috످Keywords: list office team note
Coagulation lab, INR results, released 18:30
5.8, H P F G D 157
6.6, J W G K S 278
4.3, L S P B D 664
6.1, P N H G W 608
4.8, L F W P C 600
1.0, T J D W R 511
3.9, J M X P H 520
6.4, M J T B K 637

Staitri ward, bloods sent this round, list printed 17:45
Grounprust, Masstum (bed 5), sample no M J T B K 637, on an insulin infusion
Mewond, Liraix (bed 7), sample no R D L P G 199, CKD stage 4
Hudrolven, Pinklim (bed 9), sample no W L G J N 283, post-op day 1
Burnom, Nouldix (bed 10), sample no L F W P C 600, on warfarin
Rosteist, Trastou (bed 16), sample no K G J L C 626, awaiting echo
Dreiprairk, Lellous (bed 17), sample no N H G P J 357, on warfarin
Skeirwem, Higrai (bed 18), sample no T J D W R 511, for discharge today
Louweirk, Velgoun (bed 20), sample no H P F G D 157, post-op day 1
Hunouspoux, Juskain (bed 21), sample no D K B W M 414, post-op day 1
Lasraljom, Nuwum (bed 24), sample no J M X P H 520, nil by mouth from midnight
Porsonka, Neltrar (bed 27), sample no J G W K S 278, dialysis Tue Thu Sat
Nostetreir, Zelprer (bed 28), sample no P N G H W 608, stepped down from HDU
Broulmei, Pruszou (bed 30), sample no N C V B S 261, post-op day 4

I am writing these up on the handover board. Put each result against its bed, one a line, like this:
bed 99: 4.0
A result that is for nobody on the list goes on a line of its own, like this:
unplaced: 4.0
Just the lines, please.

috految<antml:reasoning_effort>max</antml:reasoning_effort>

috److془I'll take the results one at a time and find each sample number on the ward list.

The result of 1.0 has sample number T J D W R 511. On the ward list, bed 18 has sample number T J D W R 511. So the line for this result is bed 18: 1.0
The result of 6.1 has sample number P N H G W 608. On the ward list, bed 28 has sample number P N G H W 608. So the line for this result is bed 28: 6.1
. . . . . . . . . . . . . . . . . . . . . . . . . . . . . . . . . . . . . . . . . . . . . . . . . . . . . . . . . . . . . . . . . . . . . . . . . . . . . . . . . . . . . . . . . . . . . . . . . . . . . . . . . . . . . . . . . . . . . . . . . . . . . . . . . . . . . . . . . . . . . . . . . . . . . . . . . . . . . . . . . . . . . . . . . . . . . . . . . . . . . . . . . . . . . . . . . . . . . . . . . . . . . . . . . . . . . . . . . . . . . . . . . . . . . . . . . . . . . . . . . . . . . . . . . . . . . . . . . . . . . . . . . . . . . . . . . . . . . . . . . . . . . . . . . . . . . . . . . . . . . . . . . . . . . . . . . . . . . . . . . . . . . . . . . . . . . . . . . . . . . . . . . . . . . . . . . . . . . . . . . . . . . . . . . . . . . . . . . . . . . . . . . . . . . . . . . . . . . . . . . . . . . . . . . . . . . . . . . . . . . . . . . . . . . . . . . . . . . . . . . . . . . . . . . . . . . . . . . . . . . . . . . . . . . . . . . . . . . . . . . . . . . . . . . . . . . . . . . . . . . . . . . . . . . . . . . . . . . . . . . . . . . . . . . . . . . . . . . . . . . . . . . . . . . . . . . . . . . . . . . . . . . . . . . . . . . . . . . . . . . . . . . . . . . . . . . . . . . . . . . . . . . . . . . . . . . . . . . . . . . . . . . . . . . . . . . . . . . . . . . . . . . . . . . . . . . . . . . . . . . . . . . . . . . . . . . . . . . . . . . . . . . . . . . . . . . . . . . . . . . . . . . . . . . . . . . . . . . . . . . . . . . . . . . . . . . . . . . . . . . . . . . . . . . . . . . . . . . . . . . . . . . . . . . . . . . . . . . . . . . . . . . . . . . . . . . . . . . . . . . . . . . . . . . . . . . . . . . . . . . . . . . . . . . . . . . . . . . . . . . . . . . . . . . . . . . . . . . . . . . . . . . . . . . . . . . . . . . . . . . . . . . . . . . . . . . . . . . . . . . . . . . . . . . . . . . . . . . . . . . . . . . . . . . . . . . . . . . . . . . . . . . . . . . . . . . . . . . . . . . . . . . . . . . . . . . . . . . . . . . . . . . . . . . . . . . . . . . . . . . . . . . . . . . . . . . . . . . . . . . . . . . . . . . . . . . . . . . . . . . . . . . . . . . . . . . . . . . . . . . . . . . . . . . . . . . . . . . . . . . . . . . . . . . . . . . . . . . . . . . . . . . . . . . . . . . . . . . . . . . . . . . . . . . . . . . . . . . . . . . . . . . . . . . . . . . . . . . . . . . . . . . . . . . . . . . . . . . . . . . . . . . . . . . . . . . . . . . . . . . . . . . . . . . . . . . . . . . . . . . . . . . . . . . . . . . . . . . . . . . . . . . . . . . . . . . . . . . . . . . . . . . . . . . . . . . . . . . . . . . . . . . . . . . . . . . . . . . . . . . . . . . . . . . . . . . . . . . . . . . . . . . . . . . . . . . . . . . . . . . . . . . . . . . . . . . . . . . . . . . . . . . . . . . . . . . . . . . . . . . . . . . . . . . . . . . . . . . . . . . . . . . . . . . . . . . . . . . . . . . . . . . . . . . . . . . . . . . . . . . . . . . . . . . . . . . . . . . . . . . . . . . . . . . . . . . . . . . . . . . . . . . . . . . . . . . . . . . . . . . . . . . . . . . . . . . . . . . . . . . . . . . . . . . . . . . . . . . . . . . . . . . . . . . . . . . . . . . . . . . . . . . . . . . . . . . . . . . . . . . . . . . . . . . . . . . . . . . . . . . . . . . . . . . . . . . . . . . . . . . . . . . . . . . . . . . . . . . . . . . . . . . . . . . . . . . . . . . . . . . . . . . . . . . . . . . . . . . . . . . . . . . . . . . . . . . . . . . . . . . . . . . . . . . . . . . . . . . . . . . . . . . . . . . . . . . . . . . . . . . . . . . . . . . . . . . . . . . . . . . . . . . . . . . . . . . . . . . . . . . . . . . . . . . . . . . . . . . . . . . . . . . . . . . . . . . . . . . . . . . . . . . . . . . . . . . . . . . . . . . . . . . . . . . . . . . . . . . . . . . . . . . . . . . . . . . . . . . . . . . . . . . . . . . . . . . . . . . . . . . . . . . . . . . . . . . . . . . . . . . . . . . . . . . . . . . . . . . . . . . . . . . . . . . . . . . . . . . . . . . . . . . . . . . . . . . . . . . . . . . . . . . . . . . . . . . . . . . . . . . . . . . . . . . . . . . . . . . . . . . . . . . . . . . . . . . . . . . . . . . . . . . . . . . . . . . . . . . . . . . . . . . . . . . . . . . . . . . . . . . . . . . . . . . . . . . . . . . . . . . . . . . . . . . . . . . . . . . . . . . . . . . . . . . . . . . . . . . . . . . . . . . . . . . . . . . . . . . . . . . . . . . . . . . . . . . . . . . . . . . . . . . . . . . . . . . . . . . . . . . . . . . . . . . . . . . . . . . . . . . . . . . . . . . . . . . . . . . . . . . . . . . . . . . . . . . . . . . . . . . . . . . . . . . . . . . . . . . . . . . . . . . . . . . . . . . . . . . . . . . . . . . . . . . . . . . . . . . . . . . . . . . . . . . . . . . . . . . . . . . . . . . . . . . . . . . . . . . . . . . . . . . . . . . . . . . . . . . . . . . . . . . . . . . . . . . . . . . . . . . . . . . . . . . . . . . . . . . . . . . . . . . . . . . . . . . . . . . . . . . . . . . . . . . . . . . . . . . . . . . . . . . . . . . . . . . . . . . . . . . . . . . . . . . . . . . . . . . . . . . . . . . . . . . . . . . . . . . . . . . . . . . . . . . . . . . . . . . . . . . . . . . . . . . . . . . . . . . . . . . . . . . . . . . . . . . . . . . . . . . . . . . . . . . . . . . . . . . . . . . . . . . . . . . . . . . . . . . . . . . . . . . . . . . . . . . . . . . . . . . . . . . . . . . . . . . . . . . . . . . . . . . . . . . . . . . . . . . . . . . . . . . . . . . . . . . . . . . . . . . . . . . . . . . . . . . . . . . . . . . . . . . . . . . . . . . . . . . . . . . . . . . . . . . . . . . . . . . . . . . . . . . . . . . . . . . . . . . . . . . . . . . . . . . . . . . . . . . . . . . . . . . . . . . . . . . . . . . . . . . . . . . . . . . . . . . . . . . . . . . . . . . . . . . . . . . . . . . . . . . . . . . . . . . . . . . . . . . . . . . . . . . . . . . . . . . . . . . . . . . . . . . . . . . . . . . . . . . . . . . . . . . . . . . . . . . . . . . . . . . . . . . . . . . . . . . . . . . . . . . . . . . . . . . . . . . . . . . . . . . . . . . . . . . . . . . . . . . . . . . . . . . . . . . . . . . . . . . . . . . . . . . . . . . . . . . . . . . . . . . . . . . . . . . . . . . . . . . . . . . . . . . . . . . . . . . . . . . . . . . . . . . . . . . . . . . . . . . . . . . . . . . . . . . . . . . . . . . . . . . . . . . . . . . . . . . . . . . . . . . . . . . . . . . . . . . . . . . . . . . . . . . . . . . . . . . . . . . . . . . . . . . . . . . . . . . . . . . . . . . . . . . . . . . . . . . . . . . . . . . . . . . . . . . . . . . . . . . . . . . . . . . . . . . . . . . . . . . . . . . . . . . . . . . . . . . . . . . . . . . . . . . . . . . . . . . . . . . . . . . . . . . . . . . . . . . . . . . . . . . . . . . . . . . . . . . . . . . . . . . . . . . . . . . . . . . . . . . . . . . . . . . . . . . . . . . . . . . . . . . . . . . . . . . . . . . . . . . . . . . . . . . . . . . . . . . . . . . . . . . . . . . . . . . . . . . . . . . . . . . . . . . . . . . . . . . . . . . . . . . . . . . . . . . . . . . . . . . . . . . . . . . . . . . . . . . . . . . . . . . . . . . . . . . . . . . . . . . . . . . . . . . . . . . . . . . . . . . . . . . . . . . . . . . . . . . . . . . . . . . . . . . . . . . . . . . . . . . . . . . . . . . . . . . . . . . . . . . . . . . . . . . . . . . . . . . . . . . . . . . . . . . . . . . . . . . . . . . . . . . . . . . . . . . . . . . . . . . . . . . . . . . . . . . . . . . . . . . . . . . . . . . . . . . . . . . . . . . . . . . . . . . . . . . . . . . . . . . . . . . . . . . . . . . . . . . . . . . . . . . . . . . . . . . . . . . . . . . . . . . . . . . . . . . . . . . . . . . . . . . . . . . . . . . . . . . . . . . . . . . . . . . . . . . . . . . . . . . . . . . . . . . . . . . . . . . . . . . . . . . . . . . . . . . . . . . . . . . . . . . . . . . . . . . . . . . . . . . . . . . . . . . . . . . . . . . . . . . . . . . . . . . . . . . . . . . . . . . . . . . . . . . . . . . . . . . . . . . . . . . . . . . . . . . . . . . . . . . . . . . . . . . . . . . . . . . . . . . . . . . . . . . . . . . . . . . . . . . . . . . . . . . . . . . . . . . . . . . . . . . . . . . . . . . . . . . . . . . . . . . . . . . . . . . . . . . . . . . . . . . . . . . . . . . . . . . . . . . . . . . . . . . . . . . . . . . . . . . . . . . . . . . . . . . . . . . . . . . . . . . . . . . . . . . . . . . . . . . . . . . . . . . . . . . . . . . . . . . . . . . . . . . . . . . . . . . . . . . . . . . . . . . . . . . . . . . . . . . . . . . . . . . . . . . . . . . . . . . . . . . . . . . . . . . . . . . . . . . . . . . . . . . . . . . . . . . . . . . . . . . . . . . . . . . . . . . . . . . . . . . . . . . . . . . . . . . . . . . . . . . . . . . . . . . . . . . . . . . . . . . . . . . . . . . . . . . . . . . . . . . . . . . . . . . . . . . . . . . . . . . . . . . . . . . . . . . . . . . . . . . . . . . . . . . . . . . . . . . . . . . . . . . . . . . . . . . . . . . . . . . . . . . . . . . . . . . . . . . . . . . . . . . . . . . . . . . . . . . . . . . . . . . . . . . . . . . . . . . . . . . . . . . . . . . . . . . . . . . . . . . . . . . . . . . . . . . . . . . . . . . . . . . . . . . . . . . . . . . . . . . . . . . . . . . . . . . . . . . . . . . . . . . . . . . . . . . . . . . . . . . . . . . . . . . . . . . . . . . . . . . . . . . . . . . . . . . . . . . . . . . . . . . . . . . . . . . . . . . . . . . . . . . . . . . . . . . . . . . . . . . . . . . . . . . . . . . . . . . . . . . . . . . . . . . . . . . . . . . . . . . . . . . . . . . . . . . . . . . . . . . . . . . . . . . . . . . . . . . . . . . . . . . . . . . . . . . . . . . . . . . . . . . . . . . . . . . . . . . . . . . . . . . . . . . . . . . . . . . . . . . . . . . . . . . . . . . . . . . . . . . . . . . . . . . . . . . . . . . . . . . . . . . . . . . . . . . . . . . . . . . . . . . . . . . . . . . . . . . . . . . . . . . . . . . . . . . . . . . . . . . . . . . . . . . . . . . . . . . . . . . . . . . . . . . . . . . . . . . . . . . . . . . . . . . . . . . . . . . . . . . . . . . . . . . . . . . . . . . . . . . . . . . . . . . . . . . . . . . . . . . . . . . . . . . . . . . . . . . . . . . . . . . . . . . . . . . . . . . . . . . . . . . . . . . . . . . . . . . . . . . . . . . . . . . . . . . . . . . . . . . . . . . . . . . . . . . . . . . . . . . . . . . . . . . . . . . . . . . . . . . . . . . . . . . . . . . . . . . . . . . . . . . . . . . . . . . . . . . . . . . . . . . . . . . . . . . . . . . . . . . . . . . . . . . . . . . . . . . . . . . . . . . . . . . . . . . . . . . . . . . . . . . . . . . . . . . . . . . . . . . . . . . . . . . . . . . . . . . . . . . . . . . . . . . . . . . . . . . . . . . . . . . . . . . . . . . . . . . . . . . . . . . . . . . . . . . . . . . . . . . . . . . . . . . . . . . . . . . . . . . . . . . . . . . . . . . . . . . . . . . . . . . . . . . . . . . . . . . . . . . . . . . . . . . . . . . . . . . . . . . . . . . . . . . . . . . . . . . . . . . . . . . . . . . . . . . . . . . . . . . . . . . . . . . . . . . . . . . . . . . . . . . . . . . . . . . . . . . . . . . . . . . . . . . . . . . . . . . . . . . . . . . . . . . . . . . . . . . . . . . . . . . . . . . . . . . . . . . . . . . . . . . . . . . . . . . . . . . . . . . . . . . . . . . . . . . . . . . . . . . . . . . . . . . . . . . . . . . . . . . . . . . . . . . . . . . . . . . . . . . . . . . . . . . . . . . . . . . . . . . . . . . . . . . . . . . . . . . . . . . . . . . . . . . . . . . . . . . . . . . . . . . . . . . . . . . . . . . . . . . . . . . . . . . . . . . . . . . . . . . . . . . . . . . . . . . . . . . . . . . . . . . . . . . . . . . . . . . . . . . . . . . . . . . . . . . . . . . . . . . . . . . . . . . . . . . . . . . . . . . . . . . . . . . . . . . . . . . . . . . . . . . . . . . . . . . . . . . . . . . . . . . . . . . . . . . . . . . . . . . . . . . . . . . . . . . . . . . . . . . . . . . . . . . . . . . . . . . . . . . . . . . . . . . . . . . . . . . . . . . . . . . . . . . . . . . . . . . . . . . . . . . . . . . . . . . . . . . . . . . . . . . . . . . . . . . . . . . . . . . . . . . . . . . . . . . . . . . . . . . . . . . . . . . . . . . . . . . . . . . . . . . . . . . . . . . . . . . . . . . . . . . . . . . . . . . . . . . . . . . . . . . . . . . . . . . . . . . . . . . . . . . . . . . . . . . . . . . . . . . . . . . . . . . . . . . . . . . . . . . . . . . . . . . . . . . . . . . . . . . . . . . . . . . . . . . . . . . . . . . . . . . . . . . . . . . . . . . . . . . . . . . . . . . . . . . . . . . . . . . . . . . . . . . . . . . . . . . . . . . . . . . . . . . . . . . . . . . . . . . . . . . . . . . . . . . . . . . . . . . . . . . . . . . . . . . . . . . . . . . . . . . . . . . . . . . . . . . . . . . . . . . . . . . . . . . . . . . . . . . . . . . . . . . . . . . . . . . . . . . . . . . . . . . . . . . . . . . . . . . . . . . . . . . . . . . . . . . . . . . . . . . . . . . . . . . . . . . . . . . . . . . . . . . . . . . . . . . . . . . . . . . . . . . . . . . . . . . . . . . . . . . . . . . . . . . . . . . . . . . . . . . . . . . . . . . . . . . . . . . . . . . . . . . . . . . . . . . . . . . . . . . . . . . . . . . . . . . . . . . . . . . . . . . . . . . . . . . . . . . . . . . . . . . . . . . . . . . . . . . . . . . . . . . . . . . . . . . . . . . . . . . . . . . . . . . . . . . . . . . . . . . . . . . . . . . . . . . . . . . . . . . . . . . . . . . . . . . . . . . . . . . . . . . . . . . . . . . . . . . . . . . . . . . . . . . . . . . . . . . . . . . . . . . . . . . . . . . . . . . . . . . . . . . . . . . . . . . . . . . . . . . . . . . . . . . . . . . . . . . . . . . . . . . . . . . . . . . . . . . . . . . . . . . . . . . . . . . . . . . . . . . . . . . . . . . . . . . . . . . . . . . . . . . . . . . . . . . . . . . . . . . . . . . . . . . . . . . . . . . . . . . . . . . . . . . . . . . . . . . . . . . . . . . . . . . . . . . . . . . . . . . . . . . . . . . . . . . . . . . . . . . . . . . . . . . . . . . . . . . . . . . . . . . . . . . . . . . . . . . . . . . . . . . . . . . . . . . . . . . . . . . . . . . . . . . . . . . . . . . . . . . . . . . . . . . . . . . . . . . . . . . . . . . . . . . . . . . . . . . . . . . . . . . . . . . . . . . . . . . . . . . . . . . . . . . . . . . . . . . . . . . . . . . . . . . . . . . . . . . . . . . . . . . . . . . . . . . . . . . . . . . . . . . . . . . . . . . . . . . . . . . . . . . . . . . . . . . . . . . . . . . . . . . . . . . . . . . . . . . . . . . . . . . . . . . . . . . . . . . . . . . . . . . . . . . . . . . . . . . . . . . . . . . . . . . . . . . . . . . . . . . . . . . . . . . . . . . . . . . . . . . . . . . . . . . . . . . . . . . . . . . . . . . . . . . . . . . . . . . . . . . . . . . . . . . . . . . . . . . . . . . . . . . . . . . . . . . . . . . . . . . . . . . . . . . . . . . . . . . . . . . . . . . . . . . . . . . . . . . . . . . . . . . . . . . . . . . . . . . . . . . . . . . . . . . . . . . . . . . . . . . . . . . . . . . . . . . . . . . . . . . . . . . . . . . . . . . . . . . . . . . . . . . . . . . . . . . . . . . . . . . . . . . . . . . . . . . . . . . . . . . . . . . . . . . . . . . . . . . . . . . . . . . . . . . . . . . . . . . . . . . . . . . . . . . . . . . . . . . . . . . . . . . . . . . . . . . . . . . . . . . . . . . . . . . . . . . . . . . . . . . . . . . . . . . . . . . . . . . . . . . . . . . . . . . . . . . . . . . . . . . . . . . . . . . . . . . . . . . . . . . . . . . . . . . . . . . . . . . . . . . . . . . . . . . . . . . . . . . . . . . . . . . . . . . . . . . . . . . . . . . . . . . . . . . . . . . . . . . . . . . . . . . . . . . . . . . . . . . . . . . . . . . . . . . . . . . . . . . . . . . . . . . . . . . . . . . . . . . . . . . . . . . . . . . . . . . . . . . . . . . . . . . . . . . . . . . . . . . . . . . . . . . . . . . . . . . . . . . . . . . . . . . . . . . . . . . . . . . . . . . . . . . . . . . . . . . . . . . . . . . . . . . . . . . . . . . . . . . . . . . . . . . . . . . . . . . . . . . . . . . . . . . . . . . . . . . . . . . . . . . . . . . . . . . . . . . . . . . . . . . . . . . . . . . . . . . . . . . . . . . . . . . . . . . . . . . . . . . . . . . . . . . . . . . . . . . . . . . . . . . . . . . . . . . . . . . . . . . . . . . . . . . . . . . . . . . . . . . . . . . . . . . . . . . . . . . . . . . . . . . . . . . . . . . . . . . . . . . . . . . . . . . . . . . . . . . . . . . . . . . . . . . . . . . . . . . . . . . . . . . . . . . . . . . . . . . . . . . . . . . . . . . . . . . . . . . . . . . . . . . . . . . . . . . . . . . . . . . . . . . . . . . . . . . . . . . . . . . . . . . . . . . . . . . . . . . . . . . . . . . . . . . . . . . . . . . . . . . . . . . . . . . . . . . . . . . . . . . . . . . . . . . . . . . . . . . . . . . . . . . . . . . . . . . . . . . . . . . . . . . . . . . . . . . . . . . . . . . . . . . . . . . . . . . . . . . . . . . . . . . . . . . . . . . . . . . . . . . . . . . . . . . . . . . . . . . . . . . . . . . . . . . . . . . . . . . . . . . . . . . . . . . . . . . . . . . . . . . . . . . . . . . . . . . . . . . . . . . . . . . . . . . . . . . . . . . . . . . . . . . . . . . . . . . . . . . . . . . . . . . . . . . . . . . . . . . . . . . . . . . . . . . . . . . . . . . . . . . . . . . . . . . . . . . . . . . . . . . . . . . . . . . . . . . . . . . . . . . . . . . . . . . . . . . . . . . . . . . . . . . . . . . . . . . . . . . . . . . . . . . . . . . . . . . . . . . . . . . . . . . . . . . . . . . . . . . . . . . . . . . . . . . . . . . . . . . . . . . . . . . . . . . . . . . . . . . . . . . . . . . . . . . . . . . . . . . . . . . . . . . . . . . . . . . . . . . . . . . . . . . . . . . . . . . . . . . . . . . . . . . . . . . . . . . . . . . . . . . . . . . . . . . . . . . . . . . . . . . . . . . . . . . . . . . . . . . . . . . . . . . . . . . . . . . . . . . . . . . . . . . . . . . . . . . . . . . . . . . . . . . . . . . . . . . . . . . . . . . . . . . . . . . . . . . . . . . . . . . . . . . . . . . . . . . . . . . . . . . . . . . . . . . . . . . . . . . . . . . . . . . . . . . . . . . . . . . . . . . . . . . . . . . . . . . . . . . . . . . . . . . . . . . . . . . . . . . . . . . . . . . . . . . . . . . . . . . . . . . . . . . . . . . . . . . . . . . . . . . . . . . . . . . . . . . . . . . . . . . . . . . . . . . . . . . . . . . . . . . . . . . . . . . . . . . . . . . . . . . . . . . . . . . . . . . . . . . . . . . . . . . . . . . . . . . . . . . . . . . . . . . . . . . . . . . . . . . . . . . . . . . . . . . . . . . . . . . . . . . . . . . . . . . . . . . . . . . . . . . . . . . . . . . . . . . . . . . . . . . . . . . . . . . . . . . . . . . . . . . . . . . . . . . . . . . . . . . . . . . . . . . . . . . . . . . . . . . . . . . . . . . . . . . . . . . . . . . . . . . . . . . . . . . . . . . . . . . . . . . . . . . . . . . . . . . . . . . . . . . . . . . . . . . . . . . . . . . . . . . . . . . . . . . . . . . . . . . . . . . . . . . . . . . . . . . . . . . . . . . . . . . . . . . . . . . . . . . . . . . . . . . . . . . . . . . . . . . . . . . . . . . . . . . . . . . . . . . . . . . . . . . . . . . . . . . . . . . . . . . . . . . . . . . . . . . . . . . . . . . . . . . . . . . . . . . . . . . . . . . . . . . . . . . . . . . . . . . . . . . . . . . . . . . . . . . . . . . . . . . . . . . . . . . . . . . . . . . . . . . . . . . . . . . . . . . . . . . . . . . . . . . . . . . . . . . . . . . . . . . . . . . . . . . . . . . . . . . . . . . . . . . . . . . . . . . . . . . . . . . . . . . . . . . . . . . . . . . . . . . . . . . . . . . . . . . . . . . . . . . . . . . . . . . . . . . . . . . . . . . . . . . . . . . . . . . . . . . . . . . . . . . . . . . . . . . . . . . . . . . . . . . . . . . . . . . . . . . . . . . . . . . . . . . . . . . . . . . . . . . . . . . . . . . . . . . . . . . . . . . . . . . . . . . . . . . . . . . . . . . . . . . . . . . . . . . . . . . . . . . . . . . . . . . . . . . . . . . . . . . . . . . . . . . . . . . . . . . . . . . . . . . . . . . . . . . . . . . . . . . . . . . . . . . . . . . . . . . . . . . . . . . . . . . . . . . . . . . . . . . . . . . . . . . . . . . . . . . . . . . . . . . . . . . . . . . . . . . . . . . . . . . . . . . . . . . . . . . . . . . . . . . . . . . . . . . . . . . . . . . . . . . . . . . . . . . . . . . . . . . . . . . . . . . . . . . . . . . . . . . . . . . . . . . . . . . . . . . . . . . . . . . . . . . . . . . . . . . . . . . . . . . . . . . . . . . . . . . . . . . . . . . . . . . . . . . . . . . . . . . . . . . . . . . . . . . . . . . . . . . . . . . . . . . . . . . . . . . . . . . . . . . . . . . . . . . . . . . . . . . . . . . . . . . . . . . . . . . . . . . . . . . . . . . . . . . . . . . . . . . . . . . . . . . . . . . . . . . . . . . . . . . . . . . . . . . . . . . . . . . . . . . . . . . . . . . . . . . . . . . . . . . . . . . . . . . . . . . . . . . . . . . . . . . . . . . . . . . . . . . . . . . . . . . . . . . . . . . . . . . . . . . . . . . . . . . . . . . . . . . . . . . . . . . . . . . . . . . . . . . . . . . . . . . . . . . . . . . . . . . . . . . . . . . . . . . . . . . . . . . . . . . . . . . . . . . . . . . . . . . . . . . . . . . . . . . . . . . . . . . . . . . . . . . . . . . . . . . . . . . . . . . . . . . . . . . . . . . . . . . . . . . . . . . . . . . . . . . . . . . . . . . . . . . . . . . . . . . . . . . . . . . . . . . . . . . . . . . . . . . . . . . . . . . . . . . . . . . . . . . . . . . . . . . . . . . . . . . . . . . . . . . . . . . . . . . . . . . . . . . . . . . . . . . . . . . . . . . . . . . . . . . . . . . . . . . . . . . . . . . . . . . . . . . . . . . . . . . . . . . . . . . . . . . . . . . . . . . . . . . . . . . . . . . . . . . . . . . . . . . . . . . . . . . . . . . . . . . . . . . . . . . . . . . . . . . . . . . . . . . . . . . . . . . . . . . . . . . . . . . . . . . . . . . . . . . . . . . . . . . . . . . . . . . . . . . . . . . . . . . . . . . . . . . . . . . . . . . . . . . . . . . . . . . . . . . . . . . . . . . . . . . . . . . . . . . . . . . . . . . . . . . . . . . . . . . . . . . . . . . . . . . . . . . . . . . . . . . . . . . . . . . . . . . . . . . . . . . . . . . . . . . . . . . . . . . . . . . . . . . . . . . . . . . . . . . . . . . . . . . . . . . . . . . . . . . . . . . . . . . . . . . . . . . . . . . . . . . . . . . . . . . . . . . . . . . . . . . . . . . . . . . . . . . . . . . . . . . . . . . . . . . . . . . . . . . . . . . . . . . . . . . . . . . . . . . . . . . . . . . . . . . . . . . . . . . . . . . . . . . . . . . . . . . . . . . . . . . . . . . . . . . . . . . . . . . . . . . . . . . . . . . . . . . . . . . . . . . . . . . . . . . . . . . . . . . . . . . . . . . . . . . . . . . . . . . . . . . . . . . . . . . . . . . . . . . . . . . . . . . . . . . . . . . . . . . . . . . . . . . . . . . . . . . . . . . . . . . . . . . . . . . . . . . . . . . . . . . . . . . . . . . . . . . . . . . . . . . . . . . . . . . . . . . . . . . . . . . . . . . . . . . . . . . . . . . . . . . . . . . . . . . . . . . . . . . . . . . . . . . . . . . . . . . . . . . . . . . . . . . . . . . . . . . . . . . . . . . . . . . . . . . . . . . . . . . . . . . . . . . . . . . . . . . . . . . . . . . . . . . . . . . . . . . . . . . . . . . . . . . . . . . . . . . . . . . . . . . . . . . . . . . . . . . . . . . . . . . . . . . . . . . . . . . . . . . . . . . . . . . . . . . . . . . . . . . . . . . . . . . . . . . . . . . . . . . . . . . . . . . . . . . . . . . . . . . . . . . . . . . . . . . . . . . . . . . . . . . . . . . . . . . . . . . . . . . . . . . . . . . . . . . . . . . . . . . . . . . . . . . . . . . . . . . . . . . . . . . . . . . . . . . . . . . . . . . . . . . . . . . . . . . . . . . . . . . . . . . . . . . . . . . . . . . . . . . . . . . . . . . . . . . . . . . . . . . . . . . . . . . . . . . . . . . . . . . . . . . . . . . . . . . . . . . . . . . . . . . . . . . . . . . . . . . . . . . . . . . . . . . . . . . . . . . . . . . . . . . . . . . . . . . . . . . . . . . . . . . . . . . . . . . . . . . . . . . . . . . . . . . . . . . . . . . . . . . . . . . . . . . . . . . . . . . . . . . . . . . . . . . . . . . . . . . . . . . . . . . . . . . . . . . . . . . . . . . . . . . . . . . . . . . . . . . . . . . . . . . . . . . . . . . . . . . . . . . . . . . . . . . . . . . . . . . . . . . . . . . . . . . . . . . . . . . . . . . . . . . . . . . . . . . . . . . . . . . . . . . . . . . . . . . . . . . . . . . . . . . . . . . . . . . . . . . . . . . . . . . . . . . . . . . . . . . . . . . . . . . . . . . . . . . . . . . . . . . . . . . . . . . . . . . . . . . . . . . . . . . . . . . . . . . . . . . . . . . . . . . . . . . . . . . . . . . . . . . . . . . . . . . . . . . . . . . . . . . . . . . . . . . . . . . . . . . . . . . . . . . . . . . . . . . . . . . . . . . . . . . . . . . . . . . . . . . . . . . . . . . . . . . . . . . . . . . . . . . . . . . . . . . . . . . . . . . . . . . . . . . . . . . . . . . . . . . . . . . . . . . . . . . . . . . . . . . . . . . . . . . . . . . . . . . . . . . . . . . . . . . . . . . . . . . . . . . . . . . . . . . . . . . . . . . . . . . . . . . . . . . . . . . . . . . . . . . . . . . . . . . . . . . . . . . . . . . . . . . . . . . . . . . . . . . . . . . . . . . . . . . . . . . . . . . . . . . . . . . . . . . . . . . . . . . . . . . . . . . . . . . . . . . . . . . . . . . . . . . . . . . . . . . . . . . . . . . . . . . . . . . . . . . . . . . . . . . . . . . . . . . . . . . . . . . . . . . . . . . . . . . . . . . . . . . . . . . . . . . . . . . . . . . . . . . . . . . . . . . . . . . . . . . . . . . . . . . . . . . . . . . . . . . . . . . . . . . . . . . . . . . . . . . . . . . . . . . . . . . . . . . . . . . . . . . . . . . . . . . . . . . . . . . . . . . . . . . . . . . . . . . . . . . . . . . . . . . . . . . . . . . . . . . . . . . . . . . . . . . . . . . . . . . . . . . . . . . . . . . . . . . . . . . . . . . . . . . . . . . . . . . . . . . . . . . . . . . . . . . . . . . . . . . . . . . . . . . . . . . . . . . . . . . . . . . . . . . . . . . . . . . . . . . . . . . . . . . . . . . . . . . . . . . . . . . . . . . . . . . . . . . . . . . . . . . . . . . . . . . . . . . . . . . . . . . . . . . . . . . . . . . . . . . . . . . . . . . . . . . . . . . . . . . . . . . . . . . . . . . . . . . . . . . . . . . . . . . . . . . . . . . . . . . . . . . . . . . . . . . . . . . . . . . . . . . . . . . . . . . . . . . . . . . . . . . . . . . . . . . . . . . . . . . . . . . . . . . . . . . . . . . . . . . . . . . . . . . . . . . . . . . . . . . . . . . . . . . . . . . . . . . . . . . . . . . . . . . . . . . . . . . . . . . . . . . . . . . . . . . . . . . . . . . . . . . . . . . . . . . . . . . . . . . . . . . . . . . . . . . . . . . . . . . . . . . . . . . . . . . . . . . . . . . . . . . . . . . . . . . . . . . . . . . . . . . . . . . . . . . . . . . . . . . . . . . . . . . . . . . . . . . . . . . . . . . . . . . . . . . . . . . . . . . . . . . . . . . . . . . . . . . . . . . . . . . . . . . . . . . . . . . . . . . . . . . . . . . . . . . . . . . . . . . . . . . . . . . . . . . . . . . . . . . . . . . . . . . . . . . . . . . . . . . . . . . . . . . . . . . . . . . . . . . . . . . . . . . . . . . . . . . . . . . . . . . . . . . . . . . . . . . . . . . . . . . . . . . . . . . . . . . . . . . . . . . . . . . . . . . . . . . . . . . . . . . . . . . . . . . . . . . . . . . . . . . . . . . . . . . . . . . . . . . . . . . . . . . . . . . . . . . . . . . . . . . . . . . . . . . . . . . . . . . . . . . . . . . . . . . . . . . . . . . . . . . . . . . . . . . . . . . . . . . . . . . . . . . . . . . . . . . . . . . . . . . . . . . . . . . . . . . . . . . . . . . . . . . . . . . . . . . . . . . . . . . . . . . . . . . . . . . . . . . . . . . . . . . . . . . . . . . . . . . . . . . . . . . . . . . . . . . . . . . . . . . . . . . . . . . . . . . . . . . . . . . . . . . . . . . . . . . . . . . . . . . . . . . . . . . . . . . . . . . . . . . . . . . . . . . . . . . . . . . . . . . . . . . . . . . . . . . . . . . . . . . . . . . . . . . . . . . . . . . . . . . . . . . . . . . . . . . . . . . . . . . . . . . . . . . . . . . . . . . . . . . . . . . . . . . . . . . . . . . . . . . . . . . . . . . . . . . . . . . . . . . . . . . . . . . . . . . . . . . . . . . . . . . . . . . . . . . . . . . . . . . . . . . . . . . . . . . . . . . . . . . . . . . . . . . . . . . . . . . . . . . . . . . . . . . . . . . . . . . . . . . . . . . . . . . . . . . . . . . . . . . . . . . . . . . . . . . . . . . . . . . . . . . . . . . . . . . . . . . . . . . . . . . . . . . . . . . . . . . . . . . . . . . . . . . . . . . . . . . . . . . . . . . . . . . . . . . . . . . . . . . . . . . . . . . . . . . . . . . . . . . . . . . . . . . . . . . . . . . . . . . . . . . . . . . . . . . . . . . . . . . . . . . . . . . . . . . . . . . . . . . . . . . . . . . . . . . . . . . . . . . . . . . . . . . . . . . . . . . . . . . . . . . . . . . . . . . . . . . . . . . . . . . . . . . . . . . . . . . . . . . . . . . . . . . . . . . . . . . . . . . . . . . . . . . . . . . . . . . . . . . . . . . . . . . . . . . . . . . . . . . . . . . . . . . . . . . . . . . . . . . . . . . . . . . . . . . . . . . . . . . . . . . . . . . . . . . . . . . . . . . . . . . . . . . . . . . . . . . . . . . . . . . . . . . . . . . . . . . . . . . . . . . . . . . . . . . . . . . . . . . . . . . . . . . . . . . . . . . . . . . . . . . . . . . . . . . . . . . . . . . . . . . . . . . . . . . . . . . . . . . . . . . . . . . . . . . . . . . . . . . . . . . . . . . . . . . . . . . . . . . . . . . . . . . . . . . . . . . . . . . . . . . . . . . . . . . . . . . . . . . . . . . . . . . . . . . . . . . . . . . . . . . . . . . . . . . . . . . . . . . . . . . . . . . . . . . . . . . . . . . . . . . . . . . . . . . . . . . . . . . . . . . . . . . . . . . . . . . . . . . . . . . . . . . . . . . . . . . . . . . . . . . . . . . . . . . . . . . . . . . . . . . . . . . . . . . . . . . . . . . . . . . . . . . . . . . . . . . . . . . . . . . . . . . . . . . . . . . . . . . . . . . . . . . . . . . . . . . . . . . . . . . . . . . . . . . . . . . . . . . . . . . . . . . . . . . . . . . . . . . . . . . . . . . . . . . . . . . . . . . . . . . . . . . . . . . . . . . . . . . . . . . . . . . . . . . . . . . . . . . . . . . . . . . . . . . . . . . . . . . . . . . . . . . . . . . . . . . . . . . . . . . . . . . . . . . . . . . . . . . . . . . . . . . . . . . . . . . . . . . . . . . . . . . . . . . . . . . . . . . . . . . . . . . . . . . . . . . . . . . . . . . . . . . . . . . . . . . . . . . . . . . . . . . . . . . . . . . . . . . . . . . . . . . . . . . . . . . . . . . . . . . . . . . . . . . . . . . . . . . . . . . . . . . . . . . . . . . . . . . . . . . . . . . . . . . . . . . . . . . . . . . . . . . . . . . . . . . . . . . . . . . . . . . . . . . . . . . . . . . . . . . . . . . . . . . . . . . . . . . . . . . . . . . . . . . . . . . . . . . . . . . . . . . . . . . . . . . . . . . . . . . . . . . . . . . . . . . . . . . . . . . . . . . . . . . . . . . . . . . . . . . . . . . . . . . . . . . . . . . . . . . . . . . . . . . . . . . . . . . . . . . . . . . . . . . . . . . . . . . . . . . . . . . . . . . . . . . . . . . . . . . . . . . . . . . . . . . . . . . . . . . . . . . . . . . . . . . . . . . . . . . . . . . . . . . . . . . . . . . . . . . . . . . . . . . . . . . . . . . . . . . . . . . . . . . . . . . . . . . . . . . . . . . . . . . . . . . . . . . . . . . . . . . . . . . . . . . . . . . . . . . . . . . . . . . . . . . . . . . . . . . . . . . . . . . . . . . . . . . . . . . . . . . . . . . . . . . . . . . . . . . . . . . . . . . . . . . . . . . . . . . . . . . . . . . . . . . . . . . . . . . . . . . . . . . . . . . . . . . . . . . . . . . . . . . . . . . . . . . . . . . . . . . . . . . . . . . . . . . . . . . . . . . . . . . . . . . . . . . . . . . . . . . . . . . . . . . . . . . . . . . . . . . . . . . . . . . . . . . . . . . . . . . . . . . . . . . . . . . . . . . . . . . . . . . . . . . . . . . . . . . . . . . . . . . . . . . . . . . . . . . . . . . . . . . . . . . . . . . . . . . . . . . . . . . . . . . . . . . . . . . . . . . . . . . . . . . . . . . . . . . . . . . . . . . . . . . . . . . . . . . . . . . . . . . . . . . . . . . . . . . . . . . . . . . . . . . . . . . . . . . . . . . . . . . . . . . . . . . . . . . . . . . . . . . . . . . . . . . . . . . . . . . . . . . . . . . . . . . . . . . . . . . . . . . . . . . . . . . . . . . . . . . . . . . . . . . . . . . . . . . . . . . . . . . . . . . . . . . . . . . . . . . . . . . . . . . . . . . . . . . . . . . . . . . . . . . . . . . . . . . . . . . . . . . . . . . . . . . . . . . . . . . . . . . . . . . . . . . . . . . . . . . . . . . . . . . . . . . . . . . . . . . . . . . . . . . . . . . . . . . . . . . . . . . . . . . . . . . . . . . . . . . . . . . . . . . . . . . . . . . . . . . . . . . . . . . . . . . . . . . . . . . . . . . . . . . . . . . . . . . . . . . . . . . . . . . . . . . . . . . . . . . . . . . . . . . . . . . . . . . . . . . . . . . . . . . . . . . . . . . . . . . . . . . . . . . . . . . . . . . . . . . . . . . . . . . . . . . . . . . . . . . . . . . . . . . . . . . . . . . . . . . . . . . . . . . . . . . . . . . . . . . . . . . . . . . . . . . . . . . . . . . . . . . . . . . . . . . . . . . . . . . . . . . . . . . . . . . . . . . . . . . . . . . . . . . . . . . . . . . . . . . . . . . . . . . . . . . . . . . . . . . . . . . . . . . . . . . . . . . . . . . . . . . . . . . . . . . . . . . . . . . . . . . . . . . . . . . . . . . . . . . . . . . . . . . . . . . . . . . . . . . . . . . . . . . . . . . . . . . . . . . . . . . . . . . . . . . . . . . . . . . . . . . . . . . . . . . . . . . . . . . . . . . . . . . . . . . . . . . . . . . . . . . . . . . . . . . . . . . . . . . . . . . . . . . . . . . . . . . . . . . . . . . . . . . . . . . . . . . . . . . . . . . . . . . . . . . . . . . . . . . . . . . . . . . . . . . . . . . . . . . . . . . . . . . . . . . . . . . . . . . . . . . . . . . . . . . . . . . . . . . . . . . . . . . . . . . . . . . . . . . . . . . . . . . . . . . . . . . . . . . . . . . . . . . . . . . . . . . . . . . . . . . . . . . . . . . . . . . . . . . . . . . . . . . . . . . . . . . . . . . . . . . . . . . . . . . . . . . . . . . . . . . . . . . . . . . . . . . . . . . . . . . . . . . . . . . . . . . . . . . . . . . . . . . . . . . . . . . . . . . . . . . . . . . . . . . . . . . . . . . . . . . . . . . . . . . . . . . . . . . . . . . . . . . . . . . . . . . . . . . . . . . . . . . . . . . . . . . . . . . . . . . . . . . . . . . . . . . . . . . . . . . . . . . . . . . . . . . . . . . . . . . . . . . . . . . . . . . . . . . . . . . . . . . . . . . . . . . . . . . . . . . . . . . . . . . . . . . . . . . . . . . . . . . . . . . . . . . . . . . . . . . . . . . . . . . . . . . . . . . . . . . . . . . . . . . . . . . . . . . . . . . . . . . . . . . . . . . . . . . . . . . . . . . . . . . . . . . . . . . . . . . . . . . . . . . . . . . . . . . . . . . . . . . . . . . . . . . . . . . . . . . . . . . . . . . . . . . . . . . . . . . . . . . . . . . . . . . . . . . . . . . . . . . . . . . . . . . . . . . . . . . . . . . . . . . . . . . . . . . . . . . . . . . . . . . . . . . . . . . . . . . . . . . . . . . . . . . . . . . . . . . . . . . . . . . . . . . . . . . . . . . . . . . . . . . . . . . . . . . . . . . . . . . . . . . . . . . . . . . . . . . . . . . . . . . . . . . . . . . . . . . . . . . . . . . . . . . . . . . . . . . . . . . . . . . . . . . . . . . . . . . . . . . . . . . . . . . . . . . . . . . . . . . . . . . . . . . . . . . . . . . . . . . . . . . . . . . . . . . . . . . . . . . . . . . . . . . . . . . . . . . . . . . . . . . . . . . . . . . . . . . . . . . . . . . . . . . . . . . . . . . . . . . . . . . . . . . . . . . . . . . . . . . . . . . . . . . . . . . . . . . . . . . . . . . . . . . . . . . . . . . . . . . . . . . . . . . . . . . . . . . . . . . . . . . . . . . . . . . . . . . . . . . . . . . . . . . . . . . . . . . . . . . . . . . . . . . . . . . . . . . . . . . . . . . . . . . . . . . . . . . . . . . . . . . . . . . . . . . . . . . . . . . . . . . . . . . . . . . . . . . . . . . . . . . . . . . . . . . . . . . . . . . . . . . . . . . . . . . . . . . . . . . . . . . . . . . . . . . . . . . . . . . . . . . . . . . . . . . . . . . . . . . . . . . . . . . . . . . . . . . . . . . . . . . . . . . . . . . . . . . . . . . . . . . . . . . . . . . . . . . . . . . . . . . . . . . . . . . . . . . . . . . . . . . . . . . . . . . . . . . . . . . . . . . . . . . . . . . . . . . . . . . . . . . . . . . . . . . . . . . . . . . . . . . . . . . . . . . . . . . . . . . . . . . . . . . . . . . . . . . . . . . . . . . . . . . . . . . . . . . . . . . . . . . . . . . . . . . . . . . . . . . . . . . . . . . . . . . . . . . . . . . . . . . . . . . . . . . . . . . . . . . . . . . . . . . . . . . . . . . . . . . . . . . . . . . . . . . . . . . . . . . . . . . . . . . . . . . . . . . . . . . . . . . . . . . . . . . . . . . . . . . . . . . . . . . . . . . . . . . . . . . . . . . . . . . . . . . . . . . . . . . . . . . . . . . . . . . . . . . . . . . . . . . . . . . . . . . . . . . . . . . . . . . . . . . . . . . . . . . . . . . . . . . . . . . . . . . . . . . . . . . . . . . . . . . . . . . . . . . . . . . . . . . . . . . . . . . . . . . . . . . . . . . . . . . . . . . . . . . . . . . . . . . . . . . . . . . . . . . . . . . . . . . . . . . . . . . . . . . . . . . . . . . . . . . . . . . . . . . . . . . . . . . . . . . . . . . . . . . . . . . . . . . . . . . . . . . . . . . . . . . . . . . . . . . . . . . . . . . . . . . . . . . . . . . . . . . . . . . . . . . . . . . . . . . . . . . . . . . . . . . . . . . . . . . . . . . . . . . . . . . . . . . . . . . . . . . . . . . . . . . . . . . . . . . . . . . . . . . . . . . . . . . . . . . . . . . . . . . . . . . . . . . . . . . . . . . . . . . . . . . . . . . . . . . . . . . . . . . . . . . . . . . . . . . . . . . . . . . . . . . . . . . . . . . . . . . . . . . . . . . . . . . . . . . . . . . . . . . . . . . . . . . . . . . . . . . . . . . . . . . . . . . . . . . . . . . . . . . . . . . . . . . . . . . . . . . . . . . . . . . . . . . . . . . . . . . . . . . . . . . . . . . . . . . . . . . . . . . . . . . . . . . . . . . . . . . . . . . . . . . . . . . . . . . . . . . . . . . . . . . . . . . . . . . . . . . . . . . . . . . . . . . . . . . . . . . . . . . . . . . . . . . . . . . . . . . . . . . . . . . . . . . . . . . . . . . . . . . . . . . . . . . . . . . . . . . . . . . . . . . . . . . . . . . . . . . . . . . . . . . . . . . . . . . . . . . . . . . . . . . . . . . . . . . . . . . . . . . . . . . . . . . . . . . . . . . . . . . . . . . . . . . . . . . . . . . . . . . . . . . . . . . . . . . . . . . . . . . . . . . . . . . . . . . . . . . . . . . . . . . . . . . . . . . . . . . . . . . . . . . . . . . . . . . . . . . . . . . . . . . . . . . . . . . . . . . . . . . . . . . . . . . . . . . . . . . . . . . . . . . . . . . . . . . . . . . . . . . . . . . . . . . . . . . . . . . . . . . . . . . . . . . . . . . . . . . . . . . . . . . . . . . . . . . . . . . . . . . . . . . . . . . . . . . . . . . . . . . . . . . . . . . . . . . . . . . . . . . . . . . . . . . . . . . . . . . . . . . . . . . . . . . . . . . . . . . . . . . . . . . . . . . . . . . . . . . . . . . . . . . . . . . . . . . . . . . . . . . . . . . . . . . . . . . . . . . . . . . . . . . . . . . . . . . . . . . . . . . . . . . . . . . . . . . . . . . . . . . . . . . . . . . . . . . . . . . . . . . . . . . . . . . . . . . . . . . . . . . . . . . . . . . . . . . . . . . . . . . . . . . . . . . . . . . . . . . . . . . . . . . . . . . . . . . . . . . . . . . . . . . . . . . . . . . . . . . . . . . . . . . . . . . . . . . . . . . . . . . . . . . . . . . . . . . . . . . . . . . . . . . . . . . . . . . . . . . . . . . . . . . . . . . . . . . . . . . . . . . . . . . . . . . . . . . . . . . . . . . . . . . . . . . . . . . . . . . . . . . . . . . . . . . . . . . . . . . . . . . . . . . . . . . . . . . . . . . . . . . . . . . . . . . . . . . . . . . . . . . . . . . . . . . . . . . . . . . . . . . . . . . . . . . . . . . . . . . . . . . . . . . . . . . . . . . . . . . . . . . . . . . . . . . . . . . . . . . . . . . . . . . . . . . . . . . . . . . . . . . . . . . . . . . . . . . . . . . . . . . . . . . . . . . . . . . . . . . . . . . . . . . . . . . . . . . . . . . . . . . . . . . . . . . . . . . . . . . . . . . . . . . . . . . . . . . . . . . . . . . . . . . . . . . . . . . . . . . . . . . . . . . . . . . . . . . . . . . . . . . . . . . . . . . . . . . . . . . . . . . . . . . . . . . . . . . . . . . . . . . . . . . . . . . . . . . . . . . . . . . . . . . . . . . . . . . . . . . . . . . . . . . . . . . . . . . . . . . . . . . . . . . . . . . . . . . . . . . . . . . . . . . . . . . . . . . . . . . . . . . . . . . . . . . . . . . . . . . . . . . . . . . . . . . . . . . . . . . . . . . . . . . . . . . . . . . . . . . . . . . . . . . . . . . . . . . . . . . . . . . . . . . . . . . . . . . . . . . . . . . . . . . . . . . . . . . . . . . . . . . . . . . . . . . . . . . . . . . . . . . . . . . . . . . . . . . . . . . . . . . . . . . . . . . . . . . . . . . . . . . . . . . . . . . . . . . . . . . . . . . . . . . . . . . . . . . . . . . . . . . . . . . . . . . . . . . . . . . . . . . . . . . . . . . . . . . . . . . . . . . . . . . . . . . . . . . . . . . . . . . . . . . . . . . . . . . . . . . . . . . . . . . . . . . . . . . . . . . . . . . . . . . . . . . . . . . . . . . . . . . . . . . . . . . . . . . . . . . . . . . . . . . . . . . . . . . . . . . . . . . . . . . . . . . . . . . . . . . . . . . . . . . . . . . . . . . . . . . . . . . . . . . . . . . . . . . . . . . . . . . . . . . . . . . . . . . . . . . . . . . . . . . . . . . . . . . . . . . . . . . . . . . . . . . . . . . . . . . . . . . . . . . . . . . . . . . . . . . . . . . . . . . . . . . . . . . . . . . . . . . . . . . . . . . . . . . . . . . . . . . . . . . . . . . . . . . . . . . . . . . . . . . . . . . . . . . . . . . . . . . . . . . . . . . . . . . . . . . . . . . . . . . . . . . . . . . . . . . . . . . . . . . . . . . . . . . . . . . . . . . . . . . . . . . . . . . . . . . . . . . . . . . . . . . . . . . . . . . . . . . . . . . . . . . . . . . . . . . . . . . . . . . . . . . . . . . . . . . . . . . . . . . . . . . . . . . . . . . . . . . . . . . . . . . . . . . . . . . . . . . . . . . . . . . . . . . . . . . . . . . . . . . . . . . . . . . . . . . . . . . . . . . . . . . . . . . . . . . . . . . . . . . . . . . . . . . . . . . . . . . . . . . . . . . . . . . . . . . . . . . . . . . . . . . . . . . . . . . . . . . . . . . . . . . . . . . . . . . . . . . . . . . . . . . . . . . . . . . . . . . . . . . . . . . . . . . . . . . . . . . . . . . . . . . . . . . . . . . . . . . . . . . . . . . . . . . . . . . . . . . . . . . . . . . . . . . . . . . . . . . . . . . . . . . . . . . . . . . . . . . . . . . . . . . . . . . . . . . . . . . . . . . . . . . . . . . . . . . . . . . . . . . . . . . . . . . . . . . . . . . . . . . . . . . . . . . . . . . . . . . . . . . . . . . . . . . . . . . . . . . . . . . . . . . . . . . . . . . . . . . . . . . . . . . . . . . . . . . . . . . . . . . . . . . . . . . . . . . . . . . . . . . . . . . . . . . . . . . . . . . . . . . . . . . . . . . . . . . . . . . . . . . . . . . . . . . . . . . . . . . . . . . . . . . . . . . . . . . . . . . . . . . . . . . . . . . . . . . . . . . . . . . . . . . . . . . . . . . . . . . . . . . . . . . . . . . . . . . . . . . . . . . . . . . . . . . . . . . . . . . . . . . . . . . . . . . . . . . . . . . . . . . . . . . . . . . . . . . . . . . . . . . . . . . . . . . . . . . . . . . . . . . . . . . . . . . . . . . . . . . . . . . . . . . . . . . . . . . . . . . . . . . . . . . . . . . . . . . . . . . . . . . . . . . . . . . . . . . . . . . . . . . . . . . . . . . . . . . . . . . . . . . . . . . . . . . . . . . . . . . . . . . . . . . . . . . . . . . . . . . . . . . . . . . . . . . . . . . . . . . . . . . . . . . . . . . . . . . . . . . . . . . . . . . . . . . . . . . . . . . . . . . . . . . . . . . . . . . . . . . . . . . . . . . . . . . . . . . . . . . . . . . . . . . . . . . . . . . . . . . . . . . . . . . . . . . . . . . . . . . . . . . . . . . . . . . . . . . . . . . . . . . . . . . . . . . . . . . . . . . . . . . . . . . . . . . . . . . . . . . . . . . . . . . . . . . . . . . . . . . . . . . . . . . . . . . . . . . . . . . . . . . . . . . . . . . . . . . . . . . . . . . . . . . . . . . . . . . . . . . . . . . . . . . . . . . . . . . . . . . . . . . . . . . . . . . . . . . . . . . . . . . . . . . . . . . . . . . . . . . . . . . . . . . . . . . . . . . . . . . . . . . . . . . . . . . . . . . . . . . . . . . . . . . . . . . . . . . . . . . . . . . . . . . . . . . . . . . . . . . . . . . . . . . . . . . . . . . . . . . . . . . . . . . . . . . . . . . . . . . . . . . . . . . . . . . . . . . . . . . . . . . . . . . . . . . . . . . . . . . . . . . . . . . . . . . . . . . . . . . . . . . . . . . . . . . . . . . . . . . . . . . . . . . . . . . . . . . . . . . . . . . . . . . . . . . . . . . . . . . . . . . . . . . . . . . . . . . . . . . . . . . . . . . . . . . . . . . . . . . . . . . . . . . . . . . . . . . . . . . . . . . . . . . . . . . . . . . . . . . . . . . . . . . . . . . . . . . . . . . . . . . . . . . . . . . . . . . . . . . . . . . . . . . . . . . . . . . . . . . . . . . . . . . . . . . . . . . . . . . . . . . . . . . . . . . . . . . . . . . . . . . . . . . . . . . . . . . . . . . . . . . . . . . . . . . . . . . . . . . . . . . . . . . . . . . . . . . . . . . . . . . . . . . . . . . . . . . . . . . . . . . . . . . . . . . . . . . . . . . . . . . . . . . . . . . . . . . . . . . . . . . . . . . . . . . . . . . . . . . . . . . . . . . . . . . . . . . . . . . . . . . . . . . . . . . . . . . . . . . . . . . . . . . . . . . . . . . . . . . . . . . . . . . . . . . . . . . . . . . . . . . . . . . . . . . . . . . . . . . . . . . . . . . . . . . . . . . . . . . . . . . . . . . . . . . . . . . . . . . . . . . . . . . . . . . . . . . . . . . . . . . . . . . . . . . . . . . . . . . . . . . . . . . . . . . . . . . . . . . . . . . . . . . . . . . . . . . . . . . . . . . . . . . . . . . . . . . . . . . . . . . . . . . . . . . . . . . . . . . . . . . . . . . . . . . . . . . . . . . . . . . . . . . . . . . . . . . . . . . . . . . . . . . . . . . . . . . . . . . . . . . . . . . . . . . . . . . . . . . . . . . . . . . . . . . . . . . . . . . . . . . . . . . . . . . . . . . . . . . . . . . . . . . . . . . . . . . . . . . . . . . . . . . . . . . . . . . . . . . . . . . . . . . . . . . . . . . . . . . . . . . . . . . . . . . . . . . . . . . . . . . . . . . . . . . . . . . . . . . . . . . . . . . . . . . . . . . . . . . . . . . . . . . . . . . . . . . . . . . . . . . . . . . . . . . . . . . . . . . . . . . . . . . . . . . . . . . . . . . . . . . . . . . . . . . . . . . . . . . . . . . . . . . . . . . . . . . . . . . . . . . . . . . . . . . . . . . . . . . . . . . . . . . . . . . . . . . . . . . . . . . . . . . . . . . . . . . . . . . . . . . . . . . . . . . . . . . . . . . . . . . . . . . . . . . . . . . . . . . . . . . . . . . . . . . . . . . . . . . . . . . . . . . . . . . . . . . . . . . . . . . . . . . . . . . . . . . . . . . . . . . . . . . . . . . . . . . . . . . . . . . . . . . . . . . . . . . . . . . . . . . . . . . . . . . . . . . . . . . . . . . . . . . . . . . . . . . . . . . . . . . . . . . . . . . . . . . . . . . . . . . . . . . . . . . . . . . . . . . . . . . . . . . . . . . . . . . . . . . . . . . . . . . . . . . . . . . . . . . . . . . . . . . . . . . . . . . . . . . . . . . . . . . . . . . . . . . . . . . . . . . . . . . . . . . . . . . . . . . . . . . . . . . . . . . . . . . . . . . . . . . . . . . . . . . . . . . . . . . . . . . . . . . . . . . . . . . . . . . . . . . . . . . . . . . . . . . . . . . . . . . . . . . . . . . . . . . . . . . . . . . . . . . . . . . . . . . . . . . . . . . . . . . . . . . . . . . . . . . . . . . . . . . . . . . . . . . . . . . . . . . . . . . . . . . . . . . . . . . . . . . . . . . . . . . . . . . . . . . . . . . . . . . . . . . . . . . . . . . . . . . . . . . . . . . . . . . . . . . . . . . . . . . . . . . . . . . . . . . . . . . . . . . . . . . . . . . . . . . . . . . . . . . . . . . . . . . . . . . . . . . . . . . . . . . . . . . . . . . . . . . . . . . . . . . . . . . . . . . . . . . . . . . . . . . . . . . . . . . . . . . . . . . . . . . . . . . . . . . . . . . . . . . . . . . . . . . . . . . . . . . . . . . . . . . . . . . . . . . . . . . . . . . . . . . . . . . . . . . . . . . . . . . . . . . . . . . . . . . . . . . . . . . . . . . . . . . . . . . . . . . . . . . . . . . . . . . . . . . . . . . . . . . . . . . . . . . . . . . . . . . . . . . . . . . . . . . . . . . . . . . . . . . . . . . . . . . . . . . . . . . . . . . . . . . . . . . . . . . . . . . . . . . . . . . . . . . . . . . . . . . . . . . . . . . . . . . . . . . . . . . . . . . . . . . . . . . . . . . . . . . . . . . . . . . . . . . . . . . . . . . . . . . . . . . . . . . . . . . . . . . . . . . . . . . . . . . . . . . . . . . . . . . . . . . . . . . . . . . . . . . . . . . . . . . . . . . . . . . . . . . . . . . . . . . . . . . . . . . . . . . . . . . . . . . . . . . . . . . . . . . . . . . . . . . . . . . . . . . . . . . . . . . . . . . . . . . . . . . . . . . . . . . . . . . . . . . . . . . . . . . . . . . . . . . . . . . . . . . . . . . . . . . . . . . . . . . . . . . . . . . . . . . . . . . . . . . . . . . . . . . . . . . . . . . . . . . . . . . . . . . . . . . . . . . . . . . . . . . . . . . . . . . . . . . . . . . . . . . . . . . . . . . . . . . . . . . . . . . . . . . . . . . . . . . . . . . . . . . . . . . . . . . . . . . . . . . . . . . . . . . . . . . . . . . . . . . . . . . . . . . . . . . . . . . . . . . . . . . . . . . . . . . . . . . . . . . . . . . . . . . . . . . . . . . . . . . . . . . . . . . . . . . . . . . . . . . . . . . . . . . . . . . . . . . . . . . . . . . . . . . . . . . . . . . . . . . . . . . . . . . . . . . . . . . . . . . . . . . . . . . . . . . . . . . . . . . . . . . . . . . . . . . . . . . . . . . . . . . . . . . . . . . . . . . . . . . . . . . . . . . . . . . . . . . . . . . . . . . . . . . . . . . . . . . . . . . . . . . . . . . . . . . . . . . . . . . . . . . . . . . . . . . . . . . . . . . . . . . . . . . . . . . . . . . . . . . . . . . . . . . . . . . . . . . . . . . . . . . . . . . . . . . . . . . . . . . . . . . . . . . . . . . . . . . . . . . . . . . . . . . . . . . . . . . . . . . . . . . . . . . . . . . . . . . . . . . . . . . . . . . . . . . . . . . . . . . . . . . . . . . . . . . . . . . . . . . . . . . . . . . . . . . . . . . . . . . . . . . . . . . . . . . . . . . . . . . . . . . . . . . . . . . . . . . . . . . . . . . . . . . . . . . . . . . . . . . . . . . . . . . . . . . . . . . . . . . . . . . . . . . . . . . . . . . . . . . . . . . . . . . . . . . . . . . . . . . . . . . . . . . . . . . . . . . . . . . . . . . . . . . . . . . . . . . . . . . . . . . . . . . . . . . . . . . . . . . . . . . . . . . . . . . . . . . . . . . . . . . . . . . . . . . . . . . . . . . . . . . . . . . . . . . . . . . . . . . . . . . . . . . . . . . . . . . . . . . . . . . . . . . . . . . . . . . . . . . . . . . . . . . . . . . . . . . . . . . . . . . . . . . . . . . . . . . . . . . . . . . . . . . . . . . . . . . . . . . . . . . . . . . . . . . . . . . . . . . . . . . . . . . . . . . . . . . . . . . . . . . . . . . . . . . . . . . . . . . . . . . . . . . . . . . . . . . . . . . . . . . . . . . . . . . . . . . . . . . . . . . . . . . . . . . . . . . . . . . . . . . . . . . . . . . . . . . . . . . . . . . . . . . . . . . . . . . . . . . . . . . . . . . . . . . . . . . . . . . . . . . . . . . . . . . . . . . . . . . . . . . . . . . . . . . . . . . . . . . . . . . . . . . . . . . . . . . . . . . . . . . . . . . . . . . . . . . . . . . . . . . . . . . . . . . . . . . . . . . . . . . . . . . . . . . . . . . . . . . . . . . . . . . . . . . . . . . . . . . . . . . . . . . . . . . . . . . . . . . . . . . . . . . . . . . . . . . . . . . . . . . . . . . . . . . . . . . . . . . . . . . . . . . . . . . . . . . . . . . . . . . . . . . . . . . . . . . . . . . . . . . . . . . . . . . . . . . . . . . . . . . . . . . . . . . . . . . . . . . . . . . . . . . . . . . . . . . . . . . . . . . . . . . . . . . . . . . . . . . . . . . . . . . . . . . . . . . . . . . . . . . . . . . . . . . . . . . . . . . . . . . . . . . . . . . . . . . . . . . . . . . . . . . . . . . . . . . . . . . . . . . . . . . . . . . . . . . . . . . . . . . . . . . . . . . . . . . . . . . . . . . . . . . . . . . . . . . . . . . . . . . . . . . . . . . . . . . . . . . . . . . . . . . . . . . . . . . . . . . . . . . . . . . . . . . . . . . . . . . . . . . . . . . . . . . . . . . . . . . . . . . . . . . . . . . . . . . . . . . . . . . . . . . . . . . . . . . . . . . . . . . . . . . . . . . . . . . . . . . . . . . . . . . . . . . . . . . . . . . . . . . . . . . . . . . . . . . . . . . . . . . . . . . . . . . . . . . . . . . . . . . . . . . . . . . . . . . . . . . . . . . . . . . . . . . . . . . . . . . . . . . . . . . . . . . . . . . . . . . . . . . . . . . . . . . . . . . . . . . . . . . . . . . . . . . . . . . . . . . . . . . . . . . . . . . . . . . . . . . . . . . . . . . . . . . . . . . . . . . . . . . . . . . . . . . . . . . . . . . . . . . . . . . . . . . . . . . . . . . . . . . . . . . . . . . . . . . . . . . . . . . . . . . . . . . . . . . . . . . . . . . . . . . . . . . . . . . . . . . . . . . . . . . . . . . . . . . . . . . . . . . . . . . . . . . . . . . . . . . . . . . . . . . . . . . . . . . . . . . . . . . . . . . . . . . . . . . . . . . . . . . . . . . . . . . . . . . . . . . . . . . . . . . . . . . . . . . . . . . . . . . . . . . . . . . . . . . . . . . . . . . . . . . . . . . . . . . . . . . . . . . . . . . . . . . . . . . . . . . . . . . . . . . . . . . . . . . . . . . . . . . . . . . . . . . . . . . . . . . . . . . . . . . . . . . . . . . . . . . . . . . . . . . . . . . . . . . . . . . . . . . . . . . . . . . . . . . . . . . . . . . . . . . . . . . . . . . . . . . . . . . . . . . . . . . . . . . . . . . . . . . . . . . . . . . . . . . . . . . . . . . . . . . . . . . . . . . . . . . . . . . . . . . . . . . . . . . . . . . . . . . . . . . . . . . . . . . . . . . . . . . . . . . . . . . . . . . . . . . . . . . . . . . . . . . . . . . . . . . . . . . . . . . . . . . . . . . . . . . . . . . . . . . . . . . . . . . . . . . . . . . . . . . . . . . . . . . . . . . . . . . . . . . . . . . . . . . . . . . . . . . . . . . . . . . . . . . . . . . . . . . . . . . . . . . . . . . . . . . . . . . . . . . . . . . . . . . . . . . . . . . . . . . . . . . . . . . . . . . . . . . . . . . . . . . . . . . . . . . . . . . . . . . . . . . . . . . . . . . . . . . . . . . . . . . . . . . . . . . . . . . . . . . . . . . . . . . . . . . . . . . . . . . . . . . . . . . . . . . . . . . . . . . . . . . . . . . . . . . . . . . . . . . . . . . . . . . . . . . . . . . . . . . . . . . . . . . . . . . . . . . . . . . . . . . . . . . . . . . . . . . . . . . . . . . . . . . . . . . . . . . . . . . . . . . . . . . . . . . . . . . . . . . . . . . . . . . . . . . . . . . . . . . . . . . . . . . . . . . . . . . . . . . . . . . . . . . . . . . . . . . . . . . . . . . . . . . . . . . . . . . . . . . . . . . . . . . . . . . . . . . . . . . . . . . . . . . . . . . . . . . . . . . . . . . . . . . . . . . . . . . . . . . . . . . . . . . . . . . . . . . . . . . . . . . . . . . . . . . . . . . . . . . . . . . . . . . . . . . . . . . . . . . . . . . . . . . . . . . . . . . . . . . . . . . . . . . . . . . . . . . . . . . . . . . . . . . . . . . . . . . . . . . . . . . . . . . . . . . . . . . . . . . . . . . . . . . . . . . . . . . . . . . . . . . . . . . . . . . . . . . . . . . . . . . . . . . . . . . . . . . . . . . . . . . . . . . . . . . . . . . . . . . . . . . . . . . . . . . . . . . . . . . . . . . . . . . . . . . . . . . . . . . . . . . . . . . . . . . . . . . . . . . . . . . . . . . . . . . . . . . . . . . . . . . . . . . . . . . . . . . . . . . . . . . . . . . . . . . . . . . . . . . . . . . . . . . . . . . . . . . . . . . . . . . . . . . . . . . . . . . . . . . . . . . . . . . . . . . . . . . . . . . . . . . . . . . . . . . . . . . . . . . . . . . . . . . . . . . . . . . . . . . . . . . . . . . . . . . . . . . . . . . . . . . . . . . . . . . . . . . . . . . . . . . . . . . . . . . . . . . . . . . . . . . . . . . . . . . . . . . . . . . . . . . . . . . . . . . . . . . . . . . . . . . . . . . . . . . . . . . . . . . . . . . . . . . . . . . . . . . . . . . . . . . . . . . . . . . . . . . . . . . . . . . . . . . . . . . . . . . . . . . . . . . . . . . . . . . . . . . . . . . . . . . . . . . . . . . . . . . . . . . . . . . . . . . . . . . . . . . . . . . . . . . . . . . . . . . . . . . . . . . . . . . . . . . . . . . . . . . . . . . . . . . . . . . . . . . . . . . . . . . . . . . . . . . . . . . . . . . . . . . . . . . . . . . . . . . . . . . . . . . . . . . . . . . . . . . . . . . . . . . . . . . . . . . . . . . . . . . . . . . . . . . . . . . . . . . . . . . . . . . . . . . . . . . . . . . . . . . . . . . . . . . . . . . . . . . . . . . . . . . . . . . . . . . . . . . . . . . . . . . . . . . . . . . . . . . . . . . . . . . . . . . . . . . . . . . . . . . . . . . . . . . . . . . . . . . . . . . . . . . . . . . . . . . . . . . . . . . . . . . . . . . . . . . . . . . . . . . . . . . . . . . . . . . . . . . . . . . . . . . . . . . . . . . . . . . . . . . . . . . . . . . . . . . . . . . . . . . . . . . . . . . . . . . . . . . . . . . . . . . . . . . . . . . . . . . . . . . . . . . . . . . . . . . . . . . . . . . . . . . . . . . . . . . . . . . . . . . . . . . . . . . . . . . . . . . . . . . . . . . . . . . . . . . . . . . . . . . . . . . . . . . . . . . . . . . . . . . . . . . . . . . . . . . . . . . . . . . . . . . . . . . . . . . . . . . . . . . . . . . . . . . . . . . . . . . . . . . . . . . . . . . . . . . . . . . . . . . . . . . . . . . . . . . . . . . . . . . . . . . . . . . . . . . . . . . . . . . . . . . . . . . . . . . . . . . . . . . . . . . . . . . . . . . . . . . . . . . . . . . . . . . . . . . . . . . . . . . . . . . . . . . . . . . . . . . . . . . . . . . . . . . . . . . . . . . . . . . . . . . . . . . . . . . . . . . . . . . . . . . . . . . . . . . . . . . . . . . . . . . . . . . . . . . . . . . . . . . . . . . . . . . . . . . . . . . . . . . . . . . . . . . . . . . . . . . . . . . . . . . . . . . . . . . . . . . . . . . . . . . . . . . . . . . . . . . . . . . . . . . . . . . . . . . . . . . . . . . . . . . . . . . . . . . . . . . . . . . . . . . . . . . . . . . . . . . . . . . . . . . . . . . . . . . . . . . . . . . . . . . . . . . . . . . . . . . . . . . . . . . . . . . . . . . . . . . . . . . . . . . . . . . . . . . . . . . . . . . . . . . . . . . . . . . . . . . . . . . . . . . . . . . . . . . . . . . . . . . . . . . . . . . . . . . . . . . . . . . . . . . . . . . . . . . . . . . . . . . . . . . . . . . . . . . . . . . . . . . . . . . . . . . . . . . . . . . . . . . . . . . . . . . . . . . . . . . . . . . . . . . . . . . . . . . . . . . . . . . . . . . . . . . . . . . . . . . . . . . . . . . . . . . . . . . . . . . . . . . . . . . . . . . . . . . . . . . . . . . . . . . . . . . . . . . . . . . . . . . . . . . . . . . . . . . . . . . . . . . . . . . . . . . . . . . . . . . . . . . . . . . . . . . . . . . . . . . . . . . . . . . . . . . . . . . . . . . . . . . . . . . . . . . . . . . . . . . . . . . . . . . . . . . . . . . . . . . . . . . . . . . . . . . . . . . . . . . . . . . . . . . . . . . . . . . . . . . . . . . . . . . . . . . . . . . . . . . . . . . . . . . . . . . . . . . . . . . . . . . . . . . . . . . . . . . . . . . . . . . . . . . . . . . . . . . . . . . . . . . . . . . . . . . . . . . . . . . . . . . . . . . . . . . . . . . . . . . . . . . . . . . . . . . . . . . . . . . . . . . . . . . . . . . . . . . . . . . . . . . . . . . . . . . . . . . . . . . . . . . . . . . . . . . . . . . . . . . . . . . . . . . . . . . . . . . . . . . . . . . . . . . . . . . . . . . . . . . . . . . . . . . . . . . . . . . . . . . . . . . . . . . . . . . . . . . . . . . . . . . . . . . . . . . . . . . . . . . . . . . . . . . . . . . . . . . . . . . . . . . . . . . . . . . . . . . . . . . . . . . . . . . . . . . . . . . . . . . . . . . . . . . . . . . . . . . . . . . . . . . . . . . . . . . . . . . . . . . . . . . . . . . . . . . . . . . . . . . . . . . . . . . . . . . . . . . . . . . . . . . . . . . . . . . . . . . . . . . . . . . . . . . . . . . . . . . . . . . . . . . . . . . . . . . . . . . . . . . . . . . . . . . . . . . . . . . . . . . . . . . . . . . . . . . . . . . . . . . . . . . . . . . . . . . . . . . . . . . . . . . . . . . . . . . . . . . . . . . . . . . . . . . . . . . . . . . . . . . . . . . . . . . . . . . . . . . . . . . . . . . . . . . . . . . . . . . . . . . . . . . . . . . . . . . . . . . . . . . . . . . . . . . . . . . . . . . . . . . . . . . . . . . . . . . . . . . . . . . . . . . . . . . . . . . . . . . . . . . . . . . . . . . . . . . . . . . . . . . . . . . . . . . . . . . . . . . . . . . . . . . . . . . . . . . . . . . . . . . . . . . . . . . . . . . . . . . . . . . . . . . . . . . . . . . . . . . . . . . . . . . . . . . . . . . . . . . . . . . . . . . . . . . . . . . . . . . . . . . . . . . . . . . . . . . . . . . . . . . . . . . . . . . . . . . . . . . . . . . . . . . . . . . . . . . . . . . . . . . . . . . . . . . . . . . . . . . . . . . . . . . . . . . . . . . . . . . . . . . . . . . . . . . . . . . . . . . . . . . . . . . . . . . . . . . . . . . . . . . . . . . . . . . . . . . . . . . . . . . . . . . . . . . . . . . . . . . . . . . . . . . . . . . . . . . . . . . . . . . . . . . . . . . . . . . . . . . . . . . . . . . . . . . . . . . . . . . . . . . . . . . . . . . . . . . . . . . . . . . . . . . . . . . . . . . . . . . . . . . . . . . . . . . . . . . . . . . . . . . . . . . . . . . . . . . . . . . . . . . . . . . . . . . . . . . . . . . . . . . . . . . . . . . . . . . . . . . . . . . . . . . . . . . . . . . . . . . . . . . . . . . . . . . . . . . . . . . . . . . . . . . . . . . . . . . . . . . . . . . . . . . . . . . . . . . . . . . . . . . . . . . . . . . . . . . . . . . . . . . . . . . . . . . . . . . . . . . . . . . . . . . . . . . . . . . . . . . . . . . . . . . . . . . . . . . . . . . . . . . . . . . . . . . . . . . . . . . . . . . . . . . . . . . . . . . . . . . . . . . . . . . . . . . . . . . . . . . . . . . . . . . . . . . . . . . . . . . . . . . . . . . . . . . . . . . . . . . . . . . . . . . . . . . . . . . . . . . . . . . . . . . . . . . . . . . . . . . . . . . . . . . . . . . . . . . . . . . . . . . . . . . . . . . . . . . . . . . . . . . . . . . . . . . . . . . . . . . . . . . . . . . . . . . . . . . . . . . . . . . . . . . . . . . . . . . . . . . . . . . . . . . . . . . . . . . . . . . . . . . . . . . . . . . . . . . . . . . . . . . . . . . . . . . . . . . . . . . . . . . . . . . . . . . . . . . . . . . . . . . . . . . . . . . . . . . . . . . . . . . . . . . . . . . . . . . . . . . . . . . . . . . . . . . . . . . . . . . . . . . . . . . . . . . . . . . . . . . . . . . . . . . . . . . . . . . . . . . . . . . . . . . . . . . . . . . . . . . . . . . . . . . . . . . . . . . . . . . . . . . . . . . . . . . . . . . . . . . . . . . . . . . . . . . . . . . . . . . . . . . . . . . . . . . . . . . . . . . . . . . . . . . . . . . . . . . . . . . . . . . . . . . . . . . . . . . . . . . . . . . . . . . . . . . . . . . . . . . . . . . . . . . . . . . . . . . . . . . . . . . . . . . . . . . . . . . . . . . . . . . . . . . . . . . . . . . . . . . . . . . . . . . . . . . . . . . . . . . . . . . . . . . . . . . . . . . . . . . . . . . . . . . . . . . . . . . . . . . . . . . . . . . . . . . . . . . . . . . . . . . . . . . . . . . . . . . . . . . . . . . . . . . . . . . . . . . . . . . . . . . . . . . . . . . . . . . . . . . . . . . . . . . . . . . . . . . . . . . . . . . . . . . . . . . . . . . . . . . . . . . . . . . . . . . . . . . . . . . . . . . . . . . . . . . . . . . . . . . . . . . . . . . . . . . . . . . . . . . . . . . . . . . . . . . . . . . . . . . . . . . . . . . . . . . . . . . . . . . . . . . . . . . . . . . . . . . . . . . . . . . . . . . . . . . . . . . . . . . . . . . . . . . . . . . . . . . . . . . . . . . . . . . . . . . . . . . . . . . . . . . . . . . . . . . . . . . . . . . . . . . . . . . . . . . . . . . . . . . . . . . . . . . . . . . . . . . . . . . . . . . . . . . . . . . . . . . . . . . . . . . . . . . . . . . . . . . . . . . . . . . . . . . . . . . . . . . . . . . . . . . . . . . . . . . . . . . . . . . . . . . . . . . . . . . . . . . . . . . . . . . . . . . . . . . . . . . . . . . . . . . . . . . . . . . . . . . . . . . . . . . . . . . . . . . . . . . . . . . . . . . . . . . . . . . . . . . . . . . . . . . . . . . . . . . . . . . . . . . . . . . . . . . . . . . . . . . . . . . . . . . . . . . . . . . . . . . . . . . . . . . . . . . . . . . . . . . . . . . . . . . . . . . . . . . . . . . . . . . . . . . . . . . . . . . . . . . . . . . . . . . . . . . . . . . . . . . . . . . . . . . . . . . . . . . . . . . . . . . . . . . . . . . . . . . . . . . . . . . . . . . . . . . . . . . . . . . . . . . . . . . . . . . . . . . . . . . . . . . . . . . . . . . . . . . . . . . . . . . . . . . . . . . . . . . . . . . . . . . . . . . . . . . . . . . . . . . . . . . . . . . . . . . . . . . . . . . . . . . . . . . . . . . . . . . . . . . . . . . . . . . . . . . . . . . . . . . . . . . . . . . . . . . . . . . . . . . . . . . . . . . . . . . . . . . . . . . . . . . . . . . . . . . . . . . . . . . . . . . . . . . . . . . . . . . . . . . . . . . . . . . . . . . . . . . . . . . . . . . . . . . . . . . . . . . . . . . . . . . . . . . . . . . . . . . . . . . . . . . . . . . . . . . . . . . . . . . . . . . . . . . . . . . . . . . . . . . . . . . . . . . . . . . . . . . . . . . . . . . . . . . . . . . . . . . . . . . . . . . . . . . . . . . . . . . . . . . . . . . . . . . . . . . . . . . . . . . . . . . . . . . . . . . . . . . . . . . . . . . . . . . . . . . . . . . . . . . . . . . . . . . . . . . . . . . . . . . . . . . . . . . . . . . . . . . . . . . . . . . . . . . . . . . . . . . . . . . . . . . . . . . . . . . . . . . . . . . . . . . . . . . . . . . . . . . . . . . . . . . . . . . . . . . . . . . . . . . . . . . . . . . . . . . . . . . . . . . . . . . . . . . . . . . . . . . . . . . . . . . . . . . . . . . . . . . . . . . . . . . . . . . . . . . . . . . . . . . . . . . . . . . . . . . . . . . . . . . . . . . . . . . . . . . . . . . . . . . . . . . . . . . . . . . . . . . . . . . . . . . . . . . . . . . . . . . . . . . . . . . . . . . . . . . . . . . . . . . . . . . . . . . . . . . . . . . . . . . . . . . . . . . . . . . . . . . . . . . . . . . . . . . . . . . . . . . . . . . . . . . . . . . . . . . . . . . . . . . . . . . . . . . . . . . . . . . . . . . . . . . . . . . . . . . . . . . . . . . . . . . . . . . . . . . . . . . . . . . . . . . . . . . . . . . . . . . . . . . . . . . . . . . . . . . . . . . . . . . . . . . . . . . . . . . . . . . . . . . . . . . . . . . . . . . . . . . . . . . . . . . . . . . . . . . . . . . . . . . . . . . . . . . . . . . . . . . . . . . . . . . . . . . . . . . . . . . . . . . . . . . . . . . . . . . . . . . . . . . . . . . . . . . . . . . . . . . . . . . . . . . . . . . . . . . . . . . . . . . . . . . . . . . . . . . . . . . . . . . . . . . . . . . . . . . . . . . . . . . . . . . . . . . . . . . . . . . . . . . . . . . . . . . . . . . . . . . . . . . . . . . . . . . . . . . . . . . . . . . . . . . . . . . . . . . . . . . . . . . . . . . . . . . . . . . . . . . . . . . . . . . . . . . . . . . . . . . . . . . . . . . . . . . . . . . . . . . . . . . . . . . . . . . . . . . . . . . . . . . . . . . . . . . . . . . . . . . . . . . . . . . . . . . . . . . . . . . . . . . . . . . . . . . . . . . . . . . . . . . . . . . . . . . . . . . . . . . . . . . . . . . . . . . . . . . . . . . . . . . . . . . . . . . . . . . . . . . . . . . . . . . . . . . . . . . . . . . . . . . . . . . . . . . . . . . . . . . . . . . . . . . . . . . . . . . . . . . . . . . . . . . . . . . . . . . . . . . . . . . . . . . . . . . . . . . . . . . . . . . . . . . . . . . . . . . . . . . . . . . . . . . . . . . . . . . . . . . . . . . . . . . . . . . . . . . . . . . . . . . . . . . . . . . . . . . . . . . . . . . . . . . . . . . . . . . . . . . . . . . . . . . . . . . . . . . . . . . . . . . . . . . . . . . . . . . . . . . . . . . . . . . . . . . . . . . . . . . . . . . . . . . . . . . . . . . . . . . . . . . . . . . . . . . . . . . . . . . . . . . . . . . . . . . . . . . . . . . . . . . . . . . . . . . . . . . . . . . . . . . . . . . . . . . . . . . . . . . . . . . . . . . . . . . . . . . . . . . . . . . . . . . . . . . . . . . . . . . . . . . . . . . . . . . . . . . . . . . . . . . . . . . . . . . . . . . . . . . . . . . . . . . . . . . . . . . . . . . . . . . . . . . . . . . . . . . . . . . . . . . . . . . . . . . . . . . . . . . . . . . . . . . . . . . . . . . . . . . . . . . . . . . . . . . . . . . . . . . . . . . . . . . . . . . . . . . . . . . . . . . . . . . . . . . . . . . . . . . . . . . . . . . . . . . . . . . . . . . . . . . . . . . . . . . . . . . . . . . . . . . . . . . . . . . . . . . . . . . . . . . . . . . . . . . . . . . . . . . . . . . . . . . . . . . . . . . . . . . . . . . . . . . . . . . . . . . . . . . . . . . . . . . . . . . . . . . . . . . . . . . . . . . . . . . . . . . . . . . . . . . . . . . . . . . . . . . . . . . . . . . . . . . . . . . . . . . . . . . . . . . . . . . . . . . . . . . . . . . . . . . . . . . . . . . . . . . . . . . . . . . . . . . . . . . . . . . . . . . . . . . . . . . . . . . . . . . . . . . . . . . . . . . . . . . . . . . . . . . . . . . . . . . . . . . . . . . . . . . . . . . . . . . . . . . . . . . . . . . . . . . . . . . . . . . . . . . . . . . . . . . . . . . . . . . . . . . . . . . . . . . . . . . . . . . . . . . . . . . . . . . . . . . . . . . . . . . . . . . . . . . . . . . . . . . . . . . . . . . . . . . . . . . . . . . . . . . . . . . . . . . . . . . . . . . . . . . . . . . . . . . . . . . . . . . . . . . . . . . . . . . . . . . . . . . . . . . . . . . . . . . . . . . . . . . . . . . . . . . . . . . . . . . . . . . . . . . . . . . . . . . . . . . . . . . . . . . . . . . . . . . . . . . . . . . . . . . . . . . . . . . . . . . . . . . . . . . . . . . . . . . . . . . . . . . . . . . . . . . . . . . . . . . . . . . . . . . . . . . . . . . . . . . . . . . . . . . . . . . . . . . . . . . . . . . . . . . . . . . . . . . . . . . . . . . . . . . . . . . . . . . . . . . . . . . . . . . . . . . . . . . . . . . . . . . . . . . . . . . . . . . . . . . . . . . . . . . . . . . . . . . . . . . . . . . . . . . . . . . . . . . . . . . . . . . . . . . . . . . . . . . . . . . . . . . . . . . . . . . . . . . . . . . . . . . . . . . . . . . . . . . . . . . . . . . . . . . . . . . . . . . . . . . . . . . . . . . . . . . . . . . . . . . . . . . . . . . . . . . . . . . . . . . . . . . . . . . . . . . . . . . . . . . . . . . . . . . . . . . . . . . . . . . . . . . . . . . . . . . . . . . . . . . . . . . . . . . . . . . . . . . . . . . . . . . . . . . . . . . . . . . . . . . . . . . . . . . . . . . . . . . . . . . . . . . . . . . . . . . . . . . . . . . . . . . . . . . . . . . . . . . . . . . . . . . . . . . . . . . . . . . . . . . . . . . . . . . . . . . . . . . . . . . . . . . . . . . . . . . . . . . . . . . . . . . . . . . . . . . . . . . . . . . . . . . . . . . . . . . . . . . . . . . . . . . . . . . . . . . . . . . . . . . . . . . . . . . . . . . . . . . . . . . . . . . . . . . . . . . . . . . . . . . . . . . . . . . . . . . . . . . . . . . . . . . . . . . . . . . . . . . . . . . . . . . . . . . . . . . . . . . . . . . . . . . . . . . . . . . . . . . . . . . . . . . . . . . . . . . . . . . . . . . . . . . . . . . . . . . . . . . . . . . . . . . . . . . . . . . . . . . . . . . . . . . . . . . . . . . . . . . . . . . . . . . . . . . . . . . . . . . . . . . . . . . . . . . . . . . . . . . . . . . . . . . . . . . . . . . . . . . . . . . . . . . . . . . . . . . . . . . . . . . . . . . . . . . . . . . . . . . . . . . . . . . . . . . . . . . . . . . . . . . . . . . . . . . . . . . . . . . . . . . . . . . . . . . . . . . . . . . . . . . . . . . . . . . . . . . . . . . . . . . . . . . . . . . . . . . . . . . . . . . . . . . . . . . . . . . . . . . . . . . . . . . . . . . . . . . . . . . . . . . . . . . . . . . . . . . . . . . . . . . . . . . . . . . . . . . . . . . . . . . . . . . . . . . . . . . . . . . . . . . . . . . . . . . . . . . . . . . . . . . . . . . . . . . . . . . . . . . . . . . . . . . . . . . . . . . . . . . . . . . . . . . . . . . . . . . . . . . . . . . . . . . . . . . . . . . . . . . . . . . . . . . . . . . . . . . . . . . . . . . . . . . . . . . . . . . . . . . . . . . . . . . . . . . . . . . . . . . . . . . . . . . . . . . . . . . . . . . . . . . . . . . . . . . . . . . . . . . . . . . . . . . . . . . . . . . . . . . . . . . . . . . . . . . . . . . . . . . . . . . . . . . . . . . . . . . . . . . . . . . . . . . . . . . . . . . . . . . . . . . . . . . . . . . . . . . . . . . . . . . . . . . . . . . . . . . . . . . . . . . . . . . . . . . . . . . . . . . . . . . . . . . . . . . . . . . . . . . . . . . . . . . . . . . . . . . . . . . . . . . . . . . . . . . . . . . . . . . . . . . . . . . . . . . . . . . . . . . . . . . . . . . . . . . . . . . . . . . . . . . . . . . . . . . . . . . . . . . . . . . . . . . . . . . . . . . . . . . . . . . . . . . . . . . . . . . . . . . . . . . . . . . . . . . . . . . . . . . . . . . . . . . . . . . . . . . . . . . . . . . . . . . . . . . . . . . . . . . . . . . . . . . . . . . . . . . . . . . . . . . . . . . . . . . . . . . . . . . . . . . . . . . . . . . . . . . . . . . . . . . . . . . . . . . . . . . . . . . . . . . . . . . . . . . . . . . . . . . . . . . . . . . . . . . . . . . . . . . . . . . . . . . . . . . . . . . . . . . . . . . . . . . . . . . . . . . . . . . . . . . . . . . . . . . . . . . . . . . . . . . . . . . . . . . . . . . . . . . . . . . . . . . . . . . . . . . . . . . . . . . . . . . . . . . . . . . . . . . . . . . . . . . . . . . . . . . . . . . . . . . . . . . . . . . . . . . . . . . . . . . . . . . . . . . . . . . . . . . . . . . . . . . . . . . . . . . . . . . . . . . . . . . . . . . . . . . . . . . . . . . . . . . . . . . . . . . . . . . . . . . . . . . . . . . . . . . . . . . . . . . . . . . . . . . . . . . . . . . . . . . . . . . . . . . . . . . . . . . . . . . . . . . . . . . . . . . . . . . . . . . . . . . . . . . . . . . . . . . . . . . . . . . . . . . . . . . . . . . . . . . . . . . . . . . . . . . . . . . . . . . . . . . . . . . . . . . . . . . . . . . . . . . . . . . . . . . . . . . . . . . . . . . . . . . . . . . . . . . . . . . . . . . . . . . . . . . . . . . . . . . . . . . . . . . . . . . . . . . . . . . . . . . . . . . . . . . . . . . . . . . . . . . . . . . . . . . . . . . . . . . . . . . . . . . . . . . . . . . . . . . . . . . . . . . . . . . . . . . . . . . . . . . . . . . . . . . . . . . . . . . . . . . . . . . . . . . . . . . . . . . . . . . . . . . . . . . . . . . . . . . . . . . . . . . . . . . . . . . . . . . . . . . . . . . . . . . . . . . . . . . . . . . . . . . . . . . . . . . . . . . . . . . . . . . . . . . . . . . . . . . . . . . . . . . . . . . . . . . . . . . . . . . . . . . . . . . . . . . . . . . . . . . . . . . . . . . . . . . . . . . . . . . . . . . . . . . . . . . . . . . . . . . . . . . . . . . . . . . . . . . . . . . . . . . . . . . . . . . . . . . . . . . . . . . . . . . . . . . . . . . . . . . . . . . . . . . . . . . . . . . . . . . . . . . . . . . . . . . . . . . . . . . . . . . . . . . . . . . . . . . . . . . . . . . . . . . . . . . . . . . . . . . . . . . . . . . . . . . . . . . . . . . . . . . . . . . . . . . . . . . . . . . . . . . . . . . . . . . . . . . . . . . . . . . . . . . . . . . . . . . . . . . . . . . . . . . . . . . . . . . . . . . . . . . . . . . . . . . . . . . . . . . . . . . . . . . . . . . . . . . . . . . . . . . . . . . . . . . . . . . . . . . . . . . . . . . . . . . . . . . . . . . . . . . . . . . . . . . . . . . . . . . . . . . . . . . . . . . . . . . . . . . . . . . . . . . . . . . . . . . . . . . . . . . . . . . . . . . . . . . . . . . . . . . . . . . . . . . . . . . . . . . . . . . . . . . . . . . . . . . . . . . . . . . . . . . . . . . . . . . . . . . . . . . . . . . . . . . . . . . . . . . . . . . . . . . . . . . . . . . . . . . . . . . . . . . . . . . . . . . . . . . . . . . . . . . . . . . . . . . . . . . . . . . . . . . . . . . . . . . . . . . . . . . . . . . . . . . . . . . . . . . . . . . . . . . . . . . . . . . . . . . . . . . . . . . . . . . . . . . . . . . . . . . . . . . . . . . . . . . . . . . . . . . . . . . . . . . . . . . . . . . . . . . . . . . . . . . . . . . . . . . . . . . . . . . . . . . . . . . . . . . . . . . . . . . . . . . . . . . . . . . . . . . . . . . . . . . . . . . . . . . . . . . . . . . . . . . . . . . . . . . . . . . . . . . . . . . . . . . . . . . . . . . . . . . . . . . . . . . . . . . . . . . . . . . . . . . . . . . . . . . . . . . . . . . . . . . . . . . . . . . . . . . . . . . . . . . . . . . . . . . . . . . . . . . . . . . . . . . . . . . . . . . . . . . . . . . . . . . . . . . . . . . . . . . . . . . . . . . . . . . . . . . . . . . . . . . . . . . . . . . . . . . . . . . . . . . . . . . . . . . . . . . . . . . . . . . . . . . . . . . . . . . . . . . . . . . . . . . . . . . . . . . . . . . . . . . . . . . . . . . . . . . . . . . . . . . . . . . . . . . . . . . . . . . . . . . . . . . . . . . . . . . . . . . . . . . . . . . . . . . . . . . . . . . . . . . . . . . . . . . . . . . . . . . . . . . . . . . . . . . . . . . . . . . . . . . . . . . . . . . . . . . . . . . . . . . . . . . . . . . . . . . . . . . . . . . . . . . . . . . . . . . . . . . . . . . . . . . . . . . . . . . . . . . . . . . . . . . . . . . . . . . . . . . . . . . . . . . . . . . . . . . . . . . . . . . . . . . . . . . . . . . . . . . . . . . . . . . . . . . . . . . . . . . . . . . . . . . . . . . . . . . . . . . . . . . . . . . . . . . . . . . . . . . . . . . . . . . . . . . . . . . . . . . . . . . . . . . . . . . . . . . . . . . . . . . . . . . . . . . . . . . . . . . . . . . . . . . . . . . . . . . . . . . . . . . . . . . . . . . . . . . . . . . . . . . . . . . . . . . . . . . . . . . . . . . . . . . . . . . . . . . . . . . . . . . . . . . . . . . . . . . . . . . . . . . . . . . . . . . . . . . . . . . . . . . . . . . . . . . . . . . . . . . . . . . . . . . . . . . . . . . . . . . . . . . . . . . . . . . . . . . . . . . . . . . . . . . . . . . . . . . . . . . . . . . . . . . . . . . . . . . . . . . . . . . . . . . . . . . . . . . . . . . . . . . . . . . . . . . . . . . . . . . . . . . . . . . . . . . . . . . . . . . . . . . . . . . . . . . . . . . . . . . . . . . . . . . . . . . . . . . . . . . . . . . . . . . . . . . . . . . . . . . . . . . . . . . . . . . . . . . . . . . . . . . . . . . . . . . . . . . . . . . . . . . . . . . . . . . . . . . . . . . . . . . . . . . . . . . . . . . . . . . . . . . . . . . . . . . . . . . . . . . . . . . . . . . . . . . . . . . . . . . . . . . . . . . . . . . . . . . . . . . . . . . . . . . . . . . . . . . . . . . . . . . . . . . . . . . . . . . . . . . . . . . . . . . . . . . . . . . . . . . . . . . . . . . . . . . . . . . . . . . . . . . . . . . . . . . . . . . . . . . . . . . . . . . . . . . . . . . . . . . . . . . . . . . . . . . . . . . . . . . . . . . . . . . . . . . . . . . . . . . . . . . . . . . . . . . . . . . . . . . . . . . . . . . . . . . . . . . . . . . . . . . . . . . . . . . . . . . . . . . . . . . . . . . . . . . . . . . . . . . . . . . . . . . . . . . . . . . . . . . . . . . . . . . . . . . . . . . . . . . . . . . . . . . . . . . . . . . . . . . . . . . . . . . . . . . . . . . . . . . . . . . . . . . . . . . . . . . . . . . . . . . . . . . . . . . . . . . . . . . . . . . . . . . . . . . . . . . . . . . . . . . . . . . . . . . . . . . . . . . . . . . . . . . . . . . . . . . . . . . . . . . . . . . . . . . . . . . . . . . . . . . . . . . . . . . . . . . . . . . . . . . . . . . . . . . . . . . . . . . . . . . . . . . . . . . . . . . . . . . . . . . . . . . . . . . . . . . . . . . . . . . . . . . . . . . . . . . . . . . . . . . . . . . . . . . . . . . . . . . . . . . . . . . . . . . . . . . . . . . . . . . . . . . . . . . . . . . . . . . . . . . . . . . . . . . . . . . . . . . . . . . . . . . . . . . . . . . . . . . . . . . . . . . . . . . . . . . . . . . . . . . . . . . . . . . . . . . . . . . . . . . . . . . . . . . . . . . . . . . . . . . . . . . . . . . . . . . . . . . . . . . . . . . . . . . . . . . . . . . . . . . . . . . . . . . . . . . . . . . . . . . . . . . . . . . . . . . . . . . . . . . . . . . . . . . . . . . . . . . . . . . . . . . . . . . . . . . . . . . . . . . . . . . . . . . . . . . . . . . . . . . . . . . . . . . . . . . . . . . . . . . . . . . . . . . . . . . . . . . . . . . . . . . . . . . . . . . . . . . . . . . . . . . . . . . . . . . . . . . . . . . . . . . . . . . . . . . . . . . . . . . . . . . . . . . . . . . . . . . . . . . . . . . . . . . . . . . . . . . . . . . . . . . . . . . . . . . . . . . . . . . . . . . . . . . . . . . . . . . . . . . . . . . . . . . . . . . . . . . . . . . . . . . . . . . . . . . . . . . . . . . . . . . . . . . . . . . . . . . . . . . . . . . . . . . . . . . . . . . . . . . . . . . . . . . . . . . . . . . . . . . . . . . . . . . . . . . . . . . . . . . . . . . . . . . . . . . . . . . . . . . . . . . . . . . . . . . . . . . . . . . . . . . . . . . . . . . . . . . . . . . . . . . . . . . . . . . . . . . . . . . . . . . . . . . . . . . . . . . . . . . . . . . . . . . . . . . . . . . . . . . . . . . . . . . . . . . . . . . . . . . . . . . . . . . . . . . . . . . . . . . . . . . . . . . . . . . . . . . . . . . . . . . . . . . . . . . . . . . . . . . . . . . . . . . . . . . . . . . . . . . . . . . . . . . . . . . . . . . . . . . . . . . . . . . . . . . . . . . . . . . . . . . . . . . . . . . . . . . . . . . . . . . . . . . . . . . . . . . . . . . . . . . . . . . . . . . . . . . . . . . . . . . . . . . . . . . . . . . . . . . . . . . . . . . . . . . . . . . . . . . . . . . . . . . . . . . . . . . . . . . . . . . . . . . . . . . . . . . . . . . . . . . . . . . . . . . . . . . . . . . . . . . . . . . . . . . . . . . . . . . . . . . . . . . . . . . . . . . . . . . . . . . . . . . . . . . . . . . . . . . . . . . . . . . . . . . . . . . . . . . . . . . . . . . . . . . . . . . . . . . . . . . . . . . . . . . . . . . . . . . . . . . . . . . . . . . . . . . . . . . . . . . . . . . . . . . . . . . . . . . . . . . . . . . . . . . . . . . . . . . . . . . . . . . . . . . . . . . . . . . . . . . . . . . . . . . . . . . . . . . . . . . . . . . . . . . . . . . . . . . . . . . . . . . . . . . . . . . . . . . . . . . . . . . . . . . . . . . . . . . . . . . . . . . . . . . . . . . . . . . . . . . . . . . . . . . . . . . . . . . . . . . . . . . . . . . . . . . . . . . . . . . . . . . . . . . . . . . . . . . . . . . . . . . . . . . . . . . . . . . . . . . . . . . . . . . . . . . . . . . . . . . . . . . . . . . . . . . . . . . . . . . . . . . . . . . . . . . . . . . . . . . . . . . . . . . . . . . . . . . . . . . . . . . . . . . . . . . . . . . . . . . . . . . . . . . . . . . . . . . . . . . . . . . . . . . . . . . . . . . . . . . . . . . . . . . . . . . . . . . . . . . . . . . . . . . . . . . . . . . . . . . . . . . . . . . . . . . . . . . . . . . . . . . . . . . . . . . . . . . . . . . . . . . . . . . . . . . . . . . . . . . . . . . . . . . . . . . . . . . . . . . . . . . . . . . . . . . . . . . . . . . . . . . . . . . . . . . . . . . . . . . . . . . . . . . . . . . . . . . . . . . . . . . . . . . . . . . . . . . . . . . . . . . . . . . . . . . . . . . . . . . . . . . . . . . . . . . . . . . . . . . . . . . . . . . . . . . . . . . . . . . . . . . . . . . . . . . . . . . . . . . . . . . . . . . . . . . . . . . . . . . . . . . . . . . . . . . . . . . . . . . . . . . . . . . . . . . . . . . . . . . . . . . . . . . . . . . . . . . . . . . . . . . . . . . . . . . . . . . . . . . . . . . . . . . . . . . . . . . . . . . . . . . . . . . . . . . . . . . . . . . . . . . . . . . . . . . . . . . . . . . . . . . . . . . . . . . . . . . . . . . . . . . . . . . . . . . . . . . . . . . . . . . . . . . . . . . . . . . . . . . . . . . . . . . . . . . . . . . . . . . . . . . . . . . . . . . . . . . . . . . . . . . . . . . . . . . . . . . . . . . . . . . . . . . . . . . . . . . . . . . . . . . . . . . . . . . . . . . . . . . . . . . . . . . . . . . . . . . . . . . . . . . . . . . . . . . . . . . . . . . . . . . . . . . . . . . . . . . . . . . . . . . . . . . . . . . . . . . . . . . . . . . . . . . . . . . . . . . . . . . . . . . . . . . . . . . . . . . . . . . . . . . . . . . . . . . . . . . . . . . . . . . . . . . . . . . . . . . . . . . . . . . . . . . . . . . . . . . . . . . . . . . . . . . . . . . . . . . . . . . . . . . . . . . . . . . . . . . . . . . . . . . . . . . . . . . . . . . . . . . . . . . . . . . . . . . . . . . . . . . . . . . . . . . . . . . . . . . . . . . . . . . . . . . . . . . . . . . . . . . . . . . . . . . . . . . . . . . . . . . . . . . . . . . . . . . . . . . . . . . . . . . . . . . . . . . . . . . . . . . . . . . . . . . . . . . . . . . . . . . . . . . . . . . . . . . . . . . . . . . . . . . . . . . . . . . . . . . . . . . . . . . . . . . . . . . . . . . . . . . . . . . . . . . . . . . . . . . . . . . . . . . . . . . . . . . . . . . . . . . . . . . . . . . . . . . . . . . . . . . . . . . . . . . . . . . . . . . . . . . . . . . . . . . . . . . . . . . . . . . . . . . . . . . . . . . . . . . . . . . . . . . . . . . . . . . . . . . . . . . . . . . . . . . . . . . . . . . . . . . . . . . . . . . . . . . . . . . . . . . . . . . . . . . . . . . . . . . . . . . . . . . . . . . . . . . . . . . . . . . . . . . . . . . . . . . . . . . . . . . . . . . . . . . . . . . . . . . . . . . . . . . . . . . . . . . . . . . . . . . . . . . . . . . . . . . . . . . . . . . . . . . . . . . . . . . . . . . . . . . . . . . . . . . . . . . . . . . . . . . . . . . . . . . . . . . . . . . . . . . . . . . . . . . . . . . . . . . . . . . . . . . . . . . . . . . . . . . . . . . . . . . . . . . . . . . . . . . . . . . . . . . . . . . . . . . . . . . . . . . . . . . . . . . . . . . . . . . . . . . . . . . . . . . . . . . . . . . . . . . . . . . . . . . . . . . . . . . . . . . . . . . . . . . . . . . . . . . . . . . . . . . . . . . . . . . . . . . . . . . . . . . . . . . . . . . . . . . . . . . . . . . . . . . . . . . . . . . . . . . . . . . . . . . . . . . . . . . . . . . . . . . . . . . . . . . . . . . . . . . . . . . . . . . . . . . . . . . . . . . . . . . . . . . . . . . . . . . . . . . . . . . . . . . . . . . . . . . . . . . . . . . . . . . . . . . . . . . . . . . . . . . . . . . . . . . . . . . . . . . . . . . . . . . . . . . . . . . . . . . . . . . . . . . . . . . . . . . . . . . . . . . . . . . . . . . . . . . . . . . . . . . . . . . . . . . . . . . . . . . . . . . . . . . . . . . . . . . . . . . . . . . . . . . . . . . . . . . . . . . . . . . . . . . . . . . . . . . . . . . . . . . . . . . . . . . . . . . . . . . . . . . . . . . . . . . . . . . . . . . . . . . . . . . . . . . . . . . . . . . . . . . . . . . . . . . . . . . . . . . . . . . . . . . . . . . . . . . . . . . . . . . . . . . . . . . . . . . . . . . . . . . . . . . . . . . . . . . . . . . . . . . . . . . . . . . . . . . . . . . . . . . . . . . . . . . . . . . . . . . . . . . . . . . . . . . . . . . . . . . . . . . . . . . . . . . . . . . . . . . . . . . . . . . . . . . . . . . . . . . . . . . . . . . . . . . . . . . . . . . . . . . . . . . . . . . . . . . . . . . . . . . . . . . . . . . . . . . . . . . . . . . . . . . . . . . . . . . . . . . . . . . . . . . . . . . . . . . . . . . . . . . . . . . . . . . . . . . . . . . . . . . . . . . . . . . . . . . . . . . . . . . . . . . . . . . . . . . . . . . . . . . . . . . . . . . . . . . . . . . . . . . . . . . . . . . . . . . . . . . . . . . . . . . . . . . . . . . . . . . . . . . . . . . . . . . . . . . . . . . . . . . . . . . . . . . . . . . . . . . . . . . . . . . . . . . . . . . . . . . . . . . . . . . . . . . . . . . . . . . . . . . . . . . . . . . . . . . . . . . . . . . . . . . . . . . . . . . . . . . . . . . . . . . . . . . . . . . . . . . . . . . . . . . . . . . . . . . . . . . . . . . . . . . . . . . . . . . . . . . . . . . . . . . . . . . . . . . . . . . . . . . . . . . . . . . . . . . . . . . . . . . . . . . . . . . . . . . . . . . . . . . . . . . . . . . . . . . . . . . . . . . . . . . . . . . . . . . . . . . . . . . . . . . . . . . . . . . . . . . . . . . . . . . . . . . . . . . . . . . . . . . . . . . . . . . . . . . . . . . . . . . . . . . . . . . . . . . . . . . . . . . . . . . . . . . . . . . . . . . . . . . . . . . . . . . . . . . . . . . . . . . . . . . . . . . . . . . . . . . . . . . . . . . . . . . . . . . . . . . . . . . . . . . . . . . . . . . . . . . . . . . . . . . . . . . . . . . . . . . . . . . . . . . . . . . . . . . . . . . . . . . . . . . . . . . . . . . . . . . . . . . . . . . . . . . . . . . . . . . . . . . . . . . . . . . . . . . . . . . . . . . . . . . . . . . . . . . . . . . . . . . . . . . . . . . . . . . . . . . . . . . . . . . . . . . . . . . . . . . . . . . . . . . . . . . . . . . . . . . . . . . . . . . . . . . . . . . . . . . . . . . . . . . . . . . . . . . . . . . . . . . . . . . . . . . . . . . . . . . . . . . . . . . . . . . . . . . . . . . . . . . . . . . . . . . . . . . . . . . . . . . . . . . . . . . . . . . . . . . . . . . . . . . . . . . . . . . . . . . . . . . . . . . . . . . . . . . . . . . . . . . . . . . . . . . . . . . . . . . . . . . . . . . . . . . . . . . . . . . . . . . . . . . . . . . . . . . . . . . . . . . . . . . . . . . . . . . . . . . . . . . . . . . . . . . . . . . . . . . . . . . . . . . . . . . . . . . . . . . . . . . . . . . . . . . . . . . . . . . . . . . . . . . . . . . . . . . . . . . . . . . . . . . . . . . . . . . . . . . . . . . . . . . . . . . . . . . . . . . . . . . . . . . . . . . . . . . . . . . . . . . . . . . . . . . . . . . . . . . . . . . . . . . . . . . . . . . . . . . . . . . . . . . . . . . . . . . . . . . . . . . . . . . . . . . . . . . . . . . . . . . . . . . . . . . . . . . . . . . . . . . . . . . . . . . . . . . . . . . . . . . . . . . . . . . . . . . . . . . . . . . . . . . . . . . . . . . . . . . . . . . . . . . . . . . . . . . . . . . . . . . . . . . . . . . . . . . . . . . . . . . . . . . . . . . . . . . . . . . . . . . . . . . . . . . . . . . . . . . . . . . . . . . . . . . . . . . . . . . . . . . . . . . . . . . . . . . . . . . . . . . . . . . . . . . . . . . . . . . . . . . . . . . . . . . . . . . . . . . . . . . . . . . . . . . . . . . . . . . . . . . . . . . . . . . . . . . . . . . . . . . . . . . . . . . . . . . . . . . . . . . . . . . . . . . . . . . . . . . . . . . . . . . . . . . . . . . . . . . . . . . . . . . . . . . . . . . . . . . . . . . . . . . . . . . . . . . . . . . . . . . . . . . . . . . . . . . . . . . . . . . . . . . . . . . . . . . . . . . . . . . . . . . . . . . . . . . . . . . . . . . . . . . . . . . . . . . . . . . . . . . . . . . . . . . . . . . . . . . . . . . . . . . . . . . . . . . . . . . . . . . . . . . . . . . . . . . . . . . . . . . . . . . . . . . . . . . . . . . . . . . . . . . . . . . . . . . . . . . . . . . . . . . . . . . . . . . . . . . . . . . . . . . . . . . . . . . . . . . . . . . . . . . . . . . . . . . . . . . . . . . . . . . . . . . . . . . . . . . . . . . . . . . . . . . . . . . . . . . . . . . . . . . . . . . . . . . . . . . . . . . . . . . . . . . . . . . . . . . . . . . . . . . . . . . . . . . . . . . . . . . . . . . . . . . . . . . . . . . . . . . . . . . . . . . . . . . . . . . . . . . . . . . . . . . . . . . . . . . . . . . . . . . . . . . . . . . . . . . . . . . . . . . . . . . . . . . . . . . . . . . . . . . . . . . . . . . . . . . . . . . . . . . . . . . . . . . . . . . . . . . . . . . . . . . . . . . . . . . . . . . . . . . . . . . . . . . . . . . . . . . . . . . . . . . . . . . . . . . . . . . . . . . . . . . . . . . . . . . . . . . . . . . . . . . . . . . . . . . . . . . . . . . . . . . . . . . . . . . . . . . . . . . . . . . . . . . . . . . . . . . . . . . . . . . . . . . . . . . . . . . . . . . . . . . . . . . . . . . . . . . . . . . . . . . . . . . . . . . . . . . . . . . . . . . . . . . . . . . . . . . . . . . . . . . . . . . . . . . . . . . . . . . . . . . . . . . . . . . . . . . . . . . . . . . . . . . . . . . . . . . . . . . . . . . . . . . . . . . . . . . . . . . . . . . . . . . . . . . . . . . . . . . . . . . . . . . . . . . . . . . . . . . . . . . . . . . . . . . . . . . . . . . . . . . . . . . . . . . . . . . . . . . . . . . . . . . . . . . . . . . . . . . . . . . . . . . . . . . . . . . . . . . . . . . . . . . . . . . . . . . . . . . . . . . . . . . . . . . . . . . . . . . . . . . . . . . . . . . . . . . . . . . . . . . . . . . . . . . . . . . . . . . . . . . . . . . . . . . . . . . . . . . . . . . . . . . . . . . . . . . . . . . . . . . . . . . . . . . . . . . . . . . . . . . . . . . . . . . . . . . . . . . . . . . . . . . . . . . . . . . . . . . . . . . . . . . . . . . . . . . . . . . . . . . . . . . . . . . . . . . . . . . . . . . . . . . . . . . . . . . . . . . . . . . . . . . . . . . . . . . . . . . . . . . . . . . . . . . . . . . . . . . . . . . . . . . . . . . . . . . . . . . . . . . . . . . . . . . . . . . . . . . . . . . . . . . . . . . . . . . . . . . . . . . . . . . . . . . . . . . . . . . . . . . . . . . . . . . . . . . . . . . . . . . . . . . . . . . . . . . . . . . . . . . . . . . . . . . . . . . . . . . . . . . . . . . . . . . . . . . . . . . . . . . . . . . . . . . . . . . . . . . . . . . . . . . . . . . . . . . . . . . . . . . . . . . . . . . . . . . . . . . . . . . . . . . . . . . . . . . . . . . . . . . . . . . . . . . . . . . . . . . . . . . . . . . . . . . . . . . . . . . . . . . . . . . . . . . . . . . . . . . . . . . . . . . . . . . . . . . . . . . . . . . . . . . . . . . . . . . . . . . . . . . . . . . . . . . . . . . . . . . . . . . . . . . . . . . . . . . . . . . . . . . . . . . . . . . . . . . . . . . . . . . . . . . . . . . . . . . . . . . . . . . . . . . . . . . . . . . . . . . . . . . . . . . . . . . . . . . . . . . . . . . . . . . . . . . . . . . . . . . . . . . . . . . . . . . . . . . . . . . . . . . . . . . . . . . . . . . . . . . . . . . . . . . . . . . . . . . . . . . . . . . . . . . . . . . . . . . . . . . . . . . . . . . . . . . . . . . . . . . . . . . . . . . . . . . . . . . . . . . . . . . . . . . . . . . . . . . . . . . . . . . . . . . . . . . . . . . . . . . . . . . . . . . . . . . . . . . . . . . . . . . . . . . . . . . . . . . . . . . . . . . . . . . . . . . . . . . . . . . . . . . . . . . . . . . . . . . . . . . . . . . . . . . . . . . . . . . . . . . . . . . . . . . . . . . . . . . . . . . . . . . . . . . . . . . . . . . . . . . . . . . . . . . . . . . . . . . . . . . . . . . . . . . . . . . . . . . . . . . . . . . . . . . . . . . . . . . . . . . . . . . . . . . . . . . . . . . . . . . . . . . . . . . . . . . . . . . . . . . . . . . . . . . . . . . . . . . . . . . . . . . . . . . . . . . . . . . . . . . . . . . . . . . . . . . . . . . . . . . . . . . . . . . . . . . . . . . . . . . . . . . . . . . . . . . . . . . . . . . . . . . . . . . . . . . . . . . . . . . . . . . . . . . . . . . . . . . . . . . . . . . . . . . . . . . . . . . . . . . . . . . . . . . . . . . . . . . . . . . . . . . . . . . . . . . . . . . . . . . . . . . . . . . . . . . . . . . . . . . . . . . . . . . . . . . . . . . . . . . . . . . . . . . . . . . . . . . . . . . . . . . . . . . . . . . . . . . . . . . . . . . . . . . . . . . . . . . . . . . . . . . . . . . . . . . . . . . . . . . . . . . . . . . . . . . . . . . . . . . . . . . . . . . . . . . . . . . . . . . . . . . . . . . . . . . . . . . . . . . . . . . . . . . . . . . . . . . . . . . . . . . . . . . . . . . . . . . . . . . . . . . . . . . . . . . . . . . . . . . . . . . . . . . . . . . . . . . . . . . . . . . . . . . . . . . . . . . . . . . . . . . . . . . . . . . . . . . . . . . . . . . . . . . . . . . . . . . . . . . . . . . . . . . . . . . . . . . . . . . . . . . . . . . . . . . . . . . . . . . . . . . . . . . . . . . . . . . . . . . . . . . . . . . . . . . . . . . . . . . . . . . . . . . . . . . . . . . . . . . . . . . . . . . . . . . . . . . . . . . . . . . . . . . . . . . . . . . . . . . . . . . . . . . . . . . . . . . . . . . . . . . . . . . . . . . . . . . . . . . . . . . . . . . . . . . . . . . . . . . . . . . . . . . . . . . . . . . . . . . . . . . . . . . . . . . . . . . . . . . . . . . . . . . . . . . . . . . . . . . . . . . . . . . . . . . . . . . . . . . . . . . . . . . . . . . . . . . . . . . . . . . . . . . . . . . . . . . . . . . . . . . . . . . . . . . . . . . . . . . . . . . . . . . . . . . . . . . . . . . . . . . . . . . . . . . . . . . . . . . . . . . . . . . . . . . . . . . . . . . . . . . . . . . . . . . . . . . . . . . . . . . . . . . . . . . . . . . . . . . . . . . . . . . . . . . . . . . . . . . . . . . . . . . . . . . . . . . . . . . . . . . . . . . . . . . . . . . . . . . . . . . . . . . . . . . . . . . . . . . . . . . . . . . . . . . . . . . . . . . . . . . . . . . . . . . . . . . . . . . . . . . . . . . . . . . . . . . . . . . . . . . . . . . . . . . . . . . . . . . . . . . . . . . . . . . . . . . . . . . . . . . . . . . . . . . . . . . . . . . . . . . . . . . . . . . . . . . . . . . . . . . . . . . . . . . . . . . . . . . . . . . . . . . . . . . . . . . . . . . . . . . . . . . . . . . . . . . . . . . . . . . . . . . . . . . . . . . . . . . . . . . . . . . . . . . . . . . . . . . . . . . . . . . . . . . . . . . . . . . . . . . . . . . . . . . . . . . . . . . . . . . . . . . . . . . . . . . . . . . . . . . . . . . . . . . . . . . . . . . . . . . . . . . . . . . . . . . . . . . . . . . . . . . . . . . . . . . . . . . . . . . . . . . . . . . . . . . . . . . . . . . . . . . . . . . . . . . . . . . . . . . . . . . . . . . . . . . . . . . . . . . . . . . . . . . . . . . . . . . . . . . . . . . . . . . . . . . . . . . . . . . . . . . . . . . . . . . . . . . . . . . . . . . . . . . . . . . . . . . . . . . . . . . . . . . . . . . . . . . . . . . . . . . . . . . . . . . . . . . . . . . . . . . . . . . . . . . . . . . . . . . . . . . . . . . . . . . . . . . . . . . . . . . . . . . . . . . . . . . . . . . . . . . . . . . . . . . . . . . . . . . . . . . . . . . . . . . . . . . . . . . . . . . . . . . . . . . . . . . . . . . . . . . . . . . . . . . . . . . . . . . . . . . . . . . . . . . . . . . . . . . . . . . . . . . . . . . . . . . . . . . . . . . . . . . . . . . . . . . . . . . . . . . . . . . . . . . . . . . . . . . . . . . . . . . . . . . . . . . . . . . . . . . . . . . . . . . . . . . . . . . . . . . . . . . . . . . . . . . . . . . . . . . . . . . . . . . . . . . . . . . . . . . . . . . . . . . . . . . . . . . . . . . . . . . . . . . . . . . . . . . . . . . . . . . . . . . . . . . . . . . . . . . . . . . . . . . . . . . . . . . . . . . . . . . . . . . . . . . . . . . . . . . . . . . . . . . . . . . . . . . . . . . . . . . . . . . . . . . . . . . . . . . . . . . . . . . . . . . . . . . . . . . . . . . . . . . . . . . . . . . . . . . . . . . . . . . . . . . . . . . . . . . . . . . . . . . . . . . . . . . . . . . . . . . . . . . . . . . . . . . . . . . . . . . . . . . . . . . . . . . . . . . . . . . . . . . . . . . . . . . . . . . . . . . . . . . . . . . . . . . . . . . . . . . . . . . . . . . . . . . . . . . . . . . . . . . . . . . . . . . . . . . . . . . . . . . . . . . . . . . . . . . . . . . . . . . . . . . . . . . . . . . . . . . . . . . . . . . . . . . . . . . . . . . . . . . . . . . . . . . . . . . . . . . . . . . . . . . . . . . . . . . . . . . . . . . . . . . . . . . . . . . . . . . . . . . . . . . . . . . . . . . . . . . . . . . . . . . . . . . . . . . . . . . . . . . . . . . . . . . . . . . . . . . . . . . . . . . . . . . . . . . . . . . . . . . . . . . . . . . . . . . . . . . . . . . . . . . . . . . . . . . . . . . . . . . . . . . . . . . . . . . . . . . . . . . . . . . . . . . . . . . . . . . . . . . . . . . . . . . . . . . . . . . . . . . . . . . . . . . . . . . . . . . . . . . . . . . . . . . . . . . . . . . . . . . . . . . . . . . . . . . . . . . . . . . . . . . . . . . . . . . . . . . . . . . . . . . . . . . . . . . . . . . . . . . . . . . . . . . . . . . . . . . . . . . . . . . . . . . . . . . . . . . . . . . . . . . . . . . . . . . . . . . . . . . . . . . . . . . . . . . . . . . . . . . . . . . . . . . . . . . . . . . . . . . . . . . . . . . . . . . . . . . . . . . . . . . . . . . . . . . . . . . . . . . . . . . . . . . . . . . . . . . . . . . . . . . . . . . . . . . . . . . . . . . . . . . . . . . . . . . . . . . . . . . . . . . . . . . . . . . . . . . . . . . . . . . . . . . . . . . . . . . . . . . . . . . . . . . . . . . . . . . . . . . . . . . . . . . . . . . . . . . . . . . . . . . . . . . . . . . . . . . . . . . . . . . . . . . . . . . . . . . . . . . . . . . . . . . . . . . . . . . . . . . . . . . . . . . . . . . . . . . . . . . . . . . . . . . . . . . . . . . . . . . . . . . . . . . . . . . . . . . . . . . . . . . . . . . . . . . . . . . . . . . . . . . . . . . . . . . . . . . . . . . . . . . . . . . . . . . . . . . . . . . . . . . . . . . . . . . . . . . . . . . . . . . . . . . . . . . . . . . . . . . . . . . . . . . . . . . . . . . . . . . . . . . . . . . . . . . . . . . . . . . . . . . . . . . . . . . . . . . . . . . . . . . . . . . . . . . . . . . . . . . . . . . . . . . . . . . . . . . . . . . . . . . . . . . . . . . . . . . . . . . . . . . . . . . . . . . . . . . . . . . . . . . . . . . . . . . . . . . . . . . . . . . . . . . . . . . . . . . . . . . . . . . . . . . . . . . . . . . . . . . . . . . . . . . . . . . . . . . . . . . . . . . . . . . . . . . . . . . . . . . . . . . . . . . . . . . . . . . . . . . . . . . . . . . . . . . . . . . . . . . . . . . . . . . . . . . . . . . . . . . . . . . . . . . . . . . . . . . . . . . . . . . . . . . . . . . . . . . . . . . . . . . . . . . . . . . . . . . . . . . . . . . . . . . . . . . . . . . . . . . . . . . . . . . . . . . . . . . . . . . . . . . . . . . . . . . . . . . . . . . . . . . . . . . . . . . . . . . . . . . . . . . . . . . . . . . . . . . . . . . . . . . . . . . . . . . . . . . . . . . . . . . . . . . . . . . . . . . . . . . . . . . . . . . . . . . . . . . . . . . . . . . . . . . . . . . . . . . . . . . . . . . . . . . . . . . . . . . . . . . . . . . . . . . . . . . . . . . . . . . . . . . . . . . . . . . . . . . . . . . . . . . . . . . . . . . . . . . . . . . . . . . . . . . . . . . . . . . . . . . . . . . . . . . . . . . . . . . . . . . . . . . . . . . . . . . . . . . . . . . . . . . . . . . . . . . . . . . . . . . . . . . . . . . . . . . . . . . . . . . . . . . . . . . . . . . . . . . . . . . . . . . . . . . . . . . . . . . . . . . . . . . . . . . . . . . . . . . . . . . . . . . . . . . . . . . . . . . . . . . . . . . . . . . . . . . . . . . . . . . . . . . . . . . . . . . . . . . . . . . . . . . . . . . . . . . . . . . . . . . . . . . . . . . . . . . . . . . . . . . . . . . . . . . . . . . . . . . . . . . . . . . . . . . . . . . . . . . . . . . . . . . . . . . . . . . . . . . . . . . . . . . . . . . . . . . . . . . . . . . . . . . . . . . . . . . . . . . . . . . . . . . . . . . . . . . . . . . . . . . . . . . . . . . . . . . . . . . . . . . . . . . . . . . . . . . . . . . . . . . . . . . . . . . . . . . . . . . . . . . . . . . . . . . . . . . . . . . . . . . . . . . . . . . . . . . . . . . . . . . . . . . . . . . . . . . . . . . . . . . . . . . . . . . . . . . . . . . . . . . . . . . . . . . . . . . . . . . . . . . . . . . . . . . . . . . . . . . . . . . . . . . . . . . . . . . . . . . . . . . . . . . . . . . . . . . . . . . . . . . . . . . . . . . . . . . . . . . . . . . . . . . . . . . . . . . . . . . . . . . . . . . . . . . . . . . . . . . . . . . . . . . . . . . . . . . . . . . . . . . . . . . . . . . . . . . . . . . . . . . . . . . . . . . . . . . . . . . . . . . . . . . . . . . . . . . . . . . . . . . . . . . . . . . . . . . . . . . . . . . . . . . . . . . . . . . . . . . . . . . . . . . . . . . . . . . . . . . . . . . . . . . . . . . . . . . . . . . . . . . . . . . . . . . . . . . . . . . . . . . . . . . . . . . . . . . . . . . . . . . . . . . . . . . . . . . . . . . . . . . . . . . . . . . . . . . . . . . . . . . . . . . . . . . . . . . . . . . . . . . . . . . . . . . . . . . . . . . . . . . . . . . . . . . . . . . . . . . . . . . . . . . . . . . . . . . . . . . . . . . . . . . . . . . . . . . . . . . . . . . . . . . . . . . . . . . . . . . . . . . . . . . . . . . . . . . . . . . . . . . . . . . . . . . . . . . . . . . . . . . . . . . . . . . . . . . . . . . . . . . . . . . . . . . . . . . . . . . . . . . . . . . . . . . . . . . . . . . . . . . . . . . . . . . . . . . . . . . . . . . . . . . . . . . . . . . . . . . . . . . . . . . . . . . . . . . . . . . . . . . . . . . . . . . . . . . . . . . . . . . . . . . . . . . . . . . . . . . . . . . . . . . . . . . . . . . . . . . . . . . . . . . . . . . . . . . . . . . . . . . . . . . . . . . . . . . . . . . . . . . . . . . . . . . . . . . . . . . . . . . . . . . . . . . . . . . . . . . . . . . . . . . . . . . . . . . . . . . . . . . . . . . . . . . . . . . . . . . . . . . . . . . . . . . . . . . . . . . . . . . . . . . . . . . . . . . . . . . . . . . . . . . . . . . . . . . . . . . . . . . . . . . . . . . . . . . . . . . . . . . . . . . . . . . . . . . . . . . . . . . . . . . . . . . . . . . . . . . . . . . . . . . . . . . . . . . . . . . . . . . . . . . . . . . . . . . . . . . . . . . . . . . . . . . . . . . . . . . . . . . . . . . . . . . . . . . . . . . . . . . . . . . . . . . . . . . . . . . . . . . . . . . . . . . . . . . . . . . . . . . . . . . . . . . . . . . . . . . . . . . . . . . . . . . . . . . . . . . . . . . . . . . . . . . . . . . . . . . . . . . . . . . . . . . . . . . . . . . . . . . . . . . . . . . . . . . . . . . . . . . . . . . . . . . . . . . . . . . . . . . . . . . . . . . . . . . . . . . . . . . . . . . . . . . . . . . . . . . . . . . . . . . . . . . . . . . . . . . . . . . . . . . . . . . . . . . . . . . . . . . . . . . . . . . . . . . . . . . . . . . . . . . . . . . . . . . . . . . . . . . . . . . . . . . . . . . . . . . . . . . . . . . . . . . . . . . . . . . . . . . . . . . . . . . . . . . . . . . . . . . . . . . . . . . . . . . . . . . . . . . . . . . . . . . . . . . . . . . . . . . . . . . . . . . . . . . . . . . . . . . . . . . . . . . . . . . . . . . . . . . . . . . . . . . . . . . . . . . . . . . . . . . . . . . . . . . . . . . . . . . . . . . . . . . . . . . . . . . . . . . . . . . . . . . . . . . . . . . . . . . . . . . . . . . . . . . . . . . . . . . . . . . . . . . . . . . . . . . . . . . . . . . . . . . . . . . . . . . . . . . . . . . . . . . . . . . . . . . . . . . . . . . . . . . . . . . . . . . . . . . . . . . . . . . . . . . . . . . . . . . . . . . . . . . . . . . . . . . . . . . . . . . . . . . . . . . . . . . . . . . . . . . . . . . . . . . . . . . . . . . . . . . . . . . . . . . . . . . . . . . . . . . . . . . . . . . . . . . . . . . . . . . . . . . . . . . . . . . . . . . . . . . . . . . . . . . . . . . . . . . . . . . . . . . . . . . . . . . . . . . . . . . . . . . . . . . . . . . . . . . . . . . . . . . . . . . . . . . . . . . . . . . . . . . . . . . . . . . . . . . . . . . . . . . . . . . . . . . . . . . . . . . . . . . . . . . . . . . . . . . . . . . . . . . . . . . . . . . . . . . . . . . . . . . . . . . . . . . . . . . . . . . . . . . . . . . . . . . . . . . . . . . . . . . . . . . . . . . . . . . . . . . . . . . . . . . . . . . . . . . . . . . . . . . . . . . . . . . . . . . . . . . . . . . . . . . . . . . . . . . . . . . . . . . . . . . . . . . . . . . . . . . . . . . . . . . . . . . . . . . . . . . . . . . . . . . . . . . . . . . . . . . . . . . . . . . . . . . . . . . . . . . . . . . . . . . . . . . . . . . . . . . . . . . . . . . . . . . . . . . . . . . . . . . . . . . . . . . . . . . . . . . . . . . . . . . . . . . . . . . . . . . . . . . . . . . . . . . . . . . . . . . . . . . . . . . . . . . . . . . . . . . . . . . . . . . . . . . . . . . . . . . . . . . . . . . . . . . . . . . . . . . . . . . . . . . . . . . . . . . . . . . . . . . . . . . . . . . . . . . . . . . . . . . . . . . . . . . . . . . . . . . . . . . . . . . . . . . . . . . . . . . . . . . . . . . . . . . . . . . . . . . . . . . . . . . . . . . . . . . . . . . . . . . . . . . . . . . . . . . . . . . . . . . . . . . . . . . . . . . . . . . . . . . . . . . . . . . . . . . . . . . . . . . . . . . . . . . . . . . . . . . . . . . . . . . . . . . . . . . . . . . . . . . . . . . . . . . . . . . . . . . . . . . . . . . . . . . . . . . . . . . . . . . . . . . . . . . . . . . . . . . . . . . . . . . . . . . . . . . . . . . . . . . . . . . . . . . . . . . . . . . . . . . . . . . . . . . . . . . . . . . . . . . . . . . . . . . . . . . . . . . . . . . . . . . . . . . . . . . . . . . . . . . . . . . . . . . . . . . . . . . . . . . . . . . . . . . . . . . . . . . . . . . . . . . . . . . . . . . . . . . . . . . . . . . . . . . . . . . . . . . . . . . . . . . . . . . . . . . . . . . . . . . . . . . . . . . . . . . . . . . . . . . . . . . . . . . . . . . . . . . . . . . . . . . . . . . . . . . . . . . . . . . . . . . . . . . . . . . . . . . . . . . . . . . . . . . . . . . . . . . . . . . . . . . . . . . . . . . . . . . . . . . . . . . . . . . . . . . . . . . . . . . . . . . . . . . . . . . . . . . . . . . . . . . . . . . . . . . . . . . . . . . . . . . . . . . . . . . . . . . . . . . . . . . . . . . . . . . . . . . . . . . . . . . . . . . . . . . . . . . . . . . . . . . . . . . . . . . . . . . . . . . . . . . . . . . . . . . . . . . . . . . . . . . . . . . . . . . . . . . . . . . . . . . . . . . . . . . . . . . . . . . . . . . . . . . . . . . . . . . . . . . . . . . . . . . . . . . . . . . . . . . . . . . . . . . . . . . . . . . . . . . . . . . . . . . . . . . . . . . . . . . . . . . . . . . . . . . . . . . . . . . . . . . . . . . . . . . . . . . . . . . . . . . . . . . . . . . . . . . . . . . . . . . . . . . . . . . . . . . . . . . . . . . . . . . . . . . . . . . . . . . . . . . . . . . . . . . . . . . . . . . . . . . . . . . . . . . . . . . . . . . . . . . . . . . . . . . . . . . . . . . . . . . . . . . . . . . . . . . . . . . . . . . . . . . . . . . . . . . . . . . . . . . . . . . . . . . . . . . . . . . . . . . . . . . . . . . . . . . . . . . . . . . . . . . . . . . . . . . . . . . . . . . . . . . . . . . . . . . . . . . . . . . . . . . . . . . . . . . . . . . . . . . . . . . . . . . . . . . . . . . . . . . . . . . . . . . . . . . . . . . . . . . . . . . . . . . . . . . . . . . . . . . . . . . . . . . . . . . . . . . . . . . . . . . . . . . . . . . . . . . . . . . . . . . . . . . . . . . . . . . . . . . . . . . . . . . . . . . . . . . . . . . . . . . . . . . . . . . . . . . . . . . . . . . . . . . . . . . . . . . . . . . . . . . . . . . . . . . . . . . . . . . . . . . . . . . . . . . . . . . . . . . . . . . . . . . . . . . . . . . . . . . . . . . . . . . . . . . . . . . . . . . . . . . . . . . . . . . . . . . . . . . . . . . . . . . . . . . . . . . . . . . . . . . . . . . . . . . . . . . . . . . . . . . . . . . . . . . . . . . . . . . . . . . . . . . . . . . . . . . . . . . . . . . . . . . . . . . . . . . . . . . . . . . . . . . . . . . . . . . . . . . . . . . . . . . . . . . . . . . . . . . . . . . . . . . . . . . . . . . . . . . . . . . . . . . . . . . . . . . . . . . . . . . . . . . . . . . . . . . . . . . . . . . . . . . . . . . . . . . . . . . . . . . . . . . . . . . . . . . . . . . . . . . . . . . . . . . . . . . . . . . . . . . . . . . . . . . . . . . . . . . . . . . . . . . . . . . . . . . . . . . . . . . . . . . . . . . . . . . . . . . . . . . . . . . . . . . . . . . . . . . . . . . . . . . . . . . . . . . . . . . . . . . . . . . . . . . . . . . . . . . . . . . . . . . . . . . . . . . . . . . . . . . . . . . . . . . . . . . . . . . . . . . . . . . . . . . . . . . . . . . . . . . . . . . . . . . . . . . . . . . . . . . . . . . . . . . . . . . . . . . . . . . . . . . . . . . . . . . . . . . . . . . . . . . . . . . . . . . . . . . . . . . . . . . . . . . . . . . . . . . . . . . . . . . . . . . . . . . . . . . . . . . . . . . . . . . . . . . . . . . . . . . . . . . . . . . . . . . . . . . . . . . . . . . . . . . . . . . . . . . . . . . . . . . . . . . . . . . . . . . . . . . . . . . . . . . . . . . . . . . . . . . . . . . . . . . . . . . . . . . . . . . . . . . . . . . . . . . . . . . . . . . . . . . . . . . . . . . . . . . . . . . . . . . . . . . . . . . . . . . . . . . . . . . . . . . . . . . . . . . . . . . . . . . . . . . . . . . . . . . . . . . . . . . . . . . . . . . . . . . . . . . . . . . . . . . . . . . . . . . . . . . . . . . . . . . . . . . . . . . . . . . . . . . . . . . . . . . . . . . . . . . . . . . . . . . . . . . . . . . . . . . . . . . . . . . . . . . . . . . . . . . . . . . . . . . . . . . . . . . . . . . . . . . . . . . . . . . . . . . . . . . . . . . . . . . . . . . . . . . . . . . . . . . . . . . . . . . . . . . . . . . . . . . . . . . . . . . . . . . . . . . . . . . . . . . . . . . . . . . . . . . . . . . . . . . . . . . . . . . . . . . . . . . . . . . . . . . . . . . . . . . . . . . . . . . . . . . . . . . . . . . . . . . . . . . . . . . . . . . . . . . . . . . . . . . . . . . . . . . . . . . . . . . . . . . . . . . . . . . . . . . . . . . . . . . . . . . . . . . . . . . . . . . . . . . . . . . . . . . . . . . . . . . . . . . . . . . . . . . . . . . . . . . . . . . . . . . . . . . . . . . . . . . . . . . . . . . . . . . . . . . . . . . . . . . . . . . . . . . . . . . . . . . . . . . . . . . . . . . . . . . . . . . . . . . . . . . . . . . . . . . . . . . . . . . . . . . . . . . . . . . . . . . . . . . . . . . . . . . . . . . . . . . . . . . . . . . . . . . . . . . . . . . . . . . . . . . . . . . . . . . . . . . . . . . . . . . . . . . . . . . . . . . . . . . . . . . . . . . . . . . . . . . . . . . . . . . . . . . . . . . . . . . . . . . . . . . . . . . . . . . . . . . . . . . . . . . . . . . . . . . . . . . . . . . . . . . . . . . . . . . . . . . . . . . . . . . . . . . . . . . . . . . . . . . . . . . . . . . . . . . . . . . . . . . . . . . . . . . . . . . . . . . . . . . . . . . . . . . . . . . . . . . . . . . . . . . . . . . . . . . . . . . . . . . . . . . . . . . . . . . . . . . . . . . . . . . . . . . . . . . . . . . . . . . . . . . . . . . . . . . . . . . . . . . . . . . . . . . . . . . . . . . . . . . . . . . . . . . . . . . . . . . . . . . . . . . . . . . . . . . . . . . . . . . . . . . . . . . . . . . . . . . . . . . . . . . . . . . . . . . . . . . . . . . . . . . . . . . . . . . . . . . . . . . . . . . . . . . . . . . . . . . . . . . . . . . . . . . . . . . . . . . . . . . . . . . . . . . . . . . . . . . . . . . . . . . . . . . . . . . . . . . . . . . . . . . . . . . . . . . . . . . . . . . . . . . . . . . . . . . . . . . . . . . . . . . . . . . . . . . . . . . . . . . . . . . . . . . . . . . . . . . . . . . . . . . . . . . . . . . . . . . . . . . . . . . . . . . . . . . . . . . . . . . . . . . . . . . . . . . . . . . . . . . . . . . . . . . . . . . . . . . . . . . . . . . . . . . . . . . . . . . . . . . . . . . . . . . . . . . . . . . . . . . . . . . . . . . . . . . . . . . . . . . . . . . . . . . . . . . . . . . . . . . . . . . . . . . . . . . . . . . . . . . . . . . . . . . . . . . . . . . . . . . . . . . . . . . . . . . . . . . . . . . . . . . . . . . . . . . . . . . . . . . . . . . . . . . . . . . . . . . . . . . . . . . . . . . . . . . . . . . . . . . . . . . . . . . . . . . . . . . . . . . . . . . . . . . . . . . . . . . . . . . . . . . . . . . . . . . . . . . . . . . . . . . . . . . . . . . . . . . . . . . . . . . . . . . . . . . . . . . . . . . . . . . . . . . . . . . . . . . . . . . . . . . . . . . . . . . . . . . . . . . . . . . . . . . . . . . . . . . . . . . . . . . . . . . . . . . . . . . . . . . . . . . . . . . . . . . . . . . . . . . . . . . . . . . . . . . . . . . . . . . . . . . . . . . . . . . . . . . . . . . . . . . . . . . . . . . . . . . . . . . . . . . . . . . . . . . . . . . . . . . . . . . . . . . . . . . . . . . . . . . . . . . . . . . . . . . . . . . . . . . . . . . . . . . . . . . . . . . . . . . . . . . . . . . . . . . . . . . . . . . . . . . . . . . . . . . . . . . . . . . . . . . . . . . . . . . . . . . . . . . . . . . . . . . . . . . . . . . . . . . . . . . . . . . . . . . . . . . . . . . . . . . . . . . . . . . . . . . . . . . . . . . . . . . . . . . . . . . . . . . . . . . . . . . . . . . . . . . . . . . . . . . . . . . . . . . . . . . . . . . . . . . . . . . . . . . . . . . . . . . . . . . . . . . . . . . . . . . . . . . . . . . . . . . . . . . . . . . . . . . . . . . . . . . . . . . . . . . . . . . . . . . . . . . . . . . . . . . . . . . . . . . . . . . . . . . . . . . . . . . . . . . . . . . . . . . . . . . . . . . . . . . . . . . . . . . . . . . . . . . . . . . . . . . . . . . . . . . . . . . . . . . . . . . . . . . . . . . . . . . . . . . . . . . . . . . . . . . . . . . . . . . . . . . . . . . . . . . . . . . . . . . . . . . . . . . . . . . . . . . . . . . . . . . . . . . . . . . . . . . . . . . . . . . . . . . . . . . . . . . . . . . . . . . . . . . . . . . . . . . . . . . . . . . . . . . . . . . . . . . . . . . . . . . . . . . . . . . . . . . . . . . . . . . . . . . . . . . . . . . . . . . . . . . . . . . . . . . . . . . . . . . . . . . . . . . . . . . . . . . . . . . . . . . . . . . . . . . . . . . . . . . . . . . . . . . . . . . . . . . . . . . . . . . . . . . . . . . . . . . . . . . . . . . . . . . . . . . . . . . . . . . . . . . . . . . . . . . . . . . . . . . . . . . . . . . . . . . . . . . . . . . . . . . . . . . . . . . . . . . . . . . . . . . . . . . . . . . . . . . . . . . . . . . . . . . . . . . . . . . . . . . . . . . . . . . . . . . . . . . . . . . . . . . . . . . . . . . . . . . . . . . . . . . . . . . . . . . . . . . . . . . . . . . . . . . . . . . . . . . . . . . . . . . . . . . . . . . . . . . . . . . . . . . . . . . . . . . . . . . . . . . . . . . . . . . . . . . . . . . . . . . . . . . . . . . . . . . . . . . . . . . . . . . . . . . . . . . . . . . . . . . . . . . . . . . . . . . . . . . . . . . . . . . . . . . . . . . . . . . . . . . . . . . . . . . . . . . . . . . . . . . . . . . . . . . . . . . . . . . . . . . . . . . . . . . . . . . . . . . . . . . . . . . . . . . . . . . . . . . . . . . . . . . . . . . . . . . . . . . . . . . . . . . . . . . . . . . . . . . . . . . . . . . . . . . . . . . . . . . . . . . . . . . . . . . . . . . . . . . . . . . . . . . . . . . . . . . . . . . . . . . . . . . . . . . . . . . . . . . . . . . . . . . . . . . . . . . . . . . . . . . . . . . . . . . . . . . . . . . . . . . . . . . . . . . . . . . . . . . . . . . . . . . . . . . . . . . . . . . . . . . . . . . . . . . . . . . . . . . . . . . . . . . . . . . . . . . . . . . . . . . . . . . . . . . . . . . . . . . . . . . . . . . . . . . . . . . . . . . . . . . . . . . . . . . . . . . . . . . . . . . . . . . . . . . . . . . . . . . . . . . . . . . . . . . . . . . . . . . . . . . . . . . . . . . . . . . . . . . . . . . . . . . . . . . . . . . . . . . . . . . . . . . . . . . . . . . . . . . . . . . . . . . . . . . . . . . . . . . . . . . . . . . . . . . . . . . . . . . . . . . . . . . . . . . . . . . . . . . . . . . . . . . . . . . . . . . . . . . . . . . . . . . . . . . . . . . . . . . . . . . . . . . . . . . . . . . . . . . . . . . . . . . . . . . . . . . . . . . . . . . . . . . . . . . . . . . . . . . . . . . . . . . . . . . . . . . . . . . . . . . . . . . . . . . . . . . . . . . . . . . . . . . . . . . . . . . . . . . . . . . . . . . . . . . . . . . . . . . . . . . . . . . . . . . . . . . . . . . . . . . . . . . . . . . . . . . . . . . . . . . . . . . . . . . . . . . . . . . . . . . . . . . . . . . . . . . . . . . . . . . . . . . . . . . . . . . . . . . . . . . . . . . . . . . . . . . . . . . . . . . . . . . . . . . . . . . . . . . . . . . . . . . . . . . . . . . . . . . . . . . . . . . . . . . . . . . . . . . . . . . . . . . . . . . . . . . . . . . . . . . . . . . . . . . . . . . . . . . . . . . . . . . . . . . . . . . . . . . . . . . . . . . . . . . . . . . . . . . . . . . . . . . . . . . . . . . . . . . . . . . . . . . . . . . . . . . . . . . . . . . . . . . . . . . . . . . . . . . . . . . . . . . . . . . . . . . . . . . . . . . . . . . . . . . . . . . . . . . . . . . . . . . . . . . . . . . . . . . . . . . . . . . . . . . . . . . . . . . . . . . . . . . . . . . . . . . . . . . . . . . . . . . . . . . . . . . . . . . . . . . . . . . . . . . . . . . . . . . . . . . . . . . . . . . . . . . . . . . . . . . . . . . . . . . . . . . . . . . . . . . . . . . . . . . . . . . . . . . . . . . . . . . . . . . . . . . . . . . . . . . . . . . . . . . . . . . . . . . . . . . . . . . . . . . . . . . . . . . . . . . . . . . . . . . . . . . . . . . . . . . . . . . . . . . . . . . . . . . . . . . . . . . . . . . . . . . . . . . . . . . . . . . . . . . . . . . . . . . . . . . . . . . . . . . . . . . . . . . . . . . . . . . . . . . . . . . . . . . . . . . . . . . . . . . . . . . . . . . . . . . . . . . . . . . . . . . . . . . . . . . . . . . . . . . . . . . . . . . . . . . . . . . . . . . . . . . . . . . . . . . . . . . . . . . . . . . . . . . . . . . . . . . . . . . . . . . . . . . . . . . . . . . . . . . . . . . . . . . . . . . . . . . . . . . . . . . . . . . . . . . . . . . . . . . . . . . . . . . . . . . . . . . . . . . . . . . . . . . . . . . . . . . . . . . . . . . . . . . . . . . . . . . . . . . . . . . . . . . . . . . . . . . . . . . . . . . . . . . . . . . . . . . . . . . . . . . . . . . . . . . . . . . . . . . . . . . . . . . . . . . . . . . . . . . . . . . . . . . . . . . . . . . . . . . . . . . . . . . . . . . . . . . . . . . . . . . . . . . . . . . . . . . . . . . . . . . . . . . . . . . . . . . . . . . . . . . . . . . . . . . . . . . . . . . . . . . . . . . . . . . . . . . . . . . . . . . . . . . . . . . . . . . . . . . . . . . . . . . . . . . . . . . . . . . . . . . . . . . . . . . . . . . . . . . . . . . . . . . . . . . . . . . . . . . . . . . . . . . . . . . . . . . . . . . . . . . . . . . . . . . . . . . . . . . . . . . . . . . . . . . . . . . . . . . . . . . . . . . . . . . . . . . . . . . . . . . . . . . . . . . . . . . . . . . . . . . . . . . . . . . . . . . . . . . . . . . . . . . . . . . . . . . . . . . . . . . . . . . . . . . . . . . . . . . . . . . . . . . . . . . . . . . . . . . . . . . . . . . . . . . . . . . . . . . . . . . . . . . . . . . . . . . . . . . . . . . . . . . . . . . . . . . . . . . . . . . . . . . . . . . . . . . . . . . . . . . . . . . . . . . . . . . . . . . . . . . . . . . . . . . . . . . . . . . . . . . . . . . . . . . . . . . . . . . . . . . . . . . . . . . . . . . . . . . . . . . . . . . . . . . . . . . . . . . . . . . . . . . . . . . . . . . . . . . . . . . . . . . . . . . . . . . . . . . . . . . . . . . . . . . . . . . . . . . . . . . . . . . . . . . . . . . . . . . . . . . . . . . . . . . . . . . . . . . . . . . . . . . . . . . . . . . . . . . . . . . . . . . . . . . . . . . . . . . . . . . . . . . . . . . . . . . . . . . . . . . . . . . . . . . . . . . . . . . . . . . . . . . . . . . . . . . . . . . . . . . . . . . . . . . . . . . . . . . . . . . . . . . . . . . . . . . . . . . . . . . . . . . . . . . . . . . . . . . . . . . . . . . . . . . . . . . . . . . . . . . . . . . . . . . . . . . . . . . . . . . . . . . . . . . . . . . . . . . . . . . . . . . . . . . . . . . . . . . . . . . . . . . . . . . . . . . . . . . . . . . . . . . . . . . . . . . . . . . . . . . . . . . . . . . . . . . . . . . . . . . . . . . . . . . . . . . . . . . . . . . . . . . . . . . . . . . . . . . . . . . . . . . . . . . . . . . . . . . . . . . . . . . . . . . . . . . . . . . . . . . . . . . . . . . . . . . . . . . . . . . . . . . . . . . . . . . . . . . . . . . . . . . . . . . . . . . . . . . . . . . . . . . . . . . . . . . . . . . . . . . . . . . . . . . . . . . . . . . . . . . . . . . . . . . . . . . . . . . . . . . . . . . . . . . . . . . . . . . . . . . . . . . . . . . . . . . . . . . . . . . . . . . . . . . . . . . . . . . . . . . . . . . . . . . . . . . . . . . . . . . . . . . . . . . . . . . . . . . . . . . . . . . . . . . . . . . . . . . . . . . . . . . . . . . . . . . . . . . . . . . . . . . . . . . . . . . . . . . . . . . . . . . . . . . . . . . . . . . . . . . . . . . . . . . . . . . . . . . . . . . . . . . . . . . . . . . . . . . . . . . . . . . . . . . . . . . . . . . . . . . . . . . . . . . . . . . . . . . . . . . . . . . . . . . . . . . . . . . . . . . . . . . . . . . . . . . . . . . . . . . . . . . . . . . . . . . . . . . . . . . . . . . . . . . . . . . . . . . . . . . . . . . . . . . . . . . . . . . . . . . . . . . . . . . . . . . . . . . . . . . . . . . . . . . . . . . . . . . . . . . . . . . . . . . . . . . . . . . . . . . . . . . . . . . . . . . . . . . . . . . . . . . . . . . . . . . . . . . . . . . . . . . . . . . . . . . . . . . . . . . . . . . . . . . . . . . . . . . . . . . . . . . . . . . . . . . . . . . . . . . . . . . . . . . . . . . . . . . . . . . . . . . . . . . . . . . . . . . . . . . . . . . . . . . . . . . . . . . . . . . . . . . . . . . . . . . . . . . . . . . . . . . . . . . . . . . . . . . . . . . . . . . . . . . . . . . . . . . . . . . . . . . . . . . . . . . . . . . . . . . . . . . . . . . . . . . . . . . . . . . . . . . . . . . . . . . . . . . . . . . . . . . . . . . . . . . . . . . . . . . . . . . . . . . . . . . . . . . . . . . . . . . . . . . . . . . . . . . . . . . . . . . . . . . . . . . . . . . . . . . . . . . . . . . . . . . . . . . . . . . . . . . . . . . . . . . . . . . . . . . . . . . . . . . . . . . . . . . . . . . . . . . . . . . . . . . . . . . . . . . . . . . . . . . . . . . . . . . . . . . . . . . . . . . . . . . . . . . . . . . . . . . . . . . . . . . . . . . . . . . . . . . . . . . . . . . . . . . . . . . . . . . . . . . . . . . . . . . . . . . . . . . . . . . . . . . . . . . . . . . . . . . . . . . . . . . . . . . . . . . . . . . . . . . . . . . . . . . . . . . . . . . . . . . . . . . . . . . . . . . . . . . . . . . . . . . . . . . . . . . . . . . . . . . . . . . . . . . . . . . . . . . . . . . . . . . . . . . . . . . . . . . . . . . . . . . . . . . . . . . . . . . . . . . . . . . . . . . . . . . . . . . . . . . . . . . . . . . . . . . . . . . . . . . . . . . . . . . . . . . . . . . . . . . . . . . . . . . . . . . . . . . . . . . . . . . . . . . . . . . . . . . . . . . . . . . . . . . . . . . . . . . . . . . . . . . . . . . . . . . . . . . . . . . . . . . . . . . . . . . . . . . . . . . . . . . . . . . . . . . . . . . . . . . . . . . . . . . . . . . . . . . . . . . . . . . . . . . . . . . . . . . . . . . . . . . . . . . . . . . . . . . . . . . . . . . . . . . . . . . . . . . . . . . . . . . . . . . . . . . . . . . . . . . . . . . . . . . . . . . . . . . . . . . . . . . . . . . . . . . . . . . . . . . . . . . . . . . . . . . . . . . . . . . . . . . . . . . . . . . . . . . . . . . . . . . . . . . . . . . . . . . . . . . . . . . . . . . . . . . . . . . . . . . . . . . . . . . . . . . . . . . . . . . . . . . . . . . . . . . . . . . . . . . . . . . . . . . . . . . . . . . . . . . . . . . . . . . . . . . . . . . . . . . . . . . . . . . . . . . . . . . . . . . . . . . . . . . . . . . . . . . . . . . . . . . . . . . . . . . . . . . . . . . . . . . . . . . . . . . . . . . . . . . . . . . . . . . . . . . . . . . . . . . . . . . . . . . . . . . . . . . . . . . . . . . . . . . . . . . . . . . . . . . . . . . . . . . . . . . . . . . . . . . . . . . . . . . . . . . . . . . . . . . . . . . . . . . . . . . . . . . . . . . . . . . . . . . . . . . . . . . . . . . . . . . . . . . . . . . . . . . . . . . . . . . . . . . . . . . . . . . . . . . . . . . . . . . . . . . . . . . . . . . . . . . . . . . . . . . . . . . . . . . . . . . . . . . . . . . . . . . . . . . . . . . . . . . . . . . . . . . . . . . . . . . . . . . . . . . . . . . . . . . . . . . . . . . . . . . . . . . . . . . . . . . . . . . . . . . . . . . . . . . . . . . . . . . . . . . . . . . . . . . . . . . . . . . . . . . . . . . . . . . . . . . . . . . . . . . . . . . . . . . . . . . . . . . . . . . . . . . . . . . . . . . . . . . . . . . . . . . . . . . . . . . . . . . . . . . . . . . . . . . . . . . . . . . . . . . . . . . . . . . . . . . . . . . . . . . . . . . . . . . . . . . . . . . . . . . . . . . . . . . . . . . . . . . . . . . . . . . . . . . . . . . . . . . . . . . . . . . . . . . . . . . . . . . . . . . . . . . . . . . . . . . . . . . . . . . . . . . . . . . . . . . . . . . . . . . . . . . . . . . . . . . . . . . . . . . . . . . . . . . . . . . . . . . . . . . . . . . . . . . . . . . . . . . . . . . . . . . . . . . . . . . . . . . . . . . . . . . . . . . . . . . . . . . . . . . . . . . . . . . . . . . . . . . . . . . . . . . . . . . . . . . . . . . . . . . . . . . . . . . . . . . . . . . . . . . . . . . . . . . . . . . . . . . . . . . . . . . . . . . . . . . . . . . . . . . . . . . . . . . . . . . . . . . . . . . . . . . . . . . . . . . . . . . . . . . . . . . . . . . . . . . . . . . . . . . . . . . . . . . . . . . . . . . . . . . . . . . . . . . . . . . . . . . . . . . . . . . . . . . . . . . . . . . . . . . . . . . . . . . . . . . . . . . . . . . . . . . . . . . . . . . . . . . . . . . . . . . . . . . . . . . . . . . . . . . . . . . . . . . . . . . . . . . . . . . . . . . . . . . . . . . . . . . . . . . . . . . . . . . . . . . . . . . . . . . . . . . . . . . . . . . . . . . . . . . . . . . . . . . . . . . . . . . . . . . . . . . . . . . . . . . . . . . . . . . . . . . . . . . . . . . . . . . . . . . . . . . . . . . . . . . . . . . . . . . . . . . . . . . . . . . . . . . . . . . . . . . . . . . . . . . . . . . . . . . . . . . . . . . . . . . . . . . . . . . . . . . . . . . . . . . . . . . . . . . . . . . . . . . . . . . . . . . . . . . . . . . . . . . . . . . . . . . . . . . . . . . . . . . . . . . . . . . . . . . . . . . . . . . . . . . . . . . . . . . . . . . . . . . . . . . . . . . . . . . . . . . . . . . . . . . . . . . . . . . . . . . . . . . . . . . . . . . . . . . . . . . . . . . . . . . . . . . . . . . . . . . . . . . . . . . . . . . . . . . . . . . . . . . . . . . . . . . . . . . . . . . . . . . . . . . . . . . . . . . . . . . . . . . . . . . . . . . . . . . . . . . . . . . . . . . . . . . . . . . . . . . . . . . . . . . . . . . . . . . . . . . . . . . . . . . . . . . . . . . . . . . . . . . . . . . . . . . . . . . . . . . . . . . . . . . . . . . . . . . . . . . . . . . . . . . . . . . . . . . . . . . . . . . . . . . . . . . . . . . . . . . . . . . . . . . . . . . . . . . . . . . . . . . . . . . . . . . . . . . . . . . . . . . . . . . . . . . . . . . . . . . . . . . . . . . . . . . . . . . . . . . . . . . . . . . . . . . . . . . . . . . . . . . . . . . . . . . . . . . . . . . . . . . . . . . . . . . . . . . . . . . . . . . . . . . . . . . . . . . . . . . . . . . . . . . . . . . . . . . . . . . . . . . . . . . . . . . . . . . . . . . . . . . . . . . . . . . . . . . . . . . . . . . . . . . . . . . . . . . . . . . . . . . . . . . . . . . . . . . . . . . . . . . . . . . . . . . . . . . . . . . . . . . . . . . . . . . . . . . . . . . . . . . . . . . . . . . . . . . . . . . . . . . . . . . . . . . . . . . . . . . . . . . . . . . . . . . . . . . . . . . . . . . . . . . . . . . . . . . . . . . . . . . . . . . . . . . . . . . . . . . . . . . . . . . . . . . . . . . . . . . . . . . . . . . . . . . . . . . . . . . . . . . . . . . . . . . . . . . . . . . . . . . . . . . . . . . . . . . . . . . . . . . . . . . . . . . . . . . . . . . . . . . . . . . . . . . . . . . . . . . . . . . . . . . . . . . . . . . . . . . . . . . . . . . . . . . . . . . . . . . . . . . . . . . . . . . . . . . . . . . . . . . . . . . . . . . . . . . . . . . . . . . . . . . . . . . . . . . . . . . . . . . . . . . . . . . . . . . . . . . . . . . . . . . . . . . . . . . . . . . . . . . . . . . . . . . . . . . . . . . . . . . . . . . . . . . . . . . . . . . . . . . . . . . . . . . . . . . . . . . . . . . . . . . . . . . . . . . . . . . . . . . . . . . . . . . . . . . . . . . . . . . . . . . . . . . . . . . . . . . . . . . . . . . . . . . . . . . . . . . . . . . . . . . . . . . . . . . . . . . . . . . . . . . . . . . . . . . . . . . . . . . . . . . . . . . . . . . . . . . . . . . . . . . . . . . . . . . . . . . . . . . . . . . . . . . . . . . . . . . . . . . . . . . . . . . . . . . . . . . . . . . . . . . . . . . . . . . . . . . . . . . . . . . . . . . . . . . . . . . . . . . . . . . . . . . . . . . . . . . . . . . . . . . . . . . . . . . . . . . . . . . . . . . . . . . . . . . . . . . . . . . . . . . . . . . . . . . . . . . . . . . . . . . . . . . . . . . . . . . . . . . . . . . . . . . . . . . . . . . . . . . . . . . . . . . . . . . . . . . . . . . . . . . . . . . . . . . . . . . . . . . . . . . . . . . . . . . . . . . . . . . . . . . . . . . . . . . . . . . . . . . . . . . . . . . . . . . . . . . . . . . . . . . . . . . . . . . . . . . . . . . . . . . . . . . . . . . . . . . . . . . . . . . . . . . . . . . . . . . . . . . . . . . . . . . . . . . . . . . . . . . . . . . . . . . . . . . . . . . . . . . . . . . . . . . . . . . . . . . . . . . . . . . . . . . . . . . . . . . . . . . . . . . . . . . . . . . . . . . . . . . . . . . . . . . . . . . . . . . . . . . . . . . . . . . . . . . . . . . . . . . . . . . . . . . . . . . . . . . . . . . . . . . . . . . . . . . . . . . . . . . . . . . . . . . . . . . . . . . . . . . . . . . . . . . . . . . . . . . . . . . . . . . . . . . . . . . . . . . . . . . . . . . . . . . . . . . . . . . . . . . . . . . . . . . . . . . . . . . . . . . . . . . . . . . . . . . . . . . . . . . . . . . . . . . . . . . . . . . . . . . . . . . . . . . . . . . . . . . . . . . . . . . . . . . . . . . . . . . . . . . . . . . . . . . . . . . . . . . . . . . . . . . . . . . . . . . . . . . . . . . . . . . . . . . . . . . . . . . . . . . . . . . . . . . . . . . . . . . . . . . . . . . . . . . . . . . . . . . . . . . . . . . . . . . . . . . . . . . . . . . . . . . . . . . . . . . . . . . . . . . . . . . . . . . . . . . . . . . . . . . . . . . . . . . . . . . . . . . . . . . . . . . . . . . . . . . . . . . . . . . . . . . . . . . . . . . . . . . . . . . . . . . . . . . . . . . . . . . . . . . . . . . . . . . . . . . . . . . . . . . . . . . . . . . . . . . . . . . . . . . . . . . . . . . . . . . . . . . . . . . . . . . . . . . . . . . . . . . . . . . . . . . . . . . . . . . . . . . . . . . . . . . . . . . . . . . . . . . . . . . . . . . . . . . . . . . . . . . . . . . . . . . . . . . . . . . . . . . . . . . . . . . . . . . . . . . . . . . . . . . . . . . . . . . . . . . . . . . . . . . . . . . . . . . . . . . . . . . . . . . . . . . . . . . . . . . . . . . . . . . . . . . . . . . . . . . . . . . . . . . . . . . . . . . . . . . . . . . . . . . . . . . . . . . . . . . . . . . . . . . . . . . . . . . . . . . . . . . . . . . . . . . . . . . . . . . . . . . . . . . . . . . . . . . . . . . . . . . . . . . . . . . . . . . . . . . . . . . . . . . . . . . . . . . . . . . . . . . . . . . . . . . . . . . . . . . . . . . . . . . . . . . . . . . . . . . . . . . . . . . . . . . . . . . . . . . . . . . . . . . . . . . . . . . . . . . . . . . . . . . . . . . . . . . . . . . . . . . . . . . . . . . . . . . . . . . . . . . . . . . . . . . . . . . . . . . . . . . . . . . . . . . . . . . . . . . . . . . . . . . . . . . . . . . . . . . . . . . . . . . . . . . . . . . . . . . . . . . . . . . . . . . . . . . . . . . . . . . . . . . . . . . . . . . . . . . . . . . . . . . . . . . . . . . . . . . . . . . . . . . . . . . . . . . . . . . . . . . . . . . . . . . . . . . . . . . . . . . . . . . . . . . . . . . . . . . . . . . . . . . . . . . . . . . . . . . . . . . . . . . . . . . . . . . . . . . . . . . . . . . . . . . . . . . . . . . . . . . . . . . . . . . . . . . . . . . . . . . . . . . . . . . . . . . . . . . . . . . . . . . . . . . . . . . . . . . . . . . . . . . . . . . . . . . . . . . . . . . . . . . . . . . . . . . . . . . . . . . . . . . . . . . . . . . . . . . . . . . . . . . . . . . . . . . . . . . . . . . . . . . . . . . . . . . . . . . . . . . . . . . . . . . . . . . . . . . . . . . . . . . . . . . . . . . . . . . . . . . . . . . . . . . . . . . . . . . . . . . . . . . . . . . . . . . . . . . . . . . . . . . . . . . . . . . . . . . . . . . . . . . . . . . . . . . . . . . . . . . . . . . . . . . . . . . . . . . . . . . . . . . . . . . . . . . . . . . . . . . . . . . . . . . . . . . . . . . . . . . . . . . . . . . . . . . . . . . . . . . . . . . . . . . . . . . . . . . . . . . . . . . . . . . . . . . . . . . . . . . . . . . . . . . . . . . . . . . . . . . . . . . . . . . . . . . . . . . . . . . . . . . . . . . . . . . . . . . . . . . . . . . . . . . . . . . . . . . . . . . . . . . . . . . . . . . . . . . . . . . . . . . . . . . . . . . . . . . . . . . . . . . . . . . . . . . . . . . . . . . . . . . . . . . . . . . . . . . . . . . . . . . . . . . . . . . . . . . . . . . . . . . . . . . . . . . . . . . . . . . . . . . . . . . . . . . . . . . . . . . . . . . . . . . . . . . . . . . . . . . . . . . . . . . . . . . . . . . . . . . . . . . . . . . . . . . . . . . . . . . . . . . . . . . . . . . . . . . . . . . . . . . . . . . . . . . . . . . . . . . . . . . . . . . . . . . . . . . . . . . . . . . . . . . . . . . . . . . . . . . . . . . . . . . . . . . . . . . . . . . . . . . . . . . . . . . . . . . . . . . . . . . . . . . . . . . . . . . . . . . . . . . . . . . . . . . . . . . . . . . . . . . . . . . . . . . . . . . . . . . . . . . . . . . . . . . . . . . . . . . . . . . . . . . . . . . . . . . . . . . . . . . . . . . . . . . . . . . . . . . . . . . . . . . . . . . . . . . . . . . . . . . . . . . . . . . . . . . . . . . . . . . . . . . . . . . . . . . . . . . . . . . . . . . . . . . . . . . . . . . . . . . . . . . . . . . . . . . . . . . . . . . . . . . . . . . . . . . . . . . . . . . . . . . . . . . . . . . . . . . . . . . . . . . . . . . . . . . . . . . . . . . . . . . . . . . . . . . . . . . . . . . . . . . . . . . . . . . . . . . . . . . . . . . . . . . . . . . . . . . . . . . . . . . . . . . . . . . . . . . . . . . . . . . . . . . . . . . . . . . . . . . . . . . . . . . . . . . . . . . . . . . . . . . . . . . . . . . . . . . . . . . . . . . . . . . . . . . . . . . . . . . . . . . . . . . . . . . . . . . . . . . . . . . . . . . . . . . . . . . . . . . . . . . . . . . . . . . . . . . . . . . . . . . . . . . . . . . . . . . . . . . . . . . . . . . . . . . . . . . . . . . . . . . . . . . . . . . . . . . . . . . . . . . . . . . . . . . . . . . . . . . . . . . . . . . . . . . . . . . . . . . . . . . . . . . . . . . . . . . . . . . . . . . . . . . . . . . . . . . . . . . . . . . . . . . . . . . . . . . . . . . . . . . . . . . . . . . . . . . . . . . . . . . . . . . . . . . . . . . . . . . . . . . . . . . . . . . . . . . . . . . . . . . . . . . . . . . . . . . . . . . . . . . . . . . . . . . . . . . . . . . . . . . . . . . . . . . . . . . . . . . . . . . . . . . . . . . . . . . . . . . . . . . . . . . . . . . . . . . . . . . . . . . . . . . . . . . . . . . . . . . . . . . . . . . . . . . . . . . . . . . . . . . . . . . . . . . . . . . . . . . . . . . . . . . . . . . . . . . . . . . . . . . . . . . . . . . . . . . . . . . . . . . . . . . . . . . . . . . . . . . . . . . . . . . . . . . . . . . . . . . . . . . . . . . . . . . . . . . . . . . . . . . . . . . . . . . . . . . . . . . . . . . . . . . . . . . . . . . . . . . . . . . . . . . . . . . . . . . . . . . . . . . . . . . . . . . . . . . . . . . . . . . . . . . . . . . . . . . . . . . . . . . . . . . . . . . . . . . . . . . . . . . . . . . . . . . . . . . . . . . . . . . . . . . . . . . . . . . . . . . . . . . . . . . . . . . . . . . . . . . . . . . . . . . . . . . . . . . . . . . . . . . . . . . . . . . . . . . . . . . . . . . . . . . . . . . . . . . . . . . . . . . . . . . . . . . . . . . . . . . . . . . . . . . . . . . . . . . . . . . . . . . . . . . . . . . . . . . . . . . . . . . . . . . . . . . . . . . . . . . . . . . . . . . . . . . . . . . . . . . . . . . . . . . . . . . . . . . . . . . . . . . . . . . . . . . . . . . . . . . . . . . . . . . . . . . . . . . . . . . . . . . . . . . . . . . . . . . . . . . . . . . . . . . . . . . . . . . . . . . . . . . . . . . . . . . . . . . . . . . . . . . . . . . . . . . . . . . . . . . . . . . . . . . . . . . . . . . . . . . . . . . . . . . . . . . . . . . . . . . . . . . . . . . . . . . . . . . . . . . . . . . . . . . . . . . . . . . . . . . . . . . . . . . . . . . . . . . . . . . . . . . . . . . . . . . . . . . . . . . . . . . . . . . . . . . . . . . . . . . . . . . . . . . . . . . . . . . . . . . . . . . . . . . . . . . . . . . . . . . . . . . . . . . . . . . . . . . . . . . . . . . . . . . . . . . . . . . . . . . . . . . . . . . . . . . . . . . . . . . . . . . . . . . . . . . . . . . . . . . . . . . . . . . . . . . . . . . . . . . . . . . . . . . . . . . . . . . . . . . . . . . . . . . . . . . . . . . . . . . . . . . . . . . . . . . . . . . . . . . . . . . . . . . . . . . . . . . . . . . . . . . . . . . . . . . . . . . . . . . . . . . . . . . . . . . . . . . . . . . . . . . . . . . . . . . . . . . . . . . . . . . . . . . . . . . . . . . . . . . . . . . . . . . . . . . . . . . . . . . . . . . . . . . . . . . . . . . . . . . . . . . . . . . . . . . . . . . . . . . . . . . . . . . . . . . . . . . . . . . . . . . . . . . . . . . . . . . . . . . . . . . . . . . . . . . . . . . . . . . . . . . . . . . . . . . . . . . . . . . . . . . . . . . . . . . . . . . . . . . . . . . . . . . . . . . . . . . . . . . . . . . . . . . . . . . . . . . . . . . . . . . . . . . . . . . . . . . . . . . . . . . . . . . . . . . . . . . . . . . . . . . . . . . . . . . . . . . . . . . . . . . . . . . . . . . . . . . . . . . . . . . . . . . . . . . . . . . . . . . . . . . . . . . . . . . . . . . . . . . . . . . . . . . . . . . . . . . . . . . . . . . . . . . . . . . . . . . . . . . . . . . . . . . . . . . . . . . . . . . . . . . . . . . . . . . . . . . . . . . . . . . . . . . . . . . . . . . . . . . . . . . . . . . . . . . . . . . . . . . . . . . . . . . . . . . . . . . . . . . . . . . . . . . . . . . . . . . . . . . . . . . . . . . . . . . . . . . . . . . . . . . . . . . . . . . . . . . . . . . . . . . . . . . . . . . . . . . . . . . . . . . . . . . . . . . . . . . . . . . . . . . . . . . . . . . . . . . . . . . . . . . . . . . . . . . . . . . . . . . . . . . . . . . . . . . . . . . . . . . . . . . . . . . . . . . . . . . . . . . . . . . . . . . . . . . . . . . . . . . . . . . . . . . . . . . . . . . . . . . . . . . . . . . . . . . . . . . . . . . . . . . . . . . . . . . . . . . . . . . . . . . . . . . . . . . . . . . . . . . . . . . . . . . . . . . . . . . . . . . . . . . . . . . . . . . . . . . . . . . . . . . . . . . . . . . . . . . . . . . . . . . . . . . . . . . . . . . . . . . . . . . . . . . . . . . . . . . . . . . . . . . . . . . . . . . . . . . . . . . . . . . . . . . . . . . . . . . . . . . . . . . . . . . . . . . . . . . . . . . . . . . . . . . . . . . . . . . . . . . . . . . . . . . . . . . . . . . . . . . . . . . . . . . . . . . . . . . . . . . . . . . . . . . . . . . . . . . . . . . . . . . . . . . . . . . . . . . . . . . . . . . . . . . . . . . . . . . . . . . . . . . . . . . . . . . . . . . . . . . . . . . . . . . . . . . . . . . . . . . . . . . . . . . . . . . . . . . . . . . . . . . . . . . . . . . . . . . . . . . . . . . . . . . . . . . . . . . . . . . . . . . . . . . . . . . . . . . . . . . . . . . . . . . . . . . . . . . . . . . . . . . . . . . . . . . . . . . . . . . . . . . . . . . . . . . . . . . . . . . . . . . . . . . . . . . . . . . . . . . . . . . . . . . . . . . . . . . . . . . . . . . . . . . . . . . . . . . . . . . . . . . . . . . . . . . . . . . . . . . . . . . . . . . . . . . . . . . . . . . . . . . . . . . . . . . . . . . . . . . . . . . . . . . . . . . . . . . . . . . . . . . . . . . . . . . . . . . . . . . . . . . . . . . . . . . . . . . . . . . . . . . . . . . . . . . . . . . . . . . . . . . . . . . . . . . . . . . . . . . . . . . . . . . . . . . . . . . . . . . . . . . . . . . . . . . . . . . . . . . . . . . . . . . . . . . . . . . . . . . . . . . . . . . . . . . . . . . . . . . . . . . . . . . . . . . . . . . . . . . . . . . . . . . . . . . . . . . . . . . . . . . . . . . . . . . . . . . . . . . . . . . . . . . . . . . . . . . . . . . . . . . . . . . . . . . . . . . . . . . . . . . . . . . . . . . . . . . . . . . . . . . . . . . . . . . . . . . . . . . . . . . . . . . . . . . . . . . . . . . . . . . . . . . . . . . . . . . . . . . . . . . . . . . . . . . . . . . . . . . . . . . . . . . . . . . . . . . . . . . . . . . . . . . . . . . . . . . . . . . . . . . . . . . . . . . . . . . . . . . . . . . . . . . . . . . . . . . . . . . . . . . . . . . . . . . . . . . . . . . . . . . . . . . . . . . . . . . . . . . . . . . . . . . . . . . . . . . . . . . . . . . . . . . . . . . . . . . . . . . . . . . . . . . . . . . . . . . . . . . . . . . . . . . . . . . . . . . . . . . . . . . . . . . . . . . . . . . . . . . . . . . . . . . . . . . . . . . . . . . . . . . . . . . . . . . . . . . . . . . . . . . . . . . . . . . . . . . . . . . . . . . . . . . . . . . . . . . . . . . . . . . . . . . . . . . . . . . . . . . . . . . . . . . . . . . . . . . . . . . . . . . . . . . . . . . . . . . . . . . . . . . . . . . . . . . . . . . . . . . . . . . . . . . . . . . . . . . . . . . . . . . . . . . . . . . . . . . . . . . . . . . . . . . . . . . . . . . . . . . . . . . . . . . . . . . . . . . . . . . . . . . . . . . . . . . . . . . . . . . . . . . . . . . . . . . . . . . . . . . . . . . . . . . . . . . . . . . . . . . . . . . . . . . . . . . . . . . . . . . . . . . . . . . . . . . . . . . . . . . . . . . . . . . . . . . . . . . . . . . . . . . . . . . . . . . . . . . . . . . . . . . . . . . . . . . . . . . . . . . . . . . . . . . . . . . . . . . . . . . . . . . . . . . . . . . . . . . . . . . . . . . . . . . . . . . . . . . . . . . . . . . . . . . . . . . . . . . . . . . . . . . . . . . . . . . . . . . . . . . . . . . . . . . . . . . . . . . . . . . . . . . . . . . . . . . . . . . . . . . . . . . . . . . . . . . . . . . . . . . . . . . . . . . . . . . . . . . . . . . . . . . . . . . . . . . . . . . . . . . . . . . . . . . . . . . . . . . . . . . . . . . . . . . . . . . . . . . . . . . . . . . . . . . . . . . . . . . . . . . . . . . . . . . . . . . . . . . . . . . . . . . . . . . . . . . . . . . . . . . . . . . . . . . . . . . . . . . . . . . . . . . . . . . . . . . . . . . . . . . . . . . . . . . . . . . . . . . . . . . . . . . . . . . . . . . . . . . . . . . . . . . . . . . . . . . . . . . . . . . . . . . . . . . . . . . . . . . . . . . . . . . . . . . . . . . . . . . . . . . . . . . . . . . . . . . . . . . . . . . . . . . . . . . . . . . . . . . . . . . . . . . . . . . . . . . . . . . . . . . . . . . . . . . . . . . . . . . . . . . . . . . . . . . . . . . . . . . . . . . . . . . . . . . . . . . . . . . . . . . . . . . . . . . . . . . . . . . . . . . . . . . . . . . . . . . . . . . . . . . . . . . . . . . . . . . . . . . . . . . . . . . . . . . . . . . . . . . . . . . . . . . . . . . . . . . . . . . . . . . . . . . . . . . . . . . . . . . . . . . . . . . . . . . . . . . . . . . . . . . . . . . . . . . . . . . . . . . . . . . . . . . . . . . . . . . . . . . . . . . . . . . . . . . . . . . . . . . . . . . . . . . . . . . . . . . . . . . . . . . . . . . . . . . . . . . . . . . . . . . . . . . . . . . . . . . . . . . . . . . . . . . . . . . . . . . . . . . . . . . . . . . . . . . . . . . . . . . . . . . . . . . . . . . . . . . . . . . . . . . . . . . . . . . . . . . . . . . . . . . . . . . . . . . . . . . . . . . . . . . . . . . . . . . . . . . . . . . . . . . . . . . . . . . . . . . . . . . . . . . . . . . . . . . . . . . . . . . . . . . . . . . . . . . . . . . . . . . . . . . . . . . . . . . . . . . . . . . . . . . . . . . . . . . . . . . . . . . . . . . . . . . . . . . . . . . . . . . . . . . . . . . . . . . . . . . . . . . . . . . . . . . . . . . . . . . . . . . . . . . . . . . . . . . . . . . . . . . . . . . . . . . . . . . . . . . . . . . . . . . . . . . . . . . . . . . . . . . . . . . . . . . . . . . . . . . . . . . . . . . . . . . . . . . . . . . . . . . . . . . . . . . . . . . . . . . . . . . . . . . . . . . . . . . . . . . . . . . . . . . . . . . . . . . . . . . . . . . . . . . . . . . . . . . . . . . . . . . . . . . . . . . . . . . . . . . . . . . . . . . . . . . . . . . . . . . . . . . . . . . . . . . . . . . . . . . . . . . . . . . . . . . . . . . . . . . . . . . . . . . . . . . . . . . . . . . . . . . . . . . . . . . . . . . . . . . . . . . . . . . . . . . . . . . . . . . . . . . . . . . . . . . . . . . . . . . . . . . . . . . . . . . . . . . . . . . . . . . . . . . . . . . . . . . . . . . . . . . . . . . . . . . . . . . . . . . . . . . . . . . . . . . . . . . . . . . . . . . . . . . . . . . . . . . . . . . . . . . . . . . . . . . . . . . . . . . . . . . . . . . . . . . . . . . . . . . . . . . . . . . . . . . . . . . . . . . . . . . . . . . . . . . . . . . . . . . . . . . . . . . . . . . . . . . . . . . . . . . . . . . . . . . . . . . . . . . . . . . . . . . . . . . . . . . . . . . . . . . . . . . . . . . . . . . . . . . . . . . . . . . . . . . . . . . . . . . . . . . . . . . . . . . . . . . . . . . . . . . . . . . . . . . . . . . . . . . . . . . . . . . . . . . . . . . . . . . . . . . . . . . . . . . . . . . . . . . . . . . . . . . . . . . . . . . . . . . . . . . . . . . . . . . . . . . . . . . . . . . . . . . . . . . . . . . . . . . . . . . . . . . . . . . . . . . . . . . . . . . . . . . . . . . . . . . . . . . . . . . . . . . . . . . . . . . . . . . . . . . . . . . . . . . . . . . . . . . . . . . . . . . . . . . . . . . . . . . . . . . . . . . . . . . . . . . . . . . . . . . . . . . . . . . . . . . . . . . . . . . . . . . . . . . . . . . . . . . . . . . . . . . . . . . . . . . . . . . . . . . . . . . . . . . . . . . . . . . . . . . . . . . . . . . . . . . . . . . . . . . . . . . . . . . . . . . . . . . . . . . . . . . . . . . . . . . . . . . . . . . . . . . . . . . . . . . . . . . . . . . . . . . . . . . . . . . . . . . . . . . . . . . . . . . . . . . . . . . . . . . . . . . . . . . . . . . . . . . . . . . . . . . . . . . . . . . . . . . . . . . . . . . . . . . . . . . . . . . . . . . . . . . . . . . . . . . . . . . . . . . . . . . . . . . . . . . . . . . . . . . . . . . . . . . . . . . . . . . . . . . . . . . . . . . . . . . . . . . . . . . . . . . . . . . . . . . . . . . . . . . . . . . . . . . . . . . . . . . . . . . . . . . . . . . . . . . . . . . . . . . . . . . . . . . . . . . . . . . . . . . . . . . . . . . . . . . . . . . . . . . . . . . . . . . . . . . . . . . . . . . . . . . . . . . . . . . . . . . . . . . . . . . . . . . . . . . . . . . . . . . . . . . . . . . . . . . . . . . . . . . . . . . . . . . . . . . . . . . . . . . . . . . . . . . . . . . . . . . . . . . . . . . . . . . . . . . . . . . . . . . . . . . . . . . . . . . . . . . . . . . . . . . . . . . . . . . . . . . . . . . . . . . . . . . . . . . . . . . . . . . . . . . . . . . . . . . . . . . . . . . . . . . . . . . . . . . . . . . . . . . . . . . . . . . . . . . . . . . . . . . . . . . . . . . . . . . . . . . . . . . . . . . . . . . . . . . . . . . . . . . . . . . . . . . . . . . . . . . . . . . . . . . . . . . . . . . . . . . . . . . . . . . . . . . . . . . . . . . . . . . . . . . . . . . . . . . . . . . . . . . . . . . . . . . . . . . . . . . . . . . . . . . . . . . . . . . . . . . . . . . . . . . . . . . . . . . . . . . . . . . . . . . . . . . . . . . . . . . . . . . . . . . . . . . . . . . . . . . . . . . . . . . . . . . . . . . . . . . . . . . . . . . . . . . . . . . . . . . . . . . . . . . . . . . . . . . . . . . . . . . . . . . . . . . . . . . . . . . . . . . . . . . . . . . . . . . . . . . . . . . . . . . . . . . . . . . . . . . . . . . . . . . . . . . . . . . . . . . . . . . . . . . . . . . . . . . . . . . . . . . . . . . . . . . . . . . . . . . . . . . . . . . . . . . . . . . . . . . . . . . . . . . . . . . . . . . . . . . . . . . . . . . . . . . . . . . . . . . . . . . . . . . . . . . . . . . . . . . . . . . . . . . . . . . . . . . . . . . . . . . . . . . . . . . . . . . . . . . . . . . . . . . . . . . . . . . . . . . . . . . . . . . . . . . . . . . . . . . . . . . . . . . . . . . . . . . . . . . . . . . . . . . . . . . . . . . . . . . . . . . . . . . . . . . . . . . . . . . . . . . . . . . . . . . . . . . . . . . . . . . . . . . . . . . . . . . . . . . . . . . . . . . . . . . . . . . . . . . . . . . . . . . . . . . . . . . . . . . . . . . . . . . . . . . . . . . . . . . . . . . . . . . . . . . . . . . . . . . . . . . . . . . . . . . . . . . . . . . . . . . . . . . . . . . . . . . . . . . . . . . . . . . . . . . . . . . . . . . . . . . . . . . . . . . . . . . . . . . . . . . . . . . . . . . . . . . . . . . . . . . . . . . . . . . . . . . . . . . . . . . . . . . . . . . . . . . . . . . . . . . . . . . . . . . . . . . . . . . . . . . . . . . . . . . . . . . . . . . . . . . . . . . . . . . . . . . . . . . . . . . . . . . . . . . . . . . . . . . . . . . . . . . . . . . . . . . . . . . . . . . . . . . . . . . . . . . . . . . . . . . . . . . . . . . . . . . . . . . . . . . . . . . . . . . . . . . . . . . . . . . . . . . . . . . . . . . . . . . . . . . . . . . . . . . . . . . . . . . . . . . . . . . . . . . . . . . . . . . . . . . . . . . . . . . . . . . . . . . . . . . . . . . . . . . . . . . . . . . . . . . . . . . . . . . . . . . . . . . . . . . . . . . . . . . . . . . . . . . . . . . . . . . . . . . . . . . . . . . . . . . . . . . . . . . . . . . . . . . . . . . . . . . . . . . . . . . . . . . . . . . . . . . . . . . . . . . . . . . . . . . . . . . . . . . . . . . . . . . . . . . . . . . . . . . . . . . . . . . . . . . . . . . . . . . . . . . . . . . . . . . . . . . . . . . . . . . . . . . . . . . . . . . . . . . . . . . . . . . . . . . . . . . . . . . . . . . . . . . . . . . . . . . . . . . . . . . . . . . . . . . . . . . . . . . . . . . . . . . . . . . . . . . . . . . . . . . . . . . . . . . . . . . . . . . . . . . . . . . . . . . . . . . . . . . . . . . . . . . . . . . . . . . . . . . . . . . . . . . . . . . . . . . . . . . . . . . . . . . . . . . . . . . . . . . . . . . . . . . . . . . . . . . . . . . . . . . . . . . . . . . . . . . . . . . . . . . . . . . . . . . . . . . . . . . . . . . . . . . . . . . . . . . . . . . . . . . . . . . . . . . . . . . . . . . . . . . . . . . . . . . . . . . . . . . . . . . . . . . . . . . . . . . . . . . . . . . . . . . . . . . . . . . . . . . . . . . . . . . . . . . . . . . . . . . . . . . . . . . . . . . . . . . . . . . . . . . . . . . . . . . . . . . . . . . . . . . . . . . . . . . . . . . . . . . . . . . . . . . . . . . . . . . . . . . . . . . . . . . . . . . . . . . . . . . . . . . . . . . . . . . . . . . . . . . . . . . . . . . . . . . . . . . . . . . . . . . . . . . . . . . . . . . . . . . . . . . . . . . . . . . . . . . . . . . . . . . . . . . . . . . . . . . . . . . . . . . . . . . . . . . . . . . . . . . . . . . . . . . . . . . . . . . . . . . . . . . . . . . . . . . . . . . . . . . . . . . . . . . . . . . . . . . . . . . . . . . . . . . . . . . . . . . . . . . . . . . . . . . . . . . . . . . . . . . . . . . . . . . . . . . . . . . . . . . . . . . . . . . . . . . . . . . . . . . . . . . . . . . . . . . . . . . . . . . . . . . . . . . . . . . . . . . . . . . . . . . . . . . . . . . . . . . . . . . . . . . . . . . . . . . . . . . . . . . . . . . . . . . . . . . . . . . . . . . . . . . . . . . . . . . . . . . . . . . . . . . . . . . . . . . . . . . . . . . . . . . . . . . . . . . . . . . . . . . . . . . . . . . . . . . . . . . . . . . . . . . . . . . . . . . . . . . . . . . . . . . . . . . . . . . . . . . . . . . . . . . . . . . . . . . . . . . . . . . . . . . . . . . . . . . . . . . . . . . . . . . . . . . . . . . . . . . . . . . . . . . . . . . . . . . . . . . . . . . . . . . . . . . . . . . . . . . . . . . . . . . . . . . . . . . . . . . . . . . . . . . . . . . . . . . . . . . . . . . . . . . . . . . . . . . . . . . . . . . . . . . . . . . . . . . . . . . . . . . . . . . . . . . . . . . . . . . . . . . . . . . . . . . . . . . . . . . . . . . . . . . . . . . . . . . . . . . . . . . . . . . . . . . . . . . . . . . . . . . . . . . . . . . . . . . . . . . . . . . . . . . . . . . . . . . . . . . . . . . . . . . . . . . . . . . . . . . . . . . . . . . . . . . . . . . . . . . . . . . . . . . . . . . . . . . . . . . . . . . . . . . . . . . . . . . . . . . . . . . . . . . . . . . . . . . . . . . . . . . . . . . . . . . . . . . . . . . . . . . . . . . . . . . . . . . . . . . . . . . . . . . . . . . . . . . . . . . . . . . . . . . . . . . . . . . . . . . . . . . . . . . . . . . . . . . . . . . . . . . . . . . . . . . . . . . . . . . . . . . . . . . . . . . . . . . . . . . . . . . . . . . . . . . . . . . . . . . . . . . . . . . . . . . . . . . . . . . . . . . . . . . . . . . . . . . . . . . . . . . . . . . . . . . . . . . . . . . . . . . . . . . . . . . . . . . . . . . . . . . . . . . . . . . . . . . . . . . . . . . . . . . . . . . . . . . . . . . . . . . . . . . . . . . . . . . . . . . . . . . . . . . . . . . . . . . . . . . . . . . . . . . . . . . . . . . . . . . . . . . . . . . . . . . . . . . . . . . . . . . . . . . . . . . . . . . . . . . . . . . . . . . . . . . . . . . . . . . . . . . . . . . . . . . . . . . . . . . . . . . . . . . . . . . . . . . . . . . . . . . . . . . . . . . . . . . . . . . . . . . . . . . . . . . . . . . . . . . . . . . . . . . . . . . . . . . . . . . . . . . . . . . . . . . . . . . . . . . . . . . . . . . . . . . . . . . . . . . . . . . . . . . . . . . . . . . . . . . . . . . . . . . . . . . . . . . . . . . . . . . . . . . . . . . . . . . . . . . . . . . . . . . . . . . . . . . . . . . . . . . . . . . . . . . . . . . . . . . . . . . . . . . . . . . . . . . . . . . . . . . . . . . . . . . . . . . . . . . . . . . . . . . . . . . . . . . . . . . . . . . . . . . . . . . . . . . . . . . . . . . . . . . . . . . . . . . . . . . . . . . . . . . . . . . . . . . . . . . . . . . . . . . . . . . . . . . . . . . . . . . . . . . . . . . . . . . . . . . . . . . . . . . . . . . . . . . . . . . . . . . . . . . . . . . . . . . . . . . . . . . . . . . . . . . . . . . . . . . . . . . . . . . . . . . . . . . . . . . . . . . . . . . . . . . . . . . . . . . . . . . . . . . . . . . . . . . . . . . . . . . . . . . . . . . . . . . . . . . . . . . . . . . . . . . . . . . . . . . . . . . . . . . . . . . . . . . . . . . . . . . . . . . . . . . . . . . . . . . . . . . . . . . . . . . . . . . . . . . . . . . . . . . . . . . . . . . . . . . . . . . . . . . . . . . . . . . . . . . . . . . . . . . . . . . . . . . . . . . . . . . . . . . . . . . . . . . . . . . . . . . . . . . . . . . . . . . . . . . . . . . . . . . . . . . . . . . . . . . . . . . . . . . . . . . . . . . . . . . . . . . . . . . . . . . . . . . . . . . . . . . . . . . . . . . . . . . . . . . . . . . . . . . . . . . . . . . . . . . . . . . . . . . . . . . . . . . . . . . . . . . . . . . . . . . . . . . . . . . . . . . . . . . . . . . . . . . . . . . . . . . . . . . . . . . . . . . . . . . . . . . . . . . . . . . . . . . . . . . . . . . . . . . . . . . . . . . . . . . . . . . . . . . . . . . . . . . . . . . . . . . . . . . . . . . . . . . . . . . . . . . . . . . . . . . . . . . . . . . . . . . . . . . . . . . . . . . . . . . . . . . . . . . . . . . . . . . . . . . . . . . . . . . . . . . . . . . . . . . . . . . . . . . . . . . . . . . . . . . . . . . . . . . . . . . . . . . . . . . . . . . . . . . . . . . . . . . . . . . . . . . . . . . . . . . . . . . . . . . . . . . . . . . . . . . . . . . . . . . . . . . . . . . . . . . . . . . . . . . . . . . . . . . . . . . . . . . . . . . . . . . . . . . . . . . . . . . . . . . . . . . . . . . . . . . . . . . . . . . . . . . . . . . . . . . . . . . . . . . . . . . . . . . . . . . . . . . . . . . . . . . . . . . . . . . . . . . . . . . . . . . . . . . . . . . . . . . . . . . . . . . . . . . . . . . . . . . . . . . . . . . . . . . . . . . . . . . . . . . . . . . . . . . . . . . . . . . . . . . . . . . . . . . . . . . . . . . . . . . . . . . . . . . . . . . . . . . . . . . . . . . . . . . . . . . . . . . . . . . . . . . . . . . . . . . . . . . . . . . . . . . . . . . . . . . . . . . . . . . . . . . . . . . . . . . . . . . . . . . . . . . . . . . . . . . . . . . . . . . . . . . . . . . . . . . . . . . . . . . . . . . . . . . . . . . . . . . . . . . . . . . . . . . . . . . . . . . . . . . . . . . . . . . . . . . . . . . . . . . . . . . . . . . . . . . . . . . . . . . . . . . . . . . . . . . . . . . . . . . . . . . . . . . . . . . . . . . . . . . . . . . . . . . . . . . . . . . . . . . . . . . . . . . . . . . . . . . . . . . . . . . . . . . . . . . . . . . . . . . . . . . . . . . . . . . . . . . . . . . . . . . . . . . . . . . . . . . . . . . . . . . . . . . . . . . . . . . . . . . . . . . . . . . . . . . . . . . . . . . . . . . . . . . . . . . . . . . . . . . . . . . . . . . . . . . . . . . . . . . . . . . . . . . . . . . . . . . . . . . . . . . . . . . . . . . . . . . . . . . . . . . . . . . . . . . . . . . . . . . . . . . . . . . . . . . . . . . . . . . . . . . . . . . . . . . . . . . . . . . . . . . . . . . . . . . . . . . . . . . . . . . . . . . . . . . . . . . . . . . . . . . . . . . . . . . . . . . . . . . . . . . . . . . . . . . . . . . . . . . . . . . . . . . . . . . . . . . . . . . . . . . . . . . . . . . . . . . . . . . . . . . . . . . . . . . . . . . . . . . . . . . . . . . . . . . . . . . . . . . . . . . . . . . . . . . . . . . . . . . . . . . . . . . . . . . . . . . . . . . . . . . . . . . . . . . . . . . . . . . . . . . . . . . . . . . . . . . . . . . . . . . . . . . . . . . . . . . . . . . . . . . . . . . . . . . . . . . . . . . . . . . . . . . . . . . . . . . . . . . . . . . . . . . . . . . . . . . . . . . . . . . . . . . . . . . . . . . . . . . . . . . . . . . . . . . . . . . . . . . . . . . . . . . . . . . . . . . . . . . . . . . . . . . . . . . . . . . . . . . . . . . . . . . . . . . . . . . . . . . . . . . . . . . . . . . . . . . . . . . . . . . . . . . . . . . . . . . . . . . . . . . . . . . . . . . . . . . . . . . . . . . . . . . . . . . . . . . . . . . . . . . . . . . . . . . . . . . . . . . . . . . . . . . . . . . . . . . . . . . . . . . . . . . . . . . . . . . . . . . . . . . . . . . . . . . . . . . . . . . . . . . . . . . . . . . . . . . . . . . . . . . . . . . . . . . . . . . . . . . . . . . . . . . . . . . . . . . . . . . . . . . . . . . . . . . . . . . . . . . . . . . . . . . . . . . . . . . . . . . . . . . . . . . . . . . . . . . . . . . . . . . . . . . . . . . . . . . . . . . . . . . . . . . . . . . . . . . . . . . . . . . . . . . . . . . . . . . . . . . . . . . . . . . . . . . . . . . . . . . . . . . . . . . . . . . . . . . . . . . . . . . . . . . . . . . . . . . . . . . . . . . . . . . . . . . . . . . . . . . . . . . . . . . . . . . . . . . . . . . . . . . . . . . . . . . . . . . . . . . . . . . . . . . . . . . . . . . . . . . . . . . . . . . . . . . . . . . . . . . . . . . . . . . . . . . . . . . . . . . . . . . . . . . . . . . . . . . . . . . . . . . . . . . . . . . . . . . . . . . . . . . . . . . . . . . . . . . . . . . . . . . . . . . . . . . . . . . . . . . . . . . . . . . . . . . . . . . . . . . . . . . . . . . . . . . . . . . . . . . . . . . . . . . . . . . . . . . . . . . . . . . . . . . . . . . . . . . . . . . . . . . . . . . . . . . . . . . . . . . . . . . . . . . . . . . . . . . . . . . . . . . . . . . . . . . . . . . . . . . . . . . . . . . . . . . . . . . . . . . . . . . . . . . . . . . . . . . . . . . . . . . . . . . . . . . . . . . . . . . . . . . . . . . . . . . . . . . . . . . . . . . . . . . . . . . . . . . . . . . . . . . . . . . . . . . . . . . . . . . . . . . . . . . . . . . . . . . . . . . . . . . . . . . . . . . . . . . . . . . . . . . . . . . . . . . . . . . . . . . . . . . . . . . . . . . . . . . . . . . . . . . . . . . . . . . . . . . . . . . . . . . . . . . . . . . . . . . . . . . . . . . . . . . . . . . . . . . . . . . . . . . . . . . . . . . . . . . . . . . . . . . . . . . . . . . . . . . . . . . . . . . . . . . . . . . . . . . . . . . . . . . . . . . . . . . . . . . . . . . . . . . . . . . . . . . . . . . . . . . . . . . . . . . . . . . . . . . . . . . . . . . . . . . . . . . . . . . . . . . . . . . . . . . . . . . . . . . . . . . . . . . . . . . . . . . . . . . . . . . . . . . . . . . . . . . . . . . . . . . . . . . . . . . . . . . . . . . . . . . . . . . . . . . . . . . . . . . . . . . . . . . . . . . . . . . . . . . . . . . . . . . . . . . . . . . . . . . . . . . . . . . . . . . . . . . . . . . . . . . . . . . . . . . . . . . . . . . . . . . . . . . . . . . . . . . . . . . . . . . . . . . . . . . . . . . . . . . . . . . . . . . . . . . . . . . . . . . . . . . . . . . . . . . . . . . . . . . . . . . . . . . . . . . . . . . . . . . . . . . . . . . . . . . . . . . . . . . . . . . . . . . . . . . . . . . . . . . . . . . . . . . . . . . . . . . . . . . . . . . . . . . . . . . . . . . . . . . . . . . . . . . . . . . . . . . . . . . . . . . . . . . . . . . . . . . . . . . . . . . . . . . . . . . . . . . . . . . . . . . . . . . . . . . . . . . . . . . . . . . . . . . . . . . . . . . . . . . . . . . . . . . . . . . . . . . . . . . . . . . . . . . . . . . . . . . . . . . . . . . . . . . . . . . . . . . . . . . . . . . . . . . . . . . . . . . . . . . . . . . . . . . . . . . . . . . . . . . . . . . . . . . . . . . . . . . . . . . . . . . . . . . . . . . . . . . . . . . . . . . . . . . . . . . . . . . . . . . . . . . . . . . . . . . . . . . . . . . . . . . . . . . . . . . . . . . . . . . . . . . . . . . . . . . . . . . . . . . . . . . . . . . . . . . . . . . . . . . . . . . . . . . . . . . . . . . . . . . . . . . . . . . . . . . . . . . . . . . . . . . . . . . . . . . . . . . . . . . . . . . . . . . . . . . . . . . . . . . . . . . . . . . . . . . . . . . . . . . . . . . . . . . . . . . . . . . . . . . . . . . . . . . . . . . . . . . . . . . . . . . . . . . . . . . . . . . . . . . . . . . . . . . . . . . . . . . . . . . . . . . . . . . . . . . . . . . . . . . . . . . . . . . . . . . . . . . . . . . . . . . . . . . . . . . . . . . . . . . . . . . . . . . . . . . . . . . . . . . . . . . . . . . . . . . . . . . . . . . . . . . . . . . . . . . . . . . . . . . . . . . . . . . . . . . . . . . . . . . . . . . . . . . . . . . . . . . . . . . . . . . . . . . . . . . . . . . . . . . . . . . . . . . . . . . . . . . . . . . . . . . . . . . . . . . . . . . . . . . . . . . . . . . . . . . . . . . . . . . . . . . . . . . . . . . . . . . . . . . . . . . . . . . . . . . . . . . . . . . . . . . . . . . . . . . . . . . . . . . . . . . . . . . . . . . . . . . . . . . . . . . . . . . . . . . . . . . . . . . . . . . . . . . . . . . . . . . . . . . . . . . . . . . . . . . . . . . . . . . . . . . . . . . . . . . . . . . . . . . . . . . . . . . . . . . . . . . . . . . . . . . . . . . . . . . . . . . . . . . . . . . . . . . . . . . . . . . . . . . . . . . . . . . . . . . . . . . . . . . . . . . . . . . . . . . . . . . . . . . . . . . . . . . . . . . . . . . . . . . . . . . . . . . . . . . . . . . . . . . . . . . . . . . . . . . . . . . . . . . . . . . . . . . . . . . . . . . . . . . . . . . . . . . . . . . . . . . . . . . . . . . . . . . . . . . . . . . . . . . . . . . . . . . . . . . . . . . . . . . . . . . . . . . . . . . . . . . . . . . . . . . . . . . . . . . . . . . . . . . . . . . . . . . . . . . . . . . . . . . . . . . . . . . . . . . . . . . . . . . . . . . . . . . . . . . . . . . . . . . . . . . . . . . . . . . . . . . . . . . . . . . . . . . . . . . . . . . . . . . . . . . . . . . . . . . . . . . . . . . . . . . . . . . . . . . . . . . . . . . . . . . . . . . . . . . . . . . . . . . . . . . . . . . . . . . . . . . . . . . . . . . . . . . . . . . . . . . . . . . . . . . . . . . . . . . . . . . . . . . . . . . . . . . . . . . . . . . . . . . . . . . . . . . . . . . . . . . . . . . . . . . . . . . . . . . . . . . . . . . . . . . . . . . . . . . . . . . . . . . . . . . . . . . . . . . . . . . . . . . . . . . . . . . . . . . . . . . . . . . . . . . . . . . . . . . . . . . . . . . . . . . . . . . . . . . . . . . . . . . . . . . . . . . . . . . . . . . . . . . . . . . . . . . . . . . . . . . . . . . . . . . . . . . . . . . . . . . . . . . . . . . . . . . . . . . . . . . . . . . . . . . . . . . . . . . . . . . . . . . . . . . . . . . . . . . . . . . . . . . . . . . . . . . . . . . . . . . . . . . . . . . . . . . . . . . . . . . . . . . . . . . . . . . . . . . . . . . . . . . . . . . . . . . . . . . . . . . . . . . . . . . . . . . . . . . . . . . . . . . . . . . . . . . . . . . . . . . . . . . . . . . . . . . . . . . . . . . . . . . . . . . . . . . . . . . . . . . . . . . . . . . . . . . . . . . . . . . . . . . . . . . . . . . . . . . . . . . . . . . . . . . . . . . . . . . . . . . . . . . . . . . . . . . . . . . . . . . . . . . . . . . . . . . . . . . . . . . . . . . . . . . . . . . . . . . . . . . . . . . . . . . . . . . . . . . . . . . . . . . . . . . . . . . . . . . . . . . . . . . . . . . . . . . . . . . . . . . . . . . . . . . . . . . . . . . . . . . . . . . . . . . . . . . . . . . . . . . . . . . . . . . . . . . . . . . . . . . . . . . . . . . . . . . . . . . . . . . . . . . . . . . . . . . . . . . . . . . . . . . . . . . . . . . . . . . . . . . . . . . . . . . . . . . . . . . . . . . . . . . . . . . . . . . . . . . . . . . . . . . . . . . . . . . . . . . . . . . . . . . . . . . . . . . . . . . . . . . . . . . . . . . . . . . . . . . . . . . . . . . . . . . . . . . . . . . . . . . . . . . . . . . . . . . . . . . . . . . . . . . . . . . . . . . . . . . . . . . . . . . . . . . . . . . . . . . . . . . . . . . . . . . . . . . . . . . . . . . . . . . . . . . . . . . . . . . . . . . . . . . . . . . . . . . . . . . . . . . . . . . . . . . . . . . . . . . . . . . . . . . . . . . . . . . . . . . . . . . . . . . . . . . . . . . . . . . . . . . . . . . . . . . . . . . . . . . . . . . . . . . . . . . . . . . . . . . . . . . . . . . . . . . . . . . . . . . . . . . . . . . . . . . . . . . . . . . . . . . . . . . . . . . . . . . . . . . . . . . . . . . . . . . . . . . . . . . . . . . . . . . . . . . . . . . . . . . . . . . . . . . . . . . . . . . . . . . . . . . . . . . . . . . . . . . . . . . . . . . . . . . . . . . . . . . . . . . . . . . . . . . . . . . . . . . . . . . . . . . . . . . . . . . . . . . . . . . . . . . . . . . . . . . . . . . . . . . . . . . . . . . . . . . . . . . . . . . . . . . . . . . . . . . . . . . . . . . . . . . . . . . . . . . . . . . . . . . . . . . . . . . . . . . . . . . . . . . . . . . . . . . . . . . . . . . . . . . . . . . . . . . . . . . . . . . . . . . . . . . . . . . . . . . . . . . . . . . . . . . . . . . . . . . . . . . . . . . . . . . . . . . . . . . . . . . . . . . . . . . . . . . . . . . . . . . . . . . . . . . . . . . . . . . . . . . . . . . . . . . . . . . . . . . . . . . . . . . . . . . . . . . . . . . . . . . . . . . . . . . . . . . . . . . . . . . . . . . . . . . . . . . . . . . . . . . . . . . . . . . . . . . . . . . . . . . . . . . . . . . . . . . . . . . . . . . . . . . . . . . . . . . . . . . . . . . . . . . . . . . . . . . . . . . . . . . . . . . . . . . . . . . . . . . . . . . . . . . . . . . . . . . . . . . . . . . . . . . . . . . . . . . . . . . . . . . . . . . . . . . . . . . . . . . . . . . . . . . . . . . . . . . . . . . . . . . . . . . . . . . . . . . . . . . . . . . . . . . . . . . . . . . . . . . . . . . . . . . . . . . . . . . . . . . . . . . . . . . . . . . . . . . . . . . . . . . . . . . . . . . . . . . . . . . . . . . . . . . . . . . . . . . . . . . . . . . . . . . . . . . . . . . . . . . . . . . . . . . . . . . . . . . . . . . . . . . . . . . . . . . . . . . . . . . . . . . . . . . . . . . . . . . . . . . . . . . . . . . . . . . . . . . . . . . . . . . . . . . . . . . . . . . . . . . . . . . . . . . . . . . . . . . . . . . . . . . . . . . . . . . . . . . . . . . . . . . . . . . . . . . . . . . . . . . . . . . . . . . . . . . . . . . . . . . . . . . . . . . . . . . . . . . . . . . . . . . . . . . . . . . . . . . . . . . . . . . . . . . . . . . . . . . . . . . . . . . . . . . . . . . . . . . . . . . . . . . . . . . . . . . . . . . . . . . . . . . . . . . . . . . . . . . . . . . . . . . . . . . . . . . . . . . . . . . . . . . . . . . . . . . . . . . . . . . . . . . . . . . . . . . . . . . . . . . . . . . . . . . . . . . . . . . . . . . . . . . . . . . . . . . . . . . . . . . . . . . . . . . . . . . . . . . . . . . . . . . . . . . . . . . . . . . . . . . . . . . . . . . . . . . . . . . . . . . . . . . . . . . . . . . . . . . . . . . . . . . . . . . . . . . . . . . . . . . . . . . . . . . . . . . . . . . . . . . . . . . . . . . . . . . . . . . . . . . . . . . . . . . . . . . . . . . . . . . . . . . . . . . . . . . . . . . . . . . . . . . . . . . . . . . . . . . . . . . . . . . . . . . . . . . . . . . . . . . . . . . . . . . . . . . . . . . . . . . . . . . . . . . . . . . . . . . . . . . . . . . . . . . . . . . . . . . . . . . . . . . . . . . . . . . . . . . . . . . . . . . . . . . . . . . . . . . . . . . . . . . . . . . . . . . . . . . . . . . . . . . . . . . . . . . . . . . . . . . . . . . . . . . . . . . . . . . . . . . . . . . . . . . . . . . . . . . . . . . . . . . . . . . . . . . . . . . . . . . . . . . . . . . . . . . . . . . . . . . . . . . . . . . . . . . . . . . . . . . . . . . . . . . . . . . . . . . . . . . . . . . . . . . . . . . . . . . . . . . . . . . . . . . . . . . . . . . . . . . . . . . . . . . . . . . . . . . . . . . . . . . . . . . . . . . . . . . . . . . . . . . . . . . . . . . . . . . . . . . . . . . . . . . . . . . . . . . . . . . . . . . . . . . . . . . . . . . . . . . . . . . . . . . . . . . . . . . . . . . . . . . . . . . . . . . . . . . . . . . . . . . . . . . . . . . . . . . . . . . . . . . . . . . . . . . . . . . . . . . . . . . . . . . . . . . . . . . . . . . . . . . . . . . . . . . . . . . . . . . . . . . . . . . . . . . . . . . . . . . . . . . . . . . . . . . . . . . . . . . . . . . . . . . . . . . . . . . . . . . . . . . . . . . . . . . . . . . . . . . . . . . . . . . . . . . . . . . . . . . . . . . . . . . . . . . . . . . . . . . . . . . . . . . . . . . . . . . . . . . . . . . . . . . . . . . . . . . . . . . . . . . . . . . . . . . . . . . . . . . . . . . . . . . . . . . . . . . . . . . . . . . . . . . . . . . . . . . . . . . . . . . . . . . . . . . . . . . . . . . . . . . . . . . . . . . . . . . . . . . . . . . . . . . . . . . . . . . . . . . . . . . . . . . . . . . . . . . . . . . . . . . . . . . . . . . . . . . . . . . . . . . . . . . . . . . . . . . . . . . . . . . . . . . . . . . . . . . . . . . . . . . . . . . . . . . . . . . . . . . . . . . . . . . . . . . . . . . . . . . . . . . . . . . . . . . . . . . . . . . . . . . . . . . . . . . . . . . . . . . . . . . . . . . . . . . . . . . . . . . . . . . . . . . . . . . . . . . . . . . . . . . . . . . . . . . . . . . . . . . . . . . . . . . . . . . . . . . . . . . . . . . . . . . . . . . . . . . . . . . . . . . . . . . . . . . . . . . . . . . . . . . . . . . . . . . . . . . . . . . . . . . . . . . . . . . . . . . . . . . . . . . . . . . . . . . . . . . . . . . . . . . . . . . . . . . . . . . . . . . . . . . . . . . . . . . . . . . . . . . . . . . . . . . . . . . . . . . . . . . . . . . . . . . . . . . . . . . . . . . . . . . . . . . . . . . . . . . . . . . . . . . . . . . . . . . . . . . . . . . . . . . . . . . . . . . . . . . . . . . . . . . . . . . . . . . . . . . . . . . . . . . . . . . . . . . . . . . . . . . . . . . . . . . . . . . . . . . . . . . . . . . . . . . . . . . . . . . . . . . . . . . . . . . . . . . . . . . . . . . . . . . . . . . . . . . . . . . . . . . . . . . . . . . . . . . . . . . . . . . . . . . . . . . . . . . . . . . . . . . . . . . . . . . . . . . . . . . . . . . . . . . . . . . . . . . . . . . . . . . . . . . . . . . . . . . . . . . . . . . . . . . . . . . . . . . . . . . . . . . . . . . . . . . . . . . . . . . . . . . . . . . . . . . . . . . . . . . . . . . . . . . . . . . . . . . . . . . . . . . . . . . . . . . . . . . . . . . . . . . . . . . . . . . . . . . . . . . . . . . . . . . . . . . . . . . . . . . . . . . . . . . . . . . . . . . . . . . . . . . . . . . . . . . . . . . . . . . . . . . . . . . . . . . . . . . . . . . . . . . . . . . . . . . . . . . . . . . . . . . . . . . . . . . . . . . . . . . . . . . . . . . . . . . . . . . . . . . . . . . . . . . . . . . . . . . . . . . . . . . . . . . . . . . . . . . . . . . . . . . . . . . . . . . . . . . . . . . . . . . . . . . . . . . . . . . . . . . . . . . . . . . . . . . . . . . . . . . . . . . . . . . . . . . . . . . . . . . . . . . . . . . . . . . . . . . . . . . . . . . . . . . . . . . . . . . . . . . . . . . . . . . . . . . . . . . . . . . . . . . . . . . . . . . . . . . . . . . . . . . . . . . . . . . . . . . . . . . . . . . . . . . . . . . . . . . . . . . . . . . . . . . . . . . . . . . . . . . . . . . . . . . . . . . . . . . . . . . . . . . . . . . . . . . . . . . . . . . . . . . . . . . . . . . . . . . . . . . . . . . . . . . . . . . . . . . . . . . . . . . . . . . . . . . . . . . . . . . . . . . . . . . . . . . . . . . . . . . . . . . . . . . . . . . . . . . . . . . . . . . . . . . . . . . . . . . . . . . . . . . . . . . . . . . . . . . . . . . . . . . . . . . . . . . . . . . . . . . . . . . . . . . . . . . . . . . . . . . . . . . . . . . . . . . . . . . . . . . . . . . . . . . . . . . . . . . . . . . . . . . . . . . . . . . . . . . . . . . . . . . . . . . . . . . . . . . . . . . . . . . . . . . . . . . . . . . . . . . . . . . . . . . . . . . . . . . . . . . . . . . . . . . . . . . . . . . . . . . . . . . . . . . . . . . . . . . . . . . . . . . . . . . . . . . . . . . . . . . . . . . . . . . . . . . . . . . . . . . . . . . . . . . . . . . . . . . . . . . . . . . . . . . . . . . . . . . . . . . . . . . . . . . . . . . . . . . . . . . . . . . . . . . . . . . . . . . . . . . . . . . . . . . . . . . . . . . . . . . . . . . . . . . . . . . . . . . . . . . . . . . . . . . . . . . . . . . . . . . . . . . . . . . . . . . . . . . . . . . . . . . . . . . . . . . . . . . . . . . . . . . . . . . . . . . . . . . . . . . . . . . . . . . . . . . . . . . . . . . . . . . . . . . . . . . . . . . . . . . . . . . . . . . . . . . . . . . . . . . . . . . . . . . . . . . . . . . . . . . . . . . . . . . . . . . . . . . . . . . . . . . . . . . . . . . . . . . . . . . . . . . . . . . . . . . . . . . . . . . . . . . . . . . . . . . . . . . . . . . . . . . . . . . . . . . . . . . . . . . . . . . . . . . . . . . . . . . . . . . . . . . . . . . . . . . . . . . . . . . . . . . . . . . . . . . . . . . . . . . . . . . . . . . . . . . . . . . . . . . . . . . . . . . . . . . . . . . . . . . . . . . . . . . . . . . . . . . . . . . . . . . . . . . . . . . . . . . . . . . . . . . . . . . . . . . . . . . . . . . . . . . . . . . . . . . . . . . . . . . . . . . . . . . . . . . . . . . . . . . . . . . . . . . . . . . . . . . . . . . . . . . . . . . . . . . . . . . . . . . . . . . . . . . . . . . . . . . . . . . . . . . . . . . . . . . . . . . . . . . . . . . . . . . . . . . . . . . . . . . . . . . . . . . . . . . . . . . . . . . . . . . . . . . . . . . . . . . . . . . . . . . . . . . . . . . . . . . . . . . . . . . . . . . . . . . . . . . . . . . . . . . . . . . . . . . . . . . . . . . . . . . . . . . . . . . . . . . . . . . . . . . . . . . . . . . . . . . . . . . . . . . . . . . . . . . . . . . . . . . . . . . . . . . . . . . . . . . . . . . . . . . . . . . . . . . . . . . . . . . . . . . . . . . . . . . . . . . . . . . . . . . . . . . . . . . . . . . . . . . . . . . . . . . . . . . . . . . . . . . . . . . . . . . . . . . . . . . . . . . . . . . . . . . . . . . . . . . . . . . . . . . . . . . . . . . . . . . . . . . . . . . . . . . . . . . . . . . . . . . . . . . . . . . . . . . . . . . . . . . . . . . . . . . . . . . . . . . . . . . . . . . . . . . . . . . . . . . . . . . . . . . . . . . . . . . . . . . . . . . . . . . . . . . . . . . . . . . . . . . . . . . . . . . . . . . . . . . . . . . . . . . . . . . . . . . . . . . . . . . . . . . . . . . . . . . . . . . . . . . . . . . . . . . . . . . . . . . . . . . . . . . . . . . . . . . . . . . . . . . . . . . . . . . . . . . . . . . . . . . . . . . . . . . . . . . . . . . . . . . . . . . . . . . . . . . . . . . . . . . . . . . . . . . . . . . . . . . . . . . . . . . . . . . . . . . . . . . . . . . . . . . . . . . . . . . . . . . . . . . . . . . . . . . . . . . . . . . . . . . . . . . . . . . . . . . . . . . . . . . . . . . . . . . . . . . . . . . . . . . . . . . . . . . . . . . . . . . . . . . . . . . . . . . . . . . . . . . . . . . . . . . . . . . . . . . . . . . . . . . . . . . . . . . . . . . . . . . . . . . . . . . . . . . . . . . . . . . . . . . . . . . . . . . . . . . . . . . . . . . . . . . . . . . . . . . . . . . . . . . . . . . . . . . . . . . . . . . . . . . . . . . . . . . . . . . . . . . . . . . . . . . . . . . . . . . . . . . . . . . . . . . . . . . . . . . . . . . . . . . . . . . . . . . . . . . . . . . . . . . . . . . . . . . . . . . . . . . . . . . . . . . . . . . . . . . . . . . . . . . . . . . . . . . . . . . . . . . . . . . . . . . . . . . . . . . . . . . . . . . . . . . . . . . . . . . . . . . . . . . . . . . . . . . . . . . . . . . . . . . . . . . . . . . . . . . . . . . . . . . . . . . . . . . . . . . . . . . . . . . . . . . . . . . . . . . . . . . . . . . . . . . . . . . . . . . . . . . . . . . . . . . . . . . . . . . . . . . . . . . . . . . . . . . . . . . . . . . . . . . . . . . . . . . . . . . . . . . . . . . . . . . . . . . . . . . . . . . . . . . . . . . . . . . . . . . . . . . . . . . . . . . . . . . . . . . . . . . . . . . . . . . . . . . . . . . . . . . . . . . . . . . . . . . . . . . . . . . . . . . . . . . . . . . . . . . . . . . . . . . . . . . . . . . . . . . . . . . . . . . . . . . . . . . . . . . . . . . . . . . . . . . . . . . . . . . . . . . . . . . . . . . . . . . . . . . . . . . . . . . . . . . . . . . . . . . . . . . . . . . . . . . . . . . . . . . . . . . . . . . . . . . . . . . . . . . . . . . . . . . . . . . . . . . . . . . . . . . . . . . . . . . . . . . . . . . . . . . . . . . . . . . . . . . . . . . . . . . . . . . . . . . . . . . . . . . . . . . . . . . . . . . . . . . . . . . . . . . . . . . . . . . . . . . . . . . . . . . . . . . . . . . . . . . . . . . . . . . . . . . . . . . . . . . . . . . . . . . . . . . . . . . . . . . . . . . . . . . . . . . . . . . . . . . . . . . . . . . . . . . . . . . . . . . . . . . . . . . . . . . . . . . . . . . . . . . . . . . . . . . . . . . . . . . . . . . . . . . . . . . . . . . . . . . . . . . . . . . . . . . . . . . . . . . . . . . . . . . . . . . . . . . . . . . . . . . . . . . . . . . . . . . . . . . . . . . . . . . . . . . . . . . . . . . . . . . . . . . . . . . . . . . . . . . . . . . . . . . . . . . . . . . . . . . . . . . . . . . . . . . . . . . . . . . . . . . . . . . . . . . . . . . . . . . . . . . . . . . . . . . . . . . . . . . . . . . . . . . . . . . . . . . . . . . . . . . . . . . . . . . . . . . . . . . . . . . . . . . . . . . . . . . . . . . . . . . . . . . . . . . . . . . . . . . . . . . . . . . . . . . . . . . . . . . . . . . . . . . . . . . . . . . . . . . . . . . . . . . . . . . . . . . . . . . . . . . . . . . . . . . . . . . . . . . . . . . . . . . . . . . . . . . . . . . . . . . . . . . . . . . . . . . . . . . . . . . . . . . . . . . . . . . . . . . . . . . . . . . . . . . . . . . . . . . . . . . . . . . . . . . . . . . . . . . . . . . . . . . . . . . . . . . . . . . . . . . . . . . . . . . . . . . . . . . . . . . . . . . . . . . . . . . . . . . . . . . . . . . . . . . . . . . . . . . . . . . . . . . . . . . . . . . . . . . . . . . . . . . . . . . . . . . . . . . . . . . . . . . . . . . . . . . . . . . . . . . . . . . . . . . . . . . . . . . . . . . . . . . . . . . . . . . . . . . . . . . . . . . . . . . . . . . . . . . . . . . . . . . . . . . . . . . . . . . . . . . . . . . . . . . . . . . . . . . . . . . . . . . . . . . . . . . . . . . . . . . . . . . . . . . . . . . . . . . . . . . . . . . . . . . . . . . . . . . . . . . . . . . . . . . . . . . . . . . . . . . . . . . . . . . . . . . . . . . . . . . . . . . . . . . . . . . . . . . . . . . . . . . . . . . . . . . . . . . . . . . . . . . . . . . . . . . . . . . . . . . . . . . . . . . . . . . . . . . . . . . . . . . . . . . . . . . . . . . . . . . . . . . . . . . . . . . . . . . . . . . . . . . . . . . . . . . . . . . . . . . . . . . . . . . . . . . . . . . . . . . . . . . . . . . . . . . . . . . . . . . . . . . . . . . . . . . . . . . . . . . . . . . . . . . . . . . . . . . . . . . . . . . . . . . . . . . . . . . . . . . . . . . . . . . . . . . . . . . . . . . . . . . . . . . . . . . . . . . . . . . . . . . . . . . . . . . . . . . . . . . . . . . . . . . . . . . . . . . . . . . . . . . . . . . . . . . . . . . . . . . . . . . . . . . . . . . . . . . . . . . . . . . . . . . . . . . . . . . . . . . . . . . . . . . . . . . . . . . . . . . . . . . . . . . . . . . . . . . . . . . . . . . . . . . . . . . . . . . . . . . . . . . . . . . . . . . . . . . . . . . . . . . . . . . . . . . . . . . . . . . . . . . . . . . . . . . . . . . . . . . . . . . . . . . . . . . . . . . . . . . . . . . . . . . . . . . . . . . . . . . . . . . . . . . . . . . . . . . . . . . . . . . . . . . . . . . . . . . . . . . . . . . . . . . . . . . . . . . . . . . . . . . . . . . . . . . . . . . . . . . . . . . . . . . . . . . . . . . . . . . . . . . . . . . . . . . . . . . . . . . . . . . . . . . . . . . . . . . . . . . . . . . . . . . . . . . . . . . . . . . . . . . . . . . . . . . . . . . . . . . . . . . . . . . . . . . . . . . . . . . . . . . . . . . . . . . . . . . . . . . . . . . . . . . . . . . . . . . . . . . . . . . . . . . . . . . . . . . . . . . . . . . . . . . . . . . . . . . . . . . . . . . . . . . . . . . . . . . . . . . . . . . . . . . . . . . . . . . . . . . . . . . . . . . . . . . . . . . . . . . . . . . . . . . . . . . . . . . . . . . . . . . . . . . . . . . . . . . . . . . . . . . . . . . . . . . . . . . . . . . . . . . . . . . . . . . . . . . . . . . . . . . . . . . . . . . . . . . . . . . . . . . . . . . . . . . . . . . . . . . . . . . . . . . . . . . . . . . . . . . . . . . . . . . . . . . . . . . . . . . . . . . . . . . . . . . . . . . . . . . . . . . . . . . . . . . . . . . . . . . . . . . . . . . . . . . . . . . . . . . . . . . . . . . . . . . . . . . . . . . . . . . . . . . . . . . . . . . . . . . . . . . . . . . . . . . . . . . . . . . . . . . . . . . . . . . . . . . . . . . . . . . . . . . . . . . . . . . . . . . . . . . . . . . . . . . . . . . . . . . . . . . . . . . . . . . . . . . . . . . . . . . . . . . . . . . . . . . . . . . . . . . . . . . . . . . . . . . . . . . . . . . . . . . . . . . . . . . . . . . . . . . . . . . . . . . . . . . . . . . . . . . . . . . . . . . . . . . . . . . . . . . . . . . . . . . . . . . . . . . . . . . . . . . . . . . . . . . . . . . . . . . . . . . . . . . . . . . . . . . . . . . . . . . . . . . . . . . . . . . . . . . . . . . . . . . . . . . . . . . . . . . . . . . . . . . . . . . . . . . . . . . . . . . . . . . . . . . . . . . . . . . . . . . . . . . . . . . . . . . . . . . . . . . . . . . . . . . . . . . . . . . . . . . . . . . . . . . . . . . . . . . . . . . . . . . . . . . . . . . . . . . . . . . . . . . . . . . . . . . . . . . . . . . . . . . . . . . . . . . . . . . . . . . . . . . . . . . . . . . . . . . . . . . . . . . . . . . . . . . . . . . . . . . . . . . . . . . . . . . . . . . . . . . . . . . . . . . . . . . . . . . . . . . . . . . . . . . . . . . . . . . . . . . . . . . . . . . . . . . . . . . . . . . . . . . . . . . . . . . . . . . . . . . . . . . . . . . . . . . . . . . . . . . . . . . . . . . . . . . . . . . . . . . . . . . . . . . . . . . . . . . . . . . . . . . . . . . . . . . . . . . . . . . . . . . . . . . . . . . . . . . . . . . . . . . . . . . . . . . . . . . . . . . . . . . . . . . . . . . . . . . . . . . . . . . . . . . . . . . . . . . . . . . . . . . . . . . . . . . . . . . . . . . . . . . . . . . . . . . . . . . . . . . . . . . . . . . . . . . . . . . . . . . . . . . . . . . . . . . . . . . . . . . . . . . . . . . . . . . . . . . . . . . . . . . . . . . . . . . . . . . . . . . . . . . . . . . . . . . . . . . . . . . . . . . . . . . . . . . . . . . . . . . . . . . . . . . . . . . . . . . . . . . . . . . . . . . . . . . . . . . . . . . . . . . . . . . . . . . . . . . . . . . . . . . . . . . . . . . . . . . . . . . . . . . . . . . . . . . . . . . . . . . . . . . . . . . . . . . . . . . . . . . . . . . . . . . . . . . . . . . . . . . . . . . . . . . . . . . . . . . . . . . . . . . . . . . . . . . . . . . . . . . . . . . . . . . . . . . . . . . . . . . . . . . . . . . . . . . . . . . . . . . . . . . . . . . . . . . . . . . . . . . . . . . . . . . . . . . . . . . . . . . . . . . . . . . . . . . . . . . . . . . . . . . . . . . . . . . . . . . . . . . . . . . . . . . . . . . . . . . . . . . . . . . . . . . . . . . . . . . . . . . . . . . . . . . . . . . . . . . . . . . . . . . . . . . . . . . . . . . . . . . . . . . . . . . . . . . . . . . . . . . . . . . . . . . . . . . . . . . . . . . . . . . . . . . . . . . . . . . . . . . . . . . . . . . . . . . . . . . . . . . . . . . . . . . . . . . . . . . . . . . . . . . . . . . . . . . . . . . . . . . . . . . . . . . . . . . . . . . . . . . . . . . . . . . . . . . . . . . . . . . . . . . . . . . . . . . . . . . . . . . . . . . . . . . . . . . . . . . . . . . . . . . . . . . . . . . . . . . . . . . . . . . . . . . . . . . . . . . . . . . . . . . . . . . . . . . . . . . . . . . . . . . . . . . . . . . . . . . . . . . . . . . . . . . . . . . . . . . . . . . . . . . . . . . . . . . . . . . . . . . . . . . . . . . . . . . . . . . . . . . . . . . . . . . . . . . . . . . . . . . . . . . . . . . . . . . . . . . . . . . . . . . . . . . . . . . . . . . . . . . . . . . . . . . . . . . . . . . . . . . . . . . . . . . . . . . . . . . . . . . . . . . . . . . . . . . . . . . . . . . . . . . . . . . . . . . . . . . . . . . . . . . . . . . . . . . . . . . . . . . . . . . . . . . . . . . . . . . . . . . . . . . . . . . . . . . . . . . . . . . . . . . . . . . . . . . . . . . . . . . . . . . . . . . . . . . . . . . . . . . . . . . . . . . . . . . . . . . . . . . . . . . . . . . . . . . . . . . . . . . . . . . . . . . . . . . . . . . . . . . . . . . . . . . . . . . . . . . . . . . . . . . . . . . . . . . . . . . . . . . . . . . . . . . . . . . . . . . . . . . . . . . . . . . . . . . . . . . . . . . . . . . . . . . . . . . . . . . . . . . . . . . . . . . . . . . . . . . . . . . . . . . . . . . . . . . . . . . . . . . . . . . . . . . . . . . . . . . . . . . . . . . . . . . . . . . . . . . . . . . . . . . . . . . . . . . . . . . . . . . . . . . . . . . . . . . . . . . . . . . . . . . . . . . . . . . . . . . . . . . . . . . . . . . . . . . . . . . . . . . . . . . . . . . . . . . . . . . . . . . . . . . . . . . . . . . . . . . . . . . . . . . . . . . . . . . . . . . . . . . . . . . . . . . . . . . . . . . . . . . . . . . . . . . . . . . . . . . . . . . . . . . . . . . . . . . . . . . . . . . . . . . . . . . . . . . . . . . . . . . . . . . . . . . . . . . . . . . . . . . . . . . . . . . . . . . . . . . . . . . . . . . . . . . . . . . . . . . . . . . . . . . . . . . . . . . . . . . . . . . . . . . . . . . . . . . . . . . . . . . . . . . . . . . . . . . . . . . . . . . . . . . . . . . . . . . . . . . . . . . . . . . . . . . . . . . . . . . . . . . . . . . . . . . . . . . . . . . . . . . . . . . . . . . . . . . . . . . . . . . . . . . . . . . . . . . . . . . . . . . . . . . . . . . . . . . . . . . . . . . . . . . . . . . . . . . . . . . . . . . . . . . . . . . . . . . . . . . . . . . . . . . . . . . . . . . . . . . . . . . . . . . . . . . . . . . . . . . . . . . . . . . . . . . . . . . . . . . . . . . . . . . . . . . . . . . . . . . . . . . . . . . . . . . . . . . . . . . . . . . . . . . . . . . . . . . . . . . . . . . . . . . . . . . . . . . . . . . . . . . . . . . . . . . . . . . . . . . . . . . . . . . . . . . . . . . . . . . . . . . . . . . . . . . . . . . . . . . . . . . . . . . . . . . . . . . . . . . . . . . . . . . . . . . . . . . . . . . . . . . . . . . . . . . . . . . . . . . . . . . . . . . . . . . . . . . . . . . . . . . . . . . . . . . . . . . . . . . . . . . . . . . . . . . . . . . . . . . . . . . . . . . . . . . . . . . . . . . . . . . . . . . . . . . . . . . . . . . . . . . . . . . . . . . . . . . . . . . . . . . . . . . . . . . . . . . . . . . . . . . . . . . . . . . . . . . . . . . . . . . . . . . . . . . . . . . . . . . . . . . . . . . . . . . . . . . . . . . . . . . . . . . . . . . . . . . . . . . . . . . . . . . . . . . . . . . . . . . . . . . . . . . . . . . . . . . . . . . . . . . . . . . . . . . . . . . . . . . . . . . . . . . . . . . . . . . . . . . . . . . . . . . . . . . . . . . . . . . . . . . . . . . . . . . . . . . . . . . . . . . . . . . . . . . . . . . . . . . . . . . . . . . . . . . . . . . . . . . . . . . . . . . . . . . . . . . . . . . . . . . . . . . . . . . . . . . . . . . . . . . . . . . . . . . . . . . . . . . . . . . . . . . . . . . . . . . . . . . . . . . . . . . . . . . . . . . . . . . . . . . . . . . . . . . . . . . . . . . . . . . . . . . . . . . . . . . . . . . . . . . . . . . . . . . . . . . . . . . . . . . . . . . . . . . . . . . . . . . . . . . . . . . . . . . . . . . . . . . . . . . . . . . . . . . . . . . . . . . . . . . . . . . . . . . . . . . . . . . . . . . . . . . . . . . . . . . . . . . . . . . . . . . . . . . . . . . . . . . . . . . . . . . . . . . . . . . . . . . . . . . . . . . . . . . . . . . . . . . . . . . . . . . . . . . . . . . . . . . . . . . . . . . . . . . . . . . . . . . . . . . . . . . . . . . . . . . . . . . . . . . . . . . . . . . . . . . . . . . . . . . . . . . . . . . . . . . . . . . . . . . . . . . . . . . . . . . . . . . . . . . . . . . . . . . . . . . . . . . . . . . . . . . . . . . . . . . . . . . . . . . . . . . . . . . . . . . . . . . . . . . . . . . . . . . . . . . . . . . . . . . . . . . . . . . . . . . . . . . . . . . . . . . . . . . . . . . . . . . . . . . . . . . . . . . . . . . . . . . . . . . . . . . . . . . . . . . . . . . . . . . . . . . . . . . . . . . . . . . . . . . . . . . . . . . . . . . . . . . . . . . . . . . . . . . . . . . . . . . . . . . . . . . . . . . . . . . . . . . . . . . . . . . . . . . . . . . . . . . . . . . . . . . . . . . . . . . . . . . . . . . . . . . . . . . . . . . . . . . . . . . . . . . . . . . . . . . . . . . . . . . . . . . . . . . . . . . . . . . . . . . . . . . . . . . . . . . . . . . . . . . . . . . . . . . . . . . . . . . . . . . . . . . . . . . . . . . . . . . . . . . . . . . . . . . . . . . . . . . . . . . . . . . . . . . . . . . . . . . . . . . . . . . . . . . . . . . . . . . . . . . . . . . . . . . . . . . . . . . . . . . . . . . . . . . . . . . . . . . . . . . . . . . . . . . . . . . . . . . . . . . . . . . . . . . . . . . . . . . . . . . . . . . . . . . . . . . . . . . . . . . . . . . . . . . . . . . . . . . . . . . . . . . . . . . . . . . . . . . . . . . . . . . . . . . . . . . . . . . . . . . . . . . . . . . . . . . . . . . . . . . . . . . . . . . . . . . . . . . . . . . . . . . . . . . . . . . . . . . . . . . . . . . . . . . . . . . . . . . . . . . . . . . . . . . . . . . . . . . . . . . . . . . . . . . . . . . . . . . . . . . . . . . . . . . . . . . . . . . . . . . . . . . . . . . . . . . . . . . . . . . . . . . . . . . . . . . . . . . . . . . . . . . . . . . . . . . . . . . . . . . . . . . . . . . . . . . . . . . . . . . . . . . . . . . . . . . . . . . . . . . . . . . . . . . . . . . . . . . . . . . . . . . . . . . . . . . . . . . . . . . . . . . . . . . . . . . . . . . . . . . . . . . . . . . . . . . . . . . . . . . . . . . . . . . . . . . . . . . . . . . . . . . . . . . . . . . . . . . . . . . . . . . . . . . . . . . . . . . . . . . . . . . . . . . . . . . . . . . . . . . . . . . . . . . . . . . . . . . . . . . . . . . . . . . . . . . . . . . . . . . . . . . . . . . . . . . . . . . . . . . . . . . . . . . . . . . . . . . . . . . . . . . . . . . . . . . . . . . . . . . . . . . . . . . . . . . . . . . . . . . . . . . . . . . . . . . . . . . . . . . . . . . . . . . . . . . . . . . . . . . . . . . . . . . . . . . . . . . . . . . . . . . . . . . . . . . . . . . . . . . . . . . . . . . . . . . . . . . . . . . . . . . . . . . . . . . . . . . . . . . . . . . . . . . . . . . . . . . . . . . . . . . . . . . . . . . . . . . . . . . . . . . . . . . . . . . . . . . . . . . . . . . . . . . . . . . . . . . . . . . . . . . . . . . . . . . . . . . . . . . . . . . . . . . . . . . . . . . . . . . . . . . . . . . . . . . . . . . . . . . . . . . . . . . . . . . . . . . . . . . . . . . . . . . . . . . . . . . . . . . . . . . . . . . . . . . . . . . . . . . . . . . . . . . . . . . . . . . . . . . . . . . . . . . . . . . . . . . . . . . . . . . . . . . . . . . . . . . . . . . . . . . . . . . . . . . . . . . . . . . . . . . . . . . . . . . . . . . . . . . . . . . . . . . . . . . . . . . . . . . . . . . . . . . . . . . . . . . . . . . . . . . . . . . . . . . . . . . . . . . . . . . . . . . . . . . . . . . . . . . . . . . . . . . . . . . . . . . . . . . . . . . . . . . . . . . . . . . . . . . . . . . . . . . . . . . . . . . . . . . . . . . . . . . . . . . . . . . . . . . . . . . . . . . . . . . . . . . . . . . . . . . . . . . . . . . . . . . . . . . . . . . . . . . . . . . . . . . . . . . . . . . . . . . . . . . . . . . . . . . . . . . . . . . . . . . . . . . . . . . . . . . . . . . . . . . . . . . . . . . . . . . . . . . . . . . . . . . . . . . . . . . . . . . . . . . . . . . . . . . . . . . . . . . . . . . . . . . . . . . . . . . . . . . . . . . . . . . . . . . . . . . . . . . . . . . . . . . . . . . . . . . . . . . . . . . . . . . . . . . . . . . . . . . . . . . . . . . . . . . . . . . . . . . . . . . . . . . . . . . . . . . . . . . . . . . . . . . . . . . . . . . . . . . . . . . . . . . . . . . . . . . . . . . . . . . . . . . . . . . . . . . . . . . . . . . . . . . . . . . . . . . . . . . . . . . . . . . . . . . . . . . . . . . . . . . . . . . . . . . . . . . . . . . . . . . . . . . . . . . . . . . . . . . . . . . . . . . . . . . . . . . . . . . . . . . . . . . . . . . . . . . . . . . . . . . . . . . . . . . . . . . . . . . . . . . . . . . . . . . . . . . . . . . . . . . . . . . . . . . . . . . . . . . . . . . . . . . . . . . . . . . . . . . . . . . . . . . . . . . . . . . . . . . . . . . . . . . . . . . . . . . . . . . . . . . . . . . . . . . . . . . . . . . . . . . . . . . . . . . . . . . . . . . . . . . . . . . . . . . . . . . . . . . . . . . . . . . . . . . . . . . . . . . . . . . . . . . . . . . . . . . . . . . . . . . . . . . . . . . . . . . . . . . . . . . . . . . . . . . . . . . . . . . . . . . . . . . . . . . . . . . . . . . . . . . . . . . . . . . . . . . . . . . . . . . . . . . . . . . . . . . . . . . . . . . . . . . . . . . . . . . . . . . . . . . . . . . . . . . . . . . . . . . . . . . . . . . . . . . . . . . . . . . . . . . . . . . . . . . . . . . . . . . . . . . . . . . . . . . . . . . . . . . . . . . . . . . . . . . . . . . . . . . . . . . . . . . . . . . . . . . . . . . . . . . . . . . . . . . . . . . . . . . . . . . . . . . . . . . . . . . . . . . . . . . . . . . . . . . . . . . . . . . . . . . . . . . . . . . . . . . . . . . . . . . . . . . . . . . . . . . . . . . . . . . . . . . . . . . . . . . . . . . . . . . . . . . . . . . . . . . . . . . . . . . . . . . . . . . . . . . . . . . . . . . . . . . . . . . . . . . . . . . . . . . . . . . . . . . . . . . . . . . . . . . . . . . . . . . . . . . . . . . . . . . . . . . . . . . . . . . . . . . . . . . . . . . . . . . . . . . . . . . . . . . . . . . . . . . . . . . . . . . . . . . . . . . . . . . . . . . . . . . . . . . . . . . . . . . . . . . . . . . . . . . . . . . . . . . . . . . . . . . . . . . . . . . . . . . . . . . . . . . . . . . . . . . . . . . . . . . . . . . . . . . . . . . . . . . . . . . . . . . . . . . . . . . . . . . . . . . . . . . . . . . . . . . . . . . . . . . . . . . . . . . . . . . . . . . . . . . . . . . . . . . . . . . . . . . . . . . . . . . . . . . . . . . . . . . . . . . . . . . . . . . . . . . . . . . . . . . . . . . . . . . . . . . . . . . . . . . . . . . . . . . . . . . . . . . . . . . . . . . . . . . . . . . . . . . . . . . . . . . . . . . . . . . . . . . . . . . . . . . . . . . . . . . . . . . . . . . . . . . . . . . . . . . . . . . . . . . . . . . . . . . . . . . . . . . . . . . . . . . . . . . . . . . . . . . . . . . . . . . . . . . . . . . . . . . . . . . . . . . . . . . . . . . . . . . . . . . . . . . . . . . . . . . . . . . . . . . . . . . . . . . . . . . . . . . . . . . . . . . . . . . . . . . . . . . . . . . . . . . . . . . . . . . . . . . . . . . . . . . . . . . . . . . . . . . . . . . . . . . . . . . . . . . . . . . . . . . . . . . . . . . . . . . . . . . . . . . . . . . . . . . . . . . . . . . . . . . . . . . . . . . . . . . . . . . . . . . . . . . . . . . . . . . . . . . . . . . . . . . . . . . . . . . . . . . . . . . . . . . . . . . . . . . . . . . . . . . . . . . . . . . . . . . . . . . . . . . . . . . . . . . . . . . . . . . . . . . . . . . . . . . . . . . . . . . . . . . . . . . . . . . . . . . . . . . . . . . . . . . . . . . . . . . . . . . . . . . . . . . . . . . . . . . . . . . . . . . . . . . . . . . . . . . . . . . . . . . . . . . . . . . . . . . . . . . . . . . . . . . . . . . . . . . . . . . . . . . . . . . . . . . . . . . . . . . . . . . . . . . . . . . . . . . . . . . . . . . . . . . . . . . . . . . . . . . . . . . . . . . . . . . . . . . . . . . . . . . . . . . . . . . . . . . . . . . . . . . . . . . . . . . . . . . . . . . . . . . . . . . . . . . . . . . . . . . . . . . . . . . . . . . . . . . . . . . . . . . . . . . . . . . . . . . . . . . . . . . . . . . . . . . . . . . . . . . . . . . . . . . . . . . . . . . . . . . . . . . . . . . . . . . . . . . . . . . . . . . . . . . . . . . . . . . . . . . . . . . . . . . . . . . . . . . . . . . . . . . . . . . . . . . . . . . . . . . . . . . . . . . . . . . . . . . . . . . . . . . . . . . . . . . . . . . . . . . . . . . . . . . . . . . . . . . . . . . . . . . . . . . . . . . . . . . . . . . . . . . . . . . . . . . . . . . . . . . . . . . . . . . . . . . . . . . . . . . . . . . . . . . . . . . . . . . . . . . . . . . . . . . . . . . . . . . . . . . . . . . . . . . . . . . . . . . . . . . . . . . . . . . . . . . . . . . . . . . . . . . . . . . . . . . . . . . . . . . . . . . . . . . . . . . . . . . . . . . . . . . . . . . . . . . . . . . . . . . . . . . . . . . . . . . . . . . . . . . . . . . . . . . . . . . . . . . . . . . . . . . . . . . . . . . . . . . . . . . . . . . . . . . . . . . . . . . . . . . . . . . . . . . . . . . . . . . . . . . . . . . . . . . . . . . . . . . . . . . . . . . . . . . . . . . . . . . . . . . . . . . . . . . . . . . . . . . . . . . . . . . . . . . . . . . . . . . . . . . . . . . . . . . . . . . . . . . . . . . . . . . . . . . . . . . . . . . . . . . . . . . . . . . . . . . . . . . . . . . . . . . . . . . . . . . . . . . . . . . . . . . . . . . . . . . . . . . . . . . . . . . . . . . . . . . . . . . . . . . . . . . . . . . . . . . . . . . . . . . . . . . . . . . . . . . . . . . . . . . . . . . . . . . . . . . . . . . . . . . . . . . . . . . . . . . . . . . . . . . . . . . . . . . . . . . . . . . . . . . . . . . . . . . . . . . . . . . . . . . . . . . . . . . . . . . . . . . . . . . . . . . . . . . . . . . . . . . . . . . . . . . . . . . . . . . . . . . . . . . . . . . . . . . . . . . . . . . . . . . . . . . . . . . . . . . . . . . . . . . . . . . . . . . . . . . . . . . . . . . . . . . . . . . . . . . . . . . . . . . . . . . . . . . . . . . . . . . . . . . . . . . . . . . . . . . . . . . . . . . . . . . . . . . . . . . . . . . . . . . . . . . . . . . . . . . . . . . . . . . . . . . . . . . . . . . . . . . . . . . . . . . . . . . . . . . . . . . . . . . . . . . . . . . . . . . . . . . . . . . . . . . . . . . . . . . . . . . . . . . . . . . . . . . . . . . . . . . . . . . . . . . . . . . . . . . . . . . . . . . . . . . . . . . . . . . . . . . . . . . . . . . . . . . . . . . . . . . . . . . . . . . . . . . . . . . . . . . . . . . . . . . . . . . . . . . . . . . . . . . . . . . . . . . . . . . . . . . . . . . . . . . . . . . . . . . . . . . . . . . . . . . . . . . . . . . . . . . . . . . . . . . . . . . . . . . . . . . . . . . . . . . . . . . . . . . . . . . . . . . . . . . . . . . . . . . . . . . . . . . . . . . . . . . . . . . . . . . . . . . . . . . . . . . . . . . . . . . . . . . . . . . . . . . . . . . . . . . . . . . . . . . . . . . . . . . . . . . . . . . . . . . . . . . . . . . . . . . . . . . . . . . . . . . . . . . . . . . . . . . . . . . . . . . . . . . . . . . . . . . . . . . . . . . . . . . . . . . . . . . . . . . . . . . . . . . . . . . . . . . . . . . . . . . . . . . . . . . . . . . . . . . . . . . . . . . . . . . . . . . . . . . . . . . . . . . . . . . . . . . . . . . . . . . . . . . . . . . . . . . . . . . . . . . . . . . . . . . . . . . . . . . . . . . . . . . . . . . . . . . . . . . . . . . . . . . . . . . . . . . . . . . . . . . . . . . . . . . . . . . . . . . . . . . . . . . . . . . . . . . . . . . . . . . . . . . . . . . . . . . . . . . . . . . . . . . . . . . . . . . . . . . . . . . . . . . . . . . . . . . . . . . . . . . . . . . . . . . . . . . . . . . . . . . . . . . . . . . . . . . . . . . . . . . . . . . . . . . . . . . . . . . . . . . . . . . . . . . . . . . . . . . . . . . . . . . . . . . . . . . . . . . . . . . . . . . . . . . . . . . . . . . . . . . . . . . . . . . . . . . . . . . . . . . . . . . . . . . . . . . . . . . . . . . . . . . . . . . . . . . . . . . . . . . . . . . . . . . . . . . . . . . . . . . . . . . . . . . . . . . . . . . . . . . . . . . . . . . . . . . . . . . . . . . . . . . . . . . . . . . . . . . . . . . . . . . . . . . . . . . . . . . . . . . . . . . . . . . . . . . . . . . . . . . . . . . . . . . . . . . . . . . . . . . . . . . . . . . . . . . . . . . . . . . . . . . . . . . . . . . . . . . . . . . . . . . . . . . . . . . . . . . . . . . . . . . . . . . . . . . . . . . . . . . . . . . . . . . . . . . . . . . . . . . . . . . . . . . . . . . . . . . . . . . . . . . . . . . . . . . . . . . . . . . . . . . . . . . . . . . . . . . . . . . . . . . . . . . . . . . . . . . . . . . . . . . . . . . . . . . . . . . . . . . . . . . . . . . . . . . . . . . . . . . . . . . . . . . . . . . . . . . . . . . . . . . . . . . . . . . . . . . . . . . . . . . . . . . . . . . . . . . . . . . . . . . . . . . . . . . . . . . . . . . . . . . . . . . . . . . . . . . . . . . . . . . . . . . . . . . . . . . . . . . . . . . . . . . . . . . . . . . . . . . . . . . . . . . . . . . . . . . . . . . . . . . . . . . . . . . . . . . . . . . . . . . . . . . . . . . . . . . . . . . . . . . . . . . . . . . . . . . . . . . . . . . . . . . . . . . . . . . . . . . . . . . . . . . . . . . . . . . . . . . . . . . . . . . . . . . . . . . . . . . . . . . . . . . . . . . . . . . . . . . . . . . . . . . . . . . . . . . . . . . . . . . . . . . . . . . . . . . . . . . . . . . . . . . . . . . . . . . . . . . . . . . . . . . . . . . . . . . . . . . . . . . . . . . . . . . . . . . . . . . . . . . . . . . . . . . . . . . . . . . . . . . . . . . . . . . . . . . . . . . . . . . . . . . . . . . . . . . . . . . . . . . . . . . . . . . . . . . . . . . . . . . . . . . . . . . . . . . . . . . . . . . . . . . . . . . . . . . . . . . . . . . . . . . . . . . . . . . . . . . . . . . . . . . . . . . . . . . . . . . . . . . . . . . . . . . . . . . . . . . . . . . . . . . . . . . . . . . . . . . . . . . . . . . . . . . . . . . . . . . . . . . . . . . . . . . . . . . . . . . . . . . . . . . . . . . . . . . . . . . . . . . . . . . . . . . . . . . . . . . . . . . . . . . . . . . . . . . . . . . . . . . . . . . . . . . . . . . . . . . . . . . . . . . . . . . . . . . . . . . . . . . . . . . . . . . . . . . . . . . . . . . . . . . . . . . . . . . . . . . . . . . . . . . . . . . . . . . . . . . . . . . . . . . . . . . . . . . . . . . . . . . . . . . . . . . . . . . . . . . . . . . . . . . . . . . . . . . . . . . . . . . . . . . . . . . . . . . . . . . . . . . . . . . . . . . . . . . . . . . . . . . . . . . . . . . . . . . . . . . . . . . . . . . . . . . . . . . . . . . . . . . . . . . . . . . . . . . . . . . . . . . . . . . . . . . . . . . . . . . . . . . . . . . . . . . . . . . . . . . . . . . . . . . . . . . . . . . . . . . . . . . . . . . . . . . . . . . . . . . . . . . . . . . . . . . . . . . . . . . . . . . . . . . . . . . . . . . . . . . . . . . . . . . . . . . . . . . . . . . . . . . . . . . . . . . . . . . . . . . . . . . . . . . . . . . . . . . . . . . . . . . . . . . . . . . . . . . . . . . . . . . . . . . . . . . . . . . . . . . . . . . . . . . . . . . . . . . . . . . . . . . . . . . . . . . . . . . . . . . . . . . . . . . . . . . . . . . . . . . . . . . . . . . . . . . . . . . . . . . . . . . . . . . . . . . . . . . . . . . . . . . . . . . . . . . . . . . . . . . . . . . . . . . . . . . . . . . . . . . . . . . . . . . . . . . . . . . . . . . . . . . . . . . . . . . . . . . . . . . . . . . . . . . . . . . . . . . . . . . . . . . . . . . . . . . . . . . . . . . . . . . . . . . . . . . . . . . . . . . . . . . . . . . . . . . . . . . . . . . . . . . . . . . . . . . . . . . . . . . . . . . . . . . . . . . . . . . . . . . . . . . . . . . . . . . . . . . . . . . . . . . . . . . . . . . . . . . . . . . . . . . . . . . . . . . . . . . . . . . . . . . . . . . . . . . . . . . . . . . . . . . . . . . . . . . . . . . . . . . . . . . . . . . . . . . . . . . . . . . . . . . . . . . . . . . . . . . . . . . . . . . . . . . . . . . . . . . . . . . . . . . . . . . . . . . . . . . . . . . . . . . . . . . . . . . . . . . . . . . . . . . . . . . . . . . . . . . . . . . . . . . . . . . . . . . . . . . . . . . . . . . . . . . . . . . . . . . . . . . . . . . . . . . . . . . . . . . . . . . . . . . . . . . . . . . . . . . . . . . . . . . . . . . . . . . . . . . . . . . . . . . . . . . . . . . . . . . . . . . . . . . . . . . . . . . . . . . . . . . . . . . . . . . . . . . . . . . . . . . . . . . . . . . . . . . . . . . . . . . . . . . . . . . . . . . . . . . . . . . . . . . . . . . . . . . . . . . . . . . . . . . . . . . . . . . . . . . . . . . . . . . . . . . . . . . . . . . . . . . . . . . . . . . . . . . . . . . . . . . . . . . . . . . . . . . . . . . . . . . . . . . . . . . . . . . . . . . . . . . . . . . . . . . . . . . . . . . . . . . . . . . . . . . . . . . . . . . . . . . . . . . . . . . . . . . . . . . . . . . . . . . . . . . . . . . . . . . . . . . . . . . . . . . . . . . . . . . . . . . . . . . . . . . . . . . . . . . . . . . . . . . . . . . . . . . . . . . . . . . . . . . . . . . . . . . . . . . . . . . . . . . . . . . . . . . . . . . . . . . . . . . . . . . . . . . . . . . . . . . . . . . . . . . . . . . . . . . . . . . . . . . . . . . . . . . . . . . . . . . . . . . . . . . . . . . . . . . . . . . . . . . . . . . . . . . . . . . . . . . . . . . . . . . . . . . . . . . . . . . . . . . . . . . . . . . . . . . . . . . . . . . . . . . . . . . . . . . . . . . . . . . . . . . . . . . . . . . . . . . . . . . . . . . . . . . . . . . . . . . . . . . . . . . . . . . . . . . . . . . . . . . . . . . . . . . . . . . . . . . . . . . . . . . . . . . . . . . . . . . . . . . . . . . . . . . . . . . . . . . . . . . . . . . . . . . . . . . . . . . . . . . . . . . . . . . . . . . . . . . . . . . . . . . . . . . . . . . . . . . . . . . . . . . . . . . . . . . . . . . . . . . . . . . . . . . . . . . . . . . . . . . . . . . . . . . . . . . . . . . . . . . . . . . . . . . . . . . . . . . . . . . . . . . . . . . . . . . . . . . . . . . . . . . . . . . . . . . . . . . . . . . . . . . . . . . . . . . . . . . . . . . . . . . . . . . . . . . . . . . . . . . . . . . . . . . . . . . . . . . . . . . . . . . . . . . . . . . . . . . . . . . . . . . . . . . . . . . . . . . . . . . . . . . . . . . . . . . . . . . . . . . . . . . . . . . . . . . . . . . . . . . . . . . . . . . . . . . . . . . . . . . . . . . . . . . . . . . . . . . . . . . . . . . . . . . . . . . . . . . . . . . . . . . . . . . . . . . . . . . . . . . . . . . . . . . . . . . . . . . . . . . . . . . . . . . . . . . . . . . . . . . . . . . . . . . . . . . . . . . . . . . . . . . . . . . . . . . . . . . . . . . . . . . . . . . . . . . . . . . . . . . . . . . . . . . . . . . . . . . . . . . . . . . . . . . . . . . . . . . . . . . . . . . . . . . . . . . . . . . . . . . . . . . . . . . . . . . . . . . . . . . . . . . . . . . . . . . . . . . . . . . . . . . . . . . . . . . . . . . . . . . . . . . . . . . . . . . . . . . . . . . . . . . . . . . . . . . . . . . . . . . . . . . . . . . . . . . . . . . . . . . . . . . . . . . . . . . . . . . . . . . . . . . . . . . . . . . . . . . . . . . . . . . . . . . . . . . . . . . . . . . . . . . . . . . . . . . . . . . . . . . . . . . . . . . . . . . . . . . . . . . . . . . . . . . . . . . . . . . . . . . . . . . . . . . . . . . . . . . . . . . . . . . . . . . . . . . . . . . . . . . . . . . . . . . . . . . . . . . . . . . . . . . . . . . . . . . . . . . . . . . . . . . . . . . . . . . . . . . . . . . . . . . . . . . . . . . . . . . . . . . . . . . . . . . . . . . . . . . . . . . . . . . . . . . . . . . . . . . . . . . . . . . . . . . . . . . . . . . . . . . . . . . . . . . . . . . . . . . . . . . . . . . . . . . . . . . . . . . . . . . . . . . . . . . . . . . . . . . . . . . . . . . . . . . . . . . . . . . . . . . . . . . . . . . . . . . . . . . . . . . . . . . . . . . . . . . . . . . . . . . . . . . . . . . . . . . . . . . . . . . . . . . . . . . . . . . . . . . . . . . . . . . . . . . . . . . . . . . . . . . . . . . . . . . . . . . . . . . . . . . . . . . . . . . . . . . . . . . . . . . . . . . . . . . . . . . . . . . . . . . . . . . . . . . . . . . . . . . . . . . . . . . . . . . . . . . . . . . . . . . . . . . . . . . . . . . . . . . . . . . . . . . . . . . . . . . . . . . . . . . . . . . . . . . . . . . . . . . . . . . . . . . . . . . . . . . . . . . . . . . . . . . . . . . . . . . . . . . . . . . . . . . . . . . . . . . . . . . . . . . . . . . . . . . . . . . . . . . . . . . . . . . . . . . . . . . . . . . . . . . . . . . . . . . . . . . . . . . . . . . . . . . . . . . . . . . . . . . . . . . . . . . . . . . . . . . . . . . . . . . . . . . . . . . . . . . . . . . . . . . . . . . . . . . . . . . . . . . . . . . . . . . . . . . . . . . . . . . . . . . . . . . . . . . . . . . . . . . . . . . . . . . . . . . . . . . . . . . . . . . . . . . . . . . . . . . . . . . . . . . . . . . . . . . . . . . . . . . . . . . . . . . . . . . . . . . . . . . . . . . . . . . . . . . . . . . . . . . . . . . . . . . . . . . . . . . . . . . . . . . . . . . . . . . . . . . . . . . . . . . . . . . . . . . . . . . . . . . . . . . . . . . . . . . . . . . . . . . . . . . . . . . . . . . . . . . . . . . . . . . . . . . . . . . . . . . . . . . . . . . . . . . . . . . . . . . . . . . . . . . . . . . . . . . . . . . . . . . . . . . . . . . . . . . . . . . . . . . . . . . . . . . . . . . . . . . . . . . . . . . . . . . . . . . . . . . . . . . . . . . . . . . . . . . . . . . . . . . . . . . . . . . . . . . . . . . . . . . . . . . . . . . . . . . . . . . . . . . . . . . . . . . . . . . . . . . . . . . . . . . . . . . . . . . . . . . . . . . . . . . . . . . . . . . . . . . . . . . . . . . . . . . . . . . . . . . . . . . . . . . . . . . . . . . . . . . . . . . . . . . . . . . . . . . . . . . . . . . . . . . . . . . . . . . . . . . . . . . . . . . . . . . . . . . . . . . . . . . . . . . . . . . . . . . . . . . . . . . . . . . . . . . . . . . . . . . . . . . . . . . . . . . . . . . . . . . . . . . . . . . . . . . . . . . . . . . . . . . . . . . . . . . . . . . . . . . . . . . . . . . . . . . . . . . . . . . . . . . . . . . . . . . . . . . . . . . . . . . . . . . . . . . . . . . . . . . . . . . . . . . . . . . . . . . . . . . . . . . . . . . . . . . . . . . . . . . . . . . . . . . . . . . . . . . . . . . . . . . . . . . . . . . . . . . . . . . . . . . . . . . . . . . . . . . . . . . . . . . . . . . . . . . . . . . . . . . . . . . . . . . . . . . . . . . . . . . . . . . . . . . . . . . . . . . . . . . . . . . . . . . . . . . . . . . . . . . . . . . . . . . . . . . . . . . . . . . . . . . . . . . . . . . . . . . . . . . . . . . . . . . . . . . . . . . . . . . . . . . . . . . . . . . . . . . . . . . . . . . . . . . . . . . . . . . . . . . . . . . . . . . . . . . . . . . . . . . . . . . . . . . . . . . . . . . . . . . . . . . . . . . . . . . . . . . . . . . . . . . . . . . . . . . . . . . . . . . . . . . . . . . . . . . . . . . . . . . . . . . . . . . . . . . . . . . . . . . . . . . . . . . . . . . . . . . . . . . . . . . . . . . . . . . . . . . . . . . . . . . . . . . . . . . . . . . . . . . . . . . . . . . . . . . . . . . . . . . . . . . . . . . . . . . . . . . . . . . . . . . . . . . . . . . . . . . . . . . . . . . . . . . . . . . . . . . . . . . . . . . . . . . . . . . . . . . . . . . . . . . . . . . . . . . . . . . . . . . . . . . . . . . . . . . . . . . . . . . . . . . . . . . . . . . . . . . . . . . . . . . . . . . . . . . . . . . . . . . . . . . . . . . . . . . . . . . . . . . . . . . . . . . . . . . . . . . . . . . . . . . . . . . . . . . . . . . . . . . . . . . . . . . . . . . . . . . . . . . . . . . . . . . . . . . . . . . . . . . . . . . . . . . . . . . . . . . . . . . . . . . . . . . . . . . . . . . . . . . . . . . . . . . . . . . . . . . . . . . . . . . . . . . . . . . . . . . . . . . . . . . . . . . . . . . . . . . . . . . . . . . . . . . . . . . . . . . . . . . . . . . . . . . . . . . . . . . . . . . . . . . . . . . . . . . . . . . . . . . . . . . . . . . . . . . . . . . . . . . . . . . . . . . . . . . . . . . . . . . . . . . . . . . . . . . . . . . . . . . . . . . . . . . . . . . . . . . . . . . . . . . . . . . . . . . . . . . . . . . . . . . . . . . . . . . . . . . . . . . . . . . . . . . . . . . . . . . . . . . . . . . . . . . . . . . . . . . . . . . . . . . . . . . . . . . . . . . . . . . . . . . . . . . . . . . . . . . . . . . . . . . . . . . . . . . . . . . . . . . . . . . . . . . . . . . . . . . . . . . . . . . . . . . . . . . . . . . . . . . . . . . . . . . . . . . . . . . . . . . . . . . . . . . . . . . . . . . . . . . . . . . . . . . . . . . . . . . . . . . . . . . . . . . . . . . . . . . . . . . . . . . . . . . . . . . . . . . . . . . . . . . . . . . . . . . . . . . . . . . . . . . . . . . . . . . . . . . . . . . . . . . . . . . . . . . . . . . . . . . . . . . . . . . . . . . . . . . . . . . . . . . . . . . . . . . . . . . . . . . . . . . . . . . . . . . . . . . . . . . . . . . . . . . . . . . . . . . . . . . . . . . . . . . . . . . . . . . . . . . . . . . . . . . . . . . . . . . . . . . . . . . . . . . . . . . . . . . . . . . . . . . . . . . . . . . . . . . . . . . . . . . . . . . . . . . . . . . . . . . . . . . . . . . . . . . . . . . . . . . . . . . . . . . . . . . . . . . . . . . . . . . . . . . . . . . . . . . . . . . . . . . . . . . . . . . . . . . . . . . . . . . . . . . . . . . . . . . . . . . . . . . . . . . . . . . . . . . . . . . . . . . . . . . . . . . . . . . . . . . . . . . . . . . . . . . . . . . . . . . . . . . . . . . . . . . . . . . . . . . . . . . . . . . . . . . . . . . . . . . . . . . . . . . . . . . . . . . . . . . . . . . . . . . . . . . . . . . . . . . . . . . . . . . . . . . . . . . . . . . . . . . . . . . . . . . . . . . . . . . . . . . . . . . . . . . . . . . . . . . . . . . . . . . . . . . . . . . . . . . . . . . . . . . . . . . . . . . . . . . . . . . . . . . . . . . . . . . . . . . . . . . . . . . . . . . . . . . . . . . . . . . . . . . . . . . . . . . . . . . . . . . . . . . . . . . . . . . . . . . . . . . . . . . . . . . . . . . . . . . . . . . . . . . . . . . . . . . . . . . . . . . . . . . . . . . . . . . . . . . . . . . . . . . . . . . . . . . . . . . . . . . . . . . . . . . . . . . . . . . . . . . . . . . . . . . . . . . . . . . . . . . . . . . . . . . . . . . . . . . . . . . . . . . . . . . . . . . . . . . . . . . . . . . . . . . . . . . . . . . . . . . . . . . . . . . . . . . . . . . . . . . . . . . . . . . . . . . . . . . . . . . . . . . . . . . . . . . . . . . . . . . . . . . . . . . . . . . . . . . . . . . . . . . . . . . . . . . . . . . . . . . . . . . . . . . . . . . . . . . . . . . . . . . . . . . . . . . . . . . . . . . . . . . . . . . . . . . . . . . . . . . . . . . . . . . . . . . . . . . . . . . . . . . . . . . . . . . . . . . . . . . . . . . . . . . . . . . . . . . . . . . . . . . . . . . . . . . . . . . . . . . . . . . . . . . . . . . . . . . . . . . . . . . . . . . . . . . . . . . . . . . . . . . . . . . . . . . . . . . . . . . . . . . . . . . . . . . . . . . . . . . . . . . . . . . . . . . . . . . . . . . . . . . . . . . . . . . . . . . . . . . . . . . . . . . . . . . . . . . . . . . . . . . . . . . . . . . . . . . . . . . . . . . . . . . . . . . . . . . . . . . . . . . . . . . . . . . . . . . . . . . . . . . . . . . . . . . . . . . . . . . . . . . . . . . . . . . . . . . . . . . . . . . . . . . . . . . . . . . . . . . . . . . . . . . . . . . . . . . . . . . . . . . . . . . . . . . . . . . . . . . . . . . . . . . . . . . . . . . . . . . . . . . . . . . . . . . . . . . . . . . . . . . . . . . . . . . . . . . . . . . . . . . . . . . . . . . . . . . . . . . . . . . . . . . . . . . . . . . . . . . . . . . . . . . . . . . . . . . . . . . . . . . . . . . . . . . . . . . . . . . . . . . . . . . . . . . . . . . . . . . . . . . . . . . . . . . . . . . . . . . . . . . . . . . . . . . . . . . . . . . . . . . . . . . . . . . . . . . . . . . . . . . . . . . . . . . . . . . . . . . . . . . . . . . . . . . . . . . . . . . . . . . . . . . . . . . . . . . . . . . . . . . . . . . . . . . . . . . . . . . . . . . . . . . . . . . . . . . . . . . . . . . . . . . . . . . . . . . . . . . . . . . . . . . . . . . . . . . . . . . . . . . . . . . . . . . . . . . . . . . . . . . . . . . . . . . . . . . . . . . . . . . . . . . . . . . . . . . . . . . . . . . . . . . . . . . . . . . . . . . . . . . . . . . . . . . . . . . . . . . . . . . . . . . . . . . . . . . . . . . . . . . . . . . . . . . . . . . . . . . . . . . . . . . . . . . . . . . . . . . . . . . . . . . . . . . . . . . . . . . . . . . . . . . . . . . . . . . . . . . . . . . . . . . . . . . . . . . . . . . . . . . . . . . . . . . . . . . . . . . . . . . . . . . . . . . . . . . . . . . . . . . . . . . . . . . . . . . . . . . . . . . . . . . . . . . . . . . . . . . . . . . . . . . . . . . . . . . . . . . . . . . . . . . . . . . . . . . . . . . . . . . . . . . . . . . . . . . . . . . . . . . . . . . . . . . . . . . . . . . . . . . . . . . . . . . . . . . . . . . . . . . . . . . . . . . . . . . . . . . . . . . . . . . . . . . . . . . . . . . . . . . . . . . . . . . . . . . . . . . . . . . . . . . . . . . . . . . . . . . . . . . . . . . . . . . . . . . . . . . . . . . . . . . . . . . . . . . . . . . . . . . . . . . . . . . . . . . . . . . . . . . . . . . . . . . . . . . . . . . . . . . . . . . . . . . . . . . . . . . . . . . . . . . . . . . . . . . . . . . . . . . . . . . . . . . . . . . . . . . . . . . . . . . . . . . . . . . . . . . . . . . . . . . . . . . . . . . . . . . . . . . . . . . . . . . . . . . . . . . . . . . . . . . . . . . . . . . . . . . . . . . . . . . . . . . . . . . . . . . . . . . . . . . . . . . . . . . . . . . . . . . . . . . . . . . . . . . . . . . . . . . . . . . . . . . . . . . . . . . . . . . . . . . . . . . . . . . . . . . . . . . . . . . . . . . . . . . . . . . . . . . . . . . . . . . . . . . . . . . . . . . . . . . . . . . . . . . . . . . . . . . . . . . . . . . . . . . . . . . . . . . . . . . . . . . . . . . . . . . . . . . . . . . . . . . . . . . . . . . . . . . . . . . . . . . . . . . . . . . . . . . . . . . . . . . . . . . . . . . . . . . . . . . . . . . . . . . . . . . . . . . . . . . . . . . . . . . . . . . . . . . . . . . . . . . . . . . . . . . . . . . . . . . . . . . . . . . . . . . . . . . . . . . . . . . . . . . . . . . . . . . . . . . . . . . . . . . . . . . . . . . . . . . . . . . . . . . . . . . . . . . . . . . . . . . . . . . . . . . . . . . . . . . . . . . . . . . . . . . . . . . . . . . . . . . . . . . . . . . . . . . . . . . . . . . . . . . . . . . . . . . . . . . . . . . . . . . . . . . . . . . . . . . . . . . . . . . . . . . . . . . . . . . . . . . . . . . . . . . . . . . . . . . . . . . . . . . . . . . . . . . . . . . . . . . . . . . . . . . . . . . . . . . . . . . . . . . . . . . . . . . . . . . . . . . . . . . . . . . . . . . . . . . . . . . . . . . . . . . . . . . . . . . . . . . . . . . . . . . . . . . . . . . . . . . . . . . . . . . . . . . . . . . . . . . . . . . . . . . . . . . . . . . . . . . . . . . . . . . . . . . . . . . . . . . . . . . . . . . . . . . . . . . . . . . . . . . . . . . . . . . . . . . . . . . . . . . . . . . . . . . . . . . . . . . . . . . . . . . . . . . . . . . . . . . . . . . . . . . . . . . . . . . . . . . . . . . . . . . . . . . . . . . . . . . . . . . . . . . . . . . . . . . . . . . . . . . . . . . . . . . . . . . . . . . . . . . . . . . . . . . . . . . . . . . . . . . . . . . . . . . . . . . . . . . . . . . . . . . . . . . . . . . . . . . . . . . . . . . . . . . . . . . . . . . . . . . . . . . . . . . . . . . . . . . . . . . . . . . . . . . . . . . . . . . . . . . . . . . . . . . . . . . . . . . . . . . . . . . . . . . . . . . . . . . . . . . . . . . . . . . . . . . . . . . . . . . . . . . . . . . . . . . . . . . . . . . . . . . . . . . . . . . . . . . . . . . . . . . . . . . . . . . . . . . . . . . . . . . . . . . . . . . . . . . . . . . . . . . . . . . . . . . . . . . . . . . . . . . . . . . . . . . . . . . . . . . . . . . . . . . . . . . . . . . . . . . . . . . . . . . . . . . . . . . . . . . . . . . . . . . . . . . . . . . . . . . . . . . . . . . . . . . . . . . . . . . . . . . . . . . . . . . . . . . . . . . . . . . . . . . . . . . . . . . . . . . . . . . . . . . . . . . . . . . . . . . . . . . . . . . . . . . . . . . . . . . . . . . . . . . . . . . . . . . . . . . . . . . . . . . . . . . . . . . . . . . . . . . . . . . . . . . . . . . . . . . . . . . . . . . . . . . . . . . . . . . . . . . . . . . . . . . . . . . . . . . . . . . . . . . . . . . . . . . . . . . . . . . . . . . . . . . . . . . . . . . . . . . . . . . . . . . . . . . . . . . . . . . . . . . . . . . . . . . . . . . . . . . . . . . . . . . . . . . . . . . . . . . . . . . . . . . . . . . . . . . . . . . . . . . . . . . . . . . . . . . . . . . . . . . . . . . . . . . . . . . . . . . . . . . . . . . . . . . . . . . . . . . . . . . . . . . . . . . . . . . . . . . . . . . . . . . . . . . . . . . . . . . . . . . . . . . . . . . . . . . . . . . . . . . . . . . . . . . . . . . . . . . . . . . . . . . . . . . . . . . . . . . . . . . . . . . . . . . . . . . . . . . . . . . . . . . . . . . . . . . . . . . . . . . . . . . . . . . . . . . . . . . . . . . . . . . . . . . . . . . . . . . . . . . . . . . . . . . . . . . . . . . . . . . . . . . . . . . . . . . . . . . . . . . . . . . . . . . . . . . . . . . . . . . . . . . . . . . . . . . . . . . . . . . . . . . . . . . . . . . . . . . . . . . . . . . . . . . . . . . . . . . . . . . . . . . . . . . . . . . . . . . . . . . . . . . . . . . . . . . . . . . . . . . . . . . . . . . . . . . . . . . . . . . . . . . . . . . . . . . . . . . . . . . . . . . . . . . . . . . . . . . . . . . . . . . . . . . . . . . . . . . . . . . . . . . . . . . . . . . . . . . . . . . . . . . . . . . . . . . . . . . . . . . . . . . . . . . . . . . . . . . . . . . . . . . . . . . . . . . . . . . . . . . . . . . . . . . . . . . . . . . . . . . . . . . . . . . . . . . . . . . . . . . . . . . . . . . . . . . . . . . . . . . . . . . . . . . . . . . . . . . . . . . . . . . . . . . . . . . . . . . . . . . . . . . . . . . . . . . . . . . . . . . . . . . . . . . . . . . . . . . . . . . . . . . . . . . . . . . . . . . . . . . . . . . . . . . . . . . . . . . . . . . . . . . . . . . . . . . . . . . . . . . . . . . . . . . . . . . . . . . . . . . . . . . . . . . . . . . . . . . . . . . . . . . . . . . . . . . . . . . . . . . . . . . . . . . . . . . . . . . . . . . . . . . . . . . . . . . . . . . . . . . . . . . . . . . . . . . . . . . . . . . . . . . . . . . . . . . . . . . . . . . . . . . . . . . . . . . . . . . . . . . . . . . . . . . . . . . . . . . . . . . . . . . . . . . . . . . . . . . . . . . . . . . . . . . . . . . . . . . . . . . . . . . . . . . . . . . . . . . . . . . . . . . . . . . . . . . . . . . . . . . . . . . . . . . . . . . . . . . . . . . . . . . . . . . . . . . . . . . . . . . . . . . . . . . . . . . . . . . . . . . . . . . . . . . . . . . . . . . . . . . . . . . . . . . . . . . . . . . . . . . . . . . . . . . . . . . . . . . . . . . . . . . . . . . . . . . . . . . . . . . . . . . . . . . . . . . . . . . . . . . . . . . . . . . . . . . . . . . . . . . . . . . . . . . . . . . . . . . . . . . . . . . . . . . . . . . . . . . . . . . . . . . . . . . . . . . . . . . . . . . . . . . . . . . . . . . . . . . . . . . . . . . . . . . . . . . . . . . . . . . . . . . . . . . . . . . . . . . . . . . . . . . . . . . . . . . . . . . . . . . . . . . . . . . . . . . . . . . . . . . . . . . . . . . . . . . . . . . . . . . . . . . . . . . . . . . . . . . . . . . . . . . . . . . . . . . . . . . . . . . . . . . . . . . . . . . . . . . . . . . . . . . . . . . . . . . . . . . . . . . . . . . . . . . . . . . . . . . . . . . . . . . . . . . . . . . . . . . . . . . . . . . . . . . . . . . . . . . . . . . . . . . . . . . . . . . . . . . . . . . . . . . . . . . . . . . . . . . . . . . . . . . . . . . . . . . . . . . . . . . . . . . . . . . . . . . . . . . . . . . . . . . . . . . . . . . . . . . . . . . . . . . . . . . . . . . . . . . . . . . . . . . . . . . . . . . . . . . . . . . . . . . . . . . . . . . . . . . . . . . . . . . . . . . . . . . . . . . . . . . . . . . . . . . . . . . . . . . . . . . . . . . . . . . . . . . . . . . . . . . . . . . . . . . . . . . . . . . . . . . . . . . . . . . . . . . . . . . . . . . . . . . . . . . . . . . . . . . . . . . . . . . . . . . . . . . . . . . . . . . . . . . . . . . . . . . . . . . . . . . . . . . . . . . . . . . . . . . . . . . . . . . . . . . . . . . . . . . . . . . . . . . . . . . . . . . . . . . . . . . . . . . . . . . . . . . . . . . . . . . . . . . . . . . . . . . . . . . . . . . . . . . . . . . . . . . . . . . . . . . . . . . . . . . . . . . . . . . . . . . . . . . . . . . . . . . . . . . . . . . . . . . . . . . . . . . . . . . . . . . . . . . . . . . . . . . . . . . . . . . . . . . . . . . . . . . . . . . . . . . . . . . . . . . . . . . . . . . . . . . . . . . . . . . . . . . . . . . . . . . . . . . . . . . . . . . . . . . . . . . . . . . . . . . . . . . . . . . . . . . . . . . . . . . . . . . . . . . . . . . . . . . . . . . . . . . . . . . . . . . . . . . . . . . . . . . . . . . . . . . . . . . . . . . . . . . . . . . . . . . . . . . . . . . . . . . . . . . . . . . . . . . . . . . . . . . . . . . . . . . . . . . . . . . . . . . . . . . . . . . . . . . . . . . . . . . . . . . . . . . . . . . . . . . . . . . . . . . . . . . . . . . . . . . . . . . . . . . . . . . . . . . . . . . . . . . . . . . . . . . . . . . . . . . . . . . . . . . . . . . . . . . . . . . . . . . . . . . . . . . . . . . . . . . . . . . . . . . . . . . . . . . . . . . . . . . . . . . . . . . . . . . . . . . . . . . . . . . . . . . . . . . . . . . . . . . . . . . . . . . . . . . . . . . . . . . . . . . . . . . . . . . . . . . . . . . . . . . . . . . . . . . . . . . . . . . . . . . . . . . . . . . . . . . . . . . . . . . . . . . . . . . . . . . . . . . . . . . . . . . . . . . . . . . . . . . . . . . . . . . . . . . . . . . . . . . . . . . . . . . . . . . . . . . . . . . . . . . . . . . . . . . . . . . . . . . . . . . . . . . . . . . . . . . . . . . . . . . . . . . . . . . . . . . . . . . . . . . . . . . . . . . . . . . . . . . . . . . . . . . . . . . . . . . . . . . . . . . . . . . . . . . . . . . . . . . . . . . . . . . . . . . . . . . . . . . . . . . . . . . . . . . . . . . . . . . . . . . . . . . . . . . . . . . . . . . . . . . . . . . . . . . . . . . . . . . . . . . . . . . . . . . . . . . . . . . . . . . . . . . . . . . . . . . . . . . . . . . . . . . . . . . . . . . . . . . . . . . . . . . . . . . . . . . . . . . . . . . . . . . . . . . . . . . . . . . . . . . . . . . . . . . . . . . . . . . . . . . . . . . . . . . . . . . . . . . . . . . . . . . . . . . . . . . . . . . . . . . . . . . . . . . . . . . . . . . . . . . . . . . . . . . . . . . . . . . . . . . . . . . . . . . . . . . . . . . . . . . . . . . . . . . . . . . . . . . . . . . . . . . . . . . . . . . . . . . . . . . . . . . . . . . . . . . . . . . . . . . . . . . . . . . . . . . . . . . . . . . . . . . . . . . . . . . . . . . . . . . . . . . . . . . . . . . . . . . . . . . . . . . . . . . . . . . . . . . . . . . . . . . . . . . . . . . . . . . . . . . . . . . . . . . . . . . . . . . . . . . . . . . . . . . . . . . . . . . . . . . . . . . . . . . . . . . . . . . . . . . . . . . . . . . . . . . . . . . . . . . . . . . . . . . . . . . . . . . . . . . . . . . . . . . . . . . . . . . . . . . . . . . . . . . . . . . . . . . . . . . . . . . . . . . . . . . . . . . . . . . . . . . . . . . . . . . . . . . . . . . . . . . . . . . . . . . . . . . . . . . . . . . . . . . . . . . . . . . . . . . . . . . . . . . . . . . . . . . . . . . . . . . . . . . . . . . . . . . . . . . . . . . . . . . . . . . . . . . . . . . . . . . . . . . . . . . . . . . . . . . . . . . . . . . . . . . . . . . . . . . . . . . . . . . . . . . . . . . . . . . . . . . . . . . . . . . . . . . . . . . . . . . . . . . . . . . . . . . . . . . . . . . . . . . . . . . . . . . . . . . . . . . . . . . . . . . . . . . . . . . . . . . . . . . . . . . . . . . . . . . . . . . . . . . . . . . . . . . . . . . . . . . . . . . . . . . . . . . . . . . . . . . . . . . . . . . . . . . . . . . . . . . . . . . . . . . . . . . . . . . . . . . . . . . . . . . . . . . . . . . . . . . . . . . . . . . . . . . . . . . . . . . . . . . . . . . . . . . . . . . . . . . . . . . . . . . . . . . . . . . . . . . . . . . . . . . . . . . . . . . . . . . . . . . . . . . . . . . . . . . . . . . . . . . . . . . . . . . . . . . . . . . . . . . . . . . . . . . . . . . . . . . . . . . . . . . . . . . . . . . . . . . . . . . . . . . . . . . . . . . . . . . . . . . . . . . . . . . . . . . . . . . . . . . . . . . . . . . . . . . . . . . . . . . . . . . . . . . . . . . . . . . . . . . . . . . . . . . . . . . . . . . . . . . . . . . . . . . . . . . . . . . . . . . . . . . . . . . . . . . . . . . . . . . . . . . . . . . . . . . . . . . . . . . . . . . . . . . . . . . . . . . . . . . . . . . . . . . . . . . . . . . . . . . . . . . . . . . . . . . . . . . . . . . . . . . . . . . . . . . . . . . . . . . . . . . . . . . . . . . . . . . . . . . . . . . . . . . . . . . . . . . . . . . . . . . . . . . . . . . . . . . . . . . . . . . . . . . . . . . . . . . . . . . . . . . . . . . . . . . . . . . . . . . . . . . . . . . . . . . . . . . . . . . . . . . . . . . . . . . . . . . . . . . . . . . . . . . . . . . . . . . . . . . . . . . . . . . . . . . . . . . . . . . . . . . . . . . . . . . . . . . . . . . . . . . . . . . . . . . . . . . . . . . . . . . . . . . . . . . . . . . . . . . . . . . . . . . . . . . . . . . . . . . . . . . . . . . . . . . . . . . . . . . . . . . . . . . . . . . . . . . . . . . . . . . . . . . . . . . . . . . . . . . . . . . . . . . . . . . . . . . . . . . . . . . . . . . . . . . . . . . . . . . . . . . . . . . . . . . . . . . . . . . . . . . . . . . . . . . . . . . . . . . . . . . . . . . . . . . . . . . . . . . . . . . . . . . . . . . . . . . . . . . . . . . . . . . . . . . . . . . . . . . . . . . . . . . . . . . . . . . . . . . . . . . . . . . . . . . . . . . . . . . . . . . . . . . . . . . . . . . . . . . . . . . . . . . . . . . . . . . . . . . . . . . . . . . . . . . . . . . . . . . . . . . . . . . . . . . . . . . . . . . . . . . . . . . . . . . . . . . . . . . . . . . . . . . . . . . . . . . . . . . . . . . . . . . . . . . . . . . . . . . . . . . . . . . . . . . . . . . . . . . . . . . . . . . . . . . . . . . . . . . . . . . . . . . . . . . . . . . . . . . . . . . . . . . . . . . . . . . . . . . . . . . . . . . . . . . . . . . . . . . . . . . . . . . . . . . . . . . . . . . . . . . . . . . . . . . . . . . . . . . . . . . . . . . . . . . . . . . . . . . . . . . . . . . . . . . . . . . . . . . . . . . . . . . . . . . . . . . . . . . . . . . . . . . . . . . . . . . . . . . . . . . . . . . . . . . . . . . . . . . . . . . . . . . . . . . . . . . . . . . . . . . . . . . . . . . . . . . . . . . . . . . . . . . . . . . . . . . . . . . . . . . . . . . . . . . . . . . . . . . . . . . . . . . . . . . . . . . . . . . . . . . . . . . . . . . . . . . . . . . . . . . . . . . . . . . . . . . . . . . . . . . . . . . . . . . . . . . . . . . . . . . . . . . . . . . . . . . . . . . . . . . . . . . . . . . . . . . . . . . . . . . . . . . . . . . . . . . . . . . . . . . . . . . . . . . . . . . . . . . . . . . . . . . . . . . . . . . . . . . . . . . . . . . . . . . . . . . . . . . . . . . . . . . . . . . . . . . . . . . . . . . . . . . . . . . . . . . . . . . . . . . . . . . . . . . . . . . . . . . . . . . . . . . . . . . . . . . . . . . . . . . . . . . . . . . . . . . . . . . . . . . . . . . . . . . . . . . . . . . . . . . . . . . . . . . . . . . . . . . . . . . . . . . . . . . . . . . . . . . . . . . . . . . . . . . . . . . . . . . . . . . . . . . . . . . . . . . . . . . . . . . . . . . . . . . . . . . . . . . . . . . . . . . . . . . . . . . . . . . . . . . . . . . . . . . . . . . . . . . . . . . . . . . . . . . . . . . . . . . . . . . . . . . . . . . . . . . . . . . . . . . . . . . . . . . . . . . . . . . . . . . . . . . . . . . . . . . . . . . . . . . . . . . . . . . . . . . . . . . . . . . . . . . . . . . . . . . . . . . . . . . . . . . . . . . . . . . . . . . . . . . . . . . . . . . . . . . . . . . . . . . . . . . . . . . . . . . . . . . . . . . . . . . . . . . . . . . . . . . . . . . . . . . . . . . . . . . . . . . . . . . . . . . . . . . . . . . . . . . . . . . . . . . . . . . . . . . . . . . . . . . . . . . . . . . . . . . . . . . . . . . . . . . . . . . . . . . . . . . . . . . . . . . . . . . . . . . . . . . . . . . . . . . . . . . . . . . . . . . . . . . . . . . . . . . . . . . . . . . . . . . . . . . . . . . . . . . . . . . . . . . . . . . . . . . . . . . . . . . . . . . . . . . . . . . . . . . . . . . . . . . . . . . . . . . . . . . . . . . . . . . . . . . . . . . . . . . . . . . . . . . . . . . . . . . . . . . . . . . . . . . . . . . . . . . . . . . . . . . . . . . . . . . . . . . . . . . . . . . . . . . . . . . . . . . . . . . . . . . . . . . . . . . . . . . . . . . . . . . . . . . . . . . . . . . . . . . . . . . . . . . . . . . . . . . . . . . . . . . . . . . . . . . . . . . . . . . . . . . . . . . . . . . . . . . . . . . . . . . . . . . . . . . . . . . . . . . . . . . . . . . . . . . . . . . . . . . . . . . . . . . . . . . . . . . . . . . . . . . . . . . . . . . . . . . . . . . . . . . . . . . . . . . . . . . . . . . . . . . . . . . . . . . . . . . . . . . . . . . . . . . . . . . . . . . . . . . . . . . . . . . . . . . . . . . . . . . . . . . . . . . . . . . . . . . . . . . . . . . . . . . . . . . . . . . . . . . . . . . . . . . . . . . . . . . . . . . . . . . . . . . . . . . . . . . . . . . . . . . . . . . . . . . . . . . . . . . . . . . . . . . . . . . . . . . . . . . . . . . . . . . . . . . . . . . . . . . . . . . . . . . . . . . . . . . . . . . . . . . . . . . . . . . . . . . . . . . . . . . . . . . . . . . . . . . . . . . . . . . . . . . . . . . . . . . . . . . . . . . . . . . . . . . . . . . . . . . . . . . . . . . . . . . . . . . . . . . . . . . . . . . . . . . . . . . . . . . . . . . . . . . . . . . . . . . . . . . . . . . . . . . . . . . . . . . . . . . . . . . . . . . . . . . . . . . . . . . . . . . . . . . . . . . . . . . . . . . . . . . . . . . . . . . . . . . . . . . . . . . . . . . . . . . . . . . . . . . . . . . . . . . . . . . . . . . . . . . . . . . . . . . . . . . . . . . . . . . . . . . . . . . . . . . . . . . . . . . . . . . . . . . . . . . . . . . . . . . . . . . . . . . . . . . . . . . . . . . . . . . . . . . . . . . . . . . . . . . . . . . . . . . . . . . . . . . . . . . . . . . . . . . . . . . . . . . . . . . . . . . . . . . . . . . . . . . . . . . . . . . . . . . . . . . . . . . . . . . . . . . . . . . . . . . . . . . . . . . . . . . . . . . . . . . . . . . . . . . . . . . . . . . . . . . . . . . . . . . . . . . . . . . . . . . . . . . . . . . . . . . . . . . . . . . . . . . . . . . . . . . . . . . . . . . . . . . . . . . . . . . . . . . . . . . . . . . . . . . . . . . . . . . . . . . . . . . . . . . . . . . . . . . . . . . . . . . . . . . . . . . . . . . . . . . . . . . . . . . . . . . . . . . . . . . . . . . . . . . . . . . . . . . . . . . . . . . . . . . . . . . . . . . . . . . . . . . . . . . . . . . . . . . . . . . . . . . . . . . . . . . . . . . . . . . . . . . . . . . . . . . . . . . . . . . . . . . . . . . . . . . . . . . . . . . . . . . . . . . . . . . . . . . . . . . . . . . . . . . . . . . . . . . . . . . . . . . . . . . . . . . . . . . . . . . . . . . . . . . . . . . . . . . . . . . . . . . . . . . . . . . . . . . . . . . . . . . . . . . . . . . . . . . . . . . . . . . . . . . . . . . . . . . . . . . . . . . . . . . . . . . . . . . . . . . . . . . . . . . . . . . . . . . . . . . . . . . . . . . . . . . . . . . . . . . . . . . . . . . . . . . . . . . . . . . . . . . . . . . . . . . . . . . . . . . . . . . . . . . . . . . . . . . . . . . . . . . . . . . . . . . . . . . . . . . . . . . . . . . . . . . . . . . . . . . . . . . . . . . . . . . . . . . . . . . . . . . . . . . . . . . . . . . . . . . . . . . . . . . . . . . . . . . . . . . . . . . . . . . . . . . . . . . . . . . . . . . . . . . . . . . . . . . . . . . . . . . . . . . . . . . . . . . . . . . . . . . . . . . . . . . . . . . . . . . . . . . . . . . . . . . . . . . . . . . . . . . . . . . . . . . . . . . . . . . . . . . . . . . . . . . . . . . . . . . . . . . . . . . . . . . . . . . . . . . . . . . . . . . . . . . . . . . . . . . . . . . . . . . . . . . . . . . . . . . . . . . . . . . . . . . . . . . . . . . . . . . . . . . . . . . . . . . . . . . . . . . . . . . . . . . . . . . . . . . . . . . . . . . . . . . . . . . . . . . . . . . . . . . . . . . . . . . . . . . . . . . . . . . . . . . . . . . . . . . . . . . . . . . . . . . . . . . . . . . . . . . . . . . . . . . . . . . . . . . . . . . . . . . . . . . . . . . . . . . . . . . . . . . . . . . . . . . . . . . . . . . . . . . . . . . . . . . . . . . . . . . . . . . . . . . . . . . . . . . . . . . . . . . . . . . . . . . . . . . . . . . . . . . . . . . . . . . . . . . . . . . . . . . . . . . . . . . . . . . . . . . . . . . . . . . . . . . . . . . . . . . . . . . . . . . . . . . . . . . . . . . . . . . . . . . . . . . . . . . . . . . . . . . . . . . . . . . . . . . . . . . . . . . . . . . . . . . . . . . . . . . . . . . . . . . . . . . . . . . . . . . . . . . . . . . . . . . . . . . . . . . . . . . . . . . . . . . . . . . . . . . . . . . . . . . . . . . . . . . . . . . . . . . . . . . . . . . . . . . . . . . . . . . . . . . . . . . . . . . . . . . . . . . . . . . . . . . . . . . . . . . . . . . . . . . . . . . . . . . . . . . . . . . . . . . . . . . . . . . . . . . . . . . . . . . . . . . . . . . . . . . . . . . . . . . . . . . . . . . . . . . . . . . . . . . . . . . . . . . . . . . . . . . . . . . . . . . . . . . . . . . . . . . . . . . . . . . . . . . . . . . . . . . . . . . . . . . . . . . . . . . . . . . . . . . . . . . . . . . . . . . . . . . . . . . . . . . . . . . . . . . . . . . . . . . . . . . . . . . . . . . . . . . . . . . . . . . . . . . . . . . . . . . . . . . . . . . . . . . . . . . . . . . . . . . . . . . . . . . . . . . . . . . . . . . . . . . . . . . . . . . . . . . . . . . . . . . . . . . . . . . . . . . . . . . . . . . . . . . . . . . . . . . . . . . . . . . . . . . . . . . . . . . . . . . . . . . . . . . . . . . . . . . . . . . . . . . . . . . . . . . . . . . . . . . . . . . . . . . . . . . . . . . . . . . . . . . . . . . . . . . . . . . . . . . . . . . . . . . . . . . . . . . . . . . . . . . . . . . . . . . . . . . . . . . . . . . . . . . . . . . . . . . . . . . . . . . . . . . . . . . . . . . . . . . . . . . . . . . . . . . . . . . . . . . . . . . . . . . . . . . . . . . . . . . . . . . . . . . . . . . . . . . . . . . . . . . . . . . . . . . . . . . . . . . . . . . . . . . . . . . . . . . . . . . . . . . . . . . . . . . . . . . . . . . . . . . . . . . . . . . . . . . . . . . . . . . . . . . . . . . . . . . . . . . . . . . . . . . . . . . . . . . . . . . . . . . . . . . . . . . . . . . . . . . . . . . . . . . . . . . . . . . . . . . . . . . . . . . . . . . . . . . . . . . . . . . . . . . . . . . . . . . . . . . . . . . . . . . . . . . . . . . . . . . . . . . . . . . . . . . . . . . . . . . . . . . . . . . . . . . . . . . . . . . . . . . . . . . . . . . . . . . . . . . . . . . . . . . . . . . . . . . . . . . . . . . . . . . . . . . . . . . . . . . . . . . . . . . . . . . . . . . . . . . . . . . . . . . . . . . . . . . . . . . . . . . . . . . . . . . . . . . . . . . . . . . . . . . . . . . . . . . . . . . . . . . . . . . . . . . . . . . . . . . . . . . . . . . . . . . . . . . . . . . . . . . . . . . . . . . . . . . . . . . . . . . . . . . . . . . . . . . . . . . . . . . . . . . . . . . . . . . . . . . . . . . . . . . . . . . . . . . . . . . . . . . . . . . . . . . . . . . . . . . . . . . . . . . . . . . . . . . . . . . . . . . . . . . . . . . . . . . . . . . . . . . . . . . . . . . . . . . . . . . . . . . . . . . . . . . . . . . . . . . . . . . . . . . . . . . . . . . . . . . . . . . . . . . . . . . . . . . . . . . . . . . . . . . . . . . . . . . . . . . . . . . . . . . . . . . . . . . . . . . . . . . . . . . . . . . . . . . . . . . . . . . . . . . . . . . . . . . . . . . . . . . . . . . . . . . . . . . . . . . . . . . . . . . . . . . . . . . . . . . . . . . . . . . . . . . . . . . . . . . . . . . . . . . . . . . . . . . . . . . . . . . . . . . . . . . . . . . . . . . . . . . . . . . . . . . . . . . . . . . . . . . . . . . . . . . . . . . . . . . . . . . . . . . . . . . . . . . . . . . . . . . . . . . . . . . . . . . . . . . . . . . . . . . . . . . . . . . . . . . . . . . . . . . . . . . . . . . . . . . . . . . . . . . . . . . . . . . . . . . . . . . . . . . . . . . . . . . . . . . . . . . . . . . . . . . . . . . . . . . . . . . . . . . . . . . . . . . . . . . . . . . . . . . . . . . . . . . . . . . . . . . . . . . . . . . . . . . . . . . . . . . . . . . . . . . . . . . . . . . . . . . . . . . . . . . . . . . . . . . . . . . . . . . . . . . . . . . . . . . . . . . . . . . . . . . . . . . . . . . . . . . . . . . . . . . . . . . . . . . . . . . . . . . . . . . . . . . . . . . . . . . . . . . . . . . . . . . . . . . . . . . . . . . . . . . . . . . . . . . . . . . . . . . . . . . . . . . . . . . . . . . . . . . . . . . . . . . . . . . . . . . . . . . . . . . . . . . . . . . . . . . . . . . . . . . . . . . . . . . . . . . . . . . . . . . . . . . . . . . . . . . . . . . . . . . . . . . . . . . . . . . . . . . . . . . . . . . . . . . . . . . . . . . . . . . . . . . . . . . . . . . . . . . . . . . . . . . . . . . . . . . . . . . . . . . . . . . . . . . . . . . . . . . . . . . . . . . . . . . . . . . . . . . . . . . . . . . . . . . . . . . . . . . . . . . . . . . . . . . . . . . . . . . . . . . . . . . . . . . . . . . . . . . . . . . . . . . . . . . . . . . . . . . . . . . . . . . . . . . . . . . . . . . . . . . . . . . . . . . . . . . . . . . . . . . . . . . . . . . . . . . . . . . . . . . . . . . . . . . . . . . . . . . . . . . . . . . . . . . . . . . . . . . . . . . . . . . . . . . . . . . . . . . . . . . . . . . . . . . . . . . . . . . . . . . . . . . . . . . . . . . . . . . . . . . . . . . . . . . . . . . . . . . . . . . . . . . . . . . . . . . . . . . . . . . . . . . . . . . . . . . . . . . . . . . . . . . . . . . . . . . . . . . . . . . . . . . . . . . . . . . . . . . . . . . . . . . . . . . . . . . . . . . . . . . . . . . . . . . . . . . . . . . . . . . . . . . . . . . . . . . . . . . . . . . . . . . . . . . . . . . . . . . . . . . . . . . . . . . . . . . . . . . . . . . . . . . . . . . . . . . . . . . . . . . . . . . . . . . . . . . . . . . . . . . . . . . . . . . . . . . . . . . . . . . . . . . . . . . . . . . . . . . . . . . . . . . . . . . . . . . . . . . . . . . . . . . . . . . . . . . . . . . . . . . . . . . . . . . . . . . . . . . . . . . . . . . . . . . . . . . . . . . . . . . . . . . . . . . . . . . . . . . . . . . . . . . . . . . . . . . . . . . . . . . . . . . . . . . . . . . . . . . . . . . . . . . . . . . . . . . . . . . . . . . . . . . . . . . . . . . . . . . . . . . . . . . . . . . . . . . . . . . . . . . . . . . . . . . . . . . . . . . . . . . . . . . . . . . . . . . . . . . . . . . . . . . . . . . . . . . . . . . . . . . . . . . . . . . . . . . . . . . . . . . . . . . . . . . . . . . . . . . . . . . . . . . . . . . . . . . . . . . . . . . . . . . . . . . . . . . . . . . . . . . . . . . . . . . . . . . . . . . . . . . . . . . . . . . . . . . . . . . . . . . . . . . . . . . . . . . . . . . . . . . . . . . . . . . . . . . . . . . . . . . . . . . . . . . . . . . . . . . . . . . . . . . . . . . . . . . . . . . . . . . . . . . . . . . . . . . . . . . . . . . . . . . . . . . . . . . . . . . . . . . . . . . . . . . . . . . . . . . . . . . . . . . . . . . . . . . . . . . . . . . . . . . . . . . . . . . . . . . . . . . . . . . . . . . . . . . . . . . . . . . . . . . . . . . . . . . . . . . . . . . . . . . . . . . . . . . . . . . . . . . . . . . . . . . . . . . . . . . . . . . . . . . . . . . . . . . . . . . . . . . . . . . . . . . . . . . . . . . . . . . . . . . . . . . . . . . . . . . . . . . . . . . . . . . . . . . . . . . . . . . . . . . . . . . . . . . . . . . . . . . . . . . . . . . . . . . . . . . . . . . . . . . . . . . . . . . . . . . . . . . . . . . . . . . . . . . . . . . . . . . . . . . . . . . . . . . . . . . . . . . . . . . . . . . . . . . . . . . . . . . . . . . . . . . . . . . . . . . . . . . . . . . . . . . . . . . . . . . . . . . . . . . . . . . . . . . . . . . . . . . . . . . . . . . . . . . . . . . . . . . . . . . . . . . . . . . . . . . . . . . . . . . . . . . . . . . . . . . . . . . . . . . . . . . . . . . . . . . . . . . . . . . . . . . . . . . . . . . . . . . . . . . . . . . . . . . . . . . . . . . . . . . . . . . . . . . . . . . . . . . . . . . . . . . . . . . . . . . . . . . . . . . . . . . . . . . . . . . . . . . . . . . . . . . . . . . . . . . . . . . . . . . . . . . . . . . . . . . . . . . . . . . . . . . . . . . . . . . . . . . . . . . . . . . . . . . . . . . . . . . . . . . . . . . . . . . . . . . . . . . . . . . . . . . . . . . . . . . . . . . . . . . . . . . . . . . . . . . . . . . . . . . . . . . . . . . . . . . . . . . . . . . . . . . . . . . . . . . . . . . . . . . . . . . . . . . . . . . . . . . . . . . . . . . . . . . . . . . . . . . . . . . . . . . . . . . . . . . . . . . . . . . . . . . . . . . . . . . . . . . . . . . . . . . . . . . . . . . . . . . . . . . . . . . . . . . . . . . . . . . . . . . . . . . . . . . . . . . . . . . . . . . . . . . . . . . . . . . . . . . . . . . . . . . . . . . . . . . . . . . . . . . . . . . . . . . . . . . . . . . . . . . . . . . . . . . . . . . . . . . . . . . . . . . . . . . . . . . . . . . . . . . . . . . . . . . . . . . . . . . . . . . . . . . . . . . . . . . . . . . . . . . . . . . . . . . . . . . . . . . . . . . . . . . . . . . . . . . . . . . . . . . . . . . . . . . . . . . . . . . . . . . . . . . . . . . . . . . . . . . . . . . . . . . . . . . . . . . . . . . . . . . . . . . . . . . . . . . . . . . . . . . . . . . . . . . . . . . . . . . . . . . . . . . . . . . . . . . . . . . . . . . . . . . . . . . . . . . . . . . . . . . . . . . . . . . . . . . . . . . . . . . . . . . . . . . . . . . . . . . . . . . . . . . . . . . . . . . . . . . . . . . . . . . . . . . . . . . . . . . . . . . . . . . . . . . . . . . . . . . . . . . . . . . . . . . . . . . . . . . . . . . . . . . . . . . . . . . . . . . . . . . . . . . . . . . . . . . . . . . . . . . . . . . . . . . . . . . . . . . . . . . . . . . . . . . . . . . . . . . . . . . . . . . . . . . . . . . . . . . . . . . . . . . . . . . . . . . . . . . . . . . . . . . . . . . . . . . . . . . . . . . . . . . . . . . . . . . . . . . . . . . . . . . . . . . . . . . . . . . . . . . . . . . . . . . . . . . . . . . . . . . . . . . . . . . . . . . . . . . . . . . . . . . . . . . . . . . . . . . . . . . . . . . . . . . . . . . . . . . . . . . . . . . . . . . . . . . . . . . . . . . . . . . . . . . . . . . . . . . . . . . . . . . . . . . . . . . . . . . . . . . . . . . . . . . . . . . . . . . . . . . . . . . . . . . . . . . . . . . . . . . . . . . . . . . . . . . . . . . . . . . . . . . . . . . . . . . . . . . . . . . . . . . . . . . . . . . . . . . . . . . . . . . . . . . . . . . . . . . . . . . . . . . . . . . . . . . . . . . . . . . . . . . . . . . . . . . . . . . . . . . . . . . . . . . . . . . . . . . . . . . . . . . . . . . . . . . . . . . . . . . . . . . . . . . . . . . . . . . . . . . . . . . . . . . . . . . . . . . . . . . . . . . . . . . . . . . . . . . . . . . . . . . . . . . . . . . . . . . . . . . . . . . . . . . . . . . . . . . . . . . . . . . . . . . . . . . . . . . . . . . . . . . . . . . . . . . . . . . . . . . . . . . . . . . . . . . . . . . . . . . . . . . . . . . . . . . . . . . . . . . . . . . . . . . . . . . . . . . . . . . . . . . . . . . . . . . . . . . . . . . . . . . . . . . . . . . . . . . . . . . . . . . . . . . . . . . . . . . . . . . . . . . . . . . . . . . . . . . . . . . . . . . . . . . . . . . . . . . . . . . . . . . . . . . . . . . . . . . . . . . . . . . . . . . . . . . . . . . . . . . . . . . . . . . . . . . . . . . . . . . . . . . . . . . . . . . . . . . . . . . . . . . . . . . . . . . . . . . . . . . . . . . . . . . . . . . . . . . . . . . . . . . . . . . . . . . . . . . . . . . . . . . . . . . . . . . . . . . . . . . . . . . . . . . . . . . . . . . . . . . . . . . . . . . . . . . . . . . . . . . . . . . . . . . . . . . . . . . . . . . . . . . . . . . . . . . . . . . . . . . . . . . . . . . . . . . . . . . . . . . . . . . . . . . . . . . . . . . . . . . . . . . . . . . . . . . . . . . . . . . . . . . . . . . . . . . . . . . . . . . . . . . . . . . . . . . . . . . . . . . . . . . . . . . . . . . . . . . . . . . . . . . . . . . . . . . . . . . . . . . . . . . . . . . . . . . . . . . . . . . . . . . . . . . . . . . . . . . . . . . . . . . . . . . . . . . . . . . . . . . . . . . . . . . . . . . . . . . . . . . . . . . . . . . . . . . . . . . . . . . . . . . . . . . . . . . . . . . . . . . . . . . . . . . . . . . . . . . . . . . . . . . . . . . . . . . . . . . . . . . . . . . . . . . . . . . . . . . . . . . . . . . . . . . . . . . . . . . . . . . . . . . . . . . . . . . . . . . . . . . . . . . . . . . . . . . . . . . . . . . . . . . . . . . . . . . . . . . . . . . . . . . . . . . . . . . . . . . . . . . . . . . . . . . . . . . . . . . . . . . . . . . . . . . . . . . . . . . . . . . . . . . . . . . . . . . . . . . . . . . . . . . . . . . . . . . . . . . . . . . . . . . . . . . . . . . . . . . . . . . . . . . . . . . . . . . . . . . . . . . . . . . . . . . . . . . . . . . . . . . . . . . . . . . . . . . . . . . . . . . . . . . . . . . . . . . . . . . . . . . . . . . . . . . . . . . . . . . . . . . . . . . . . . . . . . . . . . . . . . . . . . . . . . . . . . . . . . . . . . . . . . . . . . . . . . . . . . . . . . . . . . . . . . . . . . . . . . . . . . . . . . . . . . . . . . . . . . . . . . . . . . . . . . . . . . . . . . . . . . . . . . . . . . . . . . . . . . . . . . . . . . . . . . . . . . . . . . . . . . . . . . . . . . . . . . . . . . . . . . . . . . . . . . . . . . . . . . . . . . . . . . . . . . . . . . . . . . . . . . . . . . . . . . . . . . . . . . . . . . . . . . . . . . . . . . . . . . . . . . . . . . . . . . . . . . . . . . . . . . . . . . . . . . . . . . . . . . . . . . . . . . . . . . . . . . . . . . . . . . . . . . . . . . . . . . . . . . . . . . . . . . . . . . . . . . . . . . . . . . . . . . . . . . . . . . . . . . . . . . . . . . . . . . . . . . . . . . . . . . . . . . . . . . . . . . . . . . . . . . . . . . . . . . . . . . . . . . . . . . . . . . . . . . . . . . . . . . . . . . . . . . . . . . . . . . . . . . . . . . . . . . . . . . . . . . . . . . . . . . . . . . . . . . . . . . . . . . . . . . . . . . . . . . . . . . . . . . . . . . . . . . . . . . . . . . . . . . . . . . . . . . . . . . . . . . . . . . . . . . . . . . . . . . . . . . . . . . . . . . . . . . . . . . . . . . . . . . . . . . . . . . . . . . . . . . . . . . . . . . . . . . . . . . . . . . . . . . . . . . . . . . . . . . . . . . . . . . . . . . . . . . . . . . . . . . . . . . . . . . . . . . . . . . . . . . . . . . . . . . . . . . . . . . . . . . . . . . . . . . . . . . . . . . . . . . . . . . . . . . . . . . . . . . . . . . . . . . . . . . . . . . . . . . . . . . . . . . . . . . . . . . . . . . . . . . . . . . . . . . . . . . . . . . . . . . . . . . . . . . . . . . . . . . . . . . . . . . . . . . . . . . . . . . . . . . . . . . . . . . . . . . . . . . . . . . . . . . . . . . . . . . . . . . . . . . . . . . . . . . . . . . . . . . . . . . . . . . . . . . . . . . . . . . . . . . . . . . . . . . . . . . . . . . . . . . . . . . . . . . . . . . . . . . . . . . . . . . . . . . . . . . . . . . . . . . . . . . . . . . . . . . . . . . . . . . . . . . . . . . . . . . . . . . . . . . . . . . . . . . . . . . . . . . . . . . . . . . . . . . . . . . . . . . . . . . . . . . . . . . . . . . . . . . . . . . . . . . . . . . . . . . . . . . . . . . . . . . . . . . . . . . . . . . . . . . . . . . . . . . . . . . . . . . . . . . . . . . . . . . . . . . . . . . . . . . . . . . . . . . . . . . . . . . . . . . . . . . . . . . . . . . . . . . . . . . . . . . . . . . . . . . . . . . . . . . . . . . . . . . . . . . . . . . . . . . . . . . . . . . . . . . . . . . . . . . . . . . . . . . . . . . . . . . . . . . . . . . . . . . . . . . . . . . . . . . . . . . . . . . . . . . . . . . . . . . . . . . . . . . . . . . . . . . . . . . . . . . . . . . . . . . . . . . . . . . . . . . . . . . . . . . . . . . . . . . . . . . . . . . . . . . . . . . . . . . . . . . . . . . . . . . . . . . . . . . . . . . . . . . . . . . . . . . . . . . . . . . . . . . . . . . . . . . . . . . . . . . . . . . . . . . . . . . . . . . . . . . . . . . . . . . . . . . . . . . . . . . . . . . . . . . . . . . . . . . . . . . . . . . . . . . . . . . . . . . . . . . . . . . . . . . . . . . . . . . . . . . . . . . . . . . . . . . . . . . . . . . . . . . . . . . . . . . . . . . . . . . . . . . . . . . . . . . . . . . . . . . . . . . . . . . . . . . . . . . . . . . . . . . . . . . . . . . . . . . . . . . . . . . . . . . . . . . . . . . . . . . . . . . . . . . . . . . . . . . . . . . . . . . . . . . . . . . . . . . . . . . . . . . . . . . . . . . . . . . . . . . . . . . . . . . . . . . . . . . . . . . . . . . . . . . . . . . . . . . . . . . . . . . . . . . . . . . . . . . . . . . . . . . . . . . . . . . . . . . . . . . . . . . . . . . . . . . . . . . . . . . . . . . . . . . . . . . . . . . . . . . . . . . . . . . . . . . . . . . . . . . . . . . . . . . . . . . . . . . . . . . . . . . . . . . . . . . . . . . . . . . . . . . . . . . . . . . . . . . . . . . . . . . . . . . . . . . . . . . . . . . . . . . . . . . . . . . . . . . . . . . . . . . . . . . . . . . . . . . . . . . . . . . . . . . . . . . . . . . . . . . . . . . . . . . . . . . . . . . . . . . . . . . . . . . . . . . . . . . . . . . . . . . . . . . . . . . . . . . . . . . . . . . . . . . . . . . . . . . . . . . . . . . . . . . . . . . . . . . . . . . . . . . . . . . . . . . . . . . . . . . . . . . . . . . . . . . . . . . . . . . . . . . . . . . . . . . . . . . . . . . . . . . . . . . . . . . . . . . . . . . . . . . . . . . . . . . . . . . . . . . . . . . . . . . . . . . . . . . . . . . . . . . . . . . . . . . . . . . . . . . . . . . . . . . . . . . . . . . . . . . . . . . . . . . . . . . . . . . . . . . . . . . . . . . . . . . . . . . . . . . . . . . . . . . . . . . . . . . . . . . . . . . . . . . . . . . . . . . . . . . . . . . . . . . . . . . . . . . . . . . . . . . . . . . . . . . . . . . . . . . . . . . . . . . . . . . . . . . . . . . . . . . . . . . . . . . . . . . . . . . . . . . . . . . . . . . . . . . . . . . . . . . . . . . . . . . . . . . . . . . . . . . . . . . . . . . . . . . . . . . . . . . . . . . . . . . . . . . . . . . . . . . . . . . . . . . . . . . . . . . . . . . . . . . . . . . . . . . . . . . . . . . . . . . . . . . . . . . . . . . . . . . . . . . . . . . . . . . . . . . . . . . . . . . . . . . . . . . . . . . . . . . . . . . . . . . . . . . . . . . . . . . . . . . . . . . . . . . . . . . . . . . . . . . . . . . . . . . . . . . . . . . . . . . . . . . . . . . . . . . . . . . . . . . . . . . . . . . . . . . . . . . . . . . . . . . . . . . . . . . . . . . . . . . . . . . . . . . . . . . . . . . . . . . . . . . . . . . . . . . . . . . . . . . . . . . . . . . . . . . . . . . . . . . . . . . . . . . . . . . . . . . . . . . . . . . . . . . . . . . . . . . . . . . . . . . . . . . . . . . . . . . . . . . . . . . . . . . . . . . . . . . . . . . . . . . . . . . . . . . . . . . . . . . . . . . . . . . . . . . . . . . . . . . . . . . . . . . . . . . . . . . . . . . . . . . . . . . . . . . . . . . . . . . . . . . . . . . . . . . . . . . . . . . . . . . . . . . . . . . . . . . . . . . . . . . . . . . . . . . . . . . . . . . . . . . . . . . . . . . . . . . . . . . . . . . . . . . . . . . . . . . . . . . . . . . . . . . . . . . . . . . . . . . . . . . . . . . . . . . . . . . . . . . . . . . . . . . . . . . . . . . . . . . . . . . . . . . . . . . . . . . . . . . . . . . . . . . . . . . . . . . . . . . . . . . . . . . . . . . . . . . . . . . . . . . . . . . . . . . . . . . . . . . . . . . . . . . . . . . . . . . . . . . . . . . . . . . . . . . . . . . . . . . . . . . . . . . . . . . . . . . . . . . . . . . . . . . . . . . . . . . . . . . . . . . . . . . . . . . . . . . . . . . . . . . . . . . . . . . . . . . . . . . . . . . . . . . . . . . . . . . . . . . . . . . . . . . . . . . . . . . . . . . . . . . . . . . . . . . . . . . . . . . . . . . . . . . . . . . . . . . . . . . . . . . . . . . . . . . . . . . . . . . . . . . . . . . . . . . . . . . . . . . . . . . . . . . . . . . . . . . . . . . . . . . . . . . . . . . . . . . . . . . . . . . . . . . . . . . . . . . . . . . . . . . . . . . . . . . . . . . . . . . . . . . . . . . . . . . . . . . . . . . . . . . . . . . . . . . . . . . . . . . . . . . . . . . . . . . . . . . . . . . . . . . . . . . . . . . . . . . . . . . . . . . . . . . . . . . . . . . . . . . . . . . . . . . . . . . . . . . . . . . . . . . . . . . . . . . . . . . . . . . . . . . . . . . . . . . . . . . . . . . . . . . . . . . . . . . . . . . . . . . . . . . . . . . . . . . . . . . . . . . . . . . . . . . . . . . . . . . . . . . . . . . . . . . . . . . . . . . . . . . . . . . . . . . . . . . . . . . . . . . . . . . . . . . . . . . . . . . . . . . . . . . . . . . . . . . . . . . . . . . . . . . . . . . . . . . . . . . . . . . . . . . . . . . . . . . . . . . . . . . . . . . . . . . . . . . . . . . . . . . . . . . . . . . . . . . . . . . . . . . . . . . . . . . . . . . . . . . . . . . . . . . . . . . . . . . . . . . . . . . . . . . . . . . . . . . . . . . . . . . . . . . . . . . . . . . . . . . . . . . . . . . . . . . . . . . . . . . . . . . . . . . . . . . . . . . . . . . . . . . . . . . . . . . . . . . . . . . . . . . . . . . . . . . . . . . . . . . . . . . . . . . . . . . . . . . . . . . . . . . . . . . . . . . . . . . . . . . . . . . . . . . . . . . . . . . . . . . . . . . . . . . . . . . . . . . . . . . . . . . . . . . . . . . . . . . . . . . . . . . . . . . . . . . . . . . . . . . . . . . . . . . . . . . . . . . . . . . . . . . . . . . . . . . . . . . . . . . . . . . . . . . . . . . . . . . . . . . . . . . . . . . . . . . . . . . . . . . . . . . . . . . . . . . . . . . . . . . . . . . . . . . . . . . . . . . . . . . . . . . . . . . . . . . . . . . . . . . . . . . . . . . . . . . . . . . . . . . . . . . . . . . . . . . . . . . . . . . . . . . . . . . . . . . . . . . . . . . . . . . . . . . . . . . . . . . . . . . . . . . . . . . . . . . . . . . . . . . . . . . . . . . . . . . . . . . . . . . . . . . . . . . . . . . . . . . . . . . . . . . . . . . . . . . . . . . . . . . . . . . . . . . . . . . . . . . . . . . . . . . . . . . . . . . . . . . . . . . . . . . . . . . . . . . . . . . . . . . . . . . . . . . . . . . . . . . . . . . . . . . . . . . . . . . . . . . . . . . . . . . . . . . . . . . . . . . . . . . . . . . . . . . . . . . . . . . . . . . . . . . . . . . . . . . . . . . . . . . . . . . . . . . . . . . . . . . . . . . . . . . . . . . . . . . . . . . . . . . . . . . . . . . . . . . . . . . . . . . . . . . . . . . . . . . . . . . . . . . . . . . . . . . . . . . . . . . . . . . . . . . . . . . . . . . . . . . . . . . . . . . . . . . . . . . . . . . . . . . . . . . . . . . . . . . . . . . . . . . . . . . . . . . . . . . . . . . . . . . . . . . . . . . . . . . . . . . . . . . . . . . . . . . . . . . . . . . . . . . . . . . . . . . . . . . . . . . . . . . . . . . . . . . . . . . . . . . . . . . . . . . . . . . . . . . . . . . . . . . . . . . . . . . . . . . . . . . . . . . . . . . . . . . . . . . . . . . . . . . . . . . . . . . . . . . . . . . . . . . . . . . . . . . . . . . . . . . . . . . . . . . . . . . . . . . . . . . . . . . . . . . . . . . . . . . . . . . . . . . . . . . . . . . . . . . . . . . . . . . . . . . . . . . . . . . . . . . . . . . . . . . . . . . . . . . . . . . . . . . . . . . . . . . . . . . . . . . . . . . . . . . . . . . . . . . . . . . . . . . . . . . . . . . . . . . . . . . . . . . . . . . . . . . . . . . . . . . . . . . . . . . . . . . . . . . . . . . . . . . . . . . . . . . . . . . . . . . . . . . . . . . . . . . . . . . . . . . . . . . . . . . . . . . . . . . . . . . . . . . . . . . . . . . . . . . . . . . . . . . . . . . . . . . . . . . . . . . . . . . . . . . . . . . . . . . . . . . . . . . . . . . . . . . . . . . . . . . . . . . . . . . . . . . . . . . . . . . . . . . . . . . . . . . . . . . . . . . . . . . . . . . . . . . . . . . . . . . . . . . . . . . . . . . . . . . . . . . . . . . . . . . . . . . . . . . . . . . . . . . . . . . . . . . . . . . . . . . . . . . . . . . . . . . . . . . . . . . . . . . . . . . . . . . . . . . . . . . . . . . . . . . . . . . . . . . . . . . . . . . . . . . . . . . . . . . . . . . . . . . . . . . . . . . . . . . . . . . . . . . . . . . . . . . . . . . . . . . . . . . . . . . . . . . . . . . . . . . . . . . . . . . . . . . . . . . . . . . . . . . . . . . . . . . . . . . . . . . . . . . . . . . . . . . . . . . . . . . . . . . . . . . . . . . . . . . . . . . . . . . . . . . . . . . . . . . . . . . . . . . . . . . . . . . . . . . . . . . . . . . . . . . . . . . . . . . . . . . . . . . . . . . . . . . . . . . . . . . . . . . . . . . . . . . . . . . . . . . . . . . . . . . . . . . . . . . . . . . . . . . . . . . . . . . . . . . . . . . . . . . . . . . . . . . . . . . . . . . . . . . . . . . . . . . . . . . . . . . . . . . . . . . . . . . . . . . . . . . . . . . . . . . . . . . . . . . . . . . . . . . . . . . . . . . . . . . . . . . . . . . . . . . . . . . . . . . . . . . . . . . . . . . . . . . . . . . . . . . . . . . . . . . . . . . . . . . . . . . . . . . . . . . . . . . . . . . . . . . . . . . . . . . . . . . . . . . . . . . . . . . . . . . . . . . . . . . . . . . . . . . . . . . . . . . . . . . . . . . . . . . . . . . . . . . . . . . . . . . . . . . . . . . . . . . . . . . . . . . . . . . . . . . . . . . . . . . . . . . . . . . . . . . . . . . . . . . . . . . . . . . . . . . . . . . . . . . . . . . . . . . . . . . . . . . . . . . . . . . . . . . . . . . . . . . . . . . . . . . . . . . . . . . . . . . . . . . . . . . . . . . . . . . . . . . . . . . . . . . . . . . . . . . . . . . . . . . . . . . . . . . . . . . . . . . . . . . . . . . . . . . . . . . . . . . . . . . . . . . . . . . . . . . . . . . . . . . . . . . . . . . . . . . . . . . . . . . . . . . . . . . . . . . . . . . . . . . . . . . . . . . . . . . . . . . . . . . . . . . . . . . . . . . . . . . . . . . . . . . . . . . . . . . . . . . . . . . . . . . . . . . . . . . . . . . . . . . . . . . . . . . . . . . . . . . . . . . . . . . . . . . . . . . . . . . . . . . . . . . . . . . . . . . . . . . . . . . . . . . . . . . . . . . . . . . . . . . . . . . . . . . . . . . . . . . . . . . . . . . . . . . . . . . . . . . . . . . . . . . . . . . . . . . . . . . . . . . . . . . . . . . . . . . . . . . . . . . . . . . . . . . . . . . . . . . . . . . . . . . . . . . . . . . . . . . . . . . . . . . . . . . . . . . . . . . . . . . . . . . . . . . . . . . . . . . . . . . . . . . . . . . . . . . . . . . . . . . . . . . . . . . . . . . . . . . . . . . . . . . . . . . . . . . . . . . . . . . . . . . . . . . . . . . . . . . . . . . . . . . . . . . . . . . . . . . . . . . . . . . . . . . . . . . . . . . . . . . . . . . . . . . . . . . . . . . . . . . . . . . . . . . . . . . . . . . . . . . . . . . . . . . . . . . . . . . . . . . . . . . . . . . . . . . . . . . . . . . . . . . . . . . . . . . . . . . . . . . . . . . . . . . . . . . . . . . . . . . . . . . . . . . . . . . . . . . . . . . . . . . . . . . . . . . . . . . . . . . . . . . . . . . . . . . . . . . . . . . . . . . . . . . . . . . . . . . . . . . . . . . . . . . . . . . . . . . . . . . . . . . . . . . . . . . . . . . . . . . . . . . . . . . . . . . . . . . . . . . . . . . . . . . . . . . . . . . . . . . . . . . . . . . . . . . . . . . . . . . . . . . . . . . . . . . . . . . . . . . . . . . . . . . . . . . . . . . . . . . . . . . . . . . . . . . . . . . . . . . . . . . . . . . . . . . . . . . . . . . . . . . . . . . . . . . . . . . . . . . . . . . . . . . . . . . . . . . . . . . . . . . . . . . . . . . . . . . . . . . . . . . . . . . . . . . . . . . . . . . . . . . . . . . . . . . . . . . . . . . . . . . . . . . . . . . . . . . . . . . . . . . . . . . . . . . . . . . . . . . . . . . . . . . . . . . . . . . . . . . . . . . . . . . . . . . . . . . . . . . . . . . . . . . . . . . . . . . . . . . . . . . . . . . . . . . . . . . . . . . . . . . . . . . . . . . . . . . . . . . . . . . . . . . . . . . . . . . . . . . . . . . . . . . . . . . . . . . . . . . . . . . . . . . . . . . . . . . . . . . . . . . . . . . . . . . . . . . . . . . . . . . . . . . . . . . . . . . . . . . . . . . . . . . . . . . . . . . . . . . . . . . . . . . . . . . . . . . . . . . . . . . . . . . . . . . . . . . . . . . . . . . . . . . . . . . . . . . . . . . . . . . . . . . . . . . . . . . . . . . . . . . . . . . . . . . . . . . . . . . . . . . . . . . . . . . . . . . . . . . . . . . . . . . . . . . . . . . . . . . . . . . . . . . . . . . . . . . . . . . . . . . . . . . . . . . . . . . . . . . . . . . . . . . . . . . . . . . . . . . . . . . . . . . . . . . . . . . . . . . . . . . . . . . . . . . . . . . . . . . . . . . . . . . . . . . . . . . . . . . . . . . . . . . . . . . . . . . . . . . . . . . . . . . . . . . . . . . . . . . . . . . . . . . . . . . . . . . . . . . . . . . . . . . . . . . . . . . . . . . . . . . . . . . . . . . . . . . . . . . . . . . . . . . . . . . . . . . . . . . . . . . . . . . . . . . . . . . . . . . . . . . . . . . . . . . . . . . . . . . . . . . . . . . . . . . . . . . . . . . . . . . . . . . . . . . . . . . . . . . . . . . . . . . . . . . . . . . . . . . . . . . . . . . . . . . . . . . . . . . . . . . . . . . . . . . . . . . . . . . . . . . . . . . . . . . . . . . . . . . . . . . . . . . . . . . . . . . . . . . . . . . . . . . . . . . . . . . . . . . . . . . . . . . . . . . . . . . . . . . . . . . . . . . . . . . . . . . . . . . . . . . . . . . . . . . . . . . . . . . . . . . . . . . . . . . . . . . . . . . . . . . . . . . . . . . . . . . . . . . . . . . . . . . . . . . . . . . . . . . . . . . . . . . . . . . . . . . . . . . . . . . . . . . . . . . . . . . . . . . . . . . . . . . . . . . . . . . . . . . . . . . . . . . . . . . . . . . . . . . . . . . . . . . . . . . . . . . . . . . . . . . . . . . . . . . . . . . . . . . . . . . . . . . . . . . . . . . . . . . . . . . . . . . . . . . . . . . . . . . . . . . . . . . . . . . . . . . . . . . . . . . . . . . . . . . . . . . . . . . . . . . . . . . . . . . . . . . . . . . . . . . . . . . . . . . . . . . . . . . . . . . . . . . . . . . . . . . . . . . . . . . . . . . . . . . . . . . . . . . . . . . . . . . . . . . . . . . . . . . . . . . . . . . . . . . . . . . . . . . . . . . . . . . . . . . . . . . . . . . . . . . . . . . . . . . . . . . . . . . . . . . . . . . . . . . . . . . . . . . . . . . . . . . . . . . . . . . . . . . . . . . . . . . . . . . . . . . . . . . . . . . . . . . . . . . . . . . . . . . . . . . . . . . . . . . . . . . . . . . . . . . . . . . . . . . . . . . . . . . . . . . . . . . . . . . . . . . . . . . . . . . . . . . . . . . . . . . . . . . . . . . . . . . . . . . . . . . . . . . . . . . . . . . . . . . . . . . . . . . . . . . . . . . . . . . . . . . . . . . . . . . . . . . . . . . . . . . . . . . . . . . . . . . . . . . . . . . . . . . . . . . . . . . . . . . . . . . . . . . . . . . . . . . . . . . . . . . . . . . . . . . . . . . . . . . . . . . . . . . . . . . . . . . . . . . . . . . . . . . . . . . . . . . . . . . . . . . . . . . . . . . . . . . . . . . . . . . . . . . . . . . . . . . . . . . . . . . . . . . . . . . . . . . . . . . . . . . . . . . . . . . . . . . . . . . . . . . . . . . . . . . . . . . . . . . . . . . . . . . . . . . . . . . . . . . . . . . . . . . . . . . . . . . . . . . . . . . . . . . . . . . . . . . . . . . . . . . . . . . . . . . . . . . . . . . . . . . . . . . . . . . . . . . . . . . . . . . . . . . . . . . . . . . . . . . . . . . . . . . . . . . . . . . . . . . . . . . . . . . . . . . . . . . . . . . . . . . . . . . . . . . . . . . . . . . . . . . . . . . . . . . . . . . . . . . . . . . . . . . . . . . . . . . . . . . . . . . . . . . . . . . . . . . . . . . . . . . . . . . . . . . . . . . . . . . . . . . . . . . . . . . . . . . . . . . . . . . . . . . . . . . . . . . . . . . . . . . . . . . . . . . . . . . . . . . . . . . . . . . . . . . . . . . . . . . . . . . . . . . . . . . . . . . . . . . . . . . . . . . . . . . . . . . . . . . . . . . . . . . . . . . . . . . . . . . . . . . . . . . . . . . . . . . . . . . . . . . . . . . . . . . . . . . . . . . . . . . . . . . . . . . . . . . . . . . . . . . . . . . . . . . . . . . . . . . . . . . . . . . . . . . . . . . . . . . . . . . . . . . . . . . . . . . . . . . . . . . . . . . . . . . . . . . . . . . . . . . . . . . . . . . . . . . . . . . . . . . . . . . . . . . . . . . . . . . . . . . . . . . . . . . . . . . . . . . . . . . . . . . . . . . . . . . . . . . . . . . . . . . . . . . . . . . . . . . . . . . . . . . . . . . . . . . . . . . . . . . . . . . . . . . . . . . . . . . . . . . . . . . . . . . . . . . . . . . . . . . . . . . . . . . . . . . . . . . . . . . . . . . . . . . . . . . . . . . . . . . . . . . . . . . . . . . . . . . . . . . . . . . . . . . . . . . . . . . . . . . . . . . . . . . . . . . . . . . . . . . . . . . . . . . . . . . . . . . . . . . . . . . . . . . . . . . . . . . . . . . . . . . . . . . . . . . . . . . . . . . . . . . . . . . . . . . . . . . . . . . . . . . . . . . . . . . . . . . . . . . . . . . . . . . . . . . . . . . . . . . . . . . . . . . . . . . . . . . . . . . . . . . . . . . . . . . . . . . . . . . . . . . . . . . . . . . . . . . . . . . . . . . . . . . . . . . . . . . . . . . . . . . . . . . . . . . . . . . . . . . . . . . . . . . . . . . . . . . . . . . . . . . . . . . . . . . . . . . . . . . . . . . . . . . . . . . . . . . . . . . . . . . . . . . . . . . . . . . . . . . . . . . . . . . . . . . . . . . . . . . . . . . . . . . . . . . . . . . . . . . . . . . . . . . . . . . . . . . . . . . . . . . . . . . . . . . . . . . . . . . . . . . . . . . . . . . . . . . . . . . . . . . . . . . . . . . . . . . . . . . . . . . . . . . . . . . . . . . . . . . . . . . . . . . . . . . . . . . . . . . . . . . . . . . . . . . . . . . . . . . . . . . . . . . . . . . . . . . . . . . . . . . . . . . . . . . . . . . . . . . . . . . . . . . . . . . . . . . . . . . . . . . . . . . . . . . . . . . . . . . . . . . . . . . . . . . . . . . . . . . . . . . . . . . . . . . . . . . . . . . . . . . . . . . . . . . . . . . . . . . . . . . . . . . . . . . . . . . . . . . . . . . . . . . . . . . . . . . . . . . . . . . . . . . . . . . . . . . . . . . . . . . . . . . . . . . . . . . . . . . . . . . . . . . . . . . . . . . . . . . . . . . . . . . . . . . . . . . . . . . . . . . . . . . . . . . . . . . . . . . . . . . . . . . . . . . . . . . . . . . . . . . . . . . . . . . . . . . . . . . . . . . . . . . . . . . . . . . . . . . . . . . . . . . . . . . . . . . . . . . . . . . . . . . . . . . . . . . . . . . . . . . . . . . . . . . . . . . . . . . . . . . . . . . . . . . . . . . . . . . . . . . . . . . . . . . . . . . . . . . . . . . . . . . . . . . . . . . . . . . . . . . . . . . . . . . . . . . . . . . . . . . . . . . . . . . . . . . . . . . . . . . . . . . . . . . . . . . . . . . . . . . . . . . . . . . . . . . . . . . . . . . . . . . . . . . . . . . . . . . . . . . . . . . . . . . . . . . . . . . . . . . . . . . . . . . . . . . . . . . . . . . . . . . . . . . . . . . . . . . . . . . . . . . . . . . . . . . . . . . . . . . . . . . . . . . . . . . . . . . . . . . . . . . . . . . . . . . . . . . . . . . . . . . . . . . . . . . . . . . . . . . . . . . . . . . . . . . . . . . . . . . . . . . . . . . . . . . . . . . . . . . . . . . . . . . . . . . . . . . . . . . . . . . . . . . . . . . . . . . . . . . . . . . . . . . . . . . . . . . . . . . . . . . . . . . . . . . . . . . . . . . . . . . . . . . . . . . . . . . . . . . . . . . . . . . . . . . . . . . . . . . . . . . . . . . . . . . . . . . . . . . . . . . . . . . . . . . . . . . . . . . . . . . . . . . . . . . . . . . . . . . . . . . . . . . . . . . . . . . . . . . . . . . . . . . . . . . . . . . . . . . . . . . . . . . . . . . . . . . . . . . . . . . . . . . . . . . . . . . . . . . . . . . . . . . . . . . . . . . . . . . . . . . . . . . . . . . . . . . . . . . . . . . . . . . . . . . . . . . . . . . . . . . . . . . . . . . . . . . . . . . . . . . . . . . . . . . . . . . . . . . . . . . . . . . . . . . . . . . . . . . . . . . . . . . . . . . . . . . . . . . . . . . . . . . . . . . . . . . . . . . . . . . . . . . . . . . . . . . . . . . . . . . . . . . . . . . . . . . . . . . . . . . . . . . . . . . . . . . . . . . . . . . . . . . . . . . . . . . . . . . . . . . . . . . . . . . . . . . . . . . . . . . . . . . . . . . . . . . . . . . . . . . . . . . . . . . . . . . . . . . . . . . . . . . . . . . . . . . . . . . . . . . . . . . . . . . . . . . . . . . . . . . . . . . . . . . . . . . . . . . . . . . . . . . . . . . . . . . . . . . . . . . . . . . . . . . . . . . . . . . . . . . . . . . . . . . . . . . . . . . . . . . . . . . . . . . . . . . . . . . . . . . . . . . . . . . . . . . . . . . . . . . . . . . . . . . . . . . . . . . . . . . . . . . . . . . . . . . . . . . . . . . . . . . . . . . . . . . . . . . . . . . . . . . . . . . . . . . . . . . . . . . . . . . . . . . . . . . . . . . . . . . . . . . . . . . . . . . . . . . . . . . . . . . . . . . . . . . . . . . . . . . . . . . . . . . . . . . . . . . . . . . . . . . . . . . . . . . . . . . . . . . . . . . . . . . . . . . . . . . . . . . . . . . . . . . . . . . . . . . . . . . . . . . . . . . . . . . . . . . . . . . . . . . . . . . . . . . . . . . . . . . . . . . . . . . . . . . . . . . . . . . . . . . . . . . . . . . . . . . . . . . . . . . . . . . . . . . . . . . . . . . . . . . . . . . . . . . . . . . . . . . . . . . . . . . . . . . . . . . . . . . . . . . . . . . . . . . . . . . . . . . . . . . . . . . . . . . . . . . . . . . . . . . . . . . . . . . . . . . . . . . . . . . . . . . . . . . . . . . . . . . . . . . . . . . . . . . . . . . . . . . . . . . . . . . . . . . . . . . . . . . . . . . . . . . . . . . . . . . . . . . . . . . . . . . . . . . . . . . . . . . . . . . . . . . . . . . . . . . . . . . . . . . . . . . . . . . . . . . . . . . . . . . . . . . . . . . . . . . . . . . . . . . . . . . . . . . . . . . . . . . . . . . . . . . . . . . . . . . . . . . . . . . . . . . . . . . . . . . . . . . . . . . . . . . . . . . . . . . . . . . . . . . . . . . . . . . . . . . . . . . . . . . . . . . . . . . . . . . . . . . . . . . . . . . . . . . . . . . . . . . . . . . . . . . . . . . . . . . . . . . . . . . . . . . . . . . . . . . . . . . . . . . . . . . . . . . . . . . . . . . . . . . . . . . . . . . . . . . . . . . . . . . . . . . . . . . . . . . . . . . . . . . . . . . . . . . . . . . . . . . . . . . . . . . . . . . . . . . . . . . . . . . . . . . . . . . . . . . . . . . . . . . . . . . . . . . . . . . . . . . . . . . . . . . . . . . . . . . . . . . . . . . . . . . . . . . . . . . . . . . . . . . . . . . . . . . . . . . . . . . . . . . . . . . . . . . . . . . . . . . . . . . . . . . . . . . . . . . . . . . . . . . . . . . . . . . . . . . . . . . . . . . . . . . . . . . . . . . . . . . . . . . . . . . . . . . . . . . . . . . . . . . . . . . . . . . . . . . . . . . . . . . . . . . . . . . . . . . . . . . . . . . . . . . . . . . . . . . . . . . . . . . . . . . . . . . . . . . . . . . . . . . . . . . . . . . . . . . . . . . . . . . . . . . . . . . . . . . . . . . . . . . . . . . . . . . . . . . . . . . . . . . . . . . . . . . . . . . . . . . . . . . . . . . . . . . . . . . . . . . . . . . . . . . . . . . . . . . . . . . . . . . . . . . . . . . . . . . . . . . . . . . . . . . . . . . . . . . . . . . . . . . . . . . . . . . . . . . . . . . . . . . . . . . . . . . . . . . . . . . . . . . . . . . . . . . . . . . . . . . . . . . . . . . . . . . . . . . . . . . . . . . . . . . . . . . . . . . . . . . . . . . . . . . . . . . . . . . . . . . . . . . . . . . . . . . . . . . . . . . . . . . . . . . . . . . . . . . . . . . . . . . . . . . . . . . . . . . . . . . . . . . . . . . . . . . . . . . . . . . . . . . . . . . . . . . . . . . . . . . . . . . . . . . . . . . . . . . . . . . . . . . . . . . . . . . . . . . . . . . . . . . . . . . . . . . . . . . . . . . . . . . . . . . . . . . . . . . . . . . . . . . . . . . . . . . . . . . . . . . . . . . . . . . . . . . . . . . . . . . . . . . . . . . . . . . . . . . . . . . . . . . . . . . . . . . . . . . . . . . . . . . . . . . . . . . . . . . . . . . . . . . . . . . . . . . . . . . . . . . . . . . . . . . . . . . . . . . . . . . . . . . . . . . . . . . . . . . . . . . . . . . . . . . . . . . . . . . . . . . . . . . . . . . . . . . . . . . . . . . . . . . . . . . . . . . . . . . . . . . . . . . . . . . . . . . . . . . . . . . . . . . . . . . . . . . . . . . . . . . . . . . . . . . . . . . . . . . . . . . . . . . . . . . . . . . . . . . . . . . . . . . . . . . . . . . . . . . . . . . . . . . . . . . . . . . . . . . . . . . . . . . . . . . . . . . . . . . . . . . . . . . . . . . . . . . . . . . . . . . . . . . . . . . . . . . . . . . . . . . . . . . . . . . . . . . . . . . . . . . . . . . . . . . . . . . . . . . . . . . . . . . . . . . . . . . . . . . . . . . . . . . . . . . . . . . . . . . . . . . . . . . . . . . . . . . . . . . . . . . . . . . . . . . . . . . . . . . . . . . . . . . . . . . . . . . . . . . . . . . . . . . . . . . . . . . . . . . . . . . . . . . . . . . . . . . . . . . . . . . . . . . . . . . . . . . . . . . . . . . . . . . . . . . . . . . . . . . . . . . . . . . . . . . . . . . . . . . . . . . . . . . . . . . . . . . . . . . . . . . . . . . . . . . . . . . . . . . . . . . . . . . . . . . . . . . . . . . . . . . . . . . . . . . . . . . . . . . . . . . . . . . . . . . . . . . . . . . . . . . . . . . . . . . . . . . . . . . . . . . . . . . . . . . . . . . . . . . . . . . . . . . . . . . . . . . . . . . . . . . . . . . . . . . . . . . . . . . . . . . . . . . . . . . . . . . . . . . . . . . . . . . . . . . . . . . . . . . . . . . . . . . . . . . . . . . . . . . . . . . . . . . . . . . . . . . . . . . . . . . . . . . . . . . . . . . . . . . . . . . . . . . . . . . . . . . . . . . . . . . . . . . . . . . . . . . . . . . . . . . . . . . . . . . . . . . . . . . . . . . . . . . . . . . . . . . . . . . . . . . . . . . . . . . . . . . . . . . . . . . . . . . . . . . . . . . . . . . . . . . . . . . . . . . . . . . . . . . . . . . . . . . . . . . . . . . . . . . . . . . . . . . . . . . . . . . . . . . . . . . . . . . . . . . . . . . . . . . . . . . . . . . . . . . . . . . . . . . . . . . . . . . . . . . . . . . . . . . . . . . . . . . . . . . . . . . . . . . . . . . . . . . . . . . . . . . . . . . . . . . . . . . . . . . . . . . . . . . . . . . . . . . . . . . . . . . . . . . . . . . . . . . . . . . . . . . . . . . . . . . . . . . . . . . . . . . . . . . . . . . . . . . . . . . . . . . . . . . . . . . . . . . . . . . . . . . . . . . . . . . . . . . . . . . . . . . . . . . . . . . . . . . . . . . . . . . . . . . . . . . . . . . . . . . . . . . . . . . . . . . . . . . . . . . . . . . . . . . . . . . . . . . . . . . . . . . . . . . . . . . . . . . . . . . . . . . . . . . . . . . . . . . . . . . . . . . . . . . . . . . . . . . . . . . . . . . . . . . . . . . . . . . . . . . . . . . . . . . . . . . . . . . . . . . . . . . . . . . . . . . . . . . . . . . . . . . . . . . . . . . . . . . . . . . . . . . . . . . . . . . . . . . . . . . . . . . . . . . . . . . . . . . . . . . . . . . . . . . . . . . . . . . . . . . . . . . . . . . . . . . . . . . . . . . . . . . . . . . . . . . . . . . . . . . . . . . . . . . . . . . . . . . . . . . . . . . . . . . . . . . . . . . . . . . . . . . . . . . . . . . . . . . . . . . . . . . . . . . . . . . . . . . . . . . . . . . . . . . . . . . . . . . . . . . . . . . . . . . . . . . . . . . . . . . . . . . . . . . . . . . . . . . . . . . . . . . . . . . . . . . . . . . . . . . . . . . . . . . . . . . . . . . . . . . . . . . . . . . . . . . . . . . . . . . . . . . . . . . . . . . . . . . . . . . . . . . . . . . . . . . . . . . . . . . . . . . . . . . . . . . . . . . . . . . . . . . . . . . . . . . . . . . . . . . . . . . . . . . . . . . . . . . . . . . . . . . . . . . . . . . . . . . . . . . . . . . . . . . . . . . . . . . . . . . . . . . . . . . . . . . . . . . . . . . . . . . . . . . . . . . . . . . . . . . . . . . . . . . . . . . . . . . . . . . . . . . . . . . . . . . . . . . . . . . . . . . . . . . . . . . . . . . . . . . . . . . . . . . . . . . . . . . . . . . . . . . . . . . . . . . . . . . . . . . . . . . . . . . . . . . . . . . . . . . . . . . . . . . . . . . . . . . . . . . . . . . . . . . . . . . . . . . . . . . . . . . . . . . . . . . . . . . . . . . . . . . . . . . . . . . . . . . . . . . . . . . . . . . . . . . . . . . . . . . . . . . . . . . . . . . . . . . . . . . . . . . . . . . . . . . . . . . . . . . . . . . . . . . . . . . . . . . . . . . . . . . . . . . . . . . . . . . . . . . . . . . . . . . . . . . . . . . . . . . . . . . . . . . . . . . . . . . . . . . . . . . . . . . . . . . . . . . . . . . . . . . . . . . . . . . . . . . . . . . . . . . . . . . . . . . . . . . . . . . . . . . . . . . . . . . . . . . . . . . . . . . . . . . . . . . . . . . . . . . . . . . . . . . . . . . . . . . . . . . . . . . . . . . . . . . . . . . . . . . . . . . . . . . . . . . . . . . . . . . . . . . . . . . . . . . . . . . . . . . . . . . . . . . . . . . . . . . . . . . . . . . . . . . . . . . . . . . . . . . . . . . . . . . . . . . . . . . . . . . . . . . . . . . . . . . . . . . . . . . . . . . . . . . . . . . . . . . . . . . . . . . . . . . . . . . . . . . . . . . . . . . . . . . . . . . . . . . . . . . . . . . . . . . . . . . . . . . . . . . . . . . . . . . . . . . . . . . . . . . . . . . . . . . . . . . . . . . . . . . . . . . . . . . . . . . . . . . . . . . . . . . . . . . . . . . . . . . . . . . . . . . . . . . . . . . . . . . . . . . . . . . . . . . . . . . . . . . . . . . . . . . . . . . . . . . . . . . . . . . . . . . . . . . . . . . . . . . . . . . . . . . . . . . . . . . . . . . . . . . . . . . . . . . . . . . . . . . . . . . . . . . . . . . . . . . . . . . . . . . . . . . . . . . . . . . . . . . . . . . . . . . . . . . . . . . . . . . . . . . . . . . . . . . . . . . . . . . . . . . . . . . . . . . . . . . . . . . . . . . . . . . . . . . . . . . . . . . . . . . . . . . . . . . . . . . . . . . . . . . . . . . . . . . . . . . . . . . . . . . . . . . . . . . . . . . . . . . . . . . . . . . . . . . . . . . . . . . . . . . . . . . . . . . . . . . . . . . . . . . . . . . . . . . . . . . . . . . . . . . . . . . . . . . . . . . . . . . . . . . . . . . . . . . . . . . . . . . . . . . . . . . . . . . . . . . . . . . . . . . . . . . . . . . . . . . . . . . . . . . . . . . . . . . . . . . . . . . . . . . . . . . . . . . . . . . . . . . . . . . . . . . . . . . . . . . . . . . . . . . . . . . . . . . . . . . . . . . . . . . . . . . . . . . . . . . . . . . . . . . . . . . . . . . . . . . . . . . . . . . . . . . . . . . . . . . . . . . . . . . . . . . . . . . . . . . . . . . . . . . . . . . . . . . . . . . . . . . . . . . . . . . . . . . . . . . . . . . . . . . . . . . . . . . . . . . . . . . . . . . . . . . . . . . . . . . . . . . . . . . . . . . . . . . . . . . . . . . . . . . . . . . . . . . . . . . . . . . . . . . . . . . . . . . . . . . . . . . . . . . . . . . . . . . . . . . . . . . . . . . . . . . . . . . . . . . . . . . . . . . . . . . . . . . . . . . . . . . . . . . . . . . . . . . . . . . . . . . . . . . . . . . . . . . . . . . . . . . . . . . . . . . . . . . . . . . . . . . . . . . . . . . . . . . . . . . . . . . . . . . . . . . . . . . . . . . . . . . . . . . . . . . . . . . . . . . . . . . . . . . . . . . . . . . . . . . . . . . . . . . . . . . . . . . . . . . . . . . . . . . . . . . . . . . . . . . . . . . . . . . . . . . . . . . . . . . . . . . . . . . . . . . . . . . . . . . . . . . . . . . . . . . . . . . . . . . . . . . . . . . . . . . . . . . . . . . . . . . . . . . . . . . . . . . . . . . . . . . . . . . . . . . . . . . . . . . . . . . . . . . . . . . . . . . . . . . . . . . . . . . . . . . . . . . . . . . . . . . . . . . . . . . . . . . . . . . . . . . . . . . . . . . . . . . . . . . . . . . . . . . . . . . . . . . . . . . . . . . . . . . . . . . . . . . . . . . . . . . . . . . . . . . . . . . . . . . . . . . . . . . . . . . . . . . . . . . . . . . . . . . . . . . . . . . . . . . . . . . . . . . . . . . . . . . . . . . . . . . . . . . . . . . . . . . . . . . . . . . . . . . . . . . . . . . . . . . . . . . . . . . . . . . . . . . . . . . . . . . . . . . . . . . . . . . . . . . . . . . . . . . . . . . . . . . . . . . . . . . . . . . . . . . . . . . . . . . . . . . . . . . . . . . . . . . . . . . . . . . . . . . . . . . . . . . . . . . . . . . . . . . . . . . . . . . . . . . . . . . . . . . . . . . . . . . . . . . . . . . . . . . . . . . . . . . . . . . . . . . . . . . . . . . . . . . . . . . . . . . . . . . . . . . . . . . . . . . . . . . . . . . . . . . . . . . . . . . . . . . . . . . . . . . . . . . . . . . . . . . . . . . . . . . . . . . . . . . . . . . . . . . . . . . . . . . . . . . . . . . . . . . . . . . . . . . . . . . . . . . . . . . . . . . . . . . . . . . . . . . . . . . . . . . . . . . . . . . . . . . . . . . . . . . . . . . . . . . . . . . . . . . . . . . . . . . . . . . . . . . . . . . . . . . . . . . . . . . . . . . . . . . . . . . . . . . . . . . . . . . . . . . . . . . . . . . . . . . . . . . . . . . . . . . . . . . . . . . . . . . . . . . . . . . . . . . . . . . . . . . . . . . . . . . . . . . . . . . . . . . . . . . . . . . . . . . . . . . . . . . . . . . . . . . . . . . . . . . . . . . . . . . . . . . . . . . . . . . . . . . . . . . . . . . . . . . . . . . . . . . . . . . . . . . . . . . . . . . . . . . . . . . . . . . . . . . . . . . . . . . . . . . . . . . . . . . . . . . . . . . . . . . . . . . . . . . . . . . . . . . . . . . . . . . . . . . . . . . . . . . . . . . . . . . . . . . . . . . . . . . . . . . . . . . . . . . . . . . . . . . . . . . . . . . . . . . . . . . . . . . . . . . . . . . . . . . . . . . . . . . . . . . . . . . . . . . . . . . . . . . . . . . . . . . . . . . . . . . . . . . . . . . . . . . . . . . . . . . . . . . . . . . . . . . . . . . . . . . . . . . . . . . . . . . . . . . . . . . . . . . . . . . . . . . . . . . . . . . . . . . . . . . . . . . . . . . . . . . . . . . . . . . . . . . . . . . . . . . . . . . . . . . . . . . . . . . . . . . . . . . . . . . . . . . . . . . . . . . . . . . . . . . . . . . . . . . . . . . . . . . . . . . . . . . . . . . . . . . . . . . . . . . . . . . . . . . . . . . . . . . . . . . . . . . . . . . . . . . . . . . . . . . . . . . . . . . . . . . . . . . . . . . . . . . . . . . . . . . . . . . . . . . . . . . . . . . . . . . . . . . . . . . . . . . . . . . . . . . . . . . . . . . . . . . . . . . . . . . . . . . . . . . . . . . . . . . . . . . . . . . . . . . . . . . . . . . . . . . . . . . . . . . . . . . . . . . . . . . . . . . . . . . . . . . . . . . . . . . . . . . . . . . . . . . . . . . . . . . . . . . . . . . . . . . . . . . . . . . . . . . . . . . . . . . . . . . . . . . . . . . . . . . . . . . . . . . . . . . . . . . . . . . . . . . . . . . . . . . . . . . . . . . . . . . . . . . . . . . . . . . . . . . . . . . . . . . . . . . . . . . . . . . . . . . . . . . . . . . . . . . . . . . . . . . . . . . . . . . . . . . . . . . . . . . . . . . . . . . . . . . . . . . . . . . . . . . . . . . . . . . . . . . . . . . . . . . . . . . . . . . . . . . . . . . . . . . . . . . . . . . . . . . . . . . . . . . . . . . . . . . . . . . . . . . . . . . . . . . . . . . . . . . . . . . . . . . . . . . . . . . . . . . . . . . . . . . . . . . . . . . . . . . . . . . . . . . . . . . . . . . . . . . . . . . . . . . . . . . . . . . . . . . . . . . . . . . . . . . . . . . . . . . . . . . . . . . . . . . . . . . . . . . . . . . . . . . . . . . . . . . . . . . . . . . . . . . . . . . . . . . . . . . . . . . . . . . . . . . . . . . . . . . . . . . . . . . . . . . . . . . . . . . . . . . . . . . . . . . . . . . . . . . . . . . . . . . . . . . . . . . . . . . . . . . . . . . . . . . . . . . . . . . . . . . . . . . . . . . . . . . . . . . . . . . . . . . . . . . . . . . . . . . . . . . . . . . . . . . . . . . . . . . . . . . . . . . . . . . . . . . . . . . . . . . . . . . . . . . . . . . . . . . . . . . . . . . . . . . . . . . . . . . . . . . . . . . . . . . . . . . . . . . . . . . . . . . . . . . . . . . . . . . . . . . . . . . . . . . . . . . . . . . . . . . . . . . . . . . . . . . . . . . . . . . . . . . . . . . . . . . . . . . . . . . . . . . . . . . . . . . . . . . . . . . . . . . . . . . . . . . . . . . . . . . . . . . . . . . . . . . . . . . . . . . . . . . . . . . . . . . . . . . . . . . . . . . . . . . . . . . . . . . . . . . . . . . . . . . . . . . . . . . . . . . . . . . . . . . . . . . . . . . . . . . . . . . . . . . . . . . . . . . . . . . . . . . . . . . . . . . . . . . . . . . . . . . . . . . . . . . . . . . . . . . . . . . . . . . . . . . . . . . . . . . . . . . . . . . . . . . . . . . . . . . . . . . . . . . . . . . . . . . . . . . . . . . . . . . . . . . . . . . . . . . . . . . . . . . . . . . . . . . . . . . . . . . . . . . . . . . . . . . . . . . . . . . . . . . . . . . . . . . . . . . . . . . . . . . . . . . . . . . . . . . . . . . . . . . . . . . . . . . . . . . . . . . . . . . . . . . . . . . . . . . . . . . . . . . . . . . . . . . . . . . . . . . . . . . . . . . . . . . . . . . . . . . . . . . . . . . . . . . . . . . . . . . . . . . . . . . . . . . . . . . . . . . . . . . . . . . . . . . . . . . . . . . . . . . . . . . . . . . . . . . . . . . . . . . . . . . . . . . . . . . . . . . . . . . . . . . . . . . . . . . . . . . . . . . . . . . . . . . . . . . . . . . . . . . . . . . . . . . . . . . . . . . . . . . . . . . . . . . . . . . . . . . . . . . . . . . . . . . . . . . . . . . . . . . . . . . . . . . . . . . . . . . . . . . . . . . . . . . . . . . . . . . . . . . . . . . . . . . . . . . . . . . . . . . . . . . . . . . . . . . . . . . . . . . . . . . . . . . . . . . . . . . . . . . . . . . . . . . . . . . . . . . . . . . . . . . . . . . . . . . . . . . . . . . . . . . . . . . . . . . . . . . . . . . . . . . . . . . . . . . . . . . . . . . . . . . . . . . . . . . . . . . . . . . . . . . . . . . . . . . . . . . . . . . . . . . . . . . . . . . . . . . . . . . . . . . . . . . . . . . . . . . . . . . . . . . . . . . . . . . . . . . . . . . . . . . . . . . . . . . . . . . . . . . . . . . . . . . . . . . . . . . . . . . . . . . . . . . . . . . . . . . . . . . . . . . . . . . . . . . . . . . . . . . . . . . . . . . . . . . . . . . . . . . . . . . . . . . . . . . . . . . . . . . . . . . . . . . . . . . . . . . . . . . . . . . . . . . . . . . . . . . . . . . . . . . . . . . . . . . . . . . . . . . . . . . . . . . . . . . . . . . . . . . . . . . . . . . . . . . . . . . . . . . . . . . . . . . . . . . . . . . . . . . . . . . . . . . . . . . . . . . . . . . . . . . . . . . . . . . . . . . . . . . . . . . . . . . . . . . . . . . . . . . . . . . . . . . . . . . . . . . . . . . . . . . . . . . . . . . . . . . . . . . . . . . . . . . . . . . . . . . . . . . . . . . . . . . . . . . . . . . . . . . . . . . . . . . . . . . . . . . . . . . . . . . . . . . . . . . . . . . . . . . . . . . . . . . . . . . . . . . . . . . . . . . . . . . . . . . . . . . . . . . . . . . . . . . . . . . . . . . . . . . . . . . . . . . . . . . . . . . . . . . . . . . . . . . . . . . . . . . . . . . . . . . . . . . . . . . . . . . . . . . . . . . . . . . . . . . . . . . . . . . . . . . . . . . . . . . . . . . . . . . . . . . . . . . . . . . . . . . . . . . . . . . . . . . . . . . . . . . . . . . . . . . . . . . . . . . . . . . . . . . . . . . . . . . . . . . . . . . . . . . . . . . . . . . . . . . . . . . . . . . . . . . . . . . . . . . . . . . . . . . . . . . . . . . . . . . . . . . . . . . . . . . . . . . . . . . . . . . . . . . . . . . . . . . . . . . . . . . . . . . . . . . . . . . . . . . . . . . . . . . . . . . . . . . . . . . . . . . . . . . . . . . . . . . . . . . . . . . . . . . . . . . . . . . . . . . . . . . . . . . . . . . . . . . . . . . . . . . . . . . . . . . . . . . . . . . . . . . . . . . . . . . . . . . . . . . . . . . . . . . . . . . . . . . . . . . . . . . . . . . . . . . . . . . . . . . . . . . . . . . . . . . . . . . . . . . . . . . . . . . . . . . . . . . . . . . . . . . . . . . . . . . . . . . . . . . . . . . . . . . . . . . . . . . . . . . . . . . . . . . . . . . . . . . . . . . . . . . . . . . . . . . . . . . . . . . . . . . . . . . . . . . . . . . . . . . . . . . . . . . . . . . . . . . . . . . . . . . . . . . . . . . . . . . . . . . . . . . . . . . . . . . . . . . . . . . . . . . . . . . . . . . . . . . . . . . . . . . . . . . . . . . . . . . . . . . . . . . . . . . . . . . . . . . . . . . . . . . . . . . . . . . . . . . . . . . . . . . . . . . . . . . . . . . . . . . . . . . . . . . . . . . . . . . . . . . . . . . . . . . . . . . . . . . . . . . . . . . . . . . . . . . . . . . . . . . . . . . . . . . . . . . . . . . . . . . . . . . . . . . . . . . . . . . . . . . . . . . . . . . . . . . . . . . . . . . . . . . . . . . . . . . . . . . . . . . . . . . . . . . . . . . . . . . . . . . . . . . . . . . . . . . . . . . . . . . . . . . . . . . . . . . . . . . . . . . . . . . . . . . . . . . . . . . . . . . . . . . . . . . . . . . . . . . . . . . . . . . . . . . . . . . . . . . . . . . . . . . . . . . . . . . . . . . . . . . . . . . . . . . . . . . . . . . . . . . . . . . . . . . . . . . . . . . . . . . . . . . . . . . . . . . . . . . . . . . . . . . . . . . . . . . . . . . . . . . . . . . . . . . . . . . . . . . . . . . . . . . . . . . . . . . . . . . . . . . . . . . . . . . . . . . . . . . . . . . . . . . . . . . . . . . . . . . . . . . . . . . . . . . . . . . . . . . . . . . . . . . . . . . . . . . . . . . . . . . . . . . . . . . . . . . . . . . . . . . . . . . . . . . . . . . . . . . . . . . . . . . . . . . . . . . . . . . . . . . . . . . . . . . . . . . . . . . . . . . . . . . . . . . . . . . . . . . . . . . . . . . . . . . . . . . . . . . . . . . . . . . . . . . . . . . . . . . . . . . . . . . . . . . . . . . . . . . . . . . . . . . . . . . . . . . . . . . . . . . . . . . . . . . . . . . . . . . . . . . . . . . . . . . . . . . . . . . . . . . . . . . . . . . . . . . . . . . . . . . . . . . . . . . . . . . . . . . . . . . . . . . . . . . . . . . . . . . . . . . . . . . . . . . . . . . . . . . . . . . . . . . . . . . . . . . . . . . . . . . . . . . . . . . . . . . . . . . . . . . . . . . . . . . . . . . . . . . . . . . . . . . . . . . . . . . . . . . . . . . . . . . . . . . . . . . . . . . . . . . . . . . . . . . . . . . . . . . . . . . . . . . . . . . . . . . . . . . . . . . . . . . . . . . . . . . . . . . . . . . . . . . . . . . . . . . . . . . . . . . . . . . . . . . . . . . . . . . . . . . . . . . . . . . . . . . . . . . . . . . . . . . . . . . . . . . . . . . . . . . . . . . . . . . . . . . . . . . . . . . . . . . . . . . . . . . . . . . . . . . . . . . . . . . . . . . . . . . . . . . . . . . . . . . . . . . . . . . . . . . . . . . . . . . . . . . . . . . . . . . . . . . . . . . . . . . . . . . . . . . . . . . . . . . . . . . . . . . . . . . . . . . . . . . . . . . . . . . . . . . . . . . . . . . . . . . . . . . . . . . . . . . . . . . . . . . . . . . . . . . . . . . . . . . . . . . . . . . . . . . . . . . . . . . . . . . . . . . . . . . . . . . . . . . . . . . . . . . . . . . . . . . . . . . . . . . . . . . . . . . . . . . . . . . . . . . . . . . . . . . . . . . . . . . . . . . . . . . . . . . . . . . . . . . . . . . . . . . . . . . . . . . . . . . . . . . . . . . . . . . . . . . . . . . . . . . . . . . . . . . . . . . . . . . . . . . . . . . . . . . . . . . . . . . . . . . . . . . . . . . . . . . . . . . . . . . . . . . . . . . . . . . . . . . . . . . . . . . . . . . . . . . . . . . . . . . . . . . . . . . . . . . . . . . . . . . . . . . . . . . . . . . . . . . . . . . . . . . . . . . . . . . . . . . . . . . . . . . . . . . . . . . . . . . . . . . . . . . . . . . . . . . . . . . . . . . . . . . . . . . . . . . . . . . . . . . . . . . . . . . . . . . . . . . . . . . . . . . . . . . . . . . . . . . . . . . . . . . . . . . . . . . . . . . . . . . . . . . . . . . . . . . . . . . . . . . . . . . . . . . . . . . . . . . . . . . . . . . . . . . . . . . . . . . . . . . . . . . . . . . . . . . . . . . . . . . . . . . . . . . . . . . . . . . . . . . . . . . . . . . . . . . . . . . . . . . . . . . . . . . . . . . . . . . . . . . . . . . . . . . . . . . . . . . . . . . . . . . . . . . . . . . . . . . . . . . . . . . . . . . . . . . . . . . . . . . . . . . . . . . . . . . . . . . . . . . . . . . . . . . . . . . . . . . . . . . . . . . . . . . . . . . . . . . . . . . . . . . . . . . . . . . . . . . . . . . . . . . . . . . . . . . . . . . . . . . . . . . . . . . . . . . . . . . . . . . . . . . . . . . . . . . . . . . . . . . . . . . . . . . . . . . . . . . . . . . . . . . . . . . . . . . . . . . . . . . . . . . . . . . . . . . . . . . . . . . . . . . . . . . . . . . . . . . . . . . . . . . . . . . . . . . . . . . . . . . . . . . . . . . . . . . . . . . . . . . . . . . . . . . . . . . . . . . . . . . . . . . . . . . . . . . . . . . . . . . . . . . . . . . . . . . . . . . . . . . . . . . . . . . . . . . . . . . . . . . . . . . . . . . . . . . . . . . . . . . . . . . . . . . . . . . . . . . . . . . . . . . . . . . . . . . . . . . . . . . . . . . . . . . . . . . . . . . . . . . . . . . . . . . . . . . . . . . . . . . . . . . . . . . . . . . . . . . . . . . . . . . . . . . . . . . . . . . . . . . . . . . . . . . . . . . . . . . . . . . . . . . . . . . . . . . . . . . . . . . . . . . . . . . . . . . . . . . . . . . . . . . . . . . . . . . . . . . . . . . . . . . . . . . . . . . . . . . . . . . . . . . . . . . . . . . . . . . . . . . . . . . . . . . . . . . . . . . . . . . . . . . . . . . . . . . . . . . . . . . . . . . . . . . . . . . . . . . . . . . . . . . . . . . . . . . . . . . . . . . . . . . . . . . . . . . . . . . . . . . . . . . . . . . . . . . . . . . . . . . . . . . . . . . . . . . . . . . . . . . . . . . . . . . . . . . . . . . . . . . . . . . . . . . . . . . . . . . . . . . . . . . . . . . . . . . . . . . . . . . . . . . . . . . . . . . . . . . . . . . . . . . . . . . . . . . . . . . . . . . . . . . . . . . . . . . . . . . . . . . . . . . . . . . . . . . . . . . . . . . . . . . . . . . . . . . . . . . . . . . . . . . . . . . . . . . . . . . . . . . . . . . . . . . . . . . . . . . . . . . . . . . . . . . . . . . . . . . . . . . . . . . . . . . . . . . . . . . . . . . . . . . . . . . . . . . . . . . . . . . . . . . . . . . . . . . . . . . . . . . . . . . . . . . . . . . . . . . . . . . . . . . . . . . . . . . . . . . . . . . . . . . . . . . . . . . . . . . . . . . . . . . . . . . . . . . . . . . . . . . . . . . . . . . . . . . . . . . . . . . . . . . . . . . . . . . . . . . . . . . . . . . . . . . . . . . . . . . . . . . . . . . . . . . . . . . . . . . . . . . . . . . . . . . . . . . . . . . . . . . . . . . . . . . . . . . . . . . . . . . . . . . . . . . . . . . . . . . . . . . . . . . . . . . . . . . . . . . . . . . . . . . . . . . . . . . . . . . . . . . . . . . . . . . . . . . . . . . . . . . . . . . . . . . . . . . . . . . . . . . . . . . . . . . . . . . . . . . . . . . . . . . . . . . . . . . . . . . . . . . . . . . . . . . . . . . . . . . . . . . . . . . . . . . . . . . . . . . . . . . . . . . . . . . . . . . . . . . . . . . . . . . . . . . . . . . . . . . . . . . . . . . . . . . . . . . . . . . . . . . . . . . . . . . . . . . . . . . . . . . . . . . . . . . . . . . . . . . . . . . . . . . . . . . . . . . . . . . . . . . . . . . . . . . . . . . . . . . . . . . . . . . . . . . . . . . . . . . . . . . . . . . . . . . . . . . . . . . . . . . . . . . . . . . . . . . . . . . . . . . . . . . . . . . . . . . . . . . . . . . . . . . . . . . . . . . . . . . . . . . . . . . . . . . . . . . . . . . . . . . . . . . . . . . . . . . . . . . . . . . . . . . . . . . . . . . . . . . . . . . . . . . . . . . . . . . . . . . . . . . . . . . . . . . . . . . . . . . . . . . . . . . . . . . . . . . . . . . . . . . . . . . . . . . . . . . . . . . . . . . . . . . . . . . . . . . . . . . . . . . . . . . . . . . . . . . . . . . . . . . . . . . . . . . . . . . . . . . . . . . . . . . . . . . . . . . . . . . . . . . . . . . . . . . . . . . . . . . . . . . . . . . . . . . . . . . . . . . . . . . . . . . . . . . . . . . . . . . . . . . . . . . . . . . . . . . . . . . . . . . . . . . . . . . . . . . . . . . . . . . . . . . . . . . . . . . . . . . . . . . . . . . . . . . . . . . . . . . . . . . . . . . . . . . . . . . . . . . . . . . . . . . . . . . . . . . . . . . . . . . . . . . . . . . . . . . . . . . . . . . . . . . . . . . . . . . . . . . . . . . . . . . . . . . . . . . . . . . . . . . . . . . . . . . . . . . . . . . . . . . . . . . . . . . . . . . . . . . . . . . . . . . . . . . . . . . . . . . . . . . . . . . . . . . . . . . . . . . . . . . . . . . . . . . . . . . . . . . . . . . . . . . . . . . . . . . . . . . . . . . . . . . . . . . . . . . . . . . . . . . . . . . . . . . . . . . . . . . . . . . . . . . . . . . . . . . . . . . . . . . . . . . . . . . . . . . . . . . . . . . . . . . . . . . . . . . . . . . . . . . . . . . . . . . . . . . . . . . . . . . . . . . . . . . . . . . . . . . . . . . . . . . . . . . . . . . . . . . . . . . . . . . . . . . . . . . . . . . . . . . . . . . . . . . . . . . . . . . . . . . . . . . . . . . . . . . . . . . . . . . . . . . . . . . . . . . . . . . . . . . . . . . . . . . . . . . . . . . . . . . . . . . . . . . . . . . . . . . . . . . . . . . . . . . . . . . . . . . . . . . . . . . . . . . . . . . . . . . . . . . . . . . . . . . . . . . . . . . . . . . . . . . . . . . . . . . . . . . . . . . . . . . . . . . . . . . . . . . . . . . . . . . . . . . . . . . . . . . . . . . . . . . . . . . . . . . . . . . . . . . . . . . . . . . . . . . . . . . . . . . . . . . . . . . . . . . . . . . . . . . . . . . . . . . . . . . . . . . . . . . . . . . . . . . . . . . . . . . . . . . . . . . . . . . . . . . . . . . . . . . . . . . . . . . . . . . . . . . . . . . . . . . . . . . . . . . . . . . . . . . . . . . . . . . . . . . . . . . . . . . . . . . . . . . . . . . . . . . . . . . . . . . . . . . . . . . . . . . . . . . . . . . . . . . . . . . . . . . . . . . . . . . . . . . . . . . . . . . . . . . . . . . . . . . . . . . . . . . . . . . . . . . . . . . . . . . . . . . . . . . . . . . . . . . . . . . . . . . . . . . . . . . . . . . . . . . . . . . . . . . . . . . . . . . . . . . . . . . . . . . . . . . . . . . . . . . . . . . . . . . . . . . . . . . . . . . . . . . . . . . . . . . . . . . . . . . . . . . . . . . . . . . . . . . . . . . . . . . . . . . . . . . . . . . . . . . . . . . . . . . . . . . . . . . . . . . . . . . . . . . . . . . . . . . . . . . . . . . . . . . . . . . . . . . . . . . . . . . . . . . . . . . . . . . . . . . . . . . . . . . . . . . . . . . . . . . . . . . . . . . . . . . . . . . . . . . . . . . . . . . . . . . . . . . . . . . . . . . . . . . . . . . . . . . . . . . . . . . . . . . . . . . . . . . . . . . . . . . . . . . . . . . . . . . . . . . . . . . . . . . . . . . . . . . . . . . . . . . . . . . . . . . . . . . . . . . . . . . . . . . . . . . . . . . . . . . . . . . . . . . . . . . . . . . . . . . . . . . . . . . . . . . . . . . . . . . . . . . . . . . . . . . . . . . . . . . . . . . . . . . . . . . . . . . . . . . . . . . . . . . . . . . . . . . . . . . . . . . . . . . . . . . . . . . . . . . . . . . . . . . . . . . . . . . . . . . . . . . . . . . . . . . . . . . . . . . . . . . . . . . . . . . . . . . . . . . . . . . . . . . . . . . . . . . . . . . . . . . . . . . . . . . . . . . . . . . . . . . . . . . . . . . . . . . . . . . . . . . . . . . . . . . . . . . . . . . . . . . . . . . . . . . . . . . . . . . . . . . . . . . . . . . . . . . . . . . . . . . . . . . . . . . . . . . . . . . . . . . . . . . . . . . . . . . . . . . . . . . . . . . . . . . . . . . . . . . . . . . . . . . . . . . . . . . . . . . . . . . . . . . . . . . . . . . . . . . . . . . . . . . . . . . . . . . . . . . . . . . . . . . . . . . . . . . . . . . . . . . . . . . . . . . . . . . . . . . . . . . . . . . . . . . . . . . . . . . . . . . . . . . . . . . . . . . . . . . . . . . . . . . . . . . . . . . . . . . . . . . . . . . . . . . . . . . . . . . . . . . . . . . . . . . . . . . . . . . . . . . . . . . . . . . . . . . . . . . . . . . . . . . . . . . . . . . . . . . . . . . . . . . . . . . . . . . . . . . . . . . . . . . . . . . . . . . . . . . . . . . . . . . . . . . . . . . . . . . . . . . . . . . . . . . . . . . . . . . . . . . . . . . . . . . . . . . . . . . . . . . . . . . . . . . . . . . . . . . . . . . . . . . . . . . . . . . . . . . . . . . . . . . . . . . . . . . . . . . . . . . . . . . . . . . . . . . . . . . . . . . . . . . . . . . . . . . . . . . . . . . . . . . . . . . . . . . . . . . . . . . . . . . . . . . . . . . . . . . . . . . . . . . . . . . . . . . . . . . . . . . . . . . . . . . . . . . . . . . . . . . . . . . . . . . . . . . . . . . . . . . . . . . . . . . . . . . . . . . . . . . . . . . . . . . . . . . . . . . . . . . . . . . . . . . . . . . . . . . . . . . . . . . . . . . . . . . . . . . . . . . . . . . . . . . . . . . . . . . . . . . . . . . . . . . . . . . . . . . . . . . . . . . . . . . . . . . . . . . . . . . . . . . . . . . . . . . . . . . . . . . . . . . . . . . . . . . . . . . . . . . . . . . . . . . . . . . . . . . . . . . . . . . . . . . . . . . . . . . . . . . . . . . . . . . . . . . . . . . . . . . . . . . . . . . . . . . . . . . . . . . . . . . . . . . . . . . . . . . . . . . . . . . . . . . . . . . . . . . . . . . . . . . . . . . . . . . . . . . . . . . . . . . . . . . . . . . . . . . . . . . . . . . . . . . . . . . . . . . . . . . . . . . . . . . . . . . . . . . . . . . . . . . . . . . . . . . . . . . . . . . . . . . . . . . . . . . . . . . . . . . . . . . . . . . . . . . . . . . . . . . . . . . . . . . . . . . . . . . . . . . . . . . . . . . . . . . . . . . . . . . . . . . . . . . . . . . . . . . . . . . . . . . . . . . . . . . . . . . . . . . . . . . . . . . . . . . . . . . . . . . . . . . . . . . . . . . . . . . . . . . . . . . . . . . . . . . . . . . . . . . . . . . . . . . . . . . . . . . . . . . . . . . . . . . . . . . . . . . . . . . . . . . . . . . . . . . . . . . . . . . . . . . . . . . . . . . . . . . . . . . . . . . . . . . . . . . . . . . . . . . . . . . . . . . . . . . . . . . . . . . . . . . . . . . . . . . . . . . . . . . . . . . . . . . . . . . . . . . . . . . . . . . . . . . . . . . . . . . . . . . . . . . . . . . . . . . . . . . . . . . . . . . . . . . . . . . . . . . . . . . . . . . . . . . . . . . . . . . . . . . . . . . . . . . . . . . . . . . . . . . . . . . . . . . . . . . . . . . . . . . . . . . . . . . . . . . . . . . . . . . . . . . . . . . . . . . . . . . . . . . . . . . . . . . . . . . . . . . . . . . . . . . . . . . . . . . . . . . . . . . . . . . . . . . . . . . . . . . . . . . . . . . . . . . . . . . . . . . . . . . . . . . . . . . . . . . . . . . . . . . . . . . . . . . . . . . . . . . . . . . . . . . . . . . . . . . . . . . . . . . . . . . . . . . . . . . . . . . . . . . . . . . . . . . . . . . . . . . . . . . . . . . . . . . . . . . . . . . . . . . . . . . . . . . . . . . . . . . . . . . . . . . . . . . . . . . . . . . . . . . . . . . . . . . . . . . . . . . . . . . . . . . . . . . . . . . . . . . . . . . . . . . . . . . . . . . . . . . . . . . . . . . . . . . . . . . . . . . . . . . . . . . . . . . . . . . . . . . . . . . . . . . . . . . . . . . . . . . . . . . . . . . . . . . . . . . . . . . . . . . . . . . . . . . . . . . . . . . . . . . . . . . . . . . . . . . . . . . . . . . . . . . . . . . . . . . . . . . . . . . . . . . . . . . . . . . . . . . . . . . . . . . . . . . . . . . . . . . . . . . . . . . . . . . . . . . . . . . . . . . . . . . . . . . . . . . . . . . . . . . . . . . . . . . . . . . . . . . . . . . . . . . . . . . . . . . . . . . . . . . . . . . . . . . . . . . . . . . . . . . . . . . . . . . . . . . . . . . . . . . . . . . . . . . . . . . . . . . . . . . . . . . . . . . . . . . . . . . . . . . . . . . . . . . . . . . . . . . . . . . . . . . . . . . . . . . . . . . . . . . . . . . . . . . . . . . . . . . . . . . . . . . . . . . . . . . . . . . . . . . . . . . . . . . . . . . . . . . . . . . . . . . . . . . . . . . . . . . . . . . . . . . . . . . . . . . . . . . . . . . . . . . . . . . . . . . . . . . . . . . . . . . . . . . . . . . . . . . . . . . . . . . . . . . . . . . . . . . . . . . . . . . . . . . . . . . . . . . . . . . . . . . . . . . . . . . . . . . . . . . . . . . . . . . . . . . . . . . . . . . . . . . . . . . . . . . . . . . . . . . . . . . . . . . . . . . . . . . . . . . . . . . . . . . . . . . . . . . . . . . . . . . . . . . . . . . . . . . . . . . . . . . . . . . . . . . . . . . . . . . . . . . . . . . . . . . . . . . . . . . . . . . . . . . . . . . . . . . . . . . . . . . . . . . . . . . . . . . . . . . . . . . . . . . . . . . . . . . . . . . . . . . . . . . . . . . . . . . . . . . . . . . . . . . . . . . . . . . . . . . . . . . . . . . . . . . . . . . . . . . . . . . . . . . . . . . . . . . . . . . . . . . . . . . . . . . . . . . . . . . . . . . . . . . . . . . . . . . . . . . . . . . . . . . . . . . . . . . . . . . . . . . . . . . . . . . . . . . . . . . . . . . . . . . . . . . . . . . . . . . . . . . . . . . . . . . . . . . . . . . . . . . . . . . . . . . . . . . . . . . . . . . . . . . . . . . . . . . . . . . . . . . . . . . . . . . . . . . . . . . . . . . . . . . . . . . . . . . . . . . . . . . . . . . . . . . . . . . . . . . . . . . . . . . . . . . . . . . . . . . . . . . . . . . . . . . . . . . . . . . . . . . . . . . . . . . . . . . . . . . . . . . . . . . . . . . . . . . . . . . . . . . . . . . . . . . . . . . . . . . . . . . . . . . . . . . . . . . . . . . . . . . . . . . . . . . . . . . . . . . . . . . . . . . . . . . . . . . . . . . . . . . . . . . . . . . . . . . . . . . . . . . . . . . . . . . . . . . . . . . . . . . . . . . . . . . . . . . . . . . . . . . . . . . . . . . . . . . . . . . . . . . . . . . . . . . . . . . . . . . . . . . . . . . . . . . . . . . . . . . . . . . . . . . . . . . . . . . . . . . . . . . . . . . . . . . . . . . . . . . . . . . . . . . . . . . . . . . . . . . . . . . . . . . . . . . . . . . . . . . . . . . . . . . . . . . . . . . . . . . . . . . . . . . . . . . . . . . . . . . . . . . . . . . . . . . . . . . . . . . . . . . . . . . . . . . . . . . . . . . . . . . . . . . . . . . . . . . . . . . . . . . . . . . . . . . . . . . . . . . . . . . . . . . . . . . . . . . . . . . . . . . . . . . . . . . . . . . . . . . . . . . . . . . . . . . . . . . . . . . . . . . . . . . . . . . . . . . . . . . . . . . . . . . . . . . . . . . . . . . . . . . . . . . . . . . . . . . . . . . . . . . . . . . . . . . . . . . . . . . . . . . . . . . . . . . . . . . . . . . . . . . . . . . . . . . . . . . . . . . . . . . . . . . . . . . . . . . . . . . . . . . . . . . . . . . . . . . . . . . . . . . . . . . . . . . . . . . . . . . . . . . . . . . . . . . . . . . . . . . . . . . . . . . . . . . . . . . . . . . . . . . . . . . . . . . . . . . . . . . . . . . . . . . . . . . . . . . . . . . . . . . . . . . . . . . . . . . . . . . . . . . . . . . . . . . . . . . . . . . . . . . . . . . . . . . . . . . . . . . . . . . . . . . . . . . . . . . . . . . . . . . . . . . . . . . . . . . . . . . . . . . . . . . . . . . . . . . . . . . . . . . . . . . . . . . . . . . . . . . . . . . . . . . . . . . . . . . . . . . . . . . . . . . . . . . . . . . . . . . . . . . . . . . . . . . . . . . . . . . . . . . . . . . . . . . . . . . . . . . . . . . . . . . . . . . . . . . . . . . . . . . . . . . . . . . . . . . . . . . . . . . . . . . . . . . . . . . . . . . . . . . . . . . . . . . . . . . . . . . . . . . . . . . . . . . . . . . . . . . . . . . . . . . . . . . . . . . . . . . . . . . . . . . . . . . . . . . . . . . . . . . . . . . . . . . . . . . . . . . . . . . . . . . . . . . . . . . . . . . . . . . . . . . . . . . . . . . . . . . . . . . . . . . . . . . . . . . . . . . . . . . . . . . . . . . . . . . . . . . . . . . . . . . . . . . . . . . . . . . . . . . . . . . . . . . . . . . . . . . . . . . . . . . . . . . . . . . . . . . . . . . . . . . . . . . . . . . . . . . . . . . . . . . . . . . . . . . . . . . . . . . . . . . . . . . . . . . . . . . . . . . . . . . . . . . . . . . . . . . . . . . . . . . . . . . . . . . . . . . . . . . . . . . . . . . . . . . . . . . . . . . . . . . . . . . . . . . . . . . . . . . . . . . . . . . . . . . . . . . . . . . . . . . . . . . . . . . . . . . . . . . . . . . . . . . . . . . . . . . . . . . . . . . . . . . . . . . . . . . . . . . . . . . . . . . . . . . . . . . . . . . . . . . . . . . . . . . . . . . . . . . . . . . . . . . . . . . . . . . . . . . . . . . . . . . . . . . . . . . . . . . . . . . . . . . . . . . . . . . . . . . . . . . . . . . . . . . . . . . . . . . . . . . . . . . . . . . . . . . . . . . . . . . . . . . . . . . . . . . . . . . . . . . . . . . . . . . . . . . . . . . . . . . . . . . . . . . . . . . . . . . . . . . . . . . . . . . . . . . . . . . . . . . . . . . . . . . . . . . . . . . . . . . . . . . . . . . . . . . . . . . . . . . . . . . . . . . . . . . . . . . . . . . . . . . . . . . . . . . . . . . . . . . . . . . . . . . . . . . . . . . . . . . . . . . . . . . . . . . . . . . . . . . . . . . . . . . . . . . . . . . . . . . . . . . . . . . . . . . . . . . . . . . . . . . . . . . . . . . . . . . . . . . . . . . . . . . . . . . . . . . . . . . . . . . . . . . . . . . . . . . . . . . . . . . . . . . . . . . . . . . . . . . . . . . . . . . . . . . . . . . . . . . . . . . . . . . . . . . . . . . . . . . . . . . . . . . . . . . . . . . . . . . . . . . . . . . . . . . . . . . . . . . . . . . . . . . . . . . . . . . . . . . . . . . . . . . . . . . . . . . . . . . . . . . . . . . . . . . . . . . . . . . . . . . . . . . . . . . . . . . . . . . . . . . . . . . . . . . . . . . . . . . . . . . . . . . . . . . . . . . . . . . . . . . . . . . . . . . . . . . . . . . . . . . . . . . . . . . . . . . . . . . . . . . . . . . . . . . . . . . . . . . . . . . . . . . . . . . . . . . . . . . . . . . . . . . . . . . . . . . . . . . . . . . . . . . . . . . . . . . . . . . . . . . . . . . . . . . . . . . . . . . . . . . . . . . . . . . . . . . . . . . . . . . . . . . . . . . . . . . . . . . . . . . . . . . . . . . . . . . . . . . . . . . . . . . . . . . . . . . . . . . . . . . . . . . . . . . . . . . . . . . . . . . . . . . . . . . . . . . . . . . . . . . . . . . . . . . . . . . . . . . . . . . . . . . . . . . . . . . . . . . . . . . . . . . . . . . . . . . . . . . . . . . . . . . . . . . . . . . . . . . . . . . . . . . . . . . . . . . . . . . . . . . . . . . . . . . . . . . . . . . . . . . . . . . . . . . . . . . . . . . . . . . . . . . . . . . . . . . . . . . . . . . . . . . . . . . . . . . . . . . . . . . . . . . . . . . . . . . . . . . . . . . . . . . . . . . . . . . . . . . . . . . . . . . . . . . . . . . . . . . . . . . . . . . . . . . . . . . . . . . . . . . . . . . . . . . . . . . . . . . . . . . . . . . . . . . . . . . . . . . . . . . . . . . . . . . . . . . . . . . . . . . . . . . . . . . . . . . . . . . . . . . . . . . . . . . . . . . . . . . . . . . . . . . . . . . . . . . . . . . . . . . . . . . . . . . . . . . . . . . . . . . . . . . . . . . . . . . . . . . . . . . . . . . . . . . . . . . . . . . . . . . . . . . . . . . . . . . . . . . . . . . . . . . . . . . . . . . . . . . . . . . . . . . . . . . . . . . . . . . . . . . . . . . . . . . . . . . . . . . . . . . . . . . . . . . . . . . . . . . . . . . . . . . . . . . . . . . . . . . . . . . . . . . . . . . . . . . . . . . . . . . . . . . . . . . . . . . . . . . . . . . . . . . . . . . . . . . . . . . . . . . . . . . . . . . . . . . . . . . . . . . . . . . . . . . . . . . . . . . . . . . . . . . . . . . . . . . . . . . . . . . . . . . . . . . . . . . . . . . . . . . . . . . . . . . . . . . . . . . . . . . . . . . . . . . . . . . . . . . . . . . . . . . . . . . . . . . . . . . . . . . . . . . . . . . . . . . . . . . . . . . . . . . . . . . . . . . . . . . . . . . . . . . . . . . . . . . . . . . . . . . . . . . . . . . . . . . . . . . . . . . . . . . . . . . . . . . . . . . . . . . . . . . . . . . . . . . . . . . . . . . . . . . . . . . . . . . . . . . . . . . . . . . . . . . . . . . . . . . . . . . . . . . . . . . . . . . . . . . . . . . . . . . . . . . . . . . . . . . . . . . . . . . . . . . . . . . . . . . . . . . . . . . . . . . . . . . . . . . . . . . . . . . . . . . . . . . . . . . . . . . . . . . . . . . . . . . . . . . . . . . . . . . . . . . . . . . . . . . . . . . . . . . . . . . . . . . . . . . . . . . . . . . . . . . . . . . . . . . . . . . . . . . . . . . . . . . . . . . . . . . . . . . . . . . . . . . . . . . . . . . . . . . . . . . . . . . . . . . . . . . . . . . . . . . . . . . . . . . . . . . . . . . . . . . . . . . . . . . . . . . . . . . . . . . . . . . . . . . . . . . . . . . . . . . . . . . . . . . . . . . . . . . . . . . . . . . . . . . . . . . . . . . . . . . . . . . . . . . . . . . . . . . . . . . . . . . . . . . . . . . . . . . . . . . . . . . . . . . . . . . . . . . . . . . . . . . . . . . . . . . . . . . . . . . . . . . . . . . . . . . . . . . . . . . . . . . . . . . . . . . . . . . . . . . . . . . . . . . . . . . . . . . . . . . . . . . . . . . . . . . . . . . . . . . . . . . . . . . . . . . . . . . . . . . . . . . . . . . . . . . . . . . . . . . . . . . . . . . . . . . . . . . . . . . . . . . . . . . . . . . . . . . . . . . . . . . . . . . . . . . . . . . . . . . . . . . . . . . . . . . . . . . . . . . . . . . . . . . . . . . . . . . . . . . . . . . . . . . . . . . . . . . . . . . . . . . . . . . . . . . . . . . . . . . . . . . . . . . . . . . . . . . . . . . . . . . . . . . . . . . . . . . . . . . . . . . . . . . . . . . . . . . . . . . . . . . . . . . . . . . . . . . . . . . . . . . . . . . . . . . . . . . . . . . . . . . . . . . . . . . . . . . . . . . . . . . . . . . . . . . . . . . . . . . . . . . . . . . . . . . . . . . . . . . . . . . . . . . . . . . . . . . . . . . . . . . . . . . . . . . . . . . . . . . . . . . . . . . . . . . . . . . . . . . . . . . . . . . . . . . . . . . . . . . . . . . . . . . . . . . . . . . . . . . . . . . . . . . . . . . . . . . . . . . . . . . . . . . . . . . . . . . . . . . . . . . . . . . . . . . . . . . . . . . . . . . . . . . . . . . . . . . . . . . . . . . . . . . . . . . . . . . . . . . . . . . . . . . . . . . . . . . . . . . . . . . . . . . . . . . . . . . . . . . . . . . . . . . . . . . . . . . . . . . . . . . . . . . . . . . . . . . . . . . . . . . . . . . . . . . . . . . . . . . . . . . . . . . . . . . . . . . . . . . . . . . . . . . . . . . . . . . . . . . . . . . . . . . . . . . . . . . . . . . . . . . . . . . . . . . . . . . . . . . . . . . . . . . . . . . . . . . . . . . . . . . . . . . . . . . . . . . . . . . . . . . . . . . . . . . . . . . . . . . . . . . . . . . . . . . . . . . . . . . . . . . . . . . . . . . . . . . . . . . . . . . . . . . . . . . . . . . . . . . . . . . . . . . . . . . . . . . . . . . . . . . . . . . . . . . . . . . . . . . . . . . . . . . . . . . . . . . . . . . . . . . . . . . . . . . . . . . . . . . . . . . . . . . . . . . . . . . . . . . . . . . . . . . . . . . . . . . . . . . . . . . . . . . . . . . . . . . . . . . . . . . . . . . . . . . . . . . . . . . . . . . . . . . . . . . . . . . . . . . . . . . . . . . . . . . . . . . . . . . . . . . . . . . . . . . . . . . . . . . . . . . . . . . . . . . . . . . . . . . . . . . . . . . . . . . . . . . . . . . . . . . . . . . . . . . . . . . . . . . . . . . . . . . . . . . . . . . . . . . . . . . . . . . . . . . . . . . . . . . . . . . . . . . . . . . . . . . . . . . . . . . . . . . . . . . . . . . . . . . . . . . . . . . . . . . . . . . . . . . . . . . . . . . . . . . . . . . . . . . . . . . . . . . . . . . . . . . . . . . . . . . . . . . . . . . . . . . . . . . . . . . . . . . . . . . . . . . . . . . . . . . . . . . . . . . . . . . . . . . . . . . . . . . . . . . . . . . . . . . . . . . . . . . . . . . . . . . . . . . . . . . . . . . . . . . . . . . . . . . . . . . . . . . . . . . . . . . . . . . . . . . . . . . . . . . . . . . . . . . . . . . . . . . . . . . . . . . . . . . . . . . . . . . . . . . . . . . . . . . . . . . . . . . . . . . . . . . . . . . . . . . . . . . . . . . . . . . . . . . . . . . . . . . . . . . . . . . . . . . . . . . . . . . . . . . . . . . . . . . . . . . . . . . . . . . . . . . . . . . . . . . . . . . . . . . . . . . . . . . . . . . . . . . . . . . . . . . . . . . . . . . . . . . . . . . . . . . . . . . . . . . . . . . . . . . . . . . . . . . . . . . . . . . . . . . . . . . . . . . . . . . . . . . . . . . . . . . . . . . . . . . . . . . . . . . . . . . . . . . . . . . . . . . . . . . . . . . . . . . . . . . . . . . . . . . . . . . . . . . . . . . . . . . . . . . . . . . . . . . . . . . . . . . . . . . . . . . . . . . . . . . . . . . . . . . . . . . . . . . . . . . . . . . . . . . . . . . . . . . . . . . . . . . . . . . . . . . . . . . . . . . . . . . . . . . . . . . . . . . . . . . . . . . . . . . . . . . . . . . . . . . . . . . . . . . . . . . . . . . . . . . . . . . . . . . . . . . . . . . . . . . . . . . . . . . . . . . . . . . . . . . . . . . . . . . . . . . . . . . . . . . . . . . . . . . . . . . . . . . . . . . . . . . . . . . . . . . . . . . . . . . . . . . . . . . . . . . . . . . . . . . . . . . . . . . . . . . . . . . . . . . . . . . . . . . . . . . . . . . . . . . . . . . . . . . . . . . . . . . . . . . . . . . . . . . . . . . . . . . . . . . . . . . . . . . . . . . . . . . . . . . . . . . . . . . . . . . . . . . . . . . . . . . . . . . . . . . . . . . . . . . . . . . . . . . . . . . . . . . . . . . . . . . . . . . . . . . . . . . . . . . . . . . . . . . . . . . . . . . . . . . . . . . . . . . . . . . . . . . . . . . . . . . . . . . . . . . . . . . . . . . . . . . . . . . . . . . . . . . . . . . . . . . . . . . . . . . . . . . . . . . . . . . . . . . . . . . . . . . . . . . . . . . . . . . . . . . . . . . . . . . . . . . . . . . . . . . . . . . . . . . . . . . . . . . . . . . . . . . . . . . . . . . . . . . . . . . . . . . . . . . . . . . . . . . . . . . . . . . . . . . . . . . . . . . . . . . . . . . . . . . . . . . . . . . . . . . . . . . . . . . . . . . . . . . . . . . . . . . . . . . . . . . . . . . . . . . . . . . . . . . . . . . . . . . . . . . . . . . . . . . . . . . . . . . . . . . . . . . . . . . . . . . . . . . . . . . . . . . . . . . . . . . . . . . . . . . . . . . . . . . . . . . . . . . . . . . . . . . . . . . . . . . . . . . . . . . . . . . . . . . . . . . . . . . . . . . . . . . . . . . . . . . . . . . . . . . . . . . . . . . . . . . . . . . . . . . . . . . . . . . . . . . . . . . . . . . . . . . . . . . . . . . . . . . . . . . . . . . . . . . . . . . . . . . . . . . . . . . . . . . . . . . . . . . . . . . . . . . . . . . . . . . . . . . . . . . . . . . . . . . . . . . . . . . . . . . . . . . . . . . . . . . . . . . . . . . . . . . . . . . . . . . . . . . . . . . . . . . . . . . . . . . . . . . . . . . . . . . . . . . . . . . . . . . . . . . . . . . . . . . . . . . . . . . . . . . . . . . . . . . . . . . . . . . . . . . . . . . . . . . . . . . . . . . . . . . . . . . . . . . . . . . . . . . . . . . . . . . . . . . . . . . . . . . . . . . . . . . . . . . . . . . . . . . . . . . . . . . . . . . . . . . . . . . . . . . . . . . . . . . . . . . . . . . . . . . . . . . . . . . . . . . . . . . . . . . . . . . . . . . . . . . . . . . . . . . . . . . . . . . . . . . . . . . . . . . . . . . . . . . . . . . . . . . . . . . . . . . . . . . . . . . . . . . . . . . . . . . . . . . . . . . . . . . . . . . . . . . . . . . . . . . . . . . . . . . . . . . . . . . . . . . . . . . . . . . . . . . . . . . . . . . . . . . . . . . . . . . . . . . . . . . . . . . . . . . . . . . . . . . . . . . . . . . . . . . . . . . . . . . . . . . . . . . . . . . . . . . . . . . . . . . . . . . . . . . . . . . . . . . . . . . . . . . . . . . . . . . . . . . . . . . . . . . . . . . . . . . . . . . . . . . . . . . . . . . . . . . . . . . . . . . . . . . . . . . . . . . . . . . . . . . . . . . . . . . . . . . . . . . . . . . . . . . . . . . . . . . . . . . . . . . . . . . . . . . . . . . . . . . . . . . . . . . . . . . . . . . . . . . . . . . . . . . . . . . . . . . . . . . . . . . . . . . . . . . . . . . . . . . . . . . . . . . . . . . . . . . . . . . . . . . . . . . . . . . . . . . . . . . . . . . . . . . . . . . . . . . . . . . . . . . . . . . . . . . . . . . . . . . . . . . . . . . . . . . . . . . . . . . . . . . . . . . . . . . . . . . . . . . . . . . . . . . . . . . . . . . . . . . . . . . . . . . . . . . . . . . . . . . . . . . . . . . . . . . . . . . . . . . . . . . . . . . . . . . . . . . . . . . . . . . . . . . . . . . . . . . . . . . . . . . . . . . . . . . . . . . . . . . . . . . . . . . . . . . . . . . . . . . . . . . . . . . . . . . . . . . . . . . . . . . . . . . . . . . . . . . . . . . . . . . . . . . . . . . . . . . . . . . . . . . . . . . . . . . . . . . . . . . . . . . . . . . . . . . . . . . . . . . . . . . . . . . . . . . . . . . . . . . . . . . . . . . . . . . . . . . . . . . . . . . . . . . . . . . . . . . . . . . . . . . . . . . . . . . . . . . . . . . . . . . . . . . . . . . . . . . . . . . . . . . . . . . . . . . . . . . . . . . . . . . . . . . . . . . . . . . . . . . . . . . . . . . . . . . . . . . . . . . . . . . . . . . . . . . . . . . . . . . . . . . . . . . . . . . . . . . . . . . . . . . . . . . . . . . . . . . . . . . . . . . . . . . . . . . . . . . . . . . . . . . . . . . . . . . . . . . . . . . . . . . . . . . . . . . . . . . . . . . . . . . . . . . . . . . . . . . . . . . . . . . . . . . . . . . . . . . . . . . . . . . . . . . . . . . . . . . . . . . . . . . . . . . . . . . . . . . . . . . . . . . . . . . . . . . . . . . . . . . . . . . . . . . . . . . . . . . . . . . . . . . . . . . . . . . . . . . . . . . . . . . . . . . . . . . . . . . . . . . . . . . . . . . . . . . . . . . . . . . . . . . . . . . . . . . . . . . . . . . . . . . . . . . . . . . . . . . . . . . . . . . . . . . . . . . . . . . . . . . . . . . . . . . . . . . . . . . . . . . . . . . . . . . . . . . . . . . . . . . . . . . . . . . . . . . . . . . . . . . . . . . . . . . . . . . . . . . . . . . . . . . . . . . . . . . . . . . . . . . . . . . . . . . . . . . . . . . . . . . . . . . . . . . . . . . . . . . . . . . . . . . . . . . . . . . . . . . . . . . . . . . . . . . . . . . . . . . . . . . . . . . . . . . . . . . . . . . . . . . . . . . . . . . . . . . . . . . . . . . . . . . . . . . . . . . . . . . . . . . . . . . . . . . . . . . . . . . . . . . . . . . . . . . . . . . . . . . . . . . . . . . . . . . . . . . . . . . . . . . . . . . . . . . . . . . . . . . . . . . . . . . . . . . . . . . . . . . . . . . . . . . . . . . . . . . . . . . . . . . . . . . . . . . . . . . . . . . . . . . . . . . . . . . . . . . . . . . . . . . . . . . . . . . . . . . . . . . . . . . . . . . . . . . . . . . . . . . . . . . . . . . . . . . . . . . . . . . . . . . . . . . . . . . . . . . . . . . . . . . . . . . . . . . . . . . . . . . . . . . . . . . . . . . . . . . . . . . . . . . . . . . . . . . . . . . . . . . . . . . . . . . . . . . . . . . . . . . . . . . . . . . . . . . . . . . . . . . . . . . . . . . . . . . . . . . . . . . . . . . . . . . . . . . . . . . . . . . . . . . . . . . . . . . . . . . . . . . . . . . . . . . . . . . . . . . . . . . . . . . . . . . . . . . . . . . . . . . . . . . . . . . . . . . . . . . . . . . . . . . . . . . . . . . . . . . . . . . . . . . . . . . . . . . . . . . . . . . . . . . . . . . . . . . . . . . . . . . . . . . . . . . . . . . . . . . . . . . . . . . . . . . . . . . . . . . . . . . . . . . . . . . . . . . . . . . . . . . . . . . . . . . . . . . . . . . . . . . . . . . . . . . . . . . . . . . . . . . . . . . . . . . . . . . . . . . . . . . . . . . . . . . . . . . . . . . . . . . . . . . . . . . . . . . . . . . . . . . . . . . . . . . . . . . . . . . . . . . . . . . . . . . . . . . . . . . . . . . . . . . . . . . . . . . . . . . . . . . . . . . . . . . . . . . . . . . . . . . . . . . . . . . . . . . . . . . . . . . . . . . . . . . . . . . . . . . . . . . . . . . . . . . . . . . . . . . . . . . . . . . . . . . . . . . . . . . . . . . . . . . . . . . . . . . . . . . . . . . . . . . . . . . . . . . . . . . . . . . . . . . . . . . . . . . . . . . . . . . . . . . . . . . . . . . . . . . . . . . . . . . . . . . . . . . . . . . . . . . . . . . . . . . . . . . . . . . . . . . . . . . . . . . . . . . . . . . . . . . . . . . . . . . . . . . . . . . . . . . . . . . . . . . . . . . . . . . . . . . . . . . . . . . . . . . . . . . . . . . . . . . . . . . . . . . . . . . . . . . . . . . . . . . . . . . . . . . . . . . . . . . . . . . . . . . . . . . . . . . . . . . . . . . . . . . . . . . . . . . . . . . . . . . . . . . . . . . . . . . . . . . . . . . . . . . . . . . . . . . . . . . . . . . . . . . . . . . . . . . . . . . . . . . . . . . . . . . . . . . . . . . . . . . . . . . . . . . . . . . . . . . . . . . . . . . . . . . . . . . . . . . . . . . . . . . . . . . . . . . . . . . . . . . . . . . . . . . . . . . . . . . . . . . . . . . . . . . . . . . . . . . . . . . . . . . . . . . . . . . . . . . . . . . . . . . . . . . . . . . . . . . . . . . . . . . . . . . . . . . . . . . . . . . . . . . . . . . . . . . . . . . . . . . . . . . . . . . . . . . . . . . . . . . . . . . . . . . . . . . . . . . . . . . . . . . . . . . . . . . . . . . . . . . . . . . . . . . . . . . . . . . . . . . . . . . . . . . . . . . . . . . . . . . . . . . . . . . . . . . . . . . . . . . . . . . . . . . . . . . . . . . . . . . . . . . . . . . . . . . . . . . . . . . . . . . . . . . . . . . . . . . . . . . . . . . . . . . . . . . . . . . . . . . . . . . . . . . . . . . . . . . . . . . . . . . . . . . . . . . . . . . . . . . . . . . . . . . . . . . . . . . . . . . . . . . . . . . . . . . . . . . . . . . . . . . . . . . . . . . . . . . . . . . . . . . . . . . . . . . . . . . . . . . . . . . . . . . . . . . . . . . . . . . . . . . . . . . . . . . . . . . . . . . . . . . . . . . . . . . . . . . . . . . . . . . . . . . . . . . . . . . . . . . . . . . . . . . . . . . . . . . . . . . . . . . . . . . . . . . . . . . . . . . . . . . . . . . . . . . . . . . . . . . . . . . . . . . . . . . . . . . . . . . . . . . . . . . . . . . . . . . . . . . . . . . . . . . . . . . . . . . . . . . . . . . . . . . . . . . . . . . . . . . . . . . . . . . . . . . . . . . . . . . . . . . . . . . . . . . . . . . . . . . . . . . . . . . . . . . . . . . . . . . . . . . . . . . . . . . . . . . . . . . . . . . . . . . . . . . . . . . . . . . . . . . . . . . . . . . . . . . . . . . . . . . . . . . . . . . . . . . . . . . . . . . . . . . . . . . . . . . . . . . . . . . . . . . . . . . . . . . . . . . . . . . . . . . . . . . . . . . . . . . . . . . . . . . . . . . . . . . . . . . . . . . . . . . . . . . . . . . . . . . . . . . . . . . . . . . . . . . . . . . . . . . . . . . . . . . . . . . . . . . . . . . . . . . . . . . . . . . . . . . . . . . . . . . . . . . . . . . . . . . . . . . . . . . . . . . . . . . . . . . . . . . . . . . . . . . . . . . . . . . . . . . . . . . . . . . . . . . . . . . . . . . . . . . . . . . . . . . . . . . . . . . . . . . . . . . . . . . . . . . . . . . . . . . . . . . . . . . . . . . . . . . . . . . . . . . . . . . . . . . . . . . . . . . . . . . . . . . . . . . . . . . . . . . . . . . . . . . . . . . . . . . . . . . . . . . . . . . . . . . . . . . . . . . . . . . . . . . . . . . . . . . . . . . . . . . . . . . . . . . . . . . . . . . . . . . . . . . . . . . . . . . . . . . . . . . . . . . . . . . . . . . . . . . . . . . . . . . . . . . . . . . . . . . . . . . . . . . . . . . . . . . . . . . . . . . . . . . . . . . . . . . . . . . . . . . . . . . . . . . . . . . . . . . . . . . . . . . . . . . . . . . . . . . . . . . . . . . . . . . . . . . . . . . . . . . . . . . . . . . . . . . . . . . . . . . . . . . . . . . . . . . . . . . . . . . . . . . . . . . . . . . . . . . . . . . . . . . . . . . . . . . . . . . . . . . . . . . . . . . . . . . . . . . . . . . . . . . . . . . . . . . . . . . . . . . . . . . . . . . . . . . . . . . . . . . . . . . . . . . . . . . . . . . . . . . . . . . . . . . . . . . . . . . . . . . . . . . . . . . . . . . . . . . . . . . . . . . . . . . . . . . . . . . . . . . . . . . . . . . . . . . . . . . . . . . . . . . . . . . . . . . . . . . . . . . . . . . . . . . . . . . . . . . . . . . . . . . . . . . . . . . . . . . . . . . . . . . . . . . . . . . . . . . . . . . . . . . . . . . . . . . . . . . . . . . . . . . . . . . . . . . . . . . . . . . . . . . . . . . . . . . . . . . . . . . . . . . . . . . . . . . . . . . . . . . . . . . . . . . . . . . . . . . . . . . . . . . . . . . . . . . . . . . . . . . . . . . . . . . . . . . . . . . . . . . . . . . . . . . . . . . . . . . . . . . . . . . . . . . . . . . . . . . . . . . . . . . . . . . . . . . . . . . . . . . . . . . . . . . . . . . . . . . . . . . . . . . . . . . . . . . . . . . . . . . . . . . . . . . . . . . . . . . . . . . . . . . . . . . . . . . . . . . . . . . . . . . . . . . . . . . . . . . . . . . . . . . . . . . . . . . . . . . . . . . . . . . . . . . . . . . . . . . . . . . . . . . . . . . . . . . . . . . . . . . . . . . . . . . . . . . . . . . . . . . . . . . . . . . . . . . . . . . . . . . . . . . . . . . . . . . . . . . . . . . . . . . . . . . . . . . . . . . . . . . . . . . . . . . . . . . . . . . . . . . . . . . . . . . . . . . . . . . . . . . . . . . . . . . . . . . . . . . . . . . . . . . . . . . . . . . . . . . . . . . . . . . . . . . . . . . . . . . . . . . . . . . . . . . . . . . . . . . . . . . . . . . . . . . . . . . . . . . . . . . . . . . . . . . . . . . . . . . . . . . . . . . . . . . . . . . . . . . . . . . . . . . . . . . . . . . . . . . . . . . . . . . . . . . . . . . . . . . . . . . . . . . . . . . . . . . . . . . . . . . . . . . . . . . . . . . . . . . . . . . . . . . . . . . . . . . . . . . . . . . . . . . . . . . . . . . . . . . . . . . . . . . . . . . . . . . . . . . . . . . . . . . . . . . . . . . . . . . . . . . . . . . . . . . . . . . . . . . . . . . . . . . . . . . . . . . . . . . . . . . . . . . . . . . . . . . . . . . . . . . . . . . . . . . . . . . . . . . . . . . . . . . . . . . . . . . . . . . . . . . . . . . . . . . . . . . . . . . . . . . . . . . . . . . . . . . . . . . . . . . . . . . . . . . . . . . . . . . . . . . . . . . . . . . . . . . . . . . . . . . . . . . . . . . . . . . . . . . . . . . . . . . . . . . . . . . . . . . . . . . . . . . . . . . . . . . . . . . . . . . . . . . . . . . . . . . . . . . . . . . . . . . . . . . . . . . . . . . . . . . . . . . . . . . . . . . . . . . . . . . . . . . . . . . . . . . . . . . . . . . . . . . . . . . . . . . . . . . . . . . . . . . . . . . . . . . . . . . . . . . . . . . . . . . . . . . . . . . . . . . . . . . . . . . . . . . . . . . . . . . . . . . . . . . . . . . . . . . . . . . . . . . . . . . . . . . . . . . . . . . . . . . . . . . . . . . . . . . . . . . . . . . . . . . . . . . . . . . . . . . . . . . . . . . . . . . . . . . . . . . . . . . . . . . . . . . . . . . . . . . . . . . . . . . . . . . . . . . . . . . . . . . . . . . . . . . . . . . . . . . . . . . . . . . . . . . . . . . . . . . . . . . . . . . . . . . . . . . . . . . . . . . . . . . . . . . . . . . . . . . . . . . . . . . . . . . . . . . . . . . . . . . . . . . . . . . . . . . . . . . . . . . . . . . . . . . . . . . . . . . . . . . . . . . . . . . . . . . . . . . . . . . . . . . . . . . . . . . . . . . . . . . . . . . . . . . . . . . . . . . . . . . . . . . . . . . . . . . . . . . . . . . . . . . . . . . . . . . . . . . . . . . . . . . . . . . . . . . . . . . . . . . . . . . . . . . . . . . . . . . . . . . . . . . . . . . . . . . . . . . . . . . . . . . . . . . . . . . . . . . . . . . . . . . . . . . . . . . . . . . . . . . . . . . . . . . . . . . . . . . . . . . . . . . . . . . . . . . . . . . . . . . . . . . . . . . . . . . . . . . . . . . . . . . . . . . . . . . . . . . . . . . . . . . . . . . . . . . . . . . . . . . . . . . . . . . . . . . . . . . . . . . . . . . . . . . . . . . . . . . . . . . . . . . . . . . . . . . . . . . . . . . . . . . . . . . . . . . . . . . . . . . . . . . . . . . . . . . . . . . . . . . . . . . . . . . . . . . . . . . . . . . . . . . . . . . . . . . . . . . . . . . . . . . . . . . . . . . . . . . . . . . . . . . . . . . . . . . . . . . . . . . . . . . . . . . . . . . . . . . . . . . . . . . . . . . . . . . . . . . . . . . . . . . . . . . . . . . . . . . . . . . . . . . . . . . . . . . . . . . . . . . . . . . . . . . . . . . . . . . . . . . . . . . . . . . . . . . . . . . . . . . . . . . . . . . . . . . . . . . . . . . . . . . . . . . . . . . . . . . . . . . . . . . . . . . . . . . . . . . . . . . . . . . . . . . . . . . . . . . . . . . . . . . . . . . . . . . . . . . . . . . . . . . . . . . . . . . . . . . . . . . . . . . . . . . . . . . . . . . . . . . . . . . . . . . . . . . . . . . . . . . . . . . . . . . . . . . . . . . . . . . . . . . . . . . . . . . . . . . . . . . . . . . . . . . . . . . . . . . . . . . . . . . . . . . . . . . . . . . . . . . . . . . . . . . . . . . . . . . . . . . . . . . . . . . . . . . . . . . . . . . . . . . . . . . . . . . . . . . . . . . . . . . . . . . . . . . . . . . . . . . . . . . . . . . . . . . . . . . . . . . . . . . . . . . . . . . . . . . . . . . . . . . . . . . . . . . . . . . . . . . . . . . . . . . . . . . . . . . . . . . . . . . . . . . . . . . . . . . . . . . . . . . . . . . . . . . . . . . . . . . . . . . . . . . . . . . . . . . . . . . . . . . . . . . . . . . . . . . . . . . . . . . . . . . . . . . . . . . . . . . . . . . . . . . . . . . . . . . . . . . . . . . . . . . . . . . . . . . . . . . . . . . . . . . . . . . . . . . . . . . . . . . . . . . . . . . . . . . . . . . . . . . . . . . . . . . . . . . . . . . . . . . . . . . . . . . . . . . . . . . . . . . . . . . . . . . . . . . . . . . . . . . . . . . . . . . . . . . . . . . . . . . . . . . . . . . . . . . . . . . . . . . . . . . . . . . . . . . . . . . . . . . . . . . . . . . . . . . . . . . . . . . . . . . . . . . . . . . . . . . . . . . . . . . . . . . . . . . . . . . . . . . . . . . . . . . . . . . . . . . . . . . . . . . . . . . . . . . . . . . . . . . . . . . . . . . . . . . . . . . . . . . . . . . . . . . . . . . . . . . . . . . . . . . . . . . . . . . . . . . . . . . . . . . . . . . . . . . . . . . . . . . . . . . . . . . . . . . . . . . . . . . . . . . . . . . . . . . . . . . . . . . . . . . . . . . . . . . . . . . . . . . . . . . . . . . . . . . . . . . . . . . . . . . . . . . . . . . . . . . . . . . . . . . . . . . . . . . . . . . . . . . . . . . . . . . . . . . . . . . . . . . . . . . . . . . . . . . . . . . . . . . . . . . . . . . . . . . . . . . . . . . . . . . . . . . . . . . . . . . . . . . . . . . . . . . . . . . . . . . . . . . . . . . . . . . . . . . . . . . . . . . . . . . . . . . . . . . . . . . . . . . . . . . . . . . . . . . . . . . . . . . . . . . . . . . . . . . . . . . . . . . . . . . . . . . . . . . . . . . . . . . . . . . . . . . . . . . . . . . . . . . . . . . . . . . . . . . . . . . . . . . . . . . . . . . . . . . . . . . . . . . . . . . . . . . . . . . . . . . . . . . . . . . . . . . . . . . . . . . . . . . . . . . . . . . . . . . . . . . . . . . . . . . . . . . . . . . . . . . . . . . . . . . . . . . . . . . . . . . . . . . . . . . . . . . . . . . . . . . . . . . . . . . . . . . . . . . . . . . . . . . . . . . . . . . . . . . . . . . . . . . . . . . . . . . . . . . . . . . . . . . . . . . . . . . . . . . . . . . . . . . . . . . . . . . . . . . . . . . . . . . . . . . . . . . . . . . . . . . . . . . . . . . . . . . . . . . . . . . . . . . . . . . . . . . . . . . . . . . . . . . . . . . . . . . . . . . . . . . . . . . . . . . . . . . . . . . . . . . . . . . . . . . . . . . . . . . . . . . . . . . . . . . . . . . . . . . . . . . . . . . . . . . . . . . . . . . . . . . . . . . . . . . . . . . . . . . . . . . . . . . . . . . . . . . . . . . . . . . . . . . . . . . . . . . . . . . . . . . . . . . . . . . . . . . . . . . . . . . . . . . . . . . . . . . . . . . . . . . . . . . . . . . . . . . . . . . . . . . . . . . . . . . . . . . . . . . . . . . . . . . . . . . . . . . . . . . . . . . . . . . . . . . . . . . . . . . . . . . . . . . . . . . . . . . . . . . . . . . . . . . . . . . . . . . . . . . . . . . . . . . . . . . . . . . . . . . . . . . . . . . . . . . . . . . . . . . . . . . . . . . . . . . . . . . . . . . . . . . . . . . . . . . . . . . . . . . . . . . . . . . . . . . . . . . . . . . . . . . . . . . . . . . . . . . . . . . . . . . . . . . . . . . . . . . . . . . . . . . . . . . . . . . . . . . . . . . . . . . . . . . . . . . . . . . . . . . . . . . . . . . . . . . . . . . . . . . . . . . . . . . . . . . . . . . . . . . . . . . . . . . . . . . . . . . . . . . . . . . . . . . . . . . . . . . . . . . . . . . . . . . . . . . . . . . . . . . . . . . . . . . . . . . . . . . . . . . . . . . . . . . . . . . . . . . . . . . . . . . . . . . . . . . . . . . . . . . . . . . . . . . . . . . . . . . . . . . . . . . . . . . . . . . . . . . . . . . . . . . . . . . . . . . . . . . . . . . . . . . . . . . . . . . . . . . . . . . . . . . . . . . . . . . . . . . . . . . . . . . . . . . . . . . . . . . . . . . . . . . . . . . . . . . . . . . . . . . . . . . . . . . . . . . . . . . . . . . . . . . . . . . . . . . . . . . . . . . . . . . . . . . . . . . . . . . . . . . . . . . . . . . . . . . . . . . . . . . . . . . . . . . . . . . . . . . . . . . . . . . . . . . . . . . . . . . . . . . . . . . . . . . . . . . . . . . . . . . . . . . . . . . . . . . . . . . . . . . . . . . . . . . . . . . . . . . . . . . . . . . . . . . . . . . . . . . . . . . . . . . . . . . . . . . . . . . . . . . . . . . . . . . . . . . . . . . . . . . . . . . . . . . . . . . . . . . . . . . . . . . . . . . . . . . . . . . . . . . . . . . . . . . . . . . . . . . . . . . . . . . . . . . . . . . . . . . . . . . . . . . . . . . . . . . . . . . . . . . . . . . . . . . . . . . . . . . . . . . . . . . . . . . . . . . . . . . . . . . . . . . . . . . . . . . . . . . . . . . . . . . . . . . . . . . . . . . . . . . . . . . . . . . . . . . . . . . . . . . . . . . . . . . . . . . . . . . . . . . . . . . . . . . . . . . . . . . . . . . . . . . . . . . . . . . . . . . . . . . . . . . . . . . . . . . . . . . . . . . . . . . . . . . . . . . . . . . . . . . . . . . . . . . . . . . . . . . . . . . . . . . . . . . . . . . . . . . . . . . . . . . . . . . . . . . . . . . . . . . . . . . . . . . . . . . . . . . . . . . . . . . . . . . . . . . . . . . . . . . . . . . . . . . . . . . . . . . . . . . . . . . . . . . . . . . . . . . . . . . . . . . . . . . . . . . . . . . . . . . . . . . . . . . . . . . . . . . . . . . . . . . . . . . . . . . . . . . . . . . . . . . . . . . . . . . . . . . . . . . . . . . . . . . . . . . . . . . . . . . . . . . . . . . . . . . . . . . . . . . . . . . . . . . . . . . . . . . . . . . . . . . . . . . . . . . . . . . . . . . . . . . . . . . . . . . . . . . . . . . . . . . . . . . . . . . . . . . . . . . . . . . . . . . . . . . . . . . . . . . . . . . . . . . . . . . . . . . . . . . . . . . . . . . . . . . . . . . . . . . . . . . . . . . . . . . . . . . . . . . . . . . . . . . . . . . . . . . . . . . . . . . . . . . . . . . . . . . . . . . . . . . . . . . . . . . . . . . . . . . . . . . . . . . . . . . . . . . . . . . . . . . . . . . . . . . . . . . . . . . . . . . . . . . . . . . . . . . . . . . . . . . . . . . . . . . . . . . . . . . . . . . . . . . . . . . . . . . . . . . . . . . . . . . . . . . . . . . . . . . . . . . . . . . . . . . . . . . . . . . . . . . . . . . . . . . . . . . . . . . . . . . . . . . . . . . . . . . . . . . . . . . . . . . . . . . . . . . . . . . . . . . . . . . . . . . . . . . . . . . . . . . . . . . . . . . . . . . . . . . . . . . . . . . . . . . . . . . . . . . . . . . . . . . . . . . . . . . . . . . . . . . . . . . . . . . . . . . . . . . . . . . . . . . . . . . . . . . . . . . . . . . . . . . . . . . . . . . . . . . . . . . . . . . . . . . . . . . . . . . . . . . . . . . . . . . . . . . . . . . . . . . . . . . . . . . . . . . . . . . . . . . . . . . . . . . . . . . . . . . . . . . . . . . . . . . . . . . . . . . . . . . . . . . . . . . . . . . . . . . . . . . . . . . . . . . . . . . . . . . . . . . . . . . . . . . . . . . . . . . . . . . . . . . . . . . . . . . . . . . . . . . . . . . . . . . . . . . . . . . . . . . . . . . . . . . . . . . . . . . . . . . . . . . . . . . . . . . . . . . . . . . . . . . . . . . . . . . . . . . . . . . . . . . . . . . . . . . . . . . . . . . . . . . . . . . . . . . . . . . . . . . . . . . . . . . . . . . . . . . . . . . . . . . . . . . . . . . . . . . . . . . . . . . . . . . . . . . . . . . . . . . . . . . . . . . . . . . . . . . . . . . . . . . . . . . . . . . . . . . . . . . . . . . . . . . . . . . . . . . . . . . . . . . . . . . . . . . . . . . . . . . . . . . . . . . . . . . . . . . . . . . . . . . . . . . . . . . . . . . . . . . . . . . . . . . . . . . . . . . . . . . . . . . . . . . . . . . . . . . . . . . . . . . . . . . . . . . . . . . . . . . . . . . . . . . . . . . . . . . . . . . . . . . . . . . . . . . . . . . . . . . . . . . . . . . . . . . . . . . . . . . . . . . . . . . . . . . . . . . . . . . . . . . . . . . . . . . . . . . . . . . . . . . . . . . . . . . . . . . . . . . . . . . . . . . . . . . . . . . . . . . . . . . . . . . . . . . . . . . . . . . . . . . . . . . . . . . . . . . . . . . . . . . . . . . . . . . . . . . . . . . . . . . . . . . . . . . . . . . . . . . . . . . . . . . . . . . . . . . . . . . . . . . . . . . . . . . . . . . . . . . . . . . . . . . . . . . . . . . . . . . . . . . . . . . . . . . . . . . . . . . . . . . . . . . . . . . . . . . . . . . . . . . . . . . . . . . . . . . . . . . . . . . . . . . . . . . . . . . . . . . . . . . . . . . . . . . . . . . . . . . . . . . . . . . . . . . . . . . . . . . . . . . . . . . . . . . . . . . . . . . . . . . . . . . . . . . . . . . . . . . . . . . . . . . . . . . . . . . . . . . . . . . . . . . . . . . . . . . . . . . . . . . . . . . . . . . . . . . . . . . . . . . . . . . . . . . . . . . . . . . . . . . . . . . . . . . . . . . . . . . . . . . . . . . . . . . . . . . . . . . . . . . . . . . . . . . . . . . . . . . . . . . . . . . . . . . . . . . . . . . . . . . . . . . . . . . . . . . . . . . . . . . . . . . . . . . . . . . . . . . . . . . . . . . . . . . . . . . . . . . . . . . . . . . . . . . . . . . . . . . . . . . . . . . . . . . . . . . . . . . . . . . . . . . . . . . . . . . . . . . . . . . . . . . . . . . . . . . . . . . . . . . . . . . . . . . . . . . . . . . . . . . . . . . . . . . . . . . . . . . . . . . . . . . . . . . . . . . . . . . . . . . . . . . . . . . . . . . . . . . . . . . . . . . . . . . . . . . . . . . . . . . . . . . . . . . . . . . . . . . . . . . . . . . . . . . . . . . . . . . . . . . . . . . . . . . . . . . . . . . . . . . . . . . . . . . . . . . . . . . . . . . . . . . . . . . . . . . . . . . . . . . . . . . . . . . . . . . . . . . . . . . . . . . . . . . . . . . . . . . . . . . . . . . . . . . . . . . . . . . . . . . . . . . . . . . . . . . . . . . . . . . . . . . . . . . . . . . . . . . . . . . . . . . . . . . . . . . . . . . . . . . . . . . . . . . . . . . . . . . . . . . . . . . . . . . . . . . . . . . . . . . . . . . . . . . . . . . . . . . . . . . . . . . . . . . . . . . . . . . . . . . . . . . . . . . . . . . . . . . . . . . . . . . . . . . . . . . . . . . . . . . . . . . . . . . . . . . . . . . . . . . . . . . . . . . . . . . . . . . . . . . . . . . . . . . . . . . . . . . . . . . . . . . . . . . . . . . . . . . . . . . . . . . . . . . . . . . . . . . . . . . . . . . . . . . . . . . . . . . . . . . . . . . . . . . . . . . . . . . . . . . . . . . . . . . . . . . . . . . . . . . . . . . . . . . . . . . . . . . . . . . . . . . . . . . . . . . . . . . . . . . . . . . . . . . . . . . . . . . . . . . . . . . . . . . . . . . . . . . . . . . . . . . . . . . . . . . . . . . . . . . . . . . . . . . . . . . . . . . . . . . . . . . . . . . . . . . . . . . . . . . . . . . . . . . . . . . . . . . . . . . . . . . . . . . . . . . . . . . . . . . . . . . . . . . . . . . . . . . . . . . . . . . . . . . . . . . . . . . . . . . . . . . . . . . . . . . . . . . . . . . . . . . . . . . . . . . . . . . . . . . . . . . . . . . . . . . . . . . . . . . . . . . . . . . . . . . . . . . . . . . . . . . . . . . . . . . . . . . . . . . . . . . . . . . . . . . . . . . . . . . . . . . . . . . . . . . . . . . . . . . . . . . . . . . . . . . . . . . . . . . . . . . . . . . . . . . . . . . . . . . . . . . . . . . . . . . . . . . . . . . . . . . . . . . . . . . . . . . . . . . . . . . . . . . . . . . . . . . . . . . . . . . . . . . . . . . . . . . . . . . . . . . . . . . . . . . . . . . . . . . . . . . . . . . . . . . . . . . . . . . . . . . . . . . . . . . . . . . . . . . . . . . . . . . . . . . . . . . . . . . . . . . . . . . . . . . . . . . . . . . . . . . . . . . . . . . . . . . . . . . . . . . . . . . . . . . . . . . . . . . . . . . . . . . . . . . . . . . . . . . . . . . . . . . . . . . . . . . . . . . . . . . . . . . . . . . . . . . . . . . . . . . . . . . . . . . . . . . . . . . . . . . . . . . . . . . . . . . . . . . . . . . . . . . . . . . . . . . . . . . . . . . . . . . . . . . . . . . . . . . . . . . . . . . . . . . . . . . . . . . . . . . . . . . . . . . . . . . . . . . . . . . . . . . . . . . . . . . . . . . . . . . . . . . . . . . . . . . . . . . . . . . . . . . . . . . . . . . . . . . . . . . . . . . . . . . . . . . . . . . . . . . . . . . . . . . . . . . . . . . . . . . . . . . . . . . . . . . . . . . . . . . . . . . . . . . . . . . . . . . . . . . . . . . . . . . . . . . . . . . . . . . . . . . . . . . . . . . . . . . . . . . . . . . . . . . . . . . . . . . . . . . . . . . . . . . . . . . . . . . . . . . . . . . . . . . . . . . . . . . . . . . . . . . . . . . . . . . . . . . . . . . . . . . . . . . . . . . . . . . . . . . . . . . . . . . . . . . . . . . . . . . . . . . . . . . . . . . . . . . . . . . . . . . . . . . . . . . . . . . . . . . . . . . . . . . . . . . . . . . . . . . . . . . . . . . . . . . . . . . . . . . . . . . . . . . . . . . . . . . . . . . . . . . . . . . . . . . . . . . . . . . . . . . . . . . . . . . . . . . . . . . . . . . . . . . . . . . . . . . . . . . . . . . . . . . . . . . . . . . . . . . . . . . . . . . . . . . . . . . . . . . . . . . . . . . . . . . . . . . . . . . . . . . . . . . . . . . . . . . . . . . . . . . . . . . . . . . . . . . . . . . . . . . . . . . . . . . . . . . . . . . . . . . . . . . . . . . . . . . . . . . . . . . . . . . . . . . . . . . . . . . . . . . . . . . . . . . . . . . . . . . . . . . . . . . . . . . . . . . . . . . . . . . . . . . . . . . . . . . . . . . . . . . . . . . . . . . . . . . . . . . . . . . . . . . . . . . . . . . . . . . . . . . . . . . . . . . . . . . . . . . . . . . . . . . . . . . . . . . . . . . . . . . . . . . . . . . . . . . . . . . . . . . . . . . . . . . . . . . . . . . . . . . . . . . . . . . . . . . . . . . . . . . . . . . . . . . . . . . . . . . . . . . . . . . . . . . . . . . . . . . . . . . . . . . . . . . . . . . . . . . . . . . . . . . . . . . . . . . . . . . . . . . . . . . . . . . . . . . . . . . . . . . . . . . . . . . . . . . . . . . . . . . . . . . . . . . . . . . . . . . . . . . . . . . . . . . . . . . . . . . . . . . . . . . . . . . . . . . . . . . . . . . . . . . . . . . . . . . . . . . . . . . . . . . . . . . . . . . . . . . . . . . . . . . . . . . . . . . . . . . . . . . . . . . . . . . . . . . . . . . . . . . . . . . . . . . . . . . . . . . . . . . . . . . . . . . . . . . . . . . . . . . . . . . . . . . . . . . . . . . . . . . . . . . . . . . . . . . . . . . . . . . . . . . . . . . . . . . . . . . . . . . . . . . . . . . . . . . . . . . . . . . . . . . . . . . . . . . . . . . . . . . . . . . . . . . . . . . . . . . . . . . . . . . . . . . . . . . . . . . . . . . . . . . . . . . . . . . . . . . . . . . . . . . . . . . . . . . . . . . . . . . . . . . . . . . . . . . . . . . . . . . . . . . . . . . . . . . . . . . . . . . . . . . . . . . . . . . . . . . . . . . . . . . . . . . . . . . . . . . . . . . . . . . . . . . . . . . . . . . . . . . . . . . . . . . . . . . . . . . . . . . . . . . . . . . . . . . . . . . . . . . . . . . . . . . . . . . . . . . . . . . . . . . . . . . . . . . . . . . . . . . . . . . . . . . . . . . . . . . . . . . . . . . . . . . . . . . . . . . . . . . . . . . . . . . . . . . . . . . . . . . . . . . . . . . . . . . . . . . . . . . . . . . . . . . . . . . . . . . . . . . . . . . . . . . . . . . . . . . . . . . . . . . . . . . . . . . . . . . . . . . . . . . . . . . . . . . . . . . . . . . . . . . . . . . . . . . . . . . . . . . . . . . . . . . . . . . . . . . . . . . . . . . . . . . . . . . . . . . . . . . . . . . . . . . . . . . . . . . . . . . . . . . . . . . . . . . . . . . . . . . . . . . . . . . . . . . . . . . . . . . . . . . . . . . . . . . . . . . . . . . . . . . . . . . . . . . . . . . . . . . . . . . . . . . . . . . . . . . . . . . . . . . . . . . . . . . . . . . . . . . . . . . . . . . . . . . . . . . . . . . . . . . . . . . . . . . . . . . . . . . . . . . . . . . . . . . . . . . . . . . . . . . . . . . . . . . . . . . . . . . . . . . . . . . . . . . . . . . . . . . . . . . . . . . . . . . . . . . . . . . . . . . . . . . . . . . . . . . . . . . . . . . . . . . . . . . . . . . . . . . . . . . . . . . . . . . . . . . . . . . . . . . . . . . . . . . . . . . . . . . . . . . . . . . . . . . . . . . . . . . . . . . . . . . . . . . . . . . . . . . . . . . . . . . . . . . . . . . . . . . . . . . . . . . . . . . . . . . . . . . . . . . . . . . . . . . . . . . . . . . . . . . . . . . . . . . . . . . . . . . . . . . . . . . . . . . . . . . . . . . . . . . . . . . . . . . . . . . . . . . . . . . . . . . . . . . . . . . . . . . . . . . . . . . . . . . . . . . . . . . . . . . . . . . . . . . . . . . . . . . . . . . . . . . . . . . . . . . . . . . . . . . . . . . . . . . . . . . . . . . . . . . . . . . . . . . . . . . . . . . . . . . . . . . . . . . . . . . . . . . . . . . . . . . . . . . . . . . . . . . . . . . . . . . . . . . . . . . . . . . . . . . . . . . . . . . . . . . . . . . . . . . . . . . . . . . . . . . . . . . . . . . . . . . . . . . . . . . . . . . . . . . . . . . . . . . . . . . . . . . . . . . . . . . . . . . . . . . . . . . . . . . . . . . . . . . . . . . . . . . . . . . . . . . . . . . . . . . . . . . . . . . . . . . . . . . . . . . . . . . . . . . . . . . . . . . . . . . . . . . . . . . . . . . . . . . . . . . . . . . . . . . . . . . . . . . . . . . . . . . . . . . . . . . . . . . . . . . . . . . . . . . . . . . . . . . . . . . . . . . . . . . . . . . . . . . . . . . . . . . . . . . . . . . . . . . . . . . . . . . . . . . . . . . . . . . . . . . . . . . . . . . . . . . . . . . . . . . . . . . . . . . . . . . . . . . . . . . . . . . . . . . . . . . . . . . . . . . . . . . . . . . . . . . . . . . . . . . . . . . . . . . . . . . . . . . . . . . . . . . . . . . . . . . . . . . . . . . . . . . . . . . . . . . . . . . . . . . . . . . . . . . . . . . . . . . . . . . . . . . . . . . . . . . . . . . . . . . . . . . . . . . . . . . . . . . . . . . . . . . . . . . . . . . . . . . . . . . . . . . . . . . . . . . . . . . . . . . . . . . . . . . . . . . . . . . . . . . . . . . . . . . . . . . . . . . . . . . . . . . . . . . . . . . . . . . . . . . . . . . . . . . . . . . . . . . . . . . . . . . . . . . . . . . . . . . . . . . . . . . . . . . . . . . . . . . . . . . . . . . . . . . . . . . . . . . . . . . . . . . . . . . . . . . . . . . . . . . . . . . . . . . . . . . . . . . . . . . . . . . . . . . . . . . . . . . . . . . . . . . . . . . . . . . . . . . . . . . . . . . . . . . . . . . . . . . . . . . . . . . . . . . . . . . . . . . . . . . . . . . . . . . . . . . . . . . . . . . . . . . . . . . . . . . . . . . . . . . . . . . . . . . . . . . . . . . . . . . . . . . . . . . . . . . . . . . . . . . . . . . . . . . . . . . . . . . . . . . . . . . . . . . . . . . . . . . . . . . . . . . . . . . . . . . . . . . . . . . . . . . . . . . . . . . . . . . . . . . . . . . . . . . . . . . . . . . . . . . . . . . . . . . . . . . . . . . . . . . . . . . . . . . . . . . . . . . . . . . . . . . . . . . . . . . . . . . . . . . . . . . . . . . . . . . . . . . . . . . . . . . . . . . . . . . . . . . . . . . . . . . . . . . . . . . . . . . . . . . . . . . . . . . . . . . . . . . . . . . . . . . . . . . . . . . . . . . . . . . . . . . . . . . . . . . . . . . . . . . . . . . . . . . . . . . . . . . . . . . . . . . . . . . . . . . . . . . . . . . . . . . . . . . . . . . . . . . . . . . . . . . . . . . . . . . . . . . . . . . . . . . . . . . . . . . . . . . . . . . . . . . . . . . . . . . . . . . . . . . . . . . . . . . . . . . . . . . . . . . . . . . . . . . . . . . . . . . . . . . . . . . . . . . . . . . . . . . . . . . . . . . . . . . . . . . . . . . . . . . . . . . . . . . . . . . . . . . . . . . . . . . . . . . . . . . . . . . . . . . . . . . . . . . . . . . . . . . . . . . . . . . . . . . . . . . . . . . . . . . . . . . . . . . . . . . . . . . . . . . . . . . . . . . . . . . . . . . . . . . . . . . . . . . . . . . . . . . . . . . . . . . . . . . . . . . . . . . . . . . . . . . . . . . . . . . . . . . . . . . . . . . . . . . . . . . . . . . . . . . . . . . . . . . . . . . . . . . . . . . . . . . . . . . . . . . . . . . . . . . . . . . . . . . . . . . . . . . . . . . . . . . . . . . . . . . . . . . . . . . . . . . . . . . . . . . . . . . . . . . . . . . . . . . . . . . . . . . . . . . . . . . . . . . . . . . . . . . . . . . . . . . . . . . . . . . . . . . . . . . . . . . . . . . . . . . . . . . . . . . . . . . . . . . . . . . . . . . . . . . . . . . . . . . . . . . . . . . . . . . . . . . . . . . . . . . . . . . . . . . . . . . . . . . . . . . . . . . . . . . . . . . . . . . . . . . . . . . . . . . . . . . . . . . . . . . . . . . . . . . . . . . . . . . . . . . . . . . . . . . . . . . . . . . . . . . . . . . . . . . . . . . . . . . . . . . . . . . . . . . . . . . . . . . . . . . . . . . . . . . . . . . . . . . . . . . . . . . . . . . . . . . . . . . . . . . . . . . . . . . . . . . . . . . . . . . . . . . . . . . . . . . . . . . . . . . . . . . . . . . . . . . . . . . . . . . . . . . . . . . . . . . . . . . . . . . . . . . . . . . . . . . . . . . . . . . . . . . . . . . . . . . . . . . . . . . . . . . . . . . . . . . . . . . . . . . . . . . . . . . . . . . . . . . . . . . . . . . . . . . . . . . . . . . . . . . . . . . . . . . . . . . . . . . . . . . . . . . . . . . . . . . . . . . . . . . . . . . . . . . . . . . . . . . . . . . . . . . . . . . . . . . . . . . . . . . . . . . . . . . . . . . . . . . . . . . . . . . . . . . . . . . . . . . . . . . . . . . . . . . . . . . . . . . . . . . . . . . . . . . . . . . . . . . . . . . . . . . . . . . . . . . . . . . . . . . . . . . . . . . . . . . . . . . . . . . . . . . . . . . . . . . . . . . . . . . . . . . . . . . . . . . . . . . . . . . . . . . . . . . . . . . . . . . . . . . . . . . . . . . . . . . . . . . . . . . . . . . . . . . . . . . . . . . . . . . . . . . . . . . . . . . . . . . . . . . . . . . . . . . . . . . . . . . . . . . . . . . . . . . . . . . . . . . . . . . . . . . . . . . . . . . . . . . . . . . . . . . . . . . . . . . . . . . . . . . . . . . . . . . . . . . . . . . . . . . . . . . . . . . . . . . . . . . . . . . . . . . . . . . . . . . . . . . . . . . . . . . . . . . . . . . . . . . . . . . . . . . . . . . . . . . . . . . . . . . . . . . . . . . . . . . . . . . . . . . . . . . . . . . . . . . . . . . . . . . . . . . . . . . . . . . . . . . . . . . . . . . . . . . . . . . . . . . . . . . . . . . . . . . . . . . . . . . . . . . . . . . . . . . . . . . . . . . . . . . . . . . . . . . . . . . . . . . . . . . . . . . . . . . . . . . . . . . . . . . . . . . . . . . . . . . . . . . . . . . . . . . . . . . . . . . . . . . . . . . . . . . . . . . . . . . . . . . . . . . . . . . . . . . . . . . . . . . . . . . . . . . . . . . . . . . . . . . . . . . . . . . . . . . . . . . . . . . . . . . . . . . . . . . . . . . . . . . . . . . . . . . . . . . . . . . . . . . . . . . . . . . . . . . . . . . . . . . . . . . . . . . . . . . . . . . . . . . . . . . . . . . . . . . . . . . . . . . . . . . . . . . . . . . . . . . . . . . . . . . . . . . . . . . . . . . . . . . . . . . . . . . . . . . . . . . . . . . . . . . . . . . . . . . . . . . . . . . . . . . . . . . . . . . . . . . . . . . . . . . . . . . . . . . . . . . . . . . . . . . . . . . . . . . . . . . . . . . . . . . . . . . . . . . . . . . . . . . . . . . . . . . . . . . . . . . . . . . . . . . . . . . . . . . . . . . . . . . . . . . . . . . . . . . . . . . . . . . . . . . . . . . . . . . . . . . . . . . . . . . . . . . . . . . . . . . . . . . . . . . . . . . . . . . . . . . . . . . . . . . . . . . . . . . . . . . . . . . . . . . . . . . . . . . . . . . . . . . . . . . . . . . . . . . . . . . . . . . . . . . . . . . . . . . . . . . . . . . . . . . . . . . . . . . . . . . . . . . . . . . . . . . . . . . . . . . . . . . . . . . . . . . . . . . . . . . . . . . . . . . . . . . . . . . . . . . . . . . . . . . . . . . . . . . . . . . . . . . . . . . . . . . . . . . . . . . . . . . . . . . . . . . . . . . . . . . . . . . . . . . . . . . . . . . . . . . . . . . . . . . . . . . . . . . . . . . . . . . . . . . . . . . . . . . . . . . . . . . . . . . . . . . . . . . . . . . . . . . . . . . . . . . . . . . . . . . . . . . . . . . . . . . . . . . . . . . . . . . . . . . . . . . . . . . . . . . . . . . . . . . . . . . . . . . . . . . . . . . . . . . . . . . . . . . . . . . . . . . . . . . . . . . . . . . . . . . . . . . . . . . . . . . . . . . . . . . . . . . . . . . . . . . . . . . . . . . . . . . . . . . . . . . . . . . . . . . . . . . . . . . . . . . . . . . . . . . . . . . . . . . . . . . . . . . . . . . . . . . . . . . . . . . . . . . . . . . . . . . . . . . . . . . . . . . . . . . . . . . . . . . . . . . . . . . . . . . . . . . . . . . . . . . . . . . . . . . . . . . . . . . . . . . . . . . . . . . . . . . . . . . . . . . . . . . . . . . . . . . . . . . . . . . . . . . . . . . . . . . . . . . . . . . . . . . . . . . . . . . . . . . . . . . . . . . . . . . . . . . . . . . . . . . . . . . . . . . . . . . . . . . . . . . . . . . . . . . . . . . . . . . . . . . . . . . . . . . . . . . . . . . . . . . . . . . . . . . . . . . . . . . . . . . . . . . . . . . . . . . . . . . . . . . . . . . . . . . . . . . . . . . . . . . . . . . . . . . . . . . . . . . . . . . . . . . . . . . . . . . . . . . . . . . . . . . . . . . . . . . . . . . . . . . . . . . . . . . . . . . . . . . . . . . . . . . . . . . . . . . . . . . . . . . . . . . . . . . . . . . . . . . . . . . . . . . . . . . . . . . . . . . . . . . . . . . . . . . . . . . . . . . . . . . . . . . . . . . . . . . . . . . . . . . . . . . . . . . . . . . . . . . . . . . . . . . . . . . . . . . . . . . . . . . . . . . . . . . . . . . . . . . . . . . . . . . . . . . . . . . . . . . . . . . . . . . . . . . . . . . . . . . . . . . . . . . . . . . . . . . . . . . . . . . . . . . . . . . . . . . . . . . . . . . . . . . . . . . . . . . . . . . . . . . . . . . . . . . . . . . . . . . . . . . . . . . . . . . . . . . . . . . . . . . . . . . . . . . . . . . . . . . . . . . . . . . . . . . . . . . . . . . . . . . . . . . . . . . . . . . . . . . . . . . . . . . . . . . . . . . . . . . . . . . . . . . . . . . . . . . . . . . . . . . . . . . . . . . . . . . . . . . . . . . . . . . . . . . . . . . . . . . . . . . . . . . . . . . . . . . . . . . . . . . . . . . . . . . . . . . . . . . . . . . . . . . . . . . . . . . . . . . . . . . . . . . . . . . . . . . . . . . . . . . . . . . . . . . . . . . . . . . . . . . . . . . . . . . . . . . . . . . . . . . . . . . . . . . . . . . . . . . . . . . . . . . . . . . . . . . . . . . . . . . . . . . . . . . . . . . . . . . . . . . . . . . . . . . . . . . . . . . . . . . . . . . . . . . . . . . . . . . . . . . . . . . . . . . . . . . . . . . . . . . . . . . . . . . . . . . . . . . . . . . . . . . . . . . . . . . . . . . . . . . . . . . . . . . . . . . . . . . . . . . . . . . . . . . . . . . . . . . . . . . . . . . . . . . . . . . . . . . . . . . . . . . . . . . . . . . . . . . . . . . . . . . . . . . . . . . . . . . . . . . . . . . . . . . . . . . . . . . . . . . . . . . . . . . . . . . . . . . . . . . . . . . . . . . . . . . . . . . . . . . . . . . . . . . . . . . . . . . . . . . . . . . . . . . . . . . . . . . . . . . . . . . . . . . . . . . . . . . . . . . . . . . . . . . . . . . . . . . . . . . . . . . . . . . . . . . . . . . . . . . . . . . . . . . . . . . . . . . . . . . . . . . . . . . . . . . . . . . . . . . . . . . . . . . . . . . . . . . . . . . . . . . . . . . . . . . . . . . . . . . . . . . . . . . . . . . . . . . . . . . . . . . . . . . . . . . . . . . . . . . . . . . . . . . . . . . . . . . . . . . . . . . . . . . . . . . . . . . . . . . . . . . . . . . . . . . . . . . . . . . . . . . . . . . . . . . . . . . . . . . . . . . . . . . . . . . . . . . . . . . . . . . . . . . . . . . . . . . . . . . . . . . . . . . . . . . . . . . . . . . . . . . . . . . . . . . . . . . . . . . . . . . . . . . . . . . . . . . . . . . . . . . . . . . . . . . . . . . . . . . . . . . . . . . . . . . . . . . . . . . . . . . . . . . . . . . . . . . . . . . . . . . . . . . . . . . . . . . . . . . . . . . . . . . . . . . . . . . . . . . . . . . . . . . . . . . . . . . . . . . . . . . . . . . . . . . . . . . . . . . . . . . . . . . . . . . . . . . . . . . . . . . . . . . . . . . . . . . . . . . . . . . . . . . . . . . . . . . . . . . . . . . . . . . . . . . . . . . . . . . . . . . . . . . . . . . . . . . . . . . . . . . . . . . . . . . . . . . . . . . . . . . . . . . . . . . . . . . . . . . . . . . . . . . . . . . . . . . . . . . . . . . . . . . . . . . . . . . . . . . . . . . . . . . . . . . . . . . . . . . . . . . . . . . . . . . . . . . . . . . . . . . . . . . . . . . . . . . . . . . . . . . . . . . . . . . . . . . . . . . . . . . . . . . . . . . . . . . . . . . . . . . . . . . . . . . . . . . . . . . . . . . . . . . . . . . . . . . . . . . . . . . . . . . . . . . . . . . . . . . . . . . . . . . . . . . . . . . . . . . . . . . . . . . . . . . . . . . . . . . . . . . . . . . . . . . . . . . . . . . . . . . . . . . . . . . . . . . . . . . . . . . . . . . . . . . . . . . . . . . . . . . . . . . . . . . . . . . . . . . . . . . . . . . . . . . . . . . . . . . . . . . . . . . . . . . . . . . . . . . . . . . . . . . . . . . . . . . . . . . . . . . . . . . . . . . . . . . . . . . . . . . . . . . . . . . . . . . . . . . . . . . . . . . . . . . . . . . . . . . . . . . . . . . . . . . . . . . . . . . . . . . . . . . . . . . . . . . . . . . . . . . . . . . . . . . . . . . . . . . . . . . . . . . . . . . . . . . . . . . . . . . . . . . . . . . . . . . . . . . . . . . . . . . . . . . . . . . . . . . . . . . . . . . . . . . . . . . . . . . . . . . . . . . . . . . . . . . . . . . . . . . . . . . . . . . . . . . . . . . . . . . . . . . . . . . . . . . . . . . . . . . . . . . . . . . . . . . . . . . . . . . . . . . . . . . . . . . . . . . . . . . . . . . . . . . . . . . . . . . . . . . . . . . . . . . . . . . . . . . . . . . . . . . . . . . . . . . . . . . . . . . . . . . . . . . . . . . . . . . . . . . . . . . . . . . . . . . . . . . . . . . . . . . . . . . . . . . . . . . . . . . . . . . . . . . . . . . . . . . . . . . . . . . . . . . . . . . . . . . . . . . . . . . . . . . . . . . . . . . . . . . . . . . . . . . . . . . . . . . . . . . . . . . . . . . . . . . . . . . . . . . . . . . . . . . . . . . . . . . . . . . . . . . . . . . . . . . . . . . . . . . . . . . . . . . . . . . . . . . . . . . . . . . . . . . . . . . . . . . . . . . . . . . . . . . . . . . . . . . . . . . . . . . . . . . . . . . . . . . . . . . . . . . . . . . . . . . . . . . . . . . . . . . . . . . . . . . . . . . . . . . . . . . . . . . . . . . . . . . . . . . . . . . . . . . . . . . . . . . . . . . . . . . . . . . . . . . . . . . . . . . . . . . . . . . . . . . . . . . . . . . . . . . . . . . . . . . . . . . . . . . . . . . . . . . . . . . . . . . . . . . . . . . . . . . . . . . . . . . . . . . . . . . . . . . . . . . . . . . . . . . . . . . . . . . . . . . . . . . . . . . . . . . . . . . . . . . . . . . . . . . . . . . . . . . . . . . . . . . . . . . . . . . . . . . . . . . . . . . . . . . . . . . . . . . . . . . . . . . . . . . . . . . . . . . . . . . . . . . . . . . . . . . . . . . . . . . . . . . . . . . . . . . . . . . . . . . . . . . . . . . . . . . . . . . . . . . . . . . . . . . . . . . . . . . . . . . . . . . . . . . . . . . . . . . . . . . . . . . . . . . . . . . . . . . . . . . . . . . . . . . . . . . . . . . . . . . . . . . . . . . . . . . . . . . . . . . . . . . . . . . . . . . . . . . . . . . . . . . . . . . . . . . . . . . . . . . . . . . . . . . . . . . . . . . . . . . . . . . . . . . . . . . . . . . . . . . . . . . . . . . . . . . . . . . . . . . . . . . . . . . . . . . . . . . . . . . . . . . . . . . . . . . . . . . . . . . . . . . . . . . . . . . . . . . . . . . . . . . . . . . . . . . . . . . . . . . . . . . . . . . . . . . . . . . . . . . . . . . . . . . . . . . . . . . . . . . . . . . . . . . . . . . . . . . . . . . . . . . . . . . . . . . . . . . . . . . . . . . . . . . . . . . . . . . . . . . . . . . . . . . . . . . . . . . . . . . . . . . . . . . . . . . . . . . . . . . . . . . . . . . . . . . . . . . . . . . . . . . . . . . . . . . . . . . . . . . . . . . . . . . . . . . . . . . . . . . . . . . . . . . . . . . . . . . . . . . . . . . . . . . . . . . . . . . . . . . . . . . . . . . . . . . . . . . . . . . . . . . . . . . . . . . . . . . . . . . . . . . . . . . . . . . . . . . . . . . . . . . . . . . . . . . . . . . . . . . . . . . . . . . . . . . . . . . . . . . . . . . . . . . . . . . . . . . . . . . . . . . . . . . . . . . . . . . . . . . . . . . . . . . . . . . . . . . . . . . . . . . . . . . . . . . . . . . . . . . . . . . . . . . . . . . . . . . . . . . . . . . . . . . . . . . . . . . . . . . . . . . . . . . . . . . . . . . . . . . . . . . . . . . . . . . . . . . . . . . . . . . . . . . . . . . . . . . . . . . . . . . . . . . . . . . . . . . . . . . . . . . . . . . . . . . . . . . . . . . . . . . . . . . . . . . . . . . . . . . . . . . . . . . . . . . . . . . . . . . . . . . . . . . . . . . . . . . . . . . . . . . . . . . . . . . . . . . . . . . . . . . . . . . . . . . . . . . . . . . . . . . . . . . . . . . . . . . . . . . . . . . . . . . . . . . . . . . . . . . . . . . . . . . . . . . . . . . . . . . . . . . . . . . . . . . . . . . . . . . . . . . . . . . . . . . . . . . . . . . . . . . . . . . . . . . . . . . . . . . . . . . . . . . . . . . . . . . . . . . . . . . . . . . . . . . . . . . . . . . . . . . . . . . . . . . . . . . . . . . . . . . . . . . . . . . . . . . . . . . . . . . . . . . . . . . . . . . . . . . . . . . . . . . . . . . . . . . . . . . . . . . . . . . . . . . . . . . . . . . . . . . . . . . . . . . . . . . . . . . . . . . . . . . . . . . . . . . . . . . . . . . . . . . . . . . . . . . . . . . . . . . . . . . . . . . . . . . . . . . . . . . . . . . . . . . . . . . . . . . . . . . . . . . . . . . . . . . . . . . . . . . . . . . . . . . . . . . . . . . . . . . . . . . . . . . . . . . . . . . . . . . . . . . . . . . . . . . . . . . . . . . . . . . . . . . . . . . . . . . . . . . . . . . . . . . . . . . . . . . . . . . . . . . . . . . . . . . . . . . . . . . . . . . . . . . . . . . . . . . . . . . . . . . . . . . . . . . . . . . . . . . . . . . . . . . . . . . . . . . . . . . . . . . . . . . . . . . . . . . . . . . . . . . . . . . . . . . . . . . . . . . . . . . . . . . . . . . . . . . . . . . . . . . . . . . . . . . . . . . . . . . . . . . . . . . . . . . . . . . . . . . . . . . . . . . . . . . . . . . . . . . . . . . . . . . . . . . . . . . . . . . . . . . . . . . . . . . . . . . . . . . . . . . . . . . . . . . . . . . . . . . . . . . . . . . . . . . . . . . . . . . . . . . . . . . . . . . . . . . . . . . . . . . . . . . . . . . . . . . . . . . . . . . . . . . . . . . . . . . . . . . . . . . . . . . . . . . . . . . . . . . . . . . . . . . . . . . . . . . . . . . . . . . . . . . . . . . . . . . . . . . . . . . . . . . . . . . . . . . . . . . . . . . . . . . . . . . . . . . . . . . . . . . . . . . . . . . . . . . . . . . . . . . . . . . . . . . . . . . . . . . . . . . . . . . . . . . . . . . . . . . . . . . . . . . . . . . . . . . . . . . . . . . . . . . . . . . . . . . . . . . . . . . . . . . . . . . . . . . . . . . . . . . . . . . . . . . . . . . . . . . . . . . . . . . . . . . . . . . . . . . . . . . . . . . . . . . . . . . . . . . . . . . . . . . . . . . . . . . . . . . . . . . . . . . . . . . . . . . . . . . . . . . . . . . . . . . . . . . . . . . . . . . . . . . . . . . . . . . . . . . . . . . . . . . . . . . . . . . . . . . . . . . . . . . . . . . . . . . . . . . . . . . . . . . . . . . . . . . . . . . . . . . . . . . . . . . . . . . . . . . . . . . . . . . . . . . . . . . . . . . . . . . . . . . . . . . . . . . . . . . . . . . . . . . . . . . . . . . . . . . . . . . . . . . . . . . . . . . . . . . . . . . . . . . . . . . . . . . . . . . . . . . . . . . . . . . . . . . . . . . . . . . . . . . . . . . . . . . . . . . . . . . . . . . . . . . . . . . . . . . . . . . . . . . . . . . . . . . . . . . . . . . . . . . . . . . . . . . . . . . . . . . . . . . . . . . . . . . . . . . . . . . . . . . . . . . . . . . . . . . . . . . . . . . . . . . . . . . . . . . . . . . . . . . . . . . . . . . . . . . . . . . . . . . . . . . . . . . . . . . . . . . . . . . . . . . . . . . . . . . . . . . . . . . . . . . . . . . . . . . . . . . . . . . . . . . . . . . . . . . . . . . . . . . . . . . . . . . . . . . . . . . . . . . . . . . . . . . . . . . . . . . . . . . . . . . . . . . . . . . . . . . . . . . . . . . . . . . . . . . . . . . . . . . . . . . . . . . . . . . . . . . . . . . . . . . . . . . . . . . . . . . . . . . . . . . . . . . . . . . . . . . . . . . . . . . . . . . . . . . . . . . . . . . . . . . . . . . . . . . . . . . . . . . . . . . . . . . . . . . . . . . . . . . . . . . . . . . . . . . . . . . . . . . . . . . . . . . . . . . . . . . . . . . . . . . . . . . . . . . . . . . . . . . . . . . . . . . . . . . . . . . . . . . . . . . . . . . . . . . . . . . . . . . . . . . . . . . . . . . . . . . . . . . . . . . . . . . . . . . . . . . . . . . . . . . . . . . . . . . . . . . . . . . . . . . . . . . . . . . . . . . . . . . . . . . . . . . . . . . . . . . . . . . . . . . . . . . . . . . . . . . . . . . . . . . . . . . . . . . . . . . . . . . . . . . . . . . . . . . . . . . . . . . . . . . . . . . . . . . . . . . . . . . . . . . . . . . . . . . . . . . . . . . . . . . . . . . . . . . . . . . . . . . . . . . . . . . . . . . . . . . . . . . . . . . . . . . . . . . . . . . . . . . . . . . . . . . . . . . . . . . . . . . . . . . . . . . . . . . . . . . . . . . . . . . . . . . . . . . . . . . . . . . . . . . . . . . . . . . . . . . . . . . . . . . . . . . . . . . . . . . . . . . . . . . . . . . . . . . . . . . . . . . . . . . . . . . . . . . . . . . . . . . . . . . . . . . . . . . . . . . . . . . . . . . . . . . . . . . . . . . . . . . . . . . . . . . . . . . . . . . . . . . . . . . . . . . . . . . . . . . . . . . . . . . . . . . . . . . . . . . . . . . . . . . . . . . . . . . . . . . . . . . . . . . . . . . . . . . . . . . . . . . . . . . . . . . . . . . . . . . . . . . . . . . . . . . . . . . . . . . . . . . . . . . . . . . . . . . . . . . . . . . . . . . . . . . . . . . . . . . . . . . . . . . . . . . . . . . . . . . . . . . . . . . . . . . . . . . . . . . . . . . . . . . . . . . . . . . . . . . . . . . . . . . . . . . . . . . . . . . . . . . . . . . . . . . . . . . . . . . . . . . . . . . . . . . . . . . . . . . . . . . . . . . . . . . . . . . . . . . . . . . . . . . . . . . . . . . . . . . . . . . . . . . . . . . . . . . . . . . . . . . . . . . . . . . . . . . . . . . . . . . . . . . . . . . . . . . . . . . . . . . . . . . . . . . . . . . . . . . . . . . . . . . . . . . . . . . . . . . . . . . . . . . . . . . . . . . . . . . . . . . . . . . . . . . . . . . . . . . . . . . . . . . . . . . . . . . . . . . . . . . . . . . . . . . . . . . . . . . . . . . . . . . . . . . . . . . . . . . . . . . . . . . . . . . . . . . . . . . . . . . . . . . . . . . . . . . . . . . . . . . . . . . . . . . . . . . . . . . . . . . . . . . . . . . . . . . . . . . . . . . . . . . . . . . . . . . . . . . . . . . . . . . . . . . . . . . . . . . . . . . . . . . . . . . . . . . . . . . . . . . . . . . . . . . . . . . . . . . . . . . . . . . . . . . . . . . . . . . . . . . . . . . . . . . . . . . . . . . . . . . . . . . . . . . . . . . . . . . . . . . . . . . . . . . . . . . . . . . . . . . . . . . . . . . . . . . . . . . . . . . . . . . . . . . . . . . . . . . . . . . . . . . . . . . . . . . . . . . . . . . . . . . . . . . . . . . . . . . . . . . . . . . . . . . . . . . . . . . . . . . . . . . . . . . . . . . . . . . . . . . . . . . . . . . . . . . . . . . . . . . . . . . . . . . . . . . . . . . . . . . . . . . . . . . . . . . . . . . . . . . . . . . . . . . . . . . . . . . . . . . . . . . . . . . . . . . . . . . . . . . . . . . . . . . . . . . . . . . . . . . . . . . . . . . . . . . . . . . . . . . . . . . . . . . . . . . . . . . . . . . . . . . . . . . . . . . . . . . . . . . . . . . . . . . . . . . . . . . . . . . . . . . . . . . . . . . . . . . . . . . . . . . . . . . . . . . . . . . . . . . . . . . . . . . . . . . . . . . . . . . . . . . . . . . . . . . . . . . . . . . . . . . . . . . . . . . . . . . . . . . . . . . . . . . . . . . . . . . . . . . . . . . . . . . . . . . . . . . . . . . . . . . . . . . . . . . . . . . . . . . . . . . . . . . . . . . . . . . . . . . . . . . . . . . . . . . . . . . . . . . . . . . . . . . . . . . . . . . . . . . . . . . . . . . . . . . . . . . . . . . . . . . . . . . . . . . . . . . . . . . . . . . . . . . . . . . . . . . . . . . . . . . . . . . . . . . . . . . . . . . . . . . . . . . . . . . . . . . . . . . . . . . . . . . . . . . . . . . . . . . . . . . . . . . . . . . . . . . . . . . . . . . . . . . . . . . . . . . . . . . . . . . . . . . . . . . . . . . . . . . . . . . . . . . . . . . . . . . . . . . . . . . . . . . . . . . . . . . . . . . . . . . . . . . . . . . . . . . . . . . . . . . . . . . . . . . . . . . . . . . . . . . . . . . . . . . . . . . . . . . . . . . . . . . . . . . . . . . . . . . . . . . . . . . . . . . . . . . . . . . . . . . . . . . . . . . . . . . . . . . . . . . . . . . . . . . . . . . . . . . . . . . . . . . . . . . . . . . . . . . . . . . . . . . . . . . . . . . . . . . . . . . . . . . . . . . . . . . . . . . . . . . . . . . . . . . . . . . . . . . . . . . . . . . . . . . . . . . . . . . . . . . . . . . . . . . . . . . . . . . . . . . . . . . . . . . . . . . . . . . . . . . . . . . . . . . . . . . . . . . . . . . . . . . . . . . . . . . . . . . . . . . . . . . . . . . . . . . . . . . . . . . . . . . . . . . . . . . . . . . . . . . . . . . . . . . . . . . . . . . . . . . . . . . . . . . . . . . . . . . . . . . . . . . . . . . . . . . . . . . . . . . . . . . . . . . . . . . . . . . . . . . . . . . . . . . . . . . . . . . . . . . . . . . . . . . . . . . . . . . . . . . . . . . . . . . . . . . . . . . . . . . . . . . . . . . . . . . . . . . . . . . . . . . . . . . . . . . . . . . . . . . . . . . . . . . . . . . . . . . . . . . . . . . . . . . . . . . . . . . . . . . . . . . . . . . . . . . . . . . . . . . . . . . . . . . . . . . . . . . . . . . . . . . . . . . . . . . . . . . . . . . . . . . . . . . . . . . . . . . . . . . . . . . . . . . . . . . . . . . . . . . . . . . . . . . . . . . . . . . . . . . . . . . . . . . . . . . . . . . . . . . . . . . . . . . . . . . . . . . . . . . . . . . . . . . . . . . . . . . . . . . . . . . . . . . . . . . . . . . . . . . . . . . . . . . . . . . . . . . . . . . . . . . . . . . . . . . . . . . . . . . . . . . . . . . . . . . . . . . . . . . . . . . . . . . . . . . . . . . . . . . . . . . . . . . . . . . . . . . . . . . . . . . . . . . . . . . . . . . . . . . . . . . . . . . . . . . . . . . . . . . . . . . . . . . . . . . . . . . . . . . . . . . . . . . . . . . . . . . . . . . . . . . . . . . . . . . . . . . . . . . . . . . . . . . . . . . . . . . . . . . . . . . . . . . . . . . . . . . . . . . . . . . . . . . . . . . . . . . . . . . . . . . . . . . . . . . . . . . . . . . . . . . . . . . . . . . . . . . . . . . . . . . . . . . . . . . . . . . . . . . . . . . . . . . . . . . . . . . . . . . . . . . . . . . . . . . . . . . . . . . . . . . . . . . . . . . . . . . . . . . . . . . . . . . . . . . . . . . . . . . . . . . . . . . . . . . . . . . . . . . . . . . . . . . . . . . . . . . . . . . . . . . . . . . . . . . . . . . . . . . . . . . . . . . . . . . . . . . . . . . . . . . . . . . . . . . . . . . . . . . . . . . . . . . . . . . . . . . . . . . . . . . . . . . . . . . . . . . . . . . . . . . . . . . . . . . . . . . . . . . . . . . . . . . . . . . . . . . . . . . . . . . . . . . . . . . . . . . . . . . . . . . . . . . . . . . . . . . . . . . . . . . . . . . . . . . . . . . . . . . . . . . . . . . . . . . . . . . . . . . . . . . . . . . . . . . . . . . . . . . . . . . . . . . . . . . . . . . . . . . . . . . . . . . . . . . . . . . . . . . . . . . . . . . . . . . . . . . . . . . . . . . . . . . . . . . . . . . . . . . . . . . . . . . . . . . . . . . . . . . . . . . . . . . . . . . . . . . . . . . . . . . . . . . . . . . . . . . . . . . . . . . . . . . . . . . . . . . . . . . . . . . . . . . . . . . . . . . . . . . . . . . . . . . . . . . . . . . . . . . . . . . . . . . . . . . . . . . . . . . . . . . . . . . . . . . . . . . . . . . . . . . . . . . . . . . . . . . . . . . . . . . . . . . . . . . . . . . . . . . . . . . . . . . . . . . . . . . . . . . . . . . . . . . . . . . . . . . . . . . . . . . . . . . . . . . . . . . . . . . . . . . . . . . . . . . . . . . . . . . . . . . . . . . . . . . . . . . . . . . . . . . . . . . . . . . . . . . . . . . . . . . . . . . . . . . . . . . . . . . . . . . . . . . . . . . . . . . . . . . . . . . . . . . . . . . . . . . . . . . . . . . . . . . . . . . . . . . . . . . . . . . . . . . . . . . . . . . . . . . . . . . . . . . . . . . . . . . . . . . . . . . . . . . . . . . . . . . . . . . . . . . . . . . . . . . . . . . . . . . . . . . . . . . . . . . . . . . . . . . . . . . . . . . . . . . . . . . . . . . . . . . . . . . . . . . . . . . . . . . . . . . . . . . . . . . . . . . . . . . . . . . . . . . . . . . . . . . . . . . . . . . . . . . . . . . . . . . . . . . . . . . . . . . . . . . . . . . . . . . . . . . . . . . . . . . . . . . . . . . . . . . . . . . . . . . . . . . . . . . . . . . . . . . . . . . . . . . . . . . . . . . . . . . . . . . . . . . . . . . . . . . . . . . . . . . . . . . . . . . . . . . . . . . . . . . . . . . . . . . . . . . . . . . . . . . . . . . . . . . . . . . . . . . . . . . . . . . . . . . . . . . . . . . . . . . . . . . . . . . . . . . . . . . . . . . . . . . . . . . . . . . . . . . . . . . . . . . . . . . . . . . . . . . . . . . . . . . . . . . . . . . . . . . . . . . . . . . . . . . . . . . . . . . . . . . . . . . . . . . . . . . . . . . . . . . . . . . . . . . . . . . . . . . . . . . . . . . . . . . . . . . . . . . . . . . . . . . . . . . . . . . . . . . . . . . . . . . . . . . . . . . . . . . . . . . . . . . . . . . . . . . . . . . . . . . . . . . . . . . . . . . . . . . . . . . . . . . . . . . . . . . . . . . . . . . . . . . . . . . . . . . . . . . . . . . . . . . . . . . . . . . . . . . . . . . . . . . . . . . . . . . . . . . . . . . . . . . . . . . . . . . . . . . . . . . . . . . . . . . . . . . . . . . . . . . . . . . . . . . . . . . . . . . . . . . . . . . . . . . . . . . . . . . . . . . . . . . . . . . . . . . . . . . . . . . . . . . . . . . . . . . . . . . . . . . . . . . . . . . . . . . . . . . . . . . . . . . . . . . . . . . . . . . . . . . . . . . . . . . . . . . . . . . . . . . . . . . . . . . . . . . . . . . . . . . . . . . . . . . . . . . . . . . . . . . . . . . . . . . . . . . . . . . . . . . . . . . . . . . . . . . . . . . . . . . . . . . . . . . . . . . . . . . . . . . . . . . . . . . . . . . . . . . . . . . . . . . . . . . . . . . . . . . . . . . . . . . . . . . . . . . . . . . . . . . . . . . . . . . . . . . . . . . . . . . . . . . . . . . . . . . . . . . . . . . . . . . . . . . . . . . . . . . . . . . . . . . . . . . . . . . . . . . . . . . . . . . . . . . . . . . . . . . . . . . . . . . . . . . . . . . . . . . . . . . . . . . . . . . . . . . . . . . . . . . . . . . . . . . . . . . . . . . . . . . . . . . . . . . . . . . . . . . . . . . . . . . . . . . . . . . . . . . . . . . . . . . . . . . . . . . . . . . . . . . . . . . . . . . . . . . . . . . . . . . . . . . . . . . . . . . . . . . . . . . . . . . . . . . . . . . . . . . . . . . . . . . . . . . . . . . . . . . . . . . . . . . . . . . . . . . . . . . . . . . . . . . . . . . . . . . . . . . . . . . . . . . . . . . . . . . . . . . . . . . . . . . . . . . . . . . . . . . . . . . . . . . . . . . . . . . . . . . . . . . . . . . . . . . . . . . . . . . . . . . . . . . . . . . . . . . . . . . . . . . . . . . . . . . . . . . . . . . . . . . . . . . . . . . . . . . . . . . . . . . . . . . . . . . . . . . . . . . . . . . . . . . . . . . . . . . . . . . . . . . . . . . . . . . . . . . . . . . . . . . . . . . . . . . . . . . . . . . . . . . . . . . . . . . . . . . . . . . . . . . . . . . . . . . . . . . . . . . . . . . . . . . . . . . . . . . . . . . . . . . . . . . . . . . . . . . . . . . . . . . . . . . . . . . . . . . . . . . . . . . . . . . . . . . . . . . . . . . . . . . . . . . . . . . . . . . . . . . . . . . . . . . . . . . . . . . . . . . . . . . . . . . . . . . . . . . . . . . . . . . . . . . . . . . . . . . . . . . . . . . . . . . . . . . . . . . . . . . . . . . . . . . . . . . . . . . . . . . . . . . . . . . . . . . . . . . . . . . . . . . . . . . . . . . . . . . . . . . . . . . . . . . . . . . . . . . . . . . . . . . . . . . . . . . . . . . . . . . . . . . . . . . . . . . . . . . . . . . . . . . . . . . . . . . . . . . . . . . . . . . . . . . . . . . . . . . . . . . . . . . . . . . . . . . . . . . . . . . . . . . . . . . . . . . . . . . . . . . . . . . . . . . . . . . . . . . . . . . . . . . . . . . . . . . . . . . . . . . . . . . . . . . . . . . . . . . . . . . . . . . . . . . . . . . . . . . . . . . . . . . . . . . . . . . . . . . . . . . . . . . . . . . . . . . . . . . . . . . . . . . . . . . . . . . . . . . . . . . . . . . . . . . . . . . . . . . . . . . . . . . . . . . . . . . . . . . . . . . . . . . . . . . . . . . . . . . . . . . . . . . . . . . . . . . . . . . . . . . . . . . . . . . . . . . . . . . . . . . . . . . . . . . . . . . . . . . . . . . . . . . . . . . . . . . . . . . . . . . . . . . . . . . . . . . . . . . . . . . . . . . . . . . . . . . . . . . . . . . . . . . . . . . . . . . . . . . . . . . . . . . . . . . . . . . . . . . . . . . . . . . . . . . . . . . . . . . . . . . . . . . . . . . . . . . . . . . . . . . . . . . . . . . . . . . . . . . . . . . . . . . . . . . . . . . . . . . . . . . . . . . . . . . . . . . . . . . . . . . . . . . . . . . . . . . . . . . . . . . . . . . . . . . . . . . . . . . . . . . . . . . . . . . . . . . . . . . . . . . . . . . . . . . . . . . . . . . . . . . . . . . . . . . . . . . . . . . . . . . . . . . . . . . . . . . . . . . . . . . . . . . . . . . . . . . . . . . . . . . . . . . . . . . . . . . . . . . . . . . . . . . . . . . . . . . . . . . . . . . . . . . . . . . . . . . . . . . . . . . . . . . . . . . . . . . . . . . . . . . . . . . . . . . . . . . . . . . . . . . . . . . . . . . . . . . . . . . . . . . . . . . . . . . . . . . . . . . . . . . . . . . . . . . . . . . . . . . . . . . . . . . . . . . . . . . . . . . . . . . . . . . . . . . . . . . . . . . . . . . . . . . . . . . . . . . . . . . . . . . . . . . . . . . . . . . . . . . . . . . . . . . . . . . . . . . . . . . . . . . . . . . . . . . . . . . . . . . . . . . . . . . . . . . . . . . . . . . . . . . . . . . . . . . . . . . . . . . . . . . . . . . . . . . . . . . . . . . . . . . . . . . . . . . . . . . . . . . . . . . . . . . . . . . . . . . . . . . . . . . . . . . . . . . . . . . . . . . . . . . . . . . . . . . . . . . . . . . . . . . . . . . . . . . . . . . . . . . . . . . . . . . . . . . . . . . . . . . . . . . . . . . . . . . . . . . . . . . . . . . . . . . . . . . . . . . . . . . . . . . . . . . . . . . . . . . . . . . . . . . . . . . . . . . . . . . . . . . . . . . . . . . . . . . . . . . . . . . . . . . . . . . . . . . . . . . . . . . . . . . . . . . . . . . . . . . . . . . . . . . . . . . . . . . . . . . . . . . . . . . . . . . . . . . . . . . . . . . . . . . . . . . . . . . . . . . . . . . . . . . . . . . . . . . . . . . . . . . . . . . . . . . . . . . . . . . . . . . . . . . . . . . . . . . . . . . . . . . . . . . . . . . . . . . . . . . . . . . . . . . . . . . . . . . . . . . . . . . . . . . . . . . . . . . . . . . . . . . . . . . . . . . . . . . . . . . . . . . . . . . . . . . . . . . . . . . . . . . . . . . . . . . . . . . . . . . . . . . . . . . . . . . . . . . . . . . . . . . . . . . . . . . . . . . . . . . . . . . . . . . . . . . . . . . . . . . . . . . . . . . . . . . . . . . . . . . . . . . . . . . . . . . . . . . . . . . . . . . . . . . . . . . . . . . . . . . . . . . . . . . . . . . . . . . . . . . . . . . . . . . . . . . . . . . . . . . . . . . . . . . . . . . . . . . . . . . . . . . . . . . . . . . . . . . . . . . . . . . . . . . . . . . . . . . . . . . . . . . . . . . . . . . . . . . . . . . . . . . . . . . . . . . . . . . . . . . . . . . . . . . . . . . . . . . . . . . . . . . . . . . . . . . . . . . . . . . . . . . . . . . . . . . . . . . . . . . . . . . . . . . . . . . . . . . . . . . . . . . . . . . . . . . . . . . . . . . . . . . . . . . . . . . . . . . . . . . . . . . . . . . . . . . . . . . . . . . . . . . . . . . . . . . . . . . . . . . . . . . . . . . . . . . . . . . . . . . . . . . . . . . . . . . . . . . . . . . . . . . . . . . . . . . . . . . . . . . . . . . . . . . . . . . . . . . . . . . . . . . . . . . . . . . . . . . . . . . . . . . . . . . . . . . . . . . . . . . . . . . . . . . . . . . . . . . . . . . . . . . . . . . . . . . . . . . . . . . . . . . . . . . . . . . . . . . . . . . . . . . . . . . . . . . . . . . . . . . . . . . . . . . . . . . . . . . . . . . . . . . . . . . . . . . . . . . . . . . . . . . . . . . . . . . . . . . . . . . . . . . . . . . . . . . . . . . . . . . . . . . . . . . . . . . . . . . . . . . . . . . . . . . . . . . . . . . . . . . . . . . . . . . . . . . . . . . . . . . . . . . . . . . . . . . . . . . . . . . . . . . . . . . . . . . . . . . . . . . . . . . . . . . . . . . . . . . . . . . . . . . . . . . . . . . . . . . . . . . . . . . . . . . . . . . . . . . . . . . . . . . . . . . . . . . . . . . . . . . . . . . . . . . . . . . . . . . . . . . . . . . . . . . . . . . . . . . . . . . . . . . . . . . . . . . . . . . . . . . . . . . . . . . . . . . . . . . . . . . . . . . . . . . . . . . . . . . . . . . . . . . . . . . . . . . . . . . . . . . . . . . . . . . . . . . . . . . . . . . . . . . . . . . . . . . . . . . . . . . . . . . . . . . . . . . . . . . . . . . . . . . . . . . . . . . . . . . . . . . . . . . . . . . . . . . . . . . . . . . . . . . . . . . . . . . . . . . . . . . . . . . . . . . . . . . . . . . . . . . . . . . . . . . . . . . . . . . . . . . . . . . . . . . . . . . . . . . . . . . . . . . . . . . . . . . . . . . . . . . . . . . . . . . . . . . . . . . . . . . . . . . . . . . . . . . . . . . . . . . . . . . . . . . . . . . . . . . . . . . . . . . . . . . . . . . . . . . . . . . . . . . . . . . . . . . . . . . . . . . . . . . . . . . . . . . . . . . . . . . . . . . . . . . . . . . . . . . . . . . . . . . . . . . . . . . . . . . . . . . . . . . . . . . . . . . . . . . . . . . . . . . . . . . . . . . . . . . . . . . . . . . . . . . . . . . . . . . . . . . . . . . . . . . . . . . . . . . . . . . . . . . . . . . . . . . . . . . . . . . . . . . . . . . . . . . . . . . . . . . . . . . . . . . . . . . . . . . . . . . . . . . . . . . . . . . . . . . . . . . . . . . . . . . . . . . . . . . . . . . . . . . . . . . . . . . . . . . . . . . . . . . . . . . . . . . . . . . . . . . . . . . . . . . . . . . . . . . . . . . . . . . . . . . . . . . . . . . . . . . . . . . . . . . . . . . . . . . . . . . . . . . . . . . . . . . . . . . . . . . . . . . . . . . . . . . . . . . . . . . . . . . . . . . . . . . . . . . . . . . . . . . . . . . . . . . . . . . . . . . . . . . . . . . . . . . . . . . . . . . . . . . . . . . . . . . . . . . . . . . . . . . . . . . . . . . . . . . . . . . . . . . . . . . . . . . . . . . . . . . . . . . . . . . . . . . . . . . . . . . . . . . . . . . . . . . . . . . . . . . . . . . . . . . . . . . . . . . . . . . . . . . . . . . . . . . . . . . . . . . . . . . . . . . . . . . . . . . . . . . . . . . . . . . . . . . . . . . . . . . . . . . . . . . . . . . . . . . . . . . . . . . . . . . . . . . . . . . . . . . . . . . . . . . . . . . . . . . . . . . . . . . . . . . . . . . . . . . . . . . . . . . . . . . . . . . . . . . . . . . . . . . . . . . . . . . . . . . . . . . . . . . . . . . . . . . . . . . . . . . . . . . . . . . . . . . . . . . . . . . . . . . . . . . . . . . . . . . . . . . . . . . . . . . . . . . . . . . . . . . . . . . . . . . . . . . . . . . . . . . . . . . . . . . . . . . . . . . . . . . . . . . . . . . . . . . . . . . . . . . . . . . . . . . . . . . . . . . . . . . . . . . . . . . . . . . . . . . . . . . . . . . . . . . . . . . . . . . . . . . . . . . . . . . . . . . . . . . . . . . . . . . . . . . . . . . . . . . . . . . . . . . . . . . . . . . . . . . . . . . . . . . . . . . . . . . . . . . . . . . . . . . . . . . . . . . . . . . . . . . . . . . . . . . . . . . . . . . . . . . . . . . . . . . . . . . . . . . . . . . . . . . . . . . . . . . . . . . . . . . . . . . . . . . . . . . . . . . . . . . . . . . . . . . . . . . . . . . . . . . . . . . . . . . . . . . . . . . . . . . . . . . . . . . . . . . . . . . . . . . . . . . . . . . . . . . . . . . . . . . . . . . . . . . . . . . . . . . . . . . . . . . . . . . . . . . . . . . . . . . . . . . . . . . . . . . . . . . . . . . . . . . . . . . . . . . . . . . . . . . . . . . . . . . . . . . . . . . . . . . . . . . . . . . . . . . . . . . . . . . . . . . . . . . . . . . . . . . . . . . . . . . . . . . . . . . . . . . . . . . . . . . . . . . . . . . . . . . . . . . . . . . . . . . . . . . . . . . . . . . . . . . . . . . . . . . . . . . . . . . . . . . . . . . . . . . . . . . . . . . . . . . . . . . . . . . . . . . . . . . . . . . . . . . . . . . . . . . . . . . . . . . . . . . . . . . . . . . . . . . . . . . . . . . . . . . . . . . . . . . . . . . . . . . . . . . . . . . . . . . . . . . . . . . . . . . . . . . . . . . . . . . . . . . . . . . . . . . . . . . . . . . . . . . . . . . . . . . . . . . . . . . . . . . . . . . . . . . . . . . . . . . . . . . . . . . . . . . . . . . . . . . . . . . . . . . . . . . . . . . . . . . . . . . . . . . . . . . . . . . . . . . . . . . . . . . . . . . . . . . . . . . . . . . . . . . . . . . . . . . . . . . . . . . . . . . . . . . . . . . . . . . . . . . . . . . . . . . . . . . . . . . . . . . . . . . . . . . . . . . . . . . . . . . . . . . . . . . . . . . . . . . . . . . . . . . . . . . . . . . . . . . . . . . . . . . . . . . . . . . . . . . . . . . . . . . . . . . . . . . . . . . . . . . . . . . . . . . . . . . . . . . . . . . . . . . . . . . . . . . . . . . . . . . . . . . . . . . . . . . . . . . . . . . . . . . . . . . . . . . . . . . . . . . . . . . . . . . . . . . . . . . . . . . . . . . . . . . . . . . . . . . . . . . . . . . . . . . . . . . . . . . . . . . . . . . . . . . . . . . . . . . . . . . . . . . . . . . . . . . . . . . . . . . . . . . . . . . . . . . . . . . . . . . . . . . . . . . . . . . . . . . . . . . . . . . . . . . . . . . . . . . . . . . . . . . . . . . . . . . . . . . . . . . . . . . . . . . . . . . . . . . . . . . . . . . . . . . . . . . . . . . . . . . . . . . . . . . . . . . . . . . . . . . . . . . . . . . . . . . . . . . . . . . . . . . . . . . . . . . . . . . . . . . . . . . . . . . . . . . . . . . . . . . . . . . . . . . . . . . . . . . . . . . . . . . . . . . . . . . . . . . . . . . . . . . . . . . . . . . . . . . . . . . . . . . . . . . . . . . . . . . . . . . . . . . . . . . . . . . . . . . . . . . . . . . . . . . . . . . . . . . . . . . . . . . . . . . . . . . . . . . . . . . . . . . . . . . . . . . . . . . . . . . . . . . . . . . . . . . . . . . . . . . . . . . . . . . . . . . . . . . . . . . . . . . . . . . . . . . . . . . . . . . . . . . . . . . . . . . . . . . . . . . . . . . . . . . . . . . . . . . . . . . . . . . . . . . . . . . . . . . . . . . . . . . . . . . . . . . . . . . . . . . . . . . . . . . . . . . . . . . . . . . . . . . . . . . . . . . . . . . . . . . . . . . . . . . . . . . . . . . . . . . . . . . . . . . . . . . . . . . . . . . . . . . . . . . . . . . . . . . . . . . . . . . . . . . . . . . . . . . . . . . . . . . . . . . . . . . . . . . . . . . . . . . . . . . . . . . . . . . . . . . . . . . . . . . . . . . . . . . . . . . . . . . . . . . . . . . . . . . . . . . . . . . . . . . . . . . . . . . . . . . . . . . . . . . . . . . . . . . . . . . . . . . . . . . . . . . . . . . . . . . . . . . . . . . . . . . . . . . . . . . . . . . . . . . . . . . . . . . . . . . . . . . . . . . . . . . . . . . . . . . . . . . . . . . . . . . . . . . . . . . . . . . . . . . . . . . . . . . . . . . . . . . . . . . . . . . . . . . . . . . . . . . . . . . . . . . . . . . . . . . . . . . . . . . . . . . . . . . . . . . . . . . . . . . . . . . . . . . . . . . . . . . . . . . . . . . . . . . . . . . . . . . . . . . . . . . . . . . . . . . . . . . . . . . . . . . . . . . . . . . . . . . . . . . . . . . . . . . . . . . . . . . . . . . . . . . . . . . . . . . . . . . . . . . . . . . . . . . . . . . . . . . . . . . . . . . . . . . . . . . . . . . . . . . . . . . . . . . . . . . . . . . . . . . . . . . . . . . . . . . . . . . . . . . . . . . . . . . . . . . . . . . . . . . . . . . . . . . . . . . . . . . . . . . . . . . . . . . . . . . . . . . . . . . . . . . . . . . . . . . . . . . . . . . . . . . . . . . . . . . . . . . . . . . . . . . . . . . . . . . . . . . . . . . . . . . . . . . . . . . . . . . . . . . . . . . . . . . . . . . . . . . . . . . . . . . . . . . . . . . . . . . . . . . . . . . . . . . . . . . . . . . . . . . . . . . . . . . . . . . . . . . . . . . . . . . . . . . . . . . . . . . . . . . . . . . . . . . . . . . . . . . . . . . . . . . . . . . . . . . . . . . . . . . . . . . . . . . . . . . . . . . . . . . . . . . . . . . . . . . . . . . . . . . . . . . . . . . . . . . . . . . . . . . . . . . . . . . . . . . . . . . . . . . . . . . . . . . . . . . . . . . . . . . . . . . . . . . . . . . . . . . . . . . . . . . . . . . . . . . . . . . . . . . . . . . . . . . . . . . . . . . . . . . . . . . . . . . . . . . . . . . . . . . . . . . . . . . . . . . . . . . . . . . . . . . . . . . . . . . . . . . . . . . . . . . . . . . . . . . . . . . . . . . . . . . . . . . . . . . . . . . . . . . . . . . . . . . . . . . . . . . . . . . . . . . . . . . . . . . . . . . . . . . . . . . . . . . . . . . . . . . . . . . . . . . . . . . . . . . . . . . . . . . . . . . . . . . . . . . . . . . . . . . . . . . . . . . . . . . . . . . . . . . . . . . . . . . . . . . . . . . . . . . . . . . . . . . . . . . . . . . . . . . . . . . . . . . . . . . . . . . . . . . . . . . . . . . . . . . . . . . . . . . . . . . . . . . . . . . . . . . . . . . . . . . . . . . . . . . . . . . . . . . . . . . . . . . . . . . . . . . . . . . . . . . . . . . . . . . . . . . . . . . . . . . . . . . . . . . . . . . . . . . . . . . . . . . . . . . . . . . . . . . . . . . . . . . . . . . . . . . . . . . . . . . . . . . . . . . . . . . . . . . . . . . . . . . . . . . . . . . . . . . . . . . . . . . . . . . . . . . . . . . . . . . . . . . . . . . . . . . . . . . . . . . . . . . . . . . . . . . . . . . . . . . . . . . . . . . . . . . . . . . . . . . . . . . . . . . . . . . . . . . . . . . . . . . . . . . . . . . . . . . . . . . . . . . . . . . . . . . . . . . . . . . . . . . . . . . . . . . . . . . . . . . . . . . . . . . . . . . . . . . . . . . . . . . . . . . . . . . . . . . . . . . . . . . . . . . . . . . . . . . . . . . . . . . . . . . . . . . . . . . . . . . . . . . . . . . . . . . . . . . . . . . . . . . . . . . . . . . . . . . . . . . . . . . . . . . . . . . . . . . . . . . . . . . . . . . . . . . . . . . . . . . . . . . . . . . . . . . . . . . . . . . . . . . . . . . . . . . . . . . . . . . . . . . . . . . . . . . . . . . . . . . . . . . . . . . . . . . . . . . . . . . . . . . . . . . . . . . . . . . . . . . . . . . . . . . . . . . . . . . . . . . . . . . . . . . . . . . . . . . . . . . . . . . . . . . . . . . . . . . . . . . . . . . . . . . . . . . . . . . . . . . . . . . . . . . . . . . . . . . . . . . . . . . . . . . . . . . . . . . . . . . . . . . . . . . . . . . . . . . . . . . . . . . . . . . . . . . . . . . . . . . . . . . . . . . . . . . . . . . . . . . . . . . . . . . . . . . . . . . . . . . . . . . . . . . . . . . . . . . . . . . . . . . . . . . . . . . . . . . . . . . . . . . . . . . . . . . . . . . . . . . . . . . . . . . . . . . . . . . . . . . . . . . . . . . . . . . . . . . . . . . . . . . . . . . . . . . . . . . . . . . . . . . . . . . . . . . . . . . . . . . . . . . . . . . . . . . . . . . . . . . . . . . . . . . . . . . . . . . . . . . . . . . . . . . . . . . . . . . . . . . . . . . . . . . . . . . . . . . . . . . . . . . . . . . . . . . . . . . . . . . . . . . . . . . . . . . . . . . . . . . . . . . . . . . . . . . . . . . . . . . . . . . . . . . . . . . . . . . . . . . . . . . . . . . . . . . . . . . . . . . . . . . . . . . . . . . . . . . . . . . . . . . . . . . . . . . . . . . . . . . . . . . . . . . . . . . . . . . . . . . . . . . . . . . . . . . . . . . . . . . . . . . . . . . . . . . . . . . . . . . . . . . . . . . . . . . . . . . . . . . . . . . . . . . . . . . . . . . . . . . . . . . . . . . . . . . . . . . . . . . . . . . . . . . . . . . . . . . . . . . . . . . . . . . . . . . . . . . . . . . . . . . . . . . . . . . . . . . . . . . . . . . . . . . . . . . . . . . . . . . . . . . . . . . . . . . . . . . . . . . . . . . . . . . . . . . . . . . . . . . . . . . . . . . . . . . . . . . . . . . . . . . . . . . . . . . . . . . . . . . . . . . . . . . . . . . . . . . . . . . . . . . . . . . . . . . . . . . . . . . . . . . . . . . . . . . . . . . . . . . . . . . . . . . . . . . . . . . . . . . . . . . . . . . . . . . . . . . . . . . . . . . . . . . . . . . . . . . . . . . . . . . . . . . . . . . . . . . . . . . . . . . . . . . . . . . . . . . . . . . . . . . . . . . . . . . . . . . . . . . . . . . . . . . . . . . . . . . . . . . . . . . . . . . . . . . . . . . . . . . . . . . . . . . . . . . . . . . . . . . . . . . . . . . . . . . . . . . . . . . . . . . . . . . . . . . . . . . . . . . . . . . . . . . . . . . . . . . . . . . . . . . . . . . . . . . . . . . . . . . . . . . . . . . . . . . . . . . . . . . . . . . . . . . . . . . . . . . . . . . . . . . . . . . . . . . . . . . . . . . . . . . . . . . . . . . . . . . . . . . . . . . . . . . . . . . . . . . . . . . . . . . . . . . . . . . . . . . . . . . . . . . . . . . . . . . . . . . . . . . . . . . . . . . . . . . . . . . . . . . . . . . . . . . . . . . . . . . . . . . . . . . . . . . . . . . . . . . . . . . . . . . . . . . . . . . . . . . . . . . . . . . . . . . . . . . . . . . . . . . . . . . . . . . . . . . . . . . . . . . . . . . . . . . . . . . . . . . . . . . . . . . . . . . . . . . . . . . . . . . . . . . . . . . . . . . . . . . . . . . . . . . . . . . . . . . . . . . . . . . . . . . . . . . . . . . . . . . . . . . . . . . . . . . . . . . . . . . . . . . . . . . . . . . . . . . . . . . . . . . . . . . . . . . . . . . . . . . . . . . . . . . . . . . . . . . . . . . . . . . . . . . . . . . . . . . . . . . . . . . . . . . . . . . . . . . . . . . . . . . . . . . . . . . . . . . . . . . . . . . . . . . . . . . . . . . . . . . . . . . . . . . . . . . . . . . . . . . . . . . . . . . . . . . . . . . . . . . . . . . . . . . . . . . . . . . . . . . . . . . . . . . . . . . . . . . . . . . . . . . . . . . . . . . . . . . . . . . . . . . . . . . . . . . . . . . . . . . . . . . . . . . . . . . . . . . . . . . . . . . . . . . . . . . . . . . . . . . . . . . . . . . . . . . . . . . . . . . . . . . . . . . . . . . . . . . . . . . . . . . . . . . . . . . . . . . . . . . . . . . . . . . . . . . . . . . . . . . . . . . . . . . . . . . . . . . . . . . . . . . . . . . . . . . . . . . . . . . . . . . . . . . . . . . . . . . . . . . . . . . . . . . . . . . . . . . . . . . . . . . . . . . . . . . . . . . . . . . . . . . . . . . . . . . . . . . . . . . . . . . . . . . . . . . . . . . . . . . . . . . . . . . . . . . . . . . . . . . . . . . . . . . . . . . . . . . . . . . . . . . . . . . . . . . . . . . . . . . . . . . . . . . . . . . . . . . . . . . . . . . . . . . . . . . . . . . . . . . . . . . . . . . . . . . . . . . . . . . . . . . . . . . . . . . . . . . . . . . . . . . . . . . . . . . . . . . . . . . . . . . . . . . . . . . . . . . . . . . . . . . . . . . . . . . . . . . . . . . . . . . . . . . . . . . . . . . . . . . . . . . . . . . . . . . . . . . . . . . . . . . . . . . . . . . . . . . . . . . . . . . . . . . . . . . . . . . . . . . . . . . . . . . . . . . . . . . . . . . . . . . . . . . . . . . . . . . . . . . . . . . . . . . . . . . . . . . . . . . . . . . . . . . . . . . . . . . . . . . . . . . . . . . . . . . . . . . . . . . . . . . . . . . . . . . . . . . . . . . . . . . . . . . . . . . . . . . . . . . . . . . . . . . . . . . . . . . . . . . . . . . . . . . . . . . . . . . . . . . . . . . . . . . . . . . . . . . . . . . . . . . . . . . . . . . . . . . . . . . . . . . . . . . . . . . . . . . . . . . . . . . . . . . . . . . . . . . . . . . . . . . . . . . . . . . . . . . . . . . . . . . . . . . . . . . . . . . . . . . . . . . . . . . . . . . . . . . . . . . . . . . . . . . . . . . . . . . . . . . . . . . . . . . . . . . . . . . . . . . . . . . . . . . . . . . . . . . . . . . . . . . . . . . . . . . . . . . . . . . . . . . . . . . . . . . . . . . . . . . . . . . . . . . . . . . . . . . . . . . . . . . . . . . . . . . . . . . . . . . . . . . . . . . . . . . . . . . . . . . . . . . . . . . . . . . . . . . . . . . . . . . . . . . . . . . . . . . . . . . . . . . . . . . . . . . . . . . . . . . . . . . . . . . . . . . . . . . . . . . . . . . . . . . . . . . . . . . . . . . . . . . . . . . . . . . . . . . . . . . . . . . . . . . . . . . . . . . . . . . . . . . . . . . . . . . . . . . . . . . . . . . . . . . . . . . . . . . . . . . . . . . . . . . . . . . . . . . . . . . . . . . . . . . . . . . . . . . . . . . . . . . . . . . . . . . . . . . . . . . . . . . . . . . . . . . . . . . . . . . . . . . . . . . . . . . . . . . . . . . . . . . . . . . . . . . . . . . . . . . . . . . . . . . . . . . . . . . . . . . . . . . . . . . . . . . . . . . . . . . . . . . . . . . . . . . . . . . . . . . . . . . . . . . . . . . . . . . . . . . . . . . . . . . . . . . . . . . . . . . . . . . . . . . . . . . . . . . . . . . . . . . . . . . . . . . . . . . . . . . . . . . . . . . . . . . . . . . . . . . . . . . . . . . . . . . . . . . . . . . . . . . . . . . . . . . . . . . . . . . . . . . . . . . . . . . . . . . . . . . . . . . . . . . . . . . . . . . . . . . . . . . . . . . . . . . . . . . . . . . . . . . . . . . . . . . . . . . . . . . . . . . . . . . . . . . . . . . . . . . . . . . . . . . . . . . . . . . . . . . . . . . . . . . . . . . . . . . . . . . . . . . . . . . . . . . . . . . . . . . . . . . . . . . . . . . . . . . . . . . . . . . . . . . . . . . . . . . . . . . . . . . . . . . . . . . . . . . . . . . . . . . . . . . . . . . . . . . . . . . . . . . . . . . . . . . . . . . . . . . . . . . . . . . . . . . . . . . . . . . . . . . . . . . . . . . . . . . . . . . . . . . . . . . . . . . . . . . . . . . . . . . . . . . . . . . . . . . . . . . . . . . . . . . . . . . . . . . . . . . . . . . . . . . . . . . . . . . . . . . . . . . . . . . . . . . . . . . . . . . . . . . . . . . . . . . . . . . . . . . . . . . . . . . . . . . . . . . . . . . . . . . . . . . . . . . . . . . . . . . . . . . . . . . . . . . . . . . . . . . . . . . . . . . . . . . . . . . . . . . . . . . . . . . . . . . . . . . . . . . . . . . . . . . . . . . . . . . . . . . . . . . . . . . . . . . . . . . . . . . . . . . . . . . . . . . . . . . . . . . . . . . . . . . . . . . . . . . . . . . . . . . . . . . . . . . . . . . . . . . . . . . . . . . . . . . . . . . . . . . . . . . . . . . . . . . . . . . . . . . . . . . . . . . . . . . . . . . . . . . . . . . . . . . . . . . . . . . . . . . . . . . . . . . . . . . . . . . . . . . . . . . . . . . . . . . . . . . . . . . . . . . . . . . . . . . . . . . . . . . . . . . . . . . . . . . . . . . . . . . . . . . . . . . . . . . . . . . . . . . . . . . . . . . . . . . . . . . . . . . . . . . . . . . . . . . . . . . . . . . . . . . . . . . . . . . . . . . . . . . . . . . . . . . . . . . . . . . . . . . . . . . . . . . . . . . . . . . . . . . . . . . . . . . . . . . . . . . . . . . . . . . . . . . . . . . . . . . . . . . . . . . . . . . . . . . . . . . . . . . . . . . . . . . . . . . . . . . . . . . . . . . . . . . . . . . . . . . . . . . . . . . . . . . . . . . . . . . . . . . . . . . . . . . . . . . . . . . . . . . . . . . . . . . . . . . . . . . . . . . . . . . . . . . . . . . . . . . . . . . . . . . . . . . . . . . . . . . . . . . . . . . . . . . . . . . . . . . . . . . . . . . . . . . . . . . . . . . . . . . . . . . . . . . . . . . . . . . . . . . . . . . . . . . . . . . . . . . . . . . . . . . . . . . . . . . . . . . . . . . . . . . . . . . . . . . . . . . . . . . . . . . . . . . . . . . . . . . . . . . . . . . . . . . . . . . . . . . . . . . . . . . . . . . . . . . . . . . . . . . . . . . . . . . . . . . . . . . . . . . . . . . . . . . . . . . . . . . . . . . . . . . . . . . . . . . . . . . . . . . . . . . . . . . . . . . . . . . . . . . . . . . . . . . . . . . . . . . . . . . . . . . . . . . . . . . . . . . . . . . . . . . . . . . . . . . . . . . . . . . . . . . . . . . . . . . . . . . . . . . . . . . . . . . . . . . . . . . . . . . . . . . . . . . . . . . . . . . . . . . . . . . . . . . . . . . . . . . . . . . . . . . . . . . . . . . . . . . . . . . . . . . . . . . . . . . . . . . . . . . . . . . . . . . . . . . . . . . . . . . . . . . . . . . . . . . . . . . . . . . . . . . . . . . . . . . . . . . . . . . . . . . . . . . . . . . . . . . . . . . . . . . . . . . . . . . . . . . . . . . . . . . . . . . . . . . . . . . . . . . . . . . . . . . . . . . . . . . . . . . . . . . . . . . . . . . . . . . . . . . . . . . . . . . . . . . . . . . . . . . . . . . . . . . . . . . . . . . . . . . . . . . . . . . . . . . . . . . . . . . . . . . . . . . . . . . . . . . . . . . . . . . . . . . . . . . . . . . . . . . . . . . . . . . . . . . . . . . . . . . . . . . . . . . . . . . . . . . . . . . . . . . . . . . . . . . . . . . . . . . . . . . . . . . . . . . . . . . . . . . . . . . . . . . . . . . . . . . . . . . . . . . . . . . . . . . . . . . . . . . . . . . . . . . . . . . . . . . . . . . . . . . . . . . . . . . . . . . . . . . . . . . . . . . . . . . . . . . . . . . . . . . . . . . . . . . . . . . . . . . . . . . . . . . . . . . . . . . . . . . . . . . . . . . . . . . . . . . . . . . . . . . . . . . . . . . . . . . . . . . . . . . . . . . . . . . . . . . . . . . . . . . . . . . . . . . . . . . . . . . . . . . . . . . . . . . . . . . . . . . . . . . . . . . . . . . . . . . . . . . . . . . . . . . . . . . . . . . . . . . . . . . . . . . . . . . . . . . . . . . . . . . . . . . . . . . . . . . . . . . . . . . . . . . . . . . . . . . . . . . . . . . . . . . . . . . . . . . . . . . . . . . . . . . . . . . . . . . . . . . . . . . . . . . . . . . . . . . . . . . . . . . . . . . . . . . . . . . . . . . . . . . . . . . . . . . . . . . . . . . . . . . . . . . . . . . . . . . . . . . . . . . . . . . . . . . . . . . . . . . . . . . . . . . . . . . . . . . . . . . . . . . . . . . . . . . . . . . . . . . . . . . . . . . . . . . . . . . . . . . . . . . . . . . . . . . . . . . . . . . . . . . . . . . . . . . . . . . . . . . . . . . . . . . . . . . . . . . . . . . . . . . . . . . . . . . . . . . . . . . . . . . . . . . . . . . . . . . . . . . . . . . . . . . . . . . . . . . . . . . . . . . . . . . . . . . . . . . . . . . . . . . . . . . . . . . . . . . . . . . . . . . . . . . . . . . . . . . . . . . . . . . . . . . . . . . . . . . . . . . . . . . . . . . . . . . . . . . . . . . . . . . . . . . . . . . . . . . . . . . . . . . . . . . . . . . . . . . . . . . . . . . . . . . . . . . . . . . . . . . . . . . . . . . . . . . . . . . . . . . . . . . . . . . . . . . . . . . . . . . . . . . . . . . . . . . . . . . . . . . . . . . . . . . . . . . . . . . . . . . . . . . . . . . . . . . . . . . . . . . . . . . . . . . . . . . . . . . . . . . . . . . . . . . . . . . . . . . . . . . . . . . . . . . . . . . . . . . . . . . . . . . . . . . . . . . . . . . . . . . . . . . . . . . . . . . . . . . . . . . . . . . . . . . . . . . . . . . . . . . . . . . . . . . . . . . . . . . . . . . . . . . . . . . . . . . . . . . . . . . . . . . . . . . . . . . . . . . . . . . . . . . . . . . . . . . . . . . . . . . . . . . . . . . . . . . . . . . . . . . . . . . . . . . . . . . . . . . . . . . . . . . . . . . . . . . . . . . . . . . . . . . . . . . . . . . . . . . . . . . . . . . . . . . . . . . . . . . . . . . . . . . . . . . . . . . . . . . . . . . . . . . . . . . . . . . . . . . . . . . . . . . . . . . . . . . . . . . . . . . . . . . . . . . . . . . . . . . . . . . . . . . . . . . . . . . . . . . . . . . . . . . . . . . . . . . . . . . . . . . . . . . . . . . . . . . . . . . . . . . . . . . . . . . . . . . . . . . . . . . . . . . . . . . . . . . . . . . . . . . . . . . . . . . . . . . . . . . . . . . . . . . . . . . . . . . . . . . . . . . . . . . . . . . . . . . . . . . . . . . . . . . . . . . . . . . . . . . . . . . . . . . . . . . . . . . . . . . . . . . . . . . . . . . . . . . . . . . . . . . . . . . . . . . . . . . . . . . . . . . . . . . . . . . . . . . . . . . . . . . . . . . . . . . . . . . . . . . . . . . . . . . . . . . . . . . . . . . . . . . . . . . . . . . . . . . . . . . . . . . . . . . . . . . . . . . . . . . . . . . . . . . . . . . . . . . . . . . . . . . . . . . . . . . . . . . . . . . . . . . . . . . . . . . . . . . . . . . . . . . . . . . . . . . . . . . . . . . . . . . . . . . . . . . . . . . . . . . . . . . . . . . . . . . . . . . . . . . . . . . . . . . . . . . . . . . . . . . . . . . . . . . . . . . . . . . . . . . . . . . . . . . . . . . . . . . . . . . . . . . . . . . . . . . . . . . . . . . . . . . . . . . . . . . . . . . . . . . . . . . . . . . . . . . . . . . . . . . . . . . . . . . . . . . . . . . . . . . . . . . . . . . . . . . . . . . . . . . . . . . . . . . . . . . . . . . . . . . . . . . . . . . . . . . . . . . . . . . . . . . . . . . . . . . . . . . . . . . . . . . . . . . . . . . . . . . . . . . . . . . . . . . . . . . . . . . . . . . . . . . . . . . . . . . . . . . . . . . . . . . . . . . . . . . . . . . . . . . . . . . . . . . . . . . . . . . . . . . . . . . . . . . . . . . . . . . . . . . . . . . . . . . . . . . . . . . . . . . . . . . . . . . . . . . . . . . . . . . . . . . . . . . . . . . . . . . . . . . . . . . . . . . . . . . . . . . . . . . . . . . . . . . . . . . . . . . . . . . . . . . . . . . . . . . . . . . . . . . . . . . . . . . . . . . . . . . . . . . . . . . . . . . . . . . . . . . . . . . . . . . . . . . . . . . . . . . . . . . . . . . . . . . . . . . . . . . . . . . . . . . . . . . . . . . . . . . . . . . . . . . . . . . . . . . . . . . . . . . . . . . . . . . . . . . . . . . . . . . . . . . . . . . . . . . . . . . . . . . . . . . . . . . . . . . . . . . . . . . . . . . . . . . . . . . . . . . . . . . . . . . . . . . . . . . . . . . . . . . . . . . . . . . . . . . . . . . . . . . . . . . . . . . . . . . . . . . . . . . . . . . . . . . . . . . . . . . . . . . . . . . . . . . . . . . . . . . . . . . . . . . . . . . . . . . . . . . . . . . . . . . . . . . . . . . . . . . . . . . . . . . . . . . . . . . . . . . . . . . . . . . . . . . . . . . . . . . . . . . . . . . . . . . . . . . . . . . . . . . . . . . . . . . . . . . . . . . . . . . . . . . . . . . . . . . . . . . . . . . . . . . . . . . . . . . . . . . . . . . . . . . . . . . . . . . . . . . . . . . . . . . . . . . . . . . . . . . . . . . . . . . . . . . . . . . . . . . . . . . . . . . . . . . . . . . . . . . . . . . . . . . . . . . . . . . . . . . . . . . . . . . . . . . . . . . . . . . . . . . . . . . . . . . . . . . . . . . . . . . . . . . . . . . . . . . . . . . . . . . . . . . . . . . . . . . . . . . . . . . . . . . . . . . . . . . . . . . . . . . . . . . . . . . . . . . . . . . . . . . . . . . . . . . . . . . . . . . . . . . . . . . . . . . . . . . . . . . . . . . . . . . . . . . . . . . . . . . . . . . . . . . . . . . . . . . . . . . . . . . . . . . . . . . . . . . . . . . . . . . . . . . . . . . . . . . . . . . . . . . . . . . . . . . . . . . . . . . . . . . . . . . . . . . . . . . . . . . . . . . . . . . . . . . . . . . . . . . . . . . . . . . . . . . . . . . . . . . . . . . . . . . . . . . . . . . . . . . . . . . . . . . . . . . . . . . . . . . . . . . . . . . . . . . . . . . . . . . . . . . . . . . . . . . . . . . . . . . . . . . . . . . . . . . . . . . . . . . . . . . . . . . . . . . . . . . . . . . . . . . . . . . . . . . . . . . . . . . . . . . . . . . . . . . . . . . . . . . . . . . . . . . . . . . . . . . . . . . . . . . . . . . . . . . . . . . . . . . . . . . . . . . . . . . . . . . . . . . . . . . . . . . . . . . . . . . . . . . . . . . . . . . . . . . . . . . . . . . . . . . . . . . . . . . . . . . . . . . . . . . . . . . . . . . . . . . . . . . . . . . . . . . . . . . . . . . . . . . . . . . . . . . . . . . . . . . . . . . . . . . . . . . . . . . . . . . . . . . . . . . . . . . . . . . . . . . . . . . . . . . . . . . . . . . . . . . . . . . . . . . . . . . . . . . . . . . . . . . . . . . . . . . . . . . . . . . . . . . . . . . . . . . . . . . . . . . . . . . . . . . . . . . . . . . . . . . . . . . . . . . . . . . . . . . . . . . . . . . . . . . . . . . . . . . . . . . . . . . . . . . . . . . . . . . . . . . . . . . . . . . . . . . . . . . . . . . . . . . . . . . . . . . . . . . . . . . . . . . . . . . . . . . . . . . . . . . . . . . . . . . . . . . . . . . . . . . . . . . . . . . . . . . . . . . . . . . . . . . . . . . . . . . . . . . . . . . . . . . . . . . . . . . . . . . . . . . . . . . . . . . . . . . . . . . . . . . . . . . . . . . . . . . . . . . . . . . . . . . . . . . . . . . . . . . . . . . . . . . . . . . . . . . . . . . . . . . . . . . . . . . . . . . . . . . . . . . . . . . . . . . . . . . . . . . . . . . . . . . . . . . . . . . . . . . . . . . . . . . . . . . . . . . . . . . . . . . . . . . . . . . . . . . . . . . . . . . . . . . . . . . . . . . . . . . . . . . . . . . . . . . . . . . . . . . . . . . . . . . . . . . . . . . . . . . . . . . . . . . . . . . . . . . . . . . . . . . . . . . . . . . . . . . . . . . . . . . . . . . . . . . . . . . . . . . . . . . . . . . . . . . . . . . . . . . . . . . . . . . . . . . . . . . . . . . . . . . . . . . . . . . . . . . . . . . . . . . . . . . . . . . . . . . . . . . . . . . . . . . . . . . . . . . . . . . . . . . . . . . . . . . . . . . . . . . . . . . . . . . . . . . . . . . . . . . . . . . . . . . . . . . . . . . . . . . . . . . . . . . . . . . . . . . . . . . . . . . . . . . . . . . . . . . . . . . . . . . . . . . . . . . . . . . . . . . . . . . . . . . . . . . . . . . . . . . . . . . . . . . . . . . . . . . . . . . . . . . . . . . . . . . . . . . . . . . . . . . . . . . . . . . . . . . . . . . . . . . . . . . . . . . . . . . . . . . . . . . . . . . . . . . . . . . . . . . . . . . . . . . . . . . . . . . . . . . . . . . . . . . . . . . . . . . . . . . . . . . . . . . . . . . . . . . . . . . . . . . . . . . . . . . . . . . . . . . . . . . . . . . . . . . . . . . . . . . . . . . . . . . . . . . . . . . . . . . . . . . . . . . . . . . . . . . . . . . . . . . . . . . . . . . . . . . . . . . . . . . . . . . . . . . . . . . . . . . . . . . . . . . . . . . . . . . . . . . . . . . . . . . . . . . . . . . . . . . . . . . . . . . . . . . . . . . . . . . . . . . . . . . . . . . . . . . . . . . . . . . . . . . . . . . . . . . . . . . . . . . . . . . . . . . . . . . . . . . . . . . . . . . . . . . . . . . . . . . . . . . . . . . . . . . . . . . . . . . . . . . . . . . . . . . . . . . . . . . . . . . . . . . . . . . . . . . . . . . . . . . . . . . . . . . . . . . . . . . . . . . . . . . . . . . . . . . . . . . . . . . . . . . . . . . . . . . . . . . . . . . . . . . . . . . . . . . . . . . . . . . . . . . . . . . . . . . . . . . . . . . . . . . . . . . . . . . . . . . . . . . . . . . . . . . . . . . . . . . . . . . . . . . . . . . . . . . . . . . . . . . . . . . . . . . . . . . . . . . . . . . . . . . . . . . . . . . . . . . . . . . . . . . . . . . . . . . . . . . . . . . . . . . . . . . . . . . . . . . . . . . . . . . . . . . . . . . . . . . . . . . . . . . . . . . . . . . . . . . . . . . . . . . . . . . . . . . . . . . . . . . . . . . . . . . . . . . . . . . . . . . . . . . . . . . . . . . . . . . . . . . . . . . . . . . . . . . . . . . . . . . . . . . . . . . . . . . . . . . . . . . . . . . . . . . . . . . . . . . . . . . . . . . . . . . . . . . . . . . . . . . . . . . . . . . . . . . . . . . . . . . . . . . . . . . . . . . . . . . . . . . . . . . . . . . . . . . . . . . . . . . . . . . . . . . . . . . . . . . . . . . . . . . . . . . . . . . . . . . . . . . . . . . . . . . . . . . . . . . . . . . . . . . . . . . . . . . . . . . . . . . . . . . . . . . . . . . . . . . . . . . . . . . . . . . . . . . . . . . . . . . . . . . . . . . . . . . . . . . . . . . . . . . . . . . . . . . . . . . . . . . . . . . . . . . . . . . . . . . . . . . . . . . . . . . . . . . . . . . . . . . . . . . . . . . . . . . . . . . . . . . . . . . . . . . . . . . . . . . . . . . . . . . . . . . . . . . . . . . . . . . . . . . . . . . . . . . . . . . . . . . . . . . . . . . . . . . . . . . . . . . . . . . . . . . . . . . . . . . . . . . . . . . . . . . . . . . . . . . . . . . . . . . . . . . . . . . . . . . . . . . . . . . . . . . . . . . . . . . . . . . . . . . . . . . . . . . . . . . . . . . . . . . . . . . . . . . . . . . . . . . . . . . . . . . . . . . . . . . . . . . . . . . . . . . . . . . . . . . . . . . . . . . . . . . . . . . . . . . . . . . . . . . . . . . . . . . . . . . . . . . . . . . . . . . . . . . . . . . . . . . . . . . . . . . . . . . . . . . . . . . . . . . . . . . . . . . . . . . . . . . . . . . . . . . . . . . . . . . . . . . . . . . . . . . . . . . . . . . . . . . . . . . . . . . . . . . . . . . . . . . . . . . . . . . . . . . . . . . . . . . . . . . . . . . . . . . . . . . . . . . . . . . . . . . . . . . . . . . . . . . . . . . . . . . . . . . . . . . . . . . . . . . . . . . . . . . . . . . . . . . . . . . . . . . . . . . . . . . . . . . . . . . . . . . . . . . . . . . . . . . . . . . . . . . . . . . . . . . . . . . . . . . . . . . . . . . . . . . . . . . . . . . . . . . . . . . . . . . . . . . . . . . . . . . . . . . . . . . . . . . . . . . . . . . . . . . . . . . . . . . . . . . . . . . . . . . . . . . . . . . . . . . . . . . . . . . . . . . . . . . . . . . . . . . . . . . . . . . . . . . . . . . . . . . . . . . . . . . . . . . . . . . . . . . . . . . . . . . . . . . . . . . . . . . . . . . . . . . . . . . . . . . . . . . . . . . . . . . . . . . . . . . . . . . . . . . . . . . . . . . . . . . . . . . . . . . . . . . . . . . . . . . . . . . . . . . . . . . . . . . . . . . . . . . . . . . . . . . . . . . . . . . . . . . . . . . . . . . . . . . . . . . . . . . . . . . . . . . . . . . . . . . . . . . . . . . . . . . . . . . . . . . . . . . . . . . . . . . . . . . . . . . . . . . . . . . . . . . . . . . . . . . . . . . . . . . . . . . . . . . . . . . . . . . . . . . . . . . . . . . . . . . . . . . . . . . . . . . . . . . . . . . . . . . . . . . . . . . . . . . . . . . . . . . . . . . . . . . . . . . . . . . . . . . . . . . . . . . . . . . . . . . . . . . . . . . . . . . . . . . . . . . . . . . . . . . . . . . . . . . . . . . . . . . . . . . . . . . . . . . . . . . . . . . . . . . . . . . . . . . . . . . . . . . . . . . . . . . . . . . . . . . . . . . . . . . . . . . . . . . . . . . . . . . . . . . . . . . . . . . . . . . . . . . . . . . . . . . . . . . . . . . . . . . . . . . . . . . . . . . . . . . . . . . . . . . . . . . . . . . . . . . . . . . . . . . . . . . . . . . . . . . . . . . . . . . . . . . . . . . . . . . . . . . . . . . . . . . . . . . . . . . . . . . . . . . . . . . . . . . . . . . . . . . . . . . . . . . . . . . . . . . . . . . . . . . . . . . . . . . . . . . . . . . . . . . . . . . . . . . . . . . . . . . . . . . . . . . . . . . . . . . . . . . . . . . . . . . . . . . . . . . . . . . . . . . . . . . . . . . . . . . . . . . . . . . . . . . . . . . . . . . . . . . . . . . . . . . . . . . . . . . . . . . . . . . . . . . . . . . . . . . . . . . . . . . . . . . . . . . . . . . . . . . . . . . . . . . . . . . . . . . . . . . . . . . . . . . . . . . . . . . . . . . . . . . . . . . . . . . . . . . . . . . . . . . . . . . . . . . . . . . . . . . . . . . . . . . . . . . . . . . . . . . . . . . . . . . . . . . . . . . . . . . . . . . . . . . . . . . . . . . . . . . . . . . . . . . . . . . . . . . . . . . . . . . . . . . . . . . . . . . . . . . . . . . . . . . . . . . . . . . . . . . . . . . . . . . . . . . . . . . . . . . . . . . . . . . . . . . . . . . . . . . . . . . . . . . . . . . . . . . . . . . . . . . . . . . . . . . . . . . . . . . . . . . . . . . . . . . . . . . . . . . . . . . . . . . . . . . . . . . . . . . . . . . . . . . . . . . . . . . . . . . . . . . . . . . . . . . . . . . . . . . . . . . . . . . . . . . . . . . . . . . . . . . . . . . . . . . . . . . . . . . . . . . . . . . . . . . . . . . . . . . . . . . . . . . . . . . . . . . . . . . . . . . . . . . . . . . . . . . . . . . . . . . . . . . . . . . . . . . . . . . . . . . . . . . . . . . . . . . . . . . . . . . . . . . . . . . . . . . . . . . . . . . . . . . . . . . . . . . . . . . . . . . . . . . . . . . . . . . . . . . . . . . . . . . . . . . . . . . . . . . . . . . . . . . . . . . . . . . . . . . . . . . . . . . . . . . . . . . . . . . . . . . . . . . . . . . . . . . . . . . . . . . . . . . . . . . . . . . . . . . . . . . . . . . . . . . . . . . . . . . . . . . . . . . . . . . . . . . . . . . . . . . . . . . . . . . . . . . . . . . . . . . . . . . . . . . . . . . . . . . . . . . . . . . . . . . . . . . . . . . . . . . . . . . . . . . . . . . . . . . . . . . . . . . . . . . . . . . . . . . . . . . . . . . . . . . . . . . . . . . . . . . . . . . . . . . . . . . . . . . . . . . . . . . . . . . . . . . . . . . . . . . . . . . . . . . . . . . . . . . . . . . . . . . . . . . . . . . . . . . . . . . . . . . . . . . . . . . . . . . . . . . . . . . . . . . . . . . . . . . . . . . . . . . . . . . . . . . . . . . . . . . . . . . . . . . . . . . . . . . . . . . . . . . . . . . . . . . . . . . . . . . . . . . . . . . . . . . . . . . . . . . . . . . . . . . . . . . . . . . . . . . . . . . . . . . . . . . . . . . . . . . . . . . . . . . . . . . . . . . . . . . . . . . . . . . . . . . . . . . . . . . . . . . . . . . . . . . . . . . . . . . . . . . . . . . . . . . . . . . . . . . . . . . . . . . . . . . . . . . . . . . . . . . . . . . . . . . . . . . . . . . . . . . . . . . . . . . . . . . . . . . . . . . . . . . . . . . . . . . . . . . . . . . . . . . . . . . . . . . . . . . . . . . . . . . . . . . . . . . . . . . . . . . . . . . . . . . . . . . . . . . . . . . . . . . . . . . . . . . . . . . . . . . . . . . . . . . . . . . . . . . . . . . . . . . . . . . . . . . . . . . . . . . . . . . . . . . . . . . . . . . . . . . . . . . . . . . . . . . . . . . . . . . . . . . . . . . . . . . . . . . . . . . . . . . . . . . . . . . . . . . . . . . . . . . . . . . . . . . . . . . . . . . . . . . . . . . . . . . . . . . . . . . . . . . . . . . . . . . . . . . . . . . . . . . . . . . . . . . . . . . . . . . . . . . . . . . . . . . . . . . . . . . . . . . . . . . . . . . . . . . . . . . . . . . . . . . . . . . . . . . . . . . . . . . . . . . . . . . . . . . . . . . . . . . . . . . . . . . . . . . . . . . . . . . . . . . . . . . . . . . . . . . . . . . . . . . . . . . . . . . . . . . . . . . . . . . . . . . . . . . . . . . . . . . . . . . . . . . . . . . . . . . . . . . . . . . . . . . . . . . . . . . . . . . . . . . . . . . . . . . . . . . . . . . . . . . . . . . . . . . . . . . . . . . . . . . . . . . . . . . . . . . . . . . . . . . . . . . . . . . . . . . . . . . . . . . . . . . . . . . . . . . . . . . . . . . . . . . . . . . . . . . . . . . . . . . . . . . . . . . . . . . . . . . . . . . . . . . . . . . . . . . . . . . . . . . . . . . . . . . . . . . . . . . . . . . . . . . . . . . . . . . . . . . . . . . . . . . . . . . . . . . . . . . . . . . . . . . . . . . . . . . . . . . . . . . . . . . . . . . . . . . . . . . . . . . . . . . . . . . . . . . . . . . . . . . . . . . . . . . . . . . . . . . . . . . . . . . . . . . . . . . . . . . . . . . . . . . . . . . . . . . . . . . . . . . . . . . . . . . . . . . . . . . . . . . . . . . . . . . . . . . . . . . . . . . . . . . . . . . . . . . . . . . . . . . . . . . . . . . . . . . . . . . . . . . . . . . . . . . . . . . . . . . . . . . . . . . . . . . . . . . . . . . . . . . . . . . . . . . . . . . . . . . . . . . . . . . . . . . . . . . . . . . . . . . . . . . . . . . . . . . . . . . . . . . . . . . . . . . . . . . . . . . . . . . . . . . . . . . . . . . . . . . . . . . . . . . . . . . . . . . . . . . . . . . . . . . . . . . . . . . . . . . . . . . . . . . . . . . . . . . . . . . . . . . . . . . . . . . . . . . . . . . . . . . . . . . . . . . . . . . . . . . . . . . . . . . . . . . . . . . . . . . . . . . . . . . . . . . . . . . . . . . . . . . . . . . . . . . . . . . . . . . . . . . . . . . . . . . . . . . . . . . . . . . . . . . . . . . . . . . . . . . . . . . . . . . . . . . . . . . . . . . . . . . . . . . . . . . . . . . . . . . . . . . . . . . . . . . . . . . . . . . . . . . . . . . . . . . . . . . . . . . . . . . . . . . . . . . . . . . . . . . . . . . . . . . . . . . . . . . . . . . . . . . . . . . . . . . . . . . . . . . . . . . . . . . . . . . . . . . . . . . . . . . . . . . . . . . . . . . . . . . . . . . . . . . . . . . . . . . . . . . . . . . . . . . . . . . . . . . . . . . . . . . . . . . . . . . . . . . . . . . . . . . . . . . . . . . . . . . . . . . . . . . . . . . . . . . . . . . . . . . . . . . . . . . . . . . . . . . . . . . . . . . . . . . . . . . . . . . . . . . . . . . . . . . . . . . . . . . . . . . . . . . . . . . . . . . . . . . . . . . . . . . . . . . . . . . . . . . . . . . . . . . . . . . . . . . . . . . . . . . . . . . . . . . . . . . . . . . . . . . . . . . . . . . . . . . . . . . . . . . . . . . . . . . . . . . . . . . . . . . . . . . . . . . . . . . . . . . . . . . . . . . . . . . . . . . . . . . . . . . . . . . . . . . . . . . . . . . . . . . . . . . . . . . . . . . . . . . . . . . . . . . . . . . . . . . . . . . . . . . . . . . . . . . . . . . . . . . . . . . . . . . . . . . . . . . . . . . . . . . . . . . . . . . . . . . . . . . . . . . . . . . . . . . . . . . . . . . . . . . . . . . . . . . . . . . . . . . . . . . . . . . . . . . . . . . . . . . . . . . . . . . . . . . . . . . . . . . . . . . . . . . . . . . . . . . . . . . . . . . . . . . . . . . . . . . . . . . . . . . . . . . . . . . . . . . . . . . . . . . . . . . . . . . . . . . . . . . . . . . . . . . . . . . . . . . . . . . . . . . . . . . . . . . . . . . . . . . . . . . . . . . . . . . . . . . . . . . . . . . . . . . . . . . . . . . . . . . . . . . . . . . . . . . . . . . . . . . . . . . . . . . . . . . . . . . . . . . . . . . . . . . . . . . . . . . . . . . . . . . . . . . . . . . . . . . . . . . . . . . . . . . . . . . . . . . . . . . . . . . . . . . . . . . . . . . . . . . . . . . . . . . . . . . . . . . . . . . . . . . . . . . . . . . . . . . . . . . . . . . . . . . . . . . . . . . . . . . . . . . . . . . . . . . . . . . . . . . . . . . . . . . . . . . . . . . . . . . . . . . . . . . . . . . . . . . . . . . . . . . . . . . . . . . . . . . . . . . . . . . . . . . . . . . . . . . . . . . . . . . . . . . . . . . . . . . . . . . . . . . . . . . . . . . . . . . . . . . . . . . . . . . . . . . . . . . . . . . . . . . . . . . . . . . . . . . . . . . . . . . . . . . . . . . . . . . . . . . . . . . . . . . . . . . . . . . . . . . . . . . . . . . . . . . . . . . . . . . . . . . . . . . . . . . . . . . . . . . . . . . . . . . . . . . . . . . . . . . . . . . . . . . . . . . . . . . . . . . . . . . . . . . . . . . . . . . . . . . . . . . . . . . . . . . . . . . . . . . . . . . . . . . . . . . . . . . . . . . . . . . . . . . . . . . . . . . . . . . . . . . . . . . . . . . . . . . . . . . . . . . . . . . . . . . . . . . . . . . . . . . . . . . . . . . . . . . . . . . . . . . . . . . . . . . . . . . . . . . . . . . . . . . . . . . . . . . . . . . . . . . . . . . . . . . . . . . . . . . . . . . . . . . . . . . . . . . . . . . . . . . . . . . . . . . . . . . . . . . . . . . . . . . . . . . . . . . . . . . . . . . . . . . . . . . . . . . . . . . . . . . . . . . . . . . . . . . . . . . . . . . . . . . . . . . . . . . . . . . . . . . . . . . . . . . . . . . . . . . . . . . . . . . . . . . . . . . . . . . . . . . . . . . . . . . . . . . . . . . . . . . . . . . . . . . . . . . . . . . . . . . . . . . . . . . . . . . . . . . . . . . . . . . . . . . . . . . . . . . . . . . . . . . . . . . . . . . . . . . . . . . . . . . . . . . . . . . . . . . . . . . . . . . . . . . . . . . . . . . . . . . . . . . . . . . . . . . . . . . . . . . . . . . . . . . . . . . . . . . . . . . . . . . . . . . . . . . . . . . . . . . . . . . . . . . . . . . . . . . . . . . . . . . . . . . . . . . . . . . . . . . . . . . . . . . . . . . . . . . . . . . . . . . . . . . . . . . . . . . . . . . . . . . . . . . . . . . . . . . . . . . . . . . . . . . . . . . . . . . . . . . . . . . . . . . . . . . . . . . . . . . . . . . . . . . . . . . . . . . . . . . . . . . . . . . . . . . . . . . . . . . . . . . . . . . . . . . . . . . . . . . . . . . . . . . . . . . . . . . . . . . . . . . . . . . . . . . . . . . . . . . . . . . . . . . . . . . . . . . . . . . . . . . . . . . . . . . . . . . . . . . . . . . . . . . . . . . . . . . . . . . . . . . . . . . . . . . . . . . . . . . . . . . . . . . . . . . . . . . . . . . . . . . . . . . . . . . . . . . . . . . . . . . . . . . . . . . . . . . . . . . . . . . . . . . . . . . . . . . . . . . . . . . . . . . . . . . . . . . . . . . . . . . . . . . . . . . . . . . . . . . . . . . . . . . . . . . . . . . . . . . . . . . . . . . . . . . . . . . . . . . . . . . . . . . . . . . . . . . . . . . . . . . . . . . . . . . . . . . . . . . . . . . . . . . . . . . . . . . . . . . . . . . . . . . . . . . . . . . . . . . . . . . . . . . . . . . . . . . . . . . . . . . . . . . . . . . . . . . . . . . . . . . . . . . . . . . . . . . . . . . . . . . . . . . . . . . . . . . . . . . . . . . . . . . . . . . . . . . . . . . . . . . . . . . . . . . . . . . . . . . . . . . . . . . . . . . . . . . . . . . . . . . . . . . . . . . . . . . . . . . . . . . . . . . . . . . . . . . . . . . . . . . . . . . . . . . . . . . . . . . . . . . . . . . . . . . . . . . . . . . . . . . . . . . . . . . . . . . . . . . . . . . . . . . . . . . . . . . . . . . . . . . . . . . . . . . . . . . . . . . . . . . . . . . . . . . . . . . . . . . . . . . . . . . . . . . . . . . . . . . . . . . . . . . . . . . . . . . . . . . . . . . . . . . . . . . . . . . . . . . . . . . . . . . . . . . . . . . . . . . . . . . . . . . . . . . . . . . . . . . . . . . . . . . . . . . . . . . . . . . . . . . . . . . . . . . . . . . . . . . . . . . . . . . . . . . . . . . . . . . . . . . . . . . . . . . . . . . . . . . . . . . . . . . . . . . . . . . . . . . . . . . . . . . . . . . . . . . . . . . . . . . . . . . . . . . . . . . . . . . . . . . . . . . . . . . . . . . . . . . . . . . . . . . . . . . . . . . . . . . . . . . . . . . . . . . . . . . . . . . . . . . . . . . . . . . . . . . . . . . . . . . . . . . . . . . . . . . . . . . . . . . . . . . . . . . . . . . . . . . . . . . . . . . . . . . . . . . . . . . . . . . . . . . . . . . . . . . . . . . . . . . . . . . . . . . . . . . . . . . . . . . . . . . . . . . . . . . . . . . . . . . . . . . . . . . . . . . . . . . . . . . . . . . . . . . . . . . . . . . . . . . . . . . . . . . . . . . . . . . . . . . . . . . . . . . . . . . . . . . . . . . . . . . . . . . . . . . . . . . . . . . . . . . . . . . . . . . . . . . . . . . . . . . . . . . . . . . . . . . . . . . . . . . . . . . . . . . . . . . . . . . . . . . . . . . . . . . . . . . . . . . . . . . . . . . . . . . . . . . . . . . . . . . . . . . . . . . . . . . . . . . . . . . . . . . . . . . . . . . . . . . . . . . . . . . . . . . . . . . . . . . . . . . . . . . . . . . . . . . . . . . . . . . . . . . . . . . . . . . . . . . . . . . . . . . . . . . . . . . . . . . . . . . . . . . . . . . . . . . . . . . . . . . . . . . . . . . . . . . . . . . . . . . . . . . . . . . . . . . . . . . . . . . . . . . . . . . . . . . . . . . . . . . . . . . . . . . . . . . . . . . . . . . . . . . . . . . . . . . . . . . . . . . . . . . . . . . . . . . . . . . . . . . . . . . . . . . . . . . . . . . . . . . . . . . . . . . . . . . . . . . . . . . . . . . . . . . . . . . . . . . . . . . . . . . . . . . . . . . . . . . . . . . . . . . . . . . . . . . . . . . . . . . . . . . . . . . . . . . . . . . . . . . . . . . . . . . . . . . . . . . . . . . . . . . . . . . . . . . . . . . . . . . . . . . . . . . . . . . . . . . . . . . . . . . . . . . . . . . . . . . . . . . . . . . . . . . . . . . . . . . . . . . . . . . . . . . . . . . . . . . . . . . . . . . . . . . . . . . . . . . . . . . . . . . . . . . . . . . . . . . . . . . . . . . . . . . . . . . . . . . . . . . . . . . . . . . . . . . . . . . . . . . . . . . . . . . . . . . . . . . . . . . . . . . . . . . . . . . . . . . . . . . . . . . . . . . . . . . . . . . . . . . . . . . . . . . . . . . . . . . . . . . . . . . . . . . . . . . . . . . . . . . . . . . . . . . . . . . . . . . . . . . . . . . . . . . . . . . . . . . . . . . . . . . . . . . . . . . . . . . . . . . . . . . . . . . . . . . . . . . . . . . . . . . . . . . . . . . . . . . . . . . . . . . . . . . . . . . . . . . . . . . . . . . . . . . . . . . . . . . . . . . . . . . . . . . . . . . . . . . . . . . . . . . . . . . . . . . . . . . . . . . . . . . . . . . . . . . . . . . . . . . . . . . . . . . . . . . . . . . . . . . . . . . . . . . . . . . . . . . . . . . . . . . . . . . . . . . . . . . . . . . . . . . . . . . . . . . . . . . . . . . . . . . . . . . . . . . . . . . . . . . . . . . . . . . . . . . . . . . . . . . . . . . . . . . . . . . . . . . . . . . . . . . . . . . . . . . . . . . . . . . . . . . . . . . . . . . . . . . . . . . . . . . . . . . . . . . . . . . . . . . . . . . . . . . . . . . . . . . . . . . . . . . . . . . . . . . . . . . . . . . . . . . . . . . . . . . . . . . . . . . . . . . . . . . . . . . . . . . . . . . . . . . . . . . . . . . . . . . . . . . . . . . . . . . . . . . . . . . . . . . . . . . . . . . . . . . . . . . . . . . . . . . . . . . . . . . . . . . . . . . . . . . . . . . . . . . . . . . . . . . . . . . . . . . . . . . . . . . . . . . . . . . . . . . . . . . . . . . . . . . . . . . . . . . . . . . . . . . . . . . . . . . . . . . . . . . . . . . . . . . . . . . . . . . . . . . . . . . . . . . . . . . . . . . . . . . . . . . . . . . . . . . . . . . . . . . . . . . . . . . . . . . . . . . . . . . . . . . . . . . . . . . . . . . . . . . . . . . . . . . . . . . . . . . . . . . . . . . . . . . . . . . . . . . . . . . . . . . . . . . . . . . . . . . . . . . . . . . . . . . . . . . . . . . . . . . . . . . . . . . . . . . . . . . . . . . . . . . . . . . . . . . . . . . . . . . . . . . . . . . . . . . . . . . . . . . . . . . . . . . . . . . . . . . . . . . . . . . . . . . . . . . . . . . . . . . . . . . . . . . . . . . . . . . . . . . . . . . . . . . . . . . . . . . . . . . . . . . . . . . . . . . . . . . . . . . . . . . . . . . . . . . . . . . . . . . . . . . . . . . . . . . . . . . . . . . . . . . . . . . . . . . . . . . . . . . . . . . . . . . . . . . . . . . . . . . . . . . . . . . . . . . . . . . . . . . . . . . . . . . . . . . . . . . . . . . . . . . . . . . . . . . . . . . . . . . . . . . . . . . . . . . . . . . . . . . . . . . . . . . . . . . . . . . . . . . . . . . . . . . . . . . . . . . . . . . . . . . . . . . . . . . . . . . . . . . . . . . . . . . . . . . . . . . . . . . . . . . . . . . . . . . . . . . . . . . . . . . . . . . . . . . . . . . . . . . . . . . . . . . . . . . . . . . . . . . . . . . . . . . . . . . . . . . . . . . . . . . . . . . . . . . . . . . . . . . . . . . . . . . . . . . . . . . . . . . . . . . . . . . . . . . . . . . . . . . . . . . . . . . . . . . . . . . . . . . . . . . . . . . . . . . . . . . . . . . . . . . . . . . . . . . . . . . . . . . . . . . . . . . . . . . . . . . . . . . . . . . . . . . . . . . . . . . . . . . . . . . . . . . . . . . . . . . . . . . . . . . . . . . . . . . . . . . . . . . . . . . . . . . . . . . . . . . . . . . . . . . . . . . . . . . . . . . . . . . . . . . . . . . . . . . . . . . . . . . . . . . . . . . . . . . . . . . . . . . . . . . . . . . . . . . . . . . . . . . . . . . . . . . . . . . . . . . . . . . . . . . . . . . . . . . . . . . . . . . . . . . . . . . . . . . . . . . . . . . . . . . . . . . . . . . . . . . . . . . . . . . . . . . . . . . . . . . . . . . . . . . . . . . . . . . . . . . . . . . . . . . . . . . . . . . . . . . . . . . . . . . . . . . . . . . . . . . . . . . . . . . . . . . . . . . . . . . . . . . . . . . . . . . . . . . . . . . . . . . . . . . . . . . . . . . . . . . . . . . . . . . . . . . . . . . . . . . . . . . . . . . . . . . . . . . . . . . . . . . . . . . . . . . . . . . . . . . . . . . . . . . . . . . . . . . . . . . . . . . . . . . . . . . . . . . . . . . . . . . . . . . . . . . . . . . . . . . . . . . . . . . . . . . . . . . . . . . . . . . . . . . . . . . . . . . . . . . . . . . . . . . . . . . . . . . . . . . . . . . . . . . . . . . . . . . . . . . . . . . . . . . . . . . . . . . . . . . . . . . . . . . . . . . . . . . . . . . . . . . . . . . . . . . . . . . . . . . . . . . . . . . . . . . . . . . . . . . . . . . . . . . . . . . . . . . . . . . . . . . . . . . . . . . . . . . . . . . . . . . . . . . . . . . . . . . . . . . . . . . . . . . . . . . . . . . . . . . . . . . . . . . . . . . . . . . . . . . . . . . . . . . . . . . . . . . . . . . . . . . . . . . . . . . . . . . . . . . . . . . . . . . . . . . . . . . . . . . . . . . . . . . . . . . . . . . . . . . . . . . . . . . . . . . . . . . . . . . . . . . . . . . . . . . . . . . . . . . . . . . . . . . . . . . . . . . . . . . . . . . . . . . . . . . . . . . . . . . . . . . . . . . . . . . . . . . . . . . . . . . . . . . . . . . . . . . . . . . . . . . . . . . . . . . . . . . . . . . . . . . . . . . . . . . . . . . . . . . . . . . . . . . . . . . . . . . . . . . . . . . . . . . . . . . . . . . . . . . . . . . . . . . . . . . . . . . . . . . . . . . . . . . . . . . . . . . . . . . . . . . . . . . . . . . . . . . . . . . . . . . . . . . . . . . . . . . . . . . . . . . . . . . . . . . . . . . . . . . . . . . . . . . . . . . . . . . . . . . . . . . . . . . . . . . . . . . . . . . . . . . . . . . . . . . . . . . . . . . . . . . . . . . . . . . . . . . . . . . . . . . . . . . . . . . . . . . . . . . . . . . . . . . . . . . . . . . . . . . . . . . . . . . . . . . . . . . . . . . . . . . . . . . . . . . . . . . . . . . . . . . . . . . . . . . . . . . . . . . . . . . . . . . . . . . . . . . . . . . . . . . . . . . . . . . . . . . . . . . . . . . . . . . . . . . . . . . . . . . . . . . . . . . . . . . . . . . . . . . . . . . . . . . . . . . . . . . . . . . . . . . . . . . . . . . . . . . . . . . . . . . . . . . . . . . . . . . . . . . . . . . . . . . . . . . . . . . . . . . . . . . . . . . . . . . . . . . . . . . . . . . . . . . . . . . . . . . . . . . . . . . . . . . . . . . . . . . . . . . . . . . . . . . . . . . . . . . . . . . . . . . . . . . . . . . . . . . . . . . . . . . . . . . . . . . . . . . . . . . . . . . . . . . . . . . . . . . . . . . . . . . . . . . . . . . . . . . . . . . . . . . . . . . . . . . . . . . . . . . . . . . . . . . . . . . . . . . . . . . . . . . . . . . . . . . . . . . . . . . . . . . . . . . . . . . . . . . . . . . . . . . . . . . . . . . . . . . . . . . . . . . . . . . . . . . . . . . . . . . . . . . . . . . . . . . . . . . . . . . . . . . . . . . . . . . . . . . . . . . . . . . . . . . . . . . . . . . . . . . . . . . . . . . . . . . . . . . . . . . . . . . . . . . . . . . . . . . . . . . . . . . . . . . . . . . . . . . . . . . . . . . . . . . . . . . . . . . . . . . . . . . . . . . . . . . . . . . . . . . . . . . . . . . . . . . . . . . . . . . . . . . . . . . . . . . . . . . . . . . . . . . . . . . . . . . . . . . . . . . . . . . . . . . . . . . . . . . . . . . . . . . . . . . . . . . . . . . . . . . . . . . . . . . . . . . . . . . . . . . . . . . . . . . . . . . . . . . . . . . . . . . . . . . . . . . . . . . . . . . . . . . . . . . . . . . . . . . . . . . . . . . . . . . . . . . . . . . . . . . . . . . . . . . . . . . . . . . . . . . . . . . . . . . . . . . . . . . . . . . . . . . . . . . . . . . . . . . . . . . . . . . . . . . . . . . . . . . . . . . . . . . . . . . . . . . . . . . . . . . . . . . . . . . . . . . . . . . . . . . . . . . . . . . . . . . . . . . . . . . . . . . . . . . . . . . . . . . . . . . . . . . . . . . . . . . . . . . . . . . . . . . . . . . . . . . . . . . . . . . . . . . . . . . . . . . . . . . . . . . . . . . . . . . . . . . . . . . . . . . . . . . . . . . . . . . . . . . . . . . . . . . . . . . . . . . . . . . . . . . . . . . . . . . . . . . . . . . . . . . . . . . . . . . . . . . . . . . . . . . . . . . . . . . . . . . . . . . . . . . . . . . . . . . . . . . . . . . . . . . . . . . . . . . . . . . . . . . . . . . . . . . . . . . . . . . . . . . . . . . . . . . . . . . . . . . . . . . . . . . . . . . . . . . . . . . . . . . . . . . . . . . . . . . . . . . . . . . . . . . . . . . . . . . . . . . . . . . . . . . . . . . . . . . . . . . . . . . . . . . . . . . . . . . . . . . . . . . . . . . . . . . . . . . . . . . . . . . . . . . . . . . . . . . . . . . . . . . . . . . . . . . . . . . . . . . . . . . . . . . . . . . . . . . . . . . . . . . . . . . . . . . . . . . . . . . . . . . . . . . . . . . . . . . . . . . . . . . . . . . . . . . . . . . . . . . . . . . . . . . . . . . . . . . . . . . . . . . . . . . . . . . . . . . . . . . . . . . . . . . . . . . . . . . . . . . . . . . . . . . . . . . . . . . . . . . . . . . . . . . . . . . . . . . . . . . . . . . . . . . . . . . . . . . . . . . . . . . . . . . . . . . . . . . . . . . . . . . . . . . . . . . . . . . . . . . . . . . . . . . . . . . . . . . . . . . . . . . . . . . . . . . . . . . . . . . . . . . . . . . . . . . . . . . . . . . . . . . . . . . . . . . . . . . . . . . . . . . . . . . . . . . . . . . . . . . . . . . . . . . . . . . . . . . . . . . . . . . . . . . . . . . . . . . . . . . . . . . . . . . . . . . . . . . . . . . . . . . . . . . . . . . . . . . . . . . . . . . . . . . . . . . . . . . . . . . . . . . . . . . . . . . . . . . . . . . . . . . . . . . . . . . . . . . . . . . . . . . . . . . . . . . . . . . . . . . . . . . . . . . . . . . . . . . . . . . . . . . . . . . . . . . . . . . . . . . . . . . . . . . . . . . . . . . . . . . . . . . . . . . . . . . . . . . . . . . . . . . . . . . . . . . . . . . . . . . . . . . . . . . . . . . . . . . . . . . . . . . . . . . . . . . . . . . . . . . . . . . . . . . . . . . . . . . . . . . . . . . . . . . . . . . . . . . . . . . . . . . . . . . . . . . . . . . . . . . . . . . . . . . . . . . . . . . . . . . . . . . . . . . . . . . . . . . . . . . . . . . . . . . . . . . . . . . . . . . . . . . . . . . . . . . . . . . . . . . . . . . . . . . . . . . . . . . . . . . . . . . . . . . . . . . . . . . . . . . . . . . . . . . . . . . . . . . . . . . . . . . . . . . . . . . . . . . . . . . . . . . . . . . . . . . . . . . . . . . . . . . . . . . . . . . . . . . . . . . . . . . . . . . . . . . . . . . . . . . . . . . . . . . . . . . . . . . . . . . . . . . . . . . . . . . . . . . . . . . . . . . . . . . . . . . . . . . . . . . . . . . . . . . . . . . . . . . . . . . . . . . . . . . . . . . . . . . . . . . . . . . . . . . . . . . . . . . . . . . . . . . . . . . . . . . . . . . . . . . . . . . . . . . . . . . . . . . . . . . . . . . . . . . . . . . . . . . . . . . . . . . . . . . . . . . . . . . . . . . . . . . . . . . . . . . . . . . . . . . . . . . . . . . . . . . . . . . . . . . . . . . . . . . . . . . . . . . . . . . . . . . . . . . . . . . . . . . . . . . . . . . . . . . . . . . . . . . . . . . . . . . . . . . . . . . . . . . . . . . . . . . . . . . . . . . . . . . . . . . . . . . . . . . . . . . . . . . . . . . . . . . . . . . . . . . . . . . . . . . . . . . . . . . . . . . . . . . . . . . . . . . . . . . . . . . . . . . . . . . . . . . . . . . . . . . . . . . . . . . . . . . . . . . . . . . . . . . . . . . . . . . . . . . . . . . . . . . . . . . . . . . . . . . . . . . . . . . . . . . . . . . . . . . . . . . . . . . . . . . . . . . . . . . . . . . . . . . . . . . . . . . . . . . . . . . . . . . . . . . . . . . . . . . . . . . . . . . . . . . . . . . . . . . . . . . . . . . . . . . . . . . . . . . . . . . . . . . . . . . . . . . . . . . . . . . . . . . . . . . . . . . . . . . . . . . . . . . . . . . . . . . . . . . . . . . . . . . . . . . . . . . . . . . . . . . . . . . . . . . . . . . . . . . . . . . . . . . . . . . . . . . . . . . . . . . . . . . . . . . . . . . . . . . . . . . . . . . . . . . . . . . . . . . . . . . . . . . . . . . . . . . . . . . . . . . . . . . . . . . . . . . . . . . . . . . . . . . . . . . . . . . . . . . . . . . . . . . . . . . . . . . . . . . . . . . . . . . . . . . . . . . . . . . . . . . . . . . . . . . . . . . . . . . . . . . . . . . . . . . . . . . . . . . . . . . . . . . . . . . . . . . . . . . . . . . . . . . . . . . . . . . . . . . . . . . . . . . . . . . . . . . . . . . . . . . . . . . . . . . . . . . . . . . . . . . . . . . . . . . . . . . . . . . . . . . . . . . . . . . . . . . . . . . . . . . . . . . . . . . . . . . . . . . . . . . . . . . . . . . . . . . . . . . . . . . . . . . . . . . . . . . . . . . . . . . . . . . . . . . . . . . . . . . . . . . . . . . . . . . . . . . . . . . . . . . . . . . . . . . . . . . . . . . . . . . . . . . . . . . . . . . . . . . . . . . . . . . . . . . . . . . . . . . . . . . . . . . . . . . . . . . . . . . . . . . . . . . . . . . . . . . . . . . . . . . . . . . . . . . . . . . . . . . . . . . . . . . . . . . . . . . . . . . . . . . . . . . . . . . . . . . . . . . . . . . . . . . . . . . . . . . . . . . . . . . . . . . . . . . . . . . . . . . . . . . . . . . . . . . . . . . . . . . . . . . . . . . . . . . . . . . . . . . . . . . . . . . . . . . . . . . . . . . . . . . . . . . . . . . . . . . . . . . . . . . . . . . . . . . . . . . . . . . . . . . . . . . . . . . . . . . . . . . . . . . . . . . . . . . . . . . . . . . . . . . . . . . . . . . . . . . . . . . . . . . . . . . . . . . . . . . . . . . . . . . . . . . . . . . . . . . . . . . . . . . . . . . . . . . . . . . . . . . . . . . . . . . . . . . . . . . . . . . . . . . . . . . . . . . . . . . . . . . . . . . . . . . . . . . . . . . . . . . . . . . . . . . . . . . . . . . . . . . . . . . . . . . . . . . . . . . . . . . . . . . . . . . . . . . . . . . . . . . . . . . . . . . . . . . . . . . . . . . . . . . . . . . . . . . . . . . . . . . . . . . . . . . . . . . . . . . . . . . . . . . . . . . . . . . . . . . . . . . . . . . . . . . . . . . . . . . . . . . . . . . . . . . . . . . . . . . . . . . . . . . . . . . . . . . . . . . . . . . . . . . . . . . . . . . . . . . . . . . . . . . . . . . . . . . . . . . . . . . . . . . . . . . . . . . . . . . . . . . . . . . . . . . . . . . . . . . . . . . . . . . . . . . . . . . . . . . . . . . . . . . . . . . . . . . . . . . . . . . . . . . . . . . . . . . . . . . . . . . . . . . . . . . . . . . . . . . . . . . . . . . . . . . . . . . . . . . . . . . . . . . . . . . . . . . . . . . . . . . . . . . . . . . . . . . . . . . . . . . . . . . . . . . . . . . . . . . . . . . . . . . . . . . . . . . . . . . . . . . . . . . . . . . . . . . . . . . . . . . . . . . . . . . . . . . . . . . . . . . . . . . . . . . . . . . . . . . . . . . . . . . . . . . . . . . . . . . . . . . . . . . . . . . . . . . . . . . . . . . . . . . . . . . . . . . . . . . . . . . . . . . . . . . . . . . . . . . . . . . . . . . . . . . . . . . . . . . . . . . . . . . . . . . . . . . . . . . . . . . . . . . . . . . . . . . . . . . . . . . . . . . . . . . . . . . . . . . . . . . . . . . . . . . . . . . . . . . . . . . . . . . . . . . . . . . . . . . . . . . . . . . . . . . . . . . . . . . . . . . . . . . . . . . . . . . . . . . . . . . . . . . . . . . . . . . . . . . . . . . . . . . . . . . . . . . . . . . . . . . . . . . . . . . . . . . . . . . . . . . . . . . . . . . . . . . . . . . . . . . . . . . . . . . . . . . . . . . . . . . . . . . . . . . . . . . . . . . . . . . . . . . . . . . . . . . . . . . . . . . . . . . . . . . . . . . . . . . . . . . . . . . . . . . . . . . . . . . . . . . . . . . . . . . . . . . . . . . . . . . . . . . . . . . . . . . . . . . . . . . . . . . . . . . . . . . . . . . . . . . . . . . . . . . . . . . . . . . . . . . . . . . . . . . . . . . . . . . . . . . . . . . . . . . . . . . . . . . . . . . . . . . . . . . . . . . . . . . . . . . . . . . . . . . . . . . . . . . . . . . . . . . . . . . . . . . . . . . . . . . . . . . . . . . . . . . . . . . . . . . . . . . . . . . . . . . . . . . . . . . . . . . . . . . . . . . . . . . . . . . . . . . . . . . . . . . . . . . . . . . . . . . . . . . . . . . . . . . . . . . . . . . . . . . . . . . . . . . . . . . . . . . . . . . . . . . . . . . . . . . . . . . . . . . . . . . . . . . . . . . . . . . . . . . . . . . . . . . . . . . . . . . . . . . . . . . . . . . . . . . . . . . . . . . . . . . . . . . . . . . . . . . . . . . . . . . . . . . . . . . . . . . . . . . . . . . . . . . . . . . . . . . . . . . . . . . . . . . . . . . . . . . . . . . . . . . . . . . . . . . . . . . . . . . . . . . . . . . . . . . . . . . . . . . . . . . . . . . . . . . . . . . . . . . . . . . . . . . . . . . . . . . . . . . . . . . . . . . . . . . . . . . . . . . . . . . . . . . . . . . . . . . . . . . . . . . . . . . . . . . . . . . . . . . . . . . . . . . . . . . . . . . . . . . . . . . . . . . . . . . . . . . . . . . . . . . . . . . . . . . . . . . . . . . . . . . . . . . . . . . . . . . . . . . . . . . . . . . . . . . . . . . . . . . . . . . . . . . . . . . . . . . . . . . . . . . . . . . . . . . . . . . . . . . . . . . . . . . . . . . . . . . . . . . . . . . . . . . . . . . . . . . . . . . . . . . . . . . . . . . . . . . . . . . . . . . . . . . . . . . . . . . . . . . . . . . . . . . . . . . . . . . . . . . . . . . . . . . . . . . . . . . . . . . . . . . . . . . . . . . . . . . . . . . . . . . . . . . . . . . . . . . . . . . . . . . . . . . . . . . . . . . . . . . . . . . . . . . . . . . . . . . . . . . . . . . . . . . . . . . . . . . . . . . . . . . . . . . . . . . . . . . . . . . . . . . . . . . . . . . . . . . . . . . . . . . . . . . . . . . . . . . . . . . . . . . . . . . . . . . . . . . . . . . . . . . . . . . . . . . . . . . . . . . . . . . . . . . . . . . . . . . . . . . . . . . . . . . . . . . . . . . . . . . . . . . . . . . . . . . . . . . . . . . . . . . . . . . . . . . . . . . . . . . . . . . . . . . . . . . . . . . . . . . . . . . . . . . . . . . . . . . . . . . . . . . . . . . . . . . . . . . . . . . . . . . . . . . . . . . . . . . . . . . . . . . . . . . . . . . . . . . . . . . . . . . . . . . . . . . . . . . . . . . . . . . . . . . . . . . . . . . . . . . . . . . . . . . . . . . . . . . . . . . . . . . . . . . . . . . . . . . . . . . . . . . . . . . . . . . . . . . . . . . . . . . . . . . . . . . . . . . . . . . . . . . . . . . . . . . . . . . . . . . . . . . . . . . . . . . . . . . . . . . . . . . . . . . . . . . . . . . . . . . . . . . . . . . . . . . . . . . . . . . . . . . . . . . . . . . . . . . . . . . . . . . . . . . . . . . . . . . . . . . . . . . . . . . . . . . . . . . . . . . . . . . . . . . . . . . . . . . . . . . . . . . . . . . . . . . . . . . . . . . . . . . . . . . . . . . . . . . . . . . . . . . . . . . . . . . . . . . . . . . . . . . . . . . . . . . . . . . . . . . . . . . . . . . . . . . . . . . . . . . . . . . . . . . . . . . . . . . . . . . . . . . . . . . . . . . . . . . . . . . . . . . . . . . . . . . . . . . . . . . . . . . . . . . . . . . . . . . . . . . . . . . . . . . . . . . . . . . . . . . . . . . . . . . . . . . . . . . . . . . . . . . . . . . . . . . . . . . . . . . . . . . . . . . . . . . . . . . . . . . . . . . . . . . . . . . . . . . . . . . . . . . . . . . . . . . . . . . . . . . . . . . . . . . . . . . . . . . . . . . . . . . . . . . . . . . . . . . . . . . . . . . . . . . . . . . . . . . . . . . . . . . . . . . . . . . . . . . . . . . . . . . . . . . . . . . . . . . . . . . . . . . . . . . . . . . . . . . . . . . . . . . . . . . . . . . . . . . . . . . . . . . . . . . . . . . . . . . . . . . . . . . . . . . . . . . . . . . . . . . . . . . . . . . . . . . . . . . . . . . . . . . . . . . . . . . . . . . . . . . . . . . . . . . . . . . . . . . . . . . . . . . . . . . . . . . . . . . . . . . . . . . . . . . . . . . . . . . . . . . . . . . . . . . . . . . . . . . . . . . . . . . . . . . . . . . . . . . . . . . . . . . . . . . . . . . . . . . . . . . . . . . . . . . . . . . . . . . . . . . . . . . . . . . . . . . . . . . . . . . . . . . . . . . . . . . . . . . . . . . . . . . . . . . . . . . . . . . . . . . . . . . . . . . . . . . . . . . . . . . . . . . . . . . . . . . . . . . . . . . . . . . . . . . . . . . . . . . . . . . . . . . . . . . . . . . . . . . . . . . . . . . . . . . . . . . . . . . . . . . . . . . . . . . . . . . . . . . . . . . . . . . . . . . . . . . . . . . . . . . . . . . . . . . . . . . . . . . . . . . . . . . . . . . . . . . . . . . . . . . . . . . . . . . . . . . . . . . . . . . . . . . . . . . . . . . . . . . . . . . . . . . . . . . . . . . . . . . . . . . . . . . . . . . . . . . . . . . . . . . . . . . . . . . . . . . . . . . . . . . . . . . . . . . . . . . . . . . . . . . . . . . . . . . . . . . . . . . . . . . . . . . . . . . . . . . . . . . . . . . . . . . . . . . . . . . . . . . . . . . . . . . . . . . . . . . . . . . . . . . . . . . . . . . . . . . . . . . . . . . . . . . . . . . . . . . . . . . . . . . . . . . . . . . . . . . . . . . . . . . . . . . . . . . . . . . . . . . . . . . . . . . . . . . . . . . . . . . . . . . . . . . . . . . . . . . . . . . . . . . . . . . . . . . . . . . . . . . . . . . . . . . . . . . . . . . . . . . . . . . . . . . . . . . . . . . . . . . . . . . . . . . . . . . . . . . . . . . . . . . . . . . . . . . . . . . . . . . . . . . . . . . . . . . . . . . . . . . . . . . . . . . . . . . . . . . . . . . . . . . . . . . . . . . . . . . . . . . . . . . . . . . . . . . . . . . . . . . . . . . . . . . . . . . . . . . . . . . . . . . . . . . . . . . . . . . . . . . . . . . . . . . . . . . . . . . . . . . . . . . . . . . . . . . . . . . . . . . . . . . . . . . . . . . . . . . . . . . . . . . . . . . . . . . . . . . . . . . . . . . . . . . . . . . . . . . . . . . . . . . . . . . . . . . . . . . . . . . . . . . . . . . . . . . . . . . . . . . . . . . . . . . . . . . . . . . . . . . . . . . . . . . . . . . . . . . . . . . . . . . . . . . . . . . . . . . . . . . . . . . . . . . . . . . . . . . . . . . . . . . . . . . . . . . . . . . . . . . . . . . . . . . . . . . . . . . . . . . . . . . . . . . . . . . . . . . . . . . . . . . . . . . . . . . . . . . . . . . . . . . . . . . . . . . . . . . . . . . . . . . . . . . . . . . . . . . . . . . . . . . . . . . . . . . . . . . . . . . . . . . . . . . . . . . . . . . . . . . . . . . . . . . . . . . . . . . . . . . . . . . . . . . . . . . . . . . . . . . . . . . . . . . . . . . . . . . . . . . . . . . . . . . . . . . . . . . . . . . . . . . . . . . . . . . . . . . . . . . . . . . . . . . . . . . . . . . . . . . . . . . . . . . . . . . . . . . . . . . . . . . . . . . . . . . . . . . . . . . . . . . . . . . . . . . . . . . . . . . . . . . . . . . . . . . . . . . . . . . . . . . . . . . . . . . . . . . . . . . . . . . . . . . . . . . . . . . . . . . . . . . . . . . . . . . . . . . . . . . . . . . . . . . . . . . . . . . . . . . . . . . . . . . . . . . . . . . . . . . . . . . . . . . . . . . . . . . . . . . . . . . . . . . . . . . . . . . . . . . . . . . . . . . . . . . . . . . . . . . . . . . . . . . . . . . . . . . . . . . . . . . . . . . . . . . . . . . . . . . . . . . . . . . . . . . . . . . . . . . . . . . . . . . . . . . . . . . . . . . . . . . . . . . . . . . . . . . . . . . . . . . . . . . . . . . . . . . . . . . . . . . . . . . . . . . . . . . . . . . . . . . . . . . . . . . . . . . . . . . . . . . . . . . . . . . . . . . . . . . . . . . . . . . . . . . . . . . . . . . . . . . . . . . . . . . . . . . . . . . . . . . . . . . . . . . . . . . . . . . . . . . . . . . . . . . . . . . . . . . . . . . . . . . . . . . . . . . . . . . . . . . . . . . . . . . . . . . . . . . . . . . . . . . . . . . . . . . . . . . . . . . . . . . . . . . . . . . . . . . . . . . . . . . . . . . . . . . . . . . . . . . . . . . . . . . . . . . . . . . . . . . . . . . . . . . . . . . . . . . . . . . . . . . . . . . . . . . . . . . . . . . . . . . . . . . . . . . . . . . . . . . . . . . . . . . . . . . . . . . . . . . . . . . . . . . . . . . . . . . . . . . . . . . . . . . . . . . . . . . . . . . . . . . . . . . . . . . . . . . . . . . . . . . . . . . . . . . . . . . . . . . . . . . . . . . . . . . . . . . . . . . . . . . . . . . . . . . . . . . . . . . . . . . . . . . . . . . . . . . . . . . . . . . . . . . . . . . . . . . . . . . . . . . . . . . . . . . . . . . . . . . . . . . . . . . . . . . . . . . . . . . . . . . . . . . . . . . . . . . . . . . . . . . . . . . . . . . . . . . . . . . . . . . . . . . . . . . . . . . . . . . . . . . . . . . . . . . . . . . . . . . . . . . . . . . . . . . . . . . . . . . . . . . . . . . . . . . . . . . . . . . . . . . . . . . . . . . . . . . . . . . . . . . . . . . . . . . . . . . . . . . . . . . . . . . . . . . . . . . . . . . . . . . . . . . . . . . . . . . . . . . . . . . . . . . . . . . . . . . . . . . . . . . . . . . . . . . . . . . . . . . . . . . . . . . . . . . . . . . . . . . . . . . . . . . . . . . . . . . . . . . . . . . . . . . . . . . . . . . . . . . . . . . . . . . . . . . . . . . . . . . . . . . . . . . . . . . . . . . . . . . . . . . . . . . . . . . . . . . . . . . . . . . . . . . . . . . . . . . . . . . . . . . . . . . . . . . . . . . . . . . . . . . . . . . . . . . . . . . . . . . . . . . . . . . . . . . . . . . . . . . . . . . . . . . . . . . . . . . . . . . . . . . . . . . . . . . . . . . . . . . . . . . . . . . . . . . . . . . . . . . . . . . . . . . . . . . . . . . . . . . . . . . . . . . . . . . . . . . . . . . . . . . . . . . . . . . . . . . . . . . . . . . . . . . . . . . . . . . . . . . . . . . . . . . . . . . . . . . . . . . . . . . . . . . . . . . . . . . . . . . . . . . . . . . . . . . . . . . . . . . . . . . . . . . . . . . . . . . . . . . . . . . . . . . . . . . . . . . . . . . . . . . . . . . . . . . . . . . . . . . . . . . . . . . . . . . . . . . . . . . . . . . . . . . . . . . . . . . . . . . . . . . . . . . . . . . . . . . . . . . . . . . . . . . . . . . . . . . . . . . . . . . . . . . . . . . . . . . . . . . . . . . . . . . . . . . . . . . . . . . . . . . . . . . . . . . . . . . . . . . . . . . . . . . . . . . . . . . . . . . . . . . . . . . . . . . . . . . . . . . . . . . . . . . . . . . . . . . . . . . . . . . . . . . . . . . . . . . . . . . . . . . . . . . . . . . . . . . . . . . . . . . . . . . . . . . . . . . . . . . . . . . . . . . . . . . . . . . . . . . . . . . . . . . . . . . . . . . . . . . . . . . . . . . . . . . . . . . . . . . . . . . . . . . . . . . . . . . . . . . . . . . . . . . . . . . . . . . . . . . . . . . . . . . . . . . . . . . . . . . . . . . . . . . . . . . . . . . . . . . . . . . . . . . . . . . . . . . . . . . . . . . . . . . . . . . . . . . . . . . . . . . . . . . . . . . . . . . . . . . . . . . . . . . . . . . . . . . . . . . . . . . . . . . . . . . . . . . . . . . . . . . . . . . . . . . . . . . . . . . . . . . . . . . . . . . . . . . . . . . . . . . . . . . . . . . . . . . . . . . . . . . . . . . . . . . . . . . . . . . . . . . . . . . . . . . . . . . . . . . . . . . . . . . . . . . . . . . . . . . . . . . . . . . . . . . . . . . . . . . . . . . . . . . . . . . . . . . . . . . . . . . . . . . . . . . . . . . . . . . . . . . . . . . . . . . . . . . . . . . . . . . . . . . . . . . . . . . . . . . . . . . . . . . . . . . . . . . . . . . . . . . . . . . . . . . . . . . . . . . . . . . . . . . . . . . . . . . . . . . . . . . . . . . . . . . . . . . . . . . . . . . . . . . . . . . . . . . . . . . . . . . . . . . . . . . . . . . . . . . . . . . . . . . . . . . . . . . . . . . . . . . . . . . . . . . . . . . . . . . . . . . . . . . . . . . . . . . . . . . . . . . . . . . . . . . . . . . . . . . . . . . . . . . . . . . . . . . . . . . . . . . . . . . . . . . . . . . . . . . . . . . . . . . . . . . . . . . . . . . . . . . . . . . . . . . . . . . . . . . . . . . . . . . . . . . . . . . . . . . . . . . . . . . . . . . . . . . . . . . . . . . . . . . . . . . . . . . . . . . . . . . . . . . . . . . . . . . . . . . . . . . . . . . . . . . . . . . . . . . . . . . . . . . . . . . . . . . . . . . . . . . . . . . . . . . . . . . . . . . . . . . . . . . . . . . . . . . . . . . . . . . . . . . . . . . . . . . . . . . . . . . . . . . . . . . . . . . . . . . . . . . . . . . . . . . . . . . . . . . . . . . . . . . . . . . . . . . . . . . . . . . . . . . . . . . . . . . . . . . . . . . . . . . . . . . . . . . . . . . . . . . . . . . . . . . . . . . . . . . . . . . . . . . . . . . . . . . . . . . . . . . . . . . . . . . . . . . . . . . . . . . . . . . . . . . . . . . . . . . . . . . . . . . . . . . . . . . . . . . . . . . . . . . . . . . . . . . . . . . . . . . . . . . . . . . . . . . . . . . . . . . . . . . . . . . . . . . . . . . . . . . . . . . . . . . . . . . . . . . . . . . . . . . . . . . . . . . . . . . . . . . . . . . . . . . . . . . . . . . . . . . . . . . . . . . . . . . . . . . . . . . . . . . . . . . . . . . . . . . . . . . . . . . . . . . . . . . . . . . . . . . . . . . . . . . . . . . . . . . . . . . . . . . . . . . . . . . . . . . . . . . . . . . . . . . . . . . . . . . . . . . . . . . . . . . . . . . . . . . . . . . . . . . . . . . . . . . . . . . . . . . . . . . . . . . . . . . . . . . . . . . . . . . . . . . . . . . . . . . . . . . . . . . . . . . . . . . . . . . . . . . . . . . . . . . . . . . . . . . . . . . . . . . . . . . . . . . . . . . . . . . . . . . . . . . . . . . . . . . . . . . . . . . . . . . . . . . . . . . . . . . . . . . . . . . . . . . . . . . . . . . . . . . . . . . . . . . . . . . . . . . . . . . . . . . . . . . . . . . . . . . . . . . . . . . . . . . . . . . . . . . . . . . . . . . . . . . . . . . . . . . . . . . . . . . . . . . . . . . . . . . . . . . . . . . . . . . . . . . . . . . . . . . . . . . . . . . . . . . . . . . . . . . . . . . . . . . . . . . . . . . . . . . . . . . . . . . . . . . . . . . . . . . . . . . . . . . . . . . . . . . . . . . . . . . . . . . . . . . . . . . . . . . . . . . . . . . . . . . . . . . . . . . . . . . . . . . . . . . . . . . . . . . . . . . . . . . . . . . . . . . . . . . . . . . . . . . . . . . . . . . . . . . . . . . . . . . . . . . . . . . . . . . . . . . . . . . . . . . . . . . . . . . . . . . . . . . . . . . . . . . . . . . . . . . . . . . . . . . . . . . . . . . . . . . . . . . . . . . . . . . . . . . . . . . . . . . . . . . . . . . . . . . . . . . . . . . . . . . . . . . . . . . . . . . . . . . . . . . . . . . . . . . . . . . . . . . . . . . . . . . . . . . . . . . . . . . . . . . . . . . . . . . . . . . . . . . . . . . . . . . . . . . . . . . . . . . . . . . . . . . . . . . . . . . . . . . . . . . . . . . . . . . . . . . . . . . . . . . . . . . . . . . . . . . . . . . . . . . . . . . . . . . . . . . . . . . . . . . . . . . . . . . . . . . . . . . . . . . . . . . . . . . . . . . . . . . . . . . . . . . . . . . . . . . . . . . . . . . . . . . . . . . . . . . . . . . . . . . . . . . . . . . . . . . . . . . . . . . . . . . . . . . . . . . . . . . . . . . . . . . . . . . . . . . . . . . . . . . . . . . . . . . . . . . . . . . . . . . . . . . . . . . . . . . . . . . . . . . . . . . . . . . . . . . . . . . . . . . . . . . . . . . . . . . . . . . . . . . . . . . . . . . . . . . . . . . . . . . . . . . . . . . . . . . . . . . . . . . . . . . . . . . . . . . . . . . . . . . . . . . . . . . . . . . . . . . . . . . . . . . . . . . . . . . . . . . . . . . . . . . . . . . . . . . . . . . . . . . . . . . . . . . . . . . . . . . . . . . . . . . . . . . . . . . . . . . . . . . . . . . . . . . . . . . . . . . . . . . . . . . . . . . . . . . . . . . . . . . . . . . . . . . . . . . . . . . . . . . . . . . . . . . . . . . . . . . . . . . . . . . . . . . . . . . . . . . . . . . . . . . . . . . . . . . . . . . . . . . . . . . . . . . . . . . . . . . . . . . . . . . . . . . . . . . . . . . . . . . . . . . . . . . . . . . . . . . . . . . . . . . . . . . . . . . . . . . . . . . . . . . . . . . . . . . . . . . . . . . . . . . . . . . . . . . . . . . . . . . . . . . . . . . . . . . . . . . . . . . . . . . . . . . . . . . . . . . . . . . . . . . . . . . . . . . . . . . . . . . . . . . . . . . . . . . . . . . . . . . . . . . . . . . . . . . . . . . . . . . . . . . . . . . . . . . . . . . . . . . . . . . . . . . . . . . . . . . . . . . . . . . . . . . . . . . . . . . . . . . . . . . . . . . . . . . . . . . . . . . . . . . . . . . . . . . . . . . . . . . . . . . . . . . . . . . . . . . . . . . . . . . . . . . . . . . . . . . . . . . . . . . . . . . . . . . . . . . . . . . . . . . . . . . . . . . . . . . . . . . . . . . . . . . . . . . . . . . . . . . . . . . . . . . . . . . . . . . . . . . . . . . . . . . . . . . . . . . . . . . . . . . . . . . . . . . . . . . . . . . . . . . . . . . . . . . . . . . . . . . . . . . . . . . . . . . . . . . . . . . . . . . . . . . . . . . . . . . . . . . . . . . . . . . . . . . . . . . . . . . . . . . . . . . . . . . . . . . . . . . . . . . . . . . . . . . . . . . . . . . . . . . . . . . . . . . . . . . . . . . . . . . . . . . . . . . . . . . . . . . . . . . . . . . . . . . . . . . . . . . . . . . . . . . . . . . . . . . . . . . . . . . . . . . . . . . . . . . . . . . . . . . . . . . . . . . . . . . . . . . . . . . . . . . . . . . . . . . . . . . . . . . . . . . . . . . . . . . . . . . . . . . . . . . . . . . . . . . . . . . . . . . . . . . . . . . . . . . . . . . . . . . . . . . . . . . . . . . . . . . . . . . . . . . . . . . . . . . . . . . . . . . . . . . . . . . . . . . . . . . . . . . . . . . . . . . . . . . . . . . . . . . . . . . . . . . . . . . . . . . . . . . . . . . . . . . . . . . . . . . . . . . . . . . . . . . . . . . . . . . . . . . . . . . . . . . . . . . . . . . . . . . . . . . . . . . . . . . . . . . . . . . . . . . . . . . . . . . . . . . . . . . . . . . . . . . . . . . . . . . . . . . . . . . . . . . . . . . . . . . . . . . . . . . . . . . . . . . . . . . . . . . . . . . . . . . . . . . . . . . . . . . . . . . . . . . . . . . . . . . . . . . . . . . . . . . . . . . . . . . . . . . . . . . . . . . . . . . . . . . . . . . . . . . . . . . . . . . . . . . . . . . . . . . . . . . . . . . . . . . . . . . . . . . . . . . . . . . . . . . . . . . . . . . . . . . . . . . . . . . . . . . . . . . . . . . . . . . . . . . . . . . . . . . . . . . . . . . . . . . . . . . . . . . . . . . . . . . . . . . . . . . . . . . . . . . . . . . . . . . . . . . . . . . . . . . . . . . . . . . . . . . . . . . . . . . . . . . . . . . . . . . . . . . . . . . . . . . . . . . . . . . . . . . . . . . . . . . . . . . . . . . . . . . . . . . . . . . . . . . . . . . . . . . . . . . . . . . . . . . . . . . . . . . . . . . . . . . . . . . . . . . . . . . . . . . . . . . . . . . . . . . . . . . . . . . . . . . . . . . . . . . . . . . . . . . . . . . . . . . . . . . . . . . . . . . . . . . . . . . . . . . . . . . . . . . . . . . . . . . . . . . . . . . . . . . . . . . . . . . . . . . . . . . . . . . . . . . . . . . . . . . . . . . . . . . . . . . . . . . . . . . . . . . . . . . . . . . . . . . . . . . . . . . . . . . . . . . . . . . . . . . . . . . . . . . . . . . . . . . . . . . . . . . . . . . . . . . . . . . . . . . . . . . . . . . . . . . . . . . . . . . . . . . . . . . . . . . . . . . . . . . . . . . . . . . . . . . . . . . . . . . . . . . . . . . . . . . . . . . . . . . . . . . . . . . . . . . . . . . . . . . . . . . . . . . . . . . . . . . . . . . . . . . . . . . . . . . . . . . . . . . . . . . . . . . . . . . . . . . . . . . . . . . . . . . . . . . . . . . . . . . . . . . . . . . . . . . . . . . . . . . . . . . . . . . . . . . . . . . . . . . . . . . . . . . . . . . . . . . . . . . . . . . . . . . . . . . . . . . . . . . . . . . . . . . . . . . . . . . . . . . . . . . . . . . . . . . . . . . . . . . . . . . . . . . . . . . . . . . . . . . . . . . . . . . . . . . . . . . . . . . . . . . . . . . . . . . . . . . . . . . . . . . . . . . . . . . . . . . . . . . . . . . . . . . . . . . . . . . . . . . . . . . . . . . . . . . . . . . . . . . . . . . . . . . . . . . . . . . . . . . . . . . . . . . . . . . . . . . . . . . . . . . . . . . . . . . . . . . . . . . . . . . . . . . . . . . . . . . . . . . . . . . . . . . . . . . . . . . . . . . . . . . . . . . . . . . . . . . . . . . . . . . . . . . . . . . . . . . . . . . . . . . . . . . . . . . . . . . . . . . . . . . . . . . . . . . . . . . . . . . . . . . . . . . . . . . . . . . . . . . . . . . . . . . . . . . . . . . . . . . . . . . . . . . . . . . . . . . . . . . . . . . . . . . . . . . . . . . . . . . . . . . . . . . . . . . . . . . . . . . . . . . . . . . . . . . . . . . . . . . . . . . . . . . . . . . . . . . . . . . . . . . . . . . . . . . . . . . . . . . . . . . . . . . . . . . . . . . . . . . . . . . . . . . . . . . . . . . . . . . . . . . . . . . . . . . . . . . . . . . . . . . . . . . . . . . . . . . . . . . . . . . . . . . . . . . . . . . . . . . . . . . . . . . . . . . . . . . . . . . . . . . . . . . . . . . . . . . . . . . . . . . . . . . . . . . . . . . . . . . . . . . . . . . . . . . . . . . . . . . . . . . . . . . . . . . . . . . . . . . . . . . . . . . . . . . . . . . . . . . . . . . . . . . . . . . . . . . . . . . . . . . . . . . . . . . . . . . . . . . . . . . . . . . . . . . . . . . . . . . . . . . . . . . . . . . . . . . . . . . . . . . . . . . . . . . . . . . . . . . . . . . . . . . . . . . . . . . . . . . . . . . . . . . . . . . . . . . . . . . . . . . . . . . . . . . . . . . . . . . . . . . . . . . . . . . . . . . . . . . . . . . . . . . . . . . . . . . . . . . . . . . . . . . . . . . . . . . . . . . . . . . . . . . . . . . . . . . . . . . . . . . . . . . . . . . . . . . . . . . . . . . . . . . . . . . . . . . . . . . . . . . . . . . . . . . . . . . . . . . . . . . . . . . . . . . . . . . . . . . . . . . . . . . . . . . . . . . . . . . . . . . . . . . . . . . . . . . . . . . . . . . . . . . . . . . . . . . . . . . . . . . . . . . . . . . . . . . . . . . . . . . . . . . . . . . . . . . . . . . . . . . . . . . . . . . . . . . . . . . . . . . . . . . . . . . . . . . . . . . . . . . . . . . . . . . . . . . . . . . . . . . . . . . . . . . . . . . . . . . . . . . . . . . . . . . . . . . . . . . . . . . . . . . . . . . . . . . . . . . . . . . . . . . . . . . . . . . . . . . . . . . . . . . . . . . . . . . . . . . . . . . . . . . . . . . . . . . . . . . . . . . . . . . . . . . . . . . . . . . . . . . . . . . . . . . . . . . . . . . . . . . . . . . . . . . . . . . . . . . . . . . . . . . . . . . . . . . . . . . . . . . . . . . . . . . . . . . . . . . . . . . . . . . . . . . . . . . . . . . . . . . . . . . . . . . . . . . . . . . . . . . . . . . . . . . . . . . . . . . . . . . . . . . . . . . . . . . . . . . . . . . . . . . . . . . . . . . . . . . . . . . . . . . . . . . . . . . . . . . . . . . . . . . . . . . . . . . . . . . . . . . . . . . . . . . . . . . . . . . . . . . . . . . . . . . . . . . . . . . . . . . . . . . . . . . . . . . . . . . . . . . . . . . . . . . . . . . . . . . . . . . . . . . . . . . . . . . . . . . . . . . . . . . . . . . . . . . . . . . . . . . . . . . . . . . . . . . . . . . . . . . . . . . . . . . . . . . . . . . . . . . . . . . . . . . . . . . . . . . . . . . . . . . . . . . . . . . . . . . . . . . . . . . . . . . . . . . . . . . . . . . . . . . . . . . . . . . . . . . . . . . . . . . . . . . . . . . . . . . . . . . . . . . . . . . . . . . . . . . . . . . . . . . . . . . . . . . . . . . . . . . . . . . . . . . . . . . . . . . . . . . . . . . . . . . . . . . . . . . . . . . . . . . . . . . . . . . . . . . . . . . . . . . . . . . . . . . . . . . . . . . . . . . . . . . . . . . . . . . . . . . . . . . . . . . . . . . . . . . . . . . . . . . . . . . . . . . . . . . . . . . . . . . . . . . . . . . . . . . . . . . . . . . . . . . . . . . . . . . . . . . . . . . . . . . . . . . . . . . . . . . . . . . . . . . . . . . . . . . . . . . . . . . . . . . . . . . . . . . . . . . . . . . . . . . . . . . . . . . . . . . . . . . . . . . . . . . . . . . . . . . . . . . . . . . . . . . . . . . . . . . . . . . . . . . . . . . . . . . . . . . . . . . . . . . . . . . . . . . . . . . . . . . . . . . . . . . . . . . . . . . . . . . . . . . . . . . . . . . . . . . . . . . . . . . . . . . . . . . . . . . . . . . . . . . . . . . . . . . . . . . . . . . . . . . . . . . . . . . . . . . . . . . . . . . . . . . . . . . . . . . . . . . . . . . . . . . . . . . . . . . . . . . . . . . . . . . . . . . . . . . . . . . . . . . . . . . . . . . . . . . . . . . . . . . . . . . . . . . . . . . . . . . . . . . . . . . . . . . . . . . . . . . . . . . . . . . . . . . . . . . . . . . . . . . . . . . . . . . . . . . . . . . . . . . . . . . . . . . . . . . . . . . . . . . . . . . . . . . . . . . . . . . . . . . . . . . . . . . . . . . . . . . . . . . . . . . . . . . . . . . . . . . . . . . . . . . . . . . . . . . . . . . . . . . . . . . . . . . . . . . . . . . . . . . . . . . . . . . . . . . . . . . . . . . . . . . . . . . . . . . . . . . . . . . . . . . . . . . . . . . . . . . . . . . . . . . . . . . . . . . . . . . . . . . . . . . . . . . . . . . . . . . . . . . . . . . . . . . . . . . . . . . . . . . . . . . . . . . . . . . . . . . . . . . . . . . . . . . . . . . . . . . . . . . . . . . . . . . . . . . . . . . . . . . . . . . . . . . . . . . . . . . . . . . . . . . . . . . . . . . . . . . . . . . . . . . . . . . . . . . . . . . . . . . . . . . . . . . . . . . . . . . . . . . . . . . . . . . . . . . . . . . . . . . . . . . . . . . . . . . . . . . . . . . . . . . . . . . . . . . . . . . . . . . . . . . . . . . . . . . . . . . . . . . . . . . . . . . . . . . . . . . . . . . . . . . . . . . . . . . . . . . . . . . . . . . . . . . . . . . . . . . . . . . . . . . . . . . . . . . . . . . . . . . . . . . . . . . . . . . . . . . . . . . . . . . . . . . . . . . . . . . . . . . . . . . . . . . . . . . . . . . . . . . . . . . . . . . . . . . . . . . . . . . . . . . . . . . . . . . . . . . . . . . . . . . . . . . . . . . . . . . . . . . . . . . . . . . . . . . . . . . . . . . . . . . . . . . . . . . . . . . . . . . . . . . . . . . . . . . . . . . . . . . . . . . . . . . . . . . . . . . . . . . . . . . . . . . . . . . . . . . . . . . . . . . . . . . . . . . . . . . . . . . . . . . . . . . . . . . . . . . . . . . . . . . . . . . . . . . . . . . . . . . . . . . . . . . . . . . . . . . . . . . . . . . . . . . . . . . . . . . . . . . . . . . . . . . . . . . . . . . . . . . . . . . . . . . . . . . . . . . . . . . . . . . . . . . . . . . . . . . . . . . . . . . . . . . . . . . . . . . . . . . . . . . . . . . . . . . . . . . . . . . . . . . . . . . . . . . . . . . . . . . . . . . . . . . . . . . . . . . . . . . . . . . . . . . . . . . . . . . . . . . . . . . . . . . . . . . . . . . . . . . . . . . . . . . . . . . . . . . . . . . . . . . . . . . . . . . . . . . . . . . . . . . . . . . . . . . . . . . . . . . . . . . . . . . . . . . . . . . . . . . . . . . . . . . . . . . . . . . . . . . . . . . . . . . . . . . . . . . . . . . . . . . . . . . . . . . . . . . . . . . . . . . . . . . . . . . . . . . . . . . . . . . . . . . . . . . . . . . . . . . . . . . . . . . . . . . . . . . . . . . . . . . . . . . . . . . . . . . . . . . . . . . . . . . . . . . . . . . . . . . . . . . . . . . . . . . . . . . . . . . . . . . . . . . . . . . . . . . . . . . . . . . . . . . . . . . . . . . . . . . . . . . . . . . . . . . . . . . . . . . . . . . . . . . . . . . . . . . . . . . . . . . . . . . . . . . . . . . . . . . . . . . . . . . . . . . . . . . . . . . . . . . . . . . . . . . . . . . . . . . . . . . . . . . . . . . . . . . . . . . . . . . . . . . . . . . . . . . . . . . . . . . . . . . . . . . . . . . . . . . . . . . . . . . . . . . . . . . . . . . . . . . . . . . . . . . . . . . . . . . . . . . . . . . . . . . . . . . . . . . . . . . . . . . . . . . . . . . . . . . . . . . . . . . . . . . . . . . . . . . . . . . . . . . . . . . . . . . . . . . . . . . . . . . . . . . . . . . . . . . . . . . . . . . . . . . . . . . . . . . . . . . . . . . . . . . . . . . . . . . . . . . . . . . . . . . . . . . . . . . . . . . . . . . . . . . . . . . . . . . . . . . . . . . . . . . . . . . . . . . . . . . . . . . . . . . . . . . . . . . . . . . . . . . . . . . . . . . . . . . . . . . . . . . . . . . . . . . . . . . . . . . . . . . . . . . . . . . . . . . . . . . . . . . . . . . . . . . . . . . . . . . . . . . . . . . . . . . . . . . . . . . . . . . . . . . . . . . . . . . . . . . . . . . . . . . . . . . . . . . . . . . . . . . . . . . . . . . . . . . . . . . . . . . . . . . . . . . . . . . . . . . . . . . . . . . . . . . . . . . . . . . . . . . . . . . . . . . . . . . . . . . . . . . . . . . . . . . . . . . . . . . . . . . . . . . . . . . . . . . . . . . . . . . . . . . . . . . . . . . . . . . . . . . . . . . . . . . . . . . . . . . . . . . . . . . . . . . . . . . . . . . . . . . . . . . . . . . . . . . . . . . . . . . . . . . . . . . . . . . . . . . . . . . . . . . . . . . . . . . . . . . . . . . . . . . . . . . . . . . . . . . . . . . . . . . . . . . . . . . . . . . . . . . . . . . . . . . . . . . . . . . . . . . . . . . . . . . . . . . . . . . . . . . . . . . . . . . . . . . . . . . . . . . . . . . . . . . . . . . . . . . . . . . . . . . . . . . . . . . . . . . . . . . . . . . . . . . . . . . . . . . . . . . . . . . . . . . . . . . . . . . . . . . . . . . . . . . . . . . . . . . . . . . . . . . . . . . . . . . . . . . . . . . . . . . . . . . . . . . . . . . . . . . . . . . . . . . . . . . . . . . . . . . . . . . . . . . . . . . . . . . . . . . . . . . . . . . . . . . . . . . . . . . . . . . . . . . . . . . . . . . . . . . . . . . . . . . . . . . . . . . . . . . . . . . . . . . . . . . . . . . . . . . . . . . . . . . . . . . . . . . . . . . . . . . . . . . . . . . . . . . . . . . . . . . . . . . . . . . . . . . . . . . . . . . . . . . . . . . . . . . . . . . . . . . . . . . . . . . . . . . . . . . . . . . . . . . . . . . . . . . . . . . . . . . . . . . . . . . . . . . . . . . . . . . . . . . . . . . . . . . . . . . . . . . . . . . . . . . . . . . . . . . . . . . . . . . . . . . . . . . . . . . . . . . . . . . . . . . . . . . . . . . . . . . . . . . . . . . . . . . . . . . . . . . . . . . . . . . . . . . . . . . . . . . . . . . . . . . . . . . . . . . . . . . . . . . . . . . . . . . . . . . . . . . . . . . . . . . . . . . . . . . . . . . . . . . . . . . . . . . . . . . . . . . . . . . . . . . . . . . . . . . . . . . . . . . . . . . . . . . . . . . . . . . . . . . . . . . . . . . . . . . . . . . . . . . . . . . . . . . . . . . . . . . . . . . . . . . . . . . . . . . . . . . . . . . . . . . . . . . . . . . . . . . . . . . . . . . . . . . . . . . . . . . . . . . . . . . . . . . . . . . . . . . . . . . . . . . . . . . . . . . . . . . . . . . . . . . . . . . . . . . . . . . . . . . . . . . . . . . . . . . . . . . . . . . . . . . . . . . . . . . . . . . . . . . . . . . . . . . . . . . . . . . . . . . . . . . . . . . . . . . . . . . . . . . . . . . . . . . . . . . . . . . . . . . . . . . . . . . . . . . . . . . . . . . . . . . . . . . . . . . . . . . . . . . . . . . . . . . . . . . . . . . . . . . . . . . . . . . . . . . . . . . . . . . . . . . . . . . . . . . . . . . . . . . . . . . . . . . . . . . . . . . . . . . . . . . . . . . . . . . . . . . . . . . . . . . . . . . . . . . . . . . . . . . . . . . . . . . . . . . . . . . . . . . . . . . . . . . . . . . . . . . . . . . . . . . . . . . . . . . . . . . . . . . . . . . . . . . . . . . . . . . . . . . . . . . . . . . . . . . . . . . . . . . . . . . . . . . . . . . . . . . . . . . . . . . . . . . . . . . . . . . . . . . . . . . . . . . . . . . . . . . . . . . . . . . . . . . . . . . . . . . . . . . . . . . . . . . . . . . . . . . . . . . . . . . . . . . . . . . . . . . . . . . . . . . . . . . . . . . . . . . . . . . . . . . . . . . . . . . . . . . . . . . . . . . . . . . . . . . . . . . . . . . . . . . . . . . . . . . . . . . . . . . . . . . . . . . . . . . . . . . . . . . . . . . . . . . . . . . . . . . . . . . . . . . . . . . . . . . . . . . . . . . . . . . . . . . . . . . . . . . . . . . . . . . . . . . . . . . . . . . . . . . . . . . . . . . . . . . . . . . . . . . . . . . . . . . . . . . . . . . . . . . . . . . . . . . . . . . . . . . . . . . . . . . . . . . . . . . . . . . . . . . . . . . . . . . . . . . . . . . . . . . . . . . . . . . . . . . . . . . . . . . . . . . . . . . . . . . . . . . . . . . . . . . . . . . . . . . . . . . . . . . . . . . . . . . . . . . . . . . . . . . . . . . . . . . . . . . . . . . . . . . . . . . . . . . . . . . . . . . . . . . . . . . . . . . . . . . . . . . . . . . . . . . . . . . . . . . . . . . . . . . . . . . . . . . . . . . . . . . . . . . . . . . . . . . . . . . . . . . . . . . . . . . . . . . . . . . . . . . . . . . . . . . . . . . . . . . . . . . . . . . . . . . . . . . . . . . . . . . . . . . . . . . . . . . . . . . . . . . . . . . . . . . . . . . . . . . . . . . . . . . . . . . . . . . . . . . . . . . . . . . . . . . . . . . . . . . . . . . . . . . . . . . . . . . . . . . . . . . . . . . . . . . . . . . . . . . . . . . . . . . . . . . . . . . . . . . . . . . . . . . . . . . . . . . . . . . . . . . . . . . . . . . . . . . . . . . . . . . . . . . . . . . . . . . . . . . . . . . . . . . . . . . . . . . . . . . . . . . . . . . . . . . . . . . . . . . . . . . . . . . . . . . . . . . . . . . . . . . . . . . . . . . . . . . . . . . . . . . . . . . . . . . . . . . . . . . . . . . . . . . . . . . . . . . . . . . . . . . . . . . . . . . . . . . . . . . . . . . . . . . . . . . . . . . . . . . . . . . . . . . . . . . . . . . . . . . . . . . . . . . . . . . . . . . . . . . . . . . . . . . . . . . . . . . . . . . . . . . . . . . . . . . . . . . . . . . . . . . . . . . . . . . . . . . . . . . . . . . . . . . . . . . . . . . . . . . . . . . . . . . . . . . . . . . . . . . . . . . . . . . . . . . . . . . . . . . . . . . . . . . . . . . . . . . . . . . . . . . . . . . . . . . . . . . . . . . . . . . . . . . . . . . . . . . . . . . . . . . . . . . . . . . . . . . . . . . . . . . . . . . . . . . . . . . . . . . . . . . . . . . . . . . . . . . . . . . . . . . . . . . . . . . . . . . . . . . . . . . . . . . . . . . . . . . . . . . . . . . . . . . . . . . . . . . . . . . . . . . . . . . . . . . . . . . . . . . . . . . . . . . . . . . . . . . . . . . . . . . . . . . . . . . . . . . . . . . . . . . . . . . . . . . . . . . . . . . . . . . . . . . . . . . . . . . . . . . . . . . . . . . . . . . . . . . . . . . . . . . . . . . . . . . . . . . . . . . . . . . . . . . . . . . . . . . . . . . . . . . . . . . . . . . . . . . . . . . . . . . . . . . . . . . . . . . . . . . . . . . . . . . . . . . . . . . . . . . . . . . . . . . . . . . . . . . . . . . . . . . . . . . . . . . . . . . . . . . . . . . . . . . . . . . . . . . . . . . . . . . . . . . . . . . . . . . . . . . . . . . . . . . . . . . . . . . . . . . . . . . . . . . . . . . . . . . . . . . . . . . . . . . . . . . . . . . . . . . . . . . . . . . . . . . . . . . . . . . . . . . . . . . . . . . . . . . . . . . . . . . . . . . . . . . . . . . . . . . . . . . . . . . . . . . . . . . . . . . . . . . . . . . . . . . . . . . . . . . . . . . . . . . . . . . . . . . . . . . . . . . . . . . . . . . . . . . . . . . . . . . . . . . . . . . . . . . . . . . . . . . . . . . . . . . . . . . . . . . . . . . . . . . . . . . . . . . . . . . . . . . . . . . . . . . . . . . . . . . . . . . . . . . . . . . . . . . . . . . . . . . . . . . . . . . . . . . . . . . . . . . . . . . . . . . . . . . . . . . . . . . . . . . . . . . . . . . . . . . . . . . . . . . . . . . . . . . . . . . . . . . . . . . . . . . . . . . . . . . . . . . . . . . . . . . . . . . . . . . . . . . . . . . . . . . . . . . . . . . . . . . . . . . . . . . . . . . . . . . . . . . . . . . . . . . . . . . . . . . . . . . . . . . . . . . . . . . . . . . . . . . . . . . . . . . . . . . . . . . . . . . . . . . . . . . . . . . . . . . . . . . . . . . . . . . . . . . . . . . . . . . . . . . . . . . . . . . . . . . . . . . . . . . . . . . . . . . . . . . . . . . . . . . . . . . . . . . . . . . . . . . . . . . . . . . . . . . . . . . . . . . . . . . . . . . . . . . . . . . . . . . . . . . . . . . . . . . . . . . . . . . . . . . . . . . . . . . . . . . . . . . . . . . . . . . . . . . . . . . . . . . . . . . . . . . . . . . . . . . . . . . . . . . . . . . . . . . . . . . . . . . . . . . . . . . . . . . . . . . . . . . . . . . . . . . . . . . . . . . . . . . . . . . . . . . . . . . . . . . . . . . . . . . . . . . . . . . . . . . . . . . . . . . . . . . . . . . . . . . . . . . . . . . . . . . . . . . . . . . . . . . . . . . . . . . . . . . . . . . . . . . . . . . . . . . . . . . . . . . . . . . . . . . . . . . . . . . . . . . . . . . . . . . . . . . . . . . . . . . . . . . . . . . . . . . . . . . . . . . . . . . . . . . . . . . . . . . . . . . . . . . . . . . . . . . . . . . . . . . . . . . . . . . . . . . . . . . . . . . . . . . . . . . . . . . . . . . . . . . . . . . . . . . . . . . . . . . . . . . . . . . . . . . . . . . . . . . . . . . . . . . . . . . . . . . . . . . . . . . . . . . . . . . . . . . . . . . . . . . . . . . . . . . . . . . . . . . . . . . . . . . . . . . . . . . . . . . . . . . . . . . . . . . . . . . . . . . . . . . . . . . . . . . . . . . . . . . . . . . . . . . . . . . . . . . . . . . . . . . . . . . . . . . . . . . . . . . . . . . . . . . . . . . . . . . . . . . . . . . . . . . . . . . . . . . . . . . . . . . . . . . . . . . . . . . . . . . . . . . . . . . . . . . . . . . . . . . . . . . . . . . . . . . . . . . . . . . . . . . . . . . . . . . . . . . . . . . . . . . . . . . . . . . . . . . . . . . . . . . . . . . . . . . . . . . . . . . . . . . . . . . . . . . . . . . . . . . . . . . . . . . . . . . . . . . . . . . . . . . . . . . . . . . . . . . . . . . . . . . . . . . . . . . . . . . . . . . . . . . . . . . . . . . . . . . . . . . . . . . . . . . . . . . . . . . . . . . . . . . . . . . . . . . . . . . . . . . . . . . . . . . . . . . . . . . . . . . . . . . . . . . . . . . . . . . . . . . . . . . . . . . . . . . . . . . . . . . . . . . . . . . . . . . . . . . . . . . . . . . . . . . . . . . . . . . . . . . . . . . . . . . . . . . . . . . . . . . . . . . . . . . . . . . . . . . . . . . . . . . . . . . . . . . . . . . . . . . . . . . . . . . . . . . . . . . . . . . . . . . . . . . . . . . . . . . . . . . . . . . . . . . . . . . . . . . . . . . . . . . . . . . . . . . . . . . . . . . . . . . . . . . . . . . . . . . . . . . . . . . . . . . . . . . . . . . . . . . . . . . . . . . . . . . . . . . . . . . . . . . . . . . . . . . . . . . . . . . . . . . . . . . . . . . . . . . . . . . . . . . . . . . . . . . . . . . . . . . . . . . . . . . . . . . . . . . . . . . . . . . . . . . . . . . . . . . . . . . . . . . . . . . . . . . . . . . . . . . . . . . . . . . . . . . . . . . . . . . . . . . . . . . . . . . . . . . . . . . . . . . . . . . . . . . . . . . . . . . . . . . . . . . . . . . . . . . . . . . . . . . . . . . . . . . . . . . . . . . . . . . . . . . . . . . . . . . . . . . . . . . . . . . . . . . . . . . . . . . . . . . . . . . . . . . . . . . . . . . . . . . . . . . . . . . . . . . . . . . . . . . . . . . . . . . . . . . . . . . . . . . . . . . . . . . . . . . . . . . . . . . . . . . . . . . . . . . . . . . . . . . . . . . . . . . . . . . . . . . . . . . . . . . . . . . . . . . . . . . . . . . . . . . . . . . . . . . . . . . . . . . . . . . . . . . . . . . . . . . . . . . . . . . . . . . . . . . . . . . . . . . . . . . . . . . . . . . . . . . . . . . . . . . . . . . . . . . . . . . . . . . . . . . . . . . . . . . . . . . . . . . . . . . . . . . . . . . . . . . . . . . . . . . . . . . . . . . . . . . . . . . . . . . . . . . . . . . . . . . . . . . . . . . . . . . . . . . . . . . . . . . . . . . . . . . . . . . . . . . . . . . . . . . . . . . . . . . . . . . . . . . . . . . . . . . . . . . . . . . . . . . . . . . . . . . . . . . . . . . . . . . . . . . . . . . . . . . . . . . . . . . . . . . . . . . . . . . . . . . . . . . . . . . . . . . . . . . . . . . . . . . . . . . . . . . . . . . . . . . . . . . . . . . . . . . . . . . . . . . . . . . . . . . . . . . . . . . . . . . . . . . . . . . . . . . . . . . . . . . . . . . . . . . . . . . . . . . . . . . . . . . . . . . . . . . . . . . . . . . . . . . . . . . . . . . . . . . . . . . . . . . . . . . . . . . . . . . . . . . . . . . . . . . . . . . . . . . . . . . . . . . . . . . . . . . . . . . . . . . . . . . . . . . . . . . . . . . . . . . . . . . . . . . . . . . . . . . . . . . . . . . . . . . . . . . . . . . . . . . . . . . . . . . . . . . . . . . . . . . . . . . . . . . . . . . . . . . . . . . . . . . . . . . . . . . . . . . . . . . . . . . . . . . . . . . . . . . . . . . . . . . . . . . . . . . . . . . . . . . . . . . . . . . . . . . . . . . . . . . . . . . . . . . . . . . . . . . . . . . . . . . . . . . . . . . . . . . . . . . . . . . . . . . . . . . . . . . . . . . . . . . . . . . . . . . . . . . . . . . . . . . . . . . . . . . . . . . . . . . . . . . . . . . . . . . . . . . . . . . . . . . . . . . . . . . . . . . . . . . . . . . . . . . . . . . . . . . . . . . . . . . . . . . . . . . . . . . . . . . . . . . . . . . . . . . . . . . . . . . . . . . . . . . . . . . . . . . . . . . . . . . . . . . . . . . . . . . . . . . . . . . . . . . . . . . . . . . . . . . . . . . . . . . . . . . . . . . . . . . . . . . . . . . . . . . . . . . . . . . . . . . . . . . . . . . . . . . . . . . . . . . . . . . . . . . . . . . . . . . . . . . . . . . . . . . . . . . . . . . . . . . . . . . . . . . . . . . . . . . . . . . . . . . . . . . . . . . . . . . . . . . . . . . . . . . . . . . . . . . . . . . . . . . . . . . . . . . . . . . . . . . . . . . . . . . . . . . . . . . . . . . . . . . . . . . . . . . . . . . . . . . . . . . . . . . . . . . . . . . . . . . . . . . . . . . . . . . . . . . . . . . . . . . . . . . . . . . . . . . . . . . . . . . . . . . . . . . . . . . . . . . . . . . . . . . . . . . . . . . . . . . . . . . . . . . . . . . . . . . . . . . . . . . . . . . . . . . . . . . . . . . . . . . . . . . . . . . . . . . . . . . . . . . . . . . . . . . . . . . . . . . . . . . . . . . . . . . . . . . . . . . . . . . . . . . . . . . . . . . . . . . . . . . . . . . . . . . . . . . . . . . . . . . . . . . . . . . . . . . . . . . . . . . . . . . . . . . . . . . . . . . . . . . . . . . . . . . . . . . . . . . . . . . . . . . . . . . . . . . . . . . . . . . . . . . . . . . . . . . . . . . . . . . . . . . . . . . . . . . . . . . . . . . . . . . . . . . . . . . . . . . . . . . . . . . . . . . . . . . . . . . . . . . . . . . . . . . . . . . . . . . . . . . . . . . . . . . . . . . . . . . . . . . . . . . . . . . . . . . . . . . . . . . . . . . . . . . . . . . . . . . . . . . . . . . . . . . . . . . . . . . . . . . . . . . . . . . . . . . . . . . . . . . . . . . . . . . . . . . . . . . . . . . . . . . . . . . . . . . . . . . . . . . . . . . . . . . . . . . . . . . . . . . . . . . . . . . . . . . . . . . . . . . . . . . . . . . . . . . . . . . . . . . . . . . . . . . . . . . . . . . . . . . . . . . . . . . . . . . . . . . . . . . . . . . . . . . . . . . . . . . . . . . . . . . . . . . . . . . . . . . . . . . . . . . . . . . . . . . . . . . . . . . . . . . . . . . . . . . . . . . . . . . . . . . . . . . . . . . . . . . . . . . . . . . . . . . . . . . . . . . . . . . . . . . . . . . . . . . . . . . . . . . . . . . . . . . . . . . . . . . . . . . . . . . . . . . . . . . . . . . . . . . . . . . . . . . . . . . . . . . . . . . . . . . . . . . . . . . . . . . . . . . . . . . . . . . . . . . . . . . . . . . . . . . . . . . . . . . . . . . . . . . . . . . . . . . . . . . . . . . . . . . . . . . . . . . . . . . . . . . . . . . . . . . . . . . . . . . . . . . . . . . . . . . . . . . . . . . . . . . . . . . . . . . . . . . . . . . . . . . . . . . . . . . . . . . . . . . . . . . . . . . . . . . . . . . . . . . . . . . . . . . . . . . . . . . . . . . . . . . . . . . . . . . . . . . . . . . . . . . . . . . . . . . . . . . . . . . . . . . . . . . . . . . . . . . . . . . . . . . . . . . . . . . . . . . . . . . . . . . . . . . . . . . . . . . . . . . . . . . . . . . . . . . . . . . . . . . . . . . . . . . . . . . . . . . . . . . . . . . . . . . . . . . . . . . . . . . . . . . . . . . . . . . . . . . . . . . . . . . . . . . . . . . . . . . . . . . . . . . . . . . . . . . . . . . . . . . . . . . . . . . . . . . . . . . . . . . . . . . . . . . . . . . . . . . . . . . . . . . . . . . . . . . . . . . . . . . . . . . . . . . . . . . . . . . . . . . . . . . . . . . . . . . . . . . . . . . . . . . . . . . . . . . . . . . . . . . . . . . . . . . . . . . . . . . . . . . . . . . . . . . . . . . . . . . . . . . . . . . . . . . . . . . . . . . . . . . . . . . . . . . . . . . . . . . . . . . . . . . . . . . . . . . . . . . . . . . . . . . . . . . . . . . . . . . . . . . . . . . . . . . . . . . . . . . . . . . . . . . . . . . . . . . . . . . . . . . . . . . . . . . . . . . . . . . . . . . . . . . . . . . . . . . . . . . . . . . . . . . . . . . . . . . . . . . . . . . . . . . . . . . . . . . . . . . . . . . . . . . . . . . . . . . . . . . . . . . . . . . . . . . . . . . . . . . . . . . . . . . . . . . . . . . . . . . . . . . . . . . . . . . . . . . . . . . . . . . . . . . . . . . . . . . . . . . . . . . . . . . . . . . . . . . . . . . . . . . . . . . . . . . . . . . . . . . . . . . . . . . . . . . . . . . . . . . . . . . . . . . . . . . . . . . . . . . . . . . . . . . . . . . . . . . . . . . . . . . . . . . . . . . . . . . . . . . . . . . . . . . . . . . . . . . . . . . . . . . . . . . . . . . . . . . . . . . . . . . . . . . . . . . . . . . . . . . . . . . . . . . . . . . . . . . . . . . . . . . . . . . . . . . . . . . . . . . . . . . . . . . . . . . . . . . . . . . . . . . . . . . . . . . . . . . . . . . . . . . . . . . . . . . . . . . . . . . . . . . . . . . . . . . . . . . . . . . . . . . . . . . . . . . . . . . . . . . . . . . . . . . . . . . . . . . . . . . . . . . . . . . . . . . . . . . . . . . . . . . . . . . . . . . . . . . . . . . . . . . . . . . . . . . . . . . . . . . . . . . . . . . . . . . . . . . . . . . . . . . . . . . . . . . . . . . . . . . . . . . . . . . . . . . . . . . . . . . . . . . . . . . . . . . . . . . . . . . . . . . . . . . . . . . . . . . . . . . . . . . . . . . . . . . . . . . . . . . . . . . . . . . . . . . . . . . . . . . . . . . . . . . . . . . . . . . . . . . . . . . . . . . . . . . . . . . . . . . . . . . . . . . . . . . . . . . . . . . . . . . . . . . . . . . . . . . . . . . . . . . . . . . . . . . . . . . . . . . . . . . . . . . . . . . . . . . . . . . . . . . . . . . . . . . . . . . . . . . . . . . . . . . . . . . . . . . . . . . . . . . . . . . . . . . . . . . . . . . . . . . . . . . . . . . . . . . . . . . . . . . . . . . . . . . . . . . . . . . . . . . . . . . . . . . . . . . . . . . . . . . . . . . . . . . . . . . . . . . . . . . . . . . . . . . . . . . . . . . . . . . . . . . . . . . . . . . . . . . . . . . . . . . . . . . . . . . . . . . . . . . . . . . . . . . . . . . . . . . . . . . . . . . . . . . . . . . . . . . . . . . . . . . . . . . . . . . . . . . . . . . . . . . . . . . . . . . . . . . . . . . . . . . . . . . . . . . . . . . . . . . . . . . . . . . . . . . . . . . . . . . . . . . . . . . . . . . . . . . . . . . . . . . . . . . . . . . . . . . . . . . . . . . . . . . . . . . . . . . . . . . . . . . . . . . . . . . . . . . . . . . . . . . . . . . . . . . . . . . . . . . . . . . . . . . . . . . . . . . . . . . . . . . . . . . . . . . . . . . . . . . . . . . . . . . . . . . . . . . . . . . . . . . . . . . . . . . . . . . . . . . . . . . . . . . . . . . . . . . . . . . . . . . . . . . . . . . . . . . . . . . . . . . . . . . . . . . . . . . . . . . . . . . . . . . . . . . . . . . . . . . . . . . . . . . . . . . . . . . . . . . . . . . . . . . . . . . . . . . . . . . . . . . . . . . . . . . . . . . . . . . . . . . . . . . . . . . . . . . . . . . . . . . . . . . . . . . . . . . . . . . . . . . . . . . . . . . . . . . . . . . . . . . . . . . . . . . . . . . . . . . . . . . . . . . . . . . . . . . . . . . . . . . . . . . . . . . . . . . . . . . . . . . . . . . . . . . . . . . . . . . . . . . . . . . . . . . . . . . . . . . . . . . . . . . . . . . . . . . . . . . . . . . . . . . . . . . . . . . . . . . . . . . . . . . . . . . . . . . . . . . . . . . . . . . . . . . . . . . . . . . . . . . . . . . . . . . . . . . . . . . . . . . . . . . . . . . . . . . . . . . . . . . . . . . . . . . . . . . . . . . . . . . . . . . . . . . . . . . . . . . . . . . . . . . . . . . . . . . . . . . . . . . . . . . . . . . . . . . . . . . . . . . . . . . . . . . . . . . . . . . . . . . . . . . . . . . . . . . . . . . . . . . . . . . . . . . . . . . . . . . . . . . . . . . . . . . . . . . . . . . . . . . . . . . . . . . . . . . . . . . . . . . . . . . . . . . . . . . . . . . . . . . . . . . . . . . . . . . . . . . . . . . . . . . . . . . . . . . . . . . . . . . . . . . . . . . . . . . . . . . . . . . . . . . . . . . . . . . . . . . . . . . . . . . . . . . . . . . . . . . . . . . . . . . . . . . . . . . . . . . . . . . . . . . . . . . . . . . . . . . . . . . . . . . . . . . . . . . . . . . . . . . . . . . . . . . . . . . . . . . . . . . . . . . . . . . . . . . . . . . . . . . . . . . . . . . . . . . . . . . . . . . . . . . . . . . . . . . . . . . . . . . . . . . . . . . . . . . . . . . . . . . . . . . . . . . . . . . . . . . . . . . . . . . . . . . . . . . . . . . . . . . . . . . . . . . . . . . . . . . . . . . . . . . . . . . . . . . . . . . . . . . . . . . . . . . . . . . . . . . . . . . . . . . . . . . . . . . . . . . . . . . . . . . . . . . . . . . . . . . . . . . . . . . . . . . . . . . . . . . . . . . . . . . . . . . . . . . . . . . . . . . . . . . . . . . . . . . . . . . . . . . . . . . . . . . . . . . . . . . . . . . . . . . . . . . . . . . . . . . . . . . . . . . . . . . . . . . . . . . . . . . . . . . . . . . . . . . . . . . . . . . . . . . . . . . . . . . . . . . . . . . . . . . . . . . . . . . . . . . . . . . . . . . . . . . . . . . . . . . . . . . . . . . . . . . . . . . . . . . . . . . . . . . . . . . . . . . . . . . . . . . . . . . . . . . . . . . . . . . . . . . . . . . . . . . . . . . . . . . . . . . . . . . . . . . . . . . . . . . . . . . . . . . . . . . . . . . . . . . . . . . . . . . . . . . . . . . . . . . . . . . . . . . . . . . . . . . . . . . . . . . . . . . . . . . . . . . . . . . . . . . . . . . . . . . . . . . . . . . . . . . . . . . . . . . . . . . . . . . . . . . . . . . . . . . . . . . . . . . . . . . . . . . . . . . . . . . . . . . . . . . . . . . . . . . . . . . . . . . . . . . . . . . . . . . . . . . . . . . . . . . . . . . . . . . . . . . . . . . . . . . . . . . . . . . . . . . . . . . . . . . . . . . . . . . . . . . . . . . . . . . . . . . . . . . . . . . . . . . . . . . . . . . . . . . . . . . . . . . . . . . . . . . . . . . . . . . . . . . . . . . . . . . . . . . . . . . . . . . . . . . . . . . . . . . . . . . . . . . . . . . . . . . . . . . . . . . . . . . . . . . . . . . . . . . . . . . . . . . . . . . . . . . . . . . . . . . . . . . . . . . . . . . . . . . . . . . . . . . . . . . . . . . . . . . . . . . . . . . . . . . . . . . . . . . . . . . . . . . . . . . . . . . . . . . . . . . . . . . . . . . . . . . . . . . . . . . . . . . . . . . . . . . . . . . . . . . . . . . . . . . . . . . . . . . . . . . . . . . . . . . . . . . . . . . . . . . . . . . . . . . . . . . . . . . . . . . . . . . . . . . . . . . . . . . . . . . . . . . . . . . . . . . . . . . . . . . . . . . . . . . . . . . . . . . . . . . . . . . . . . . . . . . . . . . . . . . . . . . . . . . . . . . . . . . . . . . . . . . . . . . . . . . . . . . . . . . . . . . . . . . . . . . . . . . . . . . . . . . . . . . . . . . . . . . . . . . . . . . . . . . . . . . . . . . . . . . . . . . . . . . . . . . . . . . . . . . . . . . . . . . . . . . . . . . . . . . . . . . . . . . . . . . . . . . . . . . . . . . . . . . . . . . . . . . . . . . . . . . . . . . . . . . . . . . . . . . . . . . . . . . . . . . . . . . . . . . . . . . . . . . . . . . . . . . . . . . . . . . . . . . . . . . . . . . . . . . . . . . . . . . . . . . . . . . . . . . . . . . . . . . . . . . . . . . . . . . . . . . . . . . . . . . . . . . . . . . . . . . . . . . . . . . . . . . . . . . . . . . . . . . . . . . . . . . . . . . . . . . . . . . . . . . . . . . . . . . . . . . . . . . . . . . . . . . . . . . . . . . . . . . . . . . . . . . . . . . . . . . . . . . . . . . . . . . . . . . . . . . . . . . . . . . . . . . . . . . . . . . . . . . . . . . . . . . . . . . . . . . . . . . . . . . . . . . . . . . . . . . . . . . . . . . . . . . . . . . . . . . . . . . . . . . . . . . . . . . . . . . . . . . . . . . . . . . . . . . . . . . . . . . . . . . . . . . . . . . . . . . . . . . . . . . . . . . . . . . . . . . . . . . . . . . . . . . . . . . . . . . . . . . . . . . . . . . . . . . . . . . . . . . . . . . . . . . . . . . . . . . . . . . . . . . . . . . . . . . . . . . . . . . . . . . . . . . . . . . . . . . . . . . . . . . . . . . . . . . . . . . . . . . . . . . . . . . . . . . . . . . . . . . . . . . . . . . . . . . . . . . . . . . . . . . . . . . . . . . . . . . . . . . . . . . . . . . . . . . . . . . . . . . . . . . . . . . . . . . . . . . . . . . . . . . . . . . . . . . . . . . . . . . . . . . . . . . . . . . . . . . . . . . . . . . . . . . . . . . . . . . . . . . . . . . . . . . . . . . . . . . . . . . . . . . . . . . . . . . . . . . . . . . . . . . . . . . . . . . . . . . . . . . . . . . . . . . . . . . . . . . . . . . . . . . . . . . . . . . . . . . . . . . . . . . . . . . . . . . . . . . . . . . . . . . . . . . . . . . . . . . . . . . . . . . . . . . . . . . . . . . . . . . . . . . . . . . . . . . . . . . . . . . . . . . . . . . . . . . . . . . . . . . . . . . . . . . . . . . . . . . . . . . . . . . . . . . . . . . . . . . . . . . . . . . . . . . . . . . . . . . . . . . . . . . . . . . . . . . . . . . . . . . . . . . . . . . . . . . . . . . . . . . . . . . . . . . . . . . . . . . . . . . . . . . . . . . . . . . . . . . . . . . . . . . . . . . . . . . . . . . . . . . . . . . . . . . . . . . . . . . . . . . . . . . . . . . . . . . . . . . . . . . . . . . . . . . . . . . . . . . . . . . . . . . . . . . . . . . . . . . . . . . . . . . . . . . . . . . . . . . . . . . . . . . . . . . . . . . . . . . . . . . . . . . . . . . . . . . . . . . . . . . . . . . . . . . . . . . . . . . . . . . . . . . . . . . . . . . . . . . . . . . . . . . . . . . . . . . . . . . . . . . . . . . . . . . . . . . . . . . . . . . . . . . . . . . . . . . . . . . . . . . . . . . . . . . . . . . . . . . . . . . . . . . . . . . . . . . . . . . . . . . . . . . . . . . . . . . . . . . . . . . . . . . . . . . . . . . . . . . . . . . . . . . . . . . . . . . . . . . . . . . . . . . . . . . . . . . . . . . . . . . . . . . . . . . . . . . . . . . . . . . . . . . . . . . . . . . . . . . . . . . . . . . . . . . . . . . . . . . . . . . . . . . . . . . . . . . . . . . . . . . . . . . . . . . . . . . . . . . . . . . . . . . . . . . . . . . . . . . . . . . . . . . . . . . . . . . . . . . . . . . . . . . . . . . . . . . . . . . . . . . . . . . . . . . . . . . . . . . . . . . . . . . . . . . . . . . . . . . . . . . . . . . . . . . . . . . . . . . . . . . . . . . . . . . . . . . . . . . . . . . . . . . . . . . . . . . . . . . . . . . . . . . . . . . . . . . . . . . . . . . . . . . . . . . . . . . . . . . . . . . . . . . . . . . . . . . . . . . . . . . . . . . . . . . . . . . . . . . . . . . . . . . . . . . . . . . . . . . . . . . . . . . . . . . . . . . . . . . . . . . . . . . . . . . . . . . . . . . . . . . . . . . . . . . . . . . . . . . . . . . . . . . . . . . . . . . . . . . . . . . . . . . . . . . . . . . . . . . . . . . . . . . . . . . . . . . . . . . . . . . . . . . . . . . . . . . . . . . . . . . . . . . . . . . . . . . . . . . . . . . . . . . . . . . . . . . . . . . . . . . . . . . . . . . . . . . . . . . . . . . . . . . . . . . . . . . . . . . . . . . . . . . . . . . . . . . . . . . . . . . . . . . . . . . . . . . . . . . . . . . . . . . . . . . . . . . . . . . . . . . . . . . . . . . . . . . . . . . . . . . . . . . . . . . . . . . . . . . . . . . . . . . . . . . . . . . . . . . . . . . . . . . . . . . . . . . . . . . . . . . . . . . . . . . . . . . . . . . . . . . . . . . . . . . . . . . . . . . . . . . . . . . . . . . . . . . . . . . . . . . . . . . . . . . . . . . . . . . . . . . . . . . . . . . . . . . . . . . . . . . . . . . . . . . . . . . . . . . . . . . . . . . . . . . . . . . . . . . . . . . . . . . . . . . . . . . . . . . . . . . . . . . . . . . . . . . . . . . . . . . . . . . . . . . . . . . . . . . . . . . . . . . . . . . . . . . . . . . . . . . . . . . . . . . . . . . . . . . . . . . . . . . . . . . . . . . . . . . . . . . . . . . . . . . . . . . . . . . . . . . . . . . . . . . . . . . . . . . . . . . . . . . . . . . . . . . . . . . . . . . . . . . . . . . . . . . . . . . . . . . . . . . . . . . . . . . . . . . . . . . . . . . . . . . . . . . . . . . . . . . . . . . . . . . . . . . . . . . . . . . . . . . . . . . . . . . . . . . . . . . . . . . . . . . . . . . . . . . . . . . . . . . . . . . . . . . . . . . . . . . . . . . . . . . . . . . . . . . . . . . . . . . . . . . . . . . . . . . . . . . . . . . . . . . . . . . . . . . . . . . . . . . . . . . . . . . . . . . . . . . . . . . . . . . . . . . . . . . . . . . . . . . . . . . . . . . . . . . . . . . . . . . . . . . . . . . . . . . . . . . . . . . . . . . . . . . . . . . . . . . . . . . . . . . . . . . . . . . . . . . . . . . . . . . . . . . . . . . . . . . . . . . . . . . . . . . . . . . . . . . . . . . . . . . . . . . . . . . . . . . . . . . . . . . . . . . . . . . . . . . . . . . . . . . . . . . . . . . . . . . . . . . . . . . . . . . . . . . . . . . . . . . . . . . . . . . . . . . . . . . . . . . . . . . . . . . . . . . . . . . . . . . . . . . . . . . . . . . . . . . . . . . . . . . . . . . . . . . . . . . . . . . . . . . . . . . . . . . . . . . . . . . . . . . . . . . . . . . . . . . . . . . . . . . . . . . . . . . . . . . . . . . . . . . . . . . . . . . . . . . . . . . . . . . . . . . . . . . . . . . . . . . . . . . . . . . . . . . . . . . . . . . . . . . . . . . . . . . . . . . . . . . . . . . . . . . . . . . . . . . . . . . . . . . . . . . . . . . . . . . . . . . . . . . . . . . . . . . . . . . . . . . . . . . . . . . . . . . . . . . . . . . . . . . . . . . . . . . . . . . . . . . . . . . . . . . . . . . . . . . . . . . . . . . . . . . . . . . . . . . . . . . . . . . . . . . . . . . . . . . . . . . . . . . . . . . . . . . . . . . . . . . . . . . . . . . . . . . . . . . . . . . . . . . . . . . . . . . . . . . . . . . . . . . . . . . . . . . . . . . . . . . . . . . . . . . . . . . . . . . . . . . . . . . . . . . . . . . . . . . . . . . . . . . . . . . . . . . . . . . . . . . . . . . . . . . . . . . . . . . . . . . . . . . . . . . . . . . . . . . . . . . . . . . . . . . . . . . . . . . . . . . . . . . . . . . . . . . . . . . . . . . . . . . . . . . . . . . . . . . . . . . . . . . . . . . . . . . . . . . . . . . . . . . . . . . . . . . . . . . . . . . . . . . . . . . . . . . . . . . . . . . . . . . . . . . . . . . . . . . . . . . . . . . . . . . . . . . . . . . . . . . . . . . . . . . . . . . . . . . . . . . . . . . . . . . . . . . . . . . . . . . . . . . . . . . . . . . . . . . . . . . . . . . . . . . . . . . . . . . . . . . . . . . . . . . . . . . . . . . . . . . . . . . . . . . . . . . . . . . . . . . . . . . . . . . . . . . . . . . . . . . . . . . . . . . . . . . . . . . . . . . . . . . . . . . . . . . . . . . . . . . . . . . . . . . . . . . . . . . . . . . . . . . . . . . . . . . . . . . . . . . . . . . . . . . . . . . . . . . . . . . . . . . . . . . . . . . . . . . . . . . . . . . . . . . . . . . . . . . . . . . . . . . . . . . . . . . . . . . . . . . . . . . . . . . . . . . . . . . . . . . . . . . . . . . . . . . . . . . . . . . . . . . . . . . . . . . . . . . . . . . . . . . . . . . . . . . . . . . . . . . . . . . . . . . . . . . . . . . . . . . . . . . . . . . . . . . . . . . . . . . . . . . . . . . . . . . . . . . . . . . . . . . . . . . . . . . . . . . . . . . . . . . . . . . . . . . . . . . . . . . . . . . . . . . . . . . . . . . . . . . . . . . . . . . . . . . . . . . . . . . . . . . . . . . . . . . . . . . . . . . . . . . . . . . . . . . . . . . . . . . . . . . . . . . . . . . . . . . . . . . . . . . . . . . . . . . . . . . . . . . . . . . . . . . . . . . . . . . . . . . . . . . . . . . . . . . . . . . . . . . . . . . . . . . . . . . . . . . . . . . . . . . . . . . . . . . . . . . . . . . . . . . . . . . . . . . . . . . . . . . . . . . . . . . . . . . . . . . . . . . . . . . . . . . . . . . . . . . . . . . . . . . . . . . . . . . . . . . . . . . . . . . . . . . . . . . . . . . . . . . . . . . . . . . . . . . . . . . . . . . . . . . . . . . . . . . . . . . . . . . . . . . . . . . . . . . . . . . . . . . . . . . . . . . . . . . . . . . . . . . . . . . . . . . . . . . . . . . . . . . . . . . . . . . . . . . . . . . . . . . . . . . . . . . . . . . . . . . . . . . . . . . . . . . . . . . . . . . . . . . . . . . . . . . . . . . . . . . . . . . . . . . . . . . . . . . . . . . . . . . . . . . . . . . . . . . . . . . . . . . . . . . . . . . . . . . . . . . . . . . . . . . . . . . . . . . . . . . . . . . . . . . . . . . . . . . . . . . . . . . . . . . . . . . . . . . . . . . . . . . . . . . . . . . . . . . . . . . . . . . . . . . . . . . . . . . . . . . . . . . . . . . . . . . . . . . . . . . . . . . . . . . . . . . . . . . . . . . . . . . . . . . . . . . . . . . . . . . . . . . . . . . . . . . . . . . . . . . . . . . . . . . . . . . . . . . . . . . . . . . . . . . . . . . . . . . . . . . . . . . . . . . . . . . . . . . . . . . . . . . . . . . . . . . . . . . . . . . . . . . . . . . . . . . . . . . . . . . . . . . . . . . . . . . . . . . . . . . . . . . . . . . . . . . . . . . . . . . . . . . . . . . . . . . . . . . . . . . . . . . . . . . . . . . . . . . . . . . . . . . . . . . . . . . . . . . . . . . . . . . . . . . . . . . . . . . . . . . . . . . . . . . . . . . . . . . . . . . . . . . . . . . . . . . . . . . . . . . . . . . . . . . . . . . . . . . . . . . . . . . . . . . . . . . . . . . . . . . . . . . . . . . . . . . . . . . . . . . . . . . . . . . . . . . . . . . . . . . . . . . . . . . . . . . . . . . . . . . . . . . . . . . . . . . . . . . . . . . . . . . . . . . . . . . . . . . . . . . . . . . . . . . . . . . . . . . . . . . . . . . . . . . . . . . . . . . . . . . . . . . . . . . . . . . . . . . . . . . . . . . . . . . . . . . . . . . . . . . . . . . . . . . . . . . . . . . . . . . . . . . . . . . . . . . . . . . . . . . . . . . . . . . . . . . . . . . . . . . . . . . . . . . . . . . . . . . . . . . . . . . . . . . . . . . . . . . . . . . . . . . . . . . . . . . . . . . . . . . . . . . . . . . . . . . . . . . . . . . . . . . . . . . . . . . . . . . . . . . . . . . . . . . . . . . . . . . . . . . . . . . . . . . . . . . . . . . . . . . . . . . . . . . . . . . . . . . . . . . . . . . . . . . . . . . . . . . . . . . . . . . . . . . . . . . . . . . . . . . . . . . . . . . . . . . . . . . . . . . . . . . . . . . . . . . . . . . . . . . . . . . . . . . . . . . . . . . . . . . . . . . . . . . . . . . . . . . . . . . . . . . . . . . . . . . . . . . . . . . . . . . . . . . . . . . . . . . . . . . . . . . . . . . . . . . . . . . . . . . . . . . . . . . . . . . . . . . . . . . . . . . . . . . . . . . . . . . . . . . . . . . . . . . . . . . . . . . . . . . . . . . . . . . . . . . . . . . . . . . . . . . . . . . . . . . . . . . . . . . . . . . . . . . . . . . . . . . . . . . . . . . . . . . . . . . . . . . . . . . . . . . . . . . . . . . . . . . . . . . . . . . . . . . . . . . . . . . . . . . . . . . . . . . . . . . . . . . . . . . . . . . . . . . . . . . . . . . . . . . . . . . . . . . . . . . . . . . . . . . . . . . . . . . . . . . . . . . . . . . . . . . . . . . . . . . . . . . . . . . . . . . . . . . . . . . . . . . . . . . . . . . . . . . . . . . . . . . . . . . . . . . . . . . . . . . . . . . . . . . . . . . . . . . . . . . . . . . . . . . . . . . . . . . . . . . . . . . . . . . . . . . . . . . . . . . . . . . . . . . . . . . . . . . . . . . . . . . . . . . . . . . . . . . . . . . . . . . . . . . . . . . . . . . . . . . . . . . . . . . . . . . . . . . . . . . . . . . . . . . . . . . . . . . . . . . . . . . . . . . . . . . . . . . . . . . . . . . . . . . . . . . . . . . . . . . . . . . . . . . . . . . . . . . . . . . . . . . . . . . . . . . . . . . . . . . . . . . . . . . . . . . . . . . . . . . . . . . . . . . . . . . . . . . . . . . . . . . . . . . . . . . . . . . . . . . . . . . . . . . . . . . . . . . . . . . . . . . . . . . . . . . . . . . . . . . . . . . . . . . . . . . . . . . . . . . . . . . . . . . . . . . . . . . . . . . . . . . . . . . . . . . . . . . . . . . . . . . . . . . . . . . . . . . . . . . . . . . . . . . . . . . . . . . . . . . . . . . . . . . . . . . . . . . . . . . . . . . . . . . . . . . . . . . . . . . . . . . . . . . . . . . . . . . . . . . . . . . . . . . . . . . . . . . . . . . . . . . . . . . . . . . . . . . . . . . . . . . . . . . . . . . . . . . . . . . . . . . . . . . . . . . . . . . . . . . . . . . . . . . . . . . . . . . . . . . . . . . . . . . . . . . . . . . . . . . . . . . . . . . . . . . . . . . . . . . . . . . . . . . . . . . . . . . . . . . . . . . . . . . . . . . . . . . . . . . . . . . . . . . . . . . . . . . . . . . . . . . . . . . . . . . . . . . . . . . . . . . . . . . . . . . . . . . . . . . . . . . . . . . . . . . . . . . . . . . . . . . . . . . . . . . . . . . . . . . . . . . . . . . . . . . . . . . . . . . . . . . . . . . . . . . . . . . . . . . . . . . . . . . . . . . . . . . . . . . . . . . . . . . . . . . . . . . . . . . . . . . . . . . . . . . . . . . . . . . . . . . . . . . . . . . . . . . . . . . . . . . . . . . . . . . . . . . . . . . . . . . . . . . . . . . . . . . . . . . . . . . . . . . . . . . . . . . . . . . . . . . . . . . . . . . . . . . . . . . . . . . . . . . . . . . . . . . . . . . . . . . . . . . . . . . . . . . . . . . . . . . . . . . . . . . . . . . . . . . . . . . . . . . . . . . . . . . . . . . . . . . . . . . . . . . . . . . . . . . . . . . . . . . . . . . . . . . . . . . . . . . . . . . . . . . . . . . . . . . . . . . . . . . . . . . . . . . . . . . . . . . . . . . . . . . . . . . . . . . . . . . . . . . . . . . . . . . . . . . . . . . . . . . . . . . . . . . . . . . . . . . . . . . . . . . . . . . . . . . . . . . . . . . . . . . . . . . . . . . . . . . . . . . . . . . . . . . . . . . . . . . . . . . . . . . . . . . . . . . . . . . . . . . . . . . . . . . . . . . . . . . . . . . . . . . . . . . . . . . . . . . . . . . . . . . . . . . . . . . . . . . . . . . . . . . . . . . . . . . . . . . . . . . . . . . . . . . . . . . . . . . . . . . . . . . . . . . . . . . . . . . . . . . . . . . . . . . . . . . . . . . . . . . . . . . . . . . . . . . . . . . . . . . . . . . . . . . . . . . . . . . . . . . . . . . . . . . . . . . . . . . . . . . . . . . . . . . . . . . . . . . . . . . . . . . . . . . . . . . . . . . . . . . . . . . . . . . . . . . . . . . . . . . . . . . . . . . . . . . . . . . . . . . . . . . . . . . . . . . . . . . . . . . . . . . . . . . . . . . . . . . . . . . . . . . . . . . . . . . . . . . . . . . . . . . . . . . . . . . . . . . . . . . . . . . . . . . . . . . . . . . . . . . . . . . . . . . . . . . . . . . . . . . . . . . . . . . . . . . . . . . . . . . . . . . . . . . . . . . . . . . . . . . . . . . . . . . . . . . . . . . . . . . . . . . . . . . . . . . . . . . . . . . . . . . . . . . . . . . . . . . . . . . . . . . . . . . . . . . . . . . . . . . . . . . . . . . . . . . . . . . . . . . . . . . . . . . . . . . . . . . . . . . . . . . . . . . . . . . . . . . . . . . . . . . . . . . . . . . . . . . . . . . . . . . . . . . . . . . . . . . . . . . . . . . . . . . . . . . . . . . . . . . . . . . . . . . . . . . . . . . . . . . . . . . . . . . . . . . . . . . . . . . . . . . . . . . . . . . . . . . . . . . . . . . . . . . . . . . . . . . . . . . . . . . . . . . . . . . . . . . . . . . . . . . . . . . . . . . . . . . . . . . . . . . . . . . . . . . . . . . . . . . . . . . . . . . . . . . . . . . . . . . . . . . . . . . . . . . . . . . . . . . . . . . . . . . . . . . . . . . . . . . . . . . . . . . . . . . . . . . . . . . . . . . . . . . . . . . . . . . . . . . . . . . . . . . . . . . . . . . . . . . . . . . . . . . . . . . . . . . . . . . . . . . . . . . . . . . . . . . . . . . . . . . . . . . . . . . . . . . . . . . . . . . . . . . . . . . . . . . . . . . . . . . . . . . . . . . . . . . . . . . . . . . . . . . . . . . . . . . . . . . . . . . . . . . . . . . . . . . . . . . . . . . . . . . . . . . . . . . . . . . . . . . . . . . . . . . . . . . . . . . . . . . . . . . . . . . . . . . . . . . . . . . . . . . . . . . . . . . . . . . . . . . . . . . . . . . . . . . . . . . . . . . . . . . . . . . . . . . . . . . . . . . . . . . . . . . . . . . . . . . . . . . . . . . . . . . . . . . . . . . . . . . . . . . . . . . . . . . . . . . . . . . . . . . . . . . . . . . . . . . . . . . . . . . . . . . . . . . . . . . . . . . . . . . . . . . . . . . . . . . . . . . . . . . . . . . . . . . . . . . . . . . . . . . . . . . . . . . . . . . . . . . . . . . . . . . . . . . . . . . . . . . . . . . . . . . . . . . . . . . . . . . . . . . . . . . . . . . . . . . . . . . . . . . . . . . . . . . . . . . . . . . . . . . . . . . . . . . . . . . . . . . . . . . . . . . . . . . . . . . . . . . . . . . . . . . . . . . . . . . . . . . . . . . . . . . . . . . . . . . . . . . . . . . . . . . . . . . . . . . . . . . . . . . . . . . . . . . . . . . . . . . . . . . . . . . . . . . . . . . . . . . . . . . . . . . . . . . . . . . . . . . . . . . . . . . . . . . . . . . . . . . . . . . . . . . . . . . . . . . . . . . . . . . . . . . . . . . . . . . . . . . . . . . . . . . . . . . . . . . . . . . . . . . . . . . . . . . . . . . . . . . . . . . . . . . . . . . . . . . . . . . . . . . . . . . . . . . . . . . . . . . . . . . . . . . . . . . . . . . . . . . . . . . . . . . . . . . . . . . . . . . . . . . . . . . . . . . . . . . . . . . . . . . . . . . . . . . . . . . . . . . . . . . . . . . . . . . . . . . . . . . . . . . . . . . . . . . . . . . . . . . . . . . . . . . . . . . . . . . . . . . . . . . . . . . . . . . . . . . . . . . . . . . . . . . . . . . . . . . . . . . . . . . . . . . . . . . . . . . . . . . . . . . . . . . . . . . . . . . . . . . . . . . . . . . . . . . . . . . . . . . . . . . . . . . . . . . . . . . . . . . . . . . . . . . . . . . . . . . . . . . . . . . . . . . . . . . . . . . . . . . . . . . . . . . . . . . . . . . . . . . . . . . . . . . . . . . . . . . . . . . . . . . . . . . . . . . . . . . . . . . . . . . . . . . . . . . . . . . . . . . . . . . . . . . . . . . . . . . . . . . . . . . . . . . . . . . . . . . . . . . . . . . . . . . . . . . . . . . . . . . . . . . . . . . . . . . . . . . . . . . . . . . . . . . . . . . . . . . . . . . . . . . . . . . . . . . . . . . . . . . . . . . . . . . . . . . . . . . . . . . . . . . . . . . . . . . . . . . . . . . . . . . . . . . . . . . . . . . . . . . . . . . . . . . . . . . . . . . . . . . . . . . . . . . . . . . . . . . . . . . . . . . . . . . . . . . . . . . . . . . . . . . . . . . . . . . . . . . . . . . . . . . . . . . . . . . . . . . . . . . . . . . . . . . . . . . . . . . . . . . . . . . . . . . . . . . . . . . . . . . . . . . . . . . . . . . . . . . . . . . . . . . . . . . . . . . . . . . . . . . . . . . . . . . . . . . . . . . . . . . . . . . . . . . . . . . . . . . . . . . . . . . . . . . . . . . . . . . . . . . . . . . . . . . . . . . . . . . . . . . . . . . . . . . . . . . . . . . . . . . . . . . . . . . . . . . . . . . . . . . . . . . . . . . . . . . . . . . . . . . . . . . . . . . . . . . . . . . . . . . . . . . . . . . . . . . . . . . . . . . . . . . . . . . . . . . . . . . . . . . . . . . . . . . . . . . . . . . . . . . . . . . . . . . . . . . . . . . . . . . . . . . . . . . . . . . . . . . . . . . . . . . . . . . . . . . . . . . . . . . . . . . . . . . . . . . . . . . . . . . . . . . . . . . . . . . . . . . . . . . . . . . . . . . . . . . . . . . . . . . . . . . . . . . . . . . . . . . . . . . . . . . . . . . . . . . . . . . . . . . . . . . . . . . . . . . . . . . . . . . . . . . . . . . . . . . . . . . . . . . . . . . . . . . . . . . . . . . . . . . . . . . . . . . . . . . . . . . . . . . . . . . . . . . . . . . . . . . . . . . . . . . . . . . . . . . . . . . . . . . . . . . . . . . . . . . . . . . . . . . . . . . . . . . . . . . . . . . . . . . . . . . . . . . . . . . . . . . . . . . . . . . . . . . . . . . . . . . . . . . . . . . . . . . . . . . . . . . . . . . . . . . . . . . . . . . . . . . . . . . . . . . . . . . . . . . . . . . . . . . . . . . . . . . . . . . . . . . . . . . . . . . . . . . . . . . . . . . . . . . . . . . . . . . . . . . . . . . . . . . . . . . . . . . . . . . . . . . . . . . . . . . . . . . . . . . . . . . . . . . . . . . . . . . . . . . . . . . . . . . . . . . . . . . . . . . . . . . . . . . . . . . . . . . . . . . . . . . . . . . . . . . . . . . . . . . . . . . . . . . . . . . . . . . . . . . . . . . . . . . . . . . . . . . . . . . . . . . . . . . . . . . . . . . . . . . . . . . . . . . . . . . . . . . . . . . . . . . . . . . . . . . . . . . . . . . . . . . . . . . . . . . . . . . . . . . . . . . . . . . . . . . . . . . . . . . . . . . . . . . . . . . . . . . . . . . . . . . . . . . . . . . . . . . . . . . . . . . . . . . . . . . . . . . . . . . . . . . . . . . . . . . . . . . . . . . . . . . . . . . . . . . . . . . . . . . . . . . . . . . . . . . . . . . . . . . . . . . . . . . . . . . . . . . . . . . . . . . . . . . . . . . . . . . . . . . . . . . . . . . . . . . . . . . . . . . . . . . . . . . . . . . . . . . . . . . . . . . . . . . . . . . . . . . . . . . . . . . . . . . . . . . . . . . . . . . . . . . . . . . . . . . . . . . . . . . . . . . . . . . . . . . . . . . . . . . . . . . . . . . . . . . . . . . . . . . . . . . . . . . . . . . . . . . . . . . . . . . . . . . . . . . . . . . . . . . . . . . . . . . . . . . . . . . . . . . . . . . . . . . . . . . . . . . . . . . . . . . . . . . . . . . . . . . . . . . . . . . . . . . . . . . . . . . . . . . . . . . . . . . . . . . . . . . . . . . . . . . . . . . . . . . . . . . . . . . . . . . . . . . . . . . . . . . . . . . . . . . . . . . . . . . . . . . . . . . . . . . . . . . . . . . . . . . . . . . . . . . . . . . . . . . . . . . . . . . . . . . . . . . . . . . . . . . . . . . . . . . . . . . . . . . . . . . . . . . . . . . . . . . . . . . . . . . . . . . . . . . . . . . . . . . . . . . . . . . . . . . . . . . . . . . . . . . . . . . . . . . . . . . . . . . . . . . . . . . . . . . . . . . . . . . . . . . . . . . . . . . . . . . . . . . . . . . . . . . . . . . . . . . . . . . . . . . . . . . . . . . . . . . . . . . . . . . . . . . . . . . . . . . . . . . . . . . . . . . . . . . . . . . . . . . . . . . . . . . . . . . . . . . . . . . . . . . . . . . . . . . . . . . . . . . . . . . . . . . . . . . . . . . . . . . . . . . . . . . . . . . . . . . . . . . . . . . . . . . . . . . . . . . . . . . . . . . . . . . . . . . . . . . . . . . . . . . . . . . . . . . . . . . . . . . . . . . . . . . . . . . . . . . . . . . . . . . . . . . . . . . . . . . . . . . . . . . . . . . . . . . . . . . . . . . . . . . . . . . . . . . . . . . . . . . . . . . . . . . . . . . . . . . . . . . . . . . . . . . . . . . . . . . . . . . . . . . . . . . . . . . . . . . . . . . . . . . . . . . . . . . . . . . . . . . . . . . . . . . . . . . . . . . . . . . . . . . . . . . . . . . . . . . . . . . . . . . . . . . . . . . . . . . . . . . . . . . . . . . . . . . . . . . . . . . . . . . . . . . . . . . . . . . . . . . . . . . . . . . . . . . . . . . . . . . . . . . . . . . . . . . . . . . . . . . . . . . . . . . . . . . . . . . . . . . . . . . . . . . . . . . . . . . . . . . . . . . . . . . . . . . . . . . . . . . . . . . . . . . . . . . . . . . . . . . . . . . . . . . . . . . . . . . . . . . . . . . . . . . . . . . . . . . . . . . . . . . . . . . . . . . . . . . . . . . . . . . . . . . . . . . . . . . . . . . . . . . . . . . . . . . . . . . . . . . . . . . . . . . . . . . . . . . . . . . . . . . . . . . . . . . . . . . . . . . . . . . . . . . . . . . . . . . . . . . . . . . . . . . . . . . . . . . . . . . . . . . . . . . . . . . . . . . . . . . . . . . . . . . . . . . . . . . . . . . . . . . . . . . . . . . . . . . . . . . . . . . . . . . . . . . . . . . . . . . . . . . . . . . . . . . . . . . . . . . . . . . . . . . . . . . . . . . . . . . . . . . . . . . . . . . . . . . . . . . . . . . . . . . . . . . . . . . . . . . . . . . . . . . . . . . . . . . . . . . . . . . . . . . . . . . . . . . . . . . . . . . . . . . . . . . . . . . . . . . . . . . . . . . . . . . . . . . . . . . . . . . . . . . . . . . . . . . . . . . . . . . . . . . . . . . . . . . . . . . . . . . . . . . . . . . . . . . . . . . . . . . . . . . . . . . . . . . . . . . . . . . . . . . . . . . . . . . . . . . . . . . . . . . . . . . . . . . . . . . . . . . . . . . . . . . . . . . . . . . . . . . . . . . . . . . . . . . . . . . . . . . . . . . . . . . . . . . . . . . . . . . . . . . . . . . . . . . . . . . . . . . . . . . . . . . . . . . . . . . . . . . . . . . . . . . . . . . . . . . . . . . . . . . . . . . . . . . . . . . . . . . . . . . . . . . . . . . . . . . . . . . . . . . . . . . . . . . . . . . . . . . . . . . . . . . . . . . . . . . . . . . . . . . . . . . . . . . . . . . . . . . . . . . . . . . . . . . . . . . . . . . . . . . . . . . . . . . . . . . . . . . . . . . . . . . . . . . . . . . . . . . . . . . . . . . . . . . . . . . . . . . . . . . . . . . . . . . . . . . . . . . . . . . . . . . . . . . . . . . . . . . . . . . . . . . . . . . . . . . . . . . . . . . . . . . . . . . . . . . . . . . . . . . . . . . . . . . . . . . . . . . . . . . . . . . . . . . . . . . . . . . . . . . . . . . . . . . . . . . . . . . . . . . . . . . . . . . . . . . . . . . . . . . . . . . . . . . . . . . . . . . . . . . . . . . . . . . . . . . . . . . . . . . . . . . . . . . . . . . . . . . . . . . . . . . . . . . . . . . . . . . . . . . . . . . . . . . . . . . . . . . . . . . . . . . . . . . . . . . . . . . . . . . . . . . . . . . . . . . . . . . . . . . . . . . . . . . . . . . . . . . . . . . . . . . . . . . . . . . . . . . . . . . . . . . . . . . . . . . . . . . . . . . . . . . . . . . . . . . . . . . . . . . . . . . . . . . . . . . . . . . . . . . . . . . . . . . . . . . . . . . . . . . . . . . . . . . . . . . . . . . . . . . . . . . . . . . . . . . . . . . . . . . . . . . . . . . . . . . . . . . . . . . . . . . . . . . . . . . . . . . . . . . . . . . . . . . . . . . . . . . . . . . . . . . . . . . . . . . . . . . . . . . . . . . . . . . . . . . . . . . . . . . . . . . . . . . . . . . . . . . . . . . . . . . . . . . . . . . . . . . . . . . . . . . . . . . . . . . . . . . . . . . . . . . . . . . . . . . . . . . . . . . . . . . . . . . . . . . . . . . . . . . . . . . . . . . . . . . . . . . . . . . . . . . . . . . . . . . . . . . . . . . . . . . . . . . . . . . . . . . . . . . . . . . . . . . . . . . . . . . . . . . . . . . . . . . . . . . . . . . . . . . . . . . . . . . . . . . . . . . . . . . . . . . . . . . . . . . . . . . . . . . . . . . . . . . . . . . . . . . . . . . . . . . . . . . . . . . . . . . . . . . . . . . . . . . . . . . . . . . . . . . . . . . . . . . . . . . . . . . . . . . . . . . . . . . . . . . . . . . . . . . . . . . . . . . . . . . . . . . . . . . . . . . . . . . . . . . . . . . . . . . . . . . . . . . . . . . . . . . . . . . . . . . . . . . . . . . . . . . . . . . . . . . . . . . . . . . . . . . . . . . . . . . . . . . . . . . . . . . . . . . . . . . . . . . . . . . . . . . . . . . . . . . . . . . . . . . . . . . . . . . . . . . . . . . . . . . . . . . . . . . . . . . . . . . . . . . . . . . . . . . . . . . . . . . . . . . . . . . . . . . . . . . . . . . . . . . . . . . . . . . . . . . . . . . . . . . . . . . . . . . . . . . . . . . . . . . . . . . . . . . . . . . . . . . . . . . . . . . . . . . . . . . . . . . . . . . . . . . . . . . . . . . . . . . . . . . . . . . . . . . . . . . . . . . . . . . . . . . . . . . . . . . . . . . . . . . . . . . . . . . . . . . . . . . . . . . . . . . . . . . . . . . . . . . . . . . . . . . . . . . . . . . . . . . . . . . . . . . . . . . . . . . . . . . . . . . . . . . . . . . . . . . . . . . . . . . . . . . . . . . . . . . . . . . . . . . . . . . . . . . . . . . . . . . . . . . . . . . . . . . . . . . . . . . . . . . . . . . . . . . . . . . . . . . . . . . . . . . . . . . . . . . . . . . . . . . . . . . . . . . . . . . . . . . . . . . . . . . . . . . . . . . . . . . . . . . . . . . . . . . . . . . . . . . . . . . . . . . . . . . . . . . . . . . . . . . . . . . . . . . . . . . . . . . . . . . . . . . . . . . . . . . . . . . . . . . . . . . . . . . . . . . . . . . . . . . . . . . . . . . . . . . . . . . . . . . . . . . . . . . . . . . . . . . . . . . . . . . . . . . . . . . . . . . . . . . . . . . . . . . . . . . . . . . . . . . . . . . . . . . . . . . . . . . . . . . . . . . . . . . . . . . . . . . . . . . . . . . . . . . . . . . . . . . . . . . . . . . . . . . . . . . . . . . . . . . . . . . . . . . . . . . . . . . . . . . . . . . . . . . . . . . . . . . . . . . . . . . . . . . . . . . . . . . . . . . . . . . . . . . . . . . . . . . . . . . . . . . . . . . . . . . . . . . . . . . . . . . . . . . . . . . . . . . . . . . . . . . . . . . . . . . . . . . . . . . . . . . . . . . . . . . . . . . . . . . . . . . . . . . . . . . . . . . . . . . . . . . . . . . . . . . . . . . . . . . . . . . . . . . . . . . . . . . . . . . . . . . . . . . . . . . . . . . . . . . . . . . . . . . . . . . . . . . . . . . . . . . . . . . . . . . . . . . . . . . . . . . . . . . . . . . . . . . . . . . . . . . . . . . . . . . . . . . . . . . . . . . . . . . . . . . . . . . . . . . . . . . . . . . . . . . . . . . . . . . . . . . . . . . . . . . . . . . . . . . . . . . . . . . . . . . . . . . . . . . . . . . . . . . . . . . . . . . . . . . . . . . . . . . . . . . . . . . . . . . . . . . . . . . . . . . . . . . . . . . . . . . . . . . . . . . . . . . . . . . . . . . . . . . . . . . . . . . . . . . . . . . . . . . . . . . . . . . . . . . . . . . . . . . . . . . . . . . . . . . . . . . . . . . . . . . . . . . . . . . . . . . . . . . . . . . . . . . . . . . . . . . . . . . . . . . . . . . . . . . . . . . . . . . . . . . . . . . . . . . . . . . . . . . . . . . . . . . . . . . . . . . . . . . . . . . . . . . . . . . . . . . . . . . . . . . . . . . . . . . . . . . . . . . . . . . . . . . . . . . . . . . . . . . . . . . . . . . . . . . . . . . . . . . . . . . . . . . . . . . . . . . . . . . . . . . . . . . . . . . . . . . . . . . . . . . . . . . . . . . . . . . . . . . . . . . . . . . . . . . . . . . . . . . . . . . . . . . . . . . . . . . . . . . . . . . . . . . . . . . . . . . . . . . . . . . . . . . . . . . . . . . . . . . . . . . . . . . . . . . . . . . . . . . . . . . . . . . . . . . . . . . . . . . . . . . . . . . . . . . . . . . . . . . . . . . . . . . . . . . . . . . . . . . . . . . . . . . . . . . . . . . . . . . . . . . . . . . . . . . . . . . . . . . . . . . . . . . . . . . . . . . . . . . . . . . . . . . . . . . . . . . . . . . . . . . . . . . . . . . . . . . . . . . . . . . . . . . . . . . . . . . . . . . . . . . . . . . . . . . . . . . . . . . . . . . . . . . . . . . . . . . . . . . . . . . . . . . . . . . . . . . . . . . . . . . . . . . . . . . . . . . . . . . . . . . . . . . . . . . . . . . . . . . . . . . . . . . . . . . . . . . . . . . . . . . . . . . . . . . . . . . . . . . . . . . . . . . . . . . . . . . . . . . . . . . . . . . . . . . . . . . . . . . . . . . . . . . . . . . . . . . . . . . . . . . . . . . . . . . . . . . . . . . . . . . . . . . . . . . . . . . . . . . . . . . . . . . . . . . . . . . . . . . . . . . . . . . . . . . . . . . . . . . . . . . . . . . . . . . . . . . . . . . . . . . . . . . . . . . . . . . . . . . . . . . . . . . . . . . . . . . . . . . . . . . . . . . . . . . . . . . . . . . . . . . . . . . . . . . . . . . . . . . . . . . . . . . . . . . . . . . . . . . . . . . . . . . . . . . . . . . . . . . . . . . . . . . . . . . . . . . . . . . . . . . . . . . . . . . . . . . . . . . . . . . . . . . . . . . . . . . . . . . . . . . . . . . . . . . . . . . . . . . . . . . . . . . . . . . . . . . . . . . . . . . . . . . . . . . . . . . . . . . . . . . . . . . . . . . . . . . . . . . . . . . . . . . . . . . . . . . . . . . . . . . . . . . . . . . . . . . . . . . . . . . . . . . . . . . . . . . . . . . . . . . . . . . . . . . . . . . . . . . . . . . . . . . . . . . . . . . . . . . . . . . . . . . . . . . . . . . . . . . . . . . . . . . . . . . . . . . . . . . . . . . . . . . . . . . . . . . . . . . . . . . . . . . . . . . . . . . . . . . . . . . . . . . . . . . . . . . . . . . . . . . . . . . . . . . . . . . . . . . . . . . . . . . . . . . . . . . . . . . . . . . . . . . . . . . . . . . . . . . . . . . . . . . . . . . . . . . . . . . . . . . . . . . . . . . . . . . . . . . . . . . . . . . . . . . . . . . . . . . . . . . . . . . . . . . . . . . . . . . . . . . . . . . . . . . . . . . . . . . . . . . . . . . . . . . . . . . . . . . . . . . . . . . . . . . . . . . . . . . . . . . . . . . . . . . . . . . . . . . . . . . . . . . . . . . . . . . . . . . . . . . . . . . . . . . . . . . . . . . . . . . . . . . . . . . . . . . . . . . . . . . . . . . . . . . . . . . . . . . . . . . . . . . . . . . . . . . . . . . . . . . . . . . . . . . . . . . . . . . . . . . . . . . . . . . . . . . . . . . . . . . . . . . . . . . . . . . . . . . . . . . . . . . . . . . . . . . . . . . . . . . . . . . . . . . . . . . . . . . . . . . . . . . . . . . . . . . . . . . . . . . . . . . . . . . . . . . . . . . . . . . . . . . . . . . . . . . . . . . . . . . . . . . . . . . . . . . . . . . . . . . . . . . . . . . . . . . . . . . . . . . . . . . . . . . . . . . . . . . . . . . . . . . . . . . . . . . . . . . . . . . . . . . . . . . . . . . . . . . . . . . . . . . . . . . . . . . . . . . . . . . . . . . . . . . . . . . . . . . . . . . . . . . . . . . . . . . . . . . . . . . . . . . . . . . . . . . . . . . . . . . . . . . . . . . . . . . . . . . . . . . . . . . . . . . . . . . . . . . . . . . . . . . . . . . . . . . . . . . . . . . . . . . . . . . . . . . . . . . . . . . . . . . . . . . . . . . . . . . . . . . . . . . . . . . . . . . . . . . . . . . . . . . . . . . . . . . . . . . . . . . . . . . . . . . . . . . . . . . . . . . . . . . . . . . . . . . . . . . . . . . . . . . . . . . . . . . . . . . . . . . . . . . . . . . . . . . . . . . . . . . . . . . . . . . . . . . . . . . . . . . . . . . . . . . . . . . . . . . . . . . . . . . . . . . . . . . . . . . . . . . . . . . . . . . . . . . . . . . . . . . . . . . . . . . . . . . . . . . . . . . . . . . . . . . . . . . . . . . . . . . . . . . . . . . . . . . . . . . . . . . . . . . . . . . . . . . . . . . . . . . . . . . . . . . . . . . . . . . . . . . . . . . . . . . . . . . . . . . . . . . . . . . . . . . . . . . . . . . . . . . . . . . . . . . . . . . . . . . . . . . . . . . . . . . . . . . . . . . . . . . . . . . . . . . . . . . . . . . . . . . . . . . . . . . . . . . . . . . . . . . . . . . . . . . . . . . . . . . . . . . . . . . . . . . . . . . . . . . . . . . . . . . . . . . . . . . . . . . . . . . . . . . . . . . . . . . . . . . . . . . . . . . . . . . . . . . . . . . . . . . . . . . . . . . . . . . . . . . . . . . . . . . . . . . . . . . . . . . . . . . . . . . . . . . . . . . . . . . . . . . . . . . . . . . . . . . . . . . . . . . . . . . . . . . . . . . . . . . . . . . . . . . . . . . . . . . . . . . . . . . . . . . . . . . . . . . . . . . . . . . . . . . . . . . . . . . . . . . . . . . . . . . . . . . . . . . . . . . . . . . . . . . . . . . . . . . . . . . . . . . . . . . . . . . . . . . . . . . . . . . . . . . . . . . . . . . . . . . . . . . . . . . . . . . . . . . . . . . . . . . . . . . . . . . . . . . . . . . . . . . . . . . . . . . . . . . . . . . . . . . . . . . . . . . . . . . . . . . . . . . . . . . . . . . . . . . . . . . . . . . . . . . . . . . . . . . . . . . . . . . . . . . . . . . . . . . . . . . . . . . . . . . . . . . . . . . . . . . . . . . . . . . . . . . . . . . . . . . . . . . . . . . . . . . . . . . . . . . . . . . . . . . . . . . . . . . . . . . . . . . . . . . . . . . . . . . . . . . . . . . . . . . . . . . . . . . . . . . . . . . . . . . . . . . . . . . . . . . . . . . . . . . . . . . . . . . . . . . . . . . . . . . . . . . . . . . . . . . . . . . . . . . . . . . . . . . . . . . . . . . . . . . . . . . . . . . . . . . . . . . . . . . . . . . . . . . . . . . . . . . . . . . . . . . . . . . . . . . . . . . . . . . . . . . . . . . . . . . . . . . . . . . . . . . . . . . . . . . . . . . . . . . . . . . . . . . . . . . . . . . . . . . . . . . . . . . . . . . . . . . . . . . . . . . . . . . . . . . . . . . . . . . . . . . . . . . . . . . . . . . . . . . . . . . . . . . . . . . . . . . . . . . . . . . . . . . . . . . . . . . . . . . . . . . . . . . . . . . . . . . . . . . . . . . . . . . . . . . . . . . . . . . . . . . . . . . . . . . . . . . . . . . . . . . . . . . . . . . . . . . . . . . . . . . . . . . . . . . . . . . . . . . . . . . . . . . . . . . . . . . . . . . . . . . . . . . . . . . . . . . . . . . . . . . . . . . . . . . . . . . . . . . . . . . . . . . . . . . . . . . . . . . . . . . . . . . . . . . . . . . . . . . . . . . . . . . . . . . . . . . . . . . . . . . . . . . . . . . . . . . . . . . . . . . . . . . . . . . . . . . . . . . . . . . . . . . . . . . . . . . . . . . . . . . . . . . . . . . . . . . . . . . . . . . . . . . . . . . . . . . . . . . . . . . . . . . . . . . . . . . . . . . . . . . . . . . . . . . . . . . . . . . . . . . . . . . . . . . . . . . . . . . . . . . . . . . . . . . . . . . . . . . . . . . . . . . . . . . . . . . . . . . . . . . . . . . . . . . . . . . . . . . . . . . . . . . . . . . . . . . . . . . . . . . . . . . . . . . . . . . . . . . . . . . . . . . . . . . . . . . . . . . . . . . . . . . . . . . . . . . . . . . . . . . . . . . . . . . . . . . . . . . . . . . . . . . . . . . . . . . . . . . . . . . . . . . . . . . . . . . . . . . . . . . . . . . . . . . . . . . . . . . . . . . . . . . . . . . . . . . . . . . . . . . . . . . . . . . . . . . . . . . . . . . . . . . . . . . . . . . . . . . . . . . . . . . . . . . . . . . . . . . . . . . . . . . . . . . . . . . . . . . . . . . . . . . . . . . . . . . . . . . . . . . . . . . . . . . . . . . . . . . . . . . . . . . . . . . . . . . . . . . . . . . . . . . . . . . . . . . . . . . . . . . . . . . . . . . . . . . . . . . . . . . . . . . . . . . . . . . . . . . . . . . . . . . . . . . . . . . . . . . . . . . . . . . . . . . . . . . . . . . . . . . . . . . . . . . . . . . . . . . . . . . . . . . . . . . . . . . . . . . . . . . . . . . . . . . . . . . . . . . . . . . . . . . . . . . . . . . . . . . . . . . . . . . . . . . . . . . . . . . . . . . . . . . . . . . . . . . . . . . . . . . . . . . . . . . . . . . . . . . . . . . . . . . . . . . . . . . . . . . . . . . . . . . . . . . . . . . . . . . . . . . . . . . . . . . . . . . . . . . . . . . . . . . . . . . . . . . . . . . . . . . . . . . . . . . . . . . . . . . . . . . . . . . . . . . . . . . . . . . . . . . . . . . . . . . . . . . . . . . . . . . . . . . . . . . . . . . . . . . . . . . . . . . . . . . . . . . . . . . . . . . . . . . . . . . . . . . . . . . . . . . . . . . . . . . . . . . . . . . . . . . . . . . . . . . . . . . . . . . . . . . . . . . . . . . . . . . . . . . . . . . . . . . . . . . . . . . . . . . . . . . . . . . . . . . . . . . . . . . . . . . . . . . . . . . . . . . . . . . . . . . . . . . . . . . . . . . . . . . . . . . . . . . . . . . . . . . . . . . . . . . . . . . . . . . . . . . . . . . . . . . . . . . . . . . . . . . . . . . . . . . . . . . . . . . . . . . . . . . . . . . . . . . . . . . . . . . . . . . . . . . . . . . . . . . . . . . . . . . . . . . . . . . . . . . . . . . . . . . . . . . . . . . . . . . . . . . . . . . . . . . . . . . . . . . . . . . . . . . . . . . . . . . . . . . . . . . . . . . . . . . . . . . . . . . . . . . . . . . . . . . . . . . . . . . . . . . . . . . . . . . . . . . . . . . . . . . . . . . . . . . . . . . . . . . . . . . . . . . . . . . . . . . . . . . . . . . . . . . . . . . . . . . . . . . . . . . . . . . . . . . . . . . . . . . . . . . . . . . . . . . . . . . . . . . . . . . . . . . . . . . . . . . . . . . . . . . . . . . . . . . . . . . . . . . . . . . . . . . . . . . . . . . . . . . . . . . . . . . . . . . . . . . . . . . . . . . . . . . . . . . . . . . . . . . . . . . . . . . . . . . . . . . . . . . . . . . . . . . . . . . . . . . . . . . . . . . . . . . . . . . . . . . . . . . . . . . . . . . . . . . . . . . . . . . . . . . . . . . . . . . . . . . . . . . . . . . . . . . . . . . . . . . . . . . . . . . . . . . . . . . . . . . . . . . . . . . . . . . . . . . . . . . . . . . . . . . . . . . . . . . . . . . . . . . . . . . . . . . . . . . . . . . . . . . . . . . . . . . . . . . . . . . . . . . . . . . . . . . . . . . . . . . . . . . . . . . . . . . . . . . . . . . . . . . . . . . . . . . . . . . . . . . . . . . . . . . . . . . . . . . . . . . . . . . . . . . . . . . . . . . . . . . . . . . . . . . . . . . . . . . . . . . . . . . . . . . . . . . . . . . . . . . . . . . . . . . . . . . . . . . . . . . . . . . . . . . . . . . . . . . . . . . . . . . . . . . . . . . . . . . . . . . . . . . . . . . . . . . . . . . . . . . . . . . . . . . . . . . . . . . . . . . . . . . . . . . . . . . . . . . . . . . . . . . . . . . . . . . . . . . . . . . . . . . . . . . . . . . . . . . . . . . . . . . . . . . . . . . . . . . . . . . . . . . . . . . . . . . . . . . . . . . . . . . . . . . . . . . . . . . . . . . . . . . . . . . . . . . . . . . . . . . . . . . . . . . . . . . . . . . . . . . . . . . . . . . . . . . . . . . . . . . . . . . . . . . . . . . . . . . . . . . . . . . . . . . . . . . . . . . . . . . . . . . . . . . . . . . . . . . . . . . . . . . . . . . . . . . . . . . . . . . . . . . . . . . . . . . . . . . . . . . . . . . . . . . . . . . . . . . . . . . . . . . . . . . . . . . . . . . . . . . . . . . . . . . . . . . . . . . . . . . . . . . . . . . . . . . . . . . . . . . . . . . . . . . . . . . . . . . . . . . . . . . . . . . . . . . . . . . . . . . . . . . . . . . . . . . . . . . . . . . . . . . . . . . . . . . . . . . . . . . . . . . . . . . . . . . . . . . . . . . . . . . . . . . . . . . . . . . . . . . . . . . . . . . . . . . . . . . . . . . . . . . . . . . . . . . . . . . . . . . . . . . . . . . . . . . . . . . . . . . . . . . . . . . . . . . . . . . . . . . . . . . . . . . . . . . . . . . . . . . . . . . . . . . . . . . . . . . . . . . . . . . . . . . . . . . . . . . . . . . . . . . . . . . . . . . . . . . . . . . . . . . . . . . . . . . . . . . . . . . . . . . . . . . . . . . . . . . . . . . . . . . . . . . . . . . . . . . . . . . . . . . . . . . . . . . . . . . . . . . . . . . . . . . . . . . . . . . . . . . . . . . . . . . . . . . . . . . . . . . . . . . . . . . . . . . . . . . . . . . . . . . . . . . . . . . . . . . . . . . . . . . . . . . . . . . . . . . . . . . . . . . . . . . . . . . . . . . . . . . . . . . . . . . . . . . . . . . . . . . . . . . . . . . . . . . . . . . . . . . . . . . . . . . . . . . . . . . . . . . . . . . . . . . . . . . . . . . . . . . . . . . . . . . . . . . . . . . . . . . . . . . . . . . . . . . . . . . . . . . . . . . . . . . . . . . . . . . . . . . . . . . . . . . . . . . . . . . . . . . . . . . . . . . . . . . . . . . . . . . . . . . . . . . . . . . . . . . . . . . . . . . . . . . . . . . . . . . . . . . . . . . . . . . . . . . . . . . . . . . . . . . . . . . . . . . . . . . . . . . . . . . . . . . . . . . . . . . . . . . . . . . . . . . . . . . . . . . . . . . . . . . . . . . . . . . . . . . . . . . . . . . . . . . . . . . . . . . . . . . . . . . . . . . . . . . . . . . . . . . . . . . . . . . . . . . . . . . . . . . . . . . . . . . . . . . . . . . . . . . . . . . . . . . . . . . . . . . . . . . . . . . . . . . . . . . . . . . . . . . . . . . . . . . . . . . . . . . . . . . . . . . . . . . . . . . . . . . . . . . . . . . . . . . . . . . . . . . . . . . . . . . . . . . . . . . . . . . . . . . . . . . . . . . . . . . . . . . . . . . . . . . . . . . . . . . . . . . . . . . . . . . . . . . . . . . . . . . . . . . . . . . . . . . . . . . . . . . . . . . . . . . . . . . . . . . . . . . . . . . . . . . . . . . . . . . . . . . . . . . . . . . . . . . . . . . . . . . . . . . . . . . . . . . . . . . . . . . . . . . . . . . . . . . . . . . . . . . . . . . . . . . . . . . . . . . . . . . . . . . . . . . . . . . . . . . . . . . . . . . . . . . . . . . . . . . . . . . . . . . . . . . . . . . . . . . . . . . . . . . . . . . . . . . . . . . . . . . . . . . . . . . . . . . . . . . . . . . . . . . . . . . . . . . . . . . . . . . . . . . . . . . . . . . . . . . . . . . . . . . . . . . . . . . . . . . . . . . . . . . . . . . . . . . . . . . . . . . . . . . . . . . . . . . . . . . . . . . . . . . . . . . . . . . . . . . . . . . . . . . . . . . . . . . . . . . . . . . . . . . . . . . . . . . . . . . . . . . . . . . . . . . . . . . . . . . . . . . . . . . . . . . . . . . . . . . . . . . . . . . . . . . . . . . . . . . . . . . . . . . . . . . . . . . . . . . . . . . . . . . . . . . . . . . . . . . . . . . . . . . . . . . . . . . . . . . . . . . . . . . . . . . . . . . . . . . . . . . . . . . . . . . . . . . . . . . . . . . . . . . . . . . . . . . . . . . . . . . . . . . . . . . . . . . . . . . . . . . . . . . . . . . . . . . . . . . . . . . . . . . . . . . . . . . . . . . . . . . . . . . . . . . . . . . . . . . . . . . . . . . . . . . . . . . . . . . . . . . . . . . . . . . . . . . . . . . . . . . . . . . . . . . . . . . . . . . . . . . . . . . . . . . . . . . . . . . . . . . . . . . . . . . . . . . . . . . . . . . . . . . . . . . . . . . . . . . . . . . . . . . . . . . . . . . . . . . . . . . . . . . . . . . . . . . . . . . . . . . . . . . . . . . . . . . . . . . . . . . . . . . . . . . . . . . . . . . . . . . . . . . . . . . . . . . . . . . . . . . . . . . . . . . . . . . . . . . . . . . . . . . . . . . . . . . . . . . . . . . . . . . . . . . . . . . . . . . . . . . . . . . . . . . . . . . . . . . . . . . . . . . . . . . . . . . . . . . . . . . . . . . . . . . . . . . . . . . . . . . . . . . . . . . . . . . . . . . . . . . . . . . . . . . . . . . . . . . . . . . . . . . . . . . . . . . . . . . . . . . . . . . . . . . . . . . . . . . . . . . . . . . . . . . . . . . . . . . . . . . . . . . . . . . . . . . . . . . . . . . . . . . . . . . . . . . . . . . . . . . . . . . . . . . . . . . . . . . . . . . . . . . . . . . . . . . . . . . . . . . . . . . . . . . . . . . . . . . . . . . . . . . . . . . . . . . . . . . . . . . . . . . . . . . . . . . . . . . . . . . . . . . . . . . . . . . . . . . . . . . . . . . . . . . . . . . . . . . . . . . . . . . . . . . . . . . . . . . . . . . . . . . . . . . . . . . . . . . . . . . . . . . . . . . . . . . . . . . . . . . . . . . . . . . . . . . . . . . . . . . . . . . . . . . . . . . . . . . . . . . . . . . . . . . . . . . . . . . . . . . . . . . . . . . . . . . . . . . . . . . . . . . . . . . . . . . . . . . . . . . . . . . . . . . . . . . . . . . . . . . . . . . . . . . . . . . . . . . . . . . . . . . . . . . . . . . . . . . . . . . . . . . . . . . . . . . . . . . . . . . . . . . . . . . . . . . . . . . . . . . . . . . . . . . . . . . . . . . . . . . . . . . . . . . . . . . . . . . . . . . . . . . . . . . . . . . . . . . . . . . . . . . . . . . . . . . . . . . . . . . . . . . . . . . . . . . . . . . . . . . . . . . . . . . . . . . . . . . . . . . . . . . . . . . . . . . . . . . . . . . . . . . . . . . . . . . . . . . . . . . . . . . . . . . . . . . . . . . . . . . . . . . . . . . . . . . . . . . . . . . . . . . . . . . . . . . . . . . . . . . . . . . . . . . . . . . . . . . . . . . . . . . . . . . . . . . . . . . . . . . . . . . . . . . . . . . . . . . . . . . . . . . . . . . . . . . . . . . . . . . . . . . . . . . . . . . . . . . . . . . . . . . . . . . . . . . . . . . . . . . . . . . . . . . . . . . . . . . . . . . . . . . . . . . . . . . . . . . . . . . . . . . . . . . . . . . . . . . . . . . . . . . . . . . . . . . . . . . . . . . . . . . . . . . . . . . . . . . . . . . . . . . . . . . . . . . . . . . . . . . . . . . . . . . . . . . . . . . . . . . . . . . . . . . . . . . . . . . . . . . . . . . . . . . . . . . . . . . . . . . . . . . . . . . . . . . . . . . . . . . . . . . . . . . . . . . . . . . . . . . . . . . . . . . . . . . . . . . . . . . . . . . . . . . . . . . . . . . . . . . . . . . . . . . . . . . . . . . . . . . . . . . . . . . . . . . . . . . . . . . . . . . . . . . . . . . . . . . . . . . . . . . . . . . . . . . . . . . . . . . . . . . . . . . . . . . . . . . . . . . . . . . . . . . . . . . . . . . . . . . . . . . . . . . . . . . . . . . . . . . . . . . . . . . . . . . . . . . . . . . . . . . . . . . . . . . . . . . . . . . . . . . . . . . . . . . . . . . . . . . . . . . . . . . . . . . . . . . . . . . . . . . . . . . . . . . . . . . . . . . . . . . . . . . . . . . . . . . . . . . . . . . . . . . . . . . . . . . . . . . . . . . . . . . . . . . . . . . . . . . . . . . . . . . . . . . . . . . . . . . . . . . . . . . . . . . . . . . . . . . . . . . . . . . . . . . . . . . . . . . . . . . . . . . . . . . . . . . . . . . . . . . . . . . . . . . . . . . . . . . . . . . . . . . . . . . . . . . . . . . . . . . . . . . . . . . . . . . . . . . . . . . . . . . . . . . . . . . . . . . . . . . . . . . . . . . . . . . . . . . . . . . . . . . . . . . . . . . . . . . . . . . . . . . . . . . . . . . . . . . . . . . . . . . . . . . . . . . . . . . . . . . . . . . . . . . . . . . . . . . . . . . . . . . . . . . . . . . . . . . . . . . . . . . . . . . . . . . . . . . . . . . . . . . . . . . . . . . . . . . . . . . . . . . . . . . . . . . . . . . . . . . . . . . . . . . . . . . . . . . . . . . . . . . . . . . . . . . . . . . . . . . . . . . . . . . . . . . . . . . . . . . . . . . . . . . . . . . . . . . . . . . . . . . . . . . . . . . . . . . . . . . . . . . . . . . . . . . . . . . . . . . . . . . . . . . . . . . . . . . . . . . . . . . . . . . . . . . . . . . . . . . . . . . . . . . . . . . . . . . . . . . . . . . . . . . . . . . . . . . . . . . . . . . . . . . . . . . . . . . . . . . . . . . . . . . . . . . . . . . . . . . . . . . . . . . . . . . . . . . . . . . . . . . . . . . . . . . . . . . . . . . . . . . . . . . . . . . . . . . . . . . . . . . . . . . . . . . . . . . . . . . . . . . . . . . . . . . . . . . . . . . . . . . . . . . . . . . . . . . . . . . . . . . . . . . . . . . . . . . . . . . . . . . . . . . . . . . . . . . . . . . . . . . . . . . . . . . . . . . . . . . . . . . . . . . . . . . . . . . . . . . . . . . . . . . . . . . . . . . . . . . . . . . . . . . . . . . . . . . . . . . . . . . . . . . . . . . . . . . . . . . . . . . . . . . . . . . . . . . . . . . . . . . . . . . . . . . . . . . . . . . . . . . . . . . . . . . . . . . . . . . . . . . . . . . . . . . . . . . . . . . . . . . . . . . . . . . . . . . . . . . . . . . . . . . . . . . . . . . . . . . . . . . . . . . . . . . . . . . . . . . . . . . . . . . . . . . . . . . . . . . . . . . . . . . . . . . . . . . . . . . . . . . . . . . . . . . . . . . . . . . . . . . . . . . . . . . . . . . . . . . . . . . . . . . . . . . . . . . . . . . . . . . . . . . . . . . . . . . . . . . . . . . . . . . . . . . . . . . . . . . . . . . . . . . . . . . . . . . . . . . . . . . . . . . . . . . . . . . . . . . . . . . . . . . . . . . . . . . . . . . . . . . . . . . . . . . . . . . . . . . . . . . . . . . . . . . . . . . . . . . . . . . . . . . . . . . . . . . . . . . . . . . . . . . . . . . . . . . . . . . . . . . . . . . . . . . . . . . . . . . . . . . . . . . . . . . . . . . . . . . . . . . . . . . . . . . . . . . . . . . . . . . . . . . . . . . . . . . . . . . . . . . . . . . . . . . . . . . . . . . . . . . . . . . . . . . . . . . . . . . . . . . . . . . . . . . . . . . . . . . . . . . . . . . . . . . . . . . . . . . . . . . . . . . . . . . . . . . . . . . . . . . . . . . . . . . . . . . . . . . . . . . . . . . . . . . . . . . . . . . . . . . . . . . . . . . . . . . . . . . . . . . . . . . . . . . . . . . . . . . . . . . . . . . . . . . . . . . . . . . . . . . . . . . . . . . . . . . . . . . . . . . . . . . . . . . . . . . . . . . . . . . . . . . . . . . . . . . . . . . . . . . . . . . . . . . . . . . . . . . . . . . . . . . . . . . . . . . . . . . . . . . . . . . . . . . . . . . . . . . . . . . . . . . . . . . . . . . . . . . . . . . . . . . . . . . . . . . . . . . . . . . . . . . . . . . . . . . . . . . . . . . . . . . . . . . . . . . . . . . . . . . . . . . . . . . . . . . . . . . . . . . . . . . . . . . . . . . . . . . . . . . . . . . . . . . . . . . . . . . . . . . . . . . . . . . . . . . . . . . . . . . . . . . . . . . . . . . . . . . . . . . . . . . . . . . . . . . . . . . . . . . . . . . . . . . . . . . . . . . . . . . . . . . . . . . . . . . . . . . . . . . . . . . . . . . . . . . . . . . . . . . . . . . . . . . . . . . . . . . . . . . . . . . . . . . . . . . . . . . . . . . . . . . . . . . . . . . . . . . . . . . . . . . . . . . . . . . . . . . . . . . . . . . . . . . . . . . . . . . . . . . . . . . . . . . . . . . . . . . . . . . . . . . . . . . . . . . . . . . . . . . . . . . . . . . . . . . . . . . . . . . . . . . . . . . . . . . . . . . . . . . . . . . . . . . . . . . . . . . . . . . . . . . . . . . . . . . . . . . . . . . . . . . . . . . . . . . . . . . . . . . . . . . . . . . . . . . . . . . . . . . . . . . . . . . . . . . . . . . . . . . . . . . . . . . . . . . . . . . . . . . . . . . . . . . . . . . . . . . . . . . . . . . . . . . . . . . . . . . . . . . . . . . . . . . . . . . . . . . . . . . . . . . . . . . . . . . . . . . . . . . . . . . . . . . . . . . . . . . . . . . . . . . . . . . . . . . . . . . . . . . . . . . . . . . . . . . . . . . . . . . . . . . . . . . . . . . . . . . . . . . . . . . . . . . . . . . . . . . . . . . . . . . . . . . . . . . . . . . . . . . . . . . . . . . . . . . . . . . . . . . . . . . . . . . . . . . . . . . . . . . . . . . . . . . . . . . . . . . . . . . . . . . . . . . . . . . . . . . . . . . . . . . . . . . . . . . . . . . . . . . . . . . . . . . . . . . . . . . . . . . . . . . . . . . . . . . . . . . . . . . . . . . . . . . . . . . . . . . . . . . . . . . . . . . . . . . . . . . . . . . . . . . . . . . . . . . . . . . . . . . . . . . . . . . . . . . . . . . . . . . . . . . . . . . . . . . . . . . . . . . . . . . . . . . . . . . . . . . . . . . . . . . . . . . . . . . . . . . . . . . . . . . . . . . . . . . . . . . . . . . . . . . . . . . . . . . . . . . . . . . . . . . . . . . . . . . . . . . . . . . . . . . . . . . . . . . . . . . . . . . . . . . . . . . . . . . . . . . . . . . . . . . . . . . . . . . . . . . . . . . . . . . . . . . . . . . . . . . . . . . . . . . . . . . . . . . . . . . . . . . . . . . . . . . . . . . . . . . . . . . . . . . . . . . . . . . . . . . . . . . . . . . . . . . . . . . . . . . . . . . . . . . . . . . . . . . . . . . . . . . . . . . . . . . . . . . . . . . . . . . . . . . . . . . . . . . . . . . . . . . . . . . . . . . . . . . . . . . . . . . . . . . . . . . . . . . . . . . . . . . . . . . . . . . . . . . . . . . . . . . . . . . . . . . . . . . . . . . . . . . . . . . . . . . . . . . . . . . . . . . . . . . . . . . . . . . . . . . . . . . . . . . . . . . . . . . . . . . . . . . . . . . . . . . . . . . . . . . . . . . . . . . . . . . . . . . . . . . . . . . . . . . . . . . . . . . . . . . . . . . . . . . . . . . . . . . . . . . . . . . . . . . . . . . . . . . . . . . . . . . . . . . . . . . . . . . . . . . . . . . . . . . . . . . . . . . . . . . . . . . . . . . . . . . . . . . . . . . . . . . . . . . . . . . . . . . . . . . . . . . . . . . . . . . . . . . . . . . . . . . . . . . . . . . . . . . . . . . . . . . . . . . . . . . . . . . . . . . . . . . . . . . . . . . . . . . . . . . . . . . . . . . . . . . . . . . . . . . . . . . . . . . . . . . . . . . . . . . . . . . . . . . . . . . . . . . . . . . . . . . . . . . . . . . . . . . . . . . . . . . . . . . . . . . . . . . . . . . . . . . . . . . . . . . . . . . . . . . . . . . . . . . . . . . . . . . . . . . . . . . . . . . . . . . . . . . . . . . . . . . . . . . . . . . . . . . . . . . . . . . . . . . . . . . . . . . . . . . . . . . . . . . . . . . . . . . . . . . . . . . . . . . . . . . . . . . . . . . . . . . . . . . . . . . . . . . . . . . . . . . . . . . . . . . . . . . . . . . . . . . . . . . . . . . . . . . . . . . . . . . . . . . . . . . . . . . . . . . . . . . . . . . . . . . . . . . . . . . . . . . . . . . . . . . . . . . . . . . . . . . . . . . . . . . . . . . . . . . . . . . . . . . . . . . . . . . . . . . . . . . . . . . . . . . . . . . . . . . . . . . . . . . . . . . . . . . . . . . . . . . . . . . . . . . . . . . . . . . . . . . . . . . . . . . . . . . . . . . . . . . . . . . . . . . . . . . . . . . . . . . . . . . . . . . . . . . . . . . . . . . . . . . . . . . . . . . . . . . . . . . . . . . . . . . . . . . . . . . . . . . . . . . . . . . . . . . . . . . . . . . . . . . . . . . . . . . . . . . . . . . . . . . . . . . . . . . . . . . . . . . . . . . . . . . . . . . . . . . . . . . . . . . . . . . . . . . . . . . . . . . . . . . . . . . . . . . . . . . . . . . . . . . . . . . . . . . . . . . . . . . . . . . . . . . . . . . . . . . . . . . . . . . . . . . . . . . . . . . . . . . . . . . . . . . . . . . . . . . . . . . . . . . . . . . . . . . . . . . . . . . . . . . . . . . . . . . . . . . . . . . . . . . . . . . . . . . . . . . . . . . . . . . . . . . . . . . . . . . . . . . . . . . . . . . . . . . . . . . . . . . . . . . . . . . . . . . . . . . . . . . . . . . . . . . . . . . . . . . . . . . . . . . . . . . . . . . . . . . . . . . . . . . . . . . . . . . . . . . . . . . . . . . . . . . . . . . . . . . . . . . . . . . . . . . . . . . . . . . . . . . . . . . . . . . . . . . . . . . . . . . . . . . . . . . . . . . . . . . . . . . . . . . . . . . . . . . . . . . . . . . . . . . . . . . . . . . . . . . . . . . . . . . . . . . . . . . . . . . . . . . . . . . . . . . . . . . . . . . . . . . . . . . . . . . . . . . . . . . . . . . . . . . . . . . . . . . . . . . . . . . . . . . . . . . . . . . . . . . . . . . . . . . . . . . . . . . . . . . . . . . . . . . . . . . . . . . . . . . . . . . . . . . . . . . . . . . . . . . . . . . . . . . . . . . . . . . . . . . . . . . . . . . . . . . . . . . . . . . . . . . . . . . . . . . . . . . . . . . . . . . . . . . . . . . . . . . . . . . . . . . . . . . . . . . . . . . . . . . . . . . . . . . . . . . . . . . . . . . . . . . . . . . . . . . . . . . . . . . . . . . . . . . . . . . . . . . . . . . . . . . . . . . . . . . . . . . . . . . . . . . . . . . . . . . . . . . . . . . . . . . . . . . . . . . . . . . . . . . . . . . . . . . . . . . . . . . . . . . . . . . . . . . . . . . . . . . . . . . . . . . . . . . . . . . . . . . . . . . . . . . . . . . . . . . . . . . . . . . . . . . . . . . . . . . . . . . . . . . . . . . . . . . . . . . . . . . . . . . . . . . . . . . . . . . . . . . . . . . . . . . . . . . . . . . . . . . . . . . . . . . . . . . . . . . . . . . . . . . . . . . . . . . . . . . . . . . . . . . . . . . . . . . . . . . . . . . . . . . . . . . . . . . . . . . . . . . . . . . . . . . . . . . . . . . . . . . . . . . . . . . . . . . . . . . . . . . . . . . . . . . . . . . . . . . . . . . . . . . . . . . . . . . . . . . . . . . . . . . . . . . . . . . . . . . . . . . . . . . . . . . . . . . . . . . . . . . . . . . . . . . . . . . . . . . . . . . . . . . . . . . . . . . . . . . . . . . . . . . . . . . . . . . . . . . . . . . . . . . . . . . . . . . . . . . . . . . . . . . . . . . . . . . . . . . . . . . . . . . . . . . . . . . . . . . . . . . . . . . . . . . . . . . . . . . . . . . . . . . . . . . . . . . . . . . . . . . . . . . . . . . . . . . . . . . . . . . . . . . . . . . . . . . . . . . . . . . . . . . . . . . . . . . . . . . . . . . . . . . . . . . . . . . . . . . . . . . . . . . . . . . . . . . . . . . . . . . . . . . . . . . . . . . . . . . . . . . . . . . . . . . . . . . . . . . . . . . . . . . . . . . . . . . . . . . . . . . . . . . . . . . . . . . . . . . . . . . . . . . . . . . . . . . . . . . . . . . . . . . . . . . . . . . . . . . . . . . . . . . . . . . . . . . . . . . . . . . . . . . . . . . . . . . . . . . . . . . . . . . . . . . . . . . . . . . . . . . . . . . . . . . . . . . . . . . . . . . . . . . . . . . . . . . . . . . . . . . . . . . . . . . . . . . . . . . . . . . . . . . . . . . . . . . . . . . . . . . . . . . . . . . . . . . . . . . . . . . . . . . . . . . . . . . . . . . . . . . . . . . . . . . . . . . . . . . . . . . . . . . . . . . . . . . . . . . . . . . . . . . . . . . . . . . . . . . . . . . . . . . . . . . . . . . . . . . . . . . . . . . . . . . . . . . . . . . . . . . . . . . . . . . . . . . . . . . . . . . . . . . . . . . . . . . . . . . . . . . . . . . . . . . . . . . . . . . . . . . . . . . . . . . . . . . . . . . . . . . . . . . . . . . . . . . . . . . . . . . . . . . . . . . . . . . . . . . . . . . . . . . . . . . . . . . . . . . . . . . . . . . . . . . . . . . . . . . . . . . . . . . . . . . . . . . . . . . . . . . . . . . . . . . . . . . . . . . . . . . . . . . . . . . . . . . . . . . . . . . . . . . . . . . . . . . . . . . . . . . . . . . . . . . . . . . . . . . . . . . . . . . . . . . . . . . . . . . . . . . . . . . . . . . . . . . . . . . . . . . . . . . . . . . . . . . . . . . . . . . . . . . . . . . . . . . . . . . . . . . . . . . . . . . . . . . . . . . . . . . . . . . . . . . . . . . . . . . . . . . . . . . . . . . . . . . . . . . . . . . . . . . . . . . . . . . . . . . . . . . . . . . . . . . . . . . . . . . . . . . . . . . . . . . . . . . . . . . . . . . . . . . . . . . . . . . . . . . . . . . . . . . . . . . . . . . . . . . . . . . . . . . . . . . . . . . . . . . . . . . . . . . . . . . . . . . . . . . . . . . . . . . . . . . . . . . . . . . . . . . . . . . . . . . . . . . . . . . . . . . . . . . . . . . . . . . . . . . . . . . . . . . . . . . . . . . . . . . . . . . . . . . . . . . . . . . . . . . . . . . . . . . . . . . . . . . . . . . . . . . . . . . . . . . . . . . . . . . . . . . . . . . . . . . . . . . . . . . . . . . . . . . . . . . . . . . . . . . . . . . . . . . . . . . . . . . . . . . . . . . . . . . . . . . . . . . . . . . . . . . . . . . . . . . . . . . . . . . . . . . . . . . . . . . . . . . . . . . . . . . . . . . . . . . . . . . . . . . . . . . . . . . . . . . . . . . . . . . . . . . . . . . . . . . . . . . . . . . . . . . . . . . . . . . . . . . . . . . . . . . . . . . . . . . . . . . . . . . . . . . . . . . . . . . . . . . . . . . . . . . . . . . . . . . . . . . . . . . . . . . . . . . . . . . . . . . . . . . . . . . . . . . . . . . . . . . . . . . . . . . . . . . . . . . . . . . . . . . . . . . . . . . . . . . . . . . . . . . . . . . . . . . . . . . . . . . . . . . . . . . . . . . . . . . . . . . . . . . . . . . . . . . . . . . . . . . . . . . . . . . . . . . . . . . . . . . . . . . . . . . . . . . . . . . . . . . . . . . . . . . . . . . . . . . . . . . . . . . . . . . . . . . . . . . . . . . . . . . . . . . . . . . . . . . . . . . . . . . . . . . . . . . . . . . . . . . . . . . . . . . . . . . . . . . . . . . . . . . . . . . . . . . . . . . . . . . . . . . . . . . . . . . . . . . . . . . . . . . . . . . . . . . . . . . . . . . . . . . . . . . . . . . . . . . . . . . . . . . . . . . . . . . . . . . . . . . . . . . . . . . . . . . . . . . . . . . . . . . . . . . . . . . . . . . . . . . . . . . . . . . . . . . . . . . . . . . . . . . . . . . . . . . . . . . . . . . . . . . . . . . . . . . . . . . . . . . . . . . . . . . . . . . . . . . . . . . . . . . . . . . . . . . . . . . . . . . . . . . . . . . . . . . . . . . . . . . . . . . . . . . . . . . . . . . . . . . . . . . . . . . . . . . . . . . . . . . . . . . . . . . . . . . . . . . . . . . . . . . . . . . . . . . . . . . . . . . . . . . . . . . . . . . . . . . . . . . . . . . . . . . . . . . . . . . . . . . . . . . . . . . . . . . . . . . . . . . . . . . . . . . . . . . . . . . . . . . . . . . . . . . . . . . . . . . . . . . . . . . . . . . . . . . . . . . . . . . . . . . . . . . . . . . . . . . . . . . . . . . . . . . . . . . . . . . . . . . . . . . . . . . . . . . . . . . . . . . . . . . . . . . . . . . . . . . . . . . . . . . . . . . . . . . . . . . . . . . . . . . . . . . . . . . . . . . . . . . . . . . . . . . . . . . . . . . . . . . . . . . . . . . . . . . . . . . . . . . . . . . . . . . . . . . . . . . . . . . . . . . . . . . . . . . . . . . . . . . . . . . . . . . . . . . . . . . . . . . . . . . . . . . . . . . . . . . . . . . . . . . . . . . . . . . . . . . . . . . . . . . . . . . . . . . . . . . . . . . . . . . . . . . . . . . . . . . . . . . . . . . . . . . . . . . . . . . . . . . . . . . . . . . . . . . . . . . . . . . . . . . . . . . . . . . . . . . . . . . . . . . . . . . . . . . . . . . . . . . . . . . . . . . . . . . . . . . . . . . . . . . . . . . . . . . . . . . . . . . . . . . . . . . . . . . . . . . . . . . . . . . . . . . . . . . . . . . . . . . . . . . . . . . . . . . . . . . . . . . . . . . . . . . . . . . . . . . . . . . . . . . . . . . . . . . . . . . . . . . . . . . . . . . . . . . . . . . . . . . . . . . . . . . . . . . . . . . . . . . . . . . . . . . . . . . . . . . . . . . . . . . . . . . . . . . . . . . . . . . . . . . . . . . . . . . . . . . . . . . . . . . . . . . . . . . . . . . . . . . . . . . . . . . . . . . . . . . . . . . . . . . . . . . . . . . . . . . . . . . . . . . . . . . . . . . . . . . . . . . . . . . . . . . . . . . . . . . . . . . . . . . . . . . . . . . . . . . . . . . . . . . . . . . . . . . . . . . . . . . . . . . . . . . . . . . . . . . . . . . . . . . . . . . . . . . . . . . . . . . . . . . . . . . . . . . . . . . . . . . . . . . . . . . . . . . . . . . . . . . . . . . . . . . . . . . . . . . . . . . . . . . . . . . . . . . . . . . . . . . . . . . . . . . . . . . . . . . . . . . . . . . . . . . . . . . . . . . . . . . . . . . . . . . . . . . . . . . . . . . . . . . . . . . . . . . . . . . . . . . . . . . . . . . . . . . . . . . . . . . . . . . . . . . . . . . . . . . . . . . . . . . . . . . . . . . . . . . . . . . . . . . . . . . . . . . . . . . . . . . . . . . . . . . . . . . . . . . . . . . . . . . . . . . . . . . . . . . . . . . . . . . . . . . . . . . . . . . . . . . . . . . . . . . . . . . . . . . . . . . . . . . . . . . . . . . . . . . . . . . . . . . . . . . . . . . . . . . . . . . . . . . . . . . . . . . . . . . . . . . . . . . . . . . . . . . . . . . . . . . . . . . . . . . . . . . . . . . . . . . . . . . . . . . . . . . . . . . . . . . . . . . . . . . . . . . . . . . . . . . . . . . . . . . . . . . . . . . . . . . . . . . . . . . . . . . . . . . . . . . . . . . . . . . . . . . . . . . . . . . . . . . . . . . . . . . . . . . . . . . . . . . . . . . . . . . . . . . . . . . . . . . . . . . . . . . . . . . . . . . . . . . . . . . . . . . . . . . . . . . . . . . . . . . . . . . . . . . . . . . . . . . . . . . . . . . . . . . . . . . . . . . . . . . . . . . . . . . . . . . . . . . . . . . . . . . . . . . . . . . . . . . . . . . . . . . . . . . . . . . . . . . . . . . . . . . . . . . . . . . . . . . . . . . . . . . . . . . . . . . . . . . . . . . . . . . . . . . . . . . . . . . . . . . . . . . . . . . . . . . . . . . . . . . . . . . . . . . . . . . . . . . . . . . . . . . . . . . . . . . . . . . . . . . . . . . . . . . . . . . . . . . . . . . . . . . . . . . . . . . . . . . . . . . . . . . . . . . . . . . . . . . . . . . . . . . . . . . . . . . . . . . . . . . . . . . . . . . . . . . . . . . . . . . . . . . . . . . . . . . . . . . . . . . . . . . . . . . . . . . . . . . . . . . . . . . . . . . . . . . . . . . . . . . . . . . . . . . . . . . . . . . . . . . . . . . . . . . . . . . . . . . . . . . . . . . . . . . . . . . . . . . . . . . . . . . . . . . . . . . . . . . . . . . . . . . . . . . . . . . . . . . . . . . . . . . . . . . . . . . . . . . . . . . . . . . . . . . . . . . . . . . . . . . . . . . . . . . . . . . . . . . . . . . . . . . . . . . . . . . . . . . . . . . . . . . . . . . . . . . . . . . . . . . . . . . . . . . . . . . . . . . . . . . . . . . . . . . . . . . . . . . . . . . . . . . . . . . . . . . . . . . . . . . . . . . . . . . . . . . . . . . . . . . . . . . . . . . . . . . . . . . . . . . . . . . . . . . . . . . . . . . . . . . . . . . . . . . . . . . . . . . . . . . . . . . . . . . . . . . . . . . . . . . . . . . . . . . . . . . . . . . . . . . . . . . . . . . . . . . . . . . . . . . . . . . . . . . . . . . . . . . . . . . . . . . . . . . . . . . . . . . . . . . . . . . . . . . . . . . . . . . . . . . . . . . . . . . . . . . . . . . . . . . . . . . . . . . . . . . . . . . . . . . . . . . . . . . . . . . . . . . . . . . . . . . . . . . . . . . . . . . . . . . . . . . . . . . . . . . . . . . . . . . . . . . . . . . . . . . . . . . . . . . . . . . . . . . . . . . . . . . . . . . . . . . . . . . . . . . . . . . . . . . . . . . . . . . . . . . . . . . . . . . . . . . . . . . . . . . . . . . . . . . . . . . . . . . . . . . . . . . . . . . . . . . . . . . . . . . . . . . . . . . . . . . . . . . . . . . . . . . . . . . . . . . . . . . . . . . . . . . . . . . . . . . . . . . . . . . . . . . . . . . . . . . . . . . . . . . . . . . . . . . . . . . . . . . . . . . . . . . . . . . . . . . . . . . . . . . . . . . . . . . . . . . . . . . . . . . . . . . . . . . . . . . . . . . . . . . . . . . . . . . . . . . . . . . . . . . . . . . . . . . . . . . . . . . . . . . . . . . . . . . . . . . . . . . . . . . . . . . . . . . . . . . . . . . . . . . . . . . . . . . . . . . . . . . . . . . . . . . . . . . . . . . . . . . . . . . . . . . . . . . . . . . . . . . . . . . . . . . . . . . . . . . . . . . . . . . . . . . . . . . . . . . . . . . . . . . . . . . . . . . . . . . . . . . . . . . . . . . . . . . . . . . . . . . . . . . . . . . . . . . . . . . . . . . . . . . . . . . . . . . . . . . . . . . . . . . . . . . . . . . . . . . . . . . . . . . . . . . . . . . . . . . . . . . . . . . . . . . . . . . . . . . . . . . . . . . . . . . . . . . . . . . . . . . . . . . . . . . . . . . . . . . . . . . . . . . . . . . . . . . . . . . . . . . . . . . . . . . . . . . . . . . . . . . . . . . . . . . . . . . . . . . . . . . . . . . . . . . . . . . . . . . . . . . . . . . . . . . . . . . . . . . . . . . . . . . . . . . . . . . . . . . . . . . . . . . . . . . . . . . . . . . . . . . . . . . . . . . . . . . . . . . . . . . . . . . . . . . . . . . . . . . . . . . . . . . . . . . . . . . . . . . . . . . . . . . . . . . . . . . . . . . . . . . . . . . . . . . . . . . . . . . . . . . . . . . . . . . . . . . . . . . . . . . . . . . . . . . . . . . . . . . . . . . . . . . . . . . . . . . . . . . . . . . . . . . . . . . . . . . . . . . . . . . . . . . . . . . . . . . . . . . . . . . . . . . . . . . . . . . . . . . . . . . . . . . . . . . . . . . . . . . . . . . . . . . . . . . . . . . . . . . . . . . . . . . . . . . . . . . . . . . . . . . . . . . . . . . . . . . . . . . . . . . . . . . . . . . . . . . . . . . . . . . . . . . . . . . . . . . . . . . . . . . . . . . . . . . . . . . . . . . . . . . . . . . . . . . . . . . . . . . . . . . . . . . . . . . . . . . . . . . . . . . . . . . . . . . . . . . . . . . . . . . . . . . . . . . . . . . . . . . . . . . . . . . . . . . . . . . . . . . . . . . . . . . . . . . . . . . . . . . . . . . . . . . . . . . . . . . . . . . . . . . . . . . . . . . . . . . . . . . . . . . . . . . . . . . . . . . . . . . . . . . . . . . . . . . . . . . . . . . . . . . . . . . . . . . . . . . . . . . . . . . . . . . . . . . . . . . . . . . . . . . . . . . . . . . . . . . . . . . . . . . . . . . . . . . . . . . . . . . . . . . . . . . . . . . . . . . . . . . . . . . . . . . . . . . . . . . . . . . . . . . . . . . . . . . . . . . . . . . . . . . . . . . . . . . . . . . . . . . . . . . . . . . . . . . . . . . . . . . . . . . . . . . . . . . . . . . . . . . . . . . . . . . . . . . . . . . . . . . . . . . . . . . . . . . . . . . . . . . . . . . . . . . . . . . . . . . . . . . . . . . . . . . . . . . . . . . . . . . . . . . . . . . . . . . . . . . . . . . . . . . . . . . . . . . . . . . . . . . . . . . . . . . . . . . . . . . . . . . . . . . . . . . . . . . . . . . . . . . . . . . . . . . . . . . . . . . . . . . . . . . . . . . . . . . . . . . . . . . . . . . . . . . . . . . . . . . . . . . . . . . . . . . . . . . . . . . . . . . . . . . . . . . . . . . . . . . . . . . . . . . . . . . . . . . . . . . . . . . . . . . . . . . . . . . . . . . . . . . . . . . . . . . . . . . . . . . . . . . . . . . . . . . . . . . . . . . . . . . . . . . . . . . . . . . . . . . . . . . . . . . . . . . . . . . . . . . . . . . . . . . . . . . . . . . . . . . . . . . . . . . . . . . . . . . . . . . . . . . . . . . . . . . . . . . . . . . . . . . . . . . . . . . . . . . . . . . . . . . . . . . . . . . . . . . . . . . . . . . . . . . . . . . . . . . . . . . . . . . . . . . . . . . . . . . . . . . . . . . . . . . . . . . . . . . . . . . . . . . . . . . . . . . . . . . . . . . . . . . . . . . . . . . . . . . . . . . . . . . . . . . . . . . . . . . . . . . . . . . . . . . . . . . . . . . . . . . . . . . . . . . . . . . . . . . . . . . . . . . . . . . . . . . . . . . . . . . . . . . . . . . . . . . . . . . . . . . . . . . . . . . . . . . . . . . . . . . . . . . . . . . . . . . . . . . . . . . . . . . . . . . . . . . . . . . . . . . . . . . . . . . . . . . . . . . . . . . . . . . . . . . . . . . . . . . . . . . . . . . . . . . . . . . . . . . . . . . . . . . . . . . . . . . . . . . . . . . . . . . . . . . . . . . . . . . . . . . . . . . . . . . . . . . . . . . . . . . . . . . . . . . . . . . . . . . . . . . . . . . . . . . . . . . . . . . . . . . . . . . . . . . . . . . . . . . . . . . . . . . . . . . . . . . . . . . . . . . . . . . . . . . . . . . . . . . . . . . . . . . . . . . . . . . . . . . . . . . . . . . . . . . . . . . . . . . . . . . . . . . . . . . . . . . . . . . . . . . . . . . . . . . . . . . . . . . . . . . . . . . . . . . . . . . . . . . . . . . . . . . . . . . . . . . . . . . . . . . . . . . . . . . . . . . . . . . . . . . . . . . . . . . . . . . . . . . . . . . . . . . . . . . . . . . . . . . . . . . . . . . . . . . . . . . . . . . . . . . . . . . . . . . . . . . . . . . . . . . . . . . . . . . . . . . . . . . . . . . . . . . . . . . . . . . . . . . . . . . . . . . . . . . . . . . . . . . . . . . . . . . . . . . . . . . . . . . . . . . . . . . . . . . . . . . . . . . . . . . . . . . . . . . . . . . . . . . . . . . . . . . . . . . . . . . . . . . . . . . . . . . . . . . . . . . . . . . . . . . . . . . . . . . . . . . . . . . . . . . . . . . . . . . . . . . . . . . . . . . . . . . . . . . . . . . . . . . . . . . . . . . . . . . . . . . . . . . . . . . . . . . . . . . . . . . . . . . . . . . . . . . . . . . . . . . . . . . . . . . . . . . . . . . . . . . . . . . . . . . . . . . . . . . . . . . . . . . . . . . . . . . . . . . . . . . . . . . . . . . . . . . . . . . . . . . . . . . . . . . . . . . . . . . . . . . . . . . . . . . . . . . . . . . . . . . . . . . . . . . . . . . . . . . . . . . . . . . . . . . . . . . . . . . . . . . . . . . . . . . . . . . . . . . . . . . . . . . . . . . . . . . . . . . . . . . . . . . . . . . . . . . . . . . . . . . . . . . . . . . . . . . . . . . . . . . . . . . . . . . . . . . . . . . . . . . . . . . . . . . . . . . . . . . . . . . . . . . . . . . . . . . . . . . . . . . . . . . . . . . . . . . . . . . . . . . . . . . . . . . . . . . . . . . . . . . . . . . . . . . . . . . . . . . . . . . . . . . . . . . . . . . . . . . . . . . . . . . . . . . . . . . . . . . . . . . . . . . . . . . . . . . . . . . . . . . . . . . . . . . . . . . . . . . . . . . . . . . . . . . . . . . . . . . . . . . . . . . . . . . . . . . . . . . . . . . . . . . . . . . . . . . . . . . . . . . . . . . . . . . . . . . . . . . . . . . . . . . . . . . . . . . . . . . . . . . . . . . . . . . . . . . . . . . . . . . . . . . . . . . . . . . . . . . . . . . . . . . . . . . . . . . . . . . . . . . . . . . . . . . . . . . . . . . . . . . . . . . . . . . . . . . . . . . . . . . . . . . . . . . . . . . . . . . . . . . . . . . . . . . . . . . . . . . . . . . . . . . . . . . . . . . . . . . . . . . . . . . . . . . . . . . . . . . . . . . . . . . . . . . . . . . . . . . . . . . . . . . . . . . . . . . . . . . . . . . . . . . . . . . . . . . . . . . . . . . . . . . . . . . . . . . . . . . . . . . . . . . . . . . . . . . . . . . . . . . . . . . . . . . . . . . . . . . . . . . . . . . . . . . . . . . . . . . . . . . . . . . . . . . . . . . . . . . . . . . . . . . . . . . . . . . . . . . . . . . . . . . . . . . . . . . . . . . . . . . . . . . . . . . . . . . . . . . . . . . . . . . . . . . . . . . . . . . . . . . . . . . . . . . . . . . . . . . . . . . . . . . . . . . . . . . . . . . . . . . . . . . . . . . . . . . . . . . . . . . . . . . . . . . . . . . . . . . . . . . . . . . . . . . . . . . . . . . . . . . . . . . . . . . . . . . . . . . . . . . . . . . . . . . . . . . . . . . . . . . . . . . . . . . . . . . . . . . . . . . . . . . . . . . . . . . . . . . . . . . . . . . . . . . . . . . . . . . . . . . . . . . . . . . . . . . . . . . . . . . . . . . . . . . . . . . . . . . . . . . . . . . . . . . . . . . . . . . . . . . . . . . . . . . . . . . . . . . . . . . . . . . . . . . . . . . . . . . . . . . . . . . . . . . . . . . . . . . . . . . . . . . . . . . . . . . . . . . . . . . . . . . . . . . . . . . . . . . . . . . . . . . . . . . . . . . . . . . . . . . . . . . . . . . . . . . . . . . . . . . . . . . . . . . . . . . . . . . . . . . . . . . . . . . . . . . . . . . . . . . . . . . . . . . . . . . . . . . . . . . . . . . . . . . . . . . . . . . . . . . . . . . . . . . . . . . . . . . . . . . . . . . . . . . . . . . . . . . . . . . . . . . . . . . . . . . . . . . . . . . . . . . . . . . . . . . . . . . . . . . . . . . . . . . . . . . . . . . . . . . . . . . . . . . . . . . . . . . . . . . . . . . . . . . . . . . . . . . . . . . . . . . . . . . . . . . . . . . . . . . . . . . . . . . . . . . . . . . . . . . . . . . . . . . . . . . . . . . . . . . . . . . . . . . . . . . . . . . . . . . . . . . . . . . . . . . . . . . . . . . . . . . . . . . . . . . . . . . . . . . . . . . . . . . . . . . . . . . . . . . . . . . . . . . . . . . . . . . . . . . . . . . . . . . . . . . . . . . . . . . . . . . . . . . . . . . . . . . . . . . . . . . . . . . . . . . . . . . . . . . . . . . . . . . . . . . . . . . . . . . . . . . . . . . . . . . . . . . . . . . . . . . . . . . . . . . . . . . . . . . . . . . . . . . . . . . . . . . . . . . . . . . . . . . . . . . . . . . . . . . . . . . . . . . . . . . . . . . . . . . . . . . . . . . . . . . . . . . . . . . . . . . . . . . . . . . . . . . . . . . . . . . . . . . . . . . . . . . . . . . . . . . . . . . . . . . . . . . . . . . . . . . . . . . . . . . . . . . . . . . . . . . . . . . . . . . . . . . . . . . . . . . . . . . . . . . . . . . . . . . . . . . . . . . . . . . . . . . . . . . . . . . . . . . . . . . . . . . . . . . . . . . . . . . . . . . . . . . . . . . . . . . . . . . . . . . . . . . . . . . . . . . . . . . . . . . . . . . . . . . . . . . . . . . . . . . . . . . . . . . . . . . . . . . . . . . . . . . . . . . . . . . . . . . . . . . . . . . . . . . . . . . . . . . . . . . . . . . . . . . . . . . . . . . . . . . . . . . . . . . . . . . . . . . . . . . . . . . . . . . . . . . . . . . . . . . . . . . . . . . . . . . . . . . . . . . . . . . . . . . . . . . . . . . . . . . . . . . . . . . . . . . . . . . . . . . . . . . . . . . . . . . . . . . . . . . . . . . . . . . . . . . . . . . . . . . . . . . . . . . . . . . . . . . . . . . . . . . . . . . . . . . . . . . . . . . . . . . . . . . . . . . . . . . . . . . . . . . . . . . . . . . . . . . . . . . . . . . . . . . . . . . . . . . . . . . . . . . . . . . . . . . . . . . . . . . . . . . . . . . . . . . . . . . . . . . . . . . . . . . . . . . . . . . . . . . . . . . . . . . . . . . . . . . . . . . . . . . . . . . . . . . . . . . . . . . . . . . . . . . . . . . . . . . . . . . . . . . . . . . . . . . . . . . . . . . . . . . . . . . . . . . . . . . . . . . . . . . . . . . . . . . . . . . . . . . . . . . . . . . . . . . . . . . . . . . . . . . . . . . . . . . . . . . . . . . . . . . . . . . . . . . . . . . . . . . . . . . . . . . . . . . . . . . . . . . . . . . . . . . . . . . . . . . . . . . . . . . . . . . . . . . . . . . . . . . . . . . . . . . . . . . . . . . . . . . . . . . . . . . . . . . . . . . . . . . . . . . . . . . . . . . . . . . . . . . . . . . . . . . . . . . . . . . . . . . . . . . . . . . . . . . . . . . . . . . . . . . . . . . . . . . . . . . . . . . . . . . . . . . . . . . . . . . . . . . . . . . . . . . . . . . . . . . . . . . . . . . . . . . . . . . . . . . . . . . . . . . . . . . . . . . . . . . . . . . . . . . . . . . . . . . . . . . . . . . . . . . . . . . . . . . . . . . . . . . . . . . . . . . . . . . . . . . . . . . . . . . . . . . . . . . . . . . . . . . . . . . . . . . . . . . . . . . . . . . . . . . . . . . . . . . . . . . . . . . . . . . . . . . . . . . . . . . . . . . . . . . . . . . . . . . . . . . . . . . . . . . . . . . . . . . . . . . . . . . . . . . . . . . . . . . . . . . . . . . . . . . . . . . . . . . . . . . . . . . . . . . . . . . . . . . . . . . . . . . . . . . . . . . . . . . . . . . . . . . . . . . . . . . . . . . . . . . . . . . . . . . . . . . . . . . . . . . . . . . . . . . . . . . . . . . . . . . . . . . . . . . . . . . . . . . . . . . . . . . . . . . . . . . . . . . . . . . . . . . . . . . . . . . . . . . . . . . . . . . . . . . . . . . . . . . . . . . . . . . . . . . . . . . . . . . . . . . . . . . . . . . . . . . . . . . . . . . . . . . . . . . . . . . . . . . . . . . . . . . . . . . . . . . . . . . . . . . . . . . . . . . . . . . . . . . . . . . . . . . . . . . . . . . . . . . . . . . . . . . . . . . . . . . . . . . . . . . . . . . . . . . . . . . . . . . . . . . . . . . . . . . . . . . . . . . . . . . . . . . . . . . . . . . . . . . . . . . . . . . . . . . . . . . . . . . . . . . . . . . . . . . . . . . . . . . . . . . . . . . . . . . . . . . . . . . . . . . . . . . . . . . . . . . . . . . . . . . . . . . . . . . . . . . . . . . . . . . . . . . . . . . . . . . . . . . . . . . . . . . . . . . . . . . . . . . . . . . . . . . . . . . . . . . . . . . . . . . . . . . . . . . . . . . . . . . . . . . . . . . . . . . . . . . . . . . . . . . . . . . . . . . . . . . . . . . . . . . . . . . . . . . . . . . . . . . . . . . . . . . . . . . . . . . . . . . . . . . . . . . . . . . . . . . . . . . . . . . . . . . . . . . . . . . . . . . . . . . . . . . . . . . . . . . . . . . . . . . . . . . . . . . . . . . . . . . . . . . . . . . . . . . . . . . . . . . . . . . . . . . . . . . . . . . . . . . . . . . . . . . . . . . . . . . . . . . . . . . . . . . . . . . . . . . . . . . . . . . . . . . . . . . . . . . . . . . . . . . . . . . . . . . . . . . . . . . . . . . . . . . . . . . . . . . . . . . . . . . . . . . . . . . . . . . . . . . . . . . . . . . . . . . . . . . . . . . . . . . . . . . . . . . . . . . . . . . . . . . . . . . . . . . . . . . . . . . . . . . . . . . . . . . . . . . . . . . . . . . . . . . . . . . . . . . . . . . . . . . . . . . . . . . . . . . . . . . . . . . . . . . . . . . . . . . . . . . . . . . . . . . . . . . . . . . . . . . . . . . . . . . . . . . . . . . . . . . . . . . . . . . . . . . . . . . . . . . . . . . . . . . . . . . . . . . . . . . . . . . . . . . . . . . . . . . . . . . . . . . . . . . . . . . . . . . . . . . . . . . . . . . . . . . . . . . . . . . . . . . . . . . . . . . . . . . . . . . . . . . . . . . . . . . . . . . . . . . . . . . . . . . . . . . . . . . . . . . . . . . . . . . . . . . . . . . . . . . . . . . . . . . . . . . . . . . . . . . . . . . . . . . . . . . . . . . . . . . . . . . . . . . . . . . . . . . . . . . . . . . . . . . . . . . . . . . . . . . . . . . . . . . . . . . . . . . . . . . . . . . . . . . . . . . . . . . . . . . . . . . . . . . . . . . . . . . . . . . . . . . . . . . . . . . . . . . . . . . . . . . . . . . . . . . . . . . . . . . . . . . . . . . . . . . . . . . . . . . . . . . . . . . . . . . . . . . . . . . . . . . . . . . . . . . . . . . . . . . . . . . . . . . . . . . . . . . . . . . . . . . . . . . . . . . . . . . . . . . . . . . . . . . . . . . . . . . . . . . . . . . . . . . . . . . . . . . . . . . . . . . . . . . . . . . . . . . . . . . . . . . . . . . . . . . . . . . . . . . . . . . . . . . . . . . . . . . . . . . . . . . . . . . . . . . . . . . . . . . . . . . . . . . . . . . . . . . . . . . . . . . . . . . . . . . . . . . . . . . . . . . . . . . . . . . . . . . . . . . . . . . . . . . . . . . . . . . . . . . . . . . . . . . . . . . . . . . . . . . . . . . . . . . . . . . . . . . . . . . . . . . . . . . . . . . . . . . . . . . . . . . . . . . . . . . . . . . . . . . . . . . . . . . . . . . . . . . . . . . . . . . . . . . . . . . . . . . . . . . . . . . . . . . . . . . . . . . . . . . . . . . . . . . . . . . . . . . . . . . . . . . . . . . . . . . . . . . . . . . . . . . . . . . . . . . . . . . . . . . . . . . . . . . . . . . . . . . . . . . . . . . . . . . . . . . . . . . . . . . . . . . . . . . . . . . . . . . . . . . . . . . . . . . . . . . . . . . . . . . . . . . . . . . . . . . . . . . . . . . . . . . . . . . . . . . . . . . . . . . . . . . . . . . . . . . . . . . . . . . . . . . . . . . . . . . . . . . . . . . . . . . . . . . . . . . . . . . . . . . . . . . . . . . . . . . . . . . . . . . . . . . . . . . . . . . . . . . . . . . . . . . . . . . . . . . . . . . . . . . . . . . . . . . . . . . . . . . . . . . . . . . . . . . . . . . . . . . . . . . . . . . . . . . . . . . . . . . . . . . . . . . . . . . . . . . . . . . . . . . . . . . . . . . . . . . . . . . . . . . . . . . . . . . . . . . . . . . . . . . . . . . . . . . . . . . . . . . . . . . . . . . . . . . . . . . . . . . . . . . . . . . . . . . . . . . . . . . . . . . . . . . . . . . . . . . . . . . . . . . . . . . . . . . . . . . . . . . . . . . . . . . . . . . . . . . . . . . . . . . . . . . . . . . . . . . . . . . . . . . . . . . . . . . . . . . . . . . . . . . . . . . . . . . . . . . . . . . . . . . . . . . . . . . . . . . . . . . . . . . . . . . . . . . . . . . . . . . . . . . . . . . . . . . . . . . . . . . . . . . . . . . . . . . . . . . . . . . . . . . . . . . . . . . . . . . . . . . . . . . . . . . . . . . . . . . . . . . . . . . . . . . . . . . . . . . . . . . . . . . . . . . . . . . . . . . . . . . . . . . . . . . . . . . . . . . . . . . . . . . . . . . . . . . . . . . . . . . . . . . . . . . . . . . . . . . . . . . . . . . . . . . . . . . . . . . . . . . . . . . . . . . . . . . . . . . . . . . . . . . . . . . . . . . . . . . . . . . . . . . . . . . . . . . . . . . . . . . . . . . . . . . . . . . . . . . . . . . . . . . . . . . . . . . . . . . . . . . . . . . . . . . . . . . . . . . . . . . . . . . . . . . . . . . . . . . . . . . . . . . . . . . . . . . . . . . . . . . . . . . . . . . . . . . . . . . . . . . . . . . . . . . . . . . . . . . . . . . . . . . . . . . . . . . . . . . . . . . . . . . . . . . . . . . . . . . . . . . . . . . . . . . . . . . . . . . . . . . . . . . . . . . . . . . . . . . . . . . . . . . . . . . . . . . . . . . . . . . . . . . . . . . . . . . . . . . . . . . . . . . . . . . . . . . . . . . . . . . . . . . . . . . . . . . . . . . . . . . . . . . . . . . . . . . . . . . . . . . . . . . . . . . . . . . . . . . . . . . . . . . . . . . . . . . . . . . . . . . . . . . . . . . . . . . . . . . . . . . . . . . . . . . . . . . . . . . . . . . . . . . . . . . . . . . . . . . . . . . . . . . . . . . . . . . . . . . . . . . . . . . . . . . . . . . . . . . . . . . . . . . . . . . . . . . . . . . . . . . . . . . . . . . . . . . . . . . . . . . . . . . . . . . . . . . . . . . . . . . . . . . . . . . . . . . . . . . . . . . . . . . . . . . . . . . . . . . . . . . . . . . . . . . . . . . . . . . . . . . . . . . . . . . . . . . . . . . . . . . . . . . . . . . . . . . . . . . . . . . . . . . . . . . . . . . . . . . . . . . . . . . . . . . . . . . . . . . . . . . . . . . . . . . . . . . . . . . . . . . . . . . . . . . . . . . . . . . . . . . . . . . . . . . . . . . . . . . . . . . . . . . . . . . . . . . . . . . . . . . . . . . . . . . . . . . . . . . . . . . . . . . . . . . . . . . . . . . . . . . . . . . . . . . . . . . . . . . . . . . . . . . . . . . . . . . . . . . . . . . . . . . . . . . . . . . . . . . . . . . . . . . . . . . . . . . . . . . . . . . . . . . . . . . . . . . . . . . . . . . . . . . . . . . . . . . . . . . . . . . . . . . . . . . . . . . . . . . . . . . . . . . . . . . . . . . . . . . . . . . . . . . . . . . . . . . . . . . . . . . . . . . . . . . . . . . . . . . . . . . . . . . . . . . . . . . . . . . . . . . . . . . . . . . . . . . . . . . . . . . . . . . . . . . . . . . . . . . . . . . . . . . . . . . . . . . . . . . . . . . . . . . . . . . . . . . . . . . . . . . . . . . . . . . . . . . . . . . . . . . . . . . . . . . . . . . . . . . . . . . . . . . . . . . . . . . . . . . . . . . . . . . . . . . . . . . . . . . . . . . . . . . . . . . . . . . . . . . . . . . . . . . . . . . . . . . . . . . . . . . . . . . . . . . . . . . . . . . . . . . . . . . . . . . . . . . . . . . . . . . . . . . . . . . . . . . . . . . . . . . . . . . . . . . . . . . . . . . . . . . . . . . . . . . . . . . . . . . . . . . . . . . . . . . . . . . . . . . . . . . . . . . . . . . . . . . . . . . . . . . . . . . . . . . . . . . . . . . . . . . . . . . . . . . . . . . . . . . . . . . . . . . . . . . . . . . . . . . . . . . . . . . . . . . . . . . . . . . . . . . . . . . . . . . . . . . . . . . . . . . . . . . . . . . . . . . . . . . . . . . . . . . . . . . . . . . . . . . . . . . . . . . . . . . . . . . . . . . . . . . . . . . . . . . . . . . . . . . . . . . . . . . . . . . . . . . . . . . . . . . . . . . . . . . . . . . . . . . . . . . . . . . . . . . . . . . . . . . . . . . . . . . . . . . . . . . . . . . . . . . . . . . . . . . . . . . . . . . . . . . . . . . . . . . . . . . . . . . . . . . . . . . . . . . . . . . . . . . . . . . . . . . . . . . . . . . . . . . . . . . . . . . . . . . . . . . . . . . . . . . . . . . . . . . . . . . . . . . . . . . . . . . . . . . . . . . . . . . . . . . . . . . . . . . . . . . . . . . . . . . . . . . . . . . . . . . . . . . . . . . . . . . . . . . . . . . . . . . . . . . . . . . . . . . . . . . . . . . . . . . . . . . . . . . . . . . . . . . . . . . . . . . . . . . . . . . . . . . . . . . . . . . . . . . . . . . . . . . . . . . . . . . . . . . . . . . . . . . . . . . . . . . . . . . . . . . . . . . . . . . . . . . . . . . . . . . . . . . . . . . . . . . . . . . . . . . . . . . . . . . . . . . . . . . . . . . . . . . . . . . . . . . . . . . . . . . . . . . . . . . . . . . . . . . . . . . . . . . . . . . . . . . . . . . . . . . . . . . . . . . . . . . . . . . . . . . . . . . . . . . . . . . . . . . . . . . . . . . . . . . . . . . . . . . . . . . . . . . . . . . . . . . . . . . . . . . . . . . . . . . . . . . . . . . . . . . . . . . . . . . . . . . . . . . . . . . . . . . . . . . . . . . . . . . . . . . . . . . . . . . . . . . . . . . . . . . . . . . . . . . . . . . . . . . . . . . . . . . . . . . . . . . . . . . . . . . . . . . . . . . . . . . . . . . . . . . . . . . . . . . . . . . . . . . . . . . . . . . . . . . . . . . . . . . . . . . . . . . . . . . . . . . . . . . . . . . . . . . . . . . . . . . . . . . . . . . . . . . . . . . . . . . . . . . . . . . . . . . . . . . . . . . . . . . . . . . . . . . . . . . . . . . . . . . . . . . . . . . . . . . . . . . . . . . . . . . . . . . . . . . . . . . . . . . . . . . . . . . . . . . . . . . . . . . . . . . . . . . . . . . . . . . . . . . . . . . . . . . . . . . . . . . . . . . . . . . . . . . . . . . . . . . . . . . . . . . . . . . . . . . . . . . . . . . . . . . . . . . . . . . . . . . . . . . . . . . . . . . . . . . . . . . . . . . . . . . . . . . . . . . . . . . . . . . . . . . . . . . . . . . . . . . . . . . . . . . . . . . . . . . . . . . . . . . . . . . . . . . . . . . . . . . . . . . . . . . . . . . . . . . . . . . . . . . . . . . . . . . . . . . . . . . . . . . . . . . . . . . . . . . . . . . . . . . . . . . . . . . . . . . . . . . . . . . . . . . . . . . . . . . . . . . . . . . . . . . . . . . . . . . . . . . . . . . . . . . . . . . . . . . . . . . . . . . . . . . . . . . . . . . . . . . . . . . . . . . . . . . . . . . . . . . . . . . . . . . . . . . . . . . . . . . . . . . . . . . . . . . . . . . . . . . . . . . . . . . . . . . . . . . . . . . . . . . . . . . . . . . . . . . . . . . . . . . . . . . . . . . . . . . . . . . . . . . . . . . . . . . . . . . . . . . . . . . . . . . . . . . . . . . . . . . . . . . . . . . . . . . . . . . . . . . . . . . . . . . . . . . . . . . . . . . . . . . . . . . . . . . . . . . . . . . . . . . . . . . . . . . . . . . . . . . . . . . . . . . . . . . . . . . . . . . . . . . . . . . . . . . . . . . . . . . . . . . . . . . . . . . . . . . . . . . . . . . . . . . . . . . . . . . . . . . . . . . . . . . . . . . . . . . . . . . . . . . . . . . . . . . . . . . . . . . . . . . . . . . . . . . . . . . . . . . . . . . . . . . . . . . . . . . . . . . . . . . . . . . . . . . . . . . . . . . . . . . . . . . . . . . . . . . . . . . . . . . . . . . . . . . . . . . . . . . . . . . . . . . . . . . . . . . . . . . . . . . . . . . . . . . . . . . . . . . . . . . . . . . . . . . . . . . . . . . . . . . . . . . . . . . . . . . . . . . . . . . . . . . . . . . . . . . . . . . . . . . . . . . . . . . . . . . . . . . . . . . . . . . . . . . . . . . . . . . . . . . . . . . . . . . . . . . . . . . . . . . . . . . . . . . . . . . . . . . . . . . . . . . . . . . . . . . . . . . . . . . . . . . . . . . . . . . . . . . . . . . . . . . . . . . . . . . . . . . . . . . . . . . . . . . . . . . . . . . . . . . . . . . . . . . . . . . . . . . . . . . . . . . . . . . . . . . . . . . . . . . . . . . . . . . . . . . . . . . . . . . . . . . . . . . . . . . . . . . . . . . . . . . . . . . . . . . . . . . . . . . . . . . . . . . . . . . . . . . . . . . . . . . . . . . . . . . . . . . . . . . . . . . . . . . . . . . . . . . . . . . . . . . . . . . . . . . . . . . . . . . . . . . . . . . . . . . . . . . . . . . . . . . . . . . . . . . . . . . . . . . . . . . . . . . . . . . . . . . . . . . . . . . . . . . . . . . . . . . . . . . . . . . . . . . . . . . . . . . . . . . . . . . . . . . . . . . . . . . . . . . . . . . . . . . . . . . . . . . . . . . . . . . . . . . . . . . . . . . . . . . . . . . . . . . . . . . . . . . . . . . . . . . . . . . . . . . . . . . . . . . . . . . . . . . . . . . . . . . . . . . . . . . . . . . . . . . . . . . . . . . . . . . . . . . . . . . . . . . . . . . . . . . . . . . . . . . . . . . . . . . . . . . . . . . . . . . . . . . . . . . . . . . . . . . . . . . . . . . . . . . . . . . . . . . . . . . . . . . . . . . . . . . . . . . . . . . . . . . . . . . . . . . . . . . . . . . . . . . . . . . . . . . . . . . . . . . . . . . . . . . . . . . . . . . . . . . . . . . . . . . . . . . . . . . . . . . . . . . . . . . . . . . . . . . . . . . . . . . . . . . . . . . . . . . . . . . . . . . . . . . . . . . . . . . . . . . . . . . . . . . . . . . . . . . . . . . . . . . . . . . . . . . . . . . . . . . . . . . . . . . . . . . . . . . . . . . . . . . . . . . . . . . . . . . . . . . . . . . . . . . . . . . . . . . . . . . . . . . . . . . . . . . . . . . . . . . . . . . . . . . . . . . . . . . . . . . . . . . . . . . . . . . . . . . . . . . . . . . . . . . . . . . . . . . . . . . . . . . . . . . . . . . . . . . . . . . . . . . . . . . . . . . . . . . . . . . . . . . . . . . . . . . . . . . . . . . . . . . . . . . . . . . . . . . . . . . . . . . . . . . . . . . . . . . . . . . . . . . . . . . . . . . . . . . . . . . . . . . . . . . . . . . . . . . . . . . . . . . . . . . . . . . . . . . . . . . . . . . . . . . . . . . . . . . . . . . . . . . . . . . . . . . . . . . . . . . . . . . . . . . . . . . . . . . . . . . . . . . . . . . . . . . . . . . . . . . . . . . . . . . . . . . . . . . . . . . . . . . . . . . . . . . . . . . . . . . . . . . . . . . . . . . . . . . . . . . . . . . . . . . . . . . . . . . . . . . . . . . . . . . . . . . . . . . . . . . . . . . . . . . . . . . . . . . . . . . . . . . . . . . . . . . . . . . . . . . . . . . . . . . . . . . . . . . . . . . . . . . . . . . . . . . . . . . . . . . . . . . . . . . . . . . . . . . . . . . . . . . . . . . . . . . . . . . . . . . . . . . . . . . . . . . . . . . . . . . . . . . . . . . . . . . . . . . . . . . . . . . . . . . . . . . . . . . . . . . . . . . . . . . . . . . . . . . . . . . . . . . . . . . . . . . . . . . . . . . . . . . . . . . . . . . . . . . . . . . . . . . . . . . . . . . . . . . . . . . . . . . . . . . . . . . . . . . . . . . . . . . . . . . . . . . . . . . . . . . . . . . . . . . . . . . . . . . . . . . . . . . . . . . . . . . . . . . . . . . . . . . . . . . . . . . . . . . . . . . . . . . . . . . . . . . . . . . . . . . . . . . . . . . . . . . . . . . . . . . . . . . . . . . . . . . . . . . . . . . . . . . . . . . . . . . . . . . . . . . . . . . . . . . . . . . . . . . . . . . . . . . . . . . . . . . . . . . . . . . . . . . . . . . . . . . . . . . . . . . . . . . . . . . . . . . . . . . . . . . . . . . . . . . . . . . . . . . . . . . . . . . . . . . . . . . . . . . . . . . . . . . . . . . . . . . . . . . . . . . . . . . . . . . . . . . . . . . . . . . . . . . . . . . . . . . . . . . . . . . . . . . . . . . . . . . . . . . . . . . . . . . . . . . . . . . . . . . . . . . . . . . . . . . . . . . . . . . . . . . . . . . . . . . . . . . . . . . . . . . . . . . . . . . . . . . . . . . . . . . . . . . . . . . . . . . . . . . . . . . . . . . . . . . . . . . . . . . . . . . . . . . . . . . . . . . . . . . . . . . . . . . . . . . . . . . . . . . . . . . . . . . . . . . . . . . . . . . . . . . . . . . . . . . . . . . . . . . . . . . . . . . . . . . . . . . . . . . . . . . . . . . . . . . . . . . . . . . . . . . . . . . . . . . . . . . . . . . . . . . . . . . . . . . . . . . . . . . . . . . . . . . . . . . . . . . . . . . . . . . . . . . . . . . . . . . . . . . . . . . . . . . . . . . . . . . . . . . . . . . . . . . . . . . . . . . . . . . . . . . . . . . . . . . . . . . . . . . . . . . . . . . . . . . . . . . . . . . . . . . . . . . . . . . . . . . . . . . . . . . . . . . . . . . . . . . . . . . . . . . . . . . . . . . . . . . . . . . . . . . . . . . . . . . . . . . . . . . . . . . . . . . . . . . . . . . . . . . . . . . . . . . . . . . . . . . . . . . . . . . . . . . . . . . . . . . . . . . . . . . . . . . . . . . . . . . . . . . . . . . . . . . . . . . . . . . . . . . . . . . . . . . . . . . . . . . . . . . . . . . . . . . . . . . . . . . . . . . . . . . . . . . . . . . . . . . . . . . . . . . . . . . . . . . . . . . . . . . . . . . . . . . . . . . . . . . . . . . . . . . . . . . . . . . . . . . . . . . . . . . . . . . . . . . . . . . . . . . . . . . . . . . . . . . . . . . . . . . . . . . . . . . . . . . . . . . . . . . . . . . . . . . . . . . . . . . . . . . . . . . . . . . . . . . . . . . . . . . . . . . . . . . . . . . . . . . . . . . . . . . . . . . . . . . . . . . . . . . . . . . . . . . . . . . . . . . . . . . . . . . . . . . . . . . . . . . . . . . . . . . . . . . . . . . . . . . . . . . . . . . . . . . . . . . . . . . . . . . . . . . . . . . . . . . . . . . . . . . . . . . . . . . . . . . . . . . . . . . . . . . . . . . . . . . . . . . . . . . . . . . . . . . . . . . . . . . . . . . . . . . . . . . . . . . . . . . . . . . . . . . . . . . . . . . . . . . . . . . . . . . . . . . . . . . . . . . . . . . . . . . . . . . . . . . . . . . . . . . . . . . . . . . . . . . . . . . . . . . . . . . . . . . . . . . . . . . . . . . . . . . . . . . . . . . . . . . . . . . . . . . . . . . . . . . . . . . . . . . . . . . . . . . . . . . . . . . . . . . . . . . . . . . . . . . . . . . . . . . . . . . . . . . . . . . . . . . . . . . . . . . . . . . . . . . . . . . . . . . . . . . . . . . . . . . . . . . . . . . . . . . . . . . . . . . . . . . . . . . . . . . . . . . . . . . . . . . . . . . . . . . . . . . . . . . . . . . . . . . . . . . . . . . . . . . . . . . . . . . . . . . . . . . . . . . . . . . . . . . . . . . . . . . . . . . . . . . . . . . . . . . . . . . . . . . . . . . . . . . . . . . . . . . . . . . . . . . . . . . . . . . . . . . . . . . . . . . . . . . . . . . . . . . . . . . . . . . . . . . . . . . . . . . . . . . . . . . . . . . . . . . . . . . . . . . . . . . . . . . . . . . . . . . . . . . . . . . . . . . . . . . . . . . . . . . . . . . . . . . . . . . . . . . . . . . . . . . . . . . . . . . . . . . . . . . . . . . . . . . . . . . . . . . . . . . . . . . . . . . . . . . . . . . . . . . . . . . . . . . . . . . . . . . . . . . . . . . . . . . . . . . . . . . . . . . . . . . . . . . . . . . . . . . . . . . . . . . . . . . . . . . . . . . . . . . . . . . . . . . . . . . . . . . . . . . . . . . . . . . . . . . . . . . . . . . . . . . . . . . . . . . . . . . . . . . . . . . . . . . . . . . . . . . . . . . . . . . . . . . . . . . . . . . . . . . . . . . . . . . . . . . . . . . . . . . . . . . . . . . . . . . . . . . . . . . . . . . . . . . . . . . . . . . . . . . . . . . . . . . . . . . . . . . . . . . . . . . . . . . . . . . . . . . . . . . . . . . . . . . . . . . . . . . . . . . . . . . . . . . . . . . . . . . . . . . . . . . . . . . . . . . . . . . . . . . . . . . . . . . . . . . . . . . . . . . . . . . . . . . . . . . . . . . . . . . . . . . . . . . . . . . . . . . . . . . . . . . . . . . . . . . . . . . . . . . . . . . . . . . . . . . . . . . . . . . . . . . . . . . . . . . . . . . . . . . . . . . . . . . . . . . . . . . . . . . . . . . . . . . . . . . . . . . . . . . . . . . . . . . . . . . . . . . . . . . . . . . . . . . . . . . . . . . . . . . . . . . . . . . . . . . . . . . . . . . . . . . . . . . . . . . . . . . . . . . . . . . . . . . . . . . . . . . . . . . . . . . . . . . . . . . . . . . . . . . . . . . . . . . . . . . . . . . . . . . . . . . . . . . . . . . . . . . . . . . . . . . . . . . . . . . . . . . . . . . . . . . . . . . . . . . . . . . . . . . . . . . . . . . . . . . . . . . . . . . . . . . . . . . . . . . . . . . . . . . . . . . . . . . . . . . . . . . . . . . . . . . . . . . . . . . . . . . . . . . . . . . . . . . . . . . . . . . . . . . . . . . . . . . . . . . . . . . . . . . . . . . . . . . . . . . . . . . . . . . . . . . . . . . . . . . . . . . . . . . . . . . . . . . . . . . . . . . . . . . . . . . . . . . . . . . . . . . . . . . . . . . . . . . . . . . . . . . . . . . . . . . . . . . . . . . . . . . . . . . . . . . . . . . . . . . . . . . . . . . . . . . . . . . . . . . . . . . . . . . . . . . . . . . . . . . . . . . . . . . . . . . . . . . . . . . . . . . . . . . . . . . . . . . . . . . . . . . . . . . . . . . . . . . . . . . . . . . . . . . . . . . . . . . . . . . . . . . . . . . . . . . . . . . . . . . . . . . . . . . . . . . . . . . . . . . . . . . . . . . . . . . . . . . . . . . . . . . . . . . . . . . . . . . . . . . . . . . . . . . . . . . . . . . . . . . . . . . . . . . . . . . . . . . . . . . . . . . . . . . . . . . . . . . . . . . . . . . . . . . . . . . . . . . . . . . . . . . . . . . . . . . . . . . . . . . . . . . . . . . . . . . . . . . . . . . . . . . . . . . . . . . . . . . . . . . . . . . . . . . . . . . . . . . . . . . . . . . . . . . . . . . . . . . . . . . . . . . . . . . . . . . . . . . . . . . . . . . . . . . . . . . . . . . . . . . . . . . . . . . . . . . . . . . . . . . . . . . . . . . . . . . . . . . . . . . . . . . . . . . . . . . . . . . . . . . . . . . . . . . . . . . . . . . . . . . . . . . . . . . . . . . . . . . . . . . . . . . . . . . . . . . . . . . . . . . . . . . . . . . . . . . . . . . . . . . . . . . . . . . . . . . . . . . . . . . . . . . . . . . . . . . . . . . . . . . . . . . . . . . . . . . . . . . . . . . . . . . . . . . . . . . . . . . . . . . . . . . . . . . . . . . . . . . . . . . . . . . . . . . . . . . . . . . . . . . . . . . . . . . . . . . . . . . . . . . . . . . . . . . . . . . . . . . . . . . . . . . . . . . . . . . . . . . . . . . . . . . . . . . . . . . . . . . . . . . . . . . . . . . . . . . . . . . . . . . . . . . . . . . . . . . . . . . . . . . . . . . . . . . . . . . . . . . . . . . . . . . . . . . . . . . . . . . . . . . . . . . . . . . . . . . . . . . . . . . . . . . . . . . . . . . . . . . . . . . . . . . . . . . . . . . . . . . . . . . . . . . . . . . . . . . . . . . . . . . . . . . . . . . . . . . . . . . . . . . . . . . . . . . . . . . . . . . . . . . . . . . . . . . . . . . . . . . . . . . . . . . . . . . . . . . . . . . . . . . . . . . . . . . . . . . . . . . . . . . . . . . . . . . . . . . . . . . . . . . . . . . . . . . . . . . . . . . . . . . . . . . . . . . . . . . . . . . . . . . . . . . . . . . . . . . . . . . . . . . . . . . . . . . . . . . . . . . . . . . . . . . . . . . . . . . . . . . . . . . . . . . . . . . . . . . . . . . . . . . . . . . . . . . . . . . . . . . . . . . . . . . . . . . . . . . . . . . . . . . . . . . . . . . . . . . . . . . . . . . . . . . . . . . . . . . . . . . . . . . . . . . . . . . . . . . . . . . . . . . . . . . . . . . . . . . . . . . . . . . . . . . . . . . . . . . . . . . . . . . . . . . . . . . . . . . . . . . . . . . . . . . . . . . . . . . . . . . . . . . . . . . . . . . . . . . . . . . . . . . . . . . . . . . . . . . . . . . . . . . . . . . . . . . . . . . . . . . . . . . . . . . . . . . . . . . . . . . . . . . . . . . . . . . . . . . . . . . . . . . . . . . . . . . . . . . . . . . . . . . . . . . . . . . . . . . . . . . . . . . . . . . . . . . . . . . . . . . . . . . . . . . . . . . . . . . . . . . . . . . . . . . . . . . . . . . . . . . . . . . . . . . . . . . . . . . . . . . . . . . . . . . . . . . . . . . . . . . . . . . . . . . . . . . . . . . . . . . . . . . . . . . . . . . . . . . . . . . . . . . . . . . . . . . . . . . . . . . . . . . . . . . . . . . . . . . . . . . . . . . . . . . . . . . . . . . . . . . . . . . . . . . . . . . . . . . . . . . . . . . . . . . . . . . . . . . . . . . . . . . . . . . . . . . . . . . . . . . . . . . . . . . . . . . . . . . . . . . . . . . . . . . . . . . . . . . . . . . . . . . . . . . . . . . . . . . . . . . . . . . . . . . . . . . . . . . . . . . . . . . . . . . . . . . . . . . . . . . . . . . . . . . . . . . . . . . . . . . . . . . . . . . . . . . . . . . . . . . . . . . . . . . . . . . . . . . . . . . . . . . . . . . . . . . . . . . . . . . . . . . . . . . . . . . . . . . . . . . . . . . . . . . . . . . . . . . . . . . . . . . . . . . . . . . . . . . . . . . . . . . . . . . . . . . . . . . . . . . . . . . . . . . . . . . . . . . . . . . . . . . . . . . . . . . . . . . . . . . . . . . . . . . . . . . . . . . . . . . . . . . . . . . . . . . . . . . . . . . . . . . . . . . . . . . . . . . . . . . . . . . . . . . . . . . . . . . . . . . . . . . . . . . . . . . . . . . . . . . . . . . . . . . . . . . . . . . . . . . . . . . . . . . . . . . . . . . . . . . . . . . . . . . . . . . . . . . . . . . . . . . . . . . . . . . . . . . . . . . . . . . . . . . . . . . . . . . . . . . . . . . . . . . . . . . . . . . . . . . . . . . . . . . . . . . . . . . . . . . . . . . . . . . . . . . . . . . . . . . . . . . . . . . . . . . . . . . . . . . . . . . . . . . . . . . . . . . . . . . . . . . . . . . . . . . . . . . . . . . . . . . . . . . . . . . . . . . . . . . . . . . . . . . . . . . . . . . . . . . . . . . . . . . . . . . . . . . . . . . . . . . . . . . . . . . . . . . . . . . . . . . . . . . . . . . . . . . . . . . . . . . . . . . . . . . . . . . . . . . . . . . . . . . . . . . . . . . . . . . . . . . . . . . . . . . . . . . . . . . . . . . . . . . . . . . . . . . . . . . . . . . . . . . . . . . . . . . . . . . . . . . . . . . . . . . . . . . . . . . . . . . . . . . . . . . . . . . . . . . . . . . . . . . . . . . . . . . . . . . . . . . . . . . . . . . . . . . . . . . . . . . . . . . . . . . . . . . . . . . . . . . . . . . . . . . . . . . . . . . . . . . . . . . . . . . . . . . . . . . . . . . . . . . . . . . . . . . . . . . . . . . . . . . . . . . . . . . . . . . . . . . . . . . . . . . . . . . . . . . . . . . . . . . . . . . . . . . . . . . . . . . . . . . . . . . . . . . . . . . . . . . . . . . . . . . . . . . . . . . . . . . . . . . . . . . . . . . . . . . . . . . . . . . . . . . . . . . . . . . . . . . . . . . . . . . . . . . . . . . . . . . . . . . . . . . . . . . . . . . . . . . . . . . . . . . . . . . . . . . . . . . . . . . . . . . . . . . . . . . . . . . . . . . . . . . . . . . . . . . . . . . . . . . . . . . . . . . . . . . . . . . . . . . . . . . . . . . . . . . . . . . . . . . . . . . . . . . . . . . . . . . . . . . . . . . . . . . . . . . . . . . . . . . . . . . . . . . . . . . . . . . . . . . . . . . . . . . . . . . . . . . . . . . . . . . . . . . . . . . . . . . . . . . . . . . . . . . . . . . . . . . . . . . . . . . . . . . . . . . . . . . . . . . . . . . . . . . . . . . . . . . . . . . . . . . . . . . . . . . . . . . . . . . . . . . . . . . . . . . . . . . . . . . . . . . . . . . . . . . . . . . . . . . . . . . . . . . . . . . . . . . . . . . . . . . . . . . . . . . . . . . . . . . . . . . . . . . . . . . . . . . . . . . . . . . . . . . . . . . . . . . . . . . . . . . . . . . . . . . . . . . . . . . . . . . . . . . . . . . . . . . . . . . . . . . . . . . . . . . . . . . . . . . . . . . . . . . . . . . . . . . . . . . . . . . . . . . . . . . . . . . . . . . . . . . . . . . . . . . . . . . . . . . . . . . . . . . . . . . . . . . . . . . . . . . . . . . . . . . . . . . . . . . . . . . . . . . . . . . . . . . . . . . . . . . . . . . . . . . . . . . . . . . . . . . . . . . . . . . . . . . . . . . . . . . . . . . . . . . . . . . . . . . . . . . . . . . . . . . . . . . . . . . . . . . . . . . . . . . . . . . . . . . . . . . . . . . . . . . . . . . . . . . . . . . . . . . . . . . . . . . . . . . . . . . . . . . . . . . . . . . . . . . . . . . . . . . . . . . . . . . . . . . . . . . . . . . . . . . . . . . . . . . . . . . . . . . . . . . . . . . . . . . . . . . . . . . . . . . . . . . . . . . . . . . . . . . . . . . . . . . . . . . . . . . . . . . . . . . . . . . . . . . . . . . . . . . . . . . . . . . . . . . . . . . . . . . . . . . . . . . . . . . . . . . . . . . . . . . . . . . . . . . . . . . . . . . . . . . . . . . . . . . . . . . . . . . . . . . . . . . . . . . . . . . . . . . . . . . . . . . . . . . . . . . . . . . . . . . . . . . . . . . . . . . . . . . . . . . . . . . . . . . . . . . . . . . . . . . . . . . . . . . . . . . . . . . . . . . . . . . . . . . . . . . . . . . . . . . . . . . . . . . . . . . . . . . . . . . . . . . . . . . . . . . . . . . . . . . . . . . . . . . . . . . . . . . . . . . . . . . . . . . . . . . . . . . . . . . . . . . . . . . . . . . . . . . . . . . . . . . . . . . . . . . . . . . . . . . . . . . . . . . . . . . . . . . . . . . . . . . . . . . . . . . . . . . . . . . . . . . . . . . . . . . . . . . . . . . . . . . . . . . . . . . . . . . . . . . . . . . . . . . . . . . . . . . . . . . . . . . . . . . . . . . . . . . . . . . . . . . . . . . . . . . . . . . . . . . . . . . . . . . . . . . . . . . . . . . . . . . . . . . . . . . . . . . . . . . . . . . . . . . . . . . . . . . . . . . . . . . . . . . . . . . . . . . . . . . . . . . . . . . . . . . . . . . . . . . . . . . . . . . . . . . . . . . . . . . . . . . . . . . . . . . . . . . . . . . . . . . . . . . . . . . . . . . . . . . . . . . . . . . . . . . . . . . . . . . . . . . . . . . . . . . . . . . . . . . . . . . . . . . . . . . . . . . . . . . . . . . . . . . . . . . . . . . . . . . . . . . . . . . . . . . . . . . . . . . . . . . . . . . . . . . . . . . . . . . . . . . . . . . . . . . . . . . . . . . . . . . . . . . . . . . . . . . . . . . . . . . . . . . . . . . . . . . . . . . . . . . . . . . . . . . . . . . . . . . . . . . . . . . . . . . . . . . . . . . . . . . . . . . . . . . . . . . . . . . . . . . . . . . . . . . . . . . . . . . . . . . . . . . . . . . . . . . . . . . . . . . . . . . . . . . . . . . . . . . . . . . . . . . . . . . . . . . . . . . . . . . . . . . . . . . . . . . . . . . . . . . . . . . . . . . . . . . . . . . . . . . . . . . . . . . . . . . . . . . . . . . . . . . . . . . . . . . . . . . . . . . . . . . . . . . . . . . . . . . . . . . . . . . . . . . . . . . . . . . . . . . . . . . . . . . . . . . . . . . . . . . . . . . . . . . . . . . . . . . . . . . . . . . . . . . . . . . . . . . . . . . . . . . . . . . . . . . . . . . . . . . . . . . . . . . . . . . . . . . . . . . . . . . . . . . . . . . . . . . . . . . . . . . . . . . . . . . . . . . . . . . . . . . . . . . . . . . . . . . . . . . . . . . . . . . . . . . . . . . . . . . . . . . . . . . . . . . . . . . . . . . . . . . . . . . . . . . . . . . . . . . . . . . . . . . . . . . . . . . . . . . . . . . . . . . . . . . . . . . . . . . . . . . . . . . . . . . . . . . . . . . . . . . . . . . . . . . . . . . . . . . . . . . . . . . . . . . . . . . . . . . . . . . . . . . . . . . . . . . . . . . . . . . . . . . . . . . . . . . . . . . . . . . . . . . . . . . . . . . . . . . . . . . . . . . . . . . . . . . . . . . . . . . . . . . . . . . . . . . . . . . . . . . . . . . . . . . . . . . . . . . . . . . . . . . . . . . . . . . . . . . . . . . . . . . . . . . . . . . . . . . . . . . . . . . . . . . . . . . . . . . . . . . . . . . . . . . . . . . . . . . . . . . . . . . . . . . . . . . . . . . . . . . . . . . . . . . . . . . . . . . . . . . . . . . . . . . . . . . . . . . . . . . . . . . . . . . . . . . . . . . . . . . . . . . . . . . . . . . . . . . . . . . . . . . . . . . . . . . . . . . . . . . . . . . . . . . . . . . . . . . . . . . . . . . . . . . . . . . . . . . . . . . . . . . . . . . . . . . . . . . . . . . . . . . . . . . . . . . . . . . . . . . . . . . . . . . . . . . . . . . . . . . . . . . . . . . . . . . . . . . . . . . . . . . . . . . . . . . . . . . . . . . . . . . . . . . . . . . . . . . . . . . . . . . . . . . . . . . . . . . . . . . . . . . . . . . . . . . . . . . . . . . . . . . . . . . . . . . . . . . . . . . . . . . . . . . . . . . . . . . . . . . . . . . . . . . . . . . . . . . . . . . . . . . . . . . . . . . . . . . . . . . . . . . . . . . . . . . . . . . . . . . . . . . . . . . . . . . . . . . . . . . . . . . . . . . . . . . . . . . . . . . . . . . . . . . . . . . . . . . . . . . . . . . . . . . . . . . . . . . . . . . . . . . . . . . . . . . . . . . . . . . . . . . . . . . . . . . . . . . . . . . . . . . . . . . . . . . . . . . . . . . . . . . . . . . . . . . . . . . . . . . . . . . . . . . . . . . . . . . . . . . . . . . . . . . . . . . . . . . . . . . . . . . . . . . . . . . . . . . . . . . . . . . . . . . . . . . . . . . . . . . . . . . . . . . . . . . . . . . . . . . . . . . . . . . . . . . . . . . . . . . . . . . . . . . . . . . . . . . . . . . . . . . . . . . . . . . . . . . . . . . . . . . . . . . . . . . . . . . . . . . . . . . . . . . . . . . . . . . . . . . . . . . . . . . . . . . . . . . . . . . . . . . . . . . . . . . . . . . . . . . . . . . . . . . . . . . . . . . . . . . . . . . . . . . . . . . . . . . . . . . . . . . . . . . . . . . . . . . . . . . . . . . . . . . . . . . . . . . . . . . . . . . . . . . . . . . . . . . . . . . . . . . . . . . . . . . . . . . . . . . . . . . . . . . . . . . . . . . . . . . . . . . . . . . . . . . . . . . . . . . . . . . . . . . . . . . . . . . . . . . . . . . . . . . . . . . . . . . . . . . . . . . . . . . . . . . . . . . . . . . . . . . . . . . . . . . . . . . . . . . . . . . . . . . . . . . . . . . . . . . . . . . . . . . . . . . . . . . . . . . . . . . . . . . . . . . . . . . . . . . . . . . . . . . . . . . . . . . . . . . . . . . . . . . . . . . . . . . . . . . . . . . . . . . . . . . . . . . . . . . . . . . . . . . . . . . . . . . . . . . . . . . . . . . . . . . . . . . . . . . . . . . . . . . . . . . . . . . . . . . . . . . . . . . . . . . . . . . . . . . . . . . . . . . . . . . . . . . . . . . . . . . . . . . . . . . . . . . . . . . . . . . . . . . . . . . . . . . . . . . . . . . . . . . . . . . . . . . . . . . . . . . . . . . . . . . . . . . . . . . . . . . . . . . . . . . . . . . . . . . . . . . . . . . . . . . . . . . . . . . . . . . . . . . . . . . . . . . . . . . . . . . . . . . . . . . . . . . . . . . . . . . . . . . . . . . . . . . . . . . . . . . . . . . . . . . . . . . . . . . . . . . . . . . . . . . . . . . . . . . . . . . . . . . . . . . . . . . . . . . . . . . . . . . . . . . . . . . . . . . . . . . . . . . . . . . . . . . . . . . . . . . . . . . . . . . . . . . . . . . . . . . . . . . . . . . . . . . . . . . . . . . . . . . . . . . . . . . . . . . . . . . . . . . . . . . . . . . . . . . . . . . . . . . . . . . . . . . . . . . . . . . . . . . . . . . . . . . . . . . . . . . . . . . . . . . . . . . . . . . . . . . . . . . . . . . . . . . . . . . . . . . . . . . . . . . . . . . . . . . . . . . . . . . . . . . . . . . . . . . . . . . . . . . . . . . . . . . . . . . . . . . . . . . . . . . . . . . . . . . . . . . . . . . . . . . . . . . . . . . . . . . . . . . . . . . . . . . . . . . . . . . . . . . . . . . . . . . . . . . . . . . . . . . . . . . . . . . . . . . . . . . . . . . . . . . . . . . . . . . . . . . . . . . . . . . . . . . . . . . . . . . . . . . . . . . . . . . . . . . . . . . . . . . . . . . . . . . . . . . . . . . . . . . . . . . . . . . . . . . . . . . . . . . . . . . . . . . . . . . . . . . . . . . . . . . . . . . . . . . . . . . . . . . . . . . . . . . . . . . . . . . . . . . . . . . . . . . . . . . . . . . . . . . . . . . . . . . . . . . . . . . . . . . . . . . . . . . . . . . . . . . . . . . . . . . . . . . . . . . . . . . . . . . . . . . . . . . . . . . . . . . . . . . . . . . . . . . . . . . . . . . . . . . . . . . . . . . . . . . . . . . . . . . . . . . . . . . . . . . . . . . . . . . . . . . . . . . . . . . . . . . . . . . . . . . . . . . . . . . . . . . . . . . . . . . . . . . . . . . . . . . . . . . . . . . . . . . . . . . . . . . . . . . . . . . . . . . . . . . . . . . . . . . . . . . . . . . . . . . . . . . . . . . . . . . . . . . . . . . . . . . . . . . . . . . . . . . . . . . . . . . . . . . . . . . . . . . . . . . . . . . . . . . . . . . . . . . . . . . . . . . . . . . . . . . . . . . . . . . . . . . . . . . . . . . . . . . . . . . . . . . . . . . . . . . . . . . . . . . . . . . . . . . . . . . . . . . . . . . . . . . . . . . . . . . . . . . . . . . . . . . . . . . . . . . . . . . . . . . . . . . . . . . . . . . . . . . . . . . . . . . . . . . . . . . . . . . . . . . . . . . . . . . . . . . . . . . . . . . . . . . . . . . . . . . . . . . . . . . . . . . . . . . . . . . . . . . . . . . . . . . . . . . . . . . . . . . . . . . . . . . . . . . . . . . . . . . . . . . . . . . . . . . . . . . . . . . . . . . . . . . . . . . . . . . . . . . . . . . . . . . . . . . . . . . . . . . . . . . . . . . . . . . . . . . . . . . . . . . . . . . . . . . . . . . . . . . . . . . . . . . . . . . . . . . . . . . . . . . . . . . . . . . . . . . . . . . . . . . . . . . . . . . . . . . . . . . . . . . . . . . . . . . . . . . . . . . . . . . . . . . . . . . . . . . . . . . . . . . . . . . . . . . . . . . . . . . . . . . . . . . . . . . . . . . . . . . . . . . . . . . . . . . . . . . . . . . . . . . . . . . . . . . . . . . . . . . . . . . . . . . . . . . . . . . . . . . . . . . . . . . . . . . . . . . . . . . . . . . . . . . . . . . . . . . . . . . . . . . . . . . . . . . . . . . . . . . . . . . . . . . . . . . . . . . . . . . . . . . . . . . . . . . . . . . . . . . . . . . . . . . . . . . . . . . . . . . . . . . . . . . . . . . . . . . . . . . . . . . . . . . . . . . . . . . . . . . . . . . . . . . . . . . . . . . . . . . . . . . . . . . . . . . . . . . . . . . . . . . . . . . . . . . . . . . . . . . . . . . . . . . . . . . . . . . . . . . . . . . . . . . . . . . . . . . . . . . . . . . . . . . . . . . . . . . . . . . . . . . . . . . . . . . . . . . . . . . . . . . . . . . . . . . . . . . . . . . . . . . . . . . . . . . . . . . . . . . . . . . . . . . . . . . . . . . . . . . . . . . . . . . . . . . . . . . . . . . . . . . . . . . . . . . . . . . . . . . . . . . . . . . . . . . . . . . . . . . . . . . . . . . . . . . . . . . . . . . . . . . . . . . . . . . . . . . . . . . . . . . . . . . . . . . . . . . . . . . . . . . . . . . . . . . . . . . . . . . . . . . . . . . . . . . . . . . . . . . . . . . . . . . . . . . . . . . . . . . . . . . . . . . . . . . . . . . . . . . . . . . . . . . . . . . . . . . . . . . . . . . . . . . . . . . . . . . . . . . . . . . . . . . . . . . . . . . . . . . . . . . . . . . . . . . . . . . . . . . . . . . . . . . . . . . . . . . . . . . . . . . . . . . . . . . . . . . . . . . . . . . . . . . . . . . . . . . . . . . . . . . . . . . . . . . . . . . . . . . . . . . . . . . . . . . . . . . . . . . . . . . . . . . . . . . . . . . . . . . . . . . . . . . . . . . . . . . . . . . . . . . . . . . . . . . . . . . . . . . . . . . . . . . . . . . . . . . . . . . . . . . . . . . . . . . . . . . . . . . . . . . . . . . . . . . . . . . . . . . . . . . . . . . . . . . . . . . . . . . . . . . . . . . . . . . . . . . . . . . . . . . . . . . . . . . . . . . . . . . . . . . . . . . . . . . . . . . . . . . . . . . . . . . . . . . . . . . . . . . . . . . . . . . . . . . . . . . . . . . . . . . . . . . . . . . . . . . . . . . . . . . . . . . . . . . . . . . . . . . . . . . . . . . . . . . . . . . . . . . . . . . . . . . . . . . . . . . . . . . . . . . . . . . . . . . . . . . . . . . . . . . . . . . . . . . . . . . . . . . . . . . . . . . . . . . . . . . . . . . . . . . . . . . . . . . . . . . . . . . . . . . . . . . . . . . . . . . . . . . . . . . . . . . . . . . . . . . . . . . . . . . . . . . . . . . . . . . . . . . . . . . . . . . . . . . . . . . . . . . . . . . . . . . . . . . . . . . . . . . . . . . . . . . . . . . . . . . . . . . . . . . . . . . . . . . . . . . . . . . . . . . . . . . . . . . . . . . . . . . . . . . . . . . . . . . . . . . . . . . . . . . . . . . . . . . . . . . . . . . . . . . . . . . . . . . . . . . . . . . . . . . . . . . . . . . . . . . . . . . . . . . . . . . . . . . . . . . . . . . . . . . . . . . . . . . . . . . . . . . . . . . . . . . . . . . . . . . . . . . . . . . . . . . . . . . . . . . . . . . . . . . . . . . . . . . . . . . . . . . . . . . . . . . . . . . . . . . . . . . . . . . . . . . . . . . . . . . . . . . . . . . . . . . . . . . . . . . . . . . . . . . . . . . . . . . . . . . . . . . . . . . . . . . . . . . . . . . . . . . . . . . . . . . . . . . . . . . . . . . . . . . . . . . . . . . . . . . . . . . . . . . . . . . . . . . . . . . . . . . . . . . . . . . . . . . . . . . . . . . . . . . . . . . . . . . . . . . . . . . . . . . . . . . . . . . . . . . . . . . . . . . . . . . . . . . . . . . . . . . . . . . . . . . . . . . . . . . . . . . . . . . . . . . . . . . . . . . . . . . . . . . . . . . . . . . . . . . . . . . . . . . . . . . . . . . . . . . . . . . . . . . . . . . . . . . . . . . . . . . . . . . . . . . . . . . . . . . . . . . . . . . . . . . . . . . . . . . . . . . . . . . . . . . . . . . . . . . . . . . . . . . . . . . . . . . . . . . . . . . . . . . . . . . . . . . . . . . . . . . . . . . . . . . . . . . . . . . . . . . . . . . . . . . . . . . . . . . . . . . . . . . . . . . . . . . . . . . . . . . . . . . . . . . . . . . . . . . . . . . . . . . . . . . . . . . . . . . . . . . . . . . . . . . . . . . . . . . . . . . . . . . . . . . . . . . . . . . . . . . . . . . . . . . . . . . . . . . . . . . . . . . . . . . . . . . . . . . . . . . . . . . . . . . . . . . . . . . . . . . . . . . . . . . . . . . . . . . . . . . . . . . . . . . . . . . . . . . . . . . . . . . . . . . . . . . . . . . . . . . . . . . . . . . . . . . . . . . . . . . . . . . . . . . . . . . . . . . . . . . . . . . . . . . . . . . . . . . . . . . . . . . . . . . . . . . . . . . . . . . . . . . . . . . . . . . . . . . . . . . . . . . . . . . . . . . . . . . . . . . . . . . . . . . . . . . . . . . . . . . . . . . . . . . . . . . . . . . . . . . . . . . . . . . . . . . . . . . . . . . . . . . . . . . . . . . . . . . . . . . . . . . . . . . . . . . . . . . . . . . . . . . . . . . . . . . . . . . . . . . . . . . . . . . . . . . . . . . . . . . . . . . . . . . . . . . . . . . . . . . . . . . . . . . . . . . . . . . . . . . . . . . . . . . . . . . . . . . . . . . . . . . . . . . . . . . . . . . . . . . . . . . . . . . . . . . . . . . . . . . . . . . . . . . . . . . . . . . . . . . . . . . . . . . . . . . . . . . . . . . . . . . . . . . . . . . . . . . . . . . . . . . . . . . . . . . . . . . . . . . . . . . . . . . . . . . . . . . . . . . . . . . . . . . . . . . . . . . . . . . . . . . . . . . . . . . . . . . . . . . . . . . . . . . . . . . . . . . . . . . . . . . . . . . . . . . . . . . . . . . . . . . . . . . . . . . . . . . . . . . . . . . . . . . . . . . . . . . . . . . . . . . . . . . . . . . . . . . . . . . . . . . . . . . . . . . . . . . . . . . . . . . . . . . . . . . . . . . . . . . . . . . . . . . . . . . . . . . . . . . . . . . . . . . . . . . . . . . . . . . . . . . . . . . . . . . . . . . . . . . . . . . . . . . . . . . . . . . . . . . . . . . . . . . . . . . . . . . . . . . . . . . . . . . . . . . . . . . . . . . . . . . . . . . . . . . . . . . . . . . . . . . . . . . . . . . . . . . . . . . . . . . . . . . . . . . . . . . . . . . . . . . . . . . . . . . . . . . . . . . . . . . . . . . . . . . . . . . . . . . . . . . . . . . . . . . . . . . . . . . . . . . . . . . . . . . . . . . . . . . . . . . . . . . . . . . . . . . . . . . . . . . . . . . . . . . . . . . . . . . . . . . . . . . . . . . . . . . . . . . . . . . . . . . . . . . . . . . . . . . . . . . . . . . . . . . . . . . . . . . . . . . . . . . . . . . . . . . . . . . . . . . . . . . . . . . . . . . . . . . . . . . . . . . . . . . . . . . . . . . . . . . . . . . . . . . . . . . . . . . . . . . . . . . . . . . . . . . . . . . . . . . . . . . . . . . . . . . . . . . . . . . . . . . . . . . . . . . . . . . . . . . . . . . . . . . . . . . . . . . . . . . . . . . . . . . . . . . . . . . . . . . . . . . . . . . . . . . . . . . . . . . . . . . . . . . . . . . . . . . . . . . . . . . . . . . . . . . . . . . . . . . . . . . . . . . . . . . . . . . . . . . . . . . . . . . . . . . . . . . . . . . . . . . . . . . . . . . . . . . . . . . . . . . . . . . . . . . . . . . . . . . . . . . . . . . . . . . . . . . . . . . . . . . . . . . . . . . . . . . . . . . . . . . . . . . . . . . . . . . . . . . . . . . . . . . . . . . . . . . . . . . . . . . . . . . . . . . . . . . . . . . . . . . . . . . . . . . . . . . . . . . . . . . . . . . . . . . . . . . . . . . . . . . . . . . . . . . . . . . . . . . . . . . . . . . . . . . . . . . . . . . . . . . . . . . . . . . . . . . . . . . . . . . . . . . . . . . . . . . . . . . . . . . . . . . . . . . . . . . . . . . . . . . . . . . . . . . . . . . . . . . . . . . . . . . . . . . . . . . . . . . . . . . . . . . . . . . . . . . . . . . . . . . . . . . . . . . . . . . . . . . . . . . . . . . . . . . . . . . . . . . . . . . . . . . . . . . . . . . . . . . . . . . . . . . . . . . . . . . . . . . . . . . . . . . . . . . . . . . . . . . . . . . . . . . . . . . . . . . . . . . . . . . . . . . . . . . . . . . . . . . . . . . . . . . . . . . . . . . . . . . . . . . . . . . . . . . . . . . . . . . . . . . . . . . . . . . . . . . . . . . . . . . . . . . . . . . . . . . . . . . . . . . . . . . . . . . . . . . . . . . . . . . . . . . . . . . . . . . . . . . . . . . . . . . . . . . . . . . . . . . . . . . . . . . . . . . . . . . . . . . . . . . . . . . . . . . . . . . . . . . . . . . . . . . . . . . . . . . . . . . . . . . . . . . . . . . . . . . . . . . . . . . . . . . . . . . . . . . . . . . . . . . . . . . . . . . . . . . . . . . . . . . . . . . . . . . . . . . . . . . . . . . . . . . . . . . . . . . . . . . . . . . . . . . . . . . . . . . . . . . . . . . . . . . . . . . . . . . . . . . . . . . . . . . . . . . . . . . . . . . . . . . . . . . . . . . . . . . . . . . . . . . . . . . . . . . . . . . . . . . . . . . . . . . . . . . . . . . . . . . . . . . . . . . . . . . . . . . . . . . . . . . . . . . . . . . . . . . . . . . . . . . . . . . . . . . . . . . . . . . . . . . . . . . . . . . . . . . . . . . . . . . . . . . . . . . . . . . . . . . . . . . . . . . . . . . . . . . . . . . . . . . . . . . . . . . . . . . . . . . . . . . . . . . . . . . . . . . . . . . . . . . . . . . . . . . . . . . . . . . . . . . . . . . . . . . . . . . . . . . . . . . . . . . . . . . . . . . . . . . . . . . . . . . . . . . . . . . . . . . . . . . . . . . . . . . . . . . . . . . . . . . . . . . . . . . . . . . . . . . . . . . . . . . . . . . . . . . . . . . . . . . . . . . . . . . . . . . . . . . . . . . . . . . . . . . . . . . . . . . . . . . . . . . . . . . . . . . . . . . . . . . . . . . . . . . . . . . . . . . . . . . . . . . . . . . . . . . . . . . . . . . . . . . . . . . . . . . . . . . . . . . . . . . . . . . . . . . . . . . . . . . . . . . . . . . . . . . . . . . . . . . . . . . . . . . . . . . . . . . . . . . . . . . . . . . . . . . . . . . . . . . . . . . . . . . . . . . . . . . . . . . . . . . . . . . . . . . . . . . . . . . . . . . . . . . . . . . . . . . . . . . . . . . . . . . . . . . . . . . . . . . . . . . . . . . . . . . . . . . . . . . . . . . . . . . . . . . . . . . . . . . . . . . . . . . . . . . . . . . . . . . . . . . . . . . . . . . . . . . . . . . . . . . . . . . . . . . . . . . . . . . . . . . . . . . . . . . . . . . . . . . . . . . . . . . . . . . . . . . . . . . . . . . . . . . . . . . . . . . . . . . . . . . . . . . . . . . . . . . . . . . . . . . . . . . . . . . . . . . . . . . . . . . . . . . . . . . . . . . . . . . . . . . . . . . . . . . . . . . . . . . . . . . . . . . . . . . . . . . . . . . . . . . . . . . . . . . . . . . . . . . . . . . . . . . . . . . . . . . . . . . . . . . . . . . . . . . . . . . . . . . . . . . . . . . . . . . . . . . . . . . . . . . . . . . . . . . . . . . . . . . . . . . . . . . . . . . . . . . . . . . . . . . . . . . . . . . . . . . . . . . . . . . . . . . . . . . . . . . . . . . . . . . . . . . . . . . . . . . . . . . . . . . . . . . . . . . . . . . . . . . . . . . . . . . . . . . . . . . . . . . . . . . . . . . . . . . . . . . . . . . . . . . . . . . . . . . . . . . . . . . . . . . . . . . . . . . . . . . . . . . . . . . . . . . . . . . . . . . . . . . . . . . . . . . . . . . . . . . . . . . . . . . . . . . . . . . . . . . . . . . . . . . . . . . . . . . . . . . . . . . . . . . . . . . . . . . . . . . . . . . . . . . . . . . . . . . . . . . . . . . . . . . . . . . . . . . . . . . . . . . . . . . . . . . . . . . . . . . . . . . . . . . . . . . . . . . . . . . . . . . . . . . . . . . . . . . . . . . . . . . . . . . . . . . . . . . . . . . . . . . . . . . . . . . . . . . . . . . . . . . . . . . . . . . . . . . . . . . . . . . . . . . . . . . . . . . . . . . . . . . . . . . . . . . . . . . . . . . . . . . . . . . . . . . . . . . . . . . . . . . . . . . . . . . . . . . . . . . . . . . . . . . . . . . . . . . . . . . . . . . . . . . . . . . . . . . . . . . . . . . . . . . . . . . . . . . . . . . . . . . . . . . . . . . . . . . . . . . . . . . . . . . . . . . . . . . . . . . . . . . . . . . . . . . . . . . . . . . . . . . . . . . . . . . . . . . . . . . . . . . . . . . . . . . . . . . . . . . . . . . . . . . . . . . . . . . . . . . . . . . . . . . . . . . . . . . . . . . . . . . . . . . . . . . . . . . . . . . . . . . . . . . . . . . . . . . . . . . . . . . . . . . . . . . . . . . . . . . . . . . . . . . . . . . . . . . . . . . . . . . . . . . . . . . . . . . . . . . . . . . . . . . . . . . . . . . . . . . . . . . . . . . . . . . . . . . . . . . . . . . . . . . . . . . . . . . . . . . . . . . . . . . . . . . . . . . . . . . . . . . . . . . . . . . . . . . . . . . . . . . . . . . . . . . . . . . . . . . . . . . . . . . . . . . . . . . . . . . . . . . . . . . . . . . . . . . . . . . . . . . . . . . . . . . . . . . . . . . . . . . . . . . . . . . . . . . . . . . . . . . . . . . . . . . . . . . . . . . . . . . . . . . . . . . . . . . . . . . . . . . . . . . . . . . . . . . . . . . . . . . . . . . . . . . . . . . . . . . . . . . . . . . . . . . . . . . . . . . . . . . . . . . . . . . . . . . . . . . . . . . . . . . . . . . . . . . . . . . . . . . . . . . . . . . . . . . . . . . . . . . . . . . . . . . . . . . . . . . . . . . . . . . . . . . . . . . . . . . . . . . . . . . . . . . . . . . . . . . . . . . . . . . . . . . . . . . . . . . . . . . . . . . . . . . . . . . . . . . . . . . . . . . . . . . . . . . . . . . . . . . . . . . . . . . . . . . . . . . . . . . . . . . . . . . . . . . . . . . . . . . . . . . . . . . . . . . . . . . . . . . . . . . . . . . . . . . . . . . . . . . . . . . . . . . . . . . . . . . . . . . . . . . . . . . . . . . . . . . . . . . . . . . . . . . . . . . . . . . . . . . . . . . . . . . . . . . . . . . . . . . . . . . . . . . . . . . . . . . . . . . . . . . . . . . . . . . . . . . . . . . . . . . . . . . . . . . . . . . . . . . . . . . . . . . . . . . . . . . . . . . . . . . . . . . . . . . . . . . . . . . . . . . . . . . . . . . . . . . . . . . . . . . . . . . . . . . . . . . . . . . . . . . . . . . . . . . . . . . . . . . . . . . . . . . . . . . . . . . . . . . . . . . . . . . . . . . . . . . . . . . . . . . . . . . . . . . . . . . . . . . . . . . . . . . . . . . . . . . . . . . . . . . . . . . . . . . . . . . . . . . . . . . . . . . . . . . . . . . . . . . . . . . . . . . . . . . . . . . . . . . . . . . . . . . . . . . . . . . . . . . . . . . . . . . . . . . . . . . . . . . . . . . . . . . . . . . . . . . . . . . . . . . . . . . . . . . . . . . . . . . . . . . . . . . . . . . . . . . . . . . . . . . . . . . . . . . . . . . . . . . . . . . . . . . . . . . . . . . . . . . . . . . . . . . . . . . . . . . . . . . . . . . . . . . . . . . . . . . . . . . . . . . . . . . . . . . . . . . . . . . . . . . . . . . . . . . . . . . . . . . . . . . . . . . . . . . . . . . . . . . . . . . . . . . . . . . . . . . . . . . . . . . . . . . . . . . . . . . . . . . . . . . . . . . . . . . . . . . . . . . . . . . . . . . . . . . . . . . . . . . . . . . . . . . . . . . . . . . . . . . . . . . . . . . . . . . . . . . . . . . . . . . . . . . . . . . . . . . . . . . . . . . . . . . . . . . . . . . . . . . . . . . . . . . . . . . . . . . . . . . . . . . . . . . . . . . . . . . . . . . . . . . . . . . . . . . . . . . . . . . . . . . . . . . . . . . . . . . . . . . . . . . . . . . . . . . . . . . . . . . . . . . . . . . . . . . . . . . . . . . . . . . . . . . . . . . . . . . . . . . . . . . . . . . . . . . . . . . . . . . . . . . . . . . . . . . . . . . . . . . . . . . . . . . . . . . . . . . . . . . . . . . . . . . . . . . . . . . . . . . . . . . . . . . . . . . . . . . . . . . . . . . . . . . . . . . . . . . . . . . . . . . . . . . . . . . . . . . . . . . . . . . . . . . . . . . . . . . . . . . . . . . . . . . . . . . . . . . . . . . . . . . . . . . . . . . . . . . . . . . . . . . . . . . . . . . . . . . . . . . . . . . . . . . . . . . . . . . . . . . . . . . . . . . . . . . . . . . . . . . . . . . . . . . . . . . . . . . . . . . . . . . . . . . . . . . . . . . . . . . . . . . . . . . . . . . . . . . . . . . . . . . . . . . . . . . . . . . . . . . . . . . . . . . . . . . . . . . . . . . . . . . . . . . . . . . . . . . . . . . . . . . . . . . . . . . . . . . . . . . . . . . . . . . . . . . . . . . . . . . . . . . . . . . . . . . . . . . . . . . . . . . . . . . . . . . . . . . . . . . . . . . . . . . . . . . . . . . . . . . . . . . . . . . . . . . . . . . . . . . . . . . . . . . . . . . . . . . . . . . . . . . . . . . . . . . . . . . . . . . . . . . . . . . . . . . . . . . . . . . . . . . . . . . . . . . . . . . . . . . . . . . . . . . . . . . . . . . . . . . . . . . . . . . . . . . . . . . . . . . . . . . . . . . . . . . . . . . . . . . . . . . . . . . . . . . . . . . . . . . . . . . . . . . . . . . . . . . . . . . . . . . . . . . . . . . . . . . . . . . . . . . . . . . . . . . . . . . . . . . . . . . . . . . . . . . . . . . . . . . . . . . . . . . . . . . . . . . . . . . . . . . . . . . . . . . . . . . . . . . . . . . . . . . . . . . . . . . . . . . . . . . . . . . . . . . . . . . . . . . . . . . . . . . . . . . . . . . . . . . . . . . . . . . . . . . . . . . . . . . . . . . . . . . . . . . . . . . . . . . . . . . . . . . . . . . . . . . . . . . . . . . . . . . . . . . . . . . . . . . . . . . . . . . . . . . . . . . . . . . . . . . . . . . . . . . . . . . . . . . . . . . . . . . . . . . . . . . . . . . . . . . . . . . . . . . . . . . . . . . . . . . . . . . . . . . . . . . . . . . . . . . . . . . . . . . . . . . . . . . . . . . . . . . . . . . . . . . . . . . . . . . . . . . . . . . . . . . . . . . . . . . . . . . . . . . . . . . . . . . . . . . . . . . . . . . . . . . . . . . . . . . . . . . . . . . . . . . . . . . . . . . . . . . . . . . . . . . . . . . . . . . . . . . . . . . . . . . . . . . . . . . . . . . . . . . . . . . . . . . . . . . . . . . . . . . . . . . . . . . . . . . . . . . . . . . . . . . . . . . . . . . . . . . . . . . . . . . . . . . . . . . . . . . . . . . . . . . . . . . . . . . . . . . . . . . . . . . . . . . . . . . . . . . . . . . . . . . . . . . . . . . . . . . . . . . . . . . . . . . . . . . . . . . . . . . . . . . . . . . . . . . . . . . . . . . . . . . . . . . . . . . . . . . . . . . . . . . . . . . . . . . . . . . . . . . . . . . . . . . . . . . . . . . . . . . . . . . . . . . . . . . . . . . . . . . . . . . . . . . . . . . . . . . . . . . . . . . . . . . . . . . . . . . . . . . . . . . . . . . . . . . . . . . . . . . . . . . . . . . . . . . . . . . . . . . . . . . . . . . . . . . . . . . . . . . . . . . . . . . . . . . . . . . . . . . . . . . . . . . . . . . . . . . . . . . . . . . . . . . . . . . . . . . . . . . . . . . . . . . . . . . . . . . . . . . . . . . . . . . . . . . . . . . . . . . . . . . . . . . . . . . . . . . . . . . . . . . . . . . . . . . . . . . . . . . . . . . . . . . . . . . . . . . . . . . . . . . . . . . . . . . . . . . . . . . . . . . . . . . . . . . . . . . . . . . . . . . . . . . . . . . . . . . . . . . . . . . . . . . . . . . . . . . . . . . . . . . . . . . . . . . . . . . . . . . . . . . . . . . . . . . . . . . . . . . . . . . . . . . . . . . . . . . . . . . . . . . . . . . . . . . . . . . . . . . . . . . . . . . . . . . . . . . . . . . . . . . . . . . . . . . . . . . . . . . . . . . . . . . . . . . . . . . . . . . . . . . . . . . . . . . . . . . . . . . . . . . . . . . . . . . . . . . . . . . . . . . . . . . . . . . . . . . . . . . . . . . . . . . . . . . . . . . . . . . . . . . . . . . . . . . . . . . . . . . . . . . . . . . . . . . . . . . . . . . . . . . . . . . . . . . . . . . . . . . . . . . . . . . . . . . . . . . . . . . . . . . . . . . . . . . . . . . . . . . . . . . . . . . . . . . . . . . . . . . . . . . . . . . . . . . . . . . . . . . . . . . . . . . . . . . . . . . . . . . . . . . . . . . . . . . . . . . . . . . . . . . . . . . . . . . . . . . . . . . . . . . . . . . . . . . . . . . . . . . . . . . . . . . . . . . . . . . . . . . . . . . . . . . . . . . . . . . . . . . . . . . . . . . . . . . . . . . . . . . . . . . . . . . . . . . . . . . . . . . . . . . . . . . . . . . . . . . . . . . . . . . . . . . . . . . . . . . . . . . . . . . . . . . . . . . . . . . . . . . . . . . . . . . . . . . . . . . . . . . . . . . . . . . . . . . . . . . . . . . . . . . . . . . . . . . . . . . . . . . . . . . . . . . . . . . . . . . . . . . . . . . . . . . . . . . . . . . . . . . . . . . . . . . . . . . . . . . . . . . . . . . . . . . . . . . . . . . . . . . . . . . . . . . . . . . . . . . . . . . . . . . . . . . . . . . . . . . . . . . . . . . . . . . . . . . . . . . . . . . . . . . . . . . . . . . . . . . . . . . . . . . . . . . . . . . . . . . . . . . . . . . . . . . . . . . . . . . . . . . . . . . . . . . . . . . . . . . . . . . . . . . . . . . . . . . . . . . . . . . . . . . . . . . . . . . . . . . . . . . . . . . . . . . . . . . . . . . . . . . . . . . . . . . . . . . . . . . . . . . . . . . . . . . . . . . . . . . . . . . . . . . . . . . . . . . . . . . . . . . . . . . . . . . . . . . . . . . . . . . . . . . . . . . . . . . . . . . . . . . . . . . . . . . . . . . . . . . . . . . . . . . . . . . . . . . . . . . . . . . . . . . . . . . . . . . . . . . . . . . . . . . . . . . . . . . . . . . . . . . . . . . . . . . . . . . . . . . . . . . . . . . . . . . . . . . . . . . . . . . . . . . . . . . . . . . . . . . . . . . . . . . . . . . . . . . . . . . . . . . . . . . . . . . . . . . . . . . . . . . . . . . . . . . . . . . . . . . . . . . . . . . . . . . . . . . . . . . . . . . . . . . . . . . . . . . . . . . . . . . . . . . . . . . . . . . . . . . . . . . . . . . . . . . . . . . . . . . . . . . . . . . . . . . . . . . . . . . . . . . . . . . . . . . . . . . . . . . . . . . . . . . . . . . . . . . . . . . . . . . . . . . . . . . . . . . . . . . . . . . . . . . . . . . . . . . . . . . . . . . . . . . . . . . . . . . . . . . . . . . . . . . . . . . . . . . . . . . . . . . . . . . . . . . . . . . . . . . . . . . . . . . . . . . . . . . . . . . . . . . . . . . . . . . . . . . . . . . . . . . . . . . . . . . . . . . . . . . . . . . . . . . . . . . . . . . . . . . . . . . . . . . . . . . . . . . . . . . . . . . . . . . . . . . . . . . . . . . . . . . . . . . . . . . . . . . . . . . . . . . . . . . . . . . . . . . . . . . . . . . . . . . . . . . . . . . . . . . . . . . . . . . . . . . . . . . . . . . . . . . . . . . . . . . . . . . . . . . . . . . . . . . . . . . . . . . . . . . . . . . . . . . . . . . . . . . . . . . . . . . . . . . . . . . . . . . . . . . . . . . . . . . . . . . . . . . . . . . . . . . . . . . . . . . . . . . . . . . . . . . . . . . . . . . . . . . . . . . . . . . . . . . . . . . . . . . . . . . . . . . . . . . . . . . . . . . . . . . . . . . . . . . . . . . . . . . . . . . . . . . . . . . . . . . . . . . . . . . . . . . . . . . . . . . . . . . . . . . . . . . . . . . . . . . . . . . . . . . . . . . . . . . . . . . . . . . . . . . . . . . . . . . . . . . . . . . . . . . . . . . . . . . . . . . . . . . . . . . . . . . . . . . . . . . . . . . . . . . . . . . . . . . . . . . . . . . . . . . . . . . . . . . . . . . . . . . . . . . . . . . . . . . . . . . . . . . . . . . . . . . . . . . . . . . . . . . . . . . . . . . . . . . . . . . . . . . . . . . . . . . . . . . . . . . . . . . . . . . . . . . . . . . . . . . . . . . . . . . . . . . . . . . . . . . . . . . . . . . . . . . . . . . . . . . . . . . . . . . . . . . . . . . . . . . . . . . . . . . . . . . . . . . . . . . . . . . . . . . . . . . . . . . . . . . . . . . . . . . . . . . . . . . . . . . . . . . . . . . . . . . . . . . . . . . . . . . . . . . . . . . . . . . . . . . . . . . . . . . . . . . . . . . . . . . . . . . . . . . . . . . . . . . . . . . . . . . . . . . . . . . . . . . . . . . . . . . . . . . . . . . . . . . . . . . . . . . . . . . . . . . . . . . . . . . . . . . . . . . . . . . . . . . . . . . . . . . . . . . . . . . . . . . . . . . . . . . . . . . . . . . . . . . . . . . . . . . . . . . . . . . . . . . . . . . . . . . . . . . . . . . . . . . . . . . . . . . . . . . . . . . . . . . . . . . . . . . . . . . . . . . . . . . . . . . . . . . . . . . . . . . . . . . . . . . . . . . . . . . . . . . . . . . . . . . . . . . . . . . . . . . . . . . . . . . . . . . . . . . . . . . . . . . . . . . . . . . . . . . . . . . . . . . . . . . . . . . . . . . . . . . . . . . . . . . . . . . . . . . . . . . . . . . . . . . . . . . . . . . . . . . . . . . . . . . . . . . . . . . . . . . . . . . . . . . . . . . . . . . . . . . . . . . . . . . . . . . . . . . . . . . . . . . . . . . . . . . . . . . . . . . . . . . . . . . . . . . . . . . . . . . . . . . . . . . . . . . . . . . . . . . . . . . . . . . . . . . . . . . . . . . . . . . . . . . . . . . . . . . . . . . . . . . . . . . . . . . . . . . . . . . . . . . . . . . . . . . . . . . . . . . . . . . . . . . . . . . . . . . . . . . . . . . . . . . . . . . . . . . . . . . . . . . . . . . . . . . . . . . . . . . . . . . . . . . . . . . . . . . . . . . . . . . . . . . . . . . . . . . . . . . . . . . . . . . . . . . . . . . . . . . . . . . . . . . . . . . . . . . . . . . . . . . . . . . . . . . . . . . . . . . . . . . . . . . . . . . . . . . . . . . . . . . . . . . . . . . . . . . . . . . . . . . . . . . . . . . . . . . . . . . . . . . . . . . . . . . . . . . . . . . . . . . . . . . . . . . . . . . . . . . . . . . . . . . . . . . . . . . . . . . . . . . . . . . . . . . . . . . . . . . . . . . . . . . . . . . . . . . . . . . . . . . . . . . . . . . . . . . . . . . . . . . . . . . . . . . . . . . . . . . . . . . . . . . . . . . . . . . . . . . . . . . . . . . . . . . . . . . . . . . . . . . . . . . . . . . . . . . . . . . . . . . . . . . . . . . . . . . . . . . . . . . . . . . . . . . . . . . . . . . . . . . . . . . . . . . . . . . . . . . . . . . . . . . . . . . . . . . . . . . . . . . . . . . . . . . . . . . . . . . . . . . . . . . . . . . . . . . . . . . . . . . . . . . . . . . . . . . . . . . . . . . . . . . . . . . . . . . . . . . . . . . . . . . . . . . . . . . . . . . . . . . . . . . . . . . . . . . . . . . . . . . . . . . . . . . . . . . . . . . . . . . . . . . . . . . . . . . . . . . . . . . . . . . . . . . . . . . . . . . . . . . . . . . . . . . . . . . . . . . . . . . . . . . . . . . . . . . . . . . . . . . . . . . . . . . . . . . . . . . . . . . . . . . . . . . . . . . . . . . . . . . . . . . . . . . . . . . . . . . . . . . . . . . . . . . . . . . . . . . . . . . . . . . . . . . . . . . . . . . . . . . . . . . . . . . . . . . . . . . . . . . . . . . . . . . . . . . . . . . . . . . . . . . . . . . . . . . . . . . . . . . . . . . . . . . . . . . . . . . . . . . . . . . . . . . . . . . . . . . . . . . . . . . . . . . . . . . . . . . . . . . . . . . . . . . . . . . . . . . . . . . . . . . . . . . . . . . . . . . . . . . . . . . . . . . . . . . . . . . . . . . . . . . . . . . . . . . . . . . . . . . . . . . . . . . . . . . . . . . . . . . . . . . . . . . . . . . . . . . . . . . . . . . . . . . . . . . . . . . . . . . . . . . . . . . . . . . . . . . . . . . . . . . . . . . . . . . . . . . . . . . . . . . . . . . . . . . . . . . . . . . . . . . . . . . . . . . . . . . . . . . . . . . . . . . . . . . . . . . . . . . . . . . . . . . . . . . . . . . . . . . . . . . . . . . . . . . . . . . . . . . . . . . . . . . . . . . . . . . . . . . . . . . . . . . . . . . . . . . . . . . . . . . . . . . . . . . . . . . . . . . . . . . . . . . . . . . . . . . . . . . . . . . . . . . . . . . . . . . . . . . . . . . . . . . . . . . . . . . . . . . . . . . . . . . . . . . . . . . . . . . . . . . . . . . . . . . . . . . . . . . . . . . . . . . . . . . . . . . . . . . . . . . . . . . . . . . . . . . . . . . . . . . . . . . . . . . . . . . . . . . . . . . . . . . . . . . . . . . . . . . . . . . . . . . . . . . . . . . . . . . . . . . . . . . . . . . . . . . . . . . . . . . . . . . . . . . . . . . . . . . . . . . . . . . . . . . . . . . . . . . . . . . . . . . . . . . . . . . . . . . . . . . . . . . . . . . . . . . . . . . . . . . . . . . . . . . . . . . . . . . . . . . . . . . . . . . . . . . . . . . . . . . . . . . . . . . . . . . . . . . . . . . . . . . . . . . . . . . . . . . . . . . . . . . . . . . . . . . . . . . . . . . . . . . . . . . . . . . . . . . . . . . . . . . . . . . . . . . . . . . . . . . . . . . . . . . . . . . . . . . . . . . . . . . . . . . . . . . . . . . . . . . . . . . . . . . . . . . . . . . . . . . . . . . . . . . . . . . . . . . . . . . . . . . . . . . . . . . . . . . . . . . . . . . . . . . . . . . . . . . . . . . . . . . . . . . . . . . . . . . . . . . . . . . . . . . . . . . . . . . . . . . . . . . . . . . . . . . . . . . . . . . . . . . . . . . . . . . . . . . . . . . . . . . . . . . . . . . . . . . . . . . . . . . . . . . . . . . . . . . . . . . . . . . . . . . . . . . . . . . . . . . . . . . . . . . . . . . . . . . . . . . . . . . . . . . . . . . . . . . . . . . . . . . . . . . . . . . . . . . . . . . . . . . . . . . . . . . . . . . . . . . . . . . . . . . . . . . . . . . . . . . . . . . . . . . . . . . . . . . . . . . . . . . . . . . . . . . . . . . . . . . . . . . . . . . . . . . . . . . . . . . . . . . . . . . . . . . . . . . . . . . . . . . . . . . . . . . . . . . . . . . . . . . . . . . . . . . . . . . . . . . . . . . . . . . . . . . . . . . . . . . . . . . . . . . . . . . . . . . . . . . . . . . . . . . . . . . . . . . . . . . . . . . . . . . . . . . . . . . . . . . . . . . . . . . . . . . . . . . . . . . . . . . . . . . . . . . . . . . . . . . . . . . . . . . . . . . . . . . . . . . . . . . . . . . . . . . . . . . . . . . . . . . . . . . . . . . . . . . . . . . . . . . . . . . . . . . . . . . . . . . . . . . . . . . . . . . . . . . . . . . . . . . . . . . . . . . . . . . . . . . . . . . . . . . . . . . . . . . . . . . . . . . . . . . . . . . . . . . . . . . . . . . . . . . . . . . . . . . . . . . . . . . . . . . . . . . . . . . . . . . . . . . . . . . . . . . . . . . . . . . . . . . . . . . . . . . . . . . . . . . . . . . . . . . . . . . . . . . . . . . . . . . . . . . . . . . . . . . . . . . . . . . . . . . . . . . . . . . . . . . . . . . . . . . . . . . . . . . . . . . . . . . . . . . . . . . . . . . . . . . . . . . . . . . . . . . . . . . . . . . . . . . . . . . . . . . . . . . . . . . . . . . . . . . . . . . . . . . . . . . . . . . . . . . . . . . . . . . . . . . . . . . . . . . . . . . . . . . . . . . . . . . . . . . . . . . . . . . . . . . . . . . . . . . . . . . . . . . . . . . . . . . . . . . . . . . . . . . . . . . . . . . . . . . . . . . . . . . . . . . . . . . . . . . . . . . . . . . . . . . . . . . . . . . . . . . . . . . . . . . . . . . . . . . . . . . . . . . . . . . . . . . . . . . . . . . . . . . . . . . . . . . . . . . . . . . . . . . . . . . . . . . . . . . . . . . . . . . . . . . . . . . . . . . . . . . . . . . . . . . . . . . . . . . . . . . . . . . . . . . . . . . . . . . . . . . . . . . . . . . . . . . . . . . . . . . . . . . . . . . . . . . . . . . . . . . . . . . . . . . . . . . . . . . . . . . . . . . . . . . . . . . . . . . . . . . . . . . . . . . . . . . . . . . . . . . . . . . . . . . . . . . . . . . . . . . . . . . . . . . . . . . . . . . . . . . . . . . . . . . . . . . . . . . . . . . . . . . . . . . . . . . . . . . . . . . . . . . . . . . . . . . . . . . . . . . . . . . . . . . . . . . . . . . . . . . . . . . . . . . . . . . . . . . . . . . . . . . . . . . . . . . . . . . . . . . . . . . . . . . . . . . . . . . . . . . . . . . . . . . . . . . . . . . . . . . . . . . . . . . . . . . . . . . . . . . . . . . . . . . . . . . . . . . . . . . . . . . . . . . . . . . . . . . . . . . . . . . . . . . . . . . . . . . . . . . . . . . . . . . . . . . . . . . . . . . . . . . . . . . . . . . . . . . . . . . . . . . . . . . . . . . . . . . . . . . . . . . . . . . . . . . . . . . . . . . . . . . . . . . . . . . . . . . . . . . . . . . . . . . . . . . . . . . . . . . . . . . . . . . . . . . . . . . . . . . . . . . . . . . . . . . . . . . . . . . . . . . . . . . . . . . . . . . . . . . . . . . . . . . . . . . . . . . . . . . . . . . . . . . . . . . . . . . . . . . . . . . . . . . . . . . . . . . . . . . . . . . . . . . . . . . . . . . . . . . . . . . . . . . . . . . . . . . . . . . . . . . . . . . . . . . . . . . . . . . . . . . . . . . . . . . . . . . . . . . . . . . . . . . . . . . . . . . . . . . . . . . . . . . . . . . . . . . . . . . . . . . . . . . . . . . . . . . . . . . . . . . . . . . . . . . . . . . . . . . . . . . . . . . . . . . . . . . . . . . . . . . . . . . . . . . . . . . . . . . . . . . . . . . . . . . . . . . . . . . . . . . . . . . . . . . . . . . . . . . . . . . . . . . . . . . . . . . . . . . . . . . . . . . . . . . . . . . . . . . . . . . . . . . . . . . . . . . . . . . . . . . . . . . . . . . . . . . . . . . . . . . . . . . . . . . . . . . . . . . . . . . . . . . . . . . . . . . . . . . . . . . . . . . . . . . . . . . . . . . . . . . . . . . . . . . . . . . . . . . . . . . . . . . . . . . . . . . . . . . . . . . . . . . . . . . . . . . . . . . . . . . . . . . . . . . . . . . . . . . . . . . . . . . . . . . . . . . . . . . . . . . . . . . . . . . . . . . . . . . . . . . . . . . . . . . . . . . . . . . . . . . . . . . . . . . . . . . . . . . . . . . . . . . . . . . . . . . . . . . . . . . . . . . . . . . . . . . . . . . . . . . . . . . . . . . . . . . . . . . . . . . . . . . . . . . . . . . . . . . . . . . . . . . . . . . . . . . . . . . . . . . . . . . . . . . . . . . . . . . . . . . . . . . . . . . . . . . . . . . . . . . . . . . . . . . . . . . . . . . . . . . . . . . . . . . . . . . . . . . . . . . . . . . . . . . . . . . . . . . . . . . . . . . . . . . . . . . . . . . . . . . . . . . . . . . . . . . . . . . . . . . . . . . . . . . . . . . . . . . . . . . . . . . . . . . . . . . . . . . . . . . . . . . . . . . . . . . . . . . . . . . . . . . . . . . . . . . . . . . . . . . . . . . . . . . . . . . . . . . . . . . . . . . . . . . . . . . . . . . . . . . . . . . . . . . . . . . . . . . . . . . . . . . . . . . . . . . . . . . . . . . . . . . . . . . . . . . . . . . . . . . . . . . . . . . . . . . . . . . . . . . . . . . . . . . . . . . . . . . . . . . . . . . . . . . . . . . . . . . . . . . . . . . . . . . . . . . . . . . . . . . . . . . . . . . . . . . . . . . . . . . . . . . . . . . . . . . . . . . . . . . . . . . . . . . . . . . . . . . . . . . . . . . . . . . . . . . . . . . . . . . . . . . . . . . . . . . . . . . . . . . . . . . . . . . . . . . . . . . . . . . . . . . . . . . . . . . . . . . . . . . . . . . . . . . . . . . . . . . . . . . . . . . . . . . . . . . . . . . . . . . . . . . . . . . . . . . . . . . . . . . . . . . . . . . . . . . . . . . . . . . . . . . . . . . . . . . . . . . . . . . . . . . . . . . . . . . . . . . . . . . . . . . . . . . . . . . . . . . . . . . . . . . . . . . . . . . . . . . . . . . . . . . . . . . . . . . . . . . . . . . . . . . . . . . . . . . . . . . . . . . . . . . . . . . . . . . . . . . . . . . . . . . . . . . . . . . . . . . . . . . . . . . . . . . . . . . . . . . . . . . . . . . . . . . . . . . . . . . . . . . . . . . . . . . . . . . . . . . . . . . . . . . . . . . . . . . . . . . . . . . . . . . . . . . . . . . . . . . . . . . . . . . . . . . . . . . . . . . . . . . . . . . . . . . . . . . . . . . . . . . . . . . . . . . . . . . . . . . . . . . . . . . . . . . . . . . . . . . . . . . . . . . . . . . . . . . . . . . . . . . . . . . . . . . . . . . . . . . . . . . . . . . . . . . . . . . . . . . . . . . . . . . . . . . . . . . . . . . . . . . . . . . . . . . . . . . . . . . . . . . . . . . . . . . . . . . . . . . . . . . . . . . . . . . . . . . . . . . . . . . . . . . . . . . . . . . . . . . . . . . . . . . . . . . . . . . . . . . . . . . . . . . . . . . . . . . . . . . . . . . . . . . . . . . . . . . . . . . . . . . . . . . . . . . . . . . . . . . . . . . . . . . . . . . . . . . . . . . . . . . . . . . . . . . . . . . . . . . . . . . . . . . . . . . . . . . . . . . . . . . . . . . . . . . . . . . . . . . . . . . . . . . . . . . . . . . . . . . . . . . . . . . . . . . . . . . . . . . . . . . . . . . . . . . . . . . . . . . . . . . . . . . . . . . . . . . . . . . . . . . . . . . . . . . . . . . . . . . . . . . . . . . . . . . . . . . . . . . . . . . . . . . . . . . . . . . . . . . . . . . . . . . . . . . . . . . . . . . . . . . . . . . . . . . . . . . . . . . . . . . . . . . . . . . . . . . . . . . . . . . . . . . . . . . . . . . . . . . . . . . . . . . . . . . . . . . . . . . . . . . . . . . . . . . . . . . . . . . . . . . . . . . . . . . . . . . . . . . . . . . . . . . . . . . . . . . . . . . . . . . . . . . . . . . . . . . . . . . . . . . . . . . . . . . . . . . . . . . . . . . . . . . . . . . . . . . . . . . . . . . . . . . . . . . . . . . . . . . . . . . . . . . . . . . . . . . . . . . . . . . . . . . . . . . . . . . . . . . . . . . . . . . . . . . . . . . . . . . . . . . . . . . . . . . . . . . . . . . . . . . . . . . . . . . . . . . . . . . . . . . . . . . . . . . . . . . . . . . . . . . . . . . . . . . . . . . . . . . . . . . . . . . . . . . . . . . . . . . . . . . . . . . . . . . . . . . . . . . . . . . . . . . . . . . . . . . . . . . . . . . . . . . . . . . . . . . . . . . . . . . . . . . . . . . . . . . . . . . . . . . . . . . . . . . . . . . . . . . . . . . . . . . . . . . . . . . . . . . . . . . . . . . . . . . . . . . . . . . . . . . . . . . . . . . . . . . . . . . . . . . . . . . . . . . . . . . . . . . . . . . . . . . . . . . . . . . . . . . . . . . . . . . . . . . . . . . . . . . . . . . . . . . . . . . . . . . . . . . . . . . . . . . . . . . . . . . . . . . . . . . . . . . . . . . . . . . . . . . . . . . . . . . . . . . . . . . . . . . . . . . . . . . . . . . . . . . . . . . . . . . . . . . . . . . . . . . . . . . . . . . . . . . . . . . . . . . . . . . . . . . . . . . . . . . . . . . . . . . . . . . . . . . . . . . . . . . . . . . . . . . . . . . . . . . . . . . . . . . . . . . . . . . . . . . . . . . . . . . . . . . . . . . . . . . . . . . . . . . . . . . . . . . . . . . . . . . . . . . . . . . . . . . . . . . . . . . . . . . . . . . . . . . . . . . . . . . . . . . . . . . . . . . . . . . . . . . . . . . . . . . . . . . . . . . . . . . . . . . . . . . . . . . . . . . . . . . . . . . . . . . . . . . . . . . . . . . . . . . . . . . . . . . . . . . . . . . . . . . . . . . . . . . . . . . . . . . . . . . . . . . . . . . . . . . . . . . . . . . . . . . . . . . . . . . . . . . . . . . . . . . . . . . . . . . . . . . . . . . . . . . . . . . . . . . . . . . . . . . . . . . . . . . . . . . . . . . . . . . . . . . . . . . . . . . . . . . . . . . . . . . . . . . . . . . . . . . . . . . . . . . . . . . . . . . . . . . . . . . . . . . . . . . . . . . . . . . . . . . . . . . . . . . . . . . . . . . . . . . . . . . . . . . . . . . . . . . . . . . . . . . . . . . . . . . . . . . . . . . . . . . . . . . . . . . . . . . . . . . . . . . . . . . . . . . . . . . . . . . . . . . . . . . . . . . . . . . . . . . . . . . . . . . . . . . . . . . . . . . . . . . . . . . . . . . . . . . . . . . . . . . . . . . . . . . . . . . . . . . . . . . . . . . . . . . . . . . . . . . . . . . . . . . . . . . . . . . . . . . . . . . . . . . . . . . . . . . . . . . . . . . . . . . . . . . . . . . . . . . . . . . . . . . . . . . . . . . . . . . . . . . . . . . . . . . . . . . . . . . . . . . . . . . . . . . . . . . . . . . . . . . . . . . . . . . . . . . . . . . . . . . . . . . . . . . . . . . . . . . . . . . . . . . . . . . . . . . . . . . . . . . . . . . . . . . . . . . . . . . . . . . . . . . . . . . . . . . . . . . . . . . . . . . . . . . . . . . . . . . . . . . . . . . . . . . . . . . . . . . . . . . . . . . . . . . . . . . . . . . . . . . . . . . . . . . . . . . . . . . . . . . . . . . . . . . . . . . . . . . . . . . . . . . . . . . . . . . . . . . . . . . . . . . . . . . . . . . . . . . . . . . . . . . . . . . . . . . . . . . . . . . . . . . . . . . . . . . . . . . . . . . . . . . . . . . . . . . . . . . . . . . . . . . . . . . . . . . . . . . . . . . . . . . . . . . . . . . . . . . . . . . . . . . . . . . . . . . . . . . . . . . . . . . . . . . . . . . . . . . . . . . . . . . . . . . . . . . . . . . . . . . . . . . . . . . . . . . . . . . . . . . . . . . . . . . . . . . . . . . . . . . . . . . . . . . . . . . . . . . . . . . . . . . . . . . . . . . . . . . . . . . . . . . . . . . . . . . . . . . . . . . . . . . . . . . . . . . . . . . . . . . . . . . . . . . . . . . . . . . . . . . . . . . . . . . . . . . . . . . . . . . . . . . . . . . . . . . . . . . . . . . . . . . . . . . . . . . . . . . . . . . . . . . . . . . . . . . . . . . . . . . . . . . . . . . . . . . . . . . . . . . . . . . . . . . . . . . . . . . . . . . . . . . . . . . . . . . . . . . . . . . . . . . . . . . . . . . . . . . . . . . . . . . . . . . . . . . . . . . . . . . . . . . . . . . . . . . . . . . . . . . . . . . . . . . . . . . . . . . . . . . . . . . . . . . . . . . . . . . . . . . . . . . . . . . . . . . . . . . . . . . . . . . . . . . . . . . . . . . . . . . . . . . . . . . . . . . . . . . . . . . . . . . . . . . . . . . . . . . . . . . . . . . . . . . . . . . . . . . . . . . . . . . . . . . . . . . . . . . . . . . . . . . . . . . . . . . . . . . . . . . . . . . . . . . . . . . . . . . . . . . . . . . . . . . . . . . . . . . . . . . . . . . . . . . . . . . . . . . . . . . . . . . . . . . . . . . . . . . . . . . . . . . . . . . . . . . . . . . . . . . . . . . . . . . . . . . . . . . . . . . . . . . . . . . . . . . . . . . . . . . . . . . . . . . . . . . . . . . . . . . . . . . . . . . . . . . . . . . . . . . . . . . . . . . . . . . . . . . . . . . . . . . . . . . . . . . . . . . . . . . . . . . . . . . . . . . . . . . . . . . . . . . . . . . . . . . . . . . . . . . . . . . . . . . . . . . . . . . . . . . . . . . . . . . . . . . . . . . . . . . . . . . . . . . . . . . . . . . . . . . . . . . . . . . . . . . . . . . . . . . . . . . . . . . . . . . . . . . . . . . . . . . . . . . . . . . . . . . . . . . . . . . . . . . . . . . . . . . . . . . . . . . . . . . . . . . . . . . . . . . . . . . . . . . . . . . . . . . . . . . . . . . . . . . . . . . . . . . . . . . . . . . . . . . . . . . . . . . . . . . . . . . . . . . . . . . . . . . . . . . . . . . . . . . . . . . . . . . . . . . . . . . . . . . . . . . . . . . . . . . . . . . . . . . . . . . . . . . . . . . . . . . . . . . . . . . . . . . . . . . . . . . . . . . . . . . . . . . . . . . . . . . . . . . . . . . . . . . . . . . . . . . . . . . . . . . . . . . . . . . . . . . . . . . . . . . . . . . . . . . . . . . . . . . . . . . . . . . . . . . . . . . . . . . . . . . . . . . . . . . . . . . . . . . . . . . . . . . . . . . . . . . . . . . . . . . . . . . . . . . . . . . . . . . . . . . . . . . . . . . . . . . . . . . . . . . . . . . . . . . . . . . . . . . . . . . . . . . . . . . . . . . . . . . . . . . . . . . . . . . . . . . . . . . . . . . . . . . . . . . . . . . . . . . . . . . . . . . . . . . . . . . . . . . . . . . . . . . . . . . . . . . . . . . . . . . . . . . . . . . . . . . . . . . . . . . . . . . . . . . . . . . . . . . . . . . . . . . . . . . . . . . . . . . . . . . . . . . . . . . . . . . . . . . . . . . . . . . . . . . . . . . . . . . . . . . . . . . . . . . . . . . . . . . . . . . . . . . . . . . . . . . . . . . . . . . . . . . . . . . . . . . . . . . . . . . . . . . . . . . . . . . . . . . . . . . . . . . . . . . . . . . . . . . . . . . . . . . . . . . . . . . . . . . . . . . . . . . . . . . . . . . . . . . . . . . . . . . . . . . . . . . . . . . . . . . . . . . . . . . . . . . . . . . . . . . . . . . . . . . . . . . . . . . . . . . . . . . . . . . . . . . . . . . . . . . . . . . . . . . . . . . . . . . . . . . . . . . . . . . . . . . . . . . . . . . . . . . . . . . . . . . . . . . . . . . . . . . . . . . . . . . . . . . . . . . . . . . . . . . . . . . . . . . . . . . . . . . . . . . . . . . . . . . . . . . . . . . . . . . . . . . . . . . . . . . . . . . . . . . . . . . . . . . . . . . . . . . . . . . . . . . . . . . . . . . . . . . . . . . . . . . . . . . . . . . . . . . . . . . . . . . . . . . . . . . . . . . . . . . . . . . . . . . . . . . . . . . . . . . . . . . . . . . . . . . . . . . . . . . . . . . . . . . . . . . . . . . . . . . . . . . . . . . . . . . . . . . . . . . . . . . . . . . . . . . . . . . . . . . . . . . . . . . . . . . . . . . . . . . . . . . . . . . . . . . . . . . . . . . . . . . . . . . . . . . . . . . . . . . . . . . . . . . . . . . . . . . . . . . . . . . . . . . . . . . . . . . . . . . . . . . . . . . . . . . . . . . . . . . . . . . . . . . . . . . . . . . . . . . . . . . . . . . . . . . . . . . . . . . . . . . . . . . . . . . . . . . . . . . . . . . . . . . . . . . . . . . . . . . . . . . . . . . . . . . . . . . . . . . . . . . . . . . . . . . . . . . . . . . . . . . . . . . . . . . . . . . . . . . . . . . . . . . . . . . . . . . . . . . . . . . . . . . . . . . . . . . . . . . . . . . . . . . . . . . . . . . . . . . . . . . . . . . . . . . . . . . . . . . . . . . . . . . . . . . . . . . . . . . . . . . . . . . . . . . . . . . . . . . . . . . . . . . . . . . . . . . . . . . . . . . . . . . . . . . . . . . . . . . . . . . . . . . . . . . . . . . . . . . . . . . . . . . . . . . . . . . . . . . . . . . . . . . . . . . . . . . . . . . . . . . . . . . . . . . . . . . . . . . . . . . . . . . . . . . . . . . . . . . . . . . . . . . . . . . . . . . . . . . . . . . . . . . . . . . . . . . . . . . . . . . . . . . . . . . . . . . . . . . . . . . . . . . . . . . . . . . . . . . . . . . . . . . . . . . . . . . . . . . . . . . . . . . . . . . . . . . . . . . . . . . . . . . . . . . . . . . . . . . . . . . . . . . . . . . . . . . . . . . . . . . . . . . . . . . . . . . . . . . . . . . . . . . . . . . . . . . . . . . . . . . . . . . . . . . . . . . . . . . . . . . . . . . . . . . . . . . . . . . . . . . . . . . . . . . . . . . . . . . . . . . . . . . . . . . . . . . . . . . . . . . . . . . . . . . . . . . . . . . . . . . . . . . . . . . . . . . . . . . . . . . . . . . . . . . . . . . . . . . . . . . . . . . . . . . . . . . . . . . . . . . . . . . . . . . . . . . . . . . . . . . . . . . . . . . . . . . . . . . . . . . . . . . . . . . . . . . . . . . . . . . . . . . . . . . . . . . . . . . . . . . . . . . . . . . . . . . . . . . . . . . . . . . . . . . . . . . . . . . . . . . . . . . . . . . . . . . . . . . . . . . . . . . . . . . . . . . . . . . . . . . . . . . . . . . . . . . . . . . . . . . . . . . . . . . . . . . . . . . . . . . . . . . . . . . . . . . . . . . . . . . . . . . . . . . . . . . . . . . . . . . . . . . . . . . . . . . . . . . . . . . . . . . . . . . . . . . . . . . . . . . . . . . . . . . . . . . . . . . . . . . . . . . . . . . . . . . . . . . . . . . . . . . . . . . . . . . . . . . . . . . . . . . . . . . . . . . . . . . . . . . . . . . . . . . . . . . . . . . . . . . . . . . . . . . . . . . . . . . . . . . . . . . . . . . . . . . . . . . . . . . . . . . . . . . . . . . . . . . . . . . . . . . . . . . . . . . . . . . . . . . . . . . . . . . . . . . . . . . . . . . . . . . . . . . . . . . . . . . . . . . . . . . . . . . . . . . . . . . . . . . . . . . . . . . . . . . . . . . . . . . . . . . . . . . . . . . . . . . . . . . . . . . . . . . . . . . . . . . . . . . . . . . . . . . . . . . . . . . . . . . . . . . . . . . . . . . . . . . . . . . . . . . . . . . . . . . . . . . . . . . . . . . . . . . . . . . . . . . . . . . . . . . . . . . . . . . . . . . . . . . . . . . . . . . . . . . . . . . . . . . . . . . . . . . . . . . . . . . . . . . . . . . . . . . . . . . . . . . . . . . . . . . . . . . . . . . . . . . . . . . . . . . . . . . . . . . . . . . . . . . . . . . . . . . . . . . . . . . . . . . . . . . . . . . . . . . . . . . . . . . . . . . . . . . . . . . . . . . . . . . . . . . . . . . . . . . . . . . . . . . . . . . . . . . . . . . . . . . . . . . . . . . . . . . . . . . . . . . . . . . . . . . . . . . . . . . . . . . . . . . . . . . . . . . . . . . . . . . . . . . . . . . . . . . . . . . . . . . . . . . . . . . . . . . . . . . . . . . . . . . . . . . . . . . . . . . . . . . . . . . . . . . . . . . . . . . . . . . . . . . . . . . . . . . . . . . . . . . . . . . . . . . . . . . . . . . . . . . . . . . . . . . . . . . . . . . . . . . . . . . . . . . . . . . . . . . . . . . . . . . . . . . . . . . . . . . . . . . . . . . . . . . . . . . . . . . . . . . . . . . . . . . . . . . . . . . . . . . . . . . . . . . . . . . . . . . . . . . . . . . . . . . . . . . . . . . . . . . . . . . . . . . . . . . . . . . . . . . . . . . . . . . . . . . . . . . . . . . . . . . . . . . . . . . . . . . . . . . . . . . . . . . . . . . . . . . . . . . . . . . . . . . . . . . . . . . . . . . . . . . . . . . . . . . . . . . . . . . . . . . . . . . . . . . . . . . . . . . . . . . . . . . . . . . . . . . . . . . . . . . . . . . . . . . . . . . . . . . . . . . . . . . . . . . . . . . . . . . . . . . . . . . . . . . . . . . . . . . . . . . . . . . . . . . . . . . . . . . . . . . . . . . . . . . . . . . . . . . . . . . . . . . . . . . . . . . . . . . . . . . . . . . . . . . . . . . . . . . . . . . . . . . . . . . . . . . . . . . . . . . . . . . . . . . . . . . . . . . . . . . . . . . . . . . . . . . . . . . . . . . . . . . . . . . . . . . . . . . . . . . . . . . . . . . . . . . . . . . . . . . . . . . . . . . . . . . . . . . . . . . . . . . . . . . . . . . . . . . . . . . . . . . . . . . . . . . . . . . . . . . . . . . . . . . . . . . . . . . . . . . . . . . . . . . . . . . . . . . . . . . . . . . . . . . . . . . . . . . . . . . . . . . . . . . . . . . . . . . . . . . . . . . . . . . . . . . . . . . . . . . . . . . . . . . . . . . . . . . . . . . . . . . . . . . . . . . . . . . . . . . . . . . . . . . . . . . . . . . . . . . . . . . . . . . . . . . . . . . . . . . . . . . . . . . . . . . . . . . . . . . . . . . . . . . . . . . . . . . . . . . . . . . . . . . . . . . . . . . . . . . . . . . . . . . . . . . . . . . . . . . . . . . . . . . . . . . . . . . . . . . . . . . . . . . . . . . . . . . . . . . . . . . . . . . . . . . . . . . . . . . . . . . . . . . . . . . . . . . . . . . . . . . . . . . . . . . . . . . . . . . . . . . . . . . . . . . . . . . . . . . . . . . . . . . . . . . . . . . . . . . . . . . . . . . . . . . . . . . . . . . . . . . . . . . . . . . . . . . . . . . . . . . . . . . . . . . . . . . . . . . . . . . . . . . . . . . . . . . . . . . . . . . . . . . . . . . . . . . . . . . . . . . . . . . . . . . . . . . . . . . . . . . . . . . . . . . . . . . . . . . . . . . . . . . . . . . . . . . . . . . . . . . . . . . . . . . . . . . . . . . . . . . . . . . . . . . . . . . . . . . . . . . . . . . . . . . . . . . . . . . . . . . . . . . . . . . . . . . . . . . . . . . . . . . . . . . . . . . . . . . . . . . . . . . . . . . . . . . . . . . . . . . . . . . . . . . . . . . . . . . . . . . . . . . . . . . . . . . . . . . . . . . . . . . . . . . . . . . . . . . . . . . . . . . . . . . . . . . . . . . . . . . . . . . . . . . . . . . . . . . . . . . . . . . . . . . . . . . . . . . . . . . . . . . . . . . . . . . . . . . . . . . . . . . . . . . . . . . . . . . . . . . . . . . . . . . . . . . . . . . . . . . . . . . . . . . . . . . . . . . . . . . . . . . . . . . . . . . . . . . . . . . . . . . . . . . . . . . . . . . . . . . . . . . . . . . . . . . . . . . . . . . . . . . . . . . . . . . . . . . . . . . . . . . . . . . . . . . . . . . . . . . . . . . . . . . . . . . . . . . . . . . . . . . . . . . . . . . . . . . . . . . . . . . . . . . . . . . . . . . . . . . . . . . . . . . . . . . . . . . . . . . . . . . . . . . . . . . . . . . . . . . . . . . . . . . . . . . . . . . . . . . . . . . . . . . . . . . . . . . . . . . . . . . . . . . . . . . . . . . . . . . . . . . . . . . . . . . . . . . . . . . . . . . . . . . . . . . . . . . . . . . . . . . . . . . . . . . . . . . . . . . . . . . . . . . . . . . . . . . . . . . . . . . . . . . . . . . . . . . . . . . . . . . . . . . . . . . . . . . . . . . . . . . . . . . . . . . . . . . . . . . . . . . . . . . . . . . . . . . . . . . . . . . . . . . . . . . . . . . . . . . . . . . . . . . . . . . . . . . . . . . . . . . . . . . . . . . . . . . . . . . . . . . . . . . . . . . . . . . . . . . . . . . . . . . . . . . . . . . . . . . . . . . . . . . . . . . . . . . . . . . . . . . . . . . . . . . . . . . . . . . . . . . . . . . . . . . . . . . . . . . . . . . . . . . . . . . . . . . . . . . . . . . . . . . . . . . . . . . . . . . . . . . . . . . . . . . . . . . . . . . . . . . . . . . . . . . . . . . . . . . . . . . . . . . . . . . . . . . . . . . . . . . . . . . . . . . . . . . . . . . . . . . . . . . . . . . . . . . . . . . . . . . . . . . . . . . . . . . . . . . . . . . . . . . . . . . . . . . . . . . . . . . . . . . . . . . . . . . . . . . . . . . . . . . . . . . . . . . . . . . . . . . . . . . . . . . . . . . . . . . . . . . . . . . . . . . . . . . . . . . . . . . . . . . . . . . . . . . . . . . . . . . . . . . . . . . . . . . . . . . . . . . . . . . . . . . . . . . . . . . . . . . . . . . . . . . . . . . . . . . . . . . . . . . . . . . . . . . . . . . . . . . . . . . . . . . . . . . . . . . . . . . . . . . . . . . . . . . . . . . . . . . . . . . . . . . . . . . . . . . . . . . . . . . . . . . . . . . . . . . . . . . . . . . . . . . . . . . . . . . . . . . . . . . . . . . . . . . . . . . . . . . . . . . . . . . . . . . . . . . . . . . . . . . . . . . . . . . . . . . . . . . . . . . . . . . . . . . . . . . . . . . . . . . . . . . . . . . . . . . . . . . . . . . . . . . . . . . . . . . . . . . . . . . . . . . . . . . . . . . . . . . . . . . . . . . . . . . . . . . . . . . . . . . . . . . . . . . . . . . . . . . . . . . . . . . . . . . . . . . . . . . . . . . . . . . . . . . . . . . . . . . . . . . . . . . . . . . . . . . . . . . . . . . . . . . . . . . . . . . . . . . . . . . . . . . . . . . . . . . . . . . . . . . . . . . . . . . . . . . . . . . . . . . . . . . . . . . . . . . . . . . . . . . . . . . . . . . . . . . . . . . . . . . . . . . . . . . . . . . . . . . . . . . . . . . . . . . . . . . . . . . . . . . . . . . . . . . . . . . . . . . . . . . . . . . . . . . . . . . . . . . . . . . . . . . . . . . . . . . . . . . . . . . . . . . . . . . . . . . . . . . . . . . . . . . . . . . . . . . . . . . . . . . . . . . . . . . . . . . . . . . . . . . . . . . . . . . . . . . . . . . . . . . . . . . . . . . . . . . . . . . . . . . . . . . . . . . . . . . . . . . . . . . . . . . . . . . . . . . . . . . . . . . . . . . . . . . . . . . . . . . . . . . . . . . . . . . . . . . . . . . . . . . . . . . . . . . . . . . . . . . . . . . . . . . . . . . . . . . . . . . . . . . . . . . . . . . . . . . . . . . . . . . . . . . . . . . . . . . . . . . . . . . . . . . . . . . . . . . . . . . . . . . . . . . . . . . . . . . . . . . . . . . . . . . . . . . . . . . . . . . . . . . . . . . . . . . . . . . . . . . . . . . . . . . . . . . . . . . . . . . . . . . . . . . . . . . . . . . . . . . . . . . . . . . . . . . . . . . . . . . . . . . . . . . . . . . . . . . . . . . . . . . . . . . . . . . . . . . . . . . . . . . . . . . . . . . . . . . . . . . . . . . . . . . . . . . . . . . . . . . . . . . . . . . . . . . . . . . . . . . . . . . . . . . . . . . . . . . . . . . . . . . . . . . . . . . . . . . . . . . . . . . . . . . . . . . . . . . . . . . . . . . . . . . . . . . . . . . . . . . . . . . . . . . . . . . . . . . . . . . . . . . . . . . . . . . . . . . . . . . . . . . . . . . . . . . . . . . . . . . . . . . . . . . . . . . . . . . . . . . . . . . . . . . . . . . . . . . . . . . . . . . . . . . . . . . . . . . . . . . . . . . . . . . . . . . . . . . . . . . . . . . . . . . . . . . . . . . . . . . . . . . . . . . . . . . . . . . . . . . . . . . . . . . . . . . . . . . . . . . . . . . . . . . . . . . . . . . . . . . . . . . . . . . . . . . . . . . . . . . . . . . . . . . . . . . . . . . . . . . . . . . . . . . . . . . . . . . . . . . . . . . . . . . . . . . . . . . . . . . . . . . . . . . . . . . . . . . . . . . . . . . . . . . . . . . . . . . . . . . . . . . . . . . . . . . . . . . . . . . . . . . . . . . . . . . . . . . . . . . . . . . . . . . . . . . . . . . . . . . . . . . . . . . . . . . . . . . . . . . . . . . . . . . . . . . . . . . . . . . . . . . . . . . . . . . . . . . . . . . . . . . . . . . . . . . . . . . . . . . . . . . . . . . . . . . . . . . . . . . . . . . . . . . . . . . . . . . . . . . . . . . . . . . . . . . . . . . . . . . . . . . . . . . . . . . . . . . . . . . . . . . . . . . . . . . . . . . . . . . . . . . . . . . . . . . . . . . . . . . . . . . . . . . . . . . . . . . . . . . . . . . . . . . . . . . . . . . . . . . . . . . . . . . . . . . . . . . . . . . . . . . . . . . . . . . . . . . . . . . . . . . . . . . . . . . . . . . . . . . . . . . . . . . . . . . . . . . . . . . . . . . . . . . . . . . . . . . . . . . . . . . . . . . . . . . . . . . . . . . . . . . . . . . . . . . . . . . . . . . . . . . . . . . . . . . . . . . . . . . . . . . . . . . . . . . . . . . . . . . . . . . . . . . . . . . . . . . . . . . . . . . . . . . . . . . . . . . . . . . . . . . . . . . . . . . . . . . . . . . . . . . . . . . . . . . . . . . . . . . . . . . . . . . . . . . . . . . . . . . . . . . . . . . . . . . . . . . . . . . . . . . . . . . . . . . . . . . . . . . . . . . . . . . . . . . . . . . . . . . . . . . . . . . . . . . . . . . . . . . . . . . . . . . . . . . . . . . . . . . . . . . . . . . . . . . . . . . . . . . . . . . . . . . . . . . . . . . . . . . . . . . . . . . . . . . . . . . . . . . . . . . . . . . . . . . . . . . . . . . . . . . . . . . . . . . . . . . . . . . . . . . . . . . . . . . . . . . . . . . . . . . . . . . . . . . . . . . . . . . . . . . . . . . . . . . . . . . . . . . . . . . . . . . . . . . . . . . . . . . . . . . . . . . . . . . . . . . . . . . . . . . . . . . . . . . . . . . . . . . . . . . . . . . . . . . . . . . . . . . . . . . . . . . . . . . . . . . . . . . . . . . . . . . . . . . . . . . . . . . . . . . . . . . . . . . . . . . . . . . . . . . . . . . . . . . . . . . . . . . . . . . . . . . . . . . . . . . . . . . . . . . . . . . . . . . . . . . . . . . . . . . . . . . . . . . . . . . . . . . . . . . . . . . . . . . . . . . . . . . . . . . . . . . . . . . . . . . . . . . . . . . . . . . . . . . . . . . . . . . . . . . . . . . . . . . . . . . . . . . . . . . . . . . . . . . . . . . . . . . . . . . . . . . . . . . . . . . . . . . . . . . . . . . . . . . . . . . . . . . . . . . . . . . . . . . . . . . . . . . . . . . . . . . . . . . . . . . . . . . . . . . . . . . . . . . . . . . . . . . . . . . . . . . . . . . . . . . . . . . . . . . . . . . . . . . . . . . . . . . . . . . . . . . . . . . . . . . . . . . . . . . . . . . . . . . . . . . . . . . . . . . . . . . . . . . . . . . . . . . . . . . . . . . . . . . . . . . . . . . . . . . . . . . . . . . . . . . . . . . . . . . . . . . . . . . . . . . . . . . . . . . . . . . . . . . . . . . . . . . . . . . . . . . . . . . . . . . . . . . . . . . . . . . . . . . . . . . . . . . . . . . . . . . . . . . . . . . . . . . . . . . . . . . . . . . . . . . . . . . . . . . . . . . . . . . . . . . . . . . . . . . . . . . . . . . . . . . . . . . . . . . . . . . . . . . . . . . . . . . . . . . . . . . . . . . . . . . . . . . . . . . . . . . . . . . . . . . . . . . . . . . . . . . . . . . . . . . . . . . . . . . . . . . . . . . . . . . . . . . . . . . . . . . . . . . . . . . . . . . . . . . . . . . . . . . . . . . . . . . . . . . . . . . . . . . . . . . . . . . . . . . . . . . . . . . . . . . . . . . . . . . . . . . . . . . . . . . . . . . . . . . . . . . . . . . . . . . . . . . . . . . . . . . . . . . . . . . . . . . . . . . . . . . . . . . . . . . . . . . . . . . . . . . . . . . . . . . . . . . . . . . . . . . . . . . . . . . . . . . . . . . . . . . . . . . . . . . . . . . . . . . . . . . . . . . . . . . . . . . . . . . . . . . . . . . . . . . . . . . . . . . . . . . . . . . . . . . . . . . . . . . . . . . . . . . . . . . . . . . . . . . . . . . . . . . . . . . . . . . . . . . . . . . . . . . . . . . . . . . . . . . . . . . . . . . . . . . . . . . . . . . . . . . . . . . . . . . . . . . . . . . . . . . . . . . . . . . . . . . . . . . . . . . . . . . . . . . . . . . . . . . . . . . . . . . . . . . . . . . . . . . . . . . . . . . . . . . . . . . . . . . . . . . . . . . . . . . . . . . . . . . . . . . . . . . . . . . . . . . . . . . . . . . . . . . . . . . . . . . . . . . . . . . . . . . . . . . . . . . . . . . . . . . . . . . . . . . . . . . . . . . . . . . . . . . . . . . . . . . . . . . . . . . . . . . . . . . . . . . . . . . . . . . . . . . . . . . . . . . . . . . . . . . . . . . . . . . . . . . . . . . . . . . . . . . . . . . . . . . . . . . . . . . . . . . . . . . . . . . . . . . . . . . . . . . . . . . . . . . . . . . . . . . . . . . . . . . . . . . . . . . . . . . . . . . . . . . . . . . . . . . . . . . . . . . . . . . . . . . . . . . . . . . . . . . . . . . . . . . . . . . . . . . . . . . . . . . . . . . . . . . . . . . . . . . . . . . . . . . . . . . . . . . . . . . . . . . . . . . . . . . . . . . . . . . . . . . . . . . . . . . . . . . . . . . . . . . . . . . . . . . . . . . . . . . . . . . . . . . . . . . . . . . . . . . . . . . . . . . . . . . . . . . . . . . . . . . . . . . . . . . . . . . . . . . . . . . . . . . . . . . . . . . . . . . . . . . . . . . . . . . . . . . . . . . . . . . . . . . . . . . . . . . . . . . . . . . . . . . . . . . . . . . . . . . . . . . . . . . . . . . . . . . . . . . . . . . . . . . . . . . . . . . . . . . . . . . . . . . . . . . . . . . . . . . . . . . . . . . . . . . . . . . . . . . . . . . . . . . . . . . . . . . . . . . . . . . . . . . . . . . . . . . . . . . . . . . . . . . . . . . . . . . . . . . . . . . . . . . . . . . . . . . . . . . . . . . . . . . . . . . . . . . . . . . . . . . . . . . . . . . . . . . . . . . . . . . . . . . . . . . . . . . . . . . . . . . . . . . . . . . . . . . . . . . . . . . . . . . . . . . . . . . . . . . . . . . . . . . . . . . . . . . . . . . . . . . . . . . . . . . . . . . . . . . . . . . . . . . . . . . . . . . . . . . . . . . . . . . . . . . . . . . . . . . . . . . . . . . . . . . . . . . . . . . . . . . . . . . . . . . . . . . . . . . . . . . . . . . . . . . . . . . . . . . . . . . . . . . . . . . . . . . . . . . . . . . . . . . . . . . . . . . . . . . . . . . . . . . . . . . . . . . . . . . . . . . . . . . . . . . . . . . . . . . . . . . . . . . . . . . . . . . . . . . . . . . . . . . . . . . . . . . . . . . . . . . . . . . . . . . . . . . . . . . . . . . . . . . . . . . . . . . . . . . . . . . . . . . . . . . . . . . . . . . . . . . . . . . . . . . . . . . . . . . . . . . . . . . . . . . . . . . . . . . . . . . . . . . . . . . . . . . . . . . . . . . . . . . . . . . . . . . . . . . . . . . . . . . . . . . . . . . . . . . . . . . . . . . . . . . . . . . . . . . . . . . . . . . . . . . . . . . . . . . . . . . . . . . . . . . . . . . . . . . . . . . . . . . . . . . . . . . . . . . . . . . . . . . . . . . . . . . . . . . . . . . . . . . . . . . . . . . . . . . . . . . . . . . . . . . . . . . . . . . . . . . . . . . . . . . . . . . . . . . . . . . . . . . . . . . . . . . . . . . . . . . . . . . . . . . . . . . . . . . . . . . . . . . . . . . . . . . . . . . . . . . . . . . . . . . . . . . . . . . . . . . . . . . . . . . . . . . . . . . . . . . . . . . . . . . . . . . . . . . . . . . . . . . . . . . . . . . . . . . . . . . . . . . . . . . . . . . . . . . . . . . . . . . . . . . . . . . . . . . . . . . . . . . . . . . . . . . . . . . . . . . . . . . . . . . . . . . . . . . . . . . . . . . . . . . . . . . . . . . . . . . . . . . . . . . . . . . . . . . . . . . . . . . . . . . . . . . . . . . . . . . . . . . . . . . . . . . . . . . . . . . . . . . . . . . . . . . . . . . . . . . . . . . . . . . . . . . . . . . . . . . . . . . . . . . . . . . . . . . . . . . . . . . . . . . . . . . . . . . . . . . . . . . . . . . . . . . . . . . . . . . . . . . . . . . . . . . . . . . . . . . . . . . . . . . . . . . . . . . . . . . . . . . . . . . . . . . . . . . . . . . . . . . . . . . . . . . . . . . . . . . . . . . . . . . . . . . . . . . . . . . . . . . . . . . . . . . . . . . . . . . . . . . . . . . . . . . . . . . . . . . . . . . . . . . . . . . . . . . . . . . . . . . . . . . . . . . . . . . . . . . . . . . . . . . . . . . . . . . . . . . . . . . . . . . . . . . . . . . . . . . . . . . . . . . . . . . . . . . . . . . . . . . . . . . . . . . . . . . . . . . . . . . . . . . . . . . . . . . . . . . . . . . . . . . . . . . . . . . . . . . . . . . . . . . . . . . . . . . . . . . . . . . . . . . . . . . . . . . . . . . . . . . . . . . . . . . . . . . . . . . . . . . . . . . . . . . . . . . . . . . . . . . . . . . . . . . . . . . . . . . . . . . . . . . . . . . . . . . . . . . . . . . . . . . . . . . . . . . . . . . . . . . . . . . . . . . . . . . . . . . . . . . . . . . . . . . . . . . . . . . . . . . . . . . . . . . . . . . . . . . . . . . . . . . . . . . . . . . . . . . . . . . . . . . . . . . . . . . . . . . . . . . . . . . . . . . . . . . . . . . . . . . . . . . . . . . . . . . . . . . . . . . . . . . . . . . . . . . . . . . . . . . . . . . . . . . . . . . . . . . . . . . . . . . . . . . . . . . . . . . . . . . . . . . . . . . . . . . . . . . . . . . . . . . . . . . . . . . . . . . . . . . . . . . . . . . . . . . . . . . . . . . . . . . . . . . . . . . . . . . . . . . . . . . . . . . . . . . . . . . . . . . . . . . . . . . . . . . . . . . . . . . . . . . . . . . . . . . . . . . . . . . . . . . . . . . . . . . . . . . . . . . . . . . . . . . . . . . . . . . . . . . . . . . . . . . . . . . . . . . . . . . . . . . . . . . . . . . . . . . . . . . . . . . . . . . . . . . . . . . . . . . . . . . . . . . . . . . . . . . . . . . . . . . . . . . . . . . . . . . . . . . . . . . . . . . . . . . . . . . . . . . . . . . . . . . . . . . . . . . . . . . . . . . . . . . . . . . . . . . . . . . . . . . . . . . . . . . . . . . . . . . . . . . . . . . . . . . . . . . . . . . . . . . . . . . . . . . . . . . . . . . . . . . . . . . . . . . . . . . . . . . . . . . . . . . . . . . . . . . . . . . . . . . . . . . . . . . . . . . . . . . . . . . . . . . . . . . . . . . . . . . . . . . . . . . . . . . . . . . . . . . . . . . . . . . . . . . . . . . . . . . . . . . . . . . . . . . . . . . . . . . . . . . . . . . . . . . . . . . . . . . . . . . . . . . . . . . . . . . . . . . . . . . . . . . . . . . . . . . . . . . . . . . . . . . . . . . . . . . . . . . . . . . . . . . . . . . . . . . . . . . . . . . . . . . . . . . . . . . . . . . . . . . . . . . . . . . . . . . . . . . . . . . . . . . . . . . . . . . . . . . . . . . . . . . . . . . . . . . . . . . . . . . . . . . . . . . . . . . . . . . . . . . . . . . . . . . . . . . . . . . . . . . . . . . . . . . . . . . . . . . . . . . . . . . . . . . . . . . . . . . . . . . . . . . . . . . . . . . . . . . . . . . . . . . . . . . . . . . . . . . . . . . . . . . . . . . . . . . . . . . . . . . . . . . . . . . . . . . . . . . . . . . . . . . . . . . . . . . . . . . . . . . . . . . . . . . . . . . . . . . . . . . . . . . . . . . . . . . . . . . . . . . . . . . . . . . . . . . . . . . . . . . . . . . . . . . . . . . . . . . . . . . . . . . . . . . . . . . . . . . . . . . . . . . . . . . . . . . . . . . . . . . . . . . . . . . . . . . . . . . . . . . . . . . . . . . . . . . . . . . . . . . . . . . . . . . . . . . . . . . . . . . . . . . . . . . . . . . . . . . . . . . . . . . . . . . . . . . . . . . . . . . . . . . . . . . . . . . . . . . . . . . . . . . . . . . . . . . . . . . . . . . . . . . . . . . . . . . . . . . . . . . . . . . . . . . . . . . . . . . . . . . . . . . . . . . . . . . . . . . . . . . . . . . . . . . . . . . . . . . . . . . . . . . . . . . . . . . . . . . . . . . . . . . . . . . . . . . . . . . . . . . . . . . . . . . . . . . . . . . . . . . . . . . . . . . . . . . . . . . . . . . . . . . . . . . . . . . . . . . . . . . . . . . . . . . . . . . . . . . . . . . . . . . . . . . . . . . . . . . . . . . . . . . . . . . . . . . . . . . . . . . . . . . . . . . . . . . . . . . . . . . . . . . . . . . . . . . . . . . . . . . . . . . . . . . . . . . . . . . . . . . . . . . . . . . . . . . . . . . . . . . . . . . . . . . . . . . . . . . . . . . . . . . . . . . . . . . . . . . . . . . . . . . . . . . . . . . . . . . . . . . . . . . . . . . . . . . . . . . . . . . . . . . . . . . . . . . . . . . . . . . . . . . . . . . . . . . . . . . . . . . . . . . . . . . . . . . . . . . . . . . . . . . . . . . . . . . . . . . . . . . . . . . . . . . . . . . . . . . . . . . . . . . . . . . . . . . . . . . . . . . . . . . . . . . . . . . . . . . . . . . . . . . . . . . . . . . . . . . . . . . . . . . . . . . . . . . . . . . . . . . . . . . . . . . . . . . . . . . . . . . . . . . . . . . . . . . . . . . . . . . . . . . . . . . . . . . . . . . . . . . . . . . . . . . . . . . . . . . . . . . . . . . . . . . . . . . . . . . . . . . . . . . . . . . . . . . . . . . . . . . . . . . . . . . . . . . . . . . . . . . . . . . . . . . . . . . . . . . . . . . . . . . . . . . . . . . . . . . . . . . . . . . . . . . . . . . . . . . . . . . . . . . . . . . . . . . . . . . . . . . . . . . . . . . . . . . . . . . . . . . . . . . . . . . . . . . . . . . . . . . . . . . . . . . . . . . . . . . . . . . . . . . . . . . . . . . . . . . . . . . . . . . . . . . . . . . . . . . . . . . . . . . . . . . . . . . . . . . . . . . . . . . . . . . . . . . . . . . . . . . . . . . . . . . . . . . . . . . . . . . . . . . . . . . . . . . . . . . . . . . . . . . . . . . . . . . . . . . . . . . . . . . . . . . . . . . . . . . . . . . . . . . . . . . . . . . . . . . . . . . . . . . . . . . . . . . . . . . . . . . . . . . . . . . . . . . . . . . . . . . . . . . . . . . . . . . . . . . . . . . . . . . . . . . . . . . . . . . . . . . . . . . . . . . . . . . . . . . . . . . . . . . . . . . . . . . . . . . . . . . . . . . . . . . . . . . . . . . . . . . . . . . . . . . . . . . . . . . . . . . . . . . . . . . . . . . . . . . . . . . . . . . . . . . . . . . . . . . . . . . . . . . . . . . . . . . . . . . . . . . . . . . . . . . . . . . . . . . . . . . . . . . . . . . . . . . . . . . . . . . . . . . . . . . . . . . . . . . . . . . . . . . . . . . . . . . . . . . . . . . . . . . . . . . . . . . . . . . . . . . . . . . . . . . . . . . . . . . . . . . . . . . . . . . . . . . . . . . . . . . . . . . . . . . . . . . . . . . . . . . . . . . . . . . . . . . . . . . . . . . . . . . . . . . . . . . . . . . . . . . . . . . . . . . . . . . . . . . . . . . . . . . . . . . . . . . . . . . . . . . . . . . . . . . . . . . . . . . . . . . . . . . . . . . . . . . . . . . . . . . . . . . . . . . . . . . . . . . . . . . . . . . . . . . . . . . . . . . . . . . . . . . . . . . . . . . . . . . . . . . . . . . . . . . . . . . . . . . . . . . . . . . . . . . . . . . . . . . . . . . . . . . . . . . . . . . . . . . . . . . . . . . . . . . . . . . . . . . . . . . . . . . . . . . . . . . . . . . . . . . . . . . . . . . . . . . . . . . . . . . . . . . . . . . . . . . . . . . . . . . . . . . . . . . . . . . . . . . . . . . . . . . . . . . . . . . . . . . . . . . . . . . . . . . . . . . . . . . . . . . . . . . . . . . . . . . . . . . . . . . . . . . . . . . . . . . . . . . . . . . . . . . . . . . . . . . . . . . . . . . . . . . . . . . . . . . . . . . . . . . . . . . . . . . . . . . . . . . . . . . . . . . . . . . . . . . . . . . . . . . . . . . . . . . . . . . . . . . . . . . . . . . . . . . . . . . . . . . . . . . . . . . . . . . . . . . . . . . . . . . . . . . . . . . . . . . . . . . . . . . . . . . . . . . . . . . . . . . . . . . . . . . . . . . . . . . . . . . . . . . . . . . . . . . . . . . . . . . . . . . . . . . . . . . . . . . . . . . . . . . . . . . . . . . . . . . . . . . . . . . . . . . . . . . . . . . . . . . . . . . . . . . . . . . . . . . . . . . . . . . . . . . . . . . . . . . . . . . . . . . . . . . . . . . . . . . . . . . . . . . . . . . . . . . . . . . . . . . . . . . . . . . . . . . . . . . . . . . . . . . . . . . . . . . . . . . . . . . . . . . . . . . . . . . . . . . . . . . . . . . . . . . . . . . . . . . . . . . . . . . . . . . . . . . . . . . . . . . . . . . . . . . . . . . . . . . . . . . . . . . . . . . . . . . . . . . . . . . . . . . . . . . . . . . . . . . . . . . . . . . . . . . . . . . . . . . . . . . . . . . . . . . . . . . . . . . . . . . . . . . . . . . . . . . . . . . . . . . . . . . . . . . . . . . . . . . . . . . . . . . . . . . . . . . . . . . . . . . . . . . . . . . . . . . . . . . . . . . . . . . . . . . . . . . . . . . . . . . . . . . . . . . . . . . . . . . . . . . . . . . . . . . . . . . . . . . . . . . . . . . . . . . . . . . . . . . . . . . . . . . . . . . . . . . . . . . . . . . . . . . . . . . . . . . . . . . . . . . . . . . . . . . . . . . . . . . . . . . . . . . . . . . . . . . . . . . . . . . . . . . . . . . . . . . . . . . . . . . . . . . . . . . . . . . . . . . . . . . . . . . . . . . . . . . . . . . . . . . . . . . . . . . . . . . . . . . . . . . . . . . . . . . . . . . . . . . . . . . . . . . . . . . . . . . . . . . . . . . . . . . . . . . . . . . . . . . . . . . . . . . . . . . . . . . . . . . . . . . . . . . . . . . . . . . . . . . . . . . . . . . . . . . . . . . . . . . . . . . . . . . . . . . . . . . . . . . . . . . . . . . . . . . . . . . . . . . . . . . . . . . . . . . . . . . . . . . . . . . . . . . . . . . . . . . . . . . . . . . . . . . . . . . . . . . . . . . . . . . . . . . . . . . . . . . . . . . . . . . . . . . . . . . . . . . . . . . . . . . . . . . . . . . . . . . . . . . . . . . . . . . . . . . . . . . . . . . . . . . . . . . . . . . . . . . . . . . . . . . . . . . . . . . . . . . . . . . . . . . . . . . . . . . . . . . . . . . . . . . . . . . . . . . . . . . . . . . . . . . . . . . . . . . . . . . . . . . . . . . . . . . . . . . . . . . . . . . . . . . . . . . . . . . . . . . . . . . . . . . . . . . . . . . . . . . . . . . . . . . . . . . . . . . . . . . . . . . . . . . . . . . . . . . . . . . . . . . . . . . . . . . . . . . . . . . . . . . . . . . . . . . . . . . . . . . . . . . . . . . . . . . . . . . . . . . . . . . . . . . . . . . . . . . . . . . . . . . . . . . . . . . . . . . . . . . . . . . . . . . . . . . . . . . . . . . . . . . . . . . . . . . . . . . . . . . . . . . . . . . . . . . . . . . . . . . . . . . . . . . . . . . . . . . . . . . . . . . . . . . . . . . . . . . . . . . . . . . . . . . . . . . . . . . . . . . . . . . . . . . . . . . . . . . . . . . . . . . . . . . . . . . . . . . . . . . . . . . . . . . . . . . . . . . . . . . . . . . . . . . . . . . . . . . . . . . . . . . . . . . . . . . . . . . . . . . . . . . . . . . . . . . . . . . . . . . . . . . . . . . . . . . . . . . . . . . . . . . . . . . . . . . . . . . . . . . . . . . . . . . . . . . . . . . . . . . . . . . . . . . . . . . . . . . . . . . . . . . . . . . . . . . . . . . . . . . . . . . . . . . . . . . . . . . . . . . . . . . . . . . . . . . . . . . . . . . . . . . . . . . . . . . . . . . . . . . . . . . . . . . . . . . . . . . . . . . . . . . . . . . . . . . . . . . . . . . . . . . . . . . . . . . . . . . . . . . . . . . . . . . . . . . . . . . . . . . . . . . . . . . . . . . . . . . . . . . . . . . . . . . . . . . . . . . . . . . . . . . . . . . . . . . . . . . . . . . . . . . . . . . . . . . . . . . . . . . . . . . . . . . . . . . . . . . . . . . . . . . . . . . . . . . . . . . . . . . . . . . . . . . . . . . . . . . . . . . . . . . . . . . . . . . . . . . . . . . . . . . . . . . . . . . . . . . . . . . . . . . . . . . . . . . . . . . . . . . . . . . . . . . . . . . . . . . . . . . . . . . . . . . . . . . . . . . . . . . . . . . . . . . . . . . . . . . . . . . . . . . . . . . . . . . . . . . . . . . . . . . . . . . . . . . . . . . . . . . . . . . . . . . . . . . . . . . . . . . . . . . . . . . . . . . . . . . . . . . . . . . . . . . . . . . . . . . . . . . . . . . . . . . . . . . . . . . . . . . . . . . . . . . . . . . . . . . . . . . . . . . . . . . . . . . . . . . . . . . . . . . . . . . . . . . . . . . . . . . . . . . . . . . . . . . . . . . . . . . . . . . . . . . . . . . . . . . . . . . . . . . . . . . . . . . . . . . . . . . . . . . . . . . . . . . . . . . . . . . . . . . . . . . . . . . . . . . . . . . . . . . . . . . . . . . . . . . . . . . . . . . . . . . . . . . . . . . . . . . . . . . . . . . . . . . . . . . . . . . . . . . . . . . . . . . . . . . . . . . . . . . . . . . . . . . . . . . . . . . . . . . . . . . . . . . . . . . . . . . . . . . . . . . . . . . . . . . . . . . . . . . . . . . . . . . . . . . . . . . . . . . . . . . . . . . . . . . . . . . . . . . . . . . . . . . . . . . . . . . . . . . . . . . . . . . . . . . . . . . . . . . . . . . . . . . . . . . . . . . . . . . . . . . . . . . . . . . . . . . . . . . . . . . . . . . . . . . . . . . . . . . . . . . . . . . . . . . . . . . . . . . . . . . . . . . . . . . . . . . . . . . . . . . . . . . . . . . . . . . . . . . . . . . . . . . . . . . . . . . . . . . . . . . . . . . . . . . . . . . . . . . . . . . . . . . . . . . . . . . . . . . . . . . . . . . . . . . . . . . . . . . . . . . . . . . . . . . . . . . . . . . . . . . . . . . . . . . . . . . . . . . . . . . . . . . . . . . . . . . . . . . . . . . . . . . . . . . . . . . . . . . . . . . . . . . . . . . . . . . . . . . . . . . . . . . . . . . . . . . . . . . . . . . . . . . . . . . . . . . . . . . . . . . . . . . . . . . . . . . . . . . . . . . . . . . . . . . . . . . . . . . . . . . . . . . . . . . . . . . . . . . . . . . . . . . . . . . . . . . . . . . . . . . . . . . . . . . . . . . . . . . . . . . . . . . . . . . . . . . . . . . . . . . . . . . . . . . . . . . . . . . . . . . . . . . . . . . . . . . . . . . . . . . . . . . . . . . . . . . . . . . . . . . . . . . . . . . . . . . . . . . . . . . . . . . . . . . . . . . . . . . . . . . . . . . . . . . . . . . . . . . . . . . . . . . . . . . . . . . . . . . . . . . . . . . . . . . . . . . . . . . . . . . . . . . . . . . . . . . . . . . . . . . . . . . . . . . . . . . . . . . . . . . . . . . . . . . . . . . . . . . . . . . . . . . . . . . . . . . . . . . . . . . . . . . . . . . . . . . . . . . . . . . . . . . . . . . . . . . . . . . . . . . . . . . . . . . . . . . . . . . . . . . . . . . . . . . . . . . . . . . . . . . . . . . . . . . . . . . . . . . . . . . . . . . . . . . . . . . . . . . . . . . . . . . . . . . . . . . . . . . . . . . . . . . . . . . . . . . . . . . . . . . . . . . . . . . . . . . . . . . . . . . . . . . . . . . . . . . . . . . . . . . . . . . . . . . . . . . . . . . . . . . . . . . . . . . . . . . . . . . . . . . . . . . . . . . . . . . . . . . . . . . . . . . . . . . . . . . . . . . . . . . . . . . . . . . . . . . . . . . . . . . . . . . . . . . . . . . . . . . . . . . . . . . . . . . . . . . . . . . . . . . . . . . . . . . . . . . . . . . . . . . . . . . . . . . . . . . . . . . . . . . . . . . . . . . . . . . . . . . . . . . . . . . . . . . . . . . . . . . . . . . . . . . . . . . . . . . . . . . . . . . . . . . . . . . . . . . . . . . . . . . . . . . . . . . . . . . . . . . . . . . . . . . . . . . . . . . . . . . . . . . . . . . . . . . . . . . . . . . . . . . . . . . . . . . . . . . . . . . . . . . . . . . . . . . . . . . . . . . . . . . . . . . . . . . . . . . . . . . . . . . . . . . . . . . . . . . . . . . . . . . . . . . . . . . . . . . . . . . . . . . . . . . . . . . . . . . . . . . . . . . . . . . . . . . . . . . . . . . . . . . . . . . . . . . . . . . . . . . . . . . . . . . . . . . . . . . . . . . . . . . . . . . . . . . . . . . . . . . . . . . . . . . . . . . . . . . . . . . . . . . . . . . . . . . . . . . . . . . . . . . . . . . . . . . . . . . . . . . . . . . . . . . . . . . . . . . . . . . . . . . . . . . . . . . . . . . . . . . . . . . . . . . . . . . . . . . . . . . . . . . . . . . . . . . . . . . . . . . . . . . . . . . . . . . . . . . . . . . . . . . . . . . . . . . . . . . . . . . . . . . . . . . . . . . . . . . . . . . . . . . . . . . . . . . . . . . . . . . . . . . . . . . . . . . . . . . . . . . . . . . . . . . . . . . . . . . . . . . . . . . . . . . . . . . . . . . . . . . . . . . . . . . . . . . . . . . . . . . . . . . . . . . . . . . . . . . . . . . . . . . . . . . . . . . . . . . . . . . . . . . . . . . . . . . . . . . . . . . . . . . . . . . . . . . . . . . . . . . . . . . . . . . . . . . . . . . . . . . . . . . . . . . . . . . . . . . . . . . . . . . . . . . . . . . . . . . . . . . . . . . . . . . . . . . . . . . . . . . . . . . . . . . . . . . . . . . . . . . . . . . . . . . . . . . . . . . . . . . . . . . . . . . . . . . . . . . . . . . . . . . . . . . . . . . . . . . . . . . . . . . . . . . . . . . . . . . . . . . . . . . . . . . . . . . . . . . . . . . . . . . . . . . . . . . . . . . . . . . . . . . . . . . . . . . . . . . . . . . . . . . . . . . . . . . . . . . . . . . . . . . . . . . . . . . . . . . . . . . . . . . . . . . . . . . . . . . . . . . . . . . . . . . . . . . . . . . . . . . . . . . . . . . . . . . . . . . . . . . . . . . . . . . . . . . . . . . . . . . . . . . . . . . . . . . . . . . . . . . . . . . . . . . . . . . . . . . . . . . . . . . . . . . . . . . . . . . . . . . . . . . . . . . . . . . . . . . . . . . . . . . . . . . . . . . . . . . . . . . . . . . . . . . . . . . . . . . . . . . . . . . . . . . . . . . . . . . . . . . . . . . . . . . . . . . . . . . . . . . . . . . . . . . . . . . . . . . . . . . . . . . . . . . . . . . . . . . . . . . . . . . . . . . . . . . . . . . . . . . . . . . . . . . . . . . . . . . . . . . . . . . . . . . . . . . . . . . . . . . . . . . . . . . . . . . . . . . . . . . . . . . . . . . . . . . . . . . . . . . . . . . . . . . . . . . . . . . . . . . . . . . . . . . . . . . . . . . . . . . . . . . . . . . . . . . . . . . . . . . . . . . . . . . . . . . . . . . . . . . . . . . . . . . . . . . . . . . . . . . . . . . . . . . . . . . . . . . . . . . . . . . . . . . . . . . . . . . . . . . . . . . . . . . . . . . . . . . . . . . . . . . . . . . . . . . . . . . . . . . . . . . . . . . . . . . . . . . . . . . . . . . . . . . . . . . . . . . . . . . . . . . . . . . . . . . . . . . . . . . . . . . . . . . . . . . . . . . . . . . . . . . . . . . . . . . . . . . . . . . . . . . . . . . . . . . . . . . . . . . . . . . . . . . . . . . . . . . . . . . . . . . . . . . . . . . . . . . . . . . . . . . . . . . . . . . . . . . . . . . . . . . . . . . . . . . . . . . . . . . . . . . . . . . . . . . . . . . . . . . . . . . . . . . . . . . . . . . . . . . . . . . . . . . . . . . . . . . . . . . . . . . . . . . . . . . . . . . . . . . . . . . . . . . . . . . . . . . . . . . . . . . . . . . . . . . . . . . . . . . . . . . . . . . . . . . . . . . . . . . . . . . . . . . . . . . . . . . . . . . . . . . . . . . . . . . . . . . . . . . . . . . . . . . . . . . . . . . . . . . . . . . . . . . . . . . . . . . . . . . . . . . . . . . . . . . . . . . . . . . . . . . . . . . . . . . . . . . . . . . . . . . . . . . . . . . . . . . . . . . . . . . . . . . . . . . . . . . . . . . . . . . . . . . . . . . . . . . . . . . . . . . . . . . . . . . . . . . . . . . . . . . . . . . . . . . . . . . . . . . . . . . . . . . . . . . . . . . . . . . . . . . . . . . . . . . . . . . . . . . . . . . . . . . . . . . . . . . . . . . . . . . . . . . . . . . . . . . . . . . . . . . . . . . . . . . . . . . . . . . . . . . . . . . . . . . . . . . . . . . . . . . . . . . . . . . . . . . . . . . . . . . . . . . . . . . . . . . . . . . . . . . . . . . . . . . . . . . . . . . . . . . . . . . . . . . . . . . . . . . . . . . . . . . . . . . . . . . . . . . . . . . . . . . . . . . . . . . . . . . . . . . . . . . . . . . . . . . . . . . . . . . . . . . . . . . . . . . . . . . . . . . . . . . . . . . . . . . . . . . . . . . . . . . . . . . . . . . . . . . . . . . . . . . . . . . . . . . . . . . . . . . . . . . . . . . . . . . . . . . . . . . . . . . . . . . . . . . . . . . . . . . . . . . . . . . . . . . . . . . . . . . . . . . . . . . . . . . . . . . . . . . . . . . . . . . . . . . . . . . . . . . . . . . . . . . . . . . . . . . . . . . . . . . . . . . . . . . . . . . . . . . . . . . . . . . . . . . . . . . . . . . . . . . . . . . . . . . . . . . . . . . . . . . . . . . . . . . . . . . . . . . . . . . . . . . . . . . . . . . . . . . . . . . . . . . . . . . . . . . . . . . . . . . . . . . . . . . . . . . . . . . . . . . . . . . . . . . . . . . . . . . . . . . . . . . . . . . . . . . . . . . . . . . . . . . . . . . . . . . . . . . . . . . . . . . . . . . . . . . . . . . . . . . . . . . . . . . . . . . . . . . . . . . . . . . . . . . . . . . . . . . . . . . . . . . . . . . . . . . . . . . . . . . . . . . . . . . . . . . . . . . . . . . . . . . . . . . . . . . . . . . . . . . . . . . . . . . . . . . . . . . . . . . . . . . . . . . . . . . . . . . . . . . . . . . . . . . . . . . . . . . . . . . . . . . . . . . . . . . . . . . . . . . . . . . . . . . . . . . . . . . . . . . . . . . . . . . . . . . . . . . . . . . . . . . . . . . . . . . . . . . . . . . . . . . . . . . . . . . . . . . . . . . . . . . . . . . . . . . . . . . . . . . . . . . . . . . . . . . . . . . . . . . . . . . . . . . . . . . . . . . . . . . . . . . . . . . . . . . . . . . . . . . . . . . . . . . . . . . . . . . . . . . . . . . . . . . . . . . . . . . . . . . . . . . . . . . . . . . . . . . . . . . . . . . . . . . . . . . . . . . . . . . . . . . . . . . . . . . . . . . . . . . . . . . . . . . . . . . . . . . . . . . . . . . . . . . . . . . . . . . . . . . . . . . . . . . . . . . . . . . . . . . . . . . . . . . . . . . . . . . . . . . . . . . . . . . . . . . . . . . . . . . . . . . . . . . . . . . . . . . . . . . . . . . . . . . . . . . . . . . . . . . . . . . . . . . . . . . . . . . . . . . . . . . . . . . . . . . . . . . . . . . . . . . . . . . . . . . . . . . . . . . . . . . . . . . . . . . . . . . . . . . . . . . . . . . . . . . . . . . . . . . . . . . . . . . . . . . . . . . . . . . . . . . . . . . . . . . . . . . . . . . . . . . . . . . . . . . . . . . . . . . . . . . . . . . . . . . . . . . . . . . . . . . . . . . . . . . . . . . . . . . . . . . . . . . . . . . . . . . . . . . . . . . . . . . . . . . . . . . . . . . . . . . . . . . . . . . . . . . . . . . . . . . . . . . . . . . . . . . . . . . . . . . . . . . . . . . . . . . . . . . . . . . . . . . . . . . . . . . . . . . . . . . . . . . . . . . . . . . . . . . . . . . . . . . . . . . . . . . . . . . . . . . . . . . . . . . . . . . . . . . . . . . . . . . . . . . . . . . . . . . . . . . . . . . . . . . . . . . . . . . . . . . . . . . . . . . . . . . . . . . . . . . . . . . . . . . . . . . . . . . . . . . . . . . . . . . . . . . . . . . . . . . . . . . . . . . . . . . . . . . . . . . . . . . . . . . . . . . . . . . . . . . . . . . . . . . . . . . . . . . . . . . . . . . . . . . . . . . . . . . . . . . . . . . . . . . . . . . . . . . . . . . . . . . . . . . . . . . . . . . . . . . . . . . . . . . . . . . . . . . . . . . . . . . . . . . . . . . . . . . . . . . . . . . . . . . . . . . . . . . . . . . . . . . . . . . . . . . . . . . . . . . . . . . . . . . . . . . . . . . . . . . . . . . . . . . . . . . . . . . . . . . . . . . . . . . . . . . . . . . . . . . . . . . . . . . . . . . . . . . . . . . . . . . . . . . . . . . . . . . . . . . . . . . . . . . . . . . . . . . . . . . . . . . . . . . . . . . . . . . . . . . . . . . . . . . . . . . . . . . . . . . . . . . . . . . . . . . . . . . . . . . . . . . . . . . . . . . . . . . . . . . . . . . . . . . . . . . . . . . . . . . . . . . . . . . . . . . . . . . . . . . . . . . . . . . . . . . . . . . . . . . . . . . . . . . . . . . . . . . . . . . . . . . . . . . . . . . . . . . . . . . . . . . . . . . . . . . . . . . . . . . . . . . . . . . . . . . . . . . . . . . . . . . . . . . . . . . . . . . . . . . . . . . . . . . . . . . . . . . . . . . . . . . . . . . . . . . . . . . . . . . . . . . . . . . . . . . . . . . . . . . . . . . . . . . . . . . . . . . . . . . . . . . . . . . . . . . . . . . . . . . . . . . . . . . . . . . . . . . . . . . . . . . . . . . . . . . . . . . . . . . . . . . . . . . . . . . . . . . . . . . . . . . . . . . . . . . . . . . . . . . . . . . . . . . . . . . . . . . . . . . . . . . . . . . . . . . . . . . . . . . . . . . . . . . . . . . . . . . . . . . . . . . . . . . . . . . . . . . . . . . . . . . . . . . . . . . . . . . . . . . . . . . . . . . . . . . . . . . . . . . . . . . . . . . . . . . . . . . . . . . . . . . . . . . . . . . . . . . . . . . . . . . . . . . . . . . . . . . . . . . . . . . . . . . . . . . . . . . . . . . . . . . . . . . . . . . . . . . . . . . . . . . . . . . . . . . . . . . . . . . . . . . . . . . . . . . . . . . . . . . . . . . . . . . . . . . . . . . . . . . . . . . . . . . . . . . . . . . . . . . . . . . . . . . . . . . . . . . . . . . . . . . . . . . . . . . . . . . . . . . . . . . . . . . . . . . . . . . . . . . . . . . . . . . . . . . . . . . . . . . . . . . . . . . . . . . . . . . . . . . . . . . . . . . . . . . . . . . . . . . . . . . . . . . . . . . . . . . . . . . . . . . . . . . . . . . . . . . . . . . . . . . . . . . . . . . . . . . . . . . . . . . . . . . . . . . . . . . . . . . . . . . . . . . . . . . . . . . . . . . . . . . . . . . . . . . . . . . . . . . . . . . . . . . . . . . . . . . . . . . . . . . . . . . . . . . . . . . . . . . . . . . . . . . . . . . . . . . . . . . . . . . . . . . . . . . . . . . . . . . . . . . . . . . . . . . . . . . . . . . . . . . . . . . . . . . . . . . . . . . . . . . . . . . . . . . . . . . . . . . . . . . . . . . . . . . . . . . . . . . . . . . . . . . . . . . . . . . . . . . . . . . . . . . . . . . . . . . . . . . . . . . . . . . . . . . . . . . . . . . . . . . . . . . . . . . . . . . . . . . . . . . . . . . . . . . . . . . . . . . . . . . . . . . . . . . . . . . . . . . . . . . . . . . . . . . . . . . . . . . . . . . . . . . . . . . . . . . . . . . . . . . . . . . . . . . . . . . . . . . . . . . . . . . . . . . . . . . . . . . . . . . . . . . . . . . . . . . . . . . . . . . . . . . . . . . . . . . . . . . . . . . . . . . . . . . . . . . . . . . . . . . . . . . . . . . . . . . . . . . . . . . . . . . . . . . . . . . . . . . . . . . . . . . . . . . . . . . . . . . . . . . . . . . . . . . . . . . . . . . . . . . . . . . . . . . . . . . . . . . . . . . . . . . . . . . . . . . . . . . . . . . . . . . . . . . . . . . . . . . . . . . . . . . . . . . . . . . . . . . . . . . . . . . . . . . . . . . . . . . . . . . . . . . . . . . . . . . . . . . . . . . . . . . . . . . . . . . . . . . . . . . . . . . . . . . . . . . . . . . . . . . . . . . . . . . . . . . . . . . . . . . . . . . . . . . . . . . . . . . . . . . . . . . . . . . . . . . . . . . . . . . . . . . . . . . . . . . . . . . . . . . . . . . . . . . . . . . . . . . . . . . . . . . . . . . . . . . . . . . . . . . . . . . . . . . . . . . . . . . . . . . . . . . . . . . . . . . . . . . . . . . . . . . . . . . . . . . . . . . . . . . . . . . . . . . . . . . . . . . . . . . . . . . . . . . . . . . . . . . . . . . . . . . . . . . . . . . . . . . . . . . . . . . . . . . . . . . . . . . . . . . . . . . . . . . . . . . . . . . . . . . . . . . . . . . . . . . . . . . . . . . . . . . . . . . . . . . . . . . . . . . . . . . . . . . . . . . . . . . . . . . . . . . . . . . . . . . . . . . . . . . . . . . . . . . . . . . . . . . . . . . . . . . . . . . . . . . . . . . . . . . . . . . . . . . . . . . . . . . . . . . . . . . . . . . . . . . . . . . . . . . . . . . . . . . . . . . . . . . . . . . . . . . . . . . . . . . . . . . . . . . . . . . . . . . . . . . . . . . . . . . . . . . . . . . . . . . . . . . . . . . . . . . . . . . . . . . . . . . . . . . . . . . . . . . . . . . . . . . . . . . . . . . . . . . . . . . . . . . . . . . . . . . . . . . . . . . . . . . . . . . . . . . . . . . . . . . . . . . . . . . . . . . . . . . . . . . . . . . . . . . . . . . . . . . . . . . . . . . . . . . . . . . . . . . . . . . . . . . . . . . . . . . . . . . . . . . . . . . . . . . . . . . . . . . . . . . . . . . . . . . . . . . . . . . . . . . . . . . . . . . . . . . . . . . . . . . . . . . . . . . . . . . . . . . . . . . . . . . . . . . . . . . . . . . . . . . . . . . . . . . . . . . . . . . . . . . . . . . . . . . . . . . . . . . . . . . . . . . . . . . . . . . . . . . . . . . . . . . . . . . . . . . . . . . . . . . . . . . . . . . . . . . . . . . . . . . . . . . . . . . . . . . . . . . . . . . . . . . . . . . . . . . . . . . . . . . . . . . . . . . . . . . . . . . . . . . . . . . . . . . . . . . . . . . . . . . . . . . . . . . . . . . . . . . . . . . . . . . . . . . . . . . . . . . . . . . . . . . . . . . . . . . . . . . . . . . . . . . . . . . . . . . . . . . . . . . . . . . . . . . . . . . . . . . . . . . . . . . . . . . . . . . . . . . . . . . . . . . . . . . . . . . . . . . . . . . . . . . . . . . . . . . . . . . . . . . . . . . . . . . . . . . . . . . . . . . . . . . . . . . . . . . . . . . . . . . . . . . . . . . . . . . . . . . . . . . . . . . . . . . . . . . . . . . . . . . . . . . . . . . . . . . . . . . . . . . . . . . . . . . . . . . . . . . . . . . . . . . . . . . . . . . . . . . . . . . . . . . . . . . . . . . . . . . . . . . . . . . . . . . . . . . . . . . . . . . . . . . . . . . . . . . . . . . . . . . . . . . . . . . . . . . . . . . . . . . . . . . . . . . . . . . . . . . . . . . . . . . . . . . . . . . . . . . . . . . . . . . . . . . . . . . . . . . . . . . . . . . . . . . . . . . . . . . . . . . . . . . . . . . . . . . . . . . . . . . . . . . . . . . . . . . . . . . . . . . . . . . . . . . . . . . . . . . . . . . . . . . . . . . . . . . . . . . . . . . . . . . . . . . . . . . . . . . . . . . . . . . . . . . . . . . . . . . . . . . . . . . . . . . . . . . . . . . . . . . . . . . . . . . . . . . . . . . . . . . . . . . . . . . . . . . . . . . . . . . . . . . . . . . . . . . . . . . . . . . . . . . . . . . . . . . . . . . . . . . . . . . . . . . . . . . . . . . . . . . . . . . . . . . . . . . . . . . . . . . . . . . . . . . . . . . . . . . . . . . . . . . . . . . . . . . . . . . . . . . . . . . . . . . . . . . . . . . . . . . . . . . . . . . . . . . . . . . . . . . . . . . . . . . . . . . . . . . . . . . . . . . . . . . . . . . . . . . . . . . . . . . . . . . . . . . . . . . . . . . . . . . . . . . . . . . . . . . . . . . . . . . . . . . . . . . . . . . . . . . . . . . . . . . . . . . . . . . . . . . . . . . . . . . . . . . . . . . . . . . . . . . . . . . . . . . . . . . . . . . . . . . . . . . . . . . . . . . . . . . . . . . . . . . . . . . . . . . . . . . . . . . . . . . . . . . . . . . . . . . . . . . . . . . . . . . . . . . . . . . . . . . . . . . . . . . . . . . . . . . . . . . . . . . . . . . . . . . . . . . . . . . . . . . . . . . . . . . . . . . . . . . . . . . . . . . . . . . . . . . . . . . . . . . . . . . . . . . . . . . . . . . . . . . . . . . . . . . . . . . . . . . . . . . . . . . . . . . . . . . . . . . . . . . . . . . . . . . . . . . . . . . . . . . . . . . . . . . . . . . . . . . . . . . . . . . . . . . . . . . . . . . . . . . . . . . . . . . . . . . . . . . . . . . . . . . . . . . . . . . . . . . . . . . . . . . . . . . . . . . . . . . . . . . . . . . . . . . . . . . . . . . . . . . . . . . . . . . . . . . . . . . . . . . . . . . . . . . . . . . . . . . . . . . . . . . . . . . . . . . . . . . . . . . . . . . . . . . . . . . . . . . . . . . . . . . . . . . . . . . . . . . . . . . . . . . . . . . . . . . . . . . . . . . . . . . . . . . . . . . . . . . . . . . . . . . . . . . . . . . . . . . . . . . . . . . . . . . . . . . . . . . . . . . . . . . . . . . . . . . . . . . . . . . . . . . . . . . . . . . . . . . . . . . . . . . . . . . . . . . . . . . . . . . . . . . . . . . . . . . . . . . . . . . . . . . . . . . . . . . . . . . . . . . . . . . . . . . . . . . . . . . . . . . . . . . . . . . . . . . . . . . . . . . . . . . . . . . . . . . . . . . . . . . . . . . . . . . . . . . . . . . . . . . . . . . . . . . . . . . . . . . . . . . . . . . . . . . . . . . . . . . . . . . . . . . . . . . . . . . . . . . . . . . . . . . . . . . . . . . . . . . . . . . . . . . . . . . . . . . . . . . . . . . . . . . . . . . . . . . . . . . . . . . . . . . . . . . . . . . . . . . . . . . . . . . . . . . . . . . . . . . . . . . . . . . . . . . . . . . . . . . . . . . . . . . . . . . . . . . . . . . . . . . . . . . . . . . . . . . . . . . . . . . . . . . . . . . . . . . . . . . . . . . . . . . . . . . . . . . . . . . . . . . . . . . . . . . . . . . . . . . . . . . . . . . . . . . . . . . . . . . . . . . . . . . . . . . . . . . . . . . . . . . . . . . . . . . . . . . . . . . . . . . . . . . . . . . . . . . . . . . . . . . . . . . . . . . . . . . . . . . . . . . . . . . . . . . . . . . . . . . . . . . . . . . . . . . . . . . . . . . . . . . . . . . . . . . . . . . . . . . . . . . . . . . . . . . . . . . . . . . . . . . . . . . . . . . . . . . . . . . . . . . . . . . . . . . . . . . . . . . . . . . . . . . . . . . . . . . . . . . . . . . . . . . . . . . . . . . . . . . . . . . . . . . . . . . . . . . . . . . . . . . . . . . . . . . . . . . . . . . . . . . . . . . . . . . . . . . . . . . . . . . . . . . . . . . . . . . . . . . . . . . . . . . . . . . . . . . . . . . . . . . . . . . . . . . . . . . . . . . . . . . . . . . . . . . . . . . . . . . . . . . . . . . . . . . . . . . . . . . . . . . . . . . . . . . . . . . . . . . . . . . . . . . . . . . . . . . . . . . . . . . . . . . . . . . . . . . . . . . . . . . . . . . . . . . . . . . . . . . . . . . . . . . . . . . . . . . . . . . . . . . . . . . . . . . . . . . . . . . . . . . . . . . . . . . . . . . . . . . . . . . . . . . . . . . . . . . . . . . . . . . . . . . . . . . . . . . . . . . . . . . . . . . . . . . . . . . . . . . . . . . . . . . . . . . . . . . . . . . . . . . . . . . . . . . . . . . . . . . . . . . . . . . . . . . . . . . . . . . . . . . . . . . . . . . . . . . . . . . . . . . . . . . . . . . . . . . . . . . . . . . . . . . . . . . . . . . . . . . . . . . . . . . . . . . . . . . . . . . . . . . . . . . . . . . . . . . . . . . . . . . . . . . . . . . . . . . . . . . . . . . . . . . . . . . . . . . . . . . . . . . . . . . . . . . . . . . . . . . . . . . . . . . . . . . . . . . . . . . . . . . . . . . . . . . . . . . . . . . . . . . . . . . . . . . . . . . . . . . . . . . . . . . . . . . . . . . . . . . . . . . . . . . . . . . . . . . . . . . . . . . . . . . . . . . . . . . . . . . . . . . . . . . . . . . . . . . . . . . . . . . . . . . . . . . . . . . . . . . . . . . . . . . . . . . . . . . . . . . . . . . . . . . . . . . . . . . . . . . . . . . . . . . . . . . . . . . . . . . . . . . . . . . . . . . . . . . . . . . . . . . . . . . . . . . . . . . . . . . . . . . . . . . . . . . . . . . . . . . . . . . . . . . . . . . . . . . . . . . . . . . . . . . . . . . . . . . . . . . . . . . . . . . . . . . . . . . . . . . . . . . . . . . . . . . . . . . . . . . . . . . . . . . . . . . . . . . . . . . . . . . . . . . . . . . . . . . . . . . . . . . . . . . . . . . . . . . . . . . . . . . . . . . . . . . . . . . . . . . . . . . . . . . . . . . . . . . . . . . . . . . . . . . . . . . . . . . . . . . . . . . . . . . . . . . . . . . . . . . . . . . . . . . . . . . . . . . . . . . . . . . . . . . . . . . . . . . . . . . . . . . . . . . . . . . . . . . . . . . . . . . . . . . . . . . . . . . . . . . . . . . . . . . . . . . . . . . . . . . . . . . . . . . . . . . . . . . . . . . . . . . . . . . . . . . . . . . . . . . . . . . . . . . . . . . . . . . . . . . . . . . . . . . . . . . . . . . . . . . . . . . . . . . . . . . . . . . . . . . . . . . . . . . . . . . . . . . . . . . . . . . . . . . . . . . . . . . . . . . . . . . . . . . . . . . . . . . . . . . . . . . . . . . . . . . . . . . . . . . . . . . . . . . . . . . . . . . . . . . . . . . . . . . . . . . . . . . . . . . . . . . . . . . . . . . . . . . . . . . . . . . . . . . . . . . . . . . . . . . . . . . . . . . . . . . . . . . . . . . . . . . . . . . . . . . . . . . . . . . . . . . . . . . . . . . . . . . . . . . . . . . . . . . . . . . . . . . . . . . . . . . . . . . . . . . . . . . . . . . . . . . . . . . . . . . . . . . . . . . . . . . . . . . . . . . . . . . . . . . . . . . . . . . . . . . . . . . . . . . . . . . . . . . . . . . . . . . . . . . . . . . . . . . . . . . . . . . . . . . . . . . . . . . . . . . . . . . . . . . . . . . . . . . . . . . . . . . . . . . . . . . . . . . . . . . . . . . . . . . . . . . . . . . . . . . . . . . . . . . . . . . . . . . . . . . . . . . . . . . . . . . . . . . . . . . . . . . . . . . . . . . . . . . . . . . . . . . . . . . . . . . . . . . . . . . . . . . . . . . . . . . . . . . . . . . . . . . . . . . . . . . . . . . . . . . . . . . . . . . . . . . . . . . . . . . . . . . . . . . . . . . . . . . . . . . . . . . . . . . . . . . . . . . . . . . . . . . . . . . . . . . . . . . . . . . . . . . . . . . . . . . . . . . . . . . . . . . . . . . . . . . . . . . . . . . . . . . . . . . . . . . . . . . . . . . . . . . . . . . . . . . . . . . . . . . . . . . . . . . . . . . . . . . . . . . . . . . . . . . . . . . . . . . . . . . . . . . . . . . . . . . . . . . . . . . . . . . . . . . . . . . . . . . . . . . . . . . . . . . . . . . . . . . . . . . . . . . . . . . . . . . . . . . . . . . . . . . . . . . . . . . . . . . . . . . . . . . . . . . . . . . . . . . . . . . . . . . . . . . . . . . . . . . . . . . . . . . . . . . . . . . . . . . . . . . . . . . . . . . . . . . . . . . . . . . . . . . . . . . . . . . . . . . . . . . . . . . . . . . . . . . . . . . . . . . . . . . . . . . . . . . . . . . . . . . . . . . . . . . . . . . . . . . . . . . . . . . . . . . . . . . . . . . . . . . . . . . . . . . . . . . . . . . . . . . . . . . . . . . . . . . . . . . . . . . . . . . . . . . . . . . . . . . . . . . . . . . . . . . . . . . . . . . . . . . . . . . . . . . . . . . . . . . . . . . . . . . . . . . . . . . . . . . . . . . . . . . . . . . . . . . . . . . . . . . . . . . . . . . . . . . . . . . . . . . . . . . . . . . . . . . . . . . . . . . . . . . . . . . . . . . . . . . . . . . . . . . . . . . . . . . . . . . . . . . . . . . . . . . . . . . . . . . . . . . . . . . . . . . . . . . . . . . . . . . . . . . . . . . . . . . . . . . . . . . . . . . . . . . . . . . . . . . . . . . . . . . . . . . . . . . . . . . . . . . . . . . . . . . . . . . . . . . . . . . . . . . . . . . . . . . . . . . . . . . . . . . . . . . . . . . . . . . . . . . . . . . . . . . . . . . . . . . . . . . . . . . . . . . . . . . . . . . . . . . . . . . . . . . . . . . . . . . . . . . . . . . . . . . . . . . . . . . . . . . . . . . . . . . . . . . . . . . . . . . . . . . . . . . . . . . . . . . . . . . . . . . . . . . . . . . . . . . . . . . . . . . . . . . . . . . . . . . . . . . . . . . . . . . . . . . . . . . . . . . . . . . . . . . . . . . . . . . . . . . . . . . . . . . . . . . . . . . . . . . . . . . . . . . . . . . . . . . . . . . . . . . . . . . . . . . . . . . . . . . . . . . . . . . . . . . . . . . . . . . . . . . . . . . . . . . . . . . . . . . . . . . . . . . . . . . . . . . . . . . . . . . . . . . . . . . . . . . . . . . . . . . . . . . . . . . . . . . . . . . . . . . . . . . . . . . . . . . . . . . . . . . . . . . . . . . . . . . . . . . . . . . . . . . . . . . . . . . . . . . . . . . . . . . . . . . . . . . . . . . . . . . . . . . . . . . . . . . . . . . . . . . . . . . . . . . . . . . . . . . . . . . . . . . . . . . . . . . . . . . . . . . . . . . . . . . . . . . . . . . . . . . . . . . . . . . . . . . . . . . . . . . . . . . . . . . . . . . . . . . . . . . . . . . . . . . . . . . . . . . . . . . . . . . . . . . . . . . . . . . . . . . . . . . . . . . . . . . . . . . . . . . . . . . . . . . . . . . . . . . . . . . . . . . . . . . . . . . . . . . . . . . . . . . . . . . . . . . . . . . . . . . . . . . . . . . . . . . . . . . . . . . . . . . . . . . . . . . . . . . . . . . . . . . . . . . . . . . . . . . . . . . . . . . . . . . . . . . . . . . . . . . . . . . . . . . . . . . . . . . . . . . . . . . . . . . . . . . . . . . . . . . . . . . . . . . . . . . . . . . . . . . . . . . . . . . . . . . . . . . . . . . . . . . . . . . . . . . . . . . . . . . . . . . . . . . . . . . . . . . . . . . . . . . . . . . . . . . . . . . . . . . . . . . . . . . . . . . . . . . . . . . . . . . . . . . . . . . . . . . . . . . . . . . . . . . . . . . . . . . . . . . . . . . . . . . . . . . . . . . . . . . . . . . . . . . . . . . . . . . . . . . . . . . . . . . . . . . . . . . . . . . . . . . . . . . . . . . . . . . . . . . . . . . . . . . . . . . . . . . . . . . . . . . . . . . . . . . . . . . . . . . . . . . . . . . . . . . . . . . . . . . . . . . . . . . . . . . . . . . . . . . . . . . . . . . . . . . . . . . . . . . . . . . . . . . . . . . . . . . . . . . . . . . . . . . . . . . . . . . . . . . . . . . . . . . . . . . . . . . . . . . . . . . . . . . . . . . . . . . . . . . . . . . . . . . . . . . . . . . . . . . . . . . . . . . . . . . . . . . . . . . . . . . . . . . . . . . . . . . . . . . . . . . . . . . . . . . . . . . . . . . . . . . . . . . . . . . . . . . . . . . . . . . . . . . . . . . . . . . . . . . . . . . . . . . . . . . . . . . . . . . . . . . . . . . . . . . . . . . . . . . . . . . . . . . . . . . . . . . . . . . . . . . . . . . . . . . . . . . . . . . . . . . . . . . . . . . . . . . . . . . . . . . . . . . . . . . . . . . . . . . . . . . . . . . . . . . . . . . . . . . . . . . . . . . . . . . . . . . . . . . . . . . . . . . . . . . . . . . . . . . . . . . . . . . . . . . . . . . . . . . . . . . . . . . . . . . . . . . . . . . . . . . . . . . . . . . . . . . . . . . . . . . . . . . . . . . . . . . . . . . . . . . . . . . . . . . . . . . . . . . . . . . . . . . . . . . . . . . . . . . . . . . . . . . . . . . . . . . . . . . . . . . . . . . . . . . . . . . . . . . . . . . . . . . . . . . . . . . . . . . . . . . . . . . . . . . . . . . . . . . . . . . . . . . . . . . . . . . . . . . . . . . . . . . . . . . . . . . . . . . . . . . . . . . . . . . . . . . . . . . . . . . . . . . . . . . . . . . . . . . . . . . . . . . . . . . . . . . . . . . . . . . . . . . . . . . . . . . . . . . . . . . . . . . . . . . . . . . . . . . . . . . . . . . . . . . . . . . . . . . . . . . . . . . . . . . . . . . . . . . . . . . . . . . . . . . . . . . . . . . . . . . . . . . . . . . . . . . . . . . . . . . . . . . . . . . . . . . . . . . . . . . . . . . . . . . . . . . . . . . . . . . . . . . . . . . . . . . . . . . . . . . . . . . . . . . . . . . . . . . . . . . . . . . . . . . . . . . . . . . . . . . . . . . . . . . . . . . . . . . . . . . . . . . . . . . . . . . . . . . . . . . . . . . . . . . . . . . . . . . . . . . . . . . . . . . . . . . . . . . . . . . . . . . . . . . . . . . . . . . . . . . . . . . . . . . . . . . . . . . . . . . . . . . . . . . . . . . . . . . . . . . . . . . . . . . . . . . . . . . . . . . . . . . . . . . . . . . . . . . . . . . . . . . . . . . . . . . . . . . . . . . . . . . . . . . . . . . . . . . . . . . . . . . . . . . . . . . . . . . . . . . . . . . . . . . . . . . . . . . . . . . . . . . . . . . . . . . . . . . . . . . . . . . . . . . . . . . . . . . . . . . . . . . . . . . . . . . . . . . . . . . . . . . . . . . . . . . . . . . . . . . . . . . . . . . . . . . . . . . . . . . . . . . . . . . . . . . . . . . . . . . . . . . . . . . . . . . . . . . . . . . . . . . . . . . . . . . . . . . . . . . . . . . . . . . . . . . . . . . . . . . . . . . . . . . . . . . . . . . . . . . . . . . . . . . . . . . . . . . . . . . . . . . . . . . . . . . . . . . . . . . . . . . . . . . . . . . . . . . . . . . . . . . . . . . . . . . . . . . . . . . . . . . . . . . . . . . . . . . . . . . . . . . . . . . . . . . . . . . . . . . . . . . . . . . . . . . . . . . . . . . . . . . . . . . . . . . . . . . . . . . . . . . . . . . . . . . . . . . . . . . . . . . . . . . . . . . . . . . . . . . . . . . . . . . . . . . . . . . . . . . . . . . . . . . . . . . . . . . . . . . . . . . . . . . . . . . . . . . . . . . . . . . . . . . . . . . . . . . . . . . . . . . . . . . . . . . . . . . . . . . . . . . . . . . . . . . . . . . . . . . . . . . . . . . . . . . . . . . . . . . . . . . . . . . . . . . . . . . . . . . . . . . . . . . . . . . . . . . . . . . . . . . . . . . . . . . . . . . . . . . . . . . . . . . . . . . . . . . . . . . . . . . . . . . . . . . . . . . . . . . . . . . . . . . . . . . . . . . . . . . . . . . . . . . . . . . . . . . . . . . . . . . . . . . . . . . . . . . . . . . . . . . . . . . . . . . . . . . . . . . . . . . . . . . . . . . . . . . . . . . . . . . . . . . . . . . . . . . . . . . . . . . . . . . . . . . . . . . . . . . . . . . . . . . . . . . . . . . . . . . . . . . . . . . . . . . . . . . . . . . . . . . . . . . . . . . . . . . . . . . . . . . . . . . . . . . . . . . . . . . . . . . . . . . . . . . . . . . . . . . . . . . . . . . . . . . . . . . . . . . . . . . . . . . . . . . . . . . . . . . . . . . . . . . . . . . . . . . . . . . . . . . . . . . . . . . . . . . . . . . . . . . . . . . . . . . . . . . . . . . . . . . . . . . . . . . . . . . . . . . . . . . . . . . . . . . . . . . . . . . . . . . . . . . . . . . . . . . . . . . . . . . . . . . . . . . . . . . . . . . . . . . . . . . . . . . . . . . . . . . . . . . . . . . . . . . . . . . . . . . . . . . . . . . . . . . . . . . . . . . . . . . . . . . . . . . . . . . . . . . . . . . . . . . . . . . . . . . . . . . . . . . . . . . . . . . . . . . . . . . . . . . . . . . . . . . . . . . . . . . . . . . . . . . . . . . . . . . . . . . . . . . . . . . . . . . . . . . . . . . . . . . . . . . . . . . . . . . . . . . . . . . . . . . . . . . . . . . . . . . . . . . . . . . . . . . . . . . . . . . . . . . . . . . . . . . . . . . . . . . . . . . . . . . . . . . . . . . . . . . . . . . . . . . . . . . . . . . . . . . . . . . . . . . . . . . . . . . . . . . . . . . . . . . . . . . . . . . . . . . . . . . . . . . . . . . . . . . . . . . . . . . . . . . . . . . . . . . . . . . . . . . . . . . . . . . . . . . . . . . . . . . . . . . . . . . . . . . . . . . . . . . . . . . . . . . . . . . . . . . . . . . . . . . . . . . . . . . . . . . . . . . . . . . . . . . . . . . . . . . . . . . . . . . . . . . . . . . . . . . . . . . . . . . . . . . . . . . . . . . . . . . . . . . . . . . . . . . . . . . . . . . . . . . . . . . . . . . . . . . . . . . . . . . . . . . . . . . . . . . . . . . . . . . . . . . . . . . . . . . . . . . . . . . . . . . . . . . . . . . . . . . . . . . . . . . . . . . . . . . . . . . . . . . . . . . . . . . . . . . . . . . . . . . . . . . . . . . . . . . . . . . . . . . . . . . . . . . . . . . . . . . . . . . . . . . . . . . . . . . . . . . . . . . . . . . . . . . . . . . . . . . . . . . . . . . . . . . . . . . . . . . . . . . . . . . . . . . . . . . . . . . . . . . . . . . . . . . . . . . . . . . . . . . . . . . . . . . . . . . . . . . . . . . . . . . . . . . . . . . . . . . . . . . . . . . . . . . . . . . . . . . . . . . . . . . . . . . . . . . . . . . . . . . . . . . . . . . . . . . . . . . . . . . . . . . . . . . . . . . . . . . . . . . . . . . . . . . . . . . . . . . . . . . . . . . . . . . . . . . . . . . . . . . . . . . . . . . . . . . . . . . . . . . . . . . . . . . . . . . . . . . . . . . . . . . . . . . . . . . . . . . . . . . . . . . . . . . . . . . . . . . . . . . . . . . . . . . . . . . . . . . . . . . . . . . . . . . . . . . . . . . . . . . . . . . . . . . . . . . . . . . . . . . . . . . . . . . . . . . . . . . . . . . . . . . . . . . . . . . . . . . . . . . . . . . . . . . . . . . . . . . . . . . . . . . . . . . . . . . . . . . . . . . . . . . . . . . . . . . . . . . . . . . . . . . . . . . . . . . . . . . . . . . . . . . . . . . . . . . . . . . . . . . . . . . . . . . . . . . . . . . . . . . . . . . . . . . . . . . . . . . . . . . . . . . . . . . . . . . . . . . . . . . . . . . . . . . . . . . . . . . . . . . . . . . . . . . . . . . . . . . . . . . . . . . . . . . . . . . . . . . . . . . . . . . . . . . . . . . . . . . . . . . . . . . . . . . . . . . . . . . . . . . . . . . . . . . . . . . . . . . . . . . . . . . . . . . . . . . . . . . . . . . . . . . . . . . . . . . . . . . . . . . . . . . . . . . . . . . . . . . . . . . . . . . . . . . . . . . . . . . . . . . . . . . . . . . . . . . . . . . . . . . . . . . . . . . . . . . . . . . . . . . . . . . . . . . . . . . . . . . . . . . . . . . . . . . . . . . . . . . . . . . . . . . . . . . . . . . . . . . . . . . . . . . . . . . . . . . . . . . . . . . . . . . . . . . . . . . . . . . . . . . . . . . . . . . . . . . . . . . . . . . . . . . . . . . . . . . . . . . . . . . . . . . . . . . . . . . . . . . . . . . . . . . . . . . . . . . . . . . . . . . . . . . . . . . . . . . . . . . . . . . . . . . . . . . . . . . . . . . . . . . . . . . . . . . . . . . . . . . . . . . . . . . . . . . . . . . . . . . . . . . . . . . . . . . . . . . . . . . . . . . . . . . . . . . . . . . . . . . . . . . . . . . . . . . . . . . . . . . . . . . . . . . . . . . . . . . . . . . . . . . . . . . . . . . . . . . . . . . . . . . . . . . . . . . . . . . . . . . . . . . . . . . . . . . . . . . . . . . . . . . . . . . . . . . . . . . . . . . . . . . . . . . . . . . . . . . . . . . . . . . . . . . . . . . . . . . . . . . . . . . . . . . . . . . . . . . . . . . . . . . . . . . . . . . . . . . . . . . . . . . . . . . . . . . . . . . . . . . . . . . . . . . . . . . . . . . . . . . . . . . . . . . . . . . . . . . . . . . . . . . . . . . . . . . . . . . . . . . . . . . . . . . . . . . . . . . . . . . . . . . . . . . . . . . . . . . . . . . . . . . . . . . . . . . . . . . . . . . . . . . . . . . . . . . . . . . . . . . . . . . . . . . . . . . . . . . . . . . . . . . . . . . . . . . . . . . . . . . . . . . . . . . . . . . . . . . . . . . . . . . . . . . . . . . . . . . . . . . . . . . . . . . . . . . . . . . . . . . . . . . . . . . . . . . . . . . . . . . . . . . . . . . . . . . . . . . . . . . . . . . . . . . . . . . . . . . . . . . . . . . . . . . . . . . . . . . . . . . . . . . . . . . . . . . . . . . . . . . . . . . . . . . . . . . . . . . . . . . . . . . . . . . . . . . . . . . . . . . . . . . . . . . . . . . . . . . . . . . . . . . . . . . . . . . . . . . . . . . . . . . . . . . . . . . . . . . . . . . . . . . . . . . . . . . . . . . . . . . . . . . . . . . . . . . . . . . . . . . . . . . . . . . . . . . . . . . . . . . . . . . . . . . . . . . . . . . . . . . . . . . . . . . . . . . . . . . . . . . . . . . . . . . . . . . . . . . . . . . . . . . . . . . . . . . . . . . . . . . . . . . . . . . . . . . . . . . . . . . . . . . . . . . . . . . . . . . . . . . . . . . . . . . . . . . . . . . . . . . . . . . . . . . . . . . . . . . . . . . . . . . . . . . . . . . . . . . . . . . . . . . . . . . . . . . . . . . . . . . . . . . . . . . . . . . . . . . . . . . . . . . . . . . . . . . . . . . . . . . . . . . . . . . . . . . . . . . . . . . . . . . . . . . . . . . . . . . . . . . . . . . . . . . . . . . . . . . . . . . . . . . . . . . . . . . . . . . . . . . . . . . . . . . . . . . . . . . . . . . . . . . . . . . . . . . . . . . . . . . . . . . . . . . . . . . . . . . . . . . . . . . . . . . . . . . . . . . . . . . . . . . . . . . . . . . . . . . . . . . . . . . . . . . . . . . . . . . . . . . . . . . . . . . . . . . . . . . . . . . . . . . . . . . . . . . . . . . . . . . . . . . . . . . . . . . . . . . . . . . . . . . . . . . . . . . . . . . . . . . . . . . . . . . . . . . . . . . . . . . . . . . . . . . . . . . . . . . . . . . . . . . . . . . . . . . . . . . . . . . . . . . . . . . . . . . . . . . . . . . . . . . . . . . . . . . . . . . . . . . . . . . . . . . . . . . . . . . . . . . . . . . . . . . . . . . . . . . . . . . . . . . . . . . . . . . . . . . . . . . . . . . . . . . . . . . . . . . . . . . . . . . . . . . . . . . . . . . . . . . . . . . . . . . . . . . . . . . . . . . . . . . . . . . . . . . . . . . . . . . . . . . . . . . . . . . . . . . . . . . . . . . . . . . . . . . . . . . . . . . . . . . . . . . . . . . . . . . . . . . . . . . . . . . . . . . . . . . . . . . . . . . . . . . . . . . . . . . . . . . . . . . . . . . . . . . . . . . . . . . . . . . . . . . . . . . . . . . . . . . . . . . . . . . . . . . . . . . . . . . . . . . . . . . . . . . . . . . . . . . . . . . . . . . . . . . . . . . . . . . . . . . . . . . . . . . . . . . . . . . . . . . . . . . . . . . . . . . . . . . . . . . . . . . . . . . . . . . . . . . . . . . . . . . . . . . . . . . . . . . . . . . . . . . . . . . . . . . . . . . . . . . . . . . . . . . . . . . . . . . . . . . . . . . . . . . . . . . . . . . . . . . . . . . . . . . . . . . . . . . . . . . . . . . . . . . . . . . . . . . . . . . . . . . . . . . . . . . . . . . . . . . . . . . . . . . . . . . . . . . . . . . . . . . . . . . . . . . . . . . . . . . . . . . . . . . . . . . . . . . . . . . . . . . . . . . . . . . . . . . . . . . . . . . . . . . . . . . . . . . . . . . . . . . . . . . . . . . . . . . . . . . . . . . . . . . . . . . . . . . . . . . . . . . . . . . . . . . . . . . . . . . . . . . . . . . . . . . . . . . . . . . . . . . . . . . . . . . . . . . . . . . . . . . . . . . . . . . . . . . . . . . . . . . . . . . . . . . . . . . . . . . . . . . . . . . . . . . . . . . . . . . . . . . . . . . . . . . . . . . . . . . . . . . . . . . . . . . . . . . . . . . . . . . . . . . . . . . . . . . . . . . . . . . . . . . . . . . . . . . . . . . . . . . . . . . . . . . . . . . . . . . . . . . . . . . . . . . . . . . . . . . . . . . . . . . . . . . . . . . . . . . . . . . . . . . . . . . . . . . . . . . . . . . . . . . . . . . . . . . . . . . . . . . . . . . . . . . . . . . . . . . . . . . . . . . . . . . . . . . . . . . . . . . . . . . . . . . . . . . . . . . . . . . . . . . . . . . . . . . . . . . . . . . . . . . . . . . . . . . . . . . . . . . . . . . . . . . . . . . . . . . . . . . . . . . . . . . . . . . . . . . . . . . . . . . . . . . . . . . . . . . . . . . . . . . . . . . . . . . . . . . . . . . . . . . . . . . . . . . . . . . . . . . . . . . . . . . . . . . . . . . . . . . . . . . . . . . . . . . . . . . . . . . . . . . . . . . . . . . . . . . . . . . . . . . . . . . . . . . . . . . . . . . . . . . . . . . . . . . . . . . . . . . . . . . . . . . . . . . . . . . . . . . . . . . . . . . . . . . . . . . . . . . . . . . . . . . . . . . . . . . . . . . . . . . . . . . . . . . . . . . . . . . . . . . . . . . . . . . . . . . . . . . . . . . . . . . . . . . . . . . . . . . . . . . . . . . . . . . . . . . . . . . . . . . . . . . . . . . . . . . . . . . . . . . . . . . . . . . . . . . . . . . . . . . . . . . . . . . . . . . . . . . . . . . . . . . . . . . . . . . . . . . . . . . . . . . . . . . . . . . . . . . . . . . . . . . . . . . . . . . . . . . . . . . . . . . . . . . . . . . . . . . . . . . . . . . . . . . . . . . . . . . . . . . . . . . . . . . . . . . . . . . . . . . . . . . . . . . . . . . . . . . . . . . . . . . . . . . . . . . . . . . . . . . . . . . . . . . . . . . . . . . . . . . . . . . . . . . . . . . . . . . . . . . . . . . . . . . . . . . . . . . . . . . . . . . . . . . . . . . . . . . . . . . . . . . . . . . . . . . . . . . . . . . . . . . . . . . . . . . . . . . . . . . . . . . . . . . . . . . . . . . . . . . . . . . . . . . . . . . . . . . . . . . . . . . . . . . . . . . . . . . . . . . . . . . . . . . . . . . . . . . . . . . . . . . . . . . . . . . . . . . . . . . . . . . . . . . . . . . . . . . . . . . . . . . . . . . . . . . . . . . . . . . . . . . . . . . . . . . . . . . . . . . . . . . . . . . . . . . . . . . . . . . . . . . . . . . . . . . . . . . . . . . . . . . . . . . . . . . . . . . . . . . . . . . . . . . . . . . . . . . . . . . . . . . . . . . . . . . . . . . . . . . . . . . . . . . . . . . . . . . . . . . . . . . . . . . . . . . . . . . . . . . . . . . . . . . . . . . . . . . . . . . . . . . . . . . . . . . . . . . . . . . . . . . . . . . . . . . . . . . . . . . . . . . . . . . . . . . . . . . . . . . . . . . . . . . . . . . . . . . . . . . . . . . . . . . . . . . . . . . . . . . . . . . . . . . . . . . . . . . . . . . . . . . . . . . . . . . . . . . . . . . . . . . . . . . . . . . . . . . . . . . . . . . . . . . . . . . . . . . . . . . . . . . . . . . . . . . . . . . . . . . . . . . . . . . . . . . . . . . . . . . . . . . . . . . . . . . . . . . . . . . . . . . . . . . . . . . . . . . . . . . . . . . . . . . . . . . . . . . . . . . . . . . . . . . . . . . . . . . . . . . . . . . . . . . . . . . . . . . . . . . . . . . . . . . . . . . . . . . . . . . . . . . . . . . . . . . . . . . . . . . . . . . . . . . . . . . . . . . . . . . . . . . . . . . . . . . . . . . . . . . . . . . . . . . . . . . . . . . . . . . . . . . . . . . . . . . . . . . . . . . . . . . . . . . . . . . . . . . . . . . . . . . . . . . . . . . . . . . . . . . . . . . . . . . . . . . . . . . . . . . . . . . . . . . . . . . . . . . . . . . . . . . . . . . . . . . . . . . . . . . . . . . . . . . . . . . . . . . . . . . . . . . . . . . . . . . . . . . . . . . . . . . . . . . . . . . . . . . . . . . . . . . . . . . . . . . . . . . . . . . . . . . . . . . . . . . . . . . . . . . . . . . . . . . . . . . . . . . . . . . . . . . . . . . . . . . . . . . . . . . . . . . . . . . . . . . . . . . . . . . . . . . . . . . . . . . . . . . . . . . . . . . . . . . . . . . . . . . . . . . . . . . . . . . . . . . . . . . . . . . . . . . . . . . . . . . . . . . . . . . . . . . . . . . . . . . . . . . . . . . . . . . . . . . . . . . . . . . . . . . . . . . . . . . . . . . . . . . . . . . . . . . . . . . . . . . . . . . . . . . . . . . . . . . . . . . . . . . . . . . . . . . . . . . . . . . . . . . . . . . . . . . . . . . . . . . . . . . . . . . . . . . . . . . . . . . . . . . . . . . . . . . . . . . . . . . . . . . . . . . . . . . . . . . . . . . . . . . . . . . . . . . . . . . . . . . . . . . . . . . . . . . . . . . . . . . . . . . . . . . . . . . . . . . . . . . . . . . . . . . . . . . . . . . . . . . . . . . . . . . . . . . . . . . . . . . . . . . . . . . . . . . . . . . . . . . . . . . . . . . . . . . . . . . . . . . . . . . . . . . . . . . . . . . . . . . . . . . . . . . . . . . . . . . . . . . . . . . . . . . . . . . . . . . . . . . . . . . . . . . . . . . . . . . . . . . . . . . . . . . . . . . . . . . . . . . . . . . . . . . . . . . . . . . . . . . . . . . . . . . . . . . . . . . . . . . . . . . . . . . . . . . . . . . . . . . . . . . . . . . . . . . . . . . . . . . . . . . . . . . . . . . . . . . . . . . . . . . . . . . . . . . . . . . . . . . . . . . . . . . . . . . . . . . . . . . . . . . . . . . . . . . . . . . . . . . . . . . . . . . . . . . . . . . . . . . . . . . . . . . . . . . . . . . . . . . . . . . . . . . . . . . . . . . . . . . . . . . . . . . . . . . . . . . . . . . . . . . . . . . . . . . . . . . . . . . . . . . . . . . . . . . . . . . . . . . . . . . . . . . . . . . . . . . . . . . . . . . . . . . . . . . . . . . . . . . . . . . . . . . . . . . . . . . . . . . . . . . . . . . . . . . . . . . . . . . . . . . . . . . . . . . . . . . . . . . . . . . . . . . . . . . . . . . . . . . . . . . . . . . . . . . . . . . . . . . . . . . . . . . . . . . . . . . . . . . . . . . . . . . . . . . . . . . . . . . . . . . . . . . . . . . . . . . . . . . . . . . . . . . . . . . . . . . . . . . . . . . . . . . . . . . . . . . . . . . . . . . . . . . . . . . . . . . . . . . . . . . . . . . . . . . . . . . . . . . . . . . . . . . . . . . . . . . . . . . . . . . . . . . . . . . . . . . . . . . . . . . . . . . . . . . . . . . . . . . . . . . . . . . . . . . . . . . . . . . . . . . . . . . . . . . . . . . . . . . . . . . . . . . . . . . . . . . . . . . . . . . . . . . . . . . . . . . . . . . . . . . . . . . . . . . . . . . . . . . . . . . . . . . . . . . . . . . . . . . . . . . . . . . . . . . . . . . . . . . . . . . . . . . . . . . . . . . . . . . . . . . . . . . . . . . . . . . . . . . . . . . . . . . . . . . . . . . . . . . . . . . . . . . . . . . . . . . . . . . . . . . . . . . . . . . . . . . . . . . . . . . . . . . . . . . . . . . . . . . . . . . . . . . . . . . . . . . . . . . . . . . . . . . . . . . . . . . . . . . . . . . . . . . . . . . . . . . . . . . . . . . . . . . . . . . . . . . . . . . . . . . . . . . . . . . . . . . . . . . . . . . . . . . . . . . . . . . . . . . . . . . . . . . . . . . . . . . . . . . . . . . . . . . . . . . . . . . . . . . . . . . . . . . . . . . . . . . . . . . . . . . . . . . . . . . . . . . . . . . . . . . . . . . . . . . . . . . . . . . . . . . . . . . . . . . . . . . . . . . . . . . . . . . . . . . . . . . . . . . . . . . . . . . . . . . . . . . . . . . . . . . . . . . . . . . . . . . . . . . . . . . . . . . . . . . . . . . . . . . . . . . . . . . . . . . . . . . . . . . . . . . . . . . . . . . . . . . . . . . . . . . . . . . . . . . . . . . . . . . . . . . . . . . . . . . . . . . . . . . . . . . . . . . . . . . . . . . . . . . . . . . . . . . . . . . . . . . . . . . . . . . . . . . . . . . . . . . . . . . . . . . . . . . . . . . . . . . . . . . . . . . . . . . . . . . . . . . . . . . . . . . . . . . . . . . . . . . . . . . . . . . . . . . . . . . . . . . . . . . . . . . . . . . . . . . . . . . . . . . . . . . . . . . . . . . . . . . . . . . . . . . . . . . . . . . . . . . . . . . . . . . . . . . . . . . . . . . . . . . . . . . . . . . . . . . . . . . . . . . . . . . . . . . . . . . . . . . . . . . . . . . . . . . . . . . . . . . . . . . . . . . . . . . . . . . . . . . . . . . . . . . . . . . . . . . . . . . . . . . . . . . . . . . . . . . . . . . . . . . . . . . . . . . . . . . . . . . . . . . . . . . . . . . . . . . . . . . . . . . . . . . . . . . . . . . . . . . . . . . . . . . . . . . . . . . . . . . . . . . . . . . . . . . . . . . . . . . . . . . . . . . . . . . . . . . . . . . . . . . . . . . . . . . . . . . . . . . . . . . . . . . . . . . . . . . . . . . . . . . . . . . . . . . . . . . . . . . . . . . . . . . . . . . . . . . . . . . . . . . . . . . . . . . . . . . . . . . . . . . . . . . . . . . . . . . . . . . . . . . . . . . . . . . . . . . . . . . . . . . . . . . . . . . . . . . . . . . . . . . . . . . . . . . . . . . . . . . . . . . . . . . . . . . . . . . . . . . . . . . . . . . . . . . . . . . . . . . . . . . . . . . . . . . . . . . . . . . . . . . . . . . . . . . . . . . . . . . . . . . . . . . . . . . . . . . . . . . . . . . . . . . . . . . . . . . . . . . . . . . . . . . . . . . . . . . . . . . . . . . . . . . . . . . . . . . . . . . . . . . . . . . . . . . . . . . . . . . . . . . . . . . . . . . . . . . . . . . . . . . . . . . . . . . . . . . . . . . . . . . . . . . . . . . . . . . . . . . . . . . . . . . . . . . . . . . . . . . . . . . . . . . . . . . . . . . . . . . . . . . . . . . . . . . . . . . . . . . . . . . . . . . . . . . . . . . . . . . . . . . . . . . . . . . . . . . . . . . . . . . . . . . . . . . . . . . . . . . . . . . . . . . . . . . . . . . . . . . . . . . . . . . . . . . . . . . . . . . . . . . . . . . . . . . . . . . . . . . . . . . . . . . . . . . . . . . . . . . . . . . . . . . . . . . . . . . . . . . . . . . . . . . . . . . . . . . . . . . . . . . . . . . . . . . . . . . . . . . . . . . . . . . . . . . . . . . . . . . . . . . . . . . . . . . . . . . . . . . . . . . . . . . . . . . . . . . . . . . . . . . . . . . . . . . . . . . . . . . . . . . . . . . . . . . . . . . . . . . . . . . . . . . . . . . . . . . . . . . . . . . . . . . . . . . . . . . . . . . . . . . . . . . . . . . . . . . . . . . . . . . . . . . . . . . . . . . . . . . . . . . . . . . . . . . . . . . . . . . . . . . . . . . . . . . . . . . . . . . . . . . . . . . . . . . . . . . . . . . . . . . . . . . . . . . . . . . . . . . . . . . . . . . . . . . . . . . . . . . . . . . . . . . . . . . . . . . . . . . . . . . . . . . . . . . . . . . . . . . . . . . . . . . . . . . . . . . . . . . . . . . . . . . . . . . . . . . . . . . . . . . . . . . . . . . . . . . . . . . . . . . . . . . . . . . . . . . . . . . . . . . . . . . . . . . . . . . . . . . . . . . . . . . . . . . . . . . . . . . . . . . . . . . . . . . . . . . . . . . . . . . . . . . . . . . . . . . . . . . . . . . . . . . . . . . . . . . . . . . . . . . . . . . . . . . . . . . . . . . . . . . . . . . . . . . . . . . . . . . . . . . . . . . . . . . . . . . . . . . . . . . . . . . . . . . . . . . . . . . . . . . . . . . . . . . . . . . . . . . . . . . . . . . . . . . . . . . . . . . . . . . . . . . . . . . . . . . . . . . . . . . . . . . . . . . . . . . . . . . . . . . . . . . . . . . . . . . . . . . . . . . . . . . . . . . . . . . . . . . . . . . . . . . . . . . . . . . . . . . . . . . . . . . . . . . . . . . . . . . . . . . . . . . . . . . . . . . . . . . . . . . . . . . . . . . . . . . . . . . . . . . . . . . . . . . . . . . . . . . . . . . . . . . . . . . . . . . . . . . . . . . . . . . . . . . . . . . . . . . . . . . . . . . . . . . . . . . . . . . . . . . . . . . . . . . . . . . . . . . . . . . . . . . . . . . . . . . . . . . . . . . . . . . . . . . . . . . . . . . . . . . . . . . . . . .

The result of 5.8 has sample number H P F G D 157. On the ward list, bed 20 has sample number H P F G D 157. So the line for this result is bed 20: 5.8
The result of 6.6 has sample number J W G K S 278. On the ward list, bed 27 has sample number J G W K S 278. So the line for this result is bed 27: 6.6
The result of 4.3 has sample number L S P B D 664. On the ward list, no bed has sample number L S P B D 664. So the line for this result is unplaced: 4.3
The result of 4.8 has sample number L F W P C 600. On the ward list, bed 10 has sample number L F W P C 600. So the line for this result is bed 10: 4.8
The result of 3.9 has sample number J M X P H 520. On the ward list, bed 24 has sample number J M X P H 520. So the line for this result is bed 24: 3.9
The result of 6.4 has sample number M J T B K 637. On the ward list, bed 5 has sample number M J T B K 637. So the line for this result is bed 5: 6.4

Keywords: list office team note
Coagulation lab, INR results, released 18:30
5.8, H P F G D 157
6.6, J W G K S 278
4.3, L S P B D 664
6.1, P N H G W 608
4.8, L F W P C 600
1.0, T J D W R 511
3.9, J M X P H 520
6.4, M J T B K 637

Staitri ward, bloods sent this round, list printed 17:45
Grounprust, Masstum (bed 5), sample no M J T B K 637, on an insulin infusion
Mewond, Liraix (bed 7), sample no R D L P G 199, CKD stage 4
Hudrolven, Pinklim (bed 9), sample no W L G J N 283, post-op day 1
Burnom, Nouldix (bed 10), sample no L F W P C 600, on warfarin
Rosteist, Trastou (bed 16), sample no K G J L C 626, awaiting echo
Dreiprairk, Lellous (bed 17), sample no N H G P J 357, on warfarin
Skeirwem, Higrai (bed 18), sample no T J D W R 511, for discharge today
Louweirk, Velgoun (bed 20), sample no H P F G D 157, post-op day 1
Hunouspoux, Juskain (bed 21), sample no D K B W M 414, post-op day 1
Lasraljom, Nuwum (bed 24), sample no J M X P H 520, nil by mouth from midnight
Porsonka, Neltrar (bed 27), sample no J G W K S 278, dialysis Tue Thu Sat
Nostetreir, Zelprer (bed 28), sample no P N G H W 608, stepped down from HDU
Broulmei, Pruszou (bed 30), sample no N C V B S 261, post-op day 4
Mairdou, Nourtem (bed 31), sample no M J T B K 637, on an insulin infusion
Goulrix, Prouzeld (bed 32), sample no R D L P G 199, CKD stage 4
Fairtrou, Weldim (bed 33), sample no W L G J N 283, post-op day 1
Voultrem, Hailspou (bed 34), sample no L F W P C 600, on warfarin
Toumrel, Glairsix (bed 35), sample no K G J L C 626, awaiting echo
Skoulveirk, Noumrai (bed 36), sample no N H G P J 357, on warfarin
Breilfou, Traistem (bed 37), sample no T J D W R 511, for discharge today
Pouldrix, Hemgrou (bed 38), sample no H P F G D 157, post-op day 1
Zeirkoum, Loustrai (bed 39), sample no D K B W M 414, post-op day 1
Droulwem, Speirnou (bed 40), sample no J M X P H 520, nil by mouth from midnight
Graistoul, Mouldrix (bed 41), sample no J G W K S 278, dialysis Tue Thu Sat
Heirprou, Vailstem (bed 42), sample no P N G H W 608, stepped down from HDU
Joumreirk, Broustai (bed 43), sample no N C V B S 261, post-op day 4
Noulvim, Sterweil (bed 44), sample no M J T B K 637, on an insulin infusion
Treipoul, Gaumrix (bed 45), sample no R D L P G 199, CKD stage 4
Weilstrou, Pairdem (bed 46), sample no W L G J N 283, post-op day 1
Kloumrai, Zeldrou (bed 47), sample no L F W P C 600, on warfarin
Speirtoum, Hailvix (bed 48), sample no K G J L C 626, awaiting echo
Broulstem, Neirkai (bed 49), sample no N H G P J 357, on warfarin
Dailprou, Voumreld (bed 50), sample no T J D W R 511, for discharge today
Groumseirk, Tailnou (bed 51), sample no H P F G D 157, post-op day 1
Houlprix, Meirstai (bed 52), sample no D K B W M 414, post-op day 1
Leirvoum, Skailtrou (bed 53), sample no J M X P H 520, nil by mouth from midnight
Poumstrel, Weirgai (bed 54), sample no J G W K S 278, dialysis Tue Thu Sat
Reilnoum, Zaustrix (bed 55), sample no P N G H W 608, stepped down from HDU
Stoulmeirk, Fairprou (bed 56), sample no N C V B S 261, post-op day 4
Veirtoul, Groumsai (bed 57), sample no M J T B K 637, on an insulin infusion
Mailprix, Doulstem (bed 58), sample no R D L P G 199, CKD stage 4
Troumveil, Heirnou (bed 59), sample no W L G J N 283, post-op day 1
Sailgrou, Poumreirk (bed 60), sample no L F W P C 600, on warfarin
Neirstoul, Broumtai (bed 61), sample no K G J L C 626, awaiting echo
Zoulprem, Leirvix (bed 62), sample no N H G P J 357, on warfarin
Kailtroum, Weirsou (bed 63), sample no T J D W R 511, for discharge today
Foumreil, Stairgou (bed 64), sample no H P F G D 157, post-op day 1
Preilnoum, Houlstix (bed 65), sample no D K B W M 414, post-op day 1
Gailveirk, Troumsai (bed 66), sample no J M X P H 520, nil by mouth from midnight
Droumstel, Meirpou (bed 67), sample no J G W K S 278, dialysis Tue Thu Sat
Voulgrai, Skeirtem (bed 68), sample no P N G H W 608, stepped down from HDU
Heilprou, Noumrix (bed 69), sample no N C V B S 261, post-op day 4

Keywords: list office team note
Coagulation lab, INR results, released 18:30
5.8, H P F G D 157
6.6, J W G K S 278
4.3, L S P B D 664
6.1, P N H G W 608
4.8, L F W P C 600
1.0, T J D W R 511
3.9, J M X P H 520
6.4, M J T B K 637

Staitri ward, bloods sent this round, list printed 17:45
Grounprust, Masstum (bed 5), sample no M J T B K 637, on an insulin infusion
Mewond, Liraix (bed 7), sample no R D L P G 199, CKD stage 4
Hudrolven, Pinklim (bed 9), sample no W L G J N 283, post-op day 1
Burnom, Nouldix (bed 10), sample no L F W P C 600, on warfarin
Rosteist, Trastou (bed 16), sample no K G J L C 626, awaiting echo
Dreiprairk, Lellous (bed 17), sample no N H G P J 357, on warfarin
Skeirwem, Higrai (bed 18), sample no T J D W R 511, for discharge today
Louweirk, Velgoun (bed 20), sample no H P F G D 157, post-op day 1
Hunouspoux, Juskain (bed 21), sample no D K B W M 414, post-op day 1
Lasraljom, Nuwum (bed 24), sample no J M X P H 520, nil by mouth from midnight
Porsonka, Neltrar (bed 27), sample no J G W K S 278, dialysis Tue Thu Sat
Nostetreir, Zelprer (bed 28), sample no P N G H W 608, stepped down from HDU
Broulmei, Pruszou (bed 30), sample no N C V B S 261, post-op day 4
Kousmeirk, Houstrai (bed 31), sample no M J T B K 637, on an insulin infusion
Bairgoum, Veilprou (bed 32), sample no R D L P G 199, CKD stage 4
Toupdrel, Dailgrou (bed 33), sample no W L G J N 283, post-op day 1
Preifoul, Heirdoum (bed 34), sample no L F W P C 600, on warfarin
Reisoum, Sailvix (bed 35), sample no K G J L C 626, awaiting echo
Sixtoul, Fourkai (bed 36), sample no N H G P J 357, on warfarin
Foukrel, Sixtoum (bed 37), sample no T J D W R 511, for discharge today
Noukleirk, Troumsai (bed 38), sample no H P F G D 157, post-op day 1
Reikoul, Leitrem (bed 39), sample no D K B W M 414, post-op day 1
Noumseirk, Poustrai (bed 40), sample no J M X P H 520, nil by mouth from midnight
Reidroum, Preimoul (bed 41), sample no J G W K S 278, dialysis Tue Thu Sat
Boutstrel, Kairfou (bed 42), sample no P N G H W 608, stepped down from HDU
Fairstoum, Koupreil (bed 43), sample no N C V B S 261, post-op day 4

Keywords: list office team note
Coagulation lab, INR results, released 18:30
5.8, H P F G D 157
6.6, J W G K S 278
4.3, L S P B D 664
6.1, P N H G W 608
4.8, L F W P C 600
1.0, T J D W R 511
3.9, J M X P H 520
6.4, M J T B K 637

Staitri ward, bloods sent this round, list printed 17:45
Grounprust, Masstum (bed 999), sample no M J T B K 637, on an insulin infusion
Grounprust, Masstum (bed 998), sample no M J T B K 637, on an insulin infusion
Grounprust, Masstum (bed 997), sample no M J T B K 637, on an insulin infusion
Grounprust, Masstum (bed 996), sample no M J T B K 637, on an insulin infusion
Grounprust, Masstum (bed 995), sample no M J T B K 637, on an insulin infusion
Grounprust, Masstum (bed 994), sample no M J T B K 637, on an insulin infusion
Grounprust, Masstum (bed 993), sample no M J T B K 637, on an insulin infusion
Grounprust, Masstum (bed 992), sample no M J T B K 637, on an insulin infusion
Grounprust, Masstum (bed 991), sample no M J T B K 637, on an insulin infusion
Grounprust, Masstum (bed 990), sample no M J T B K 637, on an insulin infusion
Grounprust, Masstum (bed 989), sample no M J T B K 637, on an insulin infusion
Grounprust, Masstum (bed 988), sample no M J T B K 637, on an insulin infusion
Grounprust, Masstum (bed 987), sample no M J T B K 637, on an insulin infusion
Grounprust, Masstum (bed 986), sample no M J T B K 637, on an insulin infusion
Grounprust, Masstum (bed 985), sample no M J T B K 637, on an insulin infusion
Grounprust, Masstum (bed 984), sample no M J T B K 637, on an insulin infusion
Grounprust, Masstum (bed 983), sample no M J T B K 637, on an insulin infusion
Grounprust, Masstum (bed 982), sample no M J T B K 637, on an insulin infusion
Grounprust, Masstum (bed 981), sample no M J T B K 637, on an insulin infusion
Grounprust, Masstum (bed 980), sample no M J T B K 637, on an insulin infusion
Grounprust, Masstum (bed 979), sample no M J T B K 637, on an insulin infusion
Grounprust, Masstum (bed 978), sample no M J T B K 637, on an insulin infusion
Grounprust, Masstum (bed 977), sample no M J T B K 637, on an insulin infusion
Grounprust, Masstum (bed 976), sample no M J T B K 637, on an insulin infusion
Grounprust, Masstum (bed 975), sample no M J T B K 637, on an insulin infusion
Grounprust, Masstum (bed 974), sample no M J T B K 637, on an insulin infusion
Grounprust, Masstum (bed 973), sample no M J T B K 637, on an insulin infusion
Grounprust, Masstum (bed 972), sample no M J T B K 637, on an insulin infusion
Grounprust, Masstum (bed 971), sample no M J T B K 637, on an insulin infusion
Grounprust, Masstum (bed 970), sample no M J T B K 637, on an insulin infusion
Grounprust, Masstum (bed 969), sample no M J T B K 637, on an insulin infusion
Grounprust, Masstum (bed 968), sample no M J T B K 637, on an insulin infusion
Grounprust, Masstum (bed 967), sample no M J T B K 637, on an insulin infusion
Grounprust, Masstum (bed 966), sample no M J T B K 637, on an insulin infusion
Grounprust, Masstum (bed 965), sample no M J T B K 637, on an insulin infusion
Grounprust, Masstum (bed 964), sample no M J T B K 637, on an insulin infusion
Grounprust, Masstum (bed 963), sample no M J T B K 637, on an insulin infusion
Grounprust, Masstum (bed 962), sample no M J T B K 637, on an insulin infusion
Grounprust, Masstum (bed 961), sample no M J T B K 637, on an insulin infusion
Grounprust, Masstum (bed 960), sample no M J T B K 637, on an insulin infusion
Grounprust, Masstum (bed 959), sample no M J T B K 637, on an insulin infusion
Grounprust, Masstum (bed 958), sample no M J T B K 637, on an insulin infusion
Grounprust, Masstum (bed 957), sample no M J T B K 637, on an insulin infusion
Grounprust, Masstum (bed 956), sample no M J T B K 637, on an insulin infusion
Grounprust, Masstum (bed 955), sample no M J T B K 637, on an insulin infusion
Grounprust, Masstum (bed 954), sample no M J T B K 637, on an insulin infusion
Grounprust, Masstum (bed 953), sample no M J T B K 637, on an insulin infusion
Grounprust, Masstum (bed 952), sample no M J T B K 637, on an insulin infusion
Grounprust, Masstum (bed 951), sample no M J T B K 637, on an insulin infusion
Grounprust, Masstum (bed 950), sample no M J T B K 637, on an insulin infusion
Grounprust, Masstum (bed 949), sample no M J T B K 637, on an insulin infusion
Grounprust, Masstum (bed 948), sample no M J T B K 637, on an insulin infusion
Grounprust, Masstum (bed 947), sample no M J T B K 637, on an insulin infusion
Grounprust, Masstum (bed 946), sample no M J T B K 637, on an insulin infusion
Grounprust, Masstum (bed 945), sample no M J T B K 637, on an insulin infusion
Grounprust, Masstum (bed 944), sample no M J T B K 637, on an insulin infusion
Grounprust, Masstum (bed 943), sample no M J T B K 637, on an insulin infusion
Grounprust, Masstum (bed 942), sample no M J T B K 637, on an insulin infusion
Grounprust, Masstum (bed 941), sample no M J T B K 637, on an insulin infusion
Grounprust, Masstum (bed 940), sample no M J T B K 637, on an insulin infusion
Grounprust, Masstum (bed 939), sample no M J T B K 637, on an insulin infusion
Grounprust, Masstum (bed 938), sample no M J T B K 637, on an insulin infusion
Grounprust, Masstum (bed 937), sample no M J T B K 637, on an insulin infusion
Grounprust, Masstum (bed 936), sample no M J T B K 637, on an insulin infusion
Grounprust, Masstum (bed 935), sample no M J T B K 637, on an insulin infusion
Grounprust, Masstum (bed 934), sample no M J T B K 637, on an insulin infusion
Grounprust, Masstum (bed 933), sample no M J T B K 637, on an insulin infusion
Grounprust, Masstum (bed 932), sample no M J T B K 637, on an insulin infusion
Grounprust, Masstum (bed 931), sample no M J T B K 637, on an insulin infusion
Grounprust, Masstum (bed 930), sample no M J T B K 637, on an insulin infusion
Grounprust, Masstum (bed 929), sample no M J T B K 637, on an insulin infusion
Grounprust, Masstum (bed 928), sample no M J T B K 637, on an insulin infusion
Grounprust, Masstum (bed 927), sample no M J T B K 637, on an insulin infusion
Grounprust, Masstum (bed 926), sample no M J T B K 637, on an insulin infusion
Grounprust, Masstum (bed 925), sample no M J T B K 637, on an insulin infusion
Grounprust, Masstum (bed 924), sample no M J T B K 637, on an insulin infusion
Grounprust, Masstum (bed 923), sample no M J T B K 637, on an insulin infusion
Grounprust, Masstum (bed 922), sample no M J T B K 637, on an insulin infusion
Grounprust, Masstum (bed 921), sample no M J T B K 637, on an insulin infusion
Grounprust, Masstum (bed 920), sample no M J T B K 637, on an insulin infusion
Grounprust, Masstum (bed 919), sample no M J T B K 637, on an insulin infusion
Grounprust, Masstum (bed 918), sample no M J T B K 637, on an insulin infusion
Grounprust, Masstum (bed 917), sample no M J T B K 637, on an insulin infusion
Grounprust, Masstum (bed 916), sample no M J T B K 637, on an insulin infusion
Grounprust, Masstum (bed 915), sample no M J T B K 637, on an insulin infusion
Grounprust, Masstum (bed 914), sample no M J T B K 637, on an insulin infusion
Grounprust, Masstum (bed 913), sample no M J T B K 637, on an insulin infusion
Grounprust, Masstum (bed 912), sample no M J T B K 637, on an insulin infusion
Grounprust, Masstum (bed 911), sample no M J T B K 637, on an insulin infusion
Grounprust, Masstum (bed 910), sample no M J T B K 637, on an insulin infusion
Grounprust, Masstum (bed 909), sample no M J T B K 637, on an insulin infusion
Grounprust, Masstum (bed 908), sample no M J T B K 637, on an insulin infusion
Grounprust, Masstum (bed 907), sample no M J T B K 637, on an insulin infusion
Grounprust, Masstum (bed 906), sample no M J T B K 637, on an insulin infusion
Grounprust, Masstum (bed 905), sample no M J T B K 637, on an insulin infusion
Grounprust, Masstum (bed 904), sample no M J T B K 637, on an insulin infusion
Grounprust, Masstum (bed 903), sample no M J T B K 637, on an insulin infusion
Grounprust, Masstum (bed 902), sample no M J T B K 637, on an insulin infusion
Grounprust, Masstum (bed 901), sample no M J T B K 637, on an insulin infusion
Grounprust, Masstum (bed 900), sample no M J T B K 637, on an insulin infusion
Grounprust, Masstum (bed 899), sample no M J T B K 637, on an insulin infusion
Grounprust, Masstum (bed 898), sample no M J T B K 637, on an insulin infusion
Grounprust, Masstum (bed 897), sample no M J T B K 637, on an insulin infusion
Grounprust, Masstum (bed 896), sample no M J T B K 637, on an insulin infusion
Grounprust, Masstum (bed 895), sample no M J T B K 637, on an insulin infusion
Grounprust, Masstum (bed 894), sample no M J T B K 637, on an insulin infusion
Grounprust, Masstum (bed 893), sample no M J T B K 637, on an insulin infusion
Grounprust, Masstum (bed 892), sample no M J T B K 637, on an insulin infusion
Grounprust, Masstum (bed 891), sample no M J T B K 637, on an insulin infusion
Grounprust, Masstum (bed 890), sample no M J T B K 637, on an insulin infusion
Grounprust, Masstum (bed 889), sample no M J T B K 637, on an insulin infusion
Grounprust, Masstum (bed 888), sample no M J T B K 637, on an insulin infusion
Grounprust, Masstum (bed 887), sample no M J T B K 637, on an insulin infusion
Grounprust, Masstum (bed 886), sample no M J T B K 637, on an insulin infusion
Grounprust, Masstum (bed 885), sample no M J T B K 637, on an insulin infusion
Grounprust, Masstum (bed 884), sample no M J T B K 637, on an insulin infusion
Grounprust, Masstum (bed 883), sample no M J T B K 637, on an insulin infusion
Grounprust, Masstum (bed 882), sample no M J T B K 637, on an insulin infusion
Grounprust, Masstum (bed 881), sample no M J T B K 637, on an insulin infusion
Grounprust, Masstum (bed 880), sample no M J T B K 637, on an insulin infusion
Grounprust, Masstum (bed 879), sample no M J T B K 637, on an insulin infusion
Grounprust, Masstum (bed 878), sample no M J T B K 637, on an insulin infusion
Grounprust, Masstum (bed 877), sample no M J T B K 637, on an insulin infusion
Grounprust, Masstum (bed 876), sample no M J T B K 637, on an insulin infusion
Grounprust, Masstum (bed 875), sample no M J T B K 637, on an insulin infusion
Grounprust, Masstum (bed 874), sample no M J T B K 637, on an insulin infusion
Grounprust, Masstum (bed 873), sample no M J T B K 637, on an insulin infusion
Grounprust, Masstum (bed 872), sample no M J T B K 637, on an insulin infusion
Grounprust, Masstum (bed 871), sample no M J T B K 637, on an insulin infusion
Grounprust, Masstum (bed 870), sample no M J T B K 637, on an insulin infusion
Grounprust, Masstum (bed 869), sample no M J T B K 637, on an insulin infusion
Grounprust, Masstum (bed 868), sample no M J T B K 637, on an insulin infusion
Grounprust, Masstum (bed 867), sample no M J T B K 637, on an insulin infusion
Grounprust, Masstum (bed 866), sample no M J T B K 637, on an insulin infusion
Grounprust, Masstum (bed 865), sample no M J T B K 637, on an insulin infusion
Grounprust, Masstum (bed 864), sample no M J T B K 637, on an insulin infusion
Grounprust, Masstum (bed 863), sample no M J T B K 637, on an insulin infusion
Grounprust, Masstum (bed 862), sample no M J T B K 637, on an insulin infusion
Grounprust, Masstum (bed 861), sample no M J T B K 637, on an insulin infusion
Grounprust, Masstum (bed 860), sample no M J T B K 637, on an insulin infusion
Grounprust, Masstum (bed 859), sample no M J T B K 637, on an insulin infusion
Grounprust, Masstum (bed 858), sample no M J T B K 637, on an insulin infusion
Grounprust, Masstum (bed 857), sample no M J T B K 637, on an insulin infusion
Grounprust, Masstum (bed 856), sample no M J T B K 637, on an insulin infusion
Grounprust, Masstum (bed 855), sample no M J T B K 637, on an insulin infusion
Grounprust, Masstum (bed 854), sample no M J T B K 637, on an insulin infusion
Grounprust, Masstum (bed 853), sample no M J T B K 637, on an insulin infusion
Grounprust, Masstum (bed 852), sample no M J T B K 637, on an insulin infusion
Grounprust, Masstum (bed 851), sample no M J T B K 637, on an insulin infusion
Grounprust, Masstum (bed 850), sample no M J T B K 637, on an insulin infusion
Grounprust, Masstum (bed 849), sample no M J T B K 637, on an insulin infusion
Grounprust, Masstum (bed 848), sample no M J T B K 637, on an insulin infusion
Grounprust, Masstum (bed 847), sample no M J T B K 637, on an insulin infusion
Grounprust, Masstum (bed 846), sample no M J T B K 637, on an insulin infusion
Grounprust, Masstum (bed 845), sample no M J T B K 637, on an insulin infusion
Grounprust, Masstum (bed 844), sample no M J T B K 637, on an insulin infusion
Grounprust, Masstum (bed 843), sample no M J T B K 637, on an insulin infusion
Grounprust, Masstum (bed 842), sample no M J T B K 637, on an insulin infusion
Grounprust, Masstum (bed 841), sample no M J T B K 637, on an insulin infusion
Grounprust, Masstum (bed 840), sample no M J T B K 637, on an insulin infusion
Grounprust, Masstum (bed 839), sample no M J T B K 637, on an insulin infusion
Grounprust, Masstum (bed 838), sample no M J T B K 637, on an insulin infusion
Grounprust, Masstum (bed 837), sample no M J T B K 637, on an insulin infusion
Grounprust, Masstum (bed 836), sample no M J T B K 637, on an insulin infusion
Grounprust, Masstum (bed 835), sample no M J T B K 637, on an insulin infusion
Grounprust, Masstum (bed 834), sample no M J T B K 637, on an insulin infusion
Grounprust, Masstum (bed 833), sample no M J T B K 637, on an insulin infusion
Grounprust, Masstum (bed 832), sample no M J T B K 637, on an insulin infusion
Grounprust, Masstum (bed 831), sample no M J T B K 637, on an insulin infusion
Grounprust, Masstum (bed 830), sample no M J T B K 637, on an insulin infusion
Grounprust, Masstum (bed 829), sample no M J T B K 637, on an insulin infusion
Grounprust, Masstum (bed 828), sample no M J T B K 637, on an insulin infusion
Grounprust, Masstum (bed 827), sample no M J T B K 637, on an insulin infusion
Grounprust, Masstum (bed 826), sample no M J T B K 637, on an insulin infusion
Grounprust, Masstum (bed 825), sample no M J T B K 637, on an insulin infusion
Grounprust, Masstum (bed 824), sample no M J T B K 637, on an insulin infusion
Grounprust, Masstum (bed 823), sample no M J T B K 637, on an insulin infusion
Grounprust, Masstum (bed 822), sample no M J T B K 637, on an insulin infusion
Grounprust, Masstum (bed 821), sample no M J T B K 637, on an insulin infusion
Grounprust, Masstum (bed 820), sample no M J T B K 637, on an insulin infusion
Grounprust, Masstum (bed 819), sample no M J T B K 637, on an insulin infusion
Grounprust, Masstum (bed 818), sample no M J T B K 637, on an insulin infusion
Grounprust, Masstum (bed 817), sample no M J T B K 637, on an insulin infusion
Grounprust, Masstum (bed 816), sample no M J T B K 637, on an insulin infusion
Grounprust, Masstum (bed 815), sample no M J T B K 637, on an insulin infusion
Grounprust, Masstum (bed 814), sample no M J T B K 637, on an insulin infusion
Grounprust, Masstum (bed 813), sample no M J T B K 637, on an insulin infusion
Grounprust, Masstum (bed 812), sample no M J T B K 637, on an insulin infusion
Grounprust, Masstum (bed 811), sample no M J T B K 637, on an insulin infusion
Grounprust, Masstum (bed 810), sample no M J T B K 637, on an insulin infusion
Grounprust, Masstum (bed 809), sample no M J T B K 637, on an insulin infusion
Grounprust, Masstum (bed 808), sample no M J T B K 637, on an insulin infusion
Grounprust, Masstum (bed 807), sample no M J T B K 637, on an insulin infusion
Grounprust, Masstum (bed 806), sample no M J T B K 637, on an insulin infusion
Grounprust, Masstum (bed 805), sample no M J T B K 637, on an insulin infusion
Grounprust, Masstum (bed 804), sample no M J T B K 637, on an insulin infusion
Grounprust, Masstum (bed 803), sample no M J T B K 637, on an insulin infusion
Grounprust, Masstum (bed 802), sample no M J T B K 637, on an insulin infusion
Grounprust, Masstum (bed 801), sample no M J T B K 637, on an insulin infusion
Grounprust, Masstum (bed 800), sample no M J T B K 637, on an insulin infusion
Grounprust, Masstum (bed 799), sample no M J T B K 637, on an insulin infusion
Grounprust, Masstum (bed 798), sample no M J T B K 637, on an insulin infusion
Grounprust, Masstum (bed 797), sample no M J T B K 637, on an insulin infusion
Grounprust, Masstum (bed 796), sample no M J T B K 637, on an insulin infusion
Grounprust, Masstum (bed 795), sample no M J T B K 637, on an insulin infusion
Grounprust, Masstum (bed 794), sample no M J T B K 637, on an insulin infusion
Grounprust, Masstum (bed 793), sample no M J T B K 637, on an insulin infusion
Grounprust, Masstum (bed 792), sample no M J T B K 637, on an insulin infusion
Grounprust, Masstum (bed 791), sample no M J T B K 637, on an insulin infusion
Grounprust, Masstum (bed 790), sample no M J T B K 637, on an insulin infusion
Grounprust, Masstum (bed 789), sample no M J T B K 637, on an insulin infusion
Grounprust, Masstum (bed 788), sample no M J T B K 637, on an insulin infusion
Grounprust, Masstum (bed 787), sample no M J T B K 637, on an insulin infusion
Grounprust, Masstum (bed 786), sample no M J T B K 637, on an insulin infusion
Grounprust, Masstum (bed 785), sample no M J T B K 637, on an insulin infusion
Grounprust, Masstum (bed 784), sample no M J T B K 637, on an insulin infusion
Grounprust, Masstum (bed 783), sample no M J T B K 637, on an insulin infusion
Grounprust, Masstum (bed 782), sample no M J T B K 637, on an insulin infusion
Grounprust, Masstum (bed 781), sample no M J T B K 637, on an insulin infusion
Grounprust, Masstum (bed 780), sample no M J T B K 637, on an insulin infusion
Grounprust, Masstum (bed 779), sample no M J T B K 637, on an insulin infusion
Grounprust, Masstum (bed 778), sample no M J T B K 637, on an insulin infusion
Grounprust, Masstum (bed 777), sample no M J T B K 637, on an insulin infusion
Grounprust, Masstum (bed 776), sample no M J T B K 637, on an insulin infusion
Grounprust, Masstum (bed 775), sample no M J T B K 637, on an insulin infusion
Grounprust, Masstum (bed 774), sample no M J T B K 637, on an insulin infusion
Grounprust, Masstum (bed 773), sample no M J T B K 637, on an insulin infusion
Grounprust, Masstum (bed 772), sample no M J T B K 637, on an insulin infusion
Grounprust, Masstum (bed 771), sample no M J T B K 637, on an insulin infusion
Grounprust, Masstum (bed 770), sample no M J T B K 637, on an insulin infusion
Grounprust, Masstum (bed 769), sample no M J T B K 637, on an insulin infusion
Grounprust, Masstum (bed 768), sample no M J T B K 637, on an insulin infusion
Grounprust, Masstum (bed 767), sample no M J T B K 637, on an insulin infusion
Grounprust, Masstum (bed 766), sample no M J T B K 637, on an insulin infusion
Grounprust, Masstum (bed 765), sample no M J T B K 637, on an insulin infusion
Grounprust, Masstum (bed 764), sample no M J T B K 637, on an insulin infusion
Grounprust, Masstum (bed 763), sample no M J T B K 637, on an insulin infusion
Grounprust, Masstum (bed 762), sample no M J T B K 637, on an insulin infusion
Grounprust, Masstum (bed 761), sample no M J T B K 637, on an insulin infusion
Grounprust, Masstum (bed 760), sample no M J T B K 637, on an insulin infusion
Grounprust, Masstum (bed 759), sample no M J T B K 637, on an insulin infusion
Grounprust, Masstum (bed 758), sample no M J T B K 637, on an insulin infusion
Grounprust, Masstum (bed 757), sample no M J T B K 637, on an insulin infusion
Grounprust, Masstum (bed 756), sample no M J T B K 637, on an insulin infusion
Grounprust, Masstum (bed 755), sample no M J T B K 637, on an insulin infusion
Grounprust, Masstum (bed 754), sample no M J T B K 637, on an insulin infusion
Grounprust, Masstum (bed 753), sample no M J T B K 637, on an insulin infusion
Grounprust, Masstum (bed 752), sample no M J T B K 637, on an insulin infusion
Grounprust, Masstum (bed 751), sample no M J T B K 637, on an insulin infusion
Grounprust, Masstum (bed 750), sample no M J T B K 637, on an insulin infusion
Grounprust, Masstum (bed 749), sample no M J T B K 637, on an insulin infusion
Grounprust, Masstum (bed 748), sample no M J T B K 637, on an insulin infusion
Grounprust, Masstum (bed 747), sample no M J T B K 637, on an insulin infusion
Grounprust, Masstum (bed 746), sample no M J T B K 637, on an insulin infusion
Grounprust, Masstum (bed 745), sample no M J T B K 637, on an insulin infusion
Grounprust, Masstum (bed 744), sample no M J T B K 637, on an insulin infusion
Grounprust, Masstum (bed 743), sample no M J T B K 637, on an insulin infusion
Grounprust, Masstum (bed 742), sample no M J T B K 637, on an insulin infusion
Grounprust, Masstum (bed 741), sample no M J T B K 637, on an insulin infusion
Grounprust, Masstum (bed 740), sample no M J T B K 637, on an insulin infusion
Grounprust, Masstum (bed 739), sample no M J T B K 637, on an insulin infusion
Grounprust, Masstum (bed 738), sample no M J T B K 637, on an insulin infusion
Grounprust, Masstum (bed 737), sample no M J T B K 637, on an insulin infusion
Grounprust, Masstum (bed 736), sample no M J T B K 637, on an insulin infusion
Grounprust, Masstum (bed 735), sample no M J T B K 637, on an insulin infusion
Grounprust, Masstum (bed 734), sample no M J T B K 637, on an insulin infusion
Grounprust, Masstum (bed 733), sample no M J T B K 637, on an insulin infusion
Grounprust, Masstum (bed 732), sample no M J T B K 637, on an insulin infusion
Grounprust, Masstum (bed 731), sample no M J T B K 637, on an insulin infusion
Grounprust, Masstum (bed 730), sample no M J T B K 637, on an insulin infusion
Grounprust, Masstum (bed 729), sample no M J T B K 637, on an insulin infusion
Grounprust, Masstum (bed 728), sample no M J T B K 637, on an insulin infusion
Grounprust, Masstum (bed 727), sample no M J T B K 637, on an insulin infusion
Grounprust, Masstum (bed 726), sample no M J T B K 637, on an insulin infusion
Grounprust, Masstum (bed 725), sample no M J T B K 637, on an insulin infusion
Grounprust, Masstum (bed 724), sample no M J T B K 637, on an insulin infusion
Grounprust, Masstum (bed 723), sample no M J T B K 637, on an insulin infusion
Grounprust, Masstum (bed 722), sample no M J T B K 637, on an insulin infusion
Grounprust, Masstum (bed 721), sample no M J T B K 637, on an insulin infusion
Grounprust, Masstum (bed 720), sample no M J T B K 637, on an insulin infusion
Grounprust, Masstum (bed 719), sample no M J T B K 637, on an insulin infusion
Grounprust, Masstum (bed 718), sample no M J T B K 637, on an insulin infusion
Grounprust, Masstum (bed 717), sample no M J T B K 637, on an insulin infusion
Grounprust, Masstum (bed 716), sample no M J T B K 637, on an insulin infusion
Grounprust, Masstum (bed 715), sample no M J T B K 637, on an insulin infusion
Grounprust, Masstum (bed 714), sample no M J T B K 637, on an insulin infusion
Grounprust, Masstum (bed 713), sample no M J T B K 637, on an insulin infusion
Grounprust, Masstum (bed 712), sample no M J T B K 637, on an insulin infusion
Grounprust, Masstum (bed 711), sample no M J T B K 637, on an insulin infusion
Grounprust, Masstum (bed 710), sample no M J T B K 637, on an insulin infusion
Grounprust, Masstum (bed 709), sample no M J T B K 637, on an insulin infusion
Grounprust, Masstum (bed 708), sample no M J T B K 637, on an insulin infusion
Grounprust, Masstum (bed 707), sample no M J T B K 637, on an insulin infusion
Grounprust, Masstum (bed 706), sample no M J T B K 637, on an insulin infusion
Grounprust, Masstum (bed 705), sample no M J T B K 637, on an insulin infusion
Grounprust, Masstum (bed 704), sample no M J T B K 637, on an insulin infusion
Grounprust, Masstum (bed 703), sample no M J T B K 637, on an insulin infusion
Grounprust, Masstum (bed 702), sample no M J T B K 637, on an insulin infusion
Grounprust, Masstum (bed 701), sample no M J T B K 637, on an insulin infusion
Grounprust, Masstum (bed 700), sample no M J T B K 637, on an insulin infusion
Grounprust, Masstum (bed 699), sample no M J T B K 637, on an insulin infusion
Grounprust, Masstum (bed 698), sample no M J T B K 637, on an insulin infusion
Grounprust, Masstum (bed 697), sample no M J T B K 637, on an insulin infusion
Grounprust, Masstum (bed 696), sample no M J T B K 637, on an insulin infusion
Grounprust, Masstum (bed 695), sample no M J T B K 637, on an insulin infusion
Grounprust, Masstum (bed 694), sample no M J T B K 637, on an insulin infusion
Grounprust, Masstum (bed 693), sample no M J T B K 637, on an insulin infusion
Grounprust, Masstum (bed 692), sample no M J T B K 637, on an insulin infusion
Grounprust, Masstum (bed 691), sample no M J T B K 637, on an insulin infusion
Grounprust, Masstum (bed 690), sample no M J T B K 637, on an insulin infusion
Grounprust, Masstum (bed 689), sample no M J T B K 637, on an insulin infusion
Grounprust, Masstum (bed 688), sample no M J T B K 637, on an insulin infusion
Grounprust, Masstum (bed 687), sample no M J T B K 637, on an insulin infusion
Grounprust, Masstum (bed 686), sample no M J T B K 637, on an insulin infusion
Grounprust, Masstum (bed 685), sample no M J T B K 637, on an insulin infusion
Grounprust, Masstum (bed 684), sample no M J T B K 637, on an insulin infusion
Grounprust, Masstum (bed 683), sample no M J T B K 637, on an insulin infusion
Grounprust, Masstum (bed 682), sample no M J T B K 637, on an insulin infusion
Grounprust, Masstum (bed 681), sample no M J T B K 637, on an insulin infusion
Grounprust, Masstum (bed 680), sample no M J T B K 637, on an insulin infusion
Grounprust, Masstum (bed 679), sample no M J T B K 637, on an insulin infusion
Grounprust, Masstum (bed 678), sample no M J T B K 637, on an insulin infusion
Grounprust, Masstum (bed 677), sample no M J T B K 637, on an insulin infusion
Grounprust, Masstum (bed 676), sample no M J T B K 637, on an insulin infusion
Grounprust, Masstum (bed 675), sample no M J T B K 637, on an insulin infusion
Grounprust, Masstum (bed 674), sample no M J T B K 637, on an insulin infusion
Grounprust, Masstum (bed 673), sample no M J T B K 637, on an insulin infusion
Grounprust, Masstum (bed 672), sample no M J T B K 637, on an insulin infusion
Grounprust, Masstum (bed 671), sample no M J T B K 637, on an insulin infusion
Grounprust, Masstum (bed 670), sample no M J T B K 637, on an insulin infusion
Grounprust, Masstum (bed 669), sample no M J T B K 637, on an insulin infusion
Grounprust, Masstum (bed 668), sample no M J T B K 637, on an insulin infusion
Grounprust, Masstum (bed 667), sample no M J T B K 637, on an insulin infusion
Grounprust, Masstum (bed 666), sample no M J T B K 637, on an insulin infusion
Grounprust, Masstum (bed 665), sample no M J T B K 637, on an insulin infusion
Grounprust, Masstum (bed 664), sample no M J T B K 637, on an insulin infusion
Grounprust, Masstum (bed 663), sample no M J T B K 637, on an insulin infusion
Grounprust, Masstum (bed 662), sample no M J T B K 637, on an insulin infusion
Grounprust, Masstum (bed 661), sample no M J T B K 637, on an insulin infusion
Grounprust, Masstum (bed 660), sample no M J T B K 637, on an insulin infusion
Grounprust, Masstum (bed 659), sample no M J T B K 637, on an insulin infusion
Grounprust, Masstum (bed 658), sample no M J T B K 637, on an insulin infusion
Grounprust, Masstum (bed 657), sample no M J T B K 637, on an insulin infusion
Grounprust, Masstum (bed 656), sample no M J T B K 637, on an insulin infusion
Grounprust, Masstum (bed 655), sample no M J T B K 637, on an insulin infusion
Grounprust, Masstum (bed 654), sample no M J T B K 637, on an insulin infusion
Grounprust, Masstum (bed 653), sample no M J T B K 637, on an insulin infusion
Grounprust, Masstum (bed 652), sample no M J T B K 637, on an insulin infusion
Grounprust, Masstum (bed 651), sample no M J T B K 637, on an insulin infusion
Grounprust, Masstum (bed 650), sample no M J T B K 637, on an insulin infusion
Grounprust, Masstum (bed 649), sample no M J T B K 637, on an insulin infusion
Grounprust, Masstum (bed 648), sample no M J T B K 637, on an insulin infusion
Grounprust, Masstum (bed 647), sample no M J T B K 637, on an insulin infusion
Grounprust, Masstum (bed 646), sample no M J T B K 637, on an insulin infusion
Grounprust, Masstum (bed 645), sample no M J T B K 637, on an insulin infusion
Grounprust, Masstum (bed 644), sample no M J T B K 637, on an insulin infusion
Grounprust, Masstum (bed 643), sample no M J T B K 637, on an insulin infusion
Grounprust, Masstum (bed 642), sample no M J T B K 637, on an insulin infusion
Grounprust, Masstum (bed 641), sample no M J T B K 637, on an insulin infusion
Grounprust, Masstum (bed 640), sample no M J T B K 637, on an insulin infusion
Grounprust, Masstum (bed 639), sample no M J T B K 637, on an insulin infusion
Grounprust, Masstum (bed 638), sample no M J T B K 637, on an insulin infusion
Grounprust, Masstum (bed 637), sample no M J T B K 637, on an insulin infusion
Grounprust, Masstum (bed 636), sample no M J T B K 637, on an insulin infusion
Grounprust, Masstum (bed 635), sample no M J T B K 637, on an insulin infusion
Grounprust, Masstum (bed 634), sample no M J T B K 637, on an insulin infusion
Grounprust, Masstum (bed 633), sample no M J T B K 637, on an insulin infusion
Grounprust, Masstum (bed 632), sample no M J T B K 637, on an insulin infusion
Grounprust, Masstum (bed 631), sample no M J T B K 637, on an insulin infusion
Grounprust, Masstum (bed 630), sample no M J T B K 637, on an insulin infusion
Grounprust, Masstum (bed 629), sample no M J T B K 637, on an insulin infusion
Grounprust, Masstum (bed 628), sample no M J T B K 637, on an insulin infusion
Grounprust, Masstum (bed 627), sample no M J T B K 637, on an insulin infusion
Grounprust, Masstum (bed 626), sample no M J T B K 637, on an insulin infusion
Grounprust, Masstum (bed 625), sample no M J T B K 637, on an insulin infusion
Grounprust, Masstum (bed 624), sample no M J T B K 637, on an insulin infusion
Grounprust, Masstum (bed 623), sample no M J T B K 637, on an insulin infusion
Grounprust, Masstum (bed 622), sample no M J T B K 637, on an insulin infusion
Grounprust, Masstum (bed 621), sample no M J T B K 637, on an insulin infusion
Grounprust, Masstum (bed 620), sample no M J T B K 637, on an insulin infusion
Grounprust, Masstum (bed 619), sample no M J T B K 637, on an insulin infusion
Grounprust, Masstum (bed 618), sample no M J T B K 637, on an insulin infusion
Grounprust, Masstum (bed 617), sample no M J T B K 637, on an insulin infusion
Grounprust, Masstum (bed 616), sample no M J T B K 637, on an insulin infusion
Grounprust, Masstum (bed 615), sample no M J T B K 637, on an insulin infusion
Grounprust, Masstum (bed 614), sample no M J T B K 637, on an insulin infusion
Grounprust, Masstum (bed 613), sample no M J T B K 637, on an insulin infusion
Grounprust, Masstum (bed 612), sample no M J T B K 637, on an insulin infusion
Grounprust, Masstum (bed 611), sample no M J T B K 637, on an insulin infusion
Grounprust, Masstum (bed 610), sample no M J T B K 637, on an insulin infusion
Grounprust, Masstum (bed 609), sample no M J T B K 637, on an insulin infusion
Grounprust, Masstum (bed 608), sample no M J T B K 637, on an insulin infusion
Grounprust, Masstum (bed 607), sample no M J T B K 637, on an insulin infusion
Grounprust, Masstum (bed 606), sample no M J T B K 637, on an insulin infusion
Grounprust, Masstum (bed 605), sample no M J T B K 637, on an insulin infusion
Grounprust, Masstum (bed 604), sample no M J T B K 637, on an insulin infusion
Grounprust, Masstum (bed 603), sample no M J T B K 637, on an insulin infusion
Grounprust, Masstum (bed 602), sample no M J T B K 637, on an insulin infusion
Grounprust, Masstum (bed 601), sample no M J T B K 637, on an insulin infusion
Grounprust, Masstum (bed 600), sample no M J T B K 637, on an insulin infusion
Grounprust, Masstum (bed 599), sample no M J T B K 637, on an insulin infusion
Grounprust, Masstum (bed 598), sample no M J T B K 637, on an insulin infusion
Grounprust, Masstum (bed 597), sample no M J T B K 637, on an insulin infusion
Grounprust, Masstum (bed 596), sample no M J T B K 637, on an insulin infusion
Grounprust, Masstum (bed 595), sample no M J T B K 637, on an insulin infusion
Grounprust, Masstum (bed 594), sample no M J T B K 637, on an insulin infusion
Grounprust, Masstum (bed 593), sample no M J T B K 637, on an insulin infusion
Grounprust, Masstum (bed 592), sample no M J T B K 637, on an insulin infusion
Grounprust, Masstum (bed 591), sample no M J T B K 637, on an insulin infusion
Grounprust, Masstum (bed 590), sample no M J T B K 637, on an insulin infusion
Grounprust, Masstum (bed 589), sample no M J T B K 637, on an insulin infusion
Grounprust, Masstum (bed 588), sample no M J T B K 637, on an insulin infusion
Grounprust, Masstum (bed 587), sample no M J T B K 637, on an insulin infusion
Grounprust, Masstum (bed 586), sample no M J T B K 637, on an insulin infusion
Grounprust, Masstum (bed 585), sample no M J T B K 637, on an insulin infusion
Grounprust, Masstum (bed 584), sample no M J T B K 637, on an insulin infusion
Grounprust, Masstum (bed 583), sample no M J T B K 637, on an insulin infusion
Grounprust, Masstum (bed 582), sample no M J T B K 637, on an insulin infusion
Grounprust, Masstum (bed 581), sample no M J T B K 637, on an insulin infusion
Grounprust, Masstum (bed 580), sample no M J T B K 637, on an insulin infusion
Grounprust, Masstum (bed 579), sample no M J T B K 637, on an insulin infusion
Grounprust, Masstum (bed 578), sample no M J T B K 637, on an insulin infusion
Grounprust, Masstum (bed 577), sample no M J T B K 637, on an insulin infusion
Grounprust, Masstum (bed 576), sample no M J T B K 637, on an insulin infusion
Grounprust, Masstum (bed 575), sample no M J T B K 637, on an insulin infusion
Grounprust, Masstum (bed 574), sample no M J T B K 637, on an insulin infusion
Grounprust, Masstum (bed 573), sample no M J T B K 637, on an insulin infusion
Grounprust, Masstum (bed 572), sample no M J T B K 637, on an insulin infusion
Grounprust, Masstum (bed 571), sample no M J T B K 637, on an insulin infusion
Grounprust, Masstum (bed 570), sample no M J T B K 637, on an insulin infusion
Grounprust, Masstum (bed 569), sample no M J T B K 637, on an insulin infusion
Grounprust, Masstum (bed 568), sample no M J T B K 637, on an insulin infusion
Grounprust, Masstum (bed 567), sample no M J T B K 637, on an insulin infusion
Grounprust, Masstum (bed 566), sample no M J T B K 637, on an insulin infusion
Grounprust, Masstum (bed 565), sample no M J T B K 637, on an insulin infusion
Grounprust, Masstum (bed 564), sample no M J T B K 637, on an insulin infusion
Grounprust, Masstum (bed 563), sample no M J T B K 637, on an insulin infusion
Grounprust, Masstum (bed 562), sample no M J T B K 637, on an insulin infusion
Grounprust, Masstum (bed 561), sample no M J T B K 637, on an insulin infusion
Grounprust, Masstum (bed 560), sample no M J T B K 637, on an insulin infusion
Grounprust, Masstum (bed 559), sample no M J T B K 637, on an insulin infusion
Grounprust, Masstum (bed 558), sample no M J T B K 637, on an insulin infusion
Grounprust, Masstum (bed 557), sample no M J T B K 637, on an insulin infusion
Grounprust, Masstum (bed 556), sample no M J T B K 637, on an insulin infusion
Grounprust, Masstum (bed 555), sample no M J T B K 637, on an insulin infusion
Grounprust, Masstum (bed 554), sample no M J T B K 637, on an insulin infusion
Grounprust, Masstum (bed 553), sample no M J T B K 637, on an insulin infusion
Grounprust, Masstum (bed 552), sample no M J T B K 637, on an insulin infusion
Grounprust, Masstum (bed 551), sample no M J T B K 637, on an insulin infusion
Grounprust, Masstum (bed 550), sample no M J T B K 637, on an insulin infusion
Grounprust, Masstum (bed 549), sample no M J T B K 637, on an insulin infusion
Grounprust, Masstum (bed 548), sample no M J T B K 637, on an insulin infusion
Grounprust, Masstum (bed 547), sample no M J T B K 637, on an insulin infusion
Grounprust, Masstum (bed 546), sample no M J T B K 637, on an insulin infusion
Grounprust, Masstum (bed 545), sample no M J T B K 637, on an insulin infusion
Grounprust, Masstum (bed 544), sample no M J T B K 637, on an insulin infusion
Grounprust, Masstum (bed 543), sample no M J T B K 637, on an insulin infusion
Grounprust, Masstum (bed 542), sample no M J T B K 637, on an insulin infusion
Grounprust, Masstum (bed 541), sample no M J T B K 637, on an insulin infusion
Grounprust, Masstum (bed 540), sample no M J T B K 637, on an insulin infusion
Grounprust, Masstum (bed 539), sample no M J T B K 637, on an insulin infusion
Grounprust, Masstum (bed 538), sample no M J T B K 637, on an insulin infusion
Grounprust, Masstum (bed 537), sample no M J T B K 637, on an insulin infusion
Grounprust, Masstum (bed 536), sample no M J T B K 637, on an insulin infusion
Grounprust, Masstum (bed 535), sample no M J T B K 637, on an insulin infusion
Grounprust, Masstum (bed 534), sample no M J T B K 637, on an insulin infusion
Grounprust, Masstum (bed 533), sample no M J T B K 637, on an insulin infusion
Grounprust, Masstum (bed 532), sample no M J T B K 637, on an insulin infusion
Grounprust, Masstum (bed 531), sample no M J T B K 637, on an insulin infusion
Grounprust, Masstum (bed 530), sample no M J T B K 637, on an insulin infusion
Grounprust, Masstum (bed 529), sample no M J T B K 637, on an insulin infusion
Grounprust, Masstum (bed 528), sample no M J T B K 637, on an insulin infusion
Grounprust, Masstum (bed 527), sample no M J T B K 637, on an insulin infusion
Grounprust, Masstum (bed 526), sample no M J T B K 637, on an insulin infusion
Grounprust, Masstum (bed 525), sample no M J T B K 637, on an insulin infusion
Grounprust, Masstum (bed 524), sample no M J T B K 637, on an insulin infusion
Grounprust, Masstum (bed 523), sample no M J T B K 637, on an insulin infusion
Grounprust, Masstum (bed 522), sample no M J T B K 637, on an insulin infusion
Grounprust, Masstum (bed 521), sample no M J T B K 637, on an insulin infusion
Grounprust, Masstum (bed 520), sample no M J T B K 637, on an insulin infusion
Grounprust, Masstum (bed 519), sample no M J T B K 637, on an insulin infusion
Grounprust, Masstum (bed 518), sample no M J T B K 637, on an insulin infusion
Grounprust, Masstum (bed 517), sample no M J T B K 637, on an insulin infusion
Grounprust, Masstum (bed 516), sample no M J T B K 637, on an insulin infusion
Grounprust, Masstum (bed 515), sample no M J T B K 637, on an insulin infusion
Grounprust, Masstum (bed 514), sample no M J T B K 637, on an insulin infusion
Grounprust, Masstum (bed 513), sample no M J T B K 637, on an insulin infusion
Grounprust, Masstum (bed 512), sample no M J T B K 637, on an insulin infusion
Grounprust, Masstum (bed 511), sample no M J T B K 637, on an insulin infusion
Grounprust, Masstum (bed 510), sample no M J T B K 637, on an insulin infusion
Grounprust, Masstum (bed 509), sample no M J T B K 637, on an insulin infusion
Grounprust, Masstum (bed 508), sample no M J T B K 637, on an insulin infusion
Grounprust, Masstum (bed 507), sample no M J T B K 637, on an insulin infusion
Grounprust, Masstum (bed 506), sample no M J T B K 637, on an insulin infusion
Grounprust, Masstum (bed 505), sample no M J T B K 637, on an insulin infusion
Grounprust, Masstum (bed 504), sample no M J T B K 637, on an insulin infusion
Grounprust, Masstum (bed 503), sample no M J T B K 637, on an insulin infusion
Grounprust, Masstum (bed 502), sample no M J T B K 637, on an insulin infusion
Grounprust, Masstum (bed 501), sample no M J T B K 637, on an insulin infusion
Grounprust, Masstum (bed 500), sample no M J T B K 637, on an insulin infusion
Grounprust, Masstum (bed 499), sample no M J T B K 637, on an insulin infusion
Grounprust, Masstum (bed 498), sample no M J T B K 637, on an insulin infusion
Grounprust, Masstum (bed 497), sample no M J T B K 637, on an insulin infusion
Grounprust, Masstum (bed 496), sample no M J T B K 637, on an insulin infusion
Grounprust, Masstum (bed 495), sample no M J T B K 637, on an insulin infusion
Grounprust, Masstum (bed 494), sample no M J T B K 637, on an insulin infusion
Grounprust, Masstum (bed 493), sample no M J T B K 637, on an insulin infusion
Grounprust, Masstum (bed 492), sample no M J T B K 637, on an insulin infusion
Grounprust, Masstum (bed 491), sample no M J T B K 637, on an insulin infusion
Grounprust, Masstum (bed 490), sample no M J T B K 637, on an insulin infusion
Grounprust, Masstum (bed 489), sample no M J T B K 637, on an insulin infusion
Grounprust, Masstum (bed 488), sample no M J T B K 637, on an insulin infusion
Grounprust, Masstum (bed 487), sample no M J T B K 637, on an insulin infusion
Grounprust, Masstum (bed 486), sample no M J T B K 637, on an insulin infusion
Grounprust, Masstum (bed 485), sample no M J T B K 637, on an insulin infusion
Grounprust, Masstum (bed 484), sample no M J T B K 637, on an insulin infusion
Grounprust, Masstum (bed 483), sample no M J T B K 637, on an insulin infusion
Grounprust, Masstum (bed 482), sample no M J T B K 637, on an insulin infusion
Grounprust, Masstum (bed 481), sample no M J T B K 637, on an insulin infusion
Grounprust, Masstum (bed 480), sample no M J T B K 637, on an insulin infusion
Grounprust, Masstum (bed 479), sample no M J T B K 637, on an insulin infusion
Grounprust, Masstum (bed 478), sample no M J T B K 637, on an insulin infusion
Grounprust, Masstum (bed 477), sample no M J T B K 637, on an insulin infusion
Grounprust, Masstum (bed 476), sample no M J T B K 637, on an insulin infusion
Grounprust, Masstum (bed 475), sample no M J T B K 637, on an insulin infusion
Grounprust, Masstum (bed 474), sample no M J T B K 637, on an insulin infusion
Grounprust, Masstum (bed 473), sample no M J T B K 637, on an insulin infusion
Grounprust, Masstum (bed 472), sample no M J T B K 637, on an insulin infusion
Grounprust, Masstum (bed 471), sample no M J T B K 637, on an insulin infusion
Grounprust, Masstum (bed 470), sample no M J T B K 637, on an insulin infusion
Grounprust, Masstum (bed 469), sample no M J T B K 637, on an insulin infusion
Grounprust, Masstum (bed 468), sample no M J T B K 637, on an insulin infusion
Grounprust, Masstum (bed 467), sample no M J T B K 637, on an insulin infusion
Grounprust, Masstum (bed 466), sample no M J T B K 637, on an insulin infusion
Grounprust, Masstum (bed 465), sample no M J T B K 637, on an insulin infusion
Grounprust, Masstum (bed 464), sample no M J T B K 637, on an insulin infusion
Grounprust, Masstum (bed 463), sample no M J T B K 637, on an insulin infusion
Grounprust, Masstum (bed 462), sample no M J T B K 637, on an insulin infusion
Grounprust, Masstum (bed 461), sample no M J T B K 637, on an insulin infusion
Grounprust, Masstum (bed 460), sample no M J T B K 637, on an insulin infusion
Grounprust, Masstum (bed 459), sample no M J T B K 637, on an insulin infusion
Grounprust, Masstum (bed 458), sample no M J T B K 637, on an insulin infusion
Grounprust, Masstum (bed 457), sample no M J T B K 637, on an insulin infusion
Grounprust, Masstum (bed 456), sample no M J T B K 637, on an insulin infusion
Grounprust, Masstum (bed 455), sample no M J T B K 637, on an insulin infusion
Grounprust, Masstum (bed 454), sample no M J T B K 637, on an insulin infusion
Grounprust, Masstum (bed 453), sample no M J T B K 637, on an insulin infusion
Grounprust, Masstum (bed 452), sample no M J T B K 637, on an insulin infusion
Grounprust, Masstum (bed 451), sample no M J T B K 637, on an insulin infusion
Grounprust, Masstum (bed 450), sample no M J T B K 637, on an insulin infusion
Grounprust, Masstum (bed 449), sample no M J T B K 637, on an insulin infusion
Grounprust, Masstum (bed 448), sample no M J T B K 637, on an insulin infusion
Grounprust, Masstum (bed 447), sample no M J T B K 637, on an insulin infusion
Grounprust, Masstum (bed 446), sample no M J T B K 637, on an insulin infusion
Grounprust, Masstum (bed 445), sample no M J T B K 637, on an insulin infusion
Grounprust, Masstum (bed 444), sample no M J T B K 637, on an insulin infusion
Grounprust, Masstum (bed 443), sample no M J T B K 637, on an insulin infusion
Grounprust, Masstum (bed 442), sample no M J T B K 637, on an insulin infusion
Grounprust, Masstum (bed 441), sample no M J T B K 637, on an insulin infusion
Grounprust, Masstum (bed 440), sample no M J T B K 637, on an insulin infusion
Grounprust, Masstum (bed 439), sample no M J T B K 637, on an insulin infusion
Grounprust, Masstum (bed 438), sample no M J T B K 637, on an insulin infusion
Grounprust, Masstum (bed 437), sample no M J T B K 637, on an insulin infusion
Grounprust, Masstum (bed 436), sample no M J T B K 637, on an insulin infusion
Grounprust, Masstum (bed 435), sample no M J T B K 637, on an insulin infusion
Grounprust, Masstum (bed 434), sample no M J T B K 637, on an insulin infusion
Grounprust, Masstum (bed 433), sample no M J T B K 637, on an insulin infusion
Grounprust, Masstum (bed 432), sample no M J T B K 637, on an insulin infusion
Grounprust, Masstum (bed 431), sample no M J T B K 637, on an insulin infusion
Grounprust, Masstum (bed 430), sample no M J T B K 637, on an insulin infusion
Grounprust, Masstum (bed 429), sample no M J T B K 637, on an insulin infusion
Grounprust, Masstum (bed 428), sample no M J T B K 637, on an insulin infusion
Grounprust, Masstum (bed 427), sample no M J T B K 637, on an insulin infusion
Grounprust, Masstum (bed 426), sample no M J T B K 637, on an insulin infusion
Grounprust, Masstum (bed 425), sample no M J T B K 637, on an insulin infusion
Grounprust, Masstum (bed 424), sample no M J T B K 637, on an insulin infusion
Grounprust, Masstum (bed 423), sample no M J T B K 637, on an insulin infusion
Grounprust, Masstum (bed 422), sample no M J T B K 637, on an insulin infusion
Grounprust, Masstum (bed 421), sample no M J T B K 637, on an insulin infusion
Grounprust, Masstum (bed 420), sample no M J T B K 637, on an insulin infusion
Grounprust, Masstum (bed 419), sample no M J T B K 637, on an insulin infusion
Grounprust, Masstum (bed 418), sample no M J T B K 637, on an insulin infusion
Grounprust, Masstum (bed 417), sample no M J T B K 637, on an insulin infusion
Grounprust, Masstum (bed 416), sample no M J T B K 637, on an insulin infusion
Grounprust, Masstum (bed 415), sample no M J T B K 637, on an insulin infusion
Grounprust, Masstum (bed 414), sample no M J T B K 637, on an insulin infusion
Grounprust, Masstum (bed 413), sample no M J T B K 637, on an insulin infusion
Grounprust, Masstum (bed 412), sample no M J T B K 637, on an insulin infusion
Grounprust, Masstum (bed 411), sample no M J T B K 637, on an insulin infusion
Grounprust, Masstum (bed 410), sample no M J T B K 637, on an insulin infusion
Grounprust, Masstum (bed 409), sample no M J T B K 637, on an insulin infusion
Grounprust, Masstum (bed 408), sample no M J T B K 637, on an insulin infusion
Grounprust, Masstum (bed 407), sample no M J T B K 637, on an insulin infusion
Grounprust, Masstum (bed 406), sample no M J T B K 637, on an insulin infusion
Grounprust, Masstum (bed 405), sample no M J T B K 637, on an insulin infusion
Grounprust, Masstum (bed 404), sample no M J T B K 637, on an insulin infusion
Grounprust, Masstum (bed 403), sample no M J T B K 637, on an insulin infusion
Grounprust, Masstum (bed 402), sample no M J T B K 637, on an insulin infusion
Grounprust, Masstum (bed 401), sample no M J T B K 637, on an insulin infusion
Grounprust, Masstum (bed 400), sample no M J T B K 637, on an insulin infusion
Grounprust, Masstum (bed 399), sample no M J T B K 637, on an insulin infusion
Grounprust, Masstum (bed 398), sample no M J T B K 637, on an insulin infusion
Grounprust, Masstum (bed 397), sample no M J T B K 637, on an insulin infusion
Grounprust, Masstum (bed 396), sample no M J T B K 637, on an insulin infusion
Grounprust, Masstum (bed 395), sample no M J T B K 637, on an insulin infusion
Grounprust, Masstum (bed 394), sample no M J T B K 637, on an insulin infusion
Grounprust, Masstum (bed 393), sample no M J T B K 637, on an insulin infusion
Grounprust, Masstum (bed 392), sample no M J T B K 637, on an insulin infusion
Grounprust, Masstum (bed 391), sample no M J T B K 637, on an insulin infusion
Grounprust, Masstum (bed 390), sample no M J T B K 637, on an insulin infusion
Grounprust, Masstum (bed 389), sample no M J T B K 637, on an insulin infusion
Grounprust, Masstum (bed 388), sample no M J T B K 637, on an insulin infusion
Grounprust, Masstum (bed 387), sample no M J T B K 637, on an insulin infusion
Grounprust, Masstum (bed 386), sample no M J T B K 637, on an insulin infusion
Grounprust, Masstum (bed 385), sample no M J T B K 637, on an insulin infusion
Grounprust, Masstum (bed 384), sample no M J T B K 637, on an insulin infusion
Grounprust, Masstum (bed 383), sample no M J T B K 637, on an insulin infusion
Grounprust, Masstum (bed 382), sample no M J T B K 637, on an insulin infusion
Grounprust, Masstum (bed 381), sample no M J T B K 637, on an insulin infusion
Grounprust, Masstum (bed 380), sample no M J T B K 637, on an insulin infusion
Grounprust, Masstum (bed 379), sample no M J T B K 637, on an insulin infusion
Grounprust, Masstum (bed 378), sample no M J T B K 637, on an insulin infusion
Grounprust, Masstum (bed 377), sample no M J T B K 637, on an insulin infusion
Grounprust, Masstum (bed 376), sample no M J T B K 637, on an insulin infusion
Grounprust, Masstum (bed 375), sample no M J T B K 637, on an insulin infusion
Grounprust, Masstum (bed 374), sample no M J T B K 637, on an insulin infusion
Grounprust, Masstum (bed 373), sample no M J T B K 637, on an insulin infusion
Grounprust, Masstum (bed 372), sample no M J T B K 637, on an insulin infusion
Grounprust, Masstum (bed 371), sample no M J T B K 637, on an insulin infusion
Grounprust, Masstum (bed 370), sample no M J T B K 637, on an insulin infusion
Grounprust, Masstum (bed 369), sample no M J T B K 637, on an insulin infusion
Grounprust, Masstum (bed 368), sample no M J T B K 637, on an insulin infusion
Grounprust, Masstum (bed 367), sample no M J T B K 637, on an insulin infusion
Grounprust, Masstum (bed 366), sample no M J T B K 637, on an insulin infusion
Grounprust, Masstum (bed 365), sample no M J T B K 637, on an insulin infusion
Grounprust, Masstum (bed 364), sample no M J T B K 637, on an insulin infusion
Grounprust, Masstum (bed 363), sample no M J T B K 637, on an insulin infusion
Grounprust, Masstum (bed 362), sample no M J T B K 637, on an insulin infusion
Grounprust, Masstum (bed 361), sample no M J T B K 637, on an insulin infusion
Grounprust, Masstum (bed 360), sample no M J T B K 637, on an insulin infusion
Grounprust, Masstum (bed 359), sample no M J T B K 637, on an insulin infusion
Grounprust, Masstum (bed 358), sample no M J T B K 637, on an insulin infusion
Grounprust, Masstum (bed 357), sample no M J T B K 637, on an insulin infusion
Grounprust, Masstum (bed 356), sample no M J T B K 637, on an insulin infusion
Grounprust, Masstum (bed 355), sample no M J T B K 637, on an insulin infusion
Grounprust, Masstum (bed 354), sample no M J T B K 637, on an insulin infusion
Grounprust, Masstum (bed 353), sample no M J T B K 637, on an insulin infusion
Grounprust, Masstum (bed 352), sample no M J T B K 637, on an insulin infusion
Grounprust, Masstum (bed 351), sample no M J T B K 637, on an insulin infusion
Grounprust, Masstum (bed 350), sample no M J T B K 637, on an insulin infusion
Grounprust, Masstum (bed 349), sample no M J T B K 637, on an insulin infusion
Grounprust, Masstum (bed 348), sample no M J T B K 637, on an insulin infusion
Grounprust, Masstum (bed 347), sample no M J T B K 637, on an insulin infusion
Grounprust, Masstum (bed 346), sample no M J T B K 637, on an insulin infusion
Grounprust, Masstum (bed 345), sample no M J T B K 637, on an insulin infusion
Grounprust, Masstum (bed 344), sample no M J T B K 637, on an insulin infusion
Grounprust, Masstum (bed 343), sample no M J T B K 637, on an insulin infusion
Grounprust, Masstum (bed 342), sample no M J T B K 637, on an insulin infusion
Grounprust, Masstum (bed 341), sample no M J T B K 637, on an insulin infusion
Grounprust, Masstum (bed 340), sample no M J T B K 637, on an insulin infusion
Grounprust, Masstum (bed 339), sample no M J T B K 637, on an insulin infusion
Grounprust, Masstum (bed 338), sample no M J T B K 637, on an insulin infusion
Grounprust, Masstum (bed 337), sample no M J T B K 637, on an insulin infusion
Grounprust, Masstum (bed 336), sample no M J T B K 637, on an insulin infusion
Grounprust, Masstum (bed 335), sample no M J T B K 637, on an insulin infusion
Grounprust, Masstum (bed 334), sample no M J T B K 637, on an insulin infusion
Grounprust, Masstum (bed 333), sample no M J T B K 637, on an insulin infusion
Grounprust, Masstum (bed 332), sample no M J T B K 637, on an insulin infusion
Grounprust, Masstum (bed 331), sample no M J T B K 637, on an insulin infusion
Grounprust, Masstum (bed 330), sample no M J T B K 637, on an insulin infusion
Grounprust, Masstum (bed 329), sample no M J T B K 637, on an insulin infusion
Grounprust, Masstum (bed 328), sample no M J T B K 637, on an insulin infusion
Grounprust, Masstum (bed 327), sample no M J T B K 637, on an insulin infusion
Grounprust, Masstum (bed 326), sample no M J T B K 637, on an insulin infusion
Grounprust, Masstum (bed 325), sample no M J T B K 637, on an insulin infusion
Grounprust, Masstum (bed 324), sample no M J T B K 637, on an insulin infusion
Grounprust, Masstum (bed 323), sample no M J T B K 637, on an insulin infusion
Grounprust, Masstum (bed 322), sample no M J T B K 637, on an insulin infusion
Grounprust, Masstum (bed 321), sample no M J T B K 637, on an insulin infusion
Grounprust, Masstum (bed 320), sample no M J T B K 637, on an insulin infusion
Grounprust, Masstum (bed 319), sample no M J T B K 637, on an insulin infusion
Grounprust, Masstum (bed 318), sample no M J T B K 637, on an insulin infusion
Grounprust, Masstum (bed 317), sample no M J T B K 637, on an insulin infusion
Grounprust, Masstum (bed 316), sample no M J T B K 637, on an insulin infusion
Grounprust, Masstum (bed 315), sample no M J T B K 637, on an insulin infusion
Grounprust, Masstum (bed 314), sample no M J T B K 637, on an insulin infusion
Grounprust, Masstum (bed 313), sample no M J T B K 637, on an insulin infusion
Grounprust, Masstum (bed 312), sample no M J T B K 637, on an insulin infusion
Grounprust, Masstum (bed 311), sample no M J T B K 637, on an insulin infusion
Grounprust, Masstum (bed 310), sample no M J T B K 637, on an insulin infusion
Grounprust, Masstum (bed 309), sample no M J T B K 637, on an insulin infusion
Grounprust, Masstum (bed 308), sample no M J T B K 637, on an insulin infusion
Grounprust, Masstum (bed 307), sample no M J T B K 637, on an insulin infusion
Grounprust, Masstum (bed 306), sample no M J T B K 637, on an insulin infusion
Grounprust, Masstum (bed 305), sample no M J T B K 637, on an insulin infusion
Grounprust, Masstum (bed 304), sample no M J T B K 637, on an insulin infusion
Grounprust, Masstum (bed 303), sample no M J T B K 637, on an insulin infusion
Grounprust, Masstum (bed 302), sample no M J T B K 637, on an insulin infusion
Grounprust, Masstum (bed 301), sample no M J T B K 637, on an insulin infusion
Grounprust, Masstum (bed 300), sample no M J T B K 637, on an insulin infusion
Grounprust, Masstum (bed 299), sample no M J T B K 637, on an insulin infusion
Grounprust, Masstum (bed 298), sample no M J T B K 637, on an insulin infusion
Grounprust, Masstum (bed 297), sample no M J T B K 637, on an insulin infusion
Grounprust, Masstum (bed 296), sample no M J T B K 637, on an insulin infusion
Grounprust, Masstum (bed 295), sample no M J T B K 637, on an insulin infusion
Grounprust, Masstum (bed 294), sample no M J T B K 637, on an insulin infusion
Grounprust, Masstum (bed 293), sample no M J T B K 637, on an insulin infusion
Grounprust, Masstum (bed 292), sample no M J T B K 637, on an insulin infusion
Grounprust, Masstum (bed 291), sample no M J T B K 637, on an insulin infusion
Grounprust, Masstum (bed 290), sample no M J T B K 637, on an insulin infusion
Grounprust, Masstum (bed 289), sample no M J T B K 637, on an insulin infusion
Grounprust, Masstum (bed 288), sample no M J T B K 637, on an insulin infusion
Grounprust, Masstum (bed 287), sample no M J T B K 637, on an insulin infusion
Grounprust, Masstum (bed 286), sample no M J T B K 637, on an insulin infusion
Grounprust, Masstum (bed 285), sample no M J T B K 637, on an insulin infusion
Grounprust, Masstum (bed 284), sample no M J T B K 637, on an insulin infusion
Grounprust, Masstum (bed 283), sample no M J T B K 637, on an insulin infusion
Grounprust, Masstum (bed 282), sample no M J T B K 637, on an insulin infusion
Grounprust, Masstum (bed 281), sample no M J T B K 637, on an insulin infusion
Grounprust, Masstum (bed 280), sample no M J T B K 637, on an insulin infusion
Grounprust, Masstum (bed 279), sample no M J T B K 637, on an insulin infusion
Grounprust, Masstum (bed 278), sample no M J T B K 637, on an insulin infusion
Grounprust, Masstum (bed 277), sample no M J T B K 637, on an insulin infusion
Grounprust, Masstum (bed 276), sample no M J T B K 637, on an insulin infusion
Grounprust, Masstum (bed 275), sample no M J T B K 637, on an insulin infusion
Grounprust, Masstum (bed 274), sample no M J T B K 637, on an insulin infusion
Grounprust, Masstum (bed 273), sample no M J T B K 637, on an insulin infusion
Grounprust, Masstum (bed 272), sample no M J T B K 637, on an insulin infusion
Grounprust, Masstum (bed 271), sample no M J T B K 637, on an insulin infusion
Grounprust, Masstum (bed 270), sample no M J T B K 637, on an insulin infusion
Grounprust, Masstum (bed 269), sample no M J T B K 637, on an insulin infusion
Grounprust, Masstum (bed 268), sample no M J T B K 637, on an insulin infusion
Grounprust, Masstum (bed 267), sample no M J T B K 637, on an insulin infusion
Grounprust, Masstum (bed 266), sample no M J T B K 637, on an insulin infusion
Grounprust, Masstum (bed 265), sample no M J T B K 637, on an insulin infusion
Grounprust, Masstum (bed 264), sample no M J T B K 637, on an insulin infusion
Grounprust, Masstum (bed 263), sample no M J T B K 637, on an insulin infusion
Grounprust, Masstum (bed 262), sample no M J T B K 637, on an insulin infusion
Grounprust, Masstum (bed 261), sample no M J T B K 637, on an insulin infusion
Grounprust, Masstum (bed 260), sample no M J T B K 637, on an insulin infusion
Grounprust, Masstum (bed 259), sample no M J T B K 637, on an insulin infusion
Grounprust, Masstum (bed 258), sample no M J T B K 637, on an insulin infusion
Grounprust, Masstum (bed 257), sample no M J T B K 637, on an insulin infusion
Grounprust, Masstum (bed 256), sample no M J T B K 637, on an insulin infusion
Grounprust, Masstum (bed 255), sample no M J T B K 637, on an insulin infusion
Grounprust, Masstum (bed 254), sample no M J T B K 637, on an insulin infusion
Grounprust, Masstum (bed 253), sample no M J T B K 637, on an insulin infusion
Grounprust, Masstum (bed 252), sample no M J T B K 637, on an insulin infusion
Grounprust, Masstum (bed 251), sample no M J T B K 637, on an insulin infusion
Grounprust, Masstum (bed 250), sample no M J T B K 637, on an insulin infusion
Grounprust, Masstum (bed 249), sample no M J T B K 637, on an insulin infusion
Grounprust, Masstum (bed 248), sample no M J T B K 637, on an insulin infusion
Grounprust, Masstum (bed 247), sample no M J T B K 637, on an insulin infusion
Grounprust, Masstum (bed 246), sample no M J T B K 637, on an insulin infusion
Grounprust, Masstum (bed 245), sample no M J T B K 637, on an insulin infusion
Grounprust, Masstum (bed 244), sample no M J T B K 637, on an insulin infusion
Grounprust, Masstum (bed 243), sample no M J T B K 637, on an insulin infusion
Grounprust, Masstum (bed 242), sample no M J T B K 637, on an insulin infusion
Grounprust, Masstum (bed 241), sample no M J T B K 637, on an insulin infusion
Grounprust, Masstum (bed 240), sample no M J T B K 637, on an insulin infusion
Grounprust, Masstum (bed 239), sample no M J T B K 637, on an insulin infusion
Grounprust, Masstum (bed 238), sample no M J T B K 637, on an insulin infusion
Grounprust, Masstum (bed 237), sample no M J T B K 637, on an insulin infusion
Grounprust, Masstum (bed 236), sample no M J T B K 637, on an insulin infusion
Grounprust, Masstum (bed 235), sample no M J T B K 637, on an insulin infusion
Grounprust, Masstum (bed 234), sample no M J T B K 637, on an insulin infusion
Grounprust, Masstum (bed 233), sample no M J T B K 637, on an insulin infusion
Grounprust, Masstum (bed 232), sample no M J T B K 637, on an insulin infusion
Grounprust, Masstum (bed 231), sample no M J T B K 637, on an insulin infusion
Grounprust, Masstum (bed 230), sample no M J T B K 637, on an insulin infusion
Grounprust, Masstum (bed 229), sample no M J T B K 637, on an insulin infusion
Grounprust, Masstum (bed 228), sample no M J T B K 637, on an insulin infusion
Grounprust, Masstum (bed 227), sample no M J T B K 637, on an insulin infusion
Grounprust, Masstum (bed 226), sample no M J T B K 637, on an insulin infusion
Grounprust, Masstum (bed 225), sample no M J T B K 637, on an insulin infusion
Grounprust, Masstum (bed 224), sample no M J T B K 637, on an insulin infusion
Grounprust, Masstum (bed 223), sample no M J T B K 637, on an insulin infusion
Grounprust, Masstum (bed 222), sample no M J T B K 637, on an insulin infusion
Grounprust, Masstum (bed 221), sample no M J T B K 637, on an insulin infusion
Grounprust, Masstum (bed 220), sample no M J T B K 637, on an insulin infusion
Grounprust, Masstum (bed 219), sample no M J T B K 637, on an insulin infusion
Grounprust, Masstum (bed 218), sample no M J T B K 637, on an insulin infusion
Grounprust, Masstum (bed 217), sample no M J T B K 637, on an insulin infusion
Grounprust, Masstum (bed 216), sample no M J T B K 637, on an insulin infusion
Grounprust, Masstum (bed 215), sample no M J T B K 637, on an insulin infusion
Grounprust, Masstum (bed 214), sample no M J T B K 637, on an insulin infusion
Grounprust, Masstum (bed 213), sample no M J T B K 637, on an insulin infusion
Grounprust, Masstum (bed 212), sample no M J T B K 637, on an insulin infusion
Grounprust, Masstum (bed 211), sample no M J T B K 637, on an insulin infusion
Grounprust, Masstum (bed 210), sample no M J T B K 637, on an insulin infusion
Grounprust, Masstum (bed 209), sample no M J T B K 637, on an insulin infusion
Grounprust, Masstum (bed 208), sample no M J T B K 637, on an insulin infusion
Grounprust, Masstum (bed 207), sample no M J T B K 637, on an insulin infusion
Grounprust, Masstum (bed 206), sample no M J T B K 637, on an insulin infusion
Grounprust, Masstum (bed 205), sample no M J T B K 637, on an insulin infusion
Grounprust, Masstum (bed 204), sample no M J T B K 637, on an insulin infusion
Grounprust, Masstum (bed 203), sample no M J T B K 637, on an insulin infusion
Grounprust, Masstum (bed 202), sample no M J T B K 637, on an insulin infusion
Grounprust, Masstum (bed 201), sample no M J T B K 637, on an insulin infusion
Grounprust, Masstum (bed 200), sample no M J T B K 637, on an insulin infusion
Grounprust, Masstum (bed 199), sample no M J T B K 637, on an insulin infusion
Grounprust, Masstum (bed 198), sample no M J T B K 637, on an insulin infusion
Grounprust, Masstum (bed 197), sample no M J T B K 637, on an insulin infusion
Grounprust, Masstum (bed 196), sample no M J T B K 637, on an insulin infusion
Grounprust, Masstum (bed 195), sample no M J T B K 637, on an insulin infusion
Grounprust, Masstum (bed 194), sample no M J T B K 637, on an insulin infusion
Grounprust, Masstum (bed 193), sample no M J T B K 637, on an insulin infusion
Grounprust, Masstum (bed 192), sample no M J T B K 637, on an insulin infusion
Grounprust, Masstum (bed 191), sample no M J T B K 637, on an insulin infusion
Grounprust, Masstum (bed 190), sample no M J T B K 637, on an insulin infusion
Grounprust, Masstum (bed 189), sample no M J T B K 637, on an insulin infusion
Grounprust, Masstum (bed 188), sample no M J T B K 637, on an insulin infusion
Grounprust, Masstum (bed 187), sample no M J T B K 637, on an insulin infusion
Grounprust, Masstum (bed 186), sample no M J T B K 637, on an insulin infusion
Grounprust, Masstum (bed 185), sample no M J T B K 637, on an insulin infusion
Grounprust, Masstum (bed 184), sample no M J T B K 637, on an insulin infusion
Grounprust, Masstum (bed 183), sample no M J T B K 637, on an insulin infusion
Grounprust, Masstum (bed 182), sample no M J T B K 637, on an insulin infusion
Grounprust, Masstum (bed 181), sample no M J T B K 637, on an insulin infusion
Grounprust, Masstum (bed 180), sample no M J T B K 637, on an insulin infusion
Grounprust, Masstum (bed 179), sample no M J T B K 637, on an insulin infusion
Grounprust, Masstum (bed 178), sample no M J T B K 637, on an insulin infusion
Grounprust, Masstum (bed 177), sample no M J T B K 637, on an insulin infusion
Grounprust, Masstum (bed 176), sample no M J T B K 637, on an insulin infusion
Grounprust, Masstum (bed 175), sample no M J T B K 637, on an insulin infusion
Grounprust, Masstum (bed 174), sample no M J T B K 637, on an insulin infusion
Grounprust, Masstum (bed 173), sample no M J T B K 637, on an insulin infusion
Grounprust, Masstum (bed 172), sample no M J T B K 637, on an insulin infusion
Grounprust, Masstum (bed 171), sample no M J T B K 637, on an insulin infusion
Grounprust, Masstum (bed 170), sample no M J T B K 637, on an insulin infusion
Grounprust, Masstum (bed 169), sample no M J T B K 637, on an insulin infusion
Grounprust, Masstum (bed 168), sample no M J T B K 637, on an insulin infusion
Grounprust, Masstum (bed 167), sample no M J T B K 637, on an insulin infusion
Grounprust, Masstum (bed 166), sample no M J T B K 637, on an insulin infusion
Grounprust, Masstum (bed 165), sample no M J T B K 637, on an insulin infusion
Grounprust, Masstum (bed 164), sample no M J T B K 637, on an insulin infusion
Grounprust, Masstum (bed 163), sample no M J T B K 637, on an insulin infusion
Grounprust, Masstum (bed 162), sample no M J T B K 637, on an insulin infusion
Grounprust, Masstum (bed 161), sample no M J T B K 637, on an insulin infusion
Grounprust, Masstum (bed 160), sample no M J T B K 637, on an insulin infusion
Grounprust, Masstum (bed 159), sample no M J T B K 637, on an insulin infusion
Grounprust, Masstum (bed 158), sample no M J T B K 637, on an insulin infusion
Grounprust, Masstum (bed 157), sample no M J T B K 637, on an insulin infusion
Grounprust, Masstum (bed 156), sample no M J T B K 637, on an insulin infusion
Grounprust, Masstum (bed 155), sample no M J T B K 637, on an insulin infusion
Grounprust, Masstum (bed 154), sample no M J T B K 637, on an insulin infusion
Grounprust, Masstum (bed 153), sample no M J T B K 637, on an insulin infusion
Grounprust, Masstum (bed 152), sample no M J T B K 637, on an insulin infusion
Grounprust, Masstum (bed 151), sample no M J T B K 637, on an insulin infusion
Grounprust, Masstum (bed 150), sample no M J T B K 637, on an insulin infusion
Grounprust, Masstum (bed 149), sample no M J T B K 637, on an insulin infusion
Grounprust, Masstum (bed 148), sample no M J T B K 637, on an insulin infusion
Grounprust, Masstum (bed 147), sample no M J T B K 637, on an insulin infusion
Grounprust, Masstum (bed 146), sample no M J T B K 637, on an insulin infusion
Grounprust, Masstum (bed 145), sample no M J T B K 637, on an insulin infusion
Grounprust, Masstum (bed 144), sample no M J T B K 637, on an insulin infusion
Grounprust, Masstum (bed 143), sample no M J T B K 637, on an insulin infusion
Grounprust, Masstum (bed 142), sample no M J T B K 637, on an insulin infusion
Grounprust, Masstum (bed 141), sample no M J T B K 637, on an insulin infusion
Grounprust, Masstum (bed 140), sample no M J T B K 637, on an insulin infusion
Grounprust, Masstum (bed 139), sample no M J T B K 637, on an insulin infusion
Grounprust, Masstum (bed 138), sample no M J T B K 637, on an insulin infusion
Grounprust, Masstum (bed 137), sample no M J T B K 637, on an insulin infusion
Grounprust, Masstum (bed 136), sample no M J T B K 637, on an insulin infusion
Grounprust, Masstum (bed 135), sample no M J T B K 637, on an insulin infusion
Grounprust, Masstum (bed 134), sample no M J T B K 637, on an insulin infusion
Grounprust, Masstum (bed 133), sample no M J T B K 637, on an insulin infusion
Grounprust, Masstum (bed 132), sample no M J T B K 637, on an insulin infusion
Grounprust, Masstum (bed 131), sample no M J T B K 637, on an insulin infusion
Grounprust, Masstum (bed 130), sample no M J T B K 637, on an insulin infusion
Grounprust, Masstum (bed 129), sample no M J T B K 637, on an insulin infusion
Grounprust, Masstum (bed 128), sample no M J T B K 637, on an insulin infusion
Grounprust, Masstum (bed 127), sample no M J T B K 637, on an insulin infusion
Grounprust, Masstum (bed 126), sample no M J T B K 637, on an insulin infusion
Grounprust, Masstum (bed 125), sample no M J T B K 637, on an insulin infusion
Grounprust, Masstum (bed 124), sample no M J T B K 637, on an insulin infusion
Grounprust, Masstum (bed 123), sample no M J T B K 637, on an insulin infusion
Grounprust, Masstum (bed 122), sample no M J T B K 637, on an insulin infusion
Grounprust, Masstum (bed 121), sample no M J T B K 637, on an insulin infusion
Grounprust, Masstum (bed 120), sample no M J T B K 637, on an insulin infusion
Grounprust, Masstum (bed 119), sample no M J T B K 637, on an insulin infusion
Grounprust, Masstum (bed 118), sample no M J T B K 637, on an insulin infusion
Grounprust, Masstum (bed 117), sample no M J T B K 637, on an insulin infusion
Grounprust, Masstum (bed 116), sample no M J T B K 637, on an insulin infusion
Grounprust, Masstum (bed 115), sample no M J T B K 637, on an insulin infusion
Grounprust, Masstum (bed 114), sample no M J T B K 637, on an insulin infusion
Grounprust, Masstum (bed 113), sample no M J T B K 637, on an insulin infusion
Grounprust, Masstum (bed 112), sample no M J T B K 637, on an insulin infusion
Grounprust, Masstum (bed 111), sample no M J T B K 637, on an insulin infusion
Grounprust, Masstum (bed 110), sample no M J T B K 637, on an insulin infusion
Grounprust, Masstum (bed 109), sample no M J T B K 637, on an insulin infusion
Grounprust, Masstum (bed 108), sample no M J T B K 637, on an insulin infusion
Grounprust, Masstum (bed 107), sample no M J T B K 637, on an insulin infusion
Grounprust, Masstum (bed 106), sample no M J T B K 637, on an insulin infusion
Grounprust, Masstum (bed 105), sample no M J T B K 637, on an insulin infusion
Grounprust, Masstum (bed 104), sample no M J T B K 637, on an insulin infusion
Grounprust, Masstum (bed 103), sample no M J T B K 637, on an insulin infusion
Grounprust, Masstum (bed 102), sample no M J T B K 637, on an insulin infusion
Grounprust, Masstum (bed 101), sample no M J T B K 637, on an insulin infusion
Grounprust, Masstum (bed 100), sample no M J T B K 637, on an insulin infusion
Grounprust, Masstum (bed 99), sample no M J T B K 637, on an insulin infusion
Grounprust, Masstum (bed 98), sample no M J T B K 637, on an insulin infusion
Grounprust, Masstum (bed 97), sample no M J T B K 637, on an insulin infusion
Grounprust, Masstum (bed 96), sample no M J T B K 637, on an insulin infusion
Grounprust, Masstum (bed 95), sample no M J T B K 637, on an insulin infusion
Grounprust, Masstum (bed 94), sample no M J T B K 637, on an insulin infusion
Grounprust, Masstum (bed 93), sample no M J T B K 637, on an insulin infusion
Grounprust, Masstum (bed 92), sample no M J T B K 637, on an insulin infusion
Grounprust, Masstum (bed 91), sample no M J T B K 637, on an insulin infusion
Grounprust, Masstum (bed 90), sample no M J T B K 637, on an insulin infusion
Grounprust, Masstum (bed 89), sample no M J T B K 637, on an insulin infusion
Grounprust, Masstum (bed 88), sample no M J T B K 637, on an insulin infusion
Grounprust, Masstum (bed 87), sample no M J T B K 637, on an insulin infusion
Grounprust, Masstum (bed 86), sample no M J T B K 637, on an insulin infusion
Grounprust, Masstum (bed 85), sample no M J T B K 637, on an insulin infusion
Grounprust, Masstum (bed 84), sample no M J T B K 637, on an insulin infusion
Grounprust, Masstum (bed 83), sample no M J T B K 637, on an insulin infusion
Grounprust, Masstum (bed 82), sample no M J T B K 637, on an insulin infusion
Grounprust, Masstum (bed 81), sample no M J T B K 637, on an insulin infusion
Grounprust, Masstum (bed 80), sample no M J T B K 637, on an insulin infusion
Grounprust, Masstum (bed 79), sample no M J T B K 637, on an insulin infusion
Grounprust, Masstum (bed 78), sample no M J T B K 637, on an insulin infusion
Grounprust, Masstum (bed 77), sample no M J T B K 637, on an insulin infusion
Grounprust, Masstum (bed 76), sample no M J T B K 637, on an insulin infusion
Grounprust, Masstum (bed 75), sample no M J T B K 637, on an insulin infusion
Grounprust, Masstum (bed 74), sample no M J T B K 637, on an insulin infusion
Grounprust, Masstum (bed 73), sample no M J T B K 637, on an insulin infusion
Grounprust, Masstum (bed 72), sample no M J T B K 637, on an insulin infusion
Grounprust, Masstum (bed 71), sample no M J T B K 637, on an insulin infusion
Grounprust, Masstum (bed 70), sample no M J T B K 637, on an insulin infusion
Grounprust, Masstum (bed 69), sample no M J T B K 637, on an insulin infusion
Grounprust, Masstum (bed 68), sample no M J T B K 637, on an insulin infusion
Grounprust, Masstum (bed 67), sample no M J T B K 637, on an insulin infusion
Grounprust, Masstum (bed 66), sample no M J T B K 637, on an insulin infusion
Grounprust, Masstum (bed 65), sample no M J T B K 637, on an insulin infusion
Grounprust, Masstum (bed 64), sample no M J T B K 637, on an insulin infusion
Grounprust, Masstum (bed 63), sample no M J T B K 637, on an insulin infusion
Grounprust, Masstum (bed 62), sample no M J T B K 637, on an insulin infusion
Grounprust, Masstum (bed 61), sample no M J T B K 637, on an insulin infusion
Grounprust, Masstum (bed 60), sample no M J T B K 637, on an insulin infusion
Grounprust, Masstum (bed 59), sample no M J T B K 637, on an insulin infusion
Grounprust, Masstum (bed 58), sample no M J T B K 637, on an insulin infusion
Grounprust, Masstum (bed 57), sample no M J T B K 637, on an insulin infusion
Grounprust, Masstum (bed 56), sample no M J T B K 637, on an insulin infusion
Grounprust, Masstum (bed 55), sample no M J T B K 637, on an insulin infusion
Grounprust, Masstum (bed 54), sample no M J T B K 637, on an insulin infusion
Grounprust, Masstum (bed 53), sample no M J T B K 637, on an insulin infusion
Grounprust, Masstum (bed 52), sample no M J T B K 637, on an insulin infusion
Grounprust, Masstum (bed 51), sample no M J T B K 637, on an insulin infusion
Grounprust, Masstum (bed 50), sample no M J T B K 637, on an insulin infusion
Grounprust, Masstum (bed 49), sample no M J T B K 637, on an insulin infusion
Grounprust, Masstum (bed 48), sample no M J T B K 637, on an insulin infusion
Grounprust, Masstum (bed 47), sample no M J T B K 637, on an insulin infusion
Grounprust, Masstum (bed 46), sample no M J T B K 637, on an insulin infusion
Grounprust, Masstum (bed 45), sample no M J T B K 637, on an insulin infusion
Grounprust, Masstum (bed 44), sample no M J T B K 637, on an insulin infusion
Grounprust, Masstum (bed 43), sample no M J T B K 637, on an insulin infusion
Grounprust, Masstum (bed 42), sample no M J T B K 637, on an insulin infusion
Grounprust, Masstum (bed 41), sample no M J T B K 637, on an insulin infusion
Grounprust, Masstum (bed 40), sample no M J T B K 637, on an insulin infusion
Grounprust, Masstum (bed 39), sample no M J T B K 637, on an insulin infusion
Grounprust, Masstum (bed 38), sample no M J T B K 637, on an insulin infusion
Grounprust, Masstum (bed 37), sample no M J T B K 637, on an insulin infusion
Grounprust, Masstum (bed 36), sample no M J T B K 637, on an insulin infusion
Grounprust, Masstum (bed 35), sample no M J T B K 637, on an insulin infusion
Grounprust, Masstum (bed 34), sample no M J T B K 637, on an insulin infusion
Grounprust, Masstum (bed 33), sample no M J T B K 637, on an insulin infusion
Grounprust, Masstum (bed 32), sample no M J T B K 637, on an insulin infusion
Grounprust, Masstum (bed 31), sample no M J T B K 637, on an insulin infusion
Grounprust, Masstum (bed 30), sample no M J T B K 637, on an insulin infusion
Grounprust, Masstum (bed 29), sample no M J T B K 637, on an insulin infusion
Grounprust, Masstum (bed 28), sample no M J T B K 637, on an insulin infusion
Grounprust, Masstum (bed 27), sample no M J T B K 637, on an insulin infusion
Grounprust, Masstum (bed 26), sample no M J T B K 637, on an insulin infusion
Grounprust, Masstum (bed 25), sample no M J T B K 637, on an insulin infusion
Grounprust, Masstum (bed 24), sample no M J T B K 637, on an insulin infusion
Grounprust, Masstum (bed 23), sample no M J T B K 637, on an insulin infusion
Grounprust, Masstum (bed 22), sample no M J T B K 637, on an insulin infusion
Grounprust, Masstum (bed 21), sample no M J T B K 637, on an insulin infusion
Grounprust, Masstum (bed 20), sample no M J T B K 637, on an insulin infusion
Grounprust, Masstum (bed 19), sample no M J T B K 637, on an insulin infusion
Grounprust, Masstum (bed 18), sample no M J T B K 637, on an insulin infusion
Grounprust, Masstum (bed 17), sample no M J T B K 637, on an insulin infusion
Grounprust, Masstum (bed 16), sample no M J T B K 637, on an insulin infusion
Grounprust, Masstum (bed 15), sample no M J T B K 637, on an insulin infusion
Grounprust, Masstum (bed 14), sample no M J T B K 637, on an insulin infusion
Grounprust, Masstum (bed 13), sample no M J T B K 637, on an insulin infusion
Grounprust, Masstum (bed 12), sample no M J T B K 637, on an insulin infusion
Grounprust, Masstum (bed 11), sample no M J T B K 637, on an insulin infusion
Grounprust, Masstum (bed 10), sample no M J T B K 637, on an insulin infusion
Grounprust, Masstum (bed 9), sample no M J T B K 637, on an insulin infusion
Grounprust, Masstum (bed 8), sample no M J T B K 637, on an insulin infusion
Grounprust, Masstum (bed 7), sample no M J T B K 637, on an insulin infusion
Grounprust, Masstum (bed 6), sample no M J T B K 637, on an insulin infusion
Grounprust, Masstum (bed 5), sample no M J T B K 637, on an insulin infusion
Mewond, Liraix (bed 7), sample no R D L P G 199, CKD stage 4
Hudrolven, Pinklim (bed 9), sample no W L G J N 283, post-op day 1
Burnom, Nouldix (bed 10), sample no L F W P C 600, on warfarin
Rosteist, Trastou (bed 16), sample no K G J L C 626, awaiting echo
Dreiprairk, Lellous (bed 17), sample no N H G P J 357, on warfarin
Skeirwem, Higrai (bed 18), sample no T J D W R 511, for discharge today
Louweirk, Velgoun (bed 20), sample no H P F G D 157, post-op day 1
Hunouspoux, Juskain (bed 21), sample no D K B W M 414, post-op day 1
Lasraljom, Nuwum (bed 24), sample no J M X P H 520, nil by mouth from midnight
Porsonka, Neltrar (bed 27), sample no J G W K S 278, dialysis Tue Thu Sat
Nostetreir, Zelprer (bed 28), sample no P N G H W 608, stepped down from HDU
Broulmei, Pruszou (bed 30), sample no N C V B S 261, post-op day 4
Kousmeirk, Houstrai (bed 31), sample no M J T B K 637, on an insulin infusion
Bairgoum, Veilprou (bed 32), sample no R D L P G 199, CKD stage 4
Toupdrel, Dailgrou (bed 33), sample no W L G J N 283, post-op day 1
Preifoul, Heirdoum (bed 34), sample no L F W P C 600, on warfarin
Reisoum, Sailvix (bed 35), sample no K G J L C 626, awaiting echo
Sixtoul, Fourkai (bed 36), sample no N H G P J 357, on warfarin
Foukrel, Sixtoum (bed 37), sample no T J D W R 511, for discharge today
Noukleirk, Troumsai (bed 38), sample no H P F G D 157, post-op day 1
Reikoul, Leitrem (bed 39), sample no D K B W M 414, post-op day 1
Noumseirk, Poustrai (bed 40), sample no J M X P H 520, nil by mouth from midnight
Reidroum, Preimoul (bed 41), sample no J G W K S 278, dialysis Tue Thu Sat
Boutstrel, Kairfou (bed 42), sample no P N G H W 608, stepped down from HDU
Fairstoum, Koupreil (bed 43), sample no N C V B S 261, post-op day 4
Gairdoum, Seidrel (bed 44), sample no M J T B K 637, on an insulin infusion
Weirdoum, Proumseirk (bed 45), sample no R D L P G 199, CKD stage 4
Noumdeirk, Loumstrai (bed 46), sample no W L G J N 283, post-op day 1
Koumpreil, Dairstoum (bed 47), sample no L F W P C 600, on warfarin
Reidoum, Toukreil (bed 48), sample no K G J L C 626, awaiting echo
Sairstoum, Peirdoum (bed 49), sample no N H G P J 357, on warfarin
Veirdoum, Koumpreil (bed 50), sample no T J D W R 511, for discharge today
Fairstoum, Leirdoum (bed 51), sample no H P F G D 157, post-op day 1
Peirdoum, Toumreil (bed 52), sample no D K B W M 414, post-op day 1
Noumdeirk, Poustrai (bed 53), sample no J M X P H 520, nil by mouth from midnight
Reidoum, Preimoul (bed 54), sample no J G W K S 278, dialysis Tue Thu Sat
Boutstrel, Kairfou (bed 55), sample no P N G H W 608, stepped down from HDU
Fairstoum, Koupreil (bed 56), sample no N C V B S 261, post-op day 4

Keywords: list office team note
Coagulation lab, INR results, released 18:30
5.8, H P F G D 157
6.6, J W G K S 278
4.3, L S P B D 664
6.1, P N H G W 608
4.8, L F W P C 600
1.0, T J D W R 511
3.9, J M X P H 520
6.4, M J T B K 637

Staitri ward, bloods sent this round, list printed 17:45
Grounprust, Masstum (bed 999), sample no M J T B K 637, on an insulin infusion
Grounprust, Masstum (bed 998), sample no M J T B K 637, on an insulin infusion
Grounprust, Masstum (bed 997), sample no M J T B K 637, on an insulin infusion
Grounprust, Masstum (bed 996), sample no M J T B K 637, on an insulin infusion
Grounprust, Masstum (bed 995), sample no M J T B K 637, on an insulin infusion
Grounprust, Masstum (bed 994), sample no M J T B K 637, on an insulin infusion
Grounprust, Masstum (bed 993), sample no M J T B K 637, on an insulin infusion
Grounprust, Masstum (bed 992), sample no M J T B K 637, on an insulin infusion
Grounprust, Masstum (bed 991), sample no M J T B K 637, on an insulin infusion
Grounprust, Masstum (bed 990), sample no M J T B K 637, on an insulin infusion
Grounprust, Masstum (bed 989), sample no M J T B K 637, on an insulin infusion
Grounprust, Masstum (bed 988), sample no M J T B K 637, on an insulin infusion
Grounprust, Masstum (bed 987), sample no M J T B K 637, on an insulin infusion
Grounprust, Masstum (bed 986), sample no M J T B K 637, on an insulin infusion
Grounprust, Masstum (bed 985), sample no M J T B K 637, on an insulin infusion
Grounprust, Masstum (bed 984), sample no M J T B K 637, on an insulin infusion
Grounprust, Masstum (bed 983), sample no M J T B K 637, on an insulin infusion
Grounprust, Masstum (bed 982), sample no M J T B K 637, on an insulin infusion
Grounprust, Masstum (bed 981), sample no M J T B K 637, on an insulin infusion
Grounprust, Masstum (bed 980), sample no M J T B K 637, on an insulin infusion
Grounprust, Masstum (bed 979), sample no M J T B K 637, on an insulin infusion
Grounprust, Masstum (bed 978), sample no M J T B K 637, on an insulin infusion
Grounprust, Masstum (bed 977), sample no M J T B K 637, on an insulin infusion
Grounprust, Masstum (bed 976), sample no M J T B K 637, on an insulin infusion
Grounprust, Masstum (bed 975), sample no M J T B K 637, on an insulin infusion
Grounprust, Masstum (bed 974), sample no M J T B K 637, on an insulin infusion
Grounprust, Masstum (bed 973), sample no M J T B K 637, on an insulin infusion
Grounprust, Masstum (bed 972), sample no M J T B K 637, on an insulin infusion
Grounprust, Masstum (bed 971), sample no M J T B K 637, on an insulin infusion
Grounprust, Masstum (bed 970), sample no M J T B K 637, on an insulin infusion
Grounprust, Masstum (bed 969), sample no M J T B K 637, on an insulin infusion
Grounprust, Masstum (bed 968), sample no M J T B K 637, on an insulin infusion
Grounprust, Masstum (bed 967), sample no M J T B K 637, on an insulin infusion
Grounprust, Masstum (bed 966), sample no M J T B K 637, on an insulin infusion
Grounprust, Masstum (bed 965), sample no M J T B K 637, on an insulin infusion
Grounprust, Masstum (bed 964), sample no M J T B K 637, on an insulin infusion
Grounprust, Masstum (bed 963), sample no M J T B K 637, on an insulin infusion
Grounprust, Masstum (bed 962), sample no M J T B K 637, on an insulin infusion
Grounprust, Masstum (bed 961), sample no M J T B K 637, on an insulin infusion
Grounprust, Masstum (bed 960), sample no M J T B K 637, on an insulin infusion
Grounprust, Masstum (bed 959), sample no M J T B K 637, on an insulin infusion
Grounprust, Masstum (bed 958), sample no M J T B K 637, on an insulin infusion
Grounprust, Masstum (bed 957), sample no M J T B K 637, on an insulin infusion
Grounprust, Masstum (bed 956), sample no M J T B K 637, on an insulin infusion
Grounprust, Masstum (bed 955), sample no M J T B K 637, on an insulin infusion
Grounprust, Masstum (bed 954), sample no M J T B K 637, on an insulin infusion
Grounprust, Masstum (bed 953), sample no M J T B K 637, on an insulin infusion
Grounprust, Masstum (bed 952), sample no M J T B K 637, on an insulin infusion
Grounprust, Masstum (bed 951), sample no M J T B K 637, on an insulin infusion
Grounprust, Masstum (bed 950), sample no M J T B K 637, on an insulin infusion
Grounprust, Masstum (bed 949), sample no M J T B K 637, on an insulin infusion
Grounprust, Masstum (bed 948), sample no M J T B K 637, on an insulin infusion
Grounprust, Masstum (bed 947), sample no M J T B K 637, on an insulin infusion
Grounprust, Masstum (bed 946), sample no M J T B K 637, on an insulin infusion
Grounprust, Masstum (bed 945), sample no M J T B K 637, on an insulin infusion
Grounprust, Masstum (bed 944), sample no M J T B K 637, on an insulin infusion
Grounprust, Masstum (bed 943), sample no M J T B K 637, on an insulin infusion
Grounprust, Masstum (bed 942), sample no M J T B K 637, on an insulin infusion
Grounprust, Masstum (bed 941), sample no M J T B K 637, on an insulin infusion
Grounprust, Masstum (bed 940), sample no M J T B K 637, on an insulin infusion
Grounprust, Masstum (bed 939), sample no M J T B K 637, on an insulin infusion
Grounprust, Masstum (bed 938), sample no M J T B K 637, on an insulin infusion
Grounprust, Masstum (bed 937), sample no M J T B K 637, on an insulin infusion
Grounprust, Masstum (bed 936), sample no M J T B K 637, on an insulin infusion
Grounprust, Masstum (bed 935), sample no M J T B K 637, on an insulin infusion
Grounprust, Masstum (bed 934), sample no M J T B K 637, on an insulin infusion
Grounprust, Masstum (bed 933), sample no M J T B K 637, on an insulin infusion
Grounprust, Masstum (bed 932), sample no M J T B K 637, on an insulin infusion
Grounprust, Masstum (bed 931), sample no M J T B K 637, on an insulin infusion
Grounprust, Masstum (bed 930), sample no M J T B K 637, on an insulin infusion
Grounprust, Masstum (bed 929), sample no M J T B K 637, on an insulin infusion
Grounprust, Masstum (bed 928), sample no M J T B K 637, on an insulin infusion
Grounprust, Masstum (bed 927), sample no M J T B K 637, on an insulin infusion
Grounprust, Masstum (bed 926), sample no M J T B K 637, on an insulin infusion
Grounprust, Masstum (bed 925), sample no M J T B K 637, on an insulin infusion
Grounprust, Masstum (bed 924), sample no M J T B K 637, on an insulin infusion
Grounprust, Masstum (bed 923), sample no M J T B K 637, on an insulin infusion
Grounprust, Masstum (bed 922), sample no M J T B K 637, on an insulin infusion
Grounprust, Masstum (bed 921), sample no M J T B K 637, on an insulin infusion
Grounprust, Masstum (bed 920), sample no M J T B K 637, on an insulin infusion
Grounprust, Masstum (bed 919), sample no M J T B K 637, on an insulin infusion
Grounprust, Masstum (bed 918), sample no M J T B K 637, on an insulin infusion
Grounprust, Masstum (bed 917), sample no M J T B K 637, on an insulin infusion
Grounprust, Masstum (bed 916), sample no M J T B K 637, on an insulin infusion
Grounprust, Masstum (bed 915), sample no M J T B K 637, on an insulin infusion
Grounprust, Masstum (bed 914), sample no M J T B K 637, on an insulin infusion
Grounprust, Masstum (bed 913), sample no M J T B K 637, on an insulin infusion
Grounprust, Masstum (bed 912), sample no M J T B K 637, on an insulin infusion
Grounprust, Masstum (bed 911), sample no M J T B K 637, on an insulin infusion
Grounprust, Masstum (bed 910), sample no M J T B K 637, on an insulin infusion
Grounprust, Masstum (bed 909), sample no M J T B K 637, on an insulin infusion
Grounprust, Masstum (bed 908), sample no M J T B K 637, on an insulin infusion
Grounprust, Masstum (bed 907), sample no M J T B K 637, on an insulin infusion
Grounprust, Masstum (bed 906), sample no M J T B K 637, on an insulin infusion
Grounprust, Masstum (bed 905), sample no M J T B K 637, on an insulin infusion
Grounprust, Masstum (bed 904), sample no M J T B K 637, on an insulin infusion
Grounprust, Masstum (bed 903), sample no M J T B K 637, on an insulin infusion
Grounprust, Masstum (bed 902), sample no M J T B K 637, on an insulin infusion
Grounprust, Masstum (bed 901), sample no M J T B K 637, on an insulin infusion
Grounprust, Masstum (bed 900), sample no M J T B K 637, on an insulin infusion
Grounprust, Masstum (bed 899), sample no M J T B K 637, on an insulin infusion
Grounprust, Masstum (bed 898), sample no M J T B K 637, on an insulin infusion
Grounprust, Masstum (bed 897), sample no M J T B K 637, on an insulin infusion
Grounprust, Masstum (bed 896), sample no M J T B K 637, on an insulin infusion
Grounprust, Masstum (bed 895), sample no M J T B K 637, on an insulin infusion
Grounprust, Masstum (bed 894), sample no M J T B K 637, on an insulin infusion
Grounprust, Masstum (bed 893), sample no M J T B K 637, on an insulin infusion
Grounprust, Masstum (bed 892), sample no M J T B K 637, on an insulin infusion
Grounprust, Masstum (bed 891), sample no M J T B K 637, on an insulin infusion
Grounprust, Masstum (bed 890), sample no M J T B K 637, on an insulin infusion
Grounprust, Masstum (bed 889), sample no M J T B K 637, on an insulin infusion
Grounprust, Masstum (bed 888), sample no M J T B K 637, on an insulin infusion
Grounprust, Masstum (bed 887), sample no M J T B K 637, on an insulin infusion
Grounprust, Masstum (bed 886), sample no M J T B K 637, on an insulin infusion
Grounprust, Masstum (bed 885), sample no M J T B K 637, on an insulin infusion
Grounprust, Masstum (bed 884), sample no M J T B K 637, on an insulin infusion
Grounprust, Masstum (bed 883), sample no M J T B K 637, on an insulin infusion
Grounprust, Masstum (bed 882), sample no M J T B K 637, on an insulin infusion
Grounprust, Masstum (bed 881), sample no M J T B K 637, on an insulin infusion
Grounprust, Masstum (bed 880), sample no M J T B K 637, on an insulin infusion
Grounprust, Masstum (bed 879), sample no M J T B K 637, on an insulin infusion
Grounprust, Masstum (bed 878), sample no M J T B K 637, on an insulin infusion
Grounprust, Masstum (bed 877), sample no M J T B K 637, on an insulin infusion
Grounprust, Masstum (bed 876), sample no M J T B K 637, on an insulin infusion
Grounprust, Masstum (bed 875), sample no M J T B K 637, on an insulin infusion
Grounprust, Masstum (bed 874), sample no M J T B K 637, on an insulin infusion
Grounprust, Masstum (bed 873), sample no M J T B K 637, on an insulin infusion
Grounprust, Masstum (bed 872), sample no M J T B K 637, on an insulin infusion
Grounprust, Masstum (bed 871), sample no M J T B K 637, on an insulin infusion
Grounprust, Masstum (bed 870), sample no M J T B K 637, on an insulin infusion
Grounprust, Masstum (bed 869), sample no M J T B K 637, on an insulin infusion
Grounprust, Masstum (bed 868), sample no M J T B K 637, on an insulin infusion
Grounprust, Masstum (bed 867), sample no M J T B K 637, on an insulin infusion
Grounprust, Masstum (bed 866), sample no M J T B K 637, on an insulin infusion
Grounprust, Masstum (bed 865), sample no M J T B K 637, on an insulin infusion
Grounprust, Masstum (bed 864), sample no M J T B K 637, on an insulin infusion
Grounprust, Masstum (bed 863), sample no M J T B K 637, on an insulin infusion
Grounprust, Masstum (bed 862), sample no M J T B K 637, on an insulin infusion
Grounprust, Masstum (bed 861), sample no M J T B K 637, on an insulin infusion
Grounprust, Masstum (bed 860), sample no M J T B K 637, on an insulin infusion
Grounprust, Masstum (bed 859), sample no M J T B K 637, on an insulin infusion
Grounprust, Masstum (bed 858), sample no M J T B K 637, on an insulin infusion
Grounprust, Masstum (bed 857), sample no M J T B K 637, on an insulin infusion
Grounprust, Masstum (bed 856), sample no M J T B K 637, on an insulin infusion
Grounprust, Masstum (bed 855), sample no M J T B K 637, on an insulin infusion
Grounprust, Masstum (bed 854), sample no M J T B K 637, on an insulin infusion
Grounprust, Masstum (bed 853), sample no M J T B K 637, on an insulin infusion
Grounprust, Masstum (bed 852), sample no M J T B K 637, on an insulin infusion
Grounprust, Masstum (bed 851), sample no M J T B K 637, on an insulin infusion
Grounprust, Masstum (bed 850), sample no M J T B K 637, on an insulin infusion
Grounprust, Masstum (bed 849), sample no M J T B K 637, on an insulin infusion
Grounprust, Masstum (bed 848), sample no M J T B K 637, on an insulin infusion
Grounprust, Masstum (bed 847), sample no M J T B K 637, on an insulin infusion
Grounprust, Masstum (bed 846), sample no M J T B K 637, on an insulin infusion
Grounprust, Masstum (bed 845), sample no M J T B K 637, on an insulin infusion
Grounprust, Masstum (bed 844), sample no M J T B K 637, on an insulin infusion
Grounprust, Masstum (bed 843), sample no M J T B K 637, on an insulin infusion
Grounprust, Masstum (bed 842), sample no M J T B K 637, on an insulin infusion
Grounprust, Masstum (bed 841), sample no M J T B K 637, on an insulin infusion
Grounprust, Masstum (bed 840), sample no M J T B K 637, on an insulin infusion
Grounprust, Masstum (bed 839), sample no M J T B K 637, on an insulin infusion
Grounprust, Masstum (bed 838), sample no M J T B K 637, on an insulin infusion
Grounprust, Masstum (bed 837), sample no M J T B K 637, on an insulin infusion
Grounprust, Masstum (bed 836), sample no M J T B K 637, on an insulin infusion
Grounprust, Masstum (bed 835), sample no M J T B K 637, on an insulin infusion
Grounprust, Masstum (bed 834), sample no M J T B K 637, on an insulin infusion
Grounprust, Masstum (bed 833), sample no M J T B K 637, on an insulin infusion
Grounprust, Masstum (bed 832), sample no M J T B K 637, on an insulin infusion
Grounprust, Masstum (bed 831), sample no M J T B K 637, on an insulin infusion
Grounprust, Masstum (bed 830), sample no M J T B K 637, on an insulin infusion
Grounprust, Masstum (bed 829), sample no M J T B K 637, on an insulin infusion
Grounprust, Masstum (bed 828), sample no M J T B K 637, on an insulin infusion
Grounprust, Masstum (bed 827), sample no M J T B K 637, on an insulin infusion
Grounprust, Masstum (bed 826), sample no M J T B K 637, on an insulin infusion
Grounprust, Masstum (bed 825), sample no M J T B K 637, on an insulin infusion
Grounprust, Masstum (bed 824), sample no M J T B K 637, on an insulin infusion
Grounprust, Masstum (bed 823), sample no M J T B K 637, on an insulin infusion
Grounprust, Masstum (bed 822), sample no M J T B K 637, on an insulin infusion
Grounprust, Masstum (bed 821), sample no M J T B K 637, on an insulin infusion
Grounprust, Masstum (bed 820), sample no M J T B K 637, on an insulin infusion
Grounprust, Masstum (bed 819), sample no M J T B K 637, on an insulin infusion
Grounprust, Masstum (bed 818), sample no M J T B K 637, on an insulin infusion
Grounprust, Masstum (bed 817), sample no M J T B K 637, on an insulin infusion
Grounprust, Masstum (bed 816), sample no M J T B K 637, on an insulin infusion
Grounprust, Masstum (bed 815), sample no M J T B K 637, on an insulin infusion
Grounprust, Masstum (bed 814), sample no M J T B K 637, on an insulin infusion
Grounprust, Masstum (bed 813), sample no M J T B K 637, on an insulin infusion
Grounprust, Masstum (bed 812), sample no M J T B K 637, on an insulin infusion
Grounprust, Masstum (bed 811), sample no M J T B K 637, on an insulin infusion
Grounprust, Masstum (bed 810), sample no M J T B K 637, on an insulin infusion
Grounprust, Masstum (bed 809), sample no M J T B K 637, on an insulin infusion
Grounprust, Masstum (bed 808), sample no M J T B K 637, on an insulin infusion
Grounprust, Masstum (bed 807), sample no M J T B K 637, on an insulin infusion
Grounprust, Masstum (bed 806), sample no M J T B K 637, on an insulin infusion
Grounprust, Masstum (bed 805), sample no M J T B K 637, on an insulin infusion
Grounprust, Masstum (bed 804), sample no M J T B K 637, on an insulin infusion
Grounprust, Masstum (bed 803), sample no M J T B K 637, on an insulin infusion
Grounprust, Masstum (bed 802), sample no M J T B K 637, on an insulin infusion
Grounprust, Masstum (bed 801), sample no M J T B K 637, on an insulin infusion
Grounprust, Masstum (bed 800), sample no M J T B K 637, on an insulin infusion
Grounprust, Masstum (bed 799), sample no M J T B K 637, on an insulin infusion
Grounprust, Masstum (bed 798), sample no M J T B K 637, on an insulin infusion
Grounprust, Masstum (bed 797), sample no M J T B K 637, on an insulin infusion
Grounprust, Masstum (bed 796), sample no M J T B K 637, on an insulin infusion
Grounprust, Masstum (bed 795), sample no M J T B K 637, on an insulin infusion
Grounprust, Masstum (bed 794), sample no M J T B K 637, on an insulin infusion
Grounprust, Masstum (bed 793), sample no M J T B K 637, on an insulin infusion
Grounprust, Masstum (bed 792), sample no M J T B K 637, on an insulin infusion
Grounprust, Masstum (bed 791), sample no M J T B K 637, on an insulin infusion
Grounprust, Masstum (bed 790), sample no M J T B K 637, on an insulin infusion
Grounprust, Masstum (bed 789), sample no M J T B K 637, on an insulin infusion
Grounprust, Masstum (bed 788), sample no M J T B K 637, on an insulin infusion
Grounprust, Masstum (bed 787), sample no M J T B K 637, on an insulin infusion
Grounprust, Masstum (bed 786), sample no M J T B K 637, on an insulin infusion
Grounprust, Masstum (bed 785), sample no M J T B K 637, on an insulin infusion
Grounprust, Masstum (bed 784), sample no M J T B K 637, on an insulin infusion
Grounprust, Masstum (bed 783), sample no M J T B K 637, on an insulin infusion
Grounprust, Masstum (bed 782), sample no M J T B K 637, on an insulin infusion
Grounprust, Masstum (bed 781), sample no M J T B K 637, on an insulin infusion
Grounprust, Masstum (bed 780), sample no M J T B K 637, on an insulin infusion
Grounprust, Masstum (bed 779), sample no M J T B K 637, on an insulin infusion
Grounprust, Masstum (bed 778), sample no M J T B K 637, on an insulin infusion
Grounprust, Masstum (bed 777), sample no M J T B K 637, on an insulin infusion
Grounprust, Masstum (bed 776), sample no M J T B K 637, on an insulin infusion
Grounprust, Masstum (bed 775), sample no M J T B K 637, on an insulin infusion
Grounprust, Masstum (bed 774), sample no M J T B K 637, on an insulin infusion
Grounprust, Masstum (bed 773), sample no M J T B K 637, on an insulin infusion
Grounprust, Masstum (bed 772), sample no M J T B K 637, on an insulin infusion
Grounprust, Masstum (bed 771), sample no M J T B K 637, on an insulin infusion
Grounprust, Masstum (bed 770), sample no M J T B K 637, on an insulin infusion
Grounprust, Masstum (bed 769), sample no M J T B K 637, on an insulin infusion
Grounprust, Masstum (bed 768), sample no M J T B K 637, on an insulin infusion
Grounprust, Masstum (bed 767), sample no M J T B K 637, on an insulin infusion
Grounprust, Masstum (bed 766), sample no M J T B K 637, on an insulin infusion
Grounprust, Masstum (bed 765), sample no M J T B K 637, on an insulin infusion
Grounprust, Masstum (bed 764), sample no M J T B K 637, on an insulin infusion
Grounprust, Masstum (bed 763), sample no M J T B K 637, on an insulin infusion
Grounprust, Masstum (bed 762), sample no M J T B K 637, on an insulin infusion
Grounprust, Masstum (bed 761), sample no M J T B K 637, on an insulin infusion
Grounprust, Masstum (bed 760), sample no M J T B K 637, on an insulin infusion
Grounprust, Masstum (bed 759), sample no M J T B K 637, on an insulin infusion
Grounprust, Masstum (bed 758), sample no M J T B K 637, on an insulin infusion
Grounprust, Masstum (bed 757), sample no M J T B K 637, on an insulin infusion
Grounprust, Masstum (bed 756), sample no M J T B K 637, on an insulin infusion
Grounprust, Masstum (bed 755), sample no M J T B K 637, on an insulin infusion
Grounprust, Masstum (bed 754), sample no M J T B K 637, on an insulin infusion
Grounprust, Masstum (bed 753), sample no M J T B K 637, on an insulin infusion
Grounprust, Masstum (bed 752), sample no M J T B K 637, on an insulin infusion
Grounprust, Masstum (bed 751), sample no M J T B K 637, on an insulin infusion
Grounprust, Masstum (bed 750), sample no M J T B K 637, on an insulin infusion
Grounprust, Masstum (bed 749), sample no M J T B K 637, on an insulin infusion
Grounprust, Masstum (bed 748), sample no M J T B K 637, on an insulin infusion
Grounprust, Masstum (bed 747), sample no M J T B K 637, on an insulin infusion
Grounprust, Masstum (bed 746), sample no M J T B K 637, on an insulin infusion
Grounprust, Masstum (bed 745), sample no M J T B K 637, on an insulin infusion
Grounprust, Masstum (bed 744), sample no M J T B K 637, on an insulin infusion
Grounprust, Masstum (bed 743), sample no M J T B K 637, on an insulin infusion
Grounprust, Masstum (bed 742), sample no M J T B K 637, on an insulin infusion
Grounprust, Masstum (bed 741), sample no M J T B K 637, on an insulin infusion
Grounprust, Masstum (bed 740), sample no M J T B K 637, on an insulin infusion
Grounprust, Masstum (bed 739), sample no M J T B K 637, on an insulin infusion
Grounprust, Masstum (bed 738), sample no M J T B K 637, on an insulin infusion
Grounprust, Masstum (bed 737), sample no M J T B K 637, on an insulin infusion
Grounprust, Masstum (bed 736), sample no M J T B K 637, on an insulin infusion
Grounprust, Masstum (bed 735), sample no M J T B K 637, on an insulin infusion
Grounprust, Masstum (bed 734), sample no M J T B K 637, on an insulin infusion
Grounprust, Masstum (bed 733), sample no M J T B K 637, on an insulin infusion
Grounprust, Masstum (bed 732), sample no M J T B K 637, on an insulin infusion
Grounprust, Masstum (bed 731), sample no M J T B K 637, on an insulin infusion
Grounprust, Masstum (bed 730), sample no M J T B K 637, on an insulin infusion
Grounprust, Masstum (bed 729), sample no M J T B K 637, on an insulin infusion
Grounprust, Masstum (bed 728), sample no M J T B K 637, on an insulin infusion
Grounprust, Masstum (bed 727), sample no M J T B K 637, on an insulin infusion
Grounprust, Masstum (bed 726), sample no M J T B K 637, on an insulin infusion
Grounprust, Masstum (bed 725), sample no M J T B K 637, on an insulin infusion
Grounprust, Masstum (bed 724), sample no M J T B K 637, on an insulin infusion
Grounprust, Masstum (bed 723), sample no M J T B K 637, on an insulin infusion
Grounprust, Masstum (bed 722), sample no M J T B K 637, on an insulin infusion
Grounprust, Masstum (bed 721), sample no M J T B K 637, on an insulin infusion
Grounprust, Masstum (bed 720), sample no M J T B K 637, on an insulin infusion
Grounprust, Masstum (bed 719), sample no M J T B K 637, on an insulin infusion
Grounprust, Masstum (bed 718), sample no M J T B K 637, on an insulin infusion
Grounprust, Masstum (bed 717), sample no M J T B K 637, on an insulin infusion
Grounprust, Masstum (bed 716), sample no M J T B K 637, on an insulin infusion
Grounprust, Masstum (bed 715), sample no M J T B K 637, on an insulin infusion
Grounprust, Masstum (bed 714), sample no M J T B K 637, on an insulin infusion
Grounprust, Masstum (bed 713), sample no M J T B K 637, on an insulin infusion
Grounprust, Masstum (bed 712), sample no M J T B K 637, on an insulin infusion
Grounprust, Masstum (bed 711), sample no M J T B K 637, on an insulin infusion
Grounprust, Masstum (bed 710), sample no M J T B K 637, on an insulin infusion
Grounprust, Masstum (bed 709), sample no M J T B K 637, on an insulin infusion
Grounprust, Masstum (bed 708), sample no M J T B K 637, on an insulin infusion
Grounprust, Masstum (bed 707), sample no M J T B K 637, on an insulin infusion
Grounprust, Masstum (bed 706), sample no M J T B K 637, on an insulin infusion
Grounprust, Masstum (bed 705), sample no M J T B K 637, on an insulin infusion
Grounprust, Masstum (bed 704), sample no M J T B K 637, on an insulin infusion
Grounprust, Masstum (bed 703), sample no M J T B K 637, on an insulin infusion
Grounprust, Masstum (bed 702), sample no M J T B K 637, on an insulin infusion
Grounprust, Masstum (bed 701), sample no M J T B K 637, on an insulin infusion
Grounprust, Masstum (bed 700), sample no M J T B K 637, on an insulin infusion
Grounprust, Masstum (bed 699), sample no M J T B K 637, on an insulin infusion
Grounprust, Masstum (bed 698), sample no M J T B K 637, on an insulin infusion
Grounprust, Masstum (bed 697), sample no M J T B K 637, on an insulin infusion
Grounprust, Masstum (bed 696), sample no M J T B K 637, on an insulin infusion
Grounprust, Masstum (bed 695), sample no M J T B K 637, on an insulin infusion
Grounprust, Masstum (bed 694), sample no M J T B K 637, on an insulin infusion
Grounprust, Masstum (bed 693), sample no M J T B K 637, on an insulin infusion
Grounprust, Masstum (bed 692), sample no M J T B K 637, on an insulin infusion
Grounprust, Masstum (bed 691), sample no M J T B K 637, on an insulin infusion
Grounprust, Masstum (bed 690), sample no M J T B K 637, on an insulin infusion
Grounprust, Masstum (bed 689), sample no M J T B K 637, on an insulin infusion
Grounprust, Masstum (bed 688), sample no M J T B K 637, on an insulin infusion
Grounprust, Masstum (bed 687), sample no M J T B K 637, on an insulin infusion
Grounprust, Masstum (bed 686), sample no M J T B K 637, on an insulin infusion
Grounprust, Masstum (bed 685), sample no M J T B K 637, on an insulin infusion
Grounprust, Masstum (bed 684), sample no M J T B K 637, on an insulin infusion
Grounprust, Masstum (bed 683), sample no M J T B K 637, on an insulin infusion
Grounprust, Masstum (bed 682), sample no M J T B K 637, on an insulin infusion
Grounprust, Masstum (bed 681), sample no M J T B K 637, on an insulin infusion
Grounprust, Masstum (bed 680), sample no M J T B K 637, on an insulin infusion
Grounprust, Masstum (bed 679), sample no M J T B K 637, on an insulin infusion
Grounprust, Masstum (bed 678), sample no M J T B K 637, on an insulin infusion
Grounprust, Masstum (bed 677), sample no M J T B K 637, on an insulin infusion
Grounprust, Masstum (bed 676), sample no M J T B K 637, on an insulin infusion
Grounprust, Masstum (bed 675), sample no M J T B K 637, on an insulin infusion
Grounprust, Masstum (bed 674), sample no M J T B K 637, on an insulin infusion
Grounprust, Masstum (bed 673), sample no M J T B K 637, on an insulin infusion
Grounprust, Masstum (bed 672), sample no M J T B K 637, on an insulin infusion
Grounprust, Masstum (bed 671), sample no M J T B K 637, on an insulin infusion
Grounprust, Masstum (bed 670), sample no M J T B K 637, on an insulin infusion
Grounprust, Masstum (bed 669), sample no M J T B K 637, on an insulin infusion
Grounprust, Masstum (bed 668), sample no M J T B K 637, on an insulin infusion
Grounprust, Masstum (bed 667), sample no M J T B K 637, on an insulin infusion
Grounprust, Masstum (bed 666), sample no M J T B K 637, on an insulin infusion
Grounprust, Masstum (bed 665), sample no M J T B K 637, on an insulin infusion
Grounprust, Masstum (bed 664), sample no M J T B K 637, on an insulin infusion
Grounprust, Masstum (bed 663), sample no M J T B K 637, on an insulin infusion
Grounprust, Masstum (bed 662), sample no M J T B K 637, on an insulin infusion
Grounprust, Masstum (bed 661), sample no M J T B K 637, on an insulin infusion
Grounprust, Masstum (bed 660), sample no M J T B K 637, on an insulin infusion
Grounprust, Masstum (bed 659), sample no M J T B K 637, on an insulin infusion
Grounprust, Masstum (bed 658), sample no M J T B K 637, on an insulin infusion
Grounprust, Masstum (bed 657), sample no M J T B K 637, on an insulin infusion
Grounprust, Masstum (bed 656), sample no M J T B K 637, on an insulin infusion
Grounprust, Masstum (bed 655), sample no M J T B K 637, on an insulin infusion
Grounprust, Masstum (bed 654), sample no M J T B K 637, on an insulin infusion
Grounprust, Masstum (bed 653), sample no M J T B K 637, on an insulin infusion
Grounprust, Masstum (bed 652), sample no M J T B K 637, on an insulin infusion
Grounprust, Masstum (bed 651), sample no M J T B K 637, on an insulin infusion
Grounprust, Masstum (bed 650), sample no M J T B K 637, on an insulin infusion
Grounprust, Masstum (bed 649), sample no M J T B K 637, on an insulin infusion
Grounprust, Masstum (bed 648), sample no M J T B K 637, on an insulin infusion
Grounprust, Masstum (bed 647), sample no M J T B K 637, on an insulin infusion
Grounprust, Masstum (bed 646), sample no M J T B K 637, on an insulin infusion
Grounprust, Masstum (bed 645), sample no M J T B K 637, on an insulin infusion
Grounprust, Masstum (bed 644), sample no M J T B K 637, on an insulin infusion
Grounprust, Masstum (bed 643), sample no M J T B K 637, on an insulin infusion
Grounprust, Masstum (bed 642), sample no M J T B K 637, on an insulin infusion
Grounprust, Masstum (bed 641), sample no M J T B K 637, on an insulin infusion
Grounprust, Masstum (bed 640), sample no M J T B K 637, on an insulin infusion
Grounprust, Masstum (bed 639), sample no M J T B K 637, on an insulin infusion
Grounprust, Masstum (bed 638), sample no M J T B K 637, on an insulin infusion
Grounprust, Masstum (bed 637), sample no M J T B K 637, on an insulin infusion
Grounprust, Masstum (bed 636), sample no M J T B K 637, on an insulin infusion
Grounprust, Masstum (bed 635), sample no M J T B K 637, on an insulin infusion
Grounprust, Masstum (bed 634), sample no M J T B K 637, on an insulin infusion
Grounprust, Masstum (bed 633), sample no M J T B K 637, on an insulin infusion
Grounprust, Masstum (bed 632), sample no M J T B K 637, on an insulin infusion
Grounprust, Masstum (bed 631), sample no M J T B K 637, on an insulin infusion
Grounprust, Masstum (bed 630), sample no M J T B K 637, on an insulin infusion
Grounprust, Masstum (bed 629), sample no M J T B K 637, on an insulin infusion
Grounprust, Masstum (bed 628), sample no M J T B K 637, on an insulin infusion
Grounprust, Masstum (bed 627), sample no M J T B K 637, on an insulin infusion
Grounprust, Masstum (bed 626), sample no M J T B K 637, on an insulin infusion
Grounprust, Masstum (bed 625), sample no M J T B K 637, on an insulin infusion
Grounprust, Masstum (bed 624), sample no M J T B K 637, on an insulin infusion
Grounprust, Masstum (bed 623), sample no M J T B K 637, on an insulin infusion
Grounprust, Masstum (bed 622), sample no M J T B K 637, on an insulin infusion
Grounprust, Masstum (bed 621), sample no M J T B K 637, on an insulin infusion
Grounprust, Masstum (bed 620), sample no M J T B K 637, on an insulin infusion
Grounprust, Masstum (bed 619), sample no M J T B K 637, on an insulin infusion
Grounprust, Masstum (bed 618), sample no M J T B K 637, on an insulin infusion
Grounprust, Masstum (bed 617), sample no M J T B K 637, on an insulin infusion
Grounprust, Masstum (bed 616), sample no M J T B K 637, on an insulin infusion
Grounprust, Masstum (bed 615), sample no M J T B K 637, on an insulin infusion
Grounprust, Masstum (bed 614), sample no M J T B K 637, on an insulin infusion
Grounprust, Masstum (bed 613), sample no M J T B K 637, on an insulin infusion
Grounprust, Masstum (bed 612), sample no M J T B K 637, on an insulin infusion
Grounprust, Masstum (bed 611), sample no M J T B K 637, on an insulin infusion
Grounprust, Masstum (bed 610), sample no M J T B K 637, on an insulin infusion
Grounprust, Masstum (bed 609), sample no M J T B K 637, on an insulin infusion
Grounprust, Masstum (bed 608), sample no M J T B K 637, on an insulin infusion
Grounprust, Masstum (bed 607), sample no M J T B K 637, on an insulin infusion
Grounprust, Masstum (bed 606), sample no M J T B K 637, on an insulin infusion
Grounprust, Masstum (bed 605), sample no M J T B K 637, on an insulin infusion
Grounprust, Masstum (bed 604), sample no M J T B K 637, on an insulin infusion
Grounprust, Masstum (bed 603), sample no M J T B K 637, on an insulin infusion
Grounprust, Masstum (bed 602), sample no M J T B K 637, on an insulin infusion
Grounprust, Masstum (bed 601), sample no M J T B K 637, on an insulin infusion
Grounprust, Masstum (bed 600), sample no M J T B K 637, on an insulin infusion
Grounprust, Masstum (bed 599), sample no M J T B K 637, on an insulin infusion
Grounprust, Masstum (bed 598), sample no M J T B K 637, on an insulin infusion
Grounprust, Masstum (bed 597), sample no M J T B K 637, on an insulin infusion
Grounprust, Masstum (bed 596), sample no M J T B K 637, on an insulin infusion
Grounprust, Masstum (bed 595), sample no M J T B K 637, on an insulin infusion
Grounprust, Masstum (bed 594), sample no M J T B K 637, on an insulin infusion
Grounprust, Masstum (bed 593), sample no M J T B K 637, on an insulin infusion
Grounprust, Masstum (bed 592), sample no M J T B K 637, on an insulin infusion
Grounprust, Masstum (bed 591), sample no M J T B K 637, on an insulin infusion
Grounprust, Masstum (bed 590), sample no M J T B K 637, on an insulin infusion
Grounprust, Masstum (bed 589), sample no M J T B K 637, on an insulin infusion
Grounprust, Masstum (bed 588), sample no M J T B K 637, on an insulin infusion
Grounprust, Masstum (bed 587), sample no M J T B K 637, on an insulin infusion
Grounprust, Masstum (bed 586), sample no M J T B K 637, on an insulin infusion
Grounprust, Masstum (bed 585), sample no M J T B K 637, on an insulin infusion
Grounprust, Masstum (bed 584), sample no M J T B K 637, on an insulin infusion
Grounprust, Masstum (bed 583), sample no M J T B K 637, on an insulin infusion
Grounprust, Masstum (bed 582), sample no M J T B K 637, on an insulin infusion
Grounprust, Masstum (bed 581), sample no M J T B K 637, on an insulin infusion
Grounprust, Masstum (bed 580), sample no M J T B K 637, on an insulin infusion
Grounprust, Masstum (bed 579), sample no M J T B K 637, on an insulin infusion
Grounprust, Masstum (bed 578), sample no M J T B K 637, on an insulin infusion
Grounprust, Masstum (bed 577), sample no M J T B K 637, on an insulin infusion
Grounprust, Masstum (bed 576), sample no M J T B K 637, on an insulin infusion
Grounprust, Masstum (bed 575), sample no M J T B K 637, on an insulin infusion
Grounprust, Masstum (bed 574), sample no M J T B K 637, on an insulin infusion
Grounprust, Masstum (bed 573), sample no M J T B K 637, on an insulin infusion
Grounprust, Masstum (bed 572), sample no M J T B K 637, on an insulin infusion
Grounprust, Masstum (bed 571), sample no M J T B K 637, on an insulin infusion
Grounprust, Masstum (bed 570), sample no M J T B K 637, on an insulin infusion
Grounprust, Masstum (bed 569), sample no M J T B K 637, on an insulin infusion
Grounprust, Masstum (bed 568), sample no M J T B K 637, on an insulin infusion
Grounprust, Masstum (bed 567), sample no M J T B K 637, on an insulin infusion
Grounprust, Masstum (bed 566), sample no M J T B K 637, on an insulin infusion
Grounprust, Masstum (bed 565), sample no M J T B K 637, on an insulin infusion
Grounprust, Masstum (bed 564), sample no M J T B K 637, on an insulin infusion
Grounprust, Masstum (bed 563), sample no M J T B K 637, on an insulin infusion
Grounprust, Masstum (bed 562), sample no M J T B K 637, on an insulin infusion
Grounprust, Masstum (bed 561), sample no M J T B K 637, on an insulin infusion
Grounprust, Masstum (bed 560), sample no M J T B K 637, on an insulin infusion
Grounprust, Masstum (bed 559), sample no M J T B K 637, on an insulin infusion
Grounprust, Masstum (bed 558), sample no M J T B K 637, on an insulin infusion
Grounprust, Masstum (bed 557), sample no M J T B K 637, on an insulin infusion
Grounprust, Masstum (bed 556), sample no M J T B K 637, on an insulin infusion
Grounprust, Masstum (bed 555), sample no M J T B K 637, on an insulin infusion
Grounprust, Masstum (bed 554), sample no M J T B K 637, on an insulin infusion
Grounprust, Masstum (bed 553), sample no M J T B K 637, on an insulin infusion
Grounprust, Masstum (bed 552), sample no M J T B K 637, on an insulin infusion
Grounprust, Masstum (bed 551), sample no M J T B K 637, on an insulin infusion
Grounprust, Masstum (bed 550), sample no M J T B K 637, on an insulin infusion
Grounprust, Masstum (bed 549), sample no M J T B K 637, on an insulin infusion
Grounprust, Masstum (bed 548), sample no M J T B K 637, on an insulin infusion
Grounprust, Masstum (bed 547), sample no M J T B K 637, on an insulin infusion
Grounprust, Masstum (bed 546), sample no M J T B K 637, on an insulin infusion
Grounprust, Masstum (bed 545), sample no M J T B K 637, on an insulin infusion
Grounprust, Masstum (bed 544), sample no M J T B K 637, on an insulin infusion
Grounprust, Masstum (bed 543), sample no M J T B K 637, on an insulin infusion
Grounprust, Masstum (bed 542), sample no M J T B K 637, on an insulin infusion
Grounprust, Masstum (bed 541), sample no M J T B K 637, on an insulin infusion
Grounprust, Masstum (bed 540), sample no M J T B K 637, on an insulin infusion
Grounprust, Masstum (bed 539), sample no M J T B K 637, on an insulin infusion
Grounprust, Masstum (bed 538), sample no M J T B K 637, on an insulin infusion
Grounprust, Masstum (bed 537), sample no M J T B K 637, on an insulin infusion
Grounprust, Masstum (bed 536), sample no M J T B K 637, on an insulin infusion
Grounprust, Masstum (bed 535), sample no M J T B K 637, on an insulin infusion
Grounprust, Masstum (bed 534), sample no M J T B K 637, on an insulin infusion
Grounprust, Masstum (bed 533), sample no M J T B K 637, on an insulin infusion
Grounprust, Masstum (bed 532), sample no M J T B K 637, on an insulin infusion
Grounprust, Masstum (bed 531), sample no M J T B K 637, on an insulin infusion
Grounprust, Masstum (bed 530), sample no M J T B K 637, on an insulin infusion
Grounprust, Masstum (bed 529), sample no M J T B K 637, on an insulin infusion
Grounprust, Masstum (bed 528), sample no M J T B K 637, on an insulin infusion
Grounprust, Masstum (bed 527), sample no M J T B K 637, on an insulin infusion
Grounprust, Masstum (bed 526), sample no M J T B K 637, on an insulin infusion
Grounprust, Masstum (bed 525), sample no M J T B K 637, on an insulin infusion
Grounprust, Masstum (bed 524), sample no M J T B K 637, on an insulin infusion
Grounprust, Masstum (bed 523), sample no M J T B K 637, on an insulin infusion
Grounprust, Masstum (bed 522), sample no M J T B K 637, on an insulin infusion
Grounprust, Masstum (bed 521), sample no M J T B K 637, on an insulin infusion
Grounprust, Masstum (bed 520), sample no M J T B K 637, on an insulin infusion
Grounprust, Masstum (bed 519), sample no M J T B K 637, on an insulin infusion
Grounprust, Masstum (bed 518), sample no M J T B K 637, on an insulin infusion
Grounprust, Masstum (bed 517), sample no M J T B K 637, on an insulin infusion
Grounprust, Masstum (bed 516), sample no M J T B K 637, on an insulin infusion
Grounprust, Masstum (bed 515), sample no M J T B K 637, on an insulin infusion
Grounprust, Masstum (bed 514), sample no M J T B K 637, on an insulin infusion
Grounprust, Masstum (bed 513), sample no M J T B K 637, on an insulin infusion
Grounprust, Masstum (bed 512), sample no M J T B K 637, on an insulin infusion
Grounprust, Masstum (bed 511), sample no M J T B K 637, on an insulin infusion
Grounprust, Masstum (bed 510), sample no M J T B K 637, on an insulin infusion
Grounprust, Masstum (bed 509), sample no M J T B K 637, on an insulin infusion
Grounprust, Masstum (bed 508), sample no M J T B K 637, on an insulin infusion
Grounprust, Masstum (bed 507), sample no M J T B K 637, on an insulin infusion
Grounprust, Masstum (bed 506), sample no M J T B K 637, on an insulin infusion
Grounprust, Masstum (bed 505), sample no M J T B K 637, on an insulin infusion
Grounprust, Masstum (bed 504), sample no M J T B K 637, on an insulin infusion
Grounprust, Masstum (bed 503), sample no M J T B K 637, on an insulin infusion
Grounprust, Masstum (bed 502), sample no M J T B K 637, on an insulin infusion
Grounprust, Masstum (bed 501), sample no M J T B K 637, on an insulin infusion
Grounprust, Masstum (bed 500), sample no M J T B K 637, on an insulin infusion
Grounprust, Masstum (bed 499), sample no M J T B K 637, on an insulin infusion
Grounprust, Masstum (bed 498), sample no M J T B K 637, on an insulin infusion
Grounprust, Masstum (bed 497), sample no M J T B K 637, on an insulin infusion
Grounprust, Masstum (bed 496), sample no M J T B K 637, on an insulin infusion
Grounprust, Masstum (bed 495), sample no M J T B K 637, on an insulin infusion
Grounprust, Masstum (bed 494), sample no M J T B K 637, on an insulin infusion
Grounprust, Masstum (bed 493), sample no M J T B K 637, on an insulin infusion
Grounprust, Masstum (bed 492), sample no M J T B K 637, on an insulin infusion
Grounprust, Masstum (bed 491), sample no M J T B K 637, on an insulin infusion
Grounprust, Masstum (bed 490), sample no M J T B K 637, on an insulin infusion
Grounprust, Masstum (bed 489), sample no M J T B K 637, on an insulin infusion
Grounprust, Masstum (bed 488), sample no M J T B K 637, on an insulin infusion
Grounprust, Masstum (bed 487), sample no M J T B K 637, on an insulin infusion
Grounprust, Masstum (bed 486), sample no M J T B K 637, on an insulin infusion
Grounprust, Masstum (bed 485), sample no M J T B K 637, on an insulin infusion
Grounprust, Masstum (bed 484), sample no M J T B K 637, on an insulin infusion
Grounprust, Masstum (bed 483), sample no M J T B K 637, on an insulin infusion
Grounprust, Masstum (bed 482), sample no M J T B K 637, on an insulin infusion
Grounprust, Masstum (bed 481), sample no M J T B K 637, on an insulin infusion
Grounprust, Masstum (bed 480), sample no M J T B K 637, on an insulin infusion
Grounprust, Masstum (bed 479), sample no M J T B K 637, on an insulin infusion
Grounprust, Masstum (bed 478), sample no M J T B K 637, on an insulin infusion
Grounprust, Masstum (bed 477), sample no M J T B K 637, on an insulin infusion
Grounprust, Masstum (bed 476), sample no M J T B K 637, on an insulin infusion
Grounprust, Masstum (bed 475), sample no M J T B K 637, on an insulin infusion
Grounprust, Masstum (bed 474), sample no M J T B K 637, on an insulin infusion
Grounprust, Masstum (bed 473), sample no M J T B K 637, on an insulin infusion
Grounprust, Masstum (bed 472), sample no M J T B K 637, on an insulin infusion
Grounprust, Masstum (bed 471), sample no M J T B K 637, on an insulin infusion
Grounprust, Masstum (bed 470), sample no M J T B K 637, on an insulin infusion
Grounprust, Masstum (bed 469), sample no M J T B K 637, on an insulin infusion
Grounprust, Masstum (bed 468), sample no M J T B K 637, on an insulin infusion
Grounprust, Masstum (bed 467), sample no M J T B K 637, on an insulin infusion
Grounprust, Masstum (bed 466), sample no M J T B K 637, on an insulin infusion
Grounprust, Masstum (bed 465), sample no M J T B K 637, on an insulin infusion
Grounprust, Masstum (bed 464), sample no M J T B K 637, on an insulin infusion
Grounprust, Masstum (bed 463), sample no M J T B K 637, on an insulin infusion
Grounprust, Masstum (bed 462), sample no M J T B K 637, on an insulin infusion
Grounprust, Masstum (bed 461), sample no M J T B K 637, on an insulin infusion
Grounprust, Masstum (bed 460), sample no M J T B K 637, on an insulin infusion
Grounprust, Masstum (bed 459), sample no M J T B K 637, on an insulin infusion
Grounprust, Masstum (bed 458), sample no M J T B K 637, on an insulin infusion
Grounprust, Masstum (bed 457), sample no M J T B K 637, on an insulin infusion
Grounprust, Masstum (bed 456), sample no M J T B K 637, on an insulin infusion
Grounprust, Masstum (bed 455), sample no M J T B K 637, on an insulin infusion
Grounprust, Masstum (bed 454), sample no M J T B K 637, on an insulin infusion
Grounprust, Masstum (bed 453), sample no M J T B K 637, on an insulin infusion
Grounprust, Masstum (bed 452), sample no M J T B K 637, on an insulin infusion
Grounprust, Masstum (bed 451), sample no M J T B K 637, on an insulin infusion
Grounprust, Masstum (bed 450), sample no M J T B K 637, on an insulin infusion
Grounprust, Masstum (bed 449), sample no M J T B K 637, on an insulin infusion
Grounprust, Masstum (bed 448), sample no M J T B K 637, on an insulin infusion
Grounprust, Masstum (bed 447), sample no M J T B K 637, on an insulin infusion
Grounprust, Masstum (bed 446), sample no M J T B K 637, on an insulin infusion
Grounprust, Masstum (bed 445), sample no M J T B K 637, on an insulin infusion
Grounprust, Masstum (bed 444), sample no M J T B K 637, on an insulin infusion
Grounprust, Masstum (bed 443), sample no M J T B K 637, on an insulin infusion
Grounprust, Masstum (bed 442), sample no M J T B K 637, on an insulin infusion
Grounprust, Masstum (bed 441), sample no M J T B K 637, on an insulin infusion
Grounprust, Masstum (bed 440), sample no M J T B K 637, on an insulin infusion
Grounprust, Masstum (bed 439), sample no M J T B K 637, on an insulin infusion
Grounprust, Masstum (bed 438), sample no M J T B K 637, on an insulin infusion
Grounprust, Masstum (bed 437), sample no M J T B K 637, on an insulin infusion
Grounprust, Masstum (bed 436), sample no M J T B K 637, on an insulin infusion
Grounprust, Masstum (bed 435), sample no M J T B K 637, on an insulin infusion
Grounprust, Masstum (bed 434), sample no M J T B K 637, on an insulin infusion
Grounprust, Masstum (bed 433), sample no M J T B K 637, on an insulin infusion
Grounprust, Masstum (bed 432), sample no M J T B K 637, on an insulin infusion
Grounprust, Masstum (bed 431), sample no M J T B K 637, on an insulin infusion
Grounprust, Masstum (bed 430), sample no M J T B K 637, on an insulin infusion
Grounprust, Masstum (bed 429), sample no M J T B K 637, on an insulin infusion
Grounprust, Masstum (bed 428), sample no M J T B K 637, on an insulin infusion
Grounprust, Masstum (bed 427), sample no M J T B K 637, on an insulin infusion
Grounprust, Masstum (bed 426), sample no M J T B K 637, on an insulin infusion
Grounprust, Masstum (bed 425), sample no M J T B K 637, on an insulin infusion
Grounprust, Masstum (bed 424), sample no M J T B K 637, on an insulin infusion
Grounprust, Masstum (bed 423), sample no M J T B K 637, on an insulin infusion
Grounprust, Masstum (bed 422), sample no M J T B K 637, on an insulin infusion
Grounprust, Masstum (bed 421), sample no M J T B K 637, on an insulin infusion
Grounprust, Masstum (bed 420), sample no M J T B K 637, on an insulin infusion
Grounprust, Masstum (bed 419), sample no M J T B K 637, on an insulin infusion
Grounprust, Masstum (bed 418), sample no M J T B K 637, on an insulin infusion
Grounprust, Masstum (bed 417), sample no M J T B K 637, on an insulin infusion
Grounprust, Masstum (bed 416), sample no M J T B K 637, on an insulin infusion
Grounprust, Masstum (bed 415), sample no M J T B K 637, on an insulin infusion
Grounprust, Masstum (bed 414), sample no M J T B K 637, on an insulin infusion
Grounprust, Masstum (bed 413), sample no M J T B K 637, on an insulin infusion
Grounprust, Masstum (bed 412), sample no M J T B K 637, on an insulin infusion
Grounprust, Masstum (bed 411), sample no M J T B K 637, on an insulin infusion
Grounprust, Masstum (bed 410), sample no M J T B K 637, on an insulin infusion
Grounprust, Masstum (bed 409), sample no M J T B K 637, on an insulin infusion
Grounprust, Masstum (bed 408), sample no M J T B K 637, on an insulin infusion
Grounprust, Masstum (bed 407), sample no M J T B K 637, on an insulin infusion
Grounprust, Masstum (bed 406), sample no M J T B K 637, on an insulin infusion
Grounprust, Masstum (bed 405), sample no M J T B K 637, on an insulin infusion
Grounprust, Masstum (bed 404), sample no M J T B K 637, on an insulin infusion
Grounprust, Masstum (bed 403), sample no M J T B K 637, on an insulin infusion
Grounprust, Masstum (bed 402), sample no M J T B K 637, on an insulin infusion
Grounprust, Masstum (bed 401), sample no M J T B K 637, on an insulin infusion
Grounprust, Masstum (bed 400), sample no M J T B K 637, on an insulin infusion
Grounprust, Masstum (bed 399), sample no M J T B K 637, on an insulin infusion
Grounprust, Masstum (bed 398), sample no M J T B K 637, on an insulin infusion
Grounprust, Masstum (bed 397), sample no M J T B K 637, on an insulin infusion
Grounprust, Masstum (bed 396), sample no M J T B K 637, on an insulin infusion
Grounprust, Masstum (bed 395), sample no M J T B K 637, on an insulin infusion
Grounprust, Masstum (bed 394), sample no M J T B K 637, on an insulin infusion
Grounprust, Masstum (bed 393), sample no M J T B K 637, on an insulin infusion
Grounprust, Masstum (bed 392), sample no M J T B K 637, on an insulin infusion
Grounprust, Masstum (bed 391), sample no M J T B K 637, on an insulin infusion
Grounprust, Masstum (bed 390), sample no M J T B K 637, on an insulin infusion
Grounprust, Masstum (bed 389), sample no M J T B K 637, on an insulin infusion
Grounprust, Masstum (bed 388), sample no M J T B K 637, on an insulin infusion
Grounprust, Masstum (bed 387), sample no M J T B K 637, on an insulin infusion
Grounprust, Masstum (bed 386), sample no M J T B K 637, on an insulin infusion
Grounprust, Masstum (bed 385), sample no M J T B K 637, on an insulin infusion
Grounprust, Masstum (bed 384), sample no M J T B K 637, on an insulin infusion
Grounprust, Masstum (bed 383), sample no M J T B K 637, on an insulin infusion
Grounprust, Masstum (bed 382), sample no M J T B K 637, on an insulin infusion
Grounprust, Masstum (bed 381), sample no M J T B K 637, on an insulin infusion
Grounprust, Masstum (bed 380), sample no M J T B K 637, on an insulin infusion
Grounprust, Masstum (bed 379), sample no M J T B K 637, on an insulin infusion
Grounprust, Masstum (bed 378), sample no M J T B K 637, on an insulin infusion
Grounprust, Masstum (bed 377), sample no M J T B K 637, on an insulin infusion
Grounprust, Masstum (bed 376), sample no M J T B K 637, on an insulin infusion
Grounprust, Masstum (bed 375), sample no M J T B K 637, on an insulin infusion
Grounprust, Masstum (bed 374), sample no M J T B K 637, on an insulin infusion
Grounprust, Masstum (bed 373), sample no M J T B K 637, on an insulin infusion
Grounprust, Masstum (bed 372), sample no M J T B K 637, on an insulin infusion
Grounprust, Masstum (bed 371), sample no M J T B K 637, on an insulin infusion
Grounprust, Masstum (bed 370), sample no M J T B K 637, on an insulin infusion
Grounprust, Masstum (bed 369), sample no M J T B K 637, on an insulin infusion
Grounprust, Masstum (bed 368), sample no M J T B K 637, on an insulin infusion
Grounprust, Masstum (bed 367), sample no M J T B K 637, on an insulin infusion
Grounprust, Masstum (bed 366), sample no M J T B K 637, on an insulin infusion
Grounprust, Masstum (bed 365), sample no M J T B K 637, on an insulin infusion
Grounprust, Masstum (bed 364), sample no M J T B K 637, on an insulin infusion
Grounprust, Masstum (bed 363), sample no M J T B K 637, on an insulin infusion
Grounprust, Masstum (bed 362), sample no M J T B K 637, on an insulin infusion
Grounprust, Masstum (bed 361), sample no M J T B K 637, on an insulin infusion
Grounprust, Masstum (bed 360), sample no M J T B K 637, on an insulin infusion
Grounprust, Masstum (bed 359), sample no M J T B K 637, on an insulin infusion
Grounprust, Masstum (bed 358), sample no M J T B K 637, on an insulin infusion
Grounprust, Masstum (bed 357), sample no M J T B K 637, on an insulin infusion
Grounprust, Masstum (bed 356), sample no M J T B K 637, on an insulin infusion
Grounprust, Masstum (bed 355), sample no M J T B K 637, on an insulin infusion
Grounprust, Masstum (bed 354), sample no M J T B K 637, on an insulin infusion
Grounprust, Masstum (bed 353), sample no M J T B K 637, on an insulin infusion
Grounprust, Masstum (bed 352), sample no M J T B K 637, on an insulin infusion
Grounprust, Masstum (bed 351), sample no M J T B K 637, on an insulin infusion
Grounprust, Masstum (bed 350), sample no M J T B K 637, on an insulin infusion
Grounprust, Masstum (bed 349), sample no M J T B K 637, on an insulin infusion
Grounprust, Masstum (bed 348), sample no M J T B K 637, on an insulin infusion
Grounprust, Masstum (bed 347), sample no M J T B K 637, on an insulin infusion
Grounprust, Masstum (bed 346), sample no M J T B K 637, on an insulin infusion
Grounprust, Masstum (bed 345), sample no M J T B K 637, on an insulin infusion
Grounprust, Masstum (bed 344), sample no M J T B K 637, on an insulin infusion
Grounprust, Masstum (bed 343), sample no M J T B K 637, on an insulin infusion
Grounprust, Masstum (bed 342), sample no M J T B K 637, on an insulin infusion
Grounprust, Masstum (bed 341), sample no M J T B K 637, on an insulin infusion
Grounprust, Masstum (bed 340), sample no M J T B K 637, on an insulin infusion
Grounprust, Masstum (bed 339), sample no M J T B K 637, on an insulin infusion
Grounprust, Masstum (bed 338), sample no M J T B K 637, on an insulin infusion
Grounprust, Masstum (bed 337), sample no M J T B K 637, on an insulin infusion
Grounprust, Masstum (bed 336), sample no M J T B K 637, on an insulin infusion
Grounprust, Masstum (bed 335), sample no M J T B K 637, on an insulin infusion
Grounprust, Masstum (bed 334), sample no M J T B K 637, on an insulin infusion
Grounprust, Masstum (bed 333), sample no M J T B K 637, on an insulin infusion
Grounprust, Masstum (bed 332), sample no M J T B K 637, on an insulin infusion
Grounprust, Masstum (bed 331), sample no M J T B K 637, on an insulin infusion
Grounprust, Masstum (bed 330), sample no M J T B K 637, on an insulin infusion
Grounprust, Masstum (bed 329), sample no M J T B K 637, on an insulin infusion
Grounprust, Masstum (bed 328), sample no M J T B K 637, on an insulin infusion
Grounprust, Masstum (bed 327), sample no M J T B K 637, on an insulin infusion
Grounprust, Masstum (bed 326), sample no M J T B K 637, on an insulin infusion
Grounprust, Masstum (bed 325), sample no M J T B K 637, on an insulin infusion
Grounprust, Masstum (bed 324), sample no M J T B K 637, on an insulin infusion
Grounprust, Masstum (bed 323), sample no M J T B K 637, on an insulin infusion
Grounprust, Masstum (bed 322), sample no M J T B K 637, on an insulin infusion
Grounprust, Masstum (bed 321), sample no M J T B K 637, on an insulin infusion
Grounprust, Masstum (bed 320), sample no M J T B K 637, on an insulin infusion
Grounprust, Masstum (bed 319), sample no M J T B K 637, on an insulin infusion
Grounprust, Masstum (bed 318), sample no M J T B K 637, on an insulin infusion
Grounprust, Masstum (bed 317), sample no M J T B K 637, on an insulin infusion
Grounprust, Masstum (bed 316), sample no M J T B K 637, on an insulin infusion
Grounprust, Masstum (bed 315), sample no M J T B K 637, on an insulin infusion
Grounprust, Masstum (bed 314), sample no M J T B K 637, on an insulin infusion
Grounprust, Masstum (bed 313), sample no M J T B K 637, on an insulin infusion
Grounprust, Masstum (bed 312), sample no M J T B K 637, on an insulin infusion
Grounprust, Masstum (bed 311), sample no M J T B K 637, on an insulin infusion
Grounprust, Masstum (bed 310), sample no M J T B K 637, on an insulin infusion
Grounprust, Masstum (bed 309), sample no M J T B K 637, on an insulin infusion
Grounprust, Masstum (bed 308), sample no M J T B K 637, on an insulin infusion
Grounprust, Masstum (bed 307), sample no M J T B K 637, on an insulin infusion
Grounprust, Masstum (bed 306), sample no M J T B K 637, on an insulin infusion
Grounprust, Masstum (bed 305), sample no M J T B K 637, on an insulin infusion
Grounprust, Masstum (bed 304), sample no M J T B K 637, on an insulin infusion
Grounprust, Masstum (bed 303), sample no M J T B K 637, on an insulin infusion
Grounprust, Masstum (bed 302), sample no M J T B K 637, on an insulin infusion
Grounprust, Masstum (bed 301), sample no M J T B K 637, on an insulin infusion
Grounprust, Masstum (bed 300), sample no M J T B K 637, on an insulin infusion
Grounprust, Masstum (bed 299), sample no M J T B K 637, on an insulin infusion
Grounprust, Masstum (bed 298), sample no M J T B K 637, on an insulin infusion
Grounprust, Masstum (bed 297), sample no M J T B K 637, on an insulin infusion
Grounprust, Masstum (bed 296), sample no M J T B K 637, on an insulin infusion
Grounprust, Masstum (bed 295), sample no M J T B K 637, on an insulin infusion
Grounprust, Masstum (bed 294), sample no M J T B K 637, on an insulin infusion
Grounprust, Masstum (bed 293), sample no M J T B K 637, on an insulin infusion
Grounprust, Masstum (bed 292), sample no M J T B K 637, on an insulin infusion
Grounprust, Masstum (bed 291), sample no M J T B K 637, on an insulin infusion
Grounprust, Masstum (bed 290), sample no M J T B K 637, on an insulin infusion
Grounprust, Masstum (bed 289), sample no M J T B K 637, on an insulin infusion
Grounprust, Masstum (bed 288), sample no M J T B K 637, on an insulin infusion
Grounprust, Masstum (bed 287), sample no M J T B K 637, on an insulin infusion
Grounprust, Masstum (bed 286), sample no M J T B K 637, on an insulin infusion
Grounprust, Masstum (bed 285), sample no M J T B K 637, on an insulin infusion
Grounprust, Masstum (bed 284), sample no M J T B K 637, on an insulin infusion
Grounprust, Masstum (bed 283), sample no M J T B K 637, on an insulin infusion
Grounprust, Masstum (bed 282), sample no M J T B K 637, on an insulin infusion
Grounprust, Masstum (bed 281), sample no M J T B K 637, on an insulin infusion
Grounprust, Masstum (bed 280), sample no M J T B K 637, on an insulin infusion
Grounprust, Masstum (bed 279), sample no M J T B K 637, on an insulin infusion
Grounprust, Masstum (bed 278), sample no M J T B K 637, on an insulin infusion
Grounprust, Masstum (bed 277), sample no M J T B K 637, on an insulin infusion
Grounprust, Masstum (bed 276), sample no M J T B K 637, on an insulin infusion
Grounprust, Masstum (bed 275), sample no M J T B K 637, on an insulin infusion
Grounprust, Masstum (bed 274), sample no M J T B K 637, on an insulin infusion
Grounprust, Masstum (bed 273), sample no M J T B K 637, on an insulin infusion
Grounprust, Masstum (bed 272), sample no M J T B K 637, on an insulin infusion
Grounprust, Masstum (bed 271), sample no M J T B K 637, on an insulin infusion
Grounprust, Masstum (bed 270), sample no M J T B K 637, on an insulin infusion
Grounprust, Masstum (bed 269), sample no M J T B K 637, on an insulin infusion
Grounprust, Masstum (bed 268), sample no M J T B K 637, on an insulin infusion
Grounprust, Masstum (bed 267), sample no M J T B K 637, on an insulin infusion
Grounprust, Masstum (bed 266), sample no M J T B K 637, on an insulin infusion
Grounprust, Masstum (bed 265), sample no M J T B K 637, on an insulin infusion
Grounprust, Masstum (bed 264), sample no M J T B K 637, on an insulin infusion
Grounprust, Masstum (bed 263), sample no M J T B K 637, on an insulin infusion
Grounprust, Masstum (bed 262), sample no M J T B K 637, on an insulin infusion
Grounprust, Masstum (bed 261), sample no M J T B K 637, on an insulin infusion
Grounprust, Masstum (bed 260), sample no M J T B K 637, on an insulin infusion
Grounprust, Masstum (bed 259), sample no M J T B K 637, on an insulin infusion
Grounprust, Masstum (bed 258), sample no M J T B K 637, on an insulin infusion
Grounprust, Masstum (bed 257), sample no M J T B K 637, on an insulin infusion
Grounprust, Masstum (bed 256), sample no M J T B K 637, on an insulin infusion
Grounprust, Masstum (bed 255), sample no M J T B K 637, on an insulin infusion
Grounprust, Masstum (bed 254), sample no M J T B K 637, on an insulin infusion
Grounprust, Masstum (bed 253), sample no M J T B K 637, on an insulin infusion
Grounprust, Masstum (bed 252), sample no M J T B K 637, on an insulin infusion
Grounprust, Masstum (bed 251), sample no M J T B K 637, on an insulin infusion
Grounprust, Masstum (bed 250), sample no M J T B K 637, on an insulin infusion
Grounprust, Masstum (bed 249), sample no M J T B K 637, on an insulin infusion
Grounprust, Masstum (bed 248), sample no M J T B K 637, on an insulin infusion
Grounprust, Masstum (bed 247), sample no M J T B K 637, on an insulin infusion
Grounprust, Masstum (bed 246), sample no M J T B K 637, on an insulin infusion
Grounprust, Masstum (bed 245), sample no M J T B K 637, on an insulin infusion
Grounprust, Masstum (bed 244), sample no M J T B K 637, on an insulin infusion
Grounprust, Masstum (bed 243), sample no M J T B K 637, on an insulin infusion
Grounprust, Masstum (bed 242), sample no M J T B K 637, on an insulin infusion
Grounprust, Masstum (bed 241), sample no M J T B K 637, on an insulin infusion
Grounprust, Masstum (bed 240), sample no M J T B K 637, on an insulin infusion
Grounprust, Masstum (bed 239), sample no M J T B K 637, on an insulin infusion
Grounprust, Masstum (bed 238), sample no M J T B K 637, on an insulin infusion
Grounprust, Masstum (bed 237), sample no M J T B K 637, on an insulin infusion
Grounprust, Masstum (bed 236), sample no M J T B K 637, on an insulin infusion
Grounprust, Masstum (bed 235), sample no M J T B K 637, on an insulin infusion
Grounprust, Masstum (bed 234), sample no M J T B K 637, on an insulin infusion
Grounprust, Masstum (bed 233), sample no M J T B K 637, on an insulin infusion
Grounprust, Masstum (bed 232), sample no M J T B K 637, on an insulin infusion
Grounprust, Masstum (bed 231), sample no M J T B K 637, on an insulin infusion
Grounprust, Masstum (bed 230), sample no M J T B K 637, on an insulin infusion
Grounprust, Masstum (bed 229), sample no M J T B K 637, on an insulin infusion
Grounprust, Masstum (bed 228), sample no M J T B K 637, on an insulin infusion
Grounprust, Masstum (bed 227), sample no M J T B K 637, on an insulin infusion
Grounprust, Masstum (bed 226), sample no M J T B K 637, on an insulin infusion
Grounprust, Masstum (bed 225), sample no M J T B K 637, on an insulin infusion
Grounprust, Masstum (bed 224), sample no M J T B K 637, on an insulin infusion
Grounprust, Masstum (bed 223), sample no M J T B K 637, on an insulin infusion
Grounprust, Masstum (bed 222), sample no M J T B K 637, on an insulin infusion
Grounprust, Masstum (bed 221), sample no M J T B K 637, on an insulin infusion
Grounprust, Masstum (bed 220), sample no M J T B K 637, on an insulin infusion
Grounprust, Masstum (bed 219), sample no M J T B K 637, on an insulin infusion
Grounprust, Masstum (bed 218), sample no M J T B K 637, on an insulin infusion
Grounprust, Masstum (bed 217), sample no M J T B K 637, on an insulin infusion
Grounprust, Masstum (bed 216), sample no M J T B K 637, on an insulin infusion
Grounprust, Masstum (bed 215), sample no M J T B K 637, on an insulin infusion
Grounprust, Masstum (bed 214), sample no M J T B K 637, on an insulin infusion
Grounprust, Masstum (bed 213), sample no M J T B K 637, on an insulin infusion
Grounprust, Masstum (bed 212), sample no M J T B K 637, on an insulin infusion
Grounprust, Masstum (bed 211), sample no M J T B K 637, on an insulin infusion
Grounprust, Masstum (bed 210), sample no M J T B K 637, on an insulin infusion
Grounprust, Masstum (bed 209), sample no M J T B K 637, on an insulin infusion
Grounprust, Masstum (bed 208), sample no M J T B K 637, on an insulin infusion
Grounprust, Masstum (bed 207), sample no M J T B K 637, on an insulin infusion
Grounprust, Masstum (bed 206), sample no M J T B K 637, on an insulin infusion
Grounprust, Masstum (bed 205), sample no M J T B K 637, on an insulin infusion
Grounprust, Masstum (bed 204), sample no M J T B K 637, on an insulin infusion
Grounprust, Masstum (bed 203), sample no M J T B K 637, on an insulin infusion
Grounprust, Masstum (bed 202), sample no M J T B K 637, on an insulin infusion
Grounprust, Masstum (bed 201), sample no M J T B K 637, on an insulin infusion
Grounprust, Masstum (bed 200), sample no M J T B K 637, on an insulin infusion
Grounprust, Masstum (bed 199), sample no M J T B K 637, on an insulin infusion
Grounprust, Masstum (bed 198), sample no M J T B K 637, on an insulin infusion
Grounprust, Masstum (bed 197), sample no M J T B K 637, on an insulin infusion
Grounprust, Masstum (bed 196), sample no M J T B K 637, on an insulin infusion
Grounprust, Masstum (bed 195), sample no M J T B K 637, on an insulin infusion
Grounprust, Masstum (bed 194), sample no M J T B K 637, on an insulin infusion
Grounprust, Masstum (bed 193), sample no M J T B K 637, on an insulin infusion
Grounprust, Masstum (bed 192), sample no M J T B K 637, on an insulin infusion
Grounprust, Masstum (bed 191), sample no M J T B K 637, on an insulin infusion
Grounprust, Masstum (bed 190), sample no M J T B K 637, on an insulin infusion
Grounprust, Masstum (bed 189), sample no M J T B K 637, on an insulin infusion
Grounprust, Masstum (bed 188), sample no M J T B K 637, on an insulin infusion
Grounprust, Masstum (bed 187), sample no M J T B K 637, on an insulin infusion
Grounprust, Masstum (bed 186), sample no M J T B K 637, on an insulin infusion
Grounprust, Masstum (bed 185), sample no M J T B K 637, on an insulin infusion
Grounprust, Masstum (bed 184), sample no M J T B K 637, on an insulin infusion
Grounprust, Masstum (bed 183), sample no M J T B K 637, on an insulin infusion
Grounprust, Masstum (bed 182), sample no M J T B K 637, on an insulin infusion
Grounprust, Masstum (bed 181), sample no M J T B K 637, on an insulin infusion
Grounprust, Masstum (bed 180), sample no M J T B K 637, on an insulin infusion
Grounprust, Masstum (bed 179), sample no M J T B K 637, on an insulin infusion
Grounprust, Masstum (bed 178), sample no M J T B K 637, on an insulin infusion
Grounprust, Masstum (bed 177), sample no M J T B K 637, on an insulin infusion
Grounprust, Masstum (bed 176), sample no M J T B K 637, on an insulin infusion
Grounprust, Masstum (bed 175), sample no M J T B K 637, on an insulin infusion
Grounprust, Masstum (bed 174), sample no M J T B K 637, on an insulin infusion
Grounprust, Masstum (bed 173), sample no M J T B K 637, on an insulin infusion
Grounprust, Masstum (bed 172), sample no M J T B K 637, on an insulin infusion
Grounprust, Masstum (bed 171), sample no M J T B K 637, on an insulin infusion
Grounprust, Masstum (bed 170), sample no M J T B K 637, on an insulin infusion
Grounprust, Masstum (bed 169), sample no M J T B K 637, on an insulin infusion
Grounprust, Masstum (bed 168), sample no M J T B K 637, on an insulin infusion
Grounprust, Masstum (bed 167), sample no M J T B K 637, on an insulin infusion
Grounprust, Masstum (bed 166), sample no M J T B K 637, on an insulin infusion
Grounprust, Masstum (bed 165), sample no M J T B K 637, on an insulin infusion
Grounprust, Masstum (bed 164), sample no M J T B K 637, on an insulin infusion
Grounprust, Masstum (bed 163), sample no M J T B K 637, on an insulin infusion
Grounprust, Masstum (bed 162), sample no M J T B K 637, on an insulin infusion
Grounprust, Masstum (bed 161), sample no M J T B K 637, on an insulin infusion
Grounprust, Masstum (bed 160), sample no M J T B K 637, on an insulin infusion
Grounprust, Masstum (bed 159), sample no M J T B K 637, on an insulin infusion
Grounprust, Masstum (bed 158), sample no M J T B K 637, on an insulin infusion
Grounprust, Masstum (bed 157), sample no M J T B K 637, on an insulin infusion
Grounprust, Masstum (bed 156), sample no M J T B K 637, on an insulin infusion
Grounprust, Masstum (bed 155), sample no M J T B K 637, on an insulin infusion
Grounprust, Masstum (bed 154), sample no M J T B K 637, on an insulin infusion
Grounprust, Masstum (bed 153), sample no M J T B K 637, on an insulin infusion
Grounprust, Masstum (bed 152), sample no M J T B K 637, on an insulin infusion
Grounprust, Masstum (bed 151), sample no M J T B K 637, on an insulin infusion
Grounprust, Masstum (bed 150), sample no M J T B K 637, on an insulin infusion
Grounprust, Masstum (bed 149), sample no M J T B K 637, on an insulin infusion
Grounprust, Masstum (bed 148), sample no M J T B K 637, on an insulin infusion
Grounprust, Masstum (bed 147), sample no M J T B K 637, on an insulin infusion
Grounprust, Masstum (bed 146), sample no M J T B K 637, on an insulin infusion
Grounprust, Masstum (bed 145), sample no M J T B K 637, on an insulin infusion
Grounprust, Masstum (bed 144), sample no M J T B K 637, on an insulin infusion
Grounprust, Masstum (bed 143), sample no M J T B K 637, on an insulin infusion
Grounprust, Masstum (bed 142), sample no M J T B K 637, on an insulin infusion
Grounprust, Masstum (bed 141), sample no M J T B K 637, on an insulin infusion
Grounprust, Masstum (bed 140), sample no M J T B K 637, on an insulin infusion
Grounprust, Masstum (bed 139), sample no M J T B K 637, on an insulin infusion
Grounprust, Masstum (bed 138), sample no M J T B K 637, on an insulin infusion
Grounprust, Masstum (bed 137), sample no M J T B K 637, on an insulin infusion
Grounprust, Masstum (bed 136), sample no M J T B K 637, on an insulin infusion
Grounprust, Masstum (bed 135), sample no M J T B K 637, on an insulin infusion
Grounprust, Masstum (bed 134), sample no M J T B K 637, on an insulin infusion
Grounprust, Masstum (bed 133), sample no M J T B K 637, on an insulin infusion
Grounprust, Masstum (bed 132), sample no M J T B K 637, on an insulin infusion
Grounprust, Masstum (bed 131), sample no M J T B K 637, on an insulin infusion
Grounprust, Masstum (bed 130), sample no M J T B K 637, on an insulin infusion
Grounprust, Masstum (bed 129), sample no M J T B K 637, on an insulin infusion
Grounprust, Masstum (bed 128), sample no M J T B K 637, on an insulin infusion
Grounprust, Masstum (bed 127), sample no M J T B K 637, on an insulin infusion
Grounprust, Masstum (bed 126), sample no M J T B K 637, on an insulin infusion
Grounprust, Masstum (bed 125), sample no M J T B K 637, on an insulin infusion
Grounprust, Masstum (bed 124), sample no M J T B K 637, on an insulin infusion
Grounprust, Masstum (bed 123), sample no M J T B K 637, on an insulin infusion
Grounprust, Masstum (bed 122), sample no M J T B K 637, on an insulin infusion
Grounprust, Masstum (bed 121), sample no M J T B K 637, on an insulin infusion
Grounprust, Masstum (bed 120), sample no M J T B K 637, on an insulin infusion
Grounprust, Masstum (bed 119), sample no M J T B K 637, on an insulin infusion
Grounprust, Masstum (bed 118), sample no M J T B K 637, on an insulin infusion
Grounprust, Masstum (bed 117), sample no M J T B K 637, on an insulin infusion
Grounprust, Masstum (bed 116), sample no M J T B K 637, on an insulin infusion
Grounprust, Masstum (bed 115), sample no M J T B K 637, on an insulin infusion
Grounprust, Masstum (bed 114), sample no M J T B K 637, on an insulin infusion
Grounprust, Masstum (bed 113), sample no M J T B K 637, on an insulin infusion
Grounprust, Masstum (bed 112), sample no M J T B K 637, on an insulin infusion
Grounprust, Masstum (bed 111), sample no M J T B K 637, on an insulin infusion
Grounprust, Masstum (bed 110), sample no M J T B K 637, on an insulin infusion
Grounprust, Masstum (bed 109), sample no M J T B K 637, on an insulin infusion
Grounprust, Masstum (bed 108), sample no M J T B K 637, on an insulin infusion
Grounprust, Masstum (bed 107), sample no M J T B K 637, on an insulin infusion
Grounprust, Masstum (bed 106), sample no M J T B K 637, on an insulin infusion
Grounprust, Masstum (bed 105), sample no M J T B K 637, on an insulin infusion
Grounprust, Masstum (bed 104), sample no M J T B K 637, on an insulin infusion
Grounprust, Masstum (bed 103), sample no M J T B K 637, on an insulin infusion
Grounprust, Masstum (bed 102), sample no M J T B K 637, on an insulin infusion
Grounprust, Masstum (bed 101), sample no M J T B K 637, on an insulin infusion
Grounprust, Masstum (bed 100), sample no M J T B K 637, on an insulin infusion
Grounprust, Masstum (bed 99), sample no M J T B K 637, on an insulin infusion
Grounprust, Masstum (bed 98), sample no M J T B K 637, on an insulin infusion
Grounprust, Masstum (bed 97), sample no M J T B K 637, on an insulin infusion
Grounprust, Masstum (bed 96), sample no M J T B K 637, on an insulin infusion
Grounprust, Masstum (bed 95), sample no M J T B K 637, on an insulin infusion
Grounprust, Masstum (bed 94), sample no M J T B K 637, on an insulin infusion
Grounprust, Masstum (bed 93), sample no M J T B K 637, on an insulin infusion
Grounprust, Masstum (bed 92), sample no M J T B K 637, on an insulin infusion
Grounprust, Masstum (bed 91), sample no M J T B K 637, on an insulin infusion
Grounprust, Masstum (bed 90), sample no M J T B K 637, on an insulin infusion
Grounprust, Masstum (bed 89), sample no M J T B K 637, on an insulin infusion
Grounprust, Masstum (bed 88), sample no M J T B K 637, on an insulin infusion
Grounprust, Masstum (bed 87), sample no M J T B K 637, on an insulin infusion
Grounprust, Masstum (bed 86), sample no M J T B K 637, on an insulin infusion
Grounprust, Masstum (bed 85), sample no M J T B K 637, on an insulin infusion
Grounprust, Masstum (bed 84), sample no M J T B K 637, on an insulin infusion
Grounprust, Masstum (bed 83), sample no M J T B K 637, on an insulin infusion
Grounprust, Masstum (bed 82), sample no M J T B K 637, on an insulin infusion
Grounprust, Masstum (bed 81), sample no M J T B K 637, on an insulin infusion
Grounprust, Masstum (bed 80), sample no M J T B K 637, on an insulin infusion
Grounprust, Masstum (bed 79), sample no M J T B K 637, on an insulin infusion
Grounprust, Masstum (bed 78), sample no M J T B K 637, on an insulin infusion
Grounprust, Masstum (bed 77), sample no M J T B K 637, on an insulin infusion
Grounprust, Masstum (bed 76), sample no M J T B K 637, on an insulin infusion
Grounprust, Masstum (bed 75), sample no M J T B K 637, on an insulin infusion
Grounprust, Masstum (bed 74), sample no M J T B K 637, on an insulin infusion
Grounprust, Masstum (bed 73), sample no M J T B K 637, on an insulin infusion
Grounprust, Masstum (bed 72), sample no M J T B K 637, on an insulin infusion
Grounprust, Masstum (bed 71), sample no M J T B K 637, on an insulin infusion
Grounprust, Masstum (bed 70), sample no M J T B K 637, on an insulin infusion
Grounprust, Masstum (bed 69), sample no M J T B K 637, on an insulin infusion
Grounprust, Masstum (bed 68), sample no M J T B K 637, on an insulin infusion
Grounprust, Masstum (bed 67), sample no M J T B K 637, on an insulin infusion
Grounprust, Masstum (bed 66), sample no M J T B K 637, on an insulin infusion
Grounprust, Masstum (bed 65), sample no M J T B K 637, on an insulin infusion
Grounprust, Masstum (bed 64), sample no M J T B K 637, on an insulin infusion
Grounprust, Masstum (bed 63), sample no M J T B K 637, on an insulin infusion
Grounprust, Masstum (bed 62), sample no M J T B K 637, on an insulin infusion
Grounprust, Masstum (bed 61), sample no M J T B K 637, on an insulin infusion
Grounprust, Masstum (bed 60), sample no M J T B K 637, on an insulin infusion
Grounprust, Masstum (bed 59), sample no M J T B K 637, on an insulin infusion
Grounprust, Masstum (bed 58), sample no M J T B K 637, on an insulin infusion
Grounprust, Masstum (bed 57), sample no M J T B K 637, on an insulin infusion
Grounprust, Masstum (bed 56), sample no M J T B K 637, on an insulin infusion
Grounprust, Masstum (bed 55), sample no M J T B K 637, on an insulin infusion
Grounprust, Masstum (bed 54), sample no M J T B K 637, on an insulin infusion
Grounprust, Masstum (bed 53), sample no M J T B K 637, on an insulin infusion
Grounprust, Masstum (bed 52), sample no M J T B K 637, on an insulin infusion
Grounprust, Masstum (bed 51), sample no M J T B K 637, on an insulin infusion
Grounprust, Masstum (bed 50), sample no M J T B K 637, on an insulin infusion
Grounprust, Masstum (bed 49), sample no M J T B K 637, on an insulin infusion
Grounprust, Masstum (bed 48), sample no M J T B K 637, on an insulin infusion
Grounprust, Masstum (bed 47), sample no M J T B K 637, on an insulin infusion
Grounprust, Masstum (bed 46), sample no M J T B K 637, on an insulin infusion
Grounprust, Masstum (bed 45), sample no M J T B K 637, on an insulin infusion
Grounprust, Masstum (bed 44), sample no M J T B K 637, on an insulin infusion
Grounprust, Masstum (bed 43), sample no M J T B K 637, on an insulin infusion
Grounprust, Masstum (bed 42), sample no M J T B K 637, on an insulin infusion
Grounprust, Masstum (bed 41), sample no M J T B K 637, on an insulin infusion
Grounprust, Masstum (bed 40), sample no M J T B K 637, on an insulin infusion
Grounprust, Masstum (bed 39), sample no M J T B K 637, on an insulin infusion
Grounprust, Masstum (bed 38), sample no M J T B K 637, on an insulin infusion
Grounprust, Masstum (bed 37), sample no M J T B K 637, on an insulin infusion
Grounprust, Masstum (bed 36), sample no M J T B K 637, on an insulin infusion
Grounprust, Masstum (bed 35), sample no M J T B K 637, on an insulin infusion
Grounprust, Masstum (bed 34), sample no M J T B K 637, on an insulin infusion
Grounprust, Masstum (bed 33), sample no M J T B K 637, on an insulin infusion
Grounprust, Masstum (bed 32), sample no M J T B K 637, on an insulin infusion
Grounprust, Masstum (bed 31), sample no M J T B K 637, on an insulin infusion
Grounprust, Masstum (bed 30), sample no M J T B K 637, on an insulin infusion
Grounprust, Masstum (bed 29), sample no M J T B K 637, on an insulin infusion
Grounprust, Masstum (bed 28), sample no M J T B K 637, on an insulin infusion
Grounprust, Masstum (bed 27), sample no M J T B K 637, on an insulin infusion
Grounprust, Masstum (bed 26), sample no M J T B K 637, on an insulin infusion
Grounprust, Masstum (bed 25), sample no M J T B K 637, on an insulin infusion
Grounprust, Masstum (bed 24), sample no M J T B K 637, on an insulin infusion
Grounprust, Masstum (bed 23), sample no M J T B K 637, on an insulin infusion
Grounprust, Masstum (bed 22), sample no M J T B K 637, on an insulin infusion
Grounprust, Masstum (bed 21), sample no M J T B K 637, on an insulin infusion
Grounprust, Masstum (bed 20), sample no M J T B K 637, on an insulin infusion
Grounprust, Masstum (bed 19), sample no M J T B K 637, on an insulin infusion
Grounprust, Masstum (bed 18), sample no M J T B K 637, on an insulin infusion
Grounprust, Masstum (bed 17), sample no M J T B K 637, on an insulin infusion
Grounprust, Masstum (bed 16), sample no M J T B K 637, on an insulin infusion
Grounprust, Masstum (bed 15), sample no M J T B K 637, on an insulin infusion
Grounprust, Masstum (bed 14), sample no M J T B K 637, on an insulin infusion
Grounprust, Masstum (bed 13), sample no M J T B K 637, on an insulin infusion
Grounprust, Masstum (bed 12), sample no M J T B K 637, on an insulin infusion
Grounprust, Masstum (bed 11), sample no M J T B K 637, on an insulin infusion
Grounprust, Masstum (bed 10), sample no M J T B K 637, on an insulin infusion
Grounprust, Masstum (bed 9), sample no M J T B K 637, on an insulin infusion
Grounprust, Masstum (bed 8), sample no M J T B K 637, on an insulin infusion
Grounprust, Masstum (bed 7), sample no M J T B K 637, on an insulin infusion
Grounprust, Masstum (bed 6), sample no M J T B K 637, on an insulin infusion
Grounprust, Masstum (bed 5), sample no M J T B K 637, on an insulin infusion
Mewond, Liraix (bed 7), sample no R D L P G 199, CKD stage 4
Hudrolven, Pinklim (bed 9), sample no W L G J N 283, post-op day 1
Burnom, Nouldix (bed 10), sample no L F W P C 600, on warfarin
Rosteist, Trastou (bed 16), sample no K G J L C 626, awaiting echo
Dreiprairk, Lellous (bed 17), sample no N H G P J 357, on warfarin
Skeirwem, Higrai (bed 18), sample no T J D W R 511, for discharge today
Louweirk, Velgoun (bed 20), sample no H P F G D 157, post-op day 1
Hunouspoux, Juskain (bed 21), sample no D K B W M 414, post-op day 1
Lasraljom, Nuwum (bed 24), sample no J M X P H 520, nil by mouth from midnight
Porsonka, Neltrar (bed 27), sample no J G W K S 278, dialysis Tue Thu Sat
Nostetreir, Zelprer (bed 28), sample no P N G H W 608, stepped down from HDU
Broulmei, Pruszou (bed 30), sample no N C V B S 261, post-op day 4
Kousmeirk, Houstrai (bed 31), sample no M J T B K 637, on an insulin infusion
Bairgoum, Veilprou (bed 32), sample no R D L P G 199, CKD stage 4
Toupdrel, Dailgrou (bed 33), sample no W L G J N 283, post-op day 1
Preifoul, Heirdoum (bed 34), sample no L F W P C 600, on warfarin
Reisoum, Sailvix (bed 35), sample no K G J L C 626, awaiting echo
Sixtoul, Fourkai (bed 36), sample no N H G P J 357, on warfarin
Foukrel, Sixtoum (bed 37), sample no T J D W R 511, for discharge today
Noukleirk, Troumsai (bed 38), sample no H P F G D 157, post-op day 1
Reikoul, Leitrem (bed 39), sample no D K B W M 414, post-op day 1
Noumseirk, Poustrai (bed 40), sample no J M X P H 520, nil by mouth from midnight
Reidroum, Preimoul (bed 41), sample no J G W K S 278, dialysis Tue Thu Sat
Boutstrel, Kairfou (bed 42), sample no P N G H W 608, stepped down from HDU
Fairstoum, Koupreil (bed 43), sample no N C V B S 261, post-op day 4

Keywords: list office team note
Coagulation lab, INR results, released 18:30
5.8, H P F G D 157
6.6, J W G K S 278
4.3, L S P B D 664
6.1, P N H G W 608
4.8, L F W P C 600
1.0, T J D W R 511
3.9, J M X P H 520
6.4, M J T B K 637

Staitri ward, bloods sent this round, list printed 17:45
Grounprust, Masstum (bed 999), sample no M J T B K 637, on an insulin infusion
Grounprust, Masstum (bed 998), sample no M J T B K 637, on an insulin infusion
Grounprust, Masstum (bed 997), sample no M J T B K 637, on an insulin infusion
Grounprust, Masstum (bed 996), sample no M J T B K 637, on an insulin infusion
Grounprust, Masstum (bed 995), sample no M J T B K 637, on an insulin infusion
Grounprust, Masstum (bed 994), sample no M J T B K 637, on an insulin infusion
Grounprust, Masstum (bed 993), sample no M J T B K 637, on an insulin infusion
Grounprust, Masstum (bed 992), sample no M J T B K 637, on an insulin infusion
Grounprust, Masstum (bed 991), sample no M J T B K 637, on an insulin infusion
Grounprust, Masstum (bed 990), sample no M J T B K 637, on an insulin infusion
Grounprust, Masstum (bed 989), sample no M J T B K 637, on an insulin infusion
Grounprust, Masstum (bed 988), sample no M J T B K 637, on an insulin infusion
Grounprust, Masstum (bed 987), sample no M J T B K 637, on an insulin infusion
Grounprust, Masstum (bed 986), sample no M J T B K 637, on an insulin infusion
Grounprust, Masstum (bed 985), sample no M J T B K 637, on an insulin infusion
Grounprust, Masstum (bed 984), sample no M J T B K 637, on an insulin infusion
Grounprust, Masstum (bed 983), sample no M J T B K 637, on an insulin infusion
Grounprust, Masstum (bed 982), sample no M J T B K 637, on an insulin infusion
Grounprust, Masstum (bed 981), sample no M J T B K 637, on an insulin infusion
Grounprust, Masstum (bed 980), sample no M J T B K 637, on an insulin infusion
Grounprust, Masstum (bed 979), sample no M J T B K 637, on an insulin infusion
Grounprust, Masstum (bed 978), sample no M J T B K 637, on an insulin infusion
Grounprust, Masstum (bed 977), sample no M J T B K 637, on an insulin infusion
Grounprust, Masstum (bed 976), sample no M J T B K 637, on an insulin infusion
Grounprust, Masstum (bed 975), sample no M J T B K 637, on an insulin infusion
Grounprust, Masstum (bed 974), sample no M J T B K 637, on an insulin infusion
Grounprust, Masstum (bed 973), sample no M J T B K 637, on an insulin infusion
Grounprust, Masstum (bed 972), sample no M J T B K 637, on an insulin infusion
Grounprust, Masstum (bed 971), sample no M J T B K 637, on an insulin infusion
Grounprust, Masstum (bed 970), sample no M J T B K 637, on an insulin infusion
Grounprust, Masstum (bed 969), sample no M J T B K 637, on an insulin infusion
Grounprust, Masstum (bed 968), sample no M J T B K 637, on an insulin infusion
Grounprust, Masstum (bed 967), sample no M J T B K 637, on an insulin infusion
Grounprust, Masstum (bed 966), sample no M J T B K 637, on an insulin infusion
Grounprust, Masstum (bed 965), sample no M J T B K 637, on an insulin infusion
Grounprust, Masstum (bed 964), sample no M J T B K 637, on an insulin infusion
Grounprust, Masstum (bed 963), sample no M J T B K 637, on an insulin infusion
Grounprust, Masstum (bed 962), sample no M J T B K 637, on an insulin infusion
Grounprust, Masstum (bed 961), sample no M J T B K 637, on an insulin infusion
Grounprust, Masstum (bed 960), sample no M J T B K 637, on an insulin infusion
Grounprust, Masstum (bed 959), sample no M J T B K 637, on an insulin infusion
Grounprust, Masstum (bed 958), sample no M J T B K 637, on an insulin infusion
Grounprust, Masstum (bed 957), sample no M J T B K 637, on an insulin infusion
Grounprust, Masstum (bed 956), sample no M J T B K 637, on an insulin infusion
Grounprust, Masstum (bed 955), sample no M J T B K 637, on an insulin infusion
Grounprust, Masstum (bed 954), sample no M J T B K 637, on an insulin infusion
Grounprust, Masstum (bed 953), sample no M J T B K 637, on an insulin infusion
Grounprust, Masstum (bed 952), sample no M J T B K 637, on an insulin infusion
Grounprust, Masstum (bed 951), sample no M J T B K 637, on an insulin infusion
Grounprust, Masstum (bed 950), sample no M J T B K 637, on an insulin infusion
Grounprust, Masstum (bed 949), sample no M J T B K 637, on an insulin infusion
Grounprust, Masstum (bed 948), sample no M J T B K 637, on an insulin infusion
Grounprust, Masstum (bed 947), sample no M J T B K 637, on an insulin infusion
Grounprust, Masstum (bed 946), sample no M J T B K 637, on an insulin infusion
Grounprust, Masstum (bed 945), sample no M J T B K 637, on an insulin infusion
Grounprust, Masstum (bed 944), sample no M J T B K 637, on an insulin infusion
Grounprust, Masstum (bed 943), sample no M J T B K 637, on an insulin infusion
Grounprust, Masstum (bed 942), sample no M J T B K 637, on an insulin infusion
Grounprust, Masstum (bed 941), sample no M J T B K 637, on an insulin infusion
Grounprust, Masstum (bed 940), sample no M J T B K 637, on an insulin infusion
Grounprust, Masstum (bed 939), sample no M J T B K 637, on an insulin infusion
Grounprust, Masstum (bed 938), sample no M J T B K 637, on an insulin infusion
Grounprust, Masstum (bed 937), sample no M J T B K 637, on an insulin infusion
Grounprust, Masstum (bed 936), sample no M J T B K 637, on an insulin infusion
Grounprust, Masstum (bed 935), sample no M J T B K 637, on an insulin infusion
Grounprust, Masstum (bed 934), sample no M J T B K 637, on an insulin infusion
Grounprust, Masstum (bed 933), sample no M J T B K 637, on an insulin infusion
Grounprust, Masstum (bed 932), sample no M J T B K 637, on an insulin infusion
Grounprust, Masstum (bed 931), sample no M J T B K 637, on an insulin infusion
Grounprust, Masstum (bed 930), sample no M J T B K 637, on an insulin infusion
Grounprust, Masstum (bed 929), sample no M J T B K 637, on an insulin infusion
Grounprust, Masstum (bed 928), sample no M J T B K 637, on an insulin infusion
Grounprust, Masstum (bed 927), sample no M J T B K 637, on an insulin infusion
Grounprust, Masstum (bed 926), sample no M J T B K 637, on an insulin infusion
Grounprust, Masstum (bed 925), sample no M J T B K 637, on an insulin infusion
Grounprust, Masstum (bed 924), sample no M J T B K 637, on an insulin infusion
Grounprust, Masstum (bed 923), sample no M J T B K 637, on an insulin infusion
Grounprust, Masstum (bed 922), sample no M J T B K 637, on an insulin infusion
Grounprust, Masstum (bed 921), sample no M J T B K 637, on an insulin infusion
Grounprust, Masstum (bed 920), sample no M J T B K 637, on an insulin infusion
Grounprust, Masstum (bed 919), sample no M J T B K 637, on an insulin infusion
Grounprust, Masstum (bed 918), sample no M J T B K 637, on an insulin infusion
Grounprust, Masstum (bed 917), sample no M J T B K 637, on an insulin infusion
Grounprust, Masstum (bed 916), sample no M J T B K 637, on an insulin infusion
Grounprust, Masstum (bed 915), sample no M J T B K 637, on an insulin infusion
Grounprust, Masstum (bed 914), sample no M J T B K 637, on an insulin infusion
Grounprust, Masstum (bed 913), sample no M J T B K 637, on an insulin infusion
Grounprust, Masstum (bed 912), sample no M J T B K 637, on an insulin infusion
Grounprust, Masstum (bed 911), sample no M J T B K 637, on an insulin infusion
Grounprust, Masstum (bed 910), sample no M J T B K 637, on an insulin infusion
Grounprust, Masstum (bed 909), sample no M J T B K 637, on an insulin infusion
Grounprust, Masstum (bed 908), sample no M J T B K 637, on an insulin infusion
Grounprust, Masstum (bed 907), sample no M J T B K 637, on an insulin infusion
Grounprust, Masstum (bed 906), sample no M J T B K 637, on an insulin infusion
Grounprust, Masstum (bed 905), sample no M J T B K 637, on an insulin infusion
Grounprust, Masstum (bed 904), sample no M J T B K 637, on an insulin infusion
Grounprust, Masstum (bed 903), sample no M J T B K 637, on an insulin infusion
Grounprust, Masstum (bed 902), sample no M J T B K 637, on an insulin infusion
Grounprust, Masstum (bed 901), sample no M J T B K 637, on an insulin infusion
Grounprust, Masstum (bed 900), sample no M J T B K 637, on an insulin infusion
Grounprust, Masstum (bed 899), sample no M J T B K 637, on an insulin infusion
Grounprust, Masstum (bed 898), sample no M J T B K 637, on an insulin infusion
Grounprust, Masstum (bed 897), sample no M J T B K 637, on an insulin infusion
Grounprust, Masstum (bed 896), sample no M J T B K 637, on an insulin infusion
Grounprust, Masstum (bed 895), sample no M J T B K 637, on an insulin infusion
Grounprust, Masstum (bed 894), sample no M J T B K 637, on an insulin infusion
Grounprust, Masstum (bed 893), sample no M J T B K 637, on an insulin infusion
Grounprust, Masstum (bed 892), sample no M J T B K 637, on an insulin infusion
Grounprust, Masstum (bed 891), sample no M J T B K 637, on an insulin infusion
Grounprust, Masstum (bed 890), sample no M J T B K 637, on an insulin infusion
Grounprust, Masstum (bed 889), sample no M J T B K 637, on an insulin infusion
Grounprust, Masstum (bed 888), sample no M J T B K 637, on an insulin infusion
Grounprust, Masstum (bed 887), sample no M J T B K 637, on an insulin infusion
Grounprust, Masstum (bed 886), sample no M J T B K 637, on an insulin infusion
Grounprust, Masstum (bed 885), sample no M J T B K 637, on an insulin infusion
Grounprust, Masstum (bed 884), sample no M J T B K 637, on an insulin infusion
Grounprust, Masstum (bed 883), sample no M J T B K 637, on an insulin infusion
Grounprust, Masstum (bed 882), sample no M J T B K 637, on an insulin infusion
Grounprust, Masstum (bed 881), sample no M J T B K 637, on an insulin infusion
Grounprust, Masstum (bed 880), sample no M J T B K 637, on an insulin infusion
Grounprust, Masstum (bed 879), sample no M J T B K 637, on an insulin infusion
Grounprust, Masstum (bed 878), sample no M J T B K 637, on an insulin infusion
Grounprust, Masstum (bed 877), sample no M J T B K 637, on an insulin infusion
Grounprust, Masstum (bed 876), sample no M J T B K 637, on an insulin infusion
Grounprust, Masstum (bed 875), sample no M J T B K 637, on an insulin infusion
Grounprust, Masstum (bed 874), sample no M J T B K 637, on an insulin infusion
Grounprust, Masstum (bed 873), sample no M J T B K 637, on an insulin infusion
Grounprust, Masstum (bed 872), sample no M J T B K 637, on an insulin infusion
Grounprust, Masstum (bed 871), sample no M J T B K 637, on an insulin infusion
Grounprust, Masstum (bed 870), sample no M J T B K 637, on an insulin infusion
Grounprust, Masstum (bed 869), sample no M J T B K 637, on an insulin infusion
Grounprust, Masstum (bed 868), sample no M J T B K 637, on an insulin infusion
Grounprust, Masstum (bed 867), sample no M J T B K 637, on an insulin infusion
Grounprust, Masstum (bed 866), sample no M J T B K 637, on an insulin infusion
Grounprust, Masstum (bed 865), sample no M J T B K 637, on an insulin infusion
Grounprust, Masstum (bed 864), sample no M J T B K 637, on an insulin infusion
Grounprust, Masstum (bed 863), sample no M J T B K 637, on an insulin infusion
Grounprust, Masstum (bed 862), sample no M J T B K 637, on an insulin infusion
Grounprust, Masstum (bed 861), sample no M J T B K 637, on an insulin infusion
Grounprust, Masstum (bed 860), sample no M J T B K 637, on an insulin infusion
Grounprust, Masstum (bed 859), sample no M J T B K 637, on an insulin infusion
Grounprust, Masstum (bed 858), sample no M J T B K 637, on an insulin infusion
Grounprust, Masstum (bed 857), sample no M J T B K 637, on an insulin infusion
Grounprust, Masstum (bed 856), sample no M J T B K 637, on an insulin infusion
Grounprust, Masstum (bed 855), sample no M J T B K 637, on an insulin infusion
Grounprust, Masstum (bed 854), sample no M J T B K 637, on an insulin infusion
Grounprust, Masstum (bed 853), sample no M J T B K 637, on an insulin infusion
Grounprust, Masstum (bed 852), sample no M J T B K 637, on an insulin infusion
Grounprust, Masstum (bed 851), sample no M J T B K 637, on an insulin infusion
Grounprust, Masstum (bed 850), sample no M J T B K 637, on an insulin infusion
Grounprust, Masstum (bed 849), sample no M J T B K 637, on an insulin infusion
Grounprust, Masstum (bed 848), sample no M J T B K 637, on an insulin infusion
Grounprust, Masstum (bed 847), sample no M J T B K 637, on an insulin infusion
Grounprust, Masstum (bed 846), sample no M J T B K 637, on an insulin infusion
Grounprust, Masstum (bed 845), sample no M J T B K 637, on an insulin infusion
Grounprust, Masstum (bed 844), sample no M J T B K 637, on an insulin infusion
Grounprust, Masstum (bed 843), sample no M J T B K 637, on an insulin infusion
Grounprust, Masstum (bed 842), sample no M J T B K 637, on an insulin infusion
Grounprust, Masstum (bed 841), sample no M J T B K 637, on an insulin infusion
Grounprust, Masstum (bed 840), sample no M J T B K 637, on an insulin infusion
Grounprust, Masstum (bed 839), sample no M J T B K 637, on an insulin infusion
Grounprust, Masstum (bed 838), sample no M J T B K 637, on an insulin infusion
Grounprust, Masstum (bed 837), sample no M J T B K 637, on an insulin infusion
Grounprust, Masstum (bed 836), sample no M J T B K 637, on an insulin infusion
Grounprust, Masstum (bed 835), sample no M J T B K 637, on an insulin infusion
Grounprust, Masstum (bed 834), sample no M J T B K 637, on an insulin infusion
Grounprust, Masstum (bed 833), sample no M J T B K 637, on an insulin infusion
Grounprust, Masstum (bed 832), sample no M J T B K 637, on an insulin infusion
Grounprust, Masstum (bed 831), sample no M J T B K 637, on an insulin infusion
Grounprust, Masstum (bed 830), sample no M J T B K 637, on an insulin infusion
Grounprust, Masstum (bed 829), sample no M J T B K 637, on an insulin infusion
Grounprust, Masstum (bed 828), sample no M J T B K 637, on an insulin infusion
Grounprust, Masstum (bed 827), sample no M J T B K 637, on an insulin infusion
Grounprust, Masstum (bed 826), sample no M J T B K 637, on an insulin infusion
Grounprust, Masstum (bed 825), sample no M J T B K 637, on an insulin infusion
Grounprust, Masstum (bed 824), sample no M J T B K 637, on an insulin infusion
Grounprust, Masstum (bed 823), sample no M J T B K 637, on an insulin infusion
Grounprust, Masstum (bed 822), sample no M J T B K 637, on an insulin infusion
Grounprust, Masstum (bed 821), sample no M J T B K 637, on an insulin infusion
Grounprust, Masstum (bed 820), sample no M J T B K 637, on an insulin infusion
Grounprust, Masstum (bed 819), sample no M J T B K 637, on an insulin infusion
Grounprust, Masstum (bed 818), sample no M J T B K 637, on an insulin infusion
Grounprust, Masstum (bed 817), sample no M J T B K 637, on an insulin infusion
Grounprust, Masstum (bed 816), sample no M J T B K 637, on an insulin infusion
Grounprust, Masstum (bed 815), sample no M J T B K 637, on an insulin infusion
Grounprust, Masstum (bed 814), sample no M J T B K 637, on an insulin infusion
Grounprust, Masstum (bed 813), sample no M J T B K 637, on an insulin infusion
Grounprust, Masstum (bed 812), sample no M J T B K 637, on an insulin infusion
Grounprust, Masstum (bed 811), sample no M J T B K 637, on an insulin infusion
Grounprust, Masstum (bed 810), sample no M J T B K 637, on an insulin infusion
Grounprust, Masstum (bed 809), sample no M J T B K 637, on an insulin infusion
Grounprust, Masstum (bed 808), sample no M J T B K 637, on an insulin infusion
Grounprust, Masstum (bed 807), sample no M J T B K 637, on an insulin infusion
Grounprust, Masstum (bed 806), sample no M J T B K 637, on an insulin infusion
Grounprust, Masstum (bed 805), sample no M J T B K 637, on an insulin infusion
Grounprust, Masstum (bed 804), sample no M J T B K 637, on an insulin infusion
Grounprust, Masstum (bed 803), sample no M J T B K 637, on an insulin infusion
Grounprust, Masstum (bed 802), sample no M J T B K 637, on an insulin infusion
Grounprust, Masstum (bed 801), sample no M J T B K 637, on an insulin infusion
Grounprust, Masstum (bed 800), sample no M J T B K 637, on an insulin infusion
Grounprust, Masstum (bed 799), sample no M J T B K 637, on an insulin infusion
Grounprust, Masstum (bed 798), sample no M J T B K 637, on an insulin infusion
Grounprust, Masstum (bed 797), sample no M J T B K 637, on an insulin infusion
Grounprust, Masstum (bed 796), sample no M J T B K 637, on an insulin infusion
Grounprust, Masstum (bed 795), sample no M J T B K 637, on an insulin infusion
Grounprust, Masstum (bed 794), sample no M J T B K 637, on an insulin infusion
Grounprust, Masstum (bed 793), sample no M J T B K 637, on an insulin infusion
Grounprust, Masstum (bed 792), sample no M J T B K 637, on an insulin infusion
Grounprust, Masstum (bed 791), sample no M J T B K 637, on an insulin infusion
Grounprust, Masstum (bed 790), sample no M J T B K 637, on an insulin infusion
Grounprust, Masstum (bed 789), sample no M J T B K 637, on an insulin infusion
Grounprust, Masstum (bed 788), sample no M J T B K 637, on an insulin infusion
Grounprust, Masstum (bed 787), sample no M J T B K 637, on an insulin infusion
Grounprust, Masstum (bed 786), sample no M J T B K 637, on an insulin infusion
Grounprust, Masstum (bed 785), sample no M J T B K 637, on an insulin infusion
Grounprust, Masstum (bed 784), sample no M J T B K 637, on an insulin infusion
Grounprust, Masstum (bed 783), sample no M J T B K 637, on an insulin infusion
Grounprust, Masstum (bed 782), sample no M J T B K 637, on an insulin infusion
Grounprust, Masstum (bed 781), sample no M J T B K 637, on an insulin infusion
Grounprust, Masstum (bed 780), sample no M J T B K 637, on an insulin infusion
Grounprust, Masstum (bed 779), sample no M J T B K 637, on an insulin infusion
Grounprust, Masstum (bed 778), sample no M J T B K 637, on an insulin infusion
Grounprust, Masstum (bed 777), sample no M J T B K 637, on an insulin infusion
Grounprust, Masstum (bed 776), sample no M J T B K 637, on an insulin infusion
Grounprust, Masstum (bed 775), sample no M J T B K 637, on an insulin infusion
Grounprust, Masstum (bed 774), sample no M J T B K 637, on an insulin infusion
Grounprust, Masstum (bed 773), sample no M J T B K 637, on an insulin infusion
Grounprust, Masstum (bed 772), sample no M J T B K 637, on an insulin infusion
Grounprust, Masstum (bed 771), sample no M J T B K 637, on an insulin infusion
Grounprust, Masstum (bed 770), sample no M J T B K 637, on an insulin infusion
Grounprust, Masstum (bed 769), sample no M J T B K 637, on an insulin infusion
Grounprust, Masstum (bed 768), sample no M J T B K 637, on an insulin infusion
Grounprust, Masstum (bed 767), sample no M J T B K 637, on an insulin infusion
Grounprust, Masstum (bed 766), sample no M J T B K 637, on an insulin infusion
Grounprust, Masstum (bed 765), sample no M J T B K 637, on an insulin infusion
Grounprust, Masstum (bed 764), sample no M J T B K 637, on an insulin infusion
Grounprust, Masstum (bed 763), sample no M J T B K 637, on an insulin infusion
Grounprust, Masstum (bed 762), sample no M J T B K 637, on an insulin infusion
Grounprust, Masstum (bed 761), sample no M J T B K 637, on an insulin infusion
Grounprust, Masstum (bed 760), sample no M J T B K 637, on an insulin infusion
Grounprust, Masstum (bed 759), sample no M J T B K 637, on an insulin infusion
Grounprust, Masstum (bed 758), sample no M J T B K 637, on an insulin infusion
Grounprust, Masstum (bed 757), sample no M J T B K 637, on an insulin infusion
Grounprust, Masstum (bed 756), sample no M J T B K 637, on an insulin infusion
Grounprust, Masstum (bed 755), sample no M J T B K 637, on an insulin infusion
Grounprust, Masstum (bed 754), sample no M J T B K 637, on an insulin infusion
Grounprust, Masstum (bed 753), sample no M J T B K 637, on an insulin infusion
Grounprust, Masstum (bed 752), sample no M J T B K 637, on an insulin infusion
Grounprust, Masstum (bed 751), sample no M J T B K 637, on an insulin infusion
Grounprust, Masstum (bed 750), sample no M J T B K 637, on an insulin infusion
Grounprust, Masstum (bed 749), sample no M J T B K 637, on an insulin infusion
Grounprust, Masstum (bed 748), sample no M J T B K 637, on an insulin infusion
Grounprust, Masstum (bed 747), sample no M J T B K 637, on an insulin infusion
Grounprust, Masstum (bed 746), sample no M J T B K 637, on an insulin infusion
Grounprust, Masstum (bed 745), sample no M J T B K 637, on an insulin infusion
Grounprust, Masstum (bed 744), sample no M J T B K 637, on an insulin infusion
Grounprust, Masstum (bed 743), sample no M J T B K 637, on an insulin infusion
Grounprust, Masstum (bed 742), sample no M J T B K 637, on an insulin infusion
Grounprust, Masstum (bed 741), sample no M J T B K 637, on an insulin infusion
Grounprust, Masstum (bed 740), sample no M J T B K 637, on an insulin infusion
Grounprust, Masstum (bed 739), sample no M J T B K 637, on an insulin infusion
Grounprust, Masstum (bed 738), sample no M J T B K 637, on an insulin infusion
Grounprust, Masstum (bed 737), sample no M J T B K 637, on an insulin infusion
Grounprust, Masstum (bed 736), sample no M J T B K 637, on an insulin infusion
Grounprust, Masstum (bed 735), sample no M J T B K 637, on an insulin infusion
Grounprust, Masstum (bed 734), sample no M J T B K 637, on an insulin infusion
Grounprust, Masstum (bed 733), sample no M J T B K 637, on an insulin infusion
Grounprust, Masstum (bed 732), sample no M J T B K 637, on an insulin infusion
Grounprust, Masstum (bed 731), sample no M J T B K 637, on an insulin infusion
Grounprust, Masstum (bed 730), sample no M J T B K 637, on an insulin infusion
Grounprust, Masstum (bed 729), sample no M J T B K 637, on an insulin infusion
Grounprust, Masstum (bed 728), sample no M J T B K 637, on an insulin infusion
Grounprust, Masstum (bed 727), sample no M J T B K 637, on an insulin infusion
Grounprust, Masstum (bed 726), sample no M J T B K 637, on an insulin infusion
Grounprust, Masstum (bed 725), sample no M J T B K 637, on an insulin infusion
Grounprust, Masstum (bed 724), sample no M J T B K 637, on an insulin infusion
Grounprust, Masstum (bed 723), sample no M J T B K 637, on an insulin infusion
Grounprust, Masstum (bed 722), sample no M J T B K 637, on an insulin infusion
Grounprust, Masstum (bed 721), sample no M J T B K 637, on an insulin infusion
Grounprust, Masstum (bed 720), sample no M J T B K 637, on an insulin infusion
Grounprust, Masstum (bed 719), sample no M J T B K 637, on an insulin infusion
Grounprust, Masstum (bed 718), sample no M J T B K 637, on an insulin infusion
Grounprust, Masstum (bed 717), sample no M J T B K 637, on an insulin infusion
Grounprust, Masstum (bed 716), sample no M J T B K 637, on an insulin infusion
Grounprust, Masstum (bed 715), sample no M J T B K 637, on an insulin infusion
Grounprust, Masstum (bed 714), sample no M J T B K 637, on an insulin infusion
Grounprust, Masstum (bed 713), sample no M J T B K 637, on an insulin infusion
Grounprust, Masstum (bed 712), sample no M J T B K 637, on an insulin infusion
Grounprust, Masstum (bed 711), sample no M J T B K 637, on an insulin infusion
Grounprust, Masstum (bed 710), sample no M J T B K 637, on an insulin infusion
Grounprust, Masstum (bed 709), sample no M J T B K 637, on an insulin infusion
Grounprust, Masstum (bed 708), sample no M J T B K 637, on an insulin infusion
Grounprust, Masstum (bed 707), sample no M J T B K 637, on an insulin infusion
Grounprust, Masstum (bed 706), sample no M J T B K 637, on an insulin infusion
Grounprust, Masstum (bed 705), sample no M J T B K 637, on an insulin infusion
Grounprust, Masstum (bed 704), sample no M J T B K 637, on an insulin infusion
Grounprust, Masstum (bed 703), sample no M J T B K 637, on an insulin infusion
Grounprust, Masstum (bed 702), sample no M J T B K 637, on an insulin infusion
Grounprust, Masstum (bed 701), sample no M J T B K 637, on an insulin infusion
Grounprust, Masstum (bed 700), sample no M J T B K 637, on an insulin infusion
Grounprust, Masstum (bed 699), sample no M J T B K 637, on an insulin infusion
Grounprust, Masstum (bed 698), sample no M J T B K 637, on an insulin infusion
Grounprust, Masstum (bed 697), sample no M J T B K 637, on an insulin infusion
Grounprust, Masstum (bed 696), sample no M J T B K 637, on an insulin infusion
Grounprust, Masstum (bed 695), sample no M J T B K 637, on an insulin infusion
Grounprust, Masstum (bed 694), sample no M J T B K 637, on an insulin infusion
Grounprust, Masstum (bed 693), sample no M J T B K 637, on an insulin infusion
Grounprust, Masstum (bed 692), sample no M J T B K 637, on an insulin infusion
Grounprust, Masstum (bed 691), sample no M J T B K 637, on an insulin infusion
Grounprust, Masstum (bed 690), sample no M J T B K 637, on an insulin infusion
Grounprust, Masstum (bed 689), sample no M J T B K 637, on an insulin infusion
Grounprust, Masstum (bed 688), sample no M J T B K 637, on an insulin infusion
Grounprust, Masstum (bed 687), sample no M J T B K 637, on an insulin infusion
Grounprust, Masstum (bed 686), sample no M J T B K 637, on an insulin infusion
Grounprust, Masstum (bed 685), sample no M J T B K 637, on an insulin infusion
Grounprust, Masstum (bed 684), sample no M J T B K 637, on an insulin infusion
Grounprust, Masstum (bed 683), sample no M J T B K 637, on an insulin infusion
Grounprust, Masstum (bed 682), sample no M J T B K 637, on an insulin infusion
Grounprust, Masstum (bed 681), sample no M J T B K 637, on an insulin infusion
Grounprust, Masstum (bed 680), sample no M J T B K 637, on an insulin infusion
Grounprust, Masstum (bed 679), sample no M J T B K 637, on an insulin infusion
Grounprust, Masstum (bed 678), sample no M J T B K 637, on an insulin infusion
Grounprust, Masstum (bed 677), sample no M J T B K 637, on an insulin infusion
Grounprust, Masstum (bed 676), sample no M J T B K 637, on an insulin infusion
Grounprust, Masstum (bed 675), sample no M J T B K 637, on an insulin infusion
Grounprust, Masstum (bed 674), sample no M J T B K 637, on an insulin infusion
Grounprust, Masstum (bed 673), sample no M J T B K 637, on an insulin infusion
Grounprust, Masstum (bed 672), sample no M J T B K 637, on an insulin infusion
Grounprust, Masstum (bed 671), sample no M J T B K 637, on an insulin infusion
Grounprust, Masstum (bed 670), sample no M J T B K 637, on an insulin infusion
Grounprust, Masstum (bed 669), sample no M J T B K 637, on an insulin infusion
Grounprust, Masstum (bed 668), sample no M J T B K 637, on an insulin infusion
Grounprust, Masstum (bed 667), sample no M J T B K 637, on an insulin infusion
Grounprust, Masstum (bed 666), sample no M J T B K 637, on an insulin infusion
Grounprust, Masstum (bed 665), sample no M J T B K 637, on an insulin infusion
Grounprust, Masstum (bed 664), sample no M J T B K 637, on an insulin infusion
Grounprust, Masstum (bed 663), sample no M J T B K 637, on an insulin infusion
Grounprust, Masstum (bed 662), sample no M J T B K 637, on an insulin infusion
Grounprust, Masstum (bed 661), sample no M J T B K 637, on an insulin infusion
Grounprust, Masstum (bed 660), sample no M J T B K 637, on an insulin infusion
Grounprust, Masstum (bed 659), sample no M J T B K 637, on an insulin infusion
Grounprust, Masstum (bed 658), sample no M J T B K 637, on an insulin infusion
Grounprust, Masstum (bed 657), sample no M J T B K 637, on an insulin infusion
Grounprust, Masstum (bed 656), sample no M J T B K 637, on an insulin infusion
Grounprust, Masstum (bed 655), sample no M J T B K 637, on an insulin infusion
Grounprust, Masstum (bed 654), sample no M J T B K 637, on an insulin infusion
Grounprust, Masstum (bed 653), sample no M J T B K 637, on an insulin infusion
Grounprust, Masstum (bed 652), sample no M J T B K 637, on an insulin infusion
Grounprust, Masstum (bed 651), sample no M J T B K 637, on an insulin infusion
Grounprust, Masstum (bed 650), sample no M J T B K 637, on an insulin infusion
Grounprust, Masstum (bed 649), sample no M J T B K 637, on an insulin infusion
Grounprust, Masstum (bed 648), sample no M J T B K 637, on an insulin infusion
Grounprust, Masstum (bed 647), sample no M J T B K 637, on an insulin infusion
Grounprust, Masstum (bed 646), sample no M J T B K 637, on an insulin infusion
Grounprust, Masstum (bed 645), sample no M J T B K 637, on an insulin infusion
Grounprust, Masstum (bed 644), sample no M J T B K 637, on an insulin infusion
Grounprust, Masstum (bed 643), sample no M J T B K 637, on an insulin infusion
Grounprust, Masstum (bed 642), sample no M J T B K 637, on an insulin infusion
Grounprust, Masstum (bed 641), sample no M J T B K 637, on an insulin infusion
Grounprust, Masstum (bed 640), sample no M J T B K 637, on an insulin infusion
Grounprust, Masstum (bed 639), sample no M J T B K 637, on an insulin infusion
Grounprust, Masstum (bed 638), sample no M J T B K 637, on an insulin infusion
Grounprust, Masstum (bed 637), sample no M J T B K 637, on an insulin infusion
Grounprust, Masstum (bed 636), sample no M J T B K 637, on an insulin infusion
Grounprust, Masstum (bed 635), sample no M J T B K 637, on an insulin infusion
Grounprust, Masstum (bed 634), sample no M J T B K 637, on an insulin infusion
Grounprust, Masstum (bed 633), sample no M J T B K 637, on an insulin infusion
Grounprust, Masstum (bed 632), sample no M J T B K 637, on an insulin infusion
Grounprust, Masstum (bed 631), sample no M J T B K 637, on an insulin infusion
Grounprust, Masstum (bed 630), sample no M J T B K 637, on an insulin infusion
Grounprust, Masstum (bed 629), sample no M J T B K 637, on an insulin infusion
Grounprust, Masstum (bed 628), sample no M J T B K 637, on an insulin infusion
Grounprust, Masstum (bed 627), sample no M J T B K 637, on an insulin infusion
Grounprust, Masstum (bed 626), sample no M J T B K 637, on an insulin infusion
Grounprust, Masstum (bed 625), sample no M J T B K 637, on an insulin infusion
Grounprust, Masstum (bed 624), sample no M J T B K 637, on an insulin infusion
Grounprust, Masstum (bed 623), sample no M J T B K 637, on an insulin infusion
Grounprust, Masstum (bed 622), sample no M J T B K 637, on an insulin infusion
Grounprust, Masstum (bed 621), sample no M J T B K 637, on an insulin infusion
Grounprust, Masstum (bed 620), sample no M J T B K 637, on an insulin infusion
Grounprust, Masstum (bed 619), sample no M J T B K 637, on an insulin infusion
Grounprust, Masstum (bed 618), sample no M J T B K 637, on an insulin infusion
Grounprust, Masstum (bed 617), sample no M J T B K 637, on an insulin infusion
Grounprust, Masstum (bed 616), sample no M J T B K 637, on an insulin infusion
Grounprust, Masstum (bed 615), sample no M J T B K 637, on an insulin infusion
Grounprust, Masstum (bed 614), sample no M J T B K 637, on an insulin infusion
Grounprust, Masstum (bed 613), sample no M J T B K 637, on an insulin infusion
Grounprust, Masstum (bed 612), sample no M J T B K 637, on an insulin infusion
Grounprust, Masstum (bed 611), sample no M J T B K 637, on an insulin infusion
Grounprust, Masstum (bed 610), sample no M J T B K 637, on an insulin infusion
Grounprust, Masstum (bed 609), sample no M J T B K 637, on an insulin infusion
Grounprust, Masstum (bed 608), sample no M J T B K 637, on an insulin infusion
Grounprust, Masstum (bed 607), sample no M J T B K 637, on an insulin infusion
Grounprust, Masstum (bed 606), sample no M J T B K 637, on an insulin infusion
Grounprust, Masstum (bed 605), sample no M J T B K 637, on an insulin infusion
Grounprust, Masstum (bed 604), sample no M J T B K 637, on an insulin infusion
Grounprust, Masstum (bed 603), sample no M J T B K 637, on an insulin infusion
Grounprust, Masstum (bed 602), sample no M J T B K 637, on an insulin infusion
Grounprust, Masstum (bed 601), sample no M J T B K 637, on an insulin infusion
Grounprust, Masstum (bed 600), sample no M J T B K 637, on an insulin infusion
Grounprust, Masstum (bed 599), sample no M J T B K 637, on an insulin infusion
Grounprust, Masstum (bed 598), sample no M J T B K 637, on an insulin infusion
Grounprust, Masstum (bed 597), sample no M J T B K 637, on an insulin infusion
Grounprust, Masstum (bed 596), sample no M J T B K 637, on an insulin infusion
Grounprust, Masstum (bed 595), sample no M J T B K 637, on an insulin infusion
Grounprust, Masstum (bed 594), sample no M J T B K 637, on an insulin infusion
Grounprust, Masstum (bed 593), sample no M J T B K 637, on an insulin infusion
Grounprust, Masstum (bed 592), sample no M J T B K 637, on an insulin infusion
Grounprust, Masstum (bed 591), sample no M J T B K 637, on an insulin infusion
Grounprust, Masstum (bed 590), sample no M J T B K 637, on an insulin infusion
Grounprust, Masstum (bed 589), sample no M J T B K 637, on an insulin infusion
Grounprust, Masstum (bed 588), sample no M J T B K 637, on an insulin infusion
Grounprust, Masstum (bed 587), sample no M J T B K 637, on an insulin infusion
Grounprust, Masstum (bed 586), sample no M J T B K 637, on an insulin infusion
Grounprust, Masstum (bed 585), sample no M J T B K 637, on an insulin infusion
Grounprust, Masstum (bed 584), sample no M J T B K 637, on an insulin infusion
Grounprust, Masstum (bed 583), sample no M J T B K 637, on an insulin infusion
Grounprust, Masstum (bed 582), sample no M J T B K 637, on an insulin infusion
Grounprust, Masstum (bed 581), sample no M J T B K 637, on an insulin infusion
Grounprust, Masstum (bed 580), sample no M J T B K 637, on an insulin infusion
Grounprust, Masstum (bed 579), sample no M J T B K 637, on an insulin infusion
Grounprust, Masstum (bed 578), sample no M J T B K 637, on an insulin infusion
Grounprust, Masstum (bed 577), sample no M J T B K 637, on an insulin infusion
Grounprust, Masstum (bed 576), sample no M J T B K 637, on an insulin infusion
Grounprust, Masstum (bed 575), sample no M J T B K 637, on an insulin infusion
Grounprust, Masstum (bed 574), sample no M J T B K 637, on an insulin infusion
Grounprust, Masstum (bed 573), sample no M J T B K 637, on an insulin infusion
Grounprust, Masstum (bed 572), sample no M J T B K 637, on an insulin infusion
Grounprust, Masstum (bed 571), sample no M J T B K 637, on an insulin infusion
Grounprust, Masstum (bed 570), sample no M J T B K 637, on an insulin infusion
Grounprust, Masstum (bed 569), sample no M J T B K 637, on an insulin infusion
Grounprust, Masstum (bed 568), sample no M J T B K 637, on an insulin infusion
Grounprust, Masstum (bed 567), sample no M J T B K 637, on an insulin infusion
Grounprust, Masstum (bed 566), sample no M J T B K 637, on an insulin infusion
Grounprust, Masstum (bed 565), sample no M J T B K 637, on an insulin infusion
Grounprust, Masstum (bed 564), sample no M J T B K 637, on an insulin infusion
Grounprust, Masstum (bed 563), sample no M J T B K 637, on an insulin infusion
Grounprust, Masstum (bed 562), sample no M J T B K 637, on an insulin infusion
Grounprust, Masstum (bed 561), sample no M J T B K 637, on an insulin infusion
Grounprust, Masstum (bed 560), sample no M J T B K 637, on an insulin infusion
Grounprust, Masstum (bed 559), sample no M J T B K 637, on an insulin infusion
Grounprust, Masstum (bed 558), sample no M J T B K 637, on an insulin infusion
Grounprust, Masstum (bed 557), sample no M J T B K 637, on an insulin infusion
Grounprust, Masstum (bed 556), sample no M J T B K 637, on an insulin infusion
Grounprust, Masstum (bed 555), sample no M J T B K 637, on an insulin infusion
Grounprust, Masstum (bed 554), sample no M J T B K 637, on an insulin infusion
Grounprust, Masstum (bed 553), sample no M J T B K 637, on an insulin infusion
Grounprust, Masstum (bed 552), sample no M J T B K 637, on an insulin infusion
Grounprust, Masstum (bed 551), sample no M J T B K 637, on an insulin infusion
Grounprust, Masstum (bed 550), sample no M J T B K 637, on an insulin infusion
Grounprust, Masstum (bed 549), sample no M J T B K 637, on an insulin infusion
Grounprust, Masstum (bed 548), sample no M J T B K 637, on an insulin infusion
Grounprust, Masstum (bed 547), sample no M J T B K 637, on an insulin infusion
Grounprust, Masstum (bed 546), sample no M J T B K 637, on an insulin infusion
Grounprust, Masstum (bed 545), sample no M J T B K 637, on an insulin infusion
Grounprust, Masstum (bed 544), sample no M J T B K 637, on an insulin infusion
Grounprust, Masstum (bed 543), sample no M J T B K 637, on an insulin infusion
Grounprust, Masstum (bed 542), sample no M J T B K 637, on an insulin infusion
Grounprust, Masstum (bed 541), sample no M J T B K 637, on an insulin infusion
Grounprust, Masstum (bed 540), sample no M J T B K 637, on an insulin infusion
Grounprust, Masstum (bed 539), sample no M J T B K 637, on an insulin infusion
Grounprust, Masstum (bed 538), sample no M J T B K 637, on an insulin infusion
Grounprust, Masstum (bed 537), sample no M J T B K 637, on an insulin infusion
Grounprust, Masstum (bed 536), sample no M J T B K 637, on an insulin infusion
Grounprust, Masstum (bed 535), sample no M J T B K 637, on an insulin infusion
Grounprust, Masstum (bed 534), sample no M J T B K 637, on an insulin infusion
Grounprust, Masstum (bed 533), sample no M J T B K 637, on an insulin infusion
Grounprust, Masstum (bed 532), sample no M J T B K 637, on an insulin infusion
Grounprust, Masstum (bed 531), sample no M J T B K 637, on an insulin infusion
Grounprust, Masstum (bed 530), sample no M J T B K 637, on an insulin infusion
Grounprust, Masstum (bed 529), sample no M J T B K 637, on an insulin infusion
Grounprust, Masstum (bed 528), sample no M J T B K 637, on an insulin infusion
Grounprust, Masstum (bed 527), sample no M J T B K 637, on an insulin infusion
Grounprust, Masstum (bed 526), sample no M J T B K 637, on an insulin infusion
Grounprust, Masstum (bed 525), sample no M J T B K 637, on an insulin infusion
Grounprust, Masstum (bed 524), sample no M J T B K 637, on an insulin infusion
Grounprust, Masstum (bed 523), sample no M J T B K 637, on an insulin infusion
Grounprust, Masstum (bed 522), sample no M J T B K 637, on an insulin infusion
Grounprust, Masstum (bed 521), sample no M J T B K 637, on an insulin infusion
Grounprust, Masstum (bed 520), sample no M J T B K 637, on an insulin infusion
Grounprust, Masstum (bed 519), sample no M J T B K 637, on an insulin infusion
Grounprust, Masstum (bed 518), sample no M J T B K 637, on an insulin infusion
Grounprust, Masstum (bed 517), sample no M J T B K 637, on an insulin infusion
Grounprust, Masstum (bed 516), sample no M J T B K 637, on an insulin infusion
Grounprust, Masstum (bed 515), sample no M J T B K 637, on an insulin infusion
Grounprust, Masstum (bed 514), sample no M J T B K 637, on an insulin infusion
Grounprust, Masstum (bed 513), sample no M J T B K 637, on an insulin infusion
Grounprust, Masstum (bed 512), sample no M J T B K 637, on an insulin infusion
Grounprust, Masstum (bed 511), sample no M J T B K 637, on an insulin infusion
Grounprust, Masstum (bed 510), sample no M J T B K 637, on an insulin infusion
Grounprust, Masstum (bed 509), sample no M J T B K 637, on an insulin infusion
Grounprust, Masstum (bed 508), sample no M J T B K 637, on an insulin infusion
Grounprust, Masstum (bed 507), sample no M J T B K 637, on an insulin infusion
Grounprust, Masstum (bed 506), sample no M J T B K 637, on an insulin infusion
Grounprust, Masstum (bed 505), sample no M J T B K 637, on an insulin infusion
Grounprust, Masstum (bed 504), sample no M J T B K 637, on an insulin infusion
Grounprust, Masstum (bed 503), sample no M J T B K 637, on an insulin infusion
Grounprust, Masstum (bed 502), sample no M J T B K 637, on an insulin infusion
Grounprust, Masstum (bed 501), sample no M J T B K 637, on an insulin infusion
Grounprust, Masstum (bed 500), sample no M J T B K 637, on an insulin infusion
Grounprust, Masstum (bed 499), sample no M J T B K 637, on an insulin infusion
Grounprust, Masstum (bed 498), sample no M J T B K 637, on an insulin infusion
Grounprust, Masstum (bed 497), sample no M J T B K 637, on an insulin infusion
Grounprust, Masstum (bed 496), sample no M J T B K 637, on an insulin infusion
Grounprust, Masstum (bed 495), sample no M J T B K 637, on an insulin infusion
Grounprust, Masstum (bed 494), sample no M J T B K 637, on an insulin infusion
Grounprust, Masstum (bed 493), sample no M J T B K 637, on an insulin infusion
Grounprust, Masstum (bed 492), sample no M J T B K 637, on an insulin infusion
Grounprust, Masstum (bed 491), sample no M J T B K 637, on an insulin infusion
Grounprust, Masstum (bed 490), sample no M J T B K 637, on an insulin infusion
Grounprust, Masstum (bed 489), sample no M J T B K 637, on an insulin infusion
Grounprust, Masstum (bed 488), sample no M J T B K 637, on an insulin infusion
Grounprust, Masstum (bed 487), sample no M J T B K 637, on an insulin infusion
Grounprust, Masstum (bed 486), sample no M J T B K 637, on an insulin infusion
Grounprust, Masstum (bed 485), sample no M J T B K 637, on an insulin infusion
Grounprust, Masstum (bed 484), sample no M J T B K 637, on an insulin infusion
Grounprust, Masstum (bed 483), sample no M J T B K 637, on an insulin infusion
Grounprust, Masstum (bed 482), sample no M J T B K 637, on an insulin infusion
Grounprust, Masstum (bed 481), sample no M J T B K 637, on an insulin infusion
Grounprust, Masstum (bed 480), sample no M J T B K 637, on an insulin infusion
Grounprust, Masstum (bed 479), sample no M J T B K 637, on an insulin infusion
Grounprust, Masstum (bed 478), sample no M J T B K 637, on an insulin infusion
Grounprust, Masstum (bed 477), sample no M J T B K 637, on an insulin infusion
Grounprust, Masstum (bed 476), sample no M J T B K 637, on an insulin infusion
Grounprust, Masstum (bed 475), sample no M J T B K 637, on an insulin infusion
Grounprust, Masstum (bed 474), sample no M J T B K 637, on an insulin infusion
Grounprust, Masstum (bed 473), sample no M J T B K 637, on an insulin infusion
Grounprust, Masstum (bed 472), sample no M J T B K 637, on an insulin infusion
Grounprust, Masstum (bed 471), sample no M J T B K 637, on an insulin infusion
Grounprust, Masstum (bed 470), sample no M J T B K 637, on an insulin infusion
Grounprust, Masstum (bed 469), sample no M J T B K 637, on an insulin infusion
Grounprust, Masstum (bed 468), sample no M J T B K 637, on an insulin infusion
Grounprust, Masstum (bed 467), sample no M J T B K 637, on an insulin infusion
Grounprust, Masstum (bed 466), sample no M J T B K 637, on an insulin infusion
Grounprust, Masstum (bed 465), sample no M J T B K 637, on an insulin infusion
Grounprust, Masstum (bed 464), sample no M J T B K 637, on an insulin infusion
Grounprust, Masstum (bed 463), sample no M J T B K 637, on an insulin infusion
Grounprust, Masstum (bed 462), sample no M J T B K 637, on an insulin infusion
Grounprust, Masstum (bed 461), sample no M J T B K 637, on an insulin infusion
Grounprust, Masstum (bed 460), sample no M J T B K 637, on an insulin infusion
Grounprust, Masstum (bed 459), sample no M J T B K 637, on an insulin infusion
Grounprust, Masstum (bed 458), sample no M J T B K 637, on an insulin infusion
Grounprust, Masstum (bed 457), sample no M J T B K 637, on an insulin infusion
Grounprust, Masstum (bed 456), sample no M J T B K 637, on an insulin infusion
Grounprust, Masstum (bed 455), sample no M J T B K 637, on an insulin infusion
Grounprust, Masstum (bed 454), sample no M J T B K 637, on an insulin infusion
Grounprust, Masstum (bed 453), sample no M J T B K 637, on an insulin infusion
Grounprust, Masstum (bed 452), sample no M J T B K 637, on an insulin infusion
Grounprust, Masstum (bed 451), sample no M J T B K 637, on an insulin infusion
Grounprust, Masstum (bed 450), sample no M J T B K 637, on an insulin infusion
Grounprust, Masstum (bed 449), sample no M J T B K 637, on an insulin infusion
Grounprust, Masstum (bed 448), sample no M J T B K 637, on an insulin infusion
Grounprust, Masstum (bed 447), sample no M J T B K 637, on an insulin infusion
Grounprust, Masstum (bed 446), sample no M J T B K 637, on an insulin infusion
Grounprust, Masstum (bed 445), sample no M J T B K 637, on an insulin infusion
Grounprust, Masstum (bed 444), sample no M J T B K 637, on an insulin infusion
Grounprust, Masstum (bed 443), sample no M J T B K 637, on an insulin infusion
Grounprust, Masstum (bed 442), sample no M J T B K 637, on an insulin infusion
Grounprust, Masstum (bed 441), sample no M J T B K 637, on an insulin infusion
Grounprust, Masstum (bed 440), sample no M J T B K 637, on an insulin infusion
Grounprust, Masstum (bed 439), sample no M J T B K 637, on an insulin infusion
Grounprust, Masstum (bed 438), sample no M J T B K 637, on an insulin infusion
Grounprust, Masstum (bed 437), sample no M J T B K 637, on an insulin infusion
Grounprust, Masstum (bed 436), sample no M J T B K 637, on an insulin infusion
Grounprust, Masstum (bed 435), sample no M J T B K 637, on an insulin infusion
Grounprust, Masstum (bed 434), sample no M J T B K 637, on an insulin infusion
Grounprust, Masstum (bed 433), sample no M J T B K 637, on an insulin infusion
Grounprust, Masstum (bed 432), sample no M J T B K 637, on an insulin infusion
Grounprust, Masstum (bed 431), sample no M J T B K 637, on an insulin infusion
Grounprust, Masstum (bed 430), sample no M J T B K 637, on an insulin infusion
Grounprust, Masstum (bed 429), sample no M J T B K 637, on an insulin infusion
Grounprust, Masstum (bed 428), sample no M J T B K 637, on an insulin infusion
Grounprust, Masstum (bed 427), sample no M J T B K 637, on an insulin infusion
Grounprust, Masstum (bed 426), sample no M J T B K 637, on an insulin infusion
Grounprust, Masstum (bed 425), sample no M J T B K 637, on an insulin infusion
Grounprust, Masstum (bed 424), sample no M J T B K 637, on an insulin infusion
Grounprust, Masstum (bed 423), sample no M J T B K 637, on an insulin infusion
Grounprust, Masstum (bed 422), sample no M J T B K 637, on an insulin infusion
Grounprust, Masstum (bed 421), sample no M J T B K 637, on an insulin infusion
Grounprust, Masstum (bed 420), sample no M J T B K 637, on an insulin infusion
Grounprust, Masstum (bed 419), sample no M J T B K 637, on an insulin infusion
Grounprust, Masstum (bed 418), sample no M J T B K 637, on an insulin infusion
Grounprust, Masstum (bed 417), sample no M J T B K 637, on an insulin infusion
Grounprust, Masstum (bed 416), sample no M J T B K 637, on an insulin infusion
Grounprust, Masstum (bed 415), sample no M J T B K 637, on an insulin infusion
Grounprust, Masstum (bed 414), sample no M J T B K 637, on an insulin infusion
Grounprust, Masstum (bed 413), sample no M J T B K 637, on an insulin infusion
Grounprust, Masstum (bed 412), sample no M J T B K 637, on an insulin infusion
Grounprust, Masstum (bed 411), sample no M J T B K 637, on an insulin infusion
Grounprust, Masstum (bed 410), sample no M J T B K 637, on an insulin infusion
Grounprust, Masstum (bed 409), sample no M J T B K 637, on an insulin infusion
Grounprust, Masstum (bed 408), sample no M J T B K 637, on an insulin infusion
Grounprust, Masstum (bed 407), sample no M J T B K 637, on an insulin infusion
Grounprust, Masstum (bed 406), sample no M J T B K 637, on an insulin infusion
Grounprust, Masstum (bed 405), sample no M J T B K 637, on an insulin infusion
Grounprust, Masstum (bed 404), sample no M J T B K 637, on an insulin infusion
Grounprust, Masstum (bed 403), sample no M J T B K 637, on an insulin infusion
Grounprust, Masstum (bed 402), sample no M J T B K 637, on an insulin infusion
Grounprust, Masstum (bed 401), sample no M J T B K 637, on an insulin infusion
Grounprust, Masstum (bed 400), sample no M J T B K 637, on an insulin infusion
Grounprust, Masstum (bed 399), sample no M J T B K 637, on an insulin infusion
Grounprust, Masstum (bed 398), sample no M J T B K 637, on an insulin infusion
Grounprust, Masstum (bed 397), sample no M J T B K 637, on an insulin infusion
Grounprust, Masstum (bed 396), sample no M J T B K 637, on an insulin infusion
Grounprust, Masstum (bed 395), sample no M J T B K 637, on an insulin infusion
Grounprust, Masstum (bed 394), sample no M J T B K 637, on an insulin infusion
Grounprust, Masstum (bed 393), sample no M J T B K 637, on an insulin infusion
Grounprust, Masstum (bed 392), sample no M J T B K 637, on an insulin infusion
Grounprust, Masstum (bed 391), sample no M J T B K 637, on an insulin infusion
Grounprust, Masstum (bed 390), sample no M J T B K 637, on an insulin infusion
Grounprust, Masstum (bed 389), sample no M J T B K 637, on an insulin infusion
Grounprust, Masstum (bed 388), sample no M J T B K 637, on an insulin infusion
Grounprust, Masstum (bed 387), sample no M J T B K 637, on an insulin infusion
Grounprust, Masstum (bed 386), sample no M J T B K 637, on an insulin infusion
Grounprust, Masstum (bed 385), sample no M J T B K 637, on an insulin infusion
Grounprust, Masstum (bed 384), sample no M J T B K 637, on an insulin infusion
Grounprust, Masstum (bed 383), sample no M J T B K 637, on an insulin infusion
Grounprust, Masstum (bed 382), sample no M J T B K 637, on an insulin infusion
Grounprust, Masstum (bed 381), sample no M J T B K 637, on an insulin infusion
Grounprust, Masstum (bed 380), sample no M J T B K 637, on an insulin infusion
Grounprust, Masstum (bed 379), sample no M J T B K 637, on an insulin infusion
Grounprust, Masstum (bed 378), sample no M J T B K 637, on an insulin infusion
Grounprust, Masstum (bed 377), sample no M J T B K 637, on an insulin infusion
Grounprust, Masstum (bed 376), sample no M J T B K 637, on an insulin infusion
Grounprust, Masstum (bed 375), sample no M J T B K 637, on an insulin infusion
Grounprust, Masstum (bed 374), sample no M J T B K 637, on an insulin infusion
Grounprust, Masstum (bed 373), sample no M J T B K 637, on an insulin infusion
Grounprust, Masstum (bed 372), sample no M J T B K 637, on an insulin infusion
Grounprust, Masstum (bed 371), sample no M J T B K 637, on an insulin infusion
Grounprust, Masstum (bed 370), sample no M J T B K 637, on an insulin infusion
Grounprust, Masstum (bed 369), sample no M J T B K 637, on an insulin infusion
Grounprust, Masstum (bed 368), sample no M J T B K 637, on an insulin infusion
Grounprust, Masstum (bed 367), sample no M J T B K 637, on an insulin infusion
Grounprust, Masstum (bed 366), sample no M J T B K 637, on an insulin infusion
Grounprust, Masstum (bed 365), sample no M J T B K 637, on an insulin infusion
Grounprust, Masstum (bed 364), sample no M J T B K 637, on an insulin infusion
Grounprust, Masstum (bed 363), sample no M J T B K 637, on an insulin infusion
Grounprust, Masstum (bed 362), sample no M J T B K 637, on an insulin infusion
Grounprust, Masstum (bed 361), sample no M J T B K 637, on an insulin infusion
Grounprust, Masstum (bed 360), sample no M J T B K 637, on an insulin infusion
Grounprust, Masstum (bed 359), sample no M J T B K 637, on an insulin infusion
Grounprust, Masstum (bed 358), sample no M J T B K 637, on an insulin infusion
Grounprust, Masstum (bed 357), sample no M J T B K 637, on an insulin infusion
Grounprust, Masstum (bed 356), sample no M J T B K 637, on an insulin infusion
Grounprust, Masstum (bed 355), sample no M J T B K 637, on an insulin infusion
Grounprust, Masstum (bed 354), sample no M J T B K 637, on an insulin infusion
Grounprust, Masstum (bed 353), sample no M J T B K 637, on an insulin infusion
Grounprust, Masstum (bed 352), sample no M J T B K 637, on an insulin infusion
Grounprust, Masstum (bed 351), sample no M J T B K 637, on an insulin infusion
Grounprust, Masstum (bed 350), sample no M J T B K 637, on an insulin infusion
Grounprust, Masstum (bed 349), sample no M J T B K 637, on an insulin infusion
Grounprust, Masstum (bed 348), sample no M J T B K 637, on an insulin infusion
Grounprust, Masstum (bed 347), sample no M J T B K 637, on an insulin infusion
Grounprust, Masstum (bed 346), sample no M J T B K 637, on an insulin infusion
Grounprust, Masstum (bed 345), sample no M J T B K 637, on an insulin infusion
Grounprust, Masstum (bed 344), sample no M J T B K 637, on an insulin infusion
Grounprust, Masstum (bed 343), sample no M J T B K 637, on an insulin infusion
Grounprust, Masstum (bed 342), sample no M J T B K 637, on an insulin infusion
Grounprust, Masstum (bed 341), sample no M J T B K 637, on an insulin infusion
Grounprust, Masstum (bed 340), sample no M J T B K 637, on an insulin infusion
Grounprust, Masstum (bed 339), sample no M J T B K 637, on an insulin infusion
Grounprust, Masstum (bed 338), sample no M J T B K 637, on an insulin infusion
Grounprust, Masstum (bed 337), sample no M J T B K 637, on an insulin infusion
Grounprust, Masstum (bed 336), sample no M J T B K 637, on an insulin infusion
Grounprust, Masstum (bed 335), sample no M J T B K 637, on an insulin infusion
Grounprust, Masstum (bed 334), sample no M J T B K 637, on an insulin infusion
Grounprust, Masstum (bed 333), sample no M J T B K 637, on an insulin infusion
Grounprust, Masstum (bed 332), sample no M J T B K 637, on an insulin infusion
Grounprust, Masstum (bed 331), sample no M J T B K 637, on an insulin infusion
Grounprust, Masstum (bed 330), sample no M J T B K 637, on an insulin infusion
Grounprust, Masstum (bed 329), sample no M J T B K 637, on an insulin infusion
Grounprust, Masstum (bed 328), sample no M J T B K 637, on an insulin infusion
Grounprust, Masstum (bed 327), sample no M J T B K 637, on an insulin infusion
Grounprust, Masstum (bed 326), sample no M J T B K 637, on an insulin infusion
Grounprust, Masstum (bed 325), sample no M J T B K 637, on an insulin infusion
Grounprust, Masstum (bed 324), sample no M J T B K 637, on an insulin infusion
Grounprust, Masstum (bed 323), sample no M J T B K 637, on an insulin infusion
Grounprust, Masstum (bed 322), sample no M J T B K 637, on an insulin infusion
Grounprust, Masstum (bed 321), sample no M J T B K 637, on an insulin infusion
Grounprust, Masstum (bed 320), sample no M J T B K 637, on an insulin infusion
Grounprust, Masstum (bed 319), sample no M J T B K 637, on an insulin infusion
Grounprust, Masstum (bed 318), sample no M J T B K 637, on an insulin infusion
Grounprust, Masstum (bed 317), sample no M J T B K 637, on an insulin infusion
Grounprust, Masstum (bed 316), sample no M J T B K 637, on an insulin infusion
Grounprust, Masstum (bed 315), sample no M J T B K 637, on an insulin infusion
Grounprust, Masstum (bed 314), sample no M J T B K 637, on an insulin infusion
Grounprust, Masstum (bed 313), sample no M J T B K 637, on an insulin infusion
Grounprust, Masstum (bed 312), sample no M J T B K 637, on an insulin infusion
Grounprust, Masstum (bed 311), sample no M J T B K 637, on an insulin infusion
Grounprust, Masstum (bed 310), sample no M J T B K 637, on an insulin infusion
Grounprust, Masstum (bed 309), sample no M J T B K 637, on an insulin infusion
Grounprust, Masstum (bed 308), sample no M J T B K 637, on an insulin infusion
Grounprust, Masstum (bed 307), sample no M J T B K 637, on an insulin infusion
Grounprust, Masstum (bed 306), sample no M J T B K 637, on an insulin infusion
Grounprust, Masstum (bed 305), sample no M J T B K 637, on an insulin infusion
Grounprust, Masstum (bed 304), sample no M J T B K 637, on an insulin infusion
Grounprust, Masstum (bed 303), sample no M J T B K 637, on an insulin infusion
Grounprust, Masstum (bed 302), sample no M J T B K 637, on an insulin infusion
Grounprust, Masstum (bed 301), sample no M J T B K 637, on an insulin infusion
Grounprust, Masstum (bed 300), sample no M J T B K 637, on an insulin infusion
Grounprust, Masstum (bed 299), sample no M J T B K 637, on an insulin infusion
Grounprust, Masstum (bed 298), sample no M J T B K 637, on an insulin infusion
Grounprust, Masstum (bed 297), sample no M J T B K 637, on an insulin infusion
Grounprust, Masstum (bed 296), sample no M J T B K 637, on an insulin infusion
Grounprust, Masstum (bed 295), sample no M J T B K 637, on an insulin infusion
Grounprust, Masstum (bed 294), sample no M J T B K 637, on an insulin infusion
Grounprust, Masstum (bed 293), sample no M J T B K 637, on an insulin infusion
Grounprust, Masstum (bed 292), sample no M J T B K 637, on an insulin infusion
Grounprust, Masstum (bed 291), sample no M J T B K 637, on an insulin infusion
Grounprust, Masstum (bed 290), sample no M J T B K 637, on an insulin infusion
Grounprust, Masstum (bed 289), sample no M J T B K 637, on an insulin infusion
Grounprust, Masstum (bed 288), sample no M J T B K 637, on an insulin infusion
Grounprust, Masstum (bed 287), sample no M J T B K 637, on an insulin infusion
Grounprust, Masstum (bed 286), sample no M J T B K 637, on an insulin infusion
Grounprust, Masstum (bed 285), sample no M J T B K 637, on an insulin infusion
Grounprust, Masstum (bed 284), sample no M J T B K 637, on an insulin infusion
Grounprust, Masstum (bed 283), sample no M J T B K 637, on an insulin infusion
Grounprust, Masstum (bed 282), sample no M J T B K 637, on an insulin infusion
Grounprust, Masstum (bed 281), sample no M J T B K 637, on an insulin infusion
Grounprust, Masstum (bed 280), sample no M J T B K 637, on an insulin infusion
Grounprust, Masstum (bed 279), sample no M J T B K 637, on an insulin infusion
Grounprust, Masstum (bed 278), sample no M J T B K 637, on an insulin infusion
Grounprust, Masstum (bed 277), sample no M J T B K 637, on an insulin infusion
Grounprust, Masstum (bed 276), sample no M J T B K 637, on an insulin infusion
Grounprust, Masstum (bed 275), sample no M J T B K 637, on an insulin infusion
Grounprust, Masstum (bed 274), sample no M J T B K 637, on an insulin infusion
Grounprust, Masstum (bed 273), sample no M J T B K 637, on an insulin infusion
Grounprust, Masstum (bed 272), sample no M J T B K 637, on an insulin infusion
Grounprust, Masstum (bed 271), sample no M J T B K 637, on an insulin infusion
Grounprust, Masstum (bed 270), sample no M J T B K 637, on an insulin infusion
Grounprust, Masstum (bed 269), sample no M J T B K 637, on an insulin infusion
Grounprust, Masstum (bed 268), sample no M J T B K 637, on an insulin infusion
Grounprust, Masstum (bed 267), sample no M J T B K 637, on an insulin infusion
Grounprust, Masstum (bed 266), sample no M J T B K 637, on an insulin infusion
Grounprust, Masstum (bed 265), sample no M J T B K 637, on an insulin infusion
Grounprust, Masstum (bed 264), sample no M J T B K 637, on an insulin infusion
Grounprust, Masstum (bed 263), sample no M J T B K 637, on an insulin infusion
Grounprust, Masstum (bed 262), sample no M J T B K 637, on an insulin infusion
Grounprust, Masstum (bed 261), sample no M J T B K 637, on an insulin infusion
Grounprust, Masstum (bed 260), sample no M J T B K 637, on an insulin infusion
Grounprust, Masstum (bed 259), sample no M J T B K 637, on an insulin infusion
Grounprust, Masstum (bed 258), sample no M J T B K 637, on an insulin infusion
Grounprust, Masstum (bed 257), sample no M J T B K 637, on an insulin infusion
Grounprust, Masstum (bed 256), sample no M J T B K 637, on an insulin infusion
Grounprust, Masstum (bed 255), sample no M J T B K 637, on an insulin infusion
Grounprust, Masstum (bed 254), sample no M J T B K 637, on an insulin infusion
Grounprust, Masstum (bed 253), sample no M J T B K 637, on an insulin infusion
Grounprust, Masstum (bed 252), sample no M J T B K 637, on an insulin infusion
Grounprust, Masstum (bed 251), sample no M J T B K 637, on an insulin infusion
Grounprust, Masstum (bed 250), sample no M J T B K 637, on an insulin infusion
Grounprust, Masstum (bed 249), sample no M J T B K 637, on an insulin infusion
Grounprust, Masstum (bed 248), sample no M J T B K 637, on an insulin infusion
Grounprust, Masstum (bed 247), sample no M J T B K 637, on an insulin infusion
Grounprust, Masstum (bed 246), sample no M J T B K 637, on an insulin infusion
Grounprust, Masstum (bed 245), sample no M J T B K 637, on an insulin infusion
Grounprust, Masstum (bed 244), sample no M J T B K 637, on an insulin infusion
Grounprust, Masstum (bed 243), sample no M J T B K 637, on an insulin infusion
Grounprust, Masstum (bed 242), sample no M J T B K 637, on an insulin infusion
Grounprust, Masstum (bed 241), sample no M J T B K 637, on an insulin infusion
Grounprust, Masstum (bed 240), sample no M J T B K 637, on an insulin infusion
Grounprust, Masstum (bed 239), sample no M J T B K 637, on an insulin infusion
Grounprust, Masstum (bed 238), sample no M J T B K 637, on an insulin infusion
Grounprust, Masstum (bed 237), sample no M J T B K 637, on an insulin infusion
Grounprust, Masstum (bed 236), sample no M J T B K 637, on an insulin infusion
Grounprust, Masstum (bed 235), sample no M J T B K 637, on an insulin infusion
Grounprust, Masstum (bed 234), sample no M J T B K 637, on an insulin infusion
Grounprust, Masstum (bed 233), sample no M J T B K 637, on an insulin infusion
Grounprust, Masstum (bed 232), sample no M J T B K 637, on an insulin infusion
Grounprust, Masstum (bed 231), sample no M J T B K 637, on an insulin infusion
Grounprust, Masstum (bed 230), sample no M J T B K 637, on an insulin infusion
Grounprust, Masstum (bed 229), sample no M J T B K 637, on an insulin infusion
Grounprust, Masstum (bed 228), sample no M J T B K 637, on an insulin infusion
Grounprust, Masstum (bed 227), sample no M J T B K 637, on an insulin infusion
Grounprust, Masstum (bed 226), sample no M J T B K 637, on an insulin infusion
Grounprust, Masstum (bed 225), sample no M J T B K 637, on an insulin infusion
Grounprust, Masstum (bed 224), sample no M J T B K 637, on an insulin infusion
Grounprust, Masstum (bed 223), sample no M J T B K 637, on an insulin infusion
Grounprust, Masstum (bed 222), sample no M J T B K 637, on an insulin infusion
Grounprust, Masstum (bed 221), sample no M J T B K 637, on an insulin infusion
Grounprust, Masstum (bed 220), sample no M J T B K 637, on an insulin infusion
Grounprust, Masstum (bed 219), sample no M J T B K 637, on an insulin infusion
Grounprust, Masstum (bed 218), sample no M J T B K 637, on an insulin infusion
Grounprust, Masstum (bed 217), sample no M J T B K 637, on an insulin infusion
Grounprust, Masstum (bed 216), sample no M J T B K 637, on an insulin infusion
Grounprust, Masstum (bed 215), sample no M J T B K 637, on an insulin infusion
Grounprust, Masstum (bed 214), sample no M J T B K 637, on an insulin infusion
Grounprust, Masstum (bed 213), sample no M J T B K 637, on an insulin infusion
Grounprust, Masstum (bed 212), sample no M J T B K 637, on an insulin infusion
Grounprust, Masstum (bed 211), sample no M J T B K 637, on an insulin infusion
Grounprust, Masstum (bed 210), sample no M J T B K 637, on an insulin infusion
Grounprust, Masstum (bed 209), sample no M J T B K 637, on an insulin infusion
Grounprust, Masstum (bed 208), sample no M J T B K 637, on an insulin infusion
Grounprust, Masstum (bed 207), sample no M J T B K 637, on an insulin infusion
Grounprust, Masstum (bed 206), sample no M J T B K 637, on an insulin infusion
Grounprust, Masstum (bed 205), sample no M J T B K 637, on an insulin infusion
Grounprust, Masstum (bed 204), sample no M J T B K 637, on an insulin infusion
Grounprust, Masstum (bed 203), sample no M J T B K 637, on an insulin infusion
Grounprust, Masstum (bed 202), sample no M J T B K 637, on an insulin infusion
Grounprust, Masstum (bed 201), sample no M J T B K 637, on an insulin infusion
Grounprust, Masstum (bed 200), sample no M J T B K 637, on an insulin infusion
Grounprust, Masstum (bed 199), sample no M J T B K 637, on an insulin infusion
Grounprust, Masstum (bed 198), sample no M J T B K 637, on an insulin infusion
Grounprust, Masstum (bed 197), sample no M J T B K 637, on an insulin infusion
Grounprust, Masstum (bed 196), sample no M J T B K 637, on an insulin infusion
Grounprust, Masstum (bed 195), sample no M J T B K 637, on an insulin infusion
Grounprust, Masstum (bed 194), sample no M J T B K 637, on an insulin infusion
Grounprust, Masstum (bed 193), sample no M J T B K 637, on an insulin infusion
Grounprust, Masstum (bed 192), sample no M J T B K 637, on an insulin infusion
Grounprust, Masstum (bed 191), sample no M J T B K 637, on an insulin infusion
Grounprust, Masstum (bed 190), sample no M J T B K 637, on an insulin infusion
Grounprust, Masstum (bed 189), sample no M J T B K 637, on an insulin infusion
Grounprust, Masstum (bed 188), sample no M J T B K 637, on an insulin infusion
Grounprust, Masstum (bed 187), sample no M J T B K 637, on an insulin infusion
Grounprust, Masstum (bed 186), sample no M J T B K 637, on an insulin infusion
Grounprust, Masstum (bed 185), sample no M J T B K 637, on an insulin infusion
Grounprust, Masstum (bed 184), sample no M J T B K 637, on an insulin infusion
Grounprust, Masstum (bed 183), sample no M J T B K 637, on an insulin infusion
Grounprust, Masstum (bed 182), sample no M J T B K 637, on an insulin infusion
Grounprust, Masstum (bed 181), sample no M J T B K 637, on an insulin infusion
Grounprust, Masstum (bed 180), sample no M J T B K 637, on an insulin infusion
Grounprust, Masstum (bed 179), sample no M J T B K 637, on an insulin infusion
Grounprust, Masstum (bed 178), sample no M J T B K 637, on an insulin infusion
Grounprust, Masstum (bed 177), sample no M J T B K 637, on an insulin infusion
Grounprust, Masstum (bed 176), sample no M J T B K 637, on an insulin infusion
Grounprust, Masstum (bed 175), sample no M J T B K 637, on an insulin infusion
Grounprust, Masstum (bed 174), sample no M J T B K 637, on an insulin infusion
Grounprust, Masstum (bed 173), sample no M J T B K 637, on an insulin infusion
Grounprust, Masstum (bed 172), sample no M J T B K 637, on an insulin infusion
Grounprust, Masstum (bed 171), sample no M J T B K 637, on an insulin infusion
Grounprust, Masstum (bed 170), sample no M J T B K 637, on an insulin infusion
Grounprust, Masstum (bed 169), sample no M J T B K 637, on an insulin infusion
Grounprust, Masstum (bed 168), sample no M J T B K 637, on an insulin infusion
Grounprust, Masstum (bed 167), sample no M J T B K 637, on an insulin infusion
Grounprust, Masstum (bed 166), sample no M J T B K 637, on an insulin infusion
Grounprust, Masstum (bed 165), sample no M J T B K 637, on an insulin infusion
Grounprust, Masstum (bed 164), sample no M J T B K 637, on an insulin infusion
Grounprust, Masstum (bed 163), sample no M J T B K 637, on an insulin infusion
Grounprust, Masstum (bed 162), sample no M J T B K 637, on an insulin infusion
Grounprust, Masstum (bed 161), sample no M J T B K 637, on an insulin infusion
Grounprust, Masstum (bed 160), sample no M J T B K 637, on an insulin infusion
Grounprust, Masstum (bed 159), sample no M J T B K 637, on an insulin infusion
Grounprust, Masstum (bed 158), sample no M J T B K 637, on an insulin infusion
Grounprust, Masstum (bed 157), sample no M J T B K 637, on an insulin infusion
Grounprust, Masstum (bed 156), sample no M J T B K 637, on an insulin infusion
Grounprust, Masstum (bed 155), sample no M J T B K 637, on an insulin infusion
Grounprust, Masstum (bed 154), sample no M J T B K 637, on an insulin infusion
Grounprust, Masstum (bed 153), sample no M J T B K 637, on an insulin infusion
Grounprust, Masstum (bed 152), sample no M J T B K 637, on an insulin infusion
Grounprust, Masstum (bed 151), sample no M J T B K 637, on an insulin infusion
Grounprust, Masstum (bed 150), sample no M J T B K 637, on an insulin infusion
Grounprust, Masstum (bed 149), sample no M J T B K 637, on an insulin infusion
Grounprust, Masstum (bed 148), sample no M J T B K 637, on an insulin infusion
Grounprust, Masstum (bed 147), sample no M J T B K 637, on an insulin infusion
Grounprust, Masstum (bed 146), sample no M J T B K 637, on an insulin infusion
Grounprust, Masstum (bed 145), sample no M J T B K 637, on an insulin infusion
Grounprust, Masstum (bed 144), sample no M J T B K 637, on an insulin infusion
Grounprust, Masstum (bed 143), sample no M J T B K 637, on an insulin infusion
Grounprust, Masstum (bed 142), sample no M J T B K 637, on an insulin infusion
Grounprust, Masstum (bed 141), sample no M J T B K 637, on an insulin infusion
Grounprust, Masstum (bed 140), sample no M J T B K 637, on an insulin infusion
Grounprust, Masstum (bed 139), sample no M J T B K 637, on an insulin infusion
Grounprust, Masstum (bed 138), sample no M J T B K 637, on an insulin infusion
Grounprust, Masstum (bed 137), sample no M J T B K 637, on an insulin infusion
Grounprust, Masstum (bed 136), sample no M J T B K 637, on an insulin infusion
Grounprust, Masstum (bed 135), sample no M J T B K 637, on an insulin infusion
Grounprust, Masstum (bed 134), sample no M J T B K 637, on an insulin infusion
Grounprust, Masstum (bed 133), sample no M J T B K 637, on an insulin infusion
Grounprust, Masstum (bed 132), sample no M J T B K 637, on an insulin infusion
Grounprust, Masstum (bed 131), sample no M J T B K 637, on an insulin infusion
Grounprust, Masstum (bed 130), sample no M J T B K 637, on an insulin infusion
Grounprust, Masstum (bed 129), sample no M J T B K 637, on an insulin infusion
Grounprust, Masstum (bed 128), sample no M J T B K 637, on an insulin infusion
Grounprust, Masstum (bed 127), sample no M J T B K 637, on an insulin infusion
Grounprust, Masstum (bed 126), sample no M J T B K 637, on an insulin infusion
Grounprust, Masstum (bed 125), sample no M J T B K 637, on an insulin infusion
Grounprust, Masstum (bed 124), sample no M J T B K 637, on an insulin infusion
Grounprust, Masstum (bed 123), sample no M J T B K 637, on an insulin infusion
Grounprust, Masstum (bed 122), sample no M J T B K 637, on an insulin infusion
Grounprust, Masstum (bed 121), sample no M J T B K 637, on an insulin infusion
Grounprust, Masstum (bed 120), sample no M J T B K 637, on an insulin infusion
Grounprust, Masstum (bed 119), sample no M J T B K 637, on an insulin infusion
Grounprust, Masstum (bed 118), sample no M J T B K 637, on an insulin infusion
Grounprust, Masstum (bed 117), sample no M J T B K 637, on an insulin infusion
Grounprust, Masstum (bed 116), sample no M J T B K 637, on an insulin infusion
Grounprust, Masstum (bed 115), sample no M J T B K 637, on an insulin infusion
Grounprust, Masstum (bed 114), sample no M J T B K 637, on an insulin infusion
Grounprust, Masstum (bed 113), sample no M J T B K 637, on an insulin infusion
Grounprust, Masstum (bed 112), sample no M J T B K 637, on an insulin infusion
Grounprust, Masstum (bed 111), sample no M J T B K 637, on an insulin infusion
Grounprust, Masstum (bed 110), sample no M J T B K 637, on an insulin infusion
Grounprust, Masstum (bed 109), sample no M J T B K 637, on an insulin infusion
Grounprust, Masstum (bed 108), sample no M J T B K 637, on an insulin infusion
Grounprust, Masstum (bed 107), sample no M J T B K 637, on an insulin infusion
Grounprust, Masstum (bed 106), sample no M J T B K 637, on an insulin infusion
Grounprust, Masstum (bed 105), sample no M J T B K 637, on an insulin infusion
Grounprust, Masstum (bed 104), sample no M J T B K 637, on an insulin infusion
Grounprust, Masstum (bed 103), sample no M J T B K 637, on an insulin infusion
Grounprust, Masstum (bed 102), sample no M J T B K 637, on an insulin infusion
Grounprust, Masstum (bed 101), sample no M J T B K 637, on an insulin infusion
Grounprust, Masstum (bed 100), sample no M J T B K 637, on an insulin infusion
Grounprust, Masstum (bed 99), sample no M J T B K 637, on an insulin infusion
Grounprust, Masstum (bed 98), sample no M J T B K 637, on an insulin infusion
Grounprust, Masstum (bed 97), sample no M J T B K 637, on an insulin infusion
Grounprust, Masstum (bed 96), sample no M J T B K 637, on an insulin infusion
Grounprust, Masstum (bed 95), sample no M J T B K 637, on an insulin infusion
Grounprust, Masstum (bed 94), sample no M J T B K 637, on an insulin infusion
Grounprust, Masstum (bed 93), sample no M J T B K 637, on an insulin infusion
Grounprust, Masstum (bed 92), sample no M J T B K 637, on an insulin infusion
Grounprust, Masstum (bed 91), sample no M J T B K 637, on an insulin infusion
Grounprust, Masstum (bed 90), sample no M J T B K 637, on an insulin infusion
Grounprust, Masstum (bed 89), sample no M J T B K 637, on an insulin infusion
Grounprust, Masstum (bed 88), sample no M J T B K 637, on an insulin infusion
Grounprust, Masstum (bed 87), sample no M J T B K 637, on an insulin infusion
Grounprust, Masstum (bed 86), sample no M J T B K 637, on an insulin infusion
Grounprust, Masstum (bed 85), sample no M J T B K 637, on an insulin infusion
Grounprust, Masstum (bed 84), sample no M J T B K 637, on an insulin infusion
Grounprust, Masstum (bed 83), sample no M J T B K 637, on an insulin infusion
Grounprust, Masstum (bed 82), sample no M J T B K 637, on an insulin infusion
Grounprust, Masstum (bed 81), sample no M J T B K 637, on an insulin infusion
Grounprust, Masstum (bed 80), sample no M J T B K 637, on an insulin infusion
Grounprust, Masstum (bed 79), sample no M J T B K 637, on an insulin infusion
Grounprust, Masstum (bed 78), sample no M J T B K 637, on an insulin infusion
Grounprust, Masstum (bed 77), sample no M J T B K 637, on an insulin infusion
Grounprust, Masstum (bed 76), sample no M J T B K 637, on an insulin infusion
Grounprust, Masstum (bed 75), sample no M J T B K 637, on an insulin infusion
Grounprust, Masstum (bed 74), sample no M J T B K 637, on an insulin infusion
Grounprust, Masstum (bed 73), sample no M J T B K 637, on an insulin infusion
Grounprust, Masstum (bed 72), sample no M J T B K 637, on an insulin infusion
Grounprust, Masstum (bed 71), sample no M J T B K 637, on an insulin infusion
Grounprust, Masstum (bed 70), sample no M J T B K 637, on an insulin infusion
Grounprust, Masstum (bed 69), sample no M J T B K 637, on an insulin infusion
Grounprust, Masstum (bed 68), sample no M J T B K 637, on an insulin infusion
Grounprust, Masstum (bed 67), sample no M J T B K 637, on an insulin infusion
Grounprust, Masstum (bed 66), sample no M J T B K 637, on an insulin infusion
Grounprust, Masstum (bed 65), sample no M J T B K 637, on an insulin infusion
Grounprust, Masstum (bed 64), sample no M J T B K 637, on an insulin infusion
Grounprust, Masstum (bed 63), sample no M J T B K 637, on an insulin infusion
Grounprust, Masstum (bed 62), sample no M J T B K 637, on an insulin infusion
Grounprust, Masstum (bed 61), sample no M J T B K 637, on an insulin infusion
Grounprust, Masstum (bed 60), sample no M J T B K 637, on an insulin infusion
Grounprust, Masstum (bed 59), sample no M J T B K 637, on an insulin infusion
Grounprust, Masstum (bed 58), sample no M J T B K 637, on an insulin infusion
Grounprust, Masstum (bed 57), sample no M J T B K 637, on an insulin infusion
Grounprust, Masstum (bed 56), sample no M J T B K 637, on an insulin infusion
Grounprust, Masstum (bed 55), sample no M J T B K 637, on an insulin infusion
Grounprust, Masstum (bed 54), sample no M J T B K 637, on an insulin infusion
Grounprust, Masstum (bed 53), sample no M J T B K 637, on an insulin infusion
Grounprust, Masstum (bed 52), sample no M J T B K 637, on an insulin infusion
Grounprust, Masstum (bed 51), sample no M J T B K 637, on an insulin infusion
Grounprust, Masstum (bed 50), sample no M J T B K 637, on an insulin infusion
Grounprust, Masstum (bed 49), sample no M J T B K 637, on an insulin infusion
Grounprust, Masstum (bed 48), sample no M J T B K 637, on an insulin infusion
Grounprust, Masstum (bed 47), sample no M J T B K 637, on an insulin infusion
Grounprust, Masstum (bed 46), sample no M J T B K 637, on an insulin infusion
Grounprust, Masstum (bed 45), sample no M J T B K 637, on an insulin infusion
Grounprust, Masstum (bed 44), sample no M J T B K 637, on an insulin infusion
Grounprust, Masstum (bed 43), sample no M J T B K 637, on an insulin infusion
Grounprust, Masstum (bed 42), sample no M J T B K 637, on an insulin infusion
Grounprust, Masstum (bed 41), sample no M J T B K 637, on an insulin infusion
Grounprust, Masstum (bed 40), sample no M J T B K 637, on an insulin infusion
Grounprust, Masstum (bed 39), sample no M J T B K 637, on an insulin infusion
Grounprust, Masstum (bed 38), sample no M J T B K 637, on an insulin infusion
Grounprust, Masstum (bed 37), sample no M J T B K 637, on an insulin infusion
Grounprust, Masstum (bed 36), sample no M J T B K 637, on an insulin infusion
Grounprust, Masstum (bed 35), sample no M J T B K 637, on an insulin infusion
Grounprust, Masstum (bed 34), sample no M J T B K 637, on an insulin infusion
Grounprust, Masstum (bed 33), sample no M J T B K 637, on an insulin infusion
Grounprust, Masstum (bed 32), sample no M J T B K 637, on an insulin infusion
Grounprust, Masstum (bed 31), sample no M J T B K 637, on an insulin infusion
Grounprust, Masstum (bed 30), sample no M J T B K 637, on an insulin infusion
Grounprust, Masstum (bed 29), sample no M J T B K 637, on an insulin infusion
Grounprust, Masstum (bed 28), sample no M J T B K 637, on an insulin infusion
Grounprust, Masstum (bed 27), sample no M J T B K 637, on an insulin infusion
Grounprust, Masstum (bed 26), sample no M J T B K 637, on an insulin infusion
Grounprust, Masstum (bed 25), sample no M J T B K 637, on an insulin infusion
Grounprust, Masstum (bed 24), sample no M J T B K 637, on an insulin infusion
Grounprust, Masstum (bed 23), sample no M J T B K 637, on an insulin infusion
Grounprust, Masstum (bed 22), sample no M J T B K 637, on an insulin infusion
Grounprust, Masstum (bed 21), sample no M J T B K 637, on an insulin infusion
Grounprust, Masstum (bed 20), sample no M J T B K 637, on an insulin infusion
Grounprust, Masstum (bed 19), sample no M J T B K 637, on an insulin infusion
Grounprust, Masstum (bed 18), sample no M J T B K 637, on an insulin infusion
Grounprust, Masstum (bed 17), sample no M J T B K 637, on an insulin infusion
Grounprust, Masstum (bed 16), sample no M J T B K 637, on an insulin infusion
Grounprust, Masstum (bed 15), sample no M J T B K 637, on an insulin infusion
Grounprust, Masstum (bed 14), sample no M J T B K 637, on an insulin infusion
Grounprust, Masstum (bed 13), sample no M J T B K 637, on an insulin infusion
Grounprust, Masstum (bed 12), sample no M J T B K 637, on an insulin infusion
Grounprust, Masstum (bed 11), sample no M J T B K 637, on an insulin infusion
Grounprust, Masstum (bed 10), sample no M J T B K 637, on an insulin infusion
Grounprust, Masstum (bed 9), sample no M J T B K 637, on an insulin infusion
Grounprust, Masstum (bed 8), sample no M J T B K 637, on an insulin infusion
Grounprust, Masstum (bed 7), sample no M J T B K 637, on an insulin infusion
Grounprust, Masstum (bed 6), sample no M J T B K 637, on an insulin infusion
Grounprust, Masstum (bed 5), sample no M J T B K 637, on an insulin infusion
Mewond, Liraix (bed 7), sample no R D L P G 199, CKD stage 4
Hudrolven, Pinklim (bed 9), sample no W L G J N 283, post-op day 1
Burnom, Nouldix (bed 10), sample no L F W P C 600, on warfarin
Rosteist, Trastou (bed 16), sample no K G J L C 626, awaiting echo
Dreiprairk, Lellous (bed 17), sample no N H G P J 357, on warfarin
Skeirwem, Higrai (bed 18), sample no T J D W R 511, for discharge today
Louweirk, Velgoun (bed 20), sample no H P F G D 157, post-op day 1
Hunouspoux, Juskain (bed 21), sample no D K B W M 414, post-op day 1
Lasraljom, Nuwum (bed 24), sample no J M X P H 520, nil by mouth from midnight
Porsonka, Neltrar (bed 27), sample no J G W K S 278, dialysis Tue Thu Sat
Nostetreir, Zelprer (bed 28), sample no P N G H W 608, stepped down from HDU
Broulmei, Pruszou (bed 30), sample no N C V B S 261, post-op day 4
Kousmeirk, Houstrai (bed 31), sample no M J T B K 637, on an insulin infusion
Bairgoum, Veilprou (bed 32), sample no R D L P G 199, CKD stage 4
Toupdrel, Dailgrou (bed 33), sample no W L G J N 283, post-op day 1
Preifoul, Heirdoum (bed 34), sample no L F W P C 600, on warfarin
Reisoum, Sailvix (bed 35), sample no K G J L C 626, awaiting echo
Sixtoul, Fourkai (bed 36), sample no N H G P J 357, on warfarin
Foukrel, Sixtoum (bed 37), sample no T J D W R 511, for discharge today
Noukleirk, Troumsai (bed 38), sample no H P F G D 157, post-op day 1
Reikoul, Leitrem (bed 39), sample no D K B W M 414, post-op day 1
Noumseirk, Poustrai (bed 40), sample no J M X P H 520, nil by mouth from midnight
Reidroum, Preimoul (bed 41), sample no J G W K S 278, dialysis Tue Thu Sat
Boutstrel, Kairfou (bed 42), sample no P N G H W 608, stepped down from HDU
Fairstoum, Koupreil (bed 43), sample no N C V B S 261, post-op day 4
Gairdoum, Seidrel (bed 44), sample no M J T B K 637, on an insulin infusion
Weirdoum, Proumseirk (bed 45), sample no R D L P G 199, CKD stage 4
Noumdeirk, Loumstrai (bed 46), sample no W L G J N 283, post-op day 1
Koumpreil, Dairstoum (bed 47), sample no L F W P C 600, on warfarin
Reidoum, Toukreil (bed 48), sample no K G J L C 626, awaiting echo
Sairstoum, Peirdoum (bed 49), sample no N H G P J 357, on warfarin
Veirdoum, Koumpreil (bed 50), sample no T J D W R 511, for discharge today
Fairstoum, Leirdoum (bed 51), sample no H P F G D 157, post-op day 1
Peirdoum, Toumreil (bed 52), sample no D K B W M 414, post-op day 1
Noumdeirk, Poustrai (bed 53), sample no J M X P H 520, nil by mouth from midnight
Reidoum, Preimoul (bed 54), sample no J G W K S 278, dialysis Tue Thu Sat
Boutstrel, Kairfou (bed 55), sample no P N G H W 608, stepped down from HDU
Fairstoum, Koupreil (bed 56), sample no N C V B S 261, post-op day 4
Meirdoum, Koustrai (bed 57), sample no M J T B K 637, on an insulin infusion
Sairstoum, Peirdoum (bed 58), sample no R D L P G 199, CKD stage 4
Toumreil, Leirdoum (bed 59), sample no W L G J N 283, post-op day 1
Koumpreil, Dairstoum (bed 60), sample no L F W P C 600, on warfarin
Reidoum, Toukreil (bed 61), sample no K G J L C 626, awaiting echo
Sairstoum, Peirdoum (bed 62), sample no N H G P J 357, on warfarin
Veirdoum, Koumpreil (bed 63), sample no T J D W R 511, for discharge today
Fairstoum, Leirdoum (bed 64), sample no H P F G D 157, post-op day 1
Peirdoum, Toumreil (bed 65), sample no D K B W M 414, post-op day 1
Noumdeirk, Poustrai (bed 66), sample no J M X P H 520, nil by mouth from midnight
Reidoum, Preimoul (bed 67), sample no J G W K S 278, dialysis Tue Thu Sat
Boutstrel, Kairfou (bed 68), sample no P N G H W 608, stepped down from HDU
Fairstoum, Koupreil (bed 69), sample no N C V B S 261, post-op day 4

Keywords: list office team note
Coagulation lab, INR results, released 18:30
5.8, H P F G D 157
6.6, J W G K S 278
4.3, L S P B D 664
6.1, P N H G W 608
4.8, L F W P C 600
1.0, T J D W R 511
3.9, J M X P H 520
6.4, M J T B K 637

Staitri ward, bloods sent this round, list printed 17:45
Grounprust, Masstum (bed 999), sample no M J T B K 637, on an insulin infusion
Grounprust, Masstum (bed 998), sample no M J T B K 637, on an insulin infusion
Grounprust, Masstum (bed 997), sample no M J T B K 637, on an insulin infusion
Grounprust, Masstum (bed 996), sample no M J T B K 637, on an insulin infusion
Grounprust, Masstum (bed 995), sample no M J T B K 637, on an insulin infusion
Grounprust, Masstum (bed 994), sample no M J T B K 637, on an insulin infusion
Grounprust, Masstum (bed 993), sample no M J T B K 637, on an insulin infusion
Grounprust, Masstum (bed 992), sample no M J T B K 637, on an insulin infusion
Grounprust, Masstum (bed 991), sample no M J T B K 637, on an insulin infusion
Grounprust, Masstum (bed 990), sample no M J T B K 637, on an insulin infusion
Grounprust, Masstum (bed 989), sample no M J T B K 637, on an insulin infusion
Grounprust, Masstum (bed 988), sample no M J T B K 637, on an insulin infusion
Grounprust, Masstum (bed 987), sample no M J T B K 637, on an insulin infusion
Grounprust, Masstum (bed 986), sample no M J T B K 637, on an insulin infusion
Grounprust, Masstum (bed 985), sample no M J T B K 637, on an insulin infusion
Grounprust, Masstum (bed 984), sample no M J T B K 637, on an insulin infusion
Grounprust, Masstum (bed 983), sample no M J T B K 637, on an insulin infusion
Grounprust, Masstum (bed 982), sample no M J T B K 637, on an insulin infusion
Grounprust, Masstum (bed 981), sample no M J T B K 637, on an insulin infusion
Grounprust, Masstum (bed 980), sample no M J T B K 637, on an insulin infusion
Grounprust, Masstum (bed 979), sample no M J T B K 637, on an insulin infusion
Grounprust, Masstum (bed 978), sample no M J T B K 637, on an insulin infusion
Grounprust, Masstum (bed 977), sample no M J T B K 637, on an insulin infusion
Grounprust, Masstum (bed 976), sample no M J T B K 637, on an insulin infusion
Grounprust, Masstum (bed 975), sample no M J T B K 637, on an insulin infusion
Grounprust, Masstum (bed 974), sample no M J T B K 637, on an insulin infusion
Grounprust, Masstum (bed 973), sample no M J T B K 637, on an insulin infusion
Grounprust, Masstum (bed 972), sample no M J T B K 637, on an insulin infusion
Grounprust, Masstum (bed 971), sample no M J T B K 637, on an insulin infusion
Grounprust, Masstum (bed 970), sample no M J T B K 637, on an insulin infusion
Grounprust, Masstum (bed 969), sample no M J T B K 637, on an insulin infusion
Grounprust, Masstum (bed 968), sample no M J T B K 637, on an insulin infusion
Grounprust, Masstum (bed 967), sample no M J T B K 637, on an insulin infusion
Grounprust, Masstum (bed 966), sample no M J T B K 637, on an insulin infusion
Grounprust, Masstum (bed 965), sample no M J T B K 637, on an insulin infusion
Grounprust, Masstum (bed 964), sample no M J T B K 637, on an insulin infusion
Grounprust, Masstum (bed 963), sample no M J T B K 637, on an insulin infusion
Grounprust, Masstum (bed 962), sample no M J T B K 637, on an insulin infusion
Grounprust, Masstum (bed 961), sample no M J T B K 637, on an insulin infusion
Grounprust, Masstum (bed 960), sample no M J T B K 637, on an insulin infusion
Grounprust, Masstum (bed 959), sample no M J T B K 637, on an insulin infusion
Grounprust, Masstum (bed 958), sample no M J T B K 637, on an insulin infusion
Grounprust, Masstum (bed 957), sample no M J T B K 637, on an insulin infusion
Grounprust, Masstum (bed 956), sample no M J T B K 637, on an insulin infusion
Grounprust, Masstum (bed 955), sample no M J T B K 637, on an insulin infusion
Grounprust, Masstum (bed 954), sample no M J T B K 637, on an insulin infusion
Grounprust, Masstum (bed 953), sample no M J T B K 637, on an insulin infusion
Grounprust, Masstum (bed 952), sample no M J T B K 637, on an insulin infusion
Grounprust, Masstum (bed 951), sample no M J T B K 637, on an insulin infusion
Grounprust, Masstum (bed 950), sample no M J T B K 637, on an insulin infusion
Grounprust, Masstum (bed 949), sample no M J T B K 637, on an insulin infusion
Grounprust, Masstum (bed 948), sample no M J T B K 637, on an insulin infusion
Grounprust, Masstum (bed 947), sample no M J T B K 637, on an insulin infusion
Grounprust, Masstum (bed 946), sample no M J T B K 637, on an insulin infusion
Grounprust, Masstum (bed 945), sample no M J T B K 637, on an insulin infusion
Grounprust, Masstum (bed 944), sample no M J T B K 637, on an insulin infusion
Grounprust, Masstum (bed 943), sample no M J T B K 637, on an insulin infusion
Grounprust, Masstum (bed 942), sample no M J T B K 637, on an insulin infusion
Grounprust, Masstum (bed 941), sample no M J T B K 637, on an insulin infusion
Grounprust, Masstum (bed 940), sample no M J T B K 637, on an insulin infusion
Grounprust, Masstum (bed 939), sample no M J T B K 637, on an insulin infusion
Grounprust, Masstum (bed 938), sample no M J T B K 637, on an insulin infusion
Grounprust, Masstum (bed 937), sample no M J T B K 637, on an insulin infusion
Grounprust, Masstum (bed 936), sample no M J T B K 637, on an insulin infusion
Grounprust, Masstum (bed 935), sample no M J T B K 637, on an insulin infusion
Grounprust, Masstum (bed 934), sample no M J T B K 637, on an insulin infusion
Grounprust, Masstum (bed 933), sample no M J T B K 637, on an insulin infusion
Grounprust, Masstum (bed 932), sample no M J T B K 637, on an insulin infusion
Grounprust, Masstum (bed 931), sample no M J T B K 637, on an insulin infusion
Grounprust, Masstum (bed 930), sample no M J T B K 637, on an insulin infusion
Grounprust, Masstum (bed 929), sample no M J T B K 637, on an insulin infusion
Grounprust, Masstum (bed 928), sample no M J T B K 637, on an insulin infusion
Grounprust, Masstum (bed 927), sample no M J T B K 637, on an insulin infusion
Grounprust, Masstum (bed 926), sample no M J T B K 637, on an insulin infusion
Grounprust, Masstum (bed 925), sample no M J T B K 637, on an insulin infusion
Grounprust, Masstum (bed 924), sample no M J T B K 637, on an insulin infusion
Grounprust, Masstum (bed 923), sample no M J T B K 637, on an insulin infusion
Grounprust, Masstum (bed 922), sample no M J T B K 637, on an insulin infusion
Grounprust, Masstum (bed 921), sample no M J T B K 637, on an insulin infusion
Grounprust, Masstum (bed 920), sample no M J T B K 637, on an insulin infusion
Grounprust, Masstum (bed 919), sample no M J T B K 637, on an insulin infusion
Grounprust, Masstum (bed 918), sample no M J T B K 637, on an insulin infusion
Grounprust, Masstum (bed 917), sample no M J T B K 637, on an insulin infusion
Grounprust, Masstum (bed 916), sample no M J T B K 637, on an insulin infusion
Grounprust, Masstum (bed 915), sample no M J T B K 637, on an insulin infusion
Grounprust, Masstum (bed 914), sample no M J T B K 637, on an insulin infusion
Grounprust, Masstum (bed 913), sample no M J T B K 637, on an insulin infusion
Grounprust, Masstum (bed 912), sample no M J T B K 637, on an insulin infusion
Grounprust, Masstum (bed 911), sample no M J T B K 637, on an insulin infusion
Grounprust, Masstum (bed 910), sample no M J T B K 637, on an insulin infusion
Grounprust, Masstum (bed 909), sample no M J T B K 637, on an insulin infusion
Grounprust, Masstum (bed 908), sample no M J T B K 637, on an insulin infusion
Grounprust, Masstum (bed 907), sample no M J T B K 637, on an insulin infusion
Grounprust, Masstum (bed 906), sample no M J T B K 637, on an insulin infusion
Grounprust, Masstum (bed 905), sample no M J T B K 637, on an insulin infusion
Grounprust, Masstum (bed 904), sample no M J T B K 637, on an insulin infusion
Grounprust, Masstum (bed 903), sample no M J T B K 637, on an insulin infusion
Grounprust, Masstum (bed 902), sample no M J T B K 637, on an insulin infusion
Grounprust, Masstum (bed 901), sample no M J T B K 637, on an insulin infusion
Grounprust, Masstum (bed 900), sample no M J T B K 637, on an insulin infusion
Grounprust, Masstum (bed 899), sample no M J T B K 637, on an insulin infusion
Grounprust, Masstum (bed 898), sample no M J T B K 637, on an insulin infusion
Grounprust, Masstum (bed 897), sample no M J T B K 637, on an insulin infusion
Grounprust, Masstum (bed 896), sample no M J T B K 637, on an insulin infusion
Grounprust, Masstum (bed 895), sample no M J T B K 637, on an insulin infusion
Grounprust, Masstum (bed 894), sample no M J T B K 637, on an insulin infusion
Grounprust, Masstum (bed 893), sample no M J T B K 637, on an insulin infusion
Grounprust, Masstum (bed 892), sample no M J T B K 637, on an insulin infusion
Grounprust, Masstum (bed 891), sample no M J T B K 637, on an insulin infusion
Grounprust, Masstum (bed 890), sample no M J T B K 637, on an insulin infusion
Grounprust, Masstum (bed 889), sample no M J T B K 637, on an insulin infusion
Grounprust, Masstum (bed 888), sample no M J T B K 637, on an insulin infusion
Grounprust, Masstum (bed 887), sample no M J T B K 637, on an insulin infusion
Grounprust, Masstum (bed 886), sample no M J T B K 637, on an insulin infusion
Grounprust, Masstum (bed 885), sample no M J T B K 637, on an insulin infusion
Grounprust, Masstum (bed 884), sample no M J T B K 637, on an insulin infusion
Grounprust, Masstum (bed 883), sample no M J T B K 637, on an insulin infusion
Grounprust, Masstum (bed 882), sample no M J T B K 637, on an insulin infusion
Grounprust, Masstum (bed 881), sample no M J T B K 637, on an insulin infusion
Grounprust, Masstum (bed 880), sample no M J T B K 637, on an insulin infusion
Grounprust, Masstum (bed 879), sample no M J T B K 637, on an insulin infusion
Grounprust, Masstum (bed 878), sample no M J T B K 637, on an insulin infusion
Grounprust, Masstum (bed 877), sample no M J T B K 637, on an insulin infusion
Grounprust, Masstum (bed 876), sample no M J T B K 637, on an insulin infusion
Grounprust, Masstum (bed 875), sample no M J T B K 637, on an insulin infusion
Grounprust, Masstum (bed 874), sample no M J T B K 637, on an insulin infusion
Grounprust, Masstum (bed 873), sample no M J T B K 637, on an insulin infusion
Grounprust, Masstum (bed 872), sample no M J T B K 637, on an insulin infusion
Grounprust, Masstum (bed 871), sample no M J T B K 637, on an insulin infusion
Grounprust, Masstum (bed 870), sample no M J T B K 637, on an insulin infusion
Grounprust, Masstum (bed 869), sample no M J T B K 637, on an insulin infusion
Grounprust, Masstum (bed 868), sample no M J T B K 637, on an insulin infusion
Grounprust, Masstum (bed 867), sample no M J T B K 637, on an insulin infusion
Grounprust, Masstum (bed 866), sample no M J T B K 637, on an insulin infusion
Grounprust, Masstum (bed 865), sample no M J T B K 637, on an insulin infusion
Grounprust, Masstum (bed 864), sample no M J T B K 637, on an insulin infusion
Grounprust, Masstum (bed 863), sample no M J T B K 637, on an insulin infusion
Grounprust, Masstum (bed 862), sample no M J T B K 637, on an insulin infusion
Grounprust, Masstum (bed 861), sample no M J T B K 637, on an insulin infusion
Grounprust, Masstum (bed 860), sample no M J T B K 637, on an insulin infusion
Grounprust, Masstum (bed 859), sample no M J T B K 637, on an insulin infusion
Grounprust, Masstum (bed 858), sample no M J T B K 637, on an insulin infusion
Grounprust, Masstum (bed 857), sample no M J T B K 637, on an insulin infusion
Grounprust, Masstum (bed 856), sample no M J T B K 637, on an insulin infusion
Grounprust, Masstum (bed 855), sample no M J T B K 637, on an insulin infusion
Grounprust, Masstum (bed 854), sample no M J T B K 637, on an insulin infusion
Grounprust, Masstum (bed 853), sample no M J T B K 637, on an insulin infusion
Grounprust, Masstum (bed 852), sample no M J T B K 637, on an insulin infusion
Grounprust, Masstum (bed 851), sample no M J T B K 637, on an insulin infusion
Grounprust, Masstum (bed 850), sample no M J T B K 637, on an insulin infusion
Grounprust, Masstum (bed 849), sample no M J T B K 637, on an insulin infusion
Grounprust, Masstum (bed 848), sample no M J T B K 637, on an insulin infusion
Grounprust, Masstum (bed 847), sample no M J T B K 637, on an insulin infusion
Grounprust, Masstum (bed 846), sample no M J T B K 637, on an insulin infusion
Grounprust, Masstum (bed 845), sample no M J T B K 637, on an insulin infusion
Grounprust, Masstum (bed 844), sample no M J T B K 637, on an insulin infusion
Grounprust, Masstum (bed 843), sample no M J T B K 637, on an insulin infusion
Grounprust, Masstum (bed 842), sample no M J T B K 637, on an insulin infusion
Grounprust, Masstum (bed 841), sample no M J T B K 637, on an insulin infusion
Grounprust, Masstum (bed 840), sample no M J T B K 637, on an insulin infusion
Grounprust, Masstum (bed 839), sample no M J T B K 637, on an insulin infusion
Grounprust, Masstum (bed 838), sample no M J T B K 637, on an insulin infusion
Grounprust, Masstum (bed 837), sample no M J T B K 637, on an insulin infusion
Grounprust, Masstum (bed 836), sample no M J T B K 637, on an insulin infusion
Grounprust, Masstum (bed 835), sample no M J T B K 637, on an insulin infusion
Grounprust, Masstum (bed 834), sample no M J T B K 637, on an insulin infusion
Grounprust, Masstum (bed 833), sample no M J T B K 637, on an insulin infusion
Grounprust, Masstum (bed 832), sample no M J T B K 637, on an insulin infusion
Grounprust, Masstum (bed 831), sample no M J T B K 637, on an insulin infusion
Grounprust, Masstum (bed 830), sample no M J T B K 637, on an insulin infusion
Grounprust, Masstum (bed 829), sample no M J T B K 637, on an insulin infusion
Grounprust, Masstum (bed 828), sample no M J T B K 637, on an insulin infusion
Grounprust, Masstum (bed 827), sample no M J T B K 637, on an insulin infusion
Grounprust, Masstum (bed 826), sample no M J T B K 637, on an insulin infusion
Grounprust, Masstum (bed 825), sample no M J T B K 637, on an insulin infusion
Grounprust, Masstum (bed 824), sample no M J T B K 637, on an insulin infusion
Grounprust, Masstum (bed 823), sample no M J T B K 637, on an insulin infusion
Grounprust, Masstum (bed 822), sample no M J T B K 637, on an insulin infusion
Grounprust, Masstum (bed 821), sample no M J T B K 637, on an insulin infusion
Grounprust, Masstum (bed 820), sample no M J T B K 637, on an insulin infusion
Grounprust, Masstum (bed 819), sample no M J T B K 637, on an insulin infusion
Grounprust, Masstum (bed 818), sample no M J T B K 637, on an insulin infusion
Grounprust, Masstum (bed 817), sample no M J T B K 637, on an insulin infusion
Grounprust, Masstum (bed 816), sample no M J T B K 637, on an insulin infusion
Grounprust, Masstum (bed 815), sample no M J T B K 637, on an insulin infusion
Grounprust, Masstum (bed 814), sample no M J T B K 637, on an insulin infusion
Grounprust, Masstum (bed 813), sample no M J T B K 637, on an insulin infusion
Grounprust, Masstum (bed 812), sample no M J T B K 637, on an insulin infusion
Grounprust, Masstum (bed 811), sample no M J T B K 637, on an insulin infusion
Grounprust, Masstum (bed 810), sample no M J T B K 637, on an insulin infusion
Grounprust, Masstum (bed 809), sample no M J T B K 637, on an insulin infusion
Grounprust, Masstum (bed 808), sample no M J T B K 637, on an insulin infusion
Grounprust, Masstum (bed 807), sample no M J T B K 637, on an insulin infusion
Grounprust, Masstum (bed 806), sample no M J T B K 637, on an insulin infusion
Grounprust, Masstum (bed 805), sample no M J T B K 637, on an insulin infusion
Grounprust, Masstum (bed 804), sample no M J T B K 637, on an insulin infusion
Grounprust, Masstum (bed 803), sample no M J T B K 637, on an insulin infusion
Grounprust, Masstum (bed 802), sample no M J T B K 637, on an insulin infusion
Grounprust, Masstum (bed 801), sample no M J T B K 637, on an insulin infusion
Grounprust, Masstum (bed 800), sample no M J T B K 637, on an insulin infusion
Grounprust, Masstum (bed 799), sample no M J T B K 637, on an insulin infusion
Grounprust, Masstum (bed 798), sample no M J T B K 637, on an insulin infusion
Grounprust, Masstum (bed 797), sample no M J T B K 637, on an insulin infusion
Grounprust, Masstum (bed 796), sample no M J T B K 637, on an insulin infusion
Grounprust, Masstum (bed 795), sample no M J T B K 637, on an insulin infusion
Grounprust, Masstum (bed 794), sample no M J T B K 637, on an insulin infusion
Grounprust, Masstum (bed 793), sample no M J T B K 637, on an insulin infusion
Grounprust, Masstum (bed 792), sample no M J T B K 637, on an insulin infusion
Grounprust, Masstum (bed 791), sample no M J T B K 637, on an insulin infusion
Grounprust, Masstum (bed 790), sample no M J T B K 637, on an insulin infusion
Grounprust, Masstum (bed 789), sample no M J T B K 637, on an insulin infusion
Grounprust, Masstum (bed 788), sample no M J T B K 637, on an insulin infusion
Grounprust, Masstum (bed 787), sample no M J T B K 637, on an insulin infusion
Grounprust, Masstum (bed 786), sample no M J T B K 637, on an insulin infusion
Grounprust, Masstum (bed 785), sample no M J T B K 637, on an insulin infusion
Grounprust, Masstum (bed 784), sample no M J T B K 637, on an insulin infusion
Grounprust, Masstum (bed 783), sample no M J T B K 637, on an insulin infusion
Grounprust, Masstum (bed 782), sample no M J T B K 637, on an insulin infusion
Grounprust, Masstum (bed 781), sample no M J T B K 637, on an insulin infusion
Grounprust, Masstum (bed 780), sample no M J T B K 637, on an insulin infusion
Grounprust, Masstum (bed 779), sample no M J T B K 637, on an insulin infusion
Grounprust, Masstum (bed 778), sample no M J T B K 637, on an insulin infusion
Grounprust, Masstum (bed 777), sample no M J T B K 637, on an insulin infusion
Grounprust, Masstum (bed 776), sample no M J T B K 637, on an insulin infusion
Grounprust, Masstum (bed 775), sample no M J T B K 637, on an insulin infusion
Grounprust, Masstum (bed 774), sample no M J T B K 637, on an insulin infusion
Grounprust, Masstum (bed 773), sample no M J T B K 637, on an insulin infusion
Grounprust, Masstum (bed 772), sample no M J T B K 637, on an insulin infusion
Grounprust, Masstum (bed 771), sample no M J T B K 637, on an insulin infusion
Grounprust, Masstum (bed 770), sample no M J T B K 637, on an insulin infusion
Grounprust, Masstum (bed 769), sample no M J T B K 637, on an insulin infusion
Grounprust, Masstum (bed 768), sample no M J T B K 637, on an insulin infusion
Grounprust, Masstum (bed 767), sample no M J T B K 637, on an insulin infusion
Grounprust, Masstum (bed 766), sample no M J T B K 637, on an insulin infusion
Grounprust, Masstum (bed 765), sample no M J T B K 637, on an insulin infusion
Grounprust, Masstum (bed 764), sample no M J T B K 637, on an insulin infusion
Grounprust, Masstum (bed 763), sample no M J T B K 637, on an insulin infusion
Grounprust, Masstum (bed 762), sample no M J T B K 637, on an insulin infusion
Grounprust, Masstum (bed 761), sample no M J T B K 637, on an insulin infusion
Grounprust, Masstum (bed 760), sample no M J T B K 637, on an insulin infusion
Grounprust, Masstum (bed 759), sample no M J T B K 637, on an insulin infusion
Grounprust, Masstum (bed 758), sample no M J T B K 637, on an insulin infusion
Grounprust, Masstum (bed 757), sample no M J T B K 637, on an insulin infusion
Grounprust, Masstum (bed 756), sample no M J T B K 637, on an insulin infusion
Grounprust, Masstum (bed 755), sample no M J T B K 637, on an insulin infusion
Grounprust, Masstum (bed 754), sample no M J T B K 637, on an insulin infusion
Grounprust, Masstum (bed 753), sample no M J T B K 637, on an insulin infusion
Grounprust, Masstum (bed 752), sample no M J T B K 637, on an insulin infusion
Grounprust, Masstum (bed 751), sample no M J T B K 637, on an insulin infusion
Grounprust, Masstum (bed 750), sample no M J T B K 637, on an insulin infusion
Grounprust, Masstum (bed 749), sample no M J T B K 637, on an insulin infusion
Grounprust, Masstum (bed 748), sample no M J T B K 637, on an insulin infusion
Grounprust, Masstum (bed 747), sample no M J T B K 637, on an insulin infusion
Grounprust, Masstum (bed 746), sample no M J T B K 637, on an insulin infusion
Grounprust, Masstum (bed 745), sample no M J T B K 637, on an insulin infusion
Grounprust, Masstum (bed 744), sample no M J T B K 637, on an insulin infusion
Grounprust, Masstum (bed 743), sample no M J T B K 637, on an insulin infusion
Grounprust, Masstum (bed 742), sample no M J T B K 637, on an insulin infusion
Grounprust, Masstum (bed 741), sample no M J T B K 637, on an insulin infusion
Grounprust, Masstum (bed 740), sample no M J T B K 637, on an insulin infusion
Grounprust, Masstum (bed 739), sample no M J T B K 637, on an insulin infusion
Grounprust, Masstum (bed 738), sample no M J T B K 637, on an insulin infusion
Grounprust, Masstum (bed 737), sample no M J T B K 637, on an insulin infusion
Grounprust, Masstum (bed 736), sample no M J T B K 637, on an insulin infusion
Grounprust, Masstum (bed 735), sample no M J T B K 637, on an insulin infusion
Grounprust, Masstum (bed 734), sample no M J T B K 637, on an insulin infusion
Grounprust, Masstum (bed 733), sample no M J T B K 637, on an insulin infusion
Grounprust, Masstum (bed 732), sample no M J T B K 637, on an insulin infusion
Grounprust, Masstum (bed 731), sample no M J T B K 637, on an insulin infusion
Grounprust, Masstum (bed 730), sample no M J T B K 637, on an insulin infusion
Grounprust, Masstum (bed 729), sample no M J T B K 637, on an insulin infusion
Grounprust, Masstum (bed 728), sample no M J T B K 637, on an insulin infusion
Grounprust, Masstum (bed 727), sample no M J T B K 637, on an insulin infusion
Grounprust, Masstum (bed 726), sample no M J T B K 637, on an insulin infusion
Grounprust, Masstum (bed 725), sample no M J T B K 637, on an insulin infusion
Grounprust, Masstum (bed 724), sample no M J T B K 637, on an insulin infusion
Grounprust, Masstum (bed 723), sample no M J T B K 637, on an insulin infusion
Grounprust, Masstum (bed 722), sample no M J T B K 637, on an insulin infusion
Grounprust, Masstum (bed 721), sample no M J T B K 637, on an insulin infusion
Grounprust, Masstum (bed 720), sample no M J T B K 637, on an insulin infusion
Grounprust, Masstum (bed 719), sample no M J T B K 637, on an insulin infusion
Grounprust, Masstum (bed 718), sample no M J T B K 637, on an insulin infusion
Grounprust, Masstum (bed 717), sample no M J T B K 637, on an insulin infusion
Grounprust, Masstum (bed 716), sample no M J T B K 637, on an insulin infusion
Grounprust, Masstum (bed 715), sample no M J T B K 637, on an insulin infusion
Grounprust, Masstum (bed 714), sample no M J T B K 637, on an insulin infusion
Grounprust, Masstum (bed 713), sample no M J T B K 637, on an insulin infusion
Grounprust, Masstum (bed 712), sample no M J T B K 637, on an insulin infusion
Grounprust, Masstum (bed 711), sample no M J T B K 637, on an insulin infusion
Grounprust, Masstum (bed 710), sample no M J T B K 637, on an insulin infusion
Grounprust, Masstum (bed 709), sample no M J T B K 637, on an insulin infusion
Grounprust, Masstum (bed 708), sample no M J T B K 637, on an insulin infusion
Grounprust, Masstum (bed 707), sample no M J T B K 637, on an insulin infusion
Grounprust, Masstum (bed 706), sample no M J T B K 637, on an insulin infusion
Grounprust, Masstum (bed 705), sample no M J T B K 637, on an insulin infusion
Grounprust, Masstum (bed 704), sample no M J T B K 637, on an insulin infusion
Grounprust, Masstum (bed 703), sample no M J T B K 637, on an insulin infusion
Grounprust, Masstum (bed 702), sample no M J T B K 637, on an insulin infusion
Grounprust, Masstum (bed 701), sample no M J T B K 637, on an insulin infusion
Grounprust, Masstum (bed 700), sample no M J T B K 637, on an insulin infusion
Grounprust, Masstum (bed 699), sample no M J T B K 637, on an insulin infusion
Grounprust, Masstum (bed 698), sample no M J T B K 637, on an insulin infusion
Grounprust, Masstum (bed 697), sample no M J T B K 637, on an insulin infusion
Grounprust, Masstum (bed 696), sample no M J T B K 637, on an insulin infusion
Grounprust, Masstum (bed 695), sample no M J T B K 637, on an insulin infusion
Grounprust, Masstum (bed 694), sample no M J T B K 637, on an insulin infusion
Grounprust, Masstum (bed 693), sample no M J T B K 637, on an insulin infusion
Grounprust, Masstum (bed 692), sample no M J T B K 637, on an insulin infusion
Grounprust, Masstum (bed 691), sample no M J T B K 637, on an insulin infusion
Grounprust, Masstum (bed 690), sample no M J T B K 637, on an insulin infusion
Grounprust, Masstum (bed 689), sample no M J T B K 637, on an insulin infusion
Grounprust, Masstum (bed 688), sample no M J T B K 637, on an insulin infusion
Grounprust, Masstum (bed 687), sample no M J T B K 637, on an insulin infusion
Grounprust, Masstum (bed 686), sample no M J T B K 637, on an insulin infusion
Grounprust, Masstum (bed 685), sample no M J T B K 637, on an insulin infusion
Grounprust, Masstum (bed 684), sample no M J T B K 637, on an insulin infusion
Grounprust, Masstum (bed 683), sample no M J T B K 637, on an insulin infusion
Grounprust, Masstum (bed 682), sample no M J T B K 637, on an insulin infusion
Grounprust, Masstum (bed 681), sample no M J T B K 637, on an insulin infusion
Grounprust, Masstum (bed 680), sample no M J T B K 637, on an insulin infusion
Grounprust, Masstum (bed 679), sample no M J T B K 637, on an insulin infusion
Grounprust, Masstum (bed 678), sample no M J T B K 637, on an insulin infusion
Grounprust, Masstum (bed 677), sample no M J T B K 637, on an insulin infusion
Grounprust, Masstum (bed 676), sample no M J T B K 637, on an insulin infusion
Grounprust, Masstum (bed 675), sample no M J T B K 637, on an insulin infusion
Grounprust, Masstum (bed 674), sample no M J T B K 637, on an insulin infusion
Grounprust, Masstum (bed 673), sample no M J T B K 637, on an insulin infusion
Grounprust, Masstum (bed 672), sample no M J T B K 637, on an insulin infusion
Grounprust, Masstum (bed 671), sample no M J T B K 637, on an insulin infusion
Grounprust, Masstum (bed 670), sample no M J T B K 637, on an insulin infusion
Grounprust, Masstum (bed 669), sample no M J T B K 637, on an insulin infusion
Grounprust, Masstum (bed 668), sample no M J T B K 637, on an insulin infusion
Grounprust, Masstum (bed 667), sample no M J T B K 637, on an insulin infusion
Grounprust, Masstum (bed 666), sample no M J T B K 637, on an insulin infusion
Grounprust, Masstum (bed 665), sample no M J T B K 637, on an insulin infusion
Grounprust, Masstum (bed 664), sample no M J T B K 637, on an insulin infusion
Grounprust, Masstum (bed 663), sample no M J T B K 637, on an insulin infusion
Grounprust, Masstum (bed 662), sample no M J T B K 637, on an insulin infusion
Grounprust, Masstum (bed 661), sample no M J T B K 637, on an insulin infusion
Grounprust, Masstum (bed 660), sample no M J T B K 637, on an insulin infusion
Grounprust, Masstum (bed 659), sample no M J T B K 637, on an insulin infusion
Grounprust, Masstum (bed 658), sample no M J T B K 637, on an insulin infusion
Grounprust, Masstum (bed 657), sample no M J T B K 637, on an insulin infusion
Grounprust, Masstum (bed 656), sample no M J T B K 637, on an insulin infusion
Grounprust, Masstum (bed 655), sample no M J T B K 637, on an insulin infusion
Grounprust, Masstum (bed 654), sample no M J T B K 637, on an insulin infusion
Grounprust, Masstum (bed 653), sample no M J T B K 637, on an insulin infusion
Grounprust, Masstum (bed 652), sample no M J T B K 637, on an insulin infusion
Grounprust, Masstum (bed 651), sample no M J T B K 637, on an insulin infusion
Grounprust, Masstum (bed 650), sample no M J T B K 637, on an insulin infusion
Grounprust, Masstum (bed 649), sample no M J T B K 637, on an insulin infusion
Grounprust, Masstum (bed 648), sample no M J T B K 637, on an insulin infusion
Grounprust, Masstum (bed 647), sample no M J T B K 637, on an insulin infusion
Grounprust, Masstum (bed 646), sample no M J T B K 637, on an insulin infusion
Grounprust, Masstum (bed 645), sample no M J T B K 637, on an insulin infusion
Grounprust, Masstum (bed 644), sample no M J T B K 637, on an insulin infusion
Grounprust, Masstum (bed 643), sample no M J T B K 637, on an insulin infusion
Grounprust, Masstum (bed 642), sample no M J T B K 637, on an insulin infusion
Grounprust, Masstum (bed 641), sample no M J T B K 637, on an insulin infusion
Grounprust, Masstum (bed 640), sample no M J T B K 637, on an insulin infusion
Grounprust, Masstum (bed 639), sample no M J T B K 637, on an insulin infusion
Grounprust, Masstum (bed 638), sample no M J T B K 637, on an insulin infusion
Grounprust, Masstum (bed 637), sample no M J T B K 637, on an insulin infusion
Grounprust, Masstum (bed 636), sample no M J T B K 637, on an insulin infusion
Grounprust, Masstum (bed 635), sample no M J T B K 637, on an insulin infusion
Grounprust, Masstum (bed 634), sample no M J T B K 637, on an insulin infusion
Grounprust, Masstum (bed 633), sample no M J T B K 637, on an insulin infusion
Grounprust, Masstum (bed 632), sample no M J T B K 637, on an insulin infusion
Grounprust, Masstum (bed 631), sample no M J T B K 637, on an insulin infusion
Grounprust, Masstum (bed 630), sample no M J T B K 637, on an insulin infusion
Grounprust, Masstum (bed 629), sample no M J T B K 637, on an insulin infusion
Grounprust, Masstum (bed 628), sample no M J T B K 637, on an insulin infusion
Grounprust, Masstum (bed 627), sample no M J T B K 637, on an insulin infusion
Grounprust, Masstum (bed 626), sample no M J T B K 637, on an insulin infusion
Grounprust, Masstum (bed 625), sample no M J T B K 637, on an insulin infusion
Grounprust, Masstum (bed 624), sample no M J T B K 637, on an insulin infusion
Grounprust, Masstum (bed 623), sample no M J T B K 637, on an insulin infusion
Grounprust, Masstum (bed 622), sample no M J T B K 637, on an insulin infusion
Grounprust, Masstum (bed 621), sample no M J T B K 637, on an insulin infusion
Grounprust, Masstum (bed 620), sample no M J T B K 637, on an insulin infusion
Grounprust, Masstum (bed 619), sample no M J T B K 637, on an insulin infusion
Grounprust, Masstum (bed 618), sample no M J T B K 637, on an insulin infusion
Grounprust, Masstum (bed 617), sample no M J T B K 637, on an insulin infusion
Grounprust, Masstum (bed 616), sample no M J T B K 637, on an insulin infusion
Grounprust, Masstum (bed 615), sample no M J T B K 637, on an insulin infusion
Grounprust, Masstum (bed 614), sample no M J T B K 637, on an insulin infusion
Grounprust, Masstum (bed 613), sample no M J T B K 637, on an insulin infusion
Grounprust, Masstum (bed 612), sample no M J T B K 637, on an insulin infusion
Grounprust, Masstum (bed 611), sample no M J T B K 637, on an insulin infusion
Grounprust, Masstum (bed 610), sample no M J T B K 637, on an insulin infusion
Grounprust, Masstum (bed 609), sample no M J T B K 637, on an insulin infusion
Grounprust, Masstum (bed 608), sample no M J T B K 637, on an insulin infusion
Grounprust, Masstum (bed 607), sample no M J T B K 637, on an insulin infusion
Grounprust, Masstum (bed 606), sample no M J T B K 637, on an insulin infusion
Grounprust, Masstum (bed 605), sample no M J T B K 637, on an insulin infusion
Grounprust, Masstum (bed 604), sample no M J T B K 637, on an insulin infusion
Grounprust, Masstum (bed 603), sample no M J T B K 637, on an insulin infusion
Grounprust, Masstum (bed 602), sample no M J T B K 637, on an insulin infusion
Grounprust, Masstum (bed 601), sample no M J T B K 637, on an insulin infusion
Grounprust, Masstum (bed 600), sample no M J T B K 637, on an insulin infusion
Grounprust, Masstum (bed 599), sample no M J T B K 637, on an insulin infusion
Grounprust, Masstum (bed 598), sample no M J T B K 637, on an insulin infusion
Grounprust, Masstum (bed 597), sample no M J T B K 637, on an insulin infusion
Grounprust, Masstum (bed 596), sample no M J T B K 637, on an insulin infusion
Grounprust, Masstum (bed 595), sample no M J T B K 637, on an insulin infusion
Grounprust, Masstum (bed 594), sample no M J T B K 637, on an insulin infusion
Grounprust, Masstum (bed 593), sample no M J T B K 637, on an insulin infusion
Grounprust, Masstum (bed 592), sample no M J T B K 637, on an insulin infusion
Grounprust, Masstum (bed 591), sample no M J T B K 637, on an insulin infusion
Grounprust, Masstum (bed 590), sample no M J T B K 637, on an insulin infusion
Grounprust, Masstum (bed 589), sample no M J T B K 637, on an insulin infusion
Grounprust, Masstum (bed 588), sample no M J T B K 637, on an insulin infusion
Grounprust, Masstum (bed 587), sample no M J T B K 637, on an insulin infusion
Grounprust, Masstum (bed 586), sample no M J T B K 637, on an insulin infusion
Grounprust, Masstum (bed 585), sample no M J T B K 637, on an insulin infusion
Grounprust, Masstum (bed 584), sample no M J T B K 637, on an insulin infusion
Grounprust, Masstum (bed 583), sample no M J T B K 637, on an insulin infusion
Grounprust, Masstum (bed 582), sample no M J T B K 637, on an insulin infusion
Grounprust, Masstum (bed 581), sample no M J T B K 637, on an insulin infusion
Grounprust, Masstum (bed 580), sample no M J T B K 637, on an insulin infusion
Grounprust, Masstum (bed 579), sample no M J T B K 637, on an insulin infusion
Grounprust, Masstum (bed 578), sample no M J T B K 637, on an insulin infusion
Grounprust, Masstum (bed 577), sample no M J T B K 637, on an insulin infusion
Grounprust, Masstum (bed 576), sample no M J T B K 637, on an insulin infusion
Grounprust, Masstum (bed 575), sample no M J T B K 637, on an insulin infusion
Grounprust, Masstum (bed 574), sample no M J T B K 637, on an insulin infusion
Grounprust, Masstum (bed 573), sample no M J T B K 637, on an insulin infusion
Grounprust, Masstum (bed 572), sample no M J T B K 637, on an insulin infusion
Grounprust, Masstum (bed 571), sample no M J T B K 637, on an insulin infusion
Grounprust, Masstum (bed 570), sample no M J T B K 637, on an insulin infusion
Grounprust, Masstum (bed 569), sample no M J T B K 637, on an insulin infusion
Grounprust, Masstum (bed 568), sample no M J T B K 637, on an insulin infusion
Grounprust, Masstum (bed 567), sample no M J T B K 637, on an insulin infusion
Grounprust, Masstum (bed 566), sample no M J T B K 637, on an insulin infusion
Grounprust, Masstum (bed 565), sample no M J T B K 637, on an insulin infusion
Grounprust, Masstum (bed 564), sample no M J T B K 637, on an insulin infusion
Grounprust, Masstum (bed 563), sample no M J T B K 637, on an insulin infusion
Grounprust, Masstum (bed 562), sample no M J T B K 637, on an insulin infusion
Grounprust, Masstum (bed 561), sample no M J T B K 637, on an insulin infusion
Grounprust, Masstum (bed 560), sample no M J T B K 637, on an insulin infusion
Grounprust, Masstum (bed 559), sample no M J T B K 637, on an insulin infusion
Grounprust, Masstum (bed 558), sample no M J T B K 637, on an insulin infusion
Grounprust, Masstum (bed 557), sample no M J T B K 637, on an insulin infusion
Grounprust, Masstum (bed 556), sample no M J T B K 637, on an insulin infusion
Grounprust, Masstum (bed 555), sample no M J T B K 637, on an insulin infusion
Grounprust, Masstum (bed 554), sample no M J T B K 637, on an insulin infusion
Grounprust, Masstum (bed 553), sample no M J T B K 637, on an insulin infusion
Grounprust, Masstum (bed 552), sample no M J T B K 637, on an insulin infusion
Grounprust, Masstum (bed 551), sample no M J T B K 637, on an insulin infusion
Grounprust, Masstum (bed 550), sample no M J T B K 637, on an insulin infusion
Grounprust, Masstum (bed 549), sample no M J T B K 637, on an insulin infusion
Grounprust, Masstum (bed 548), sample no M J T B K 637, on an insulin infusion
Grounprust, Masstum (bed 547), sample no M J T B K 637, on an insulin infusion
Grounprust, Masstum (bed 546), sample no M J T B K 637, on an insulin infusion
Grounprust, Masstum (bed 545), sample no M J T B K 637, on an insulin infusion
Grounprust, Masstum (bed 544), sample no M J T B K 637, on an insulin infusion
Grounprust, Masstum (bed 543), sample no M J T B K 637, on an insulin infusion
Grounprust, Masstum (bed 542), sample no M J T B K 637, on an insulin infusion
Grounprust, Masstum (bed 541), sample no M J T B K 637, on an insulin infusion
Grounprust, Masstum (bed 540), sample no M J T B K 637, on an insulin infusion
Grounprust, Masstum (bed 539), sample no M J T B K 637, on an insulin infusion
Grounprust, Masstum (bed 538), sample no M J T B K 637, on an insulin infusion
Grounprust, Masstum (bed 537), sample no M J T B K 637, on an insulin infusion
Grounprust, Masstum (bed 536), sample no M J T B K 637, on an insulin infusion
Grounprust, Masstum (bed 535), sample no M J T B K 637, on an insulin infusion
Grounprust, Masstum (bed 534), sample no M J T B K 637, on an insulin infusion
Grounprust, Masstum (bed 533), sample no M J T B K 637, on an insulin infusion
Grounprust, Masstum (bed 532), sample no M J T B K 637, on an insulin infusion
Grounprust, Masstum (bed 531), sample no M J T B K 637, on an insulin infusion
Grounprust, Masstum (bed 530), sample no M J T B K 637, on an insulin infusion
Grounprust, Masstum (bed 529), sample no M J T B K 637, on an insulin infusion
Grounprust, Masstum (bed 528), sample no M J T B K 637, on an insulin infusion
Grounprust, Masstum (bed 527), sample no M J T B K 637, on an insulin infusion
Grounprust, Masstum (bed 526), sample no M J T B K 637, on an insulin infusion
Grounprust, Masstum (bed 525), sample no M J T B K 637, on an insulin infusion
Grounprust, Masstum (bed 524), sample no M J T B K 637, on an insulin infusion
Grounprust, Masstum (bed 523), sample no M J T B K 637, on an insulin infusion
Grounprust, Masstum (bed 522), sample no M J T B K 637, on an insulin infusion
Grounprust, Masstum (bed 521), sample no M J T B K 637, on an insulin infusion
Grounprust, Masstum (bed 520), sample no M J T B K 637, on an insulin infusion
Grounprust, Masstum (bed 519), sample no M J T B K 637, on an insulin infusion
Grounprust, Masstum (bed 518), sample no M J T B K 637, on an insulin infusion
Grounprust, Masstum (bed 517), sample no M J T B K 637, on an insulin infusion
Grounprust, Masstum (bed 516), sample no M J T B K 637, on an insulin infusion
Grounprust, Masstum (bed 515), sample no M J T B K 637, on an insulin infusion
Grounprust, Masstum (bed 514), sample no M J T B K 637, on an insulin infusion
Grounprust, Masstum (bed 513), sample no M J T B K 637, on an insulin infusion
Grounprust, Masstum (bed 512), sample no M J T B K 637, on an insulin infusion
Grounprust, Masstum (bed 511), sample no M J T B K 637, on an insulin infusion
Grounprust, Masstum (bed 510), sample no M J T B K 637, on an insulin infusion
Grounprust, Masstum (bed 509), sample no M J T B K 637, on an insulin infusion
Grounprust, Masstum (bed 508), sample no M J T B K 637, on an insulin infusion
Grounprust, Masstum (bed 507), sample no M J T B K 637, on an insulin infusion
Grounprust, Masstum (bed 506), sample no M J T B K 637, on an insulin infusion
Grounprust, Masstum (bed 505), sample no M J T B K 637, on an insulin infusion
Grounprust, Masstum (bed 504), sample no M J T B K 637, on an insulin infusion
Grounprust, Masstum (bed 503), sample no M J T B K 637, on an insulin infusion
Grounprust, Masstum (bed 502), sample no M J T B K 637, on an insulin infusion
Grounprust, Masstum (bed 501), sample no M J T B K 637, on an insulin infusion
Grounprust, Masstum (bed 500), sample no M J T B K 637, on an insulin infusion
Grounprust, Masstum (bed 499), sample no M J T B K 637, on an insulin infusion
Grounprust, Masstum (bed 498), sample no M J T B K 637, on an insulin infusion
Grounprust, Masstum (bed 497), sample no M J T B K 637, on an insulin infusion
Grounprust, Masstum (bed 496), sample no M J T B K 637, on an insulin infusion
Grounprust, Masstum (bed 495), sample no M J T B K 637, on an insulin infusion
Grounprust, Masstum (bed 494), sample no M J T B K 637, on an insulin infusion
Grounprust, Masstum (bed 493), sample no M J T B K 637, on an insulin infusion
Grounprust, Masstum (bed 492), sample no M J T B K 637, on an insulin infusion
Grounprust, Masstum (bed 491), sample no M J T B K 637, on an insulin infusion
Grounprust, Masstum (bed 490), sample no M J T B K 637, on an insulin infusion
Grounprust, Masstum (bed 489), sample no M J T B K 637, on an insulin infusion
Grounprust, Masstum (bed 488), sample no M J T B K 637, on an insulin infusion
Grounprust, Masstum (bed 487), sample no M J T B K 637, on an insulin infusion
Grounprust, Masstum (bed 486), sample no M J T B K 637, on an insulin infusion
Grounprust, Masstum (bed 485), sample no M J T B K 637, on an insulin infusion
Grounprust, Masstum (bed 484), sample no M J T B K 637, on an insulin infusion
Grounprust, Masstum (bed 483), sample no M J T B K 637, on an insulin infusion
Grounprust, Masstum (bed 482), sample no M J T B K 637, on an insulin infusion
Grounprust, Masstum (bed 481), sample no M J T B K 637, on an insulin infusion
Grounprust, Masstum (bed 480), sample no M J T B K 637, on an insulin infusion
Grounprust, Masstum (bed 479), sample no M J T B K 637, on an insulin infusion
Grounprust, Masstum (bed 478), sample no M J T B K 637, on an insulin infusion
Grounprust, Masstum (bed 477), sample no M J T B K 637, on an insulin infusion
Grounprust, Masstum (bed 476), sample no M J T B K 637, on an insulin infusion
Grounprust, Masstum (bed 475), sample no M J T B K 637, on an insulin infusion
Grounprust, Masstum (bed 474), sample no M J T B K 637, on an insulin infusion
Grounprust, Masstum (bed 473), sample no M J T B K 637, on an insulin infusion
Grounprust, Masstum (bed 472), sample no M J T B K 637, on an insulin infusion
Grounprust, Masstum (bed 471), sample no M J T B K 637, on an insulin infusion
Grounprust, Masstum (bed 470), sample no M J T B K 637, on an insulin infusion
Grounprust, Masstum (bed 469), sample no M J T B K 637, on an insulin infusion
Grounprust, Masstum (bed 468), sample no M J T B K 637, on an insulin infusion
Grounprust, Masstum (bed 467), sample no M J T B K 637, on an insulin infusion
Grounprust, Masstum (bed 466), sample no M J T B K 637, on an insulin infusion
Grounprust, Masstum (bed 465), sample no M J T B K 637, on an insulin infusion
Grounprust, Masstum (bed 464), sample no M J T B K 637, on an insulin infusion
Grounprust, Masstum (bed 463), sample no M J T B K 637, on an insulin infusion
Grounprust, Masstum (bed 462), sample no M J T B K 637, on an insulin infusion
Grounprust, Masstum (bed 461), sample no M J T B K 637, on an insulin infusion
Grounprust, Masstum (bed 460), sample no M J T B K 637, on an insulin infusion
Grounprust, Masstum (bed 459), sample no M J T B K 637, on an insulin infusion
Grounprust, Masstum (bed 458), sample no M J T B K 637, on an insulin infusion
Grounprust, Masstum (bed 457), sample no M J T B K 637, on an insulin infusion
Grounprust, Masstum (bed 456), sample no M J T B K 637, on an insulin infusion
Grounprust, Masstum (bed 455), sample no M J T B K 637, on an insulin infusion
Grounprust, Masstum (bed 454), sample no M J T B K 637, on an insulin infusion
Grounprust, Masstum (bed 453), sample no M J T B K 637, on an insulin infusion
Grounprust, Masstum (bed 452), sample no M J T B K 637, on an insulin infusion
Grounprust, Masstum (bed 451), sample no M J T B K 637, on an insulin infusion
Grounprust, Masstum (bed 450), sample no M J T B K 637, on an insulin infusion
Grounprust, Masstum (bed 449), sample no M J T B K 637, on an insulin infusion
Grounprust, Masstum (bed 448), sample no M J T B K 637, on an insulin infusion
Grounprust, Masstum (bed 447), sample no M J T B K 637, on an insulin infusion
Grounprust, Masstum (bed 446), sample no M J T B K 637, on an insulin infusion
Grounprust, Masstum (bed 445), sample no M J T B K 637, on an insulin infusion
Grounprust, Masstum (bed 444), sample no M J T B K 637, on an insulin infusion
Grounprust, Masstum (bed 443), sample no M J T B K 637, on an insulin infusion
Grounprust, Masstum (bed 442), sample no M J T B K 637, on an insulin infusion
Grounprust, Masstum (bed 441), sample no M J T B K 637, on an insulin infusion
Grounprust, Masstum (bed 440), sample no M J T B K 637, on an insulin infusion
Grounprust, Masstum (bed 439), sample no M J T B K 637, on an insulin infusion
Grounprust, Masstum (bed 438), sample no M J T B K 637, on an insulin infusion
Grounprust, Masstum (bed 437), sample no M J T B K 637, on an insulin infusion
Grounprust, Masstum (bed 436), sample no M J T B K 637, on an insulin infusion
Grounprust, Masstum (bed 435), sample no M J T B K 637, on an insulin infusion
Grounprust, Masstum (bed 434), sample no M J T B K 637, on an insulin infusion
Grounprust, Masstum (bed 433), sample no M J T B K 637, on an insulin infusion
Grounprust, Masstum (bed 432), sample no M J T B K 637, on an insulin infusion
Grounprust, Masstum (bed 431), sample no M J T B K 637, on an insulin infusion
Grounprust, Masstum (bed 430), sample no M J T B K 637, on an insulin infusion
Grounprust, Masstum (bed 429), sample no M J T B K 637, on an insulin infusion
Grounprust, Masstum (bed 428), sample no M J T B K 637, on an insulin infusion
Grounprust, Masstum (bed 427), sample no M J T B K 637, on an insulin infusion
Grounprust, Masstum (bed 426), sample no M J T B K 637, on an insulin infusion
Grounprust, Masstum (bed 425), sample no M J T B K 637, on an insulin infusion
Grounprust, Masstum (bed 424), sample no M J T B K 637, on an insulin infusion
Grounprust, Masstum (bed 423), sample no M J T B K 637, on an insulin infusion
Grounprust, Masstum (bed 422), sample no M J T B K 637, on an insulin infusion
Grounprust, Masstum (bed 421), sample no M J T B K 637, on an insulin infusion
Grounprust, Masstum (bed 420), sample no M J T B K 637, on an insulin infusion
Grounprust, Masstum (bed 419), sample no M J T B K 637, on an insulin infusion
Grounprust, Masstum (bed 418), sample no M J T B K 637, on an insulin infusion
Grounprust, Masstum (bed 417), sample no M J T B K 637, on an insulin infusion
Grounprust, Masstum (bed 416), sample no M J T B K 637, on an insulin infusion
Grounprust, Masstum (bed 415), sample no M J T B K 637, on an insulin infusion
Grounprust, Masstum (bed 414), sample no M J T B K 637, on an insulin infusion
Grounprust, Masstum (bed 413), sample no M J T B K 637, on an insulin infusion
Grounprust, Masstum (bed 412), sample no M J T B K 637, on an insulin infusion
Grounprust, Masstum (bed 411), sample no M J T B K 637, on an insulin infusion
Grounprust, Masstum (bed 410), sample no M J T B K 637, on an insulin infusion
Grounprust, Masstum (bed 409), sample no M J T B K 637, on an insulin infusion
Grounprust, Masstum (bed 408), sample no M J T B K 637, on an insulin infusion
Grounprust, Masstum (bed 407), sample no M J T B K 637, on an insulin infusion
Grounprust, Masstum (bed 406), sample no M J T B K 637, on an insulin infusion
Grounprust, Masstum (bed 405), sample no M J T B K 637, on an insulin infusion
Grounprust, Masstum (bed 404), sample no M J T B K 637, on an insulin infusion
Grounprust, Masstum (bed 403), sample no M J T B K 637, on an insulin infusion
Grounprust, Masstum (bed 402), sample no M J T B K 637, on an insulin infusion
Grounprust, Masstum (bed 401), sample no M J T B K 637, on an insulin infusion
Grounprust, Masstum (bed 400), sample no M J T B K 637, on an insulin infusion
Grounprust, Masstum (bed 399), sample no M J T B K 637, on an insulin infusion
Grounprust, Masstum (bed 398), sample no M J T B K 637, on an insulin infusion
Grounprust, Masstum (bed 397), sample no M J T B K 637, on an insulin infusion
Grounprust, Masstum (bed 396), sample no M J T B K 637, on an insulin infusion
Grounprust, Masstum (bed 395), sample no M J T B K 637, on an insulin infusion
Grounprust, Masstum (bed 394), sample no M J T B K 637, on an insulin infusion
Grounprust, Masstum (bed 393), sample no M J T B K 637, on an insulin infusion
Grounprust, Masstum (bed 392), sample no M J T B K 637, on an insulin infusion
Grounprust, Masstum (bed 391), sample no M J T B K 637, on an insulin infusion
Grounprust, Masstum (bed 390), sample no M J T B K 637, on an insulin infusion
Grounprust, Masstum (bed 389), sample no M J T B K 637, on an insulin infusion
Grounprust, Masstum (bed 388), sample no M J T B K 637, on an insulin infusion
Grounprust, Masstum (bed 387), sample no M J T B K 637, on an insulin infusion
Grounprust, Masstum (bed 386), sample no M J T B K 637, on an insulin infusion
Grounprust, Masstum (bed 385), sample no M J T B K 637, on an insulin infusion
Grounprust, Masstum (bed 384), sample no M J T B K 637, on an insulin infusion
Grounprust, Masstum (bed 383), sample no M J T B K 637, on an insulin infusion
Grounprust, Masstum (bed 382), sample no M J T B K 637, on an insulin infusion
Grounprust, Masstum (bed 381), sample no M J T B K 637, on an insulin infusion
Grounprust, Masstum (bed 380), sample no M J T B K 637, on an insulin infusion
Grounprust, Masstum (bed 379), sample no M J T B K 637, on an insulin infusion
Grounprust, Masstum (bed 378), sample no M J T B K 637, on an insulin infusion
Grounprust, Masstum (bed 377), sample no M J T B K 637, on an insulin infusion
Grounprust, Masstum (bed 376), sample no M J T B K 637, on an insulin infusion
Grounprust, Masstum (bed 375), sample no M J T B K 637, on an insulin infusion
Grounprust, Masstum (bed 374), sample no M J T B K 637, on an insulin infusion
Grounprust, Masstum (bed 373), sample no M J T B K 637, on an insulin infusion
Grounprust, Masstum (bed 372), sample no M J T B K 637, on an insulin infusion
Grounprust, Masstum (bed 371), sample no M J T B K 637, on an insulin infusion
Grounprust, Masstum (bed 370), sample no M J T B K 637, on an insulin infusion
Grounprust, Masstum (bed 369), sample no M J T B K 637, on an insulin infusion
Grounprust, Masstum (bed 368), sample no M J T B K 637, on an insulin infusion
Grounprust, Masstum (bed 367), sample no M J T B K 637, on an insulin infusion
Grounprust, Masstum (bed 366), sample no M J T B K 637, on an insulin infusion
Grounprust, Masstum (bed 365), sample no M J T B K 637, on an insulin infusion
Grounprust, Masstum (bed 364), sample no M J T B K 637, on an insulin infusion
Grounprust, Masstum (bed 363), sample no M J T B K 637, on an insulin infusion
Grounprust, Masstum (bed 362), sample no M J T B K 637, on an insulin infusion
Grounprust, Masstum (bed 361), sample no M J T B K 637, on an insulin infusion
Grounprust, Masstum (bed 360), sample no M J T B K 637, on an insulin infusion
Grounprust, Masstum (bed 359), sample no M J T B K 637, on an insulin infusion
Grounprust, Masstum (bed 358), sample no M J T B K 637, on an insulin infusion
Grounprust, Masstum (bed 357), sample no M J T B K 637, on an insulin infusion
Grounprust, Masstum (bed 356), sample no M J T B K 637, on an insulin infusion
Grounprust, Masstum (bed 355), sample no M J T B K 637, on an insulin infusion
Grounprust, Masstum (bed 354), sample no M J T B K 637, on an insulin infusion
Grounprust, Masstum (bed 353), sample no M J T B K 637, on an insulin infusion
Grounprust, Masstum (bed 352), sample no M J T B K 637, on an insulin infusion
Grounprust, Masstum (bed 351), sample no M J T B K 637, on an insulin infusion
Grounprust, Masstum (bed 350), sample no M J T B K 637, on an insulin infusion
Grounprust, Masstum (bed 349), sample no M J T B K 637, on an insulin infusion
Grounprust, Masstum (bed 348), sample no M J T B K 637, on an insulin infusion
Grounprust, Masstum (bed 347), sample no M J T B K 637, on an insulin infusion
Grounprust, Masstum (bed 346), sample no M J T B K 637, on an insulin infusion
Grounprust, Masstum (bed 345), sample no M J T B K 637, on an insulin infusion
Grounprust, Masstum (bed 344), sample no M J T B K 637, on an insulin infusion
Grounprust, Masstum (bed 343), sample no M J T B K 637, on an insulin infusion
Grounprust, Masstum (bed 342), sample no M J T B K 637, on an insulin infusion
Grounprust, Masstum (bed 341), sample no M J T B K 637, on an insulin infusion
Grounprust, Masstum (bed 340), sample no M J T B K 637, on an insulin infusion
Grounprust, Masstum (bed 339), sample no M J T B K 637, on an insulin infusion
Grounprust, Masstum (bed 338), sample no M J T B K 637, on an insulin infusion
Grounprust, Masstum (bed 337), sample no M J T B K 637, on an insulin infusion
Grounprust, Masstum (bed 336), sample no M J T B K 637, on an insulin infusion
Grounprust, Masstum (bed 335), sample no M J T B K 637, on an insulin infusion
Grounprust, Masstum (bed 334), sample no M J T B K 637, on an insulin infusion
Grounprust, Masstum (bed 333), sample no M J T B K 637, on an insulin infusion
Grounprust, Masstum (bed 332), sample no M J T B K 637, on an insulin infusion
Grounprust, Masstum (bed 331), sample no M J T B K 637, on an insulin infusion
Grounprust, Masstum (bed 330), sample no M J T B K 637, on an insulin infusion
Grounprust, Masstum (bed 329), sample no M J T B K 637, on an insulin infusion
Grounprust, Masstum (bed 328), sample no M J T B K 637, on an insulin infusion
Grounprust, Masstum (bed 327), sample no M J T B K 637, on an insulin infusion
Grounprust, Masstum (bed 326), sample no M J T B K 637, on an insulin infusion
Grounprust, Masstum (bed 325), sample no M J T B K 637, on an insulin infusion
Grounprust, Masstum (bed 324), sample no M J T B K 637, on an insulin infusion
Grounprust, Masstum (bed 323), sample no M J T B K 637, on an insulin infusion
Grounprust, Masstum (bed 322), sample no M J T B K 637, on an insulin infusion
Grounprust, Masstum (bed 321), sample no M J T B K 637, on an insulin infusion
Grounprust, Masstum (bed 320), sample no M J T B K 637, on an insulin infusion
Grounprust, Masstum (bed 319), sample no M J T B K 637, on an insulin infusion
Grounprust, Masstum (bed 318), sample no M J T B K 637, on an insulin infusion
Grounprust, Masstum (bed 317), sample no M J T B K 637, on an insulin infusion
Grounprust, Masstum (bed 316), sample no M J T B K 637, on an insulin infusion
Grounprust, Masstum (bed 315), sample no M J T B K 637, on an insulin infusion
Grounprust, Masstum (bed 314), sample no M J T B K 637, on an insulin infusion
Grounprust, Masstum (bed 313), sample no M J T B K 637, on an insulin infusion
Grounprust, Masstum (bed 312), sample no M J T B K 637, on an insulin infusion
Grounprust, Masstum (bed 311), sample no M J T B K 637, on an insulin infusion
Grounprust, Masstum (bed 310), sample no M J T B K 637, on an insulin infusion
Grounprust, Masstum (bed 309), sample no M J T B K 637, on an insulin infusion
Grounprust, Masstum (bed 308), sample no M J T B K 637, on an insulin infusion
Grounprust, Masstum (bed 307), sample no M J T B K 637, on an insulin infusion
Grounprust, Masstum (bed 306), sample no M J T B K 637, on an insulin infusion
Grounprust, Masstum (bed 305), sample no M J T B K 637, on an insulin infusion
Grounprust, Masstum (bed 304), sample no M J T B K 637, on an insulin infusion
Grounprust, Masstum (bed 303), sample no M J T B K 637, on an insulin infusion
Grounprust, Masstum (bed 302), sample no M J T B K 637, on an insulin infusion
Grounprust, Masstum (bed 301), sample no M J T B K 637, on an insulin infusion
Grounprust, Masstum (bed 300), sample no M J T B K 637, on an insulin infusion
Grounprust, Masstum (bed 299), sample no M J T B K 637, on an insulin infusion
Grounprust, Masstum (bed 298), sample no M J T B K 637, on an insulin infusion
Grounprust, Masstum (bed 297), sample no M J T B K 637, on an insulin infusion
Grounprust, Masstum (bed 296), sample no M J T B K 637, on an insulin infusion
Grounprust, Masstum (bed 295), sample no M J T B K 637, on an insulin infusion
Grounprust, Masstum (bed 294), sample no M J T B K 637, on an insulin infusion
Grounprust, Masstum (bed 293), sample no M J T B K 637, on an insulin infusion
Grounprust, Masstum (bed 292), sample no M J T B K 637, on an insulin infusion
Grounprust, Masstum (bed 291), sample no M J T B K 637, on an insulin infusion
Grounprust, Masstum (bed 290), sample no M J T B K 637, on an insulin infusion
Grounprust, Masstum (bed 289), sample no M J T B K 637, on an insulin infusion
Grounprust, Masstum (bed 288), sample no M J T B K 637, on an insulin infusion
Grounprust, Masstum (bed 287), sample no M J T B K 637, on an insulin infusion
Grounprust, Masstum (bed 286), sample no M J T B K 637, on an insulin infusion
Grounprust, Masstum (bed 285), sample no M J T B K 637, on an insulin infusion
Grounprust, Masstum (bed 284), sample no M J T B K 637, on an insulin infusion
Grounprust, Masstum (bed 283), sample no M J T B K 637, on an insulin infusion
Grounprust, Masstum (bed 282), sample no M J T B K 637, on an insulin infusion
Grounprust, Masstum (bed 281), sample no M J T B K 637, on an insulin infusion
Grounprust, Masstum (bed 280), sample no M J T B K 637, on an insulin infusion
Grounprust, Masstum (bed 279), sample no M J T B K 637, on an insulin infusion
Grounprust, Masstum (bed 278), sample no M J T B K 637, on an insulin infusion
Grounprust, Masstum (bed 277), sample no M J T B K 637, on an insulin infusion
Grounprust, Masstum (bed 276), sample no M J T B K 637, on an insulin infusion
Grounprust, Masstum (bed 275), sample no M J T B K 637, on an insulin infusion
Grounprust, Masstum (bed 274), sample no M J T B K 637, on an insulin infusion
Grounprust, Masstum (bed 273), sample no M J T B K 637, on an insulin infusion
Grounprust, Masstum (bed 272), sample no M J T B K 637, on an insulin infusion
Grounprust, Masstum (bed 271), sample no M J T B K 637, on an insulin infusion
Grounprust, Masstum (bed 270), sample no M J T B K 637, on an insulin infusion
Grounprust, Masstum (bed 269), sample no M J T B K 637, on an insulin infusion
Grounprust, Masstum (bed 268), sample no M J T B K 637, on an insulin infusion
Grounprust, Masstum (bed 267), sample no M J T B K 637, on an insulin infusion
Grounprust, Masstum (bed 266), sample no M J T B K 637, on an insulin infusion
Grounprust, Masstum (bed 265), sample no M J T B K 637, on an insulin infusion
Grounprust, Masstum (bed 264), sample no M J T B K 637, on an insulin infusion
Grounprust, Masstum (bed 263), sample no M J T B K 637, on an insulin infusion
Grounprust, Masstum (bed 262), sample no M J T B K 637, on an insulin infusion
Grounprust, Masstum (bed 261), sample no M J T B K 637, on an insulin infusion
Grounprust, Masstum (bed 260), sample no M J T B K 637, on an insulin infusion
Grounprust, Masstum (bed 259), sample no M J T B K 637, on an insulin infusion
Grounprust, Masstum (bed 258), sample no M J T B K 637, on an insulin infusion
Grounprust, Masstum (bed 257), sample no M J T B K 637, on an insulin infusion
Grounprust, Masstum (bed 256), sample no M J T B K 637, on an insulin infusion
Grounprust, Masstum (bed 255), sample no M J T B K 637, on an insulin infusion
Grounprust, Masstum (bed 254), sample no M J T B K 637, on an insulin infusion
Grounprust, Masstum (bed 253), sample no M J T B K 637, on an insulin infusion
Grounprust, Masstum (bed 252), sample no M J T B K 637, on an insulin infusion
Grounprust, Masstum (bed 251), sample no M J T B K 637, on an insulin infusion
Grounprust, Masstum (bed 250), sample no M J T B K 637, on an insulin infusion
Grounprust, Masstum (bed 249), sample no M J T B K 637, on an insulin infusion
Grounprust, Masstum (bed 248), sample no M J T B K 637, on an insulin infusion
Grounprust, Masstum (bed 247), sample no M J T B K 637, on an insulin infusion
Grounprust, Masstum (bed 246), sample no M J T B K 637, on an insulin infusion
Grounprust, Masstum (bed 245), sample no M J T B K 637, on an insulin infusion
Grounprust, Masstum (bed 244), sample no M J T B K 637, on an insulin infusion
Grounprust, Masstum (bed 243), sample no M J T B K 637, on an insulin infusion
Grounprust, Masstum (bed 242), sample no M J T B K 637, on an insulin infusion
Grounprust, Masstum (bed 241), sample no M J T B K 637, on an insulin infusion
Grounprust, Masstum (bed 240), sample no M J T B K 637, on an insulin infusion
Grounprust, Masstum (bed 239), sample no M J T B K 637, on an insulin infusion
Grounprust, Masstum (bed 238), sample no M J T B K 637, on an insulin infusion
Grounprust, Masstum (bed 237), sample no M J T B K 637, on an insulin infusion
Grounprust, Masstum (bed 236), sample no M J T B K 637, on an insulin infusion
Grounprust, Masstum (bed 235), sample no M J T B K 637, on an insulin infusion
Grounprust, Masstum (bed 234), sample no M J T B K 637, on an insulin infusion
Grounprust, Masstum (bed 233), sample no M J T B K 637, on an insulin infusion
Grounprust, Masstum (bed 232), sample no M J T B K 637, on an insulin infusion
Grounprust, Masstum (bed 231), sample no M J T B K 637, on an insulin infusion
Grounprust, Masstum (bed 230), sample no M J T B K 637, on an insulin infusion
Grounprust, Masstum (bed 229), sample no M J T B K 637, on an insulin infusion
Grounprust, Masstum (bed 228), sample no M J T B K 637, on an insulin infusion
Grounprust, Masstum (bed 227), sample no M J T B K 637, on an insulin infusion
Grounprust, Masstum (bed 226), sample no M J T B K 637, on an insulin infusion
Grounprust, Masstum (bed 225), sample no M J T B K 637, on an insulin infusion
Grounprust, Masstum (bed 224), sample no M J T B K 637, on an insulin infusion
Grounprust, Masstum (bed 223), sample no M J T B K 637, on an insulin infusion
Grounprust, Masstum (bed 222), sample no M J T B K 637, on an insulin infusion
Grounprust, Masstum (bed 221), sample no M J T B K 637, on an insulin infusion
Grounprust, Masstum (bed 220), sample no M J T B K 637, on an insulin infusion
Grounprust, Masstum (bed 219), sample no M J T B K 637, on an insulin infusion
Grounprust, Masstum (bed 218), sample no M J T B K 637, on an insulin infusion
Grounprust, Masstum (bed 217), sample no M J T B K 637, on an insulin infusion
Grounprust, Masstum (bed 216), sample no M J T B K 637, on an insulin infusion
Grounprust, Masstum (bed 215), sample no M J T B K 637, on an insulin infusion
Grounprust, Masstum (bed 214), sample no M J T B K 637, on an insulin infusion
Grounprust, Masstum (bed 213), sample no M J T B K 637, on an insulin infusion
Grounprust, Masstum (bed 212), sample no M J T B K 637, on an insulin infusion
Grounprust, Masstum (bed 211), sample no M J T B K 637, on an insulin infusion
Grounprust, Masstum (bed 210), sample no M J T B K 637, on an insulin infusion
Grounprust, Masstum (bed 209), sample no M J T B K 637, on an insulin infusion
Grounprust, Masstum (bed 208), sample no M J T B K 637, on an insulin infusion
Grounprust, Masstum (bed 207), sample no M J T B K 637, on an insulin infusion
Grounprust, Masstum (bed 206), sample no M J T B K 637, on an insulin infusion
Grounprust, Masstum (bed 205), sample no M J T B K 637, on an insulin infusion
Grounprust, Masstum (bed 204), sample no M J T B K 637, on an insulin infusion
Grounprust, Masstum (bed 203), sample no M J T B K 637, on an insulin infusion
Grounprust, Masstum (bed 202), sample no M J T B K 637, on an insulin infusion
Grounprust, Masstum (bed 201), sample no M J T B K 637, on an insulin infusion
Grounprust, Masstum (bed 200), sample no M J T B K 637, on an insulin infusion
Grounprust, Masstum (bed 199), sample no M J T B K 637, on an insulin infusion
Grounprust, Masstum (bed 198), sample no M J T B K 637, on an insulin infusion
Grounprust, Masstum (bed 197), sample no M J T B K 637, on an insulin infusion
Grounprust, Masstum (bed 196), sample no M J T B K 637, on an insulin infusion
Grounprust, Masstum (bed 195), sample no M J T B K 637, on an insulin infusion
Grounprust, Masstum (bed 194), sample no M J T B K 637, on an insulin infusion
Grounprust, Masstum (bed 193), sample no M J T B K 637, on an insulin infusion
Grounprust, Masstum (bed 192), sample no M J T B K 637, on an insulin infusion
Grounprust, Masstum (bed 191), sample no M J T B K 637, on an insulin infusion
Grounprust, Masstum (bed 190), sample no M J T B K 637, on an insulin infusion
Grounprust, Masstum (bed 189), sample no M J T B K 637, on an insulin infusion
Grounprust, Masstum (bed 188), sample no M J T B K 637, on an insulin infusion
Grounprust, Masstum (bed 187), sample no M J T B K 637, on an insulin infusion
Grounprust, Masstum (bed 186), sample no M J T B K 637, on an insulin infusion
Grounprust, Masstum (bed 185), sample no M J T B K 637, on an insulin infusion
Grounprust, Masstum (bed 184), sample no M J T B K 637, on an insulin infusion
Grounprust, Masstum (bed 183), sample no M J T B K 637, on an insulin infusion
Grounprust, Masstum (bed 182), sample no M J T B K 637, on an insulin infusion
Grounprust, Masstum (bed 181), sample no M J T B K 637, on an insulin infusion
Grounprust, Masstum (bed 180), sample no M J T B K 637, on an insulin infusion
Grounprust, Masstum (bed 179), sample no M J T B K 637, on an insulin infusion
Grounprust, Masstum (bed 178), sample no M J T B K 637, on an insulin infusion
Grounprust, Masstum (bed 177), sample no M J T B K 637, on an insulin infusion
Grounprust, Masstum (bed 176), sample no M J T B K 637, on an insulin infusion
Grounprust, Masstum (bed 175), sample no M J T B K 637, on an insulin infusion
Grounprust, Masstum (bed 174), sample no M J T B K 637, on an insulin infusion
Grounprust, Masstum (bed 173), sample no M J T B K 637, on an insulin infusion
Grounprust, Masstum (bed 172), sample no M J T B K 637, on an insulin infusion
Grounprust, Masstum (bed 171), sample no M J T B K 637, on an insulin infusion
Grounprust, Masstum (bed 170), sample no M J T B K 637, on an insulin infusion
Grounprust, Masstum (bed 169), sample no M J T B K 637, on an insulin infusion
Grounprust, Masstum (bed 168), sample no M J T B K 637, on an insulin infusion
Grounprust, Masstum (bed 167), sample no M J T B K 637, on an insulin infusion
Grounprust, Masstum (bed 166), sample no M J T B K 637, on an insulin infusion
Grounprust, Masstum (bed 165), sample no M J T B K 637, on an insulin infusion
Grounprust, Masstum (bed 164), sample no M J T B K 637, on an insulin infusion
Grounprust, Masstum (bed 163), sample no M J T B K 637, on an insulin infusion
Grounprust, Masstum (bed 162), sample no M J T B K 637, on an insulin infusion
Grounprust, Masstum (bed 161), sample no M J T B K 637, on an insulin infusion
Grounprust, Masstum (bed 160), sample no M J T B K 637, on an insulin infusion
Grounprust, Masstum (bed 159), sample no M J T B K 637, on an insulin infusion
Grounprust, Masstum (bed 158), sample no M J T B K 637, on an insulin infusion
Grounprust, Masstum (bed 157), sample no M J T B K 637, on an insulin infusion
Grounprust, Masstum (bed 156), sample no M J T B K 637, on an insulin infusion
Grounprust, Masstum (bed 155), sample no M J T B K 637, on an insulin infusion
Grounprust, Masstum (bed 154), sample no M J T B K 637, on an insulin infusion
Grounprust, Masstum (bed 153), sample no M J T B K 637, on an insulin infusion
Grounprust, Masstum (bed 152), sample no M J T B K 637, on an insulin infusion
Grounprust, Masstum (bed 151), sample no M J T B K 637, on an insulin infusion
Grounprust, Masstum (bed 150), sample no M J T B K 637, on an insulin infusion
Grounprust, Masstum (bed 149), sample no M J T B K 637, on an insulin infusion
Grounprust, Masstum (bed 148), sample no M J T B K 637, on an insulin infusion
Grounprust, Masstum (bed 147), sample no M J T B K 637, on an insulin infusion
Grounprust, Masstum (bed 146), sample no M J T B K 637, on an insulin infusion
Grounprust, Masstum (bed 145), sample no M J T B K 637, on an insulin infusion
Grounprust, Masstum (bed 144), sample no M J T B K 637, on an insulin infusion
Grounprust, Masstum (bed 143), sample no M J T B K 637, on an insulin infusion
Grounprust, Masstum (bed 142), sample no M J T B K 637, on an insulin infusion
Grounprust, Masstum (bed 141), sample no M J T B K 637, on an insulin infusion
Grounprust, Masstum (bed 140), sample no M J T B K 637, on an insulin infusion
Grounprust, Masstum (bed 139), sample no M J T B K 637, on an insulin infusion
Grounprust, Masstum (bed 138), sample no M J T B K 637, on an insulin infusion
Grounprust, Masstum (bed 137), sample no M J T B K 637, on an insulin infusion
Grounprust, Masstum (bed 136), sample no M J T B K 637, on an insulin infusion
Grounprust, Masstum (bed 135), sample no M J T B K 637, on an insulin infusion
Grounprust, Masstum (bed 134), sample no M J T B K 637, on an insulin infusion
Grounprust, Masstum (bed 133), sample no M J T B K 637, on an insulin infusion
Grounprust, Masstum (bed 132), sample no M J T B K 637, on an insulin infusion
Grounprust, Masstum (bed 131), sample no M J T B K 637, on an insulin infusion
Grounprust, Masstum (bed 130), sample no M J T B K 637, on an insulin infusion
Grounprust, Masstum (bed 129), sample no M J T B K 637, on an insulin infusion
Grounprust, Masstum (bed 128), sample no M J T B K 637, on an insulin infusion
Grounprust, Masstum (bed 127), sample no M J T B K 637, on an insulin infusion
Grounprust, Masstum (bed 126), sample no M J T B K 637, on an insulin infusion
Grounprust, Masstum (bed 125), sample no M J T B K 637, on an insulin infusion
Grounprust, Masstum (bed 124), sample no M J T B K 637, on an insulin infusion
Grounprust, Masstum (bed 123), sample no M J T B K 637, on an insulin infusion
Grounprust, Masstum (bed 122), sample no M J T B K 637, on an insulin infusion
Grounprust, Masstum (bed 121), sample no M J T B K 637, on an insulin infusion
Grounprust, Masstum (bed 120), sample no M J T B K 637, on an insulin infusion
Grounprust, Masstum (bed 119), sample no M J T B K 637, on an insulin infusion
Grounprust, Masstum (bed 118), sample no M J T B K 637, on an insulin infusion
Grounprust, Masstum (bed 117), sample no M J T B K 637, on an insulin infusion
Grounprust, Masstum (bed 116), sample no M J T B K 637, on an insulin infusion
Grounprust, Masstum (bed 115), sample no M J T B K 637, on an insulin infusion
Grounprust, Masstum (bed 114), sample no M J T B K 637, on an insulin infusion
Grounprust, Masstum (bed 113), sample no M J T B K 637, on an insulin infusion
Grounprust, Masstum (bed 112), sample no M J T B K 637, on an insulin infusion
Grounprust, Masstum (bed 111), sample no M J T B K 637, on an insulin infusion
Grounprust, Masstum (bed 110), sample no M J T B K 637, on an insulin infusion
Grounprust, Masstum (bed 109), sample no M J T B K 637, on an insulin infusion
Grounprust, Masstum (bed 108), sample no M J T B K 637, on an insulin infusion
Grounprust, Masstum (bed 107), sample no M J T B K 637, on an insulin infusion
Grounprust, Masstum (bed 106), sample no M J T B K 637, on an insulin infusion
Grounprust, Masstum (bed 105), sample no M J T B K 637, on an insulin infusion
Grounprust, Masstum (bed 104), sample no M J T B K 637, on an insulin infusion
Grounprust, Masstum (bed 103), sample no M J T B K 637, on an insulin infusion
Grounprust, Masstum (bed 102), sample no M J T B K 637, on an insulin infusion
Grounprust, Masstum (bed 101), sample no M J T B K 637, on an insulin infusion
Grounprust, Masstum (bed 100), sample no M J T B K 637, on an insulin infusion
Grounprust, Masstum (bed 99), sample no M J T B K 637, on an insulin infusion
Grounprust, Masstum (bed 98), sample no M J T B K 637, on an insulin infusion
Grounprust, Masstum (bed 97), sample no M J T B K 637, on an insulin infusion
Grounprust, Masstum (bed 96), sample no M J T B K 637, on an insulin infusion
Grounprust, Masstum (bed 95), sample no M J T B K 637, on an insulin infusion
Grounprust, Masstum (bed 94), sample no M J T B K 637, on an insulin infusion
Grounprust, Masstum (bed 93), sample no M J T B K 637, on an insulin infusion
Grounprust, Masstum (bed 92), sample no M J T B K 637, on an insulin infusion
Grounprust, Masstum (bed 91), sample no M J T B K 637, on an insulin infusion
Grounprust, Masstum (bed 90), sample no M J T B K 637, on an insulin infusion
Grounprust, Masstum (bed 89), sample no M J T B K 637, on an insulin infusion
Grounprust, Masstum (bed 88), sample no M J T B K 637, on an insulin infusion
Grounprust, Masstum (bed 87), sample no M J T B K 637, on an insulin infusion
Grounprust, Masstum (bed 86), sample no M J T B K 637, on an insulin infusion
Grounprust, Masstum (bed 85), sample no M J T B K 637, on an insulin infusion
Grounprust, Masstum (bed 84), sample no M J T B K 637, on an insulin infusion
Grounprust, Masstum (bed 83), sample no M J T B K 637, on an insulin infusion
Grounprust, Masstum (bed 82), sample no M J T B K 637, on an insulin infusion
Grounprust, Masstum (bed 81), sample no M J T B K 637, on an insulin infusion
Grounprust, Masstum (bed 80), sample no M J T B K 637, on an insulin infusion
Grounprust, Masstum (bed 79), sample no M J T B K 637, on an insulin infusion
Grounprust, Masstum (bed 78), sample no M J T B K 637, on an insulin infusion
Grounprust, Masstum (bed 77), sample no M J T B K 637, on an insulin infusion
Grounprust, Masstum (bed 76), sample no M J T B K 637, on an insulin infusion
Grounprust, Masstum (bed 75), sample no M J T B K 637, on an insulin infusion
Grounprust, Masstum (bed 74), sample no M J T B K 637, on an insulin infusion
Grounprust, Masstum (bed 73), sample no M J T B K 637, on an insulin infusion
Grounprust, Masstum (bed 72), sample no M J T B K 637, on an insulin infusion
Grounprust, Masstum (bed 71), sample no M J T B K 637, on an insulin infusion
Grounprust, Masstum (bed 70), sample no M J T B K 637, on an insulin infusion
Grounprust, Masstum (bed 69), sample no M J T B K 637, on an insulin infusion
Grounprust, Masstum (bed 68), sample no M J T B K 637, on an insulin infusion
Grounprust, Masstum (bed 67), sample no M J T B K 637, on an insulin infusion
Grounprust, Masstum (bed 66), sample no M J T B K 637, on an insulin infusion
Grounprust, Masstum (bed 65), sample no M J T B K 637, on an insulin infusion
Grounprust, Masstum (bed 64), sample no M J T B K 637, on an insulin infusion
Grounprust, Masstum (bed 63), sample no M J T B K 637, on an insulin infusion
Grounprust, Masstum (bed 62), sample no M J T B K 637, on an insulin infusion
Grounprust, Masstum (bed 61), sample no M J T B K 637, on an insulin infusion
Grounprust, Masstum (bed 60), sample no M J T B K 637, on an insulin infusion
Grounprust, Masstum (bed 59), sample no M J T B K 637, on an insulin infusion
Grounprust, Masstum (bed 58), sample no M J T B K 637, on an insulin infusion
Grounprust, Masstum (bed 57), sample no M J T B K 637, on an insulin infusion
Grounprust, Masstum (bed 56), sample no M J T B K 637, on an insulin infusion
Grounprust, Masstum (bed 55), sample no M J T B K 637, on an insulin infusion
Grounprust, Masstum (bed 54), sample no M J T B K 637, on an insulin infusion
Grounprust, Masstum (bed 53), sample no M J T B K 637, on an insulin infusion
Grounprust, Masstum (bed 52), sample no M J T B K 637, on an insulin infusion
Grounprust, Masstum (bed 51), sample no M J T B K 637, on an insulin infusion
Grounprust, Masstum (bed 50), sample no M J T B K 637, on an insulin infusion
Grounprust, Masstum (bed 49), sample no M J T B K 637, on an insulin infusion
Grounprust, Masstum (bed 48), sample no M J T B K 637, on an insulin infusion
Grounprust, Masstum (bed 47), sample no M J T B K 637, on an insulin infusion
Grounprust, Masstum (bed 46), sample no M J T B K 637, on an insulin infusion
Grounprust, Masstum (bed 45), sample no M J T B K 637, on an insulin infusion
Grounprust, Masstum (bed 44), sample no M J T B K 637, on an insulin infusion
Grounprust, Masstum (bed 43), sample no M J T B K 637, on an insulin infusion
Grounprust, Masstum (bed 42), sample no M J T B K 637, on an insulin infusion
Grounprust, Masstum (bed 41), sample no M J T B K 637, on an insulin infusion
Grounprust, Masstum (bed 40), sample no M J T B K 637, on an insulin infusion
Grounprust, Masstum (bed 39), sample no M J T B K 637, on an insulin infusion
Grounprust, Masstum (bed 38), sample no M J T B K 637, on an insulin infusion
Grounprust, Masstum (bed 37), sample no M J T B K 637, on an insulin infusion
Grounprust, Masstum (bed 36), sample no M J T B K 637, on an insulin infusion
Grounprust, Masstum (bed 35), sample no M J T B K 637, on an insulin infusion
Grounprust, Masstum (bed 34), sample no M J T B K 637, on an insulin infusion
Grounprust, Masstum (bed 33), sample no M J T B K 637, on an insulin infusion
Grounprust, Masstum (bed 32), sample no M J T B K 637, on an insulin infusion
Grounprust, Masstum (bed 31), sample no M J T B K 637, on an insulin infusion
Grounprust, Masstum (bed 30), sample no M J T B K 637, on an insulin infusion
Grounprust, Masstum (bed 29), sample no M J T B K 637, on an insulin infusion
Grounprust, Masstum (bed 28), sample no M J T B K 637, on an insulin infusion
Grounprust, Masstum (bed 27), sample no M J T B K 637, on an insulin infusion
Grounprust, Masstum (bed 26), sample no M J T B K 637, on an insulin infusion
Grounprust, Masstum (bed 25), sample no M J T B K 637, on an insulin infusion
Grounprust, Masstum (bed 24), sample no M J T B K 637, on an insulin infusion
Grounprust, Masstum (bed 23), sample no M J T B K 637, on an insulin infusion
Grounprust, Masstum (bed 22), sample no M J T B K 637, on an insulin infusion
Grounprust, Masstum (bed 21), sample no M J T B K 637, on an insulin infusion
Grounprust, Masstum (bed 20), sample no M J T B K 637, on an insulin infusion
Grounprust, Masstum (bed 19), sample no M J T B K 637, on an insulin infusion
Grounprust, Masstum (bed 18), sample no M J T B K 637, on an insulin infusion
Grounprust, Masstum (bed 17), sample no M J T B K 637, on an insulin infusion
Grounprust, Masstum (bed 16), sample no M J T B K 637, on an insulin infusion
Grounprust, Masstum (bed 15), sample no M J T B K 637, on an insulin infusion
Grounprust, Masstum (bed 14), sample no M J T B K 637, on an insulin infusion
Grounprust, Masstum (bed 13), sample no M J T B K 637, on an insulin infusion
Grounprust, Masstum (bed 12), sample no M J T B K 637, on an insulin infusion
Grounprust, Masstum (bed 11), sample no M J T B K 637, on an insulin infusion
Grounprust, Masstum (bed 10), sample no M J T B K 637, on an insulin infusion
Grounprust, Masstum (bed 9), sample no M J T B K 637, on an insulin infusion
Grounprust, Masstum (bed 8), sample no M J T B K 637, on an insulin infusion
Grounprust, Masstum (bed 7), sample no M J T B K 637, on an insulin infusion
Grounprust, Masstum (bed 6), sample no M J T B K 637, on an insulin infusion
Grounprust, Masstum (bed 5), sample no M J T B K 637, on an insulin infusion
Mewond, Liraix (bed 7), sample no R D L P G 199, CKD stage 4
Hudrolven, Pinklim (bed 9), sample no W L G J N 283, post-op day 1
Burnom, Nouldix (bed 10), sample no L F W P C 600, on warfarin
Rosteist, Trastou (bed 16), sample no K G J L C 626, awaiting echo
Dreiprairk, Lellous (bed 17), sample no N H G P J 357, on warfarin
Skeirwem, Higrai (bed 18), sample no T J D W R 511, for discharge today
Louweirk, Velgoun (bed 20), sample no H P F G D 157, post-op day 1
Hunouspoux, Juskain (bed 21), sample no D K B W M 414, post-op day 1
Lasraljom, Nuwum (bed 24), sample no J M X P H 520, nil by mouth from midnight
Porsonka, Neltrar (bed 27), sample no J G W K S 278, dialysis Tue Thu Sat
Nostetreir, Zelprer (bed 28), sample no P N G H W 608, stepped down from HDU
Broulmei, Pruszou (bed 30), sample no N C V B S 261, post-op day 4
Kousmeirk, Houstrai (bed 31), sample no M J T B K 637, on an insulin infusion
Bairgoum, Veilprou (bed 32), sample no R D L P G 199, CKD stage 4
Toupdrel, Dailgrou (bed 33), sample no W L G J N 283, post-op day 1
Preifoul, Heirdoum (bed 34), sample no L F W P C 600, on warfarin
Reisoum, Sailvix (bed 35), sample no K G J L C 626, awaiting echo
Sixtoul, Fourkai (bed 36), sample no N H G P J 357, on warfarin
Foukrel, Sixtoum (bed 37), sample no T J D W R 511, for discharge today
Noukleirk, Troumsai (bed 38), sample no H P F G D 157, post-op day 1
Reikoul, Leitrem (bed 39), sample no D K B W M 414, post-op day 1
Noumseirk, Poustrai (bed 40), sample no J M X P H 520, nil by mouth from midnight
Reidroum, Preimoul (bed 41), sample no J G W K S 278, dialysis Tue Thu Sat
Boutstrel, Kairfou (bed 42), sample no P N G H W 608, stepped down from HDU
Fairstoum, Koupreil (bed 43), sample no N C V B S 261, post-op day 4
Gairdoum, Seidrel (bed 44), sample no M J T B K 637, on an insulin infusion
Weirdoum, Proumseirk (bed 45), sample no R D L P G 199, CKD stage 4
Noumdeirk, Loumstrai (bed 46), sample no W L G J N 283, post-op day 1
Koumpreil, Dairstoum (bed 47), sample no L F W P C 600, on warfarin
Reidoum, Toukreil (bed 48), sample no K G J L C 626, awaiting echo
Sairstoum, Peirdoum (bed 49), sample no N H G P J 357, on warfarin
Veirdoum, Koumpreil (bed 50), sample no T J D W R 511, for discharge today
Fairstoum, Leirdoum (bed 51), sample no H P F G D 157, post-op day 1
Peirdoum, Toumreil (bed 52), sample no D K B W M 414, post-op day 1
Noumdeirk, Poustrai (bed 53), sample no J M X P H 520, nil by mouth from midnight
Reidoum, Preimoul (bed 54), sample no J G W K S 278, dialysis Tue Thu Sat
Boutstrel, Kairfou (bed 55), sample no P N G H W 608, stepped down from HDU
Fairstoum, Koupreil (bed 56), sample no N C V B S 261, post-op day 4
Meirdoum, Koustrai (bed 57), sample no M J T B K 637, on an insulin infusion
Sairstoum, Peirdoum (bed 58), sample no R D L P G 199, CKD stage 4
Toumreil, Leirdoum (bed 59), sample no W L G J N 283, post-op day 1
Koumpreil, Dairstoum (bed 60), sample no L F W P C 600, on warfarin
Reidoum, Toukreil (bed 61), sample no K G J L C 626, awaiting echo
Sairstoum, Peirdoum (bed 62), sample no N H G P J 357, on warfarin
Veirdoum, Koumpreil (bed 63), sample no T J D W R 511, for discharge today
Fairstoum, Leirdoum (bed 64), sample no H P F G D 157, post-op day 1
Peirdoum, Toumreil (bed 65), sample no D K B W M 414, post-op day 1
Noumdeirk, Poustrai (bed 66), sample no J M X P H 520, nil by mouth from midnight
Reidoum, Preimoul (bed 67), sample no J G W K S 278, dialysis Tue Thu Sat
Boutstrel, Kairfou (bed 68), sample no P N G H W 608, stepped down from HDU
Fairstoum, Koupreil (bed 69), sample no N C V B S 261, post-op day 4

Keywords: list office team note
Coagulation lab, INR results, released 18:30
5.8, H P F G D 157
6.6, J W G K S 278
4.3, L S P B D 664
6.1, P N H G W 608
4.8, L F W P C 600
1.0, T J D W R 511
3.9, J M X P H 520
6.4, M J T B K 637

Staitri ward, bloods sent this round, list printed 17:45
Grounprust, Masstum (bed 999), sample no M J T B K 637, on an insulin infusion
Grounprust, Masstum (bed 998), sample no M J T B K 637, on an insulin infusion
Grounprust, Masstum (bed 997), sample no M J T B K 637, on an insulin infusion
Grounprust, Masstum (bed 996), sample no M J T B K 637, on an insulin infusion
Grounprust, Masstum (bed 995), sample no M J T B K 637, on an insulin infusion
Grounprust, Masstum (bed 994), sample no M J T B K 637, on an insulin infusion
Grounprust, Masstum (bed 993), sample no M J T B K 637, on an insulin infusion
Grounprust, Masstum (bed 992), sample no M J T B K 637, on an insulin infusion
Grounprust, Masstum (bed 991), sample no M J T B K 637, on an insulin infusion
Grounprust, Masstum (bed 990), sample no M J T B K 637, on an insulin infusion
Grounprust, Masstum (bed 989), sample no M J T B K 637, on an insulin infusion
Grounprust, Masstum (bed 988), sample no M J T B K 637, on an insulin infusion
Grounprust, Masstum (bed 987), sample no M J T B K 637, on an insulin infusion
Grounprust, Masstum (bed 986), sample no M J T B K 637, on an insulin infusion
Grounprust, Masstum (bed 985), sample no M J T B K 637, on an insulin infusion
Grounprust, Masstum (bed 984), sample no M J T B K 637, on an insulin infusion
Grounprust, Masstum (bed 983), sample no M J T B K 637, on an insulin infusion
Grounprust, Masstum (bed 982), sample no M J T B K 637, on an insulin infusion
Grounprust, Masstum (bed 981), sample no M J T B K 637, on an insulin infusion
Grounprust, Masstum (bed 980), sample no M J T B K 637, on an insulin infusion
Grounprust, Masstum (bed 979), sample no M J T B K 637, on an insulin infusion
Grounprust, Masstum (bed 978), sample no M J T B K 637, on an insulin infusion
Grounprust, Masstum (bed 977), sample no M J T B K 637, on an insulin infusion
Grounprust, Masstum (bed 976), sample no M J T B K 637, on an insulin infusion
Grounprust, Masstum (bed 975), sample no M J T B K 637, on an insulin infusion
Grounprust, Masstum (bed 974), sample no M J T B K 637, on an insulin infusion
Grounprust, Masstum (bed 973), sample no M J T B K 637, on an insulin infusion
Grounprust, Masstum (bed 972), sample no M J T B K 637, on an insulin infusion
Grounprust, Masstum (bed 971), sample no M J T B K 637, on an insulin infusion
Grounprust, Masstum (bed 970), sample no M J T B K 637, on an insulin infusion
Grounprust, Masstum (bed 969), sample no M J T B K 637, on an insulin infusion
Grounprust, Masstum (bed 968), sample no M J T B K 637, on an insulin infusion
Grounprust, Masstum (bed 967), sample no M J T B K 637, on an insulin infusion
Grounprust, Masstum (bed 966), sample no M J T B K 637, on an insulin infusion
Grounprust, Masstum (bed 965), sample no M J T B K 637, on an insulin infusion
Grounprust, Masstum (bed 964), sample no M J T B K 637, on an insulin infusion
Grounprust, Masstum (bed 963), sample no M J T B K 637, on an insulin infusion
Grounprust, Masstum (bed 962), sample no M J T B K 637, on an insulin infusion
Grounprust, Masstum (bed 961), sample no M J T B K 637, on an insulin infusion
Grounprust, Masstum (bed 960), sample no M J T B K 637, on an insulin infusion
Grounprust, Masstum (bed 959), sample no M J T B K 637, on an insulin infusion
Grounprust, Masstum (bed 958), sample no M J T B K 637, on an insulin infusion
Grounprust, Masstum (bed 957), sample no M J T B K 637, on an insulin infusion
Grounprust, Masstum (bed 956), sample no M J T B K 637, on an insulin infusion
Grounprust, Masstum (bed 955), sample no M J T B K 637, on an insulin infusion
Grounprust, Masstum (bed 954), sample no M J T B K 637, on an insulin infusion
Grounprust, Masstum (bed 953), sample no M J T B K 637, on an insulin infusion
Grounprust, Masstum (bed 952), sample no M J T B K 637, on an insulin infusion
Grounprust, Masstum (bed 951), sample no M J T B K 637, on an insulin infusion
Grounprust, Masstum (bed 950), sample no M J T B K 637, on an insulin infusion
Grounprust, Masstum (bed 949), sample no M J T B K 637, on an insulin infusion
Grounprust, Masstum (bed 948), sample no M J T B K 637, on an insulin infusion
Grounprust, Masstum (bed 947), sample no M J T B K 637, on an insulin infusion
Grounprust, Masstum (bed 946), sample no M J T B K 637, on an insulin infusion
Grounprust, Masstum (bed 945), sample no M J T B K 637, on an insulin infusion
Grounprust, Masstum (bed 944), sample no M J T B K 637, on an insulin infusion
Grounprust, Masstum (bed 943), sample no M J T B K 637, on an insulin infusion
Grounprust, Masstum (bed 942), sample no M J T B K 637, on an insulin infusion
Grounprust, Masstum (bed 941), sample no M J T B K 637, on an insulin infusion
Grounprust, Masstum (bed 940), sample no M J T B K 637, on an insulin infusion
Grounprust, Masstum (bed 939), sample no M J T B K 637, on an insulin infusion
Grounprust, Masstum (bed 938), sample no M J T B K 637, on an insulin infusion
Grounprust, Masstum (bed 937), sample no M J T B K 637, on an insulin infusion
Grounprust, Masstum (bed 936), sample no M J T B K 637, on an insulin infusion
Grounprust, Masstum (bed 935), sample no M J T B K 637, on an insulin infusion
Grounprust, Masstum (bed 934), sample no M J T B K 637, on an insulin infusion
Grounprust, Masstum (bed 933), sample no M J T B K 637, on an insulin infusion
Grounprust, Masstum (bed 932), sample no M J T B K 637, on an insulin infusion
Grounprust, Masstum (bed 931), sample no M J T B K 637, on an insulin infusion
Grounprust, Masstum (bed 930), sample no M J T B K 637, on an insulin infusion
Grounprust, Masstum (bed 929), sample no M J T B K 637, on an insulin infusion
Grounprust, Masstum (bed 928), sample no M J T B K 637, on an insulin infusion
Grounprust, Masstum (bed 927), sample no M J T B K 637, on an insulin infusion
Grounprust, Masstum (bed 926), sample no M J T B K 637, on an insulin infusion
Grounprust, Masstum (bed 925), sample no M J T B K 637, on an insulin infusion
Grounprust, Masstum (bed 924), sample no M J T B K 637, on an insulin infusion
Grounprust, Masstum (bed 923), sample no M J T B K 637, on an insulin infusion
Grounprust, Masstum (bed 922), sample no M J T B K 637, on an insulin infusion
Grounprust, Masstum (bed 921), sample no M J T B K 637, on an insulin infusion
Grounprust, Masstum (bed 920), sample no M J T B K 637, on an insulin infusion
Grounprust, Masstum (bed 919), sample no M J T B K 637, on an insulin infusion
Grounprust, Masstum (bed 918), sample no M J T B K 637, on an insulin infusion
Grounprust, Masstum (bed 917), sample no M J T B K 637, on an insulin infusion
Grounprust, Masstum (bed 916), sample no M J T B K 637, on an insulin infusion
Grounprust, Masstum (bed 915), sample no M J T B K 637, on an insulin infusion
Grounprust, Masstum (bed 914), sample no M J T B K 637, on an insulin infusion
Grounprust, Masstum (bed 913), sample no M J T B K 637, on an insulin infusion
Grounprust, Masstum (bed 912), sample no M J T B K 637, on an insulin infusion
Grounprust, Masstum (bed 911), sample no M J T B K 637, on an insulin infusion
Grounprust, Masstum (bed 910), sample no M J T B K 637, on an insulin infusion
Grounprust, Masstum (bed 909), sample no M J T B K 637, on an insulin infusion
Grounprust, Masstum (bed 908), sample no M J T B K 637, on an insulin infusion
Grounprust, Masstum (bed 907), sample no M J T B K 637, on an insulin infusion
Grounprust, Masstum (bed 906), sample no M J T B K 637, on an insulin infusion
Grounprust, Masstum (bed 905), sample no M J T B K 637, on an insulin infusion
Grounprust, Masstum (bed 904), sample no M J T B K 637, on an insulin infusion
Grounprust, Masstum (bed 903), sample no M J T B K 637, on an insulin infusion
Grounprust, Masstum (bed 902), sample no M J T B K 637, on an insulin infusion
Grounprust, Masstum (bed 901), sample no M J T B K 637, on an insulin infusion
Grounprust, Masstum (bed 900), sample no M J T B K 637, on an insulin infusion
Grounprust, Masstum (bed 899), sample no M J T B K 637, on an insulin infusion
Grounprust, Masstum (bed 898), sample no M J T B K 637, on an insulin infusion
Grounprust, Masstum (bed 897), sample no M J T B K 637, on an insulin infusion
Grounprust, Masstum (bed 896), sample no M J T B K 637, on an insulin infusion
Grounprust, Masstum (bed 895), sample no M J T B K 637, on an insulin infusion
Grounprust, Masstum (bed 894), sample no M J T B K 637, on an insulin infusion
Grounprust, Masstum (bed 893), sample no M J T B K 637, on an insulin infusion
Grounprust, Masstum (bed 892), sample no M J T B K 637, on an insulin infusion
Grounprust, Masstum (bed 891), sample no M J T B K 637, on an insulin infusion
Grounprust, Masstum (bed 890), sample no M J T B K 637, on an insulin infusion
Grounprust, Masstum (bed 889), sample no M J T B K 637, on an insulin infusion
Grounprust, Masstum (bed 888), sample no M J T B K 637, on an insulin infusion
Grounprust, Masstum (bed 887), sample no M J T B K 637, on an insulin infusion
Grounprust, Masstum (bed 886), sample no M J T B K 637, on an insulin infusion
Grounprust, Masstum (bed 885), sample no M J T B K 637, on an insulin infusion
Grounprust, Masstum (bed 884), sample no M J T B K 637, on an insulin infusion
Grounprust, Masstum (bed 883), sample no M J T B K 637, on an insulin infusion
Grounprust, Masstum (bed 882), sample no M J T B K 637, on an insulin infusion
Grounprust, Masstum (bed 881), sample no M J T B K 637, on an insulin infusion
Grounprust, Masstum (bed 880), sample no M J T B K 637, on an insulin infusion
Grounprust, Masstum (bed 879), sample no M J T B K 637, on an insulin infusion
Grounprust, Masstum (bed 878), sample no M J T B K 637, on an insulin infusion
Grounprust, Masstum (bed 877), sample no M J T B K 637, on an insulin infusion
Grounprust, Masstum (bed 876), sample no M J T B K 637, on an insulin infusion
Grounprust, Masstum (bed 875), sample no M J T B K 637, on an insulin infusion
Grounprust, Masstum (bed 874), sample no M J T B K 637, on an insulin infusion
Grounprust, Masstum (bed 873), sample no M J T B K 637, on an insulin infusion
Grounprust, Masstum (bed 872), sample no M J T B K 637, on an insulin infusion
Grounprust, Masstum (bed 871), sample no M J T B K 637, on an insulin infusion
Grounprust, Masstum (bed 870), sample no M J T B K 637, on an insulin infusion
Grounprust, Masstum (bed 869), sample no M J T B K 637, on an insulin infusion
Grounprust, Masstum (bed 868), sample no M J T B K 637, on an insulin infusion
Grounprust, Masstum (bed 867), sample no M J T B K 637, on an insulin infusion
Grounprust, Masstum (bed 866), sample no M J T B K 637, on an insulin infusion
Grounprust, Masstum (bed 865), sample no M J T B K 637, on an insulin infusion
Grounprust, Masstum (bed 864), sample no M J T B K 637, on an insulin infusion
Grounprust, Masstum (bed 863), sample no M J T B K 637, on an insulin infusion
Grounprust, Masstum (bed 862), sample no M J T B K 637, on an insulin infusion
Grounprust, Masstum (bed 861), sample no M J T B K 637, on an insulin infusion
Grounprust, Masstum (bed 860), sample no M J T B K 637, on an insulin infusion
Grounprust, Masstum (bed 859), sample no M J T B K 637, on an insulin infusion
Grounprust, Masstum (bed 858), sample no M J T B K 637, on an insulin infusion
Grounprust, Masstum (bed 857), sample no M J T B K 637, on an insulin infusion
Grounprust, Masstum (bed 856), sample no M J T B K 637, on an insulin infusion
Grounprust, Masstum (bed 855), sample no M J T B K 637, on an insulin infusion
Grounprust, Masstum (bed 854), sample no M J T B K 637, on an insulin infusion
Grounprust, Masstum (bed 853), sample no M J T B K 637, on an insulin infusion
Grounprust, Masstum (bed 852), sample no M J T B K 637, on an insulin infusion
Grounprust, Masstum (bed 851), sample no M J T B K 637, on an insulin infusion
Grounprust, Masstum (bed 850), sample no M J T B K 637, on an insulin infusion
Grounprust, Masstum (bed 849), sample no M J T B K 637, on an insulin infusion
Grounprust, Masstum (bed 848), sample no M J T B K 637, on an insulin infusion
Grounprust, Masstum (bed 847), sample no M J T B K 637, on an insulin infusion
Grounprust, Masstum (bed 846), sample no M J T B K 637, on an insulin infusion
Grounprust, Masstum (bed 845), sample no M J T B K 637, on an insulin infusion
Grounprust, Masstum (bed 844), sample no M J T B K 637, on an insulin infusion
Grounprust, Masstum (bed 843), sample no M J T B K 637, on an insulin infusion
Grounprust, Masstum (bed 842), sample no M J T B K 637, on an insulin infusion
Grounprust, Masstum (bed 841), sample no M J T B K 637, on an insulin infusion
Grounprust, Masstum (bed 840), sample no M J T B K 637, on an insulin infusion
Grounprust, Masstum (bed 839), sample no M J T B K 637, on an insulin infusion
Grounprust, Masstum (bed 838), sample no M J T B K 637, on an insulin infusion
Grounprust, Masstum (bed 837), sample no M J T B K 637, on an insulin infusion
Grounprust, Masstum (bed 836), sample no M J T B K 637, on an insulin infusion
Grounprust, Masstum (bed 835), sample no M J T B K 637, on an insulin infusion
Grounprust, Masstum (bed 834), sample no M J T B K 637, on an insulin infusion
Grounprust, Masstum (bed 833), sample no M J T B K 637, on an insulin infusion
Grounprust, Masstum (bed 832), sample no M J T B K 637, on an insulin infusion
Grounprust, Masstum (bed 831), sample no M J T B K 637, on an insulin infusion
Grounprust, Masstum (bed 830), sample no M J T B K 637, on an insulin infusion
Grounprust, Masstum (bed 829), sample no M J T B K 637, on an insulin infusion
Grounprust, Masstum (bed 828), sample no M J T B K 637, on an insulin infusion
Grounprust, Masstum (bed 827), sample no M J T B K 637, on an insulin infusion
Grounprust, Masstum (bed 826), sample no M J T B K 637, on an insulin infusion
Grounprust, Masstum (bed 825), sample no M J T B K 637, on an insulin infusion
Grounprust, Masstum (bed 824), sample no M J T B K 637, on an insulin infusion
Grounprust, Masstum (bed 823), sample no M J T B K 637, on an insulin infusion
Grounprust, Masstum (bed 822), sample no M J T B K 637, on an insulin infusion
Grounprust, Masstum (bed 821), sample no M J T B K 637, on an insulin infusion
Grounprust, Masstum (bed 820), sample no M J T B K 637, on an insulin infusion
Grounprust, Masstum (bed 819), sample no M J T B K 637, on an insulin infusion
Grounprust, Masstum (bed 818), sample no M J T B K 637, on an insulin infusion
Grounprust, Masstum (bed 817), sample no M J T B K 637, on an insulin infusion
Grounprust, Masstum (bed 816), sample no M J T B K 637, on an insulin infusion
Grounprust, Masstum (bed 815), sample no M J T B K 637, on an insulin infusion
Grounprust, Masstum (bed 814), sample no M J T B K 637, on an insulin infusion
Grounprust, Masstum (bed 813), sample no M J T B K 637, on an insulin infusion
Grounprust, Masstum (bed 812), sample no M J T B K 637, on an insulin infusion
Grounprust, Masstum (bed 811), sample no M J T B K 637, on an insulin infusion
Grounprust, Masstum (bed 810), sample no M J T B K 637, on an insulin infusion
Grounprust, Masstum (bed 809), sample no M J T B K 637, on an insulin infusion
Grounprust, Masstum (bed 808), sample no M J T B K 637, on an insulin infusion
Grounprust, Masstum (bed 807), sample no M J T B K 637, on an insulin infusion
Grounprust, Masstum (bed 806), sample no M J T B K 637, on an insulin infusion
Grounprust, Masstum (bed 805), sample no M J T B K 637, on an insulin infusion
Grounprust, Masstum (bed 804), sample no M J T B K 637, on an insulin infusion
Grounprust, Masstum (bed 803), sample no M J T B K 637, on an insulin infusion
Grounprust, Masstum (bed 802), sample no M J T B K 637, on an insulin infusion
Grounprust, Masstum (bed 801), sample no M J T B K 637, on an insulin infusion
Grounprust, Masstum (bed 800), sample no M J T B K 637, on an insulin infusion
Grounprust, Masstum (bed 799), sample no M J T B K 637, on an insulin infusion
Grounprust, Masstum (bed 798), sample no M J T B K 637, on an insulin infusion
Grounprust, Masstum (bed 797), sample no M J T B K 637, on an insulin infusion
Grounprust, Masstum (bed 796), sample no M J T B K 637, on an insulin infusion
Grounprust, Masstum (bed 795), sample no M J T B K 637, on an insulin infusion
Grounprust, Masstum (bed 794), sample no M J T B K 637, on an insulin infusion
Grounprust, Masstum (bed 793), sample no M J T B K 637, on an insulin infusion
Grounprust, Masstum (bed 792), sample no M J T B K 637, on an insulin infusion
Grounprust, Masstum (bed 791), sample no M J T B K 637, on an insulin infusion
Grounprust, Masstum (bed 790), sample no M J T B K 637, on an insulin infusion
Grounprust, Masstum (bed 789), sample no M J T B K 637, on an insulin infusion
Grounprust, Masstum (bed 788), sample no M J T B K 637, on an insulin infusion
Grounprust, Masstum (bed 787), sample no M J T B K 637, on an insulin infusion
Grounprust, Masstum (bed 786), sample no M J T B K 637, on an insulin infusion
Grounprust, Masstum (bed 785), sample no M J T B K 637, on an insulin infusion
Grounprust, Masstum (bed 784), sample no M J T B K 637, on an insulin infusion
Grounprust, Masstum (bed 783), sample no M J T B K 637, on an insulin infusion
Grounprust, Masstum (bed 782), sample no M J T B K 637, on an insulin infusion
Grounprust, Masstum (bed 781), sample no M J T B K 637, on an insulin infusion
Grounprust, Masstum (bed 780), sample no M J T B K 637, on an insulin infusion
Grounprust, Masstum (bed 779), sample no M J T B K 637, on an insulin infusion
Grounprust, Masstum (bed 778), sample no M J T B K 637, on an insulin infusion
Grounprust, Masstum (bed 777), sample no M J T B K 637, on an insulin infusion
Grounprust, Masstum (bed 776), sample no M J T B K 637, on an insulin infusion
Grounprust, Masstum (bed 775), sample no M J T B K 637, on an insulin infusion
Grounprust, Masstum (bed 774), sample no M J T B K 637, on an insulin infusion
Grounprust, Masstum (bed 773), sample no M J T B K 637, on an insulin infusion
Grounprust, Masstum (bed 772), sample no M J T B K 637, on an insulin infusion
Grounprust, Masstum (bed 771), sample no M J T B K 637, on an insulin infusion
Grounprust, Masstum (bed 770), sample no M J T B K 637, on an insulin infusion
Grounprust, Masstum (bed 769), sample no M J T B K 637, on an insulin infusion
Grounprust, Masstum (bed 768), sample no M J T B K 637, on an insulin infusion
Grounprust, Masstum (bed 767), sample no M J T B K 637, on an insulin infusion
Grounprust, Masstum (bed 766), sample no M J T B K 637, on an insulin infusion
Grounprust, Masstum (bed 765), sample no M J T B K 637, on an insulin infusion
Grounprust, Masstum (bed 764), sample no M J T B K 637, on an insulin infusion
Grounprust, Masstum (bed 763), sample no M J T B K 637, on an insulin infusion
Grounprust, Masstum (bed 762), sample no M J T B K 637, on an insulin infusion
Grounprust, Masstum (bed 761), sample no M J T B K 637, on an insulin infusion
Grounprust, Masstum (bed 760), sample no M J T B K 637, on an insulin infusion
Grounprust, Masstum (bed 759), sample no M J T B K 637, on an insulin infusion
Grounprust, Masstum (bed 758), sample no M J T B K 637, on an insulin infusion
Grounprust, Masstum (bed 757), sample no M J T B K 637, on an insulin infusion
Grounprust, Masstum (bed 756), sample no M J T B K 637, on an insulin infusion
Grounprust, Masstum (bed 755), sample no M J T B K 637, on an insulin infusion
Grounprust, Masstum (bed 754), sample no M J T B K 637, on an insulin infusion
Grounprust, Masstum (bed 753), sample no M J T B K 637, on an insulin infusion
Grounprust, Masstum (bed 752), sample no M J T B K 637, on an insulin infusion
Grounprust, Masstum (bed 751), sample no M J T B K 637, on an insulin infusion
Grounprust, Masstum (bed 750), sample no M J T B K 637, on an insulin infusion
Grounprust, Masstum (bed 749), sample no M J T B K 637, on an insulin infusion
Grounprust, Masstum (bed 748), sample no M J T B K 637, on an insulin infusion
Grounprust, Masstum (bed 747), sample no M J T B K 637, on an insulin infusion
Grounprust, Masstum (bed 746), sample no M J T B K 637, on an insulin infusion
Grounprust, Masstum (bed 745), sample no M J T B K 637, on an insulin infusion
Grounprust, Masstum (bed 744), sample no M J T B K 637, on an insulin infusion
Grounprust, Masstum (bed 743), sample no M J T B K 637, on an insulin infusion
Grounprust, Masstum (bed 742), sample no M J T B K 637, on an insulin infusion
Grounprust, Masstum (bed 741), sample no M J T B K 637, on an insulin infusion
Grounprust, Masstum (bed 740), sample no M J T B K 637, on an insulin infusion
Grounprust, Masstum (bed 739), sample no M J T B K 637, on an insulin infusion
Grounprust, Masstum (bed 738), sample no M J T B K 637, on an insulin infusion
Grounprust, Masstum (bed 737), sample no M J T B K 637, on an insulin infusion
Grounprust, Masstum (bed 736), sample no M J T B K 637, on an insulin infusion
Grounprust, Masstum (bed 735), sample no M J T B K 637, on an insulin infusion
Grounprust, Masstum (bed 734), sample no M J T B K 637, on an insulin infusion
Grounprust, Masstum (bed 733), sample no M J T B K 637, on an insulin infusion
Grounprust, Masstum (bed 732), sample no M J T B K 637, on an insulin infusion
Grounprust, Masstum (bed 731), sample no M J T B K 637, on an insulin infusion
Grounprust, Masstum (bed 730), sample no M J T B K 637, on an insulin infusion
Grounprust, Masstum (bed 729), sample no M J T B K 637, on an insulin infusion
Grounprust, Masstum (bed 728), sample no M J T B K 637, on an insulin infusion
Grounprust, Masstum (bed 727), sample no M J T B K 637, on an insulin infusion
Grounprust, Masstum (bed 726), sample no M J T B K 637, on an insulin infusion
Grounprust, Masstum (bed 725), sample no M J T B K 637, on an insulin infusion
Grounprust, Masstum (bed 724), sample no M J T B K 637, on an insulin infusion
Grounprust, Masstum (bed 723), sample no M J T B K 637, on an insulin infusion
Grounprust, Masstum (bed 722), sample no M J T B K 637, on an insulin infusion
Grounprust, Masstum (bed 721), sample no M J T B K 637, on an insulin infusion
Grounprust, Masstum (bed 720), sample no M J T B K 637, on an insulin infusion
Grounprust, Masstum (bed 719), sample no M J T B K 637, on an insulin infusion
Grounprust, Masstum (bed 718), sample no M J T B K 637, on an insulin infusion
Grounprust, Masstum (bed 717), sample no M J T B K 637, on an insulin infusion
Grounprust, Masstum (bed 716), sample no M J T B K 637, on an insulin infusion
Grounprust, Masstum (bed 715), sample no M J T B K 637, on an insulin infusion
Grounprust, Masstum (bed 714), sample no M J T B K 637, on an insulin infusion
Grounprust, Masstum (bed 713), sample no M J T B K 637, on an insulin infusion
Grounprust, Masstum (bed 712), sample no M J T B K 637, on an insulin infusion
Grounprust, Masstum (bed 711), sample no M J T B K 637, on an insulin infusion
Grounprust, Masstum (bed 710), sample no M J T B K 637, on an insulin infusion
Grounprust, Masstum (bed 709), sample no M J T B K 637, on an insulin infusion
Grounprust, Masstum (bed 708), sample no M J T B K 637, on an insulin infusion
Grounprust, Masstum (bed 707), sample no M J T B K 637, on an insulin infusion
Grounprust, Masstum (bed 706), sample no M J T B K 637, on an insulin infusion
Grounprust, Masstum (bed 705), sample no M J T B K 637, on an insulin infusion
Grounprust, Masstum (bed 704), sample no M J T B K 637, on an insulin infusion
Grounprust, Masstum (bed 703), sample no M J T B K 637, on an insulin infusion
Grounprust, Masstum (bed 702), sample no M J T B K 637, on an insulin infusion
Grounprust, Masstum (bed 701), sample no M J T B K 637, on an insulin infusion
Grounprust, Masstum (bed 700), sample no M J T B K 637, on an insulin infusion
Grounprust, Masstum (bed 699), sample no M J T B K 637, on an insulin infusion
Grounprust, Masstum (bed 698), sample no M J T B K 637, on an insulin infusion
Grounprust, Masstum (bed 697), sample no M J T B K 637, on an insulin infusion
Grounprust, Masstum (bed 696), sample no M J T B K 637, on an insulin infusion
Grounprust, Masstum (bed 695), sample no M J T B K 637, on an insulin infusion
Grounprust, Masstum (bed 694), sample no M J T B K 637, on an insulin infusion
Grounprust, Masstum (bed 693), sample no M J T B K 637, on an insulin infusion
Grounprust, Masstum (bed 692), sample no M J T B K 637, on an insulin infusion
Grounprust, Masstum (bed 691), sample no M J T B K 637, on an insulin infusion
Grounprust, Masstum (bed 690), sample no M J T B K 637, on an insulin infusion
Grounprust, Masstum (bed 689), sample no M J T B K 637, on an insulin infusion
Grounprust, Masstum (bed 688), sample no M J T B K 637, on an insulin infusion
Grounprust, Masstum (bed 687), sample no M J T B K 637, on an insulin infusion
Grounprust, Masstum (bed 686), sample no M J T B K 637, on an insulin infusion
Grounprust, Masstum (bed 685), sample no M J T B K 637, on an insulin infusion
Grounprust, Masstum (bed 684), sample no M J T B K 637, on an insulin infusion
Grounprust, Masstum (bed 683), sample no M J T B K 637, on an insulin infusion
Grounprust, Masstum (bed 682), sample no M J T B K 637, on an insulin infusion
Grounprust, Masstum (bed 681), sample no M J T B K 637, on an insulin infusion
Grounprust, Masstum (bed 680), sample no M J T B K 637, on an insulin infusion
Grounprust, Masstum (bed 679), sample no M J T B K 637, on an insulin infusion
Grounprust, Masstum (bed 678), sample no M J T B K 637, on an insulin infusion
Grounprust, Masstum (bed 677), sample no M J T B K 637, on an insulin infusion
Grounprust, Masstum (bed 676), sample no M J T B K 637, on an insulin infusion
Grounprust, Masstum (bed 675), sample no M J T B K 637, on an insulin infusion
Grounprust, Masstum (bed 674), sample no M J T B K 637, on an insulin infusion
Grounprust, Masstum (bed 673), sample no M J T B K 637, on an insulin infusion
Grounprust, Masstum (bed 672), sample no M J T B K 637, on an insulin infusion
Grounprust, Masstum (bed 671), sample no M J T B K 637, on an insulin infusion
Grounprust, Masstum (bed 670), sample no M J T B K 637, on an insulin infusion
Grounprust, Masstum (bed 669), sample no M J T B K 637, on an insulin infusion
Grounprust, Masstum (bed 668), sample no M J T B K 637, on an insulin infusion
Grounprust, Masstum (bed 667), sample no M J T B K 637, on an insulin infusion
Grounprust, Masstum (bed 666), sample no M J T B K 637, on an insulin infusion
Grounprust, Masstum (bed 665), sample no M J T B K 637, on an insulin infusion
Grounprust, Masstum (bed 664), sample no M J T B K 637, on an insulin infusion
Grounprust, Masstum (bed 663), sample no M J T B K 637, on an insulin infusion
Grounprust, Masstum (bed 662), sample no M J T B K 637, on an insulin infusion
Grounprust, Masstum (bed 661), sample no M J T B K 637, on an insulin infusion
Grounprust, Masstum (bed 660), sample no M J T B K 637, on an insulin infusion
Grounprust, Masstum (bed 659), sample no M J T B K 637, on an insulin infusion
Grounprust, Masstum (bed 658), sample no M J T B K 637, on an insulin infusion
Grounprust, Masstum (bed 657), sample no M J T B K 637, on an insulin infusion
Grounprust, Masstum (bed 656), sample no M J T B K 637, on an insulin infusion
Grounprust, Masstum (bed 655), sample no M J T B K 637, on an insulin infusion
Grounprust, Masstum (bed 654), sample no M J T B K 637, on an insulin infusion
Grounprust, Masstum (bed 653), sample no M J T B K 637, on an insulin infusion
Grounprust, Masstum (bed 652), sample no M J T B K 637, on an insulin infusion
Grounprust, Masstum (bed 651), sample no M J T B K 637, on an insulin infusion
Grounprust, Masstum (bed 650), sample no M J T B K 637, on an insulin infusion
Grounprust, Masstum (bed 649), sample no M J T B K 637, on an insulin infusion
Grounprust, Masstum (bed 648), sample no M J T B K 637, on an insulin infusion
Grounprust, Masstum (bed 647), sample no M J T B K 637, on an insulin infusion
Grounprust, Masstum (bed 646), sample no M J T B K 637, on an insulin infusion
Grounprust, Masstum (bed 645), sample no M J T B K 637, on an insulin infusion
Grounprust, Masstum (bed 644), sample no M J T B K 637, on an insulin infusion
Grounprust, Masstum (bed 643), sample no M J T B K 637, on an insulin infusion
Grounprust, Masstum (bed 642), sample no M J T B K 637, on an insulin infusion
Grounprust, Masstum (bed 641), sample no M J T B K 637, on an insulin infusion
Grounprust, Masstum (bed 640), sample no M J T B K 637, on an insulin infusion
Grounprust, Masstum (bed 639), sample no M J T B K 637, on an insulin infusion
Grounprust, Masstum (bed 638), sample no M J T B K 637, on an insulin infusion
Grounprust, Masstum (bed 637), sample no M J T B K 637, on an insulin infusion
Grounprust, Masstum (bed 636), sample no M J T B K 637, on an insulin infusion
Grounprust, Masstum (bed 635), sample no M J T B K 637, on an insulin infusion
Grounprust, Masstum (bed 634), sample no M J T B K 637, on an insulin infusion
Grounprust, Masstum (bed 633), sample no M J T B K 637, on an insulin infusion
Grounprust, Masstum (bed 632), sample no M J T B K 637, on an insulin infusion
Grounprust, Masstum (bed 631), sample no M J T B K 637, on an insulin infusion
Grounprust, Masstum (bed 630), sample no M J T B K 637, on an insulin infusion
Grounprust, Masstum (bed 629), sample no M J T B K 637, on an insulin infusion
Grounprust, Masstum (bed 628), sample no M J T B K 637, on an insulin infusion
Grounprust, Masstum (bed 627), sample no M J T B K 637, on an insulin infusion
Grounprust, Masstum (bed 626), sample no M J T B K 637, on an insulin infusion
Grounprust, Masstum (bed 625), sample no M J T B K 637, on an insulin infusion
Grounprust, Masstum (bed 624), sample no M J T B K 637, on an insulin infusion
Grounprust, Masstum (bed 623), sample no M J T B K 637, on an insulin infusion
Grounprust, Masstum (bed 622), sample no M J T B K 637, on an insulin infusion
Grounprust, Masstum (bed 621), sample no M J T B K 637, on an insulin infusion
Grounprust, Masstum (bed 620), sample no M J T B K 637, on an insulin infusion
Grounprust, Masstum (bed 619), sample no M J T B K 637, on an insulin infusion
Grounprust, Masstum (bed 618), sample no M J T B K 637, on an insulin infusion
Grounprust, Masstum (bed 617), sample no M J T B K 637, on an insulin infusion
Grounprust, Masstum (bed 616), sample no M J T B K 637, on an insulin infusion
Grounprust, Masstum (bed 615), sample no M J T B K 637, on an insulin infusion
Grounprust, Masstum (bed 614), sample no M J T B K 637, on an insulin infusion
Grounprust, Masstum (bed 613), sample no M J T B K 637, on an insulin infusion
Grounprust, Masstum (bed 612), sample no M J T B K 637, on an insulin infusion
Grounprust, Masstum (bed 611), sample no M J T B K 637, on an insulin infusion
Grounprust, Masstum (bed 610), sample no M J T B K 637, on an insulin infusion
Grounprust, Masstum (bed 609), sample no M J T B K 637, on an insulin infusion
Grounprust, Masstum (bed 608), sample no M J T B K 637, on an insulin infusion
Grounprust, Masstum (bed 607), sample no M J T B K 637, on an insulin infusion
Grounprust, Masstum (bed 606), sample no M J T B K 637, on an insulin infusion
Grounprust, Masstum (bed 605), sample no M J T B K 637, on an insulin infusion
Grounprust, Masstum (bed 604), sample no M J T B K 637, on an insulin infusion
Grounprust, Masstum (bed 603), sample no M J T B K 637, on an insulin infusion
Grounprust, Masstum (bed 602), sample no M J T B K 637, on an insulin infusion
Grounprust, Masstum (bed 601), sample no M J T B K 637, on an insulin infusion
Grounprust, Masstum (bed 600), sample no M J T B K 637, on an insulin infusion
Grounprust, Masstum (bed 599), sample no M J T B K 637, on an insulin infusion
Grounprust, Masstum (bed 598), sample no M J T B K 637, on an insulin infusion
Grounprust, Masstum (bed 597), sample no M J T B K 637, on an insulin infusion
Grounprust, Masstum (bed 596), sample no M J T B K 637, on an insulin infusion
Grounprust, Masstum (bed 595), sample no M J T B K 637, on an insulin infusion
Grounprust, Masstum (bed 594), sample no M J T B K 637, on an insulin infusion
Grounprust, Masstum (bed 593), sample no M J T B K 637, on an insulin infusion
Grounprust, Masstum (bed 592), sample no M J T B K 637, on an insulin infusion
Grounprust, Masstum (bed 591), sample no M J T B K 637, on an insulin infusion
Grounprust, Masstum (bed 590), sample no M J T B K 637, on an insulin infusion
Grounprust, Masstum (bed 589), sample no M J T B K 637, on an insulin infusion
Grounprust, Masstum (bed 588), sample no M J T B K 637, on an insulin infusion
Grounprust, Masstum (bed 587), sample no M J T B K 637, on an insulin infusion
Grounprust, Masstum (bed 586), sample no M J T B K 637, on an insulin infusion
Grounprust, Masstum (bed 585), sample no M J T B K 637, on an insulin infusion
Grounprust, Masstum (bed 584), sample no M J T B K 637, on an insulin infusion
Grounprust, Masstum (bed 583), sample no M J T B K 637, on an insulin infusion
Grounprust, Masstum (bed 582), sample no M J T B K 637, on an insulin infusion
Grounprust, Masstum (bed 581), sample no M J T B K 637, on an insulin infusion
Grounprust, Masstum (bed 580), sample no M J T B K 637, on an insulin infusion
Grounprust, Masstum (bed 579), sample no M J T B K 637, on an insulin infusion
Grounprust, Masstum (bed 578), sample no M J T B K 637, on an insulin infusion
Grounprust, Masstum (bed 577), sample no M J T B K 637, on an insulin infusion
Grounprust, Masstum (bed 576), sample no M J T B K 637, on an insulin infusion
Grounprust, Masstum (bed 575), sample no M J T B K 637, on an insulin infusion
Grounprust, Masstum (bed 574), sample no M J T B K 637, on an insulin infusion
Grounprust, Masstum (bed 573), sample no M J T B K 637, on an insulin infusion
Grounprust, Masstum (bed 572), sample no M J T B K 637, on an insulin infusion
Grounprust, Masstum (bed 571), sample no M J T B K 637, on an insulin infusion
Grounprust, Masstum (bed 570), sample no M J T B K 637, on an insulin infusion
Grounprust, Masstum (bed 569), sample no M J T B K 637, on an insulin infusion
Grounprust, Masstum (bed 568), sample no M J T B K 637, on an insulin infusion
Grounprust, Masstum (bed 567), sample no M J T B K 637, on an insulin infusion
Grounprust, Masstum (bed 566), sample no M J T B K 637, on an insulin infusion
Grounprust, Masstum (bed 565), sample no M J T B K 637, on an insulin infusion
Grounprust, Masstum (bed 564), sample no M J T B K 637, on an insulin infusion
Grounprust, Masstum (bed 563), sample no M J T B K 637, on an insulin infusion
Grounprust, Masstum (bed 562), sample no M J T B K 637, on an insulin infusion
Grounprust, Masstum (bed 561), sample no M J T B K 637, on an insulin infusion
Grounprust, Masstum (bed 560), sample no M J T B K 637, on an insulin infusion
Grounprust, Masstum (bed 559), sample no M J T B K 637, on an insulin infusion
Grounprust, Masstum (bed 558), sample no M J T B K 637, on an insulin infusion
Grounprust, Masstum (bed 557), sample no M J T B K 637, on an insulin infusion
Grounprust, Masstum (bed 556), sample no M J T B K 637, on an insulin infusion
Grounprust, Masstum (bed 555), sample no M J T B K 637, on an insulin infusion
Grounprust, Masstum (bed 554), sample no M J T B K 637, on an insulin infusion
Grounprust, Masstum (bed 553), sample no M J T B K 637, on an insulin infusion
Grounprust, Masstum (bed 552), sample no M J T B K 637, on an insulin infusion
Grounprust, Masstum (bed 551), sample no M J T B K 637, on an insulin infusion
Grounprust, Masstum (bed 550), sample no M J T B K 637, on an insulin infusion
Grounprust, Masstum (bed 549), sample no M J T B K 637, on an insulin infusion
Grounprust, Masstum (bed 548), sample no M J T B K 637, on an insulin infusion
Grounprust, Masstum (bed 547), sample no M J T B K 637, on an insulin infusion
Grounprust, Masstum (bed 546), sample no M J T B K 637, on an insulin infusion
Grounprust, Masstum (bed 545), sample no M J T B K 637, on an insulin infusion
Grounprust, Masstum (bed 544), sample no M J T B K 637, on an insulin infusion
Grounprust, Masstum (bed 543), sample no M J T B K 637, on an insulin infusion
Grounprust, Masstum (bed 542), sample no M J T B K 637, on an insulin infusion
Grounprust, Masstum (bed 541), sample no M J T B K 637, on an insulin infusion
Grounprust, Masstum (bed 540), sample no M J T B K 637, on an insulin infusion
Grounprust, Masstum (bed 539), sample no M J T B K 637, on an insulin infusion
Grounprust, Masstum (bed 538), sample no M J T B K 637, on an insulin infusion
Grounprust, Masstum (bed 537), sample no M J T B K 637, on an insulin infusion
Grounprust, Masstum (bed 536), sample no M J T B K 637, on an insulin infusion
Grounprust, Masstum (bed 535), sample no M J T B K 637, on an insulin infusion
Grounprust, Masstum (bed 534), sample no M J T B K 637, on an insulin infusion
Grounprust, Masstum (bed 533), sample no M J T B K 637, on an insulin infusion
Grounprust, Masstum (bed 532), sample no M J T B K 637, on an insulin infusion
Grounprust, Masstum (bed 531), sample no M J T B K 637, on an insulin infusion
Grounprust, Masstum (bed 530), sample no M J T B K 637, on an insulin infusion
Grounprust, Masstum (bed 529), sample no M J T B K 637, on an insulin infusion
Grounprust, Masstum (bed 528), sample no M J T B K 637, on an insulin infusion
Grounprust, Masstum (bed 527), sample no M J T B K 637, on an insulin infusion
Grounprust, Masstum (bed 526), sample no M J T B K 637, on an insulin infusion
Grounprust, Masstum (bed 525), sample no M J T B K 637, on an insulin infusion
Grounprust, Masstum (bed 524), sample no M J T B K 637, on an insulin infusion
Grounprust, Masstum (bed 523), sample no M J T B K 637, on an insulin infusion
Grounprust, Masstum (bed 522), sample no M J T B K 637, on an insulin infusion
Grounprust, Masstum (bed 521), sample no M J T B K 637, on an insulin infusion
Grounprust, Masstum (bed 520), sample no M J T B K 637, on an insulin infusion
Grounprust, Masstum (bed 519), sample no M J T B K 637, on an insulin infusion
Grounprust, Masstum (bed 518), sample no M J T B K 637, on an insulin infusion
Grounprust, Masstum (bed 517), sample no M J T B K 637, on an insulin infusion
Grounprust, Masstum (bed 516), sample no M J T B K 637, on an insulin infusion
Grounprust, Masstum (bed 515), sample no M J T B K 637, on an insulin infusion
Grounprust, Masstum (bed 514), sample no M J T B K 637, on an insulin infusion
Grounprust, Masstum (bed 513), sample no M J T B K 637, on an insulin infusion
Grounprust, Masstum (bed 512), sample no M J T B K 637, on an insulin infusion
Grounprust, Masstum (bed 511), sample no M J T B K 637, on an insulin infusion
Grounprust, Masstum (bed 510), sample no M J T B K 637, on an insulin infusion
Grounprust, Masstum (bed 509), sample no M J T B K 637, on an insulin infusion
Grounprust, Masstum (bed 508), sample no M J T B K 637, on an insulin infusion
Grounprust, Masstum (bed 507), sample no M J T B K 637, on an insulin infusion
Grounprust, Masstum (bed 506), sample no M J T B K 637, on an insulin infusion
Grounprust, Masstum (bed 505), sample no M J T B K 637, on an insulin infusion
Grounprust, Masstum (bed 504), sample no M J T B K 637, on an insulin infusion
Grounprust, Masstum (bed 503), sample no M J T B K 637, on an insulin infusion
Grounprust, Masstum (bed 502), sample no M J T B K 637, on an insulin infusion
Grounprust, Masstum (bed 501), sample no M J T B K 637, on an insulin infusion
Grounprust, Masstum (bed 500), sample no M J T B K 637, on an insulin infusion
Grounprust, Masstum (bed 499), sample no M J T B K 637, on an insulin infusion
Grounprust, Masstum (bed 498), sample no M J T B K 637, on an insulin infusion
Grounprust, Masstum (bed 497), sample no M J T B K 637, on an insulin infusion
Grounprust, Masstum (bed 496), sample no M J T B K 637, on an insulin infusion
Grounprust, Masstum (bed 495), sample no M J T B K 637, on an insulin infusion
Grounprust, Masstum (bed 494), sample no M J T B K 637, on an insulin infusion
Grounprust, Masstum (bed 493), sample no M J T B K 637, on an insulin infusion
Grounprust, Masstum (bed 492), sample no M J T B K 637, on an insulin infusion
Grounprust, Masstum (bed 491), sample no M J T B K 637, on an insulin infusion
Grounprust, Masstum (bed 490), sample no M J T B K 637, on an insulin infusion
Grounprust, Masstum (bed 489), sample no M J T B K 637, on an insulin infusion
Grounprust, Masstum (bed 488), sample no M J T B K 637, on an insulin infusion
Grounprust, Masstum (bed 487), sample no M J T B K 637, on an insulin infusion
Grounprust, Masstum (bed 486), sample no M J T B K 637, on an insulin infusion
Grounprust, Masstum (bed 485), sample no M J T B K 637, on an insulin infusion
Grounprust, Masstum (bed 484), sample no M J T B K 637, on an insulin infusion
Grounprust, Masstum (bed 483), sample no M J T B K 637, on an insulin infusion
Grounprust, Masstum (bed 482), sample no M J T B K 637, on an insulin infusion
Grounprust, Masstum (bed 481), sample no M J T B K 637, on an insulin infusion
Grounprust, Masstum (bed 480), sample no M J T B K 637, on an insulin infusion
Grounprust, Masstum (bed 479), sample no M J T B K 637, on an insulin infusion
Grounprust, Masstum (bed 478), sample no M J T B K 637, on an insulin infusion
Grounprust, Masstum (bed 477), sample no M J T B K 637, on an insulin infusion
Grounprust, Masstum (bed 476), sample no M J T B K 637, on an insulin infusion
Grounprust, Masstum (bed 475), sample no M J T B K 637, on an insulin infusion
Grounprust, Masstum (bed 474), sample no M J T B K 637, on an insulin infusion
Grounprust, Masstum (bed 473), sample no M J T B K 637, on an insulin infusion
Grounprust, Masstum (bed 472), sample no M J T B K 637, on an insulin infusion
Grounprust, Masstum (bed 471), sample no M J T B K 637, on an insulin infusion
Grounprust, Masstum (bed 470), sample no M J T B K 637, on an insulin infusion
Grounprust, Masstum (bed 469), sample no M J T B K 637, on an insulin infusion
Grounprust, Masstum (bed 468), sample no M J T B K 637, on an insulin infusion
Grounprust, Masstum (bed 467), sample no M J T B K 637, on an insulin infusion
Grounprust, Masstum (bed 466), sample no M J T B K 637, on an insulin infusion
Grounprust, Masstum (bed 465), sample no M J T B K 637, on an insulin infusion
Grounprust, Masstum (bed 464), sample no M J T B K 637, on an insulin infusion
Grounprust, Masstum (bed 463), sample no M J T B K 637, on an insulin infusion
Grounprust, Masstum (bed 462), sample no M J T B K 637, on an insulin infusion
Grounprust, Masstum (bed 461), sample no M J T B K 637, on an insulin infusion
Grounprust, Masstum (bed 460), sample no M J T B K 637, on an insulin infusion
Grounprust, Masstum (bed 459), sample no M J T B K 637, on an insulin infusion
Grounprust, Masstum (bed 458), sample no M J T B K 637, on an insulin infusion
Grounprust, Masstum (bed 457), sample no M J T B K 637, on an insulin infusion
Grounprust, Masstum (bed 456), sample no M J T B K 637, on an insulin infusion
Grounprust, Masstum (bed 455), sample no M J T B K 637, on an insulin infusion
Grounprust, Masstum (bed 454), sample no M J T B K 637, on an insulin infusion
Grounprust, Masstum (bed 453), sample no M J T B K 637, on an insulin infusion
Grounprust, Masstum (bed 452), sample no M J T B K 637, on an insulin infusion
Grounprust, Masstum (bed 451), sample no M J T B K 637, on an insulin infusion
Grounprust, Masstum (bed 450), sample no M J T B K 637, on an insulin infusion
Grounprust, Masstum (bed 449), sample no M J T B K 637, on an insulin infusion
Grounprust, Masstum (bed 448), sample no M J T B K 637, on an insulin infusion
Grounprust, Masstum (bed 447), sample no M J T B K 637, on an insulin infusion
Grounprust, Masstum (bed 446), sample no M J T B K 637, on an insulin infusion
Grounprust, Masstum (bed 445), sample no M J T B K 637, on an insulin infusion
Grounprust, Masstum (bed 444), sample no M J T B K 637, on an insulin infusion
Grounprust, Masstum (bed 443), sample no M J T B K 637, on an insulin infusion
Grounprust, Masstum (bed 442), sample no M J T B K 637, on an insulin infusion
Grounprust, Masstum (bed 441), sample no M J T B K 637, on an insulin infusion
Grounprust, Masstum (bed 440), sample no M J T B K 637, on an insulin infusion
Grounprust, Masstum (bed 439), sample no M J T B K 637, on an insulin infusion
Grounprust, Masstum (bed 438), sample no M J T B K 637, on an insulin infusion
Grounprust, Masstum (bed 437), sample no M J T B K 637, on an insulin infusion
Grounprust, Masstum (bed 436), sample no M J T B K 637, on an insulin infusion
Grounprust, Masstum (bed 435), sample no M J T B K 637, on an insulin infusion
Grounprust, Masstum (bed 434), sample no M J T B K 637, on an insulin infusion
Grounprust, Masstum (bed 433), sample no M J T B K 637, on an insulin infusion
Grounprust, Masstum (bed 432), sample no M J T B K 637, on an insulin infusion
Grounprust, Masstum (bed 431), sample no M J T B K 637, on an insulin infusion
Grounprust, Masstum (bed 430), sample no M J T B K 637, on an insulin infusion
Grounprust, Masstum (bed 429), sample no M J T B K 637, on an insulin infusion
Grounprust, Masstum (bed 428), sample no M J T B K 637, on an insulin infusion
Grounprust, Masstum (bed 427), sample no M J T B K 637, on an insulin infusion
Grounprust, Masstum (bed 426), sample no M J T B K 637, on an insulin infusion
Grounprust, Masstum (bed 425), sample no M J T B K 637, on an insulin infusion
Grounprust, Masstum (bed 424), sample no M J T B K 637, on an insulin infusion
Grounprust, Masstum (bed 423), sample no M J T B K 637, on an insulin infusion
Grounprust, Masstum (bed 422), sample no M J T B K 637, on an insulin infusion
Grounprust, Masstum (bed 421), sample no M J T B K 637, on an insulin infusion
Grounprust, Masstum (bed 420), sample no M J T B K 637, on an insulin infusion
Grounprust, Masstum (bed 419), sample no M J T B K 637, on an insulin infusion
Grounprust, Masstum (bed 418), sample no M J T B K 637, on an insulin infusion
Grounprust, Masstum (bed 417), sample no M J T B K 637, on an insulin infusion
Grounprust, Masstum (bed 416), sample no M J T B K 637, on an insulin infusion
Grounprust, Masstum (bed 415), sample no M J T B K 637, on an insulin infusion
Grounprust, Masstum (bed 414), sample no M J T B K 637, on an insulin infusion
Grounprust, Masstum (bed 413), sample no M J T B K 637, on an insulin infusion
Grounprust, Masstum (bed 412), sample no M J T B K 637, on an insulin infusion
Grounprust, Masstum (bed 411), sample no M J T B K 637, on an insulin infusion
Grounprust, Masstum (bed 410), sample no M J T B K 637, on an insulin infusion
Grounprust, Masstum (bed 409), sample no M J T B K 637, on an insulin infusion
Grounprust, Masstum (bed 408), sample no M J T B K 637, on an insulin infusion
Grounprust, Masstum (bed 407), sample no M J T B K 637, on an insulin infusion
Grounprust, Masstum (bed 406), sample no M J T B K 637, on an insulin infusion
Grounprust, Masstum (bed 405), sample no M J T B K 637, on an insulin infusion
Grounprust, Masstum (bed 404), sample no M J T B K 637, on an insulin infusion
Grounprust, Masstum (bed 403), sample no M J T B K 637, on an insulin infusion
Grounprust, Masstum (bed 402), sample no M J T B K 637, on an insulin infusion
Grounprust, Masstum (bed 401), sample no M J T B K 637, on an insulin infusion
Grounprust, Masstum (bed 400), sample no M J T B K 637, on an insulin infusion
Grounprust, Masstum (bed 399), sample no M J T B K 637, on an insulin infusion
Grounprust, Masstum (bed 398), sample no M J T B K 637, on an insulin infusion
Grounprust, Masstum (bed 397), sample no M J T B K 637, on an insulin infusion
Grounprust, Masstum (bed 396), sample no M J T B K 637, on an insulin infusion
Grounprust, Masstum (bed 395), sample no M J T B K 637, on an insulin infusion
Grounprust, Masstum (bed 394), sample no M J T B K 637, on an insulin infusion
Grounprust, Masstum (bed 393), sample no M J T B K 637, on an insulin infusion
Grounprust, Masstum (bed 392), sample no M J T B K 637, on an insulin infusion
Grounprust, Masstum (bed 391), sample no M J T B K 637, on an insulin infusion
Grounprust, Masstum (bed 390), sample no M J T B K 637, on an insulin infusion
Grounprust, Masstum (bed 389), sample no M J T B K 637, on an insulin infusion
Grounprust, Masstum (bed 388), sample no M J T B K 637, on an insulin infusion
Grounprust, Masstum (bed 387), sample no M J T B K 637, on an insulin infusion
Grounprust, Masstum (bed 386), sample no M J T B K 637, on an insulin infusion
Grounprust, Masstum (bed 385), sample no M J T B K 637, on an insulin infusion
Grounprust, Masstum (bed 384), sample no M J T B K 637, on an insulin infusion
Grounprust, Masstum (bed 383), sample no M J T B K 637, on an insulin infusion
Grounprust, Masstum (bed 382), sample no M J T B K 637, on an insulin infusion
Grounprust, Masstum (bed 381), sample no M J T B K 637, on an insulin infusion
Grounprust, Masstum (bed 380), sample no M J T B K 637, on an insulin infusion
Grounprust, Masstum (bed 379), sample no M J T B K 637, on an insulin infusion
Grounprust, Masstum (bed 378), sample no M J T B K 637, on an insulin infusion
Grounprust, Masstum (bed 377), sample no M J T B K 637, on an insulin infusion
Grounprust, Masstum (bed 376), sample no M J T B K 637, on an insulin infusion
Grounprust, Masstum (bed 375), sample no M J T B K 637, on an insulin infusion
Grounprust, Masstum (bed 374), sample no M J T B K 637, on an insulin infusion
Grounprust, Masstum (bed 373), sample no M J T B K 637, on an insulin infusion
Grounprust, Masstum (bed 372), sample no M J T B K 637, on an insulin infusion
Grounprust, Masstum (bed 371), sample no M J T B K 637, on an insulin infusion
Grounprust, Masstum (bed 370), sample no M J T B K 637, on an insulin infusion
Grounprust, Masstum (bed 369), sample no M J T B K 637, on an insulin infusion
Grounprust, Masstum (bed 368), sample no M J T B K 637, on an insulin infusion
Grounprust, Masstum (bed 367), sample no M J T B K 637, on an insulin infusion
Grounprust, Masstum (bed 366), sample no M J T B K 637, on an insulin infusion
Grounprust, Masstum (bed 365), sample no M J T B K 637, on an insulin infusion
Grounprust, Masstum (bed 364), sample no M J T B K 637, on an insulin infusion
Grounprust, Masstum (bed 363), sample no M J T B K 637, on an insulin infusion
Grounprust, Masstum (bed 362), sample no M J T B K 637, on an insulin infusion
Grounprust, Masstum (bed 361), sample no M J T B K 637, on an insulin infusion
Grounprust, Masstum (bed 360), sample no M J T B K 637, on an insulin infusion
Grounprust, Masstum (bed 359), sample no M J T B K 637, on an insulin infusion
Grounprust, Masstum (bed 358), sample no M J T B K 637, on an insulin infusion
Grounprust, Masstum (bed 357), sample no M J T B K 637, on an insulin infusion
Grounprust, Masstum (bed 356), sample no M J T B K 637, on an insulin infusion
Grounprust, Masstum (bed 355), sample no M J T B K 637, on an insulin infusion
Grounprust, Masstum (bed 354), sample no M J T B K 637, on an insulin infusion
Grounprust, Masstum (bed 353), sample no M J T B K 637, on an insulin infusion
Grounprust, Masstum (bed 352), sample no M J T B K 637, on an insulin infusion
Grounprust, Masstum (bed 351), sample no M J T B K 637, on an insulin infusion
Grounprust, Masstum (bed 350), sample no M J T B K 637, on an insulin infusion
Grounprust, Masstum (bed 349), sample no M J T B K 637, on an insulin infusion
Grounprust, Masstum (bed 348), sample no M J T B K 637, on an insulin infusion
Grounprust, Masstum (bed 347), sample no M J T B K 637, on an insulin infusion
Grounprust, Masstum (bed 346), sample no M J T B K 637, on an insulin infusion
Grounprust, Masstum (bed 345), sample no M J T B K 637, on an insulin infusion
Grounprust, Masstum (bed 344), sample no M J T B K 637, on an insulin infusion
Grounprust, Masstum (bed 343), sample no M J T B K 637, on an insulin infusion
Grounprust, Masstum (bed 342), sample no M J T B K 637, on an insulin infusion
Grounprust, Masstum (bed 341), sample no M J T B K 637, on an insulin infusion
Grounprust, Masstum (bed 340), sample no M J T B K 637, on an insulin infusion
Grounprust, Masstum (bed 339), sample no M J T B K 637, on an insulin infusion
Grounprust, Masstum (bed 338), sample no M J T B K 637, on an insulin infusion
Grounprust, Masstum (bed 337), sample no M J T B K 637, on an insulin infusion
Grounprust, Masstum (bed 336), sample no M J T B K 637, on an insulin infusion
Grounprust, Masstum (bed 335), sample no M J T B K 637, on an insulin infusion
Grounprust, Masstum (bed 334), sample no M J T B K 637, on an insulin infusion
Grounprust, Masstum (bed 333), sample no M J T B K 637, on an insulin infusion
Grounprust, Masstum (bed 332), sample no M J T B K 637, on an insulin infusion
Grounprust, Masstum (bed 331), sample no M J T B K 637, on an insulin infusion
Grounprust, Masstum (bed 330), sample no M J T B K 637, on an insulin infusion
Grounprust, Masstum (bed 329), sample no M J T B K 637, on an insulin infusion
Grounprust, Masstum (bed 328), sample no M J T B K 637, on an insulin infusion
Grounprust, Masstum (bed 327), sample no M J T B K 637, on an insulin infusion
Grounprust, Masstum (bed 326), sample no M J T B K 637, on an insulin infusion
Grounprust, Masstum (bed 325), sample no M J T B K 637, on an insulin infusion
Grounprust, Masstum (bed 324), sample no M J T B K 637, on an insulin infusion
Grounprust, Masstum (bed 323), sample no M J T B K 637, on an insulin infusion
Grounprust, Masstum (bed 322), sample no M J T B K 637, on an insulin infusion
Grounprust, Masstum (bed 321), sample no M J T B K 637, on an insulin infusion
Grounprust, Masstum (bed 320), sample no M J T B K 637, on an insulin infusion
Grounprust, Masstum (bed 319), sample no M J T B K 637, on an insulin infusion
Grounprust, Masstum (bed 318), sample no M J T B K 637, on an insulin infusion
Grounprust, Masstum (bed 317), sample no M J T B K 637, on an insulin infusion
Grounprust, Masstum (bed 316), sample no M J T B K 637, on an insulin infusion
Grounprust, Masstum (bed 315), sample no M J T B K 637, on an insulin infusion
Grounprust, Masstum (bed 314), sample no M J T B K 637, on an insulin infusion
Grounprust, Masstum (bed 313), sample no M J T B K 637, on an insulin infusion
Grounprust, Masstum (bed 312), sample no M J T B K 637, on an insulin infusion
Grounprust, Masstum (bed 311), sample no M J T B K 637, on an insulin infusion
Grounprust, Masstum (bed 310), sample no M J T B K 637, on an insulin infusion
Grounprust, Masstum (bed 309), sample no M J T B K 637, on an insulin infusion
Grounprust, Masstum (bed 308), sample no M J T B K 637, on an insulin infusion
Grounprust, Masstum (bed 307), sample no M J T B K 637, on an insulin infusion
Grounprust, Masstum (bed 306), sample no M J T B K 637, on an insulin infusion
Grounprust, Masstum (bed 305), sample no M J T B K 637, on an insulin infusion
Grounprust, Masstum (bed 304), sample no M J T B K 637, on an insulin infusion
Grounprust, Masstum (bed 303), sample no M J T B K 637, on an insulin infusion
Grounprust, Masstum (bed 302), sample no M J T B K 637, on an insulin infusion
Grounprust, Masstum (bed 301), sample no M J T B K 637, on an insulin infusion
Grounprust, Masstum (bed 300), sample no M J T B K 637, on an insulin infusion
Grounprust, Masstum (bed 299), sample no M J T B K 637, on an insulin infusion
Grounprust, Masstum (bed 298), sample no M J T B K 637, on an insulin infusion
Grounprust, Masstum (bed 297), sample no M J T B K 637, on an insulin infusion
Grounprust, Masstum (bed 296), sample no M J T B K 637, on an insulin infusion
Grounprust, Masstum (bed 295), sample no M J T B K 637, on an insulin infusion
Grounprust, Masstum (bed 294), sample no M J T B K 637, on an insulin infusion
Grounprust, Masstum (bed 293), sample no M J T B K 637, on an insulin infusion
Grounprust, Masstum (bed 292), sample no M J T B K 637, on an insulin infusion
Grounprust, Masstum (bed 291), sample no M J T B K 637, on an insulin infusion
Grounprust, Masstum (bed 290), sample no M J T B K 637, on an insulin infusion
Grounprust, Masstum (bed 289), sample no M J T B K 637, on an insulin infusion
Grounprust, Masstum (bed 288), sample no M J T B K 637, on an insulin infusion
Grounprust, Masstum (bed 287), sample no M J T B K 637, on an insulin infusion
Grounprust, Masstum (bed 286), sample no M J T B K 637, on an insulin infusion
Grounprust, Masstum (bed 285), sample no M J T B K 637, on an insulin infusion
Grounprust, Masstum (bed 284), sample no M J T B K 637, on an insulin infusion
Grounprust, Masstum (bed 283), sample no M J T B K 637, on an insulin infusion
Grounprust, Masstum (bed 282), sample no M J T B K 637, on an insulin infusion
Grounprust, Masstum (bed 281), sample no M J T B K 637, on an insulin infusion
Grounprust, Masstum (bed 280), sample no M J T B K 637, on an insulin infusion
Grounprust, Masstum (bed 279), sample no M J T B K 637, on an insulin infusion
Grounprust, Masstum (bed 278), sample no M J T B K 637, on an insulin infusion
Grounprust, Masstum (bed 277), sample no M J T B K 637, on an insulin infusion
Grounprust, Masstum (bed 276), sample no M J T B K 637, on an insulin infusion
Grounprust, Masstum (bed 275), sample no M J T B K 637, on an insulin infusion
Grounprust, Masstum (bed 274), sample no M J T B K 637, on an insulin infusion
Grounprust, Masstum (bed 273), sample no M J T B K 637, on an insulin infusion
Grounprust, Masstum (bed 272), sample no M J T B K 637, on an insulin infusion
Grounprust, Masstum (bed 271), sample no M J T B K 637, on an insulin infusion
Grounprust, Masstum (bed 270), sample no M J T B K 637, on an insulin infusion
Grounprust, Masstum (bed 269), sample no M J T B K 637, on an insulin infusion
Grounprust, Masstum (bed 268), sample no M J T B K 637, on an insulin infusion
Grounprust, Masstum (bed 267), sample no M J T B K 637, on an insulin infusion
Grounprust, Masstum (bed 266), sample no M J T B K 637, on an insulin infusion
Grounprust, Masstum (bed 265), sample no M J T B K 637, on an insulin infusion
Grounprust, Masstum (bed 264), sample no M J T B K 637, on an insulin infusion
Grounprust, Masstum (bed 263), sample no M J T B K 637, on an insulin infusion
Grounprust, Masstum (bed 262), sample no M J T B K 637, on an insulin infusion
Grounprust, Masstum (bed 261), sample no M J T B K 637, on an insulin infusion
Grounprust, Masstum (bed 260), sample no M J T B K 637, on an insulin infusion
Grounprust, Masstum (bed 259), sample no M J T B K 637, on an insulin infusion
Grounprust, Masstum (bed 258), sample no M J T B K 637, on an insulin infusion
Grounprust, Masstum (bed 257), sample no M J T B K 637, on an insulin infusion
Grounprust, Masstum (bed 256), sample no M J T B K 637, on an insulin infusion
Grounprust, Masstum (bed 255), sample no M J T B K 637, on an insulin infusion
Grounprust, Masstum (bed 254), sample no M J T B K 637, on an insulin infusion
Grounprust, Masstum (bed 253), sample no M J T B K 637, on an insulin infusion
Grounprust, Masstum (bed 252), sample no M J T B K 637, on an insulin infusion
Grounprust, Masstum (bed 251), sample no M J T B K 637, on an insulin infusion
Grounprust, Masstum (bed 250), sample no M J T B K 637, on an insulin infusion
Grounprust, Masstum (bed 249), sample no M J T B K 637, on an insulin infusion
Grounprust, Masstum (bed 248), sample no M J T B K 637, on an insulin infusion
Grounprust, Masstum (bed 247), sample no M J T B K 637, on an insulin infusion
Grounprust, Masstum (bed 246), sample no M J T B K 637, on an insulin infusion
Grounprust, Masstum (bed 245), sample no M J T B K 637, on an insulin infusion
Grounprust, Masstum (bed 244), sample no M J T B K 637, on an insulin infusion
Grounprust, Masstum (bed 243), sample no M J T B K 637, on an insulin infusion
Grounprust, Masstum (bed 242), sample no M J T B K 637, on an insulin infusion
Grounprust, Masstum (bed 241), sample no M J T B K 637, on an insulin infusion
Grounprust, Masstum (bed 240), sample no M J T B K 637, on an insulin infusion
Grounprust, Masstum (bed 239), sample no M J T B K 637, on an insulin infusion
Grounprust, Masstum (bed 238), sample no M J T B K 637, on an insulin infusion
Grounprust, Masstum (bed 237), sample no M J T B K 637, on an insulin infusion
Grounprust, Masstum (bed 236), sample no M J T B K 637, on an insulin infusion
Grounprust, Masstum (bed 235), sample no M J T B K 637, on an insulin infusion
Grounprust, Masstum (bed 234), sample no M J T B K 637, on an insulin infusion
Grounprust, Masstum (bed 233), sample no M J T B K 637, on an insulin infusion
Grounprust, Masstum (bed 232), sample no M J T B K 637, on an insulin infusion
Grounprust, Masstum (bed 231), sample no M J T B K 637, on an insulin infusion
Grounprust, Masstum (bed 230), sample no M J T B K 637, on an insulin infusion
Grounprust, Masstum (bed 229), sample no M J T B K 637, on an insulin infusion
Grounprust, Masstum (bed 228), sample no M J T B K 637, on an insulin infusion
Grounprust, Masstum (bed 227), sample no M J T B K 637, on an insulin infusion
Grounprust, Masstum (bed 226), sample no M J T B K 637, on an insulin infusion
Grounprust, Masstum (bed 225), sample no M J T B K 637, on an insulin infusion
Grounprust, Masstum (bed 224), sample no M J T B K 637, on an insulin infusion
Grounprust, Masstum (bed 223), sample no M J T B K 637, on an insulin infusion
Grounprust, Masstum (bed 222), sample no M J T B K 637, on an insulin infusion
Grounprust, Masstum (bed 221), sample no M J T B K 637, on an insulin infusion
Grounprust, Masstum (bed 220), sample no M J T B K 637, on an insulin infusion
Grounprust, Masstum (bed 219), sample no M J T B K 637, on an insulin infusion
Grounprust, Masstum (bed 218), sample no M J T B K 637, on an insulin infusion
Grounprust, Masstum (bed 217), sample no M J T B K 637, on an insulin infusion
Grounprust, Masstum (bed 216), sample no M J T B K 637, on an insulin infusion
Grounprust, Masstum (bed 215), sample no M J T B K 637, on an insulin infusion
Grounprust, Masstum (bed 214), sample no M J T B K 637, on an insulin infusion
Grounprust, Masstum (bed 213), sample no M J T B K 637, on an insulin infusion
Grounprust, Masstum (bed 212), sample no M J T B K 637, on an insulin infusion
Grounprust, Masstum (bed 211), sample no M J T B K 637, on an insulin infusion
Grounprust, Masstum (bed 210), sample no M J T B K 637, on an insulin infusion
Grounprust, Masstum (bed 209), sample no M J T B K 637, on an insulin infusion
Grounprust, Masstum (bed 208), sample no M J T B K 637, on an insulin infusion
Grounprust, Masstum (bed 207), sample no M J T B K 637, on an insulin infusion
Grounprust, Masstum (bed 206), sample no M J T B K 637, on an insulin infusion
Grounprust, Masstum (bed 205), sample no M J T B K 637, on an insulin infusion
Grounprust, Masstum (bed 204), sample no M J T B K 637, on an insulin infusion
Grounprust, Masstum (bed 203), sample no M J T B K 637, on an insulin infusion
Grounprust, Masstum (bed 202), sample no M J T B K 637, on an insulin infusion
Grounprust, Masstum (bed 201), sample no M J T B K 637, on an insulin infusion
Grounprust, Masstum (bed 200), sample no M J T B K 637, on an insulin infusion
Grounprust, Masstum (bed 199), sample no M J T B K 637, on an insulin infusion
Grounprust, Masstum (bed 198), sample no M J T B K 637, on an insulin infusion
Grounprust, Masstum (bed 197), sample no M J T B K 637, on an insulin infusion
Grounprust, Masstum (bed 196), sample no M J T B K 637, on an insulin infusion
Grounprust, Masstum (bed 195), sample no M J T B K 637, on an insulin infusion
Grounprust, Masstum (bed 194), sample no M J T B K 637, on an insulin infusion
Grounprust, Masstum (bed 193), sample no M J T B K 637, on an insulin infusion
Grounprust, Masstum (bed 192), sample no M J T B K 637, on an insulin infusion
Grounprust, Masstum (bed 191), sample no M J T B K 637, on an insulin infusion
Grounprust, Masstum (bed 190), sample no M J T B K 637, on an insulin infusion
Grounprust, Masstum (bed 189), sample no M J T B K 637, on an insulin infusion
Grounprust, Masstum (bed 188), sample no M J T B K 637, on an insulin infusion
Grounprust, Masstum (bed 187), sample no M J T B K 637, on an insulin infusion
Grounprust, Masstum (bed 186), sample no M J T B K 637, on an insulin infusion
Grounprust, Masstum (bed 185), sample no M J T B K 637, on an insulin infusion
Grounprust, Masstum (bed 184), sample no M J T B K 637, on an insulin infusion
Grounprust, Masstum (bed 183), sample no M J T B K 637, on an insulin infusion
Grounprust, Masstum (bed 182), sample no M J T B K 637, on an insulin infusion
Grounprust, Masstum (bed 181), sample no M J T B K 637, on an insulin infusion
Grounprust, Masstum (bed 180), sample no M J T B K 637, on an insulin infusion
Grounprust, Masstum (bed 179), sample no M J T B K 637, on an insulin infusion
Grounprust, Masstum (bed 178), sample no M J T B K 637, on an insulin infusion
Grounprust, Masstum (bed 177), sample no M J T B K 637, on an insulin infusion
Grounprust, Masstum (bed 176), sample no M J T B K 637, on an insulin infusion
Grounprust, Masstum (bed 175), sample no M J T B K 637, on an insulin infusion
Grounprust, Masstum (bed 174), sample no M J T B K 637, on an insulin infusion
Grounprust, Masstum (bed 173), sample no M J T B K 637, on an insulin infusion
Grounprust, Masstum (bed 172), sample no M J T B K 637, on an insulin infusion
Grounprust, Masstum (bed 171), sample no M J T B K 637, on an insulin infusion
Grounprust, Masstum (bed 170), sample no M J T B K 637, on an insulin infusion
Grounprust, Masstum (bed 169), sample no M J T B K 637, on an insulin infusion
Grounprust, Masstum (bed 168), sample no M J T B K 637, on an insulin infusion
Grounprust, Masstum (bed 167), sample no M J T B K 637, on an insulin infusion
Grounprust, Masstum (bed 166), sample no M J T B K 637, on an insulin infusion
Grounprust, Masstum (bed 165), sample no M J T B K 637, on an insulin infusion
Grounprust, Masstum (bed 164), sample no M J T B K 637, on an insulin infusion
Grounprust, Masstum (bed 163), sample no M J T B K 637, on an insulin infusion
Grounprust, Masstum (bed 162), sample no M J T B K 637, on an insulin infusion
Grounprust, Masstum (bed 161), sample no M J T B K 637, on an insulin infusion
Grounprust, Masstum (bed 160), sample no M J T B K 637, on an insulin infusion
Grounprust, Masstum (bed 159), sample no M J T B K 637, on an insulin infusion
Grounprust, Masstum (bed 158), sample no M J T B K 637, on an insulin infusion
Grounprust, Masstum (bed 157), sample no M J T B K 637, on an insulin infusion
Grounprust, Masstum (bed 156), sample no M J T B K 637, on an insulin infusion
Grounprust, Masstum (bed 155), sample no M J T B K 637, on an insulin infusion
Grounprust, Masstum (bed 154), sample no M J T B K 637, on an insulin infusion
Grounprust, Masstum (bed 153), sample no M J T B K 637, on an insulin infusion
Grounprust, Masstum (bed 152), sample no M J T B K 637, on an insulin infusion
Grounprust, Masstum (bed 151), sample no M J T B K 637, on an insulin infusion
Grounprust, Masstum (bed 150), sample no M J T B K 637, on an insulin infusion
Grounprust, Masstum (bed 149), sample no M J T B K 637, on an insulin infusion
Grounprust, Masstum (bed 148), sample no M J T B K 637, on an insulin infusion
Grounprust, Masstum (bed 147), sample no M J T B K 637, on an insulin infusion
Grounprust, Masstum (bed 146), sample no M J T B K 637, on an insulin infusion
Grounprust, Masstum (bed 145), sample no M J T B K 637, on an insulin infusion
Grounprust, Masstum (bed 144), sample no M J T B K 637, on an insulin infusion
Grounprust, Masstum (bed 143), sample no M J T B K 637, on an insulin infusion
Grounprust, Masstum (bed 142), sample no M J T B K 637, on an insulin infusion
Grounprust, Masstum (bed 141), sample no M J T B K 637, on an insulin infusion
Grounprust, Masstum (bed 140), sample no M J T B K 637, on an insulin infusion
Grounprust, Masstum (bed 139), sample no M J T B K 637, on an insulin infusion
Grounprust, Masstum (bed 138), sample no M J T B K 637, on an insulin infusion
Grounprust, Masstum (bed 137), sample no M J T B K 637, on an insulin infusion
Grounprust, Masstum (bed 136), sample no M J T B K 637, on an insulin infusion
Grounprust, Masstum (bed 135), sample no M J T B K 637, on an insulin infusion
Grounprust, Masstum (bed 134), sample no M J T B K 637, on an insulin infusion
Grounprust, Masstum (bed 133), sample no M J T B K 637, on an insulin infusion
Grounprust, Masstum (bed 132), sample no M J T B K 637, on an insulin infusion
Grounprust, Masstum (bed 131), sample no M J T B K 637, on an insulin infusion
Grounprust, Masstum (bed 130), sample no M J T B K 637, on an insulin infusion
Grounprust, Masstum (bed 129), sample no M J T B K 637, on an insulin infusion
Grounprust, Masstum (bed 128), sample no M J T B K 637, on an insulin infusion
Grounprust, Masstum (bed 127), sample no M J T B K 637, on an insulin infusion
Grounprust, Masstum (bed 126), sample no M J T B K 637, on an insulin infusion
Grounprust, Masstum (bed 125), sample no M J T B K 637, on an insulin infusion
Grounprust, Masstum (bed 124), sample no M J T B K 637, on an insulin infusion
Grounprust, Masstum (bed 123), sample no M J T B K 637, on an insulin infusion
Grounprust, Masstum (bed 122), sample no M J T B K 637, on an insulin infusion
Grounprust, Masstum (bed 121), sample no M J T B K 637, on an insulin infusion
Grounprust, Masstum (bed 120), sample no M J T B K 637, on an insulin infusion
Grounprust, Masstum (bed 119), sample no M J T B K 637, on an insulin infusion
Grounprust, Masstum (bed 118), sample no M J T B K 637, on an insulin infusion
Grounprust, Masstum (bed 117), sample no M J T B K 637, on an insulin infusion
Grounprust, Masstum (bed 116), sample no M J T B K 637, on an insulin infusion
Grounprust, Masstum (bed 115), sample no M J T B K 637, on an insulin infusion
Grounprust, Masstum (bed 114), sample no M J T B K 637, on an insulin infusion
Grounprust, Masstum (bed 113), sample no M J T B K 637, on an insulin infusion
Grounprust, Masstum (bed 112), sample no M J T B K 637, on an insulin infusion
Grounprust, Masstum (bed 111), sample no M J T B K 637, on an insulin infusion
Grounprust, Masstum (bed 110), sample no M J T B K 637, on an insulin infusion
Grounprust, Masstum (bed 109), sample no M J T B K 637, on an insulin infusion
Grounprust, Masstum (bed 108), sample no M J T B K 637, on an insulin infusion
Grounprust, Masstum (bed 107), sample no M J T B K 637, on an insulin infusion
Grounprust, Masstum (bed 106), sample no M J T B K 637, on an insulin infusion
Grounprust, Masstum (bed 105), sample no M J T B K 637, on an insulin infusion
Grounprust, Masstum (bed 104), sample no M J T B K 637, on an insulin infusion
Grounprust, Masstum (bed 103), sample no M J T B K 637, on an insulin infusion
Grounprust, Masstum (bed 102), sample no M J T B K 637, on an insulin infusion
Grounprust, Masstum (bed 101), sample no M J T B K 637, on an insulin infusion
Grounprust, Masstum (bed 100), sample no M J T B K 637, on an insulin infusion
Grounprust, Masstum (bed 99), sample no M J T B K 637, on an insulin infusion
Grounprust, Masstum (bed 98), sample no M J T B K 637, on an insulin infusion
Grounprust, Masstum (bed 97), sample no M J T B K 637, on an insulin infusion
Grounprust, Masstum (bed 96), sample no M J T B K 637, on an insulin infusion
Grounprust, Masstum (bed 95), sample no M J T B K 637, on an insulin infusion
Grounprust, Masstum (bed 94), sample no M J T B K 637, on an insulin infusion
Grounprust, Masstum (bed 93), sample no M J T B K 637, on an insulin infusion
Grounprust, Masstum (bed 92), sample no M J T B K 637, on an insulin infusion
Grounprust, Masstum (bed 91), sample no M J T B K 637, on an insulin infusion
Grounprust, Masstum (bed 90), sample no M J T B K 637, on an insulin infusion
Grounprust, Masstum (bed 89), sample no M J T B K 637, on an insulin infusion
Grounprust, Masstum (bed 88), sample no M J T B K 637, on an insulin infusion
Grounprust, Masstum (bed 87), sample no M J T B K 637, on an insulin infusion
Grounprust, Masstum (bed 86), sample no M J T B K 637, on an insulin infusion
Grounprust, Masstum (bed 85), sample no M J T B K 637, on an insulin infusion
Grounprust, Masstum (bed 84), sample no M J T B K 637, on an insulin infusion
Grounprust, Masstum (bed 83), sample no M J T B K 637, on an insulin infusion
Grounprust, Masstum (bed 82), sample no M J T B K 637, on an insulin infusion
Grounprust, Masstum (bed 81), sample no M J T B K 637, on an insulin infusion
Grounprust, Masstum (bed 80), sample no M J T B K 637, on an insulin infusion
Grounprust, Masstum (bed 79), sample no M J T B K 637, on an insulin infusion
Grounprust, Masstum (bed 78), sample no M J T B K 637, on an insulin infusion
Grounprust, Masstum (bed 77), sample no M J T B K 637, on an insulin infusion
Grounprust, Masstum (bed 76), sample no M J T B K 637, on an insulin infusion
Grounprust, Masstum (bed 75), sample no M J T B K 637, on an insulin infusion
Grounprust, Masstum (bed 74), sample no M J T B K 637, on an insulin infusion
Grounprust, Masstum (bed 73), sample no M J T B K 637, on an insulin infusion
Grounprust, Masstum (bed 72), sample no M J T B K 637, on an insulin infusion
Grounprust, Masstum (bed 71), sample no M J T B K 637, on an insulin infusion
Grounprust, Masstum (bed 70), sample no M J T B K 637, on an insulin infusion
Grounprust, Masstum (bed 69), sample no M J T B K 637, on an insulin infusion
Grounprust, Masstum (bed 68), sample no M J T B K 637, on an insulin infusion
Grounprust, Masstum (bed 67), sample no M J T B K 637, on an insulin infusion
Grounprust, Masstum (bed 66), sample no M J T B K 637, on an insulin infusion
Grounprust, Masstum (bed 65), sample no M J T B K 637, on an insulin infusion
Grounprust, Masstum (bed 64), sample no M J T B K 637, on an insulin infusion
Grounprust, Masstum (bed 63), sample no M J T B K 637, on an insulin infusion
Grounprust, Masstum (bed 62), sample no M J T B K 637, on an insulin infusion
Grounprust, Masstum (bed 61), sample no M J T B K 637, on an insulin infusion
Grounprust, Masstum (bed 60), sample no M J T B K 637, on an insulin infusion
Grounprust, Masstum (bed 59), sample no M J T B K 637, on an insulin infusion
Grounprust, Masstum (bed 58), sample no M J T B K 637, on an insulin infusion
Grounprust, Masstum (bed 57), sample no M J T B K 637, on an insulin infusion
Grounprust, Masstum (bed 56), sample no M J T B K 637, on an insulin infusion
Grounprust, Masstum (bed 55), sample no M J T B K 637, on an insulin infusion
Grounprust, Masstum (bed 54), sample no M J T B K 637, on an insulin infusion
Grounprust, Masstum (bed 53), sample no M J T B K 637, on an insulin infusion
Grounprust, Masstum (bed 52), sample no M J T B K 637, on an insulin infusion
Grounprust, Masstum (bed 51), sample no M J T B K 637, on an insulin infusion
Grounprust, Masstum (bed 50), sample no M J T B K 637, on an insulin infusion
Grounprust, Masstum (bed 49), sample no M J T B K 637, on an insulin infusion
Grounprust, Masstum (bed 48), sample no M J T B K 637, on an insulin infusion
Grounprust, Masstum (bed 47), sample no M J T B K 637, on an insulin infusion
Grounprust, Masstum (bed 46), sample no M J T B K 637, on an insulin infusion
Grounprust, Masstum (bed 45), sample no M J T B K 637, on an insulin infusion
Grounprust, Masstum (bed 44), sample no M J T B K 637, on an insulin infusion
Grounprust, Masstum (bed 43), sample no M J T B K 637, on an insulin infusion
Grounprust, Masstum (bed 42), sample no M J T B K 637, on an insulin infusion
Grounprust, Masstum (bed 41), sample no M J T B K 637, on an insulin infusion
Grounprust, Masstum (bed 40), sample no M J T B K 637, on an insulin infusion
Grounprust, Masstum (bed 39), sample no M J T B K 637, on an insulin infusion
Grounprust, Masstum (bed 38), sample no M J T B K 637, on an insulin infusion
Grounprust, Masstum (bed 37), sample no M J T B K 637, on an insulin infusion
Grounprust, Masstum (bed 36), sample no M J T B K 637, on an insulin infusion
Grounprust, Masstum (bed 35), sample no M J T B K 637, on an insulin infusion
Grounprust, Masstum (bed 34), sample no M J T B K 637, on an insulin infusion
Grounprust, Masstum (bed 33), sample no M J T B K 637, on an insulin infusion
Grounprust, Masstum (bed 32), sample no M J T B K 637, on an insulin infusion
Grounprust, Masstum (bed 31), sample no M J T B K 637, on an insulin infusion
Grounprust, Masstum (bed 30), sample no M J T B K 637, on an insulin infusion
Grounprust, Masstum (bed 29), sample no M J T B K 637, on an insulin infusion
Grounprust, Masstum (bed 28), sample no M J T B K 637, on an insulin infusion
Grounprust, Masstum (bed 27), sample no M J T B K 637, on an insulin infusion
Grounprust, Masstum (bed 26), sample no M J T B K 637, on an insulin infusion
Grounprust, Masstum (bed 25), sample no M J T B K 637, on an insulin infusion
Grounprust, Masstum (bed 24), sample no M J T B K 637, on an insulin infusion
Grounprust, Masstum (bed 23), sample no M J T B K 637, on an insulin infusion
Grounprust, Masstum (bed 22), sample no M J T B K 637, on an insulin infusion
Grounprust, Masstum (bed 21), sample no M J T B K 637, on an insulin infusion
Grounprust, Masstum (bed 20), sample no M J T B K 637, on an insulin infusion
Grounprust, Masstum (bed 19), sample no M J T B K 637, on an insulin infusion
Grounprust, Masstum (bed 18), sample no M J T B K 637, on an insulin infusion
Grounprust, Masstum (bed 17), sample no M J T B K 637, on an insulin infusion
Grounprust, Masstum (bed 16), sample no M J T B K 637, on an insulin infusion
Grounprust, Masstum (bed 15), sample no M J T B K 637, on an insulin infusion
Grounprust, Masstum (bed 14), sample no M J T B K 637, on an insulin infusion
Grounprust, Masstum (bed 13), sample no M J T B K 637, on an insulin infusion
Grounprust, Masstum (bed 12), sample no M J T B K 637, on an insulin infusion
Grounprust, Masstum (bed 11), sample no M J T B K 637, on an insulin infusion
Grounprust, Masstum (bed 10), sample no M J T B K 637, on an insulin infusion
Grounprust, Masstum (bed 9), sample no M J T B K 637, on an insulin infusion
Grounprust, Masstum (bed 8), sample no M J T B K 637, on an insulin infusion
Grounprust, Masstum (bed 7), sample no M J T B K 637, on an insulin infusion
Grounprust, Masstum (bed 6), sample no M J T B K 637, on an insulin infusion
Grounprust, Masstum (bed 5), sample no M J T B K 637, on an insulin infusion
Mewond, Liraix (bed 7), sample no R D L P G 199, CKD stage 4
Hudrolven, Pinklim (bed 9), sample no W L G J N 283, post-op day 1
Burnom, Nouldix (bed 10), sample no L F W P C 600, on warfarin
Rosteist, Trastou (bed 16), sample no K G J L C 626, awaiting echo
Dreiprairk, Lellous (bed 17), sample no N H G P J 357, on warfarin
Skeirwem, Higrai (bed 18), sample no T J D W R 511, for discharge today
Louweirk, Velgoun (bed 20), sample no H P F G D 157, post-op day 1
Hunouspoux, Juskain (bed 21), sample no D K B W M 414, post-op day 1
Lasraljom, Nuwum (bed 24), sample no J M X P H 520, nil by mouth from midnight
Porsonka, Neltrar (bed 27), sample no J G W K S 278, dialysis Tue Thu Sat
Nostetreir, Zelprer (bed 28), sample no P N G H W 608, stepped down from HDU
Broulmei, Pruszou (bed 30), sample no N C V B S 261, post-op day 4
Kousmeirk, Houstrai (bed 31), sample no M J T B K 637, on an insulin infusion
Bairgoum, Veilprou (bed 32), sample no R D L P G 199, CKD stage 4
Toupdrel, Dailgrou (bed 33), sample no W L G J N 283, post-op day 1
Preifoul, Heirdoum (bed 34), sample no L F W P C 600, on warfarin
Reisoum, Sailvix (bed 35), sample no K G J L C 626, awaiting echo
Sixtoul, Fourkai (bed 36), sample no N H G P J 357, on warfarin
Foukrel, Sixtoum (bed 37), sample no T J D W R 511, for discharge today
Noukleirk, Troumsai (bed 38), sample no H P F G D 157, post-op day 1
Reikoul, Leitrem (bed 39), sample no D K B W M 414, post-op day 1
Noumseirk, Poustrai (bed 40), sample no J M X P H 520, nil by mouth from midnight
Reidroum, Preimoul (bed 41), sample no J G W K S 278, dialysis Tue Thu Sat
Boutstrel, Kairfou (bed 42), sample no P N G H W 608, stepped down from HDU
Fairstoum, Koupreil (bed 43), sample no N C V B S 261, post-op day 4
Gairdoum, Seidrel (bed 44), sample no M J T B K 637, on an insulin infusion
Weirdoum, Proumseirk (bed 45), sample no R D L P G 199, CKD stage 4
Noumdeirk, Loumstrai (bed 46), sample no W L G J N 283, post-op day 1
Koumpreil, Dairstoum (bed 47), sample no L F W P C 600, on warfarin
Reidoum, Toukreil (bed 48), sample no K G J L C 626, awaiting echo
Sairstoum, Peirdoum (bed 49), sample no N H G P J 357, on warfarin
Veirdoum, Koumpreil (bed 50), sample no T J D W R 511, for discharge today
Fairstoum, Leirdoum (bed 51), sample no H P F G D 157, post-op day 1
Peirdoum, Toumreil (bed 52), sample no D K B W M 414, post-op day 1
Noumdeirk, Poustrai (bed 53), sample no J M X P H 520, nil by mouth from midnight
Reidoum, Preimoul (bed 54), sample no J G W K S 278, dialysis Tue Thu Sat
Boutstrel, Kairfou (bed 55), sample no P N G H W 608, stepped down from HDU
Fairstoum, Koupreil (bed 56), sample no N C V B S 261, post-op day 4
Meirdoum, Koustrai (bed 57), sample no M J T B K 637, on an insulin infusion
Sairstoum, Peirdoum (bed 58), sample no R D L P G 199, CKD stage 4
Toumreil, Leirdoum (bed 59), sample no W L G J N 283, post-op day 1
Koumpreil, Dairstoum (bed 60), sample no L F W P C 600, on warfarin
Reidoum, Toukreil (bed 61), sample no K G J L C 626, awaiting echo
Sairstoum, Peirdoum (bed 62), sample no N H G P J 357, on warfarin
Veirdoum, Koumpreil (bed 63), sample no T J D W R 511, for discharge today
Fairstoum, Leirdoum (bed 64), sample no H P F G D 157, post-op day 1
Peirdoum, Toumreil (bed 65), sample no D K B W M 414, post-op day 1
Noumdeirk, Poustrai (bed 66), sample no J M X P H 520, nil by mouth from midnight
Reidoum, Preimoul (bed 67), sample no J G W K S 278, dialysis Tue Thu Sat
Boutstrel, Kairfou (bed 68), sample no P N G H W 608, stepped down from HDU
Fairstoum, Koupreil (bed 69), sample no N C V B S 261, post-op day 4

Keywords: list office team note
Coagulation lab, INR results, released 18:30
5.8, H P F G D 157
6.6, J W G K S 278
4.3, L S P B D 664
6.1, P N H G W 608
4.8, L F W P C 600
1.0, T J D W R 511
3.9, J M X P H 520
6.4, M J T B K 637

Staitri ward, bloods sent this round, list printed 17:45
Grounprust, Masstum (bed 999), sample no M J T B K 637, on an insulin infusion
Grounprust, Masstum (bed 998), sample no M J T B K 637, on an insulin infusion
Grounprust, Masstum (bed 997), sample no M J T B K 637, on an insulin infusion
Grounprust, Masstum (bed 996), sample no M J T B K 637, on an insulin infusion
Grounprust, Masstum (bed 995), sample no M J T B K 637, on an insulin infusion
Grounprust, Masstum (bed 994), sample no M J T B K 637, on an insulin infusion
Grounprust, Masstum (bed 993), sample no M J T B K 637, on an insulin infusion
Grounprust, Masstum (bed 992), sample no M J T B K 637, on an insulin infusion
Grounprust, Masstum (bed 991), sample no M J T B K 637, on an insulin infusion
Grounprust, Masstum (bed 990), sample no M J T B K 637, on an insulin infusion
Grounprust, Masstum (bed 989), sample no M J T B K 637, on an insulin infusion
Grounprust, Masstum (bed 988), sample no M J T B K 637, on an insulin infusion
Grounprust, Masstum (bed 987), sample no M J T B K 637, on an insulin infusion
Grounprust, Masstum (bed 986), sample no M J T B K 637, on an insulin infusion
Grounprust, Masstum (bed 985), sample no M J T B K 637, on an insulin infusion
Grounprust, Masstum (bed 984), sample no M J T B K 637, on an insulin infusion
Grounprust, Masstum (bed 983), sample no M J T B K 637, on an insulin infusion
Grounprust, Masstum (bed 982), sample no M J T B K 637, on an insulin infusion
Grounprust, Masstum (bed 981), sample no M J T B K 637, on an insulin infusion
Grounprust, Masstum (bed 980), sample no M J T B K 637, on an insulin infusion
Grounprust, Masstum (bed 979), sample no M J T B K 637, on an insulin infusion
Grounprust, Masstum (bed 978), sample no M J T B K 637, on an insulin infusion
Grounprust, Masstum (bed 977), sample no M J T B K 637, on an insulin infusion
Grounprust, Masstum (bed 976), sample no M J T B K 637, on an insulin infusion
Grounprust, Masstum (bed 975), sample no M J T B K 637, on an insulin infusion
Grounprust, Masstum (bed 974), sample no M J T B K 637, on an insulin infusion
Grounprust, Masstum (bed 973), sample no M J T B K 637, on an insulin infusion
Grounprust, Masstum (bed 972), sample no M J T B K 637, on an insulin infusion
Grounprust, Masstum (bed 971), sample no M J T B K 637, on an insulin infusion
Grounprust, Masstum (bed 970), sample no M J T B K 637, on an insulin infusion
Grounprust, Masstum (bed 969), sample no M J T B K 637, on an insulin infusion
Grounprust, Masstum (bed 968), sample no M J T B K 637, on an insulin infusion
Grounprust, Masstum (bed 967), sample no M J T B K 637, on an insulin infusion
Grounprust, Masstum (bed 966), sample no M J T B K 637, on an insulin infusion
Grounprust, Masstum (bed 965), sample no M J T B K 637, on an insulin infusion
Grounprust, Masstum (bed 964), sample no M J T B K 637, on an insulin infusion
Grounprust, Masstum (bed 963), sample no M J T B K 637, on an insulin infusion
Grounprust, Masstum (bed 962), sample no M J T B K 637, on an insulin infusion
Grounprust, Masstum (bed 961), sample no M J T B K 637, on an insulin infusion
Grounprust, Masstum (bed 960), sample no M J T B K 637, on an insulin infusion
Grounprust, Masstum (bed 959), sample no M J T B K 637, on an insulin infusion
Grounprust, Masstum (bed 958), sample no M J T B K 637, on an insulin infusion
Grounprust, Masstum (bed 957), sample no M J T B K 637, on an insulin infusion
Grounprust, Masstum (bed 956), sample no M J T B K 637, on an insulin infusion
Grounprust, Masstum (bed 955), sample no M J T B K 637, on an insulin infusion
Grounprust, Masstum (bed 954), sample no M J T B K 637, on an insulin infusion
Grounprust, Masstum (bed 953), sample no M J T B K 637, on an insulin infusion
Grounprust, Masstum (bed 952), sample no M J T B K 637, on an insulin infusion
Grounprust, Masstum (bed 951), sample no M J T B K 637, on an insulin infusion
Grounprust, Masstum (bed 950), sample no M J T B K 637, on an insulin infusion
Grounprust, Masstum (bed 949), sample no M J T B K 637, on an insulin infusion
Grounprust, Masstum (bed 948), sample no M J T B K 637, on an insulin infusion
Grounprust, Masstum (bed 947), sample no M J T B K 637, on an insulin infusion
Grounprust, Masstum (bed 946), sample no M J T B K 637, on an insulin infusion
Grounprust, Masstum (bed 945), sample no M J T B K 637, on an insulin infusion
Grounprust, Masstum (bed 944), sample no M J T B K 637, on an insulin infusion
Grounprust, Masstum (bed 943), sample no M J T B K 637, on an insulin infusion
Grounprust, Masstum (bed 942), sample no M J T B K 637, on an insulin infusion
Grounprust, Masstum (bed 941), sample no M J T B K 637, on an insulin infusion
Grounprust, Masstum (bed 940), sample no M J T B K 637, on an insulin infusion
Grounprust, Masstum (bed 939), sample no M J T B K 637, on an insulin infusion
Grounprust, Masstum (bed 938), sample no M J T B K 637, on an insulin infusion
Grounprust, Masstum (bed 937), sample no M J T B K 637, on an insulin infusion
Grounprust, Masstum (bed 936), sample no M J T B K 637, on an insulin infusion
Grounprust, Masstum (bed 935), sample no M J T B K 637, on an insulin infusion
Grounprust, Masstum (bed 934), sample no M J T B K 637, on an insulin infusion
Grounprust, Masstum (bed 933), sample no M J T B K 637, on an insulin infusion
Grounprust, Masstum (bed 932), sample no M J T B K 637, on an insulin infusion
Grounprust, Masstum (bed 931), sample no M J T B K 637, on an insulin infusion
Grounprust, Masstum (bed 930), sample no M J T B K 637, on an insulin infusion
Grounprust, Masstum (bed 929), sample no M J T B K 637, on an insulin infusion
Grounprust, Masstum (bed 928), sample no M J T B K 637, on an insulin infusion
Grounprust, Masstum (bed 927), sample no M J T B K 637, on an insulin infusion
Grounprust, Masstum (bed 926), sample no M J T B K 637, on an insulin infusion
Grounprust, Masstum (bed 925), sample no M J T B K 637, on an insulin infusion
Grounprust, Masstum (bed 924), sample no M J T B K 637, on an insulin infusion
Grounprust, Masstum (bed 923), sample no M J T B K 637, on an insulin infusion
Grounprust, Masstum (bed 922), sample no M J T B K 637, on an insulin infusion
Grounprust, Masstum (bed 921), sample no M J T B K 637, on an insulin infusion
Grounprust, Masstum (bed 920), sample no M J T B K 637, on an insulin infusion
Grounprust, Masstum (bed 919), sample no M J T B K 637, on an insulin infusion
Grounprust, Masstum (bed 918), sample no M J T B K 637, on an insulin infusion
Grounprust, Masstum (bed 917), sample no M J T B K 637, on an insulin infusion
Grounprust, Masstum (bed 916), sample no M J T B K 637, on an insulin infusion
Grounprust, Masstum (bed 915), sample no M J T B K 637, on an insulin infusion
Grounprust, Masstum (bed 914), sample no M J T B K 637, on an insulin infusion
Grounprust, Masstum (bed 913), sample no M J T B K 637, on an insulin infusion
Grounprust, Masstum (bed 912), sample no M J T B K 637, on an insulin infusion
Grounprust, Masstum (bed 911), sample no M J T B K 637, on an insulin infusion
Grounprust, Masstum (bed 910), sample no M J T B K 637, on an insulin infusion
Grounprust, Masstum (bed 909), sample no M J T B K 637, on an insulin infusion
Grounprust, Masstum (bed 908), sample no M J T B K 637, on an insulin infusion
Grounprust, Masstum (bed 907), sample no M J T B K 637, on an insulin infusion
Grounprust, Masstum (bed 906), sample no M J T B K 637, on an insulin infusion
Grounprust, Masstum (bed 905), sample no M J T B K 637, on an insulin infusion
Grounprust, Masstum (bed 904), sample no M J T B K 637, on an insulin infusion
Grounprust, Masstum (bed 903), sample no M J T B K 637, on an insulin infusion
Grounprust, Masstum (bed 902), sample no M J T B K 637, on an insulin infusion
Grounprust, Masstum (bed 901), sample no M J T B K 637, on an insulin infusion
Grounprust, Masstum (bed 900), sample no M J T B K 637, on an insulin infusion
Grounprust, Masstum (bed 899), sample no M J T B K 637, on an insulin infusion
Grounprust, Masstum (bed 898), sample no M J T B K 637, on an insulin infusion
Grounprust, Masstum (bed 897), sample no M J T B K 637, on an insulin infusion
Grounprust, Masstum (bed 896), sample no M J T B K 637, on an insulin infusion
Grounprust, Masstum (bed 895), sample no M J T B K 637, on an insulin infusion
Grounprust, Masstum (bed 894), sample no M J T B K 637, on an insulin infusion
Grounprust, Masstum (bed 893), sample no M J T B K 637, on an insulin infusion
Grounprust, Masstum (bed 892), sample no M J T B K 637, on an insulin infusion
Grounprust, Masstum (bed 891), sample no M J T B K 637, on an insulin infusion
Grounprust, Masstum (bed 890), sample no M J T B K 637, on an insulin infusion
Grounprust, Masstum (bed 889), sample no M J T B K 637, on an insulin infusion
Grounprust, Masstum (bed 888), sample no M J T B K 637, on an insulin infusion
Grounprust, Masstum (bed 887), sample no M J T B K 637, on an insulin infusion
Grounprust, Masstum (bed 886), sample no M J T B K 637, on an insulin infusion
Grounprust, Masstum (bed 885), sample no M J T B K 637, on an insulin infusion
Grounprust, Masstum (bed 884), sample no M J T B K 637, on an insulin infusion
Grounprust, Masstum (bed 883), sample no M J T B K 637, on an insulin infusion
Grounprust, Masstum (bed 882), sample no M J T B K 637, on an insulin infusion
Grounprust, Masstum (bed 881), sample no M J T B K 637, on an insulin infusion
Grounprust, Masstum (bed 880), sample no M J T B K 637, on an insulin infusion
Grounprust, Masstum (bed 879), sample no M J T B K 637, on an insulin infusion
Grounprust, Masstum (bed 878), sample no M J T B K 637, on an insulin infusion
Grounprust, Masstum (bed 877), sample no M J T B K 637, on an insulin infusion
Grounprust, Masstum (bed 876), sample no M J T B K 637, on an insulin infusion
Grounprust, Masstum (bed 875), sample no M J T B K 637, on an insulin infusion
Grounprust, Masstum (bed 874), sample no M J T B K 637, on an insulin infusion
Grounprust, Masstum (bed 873), sample no M J T B K 637, on an insulin infusion
Grounprust, Masstum (bed 872), sample no M J T B K 637, on an insulin infusion
Grounprust, Masstum (bed 871), sample no M J T B K 637, on an insulin infusion
Grounprust, Masstum (bed 870), sample no M J T B K 637, on an insulin infusion
Grounprust, Masstum (bed 869), sample no M J T B K 637, on an insulin infusion
Grounprust, Masstum (bed 868), sample no M J T B K 637, on an insulin infusion
Grounprust, Masstum (bed 867), sample no M J T B K 637, on an insulin infusion
Grounprust, Masstum (bed 866), sample no M J T B K 637, on an insulin infusion
Grounprust, Masstum (bed 865), sample no M J T B K 637, on an insulin infusion
Grounprust, Masstum (bed 864), sample no M J T B K 637, on an insulin infusion
Grounprust, Masstum (bed 863), sample no M J T B K 637, on an insulin infusion
Grounprust, Masstum (bed 862), sample no M J T B K 637, on an insulin infusion
Grounprust, Masstum (bed 861), sample no M J T B K 637, on an insulin infusion
Grounprust, Masstum (bed 860), sample no M J T B K 637, on an insulin infusion
Grounprust, Masstum (bed 859), sample no M J T B K 637, on an insulin infusion
Grounprust, Masstum (bed 858), sample no M J T B K 637, on an insulin infusion
Grounprust, Masstum (bed 857), sample no M J T B K 637, on an insulin infusion
Grounprust, Masstum (bed 856), sample no M J T B K 637, on an insulin infusion
Grounprust, Masstum (bed 855), sample no M J T B K 637, on an insulin infusion
Grounprust, Masstum (bed 854), sample no M J T B K 637, on an insulin infusion
Grounprust, Masstum (bed 853), sample no M J T B K 637, on an insulin infusion
Grounprust, Masstum (bed 852), sample no M J T B K 637, on an insulin infusion
Grounprust, Masstum (bed 851), sample no M J T B K 637, on an insulin infusion
Grounprust, Masstum (bed 850), sample no M J T B K 637, on an insulin infusion
Grounprust, Masstum (bed 849), sample no M J T B K 637, on an insulin infusion
Grounprust, Masstum (bed 848), sample no M J T B K 637, on an insulin infusion
Grounprust, Masstum (bed 847), sample no M J T B K 637, on an insulin infusion
Grounprust, Masstum (bed 846), sample no M J T B K 637, on an insulin infusion
Grounprust, Masstum (bed 845), sample no M J T B K 637, on an insulin infusion
Grounprust, Masstum (bed 844), sample no M J T B K 637, on an insulin infusion
Grounprust, Masstum (bed 843), sample no M J T B K 637, on an insulin infusion
Grounprust, Masstum (bed 842), sample no M J T B K 637, on an insulin infusion
Grounprust, Masstum (bed 841), sample no M J T B K 637, on an insulin infusion
Grounprust, Masstum (bed 840), sample no M J T B K 637, on an insulin infusion
Grounprust, Masstum (bed 839), sample no M J T B K 637, on an insulin infusion
Grounprust, Masstum (bed 838), sample no M J T B K 637, on an insulin infusion
Grounprust, Masstum (bed 837), sample no M J T B K 637, on an insulin infusion
Grounprust, Masstum (bed 836), sample no M J T B K 637, on an insulin infusion
Grounprust, Masstum (bed 835), sample no M J T B K 637, on an insulin infusion
Grounprust, Masstum (bed 834), sample no M J T B K 637, on an insulin infusion
Grounprust, Masstum (bed 833), sample no M J T B K 637, on an insulin infusion
Grounprust, Masstum (bed 832), sample no M J T B K 637, on an insulin infusion
Grounprust, Masstum (bed 831), sample no M J T B K 637, on an insulin infusion
Grounprust, Masstum (bed 830), sample no M J T B K 637, on an insulin infusion
Grounprust, Masstum (bed 829), sample no M J T B K 637, on an insulin infusion
Grounprust, Masstum (bed 828), sample no M J T B K 637, on an insulin infusion
Grounprust, Masstum (bed 827), sample no M J T B K 637, on an insulin infusion
Grounprust, Masstum (bed 826), sample no M J T B K 637, on an insulin infusion
Grounprust, Masstum (bed 825), sample no M J T B K 637, on an insulin infusion
Grounprust, Masstum (bed 824), sample no M J T B K 637, on an insulin infusion
Grounprust, Masstum (bed 823), sample no M J T B K 637, on an insulin infusion
Grounprust, Masstum (bed 822), sample no M J T B K 637, on an insulin infusion
Grounprust, Masstum (bed 821), sample no M J T B K 637, on an insulin infusion
Grounprust, Masstum (bed 820), sample no M J T B K 637, on an insulin infusion
Grounprust, Masstum (bed 819), sample no M J T B K 637, on an insulin infusion
Grounprust, Masstum (bed 818), sample no M J T B K 637, on an insulin infusion
Grounprust, Masstum (bed 817), sample no M J T B K 637, on an insulin infusion
Grounprust, Masstum (bed 816), sample no M J T B K 637, on an insulin infusion
Grounprust, Masstum (bed 815), sample no M J T B K 637, on an insulin infusion
Grounprust, Masstum (bed 814), sample no M J T B K 637, on an insulin infusion
Grounprust, Masstum (bed 813), sample no M J T B K 637, on an insulin infusion
Grounprust, Masstum (bed 812), sample no M J T B K 637, on an insulin infusion
Grounprust, Masstum (bed 811), sample no M J T B K 637, on an insulin infusion
Grounprust, Masstum (bed 810), sample no M J T B K 637, on an insulin infusion
Grounprust, Masstum (bed 809), sample no M J T B K 637, on an insulin infusion
Grounprust, Masstum (bed 808), sample no M J T B K 637, on an insulin infusion
Grounprust, Masstum (bed 807), sample no M J T B K 637, on an insulin infusion
Grounprust, Masstum (bed 806), sample no M J T B K 637, on an insulin infusion
Grounprust, Masstum (bed 805), sample no M J T B K 637, on an insulin infusion
Grounprust, Masstum (bed 804), sample no M J T B K 637, on an insulin infusion
Grounprust, Masstum (bed 803), sample no M J T B K 637, on an insulin infusion
Grounprust, Masstum (bed 802), sample no M J T B K 637, on an insulin infusion
Grounprust, Masstum (bed 801), sample no M J T B K 637, on an insulin infusion
Grounprust, Masstum (bed 800), sample no M J T B K 637, on an insulin infusion
Grounprust, Masstum (bed 799), sample no M J T B K 637, on an insulin infusion
Grounprust, Masstum (bed 798), sample no M J T B K 637, on an insulin infusion
Grounprust, Masstum (bed 797), sample no M J T B K 637, on an insulin infusion
Grounprust, Masstum (bed 796), sample no M J T B K 637, on an insulin infusion
Grounprust, Masstum (bed 795), sample no M J T B K 637, on an insulin infusion
Grounprust, Masstum (bed 794), sample no M J T B K 637, on an insulin infusion
Grounprust, Masstum (bed 793), sample no M J T B K 637, on an insulin infusion
Grounprust, Masstum (bed 792), sample no M J T B K 637, on an insulin infusion
Grounprust, Masstum (bed 791), sample no M J T B K 637, on an insulin infusion
Grounprust, Masstum (bed 790), sample no M J T B K 637, on an insulin infusion
Grounprust, Masstum (bed 789), sample no M J T B K 637, on an insulin infusion
Grounprust, Masstum (bed 788), sample no M J T B K 637, on an insulin infusion
Grounprust, Masstum (bed 787), sample no M J T B K 637, on an insulin infusion
Grounprust, Masstum (bed 786), sample no M J T B K 637, on an insulin infusion
Grounprust, Masstum (bed 785), sample no M J T B K 637, on an insulin infusion
Grounprust, Masstum (bed 784), sample no M J T B K 637, on an insulin infusion
Grounprust, Masstum (bed 783), sample no M J T B K 637, on an insulin infusion
Grounprust, Masstum (bed 782), sample no M J T B K 637, on an insulin infusion
Grounprust, Masstum (bed 781), sample no M J T B K 637, on an insulin infusion
Grounprust, Masstum (bed 780), sample no M J T B K 637, on an insulin infusion
Grounprust, Masstum (bed 779), sample no M J T B K 637, on an insulin infusion
Grounprust, Masstum (bed 778), sample no M J T B K 637, on an insulin infusion
Grounprust, Masstum (bed 777), sample no M J T B K 637, on an insulin infusion
Grounprust, Masstum (bed 776), sample no M J T B K 637, on an insulin infusion
Grounprust, Masstum (bed 775), sample no M J T B K 637, on an insulin infusion
Grounprust, Masstum (bed 774), sample no M J T B K 637, on an insulin infusion
Grounprust, Masstum (bed 773), sample no M J T B K 637, on an insulin infusion
Grounprust, Masstum (bed 772), sample no M J T B K 637, on an insulin infusion
Grounprust, Masstum (bed 771), sample no M J T B K 637, on an insulin infusion
Grounprust, Masstum (bed 770), sample no M J T B K 637, on an insulin infusion
Grounprust, Masstum (bed 769), sample no M J T B K 637, on an insulin infusion
Grounprust, Masstum (bed 768), sample no M J T B K 637, on an insulin infusion
Grounprust, Masstum (bed 767), sample no M J T B K 637, on an insulin infusion
Grounprust, Masstum (bed 766), sample no M J T B K 637, on an insulin infusion
Grounprust, Masstum (bed 765), sample no M J T B K 637, on an insulin infusion
Grounprust, Masstum (bed 764), sample no M J T B K 637, on an insulin infusion
Grounprust, Masstum (bed 763), sample no M J T B K 637, on an insulin infusion
Grounprust, Masstum (bed 762), sample no M J T B K 637, on an insulin infusion
Grounprust, Masstum (bed 761), sample no M J T B K 637, on an insulin infusion
Grounprust, Masstum (bed 760), sample no M J T B K 637, on an insulin infusion
Grounprust, Masstum (bed 759), sample no M J T B K 637, on an insulin infusion
Grounprust, Masstum (bed 758), sample no M J T B K 637, on an insulin infusion
Grounprust, Masstum (bed 757), sample no M J T B K 637, on an insulin infusion
Grounprust, Masstum (bed 756), sample no M J T B K 637, on an insulin infusion
Grounprust, Masstum (bed 755), sample no M J T B K 637, on an insulin infusion
Grounprust, Masstum (bed 754), sample no M J T B K 637, on an insulin infusion
Grounprust, Masstum (bed 753), sample no M J T B K 637, on an insulin infusion
Grounprust, Masstum (bed 752), sample no M J T B K 637, on an insulin infusion
Grounprust, Masstum (bed 751), sample no M J T B K 637, on an insulin infusion
Grounprust, Masstum (bed 750), sample no M J T B K 637, on an insulin infusion
Grounprust, Masstum (bed 749), sample no M J T B K 637, on an insulin infusion
Grounprust, Masstum (bed 748), sample no M J T B K 637, on an insulin infusion
Grounprust, Masstum (bed 747), sample no M J T B K 637, on an insulin infusion
Grounprust, Masstum (bed 746), sample no M J T B K 637, on an insulin infusion
Grounprust, Masstum (bed 745), sample no M J T B K 637, on an insulin infusion
Grounprust, Masstum (bed 744), sample no M J T B K 637, on an insulin infusion
Grounprust, Masstum (bed 743), sample no M J T B K 637, on an insulin infusion
Grounprust, Masstum (bed 742), sample no M J T B K 637, on an insulin infusion
Grounprust, Masstum (bed 741), sample no M J T B K 637, on an insulin infusion
Grounprust, Masstum (bed 740), sample no M J T B K 637, on an insulin infusion
Grounprust, Masstum (bed 739), sample no M J T B K 637, on an insulin infusion
Grounprust, Masstum (bed 738), sample no M J T B K 637, on an insulin infusion
Grounprust, Masstum (bed 737), sample no M J T B K 637, on an insulin infusion
Grounprust, Masstum (bed 736), sample no M J T B K 637, on an insulin infusion
Grounprust, Masstum (bed 735), sample no M J T B K 637, on an insulin infusion
Grounprust, Masstum (bed 734), sample no M J T B K 637, on an insulin infusion
Grounprust, Masstum (bed 733), sample no M J T B K 637, on an insulin infusion
Grounprust, Masstum (bed 732), sample no M J T B K 637, on an insulin infusion
Grounprust, Masstum (bed 731), sample no M J T B K 637, on an insulin infusion
Grounprust, Masstum (bed 730), sample no M J T B K 637, on an insulin infusion
Grounprust, Masstum (bed 729), sample no M J T B K 637, on an insulin infusion
Grounprust, Masstum (bed 728), sample no M J T B K 637, on an insulin infusion
Grounprust, Masstum (bed 727), sample no M J T B K 637, on an insulin infusion
Grounprust, Masstum (bed 726), sample no M J T B K 637, on an insulin infusion
Grounprust, Masstum (bed 725), sample no M J T B K 637, on an insulin infusion
Grounprust, Masstum (bed 724), sample no M J T B K 637, on an insulin infusion
Grounprust, Masstum (bed 723), sample no M J T B K 637, on an insulin infusion
Grounprust, Masstum (bed 722), sample no M J T B K 637, on an insulin infusion
Grounprust, Masstum (bed 721), sample no M J T B K 637, on an insulin infusion
Grounprust, Masstum (bed 720), sample no M J T B K 637, on an insulin infusion
Grounprust, Masstum (bed 719), sample no M J T B K 637, on an insulin infusion
Grounprust, Masstum (bed 718), sample no M J T B K 637, on an insulin infusion
Grounprust, Masstum (bed 717), sample no M J T B K 637, on an insulin infusion
Grounprust, Masstum (bed 716), sample no M J T B K 637, on an insulin infusion
Grounprust, Masstum (bed 715), sample no M J T B K 637, on an insulin infusion
Grounprust, Masstum (bed 714), sample no M J T B K 637, on an insulin infusion
Grounprust, Masstum (bed 713), sample no M J T B K 637, on an insulin infusion
Grounprust, Masstum (bed 712), sample no M J T B K 637, on an insulin infusion
Grounprust, Masstum (bed 711), sample no M J T B K 637, on an insulin infusion
Grounprust, Masstum (bed 710), sample no M J T B K 637, on an insulin infusion
Grounprust, Masstum (bed 709), sample no M J T B K 637, on an insulin infusion
Grounprust, Masstum (bed 708), sample no M J T B K 637, on an insulin infusion
Grounprust, Masstum (bed 707), sample no M J T B K 637, on an insulin infusion
Grounprust, Masstum (bed 706), sample no M J T B K 637, on an insulin infusion
Grounprust, Masstum (bed 705), sample no M J T B K 637, on an insulin infusion
Grounprust, Masstum (bed 704), sample no M J T B K 637, on an insulin infusion
Grounprust, Masstum (bed 703), sample no M J T B K 637, on an insulin infusion
Grounprust, Masstum (bed 702), sample no M J T B K 637, on an insulin infusion
Grounprust, Masstum (bed 701), sample no M J T B K 637, on an insulin infusion
Grounprust, Masstum (bed 700), sample no M J T B K 637, on an insulin infusion
Grounprust, Masstum (bed 699), sample no M J T B K 637, on an insulin infusion
Grounprust, Masstum (bed 698), sample no M J T B K 637, on an insulin infusion
Grounprust, Masstum (bed 697), sample no M J T B K 637, on an insulin infusion
Grounprust, Masstum (bed 696), sample no M J T B K 637, on an insulin infusion
Grounprust, Masstum (bed 695), sample no M J T B K 637, on an insulin infusion
Grounprust, Masstum (bed 694), sample no M J T B K 637, on an insulin infusion
Grounprust, Masstum (bed 693), sample no M J T B K 637, on an insulin infusion
Grounprust, Masstum (bed 692), sample no M J T B K 637, on an insulin infusion
Grounprust, Masstum (bed 691), sample no M J T B K 637, on an insulin infusion
Grounprust, Masstum (bed 690), sample no M J T B K 637, on an insulin infusion
Grounprust, Masstum (bed 689), sample no M J T B K 637, on an insulin infusion
Grounprust, Masstum (bed 688), sample no M J T B K 637, on an insulin infusion
Grounprust, Masstum (bed 687), sample no M J T B K 637, on an insulin infusion
Grounprust, Masstum (bed 686), sample no M J T B K 637, on an insulin infusion
Grounprust, Masstum (bed 685), sample no M J T B K 637, on an insulin infusion
Grounprust, Masstum (bed 684), sample no M J T B K 637, on an insulin infusion
Grounprust, Masstum (bed 683), sample no M J T B K 637, on an insulin infusion
Grounprust, Masstum (bed 682), sample no M J T B K 637, on an insulin infusion
Grounprust, Masstum (bed 681), sample no M J T B K 637, on an insulin infusion
Grounprust, Masstum (bed 680), sample no M J T B K 637, on an insulin infusion
Grounprust, Masstum (bed 679), sample no M J T B K 637, on an insulin infusion
Grounprust, Masstum (bed 678), sample no M J T B K 637, on an insulin infusion
Grounprust, Masstum (bed 677), sample no M J T B K 637, on an insulin infusion
Grounprust, Masstum (bed 676), sample no M J T B K 637, on an insulin infusion
Grounprust, Masstum (bed 675), sample no M J T B K 637, on an insulin infusion
Grounprust, Masstum (bed 674), sample no M J T B K 637, on an insulin infusion
Grounprust, Masstum (bed 673), sample no M J T B K 637, on an insulin infusion
Grounprust, Masstum (bed 672), sample no M J T B K 637, on an insulin infusion
Grounprust, Masstum (bed 671), sample no M J T B K 637, on an insulin infusion
Grounprust, Masstum (bed 670), sample no M J T B K 637, on an insulin infusion
Grounprust, Masstum (bed 669), sample no M J T B K 637, on an insulin infusion
Grounprust, Masstum (bed 668), sample no M J T B K 637, on an insulin infusion
Grounprust, Masstum (bed 667), sample no M J T B K 637, on an insulin infusion
Grounprust, Masstum (bed 666), sample no M J T B K 637, on an insulin infusion
Grounprust, Masstum (bed 665), sample no M J T B K 637, on an insulin infusion
Grounprust, Masstum (bed 664), sample no M J T B K 637, on an insulin infusion
Grounprust, Masstum (bed 663), sample no M J T B K 637, on an insulin infusion
Grounprust, Masstum (bed 662), sample no M J T B K 637, on an insulin infusion
Grounprust, Masstum (bed 661), sample no M J T B K 637, on an insulin infusion
Grounprust, Masstum (bed 660), sample no M J T B K 637, on an insulin infusion
Grounprust, Masstum (bed 659), sample no M J T B K 637, on an insulin infusion
Grounprust, Masstum (bed 658), sample no M J T B K 637, on an insulin infusion
Grounprust, Masstum (bed 657), sample no M J T B K 637, on an insulin infusion
Grounprust, Masstum (bed 656), sample no M J T B K 637, on an insulin infusion
Grounprust, Masstum (bed 655), sample no M J T B K 637, on an insulin infusion
Grounprust, Masstum (bed 654), sample no M J T B K 637, on an insulin infusion
Grounprust, Masstum (bed 653), sample no M J T B K 637, on an insulin infusion
Grounprust, Masstum (bed 652), sample no M J T B K 637, on an insulin infusion
Grounprust, Masstum (bed 651), sample no M J T B K 637, on an insulin infusion
Grounprust, Masstum (bed 650), sample no M J T B K 637, on an insulin infusion
Grounprust, Masstum (bed 649), sample no M J T B K 637, on an insulin infusion
Grounprust, Masstum (bed 648), sample no M J T B K 637, on an insulin infusion
Grounprust, Masstum (bed 647), sample no M J T B K 637, on an insulin infusion
Grounprust, Masstum (bed 646), sample no M J T B K 637, on an insulin infusion
Grounprust, Masstum (bed 645), sample no M J T B K 637, on an insulin infusion
Grounprust, Masstum (bed 644), sample no M J T B K 637, on an insulin infusion
Grounprust, Masstum (bed 643), sample no M J T B K 637, on an insulin infusion
Grounprust, Masstum (bed 642), sample no M J T B K 637, on an insulin infusion
Grounprust, Masstum (bed 641), sample no M J T B K 637, on an insulin infusion
Grounprust, Masstum (bed 640), sample no M J T B K 637, on an insulin infusion
Grounprust, Masstum (bed 639), sample no M J T B K 637, on an insulin infusion
Grounprust, Masstum (bed 638), sample no M J T B K 637, on an insulin infusion
Grounprust, Masstum (bed 637), sample no M J T B K 637, on an insulin infusion
Grounprust, Masstum (bed 636), sample no M J T B K 637, on an insulin infusion
Grounprust, Masstum (bed 635), sample no M J T B K 637, on an insulin infusion
Grounprust, Masstum (bed 634), sample no M J T B K 637, on an insulin infusion
Grounprust, Masstum (bed 633), sample no M J T B K 637, on an insulin infusion
Grounprust, Masstum (bed 632), sample no M J T B K 637, on an insulin infusion
Grounprust, Masstum (bed 631), sample no M J T B K 637, on an insulin infusion
Grounprust, Masstum (bed 630), sample no M J T B K 637, on an insulin infusion
Grounprust, Masstum (bed 629), sample no M J T B K 637, on an insulin infusion
Grounprust, Masstum (bed 628), sample no M J T B K 637, on an insulin infusion
Grounprust, Masstum (bed 627), sample no M J T B K 637, on an insulin infusion
Grounprust, Masstum (bed 626), sample no M J T B K 637, on an insulin infusion
Grounprust, Masstum (bed 625), sample no M J T B K 637, on an insulin infusion
Grounprust, Masstum (bed 624), sample no M J T B K 637, on an insulin infusion
Grounprust, Masstum (bed 623), sample no M J T B K 637, on an insulin infusion
Grounprust, Masstum (bed 622), sample no M J T B K 637, on an insulin infusion
Grounprust, Masstum (bed 621), sample no M J T B K 637, on an insulin infusion
Grounprust, Masstum (bed 620), sample no M J T B K 637, on an insulin infusion
Grounprust, Masstum (bed 619), sample no M J T B K 637, on an insulin infusion
Grounprust, Masstum (bed 618), sample no M J T B K 637, on an insulin infusion
Grounprust, Masstum (bed 617), sample no M J T B K 637, on an insulin infusion
Grounprust, Masstum (bed 616), sample no M J T B K 637, on an insulin infusion
Grounprust, Masstum (bed 615), sample no M J T B K 637, on an insulin infusion
Grounprust, Masstum (bed 614), sample no M J T B K 637, on an insulin infusion
Grounprust, Masstum (bed 613), sample no M J T B K 637, on an insulin infusion
Grounprust, Masstum (bed 612), sample no M J T B K 637, on an insulin infusion
Grounprust, Masstum (bed 611), sample no M J T B K 637, on an insulin infusion
Grounprust, Masstum (bed 610), sample no M J T B K 637, on an insulin infusion
Grounprust, Masstum (bed 609), sample no M J T B K 637, on an insulin infusion
Grounprust, Masstum (bed 608), sample no M J T B K 637, on an insulin infusion
Grounprust, Masstum (bed 607), sample no M J T B K 637, on an insulin infusion
Grounprust, Masstum (bed 606), sample no M J T B K 637, on an insulin infusion
Grounprust, Masstum (bed 605), sample no M J T B K 637, on an insulin infusion
Grounprust, Masstum (bed 604), sample no M J T B K 637, on an insulin infusion
Grounprust, Masstum (bed 603), sample no M J T B K 637, on an insulin infusion
Grounprust, Masstum (bed 602), sample no M J T B K 637, on an insulin infusion
Grounprust, Masstum (bed 601), sample no M J T B K 637, on an insulin infusion
Grounprust, Masstum (bed 600), sample no M J T B K 637, on an insulin infusion
Grounprust, Masstum (bed 599), sample no M J T B K 637, on an insulin infusion
Grounprust, Masstum (bed 598), sample no M J T B K 637, on an insulin infusion
Grounprust, Masstum (bed 597), sample no M J T B K 637, on an insulin infusion
Grounprust, Masstum (bed 596), sample no M J T B K 637, on an insulin infusion
Grounprust, Masstum (bed 595), sample no M J T B K 637, on an insulin infusion
Grounprust, Masstum (bed 594), sample no M J T B K 637, on an insulin infusion
Grounprust, Masstum (bed 593), sample no M J T B K 637, on an insulin infusion
Grounprust, Masstum (bed 592), sample no M J T B K 637, on an insulin infusion
Grounprust, Masstum (bed 591), sample no M J T B K 637, on an insulin infusion
Grounprust, Masstum (bed 590), sample no M J T B K 637, on an insulin infusion
Grounprust, Masstum (bed 589), sample no M J T B K 637, on an insulin infusion
Grounprust, Masstum (bed 588), sample no M J T B K 637, on an insulin infusion
Grounprust, Masstum (bed 587), sample no M J T B K 637, on an insulin infusion
Grounprust, Masstum (bed 586), sample no M J T B K 637, on an insulin infusion
Grounprust, Masstum (bed 585), sample no M J T B K 637, on an insulin infusion
Grounprust, Masstum (bed 584), sample no M J T B K 637, on an insulin infusion
Grounprust, Masstum (bed 583), sample no M J T B K 637, on an insulin infusion
Grounprust, Masstum (bed 582), sample no M J T B K 637, on an insulin infusion
Grounprust, Masstum (bed 581), sample no M J T B K 637, on an insulin infusion
Grounprust, Masstum (bed 580), sample no M J T B K 637, on an insulin infusion
Grounprust, Masstum (bed 579), sample no M J T B K 637, on an insulin infusion
Grounprust, Masstum (bed 578), sample no M J T B K 637, on an insulin infusion
Grounprust, Masstum (bed 577), sample no M J T B K 637, on an insulin infusion
Grounprust, Masstum (bed 576), sample no M J T B K 637, on an insulin infusion
Grounprust, Masstum (bed 575), sample no M J T B K 637, on an insulin infusion
Grounprust, Masstum (bed 574), sample no M J T B K 637, on an insulin infusion
Grounprust, Masstum (bed 573), sample no M J T B K 637, on an insulin infusion
Grounprust, Masstum (bed 572), sample no M J T B K 637, on an insulin infusion
Grounprust, Masstum (bed 571), sample no M J T B K 637, on an insulin infusion
Grounprust, Masstum (bed 570), sample no M J T B K 637, on an insulin infusion
Grounprust, Masstum (bed 569), sample no M J T B K 637, on an insulin infusion
Grounprust, Masstum (bed 568), sample no M J T B K 637, on an insulin infusion
Grounprust, Masstum (bed 567), sample no M J T B K 637, on an insulin infusion
Grounprust, Masstum (bed 566), sample no M J T B K 637, on an insulin infusion
Grounprust, Masstum (bed 565), sample no M J T B K 637, on an insulin infusion
Grounprust, Masstum (bed 564), sample no M J T B K 637, on an insulin infusion
Grounprust, Masstum (bed 563), sample no M J T B K 637, on an insulin infusion
Grounprust, Masstum (bed 562), sample no M J T B K 637, on an insulin infusion
Grounprust, Masstum (bed 561), sample no M J T B K 637, on an insulin infusion
Grounprust, Masstum (bed 560), sample no M J T B K 637, on an insulin infusion
Grounprust, Masstum (bed 559), sample no M J T B K 637, on an insulin infusion
Grounprust, Masstum (bed 558), sample no M J T B K 637, on an insulin infusion
Grounprust, Masstum (bed 557), sample no M J T B K 637, on an insulin infusion
Grounprust, Masstum (bed 556), sample no M J T B K 637, on an insulin infusion
Grounprust, Masstum (bed 555), sample no M J T B K 637, on an insulin infusion
Grounprust, Masstum (bed 554), sample no M J T B K 637, on an insulin infusion
Grounprust, Masstum (bed 553), sample no M J T B K 637, on an insulin infusion
Grounprust, Masstum (bed 552), sample no M J T B K 637, on an insulin infusion
Grounprust, Masstum (bed 551), sample no M J T B K 637, on an insulin infusion
Grounprust, Masstum (bed 550), sample no M J T B K 637, on an insulin infusion
Grounprust, Masstum (bed 549), sample no M J T B K 637, on an insulin infusion
Grounprust, Masstum (bed 548), sample no M J T B K 637, on an insulin infusion
Grounprust, Masstum (bed 547), sample no M J T B K 637, on an insulin infusion
Grounprust, Masstum (bed 546), sample no M J T B K 637, on an insulin infusion
Grounprust, Masstum (bed 545), sample no M J T B K 637, on an insulin infusion
Grounprust, Masstum (bed 544), sample no M J T B K 637, on an insulin infusion
Grounprust, Masstum (bed 543), sample no M J T B K 637, on an insulin infusion
Grounprust, Masstum (bed 542), sample no M J T B K 637, on an insulin infusion
Grounprust, Masstum (bed 541), sample no M J T B K 637, on an insulin infusion
Grounprust, Masstum (bed 540), sample no M J T B K 637, on an insulin infusion
Grounprust, Masstum (bed 539), sample no M J T B K 637, on an insulin infusion
Grounprust, Masstum (bed 538), sample no M J T B K 637, on an insulin infusion
Grounprust, Masstum (bed 537), sample no M J T B K 637, on an insulin infusion
Grounprust, Masstum (bed 536), sample no M J T B K 637, on an insulin infusion
Grounprust, Masstum (bed 535), sample no M J T B K 637, on an insulin infusion
Grounprust, Masstum (bed 534), sample no M J T B K 637, on an insulin infusion
Grounprust, Masstum (bed 533), sample no M J T B K 637, on an insulin infusion
Grounprust, Masstum (bed 532), sample no M J T B K 637, on an insulin infusion
Grounprust, Masstum (bed 531), sample no M J T B K 637, on an insulin infusion
Grounprust, Masstum (bed 530), sample no M J T B K 637, on an insulin infusion
Grounprust, Masstum (bed 529), sample no M J T B K 637, on an insulin infusion
Grounprust, Masstum (bed 528), sample no M J T B K 637, on an insulin infusion
Grounprust, Masstum (bed 527), sample no M J T B K 637, on an insulin infusion
Grounprust, Masstum (bed 526), sample no M J T B K 637, on an insulin infusion
Grounprust, Masstum (bed 525), sample no M J T B K 637, on an insulin infusion
Grounprust, Masstum (bed 524), sample no M J T B K 637, on an insulin infusion
Grounprust, Masstum (bed 523), sample no M J T B K 637, on an insulin infusion
Grounprust, Masstum (bed 522), sample no M J T B K 637, on an insulin infusion
Grounprust, Masstum (bed 521), sample no M J T B K 637, on an insulin infusion
Grounprust, Masstum (bed 520), sample no M J T B K 637, on an insulin infusion
Grounprust, Masstum (bed 519), sample no M J T B K 637, on an insulin infusion
Grounprust, Masstum (bed 518), sample no M J T B K 637, on an insulin infusion
Grounprust, Masstum (bed 517), sample no M J T B K 637, on an insulin infusion
Grounprust, Masstum (bed 516), sample no M J T B K 637, on an insulin infusion
Grounprust, Masstum (bed 515), sample no M J T B K 637, on an insulin infusion
Grounprust, Masstum (bed 514), sample no M J T B K 637, on an insulin infusion
Grounprust, Masstum (bed 513), sample no M J T B K 637, on an insulin infusion
Grounprust, Masstum (bed 512), sample no M J T B K 637, on an insulin infusion
Grounprust, Masstum (bed 511), sample no M J T B K 637, on an insulin infusion
Grounprust, Masstum (bed 510), sample no M J T B K 637, on an insulin infusion
Grounprust, Masstum (bed 509), sample no M J T B K 637, on an insulin infusion
Grounprust, Masstum (bed 508), sample no M J T B K 637, on an insulin infusion
Grounprust, Masstum (bed 507), sample no M J T B K 637, on an insulin infusion
Grounprust, Masstum (bed 506), sample no M J T B K 637, on an insulin infusion
Grounprust, Masstum (bed 505), sample no M J T B K 637, on an insulin infusion
Grounprust, Masstum (bed 504), sample no M J T B K 637, on an insulin infusion
Grounprust, Masstum (bed 503), sample no M J T B K 637, on an insulin infusion
Grounprust, Masstum (bed 502), sample no M J T B K 637, on an insulin infusion
Grounprust, Masstum (bed 501), sample no M J T B K 637, on an insulin infusion
Grounprust, Masstum (bed 500), sample no M J T B K 637, on an insulin infusion
Grounprust, Masstum (bed 499), sample no M J T B K 637, on an insulin infusion
Grounprust, Masstum (bed 498), sample no M J T B K 637, on an insulin infusion
Grounprust, Masstum (bed 497), sample no M J T B K 637, on an insulin infusion
Grounprust, Masstum (bed 496), sample no M J T B K 637, on an insulin infusion
Grounprust, Masstum (bed 495), sample no M J T B K 637, on an insulin infusion
Grounprust, Masstum (bed 494), sample no M J T B K 637, on an insulin infusion
Grounprust, Masstum (bed 493), sample no M J T B K 637, on an insulin infusion
Grounprust, Masstum (bed 492), sample no M J T B K 637, on an insulin infusion
Grounprust, Masstum (bed 491), sample no M J T B K 637, on an insulin infusion
Grounprust, Masstum (bed 490), sample no M J T B K 637, on an insulin infusion
Grounprust, Masstum (bed 489), sample no M J T B K 637, on an insulin infusion
Grounprust, Masstum (bed 488), sample no M J T B K 637, on an insulin infusion
Grounprust, Masstum (bed 487), sample no M J T B K 637, on an insulin infusion
Grounprust, Masstum (bed 486), sample no M J T B K 637, on an insulin infusion
Grounprust, Masstum (bed 485), sample no M J T B K 637, on an insulin infusion
Grounprust, Masstum (bed 484), sample no M J T B K 637, on an insulin infusion
Grounprust, Masstum (bed 483), sample no M J T B K 637, on an insulin infusion
Grounprust, Masstum (bed 482), sample no M J T B K 637, on an insulin infusion
Grounprust, Masstum (bed 481), sample no M J T B K 637, on an insulin infusion
Grounprust, Masstum (bed 480), sample no M J T B K 637, on an insulin infusion
Grounprust, Masstum (bed 479), sample no M J T B K 637, on an insulin infusion
Grounprust, Masstum (bed 478), sample no M J T B K 637, on an insulin infusion
Grounprust, Masstum (bed 477), sample no M J T B K 637, on an insulin infusion
Grounprust, Masstum (bed 476), sample no M J T B K 637, on an insulin infusion
Grounprust, Masstum (bed 475), sample no M J T B K 637, on an insulin infusion
Grounprust, Masstum (bed 474), sample no M J T B K 637, on an insulin infusion
Grounprust, Masstum (bed 473), sample no M J T B K 637, on an insulin infusion
Grounprust, Masstum (bed 472), sample no M J T B K 637, on an insulin infusion
Grounprust, Masstum (bed 471), sample no M J T B K 637, on an insulin infusion
Grounprust, Masstum (bed 470), sample no M J T B K 637, on an insulin infusion
Grounprust, Masstum (bed 469), sample no M J T B K 637, on an insulin infusion
Grounprust, Masstum (bed 468), sample no M J T B K 637, on an insulin infusion
Grounprust, Masstum (bed 467), sample no M J T B K 637, on an insulin infusion
Grounprust, Masstum (bed 466), sample no M J T B K 637, on an insulin infusion
Grounprust, Masstum (bed 465), sample no M J T B K 637, on an insulin infusion
Grounprust, Masstum (bed 464), sample no M J T B K 637, on an insulin infusion
Grounprust, Masstum (bed 463), sample no M J T B K 637, on an insulin infusion
Grounprust, Masstum (bed 462), sample no M J T B K 637, on an insulin infusion
Grounprust, Masstum (bed 461), sample no M J T B K 637, on an insulin infusion
Grounprust, Masstum (bed 460), sample no M J T B K 637, on an insulin infusion
Grounprust, Masstum (bed 459), sample no M J T B K 637, on an insulin infusion
Grounprust, Masstum (bed 458), sample no M J T B K 637, on an insulin infusion
Grounprust, Masstum (bed 457), sample no M J T B K 637, on an insulin infusion
Grounprust, Masstum (bed 456), sample no M J T B K 637, on an insulin infusion
Grounprust, Masstum (bed 455), sample no M J T B K 637, on an insulin infusion
Grounprust, Masstum (bed 454), sample no M J T B K 637, on an insulin infusion
Grounprust, Masstum (bed 453), sample no M J T B K 637, on an insulin infusion
Grounprust, Masstum (bed 452), sample no M J T B K 637, on an insulin infusion
Grounprust, Masstum (bed 451), sample no M J T B K 637, on an insulin infusion
Grounprust, Masstum (bed 450), sample no M J T B K 637, on an insulin infusion
Grounprust, Masstum (bed 449), sample no M J T B K 637, on an insulin infusion
Grounprust, Masstum (bed 448), sample no M J T B K 637, on an insulin infusion
Grounprust, Masstum (bed 447), sample no M J T B K 637, on an insulin infusion
Grounprust, Masstum (bed 446), sample no M J T B K 637, on an insulin infusion
Grounprust, Masstum (bed 445), sample no M J T B K 637, on an insulin infusion
Grounprust, Masstum (bed 444), sample no M J T B K 637, on an insulin infusion
Grounprust, Masstum (bed 443), sample no M J T B K 637, on an insulin infusion
Grounprust, Masstum (bed 442), sample no M J T B K 637, on an insulin infusion
Grounprust, Masstum (bed 441), sample no M J T B K 637, on an insulin infusion
Grounprust, Masstum (bed 440), sample no M J T B K 637, on an insulin infusion
Grounprust, Masstum (bed 439), sample no M J T B K 637, on an insulin infusion
Grounprust, Masstum (bed 438), sample no M J T B K 637, on an insulin infusion
Grounprust, Masstum (bed 437), sample no M J T B K 637, on an insulin infusion
Grounprust, Masstum (bed 436), sample no M J T B K 637, on an insulin infusion
Grounprust, Masstum (bed 435), sample no M J T B K 637, on an insulin infusion
Grounprust, Masstum (bed 434), sample no M J T B K 637, on an insulin infusion
Grounprust, Masstum (bed 433), sample no M J T B K 637, on an insulin infusion
Grounprust, Masstum (bed 432), sample no M J T B K 637, on an insulin infusion
Grounprust, Masstum (bed 431), sample no M J T B K 637, on an insulin infusion
Grounprust, Masstum (bed 430), sample no M J T B K 637, on an insulin infusion
Grounprust, Masstum (bed 429), sample no M J T B K 637, on an insulin infusion
Grounprust, Masstum (bed 428), sample no M J T B K 637, on an insulin infusion
Grounprust, Masstum (bed 427), sample no M J T B K 637, on an insulin infusion
Grounprust, Masstum (bed 426), sample no M J T B K 637, on an insulin infusion
Grounprust, Masstum (bed 425), sample no M J T B K 637, on an insulin infusion
Grounprust, Masstum (bed 424), sample no M J T B K 637, on an insulin infusion
Grounprust, Masstum (bed 423), sample no M J T B K 637, on an insulin infusion
Grounprust, Masstum (bed 422), sample no M J T B K 637, on an insulin infusion
Grounprust, Masstum (bed 421), sample no M J T B K 637, on an insulin infusion
Grounprust, Masstum (bed 420), sample no M J T B K 637, on an insulin infusion
Grounprust, Masstum (bed 419), sample no M J T B K 637, on an insulin infusion
Grounprust, Masstum (bed 418), sample no M J T B K 637, on an insulin infusion
Grounprust, Masstum (bed 417), sample no M J T B K 637, on an insulin infusion
Grounprust, Masstum (bed 416), sample no M J T B K 637, on an insulin infusion
Grounprust, Masstum (bed 415), sample no M J T B K 637, on an insulin infusion
Grounprust, Masstum (bed 414), sample no M J T B K 637, on an insulin infusion
Grounprust, Masstum (bed 413), sample no M J T B K 637, on an insulin infusion
Grounprust, Masstum (bed 412), sample no M J T B K 637, on an insulin infusion
Grounprust, Masstum (bed 411), sample no M J T B K 637, on an insulin infusion
Grounprust, Masstum (bed 410), sample no M J T B K 637, on an insulin infusion
Grounprust, Masstum (bed 409), sample no M J T B K 637, on an insulin infusion
Grounprust, Masstum (bed 408), sample no M J T B K 637, on an insulin infusion
Grounprust, Masstum (bed 407), sample no M J T B K 637, on an insulin infusion
Grounprust, Masstum (bed 406), sample no M J T B K 637, on an insulin infusion
Grounprust, Masstum (bed 405), sample no M J T B K 637, on an insulin infusion
Grounprust, Masstum (bed 404), sample no M J T B K 637, on an insulin infusion
Grounprust, Masstum (bed 403), sample no M J T B K 637, on an insulin infusion
Grounprust, Masstum (bed 402), sample no M J T B K 637, on an insulin infusion
Grounprust, Masstum (bed 401), sample no M J T B K 637, on an insulin infusion
Grounprust, Masstum (bed 400), sample no M J T B K 637, on an insulin infusion
Grounprust, Masstum (bed 399), sample no M J T B K 637, on an insulin infusion
Grounprust, Masstum (bed 398), sample no M J T B K 637, on an insulin infusion
Grounprust, Masstum (bed 397), sample no M J T B K 637, on an insulin infusion
Grounprust, Masstum (bed 396), sample no M J T B K 637, on an insulin infusion
Grounprust, Masstum (bed 395), sample no M J T B K 637, on an insulin infusion
Grounprust, Masstum (bed 394), sample no M J T B K 637, on an insulin infusion
Grounprust, Masstum (bed 393), sample no M J T B K 637, on an insulin infusion
Grounprust, Masstum (bed 392), sample no M J T B K 637, on an insulin infusion
Grounprust, Masstum (bed 391), sample no M J T B K 637, on an insulin infusion
Grounprust, Masstum (bed 390), sample no M J T B K 637, on an insulin infusion
Grounprust, Masstum (bed 389), sample no M J T B K 637, on an insulin infusion
Grounprust, Masstum (bed 388), sample no M J T B K 637, on an insulin infusion
Grounprust, Masstum (bed 387), sample no M J T B K 637, on an insulin infusion
Grounprust, Masstum (bed 386), sample no M J T B K 637, on an insulin infusion
Grounprust, Masstum (bed 385), sample no M J T B K 637, on an insulin infusion
Grounprust, Masstum (bed 384), sample no M J T B K 637, on an insulin infusion
Grounprust, Masstum (bed 383), sample no M J T B K 637, on an insulin infusion
Grounprust, Masstum (bed 382), sample no M J T B K 637, on an insulin infusion
Grounprust, Masstum (bed 381), sample no M J T B K 637, on an insulin infusion
Grounprust, Masstum (bed 380), sample no M J T B K 637, on an insulin infusion
Grounprust, Masstum (bed 379), sample no M J T B K 637, on an insulin infusion
Grounprust, Masstum (bed 378), sample no M J T B K 637, on an insulin infusion
Grounprust, Masstum (bed 377), sample no M J T B K 637, on an insulin infusion
Grounprust, Masstum (bed 376), sample no M J T B K 637, on an insulin infusion
Grounprust, Masstum (bed 375), sample no M J T B K 637, on an insulin infusion
Grounprust, Masstum (bed 374), sample no M J T B K 637, on an insulin infusion
Grounprust, Masstum (bed 373), sample no M J T B K 637, on an insulin infusion
Grounprust, Masstum (bed 372), sample no M J T B K 637, on an insulin infusion
Grounprust, Masstum (bed 371), sample no M J T B K 637, on an insulin infusion
Grounprust, Masstum (bed 370), sample no M J T B K 637, on an insulin infusion
Grounprust, Masstum (bed 369), sample no M J T B K 637, on an insulin infusion
Grounprust, Masstum (bed 368), sample no M J T B K 637, on an insulin infusion
Grounprust, Masstum (bed 367), sample no M J T B K 637, on an insulin infusion
Grounprust, Masstum (bed 366), sample no M J T B K 637, on an insulin infusion
Grounprust, Masstum (bed 365), sample no M J T B K 637, on an insulin infusion
Grounprust, Masstum (bed 364), sample no M J T B K 637, on an insulin infusion
Grounprust, Masstum (bed 363), sample no M J T B K 637, on an insulin infusion
Grounprust, Masstum (bed 362), sample no M J T B K 637, on an insulin infusion
Grounprust, Masstum (bed 361), sample no M J T B K 637, on an insulin infusion
Grounprust, Masstum (bed 360), sample no M J T B K 637, on an insulin infusion
Grounprust, Masstum (bed 359), sample no M J T B K 637, on an insulin infusion
Grounprust, Masstum (bed 358), sample no M J T B K 637, on an insulin infusion
Grounprust, Masstum (bed 357), sample no M J T B K 637, on an insulin infusion
Grounprust, Masstum (bed 356), sample no M J T B K 637, on an insulin infusion
Grounprust, Masstum (bed 355), sample no M J T B K 637, on an insulin infusion
Grounprust, Masstum (bed 354), sample no M J T B K 637, on an insulin infusion
Grounprust, Masstum (bed 353), sample no M J T B K 637, on an insulin infusion
Grounprust, Masstum (bed 352), sample no M J T B K 637, on an insulin infusion
Grounprust, Masstum (bed 351), sample no M J T B K 637, on an insulin infusion
Grounprust, Masstum (bed 350), sample no M J T B K 637, on an insulin infusion
Grounprust, Masstum (bed 349), sample no M J T B K 637, on an insulin infusion
Grounprust, Masstum (bed 348), sample no M J T B K 637, on an insulin infusion
Grounprust, Masstum (bed 347), sample no M J T B K 637, on an insulin infusion
Grounprust, Masstum (bed 346), sample no M J T B K 637, on an insulin infusion
Grounprust, Masstum (bed 345), sample no M J T B K 637, on an insulin infusion
Grounprust, Masstum (bed 344), sample no M J T B K 637, on an insulin infusion
Grounprust, Masstum (bed 343), sample no M J T B K 637, on an insulin infusion
Grounprust, Masstum (bed 342), sample no M J T B K 637, on an insulin infusion
Grounprust, Masstum (bed 341), sample no M J T B K 637, on an insulin infusion
Grounprust, Masstum (bed 340), sample no M J T B K 637, on an insulin infusion
Grounprust, Masstum (bed 339), sample no M J T B K 637, on an insulin infusion
Grounprust, Masstum (bed 338), sample no M J T B K 637, on an insulin infusion
Grounprust, Masstum (bed 337), sample no M J T B K 637, on an insulin infusion
Grounprust, Masstum (bed 336), sample no M J T B K 637, on an insulin infusion
Grounprust, Masstum (bed 335), sample no M J T B K 637, on an insulin infusion
Grounprust, Masstum (bed 334), sample no M J T B K 637, on an insulin infusion
Grounprust, Masstum (bed 333), sample no M J T B K 637, on an insulin infusion
Grounprust, Masstum (bed 332), sample no M J T B K 637, on an insulin infusion
Grounprust, Masstum (bed 331), sample no M J T B K 637, on an insulin infusion
Grounprust, Masstum (bed 330), sample no M J T B K 637, on an insulin infusion
Grounprust, Masstum (bed 329), sample no M J T B K 637, on an insulin infusion
Grounprust, Masstum (bed 328), sample no M J T B K 637, on an insulin infusion
Grounprust, Masstum (bed 327), sample no M J T B K 637, on an insulin infusion
Grounprust, Masstum (bed 326), sample no M J T B K 637, on an insulin infusion
Grounprust, Masstum (bed 325), sample no M J T B K 637, on an insulin infusion
Grounprust, Masstum (bed 324), sample no M J T B K 637, on an insulin infusion
Grounprust, Masstum (bed 323), sample no M J T B K 637, on an insulin infusion
Grounprust, Masstum (bed 322), sample no M J T B K 637, on an insulin infusion
Grounprust, Masstum (bed 321), sample no M J T B K 637, on an insulin infusion
Grounprust, Masstum (bed 320), sample no M J T B K 637, on an insulin infusion
Grounprust, Masstum (bed 319), sample no M J T B K 637, on an insulin infusion
Grounprust, Masstum (bed 318), sample no M J T B K 637, on an insulin infusion
Grounprust, Masstum (bed 317), sample no M J T B K 637, on an insulin infusion
Grounprust, Masstum (bed 316), sample no M J T B K 637, on an insulin infusion
Grounprust, Masstum (bed 315), sample no M J T B K 637, on an insulin infusion
Grounprust, Masstum (bed 314), sample no M J T B K 637, on an insulin infusion
Grounprust, Masstum (bed 313), sample no M J T B K 637, on an insulin infusion
Grounprust, Masstum (bed 312), sample no M J T B K 637, on an insulin infusion
Grounprust, Masstum (bed 311), sample no M J T B K 637, on an insulin infusion
Grounprust, Masstum (bed 310), sample no M J T B K 637, on an insulin infusion
Grounprust, Masstum (bed 309), sample no M J T B K 637, on an insulin infusion
Grounprust, Masstum (bed 308), sample no M J T B K 637, on an insulin infusion
Grounprust, Masstum (bed 307), sample no M J T B K 637, on an insulin infusion
Grounprust, Masstum (bed 306), sample no M J T B K 637, on an insulin infusion
Grounprust, Masstum (bed 305), sample no M J T B K 637, on an insulin infusion
Grounprust, Masstum (bed 304), sample no M J T B K 637, on an insulin infusion
Grounprust, Masstum (bed 303), sample no M J T B K 637, on an insulin infusion
Grounprust, Masstum (bed 302), sample no M J T B K 637, on an insulin infusion
Grounprust, Masstum (bed 301), sample no M J T B K 637, on an insulin infusion
Grounprust, Masstum (bed 300), sample no M J T B K 637, on an insulin infusion
Grounprust, Masstum (bed 299), sample no M J T B K 637, on an insulin infusion
Grounprust, Masstum (bed 298), sample no M J T B K 637, on an insulin infusion
Grounprust, Masstum (bed 297), sample no M J T B K 637, on an insulin infusion
Grounprust, Masstum (bed 296), sample no M J T B K 637, on an insulin infusion
Grounprust, Masstum (bed 295), sample no M J T B K 637, on an insulin infusion
Grounprust, Masstum (bed 294), sample no M J T B K 637, on an insulin infusion
Grounprust, Masstum (bed 293), sample no M J T B K 637, on an insulin infusion
Grounprust, Masstum (bed 292), sample no M J T B K 637, on an insulin infusion
Grounprust, Masstum (bed 291), sample no M J T B K 637, on an insulin infusion
Grounprust, Masstum (bed 290), sample no M J T B K 637, on an insulin infusion
Grounprust, Masstum (bed 289), sample no M J T B K 637, on an insulin infusion
Grounprust, Masstum (bed 288), sample no M J T B K 637, on an insulin infusion
Grounprust, Masstum (bed 287), sample no M J T B K 637, on an insulin infusion
Grounprust, Masstum (bed 286), sample no M J T B K 637, on an insulin infusion
Grounprust, Masstum (bed 285), sample no M J T B K 637, on an insulin infusion
Grounprust, Masstum (bed 284), sample no M J T B K 637, on an insulin infusion
Grounprust, Masstum (bed 283), sample no M J T B K 637, on an insulin infusion
Grounprust, Masstum (bed 282), sample no M J T B K 637, on an insulin infusion
Grounprust, Masstum (bed 281), sample no M J T B K 637, on an insulin infusion
Grounprust, Masstum (bed 280), sample no M J T B K 637, on an insulin infusion
Grounprust, Masstum (bed 279), sample no M J T B K 637, on an insulin infusion
Grounprust, Masstum (bed 278), sample no M J T B K 637, on an insulin infusion
Grounprust, Masstum (bed 277), sample no M J T B K 637, on an insulin infusion
Grounprust, Masstum (bed 276), sample no M J T B K 637, on an insulin infusion
Grounprust, Masstum (bed 275), sample no M J T B K 637, on an insulin infusion
Grounprust, Masstum (bed 274), sample no M J T B K 637, on an insulin infusion
Grounprust, Masstum (bed 273), sample no M J T B K 637, on an insulin infusion
Grounprust, Masstum (bed 272), sample no M J T B K 637, on an insulin infusion
Grounprust, Masstum (bed 271), sample no M J T B K 637, on an insulin infusion
Grounprust, Masstum (bed 270), sample no M J T B K 637, on an insulin infusion
Grounprust, Masstum (bed 269), sample no M J T B K 637, on an insulin infusion
Grounprust, Masstum (bed 268), sample no M J T B K 637, on an insulin infusion
Grounprust, Masstum (bed 267), sample no M J T B K 637, on an insulin infusion
Grounprust, Masstum (bed 266), sample no M J T B K 637, on an insulin infusion
Grounprust, Masstum (bed 265), sample no M J T B K 637, on an insulin infusion
Grounprust, Masstum (bed 264), sample no M J T B K 637, on an insulin infusion
Grounprust, Masstum (bed 263), sample no M J T B K 637, on an insulin infusion
Grounprust, Masstum (bed 262), sample no M J T B K 637, on an insulin infusion
Grounprust, Masstum (bed 261), sample no M J T B K 637, on an insulin infusion
Grounprust, Masstum (bed 260), sample no M J T B K 637, on an insulin infusion
Grounprust, Masstum (bed 259), sample no M J T B K 637, on an insulin infusion
Grounprust, Masstum (bed 258), sample no M J T B K 637, on an insulin infusion
Grounprust, Masstum (bed 257), sample no M J T B K 637, on an insulin infusion
Grounprust, Masstum (bed 256), sample no M J T B K 637, on an insulin infusion
Grounprust, Masstum (bed 255), sample no M J T B K 637, on an insulin infusion
Grounprust, Masstum (bed 254), sample no M J T B K 637, on an insulin infusion
Grounprust, Masstum (bed 253), sample no M J T B K 637, on an insulin infusion
Grounprust, Masstum (bed 252), sample no M J T B K 637, on an insulin infusion
Grounprust, Masstum (bed 251), sample no M J T B K 637, on an insulin infusion
Grounprust, Masstum (bed 250), sample no M J T B K 637, on an insulin infusion
Grounprust, Masstum (bed 249), sample no M J T B K 637, on an insulin infusion
Grounprust, Masstum (bed 248), sample no M J T B K 637, on an insulin infusion
Grounprust, Masstum (bed 247), sample no M J T B K 637, on an insulin infusion
Grounprust, Masstum (bed 246), sample no M J T B K 637, on an insulin infusion
Grounprust, Masstum (bed 245), sample no M J T B K 637, on an insulin infusion
Grounprust, Masstum (bed 244), sample no M J T B K 637, on an insulin infusion
Grounprust, Masstum (bed 243), sample no M J T B K 637, on an insulin infusion
Grounprust, Masstum (bed 242), sample no M J T B K 637, on an insulin infusion
Grounprust, Masstum (bed 241), sample no M J T B K 637, on an insulin infusion
Grounprust, Masstum (bed 240), sample no M J T B K 637, on an insulin infusion
Grounprust, Masstum (bed 239), sample no M J T B K 637, on an insulin infusion
Grounprust, Masstum (bed 238), sample no M J T B K 637, on an insulin infusion
Grounprust, Masstum (bed 237), sample no M J T B K 637, on an insulin infusion
Grounprust, Masstum (bed 236), sample no M J T B K 637, on an insulin infusion
Grounprust, Masstum (bed 235), sample no M J T B K 637, on an insulin infusion
Grounprust, Masstum (bed 234), sample no M J T B K 637, on an insulin infusion
Grounprust, Masstum (bed 233), sample no M J T B K 637, on an insulin infusion
Grounprust, Masstum (bed 232), sample no M J T B K 637, on an insulin infusion
Grounprust, Masstum (bed 231), sample no M J T B K 637, on an insulin infusion
Grounprust, Masstum (bed 230), sample no M J T B K 637, on an insulin infusion
Grounprust, Masstum (bed 229), sample no M J T B K 637, on an insulin infusion
Grounprust, Masstum (bed 228), sample no M J T B K 637, on an insulin infusion
Grounprust, Masstum (bed 227), sample no M J T B K 637, on an insulin infusion
Grounprust, Masstum (bed 226), sample no M J T B K 637, on an insulin infusion
Grounprust, Masstum (bed 225), sample no M J T B K 637, on an insulin infusion
Grounprust, Masstum (bed 224), sample no M J T B K 637, on an insulin infusion
Grounprust, Masstum (bed 223), sample no M J T B K 637, on an insulin infusion
Grounprust, Masstum (bed 222), sample no M J T B K 637, on an insulin infusion
Grounprust, Masstum (bed 221), sample no M J T B K 637, on an insulin infusion
Grounprust, Masstum (bed 220), sample no M J T B K 637, on an insulin infusion
Grounprust, Masstum (bed 219), sample no M J T B K 637, on an insulin infusion
Grounprust, Masstum (bed 218), sample no M J T B K 637, on an insulin infusion
Grounprust, Masstum (bed 217), sample no M J T B K 637, on an insulin infusion
Grounprust, Masstum (bed 216), sample no M J T B K 637, on an insulin infusion
Grounprust, Masstum (bed 215), sample no M J T B K 637, on an insulin infusion
Grounprust, Masstum (bed 214), sample no M J T B K 637, on an insulin infusion
Grounprust, Masstum (bed 213), sample no M J T B K 637, on an insulin infusion
Grounprust, Masstum (bed 212), sample no M J T B K 637, on an insulin infusion
Grounprust, Masstum (bed 211), sample no M J T B K 637, on an insulin infusion
Grounprust, Masstum (bed 210), sample no M J T B K 637, on an insulin infusion
Grounprust, Masstum (bed 209), sample no M J T B K 637, on an insulin infusion
Grounprust, Masstum (bed 208), sample no M J T B K 637, on an insulin infusion
Grounprust, Masstum (bed 207), sample no M J T B K 637, on an insulin infusion
Grounprust, Masstum (bed 206), sample no M J T B K 637, on an insulin infusion
Grounprust, Masstum (bed 205), sample no M J T B K 637, on an insulin infusion
Grounprust, Masstum (bed 204), sample no M J T B K 637, on an insulin infusion
Grounprust, Masstum (bed 203), sample no M J T B K 637, on an insulin infusion
Grounprust, Masstum (bed 202), sample no M J T B K 637, on an insulin infusion
Grounprust, Masstum (bed 201), sample no M J T B K 637, on an insulin infusion
Grounprust, Masstum (bed 200), sample no M J T B K 637, on an insulin infusion
Grounprust, Masstum (bed 199), sample no M J T B K 637, on an insulin infusion
Grounprust, Masstum (bed 198), sample no M J T B K 637, on an insulin infusion
Grounprust, Masstum (bed 197), sample no M J T B K 637, on an insulin infusion
Grounprust, Masstum (bed 196), sample no M J T B K 637, on an insulin infusion
Grounprust, Masstum (bed 195), sample no M J T B K 637, on an insulin infusion
Grounprust, Masstum (bed 194), sample no M J T B K 637, on an insulin infusion
Grounprust, Masstum (bed 193), sample no M J T B K 637, on an insulin infusion
Grounprust, Masstum (bed 192), sample no M J T B K 637, on an insulin infusion
Grounprust, Masstum (bed 191), sample no M J T B K 637, on an insulin infusion
Grounprust, Masstum (bed 190), sample no M J T B K 637, on an insulin infusion
Grounprust, Masstum (bed 189), sample no M J T B K 637, on an insulin infusion
Grounprust, Masstum (bed 188), sample no M J T B K 637, on an insulin infusion
Grounprust, Masstum (bed 187), sample no M J T B K 637, on an insulin infusion
Grounprust, Masstum (bed 186), sample no M J T B K 637, on an insulin infusion
Grounprust, Masstum (bed 185), sample no M J T B K 637, on an insulin infusion
Grounprust, Masstum (bed 184), sample no M J T B K 637, on an insulin infusion
Grounprust, Masstum (bed 183), sample no M J T B K 637, on an insulin infusion
Grounprust, Masstum (bed 182), sample no M J T B K 637, on an insulin infusion
Grounprust, Masstum (bed 181), sample no M J T B K 637, on an insulin infusion
Grounprust, Masstum (bed 180), sample no M J T B K 637, on an insulin infusion
Grounprust, Masstum (bed 179), sample no M J T B K 637, on an insulin infusion
Grounprust, Masstum (bed 178), sample no M J T B K 637, on an insulin infusion
Grounprust, Masstum (bed 177), sample no M J T B K 637, on an insulin infusion
Grounprust, Masstum (bed 176), sample no M J T B K 637, on an insulin infusion
Grounprust, Masstum (bed 175), sample no M J T B K 637, on an insulin infusion
Grounprust, Masstum (bed 174), sample no M J T B K 637, on an insulin infusion
Grounprust, Masstum (bed 173), sample no M J T B K 637, on an insulin infusion
Grounprust, Masstum (bed 172), sample no M J T B K 637, on an insulin infusion
Grounprust, Masstum (bed 171), sample no M J T B K 637, on an insulin infusion
Grounprust, Masstum (bed 170), sample no M J T B K 637, on an insulin infusion
Grounprust, Masstum (bed 169), sample no M J T B K 637, on an insulin infusion
Grounprust, Masstum (bed 168), sample no M J T B K 637, on an insulin infusion
Grounprust, Masstum (bed 167), sample no M J T B K 637, on an insulin infusion
Grounprust, Masstum (bed 166), sample no M J T B K 637, on an insulin infusion
Grounprust, Masstum (bed 165), sample no M J T B K 637, on an insulin infusion
Grounprust, Masstum (bed 164), sample no M J T B K 637, on an insulin infusion
Grounprust, Masstum (bed 163), sample no M J T B K 637, on an insulin infusion
Grounprust, Masstum (bed 162), sample no M J T B K 637, on an insulin infusion
Grounprust, Masstum (bed 161), sample no M J T B K 637, on an insulin infusion
Grounprust, Masstum (bed 160), sample no M J T B K 637, on an insulin infusion
Grounprust, Masstum (bed 159), sample no M J T B K 637, on an insulin infusion
Grounprust, Masstum (bed 158), sample no M J T B K 637, on an insulin infusion
Grounprust, Masstum (bed 157), sample no M J T B K 637, on an insulin infusion
Grounprust, Masstum (bed 156), sample no M J T B K 637, on an insulin infusion
Grounprust, Masstum (bed 155), sample no M J T B K 637, on an insulin infusion
Grounprust, Masstum (bed 154), sample no M J T B K 637, on an insulin infusion
Grounprust, Masstum (bed 153), sample no M J T B K 637, on an insulin infusion
Grounprust, Masstum (bed 152), sample no M J T B K 637, on an insulin infusion
Grounprust, Masstum (bed 151), sample no M J T B K 637, on an insulin infusion
Grounprust, Masstum (bed 150), sample no M J T B K 637, on an insulin infusion
Grounprust, Masstum (bed 149), sample no M J T B K 637, on an insulin infusion
Grounprust, Masstum (bed 148), sample no M J T B K 637, on an insulin infusion
Grounprust, Masstum (bed 147), sample no M J T B K 637, on an insulin infusion
Grounprust, Masstum (bed 146), sample no M J T B K 637, on an insulin infusion
Grounprust, Masstum (bed 145), sample no M J T B K 637, on an insulin infusion
Grounprust, Masstum (bed 144), sample no M J T B K 637, on an insulin infusion
Grounprust, Masstum (bed 143), sample no M J T B K 637, on an insulin infusion
Grounprust, Masstum (bed 142), sample no M J T B K 637, on an insulin infusion
Grounprust, Masstum (bed 141), sample no M J T B K 637, on an insulin infusion
Grounprust, Masstum (bed 140), sample no M J T B K 637, on an insulin infusion
Grounprust, Masstum (bed 139), sample no M J T B K 637, on an insulin infusion
Grounprust, Masstum (bed 138), sample no M J T B K 637, on an insulin infusion
Grounprust, Masstum (bed 137), sample no M J T B K 637, on an insulin infusion
Grounprust, Masstum (bed 136), sample no M J T B K 637, on an insulin infusion
Grounprust, Masstum (bed 135), sample no M J T B K 637, on an insulin infusion
Grounprust, Masstum (bed 134), sample no M J T B K 637, on an insulin infusion
Grounprust, Masstum (bed 133), sample no M J T B K 637, on an insulin infusion
Grounprust, Masstum (bed 132), sample no M J T B K 637, on an insulin infusion
Grounprust, Masstum (bed 131), sample no M J T B K 637, on an insulin infusion
Grounprust, Masstum (bed 130), sample no M J T B K 637, on an insulin infusion
Grounprust, Masstum (bed 129), sample no M J T B K 637, on an insulin infusion
Grounprust, Masstum (bed 128), sample no M J T B K 637, on an insulin infusion
Grounprust, Masstum (bed 127), sample no M J T B K 637, on an insulin infusion
Grounprust, Masstum (bed 126), sample no M J T B K 637, on an insulin infusion
Grounprust, Masstum (bed 125), sample no M J T B K 637, on an insulin infusion
Grounprust, Masstum (bed 124), sample no M J T B K 637, on an insulin infusion
Grounprust, Masstum (bed 123), sample no M J T B K 637, on an insulin infusion
Grounprust, Masstum (bed 122), sample no M J T B K 637, on an insulin infusion
Grounprust, Masstum (bed 121), sample no M J T B K 637, on an insulin infusion
Grounprust, Masstum (bed 120), sample no M J T B K 637, on an insulin infusion
Grounprust, Masstum (bed 119), sample no M J T B K 637, on an insulin infusion
Grounprust, Masstum (bed 118), sample no M J T B K 637, on an insulin infusion
Grounprust, Masstum (bed 117), sample no M J T B K 637, on an insulin infusion
Grounprust, Masstum (bed 116), sample no M J T B K 637, on an insulin infusion
Grounprust, Masstum (bed 115), sample no M J T B K 637, on an insulin infusion
Grounprust, Masstum (bed 114), sample no M J T B K 637, on an insulin infusion
Grounprust, Masstum (bed 113), sample no M J T B K 637, on an insulin infusion
Grounprust, Masstum (bed 112), sample no M J T B K 637, on an insulin infusion
Grounprust, Masstum (bed 111), sample no M J T B K 637, on an insulin infusion
Grounprust, Masstum (bed 110), sample no M J T B K 637, on an insulin infusion
Grounprust, Masstum (bed 109), sample no M J T B K 637, on an insulin infusion
Grounprust, Masstum (bed 108), sample no M J T B K 637, on an insulin infusion
Grounprust, Masstum (bed 107), sample no M J T B K 637, on an insulin infusion
Grounprust, Masstum (bed 106), sample no M J T B K 637, on an insulin infusion
Grounprust, Masstum (bed 105), sample no M J T B K 637, on an insulin infusion
Grounprust, Masstum (bed 104), sample no M J T B K 637, on an insulin infusion
Grounprust, Masstum (bed 103), sample no M J T B K 637, on an insulin infusion
Grounprust, Masstum (bed 102), sample no M J T B K 637, on an insulin infusion
Grounprust, Masstum (bed 101), sample no M J T B K 637, on an insulin infusion
Grounprust, Masstum (bed 100), sample no M J T B K 637, on an insulin infusion
Grounprust, Masstum (bed 99), sample no M J T B K 637, on an insulin infusion
Grounprust, Masstum (bed 98), sample no M J T B K 637, on an insulin infusion
Grounprust, Masstum (bed 97), sample no M J T B K 637, on an insulin infusion
Grounprust, Masstum (bed 96), sample no M J T B K 637, on an insulin infusion
Grounprust, Masstum (bed 95), sample no M J T B K 637, on an insulin infusion
Grounprust, Masstum (bed 94), sample no M J T B K 637, on an insulin infusion
Grounprust, Masstum (bed 93), sample no M J T B K 637, on an insulin infusion
Grounprust, Masstum (bed 92), sample no M J T B K 637, on an insulin infusion
Grounprust, Masstum (bed 91), sample no M J T B K 637, on an insulin infusion
Grounprust, Masstum (bed 90), sample no M J T B K 637, on an insulin infusion
Grounprust, Masstum (bed 89), sample no M J T B K 637, on an insulin infusion
Grounprust, Masstum (bed 88), sample no M J T B K 637, on an insulin infusion
Grounprust, Masstum (bed 87), sample no M J T B K 637, on an insulin infusion
Grounprust, Masstum (bed 86), sample no M J T B K 637, on an insulin infusion
Grounprust, Masstum (bed 85), sample no M J T B K 637, on an insulin infusion
Grounprust, Masstum (bed 84), sample no M J T B K 637, on an insulin infusion
Grounprust, Masstum (bed 83), sample no M J T B K 637, on an insulin infusion
Grounprust, Masstum (bed 82), sample no M J T B K 637, on an insulin infusion
Grounprust, Masstum (bed 81), sample no M J T B K 637, on an insulin infusion
Grounprust, Masstum (bed 80), sample no M J T B K 637, on an insulin infusion
Grounprust, Masstum (bed 79), sample no M J T B K 637, on an insulin infusion
Grounprust, Masstum (bed 78), sample no M J T B K 637, on an insulin infusion
Grounprust, Masstum (bed 77), sample no M J T B K 637, on an insulin infusion
Grounprust, Masstum (bed 76), sample no M J T B K 637, on an insulin infusion
Grounprust, Masstum (bed 75), sample no M J T B K 637, on an insulin infusion
Grounprust, Masstum (bed 74), sample no M J T B K 637, on an insulin infusion
Grounprust, Masstum (bed 73), sample no M J T B K 637, on an insulin infusion
Grounprust, Masstum (bed 72), sample no M J T B K 637, on an insulin infusion
Grounprust, Masstum (bed 71), sample no M J T B K 637, on an insulin infusion
Grounprust, Masstum (bed 70), sample no M J T B K 637, on an insulin infusion
Grounprust, Masstum (bed 69), sample no M J T B K 637, on an insulin infusion
Grounprust, Masstum (bed 68), sample no M J T B K 637, on an insulin infusion
Grounprust, Masstum (bed 67), sample no M J T B K 637, on an insulin infusion
Grounprust, Masstum (bed 66), sample no M J T B K 637, on an insulin infusion
Grounprust, Masstum (bed 65), sample no M J T B K 637, on an insulin infusion
Grounprust, Masstum (bed 64), sample no M J T B K 637, on an insulin infusion
Grounprust, Masstum (bed 63), sample no M J T B K 637, on an insulin infusion
Grounprust, Masstum (bed 62), sample no M J T B K 637, on an insulin infusion
Grounprust, Masstum (bed 61), sample no M J T B K 637, on an insulin infusion
Grounprust, Masstum (bed 60), sample no M J T B K 637, on an insulin infusion
Grounprust, Masstum (bed 59), sample no M J T B K 637, on an insulin infusion
Grounprust, Masstum (bed 58), sample no M J T B K 637, on an insulin infusion
Grounprust, Masstum (bed 57), sample no M J T B K 637, on an insulin infusion
Grounprust, Masstum (bed 56), sample no M J T B K 637, on an insulin infusion
Grounprust, Masstum (bed 55), sample no M J T B K 637, on an insulin infusion
Grounprust, Masstum (bed 54), sample no M J T B K 637, on an insulin infusion
Grounprust, Masstum (bed 53), sample no M J T B K 637, on an insulin infusion
Grounprust, Masstum (bed 52), sample no M J T B K 637, on an insulin infusion
Grounprust, Masstum (bed 51), sample no M J T B K 637, on an insulin infusion
Grounprust, Masstum (bed 50), sample no M J T B K 637, on an insulin infusion
Grounprust, Masstum (bed 49), sample no M J T B K 637, on an insulin infusion
Grounprust, Masstum (bed 48), sample no M J T B K 637, on an insulin infusion
Grounprust, Masstum (bed 47), sample no M J T B K 637, on an insulin infusion
Grounprust, Masstum (bed 46), sample no M J T B K 637, on an insulin infusion
Grounprust, Masstum (bed 45), sample no M J T B K 637, on an insulin infusion
Grounprust, Masstum (bed 44), sample no M J T B K 637, on an insulin infusion
Grounprust, Masstum (bed 43), sample no M J T B K 637, on an insulin infusion
Grounprust, Masstum (bed 42), sample no M J T B K 637, on an insulin infusion
Grounprust, Masstum (bed 41), sample no M J T B K 637, on an insulin infusion
Grounprust, Masstum (bed 40), sample no M J T B K 637, on an insulin infusion
Grounprust, Masstum (bed 39), sample no M J T B K 637, on an insulin infusion
Grounprust, Masstum (bed 38), sample no M J T B K 637, on an insulin infusion
Grounprust, Masstum (bed 37), sample no M J T B K 637, on an insulin infusion
Grounprust, Masstum (bed 36), sample no M J T B K 637, on an insulin infusion
Grounprust, Masstum (bed 35), sample no M J T B K 637, on an insulin infusion
Grounprust, Masstum (bed 34), sample no M J T B K 637, on an insulin infusion
Grounprust, Masstum (bed 33), sample no M J T B K 637, on an insulin infusion
Grounprust, Masstum (bed 32), sample no M J T B K 637, on an insulin infusion
Grounprust, Masstum (bed 31), sample no M J T B K 637, on an insulin infusion
Grounprust, Masstum (bed 30), sample no M J T B K 637, on an insulin infusion
Grounprust, Masstum (bed 29), sample no M J T B K 637, on an insulin infusion
Grounprust, Masstum (bed 28), sample no M J T B K 637, on an insulin infusion
Grounprust, Masstum (bed 27), sample no M J T B K 637, on an insulin infusion
Grounprust, Masstum (bed 26), sample no M J T B K 637, on an insulin infusion
Grounprust, Masstum (bed 25), sample no M J T B K 637, on an insulin infusion
Grounprust, Masstum (bed 24), sample no M J T B K 637, on an insulin infusion
Grounprust, Masstum (bed 23), sample no M J T B K 637, on an insulin infusion
Grounprust, Masstum (bed 22), sample no M J T B K 637, on an insulin infusion
Grounprust, Masstum (bed 21), sample no M J T B K 637, on an insulin infusion
Grounprust, Masstum (bed 20), sample no M J T B K 637, on an insulin infusion
Grounprust, Masstum (bed 19), sample no M J T B K 637, on an insulin infusion
Grounprust, Masstum (bed 18), sample no M J T B K 637, on an insulin infusion
Grounprust, Masstum (bed 17), sample no M J T B K 637, on an insulin infusion
Grounprust, Masstum (bed 16), sample no M J T B K 637, on an insulin infusion
Grounprust, Masstum (bed 15), sample no M J T B K 637, on an insulin infusion
Grounprust, Masstum (bed 14), sample no M J T B K 637, on an insulin infusion
Grounprust, Masstum (bed 13), sample no M J T B K 637, on an insulin infusion
Grounprust, Masstum (bed 12), sample no M J T B K 637, on an insulin infusion
Grounprust, Masstum (bed 11), sample no M J T B K 637, on an insulin infusion
Grounprust, Masstum (bed 10), sample no M J T B K 637, on an insulin infusion
Grounprust, Masstum (bed 9), sample no M J T B K 637, on an insulin infusion
Grounprust, Masstum (bed 8), sample no M J T B K 637, on an insulin infusion
Grounprust, Masstum (bed 7), sample no M J T B K 637, on an insulin infusion
Grounprust, Masstum (bed 6), sample no M J T B K 637, on an insulin infusion
Grounprust, Masstum (bed 5), sample no M J T B K 637, on an insulin infusion
Mewond, Liraix (bed 7), sample no R D L P G 199, CKD stage 4
Hudrolven, Pinklim (bed 9), sample no W L G J N 283, post-op day 1
Burnom, Nouldix (bed 10), sample no L F W P C 600, on warfarin
Rosteist, Trastou (bed 16), sample no K G J L C 626, awaiting echo
Dreiprairk, Lellous (bed 17), sample no N H G P J 357, on warfarin
Skeirwem, Higrai (bed 18), sample no T J D W R 511, for discharge today
Louweirk, Velgoun (bed 20), sample no H P F G D 157, post-op day 1
Hunouspoux, Juskain (bed 21), sample no D K B W M 414, post-op day 1
Lasraljom, Nuwum (bed 24), sample no J M X P H 520, nil by mouth from midnight
Porsonka, Neltrar (bed 27), sample no J G W K S 278, dialysis Tue Thu Sat
Nostetreir, Zelprer (bed 28), sample no P N G H W 608, stepped down from HDU
Broulmei, Pruszou (bed 30), sample no N C V B S 261, post-op day 4
Kousmeirk, Houstrai (bed 31), sample no M J T B K 637, on an insulin infusion
Bairgoum, Veilprou (bed 32), sample no R D L P G 199, CKD stage 4
Toupdrel, Dailgrou (bed 33), sample no W L G J N 283, post-op day 1
Preifoul, Heirdoum (bed 34), sample no L F W P C 600, on warfarin
Reisoum, Sailvix (bed 35), sample no K G J L C 626, awaiting echo
Sixtoul, Fourkai (bed 36), sample no N H G P J 357, on warfarin
Foukrel, Sixtoum (bed 37), sample no T J D W R 511, for discharge today
Noukleirk, Troumsai (bed 38), sample no H P F G D 157, post-op day 1
Reikoul, Leitrem (bed 39), sample no D K B W M 414, post-op day 1
Noumseirk, Poustrai (bed 40), sample no J M X P H 520, nil by mouth from midnight
Reidroum, Preimoul (bed 41), sample no J G W K S 278, dialysis Tue Thu Sat
Boutstrel, Kairfou (bed 42), sample no P N G H W 608, stepped down from HDU
Fairstoum, Koupreil (bed 43), sample no N C V B S 261, post-op day 4
Gairdoum, Seidrel (bed 44), sample no M J T B K 637, on an insulin infusion
Weirdoum, Proumseirk (bed 45), sample no R D L P G 199, CKD stage 4
Noumdeirk, Loumstrai (bed 46), sample no W L G J N 283, post-op day 1
Koumpreil, Dairstoum (bed 47), sample no L F W P C 600, on warfarin
Reidoum, Toukreil (bed 48), sample no K G J L C 626, awaiting echo
Sairstoum, Peirdoum (bed 49), sample no N H G P J 357, on warfarin
Veirdoum, Koumpreil (bed 50), sample no T J D W R 511, for discharge today
Fairstoum, Leirdoum (bed 51), sample no H P F G D 157, post-op day 1
Peirdoum, Toumreil (bed 52), sample no D K B W M 414, post-op day 1
Noumdeirk, Poustrai (bed 53), sample no J M X P H 520, nil by mouth from midnight
Reidoum, Preimoul (bed 54), sample no J G W K S 278, dialysis Tue Thu Sat
Boutstrel, Kairfou (bed 55), sample no P N G H W 608, stepped down from HDU
Fairstoum, Koupreil (bed 56), sample no N C V B S 261, post-op day 4
Meirdoum, Koustrai (bed 57), sample no M J T B K 637, on an insulin infusion
Sairstoum, Peirdoum (bed 58), sample no R D L P G 199, CKD stage 4
Toumreil, Leirdoum (bed 59), sample no W L G J N 283, post-op day 1
Koumpreil, Dairstoum (bed 60), sample no L F W P C 600, on warfarin
Reidoum, Toukreil (bed 61), sample no K G J L C 626, awaiting echo
Sairstoum, Peirdoum (bed 62), sample no N H G P J 357, on warfarin
Veirdoum, Koumpreil (bed 63), sample no T J D W R 511, for discharge today
Fairstoum, Leirdoum (bed 64), sample no H P F G D 157, post-op day 1
Peirdoum, Toumreil (bed 65), sample no D K B W M 414, post-op day 1
Noumdeirk, Poustrai (bed 66), sample no J M X P H 520, nil by mouth from midnight
Reidoum, Preimoul (bed 67), sample no J G W K S 278, dialysis Tue Thu Sat
Boutstrel, Kairfou (bed 68), sample no P N G H W 608, stepped down from HDU
Fairstoum, Koupreil (bed 69), sample no N C V B S 261, post-op day 4

Keywords: list office team note
Coagulation lab, INR results, released 18:30
5.8, H P F G D 157
6.6, J W G K S 278
4.3, L S P B D 664
6.1, P N H G W 608
4.8, L F W P C 600
1.0, T J D W R 511
3.9, J M X P H 520
6.4, M J T B K 637

Staitri ward, bloods sent this round, list printed 17:45
Grounprust, Masstum (bed 999), sample no M J T B K 637, on an insulin infusion
Grounprust, Masstum (bed 998), sample no M J T B K 637, on an insulin infusion
Grounprust, Masstum (bed 997), sample no M J T B K 637, on an insulin infusion
Grounprust, Masstum (bed 996), sample no M J T B K 637, on an insulin infusion
Grounprust, Masstum (bed 995), sample no M J T B K 637, on an insulin infusion
Grounprust, Masstum (bed 994), sample no M J T B K 637, on an insulin infusion
Grounprust, Masstum (bed 993), sample no M J T B K 637, on an insulin infusion
Grounprust, Masstum (bed 992), sample no M J T B K 637, on an insulin infusion
Grounprust, Masstum (bed 991), sample no M J T B K 637, on an insulin infusion
Grounprust, Masstum (bed 990), sample no M J T B K 637, on an insulin infusion
Grounprust, Masstum (bed 989), sample no M J T B K 637, on an insulin infusion
Grounprust, Masstum (bed 988), sample no M J T B K 637, on an insulin infusion
Grounprust, Masstum (bed 987), sample no M J T B K 637, on an insulin infusion
Grounprust, Masstum (bed 986), sample no M J T B K 637, on an insulin infusion
Grounprust, Masstum (bed 985), sample no M J T B K 637, on an insulin infusion
Grounprust, Masstum (bed 984), sample no M J T B K 637, on an insulin infusion
Grounprust, Masstum (bed 983), sample no M J T B K 637, on an insulin infusion
Grounprust, Masstum (bed 982), sample no M J T B K 637, on an insulin infusion
Grounprust, Masstum (bed 981), sample no M J T B K 637, on an insulin infusion
Grounprust, Masstum (bed 980), sample no M J T B K 637, on an insulin infusion
Grounprust, Masstum (bed 979), sample no M J T B K 637, on an insulin infusion
Grounprust, Masstum (bed 978), sample no M J T B K 637, on an insulin infusion
Grounprust, Masstum (bed 977), sample no M J T B K 637, on an insulin infusion
Grounprust, Masstum (bed 976), sample no M J T B K 637, on an insulin infusion
Grounprust, Masstum (bed 975), sample no M J T B K 637, on an insulin infusion
Grounprust, Masstum (bed 974), sample no M J T B K 637, on an insulin infusion
Grounprust, Masstum (bed 973), sample no M J T B K 637, on an insulin infusion
Grounprust, Masstum (bed 972), sample no M J T B K 637, on an insulin infusion
Grounprust, Masstum (bed 971), sample no M J T B K 637, on an insulin infusion
Grounprust, Masstum (bed 970), sample no M J T B K 637, on an insulin infusion
Grounprust, Masstum (bed 969), sample no M J T B K 637, on an insulin infusion
Grounprust, Masstum (bed 968), sample no M J T B K 637, on an insulin infusion
Grounprust, Masstum (bed 967), sample no M J T B K 637, on an insulin infusion
Grounprust, Masstum (bed 966), sample no M J T B K 637, on an insulin infusion
Grounprust, Masstum (bed 965), sample no M J T B K 637, on an insulin infusion
Grounprust, Masstum (bed 964), sample no M J T B K 637, on an insulin infusion
Grounprust, Masstum (bed 963), sample no M J T B K 637, on an insulin infusion
Grounprust, Masstum (bed 962), sample no M J T B K 637, on an insulin infusion
Grounprust, Masstum (bed 961), sample no M J T B K 637, on an insulin infusion
Grounprust, Masstum (bed 960), sample no M J T B K 637, on an insulin infusion
Grounprust, Masstum (bed 959), sample no M J T B K 637, on an insulin infusion
Grounprust, Masstum (bed 958), sample no M J T B K 637, on an insulin infusion
Grounprust, Masstum (bed 957), sample no M J T B K 637, on an insulin infusion
Grounprust, Masstum (bed 956), sample no M J T B K 637, on an insulin infusion
Grounprust, Masstum (bed 955), sample no M J T B K 637, on an insulin infusion
Grounprust, Masstum (bed 954), sample no M J T B K 637, on an insulin infusion
Grounprust, Masstum (bed 953), sample no M J T B K 637, on an insulin infusion
Grounprust, Masstum (bed 952), sample no M J T B K 637, on an insulin infusion
Grounprust, Masstum (bed 951), sample no M J T B K 637, on an insulin infusion
Grounprust, Masstum (bed 950), sample no M J T B K 637, on an insulin infusion
Grounprust, Masstum (bed 949), sample no M J T B K 637, on an insulin infusion
Grounprust, Masstum (bed 948), sample no M J T B K 637, on an insulin infusion
Grounprust, Masstum (bed 947), sample no M J T B K 637, on an insulin infusion
Grounprust, Masstum (bed 946), sample no M J T B K 637, on an insulin infusion
Grounprust, Masstum (bed 945), sample no M J T B K 637, on an insulin infusion
Grounprust, Masstum (bed 944), sample no M J T B K 637, on an insulin infusion
Grounprust, Masstum (bed 943), sample no M J T B K 637, on an insulin infusion
Grounprust, Masstum (bed 942), sample no M J T B K 637, on an insulin infusion
Grounprust, Masstum (bed 941), sample no M J T B K 637, on an insulin infusion
Grounprust, Masstum (bed 940), sample no M J T B K 637, on an insulin infusion
Grounprust, Masstum (bed 939), sample no M J T B K 637, on an insulin infusion
Grounprust, Masstum (bed 938), sample no M J T B K 637, on an insulin infusion
Grounprust, Masstum (bed 937), sample no M J T B K 637, on an insulin infusion
Grounprust, Masstum (bed 936), sample no M J T B K 637, on an insulin infusion
Grounprust, Masstum (bed 935), sample no M J T B K 637, on an insulin infusion
Grounprust, Masstum (bed 934), sample no M J T B K 637, on an insulin infusion
Grounprust, Masstum (bed 933), sample no M J T B K 637, on an insulin infusion
Grounprust, Masstum (bed 932), sample no M J T B K 637, on an insulin infusion
Grounprust, Masstum (bed 931), sample no M J T B K 637, on an insulin infusion
Grounprust, Masstum (bed 930), sample no M J T B K 637, on an insulin infusion
Grounprust, Masstum (bed 929), sample no M J T B K 637, on an insulin infusion
Grounprust, Masstum (bed 928), sample no M J T B K 637, on an insulin infusion
Grounprust, Masstum (bed 927), sample no M J T B K 637, on an insulin infusion
Grounprust, Masstum (bed 926), sample no M J T B K 637, on an insulin infusion
Grounprust, Masstum (bed 925), sample no M J T B K 637, on an insulin infusion
Grounprust, Masstum (bed 924), sample no M J T B K 637, on an insulin infusion
Grounprust, Masstum (bed 923), sample no M J T B K 637, on an insulin infusion
Grounprust, Masstum (bed 922), sample no M J T B K 637, on an insulin infusion
Grounprust, Masstum (bed 921), sample no M J T B K 637, on an insulin infusion
Grounprust, Masstum (bed 920), sample no M J T B K 637, on an insulin infusion
Grounprust, Masstum (bed 919), sample no M J T B K 637, on an insulin infusion
Grounprust, Masstum (bed 918), sample no M J T B K 637, on an insulin infusion
Grounprust, Masstum (bed 917), sample no M J T B K 637, on an insulin infusion
Grounprust, Masstum (bed 916), sample no M J T B K 637, on an insulin infusion
Grounprust, Masstum (bed 915), sample no M J T B K 637, on an insulin infusion
Grounprust, Masstum (bed 914), sample no M J T B K 637, on an insulin infusion
Grounprust, Masstum (bed 913), sample no M J T B K 637, on an insulin infusion
Grounprust, Masstum (bed 912), sample no M J T B K 637, on an insulin infusion
Grounprust, Masstum (bed 911), sample no M J T B K 637, on an insulin infusion
Grounprust, Masstum (bed 910), sample no M J T B K 637, on an insulin infusion
Grounprust, Masstum (bed 909), sample no M J T B K 637, on an insulin infusion
Grounprust, Masstum (bed 908), sample no M J T B K 637, on an insulin infusion
Grounprust, Masstum (bed 907), sample no M J T B K 637, on an insulin infusion
Grounprust, Masstum (bed 906), sample no M J T B K 637, on an insulin infusion
Grounprust, Masstum (bed 905), sample no M J T B K 637, on an insulin infusion
Grounprust, Masstum (bed 904), sample no M J T B K 637, on an insulin infusion
Grounprust, Masstum (bed 903), sample no M J T B K 637, on an insulin infusion
Grounprust, Masstum (bed 902), sample no M J T B K 637, on an insulin infusion
Grounprust, Masstum (bed 901), sample no M J T B K 637, on an insulin infusion
Grounprust, Masstum (bed 900), sample no M J T B K 637, on an insulin infusion
Grounprust, Masstum (bed 899), sample no M J T B K 637, on an insulin infusion
Grounprust, Masstum (bed 898), sample no M J T B K 637, on an insulin infusion
Grounprust, Masstum (bed 897), sample no M J T B K 637, on an insulin infusion
Grounprust, Masstum (bed 896), sample no M J T B K 637, on an insulin infusion
Grounprust, Masstum (bed 895), sample no M J T B K 637, on an insulin infusion
Grounprust, Masstum (bed 894), sample no M J T B K 637, on an insulin infusion
Grounprust, Masstum (bed 893), sample no M J T B K 637, on an insulin infusion
Grounprust, Masstum (bed 892), sample no M J T B K 637, on an insulin infusion
Grounprust, Masstum (bed 891), sample no M J T B K 637, on an insulin infusion
Grounprust, Masstum (bed 890), sample no M J T B K 637, on an insulin infusion
Grounprust, Masstum (bed 889), sample no M J T B K 637, on an insulin infusion
Grounprust, Masstum (bed 888), sample no M J T B K 637, on an insulin infusion
Grounprust, Masstum (bed 887), sample no M J T B K 637, on an insulin infusion
Grounprust, Masstum (bed 886), sample no M J T B K 637, on an insulin infusion
Grounprust, Masstum (bed 885), sample no M J T B K 637, on an insulin infusion
Grounprust, Masstum (bed 884), sample no M J T B K 637, on an insulin infusion
Grounprust, Masstum (bed 883), sample no M J T B K 637, on an insulin infusion
Grounprust, Masstum (bed 882), sample no M J T B K 637, on an insulin infusion
Grounprust, Masstum (bed 881), sample no M J T B K 637, on an insulin infusion
Grounprust, Masstum (bed 880), sample no M J T B K 637, on an insulin infusion
Grounprust, Masstum (bed 879), sample no M J T B K 637, on an insulin infusion
Grounprust, Masstum (bed 878), sample no M J T B K 637, on an insulin infusion
Grounprust, Masstum (bed 877), sample no M J T B K 637, on an insulin infusion
Grounprust, Masstum (bed 876), sample no M J T B K 637, on an insulin infusion
Grounprust, Masstum (bed 875), sample no M J T B K 637, on an insulin infusion
Grounprust, Masstum (bed 874), sample no M J T B K 637, on an insulin infusion
Grounprust, Masstum (bed 873), sample no M J T B K 637, on an insulin infusion
Grounprust, Masstum (bed 872), sample no M J T B K 637, on an insulin infusion
Grounprust, Masstum (bed 871), sample no M J T B K 637, on an insulin infusion
Grounprust, Masstum (bed 870), sample no M J T B K 637, on an insulin infusion
Grounprust, Masstum (bed 869), sample no M J T B K 637, on an insulin infusion
Grounprust, Masstum (bed 868), sample no M J T B K 637, on an insulin infusion
Grounprust, Masstum (bed 867), sample no M J T B K 637, on an insulin infusion
Grounprust, Masstum (bed 866), sample no M J T B K 637, on an insulin infusion
Grounprust, Masstum (bed 865), sample no M J T B K 637, on an insulin infusion
Grounprust, Masstum (bed 864), sample no M J T B K 637, on an insulin infusion
Grounprust, Masstum (bed 863), sample no M J T B K 637, on an insulin infusion
Grounprust, Masstum (bed 862), sample no M J T B K 637, on an insulin infusion
Grounprust, Masstum (bed 861), sample no M J T B K 637, on an insulin infusion
Grounprust, Masstum (bed 860), sample no M J T B K 637, on an insulin infusion
Grounprust, Masstum (bed 859), sample no M J T B K 637, on an insulin infusion
Grounprust, Masstum (bed 858), sample no M J T B K 637, on an insulin infusion
Grounprust, Masstum (bed 857), sample no M J T B K 637, on an insulin infusion
Grounprust, Masstum (bed 856), sample no M J T B K 637, on an insulin infusion
Grounprust, Masstum (bed 855), sample no M J T B K 637, on an insulin infusion
Grounprust, Masstum (bed 854), sample no M J T B K 637, on an insulin infusion
Grounprust, Masstum (bed 853), sample no M J T B K 637, on an insulin infusion
Grounprust, Masstum (bed 852), sample no M J T B K 637, on an insulin infusion
Grounprust, Masstum (bed 851), sample no M J T B K 637, on an insulin infusion
Grounprust, Masstum (bed 850), sample no M J T B K 637, on an insulin infusion
Grounprust, Masstum (bed 849), sample no M J T B K 637, on an insulin infusion
Grounprust, Masstum (bed 848), sample no M J T B K 637, on an insulin infusion
Grounprust, Masstum (bed 847), sample no M J T B K 637, on an insulin infusion
Grounprust, Masstum (bed 846), sample no M J T B K 637, on an insulin infusion
Grounprust, Masstum (bed 845), sample no M J T B K 637, on an insulin infusion
Grounprust, Masstum (bed 844), sample no M J T B K 637, on an insulin infusion
Grounprust, Masstum (bed 843), sample no M J T B K 637, on an insulin infusion
Grounprust, Masstum (bed 842), sample no M J T B K 637, on an insulin infusion
Grounprust, Masstum (bed 841), sample no M J T B K 637, on an insulin infusion
Grounprust, Masstum (bed 840), sample no M J T B K 637, on an insulin infusion
Grounprust, Masstum (bed 839), sample no M J T B K 637, on an insulin infusion
Grounprust, Masstum (bed 838), sample no M J T B K 637, on an insulin infusion
Grounprust, Masstum (bed 837), sample no M J T B K 637, on an insulin infusion
Grounprust, Masstum (bed 836), sample no M J T B K 637, on an insulin infusion
Grounprust, Masstum (bed 835), sample no M J T B K 637, on an insulin infusion
Grounprust, Masstum (bed 834), sample no M J T B K 637, on an insulin infusion
Grounprust, Masstum (bed 833), sample no M J T B K 637, on an insulin infusion
Grounprust, Masstum (bed 832), sample no M J T B K 637, on an insulin infusion
Grounprust, Masstum (bed 831), sample no M J T B K 637, on an insulin infusion
Grounprust, Masstum (bed 830), sample no M J T B K 637, on an insulin infusion
Grounprust, Masstum (bed 829), sample no M J T B K 637, on an insulin infusion
Grounprust, Masstum (bed 828), sample no M J T B K 637, on an insulin infusion
Grounprust, Masstum (bed 827), sample no M J T B K 637, on an insulin infusion
Grounprust, Masstum (bed 826), sample no M J T B K 637, on an insulin infusion
Grounprust, Masstum (bed 825), sample no M J T B K 637, on an insulin infusion
Grounprust, Masstum (bed 824), sample no M J T B K 637, on an insulin infusion
Grounprust, Masstum (bed 823), sample no M J T B K 637, on an insulin infusion
Grounprust, Masstum (bed 822), sample no M J T B K 637, on an insulin infusion
Grounprust, Masstum (bed 821), sample no M J T B K 637, on an insulin infusion
Grounprust, Masstum (bed 820), sample no M J T B K 637, on an insulin infusion
Grounprust, Masstum (bed 819), sample no M J T B K 637, on an insulin infusion
Grounprust, Masstum (bed 818), sample no M J T B K 637, on an insulin infusion
Grounprust, Masstum (bed 817), sample no M J T B K 637, on an insulin infusion
Grounprust, Masstum (bed 816), sample no M J T B K 637, on an insulin infusion
Grounprust, Masstum (bed 815), sample no M J T B K 637, on an insulin infusion
Grounprust, Masstum (bed 814), sample no M J T B K 637, on an insulin infusion
Grounprust, Masstum (bed 813), sample no M J T B K 637, on an insulin infusion
Grounprust, Masstum (bed 812), sample no M J T B K 637, on an insulin infusion
Grounprust, Masstum (bed 811), sample no M J T B K 637, on an insulin infusion
Grounprust, Masstum (bed 810), sample no M J T B K 637, on an insulin infusion
Grounprust, Masstum (bed 809), sample no M J T B K 637, on an insulin infusion
Grounprust, Masstum (bed 808), sample no M J T B K 637, on an insulin infusion
Grounprust, Masstum (bed 807), sample no M J T B K 637, on an insulin infusion
Grounprust, Masstum (bed 806), sample no M J T B K 637, on an insulin infusion
Grounprust, Masstum (bed 805), sample no M J T B K 637, on an insulin infusion
Grounprust, Masstum (bed 804), sample no M J T B K 637, on an insulin infusion
Grounprust, Masstum (bed 803), sample no M J T B K 637, on an insulin infusion
Grounprust, Masstum (bed 802), sample no M J T B K 637, on an insulin infusion
Grounprust, Masstum (bed 801), sample no M J T B K 637, on an insulin infusion
Grounprust, Masstum (bed 800), sample no M J T B K 637, on an insulin infusion
Grounprust, Masstum (bed 799), sample no M J T B K 637, on an insulin infusion
Grounprust, Masstum (bed 798), sample no M J T B K 637, on an insulin infusion
Grounprust, Masstum (bed 797), sample no M J T B K 637, on an insulin infusion
Grounprust, Masstum (bed 796), sample no M J T B K 637, on an insulin infusion
Grounprust, Masstum (bed 795), sample no M J T B K 637, on an insulin infusion
Grounprust, Masstum (bed 794), sample no M J T B K 637, on an insulin infusion
Grounprust, Masstum (bed 793), sample no M J T B K 637, on an insulin infusion
Grounprust, Masstum (bed 792), sample no M J T B K 637, on an insulin infusion
Grounprust, Masstum (bed 791), sample no M J T B K 637, on an insulin infusion
Grounprust, Masstum (bed 790), sample no M J T B K 637, on an insulin infusion
Grounprust, Masstum (bed 789), sample no M J T B K 637, on an insulin infusion
Grounprust, Masstum (bed 788), sample no M J T B K 637, on an insulin infusion
Grounprust, Masstum (bed 787), sample no M J T B K 637, on an insulin infusion
Grounprust, Masstum (bed 786), sample no M J T B K 637, on an insulin infusion
Grounprust, Masstum (bed 785), sample no M J T B K 637, on an insulin infusion
Grounprust, Masstum (bed 784), sample no M J T B K 637, on an insulin infusion
Grounprust, Masstum (bed 783), sample no M J T B K 637, on an insulin infusion
Grounprust, Masstum (bed 782), sample no M J T B K 637, on an insulin infusion
Grounprust, Masstum (bed 781), sample no M J T B K 637, on an insulin infusion
Grounprust, Masstum (bed 780), sample no M J T B K 637, on an insulin infusion
Grounprust, Masstum (bed 779), sample no M J T B K 637, on an insulin infusion
Grounprust, Masstum (bed 778), sample no M J T B K 637, on an insulin infusion
Grounprust, Masstum (bed 777), sample no M J T B K 637, on an insulin infusion
Grounprust, Masstum (bed 776), sample no M J T B K 637, on an insulin infusion
Grounprust, Masstum (bed 775), sample no M J T B K 637, on an insulin infusion
Grounprust, Masstum (bed 774), sample no M J T B K 637, on an insulin infusion
Grounprust, Masstum (bed 773), sample no M J T B K 637, on an insulin infusion
Grounprust, Masstum (bed 772), sample no M J T B K 637, on an insulin infusion
Grounprust, Masstum (bed 771), sample no M J T B K 637, on an insulin infusion
Grounprust, Masstum (bed 770), sample no M J T B K 637, on an insulin infusion
Grounprust, Masstum (bed 769), sample no M J T B K 637, on an insulin infusion
Grounprust, Masstum (bed 768), sample no M J T B K 637, on an insulin infusion
Grounprust, Masstum (bed 767), sample no M J T B K 637, on an insulin infusion
Grounprust, Masstum (bed 766), sample no M J T B K 637, on an insulin infusion
Grounprust, Masstum (bed 765), sample no M J T B K 637, on an insulin infusion
Grounprust, Masstum (bed 764), sample no M J T B K 637, on an insulin infusion
Grounprust, Masstum (bed 763), sample no M J T B K 637, on an insulin infusion
Grounprust, Masstum (bed 762), sample no M J T B K 637, on an insulin infusion
Grounprust, Masstum (bed 761), sample no M J T B K 637, on an insulin infusion
Grounprust, Masstum (bed 760), sample no M J T B K 637, on an insulin infusion
Grounprust, Masstum (bed 759), sample no M J T B K 637, on an insulin infusion
Grounprust, Masstum (bed 758), sample no M J T B K 637, on an insulin infusion
Grounprust, Masstum (bed 757), sample no M J T B K 637, on an insulin infusion
Grounprust, Masstum (bed 756), sample no M J T B K 637, on an insulin infusion
Grounprust, Masstum (bed 755), sample no M J T B K 637, on an insulin infusion
Grounprust, Masstum (bed 754), sample no M J T B K 637, on an insulin infusion
Grounprust, Masstum (bed 753), sample no M J T B K 637, on an insulin infusion
Grounprust, Masstum (bed 752), sample no M J T B K 637, on an insulin infusion
Grounprust, Masstum (bed 751), sample no M J T B K 637, on an insulin infusion
Grounprust, Masstum (bed 750), sample no M J T B K 637, on an insulin infusion
Grounprust, Masstum (bed 749), sample no M J T B K 637, on an insulin infusion
Grounprust, Masstum (bed 748), sample no M J T B K 637, on an insulin infusion
Grounprust, Masstum (bed 747), sample no M J T B K 637, on an insulin infusion
Grounprust, Masstum (bed 746), sample no M J T B K 637, on an insulin infusion
Grounprust, Masstum (bed 745), sample no M J T B K 637, on an insulin infusion
Grounprust, Masstum (bed 744), sample no M J T B K 637, on an insulin infusion
Grounprust, Masstum (bed 743), sample no M J T B K 637, on an insulin infusion
Grounprust, Masstum (bed 742), sample no M J T B K 637, on an insulin infusion
Grounprust, Masstum (bed 741), sample no M J T B K 637, on an insulin infusion
Grounprust, Masstum (bed 740), sample no M J T B K 637, on an insulin infusion
Grounprust, Masstum (bed 739), sample no M J T B K 637, on an insulin infusion
Grounprust, Masstum (bed 738), sample no M J T B K 637, on an insulin infusion
Grounprust, Masstum (bed 737), sample no M J T B K 637, on an insulin infusion
Grounprust, Masstum (bed 736), sample no M J T B K 637, on an insulin infusion
Grounprust, Masstum (bed 735), sample no M J T B K 637, on an insulin infusion
Grounprust, Masstum (bed 734), sample no M J T B K 637, on an insulin infusion
Grounprust, Masstum (bed 733), sample no M J T B K 637, on an insulin infusion
Grounprust, Masstum (bed 732), sample no M J T B K 637, on an insulin infusion
Grounprust, Masstum (bed 731), sample no M J T B K 637, on an insulin infusion
Grounprust, Masstum (bed 730), sample no M J T B K 637, on an insulin infusion
Grounprust, Masstum (bed 729), sample no M J T B K 637, on an insulin infusion
Grounprust, Masstum (bed 728), sample no M J T B K 637, on an insulin infusion
Grounprust, Masstum (bed 727), sample no M J T B K 637, on an insulin infusion
Grounprust, Masstum (bed 726), sample no M J T B K 637, on an insulin infusion
Grounprust, Masstum (bed 725), sample no M J T B K 637, on an insulin infusion
Grounprust, Masstum (bed 724), sample no M J T B K 637, on an insulin infusion
Grounprust, Masstum (bed 723), sample no M J T B K 637, on an insulin infusion
Grounprust, Masstum (bed 722), sample no M J T B K 637, on an insulin infusion
Grounprust, Masstum (bed 721), sample no M J T B K 637, on an insulin infusion
Grounprust, Masstum (bed 720), sample no M J T B K 637, on an insulin infusion
Grounprust, Masstum (bed 719), sample no M J T B K 637, on an insulin infusion
Grounprust, Masstum (bed 718), sample no M J T B K 637, on an insulin infusion
Grounprust, Masstum (bed 717), sample no M J T B K 637, on an insulin infusion
Grounprust, Masstum (bed 716), sample no M J T B K 637, on an insulin infusion
Grounprust, Masstum (bed 715), sample no M J T B K 637, on an insulin infusion
Grounprust, Masstum (bed 714), sample no M J T B K 637, on an insulin infusion
Grounprust, Masstum (bed 713), sample no M J T B K 637, on an insulin infusion
Grounprust, Masstum (bed 712), sample no M J T B K 637, on an insulin infusion
Grounprust, Masstum (bed 711), sample no M J T B K 637, on an insulin infusion
Grounprust, Masstum (bed 710), sample no M J T B K 637, on an insulin infusion
Grounprust, Masstum (bed 709), sample no M J T B K 637, on an insulin infusion
Grounprust, Masstum (bed 708), sample no M J T B K 637, on an insulin infusion
Grounprust, Masstum (bed 707), sample no M J T B K 637, on an insulin infusion
Grounprust, Masstum (bed 706), sample no M J T B K 637, on an insulin infusion
Grounprust, Masstum (bed 705), sample no M J T B K 637, on an insulin infusion
Grounprust, Masstum (bed 704), sample no M J T B K 637, on an insulin infusion
Grounprust, Masstum (bed 703), sample no M J T B K 637, on an insulin infusion
Grounprust, Masstum (bed 702), sample no M J T B K 637, on an insulin infusion
Grounprust, Masstum (bed 701), sample no M J T B K 637, on an insulin infusion
Grounprust, Masstum (bed 700), sample no M J T B K 637, on an insulin infusion
Grounprust, Masstum (bed 699), sample no M J T B K 637, on an insulin infusion
Grounprust, Masstum (bed 698), sample no M J T B K 637, on an insulin infusion
Grounprust, Masstum (bed 697), sample no M J T B K 637, on an insulin infusion
Grounprust, Masstum (bed 696), sample no M J T B K 637, on an insulin infusion
Grounprust, Masstum (bed 695), sample no M J T B K 637, on an insulin infusion
Grounprust, Masstum (bed 694), sample no M J T B K 637, on an insulin infusion
Grounprust, Masstum (bed 693), sample no M J T B K 637, on an insulin infusion
Grounprust, Masstum (bed 692), sample no M J T B K 637, on an insulin infusion
Grounprust, Masstum (bed 691), sample no M J T B K 637, on an insulin infusion
Grounprust, Masstum (bed 690), sample no M J T B K 637, on an insulin infusion
Grounprust, Masstum (bed 689), sample no M J T B K 637, on an insulin infusion
Grounprust, Masstum (bed 688), sample no M J T B K 637, on an insulin infusion
Grounprust, Masstum (bed 687), sample no M J T B K 637, on an insulin infusion
Grounprust, Masstum (bed 686), sample no M J T B K 637, on an insulin infusion
Grounprust, Masstum (bed 685), sample no M J T B K 637, on an insulin infusion
Grounprust, Masstum (bed 684), sample no M J T B K 637, on an insulin infusion
Grounprust, Masstum (bed 683), sample no M J T B K 637, on an insulin infusion
Grounprust, Masstum (bed 682), sample no M J T B K 637, on an insulin infusion
Grounprust, Masstum (bed 681), sample no M J T B K 637, on an insulin infusion
Grounprust, Masstum (bed 680), sample no M J T B K 637, on an insulin infusion
Grounprust, Masstum (bed 679), sample no M J T B K 637, on an insulin infusion
Grounprust, Masstum (bed 678), sample no M J T B K 637, on an insulin infusion
Grounprust, Masstum (bed 677), sample no M J T B K 637, on an insulin infusion
Grounprust, Masstum (bed 676), sample no M J T B K 637, on an insulin infusion
Grounprust, Masstum (bed 675), sample no M J T B K 637, on an insulin infusion
Grounprust, Masstum (bed 674), sample no M J T B K 637, on an insulin infusion
Grounprust, Masstum (bed 673), sample no M J T B K 637, on an insulin infusion
Grounprust, Masstum (bed 672), sample no M J T B K 637, on an insulin infusion
Grounprust, Masstum (bed 671), sample no M J T B K 637, on an insulin infusion
Grounprust, Masstum (bed 670), sample no M J T B K 637, on an insulin infusion
Grounprust, Masstum (bed 669), sample no M J T B K 637, on an insulin infusion
Grounprust, Masstum (bed 668), sample no M J T B K 637, on an insulin infusion
Grounprust, Masstum (bed 667), sample no M J T B K 637, on an insulin infusion
Grounprust, Masstum (bed 666), sample no M J T B K 637, on an insulin infusion
Grounprust, Masstum (bed 665), sample no M J T B K 637, on an insulin infusion
Grounprust, Masstum (bed 664), sample no M J T B K 637, on an insulin infusion
Grounprust, Masstum (bed 663), sample no M J T B K 637, on an insulin infusion
Grounprust, Masstum (bed 662), sample no M J T B K 637, on an insulin infusion
Grounprust, Masstum (bed 661), sample no M J T B K 637, on an insulin infusion
Grounprust, Masstum (bed 660), sample no M J T B K 637, on an insulin infusion
Grounprust, Masstum (bed 659), sample no M J T B K 637, on an insulin infusion
Grounprust, Masstum (bed 658), sample no M J T B K 637, on an insulin infusion
Grounprust, Masstum (bed 657), sample no M J T B K 637, on an insulin infusion
Grounprust, Masstum (bed 656), sample no M J T B K 637, on an insulin infusion
Grounprust, Masstum (bed 655), sample no M J T B K 637, on an insulin infusion
Grounprust, Masstum (bed 654), sample no M J T B K 637, on an insulin infusion
Grounprust, Masstum (bed 653), sample no M J T B K 637, on an insulin infusion
Grounprust, Masstum (bed 652), sample no M J T B K 637, on an insulin infusion
Grounprust, Masstum (bed 651), sample no M J T B K 637, on an insulin infusion
Grounprust, Masstum (bed 650), sample no M J T B K 637, on an insulin infusion
Grounprust, Masstum (bed 649), sample no M J T B K 637, on an insulin infusion
Grounprust, Masstum (bed 648), sample no M J T B K 637, on an insulin infusion
Grounprust, Masstum (bed 647), sample no M J T B K 637, on an insulin infusion
Grounprust, Masstum (bed 646), sample no M J T B K 637, on an insulin infusion
Grounprust, Masstum (bed 645), sample no M J T B K 637, on an insulin infusion
Grounprust, Masstum (bed 644), sample no M J T B K 637, on an insulin infusion
Grounprust, Masstum (bed 643), sample no M J T B K 637, on an insulin infusion
Grounprust, Masstum (bed 642), sample no M J T B K 637, on an insulin infusion
Grounprust, Masstum (bed 641), sample no M J T B K 637, on an insulin infusion
Grounprust, Masstum (bed 640), sample no M J T B K 637, on an insulin infusion
Grounprust, Masstum (bed 639), sample no M J T B K 637, on an insulin infusion
Grounprust, Masstum (bed 638), sample no M J T B K 637, on an insulin infusion
Grounprust, Masstum (bed 637), sample no M J T B K 637, on an insulin infusion
Grounprust, Masstum (bed 636), sample no M J T B K 637, on an insulin infusion
Grounprust, Masstum (bed 635), sample no M J T B K 637, on an insulin infusion
Grounprust, Masstum (bed 634), sample no M J T B K 637, on an insulin infusion
Grounprust, Masstum (bed 633), sample no M J T B K 637, on an insulin infusion
Grounprust, Masstum (bed 632), sample no M J T B K 637, on an insulin infusion
Grounprust, Masstum (bed 631), sample no M J T B K 637, on an insulin infusion
Grounprust, Masstum (bed 630), sample no M J T B K 637, on an insulin infusion
Grounprust, Masstum (bed 629), sample no M J T B K 637, on an insulin infusion
Grounprust, Masstum (bed 628), sample no M J T B K 637, on an insulin infusion
Grounprust, Masstum (bed 627), sample no M J T B K 637, on an insulin infusion
Grounprust, Masstum (bed 626), sample no M J T B K 637, on an insulin infusion
Grounprust, Masstum (bed 625), sample no M J T B K 637, on an insulin infusion
Grounprust, Masstum (bed 624), sample no M J T B K 637, on an insulin infusion
Grounprust, Masstum (bed 623), sample no M J T B K 637, on an insulin infusion
Grounprust, Masstum (bed 622), sample no M J T B K 637, on an insulin infusion
Grounprust, Masstum (bed 621), sample no M J T B K 637, on an insulin infusion
Grounprust, Masstum (bed 620), sample no M J T B K 637, on an insulin infusion
Grounprust, Masstum (bed 619), sample no M J T B K 637, on an insulin infusion
Grounprust, Masstum (bed 618), sample no M J T B K 637, on an insulin infusion
Grounprust, Masstum (bed 617), sample no M J T B K 637, on an insulin infusion
Grounprust, Masstum (bed 616), sample no M J T B K 637, on an insulin infusion
Grounprust, Masstum (bed 615), sample no M J T B K 637, on an insulin infusion
Grounprust, Masstum (bed 614), sample no M J T B K 637, on an insulin infusion
Grounprust, Masstum (bed 613), sample no M J T B K 637, on an insulin infusion
Grounprust, Masstum (bed 612), sample no M J T B K 637, on an insulin infusion
Grounprust, Masstum (bed 611), sample no M J T B K 637, on an insulin infusion
Grounprust, Masstum (bed 610), sample no M J T B K 637, on an insulin infusion
Grounprust, Masstum (bed 609), sample no M J T B K 637, on an insulin infusion
Grounprust, Masstum (bed 608), sample no M J T B K 637, on an insulin infusion
Grounprust, Masstum (bed 607), sample no M J T B K 637, on an insulin infusion
Grounprust, Masstum (bed 606), sample no M J T B K 637, on an insulin infusion
Grounprust, Masstum (bed 605), sample no M J T B K 637, on an insulin infusion
Grounprust, Masstum (bed 604), sample no M J T B K 637, on an insulin infusion
Grounprust, Masstum (bed 603), sample no M J T B K 637, on an insulin infusion
Grounprust, Masstum (bed 602), sample no M J T B K 637, on an insulin infusion
Grounprust, Masstum (bed 601), sample no M J T B K 637, on an insulin infusion
Grounprust, Masstum (bed 600), sample no M J T B K 637, on an insulin infusion
Grounprust, Masstum (bed 599), sample no M J T B K 637, on an insulin infusion
Grounprust, Masstum (bed 598), sample no M J T B K 637, on an insulin infusion
Grounprust, Masstum (bed 597), sample no M J T B K 637, on an insulin infusion
Grounprust, Masstum (bed 596), sample no M J T B K 637, on an insulin infusion
Grounprust, Masstum (bed 595), sample no M J T B K 637, on an insulin infusion
Grounprust, Masstum (bed 594), sample no M J T B K 637, on an insulin infusion
Grounprust, Masstum (bed 593), sample no M J T B K 637, on an insulin infusion
Grounprust, Masstum (bed 592), sample no M J T B K 637, on an insulin infusion
Grounprust, Masstum (bed 591), sample no M J T B K 637, on an insulin infusion
Grounprust, Masstum (bed 590), sample no M J T B K 637, on an insulin infusion
Grounprust, Masstum (bed 589), sample no M J T B K 637, on an insulin infusion
Grounprust, Masstum (bed 588), sample no M J T B K 637, on an insulin infusion
Grounprust, Masstum (bed 587), sample no M J T B K 637, on an insulin infusion
Grounprust, Masstum (bed 586), sample no M J T B K 637, on an insulin infusion
Grounprust, Masstum (bed 585), sample no M J T B K 637, on an insulin infusion
Grounprust, Masstum (bed 584), sample no M J T B K 637, on an insulin infusion
Grounprust, Masstum (bed 583), sample no M J T B K 637, on an insulin infusion
Grounprust, Masstum (bed 582), sample no M J T B K 637, on an insulin infusion
Grounprust, Masstum (bed 581), sample no M J T B K 637, on an insulin infusion
Grounprust, Masstum (bed 580), sample no M J T B K 637, on an insulin infusion
Grounprust, Masstum (bed 579), sample no M J T B K 637, on an insulin infusion
Grounprust, Masstum (bed 578), sample no M J T B K 637, on an insulin infusion
Grounprust, Masstum (bed 577), sample no M J T B K 637, on an insulin infusion
Grounprust, Masstum (bed 576), sample no M J T B K 637, on an insulin infusion
Grounprust, Masstum (bed 575), sample no M J T B K 637, on an insulin infusion
Grounprust, Masstum (bed 574), sample no M J T B K 637, on an insulin infusion
Grounprust, Masstum (bed 573), sample no M J T B K 637, on an insulin infusion
Grounprust, Masstum (bed 572), sample no M J T B K 637, on an insulin infusion
Grounprust, Masstum (bed 571), sample no M J T B K 637, on an insulin infusion
Grounprust, Masstum (bed 570), sample no M J T B K 637, on an insulin infusion
Grounprust, Masstum (bed 569), sample no M J T B K 637, on an insulin infusion
Grounprust, Masstum (bed 568), sample no M J T B K 637, on an insulin infusion
Grounprust, Masstum (bed 567), sample no M J T B K 637, on an insulin infusion
Grounprust, Masstum (bed 566), sample no M J T B K 637, on an insulin infusion
Grounprust, Masstum (bed 565), sample no M J T B K 637, on an insulin infusion
Grounprust, Masstum (bed 564), sample no M J T B K 637, on an insulin infusion
Grounprust, Masstum (bed 563), sample no M J T B K 637, on an insulin infusion
Grounprust, Masstum (bed 562), sample no M J T B K 637, on an insulin infusion
Grounprust, Masstum (bed 561), sample no M J T B K 637, on an insulin infusion
Grounprust, Masstum (bed 560), sample no M J T B K 637, on an insulin infusion
Grounprust, Masstum (bed 559), sample no M J T B K 637, on an insulin infusion
Grounprust, Masstum (bed 558), sample no M J T B K 637, on an insulin infusion
Grounprust, Masstum (bed 557), sample no M J T B K 637, on an insulin infusion
Grounprust, Masstum (bed 556), sample no M J T B K 637, on an insulin infusion
Grounprust, Masstum (bed 555), sample no M J T B K 637, on an insulin infusion
Grounprust, Masstum (bed 554), sample no M J T B K 637, on an insulin infusion
Grounprust, Masstum (bed 553), sample no M J T B K 637, on an insulin infusion
Grounprust, Masstum (bed 552), sample no M J T B K 637, on an insulin infusion
Grounprust, Masstum (bed 551), sample no M J T B K 637, on an insulin infusion
Grounprust, Masstum (bed 550), sample no M J T B K 637, on an insulin infusion
Grounprust, Masstum (bed 549), sample no M J T B K 637, on an insulin infusion
Grounprust, Masstum (bed 548), sample no M J T B K 637, on an insulin infusion
Grounprust, Masstum (bed 547), sample no M J T B K 637, on an insulin infusion
Grounprust, Masstum (bed 546), sample no M J T B K 637, on an insulin infusion
Grounprust, Masstum (bed 545), sample no M J T B K 637, on an insulin infusion
Grounprust, Masstum (bed 544), sample no M J T B K 637, on an insulin infusion
Grounprust, Masstum (bed 543), sample no M J T B K 637, on an insulin infusion
Grounprust, Masstum (bed 542), sample no M J T B K 637, on an insulin infusion
Grounprust, Masstum (bed 541), sample no M J T B K 637, on an insulin infusion
Grounprust, Masstum (bed 540), sample no M J T B K 637, on an insulin infusion
Grounprust, Masstum (bed 539), sample no M J T B K 637, on an insulin infusion
Grounprust, Masstum (bed 538), sample no M J T B K 637, on an insulin infusion
Grounprust, Masstum (bed 537), sample no M J T B K 637, on an insulin infusion
Grounprust, Masstum (bed 536), sample no M J T B K 637, on an insulin infusion
Grounprust, Masstum (bed 535), sample no M J T B K 637, on an insulin infusion
Grounprust, Masstum (bed 534), sample no M J T B K 637, on an insulin infusion
Grounprust, Masstum (bed 533), sample no M J T B K 637, on an insulin infusion
Grounprust, Masstum (bed 532), sample no M J T B K 637, on an insulin infusion
Grounprust, Masstum (bed 531), sample no M J T B K 637, on an insulin infusion
Grounprust, Masstum (bed 530), sample no M J T B K 637, on an insulin infusion
Grounprust, Masstum (bed 529), sample no M J T B K 637, on an insulin infusion
Grounprust, Masstum (bed 528), sample no M J T B K 637, on an insulin infusion
Grounprust, Masstum (bed 527), sample no M J T B K 637, on an insulin infusion
Grounprust, Masstum (bed 526), sample no M J T B K 637, on an insulin infusion
Grounprust, Masstum (bed 525), sample no M J T B K 637, on an insulin infusion
Grounprust, Masstum (bed 524), sample no M J T B K 637, on an insulin infusion
Grounprust, Masstum (bed 523), sample no M J T B K 637, on an insulin infusion
Grounprust, Masstum (bed 522), sample no M J T B K 637, on an insulin infusion
Grounprust, Masstum (bed 521), sample no M J T B K 637, on an insulin infusion
Grounprust, Masstum (bed 520), sample no M J T B K 637, on an insulin infusion
Grounprust, Masstum (bed 519), sample no M J T B K 637, on an insulin infusion
Grounprust, Masstum (bed 518), sample no M J T B K 637, on an insulin infusion
Grounprust, Masstum (bed 517), sample no M J T B K 637, on an insulin infusion
Grounprust, Masstum (bed 516), sample no M J T B K 637, on an insulin infusion
Grounprust, Masstum (bed 515), sample no M J T B K 637, on an insulin infusion
Grounprust, Masstum (bed 514), sample no M J T B K 637, on an insulin infusion
Grounprust, Masstum (bed 513), sample no M J T B K 637, on an insulin infusion
Grounprust, Masstum (bed 512), sample no M J T B K 637, on an insulin infusion
Grounprust, Masstum (bed 511), sample no M J T B K 637, on an insulin infusion
Grounprust, Masstum (bed 510), sample no M J T B K 637, on an insulin infusion
Grounprust, Masstum (bed 509), sample no M J T B K 637, on an insulin infusion
Grounprust, Masstum (bed 508), sample no M J T B K 637, on an insulin infusion
Grounprust, Masstum (bed 507), sample no M J T B K 637, on an insulin infusion
Grounprust, Masstum (bed 506), sample no M J T B K 637, on an insulin infusion
Grounprust, Masstum (bed 505), sample no M J T B K 637, on an insulin infusion
Grounprust, Masstum (bed 504), sample no M J T B K 637, on an insulin infusion
Grounprust, Masstum (bed 503), sample no M J T B K 637, on an insulin infusion
Grounprust, Masstum (bed 502), sample no M J T B K 637, on an insulin infusion
Grounprust, Masstum (bed 501), sample no M J T B K 637, on an insulin infusion
Grounprust, Masstum (bed 500), sample no M J T B K 637, on an insulin infusion
Grounprust, Masstum (bed 499), sample no M J T B K 637, on an insulin infusion
Grounprust, Masstum (bed 498), sample no M J T B K 637, on an insulin infusion
Grounprust, Masstum (bed 497), sample no M J T B K 637, on an insulin infusion
Grounprust, Masstum (bed 496), sample no M J T B K 637, on an insulin infusion
Grounprust, Masstum (bed 495), sample no M J T B K 637, on an insulin infusion
Grounprust, Masstum (bed 494), sample no M J T B K 637, on an insulin infusion
Grounprust, Masstum (bed 493), sample no M J T B K 637, on an insulin infusion
Grounprust, Masstum (bed 492), sample no M J T B K 637, on an insulin infusion
Grounprust, Masstum (bed 491), sample no M J T B K 637, on an insulin infusion
Grounprust, Masstum (bed 490), sample no M J T B K 637, on an insulin infusion
Grounprust, Masstum (bed 489), sample no M J T B K 637, on an insulin infusion
Grounprust, Masstum (bed 488), sample no M J T B K 637, on an insulin infusion
Grounprust, Masstum (bed 487), sample no M J T B K 637, on an insulin infusion
Grounprust, Masstum (bed 486), sample no M J T B K 637, on an insulin infusion
Grounprust, Masstum (bed 485), sample no M J T B K 637, on an insulin infusion
Grounprust, Masstum (bed 484), sample no M J T B K 637, on an insulin infusion
Grounprust, Masstum (bed 483), sample no M J T B K 637, on an insulin infusion
Grounprust, Masstum (bed 482), sample no M J T B K 637, on an insulin infusion
Grounprust, Masstum (bed 481), sample no M J T B K 637, on an insulin infusion
Grounprust, Masstum (bed 480), sample no M J T B K 637, on an insulin infusion
Grounprust, Masstum (bed 479), sample no M J T B K 637, on an insulin infusion
Grounprust, Masstum (bed 478), sample no M J T B K 637, on an insulin infusion
Grounprust, Masstum (bed 477), sample no M J T B K 637, on an insulin infusion
Grounprust, Masstum (bed 476), sample no M J T B K 637, on an insulin infusion
Grounprust, Masstum (bed 475), sample no M J T B K 637, on an insulin infusion
Grounprust, Masstum (bed 474), sample no M J T B K 637, on an insulin infusion
Grounprust, Masstum (bed 473), sample no M J T B K 637, on an insulin infusion
Grounprust, Masstum (bed 472), sample no M J T B K 637, on an insulin infusion
Grounprust, Masstum (bed 471), sample no M J T B K 637, on an insulin infusion
Grounprust, Masstum (bed 470), sample no M J T B K 637, on an insulin infusion
Grounprust, Masstum (bed 469), sample no M J T B K 637, on an insulin infusion
Grounprust, Masstum (bed 468), sample no M J T B K 637, on an insulin infusion
Grounprust, Masstum (bed 467), sample no M J T B K 637, on an insulin infusion
Grounprust, Masstum (bed 466), sample no M J T B K 637, on an insulin infusion
Grounprust, Masstum (bed 465), sample no M J T B K 637, on an insulin infusion
Grounprust, Masstum (bed 464), sample no M J T B K 637, on an insulin infusion
Grounprust, Masstum (bed 463), sample no M J T B K 637, on an insulin infusion
Grounprust, Masstum (bed 462), sample no M J T B K 637, on an insulin infusion
Grounprust, Masstum (bed 461), sample no M J T B K 637, on an insulin infusion
Grounprust, Masstum (bed 460), sample no M J T B K 637, on an insulin infusion
Grounprust, Masstum (bed 459), sample no M J T B K 637, on an insulin infusion
Grounprust, Masstum (bed 458), sample no M J T B K 637, on an insulin infusion
Grounprust, Masstum (bed 457), sample no M J T B K 637, on an insulin infusion
Grounprust, Masstum (bed 456), sample no M J T B K 637, on an insulin infusion
Grounprust, Masstum (bed 455), sample no M J T B K 637, on an insulin infusion
Grounprust, Masstum (bed 454), sample no M J T B K 637, on an insulin infusion
Grounprust, Masstum (bed 453), sample no M J T B K 637, on an insulin infusion
Grounprust, Masstum (bed 452), sample no M J T B K 637, on an insulin infusion
Grounprust, Masstum (bed 451), sample no M J T B K 637, on an insulin infusion
Grounprust, Masstum (bed 450), sample no M J T B K 637, on an insulin infusion
Grounprust, Masstum (bed 449), sample no M J T B K 637, on an insulin infusion
Grounprust, Masstum (bed 448), sample no M J T B K 637, on an insulin infusion
Grounprust, Masstum (bed 447), sample no M J T B K 637, on an insulin infusion
Grounprust, Masstum (bed 446), sample no M J T B K 637, on an insulin infusion
Grounprust, Masstum (bed 445), sample no M J T B K 637, on an insulin infusion
Grounprust, Masstum (bed 444), sample no M J T B K 637, on an insulin infusion
Grounprust, Masstum (bed 443), sample no M J T B K 637, on an insulin infusion
Grounprust, Masstum (bed 442), sample no M J T B K 637, on an insulin infusion
Grounprust, Masstum (bed 441), sample no M J T B K 637, on an insulin infusion
Grounprust, Masstum (bed 440), sample no M J T B K 637, on an insulin infusion
Grounprust, Masstum (bed 439), sample no M J T B K 637, on an insulin infusion
Grounprust, Masstum (bed 438), sample no M J T B K 637, on an insulin infusion
Grounprust, Masstum (bed 437), sample no M J T B K 637, on an insulin infusion
Grounprust, Masstum (bed 436), sample no M J T B K 637, on an insulin infusion
Grounprust, Masstum (bed 435), sample no M J T B K 637, on an insulin infusion
Grounprust, Masstum (bed 434), sample no M J T B K 637, on an insulin infusion
Grounprust, Masstum (bed 433), sample no M J T B K 637, on an insulin infusion
Grounprust, Masstum (bed 432), sample no M J T B K 637, on an insulin infusion
Grounprust, Masstum (bed 431), sample no M J T B K 637, on an insulin infusion
Grounprust, Masstum (bed 430), sample no M J T B K 637, on an insulin infusion
Grounprust, Masstum (bed 429), sample no M J T B K 637, on an insulin infusion
Grounprust, Masstum (bed 428), sample no M J T B K 637, on an insulin infusion
Grounprust, Masstum (bed 427), sample no M J T B K 637, on an insulin infusion
Grounprust, Masstum (bed 426), sample no M J T B K 637, on an insulin infusion
Grounprust, Masstum (bed 425), sample no M J T B K 637, on an insulin infusion
Grounprust, Masstum (bed 424), sample no M J T B K 637, on an insulin infusion
Grounprust, Masstum (bed 423), sample no M J T B K 637, on an insulin infusion
Grounprust, Masstum (bed 422), sample no M J T B K 637, on an insulin infusion
Grounprust, Masstum (bed 421), sample no M J T B K 637, on an insulin infusion
Grounprust, Masstum (bed 420), sample no M J T B K 637, on an insulin infusion
Grounprust, Masstum (bed 419), sample no M J T B K 637, on an insulin infusion
Grounprust, Masstum (bed 418), sample no M J T B K 637, on an insulin infusion
Grounprust, Masstum (bed 417), sample no M J T B K 637, on an insulin infusion
Grounprust, Masstum (bed 416), sample no M J T B K 637, on an insulin infusion
Grounprust, Masstum (bed 415), sample no M J T B K 637, on an insulin infusion
Grounprust, Masstum (bed 414), sample no M J T B K 637, on an insulin infusion
Grounprust, Masstum (bed 413), sample no M J T B K 637, on an insulin infusion
Grounprust, Masstum (bed 412), sample no M J T B K 637, on an insulin infusion
Grounprust, Masstum (bed 411), sample no M J T B K 637, on an insulin infusion
Grounprust, Masstum (bed 410), sample no M J T B K 637, on an insulin infusion
Grounprust, Masstum (bed 409), sample no M J T B K 637, on an insulin infusion
Grounprust, Masstum (bed 408), sample no M J T B K 637, on an insulin infusion
Grounprust, Masstum (bed 407), sample no M J T B K 637, on an insulin infusion
Grounprust, Masstum (bed 406), sample no M J T B K 637, on an insulin infusion
Grounprust, Masstum (bed 405), sample no M J T B K 637, on an insulin infusion
Grounprust, Masstum (bed 404), sample no M J T B K 637, on an insulin infusion
Grounprust, Masstum (bed 403), sample no M J T B K 637, on an insulin infusion
Grounprust, Masstum (bed 402), sample no M J T B K 637, on an insulin infusion
Grounprust, Masstum (bed 401), sample no M J T B K 637, on an insulin infusion
Grounprust, Masstum (bed 400), sample no M J T B K 637, on an insulin infusion
Grounprust, Masstum (bed 399), sample no M J T B K 637, on an insulin infusion
Grounprust, Masstum (bed 398), sample no M J T B K 637, on an insulin infusion
Grounprust, Masstum (bed 397), sample no M J T B K 637, on an insulin infusion
Grounprust, Masstum (bed 396), sample no M J T B K 637, on an insulin infusion
Grounprust, Masstum (bed 395), sample no M J T B K 637, on an insulin infusion
Grounprust, Masstum (bed 394), sample no M J T B K 637, on an insulin infusion
Grounprust, Masstum (bed 393), sample no M J T B K 637, on an insulin infusion
Grounprust, Masstum (bed 392), sample no M J T B K 637, on an insulin infusion
Grounprust, Masstum (bed 391), sample no M J T B K 637, on an insulin infusion
Grounprust, Masstum (bed 390), sample no M J T B K 637, on an insulin infusion
Grounprust, Masstum (bed 389), sample no M J T B K 637, on an insulin infusion
Grounprust, Masstum (bed 388), sample no M J T B K 637, on an insulin infusion
Grounprust, Masstum (bed 387), sample no M J T B K 637, on an insulin infusion
Grounprust, Masstum (bed 386), sample no M J T B K 637, on an insulin infusion
Grounprust, Masstum (bed 385), sample no M J T B K 637, on an insulin infusion
Grounprust, Masstum (bed 384), sample no M J T B K 637, on an insulin infusion
Grounprust, Masstum (bed 383), sample no M J T B K 637, on an insulin infusion
Grounprust, Masstum (bed 382), sample no M J T B K 637, on an insulin infusion
Grounprust, Masstum (bed 381), sample no M J T B K 637, on an insulin infusion
Grounprust, Masstum (bed 380), sample no M J T B K 637, on an insulin infusion
Grounprust, Masstum (bed 379), sample no M J T B K 637, on an insulin infusion
Grounprust, Masstum (bed 378), sample no M J T B K 637, on an insulin infusion
Grounprust, Masstum (bed 377), sample no M J T B K 637, on an insulin infusion
Grounprust, Masstum (bed 376), sample no M J T B K 637, on an insulin infusion
Grounprust, Masstum (bed 375), sample no M J T B K 637, on an insulin infusion
Grounprust, Masstum (bed 374), sample no M J T B K 637, on an insulin infusion
Grounprust, Masstum (bed 373), sample no M J T B K 637, on an insulin infusion
Grounprust, Masstum (bed 372), sample no M J T B K 637, on an insulin infusion
Grounprust, Masstum (bed 371), sample no M J T B K 637, on an insulin infusion
Grounprust, Masstum (bed 370), sample no M J T B K 637, on an insulin infusion
Grounprust, Masstum (bed 369), sample no M J T B K 637, on an insulin infusion
Grounprust, Masstum (bed 368), sample no M J T B K 637, on an insulin infusion
Grounprust, Masstum (bed 367), sample no M J T B K 637, on an insulin infusion
Grounprust, Masstum (bed 366), sample no M J T B K 637, on an insulin infusion
Grounprust, Masstum (bed 365), sample no M J T B K 637, on an insulin infusion
Grounprust, Masstum (bed 364), sample no M J T B K 637, on an insulin infusion
Grounprust, Masstum (bed 363), sample no M J T B K 637, on an insulin infusion
Grounprust, Masstum (bed 362), sample no M J T B K 637, on an insulin infusion
Grounprust, Masstum (bed 361), sample no M J T B K 637, on an insulin infusion
Grounprust, Masstum (bed 360), sample no M J T B K 637, on an insulin infusion
Grounprust, Masstum (bed 359), sample no M J T B K 637, on an insulin infusion
Grounprust, Masstum (bed 358), sample no M J T B K 637, on an insulin infusion
Grounprust, Masstum (bed 357), sample no M J T B K 637, on an insulin infusion
Grounprust, Masstum (bed 356), sample no M J T B K 637, on an insulin infusion
Grounprust, Masstum (bed 355), sample no M J T B K 637, on an insulin infusion
Grounprust, Masstum (bed 354), sample no M J T B K 637, on an insulin infusion
Grounprust, Masstum (bed 353), sample no M J T B K 637, on an insulin infusion
Grounprust, Masstum (bed 352), sample no M J T B K 637, on an insulin infusion
Grounprust, Masstum (bed 351), sample no M J T B K 637, on an insulin infusion
Grounprust, Masstum (bed 350), sample no M J T B K 637, on an insulin infusion
Grounprust, Masstum (bed 349), sample no M J T B K 637, on an insulin infusion
Grounprust, Masstum (bed 348), sample no M J T B K 637, on an insulin infusion
Grounprust, Masstum (bed 347), sample no M J T B K 637, on an insulin infusion
Grounprust, Masstum (bed 346), sample no M J T B K 637, on an insulin infusion
Grounprust, Masstum (bed 345), sample no M J T B K 637, on an insulin infusion
Grounprust, Masstum (bed 344), sample no M J T B K 637, on an insulin infusion
Grounprust, Masstum (bed 343), sample no M J T B K 637, on an insulin infusion
Grounprust, Masstum (bed 342), sample no M J T B K 637, on an insulin infusion
Grounprust, Masstum (bed 341), sample no M J T B K 637, on an insulin infusion
Grounprust, Masstum (bed 340), sample no M J T B K 637, on an insulin infusion
Grounprust, Masstum (bed 339), sample no M J T B K 637, on an insulin infusion
Grounprust, Masstum (bed 338), sample no M J T B K 637, on an insulin infusion
Grounprust, Masstum (bed 337), sample no M J T B K 637, on an insulin infusion
Grounprust, Masstum (bed 336), sample no M J T B K 637, on an insulin infusion
Grounprust, Masstum (bed 335), sample no M J T B K 637, on an insulin infusion
Grounprust, Masstum (bed 334), sample no M J T B K 637, on an insulin infusion
Grounprust, Masstum (bed 333), sample no M J T B K 637, on an insulin infusion
Grounprust, Masstum (bed 332), sample no M J T B K 637, on an insulin infusion
Grounprust, Masstum (bed 331), sample no M J T B K 637, on an insulin infusion
Grounprust, Masstum (bed 330), sample no M J T B K 637, on an insulin infusion
Grounprust, Masstum (bed 329), sample no M J T B K 637, on an insulin infusion
Grounprust, Masstum (bed 328), sample no M J T B K 637, on an insulin infusion
Grounprust, Masstum (bed 327), sample no M J T B K 637, on an insulin infusion
Grounprust, Masstum (bed 326), sample no M J T B K 637, on an insulin infusion
Grounprust, Masstum (bed 325), sample no M J T B K 637, on an insulin infusion
Grounprust, Masstum (bed 324), sample no M J T B K 637, on an insulin infusion
Grounprust, Masstum (bed 323), sample no M J T B K 637, on an insulin infusion
Grounprust, Masstum (bed 322), sample no M J T B K 637, on an insulin infusion
Grounprust, Masstum (bed 321), sample no M J T B K 637, on an insulin infusion
Grounprust, Masstum (bed 320), sample no M J T B K 637, on an insulin infusion
Grounprust, Masstum (bed 319), sample no M J T B K 637, on an insulin infusion
Grounprust, Masstum (bed 318), sample no M J T B K 637, on an insulin infusion
Grounprust, Masstum (bed 317), sample no M J T B K 637, on an insulin infusion
Grounprust, Masstum (bed 316), sample no M J T B K 637, on an insulin infusion
Grounprust, Masstum (bed 315), sample no M J T B K 637, on an insulin infusion
Grounprust, Masstum (bed 314), sample no M J T B K 637, on an insulin infusion
Grounprust, Masstum (bed 313), sample no M J T B K 637, on an insulin infusion
Grounprust, Masstum (bed 312), sample no M J T B K 637, on an insulin infusion
Grounprust, Masstum (bed 311), sample no M J T B K 637, on an insulin infusion
Grounprust, Masstum (bed 310), sample no M J T B K 637, on an insulin infusion
Grounprust, Masstum (bed 309), sample no M J T B K 637, on an insulin infusion
Grounprust, Masstum (bed 308), sample no M J T B K 637, on an insulin infusion
Grounprust, Masstum (bed 307), sample no M J T B K 637, on an insulin infusion
Grounprust, Masstum (bed 306), sample no M J T B K 637, on an insulin infusion
Grounprust, Masstum (bed 305), sample no M J T B K 637, on an insulin infusion
Grounprust, Masstum (bed 304), sample no M J T B K 637, on an insulin infusion
Grounprust, Masstum (bed 303), sample no M J T B K 637, on an insulin infusion
Grounprust, Masstum (bed 302), sample no M J T B K 637, on an insulin infusion
Grounprust, Masstum (bed 301), sample no M J T B K 637, on an insulin infusion
Grounprust, Masstum (bed 300), sample no M J T B K 637, on an insulin infusion
Grounprust, Masstum (bed 299), sample no M J T B K 637, on an insulin infusion
Grounprust, Masstum (bed 298), sample no M J T B K 637, on an insulin infusion
Grounprust, Masstum (bed 297), sample no M J T B K 637, on an insulin infusion
Grounprust, Masstum (bed 296), sample no M J T B K 637, on an insulin infusion
Grounprust, Masstum (bed 295), sample no M J T B K 637, on an insulin infusion
Grounprust, Masstum (bed 294), sample no M J T B K 637, on an insulin infusion
Grounprust, Masstum (bed 293), sample no M J T B K 637, on an insulin infusion
Grounprust, Masstum (bed 292), sample no M J T B K 637, on an insulin infusion
Grounprust, Masstum (bed 291), sample no M J T B K 637, on an insulin infusion
Grounprust, Masstum (bed 290), sample no M J T B K 637, on an insulin infusion
Grounprust, Masstum (bed 289), sample no M J T B K 637, on an insulin infusion
Grounprust, Masstum (bed 288), sample no M J T B K 637, on an insulin infusion
Grounprust, Masstum (bed 287), sample no M J T B K 637, on an insulin infusion
Grounprust, Masstum (bed 286), sample no M J T B K 637, on an insulin infusion
Grounprust, Masstum (bed 285), sample no M J T B K 637, on an insulin infusion
Grounprust, Masstum (bed 284), sample no M J T B K 637, on an insulin infusion
Grounprust, Masstum (bed 283), sample no M J T B K 637, on an insulin infusion
Grounprust, Masstum (bed 282), sample no M J T B K 637, on an insulin infusion
Grounprust, Masstum (bed 281), sample no M J T B K 637, on an insulin infusion
Grounprust, Masstum (bed 280), sample no M J T B K 637, on an insulin infusion
Grounprust, Masstum (bed 279), sample no M J T B K 637, on an insulin infusion
Grounprust, Masstum (bed 278), sample no M J T B K 637, on an insulin infusion
Grounprust, Masstum (bed 277), sample no M J T B K 637, on an insulin infusion
Grounprust, Masstum (bed 276), sample no M J T B K 637, on an insulin infusion
Grounprust, Masstum (bed 275), sample no M J T B K 637, on an insulin infusion
Grounprust, Masstum (bed 274), sample no M J T B K 637, on an insulin infusion
Grounprust, Masstum (bed 273), sample no M J T B K 637, on an insulin infusion
Grounprust, Masstum (bed 272), sample no M J T B K 637, on an insulin infusion
Grounprust, Masstum (bed 271), sample no M J T B K 637, on an insulin infusion
Grounprust, Masstum (bed 270), sample no M J T B K 637, on an insulin infusion
Grounprust, Masstum (bed 269), sample no M J T B K 637, on an insulin infusion
Grounprust, Masstum (bed 268), sample no M J T B K 637, on an insulin infusion
Grounprust, Masstum (bed 267), sample no M J T B K 637, on an insulin infusion
Grounprust, Masstum (bed 266), sample no M J T B K 637, on an insulin infusion
Grounprust, Masstum (bed 265), sample no M J T B K 637, on an insulin infusion
Grounprust, Masstum (bed 264), sample no M J T B K 637, on an insulin infusion
Grounprust, Masstum (bed 263), sample no M J T B K 637, on an insulin infusion
Grounprust, Masstum (bed 262), sample no M J T B K 637, on an insulin infusion
Grounprust, Masstum (bed 261), sample no M J T B K 637, on an insulin infusion
Grounprust, Masstum (bed 260), sample no M J T B K 637, on an insulin infusion
Grounprust, Masstum (bed 259), sample no M J T B K 637, on an insulin infusion
Grounprust, Masstum (bed 258), sample no M J T B K 637, on an insulin infusion
Grounprust, Masstum (bed 257), sample no M J T B K 637, on an insulin infusion
Grounprust, Masstum (bed 256), sample no M J T B K 637, on an insulin infusion
Grounprust, Masstum (bed 255), sample no M J T B K 637, on an insulin infusion
Grounprust, Masstum (bed 254), sample no M J T B K 637, on an insulin infusion
Grounprust, Masstum (bed 253), sample no M J T B K 637, on an insulin infusion
Grounprust, Masstum (bed 252), sample no M J T B K 637, on an insulin infusion
Grounprust, Masstum (bed 251), sample no M J T B K 637, on an insulin infusion
Grounprust, Masstum (bed 250), sample no M J T B K 637, on an insulin infusion
Grounprust, Masstum (bed 249), sample no M J T B K 637, on an insulin infusion
Grounprust, Masstum (bed 248), sample no M J T B K 637, on an insulin infusion
Grounprust, Masstum (bed 247), sample no M J T B K 637, on an insulin infusion
Grounprust, Masstum (bed 246), sample no M J T B K 637, on an insulin infusion
Grounprust, Masstum (bed 245), sample no M J T B K 637, on an insulin infusion
Grounprust, Masstum (bed 244), sample no M J T B K 637, on an insulin infusion
Grounprust, Masstum (bed 243), sample no M J T B K 637, on an insulin infusion
Grounprust, Masstum (bed 242), sample no M J T B K 637, on an insulin infusion
Grounprust, Masstum (bed 241), sample no M J T B K 637, on an insulin infusion
Grounprust, Masstum (bed 240), sample no M J T B K 637, on an insulin infusion
Grounprust, Masstum (bed 239), sample no M J T B K 637, on an insulin infusion
Grounprust, Masstum (bed 238), sample no M J T B K 637, on an insulin infusion
Grounprust, Masstum (bed 237), sample no M J T B K 637, on an insulin infusion
Grounprust, Masstum (bed 236), sample no M J T B K 637, on an insulin infusion
Grounprust, Masstum (bed 235), sample no M J T B K 637, on an insulin infusion
Grounprust, Masstum (bed 234), sample no M J T B K 637, on an insulin infusion
Grounprust, Masstum (bed 233), sample no M J T B K 637, on an insulin infusion
Grounprust, Masstum (bed 232), sample no M J T B K 637, on an insulin infusion
Grounprust, Masstum (bed 231), sample no M J T B K 637, on an insulin infusion
Grounprust, Masstum (bed 230), sample no M J T B K 637, on an insulin infusion
Grounprust, Masstum (bed 229), sample no M J T B K 637, on an insulin infusion
Grounprust, Masstum (bed 228), sample no M J T B K 637, on an insulin infusion
Grounprust, Masstum (bed 227), sample no M J T B K 637, on an insulin infusion
Grounprust, Masstum (bed 226), sample no M J T B K 637, on an insulin infusion
Grounprust, Masstum (bed 225), sample no M J T B K 637, on an insulin infusion
Grounprust, Masstum (bed 224), sample no M J T B K 637, on an insulin infusion
Grounprust, Masstum (bed 223), sample no M J T B K 637, on an insulin infusion
Grounprust, Masstum (bed 222), sample no M J T B K 637, on an insulin infusion
Grounprust, Masstum (bed 221), sample no M J T B K 637, on an insulin infusion
Grounprust, Masstum (bed 220), sample no M J T B K 637, on an insulin infusion
Grounprust, Masstum (bed 219), sample no M J T B K 637, on an insulin infusion
Grounprust, Masstum (bed 218), sample no M J T B K 637, on an insulin infusion
Grounprust, Masstum (bed 217), sample no M J T B K 637, on an insulin infusion
Grounprust, Masstum (bed 216), sample no M J T B K 637, on an insulin infusion
Grounprust, Masstum (bed 215), sample no M J T B K 637, on an insulin infusion
Grounprust, Masstum (bed 214), sample no M J T B K 637, on an insulin infusion
Grounprust, Masstum (bed 213), sample no M J T B K 637, on an insulin infusion
Grounprust, Masstum (bed 212), sample no M J T B K 637, on an insulin infusion
Grounprust, Masstum (bed 211), sample no M J T B K 637, on an insulin infusion
Grounprust, Masstum (bed 210), sample no M J T B K 637, on an insulin infusion
Grounprust, Masstum (bed 209), sample no M J T B K 637, on an insulin infusion
Grounprust, Masstum (bed 208), sample no M J T B K 637, on an insulin infusion
Grounprust, Masstum (bed 207), sample no M J T B K 637, on an insulin infusion
Grounprust, Masstum (bed 206), sample no M J T B K 637, on an insulin infusion
Grounprust, Masstum (bed 205), sample no M J T B K 637, on an insulin infusion
Grounprust, Masstum (bed 204), sample no M J T B K 637, on an insulin infusion
Grounprust, Masstum (bed 203), sample no M J T B K 637, on an insulin infusion
Grounprust, Masstum (bed 202), sample no M J T B K 637, on an insulin infusion
Grounprust, Masstum (bed 201), sample no M J T B K 637, on an insulin infusion
Grounprust, Masstum (bed 200), sample no M J T B K 637, on an insulin infusion

Keywords: list office team note
Coagulation lab, INR results, released 18:30
5.8, H P F G D 157
6.6, J W G K S 278
4.3, L S P B D 664
6.1, P N H G W 608
4.8, L F W P C 600
1.0, T J D W R 511
3.9, J M X P H 520
6.4, M J T B K 637

Staitri ward, bloods sent this round, list printed 17:45
Grounprust, Masstum (bed 5), sample no M J T B K 637, on an insulin infusion
Mewond, Liraix (bed 7), sample no R D L P G 199, CKD stage 4
Hudrolven, Pinklim (bed 9), sample no W L G J N 283, post-op day 1
Burnom, Nouldix (bed 10), sample no L F W P C 600, on warfarin
Rosteist, Trastou (bed 16), sample no K G J L C 626, awaiting echo
Dreiprairk, Lellous (bed 17), sample no N H G P J 357, on warfarin
Skeirwem, Higrai (bed 18), sample no T J D W R 511, for discharge today
Louweirk, Velgoun (bed 20), sample no H P F G D 157, post-op day 1
Hunouspoux, Juskain (bed 21), sample no D K B W M 414, post-op day 1
Lasraljom, Nuwum (bed 24), sample no J M X P H 520, nil by mouth from midnight
Porsonka, Neltrar (bed 27), sample no J G W K S 278, dialysis Tue Thu Sat
Nostetreir, Zelprer (bed 28), sample no P N G H W 608, stepped down from HDU
Broulmei, Pruszou (bed 30), sample no N C V B S 261, post-op day 4

Keywords: cooperation
Keywords: fair
Keywords: robust
Keywords: ideal
Keywords: corpus
Keywords: documents
Keywords: few
Keywords: mask
Keywords: prefix
Keywords: segment
Keywords: 64000
Keywords: 873
Keywords: compression
Keywords: 128000
Keywords: 4
Keywords: dots
Keywords: perception
Keywords: target
Keywords: optimal
Keywords: average
Keywords: truth
Keywords: smoothed
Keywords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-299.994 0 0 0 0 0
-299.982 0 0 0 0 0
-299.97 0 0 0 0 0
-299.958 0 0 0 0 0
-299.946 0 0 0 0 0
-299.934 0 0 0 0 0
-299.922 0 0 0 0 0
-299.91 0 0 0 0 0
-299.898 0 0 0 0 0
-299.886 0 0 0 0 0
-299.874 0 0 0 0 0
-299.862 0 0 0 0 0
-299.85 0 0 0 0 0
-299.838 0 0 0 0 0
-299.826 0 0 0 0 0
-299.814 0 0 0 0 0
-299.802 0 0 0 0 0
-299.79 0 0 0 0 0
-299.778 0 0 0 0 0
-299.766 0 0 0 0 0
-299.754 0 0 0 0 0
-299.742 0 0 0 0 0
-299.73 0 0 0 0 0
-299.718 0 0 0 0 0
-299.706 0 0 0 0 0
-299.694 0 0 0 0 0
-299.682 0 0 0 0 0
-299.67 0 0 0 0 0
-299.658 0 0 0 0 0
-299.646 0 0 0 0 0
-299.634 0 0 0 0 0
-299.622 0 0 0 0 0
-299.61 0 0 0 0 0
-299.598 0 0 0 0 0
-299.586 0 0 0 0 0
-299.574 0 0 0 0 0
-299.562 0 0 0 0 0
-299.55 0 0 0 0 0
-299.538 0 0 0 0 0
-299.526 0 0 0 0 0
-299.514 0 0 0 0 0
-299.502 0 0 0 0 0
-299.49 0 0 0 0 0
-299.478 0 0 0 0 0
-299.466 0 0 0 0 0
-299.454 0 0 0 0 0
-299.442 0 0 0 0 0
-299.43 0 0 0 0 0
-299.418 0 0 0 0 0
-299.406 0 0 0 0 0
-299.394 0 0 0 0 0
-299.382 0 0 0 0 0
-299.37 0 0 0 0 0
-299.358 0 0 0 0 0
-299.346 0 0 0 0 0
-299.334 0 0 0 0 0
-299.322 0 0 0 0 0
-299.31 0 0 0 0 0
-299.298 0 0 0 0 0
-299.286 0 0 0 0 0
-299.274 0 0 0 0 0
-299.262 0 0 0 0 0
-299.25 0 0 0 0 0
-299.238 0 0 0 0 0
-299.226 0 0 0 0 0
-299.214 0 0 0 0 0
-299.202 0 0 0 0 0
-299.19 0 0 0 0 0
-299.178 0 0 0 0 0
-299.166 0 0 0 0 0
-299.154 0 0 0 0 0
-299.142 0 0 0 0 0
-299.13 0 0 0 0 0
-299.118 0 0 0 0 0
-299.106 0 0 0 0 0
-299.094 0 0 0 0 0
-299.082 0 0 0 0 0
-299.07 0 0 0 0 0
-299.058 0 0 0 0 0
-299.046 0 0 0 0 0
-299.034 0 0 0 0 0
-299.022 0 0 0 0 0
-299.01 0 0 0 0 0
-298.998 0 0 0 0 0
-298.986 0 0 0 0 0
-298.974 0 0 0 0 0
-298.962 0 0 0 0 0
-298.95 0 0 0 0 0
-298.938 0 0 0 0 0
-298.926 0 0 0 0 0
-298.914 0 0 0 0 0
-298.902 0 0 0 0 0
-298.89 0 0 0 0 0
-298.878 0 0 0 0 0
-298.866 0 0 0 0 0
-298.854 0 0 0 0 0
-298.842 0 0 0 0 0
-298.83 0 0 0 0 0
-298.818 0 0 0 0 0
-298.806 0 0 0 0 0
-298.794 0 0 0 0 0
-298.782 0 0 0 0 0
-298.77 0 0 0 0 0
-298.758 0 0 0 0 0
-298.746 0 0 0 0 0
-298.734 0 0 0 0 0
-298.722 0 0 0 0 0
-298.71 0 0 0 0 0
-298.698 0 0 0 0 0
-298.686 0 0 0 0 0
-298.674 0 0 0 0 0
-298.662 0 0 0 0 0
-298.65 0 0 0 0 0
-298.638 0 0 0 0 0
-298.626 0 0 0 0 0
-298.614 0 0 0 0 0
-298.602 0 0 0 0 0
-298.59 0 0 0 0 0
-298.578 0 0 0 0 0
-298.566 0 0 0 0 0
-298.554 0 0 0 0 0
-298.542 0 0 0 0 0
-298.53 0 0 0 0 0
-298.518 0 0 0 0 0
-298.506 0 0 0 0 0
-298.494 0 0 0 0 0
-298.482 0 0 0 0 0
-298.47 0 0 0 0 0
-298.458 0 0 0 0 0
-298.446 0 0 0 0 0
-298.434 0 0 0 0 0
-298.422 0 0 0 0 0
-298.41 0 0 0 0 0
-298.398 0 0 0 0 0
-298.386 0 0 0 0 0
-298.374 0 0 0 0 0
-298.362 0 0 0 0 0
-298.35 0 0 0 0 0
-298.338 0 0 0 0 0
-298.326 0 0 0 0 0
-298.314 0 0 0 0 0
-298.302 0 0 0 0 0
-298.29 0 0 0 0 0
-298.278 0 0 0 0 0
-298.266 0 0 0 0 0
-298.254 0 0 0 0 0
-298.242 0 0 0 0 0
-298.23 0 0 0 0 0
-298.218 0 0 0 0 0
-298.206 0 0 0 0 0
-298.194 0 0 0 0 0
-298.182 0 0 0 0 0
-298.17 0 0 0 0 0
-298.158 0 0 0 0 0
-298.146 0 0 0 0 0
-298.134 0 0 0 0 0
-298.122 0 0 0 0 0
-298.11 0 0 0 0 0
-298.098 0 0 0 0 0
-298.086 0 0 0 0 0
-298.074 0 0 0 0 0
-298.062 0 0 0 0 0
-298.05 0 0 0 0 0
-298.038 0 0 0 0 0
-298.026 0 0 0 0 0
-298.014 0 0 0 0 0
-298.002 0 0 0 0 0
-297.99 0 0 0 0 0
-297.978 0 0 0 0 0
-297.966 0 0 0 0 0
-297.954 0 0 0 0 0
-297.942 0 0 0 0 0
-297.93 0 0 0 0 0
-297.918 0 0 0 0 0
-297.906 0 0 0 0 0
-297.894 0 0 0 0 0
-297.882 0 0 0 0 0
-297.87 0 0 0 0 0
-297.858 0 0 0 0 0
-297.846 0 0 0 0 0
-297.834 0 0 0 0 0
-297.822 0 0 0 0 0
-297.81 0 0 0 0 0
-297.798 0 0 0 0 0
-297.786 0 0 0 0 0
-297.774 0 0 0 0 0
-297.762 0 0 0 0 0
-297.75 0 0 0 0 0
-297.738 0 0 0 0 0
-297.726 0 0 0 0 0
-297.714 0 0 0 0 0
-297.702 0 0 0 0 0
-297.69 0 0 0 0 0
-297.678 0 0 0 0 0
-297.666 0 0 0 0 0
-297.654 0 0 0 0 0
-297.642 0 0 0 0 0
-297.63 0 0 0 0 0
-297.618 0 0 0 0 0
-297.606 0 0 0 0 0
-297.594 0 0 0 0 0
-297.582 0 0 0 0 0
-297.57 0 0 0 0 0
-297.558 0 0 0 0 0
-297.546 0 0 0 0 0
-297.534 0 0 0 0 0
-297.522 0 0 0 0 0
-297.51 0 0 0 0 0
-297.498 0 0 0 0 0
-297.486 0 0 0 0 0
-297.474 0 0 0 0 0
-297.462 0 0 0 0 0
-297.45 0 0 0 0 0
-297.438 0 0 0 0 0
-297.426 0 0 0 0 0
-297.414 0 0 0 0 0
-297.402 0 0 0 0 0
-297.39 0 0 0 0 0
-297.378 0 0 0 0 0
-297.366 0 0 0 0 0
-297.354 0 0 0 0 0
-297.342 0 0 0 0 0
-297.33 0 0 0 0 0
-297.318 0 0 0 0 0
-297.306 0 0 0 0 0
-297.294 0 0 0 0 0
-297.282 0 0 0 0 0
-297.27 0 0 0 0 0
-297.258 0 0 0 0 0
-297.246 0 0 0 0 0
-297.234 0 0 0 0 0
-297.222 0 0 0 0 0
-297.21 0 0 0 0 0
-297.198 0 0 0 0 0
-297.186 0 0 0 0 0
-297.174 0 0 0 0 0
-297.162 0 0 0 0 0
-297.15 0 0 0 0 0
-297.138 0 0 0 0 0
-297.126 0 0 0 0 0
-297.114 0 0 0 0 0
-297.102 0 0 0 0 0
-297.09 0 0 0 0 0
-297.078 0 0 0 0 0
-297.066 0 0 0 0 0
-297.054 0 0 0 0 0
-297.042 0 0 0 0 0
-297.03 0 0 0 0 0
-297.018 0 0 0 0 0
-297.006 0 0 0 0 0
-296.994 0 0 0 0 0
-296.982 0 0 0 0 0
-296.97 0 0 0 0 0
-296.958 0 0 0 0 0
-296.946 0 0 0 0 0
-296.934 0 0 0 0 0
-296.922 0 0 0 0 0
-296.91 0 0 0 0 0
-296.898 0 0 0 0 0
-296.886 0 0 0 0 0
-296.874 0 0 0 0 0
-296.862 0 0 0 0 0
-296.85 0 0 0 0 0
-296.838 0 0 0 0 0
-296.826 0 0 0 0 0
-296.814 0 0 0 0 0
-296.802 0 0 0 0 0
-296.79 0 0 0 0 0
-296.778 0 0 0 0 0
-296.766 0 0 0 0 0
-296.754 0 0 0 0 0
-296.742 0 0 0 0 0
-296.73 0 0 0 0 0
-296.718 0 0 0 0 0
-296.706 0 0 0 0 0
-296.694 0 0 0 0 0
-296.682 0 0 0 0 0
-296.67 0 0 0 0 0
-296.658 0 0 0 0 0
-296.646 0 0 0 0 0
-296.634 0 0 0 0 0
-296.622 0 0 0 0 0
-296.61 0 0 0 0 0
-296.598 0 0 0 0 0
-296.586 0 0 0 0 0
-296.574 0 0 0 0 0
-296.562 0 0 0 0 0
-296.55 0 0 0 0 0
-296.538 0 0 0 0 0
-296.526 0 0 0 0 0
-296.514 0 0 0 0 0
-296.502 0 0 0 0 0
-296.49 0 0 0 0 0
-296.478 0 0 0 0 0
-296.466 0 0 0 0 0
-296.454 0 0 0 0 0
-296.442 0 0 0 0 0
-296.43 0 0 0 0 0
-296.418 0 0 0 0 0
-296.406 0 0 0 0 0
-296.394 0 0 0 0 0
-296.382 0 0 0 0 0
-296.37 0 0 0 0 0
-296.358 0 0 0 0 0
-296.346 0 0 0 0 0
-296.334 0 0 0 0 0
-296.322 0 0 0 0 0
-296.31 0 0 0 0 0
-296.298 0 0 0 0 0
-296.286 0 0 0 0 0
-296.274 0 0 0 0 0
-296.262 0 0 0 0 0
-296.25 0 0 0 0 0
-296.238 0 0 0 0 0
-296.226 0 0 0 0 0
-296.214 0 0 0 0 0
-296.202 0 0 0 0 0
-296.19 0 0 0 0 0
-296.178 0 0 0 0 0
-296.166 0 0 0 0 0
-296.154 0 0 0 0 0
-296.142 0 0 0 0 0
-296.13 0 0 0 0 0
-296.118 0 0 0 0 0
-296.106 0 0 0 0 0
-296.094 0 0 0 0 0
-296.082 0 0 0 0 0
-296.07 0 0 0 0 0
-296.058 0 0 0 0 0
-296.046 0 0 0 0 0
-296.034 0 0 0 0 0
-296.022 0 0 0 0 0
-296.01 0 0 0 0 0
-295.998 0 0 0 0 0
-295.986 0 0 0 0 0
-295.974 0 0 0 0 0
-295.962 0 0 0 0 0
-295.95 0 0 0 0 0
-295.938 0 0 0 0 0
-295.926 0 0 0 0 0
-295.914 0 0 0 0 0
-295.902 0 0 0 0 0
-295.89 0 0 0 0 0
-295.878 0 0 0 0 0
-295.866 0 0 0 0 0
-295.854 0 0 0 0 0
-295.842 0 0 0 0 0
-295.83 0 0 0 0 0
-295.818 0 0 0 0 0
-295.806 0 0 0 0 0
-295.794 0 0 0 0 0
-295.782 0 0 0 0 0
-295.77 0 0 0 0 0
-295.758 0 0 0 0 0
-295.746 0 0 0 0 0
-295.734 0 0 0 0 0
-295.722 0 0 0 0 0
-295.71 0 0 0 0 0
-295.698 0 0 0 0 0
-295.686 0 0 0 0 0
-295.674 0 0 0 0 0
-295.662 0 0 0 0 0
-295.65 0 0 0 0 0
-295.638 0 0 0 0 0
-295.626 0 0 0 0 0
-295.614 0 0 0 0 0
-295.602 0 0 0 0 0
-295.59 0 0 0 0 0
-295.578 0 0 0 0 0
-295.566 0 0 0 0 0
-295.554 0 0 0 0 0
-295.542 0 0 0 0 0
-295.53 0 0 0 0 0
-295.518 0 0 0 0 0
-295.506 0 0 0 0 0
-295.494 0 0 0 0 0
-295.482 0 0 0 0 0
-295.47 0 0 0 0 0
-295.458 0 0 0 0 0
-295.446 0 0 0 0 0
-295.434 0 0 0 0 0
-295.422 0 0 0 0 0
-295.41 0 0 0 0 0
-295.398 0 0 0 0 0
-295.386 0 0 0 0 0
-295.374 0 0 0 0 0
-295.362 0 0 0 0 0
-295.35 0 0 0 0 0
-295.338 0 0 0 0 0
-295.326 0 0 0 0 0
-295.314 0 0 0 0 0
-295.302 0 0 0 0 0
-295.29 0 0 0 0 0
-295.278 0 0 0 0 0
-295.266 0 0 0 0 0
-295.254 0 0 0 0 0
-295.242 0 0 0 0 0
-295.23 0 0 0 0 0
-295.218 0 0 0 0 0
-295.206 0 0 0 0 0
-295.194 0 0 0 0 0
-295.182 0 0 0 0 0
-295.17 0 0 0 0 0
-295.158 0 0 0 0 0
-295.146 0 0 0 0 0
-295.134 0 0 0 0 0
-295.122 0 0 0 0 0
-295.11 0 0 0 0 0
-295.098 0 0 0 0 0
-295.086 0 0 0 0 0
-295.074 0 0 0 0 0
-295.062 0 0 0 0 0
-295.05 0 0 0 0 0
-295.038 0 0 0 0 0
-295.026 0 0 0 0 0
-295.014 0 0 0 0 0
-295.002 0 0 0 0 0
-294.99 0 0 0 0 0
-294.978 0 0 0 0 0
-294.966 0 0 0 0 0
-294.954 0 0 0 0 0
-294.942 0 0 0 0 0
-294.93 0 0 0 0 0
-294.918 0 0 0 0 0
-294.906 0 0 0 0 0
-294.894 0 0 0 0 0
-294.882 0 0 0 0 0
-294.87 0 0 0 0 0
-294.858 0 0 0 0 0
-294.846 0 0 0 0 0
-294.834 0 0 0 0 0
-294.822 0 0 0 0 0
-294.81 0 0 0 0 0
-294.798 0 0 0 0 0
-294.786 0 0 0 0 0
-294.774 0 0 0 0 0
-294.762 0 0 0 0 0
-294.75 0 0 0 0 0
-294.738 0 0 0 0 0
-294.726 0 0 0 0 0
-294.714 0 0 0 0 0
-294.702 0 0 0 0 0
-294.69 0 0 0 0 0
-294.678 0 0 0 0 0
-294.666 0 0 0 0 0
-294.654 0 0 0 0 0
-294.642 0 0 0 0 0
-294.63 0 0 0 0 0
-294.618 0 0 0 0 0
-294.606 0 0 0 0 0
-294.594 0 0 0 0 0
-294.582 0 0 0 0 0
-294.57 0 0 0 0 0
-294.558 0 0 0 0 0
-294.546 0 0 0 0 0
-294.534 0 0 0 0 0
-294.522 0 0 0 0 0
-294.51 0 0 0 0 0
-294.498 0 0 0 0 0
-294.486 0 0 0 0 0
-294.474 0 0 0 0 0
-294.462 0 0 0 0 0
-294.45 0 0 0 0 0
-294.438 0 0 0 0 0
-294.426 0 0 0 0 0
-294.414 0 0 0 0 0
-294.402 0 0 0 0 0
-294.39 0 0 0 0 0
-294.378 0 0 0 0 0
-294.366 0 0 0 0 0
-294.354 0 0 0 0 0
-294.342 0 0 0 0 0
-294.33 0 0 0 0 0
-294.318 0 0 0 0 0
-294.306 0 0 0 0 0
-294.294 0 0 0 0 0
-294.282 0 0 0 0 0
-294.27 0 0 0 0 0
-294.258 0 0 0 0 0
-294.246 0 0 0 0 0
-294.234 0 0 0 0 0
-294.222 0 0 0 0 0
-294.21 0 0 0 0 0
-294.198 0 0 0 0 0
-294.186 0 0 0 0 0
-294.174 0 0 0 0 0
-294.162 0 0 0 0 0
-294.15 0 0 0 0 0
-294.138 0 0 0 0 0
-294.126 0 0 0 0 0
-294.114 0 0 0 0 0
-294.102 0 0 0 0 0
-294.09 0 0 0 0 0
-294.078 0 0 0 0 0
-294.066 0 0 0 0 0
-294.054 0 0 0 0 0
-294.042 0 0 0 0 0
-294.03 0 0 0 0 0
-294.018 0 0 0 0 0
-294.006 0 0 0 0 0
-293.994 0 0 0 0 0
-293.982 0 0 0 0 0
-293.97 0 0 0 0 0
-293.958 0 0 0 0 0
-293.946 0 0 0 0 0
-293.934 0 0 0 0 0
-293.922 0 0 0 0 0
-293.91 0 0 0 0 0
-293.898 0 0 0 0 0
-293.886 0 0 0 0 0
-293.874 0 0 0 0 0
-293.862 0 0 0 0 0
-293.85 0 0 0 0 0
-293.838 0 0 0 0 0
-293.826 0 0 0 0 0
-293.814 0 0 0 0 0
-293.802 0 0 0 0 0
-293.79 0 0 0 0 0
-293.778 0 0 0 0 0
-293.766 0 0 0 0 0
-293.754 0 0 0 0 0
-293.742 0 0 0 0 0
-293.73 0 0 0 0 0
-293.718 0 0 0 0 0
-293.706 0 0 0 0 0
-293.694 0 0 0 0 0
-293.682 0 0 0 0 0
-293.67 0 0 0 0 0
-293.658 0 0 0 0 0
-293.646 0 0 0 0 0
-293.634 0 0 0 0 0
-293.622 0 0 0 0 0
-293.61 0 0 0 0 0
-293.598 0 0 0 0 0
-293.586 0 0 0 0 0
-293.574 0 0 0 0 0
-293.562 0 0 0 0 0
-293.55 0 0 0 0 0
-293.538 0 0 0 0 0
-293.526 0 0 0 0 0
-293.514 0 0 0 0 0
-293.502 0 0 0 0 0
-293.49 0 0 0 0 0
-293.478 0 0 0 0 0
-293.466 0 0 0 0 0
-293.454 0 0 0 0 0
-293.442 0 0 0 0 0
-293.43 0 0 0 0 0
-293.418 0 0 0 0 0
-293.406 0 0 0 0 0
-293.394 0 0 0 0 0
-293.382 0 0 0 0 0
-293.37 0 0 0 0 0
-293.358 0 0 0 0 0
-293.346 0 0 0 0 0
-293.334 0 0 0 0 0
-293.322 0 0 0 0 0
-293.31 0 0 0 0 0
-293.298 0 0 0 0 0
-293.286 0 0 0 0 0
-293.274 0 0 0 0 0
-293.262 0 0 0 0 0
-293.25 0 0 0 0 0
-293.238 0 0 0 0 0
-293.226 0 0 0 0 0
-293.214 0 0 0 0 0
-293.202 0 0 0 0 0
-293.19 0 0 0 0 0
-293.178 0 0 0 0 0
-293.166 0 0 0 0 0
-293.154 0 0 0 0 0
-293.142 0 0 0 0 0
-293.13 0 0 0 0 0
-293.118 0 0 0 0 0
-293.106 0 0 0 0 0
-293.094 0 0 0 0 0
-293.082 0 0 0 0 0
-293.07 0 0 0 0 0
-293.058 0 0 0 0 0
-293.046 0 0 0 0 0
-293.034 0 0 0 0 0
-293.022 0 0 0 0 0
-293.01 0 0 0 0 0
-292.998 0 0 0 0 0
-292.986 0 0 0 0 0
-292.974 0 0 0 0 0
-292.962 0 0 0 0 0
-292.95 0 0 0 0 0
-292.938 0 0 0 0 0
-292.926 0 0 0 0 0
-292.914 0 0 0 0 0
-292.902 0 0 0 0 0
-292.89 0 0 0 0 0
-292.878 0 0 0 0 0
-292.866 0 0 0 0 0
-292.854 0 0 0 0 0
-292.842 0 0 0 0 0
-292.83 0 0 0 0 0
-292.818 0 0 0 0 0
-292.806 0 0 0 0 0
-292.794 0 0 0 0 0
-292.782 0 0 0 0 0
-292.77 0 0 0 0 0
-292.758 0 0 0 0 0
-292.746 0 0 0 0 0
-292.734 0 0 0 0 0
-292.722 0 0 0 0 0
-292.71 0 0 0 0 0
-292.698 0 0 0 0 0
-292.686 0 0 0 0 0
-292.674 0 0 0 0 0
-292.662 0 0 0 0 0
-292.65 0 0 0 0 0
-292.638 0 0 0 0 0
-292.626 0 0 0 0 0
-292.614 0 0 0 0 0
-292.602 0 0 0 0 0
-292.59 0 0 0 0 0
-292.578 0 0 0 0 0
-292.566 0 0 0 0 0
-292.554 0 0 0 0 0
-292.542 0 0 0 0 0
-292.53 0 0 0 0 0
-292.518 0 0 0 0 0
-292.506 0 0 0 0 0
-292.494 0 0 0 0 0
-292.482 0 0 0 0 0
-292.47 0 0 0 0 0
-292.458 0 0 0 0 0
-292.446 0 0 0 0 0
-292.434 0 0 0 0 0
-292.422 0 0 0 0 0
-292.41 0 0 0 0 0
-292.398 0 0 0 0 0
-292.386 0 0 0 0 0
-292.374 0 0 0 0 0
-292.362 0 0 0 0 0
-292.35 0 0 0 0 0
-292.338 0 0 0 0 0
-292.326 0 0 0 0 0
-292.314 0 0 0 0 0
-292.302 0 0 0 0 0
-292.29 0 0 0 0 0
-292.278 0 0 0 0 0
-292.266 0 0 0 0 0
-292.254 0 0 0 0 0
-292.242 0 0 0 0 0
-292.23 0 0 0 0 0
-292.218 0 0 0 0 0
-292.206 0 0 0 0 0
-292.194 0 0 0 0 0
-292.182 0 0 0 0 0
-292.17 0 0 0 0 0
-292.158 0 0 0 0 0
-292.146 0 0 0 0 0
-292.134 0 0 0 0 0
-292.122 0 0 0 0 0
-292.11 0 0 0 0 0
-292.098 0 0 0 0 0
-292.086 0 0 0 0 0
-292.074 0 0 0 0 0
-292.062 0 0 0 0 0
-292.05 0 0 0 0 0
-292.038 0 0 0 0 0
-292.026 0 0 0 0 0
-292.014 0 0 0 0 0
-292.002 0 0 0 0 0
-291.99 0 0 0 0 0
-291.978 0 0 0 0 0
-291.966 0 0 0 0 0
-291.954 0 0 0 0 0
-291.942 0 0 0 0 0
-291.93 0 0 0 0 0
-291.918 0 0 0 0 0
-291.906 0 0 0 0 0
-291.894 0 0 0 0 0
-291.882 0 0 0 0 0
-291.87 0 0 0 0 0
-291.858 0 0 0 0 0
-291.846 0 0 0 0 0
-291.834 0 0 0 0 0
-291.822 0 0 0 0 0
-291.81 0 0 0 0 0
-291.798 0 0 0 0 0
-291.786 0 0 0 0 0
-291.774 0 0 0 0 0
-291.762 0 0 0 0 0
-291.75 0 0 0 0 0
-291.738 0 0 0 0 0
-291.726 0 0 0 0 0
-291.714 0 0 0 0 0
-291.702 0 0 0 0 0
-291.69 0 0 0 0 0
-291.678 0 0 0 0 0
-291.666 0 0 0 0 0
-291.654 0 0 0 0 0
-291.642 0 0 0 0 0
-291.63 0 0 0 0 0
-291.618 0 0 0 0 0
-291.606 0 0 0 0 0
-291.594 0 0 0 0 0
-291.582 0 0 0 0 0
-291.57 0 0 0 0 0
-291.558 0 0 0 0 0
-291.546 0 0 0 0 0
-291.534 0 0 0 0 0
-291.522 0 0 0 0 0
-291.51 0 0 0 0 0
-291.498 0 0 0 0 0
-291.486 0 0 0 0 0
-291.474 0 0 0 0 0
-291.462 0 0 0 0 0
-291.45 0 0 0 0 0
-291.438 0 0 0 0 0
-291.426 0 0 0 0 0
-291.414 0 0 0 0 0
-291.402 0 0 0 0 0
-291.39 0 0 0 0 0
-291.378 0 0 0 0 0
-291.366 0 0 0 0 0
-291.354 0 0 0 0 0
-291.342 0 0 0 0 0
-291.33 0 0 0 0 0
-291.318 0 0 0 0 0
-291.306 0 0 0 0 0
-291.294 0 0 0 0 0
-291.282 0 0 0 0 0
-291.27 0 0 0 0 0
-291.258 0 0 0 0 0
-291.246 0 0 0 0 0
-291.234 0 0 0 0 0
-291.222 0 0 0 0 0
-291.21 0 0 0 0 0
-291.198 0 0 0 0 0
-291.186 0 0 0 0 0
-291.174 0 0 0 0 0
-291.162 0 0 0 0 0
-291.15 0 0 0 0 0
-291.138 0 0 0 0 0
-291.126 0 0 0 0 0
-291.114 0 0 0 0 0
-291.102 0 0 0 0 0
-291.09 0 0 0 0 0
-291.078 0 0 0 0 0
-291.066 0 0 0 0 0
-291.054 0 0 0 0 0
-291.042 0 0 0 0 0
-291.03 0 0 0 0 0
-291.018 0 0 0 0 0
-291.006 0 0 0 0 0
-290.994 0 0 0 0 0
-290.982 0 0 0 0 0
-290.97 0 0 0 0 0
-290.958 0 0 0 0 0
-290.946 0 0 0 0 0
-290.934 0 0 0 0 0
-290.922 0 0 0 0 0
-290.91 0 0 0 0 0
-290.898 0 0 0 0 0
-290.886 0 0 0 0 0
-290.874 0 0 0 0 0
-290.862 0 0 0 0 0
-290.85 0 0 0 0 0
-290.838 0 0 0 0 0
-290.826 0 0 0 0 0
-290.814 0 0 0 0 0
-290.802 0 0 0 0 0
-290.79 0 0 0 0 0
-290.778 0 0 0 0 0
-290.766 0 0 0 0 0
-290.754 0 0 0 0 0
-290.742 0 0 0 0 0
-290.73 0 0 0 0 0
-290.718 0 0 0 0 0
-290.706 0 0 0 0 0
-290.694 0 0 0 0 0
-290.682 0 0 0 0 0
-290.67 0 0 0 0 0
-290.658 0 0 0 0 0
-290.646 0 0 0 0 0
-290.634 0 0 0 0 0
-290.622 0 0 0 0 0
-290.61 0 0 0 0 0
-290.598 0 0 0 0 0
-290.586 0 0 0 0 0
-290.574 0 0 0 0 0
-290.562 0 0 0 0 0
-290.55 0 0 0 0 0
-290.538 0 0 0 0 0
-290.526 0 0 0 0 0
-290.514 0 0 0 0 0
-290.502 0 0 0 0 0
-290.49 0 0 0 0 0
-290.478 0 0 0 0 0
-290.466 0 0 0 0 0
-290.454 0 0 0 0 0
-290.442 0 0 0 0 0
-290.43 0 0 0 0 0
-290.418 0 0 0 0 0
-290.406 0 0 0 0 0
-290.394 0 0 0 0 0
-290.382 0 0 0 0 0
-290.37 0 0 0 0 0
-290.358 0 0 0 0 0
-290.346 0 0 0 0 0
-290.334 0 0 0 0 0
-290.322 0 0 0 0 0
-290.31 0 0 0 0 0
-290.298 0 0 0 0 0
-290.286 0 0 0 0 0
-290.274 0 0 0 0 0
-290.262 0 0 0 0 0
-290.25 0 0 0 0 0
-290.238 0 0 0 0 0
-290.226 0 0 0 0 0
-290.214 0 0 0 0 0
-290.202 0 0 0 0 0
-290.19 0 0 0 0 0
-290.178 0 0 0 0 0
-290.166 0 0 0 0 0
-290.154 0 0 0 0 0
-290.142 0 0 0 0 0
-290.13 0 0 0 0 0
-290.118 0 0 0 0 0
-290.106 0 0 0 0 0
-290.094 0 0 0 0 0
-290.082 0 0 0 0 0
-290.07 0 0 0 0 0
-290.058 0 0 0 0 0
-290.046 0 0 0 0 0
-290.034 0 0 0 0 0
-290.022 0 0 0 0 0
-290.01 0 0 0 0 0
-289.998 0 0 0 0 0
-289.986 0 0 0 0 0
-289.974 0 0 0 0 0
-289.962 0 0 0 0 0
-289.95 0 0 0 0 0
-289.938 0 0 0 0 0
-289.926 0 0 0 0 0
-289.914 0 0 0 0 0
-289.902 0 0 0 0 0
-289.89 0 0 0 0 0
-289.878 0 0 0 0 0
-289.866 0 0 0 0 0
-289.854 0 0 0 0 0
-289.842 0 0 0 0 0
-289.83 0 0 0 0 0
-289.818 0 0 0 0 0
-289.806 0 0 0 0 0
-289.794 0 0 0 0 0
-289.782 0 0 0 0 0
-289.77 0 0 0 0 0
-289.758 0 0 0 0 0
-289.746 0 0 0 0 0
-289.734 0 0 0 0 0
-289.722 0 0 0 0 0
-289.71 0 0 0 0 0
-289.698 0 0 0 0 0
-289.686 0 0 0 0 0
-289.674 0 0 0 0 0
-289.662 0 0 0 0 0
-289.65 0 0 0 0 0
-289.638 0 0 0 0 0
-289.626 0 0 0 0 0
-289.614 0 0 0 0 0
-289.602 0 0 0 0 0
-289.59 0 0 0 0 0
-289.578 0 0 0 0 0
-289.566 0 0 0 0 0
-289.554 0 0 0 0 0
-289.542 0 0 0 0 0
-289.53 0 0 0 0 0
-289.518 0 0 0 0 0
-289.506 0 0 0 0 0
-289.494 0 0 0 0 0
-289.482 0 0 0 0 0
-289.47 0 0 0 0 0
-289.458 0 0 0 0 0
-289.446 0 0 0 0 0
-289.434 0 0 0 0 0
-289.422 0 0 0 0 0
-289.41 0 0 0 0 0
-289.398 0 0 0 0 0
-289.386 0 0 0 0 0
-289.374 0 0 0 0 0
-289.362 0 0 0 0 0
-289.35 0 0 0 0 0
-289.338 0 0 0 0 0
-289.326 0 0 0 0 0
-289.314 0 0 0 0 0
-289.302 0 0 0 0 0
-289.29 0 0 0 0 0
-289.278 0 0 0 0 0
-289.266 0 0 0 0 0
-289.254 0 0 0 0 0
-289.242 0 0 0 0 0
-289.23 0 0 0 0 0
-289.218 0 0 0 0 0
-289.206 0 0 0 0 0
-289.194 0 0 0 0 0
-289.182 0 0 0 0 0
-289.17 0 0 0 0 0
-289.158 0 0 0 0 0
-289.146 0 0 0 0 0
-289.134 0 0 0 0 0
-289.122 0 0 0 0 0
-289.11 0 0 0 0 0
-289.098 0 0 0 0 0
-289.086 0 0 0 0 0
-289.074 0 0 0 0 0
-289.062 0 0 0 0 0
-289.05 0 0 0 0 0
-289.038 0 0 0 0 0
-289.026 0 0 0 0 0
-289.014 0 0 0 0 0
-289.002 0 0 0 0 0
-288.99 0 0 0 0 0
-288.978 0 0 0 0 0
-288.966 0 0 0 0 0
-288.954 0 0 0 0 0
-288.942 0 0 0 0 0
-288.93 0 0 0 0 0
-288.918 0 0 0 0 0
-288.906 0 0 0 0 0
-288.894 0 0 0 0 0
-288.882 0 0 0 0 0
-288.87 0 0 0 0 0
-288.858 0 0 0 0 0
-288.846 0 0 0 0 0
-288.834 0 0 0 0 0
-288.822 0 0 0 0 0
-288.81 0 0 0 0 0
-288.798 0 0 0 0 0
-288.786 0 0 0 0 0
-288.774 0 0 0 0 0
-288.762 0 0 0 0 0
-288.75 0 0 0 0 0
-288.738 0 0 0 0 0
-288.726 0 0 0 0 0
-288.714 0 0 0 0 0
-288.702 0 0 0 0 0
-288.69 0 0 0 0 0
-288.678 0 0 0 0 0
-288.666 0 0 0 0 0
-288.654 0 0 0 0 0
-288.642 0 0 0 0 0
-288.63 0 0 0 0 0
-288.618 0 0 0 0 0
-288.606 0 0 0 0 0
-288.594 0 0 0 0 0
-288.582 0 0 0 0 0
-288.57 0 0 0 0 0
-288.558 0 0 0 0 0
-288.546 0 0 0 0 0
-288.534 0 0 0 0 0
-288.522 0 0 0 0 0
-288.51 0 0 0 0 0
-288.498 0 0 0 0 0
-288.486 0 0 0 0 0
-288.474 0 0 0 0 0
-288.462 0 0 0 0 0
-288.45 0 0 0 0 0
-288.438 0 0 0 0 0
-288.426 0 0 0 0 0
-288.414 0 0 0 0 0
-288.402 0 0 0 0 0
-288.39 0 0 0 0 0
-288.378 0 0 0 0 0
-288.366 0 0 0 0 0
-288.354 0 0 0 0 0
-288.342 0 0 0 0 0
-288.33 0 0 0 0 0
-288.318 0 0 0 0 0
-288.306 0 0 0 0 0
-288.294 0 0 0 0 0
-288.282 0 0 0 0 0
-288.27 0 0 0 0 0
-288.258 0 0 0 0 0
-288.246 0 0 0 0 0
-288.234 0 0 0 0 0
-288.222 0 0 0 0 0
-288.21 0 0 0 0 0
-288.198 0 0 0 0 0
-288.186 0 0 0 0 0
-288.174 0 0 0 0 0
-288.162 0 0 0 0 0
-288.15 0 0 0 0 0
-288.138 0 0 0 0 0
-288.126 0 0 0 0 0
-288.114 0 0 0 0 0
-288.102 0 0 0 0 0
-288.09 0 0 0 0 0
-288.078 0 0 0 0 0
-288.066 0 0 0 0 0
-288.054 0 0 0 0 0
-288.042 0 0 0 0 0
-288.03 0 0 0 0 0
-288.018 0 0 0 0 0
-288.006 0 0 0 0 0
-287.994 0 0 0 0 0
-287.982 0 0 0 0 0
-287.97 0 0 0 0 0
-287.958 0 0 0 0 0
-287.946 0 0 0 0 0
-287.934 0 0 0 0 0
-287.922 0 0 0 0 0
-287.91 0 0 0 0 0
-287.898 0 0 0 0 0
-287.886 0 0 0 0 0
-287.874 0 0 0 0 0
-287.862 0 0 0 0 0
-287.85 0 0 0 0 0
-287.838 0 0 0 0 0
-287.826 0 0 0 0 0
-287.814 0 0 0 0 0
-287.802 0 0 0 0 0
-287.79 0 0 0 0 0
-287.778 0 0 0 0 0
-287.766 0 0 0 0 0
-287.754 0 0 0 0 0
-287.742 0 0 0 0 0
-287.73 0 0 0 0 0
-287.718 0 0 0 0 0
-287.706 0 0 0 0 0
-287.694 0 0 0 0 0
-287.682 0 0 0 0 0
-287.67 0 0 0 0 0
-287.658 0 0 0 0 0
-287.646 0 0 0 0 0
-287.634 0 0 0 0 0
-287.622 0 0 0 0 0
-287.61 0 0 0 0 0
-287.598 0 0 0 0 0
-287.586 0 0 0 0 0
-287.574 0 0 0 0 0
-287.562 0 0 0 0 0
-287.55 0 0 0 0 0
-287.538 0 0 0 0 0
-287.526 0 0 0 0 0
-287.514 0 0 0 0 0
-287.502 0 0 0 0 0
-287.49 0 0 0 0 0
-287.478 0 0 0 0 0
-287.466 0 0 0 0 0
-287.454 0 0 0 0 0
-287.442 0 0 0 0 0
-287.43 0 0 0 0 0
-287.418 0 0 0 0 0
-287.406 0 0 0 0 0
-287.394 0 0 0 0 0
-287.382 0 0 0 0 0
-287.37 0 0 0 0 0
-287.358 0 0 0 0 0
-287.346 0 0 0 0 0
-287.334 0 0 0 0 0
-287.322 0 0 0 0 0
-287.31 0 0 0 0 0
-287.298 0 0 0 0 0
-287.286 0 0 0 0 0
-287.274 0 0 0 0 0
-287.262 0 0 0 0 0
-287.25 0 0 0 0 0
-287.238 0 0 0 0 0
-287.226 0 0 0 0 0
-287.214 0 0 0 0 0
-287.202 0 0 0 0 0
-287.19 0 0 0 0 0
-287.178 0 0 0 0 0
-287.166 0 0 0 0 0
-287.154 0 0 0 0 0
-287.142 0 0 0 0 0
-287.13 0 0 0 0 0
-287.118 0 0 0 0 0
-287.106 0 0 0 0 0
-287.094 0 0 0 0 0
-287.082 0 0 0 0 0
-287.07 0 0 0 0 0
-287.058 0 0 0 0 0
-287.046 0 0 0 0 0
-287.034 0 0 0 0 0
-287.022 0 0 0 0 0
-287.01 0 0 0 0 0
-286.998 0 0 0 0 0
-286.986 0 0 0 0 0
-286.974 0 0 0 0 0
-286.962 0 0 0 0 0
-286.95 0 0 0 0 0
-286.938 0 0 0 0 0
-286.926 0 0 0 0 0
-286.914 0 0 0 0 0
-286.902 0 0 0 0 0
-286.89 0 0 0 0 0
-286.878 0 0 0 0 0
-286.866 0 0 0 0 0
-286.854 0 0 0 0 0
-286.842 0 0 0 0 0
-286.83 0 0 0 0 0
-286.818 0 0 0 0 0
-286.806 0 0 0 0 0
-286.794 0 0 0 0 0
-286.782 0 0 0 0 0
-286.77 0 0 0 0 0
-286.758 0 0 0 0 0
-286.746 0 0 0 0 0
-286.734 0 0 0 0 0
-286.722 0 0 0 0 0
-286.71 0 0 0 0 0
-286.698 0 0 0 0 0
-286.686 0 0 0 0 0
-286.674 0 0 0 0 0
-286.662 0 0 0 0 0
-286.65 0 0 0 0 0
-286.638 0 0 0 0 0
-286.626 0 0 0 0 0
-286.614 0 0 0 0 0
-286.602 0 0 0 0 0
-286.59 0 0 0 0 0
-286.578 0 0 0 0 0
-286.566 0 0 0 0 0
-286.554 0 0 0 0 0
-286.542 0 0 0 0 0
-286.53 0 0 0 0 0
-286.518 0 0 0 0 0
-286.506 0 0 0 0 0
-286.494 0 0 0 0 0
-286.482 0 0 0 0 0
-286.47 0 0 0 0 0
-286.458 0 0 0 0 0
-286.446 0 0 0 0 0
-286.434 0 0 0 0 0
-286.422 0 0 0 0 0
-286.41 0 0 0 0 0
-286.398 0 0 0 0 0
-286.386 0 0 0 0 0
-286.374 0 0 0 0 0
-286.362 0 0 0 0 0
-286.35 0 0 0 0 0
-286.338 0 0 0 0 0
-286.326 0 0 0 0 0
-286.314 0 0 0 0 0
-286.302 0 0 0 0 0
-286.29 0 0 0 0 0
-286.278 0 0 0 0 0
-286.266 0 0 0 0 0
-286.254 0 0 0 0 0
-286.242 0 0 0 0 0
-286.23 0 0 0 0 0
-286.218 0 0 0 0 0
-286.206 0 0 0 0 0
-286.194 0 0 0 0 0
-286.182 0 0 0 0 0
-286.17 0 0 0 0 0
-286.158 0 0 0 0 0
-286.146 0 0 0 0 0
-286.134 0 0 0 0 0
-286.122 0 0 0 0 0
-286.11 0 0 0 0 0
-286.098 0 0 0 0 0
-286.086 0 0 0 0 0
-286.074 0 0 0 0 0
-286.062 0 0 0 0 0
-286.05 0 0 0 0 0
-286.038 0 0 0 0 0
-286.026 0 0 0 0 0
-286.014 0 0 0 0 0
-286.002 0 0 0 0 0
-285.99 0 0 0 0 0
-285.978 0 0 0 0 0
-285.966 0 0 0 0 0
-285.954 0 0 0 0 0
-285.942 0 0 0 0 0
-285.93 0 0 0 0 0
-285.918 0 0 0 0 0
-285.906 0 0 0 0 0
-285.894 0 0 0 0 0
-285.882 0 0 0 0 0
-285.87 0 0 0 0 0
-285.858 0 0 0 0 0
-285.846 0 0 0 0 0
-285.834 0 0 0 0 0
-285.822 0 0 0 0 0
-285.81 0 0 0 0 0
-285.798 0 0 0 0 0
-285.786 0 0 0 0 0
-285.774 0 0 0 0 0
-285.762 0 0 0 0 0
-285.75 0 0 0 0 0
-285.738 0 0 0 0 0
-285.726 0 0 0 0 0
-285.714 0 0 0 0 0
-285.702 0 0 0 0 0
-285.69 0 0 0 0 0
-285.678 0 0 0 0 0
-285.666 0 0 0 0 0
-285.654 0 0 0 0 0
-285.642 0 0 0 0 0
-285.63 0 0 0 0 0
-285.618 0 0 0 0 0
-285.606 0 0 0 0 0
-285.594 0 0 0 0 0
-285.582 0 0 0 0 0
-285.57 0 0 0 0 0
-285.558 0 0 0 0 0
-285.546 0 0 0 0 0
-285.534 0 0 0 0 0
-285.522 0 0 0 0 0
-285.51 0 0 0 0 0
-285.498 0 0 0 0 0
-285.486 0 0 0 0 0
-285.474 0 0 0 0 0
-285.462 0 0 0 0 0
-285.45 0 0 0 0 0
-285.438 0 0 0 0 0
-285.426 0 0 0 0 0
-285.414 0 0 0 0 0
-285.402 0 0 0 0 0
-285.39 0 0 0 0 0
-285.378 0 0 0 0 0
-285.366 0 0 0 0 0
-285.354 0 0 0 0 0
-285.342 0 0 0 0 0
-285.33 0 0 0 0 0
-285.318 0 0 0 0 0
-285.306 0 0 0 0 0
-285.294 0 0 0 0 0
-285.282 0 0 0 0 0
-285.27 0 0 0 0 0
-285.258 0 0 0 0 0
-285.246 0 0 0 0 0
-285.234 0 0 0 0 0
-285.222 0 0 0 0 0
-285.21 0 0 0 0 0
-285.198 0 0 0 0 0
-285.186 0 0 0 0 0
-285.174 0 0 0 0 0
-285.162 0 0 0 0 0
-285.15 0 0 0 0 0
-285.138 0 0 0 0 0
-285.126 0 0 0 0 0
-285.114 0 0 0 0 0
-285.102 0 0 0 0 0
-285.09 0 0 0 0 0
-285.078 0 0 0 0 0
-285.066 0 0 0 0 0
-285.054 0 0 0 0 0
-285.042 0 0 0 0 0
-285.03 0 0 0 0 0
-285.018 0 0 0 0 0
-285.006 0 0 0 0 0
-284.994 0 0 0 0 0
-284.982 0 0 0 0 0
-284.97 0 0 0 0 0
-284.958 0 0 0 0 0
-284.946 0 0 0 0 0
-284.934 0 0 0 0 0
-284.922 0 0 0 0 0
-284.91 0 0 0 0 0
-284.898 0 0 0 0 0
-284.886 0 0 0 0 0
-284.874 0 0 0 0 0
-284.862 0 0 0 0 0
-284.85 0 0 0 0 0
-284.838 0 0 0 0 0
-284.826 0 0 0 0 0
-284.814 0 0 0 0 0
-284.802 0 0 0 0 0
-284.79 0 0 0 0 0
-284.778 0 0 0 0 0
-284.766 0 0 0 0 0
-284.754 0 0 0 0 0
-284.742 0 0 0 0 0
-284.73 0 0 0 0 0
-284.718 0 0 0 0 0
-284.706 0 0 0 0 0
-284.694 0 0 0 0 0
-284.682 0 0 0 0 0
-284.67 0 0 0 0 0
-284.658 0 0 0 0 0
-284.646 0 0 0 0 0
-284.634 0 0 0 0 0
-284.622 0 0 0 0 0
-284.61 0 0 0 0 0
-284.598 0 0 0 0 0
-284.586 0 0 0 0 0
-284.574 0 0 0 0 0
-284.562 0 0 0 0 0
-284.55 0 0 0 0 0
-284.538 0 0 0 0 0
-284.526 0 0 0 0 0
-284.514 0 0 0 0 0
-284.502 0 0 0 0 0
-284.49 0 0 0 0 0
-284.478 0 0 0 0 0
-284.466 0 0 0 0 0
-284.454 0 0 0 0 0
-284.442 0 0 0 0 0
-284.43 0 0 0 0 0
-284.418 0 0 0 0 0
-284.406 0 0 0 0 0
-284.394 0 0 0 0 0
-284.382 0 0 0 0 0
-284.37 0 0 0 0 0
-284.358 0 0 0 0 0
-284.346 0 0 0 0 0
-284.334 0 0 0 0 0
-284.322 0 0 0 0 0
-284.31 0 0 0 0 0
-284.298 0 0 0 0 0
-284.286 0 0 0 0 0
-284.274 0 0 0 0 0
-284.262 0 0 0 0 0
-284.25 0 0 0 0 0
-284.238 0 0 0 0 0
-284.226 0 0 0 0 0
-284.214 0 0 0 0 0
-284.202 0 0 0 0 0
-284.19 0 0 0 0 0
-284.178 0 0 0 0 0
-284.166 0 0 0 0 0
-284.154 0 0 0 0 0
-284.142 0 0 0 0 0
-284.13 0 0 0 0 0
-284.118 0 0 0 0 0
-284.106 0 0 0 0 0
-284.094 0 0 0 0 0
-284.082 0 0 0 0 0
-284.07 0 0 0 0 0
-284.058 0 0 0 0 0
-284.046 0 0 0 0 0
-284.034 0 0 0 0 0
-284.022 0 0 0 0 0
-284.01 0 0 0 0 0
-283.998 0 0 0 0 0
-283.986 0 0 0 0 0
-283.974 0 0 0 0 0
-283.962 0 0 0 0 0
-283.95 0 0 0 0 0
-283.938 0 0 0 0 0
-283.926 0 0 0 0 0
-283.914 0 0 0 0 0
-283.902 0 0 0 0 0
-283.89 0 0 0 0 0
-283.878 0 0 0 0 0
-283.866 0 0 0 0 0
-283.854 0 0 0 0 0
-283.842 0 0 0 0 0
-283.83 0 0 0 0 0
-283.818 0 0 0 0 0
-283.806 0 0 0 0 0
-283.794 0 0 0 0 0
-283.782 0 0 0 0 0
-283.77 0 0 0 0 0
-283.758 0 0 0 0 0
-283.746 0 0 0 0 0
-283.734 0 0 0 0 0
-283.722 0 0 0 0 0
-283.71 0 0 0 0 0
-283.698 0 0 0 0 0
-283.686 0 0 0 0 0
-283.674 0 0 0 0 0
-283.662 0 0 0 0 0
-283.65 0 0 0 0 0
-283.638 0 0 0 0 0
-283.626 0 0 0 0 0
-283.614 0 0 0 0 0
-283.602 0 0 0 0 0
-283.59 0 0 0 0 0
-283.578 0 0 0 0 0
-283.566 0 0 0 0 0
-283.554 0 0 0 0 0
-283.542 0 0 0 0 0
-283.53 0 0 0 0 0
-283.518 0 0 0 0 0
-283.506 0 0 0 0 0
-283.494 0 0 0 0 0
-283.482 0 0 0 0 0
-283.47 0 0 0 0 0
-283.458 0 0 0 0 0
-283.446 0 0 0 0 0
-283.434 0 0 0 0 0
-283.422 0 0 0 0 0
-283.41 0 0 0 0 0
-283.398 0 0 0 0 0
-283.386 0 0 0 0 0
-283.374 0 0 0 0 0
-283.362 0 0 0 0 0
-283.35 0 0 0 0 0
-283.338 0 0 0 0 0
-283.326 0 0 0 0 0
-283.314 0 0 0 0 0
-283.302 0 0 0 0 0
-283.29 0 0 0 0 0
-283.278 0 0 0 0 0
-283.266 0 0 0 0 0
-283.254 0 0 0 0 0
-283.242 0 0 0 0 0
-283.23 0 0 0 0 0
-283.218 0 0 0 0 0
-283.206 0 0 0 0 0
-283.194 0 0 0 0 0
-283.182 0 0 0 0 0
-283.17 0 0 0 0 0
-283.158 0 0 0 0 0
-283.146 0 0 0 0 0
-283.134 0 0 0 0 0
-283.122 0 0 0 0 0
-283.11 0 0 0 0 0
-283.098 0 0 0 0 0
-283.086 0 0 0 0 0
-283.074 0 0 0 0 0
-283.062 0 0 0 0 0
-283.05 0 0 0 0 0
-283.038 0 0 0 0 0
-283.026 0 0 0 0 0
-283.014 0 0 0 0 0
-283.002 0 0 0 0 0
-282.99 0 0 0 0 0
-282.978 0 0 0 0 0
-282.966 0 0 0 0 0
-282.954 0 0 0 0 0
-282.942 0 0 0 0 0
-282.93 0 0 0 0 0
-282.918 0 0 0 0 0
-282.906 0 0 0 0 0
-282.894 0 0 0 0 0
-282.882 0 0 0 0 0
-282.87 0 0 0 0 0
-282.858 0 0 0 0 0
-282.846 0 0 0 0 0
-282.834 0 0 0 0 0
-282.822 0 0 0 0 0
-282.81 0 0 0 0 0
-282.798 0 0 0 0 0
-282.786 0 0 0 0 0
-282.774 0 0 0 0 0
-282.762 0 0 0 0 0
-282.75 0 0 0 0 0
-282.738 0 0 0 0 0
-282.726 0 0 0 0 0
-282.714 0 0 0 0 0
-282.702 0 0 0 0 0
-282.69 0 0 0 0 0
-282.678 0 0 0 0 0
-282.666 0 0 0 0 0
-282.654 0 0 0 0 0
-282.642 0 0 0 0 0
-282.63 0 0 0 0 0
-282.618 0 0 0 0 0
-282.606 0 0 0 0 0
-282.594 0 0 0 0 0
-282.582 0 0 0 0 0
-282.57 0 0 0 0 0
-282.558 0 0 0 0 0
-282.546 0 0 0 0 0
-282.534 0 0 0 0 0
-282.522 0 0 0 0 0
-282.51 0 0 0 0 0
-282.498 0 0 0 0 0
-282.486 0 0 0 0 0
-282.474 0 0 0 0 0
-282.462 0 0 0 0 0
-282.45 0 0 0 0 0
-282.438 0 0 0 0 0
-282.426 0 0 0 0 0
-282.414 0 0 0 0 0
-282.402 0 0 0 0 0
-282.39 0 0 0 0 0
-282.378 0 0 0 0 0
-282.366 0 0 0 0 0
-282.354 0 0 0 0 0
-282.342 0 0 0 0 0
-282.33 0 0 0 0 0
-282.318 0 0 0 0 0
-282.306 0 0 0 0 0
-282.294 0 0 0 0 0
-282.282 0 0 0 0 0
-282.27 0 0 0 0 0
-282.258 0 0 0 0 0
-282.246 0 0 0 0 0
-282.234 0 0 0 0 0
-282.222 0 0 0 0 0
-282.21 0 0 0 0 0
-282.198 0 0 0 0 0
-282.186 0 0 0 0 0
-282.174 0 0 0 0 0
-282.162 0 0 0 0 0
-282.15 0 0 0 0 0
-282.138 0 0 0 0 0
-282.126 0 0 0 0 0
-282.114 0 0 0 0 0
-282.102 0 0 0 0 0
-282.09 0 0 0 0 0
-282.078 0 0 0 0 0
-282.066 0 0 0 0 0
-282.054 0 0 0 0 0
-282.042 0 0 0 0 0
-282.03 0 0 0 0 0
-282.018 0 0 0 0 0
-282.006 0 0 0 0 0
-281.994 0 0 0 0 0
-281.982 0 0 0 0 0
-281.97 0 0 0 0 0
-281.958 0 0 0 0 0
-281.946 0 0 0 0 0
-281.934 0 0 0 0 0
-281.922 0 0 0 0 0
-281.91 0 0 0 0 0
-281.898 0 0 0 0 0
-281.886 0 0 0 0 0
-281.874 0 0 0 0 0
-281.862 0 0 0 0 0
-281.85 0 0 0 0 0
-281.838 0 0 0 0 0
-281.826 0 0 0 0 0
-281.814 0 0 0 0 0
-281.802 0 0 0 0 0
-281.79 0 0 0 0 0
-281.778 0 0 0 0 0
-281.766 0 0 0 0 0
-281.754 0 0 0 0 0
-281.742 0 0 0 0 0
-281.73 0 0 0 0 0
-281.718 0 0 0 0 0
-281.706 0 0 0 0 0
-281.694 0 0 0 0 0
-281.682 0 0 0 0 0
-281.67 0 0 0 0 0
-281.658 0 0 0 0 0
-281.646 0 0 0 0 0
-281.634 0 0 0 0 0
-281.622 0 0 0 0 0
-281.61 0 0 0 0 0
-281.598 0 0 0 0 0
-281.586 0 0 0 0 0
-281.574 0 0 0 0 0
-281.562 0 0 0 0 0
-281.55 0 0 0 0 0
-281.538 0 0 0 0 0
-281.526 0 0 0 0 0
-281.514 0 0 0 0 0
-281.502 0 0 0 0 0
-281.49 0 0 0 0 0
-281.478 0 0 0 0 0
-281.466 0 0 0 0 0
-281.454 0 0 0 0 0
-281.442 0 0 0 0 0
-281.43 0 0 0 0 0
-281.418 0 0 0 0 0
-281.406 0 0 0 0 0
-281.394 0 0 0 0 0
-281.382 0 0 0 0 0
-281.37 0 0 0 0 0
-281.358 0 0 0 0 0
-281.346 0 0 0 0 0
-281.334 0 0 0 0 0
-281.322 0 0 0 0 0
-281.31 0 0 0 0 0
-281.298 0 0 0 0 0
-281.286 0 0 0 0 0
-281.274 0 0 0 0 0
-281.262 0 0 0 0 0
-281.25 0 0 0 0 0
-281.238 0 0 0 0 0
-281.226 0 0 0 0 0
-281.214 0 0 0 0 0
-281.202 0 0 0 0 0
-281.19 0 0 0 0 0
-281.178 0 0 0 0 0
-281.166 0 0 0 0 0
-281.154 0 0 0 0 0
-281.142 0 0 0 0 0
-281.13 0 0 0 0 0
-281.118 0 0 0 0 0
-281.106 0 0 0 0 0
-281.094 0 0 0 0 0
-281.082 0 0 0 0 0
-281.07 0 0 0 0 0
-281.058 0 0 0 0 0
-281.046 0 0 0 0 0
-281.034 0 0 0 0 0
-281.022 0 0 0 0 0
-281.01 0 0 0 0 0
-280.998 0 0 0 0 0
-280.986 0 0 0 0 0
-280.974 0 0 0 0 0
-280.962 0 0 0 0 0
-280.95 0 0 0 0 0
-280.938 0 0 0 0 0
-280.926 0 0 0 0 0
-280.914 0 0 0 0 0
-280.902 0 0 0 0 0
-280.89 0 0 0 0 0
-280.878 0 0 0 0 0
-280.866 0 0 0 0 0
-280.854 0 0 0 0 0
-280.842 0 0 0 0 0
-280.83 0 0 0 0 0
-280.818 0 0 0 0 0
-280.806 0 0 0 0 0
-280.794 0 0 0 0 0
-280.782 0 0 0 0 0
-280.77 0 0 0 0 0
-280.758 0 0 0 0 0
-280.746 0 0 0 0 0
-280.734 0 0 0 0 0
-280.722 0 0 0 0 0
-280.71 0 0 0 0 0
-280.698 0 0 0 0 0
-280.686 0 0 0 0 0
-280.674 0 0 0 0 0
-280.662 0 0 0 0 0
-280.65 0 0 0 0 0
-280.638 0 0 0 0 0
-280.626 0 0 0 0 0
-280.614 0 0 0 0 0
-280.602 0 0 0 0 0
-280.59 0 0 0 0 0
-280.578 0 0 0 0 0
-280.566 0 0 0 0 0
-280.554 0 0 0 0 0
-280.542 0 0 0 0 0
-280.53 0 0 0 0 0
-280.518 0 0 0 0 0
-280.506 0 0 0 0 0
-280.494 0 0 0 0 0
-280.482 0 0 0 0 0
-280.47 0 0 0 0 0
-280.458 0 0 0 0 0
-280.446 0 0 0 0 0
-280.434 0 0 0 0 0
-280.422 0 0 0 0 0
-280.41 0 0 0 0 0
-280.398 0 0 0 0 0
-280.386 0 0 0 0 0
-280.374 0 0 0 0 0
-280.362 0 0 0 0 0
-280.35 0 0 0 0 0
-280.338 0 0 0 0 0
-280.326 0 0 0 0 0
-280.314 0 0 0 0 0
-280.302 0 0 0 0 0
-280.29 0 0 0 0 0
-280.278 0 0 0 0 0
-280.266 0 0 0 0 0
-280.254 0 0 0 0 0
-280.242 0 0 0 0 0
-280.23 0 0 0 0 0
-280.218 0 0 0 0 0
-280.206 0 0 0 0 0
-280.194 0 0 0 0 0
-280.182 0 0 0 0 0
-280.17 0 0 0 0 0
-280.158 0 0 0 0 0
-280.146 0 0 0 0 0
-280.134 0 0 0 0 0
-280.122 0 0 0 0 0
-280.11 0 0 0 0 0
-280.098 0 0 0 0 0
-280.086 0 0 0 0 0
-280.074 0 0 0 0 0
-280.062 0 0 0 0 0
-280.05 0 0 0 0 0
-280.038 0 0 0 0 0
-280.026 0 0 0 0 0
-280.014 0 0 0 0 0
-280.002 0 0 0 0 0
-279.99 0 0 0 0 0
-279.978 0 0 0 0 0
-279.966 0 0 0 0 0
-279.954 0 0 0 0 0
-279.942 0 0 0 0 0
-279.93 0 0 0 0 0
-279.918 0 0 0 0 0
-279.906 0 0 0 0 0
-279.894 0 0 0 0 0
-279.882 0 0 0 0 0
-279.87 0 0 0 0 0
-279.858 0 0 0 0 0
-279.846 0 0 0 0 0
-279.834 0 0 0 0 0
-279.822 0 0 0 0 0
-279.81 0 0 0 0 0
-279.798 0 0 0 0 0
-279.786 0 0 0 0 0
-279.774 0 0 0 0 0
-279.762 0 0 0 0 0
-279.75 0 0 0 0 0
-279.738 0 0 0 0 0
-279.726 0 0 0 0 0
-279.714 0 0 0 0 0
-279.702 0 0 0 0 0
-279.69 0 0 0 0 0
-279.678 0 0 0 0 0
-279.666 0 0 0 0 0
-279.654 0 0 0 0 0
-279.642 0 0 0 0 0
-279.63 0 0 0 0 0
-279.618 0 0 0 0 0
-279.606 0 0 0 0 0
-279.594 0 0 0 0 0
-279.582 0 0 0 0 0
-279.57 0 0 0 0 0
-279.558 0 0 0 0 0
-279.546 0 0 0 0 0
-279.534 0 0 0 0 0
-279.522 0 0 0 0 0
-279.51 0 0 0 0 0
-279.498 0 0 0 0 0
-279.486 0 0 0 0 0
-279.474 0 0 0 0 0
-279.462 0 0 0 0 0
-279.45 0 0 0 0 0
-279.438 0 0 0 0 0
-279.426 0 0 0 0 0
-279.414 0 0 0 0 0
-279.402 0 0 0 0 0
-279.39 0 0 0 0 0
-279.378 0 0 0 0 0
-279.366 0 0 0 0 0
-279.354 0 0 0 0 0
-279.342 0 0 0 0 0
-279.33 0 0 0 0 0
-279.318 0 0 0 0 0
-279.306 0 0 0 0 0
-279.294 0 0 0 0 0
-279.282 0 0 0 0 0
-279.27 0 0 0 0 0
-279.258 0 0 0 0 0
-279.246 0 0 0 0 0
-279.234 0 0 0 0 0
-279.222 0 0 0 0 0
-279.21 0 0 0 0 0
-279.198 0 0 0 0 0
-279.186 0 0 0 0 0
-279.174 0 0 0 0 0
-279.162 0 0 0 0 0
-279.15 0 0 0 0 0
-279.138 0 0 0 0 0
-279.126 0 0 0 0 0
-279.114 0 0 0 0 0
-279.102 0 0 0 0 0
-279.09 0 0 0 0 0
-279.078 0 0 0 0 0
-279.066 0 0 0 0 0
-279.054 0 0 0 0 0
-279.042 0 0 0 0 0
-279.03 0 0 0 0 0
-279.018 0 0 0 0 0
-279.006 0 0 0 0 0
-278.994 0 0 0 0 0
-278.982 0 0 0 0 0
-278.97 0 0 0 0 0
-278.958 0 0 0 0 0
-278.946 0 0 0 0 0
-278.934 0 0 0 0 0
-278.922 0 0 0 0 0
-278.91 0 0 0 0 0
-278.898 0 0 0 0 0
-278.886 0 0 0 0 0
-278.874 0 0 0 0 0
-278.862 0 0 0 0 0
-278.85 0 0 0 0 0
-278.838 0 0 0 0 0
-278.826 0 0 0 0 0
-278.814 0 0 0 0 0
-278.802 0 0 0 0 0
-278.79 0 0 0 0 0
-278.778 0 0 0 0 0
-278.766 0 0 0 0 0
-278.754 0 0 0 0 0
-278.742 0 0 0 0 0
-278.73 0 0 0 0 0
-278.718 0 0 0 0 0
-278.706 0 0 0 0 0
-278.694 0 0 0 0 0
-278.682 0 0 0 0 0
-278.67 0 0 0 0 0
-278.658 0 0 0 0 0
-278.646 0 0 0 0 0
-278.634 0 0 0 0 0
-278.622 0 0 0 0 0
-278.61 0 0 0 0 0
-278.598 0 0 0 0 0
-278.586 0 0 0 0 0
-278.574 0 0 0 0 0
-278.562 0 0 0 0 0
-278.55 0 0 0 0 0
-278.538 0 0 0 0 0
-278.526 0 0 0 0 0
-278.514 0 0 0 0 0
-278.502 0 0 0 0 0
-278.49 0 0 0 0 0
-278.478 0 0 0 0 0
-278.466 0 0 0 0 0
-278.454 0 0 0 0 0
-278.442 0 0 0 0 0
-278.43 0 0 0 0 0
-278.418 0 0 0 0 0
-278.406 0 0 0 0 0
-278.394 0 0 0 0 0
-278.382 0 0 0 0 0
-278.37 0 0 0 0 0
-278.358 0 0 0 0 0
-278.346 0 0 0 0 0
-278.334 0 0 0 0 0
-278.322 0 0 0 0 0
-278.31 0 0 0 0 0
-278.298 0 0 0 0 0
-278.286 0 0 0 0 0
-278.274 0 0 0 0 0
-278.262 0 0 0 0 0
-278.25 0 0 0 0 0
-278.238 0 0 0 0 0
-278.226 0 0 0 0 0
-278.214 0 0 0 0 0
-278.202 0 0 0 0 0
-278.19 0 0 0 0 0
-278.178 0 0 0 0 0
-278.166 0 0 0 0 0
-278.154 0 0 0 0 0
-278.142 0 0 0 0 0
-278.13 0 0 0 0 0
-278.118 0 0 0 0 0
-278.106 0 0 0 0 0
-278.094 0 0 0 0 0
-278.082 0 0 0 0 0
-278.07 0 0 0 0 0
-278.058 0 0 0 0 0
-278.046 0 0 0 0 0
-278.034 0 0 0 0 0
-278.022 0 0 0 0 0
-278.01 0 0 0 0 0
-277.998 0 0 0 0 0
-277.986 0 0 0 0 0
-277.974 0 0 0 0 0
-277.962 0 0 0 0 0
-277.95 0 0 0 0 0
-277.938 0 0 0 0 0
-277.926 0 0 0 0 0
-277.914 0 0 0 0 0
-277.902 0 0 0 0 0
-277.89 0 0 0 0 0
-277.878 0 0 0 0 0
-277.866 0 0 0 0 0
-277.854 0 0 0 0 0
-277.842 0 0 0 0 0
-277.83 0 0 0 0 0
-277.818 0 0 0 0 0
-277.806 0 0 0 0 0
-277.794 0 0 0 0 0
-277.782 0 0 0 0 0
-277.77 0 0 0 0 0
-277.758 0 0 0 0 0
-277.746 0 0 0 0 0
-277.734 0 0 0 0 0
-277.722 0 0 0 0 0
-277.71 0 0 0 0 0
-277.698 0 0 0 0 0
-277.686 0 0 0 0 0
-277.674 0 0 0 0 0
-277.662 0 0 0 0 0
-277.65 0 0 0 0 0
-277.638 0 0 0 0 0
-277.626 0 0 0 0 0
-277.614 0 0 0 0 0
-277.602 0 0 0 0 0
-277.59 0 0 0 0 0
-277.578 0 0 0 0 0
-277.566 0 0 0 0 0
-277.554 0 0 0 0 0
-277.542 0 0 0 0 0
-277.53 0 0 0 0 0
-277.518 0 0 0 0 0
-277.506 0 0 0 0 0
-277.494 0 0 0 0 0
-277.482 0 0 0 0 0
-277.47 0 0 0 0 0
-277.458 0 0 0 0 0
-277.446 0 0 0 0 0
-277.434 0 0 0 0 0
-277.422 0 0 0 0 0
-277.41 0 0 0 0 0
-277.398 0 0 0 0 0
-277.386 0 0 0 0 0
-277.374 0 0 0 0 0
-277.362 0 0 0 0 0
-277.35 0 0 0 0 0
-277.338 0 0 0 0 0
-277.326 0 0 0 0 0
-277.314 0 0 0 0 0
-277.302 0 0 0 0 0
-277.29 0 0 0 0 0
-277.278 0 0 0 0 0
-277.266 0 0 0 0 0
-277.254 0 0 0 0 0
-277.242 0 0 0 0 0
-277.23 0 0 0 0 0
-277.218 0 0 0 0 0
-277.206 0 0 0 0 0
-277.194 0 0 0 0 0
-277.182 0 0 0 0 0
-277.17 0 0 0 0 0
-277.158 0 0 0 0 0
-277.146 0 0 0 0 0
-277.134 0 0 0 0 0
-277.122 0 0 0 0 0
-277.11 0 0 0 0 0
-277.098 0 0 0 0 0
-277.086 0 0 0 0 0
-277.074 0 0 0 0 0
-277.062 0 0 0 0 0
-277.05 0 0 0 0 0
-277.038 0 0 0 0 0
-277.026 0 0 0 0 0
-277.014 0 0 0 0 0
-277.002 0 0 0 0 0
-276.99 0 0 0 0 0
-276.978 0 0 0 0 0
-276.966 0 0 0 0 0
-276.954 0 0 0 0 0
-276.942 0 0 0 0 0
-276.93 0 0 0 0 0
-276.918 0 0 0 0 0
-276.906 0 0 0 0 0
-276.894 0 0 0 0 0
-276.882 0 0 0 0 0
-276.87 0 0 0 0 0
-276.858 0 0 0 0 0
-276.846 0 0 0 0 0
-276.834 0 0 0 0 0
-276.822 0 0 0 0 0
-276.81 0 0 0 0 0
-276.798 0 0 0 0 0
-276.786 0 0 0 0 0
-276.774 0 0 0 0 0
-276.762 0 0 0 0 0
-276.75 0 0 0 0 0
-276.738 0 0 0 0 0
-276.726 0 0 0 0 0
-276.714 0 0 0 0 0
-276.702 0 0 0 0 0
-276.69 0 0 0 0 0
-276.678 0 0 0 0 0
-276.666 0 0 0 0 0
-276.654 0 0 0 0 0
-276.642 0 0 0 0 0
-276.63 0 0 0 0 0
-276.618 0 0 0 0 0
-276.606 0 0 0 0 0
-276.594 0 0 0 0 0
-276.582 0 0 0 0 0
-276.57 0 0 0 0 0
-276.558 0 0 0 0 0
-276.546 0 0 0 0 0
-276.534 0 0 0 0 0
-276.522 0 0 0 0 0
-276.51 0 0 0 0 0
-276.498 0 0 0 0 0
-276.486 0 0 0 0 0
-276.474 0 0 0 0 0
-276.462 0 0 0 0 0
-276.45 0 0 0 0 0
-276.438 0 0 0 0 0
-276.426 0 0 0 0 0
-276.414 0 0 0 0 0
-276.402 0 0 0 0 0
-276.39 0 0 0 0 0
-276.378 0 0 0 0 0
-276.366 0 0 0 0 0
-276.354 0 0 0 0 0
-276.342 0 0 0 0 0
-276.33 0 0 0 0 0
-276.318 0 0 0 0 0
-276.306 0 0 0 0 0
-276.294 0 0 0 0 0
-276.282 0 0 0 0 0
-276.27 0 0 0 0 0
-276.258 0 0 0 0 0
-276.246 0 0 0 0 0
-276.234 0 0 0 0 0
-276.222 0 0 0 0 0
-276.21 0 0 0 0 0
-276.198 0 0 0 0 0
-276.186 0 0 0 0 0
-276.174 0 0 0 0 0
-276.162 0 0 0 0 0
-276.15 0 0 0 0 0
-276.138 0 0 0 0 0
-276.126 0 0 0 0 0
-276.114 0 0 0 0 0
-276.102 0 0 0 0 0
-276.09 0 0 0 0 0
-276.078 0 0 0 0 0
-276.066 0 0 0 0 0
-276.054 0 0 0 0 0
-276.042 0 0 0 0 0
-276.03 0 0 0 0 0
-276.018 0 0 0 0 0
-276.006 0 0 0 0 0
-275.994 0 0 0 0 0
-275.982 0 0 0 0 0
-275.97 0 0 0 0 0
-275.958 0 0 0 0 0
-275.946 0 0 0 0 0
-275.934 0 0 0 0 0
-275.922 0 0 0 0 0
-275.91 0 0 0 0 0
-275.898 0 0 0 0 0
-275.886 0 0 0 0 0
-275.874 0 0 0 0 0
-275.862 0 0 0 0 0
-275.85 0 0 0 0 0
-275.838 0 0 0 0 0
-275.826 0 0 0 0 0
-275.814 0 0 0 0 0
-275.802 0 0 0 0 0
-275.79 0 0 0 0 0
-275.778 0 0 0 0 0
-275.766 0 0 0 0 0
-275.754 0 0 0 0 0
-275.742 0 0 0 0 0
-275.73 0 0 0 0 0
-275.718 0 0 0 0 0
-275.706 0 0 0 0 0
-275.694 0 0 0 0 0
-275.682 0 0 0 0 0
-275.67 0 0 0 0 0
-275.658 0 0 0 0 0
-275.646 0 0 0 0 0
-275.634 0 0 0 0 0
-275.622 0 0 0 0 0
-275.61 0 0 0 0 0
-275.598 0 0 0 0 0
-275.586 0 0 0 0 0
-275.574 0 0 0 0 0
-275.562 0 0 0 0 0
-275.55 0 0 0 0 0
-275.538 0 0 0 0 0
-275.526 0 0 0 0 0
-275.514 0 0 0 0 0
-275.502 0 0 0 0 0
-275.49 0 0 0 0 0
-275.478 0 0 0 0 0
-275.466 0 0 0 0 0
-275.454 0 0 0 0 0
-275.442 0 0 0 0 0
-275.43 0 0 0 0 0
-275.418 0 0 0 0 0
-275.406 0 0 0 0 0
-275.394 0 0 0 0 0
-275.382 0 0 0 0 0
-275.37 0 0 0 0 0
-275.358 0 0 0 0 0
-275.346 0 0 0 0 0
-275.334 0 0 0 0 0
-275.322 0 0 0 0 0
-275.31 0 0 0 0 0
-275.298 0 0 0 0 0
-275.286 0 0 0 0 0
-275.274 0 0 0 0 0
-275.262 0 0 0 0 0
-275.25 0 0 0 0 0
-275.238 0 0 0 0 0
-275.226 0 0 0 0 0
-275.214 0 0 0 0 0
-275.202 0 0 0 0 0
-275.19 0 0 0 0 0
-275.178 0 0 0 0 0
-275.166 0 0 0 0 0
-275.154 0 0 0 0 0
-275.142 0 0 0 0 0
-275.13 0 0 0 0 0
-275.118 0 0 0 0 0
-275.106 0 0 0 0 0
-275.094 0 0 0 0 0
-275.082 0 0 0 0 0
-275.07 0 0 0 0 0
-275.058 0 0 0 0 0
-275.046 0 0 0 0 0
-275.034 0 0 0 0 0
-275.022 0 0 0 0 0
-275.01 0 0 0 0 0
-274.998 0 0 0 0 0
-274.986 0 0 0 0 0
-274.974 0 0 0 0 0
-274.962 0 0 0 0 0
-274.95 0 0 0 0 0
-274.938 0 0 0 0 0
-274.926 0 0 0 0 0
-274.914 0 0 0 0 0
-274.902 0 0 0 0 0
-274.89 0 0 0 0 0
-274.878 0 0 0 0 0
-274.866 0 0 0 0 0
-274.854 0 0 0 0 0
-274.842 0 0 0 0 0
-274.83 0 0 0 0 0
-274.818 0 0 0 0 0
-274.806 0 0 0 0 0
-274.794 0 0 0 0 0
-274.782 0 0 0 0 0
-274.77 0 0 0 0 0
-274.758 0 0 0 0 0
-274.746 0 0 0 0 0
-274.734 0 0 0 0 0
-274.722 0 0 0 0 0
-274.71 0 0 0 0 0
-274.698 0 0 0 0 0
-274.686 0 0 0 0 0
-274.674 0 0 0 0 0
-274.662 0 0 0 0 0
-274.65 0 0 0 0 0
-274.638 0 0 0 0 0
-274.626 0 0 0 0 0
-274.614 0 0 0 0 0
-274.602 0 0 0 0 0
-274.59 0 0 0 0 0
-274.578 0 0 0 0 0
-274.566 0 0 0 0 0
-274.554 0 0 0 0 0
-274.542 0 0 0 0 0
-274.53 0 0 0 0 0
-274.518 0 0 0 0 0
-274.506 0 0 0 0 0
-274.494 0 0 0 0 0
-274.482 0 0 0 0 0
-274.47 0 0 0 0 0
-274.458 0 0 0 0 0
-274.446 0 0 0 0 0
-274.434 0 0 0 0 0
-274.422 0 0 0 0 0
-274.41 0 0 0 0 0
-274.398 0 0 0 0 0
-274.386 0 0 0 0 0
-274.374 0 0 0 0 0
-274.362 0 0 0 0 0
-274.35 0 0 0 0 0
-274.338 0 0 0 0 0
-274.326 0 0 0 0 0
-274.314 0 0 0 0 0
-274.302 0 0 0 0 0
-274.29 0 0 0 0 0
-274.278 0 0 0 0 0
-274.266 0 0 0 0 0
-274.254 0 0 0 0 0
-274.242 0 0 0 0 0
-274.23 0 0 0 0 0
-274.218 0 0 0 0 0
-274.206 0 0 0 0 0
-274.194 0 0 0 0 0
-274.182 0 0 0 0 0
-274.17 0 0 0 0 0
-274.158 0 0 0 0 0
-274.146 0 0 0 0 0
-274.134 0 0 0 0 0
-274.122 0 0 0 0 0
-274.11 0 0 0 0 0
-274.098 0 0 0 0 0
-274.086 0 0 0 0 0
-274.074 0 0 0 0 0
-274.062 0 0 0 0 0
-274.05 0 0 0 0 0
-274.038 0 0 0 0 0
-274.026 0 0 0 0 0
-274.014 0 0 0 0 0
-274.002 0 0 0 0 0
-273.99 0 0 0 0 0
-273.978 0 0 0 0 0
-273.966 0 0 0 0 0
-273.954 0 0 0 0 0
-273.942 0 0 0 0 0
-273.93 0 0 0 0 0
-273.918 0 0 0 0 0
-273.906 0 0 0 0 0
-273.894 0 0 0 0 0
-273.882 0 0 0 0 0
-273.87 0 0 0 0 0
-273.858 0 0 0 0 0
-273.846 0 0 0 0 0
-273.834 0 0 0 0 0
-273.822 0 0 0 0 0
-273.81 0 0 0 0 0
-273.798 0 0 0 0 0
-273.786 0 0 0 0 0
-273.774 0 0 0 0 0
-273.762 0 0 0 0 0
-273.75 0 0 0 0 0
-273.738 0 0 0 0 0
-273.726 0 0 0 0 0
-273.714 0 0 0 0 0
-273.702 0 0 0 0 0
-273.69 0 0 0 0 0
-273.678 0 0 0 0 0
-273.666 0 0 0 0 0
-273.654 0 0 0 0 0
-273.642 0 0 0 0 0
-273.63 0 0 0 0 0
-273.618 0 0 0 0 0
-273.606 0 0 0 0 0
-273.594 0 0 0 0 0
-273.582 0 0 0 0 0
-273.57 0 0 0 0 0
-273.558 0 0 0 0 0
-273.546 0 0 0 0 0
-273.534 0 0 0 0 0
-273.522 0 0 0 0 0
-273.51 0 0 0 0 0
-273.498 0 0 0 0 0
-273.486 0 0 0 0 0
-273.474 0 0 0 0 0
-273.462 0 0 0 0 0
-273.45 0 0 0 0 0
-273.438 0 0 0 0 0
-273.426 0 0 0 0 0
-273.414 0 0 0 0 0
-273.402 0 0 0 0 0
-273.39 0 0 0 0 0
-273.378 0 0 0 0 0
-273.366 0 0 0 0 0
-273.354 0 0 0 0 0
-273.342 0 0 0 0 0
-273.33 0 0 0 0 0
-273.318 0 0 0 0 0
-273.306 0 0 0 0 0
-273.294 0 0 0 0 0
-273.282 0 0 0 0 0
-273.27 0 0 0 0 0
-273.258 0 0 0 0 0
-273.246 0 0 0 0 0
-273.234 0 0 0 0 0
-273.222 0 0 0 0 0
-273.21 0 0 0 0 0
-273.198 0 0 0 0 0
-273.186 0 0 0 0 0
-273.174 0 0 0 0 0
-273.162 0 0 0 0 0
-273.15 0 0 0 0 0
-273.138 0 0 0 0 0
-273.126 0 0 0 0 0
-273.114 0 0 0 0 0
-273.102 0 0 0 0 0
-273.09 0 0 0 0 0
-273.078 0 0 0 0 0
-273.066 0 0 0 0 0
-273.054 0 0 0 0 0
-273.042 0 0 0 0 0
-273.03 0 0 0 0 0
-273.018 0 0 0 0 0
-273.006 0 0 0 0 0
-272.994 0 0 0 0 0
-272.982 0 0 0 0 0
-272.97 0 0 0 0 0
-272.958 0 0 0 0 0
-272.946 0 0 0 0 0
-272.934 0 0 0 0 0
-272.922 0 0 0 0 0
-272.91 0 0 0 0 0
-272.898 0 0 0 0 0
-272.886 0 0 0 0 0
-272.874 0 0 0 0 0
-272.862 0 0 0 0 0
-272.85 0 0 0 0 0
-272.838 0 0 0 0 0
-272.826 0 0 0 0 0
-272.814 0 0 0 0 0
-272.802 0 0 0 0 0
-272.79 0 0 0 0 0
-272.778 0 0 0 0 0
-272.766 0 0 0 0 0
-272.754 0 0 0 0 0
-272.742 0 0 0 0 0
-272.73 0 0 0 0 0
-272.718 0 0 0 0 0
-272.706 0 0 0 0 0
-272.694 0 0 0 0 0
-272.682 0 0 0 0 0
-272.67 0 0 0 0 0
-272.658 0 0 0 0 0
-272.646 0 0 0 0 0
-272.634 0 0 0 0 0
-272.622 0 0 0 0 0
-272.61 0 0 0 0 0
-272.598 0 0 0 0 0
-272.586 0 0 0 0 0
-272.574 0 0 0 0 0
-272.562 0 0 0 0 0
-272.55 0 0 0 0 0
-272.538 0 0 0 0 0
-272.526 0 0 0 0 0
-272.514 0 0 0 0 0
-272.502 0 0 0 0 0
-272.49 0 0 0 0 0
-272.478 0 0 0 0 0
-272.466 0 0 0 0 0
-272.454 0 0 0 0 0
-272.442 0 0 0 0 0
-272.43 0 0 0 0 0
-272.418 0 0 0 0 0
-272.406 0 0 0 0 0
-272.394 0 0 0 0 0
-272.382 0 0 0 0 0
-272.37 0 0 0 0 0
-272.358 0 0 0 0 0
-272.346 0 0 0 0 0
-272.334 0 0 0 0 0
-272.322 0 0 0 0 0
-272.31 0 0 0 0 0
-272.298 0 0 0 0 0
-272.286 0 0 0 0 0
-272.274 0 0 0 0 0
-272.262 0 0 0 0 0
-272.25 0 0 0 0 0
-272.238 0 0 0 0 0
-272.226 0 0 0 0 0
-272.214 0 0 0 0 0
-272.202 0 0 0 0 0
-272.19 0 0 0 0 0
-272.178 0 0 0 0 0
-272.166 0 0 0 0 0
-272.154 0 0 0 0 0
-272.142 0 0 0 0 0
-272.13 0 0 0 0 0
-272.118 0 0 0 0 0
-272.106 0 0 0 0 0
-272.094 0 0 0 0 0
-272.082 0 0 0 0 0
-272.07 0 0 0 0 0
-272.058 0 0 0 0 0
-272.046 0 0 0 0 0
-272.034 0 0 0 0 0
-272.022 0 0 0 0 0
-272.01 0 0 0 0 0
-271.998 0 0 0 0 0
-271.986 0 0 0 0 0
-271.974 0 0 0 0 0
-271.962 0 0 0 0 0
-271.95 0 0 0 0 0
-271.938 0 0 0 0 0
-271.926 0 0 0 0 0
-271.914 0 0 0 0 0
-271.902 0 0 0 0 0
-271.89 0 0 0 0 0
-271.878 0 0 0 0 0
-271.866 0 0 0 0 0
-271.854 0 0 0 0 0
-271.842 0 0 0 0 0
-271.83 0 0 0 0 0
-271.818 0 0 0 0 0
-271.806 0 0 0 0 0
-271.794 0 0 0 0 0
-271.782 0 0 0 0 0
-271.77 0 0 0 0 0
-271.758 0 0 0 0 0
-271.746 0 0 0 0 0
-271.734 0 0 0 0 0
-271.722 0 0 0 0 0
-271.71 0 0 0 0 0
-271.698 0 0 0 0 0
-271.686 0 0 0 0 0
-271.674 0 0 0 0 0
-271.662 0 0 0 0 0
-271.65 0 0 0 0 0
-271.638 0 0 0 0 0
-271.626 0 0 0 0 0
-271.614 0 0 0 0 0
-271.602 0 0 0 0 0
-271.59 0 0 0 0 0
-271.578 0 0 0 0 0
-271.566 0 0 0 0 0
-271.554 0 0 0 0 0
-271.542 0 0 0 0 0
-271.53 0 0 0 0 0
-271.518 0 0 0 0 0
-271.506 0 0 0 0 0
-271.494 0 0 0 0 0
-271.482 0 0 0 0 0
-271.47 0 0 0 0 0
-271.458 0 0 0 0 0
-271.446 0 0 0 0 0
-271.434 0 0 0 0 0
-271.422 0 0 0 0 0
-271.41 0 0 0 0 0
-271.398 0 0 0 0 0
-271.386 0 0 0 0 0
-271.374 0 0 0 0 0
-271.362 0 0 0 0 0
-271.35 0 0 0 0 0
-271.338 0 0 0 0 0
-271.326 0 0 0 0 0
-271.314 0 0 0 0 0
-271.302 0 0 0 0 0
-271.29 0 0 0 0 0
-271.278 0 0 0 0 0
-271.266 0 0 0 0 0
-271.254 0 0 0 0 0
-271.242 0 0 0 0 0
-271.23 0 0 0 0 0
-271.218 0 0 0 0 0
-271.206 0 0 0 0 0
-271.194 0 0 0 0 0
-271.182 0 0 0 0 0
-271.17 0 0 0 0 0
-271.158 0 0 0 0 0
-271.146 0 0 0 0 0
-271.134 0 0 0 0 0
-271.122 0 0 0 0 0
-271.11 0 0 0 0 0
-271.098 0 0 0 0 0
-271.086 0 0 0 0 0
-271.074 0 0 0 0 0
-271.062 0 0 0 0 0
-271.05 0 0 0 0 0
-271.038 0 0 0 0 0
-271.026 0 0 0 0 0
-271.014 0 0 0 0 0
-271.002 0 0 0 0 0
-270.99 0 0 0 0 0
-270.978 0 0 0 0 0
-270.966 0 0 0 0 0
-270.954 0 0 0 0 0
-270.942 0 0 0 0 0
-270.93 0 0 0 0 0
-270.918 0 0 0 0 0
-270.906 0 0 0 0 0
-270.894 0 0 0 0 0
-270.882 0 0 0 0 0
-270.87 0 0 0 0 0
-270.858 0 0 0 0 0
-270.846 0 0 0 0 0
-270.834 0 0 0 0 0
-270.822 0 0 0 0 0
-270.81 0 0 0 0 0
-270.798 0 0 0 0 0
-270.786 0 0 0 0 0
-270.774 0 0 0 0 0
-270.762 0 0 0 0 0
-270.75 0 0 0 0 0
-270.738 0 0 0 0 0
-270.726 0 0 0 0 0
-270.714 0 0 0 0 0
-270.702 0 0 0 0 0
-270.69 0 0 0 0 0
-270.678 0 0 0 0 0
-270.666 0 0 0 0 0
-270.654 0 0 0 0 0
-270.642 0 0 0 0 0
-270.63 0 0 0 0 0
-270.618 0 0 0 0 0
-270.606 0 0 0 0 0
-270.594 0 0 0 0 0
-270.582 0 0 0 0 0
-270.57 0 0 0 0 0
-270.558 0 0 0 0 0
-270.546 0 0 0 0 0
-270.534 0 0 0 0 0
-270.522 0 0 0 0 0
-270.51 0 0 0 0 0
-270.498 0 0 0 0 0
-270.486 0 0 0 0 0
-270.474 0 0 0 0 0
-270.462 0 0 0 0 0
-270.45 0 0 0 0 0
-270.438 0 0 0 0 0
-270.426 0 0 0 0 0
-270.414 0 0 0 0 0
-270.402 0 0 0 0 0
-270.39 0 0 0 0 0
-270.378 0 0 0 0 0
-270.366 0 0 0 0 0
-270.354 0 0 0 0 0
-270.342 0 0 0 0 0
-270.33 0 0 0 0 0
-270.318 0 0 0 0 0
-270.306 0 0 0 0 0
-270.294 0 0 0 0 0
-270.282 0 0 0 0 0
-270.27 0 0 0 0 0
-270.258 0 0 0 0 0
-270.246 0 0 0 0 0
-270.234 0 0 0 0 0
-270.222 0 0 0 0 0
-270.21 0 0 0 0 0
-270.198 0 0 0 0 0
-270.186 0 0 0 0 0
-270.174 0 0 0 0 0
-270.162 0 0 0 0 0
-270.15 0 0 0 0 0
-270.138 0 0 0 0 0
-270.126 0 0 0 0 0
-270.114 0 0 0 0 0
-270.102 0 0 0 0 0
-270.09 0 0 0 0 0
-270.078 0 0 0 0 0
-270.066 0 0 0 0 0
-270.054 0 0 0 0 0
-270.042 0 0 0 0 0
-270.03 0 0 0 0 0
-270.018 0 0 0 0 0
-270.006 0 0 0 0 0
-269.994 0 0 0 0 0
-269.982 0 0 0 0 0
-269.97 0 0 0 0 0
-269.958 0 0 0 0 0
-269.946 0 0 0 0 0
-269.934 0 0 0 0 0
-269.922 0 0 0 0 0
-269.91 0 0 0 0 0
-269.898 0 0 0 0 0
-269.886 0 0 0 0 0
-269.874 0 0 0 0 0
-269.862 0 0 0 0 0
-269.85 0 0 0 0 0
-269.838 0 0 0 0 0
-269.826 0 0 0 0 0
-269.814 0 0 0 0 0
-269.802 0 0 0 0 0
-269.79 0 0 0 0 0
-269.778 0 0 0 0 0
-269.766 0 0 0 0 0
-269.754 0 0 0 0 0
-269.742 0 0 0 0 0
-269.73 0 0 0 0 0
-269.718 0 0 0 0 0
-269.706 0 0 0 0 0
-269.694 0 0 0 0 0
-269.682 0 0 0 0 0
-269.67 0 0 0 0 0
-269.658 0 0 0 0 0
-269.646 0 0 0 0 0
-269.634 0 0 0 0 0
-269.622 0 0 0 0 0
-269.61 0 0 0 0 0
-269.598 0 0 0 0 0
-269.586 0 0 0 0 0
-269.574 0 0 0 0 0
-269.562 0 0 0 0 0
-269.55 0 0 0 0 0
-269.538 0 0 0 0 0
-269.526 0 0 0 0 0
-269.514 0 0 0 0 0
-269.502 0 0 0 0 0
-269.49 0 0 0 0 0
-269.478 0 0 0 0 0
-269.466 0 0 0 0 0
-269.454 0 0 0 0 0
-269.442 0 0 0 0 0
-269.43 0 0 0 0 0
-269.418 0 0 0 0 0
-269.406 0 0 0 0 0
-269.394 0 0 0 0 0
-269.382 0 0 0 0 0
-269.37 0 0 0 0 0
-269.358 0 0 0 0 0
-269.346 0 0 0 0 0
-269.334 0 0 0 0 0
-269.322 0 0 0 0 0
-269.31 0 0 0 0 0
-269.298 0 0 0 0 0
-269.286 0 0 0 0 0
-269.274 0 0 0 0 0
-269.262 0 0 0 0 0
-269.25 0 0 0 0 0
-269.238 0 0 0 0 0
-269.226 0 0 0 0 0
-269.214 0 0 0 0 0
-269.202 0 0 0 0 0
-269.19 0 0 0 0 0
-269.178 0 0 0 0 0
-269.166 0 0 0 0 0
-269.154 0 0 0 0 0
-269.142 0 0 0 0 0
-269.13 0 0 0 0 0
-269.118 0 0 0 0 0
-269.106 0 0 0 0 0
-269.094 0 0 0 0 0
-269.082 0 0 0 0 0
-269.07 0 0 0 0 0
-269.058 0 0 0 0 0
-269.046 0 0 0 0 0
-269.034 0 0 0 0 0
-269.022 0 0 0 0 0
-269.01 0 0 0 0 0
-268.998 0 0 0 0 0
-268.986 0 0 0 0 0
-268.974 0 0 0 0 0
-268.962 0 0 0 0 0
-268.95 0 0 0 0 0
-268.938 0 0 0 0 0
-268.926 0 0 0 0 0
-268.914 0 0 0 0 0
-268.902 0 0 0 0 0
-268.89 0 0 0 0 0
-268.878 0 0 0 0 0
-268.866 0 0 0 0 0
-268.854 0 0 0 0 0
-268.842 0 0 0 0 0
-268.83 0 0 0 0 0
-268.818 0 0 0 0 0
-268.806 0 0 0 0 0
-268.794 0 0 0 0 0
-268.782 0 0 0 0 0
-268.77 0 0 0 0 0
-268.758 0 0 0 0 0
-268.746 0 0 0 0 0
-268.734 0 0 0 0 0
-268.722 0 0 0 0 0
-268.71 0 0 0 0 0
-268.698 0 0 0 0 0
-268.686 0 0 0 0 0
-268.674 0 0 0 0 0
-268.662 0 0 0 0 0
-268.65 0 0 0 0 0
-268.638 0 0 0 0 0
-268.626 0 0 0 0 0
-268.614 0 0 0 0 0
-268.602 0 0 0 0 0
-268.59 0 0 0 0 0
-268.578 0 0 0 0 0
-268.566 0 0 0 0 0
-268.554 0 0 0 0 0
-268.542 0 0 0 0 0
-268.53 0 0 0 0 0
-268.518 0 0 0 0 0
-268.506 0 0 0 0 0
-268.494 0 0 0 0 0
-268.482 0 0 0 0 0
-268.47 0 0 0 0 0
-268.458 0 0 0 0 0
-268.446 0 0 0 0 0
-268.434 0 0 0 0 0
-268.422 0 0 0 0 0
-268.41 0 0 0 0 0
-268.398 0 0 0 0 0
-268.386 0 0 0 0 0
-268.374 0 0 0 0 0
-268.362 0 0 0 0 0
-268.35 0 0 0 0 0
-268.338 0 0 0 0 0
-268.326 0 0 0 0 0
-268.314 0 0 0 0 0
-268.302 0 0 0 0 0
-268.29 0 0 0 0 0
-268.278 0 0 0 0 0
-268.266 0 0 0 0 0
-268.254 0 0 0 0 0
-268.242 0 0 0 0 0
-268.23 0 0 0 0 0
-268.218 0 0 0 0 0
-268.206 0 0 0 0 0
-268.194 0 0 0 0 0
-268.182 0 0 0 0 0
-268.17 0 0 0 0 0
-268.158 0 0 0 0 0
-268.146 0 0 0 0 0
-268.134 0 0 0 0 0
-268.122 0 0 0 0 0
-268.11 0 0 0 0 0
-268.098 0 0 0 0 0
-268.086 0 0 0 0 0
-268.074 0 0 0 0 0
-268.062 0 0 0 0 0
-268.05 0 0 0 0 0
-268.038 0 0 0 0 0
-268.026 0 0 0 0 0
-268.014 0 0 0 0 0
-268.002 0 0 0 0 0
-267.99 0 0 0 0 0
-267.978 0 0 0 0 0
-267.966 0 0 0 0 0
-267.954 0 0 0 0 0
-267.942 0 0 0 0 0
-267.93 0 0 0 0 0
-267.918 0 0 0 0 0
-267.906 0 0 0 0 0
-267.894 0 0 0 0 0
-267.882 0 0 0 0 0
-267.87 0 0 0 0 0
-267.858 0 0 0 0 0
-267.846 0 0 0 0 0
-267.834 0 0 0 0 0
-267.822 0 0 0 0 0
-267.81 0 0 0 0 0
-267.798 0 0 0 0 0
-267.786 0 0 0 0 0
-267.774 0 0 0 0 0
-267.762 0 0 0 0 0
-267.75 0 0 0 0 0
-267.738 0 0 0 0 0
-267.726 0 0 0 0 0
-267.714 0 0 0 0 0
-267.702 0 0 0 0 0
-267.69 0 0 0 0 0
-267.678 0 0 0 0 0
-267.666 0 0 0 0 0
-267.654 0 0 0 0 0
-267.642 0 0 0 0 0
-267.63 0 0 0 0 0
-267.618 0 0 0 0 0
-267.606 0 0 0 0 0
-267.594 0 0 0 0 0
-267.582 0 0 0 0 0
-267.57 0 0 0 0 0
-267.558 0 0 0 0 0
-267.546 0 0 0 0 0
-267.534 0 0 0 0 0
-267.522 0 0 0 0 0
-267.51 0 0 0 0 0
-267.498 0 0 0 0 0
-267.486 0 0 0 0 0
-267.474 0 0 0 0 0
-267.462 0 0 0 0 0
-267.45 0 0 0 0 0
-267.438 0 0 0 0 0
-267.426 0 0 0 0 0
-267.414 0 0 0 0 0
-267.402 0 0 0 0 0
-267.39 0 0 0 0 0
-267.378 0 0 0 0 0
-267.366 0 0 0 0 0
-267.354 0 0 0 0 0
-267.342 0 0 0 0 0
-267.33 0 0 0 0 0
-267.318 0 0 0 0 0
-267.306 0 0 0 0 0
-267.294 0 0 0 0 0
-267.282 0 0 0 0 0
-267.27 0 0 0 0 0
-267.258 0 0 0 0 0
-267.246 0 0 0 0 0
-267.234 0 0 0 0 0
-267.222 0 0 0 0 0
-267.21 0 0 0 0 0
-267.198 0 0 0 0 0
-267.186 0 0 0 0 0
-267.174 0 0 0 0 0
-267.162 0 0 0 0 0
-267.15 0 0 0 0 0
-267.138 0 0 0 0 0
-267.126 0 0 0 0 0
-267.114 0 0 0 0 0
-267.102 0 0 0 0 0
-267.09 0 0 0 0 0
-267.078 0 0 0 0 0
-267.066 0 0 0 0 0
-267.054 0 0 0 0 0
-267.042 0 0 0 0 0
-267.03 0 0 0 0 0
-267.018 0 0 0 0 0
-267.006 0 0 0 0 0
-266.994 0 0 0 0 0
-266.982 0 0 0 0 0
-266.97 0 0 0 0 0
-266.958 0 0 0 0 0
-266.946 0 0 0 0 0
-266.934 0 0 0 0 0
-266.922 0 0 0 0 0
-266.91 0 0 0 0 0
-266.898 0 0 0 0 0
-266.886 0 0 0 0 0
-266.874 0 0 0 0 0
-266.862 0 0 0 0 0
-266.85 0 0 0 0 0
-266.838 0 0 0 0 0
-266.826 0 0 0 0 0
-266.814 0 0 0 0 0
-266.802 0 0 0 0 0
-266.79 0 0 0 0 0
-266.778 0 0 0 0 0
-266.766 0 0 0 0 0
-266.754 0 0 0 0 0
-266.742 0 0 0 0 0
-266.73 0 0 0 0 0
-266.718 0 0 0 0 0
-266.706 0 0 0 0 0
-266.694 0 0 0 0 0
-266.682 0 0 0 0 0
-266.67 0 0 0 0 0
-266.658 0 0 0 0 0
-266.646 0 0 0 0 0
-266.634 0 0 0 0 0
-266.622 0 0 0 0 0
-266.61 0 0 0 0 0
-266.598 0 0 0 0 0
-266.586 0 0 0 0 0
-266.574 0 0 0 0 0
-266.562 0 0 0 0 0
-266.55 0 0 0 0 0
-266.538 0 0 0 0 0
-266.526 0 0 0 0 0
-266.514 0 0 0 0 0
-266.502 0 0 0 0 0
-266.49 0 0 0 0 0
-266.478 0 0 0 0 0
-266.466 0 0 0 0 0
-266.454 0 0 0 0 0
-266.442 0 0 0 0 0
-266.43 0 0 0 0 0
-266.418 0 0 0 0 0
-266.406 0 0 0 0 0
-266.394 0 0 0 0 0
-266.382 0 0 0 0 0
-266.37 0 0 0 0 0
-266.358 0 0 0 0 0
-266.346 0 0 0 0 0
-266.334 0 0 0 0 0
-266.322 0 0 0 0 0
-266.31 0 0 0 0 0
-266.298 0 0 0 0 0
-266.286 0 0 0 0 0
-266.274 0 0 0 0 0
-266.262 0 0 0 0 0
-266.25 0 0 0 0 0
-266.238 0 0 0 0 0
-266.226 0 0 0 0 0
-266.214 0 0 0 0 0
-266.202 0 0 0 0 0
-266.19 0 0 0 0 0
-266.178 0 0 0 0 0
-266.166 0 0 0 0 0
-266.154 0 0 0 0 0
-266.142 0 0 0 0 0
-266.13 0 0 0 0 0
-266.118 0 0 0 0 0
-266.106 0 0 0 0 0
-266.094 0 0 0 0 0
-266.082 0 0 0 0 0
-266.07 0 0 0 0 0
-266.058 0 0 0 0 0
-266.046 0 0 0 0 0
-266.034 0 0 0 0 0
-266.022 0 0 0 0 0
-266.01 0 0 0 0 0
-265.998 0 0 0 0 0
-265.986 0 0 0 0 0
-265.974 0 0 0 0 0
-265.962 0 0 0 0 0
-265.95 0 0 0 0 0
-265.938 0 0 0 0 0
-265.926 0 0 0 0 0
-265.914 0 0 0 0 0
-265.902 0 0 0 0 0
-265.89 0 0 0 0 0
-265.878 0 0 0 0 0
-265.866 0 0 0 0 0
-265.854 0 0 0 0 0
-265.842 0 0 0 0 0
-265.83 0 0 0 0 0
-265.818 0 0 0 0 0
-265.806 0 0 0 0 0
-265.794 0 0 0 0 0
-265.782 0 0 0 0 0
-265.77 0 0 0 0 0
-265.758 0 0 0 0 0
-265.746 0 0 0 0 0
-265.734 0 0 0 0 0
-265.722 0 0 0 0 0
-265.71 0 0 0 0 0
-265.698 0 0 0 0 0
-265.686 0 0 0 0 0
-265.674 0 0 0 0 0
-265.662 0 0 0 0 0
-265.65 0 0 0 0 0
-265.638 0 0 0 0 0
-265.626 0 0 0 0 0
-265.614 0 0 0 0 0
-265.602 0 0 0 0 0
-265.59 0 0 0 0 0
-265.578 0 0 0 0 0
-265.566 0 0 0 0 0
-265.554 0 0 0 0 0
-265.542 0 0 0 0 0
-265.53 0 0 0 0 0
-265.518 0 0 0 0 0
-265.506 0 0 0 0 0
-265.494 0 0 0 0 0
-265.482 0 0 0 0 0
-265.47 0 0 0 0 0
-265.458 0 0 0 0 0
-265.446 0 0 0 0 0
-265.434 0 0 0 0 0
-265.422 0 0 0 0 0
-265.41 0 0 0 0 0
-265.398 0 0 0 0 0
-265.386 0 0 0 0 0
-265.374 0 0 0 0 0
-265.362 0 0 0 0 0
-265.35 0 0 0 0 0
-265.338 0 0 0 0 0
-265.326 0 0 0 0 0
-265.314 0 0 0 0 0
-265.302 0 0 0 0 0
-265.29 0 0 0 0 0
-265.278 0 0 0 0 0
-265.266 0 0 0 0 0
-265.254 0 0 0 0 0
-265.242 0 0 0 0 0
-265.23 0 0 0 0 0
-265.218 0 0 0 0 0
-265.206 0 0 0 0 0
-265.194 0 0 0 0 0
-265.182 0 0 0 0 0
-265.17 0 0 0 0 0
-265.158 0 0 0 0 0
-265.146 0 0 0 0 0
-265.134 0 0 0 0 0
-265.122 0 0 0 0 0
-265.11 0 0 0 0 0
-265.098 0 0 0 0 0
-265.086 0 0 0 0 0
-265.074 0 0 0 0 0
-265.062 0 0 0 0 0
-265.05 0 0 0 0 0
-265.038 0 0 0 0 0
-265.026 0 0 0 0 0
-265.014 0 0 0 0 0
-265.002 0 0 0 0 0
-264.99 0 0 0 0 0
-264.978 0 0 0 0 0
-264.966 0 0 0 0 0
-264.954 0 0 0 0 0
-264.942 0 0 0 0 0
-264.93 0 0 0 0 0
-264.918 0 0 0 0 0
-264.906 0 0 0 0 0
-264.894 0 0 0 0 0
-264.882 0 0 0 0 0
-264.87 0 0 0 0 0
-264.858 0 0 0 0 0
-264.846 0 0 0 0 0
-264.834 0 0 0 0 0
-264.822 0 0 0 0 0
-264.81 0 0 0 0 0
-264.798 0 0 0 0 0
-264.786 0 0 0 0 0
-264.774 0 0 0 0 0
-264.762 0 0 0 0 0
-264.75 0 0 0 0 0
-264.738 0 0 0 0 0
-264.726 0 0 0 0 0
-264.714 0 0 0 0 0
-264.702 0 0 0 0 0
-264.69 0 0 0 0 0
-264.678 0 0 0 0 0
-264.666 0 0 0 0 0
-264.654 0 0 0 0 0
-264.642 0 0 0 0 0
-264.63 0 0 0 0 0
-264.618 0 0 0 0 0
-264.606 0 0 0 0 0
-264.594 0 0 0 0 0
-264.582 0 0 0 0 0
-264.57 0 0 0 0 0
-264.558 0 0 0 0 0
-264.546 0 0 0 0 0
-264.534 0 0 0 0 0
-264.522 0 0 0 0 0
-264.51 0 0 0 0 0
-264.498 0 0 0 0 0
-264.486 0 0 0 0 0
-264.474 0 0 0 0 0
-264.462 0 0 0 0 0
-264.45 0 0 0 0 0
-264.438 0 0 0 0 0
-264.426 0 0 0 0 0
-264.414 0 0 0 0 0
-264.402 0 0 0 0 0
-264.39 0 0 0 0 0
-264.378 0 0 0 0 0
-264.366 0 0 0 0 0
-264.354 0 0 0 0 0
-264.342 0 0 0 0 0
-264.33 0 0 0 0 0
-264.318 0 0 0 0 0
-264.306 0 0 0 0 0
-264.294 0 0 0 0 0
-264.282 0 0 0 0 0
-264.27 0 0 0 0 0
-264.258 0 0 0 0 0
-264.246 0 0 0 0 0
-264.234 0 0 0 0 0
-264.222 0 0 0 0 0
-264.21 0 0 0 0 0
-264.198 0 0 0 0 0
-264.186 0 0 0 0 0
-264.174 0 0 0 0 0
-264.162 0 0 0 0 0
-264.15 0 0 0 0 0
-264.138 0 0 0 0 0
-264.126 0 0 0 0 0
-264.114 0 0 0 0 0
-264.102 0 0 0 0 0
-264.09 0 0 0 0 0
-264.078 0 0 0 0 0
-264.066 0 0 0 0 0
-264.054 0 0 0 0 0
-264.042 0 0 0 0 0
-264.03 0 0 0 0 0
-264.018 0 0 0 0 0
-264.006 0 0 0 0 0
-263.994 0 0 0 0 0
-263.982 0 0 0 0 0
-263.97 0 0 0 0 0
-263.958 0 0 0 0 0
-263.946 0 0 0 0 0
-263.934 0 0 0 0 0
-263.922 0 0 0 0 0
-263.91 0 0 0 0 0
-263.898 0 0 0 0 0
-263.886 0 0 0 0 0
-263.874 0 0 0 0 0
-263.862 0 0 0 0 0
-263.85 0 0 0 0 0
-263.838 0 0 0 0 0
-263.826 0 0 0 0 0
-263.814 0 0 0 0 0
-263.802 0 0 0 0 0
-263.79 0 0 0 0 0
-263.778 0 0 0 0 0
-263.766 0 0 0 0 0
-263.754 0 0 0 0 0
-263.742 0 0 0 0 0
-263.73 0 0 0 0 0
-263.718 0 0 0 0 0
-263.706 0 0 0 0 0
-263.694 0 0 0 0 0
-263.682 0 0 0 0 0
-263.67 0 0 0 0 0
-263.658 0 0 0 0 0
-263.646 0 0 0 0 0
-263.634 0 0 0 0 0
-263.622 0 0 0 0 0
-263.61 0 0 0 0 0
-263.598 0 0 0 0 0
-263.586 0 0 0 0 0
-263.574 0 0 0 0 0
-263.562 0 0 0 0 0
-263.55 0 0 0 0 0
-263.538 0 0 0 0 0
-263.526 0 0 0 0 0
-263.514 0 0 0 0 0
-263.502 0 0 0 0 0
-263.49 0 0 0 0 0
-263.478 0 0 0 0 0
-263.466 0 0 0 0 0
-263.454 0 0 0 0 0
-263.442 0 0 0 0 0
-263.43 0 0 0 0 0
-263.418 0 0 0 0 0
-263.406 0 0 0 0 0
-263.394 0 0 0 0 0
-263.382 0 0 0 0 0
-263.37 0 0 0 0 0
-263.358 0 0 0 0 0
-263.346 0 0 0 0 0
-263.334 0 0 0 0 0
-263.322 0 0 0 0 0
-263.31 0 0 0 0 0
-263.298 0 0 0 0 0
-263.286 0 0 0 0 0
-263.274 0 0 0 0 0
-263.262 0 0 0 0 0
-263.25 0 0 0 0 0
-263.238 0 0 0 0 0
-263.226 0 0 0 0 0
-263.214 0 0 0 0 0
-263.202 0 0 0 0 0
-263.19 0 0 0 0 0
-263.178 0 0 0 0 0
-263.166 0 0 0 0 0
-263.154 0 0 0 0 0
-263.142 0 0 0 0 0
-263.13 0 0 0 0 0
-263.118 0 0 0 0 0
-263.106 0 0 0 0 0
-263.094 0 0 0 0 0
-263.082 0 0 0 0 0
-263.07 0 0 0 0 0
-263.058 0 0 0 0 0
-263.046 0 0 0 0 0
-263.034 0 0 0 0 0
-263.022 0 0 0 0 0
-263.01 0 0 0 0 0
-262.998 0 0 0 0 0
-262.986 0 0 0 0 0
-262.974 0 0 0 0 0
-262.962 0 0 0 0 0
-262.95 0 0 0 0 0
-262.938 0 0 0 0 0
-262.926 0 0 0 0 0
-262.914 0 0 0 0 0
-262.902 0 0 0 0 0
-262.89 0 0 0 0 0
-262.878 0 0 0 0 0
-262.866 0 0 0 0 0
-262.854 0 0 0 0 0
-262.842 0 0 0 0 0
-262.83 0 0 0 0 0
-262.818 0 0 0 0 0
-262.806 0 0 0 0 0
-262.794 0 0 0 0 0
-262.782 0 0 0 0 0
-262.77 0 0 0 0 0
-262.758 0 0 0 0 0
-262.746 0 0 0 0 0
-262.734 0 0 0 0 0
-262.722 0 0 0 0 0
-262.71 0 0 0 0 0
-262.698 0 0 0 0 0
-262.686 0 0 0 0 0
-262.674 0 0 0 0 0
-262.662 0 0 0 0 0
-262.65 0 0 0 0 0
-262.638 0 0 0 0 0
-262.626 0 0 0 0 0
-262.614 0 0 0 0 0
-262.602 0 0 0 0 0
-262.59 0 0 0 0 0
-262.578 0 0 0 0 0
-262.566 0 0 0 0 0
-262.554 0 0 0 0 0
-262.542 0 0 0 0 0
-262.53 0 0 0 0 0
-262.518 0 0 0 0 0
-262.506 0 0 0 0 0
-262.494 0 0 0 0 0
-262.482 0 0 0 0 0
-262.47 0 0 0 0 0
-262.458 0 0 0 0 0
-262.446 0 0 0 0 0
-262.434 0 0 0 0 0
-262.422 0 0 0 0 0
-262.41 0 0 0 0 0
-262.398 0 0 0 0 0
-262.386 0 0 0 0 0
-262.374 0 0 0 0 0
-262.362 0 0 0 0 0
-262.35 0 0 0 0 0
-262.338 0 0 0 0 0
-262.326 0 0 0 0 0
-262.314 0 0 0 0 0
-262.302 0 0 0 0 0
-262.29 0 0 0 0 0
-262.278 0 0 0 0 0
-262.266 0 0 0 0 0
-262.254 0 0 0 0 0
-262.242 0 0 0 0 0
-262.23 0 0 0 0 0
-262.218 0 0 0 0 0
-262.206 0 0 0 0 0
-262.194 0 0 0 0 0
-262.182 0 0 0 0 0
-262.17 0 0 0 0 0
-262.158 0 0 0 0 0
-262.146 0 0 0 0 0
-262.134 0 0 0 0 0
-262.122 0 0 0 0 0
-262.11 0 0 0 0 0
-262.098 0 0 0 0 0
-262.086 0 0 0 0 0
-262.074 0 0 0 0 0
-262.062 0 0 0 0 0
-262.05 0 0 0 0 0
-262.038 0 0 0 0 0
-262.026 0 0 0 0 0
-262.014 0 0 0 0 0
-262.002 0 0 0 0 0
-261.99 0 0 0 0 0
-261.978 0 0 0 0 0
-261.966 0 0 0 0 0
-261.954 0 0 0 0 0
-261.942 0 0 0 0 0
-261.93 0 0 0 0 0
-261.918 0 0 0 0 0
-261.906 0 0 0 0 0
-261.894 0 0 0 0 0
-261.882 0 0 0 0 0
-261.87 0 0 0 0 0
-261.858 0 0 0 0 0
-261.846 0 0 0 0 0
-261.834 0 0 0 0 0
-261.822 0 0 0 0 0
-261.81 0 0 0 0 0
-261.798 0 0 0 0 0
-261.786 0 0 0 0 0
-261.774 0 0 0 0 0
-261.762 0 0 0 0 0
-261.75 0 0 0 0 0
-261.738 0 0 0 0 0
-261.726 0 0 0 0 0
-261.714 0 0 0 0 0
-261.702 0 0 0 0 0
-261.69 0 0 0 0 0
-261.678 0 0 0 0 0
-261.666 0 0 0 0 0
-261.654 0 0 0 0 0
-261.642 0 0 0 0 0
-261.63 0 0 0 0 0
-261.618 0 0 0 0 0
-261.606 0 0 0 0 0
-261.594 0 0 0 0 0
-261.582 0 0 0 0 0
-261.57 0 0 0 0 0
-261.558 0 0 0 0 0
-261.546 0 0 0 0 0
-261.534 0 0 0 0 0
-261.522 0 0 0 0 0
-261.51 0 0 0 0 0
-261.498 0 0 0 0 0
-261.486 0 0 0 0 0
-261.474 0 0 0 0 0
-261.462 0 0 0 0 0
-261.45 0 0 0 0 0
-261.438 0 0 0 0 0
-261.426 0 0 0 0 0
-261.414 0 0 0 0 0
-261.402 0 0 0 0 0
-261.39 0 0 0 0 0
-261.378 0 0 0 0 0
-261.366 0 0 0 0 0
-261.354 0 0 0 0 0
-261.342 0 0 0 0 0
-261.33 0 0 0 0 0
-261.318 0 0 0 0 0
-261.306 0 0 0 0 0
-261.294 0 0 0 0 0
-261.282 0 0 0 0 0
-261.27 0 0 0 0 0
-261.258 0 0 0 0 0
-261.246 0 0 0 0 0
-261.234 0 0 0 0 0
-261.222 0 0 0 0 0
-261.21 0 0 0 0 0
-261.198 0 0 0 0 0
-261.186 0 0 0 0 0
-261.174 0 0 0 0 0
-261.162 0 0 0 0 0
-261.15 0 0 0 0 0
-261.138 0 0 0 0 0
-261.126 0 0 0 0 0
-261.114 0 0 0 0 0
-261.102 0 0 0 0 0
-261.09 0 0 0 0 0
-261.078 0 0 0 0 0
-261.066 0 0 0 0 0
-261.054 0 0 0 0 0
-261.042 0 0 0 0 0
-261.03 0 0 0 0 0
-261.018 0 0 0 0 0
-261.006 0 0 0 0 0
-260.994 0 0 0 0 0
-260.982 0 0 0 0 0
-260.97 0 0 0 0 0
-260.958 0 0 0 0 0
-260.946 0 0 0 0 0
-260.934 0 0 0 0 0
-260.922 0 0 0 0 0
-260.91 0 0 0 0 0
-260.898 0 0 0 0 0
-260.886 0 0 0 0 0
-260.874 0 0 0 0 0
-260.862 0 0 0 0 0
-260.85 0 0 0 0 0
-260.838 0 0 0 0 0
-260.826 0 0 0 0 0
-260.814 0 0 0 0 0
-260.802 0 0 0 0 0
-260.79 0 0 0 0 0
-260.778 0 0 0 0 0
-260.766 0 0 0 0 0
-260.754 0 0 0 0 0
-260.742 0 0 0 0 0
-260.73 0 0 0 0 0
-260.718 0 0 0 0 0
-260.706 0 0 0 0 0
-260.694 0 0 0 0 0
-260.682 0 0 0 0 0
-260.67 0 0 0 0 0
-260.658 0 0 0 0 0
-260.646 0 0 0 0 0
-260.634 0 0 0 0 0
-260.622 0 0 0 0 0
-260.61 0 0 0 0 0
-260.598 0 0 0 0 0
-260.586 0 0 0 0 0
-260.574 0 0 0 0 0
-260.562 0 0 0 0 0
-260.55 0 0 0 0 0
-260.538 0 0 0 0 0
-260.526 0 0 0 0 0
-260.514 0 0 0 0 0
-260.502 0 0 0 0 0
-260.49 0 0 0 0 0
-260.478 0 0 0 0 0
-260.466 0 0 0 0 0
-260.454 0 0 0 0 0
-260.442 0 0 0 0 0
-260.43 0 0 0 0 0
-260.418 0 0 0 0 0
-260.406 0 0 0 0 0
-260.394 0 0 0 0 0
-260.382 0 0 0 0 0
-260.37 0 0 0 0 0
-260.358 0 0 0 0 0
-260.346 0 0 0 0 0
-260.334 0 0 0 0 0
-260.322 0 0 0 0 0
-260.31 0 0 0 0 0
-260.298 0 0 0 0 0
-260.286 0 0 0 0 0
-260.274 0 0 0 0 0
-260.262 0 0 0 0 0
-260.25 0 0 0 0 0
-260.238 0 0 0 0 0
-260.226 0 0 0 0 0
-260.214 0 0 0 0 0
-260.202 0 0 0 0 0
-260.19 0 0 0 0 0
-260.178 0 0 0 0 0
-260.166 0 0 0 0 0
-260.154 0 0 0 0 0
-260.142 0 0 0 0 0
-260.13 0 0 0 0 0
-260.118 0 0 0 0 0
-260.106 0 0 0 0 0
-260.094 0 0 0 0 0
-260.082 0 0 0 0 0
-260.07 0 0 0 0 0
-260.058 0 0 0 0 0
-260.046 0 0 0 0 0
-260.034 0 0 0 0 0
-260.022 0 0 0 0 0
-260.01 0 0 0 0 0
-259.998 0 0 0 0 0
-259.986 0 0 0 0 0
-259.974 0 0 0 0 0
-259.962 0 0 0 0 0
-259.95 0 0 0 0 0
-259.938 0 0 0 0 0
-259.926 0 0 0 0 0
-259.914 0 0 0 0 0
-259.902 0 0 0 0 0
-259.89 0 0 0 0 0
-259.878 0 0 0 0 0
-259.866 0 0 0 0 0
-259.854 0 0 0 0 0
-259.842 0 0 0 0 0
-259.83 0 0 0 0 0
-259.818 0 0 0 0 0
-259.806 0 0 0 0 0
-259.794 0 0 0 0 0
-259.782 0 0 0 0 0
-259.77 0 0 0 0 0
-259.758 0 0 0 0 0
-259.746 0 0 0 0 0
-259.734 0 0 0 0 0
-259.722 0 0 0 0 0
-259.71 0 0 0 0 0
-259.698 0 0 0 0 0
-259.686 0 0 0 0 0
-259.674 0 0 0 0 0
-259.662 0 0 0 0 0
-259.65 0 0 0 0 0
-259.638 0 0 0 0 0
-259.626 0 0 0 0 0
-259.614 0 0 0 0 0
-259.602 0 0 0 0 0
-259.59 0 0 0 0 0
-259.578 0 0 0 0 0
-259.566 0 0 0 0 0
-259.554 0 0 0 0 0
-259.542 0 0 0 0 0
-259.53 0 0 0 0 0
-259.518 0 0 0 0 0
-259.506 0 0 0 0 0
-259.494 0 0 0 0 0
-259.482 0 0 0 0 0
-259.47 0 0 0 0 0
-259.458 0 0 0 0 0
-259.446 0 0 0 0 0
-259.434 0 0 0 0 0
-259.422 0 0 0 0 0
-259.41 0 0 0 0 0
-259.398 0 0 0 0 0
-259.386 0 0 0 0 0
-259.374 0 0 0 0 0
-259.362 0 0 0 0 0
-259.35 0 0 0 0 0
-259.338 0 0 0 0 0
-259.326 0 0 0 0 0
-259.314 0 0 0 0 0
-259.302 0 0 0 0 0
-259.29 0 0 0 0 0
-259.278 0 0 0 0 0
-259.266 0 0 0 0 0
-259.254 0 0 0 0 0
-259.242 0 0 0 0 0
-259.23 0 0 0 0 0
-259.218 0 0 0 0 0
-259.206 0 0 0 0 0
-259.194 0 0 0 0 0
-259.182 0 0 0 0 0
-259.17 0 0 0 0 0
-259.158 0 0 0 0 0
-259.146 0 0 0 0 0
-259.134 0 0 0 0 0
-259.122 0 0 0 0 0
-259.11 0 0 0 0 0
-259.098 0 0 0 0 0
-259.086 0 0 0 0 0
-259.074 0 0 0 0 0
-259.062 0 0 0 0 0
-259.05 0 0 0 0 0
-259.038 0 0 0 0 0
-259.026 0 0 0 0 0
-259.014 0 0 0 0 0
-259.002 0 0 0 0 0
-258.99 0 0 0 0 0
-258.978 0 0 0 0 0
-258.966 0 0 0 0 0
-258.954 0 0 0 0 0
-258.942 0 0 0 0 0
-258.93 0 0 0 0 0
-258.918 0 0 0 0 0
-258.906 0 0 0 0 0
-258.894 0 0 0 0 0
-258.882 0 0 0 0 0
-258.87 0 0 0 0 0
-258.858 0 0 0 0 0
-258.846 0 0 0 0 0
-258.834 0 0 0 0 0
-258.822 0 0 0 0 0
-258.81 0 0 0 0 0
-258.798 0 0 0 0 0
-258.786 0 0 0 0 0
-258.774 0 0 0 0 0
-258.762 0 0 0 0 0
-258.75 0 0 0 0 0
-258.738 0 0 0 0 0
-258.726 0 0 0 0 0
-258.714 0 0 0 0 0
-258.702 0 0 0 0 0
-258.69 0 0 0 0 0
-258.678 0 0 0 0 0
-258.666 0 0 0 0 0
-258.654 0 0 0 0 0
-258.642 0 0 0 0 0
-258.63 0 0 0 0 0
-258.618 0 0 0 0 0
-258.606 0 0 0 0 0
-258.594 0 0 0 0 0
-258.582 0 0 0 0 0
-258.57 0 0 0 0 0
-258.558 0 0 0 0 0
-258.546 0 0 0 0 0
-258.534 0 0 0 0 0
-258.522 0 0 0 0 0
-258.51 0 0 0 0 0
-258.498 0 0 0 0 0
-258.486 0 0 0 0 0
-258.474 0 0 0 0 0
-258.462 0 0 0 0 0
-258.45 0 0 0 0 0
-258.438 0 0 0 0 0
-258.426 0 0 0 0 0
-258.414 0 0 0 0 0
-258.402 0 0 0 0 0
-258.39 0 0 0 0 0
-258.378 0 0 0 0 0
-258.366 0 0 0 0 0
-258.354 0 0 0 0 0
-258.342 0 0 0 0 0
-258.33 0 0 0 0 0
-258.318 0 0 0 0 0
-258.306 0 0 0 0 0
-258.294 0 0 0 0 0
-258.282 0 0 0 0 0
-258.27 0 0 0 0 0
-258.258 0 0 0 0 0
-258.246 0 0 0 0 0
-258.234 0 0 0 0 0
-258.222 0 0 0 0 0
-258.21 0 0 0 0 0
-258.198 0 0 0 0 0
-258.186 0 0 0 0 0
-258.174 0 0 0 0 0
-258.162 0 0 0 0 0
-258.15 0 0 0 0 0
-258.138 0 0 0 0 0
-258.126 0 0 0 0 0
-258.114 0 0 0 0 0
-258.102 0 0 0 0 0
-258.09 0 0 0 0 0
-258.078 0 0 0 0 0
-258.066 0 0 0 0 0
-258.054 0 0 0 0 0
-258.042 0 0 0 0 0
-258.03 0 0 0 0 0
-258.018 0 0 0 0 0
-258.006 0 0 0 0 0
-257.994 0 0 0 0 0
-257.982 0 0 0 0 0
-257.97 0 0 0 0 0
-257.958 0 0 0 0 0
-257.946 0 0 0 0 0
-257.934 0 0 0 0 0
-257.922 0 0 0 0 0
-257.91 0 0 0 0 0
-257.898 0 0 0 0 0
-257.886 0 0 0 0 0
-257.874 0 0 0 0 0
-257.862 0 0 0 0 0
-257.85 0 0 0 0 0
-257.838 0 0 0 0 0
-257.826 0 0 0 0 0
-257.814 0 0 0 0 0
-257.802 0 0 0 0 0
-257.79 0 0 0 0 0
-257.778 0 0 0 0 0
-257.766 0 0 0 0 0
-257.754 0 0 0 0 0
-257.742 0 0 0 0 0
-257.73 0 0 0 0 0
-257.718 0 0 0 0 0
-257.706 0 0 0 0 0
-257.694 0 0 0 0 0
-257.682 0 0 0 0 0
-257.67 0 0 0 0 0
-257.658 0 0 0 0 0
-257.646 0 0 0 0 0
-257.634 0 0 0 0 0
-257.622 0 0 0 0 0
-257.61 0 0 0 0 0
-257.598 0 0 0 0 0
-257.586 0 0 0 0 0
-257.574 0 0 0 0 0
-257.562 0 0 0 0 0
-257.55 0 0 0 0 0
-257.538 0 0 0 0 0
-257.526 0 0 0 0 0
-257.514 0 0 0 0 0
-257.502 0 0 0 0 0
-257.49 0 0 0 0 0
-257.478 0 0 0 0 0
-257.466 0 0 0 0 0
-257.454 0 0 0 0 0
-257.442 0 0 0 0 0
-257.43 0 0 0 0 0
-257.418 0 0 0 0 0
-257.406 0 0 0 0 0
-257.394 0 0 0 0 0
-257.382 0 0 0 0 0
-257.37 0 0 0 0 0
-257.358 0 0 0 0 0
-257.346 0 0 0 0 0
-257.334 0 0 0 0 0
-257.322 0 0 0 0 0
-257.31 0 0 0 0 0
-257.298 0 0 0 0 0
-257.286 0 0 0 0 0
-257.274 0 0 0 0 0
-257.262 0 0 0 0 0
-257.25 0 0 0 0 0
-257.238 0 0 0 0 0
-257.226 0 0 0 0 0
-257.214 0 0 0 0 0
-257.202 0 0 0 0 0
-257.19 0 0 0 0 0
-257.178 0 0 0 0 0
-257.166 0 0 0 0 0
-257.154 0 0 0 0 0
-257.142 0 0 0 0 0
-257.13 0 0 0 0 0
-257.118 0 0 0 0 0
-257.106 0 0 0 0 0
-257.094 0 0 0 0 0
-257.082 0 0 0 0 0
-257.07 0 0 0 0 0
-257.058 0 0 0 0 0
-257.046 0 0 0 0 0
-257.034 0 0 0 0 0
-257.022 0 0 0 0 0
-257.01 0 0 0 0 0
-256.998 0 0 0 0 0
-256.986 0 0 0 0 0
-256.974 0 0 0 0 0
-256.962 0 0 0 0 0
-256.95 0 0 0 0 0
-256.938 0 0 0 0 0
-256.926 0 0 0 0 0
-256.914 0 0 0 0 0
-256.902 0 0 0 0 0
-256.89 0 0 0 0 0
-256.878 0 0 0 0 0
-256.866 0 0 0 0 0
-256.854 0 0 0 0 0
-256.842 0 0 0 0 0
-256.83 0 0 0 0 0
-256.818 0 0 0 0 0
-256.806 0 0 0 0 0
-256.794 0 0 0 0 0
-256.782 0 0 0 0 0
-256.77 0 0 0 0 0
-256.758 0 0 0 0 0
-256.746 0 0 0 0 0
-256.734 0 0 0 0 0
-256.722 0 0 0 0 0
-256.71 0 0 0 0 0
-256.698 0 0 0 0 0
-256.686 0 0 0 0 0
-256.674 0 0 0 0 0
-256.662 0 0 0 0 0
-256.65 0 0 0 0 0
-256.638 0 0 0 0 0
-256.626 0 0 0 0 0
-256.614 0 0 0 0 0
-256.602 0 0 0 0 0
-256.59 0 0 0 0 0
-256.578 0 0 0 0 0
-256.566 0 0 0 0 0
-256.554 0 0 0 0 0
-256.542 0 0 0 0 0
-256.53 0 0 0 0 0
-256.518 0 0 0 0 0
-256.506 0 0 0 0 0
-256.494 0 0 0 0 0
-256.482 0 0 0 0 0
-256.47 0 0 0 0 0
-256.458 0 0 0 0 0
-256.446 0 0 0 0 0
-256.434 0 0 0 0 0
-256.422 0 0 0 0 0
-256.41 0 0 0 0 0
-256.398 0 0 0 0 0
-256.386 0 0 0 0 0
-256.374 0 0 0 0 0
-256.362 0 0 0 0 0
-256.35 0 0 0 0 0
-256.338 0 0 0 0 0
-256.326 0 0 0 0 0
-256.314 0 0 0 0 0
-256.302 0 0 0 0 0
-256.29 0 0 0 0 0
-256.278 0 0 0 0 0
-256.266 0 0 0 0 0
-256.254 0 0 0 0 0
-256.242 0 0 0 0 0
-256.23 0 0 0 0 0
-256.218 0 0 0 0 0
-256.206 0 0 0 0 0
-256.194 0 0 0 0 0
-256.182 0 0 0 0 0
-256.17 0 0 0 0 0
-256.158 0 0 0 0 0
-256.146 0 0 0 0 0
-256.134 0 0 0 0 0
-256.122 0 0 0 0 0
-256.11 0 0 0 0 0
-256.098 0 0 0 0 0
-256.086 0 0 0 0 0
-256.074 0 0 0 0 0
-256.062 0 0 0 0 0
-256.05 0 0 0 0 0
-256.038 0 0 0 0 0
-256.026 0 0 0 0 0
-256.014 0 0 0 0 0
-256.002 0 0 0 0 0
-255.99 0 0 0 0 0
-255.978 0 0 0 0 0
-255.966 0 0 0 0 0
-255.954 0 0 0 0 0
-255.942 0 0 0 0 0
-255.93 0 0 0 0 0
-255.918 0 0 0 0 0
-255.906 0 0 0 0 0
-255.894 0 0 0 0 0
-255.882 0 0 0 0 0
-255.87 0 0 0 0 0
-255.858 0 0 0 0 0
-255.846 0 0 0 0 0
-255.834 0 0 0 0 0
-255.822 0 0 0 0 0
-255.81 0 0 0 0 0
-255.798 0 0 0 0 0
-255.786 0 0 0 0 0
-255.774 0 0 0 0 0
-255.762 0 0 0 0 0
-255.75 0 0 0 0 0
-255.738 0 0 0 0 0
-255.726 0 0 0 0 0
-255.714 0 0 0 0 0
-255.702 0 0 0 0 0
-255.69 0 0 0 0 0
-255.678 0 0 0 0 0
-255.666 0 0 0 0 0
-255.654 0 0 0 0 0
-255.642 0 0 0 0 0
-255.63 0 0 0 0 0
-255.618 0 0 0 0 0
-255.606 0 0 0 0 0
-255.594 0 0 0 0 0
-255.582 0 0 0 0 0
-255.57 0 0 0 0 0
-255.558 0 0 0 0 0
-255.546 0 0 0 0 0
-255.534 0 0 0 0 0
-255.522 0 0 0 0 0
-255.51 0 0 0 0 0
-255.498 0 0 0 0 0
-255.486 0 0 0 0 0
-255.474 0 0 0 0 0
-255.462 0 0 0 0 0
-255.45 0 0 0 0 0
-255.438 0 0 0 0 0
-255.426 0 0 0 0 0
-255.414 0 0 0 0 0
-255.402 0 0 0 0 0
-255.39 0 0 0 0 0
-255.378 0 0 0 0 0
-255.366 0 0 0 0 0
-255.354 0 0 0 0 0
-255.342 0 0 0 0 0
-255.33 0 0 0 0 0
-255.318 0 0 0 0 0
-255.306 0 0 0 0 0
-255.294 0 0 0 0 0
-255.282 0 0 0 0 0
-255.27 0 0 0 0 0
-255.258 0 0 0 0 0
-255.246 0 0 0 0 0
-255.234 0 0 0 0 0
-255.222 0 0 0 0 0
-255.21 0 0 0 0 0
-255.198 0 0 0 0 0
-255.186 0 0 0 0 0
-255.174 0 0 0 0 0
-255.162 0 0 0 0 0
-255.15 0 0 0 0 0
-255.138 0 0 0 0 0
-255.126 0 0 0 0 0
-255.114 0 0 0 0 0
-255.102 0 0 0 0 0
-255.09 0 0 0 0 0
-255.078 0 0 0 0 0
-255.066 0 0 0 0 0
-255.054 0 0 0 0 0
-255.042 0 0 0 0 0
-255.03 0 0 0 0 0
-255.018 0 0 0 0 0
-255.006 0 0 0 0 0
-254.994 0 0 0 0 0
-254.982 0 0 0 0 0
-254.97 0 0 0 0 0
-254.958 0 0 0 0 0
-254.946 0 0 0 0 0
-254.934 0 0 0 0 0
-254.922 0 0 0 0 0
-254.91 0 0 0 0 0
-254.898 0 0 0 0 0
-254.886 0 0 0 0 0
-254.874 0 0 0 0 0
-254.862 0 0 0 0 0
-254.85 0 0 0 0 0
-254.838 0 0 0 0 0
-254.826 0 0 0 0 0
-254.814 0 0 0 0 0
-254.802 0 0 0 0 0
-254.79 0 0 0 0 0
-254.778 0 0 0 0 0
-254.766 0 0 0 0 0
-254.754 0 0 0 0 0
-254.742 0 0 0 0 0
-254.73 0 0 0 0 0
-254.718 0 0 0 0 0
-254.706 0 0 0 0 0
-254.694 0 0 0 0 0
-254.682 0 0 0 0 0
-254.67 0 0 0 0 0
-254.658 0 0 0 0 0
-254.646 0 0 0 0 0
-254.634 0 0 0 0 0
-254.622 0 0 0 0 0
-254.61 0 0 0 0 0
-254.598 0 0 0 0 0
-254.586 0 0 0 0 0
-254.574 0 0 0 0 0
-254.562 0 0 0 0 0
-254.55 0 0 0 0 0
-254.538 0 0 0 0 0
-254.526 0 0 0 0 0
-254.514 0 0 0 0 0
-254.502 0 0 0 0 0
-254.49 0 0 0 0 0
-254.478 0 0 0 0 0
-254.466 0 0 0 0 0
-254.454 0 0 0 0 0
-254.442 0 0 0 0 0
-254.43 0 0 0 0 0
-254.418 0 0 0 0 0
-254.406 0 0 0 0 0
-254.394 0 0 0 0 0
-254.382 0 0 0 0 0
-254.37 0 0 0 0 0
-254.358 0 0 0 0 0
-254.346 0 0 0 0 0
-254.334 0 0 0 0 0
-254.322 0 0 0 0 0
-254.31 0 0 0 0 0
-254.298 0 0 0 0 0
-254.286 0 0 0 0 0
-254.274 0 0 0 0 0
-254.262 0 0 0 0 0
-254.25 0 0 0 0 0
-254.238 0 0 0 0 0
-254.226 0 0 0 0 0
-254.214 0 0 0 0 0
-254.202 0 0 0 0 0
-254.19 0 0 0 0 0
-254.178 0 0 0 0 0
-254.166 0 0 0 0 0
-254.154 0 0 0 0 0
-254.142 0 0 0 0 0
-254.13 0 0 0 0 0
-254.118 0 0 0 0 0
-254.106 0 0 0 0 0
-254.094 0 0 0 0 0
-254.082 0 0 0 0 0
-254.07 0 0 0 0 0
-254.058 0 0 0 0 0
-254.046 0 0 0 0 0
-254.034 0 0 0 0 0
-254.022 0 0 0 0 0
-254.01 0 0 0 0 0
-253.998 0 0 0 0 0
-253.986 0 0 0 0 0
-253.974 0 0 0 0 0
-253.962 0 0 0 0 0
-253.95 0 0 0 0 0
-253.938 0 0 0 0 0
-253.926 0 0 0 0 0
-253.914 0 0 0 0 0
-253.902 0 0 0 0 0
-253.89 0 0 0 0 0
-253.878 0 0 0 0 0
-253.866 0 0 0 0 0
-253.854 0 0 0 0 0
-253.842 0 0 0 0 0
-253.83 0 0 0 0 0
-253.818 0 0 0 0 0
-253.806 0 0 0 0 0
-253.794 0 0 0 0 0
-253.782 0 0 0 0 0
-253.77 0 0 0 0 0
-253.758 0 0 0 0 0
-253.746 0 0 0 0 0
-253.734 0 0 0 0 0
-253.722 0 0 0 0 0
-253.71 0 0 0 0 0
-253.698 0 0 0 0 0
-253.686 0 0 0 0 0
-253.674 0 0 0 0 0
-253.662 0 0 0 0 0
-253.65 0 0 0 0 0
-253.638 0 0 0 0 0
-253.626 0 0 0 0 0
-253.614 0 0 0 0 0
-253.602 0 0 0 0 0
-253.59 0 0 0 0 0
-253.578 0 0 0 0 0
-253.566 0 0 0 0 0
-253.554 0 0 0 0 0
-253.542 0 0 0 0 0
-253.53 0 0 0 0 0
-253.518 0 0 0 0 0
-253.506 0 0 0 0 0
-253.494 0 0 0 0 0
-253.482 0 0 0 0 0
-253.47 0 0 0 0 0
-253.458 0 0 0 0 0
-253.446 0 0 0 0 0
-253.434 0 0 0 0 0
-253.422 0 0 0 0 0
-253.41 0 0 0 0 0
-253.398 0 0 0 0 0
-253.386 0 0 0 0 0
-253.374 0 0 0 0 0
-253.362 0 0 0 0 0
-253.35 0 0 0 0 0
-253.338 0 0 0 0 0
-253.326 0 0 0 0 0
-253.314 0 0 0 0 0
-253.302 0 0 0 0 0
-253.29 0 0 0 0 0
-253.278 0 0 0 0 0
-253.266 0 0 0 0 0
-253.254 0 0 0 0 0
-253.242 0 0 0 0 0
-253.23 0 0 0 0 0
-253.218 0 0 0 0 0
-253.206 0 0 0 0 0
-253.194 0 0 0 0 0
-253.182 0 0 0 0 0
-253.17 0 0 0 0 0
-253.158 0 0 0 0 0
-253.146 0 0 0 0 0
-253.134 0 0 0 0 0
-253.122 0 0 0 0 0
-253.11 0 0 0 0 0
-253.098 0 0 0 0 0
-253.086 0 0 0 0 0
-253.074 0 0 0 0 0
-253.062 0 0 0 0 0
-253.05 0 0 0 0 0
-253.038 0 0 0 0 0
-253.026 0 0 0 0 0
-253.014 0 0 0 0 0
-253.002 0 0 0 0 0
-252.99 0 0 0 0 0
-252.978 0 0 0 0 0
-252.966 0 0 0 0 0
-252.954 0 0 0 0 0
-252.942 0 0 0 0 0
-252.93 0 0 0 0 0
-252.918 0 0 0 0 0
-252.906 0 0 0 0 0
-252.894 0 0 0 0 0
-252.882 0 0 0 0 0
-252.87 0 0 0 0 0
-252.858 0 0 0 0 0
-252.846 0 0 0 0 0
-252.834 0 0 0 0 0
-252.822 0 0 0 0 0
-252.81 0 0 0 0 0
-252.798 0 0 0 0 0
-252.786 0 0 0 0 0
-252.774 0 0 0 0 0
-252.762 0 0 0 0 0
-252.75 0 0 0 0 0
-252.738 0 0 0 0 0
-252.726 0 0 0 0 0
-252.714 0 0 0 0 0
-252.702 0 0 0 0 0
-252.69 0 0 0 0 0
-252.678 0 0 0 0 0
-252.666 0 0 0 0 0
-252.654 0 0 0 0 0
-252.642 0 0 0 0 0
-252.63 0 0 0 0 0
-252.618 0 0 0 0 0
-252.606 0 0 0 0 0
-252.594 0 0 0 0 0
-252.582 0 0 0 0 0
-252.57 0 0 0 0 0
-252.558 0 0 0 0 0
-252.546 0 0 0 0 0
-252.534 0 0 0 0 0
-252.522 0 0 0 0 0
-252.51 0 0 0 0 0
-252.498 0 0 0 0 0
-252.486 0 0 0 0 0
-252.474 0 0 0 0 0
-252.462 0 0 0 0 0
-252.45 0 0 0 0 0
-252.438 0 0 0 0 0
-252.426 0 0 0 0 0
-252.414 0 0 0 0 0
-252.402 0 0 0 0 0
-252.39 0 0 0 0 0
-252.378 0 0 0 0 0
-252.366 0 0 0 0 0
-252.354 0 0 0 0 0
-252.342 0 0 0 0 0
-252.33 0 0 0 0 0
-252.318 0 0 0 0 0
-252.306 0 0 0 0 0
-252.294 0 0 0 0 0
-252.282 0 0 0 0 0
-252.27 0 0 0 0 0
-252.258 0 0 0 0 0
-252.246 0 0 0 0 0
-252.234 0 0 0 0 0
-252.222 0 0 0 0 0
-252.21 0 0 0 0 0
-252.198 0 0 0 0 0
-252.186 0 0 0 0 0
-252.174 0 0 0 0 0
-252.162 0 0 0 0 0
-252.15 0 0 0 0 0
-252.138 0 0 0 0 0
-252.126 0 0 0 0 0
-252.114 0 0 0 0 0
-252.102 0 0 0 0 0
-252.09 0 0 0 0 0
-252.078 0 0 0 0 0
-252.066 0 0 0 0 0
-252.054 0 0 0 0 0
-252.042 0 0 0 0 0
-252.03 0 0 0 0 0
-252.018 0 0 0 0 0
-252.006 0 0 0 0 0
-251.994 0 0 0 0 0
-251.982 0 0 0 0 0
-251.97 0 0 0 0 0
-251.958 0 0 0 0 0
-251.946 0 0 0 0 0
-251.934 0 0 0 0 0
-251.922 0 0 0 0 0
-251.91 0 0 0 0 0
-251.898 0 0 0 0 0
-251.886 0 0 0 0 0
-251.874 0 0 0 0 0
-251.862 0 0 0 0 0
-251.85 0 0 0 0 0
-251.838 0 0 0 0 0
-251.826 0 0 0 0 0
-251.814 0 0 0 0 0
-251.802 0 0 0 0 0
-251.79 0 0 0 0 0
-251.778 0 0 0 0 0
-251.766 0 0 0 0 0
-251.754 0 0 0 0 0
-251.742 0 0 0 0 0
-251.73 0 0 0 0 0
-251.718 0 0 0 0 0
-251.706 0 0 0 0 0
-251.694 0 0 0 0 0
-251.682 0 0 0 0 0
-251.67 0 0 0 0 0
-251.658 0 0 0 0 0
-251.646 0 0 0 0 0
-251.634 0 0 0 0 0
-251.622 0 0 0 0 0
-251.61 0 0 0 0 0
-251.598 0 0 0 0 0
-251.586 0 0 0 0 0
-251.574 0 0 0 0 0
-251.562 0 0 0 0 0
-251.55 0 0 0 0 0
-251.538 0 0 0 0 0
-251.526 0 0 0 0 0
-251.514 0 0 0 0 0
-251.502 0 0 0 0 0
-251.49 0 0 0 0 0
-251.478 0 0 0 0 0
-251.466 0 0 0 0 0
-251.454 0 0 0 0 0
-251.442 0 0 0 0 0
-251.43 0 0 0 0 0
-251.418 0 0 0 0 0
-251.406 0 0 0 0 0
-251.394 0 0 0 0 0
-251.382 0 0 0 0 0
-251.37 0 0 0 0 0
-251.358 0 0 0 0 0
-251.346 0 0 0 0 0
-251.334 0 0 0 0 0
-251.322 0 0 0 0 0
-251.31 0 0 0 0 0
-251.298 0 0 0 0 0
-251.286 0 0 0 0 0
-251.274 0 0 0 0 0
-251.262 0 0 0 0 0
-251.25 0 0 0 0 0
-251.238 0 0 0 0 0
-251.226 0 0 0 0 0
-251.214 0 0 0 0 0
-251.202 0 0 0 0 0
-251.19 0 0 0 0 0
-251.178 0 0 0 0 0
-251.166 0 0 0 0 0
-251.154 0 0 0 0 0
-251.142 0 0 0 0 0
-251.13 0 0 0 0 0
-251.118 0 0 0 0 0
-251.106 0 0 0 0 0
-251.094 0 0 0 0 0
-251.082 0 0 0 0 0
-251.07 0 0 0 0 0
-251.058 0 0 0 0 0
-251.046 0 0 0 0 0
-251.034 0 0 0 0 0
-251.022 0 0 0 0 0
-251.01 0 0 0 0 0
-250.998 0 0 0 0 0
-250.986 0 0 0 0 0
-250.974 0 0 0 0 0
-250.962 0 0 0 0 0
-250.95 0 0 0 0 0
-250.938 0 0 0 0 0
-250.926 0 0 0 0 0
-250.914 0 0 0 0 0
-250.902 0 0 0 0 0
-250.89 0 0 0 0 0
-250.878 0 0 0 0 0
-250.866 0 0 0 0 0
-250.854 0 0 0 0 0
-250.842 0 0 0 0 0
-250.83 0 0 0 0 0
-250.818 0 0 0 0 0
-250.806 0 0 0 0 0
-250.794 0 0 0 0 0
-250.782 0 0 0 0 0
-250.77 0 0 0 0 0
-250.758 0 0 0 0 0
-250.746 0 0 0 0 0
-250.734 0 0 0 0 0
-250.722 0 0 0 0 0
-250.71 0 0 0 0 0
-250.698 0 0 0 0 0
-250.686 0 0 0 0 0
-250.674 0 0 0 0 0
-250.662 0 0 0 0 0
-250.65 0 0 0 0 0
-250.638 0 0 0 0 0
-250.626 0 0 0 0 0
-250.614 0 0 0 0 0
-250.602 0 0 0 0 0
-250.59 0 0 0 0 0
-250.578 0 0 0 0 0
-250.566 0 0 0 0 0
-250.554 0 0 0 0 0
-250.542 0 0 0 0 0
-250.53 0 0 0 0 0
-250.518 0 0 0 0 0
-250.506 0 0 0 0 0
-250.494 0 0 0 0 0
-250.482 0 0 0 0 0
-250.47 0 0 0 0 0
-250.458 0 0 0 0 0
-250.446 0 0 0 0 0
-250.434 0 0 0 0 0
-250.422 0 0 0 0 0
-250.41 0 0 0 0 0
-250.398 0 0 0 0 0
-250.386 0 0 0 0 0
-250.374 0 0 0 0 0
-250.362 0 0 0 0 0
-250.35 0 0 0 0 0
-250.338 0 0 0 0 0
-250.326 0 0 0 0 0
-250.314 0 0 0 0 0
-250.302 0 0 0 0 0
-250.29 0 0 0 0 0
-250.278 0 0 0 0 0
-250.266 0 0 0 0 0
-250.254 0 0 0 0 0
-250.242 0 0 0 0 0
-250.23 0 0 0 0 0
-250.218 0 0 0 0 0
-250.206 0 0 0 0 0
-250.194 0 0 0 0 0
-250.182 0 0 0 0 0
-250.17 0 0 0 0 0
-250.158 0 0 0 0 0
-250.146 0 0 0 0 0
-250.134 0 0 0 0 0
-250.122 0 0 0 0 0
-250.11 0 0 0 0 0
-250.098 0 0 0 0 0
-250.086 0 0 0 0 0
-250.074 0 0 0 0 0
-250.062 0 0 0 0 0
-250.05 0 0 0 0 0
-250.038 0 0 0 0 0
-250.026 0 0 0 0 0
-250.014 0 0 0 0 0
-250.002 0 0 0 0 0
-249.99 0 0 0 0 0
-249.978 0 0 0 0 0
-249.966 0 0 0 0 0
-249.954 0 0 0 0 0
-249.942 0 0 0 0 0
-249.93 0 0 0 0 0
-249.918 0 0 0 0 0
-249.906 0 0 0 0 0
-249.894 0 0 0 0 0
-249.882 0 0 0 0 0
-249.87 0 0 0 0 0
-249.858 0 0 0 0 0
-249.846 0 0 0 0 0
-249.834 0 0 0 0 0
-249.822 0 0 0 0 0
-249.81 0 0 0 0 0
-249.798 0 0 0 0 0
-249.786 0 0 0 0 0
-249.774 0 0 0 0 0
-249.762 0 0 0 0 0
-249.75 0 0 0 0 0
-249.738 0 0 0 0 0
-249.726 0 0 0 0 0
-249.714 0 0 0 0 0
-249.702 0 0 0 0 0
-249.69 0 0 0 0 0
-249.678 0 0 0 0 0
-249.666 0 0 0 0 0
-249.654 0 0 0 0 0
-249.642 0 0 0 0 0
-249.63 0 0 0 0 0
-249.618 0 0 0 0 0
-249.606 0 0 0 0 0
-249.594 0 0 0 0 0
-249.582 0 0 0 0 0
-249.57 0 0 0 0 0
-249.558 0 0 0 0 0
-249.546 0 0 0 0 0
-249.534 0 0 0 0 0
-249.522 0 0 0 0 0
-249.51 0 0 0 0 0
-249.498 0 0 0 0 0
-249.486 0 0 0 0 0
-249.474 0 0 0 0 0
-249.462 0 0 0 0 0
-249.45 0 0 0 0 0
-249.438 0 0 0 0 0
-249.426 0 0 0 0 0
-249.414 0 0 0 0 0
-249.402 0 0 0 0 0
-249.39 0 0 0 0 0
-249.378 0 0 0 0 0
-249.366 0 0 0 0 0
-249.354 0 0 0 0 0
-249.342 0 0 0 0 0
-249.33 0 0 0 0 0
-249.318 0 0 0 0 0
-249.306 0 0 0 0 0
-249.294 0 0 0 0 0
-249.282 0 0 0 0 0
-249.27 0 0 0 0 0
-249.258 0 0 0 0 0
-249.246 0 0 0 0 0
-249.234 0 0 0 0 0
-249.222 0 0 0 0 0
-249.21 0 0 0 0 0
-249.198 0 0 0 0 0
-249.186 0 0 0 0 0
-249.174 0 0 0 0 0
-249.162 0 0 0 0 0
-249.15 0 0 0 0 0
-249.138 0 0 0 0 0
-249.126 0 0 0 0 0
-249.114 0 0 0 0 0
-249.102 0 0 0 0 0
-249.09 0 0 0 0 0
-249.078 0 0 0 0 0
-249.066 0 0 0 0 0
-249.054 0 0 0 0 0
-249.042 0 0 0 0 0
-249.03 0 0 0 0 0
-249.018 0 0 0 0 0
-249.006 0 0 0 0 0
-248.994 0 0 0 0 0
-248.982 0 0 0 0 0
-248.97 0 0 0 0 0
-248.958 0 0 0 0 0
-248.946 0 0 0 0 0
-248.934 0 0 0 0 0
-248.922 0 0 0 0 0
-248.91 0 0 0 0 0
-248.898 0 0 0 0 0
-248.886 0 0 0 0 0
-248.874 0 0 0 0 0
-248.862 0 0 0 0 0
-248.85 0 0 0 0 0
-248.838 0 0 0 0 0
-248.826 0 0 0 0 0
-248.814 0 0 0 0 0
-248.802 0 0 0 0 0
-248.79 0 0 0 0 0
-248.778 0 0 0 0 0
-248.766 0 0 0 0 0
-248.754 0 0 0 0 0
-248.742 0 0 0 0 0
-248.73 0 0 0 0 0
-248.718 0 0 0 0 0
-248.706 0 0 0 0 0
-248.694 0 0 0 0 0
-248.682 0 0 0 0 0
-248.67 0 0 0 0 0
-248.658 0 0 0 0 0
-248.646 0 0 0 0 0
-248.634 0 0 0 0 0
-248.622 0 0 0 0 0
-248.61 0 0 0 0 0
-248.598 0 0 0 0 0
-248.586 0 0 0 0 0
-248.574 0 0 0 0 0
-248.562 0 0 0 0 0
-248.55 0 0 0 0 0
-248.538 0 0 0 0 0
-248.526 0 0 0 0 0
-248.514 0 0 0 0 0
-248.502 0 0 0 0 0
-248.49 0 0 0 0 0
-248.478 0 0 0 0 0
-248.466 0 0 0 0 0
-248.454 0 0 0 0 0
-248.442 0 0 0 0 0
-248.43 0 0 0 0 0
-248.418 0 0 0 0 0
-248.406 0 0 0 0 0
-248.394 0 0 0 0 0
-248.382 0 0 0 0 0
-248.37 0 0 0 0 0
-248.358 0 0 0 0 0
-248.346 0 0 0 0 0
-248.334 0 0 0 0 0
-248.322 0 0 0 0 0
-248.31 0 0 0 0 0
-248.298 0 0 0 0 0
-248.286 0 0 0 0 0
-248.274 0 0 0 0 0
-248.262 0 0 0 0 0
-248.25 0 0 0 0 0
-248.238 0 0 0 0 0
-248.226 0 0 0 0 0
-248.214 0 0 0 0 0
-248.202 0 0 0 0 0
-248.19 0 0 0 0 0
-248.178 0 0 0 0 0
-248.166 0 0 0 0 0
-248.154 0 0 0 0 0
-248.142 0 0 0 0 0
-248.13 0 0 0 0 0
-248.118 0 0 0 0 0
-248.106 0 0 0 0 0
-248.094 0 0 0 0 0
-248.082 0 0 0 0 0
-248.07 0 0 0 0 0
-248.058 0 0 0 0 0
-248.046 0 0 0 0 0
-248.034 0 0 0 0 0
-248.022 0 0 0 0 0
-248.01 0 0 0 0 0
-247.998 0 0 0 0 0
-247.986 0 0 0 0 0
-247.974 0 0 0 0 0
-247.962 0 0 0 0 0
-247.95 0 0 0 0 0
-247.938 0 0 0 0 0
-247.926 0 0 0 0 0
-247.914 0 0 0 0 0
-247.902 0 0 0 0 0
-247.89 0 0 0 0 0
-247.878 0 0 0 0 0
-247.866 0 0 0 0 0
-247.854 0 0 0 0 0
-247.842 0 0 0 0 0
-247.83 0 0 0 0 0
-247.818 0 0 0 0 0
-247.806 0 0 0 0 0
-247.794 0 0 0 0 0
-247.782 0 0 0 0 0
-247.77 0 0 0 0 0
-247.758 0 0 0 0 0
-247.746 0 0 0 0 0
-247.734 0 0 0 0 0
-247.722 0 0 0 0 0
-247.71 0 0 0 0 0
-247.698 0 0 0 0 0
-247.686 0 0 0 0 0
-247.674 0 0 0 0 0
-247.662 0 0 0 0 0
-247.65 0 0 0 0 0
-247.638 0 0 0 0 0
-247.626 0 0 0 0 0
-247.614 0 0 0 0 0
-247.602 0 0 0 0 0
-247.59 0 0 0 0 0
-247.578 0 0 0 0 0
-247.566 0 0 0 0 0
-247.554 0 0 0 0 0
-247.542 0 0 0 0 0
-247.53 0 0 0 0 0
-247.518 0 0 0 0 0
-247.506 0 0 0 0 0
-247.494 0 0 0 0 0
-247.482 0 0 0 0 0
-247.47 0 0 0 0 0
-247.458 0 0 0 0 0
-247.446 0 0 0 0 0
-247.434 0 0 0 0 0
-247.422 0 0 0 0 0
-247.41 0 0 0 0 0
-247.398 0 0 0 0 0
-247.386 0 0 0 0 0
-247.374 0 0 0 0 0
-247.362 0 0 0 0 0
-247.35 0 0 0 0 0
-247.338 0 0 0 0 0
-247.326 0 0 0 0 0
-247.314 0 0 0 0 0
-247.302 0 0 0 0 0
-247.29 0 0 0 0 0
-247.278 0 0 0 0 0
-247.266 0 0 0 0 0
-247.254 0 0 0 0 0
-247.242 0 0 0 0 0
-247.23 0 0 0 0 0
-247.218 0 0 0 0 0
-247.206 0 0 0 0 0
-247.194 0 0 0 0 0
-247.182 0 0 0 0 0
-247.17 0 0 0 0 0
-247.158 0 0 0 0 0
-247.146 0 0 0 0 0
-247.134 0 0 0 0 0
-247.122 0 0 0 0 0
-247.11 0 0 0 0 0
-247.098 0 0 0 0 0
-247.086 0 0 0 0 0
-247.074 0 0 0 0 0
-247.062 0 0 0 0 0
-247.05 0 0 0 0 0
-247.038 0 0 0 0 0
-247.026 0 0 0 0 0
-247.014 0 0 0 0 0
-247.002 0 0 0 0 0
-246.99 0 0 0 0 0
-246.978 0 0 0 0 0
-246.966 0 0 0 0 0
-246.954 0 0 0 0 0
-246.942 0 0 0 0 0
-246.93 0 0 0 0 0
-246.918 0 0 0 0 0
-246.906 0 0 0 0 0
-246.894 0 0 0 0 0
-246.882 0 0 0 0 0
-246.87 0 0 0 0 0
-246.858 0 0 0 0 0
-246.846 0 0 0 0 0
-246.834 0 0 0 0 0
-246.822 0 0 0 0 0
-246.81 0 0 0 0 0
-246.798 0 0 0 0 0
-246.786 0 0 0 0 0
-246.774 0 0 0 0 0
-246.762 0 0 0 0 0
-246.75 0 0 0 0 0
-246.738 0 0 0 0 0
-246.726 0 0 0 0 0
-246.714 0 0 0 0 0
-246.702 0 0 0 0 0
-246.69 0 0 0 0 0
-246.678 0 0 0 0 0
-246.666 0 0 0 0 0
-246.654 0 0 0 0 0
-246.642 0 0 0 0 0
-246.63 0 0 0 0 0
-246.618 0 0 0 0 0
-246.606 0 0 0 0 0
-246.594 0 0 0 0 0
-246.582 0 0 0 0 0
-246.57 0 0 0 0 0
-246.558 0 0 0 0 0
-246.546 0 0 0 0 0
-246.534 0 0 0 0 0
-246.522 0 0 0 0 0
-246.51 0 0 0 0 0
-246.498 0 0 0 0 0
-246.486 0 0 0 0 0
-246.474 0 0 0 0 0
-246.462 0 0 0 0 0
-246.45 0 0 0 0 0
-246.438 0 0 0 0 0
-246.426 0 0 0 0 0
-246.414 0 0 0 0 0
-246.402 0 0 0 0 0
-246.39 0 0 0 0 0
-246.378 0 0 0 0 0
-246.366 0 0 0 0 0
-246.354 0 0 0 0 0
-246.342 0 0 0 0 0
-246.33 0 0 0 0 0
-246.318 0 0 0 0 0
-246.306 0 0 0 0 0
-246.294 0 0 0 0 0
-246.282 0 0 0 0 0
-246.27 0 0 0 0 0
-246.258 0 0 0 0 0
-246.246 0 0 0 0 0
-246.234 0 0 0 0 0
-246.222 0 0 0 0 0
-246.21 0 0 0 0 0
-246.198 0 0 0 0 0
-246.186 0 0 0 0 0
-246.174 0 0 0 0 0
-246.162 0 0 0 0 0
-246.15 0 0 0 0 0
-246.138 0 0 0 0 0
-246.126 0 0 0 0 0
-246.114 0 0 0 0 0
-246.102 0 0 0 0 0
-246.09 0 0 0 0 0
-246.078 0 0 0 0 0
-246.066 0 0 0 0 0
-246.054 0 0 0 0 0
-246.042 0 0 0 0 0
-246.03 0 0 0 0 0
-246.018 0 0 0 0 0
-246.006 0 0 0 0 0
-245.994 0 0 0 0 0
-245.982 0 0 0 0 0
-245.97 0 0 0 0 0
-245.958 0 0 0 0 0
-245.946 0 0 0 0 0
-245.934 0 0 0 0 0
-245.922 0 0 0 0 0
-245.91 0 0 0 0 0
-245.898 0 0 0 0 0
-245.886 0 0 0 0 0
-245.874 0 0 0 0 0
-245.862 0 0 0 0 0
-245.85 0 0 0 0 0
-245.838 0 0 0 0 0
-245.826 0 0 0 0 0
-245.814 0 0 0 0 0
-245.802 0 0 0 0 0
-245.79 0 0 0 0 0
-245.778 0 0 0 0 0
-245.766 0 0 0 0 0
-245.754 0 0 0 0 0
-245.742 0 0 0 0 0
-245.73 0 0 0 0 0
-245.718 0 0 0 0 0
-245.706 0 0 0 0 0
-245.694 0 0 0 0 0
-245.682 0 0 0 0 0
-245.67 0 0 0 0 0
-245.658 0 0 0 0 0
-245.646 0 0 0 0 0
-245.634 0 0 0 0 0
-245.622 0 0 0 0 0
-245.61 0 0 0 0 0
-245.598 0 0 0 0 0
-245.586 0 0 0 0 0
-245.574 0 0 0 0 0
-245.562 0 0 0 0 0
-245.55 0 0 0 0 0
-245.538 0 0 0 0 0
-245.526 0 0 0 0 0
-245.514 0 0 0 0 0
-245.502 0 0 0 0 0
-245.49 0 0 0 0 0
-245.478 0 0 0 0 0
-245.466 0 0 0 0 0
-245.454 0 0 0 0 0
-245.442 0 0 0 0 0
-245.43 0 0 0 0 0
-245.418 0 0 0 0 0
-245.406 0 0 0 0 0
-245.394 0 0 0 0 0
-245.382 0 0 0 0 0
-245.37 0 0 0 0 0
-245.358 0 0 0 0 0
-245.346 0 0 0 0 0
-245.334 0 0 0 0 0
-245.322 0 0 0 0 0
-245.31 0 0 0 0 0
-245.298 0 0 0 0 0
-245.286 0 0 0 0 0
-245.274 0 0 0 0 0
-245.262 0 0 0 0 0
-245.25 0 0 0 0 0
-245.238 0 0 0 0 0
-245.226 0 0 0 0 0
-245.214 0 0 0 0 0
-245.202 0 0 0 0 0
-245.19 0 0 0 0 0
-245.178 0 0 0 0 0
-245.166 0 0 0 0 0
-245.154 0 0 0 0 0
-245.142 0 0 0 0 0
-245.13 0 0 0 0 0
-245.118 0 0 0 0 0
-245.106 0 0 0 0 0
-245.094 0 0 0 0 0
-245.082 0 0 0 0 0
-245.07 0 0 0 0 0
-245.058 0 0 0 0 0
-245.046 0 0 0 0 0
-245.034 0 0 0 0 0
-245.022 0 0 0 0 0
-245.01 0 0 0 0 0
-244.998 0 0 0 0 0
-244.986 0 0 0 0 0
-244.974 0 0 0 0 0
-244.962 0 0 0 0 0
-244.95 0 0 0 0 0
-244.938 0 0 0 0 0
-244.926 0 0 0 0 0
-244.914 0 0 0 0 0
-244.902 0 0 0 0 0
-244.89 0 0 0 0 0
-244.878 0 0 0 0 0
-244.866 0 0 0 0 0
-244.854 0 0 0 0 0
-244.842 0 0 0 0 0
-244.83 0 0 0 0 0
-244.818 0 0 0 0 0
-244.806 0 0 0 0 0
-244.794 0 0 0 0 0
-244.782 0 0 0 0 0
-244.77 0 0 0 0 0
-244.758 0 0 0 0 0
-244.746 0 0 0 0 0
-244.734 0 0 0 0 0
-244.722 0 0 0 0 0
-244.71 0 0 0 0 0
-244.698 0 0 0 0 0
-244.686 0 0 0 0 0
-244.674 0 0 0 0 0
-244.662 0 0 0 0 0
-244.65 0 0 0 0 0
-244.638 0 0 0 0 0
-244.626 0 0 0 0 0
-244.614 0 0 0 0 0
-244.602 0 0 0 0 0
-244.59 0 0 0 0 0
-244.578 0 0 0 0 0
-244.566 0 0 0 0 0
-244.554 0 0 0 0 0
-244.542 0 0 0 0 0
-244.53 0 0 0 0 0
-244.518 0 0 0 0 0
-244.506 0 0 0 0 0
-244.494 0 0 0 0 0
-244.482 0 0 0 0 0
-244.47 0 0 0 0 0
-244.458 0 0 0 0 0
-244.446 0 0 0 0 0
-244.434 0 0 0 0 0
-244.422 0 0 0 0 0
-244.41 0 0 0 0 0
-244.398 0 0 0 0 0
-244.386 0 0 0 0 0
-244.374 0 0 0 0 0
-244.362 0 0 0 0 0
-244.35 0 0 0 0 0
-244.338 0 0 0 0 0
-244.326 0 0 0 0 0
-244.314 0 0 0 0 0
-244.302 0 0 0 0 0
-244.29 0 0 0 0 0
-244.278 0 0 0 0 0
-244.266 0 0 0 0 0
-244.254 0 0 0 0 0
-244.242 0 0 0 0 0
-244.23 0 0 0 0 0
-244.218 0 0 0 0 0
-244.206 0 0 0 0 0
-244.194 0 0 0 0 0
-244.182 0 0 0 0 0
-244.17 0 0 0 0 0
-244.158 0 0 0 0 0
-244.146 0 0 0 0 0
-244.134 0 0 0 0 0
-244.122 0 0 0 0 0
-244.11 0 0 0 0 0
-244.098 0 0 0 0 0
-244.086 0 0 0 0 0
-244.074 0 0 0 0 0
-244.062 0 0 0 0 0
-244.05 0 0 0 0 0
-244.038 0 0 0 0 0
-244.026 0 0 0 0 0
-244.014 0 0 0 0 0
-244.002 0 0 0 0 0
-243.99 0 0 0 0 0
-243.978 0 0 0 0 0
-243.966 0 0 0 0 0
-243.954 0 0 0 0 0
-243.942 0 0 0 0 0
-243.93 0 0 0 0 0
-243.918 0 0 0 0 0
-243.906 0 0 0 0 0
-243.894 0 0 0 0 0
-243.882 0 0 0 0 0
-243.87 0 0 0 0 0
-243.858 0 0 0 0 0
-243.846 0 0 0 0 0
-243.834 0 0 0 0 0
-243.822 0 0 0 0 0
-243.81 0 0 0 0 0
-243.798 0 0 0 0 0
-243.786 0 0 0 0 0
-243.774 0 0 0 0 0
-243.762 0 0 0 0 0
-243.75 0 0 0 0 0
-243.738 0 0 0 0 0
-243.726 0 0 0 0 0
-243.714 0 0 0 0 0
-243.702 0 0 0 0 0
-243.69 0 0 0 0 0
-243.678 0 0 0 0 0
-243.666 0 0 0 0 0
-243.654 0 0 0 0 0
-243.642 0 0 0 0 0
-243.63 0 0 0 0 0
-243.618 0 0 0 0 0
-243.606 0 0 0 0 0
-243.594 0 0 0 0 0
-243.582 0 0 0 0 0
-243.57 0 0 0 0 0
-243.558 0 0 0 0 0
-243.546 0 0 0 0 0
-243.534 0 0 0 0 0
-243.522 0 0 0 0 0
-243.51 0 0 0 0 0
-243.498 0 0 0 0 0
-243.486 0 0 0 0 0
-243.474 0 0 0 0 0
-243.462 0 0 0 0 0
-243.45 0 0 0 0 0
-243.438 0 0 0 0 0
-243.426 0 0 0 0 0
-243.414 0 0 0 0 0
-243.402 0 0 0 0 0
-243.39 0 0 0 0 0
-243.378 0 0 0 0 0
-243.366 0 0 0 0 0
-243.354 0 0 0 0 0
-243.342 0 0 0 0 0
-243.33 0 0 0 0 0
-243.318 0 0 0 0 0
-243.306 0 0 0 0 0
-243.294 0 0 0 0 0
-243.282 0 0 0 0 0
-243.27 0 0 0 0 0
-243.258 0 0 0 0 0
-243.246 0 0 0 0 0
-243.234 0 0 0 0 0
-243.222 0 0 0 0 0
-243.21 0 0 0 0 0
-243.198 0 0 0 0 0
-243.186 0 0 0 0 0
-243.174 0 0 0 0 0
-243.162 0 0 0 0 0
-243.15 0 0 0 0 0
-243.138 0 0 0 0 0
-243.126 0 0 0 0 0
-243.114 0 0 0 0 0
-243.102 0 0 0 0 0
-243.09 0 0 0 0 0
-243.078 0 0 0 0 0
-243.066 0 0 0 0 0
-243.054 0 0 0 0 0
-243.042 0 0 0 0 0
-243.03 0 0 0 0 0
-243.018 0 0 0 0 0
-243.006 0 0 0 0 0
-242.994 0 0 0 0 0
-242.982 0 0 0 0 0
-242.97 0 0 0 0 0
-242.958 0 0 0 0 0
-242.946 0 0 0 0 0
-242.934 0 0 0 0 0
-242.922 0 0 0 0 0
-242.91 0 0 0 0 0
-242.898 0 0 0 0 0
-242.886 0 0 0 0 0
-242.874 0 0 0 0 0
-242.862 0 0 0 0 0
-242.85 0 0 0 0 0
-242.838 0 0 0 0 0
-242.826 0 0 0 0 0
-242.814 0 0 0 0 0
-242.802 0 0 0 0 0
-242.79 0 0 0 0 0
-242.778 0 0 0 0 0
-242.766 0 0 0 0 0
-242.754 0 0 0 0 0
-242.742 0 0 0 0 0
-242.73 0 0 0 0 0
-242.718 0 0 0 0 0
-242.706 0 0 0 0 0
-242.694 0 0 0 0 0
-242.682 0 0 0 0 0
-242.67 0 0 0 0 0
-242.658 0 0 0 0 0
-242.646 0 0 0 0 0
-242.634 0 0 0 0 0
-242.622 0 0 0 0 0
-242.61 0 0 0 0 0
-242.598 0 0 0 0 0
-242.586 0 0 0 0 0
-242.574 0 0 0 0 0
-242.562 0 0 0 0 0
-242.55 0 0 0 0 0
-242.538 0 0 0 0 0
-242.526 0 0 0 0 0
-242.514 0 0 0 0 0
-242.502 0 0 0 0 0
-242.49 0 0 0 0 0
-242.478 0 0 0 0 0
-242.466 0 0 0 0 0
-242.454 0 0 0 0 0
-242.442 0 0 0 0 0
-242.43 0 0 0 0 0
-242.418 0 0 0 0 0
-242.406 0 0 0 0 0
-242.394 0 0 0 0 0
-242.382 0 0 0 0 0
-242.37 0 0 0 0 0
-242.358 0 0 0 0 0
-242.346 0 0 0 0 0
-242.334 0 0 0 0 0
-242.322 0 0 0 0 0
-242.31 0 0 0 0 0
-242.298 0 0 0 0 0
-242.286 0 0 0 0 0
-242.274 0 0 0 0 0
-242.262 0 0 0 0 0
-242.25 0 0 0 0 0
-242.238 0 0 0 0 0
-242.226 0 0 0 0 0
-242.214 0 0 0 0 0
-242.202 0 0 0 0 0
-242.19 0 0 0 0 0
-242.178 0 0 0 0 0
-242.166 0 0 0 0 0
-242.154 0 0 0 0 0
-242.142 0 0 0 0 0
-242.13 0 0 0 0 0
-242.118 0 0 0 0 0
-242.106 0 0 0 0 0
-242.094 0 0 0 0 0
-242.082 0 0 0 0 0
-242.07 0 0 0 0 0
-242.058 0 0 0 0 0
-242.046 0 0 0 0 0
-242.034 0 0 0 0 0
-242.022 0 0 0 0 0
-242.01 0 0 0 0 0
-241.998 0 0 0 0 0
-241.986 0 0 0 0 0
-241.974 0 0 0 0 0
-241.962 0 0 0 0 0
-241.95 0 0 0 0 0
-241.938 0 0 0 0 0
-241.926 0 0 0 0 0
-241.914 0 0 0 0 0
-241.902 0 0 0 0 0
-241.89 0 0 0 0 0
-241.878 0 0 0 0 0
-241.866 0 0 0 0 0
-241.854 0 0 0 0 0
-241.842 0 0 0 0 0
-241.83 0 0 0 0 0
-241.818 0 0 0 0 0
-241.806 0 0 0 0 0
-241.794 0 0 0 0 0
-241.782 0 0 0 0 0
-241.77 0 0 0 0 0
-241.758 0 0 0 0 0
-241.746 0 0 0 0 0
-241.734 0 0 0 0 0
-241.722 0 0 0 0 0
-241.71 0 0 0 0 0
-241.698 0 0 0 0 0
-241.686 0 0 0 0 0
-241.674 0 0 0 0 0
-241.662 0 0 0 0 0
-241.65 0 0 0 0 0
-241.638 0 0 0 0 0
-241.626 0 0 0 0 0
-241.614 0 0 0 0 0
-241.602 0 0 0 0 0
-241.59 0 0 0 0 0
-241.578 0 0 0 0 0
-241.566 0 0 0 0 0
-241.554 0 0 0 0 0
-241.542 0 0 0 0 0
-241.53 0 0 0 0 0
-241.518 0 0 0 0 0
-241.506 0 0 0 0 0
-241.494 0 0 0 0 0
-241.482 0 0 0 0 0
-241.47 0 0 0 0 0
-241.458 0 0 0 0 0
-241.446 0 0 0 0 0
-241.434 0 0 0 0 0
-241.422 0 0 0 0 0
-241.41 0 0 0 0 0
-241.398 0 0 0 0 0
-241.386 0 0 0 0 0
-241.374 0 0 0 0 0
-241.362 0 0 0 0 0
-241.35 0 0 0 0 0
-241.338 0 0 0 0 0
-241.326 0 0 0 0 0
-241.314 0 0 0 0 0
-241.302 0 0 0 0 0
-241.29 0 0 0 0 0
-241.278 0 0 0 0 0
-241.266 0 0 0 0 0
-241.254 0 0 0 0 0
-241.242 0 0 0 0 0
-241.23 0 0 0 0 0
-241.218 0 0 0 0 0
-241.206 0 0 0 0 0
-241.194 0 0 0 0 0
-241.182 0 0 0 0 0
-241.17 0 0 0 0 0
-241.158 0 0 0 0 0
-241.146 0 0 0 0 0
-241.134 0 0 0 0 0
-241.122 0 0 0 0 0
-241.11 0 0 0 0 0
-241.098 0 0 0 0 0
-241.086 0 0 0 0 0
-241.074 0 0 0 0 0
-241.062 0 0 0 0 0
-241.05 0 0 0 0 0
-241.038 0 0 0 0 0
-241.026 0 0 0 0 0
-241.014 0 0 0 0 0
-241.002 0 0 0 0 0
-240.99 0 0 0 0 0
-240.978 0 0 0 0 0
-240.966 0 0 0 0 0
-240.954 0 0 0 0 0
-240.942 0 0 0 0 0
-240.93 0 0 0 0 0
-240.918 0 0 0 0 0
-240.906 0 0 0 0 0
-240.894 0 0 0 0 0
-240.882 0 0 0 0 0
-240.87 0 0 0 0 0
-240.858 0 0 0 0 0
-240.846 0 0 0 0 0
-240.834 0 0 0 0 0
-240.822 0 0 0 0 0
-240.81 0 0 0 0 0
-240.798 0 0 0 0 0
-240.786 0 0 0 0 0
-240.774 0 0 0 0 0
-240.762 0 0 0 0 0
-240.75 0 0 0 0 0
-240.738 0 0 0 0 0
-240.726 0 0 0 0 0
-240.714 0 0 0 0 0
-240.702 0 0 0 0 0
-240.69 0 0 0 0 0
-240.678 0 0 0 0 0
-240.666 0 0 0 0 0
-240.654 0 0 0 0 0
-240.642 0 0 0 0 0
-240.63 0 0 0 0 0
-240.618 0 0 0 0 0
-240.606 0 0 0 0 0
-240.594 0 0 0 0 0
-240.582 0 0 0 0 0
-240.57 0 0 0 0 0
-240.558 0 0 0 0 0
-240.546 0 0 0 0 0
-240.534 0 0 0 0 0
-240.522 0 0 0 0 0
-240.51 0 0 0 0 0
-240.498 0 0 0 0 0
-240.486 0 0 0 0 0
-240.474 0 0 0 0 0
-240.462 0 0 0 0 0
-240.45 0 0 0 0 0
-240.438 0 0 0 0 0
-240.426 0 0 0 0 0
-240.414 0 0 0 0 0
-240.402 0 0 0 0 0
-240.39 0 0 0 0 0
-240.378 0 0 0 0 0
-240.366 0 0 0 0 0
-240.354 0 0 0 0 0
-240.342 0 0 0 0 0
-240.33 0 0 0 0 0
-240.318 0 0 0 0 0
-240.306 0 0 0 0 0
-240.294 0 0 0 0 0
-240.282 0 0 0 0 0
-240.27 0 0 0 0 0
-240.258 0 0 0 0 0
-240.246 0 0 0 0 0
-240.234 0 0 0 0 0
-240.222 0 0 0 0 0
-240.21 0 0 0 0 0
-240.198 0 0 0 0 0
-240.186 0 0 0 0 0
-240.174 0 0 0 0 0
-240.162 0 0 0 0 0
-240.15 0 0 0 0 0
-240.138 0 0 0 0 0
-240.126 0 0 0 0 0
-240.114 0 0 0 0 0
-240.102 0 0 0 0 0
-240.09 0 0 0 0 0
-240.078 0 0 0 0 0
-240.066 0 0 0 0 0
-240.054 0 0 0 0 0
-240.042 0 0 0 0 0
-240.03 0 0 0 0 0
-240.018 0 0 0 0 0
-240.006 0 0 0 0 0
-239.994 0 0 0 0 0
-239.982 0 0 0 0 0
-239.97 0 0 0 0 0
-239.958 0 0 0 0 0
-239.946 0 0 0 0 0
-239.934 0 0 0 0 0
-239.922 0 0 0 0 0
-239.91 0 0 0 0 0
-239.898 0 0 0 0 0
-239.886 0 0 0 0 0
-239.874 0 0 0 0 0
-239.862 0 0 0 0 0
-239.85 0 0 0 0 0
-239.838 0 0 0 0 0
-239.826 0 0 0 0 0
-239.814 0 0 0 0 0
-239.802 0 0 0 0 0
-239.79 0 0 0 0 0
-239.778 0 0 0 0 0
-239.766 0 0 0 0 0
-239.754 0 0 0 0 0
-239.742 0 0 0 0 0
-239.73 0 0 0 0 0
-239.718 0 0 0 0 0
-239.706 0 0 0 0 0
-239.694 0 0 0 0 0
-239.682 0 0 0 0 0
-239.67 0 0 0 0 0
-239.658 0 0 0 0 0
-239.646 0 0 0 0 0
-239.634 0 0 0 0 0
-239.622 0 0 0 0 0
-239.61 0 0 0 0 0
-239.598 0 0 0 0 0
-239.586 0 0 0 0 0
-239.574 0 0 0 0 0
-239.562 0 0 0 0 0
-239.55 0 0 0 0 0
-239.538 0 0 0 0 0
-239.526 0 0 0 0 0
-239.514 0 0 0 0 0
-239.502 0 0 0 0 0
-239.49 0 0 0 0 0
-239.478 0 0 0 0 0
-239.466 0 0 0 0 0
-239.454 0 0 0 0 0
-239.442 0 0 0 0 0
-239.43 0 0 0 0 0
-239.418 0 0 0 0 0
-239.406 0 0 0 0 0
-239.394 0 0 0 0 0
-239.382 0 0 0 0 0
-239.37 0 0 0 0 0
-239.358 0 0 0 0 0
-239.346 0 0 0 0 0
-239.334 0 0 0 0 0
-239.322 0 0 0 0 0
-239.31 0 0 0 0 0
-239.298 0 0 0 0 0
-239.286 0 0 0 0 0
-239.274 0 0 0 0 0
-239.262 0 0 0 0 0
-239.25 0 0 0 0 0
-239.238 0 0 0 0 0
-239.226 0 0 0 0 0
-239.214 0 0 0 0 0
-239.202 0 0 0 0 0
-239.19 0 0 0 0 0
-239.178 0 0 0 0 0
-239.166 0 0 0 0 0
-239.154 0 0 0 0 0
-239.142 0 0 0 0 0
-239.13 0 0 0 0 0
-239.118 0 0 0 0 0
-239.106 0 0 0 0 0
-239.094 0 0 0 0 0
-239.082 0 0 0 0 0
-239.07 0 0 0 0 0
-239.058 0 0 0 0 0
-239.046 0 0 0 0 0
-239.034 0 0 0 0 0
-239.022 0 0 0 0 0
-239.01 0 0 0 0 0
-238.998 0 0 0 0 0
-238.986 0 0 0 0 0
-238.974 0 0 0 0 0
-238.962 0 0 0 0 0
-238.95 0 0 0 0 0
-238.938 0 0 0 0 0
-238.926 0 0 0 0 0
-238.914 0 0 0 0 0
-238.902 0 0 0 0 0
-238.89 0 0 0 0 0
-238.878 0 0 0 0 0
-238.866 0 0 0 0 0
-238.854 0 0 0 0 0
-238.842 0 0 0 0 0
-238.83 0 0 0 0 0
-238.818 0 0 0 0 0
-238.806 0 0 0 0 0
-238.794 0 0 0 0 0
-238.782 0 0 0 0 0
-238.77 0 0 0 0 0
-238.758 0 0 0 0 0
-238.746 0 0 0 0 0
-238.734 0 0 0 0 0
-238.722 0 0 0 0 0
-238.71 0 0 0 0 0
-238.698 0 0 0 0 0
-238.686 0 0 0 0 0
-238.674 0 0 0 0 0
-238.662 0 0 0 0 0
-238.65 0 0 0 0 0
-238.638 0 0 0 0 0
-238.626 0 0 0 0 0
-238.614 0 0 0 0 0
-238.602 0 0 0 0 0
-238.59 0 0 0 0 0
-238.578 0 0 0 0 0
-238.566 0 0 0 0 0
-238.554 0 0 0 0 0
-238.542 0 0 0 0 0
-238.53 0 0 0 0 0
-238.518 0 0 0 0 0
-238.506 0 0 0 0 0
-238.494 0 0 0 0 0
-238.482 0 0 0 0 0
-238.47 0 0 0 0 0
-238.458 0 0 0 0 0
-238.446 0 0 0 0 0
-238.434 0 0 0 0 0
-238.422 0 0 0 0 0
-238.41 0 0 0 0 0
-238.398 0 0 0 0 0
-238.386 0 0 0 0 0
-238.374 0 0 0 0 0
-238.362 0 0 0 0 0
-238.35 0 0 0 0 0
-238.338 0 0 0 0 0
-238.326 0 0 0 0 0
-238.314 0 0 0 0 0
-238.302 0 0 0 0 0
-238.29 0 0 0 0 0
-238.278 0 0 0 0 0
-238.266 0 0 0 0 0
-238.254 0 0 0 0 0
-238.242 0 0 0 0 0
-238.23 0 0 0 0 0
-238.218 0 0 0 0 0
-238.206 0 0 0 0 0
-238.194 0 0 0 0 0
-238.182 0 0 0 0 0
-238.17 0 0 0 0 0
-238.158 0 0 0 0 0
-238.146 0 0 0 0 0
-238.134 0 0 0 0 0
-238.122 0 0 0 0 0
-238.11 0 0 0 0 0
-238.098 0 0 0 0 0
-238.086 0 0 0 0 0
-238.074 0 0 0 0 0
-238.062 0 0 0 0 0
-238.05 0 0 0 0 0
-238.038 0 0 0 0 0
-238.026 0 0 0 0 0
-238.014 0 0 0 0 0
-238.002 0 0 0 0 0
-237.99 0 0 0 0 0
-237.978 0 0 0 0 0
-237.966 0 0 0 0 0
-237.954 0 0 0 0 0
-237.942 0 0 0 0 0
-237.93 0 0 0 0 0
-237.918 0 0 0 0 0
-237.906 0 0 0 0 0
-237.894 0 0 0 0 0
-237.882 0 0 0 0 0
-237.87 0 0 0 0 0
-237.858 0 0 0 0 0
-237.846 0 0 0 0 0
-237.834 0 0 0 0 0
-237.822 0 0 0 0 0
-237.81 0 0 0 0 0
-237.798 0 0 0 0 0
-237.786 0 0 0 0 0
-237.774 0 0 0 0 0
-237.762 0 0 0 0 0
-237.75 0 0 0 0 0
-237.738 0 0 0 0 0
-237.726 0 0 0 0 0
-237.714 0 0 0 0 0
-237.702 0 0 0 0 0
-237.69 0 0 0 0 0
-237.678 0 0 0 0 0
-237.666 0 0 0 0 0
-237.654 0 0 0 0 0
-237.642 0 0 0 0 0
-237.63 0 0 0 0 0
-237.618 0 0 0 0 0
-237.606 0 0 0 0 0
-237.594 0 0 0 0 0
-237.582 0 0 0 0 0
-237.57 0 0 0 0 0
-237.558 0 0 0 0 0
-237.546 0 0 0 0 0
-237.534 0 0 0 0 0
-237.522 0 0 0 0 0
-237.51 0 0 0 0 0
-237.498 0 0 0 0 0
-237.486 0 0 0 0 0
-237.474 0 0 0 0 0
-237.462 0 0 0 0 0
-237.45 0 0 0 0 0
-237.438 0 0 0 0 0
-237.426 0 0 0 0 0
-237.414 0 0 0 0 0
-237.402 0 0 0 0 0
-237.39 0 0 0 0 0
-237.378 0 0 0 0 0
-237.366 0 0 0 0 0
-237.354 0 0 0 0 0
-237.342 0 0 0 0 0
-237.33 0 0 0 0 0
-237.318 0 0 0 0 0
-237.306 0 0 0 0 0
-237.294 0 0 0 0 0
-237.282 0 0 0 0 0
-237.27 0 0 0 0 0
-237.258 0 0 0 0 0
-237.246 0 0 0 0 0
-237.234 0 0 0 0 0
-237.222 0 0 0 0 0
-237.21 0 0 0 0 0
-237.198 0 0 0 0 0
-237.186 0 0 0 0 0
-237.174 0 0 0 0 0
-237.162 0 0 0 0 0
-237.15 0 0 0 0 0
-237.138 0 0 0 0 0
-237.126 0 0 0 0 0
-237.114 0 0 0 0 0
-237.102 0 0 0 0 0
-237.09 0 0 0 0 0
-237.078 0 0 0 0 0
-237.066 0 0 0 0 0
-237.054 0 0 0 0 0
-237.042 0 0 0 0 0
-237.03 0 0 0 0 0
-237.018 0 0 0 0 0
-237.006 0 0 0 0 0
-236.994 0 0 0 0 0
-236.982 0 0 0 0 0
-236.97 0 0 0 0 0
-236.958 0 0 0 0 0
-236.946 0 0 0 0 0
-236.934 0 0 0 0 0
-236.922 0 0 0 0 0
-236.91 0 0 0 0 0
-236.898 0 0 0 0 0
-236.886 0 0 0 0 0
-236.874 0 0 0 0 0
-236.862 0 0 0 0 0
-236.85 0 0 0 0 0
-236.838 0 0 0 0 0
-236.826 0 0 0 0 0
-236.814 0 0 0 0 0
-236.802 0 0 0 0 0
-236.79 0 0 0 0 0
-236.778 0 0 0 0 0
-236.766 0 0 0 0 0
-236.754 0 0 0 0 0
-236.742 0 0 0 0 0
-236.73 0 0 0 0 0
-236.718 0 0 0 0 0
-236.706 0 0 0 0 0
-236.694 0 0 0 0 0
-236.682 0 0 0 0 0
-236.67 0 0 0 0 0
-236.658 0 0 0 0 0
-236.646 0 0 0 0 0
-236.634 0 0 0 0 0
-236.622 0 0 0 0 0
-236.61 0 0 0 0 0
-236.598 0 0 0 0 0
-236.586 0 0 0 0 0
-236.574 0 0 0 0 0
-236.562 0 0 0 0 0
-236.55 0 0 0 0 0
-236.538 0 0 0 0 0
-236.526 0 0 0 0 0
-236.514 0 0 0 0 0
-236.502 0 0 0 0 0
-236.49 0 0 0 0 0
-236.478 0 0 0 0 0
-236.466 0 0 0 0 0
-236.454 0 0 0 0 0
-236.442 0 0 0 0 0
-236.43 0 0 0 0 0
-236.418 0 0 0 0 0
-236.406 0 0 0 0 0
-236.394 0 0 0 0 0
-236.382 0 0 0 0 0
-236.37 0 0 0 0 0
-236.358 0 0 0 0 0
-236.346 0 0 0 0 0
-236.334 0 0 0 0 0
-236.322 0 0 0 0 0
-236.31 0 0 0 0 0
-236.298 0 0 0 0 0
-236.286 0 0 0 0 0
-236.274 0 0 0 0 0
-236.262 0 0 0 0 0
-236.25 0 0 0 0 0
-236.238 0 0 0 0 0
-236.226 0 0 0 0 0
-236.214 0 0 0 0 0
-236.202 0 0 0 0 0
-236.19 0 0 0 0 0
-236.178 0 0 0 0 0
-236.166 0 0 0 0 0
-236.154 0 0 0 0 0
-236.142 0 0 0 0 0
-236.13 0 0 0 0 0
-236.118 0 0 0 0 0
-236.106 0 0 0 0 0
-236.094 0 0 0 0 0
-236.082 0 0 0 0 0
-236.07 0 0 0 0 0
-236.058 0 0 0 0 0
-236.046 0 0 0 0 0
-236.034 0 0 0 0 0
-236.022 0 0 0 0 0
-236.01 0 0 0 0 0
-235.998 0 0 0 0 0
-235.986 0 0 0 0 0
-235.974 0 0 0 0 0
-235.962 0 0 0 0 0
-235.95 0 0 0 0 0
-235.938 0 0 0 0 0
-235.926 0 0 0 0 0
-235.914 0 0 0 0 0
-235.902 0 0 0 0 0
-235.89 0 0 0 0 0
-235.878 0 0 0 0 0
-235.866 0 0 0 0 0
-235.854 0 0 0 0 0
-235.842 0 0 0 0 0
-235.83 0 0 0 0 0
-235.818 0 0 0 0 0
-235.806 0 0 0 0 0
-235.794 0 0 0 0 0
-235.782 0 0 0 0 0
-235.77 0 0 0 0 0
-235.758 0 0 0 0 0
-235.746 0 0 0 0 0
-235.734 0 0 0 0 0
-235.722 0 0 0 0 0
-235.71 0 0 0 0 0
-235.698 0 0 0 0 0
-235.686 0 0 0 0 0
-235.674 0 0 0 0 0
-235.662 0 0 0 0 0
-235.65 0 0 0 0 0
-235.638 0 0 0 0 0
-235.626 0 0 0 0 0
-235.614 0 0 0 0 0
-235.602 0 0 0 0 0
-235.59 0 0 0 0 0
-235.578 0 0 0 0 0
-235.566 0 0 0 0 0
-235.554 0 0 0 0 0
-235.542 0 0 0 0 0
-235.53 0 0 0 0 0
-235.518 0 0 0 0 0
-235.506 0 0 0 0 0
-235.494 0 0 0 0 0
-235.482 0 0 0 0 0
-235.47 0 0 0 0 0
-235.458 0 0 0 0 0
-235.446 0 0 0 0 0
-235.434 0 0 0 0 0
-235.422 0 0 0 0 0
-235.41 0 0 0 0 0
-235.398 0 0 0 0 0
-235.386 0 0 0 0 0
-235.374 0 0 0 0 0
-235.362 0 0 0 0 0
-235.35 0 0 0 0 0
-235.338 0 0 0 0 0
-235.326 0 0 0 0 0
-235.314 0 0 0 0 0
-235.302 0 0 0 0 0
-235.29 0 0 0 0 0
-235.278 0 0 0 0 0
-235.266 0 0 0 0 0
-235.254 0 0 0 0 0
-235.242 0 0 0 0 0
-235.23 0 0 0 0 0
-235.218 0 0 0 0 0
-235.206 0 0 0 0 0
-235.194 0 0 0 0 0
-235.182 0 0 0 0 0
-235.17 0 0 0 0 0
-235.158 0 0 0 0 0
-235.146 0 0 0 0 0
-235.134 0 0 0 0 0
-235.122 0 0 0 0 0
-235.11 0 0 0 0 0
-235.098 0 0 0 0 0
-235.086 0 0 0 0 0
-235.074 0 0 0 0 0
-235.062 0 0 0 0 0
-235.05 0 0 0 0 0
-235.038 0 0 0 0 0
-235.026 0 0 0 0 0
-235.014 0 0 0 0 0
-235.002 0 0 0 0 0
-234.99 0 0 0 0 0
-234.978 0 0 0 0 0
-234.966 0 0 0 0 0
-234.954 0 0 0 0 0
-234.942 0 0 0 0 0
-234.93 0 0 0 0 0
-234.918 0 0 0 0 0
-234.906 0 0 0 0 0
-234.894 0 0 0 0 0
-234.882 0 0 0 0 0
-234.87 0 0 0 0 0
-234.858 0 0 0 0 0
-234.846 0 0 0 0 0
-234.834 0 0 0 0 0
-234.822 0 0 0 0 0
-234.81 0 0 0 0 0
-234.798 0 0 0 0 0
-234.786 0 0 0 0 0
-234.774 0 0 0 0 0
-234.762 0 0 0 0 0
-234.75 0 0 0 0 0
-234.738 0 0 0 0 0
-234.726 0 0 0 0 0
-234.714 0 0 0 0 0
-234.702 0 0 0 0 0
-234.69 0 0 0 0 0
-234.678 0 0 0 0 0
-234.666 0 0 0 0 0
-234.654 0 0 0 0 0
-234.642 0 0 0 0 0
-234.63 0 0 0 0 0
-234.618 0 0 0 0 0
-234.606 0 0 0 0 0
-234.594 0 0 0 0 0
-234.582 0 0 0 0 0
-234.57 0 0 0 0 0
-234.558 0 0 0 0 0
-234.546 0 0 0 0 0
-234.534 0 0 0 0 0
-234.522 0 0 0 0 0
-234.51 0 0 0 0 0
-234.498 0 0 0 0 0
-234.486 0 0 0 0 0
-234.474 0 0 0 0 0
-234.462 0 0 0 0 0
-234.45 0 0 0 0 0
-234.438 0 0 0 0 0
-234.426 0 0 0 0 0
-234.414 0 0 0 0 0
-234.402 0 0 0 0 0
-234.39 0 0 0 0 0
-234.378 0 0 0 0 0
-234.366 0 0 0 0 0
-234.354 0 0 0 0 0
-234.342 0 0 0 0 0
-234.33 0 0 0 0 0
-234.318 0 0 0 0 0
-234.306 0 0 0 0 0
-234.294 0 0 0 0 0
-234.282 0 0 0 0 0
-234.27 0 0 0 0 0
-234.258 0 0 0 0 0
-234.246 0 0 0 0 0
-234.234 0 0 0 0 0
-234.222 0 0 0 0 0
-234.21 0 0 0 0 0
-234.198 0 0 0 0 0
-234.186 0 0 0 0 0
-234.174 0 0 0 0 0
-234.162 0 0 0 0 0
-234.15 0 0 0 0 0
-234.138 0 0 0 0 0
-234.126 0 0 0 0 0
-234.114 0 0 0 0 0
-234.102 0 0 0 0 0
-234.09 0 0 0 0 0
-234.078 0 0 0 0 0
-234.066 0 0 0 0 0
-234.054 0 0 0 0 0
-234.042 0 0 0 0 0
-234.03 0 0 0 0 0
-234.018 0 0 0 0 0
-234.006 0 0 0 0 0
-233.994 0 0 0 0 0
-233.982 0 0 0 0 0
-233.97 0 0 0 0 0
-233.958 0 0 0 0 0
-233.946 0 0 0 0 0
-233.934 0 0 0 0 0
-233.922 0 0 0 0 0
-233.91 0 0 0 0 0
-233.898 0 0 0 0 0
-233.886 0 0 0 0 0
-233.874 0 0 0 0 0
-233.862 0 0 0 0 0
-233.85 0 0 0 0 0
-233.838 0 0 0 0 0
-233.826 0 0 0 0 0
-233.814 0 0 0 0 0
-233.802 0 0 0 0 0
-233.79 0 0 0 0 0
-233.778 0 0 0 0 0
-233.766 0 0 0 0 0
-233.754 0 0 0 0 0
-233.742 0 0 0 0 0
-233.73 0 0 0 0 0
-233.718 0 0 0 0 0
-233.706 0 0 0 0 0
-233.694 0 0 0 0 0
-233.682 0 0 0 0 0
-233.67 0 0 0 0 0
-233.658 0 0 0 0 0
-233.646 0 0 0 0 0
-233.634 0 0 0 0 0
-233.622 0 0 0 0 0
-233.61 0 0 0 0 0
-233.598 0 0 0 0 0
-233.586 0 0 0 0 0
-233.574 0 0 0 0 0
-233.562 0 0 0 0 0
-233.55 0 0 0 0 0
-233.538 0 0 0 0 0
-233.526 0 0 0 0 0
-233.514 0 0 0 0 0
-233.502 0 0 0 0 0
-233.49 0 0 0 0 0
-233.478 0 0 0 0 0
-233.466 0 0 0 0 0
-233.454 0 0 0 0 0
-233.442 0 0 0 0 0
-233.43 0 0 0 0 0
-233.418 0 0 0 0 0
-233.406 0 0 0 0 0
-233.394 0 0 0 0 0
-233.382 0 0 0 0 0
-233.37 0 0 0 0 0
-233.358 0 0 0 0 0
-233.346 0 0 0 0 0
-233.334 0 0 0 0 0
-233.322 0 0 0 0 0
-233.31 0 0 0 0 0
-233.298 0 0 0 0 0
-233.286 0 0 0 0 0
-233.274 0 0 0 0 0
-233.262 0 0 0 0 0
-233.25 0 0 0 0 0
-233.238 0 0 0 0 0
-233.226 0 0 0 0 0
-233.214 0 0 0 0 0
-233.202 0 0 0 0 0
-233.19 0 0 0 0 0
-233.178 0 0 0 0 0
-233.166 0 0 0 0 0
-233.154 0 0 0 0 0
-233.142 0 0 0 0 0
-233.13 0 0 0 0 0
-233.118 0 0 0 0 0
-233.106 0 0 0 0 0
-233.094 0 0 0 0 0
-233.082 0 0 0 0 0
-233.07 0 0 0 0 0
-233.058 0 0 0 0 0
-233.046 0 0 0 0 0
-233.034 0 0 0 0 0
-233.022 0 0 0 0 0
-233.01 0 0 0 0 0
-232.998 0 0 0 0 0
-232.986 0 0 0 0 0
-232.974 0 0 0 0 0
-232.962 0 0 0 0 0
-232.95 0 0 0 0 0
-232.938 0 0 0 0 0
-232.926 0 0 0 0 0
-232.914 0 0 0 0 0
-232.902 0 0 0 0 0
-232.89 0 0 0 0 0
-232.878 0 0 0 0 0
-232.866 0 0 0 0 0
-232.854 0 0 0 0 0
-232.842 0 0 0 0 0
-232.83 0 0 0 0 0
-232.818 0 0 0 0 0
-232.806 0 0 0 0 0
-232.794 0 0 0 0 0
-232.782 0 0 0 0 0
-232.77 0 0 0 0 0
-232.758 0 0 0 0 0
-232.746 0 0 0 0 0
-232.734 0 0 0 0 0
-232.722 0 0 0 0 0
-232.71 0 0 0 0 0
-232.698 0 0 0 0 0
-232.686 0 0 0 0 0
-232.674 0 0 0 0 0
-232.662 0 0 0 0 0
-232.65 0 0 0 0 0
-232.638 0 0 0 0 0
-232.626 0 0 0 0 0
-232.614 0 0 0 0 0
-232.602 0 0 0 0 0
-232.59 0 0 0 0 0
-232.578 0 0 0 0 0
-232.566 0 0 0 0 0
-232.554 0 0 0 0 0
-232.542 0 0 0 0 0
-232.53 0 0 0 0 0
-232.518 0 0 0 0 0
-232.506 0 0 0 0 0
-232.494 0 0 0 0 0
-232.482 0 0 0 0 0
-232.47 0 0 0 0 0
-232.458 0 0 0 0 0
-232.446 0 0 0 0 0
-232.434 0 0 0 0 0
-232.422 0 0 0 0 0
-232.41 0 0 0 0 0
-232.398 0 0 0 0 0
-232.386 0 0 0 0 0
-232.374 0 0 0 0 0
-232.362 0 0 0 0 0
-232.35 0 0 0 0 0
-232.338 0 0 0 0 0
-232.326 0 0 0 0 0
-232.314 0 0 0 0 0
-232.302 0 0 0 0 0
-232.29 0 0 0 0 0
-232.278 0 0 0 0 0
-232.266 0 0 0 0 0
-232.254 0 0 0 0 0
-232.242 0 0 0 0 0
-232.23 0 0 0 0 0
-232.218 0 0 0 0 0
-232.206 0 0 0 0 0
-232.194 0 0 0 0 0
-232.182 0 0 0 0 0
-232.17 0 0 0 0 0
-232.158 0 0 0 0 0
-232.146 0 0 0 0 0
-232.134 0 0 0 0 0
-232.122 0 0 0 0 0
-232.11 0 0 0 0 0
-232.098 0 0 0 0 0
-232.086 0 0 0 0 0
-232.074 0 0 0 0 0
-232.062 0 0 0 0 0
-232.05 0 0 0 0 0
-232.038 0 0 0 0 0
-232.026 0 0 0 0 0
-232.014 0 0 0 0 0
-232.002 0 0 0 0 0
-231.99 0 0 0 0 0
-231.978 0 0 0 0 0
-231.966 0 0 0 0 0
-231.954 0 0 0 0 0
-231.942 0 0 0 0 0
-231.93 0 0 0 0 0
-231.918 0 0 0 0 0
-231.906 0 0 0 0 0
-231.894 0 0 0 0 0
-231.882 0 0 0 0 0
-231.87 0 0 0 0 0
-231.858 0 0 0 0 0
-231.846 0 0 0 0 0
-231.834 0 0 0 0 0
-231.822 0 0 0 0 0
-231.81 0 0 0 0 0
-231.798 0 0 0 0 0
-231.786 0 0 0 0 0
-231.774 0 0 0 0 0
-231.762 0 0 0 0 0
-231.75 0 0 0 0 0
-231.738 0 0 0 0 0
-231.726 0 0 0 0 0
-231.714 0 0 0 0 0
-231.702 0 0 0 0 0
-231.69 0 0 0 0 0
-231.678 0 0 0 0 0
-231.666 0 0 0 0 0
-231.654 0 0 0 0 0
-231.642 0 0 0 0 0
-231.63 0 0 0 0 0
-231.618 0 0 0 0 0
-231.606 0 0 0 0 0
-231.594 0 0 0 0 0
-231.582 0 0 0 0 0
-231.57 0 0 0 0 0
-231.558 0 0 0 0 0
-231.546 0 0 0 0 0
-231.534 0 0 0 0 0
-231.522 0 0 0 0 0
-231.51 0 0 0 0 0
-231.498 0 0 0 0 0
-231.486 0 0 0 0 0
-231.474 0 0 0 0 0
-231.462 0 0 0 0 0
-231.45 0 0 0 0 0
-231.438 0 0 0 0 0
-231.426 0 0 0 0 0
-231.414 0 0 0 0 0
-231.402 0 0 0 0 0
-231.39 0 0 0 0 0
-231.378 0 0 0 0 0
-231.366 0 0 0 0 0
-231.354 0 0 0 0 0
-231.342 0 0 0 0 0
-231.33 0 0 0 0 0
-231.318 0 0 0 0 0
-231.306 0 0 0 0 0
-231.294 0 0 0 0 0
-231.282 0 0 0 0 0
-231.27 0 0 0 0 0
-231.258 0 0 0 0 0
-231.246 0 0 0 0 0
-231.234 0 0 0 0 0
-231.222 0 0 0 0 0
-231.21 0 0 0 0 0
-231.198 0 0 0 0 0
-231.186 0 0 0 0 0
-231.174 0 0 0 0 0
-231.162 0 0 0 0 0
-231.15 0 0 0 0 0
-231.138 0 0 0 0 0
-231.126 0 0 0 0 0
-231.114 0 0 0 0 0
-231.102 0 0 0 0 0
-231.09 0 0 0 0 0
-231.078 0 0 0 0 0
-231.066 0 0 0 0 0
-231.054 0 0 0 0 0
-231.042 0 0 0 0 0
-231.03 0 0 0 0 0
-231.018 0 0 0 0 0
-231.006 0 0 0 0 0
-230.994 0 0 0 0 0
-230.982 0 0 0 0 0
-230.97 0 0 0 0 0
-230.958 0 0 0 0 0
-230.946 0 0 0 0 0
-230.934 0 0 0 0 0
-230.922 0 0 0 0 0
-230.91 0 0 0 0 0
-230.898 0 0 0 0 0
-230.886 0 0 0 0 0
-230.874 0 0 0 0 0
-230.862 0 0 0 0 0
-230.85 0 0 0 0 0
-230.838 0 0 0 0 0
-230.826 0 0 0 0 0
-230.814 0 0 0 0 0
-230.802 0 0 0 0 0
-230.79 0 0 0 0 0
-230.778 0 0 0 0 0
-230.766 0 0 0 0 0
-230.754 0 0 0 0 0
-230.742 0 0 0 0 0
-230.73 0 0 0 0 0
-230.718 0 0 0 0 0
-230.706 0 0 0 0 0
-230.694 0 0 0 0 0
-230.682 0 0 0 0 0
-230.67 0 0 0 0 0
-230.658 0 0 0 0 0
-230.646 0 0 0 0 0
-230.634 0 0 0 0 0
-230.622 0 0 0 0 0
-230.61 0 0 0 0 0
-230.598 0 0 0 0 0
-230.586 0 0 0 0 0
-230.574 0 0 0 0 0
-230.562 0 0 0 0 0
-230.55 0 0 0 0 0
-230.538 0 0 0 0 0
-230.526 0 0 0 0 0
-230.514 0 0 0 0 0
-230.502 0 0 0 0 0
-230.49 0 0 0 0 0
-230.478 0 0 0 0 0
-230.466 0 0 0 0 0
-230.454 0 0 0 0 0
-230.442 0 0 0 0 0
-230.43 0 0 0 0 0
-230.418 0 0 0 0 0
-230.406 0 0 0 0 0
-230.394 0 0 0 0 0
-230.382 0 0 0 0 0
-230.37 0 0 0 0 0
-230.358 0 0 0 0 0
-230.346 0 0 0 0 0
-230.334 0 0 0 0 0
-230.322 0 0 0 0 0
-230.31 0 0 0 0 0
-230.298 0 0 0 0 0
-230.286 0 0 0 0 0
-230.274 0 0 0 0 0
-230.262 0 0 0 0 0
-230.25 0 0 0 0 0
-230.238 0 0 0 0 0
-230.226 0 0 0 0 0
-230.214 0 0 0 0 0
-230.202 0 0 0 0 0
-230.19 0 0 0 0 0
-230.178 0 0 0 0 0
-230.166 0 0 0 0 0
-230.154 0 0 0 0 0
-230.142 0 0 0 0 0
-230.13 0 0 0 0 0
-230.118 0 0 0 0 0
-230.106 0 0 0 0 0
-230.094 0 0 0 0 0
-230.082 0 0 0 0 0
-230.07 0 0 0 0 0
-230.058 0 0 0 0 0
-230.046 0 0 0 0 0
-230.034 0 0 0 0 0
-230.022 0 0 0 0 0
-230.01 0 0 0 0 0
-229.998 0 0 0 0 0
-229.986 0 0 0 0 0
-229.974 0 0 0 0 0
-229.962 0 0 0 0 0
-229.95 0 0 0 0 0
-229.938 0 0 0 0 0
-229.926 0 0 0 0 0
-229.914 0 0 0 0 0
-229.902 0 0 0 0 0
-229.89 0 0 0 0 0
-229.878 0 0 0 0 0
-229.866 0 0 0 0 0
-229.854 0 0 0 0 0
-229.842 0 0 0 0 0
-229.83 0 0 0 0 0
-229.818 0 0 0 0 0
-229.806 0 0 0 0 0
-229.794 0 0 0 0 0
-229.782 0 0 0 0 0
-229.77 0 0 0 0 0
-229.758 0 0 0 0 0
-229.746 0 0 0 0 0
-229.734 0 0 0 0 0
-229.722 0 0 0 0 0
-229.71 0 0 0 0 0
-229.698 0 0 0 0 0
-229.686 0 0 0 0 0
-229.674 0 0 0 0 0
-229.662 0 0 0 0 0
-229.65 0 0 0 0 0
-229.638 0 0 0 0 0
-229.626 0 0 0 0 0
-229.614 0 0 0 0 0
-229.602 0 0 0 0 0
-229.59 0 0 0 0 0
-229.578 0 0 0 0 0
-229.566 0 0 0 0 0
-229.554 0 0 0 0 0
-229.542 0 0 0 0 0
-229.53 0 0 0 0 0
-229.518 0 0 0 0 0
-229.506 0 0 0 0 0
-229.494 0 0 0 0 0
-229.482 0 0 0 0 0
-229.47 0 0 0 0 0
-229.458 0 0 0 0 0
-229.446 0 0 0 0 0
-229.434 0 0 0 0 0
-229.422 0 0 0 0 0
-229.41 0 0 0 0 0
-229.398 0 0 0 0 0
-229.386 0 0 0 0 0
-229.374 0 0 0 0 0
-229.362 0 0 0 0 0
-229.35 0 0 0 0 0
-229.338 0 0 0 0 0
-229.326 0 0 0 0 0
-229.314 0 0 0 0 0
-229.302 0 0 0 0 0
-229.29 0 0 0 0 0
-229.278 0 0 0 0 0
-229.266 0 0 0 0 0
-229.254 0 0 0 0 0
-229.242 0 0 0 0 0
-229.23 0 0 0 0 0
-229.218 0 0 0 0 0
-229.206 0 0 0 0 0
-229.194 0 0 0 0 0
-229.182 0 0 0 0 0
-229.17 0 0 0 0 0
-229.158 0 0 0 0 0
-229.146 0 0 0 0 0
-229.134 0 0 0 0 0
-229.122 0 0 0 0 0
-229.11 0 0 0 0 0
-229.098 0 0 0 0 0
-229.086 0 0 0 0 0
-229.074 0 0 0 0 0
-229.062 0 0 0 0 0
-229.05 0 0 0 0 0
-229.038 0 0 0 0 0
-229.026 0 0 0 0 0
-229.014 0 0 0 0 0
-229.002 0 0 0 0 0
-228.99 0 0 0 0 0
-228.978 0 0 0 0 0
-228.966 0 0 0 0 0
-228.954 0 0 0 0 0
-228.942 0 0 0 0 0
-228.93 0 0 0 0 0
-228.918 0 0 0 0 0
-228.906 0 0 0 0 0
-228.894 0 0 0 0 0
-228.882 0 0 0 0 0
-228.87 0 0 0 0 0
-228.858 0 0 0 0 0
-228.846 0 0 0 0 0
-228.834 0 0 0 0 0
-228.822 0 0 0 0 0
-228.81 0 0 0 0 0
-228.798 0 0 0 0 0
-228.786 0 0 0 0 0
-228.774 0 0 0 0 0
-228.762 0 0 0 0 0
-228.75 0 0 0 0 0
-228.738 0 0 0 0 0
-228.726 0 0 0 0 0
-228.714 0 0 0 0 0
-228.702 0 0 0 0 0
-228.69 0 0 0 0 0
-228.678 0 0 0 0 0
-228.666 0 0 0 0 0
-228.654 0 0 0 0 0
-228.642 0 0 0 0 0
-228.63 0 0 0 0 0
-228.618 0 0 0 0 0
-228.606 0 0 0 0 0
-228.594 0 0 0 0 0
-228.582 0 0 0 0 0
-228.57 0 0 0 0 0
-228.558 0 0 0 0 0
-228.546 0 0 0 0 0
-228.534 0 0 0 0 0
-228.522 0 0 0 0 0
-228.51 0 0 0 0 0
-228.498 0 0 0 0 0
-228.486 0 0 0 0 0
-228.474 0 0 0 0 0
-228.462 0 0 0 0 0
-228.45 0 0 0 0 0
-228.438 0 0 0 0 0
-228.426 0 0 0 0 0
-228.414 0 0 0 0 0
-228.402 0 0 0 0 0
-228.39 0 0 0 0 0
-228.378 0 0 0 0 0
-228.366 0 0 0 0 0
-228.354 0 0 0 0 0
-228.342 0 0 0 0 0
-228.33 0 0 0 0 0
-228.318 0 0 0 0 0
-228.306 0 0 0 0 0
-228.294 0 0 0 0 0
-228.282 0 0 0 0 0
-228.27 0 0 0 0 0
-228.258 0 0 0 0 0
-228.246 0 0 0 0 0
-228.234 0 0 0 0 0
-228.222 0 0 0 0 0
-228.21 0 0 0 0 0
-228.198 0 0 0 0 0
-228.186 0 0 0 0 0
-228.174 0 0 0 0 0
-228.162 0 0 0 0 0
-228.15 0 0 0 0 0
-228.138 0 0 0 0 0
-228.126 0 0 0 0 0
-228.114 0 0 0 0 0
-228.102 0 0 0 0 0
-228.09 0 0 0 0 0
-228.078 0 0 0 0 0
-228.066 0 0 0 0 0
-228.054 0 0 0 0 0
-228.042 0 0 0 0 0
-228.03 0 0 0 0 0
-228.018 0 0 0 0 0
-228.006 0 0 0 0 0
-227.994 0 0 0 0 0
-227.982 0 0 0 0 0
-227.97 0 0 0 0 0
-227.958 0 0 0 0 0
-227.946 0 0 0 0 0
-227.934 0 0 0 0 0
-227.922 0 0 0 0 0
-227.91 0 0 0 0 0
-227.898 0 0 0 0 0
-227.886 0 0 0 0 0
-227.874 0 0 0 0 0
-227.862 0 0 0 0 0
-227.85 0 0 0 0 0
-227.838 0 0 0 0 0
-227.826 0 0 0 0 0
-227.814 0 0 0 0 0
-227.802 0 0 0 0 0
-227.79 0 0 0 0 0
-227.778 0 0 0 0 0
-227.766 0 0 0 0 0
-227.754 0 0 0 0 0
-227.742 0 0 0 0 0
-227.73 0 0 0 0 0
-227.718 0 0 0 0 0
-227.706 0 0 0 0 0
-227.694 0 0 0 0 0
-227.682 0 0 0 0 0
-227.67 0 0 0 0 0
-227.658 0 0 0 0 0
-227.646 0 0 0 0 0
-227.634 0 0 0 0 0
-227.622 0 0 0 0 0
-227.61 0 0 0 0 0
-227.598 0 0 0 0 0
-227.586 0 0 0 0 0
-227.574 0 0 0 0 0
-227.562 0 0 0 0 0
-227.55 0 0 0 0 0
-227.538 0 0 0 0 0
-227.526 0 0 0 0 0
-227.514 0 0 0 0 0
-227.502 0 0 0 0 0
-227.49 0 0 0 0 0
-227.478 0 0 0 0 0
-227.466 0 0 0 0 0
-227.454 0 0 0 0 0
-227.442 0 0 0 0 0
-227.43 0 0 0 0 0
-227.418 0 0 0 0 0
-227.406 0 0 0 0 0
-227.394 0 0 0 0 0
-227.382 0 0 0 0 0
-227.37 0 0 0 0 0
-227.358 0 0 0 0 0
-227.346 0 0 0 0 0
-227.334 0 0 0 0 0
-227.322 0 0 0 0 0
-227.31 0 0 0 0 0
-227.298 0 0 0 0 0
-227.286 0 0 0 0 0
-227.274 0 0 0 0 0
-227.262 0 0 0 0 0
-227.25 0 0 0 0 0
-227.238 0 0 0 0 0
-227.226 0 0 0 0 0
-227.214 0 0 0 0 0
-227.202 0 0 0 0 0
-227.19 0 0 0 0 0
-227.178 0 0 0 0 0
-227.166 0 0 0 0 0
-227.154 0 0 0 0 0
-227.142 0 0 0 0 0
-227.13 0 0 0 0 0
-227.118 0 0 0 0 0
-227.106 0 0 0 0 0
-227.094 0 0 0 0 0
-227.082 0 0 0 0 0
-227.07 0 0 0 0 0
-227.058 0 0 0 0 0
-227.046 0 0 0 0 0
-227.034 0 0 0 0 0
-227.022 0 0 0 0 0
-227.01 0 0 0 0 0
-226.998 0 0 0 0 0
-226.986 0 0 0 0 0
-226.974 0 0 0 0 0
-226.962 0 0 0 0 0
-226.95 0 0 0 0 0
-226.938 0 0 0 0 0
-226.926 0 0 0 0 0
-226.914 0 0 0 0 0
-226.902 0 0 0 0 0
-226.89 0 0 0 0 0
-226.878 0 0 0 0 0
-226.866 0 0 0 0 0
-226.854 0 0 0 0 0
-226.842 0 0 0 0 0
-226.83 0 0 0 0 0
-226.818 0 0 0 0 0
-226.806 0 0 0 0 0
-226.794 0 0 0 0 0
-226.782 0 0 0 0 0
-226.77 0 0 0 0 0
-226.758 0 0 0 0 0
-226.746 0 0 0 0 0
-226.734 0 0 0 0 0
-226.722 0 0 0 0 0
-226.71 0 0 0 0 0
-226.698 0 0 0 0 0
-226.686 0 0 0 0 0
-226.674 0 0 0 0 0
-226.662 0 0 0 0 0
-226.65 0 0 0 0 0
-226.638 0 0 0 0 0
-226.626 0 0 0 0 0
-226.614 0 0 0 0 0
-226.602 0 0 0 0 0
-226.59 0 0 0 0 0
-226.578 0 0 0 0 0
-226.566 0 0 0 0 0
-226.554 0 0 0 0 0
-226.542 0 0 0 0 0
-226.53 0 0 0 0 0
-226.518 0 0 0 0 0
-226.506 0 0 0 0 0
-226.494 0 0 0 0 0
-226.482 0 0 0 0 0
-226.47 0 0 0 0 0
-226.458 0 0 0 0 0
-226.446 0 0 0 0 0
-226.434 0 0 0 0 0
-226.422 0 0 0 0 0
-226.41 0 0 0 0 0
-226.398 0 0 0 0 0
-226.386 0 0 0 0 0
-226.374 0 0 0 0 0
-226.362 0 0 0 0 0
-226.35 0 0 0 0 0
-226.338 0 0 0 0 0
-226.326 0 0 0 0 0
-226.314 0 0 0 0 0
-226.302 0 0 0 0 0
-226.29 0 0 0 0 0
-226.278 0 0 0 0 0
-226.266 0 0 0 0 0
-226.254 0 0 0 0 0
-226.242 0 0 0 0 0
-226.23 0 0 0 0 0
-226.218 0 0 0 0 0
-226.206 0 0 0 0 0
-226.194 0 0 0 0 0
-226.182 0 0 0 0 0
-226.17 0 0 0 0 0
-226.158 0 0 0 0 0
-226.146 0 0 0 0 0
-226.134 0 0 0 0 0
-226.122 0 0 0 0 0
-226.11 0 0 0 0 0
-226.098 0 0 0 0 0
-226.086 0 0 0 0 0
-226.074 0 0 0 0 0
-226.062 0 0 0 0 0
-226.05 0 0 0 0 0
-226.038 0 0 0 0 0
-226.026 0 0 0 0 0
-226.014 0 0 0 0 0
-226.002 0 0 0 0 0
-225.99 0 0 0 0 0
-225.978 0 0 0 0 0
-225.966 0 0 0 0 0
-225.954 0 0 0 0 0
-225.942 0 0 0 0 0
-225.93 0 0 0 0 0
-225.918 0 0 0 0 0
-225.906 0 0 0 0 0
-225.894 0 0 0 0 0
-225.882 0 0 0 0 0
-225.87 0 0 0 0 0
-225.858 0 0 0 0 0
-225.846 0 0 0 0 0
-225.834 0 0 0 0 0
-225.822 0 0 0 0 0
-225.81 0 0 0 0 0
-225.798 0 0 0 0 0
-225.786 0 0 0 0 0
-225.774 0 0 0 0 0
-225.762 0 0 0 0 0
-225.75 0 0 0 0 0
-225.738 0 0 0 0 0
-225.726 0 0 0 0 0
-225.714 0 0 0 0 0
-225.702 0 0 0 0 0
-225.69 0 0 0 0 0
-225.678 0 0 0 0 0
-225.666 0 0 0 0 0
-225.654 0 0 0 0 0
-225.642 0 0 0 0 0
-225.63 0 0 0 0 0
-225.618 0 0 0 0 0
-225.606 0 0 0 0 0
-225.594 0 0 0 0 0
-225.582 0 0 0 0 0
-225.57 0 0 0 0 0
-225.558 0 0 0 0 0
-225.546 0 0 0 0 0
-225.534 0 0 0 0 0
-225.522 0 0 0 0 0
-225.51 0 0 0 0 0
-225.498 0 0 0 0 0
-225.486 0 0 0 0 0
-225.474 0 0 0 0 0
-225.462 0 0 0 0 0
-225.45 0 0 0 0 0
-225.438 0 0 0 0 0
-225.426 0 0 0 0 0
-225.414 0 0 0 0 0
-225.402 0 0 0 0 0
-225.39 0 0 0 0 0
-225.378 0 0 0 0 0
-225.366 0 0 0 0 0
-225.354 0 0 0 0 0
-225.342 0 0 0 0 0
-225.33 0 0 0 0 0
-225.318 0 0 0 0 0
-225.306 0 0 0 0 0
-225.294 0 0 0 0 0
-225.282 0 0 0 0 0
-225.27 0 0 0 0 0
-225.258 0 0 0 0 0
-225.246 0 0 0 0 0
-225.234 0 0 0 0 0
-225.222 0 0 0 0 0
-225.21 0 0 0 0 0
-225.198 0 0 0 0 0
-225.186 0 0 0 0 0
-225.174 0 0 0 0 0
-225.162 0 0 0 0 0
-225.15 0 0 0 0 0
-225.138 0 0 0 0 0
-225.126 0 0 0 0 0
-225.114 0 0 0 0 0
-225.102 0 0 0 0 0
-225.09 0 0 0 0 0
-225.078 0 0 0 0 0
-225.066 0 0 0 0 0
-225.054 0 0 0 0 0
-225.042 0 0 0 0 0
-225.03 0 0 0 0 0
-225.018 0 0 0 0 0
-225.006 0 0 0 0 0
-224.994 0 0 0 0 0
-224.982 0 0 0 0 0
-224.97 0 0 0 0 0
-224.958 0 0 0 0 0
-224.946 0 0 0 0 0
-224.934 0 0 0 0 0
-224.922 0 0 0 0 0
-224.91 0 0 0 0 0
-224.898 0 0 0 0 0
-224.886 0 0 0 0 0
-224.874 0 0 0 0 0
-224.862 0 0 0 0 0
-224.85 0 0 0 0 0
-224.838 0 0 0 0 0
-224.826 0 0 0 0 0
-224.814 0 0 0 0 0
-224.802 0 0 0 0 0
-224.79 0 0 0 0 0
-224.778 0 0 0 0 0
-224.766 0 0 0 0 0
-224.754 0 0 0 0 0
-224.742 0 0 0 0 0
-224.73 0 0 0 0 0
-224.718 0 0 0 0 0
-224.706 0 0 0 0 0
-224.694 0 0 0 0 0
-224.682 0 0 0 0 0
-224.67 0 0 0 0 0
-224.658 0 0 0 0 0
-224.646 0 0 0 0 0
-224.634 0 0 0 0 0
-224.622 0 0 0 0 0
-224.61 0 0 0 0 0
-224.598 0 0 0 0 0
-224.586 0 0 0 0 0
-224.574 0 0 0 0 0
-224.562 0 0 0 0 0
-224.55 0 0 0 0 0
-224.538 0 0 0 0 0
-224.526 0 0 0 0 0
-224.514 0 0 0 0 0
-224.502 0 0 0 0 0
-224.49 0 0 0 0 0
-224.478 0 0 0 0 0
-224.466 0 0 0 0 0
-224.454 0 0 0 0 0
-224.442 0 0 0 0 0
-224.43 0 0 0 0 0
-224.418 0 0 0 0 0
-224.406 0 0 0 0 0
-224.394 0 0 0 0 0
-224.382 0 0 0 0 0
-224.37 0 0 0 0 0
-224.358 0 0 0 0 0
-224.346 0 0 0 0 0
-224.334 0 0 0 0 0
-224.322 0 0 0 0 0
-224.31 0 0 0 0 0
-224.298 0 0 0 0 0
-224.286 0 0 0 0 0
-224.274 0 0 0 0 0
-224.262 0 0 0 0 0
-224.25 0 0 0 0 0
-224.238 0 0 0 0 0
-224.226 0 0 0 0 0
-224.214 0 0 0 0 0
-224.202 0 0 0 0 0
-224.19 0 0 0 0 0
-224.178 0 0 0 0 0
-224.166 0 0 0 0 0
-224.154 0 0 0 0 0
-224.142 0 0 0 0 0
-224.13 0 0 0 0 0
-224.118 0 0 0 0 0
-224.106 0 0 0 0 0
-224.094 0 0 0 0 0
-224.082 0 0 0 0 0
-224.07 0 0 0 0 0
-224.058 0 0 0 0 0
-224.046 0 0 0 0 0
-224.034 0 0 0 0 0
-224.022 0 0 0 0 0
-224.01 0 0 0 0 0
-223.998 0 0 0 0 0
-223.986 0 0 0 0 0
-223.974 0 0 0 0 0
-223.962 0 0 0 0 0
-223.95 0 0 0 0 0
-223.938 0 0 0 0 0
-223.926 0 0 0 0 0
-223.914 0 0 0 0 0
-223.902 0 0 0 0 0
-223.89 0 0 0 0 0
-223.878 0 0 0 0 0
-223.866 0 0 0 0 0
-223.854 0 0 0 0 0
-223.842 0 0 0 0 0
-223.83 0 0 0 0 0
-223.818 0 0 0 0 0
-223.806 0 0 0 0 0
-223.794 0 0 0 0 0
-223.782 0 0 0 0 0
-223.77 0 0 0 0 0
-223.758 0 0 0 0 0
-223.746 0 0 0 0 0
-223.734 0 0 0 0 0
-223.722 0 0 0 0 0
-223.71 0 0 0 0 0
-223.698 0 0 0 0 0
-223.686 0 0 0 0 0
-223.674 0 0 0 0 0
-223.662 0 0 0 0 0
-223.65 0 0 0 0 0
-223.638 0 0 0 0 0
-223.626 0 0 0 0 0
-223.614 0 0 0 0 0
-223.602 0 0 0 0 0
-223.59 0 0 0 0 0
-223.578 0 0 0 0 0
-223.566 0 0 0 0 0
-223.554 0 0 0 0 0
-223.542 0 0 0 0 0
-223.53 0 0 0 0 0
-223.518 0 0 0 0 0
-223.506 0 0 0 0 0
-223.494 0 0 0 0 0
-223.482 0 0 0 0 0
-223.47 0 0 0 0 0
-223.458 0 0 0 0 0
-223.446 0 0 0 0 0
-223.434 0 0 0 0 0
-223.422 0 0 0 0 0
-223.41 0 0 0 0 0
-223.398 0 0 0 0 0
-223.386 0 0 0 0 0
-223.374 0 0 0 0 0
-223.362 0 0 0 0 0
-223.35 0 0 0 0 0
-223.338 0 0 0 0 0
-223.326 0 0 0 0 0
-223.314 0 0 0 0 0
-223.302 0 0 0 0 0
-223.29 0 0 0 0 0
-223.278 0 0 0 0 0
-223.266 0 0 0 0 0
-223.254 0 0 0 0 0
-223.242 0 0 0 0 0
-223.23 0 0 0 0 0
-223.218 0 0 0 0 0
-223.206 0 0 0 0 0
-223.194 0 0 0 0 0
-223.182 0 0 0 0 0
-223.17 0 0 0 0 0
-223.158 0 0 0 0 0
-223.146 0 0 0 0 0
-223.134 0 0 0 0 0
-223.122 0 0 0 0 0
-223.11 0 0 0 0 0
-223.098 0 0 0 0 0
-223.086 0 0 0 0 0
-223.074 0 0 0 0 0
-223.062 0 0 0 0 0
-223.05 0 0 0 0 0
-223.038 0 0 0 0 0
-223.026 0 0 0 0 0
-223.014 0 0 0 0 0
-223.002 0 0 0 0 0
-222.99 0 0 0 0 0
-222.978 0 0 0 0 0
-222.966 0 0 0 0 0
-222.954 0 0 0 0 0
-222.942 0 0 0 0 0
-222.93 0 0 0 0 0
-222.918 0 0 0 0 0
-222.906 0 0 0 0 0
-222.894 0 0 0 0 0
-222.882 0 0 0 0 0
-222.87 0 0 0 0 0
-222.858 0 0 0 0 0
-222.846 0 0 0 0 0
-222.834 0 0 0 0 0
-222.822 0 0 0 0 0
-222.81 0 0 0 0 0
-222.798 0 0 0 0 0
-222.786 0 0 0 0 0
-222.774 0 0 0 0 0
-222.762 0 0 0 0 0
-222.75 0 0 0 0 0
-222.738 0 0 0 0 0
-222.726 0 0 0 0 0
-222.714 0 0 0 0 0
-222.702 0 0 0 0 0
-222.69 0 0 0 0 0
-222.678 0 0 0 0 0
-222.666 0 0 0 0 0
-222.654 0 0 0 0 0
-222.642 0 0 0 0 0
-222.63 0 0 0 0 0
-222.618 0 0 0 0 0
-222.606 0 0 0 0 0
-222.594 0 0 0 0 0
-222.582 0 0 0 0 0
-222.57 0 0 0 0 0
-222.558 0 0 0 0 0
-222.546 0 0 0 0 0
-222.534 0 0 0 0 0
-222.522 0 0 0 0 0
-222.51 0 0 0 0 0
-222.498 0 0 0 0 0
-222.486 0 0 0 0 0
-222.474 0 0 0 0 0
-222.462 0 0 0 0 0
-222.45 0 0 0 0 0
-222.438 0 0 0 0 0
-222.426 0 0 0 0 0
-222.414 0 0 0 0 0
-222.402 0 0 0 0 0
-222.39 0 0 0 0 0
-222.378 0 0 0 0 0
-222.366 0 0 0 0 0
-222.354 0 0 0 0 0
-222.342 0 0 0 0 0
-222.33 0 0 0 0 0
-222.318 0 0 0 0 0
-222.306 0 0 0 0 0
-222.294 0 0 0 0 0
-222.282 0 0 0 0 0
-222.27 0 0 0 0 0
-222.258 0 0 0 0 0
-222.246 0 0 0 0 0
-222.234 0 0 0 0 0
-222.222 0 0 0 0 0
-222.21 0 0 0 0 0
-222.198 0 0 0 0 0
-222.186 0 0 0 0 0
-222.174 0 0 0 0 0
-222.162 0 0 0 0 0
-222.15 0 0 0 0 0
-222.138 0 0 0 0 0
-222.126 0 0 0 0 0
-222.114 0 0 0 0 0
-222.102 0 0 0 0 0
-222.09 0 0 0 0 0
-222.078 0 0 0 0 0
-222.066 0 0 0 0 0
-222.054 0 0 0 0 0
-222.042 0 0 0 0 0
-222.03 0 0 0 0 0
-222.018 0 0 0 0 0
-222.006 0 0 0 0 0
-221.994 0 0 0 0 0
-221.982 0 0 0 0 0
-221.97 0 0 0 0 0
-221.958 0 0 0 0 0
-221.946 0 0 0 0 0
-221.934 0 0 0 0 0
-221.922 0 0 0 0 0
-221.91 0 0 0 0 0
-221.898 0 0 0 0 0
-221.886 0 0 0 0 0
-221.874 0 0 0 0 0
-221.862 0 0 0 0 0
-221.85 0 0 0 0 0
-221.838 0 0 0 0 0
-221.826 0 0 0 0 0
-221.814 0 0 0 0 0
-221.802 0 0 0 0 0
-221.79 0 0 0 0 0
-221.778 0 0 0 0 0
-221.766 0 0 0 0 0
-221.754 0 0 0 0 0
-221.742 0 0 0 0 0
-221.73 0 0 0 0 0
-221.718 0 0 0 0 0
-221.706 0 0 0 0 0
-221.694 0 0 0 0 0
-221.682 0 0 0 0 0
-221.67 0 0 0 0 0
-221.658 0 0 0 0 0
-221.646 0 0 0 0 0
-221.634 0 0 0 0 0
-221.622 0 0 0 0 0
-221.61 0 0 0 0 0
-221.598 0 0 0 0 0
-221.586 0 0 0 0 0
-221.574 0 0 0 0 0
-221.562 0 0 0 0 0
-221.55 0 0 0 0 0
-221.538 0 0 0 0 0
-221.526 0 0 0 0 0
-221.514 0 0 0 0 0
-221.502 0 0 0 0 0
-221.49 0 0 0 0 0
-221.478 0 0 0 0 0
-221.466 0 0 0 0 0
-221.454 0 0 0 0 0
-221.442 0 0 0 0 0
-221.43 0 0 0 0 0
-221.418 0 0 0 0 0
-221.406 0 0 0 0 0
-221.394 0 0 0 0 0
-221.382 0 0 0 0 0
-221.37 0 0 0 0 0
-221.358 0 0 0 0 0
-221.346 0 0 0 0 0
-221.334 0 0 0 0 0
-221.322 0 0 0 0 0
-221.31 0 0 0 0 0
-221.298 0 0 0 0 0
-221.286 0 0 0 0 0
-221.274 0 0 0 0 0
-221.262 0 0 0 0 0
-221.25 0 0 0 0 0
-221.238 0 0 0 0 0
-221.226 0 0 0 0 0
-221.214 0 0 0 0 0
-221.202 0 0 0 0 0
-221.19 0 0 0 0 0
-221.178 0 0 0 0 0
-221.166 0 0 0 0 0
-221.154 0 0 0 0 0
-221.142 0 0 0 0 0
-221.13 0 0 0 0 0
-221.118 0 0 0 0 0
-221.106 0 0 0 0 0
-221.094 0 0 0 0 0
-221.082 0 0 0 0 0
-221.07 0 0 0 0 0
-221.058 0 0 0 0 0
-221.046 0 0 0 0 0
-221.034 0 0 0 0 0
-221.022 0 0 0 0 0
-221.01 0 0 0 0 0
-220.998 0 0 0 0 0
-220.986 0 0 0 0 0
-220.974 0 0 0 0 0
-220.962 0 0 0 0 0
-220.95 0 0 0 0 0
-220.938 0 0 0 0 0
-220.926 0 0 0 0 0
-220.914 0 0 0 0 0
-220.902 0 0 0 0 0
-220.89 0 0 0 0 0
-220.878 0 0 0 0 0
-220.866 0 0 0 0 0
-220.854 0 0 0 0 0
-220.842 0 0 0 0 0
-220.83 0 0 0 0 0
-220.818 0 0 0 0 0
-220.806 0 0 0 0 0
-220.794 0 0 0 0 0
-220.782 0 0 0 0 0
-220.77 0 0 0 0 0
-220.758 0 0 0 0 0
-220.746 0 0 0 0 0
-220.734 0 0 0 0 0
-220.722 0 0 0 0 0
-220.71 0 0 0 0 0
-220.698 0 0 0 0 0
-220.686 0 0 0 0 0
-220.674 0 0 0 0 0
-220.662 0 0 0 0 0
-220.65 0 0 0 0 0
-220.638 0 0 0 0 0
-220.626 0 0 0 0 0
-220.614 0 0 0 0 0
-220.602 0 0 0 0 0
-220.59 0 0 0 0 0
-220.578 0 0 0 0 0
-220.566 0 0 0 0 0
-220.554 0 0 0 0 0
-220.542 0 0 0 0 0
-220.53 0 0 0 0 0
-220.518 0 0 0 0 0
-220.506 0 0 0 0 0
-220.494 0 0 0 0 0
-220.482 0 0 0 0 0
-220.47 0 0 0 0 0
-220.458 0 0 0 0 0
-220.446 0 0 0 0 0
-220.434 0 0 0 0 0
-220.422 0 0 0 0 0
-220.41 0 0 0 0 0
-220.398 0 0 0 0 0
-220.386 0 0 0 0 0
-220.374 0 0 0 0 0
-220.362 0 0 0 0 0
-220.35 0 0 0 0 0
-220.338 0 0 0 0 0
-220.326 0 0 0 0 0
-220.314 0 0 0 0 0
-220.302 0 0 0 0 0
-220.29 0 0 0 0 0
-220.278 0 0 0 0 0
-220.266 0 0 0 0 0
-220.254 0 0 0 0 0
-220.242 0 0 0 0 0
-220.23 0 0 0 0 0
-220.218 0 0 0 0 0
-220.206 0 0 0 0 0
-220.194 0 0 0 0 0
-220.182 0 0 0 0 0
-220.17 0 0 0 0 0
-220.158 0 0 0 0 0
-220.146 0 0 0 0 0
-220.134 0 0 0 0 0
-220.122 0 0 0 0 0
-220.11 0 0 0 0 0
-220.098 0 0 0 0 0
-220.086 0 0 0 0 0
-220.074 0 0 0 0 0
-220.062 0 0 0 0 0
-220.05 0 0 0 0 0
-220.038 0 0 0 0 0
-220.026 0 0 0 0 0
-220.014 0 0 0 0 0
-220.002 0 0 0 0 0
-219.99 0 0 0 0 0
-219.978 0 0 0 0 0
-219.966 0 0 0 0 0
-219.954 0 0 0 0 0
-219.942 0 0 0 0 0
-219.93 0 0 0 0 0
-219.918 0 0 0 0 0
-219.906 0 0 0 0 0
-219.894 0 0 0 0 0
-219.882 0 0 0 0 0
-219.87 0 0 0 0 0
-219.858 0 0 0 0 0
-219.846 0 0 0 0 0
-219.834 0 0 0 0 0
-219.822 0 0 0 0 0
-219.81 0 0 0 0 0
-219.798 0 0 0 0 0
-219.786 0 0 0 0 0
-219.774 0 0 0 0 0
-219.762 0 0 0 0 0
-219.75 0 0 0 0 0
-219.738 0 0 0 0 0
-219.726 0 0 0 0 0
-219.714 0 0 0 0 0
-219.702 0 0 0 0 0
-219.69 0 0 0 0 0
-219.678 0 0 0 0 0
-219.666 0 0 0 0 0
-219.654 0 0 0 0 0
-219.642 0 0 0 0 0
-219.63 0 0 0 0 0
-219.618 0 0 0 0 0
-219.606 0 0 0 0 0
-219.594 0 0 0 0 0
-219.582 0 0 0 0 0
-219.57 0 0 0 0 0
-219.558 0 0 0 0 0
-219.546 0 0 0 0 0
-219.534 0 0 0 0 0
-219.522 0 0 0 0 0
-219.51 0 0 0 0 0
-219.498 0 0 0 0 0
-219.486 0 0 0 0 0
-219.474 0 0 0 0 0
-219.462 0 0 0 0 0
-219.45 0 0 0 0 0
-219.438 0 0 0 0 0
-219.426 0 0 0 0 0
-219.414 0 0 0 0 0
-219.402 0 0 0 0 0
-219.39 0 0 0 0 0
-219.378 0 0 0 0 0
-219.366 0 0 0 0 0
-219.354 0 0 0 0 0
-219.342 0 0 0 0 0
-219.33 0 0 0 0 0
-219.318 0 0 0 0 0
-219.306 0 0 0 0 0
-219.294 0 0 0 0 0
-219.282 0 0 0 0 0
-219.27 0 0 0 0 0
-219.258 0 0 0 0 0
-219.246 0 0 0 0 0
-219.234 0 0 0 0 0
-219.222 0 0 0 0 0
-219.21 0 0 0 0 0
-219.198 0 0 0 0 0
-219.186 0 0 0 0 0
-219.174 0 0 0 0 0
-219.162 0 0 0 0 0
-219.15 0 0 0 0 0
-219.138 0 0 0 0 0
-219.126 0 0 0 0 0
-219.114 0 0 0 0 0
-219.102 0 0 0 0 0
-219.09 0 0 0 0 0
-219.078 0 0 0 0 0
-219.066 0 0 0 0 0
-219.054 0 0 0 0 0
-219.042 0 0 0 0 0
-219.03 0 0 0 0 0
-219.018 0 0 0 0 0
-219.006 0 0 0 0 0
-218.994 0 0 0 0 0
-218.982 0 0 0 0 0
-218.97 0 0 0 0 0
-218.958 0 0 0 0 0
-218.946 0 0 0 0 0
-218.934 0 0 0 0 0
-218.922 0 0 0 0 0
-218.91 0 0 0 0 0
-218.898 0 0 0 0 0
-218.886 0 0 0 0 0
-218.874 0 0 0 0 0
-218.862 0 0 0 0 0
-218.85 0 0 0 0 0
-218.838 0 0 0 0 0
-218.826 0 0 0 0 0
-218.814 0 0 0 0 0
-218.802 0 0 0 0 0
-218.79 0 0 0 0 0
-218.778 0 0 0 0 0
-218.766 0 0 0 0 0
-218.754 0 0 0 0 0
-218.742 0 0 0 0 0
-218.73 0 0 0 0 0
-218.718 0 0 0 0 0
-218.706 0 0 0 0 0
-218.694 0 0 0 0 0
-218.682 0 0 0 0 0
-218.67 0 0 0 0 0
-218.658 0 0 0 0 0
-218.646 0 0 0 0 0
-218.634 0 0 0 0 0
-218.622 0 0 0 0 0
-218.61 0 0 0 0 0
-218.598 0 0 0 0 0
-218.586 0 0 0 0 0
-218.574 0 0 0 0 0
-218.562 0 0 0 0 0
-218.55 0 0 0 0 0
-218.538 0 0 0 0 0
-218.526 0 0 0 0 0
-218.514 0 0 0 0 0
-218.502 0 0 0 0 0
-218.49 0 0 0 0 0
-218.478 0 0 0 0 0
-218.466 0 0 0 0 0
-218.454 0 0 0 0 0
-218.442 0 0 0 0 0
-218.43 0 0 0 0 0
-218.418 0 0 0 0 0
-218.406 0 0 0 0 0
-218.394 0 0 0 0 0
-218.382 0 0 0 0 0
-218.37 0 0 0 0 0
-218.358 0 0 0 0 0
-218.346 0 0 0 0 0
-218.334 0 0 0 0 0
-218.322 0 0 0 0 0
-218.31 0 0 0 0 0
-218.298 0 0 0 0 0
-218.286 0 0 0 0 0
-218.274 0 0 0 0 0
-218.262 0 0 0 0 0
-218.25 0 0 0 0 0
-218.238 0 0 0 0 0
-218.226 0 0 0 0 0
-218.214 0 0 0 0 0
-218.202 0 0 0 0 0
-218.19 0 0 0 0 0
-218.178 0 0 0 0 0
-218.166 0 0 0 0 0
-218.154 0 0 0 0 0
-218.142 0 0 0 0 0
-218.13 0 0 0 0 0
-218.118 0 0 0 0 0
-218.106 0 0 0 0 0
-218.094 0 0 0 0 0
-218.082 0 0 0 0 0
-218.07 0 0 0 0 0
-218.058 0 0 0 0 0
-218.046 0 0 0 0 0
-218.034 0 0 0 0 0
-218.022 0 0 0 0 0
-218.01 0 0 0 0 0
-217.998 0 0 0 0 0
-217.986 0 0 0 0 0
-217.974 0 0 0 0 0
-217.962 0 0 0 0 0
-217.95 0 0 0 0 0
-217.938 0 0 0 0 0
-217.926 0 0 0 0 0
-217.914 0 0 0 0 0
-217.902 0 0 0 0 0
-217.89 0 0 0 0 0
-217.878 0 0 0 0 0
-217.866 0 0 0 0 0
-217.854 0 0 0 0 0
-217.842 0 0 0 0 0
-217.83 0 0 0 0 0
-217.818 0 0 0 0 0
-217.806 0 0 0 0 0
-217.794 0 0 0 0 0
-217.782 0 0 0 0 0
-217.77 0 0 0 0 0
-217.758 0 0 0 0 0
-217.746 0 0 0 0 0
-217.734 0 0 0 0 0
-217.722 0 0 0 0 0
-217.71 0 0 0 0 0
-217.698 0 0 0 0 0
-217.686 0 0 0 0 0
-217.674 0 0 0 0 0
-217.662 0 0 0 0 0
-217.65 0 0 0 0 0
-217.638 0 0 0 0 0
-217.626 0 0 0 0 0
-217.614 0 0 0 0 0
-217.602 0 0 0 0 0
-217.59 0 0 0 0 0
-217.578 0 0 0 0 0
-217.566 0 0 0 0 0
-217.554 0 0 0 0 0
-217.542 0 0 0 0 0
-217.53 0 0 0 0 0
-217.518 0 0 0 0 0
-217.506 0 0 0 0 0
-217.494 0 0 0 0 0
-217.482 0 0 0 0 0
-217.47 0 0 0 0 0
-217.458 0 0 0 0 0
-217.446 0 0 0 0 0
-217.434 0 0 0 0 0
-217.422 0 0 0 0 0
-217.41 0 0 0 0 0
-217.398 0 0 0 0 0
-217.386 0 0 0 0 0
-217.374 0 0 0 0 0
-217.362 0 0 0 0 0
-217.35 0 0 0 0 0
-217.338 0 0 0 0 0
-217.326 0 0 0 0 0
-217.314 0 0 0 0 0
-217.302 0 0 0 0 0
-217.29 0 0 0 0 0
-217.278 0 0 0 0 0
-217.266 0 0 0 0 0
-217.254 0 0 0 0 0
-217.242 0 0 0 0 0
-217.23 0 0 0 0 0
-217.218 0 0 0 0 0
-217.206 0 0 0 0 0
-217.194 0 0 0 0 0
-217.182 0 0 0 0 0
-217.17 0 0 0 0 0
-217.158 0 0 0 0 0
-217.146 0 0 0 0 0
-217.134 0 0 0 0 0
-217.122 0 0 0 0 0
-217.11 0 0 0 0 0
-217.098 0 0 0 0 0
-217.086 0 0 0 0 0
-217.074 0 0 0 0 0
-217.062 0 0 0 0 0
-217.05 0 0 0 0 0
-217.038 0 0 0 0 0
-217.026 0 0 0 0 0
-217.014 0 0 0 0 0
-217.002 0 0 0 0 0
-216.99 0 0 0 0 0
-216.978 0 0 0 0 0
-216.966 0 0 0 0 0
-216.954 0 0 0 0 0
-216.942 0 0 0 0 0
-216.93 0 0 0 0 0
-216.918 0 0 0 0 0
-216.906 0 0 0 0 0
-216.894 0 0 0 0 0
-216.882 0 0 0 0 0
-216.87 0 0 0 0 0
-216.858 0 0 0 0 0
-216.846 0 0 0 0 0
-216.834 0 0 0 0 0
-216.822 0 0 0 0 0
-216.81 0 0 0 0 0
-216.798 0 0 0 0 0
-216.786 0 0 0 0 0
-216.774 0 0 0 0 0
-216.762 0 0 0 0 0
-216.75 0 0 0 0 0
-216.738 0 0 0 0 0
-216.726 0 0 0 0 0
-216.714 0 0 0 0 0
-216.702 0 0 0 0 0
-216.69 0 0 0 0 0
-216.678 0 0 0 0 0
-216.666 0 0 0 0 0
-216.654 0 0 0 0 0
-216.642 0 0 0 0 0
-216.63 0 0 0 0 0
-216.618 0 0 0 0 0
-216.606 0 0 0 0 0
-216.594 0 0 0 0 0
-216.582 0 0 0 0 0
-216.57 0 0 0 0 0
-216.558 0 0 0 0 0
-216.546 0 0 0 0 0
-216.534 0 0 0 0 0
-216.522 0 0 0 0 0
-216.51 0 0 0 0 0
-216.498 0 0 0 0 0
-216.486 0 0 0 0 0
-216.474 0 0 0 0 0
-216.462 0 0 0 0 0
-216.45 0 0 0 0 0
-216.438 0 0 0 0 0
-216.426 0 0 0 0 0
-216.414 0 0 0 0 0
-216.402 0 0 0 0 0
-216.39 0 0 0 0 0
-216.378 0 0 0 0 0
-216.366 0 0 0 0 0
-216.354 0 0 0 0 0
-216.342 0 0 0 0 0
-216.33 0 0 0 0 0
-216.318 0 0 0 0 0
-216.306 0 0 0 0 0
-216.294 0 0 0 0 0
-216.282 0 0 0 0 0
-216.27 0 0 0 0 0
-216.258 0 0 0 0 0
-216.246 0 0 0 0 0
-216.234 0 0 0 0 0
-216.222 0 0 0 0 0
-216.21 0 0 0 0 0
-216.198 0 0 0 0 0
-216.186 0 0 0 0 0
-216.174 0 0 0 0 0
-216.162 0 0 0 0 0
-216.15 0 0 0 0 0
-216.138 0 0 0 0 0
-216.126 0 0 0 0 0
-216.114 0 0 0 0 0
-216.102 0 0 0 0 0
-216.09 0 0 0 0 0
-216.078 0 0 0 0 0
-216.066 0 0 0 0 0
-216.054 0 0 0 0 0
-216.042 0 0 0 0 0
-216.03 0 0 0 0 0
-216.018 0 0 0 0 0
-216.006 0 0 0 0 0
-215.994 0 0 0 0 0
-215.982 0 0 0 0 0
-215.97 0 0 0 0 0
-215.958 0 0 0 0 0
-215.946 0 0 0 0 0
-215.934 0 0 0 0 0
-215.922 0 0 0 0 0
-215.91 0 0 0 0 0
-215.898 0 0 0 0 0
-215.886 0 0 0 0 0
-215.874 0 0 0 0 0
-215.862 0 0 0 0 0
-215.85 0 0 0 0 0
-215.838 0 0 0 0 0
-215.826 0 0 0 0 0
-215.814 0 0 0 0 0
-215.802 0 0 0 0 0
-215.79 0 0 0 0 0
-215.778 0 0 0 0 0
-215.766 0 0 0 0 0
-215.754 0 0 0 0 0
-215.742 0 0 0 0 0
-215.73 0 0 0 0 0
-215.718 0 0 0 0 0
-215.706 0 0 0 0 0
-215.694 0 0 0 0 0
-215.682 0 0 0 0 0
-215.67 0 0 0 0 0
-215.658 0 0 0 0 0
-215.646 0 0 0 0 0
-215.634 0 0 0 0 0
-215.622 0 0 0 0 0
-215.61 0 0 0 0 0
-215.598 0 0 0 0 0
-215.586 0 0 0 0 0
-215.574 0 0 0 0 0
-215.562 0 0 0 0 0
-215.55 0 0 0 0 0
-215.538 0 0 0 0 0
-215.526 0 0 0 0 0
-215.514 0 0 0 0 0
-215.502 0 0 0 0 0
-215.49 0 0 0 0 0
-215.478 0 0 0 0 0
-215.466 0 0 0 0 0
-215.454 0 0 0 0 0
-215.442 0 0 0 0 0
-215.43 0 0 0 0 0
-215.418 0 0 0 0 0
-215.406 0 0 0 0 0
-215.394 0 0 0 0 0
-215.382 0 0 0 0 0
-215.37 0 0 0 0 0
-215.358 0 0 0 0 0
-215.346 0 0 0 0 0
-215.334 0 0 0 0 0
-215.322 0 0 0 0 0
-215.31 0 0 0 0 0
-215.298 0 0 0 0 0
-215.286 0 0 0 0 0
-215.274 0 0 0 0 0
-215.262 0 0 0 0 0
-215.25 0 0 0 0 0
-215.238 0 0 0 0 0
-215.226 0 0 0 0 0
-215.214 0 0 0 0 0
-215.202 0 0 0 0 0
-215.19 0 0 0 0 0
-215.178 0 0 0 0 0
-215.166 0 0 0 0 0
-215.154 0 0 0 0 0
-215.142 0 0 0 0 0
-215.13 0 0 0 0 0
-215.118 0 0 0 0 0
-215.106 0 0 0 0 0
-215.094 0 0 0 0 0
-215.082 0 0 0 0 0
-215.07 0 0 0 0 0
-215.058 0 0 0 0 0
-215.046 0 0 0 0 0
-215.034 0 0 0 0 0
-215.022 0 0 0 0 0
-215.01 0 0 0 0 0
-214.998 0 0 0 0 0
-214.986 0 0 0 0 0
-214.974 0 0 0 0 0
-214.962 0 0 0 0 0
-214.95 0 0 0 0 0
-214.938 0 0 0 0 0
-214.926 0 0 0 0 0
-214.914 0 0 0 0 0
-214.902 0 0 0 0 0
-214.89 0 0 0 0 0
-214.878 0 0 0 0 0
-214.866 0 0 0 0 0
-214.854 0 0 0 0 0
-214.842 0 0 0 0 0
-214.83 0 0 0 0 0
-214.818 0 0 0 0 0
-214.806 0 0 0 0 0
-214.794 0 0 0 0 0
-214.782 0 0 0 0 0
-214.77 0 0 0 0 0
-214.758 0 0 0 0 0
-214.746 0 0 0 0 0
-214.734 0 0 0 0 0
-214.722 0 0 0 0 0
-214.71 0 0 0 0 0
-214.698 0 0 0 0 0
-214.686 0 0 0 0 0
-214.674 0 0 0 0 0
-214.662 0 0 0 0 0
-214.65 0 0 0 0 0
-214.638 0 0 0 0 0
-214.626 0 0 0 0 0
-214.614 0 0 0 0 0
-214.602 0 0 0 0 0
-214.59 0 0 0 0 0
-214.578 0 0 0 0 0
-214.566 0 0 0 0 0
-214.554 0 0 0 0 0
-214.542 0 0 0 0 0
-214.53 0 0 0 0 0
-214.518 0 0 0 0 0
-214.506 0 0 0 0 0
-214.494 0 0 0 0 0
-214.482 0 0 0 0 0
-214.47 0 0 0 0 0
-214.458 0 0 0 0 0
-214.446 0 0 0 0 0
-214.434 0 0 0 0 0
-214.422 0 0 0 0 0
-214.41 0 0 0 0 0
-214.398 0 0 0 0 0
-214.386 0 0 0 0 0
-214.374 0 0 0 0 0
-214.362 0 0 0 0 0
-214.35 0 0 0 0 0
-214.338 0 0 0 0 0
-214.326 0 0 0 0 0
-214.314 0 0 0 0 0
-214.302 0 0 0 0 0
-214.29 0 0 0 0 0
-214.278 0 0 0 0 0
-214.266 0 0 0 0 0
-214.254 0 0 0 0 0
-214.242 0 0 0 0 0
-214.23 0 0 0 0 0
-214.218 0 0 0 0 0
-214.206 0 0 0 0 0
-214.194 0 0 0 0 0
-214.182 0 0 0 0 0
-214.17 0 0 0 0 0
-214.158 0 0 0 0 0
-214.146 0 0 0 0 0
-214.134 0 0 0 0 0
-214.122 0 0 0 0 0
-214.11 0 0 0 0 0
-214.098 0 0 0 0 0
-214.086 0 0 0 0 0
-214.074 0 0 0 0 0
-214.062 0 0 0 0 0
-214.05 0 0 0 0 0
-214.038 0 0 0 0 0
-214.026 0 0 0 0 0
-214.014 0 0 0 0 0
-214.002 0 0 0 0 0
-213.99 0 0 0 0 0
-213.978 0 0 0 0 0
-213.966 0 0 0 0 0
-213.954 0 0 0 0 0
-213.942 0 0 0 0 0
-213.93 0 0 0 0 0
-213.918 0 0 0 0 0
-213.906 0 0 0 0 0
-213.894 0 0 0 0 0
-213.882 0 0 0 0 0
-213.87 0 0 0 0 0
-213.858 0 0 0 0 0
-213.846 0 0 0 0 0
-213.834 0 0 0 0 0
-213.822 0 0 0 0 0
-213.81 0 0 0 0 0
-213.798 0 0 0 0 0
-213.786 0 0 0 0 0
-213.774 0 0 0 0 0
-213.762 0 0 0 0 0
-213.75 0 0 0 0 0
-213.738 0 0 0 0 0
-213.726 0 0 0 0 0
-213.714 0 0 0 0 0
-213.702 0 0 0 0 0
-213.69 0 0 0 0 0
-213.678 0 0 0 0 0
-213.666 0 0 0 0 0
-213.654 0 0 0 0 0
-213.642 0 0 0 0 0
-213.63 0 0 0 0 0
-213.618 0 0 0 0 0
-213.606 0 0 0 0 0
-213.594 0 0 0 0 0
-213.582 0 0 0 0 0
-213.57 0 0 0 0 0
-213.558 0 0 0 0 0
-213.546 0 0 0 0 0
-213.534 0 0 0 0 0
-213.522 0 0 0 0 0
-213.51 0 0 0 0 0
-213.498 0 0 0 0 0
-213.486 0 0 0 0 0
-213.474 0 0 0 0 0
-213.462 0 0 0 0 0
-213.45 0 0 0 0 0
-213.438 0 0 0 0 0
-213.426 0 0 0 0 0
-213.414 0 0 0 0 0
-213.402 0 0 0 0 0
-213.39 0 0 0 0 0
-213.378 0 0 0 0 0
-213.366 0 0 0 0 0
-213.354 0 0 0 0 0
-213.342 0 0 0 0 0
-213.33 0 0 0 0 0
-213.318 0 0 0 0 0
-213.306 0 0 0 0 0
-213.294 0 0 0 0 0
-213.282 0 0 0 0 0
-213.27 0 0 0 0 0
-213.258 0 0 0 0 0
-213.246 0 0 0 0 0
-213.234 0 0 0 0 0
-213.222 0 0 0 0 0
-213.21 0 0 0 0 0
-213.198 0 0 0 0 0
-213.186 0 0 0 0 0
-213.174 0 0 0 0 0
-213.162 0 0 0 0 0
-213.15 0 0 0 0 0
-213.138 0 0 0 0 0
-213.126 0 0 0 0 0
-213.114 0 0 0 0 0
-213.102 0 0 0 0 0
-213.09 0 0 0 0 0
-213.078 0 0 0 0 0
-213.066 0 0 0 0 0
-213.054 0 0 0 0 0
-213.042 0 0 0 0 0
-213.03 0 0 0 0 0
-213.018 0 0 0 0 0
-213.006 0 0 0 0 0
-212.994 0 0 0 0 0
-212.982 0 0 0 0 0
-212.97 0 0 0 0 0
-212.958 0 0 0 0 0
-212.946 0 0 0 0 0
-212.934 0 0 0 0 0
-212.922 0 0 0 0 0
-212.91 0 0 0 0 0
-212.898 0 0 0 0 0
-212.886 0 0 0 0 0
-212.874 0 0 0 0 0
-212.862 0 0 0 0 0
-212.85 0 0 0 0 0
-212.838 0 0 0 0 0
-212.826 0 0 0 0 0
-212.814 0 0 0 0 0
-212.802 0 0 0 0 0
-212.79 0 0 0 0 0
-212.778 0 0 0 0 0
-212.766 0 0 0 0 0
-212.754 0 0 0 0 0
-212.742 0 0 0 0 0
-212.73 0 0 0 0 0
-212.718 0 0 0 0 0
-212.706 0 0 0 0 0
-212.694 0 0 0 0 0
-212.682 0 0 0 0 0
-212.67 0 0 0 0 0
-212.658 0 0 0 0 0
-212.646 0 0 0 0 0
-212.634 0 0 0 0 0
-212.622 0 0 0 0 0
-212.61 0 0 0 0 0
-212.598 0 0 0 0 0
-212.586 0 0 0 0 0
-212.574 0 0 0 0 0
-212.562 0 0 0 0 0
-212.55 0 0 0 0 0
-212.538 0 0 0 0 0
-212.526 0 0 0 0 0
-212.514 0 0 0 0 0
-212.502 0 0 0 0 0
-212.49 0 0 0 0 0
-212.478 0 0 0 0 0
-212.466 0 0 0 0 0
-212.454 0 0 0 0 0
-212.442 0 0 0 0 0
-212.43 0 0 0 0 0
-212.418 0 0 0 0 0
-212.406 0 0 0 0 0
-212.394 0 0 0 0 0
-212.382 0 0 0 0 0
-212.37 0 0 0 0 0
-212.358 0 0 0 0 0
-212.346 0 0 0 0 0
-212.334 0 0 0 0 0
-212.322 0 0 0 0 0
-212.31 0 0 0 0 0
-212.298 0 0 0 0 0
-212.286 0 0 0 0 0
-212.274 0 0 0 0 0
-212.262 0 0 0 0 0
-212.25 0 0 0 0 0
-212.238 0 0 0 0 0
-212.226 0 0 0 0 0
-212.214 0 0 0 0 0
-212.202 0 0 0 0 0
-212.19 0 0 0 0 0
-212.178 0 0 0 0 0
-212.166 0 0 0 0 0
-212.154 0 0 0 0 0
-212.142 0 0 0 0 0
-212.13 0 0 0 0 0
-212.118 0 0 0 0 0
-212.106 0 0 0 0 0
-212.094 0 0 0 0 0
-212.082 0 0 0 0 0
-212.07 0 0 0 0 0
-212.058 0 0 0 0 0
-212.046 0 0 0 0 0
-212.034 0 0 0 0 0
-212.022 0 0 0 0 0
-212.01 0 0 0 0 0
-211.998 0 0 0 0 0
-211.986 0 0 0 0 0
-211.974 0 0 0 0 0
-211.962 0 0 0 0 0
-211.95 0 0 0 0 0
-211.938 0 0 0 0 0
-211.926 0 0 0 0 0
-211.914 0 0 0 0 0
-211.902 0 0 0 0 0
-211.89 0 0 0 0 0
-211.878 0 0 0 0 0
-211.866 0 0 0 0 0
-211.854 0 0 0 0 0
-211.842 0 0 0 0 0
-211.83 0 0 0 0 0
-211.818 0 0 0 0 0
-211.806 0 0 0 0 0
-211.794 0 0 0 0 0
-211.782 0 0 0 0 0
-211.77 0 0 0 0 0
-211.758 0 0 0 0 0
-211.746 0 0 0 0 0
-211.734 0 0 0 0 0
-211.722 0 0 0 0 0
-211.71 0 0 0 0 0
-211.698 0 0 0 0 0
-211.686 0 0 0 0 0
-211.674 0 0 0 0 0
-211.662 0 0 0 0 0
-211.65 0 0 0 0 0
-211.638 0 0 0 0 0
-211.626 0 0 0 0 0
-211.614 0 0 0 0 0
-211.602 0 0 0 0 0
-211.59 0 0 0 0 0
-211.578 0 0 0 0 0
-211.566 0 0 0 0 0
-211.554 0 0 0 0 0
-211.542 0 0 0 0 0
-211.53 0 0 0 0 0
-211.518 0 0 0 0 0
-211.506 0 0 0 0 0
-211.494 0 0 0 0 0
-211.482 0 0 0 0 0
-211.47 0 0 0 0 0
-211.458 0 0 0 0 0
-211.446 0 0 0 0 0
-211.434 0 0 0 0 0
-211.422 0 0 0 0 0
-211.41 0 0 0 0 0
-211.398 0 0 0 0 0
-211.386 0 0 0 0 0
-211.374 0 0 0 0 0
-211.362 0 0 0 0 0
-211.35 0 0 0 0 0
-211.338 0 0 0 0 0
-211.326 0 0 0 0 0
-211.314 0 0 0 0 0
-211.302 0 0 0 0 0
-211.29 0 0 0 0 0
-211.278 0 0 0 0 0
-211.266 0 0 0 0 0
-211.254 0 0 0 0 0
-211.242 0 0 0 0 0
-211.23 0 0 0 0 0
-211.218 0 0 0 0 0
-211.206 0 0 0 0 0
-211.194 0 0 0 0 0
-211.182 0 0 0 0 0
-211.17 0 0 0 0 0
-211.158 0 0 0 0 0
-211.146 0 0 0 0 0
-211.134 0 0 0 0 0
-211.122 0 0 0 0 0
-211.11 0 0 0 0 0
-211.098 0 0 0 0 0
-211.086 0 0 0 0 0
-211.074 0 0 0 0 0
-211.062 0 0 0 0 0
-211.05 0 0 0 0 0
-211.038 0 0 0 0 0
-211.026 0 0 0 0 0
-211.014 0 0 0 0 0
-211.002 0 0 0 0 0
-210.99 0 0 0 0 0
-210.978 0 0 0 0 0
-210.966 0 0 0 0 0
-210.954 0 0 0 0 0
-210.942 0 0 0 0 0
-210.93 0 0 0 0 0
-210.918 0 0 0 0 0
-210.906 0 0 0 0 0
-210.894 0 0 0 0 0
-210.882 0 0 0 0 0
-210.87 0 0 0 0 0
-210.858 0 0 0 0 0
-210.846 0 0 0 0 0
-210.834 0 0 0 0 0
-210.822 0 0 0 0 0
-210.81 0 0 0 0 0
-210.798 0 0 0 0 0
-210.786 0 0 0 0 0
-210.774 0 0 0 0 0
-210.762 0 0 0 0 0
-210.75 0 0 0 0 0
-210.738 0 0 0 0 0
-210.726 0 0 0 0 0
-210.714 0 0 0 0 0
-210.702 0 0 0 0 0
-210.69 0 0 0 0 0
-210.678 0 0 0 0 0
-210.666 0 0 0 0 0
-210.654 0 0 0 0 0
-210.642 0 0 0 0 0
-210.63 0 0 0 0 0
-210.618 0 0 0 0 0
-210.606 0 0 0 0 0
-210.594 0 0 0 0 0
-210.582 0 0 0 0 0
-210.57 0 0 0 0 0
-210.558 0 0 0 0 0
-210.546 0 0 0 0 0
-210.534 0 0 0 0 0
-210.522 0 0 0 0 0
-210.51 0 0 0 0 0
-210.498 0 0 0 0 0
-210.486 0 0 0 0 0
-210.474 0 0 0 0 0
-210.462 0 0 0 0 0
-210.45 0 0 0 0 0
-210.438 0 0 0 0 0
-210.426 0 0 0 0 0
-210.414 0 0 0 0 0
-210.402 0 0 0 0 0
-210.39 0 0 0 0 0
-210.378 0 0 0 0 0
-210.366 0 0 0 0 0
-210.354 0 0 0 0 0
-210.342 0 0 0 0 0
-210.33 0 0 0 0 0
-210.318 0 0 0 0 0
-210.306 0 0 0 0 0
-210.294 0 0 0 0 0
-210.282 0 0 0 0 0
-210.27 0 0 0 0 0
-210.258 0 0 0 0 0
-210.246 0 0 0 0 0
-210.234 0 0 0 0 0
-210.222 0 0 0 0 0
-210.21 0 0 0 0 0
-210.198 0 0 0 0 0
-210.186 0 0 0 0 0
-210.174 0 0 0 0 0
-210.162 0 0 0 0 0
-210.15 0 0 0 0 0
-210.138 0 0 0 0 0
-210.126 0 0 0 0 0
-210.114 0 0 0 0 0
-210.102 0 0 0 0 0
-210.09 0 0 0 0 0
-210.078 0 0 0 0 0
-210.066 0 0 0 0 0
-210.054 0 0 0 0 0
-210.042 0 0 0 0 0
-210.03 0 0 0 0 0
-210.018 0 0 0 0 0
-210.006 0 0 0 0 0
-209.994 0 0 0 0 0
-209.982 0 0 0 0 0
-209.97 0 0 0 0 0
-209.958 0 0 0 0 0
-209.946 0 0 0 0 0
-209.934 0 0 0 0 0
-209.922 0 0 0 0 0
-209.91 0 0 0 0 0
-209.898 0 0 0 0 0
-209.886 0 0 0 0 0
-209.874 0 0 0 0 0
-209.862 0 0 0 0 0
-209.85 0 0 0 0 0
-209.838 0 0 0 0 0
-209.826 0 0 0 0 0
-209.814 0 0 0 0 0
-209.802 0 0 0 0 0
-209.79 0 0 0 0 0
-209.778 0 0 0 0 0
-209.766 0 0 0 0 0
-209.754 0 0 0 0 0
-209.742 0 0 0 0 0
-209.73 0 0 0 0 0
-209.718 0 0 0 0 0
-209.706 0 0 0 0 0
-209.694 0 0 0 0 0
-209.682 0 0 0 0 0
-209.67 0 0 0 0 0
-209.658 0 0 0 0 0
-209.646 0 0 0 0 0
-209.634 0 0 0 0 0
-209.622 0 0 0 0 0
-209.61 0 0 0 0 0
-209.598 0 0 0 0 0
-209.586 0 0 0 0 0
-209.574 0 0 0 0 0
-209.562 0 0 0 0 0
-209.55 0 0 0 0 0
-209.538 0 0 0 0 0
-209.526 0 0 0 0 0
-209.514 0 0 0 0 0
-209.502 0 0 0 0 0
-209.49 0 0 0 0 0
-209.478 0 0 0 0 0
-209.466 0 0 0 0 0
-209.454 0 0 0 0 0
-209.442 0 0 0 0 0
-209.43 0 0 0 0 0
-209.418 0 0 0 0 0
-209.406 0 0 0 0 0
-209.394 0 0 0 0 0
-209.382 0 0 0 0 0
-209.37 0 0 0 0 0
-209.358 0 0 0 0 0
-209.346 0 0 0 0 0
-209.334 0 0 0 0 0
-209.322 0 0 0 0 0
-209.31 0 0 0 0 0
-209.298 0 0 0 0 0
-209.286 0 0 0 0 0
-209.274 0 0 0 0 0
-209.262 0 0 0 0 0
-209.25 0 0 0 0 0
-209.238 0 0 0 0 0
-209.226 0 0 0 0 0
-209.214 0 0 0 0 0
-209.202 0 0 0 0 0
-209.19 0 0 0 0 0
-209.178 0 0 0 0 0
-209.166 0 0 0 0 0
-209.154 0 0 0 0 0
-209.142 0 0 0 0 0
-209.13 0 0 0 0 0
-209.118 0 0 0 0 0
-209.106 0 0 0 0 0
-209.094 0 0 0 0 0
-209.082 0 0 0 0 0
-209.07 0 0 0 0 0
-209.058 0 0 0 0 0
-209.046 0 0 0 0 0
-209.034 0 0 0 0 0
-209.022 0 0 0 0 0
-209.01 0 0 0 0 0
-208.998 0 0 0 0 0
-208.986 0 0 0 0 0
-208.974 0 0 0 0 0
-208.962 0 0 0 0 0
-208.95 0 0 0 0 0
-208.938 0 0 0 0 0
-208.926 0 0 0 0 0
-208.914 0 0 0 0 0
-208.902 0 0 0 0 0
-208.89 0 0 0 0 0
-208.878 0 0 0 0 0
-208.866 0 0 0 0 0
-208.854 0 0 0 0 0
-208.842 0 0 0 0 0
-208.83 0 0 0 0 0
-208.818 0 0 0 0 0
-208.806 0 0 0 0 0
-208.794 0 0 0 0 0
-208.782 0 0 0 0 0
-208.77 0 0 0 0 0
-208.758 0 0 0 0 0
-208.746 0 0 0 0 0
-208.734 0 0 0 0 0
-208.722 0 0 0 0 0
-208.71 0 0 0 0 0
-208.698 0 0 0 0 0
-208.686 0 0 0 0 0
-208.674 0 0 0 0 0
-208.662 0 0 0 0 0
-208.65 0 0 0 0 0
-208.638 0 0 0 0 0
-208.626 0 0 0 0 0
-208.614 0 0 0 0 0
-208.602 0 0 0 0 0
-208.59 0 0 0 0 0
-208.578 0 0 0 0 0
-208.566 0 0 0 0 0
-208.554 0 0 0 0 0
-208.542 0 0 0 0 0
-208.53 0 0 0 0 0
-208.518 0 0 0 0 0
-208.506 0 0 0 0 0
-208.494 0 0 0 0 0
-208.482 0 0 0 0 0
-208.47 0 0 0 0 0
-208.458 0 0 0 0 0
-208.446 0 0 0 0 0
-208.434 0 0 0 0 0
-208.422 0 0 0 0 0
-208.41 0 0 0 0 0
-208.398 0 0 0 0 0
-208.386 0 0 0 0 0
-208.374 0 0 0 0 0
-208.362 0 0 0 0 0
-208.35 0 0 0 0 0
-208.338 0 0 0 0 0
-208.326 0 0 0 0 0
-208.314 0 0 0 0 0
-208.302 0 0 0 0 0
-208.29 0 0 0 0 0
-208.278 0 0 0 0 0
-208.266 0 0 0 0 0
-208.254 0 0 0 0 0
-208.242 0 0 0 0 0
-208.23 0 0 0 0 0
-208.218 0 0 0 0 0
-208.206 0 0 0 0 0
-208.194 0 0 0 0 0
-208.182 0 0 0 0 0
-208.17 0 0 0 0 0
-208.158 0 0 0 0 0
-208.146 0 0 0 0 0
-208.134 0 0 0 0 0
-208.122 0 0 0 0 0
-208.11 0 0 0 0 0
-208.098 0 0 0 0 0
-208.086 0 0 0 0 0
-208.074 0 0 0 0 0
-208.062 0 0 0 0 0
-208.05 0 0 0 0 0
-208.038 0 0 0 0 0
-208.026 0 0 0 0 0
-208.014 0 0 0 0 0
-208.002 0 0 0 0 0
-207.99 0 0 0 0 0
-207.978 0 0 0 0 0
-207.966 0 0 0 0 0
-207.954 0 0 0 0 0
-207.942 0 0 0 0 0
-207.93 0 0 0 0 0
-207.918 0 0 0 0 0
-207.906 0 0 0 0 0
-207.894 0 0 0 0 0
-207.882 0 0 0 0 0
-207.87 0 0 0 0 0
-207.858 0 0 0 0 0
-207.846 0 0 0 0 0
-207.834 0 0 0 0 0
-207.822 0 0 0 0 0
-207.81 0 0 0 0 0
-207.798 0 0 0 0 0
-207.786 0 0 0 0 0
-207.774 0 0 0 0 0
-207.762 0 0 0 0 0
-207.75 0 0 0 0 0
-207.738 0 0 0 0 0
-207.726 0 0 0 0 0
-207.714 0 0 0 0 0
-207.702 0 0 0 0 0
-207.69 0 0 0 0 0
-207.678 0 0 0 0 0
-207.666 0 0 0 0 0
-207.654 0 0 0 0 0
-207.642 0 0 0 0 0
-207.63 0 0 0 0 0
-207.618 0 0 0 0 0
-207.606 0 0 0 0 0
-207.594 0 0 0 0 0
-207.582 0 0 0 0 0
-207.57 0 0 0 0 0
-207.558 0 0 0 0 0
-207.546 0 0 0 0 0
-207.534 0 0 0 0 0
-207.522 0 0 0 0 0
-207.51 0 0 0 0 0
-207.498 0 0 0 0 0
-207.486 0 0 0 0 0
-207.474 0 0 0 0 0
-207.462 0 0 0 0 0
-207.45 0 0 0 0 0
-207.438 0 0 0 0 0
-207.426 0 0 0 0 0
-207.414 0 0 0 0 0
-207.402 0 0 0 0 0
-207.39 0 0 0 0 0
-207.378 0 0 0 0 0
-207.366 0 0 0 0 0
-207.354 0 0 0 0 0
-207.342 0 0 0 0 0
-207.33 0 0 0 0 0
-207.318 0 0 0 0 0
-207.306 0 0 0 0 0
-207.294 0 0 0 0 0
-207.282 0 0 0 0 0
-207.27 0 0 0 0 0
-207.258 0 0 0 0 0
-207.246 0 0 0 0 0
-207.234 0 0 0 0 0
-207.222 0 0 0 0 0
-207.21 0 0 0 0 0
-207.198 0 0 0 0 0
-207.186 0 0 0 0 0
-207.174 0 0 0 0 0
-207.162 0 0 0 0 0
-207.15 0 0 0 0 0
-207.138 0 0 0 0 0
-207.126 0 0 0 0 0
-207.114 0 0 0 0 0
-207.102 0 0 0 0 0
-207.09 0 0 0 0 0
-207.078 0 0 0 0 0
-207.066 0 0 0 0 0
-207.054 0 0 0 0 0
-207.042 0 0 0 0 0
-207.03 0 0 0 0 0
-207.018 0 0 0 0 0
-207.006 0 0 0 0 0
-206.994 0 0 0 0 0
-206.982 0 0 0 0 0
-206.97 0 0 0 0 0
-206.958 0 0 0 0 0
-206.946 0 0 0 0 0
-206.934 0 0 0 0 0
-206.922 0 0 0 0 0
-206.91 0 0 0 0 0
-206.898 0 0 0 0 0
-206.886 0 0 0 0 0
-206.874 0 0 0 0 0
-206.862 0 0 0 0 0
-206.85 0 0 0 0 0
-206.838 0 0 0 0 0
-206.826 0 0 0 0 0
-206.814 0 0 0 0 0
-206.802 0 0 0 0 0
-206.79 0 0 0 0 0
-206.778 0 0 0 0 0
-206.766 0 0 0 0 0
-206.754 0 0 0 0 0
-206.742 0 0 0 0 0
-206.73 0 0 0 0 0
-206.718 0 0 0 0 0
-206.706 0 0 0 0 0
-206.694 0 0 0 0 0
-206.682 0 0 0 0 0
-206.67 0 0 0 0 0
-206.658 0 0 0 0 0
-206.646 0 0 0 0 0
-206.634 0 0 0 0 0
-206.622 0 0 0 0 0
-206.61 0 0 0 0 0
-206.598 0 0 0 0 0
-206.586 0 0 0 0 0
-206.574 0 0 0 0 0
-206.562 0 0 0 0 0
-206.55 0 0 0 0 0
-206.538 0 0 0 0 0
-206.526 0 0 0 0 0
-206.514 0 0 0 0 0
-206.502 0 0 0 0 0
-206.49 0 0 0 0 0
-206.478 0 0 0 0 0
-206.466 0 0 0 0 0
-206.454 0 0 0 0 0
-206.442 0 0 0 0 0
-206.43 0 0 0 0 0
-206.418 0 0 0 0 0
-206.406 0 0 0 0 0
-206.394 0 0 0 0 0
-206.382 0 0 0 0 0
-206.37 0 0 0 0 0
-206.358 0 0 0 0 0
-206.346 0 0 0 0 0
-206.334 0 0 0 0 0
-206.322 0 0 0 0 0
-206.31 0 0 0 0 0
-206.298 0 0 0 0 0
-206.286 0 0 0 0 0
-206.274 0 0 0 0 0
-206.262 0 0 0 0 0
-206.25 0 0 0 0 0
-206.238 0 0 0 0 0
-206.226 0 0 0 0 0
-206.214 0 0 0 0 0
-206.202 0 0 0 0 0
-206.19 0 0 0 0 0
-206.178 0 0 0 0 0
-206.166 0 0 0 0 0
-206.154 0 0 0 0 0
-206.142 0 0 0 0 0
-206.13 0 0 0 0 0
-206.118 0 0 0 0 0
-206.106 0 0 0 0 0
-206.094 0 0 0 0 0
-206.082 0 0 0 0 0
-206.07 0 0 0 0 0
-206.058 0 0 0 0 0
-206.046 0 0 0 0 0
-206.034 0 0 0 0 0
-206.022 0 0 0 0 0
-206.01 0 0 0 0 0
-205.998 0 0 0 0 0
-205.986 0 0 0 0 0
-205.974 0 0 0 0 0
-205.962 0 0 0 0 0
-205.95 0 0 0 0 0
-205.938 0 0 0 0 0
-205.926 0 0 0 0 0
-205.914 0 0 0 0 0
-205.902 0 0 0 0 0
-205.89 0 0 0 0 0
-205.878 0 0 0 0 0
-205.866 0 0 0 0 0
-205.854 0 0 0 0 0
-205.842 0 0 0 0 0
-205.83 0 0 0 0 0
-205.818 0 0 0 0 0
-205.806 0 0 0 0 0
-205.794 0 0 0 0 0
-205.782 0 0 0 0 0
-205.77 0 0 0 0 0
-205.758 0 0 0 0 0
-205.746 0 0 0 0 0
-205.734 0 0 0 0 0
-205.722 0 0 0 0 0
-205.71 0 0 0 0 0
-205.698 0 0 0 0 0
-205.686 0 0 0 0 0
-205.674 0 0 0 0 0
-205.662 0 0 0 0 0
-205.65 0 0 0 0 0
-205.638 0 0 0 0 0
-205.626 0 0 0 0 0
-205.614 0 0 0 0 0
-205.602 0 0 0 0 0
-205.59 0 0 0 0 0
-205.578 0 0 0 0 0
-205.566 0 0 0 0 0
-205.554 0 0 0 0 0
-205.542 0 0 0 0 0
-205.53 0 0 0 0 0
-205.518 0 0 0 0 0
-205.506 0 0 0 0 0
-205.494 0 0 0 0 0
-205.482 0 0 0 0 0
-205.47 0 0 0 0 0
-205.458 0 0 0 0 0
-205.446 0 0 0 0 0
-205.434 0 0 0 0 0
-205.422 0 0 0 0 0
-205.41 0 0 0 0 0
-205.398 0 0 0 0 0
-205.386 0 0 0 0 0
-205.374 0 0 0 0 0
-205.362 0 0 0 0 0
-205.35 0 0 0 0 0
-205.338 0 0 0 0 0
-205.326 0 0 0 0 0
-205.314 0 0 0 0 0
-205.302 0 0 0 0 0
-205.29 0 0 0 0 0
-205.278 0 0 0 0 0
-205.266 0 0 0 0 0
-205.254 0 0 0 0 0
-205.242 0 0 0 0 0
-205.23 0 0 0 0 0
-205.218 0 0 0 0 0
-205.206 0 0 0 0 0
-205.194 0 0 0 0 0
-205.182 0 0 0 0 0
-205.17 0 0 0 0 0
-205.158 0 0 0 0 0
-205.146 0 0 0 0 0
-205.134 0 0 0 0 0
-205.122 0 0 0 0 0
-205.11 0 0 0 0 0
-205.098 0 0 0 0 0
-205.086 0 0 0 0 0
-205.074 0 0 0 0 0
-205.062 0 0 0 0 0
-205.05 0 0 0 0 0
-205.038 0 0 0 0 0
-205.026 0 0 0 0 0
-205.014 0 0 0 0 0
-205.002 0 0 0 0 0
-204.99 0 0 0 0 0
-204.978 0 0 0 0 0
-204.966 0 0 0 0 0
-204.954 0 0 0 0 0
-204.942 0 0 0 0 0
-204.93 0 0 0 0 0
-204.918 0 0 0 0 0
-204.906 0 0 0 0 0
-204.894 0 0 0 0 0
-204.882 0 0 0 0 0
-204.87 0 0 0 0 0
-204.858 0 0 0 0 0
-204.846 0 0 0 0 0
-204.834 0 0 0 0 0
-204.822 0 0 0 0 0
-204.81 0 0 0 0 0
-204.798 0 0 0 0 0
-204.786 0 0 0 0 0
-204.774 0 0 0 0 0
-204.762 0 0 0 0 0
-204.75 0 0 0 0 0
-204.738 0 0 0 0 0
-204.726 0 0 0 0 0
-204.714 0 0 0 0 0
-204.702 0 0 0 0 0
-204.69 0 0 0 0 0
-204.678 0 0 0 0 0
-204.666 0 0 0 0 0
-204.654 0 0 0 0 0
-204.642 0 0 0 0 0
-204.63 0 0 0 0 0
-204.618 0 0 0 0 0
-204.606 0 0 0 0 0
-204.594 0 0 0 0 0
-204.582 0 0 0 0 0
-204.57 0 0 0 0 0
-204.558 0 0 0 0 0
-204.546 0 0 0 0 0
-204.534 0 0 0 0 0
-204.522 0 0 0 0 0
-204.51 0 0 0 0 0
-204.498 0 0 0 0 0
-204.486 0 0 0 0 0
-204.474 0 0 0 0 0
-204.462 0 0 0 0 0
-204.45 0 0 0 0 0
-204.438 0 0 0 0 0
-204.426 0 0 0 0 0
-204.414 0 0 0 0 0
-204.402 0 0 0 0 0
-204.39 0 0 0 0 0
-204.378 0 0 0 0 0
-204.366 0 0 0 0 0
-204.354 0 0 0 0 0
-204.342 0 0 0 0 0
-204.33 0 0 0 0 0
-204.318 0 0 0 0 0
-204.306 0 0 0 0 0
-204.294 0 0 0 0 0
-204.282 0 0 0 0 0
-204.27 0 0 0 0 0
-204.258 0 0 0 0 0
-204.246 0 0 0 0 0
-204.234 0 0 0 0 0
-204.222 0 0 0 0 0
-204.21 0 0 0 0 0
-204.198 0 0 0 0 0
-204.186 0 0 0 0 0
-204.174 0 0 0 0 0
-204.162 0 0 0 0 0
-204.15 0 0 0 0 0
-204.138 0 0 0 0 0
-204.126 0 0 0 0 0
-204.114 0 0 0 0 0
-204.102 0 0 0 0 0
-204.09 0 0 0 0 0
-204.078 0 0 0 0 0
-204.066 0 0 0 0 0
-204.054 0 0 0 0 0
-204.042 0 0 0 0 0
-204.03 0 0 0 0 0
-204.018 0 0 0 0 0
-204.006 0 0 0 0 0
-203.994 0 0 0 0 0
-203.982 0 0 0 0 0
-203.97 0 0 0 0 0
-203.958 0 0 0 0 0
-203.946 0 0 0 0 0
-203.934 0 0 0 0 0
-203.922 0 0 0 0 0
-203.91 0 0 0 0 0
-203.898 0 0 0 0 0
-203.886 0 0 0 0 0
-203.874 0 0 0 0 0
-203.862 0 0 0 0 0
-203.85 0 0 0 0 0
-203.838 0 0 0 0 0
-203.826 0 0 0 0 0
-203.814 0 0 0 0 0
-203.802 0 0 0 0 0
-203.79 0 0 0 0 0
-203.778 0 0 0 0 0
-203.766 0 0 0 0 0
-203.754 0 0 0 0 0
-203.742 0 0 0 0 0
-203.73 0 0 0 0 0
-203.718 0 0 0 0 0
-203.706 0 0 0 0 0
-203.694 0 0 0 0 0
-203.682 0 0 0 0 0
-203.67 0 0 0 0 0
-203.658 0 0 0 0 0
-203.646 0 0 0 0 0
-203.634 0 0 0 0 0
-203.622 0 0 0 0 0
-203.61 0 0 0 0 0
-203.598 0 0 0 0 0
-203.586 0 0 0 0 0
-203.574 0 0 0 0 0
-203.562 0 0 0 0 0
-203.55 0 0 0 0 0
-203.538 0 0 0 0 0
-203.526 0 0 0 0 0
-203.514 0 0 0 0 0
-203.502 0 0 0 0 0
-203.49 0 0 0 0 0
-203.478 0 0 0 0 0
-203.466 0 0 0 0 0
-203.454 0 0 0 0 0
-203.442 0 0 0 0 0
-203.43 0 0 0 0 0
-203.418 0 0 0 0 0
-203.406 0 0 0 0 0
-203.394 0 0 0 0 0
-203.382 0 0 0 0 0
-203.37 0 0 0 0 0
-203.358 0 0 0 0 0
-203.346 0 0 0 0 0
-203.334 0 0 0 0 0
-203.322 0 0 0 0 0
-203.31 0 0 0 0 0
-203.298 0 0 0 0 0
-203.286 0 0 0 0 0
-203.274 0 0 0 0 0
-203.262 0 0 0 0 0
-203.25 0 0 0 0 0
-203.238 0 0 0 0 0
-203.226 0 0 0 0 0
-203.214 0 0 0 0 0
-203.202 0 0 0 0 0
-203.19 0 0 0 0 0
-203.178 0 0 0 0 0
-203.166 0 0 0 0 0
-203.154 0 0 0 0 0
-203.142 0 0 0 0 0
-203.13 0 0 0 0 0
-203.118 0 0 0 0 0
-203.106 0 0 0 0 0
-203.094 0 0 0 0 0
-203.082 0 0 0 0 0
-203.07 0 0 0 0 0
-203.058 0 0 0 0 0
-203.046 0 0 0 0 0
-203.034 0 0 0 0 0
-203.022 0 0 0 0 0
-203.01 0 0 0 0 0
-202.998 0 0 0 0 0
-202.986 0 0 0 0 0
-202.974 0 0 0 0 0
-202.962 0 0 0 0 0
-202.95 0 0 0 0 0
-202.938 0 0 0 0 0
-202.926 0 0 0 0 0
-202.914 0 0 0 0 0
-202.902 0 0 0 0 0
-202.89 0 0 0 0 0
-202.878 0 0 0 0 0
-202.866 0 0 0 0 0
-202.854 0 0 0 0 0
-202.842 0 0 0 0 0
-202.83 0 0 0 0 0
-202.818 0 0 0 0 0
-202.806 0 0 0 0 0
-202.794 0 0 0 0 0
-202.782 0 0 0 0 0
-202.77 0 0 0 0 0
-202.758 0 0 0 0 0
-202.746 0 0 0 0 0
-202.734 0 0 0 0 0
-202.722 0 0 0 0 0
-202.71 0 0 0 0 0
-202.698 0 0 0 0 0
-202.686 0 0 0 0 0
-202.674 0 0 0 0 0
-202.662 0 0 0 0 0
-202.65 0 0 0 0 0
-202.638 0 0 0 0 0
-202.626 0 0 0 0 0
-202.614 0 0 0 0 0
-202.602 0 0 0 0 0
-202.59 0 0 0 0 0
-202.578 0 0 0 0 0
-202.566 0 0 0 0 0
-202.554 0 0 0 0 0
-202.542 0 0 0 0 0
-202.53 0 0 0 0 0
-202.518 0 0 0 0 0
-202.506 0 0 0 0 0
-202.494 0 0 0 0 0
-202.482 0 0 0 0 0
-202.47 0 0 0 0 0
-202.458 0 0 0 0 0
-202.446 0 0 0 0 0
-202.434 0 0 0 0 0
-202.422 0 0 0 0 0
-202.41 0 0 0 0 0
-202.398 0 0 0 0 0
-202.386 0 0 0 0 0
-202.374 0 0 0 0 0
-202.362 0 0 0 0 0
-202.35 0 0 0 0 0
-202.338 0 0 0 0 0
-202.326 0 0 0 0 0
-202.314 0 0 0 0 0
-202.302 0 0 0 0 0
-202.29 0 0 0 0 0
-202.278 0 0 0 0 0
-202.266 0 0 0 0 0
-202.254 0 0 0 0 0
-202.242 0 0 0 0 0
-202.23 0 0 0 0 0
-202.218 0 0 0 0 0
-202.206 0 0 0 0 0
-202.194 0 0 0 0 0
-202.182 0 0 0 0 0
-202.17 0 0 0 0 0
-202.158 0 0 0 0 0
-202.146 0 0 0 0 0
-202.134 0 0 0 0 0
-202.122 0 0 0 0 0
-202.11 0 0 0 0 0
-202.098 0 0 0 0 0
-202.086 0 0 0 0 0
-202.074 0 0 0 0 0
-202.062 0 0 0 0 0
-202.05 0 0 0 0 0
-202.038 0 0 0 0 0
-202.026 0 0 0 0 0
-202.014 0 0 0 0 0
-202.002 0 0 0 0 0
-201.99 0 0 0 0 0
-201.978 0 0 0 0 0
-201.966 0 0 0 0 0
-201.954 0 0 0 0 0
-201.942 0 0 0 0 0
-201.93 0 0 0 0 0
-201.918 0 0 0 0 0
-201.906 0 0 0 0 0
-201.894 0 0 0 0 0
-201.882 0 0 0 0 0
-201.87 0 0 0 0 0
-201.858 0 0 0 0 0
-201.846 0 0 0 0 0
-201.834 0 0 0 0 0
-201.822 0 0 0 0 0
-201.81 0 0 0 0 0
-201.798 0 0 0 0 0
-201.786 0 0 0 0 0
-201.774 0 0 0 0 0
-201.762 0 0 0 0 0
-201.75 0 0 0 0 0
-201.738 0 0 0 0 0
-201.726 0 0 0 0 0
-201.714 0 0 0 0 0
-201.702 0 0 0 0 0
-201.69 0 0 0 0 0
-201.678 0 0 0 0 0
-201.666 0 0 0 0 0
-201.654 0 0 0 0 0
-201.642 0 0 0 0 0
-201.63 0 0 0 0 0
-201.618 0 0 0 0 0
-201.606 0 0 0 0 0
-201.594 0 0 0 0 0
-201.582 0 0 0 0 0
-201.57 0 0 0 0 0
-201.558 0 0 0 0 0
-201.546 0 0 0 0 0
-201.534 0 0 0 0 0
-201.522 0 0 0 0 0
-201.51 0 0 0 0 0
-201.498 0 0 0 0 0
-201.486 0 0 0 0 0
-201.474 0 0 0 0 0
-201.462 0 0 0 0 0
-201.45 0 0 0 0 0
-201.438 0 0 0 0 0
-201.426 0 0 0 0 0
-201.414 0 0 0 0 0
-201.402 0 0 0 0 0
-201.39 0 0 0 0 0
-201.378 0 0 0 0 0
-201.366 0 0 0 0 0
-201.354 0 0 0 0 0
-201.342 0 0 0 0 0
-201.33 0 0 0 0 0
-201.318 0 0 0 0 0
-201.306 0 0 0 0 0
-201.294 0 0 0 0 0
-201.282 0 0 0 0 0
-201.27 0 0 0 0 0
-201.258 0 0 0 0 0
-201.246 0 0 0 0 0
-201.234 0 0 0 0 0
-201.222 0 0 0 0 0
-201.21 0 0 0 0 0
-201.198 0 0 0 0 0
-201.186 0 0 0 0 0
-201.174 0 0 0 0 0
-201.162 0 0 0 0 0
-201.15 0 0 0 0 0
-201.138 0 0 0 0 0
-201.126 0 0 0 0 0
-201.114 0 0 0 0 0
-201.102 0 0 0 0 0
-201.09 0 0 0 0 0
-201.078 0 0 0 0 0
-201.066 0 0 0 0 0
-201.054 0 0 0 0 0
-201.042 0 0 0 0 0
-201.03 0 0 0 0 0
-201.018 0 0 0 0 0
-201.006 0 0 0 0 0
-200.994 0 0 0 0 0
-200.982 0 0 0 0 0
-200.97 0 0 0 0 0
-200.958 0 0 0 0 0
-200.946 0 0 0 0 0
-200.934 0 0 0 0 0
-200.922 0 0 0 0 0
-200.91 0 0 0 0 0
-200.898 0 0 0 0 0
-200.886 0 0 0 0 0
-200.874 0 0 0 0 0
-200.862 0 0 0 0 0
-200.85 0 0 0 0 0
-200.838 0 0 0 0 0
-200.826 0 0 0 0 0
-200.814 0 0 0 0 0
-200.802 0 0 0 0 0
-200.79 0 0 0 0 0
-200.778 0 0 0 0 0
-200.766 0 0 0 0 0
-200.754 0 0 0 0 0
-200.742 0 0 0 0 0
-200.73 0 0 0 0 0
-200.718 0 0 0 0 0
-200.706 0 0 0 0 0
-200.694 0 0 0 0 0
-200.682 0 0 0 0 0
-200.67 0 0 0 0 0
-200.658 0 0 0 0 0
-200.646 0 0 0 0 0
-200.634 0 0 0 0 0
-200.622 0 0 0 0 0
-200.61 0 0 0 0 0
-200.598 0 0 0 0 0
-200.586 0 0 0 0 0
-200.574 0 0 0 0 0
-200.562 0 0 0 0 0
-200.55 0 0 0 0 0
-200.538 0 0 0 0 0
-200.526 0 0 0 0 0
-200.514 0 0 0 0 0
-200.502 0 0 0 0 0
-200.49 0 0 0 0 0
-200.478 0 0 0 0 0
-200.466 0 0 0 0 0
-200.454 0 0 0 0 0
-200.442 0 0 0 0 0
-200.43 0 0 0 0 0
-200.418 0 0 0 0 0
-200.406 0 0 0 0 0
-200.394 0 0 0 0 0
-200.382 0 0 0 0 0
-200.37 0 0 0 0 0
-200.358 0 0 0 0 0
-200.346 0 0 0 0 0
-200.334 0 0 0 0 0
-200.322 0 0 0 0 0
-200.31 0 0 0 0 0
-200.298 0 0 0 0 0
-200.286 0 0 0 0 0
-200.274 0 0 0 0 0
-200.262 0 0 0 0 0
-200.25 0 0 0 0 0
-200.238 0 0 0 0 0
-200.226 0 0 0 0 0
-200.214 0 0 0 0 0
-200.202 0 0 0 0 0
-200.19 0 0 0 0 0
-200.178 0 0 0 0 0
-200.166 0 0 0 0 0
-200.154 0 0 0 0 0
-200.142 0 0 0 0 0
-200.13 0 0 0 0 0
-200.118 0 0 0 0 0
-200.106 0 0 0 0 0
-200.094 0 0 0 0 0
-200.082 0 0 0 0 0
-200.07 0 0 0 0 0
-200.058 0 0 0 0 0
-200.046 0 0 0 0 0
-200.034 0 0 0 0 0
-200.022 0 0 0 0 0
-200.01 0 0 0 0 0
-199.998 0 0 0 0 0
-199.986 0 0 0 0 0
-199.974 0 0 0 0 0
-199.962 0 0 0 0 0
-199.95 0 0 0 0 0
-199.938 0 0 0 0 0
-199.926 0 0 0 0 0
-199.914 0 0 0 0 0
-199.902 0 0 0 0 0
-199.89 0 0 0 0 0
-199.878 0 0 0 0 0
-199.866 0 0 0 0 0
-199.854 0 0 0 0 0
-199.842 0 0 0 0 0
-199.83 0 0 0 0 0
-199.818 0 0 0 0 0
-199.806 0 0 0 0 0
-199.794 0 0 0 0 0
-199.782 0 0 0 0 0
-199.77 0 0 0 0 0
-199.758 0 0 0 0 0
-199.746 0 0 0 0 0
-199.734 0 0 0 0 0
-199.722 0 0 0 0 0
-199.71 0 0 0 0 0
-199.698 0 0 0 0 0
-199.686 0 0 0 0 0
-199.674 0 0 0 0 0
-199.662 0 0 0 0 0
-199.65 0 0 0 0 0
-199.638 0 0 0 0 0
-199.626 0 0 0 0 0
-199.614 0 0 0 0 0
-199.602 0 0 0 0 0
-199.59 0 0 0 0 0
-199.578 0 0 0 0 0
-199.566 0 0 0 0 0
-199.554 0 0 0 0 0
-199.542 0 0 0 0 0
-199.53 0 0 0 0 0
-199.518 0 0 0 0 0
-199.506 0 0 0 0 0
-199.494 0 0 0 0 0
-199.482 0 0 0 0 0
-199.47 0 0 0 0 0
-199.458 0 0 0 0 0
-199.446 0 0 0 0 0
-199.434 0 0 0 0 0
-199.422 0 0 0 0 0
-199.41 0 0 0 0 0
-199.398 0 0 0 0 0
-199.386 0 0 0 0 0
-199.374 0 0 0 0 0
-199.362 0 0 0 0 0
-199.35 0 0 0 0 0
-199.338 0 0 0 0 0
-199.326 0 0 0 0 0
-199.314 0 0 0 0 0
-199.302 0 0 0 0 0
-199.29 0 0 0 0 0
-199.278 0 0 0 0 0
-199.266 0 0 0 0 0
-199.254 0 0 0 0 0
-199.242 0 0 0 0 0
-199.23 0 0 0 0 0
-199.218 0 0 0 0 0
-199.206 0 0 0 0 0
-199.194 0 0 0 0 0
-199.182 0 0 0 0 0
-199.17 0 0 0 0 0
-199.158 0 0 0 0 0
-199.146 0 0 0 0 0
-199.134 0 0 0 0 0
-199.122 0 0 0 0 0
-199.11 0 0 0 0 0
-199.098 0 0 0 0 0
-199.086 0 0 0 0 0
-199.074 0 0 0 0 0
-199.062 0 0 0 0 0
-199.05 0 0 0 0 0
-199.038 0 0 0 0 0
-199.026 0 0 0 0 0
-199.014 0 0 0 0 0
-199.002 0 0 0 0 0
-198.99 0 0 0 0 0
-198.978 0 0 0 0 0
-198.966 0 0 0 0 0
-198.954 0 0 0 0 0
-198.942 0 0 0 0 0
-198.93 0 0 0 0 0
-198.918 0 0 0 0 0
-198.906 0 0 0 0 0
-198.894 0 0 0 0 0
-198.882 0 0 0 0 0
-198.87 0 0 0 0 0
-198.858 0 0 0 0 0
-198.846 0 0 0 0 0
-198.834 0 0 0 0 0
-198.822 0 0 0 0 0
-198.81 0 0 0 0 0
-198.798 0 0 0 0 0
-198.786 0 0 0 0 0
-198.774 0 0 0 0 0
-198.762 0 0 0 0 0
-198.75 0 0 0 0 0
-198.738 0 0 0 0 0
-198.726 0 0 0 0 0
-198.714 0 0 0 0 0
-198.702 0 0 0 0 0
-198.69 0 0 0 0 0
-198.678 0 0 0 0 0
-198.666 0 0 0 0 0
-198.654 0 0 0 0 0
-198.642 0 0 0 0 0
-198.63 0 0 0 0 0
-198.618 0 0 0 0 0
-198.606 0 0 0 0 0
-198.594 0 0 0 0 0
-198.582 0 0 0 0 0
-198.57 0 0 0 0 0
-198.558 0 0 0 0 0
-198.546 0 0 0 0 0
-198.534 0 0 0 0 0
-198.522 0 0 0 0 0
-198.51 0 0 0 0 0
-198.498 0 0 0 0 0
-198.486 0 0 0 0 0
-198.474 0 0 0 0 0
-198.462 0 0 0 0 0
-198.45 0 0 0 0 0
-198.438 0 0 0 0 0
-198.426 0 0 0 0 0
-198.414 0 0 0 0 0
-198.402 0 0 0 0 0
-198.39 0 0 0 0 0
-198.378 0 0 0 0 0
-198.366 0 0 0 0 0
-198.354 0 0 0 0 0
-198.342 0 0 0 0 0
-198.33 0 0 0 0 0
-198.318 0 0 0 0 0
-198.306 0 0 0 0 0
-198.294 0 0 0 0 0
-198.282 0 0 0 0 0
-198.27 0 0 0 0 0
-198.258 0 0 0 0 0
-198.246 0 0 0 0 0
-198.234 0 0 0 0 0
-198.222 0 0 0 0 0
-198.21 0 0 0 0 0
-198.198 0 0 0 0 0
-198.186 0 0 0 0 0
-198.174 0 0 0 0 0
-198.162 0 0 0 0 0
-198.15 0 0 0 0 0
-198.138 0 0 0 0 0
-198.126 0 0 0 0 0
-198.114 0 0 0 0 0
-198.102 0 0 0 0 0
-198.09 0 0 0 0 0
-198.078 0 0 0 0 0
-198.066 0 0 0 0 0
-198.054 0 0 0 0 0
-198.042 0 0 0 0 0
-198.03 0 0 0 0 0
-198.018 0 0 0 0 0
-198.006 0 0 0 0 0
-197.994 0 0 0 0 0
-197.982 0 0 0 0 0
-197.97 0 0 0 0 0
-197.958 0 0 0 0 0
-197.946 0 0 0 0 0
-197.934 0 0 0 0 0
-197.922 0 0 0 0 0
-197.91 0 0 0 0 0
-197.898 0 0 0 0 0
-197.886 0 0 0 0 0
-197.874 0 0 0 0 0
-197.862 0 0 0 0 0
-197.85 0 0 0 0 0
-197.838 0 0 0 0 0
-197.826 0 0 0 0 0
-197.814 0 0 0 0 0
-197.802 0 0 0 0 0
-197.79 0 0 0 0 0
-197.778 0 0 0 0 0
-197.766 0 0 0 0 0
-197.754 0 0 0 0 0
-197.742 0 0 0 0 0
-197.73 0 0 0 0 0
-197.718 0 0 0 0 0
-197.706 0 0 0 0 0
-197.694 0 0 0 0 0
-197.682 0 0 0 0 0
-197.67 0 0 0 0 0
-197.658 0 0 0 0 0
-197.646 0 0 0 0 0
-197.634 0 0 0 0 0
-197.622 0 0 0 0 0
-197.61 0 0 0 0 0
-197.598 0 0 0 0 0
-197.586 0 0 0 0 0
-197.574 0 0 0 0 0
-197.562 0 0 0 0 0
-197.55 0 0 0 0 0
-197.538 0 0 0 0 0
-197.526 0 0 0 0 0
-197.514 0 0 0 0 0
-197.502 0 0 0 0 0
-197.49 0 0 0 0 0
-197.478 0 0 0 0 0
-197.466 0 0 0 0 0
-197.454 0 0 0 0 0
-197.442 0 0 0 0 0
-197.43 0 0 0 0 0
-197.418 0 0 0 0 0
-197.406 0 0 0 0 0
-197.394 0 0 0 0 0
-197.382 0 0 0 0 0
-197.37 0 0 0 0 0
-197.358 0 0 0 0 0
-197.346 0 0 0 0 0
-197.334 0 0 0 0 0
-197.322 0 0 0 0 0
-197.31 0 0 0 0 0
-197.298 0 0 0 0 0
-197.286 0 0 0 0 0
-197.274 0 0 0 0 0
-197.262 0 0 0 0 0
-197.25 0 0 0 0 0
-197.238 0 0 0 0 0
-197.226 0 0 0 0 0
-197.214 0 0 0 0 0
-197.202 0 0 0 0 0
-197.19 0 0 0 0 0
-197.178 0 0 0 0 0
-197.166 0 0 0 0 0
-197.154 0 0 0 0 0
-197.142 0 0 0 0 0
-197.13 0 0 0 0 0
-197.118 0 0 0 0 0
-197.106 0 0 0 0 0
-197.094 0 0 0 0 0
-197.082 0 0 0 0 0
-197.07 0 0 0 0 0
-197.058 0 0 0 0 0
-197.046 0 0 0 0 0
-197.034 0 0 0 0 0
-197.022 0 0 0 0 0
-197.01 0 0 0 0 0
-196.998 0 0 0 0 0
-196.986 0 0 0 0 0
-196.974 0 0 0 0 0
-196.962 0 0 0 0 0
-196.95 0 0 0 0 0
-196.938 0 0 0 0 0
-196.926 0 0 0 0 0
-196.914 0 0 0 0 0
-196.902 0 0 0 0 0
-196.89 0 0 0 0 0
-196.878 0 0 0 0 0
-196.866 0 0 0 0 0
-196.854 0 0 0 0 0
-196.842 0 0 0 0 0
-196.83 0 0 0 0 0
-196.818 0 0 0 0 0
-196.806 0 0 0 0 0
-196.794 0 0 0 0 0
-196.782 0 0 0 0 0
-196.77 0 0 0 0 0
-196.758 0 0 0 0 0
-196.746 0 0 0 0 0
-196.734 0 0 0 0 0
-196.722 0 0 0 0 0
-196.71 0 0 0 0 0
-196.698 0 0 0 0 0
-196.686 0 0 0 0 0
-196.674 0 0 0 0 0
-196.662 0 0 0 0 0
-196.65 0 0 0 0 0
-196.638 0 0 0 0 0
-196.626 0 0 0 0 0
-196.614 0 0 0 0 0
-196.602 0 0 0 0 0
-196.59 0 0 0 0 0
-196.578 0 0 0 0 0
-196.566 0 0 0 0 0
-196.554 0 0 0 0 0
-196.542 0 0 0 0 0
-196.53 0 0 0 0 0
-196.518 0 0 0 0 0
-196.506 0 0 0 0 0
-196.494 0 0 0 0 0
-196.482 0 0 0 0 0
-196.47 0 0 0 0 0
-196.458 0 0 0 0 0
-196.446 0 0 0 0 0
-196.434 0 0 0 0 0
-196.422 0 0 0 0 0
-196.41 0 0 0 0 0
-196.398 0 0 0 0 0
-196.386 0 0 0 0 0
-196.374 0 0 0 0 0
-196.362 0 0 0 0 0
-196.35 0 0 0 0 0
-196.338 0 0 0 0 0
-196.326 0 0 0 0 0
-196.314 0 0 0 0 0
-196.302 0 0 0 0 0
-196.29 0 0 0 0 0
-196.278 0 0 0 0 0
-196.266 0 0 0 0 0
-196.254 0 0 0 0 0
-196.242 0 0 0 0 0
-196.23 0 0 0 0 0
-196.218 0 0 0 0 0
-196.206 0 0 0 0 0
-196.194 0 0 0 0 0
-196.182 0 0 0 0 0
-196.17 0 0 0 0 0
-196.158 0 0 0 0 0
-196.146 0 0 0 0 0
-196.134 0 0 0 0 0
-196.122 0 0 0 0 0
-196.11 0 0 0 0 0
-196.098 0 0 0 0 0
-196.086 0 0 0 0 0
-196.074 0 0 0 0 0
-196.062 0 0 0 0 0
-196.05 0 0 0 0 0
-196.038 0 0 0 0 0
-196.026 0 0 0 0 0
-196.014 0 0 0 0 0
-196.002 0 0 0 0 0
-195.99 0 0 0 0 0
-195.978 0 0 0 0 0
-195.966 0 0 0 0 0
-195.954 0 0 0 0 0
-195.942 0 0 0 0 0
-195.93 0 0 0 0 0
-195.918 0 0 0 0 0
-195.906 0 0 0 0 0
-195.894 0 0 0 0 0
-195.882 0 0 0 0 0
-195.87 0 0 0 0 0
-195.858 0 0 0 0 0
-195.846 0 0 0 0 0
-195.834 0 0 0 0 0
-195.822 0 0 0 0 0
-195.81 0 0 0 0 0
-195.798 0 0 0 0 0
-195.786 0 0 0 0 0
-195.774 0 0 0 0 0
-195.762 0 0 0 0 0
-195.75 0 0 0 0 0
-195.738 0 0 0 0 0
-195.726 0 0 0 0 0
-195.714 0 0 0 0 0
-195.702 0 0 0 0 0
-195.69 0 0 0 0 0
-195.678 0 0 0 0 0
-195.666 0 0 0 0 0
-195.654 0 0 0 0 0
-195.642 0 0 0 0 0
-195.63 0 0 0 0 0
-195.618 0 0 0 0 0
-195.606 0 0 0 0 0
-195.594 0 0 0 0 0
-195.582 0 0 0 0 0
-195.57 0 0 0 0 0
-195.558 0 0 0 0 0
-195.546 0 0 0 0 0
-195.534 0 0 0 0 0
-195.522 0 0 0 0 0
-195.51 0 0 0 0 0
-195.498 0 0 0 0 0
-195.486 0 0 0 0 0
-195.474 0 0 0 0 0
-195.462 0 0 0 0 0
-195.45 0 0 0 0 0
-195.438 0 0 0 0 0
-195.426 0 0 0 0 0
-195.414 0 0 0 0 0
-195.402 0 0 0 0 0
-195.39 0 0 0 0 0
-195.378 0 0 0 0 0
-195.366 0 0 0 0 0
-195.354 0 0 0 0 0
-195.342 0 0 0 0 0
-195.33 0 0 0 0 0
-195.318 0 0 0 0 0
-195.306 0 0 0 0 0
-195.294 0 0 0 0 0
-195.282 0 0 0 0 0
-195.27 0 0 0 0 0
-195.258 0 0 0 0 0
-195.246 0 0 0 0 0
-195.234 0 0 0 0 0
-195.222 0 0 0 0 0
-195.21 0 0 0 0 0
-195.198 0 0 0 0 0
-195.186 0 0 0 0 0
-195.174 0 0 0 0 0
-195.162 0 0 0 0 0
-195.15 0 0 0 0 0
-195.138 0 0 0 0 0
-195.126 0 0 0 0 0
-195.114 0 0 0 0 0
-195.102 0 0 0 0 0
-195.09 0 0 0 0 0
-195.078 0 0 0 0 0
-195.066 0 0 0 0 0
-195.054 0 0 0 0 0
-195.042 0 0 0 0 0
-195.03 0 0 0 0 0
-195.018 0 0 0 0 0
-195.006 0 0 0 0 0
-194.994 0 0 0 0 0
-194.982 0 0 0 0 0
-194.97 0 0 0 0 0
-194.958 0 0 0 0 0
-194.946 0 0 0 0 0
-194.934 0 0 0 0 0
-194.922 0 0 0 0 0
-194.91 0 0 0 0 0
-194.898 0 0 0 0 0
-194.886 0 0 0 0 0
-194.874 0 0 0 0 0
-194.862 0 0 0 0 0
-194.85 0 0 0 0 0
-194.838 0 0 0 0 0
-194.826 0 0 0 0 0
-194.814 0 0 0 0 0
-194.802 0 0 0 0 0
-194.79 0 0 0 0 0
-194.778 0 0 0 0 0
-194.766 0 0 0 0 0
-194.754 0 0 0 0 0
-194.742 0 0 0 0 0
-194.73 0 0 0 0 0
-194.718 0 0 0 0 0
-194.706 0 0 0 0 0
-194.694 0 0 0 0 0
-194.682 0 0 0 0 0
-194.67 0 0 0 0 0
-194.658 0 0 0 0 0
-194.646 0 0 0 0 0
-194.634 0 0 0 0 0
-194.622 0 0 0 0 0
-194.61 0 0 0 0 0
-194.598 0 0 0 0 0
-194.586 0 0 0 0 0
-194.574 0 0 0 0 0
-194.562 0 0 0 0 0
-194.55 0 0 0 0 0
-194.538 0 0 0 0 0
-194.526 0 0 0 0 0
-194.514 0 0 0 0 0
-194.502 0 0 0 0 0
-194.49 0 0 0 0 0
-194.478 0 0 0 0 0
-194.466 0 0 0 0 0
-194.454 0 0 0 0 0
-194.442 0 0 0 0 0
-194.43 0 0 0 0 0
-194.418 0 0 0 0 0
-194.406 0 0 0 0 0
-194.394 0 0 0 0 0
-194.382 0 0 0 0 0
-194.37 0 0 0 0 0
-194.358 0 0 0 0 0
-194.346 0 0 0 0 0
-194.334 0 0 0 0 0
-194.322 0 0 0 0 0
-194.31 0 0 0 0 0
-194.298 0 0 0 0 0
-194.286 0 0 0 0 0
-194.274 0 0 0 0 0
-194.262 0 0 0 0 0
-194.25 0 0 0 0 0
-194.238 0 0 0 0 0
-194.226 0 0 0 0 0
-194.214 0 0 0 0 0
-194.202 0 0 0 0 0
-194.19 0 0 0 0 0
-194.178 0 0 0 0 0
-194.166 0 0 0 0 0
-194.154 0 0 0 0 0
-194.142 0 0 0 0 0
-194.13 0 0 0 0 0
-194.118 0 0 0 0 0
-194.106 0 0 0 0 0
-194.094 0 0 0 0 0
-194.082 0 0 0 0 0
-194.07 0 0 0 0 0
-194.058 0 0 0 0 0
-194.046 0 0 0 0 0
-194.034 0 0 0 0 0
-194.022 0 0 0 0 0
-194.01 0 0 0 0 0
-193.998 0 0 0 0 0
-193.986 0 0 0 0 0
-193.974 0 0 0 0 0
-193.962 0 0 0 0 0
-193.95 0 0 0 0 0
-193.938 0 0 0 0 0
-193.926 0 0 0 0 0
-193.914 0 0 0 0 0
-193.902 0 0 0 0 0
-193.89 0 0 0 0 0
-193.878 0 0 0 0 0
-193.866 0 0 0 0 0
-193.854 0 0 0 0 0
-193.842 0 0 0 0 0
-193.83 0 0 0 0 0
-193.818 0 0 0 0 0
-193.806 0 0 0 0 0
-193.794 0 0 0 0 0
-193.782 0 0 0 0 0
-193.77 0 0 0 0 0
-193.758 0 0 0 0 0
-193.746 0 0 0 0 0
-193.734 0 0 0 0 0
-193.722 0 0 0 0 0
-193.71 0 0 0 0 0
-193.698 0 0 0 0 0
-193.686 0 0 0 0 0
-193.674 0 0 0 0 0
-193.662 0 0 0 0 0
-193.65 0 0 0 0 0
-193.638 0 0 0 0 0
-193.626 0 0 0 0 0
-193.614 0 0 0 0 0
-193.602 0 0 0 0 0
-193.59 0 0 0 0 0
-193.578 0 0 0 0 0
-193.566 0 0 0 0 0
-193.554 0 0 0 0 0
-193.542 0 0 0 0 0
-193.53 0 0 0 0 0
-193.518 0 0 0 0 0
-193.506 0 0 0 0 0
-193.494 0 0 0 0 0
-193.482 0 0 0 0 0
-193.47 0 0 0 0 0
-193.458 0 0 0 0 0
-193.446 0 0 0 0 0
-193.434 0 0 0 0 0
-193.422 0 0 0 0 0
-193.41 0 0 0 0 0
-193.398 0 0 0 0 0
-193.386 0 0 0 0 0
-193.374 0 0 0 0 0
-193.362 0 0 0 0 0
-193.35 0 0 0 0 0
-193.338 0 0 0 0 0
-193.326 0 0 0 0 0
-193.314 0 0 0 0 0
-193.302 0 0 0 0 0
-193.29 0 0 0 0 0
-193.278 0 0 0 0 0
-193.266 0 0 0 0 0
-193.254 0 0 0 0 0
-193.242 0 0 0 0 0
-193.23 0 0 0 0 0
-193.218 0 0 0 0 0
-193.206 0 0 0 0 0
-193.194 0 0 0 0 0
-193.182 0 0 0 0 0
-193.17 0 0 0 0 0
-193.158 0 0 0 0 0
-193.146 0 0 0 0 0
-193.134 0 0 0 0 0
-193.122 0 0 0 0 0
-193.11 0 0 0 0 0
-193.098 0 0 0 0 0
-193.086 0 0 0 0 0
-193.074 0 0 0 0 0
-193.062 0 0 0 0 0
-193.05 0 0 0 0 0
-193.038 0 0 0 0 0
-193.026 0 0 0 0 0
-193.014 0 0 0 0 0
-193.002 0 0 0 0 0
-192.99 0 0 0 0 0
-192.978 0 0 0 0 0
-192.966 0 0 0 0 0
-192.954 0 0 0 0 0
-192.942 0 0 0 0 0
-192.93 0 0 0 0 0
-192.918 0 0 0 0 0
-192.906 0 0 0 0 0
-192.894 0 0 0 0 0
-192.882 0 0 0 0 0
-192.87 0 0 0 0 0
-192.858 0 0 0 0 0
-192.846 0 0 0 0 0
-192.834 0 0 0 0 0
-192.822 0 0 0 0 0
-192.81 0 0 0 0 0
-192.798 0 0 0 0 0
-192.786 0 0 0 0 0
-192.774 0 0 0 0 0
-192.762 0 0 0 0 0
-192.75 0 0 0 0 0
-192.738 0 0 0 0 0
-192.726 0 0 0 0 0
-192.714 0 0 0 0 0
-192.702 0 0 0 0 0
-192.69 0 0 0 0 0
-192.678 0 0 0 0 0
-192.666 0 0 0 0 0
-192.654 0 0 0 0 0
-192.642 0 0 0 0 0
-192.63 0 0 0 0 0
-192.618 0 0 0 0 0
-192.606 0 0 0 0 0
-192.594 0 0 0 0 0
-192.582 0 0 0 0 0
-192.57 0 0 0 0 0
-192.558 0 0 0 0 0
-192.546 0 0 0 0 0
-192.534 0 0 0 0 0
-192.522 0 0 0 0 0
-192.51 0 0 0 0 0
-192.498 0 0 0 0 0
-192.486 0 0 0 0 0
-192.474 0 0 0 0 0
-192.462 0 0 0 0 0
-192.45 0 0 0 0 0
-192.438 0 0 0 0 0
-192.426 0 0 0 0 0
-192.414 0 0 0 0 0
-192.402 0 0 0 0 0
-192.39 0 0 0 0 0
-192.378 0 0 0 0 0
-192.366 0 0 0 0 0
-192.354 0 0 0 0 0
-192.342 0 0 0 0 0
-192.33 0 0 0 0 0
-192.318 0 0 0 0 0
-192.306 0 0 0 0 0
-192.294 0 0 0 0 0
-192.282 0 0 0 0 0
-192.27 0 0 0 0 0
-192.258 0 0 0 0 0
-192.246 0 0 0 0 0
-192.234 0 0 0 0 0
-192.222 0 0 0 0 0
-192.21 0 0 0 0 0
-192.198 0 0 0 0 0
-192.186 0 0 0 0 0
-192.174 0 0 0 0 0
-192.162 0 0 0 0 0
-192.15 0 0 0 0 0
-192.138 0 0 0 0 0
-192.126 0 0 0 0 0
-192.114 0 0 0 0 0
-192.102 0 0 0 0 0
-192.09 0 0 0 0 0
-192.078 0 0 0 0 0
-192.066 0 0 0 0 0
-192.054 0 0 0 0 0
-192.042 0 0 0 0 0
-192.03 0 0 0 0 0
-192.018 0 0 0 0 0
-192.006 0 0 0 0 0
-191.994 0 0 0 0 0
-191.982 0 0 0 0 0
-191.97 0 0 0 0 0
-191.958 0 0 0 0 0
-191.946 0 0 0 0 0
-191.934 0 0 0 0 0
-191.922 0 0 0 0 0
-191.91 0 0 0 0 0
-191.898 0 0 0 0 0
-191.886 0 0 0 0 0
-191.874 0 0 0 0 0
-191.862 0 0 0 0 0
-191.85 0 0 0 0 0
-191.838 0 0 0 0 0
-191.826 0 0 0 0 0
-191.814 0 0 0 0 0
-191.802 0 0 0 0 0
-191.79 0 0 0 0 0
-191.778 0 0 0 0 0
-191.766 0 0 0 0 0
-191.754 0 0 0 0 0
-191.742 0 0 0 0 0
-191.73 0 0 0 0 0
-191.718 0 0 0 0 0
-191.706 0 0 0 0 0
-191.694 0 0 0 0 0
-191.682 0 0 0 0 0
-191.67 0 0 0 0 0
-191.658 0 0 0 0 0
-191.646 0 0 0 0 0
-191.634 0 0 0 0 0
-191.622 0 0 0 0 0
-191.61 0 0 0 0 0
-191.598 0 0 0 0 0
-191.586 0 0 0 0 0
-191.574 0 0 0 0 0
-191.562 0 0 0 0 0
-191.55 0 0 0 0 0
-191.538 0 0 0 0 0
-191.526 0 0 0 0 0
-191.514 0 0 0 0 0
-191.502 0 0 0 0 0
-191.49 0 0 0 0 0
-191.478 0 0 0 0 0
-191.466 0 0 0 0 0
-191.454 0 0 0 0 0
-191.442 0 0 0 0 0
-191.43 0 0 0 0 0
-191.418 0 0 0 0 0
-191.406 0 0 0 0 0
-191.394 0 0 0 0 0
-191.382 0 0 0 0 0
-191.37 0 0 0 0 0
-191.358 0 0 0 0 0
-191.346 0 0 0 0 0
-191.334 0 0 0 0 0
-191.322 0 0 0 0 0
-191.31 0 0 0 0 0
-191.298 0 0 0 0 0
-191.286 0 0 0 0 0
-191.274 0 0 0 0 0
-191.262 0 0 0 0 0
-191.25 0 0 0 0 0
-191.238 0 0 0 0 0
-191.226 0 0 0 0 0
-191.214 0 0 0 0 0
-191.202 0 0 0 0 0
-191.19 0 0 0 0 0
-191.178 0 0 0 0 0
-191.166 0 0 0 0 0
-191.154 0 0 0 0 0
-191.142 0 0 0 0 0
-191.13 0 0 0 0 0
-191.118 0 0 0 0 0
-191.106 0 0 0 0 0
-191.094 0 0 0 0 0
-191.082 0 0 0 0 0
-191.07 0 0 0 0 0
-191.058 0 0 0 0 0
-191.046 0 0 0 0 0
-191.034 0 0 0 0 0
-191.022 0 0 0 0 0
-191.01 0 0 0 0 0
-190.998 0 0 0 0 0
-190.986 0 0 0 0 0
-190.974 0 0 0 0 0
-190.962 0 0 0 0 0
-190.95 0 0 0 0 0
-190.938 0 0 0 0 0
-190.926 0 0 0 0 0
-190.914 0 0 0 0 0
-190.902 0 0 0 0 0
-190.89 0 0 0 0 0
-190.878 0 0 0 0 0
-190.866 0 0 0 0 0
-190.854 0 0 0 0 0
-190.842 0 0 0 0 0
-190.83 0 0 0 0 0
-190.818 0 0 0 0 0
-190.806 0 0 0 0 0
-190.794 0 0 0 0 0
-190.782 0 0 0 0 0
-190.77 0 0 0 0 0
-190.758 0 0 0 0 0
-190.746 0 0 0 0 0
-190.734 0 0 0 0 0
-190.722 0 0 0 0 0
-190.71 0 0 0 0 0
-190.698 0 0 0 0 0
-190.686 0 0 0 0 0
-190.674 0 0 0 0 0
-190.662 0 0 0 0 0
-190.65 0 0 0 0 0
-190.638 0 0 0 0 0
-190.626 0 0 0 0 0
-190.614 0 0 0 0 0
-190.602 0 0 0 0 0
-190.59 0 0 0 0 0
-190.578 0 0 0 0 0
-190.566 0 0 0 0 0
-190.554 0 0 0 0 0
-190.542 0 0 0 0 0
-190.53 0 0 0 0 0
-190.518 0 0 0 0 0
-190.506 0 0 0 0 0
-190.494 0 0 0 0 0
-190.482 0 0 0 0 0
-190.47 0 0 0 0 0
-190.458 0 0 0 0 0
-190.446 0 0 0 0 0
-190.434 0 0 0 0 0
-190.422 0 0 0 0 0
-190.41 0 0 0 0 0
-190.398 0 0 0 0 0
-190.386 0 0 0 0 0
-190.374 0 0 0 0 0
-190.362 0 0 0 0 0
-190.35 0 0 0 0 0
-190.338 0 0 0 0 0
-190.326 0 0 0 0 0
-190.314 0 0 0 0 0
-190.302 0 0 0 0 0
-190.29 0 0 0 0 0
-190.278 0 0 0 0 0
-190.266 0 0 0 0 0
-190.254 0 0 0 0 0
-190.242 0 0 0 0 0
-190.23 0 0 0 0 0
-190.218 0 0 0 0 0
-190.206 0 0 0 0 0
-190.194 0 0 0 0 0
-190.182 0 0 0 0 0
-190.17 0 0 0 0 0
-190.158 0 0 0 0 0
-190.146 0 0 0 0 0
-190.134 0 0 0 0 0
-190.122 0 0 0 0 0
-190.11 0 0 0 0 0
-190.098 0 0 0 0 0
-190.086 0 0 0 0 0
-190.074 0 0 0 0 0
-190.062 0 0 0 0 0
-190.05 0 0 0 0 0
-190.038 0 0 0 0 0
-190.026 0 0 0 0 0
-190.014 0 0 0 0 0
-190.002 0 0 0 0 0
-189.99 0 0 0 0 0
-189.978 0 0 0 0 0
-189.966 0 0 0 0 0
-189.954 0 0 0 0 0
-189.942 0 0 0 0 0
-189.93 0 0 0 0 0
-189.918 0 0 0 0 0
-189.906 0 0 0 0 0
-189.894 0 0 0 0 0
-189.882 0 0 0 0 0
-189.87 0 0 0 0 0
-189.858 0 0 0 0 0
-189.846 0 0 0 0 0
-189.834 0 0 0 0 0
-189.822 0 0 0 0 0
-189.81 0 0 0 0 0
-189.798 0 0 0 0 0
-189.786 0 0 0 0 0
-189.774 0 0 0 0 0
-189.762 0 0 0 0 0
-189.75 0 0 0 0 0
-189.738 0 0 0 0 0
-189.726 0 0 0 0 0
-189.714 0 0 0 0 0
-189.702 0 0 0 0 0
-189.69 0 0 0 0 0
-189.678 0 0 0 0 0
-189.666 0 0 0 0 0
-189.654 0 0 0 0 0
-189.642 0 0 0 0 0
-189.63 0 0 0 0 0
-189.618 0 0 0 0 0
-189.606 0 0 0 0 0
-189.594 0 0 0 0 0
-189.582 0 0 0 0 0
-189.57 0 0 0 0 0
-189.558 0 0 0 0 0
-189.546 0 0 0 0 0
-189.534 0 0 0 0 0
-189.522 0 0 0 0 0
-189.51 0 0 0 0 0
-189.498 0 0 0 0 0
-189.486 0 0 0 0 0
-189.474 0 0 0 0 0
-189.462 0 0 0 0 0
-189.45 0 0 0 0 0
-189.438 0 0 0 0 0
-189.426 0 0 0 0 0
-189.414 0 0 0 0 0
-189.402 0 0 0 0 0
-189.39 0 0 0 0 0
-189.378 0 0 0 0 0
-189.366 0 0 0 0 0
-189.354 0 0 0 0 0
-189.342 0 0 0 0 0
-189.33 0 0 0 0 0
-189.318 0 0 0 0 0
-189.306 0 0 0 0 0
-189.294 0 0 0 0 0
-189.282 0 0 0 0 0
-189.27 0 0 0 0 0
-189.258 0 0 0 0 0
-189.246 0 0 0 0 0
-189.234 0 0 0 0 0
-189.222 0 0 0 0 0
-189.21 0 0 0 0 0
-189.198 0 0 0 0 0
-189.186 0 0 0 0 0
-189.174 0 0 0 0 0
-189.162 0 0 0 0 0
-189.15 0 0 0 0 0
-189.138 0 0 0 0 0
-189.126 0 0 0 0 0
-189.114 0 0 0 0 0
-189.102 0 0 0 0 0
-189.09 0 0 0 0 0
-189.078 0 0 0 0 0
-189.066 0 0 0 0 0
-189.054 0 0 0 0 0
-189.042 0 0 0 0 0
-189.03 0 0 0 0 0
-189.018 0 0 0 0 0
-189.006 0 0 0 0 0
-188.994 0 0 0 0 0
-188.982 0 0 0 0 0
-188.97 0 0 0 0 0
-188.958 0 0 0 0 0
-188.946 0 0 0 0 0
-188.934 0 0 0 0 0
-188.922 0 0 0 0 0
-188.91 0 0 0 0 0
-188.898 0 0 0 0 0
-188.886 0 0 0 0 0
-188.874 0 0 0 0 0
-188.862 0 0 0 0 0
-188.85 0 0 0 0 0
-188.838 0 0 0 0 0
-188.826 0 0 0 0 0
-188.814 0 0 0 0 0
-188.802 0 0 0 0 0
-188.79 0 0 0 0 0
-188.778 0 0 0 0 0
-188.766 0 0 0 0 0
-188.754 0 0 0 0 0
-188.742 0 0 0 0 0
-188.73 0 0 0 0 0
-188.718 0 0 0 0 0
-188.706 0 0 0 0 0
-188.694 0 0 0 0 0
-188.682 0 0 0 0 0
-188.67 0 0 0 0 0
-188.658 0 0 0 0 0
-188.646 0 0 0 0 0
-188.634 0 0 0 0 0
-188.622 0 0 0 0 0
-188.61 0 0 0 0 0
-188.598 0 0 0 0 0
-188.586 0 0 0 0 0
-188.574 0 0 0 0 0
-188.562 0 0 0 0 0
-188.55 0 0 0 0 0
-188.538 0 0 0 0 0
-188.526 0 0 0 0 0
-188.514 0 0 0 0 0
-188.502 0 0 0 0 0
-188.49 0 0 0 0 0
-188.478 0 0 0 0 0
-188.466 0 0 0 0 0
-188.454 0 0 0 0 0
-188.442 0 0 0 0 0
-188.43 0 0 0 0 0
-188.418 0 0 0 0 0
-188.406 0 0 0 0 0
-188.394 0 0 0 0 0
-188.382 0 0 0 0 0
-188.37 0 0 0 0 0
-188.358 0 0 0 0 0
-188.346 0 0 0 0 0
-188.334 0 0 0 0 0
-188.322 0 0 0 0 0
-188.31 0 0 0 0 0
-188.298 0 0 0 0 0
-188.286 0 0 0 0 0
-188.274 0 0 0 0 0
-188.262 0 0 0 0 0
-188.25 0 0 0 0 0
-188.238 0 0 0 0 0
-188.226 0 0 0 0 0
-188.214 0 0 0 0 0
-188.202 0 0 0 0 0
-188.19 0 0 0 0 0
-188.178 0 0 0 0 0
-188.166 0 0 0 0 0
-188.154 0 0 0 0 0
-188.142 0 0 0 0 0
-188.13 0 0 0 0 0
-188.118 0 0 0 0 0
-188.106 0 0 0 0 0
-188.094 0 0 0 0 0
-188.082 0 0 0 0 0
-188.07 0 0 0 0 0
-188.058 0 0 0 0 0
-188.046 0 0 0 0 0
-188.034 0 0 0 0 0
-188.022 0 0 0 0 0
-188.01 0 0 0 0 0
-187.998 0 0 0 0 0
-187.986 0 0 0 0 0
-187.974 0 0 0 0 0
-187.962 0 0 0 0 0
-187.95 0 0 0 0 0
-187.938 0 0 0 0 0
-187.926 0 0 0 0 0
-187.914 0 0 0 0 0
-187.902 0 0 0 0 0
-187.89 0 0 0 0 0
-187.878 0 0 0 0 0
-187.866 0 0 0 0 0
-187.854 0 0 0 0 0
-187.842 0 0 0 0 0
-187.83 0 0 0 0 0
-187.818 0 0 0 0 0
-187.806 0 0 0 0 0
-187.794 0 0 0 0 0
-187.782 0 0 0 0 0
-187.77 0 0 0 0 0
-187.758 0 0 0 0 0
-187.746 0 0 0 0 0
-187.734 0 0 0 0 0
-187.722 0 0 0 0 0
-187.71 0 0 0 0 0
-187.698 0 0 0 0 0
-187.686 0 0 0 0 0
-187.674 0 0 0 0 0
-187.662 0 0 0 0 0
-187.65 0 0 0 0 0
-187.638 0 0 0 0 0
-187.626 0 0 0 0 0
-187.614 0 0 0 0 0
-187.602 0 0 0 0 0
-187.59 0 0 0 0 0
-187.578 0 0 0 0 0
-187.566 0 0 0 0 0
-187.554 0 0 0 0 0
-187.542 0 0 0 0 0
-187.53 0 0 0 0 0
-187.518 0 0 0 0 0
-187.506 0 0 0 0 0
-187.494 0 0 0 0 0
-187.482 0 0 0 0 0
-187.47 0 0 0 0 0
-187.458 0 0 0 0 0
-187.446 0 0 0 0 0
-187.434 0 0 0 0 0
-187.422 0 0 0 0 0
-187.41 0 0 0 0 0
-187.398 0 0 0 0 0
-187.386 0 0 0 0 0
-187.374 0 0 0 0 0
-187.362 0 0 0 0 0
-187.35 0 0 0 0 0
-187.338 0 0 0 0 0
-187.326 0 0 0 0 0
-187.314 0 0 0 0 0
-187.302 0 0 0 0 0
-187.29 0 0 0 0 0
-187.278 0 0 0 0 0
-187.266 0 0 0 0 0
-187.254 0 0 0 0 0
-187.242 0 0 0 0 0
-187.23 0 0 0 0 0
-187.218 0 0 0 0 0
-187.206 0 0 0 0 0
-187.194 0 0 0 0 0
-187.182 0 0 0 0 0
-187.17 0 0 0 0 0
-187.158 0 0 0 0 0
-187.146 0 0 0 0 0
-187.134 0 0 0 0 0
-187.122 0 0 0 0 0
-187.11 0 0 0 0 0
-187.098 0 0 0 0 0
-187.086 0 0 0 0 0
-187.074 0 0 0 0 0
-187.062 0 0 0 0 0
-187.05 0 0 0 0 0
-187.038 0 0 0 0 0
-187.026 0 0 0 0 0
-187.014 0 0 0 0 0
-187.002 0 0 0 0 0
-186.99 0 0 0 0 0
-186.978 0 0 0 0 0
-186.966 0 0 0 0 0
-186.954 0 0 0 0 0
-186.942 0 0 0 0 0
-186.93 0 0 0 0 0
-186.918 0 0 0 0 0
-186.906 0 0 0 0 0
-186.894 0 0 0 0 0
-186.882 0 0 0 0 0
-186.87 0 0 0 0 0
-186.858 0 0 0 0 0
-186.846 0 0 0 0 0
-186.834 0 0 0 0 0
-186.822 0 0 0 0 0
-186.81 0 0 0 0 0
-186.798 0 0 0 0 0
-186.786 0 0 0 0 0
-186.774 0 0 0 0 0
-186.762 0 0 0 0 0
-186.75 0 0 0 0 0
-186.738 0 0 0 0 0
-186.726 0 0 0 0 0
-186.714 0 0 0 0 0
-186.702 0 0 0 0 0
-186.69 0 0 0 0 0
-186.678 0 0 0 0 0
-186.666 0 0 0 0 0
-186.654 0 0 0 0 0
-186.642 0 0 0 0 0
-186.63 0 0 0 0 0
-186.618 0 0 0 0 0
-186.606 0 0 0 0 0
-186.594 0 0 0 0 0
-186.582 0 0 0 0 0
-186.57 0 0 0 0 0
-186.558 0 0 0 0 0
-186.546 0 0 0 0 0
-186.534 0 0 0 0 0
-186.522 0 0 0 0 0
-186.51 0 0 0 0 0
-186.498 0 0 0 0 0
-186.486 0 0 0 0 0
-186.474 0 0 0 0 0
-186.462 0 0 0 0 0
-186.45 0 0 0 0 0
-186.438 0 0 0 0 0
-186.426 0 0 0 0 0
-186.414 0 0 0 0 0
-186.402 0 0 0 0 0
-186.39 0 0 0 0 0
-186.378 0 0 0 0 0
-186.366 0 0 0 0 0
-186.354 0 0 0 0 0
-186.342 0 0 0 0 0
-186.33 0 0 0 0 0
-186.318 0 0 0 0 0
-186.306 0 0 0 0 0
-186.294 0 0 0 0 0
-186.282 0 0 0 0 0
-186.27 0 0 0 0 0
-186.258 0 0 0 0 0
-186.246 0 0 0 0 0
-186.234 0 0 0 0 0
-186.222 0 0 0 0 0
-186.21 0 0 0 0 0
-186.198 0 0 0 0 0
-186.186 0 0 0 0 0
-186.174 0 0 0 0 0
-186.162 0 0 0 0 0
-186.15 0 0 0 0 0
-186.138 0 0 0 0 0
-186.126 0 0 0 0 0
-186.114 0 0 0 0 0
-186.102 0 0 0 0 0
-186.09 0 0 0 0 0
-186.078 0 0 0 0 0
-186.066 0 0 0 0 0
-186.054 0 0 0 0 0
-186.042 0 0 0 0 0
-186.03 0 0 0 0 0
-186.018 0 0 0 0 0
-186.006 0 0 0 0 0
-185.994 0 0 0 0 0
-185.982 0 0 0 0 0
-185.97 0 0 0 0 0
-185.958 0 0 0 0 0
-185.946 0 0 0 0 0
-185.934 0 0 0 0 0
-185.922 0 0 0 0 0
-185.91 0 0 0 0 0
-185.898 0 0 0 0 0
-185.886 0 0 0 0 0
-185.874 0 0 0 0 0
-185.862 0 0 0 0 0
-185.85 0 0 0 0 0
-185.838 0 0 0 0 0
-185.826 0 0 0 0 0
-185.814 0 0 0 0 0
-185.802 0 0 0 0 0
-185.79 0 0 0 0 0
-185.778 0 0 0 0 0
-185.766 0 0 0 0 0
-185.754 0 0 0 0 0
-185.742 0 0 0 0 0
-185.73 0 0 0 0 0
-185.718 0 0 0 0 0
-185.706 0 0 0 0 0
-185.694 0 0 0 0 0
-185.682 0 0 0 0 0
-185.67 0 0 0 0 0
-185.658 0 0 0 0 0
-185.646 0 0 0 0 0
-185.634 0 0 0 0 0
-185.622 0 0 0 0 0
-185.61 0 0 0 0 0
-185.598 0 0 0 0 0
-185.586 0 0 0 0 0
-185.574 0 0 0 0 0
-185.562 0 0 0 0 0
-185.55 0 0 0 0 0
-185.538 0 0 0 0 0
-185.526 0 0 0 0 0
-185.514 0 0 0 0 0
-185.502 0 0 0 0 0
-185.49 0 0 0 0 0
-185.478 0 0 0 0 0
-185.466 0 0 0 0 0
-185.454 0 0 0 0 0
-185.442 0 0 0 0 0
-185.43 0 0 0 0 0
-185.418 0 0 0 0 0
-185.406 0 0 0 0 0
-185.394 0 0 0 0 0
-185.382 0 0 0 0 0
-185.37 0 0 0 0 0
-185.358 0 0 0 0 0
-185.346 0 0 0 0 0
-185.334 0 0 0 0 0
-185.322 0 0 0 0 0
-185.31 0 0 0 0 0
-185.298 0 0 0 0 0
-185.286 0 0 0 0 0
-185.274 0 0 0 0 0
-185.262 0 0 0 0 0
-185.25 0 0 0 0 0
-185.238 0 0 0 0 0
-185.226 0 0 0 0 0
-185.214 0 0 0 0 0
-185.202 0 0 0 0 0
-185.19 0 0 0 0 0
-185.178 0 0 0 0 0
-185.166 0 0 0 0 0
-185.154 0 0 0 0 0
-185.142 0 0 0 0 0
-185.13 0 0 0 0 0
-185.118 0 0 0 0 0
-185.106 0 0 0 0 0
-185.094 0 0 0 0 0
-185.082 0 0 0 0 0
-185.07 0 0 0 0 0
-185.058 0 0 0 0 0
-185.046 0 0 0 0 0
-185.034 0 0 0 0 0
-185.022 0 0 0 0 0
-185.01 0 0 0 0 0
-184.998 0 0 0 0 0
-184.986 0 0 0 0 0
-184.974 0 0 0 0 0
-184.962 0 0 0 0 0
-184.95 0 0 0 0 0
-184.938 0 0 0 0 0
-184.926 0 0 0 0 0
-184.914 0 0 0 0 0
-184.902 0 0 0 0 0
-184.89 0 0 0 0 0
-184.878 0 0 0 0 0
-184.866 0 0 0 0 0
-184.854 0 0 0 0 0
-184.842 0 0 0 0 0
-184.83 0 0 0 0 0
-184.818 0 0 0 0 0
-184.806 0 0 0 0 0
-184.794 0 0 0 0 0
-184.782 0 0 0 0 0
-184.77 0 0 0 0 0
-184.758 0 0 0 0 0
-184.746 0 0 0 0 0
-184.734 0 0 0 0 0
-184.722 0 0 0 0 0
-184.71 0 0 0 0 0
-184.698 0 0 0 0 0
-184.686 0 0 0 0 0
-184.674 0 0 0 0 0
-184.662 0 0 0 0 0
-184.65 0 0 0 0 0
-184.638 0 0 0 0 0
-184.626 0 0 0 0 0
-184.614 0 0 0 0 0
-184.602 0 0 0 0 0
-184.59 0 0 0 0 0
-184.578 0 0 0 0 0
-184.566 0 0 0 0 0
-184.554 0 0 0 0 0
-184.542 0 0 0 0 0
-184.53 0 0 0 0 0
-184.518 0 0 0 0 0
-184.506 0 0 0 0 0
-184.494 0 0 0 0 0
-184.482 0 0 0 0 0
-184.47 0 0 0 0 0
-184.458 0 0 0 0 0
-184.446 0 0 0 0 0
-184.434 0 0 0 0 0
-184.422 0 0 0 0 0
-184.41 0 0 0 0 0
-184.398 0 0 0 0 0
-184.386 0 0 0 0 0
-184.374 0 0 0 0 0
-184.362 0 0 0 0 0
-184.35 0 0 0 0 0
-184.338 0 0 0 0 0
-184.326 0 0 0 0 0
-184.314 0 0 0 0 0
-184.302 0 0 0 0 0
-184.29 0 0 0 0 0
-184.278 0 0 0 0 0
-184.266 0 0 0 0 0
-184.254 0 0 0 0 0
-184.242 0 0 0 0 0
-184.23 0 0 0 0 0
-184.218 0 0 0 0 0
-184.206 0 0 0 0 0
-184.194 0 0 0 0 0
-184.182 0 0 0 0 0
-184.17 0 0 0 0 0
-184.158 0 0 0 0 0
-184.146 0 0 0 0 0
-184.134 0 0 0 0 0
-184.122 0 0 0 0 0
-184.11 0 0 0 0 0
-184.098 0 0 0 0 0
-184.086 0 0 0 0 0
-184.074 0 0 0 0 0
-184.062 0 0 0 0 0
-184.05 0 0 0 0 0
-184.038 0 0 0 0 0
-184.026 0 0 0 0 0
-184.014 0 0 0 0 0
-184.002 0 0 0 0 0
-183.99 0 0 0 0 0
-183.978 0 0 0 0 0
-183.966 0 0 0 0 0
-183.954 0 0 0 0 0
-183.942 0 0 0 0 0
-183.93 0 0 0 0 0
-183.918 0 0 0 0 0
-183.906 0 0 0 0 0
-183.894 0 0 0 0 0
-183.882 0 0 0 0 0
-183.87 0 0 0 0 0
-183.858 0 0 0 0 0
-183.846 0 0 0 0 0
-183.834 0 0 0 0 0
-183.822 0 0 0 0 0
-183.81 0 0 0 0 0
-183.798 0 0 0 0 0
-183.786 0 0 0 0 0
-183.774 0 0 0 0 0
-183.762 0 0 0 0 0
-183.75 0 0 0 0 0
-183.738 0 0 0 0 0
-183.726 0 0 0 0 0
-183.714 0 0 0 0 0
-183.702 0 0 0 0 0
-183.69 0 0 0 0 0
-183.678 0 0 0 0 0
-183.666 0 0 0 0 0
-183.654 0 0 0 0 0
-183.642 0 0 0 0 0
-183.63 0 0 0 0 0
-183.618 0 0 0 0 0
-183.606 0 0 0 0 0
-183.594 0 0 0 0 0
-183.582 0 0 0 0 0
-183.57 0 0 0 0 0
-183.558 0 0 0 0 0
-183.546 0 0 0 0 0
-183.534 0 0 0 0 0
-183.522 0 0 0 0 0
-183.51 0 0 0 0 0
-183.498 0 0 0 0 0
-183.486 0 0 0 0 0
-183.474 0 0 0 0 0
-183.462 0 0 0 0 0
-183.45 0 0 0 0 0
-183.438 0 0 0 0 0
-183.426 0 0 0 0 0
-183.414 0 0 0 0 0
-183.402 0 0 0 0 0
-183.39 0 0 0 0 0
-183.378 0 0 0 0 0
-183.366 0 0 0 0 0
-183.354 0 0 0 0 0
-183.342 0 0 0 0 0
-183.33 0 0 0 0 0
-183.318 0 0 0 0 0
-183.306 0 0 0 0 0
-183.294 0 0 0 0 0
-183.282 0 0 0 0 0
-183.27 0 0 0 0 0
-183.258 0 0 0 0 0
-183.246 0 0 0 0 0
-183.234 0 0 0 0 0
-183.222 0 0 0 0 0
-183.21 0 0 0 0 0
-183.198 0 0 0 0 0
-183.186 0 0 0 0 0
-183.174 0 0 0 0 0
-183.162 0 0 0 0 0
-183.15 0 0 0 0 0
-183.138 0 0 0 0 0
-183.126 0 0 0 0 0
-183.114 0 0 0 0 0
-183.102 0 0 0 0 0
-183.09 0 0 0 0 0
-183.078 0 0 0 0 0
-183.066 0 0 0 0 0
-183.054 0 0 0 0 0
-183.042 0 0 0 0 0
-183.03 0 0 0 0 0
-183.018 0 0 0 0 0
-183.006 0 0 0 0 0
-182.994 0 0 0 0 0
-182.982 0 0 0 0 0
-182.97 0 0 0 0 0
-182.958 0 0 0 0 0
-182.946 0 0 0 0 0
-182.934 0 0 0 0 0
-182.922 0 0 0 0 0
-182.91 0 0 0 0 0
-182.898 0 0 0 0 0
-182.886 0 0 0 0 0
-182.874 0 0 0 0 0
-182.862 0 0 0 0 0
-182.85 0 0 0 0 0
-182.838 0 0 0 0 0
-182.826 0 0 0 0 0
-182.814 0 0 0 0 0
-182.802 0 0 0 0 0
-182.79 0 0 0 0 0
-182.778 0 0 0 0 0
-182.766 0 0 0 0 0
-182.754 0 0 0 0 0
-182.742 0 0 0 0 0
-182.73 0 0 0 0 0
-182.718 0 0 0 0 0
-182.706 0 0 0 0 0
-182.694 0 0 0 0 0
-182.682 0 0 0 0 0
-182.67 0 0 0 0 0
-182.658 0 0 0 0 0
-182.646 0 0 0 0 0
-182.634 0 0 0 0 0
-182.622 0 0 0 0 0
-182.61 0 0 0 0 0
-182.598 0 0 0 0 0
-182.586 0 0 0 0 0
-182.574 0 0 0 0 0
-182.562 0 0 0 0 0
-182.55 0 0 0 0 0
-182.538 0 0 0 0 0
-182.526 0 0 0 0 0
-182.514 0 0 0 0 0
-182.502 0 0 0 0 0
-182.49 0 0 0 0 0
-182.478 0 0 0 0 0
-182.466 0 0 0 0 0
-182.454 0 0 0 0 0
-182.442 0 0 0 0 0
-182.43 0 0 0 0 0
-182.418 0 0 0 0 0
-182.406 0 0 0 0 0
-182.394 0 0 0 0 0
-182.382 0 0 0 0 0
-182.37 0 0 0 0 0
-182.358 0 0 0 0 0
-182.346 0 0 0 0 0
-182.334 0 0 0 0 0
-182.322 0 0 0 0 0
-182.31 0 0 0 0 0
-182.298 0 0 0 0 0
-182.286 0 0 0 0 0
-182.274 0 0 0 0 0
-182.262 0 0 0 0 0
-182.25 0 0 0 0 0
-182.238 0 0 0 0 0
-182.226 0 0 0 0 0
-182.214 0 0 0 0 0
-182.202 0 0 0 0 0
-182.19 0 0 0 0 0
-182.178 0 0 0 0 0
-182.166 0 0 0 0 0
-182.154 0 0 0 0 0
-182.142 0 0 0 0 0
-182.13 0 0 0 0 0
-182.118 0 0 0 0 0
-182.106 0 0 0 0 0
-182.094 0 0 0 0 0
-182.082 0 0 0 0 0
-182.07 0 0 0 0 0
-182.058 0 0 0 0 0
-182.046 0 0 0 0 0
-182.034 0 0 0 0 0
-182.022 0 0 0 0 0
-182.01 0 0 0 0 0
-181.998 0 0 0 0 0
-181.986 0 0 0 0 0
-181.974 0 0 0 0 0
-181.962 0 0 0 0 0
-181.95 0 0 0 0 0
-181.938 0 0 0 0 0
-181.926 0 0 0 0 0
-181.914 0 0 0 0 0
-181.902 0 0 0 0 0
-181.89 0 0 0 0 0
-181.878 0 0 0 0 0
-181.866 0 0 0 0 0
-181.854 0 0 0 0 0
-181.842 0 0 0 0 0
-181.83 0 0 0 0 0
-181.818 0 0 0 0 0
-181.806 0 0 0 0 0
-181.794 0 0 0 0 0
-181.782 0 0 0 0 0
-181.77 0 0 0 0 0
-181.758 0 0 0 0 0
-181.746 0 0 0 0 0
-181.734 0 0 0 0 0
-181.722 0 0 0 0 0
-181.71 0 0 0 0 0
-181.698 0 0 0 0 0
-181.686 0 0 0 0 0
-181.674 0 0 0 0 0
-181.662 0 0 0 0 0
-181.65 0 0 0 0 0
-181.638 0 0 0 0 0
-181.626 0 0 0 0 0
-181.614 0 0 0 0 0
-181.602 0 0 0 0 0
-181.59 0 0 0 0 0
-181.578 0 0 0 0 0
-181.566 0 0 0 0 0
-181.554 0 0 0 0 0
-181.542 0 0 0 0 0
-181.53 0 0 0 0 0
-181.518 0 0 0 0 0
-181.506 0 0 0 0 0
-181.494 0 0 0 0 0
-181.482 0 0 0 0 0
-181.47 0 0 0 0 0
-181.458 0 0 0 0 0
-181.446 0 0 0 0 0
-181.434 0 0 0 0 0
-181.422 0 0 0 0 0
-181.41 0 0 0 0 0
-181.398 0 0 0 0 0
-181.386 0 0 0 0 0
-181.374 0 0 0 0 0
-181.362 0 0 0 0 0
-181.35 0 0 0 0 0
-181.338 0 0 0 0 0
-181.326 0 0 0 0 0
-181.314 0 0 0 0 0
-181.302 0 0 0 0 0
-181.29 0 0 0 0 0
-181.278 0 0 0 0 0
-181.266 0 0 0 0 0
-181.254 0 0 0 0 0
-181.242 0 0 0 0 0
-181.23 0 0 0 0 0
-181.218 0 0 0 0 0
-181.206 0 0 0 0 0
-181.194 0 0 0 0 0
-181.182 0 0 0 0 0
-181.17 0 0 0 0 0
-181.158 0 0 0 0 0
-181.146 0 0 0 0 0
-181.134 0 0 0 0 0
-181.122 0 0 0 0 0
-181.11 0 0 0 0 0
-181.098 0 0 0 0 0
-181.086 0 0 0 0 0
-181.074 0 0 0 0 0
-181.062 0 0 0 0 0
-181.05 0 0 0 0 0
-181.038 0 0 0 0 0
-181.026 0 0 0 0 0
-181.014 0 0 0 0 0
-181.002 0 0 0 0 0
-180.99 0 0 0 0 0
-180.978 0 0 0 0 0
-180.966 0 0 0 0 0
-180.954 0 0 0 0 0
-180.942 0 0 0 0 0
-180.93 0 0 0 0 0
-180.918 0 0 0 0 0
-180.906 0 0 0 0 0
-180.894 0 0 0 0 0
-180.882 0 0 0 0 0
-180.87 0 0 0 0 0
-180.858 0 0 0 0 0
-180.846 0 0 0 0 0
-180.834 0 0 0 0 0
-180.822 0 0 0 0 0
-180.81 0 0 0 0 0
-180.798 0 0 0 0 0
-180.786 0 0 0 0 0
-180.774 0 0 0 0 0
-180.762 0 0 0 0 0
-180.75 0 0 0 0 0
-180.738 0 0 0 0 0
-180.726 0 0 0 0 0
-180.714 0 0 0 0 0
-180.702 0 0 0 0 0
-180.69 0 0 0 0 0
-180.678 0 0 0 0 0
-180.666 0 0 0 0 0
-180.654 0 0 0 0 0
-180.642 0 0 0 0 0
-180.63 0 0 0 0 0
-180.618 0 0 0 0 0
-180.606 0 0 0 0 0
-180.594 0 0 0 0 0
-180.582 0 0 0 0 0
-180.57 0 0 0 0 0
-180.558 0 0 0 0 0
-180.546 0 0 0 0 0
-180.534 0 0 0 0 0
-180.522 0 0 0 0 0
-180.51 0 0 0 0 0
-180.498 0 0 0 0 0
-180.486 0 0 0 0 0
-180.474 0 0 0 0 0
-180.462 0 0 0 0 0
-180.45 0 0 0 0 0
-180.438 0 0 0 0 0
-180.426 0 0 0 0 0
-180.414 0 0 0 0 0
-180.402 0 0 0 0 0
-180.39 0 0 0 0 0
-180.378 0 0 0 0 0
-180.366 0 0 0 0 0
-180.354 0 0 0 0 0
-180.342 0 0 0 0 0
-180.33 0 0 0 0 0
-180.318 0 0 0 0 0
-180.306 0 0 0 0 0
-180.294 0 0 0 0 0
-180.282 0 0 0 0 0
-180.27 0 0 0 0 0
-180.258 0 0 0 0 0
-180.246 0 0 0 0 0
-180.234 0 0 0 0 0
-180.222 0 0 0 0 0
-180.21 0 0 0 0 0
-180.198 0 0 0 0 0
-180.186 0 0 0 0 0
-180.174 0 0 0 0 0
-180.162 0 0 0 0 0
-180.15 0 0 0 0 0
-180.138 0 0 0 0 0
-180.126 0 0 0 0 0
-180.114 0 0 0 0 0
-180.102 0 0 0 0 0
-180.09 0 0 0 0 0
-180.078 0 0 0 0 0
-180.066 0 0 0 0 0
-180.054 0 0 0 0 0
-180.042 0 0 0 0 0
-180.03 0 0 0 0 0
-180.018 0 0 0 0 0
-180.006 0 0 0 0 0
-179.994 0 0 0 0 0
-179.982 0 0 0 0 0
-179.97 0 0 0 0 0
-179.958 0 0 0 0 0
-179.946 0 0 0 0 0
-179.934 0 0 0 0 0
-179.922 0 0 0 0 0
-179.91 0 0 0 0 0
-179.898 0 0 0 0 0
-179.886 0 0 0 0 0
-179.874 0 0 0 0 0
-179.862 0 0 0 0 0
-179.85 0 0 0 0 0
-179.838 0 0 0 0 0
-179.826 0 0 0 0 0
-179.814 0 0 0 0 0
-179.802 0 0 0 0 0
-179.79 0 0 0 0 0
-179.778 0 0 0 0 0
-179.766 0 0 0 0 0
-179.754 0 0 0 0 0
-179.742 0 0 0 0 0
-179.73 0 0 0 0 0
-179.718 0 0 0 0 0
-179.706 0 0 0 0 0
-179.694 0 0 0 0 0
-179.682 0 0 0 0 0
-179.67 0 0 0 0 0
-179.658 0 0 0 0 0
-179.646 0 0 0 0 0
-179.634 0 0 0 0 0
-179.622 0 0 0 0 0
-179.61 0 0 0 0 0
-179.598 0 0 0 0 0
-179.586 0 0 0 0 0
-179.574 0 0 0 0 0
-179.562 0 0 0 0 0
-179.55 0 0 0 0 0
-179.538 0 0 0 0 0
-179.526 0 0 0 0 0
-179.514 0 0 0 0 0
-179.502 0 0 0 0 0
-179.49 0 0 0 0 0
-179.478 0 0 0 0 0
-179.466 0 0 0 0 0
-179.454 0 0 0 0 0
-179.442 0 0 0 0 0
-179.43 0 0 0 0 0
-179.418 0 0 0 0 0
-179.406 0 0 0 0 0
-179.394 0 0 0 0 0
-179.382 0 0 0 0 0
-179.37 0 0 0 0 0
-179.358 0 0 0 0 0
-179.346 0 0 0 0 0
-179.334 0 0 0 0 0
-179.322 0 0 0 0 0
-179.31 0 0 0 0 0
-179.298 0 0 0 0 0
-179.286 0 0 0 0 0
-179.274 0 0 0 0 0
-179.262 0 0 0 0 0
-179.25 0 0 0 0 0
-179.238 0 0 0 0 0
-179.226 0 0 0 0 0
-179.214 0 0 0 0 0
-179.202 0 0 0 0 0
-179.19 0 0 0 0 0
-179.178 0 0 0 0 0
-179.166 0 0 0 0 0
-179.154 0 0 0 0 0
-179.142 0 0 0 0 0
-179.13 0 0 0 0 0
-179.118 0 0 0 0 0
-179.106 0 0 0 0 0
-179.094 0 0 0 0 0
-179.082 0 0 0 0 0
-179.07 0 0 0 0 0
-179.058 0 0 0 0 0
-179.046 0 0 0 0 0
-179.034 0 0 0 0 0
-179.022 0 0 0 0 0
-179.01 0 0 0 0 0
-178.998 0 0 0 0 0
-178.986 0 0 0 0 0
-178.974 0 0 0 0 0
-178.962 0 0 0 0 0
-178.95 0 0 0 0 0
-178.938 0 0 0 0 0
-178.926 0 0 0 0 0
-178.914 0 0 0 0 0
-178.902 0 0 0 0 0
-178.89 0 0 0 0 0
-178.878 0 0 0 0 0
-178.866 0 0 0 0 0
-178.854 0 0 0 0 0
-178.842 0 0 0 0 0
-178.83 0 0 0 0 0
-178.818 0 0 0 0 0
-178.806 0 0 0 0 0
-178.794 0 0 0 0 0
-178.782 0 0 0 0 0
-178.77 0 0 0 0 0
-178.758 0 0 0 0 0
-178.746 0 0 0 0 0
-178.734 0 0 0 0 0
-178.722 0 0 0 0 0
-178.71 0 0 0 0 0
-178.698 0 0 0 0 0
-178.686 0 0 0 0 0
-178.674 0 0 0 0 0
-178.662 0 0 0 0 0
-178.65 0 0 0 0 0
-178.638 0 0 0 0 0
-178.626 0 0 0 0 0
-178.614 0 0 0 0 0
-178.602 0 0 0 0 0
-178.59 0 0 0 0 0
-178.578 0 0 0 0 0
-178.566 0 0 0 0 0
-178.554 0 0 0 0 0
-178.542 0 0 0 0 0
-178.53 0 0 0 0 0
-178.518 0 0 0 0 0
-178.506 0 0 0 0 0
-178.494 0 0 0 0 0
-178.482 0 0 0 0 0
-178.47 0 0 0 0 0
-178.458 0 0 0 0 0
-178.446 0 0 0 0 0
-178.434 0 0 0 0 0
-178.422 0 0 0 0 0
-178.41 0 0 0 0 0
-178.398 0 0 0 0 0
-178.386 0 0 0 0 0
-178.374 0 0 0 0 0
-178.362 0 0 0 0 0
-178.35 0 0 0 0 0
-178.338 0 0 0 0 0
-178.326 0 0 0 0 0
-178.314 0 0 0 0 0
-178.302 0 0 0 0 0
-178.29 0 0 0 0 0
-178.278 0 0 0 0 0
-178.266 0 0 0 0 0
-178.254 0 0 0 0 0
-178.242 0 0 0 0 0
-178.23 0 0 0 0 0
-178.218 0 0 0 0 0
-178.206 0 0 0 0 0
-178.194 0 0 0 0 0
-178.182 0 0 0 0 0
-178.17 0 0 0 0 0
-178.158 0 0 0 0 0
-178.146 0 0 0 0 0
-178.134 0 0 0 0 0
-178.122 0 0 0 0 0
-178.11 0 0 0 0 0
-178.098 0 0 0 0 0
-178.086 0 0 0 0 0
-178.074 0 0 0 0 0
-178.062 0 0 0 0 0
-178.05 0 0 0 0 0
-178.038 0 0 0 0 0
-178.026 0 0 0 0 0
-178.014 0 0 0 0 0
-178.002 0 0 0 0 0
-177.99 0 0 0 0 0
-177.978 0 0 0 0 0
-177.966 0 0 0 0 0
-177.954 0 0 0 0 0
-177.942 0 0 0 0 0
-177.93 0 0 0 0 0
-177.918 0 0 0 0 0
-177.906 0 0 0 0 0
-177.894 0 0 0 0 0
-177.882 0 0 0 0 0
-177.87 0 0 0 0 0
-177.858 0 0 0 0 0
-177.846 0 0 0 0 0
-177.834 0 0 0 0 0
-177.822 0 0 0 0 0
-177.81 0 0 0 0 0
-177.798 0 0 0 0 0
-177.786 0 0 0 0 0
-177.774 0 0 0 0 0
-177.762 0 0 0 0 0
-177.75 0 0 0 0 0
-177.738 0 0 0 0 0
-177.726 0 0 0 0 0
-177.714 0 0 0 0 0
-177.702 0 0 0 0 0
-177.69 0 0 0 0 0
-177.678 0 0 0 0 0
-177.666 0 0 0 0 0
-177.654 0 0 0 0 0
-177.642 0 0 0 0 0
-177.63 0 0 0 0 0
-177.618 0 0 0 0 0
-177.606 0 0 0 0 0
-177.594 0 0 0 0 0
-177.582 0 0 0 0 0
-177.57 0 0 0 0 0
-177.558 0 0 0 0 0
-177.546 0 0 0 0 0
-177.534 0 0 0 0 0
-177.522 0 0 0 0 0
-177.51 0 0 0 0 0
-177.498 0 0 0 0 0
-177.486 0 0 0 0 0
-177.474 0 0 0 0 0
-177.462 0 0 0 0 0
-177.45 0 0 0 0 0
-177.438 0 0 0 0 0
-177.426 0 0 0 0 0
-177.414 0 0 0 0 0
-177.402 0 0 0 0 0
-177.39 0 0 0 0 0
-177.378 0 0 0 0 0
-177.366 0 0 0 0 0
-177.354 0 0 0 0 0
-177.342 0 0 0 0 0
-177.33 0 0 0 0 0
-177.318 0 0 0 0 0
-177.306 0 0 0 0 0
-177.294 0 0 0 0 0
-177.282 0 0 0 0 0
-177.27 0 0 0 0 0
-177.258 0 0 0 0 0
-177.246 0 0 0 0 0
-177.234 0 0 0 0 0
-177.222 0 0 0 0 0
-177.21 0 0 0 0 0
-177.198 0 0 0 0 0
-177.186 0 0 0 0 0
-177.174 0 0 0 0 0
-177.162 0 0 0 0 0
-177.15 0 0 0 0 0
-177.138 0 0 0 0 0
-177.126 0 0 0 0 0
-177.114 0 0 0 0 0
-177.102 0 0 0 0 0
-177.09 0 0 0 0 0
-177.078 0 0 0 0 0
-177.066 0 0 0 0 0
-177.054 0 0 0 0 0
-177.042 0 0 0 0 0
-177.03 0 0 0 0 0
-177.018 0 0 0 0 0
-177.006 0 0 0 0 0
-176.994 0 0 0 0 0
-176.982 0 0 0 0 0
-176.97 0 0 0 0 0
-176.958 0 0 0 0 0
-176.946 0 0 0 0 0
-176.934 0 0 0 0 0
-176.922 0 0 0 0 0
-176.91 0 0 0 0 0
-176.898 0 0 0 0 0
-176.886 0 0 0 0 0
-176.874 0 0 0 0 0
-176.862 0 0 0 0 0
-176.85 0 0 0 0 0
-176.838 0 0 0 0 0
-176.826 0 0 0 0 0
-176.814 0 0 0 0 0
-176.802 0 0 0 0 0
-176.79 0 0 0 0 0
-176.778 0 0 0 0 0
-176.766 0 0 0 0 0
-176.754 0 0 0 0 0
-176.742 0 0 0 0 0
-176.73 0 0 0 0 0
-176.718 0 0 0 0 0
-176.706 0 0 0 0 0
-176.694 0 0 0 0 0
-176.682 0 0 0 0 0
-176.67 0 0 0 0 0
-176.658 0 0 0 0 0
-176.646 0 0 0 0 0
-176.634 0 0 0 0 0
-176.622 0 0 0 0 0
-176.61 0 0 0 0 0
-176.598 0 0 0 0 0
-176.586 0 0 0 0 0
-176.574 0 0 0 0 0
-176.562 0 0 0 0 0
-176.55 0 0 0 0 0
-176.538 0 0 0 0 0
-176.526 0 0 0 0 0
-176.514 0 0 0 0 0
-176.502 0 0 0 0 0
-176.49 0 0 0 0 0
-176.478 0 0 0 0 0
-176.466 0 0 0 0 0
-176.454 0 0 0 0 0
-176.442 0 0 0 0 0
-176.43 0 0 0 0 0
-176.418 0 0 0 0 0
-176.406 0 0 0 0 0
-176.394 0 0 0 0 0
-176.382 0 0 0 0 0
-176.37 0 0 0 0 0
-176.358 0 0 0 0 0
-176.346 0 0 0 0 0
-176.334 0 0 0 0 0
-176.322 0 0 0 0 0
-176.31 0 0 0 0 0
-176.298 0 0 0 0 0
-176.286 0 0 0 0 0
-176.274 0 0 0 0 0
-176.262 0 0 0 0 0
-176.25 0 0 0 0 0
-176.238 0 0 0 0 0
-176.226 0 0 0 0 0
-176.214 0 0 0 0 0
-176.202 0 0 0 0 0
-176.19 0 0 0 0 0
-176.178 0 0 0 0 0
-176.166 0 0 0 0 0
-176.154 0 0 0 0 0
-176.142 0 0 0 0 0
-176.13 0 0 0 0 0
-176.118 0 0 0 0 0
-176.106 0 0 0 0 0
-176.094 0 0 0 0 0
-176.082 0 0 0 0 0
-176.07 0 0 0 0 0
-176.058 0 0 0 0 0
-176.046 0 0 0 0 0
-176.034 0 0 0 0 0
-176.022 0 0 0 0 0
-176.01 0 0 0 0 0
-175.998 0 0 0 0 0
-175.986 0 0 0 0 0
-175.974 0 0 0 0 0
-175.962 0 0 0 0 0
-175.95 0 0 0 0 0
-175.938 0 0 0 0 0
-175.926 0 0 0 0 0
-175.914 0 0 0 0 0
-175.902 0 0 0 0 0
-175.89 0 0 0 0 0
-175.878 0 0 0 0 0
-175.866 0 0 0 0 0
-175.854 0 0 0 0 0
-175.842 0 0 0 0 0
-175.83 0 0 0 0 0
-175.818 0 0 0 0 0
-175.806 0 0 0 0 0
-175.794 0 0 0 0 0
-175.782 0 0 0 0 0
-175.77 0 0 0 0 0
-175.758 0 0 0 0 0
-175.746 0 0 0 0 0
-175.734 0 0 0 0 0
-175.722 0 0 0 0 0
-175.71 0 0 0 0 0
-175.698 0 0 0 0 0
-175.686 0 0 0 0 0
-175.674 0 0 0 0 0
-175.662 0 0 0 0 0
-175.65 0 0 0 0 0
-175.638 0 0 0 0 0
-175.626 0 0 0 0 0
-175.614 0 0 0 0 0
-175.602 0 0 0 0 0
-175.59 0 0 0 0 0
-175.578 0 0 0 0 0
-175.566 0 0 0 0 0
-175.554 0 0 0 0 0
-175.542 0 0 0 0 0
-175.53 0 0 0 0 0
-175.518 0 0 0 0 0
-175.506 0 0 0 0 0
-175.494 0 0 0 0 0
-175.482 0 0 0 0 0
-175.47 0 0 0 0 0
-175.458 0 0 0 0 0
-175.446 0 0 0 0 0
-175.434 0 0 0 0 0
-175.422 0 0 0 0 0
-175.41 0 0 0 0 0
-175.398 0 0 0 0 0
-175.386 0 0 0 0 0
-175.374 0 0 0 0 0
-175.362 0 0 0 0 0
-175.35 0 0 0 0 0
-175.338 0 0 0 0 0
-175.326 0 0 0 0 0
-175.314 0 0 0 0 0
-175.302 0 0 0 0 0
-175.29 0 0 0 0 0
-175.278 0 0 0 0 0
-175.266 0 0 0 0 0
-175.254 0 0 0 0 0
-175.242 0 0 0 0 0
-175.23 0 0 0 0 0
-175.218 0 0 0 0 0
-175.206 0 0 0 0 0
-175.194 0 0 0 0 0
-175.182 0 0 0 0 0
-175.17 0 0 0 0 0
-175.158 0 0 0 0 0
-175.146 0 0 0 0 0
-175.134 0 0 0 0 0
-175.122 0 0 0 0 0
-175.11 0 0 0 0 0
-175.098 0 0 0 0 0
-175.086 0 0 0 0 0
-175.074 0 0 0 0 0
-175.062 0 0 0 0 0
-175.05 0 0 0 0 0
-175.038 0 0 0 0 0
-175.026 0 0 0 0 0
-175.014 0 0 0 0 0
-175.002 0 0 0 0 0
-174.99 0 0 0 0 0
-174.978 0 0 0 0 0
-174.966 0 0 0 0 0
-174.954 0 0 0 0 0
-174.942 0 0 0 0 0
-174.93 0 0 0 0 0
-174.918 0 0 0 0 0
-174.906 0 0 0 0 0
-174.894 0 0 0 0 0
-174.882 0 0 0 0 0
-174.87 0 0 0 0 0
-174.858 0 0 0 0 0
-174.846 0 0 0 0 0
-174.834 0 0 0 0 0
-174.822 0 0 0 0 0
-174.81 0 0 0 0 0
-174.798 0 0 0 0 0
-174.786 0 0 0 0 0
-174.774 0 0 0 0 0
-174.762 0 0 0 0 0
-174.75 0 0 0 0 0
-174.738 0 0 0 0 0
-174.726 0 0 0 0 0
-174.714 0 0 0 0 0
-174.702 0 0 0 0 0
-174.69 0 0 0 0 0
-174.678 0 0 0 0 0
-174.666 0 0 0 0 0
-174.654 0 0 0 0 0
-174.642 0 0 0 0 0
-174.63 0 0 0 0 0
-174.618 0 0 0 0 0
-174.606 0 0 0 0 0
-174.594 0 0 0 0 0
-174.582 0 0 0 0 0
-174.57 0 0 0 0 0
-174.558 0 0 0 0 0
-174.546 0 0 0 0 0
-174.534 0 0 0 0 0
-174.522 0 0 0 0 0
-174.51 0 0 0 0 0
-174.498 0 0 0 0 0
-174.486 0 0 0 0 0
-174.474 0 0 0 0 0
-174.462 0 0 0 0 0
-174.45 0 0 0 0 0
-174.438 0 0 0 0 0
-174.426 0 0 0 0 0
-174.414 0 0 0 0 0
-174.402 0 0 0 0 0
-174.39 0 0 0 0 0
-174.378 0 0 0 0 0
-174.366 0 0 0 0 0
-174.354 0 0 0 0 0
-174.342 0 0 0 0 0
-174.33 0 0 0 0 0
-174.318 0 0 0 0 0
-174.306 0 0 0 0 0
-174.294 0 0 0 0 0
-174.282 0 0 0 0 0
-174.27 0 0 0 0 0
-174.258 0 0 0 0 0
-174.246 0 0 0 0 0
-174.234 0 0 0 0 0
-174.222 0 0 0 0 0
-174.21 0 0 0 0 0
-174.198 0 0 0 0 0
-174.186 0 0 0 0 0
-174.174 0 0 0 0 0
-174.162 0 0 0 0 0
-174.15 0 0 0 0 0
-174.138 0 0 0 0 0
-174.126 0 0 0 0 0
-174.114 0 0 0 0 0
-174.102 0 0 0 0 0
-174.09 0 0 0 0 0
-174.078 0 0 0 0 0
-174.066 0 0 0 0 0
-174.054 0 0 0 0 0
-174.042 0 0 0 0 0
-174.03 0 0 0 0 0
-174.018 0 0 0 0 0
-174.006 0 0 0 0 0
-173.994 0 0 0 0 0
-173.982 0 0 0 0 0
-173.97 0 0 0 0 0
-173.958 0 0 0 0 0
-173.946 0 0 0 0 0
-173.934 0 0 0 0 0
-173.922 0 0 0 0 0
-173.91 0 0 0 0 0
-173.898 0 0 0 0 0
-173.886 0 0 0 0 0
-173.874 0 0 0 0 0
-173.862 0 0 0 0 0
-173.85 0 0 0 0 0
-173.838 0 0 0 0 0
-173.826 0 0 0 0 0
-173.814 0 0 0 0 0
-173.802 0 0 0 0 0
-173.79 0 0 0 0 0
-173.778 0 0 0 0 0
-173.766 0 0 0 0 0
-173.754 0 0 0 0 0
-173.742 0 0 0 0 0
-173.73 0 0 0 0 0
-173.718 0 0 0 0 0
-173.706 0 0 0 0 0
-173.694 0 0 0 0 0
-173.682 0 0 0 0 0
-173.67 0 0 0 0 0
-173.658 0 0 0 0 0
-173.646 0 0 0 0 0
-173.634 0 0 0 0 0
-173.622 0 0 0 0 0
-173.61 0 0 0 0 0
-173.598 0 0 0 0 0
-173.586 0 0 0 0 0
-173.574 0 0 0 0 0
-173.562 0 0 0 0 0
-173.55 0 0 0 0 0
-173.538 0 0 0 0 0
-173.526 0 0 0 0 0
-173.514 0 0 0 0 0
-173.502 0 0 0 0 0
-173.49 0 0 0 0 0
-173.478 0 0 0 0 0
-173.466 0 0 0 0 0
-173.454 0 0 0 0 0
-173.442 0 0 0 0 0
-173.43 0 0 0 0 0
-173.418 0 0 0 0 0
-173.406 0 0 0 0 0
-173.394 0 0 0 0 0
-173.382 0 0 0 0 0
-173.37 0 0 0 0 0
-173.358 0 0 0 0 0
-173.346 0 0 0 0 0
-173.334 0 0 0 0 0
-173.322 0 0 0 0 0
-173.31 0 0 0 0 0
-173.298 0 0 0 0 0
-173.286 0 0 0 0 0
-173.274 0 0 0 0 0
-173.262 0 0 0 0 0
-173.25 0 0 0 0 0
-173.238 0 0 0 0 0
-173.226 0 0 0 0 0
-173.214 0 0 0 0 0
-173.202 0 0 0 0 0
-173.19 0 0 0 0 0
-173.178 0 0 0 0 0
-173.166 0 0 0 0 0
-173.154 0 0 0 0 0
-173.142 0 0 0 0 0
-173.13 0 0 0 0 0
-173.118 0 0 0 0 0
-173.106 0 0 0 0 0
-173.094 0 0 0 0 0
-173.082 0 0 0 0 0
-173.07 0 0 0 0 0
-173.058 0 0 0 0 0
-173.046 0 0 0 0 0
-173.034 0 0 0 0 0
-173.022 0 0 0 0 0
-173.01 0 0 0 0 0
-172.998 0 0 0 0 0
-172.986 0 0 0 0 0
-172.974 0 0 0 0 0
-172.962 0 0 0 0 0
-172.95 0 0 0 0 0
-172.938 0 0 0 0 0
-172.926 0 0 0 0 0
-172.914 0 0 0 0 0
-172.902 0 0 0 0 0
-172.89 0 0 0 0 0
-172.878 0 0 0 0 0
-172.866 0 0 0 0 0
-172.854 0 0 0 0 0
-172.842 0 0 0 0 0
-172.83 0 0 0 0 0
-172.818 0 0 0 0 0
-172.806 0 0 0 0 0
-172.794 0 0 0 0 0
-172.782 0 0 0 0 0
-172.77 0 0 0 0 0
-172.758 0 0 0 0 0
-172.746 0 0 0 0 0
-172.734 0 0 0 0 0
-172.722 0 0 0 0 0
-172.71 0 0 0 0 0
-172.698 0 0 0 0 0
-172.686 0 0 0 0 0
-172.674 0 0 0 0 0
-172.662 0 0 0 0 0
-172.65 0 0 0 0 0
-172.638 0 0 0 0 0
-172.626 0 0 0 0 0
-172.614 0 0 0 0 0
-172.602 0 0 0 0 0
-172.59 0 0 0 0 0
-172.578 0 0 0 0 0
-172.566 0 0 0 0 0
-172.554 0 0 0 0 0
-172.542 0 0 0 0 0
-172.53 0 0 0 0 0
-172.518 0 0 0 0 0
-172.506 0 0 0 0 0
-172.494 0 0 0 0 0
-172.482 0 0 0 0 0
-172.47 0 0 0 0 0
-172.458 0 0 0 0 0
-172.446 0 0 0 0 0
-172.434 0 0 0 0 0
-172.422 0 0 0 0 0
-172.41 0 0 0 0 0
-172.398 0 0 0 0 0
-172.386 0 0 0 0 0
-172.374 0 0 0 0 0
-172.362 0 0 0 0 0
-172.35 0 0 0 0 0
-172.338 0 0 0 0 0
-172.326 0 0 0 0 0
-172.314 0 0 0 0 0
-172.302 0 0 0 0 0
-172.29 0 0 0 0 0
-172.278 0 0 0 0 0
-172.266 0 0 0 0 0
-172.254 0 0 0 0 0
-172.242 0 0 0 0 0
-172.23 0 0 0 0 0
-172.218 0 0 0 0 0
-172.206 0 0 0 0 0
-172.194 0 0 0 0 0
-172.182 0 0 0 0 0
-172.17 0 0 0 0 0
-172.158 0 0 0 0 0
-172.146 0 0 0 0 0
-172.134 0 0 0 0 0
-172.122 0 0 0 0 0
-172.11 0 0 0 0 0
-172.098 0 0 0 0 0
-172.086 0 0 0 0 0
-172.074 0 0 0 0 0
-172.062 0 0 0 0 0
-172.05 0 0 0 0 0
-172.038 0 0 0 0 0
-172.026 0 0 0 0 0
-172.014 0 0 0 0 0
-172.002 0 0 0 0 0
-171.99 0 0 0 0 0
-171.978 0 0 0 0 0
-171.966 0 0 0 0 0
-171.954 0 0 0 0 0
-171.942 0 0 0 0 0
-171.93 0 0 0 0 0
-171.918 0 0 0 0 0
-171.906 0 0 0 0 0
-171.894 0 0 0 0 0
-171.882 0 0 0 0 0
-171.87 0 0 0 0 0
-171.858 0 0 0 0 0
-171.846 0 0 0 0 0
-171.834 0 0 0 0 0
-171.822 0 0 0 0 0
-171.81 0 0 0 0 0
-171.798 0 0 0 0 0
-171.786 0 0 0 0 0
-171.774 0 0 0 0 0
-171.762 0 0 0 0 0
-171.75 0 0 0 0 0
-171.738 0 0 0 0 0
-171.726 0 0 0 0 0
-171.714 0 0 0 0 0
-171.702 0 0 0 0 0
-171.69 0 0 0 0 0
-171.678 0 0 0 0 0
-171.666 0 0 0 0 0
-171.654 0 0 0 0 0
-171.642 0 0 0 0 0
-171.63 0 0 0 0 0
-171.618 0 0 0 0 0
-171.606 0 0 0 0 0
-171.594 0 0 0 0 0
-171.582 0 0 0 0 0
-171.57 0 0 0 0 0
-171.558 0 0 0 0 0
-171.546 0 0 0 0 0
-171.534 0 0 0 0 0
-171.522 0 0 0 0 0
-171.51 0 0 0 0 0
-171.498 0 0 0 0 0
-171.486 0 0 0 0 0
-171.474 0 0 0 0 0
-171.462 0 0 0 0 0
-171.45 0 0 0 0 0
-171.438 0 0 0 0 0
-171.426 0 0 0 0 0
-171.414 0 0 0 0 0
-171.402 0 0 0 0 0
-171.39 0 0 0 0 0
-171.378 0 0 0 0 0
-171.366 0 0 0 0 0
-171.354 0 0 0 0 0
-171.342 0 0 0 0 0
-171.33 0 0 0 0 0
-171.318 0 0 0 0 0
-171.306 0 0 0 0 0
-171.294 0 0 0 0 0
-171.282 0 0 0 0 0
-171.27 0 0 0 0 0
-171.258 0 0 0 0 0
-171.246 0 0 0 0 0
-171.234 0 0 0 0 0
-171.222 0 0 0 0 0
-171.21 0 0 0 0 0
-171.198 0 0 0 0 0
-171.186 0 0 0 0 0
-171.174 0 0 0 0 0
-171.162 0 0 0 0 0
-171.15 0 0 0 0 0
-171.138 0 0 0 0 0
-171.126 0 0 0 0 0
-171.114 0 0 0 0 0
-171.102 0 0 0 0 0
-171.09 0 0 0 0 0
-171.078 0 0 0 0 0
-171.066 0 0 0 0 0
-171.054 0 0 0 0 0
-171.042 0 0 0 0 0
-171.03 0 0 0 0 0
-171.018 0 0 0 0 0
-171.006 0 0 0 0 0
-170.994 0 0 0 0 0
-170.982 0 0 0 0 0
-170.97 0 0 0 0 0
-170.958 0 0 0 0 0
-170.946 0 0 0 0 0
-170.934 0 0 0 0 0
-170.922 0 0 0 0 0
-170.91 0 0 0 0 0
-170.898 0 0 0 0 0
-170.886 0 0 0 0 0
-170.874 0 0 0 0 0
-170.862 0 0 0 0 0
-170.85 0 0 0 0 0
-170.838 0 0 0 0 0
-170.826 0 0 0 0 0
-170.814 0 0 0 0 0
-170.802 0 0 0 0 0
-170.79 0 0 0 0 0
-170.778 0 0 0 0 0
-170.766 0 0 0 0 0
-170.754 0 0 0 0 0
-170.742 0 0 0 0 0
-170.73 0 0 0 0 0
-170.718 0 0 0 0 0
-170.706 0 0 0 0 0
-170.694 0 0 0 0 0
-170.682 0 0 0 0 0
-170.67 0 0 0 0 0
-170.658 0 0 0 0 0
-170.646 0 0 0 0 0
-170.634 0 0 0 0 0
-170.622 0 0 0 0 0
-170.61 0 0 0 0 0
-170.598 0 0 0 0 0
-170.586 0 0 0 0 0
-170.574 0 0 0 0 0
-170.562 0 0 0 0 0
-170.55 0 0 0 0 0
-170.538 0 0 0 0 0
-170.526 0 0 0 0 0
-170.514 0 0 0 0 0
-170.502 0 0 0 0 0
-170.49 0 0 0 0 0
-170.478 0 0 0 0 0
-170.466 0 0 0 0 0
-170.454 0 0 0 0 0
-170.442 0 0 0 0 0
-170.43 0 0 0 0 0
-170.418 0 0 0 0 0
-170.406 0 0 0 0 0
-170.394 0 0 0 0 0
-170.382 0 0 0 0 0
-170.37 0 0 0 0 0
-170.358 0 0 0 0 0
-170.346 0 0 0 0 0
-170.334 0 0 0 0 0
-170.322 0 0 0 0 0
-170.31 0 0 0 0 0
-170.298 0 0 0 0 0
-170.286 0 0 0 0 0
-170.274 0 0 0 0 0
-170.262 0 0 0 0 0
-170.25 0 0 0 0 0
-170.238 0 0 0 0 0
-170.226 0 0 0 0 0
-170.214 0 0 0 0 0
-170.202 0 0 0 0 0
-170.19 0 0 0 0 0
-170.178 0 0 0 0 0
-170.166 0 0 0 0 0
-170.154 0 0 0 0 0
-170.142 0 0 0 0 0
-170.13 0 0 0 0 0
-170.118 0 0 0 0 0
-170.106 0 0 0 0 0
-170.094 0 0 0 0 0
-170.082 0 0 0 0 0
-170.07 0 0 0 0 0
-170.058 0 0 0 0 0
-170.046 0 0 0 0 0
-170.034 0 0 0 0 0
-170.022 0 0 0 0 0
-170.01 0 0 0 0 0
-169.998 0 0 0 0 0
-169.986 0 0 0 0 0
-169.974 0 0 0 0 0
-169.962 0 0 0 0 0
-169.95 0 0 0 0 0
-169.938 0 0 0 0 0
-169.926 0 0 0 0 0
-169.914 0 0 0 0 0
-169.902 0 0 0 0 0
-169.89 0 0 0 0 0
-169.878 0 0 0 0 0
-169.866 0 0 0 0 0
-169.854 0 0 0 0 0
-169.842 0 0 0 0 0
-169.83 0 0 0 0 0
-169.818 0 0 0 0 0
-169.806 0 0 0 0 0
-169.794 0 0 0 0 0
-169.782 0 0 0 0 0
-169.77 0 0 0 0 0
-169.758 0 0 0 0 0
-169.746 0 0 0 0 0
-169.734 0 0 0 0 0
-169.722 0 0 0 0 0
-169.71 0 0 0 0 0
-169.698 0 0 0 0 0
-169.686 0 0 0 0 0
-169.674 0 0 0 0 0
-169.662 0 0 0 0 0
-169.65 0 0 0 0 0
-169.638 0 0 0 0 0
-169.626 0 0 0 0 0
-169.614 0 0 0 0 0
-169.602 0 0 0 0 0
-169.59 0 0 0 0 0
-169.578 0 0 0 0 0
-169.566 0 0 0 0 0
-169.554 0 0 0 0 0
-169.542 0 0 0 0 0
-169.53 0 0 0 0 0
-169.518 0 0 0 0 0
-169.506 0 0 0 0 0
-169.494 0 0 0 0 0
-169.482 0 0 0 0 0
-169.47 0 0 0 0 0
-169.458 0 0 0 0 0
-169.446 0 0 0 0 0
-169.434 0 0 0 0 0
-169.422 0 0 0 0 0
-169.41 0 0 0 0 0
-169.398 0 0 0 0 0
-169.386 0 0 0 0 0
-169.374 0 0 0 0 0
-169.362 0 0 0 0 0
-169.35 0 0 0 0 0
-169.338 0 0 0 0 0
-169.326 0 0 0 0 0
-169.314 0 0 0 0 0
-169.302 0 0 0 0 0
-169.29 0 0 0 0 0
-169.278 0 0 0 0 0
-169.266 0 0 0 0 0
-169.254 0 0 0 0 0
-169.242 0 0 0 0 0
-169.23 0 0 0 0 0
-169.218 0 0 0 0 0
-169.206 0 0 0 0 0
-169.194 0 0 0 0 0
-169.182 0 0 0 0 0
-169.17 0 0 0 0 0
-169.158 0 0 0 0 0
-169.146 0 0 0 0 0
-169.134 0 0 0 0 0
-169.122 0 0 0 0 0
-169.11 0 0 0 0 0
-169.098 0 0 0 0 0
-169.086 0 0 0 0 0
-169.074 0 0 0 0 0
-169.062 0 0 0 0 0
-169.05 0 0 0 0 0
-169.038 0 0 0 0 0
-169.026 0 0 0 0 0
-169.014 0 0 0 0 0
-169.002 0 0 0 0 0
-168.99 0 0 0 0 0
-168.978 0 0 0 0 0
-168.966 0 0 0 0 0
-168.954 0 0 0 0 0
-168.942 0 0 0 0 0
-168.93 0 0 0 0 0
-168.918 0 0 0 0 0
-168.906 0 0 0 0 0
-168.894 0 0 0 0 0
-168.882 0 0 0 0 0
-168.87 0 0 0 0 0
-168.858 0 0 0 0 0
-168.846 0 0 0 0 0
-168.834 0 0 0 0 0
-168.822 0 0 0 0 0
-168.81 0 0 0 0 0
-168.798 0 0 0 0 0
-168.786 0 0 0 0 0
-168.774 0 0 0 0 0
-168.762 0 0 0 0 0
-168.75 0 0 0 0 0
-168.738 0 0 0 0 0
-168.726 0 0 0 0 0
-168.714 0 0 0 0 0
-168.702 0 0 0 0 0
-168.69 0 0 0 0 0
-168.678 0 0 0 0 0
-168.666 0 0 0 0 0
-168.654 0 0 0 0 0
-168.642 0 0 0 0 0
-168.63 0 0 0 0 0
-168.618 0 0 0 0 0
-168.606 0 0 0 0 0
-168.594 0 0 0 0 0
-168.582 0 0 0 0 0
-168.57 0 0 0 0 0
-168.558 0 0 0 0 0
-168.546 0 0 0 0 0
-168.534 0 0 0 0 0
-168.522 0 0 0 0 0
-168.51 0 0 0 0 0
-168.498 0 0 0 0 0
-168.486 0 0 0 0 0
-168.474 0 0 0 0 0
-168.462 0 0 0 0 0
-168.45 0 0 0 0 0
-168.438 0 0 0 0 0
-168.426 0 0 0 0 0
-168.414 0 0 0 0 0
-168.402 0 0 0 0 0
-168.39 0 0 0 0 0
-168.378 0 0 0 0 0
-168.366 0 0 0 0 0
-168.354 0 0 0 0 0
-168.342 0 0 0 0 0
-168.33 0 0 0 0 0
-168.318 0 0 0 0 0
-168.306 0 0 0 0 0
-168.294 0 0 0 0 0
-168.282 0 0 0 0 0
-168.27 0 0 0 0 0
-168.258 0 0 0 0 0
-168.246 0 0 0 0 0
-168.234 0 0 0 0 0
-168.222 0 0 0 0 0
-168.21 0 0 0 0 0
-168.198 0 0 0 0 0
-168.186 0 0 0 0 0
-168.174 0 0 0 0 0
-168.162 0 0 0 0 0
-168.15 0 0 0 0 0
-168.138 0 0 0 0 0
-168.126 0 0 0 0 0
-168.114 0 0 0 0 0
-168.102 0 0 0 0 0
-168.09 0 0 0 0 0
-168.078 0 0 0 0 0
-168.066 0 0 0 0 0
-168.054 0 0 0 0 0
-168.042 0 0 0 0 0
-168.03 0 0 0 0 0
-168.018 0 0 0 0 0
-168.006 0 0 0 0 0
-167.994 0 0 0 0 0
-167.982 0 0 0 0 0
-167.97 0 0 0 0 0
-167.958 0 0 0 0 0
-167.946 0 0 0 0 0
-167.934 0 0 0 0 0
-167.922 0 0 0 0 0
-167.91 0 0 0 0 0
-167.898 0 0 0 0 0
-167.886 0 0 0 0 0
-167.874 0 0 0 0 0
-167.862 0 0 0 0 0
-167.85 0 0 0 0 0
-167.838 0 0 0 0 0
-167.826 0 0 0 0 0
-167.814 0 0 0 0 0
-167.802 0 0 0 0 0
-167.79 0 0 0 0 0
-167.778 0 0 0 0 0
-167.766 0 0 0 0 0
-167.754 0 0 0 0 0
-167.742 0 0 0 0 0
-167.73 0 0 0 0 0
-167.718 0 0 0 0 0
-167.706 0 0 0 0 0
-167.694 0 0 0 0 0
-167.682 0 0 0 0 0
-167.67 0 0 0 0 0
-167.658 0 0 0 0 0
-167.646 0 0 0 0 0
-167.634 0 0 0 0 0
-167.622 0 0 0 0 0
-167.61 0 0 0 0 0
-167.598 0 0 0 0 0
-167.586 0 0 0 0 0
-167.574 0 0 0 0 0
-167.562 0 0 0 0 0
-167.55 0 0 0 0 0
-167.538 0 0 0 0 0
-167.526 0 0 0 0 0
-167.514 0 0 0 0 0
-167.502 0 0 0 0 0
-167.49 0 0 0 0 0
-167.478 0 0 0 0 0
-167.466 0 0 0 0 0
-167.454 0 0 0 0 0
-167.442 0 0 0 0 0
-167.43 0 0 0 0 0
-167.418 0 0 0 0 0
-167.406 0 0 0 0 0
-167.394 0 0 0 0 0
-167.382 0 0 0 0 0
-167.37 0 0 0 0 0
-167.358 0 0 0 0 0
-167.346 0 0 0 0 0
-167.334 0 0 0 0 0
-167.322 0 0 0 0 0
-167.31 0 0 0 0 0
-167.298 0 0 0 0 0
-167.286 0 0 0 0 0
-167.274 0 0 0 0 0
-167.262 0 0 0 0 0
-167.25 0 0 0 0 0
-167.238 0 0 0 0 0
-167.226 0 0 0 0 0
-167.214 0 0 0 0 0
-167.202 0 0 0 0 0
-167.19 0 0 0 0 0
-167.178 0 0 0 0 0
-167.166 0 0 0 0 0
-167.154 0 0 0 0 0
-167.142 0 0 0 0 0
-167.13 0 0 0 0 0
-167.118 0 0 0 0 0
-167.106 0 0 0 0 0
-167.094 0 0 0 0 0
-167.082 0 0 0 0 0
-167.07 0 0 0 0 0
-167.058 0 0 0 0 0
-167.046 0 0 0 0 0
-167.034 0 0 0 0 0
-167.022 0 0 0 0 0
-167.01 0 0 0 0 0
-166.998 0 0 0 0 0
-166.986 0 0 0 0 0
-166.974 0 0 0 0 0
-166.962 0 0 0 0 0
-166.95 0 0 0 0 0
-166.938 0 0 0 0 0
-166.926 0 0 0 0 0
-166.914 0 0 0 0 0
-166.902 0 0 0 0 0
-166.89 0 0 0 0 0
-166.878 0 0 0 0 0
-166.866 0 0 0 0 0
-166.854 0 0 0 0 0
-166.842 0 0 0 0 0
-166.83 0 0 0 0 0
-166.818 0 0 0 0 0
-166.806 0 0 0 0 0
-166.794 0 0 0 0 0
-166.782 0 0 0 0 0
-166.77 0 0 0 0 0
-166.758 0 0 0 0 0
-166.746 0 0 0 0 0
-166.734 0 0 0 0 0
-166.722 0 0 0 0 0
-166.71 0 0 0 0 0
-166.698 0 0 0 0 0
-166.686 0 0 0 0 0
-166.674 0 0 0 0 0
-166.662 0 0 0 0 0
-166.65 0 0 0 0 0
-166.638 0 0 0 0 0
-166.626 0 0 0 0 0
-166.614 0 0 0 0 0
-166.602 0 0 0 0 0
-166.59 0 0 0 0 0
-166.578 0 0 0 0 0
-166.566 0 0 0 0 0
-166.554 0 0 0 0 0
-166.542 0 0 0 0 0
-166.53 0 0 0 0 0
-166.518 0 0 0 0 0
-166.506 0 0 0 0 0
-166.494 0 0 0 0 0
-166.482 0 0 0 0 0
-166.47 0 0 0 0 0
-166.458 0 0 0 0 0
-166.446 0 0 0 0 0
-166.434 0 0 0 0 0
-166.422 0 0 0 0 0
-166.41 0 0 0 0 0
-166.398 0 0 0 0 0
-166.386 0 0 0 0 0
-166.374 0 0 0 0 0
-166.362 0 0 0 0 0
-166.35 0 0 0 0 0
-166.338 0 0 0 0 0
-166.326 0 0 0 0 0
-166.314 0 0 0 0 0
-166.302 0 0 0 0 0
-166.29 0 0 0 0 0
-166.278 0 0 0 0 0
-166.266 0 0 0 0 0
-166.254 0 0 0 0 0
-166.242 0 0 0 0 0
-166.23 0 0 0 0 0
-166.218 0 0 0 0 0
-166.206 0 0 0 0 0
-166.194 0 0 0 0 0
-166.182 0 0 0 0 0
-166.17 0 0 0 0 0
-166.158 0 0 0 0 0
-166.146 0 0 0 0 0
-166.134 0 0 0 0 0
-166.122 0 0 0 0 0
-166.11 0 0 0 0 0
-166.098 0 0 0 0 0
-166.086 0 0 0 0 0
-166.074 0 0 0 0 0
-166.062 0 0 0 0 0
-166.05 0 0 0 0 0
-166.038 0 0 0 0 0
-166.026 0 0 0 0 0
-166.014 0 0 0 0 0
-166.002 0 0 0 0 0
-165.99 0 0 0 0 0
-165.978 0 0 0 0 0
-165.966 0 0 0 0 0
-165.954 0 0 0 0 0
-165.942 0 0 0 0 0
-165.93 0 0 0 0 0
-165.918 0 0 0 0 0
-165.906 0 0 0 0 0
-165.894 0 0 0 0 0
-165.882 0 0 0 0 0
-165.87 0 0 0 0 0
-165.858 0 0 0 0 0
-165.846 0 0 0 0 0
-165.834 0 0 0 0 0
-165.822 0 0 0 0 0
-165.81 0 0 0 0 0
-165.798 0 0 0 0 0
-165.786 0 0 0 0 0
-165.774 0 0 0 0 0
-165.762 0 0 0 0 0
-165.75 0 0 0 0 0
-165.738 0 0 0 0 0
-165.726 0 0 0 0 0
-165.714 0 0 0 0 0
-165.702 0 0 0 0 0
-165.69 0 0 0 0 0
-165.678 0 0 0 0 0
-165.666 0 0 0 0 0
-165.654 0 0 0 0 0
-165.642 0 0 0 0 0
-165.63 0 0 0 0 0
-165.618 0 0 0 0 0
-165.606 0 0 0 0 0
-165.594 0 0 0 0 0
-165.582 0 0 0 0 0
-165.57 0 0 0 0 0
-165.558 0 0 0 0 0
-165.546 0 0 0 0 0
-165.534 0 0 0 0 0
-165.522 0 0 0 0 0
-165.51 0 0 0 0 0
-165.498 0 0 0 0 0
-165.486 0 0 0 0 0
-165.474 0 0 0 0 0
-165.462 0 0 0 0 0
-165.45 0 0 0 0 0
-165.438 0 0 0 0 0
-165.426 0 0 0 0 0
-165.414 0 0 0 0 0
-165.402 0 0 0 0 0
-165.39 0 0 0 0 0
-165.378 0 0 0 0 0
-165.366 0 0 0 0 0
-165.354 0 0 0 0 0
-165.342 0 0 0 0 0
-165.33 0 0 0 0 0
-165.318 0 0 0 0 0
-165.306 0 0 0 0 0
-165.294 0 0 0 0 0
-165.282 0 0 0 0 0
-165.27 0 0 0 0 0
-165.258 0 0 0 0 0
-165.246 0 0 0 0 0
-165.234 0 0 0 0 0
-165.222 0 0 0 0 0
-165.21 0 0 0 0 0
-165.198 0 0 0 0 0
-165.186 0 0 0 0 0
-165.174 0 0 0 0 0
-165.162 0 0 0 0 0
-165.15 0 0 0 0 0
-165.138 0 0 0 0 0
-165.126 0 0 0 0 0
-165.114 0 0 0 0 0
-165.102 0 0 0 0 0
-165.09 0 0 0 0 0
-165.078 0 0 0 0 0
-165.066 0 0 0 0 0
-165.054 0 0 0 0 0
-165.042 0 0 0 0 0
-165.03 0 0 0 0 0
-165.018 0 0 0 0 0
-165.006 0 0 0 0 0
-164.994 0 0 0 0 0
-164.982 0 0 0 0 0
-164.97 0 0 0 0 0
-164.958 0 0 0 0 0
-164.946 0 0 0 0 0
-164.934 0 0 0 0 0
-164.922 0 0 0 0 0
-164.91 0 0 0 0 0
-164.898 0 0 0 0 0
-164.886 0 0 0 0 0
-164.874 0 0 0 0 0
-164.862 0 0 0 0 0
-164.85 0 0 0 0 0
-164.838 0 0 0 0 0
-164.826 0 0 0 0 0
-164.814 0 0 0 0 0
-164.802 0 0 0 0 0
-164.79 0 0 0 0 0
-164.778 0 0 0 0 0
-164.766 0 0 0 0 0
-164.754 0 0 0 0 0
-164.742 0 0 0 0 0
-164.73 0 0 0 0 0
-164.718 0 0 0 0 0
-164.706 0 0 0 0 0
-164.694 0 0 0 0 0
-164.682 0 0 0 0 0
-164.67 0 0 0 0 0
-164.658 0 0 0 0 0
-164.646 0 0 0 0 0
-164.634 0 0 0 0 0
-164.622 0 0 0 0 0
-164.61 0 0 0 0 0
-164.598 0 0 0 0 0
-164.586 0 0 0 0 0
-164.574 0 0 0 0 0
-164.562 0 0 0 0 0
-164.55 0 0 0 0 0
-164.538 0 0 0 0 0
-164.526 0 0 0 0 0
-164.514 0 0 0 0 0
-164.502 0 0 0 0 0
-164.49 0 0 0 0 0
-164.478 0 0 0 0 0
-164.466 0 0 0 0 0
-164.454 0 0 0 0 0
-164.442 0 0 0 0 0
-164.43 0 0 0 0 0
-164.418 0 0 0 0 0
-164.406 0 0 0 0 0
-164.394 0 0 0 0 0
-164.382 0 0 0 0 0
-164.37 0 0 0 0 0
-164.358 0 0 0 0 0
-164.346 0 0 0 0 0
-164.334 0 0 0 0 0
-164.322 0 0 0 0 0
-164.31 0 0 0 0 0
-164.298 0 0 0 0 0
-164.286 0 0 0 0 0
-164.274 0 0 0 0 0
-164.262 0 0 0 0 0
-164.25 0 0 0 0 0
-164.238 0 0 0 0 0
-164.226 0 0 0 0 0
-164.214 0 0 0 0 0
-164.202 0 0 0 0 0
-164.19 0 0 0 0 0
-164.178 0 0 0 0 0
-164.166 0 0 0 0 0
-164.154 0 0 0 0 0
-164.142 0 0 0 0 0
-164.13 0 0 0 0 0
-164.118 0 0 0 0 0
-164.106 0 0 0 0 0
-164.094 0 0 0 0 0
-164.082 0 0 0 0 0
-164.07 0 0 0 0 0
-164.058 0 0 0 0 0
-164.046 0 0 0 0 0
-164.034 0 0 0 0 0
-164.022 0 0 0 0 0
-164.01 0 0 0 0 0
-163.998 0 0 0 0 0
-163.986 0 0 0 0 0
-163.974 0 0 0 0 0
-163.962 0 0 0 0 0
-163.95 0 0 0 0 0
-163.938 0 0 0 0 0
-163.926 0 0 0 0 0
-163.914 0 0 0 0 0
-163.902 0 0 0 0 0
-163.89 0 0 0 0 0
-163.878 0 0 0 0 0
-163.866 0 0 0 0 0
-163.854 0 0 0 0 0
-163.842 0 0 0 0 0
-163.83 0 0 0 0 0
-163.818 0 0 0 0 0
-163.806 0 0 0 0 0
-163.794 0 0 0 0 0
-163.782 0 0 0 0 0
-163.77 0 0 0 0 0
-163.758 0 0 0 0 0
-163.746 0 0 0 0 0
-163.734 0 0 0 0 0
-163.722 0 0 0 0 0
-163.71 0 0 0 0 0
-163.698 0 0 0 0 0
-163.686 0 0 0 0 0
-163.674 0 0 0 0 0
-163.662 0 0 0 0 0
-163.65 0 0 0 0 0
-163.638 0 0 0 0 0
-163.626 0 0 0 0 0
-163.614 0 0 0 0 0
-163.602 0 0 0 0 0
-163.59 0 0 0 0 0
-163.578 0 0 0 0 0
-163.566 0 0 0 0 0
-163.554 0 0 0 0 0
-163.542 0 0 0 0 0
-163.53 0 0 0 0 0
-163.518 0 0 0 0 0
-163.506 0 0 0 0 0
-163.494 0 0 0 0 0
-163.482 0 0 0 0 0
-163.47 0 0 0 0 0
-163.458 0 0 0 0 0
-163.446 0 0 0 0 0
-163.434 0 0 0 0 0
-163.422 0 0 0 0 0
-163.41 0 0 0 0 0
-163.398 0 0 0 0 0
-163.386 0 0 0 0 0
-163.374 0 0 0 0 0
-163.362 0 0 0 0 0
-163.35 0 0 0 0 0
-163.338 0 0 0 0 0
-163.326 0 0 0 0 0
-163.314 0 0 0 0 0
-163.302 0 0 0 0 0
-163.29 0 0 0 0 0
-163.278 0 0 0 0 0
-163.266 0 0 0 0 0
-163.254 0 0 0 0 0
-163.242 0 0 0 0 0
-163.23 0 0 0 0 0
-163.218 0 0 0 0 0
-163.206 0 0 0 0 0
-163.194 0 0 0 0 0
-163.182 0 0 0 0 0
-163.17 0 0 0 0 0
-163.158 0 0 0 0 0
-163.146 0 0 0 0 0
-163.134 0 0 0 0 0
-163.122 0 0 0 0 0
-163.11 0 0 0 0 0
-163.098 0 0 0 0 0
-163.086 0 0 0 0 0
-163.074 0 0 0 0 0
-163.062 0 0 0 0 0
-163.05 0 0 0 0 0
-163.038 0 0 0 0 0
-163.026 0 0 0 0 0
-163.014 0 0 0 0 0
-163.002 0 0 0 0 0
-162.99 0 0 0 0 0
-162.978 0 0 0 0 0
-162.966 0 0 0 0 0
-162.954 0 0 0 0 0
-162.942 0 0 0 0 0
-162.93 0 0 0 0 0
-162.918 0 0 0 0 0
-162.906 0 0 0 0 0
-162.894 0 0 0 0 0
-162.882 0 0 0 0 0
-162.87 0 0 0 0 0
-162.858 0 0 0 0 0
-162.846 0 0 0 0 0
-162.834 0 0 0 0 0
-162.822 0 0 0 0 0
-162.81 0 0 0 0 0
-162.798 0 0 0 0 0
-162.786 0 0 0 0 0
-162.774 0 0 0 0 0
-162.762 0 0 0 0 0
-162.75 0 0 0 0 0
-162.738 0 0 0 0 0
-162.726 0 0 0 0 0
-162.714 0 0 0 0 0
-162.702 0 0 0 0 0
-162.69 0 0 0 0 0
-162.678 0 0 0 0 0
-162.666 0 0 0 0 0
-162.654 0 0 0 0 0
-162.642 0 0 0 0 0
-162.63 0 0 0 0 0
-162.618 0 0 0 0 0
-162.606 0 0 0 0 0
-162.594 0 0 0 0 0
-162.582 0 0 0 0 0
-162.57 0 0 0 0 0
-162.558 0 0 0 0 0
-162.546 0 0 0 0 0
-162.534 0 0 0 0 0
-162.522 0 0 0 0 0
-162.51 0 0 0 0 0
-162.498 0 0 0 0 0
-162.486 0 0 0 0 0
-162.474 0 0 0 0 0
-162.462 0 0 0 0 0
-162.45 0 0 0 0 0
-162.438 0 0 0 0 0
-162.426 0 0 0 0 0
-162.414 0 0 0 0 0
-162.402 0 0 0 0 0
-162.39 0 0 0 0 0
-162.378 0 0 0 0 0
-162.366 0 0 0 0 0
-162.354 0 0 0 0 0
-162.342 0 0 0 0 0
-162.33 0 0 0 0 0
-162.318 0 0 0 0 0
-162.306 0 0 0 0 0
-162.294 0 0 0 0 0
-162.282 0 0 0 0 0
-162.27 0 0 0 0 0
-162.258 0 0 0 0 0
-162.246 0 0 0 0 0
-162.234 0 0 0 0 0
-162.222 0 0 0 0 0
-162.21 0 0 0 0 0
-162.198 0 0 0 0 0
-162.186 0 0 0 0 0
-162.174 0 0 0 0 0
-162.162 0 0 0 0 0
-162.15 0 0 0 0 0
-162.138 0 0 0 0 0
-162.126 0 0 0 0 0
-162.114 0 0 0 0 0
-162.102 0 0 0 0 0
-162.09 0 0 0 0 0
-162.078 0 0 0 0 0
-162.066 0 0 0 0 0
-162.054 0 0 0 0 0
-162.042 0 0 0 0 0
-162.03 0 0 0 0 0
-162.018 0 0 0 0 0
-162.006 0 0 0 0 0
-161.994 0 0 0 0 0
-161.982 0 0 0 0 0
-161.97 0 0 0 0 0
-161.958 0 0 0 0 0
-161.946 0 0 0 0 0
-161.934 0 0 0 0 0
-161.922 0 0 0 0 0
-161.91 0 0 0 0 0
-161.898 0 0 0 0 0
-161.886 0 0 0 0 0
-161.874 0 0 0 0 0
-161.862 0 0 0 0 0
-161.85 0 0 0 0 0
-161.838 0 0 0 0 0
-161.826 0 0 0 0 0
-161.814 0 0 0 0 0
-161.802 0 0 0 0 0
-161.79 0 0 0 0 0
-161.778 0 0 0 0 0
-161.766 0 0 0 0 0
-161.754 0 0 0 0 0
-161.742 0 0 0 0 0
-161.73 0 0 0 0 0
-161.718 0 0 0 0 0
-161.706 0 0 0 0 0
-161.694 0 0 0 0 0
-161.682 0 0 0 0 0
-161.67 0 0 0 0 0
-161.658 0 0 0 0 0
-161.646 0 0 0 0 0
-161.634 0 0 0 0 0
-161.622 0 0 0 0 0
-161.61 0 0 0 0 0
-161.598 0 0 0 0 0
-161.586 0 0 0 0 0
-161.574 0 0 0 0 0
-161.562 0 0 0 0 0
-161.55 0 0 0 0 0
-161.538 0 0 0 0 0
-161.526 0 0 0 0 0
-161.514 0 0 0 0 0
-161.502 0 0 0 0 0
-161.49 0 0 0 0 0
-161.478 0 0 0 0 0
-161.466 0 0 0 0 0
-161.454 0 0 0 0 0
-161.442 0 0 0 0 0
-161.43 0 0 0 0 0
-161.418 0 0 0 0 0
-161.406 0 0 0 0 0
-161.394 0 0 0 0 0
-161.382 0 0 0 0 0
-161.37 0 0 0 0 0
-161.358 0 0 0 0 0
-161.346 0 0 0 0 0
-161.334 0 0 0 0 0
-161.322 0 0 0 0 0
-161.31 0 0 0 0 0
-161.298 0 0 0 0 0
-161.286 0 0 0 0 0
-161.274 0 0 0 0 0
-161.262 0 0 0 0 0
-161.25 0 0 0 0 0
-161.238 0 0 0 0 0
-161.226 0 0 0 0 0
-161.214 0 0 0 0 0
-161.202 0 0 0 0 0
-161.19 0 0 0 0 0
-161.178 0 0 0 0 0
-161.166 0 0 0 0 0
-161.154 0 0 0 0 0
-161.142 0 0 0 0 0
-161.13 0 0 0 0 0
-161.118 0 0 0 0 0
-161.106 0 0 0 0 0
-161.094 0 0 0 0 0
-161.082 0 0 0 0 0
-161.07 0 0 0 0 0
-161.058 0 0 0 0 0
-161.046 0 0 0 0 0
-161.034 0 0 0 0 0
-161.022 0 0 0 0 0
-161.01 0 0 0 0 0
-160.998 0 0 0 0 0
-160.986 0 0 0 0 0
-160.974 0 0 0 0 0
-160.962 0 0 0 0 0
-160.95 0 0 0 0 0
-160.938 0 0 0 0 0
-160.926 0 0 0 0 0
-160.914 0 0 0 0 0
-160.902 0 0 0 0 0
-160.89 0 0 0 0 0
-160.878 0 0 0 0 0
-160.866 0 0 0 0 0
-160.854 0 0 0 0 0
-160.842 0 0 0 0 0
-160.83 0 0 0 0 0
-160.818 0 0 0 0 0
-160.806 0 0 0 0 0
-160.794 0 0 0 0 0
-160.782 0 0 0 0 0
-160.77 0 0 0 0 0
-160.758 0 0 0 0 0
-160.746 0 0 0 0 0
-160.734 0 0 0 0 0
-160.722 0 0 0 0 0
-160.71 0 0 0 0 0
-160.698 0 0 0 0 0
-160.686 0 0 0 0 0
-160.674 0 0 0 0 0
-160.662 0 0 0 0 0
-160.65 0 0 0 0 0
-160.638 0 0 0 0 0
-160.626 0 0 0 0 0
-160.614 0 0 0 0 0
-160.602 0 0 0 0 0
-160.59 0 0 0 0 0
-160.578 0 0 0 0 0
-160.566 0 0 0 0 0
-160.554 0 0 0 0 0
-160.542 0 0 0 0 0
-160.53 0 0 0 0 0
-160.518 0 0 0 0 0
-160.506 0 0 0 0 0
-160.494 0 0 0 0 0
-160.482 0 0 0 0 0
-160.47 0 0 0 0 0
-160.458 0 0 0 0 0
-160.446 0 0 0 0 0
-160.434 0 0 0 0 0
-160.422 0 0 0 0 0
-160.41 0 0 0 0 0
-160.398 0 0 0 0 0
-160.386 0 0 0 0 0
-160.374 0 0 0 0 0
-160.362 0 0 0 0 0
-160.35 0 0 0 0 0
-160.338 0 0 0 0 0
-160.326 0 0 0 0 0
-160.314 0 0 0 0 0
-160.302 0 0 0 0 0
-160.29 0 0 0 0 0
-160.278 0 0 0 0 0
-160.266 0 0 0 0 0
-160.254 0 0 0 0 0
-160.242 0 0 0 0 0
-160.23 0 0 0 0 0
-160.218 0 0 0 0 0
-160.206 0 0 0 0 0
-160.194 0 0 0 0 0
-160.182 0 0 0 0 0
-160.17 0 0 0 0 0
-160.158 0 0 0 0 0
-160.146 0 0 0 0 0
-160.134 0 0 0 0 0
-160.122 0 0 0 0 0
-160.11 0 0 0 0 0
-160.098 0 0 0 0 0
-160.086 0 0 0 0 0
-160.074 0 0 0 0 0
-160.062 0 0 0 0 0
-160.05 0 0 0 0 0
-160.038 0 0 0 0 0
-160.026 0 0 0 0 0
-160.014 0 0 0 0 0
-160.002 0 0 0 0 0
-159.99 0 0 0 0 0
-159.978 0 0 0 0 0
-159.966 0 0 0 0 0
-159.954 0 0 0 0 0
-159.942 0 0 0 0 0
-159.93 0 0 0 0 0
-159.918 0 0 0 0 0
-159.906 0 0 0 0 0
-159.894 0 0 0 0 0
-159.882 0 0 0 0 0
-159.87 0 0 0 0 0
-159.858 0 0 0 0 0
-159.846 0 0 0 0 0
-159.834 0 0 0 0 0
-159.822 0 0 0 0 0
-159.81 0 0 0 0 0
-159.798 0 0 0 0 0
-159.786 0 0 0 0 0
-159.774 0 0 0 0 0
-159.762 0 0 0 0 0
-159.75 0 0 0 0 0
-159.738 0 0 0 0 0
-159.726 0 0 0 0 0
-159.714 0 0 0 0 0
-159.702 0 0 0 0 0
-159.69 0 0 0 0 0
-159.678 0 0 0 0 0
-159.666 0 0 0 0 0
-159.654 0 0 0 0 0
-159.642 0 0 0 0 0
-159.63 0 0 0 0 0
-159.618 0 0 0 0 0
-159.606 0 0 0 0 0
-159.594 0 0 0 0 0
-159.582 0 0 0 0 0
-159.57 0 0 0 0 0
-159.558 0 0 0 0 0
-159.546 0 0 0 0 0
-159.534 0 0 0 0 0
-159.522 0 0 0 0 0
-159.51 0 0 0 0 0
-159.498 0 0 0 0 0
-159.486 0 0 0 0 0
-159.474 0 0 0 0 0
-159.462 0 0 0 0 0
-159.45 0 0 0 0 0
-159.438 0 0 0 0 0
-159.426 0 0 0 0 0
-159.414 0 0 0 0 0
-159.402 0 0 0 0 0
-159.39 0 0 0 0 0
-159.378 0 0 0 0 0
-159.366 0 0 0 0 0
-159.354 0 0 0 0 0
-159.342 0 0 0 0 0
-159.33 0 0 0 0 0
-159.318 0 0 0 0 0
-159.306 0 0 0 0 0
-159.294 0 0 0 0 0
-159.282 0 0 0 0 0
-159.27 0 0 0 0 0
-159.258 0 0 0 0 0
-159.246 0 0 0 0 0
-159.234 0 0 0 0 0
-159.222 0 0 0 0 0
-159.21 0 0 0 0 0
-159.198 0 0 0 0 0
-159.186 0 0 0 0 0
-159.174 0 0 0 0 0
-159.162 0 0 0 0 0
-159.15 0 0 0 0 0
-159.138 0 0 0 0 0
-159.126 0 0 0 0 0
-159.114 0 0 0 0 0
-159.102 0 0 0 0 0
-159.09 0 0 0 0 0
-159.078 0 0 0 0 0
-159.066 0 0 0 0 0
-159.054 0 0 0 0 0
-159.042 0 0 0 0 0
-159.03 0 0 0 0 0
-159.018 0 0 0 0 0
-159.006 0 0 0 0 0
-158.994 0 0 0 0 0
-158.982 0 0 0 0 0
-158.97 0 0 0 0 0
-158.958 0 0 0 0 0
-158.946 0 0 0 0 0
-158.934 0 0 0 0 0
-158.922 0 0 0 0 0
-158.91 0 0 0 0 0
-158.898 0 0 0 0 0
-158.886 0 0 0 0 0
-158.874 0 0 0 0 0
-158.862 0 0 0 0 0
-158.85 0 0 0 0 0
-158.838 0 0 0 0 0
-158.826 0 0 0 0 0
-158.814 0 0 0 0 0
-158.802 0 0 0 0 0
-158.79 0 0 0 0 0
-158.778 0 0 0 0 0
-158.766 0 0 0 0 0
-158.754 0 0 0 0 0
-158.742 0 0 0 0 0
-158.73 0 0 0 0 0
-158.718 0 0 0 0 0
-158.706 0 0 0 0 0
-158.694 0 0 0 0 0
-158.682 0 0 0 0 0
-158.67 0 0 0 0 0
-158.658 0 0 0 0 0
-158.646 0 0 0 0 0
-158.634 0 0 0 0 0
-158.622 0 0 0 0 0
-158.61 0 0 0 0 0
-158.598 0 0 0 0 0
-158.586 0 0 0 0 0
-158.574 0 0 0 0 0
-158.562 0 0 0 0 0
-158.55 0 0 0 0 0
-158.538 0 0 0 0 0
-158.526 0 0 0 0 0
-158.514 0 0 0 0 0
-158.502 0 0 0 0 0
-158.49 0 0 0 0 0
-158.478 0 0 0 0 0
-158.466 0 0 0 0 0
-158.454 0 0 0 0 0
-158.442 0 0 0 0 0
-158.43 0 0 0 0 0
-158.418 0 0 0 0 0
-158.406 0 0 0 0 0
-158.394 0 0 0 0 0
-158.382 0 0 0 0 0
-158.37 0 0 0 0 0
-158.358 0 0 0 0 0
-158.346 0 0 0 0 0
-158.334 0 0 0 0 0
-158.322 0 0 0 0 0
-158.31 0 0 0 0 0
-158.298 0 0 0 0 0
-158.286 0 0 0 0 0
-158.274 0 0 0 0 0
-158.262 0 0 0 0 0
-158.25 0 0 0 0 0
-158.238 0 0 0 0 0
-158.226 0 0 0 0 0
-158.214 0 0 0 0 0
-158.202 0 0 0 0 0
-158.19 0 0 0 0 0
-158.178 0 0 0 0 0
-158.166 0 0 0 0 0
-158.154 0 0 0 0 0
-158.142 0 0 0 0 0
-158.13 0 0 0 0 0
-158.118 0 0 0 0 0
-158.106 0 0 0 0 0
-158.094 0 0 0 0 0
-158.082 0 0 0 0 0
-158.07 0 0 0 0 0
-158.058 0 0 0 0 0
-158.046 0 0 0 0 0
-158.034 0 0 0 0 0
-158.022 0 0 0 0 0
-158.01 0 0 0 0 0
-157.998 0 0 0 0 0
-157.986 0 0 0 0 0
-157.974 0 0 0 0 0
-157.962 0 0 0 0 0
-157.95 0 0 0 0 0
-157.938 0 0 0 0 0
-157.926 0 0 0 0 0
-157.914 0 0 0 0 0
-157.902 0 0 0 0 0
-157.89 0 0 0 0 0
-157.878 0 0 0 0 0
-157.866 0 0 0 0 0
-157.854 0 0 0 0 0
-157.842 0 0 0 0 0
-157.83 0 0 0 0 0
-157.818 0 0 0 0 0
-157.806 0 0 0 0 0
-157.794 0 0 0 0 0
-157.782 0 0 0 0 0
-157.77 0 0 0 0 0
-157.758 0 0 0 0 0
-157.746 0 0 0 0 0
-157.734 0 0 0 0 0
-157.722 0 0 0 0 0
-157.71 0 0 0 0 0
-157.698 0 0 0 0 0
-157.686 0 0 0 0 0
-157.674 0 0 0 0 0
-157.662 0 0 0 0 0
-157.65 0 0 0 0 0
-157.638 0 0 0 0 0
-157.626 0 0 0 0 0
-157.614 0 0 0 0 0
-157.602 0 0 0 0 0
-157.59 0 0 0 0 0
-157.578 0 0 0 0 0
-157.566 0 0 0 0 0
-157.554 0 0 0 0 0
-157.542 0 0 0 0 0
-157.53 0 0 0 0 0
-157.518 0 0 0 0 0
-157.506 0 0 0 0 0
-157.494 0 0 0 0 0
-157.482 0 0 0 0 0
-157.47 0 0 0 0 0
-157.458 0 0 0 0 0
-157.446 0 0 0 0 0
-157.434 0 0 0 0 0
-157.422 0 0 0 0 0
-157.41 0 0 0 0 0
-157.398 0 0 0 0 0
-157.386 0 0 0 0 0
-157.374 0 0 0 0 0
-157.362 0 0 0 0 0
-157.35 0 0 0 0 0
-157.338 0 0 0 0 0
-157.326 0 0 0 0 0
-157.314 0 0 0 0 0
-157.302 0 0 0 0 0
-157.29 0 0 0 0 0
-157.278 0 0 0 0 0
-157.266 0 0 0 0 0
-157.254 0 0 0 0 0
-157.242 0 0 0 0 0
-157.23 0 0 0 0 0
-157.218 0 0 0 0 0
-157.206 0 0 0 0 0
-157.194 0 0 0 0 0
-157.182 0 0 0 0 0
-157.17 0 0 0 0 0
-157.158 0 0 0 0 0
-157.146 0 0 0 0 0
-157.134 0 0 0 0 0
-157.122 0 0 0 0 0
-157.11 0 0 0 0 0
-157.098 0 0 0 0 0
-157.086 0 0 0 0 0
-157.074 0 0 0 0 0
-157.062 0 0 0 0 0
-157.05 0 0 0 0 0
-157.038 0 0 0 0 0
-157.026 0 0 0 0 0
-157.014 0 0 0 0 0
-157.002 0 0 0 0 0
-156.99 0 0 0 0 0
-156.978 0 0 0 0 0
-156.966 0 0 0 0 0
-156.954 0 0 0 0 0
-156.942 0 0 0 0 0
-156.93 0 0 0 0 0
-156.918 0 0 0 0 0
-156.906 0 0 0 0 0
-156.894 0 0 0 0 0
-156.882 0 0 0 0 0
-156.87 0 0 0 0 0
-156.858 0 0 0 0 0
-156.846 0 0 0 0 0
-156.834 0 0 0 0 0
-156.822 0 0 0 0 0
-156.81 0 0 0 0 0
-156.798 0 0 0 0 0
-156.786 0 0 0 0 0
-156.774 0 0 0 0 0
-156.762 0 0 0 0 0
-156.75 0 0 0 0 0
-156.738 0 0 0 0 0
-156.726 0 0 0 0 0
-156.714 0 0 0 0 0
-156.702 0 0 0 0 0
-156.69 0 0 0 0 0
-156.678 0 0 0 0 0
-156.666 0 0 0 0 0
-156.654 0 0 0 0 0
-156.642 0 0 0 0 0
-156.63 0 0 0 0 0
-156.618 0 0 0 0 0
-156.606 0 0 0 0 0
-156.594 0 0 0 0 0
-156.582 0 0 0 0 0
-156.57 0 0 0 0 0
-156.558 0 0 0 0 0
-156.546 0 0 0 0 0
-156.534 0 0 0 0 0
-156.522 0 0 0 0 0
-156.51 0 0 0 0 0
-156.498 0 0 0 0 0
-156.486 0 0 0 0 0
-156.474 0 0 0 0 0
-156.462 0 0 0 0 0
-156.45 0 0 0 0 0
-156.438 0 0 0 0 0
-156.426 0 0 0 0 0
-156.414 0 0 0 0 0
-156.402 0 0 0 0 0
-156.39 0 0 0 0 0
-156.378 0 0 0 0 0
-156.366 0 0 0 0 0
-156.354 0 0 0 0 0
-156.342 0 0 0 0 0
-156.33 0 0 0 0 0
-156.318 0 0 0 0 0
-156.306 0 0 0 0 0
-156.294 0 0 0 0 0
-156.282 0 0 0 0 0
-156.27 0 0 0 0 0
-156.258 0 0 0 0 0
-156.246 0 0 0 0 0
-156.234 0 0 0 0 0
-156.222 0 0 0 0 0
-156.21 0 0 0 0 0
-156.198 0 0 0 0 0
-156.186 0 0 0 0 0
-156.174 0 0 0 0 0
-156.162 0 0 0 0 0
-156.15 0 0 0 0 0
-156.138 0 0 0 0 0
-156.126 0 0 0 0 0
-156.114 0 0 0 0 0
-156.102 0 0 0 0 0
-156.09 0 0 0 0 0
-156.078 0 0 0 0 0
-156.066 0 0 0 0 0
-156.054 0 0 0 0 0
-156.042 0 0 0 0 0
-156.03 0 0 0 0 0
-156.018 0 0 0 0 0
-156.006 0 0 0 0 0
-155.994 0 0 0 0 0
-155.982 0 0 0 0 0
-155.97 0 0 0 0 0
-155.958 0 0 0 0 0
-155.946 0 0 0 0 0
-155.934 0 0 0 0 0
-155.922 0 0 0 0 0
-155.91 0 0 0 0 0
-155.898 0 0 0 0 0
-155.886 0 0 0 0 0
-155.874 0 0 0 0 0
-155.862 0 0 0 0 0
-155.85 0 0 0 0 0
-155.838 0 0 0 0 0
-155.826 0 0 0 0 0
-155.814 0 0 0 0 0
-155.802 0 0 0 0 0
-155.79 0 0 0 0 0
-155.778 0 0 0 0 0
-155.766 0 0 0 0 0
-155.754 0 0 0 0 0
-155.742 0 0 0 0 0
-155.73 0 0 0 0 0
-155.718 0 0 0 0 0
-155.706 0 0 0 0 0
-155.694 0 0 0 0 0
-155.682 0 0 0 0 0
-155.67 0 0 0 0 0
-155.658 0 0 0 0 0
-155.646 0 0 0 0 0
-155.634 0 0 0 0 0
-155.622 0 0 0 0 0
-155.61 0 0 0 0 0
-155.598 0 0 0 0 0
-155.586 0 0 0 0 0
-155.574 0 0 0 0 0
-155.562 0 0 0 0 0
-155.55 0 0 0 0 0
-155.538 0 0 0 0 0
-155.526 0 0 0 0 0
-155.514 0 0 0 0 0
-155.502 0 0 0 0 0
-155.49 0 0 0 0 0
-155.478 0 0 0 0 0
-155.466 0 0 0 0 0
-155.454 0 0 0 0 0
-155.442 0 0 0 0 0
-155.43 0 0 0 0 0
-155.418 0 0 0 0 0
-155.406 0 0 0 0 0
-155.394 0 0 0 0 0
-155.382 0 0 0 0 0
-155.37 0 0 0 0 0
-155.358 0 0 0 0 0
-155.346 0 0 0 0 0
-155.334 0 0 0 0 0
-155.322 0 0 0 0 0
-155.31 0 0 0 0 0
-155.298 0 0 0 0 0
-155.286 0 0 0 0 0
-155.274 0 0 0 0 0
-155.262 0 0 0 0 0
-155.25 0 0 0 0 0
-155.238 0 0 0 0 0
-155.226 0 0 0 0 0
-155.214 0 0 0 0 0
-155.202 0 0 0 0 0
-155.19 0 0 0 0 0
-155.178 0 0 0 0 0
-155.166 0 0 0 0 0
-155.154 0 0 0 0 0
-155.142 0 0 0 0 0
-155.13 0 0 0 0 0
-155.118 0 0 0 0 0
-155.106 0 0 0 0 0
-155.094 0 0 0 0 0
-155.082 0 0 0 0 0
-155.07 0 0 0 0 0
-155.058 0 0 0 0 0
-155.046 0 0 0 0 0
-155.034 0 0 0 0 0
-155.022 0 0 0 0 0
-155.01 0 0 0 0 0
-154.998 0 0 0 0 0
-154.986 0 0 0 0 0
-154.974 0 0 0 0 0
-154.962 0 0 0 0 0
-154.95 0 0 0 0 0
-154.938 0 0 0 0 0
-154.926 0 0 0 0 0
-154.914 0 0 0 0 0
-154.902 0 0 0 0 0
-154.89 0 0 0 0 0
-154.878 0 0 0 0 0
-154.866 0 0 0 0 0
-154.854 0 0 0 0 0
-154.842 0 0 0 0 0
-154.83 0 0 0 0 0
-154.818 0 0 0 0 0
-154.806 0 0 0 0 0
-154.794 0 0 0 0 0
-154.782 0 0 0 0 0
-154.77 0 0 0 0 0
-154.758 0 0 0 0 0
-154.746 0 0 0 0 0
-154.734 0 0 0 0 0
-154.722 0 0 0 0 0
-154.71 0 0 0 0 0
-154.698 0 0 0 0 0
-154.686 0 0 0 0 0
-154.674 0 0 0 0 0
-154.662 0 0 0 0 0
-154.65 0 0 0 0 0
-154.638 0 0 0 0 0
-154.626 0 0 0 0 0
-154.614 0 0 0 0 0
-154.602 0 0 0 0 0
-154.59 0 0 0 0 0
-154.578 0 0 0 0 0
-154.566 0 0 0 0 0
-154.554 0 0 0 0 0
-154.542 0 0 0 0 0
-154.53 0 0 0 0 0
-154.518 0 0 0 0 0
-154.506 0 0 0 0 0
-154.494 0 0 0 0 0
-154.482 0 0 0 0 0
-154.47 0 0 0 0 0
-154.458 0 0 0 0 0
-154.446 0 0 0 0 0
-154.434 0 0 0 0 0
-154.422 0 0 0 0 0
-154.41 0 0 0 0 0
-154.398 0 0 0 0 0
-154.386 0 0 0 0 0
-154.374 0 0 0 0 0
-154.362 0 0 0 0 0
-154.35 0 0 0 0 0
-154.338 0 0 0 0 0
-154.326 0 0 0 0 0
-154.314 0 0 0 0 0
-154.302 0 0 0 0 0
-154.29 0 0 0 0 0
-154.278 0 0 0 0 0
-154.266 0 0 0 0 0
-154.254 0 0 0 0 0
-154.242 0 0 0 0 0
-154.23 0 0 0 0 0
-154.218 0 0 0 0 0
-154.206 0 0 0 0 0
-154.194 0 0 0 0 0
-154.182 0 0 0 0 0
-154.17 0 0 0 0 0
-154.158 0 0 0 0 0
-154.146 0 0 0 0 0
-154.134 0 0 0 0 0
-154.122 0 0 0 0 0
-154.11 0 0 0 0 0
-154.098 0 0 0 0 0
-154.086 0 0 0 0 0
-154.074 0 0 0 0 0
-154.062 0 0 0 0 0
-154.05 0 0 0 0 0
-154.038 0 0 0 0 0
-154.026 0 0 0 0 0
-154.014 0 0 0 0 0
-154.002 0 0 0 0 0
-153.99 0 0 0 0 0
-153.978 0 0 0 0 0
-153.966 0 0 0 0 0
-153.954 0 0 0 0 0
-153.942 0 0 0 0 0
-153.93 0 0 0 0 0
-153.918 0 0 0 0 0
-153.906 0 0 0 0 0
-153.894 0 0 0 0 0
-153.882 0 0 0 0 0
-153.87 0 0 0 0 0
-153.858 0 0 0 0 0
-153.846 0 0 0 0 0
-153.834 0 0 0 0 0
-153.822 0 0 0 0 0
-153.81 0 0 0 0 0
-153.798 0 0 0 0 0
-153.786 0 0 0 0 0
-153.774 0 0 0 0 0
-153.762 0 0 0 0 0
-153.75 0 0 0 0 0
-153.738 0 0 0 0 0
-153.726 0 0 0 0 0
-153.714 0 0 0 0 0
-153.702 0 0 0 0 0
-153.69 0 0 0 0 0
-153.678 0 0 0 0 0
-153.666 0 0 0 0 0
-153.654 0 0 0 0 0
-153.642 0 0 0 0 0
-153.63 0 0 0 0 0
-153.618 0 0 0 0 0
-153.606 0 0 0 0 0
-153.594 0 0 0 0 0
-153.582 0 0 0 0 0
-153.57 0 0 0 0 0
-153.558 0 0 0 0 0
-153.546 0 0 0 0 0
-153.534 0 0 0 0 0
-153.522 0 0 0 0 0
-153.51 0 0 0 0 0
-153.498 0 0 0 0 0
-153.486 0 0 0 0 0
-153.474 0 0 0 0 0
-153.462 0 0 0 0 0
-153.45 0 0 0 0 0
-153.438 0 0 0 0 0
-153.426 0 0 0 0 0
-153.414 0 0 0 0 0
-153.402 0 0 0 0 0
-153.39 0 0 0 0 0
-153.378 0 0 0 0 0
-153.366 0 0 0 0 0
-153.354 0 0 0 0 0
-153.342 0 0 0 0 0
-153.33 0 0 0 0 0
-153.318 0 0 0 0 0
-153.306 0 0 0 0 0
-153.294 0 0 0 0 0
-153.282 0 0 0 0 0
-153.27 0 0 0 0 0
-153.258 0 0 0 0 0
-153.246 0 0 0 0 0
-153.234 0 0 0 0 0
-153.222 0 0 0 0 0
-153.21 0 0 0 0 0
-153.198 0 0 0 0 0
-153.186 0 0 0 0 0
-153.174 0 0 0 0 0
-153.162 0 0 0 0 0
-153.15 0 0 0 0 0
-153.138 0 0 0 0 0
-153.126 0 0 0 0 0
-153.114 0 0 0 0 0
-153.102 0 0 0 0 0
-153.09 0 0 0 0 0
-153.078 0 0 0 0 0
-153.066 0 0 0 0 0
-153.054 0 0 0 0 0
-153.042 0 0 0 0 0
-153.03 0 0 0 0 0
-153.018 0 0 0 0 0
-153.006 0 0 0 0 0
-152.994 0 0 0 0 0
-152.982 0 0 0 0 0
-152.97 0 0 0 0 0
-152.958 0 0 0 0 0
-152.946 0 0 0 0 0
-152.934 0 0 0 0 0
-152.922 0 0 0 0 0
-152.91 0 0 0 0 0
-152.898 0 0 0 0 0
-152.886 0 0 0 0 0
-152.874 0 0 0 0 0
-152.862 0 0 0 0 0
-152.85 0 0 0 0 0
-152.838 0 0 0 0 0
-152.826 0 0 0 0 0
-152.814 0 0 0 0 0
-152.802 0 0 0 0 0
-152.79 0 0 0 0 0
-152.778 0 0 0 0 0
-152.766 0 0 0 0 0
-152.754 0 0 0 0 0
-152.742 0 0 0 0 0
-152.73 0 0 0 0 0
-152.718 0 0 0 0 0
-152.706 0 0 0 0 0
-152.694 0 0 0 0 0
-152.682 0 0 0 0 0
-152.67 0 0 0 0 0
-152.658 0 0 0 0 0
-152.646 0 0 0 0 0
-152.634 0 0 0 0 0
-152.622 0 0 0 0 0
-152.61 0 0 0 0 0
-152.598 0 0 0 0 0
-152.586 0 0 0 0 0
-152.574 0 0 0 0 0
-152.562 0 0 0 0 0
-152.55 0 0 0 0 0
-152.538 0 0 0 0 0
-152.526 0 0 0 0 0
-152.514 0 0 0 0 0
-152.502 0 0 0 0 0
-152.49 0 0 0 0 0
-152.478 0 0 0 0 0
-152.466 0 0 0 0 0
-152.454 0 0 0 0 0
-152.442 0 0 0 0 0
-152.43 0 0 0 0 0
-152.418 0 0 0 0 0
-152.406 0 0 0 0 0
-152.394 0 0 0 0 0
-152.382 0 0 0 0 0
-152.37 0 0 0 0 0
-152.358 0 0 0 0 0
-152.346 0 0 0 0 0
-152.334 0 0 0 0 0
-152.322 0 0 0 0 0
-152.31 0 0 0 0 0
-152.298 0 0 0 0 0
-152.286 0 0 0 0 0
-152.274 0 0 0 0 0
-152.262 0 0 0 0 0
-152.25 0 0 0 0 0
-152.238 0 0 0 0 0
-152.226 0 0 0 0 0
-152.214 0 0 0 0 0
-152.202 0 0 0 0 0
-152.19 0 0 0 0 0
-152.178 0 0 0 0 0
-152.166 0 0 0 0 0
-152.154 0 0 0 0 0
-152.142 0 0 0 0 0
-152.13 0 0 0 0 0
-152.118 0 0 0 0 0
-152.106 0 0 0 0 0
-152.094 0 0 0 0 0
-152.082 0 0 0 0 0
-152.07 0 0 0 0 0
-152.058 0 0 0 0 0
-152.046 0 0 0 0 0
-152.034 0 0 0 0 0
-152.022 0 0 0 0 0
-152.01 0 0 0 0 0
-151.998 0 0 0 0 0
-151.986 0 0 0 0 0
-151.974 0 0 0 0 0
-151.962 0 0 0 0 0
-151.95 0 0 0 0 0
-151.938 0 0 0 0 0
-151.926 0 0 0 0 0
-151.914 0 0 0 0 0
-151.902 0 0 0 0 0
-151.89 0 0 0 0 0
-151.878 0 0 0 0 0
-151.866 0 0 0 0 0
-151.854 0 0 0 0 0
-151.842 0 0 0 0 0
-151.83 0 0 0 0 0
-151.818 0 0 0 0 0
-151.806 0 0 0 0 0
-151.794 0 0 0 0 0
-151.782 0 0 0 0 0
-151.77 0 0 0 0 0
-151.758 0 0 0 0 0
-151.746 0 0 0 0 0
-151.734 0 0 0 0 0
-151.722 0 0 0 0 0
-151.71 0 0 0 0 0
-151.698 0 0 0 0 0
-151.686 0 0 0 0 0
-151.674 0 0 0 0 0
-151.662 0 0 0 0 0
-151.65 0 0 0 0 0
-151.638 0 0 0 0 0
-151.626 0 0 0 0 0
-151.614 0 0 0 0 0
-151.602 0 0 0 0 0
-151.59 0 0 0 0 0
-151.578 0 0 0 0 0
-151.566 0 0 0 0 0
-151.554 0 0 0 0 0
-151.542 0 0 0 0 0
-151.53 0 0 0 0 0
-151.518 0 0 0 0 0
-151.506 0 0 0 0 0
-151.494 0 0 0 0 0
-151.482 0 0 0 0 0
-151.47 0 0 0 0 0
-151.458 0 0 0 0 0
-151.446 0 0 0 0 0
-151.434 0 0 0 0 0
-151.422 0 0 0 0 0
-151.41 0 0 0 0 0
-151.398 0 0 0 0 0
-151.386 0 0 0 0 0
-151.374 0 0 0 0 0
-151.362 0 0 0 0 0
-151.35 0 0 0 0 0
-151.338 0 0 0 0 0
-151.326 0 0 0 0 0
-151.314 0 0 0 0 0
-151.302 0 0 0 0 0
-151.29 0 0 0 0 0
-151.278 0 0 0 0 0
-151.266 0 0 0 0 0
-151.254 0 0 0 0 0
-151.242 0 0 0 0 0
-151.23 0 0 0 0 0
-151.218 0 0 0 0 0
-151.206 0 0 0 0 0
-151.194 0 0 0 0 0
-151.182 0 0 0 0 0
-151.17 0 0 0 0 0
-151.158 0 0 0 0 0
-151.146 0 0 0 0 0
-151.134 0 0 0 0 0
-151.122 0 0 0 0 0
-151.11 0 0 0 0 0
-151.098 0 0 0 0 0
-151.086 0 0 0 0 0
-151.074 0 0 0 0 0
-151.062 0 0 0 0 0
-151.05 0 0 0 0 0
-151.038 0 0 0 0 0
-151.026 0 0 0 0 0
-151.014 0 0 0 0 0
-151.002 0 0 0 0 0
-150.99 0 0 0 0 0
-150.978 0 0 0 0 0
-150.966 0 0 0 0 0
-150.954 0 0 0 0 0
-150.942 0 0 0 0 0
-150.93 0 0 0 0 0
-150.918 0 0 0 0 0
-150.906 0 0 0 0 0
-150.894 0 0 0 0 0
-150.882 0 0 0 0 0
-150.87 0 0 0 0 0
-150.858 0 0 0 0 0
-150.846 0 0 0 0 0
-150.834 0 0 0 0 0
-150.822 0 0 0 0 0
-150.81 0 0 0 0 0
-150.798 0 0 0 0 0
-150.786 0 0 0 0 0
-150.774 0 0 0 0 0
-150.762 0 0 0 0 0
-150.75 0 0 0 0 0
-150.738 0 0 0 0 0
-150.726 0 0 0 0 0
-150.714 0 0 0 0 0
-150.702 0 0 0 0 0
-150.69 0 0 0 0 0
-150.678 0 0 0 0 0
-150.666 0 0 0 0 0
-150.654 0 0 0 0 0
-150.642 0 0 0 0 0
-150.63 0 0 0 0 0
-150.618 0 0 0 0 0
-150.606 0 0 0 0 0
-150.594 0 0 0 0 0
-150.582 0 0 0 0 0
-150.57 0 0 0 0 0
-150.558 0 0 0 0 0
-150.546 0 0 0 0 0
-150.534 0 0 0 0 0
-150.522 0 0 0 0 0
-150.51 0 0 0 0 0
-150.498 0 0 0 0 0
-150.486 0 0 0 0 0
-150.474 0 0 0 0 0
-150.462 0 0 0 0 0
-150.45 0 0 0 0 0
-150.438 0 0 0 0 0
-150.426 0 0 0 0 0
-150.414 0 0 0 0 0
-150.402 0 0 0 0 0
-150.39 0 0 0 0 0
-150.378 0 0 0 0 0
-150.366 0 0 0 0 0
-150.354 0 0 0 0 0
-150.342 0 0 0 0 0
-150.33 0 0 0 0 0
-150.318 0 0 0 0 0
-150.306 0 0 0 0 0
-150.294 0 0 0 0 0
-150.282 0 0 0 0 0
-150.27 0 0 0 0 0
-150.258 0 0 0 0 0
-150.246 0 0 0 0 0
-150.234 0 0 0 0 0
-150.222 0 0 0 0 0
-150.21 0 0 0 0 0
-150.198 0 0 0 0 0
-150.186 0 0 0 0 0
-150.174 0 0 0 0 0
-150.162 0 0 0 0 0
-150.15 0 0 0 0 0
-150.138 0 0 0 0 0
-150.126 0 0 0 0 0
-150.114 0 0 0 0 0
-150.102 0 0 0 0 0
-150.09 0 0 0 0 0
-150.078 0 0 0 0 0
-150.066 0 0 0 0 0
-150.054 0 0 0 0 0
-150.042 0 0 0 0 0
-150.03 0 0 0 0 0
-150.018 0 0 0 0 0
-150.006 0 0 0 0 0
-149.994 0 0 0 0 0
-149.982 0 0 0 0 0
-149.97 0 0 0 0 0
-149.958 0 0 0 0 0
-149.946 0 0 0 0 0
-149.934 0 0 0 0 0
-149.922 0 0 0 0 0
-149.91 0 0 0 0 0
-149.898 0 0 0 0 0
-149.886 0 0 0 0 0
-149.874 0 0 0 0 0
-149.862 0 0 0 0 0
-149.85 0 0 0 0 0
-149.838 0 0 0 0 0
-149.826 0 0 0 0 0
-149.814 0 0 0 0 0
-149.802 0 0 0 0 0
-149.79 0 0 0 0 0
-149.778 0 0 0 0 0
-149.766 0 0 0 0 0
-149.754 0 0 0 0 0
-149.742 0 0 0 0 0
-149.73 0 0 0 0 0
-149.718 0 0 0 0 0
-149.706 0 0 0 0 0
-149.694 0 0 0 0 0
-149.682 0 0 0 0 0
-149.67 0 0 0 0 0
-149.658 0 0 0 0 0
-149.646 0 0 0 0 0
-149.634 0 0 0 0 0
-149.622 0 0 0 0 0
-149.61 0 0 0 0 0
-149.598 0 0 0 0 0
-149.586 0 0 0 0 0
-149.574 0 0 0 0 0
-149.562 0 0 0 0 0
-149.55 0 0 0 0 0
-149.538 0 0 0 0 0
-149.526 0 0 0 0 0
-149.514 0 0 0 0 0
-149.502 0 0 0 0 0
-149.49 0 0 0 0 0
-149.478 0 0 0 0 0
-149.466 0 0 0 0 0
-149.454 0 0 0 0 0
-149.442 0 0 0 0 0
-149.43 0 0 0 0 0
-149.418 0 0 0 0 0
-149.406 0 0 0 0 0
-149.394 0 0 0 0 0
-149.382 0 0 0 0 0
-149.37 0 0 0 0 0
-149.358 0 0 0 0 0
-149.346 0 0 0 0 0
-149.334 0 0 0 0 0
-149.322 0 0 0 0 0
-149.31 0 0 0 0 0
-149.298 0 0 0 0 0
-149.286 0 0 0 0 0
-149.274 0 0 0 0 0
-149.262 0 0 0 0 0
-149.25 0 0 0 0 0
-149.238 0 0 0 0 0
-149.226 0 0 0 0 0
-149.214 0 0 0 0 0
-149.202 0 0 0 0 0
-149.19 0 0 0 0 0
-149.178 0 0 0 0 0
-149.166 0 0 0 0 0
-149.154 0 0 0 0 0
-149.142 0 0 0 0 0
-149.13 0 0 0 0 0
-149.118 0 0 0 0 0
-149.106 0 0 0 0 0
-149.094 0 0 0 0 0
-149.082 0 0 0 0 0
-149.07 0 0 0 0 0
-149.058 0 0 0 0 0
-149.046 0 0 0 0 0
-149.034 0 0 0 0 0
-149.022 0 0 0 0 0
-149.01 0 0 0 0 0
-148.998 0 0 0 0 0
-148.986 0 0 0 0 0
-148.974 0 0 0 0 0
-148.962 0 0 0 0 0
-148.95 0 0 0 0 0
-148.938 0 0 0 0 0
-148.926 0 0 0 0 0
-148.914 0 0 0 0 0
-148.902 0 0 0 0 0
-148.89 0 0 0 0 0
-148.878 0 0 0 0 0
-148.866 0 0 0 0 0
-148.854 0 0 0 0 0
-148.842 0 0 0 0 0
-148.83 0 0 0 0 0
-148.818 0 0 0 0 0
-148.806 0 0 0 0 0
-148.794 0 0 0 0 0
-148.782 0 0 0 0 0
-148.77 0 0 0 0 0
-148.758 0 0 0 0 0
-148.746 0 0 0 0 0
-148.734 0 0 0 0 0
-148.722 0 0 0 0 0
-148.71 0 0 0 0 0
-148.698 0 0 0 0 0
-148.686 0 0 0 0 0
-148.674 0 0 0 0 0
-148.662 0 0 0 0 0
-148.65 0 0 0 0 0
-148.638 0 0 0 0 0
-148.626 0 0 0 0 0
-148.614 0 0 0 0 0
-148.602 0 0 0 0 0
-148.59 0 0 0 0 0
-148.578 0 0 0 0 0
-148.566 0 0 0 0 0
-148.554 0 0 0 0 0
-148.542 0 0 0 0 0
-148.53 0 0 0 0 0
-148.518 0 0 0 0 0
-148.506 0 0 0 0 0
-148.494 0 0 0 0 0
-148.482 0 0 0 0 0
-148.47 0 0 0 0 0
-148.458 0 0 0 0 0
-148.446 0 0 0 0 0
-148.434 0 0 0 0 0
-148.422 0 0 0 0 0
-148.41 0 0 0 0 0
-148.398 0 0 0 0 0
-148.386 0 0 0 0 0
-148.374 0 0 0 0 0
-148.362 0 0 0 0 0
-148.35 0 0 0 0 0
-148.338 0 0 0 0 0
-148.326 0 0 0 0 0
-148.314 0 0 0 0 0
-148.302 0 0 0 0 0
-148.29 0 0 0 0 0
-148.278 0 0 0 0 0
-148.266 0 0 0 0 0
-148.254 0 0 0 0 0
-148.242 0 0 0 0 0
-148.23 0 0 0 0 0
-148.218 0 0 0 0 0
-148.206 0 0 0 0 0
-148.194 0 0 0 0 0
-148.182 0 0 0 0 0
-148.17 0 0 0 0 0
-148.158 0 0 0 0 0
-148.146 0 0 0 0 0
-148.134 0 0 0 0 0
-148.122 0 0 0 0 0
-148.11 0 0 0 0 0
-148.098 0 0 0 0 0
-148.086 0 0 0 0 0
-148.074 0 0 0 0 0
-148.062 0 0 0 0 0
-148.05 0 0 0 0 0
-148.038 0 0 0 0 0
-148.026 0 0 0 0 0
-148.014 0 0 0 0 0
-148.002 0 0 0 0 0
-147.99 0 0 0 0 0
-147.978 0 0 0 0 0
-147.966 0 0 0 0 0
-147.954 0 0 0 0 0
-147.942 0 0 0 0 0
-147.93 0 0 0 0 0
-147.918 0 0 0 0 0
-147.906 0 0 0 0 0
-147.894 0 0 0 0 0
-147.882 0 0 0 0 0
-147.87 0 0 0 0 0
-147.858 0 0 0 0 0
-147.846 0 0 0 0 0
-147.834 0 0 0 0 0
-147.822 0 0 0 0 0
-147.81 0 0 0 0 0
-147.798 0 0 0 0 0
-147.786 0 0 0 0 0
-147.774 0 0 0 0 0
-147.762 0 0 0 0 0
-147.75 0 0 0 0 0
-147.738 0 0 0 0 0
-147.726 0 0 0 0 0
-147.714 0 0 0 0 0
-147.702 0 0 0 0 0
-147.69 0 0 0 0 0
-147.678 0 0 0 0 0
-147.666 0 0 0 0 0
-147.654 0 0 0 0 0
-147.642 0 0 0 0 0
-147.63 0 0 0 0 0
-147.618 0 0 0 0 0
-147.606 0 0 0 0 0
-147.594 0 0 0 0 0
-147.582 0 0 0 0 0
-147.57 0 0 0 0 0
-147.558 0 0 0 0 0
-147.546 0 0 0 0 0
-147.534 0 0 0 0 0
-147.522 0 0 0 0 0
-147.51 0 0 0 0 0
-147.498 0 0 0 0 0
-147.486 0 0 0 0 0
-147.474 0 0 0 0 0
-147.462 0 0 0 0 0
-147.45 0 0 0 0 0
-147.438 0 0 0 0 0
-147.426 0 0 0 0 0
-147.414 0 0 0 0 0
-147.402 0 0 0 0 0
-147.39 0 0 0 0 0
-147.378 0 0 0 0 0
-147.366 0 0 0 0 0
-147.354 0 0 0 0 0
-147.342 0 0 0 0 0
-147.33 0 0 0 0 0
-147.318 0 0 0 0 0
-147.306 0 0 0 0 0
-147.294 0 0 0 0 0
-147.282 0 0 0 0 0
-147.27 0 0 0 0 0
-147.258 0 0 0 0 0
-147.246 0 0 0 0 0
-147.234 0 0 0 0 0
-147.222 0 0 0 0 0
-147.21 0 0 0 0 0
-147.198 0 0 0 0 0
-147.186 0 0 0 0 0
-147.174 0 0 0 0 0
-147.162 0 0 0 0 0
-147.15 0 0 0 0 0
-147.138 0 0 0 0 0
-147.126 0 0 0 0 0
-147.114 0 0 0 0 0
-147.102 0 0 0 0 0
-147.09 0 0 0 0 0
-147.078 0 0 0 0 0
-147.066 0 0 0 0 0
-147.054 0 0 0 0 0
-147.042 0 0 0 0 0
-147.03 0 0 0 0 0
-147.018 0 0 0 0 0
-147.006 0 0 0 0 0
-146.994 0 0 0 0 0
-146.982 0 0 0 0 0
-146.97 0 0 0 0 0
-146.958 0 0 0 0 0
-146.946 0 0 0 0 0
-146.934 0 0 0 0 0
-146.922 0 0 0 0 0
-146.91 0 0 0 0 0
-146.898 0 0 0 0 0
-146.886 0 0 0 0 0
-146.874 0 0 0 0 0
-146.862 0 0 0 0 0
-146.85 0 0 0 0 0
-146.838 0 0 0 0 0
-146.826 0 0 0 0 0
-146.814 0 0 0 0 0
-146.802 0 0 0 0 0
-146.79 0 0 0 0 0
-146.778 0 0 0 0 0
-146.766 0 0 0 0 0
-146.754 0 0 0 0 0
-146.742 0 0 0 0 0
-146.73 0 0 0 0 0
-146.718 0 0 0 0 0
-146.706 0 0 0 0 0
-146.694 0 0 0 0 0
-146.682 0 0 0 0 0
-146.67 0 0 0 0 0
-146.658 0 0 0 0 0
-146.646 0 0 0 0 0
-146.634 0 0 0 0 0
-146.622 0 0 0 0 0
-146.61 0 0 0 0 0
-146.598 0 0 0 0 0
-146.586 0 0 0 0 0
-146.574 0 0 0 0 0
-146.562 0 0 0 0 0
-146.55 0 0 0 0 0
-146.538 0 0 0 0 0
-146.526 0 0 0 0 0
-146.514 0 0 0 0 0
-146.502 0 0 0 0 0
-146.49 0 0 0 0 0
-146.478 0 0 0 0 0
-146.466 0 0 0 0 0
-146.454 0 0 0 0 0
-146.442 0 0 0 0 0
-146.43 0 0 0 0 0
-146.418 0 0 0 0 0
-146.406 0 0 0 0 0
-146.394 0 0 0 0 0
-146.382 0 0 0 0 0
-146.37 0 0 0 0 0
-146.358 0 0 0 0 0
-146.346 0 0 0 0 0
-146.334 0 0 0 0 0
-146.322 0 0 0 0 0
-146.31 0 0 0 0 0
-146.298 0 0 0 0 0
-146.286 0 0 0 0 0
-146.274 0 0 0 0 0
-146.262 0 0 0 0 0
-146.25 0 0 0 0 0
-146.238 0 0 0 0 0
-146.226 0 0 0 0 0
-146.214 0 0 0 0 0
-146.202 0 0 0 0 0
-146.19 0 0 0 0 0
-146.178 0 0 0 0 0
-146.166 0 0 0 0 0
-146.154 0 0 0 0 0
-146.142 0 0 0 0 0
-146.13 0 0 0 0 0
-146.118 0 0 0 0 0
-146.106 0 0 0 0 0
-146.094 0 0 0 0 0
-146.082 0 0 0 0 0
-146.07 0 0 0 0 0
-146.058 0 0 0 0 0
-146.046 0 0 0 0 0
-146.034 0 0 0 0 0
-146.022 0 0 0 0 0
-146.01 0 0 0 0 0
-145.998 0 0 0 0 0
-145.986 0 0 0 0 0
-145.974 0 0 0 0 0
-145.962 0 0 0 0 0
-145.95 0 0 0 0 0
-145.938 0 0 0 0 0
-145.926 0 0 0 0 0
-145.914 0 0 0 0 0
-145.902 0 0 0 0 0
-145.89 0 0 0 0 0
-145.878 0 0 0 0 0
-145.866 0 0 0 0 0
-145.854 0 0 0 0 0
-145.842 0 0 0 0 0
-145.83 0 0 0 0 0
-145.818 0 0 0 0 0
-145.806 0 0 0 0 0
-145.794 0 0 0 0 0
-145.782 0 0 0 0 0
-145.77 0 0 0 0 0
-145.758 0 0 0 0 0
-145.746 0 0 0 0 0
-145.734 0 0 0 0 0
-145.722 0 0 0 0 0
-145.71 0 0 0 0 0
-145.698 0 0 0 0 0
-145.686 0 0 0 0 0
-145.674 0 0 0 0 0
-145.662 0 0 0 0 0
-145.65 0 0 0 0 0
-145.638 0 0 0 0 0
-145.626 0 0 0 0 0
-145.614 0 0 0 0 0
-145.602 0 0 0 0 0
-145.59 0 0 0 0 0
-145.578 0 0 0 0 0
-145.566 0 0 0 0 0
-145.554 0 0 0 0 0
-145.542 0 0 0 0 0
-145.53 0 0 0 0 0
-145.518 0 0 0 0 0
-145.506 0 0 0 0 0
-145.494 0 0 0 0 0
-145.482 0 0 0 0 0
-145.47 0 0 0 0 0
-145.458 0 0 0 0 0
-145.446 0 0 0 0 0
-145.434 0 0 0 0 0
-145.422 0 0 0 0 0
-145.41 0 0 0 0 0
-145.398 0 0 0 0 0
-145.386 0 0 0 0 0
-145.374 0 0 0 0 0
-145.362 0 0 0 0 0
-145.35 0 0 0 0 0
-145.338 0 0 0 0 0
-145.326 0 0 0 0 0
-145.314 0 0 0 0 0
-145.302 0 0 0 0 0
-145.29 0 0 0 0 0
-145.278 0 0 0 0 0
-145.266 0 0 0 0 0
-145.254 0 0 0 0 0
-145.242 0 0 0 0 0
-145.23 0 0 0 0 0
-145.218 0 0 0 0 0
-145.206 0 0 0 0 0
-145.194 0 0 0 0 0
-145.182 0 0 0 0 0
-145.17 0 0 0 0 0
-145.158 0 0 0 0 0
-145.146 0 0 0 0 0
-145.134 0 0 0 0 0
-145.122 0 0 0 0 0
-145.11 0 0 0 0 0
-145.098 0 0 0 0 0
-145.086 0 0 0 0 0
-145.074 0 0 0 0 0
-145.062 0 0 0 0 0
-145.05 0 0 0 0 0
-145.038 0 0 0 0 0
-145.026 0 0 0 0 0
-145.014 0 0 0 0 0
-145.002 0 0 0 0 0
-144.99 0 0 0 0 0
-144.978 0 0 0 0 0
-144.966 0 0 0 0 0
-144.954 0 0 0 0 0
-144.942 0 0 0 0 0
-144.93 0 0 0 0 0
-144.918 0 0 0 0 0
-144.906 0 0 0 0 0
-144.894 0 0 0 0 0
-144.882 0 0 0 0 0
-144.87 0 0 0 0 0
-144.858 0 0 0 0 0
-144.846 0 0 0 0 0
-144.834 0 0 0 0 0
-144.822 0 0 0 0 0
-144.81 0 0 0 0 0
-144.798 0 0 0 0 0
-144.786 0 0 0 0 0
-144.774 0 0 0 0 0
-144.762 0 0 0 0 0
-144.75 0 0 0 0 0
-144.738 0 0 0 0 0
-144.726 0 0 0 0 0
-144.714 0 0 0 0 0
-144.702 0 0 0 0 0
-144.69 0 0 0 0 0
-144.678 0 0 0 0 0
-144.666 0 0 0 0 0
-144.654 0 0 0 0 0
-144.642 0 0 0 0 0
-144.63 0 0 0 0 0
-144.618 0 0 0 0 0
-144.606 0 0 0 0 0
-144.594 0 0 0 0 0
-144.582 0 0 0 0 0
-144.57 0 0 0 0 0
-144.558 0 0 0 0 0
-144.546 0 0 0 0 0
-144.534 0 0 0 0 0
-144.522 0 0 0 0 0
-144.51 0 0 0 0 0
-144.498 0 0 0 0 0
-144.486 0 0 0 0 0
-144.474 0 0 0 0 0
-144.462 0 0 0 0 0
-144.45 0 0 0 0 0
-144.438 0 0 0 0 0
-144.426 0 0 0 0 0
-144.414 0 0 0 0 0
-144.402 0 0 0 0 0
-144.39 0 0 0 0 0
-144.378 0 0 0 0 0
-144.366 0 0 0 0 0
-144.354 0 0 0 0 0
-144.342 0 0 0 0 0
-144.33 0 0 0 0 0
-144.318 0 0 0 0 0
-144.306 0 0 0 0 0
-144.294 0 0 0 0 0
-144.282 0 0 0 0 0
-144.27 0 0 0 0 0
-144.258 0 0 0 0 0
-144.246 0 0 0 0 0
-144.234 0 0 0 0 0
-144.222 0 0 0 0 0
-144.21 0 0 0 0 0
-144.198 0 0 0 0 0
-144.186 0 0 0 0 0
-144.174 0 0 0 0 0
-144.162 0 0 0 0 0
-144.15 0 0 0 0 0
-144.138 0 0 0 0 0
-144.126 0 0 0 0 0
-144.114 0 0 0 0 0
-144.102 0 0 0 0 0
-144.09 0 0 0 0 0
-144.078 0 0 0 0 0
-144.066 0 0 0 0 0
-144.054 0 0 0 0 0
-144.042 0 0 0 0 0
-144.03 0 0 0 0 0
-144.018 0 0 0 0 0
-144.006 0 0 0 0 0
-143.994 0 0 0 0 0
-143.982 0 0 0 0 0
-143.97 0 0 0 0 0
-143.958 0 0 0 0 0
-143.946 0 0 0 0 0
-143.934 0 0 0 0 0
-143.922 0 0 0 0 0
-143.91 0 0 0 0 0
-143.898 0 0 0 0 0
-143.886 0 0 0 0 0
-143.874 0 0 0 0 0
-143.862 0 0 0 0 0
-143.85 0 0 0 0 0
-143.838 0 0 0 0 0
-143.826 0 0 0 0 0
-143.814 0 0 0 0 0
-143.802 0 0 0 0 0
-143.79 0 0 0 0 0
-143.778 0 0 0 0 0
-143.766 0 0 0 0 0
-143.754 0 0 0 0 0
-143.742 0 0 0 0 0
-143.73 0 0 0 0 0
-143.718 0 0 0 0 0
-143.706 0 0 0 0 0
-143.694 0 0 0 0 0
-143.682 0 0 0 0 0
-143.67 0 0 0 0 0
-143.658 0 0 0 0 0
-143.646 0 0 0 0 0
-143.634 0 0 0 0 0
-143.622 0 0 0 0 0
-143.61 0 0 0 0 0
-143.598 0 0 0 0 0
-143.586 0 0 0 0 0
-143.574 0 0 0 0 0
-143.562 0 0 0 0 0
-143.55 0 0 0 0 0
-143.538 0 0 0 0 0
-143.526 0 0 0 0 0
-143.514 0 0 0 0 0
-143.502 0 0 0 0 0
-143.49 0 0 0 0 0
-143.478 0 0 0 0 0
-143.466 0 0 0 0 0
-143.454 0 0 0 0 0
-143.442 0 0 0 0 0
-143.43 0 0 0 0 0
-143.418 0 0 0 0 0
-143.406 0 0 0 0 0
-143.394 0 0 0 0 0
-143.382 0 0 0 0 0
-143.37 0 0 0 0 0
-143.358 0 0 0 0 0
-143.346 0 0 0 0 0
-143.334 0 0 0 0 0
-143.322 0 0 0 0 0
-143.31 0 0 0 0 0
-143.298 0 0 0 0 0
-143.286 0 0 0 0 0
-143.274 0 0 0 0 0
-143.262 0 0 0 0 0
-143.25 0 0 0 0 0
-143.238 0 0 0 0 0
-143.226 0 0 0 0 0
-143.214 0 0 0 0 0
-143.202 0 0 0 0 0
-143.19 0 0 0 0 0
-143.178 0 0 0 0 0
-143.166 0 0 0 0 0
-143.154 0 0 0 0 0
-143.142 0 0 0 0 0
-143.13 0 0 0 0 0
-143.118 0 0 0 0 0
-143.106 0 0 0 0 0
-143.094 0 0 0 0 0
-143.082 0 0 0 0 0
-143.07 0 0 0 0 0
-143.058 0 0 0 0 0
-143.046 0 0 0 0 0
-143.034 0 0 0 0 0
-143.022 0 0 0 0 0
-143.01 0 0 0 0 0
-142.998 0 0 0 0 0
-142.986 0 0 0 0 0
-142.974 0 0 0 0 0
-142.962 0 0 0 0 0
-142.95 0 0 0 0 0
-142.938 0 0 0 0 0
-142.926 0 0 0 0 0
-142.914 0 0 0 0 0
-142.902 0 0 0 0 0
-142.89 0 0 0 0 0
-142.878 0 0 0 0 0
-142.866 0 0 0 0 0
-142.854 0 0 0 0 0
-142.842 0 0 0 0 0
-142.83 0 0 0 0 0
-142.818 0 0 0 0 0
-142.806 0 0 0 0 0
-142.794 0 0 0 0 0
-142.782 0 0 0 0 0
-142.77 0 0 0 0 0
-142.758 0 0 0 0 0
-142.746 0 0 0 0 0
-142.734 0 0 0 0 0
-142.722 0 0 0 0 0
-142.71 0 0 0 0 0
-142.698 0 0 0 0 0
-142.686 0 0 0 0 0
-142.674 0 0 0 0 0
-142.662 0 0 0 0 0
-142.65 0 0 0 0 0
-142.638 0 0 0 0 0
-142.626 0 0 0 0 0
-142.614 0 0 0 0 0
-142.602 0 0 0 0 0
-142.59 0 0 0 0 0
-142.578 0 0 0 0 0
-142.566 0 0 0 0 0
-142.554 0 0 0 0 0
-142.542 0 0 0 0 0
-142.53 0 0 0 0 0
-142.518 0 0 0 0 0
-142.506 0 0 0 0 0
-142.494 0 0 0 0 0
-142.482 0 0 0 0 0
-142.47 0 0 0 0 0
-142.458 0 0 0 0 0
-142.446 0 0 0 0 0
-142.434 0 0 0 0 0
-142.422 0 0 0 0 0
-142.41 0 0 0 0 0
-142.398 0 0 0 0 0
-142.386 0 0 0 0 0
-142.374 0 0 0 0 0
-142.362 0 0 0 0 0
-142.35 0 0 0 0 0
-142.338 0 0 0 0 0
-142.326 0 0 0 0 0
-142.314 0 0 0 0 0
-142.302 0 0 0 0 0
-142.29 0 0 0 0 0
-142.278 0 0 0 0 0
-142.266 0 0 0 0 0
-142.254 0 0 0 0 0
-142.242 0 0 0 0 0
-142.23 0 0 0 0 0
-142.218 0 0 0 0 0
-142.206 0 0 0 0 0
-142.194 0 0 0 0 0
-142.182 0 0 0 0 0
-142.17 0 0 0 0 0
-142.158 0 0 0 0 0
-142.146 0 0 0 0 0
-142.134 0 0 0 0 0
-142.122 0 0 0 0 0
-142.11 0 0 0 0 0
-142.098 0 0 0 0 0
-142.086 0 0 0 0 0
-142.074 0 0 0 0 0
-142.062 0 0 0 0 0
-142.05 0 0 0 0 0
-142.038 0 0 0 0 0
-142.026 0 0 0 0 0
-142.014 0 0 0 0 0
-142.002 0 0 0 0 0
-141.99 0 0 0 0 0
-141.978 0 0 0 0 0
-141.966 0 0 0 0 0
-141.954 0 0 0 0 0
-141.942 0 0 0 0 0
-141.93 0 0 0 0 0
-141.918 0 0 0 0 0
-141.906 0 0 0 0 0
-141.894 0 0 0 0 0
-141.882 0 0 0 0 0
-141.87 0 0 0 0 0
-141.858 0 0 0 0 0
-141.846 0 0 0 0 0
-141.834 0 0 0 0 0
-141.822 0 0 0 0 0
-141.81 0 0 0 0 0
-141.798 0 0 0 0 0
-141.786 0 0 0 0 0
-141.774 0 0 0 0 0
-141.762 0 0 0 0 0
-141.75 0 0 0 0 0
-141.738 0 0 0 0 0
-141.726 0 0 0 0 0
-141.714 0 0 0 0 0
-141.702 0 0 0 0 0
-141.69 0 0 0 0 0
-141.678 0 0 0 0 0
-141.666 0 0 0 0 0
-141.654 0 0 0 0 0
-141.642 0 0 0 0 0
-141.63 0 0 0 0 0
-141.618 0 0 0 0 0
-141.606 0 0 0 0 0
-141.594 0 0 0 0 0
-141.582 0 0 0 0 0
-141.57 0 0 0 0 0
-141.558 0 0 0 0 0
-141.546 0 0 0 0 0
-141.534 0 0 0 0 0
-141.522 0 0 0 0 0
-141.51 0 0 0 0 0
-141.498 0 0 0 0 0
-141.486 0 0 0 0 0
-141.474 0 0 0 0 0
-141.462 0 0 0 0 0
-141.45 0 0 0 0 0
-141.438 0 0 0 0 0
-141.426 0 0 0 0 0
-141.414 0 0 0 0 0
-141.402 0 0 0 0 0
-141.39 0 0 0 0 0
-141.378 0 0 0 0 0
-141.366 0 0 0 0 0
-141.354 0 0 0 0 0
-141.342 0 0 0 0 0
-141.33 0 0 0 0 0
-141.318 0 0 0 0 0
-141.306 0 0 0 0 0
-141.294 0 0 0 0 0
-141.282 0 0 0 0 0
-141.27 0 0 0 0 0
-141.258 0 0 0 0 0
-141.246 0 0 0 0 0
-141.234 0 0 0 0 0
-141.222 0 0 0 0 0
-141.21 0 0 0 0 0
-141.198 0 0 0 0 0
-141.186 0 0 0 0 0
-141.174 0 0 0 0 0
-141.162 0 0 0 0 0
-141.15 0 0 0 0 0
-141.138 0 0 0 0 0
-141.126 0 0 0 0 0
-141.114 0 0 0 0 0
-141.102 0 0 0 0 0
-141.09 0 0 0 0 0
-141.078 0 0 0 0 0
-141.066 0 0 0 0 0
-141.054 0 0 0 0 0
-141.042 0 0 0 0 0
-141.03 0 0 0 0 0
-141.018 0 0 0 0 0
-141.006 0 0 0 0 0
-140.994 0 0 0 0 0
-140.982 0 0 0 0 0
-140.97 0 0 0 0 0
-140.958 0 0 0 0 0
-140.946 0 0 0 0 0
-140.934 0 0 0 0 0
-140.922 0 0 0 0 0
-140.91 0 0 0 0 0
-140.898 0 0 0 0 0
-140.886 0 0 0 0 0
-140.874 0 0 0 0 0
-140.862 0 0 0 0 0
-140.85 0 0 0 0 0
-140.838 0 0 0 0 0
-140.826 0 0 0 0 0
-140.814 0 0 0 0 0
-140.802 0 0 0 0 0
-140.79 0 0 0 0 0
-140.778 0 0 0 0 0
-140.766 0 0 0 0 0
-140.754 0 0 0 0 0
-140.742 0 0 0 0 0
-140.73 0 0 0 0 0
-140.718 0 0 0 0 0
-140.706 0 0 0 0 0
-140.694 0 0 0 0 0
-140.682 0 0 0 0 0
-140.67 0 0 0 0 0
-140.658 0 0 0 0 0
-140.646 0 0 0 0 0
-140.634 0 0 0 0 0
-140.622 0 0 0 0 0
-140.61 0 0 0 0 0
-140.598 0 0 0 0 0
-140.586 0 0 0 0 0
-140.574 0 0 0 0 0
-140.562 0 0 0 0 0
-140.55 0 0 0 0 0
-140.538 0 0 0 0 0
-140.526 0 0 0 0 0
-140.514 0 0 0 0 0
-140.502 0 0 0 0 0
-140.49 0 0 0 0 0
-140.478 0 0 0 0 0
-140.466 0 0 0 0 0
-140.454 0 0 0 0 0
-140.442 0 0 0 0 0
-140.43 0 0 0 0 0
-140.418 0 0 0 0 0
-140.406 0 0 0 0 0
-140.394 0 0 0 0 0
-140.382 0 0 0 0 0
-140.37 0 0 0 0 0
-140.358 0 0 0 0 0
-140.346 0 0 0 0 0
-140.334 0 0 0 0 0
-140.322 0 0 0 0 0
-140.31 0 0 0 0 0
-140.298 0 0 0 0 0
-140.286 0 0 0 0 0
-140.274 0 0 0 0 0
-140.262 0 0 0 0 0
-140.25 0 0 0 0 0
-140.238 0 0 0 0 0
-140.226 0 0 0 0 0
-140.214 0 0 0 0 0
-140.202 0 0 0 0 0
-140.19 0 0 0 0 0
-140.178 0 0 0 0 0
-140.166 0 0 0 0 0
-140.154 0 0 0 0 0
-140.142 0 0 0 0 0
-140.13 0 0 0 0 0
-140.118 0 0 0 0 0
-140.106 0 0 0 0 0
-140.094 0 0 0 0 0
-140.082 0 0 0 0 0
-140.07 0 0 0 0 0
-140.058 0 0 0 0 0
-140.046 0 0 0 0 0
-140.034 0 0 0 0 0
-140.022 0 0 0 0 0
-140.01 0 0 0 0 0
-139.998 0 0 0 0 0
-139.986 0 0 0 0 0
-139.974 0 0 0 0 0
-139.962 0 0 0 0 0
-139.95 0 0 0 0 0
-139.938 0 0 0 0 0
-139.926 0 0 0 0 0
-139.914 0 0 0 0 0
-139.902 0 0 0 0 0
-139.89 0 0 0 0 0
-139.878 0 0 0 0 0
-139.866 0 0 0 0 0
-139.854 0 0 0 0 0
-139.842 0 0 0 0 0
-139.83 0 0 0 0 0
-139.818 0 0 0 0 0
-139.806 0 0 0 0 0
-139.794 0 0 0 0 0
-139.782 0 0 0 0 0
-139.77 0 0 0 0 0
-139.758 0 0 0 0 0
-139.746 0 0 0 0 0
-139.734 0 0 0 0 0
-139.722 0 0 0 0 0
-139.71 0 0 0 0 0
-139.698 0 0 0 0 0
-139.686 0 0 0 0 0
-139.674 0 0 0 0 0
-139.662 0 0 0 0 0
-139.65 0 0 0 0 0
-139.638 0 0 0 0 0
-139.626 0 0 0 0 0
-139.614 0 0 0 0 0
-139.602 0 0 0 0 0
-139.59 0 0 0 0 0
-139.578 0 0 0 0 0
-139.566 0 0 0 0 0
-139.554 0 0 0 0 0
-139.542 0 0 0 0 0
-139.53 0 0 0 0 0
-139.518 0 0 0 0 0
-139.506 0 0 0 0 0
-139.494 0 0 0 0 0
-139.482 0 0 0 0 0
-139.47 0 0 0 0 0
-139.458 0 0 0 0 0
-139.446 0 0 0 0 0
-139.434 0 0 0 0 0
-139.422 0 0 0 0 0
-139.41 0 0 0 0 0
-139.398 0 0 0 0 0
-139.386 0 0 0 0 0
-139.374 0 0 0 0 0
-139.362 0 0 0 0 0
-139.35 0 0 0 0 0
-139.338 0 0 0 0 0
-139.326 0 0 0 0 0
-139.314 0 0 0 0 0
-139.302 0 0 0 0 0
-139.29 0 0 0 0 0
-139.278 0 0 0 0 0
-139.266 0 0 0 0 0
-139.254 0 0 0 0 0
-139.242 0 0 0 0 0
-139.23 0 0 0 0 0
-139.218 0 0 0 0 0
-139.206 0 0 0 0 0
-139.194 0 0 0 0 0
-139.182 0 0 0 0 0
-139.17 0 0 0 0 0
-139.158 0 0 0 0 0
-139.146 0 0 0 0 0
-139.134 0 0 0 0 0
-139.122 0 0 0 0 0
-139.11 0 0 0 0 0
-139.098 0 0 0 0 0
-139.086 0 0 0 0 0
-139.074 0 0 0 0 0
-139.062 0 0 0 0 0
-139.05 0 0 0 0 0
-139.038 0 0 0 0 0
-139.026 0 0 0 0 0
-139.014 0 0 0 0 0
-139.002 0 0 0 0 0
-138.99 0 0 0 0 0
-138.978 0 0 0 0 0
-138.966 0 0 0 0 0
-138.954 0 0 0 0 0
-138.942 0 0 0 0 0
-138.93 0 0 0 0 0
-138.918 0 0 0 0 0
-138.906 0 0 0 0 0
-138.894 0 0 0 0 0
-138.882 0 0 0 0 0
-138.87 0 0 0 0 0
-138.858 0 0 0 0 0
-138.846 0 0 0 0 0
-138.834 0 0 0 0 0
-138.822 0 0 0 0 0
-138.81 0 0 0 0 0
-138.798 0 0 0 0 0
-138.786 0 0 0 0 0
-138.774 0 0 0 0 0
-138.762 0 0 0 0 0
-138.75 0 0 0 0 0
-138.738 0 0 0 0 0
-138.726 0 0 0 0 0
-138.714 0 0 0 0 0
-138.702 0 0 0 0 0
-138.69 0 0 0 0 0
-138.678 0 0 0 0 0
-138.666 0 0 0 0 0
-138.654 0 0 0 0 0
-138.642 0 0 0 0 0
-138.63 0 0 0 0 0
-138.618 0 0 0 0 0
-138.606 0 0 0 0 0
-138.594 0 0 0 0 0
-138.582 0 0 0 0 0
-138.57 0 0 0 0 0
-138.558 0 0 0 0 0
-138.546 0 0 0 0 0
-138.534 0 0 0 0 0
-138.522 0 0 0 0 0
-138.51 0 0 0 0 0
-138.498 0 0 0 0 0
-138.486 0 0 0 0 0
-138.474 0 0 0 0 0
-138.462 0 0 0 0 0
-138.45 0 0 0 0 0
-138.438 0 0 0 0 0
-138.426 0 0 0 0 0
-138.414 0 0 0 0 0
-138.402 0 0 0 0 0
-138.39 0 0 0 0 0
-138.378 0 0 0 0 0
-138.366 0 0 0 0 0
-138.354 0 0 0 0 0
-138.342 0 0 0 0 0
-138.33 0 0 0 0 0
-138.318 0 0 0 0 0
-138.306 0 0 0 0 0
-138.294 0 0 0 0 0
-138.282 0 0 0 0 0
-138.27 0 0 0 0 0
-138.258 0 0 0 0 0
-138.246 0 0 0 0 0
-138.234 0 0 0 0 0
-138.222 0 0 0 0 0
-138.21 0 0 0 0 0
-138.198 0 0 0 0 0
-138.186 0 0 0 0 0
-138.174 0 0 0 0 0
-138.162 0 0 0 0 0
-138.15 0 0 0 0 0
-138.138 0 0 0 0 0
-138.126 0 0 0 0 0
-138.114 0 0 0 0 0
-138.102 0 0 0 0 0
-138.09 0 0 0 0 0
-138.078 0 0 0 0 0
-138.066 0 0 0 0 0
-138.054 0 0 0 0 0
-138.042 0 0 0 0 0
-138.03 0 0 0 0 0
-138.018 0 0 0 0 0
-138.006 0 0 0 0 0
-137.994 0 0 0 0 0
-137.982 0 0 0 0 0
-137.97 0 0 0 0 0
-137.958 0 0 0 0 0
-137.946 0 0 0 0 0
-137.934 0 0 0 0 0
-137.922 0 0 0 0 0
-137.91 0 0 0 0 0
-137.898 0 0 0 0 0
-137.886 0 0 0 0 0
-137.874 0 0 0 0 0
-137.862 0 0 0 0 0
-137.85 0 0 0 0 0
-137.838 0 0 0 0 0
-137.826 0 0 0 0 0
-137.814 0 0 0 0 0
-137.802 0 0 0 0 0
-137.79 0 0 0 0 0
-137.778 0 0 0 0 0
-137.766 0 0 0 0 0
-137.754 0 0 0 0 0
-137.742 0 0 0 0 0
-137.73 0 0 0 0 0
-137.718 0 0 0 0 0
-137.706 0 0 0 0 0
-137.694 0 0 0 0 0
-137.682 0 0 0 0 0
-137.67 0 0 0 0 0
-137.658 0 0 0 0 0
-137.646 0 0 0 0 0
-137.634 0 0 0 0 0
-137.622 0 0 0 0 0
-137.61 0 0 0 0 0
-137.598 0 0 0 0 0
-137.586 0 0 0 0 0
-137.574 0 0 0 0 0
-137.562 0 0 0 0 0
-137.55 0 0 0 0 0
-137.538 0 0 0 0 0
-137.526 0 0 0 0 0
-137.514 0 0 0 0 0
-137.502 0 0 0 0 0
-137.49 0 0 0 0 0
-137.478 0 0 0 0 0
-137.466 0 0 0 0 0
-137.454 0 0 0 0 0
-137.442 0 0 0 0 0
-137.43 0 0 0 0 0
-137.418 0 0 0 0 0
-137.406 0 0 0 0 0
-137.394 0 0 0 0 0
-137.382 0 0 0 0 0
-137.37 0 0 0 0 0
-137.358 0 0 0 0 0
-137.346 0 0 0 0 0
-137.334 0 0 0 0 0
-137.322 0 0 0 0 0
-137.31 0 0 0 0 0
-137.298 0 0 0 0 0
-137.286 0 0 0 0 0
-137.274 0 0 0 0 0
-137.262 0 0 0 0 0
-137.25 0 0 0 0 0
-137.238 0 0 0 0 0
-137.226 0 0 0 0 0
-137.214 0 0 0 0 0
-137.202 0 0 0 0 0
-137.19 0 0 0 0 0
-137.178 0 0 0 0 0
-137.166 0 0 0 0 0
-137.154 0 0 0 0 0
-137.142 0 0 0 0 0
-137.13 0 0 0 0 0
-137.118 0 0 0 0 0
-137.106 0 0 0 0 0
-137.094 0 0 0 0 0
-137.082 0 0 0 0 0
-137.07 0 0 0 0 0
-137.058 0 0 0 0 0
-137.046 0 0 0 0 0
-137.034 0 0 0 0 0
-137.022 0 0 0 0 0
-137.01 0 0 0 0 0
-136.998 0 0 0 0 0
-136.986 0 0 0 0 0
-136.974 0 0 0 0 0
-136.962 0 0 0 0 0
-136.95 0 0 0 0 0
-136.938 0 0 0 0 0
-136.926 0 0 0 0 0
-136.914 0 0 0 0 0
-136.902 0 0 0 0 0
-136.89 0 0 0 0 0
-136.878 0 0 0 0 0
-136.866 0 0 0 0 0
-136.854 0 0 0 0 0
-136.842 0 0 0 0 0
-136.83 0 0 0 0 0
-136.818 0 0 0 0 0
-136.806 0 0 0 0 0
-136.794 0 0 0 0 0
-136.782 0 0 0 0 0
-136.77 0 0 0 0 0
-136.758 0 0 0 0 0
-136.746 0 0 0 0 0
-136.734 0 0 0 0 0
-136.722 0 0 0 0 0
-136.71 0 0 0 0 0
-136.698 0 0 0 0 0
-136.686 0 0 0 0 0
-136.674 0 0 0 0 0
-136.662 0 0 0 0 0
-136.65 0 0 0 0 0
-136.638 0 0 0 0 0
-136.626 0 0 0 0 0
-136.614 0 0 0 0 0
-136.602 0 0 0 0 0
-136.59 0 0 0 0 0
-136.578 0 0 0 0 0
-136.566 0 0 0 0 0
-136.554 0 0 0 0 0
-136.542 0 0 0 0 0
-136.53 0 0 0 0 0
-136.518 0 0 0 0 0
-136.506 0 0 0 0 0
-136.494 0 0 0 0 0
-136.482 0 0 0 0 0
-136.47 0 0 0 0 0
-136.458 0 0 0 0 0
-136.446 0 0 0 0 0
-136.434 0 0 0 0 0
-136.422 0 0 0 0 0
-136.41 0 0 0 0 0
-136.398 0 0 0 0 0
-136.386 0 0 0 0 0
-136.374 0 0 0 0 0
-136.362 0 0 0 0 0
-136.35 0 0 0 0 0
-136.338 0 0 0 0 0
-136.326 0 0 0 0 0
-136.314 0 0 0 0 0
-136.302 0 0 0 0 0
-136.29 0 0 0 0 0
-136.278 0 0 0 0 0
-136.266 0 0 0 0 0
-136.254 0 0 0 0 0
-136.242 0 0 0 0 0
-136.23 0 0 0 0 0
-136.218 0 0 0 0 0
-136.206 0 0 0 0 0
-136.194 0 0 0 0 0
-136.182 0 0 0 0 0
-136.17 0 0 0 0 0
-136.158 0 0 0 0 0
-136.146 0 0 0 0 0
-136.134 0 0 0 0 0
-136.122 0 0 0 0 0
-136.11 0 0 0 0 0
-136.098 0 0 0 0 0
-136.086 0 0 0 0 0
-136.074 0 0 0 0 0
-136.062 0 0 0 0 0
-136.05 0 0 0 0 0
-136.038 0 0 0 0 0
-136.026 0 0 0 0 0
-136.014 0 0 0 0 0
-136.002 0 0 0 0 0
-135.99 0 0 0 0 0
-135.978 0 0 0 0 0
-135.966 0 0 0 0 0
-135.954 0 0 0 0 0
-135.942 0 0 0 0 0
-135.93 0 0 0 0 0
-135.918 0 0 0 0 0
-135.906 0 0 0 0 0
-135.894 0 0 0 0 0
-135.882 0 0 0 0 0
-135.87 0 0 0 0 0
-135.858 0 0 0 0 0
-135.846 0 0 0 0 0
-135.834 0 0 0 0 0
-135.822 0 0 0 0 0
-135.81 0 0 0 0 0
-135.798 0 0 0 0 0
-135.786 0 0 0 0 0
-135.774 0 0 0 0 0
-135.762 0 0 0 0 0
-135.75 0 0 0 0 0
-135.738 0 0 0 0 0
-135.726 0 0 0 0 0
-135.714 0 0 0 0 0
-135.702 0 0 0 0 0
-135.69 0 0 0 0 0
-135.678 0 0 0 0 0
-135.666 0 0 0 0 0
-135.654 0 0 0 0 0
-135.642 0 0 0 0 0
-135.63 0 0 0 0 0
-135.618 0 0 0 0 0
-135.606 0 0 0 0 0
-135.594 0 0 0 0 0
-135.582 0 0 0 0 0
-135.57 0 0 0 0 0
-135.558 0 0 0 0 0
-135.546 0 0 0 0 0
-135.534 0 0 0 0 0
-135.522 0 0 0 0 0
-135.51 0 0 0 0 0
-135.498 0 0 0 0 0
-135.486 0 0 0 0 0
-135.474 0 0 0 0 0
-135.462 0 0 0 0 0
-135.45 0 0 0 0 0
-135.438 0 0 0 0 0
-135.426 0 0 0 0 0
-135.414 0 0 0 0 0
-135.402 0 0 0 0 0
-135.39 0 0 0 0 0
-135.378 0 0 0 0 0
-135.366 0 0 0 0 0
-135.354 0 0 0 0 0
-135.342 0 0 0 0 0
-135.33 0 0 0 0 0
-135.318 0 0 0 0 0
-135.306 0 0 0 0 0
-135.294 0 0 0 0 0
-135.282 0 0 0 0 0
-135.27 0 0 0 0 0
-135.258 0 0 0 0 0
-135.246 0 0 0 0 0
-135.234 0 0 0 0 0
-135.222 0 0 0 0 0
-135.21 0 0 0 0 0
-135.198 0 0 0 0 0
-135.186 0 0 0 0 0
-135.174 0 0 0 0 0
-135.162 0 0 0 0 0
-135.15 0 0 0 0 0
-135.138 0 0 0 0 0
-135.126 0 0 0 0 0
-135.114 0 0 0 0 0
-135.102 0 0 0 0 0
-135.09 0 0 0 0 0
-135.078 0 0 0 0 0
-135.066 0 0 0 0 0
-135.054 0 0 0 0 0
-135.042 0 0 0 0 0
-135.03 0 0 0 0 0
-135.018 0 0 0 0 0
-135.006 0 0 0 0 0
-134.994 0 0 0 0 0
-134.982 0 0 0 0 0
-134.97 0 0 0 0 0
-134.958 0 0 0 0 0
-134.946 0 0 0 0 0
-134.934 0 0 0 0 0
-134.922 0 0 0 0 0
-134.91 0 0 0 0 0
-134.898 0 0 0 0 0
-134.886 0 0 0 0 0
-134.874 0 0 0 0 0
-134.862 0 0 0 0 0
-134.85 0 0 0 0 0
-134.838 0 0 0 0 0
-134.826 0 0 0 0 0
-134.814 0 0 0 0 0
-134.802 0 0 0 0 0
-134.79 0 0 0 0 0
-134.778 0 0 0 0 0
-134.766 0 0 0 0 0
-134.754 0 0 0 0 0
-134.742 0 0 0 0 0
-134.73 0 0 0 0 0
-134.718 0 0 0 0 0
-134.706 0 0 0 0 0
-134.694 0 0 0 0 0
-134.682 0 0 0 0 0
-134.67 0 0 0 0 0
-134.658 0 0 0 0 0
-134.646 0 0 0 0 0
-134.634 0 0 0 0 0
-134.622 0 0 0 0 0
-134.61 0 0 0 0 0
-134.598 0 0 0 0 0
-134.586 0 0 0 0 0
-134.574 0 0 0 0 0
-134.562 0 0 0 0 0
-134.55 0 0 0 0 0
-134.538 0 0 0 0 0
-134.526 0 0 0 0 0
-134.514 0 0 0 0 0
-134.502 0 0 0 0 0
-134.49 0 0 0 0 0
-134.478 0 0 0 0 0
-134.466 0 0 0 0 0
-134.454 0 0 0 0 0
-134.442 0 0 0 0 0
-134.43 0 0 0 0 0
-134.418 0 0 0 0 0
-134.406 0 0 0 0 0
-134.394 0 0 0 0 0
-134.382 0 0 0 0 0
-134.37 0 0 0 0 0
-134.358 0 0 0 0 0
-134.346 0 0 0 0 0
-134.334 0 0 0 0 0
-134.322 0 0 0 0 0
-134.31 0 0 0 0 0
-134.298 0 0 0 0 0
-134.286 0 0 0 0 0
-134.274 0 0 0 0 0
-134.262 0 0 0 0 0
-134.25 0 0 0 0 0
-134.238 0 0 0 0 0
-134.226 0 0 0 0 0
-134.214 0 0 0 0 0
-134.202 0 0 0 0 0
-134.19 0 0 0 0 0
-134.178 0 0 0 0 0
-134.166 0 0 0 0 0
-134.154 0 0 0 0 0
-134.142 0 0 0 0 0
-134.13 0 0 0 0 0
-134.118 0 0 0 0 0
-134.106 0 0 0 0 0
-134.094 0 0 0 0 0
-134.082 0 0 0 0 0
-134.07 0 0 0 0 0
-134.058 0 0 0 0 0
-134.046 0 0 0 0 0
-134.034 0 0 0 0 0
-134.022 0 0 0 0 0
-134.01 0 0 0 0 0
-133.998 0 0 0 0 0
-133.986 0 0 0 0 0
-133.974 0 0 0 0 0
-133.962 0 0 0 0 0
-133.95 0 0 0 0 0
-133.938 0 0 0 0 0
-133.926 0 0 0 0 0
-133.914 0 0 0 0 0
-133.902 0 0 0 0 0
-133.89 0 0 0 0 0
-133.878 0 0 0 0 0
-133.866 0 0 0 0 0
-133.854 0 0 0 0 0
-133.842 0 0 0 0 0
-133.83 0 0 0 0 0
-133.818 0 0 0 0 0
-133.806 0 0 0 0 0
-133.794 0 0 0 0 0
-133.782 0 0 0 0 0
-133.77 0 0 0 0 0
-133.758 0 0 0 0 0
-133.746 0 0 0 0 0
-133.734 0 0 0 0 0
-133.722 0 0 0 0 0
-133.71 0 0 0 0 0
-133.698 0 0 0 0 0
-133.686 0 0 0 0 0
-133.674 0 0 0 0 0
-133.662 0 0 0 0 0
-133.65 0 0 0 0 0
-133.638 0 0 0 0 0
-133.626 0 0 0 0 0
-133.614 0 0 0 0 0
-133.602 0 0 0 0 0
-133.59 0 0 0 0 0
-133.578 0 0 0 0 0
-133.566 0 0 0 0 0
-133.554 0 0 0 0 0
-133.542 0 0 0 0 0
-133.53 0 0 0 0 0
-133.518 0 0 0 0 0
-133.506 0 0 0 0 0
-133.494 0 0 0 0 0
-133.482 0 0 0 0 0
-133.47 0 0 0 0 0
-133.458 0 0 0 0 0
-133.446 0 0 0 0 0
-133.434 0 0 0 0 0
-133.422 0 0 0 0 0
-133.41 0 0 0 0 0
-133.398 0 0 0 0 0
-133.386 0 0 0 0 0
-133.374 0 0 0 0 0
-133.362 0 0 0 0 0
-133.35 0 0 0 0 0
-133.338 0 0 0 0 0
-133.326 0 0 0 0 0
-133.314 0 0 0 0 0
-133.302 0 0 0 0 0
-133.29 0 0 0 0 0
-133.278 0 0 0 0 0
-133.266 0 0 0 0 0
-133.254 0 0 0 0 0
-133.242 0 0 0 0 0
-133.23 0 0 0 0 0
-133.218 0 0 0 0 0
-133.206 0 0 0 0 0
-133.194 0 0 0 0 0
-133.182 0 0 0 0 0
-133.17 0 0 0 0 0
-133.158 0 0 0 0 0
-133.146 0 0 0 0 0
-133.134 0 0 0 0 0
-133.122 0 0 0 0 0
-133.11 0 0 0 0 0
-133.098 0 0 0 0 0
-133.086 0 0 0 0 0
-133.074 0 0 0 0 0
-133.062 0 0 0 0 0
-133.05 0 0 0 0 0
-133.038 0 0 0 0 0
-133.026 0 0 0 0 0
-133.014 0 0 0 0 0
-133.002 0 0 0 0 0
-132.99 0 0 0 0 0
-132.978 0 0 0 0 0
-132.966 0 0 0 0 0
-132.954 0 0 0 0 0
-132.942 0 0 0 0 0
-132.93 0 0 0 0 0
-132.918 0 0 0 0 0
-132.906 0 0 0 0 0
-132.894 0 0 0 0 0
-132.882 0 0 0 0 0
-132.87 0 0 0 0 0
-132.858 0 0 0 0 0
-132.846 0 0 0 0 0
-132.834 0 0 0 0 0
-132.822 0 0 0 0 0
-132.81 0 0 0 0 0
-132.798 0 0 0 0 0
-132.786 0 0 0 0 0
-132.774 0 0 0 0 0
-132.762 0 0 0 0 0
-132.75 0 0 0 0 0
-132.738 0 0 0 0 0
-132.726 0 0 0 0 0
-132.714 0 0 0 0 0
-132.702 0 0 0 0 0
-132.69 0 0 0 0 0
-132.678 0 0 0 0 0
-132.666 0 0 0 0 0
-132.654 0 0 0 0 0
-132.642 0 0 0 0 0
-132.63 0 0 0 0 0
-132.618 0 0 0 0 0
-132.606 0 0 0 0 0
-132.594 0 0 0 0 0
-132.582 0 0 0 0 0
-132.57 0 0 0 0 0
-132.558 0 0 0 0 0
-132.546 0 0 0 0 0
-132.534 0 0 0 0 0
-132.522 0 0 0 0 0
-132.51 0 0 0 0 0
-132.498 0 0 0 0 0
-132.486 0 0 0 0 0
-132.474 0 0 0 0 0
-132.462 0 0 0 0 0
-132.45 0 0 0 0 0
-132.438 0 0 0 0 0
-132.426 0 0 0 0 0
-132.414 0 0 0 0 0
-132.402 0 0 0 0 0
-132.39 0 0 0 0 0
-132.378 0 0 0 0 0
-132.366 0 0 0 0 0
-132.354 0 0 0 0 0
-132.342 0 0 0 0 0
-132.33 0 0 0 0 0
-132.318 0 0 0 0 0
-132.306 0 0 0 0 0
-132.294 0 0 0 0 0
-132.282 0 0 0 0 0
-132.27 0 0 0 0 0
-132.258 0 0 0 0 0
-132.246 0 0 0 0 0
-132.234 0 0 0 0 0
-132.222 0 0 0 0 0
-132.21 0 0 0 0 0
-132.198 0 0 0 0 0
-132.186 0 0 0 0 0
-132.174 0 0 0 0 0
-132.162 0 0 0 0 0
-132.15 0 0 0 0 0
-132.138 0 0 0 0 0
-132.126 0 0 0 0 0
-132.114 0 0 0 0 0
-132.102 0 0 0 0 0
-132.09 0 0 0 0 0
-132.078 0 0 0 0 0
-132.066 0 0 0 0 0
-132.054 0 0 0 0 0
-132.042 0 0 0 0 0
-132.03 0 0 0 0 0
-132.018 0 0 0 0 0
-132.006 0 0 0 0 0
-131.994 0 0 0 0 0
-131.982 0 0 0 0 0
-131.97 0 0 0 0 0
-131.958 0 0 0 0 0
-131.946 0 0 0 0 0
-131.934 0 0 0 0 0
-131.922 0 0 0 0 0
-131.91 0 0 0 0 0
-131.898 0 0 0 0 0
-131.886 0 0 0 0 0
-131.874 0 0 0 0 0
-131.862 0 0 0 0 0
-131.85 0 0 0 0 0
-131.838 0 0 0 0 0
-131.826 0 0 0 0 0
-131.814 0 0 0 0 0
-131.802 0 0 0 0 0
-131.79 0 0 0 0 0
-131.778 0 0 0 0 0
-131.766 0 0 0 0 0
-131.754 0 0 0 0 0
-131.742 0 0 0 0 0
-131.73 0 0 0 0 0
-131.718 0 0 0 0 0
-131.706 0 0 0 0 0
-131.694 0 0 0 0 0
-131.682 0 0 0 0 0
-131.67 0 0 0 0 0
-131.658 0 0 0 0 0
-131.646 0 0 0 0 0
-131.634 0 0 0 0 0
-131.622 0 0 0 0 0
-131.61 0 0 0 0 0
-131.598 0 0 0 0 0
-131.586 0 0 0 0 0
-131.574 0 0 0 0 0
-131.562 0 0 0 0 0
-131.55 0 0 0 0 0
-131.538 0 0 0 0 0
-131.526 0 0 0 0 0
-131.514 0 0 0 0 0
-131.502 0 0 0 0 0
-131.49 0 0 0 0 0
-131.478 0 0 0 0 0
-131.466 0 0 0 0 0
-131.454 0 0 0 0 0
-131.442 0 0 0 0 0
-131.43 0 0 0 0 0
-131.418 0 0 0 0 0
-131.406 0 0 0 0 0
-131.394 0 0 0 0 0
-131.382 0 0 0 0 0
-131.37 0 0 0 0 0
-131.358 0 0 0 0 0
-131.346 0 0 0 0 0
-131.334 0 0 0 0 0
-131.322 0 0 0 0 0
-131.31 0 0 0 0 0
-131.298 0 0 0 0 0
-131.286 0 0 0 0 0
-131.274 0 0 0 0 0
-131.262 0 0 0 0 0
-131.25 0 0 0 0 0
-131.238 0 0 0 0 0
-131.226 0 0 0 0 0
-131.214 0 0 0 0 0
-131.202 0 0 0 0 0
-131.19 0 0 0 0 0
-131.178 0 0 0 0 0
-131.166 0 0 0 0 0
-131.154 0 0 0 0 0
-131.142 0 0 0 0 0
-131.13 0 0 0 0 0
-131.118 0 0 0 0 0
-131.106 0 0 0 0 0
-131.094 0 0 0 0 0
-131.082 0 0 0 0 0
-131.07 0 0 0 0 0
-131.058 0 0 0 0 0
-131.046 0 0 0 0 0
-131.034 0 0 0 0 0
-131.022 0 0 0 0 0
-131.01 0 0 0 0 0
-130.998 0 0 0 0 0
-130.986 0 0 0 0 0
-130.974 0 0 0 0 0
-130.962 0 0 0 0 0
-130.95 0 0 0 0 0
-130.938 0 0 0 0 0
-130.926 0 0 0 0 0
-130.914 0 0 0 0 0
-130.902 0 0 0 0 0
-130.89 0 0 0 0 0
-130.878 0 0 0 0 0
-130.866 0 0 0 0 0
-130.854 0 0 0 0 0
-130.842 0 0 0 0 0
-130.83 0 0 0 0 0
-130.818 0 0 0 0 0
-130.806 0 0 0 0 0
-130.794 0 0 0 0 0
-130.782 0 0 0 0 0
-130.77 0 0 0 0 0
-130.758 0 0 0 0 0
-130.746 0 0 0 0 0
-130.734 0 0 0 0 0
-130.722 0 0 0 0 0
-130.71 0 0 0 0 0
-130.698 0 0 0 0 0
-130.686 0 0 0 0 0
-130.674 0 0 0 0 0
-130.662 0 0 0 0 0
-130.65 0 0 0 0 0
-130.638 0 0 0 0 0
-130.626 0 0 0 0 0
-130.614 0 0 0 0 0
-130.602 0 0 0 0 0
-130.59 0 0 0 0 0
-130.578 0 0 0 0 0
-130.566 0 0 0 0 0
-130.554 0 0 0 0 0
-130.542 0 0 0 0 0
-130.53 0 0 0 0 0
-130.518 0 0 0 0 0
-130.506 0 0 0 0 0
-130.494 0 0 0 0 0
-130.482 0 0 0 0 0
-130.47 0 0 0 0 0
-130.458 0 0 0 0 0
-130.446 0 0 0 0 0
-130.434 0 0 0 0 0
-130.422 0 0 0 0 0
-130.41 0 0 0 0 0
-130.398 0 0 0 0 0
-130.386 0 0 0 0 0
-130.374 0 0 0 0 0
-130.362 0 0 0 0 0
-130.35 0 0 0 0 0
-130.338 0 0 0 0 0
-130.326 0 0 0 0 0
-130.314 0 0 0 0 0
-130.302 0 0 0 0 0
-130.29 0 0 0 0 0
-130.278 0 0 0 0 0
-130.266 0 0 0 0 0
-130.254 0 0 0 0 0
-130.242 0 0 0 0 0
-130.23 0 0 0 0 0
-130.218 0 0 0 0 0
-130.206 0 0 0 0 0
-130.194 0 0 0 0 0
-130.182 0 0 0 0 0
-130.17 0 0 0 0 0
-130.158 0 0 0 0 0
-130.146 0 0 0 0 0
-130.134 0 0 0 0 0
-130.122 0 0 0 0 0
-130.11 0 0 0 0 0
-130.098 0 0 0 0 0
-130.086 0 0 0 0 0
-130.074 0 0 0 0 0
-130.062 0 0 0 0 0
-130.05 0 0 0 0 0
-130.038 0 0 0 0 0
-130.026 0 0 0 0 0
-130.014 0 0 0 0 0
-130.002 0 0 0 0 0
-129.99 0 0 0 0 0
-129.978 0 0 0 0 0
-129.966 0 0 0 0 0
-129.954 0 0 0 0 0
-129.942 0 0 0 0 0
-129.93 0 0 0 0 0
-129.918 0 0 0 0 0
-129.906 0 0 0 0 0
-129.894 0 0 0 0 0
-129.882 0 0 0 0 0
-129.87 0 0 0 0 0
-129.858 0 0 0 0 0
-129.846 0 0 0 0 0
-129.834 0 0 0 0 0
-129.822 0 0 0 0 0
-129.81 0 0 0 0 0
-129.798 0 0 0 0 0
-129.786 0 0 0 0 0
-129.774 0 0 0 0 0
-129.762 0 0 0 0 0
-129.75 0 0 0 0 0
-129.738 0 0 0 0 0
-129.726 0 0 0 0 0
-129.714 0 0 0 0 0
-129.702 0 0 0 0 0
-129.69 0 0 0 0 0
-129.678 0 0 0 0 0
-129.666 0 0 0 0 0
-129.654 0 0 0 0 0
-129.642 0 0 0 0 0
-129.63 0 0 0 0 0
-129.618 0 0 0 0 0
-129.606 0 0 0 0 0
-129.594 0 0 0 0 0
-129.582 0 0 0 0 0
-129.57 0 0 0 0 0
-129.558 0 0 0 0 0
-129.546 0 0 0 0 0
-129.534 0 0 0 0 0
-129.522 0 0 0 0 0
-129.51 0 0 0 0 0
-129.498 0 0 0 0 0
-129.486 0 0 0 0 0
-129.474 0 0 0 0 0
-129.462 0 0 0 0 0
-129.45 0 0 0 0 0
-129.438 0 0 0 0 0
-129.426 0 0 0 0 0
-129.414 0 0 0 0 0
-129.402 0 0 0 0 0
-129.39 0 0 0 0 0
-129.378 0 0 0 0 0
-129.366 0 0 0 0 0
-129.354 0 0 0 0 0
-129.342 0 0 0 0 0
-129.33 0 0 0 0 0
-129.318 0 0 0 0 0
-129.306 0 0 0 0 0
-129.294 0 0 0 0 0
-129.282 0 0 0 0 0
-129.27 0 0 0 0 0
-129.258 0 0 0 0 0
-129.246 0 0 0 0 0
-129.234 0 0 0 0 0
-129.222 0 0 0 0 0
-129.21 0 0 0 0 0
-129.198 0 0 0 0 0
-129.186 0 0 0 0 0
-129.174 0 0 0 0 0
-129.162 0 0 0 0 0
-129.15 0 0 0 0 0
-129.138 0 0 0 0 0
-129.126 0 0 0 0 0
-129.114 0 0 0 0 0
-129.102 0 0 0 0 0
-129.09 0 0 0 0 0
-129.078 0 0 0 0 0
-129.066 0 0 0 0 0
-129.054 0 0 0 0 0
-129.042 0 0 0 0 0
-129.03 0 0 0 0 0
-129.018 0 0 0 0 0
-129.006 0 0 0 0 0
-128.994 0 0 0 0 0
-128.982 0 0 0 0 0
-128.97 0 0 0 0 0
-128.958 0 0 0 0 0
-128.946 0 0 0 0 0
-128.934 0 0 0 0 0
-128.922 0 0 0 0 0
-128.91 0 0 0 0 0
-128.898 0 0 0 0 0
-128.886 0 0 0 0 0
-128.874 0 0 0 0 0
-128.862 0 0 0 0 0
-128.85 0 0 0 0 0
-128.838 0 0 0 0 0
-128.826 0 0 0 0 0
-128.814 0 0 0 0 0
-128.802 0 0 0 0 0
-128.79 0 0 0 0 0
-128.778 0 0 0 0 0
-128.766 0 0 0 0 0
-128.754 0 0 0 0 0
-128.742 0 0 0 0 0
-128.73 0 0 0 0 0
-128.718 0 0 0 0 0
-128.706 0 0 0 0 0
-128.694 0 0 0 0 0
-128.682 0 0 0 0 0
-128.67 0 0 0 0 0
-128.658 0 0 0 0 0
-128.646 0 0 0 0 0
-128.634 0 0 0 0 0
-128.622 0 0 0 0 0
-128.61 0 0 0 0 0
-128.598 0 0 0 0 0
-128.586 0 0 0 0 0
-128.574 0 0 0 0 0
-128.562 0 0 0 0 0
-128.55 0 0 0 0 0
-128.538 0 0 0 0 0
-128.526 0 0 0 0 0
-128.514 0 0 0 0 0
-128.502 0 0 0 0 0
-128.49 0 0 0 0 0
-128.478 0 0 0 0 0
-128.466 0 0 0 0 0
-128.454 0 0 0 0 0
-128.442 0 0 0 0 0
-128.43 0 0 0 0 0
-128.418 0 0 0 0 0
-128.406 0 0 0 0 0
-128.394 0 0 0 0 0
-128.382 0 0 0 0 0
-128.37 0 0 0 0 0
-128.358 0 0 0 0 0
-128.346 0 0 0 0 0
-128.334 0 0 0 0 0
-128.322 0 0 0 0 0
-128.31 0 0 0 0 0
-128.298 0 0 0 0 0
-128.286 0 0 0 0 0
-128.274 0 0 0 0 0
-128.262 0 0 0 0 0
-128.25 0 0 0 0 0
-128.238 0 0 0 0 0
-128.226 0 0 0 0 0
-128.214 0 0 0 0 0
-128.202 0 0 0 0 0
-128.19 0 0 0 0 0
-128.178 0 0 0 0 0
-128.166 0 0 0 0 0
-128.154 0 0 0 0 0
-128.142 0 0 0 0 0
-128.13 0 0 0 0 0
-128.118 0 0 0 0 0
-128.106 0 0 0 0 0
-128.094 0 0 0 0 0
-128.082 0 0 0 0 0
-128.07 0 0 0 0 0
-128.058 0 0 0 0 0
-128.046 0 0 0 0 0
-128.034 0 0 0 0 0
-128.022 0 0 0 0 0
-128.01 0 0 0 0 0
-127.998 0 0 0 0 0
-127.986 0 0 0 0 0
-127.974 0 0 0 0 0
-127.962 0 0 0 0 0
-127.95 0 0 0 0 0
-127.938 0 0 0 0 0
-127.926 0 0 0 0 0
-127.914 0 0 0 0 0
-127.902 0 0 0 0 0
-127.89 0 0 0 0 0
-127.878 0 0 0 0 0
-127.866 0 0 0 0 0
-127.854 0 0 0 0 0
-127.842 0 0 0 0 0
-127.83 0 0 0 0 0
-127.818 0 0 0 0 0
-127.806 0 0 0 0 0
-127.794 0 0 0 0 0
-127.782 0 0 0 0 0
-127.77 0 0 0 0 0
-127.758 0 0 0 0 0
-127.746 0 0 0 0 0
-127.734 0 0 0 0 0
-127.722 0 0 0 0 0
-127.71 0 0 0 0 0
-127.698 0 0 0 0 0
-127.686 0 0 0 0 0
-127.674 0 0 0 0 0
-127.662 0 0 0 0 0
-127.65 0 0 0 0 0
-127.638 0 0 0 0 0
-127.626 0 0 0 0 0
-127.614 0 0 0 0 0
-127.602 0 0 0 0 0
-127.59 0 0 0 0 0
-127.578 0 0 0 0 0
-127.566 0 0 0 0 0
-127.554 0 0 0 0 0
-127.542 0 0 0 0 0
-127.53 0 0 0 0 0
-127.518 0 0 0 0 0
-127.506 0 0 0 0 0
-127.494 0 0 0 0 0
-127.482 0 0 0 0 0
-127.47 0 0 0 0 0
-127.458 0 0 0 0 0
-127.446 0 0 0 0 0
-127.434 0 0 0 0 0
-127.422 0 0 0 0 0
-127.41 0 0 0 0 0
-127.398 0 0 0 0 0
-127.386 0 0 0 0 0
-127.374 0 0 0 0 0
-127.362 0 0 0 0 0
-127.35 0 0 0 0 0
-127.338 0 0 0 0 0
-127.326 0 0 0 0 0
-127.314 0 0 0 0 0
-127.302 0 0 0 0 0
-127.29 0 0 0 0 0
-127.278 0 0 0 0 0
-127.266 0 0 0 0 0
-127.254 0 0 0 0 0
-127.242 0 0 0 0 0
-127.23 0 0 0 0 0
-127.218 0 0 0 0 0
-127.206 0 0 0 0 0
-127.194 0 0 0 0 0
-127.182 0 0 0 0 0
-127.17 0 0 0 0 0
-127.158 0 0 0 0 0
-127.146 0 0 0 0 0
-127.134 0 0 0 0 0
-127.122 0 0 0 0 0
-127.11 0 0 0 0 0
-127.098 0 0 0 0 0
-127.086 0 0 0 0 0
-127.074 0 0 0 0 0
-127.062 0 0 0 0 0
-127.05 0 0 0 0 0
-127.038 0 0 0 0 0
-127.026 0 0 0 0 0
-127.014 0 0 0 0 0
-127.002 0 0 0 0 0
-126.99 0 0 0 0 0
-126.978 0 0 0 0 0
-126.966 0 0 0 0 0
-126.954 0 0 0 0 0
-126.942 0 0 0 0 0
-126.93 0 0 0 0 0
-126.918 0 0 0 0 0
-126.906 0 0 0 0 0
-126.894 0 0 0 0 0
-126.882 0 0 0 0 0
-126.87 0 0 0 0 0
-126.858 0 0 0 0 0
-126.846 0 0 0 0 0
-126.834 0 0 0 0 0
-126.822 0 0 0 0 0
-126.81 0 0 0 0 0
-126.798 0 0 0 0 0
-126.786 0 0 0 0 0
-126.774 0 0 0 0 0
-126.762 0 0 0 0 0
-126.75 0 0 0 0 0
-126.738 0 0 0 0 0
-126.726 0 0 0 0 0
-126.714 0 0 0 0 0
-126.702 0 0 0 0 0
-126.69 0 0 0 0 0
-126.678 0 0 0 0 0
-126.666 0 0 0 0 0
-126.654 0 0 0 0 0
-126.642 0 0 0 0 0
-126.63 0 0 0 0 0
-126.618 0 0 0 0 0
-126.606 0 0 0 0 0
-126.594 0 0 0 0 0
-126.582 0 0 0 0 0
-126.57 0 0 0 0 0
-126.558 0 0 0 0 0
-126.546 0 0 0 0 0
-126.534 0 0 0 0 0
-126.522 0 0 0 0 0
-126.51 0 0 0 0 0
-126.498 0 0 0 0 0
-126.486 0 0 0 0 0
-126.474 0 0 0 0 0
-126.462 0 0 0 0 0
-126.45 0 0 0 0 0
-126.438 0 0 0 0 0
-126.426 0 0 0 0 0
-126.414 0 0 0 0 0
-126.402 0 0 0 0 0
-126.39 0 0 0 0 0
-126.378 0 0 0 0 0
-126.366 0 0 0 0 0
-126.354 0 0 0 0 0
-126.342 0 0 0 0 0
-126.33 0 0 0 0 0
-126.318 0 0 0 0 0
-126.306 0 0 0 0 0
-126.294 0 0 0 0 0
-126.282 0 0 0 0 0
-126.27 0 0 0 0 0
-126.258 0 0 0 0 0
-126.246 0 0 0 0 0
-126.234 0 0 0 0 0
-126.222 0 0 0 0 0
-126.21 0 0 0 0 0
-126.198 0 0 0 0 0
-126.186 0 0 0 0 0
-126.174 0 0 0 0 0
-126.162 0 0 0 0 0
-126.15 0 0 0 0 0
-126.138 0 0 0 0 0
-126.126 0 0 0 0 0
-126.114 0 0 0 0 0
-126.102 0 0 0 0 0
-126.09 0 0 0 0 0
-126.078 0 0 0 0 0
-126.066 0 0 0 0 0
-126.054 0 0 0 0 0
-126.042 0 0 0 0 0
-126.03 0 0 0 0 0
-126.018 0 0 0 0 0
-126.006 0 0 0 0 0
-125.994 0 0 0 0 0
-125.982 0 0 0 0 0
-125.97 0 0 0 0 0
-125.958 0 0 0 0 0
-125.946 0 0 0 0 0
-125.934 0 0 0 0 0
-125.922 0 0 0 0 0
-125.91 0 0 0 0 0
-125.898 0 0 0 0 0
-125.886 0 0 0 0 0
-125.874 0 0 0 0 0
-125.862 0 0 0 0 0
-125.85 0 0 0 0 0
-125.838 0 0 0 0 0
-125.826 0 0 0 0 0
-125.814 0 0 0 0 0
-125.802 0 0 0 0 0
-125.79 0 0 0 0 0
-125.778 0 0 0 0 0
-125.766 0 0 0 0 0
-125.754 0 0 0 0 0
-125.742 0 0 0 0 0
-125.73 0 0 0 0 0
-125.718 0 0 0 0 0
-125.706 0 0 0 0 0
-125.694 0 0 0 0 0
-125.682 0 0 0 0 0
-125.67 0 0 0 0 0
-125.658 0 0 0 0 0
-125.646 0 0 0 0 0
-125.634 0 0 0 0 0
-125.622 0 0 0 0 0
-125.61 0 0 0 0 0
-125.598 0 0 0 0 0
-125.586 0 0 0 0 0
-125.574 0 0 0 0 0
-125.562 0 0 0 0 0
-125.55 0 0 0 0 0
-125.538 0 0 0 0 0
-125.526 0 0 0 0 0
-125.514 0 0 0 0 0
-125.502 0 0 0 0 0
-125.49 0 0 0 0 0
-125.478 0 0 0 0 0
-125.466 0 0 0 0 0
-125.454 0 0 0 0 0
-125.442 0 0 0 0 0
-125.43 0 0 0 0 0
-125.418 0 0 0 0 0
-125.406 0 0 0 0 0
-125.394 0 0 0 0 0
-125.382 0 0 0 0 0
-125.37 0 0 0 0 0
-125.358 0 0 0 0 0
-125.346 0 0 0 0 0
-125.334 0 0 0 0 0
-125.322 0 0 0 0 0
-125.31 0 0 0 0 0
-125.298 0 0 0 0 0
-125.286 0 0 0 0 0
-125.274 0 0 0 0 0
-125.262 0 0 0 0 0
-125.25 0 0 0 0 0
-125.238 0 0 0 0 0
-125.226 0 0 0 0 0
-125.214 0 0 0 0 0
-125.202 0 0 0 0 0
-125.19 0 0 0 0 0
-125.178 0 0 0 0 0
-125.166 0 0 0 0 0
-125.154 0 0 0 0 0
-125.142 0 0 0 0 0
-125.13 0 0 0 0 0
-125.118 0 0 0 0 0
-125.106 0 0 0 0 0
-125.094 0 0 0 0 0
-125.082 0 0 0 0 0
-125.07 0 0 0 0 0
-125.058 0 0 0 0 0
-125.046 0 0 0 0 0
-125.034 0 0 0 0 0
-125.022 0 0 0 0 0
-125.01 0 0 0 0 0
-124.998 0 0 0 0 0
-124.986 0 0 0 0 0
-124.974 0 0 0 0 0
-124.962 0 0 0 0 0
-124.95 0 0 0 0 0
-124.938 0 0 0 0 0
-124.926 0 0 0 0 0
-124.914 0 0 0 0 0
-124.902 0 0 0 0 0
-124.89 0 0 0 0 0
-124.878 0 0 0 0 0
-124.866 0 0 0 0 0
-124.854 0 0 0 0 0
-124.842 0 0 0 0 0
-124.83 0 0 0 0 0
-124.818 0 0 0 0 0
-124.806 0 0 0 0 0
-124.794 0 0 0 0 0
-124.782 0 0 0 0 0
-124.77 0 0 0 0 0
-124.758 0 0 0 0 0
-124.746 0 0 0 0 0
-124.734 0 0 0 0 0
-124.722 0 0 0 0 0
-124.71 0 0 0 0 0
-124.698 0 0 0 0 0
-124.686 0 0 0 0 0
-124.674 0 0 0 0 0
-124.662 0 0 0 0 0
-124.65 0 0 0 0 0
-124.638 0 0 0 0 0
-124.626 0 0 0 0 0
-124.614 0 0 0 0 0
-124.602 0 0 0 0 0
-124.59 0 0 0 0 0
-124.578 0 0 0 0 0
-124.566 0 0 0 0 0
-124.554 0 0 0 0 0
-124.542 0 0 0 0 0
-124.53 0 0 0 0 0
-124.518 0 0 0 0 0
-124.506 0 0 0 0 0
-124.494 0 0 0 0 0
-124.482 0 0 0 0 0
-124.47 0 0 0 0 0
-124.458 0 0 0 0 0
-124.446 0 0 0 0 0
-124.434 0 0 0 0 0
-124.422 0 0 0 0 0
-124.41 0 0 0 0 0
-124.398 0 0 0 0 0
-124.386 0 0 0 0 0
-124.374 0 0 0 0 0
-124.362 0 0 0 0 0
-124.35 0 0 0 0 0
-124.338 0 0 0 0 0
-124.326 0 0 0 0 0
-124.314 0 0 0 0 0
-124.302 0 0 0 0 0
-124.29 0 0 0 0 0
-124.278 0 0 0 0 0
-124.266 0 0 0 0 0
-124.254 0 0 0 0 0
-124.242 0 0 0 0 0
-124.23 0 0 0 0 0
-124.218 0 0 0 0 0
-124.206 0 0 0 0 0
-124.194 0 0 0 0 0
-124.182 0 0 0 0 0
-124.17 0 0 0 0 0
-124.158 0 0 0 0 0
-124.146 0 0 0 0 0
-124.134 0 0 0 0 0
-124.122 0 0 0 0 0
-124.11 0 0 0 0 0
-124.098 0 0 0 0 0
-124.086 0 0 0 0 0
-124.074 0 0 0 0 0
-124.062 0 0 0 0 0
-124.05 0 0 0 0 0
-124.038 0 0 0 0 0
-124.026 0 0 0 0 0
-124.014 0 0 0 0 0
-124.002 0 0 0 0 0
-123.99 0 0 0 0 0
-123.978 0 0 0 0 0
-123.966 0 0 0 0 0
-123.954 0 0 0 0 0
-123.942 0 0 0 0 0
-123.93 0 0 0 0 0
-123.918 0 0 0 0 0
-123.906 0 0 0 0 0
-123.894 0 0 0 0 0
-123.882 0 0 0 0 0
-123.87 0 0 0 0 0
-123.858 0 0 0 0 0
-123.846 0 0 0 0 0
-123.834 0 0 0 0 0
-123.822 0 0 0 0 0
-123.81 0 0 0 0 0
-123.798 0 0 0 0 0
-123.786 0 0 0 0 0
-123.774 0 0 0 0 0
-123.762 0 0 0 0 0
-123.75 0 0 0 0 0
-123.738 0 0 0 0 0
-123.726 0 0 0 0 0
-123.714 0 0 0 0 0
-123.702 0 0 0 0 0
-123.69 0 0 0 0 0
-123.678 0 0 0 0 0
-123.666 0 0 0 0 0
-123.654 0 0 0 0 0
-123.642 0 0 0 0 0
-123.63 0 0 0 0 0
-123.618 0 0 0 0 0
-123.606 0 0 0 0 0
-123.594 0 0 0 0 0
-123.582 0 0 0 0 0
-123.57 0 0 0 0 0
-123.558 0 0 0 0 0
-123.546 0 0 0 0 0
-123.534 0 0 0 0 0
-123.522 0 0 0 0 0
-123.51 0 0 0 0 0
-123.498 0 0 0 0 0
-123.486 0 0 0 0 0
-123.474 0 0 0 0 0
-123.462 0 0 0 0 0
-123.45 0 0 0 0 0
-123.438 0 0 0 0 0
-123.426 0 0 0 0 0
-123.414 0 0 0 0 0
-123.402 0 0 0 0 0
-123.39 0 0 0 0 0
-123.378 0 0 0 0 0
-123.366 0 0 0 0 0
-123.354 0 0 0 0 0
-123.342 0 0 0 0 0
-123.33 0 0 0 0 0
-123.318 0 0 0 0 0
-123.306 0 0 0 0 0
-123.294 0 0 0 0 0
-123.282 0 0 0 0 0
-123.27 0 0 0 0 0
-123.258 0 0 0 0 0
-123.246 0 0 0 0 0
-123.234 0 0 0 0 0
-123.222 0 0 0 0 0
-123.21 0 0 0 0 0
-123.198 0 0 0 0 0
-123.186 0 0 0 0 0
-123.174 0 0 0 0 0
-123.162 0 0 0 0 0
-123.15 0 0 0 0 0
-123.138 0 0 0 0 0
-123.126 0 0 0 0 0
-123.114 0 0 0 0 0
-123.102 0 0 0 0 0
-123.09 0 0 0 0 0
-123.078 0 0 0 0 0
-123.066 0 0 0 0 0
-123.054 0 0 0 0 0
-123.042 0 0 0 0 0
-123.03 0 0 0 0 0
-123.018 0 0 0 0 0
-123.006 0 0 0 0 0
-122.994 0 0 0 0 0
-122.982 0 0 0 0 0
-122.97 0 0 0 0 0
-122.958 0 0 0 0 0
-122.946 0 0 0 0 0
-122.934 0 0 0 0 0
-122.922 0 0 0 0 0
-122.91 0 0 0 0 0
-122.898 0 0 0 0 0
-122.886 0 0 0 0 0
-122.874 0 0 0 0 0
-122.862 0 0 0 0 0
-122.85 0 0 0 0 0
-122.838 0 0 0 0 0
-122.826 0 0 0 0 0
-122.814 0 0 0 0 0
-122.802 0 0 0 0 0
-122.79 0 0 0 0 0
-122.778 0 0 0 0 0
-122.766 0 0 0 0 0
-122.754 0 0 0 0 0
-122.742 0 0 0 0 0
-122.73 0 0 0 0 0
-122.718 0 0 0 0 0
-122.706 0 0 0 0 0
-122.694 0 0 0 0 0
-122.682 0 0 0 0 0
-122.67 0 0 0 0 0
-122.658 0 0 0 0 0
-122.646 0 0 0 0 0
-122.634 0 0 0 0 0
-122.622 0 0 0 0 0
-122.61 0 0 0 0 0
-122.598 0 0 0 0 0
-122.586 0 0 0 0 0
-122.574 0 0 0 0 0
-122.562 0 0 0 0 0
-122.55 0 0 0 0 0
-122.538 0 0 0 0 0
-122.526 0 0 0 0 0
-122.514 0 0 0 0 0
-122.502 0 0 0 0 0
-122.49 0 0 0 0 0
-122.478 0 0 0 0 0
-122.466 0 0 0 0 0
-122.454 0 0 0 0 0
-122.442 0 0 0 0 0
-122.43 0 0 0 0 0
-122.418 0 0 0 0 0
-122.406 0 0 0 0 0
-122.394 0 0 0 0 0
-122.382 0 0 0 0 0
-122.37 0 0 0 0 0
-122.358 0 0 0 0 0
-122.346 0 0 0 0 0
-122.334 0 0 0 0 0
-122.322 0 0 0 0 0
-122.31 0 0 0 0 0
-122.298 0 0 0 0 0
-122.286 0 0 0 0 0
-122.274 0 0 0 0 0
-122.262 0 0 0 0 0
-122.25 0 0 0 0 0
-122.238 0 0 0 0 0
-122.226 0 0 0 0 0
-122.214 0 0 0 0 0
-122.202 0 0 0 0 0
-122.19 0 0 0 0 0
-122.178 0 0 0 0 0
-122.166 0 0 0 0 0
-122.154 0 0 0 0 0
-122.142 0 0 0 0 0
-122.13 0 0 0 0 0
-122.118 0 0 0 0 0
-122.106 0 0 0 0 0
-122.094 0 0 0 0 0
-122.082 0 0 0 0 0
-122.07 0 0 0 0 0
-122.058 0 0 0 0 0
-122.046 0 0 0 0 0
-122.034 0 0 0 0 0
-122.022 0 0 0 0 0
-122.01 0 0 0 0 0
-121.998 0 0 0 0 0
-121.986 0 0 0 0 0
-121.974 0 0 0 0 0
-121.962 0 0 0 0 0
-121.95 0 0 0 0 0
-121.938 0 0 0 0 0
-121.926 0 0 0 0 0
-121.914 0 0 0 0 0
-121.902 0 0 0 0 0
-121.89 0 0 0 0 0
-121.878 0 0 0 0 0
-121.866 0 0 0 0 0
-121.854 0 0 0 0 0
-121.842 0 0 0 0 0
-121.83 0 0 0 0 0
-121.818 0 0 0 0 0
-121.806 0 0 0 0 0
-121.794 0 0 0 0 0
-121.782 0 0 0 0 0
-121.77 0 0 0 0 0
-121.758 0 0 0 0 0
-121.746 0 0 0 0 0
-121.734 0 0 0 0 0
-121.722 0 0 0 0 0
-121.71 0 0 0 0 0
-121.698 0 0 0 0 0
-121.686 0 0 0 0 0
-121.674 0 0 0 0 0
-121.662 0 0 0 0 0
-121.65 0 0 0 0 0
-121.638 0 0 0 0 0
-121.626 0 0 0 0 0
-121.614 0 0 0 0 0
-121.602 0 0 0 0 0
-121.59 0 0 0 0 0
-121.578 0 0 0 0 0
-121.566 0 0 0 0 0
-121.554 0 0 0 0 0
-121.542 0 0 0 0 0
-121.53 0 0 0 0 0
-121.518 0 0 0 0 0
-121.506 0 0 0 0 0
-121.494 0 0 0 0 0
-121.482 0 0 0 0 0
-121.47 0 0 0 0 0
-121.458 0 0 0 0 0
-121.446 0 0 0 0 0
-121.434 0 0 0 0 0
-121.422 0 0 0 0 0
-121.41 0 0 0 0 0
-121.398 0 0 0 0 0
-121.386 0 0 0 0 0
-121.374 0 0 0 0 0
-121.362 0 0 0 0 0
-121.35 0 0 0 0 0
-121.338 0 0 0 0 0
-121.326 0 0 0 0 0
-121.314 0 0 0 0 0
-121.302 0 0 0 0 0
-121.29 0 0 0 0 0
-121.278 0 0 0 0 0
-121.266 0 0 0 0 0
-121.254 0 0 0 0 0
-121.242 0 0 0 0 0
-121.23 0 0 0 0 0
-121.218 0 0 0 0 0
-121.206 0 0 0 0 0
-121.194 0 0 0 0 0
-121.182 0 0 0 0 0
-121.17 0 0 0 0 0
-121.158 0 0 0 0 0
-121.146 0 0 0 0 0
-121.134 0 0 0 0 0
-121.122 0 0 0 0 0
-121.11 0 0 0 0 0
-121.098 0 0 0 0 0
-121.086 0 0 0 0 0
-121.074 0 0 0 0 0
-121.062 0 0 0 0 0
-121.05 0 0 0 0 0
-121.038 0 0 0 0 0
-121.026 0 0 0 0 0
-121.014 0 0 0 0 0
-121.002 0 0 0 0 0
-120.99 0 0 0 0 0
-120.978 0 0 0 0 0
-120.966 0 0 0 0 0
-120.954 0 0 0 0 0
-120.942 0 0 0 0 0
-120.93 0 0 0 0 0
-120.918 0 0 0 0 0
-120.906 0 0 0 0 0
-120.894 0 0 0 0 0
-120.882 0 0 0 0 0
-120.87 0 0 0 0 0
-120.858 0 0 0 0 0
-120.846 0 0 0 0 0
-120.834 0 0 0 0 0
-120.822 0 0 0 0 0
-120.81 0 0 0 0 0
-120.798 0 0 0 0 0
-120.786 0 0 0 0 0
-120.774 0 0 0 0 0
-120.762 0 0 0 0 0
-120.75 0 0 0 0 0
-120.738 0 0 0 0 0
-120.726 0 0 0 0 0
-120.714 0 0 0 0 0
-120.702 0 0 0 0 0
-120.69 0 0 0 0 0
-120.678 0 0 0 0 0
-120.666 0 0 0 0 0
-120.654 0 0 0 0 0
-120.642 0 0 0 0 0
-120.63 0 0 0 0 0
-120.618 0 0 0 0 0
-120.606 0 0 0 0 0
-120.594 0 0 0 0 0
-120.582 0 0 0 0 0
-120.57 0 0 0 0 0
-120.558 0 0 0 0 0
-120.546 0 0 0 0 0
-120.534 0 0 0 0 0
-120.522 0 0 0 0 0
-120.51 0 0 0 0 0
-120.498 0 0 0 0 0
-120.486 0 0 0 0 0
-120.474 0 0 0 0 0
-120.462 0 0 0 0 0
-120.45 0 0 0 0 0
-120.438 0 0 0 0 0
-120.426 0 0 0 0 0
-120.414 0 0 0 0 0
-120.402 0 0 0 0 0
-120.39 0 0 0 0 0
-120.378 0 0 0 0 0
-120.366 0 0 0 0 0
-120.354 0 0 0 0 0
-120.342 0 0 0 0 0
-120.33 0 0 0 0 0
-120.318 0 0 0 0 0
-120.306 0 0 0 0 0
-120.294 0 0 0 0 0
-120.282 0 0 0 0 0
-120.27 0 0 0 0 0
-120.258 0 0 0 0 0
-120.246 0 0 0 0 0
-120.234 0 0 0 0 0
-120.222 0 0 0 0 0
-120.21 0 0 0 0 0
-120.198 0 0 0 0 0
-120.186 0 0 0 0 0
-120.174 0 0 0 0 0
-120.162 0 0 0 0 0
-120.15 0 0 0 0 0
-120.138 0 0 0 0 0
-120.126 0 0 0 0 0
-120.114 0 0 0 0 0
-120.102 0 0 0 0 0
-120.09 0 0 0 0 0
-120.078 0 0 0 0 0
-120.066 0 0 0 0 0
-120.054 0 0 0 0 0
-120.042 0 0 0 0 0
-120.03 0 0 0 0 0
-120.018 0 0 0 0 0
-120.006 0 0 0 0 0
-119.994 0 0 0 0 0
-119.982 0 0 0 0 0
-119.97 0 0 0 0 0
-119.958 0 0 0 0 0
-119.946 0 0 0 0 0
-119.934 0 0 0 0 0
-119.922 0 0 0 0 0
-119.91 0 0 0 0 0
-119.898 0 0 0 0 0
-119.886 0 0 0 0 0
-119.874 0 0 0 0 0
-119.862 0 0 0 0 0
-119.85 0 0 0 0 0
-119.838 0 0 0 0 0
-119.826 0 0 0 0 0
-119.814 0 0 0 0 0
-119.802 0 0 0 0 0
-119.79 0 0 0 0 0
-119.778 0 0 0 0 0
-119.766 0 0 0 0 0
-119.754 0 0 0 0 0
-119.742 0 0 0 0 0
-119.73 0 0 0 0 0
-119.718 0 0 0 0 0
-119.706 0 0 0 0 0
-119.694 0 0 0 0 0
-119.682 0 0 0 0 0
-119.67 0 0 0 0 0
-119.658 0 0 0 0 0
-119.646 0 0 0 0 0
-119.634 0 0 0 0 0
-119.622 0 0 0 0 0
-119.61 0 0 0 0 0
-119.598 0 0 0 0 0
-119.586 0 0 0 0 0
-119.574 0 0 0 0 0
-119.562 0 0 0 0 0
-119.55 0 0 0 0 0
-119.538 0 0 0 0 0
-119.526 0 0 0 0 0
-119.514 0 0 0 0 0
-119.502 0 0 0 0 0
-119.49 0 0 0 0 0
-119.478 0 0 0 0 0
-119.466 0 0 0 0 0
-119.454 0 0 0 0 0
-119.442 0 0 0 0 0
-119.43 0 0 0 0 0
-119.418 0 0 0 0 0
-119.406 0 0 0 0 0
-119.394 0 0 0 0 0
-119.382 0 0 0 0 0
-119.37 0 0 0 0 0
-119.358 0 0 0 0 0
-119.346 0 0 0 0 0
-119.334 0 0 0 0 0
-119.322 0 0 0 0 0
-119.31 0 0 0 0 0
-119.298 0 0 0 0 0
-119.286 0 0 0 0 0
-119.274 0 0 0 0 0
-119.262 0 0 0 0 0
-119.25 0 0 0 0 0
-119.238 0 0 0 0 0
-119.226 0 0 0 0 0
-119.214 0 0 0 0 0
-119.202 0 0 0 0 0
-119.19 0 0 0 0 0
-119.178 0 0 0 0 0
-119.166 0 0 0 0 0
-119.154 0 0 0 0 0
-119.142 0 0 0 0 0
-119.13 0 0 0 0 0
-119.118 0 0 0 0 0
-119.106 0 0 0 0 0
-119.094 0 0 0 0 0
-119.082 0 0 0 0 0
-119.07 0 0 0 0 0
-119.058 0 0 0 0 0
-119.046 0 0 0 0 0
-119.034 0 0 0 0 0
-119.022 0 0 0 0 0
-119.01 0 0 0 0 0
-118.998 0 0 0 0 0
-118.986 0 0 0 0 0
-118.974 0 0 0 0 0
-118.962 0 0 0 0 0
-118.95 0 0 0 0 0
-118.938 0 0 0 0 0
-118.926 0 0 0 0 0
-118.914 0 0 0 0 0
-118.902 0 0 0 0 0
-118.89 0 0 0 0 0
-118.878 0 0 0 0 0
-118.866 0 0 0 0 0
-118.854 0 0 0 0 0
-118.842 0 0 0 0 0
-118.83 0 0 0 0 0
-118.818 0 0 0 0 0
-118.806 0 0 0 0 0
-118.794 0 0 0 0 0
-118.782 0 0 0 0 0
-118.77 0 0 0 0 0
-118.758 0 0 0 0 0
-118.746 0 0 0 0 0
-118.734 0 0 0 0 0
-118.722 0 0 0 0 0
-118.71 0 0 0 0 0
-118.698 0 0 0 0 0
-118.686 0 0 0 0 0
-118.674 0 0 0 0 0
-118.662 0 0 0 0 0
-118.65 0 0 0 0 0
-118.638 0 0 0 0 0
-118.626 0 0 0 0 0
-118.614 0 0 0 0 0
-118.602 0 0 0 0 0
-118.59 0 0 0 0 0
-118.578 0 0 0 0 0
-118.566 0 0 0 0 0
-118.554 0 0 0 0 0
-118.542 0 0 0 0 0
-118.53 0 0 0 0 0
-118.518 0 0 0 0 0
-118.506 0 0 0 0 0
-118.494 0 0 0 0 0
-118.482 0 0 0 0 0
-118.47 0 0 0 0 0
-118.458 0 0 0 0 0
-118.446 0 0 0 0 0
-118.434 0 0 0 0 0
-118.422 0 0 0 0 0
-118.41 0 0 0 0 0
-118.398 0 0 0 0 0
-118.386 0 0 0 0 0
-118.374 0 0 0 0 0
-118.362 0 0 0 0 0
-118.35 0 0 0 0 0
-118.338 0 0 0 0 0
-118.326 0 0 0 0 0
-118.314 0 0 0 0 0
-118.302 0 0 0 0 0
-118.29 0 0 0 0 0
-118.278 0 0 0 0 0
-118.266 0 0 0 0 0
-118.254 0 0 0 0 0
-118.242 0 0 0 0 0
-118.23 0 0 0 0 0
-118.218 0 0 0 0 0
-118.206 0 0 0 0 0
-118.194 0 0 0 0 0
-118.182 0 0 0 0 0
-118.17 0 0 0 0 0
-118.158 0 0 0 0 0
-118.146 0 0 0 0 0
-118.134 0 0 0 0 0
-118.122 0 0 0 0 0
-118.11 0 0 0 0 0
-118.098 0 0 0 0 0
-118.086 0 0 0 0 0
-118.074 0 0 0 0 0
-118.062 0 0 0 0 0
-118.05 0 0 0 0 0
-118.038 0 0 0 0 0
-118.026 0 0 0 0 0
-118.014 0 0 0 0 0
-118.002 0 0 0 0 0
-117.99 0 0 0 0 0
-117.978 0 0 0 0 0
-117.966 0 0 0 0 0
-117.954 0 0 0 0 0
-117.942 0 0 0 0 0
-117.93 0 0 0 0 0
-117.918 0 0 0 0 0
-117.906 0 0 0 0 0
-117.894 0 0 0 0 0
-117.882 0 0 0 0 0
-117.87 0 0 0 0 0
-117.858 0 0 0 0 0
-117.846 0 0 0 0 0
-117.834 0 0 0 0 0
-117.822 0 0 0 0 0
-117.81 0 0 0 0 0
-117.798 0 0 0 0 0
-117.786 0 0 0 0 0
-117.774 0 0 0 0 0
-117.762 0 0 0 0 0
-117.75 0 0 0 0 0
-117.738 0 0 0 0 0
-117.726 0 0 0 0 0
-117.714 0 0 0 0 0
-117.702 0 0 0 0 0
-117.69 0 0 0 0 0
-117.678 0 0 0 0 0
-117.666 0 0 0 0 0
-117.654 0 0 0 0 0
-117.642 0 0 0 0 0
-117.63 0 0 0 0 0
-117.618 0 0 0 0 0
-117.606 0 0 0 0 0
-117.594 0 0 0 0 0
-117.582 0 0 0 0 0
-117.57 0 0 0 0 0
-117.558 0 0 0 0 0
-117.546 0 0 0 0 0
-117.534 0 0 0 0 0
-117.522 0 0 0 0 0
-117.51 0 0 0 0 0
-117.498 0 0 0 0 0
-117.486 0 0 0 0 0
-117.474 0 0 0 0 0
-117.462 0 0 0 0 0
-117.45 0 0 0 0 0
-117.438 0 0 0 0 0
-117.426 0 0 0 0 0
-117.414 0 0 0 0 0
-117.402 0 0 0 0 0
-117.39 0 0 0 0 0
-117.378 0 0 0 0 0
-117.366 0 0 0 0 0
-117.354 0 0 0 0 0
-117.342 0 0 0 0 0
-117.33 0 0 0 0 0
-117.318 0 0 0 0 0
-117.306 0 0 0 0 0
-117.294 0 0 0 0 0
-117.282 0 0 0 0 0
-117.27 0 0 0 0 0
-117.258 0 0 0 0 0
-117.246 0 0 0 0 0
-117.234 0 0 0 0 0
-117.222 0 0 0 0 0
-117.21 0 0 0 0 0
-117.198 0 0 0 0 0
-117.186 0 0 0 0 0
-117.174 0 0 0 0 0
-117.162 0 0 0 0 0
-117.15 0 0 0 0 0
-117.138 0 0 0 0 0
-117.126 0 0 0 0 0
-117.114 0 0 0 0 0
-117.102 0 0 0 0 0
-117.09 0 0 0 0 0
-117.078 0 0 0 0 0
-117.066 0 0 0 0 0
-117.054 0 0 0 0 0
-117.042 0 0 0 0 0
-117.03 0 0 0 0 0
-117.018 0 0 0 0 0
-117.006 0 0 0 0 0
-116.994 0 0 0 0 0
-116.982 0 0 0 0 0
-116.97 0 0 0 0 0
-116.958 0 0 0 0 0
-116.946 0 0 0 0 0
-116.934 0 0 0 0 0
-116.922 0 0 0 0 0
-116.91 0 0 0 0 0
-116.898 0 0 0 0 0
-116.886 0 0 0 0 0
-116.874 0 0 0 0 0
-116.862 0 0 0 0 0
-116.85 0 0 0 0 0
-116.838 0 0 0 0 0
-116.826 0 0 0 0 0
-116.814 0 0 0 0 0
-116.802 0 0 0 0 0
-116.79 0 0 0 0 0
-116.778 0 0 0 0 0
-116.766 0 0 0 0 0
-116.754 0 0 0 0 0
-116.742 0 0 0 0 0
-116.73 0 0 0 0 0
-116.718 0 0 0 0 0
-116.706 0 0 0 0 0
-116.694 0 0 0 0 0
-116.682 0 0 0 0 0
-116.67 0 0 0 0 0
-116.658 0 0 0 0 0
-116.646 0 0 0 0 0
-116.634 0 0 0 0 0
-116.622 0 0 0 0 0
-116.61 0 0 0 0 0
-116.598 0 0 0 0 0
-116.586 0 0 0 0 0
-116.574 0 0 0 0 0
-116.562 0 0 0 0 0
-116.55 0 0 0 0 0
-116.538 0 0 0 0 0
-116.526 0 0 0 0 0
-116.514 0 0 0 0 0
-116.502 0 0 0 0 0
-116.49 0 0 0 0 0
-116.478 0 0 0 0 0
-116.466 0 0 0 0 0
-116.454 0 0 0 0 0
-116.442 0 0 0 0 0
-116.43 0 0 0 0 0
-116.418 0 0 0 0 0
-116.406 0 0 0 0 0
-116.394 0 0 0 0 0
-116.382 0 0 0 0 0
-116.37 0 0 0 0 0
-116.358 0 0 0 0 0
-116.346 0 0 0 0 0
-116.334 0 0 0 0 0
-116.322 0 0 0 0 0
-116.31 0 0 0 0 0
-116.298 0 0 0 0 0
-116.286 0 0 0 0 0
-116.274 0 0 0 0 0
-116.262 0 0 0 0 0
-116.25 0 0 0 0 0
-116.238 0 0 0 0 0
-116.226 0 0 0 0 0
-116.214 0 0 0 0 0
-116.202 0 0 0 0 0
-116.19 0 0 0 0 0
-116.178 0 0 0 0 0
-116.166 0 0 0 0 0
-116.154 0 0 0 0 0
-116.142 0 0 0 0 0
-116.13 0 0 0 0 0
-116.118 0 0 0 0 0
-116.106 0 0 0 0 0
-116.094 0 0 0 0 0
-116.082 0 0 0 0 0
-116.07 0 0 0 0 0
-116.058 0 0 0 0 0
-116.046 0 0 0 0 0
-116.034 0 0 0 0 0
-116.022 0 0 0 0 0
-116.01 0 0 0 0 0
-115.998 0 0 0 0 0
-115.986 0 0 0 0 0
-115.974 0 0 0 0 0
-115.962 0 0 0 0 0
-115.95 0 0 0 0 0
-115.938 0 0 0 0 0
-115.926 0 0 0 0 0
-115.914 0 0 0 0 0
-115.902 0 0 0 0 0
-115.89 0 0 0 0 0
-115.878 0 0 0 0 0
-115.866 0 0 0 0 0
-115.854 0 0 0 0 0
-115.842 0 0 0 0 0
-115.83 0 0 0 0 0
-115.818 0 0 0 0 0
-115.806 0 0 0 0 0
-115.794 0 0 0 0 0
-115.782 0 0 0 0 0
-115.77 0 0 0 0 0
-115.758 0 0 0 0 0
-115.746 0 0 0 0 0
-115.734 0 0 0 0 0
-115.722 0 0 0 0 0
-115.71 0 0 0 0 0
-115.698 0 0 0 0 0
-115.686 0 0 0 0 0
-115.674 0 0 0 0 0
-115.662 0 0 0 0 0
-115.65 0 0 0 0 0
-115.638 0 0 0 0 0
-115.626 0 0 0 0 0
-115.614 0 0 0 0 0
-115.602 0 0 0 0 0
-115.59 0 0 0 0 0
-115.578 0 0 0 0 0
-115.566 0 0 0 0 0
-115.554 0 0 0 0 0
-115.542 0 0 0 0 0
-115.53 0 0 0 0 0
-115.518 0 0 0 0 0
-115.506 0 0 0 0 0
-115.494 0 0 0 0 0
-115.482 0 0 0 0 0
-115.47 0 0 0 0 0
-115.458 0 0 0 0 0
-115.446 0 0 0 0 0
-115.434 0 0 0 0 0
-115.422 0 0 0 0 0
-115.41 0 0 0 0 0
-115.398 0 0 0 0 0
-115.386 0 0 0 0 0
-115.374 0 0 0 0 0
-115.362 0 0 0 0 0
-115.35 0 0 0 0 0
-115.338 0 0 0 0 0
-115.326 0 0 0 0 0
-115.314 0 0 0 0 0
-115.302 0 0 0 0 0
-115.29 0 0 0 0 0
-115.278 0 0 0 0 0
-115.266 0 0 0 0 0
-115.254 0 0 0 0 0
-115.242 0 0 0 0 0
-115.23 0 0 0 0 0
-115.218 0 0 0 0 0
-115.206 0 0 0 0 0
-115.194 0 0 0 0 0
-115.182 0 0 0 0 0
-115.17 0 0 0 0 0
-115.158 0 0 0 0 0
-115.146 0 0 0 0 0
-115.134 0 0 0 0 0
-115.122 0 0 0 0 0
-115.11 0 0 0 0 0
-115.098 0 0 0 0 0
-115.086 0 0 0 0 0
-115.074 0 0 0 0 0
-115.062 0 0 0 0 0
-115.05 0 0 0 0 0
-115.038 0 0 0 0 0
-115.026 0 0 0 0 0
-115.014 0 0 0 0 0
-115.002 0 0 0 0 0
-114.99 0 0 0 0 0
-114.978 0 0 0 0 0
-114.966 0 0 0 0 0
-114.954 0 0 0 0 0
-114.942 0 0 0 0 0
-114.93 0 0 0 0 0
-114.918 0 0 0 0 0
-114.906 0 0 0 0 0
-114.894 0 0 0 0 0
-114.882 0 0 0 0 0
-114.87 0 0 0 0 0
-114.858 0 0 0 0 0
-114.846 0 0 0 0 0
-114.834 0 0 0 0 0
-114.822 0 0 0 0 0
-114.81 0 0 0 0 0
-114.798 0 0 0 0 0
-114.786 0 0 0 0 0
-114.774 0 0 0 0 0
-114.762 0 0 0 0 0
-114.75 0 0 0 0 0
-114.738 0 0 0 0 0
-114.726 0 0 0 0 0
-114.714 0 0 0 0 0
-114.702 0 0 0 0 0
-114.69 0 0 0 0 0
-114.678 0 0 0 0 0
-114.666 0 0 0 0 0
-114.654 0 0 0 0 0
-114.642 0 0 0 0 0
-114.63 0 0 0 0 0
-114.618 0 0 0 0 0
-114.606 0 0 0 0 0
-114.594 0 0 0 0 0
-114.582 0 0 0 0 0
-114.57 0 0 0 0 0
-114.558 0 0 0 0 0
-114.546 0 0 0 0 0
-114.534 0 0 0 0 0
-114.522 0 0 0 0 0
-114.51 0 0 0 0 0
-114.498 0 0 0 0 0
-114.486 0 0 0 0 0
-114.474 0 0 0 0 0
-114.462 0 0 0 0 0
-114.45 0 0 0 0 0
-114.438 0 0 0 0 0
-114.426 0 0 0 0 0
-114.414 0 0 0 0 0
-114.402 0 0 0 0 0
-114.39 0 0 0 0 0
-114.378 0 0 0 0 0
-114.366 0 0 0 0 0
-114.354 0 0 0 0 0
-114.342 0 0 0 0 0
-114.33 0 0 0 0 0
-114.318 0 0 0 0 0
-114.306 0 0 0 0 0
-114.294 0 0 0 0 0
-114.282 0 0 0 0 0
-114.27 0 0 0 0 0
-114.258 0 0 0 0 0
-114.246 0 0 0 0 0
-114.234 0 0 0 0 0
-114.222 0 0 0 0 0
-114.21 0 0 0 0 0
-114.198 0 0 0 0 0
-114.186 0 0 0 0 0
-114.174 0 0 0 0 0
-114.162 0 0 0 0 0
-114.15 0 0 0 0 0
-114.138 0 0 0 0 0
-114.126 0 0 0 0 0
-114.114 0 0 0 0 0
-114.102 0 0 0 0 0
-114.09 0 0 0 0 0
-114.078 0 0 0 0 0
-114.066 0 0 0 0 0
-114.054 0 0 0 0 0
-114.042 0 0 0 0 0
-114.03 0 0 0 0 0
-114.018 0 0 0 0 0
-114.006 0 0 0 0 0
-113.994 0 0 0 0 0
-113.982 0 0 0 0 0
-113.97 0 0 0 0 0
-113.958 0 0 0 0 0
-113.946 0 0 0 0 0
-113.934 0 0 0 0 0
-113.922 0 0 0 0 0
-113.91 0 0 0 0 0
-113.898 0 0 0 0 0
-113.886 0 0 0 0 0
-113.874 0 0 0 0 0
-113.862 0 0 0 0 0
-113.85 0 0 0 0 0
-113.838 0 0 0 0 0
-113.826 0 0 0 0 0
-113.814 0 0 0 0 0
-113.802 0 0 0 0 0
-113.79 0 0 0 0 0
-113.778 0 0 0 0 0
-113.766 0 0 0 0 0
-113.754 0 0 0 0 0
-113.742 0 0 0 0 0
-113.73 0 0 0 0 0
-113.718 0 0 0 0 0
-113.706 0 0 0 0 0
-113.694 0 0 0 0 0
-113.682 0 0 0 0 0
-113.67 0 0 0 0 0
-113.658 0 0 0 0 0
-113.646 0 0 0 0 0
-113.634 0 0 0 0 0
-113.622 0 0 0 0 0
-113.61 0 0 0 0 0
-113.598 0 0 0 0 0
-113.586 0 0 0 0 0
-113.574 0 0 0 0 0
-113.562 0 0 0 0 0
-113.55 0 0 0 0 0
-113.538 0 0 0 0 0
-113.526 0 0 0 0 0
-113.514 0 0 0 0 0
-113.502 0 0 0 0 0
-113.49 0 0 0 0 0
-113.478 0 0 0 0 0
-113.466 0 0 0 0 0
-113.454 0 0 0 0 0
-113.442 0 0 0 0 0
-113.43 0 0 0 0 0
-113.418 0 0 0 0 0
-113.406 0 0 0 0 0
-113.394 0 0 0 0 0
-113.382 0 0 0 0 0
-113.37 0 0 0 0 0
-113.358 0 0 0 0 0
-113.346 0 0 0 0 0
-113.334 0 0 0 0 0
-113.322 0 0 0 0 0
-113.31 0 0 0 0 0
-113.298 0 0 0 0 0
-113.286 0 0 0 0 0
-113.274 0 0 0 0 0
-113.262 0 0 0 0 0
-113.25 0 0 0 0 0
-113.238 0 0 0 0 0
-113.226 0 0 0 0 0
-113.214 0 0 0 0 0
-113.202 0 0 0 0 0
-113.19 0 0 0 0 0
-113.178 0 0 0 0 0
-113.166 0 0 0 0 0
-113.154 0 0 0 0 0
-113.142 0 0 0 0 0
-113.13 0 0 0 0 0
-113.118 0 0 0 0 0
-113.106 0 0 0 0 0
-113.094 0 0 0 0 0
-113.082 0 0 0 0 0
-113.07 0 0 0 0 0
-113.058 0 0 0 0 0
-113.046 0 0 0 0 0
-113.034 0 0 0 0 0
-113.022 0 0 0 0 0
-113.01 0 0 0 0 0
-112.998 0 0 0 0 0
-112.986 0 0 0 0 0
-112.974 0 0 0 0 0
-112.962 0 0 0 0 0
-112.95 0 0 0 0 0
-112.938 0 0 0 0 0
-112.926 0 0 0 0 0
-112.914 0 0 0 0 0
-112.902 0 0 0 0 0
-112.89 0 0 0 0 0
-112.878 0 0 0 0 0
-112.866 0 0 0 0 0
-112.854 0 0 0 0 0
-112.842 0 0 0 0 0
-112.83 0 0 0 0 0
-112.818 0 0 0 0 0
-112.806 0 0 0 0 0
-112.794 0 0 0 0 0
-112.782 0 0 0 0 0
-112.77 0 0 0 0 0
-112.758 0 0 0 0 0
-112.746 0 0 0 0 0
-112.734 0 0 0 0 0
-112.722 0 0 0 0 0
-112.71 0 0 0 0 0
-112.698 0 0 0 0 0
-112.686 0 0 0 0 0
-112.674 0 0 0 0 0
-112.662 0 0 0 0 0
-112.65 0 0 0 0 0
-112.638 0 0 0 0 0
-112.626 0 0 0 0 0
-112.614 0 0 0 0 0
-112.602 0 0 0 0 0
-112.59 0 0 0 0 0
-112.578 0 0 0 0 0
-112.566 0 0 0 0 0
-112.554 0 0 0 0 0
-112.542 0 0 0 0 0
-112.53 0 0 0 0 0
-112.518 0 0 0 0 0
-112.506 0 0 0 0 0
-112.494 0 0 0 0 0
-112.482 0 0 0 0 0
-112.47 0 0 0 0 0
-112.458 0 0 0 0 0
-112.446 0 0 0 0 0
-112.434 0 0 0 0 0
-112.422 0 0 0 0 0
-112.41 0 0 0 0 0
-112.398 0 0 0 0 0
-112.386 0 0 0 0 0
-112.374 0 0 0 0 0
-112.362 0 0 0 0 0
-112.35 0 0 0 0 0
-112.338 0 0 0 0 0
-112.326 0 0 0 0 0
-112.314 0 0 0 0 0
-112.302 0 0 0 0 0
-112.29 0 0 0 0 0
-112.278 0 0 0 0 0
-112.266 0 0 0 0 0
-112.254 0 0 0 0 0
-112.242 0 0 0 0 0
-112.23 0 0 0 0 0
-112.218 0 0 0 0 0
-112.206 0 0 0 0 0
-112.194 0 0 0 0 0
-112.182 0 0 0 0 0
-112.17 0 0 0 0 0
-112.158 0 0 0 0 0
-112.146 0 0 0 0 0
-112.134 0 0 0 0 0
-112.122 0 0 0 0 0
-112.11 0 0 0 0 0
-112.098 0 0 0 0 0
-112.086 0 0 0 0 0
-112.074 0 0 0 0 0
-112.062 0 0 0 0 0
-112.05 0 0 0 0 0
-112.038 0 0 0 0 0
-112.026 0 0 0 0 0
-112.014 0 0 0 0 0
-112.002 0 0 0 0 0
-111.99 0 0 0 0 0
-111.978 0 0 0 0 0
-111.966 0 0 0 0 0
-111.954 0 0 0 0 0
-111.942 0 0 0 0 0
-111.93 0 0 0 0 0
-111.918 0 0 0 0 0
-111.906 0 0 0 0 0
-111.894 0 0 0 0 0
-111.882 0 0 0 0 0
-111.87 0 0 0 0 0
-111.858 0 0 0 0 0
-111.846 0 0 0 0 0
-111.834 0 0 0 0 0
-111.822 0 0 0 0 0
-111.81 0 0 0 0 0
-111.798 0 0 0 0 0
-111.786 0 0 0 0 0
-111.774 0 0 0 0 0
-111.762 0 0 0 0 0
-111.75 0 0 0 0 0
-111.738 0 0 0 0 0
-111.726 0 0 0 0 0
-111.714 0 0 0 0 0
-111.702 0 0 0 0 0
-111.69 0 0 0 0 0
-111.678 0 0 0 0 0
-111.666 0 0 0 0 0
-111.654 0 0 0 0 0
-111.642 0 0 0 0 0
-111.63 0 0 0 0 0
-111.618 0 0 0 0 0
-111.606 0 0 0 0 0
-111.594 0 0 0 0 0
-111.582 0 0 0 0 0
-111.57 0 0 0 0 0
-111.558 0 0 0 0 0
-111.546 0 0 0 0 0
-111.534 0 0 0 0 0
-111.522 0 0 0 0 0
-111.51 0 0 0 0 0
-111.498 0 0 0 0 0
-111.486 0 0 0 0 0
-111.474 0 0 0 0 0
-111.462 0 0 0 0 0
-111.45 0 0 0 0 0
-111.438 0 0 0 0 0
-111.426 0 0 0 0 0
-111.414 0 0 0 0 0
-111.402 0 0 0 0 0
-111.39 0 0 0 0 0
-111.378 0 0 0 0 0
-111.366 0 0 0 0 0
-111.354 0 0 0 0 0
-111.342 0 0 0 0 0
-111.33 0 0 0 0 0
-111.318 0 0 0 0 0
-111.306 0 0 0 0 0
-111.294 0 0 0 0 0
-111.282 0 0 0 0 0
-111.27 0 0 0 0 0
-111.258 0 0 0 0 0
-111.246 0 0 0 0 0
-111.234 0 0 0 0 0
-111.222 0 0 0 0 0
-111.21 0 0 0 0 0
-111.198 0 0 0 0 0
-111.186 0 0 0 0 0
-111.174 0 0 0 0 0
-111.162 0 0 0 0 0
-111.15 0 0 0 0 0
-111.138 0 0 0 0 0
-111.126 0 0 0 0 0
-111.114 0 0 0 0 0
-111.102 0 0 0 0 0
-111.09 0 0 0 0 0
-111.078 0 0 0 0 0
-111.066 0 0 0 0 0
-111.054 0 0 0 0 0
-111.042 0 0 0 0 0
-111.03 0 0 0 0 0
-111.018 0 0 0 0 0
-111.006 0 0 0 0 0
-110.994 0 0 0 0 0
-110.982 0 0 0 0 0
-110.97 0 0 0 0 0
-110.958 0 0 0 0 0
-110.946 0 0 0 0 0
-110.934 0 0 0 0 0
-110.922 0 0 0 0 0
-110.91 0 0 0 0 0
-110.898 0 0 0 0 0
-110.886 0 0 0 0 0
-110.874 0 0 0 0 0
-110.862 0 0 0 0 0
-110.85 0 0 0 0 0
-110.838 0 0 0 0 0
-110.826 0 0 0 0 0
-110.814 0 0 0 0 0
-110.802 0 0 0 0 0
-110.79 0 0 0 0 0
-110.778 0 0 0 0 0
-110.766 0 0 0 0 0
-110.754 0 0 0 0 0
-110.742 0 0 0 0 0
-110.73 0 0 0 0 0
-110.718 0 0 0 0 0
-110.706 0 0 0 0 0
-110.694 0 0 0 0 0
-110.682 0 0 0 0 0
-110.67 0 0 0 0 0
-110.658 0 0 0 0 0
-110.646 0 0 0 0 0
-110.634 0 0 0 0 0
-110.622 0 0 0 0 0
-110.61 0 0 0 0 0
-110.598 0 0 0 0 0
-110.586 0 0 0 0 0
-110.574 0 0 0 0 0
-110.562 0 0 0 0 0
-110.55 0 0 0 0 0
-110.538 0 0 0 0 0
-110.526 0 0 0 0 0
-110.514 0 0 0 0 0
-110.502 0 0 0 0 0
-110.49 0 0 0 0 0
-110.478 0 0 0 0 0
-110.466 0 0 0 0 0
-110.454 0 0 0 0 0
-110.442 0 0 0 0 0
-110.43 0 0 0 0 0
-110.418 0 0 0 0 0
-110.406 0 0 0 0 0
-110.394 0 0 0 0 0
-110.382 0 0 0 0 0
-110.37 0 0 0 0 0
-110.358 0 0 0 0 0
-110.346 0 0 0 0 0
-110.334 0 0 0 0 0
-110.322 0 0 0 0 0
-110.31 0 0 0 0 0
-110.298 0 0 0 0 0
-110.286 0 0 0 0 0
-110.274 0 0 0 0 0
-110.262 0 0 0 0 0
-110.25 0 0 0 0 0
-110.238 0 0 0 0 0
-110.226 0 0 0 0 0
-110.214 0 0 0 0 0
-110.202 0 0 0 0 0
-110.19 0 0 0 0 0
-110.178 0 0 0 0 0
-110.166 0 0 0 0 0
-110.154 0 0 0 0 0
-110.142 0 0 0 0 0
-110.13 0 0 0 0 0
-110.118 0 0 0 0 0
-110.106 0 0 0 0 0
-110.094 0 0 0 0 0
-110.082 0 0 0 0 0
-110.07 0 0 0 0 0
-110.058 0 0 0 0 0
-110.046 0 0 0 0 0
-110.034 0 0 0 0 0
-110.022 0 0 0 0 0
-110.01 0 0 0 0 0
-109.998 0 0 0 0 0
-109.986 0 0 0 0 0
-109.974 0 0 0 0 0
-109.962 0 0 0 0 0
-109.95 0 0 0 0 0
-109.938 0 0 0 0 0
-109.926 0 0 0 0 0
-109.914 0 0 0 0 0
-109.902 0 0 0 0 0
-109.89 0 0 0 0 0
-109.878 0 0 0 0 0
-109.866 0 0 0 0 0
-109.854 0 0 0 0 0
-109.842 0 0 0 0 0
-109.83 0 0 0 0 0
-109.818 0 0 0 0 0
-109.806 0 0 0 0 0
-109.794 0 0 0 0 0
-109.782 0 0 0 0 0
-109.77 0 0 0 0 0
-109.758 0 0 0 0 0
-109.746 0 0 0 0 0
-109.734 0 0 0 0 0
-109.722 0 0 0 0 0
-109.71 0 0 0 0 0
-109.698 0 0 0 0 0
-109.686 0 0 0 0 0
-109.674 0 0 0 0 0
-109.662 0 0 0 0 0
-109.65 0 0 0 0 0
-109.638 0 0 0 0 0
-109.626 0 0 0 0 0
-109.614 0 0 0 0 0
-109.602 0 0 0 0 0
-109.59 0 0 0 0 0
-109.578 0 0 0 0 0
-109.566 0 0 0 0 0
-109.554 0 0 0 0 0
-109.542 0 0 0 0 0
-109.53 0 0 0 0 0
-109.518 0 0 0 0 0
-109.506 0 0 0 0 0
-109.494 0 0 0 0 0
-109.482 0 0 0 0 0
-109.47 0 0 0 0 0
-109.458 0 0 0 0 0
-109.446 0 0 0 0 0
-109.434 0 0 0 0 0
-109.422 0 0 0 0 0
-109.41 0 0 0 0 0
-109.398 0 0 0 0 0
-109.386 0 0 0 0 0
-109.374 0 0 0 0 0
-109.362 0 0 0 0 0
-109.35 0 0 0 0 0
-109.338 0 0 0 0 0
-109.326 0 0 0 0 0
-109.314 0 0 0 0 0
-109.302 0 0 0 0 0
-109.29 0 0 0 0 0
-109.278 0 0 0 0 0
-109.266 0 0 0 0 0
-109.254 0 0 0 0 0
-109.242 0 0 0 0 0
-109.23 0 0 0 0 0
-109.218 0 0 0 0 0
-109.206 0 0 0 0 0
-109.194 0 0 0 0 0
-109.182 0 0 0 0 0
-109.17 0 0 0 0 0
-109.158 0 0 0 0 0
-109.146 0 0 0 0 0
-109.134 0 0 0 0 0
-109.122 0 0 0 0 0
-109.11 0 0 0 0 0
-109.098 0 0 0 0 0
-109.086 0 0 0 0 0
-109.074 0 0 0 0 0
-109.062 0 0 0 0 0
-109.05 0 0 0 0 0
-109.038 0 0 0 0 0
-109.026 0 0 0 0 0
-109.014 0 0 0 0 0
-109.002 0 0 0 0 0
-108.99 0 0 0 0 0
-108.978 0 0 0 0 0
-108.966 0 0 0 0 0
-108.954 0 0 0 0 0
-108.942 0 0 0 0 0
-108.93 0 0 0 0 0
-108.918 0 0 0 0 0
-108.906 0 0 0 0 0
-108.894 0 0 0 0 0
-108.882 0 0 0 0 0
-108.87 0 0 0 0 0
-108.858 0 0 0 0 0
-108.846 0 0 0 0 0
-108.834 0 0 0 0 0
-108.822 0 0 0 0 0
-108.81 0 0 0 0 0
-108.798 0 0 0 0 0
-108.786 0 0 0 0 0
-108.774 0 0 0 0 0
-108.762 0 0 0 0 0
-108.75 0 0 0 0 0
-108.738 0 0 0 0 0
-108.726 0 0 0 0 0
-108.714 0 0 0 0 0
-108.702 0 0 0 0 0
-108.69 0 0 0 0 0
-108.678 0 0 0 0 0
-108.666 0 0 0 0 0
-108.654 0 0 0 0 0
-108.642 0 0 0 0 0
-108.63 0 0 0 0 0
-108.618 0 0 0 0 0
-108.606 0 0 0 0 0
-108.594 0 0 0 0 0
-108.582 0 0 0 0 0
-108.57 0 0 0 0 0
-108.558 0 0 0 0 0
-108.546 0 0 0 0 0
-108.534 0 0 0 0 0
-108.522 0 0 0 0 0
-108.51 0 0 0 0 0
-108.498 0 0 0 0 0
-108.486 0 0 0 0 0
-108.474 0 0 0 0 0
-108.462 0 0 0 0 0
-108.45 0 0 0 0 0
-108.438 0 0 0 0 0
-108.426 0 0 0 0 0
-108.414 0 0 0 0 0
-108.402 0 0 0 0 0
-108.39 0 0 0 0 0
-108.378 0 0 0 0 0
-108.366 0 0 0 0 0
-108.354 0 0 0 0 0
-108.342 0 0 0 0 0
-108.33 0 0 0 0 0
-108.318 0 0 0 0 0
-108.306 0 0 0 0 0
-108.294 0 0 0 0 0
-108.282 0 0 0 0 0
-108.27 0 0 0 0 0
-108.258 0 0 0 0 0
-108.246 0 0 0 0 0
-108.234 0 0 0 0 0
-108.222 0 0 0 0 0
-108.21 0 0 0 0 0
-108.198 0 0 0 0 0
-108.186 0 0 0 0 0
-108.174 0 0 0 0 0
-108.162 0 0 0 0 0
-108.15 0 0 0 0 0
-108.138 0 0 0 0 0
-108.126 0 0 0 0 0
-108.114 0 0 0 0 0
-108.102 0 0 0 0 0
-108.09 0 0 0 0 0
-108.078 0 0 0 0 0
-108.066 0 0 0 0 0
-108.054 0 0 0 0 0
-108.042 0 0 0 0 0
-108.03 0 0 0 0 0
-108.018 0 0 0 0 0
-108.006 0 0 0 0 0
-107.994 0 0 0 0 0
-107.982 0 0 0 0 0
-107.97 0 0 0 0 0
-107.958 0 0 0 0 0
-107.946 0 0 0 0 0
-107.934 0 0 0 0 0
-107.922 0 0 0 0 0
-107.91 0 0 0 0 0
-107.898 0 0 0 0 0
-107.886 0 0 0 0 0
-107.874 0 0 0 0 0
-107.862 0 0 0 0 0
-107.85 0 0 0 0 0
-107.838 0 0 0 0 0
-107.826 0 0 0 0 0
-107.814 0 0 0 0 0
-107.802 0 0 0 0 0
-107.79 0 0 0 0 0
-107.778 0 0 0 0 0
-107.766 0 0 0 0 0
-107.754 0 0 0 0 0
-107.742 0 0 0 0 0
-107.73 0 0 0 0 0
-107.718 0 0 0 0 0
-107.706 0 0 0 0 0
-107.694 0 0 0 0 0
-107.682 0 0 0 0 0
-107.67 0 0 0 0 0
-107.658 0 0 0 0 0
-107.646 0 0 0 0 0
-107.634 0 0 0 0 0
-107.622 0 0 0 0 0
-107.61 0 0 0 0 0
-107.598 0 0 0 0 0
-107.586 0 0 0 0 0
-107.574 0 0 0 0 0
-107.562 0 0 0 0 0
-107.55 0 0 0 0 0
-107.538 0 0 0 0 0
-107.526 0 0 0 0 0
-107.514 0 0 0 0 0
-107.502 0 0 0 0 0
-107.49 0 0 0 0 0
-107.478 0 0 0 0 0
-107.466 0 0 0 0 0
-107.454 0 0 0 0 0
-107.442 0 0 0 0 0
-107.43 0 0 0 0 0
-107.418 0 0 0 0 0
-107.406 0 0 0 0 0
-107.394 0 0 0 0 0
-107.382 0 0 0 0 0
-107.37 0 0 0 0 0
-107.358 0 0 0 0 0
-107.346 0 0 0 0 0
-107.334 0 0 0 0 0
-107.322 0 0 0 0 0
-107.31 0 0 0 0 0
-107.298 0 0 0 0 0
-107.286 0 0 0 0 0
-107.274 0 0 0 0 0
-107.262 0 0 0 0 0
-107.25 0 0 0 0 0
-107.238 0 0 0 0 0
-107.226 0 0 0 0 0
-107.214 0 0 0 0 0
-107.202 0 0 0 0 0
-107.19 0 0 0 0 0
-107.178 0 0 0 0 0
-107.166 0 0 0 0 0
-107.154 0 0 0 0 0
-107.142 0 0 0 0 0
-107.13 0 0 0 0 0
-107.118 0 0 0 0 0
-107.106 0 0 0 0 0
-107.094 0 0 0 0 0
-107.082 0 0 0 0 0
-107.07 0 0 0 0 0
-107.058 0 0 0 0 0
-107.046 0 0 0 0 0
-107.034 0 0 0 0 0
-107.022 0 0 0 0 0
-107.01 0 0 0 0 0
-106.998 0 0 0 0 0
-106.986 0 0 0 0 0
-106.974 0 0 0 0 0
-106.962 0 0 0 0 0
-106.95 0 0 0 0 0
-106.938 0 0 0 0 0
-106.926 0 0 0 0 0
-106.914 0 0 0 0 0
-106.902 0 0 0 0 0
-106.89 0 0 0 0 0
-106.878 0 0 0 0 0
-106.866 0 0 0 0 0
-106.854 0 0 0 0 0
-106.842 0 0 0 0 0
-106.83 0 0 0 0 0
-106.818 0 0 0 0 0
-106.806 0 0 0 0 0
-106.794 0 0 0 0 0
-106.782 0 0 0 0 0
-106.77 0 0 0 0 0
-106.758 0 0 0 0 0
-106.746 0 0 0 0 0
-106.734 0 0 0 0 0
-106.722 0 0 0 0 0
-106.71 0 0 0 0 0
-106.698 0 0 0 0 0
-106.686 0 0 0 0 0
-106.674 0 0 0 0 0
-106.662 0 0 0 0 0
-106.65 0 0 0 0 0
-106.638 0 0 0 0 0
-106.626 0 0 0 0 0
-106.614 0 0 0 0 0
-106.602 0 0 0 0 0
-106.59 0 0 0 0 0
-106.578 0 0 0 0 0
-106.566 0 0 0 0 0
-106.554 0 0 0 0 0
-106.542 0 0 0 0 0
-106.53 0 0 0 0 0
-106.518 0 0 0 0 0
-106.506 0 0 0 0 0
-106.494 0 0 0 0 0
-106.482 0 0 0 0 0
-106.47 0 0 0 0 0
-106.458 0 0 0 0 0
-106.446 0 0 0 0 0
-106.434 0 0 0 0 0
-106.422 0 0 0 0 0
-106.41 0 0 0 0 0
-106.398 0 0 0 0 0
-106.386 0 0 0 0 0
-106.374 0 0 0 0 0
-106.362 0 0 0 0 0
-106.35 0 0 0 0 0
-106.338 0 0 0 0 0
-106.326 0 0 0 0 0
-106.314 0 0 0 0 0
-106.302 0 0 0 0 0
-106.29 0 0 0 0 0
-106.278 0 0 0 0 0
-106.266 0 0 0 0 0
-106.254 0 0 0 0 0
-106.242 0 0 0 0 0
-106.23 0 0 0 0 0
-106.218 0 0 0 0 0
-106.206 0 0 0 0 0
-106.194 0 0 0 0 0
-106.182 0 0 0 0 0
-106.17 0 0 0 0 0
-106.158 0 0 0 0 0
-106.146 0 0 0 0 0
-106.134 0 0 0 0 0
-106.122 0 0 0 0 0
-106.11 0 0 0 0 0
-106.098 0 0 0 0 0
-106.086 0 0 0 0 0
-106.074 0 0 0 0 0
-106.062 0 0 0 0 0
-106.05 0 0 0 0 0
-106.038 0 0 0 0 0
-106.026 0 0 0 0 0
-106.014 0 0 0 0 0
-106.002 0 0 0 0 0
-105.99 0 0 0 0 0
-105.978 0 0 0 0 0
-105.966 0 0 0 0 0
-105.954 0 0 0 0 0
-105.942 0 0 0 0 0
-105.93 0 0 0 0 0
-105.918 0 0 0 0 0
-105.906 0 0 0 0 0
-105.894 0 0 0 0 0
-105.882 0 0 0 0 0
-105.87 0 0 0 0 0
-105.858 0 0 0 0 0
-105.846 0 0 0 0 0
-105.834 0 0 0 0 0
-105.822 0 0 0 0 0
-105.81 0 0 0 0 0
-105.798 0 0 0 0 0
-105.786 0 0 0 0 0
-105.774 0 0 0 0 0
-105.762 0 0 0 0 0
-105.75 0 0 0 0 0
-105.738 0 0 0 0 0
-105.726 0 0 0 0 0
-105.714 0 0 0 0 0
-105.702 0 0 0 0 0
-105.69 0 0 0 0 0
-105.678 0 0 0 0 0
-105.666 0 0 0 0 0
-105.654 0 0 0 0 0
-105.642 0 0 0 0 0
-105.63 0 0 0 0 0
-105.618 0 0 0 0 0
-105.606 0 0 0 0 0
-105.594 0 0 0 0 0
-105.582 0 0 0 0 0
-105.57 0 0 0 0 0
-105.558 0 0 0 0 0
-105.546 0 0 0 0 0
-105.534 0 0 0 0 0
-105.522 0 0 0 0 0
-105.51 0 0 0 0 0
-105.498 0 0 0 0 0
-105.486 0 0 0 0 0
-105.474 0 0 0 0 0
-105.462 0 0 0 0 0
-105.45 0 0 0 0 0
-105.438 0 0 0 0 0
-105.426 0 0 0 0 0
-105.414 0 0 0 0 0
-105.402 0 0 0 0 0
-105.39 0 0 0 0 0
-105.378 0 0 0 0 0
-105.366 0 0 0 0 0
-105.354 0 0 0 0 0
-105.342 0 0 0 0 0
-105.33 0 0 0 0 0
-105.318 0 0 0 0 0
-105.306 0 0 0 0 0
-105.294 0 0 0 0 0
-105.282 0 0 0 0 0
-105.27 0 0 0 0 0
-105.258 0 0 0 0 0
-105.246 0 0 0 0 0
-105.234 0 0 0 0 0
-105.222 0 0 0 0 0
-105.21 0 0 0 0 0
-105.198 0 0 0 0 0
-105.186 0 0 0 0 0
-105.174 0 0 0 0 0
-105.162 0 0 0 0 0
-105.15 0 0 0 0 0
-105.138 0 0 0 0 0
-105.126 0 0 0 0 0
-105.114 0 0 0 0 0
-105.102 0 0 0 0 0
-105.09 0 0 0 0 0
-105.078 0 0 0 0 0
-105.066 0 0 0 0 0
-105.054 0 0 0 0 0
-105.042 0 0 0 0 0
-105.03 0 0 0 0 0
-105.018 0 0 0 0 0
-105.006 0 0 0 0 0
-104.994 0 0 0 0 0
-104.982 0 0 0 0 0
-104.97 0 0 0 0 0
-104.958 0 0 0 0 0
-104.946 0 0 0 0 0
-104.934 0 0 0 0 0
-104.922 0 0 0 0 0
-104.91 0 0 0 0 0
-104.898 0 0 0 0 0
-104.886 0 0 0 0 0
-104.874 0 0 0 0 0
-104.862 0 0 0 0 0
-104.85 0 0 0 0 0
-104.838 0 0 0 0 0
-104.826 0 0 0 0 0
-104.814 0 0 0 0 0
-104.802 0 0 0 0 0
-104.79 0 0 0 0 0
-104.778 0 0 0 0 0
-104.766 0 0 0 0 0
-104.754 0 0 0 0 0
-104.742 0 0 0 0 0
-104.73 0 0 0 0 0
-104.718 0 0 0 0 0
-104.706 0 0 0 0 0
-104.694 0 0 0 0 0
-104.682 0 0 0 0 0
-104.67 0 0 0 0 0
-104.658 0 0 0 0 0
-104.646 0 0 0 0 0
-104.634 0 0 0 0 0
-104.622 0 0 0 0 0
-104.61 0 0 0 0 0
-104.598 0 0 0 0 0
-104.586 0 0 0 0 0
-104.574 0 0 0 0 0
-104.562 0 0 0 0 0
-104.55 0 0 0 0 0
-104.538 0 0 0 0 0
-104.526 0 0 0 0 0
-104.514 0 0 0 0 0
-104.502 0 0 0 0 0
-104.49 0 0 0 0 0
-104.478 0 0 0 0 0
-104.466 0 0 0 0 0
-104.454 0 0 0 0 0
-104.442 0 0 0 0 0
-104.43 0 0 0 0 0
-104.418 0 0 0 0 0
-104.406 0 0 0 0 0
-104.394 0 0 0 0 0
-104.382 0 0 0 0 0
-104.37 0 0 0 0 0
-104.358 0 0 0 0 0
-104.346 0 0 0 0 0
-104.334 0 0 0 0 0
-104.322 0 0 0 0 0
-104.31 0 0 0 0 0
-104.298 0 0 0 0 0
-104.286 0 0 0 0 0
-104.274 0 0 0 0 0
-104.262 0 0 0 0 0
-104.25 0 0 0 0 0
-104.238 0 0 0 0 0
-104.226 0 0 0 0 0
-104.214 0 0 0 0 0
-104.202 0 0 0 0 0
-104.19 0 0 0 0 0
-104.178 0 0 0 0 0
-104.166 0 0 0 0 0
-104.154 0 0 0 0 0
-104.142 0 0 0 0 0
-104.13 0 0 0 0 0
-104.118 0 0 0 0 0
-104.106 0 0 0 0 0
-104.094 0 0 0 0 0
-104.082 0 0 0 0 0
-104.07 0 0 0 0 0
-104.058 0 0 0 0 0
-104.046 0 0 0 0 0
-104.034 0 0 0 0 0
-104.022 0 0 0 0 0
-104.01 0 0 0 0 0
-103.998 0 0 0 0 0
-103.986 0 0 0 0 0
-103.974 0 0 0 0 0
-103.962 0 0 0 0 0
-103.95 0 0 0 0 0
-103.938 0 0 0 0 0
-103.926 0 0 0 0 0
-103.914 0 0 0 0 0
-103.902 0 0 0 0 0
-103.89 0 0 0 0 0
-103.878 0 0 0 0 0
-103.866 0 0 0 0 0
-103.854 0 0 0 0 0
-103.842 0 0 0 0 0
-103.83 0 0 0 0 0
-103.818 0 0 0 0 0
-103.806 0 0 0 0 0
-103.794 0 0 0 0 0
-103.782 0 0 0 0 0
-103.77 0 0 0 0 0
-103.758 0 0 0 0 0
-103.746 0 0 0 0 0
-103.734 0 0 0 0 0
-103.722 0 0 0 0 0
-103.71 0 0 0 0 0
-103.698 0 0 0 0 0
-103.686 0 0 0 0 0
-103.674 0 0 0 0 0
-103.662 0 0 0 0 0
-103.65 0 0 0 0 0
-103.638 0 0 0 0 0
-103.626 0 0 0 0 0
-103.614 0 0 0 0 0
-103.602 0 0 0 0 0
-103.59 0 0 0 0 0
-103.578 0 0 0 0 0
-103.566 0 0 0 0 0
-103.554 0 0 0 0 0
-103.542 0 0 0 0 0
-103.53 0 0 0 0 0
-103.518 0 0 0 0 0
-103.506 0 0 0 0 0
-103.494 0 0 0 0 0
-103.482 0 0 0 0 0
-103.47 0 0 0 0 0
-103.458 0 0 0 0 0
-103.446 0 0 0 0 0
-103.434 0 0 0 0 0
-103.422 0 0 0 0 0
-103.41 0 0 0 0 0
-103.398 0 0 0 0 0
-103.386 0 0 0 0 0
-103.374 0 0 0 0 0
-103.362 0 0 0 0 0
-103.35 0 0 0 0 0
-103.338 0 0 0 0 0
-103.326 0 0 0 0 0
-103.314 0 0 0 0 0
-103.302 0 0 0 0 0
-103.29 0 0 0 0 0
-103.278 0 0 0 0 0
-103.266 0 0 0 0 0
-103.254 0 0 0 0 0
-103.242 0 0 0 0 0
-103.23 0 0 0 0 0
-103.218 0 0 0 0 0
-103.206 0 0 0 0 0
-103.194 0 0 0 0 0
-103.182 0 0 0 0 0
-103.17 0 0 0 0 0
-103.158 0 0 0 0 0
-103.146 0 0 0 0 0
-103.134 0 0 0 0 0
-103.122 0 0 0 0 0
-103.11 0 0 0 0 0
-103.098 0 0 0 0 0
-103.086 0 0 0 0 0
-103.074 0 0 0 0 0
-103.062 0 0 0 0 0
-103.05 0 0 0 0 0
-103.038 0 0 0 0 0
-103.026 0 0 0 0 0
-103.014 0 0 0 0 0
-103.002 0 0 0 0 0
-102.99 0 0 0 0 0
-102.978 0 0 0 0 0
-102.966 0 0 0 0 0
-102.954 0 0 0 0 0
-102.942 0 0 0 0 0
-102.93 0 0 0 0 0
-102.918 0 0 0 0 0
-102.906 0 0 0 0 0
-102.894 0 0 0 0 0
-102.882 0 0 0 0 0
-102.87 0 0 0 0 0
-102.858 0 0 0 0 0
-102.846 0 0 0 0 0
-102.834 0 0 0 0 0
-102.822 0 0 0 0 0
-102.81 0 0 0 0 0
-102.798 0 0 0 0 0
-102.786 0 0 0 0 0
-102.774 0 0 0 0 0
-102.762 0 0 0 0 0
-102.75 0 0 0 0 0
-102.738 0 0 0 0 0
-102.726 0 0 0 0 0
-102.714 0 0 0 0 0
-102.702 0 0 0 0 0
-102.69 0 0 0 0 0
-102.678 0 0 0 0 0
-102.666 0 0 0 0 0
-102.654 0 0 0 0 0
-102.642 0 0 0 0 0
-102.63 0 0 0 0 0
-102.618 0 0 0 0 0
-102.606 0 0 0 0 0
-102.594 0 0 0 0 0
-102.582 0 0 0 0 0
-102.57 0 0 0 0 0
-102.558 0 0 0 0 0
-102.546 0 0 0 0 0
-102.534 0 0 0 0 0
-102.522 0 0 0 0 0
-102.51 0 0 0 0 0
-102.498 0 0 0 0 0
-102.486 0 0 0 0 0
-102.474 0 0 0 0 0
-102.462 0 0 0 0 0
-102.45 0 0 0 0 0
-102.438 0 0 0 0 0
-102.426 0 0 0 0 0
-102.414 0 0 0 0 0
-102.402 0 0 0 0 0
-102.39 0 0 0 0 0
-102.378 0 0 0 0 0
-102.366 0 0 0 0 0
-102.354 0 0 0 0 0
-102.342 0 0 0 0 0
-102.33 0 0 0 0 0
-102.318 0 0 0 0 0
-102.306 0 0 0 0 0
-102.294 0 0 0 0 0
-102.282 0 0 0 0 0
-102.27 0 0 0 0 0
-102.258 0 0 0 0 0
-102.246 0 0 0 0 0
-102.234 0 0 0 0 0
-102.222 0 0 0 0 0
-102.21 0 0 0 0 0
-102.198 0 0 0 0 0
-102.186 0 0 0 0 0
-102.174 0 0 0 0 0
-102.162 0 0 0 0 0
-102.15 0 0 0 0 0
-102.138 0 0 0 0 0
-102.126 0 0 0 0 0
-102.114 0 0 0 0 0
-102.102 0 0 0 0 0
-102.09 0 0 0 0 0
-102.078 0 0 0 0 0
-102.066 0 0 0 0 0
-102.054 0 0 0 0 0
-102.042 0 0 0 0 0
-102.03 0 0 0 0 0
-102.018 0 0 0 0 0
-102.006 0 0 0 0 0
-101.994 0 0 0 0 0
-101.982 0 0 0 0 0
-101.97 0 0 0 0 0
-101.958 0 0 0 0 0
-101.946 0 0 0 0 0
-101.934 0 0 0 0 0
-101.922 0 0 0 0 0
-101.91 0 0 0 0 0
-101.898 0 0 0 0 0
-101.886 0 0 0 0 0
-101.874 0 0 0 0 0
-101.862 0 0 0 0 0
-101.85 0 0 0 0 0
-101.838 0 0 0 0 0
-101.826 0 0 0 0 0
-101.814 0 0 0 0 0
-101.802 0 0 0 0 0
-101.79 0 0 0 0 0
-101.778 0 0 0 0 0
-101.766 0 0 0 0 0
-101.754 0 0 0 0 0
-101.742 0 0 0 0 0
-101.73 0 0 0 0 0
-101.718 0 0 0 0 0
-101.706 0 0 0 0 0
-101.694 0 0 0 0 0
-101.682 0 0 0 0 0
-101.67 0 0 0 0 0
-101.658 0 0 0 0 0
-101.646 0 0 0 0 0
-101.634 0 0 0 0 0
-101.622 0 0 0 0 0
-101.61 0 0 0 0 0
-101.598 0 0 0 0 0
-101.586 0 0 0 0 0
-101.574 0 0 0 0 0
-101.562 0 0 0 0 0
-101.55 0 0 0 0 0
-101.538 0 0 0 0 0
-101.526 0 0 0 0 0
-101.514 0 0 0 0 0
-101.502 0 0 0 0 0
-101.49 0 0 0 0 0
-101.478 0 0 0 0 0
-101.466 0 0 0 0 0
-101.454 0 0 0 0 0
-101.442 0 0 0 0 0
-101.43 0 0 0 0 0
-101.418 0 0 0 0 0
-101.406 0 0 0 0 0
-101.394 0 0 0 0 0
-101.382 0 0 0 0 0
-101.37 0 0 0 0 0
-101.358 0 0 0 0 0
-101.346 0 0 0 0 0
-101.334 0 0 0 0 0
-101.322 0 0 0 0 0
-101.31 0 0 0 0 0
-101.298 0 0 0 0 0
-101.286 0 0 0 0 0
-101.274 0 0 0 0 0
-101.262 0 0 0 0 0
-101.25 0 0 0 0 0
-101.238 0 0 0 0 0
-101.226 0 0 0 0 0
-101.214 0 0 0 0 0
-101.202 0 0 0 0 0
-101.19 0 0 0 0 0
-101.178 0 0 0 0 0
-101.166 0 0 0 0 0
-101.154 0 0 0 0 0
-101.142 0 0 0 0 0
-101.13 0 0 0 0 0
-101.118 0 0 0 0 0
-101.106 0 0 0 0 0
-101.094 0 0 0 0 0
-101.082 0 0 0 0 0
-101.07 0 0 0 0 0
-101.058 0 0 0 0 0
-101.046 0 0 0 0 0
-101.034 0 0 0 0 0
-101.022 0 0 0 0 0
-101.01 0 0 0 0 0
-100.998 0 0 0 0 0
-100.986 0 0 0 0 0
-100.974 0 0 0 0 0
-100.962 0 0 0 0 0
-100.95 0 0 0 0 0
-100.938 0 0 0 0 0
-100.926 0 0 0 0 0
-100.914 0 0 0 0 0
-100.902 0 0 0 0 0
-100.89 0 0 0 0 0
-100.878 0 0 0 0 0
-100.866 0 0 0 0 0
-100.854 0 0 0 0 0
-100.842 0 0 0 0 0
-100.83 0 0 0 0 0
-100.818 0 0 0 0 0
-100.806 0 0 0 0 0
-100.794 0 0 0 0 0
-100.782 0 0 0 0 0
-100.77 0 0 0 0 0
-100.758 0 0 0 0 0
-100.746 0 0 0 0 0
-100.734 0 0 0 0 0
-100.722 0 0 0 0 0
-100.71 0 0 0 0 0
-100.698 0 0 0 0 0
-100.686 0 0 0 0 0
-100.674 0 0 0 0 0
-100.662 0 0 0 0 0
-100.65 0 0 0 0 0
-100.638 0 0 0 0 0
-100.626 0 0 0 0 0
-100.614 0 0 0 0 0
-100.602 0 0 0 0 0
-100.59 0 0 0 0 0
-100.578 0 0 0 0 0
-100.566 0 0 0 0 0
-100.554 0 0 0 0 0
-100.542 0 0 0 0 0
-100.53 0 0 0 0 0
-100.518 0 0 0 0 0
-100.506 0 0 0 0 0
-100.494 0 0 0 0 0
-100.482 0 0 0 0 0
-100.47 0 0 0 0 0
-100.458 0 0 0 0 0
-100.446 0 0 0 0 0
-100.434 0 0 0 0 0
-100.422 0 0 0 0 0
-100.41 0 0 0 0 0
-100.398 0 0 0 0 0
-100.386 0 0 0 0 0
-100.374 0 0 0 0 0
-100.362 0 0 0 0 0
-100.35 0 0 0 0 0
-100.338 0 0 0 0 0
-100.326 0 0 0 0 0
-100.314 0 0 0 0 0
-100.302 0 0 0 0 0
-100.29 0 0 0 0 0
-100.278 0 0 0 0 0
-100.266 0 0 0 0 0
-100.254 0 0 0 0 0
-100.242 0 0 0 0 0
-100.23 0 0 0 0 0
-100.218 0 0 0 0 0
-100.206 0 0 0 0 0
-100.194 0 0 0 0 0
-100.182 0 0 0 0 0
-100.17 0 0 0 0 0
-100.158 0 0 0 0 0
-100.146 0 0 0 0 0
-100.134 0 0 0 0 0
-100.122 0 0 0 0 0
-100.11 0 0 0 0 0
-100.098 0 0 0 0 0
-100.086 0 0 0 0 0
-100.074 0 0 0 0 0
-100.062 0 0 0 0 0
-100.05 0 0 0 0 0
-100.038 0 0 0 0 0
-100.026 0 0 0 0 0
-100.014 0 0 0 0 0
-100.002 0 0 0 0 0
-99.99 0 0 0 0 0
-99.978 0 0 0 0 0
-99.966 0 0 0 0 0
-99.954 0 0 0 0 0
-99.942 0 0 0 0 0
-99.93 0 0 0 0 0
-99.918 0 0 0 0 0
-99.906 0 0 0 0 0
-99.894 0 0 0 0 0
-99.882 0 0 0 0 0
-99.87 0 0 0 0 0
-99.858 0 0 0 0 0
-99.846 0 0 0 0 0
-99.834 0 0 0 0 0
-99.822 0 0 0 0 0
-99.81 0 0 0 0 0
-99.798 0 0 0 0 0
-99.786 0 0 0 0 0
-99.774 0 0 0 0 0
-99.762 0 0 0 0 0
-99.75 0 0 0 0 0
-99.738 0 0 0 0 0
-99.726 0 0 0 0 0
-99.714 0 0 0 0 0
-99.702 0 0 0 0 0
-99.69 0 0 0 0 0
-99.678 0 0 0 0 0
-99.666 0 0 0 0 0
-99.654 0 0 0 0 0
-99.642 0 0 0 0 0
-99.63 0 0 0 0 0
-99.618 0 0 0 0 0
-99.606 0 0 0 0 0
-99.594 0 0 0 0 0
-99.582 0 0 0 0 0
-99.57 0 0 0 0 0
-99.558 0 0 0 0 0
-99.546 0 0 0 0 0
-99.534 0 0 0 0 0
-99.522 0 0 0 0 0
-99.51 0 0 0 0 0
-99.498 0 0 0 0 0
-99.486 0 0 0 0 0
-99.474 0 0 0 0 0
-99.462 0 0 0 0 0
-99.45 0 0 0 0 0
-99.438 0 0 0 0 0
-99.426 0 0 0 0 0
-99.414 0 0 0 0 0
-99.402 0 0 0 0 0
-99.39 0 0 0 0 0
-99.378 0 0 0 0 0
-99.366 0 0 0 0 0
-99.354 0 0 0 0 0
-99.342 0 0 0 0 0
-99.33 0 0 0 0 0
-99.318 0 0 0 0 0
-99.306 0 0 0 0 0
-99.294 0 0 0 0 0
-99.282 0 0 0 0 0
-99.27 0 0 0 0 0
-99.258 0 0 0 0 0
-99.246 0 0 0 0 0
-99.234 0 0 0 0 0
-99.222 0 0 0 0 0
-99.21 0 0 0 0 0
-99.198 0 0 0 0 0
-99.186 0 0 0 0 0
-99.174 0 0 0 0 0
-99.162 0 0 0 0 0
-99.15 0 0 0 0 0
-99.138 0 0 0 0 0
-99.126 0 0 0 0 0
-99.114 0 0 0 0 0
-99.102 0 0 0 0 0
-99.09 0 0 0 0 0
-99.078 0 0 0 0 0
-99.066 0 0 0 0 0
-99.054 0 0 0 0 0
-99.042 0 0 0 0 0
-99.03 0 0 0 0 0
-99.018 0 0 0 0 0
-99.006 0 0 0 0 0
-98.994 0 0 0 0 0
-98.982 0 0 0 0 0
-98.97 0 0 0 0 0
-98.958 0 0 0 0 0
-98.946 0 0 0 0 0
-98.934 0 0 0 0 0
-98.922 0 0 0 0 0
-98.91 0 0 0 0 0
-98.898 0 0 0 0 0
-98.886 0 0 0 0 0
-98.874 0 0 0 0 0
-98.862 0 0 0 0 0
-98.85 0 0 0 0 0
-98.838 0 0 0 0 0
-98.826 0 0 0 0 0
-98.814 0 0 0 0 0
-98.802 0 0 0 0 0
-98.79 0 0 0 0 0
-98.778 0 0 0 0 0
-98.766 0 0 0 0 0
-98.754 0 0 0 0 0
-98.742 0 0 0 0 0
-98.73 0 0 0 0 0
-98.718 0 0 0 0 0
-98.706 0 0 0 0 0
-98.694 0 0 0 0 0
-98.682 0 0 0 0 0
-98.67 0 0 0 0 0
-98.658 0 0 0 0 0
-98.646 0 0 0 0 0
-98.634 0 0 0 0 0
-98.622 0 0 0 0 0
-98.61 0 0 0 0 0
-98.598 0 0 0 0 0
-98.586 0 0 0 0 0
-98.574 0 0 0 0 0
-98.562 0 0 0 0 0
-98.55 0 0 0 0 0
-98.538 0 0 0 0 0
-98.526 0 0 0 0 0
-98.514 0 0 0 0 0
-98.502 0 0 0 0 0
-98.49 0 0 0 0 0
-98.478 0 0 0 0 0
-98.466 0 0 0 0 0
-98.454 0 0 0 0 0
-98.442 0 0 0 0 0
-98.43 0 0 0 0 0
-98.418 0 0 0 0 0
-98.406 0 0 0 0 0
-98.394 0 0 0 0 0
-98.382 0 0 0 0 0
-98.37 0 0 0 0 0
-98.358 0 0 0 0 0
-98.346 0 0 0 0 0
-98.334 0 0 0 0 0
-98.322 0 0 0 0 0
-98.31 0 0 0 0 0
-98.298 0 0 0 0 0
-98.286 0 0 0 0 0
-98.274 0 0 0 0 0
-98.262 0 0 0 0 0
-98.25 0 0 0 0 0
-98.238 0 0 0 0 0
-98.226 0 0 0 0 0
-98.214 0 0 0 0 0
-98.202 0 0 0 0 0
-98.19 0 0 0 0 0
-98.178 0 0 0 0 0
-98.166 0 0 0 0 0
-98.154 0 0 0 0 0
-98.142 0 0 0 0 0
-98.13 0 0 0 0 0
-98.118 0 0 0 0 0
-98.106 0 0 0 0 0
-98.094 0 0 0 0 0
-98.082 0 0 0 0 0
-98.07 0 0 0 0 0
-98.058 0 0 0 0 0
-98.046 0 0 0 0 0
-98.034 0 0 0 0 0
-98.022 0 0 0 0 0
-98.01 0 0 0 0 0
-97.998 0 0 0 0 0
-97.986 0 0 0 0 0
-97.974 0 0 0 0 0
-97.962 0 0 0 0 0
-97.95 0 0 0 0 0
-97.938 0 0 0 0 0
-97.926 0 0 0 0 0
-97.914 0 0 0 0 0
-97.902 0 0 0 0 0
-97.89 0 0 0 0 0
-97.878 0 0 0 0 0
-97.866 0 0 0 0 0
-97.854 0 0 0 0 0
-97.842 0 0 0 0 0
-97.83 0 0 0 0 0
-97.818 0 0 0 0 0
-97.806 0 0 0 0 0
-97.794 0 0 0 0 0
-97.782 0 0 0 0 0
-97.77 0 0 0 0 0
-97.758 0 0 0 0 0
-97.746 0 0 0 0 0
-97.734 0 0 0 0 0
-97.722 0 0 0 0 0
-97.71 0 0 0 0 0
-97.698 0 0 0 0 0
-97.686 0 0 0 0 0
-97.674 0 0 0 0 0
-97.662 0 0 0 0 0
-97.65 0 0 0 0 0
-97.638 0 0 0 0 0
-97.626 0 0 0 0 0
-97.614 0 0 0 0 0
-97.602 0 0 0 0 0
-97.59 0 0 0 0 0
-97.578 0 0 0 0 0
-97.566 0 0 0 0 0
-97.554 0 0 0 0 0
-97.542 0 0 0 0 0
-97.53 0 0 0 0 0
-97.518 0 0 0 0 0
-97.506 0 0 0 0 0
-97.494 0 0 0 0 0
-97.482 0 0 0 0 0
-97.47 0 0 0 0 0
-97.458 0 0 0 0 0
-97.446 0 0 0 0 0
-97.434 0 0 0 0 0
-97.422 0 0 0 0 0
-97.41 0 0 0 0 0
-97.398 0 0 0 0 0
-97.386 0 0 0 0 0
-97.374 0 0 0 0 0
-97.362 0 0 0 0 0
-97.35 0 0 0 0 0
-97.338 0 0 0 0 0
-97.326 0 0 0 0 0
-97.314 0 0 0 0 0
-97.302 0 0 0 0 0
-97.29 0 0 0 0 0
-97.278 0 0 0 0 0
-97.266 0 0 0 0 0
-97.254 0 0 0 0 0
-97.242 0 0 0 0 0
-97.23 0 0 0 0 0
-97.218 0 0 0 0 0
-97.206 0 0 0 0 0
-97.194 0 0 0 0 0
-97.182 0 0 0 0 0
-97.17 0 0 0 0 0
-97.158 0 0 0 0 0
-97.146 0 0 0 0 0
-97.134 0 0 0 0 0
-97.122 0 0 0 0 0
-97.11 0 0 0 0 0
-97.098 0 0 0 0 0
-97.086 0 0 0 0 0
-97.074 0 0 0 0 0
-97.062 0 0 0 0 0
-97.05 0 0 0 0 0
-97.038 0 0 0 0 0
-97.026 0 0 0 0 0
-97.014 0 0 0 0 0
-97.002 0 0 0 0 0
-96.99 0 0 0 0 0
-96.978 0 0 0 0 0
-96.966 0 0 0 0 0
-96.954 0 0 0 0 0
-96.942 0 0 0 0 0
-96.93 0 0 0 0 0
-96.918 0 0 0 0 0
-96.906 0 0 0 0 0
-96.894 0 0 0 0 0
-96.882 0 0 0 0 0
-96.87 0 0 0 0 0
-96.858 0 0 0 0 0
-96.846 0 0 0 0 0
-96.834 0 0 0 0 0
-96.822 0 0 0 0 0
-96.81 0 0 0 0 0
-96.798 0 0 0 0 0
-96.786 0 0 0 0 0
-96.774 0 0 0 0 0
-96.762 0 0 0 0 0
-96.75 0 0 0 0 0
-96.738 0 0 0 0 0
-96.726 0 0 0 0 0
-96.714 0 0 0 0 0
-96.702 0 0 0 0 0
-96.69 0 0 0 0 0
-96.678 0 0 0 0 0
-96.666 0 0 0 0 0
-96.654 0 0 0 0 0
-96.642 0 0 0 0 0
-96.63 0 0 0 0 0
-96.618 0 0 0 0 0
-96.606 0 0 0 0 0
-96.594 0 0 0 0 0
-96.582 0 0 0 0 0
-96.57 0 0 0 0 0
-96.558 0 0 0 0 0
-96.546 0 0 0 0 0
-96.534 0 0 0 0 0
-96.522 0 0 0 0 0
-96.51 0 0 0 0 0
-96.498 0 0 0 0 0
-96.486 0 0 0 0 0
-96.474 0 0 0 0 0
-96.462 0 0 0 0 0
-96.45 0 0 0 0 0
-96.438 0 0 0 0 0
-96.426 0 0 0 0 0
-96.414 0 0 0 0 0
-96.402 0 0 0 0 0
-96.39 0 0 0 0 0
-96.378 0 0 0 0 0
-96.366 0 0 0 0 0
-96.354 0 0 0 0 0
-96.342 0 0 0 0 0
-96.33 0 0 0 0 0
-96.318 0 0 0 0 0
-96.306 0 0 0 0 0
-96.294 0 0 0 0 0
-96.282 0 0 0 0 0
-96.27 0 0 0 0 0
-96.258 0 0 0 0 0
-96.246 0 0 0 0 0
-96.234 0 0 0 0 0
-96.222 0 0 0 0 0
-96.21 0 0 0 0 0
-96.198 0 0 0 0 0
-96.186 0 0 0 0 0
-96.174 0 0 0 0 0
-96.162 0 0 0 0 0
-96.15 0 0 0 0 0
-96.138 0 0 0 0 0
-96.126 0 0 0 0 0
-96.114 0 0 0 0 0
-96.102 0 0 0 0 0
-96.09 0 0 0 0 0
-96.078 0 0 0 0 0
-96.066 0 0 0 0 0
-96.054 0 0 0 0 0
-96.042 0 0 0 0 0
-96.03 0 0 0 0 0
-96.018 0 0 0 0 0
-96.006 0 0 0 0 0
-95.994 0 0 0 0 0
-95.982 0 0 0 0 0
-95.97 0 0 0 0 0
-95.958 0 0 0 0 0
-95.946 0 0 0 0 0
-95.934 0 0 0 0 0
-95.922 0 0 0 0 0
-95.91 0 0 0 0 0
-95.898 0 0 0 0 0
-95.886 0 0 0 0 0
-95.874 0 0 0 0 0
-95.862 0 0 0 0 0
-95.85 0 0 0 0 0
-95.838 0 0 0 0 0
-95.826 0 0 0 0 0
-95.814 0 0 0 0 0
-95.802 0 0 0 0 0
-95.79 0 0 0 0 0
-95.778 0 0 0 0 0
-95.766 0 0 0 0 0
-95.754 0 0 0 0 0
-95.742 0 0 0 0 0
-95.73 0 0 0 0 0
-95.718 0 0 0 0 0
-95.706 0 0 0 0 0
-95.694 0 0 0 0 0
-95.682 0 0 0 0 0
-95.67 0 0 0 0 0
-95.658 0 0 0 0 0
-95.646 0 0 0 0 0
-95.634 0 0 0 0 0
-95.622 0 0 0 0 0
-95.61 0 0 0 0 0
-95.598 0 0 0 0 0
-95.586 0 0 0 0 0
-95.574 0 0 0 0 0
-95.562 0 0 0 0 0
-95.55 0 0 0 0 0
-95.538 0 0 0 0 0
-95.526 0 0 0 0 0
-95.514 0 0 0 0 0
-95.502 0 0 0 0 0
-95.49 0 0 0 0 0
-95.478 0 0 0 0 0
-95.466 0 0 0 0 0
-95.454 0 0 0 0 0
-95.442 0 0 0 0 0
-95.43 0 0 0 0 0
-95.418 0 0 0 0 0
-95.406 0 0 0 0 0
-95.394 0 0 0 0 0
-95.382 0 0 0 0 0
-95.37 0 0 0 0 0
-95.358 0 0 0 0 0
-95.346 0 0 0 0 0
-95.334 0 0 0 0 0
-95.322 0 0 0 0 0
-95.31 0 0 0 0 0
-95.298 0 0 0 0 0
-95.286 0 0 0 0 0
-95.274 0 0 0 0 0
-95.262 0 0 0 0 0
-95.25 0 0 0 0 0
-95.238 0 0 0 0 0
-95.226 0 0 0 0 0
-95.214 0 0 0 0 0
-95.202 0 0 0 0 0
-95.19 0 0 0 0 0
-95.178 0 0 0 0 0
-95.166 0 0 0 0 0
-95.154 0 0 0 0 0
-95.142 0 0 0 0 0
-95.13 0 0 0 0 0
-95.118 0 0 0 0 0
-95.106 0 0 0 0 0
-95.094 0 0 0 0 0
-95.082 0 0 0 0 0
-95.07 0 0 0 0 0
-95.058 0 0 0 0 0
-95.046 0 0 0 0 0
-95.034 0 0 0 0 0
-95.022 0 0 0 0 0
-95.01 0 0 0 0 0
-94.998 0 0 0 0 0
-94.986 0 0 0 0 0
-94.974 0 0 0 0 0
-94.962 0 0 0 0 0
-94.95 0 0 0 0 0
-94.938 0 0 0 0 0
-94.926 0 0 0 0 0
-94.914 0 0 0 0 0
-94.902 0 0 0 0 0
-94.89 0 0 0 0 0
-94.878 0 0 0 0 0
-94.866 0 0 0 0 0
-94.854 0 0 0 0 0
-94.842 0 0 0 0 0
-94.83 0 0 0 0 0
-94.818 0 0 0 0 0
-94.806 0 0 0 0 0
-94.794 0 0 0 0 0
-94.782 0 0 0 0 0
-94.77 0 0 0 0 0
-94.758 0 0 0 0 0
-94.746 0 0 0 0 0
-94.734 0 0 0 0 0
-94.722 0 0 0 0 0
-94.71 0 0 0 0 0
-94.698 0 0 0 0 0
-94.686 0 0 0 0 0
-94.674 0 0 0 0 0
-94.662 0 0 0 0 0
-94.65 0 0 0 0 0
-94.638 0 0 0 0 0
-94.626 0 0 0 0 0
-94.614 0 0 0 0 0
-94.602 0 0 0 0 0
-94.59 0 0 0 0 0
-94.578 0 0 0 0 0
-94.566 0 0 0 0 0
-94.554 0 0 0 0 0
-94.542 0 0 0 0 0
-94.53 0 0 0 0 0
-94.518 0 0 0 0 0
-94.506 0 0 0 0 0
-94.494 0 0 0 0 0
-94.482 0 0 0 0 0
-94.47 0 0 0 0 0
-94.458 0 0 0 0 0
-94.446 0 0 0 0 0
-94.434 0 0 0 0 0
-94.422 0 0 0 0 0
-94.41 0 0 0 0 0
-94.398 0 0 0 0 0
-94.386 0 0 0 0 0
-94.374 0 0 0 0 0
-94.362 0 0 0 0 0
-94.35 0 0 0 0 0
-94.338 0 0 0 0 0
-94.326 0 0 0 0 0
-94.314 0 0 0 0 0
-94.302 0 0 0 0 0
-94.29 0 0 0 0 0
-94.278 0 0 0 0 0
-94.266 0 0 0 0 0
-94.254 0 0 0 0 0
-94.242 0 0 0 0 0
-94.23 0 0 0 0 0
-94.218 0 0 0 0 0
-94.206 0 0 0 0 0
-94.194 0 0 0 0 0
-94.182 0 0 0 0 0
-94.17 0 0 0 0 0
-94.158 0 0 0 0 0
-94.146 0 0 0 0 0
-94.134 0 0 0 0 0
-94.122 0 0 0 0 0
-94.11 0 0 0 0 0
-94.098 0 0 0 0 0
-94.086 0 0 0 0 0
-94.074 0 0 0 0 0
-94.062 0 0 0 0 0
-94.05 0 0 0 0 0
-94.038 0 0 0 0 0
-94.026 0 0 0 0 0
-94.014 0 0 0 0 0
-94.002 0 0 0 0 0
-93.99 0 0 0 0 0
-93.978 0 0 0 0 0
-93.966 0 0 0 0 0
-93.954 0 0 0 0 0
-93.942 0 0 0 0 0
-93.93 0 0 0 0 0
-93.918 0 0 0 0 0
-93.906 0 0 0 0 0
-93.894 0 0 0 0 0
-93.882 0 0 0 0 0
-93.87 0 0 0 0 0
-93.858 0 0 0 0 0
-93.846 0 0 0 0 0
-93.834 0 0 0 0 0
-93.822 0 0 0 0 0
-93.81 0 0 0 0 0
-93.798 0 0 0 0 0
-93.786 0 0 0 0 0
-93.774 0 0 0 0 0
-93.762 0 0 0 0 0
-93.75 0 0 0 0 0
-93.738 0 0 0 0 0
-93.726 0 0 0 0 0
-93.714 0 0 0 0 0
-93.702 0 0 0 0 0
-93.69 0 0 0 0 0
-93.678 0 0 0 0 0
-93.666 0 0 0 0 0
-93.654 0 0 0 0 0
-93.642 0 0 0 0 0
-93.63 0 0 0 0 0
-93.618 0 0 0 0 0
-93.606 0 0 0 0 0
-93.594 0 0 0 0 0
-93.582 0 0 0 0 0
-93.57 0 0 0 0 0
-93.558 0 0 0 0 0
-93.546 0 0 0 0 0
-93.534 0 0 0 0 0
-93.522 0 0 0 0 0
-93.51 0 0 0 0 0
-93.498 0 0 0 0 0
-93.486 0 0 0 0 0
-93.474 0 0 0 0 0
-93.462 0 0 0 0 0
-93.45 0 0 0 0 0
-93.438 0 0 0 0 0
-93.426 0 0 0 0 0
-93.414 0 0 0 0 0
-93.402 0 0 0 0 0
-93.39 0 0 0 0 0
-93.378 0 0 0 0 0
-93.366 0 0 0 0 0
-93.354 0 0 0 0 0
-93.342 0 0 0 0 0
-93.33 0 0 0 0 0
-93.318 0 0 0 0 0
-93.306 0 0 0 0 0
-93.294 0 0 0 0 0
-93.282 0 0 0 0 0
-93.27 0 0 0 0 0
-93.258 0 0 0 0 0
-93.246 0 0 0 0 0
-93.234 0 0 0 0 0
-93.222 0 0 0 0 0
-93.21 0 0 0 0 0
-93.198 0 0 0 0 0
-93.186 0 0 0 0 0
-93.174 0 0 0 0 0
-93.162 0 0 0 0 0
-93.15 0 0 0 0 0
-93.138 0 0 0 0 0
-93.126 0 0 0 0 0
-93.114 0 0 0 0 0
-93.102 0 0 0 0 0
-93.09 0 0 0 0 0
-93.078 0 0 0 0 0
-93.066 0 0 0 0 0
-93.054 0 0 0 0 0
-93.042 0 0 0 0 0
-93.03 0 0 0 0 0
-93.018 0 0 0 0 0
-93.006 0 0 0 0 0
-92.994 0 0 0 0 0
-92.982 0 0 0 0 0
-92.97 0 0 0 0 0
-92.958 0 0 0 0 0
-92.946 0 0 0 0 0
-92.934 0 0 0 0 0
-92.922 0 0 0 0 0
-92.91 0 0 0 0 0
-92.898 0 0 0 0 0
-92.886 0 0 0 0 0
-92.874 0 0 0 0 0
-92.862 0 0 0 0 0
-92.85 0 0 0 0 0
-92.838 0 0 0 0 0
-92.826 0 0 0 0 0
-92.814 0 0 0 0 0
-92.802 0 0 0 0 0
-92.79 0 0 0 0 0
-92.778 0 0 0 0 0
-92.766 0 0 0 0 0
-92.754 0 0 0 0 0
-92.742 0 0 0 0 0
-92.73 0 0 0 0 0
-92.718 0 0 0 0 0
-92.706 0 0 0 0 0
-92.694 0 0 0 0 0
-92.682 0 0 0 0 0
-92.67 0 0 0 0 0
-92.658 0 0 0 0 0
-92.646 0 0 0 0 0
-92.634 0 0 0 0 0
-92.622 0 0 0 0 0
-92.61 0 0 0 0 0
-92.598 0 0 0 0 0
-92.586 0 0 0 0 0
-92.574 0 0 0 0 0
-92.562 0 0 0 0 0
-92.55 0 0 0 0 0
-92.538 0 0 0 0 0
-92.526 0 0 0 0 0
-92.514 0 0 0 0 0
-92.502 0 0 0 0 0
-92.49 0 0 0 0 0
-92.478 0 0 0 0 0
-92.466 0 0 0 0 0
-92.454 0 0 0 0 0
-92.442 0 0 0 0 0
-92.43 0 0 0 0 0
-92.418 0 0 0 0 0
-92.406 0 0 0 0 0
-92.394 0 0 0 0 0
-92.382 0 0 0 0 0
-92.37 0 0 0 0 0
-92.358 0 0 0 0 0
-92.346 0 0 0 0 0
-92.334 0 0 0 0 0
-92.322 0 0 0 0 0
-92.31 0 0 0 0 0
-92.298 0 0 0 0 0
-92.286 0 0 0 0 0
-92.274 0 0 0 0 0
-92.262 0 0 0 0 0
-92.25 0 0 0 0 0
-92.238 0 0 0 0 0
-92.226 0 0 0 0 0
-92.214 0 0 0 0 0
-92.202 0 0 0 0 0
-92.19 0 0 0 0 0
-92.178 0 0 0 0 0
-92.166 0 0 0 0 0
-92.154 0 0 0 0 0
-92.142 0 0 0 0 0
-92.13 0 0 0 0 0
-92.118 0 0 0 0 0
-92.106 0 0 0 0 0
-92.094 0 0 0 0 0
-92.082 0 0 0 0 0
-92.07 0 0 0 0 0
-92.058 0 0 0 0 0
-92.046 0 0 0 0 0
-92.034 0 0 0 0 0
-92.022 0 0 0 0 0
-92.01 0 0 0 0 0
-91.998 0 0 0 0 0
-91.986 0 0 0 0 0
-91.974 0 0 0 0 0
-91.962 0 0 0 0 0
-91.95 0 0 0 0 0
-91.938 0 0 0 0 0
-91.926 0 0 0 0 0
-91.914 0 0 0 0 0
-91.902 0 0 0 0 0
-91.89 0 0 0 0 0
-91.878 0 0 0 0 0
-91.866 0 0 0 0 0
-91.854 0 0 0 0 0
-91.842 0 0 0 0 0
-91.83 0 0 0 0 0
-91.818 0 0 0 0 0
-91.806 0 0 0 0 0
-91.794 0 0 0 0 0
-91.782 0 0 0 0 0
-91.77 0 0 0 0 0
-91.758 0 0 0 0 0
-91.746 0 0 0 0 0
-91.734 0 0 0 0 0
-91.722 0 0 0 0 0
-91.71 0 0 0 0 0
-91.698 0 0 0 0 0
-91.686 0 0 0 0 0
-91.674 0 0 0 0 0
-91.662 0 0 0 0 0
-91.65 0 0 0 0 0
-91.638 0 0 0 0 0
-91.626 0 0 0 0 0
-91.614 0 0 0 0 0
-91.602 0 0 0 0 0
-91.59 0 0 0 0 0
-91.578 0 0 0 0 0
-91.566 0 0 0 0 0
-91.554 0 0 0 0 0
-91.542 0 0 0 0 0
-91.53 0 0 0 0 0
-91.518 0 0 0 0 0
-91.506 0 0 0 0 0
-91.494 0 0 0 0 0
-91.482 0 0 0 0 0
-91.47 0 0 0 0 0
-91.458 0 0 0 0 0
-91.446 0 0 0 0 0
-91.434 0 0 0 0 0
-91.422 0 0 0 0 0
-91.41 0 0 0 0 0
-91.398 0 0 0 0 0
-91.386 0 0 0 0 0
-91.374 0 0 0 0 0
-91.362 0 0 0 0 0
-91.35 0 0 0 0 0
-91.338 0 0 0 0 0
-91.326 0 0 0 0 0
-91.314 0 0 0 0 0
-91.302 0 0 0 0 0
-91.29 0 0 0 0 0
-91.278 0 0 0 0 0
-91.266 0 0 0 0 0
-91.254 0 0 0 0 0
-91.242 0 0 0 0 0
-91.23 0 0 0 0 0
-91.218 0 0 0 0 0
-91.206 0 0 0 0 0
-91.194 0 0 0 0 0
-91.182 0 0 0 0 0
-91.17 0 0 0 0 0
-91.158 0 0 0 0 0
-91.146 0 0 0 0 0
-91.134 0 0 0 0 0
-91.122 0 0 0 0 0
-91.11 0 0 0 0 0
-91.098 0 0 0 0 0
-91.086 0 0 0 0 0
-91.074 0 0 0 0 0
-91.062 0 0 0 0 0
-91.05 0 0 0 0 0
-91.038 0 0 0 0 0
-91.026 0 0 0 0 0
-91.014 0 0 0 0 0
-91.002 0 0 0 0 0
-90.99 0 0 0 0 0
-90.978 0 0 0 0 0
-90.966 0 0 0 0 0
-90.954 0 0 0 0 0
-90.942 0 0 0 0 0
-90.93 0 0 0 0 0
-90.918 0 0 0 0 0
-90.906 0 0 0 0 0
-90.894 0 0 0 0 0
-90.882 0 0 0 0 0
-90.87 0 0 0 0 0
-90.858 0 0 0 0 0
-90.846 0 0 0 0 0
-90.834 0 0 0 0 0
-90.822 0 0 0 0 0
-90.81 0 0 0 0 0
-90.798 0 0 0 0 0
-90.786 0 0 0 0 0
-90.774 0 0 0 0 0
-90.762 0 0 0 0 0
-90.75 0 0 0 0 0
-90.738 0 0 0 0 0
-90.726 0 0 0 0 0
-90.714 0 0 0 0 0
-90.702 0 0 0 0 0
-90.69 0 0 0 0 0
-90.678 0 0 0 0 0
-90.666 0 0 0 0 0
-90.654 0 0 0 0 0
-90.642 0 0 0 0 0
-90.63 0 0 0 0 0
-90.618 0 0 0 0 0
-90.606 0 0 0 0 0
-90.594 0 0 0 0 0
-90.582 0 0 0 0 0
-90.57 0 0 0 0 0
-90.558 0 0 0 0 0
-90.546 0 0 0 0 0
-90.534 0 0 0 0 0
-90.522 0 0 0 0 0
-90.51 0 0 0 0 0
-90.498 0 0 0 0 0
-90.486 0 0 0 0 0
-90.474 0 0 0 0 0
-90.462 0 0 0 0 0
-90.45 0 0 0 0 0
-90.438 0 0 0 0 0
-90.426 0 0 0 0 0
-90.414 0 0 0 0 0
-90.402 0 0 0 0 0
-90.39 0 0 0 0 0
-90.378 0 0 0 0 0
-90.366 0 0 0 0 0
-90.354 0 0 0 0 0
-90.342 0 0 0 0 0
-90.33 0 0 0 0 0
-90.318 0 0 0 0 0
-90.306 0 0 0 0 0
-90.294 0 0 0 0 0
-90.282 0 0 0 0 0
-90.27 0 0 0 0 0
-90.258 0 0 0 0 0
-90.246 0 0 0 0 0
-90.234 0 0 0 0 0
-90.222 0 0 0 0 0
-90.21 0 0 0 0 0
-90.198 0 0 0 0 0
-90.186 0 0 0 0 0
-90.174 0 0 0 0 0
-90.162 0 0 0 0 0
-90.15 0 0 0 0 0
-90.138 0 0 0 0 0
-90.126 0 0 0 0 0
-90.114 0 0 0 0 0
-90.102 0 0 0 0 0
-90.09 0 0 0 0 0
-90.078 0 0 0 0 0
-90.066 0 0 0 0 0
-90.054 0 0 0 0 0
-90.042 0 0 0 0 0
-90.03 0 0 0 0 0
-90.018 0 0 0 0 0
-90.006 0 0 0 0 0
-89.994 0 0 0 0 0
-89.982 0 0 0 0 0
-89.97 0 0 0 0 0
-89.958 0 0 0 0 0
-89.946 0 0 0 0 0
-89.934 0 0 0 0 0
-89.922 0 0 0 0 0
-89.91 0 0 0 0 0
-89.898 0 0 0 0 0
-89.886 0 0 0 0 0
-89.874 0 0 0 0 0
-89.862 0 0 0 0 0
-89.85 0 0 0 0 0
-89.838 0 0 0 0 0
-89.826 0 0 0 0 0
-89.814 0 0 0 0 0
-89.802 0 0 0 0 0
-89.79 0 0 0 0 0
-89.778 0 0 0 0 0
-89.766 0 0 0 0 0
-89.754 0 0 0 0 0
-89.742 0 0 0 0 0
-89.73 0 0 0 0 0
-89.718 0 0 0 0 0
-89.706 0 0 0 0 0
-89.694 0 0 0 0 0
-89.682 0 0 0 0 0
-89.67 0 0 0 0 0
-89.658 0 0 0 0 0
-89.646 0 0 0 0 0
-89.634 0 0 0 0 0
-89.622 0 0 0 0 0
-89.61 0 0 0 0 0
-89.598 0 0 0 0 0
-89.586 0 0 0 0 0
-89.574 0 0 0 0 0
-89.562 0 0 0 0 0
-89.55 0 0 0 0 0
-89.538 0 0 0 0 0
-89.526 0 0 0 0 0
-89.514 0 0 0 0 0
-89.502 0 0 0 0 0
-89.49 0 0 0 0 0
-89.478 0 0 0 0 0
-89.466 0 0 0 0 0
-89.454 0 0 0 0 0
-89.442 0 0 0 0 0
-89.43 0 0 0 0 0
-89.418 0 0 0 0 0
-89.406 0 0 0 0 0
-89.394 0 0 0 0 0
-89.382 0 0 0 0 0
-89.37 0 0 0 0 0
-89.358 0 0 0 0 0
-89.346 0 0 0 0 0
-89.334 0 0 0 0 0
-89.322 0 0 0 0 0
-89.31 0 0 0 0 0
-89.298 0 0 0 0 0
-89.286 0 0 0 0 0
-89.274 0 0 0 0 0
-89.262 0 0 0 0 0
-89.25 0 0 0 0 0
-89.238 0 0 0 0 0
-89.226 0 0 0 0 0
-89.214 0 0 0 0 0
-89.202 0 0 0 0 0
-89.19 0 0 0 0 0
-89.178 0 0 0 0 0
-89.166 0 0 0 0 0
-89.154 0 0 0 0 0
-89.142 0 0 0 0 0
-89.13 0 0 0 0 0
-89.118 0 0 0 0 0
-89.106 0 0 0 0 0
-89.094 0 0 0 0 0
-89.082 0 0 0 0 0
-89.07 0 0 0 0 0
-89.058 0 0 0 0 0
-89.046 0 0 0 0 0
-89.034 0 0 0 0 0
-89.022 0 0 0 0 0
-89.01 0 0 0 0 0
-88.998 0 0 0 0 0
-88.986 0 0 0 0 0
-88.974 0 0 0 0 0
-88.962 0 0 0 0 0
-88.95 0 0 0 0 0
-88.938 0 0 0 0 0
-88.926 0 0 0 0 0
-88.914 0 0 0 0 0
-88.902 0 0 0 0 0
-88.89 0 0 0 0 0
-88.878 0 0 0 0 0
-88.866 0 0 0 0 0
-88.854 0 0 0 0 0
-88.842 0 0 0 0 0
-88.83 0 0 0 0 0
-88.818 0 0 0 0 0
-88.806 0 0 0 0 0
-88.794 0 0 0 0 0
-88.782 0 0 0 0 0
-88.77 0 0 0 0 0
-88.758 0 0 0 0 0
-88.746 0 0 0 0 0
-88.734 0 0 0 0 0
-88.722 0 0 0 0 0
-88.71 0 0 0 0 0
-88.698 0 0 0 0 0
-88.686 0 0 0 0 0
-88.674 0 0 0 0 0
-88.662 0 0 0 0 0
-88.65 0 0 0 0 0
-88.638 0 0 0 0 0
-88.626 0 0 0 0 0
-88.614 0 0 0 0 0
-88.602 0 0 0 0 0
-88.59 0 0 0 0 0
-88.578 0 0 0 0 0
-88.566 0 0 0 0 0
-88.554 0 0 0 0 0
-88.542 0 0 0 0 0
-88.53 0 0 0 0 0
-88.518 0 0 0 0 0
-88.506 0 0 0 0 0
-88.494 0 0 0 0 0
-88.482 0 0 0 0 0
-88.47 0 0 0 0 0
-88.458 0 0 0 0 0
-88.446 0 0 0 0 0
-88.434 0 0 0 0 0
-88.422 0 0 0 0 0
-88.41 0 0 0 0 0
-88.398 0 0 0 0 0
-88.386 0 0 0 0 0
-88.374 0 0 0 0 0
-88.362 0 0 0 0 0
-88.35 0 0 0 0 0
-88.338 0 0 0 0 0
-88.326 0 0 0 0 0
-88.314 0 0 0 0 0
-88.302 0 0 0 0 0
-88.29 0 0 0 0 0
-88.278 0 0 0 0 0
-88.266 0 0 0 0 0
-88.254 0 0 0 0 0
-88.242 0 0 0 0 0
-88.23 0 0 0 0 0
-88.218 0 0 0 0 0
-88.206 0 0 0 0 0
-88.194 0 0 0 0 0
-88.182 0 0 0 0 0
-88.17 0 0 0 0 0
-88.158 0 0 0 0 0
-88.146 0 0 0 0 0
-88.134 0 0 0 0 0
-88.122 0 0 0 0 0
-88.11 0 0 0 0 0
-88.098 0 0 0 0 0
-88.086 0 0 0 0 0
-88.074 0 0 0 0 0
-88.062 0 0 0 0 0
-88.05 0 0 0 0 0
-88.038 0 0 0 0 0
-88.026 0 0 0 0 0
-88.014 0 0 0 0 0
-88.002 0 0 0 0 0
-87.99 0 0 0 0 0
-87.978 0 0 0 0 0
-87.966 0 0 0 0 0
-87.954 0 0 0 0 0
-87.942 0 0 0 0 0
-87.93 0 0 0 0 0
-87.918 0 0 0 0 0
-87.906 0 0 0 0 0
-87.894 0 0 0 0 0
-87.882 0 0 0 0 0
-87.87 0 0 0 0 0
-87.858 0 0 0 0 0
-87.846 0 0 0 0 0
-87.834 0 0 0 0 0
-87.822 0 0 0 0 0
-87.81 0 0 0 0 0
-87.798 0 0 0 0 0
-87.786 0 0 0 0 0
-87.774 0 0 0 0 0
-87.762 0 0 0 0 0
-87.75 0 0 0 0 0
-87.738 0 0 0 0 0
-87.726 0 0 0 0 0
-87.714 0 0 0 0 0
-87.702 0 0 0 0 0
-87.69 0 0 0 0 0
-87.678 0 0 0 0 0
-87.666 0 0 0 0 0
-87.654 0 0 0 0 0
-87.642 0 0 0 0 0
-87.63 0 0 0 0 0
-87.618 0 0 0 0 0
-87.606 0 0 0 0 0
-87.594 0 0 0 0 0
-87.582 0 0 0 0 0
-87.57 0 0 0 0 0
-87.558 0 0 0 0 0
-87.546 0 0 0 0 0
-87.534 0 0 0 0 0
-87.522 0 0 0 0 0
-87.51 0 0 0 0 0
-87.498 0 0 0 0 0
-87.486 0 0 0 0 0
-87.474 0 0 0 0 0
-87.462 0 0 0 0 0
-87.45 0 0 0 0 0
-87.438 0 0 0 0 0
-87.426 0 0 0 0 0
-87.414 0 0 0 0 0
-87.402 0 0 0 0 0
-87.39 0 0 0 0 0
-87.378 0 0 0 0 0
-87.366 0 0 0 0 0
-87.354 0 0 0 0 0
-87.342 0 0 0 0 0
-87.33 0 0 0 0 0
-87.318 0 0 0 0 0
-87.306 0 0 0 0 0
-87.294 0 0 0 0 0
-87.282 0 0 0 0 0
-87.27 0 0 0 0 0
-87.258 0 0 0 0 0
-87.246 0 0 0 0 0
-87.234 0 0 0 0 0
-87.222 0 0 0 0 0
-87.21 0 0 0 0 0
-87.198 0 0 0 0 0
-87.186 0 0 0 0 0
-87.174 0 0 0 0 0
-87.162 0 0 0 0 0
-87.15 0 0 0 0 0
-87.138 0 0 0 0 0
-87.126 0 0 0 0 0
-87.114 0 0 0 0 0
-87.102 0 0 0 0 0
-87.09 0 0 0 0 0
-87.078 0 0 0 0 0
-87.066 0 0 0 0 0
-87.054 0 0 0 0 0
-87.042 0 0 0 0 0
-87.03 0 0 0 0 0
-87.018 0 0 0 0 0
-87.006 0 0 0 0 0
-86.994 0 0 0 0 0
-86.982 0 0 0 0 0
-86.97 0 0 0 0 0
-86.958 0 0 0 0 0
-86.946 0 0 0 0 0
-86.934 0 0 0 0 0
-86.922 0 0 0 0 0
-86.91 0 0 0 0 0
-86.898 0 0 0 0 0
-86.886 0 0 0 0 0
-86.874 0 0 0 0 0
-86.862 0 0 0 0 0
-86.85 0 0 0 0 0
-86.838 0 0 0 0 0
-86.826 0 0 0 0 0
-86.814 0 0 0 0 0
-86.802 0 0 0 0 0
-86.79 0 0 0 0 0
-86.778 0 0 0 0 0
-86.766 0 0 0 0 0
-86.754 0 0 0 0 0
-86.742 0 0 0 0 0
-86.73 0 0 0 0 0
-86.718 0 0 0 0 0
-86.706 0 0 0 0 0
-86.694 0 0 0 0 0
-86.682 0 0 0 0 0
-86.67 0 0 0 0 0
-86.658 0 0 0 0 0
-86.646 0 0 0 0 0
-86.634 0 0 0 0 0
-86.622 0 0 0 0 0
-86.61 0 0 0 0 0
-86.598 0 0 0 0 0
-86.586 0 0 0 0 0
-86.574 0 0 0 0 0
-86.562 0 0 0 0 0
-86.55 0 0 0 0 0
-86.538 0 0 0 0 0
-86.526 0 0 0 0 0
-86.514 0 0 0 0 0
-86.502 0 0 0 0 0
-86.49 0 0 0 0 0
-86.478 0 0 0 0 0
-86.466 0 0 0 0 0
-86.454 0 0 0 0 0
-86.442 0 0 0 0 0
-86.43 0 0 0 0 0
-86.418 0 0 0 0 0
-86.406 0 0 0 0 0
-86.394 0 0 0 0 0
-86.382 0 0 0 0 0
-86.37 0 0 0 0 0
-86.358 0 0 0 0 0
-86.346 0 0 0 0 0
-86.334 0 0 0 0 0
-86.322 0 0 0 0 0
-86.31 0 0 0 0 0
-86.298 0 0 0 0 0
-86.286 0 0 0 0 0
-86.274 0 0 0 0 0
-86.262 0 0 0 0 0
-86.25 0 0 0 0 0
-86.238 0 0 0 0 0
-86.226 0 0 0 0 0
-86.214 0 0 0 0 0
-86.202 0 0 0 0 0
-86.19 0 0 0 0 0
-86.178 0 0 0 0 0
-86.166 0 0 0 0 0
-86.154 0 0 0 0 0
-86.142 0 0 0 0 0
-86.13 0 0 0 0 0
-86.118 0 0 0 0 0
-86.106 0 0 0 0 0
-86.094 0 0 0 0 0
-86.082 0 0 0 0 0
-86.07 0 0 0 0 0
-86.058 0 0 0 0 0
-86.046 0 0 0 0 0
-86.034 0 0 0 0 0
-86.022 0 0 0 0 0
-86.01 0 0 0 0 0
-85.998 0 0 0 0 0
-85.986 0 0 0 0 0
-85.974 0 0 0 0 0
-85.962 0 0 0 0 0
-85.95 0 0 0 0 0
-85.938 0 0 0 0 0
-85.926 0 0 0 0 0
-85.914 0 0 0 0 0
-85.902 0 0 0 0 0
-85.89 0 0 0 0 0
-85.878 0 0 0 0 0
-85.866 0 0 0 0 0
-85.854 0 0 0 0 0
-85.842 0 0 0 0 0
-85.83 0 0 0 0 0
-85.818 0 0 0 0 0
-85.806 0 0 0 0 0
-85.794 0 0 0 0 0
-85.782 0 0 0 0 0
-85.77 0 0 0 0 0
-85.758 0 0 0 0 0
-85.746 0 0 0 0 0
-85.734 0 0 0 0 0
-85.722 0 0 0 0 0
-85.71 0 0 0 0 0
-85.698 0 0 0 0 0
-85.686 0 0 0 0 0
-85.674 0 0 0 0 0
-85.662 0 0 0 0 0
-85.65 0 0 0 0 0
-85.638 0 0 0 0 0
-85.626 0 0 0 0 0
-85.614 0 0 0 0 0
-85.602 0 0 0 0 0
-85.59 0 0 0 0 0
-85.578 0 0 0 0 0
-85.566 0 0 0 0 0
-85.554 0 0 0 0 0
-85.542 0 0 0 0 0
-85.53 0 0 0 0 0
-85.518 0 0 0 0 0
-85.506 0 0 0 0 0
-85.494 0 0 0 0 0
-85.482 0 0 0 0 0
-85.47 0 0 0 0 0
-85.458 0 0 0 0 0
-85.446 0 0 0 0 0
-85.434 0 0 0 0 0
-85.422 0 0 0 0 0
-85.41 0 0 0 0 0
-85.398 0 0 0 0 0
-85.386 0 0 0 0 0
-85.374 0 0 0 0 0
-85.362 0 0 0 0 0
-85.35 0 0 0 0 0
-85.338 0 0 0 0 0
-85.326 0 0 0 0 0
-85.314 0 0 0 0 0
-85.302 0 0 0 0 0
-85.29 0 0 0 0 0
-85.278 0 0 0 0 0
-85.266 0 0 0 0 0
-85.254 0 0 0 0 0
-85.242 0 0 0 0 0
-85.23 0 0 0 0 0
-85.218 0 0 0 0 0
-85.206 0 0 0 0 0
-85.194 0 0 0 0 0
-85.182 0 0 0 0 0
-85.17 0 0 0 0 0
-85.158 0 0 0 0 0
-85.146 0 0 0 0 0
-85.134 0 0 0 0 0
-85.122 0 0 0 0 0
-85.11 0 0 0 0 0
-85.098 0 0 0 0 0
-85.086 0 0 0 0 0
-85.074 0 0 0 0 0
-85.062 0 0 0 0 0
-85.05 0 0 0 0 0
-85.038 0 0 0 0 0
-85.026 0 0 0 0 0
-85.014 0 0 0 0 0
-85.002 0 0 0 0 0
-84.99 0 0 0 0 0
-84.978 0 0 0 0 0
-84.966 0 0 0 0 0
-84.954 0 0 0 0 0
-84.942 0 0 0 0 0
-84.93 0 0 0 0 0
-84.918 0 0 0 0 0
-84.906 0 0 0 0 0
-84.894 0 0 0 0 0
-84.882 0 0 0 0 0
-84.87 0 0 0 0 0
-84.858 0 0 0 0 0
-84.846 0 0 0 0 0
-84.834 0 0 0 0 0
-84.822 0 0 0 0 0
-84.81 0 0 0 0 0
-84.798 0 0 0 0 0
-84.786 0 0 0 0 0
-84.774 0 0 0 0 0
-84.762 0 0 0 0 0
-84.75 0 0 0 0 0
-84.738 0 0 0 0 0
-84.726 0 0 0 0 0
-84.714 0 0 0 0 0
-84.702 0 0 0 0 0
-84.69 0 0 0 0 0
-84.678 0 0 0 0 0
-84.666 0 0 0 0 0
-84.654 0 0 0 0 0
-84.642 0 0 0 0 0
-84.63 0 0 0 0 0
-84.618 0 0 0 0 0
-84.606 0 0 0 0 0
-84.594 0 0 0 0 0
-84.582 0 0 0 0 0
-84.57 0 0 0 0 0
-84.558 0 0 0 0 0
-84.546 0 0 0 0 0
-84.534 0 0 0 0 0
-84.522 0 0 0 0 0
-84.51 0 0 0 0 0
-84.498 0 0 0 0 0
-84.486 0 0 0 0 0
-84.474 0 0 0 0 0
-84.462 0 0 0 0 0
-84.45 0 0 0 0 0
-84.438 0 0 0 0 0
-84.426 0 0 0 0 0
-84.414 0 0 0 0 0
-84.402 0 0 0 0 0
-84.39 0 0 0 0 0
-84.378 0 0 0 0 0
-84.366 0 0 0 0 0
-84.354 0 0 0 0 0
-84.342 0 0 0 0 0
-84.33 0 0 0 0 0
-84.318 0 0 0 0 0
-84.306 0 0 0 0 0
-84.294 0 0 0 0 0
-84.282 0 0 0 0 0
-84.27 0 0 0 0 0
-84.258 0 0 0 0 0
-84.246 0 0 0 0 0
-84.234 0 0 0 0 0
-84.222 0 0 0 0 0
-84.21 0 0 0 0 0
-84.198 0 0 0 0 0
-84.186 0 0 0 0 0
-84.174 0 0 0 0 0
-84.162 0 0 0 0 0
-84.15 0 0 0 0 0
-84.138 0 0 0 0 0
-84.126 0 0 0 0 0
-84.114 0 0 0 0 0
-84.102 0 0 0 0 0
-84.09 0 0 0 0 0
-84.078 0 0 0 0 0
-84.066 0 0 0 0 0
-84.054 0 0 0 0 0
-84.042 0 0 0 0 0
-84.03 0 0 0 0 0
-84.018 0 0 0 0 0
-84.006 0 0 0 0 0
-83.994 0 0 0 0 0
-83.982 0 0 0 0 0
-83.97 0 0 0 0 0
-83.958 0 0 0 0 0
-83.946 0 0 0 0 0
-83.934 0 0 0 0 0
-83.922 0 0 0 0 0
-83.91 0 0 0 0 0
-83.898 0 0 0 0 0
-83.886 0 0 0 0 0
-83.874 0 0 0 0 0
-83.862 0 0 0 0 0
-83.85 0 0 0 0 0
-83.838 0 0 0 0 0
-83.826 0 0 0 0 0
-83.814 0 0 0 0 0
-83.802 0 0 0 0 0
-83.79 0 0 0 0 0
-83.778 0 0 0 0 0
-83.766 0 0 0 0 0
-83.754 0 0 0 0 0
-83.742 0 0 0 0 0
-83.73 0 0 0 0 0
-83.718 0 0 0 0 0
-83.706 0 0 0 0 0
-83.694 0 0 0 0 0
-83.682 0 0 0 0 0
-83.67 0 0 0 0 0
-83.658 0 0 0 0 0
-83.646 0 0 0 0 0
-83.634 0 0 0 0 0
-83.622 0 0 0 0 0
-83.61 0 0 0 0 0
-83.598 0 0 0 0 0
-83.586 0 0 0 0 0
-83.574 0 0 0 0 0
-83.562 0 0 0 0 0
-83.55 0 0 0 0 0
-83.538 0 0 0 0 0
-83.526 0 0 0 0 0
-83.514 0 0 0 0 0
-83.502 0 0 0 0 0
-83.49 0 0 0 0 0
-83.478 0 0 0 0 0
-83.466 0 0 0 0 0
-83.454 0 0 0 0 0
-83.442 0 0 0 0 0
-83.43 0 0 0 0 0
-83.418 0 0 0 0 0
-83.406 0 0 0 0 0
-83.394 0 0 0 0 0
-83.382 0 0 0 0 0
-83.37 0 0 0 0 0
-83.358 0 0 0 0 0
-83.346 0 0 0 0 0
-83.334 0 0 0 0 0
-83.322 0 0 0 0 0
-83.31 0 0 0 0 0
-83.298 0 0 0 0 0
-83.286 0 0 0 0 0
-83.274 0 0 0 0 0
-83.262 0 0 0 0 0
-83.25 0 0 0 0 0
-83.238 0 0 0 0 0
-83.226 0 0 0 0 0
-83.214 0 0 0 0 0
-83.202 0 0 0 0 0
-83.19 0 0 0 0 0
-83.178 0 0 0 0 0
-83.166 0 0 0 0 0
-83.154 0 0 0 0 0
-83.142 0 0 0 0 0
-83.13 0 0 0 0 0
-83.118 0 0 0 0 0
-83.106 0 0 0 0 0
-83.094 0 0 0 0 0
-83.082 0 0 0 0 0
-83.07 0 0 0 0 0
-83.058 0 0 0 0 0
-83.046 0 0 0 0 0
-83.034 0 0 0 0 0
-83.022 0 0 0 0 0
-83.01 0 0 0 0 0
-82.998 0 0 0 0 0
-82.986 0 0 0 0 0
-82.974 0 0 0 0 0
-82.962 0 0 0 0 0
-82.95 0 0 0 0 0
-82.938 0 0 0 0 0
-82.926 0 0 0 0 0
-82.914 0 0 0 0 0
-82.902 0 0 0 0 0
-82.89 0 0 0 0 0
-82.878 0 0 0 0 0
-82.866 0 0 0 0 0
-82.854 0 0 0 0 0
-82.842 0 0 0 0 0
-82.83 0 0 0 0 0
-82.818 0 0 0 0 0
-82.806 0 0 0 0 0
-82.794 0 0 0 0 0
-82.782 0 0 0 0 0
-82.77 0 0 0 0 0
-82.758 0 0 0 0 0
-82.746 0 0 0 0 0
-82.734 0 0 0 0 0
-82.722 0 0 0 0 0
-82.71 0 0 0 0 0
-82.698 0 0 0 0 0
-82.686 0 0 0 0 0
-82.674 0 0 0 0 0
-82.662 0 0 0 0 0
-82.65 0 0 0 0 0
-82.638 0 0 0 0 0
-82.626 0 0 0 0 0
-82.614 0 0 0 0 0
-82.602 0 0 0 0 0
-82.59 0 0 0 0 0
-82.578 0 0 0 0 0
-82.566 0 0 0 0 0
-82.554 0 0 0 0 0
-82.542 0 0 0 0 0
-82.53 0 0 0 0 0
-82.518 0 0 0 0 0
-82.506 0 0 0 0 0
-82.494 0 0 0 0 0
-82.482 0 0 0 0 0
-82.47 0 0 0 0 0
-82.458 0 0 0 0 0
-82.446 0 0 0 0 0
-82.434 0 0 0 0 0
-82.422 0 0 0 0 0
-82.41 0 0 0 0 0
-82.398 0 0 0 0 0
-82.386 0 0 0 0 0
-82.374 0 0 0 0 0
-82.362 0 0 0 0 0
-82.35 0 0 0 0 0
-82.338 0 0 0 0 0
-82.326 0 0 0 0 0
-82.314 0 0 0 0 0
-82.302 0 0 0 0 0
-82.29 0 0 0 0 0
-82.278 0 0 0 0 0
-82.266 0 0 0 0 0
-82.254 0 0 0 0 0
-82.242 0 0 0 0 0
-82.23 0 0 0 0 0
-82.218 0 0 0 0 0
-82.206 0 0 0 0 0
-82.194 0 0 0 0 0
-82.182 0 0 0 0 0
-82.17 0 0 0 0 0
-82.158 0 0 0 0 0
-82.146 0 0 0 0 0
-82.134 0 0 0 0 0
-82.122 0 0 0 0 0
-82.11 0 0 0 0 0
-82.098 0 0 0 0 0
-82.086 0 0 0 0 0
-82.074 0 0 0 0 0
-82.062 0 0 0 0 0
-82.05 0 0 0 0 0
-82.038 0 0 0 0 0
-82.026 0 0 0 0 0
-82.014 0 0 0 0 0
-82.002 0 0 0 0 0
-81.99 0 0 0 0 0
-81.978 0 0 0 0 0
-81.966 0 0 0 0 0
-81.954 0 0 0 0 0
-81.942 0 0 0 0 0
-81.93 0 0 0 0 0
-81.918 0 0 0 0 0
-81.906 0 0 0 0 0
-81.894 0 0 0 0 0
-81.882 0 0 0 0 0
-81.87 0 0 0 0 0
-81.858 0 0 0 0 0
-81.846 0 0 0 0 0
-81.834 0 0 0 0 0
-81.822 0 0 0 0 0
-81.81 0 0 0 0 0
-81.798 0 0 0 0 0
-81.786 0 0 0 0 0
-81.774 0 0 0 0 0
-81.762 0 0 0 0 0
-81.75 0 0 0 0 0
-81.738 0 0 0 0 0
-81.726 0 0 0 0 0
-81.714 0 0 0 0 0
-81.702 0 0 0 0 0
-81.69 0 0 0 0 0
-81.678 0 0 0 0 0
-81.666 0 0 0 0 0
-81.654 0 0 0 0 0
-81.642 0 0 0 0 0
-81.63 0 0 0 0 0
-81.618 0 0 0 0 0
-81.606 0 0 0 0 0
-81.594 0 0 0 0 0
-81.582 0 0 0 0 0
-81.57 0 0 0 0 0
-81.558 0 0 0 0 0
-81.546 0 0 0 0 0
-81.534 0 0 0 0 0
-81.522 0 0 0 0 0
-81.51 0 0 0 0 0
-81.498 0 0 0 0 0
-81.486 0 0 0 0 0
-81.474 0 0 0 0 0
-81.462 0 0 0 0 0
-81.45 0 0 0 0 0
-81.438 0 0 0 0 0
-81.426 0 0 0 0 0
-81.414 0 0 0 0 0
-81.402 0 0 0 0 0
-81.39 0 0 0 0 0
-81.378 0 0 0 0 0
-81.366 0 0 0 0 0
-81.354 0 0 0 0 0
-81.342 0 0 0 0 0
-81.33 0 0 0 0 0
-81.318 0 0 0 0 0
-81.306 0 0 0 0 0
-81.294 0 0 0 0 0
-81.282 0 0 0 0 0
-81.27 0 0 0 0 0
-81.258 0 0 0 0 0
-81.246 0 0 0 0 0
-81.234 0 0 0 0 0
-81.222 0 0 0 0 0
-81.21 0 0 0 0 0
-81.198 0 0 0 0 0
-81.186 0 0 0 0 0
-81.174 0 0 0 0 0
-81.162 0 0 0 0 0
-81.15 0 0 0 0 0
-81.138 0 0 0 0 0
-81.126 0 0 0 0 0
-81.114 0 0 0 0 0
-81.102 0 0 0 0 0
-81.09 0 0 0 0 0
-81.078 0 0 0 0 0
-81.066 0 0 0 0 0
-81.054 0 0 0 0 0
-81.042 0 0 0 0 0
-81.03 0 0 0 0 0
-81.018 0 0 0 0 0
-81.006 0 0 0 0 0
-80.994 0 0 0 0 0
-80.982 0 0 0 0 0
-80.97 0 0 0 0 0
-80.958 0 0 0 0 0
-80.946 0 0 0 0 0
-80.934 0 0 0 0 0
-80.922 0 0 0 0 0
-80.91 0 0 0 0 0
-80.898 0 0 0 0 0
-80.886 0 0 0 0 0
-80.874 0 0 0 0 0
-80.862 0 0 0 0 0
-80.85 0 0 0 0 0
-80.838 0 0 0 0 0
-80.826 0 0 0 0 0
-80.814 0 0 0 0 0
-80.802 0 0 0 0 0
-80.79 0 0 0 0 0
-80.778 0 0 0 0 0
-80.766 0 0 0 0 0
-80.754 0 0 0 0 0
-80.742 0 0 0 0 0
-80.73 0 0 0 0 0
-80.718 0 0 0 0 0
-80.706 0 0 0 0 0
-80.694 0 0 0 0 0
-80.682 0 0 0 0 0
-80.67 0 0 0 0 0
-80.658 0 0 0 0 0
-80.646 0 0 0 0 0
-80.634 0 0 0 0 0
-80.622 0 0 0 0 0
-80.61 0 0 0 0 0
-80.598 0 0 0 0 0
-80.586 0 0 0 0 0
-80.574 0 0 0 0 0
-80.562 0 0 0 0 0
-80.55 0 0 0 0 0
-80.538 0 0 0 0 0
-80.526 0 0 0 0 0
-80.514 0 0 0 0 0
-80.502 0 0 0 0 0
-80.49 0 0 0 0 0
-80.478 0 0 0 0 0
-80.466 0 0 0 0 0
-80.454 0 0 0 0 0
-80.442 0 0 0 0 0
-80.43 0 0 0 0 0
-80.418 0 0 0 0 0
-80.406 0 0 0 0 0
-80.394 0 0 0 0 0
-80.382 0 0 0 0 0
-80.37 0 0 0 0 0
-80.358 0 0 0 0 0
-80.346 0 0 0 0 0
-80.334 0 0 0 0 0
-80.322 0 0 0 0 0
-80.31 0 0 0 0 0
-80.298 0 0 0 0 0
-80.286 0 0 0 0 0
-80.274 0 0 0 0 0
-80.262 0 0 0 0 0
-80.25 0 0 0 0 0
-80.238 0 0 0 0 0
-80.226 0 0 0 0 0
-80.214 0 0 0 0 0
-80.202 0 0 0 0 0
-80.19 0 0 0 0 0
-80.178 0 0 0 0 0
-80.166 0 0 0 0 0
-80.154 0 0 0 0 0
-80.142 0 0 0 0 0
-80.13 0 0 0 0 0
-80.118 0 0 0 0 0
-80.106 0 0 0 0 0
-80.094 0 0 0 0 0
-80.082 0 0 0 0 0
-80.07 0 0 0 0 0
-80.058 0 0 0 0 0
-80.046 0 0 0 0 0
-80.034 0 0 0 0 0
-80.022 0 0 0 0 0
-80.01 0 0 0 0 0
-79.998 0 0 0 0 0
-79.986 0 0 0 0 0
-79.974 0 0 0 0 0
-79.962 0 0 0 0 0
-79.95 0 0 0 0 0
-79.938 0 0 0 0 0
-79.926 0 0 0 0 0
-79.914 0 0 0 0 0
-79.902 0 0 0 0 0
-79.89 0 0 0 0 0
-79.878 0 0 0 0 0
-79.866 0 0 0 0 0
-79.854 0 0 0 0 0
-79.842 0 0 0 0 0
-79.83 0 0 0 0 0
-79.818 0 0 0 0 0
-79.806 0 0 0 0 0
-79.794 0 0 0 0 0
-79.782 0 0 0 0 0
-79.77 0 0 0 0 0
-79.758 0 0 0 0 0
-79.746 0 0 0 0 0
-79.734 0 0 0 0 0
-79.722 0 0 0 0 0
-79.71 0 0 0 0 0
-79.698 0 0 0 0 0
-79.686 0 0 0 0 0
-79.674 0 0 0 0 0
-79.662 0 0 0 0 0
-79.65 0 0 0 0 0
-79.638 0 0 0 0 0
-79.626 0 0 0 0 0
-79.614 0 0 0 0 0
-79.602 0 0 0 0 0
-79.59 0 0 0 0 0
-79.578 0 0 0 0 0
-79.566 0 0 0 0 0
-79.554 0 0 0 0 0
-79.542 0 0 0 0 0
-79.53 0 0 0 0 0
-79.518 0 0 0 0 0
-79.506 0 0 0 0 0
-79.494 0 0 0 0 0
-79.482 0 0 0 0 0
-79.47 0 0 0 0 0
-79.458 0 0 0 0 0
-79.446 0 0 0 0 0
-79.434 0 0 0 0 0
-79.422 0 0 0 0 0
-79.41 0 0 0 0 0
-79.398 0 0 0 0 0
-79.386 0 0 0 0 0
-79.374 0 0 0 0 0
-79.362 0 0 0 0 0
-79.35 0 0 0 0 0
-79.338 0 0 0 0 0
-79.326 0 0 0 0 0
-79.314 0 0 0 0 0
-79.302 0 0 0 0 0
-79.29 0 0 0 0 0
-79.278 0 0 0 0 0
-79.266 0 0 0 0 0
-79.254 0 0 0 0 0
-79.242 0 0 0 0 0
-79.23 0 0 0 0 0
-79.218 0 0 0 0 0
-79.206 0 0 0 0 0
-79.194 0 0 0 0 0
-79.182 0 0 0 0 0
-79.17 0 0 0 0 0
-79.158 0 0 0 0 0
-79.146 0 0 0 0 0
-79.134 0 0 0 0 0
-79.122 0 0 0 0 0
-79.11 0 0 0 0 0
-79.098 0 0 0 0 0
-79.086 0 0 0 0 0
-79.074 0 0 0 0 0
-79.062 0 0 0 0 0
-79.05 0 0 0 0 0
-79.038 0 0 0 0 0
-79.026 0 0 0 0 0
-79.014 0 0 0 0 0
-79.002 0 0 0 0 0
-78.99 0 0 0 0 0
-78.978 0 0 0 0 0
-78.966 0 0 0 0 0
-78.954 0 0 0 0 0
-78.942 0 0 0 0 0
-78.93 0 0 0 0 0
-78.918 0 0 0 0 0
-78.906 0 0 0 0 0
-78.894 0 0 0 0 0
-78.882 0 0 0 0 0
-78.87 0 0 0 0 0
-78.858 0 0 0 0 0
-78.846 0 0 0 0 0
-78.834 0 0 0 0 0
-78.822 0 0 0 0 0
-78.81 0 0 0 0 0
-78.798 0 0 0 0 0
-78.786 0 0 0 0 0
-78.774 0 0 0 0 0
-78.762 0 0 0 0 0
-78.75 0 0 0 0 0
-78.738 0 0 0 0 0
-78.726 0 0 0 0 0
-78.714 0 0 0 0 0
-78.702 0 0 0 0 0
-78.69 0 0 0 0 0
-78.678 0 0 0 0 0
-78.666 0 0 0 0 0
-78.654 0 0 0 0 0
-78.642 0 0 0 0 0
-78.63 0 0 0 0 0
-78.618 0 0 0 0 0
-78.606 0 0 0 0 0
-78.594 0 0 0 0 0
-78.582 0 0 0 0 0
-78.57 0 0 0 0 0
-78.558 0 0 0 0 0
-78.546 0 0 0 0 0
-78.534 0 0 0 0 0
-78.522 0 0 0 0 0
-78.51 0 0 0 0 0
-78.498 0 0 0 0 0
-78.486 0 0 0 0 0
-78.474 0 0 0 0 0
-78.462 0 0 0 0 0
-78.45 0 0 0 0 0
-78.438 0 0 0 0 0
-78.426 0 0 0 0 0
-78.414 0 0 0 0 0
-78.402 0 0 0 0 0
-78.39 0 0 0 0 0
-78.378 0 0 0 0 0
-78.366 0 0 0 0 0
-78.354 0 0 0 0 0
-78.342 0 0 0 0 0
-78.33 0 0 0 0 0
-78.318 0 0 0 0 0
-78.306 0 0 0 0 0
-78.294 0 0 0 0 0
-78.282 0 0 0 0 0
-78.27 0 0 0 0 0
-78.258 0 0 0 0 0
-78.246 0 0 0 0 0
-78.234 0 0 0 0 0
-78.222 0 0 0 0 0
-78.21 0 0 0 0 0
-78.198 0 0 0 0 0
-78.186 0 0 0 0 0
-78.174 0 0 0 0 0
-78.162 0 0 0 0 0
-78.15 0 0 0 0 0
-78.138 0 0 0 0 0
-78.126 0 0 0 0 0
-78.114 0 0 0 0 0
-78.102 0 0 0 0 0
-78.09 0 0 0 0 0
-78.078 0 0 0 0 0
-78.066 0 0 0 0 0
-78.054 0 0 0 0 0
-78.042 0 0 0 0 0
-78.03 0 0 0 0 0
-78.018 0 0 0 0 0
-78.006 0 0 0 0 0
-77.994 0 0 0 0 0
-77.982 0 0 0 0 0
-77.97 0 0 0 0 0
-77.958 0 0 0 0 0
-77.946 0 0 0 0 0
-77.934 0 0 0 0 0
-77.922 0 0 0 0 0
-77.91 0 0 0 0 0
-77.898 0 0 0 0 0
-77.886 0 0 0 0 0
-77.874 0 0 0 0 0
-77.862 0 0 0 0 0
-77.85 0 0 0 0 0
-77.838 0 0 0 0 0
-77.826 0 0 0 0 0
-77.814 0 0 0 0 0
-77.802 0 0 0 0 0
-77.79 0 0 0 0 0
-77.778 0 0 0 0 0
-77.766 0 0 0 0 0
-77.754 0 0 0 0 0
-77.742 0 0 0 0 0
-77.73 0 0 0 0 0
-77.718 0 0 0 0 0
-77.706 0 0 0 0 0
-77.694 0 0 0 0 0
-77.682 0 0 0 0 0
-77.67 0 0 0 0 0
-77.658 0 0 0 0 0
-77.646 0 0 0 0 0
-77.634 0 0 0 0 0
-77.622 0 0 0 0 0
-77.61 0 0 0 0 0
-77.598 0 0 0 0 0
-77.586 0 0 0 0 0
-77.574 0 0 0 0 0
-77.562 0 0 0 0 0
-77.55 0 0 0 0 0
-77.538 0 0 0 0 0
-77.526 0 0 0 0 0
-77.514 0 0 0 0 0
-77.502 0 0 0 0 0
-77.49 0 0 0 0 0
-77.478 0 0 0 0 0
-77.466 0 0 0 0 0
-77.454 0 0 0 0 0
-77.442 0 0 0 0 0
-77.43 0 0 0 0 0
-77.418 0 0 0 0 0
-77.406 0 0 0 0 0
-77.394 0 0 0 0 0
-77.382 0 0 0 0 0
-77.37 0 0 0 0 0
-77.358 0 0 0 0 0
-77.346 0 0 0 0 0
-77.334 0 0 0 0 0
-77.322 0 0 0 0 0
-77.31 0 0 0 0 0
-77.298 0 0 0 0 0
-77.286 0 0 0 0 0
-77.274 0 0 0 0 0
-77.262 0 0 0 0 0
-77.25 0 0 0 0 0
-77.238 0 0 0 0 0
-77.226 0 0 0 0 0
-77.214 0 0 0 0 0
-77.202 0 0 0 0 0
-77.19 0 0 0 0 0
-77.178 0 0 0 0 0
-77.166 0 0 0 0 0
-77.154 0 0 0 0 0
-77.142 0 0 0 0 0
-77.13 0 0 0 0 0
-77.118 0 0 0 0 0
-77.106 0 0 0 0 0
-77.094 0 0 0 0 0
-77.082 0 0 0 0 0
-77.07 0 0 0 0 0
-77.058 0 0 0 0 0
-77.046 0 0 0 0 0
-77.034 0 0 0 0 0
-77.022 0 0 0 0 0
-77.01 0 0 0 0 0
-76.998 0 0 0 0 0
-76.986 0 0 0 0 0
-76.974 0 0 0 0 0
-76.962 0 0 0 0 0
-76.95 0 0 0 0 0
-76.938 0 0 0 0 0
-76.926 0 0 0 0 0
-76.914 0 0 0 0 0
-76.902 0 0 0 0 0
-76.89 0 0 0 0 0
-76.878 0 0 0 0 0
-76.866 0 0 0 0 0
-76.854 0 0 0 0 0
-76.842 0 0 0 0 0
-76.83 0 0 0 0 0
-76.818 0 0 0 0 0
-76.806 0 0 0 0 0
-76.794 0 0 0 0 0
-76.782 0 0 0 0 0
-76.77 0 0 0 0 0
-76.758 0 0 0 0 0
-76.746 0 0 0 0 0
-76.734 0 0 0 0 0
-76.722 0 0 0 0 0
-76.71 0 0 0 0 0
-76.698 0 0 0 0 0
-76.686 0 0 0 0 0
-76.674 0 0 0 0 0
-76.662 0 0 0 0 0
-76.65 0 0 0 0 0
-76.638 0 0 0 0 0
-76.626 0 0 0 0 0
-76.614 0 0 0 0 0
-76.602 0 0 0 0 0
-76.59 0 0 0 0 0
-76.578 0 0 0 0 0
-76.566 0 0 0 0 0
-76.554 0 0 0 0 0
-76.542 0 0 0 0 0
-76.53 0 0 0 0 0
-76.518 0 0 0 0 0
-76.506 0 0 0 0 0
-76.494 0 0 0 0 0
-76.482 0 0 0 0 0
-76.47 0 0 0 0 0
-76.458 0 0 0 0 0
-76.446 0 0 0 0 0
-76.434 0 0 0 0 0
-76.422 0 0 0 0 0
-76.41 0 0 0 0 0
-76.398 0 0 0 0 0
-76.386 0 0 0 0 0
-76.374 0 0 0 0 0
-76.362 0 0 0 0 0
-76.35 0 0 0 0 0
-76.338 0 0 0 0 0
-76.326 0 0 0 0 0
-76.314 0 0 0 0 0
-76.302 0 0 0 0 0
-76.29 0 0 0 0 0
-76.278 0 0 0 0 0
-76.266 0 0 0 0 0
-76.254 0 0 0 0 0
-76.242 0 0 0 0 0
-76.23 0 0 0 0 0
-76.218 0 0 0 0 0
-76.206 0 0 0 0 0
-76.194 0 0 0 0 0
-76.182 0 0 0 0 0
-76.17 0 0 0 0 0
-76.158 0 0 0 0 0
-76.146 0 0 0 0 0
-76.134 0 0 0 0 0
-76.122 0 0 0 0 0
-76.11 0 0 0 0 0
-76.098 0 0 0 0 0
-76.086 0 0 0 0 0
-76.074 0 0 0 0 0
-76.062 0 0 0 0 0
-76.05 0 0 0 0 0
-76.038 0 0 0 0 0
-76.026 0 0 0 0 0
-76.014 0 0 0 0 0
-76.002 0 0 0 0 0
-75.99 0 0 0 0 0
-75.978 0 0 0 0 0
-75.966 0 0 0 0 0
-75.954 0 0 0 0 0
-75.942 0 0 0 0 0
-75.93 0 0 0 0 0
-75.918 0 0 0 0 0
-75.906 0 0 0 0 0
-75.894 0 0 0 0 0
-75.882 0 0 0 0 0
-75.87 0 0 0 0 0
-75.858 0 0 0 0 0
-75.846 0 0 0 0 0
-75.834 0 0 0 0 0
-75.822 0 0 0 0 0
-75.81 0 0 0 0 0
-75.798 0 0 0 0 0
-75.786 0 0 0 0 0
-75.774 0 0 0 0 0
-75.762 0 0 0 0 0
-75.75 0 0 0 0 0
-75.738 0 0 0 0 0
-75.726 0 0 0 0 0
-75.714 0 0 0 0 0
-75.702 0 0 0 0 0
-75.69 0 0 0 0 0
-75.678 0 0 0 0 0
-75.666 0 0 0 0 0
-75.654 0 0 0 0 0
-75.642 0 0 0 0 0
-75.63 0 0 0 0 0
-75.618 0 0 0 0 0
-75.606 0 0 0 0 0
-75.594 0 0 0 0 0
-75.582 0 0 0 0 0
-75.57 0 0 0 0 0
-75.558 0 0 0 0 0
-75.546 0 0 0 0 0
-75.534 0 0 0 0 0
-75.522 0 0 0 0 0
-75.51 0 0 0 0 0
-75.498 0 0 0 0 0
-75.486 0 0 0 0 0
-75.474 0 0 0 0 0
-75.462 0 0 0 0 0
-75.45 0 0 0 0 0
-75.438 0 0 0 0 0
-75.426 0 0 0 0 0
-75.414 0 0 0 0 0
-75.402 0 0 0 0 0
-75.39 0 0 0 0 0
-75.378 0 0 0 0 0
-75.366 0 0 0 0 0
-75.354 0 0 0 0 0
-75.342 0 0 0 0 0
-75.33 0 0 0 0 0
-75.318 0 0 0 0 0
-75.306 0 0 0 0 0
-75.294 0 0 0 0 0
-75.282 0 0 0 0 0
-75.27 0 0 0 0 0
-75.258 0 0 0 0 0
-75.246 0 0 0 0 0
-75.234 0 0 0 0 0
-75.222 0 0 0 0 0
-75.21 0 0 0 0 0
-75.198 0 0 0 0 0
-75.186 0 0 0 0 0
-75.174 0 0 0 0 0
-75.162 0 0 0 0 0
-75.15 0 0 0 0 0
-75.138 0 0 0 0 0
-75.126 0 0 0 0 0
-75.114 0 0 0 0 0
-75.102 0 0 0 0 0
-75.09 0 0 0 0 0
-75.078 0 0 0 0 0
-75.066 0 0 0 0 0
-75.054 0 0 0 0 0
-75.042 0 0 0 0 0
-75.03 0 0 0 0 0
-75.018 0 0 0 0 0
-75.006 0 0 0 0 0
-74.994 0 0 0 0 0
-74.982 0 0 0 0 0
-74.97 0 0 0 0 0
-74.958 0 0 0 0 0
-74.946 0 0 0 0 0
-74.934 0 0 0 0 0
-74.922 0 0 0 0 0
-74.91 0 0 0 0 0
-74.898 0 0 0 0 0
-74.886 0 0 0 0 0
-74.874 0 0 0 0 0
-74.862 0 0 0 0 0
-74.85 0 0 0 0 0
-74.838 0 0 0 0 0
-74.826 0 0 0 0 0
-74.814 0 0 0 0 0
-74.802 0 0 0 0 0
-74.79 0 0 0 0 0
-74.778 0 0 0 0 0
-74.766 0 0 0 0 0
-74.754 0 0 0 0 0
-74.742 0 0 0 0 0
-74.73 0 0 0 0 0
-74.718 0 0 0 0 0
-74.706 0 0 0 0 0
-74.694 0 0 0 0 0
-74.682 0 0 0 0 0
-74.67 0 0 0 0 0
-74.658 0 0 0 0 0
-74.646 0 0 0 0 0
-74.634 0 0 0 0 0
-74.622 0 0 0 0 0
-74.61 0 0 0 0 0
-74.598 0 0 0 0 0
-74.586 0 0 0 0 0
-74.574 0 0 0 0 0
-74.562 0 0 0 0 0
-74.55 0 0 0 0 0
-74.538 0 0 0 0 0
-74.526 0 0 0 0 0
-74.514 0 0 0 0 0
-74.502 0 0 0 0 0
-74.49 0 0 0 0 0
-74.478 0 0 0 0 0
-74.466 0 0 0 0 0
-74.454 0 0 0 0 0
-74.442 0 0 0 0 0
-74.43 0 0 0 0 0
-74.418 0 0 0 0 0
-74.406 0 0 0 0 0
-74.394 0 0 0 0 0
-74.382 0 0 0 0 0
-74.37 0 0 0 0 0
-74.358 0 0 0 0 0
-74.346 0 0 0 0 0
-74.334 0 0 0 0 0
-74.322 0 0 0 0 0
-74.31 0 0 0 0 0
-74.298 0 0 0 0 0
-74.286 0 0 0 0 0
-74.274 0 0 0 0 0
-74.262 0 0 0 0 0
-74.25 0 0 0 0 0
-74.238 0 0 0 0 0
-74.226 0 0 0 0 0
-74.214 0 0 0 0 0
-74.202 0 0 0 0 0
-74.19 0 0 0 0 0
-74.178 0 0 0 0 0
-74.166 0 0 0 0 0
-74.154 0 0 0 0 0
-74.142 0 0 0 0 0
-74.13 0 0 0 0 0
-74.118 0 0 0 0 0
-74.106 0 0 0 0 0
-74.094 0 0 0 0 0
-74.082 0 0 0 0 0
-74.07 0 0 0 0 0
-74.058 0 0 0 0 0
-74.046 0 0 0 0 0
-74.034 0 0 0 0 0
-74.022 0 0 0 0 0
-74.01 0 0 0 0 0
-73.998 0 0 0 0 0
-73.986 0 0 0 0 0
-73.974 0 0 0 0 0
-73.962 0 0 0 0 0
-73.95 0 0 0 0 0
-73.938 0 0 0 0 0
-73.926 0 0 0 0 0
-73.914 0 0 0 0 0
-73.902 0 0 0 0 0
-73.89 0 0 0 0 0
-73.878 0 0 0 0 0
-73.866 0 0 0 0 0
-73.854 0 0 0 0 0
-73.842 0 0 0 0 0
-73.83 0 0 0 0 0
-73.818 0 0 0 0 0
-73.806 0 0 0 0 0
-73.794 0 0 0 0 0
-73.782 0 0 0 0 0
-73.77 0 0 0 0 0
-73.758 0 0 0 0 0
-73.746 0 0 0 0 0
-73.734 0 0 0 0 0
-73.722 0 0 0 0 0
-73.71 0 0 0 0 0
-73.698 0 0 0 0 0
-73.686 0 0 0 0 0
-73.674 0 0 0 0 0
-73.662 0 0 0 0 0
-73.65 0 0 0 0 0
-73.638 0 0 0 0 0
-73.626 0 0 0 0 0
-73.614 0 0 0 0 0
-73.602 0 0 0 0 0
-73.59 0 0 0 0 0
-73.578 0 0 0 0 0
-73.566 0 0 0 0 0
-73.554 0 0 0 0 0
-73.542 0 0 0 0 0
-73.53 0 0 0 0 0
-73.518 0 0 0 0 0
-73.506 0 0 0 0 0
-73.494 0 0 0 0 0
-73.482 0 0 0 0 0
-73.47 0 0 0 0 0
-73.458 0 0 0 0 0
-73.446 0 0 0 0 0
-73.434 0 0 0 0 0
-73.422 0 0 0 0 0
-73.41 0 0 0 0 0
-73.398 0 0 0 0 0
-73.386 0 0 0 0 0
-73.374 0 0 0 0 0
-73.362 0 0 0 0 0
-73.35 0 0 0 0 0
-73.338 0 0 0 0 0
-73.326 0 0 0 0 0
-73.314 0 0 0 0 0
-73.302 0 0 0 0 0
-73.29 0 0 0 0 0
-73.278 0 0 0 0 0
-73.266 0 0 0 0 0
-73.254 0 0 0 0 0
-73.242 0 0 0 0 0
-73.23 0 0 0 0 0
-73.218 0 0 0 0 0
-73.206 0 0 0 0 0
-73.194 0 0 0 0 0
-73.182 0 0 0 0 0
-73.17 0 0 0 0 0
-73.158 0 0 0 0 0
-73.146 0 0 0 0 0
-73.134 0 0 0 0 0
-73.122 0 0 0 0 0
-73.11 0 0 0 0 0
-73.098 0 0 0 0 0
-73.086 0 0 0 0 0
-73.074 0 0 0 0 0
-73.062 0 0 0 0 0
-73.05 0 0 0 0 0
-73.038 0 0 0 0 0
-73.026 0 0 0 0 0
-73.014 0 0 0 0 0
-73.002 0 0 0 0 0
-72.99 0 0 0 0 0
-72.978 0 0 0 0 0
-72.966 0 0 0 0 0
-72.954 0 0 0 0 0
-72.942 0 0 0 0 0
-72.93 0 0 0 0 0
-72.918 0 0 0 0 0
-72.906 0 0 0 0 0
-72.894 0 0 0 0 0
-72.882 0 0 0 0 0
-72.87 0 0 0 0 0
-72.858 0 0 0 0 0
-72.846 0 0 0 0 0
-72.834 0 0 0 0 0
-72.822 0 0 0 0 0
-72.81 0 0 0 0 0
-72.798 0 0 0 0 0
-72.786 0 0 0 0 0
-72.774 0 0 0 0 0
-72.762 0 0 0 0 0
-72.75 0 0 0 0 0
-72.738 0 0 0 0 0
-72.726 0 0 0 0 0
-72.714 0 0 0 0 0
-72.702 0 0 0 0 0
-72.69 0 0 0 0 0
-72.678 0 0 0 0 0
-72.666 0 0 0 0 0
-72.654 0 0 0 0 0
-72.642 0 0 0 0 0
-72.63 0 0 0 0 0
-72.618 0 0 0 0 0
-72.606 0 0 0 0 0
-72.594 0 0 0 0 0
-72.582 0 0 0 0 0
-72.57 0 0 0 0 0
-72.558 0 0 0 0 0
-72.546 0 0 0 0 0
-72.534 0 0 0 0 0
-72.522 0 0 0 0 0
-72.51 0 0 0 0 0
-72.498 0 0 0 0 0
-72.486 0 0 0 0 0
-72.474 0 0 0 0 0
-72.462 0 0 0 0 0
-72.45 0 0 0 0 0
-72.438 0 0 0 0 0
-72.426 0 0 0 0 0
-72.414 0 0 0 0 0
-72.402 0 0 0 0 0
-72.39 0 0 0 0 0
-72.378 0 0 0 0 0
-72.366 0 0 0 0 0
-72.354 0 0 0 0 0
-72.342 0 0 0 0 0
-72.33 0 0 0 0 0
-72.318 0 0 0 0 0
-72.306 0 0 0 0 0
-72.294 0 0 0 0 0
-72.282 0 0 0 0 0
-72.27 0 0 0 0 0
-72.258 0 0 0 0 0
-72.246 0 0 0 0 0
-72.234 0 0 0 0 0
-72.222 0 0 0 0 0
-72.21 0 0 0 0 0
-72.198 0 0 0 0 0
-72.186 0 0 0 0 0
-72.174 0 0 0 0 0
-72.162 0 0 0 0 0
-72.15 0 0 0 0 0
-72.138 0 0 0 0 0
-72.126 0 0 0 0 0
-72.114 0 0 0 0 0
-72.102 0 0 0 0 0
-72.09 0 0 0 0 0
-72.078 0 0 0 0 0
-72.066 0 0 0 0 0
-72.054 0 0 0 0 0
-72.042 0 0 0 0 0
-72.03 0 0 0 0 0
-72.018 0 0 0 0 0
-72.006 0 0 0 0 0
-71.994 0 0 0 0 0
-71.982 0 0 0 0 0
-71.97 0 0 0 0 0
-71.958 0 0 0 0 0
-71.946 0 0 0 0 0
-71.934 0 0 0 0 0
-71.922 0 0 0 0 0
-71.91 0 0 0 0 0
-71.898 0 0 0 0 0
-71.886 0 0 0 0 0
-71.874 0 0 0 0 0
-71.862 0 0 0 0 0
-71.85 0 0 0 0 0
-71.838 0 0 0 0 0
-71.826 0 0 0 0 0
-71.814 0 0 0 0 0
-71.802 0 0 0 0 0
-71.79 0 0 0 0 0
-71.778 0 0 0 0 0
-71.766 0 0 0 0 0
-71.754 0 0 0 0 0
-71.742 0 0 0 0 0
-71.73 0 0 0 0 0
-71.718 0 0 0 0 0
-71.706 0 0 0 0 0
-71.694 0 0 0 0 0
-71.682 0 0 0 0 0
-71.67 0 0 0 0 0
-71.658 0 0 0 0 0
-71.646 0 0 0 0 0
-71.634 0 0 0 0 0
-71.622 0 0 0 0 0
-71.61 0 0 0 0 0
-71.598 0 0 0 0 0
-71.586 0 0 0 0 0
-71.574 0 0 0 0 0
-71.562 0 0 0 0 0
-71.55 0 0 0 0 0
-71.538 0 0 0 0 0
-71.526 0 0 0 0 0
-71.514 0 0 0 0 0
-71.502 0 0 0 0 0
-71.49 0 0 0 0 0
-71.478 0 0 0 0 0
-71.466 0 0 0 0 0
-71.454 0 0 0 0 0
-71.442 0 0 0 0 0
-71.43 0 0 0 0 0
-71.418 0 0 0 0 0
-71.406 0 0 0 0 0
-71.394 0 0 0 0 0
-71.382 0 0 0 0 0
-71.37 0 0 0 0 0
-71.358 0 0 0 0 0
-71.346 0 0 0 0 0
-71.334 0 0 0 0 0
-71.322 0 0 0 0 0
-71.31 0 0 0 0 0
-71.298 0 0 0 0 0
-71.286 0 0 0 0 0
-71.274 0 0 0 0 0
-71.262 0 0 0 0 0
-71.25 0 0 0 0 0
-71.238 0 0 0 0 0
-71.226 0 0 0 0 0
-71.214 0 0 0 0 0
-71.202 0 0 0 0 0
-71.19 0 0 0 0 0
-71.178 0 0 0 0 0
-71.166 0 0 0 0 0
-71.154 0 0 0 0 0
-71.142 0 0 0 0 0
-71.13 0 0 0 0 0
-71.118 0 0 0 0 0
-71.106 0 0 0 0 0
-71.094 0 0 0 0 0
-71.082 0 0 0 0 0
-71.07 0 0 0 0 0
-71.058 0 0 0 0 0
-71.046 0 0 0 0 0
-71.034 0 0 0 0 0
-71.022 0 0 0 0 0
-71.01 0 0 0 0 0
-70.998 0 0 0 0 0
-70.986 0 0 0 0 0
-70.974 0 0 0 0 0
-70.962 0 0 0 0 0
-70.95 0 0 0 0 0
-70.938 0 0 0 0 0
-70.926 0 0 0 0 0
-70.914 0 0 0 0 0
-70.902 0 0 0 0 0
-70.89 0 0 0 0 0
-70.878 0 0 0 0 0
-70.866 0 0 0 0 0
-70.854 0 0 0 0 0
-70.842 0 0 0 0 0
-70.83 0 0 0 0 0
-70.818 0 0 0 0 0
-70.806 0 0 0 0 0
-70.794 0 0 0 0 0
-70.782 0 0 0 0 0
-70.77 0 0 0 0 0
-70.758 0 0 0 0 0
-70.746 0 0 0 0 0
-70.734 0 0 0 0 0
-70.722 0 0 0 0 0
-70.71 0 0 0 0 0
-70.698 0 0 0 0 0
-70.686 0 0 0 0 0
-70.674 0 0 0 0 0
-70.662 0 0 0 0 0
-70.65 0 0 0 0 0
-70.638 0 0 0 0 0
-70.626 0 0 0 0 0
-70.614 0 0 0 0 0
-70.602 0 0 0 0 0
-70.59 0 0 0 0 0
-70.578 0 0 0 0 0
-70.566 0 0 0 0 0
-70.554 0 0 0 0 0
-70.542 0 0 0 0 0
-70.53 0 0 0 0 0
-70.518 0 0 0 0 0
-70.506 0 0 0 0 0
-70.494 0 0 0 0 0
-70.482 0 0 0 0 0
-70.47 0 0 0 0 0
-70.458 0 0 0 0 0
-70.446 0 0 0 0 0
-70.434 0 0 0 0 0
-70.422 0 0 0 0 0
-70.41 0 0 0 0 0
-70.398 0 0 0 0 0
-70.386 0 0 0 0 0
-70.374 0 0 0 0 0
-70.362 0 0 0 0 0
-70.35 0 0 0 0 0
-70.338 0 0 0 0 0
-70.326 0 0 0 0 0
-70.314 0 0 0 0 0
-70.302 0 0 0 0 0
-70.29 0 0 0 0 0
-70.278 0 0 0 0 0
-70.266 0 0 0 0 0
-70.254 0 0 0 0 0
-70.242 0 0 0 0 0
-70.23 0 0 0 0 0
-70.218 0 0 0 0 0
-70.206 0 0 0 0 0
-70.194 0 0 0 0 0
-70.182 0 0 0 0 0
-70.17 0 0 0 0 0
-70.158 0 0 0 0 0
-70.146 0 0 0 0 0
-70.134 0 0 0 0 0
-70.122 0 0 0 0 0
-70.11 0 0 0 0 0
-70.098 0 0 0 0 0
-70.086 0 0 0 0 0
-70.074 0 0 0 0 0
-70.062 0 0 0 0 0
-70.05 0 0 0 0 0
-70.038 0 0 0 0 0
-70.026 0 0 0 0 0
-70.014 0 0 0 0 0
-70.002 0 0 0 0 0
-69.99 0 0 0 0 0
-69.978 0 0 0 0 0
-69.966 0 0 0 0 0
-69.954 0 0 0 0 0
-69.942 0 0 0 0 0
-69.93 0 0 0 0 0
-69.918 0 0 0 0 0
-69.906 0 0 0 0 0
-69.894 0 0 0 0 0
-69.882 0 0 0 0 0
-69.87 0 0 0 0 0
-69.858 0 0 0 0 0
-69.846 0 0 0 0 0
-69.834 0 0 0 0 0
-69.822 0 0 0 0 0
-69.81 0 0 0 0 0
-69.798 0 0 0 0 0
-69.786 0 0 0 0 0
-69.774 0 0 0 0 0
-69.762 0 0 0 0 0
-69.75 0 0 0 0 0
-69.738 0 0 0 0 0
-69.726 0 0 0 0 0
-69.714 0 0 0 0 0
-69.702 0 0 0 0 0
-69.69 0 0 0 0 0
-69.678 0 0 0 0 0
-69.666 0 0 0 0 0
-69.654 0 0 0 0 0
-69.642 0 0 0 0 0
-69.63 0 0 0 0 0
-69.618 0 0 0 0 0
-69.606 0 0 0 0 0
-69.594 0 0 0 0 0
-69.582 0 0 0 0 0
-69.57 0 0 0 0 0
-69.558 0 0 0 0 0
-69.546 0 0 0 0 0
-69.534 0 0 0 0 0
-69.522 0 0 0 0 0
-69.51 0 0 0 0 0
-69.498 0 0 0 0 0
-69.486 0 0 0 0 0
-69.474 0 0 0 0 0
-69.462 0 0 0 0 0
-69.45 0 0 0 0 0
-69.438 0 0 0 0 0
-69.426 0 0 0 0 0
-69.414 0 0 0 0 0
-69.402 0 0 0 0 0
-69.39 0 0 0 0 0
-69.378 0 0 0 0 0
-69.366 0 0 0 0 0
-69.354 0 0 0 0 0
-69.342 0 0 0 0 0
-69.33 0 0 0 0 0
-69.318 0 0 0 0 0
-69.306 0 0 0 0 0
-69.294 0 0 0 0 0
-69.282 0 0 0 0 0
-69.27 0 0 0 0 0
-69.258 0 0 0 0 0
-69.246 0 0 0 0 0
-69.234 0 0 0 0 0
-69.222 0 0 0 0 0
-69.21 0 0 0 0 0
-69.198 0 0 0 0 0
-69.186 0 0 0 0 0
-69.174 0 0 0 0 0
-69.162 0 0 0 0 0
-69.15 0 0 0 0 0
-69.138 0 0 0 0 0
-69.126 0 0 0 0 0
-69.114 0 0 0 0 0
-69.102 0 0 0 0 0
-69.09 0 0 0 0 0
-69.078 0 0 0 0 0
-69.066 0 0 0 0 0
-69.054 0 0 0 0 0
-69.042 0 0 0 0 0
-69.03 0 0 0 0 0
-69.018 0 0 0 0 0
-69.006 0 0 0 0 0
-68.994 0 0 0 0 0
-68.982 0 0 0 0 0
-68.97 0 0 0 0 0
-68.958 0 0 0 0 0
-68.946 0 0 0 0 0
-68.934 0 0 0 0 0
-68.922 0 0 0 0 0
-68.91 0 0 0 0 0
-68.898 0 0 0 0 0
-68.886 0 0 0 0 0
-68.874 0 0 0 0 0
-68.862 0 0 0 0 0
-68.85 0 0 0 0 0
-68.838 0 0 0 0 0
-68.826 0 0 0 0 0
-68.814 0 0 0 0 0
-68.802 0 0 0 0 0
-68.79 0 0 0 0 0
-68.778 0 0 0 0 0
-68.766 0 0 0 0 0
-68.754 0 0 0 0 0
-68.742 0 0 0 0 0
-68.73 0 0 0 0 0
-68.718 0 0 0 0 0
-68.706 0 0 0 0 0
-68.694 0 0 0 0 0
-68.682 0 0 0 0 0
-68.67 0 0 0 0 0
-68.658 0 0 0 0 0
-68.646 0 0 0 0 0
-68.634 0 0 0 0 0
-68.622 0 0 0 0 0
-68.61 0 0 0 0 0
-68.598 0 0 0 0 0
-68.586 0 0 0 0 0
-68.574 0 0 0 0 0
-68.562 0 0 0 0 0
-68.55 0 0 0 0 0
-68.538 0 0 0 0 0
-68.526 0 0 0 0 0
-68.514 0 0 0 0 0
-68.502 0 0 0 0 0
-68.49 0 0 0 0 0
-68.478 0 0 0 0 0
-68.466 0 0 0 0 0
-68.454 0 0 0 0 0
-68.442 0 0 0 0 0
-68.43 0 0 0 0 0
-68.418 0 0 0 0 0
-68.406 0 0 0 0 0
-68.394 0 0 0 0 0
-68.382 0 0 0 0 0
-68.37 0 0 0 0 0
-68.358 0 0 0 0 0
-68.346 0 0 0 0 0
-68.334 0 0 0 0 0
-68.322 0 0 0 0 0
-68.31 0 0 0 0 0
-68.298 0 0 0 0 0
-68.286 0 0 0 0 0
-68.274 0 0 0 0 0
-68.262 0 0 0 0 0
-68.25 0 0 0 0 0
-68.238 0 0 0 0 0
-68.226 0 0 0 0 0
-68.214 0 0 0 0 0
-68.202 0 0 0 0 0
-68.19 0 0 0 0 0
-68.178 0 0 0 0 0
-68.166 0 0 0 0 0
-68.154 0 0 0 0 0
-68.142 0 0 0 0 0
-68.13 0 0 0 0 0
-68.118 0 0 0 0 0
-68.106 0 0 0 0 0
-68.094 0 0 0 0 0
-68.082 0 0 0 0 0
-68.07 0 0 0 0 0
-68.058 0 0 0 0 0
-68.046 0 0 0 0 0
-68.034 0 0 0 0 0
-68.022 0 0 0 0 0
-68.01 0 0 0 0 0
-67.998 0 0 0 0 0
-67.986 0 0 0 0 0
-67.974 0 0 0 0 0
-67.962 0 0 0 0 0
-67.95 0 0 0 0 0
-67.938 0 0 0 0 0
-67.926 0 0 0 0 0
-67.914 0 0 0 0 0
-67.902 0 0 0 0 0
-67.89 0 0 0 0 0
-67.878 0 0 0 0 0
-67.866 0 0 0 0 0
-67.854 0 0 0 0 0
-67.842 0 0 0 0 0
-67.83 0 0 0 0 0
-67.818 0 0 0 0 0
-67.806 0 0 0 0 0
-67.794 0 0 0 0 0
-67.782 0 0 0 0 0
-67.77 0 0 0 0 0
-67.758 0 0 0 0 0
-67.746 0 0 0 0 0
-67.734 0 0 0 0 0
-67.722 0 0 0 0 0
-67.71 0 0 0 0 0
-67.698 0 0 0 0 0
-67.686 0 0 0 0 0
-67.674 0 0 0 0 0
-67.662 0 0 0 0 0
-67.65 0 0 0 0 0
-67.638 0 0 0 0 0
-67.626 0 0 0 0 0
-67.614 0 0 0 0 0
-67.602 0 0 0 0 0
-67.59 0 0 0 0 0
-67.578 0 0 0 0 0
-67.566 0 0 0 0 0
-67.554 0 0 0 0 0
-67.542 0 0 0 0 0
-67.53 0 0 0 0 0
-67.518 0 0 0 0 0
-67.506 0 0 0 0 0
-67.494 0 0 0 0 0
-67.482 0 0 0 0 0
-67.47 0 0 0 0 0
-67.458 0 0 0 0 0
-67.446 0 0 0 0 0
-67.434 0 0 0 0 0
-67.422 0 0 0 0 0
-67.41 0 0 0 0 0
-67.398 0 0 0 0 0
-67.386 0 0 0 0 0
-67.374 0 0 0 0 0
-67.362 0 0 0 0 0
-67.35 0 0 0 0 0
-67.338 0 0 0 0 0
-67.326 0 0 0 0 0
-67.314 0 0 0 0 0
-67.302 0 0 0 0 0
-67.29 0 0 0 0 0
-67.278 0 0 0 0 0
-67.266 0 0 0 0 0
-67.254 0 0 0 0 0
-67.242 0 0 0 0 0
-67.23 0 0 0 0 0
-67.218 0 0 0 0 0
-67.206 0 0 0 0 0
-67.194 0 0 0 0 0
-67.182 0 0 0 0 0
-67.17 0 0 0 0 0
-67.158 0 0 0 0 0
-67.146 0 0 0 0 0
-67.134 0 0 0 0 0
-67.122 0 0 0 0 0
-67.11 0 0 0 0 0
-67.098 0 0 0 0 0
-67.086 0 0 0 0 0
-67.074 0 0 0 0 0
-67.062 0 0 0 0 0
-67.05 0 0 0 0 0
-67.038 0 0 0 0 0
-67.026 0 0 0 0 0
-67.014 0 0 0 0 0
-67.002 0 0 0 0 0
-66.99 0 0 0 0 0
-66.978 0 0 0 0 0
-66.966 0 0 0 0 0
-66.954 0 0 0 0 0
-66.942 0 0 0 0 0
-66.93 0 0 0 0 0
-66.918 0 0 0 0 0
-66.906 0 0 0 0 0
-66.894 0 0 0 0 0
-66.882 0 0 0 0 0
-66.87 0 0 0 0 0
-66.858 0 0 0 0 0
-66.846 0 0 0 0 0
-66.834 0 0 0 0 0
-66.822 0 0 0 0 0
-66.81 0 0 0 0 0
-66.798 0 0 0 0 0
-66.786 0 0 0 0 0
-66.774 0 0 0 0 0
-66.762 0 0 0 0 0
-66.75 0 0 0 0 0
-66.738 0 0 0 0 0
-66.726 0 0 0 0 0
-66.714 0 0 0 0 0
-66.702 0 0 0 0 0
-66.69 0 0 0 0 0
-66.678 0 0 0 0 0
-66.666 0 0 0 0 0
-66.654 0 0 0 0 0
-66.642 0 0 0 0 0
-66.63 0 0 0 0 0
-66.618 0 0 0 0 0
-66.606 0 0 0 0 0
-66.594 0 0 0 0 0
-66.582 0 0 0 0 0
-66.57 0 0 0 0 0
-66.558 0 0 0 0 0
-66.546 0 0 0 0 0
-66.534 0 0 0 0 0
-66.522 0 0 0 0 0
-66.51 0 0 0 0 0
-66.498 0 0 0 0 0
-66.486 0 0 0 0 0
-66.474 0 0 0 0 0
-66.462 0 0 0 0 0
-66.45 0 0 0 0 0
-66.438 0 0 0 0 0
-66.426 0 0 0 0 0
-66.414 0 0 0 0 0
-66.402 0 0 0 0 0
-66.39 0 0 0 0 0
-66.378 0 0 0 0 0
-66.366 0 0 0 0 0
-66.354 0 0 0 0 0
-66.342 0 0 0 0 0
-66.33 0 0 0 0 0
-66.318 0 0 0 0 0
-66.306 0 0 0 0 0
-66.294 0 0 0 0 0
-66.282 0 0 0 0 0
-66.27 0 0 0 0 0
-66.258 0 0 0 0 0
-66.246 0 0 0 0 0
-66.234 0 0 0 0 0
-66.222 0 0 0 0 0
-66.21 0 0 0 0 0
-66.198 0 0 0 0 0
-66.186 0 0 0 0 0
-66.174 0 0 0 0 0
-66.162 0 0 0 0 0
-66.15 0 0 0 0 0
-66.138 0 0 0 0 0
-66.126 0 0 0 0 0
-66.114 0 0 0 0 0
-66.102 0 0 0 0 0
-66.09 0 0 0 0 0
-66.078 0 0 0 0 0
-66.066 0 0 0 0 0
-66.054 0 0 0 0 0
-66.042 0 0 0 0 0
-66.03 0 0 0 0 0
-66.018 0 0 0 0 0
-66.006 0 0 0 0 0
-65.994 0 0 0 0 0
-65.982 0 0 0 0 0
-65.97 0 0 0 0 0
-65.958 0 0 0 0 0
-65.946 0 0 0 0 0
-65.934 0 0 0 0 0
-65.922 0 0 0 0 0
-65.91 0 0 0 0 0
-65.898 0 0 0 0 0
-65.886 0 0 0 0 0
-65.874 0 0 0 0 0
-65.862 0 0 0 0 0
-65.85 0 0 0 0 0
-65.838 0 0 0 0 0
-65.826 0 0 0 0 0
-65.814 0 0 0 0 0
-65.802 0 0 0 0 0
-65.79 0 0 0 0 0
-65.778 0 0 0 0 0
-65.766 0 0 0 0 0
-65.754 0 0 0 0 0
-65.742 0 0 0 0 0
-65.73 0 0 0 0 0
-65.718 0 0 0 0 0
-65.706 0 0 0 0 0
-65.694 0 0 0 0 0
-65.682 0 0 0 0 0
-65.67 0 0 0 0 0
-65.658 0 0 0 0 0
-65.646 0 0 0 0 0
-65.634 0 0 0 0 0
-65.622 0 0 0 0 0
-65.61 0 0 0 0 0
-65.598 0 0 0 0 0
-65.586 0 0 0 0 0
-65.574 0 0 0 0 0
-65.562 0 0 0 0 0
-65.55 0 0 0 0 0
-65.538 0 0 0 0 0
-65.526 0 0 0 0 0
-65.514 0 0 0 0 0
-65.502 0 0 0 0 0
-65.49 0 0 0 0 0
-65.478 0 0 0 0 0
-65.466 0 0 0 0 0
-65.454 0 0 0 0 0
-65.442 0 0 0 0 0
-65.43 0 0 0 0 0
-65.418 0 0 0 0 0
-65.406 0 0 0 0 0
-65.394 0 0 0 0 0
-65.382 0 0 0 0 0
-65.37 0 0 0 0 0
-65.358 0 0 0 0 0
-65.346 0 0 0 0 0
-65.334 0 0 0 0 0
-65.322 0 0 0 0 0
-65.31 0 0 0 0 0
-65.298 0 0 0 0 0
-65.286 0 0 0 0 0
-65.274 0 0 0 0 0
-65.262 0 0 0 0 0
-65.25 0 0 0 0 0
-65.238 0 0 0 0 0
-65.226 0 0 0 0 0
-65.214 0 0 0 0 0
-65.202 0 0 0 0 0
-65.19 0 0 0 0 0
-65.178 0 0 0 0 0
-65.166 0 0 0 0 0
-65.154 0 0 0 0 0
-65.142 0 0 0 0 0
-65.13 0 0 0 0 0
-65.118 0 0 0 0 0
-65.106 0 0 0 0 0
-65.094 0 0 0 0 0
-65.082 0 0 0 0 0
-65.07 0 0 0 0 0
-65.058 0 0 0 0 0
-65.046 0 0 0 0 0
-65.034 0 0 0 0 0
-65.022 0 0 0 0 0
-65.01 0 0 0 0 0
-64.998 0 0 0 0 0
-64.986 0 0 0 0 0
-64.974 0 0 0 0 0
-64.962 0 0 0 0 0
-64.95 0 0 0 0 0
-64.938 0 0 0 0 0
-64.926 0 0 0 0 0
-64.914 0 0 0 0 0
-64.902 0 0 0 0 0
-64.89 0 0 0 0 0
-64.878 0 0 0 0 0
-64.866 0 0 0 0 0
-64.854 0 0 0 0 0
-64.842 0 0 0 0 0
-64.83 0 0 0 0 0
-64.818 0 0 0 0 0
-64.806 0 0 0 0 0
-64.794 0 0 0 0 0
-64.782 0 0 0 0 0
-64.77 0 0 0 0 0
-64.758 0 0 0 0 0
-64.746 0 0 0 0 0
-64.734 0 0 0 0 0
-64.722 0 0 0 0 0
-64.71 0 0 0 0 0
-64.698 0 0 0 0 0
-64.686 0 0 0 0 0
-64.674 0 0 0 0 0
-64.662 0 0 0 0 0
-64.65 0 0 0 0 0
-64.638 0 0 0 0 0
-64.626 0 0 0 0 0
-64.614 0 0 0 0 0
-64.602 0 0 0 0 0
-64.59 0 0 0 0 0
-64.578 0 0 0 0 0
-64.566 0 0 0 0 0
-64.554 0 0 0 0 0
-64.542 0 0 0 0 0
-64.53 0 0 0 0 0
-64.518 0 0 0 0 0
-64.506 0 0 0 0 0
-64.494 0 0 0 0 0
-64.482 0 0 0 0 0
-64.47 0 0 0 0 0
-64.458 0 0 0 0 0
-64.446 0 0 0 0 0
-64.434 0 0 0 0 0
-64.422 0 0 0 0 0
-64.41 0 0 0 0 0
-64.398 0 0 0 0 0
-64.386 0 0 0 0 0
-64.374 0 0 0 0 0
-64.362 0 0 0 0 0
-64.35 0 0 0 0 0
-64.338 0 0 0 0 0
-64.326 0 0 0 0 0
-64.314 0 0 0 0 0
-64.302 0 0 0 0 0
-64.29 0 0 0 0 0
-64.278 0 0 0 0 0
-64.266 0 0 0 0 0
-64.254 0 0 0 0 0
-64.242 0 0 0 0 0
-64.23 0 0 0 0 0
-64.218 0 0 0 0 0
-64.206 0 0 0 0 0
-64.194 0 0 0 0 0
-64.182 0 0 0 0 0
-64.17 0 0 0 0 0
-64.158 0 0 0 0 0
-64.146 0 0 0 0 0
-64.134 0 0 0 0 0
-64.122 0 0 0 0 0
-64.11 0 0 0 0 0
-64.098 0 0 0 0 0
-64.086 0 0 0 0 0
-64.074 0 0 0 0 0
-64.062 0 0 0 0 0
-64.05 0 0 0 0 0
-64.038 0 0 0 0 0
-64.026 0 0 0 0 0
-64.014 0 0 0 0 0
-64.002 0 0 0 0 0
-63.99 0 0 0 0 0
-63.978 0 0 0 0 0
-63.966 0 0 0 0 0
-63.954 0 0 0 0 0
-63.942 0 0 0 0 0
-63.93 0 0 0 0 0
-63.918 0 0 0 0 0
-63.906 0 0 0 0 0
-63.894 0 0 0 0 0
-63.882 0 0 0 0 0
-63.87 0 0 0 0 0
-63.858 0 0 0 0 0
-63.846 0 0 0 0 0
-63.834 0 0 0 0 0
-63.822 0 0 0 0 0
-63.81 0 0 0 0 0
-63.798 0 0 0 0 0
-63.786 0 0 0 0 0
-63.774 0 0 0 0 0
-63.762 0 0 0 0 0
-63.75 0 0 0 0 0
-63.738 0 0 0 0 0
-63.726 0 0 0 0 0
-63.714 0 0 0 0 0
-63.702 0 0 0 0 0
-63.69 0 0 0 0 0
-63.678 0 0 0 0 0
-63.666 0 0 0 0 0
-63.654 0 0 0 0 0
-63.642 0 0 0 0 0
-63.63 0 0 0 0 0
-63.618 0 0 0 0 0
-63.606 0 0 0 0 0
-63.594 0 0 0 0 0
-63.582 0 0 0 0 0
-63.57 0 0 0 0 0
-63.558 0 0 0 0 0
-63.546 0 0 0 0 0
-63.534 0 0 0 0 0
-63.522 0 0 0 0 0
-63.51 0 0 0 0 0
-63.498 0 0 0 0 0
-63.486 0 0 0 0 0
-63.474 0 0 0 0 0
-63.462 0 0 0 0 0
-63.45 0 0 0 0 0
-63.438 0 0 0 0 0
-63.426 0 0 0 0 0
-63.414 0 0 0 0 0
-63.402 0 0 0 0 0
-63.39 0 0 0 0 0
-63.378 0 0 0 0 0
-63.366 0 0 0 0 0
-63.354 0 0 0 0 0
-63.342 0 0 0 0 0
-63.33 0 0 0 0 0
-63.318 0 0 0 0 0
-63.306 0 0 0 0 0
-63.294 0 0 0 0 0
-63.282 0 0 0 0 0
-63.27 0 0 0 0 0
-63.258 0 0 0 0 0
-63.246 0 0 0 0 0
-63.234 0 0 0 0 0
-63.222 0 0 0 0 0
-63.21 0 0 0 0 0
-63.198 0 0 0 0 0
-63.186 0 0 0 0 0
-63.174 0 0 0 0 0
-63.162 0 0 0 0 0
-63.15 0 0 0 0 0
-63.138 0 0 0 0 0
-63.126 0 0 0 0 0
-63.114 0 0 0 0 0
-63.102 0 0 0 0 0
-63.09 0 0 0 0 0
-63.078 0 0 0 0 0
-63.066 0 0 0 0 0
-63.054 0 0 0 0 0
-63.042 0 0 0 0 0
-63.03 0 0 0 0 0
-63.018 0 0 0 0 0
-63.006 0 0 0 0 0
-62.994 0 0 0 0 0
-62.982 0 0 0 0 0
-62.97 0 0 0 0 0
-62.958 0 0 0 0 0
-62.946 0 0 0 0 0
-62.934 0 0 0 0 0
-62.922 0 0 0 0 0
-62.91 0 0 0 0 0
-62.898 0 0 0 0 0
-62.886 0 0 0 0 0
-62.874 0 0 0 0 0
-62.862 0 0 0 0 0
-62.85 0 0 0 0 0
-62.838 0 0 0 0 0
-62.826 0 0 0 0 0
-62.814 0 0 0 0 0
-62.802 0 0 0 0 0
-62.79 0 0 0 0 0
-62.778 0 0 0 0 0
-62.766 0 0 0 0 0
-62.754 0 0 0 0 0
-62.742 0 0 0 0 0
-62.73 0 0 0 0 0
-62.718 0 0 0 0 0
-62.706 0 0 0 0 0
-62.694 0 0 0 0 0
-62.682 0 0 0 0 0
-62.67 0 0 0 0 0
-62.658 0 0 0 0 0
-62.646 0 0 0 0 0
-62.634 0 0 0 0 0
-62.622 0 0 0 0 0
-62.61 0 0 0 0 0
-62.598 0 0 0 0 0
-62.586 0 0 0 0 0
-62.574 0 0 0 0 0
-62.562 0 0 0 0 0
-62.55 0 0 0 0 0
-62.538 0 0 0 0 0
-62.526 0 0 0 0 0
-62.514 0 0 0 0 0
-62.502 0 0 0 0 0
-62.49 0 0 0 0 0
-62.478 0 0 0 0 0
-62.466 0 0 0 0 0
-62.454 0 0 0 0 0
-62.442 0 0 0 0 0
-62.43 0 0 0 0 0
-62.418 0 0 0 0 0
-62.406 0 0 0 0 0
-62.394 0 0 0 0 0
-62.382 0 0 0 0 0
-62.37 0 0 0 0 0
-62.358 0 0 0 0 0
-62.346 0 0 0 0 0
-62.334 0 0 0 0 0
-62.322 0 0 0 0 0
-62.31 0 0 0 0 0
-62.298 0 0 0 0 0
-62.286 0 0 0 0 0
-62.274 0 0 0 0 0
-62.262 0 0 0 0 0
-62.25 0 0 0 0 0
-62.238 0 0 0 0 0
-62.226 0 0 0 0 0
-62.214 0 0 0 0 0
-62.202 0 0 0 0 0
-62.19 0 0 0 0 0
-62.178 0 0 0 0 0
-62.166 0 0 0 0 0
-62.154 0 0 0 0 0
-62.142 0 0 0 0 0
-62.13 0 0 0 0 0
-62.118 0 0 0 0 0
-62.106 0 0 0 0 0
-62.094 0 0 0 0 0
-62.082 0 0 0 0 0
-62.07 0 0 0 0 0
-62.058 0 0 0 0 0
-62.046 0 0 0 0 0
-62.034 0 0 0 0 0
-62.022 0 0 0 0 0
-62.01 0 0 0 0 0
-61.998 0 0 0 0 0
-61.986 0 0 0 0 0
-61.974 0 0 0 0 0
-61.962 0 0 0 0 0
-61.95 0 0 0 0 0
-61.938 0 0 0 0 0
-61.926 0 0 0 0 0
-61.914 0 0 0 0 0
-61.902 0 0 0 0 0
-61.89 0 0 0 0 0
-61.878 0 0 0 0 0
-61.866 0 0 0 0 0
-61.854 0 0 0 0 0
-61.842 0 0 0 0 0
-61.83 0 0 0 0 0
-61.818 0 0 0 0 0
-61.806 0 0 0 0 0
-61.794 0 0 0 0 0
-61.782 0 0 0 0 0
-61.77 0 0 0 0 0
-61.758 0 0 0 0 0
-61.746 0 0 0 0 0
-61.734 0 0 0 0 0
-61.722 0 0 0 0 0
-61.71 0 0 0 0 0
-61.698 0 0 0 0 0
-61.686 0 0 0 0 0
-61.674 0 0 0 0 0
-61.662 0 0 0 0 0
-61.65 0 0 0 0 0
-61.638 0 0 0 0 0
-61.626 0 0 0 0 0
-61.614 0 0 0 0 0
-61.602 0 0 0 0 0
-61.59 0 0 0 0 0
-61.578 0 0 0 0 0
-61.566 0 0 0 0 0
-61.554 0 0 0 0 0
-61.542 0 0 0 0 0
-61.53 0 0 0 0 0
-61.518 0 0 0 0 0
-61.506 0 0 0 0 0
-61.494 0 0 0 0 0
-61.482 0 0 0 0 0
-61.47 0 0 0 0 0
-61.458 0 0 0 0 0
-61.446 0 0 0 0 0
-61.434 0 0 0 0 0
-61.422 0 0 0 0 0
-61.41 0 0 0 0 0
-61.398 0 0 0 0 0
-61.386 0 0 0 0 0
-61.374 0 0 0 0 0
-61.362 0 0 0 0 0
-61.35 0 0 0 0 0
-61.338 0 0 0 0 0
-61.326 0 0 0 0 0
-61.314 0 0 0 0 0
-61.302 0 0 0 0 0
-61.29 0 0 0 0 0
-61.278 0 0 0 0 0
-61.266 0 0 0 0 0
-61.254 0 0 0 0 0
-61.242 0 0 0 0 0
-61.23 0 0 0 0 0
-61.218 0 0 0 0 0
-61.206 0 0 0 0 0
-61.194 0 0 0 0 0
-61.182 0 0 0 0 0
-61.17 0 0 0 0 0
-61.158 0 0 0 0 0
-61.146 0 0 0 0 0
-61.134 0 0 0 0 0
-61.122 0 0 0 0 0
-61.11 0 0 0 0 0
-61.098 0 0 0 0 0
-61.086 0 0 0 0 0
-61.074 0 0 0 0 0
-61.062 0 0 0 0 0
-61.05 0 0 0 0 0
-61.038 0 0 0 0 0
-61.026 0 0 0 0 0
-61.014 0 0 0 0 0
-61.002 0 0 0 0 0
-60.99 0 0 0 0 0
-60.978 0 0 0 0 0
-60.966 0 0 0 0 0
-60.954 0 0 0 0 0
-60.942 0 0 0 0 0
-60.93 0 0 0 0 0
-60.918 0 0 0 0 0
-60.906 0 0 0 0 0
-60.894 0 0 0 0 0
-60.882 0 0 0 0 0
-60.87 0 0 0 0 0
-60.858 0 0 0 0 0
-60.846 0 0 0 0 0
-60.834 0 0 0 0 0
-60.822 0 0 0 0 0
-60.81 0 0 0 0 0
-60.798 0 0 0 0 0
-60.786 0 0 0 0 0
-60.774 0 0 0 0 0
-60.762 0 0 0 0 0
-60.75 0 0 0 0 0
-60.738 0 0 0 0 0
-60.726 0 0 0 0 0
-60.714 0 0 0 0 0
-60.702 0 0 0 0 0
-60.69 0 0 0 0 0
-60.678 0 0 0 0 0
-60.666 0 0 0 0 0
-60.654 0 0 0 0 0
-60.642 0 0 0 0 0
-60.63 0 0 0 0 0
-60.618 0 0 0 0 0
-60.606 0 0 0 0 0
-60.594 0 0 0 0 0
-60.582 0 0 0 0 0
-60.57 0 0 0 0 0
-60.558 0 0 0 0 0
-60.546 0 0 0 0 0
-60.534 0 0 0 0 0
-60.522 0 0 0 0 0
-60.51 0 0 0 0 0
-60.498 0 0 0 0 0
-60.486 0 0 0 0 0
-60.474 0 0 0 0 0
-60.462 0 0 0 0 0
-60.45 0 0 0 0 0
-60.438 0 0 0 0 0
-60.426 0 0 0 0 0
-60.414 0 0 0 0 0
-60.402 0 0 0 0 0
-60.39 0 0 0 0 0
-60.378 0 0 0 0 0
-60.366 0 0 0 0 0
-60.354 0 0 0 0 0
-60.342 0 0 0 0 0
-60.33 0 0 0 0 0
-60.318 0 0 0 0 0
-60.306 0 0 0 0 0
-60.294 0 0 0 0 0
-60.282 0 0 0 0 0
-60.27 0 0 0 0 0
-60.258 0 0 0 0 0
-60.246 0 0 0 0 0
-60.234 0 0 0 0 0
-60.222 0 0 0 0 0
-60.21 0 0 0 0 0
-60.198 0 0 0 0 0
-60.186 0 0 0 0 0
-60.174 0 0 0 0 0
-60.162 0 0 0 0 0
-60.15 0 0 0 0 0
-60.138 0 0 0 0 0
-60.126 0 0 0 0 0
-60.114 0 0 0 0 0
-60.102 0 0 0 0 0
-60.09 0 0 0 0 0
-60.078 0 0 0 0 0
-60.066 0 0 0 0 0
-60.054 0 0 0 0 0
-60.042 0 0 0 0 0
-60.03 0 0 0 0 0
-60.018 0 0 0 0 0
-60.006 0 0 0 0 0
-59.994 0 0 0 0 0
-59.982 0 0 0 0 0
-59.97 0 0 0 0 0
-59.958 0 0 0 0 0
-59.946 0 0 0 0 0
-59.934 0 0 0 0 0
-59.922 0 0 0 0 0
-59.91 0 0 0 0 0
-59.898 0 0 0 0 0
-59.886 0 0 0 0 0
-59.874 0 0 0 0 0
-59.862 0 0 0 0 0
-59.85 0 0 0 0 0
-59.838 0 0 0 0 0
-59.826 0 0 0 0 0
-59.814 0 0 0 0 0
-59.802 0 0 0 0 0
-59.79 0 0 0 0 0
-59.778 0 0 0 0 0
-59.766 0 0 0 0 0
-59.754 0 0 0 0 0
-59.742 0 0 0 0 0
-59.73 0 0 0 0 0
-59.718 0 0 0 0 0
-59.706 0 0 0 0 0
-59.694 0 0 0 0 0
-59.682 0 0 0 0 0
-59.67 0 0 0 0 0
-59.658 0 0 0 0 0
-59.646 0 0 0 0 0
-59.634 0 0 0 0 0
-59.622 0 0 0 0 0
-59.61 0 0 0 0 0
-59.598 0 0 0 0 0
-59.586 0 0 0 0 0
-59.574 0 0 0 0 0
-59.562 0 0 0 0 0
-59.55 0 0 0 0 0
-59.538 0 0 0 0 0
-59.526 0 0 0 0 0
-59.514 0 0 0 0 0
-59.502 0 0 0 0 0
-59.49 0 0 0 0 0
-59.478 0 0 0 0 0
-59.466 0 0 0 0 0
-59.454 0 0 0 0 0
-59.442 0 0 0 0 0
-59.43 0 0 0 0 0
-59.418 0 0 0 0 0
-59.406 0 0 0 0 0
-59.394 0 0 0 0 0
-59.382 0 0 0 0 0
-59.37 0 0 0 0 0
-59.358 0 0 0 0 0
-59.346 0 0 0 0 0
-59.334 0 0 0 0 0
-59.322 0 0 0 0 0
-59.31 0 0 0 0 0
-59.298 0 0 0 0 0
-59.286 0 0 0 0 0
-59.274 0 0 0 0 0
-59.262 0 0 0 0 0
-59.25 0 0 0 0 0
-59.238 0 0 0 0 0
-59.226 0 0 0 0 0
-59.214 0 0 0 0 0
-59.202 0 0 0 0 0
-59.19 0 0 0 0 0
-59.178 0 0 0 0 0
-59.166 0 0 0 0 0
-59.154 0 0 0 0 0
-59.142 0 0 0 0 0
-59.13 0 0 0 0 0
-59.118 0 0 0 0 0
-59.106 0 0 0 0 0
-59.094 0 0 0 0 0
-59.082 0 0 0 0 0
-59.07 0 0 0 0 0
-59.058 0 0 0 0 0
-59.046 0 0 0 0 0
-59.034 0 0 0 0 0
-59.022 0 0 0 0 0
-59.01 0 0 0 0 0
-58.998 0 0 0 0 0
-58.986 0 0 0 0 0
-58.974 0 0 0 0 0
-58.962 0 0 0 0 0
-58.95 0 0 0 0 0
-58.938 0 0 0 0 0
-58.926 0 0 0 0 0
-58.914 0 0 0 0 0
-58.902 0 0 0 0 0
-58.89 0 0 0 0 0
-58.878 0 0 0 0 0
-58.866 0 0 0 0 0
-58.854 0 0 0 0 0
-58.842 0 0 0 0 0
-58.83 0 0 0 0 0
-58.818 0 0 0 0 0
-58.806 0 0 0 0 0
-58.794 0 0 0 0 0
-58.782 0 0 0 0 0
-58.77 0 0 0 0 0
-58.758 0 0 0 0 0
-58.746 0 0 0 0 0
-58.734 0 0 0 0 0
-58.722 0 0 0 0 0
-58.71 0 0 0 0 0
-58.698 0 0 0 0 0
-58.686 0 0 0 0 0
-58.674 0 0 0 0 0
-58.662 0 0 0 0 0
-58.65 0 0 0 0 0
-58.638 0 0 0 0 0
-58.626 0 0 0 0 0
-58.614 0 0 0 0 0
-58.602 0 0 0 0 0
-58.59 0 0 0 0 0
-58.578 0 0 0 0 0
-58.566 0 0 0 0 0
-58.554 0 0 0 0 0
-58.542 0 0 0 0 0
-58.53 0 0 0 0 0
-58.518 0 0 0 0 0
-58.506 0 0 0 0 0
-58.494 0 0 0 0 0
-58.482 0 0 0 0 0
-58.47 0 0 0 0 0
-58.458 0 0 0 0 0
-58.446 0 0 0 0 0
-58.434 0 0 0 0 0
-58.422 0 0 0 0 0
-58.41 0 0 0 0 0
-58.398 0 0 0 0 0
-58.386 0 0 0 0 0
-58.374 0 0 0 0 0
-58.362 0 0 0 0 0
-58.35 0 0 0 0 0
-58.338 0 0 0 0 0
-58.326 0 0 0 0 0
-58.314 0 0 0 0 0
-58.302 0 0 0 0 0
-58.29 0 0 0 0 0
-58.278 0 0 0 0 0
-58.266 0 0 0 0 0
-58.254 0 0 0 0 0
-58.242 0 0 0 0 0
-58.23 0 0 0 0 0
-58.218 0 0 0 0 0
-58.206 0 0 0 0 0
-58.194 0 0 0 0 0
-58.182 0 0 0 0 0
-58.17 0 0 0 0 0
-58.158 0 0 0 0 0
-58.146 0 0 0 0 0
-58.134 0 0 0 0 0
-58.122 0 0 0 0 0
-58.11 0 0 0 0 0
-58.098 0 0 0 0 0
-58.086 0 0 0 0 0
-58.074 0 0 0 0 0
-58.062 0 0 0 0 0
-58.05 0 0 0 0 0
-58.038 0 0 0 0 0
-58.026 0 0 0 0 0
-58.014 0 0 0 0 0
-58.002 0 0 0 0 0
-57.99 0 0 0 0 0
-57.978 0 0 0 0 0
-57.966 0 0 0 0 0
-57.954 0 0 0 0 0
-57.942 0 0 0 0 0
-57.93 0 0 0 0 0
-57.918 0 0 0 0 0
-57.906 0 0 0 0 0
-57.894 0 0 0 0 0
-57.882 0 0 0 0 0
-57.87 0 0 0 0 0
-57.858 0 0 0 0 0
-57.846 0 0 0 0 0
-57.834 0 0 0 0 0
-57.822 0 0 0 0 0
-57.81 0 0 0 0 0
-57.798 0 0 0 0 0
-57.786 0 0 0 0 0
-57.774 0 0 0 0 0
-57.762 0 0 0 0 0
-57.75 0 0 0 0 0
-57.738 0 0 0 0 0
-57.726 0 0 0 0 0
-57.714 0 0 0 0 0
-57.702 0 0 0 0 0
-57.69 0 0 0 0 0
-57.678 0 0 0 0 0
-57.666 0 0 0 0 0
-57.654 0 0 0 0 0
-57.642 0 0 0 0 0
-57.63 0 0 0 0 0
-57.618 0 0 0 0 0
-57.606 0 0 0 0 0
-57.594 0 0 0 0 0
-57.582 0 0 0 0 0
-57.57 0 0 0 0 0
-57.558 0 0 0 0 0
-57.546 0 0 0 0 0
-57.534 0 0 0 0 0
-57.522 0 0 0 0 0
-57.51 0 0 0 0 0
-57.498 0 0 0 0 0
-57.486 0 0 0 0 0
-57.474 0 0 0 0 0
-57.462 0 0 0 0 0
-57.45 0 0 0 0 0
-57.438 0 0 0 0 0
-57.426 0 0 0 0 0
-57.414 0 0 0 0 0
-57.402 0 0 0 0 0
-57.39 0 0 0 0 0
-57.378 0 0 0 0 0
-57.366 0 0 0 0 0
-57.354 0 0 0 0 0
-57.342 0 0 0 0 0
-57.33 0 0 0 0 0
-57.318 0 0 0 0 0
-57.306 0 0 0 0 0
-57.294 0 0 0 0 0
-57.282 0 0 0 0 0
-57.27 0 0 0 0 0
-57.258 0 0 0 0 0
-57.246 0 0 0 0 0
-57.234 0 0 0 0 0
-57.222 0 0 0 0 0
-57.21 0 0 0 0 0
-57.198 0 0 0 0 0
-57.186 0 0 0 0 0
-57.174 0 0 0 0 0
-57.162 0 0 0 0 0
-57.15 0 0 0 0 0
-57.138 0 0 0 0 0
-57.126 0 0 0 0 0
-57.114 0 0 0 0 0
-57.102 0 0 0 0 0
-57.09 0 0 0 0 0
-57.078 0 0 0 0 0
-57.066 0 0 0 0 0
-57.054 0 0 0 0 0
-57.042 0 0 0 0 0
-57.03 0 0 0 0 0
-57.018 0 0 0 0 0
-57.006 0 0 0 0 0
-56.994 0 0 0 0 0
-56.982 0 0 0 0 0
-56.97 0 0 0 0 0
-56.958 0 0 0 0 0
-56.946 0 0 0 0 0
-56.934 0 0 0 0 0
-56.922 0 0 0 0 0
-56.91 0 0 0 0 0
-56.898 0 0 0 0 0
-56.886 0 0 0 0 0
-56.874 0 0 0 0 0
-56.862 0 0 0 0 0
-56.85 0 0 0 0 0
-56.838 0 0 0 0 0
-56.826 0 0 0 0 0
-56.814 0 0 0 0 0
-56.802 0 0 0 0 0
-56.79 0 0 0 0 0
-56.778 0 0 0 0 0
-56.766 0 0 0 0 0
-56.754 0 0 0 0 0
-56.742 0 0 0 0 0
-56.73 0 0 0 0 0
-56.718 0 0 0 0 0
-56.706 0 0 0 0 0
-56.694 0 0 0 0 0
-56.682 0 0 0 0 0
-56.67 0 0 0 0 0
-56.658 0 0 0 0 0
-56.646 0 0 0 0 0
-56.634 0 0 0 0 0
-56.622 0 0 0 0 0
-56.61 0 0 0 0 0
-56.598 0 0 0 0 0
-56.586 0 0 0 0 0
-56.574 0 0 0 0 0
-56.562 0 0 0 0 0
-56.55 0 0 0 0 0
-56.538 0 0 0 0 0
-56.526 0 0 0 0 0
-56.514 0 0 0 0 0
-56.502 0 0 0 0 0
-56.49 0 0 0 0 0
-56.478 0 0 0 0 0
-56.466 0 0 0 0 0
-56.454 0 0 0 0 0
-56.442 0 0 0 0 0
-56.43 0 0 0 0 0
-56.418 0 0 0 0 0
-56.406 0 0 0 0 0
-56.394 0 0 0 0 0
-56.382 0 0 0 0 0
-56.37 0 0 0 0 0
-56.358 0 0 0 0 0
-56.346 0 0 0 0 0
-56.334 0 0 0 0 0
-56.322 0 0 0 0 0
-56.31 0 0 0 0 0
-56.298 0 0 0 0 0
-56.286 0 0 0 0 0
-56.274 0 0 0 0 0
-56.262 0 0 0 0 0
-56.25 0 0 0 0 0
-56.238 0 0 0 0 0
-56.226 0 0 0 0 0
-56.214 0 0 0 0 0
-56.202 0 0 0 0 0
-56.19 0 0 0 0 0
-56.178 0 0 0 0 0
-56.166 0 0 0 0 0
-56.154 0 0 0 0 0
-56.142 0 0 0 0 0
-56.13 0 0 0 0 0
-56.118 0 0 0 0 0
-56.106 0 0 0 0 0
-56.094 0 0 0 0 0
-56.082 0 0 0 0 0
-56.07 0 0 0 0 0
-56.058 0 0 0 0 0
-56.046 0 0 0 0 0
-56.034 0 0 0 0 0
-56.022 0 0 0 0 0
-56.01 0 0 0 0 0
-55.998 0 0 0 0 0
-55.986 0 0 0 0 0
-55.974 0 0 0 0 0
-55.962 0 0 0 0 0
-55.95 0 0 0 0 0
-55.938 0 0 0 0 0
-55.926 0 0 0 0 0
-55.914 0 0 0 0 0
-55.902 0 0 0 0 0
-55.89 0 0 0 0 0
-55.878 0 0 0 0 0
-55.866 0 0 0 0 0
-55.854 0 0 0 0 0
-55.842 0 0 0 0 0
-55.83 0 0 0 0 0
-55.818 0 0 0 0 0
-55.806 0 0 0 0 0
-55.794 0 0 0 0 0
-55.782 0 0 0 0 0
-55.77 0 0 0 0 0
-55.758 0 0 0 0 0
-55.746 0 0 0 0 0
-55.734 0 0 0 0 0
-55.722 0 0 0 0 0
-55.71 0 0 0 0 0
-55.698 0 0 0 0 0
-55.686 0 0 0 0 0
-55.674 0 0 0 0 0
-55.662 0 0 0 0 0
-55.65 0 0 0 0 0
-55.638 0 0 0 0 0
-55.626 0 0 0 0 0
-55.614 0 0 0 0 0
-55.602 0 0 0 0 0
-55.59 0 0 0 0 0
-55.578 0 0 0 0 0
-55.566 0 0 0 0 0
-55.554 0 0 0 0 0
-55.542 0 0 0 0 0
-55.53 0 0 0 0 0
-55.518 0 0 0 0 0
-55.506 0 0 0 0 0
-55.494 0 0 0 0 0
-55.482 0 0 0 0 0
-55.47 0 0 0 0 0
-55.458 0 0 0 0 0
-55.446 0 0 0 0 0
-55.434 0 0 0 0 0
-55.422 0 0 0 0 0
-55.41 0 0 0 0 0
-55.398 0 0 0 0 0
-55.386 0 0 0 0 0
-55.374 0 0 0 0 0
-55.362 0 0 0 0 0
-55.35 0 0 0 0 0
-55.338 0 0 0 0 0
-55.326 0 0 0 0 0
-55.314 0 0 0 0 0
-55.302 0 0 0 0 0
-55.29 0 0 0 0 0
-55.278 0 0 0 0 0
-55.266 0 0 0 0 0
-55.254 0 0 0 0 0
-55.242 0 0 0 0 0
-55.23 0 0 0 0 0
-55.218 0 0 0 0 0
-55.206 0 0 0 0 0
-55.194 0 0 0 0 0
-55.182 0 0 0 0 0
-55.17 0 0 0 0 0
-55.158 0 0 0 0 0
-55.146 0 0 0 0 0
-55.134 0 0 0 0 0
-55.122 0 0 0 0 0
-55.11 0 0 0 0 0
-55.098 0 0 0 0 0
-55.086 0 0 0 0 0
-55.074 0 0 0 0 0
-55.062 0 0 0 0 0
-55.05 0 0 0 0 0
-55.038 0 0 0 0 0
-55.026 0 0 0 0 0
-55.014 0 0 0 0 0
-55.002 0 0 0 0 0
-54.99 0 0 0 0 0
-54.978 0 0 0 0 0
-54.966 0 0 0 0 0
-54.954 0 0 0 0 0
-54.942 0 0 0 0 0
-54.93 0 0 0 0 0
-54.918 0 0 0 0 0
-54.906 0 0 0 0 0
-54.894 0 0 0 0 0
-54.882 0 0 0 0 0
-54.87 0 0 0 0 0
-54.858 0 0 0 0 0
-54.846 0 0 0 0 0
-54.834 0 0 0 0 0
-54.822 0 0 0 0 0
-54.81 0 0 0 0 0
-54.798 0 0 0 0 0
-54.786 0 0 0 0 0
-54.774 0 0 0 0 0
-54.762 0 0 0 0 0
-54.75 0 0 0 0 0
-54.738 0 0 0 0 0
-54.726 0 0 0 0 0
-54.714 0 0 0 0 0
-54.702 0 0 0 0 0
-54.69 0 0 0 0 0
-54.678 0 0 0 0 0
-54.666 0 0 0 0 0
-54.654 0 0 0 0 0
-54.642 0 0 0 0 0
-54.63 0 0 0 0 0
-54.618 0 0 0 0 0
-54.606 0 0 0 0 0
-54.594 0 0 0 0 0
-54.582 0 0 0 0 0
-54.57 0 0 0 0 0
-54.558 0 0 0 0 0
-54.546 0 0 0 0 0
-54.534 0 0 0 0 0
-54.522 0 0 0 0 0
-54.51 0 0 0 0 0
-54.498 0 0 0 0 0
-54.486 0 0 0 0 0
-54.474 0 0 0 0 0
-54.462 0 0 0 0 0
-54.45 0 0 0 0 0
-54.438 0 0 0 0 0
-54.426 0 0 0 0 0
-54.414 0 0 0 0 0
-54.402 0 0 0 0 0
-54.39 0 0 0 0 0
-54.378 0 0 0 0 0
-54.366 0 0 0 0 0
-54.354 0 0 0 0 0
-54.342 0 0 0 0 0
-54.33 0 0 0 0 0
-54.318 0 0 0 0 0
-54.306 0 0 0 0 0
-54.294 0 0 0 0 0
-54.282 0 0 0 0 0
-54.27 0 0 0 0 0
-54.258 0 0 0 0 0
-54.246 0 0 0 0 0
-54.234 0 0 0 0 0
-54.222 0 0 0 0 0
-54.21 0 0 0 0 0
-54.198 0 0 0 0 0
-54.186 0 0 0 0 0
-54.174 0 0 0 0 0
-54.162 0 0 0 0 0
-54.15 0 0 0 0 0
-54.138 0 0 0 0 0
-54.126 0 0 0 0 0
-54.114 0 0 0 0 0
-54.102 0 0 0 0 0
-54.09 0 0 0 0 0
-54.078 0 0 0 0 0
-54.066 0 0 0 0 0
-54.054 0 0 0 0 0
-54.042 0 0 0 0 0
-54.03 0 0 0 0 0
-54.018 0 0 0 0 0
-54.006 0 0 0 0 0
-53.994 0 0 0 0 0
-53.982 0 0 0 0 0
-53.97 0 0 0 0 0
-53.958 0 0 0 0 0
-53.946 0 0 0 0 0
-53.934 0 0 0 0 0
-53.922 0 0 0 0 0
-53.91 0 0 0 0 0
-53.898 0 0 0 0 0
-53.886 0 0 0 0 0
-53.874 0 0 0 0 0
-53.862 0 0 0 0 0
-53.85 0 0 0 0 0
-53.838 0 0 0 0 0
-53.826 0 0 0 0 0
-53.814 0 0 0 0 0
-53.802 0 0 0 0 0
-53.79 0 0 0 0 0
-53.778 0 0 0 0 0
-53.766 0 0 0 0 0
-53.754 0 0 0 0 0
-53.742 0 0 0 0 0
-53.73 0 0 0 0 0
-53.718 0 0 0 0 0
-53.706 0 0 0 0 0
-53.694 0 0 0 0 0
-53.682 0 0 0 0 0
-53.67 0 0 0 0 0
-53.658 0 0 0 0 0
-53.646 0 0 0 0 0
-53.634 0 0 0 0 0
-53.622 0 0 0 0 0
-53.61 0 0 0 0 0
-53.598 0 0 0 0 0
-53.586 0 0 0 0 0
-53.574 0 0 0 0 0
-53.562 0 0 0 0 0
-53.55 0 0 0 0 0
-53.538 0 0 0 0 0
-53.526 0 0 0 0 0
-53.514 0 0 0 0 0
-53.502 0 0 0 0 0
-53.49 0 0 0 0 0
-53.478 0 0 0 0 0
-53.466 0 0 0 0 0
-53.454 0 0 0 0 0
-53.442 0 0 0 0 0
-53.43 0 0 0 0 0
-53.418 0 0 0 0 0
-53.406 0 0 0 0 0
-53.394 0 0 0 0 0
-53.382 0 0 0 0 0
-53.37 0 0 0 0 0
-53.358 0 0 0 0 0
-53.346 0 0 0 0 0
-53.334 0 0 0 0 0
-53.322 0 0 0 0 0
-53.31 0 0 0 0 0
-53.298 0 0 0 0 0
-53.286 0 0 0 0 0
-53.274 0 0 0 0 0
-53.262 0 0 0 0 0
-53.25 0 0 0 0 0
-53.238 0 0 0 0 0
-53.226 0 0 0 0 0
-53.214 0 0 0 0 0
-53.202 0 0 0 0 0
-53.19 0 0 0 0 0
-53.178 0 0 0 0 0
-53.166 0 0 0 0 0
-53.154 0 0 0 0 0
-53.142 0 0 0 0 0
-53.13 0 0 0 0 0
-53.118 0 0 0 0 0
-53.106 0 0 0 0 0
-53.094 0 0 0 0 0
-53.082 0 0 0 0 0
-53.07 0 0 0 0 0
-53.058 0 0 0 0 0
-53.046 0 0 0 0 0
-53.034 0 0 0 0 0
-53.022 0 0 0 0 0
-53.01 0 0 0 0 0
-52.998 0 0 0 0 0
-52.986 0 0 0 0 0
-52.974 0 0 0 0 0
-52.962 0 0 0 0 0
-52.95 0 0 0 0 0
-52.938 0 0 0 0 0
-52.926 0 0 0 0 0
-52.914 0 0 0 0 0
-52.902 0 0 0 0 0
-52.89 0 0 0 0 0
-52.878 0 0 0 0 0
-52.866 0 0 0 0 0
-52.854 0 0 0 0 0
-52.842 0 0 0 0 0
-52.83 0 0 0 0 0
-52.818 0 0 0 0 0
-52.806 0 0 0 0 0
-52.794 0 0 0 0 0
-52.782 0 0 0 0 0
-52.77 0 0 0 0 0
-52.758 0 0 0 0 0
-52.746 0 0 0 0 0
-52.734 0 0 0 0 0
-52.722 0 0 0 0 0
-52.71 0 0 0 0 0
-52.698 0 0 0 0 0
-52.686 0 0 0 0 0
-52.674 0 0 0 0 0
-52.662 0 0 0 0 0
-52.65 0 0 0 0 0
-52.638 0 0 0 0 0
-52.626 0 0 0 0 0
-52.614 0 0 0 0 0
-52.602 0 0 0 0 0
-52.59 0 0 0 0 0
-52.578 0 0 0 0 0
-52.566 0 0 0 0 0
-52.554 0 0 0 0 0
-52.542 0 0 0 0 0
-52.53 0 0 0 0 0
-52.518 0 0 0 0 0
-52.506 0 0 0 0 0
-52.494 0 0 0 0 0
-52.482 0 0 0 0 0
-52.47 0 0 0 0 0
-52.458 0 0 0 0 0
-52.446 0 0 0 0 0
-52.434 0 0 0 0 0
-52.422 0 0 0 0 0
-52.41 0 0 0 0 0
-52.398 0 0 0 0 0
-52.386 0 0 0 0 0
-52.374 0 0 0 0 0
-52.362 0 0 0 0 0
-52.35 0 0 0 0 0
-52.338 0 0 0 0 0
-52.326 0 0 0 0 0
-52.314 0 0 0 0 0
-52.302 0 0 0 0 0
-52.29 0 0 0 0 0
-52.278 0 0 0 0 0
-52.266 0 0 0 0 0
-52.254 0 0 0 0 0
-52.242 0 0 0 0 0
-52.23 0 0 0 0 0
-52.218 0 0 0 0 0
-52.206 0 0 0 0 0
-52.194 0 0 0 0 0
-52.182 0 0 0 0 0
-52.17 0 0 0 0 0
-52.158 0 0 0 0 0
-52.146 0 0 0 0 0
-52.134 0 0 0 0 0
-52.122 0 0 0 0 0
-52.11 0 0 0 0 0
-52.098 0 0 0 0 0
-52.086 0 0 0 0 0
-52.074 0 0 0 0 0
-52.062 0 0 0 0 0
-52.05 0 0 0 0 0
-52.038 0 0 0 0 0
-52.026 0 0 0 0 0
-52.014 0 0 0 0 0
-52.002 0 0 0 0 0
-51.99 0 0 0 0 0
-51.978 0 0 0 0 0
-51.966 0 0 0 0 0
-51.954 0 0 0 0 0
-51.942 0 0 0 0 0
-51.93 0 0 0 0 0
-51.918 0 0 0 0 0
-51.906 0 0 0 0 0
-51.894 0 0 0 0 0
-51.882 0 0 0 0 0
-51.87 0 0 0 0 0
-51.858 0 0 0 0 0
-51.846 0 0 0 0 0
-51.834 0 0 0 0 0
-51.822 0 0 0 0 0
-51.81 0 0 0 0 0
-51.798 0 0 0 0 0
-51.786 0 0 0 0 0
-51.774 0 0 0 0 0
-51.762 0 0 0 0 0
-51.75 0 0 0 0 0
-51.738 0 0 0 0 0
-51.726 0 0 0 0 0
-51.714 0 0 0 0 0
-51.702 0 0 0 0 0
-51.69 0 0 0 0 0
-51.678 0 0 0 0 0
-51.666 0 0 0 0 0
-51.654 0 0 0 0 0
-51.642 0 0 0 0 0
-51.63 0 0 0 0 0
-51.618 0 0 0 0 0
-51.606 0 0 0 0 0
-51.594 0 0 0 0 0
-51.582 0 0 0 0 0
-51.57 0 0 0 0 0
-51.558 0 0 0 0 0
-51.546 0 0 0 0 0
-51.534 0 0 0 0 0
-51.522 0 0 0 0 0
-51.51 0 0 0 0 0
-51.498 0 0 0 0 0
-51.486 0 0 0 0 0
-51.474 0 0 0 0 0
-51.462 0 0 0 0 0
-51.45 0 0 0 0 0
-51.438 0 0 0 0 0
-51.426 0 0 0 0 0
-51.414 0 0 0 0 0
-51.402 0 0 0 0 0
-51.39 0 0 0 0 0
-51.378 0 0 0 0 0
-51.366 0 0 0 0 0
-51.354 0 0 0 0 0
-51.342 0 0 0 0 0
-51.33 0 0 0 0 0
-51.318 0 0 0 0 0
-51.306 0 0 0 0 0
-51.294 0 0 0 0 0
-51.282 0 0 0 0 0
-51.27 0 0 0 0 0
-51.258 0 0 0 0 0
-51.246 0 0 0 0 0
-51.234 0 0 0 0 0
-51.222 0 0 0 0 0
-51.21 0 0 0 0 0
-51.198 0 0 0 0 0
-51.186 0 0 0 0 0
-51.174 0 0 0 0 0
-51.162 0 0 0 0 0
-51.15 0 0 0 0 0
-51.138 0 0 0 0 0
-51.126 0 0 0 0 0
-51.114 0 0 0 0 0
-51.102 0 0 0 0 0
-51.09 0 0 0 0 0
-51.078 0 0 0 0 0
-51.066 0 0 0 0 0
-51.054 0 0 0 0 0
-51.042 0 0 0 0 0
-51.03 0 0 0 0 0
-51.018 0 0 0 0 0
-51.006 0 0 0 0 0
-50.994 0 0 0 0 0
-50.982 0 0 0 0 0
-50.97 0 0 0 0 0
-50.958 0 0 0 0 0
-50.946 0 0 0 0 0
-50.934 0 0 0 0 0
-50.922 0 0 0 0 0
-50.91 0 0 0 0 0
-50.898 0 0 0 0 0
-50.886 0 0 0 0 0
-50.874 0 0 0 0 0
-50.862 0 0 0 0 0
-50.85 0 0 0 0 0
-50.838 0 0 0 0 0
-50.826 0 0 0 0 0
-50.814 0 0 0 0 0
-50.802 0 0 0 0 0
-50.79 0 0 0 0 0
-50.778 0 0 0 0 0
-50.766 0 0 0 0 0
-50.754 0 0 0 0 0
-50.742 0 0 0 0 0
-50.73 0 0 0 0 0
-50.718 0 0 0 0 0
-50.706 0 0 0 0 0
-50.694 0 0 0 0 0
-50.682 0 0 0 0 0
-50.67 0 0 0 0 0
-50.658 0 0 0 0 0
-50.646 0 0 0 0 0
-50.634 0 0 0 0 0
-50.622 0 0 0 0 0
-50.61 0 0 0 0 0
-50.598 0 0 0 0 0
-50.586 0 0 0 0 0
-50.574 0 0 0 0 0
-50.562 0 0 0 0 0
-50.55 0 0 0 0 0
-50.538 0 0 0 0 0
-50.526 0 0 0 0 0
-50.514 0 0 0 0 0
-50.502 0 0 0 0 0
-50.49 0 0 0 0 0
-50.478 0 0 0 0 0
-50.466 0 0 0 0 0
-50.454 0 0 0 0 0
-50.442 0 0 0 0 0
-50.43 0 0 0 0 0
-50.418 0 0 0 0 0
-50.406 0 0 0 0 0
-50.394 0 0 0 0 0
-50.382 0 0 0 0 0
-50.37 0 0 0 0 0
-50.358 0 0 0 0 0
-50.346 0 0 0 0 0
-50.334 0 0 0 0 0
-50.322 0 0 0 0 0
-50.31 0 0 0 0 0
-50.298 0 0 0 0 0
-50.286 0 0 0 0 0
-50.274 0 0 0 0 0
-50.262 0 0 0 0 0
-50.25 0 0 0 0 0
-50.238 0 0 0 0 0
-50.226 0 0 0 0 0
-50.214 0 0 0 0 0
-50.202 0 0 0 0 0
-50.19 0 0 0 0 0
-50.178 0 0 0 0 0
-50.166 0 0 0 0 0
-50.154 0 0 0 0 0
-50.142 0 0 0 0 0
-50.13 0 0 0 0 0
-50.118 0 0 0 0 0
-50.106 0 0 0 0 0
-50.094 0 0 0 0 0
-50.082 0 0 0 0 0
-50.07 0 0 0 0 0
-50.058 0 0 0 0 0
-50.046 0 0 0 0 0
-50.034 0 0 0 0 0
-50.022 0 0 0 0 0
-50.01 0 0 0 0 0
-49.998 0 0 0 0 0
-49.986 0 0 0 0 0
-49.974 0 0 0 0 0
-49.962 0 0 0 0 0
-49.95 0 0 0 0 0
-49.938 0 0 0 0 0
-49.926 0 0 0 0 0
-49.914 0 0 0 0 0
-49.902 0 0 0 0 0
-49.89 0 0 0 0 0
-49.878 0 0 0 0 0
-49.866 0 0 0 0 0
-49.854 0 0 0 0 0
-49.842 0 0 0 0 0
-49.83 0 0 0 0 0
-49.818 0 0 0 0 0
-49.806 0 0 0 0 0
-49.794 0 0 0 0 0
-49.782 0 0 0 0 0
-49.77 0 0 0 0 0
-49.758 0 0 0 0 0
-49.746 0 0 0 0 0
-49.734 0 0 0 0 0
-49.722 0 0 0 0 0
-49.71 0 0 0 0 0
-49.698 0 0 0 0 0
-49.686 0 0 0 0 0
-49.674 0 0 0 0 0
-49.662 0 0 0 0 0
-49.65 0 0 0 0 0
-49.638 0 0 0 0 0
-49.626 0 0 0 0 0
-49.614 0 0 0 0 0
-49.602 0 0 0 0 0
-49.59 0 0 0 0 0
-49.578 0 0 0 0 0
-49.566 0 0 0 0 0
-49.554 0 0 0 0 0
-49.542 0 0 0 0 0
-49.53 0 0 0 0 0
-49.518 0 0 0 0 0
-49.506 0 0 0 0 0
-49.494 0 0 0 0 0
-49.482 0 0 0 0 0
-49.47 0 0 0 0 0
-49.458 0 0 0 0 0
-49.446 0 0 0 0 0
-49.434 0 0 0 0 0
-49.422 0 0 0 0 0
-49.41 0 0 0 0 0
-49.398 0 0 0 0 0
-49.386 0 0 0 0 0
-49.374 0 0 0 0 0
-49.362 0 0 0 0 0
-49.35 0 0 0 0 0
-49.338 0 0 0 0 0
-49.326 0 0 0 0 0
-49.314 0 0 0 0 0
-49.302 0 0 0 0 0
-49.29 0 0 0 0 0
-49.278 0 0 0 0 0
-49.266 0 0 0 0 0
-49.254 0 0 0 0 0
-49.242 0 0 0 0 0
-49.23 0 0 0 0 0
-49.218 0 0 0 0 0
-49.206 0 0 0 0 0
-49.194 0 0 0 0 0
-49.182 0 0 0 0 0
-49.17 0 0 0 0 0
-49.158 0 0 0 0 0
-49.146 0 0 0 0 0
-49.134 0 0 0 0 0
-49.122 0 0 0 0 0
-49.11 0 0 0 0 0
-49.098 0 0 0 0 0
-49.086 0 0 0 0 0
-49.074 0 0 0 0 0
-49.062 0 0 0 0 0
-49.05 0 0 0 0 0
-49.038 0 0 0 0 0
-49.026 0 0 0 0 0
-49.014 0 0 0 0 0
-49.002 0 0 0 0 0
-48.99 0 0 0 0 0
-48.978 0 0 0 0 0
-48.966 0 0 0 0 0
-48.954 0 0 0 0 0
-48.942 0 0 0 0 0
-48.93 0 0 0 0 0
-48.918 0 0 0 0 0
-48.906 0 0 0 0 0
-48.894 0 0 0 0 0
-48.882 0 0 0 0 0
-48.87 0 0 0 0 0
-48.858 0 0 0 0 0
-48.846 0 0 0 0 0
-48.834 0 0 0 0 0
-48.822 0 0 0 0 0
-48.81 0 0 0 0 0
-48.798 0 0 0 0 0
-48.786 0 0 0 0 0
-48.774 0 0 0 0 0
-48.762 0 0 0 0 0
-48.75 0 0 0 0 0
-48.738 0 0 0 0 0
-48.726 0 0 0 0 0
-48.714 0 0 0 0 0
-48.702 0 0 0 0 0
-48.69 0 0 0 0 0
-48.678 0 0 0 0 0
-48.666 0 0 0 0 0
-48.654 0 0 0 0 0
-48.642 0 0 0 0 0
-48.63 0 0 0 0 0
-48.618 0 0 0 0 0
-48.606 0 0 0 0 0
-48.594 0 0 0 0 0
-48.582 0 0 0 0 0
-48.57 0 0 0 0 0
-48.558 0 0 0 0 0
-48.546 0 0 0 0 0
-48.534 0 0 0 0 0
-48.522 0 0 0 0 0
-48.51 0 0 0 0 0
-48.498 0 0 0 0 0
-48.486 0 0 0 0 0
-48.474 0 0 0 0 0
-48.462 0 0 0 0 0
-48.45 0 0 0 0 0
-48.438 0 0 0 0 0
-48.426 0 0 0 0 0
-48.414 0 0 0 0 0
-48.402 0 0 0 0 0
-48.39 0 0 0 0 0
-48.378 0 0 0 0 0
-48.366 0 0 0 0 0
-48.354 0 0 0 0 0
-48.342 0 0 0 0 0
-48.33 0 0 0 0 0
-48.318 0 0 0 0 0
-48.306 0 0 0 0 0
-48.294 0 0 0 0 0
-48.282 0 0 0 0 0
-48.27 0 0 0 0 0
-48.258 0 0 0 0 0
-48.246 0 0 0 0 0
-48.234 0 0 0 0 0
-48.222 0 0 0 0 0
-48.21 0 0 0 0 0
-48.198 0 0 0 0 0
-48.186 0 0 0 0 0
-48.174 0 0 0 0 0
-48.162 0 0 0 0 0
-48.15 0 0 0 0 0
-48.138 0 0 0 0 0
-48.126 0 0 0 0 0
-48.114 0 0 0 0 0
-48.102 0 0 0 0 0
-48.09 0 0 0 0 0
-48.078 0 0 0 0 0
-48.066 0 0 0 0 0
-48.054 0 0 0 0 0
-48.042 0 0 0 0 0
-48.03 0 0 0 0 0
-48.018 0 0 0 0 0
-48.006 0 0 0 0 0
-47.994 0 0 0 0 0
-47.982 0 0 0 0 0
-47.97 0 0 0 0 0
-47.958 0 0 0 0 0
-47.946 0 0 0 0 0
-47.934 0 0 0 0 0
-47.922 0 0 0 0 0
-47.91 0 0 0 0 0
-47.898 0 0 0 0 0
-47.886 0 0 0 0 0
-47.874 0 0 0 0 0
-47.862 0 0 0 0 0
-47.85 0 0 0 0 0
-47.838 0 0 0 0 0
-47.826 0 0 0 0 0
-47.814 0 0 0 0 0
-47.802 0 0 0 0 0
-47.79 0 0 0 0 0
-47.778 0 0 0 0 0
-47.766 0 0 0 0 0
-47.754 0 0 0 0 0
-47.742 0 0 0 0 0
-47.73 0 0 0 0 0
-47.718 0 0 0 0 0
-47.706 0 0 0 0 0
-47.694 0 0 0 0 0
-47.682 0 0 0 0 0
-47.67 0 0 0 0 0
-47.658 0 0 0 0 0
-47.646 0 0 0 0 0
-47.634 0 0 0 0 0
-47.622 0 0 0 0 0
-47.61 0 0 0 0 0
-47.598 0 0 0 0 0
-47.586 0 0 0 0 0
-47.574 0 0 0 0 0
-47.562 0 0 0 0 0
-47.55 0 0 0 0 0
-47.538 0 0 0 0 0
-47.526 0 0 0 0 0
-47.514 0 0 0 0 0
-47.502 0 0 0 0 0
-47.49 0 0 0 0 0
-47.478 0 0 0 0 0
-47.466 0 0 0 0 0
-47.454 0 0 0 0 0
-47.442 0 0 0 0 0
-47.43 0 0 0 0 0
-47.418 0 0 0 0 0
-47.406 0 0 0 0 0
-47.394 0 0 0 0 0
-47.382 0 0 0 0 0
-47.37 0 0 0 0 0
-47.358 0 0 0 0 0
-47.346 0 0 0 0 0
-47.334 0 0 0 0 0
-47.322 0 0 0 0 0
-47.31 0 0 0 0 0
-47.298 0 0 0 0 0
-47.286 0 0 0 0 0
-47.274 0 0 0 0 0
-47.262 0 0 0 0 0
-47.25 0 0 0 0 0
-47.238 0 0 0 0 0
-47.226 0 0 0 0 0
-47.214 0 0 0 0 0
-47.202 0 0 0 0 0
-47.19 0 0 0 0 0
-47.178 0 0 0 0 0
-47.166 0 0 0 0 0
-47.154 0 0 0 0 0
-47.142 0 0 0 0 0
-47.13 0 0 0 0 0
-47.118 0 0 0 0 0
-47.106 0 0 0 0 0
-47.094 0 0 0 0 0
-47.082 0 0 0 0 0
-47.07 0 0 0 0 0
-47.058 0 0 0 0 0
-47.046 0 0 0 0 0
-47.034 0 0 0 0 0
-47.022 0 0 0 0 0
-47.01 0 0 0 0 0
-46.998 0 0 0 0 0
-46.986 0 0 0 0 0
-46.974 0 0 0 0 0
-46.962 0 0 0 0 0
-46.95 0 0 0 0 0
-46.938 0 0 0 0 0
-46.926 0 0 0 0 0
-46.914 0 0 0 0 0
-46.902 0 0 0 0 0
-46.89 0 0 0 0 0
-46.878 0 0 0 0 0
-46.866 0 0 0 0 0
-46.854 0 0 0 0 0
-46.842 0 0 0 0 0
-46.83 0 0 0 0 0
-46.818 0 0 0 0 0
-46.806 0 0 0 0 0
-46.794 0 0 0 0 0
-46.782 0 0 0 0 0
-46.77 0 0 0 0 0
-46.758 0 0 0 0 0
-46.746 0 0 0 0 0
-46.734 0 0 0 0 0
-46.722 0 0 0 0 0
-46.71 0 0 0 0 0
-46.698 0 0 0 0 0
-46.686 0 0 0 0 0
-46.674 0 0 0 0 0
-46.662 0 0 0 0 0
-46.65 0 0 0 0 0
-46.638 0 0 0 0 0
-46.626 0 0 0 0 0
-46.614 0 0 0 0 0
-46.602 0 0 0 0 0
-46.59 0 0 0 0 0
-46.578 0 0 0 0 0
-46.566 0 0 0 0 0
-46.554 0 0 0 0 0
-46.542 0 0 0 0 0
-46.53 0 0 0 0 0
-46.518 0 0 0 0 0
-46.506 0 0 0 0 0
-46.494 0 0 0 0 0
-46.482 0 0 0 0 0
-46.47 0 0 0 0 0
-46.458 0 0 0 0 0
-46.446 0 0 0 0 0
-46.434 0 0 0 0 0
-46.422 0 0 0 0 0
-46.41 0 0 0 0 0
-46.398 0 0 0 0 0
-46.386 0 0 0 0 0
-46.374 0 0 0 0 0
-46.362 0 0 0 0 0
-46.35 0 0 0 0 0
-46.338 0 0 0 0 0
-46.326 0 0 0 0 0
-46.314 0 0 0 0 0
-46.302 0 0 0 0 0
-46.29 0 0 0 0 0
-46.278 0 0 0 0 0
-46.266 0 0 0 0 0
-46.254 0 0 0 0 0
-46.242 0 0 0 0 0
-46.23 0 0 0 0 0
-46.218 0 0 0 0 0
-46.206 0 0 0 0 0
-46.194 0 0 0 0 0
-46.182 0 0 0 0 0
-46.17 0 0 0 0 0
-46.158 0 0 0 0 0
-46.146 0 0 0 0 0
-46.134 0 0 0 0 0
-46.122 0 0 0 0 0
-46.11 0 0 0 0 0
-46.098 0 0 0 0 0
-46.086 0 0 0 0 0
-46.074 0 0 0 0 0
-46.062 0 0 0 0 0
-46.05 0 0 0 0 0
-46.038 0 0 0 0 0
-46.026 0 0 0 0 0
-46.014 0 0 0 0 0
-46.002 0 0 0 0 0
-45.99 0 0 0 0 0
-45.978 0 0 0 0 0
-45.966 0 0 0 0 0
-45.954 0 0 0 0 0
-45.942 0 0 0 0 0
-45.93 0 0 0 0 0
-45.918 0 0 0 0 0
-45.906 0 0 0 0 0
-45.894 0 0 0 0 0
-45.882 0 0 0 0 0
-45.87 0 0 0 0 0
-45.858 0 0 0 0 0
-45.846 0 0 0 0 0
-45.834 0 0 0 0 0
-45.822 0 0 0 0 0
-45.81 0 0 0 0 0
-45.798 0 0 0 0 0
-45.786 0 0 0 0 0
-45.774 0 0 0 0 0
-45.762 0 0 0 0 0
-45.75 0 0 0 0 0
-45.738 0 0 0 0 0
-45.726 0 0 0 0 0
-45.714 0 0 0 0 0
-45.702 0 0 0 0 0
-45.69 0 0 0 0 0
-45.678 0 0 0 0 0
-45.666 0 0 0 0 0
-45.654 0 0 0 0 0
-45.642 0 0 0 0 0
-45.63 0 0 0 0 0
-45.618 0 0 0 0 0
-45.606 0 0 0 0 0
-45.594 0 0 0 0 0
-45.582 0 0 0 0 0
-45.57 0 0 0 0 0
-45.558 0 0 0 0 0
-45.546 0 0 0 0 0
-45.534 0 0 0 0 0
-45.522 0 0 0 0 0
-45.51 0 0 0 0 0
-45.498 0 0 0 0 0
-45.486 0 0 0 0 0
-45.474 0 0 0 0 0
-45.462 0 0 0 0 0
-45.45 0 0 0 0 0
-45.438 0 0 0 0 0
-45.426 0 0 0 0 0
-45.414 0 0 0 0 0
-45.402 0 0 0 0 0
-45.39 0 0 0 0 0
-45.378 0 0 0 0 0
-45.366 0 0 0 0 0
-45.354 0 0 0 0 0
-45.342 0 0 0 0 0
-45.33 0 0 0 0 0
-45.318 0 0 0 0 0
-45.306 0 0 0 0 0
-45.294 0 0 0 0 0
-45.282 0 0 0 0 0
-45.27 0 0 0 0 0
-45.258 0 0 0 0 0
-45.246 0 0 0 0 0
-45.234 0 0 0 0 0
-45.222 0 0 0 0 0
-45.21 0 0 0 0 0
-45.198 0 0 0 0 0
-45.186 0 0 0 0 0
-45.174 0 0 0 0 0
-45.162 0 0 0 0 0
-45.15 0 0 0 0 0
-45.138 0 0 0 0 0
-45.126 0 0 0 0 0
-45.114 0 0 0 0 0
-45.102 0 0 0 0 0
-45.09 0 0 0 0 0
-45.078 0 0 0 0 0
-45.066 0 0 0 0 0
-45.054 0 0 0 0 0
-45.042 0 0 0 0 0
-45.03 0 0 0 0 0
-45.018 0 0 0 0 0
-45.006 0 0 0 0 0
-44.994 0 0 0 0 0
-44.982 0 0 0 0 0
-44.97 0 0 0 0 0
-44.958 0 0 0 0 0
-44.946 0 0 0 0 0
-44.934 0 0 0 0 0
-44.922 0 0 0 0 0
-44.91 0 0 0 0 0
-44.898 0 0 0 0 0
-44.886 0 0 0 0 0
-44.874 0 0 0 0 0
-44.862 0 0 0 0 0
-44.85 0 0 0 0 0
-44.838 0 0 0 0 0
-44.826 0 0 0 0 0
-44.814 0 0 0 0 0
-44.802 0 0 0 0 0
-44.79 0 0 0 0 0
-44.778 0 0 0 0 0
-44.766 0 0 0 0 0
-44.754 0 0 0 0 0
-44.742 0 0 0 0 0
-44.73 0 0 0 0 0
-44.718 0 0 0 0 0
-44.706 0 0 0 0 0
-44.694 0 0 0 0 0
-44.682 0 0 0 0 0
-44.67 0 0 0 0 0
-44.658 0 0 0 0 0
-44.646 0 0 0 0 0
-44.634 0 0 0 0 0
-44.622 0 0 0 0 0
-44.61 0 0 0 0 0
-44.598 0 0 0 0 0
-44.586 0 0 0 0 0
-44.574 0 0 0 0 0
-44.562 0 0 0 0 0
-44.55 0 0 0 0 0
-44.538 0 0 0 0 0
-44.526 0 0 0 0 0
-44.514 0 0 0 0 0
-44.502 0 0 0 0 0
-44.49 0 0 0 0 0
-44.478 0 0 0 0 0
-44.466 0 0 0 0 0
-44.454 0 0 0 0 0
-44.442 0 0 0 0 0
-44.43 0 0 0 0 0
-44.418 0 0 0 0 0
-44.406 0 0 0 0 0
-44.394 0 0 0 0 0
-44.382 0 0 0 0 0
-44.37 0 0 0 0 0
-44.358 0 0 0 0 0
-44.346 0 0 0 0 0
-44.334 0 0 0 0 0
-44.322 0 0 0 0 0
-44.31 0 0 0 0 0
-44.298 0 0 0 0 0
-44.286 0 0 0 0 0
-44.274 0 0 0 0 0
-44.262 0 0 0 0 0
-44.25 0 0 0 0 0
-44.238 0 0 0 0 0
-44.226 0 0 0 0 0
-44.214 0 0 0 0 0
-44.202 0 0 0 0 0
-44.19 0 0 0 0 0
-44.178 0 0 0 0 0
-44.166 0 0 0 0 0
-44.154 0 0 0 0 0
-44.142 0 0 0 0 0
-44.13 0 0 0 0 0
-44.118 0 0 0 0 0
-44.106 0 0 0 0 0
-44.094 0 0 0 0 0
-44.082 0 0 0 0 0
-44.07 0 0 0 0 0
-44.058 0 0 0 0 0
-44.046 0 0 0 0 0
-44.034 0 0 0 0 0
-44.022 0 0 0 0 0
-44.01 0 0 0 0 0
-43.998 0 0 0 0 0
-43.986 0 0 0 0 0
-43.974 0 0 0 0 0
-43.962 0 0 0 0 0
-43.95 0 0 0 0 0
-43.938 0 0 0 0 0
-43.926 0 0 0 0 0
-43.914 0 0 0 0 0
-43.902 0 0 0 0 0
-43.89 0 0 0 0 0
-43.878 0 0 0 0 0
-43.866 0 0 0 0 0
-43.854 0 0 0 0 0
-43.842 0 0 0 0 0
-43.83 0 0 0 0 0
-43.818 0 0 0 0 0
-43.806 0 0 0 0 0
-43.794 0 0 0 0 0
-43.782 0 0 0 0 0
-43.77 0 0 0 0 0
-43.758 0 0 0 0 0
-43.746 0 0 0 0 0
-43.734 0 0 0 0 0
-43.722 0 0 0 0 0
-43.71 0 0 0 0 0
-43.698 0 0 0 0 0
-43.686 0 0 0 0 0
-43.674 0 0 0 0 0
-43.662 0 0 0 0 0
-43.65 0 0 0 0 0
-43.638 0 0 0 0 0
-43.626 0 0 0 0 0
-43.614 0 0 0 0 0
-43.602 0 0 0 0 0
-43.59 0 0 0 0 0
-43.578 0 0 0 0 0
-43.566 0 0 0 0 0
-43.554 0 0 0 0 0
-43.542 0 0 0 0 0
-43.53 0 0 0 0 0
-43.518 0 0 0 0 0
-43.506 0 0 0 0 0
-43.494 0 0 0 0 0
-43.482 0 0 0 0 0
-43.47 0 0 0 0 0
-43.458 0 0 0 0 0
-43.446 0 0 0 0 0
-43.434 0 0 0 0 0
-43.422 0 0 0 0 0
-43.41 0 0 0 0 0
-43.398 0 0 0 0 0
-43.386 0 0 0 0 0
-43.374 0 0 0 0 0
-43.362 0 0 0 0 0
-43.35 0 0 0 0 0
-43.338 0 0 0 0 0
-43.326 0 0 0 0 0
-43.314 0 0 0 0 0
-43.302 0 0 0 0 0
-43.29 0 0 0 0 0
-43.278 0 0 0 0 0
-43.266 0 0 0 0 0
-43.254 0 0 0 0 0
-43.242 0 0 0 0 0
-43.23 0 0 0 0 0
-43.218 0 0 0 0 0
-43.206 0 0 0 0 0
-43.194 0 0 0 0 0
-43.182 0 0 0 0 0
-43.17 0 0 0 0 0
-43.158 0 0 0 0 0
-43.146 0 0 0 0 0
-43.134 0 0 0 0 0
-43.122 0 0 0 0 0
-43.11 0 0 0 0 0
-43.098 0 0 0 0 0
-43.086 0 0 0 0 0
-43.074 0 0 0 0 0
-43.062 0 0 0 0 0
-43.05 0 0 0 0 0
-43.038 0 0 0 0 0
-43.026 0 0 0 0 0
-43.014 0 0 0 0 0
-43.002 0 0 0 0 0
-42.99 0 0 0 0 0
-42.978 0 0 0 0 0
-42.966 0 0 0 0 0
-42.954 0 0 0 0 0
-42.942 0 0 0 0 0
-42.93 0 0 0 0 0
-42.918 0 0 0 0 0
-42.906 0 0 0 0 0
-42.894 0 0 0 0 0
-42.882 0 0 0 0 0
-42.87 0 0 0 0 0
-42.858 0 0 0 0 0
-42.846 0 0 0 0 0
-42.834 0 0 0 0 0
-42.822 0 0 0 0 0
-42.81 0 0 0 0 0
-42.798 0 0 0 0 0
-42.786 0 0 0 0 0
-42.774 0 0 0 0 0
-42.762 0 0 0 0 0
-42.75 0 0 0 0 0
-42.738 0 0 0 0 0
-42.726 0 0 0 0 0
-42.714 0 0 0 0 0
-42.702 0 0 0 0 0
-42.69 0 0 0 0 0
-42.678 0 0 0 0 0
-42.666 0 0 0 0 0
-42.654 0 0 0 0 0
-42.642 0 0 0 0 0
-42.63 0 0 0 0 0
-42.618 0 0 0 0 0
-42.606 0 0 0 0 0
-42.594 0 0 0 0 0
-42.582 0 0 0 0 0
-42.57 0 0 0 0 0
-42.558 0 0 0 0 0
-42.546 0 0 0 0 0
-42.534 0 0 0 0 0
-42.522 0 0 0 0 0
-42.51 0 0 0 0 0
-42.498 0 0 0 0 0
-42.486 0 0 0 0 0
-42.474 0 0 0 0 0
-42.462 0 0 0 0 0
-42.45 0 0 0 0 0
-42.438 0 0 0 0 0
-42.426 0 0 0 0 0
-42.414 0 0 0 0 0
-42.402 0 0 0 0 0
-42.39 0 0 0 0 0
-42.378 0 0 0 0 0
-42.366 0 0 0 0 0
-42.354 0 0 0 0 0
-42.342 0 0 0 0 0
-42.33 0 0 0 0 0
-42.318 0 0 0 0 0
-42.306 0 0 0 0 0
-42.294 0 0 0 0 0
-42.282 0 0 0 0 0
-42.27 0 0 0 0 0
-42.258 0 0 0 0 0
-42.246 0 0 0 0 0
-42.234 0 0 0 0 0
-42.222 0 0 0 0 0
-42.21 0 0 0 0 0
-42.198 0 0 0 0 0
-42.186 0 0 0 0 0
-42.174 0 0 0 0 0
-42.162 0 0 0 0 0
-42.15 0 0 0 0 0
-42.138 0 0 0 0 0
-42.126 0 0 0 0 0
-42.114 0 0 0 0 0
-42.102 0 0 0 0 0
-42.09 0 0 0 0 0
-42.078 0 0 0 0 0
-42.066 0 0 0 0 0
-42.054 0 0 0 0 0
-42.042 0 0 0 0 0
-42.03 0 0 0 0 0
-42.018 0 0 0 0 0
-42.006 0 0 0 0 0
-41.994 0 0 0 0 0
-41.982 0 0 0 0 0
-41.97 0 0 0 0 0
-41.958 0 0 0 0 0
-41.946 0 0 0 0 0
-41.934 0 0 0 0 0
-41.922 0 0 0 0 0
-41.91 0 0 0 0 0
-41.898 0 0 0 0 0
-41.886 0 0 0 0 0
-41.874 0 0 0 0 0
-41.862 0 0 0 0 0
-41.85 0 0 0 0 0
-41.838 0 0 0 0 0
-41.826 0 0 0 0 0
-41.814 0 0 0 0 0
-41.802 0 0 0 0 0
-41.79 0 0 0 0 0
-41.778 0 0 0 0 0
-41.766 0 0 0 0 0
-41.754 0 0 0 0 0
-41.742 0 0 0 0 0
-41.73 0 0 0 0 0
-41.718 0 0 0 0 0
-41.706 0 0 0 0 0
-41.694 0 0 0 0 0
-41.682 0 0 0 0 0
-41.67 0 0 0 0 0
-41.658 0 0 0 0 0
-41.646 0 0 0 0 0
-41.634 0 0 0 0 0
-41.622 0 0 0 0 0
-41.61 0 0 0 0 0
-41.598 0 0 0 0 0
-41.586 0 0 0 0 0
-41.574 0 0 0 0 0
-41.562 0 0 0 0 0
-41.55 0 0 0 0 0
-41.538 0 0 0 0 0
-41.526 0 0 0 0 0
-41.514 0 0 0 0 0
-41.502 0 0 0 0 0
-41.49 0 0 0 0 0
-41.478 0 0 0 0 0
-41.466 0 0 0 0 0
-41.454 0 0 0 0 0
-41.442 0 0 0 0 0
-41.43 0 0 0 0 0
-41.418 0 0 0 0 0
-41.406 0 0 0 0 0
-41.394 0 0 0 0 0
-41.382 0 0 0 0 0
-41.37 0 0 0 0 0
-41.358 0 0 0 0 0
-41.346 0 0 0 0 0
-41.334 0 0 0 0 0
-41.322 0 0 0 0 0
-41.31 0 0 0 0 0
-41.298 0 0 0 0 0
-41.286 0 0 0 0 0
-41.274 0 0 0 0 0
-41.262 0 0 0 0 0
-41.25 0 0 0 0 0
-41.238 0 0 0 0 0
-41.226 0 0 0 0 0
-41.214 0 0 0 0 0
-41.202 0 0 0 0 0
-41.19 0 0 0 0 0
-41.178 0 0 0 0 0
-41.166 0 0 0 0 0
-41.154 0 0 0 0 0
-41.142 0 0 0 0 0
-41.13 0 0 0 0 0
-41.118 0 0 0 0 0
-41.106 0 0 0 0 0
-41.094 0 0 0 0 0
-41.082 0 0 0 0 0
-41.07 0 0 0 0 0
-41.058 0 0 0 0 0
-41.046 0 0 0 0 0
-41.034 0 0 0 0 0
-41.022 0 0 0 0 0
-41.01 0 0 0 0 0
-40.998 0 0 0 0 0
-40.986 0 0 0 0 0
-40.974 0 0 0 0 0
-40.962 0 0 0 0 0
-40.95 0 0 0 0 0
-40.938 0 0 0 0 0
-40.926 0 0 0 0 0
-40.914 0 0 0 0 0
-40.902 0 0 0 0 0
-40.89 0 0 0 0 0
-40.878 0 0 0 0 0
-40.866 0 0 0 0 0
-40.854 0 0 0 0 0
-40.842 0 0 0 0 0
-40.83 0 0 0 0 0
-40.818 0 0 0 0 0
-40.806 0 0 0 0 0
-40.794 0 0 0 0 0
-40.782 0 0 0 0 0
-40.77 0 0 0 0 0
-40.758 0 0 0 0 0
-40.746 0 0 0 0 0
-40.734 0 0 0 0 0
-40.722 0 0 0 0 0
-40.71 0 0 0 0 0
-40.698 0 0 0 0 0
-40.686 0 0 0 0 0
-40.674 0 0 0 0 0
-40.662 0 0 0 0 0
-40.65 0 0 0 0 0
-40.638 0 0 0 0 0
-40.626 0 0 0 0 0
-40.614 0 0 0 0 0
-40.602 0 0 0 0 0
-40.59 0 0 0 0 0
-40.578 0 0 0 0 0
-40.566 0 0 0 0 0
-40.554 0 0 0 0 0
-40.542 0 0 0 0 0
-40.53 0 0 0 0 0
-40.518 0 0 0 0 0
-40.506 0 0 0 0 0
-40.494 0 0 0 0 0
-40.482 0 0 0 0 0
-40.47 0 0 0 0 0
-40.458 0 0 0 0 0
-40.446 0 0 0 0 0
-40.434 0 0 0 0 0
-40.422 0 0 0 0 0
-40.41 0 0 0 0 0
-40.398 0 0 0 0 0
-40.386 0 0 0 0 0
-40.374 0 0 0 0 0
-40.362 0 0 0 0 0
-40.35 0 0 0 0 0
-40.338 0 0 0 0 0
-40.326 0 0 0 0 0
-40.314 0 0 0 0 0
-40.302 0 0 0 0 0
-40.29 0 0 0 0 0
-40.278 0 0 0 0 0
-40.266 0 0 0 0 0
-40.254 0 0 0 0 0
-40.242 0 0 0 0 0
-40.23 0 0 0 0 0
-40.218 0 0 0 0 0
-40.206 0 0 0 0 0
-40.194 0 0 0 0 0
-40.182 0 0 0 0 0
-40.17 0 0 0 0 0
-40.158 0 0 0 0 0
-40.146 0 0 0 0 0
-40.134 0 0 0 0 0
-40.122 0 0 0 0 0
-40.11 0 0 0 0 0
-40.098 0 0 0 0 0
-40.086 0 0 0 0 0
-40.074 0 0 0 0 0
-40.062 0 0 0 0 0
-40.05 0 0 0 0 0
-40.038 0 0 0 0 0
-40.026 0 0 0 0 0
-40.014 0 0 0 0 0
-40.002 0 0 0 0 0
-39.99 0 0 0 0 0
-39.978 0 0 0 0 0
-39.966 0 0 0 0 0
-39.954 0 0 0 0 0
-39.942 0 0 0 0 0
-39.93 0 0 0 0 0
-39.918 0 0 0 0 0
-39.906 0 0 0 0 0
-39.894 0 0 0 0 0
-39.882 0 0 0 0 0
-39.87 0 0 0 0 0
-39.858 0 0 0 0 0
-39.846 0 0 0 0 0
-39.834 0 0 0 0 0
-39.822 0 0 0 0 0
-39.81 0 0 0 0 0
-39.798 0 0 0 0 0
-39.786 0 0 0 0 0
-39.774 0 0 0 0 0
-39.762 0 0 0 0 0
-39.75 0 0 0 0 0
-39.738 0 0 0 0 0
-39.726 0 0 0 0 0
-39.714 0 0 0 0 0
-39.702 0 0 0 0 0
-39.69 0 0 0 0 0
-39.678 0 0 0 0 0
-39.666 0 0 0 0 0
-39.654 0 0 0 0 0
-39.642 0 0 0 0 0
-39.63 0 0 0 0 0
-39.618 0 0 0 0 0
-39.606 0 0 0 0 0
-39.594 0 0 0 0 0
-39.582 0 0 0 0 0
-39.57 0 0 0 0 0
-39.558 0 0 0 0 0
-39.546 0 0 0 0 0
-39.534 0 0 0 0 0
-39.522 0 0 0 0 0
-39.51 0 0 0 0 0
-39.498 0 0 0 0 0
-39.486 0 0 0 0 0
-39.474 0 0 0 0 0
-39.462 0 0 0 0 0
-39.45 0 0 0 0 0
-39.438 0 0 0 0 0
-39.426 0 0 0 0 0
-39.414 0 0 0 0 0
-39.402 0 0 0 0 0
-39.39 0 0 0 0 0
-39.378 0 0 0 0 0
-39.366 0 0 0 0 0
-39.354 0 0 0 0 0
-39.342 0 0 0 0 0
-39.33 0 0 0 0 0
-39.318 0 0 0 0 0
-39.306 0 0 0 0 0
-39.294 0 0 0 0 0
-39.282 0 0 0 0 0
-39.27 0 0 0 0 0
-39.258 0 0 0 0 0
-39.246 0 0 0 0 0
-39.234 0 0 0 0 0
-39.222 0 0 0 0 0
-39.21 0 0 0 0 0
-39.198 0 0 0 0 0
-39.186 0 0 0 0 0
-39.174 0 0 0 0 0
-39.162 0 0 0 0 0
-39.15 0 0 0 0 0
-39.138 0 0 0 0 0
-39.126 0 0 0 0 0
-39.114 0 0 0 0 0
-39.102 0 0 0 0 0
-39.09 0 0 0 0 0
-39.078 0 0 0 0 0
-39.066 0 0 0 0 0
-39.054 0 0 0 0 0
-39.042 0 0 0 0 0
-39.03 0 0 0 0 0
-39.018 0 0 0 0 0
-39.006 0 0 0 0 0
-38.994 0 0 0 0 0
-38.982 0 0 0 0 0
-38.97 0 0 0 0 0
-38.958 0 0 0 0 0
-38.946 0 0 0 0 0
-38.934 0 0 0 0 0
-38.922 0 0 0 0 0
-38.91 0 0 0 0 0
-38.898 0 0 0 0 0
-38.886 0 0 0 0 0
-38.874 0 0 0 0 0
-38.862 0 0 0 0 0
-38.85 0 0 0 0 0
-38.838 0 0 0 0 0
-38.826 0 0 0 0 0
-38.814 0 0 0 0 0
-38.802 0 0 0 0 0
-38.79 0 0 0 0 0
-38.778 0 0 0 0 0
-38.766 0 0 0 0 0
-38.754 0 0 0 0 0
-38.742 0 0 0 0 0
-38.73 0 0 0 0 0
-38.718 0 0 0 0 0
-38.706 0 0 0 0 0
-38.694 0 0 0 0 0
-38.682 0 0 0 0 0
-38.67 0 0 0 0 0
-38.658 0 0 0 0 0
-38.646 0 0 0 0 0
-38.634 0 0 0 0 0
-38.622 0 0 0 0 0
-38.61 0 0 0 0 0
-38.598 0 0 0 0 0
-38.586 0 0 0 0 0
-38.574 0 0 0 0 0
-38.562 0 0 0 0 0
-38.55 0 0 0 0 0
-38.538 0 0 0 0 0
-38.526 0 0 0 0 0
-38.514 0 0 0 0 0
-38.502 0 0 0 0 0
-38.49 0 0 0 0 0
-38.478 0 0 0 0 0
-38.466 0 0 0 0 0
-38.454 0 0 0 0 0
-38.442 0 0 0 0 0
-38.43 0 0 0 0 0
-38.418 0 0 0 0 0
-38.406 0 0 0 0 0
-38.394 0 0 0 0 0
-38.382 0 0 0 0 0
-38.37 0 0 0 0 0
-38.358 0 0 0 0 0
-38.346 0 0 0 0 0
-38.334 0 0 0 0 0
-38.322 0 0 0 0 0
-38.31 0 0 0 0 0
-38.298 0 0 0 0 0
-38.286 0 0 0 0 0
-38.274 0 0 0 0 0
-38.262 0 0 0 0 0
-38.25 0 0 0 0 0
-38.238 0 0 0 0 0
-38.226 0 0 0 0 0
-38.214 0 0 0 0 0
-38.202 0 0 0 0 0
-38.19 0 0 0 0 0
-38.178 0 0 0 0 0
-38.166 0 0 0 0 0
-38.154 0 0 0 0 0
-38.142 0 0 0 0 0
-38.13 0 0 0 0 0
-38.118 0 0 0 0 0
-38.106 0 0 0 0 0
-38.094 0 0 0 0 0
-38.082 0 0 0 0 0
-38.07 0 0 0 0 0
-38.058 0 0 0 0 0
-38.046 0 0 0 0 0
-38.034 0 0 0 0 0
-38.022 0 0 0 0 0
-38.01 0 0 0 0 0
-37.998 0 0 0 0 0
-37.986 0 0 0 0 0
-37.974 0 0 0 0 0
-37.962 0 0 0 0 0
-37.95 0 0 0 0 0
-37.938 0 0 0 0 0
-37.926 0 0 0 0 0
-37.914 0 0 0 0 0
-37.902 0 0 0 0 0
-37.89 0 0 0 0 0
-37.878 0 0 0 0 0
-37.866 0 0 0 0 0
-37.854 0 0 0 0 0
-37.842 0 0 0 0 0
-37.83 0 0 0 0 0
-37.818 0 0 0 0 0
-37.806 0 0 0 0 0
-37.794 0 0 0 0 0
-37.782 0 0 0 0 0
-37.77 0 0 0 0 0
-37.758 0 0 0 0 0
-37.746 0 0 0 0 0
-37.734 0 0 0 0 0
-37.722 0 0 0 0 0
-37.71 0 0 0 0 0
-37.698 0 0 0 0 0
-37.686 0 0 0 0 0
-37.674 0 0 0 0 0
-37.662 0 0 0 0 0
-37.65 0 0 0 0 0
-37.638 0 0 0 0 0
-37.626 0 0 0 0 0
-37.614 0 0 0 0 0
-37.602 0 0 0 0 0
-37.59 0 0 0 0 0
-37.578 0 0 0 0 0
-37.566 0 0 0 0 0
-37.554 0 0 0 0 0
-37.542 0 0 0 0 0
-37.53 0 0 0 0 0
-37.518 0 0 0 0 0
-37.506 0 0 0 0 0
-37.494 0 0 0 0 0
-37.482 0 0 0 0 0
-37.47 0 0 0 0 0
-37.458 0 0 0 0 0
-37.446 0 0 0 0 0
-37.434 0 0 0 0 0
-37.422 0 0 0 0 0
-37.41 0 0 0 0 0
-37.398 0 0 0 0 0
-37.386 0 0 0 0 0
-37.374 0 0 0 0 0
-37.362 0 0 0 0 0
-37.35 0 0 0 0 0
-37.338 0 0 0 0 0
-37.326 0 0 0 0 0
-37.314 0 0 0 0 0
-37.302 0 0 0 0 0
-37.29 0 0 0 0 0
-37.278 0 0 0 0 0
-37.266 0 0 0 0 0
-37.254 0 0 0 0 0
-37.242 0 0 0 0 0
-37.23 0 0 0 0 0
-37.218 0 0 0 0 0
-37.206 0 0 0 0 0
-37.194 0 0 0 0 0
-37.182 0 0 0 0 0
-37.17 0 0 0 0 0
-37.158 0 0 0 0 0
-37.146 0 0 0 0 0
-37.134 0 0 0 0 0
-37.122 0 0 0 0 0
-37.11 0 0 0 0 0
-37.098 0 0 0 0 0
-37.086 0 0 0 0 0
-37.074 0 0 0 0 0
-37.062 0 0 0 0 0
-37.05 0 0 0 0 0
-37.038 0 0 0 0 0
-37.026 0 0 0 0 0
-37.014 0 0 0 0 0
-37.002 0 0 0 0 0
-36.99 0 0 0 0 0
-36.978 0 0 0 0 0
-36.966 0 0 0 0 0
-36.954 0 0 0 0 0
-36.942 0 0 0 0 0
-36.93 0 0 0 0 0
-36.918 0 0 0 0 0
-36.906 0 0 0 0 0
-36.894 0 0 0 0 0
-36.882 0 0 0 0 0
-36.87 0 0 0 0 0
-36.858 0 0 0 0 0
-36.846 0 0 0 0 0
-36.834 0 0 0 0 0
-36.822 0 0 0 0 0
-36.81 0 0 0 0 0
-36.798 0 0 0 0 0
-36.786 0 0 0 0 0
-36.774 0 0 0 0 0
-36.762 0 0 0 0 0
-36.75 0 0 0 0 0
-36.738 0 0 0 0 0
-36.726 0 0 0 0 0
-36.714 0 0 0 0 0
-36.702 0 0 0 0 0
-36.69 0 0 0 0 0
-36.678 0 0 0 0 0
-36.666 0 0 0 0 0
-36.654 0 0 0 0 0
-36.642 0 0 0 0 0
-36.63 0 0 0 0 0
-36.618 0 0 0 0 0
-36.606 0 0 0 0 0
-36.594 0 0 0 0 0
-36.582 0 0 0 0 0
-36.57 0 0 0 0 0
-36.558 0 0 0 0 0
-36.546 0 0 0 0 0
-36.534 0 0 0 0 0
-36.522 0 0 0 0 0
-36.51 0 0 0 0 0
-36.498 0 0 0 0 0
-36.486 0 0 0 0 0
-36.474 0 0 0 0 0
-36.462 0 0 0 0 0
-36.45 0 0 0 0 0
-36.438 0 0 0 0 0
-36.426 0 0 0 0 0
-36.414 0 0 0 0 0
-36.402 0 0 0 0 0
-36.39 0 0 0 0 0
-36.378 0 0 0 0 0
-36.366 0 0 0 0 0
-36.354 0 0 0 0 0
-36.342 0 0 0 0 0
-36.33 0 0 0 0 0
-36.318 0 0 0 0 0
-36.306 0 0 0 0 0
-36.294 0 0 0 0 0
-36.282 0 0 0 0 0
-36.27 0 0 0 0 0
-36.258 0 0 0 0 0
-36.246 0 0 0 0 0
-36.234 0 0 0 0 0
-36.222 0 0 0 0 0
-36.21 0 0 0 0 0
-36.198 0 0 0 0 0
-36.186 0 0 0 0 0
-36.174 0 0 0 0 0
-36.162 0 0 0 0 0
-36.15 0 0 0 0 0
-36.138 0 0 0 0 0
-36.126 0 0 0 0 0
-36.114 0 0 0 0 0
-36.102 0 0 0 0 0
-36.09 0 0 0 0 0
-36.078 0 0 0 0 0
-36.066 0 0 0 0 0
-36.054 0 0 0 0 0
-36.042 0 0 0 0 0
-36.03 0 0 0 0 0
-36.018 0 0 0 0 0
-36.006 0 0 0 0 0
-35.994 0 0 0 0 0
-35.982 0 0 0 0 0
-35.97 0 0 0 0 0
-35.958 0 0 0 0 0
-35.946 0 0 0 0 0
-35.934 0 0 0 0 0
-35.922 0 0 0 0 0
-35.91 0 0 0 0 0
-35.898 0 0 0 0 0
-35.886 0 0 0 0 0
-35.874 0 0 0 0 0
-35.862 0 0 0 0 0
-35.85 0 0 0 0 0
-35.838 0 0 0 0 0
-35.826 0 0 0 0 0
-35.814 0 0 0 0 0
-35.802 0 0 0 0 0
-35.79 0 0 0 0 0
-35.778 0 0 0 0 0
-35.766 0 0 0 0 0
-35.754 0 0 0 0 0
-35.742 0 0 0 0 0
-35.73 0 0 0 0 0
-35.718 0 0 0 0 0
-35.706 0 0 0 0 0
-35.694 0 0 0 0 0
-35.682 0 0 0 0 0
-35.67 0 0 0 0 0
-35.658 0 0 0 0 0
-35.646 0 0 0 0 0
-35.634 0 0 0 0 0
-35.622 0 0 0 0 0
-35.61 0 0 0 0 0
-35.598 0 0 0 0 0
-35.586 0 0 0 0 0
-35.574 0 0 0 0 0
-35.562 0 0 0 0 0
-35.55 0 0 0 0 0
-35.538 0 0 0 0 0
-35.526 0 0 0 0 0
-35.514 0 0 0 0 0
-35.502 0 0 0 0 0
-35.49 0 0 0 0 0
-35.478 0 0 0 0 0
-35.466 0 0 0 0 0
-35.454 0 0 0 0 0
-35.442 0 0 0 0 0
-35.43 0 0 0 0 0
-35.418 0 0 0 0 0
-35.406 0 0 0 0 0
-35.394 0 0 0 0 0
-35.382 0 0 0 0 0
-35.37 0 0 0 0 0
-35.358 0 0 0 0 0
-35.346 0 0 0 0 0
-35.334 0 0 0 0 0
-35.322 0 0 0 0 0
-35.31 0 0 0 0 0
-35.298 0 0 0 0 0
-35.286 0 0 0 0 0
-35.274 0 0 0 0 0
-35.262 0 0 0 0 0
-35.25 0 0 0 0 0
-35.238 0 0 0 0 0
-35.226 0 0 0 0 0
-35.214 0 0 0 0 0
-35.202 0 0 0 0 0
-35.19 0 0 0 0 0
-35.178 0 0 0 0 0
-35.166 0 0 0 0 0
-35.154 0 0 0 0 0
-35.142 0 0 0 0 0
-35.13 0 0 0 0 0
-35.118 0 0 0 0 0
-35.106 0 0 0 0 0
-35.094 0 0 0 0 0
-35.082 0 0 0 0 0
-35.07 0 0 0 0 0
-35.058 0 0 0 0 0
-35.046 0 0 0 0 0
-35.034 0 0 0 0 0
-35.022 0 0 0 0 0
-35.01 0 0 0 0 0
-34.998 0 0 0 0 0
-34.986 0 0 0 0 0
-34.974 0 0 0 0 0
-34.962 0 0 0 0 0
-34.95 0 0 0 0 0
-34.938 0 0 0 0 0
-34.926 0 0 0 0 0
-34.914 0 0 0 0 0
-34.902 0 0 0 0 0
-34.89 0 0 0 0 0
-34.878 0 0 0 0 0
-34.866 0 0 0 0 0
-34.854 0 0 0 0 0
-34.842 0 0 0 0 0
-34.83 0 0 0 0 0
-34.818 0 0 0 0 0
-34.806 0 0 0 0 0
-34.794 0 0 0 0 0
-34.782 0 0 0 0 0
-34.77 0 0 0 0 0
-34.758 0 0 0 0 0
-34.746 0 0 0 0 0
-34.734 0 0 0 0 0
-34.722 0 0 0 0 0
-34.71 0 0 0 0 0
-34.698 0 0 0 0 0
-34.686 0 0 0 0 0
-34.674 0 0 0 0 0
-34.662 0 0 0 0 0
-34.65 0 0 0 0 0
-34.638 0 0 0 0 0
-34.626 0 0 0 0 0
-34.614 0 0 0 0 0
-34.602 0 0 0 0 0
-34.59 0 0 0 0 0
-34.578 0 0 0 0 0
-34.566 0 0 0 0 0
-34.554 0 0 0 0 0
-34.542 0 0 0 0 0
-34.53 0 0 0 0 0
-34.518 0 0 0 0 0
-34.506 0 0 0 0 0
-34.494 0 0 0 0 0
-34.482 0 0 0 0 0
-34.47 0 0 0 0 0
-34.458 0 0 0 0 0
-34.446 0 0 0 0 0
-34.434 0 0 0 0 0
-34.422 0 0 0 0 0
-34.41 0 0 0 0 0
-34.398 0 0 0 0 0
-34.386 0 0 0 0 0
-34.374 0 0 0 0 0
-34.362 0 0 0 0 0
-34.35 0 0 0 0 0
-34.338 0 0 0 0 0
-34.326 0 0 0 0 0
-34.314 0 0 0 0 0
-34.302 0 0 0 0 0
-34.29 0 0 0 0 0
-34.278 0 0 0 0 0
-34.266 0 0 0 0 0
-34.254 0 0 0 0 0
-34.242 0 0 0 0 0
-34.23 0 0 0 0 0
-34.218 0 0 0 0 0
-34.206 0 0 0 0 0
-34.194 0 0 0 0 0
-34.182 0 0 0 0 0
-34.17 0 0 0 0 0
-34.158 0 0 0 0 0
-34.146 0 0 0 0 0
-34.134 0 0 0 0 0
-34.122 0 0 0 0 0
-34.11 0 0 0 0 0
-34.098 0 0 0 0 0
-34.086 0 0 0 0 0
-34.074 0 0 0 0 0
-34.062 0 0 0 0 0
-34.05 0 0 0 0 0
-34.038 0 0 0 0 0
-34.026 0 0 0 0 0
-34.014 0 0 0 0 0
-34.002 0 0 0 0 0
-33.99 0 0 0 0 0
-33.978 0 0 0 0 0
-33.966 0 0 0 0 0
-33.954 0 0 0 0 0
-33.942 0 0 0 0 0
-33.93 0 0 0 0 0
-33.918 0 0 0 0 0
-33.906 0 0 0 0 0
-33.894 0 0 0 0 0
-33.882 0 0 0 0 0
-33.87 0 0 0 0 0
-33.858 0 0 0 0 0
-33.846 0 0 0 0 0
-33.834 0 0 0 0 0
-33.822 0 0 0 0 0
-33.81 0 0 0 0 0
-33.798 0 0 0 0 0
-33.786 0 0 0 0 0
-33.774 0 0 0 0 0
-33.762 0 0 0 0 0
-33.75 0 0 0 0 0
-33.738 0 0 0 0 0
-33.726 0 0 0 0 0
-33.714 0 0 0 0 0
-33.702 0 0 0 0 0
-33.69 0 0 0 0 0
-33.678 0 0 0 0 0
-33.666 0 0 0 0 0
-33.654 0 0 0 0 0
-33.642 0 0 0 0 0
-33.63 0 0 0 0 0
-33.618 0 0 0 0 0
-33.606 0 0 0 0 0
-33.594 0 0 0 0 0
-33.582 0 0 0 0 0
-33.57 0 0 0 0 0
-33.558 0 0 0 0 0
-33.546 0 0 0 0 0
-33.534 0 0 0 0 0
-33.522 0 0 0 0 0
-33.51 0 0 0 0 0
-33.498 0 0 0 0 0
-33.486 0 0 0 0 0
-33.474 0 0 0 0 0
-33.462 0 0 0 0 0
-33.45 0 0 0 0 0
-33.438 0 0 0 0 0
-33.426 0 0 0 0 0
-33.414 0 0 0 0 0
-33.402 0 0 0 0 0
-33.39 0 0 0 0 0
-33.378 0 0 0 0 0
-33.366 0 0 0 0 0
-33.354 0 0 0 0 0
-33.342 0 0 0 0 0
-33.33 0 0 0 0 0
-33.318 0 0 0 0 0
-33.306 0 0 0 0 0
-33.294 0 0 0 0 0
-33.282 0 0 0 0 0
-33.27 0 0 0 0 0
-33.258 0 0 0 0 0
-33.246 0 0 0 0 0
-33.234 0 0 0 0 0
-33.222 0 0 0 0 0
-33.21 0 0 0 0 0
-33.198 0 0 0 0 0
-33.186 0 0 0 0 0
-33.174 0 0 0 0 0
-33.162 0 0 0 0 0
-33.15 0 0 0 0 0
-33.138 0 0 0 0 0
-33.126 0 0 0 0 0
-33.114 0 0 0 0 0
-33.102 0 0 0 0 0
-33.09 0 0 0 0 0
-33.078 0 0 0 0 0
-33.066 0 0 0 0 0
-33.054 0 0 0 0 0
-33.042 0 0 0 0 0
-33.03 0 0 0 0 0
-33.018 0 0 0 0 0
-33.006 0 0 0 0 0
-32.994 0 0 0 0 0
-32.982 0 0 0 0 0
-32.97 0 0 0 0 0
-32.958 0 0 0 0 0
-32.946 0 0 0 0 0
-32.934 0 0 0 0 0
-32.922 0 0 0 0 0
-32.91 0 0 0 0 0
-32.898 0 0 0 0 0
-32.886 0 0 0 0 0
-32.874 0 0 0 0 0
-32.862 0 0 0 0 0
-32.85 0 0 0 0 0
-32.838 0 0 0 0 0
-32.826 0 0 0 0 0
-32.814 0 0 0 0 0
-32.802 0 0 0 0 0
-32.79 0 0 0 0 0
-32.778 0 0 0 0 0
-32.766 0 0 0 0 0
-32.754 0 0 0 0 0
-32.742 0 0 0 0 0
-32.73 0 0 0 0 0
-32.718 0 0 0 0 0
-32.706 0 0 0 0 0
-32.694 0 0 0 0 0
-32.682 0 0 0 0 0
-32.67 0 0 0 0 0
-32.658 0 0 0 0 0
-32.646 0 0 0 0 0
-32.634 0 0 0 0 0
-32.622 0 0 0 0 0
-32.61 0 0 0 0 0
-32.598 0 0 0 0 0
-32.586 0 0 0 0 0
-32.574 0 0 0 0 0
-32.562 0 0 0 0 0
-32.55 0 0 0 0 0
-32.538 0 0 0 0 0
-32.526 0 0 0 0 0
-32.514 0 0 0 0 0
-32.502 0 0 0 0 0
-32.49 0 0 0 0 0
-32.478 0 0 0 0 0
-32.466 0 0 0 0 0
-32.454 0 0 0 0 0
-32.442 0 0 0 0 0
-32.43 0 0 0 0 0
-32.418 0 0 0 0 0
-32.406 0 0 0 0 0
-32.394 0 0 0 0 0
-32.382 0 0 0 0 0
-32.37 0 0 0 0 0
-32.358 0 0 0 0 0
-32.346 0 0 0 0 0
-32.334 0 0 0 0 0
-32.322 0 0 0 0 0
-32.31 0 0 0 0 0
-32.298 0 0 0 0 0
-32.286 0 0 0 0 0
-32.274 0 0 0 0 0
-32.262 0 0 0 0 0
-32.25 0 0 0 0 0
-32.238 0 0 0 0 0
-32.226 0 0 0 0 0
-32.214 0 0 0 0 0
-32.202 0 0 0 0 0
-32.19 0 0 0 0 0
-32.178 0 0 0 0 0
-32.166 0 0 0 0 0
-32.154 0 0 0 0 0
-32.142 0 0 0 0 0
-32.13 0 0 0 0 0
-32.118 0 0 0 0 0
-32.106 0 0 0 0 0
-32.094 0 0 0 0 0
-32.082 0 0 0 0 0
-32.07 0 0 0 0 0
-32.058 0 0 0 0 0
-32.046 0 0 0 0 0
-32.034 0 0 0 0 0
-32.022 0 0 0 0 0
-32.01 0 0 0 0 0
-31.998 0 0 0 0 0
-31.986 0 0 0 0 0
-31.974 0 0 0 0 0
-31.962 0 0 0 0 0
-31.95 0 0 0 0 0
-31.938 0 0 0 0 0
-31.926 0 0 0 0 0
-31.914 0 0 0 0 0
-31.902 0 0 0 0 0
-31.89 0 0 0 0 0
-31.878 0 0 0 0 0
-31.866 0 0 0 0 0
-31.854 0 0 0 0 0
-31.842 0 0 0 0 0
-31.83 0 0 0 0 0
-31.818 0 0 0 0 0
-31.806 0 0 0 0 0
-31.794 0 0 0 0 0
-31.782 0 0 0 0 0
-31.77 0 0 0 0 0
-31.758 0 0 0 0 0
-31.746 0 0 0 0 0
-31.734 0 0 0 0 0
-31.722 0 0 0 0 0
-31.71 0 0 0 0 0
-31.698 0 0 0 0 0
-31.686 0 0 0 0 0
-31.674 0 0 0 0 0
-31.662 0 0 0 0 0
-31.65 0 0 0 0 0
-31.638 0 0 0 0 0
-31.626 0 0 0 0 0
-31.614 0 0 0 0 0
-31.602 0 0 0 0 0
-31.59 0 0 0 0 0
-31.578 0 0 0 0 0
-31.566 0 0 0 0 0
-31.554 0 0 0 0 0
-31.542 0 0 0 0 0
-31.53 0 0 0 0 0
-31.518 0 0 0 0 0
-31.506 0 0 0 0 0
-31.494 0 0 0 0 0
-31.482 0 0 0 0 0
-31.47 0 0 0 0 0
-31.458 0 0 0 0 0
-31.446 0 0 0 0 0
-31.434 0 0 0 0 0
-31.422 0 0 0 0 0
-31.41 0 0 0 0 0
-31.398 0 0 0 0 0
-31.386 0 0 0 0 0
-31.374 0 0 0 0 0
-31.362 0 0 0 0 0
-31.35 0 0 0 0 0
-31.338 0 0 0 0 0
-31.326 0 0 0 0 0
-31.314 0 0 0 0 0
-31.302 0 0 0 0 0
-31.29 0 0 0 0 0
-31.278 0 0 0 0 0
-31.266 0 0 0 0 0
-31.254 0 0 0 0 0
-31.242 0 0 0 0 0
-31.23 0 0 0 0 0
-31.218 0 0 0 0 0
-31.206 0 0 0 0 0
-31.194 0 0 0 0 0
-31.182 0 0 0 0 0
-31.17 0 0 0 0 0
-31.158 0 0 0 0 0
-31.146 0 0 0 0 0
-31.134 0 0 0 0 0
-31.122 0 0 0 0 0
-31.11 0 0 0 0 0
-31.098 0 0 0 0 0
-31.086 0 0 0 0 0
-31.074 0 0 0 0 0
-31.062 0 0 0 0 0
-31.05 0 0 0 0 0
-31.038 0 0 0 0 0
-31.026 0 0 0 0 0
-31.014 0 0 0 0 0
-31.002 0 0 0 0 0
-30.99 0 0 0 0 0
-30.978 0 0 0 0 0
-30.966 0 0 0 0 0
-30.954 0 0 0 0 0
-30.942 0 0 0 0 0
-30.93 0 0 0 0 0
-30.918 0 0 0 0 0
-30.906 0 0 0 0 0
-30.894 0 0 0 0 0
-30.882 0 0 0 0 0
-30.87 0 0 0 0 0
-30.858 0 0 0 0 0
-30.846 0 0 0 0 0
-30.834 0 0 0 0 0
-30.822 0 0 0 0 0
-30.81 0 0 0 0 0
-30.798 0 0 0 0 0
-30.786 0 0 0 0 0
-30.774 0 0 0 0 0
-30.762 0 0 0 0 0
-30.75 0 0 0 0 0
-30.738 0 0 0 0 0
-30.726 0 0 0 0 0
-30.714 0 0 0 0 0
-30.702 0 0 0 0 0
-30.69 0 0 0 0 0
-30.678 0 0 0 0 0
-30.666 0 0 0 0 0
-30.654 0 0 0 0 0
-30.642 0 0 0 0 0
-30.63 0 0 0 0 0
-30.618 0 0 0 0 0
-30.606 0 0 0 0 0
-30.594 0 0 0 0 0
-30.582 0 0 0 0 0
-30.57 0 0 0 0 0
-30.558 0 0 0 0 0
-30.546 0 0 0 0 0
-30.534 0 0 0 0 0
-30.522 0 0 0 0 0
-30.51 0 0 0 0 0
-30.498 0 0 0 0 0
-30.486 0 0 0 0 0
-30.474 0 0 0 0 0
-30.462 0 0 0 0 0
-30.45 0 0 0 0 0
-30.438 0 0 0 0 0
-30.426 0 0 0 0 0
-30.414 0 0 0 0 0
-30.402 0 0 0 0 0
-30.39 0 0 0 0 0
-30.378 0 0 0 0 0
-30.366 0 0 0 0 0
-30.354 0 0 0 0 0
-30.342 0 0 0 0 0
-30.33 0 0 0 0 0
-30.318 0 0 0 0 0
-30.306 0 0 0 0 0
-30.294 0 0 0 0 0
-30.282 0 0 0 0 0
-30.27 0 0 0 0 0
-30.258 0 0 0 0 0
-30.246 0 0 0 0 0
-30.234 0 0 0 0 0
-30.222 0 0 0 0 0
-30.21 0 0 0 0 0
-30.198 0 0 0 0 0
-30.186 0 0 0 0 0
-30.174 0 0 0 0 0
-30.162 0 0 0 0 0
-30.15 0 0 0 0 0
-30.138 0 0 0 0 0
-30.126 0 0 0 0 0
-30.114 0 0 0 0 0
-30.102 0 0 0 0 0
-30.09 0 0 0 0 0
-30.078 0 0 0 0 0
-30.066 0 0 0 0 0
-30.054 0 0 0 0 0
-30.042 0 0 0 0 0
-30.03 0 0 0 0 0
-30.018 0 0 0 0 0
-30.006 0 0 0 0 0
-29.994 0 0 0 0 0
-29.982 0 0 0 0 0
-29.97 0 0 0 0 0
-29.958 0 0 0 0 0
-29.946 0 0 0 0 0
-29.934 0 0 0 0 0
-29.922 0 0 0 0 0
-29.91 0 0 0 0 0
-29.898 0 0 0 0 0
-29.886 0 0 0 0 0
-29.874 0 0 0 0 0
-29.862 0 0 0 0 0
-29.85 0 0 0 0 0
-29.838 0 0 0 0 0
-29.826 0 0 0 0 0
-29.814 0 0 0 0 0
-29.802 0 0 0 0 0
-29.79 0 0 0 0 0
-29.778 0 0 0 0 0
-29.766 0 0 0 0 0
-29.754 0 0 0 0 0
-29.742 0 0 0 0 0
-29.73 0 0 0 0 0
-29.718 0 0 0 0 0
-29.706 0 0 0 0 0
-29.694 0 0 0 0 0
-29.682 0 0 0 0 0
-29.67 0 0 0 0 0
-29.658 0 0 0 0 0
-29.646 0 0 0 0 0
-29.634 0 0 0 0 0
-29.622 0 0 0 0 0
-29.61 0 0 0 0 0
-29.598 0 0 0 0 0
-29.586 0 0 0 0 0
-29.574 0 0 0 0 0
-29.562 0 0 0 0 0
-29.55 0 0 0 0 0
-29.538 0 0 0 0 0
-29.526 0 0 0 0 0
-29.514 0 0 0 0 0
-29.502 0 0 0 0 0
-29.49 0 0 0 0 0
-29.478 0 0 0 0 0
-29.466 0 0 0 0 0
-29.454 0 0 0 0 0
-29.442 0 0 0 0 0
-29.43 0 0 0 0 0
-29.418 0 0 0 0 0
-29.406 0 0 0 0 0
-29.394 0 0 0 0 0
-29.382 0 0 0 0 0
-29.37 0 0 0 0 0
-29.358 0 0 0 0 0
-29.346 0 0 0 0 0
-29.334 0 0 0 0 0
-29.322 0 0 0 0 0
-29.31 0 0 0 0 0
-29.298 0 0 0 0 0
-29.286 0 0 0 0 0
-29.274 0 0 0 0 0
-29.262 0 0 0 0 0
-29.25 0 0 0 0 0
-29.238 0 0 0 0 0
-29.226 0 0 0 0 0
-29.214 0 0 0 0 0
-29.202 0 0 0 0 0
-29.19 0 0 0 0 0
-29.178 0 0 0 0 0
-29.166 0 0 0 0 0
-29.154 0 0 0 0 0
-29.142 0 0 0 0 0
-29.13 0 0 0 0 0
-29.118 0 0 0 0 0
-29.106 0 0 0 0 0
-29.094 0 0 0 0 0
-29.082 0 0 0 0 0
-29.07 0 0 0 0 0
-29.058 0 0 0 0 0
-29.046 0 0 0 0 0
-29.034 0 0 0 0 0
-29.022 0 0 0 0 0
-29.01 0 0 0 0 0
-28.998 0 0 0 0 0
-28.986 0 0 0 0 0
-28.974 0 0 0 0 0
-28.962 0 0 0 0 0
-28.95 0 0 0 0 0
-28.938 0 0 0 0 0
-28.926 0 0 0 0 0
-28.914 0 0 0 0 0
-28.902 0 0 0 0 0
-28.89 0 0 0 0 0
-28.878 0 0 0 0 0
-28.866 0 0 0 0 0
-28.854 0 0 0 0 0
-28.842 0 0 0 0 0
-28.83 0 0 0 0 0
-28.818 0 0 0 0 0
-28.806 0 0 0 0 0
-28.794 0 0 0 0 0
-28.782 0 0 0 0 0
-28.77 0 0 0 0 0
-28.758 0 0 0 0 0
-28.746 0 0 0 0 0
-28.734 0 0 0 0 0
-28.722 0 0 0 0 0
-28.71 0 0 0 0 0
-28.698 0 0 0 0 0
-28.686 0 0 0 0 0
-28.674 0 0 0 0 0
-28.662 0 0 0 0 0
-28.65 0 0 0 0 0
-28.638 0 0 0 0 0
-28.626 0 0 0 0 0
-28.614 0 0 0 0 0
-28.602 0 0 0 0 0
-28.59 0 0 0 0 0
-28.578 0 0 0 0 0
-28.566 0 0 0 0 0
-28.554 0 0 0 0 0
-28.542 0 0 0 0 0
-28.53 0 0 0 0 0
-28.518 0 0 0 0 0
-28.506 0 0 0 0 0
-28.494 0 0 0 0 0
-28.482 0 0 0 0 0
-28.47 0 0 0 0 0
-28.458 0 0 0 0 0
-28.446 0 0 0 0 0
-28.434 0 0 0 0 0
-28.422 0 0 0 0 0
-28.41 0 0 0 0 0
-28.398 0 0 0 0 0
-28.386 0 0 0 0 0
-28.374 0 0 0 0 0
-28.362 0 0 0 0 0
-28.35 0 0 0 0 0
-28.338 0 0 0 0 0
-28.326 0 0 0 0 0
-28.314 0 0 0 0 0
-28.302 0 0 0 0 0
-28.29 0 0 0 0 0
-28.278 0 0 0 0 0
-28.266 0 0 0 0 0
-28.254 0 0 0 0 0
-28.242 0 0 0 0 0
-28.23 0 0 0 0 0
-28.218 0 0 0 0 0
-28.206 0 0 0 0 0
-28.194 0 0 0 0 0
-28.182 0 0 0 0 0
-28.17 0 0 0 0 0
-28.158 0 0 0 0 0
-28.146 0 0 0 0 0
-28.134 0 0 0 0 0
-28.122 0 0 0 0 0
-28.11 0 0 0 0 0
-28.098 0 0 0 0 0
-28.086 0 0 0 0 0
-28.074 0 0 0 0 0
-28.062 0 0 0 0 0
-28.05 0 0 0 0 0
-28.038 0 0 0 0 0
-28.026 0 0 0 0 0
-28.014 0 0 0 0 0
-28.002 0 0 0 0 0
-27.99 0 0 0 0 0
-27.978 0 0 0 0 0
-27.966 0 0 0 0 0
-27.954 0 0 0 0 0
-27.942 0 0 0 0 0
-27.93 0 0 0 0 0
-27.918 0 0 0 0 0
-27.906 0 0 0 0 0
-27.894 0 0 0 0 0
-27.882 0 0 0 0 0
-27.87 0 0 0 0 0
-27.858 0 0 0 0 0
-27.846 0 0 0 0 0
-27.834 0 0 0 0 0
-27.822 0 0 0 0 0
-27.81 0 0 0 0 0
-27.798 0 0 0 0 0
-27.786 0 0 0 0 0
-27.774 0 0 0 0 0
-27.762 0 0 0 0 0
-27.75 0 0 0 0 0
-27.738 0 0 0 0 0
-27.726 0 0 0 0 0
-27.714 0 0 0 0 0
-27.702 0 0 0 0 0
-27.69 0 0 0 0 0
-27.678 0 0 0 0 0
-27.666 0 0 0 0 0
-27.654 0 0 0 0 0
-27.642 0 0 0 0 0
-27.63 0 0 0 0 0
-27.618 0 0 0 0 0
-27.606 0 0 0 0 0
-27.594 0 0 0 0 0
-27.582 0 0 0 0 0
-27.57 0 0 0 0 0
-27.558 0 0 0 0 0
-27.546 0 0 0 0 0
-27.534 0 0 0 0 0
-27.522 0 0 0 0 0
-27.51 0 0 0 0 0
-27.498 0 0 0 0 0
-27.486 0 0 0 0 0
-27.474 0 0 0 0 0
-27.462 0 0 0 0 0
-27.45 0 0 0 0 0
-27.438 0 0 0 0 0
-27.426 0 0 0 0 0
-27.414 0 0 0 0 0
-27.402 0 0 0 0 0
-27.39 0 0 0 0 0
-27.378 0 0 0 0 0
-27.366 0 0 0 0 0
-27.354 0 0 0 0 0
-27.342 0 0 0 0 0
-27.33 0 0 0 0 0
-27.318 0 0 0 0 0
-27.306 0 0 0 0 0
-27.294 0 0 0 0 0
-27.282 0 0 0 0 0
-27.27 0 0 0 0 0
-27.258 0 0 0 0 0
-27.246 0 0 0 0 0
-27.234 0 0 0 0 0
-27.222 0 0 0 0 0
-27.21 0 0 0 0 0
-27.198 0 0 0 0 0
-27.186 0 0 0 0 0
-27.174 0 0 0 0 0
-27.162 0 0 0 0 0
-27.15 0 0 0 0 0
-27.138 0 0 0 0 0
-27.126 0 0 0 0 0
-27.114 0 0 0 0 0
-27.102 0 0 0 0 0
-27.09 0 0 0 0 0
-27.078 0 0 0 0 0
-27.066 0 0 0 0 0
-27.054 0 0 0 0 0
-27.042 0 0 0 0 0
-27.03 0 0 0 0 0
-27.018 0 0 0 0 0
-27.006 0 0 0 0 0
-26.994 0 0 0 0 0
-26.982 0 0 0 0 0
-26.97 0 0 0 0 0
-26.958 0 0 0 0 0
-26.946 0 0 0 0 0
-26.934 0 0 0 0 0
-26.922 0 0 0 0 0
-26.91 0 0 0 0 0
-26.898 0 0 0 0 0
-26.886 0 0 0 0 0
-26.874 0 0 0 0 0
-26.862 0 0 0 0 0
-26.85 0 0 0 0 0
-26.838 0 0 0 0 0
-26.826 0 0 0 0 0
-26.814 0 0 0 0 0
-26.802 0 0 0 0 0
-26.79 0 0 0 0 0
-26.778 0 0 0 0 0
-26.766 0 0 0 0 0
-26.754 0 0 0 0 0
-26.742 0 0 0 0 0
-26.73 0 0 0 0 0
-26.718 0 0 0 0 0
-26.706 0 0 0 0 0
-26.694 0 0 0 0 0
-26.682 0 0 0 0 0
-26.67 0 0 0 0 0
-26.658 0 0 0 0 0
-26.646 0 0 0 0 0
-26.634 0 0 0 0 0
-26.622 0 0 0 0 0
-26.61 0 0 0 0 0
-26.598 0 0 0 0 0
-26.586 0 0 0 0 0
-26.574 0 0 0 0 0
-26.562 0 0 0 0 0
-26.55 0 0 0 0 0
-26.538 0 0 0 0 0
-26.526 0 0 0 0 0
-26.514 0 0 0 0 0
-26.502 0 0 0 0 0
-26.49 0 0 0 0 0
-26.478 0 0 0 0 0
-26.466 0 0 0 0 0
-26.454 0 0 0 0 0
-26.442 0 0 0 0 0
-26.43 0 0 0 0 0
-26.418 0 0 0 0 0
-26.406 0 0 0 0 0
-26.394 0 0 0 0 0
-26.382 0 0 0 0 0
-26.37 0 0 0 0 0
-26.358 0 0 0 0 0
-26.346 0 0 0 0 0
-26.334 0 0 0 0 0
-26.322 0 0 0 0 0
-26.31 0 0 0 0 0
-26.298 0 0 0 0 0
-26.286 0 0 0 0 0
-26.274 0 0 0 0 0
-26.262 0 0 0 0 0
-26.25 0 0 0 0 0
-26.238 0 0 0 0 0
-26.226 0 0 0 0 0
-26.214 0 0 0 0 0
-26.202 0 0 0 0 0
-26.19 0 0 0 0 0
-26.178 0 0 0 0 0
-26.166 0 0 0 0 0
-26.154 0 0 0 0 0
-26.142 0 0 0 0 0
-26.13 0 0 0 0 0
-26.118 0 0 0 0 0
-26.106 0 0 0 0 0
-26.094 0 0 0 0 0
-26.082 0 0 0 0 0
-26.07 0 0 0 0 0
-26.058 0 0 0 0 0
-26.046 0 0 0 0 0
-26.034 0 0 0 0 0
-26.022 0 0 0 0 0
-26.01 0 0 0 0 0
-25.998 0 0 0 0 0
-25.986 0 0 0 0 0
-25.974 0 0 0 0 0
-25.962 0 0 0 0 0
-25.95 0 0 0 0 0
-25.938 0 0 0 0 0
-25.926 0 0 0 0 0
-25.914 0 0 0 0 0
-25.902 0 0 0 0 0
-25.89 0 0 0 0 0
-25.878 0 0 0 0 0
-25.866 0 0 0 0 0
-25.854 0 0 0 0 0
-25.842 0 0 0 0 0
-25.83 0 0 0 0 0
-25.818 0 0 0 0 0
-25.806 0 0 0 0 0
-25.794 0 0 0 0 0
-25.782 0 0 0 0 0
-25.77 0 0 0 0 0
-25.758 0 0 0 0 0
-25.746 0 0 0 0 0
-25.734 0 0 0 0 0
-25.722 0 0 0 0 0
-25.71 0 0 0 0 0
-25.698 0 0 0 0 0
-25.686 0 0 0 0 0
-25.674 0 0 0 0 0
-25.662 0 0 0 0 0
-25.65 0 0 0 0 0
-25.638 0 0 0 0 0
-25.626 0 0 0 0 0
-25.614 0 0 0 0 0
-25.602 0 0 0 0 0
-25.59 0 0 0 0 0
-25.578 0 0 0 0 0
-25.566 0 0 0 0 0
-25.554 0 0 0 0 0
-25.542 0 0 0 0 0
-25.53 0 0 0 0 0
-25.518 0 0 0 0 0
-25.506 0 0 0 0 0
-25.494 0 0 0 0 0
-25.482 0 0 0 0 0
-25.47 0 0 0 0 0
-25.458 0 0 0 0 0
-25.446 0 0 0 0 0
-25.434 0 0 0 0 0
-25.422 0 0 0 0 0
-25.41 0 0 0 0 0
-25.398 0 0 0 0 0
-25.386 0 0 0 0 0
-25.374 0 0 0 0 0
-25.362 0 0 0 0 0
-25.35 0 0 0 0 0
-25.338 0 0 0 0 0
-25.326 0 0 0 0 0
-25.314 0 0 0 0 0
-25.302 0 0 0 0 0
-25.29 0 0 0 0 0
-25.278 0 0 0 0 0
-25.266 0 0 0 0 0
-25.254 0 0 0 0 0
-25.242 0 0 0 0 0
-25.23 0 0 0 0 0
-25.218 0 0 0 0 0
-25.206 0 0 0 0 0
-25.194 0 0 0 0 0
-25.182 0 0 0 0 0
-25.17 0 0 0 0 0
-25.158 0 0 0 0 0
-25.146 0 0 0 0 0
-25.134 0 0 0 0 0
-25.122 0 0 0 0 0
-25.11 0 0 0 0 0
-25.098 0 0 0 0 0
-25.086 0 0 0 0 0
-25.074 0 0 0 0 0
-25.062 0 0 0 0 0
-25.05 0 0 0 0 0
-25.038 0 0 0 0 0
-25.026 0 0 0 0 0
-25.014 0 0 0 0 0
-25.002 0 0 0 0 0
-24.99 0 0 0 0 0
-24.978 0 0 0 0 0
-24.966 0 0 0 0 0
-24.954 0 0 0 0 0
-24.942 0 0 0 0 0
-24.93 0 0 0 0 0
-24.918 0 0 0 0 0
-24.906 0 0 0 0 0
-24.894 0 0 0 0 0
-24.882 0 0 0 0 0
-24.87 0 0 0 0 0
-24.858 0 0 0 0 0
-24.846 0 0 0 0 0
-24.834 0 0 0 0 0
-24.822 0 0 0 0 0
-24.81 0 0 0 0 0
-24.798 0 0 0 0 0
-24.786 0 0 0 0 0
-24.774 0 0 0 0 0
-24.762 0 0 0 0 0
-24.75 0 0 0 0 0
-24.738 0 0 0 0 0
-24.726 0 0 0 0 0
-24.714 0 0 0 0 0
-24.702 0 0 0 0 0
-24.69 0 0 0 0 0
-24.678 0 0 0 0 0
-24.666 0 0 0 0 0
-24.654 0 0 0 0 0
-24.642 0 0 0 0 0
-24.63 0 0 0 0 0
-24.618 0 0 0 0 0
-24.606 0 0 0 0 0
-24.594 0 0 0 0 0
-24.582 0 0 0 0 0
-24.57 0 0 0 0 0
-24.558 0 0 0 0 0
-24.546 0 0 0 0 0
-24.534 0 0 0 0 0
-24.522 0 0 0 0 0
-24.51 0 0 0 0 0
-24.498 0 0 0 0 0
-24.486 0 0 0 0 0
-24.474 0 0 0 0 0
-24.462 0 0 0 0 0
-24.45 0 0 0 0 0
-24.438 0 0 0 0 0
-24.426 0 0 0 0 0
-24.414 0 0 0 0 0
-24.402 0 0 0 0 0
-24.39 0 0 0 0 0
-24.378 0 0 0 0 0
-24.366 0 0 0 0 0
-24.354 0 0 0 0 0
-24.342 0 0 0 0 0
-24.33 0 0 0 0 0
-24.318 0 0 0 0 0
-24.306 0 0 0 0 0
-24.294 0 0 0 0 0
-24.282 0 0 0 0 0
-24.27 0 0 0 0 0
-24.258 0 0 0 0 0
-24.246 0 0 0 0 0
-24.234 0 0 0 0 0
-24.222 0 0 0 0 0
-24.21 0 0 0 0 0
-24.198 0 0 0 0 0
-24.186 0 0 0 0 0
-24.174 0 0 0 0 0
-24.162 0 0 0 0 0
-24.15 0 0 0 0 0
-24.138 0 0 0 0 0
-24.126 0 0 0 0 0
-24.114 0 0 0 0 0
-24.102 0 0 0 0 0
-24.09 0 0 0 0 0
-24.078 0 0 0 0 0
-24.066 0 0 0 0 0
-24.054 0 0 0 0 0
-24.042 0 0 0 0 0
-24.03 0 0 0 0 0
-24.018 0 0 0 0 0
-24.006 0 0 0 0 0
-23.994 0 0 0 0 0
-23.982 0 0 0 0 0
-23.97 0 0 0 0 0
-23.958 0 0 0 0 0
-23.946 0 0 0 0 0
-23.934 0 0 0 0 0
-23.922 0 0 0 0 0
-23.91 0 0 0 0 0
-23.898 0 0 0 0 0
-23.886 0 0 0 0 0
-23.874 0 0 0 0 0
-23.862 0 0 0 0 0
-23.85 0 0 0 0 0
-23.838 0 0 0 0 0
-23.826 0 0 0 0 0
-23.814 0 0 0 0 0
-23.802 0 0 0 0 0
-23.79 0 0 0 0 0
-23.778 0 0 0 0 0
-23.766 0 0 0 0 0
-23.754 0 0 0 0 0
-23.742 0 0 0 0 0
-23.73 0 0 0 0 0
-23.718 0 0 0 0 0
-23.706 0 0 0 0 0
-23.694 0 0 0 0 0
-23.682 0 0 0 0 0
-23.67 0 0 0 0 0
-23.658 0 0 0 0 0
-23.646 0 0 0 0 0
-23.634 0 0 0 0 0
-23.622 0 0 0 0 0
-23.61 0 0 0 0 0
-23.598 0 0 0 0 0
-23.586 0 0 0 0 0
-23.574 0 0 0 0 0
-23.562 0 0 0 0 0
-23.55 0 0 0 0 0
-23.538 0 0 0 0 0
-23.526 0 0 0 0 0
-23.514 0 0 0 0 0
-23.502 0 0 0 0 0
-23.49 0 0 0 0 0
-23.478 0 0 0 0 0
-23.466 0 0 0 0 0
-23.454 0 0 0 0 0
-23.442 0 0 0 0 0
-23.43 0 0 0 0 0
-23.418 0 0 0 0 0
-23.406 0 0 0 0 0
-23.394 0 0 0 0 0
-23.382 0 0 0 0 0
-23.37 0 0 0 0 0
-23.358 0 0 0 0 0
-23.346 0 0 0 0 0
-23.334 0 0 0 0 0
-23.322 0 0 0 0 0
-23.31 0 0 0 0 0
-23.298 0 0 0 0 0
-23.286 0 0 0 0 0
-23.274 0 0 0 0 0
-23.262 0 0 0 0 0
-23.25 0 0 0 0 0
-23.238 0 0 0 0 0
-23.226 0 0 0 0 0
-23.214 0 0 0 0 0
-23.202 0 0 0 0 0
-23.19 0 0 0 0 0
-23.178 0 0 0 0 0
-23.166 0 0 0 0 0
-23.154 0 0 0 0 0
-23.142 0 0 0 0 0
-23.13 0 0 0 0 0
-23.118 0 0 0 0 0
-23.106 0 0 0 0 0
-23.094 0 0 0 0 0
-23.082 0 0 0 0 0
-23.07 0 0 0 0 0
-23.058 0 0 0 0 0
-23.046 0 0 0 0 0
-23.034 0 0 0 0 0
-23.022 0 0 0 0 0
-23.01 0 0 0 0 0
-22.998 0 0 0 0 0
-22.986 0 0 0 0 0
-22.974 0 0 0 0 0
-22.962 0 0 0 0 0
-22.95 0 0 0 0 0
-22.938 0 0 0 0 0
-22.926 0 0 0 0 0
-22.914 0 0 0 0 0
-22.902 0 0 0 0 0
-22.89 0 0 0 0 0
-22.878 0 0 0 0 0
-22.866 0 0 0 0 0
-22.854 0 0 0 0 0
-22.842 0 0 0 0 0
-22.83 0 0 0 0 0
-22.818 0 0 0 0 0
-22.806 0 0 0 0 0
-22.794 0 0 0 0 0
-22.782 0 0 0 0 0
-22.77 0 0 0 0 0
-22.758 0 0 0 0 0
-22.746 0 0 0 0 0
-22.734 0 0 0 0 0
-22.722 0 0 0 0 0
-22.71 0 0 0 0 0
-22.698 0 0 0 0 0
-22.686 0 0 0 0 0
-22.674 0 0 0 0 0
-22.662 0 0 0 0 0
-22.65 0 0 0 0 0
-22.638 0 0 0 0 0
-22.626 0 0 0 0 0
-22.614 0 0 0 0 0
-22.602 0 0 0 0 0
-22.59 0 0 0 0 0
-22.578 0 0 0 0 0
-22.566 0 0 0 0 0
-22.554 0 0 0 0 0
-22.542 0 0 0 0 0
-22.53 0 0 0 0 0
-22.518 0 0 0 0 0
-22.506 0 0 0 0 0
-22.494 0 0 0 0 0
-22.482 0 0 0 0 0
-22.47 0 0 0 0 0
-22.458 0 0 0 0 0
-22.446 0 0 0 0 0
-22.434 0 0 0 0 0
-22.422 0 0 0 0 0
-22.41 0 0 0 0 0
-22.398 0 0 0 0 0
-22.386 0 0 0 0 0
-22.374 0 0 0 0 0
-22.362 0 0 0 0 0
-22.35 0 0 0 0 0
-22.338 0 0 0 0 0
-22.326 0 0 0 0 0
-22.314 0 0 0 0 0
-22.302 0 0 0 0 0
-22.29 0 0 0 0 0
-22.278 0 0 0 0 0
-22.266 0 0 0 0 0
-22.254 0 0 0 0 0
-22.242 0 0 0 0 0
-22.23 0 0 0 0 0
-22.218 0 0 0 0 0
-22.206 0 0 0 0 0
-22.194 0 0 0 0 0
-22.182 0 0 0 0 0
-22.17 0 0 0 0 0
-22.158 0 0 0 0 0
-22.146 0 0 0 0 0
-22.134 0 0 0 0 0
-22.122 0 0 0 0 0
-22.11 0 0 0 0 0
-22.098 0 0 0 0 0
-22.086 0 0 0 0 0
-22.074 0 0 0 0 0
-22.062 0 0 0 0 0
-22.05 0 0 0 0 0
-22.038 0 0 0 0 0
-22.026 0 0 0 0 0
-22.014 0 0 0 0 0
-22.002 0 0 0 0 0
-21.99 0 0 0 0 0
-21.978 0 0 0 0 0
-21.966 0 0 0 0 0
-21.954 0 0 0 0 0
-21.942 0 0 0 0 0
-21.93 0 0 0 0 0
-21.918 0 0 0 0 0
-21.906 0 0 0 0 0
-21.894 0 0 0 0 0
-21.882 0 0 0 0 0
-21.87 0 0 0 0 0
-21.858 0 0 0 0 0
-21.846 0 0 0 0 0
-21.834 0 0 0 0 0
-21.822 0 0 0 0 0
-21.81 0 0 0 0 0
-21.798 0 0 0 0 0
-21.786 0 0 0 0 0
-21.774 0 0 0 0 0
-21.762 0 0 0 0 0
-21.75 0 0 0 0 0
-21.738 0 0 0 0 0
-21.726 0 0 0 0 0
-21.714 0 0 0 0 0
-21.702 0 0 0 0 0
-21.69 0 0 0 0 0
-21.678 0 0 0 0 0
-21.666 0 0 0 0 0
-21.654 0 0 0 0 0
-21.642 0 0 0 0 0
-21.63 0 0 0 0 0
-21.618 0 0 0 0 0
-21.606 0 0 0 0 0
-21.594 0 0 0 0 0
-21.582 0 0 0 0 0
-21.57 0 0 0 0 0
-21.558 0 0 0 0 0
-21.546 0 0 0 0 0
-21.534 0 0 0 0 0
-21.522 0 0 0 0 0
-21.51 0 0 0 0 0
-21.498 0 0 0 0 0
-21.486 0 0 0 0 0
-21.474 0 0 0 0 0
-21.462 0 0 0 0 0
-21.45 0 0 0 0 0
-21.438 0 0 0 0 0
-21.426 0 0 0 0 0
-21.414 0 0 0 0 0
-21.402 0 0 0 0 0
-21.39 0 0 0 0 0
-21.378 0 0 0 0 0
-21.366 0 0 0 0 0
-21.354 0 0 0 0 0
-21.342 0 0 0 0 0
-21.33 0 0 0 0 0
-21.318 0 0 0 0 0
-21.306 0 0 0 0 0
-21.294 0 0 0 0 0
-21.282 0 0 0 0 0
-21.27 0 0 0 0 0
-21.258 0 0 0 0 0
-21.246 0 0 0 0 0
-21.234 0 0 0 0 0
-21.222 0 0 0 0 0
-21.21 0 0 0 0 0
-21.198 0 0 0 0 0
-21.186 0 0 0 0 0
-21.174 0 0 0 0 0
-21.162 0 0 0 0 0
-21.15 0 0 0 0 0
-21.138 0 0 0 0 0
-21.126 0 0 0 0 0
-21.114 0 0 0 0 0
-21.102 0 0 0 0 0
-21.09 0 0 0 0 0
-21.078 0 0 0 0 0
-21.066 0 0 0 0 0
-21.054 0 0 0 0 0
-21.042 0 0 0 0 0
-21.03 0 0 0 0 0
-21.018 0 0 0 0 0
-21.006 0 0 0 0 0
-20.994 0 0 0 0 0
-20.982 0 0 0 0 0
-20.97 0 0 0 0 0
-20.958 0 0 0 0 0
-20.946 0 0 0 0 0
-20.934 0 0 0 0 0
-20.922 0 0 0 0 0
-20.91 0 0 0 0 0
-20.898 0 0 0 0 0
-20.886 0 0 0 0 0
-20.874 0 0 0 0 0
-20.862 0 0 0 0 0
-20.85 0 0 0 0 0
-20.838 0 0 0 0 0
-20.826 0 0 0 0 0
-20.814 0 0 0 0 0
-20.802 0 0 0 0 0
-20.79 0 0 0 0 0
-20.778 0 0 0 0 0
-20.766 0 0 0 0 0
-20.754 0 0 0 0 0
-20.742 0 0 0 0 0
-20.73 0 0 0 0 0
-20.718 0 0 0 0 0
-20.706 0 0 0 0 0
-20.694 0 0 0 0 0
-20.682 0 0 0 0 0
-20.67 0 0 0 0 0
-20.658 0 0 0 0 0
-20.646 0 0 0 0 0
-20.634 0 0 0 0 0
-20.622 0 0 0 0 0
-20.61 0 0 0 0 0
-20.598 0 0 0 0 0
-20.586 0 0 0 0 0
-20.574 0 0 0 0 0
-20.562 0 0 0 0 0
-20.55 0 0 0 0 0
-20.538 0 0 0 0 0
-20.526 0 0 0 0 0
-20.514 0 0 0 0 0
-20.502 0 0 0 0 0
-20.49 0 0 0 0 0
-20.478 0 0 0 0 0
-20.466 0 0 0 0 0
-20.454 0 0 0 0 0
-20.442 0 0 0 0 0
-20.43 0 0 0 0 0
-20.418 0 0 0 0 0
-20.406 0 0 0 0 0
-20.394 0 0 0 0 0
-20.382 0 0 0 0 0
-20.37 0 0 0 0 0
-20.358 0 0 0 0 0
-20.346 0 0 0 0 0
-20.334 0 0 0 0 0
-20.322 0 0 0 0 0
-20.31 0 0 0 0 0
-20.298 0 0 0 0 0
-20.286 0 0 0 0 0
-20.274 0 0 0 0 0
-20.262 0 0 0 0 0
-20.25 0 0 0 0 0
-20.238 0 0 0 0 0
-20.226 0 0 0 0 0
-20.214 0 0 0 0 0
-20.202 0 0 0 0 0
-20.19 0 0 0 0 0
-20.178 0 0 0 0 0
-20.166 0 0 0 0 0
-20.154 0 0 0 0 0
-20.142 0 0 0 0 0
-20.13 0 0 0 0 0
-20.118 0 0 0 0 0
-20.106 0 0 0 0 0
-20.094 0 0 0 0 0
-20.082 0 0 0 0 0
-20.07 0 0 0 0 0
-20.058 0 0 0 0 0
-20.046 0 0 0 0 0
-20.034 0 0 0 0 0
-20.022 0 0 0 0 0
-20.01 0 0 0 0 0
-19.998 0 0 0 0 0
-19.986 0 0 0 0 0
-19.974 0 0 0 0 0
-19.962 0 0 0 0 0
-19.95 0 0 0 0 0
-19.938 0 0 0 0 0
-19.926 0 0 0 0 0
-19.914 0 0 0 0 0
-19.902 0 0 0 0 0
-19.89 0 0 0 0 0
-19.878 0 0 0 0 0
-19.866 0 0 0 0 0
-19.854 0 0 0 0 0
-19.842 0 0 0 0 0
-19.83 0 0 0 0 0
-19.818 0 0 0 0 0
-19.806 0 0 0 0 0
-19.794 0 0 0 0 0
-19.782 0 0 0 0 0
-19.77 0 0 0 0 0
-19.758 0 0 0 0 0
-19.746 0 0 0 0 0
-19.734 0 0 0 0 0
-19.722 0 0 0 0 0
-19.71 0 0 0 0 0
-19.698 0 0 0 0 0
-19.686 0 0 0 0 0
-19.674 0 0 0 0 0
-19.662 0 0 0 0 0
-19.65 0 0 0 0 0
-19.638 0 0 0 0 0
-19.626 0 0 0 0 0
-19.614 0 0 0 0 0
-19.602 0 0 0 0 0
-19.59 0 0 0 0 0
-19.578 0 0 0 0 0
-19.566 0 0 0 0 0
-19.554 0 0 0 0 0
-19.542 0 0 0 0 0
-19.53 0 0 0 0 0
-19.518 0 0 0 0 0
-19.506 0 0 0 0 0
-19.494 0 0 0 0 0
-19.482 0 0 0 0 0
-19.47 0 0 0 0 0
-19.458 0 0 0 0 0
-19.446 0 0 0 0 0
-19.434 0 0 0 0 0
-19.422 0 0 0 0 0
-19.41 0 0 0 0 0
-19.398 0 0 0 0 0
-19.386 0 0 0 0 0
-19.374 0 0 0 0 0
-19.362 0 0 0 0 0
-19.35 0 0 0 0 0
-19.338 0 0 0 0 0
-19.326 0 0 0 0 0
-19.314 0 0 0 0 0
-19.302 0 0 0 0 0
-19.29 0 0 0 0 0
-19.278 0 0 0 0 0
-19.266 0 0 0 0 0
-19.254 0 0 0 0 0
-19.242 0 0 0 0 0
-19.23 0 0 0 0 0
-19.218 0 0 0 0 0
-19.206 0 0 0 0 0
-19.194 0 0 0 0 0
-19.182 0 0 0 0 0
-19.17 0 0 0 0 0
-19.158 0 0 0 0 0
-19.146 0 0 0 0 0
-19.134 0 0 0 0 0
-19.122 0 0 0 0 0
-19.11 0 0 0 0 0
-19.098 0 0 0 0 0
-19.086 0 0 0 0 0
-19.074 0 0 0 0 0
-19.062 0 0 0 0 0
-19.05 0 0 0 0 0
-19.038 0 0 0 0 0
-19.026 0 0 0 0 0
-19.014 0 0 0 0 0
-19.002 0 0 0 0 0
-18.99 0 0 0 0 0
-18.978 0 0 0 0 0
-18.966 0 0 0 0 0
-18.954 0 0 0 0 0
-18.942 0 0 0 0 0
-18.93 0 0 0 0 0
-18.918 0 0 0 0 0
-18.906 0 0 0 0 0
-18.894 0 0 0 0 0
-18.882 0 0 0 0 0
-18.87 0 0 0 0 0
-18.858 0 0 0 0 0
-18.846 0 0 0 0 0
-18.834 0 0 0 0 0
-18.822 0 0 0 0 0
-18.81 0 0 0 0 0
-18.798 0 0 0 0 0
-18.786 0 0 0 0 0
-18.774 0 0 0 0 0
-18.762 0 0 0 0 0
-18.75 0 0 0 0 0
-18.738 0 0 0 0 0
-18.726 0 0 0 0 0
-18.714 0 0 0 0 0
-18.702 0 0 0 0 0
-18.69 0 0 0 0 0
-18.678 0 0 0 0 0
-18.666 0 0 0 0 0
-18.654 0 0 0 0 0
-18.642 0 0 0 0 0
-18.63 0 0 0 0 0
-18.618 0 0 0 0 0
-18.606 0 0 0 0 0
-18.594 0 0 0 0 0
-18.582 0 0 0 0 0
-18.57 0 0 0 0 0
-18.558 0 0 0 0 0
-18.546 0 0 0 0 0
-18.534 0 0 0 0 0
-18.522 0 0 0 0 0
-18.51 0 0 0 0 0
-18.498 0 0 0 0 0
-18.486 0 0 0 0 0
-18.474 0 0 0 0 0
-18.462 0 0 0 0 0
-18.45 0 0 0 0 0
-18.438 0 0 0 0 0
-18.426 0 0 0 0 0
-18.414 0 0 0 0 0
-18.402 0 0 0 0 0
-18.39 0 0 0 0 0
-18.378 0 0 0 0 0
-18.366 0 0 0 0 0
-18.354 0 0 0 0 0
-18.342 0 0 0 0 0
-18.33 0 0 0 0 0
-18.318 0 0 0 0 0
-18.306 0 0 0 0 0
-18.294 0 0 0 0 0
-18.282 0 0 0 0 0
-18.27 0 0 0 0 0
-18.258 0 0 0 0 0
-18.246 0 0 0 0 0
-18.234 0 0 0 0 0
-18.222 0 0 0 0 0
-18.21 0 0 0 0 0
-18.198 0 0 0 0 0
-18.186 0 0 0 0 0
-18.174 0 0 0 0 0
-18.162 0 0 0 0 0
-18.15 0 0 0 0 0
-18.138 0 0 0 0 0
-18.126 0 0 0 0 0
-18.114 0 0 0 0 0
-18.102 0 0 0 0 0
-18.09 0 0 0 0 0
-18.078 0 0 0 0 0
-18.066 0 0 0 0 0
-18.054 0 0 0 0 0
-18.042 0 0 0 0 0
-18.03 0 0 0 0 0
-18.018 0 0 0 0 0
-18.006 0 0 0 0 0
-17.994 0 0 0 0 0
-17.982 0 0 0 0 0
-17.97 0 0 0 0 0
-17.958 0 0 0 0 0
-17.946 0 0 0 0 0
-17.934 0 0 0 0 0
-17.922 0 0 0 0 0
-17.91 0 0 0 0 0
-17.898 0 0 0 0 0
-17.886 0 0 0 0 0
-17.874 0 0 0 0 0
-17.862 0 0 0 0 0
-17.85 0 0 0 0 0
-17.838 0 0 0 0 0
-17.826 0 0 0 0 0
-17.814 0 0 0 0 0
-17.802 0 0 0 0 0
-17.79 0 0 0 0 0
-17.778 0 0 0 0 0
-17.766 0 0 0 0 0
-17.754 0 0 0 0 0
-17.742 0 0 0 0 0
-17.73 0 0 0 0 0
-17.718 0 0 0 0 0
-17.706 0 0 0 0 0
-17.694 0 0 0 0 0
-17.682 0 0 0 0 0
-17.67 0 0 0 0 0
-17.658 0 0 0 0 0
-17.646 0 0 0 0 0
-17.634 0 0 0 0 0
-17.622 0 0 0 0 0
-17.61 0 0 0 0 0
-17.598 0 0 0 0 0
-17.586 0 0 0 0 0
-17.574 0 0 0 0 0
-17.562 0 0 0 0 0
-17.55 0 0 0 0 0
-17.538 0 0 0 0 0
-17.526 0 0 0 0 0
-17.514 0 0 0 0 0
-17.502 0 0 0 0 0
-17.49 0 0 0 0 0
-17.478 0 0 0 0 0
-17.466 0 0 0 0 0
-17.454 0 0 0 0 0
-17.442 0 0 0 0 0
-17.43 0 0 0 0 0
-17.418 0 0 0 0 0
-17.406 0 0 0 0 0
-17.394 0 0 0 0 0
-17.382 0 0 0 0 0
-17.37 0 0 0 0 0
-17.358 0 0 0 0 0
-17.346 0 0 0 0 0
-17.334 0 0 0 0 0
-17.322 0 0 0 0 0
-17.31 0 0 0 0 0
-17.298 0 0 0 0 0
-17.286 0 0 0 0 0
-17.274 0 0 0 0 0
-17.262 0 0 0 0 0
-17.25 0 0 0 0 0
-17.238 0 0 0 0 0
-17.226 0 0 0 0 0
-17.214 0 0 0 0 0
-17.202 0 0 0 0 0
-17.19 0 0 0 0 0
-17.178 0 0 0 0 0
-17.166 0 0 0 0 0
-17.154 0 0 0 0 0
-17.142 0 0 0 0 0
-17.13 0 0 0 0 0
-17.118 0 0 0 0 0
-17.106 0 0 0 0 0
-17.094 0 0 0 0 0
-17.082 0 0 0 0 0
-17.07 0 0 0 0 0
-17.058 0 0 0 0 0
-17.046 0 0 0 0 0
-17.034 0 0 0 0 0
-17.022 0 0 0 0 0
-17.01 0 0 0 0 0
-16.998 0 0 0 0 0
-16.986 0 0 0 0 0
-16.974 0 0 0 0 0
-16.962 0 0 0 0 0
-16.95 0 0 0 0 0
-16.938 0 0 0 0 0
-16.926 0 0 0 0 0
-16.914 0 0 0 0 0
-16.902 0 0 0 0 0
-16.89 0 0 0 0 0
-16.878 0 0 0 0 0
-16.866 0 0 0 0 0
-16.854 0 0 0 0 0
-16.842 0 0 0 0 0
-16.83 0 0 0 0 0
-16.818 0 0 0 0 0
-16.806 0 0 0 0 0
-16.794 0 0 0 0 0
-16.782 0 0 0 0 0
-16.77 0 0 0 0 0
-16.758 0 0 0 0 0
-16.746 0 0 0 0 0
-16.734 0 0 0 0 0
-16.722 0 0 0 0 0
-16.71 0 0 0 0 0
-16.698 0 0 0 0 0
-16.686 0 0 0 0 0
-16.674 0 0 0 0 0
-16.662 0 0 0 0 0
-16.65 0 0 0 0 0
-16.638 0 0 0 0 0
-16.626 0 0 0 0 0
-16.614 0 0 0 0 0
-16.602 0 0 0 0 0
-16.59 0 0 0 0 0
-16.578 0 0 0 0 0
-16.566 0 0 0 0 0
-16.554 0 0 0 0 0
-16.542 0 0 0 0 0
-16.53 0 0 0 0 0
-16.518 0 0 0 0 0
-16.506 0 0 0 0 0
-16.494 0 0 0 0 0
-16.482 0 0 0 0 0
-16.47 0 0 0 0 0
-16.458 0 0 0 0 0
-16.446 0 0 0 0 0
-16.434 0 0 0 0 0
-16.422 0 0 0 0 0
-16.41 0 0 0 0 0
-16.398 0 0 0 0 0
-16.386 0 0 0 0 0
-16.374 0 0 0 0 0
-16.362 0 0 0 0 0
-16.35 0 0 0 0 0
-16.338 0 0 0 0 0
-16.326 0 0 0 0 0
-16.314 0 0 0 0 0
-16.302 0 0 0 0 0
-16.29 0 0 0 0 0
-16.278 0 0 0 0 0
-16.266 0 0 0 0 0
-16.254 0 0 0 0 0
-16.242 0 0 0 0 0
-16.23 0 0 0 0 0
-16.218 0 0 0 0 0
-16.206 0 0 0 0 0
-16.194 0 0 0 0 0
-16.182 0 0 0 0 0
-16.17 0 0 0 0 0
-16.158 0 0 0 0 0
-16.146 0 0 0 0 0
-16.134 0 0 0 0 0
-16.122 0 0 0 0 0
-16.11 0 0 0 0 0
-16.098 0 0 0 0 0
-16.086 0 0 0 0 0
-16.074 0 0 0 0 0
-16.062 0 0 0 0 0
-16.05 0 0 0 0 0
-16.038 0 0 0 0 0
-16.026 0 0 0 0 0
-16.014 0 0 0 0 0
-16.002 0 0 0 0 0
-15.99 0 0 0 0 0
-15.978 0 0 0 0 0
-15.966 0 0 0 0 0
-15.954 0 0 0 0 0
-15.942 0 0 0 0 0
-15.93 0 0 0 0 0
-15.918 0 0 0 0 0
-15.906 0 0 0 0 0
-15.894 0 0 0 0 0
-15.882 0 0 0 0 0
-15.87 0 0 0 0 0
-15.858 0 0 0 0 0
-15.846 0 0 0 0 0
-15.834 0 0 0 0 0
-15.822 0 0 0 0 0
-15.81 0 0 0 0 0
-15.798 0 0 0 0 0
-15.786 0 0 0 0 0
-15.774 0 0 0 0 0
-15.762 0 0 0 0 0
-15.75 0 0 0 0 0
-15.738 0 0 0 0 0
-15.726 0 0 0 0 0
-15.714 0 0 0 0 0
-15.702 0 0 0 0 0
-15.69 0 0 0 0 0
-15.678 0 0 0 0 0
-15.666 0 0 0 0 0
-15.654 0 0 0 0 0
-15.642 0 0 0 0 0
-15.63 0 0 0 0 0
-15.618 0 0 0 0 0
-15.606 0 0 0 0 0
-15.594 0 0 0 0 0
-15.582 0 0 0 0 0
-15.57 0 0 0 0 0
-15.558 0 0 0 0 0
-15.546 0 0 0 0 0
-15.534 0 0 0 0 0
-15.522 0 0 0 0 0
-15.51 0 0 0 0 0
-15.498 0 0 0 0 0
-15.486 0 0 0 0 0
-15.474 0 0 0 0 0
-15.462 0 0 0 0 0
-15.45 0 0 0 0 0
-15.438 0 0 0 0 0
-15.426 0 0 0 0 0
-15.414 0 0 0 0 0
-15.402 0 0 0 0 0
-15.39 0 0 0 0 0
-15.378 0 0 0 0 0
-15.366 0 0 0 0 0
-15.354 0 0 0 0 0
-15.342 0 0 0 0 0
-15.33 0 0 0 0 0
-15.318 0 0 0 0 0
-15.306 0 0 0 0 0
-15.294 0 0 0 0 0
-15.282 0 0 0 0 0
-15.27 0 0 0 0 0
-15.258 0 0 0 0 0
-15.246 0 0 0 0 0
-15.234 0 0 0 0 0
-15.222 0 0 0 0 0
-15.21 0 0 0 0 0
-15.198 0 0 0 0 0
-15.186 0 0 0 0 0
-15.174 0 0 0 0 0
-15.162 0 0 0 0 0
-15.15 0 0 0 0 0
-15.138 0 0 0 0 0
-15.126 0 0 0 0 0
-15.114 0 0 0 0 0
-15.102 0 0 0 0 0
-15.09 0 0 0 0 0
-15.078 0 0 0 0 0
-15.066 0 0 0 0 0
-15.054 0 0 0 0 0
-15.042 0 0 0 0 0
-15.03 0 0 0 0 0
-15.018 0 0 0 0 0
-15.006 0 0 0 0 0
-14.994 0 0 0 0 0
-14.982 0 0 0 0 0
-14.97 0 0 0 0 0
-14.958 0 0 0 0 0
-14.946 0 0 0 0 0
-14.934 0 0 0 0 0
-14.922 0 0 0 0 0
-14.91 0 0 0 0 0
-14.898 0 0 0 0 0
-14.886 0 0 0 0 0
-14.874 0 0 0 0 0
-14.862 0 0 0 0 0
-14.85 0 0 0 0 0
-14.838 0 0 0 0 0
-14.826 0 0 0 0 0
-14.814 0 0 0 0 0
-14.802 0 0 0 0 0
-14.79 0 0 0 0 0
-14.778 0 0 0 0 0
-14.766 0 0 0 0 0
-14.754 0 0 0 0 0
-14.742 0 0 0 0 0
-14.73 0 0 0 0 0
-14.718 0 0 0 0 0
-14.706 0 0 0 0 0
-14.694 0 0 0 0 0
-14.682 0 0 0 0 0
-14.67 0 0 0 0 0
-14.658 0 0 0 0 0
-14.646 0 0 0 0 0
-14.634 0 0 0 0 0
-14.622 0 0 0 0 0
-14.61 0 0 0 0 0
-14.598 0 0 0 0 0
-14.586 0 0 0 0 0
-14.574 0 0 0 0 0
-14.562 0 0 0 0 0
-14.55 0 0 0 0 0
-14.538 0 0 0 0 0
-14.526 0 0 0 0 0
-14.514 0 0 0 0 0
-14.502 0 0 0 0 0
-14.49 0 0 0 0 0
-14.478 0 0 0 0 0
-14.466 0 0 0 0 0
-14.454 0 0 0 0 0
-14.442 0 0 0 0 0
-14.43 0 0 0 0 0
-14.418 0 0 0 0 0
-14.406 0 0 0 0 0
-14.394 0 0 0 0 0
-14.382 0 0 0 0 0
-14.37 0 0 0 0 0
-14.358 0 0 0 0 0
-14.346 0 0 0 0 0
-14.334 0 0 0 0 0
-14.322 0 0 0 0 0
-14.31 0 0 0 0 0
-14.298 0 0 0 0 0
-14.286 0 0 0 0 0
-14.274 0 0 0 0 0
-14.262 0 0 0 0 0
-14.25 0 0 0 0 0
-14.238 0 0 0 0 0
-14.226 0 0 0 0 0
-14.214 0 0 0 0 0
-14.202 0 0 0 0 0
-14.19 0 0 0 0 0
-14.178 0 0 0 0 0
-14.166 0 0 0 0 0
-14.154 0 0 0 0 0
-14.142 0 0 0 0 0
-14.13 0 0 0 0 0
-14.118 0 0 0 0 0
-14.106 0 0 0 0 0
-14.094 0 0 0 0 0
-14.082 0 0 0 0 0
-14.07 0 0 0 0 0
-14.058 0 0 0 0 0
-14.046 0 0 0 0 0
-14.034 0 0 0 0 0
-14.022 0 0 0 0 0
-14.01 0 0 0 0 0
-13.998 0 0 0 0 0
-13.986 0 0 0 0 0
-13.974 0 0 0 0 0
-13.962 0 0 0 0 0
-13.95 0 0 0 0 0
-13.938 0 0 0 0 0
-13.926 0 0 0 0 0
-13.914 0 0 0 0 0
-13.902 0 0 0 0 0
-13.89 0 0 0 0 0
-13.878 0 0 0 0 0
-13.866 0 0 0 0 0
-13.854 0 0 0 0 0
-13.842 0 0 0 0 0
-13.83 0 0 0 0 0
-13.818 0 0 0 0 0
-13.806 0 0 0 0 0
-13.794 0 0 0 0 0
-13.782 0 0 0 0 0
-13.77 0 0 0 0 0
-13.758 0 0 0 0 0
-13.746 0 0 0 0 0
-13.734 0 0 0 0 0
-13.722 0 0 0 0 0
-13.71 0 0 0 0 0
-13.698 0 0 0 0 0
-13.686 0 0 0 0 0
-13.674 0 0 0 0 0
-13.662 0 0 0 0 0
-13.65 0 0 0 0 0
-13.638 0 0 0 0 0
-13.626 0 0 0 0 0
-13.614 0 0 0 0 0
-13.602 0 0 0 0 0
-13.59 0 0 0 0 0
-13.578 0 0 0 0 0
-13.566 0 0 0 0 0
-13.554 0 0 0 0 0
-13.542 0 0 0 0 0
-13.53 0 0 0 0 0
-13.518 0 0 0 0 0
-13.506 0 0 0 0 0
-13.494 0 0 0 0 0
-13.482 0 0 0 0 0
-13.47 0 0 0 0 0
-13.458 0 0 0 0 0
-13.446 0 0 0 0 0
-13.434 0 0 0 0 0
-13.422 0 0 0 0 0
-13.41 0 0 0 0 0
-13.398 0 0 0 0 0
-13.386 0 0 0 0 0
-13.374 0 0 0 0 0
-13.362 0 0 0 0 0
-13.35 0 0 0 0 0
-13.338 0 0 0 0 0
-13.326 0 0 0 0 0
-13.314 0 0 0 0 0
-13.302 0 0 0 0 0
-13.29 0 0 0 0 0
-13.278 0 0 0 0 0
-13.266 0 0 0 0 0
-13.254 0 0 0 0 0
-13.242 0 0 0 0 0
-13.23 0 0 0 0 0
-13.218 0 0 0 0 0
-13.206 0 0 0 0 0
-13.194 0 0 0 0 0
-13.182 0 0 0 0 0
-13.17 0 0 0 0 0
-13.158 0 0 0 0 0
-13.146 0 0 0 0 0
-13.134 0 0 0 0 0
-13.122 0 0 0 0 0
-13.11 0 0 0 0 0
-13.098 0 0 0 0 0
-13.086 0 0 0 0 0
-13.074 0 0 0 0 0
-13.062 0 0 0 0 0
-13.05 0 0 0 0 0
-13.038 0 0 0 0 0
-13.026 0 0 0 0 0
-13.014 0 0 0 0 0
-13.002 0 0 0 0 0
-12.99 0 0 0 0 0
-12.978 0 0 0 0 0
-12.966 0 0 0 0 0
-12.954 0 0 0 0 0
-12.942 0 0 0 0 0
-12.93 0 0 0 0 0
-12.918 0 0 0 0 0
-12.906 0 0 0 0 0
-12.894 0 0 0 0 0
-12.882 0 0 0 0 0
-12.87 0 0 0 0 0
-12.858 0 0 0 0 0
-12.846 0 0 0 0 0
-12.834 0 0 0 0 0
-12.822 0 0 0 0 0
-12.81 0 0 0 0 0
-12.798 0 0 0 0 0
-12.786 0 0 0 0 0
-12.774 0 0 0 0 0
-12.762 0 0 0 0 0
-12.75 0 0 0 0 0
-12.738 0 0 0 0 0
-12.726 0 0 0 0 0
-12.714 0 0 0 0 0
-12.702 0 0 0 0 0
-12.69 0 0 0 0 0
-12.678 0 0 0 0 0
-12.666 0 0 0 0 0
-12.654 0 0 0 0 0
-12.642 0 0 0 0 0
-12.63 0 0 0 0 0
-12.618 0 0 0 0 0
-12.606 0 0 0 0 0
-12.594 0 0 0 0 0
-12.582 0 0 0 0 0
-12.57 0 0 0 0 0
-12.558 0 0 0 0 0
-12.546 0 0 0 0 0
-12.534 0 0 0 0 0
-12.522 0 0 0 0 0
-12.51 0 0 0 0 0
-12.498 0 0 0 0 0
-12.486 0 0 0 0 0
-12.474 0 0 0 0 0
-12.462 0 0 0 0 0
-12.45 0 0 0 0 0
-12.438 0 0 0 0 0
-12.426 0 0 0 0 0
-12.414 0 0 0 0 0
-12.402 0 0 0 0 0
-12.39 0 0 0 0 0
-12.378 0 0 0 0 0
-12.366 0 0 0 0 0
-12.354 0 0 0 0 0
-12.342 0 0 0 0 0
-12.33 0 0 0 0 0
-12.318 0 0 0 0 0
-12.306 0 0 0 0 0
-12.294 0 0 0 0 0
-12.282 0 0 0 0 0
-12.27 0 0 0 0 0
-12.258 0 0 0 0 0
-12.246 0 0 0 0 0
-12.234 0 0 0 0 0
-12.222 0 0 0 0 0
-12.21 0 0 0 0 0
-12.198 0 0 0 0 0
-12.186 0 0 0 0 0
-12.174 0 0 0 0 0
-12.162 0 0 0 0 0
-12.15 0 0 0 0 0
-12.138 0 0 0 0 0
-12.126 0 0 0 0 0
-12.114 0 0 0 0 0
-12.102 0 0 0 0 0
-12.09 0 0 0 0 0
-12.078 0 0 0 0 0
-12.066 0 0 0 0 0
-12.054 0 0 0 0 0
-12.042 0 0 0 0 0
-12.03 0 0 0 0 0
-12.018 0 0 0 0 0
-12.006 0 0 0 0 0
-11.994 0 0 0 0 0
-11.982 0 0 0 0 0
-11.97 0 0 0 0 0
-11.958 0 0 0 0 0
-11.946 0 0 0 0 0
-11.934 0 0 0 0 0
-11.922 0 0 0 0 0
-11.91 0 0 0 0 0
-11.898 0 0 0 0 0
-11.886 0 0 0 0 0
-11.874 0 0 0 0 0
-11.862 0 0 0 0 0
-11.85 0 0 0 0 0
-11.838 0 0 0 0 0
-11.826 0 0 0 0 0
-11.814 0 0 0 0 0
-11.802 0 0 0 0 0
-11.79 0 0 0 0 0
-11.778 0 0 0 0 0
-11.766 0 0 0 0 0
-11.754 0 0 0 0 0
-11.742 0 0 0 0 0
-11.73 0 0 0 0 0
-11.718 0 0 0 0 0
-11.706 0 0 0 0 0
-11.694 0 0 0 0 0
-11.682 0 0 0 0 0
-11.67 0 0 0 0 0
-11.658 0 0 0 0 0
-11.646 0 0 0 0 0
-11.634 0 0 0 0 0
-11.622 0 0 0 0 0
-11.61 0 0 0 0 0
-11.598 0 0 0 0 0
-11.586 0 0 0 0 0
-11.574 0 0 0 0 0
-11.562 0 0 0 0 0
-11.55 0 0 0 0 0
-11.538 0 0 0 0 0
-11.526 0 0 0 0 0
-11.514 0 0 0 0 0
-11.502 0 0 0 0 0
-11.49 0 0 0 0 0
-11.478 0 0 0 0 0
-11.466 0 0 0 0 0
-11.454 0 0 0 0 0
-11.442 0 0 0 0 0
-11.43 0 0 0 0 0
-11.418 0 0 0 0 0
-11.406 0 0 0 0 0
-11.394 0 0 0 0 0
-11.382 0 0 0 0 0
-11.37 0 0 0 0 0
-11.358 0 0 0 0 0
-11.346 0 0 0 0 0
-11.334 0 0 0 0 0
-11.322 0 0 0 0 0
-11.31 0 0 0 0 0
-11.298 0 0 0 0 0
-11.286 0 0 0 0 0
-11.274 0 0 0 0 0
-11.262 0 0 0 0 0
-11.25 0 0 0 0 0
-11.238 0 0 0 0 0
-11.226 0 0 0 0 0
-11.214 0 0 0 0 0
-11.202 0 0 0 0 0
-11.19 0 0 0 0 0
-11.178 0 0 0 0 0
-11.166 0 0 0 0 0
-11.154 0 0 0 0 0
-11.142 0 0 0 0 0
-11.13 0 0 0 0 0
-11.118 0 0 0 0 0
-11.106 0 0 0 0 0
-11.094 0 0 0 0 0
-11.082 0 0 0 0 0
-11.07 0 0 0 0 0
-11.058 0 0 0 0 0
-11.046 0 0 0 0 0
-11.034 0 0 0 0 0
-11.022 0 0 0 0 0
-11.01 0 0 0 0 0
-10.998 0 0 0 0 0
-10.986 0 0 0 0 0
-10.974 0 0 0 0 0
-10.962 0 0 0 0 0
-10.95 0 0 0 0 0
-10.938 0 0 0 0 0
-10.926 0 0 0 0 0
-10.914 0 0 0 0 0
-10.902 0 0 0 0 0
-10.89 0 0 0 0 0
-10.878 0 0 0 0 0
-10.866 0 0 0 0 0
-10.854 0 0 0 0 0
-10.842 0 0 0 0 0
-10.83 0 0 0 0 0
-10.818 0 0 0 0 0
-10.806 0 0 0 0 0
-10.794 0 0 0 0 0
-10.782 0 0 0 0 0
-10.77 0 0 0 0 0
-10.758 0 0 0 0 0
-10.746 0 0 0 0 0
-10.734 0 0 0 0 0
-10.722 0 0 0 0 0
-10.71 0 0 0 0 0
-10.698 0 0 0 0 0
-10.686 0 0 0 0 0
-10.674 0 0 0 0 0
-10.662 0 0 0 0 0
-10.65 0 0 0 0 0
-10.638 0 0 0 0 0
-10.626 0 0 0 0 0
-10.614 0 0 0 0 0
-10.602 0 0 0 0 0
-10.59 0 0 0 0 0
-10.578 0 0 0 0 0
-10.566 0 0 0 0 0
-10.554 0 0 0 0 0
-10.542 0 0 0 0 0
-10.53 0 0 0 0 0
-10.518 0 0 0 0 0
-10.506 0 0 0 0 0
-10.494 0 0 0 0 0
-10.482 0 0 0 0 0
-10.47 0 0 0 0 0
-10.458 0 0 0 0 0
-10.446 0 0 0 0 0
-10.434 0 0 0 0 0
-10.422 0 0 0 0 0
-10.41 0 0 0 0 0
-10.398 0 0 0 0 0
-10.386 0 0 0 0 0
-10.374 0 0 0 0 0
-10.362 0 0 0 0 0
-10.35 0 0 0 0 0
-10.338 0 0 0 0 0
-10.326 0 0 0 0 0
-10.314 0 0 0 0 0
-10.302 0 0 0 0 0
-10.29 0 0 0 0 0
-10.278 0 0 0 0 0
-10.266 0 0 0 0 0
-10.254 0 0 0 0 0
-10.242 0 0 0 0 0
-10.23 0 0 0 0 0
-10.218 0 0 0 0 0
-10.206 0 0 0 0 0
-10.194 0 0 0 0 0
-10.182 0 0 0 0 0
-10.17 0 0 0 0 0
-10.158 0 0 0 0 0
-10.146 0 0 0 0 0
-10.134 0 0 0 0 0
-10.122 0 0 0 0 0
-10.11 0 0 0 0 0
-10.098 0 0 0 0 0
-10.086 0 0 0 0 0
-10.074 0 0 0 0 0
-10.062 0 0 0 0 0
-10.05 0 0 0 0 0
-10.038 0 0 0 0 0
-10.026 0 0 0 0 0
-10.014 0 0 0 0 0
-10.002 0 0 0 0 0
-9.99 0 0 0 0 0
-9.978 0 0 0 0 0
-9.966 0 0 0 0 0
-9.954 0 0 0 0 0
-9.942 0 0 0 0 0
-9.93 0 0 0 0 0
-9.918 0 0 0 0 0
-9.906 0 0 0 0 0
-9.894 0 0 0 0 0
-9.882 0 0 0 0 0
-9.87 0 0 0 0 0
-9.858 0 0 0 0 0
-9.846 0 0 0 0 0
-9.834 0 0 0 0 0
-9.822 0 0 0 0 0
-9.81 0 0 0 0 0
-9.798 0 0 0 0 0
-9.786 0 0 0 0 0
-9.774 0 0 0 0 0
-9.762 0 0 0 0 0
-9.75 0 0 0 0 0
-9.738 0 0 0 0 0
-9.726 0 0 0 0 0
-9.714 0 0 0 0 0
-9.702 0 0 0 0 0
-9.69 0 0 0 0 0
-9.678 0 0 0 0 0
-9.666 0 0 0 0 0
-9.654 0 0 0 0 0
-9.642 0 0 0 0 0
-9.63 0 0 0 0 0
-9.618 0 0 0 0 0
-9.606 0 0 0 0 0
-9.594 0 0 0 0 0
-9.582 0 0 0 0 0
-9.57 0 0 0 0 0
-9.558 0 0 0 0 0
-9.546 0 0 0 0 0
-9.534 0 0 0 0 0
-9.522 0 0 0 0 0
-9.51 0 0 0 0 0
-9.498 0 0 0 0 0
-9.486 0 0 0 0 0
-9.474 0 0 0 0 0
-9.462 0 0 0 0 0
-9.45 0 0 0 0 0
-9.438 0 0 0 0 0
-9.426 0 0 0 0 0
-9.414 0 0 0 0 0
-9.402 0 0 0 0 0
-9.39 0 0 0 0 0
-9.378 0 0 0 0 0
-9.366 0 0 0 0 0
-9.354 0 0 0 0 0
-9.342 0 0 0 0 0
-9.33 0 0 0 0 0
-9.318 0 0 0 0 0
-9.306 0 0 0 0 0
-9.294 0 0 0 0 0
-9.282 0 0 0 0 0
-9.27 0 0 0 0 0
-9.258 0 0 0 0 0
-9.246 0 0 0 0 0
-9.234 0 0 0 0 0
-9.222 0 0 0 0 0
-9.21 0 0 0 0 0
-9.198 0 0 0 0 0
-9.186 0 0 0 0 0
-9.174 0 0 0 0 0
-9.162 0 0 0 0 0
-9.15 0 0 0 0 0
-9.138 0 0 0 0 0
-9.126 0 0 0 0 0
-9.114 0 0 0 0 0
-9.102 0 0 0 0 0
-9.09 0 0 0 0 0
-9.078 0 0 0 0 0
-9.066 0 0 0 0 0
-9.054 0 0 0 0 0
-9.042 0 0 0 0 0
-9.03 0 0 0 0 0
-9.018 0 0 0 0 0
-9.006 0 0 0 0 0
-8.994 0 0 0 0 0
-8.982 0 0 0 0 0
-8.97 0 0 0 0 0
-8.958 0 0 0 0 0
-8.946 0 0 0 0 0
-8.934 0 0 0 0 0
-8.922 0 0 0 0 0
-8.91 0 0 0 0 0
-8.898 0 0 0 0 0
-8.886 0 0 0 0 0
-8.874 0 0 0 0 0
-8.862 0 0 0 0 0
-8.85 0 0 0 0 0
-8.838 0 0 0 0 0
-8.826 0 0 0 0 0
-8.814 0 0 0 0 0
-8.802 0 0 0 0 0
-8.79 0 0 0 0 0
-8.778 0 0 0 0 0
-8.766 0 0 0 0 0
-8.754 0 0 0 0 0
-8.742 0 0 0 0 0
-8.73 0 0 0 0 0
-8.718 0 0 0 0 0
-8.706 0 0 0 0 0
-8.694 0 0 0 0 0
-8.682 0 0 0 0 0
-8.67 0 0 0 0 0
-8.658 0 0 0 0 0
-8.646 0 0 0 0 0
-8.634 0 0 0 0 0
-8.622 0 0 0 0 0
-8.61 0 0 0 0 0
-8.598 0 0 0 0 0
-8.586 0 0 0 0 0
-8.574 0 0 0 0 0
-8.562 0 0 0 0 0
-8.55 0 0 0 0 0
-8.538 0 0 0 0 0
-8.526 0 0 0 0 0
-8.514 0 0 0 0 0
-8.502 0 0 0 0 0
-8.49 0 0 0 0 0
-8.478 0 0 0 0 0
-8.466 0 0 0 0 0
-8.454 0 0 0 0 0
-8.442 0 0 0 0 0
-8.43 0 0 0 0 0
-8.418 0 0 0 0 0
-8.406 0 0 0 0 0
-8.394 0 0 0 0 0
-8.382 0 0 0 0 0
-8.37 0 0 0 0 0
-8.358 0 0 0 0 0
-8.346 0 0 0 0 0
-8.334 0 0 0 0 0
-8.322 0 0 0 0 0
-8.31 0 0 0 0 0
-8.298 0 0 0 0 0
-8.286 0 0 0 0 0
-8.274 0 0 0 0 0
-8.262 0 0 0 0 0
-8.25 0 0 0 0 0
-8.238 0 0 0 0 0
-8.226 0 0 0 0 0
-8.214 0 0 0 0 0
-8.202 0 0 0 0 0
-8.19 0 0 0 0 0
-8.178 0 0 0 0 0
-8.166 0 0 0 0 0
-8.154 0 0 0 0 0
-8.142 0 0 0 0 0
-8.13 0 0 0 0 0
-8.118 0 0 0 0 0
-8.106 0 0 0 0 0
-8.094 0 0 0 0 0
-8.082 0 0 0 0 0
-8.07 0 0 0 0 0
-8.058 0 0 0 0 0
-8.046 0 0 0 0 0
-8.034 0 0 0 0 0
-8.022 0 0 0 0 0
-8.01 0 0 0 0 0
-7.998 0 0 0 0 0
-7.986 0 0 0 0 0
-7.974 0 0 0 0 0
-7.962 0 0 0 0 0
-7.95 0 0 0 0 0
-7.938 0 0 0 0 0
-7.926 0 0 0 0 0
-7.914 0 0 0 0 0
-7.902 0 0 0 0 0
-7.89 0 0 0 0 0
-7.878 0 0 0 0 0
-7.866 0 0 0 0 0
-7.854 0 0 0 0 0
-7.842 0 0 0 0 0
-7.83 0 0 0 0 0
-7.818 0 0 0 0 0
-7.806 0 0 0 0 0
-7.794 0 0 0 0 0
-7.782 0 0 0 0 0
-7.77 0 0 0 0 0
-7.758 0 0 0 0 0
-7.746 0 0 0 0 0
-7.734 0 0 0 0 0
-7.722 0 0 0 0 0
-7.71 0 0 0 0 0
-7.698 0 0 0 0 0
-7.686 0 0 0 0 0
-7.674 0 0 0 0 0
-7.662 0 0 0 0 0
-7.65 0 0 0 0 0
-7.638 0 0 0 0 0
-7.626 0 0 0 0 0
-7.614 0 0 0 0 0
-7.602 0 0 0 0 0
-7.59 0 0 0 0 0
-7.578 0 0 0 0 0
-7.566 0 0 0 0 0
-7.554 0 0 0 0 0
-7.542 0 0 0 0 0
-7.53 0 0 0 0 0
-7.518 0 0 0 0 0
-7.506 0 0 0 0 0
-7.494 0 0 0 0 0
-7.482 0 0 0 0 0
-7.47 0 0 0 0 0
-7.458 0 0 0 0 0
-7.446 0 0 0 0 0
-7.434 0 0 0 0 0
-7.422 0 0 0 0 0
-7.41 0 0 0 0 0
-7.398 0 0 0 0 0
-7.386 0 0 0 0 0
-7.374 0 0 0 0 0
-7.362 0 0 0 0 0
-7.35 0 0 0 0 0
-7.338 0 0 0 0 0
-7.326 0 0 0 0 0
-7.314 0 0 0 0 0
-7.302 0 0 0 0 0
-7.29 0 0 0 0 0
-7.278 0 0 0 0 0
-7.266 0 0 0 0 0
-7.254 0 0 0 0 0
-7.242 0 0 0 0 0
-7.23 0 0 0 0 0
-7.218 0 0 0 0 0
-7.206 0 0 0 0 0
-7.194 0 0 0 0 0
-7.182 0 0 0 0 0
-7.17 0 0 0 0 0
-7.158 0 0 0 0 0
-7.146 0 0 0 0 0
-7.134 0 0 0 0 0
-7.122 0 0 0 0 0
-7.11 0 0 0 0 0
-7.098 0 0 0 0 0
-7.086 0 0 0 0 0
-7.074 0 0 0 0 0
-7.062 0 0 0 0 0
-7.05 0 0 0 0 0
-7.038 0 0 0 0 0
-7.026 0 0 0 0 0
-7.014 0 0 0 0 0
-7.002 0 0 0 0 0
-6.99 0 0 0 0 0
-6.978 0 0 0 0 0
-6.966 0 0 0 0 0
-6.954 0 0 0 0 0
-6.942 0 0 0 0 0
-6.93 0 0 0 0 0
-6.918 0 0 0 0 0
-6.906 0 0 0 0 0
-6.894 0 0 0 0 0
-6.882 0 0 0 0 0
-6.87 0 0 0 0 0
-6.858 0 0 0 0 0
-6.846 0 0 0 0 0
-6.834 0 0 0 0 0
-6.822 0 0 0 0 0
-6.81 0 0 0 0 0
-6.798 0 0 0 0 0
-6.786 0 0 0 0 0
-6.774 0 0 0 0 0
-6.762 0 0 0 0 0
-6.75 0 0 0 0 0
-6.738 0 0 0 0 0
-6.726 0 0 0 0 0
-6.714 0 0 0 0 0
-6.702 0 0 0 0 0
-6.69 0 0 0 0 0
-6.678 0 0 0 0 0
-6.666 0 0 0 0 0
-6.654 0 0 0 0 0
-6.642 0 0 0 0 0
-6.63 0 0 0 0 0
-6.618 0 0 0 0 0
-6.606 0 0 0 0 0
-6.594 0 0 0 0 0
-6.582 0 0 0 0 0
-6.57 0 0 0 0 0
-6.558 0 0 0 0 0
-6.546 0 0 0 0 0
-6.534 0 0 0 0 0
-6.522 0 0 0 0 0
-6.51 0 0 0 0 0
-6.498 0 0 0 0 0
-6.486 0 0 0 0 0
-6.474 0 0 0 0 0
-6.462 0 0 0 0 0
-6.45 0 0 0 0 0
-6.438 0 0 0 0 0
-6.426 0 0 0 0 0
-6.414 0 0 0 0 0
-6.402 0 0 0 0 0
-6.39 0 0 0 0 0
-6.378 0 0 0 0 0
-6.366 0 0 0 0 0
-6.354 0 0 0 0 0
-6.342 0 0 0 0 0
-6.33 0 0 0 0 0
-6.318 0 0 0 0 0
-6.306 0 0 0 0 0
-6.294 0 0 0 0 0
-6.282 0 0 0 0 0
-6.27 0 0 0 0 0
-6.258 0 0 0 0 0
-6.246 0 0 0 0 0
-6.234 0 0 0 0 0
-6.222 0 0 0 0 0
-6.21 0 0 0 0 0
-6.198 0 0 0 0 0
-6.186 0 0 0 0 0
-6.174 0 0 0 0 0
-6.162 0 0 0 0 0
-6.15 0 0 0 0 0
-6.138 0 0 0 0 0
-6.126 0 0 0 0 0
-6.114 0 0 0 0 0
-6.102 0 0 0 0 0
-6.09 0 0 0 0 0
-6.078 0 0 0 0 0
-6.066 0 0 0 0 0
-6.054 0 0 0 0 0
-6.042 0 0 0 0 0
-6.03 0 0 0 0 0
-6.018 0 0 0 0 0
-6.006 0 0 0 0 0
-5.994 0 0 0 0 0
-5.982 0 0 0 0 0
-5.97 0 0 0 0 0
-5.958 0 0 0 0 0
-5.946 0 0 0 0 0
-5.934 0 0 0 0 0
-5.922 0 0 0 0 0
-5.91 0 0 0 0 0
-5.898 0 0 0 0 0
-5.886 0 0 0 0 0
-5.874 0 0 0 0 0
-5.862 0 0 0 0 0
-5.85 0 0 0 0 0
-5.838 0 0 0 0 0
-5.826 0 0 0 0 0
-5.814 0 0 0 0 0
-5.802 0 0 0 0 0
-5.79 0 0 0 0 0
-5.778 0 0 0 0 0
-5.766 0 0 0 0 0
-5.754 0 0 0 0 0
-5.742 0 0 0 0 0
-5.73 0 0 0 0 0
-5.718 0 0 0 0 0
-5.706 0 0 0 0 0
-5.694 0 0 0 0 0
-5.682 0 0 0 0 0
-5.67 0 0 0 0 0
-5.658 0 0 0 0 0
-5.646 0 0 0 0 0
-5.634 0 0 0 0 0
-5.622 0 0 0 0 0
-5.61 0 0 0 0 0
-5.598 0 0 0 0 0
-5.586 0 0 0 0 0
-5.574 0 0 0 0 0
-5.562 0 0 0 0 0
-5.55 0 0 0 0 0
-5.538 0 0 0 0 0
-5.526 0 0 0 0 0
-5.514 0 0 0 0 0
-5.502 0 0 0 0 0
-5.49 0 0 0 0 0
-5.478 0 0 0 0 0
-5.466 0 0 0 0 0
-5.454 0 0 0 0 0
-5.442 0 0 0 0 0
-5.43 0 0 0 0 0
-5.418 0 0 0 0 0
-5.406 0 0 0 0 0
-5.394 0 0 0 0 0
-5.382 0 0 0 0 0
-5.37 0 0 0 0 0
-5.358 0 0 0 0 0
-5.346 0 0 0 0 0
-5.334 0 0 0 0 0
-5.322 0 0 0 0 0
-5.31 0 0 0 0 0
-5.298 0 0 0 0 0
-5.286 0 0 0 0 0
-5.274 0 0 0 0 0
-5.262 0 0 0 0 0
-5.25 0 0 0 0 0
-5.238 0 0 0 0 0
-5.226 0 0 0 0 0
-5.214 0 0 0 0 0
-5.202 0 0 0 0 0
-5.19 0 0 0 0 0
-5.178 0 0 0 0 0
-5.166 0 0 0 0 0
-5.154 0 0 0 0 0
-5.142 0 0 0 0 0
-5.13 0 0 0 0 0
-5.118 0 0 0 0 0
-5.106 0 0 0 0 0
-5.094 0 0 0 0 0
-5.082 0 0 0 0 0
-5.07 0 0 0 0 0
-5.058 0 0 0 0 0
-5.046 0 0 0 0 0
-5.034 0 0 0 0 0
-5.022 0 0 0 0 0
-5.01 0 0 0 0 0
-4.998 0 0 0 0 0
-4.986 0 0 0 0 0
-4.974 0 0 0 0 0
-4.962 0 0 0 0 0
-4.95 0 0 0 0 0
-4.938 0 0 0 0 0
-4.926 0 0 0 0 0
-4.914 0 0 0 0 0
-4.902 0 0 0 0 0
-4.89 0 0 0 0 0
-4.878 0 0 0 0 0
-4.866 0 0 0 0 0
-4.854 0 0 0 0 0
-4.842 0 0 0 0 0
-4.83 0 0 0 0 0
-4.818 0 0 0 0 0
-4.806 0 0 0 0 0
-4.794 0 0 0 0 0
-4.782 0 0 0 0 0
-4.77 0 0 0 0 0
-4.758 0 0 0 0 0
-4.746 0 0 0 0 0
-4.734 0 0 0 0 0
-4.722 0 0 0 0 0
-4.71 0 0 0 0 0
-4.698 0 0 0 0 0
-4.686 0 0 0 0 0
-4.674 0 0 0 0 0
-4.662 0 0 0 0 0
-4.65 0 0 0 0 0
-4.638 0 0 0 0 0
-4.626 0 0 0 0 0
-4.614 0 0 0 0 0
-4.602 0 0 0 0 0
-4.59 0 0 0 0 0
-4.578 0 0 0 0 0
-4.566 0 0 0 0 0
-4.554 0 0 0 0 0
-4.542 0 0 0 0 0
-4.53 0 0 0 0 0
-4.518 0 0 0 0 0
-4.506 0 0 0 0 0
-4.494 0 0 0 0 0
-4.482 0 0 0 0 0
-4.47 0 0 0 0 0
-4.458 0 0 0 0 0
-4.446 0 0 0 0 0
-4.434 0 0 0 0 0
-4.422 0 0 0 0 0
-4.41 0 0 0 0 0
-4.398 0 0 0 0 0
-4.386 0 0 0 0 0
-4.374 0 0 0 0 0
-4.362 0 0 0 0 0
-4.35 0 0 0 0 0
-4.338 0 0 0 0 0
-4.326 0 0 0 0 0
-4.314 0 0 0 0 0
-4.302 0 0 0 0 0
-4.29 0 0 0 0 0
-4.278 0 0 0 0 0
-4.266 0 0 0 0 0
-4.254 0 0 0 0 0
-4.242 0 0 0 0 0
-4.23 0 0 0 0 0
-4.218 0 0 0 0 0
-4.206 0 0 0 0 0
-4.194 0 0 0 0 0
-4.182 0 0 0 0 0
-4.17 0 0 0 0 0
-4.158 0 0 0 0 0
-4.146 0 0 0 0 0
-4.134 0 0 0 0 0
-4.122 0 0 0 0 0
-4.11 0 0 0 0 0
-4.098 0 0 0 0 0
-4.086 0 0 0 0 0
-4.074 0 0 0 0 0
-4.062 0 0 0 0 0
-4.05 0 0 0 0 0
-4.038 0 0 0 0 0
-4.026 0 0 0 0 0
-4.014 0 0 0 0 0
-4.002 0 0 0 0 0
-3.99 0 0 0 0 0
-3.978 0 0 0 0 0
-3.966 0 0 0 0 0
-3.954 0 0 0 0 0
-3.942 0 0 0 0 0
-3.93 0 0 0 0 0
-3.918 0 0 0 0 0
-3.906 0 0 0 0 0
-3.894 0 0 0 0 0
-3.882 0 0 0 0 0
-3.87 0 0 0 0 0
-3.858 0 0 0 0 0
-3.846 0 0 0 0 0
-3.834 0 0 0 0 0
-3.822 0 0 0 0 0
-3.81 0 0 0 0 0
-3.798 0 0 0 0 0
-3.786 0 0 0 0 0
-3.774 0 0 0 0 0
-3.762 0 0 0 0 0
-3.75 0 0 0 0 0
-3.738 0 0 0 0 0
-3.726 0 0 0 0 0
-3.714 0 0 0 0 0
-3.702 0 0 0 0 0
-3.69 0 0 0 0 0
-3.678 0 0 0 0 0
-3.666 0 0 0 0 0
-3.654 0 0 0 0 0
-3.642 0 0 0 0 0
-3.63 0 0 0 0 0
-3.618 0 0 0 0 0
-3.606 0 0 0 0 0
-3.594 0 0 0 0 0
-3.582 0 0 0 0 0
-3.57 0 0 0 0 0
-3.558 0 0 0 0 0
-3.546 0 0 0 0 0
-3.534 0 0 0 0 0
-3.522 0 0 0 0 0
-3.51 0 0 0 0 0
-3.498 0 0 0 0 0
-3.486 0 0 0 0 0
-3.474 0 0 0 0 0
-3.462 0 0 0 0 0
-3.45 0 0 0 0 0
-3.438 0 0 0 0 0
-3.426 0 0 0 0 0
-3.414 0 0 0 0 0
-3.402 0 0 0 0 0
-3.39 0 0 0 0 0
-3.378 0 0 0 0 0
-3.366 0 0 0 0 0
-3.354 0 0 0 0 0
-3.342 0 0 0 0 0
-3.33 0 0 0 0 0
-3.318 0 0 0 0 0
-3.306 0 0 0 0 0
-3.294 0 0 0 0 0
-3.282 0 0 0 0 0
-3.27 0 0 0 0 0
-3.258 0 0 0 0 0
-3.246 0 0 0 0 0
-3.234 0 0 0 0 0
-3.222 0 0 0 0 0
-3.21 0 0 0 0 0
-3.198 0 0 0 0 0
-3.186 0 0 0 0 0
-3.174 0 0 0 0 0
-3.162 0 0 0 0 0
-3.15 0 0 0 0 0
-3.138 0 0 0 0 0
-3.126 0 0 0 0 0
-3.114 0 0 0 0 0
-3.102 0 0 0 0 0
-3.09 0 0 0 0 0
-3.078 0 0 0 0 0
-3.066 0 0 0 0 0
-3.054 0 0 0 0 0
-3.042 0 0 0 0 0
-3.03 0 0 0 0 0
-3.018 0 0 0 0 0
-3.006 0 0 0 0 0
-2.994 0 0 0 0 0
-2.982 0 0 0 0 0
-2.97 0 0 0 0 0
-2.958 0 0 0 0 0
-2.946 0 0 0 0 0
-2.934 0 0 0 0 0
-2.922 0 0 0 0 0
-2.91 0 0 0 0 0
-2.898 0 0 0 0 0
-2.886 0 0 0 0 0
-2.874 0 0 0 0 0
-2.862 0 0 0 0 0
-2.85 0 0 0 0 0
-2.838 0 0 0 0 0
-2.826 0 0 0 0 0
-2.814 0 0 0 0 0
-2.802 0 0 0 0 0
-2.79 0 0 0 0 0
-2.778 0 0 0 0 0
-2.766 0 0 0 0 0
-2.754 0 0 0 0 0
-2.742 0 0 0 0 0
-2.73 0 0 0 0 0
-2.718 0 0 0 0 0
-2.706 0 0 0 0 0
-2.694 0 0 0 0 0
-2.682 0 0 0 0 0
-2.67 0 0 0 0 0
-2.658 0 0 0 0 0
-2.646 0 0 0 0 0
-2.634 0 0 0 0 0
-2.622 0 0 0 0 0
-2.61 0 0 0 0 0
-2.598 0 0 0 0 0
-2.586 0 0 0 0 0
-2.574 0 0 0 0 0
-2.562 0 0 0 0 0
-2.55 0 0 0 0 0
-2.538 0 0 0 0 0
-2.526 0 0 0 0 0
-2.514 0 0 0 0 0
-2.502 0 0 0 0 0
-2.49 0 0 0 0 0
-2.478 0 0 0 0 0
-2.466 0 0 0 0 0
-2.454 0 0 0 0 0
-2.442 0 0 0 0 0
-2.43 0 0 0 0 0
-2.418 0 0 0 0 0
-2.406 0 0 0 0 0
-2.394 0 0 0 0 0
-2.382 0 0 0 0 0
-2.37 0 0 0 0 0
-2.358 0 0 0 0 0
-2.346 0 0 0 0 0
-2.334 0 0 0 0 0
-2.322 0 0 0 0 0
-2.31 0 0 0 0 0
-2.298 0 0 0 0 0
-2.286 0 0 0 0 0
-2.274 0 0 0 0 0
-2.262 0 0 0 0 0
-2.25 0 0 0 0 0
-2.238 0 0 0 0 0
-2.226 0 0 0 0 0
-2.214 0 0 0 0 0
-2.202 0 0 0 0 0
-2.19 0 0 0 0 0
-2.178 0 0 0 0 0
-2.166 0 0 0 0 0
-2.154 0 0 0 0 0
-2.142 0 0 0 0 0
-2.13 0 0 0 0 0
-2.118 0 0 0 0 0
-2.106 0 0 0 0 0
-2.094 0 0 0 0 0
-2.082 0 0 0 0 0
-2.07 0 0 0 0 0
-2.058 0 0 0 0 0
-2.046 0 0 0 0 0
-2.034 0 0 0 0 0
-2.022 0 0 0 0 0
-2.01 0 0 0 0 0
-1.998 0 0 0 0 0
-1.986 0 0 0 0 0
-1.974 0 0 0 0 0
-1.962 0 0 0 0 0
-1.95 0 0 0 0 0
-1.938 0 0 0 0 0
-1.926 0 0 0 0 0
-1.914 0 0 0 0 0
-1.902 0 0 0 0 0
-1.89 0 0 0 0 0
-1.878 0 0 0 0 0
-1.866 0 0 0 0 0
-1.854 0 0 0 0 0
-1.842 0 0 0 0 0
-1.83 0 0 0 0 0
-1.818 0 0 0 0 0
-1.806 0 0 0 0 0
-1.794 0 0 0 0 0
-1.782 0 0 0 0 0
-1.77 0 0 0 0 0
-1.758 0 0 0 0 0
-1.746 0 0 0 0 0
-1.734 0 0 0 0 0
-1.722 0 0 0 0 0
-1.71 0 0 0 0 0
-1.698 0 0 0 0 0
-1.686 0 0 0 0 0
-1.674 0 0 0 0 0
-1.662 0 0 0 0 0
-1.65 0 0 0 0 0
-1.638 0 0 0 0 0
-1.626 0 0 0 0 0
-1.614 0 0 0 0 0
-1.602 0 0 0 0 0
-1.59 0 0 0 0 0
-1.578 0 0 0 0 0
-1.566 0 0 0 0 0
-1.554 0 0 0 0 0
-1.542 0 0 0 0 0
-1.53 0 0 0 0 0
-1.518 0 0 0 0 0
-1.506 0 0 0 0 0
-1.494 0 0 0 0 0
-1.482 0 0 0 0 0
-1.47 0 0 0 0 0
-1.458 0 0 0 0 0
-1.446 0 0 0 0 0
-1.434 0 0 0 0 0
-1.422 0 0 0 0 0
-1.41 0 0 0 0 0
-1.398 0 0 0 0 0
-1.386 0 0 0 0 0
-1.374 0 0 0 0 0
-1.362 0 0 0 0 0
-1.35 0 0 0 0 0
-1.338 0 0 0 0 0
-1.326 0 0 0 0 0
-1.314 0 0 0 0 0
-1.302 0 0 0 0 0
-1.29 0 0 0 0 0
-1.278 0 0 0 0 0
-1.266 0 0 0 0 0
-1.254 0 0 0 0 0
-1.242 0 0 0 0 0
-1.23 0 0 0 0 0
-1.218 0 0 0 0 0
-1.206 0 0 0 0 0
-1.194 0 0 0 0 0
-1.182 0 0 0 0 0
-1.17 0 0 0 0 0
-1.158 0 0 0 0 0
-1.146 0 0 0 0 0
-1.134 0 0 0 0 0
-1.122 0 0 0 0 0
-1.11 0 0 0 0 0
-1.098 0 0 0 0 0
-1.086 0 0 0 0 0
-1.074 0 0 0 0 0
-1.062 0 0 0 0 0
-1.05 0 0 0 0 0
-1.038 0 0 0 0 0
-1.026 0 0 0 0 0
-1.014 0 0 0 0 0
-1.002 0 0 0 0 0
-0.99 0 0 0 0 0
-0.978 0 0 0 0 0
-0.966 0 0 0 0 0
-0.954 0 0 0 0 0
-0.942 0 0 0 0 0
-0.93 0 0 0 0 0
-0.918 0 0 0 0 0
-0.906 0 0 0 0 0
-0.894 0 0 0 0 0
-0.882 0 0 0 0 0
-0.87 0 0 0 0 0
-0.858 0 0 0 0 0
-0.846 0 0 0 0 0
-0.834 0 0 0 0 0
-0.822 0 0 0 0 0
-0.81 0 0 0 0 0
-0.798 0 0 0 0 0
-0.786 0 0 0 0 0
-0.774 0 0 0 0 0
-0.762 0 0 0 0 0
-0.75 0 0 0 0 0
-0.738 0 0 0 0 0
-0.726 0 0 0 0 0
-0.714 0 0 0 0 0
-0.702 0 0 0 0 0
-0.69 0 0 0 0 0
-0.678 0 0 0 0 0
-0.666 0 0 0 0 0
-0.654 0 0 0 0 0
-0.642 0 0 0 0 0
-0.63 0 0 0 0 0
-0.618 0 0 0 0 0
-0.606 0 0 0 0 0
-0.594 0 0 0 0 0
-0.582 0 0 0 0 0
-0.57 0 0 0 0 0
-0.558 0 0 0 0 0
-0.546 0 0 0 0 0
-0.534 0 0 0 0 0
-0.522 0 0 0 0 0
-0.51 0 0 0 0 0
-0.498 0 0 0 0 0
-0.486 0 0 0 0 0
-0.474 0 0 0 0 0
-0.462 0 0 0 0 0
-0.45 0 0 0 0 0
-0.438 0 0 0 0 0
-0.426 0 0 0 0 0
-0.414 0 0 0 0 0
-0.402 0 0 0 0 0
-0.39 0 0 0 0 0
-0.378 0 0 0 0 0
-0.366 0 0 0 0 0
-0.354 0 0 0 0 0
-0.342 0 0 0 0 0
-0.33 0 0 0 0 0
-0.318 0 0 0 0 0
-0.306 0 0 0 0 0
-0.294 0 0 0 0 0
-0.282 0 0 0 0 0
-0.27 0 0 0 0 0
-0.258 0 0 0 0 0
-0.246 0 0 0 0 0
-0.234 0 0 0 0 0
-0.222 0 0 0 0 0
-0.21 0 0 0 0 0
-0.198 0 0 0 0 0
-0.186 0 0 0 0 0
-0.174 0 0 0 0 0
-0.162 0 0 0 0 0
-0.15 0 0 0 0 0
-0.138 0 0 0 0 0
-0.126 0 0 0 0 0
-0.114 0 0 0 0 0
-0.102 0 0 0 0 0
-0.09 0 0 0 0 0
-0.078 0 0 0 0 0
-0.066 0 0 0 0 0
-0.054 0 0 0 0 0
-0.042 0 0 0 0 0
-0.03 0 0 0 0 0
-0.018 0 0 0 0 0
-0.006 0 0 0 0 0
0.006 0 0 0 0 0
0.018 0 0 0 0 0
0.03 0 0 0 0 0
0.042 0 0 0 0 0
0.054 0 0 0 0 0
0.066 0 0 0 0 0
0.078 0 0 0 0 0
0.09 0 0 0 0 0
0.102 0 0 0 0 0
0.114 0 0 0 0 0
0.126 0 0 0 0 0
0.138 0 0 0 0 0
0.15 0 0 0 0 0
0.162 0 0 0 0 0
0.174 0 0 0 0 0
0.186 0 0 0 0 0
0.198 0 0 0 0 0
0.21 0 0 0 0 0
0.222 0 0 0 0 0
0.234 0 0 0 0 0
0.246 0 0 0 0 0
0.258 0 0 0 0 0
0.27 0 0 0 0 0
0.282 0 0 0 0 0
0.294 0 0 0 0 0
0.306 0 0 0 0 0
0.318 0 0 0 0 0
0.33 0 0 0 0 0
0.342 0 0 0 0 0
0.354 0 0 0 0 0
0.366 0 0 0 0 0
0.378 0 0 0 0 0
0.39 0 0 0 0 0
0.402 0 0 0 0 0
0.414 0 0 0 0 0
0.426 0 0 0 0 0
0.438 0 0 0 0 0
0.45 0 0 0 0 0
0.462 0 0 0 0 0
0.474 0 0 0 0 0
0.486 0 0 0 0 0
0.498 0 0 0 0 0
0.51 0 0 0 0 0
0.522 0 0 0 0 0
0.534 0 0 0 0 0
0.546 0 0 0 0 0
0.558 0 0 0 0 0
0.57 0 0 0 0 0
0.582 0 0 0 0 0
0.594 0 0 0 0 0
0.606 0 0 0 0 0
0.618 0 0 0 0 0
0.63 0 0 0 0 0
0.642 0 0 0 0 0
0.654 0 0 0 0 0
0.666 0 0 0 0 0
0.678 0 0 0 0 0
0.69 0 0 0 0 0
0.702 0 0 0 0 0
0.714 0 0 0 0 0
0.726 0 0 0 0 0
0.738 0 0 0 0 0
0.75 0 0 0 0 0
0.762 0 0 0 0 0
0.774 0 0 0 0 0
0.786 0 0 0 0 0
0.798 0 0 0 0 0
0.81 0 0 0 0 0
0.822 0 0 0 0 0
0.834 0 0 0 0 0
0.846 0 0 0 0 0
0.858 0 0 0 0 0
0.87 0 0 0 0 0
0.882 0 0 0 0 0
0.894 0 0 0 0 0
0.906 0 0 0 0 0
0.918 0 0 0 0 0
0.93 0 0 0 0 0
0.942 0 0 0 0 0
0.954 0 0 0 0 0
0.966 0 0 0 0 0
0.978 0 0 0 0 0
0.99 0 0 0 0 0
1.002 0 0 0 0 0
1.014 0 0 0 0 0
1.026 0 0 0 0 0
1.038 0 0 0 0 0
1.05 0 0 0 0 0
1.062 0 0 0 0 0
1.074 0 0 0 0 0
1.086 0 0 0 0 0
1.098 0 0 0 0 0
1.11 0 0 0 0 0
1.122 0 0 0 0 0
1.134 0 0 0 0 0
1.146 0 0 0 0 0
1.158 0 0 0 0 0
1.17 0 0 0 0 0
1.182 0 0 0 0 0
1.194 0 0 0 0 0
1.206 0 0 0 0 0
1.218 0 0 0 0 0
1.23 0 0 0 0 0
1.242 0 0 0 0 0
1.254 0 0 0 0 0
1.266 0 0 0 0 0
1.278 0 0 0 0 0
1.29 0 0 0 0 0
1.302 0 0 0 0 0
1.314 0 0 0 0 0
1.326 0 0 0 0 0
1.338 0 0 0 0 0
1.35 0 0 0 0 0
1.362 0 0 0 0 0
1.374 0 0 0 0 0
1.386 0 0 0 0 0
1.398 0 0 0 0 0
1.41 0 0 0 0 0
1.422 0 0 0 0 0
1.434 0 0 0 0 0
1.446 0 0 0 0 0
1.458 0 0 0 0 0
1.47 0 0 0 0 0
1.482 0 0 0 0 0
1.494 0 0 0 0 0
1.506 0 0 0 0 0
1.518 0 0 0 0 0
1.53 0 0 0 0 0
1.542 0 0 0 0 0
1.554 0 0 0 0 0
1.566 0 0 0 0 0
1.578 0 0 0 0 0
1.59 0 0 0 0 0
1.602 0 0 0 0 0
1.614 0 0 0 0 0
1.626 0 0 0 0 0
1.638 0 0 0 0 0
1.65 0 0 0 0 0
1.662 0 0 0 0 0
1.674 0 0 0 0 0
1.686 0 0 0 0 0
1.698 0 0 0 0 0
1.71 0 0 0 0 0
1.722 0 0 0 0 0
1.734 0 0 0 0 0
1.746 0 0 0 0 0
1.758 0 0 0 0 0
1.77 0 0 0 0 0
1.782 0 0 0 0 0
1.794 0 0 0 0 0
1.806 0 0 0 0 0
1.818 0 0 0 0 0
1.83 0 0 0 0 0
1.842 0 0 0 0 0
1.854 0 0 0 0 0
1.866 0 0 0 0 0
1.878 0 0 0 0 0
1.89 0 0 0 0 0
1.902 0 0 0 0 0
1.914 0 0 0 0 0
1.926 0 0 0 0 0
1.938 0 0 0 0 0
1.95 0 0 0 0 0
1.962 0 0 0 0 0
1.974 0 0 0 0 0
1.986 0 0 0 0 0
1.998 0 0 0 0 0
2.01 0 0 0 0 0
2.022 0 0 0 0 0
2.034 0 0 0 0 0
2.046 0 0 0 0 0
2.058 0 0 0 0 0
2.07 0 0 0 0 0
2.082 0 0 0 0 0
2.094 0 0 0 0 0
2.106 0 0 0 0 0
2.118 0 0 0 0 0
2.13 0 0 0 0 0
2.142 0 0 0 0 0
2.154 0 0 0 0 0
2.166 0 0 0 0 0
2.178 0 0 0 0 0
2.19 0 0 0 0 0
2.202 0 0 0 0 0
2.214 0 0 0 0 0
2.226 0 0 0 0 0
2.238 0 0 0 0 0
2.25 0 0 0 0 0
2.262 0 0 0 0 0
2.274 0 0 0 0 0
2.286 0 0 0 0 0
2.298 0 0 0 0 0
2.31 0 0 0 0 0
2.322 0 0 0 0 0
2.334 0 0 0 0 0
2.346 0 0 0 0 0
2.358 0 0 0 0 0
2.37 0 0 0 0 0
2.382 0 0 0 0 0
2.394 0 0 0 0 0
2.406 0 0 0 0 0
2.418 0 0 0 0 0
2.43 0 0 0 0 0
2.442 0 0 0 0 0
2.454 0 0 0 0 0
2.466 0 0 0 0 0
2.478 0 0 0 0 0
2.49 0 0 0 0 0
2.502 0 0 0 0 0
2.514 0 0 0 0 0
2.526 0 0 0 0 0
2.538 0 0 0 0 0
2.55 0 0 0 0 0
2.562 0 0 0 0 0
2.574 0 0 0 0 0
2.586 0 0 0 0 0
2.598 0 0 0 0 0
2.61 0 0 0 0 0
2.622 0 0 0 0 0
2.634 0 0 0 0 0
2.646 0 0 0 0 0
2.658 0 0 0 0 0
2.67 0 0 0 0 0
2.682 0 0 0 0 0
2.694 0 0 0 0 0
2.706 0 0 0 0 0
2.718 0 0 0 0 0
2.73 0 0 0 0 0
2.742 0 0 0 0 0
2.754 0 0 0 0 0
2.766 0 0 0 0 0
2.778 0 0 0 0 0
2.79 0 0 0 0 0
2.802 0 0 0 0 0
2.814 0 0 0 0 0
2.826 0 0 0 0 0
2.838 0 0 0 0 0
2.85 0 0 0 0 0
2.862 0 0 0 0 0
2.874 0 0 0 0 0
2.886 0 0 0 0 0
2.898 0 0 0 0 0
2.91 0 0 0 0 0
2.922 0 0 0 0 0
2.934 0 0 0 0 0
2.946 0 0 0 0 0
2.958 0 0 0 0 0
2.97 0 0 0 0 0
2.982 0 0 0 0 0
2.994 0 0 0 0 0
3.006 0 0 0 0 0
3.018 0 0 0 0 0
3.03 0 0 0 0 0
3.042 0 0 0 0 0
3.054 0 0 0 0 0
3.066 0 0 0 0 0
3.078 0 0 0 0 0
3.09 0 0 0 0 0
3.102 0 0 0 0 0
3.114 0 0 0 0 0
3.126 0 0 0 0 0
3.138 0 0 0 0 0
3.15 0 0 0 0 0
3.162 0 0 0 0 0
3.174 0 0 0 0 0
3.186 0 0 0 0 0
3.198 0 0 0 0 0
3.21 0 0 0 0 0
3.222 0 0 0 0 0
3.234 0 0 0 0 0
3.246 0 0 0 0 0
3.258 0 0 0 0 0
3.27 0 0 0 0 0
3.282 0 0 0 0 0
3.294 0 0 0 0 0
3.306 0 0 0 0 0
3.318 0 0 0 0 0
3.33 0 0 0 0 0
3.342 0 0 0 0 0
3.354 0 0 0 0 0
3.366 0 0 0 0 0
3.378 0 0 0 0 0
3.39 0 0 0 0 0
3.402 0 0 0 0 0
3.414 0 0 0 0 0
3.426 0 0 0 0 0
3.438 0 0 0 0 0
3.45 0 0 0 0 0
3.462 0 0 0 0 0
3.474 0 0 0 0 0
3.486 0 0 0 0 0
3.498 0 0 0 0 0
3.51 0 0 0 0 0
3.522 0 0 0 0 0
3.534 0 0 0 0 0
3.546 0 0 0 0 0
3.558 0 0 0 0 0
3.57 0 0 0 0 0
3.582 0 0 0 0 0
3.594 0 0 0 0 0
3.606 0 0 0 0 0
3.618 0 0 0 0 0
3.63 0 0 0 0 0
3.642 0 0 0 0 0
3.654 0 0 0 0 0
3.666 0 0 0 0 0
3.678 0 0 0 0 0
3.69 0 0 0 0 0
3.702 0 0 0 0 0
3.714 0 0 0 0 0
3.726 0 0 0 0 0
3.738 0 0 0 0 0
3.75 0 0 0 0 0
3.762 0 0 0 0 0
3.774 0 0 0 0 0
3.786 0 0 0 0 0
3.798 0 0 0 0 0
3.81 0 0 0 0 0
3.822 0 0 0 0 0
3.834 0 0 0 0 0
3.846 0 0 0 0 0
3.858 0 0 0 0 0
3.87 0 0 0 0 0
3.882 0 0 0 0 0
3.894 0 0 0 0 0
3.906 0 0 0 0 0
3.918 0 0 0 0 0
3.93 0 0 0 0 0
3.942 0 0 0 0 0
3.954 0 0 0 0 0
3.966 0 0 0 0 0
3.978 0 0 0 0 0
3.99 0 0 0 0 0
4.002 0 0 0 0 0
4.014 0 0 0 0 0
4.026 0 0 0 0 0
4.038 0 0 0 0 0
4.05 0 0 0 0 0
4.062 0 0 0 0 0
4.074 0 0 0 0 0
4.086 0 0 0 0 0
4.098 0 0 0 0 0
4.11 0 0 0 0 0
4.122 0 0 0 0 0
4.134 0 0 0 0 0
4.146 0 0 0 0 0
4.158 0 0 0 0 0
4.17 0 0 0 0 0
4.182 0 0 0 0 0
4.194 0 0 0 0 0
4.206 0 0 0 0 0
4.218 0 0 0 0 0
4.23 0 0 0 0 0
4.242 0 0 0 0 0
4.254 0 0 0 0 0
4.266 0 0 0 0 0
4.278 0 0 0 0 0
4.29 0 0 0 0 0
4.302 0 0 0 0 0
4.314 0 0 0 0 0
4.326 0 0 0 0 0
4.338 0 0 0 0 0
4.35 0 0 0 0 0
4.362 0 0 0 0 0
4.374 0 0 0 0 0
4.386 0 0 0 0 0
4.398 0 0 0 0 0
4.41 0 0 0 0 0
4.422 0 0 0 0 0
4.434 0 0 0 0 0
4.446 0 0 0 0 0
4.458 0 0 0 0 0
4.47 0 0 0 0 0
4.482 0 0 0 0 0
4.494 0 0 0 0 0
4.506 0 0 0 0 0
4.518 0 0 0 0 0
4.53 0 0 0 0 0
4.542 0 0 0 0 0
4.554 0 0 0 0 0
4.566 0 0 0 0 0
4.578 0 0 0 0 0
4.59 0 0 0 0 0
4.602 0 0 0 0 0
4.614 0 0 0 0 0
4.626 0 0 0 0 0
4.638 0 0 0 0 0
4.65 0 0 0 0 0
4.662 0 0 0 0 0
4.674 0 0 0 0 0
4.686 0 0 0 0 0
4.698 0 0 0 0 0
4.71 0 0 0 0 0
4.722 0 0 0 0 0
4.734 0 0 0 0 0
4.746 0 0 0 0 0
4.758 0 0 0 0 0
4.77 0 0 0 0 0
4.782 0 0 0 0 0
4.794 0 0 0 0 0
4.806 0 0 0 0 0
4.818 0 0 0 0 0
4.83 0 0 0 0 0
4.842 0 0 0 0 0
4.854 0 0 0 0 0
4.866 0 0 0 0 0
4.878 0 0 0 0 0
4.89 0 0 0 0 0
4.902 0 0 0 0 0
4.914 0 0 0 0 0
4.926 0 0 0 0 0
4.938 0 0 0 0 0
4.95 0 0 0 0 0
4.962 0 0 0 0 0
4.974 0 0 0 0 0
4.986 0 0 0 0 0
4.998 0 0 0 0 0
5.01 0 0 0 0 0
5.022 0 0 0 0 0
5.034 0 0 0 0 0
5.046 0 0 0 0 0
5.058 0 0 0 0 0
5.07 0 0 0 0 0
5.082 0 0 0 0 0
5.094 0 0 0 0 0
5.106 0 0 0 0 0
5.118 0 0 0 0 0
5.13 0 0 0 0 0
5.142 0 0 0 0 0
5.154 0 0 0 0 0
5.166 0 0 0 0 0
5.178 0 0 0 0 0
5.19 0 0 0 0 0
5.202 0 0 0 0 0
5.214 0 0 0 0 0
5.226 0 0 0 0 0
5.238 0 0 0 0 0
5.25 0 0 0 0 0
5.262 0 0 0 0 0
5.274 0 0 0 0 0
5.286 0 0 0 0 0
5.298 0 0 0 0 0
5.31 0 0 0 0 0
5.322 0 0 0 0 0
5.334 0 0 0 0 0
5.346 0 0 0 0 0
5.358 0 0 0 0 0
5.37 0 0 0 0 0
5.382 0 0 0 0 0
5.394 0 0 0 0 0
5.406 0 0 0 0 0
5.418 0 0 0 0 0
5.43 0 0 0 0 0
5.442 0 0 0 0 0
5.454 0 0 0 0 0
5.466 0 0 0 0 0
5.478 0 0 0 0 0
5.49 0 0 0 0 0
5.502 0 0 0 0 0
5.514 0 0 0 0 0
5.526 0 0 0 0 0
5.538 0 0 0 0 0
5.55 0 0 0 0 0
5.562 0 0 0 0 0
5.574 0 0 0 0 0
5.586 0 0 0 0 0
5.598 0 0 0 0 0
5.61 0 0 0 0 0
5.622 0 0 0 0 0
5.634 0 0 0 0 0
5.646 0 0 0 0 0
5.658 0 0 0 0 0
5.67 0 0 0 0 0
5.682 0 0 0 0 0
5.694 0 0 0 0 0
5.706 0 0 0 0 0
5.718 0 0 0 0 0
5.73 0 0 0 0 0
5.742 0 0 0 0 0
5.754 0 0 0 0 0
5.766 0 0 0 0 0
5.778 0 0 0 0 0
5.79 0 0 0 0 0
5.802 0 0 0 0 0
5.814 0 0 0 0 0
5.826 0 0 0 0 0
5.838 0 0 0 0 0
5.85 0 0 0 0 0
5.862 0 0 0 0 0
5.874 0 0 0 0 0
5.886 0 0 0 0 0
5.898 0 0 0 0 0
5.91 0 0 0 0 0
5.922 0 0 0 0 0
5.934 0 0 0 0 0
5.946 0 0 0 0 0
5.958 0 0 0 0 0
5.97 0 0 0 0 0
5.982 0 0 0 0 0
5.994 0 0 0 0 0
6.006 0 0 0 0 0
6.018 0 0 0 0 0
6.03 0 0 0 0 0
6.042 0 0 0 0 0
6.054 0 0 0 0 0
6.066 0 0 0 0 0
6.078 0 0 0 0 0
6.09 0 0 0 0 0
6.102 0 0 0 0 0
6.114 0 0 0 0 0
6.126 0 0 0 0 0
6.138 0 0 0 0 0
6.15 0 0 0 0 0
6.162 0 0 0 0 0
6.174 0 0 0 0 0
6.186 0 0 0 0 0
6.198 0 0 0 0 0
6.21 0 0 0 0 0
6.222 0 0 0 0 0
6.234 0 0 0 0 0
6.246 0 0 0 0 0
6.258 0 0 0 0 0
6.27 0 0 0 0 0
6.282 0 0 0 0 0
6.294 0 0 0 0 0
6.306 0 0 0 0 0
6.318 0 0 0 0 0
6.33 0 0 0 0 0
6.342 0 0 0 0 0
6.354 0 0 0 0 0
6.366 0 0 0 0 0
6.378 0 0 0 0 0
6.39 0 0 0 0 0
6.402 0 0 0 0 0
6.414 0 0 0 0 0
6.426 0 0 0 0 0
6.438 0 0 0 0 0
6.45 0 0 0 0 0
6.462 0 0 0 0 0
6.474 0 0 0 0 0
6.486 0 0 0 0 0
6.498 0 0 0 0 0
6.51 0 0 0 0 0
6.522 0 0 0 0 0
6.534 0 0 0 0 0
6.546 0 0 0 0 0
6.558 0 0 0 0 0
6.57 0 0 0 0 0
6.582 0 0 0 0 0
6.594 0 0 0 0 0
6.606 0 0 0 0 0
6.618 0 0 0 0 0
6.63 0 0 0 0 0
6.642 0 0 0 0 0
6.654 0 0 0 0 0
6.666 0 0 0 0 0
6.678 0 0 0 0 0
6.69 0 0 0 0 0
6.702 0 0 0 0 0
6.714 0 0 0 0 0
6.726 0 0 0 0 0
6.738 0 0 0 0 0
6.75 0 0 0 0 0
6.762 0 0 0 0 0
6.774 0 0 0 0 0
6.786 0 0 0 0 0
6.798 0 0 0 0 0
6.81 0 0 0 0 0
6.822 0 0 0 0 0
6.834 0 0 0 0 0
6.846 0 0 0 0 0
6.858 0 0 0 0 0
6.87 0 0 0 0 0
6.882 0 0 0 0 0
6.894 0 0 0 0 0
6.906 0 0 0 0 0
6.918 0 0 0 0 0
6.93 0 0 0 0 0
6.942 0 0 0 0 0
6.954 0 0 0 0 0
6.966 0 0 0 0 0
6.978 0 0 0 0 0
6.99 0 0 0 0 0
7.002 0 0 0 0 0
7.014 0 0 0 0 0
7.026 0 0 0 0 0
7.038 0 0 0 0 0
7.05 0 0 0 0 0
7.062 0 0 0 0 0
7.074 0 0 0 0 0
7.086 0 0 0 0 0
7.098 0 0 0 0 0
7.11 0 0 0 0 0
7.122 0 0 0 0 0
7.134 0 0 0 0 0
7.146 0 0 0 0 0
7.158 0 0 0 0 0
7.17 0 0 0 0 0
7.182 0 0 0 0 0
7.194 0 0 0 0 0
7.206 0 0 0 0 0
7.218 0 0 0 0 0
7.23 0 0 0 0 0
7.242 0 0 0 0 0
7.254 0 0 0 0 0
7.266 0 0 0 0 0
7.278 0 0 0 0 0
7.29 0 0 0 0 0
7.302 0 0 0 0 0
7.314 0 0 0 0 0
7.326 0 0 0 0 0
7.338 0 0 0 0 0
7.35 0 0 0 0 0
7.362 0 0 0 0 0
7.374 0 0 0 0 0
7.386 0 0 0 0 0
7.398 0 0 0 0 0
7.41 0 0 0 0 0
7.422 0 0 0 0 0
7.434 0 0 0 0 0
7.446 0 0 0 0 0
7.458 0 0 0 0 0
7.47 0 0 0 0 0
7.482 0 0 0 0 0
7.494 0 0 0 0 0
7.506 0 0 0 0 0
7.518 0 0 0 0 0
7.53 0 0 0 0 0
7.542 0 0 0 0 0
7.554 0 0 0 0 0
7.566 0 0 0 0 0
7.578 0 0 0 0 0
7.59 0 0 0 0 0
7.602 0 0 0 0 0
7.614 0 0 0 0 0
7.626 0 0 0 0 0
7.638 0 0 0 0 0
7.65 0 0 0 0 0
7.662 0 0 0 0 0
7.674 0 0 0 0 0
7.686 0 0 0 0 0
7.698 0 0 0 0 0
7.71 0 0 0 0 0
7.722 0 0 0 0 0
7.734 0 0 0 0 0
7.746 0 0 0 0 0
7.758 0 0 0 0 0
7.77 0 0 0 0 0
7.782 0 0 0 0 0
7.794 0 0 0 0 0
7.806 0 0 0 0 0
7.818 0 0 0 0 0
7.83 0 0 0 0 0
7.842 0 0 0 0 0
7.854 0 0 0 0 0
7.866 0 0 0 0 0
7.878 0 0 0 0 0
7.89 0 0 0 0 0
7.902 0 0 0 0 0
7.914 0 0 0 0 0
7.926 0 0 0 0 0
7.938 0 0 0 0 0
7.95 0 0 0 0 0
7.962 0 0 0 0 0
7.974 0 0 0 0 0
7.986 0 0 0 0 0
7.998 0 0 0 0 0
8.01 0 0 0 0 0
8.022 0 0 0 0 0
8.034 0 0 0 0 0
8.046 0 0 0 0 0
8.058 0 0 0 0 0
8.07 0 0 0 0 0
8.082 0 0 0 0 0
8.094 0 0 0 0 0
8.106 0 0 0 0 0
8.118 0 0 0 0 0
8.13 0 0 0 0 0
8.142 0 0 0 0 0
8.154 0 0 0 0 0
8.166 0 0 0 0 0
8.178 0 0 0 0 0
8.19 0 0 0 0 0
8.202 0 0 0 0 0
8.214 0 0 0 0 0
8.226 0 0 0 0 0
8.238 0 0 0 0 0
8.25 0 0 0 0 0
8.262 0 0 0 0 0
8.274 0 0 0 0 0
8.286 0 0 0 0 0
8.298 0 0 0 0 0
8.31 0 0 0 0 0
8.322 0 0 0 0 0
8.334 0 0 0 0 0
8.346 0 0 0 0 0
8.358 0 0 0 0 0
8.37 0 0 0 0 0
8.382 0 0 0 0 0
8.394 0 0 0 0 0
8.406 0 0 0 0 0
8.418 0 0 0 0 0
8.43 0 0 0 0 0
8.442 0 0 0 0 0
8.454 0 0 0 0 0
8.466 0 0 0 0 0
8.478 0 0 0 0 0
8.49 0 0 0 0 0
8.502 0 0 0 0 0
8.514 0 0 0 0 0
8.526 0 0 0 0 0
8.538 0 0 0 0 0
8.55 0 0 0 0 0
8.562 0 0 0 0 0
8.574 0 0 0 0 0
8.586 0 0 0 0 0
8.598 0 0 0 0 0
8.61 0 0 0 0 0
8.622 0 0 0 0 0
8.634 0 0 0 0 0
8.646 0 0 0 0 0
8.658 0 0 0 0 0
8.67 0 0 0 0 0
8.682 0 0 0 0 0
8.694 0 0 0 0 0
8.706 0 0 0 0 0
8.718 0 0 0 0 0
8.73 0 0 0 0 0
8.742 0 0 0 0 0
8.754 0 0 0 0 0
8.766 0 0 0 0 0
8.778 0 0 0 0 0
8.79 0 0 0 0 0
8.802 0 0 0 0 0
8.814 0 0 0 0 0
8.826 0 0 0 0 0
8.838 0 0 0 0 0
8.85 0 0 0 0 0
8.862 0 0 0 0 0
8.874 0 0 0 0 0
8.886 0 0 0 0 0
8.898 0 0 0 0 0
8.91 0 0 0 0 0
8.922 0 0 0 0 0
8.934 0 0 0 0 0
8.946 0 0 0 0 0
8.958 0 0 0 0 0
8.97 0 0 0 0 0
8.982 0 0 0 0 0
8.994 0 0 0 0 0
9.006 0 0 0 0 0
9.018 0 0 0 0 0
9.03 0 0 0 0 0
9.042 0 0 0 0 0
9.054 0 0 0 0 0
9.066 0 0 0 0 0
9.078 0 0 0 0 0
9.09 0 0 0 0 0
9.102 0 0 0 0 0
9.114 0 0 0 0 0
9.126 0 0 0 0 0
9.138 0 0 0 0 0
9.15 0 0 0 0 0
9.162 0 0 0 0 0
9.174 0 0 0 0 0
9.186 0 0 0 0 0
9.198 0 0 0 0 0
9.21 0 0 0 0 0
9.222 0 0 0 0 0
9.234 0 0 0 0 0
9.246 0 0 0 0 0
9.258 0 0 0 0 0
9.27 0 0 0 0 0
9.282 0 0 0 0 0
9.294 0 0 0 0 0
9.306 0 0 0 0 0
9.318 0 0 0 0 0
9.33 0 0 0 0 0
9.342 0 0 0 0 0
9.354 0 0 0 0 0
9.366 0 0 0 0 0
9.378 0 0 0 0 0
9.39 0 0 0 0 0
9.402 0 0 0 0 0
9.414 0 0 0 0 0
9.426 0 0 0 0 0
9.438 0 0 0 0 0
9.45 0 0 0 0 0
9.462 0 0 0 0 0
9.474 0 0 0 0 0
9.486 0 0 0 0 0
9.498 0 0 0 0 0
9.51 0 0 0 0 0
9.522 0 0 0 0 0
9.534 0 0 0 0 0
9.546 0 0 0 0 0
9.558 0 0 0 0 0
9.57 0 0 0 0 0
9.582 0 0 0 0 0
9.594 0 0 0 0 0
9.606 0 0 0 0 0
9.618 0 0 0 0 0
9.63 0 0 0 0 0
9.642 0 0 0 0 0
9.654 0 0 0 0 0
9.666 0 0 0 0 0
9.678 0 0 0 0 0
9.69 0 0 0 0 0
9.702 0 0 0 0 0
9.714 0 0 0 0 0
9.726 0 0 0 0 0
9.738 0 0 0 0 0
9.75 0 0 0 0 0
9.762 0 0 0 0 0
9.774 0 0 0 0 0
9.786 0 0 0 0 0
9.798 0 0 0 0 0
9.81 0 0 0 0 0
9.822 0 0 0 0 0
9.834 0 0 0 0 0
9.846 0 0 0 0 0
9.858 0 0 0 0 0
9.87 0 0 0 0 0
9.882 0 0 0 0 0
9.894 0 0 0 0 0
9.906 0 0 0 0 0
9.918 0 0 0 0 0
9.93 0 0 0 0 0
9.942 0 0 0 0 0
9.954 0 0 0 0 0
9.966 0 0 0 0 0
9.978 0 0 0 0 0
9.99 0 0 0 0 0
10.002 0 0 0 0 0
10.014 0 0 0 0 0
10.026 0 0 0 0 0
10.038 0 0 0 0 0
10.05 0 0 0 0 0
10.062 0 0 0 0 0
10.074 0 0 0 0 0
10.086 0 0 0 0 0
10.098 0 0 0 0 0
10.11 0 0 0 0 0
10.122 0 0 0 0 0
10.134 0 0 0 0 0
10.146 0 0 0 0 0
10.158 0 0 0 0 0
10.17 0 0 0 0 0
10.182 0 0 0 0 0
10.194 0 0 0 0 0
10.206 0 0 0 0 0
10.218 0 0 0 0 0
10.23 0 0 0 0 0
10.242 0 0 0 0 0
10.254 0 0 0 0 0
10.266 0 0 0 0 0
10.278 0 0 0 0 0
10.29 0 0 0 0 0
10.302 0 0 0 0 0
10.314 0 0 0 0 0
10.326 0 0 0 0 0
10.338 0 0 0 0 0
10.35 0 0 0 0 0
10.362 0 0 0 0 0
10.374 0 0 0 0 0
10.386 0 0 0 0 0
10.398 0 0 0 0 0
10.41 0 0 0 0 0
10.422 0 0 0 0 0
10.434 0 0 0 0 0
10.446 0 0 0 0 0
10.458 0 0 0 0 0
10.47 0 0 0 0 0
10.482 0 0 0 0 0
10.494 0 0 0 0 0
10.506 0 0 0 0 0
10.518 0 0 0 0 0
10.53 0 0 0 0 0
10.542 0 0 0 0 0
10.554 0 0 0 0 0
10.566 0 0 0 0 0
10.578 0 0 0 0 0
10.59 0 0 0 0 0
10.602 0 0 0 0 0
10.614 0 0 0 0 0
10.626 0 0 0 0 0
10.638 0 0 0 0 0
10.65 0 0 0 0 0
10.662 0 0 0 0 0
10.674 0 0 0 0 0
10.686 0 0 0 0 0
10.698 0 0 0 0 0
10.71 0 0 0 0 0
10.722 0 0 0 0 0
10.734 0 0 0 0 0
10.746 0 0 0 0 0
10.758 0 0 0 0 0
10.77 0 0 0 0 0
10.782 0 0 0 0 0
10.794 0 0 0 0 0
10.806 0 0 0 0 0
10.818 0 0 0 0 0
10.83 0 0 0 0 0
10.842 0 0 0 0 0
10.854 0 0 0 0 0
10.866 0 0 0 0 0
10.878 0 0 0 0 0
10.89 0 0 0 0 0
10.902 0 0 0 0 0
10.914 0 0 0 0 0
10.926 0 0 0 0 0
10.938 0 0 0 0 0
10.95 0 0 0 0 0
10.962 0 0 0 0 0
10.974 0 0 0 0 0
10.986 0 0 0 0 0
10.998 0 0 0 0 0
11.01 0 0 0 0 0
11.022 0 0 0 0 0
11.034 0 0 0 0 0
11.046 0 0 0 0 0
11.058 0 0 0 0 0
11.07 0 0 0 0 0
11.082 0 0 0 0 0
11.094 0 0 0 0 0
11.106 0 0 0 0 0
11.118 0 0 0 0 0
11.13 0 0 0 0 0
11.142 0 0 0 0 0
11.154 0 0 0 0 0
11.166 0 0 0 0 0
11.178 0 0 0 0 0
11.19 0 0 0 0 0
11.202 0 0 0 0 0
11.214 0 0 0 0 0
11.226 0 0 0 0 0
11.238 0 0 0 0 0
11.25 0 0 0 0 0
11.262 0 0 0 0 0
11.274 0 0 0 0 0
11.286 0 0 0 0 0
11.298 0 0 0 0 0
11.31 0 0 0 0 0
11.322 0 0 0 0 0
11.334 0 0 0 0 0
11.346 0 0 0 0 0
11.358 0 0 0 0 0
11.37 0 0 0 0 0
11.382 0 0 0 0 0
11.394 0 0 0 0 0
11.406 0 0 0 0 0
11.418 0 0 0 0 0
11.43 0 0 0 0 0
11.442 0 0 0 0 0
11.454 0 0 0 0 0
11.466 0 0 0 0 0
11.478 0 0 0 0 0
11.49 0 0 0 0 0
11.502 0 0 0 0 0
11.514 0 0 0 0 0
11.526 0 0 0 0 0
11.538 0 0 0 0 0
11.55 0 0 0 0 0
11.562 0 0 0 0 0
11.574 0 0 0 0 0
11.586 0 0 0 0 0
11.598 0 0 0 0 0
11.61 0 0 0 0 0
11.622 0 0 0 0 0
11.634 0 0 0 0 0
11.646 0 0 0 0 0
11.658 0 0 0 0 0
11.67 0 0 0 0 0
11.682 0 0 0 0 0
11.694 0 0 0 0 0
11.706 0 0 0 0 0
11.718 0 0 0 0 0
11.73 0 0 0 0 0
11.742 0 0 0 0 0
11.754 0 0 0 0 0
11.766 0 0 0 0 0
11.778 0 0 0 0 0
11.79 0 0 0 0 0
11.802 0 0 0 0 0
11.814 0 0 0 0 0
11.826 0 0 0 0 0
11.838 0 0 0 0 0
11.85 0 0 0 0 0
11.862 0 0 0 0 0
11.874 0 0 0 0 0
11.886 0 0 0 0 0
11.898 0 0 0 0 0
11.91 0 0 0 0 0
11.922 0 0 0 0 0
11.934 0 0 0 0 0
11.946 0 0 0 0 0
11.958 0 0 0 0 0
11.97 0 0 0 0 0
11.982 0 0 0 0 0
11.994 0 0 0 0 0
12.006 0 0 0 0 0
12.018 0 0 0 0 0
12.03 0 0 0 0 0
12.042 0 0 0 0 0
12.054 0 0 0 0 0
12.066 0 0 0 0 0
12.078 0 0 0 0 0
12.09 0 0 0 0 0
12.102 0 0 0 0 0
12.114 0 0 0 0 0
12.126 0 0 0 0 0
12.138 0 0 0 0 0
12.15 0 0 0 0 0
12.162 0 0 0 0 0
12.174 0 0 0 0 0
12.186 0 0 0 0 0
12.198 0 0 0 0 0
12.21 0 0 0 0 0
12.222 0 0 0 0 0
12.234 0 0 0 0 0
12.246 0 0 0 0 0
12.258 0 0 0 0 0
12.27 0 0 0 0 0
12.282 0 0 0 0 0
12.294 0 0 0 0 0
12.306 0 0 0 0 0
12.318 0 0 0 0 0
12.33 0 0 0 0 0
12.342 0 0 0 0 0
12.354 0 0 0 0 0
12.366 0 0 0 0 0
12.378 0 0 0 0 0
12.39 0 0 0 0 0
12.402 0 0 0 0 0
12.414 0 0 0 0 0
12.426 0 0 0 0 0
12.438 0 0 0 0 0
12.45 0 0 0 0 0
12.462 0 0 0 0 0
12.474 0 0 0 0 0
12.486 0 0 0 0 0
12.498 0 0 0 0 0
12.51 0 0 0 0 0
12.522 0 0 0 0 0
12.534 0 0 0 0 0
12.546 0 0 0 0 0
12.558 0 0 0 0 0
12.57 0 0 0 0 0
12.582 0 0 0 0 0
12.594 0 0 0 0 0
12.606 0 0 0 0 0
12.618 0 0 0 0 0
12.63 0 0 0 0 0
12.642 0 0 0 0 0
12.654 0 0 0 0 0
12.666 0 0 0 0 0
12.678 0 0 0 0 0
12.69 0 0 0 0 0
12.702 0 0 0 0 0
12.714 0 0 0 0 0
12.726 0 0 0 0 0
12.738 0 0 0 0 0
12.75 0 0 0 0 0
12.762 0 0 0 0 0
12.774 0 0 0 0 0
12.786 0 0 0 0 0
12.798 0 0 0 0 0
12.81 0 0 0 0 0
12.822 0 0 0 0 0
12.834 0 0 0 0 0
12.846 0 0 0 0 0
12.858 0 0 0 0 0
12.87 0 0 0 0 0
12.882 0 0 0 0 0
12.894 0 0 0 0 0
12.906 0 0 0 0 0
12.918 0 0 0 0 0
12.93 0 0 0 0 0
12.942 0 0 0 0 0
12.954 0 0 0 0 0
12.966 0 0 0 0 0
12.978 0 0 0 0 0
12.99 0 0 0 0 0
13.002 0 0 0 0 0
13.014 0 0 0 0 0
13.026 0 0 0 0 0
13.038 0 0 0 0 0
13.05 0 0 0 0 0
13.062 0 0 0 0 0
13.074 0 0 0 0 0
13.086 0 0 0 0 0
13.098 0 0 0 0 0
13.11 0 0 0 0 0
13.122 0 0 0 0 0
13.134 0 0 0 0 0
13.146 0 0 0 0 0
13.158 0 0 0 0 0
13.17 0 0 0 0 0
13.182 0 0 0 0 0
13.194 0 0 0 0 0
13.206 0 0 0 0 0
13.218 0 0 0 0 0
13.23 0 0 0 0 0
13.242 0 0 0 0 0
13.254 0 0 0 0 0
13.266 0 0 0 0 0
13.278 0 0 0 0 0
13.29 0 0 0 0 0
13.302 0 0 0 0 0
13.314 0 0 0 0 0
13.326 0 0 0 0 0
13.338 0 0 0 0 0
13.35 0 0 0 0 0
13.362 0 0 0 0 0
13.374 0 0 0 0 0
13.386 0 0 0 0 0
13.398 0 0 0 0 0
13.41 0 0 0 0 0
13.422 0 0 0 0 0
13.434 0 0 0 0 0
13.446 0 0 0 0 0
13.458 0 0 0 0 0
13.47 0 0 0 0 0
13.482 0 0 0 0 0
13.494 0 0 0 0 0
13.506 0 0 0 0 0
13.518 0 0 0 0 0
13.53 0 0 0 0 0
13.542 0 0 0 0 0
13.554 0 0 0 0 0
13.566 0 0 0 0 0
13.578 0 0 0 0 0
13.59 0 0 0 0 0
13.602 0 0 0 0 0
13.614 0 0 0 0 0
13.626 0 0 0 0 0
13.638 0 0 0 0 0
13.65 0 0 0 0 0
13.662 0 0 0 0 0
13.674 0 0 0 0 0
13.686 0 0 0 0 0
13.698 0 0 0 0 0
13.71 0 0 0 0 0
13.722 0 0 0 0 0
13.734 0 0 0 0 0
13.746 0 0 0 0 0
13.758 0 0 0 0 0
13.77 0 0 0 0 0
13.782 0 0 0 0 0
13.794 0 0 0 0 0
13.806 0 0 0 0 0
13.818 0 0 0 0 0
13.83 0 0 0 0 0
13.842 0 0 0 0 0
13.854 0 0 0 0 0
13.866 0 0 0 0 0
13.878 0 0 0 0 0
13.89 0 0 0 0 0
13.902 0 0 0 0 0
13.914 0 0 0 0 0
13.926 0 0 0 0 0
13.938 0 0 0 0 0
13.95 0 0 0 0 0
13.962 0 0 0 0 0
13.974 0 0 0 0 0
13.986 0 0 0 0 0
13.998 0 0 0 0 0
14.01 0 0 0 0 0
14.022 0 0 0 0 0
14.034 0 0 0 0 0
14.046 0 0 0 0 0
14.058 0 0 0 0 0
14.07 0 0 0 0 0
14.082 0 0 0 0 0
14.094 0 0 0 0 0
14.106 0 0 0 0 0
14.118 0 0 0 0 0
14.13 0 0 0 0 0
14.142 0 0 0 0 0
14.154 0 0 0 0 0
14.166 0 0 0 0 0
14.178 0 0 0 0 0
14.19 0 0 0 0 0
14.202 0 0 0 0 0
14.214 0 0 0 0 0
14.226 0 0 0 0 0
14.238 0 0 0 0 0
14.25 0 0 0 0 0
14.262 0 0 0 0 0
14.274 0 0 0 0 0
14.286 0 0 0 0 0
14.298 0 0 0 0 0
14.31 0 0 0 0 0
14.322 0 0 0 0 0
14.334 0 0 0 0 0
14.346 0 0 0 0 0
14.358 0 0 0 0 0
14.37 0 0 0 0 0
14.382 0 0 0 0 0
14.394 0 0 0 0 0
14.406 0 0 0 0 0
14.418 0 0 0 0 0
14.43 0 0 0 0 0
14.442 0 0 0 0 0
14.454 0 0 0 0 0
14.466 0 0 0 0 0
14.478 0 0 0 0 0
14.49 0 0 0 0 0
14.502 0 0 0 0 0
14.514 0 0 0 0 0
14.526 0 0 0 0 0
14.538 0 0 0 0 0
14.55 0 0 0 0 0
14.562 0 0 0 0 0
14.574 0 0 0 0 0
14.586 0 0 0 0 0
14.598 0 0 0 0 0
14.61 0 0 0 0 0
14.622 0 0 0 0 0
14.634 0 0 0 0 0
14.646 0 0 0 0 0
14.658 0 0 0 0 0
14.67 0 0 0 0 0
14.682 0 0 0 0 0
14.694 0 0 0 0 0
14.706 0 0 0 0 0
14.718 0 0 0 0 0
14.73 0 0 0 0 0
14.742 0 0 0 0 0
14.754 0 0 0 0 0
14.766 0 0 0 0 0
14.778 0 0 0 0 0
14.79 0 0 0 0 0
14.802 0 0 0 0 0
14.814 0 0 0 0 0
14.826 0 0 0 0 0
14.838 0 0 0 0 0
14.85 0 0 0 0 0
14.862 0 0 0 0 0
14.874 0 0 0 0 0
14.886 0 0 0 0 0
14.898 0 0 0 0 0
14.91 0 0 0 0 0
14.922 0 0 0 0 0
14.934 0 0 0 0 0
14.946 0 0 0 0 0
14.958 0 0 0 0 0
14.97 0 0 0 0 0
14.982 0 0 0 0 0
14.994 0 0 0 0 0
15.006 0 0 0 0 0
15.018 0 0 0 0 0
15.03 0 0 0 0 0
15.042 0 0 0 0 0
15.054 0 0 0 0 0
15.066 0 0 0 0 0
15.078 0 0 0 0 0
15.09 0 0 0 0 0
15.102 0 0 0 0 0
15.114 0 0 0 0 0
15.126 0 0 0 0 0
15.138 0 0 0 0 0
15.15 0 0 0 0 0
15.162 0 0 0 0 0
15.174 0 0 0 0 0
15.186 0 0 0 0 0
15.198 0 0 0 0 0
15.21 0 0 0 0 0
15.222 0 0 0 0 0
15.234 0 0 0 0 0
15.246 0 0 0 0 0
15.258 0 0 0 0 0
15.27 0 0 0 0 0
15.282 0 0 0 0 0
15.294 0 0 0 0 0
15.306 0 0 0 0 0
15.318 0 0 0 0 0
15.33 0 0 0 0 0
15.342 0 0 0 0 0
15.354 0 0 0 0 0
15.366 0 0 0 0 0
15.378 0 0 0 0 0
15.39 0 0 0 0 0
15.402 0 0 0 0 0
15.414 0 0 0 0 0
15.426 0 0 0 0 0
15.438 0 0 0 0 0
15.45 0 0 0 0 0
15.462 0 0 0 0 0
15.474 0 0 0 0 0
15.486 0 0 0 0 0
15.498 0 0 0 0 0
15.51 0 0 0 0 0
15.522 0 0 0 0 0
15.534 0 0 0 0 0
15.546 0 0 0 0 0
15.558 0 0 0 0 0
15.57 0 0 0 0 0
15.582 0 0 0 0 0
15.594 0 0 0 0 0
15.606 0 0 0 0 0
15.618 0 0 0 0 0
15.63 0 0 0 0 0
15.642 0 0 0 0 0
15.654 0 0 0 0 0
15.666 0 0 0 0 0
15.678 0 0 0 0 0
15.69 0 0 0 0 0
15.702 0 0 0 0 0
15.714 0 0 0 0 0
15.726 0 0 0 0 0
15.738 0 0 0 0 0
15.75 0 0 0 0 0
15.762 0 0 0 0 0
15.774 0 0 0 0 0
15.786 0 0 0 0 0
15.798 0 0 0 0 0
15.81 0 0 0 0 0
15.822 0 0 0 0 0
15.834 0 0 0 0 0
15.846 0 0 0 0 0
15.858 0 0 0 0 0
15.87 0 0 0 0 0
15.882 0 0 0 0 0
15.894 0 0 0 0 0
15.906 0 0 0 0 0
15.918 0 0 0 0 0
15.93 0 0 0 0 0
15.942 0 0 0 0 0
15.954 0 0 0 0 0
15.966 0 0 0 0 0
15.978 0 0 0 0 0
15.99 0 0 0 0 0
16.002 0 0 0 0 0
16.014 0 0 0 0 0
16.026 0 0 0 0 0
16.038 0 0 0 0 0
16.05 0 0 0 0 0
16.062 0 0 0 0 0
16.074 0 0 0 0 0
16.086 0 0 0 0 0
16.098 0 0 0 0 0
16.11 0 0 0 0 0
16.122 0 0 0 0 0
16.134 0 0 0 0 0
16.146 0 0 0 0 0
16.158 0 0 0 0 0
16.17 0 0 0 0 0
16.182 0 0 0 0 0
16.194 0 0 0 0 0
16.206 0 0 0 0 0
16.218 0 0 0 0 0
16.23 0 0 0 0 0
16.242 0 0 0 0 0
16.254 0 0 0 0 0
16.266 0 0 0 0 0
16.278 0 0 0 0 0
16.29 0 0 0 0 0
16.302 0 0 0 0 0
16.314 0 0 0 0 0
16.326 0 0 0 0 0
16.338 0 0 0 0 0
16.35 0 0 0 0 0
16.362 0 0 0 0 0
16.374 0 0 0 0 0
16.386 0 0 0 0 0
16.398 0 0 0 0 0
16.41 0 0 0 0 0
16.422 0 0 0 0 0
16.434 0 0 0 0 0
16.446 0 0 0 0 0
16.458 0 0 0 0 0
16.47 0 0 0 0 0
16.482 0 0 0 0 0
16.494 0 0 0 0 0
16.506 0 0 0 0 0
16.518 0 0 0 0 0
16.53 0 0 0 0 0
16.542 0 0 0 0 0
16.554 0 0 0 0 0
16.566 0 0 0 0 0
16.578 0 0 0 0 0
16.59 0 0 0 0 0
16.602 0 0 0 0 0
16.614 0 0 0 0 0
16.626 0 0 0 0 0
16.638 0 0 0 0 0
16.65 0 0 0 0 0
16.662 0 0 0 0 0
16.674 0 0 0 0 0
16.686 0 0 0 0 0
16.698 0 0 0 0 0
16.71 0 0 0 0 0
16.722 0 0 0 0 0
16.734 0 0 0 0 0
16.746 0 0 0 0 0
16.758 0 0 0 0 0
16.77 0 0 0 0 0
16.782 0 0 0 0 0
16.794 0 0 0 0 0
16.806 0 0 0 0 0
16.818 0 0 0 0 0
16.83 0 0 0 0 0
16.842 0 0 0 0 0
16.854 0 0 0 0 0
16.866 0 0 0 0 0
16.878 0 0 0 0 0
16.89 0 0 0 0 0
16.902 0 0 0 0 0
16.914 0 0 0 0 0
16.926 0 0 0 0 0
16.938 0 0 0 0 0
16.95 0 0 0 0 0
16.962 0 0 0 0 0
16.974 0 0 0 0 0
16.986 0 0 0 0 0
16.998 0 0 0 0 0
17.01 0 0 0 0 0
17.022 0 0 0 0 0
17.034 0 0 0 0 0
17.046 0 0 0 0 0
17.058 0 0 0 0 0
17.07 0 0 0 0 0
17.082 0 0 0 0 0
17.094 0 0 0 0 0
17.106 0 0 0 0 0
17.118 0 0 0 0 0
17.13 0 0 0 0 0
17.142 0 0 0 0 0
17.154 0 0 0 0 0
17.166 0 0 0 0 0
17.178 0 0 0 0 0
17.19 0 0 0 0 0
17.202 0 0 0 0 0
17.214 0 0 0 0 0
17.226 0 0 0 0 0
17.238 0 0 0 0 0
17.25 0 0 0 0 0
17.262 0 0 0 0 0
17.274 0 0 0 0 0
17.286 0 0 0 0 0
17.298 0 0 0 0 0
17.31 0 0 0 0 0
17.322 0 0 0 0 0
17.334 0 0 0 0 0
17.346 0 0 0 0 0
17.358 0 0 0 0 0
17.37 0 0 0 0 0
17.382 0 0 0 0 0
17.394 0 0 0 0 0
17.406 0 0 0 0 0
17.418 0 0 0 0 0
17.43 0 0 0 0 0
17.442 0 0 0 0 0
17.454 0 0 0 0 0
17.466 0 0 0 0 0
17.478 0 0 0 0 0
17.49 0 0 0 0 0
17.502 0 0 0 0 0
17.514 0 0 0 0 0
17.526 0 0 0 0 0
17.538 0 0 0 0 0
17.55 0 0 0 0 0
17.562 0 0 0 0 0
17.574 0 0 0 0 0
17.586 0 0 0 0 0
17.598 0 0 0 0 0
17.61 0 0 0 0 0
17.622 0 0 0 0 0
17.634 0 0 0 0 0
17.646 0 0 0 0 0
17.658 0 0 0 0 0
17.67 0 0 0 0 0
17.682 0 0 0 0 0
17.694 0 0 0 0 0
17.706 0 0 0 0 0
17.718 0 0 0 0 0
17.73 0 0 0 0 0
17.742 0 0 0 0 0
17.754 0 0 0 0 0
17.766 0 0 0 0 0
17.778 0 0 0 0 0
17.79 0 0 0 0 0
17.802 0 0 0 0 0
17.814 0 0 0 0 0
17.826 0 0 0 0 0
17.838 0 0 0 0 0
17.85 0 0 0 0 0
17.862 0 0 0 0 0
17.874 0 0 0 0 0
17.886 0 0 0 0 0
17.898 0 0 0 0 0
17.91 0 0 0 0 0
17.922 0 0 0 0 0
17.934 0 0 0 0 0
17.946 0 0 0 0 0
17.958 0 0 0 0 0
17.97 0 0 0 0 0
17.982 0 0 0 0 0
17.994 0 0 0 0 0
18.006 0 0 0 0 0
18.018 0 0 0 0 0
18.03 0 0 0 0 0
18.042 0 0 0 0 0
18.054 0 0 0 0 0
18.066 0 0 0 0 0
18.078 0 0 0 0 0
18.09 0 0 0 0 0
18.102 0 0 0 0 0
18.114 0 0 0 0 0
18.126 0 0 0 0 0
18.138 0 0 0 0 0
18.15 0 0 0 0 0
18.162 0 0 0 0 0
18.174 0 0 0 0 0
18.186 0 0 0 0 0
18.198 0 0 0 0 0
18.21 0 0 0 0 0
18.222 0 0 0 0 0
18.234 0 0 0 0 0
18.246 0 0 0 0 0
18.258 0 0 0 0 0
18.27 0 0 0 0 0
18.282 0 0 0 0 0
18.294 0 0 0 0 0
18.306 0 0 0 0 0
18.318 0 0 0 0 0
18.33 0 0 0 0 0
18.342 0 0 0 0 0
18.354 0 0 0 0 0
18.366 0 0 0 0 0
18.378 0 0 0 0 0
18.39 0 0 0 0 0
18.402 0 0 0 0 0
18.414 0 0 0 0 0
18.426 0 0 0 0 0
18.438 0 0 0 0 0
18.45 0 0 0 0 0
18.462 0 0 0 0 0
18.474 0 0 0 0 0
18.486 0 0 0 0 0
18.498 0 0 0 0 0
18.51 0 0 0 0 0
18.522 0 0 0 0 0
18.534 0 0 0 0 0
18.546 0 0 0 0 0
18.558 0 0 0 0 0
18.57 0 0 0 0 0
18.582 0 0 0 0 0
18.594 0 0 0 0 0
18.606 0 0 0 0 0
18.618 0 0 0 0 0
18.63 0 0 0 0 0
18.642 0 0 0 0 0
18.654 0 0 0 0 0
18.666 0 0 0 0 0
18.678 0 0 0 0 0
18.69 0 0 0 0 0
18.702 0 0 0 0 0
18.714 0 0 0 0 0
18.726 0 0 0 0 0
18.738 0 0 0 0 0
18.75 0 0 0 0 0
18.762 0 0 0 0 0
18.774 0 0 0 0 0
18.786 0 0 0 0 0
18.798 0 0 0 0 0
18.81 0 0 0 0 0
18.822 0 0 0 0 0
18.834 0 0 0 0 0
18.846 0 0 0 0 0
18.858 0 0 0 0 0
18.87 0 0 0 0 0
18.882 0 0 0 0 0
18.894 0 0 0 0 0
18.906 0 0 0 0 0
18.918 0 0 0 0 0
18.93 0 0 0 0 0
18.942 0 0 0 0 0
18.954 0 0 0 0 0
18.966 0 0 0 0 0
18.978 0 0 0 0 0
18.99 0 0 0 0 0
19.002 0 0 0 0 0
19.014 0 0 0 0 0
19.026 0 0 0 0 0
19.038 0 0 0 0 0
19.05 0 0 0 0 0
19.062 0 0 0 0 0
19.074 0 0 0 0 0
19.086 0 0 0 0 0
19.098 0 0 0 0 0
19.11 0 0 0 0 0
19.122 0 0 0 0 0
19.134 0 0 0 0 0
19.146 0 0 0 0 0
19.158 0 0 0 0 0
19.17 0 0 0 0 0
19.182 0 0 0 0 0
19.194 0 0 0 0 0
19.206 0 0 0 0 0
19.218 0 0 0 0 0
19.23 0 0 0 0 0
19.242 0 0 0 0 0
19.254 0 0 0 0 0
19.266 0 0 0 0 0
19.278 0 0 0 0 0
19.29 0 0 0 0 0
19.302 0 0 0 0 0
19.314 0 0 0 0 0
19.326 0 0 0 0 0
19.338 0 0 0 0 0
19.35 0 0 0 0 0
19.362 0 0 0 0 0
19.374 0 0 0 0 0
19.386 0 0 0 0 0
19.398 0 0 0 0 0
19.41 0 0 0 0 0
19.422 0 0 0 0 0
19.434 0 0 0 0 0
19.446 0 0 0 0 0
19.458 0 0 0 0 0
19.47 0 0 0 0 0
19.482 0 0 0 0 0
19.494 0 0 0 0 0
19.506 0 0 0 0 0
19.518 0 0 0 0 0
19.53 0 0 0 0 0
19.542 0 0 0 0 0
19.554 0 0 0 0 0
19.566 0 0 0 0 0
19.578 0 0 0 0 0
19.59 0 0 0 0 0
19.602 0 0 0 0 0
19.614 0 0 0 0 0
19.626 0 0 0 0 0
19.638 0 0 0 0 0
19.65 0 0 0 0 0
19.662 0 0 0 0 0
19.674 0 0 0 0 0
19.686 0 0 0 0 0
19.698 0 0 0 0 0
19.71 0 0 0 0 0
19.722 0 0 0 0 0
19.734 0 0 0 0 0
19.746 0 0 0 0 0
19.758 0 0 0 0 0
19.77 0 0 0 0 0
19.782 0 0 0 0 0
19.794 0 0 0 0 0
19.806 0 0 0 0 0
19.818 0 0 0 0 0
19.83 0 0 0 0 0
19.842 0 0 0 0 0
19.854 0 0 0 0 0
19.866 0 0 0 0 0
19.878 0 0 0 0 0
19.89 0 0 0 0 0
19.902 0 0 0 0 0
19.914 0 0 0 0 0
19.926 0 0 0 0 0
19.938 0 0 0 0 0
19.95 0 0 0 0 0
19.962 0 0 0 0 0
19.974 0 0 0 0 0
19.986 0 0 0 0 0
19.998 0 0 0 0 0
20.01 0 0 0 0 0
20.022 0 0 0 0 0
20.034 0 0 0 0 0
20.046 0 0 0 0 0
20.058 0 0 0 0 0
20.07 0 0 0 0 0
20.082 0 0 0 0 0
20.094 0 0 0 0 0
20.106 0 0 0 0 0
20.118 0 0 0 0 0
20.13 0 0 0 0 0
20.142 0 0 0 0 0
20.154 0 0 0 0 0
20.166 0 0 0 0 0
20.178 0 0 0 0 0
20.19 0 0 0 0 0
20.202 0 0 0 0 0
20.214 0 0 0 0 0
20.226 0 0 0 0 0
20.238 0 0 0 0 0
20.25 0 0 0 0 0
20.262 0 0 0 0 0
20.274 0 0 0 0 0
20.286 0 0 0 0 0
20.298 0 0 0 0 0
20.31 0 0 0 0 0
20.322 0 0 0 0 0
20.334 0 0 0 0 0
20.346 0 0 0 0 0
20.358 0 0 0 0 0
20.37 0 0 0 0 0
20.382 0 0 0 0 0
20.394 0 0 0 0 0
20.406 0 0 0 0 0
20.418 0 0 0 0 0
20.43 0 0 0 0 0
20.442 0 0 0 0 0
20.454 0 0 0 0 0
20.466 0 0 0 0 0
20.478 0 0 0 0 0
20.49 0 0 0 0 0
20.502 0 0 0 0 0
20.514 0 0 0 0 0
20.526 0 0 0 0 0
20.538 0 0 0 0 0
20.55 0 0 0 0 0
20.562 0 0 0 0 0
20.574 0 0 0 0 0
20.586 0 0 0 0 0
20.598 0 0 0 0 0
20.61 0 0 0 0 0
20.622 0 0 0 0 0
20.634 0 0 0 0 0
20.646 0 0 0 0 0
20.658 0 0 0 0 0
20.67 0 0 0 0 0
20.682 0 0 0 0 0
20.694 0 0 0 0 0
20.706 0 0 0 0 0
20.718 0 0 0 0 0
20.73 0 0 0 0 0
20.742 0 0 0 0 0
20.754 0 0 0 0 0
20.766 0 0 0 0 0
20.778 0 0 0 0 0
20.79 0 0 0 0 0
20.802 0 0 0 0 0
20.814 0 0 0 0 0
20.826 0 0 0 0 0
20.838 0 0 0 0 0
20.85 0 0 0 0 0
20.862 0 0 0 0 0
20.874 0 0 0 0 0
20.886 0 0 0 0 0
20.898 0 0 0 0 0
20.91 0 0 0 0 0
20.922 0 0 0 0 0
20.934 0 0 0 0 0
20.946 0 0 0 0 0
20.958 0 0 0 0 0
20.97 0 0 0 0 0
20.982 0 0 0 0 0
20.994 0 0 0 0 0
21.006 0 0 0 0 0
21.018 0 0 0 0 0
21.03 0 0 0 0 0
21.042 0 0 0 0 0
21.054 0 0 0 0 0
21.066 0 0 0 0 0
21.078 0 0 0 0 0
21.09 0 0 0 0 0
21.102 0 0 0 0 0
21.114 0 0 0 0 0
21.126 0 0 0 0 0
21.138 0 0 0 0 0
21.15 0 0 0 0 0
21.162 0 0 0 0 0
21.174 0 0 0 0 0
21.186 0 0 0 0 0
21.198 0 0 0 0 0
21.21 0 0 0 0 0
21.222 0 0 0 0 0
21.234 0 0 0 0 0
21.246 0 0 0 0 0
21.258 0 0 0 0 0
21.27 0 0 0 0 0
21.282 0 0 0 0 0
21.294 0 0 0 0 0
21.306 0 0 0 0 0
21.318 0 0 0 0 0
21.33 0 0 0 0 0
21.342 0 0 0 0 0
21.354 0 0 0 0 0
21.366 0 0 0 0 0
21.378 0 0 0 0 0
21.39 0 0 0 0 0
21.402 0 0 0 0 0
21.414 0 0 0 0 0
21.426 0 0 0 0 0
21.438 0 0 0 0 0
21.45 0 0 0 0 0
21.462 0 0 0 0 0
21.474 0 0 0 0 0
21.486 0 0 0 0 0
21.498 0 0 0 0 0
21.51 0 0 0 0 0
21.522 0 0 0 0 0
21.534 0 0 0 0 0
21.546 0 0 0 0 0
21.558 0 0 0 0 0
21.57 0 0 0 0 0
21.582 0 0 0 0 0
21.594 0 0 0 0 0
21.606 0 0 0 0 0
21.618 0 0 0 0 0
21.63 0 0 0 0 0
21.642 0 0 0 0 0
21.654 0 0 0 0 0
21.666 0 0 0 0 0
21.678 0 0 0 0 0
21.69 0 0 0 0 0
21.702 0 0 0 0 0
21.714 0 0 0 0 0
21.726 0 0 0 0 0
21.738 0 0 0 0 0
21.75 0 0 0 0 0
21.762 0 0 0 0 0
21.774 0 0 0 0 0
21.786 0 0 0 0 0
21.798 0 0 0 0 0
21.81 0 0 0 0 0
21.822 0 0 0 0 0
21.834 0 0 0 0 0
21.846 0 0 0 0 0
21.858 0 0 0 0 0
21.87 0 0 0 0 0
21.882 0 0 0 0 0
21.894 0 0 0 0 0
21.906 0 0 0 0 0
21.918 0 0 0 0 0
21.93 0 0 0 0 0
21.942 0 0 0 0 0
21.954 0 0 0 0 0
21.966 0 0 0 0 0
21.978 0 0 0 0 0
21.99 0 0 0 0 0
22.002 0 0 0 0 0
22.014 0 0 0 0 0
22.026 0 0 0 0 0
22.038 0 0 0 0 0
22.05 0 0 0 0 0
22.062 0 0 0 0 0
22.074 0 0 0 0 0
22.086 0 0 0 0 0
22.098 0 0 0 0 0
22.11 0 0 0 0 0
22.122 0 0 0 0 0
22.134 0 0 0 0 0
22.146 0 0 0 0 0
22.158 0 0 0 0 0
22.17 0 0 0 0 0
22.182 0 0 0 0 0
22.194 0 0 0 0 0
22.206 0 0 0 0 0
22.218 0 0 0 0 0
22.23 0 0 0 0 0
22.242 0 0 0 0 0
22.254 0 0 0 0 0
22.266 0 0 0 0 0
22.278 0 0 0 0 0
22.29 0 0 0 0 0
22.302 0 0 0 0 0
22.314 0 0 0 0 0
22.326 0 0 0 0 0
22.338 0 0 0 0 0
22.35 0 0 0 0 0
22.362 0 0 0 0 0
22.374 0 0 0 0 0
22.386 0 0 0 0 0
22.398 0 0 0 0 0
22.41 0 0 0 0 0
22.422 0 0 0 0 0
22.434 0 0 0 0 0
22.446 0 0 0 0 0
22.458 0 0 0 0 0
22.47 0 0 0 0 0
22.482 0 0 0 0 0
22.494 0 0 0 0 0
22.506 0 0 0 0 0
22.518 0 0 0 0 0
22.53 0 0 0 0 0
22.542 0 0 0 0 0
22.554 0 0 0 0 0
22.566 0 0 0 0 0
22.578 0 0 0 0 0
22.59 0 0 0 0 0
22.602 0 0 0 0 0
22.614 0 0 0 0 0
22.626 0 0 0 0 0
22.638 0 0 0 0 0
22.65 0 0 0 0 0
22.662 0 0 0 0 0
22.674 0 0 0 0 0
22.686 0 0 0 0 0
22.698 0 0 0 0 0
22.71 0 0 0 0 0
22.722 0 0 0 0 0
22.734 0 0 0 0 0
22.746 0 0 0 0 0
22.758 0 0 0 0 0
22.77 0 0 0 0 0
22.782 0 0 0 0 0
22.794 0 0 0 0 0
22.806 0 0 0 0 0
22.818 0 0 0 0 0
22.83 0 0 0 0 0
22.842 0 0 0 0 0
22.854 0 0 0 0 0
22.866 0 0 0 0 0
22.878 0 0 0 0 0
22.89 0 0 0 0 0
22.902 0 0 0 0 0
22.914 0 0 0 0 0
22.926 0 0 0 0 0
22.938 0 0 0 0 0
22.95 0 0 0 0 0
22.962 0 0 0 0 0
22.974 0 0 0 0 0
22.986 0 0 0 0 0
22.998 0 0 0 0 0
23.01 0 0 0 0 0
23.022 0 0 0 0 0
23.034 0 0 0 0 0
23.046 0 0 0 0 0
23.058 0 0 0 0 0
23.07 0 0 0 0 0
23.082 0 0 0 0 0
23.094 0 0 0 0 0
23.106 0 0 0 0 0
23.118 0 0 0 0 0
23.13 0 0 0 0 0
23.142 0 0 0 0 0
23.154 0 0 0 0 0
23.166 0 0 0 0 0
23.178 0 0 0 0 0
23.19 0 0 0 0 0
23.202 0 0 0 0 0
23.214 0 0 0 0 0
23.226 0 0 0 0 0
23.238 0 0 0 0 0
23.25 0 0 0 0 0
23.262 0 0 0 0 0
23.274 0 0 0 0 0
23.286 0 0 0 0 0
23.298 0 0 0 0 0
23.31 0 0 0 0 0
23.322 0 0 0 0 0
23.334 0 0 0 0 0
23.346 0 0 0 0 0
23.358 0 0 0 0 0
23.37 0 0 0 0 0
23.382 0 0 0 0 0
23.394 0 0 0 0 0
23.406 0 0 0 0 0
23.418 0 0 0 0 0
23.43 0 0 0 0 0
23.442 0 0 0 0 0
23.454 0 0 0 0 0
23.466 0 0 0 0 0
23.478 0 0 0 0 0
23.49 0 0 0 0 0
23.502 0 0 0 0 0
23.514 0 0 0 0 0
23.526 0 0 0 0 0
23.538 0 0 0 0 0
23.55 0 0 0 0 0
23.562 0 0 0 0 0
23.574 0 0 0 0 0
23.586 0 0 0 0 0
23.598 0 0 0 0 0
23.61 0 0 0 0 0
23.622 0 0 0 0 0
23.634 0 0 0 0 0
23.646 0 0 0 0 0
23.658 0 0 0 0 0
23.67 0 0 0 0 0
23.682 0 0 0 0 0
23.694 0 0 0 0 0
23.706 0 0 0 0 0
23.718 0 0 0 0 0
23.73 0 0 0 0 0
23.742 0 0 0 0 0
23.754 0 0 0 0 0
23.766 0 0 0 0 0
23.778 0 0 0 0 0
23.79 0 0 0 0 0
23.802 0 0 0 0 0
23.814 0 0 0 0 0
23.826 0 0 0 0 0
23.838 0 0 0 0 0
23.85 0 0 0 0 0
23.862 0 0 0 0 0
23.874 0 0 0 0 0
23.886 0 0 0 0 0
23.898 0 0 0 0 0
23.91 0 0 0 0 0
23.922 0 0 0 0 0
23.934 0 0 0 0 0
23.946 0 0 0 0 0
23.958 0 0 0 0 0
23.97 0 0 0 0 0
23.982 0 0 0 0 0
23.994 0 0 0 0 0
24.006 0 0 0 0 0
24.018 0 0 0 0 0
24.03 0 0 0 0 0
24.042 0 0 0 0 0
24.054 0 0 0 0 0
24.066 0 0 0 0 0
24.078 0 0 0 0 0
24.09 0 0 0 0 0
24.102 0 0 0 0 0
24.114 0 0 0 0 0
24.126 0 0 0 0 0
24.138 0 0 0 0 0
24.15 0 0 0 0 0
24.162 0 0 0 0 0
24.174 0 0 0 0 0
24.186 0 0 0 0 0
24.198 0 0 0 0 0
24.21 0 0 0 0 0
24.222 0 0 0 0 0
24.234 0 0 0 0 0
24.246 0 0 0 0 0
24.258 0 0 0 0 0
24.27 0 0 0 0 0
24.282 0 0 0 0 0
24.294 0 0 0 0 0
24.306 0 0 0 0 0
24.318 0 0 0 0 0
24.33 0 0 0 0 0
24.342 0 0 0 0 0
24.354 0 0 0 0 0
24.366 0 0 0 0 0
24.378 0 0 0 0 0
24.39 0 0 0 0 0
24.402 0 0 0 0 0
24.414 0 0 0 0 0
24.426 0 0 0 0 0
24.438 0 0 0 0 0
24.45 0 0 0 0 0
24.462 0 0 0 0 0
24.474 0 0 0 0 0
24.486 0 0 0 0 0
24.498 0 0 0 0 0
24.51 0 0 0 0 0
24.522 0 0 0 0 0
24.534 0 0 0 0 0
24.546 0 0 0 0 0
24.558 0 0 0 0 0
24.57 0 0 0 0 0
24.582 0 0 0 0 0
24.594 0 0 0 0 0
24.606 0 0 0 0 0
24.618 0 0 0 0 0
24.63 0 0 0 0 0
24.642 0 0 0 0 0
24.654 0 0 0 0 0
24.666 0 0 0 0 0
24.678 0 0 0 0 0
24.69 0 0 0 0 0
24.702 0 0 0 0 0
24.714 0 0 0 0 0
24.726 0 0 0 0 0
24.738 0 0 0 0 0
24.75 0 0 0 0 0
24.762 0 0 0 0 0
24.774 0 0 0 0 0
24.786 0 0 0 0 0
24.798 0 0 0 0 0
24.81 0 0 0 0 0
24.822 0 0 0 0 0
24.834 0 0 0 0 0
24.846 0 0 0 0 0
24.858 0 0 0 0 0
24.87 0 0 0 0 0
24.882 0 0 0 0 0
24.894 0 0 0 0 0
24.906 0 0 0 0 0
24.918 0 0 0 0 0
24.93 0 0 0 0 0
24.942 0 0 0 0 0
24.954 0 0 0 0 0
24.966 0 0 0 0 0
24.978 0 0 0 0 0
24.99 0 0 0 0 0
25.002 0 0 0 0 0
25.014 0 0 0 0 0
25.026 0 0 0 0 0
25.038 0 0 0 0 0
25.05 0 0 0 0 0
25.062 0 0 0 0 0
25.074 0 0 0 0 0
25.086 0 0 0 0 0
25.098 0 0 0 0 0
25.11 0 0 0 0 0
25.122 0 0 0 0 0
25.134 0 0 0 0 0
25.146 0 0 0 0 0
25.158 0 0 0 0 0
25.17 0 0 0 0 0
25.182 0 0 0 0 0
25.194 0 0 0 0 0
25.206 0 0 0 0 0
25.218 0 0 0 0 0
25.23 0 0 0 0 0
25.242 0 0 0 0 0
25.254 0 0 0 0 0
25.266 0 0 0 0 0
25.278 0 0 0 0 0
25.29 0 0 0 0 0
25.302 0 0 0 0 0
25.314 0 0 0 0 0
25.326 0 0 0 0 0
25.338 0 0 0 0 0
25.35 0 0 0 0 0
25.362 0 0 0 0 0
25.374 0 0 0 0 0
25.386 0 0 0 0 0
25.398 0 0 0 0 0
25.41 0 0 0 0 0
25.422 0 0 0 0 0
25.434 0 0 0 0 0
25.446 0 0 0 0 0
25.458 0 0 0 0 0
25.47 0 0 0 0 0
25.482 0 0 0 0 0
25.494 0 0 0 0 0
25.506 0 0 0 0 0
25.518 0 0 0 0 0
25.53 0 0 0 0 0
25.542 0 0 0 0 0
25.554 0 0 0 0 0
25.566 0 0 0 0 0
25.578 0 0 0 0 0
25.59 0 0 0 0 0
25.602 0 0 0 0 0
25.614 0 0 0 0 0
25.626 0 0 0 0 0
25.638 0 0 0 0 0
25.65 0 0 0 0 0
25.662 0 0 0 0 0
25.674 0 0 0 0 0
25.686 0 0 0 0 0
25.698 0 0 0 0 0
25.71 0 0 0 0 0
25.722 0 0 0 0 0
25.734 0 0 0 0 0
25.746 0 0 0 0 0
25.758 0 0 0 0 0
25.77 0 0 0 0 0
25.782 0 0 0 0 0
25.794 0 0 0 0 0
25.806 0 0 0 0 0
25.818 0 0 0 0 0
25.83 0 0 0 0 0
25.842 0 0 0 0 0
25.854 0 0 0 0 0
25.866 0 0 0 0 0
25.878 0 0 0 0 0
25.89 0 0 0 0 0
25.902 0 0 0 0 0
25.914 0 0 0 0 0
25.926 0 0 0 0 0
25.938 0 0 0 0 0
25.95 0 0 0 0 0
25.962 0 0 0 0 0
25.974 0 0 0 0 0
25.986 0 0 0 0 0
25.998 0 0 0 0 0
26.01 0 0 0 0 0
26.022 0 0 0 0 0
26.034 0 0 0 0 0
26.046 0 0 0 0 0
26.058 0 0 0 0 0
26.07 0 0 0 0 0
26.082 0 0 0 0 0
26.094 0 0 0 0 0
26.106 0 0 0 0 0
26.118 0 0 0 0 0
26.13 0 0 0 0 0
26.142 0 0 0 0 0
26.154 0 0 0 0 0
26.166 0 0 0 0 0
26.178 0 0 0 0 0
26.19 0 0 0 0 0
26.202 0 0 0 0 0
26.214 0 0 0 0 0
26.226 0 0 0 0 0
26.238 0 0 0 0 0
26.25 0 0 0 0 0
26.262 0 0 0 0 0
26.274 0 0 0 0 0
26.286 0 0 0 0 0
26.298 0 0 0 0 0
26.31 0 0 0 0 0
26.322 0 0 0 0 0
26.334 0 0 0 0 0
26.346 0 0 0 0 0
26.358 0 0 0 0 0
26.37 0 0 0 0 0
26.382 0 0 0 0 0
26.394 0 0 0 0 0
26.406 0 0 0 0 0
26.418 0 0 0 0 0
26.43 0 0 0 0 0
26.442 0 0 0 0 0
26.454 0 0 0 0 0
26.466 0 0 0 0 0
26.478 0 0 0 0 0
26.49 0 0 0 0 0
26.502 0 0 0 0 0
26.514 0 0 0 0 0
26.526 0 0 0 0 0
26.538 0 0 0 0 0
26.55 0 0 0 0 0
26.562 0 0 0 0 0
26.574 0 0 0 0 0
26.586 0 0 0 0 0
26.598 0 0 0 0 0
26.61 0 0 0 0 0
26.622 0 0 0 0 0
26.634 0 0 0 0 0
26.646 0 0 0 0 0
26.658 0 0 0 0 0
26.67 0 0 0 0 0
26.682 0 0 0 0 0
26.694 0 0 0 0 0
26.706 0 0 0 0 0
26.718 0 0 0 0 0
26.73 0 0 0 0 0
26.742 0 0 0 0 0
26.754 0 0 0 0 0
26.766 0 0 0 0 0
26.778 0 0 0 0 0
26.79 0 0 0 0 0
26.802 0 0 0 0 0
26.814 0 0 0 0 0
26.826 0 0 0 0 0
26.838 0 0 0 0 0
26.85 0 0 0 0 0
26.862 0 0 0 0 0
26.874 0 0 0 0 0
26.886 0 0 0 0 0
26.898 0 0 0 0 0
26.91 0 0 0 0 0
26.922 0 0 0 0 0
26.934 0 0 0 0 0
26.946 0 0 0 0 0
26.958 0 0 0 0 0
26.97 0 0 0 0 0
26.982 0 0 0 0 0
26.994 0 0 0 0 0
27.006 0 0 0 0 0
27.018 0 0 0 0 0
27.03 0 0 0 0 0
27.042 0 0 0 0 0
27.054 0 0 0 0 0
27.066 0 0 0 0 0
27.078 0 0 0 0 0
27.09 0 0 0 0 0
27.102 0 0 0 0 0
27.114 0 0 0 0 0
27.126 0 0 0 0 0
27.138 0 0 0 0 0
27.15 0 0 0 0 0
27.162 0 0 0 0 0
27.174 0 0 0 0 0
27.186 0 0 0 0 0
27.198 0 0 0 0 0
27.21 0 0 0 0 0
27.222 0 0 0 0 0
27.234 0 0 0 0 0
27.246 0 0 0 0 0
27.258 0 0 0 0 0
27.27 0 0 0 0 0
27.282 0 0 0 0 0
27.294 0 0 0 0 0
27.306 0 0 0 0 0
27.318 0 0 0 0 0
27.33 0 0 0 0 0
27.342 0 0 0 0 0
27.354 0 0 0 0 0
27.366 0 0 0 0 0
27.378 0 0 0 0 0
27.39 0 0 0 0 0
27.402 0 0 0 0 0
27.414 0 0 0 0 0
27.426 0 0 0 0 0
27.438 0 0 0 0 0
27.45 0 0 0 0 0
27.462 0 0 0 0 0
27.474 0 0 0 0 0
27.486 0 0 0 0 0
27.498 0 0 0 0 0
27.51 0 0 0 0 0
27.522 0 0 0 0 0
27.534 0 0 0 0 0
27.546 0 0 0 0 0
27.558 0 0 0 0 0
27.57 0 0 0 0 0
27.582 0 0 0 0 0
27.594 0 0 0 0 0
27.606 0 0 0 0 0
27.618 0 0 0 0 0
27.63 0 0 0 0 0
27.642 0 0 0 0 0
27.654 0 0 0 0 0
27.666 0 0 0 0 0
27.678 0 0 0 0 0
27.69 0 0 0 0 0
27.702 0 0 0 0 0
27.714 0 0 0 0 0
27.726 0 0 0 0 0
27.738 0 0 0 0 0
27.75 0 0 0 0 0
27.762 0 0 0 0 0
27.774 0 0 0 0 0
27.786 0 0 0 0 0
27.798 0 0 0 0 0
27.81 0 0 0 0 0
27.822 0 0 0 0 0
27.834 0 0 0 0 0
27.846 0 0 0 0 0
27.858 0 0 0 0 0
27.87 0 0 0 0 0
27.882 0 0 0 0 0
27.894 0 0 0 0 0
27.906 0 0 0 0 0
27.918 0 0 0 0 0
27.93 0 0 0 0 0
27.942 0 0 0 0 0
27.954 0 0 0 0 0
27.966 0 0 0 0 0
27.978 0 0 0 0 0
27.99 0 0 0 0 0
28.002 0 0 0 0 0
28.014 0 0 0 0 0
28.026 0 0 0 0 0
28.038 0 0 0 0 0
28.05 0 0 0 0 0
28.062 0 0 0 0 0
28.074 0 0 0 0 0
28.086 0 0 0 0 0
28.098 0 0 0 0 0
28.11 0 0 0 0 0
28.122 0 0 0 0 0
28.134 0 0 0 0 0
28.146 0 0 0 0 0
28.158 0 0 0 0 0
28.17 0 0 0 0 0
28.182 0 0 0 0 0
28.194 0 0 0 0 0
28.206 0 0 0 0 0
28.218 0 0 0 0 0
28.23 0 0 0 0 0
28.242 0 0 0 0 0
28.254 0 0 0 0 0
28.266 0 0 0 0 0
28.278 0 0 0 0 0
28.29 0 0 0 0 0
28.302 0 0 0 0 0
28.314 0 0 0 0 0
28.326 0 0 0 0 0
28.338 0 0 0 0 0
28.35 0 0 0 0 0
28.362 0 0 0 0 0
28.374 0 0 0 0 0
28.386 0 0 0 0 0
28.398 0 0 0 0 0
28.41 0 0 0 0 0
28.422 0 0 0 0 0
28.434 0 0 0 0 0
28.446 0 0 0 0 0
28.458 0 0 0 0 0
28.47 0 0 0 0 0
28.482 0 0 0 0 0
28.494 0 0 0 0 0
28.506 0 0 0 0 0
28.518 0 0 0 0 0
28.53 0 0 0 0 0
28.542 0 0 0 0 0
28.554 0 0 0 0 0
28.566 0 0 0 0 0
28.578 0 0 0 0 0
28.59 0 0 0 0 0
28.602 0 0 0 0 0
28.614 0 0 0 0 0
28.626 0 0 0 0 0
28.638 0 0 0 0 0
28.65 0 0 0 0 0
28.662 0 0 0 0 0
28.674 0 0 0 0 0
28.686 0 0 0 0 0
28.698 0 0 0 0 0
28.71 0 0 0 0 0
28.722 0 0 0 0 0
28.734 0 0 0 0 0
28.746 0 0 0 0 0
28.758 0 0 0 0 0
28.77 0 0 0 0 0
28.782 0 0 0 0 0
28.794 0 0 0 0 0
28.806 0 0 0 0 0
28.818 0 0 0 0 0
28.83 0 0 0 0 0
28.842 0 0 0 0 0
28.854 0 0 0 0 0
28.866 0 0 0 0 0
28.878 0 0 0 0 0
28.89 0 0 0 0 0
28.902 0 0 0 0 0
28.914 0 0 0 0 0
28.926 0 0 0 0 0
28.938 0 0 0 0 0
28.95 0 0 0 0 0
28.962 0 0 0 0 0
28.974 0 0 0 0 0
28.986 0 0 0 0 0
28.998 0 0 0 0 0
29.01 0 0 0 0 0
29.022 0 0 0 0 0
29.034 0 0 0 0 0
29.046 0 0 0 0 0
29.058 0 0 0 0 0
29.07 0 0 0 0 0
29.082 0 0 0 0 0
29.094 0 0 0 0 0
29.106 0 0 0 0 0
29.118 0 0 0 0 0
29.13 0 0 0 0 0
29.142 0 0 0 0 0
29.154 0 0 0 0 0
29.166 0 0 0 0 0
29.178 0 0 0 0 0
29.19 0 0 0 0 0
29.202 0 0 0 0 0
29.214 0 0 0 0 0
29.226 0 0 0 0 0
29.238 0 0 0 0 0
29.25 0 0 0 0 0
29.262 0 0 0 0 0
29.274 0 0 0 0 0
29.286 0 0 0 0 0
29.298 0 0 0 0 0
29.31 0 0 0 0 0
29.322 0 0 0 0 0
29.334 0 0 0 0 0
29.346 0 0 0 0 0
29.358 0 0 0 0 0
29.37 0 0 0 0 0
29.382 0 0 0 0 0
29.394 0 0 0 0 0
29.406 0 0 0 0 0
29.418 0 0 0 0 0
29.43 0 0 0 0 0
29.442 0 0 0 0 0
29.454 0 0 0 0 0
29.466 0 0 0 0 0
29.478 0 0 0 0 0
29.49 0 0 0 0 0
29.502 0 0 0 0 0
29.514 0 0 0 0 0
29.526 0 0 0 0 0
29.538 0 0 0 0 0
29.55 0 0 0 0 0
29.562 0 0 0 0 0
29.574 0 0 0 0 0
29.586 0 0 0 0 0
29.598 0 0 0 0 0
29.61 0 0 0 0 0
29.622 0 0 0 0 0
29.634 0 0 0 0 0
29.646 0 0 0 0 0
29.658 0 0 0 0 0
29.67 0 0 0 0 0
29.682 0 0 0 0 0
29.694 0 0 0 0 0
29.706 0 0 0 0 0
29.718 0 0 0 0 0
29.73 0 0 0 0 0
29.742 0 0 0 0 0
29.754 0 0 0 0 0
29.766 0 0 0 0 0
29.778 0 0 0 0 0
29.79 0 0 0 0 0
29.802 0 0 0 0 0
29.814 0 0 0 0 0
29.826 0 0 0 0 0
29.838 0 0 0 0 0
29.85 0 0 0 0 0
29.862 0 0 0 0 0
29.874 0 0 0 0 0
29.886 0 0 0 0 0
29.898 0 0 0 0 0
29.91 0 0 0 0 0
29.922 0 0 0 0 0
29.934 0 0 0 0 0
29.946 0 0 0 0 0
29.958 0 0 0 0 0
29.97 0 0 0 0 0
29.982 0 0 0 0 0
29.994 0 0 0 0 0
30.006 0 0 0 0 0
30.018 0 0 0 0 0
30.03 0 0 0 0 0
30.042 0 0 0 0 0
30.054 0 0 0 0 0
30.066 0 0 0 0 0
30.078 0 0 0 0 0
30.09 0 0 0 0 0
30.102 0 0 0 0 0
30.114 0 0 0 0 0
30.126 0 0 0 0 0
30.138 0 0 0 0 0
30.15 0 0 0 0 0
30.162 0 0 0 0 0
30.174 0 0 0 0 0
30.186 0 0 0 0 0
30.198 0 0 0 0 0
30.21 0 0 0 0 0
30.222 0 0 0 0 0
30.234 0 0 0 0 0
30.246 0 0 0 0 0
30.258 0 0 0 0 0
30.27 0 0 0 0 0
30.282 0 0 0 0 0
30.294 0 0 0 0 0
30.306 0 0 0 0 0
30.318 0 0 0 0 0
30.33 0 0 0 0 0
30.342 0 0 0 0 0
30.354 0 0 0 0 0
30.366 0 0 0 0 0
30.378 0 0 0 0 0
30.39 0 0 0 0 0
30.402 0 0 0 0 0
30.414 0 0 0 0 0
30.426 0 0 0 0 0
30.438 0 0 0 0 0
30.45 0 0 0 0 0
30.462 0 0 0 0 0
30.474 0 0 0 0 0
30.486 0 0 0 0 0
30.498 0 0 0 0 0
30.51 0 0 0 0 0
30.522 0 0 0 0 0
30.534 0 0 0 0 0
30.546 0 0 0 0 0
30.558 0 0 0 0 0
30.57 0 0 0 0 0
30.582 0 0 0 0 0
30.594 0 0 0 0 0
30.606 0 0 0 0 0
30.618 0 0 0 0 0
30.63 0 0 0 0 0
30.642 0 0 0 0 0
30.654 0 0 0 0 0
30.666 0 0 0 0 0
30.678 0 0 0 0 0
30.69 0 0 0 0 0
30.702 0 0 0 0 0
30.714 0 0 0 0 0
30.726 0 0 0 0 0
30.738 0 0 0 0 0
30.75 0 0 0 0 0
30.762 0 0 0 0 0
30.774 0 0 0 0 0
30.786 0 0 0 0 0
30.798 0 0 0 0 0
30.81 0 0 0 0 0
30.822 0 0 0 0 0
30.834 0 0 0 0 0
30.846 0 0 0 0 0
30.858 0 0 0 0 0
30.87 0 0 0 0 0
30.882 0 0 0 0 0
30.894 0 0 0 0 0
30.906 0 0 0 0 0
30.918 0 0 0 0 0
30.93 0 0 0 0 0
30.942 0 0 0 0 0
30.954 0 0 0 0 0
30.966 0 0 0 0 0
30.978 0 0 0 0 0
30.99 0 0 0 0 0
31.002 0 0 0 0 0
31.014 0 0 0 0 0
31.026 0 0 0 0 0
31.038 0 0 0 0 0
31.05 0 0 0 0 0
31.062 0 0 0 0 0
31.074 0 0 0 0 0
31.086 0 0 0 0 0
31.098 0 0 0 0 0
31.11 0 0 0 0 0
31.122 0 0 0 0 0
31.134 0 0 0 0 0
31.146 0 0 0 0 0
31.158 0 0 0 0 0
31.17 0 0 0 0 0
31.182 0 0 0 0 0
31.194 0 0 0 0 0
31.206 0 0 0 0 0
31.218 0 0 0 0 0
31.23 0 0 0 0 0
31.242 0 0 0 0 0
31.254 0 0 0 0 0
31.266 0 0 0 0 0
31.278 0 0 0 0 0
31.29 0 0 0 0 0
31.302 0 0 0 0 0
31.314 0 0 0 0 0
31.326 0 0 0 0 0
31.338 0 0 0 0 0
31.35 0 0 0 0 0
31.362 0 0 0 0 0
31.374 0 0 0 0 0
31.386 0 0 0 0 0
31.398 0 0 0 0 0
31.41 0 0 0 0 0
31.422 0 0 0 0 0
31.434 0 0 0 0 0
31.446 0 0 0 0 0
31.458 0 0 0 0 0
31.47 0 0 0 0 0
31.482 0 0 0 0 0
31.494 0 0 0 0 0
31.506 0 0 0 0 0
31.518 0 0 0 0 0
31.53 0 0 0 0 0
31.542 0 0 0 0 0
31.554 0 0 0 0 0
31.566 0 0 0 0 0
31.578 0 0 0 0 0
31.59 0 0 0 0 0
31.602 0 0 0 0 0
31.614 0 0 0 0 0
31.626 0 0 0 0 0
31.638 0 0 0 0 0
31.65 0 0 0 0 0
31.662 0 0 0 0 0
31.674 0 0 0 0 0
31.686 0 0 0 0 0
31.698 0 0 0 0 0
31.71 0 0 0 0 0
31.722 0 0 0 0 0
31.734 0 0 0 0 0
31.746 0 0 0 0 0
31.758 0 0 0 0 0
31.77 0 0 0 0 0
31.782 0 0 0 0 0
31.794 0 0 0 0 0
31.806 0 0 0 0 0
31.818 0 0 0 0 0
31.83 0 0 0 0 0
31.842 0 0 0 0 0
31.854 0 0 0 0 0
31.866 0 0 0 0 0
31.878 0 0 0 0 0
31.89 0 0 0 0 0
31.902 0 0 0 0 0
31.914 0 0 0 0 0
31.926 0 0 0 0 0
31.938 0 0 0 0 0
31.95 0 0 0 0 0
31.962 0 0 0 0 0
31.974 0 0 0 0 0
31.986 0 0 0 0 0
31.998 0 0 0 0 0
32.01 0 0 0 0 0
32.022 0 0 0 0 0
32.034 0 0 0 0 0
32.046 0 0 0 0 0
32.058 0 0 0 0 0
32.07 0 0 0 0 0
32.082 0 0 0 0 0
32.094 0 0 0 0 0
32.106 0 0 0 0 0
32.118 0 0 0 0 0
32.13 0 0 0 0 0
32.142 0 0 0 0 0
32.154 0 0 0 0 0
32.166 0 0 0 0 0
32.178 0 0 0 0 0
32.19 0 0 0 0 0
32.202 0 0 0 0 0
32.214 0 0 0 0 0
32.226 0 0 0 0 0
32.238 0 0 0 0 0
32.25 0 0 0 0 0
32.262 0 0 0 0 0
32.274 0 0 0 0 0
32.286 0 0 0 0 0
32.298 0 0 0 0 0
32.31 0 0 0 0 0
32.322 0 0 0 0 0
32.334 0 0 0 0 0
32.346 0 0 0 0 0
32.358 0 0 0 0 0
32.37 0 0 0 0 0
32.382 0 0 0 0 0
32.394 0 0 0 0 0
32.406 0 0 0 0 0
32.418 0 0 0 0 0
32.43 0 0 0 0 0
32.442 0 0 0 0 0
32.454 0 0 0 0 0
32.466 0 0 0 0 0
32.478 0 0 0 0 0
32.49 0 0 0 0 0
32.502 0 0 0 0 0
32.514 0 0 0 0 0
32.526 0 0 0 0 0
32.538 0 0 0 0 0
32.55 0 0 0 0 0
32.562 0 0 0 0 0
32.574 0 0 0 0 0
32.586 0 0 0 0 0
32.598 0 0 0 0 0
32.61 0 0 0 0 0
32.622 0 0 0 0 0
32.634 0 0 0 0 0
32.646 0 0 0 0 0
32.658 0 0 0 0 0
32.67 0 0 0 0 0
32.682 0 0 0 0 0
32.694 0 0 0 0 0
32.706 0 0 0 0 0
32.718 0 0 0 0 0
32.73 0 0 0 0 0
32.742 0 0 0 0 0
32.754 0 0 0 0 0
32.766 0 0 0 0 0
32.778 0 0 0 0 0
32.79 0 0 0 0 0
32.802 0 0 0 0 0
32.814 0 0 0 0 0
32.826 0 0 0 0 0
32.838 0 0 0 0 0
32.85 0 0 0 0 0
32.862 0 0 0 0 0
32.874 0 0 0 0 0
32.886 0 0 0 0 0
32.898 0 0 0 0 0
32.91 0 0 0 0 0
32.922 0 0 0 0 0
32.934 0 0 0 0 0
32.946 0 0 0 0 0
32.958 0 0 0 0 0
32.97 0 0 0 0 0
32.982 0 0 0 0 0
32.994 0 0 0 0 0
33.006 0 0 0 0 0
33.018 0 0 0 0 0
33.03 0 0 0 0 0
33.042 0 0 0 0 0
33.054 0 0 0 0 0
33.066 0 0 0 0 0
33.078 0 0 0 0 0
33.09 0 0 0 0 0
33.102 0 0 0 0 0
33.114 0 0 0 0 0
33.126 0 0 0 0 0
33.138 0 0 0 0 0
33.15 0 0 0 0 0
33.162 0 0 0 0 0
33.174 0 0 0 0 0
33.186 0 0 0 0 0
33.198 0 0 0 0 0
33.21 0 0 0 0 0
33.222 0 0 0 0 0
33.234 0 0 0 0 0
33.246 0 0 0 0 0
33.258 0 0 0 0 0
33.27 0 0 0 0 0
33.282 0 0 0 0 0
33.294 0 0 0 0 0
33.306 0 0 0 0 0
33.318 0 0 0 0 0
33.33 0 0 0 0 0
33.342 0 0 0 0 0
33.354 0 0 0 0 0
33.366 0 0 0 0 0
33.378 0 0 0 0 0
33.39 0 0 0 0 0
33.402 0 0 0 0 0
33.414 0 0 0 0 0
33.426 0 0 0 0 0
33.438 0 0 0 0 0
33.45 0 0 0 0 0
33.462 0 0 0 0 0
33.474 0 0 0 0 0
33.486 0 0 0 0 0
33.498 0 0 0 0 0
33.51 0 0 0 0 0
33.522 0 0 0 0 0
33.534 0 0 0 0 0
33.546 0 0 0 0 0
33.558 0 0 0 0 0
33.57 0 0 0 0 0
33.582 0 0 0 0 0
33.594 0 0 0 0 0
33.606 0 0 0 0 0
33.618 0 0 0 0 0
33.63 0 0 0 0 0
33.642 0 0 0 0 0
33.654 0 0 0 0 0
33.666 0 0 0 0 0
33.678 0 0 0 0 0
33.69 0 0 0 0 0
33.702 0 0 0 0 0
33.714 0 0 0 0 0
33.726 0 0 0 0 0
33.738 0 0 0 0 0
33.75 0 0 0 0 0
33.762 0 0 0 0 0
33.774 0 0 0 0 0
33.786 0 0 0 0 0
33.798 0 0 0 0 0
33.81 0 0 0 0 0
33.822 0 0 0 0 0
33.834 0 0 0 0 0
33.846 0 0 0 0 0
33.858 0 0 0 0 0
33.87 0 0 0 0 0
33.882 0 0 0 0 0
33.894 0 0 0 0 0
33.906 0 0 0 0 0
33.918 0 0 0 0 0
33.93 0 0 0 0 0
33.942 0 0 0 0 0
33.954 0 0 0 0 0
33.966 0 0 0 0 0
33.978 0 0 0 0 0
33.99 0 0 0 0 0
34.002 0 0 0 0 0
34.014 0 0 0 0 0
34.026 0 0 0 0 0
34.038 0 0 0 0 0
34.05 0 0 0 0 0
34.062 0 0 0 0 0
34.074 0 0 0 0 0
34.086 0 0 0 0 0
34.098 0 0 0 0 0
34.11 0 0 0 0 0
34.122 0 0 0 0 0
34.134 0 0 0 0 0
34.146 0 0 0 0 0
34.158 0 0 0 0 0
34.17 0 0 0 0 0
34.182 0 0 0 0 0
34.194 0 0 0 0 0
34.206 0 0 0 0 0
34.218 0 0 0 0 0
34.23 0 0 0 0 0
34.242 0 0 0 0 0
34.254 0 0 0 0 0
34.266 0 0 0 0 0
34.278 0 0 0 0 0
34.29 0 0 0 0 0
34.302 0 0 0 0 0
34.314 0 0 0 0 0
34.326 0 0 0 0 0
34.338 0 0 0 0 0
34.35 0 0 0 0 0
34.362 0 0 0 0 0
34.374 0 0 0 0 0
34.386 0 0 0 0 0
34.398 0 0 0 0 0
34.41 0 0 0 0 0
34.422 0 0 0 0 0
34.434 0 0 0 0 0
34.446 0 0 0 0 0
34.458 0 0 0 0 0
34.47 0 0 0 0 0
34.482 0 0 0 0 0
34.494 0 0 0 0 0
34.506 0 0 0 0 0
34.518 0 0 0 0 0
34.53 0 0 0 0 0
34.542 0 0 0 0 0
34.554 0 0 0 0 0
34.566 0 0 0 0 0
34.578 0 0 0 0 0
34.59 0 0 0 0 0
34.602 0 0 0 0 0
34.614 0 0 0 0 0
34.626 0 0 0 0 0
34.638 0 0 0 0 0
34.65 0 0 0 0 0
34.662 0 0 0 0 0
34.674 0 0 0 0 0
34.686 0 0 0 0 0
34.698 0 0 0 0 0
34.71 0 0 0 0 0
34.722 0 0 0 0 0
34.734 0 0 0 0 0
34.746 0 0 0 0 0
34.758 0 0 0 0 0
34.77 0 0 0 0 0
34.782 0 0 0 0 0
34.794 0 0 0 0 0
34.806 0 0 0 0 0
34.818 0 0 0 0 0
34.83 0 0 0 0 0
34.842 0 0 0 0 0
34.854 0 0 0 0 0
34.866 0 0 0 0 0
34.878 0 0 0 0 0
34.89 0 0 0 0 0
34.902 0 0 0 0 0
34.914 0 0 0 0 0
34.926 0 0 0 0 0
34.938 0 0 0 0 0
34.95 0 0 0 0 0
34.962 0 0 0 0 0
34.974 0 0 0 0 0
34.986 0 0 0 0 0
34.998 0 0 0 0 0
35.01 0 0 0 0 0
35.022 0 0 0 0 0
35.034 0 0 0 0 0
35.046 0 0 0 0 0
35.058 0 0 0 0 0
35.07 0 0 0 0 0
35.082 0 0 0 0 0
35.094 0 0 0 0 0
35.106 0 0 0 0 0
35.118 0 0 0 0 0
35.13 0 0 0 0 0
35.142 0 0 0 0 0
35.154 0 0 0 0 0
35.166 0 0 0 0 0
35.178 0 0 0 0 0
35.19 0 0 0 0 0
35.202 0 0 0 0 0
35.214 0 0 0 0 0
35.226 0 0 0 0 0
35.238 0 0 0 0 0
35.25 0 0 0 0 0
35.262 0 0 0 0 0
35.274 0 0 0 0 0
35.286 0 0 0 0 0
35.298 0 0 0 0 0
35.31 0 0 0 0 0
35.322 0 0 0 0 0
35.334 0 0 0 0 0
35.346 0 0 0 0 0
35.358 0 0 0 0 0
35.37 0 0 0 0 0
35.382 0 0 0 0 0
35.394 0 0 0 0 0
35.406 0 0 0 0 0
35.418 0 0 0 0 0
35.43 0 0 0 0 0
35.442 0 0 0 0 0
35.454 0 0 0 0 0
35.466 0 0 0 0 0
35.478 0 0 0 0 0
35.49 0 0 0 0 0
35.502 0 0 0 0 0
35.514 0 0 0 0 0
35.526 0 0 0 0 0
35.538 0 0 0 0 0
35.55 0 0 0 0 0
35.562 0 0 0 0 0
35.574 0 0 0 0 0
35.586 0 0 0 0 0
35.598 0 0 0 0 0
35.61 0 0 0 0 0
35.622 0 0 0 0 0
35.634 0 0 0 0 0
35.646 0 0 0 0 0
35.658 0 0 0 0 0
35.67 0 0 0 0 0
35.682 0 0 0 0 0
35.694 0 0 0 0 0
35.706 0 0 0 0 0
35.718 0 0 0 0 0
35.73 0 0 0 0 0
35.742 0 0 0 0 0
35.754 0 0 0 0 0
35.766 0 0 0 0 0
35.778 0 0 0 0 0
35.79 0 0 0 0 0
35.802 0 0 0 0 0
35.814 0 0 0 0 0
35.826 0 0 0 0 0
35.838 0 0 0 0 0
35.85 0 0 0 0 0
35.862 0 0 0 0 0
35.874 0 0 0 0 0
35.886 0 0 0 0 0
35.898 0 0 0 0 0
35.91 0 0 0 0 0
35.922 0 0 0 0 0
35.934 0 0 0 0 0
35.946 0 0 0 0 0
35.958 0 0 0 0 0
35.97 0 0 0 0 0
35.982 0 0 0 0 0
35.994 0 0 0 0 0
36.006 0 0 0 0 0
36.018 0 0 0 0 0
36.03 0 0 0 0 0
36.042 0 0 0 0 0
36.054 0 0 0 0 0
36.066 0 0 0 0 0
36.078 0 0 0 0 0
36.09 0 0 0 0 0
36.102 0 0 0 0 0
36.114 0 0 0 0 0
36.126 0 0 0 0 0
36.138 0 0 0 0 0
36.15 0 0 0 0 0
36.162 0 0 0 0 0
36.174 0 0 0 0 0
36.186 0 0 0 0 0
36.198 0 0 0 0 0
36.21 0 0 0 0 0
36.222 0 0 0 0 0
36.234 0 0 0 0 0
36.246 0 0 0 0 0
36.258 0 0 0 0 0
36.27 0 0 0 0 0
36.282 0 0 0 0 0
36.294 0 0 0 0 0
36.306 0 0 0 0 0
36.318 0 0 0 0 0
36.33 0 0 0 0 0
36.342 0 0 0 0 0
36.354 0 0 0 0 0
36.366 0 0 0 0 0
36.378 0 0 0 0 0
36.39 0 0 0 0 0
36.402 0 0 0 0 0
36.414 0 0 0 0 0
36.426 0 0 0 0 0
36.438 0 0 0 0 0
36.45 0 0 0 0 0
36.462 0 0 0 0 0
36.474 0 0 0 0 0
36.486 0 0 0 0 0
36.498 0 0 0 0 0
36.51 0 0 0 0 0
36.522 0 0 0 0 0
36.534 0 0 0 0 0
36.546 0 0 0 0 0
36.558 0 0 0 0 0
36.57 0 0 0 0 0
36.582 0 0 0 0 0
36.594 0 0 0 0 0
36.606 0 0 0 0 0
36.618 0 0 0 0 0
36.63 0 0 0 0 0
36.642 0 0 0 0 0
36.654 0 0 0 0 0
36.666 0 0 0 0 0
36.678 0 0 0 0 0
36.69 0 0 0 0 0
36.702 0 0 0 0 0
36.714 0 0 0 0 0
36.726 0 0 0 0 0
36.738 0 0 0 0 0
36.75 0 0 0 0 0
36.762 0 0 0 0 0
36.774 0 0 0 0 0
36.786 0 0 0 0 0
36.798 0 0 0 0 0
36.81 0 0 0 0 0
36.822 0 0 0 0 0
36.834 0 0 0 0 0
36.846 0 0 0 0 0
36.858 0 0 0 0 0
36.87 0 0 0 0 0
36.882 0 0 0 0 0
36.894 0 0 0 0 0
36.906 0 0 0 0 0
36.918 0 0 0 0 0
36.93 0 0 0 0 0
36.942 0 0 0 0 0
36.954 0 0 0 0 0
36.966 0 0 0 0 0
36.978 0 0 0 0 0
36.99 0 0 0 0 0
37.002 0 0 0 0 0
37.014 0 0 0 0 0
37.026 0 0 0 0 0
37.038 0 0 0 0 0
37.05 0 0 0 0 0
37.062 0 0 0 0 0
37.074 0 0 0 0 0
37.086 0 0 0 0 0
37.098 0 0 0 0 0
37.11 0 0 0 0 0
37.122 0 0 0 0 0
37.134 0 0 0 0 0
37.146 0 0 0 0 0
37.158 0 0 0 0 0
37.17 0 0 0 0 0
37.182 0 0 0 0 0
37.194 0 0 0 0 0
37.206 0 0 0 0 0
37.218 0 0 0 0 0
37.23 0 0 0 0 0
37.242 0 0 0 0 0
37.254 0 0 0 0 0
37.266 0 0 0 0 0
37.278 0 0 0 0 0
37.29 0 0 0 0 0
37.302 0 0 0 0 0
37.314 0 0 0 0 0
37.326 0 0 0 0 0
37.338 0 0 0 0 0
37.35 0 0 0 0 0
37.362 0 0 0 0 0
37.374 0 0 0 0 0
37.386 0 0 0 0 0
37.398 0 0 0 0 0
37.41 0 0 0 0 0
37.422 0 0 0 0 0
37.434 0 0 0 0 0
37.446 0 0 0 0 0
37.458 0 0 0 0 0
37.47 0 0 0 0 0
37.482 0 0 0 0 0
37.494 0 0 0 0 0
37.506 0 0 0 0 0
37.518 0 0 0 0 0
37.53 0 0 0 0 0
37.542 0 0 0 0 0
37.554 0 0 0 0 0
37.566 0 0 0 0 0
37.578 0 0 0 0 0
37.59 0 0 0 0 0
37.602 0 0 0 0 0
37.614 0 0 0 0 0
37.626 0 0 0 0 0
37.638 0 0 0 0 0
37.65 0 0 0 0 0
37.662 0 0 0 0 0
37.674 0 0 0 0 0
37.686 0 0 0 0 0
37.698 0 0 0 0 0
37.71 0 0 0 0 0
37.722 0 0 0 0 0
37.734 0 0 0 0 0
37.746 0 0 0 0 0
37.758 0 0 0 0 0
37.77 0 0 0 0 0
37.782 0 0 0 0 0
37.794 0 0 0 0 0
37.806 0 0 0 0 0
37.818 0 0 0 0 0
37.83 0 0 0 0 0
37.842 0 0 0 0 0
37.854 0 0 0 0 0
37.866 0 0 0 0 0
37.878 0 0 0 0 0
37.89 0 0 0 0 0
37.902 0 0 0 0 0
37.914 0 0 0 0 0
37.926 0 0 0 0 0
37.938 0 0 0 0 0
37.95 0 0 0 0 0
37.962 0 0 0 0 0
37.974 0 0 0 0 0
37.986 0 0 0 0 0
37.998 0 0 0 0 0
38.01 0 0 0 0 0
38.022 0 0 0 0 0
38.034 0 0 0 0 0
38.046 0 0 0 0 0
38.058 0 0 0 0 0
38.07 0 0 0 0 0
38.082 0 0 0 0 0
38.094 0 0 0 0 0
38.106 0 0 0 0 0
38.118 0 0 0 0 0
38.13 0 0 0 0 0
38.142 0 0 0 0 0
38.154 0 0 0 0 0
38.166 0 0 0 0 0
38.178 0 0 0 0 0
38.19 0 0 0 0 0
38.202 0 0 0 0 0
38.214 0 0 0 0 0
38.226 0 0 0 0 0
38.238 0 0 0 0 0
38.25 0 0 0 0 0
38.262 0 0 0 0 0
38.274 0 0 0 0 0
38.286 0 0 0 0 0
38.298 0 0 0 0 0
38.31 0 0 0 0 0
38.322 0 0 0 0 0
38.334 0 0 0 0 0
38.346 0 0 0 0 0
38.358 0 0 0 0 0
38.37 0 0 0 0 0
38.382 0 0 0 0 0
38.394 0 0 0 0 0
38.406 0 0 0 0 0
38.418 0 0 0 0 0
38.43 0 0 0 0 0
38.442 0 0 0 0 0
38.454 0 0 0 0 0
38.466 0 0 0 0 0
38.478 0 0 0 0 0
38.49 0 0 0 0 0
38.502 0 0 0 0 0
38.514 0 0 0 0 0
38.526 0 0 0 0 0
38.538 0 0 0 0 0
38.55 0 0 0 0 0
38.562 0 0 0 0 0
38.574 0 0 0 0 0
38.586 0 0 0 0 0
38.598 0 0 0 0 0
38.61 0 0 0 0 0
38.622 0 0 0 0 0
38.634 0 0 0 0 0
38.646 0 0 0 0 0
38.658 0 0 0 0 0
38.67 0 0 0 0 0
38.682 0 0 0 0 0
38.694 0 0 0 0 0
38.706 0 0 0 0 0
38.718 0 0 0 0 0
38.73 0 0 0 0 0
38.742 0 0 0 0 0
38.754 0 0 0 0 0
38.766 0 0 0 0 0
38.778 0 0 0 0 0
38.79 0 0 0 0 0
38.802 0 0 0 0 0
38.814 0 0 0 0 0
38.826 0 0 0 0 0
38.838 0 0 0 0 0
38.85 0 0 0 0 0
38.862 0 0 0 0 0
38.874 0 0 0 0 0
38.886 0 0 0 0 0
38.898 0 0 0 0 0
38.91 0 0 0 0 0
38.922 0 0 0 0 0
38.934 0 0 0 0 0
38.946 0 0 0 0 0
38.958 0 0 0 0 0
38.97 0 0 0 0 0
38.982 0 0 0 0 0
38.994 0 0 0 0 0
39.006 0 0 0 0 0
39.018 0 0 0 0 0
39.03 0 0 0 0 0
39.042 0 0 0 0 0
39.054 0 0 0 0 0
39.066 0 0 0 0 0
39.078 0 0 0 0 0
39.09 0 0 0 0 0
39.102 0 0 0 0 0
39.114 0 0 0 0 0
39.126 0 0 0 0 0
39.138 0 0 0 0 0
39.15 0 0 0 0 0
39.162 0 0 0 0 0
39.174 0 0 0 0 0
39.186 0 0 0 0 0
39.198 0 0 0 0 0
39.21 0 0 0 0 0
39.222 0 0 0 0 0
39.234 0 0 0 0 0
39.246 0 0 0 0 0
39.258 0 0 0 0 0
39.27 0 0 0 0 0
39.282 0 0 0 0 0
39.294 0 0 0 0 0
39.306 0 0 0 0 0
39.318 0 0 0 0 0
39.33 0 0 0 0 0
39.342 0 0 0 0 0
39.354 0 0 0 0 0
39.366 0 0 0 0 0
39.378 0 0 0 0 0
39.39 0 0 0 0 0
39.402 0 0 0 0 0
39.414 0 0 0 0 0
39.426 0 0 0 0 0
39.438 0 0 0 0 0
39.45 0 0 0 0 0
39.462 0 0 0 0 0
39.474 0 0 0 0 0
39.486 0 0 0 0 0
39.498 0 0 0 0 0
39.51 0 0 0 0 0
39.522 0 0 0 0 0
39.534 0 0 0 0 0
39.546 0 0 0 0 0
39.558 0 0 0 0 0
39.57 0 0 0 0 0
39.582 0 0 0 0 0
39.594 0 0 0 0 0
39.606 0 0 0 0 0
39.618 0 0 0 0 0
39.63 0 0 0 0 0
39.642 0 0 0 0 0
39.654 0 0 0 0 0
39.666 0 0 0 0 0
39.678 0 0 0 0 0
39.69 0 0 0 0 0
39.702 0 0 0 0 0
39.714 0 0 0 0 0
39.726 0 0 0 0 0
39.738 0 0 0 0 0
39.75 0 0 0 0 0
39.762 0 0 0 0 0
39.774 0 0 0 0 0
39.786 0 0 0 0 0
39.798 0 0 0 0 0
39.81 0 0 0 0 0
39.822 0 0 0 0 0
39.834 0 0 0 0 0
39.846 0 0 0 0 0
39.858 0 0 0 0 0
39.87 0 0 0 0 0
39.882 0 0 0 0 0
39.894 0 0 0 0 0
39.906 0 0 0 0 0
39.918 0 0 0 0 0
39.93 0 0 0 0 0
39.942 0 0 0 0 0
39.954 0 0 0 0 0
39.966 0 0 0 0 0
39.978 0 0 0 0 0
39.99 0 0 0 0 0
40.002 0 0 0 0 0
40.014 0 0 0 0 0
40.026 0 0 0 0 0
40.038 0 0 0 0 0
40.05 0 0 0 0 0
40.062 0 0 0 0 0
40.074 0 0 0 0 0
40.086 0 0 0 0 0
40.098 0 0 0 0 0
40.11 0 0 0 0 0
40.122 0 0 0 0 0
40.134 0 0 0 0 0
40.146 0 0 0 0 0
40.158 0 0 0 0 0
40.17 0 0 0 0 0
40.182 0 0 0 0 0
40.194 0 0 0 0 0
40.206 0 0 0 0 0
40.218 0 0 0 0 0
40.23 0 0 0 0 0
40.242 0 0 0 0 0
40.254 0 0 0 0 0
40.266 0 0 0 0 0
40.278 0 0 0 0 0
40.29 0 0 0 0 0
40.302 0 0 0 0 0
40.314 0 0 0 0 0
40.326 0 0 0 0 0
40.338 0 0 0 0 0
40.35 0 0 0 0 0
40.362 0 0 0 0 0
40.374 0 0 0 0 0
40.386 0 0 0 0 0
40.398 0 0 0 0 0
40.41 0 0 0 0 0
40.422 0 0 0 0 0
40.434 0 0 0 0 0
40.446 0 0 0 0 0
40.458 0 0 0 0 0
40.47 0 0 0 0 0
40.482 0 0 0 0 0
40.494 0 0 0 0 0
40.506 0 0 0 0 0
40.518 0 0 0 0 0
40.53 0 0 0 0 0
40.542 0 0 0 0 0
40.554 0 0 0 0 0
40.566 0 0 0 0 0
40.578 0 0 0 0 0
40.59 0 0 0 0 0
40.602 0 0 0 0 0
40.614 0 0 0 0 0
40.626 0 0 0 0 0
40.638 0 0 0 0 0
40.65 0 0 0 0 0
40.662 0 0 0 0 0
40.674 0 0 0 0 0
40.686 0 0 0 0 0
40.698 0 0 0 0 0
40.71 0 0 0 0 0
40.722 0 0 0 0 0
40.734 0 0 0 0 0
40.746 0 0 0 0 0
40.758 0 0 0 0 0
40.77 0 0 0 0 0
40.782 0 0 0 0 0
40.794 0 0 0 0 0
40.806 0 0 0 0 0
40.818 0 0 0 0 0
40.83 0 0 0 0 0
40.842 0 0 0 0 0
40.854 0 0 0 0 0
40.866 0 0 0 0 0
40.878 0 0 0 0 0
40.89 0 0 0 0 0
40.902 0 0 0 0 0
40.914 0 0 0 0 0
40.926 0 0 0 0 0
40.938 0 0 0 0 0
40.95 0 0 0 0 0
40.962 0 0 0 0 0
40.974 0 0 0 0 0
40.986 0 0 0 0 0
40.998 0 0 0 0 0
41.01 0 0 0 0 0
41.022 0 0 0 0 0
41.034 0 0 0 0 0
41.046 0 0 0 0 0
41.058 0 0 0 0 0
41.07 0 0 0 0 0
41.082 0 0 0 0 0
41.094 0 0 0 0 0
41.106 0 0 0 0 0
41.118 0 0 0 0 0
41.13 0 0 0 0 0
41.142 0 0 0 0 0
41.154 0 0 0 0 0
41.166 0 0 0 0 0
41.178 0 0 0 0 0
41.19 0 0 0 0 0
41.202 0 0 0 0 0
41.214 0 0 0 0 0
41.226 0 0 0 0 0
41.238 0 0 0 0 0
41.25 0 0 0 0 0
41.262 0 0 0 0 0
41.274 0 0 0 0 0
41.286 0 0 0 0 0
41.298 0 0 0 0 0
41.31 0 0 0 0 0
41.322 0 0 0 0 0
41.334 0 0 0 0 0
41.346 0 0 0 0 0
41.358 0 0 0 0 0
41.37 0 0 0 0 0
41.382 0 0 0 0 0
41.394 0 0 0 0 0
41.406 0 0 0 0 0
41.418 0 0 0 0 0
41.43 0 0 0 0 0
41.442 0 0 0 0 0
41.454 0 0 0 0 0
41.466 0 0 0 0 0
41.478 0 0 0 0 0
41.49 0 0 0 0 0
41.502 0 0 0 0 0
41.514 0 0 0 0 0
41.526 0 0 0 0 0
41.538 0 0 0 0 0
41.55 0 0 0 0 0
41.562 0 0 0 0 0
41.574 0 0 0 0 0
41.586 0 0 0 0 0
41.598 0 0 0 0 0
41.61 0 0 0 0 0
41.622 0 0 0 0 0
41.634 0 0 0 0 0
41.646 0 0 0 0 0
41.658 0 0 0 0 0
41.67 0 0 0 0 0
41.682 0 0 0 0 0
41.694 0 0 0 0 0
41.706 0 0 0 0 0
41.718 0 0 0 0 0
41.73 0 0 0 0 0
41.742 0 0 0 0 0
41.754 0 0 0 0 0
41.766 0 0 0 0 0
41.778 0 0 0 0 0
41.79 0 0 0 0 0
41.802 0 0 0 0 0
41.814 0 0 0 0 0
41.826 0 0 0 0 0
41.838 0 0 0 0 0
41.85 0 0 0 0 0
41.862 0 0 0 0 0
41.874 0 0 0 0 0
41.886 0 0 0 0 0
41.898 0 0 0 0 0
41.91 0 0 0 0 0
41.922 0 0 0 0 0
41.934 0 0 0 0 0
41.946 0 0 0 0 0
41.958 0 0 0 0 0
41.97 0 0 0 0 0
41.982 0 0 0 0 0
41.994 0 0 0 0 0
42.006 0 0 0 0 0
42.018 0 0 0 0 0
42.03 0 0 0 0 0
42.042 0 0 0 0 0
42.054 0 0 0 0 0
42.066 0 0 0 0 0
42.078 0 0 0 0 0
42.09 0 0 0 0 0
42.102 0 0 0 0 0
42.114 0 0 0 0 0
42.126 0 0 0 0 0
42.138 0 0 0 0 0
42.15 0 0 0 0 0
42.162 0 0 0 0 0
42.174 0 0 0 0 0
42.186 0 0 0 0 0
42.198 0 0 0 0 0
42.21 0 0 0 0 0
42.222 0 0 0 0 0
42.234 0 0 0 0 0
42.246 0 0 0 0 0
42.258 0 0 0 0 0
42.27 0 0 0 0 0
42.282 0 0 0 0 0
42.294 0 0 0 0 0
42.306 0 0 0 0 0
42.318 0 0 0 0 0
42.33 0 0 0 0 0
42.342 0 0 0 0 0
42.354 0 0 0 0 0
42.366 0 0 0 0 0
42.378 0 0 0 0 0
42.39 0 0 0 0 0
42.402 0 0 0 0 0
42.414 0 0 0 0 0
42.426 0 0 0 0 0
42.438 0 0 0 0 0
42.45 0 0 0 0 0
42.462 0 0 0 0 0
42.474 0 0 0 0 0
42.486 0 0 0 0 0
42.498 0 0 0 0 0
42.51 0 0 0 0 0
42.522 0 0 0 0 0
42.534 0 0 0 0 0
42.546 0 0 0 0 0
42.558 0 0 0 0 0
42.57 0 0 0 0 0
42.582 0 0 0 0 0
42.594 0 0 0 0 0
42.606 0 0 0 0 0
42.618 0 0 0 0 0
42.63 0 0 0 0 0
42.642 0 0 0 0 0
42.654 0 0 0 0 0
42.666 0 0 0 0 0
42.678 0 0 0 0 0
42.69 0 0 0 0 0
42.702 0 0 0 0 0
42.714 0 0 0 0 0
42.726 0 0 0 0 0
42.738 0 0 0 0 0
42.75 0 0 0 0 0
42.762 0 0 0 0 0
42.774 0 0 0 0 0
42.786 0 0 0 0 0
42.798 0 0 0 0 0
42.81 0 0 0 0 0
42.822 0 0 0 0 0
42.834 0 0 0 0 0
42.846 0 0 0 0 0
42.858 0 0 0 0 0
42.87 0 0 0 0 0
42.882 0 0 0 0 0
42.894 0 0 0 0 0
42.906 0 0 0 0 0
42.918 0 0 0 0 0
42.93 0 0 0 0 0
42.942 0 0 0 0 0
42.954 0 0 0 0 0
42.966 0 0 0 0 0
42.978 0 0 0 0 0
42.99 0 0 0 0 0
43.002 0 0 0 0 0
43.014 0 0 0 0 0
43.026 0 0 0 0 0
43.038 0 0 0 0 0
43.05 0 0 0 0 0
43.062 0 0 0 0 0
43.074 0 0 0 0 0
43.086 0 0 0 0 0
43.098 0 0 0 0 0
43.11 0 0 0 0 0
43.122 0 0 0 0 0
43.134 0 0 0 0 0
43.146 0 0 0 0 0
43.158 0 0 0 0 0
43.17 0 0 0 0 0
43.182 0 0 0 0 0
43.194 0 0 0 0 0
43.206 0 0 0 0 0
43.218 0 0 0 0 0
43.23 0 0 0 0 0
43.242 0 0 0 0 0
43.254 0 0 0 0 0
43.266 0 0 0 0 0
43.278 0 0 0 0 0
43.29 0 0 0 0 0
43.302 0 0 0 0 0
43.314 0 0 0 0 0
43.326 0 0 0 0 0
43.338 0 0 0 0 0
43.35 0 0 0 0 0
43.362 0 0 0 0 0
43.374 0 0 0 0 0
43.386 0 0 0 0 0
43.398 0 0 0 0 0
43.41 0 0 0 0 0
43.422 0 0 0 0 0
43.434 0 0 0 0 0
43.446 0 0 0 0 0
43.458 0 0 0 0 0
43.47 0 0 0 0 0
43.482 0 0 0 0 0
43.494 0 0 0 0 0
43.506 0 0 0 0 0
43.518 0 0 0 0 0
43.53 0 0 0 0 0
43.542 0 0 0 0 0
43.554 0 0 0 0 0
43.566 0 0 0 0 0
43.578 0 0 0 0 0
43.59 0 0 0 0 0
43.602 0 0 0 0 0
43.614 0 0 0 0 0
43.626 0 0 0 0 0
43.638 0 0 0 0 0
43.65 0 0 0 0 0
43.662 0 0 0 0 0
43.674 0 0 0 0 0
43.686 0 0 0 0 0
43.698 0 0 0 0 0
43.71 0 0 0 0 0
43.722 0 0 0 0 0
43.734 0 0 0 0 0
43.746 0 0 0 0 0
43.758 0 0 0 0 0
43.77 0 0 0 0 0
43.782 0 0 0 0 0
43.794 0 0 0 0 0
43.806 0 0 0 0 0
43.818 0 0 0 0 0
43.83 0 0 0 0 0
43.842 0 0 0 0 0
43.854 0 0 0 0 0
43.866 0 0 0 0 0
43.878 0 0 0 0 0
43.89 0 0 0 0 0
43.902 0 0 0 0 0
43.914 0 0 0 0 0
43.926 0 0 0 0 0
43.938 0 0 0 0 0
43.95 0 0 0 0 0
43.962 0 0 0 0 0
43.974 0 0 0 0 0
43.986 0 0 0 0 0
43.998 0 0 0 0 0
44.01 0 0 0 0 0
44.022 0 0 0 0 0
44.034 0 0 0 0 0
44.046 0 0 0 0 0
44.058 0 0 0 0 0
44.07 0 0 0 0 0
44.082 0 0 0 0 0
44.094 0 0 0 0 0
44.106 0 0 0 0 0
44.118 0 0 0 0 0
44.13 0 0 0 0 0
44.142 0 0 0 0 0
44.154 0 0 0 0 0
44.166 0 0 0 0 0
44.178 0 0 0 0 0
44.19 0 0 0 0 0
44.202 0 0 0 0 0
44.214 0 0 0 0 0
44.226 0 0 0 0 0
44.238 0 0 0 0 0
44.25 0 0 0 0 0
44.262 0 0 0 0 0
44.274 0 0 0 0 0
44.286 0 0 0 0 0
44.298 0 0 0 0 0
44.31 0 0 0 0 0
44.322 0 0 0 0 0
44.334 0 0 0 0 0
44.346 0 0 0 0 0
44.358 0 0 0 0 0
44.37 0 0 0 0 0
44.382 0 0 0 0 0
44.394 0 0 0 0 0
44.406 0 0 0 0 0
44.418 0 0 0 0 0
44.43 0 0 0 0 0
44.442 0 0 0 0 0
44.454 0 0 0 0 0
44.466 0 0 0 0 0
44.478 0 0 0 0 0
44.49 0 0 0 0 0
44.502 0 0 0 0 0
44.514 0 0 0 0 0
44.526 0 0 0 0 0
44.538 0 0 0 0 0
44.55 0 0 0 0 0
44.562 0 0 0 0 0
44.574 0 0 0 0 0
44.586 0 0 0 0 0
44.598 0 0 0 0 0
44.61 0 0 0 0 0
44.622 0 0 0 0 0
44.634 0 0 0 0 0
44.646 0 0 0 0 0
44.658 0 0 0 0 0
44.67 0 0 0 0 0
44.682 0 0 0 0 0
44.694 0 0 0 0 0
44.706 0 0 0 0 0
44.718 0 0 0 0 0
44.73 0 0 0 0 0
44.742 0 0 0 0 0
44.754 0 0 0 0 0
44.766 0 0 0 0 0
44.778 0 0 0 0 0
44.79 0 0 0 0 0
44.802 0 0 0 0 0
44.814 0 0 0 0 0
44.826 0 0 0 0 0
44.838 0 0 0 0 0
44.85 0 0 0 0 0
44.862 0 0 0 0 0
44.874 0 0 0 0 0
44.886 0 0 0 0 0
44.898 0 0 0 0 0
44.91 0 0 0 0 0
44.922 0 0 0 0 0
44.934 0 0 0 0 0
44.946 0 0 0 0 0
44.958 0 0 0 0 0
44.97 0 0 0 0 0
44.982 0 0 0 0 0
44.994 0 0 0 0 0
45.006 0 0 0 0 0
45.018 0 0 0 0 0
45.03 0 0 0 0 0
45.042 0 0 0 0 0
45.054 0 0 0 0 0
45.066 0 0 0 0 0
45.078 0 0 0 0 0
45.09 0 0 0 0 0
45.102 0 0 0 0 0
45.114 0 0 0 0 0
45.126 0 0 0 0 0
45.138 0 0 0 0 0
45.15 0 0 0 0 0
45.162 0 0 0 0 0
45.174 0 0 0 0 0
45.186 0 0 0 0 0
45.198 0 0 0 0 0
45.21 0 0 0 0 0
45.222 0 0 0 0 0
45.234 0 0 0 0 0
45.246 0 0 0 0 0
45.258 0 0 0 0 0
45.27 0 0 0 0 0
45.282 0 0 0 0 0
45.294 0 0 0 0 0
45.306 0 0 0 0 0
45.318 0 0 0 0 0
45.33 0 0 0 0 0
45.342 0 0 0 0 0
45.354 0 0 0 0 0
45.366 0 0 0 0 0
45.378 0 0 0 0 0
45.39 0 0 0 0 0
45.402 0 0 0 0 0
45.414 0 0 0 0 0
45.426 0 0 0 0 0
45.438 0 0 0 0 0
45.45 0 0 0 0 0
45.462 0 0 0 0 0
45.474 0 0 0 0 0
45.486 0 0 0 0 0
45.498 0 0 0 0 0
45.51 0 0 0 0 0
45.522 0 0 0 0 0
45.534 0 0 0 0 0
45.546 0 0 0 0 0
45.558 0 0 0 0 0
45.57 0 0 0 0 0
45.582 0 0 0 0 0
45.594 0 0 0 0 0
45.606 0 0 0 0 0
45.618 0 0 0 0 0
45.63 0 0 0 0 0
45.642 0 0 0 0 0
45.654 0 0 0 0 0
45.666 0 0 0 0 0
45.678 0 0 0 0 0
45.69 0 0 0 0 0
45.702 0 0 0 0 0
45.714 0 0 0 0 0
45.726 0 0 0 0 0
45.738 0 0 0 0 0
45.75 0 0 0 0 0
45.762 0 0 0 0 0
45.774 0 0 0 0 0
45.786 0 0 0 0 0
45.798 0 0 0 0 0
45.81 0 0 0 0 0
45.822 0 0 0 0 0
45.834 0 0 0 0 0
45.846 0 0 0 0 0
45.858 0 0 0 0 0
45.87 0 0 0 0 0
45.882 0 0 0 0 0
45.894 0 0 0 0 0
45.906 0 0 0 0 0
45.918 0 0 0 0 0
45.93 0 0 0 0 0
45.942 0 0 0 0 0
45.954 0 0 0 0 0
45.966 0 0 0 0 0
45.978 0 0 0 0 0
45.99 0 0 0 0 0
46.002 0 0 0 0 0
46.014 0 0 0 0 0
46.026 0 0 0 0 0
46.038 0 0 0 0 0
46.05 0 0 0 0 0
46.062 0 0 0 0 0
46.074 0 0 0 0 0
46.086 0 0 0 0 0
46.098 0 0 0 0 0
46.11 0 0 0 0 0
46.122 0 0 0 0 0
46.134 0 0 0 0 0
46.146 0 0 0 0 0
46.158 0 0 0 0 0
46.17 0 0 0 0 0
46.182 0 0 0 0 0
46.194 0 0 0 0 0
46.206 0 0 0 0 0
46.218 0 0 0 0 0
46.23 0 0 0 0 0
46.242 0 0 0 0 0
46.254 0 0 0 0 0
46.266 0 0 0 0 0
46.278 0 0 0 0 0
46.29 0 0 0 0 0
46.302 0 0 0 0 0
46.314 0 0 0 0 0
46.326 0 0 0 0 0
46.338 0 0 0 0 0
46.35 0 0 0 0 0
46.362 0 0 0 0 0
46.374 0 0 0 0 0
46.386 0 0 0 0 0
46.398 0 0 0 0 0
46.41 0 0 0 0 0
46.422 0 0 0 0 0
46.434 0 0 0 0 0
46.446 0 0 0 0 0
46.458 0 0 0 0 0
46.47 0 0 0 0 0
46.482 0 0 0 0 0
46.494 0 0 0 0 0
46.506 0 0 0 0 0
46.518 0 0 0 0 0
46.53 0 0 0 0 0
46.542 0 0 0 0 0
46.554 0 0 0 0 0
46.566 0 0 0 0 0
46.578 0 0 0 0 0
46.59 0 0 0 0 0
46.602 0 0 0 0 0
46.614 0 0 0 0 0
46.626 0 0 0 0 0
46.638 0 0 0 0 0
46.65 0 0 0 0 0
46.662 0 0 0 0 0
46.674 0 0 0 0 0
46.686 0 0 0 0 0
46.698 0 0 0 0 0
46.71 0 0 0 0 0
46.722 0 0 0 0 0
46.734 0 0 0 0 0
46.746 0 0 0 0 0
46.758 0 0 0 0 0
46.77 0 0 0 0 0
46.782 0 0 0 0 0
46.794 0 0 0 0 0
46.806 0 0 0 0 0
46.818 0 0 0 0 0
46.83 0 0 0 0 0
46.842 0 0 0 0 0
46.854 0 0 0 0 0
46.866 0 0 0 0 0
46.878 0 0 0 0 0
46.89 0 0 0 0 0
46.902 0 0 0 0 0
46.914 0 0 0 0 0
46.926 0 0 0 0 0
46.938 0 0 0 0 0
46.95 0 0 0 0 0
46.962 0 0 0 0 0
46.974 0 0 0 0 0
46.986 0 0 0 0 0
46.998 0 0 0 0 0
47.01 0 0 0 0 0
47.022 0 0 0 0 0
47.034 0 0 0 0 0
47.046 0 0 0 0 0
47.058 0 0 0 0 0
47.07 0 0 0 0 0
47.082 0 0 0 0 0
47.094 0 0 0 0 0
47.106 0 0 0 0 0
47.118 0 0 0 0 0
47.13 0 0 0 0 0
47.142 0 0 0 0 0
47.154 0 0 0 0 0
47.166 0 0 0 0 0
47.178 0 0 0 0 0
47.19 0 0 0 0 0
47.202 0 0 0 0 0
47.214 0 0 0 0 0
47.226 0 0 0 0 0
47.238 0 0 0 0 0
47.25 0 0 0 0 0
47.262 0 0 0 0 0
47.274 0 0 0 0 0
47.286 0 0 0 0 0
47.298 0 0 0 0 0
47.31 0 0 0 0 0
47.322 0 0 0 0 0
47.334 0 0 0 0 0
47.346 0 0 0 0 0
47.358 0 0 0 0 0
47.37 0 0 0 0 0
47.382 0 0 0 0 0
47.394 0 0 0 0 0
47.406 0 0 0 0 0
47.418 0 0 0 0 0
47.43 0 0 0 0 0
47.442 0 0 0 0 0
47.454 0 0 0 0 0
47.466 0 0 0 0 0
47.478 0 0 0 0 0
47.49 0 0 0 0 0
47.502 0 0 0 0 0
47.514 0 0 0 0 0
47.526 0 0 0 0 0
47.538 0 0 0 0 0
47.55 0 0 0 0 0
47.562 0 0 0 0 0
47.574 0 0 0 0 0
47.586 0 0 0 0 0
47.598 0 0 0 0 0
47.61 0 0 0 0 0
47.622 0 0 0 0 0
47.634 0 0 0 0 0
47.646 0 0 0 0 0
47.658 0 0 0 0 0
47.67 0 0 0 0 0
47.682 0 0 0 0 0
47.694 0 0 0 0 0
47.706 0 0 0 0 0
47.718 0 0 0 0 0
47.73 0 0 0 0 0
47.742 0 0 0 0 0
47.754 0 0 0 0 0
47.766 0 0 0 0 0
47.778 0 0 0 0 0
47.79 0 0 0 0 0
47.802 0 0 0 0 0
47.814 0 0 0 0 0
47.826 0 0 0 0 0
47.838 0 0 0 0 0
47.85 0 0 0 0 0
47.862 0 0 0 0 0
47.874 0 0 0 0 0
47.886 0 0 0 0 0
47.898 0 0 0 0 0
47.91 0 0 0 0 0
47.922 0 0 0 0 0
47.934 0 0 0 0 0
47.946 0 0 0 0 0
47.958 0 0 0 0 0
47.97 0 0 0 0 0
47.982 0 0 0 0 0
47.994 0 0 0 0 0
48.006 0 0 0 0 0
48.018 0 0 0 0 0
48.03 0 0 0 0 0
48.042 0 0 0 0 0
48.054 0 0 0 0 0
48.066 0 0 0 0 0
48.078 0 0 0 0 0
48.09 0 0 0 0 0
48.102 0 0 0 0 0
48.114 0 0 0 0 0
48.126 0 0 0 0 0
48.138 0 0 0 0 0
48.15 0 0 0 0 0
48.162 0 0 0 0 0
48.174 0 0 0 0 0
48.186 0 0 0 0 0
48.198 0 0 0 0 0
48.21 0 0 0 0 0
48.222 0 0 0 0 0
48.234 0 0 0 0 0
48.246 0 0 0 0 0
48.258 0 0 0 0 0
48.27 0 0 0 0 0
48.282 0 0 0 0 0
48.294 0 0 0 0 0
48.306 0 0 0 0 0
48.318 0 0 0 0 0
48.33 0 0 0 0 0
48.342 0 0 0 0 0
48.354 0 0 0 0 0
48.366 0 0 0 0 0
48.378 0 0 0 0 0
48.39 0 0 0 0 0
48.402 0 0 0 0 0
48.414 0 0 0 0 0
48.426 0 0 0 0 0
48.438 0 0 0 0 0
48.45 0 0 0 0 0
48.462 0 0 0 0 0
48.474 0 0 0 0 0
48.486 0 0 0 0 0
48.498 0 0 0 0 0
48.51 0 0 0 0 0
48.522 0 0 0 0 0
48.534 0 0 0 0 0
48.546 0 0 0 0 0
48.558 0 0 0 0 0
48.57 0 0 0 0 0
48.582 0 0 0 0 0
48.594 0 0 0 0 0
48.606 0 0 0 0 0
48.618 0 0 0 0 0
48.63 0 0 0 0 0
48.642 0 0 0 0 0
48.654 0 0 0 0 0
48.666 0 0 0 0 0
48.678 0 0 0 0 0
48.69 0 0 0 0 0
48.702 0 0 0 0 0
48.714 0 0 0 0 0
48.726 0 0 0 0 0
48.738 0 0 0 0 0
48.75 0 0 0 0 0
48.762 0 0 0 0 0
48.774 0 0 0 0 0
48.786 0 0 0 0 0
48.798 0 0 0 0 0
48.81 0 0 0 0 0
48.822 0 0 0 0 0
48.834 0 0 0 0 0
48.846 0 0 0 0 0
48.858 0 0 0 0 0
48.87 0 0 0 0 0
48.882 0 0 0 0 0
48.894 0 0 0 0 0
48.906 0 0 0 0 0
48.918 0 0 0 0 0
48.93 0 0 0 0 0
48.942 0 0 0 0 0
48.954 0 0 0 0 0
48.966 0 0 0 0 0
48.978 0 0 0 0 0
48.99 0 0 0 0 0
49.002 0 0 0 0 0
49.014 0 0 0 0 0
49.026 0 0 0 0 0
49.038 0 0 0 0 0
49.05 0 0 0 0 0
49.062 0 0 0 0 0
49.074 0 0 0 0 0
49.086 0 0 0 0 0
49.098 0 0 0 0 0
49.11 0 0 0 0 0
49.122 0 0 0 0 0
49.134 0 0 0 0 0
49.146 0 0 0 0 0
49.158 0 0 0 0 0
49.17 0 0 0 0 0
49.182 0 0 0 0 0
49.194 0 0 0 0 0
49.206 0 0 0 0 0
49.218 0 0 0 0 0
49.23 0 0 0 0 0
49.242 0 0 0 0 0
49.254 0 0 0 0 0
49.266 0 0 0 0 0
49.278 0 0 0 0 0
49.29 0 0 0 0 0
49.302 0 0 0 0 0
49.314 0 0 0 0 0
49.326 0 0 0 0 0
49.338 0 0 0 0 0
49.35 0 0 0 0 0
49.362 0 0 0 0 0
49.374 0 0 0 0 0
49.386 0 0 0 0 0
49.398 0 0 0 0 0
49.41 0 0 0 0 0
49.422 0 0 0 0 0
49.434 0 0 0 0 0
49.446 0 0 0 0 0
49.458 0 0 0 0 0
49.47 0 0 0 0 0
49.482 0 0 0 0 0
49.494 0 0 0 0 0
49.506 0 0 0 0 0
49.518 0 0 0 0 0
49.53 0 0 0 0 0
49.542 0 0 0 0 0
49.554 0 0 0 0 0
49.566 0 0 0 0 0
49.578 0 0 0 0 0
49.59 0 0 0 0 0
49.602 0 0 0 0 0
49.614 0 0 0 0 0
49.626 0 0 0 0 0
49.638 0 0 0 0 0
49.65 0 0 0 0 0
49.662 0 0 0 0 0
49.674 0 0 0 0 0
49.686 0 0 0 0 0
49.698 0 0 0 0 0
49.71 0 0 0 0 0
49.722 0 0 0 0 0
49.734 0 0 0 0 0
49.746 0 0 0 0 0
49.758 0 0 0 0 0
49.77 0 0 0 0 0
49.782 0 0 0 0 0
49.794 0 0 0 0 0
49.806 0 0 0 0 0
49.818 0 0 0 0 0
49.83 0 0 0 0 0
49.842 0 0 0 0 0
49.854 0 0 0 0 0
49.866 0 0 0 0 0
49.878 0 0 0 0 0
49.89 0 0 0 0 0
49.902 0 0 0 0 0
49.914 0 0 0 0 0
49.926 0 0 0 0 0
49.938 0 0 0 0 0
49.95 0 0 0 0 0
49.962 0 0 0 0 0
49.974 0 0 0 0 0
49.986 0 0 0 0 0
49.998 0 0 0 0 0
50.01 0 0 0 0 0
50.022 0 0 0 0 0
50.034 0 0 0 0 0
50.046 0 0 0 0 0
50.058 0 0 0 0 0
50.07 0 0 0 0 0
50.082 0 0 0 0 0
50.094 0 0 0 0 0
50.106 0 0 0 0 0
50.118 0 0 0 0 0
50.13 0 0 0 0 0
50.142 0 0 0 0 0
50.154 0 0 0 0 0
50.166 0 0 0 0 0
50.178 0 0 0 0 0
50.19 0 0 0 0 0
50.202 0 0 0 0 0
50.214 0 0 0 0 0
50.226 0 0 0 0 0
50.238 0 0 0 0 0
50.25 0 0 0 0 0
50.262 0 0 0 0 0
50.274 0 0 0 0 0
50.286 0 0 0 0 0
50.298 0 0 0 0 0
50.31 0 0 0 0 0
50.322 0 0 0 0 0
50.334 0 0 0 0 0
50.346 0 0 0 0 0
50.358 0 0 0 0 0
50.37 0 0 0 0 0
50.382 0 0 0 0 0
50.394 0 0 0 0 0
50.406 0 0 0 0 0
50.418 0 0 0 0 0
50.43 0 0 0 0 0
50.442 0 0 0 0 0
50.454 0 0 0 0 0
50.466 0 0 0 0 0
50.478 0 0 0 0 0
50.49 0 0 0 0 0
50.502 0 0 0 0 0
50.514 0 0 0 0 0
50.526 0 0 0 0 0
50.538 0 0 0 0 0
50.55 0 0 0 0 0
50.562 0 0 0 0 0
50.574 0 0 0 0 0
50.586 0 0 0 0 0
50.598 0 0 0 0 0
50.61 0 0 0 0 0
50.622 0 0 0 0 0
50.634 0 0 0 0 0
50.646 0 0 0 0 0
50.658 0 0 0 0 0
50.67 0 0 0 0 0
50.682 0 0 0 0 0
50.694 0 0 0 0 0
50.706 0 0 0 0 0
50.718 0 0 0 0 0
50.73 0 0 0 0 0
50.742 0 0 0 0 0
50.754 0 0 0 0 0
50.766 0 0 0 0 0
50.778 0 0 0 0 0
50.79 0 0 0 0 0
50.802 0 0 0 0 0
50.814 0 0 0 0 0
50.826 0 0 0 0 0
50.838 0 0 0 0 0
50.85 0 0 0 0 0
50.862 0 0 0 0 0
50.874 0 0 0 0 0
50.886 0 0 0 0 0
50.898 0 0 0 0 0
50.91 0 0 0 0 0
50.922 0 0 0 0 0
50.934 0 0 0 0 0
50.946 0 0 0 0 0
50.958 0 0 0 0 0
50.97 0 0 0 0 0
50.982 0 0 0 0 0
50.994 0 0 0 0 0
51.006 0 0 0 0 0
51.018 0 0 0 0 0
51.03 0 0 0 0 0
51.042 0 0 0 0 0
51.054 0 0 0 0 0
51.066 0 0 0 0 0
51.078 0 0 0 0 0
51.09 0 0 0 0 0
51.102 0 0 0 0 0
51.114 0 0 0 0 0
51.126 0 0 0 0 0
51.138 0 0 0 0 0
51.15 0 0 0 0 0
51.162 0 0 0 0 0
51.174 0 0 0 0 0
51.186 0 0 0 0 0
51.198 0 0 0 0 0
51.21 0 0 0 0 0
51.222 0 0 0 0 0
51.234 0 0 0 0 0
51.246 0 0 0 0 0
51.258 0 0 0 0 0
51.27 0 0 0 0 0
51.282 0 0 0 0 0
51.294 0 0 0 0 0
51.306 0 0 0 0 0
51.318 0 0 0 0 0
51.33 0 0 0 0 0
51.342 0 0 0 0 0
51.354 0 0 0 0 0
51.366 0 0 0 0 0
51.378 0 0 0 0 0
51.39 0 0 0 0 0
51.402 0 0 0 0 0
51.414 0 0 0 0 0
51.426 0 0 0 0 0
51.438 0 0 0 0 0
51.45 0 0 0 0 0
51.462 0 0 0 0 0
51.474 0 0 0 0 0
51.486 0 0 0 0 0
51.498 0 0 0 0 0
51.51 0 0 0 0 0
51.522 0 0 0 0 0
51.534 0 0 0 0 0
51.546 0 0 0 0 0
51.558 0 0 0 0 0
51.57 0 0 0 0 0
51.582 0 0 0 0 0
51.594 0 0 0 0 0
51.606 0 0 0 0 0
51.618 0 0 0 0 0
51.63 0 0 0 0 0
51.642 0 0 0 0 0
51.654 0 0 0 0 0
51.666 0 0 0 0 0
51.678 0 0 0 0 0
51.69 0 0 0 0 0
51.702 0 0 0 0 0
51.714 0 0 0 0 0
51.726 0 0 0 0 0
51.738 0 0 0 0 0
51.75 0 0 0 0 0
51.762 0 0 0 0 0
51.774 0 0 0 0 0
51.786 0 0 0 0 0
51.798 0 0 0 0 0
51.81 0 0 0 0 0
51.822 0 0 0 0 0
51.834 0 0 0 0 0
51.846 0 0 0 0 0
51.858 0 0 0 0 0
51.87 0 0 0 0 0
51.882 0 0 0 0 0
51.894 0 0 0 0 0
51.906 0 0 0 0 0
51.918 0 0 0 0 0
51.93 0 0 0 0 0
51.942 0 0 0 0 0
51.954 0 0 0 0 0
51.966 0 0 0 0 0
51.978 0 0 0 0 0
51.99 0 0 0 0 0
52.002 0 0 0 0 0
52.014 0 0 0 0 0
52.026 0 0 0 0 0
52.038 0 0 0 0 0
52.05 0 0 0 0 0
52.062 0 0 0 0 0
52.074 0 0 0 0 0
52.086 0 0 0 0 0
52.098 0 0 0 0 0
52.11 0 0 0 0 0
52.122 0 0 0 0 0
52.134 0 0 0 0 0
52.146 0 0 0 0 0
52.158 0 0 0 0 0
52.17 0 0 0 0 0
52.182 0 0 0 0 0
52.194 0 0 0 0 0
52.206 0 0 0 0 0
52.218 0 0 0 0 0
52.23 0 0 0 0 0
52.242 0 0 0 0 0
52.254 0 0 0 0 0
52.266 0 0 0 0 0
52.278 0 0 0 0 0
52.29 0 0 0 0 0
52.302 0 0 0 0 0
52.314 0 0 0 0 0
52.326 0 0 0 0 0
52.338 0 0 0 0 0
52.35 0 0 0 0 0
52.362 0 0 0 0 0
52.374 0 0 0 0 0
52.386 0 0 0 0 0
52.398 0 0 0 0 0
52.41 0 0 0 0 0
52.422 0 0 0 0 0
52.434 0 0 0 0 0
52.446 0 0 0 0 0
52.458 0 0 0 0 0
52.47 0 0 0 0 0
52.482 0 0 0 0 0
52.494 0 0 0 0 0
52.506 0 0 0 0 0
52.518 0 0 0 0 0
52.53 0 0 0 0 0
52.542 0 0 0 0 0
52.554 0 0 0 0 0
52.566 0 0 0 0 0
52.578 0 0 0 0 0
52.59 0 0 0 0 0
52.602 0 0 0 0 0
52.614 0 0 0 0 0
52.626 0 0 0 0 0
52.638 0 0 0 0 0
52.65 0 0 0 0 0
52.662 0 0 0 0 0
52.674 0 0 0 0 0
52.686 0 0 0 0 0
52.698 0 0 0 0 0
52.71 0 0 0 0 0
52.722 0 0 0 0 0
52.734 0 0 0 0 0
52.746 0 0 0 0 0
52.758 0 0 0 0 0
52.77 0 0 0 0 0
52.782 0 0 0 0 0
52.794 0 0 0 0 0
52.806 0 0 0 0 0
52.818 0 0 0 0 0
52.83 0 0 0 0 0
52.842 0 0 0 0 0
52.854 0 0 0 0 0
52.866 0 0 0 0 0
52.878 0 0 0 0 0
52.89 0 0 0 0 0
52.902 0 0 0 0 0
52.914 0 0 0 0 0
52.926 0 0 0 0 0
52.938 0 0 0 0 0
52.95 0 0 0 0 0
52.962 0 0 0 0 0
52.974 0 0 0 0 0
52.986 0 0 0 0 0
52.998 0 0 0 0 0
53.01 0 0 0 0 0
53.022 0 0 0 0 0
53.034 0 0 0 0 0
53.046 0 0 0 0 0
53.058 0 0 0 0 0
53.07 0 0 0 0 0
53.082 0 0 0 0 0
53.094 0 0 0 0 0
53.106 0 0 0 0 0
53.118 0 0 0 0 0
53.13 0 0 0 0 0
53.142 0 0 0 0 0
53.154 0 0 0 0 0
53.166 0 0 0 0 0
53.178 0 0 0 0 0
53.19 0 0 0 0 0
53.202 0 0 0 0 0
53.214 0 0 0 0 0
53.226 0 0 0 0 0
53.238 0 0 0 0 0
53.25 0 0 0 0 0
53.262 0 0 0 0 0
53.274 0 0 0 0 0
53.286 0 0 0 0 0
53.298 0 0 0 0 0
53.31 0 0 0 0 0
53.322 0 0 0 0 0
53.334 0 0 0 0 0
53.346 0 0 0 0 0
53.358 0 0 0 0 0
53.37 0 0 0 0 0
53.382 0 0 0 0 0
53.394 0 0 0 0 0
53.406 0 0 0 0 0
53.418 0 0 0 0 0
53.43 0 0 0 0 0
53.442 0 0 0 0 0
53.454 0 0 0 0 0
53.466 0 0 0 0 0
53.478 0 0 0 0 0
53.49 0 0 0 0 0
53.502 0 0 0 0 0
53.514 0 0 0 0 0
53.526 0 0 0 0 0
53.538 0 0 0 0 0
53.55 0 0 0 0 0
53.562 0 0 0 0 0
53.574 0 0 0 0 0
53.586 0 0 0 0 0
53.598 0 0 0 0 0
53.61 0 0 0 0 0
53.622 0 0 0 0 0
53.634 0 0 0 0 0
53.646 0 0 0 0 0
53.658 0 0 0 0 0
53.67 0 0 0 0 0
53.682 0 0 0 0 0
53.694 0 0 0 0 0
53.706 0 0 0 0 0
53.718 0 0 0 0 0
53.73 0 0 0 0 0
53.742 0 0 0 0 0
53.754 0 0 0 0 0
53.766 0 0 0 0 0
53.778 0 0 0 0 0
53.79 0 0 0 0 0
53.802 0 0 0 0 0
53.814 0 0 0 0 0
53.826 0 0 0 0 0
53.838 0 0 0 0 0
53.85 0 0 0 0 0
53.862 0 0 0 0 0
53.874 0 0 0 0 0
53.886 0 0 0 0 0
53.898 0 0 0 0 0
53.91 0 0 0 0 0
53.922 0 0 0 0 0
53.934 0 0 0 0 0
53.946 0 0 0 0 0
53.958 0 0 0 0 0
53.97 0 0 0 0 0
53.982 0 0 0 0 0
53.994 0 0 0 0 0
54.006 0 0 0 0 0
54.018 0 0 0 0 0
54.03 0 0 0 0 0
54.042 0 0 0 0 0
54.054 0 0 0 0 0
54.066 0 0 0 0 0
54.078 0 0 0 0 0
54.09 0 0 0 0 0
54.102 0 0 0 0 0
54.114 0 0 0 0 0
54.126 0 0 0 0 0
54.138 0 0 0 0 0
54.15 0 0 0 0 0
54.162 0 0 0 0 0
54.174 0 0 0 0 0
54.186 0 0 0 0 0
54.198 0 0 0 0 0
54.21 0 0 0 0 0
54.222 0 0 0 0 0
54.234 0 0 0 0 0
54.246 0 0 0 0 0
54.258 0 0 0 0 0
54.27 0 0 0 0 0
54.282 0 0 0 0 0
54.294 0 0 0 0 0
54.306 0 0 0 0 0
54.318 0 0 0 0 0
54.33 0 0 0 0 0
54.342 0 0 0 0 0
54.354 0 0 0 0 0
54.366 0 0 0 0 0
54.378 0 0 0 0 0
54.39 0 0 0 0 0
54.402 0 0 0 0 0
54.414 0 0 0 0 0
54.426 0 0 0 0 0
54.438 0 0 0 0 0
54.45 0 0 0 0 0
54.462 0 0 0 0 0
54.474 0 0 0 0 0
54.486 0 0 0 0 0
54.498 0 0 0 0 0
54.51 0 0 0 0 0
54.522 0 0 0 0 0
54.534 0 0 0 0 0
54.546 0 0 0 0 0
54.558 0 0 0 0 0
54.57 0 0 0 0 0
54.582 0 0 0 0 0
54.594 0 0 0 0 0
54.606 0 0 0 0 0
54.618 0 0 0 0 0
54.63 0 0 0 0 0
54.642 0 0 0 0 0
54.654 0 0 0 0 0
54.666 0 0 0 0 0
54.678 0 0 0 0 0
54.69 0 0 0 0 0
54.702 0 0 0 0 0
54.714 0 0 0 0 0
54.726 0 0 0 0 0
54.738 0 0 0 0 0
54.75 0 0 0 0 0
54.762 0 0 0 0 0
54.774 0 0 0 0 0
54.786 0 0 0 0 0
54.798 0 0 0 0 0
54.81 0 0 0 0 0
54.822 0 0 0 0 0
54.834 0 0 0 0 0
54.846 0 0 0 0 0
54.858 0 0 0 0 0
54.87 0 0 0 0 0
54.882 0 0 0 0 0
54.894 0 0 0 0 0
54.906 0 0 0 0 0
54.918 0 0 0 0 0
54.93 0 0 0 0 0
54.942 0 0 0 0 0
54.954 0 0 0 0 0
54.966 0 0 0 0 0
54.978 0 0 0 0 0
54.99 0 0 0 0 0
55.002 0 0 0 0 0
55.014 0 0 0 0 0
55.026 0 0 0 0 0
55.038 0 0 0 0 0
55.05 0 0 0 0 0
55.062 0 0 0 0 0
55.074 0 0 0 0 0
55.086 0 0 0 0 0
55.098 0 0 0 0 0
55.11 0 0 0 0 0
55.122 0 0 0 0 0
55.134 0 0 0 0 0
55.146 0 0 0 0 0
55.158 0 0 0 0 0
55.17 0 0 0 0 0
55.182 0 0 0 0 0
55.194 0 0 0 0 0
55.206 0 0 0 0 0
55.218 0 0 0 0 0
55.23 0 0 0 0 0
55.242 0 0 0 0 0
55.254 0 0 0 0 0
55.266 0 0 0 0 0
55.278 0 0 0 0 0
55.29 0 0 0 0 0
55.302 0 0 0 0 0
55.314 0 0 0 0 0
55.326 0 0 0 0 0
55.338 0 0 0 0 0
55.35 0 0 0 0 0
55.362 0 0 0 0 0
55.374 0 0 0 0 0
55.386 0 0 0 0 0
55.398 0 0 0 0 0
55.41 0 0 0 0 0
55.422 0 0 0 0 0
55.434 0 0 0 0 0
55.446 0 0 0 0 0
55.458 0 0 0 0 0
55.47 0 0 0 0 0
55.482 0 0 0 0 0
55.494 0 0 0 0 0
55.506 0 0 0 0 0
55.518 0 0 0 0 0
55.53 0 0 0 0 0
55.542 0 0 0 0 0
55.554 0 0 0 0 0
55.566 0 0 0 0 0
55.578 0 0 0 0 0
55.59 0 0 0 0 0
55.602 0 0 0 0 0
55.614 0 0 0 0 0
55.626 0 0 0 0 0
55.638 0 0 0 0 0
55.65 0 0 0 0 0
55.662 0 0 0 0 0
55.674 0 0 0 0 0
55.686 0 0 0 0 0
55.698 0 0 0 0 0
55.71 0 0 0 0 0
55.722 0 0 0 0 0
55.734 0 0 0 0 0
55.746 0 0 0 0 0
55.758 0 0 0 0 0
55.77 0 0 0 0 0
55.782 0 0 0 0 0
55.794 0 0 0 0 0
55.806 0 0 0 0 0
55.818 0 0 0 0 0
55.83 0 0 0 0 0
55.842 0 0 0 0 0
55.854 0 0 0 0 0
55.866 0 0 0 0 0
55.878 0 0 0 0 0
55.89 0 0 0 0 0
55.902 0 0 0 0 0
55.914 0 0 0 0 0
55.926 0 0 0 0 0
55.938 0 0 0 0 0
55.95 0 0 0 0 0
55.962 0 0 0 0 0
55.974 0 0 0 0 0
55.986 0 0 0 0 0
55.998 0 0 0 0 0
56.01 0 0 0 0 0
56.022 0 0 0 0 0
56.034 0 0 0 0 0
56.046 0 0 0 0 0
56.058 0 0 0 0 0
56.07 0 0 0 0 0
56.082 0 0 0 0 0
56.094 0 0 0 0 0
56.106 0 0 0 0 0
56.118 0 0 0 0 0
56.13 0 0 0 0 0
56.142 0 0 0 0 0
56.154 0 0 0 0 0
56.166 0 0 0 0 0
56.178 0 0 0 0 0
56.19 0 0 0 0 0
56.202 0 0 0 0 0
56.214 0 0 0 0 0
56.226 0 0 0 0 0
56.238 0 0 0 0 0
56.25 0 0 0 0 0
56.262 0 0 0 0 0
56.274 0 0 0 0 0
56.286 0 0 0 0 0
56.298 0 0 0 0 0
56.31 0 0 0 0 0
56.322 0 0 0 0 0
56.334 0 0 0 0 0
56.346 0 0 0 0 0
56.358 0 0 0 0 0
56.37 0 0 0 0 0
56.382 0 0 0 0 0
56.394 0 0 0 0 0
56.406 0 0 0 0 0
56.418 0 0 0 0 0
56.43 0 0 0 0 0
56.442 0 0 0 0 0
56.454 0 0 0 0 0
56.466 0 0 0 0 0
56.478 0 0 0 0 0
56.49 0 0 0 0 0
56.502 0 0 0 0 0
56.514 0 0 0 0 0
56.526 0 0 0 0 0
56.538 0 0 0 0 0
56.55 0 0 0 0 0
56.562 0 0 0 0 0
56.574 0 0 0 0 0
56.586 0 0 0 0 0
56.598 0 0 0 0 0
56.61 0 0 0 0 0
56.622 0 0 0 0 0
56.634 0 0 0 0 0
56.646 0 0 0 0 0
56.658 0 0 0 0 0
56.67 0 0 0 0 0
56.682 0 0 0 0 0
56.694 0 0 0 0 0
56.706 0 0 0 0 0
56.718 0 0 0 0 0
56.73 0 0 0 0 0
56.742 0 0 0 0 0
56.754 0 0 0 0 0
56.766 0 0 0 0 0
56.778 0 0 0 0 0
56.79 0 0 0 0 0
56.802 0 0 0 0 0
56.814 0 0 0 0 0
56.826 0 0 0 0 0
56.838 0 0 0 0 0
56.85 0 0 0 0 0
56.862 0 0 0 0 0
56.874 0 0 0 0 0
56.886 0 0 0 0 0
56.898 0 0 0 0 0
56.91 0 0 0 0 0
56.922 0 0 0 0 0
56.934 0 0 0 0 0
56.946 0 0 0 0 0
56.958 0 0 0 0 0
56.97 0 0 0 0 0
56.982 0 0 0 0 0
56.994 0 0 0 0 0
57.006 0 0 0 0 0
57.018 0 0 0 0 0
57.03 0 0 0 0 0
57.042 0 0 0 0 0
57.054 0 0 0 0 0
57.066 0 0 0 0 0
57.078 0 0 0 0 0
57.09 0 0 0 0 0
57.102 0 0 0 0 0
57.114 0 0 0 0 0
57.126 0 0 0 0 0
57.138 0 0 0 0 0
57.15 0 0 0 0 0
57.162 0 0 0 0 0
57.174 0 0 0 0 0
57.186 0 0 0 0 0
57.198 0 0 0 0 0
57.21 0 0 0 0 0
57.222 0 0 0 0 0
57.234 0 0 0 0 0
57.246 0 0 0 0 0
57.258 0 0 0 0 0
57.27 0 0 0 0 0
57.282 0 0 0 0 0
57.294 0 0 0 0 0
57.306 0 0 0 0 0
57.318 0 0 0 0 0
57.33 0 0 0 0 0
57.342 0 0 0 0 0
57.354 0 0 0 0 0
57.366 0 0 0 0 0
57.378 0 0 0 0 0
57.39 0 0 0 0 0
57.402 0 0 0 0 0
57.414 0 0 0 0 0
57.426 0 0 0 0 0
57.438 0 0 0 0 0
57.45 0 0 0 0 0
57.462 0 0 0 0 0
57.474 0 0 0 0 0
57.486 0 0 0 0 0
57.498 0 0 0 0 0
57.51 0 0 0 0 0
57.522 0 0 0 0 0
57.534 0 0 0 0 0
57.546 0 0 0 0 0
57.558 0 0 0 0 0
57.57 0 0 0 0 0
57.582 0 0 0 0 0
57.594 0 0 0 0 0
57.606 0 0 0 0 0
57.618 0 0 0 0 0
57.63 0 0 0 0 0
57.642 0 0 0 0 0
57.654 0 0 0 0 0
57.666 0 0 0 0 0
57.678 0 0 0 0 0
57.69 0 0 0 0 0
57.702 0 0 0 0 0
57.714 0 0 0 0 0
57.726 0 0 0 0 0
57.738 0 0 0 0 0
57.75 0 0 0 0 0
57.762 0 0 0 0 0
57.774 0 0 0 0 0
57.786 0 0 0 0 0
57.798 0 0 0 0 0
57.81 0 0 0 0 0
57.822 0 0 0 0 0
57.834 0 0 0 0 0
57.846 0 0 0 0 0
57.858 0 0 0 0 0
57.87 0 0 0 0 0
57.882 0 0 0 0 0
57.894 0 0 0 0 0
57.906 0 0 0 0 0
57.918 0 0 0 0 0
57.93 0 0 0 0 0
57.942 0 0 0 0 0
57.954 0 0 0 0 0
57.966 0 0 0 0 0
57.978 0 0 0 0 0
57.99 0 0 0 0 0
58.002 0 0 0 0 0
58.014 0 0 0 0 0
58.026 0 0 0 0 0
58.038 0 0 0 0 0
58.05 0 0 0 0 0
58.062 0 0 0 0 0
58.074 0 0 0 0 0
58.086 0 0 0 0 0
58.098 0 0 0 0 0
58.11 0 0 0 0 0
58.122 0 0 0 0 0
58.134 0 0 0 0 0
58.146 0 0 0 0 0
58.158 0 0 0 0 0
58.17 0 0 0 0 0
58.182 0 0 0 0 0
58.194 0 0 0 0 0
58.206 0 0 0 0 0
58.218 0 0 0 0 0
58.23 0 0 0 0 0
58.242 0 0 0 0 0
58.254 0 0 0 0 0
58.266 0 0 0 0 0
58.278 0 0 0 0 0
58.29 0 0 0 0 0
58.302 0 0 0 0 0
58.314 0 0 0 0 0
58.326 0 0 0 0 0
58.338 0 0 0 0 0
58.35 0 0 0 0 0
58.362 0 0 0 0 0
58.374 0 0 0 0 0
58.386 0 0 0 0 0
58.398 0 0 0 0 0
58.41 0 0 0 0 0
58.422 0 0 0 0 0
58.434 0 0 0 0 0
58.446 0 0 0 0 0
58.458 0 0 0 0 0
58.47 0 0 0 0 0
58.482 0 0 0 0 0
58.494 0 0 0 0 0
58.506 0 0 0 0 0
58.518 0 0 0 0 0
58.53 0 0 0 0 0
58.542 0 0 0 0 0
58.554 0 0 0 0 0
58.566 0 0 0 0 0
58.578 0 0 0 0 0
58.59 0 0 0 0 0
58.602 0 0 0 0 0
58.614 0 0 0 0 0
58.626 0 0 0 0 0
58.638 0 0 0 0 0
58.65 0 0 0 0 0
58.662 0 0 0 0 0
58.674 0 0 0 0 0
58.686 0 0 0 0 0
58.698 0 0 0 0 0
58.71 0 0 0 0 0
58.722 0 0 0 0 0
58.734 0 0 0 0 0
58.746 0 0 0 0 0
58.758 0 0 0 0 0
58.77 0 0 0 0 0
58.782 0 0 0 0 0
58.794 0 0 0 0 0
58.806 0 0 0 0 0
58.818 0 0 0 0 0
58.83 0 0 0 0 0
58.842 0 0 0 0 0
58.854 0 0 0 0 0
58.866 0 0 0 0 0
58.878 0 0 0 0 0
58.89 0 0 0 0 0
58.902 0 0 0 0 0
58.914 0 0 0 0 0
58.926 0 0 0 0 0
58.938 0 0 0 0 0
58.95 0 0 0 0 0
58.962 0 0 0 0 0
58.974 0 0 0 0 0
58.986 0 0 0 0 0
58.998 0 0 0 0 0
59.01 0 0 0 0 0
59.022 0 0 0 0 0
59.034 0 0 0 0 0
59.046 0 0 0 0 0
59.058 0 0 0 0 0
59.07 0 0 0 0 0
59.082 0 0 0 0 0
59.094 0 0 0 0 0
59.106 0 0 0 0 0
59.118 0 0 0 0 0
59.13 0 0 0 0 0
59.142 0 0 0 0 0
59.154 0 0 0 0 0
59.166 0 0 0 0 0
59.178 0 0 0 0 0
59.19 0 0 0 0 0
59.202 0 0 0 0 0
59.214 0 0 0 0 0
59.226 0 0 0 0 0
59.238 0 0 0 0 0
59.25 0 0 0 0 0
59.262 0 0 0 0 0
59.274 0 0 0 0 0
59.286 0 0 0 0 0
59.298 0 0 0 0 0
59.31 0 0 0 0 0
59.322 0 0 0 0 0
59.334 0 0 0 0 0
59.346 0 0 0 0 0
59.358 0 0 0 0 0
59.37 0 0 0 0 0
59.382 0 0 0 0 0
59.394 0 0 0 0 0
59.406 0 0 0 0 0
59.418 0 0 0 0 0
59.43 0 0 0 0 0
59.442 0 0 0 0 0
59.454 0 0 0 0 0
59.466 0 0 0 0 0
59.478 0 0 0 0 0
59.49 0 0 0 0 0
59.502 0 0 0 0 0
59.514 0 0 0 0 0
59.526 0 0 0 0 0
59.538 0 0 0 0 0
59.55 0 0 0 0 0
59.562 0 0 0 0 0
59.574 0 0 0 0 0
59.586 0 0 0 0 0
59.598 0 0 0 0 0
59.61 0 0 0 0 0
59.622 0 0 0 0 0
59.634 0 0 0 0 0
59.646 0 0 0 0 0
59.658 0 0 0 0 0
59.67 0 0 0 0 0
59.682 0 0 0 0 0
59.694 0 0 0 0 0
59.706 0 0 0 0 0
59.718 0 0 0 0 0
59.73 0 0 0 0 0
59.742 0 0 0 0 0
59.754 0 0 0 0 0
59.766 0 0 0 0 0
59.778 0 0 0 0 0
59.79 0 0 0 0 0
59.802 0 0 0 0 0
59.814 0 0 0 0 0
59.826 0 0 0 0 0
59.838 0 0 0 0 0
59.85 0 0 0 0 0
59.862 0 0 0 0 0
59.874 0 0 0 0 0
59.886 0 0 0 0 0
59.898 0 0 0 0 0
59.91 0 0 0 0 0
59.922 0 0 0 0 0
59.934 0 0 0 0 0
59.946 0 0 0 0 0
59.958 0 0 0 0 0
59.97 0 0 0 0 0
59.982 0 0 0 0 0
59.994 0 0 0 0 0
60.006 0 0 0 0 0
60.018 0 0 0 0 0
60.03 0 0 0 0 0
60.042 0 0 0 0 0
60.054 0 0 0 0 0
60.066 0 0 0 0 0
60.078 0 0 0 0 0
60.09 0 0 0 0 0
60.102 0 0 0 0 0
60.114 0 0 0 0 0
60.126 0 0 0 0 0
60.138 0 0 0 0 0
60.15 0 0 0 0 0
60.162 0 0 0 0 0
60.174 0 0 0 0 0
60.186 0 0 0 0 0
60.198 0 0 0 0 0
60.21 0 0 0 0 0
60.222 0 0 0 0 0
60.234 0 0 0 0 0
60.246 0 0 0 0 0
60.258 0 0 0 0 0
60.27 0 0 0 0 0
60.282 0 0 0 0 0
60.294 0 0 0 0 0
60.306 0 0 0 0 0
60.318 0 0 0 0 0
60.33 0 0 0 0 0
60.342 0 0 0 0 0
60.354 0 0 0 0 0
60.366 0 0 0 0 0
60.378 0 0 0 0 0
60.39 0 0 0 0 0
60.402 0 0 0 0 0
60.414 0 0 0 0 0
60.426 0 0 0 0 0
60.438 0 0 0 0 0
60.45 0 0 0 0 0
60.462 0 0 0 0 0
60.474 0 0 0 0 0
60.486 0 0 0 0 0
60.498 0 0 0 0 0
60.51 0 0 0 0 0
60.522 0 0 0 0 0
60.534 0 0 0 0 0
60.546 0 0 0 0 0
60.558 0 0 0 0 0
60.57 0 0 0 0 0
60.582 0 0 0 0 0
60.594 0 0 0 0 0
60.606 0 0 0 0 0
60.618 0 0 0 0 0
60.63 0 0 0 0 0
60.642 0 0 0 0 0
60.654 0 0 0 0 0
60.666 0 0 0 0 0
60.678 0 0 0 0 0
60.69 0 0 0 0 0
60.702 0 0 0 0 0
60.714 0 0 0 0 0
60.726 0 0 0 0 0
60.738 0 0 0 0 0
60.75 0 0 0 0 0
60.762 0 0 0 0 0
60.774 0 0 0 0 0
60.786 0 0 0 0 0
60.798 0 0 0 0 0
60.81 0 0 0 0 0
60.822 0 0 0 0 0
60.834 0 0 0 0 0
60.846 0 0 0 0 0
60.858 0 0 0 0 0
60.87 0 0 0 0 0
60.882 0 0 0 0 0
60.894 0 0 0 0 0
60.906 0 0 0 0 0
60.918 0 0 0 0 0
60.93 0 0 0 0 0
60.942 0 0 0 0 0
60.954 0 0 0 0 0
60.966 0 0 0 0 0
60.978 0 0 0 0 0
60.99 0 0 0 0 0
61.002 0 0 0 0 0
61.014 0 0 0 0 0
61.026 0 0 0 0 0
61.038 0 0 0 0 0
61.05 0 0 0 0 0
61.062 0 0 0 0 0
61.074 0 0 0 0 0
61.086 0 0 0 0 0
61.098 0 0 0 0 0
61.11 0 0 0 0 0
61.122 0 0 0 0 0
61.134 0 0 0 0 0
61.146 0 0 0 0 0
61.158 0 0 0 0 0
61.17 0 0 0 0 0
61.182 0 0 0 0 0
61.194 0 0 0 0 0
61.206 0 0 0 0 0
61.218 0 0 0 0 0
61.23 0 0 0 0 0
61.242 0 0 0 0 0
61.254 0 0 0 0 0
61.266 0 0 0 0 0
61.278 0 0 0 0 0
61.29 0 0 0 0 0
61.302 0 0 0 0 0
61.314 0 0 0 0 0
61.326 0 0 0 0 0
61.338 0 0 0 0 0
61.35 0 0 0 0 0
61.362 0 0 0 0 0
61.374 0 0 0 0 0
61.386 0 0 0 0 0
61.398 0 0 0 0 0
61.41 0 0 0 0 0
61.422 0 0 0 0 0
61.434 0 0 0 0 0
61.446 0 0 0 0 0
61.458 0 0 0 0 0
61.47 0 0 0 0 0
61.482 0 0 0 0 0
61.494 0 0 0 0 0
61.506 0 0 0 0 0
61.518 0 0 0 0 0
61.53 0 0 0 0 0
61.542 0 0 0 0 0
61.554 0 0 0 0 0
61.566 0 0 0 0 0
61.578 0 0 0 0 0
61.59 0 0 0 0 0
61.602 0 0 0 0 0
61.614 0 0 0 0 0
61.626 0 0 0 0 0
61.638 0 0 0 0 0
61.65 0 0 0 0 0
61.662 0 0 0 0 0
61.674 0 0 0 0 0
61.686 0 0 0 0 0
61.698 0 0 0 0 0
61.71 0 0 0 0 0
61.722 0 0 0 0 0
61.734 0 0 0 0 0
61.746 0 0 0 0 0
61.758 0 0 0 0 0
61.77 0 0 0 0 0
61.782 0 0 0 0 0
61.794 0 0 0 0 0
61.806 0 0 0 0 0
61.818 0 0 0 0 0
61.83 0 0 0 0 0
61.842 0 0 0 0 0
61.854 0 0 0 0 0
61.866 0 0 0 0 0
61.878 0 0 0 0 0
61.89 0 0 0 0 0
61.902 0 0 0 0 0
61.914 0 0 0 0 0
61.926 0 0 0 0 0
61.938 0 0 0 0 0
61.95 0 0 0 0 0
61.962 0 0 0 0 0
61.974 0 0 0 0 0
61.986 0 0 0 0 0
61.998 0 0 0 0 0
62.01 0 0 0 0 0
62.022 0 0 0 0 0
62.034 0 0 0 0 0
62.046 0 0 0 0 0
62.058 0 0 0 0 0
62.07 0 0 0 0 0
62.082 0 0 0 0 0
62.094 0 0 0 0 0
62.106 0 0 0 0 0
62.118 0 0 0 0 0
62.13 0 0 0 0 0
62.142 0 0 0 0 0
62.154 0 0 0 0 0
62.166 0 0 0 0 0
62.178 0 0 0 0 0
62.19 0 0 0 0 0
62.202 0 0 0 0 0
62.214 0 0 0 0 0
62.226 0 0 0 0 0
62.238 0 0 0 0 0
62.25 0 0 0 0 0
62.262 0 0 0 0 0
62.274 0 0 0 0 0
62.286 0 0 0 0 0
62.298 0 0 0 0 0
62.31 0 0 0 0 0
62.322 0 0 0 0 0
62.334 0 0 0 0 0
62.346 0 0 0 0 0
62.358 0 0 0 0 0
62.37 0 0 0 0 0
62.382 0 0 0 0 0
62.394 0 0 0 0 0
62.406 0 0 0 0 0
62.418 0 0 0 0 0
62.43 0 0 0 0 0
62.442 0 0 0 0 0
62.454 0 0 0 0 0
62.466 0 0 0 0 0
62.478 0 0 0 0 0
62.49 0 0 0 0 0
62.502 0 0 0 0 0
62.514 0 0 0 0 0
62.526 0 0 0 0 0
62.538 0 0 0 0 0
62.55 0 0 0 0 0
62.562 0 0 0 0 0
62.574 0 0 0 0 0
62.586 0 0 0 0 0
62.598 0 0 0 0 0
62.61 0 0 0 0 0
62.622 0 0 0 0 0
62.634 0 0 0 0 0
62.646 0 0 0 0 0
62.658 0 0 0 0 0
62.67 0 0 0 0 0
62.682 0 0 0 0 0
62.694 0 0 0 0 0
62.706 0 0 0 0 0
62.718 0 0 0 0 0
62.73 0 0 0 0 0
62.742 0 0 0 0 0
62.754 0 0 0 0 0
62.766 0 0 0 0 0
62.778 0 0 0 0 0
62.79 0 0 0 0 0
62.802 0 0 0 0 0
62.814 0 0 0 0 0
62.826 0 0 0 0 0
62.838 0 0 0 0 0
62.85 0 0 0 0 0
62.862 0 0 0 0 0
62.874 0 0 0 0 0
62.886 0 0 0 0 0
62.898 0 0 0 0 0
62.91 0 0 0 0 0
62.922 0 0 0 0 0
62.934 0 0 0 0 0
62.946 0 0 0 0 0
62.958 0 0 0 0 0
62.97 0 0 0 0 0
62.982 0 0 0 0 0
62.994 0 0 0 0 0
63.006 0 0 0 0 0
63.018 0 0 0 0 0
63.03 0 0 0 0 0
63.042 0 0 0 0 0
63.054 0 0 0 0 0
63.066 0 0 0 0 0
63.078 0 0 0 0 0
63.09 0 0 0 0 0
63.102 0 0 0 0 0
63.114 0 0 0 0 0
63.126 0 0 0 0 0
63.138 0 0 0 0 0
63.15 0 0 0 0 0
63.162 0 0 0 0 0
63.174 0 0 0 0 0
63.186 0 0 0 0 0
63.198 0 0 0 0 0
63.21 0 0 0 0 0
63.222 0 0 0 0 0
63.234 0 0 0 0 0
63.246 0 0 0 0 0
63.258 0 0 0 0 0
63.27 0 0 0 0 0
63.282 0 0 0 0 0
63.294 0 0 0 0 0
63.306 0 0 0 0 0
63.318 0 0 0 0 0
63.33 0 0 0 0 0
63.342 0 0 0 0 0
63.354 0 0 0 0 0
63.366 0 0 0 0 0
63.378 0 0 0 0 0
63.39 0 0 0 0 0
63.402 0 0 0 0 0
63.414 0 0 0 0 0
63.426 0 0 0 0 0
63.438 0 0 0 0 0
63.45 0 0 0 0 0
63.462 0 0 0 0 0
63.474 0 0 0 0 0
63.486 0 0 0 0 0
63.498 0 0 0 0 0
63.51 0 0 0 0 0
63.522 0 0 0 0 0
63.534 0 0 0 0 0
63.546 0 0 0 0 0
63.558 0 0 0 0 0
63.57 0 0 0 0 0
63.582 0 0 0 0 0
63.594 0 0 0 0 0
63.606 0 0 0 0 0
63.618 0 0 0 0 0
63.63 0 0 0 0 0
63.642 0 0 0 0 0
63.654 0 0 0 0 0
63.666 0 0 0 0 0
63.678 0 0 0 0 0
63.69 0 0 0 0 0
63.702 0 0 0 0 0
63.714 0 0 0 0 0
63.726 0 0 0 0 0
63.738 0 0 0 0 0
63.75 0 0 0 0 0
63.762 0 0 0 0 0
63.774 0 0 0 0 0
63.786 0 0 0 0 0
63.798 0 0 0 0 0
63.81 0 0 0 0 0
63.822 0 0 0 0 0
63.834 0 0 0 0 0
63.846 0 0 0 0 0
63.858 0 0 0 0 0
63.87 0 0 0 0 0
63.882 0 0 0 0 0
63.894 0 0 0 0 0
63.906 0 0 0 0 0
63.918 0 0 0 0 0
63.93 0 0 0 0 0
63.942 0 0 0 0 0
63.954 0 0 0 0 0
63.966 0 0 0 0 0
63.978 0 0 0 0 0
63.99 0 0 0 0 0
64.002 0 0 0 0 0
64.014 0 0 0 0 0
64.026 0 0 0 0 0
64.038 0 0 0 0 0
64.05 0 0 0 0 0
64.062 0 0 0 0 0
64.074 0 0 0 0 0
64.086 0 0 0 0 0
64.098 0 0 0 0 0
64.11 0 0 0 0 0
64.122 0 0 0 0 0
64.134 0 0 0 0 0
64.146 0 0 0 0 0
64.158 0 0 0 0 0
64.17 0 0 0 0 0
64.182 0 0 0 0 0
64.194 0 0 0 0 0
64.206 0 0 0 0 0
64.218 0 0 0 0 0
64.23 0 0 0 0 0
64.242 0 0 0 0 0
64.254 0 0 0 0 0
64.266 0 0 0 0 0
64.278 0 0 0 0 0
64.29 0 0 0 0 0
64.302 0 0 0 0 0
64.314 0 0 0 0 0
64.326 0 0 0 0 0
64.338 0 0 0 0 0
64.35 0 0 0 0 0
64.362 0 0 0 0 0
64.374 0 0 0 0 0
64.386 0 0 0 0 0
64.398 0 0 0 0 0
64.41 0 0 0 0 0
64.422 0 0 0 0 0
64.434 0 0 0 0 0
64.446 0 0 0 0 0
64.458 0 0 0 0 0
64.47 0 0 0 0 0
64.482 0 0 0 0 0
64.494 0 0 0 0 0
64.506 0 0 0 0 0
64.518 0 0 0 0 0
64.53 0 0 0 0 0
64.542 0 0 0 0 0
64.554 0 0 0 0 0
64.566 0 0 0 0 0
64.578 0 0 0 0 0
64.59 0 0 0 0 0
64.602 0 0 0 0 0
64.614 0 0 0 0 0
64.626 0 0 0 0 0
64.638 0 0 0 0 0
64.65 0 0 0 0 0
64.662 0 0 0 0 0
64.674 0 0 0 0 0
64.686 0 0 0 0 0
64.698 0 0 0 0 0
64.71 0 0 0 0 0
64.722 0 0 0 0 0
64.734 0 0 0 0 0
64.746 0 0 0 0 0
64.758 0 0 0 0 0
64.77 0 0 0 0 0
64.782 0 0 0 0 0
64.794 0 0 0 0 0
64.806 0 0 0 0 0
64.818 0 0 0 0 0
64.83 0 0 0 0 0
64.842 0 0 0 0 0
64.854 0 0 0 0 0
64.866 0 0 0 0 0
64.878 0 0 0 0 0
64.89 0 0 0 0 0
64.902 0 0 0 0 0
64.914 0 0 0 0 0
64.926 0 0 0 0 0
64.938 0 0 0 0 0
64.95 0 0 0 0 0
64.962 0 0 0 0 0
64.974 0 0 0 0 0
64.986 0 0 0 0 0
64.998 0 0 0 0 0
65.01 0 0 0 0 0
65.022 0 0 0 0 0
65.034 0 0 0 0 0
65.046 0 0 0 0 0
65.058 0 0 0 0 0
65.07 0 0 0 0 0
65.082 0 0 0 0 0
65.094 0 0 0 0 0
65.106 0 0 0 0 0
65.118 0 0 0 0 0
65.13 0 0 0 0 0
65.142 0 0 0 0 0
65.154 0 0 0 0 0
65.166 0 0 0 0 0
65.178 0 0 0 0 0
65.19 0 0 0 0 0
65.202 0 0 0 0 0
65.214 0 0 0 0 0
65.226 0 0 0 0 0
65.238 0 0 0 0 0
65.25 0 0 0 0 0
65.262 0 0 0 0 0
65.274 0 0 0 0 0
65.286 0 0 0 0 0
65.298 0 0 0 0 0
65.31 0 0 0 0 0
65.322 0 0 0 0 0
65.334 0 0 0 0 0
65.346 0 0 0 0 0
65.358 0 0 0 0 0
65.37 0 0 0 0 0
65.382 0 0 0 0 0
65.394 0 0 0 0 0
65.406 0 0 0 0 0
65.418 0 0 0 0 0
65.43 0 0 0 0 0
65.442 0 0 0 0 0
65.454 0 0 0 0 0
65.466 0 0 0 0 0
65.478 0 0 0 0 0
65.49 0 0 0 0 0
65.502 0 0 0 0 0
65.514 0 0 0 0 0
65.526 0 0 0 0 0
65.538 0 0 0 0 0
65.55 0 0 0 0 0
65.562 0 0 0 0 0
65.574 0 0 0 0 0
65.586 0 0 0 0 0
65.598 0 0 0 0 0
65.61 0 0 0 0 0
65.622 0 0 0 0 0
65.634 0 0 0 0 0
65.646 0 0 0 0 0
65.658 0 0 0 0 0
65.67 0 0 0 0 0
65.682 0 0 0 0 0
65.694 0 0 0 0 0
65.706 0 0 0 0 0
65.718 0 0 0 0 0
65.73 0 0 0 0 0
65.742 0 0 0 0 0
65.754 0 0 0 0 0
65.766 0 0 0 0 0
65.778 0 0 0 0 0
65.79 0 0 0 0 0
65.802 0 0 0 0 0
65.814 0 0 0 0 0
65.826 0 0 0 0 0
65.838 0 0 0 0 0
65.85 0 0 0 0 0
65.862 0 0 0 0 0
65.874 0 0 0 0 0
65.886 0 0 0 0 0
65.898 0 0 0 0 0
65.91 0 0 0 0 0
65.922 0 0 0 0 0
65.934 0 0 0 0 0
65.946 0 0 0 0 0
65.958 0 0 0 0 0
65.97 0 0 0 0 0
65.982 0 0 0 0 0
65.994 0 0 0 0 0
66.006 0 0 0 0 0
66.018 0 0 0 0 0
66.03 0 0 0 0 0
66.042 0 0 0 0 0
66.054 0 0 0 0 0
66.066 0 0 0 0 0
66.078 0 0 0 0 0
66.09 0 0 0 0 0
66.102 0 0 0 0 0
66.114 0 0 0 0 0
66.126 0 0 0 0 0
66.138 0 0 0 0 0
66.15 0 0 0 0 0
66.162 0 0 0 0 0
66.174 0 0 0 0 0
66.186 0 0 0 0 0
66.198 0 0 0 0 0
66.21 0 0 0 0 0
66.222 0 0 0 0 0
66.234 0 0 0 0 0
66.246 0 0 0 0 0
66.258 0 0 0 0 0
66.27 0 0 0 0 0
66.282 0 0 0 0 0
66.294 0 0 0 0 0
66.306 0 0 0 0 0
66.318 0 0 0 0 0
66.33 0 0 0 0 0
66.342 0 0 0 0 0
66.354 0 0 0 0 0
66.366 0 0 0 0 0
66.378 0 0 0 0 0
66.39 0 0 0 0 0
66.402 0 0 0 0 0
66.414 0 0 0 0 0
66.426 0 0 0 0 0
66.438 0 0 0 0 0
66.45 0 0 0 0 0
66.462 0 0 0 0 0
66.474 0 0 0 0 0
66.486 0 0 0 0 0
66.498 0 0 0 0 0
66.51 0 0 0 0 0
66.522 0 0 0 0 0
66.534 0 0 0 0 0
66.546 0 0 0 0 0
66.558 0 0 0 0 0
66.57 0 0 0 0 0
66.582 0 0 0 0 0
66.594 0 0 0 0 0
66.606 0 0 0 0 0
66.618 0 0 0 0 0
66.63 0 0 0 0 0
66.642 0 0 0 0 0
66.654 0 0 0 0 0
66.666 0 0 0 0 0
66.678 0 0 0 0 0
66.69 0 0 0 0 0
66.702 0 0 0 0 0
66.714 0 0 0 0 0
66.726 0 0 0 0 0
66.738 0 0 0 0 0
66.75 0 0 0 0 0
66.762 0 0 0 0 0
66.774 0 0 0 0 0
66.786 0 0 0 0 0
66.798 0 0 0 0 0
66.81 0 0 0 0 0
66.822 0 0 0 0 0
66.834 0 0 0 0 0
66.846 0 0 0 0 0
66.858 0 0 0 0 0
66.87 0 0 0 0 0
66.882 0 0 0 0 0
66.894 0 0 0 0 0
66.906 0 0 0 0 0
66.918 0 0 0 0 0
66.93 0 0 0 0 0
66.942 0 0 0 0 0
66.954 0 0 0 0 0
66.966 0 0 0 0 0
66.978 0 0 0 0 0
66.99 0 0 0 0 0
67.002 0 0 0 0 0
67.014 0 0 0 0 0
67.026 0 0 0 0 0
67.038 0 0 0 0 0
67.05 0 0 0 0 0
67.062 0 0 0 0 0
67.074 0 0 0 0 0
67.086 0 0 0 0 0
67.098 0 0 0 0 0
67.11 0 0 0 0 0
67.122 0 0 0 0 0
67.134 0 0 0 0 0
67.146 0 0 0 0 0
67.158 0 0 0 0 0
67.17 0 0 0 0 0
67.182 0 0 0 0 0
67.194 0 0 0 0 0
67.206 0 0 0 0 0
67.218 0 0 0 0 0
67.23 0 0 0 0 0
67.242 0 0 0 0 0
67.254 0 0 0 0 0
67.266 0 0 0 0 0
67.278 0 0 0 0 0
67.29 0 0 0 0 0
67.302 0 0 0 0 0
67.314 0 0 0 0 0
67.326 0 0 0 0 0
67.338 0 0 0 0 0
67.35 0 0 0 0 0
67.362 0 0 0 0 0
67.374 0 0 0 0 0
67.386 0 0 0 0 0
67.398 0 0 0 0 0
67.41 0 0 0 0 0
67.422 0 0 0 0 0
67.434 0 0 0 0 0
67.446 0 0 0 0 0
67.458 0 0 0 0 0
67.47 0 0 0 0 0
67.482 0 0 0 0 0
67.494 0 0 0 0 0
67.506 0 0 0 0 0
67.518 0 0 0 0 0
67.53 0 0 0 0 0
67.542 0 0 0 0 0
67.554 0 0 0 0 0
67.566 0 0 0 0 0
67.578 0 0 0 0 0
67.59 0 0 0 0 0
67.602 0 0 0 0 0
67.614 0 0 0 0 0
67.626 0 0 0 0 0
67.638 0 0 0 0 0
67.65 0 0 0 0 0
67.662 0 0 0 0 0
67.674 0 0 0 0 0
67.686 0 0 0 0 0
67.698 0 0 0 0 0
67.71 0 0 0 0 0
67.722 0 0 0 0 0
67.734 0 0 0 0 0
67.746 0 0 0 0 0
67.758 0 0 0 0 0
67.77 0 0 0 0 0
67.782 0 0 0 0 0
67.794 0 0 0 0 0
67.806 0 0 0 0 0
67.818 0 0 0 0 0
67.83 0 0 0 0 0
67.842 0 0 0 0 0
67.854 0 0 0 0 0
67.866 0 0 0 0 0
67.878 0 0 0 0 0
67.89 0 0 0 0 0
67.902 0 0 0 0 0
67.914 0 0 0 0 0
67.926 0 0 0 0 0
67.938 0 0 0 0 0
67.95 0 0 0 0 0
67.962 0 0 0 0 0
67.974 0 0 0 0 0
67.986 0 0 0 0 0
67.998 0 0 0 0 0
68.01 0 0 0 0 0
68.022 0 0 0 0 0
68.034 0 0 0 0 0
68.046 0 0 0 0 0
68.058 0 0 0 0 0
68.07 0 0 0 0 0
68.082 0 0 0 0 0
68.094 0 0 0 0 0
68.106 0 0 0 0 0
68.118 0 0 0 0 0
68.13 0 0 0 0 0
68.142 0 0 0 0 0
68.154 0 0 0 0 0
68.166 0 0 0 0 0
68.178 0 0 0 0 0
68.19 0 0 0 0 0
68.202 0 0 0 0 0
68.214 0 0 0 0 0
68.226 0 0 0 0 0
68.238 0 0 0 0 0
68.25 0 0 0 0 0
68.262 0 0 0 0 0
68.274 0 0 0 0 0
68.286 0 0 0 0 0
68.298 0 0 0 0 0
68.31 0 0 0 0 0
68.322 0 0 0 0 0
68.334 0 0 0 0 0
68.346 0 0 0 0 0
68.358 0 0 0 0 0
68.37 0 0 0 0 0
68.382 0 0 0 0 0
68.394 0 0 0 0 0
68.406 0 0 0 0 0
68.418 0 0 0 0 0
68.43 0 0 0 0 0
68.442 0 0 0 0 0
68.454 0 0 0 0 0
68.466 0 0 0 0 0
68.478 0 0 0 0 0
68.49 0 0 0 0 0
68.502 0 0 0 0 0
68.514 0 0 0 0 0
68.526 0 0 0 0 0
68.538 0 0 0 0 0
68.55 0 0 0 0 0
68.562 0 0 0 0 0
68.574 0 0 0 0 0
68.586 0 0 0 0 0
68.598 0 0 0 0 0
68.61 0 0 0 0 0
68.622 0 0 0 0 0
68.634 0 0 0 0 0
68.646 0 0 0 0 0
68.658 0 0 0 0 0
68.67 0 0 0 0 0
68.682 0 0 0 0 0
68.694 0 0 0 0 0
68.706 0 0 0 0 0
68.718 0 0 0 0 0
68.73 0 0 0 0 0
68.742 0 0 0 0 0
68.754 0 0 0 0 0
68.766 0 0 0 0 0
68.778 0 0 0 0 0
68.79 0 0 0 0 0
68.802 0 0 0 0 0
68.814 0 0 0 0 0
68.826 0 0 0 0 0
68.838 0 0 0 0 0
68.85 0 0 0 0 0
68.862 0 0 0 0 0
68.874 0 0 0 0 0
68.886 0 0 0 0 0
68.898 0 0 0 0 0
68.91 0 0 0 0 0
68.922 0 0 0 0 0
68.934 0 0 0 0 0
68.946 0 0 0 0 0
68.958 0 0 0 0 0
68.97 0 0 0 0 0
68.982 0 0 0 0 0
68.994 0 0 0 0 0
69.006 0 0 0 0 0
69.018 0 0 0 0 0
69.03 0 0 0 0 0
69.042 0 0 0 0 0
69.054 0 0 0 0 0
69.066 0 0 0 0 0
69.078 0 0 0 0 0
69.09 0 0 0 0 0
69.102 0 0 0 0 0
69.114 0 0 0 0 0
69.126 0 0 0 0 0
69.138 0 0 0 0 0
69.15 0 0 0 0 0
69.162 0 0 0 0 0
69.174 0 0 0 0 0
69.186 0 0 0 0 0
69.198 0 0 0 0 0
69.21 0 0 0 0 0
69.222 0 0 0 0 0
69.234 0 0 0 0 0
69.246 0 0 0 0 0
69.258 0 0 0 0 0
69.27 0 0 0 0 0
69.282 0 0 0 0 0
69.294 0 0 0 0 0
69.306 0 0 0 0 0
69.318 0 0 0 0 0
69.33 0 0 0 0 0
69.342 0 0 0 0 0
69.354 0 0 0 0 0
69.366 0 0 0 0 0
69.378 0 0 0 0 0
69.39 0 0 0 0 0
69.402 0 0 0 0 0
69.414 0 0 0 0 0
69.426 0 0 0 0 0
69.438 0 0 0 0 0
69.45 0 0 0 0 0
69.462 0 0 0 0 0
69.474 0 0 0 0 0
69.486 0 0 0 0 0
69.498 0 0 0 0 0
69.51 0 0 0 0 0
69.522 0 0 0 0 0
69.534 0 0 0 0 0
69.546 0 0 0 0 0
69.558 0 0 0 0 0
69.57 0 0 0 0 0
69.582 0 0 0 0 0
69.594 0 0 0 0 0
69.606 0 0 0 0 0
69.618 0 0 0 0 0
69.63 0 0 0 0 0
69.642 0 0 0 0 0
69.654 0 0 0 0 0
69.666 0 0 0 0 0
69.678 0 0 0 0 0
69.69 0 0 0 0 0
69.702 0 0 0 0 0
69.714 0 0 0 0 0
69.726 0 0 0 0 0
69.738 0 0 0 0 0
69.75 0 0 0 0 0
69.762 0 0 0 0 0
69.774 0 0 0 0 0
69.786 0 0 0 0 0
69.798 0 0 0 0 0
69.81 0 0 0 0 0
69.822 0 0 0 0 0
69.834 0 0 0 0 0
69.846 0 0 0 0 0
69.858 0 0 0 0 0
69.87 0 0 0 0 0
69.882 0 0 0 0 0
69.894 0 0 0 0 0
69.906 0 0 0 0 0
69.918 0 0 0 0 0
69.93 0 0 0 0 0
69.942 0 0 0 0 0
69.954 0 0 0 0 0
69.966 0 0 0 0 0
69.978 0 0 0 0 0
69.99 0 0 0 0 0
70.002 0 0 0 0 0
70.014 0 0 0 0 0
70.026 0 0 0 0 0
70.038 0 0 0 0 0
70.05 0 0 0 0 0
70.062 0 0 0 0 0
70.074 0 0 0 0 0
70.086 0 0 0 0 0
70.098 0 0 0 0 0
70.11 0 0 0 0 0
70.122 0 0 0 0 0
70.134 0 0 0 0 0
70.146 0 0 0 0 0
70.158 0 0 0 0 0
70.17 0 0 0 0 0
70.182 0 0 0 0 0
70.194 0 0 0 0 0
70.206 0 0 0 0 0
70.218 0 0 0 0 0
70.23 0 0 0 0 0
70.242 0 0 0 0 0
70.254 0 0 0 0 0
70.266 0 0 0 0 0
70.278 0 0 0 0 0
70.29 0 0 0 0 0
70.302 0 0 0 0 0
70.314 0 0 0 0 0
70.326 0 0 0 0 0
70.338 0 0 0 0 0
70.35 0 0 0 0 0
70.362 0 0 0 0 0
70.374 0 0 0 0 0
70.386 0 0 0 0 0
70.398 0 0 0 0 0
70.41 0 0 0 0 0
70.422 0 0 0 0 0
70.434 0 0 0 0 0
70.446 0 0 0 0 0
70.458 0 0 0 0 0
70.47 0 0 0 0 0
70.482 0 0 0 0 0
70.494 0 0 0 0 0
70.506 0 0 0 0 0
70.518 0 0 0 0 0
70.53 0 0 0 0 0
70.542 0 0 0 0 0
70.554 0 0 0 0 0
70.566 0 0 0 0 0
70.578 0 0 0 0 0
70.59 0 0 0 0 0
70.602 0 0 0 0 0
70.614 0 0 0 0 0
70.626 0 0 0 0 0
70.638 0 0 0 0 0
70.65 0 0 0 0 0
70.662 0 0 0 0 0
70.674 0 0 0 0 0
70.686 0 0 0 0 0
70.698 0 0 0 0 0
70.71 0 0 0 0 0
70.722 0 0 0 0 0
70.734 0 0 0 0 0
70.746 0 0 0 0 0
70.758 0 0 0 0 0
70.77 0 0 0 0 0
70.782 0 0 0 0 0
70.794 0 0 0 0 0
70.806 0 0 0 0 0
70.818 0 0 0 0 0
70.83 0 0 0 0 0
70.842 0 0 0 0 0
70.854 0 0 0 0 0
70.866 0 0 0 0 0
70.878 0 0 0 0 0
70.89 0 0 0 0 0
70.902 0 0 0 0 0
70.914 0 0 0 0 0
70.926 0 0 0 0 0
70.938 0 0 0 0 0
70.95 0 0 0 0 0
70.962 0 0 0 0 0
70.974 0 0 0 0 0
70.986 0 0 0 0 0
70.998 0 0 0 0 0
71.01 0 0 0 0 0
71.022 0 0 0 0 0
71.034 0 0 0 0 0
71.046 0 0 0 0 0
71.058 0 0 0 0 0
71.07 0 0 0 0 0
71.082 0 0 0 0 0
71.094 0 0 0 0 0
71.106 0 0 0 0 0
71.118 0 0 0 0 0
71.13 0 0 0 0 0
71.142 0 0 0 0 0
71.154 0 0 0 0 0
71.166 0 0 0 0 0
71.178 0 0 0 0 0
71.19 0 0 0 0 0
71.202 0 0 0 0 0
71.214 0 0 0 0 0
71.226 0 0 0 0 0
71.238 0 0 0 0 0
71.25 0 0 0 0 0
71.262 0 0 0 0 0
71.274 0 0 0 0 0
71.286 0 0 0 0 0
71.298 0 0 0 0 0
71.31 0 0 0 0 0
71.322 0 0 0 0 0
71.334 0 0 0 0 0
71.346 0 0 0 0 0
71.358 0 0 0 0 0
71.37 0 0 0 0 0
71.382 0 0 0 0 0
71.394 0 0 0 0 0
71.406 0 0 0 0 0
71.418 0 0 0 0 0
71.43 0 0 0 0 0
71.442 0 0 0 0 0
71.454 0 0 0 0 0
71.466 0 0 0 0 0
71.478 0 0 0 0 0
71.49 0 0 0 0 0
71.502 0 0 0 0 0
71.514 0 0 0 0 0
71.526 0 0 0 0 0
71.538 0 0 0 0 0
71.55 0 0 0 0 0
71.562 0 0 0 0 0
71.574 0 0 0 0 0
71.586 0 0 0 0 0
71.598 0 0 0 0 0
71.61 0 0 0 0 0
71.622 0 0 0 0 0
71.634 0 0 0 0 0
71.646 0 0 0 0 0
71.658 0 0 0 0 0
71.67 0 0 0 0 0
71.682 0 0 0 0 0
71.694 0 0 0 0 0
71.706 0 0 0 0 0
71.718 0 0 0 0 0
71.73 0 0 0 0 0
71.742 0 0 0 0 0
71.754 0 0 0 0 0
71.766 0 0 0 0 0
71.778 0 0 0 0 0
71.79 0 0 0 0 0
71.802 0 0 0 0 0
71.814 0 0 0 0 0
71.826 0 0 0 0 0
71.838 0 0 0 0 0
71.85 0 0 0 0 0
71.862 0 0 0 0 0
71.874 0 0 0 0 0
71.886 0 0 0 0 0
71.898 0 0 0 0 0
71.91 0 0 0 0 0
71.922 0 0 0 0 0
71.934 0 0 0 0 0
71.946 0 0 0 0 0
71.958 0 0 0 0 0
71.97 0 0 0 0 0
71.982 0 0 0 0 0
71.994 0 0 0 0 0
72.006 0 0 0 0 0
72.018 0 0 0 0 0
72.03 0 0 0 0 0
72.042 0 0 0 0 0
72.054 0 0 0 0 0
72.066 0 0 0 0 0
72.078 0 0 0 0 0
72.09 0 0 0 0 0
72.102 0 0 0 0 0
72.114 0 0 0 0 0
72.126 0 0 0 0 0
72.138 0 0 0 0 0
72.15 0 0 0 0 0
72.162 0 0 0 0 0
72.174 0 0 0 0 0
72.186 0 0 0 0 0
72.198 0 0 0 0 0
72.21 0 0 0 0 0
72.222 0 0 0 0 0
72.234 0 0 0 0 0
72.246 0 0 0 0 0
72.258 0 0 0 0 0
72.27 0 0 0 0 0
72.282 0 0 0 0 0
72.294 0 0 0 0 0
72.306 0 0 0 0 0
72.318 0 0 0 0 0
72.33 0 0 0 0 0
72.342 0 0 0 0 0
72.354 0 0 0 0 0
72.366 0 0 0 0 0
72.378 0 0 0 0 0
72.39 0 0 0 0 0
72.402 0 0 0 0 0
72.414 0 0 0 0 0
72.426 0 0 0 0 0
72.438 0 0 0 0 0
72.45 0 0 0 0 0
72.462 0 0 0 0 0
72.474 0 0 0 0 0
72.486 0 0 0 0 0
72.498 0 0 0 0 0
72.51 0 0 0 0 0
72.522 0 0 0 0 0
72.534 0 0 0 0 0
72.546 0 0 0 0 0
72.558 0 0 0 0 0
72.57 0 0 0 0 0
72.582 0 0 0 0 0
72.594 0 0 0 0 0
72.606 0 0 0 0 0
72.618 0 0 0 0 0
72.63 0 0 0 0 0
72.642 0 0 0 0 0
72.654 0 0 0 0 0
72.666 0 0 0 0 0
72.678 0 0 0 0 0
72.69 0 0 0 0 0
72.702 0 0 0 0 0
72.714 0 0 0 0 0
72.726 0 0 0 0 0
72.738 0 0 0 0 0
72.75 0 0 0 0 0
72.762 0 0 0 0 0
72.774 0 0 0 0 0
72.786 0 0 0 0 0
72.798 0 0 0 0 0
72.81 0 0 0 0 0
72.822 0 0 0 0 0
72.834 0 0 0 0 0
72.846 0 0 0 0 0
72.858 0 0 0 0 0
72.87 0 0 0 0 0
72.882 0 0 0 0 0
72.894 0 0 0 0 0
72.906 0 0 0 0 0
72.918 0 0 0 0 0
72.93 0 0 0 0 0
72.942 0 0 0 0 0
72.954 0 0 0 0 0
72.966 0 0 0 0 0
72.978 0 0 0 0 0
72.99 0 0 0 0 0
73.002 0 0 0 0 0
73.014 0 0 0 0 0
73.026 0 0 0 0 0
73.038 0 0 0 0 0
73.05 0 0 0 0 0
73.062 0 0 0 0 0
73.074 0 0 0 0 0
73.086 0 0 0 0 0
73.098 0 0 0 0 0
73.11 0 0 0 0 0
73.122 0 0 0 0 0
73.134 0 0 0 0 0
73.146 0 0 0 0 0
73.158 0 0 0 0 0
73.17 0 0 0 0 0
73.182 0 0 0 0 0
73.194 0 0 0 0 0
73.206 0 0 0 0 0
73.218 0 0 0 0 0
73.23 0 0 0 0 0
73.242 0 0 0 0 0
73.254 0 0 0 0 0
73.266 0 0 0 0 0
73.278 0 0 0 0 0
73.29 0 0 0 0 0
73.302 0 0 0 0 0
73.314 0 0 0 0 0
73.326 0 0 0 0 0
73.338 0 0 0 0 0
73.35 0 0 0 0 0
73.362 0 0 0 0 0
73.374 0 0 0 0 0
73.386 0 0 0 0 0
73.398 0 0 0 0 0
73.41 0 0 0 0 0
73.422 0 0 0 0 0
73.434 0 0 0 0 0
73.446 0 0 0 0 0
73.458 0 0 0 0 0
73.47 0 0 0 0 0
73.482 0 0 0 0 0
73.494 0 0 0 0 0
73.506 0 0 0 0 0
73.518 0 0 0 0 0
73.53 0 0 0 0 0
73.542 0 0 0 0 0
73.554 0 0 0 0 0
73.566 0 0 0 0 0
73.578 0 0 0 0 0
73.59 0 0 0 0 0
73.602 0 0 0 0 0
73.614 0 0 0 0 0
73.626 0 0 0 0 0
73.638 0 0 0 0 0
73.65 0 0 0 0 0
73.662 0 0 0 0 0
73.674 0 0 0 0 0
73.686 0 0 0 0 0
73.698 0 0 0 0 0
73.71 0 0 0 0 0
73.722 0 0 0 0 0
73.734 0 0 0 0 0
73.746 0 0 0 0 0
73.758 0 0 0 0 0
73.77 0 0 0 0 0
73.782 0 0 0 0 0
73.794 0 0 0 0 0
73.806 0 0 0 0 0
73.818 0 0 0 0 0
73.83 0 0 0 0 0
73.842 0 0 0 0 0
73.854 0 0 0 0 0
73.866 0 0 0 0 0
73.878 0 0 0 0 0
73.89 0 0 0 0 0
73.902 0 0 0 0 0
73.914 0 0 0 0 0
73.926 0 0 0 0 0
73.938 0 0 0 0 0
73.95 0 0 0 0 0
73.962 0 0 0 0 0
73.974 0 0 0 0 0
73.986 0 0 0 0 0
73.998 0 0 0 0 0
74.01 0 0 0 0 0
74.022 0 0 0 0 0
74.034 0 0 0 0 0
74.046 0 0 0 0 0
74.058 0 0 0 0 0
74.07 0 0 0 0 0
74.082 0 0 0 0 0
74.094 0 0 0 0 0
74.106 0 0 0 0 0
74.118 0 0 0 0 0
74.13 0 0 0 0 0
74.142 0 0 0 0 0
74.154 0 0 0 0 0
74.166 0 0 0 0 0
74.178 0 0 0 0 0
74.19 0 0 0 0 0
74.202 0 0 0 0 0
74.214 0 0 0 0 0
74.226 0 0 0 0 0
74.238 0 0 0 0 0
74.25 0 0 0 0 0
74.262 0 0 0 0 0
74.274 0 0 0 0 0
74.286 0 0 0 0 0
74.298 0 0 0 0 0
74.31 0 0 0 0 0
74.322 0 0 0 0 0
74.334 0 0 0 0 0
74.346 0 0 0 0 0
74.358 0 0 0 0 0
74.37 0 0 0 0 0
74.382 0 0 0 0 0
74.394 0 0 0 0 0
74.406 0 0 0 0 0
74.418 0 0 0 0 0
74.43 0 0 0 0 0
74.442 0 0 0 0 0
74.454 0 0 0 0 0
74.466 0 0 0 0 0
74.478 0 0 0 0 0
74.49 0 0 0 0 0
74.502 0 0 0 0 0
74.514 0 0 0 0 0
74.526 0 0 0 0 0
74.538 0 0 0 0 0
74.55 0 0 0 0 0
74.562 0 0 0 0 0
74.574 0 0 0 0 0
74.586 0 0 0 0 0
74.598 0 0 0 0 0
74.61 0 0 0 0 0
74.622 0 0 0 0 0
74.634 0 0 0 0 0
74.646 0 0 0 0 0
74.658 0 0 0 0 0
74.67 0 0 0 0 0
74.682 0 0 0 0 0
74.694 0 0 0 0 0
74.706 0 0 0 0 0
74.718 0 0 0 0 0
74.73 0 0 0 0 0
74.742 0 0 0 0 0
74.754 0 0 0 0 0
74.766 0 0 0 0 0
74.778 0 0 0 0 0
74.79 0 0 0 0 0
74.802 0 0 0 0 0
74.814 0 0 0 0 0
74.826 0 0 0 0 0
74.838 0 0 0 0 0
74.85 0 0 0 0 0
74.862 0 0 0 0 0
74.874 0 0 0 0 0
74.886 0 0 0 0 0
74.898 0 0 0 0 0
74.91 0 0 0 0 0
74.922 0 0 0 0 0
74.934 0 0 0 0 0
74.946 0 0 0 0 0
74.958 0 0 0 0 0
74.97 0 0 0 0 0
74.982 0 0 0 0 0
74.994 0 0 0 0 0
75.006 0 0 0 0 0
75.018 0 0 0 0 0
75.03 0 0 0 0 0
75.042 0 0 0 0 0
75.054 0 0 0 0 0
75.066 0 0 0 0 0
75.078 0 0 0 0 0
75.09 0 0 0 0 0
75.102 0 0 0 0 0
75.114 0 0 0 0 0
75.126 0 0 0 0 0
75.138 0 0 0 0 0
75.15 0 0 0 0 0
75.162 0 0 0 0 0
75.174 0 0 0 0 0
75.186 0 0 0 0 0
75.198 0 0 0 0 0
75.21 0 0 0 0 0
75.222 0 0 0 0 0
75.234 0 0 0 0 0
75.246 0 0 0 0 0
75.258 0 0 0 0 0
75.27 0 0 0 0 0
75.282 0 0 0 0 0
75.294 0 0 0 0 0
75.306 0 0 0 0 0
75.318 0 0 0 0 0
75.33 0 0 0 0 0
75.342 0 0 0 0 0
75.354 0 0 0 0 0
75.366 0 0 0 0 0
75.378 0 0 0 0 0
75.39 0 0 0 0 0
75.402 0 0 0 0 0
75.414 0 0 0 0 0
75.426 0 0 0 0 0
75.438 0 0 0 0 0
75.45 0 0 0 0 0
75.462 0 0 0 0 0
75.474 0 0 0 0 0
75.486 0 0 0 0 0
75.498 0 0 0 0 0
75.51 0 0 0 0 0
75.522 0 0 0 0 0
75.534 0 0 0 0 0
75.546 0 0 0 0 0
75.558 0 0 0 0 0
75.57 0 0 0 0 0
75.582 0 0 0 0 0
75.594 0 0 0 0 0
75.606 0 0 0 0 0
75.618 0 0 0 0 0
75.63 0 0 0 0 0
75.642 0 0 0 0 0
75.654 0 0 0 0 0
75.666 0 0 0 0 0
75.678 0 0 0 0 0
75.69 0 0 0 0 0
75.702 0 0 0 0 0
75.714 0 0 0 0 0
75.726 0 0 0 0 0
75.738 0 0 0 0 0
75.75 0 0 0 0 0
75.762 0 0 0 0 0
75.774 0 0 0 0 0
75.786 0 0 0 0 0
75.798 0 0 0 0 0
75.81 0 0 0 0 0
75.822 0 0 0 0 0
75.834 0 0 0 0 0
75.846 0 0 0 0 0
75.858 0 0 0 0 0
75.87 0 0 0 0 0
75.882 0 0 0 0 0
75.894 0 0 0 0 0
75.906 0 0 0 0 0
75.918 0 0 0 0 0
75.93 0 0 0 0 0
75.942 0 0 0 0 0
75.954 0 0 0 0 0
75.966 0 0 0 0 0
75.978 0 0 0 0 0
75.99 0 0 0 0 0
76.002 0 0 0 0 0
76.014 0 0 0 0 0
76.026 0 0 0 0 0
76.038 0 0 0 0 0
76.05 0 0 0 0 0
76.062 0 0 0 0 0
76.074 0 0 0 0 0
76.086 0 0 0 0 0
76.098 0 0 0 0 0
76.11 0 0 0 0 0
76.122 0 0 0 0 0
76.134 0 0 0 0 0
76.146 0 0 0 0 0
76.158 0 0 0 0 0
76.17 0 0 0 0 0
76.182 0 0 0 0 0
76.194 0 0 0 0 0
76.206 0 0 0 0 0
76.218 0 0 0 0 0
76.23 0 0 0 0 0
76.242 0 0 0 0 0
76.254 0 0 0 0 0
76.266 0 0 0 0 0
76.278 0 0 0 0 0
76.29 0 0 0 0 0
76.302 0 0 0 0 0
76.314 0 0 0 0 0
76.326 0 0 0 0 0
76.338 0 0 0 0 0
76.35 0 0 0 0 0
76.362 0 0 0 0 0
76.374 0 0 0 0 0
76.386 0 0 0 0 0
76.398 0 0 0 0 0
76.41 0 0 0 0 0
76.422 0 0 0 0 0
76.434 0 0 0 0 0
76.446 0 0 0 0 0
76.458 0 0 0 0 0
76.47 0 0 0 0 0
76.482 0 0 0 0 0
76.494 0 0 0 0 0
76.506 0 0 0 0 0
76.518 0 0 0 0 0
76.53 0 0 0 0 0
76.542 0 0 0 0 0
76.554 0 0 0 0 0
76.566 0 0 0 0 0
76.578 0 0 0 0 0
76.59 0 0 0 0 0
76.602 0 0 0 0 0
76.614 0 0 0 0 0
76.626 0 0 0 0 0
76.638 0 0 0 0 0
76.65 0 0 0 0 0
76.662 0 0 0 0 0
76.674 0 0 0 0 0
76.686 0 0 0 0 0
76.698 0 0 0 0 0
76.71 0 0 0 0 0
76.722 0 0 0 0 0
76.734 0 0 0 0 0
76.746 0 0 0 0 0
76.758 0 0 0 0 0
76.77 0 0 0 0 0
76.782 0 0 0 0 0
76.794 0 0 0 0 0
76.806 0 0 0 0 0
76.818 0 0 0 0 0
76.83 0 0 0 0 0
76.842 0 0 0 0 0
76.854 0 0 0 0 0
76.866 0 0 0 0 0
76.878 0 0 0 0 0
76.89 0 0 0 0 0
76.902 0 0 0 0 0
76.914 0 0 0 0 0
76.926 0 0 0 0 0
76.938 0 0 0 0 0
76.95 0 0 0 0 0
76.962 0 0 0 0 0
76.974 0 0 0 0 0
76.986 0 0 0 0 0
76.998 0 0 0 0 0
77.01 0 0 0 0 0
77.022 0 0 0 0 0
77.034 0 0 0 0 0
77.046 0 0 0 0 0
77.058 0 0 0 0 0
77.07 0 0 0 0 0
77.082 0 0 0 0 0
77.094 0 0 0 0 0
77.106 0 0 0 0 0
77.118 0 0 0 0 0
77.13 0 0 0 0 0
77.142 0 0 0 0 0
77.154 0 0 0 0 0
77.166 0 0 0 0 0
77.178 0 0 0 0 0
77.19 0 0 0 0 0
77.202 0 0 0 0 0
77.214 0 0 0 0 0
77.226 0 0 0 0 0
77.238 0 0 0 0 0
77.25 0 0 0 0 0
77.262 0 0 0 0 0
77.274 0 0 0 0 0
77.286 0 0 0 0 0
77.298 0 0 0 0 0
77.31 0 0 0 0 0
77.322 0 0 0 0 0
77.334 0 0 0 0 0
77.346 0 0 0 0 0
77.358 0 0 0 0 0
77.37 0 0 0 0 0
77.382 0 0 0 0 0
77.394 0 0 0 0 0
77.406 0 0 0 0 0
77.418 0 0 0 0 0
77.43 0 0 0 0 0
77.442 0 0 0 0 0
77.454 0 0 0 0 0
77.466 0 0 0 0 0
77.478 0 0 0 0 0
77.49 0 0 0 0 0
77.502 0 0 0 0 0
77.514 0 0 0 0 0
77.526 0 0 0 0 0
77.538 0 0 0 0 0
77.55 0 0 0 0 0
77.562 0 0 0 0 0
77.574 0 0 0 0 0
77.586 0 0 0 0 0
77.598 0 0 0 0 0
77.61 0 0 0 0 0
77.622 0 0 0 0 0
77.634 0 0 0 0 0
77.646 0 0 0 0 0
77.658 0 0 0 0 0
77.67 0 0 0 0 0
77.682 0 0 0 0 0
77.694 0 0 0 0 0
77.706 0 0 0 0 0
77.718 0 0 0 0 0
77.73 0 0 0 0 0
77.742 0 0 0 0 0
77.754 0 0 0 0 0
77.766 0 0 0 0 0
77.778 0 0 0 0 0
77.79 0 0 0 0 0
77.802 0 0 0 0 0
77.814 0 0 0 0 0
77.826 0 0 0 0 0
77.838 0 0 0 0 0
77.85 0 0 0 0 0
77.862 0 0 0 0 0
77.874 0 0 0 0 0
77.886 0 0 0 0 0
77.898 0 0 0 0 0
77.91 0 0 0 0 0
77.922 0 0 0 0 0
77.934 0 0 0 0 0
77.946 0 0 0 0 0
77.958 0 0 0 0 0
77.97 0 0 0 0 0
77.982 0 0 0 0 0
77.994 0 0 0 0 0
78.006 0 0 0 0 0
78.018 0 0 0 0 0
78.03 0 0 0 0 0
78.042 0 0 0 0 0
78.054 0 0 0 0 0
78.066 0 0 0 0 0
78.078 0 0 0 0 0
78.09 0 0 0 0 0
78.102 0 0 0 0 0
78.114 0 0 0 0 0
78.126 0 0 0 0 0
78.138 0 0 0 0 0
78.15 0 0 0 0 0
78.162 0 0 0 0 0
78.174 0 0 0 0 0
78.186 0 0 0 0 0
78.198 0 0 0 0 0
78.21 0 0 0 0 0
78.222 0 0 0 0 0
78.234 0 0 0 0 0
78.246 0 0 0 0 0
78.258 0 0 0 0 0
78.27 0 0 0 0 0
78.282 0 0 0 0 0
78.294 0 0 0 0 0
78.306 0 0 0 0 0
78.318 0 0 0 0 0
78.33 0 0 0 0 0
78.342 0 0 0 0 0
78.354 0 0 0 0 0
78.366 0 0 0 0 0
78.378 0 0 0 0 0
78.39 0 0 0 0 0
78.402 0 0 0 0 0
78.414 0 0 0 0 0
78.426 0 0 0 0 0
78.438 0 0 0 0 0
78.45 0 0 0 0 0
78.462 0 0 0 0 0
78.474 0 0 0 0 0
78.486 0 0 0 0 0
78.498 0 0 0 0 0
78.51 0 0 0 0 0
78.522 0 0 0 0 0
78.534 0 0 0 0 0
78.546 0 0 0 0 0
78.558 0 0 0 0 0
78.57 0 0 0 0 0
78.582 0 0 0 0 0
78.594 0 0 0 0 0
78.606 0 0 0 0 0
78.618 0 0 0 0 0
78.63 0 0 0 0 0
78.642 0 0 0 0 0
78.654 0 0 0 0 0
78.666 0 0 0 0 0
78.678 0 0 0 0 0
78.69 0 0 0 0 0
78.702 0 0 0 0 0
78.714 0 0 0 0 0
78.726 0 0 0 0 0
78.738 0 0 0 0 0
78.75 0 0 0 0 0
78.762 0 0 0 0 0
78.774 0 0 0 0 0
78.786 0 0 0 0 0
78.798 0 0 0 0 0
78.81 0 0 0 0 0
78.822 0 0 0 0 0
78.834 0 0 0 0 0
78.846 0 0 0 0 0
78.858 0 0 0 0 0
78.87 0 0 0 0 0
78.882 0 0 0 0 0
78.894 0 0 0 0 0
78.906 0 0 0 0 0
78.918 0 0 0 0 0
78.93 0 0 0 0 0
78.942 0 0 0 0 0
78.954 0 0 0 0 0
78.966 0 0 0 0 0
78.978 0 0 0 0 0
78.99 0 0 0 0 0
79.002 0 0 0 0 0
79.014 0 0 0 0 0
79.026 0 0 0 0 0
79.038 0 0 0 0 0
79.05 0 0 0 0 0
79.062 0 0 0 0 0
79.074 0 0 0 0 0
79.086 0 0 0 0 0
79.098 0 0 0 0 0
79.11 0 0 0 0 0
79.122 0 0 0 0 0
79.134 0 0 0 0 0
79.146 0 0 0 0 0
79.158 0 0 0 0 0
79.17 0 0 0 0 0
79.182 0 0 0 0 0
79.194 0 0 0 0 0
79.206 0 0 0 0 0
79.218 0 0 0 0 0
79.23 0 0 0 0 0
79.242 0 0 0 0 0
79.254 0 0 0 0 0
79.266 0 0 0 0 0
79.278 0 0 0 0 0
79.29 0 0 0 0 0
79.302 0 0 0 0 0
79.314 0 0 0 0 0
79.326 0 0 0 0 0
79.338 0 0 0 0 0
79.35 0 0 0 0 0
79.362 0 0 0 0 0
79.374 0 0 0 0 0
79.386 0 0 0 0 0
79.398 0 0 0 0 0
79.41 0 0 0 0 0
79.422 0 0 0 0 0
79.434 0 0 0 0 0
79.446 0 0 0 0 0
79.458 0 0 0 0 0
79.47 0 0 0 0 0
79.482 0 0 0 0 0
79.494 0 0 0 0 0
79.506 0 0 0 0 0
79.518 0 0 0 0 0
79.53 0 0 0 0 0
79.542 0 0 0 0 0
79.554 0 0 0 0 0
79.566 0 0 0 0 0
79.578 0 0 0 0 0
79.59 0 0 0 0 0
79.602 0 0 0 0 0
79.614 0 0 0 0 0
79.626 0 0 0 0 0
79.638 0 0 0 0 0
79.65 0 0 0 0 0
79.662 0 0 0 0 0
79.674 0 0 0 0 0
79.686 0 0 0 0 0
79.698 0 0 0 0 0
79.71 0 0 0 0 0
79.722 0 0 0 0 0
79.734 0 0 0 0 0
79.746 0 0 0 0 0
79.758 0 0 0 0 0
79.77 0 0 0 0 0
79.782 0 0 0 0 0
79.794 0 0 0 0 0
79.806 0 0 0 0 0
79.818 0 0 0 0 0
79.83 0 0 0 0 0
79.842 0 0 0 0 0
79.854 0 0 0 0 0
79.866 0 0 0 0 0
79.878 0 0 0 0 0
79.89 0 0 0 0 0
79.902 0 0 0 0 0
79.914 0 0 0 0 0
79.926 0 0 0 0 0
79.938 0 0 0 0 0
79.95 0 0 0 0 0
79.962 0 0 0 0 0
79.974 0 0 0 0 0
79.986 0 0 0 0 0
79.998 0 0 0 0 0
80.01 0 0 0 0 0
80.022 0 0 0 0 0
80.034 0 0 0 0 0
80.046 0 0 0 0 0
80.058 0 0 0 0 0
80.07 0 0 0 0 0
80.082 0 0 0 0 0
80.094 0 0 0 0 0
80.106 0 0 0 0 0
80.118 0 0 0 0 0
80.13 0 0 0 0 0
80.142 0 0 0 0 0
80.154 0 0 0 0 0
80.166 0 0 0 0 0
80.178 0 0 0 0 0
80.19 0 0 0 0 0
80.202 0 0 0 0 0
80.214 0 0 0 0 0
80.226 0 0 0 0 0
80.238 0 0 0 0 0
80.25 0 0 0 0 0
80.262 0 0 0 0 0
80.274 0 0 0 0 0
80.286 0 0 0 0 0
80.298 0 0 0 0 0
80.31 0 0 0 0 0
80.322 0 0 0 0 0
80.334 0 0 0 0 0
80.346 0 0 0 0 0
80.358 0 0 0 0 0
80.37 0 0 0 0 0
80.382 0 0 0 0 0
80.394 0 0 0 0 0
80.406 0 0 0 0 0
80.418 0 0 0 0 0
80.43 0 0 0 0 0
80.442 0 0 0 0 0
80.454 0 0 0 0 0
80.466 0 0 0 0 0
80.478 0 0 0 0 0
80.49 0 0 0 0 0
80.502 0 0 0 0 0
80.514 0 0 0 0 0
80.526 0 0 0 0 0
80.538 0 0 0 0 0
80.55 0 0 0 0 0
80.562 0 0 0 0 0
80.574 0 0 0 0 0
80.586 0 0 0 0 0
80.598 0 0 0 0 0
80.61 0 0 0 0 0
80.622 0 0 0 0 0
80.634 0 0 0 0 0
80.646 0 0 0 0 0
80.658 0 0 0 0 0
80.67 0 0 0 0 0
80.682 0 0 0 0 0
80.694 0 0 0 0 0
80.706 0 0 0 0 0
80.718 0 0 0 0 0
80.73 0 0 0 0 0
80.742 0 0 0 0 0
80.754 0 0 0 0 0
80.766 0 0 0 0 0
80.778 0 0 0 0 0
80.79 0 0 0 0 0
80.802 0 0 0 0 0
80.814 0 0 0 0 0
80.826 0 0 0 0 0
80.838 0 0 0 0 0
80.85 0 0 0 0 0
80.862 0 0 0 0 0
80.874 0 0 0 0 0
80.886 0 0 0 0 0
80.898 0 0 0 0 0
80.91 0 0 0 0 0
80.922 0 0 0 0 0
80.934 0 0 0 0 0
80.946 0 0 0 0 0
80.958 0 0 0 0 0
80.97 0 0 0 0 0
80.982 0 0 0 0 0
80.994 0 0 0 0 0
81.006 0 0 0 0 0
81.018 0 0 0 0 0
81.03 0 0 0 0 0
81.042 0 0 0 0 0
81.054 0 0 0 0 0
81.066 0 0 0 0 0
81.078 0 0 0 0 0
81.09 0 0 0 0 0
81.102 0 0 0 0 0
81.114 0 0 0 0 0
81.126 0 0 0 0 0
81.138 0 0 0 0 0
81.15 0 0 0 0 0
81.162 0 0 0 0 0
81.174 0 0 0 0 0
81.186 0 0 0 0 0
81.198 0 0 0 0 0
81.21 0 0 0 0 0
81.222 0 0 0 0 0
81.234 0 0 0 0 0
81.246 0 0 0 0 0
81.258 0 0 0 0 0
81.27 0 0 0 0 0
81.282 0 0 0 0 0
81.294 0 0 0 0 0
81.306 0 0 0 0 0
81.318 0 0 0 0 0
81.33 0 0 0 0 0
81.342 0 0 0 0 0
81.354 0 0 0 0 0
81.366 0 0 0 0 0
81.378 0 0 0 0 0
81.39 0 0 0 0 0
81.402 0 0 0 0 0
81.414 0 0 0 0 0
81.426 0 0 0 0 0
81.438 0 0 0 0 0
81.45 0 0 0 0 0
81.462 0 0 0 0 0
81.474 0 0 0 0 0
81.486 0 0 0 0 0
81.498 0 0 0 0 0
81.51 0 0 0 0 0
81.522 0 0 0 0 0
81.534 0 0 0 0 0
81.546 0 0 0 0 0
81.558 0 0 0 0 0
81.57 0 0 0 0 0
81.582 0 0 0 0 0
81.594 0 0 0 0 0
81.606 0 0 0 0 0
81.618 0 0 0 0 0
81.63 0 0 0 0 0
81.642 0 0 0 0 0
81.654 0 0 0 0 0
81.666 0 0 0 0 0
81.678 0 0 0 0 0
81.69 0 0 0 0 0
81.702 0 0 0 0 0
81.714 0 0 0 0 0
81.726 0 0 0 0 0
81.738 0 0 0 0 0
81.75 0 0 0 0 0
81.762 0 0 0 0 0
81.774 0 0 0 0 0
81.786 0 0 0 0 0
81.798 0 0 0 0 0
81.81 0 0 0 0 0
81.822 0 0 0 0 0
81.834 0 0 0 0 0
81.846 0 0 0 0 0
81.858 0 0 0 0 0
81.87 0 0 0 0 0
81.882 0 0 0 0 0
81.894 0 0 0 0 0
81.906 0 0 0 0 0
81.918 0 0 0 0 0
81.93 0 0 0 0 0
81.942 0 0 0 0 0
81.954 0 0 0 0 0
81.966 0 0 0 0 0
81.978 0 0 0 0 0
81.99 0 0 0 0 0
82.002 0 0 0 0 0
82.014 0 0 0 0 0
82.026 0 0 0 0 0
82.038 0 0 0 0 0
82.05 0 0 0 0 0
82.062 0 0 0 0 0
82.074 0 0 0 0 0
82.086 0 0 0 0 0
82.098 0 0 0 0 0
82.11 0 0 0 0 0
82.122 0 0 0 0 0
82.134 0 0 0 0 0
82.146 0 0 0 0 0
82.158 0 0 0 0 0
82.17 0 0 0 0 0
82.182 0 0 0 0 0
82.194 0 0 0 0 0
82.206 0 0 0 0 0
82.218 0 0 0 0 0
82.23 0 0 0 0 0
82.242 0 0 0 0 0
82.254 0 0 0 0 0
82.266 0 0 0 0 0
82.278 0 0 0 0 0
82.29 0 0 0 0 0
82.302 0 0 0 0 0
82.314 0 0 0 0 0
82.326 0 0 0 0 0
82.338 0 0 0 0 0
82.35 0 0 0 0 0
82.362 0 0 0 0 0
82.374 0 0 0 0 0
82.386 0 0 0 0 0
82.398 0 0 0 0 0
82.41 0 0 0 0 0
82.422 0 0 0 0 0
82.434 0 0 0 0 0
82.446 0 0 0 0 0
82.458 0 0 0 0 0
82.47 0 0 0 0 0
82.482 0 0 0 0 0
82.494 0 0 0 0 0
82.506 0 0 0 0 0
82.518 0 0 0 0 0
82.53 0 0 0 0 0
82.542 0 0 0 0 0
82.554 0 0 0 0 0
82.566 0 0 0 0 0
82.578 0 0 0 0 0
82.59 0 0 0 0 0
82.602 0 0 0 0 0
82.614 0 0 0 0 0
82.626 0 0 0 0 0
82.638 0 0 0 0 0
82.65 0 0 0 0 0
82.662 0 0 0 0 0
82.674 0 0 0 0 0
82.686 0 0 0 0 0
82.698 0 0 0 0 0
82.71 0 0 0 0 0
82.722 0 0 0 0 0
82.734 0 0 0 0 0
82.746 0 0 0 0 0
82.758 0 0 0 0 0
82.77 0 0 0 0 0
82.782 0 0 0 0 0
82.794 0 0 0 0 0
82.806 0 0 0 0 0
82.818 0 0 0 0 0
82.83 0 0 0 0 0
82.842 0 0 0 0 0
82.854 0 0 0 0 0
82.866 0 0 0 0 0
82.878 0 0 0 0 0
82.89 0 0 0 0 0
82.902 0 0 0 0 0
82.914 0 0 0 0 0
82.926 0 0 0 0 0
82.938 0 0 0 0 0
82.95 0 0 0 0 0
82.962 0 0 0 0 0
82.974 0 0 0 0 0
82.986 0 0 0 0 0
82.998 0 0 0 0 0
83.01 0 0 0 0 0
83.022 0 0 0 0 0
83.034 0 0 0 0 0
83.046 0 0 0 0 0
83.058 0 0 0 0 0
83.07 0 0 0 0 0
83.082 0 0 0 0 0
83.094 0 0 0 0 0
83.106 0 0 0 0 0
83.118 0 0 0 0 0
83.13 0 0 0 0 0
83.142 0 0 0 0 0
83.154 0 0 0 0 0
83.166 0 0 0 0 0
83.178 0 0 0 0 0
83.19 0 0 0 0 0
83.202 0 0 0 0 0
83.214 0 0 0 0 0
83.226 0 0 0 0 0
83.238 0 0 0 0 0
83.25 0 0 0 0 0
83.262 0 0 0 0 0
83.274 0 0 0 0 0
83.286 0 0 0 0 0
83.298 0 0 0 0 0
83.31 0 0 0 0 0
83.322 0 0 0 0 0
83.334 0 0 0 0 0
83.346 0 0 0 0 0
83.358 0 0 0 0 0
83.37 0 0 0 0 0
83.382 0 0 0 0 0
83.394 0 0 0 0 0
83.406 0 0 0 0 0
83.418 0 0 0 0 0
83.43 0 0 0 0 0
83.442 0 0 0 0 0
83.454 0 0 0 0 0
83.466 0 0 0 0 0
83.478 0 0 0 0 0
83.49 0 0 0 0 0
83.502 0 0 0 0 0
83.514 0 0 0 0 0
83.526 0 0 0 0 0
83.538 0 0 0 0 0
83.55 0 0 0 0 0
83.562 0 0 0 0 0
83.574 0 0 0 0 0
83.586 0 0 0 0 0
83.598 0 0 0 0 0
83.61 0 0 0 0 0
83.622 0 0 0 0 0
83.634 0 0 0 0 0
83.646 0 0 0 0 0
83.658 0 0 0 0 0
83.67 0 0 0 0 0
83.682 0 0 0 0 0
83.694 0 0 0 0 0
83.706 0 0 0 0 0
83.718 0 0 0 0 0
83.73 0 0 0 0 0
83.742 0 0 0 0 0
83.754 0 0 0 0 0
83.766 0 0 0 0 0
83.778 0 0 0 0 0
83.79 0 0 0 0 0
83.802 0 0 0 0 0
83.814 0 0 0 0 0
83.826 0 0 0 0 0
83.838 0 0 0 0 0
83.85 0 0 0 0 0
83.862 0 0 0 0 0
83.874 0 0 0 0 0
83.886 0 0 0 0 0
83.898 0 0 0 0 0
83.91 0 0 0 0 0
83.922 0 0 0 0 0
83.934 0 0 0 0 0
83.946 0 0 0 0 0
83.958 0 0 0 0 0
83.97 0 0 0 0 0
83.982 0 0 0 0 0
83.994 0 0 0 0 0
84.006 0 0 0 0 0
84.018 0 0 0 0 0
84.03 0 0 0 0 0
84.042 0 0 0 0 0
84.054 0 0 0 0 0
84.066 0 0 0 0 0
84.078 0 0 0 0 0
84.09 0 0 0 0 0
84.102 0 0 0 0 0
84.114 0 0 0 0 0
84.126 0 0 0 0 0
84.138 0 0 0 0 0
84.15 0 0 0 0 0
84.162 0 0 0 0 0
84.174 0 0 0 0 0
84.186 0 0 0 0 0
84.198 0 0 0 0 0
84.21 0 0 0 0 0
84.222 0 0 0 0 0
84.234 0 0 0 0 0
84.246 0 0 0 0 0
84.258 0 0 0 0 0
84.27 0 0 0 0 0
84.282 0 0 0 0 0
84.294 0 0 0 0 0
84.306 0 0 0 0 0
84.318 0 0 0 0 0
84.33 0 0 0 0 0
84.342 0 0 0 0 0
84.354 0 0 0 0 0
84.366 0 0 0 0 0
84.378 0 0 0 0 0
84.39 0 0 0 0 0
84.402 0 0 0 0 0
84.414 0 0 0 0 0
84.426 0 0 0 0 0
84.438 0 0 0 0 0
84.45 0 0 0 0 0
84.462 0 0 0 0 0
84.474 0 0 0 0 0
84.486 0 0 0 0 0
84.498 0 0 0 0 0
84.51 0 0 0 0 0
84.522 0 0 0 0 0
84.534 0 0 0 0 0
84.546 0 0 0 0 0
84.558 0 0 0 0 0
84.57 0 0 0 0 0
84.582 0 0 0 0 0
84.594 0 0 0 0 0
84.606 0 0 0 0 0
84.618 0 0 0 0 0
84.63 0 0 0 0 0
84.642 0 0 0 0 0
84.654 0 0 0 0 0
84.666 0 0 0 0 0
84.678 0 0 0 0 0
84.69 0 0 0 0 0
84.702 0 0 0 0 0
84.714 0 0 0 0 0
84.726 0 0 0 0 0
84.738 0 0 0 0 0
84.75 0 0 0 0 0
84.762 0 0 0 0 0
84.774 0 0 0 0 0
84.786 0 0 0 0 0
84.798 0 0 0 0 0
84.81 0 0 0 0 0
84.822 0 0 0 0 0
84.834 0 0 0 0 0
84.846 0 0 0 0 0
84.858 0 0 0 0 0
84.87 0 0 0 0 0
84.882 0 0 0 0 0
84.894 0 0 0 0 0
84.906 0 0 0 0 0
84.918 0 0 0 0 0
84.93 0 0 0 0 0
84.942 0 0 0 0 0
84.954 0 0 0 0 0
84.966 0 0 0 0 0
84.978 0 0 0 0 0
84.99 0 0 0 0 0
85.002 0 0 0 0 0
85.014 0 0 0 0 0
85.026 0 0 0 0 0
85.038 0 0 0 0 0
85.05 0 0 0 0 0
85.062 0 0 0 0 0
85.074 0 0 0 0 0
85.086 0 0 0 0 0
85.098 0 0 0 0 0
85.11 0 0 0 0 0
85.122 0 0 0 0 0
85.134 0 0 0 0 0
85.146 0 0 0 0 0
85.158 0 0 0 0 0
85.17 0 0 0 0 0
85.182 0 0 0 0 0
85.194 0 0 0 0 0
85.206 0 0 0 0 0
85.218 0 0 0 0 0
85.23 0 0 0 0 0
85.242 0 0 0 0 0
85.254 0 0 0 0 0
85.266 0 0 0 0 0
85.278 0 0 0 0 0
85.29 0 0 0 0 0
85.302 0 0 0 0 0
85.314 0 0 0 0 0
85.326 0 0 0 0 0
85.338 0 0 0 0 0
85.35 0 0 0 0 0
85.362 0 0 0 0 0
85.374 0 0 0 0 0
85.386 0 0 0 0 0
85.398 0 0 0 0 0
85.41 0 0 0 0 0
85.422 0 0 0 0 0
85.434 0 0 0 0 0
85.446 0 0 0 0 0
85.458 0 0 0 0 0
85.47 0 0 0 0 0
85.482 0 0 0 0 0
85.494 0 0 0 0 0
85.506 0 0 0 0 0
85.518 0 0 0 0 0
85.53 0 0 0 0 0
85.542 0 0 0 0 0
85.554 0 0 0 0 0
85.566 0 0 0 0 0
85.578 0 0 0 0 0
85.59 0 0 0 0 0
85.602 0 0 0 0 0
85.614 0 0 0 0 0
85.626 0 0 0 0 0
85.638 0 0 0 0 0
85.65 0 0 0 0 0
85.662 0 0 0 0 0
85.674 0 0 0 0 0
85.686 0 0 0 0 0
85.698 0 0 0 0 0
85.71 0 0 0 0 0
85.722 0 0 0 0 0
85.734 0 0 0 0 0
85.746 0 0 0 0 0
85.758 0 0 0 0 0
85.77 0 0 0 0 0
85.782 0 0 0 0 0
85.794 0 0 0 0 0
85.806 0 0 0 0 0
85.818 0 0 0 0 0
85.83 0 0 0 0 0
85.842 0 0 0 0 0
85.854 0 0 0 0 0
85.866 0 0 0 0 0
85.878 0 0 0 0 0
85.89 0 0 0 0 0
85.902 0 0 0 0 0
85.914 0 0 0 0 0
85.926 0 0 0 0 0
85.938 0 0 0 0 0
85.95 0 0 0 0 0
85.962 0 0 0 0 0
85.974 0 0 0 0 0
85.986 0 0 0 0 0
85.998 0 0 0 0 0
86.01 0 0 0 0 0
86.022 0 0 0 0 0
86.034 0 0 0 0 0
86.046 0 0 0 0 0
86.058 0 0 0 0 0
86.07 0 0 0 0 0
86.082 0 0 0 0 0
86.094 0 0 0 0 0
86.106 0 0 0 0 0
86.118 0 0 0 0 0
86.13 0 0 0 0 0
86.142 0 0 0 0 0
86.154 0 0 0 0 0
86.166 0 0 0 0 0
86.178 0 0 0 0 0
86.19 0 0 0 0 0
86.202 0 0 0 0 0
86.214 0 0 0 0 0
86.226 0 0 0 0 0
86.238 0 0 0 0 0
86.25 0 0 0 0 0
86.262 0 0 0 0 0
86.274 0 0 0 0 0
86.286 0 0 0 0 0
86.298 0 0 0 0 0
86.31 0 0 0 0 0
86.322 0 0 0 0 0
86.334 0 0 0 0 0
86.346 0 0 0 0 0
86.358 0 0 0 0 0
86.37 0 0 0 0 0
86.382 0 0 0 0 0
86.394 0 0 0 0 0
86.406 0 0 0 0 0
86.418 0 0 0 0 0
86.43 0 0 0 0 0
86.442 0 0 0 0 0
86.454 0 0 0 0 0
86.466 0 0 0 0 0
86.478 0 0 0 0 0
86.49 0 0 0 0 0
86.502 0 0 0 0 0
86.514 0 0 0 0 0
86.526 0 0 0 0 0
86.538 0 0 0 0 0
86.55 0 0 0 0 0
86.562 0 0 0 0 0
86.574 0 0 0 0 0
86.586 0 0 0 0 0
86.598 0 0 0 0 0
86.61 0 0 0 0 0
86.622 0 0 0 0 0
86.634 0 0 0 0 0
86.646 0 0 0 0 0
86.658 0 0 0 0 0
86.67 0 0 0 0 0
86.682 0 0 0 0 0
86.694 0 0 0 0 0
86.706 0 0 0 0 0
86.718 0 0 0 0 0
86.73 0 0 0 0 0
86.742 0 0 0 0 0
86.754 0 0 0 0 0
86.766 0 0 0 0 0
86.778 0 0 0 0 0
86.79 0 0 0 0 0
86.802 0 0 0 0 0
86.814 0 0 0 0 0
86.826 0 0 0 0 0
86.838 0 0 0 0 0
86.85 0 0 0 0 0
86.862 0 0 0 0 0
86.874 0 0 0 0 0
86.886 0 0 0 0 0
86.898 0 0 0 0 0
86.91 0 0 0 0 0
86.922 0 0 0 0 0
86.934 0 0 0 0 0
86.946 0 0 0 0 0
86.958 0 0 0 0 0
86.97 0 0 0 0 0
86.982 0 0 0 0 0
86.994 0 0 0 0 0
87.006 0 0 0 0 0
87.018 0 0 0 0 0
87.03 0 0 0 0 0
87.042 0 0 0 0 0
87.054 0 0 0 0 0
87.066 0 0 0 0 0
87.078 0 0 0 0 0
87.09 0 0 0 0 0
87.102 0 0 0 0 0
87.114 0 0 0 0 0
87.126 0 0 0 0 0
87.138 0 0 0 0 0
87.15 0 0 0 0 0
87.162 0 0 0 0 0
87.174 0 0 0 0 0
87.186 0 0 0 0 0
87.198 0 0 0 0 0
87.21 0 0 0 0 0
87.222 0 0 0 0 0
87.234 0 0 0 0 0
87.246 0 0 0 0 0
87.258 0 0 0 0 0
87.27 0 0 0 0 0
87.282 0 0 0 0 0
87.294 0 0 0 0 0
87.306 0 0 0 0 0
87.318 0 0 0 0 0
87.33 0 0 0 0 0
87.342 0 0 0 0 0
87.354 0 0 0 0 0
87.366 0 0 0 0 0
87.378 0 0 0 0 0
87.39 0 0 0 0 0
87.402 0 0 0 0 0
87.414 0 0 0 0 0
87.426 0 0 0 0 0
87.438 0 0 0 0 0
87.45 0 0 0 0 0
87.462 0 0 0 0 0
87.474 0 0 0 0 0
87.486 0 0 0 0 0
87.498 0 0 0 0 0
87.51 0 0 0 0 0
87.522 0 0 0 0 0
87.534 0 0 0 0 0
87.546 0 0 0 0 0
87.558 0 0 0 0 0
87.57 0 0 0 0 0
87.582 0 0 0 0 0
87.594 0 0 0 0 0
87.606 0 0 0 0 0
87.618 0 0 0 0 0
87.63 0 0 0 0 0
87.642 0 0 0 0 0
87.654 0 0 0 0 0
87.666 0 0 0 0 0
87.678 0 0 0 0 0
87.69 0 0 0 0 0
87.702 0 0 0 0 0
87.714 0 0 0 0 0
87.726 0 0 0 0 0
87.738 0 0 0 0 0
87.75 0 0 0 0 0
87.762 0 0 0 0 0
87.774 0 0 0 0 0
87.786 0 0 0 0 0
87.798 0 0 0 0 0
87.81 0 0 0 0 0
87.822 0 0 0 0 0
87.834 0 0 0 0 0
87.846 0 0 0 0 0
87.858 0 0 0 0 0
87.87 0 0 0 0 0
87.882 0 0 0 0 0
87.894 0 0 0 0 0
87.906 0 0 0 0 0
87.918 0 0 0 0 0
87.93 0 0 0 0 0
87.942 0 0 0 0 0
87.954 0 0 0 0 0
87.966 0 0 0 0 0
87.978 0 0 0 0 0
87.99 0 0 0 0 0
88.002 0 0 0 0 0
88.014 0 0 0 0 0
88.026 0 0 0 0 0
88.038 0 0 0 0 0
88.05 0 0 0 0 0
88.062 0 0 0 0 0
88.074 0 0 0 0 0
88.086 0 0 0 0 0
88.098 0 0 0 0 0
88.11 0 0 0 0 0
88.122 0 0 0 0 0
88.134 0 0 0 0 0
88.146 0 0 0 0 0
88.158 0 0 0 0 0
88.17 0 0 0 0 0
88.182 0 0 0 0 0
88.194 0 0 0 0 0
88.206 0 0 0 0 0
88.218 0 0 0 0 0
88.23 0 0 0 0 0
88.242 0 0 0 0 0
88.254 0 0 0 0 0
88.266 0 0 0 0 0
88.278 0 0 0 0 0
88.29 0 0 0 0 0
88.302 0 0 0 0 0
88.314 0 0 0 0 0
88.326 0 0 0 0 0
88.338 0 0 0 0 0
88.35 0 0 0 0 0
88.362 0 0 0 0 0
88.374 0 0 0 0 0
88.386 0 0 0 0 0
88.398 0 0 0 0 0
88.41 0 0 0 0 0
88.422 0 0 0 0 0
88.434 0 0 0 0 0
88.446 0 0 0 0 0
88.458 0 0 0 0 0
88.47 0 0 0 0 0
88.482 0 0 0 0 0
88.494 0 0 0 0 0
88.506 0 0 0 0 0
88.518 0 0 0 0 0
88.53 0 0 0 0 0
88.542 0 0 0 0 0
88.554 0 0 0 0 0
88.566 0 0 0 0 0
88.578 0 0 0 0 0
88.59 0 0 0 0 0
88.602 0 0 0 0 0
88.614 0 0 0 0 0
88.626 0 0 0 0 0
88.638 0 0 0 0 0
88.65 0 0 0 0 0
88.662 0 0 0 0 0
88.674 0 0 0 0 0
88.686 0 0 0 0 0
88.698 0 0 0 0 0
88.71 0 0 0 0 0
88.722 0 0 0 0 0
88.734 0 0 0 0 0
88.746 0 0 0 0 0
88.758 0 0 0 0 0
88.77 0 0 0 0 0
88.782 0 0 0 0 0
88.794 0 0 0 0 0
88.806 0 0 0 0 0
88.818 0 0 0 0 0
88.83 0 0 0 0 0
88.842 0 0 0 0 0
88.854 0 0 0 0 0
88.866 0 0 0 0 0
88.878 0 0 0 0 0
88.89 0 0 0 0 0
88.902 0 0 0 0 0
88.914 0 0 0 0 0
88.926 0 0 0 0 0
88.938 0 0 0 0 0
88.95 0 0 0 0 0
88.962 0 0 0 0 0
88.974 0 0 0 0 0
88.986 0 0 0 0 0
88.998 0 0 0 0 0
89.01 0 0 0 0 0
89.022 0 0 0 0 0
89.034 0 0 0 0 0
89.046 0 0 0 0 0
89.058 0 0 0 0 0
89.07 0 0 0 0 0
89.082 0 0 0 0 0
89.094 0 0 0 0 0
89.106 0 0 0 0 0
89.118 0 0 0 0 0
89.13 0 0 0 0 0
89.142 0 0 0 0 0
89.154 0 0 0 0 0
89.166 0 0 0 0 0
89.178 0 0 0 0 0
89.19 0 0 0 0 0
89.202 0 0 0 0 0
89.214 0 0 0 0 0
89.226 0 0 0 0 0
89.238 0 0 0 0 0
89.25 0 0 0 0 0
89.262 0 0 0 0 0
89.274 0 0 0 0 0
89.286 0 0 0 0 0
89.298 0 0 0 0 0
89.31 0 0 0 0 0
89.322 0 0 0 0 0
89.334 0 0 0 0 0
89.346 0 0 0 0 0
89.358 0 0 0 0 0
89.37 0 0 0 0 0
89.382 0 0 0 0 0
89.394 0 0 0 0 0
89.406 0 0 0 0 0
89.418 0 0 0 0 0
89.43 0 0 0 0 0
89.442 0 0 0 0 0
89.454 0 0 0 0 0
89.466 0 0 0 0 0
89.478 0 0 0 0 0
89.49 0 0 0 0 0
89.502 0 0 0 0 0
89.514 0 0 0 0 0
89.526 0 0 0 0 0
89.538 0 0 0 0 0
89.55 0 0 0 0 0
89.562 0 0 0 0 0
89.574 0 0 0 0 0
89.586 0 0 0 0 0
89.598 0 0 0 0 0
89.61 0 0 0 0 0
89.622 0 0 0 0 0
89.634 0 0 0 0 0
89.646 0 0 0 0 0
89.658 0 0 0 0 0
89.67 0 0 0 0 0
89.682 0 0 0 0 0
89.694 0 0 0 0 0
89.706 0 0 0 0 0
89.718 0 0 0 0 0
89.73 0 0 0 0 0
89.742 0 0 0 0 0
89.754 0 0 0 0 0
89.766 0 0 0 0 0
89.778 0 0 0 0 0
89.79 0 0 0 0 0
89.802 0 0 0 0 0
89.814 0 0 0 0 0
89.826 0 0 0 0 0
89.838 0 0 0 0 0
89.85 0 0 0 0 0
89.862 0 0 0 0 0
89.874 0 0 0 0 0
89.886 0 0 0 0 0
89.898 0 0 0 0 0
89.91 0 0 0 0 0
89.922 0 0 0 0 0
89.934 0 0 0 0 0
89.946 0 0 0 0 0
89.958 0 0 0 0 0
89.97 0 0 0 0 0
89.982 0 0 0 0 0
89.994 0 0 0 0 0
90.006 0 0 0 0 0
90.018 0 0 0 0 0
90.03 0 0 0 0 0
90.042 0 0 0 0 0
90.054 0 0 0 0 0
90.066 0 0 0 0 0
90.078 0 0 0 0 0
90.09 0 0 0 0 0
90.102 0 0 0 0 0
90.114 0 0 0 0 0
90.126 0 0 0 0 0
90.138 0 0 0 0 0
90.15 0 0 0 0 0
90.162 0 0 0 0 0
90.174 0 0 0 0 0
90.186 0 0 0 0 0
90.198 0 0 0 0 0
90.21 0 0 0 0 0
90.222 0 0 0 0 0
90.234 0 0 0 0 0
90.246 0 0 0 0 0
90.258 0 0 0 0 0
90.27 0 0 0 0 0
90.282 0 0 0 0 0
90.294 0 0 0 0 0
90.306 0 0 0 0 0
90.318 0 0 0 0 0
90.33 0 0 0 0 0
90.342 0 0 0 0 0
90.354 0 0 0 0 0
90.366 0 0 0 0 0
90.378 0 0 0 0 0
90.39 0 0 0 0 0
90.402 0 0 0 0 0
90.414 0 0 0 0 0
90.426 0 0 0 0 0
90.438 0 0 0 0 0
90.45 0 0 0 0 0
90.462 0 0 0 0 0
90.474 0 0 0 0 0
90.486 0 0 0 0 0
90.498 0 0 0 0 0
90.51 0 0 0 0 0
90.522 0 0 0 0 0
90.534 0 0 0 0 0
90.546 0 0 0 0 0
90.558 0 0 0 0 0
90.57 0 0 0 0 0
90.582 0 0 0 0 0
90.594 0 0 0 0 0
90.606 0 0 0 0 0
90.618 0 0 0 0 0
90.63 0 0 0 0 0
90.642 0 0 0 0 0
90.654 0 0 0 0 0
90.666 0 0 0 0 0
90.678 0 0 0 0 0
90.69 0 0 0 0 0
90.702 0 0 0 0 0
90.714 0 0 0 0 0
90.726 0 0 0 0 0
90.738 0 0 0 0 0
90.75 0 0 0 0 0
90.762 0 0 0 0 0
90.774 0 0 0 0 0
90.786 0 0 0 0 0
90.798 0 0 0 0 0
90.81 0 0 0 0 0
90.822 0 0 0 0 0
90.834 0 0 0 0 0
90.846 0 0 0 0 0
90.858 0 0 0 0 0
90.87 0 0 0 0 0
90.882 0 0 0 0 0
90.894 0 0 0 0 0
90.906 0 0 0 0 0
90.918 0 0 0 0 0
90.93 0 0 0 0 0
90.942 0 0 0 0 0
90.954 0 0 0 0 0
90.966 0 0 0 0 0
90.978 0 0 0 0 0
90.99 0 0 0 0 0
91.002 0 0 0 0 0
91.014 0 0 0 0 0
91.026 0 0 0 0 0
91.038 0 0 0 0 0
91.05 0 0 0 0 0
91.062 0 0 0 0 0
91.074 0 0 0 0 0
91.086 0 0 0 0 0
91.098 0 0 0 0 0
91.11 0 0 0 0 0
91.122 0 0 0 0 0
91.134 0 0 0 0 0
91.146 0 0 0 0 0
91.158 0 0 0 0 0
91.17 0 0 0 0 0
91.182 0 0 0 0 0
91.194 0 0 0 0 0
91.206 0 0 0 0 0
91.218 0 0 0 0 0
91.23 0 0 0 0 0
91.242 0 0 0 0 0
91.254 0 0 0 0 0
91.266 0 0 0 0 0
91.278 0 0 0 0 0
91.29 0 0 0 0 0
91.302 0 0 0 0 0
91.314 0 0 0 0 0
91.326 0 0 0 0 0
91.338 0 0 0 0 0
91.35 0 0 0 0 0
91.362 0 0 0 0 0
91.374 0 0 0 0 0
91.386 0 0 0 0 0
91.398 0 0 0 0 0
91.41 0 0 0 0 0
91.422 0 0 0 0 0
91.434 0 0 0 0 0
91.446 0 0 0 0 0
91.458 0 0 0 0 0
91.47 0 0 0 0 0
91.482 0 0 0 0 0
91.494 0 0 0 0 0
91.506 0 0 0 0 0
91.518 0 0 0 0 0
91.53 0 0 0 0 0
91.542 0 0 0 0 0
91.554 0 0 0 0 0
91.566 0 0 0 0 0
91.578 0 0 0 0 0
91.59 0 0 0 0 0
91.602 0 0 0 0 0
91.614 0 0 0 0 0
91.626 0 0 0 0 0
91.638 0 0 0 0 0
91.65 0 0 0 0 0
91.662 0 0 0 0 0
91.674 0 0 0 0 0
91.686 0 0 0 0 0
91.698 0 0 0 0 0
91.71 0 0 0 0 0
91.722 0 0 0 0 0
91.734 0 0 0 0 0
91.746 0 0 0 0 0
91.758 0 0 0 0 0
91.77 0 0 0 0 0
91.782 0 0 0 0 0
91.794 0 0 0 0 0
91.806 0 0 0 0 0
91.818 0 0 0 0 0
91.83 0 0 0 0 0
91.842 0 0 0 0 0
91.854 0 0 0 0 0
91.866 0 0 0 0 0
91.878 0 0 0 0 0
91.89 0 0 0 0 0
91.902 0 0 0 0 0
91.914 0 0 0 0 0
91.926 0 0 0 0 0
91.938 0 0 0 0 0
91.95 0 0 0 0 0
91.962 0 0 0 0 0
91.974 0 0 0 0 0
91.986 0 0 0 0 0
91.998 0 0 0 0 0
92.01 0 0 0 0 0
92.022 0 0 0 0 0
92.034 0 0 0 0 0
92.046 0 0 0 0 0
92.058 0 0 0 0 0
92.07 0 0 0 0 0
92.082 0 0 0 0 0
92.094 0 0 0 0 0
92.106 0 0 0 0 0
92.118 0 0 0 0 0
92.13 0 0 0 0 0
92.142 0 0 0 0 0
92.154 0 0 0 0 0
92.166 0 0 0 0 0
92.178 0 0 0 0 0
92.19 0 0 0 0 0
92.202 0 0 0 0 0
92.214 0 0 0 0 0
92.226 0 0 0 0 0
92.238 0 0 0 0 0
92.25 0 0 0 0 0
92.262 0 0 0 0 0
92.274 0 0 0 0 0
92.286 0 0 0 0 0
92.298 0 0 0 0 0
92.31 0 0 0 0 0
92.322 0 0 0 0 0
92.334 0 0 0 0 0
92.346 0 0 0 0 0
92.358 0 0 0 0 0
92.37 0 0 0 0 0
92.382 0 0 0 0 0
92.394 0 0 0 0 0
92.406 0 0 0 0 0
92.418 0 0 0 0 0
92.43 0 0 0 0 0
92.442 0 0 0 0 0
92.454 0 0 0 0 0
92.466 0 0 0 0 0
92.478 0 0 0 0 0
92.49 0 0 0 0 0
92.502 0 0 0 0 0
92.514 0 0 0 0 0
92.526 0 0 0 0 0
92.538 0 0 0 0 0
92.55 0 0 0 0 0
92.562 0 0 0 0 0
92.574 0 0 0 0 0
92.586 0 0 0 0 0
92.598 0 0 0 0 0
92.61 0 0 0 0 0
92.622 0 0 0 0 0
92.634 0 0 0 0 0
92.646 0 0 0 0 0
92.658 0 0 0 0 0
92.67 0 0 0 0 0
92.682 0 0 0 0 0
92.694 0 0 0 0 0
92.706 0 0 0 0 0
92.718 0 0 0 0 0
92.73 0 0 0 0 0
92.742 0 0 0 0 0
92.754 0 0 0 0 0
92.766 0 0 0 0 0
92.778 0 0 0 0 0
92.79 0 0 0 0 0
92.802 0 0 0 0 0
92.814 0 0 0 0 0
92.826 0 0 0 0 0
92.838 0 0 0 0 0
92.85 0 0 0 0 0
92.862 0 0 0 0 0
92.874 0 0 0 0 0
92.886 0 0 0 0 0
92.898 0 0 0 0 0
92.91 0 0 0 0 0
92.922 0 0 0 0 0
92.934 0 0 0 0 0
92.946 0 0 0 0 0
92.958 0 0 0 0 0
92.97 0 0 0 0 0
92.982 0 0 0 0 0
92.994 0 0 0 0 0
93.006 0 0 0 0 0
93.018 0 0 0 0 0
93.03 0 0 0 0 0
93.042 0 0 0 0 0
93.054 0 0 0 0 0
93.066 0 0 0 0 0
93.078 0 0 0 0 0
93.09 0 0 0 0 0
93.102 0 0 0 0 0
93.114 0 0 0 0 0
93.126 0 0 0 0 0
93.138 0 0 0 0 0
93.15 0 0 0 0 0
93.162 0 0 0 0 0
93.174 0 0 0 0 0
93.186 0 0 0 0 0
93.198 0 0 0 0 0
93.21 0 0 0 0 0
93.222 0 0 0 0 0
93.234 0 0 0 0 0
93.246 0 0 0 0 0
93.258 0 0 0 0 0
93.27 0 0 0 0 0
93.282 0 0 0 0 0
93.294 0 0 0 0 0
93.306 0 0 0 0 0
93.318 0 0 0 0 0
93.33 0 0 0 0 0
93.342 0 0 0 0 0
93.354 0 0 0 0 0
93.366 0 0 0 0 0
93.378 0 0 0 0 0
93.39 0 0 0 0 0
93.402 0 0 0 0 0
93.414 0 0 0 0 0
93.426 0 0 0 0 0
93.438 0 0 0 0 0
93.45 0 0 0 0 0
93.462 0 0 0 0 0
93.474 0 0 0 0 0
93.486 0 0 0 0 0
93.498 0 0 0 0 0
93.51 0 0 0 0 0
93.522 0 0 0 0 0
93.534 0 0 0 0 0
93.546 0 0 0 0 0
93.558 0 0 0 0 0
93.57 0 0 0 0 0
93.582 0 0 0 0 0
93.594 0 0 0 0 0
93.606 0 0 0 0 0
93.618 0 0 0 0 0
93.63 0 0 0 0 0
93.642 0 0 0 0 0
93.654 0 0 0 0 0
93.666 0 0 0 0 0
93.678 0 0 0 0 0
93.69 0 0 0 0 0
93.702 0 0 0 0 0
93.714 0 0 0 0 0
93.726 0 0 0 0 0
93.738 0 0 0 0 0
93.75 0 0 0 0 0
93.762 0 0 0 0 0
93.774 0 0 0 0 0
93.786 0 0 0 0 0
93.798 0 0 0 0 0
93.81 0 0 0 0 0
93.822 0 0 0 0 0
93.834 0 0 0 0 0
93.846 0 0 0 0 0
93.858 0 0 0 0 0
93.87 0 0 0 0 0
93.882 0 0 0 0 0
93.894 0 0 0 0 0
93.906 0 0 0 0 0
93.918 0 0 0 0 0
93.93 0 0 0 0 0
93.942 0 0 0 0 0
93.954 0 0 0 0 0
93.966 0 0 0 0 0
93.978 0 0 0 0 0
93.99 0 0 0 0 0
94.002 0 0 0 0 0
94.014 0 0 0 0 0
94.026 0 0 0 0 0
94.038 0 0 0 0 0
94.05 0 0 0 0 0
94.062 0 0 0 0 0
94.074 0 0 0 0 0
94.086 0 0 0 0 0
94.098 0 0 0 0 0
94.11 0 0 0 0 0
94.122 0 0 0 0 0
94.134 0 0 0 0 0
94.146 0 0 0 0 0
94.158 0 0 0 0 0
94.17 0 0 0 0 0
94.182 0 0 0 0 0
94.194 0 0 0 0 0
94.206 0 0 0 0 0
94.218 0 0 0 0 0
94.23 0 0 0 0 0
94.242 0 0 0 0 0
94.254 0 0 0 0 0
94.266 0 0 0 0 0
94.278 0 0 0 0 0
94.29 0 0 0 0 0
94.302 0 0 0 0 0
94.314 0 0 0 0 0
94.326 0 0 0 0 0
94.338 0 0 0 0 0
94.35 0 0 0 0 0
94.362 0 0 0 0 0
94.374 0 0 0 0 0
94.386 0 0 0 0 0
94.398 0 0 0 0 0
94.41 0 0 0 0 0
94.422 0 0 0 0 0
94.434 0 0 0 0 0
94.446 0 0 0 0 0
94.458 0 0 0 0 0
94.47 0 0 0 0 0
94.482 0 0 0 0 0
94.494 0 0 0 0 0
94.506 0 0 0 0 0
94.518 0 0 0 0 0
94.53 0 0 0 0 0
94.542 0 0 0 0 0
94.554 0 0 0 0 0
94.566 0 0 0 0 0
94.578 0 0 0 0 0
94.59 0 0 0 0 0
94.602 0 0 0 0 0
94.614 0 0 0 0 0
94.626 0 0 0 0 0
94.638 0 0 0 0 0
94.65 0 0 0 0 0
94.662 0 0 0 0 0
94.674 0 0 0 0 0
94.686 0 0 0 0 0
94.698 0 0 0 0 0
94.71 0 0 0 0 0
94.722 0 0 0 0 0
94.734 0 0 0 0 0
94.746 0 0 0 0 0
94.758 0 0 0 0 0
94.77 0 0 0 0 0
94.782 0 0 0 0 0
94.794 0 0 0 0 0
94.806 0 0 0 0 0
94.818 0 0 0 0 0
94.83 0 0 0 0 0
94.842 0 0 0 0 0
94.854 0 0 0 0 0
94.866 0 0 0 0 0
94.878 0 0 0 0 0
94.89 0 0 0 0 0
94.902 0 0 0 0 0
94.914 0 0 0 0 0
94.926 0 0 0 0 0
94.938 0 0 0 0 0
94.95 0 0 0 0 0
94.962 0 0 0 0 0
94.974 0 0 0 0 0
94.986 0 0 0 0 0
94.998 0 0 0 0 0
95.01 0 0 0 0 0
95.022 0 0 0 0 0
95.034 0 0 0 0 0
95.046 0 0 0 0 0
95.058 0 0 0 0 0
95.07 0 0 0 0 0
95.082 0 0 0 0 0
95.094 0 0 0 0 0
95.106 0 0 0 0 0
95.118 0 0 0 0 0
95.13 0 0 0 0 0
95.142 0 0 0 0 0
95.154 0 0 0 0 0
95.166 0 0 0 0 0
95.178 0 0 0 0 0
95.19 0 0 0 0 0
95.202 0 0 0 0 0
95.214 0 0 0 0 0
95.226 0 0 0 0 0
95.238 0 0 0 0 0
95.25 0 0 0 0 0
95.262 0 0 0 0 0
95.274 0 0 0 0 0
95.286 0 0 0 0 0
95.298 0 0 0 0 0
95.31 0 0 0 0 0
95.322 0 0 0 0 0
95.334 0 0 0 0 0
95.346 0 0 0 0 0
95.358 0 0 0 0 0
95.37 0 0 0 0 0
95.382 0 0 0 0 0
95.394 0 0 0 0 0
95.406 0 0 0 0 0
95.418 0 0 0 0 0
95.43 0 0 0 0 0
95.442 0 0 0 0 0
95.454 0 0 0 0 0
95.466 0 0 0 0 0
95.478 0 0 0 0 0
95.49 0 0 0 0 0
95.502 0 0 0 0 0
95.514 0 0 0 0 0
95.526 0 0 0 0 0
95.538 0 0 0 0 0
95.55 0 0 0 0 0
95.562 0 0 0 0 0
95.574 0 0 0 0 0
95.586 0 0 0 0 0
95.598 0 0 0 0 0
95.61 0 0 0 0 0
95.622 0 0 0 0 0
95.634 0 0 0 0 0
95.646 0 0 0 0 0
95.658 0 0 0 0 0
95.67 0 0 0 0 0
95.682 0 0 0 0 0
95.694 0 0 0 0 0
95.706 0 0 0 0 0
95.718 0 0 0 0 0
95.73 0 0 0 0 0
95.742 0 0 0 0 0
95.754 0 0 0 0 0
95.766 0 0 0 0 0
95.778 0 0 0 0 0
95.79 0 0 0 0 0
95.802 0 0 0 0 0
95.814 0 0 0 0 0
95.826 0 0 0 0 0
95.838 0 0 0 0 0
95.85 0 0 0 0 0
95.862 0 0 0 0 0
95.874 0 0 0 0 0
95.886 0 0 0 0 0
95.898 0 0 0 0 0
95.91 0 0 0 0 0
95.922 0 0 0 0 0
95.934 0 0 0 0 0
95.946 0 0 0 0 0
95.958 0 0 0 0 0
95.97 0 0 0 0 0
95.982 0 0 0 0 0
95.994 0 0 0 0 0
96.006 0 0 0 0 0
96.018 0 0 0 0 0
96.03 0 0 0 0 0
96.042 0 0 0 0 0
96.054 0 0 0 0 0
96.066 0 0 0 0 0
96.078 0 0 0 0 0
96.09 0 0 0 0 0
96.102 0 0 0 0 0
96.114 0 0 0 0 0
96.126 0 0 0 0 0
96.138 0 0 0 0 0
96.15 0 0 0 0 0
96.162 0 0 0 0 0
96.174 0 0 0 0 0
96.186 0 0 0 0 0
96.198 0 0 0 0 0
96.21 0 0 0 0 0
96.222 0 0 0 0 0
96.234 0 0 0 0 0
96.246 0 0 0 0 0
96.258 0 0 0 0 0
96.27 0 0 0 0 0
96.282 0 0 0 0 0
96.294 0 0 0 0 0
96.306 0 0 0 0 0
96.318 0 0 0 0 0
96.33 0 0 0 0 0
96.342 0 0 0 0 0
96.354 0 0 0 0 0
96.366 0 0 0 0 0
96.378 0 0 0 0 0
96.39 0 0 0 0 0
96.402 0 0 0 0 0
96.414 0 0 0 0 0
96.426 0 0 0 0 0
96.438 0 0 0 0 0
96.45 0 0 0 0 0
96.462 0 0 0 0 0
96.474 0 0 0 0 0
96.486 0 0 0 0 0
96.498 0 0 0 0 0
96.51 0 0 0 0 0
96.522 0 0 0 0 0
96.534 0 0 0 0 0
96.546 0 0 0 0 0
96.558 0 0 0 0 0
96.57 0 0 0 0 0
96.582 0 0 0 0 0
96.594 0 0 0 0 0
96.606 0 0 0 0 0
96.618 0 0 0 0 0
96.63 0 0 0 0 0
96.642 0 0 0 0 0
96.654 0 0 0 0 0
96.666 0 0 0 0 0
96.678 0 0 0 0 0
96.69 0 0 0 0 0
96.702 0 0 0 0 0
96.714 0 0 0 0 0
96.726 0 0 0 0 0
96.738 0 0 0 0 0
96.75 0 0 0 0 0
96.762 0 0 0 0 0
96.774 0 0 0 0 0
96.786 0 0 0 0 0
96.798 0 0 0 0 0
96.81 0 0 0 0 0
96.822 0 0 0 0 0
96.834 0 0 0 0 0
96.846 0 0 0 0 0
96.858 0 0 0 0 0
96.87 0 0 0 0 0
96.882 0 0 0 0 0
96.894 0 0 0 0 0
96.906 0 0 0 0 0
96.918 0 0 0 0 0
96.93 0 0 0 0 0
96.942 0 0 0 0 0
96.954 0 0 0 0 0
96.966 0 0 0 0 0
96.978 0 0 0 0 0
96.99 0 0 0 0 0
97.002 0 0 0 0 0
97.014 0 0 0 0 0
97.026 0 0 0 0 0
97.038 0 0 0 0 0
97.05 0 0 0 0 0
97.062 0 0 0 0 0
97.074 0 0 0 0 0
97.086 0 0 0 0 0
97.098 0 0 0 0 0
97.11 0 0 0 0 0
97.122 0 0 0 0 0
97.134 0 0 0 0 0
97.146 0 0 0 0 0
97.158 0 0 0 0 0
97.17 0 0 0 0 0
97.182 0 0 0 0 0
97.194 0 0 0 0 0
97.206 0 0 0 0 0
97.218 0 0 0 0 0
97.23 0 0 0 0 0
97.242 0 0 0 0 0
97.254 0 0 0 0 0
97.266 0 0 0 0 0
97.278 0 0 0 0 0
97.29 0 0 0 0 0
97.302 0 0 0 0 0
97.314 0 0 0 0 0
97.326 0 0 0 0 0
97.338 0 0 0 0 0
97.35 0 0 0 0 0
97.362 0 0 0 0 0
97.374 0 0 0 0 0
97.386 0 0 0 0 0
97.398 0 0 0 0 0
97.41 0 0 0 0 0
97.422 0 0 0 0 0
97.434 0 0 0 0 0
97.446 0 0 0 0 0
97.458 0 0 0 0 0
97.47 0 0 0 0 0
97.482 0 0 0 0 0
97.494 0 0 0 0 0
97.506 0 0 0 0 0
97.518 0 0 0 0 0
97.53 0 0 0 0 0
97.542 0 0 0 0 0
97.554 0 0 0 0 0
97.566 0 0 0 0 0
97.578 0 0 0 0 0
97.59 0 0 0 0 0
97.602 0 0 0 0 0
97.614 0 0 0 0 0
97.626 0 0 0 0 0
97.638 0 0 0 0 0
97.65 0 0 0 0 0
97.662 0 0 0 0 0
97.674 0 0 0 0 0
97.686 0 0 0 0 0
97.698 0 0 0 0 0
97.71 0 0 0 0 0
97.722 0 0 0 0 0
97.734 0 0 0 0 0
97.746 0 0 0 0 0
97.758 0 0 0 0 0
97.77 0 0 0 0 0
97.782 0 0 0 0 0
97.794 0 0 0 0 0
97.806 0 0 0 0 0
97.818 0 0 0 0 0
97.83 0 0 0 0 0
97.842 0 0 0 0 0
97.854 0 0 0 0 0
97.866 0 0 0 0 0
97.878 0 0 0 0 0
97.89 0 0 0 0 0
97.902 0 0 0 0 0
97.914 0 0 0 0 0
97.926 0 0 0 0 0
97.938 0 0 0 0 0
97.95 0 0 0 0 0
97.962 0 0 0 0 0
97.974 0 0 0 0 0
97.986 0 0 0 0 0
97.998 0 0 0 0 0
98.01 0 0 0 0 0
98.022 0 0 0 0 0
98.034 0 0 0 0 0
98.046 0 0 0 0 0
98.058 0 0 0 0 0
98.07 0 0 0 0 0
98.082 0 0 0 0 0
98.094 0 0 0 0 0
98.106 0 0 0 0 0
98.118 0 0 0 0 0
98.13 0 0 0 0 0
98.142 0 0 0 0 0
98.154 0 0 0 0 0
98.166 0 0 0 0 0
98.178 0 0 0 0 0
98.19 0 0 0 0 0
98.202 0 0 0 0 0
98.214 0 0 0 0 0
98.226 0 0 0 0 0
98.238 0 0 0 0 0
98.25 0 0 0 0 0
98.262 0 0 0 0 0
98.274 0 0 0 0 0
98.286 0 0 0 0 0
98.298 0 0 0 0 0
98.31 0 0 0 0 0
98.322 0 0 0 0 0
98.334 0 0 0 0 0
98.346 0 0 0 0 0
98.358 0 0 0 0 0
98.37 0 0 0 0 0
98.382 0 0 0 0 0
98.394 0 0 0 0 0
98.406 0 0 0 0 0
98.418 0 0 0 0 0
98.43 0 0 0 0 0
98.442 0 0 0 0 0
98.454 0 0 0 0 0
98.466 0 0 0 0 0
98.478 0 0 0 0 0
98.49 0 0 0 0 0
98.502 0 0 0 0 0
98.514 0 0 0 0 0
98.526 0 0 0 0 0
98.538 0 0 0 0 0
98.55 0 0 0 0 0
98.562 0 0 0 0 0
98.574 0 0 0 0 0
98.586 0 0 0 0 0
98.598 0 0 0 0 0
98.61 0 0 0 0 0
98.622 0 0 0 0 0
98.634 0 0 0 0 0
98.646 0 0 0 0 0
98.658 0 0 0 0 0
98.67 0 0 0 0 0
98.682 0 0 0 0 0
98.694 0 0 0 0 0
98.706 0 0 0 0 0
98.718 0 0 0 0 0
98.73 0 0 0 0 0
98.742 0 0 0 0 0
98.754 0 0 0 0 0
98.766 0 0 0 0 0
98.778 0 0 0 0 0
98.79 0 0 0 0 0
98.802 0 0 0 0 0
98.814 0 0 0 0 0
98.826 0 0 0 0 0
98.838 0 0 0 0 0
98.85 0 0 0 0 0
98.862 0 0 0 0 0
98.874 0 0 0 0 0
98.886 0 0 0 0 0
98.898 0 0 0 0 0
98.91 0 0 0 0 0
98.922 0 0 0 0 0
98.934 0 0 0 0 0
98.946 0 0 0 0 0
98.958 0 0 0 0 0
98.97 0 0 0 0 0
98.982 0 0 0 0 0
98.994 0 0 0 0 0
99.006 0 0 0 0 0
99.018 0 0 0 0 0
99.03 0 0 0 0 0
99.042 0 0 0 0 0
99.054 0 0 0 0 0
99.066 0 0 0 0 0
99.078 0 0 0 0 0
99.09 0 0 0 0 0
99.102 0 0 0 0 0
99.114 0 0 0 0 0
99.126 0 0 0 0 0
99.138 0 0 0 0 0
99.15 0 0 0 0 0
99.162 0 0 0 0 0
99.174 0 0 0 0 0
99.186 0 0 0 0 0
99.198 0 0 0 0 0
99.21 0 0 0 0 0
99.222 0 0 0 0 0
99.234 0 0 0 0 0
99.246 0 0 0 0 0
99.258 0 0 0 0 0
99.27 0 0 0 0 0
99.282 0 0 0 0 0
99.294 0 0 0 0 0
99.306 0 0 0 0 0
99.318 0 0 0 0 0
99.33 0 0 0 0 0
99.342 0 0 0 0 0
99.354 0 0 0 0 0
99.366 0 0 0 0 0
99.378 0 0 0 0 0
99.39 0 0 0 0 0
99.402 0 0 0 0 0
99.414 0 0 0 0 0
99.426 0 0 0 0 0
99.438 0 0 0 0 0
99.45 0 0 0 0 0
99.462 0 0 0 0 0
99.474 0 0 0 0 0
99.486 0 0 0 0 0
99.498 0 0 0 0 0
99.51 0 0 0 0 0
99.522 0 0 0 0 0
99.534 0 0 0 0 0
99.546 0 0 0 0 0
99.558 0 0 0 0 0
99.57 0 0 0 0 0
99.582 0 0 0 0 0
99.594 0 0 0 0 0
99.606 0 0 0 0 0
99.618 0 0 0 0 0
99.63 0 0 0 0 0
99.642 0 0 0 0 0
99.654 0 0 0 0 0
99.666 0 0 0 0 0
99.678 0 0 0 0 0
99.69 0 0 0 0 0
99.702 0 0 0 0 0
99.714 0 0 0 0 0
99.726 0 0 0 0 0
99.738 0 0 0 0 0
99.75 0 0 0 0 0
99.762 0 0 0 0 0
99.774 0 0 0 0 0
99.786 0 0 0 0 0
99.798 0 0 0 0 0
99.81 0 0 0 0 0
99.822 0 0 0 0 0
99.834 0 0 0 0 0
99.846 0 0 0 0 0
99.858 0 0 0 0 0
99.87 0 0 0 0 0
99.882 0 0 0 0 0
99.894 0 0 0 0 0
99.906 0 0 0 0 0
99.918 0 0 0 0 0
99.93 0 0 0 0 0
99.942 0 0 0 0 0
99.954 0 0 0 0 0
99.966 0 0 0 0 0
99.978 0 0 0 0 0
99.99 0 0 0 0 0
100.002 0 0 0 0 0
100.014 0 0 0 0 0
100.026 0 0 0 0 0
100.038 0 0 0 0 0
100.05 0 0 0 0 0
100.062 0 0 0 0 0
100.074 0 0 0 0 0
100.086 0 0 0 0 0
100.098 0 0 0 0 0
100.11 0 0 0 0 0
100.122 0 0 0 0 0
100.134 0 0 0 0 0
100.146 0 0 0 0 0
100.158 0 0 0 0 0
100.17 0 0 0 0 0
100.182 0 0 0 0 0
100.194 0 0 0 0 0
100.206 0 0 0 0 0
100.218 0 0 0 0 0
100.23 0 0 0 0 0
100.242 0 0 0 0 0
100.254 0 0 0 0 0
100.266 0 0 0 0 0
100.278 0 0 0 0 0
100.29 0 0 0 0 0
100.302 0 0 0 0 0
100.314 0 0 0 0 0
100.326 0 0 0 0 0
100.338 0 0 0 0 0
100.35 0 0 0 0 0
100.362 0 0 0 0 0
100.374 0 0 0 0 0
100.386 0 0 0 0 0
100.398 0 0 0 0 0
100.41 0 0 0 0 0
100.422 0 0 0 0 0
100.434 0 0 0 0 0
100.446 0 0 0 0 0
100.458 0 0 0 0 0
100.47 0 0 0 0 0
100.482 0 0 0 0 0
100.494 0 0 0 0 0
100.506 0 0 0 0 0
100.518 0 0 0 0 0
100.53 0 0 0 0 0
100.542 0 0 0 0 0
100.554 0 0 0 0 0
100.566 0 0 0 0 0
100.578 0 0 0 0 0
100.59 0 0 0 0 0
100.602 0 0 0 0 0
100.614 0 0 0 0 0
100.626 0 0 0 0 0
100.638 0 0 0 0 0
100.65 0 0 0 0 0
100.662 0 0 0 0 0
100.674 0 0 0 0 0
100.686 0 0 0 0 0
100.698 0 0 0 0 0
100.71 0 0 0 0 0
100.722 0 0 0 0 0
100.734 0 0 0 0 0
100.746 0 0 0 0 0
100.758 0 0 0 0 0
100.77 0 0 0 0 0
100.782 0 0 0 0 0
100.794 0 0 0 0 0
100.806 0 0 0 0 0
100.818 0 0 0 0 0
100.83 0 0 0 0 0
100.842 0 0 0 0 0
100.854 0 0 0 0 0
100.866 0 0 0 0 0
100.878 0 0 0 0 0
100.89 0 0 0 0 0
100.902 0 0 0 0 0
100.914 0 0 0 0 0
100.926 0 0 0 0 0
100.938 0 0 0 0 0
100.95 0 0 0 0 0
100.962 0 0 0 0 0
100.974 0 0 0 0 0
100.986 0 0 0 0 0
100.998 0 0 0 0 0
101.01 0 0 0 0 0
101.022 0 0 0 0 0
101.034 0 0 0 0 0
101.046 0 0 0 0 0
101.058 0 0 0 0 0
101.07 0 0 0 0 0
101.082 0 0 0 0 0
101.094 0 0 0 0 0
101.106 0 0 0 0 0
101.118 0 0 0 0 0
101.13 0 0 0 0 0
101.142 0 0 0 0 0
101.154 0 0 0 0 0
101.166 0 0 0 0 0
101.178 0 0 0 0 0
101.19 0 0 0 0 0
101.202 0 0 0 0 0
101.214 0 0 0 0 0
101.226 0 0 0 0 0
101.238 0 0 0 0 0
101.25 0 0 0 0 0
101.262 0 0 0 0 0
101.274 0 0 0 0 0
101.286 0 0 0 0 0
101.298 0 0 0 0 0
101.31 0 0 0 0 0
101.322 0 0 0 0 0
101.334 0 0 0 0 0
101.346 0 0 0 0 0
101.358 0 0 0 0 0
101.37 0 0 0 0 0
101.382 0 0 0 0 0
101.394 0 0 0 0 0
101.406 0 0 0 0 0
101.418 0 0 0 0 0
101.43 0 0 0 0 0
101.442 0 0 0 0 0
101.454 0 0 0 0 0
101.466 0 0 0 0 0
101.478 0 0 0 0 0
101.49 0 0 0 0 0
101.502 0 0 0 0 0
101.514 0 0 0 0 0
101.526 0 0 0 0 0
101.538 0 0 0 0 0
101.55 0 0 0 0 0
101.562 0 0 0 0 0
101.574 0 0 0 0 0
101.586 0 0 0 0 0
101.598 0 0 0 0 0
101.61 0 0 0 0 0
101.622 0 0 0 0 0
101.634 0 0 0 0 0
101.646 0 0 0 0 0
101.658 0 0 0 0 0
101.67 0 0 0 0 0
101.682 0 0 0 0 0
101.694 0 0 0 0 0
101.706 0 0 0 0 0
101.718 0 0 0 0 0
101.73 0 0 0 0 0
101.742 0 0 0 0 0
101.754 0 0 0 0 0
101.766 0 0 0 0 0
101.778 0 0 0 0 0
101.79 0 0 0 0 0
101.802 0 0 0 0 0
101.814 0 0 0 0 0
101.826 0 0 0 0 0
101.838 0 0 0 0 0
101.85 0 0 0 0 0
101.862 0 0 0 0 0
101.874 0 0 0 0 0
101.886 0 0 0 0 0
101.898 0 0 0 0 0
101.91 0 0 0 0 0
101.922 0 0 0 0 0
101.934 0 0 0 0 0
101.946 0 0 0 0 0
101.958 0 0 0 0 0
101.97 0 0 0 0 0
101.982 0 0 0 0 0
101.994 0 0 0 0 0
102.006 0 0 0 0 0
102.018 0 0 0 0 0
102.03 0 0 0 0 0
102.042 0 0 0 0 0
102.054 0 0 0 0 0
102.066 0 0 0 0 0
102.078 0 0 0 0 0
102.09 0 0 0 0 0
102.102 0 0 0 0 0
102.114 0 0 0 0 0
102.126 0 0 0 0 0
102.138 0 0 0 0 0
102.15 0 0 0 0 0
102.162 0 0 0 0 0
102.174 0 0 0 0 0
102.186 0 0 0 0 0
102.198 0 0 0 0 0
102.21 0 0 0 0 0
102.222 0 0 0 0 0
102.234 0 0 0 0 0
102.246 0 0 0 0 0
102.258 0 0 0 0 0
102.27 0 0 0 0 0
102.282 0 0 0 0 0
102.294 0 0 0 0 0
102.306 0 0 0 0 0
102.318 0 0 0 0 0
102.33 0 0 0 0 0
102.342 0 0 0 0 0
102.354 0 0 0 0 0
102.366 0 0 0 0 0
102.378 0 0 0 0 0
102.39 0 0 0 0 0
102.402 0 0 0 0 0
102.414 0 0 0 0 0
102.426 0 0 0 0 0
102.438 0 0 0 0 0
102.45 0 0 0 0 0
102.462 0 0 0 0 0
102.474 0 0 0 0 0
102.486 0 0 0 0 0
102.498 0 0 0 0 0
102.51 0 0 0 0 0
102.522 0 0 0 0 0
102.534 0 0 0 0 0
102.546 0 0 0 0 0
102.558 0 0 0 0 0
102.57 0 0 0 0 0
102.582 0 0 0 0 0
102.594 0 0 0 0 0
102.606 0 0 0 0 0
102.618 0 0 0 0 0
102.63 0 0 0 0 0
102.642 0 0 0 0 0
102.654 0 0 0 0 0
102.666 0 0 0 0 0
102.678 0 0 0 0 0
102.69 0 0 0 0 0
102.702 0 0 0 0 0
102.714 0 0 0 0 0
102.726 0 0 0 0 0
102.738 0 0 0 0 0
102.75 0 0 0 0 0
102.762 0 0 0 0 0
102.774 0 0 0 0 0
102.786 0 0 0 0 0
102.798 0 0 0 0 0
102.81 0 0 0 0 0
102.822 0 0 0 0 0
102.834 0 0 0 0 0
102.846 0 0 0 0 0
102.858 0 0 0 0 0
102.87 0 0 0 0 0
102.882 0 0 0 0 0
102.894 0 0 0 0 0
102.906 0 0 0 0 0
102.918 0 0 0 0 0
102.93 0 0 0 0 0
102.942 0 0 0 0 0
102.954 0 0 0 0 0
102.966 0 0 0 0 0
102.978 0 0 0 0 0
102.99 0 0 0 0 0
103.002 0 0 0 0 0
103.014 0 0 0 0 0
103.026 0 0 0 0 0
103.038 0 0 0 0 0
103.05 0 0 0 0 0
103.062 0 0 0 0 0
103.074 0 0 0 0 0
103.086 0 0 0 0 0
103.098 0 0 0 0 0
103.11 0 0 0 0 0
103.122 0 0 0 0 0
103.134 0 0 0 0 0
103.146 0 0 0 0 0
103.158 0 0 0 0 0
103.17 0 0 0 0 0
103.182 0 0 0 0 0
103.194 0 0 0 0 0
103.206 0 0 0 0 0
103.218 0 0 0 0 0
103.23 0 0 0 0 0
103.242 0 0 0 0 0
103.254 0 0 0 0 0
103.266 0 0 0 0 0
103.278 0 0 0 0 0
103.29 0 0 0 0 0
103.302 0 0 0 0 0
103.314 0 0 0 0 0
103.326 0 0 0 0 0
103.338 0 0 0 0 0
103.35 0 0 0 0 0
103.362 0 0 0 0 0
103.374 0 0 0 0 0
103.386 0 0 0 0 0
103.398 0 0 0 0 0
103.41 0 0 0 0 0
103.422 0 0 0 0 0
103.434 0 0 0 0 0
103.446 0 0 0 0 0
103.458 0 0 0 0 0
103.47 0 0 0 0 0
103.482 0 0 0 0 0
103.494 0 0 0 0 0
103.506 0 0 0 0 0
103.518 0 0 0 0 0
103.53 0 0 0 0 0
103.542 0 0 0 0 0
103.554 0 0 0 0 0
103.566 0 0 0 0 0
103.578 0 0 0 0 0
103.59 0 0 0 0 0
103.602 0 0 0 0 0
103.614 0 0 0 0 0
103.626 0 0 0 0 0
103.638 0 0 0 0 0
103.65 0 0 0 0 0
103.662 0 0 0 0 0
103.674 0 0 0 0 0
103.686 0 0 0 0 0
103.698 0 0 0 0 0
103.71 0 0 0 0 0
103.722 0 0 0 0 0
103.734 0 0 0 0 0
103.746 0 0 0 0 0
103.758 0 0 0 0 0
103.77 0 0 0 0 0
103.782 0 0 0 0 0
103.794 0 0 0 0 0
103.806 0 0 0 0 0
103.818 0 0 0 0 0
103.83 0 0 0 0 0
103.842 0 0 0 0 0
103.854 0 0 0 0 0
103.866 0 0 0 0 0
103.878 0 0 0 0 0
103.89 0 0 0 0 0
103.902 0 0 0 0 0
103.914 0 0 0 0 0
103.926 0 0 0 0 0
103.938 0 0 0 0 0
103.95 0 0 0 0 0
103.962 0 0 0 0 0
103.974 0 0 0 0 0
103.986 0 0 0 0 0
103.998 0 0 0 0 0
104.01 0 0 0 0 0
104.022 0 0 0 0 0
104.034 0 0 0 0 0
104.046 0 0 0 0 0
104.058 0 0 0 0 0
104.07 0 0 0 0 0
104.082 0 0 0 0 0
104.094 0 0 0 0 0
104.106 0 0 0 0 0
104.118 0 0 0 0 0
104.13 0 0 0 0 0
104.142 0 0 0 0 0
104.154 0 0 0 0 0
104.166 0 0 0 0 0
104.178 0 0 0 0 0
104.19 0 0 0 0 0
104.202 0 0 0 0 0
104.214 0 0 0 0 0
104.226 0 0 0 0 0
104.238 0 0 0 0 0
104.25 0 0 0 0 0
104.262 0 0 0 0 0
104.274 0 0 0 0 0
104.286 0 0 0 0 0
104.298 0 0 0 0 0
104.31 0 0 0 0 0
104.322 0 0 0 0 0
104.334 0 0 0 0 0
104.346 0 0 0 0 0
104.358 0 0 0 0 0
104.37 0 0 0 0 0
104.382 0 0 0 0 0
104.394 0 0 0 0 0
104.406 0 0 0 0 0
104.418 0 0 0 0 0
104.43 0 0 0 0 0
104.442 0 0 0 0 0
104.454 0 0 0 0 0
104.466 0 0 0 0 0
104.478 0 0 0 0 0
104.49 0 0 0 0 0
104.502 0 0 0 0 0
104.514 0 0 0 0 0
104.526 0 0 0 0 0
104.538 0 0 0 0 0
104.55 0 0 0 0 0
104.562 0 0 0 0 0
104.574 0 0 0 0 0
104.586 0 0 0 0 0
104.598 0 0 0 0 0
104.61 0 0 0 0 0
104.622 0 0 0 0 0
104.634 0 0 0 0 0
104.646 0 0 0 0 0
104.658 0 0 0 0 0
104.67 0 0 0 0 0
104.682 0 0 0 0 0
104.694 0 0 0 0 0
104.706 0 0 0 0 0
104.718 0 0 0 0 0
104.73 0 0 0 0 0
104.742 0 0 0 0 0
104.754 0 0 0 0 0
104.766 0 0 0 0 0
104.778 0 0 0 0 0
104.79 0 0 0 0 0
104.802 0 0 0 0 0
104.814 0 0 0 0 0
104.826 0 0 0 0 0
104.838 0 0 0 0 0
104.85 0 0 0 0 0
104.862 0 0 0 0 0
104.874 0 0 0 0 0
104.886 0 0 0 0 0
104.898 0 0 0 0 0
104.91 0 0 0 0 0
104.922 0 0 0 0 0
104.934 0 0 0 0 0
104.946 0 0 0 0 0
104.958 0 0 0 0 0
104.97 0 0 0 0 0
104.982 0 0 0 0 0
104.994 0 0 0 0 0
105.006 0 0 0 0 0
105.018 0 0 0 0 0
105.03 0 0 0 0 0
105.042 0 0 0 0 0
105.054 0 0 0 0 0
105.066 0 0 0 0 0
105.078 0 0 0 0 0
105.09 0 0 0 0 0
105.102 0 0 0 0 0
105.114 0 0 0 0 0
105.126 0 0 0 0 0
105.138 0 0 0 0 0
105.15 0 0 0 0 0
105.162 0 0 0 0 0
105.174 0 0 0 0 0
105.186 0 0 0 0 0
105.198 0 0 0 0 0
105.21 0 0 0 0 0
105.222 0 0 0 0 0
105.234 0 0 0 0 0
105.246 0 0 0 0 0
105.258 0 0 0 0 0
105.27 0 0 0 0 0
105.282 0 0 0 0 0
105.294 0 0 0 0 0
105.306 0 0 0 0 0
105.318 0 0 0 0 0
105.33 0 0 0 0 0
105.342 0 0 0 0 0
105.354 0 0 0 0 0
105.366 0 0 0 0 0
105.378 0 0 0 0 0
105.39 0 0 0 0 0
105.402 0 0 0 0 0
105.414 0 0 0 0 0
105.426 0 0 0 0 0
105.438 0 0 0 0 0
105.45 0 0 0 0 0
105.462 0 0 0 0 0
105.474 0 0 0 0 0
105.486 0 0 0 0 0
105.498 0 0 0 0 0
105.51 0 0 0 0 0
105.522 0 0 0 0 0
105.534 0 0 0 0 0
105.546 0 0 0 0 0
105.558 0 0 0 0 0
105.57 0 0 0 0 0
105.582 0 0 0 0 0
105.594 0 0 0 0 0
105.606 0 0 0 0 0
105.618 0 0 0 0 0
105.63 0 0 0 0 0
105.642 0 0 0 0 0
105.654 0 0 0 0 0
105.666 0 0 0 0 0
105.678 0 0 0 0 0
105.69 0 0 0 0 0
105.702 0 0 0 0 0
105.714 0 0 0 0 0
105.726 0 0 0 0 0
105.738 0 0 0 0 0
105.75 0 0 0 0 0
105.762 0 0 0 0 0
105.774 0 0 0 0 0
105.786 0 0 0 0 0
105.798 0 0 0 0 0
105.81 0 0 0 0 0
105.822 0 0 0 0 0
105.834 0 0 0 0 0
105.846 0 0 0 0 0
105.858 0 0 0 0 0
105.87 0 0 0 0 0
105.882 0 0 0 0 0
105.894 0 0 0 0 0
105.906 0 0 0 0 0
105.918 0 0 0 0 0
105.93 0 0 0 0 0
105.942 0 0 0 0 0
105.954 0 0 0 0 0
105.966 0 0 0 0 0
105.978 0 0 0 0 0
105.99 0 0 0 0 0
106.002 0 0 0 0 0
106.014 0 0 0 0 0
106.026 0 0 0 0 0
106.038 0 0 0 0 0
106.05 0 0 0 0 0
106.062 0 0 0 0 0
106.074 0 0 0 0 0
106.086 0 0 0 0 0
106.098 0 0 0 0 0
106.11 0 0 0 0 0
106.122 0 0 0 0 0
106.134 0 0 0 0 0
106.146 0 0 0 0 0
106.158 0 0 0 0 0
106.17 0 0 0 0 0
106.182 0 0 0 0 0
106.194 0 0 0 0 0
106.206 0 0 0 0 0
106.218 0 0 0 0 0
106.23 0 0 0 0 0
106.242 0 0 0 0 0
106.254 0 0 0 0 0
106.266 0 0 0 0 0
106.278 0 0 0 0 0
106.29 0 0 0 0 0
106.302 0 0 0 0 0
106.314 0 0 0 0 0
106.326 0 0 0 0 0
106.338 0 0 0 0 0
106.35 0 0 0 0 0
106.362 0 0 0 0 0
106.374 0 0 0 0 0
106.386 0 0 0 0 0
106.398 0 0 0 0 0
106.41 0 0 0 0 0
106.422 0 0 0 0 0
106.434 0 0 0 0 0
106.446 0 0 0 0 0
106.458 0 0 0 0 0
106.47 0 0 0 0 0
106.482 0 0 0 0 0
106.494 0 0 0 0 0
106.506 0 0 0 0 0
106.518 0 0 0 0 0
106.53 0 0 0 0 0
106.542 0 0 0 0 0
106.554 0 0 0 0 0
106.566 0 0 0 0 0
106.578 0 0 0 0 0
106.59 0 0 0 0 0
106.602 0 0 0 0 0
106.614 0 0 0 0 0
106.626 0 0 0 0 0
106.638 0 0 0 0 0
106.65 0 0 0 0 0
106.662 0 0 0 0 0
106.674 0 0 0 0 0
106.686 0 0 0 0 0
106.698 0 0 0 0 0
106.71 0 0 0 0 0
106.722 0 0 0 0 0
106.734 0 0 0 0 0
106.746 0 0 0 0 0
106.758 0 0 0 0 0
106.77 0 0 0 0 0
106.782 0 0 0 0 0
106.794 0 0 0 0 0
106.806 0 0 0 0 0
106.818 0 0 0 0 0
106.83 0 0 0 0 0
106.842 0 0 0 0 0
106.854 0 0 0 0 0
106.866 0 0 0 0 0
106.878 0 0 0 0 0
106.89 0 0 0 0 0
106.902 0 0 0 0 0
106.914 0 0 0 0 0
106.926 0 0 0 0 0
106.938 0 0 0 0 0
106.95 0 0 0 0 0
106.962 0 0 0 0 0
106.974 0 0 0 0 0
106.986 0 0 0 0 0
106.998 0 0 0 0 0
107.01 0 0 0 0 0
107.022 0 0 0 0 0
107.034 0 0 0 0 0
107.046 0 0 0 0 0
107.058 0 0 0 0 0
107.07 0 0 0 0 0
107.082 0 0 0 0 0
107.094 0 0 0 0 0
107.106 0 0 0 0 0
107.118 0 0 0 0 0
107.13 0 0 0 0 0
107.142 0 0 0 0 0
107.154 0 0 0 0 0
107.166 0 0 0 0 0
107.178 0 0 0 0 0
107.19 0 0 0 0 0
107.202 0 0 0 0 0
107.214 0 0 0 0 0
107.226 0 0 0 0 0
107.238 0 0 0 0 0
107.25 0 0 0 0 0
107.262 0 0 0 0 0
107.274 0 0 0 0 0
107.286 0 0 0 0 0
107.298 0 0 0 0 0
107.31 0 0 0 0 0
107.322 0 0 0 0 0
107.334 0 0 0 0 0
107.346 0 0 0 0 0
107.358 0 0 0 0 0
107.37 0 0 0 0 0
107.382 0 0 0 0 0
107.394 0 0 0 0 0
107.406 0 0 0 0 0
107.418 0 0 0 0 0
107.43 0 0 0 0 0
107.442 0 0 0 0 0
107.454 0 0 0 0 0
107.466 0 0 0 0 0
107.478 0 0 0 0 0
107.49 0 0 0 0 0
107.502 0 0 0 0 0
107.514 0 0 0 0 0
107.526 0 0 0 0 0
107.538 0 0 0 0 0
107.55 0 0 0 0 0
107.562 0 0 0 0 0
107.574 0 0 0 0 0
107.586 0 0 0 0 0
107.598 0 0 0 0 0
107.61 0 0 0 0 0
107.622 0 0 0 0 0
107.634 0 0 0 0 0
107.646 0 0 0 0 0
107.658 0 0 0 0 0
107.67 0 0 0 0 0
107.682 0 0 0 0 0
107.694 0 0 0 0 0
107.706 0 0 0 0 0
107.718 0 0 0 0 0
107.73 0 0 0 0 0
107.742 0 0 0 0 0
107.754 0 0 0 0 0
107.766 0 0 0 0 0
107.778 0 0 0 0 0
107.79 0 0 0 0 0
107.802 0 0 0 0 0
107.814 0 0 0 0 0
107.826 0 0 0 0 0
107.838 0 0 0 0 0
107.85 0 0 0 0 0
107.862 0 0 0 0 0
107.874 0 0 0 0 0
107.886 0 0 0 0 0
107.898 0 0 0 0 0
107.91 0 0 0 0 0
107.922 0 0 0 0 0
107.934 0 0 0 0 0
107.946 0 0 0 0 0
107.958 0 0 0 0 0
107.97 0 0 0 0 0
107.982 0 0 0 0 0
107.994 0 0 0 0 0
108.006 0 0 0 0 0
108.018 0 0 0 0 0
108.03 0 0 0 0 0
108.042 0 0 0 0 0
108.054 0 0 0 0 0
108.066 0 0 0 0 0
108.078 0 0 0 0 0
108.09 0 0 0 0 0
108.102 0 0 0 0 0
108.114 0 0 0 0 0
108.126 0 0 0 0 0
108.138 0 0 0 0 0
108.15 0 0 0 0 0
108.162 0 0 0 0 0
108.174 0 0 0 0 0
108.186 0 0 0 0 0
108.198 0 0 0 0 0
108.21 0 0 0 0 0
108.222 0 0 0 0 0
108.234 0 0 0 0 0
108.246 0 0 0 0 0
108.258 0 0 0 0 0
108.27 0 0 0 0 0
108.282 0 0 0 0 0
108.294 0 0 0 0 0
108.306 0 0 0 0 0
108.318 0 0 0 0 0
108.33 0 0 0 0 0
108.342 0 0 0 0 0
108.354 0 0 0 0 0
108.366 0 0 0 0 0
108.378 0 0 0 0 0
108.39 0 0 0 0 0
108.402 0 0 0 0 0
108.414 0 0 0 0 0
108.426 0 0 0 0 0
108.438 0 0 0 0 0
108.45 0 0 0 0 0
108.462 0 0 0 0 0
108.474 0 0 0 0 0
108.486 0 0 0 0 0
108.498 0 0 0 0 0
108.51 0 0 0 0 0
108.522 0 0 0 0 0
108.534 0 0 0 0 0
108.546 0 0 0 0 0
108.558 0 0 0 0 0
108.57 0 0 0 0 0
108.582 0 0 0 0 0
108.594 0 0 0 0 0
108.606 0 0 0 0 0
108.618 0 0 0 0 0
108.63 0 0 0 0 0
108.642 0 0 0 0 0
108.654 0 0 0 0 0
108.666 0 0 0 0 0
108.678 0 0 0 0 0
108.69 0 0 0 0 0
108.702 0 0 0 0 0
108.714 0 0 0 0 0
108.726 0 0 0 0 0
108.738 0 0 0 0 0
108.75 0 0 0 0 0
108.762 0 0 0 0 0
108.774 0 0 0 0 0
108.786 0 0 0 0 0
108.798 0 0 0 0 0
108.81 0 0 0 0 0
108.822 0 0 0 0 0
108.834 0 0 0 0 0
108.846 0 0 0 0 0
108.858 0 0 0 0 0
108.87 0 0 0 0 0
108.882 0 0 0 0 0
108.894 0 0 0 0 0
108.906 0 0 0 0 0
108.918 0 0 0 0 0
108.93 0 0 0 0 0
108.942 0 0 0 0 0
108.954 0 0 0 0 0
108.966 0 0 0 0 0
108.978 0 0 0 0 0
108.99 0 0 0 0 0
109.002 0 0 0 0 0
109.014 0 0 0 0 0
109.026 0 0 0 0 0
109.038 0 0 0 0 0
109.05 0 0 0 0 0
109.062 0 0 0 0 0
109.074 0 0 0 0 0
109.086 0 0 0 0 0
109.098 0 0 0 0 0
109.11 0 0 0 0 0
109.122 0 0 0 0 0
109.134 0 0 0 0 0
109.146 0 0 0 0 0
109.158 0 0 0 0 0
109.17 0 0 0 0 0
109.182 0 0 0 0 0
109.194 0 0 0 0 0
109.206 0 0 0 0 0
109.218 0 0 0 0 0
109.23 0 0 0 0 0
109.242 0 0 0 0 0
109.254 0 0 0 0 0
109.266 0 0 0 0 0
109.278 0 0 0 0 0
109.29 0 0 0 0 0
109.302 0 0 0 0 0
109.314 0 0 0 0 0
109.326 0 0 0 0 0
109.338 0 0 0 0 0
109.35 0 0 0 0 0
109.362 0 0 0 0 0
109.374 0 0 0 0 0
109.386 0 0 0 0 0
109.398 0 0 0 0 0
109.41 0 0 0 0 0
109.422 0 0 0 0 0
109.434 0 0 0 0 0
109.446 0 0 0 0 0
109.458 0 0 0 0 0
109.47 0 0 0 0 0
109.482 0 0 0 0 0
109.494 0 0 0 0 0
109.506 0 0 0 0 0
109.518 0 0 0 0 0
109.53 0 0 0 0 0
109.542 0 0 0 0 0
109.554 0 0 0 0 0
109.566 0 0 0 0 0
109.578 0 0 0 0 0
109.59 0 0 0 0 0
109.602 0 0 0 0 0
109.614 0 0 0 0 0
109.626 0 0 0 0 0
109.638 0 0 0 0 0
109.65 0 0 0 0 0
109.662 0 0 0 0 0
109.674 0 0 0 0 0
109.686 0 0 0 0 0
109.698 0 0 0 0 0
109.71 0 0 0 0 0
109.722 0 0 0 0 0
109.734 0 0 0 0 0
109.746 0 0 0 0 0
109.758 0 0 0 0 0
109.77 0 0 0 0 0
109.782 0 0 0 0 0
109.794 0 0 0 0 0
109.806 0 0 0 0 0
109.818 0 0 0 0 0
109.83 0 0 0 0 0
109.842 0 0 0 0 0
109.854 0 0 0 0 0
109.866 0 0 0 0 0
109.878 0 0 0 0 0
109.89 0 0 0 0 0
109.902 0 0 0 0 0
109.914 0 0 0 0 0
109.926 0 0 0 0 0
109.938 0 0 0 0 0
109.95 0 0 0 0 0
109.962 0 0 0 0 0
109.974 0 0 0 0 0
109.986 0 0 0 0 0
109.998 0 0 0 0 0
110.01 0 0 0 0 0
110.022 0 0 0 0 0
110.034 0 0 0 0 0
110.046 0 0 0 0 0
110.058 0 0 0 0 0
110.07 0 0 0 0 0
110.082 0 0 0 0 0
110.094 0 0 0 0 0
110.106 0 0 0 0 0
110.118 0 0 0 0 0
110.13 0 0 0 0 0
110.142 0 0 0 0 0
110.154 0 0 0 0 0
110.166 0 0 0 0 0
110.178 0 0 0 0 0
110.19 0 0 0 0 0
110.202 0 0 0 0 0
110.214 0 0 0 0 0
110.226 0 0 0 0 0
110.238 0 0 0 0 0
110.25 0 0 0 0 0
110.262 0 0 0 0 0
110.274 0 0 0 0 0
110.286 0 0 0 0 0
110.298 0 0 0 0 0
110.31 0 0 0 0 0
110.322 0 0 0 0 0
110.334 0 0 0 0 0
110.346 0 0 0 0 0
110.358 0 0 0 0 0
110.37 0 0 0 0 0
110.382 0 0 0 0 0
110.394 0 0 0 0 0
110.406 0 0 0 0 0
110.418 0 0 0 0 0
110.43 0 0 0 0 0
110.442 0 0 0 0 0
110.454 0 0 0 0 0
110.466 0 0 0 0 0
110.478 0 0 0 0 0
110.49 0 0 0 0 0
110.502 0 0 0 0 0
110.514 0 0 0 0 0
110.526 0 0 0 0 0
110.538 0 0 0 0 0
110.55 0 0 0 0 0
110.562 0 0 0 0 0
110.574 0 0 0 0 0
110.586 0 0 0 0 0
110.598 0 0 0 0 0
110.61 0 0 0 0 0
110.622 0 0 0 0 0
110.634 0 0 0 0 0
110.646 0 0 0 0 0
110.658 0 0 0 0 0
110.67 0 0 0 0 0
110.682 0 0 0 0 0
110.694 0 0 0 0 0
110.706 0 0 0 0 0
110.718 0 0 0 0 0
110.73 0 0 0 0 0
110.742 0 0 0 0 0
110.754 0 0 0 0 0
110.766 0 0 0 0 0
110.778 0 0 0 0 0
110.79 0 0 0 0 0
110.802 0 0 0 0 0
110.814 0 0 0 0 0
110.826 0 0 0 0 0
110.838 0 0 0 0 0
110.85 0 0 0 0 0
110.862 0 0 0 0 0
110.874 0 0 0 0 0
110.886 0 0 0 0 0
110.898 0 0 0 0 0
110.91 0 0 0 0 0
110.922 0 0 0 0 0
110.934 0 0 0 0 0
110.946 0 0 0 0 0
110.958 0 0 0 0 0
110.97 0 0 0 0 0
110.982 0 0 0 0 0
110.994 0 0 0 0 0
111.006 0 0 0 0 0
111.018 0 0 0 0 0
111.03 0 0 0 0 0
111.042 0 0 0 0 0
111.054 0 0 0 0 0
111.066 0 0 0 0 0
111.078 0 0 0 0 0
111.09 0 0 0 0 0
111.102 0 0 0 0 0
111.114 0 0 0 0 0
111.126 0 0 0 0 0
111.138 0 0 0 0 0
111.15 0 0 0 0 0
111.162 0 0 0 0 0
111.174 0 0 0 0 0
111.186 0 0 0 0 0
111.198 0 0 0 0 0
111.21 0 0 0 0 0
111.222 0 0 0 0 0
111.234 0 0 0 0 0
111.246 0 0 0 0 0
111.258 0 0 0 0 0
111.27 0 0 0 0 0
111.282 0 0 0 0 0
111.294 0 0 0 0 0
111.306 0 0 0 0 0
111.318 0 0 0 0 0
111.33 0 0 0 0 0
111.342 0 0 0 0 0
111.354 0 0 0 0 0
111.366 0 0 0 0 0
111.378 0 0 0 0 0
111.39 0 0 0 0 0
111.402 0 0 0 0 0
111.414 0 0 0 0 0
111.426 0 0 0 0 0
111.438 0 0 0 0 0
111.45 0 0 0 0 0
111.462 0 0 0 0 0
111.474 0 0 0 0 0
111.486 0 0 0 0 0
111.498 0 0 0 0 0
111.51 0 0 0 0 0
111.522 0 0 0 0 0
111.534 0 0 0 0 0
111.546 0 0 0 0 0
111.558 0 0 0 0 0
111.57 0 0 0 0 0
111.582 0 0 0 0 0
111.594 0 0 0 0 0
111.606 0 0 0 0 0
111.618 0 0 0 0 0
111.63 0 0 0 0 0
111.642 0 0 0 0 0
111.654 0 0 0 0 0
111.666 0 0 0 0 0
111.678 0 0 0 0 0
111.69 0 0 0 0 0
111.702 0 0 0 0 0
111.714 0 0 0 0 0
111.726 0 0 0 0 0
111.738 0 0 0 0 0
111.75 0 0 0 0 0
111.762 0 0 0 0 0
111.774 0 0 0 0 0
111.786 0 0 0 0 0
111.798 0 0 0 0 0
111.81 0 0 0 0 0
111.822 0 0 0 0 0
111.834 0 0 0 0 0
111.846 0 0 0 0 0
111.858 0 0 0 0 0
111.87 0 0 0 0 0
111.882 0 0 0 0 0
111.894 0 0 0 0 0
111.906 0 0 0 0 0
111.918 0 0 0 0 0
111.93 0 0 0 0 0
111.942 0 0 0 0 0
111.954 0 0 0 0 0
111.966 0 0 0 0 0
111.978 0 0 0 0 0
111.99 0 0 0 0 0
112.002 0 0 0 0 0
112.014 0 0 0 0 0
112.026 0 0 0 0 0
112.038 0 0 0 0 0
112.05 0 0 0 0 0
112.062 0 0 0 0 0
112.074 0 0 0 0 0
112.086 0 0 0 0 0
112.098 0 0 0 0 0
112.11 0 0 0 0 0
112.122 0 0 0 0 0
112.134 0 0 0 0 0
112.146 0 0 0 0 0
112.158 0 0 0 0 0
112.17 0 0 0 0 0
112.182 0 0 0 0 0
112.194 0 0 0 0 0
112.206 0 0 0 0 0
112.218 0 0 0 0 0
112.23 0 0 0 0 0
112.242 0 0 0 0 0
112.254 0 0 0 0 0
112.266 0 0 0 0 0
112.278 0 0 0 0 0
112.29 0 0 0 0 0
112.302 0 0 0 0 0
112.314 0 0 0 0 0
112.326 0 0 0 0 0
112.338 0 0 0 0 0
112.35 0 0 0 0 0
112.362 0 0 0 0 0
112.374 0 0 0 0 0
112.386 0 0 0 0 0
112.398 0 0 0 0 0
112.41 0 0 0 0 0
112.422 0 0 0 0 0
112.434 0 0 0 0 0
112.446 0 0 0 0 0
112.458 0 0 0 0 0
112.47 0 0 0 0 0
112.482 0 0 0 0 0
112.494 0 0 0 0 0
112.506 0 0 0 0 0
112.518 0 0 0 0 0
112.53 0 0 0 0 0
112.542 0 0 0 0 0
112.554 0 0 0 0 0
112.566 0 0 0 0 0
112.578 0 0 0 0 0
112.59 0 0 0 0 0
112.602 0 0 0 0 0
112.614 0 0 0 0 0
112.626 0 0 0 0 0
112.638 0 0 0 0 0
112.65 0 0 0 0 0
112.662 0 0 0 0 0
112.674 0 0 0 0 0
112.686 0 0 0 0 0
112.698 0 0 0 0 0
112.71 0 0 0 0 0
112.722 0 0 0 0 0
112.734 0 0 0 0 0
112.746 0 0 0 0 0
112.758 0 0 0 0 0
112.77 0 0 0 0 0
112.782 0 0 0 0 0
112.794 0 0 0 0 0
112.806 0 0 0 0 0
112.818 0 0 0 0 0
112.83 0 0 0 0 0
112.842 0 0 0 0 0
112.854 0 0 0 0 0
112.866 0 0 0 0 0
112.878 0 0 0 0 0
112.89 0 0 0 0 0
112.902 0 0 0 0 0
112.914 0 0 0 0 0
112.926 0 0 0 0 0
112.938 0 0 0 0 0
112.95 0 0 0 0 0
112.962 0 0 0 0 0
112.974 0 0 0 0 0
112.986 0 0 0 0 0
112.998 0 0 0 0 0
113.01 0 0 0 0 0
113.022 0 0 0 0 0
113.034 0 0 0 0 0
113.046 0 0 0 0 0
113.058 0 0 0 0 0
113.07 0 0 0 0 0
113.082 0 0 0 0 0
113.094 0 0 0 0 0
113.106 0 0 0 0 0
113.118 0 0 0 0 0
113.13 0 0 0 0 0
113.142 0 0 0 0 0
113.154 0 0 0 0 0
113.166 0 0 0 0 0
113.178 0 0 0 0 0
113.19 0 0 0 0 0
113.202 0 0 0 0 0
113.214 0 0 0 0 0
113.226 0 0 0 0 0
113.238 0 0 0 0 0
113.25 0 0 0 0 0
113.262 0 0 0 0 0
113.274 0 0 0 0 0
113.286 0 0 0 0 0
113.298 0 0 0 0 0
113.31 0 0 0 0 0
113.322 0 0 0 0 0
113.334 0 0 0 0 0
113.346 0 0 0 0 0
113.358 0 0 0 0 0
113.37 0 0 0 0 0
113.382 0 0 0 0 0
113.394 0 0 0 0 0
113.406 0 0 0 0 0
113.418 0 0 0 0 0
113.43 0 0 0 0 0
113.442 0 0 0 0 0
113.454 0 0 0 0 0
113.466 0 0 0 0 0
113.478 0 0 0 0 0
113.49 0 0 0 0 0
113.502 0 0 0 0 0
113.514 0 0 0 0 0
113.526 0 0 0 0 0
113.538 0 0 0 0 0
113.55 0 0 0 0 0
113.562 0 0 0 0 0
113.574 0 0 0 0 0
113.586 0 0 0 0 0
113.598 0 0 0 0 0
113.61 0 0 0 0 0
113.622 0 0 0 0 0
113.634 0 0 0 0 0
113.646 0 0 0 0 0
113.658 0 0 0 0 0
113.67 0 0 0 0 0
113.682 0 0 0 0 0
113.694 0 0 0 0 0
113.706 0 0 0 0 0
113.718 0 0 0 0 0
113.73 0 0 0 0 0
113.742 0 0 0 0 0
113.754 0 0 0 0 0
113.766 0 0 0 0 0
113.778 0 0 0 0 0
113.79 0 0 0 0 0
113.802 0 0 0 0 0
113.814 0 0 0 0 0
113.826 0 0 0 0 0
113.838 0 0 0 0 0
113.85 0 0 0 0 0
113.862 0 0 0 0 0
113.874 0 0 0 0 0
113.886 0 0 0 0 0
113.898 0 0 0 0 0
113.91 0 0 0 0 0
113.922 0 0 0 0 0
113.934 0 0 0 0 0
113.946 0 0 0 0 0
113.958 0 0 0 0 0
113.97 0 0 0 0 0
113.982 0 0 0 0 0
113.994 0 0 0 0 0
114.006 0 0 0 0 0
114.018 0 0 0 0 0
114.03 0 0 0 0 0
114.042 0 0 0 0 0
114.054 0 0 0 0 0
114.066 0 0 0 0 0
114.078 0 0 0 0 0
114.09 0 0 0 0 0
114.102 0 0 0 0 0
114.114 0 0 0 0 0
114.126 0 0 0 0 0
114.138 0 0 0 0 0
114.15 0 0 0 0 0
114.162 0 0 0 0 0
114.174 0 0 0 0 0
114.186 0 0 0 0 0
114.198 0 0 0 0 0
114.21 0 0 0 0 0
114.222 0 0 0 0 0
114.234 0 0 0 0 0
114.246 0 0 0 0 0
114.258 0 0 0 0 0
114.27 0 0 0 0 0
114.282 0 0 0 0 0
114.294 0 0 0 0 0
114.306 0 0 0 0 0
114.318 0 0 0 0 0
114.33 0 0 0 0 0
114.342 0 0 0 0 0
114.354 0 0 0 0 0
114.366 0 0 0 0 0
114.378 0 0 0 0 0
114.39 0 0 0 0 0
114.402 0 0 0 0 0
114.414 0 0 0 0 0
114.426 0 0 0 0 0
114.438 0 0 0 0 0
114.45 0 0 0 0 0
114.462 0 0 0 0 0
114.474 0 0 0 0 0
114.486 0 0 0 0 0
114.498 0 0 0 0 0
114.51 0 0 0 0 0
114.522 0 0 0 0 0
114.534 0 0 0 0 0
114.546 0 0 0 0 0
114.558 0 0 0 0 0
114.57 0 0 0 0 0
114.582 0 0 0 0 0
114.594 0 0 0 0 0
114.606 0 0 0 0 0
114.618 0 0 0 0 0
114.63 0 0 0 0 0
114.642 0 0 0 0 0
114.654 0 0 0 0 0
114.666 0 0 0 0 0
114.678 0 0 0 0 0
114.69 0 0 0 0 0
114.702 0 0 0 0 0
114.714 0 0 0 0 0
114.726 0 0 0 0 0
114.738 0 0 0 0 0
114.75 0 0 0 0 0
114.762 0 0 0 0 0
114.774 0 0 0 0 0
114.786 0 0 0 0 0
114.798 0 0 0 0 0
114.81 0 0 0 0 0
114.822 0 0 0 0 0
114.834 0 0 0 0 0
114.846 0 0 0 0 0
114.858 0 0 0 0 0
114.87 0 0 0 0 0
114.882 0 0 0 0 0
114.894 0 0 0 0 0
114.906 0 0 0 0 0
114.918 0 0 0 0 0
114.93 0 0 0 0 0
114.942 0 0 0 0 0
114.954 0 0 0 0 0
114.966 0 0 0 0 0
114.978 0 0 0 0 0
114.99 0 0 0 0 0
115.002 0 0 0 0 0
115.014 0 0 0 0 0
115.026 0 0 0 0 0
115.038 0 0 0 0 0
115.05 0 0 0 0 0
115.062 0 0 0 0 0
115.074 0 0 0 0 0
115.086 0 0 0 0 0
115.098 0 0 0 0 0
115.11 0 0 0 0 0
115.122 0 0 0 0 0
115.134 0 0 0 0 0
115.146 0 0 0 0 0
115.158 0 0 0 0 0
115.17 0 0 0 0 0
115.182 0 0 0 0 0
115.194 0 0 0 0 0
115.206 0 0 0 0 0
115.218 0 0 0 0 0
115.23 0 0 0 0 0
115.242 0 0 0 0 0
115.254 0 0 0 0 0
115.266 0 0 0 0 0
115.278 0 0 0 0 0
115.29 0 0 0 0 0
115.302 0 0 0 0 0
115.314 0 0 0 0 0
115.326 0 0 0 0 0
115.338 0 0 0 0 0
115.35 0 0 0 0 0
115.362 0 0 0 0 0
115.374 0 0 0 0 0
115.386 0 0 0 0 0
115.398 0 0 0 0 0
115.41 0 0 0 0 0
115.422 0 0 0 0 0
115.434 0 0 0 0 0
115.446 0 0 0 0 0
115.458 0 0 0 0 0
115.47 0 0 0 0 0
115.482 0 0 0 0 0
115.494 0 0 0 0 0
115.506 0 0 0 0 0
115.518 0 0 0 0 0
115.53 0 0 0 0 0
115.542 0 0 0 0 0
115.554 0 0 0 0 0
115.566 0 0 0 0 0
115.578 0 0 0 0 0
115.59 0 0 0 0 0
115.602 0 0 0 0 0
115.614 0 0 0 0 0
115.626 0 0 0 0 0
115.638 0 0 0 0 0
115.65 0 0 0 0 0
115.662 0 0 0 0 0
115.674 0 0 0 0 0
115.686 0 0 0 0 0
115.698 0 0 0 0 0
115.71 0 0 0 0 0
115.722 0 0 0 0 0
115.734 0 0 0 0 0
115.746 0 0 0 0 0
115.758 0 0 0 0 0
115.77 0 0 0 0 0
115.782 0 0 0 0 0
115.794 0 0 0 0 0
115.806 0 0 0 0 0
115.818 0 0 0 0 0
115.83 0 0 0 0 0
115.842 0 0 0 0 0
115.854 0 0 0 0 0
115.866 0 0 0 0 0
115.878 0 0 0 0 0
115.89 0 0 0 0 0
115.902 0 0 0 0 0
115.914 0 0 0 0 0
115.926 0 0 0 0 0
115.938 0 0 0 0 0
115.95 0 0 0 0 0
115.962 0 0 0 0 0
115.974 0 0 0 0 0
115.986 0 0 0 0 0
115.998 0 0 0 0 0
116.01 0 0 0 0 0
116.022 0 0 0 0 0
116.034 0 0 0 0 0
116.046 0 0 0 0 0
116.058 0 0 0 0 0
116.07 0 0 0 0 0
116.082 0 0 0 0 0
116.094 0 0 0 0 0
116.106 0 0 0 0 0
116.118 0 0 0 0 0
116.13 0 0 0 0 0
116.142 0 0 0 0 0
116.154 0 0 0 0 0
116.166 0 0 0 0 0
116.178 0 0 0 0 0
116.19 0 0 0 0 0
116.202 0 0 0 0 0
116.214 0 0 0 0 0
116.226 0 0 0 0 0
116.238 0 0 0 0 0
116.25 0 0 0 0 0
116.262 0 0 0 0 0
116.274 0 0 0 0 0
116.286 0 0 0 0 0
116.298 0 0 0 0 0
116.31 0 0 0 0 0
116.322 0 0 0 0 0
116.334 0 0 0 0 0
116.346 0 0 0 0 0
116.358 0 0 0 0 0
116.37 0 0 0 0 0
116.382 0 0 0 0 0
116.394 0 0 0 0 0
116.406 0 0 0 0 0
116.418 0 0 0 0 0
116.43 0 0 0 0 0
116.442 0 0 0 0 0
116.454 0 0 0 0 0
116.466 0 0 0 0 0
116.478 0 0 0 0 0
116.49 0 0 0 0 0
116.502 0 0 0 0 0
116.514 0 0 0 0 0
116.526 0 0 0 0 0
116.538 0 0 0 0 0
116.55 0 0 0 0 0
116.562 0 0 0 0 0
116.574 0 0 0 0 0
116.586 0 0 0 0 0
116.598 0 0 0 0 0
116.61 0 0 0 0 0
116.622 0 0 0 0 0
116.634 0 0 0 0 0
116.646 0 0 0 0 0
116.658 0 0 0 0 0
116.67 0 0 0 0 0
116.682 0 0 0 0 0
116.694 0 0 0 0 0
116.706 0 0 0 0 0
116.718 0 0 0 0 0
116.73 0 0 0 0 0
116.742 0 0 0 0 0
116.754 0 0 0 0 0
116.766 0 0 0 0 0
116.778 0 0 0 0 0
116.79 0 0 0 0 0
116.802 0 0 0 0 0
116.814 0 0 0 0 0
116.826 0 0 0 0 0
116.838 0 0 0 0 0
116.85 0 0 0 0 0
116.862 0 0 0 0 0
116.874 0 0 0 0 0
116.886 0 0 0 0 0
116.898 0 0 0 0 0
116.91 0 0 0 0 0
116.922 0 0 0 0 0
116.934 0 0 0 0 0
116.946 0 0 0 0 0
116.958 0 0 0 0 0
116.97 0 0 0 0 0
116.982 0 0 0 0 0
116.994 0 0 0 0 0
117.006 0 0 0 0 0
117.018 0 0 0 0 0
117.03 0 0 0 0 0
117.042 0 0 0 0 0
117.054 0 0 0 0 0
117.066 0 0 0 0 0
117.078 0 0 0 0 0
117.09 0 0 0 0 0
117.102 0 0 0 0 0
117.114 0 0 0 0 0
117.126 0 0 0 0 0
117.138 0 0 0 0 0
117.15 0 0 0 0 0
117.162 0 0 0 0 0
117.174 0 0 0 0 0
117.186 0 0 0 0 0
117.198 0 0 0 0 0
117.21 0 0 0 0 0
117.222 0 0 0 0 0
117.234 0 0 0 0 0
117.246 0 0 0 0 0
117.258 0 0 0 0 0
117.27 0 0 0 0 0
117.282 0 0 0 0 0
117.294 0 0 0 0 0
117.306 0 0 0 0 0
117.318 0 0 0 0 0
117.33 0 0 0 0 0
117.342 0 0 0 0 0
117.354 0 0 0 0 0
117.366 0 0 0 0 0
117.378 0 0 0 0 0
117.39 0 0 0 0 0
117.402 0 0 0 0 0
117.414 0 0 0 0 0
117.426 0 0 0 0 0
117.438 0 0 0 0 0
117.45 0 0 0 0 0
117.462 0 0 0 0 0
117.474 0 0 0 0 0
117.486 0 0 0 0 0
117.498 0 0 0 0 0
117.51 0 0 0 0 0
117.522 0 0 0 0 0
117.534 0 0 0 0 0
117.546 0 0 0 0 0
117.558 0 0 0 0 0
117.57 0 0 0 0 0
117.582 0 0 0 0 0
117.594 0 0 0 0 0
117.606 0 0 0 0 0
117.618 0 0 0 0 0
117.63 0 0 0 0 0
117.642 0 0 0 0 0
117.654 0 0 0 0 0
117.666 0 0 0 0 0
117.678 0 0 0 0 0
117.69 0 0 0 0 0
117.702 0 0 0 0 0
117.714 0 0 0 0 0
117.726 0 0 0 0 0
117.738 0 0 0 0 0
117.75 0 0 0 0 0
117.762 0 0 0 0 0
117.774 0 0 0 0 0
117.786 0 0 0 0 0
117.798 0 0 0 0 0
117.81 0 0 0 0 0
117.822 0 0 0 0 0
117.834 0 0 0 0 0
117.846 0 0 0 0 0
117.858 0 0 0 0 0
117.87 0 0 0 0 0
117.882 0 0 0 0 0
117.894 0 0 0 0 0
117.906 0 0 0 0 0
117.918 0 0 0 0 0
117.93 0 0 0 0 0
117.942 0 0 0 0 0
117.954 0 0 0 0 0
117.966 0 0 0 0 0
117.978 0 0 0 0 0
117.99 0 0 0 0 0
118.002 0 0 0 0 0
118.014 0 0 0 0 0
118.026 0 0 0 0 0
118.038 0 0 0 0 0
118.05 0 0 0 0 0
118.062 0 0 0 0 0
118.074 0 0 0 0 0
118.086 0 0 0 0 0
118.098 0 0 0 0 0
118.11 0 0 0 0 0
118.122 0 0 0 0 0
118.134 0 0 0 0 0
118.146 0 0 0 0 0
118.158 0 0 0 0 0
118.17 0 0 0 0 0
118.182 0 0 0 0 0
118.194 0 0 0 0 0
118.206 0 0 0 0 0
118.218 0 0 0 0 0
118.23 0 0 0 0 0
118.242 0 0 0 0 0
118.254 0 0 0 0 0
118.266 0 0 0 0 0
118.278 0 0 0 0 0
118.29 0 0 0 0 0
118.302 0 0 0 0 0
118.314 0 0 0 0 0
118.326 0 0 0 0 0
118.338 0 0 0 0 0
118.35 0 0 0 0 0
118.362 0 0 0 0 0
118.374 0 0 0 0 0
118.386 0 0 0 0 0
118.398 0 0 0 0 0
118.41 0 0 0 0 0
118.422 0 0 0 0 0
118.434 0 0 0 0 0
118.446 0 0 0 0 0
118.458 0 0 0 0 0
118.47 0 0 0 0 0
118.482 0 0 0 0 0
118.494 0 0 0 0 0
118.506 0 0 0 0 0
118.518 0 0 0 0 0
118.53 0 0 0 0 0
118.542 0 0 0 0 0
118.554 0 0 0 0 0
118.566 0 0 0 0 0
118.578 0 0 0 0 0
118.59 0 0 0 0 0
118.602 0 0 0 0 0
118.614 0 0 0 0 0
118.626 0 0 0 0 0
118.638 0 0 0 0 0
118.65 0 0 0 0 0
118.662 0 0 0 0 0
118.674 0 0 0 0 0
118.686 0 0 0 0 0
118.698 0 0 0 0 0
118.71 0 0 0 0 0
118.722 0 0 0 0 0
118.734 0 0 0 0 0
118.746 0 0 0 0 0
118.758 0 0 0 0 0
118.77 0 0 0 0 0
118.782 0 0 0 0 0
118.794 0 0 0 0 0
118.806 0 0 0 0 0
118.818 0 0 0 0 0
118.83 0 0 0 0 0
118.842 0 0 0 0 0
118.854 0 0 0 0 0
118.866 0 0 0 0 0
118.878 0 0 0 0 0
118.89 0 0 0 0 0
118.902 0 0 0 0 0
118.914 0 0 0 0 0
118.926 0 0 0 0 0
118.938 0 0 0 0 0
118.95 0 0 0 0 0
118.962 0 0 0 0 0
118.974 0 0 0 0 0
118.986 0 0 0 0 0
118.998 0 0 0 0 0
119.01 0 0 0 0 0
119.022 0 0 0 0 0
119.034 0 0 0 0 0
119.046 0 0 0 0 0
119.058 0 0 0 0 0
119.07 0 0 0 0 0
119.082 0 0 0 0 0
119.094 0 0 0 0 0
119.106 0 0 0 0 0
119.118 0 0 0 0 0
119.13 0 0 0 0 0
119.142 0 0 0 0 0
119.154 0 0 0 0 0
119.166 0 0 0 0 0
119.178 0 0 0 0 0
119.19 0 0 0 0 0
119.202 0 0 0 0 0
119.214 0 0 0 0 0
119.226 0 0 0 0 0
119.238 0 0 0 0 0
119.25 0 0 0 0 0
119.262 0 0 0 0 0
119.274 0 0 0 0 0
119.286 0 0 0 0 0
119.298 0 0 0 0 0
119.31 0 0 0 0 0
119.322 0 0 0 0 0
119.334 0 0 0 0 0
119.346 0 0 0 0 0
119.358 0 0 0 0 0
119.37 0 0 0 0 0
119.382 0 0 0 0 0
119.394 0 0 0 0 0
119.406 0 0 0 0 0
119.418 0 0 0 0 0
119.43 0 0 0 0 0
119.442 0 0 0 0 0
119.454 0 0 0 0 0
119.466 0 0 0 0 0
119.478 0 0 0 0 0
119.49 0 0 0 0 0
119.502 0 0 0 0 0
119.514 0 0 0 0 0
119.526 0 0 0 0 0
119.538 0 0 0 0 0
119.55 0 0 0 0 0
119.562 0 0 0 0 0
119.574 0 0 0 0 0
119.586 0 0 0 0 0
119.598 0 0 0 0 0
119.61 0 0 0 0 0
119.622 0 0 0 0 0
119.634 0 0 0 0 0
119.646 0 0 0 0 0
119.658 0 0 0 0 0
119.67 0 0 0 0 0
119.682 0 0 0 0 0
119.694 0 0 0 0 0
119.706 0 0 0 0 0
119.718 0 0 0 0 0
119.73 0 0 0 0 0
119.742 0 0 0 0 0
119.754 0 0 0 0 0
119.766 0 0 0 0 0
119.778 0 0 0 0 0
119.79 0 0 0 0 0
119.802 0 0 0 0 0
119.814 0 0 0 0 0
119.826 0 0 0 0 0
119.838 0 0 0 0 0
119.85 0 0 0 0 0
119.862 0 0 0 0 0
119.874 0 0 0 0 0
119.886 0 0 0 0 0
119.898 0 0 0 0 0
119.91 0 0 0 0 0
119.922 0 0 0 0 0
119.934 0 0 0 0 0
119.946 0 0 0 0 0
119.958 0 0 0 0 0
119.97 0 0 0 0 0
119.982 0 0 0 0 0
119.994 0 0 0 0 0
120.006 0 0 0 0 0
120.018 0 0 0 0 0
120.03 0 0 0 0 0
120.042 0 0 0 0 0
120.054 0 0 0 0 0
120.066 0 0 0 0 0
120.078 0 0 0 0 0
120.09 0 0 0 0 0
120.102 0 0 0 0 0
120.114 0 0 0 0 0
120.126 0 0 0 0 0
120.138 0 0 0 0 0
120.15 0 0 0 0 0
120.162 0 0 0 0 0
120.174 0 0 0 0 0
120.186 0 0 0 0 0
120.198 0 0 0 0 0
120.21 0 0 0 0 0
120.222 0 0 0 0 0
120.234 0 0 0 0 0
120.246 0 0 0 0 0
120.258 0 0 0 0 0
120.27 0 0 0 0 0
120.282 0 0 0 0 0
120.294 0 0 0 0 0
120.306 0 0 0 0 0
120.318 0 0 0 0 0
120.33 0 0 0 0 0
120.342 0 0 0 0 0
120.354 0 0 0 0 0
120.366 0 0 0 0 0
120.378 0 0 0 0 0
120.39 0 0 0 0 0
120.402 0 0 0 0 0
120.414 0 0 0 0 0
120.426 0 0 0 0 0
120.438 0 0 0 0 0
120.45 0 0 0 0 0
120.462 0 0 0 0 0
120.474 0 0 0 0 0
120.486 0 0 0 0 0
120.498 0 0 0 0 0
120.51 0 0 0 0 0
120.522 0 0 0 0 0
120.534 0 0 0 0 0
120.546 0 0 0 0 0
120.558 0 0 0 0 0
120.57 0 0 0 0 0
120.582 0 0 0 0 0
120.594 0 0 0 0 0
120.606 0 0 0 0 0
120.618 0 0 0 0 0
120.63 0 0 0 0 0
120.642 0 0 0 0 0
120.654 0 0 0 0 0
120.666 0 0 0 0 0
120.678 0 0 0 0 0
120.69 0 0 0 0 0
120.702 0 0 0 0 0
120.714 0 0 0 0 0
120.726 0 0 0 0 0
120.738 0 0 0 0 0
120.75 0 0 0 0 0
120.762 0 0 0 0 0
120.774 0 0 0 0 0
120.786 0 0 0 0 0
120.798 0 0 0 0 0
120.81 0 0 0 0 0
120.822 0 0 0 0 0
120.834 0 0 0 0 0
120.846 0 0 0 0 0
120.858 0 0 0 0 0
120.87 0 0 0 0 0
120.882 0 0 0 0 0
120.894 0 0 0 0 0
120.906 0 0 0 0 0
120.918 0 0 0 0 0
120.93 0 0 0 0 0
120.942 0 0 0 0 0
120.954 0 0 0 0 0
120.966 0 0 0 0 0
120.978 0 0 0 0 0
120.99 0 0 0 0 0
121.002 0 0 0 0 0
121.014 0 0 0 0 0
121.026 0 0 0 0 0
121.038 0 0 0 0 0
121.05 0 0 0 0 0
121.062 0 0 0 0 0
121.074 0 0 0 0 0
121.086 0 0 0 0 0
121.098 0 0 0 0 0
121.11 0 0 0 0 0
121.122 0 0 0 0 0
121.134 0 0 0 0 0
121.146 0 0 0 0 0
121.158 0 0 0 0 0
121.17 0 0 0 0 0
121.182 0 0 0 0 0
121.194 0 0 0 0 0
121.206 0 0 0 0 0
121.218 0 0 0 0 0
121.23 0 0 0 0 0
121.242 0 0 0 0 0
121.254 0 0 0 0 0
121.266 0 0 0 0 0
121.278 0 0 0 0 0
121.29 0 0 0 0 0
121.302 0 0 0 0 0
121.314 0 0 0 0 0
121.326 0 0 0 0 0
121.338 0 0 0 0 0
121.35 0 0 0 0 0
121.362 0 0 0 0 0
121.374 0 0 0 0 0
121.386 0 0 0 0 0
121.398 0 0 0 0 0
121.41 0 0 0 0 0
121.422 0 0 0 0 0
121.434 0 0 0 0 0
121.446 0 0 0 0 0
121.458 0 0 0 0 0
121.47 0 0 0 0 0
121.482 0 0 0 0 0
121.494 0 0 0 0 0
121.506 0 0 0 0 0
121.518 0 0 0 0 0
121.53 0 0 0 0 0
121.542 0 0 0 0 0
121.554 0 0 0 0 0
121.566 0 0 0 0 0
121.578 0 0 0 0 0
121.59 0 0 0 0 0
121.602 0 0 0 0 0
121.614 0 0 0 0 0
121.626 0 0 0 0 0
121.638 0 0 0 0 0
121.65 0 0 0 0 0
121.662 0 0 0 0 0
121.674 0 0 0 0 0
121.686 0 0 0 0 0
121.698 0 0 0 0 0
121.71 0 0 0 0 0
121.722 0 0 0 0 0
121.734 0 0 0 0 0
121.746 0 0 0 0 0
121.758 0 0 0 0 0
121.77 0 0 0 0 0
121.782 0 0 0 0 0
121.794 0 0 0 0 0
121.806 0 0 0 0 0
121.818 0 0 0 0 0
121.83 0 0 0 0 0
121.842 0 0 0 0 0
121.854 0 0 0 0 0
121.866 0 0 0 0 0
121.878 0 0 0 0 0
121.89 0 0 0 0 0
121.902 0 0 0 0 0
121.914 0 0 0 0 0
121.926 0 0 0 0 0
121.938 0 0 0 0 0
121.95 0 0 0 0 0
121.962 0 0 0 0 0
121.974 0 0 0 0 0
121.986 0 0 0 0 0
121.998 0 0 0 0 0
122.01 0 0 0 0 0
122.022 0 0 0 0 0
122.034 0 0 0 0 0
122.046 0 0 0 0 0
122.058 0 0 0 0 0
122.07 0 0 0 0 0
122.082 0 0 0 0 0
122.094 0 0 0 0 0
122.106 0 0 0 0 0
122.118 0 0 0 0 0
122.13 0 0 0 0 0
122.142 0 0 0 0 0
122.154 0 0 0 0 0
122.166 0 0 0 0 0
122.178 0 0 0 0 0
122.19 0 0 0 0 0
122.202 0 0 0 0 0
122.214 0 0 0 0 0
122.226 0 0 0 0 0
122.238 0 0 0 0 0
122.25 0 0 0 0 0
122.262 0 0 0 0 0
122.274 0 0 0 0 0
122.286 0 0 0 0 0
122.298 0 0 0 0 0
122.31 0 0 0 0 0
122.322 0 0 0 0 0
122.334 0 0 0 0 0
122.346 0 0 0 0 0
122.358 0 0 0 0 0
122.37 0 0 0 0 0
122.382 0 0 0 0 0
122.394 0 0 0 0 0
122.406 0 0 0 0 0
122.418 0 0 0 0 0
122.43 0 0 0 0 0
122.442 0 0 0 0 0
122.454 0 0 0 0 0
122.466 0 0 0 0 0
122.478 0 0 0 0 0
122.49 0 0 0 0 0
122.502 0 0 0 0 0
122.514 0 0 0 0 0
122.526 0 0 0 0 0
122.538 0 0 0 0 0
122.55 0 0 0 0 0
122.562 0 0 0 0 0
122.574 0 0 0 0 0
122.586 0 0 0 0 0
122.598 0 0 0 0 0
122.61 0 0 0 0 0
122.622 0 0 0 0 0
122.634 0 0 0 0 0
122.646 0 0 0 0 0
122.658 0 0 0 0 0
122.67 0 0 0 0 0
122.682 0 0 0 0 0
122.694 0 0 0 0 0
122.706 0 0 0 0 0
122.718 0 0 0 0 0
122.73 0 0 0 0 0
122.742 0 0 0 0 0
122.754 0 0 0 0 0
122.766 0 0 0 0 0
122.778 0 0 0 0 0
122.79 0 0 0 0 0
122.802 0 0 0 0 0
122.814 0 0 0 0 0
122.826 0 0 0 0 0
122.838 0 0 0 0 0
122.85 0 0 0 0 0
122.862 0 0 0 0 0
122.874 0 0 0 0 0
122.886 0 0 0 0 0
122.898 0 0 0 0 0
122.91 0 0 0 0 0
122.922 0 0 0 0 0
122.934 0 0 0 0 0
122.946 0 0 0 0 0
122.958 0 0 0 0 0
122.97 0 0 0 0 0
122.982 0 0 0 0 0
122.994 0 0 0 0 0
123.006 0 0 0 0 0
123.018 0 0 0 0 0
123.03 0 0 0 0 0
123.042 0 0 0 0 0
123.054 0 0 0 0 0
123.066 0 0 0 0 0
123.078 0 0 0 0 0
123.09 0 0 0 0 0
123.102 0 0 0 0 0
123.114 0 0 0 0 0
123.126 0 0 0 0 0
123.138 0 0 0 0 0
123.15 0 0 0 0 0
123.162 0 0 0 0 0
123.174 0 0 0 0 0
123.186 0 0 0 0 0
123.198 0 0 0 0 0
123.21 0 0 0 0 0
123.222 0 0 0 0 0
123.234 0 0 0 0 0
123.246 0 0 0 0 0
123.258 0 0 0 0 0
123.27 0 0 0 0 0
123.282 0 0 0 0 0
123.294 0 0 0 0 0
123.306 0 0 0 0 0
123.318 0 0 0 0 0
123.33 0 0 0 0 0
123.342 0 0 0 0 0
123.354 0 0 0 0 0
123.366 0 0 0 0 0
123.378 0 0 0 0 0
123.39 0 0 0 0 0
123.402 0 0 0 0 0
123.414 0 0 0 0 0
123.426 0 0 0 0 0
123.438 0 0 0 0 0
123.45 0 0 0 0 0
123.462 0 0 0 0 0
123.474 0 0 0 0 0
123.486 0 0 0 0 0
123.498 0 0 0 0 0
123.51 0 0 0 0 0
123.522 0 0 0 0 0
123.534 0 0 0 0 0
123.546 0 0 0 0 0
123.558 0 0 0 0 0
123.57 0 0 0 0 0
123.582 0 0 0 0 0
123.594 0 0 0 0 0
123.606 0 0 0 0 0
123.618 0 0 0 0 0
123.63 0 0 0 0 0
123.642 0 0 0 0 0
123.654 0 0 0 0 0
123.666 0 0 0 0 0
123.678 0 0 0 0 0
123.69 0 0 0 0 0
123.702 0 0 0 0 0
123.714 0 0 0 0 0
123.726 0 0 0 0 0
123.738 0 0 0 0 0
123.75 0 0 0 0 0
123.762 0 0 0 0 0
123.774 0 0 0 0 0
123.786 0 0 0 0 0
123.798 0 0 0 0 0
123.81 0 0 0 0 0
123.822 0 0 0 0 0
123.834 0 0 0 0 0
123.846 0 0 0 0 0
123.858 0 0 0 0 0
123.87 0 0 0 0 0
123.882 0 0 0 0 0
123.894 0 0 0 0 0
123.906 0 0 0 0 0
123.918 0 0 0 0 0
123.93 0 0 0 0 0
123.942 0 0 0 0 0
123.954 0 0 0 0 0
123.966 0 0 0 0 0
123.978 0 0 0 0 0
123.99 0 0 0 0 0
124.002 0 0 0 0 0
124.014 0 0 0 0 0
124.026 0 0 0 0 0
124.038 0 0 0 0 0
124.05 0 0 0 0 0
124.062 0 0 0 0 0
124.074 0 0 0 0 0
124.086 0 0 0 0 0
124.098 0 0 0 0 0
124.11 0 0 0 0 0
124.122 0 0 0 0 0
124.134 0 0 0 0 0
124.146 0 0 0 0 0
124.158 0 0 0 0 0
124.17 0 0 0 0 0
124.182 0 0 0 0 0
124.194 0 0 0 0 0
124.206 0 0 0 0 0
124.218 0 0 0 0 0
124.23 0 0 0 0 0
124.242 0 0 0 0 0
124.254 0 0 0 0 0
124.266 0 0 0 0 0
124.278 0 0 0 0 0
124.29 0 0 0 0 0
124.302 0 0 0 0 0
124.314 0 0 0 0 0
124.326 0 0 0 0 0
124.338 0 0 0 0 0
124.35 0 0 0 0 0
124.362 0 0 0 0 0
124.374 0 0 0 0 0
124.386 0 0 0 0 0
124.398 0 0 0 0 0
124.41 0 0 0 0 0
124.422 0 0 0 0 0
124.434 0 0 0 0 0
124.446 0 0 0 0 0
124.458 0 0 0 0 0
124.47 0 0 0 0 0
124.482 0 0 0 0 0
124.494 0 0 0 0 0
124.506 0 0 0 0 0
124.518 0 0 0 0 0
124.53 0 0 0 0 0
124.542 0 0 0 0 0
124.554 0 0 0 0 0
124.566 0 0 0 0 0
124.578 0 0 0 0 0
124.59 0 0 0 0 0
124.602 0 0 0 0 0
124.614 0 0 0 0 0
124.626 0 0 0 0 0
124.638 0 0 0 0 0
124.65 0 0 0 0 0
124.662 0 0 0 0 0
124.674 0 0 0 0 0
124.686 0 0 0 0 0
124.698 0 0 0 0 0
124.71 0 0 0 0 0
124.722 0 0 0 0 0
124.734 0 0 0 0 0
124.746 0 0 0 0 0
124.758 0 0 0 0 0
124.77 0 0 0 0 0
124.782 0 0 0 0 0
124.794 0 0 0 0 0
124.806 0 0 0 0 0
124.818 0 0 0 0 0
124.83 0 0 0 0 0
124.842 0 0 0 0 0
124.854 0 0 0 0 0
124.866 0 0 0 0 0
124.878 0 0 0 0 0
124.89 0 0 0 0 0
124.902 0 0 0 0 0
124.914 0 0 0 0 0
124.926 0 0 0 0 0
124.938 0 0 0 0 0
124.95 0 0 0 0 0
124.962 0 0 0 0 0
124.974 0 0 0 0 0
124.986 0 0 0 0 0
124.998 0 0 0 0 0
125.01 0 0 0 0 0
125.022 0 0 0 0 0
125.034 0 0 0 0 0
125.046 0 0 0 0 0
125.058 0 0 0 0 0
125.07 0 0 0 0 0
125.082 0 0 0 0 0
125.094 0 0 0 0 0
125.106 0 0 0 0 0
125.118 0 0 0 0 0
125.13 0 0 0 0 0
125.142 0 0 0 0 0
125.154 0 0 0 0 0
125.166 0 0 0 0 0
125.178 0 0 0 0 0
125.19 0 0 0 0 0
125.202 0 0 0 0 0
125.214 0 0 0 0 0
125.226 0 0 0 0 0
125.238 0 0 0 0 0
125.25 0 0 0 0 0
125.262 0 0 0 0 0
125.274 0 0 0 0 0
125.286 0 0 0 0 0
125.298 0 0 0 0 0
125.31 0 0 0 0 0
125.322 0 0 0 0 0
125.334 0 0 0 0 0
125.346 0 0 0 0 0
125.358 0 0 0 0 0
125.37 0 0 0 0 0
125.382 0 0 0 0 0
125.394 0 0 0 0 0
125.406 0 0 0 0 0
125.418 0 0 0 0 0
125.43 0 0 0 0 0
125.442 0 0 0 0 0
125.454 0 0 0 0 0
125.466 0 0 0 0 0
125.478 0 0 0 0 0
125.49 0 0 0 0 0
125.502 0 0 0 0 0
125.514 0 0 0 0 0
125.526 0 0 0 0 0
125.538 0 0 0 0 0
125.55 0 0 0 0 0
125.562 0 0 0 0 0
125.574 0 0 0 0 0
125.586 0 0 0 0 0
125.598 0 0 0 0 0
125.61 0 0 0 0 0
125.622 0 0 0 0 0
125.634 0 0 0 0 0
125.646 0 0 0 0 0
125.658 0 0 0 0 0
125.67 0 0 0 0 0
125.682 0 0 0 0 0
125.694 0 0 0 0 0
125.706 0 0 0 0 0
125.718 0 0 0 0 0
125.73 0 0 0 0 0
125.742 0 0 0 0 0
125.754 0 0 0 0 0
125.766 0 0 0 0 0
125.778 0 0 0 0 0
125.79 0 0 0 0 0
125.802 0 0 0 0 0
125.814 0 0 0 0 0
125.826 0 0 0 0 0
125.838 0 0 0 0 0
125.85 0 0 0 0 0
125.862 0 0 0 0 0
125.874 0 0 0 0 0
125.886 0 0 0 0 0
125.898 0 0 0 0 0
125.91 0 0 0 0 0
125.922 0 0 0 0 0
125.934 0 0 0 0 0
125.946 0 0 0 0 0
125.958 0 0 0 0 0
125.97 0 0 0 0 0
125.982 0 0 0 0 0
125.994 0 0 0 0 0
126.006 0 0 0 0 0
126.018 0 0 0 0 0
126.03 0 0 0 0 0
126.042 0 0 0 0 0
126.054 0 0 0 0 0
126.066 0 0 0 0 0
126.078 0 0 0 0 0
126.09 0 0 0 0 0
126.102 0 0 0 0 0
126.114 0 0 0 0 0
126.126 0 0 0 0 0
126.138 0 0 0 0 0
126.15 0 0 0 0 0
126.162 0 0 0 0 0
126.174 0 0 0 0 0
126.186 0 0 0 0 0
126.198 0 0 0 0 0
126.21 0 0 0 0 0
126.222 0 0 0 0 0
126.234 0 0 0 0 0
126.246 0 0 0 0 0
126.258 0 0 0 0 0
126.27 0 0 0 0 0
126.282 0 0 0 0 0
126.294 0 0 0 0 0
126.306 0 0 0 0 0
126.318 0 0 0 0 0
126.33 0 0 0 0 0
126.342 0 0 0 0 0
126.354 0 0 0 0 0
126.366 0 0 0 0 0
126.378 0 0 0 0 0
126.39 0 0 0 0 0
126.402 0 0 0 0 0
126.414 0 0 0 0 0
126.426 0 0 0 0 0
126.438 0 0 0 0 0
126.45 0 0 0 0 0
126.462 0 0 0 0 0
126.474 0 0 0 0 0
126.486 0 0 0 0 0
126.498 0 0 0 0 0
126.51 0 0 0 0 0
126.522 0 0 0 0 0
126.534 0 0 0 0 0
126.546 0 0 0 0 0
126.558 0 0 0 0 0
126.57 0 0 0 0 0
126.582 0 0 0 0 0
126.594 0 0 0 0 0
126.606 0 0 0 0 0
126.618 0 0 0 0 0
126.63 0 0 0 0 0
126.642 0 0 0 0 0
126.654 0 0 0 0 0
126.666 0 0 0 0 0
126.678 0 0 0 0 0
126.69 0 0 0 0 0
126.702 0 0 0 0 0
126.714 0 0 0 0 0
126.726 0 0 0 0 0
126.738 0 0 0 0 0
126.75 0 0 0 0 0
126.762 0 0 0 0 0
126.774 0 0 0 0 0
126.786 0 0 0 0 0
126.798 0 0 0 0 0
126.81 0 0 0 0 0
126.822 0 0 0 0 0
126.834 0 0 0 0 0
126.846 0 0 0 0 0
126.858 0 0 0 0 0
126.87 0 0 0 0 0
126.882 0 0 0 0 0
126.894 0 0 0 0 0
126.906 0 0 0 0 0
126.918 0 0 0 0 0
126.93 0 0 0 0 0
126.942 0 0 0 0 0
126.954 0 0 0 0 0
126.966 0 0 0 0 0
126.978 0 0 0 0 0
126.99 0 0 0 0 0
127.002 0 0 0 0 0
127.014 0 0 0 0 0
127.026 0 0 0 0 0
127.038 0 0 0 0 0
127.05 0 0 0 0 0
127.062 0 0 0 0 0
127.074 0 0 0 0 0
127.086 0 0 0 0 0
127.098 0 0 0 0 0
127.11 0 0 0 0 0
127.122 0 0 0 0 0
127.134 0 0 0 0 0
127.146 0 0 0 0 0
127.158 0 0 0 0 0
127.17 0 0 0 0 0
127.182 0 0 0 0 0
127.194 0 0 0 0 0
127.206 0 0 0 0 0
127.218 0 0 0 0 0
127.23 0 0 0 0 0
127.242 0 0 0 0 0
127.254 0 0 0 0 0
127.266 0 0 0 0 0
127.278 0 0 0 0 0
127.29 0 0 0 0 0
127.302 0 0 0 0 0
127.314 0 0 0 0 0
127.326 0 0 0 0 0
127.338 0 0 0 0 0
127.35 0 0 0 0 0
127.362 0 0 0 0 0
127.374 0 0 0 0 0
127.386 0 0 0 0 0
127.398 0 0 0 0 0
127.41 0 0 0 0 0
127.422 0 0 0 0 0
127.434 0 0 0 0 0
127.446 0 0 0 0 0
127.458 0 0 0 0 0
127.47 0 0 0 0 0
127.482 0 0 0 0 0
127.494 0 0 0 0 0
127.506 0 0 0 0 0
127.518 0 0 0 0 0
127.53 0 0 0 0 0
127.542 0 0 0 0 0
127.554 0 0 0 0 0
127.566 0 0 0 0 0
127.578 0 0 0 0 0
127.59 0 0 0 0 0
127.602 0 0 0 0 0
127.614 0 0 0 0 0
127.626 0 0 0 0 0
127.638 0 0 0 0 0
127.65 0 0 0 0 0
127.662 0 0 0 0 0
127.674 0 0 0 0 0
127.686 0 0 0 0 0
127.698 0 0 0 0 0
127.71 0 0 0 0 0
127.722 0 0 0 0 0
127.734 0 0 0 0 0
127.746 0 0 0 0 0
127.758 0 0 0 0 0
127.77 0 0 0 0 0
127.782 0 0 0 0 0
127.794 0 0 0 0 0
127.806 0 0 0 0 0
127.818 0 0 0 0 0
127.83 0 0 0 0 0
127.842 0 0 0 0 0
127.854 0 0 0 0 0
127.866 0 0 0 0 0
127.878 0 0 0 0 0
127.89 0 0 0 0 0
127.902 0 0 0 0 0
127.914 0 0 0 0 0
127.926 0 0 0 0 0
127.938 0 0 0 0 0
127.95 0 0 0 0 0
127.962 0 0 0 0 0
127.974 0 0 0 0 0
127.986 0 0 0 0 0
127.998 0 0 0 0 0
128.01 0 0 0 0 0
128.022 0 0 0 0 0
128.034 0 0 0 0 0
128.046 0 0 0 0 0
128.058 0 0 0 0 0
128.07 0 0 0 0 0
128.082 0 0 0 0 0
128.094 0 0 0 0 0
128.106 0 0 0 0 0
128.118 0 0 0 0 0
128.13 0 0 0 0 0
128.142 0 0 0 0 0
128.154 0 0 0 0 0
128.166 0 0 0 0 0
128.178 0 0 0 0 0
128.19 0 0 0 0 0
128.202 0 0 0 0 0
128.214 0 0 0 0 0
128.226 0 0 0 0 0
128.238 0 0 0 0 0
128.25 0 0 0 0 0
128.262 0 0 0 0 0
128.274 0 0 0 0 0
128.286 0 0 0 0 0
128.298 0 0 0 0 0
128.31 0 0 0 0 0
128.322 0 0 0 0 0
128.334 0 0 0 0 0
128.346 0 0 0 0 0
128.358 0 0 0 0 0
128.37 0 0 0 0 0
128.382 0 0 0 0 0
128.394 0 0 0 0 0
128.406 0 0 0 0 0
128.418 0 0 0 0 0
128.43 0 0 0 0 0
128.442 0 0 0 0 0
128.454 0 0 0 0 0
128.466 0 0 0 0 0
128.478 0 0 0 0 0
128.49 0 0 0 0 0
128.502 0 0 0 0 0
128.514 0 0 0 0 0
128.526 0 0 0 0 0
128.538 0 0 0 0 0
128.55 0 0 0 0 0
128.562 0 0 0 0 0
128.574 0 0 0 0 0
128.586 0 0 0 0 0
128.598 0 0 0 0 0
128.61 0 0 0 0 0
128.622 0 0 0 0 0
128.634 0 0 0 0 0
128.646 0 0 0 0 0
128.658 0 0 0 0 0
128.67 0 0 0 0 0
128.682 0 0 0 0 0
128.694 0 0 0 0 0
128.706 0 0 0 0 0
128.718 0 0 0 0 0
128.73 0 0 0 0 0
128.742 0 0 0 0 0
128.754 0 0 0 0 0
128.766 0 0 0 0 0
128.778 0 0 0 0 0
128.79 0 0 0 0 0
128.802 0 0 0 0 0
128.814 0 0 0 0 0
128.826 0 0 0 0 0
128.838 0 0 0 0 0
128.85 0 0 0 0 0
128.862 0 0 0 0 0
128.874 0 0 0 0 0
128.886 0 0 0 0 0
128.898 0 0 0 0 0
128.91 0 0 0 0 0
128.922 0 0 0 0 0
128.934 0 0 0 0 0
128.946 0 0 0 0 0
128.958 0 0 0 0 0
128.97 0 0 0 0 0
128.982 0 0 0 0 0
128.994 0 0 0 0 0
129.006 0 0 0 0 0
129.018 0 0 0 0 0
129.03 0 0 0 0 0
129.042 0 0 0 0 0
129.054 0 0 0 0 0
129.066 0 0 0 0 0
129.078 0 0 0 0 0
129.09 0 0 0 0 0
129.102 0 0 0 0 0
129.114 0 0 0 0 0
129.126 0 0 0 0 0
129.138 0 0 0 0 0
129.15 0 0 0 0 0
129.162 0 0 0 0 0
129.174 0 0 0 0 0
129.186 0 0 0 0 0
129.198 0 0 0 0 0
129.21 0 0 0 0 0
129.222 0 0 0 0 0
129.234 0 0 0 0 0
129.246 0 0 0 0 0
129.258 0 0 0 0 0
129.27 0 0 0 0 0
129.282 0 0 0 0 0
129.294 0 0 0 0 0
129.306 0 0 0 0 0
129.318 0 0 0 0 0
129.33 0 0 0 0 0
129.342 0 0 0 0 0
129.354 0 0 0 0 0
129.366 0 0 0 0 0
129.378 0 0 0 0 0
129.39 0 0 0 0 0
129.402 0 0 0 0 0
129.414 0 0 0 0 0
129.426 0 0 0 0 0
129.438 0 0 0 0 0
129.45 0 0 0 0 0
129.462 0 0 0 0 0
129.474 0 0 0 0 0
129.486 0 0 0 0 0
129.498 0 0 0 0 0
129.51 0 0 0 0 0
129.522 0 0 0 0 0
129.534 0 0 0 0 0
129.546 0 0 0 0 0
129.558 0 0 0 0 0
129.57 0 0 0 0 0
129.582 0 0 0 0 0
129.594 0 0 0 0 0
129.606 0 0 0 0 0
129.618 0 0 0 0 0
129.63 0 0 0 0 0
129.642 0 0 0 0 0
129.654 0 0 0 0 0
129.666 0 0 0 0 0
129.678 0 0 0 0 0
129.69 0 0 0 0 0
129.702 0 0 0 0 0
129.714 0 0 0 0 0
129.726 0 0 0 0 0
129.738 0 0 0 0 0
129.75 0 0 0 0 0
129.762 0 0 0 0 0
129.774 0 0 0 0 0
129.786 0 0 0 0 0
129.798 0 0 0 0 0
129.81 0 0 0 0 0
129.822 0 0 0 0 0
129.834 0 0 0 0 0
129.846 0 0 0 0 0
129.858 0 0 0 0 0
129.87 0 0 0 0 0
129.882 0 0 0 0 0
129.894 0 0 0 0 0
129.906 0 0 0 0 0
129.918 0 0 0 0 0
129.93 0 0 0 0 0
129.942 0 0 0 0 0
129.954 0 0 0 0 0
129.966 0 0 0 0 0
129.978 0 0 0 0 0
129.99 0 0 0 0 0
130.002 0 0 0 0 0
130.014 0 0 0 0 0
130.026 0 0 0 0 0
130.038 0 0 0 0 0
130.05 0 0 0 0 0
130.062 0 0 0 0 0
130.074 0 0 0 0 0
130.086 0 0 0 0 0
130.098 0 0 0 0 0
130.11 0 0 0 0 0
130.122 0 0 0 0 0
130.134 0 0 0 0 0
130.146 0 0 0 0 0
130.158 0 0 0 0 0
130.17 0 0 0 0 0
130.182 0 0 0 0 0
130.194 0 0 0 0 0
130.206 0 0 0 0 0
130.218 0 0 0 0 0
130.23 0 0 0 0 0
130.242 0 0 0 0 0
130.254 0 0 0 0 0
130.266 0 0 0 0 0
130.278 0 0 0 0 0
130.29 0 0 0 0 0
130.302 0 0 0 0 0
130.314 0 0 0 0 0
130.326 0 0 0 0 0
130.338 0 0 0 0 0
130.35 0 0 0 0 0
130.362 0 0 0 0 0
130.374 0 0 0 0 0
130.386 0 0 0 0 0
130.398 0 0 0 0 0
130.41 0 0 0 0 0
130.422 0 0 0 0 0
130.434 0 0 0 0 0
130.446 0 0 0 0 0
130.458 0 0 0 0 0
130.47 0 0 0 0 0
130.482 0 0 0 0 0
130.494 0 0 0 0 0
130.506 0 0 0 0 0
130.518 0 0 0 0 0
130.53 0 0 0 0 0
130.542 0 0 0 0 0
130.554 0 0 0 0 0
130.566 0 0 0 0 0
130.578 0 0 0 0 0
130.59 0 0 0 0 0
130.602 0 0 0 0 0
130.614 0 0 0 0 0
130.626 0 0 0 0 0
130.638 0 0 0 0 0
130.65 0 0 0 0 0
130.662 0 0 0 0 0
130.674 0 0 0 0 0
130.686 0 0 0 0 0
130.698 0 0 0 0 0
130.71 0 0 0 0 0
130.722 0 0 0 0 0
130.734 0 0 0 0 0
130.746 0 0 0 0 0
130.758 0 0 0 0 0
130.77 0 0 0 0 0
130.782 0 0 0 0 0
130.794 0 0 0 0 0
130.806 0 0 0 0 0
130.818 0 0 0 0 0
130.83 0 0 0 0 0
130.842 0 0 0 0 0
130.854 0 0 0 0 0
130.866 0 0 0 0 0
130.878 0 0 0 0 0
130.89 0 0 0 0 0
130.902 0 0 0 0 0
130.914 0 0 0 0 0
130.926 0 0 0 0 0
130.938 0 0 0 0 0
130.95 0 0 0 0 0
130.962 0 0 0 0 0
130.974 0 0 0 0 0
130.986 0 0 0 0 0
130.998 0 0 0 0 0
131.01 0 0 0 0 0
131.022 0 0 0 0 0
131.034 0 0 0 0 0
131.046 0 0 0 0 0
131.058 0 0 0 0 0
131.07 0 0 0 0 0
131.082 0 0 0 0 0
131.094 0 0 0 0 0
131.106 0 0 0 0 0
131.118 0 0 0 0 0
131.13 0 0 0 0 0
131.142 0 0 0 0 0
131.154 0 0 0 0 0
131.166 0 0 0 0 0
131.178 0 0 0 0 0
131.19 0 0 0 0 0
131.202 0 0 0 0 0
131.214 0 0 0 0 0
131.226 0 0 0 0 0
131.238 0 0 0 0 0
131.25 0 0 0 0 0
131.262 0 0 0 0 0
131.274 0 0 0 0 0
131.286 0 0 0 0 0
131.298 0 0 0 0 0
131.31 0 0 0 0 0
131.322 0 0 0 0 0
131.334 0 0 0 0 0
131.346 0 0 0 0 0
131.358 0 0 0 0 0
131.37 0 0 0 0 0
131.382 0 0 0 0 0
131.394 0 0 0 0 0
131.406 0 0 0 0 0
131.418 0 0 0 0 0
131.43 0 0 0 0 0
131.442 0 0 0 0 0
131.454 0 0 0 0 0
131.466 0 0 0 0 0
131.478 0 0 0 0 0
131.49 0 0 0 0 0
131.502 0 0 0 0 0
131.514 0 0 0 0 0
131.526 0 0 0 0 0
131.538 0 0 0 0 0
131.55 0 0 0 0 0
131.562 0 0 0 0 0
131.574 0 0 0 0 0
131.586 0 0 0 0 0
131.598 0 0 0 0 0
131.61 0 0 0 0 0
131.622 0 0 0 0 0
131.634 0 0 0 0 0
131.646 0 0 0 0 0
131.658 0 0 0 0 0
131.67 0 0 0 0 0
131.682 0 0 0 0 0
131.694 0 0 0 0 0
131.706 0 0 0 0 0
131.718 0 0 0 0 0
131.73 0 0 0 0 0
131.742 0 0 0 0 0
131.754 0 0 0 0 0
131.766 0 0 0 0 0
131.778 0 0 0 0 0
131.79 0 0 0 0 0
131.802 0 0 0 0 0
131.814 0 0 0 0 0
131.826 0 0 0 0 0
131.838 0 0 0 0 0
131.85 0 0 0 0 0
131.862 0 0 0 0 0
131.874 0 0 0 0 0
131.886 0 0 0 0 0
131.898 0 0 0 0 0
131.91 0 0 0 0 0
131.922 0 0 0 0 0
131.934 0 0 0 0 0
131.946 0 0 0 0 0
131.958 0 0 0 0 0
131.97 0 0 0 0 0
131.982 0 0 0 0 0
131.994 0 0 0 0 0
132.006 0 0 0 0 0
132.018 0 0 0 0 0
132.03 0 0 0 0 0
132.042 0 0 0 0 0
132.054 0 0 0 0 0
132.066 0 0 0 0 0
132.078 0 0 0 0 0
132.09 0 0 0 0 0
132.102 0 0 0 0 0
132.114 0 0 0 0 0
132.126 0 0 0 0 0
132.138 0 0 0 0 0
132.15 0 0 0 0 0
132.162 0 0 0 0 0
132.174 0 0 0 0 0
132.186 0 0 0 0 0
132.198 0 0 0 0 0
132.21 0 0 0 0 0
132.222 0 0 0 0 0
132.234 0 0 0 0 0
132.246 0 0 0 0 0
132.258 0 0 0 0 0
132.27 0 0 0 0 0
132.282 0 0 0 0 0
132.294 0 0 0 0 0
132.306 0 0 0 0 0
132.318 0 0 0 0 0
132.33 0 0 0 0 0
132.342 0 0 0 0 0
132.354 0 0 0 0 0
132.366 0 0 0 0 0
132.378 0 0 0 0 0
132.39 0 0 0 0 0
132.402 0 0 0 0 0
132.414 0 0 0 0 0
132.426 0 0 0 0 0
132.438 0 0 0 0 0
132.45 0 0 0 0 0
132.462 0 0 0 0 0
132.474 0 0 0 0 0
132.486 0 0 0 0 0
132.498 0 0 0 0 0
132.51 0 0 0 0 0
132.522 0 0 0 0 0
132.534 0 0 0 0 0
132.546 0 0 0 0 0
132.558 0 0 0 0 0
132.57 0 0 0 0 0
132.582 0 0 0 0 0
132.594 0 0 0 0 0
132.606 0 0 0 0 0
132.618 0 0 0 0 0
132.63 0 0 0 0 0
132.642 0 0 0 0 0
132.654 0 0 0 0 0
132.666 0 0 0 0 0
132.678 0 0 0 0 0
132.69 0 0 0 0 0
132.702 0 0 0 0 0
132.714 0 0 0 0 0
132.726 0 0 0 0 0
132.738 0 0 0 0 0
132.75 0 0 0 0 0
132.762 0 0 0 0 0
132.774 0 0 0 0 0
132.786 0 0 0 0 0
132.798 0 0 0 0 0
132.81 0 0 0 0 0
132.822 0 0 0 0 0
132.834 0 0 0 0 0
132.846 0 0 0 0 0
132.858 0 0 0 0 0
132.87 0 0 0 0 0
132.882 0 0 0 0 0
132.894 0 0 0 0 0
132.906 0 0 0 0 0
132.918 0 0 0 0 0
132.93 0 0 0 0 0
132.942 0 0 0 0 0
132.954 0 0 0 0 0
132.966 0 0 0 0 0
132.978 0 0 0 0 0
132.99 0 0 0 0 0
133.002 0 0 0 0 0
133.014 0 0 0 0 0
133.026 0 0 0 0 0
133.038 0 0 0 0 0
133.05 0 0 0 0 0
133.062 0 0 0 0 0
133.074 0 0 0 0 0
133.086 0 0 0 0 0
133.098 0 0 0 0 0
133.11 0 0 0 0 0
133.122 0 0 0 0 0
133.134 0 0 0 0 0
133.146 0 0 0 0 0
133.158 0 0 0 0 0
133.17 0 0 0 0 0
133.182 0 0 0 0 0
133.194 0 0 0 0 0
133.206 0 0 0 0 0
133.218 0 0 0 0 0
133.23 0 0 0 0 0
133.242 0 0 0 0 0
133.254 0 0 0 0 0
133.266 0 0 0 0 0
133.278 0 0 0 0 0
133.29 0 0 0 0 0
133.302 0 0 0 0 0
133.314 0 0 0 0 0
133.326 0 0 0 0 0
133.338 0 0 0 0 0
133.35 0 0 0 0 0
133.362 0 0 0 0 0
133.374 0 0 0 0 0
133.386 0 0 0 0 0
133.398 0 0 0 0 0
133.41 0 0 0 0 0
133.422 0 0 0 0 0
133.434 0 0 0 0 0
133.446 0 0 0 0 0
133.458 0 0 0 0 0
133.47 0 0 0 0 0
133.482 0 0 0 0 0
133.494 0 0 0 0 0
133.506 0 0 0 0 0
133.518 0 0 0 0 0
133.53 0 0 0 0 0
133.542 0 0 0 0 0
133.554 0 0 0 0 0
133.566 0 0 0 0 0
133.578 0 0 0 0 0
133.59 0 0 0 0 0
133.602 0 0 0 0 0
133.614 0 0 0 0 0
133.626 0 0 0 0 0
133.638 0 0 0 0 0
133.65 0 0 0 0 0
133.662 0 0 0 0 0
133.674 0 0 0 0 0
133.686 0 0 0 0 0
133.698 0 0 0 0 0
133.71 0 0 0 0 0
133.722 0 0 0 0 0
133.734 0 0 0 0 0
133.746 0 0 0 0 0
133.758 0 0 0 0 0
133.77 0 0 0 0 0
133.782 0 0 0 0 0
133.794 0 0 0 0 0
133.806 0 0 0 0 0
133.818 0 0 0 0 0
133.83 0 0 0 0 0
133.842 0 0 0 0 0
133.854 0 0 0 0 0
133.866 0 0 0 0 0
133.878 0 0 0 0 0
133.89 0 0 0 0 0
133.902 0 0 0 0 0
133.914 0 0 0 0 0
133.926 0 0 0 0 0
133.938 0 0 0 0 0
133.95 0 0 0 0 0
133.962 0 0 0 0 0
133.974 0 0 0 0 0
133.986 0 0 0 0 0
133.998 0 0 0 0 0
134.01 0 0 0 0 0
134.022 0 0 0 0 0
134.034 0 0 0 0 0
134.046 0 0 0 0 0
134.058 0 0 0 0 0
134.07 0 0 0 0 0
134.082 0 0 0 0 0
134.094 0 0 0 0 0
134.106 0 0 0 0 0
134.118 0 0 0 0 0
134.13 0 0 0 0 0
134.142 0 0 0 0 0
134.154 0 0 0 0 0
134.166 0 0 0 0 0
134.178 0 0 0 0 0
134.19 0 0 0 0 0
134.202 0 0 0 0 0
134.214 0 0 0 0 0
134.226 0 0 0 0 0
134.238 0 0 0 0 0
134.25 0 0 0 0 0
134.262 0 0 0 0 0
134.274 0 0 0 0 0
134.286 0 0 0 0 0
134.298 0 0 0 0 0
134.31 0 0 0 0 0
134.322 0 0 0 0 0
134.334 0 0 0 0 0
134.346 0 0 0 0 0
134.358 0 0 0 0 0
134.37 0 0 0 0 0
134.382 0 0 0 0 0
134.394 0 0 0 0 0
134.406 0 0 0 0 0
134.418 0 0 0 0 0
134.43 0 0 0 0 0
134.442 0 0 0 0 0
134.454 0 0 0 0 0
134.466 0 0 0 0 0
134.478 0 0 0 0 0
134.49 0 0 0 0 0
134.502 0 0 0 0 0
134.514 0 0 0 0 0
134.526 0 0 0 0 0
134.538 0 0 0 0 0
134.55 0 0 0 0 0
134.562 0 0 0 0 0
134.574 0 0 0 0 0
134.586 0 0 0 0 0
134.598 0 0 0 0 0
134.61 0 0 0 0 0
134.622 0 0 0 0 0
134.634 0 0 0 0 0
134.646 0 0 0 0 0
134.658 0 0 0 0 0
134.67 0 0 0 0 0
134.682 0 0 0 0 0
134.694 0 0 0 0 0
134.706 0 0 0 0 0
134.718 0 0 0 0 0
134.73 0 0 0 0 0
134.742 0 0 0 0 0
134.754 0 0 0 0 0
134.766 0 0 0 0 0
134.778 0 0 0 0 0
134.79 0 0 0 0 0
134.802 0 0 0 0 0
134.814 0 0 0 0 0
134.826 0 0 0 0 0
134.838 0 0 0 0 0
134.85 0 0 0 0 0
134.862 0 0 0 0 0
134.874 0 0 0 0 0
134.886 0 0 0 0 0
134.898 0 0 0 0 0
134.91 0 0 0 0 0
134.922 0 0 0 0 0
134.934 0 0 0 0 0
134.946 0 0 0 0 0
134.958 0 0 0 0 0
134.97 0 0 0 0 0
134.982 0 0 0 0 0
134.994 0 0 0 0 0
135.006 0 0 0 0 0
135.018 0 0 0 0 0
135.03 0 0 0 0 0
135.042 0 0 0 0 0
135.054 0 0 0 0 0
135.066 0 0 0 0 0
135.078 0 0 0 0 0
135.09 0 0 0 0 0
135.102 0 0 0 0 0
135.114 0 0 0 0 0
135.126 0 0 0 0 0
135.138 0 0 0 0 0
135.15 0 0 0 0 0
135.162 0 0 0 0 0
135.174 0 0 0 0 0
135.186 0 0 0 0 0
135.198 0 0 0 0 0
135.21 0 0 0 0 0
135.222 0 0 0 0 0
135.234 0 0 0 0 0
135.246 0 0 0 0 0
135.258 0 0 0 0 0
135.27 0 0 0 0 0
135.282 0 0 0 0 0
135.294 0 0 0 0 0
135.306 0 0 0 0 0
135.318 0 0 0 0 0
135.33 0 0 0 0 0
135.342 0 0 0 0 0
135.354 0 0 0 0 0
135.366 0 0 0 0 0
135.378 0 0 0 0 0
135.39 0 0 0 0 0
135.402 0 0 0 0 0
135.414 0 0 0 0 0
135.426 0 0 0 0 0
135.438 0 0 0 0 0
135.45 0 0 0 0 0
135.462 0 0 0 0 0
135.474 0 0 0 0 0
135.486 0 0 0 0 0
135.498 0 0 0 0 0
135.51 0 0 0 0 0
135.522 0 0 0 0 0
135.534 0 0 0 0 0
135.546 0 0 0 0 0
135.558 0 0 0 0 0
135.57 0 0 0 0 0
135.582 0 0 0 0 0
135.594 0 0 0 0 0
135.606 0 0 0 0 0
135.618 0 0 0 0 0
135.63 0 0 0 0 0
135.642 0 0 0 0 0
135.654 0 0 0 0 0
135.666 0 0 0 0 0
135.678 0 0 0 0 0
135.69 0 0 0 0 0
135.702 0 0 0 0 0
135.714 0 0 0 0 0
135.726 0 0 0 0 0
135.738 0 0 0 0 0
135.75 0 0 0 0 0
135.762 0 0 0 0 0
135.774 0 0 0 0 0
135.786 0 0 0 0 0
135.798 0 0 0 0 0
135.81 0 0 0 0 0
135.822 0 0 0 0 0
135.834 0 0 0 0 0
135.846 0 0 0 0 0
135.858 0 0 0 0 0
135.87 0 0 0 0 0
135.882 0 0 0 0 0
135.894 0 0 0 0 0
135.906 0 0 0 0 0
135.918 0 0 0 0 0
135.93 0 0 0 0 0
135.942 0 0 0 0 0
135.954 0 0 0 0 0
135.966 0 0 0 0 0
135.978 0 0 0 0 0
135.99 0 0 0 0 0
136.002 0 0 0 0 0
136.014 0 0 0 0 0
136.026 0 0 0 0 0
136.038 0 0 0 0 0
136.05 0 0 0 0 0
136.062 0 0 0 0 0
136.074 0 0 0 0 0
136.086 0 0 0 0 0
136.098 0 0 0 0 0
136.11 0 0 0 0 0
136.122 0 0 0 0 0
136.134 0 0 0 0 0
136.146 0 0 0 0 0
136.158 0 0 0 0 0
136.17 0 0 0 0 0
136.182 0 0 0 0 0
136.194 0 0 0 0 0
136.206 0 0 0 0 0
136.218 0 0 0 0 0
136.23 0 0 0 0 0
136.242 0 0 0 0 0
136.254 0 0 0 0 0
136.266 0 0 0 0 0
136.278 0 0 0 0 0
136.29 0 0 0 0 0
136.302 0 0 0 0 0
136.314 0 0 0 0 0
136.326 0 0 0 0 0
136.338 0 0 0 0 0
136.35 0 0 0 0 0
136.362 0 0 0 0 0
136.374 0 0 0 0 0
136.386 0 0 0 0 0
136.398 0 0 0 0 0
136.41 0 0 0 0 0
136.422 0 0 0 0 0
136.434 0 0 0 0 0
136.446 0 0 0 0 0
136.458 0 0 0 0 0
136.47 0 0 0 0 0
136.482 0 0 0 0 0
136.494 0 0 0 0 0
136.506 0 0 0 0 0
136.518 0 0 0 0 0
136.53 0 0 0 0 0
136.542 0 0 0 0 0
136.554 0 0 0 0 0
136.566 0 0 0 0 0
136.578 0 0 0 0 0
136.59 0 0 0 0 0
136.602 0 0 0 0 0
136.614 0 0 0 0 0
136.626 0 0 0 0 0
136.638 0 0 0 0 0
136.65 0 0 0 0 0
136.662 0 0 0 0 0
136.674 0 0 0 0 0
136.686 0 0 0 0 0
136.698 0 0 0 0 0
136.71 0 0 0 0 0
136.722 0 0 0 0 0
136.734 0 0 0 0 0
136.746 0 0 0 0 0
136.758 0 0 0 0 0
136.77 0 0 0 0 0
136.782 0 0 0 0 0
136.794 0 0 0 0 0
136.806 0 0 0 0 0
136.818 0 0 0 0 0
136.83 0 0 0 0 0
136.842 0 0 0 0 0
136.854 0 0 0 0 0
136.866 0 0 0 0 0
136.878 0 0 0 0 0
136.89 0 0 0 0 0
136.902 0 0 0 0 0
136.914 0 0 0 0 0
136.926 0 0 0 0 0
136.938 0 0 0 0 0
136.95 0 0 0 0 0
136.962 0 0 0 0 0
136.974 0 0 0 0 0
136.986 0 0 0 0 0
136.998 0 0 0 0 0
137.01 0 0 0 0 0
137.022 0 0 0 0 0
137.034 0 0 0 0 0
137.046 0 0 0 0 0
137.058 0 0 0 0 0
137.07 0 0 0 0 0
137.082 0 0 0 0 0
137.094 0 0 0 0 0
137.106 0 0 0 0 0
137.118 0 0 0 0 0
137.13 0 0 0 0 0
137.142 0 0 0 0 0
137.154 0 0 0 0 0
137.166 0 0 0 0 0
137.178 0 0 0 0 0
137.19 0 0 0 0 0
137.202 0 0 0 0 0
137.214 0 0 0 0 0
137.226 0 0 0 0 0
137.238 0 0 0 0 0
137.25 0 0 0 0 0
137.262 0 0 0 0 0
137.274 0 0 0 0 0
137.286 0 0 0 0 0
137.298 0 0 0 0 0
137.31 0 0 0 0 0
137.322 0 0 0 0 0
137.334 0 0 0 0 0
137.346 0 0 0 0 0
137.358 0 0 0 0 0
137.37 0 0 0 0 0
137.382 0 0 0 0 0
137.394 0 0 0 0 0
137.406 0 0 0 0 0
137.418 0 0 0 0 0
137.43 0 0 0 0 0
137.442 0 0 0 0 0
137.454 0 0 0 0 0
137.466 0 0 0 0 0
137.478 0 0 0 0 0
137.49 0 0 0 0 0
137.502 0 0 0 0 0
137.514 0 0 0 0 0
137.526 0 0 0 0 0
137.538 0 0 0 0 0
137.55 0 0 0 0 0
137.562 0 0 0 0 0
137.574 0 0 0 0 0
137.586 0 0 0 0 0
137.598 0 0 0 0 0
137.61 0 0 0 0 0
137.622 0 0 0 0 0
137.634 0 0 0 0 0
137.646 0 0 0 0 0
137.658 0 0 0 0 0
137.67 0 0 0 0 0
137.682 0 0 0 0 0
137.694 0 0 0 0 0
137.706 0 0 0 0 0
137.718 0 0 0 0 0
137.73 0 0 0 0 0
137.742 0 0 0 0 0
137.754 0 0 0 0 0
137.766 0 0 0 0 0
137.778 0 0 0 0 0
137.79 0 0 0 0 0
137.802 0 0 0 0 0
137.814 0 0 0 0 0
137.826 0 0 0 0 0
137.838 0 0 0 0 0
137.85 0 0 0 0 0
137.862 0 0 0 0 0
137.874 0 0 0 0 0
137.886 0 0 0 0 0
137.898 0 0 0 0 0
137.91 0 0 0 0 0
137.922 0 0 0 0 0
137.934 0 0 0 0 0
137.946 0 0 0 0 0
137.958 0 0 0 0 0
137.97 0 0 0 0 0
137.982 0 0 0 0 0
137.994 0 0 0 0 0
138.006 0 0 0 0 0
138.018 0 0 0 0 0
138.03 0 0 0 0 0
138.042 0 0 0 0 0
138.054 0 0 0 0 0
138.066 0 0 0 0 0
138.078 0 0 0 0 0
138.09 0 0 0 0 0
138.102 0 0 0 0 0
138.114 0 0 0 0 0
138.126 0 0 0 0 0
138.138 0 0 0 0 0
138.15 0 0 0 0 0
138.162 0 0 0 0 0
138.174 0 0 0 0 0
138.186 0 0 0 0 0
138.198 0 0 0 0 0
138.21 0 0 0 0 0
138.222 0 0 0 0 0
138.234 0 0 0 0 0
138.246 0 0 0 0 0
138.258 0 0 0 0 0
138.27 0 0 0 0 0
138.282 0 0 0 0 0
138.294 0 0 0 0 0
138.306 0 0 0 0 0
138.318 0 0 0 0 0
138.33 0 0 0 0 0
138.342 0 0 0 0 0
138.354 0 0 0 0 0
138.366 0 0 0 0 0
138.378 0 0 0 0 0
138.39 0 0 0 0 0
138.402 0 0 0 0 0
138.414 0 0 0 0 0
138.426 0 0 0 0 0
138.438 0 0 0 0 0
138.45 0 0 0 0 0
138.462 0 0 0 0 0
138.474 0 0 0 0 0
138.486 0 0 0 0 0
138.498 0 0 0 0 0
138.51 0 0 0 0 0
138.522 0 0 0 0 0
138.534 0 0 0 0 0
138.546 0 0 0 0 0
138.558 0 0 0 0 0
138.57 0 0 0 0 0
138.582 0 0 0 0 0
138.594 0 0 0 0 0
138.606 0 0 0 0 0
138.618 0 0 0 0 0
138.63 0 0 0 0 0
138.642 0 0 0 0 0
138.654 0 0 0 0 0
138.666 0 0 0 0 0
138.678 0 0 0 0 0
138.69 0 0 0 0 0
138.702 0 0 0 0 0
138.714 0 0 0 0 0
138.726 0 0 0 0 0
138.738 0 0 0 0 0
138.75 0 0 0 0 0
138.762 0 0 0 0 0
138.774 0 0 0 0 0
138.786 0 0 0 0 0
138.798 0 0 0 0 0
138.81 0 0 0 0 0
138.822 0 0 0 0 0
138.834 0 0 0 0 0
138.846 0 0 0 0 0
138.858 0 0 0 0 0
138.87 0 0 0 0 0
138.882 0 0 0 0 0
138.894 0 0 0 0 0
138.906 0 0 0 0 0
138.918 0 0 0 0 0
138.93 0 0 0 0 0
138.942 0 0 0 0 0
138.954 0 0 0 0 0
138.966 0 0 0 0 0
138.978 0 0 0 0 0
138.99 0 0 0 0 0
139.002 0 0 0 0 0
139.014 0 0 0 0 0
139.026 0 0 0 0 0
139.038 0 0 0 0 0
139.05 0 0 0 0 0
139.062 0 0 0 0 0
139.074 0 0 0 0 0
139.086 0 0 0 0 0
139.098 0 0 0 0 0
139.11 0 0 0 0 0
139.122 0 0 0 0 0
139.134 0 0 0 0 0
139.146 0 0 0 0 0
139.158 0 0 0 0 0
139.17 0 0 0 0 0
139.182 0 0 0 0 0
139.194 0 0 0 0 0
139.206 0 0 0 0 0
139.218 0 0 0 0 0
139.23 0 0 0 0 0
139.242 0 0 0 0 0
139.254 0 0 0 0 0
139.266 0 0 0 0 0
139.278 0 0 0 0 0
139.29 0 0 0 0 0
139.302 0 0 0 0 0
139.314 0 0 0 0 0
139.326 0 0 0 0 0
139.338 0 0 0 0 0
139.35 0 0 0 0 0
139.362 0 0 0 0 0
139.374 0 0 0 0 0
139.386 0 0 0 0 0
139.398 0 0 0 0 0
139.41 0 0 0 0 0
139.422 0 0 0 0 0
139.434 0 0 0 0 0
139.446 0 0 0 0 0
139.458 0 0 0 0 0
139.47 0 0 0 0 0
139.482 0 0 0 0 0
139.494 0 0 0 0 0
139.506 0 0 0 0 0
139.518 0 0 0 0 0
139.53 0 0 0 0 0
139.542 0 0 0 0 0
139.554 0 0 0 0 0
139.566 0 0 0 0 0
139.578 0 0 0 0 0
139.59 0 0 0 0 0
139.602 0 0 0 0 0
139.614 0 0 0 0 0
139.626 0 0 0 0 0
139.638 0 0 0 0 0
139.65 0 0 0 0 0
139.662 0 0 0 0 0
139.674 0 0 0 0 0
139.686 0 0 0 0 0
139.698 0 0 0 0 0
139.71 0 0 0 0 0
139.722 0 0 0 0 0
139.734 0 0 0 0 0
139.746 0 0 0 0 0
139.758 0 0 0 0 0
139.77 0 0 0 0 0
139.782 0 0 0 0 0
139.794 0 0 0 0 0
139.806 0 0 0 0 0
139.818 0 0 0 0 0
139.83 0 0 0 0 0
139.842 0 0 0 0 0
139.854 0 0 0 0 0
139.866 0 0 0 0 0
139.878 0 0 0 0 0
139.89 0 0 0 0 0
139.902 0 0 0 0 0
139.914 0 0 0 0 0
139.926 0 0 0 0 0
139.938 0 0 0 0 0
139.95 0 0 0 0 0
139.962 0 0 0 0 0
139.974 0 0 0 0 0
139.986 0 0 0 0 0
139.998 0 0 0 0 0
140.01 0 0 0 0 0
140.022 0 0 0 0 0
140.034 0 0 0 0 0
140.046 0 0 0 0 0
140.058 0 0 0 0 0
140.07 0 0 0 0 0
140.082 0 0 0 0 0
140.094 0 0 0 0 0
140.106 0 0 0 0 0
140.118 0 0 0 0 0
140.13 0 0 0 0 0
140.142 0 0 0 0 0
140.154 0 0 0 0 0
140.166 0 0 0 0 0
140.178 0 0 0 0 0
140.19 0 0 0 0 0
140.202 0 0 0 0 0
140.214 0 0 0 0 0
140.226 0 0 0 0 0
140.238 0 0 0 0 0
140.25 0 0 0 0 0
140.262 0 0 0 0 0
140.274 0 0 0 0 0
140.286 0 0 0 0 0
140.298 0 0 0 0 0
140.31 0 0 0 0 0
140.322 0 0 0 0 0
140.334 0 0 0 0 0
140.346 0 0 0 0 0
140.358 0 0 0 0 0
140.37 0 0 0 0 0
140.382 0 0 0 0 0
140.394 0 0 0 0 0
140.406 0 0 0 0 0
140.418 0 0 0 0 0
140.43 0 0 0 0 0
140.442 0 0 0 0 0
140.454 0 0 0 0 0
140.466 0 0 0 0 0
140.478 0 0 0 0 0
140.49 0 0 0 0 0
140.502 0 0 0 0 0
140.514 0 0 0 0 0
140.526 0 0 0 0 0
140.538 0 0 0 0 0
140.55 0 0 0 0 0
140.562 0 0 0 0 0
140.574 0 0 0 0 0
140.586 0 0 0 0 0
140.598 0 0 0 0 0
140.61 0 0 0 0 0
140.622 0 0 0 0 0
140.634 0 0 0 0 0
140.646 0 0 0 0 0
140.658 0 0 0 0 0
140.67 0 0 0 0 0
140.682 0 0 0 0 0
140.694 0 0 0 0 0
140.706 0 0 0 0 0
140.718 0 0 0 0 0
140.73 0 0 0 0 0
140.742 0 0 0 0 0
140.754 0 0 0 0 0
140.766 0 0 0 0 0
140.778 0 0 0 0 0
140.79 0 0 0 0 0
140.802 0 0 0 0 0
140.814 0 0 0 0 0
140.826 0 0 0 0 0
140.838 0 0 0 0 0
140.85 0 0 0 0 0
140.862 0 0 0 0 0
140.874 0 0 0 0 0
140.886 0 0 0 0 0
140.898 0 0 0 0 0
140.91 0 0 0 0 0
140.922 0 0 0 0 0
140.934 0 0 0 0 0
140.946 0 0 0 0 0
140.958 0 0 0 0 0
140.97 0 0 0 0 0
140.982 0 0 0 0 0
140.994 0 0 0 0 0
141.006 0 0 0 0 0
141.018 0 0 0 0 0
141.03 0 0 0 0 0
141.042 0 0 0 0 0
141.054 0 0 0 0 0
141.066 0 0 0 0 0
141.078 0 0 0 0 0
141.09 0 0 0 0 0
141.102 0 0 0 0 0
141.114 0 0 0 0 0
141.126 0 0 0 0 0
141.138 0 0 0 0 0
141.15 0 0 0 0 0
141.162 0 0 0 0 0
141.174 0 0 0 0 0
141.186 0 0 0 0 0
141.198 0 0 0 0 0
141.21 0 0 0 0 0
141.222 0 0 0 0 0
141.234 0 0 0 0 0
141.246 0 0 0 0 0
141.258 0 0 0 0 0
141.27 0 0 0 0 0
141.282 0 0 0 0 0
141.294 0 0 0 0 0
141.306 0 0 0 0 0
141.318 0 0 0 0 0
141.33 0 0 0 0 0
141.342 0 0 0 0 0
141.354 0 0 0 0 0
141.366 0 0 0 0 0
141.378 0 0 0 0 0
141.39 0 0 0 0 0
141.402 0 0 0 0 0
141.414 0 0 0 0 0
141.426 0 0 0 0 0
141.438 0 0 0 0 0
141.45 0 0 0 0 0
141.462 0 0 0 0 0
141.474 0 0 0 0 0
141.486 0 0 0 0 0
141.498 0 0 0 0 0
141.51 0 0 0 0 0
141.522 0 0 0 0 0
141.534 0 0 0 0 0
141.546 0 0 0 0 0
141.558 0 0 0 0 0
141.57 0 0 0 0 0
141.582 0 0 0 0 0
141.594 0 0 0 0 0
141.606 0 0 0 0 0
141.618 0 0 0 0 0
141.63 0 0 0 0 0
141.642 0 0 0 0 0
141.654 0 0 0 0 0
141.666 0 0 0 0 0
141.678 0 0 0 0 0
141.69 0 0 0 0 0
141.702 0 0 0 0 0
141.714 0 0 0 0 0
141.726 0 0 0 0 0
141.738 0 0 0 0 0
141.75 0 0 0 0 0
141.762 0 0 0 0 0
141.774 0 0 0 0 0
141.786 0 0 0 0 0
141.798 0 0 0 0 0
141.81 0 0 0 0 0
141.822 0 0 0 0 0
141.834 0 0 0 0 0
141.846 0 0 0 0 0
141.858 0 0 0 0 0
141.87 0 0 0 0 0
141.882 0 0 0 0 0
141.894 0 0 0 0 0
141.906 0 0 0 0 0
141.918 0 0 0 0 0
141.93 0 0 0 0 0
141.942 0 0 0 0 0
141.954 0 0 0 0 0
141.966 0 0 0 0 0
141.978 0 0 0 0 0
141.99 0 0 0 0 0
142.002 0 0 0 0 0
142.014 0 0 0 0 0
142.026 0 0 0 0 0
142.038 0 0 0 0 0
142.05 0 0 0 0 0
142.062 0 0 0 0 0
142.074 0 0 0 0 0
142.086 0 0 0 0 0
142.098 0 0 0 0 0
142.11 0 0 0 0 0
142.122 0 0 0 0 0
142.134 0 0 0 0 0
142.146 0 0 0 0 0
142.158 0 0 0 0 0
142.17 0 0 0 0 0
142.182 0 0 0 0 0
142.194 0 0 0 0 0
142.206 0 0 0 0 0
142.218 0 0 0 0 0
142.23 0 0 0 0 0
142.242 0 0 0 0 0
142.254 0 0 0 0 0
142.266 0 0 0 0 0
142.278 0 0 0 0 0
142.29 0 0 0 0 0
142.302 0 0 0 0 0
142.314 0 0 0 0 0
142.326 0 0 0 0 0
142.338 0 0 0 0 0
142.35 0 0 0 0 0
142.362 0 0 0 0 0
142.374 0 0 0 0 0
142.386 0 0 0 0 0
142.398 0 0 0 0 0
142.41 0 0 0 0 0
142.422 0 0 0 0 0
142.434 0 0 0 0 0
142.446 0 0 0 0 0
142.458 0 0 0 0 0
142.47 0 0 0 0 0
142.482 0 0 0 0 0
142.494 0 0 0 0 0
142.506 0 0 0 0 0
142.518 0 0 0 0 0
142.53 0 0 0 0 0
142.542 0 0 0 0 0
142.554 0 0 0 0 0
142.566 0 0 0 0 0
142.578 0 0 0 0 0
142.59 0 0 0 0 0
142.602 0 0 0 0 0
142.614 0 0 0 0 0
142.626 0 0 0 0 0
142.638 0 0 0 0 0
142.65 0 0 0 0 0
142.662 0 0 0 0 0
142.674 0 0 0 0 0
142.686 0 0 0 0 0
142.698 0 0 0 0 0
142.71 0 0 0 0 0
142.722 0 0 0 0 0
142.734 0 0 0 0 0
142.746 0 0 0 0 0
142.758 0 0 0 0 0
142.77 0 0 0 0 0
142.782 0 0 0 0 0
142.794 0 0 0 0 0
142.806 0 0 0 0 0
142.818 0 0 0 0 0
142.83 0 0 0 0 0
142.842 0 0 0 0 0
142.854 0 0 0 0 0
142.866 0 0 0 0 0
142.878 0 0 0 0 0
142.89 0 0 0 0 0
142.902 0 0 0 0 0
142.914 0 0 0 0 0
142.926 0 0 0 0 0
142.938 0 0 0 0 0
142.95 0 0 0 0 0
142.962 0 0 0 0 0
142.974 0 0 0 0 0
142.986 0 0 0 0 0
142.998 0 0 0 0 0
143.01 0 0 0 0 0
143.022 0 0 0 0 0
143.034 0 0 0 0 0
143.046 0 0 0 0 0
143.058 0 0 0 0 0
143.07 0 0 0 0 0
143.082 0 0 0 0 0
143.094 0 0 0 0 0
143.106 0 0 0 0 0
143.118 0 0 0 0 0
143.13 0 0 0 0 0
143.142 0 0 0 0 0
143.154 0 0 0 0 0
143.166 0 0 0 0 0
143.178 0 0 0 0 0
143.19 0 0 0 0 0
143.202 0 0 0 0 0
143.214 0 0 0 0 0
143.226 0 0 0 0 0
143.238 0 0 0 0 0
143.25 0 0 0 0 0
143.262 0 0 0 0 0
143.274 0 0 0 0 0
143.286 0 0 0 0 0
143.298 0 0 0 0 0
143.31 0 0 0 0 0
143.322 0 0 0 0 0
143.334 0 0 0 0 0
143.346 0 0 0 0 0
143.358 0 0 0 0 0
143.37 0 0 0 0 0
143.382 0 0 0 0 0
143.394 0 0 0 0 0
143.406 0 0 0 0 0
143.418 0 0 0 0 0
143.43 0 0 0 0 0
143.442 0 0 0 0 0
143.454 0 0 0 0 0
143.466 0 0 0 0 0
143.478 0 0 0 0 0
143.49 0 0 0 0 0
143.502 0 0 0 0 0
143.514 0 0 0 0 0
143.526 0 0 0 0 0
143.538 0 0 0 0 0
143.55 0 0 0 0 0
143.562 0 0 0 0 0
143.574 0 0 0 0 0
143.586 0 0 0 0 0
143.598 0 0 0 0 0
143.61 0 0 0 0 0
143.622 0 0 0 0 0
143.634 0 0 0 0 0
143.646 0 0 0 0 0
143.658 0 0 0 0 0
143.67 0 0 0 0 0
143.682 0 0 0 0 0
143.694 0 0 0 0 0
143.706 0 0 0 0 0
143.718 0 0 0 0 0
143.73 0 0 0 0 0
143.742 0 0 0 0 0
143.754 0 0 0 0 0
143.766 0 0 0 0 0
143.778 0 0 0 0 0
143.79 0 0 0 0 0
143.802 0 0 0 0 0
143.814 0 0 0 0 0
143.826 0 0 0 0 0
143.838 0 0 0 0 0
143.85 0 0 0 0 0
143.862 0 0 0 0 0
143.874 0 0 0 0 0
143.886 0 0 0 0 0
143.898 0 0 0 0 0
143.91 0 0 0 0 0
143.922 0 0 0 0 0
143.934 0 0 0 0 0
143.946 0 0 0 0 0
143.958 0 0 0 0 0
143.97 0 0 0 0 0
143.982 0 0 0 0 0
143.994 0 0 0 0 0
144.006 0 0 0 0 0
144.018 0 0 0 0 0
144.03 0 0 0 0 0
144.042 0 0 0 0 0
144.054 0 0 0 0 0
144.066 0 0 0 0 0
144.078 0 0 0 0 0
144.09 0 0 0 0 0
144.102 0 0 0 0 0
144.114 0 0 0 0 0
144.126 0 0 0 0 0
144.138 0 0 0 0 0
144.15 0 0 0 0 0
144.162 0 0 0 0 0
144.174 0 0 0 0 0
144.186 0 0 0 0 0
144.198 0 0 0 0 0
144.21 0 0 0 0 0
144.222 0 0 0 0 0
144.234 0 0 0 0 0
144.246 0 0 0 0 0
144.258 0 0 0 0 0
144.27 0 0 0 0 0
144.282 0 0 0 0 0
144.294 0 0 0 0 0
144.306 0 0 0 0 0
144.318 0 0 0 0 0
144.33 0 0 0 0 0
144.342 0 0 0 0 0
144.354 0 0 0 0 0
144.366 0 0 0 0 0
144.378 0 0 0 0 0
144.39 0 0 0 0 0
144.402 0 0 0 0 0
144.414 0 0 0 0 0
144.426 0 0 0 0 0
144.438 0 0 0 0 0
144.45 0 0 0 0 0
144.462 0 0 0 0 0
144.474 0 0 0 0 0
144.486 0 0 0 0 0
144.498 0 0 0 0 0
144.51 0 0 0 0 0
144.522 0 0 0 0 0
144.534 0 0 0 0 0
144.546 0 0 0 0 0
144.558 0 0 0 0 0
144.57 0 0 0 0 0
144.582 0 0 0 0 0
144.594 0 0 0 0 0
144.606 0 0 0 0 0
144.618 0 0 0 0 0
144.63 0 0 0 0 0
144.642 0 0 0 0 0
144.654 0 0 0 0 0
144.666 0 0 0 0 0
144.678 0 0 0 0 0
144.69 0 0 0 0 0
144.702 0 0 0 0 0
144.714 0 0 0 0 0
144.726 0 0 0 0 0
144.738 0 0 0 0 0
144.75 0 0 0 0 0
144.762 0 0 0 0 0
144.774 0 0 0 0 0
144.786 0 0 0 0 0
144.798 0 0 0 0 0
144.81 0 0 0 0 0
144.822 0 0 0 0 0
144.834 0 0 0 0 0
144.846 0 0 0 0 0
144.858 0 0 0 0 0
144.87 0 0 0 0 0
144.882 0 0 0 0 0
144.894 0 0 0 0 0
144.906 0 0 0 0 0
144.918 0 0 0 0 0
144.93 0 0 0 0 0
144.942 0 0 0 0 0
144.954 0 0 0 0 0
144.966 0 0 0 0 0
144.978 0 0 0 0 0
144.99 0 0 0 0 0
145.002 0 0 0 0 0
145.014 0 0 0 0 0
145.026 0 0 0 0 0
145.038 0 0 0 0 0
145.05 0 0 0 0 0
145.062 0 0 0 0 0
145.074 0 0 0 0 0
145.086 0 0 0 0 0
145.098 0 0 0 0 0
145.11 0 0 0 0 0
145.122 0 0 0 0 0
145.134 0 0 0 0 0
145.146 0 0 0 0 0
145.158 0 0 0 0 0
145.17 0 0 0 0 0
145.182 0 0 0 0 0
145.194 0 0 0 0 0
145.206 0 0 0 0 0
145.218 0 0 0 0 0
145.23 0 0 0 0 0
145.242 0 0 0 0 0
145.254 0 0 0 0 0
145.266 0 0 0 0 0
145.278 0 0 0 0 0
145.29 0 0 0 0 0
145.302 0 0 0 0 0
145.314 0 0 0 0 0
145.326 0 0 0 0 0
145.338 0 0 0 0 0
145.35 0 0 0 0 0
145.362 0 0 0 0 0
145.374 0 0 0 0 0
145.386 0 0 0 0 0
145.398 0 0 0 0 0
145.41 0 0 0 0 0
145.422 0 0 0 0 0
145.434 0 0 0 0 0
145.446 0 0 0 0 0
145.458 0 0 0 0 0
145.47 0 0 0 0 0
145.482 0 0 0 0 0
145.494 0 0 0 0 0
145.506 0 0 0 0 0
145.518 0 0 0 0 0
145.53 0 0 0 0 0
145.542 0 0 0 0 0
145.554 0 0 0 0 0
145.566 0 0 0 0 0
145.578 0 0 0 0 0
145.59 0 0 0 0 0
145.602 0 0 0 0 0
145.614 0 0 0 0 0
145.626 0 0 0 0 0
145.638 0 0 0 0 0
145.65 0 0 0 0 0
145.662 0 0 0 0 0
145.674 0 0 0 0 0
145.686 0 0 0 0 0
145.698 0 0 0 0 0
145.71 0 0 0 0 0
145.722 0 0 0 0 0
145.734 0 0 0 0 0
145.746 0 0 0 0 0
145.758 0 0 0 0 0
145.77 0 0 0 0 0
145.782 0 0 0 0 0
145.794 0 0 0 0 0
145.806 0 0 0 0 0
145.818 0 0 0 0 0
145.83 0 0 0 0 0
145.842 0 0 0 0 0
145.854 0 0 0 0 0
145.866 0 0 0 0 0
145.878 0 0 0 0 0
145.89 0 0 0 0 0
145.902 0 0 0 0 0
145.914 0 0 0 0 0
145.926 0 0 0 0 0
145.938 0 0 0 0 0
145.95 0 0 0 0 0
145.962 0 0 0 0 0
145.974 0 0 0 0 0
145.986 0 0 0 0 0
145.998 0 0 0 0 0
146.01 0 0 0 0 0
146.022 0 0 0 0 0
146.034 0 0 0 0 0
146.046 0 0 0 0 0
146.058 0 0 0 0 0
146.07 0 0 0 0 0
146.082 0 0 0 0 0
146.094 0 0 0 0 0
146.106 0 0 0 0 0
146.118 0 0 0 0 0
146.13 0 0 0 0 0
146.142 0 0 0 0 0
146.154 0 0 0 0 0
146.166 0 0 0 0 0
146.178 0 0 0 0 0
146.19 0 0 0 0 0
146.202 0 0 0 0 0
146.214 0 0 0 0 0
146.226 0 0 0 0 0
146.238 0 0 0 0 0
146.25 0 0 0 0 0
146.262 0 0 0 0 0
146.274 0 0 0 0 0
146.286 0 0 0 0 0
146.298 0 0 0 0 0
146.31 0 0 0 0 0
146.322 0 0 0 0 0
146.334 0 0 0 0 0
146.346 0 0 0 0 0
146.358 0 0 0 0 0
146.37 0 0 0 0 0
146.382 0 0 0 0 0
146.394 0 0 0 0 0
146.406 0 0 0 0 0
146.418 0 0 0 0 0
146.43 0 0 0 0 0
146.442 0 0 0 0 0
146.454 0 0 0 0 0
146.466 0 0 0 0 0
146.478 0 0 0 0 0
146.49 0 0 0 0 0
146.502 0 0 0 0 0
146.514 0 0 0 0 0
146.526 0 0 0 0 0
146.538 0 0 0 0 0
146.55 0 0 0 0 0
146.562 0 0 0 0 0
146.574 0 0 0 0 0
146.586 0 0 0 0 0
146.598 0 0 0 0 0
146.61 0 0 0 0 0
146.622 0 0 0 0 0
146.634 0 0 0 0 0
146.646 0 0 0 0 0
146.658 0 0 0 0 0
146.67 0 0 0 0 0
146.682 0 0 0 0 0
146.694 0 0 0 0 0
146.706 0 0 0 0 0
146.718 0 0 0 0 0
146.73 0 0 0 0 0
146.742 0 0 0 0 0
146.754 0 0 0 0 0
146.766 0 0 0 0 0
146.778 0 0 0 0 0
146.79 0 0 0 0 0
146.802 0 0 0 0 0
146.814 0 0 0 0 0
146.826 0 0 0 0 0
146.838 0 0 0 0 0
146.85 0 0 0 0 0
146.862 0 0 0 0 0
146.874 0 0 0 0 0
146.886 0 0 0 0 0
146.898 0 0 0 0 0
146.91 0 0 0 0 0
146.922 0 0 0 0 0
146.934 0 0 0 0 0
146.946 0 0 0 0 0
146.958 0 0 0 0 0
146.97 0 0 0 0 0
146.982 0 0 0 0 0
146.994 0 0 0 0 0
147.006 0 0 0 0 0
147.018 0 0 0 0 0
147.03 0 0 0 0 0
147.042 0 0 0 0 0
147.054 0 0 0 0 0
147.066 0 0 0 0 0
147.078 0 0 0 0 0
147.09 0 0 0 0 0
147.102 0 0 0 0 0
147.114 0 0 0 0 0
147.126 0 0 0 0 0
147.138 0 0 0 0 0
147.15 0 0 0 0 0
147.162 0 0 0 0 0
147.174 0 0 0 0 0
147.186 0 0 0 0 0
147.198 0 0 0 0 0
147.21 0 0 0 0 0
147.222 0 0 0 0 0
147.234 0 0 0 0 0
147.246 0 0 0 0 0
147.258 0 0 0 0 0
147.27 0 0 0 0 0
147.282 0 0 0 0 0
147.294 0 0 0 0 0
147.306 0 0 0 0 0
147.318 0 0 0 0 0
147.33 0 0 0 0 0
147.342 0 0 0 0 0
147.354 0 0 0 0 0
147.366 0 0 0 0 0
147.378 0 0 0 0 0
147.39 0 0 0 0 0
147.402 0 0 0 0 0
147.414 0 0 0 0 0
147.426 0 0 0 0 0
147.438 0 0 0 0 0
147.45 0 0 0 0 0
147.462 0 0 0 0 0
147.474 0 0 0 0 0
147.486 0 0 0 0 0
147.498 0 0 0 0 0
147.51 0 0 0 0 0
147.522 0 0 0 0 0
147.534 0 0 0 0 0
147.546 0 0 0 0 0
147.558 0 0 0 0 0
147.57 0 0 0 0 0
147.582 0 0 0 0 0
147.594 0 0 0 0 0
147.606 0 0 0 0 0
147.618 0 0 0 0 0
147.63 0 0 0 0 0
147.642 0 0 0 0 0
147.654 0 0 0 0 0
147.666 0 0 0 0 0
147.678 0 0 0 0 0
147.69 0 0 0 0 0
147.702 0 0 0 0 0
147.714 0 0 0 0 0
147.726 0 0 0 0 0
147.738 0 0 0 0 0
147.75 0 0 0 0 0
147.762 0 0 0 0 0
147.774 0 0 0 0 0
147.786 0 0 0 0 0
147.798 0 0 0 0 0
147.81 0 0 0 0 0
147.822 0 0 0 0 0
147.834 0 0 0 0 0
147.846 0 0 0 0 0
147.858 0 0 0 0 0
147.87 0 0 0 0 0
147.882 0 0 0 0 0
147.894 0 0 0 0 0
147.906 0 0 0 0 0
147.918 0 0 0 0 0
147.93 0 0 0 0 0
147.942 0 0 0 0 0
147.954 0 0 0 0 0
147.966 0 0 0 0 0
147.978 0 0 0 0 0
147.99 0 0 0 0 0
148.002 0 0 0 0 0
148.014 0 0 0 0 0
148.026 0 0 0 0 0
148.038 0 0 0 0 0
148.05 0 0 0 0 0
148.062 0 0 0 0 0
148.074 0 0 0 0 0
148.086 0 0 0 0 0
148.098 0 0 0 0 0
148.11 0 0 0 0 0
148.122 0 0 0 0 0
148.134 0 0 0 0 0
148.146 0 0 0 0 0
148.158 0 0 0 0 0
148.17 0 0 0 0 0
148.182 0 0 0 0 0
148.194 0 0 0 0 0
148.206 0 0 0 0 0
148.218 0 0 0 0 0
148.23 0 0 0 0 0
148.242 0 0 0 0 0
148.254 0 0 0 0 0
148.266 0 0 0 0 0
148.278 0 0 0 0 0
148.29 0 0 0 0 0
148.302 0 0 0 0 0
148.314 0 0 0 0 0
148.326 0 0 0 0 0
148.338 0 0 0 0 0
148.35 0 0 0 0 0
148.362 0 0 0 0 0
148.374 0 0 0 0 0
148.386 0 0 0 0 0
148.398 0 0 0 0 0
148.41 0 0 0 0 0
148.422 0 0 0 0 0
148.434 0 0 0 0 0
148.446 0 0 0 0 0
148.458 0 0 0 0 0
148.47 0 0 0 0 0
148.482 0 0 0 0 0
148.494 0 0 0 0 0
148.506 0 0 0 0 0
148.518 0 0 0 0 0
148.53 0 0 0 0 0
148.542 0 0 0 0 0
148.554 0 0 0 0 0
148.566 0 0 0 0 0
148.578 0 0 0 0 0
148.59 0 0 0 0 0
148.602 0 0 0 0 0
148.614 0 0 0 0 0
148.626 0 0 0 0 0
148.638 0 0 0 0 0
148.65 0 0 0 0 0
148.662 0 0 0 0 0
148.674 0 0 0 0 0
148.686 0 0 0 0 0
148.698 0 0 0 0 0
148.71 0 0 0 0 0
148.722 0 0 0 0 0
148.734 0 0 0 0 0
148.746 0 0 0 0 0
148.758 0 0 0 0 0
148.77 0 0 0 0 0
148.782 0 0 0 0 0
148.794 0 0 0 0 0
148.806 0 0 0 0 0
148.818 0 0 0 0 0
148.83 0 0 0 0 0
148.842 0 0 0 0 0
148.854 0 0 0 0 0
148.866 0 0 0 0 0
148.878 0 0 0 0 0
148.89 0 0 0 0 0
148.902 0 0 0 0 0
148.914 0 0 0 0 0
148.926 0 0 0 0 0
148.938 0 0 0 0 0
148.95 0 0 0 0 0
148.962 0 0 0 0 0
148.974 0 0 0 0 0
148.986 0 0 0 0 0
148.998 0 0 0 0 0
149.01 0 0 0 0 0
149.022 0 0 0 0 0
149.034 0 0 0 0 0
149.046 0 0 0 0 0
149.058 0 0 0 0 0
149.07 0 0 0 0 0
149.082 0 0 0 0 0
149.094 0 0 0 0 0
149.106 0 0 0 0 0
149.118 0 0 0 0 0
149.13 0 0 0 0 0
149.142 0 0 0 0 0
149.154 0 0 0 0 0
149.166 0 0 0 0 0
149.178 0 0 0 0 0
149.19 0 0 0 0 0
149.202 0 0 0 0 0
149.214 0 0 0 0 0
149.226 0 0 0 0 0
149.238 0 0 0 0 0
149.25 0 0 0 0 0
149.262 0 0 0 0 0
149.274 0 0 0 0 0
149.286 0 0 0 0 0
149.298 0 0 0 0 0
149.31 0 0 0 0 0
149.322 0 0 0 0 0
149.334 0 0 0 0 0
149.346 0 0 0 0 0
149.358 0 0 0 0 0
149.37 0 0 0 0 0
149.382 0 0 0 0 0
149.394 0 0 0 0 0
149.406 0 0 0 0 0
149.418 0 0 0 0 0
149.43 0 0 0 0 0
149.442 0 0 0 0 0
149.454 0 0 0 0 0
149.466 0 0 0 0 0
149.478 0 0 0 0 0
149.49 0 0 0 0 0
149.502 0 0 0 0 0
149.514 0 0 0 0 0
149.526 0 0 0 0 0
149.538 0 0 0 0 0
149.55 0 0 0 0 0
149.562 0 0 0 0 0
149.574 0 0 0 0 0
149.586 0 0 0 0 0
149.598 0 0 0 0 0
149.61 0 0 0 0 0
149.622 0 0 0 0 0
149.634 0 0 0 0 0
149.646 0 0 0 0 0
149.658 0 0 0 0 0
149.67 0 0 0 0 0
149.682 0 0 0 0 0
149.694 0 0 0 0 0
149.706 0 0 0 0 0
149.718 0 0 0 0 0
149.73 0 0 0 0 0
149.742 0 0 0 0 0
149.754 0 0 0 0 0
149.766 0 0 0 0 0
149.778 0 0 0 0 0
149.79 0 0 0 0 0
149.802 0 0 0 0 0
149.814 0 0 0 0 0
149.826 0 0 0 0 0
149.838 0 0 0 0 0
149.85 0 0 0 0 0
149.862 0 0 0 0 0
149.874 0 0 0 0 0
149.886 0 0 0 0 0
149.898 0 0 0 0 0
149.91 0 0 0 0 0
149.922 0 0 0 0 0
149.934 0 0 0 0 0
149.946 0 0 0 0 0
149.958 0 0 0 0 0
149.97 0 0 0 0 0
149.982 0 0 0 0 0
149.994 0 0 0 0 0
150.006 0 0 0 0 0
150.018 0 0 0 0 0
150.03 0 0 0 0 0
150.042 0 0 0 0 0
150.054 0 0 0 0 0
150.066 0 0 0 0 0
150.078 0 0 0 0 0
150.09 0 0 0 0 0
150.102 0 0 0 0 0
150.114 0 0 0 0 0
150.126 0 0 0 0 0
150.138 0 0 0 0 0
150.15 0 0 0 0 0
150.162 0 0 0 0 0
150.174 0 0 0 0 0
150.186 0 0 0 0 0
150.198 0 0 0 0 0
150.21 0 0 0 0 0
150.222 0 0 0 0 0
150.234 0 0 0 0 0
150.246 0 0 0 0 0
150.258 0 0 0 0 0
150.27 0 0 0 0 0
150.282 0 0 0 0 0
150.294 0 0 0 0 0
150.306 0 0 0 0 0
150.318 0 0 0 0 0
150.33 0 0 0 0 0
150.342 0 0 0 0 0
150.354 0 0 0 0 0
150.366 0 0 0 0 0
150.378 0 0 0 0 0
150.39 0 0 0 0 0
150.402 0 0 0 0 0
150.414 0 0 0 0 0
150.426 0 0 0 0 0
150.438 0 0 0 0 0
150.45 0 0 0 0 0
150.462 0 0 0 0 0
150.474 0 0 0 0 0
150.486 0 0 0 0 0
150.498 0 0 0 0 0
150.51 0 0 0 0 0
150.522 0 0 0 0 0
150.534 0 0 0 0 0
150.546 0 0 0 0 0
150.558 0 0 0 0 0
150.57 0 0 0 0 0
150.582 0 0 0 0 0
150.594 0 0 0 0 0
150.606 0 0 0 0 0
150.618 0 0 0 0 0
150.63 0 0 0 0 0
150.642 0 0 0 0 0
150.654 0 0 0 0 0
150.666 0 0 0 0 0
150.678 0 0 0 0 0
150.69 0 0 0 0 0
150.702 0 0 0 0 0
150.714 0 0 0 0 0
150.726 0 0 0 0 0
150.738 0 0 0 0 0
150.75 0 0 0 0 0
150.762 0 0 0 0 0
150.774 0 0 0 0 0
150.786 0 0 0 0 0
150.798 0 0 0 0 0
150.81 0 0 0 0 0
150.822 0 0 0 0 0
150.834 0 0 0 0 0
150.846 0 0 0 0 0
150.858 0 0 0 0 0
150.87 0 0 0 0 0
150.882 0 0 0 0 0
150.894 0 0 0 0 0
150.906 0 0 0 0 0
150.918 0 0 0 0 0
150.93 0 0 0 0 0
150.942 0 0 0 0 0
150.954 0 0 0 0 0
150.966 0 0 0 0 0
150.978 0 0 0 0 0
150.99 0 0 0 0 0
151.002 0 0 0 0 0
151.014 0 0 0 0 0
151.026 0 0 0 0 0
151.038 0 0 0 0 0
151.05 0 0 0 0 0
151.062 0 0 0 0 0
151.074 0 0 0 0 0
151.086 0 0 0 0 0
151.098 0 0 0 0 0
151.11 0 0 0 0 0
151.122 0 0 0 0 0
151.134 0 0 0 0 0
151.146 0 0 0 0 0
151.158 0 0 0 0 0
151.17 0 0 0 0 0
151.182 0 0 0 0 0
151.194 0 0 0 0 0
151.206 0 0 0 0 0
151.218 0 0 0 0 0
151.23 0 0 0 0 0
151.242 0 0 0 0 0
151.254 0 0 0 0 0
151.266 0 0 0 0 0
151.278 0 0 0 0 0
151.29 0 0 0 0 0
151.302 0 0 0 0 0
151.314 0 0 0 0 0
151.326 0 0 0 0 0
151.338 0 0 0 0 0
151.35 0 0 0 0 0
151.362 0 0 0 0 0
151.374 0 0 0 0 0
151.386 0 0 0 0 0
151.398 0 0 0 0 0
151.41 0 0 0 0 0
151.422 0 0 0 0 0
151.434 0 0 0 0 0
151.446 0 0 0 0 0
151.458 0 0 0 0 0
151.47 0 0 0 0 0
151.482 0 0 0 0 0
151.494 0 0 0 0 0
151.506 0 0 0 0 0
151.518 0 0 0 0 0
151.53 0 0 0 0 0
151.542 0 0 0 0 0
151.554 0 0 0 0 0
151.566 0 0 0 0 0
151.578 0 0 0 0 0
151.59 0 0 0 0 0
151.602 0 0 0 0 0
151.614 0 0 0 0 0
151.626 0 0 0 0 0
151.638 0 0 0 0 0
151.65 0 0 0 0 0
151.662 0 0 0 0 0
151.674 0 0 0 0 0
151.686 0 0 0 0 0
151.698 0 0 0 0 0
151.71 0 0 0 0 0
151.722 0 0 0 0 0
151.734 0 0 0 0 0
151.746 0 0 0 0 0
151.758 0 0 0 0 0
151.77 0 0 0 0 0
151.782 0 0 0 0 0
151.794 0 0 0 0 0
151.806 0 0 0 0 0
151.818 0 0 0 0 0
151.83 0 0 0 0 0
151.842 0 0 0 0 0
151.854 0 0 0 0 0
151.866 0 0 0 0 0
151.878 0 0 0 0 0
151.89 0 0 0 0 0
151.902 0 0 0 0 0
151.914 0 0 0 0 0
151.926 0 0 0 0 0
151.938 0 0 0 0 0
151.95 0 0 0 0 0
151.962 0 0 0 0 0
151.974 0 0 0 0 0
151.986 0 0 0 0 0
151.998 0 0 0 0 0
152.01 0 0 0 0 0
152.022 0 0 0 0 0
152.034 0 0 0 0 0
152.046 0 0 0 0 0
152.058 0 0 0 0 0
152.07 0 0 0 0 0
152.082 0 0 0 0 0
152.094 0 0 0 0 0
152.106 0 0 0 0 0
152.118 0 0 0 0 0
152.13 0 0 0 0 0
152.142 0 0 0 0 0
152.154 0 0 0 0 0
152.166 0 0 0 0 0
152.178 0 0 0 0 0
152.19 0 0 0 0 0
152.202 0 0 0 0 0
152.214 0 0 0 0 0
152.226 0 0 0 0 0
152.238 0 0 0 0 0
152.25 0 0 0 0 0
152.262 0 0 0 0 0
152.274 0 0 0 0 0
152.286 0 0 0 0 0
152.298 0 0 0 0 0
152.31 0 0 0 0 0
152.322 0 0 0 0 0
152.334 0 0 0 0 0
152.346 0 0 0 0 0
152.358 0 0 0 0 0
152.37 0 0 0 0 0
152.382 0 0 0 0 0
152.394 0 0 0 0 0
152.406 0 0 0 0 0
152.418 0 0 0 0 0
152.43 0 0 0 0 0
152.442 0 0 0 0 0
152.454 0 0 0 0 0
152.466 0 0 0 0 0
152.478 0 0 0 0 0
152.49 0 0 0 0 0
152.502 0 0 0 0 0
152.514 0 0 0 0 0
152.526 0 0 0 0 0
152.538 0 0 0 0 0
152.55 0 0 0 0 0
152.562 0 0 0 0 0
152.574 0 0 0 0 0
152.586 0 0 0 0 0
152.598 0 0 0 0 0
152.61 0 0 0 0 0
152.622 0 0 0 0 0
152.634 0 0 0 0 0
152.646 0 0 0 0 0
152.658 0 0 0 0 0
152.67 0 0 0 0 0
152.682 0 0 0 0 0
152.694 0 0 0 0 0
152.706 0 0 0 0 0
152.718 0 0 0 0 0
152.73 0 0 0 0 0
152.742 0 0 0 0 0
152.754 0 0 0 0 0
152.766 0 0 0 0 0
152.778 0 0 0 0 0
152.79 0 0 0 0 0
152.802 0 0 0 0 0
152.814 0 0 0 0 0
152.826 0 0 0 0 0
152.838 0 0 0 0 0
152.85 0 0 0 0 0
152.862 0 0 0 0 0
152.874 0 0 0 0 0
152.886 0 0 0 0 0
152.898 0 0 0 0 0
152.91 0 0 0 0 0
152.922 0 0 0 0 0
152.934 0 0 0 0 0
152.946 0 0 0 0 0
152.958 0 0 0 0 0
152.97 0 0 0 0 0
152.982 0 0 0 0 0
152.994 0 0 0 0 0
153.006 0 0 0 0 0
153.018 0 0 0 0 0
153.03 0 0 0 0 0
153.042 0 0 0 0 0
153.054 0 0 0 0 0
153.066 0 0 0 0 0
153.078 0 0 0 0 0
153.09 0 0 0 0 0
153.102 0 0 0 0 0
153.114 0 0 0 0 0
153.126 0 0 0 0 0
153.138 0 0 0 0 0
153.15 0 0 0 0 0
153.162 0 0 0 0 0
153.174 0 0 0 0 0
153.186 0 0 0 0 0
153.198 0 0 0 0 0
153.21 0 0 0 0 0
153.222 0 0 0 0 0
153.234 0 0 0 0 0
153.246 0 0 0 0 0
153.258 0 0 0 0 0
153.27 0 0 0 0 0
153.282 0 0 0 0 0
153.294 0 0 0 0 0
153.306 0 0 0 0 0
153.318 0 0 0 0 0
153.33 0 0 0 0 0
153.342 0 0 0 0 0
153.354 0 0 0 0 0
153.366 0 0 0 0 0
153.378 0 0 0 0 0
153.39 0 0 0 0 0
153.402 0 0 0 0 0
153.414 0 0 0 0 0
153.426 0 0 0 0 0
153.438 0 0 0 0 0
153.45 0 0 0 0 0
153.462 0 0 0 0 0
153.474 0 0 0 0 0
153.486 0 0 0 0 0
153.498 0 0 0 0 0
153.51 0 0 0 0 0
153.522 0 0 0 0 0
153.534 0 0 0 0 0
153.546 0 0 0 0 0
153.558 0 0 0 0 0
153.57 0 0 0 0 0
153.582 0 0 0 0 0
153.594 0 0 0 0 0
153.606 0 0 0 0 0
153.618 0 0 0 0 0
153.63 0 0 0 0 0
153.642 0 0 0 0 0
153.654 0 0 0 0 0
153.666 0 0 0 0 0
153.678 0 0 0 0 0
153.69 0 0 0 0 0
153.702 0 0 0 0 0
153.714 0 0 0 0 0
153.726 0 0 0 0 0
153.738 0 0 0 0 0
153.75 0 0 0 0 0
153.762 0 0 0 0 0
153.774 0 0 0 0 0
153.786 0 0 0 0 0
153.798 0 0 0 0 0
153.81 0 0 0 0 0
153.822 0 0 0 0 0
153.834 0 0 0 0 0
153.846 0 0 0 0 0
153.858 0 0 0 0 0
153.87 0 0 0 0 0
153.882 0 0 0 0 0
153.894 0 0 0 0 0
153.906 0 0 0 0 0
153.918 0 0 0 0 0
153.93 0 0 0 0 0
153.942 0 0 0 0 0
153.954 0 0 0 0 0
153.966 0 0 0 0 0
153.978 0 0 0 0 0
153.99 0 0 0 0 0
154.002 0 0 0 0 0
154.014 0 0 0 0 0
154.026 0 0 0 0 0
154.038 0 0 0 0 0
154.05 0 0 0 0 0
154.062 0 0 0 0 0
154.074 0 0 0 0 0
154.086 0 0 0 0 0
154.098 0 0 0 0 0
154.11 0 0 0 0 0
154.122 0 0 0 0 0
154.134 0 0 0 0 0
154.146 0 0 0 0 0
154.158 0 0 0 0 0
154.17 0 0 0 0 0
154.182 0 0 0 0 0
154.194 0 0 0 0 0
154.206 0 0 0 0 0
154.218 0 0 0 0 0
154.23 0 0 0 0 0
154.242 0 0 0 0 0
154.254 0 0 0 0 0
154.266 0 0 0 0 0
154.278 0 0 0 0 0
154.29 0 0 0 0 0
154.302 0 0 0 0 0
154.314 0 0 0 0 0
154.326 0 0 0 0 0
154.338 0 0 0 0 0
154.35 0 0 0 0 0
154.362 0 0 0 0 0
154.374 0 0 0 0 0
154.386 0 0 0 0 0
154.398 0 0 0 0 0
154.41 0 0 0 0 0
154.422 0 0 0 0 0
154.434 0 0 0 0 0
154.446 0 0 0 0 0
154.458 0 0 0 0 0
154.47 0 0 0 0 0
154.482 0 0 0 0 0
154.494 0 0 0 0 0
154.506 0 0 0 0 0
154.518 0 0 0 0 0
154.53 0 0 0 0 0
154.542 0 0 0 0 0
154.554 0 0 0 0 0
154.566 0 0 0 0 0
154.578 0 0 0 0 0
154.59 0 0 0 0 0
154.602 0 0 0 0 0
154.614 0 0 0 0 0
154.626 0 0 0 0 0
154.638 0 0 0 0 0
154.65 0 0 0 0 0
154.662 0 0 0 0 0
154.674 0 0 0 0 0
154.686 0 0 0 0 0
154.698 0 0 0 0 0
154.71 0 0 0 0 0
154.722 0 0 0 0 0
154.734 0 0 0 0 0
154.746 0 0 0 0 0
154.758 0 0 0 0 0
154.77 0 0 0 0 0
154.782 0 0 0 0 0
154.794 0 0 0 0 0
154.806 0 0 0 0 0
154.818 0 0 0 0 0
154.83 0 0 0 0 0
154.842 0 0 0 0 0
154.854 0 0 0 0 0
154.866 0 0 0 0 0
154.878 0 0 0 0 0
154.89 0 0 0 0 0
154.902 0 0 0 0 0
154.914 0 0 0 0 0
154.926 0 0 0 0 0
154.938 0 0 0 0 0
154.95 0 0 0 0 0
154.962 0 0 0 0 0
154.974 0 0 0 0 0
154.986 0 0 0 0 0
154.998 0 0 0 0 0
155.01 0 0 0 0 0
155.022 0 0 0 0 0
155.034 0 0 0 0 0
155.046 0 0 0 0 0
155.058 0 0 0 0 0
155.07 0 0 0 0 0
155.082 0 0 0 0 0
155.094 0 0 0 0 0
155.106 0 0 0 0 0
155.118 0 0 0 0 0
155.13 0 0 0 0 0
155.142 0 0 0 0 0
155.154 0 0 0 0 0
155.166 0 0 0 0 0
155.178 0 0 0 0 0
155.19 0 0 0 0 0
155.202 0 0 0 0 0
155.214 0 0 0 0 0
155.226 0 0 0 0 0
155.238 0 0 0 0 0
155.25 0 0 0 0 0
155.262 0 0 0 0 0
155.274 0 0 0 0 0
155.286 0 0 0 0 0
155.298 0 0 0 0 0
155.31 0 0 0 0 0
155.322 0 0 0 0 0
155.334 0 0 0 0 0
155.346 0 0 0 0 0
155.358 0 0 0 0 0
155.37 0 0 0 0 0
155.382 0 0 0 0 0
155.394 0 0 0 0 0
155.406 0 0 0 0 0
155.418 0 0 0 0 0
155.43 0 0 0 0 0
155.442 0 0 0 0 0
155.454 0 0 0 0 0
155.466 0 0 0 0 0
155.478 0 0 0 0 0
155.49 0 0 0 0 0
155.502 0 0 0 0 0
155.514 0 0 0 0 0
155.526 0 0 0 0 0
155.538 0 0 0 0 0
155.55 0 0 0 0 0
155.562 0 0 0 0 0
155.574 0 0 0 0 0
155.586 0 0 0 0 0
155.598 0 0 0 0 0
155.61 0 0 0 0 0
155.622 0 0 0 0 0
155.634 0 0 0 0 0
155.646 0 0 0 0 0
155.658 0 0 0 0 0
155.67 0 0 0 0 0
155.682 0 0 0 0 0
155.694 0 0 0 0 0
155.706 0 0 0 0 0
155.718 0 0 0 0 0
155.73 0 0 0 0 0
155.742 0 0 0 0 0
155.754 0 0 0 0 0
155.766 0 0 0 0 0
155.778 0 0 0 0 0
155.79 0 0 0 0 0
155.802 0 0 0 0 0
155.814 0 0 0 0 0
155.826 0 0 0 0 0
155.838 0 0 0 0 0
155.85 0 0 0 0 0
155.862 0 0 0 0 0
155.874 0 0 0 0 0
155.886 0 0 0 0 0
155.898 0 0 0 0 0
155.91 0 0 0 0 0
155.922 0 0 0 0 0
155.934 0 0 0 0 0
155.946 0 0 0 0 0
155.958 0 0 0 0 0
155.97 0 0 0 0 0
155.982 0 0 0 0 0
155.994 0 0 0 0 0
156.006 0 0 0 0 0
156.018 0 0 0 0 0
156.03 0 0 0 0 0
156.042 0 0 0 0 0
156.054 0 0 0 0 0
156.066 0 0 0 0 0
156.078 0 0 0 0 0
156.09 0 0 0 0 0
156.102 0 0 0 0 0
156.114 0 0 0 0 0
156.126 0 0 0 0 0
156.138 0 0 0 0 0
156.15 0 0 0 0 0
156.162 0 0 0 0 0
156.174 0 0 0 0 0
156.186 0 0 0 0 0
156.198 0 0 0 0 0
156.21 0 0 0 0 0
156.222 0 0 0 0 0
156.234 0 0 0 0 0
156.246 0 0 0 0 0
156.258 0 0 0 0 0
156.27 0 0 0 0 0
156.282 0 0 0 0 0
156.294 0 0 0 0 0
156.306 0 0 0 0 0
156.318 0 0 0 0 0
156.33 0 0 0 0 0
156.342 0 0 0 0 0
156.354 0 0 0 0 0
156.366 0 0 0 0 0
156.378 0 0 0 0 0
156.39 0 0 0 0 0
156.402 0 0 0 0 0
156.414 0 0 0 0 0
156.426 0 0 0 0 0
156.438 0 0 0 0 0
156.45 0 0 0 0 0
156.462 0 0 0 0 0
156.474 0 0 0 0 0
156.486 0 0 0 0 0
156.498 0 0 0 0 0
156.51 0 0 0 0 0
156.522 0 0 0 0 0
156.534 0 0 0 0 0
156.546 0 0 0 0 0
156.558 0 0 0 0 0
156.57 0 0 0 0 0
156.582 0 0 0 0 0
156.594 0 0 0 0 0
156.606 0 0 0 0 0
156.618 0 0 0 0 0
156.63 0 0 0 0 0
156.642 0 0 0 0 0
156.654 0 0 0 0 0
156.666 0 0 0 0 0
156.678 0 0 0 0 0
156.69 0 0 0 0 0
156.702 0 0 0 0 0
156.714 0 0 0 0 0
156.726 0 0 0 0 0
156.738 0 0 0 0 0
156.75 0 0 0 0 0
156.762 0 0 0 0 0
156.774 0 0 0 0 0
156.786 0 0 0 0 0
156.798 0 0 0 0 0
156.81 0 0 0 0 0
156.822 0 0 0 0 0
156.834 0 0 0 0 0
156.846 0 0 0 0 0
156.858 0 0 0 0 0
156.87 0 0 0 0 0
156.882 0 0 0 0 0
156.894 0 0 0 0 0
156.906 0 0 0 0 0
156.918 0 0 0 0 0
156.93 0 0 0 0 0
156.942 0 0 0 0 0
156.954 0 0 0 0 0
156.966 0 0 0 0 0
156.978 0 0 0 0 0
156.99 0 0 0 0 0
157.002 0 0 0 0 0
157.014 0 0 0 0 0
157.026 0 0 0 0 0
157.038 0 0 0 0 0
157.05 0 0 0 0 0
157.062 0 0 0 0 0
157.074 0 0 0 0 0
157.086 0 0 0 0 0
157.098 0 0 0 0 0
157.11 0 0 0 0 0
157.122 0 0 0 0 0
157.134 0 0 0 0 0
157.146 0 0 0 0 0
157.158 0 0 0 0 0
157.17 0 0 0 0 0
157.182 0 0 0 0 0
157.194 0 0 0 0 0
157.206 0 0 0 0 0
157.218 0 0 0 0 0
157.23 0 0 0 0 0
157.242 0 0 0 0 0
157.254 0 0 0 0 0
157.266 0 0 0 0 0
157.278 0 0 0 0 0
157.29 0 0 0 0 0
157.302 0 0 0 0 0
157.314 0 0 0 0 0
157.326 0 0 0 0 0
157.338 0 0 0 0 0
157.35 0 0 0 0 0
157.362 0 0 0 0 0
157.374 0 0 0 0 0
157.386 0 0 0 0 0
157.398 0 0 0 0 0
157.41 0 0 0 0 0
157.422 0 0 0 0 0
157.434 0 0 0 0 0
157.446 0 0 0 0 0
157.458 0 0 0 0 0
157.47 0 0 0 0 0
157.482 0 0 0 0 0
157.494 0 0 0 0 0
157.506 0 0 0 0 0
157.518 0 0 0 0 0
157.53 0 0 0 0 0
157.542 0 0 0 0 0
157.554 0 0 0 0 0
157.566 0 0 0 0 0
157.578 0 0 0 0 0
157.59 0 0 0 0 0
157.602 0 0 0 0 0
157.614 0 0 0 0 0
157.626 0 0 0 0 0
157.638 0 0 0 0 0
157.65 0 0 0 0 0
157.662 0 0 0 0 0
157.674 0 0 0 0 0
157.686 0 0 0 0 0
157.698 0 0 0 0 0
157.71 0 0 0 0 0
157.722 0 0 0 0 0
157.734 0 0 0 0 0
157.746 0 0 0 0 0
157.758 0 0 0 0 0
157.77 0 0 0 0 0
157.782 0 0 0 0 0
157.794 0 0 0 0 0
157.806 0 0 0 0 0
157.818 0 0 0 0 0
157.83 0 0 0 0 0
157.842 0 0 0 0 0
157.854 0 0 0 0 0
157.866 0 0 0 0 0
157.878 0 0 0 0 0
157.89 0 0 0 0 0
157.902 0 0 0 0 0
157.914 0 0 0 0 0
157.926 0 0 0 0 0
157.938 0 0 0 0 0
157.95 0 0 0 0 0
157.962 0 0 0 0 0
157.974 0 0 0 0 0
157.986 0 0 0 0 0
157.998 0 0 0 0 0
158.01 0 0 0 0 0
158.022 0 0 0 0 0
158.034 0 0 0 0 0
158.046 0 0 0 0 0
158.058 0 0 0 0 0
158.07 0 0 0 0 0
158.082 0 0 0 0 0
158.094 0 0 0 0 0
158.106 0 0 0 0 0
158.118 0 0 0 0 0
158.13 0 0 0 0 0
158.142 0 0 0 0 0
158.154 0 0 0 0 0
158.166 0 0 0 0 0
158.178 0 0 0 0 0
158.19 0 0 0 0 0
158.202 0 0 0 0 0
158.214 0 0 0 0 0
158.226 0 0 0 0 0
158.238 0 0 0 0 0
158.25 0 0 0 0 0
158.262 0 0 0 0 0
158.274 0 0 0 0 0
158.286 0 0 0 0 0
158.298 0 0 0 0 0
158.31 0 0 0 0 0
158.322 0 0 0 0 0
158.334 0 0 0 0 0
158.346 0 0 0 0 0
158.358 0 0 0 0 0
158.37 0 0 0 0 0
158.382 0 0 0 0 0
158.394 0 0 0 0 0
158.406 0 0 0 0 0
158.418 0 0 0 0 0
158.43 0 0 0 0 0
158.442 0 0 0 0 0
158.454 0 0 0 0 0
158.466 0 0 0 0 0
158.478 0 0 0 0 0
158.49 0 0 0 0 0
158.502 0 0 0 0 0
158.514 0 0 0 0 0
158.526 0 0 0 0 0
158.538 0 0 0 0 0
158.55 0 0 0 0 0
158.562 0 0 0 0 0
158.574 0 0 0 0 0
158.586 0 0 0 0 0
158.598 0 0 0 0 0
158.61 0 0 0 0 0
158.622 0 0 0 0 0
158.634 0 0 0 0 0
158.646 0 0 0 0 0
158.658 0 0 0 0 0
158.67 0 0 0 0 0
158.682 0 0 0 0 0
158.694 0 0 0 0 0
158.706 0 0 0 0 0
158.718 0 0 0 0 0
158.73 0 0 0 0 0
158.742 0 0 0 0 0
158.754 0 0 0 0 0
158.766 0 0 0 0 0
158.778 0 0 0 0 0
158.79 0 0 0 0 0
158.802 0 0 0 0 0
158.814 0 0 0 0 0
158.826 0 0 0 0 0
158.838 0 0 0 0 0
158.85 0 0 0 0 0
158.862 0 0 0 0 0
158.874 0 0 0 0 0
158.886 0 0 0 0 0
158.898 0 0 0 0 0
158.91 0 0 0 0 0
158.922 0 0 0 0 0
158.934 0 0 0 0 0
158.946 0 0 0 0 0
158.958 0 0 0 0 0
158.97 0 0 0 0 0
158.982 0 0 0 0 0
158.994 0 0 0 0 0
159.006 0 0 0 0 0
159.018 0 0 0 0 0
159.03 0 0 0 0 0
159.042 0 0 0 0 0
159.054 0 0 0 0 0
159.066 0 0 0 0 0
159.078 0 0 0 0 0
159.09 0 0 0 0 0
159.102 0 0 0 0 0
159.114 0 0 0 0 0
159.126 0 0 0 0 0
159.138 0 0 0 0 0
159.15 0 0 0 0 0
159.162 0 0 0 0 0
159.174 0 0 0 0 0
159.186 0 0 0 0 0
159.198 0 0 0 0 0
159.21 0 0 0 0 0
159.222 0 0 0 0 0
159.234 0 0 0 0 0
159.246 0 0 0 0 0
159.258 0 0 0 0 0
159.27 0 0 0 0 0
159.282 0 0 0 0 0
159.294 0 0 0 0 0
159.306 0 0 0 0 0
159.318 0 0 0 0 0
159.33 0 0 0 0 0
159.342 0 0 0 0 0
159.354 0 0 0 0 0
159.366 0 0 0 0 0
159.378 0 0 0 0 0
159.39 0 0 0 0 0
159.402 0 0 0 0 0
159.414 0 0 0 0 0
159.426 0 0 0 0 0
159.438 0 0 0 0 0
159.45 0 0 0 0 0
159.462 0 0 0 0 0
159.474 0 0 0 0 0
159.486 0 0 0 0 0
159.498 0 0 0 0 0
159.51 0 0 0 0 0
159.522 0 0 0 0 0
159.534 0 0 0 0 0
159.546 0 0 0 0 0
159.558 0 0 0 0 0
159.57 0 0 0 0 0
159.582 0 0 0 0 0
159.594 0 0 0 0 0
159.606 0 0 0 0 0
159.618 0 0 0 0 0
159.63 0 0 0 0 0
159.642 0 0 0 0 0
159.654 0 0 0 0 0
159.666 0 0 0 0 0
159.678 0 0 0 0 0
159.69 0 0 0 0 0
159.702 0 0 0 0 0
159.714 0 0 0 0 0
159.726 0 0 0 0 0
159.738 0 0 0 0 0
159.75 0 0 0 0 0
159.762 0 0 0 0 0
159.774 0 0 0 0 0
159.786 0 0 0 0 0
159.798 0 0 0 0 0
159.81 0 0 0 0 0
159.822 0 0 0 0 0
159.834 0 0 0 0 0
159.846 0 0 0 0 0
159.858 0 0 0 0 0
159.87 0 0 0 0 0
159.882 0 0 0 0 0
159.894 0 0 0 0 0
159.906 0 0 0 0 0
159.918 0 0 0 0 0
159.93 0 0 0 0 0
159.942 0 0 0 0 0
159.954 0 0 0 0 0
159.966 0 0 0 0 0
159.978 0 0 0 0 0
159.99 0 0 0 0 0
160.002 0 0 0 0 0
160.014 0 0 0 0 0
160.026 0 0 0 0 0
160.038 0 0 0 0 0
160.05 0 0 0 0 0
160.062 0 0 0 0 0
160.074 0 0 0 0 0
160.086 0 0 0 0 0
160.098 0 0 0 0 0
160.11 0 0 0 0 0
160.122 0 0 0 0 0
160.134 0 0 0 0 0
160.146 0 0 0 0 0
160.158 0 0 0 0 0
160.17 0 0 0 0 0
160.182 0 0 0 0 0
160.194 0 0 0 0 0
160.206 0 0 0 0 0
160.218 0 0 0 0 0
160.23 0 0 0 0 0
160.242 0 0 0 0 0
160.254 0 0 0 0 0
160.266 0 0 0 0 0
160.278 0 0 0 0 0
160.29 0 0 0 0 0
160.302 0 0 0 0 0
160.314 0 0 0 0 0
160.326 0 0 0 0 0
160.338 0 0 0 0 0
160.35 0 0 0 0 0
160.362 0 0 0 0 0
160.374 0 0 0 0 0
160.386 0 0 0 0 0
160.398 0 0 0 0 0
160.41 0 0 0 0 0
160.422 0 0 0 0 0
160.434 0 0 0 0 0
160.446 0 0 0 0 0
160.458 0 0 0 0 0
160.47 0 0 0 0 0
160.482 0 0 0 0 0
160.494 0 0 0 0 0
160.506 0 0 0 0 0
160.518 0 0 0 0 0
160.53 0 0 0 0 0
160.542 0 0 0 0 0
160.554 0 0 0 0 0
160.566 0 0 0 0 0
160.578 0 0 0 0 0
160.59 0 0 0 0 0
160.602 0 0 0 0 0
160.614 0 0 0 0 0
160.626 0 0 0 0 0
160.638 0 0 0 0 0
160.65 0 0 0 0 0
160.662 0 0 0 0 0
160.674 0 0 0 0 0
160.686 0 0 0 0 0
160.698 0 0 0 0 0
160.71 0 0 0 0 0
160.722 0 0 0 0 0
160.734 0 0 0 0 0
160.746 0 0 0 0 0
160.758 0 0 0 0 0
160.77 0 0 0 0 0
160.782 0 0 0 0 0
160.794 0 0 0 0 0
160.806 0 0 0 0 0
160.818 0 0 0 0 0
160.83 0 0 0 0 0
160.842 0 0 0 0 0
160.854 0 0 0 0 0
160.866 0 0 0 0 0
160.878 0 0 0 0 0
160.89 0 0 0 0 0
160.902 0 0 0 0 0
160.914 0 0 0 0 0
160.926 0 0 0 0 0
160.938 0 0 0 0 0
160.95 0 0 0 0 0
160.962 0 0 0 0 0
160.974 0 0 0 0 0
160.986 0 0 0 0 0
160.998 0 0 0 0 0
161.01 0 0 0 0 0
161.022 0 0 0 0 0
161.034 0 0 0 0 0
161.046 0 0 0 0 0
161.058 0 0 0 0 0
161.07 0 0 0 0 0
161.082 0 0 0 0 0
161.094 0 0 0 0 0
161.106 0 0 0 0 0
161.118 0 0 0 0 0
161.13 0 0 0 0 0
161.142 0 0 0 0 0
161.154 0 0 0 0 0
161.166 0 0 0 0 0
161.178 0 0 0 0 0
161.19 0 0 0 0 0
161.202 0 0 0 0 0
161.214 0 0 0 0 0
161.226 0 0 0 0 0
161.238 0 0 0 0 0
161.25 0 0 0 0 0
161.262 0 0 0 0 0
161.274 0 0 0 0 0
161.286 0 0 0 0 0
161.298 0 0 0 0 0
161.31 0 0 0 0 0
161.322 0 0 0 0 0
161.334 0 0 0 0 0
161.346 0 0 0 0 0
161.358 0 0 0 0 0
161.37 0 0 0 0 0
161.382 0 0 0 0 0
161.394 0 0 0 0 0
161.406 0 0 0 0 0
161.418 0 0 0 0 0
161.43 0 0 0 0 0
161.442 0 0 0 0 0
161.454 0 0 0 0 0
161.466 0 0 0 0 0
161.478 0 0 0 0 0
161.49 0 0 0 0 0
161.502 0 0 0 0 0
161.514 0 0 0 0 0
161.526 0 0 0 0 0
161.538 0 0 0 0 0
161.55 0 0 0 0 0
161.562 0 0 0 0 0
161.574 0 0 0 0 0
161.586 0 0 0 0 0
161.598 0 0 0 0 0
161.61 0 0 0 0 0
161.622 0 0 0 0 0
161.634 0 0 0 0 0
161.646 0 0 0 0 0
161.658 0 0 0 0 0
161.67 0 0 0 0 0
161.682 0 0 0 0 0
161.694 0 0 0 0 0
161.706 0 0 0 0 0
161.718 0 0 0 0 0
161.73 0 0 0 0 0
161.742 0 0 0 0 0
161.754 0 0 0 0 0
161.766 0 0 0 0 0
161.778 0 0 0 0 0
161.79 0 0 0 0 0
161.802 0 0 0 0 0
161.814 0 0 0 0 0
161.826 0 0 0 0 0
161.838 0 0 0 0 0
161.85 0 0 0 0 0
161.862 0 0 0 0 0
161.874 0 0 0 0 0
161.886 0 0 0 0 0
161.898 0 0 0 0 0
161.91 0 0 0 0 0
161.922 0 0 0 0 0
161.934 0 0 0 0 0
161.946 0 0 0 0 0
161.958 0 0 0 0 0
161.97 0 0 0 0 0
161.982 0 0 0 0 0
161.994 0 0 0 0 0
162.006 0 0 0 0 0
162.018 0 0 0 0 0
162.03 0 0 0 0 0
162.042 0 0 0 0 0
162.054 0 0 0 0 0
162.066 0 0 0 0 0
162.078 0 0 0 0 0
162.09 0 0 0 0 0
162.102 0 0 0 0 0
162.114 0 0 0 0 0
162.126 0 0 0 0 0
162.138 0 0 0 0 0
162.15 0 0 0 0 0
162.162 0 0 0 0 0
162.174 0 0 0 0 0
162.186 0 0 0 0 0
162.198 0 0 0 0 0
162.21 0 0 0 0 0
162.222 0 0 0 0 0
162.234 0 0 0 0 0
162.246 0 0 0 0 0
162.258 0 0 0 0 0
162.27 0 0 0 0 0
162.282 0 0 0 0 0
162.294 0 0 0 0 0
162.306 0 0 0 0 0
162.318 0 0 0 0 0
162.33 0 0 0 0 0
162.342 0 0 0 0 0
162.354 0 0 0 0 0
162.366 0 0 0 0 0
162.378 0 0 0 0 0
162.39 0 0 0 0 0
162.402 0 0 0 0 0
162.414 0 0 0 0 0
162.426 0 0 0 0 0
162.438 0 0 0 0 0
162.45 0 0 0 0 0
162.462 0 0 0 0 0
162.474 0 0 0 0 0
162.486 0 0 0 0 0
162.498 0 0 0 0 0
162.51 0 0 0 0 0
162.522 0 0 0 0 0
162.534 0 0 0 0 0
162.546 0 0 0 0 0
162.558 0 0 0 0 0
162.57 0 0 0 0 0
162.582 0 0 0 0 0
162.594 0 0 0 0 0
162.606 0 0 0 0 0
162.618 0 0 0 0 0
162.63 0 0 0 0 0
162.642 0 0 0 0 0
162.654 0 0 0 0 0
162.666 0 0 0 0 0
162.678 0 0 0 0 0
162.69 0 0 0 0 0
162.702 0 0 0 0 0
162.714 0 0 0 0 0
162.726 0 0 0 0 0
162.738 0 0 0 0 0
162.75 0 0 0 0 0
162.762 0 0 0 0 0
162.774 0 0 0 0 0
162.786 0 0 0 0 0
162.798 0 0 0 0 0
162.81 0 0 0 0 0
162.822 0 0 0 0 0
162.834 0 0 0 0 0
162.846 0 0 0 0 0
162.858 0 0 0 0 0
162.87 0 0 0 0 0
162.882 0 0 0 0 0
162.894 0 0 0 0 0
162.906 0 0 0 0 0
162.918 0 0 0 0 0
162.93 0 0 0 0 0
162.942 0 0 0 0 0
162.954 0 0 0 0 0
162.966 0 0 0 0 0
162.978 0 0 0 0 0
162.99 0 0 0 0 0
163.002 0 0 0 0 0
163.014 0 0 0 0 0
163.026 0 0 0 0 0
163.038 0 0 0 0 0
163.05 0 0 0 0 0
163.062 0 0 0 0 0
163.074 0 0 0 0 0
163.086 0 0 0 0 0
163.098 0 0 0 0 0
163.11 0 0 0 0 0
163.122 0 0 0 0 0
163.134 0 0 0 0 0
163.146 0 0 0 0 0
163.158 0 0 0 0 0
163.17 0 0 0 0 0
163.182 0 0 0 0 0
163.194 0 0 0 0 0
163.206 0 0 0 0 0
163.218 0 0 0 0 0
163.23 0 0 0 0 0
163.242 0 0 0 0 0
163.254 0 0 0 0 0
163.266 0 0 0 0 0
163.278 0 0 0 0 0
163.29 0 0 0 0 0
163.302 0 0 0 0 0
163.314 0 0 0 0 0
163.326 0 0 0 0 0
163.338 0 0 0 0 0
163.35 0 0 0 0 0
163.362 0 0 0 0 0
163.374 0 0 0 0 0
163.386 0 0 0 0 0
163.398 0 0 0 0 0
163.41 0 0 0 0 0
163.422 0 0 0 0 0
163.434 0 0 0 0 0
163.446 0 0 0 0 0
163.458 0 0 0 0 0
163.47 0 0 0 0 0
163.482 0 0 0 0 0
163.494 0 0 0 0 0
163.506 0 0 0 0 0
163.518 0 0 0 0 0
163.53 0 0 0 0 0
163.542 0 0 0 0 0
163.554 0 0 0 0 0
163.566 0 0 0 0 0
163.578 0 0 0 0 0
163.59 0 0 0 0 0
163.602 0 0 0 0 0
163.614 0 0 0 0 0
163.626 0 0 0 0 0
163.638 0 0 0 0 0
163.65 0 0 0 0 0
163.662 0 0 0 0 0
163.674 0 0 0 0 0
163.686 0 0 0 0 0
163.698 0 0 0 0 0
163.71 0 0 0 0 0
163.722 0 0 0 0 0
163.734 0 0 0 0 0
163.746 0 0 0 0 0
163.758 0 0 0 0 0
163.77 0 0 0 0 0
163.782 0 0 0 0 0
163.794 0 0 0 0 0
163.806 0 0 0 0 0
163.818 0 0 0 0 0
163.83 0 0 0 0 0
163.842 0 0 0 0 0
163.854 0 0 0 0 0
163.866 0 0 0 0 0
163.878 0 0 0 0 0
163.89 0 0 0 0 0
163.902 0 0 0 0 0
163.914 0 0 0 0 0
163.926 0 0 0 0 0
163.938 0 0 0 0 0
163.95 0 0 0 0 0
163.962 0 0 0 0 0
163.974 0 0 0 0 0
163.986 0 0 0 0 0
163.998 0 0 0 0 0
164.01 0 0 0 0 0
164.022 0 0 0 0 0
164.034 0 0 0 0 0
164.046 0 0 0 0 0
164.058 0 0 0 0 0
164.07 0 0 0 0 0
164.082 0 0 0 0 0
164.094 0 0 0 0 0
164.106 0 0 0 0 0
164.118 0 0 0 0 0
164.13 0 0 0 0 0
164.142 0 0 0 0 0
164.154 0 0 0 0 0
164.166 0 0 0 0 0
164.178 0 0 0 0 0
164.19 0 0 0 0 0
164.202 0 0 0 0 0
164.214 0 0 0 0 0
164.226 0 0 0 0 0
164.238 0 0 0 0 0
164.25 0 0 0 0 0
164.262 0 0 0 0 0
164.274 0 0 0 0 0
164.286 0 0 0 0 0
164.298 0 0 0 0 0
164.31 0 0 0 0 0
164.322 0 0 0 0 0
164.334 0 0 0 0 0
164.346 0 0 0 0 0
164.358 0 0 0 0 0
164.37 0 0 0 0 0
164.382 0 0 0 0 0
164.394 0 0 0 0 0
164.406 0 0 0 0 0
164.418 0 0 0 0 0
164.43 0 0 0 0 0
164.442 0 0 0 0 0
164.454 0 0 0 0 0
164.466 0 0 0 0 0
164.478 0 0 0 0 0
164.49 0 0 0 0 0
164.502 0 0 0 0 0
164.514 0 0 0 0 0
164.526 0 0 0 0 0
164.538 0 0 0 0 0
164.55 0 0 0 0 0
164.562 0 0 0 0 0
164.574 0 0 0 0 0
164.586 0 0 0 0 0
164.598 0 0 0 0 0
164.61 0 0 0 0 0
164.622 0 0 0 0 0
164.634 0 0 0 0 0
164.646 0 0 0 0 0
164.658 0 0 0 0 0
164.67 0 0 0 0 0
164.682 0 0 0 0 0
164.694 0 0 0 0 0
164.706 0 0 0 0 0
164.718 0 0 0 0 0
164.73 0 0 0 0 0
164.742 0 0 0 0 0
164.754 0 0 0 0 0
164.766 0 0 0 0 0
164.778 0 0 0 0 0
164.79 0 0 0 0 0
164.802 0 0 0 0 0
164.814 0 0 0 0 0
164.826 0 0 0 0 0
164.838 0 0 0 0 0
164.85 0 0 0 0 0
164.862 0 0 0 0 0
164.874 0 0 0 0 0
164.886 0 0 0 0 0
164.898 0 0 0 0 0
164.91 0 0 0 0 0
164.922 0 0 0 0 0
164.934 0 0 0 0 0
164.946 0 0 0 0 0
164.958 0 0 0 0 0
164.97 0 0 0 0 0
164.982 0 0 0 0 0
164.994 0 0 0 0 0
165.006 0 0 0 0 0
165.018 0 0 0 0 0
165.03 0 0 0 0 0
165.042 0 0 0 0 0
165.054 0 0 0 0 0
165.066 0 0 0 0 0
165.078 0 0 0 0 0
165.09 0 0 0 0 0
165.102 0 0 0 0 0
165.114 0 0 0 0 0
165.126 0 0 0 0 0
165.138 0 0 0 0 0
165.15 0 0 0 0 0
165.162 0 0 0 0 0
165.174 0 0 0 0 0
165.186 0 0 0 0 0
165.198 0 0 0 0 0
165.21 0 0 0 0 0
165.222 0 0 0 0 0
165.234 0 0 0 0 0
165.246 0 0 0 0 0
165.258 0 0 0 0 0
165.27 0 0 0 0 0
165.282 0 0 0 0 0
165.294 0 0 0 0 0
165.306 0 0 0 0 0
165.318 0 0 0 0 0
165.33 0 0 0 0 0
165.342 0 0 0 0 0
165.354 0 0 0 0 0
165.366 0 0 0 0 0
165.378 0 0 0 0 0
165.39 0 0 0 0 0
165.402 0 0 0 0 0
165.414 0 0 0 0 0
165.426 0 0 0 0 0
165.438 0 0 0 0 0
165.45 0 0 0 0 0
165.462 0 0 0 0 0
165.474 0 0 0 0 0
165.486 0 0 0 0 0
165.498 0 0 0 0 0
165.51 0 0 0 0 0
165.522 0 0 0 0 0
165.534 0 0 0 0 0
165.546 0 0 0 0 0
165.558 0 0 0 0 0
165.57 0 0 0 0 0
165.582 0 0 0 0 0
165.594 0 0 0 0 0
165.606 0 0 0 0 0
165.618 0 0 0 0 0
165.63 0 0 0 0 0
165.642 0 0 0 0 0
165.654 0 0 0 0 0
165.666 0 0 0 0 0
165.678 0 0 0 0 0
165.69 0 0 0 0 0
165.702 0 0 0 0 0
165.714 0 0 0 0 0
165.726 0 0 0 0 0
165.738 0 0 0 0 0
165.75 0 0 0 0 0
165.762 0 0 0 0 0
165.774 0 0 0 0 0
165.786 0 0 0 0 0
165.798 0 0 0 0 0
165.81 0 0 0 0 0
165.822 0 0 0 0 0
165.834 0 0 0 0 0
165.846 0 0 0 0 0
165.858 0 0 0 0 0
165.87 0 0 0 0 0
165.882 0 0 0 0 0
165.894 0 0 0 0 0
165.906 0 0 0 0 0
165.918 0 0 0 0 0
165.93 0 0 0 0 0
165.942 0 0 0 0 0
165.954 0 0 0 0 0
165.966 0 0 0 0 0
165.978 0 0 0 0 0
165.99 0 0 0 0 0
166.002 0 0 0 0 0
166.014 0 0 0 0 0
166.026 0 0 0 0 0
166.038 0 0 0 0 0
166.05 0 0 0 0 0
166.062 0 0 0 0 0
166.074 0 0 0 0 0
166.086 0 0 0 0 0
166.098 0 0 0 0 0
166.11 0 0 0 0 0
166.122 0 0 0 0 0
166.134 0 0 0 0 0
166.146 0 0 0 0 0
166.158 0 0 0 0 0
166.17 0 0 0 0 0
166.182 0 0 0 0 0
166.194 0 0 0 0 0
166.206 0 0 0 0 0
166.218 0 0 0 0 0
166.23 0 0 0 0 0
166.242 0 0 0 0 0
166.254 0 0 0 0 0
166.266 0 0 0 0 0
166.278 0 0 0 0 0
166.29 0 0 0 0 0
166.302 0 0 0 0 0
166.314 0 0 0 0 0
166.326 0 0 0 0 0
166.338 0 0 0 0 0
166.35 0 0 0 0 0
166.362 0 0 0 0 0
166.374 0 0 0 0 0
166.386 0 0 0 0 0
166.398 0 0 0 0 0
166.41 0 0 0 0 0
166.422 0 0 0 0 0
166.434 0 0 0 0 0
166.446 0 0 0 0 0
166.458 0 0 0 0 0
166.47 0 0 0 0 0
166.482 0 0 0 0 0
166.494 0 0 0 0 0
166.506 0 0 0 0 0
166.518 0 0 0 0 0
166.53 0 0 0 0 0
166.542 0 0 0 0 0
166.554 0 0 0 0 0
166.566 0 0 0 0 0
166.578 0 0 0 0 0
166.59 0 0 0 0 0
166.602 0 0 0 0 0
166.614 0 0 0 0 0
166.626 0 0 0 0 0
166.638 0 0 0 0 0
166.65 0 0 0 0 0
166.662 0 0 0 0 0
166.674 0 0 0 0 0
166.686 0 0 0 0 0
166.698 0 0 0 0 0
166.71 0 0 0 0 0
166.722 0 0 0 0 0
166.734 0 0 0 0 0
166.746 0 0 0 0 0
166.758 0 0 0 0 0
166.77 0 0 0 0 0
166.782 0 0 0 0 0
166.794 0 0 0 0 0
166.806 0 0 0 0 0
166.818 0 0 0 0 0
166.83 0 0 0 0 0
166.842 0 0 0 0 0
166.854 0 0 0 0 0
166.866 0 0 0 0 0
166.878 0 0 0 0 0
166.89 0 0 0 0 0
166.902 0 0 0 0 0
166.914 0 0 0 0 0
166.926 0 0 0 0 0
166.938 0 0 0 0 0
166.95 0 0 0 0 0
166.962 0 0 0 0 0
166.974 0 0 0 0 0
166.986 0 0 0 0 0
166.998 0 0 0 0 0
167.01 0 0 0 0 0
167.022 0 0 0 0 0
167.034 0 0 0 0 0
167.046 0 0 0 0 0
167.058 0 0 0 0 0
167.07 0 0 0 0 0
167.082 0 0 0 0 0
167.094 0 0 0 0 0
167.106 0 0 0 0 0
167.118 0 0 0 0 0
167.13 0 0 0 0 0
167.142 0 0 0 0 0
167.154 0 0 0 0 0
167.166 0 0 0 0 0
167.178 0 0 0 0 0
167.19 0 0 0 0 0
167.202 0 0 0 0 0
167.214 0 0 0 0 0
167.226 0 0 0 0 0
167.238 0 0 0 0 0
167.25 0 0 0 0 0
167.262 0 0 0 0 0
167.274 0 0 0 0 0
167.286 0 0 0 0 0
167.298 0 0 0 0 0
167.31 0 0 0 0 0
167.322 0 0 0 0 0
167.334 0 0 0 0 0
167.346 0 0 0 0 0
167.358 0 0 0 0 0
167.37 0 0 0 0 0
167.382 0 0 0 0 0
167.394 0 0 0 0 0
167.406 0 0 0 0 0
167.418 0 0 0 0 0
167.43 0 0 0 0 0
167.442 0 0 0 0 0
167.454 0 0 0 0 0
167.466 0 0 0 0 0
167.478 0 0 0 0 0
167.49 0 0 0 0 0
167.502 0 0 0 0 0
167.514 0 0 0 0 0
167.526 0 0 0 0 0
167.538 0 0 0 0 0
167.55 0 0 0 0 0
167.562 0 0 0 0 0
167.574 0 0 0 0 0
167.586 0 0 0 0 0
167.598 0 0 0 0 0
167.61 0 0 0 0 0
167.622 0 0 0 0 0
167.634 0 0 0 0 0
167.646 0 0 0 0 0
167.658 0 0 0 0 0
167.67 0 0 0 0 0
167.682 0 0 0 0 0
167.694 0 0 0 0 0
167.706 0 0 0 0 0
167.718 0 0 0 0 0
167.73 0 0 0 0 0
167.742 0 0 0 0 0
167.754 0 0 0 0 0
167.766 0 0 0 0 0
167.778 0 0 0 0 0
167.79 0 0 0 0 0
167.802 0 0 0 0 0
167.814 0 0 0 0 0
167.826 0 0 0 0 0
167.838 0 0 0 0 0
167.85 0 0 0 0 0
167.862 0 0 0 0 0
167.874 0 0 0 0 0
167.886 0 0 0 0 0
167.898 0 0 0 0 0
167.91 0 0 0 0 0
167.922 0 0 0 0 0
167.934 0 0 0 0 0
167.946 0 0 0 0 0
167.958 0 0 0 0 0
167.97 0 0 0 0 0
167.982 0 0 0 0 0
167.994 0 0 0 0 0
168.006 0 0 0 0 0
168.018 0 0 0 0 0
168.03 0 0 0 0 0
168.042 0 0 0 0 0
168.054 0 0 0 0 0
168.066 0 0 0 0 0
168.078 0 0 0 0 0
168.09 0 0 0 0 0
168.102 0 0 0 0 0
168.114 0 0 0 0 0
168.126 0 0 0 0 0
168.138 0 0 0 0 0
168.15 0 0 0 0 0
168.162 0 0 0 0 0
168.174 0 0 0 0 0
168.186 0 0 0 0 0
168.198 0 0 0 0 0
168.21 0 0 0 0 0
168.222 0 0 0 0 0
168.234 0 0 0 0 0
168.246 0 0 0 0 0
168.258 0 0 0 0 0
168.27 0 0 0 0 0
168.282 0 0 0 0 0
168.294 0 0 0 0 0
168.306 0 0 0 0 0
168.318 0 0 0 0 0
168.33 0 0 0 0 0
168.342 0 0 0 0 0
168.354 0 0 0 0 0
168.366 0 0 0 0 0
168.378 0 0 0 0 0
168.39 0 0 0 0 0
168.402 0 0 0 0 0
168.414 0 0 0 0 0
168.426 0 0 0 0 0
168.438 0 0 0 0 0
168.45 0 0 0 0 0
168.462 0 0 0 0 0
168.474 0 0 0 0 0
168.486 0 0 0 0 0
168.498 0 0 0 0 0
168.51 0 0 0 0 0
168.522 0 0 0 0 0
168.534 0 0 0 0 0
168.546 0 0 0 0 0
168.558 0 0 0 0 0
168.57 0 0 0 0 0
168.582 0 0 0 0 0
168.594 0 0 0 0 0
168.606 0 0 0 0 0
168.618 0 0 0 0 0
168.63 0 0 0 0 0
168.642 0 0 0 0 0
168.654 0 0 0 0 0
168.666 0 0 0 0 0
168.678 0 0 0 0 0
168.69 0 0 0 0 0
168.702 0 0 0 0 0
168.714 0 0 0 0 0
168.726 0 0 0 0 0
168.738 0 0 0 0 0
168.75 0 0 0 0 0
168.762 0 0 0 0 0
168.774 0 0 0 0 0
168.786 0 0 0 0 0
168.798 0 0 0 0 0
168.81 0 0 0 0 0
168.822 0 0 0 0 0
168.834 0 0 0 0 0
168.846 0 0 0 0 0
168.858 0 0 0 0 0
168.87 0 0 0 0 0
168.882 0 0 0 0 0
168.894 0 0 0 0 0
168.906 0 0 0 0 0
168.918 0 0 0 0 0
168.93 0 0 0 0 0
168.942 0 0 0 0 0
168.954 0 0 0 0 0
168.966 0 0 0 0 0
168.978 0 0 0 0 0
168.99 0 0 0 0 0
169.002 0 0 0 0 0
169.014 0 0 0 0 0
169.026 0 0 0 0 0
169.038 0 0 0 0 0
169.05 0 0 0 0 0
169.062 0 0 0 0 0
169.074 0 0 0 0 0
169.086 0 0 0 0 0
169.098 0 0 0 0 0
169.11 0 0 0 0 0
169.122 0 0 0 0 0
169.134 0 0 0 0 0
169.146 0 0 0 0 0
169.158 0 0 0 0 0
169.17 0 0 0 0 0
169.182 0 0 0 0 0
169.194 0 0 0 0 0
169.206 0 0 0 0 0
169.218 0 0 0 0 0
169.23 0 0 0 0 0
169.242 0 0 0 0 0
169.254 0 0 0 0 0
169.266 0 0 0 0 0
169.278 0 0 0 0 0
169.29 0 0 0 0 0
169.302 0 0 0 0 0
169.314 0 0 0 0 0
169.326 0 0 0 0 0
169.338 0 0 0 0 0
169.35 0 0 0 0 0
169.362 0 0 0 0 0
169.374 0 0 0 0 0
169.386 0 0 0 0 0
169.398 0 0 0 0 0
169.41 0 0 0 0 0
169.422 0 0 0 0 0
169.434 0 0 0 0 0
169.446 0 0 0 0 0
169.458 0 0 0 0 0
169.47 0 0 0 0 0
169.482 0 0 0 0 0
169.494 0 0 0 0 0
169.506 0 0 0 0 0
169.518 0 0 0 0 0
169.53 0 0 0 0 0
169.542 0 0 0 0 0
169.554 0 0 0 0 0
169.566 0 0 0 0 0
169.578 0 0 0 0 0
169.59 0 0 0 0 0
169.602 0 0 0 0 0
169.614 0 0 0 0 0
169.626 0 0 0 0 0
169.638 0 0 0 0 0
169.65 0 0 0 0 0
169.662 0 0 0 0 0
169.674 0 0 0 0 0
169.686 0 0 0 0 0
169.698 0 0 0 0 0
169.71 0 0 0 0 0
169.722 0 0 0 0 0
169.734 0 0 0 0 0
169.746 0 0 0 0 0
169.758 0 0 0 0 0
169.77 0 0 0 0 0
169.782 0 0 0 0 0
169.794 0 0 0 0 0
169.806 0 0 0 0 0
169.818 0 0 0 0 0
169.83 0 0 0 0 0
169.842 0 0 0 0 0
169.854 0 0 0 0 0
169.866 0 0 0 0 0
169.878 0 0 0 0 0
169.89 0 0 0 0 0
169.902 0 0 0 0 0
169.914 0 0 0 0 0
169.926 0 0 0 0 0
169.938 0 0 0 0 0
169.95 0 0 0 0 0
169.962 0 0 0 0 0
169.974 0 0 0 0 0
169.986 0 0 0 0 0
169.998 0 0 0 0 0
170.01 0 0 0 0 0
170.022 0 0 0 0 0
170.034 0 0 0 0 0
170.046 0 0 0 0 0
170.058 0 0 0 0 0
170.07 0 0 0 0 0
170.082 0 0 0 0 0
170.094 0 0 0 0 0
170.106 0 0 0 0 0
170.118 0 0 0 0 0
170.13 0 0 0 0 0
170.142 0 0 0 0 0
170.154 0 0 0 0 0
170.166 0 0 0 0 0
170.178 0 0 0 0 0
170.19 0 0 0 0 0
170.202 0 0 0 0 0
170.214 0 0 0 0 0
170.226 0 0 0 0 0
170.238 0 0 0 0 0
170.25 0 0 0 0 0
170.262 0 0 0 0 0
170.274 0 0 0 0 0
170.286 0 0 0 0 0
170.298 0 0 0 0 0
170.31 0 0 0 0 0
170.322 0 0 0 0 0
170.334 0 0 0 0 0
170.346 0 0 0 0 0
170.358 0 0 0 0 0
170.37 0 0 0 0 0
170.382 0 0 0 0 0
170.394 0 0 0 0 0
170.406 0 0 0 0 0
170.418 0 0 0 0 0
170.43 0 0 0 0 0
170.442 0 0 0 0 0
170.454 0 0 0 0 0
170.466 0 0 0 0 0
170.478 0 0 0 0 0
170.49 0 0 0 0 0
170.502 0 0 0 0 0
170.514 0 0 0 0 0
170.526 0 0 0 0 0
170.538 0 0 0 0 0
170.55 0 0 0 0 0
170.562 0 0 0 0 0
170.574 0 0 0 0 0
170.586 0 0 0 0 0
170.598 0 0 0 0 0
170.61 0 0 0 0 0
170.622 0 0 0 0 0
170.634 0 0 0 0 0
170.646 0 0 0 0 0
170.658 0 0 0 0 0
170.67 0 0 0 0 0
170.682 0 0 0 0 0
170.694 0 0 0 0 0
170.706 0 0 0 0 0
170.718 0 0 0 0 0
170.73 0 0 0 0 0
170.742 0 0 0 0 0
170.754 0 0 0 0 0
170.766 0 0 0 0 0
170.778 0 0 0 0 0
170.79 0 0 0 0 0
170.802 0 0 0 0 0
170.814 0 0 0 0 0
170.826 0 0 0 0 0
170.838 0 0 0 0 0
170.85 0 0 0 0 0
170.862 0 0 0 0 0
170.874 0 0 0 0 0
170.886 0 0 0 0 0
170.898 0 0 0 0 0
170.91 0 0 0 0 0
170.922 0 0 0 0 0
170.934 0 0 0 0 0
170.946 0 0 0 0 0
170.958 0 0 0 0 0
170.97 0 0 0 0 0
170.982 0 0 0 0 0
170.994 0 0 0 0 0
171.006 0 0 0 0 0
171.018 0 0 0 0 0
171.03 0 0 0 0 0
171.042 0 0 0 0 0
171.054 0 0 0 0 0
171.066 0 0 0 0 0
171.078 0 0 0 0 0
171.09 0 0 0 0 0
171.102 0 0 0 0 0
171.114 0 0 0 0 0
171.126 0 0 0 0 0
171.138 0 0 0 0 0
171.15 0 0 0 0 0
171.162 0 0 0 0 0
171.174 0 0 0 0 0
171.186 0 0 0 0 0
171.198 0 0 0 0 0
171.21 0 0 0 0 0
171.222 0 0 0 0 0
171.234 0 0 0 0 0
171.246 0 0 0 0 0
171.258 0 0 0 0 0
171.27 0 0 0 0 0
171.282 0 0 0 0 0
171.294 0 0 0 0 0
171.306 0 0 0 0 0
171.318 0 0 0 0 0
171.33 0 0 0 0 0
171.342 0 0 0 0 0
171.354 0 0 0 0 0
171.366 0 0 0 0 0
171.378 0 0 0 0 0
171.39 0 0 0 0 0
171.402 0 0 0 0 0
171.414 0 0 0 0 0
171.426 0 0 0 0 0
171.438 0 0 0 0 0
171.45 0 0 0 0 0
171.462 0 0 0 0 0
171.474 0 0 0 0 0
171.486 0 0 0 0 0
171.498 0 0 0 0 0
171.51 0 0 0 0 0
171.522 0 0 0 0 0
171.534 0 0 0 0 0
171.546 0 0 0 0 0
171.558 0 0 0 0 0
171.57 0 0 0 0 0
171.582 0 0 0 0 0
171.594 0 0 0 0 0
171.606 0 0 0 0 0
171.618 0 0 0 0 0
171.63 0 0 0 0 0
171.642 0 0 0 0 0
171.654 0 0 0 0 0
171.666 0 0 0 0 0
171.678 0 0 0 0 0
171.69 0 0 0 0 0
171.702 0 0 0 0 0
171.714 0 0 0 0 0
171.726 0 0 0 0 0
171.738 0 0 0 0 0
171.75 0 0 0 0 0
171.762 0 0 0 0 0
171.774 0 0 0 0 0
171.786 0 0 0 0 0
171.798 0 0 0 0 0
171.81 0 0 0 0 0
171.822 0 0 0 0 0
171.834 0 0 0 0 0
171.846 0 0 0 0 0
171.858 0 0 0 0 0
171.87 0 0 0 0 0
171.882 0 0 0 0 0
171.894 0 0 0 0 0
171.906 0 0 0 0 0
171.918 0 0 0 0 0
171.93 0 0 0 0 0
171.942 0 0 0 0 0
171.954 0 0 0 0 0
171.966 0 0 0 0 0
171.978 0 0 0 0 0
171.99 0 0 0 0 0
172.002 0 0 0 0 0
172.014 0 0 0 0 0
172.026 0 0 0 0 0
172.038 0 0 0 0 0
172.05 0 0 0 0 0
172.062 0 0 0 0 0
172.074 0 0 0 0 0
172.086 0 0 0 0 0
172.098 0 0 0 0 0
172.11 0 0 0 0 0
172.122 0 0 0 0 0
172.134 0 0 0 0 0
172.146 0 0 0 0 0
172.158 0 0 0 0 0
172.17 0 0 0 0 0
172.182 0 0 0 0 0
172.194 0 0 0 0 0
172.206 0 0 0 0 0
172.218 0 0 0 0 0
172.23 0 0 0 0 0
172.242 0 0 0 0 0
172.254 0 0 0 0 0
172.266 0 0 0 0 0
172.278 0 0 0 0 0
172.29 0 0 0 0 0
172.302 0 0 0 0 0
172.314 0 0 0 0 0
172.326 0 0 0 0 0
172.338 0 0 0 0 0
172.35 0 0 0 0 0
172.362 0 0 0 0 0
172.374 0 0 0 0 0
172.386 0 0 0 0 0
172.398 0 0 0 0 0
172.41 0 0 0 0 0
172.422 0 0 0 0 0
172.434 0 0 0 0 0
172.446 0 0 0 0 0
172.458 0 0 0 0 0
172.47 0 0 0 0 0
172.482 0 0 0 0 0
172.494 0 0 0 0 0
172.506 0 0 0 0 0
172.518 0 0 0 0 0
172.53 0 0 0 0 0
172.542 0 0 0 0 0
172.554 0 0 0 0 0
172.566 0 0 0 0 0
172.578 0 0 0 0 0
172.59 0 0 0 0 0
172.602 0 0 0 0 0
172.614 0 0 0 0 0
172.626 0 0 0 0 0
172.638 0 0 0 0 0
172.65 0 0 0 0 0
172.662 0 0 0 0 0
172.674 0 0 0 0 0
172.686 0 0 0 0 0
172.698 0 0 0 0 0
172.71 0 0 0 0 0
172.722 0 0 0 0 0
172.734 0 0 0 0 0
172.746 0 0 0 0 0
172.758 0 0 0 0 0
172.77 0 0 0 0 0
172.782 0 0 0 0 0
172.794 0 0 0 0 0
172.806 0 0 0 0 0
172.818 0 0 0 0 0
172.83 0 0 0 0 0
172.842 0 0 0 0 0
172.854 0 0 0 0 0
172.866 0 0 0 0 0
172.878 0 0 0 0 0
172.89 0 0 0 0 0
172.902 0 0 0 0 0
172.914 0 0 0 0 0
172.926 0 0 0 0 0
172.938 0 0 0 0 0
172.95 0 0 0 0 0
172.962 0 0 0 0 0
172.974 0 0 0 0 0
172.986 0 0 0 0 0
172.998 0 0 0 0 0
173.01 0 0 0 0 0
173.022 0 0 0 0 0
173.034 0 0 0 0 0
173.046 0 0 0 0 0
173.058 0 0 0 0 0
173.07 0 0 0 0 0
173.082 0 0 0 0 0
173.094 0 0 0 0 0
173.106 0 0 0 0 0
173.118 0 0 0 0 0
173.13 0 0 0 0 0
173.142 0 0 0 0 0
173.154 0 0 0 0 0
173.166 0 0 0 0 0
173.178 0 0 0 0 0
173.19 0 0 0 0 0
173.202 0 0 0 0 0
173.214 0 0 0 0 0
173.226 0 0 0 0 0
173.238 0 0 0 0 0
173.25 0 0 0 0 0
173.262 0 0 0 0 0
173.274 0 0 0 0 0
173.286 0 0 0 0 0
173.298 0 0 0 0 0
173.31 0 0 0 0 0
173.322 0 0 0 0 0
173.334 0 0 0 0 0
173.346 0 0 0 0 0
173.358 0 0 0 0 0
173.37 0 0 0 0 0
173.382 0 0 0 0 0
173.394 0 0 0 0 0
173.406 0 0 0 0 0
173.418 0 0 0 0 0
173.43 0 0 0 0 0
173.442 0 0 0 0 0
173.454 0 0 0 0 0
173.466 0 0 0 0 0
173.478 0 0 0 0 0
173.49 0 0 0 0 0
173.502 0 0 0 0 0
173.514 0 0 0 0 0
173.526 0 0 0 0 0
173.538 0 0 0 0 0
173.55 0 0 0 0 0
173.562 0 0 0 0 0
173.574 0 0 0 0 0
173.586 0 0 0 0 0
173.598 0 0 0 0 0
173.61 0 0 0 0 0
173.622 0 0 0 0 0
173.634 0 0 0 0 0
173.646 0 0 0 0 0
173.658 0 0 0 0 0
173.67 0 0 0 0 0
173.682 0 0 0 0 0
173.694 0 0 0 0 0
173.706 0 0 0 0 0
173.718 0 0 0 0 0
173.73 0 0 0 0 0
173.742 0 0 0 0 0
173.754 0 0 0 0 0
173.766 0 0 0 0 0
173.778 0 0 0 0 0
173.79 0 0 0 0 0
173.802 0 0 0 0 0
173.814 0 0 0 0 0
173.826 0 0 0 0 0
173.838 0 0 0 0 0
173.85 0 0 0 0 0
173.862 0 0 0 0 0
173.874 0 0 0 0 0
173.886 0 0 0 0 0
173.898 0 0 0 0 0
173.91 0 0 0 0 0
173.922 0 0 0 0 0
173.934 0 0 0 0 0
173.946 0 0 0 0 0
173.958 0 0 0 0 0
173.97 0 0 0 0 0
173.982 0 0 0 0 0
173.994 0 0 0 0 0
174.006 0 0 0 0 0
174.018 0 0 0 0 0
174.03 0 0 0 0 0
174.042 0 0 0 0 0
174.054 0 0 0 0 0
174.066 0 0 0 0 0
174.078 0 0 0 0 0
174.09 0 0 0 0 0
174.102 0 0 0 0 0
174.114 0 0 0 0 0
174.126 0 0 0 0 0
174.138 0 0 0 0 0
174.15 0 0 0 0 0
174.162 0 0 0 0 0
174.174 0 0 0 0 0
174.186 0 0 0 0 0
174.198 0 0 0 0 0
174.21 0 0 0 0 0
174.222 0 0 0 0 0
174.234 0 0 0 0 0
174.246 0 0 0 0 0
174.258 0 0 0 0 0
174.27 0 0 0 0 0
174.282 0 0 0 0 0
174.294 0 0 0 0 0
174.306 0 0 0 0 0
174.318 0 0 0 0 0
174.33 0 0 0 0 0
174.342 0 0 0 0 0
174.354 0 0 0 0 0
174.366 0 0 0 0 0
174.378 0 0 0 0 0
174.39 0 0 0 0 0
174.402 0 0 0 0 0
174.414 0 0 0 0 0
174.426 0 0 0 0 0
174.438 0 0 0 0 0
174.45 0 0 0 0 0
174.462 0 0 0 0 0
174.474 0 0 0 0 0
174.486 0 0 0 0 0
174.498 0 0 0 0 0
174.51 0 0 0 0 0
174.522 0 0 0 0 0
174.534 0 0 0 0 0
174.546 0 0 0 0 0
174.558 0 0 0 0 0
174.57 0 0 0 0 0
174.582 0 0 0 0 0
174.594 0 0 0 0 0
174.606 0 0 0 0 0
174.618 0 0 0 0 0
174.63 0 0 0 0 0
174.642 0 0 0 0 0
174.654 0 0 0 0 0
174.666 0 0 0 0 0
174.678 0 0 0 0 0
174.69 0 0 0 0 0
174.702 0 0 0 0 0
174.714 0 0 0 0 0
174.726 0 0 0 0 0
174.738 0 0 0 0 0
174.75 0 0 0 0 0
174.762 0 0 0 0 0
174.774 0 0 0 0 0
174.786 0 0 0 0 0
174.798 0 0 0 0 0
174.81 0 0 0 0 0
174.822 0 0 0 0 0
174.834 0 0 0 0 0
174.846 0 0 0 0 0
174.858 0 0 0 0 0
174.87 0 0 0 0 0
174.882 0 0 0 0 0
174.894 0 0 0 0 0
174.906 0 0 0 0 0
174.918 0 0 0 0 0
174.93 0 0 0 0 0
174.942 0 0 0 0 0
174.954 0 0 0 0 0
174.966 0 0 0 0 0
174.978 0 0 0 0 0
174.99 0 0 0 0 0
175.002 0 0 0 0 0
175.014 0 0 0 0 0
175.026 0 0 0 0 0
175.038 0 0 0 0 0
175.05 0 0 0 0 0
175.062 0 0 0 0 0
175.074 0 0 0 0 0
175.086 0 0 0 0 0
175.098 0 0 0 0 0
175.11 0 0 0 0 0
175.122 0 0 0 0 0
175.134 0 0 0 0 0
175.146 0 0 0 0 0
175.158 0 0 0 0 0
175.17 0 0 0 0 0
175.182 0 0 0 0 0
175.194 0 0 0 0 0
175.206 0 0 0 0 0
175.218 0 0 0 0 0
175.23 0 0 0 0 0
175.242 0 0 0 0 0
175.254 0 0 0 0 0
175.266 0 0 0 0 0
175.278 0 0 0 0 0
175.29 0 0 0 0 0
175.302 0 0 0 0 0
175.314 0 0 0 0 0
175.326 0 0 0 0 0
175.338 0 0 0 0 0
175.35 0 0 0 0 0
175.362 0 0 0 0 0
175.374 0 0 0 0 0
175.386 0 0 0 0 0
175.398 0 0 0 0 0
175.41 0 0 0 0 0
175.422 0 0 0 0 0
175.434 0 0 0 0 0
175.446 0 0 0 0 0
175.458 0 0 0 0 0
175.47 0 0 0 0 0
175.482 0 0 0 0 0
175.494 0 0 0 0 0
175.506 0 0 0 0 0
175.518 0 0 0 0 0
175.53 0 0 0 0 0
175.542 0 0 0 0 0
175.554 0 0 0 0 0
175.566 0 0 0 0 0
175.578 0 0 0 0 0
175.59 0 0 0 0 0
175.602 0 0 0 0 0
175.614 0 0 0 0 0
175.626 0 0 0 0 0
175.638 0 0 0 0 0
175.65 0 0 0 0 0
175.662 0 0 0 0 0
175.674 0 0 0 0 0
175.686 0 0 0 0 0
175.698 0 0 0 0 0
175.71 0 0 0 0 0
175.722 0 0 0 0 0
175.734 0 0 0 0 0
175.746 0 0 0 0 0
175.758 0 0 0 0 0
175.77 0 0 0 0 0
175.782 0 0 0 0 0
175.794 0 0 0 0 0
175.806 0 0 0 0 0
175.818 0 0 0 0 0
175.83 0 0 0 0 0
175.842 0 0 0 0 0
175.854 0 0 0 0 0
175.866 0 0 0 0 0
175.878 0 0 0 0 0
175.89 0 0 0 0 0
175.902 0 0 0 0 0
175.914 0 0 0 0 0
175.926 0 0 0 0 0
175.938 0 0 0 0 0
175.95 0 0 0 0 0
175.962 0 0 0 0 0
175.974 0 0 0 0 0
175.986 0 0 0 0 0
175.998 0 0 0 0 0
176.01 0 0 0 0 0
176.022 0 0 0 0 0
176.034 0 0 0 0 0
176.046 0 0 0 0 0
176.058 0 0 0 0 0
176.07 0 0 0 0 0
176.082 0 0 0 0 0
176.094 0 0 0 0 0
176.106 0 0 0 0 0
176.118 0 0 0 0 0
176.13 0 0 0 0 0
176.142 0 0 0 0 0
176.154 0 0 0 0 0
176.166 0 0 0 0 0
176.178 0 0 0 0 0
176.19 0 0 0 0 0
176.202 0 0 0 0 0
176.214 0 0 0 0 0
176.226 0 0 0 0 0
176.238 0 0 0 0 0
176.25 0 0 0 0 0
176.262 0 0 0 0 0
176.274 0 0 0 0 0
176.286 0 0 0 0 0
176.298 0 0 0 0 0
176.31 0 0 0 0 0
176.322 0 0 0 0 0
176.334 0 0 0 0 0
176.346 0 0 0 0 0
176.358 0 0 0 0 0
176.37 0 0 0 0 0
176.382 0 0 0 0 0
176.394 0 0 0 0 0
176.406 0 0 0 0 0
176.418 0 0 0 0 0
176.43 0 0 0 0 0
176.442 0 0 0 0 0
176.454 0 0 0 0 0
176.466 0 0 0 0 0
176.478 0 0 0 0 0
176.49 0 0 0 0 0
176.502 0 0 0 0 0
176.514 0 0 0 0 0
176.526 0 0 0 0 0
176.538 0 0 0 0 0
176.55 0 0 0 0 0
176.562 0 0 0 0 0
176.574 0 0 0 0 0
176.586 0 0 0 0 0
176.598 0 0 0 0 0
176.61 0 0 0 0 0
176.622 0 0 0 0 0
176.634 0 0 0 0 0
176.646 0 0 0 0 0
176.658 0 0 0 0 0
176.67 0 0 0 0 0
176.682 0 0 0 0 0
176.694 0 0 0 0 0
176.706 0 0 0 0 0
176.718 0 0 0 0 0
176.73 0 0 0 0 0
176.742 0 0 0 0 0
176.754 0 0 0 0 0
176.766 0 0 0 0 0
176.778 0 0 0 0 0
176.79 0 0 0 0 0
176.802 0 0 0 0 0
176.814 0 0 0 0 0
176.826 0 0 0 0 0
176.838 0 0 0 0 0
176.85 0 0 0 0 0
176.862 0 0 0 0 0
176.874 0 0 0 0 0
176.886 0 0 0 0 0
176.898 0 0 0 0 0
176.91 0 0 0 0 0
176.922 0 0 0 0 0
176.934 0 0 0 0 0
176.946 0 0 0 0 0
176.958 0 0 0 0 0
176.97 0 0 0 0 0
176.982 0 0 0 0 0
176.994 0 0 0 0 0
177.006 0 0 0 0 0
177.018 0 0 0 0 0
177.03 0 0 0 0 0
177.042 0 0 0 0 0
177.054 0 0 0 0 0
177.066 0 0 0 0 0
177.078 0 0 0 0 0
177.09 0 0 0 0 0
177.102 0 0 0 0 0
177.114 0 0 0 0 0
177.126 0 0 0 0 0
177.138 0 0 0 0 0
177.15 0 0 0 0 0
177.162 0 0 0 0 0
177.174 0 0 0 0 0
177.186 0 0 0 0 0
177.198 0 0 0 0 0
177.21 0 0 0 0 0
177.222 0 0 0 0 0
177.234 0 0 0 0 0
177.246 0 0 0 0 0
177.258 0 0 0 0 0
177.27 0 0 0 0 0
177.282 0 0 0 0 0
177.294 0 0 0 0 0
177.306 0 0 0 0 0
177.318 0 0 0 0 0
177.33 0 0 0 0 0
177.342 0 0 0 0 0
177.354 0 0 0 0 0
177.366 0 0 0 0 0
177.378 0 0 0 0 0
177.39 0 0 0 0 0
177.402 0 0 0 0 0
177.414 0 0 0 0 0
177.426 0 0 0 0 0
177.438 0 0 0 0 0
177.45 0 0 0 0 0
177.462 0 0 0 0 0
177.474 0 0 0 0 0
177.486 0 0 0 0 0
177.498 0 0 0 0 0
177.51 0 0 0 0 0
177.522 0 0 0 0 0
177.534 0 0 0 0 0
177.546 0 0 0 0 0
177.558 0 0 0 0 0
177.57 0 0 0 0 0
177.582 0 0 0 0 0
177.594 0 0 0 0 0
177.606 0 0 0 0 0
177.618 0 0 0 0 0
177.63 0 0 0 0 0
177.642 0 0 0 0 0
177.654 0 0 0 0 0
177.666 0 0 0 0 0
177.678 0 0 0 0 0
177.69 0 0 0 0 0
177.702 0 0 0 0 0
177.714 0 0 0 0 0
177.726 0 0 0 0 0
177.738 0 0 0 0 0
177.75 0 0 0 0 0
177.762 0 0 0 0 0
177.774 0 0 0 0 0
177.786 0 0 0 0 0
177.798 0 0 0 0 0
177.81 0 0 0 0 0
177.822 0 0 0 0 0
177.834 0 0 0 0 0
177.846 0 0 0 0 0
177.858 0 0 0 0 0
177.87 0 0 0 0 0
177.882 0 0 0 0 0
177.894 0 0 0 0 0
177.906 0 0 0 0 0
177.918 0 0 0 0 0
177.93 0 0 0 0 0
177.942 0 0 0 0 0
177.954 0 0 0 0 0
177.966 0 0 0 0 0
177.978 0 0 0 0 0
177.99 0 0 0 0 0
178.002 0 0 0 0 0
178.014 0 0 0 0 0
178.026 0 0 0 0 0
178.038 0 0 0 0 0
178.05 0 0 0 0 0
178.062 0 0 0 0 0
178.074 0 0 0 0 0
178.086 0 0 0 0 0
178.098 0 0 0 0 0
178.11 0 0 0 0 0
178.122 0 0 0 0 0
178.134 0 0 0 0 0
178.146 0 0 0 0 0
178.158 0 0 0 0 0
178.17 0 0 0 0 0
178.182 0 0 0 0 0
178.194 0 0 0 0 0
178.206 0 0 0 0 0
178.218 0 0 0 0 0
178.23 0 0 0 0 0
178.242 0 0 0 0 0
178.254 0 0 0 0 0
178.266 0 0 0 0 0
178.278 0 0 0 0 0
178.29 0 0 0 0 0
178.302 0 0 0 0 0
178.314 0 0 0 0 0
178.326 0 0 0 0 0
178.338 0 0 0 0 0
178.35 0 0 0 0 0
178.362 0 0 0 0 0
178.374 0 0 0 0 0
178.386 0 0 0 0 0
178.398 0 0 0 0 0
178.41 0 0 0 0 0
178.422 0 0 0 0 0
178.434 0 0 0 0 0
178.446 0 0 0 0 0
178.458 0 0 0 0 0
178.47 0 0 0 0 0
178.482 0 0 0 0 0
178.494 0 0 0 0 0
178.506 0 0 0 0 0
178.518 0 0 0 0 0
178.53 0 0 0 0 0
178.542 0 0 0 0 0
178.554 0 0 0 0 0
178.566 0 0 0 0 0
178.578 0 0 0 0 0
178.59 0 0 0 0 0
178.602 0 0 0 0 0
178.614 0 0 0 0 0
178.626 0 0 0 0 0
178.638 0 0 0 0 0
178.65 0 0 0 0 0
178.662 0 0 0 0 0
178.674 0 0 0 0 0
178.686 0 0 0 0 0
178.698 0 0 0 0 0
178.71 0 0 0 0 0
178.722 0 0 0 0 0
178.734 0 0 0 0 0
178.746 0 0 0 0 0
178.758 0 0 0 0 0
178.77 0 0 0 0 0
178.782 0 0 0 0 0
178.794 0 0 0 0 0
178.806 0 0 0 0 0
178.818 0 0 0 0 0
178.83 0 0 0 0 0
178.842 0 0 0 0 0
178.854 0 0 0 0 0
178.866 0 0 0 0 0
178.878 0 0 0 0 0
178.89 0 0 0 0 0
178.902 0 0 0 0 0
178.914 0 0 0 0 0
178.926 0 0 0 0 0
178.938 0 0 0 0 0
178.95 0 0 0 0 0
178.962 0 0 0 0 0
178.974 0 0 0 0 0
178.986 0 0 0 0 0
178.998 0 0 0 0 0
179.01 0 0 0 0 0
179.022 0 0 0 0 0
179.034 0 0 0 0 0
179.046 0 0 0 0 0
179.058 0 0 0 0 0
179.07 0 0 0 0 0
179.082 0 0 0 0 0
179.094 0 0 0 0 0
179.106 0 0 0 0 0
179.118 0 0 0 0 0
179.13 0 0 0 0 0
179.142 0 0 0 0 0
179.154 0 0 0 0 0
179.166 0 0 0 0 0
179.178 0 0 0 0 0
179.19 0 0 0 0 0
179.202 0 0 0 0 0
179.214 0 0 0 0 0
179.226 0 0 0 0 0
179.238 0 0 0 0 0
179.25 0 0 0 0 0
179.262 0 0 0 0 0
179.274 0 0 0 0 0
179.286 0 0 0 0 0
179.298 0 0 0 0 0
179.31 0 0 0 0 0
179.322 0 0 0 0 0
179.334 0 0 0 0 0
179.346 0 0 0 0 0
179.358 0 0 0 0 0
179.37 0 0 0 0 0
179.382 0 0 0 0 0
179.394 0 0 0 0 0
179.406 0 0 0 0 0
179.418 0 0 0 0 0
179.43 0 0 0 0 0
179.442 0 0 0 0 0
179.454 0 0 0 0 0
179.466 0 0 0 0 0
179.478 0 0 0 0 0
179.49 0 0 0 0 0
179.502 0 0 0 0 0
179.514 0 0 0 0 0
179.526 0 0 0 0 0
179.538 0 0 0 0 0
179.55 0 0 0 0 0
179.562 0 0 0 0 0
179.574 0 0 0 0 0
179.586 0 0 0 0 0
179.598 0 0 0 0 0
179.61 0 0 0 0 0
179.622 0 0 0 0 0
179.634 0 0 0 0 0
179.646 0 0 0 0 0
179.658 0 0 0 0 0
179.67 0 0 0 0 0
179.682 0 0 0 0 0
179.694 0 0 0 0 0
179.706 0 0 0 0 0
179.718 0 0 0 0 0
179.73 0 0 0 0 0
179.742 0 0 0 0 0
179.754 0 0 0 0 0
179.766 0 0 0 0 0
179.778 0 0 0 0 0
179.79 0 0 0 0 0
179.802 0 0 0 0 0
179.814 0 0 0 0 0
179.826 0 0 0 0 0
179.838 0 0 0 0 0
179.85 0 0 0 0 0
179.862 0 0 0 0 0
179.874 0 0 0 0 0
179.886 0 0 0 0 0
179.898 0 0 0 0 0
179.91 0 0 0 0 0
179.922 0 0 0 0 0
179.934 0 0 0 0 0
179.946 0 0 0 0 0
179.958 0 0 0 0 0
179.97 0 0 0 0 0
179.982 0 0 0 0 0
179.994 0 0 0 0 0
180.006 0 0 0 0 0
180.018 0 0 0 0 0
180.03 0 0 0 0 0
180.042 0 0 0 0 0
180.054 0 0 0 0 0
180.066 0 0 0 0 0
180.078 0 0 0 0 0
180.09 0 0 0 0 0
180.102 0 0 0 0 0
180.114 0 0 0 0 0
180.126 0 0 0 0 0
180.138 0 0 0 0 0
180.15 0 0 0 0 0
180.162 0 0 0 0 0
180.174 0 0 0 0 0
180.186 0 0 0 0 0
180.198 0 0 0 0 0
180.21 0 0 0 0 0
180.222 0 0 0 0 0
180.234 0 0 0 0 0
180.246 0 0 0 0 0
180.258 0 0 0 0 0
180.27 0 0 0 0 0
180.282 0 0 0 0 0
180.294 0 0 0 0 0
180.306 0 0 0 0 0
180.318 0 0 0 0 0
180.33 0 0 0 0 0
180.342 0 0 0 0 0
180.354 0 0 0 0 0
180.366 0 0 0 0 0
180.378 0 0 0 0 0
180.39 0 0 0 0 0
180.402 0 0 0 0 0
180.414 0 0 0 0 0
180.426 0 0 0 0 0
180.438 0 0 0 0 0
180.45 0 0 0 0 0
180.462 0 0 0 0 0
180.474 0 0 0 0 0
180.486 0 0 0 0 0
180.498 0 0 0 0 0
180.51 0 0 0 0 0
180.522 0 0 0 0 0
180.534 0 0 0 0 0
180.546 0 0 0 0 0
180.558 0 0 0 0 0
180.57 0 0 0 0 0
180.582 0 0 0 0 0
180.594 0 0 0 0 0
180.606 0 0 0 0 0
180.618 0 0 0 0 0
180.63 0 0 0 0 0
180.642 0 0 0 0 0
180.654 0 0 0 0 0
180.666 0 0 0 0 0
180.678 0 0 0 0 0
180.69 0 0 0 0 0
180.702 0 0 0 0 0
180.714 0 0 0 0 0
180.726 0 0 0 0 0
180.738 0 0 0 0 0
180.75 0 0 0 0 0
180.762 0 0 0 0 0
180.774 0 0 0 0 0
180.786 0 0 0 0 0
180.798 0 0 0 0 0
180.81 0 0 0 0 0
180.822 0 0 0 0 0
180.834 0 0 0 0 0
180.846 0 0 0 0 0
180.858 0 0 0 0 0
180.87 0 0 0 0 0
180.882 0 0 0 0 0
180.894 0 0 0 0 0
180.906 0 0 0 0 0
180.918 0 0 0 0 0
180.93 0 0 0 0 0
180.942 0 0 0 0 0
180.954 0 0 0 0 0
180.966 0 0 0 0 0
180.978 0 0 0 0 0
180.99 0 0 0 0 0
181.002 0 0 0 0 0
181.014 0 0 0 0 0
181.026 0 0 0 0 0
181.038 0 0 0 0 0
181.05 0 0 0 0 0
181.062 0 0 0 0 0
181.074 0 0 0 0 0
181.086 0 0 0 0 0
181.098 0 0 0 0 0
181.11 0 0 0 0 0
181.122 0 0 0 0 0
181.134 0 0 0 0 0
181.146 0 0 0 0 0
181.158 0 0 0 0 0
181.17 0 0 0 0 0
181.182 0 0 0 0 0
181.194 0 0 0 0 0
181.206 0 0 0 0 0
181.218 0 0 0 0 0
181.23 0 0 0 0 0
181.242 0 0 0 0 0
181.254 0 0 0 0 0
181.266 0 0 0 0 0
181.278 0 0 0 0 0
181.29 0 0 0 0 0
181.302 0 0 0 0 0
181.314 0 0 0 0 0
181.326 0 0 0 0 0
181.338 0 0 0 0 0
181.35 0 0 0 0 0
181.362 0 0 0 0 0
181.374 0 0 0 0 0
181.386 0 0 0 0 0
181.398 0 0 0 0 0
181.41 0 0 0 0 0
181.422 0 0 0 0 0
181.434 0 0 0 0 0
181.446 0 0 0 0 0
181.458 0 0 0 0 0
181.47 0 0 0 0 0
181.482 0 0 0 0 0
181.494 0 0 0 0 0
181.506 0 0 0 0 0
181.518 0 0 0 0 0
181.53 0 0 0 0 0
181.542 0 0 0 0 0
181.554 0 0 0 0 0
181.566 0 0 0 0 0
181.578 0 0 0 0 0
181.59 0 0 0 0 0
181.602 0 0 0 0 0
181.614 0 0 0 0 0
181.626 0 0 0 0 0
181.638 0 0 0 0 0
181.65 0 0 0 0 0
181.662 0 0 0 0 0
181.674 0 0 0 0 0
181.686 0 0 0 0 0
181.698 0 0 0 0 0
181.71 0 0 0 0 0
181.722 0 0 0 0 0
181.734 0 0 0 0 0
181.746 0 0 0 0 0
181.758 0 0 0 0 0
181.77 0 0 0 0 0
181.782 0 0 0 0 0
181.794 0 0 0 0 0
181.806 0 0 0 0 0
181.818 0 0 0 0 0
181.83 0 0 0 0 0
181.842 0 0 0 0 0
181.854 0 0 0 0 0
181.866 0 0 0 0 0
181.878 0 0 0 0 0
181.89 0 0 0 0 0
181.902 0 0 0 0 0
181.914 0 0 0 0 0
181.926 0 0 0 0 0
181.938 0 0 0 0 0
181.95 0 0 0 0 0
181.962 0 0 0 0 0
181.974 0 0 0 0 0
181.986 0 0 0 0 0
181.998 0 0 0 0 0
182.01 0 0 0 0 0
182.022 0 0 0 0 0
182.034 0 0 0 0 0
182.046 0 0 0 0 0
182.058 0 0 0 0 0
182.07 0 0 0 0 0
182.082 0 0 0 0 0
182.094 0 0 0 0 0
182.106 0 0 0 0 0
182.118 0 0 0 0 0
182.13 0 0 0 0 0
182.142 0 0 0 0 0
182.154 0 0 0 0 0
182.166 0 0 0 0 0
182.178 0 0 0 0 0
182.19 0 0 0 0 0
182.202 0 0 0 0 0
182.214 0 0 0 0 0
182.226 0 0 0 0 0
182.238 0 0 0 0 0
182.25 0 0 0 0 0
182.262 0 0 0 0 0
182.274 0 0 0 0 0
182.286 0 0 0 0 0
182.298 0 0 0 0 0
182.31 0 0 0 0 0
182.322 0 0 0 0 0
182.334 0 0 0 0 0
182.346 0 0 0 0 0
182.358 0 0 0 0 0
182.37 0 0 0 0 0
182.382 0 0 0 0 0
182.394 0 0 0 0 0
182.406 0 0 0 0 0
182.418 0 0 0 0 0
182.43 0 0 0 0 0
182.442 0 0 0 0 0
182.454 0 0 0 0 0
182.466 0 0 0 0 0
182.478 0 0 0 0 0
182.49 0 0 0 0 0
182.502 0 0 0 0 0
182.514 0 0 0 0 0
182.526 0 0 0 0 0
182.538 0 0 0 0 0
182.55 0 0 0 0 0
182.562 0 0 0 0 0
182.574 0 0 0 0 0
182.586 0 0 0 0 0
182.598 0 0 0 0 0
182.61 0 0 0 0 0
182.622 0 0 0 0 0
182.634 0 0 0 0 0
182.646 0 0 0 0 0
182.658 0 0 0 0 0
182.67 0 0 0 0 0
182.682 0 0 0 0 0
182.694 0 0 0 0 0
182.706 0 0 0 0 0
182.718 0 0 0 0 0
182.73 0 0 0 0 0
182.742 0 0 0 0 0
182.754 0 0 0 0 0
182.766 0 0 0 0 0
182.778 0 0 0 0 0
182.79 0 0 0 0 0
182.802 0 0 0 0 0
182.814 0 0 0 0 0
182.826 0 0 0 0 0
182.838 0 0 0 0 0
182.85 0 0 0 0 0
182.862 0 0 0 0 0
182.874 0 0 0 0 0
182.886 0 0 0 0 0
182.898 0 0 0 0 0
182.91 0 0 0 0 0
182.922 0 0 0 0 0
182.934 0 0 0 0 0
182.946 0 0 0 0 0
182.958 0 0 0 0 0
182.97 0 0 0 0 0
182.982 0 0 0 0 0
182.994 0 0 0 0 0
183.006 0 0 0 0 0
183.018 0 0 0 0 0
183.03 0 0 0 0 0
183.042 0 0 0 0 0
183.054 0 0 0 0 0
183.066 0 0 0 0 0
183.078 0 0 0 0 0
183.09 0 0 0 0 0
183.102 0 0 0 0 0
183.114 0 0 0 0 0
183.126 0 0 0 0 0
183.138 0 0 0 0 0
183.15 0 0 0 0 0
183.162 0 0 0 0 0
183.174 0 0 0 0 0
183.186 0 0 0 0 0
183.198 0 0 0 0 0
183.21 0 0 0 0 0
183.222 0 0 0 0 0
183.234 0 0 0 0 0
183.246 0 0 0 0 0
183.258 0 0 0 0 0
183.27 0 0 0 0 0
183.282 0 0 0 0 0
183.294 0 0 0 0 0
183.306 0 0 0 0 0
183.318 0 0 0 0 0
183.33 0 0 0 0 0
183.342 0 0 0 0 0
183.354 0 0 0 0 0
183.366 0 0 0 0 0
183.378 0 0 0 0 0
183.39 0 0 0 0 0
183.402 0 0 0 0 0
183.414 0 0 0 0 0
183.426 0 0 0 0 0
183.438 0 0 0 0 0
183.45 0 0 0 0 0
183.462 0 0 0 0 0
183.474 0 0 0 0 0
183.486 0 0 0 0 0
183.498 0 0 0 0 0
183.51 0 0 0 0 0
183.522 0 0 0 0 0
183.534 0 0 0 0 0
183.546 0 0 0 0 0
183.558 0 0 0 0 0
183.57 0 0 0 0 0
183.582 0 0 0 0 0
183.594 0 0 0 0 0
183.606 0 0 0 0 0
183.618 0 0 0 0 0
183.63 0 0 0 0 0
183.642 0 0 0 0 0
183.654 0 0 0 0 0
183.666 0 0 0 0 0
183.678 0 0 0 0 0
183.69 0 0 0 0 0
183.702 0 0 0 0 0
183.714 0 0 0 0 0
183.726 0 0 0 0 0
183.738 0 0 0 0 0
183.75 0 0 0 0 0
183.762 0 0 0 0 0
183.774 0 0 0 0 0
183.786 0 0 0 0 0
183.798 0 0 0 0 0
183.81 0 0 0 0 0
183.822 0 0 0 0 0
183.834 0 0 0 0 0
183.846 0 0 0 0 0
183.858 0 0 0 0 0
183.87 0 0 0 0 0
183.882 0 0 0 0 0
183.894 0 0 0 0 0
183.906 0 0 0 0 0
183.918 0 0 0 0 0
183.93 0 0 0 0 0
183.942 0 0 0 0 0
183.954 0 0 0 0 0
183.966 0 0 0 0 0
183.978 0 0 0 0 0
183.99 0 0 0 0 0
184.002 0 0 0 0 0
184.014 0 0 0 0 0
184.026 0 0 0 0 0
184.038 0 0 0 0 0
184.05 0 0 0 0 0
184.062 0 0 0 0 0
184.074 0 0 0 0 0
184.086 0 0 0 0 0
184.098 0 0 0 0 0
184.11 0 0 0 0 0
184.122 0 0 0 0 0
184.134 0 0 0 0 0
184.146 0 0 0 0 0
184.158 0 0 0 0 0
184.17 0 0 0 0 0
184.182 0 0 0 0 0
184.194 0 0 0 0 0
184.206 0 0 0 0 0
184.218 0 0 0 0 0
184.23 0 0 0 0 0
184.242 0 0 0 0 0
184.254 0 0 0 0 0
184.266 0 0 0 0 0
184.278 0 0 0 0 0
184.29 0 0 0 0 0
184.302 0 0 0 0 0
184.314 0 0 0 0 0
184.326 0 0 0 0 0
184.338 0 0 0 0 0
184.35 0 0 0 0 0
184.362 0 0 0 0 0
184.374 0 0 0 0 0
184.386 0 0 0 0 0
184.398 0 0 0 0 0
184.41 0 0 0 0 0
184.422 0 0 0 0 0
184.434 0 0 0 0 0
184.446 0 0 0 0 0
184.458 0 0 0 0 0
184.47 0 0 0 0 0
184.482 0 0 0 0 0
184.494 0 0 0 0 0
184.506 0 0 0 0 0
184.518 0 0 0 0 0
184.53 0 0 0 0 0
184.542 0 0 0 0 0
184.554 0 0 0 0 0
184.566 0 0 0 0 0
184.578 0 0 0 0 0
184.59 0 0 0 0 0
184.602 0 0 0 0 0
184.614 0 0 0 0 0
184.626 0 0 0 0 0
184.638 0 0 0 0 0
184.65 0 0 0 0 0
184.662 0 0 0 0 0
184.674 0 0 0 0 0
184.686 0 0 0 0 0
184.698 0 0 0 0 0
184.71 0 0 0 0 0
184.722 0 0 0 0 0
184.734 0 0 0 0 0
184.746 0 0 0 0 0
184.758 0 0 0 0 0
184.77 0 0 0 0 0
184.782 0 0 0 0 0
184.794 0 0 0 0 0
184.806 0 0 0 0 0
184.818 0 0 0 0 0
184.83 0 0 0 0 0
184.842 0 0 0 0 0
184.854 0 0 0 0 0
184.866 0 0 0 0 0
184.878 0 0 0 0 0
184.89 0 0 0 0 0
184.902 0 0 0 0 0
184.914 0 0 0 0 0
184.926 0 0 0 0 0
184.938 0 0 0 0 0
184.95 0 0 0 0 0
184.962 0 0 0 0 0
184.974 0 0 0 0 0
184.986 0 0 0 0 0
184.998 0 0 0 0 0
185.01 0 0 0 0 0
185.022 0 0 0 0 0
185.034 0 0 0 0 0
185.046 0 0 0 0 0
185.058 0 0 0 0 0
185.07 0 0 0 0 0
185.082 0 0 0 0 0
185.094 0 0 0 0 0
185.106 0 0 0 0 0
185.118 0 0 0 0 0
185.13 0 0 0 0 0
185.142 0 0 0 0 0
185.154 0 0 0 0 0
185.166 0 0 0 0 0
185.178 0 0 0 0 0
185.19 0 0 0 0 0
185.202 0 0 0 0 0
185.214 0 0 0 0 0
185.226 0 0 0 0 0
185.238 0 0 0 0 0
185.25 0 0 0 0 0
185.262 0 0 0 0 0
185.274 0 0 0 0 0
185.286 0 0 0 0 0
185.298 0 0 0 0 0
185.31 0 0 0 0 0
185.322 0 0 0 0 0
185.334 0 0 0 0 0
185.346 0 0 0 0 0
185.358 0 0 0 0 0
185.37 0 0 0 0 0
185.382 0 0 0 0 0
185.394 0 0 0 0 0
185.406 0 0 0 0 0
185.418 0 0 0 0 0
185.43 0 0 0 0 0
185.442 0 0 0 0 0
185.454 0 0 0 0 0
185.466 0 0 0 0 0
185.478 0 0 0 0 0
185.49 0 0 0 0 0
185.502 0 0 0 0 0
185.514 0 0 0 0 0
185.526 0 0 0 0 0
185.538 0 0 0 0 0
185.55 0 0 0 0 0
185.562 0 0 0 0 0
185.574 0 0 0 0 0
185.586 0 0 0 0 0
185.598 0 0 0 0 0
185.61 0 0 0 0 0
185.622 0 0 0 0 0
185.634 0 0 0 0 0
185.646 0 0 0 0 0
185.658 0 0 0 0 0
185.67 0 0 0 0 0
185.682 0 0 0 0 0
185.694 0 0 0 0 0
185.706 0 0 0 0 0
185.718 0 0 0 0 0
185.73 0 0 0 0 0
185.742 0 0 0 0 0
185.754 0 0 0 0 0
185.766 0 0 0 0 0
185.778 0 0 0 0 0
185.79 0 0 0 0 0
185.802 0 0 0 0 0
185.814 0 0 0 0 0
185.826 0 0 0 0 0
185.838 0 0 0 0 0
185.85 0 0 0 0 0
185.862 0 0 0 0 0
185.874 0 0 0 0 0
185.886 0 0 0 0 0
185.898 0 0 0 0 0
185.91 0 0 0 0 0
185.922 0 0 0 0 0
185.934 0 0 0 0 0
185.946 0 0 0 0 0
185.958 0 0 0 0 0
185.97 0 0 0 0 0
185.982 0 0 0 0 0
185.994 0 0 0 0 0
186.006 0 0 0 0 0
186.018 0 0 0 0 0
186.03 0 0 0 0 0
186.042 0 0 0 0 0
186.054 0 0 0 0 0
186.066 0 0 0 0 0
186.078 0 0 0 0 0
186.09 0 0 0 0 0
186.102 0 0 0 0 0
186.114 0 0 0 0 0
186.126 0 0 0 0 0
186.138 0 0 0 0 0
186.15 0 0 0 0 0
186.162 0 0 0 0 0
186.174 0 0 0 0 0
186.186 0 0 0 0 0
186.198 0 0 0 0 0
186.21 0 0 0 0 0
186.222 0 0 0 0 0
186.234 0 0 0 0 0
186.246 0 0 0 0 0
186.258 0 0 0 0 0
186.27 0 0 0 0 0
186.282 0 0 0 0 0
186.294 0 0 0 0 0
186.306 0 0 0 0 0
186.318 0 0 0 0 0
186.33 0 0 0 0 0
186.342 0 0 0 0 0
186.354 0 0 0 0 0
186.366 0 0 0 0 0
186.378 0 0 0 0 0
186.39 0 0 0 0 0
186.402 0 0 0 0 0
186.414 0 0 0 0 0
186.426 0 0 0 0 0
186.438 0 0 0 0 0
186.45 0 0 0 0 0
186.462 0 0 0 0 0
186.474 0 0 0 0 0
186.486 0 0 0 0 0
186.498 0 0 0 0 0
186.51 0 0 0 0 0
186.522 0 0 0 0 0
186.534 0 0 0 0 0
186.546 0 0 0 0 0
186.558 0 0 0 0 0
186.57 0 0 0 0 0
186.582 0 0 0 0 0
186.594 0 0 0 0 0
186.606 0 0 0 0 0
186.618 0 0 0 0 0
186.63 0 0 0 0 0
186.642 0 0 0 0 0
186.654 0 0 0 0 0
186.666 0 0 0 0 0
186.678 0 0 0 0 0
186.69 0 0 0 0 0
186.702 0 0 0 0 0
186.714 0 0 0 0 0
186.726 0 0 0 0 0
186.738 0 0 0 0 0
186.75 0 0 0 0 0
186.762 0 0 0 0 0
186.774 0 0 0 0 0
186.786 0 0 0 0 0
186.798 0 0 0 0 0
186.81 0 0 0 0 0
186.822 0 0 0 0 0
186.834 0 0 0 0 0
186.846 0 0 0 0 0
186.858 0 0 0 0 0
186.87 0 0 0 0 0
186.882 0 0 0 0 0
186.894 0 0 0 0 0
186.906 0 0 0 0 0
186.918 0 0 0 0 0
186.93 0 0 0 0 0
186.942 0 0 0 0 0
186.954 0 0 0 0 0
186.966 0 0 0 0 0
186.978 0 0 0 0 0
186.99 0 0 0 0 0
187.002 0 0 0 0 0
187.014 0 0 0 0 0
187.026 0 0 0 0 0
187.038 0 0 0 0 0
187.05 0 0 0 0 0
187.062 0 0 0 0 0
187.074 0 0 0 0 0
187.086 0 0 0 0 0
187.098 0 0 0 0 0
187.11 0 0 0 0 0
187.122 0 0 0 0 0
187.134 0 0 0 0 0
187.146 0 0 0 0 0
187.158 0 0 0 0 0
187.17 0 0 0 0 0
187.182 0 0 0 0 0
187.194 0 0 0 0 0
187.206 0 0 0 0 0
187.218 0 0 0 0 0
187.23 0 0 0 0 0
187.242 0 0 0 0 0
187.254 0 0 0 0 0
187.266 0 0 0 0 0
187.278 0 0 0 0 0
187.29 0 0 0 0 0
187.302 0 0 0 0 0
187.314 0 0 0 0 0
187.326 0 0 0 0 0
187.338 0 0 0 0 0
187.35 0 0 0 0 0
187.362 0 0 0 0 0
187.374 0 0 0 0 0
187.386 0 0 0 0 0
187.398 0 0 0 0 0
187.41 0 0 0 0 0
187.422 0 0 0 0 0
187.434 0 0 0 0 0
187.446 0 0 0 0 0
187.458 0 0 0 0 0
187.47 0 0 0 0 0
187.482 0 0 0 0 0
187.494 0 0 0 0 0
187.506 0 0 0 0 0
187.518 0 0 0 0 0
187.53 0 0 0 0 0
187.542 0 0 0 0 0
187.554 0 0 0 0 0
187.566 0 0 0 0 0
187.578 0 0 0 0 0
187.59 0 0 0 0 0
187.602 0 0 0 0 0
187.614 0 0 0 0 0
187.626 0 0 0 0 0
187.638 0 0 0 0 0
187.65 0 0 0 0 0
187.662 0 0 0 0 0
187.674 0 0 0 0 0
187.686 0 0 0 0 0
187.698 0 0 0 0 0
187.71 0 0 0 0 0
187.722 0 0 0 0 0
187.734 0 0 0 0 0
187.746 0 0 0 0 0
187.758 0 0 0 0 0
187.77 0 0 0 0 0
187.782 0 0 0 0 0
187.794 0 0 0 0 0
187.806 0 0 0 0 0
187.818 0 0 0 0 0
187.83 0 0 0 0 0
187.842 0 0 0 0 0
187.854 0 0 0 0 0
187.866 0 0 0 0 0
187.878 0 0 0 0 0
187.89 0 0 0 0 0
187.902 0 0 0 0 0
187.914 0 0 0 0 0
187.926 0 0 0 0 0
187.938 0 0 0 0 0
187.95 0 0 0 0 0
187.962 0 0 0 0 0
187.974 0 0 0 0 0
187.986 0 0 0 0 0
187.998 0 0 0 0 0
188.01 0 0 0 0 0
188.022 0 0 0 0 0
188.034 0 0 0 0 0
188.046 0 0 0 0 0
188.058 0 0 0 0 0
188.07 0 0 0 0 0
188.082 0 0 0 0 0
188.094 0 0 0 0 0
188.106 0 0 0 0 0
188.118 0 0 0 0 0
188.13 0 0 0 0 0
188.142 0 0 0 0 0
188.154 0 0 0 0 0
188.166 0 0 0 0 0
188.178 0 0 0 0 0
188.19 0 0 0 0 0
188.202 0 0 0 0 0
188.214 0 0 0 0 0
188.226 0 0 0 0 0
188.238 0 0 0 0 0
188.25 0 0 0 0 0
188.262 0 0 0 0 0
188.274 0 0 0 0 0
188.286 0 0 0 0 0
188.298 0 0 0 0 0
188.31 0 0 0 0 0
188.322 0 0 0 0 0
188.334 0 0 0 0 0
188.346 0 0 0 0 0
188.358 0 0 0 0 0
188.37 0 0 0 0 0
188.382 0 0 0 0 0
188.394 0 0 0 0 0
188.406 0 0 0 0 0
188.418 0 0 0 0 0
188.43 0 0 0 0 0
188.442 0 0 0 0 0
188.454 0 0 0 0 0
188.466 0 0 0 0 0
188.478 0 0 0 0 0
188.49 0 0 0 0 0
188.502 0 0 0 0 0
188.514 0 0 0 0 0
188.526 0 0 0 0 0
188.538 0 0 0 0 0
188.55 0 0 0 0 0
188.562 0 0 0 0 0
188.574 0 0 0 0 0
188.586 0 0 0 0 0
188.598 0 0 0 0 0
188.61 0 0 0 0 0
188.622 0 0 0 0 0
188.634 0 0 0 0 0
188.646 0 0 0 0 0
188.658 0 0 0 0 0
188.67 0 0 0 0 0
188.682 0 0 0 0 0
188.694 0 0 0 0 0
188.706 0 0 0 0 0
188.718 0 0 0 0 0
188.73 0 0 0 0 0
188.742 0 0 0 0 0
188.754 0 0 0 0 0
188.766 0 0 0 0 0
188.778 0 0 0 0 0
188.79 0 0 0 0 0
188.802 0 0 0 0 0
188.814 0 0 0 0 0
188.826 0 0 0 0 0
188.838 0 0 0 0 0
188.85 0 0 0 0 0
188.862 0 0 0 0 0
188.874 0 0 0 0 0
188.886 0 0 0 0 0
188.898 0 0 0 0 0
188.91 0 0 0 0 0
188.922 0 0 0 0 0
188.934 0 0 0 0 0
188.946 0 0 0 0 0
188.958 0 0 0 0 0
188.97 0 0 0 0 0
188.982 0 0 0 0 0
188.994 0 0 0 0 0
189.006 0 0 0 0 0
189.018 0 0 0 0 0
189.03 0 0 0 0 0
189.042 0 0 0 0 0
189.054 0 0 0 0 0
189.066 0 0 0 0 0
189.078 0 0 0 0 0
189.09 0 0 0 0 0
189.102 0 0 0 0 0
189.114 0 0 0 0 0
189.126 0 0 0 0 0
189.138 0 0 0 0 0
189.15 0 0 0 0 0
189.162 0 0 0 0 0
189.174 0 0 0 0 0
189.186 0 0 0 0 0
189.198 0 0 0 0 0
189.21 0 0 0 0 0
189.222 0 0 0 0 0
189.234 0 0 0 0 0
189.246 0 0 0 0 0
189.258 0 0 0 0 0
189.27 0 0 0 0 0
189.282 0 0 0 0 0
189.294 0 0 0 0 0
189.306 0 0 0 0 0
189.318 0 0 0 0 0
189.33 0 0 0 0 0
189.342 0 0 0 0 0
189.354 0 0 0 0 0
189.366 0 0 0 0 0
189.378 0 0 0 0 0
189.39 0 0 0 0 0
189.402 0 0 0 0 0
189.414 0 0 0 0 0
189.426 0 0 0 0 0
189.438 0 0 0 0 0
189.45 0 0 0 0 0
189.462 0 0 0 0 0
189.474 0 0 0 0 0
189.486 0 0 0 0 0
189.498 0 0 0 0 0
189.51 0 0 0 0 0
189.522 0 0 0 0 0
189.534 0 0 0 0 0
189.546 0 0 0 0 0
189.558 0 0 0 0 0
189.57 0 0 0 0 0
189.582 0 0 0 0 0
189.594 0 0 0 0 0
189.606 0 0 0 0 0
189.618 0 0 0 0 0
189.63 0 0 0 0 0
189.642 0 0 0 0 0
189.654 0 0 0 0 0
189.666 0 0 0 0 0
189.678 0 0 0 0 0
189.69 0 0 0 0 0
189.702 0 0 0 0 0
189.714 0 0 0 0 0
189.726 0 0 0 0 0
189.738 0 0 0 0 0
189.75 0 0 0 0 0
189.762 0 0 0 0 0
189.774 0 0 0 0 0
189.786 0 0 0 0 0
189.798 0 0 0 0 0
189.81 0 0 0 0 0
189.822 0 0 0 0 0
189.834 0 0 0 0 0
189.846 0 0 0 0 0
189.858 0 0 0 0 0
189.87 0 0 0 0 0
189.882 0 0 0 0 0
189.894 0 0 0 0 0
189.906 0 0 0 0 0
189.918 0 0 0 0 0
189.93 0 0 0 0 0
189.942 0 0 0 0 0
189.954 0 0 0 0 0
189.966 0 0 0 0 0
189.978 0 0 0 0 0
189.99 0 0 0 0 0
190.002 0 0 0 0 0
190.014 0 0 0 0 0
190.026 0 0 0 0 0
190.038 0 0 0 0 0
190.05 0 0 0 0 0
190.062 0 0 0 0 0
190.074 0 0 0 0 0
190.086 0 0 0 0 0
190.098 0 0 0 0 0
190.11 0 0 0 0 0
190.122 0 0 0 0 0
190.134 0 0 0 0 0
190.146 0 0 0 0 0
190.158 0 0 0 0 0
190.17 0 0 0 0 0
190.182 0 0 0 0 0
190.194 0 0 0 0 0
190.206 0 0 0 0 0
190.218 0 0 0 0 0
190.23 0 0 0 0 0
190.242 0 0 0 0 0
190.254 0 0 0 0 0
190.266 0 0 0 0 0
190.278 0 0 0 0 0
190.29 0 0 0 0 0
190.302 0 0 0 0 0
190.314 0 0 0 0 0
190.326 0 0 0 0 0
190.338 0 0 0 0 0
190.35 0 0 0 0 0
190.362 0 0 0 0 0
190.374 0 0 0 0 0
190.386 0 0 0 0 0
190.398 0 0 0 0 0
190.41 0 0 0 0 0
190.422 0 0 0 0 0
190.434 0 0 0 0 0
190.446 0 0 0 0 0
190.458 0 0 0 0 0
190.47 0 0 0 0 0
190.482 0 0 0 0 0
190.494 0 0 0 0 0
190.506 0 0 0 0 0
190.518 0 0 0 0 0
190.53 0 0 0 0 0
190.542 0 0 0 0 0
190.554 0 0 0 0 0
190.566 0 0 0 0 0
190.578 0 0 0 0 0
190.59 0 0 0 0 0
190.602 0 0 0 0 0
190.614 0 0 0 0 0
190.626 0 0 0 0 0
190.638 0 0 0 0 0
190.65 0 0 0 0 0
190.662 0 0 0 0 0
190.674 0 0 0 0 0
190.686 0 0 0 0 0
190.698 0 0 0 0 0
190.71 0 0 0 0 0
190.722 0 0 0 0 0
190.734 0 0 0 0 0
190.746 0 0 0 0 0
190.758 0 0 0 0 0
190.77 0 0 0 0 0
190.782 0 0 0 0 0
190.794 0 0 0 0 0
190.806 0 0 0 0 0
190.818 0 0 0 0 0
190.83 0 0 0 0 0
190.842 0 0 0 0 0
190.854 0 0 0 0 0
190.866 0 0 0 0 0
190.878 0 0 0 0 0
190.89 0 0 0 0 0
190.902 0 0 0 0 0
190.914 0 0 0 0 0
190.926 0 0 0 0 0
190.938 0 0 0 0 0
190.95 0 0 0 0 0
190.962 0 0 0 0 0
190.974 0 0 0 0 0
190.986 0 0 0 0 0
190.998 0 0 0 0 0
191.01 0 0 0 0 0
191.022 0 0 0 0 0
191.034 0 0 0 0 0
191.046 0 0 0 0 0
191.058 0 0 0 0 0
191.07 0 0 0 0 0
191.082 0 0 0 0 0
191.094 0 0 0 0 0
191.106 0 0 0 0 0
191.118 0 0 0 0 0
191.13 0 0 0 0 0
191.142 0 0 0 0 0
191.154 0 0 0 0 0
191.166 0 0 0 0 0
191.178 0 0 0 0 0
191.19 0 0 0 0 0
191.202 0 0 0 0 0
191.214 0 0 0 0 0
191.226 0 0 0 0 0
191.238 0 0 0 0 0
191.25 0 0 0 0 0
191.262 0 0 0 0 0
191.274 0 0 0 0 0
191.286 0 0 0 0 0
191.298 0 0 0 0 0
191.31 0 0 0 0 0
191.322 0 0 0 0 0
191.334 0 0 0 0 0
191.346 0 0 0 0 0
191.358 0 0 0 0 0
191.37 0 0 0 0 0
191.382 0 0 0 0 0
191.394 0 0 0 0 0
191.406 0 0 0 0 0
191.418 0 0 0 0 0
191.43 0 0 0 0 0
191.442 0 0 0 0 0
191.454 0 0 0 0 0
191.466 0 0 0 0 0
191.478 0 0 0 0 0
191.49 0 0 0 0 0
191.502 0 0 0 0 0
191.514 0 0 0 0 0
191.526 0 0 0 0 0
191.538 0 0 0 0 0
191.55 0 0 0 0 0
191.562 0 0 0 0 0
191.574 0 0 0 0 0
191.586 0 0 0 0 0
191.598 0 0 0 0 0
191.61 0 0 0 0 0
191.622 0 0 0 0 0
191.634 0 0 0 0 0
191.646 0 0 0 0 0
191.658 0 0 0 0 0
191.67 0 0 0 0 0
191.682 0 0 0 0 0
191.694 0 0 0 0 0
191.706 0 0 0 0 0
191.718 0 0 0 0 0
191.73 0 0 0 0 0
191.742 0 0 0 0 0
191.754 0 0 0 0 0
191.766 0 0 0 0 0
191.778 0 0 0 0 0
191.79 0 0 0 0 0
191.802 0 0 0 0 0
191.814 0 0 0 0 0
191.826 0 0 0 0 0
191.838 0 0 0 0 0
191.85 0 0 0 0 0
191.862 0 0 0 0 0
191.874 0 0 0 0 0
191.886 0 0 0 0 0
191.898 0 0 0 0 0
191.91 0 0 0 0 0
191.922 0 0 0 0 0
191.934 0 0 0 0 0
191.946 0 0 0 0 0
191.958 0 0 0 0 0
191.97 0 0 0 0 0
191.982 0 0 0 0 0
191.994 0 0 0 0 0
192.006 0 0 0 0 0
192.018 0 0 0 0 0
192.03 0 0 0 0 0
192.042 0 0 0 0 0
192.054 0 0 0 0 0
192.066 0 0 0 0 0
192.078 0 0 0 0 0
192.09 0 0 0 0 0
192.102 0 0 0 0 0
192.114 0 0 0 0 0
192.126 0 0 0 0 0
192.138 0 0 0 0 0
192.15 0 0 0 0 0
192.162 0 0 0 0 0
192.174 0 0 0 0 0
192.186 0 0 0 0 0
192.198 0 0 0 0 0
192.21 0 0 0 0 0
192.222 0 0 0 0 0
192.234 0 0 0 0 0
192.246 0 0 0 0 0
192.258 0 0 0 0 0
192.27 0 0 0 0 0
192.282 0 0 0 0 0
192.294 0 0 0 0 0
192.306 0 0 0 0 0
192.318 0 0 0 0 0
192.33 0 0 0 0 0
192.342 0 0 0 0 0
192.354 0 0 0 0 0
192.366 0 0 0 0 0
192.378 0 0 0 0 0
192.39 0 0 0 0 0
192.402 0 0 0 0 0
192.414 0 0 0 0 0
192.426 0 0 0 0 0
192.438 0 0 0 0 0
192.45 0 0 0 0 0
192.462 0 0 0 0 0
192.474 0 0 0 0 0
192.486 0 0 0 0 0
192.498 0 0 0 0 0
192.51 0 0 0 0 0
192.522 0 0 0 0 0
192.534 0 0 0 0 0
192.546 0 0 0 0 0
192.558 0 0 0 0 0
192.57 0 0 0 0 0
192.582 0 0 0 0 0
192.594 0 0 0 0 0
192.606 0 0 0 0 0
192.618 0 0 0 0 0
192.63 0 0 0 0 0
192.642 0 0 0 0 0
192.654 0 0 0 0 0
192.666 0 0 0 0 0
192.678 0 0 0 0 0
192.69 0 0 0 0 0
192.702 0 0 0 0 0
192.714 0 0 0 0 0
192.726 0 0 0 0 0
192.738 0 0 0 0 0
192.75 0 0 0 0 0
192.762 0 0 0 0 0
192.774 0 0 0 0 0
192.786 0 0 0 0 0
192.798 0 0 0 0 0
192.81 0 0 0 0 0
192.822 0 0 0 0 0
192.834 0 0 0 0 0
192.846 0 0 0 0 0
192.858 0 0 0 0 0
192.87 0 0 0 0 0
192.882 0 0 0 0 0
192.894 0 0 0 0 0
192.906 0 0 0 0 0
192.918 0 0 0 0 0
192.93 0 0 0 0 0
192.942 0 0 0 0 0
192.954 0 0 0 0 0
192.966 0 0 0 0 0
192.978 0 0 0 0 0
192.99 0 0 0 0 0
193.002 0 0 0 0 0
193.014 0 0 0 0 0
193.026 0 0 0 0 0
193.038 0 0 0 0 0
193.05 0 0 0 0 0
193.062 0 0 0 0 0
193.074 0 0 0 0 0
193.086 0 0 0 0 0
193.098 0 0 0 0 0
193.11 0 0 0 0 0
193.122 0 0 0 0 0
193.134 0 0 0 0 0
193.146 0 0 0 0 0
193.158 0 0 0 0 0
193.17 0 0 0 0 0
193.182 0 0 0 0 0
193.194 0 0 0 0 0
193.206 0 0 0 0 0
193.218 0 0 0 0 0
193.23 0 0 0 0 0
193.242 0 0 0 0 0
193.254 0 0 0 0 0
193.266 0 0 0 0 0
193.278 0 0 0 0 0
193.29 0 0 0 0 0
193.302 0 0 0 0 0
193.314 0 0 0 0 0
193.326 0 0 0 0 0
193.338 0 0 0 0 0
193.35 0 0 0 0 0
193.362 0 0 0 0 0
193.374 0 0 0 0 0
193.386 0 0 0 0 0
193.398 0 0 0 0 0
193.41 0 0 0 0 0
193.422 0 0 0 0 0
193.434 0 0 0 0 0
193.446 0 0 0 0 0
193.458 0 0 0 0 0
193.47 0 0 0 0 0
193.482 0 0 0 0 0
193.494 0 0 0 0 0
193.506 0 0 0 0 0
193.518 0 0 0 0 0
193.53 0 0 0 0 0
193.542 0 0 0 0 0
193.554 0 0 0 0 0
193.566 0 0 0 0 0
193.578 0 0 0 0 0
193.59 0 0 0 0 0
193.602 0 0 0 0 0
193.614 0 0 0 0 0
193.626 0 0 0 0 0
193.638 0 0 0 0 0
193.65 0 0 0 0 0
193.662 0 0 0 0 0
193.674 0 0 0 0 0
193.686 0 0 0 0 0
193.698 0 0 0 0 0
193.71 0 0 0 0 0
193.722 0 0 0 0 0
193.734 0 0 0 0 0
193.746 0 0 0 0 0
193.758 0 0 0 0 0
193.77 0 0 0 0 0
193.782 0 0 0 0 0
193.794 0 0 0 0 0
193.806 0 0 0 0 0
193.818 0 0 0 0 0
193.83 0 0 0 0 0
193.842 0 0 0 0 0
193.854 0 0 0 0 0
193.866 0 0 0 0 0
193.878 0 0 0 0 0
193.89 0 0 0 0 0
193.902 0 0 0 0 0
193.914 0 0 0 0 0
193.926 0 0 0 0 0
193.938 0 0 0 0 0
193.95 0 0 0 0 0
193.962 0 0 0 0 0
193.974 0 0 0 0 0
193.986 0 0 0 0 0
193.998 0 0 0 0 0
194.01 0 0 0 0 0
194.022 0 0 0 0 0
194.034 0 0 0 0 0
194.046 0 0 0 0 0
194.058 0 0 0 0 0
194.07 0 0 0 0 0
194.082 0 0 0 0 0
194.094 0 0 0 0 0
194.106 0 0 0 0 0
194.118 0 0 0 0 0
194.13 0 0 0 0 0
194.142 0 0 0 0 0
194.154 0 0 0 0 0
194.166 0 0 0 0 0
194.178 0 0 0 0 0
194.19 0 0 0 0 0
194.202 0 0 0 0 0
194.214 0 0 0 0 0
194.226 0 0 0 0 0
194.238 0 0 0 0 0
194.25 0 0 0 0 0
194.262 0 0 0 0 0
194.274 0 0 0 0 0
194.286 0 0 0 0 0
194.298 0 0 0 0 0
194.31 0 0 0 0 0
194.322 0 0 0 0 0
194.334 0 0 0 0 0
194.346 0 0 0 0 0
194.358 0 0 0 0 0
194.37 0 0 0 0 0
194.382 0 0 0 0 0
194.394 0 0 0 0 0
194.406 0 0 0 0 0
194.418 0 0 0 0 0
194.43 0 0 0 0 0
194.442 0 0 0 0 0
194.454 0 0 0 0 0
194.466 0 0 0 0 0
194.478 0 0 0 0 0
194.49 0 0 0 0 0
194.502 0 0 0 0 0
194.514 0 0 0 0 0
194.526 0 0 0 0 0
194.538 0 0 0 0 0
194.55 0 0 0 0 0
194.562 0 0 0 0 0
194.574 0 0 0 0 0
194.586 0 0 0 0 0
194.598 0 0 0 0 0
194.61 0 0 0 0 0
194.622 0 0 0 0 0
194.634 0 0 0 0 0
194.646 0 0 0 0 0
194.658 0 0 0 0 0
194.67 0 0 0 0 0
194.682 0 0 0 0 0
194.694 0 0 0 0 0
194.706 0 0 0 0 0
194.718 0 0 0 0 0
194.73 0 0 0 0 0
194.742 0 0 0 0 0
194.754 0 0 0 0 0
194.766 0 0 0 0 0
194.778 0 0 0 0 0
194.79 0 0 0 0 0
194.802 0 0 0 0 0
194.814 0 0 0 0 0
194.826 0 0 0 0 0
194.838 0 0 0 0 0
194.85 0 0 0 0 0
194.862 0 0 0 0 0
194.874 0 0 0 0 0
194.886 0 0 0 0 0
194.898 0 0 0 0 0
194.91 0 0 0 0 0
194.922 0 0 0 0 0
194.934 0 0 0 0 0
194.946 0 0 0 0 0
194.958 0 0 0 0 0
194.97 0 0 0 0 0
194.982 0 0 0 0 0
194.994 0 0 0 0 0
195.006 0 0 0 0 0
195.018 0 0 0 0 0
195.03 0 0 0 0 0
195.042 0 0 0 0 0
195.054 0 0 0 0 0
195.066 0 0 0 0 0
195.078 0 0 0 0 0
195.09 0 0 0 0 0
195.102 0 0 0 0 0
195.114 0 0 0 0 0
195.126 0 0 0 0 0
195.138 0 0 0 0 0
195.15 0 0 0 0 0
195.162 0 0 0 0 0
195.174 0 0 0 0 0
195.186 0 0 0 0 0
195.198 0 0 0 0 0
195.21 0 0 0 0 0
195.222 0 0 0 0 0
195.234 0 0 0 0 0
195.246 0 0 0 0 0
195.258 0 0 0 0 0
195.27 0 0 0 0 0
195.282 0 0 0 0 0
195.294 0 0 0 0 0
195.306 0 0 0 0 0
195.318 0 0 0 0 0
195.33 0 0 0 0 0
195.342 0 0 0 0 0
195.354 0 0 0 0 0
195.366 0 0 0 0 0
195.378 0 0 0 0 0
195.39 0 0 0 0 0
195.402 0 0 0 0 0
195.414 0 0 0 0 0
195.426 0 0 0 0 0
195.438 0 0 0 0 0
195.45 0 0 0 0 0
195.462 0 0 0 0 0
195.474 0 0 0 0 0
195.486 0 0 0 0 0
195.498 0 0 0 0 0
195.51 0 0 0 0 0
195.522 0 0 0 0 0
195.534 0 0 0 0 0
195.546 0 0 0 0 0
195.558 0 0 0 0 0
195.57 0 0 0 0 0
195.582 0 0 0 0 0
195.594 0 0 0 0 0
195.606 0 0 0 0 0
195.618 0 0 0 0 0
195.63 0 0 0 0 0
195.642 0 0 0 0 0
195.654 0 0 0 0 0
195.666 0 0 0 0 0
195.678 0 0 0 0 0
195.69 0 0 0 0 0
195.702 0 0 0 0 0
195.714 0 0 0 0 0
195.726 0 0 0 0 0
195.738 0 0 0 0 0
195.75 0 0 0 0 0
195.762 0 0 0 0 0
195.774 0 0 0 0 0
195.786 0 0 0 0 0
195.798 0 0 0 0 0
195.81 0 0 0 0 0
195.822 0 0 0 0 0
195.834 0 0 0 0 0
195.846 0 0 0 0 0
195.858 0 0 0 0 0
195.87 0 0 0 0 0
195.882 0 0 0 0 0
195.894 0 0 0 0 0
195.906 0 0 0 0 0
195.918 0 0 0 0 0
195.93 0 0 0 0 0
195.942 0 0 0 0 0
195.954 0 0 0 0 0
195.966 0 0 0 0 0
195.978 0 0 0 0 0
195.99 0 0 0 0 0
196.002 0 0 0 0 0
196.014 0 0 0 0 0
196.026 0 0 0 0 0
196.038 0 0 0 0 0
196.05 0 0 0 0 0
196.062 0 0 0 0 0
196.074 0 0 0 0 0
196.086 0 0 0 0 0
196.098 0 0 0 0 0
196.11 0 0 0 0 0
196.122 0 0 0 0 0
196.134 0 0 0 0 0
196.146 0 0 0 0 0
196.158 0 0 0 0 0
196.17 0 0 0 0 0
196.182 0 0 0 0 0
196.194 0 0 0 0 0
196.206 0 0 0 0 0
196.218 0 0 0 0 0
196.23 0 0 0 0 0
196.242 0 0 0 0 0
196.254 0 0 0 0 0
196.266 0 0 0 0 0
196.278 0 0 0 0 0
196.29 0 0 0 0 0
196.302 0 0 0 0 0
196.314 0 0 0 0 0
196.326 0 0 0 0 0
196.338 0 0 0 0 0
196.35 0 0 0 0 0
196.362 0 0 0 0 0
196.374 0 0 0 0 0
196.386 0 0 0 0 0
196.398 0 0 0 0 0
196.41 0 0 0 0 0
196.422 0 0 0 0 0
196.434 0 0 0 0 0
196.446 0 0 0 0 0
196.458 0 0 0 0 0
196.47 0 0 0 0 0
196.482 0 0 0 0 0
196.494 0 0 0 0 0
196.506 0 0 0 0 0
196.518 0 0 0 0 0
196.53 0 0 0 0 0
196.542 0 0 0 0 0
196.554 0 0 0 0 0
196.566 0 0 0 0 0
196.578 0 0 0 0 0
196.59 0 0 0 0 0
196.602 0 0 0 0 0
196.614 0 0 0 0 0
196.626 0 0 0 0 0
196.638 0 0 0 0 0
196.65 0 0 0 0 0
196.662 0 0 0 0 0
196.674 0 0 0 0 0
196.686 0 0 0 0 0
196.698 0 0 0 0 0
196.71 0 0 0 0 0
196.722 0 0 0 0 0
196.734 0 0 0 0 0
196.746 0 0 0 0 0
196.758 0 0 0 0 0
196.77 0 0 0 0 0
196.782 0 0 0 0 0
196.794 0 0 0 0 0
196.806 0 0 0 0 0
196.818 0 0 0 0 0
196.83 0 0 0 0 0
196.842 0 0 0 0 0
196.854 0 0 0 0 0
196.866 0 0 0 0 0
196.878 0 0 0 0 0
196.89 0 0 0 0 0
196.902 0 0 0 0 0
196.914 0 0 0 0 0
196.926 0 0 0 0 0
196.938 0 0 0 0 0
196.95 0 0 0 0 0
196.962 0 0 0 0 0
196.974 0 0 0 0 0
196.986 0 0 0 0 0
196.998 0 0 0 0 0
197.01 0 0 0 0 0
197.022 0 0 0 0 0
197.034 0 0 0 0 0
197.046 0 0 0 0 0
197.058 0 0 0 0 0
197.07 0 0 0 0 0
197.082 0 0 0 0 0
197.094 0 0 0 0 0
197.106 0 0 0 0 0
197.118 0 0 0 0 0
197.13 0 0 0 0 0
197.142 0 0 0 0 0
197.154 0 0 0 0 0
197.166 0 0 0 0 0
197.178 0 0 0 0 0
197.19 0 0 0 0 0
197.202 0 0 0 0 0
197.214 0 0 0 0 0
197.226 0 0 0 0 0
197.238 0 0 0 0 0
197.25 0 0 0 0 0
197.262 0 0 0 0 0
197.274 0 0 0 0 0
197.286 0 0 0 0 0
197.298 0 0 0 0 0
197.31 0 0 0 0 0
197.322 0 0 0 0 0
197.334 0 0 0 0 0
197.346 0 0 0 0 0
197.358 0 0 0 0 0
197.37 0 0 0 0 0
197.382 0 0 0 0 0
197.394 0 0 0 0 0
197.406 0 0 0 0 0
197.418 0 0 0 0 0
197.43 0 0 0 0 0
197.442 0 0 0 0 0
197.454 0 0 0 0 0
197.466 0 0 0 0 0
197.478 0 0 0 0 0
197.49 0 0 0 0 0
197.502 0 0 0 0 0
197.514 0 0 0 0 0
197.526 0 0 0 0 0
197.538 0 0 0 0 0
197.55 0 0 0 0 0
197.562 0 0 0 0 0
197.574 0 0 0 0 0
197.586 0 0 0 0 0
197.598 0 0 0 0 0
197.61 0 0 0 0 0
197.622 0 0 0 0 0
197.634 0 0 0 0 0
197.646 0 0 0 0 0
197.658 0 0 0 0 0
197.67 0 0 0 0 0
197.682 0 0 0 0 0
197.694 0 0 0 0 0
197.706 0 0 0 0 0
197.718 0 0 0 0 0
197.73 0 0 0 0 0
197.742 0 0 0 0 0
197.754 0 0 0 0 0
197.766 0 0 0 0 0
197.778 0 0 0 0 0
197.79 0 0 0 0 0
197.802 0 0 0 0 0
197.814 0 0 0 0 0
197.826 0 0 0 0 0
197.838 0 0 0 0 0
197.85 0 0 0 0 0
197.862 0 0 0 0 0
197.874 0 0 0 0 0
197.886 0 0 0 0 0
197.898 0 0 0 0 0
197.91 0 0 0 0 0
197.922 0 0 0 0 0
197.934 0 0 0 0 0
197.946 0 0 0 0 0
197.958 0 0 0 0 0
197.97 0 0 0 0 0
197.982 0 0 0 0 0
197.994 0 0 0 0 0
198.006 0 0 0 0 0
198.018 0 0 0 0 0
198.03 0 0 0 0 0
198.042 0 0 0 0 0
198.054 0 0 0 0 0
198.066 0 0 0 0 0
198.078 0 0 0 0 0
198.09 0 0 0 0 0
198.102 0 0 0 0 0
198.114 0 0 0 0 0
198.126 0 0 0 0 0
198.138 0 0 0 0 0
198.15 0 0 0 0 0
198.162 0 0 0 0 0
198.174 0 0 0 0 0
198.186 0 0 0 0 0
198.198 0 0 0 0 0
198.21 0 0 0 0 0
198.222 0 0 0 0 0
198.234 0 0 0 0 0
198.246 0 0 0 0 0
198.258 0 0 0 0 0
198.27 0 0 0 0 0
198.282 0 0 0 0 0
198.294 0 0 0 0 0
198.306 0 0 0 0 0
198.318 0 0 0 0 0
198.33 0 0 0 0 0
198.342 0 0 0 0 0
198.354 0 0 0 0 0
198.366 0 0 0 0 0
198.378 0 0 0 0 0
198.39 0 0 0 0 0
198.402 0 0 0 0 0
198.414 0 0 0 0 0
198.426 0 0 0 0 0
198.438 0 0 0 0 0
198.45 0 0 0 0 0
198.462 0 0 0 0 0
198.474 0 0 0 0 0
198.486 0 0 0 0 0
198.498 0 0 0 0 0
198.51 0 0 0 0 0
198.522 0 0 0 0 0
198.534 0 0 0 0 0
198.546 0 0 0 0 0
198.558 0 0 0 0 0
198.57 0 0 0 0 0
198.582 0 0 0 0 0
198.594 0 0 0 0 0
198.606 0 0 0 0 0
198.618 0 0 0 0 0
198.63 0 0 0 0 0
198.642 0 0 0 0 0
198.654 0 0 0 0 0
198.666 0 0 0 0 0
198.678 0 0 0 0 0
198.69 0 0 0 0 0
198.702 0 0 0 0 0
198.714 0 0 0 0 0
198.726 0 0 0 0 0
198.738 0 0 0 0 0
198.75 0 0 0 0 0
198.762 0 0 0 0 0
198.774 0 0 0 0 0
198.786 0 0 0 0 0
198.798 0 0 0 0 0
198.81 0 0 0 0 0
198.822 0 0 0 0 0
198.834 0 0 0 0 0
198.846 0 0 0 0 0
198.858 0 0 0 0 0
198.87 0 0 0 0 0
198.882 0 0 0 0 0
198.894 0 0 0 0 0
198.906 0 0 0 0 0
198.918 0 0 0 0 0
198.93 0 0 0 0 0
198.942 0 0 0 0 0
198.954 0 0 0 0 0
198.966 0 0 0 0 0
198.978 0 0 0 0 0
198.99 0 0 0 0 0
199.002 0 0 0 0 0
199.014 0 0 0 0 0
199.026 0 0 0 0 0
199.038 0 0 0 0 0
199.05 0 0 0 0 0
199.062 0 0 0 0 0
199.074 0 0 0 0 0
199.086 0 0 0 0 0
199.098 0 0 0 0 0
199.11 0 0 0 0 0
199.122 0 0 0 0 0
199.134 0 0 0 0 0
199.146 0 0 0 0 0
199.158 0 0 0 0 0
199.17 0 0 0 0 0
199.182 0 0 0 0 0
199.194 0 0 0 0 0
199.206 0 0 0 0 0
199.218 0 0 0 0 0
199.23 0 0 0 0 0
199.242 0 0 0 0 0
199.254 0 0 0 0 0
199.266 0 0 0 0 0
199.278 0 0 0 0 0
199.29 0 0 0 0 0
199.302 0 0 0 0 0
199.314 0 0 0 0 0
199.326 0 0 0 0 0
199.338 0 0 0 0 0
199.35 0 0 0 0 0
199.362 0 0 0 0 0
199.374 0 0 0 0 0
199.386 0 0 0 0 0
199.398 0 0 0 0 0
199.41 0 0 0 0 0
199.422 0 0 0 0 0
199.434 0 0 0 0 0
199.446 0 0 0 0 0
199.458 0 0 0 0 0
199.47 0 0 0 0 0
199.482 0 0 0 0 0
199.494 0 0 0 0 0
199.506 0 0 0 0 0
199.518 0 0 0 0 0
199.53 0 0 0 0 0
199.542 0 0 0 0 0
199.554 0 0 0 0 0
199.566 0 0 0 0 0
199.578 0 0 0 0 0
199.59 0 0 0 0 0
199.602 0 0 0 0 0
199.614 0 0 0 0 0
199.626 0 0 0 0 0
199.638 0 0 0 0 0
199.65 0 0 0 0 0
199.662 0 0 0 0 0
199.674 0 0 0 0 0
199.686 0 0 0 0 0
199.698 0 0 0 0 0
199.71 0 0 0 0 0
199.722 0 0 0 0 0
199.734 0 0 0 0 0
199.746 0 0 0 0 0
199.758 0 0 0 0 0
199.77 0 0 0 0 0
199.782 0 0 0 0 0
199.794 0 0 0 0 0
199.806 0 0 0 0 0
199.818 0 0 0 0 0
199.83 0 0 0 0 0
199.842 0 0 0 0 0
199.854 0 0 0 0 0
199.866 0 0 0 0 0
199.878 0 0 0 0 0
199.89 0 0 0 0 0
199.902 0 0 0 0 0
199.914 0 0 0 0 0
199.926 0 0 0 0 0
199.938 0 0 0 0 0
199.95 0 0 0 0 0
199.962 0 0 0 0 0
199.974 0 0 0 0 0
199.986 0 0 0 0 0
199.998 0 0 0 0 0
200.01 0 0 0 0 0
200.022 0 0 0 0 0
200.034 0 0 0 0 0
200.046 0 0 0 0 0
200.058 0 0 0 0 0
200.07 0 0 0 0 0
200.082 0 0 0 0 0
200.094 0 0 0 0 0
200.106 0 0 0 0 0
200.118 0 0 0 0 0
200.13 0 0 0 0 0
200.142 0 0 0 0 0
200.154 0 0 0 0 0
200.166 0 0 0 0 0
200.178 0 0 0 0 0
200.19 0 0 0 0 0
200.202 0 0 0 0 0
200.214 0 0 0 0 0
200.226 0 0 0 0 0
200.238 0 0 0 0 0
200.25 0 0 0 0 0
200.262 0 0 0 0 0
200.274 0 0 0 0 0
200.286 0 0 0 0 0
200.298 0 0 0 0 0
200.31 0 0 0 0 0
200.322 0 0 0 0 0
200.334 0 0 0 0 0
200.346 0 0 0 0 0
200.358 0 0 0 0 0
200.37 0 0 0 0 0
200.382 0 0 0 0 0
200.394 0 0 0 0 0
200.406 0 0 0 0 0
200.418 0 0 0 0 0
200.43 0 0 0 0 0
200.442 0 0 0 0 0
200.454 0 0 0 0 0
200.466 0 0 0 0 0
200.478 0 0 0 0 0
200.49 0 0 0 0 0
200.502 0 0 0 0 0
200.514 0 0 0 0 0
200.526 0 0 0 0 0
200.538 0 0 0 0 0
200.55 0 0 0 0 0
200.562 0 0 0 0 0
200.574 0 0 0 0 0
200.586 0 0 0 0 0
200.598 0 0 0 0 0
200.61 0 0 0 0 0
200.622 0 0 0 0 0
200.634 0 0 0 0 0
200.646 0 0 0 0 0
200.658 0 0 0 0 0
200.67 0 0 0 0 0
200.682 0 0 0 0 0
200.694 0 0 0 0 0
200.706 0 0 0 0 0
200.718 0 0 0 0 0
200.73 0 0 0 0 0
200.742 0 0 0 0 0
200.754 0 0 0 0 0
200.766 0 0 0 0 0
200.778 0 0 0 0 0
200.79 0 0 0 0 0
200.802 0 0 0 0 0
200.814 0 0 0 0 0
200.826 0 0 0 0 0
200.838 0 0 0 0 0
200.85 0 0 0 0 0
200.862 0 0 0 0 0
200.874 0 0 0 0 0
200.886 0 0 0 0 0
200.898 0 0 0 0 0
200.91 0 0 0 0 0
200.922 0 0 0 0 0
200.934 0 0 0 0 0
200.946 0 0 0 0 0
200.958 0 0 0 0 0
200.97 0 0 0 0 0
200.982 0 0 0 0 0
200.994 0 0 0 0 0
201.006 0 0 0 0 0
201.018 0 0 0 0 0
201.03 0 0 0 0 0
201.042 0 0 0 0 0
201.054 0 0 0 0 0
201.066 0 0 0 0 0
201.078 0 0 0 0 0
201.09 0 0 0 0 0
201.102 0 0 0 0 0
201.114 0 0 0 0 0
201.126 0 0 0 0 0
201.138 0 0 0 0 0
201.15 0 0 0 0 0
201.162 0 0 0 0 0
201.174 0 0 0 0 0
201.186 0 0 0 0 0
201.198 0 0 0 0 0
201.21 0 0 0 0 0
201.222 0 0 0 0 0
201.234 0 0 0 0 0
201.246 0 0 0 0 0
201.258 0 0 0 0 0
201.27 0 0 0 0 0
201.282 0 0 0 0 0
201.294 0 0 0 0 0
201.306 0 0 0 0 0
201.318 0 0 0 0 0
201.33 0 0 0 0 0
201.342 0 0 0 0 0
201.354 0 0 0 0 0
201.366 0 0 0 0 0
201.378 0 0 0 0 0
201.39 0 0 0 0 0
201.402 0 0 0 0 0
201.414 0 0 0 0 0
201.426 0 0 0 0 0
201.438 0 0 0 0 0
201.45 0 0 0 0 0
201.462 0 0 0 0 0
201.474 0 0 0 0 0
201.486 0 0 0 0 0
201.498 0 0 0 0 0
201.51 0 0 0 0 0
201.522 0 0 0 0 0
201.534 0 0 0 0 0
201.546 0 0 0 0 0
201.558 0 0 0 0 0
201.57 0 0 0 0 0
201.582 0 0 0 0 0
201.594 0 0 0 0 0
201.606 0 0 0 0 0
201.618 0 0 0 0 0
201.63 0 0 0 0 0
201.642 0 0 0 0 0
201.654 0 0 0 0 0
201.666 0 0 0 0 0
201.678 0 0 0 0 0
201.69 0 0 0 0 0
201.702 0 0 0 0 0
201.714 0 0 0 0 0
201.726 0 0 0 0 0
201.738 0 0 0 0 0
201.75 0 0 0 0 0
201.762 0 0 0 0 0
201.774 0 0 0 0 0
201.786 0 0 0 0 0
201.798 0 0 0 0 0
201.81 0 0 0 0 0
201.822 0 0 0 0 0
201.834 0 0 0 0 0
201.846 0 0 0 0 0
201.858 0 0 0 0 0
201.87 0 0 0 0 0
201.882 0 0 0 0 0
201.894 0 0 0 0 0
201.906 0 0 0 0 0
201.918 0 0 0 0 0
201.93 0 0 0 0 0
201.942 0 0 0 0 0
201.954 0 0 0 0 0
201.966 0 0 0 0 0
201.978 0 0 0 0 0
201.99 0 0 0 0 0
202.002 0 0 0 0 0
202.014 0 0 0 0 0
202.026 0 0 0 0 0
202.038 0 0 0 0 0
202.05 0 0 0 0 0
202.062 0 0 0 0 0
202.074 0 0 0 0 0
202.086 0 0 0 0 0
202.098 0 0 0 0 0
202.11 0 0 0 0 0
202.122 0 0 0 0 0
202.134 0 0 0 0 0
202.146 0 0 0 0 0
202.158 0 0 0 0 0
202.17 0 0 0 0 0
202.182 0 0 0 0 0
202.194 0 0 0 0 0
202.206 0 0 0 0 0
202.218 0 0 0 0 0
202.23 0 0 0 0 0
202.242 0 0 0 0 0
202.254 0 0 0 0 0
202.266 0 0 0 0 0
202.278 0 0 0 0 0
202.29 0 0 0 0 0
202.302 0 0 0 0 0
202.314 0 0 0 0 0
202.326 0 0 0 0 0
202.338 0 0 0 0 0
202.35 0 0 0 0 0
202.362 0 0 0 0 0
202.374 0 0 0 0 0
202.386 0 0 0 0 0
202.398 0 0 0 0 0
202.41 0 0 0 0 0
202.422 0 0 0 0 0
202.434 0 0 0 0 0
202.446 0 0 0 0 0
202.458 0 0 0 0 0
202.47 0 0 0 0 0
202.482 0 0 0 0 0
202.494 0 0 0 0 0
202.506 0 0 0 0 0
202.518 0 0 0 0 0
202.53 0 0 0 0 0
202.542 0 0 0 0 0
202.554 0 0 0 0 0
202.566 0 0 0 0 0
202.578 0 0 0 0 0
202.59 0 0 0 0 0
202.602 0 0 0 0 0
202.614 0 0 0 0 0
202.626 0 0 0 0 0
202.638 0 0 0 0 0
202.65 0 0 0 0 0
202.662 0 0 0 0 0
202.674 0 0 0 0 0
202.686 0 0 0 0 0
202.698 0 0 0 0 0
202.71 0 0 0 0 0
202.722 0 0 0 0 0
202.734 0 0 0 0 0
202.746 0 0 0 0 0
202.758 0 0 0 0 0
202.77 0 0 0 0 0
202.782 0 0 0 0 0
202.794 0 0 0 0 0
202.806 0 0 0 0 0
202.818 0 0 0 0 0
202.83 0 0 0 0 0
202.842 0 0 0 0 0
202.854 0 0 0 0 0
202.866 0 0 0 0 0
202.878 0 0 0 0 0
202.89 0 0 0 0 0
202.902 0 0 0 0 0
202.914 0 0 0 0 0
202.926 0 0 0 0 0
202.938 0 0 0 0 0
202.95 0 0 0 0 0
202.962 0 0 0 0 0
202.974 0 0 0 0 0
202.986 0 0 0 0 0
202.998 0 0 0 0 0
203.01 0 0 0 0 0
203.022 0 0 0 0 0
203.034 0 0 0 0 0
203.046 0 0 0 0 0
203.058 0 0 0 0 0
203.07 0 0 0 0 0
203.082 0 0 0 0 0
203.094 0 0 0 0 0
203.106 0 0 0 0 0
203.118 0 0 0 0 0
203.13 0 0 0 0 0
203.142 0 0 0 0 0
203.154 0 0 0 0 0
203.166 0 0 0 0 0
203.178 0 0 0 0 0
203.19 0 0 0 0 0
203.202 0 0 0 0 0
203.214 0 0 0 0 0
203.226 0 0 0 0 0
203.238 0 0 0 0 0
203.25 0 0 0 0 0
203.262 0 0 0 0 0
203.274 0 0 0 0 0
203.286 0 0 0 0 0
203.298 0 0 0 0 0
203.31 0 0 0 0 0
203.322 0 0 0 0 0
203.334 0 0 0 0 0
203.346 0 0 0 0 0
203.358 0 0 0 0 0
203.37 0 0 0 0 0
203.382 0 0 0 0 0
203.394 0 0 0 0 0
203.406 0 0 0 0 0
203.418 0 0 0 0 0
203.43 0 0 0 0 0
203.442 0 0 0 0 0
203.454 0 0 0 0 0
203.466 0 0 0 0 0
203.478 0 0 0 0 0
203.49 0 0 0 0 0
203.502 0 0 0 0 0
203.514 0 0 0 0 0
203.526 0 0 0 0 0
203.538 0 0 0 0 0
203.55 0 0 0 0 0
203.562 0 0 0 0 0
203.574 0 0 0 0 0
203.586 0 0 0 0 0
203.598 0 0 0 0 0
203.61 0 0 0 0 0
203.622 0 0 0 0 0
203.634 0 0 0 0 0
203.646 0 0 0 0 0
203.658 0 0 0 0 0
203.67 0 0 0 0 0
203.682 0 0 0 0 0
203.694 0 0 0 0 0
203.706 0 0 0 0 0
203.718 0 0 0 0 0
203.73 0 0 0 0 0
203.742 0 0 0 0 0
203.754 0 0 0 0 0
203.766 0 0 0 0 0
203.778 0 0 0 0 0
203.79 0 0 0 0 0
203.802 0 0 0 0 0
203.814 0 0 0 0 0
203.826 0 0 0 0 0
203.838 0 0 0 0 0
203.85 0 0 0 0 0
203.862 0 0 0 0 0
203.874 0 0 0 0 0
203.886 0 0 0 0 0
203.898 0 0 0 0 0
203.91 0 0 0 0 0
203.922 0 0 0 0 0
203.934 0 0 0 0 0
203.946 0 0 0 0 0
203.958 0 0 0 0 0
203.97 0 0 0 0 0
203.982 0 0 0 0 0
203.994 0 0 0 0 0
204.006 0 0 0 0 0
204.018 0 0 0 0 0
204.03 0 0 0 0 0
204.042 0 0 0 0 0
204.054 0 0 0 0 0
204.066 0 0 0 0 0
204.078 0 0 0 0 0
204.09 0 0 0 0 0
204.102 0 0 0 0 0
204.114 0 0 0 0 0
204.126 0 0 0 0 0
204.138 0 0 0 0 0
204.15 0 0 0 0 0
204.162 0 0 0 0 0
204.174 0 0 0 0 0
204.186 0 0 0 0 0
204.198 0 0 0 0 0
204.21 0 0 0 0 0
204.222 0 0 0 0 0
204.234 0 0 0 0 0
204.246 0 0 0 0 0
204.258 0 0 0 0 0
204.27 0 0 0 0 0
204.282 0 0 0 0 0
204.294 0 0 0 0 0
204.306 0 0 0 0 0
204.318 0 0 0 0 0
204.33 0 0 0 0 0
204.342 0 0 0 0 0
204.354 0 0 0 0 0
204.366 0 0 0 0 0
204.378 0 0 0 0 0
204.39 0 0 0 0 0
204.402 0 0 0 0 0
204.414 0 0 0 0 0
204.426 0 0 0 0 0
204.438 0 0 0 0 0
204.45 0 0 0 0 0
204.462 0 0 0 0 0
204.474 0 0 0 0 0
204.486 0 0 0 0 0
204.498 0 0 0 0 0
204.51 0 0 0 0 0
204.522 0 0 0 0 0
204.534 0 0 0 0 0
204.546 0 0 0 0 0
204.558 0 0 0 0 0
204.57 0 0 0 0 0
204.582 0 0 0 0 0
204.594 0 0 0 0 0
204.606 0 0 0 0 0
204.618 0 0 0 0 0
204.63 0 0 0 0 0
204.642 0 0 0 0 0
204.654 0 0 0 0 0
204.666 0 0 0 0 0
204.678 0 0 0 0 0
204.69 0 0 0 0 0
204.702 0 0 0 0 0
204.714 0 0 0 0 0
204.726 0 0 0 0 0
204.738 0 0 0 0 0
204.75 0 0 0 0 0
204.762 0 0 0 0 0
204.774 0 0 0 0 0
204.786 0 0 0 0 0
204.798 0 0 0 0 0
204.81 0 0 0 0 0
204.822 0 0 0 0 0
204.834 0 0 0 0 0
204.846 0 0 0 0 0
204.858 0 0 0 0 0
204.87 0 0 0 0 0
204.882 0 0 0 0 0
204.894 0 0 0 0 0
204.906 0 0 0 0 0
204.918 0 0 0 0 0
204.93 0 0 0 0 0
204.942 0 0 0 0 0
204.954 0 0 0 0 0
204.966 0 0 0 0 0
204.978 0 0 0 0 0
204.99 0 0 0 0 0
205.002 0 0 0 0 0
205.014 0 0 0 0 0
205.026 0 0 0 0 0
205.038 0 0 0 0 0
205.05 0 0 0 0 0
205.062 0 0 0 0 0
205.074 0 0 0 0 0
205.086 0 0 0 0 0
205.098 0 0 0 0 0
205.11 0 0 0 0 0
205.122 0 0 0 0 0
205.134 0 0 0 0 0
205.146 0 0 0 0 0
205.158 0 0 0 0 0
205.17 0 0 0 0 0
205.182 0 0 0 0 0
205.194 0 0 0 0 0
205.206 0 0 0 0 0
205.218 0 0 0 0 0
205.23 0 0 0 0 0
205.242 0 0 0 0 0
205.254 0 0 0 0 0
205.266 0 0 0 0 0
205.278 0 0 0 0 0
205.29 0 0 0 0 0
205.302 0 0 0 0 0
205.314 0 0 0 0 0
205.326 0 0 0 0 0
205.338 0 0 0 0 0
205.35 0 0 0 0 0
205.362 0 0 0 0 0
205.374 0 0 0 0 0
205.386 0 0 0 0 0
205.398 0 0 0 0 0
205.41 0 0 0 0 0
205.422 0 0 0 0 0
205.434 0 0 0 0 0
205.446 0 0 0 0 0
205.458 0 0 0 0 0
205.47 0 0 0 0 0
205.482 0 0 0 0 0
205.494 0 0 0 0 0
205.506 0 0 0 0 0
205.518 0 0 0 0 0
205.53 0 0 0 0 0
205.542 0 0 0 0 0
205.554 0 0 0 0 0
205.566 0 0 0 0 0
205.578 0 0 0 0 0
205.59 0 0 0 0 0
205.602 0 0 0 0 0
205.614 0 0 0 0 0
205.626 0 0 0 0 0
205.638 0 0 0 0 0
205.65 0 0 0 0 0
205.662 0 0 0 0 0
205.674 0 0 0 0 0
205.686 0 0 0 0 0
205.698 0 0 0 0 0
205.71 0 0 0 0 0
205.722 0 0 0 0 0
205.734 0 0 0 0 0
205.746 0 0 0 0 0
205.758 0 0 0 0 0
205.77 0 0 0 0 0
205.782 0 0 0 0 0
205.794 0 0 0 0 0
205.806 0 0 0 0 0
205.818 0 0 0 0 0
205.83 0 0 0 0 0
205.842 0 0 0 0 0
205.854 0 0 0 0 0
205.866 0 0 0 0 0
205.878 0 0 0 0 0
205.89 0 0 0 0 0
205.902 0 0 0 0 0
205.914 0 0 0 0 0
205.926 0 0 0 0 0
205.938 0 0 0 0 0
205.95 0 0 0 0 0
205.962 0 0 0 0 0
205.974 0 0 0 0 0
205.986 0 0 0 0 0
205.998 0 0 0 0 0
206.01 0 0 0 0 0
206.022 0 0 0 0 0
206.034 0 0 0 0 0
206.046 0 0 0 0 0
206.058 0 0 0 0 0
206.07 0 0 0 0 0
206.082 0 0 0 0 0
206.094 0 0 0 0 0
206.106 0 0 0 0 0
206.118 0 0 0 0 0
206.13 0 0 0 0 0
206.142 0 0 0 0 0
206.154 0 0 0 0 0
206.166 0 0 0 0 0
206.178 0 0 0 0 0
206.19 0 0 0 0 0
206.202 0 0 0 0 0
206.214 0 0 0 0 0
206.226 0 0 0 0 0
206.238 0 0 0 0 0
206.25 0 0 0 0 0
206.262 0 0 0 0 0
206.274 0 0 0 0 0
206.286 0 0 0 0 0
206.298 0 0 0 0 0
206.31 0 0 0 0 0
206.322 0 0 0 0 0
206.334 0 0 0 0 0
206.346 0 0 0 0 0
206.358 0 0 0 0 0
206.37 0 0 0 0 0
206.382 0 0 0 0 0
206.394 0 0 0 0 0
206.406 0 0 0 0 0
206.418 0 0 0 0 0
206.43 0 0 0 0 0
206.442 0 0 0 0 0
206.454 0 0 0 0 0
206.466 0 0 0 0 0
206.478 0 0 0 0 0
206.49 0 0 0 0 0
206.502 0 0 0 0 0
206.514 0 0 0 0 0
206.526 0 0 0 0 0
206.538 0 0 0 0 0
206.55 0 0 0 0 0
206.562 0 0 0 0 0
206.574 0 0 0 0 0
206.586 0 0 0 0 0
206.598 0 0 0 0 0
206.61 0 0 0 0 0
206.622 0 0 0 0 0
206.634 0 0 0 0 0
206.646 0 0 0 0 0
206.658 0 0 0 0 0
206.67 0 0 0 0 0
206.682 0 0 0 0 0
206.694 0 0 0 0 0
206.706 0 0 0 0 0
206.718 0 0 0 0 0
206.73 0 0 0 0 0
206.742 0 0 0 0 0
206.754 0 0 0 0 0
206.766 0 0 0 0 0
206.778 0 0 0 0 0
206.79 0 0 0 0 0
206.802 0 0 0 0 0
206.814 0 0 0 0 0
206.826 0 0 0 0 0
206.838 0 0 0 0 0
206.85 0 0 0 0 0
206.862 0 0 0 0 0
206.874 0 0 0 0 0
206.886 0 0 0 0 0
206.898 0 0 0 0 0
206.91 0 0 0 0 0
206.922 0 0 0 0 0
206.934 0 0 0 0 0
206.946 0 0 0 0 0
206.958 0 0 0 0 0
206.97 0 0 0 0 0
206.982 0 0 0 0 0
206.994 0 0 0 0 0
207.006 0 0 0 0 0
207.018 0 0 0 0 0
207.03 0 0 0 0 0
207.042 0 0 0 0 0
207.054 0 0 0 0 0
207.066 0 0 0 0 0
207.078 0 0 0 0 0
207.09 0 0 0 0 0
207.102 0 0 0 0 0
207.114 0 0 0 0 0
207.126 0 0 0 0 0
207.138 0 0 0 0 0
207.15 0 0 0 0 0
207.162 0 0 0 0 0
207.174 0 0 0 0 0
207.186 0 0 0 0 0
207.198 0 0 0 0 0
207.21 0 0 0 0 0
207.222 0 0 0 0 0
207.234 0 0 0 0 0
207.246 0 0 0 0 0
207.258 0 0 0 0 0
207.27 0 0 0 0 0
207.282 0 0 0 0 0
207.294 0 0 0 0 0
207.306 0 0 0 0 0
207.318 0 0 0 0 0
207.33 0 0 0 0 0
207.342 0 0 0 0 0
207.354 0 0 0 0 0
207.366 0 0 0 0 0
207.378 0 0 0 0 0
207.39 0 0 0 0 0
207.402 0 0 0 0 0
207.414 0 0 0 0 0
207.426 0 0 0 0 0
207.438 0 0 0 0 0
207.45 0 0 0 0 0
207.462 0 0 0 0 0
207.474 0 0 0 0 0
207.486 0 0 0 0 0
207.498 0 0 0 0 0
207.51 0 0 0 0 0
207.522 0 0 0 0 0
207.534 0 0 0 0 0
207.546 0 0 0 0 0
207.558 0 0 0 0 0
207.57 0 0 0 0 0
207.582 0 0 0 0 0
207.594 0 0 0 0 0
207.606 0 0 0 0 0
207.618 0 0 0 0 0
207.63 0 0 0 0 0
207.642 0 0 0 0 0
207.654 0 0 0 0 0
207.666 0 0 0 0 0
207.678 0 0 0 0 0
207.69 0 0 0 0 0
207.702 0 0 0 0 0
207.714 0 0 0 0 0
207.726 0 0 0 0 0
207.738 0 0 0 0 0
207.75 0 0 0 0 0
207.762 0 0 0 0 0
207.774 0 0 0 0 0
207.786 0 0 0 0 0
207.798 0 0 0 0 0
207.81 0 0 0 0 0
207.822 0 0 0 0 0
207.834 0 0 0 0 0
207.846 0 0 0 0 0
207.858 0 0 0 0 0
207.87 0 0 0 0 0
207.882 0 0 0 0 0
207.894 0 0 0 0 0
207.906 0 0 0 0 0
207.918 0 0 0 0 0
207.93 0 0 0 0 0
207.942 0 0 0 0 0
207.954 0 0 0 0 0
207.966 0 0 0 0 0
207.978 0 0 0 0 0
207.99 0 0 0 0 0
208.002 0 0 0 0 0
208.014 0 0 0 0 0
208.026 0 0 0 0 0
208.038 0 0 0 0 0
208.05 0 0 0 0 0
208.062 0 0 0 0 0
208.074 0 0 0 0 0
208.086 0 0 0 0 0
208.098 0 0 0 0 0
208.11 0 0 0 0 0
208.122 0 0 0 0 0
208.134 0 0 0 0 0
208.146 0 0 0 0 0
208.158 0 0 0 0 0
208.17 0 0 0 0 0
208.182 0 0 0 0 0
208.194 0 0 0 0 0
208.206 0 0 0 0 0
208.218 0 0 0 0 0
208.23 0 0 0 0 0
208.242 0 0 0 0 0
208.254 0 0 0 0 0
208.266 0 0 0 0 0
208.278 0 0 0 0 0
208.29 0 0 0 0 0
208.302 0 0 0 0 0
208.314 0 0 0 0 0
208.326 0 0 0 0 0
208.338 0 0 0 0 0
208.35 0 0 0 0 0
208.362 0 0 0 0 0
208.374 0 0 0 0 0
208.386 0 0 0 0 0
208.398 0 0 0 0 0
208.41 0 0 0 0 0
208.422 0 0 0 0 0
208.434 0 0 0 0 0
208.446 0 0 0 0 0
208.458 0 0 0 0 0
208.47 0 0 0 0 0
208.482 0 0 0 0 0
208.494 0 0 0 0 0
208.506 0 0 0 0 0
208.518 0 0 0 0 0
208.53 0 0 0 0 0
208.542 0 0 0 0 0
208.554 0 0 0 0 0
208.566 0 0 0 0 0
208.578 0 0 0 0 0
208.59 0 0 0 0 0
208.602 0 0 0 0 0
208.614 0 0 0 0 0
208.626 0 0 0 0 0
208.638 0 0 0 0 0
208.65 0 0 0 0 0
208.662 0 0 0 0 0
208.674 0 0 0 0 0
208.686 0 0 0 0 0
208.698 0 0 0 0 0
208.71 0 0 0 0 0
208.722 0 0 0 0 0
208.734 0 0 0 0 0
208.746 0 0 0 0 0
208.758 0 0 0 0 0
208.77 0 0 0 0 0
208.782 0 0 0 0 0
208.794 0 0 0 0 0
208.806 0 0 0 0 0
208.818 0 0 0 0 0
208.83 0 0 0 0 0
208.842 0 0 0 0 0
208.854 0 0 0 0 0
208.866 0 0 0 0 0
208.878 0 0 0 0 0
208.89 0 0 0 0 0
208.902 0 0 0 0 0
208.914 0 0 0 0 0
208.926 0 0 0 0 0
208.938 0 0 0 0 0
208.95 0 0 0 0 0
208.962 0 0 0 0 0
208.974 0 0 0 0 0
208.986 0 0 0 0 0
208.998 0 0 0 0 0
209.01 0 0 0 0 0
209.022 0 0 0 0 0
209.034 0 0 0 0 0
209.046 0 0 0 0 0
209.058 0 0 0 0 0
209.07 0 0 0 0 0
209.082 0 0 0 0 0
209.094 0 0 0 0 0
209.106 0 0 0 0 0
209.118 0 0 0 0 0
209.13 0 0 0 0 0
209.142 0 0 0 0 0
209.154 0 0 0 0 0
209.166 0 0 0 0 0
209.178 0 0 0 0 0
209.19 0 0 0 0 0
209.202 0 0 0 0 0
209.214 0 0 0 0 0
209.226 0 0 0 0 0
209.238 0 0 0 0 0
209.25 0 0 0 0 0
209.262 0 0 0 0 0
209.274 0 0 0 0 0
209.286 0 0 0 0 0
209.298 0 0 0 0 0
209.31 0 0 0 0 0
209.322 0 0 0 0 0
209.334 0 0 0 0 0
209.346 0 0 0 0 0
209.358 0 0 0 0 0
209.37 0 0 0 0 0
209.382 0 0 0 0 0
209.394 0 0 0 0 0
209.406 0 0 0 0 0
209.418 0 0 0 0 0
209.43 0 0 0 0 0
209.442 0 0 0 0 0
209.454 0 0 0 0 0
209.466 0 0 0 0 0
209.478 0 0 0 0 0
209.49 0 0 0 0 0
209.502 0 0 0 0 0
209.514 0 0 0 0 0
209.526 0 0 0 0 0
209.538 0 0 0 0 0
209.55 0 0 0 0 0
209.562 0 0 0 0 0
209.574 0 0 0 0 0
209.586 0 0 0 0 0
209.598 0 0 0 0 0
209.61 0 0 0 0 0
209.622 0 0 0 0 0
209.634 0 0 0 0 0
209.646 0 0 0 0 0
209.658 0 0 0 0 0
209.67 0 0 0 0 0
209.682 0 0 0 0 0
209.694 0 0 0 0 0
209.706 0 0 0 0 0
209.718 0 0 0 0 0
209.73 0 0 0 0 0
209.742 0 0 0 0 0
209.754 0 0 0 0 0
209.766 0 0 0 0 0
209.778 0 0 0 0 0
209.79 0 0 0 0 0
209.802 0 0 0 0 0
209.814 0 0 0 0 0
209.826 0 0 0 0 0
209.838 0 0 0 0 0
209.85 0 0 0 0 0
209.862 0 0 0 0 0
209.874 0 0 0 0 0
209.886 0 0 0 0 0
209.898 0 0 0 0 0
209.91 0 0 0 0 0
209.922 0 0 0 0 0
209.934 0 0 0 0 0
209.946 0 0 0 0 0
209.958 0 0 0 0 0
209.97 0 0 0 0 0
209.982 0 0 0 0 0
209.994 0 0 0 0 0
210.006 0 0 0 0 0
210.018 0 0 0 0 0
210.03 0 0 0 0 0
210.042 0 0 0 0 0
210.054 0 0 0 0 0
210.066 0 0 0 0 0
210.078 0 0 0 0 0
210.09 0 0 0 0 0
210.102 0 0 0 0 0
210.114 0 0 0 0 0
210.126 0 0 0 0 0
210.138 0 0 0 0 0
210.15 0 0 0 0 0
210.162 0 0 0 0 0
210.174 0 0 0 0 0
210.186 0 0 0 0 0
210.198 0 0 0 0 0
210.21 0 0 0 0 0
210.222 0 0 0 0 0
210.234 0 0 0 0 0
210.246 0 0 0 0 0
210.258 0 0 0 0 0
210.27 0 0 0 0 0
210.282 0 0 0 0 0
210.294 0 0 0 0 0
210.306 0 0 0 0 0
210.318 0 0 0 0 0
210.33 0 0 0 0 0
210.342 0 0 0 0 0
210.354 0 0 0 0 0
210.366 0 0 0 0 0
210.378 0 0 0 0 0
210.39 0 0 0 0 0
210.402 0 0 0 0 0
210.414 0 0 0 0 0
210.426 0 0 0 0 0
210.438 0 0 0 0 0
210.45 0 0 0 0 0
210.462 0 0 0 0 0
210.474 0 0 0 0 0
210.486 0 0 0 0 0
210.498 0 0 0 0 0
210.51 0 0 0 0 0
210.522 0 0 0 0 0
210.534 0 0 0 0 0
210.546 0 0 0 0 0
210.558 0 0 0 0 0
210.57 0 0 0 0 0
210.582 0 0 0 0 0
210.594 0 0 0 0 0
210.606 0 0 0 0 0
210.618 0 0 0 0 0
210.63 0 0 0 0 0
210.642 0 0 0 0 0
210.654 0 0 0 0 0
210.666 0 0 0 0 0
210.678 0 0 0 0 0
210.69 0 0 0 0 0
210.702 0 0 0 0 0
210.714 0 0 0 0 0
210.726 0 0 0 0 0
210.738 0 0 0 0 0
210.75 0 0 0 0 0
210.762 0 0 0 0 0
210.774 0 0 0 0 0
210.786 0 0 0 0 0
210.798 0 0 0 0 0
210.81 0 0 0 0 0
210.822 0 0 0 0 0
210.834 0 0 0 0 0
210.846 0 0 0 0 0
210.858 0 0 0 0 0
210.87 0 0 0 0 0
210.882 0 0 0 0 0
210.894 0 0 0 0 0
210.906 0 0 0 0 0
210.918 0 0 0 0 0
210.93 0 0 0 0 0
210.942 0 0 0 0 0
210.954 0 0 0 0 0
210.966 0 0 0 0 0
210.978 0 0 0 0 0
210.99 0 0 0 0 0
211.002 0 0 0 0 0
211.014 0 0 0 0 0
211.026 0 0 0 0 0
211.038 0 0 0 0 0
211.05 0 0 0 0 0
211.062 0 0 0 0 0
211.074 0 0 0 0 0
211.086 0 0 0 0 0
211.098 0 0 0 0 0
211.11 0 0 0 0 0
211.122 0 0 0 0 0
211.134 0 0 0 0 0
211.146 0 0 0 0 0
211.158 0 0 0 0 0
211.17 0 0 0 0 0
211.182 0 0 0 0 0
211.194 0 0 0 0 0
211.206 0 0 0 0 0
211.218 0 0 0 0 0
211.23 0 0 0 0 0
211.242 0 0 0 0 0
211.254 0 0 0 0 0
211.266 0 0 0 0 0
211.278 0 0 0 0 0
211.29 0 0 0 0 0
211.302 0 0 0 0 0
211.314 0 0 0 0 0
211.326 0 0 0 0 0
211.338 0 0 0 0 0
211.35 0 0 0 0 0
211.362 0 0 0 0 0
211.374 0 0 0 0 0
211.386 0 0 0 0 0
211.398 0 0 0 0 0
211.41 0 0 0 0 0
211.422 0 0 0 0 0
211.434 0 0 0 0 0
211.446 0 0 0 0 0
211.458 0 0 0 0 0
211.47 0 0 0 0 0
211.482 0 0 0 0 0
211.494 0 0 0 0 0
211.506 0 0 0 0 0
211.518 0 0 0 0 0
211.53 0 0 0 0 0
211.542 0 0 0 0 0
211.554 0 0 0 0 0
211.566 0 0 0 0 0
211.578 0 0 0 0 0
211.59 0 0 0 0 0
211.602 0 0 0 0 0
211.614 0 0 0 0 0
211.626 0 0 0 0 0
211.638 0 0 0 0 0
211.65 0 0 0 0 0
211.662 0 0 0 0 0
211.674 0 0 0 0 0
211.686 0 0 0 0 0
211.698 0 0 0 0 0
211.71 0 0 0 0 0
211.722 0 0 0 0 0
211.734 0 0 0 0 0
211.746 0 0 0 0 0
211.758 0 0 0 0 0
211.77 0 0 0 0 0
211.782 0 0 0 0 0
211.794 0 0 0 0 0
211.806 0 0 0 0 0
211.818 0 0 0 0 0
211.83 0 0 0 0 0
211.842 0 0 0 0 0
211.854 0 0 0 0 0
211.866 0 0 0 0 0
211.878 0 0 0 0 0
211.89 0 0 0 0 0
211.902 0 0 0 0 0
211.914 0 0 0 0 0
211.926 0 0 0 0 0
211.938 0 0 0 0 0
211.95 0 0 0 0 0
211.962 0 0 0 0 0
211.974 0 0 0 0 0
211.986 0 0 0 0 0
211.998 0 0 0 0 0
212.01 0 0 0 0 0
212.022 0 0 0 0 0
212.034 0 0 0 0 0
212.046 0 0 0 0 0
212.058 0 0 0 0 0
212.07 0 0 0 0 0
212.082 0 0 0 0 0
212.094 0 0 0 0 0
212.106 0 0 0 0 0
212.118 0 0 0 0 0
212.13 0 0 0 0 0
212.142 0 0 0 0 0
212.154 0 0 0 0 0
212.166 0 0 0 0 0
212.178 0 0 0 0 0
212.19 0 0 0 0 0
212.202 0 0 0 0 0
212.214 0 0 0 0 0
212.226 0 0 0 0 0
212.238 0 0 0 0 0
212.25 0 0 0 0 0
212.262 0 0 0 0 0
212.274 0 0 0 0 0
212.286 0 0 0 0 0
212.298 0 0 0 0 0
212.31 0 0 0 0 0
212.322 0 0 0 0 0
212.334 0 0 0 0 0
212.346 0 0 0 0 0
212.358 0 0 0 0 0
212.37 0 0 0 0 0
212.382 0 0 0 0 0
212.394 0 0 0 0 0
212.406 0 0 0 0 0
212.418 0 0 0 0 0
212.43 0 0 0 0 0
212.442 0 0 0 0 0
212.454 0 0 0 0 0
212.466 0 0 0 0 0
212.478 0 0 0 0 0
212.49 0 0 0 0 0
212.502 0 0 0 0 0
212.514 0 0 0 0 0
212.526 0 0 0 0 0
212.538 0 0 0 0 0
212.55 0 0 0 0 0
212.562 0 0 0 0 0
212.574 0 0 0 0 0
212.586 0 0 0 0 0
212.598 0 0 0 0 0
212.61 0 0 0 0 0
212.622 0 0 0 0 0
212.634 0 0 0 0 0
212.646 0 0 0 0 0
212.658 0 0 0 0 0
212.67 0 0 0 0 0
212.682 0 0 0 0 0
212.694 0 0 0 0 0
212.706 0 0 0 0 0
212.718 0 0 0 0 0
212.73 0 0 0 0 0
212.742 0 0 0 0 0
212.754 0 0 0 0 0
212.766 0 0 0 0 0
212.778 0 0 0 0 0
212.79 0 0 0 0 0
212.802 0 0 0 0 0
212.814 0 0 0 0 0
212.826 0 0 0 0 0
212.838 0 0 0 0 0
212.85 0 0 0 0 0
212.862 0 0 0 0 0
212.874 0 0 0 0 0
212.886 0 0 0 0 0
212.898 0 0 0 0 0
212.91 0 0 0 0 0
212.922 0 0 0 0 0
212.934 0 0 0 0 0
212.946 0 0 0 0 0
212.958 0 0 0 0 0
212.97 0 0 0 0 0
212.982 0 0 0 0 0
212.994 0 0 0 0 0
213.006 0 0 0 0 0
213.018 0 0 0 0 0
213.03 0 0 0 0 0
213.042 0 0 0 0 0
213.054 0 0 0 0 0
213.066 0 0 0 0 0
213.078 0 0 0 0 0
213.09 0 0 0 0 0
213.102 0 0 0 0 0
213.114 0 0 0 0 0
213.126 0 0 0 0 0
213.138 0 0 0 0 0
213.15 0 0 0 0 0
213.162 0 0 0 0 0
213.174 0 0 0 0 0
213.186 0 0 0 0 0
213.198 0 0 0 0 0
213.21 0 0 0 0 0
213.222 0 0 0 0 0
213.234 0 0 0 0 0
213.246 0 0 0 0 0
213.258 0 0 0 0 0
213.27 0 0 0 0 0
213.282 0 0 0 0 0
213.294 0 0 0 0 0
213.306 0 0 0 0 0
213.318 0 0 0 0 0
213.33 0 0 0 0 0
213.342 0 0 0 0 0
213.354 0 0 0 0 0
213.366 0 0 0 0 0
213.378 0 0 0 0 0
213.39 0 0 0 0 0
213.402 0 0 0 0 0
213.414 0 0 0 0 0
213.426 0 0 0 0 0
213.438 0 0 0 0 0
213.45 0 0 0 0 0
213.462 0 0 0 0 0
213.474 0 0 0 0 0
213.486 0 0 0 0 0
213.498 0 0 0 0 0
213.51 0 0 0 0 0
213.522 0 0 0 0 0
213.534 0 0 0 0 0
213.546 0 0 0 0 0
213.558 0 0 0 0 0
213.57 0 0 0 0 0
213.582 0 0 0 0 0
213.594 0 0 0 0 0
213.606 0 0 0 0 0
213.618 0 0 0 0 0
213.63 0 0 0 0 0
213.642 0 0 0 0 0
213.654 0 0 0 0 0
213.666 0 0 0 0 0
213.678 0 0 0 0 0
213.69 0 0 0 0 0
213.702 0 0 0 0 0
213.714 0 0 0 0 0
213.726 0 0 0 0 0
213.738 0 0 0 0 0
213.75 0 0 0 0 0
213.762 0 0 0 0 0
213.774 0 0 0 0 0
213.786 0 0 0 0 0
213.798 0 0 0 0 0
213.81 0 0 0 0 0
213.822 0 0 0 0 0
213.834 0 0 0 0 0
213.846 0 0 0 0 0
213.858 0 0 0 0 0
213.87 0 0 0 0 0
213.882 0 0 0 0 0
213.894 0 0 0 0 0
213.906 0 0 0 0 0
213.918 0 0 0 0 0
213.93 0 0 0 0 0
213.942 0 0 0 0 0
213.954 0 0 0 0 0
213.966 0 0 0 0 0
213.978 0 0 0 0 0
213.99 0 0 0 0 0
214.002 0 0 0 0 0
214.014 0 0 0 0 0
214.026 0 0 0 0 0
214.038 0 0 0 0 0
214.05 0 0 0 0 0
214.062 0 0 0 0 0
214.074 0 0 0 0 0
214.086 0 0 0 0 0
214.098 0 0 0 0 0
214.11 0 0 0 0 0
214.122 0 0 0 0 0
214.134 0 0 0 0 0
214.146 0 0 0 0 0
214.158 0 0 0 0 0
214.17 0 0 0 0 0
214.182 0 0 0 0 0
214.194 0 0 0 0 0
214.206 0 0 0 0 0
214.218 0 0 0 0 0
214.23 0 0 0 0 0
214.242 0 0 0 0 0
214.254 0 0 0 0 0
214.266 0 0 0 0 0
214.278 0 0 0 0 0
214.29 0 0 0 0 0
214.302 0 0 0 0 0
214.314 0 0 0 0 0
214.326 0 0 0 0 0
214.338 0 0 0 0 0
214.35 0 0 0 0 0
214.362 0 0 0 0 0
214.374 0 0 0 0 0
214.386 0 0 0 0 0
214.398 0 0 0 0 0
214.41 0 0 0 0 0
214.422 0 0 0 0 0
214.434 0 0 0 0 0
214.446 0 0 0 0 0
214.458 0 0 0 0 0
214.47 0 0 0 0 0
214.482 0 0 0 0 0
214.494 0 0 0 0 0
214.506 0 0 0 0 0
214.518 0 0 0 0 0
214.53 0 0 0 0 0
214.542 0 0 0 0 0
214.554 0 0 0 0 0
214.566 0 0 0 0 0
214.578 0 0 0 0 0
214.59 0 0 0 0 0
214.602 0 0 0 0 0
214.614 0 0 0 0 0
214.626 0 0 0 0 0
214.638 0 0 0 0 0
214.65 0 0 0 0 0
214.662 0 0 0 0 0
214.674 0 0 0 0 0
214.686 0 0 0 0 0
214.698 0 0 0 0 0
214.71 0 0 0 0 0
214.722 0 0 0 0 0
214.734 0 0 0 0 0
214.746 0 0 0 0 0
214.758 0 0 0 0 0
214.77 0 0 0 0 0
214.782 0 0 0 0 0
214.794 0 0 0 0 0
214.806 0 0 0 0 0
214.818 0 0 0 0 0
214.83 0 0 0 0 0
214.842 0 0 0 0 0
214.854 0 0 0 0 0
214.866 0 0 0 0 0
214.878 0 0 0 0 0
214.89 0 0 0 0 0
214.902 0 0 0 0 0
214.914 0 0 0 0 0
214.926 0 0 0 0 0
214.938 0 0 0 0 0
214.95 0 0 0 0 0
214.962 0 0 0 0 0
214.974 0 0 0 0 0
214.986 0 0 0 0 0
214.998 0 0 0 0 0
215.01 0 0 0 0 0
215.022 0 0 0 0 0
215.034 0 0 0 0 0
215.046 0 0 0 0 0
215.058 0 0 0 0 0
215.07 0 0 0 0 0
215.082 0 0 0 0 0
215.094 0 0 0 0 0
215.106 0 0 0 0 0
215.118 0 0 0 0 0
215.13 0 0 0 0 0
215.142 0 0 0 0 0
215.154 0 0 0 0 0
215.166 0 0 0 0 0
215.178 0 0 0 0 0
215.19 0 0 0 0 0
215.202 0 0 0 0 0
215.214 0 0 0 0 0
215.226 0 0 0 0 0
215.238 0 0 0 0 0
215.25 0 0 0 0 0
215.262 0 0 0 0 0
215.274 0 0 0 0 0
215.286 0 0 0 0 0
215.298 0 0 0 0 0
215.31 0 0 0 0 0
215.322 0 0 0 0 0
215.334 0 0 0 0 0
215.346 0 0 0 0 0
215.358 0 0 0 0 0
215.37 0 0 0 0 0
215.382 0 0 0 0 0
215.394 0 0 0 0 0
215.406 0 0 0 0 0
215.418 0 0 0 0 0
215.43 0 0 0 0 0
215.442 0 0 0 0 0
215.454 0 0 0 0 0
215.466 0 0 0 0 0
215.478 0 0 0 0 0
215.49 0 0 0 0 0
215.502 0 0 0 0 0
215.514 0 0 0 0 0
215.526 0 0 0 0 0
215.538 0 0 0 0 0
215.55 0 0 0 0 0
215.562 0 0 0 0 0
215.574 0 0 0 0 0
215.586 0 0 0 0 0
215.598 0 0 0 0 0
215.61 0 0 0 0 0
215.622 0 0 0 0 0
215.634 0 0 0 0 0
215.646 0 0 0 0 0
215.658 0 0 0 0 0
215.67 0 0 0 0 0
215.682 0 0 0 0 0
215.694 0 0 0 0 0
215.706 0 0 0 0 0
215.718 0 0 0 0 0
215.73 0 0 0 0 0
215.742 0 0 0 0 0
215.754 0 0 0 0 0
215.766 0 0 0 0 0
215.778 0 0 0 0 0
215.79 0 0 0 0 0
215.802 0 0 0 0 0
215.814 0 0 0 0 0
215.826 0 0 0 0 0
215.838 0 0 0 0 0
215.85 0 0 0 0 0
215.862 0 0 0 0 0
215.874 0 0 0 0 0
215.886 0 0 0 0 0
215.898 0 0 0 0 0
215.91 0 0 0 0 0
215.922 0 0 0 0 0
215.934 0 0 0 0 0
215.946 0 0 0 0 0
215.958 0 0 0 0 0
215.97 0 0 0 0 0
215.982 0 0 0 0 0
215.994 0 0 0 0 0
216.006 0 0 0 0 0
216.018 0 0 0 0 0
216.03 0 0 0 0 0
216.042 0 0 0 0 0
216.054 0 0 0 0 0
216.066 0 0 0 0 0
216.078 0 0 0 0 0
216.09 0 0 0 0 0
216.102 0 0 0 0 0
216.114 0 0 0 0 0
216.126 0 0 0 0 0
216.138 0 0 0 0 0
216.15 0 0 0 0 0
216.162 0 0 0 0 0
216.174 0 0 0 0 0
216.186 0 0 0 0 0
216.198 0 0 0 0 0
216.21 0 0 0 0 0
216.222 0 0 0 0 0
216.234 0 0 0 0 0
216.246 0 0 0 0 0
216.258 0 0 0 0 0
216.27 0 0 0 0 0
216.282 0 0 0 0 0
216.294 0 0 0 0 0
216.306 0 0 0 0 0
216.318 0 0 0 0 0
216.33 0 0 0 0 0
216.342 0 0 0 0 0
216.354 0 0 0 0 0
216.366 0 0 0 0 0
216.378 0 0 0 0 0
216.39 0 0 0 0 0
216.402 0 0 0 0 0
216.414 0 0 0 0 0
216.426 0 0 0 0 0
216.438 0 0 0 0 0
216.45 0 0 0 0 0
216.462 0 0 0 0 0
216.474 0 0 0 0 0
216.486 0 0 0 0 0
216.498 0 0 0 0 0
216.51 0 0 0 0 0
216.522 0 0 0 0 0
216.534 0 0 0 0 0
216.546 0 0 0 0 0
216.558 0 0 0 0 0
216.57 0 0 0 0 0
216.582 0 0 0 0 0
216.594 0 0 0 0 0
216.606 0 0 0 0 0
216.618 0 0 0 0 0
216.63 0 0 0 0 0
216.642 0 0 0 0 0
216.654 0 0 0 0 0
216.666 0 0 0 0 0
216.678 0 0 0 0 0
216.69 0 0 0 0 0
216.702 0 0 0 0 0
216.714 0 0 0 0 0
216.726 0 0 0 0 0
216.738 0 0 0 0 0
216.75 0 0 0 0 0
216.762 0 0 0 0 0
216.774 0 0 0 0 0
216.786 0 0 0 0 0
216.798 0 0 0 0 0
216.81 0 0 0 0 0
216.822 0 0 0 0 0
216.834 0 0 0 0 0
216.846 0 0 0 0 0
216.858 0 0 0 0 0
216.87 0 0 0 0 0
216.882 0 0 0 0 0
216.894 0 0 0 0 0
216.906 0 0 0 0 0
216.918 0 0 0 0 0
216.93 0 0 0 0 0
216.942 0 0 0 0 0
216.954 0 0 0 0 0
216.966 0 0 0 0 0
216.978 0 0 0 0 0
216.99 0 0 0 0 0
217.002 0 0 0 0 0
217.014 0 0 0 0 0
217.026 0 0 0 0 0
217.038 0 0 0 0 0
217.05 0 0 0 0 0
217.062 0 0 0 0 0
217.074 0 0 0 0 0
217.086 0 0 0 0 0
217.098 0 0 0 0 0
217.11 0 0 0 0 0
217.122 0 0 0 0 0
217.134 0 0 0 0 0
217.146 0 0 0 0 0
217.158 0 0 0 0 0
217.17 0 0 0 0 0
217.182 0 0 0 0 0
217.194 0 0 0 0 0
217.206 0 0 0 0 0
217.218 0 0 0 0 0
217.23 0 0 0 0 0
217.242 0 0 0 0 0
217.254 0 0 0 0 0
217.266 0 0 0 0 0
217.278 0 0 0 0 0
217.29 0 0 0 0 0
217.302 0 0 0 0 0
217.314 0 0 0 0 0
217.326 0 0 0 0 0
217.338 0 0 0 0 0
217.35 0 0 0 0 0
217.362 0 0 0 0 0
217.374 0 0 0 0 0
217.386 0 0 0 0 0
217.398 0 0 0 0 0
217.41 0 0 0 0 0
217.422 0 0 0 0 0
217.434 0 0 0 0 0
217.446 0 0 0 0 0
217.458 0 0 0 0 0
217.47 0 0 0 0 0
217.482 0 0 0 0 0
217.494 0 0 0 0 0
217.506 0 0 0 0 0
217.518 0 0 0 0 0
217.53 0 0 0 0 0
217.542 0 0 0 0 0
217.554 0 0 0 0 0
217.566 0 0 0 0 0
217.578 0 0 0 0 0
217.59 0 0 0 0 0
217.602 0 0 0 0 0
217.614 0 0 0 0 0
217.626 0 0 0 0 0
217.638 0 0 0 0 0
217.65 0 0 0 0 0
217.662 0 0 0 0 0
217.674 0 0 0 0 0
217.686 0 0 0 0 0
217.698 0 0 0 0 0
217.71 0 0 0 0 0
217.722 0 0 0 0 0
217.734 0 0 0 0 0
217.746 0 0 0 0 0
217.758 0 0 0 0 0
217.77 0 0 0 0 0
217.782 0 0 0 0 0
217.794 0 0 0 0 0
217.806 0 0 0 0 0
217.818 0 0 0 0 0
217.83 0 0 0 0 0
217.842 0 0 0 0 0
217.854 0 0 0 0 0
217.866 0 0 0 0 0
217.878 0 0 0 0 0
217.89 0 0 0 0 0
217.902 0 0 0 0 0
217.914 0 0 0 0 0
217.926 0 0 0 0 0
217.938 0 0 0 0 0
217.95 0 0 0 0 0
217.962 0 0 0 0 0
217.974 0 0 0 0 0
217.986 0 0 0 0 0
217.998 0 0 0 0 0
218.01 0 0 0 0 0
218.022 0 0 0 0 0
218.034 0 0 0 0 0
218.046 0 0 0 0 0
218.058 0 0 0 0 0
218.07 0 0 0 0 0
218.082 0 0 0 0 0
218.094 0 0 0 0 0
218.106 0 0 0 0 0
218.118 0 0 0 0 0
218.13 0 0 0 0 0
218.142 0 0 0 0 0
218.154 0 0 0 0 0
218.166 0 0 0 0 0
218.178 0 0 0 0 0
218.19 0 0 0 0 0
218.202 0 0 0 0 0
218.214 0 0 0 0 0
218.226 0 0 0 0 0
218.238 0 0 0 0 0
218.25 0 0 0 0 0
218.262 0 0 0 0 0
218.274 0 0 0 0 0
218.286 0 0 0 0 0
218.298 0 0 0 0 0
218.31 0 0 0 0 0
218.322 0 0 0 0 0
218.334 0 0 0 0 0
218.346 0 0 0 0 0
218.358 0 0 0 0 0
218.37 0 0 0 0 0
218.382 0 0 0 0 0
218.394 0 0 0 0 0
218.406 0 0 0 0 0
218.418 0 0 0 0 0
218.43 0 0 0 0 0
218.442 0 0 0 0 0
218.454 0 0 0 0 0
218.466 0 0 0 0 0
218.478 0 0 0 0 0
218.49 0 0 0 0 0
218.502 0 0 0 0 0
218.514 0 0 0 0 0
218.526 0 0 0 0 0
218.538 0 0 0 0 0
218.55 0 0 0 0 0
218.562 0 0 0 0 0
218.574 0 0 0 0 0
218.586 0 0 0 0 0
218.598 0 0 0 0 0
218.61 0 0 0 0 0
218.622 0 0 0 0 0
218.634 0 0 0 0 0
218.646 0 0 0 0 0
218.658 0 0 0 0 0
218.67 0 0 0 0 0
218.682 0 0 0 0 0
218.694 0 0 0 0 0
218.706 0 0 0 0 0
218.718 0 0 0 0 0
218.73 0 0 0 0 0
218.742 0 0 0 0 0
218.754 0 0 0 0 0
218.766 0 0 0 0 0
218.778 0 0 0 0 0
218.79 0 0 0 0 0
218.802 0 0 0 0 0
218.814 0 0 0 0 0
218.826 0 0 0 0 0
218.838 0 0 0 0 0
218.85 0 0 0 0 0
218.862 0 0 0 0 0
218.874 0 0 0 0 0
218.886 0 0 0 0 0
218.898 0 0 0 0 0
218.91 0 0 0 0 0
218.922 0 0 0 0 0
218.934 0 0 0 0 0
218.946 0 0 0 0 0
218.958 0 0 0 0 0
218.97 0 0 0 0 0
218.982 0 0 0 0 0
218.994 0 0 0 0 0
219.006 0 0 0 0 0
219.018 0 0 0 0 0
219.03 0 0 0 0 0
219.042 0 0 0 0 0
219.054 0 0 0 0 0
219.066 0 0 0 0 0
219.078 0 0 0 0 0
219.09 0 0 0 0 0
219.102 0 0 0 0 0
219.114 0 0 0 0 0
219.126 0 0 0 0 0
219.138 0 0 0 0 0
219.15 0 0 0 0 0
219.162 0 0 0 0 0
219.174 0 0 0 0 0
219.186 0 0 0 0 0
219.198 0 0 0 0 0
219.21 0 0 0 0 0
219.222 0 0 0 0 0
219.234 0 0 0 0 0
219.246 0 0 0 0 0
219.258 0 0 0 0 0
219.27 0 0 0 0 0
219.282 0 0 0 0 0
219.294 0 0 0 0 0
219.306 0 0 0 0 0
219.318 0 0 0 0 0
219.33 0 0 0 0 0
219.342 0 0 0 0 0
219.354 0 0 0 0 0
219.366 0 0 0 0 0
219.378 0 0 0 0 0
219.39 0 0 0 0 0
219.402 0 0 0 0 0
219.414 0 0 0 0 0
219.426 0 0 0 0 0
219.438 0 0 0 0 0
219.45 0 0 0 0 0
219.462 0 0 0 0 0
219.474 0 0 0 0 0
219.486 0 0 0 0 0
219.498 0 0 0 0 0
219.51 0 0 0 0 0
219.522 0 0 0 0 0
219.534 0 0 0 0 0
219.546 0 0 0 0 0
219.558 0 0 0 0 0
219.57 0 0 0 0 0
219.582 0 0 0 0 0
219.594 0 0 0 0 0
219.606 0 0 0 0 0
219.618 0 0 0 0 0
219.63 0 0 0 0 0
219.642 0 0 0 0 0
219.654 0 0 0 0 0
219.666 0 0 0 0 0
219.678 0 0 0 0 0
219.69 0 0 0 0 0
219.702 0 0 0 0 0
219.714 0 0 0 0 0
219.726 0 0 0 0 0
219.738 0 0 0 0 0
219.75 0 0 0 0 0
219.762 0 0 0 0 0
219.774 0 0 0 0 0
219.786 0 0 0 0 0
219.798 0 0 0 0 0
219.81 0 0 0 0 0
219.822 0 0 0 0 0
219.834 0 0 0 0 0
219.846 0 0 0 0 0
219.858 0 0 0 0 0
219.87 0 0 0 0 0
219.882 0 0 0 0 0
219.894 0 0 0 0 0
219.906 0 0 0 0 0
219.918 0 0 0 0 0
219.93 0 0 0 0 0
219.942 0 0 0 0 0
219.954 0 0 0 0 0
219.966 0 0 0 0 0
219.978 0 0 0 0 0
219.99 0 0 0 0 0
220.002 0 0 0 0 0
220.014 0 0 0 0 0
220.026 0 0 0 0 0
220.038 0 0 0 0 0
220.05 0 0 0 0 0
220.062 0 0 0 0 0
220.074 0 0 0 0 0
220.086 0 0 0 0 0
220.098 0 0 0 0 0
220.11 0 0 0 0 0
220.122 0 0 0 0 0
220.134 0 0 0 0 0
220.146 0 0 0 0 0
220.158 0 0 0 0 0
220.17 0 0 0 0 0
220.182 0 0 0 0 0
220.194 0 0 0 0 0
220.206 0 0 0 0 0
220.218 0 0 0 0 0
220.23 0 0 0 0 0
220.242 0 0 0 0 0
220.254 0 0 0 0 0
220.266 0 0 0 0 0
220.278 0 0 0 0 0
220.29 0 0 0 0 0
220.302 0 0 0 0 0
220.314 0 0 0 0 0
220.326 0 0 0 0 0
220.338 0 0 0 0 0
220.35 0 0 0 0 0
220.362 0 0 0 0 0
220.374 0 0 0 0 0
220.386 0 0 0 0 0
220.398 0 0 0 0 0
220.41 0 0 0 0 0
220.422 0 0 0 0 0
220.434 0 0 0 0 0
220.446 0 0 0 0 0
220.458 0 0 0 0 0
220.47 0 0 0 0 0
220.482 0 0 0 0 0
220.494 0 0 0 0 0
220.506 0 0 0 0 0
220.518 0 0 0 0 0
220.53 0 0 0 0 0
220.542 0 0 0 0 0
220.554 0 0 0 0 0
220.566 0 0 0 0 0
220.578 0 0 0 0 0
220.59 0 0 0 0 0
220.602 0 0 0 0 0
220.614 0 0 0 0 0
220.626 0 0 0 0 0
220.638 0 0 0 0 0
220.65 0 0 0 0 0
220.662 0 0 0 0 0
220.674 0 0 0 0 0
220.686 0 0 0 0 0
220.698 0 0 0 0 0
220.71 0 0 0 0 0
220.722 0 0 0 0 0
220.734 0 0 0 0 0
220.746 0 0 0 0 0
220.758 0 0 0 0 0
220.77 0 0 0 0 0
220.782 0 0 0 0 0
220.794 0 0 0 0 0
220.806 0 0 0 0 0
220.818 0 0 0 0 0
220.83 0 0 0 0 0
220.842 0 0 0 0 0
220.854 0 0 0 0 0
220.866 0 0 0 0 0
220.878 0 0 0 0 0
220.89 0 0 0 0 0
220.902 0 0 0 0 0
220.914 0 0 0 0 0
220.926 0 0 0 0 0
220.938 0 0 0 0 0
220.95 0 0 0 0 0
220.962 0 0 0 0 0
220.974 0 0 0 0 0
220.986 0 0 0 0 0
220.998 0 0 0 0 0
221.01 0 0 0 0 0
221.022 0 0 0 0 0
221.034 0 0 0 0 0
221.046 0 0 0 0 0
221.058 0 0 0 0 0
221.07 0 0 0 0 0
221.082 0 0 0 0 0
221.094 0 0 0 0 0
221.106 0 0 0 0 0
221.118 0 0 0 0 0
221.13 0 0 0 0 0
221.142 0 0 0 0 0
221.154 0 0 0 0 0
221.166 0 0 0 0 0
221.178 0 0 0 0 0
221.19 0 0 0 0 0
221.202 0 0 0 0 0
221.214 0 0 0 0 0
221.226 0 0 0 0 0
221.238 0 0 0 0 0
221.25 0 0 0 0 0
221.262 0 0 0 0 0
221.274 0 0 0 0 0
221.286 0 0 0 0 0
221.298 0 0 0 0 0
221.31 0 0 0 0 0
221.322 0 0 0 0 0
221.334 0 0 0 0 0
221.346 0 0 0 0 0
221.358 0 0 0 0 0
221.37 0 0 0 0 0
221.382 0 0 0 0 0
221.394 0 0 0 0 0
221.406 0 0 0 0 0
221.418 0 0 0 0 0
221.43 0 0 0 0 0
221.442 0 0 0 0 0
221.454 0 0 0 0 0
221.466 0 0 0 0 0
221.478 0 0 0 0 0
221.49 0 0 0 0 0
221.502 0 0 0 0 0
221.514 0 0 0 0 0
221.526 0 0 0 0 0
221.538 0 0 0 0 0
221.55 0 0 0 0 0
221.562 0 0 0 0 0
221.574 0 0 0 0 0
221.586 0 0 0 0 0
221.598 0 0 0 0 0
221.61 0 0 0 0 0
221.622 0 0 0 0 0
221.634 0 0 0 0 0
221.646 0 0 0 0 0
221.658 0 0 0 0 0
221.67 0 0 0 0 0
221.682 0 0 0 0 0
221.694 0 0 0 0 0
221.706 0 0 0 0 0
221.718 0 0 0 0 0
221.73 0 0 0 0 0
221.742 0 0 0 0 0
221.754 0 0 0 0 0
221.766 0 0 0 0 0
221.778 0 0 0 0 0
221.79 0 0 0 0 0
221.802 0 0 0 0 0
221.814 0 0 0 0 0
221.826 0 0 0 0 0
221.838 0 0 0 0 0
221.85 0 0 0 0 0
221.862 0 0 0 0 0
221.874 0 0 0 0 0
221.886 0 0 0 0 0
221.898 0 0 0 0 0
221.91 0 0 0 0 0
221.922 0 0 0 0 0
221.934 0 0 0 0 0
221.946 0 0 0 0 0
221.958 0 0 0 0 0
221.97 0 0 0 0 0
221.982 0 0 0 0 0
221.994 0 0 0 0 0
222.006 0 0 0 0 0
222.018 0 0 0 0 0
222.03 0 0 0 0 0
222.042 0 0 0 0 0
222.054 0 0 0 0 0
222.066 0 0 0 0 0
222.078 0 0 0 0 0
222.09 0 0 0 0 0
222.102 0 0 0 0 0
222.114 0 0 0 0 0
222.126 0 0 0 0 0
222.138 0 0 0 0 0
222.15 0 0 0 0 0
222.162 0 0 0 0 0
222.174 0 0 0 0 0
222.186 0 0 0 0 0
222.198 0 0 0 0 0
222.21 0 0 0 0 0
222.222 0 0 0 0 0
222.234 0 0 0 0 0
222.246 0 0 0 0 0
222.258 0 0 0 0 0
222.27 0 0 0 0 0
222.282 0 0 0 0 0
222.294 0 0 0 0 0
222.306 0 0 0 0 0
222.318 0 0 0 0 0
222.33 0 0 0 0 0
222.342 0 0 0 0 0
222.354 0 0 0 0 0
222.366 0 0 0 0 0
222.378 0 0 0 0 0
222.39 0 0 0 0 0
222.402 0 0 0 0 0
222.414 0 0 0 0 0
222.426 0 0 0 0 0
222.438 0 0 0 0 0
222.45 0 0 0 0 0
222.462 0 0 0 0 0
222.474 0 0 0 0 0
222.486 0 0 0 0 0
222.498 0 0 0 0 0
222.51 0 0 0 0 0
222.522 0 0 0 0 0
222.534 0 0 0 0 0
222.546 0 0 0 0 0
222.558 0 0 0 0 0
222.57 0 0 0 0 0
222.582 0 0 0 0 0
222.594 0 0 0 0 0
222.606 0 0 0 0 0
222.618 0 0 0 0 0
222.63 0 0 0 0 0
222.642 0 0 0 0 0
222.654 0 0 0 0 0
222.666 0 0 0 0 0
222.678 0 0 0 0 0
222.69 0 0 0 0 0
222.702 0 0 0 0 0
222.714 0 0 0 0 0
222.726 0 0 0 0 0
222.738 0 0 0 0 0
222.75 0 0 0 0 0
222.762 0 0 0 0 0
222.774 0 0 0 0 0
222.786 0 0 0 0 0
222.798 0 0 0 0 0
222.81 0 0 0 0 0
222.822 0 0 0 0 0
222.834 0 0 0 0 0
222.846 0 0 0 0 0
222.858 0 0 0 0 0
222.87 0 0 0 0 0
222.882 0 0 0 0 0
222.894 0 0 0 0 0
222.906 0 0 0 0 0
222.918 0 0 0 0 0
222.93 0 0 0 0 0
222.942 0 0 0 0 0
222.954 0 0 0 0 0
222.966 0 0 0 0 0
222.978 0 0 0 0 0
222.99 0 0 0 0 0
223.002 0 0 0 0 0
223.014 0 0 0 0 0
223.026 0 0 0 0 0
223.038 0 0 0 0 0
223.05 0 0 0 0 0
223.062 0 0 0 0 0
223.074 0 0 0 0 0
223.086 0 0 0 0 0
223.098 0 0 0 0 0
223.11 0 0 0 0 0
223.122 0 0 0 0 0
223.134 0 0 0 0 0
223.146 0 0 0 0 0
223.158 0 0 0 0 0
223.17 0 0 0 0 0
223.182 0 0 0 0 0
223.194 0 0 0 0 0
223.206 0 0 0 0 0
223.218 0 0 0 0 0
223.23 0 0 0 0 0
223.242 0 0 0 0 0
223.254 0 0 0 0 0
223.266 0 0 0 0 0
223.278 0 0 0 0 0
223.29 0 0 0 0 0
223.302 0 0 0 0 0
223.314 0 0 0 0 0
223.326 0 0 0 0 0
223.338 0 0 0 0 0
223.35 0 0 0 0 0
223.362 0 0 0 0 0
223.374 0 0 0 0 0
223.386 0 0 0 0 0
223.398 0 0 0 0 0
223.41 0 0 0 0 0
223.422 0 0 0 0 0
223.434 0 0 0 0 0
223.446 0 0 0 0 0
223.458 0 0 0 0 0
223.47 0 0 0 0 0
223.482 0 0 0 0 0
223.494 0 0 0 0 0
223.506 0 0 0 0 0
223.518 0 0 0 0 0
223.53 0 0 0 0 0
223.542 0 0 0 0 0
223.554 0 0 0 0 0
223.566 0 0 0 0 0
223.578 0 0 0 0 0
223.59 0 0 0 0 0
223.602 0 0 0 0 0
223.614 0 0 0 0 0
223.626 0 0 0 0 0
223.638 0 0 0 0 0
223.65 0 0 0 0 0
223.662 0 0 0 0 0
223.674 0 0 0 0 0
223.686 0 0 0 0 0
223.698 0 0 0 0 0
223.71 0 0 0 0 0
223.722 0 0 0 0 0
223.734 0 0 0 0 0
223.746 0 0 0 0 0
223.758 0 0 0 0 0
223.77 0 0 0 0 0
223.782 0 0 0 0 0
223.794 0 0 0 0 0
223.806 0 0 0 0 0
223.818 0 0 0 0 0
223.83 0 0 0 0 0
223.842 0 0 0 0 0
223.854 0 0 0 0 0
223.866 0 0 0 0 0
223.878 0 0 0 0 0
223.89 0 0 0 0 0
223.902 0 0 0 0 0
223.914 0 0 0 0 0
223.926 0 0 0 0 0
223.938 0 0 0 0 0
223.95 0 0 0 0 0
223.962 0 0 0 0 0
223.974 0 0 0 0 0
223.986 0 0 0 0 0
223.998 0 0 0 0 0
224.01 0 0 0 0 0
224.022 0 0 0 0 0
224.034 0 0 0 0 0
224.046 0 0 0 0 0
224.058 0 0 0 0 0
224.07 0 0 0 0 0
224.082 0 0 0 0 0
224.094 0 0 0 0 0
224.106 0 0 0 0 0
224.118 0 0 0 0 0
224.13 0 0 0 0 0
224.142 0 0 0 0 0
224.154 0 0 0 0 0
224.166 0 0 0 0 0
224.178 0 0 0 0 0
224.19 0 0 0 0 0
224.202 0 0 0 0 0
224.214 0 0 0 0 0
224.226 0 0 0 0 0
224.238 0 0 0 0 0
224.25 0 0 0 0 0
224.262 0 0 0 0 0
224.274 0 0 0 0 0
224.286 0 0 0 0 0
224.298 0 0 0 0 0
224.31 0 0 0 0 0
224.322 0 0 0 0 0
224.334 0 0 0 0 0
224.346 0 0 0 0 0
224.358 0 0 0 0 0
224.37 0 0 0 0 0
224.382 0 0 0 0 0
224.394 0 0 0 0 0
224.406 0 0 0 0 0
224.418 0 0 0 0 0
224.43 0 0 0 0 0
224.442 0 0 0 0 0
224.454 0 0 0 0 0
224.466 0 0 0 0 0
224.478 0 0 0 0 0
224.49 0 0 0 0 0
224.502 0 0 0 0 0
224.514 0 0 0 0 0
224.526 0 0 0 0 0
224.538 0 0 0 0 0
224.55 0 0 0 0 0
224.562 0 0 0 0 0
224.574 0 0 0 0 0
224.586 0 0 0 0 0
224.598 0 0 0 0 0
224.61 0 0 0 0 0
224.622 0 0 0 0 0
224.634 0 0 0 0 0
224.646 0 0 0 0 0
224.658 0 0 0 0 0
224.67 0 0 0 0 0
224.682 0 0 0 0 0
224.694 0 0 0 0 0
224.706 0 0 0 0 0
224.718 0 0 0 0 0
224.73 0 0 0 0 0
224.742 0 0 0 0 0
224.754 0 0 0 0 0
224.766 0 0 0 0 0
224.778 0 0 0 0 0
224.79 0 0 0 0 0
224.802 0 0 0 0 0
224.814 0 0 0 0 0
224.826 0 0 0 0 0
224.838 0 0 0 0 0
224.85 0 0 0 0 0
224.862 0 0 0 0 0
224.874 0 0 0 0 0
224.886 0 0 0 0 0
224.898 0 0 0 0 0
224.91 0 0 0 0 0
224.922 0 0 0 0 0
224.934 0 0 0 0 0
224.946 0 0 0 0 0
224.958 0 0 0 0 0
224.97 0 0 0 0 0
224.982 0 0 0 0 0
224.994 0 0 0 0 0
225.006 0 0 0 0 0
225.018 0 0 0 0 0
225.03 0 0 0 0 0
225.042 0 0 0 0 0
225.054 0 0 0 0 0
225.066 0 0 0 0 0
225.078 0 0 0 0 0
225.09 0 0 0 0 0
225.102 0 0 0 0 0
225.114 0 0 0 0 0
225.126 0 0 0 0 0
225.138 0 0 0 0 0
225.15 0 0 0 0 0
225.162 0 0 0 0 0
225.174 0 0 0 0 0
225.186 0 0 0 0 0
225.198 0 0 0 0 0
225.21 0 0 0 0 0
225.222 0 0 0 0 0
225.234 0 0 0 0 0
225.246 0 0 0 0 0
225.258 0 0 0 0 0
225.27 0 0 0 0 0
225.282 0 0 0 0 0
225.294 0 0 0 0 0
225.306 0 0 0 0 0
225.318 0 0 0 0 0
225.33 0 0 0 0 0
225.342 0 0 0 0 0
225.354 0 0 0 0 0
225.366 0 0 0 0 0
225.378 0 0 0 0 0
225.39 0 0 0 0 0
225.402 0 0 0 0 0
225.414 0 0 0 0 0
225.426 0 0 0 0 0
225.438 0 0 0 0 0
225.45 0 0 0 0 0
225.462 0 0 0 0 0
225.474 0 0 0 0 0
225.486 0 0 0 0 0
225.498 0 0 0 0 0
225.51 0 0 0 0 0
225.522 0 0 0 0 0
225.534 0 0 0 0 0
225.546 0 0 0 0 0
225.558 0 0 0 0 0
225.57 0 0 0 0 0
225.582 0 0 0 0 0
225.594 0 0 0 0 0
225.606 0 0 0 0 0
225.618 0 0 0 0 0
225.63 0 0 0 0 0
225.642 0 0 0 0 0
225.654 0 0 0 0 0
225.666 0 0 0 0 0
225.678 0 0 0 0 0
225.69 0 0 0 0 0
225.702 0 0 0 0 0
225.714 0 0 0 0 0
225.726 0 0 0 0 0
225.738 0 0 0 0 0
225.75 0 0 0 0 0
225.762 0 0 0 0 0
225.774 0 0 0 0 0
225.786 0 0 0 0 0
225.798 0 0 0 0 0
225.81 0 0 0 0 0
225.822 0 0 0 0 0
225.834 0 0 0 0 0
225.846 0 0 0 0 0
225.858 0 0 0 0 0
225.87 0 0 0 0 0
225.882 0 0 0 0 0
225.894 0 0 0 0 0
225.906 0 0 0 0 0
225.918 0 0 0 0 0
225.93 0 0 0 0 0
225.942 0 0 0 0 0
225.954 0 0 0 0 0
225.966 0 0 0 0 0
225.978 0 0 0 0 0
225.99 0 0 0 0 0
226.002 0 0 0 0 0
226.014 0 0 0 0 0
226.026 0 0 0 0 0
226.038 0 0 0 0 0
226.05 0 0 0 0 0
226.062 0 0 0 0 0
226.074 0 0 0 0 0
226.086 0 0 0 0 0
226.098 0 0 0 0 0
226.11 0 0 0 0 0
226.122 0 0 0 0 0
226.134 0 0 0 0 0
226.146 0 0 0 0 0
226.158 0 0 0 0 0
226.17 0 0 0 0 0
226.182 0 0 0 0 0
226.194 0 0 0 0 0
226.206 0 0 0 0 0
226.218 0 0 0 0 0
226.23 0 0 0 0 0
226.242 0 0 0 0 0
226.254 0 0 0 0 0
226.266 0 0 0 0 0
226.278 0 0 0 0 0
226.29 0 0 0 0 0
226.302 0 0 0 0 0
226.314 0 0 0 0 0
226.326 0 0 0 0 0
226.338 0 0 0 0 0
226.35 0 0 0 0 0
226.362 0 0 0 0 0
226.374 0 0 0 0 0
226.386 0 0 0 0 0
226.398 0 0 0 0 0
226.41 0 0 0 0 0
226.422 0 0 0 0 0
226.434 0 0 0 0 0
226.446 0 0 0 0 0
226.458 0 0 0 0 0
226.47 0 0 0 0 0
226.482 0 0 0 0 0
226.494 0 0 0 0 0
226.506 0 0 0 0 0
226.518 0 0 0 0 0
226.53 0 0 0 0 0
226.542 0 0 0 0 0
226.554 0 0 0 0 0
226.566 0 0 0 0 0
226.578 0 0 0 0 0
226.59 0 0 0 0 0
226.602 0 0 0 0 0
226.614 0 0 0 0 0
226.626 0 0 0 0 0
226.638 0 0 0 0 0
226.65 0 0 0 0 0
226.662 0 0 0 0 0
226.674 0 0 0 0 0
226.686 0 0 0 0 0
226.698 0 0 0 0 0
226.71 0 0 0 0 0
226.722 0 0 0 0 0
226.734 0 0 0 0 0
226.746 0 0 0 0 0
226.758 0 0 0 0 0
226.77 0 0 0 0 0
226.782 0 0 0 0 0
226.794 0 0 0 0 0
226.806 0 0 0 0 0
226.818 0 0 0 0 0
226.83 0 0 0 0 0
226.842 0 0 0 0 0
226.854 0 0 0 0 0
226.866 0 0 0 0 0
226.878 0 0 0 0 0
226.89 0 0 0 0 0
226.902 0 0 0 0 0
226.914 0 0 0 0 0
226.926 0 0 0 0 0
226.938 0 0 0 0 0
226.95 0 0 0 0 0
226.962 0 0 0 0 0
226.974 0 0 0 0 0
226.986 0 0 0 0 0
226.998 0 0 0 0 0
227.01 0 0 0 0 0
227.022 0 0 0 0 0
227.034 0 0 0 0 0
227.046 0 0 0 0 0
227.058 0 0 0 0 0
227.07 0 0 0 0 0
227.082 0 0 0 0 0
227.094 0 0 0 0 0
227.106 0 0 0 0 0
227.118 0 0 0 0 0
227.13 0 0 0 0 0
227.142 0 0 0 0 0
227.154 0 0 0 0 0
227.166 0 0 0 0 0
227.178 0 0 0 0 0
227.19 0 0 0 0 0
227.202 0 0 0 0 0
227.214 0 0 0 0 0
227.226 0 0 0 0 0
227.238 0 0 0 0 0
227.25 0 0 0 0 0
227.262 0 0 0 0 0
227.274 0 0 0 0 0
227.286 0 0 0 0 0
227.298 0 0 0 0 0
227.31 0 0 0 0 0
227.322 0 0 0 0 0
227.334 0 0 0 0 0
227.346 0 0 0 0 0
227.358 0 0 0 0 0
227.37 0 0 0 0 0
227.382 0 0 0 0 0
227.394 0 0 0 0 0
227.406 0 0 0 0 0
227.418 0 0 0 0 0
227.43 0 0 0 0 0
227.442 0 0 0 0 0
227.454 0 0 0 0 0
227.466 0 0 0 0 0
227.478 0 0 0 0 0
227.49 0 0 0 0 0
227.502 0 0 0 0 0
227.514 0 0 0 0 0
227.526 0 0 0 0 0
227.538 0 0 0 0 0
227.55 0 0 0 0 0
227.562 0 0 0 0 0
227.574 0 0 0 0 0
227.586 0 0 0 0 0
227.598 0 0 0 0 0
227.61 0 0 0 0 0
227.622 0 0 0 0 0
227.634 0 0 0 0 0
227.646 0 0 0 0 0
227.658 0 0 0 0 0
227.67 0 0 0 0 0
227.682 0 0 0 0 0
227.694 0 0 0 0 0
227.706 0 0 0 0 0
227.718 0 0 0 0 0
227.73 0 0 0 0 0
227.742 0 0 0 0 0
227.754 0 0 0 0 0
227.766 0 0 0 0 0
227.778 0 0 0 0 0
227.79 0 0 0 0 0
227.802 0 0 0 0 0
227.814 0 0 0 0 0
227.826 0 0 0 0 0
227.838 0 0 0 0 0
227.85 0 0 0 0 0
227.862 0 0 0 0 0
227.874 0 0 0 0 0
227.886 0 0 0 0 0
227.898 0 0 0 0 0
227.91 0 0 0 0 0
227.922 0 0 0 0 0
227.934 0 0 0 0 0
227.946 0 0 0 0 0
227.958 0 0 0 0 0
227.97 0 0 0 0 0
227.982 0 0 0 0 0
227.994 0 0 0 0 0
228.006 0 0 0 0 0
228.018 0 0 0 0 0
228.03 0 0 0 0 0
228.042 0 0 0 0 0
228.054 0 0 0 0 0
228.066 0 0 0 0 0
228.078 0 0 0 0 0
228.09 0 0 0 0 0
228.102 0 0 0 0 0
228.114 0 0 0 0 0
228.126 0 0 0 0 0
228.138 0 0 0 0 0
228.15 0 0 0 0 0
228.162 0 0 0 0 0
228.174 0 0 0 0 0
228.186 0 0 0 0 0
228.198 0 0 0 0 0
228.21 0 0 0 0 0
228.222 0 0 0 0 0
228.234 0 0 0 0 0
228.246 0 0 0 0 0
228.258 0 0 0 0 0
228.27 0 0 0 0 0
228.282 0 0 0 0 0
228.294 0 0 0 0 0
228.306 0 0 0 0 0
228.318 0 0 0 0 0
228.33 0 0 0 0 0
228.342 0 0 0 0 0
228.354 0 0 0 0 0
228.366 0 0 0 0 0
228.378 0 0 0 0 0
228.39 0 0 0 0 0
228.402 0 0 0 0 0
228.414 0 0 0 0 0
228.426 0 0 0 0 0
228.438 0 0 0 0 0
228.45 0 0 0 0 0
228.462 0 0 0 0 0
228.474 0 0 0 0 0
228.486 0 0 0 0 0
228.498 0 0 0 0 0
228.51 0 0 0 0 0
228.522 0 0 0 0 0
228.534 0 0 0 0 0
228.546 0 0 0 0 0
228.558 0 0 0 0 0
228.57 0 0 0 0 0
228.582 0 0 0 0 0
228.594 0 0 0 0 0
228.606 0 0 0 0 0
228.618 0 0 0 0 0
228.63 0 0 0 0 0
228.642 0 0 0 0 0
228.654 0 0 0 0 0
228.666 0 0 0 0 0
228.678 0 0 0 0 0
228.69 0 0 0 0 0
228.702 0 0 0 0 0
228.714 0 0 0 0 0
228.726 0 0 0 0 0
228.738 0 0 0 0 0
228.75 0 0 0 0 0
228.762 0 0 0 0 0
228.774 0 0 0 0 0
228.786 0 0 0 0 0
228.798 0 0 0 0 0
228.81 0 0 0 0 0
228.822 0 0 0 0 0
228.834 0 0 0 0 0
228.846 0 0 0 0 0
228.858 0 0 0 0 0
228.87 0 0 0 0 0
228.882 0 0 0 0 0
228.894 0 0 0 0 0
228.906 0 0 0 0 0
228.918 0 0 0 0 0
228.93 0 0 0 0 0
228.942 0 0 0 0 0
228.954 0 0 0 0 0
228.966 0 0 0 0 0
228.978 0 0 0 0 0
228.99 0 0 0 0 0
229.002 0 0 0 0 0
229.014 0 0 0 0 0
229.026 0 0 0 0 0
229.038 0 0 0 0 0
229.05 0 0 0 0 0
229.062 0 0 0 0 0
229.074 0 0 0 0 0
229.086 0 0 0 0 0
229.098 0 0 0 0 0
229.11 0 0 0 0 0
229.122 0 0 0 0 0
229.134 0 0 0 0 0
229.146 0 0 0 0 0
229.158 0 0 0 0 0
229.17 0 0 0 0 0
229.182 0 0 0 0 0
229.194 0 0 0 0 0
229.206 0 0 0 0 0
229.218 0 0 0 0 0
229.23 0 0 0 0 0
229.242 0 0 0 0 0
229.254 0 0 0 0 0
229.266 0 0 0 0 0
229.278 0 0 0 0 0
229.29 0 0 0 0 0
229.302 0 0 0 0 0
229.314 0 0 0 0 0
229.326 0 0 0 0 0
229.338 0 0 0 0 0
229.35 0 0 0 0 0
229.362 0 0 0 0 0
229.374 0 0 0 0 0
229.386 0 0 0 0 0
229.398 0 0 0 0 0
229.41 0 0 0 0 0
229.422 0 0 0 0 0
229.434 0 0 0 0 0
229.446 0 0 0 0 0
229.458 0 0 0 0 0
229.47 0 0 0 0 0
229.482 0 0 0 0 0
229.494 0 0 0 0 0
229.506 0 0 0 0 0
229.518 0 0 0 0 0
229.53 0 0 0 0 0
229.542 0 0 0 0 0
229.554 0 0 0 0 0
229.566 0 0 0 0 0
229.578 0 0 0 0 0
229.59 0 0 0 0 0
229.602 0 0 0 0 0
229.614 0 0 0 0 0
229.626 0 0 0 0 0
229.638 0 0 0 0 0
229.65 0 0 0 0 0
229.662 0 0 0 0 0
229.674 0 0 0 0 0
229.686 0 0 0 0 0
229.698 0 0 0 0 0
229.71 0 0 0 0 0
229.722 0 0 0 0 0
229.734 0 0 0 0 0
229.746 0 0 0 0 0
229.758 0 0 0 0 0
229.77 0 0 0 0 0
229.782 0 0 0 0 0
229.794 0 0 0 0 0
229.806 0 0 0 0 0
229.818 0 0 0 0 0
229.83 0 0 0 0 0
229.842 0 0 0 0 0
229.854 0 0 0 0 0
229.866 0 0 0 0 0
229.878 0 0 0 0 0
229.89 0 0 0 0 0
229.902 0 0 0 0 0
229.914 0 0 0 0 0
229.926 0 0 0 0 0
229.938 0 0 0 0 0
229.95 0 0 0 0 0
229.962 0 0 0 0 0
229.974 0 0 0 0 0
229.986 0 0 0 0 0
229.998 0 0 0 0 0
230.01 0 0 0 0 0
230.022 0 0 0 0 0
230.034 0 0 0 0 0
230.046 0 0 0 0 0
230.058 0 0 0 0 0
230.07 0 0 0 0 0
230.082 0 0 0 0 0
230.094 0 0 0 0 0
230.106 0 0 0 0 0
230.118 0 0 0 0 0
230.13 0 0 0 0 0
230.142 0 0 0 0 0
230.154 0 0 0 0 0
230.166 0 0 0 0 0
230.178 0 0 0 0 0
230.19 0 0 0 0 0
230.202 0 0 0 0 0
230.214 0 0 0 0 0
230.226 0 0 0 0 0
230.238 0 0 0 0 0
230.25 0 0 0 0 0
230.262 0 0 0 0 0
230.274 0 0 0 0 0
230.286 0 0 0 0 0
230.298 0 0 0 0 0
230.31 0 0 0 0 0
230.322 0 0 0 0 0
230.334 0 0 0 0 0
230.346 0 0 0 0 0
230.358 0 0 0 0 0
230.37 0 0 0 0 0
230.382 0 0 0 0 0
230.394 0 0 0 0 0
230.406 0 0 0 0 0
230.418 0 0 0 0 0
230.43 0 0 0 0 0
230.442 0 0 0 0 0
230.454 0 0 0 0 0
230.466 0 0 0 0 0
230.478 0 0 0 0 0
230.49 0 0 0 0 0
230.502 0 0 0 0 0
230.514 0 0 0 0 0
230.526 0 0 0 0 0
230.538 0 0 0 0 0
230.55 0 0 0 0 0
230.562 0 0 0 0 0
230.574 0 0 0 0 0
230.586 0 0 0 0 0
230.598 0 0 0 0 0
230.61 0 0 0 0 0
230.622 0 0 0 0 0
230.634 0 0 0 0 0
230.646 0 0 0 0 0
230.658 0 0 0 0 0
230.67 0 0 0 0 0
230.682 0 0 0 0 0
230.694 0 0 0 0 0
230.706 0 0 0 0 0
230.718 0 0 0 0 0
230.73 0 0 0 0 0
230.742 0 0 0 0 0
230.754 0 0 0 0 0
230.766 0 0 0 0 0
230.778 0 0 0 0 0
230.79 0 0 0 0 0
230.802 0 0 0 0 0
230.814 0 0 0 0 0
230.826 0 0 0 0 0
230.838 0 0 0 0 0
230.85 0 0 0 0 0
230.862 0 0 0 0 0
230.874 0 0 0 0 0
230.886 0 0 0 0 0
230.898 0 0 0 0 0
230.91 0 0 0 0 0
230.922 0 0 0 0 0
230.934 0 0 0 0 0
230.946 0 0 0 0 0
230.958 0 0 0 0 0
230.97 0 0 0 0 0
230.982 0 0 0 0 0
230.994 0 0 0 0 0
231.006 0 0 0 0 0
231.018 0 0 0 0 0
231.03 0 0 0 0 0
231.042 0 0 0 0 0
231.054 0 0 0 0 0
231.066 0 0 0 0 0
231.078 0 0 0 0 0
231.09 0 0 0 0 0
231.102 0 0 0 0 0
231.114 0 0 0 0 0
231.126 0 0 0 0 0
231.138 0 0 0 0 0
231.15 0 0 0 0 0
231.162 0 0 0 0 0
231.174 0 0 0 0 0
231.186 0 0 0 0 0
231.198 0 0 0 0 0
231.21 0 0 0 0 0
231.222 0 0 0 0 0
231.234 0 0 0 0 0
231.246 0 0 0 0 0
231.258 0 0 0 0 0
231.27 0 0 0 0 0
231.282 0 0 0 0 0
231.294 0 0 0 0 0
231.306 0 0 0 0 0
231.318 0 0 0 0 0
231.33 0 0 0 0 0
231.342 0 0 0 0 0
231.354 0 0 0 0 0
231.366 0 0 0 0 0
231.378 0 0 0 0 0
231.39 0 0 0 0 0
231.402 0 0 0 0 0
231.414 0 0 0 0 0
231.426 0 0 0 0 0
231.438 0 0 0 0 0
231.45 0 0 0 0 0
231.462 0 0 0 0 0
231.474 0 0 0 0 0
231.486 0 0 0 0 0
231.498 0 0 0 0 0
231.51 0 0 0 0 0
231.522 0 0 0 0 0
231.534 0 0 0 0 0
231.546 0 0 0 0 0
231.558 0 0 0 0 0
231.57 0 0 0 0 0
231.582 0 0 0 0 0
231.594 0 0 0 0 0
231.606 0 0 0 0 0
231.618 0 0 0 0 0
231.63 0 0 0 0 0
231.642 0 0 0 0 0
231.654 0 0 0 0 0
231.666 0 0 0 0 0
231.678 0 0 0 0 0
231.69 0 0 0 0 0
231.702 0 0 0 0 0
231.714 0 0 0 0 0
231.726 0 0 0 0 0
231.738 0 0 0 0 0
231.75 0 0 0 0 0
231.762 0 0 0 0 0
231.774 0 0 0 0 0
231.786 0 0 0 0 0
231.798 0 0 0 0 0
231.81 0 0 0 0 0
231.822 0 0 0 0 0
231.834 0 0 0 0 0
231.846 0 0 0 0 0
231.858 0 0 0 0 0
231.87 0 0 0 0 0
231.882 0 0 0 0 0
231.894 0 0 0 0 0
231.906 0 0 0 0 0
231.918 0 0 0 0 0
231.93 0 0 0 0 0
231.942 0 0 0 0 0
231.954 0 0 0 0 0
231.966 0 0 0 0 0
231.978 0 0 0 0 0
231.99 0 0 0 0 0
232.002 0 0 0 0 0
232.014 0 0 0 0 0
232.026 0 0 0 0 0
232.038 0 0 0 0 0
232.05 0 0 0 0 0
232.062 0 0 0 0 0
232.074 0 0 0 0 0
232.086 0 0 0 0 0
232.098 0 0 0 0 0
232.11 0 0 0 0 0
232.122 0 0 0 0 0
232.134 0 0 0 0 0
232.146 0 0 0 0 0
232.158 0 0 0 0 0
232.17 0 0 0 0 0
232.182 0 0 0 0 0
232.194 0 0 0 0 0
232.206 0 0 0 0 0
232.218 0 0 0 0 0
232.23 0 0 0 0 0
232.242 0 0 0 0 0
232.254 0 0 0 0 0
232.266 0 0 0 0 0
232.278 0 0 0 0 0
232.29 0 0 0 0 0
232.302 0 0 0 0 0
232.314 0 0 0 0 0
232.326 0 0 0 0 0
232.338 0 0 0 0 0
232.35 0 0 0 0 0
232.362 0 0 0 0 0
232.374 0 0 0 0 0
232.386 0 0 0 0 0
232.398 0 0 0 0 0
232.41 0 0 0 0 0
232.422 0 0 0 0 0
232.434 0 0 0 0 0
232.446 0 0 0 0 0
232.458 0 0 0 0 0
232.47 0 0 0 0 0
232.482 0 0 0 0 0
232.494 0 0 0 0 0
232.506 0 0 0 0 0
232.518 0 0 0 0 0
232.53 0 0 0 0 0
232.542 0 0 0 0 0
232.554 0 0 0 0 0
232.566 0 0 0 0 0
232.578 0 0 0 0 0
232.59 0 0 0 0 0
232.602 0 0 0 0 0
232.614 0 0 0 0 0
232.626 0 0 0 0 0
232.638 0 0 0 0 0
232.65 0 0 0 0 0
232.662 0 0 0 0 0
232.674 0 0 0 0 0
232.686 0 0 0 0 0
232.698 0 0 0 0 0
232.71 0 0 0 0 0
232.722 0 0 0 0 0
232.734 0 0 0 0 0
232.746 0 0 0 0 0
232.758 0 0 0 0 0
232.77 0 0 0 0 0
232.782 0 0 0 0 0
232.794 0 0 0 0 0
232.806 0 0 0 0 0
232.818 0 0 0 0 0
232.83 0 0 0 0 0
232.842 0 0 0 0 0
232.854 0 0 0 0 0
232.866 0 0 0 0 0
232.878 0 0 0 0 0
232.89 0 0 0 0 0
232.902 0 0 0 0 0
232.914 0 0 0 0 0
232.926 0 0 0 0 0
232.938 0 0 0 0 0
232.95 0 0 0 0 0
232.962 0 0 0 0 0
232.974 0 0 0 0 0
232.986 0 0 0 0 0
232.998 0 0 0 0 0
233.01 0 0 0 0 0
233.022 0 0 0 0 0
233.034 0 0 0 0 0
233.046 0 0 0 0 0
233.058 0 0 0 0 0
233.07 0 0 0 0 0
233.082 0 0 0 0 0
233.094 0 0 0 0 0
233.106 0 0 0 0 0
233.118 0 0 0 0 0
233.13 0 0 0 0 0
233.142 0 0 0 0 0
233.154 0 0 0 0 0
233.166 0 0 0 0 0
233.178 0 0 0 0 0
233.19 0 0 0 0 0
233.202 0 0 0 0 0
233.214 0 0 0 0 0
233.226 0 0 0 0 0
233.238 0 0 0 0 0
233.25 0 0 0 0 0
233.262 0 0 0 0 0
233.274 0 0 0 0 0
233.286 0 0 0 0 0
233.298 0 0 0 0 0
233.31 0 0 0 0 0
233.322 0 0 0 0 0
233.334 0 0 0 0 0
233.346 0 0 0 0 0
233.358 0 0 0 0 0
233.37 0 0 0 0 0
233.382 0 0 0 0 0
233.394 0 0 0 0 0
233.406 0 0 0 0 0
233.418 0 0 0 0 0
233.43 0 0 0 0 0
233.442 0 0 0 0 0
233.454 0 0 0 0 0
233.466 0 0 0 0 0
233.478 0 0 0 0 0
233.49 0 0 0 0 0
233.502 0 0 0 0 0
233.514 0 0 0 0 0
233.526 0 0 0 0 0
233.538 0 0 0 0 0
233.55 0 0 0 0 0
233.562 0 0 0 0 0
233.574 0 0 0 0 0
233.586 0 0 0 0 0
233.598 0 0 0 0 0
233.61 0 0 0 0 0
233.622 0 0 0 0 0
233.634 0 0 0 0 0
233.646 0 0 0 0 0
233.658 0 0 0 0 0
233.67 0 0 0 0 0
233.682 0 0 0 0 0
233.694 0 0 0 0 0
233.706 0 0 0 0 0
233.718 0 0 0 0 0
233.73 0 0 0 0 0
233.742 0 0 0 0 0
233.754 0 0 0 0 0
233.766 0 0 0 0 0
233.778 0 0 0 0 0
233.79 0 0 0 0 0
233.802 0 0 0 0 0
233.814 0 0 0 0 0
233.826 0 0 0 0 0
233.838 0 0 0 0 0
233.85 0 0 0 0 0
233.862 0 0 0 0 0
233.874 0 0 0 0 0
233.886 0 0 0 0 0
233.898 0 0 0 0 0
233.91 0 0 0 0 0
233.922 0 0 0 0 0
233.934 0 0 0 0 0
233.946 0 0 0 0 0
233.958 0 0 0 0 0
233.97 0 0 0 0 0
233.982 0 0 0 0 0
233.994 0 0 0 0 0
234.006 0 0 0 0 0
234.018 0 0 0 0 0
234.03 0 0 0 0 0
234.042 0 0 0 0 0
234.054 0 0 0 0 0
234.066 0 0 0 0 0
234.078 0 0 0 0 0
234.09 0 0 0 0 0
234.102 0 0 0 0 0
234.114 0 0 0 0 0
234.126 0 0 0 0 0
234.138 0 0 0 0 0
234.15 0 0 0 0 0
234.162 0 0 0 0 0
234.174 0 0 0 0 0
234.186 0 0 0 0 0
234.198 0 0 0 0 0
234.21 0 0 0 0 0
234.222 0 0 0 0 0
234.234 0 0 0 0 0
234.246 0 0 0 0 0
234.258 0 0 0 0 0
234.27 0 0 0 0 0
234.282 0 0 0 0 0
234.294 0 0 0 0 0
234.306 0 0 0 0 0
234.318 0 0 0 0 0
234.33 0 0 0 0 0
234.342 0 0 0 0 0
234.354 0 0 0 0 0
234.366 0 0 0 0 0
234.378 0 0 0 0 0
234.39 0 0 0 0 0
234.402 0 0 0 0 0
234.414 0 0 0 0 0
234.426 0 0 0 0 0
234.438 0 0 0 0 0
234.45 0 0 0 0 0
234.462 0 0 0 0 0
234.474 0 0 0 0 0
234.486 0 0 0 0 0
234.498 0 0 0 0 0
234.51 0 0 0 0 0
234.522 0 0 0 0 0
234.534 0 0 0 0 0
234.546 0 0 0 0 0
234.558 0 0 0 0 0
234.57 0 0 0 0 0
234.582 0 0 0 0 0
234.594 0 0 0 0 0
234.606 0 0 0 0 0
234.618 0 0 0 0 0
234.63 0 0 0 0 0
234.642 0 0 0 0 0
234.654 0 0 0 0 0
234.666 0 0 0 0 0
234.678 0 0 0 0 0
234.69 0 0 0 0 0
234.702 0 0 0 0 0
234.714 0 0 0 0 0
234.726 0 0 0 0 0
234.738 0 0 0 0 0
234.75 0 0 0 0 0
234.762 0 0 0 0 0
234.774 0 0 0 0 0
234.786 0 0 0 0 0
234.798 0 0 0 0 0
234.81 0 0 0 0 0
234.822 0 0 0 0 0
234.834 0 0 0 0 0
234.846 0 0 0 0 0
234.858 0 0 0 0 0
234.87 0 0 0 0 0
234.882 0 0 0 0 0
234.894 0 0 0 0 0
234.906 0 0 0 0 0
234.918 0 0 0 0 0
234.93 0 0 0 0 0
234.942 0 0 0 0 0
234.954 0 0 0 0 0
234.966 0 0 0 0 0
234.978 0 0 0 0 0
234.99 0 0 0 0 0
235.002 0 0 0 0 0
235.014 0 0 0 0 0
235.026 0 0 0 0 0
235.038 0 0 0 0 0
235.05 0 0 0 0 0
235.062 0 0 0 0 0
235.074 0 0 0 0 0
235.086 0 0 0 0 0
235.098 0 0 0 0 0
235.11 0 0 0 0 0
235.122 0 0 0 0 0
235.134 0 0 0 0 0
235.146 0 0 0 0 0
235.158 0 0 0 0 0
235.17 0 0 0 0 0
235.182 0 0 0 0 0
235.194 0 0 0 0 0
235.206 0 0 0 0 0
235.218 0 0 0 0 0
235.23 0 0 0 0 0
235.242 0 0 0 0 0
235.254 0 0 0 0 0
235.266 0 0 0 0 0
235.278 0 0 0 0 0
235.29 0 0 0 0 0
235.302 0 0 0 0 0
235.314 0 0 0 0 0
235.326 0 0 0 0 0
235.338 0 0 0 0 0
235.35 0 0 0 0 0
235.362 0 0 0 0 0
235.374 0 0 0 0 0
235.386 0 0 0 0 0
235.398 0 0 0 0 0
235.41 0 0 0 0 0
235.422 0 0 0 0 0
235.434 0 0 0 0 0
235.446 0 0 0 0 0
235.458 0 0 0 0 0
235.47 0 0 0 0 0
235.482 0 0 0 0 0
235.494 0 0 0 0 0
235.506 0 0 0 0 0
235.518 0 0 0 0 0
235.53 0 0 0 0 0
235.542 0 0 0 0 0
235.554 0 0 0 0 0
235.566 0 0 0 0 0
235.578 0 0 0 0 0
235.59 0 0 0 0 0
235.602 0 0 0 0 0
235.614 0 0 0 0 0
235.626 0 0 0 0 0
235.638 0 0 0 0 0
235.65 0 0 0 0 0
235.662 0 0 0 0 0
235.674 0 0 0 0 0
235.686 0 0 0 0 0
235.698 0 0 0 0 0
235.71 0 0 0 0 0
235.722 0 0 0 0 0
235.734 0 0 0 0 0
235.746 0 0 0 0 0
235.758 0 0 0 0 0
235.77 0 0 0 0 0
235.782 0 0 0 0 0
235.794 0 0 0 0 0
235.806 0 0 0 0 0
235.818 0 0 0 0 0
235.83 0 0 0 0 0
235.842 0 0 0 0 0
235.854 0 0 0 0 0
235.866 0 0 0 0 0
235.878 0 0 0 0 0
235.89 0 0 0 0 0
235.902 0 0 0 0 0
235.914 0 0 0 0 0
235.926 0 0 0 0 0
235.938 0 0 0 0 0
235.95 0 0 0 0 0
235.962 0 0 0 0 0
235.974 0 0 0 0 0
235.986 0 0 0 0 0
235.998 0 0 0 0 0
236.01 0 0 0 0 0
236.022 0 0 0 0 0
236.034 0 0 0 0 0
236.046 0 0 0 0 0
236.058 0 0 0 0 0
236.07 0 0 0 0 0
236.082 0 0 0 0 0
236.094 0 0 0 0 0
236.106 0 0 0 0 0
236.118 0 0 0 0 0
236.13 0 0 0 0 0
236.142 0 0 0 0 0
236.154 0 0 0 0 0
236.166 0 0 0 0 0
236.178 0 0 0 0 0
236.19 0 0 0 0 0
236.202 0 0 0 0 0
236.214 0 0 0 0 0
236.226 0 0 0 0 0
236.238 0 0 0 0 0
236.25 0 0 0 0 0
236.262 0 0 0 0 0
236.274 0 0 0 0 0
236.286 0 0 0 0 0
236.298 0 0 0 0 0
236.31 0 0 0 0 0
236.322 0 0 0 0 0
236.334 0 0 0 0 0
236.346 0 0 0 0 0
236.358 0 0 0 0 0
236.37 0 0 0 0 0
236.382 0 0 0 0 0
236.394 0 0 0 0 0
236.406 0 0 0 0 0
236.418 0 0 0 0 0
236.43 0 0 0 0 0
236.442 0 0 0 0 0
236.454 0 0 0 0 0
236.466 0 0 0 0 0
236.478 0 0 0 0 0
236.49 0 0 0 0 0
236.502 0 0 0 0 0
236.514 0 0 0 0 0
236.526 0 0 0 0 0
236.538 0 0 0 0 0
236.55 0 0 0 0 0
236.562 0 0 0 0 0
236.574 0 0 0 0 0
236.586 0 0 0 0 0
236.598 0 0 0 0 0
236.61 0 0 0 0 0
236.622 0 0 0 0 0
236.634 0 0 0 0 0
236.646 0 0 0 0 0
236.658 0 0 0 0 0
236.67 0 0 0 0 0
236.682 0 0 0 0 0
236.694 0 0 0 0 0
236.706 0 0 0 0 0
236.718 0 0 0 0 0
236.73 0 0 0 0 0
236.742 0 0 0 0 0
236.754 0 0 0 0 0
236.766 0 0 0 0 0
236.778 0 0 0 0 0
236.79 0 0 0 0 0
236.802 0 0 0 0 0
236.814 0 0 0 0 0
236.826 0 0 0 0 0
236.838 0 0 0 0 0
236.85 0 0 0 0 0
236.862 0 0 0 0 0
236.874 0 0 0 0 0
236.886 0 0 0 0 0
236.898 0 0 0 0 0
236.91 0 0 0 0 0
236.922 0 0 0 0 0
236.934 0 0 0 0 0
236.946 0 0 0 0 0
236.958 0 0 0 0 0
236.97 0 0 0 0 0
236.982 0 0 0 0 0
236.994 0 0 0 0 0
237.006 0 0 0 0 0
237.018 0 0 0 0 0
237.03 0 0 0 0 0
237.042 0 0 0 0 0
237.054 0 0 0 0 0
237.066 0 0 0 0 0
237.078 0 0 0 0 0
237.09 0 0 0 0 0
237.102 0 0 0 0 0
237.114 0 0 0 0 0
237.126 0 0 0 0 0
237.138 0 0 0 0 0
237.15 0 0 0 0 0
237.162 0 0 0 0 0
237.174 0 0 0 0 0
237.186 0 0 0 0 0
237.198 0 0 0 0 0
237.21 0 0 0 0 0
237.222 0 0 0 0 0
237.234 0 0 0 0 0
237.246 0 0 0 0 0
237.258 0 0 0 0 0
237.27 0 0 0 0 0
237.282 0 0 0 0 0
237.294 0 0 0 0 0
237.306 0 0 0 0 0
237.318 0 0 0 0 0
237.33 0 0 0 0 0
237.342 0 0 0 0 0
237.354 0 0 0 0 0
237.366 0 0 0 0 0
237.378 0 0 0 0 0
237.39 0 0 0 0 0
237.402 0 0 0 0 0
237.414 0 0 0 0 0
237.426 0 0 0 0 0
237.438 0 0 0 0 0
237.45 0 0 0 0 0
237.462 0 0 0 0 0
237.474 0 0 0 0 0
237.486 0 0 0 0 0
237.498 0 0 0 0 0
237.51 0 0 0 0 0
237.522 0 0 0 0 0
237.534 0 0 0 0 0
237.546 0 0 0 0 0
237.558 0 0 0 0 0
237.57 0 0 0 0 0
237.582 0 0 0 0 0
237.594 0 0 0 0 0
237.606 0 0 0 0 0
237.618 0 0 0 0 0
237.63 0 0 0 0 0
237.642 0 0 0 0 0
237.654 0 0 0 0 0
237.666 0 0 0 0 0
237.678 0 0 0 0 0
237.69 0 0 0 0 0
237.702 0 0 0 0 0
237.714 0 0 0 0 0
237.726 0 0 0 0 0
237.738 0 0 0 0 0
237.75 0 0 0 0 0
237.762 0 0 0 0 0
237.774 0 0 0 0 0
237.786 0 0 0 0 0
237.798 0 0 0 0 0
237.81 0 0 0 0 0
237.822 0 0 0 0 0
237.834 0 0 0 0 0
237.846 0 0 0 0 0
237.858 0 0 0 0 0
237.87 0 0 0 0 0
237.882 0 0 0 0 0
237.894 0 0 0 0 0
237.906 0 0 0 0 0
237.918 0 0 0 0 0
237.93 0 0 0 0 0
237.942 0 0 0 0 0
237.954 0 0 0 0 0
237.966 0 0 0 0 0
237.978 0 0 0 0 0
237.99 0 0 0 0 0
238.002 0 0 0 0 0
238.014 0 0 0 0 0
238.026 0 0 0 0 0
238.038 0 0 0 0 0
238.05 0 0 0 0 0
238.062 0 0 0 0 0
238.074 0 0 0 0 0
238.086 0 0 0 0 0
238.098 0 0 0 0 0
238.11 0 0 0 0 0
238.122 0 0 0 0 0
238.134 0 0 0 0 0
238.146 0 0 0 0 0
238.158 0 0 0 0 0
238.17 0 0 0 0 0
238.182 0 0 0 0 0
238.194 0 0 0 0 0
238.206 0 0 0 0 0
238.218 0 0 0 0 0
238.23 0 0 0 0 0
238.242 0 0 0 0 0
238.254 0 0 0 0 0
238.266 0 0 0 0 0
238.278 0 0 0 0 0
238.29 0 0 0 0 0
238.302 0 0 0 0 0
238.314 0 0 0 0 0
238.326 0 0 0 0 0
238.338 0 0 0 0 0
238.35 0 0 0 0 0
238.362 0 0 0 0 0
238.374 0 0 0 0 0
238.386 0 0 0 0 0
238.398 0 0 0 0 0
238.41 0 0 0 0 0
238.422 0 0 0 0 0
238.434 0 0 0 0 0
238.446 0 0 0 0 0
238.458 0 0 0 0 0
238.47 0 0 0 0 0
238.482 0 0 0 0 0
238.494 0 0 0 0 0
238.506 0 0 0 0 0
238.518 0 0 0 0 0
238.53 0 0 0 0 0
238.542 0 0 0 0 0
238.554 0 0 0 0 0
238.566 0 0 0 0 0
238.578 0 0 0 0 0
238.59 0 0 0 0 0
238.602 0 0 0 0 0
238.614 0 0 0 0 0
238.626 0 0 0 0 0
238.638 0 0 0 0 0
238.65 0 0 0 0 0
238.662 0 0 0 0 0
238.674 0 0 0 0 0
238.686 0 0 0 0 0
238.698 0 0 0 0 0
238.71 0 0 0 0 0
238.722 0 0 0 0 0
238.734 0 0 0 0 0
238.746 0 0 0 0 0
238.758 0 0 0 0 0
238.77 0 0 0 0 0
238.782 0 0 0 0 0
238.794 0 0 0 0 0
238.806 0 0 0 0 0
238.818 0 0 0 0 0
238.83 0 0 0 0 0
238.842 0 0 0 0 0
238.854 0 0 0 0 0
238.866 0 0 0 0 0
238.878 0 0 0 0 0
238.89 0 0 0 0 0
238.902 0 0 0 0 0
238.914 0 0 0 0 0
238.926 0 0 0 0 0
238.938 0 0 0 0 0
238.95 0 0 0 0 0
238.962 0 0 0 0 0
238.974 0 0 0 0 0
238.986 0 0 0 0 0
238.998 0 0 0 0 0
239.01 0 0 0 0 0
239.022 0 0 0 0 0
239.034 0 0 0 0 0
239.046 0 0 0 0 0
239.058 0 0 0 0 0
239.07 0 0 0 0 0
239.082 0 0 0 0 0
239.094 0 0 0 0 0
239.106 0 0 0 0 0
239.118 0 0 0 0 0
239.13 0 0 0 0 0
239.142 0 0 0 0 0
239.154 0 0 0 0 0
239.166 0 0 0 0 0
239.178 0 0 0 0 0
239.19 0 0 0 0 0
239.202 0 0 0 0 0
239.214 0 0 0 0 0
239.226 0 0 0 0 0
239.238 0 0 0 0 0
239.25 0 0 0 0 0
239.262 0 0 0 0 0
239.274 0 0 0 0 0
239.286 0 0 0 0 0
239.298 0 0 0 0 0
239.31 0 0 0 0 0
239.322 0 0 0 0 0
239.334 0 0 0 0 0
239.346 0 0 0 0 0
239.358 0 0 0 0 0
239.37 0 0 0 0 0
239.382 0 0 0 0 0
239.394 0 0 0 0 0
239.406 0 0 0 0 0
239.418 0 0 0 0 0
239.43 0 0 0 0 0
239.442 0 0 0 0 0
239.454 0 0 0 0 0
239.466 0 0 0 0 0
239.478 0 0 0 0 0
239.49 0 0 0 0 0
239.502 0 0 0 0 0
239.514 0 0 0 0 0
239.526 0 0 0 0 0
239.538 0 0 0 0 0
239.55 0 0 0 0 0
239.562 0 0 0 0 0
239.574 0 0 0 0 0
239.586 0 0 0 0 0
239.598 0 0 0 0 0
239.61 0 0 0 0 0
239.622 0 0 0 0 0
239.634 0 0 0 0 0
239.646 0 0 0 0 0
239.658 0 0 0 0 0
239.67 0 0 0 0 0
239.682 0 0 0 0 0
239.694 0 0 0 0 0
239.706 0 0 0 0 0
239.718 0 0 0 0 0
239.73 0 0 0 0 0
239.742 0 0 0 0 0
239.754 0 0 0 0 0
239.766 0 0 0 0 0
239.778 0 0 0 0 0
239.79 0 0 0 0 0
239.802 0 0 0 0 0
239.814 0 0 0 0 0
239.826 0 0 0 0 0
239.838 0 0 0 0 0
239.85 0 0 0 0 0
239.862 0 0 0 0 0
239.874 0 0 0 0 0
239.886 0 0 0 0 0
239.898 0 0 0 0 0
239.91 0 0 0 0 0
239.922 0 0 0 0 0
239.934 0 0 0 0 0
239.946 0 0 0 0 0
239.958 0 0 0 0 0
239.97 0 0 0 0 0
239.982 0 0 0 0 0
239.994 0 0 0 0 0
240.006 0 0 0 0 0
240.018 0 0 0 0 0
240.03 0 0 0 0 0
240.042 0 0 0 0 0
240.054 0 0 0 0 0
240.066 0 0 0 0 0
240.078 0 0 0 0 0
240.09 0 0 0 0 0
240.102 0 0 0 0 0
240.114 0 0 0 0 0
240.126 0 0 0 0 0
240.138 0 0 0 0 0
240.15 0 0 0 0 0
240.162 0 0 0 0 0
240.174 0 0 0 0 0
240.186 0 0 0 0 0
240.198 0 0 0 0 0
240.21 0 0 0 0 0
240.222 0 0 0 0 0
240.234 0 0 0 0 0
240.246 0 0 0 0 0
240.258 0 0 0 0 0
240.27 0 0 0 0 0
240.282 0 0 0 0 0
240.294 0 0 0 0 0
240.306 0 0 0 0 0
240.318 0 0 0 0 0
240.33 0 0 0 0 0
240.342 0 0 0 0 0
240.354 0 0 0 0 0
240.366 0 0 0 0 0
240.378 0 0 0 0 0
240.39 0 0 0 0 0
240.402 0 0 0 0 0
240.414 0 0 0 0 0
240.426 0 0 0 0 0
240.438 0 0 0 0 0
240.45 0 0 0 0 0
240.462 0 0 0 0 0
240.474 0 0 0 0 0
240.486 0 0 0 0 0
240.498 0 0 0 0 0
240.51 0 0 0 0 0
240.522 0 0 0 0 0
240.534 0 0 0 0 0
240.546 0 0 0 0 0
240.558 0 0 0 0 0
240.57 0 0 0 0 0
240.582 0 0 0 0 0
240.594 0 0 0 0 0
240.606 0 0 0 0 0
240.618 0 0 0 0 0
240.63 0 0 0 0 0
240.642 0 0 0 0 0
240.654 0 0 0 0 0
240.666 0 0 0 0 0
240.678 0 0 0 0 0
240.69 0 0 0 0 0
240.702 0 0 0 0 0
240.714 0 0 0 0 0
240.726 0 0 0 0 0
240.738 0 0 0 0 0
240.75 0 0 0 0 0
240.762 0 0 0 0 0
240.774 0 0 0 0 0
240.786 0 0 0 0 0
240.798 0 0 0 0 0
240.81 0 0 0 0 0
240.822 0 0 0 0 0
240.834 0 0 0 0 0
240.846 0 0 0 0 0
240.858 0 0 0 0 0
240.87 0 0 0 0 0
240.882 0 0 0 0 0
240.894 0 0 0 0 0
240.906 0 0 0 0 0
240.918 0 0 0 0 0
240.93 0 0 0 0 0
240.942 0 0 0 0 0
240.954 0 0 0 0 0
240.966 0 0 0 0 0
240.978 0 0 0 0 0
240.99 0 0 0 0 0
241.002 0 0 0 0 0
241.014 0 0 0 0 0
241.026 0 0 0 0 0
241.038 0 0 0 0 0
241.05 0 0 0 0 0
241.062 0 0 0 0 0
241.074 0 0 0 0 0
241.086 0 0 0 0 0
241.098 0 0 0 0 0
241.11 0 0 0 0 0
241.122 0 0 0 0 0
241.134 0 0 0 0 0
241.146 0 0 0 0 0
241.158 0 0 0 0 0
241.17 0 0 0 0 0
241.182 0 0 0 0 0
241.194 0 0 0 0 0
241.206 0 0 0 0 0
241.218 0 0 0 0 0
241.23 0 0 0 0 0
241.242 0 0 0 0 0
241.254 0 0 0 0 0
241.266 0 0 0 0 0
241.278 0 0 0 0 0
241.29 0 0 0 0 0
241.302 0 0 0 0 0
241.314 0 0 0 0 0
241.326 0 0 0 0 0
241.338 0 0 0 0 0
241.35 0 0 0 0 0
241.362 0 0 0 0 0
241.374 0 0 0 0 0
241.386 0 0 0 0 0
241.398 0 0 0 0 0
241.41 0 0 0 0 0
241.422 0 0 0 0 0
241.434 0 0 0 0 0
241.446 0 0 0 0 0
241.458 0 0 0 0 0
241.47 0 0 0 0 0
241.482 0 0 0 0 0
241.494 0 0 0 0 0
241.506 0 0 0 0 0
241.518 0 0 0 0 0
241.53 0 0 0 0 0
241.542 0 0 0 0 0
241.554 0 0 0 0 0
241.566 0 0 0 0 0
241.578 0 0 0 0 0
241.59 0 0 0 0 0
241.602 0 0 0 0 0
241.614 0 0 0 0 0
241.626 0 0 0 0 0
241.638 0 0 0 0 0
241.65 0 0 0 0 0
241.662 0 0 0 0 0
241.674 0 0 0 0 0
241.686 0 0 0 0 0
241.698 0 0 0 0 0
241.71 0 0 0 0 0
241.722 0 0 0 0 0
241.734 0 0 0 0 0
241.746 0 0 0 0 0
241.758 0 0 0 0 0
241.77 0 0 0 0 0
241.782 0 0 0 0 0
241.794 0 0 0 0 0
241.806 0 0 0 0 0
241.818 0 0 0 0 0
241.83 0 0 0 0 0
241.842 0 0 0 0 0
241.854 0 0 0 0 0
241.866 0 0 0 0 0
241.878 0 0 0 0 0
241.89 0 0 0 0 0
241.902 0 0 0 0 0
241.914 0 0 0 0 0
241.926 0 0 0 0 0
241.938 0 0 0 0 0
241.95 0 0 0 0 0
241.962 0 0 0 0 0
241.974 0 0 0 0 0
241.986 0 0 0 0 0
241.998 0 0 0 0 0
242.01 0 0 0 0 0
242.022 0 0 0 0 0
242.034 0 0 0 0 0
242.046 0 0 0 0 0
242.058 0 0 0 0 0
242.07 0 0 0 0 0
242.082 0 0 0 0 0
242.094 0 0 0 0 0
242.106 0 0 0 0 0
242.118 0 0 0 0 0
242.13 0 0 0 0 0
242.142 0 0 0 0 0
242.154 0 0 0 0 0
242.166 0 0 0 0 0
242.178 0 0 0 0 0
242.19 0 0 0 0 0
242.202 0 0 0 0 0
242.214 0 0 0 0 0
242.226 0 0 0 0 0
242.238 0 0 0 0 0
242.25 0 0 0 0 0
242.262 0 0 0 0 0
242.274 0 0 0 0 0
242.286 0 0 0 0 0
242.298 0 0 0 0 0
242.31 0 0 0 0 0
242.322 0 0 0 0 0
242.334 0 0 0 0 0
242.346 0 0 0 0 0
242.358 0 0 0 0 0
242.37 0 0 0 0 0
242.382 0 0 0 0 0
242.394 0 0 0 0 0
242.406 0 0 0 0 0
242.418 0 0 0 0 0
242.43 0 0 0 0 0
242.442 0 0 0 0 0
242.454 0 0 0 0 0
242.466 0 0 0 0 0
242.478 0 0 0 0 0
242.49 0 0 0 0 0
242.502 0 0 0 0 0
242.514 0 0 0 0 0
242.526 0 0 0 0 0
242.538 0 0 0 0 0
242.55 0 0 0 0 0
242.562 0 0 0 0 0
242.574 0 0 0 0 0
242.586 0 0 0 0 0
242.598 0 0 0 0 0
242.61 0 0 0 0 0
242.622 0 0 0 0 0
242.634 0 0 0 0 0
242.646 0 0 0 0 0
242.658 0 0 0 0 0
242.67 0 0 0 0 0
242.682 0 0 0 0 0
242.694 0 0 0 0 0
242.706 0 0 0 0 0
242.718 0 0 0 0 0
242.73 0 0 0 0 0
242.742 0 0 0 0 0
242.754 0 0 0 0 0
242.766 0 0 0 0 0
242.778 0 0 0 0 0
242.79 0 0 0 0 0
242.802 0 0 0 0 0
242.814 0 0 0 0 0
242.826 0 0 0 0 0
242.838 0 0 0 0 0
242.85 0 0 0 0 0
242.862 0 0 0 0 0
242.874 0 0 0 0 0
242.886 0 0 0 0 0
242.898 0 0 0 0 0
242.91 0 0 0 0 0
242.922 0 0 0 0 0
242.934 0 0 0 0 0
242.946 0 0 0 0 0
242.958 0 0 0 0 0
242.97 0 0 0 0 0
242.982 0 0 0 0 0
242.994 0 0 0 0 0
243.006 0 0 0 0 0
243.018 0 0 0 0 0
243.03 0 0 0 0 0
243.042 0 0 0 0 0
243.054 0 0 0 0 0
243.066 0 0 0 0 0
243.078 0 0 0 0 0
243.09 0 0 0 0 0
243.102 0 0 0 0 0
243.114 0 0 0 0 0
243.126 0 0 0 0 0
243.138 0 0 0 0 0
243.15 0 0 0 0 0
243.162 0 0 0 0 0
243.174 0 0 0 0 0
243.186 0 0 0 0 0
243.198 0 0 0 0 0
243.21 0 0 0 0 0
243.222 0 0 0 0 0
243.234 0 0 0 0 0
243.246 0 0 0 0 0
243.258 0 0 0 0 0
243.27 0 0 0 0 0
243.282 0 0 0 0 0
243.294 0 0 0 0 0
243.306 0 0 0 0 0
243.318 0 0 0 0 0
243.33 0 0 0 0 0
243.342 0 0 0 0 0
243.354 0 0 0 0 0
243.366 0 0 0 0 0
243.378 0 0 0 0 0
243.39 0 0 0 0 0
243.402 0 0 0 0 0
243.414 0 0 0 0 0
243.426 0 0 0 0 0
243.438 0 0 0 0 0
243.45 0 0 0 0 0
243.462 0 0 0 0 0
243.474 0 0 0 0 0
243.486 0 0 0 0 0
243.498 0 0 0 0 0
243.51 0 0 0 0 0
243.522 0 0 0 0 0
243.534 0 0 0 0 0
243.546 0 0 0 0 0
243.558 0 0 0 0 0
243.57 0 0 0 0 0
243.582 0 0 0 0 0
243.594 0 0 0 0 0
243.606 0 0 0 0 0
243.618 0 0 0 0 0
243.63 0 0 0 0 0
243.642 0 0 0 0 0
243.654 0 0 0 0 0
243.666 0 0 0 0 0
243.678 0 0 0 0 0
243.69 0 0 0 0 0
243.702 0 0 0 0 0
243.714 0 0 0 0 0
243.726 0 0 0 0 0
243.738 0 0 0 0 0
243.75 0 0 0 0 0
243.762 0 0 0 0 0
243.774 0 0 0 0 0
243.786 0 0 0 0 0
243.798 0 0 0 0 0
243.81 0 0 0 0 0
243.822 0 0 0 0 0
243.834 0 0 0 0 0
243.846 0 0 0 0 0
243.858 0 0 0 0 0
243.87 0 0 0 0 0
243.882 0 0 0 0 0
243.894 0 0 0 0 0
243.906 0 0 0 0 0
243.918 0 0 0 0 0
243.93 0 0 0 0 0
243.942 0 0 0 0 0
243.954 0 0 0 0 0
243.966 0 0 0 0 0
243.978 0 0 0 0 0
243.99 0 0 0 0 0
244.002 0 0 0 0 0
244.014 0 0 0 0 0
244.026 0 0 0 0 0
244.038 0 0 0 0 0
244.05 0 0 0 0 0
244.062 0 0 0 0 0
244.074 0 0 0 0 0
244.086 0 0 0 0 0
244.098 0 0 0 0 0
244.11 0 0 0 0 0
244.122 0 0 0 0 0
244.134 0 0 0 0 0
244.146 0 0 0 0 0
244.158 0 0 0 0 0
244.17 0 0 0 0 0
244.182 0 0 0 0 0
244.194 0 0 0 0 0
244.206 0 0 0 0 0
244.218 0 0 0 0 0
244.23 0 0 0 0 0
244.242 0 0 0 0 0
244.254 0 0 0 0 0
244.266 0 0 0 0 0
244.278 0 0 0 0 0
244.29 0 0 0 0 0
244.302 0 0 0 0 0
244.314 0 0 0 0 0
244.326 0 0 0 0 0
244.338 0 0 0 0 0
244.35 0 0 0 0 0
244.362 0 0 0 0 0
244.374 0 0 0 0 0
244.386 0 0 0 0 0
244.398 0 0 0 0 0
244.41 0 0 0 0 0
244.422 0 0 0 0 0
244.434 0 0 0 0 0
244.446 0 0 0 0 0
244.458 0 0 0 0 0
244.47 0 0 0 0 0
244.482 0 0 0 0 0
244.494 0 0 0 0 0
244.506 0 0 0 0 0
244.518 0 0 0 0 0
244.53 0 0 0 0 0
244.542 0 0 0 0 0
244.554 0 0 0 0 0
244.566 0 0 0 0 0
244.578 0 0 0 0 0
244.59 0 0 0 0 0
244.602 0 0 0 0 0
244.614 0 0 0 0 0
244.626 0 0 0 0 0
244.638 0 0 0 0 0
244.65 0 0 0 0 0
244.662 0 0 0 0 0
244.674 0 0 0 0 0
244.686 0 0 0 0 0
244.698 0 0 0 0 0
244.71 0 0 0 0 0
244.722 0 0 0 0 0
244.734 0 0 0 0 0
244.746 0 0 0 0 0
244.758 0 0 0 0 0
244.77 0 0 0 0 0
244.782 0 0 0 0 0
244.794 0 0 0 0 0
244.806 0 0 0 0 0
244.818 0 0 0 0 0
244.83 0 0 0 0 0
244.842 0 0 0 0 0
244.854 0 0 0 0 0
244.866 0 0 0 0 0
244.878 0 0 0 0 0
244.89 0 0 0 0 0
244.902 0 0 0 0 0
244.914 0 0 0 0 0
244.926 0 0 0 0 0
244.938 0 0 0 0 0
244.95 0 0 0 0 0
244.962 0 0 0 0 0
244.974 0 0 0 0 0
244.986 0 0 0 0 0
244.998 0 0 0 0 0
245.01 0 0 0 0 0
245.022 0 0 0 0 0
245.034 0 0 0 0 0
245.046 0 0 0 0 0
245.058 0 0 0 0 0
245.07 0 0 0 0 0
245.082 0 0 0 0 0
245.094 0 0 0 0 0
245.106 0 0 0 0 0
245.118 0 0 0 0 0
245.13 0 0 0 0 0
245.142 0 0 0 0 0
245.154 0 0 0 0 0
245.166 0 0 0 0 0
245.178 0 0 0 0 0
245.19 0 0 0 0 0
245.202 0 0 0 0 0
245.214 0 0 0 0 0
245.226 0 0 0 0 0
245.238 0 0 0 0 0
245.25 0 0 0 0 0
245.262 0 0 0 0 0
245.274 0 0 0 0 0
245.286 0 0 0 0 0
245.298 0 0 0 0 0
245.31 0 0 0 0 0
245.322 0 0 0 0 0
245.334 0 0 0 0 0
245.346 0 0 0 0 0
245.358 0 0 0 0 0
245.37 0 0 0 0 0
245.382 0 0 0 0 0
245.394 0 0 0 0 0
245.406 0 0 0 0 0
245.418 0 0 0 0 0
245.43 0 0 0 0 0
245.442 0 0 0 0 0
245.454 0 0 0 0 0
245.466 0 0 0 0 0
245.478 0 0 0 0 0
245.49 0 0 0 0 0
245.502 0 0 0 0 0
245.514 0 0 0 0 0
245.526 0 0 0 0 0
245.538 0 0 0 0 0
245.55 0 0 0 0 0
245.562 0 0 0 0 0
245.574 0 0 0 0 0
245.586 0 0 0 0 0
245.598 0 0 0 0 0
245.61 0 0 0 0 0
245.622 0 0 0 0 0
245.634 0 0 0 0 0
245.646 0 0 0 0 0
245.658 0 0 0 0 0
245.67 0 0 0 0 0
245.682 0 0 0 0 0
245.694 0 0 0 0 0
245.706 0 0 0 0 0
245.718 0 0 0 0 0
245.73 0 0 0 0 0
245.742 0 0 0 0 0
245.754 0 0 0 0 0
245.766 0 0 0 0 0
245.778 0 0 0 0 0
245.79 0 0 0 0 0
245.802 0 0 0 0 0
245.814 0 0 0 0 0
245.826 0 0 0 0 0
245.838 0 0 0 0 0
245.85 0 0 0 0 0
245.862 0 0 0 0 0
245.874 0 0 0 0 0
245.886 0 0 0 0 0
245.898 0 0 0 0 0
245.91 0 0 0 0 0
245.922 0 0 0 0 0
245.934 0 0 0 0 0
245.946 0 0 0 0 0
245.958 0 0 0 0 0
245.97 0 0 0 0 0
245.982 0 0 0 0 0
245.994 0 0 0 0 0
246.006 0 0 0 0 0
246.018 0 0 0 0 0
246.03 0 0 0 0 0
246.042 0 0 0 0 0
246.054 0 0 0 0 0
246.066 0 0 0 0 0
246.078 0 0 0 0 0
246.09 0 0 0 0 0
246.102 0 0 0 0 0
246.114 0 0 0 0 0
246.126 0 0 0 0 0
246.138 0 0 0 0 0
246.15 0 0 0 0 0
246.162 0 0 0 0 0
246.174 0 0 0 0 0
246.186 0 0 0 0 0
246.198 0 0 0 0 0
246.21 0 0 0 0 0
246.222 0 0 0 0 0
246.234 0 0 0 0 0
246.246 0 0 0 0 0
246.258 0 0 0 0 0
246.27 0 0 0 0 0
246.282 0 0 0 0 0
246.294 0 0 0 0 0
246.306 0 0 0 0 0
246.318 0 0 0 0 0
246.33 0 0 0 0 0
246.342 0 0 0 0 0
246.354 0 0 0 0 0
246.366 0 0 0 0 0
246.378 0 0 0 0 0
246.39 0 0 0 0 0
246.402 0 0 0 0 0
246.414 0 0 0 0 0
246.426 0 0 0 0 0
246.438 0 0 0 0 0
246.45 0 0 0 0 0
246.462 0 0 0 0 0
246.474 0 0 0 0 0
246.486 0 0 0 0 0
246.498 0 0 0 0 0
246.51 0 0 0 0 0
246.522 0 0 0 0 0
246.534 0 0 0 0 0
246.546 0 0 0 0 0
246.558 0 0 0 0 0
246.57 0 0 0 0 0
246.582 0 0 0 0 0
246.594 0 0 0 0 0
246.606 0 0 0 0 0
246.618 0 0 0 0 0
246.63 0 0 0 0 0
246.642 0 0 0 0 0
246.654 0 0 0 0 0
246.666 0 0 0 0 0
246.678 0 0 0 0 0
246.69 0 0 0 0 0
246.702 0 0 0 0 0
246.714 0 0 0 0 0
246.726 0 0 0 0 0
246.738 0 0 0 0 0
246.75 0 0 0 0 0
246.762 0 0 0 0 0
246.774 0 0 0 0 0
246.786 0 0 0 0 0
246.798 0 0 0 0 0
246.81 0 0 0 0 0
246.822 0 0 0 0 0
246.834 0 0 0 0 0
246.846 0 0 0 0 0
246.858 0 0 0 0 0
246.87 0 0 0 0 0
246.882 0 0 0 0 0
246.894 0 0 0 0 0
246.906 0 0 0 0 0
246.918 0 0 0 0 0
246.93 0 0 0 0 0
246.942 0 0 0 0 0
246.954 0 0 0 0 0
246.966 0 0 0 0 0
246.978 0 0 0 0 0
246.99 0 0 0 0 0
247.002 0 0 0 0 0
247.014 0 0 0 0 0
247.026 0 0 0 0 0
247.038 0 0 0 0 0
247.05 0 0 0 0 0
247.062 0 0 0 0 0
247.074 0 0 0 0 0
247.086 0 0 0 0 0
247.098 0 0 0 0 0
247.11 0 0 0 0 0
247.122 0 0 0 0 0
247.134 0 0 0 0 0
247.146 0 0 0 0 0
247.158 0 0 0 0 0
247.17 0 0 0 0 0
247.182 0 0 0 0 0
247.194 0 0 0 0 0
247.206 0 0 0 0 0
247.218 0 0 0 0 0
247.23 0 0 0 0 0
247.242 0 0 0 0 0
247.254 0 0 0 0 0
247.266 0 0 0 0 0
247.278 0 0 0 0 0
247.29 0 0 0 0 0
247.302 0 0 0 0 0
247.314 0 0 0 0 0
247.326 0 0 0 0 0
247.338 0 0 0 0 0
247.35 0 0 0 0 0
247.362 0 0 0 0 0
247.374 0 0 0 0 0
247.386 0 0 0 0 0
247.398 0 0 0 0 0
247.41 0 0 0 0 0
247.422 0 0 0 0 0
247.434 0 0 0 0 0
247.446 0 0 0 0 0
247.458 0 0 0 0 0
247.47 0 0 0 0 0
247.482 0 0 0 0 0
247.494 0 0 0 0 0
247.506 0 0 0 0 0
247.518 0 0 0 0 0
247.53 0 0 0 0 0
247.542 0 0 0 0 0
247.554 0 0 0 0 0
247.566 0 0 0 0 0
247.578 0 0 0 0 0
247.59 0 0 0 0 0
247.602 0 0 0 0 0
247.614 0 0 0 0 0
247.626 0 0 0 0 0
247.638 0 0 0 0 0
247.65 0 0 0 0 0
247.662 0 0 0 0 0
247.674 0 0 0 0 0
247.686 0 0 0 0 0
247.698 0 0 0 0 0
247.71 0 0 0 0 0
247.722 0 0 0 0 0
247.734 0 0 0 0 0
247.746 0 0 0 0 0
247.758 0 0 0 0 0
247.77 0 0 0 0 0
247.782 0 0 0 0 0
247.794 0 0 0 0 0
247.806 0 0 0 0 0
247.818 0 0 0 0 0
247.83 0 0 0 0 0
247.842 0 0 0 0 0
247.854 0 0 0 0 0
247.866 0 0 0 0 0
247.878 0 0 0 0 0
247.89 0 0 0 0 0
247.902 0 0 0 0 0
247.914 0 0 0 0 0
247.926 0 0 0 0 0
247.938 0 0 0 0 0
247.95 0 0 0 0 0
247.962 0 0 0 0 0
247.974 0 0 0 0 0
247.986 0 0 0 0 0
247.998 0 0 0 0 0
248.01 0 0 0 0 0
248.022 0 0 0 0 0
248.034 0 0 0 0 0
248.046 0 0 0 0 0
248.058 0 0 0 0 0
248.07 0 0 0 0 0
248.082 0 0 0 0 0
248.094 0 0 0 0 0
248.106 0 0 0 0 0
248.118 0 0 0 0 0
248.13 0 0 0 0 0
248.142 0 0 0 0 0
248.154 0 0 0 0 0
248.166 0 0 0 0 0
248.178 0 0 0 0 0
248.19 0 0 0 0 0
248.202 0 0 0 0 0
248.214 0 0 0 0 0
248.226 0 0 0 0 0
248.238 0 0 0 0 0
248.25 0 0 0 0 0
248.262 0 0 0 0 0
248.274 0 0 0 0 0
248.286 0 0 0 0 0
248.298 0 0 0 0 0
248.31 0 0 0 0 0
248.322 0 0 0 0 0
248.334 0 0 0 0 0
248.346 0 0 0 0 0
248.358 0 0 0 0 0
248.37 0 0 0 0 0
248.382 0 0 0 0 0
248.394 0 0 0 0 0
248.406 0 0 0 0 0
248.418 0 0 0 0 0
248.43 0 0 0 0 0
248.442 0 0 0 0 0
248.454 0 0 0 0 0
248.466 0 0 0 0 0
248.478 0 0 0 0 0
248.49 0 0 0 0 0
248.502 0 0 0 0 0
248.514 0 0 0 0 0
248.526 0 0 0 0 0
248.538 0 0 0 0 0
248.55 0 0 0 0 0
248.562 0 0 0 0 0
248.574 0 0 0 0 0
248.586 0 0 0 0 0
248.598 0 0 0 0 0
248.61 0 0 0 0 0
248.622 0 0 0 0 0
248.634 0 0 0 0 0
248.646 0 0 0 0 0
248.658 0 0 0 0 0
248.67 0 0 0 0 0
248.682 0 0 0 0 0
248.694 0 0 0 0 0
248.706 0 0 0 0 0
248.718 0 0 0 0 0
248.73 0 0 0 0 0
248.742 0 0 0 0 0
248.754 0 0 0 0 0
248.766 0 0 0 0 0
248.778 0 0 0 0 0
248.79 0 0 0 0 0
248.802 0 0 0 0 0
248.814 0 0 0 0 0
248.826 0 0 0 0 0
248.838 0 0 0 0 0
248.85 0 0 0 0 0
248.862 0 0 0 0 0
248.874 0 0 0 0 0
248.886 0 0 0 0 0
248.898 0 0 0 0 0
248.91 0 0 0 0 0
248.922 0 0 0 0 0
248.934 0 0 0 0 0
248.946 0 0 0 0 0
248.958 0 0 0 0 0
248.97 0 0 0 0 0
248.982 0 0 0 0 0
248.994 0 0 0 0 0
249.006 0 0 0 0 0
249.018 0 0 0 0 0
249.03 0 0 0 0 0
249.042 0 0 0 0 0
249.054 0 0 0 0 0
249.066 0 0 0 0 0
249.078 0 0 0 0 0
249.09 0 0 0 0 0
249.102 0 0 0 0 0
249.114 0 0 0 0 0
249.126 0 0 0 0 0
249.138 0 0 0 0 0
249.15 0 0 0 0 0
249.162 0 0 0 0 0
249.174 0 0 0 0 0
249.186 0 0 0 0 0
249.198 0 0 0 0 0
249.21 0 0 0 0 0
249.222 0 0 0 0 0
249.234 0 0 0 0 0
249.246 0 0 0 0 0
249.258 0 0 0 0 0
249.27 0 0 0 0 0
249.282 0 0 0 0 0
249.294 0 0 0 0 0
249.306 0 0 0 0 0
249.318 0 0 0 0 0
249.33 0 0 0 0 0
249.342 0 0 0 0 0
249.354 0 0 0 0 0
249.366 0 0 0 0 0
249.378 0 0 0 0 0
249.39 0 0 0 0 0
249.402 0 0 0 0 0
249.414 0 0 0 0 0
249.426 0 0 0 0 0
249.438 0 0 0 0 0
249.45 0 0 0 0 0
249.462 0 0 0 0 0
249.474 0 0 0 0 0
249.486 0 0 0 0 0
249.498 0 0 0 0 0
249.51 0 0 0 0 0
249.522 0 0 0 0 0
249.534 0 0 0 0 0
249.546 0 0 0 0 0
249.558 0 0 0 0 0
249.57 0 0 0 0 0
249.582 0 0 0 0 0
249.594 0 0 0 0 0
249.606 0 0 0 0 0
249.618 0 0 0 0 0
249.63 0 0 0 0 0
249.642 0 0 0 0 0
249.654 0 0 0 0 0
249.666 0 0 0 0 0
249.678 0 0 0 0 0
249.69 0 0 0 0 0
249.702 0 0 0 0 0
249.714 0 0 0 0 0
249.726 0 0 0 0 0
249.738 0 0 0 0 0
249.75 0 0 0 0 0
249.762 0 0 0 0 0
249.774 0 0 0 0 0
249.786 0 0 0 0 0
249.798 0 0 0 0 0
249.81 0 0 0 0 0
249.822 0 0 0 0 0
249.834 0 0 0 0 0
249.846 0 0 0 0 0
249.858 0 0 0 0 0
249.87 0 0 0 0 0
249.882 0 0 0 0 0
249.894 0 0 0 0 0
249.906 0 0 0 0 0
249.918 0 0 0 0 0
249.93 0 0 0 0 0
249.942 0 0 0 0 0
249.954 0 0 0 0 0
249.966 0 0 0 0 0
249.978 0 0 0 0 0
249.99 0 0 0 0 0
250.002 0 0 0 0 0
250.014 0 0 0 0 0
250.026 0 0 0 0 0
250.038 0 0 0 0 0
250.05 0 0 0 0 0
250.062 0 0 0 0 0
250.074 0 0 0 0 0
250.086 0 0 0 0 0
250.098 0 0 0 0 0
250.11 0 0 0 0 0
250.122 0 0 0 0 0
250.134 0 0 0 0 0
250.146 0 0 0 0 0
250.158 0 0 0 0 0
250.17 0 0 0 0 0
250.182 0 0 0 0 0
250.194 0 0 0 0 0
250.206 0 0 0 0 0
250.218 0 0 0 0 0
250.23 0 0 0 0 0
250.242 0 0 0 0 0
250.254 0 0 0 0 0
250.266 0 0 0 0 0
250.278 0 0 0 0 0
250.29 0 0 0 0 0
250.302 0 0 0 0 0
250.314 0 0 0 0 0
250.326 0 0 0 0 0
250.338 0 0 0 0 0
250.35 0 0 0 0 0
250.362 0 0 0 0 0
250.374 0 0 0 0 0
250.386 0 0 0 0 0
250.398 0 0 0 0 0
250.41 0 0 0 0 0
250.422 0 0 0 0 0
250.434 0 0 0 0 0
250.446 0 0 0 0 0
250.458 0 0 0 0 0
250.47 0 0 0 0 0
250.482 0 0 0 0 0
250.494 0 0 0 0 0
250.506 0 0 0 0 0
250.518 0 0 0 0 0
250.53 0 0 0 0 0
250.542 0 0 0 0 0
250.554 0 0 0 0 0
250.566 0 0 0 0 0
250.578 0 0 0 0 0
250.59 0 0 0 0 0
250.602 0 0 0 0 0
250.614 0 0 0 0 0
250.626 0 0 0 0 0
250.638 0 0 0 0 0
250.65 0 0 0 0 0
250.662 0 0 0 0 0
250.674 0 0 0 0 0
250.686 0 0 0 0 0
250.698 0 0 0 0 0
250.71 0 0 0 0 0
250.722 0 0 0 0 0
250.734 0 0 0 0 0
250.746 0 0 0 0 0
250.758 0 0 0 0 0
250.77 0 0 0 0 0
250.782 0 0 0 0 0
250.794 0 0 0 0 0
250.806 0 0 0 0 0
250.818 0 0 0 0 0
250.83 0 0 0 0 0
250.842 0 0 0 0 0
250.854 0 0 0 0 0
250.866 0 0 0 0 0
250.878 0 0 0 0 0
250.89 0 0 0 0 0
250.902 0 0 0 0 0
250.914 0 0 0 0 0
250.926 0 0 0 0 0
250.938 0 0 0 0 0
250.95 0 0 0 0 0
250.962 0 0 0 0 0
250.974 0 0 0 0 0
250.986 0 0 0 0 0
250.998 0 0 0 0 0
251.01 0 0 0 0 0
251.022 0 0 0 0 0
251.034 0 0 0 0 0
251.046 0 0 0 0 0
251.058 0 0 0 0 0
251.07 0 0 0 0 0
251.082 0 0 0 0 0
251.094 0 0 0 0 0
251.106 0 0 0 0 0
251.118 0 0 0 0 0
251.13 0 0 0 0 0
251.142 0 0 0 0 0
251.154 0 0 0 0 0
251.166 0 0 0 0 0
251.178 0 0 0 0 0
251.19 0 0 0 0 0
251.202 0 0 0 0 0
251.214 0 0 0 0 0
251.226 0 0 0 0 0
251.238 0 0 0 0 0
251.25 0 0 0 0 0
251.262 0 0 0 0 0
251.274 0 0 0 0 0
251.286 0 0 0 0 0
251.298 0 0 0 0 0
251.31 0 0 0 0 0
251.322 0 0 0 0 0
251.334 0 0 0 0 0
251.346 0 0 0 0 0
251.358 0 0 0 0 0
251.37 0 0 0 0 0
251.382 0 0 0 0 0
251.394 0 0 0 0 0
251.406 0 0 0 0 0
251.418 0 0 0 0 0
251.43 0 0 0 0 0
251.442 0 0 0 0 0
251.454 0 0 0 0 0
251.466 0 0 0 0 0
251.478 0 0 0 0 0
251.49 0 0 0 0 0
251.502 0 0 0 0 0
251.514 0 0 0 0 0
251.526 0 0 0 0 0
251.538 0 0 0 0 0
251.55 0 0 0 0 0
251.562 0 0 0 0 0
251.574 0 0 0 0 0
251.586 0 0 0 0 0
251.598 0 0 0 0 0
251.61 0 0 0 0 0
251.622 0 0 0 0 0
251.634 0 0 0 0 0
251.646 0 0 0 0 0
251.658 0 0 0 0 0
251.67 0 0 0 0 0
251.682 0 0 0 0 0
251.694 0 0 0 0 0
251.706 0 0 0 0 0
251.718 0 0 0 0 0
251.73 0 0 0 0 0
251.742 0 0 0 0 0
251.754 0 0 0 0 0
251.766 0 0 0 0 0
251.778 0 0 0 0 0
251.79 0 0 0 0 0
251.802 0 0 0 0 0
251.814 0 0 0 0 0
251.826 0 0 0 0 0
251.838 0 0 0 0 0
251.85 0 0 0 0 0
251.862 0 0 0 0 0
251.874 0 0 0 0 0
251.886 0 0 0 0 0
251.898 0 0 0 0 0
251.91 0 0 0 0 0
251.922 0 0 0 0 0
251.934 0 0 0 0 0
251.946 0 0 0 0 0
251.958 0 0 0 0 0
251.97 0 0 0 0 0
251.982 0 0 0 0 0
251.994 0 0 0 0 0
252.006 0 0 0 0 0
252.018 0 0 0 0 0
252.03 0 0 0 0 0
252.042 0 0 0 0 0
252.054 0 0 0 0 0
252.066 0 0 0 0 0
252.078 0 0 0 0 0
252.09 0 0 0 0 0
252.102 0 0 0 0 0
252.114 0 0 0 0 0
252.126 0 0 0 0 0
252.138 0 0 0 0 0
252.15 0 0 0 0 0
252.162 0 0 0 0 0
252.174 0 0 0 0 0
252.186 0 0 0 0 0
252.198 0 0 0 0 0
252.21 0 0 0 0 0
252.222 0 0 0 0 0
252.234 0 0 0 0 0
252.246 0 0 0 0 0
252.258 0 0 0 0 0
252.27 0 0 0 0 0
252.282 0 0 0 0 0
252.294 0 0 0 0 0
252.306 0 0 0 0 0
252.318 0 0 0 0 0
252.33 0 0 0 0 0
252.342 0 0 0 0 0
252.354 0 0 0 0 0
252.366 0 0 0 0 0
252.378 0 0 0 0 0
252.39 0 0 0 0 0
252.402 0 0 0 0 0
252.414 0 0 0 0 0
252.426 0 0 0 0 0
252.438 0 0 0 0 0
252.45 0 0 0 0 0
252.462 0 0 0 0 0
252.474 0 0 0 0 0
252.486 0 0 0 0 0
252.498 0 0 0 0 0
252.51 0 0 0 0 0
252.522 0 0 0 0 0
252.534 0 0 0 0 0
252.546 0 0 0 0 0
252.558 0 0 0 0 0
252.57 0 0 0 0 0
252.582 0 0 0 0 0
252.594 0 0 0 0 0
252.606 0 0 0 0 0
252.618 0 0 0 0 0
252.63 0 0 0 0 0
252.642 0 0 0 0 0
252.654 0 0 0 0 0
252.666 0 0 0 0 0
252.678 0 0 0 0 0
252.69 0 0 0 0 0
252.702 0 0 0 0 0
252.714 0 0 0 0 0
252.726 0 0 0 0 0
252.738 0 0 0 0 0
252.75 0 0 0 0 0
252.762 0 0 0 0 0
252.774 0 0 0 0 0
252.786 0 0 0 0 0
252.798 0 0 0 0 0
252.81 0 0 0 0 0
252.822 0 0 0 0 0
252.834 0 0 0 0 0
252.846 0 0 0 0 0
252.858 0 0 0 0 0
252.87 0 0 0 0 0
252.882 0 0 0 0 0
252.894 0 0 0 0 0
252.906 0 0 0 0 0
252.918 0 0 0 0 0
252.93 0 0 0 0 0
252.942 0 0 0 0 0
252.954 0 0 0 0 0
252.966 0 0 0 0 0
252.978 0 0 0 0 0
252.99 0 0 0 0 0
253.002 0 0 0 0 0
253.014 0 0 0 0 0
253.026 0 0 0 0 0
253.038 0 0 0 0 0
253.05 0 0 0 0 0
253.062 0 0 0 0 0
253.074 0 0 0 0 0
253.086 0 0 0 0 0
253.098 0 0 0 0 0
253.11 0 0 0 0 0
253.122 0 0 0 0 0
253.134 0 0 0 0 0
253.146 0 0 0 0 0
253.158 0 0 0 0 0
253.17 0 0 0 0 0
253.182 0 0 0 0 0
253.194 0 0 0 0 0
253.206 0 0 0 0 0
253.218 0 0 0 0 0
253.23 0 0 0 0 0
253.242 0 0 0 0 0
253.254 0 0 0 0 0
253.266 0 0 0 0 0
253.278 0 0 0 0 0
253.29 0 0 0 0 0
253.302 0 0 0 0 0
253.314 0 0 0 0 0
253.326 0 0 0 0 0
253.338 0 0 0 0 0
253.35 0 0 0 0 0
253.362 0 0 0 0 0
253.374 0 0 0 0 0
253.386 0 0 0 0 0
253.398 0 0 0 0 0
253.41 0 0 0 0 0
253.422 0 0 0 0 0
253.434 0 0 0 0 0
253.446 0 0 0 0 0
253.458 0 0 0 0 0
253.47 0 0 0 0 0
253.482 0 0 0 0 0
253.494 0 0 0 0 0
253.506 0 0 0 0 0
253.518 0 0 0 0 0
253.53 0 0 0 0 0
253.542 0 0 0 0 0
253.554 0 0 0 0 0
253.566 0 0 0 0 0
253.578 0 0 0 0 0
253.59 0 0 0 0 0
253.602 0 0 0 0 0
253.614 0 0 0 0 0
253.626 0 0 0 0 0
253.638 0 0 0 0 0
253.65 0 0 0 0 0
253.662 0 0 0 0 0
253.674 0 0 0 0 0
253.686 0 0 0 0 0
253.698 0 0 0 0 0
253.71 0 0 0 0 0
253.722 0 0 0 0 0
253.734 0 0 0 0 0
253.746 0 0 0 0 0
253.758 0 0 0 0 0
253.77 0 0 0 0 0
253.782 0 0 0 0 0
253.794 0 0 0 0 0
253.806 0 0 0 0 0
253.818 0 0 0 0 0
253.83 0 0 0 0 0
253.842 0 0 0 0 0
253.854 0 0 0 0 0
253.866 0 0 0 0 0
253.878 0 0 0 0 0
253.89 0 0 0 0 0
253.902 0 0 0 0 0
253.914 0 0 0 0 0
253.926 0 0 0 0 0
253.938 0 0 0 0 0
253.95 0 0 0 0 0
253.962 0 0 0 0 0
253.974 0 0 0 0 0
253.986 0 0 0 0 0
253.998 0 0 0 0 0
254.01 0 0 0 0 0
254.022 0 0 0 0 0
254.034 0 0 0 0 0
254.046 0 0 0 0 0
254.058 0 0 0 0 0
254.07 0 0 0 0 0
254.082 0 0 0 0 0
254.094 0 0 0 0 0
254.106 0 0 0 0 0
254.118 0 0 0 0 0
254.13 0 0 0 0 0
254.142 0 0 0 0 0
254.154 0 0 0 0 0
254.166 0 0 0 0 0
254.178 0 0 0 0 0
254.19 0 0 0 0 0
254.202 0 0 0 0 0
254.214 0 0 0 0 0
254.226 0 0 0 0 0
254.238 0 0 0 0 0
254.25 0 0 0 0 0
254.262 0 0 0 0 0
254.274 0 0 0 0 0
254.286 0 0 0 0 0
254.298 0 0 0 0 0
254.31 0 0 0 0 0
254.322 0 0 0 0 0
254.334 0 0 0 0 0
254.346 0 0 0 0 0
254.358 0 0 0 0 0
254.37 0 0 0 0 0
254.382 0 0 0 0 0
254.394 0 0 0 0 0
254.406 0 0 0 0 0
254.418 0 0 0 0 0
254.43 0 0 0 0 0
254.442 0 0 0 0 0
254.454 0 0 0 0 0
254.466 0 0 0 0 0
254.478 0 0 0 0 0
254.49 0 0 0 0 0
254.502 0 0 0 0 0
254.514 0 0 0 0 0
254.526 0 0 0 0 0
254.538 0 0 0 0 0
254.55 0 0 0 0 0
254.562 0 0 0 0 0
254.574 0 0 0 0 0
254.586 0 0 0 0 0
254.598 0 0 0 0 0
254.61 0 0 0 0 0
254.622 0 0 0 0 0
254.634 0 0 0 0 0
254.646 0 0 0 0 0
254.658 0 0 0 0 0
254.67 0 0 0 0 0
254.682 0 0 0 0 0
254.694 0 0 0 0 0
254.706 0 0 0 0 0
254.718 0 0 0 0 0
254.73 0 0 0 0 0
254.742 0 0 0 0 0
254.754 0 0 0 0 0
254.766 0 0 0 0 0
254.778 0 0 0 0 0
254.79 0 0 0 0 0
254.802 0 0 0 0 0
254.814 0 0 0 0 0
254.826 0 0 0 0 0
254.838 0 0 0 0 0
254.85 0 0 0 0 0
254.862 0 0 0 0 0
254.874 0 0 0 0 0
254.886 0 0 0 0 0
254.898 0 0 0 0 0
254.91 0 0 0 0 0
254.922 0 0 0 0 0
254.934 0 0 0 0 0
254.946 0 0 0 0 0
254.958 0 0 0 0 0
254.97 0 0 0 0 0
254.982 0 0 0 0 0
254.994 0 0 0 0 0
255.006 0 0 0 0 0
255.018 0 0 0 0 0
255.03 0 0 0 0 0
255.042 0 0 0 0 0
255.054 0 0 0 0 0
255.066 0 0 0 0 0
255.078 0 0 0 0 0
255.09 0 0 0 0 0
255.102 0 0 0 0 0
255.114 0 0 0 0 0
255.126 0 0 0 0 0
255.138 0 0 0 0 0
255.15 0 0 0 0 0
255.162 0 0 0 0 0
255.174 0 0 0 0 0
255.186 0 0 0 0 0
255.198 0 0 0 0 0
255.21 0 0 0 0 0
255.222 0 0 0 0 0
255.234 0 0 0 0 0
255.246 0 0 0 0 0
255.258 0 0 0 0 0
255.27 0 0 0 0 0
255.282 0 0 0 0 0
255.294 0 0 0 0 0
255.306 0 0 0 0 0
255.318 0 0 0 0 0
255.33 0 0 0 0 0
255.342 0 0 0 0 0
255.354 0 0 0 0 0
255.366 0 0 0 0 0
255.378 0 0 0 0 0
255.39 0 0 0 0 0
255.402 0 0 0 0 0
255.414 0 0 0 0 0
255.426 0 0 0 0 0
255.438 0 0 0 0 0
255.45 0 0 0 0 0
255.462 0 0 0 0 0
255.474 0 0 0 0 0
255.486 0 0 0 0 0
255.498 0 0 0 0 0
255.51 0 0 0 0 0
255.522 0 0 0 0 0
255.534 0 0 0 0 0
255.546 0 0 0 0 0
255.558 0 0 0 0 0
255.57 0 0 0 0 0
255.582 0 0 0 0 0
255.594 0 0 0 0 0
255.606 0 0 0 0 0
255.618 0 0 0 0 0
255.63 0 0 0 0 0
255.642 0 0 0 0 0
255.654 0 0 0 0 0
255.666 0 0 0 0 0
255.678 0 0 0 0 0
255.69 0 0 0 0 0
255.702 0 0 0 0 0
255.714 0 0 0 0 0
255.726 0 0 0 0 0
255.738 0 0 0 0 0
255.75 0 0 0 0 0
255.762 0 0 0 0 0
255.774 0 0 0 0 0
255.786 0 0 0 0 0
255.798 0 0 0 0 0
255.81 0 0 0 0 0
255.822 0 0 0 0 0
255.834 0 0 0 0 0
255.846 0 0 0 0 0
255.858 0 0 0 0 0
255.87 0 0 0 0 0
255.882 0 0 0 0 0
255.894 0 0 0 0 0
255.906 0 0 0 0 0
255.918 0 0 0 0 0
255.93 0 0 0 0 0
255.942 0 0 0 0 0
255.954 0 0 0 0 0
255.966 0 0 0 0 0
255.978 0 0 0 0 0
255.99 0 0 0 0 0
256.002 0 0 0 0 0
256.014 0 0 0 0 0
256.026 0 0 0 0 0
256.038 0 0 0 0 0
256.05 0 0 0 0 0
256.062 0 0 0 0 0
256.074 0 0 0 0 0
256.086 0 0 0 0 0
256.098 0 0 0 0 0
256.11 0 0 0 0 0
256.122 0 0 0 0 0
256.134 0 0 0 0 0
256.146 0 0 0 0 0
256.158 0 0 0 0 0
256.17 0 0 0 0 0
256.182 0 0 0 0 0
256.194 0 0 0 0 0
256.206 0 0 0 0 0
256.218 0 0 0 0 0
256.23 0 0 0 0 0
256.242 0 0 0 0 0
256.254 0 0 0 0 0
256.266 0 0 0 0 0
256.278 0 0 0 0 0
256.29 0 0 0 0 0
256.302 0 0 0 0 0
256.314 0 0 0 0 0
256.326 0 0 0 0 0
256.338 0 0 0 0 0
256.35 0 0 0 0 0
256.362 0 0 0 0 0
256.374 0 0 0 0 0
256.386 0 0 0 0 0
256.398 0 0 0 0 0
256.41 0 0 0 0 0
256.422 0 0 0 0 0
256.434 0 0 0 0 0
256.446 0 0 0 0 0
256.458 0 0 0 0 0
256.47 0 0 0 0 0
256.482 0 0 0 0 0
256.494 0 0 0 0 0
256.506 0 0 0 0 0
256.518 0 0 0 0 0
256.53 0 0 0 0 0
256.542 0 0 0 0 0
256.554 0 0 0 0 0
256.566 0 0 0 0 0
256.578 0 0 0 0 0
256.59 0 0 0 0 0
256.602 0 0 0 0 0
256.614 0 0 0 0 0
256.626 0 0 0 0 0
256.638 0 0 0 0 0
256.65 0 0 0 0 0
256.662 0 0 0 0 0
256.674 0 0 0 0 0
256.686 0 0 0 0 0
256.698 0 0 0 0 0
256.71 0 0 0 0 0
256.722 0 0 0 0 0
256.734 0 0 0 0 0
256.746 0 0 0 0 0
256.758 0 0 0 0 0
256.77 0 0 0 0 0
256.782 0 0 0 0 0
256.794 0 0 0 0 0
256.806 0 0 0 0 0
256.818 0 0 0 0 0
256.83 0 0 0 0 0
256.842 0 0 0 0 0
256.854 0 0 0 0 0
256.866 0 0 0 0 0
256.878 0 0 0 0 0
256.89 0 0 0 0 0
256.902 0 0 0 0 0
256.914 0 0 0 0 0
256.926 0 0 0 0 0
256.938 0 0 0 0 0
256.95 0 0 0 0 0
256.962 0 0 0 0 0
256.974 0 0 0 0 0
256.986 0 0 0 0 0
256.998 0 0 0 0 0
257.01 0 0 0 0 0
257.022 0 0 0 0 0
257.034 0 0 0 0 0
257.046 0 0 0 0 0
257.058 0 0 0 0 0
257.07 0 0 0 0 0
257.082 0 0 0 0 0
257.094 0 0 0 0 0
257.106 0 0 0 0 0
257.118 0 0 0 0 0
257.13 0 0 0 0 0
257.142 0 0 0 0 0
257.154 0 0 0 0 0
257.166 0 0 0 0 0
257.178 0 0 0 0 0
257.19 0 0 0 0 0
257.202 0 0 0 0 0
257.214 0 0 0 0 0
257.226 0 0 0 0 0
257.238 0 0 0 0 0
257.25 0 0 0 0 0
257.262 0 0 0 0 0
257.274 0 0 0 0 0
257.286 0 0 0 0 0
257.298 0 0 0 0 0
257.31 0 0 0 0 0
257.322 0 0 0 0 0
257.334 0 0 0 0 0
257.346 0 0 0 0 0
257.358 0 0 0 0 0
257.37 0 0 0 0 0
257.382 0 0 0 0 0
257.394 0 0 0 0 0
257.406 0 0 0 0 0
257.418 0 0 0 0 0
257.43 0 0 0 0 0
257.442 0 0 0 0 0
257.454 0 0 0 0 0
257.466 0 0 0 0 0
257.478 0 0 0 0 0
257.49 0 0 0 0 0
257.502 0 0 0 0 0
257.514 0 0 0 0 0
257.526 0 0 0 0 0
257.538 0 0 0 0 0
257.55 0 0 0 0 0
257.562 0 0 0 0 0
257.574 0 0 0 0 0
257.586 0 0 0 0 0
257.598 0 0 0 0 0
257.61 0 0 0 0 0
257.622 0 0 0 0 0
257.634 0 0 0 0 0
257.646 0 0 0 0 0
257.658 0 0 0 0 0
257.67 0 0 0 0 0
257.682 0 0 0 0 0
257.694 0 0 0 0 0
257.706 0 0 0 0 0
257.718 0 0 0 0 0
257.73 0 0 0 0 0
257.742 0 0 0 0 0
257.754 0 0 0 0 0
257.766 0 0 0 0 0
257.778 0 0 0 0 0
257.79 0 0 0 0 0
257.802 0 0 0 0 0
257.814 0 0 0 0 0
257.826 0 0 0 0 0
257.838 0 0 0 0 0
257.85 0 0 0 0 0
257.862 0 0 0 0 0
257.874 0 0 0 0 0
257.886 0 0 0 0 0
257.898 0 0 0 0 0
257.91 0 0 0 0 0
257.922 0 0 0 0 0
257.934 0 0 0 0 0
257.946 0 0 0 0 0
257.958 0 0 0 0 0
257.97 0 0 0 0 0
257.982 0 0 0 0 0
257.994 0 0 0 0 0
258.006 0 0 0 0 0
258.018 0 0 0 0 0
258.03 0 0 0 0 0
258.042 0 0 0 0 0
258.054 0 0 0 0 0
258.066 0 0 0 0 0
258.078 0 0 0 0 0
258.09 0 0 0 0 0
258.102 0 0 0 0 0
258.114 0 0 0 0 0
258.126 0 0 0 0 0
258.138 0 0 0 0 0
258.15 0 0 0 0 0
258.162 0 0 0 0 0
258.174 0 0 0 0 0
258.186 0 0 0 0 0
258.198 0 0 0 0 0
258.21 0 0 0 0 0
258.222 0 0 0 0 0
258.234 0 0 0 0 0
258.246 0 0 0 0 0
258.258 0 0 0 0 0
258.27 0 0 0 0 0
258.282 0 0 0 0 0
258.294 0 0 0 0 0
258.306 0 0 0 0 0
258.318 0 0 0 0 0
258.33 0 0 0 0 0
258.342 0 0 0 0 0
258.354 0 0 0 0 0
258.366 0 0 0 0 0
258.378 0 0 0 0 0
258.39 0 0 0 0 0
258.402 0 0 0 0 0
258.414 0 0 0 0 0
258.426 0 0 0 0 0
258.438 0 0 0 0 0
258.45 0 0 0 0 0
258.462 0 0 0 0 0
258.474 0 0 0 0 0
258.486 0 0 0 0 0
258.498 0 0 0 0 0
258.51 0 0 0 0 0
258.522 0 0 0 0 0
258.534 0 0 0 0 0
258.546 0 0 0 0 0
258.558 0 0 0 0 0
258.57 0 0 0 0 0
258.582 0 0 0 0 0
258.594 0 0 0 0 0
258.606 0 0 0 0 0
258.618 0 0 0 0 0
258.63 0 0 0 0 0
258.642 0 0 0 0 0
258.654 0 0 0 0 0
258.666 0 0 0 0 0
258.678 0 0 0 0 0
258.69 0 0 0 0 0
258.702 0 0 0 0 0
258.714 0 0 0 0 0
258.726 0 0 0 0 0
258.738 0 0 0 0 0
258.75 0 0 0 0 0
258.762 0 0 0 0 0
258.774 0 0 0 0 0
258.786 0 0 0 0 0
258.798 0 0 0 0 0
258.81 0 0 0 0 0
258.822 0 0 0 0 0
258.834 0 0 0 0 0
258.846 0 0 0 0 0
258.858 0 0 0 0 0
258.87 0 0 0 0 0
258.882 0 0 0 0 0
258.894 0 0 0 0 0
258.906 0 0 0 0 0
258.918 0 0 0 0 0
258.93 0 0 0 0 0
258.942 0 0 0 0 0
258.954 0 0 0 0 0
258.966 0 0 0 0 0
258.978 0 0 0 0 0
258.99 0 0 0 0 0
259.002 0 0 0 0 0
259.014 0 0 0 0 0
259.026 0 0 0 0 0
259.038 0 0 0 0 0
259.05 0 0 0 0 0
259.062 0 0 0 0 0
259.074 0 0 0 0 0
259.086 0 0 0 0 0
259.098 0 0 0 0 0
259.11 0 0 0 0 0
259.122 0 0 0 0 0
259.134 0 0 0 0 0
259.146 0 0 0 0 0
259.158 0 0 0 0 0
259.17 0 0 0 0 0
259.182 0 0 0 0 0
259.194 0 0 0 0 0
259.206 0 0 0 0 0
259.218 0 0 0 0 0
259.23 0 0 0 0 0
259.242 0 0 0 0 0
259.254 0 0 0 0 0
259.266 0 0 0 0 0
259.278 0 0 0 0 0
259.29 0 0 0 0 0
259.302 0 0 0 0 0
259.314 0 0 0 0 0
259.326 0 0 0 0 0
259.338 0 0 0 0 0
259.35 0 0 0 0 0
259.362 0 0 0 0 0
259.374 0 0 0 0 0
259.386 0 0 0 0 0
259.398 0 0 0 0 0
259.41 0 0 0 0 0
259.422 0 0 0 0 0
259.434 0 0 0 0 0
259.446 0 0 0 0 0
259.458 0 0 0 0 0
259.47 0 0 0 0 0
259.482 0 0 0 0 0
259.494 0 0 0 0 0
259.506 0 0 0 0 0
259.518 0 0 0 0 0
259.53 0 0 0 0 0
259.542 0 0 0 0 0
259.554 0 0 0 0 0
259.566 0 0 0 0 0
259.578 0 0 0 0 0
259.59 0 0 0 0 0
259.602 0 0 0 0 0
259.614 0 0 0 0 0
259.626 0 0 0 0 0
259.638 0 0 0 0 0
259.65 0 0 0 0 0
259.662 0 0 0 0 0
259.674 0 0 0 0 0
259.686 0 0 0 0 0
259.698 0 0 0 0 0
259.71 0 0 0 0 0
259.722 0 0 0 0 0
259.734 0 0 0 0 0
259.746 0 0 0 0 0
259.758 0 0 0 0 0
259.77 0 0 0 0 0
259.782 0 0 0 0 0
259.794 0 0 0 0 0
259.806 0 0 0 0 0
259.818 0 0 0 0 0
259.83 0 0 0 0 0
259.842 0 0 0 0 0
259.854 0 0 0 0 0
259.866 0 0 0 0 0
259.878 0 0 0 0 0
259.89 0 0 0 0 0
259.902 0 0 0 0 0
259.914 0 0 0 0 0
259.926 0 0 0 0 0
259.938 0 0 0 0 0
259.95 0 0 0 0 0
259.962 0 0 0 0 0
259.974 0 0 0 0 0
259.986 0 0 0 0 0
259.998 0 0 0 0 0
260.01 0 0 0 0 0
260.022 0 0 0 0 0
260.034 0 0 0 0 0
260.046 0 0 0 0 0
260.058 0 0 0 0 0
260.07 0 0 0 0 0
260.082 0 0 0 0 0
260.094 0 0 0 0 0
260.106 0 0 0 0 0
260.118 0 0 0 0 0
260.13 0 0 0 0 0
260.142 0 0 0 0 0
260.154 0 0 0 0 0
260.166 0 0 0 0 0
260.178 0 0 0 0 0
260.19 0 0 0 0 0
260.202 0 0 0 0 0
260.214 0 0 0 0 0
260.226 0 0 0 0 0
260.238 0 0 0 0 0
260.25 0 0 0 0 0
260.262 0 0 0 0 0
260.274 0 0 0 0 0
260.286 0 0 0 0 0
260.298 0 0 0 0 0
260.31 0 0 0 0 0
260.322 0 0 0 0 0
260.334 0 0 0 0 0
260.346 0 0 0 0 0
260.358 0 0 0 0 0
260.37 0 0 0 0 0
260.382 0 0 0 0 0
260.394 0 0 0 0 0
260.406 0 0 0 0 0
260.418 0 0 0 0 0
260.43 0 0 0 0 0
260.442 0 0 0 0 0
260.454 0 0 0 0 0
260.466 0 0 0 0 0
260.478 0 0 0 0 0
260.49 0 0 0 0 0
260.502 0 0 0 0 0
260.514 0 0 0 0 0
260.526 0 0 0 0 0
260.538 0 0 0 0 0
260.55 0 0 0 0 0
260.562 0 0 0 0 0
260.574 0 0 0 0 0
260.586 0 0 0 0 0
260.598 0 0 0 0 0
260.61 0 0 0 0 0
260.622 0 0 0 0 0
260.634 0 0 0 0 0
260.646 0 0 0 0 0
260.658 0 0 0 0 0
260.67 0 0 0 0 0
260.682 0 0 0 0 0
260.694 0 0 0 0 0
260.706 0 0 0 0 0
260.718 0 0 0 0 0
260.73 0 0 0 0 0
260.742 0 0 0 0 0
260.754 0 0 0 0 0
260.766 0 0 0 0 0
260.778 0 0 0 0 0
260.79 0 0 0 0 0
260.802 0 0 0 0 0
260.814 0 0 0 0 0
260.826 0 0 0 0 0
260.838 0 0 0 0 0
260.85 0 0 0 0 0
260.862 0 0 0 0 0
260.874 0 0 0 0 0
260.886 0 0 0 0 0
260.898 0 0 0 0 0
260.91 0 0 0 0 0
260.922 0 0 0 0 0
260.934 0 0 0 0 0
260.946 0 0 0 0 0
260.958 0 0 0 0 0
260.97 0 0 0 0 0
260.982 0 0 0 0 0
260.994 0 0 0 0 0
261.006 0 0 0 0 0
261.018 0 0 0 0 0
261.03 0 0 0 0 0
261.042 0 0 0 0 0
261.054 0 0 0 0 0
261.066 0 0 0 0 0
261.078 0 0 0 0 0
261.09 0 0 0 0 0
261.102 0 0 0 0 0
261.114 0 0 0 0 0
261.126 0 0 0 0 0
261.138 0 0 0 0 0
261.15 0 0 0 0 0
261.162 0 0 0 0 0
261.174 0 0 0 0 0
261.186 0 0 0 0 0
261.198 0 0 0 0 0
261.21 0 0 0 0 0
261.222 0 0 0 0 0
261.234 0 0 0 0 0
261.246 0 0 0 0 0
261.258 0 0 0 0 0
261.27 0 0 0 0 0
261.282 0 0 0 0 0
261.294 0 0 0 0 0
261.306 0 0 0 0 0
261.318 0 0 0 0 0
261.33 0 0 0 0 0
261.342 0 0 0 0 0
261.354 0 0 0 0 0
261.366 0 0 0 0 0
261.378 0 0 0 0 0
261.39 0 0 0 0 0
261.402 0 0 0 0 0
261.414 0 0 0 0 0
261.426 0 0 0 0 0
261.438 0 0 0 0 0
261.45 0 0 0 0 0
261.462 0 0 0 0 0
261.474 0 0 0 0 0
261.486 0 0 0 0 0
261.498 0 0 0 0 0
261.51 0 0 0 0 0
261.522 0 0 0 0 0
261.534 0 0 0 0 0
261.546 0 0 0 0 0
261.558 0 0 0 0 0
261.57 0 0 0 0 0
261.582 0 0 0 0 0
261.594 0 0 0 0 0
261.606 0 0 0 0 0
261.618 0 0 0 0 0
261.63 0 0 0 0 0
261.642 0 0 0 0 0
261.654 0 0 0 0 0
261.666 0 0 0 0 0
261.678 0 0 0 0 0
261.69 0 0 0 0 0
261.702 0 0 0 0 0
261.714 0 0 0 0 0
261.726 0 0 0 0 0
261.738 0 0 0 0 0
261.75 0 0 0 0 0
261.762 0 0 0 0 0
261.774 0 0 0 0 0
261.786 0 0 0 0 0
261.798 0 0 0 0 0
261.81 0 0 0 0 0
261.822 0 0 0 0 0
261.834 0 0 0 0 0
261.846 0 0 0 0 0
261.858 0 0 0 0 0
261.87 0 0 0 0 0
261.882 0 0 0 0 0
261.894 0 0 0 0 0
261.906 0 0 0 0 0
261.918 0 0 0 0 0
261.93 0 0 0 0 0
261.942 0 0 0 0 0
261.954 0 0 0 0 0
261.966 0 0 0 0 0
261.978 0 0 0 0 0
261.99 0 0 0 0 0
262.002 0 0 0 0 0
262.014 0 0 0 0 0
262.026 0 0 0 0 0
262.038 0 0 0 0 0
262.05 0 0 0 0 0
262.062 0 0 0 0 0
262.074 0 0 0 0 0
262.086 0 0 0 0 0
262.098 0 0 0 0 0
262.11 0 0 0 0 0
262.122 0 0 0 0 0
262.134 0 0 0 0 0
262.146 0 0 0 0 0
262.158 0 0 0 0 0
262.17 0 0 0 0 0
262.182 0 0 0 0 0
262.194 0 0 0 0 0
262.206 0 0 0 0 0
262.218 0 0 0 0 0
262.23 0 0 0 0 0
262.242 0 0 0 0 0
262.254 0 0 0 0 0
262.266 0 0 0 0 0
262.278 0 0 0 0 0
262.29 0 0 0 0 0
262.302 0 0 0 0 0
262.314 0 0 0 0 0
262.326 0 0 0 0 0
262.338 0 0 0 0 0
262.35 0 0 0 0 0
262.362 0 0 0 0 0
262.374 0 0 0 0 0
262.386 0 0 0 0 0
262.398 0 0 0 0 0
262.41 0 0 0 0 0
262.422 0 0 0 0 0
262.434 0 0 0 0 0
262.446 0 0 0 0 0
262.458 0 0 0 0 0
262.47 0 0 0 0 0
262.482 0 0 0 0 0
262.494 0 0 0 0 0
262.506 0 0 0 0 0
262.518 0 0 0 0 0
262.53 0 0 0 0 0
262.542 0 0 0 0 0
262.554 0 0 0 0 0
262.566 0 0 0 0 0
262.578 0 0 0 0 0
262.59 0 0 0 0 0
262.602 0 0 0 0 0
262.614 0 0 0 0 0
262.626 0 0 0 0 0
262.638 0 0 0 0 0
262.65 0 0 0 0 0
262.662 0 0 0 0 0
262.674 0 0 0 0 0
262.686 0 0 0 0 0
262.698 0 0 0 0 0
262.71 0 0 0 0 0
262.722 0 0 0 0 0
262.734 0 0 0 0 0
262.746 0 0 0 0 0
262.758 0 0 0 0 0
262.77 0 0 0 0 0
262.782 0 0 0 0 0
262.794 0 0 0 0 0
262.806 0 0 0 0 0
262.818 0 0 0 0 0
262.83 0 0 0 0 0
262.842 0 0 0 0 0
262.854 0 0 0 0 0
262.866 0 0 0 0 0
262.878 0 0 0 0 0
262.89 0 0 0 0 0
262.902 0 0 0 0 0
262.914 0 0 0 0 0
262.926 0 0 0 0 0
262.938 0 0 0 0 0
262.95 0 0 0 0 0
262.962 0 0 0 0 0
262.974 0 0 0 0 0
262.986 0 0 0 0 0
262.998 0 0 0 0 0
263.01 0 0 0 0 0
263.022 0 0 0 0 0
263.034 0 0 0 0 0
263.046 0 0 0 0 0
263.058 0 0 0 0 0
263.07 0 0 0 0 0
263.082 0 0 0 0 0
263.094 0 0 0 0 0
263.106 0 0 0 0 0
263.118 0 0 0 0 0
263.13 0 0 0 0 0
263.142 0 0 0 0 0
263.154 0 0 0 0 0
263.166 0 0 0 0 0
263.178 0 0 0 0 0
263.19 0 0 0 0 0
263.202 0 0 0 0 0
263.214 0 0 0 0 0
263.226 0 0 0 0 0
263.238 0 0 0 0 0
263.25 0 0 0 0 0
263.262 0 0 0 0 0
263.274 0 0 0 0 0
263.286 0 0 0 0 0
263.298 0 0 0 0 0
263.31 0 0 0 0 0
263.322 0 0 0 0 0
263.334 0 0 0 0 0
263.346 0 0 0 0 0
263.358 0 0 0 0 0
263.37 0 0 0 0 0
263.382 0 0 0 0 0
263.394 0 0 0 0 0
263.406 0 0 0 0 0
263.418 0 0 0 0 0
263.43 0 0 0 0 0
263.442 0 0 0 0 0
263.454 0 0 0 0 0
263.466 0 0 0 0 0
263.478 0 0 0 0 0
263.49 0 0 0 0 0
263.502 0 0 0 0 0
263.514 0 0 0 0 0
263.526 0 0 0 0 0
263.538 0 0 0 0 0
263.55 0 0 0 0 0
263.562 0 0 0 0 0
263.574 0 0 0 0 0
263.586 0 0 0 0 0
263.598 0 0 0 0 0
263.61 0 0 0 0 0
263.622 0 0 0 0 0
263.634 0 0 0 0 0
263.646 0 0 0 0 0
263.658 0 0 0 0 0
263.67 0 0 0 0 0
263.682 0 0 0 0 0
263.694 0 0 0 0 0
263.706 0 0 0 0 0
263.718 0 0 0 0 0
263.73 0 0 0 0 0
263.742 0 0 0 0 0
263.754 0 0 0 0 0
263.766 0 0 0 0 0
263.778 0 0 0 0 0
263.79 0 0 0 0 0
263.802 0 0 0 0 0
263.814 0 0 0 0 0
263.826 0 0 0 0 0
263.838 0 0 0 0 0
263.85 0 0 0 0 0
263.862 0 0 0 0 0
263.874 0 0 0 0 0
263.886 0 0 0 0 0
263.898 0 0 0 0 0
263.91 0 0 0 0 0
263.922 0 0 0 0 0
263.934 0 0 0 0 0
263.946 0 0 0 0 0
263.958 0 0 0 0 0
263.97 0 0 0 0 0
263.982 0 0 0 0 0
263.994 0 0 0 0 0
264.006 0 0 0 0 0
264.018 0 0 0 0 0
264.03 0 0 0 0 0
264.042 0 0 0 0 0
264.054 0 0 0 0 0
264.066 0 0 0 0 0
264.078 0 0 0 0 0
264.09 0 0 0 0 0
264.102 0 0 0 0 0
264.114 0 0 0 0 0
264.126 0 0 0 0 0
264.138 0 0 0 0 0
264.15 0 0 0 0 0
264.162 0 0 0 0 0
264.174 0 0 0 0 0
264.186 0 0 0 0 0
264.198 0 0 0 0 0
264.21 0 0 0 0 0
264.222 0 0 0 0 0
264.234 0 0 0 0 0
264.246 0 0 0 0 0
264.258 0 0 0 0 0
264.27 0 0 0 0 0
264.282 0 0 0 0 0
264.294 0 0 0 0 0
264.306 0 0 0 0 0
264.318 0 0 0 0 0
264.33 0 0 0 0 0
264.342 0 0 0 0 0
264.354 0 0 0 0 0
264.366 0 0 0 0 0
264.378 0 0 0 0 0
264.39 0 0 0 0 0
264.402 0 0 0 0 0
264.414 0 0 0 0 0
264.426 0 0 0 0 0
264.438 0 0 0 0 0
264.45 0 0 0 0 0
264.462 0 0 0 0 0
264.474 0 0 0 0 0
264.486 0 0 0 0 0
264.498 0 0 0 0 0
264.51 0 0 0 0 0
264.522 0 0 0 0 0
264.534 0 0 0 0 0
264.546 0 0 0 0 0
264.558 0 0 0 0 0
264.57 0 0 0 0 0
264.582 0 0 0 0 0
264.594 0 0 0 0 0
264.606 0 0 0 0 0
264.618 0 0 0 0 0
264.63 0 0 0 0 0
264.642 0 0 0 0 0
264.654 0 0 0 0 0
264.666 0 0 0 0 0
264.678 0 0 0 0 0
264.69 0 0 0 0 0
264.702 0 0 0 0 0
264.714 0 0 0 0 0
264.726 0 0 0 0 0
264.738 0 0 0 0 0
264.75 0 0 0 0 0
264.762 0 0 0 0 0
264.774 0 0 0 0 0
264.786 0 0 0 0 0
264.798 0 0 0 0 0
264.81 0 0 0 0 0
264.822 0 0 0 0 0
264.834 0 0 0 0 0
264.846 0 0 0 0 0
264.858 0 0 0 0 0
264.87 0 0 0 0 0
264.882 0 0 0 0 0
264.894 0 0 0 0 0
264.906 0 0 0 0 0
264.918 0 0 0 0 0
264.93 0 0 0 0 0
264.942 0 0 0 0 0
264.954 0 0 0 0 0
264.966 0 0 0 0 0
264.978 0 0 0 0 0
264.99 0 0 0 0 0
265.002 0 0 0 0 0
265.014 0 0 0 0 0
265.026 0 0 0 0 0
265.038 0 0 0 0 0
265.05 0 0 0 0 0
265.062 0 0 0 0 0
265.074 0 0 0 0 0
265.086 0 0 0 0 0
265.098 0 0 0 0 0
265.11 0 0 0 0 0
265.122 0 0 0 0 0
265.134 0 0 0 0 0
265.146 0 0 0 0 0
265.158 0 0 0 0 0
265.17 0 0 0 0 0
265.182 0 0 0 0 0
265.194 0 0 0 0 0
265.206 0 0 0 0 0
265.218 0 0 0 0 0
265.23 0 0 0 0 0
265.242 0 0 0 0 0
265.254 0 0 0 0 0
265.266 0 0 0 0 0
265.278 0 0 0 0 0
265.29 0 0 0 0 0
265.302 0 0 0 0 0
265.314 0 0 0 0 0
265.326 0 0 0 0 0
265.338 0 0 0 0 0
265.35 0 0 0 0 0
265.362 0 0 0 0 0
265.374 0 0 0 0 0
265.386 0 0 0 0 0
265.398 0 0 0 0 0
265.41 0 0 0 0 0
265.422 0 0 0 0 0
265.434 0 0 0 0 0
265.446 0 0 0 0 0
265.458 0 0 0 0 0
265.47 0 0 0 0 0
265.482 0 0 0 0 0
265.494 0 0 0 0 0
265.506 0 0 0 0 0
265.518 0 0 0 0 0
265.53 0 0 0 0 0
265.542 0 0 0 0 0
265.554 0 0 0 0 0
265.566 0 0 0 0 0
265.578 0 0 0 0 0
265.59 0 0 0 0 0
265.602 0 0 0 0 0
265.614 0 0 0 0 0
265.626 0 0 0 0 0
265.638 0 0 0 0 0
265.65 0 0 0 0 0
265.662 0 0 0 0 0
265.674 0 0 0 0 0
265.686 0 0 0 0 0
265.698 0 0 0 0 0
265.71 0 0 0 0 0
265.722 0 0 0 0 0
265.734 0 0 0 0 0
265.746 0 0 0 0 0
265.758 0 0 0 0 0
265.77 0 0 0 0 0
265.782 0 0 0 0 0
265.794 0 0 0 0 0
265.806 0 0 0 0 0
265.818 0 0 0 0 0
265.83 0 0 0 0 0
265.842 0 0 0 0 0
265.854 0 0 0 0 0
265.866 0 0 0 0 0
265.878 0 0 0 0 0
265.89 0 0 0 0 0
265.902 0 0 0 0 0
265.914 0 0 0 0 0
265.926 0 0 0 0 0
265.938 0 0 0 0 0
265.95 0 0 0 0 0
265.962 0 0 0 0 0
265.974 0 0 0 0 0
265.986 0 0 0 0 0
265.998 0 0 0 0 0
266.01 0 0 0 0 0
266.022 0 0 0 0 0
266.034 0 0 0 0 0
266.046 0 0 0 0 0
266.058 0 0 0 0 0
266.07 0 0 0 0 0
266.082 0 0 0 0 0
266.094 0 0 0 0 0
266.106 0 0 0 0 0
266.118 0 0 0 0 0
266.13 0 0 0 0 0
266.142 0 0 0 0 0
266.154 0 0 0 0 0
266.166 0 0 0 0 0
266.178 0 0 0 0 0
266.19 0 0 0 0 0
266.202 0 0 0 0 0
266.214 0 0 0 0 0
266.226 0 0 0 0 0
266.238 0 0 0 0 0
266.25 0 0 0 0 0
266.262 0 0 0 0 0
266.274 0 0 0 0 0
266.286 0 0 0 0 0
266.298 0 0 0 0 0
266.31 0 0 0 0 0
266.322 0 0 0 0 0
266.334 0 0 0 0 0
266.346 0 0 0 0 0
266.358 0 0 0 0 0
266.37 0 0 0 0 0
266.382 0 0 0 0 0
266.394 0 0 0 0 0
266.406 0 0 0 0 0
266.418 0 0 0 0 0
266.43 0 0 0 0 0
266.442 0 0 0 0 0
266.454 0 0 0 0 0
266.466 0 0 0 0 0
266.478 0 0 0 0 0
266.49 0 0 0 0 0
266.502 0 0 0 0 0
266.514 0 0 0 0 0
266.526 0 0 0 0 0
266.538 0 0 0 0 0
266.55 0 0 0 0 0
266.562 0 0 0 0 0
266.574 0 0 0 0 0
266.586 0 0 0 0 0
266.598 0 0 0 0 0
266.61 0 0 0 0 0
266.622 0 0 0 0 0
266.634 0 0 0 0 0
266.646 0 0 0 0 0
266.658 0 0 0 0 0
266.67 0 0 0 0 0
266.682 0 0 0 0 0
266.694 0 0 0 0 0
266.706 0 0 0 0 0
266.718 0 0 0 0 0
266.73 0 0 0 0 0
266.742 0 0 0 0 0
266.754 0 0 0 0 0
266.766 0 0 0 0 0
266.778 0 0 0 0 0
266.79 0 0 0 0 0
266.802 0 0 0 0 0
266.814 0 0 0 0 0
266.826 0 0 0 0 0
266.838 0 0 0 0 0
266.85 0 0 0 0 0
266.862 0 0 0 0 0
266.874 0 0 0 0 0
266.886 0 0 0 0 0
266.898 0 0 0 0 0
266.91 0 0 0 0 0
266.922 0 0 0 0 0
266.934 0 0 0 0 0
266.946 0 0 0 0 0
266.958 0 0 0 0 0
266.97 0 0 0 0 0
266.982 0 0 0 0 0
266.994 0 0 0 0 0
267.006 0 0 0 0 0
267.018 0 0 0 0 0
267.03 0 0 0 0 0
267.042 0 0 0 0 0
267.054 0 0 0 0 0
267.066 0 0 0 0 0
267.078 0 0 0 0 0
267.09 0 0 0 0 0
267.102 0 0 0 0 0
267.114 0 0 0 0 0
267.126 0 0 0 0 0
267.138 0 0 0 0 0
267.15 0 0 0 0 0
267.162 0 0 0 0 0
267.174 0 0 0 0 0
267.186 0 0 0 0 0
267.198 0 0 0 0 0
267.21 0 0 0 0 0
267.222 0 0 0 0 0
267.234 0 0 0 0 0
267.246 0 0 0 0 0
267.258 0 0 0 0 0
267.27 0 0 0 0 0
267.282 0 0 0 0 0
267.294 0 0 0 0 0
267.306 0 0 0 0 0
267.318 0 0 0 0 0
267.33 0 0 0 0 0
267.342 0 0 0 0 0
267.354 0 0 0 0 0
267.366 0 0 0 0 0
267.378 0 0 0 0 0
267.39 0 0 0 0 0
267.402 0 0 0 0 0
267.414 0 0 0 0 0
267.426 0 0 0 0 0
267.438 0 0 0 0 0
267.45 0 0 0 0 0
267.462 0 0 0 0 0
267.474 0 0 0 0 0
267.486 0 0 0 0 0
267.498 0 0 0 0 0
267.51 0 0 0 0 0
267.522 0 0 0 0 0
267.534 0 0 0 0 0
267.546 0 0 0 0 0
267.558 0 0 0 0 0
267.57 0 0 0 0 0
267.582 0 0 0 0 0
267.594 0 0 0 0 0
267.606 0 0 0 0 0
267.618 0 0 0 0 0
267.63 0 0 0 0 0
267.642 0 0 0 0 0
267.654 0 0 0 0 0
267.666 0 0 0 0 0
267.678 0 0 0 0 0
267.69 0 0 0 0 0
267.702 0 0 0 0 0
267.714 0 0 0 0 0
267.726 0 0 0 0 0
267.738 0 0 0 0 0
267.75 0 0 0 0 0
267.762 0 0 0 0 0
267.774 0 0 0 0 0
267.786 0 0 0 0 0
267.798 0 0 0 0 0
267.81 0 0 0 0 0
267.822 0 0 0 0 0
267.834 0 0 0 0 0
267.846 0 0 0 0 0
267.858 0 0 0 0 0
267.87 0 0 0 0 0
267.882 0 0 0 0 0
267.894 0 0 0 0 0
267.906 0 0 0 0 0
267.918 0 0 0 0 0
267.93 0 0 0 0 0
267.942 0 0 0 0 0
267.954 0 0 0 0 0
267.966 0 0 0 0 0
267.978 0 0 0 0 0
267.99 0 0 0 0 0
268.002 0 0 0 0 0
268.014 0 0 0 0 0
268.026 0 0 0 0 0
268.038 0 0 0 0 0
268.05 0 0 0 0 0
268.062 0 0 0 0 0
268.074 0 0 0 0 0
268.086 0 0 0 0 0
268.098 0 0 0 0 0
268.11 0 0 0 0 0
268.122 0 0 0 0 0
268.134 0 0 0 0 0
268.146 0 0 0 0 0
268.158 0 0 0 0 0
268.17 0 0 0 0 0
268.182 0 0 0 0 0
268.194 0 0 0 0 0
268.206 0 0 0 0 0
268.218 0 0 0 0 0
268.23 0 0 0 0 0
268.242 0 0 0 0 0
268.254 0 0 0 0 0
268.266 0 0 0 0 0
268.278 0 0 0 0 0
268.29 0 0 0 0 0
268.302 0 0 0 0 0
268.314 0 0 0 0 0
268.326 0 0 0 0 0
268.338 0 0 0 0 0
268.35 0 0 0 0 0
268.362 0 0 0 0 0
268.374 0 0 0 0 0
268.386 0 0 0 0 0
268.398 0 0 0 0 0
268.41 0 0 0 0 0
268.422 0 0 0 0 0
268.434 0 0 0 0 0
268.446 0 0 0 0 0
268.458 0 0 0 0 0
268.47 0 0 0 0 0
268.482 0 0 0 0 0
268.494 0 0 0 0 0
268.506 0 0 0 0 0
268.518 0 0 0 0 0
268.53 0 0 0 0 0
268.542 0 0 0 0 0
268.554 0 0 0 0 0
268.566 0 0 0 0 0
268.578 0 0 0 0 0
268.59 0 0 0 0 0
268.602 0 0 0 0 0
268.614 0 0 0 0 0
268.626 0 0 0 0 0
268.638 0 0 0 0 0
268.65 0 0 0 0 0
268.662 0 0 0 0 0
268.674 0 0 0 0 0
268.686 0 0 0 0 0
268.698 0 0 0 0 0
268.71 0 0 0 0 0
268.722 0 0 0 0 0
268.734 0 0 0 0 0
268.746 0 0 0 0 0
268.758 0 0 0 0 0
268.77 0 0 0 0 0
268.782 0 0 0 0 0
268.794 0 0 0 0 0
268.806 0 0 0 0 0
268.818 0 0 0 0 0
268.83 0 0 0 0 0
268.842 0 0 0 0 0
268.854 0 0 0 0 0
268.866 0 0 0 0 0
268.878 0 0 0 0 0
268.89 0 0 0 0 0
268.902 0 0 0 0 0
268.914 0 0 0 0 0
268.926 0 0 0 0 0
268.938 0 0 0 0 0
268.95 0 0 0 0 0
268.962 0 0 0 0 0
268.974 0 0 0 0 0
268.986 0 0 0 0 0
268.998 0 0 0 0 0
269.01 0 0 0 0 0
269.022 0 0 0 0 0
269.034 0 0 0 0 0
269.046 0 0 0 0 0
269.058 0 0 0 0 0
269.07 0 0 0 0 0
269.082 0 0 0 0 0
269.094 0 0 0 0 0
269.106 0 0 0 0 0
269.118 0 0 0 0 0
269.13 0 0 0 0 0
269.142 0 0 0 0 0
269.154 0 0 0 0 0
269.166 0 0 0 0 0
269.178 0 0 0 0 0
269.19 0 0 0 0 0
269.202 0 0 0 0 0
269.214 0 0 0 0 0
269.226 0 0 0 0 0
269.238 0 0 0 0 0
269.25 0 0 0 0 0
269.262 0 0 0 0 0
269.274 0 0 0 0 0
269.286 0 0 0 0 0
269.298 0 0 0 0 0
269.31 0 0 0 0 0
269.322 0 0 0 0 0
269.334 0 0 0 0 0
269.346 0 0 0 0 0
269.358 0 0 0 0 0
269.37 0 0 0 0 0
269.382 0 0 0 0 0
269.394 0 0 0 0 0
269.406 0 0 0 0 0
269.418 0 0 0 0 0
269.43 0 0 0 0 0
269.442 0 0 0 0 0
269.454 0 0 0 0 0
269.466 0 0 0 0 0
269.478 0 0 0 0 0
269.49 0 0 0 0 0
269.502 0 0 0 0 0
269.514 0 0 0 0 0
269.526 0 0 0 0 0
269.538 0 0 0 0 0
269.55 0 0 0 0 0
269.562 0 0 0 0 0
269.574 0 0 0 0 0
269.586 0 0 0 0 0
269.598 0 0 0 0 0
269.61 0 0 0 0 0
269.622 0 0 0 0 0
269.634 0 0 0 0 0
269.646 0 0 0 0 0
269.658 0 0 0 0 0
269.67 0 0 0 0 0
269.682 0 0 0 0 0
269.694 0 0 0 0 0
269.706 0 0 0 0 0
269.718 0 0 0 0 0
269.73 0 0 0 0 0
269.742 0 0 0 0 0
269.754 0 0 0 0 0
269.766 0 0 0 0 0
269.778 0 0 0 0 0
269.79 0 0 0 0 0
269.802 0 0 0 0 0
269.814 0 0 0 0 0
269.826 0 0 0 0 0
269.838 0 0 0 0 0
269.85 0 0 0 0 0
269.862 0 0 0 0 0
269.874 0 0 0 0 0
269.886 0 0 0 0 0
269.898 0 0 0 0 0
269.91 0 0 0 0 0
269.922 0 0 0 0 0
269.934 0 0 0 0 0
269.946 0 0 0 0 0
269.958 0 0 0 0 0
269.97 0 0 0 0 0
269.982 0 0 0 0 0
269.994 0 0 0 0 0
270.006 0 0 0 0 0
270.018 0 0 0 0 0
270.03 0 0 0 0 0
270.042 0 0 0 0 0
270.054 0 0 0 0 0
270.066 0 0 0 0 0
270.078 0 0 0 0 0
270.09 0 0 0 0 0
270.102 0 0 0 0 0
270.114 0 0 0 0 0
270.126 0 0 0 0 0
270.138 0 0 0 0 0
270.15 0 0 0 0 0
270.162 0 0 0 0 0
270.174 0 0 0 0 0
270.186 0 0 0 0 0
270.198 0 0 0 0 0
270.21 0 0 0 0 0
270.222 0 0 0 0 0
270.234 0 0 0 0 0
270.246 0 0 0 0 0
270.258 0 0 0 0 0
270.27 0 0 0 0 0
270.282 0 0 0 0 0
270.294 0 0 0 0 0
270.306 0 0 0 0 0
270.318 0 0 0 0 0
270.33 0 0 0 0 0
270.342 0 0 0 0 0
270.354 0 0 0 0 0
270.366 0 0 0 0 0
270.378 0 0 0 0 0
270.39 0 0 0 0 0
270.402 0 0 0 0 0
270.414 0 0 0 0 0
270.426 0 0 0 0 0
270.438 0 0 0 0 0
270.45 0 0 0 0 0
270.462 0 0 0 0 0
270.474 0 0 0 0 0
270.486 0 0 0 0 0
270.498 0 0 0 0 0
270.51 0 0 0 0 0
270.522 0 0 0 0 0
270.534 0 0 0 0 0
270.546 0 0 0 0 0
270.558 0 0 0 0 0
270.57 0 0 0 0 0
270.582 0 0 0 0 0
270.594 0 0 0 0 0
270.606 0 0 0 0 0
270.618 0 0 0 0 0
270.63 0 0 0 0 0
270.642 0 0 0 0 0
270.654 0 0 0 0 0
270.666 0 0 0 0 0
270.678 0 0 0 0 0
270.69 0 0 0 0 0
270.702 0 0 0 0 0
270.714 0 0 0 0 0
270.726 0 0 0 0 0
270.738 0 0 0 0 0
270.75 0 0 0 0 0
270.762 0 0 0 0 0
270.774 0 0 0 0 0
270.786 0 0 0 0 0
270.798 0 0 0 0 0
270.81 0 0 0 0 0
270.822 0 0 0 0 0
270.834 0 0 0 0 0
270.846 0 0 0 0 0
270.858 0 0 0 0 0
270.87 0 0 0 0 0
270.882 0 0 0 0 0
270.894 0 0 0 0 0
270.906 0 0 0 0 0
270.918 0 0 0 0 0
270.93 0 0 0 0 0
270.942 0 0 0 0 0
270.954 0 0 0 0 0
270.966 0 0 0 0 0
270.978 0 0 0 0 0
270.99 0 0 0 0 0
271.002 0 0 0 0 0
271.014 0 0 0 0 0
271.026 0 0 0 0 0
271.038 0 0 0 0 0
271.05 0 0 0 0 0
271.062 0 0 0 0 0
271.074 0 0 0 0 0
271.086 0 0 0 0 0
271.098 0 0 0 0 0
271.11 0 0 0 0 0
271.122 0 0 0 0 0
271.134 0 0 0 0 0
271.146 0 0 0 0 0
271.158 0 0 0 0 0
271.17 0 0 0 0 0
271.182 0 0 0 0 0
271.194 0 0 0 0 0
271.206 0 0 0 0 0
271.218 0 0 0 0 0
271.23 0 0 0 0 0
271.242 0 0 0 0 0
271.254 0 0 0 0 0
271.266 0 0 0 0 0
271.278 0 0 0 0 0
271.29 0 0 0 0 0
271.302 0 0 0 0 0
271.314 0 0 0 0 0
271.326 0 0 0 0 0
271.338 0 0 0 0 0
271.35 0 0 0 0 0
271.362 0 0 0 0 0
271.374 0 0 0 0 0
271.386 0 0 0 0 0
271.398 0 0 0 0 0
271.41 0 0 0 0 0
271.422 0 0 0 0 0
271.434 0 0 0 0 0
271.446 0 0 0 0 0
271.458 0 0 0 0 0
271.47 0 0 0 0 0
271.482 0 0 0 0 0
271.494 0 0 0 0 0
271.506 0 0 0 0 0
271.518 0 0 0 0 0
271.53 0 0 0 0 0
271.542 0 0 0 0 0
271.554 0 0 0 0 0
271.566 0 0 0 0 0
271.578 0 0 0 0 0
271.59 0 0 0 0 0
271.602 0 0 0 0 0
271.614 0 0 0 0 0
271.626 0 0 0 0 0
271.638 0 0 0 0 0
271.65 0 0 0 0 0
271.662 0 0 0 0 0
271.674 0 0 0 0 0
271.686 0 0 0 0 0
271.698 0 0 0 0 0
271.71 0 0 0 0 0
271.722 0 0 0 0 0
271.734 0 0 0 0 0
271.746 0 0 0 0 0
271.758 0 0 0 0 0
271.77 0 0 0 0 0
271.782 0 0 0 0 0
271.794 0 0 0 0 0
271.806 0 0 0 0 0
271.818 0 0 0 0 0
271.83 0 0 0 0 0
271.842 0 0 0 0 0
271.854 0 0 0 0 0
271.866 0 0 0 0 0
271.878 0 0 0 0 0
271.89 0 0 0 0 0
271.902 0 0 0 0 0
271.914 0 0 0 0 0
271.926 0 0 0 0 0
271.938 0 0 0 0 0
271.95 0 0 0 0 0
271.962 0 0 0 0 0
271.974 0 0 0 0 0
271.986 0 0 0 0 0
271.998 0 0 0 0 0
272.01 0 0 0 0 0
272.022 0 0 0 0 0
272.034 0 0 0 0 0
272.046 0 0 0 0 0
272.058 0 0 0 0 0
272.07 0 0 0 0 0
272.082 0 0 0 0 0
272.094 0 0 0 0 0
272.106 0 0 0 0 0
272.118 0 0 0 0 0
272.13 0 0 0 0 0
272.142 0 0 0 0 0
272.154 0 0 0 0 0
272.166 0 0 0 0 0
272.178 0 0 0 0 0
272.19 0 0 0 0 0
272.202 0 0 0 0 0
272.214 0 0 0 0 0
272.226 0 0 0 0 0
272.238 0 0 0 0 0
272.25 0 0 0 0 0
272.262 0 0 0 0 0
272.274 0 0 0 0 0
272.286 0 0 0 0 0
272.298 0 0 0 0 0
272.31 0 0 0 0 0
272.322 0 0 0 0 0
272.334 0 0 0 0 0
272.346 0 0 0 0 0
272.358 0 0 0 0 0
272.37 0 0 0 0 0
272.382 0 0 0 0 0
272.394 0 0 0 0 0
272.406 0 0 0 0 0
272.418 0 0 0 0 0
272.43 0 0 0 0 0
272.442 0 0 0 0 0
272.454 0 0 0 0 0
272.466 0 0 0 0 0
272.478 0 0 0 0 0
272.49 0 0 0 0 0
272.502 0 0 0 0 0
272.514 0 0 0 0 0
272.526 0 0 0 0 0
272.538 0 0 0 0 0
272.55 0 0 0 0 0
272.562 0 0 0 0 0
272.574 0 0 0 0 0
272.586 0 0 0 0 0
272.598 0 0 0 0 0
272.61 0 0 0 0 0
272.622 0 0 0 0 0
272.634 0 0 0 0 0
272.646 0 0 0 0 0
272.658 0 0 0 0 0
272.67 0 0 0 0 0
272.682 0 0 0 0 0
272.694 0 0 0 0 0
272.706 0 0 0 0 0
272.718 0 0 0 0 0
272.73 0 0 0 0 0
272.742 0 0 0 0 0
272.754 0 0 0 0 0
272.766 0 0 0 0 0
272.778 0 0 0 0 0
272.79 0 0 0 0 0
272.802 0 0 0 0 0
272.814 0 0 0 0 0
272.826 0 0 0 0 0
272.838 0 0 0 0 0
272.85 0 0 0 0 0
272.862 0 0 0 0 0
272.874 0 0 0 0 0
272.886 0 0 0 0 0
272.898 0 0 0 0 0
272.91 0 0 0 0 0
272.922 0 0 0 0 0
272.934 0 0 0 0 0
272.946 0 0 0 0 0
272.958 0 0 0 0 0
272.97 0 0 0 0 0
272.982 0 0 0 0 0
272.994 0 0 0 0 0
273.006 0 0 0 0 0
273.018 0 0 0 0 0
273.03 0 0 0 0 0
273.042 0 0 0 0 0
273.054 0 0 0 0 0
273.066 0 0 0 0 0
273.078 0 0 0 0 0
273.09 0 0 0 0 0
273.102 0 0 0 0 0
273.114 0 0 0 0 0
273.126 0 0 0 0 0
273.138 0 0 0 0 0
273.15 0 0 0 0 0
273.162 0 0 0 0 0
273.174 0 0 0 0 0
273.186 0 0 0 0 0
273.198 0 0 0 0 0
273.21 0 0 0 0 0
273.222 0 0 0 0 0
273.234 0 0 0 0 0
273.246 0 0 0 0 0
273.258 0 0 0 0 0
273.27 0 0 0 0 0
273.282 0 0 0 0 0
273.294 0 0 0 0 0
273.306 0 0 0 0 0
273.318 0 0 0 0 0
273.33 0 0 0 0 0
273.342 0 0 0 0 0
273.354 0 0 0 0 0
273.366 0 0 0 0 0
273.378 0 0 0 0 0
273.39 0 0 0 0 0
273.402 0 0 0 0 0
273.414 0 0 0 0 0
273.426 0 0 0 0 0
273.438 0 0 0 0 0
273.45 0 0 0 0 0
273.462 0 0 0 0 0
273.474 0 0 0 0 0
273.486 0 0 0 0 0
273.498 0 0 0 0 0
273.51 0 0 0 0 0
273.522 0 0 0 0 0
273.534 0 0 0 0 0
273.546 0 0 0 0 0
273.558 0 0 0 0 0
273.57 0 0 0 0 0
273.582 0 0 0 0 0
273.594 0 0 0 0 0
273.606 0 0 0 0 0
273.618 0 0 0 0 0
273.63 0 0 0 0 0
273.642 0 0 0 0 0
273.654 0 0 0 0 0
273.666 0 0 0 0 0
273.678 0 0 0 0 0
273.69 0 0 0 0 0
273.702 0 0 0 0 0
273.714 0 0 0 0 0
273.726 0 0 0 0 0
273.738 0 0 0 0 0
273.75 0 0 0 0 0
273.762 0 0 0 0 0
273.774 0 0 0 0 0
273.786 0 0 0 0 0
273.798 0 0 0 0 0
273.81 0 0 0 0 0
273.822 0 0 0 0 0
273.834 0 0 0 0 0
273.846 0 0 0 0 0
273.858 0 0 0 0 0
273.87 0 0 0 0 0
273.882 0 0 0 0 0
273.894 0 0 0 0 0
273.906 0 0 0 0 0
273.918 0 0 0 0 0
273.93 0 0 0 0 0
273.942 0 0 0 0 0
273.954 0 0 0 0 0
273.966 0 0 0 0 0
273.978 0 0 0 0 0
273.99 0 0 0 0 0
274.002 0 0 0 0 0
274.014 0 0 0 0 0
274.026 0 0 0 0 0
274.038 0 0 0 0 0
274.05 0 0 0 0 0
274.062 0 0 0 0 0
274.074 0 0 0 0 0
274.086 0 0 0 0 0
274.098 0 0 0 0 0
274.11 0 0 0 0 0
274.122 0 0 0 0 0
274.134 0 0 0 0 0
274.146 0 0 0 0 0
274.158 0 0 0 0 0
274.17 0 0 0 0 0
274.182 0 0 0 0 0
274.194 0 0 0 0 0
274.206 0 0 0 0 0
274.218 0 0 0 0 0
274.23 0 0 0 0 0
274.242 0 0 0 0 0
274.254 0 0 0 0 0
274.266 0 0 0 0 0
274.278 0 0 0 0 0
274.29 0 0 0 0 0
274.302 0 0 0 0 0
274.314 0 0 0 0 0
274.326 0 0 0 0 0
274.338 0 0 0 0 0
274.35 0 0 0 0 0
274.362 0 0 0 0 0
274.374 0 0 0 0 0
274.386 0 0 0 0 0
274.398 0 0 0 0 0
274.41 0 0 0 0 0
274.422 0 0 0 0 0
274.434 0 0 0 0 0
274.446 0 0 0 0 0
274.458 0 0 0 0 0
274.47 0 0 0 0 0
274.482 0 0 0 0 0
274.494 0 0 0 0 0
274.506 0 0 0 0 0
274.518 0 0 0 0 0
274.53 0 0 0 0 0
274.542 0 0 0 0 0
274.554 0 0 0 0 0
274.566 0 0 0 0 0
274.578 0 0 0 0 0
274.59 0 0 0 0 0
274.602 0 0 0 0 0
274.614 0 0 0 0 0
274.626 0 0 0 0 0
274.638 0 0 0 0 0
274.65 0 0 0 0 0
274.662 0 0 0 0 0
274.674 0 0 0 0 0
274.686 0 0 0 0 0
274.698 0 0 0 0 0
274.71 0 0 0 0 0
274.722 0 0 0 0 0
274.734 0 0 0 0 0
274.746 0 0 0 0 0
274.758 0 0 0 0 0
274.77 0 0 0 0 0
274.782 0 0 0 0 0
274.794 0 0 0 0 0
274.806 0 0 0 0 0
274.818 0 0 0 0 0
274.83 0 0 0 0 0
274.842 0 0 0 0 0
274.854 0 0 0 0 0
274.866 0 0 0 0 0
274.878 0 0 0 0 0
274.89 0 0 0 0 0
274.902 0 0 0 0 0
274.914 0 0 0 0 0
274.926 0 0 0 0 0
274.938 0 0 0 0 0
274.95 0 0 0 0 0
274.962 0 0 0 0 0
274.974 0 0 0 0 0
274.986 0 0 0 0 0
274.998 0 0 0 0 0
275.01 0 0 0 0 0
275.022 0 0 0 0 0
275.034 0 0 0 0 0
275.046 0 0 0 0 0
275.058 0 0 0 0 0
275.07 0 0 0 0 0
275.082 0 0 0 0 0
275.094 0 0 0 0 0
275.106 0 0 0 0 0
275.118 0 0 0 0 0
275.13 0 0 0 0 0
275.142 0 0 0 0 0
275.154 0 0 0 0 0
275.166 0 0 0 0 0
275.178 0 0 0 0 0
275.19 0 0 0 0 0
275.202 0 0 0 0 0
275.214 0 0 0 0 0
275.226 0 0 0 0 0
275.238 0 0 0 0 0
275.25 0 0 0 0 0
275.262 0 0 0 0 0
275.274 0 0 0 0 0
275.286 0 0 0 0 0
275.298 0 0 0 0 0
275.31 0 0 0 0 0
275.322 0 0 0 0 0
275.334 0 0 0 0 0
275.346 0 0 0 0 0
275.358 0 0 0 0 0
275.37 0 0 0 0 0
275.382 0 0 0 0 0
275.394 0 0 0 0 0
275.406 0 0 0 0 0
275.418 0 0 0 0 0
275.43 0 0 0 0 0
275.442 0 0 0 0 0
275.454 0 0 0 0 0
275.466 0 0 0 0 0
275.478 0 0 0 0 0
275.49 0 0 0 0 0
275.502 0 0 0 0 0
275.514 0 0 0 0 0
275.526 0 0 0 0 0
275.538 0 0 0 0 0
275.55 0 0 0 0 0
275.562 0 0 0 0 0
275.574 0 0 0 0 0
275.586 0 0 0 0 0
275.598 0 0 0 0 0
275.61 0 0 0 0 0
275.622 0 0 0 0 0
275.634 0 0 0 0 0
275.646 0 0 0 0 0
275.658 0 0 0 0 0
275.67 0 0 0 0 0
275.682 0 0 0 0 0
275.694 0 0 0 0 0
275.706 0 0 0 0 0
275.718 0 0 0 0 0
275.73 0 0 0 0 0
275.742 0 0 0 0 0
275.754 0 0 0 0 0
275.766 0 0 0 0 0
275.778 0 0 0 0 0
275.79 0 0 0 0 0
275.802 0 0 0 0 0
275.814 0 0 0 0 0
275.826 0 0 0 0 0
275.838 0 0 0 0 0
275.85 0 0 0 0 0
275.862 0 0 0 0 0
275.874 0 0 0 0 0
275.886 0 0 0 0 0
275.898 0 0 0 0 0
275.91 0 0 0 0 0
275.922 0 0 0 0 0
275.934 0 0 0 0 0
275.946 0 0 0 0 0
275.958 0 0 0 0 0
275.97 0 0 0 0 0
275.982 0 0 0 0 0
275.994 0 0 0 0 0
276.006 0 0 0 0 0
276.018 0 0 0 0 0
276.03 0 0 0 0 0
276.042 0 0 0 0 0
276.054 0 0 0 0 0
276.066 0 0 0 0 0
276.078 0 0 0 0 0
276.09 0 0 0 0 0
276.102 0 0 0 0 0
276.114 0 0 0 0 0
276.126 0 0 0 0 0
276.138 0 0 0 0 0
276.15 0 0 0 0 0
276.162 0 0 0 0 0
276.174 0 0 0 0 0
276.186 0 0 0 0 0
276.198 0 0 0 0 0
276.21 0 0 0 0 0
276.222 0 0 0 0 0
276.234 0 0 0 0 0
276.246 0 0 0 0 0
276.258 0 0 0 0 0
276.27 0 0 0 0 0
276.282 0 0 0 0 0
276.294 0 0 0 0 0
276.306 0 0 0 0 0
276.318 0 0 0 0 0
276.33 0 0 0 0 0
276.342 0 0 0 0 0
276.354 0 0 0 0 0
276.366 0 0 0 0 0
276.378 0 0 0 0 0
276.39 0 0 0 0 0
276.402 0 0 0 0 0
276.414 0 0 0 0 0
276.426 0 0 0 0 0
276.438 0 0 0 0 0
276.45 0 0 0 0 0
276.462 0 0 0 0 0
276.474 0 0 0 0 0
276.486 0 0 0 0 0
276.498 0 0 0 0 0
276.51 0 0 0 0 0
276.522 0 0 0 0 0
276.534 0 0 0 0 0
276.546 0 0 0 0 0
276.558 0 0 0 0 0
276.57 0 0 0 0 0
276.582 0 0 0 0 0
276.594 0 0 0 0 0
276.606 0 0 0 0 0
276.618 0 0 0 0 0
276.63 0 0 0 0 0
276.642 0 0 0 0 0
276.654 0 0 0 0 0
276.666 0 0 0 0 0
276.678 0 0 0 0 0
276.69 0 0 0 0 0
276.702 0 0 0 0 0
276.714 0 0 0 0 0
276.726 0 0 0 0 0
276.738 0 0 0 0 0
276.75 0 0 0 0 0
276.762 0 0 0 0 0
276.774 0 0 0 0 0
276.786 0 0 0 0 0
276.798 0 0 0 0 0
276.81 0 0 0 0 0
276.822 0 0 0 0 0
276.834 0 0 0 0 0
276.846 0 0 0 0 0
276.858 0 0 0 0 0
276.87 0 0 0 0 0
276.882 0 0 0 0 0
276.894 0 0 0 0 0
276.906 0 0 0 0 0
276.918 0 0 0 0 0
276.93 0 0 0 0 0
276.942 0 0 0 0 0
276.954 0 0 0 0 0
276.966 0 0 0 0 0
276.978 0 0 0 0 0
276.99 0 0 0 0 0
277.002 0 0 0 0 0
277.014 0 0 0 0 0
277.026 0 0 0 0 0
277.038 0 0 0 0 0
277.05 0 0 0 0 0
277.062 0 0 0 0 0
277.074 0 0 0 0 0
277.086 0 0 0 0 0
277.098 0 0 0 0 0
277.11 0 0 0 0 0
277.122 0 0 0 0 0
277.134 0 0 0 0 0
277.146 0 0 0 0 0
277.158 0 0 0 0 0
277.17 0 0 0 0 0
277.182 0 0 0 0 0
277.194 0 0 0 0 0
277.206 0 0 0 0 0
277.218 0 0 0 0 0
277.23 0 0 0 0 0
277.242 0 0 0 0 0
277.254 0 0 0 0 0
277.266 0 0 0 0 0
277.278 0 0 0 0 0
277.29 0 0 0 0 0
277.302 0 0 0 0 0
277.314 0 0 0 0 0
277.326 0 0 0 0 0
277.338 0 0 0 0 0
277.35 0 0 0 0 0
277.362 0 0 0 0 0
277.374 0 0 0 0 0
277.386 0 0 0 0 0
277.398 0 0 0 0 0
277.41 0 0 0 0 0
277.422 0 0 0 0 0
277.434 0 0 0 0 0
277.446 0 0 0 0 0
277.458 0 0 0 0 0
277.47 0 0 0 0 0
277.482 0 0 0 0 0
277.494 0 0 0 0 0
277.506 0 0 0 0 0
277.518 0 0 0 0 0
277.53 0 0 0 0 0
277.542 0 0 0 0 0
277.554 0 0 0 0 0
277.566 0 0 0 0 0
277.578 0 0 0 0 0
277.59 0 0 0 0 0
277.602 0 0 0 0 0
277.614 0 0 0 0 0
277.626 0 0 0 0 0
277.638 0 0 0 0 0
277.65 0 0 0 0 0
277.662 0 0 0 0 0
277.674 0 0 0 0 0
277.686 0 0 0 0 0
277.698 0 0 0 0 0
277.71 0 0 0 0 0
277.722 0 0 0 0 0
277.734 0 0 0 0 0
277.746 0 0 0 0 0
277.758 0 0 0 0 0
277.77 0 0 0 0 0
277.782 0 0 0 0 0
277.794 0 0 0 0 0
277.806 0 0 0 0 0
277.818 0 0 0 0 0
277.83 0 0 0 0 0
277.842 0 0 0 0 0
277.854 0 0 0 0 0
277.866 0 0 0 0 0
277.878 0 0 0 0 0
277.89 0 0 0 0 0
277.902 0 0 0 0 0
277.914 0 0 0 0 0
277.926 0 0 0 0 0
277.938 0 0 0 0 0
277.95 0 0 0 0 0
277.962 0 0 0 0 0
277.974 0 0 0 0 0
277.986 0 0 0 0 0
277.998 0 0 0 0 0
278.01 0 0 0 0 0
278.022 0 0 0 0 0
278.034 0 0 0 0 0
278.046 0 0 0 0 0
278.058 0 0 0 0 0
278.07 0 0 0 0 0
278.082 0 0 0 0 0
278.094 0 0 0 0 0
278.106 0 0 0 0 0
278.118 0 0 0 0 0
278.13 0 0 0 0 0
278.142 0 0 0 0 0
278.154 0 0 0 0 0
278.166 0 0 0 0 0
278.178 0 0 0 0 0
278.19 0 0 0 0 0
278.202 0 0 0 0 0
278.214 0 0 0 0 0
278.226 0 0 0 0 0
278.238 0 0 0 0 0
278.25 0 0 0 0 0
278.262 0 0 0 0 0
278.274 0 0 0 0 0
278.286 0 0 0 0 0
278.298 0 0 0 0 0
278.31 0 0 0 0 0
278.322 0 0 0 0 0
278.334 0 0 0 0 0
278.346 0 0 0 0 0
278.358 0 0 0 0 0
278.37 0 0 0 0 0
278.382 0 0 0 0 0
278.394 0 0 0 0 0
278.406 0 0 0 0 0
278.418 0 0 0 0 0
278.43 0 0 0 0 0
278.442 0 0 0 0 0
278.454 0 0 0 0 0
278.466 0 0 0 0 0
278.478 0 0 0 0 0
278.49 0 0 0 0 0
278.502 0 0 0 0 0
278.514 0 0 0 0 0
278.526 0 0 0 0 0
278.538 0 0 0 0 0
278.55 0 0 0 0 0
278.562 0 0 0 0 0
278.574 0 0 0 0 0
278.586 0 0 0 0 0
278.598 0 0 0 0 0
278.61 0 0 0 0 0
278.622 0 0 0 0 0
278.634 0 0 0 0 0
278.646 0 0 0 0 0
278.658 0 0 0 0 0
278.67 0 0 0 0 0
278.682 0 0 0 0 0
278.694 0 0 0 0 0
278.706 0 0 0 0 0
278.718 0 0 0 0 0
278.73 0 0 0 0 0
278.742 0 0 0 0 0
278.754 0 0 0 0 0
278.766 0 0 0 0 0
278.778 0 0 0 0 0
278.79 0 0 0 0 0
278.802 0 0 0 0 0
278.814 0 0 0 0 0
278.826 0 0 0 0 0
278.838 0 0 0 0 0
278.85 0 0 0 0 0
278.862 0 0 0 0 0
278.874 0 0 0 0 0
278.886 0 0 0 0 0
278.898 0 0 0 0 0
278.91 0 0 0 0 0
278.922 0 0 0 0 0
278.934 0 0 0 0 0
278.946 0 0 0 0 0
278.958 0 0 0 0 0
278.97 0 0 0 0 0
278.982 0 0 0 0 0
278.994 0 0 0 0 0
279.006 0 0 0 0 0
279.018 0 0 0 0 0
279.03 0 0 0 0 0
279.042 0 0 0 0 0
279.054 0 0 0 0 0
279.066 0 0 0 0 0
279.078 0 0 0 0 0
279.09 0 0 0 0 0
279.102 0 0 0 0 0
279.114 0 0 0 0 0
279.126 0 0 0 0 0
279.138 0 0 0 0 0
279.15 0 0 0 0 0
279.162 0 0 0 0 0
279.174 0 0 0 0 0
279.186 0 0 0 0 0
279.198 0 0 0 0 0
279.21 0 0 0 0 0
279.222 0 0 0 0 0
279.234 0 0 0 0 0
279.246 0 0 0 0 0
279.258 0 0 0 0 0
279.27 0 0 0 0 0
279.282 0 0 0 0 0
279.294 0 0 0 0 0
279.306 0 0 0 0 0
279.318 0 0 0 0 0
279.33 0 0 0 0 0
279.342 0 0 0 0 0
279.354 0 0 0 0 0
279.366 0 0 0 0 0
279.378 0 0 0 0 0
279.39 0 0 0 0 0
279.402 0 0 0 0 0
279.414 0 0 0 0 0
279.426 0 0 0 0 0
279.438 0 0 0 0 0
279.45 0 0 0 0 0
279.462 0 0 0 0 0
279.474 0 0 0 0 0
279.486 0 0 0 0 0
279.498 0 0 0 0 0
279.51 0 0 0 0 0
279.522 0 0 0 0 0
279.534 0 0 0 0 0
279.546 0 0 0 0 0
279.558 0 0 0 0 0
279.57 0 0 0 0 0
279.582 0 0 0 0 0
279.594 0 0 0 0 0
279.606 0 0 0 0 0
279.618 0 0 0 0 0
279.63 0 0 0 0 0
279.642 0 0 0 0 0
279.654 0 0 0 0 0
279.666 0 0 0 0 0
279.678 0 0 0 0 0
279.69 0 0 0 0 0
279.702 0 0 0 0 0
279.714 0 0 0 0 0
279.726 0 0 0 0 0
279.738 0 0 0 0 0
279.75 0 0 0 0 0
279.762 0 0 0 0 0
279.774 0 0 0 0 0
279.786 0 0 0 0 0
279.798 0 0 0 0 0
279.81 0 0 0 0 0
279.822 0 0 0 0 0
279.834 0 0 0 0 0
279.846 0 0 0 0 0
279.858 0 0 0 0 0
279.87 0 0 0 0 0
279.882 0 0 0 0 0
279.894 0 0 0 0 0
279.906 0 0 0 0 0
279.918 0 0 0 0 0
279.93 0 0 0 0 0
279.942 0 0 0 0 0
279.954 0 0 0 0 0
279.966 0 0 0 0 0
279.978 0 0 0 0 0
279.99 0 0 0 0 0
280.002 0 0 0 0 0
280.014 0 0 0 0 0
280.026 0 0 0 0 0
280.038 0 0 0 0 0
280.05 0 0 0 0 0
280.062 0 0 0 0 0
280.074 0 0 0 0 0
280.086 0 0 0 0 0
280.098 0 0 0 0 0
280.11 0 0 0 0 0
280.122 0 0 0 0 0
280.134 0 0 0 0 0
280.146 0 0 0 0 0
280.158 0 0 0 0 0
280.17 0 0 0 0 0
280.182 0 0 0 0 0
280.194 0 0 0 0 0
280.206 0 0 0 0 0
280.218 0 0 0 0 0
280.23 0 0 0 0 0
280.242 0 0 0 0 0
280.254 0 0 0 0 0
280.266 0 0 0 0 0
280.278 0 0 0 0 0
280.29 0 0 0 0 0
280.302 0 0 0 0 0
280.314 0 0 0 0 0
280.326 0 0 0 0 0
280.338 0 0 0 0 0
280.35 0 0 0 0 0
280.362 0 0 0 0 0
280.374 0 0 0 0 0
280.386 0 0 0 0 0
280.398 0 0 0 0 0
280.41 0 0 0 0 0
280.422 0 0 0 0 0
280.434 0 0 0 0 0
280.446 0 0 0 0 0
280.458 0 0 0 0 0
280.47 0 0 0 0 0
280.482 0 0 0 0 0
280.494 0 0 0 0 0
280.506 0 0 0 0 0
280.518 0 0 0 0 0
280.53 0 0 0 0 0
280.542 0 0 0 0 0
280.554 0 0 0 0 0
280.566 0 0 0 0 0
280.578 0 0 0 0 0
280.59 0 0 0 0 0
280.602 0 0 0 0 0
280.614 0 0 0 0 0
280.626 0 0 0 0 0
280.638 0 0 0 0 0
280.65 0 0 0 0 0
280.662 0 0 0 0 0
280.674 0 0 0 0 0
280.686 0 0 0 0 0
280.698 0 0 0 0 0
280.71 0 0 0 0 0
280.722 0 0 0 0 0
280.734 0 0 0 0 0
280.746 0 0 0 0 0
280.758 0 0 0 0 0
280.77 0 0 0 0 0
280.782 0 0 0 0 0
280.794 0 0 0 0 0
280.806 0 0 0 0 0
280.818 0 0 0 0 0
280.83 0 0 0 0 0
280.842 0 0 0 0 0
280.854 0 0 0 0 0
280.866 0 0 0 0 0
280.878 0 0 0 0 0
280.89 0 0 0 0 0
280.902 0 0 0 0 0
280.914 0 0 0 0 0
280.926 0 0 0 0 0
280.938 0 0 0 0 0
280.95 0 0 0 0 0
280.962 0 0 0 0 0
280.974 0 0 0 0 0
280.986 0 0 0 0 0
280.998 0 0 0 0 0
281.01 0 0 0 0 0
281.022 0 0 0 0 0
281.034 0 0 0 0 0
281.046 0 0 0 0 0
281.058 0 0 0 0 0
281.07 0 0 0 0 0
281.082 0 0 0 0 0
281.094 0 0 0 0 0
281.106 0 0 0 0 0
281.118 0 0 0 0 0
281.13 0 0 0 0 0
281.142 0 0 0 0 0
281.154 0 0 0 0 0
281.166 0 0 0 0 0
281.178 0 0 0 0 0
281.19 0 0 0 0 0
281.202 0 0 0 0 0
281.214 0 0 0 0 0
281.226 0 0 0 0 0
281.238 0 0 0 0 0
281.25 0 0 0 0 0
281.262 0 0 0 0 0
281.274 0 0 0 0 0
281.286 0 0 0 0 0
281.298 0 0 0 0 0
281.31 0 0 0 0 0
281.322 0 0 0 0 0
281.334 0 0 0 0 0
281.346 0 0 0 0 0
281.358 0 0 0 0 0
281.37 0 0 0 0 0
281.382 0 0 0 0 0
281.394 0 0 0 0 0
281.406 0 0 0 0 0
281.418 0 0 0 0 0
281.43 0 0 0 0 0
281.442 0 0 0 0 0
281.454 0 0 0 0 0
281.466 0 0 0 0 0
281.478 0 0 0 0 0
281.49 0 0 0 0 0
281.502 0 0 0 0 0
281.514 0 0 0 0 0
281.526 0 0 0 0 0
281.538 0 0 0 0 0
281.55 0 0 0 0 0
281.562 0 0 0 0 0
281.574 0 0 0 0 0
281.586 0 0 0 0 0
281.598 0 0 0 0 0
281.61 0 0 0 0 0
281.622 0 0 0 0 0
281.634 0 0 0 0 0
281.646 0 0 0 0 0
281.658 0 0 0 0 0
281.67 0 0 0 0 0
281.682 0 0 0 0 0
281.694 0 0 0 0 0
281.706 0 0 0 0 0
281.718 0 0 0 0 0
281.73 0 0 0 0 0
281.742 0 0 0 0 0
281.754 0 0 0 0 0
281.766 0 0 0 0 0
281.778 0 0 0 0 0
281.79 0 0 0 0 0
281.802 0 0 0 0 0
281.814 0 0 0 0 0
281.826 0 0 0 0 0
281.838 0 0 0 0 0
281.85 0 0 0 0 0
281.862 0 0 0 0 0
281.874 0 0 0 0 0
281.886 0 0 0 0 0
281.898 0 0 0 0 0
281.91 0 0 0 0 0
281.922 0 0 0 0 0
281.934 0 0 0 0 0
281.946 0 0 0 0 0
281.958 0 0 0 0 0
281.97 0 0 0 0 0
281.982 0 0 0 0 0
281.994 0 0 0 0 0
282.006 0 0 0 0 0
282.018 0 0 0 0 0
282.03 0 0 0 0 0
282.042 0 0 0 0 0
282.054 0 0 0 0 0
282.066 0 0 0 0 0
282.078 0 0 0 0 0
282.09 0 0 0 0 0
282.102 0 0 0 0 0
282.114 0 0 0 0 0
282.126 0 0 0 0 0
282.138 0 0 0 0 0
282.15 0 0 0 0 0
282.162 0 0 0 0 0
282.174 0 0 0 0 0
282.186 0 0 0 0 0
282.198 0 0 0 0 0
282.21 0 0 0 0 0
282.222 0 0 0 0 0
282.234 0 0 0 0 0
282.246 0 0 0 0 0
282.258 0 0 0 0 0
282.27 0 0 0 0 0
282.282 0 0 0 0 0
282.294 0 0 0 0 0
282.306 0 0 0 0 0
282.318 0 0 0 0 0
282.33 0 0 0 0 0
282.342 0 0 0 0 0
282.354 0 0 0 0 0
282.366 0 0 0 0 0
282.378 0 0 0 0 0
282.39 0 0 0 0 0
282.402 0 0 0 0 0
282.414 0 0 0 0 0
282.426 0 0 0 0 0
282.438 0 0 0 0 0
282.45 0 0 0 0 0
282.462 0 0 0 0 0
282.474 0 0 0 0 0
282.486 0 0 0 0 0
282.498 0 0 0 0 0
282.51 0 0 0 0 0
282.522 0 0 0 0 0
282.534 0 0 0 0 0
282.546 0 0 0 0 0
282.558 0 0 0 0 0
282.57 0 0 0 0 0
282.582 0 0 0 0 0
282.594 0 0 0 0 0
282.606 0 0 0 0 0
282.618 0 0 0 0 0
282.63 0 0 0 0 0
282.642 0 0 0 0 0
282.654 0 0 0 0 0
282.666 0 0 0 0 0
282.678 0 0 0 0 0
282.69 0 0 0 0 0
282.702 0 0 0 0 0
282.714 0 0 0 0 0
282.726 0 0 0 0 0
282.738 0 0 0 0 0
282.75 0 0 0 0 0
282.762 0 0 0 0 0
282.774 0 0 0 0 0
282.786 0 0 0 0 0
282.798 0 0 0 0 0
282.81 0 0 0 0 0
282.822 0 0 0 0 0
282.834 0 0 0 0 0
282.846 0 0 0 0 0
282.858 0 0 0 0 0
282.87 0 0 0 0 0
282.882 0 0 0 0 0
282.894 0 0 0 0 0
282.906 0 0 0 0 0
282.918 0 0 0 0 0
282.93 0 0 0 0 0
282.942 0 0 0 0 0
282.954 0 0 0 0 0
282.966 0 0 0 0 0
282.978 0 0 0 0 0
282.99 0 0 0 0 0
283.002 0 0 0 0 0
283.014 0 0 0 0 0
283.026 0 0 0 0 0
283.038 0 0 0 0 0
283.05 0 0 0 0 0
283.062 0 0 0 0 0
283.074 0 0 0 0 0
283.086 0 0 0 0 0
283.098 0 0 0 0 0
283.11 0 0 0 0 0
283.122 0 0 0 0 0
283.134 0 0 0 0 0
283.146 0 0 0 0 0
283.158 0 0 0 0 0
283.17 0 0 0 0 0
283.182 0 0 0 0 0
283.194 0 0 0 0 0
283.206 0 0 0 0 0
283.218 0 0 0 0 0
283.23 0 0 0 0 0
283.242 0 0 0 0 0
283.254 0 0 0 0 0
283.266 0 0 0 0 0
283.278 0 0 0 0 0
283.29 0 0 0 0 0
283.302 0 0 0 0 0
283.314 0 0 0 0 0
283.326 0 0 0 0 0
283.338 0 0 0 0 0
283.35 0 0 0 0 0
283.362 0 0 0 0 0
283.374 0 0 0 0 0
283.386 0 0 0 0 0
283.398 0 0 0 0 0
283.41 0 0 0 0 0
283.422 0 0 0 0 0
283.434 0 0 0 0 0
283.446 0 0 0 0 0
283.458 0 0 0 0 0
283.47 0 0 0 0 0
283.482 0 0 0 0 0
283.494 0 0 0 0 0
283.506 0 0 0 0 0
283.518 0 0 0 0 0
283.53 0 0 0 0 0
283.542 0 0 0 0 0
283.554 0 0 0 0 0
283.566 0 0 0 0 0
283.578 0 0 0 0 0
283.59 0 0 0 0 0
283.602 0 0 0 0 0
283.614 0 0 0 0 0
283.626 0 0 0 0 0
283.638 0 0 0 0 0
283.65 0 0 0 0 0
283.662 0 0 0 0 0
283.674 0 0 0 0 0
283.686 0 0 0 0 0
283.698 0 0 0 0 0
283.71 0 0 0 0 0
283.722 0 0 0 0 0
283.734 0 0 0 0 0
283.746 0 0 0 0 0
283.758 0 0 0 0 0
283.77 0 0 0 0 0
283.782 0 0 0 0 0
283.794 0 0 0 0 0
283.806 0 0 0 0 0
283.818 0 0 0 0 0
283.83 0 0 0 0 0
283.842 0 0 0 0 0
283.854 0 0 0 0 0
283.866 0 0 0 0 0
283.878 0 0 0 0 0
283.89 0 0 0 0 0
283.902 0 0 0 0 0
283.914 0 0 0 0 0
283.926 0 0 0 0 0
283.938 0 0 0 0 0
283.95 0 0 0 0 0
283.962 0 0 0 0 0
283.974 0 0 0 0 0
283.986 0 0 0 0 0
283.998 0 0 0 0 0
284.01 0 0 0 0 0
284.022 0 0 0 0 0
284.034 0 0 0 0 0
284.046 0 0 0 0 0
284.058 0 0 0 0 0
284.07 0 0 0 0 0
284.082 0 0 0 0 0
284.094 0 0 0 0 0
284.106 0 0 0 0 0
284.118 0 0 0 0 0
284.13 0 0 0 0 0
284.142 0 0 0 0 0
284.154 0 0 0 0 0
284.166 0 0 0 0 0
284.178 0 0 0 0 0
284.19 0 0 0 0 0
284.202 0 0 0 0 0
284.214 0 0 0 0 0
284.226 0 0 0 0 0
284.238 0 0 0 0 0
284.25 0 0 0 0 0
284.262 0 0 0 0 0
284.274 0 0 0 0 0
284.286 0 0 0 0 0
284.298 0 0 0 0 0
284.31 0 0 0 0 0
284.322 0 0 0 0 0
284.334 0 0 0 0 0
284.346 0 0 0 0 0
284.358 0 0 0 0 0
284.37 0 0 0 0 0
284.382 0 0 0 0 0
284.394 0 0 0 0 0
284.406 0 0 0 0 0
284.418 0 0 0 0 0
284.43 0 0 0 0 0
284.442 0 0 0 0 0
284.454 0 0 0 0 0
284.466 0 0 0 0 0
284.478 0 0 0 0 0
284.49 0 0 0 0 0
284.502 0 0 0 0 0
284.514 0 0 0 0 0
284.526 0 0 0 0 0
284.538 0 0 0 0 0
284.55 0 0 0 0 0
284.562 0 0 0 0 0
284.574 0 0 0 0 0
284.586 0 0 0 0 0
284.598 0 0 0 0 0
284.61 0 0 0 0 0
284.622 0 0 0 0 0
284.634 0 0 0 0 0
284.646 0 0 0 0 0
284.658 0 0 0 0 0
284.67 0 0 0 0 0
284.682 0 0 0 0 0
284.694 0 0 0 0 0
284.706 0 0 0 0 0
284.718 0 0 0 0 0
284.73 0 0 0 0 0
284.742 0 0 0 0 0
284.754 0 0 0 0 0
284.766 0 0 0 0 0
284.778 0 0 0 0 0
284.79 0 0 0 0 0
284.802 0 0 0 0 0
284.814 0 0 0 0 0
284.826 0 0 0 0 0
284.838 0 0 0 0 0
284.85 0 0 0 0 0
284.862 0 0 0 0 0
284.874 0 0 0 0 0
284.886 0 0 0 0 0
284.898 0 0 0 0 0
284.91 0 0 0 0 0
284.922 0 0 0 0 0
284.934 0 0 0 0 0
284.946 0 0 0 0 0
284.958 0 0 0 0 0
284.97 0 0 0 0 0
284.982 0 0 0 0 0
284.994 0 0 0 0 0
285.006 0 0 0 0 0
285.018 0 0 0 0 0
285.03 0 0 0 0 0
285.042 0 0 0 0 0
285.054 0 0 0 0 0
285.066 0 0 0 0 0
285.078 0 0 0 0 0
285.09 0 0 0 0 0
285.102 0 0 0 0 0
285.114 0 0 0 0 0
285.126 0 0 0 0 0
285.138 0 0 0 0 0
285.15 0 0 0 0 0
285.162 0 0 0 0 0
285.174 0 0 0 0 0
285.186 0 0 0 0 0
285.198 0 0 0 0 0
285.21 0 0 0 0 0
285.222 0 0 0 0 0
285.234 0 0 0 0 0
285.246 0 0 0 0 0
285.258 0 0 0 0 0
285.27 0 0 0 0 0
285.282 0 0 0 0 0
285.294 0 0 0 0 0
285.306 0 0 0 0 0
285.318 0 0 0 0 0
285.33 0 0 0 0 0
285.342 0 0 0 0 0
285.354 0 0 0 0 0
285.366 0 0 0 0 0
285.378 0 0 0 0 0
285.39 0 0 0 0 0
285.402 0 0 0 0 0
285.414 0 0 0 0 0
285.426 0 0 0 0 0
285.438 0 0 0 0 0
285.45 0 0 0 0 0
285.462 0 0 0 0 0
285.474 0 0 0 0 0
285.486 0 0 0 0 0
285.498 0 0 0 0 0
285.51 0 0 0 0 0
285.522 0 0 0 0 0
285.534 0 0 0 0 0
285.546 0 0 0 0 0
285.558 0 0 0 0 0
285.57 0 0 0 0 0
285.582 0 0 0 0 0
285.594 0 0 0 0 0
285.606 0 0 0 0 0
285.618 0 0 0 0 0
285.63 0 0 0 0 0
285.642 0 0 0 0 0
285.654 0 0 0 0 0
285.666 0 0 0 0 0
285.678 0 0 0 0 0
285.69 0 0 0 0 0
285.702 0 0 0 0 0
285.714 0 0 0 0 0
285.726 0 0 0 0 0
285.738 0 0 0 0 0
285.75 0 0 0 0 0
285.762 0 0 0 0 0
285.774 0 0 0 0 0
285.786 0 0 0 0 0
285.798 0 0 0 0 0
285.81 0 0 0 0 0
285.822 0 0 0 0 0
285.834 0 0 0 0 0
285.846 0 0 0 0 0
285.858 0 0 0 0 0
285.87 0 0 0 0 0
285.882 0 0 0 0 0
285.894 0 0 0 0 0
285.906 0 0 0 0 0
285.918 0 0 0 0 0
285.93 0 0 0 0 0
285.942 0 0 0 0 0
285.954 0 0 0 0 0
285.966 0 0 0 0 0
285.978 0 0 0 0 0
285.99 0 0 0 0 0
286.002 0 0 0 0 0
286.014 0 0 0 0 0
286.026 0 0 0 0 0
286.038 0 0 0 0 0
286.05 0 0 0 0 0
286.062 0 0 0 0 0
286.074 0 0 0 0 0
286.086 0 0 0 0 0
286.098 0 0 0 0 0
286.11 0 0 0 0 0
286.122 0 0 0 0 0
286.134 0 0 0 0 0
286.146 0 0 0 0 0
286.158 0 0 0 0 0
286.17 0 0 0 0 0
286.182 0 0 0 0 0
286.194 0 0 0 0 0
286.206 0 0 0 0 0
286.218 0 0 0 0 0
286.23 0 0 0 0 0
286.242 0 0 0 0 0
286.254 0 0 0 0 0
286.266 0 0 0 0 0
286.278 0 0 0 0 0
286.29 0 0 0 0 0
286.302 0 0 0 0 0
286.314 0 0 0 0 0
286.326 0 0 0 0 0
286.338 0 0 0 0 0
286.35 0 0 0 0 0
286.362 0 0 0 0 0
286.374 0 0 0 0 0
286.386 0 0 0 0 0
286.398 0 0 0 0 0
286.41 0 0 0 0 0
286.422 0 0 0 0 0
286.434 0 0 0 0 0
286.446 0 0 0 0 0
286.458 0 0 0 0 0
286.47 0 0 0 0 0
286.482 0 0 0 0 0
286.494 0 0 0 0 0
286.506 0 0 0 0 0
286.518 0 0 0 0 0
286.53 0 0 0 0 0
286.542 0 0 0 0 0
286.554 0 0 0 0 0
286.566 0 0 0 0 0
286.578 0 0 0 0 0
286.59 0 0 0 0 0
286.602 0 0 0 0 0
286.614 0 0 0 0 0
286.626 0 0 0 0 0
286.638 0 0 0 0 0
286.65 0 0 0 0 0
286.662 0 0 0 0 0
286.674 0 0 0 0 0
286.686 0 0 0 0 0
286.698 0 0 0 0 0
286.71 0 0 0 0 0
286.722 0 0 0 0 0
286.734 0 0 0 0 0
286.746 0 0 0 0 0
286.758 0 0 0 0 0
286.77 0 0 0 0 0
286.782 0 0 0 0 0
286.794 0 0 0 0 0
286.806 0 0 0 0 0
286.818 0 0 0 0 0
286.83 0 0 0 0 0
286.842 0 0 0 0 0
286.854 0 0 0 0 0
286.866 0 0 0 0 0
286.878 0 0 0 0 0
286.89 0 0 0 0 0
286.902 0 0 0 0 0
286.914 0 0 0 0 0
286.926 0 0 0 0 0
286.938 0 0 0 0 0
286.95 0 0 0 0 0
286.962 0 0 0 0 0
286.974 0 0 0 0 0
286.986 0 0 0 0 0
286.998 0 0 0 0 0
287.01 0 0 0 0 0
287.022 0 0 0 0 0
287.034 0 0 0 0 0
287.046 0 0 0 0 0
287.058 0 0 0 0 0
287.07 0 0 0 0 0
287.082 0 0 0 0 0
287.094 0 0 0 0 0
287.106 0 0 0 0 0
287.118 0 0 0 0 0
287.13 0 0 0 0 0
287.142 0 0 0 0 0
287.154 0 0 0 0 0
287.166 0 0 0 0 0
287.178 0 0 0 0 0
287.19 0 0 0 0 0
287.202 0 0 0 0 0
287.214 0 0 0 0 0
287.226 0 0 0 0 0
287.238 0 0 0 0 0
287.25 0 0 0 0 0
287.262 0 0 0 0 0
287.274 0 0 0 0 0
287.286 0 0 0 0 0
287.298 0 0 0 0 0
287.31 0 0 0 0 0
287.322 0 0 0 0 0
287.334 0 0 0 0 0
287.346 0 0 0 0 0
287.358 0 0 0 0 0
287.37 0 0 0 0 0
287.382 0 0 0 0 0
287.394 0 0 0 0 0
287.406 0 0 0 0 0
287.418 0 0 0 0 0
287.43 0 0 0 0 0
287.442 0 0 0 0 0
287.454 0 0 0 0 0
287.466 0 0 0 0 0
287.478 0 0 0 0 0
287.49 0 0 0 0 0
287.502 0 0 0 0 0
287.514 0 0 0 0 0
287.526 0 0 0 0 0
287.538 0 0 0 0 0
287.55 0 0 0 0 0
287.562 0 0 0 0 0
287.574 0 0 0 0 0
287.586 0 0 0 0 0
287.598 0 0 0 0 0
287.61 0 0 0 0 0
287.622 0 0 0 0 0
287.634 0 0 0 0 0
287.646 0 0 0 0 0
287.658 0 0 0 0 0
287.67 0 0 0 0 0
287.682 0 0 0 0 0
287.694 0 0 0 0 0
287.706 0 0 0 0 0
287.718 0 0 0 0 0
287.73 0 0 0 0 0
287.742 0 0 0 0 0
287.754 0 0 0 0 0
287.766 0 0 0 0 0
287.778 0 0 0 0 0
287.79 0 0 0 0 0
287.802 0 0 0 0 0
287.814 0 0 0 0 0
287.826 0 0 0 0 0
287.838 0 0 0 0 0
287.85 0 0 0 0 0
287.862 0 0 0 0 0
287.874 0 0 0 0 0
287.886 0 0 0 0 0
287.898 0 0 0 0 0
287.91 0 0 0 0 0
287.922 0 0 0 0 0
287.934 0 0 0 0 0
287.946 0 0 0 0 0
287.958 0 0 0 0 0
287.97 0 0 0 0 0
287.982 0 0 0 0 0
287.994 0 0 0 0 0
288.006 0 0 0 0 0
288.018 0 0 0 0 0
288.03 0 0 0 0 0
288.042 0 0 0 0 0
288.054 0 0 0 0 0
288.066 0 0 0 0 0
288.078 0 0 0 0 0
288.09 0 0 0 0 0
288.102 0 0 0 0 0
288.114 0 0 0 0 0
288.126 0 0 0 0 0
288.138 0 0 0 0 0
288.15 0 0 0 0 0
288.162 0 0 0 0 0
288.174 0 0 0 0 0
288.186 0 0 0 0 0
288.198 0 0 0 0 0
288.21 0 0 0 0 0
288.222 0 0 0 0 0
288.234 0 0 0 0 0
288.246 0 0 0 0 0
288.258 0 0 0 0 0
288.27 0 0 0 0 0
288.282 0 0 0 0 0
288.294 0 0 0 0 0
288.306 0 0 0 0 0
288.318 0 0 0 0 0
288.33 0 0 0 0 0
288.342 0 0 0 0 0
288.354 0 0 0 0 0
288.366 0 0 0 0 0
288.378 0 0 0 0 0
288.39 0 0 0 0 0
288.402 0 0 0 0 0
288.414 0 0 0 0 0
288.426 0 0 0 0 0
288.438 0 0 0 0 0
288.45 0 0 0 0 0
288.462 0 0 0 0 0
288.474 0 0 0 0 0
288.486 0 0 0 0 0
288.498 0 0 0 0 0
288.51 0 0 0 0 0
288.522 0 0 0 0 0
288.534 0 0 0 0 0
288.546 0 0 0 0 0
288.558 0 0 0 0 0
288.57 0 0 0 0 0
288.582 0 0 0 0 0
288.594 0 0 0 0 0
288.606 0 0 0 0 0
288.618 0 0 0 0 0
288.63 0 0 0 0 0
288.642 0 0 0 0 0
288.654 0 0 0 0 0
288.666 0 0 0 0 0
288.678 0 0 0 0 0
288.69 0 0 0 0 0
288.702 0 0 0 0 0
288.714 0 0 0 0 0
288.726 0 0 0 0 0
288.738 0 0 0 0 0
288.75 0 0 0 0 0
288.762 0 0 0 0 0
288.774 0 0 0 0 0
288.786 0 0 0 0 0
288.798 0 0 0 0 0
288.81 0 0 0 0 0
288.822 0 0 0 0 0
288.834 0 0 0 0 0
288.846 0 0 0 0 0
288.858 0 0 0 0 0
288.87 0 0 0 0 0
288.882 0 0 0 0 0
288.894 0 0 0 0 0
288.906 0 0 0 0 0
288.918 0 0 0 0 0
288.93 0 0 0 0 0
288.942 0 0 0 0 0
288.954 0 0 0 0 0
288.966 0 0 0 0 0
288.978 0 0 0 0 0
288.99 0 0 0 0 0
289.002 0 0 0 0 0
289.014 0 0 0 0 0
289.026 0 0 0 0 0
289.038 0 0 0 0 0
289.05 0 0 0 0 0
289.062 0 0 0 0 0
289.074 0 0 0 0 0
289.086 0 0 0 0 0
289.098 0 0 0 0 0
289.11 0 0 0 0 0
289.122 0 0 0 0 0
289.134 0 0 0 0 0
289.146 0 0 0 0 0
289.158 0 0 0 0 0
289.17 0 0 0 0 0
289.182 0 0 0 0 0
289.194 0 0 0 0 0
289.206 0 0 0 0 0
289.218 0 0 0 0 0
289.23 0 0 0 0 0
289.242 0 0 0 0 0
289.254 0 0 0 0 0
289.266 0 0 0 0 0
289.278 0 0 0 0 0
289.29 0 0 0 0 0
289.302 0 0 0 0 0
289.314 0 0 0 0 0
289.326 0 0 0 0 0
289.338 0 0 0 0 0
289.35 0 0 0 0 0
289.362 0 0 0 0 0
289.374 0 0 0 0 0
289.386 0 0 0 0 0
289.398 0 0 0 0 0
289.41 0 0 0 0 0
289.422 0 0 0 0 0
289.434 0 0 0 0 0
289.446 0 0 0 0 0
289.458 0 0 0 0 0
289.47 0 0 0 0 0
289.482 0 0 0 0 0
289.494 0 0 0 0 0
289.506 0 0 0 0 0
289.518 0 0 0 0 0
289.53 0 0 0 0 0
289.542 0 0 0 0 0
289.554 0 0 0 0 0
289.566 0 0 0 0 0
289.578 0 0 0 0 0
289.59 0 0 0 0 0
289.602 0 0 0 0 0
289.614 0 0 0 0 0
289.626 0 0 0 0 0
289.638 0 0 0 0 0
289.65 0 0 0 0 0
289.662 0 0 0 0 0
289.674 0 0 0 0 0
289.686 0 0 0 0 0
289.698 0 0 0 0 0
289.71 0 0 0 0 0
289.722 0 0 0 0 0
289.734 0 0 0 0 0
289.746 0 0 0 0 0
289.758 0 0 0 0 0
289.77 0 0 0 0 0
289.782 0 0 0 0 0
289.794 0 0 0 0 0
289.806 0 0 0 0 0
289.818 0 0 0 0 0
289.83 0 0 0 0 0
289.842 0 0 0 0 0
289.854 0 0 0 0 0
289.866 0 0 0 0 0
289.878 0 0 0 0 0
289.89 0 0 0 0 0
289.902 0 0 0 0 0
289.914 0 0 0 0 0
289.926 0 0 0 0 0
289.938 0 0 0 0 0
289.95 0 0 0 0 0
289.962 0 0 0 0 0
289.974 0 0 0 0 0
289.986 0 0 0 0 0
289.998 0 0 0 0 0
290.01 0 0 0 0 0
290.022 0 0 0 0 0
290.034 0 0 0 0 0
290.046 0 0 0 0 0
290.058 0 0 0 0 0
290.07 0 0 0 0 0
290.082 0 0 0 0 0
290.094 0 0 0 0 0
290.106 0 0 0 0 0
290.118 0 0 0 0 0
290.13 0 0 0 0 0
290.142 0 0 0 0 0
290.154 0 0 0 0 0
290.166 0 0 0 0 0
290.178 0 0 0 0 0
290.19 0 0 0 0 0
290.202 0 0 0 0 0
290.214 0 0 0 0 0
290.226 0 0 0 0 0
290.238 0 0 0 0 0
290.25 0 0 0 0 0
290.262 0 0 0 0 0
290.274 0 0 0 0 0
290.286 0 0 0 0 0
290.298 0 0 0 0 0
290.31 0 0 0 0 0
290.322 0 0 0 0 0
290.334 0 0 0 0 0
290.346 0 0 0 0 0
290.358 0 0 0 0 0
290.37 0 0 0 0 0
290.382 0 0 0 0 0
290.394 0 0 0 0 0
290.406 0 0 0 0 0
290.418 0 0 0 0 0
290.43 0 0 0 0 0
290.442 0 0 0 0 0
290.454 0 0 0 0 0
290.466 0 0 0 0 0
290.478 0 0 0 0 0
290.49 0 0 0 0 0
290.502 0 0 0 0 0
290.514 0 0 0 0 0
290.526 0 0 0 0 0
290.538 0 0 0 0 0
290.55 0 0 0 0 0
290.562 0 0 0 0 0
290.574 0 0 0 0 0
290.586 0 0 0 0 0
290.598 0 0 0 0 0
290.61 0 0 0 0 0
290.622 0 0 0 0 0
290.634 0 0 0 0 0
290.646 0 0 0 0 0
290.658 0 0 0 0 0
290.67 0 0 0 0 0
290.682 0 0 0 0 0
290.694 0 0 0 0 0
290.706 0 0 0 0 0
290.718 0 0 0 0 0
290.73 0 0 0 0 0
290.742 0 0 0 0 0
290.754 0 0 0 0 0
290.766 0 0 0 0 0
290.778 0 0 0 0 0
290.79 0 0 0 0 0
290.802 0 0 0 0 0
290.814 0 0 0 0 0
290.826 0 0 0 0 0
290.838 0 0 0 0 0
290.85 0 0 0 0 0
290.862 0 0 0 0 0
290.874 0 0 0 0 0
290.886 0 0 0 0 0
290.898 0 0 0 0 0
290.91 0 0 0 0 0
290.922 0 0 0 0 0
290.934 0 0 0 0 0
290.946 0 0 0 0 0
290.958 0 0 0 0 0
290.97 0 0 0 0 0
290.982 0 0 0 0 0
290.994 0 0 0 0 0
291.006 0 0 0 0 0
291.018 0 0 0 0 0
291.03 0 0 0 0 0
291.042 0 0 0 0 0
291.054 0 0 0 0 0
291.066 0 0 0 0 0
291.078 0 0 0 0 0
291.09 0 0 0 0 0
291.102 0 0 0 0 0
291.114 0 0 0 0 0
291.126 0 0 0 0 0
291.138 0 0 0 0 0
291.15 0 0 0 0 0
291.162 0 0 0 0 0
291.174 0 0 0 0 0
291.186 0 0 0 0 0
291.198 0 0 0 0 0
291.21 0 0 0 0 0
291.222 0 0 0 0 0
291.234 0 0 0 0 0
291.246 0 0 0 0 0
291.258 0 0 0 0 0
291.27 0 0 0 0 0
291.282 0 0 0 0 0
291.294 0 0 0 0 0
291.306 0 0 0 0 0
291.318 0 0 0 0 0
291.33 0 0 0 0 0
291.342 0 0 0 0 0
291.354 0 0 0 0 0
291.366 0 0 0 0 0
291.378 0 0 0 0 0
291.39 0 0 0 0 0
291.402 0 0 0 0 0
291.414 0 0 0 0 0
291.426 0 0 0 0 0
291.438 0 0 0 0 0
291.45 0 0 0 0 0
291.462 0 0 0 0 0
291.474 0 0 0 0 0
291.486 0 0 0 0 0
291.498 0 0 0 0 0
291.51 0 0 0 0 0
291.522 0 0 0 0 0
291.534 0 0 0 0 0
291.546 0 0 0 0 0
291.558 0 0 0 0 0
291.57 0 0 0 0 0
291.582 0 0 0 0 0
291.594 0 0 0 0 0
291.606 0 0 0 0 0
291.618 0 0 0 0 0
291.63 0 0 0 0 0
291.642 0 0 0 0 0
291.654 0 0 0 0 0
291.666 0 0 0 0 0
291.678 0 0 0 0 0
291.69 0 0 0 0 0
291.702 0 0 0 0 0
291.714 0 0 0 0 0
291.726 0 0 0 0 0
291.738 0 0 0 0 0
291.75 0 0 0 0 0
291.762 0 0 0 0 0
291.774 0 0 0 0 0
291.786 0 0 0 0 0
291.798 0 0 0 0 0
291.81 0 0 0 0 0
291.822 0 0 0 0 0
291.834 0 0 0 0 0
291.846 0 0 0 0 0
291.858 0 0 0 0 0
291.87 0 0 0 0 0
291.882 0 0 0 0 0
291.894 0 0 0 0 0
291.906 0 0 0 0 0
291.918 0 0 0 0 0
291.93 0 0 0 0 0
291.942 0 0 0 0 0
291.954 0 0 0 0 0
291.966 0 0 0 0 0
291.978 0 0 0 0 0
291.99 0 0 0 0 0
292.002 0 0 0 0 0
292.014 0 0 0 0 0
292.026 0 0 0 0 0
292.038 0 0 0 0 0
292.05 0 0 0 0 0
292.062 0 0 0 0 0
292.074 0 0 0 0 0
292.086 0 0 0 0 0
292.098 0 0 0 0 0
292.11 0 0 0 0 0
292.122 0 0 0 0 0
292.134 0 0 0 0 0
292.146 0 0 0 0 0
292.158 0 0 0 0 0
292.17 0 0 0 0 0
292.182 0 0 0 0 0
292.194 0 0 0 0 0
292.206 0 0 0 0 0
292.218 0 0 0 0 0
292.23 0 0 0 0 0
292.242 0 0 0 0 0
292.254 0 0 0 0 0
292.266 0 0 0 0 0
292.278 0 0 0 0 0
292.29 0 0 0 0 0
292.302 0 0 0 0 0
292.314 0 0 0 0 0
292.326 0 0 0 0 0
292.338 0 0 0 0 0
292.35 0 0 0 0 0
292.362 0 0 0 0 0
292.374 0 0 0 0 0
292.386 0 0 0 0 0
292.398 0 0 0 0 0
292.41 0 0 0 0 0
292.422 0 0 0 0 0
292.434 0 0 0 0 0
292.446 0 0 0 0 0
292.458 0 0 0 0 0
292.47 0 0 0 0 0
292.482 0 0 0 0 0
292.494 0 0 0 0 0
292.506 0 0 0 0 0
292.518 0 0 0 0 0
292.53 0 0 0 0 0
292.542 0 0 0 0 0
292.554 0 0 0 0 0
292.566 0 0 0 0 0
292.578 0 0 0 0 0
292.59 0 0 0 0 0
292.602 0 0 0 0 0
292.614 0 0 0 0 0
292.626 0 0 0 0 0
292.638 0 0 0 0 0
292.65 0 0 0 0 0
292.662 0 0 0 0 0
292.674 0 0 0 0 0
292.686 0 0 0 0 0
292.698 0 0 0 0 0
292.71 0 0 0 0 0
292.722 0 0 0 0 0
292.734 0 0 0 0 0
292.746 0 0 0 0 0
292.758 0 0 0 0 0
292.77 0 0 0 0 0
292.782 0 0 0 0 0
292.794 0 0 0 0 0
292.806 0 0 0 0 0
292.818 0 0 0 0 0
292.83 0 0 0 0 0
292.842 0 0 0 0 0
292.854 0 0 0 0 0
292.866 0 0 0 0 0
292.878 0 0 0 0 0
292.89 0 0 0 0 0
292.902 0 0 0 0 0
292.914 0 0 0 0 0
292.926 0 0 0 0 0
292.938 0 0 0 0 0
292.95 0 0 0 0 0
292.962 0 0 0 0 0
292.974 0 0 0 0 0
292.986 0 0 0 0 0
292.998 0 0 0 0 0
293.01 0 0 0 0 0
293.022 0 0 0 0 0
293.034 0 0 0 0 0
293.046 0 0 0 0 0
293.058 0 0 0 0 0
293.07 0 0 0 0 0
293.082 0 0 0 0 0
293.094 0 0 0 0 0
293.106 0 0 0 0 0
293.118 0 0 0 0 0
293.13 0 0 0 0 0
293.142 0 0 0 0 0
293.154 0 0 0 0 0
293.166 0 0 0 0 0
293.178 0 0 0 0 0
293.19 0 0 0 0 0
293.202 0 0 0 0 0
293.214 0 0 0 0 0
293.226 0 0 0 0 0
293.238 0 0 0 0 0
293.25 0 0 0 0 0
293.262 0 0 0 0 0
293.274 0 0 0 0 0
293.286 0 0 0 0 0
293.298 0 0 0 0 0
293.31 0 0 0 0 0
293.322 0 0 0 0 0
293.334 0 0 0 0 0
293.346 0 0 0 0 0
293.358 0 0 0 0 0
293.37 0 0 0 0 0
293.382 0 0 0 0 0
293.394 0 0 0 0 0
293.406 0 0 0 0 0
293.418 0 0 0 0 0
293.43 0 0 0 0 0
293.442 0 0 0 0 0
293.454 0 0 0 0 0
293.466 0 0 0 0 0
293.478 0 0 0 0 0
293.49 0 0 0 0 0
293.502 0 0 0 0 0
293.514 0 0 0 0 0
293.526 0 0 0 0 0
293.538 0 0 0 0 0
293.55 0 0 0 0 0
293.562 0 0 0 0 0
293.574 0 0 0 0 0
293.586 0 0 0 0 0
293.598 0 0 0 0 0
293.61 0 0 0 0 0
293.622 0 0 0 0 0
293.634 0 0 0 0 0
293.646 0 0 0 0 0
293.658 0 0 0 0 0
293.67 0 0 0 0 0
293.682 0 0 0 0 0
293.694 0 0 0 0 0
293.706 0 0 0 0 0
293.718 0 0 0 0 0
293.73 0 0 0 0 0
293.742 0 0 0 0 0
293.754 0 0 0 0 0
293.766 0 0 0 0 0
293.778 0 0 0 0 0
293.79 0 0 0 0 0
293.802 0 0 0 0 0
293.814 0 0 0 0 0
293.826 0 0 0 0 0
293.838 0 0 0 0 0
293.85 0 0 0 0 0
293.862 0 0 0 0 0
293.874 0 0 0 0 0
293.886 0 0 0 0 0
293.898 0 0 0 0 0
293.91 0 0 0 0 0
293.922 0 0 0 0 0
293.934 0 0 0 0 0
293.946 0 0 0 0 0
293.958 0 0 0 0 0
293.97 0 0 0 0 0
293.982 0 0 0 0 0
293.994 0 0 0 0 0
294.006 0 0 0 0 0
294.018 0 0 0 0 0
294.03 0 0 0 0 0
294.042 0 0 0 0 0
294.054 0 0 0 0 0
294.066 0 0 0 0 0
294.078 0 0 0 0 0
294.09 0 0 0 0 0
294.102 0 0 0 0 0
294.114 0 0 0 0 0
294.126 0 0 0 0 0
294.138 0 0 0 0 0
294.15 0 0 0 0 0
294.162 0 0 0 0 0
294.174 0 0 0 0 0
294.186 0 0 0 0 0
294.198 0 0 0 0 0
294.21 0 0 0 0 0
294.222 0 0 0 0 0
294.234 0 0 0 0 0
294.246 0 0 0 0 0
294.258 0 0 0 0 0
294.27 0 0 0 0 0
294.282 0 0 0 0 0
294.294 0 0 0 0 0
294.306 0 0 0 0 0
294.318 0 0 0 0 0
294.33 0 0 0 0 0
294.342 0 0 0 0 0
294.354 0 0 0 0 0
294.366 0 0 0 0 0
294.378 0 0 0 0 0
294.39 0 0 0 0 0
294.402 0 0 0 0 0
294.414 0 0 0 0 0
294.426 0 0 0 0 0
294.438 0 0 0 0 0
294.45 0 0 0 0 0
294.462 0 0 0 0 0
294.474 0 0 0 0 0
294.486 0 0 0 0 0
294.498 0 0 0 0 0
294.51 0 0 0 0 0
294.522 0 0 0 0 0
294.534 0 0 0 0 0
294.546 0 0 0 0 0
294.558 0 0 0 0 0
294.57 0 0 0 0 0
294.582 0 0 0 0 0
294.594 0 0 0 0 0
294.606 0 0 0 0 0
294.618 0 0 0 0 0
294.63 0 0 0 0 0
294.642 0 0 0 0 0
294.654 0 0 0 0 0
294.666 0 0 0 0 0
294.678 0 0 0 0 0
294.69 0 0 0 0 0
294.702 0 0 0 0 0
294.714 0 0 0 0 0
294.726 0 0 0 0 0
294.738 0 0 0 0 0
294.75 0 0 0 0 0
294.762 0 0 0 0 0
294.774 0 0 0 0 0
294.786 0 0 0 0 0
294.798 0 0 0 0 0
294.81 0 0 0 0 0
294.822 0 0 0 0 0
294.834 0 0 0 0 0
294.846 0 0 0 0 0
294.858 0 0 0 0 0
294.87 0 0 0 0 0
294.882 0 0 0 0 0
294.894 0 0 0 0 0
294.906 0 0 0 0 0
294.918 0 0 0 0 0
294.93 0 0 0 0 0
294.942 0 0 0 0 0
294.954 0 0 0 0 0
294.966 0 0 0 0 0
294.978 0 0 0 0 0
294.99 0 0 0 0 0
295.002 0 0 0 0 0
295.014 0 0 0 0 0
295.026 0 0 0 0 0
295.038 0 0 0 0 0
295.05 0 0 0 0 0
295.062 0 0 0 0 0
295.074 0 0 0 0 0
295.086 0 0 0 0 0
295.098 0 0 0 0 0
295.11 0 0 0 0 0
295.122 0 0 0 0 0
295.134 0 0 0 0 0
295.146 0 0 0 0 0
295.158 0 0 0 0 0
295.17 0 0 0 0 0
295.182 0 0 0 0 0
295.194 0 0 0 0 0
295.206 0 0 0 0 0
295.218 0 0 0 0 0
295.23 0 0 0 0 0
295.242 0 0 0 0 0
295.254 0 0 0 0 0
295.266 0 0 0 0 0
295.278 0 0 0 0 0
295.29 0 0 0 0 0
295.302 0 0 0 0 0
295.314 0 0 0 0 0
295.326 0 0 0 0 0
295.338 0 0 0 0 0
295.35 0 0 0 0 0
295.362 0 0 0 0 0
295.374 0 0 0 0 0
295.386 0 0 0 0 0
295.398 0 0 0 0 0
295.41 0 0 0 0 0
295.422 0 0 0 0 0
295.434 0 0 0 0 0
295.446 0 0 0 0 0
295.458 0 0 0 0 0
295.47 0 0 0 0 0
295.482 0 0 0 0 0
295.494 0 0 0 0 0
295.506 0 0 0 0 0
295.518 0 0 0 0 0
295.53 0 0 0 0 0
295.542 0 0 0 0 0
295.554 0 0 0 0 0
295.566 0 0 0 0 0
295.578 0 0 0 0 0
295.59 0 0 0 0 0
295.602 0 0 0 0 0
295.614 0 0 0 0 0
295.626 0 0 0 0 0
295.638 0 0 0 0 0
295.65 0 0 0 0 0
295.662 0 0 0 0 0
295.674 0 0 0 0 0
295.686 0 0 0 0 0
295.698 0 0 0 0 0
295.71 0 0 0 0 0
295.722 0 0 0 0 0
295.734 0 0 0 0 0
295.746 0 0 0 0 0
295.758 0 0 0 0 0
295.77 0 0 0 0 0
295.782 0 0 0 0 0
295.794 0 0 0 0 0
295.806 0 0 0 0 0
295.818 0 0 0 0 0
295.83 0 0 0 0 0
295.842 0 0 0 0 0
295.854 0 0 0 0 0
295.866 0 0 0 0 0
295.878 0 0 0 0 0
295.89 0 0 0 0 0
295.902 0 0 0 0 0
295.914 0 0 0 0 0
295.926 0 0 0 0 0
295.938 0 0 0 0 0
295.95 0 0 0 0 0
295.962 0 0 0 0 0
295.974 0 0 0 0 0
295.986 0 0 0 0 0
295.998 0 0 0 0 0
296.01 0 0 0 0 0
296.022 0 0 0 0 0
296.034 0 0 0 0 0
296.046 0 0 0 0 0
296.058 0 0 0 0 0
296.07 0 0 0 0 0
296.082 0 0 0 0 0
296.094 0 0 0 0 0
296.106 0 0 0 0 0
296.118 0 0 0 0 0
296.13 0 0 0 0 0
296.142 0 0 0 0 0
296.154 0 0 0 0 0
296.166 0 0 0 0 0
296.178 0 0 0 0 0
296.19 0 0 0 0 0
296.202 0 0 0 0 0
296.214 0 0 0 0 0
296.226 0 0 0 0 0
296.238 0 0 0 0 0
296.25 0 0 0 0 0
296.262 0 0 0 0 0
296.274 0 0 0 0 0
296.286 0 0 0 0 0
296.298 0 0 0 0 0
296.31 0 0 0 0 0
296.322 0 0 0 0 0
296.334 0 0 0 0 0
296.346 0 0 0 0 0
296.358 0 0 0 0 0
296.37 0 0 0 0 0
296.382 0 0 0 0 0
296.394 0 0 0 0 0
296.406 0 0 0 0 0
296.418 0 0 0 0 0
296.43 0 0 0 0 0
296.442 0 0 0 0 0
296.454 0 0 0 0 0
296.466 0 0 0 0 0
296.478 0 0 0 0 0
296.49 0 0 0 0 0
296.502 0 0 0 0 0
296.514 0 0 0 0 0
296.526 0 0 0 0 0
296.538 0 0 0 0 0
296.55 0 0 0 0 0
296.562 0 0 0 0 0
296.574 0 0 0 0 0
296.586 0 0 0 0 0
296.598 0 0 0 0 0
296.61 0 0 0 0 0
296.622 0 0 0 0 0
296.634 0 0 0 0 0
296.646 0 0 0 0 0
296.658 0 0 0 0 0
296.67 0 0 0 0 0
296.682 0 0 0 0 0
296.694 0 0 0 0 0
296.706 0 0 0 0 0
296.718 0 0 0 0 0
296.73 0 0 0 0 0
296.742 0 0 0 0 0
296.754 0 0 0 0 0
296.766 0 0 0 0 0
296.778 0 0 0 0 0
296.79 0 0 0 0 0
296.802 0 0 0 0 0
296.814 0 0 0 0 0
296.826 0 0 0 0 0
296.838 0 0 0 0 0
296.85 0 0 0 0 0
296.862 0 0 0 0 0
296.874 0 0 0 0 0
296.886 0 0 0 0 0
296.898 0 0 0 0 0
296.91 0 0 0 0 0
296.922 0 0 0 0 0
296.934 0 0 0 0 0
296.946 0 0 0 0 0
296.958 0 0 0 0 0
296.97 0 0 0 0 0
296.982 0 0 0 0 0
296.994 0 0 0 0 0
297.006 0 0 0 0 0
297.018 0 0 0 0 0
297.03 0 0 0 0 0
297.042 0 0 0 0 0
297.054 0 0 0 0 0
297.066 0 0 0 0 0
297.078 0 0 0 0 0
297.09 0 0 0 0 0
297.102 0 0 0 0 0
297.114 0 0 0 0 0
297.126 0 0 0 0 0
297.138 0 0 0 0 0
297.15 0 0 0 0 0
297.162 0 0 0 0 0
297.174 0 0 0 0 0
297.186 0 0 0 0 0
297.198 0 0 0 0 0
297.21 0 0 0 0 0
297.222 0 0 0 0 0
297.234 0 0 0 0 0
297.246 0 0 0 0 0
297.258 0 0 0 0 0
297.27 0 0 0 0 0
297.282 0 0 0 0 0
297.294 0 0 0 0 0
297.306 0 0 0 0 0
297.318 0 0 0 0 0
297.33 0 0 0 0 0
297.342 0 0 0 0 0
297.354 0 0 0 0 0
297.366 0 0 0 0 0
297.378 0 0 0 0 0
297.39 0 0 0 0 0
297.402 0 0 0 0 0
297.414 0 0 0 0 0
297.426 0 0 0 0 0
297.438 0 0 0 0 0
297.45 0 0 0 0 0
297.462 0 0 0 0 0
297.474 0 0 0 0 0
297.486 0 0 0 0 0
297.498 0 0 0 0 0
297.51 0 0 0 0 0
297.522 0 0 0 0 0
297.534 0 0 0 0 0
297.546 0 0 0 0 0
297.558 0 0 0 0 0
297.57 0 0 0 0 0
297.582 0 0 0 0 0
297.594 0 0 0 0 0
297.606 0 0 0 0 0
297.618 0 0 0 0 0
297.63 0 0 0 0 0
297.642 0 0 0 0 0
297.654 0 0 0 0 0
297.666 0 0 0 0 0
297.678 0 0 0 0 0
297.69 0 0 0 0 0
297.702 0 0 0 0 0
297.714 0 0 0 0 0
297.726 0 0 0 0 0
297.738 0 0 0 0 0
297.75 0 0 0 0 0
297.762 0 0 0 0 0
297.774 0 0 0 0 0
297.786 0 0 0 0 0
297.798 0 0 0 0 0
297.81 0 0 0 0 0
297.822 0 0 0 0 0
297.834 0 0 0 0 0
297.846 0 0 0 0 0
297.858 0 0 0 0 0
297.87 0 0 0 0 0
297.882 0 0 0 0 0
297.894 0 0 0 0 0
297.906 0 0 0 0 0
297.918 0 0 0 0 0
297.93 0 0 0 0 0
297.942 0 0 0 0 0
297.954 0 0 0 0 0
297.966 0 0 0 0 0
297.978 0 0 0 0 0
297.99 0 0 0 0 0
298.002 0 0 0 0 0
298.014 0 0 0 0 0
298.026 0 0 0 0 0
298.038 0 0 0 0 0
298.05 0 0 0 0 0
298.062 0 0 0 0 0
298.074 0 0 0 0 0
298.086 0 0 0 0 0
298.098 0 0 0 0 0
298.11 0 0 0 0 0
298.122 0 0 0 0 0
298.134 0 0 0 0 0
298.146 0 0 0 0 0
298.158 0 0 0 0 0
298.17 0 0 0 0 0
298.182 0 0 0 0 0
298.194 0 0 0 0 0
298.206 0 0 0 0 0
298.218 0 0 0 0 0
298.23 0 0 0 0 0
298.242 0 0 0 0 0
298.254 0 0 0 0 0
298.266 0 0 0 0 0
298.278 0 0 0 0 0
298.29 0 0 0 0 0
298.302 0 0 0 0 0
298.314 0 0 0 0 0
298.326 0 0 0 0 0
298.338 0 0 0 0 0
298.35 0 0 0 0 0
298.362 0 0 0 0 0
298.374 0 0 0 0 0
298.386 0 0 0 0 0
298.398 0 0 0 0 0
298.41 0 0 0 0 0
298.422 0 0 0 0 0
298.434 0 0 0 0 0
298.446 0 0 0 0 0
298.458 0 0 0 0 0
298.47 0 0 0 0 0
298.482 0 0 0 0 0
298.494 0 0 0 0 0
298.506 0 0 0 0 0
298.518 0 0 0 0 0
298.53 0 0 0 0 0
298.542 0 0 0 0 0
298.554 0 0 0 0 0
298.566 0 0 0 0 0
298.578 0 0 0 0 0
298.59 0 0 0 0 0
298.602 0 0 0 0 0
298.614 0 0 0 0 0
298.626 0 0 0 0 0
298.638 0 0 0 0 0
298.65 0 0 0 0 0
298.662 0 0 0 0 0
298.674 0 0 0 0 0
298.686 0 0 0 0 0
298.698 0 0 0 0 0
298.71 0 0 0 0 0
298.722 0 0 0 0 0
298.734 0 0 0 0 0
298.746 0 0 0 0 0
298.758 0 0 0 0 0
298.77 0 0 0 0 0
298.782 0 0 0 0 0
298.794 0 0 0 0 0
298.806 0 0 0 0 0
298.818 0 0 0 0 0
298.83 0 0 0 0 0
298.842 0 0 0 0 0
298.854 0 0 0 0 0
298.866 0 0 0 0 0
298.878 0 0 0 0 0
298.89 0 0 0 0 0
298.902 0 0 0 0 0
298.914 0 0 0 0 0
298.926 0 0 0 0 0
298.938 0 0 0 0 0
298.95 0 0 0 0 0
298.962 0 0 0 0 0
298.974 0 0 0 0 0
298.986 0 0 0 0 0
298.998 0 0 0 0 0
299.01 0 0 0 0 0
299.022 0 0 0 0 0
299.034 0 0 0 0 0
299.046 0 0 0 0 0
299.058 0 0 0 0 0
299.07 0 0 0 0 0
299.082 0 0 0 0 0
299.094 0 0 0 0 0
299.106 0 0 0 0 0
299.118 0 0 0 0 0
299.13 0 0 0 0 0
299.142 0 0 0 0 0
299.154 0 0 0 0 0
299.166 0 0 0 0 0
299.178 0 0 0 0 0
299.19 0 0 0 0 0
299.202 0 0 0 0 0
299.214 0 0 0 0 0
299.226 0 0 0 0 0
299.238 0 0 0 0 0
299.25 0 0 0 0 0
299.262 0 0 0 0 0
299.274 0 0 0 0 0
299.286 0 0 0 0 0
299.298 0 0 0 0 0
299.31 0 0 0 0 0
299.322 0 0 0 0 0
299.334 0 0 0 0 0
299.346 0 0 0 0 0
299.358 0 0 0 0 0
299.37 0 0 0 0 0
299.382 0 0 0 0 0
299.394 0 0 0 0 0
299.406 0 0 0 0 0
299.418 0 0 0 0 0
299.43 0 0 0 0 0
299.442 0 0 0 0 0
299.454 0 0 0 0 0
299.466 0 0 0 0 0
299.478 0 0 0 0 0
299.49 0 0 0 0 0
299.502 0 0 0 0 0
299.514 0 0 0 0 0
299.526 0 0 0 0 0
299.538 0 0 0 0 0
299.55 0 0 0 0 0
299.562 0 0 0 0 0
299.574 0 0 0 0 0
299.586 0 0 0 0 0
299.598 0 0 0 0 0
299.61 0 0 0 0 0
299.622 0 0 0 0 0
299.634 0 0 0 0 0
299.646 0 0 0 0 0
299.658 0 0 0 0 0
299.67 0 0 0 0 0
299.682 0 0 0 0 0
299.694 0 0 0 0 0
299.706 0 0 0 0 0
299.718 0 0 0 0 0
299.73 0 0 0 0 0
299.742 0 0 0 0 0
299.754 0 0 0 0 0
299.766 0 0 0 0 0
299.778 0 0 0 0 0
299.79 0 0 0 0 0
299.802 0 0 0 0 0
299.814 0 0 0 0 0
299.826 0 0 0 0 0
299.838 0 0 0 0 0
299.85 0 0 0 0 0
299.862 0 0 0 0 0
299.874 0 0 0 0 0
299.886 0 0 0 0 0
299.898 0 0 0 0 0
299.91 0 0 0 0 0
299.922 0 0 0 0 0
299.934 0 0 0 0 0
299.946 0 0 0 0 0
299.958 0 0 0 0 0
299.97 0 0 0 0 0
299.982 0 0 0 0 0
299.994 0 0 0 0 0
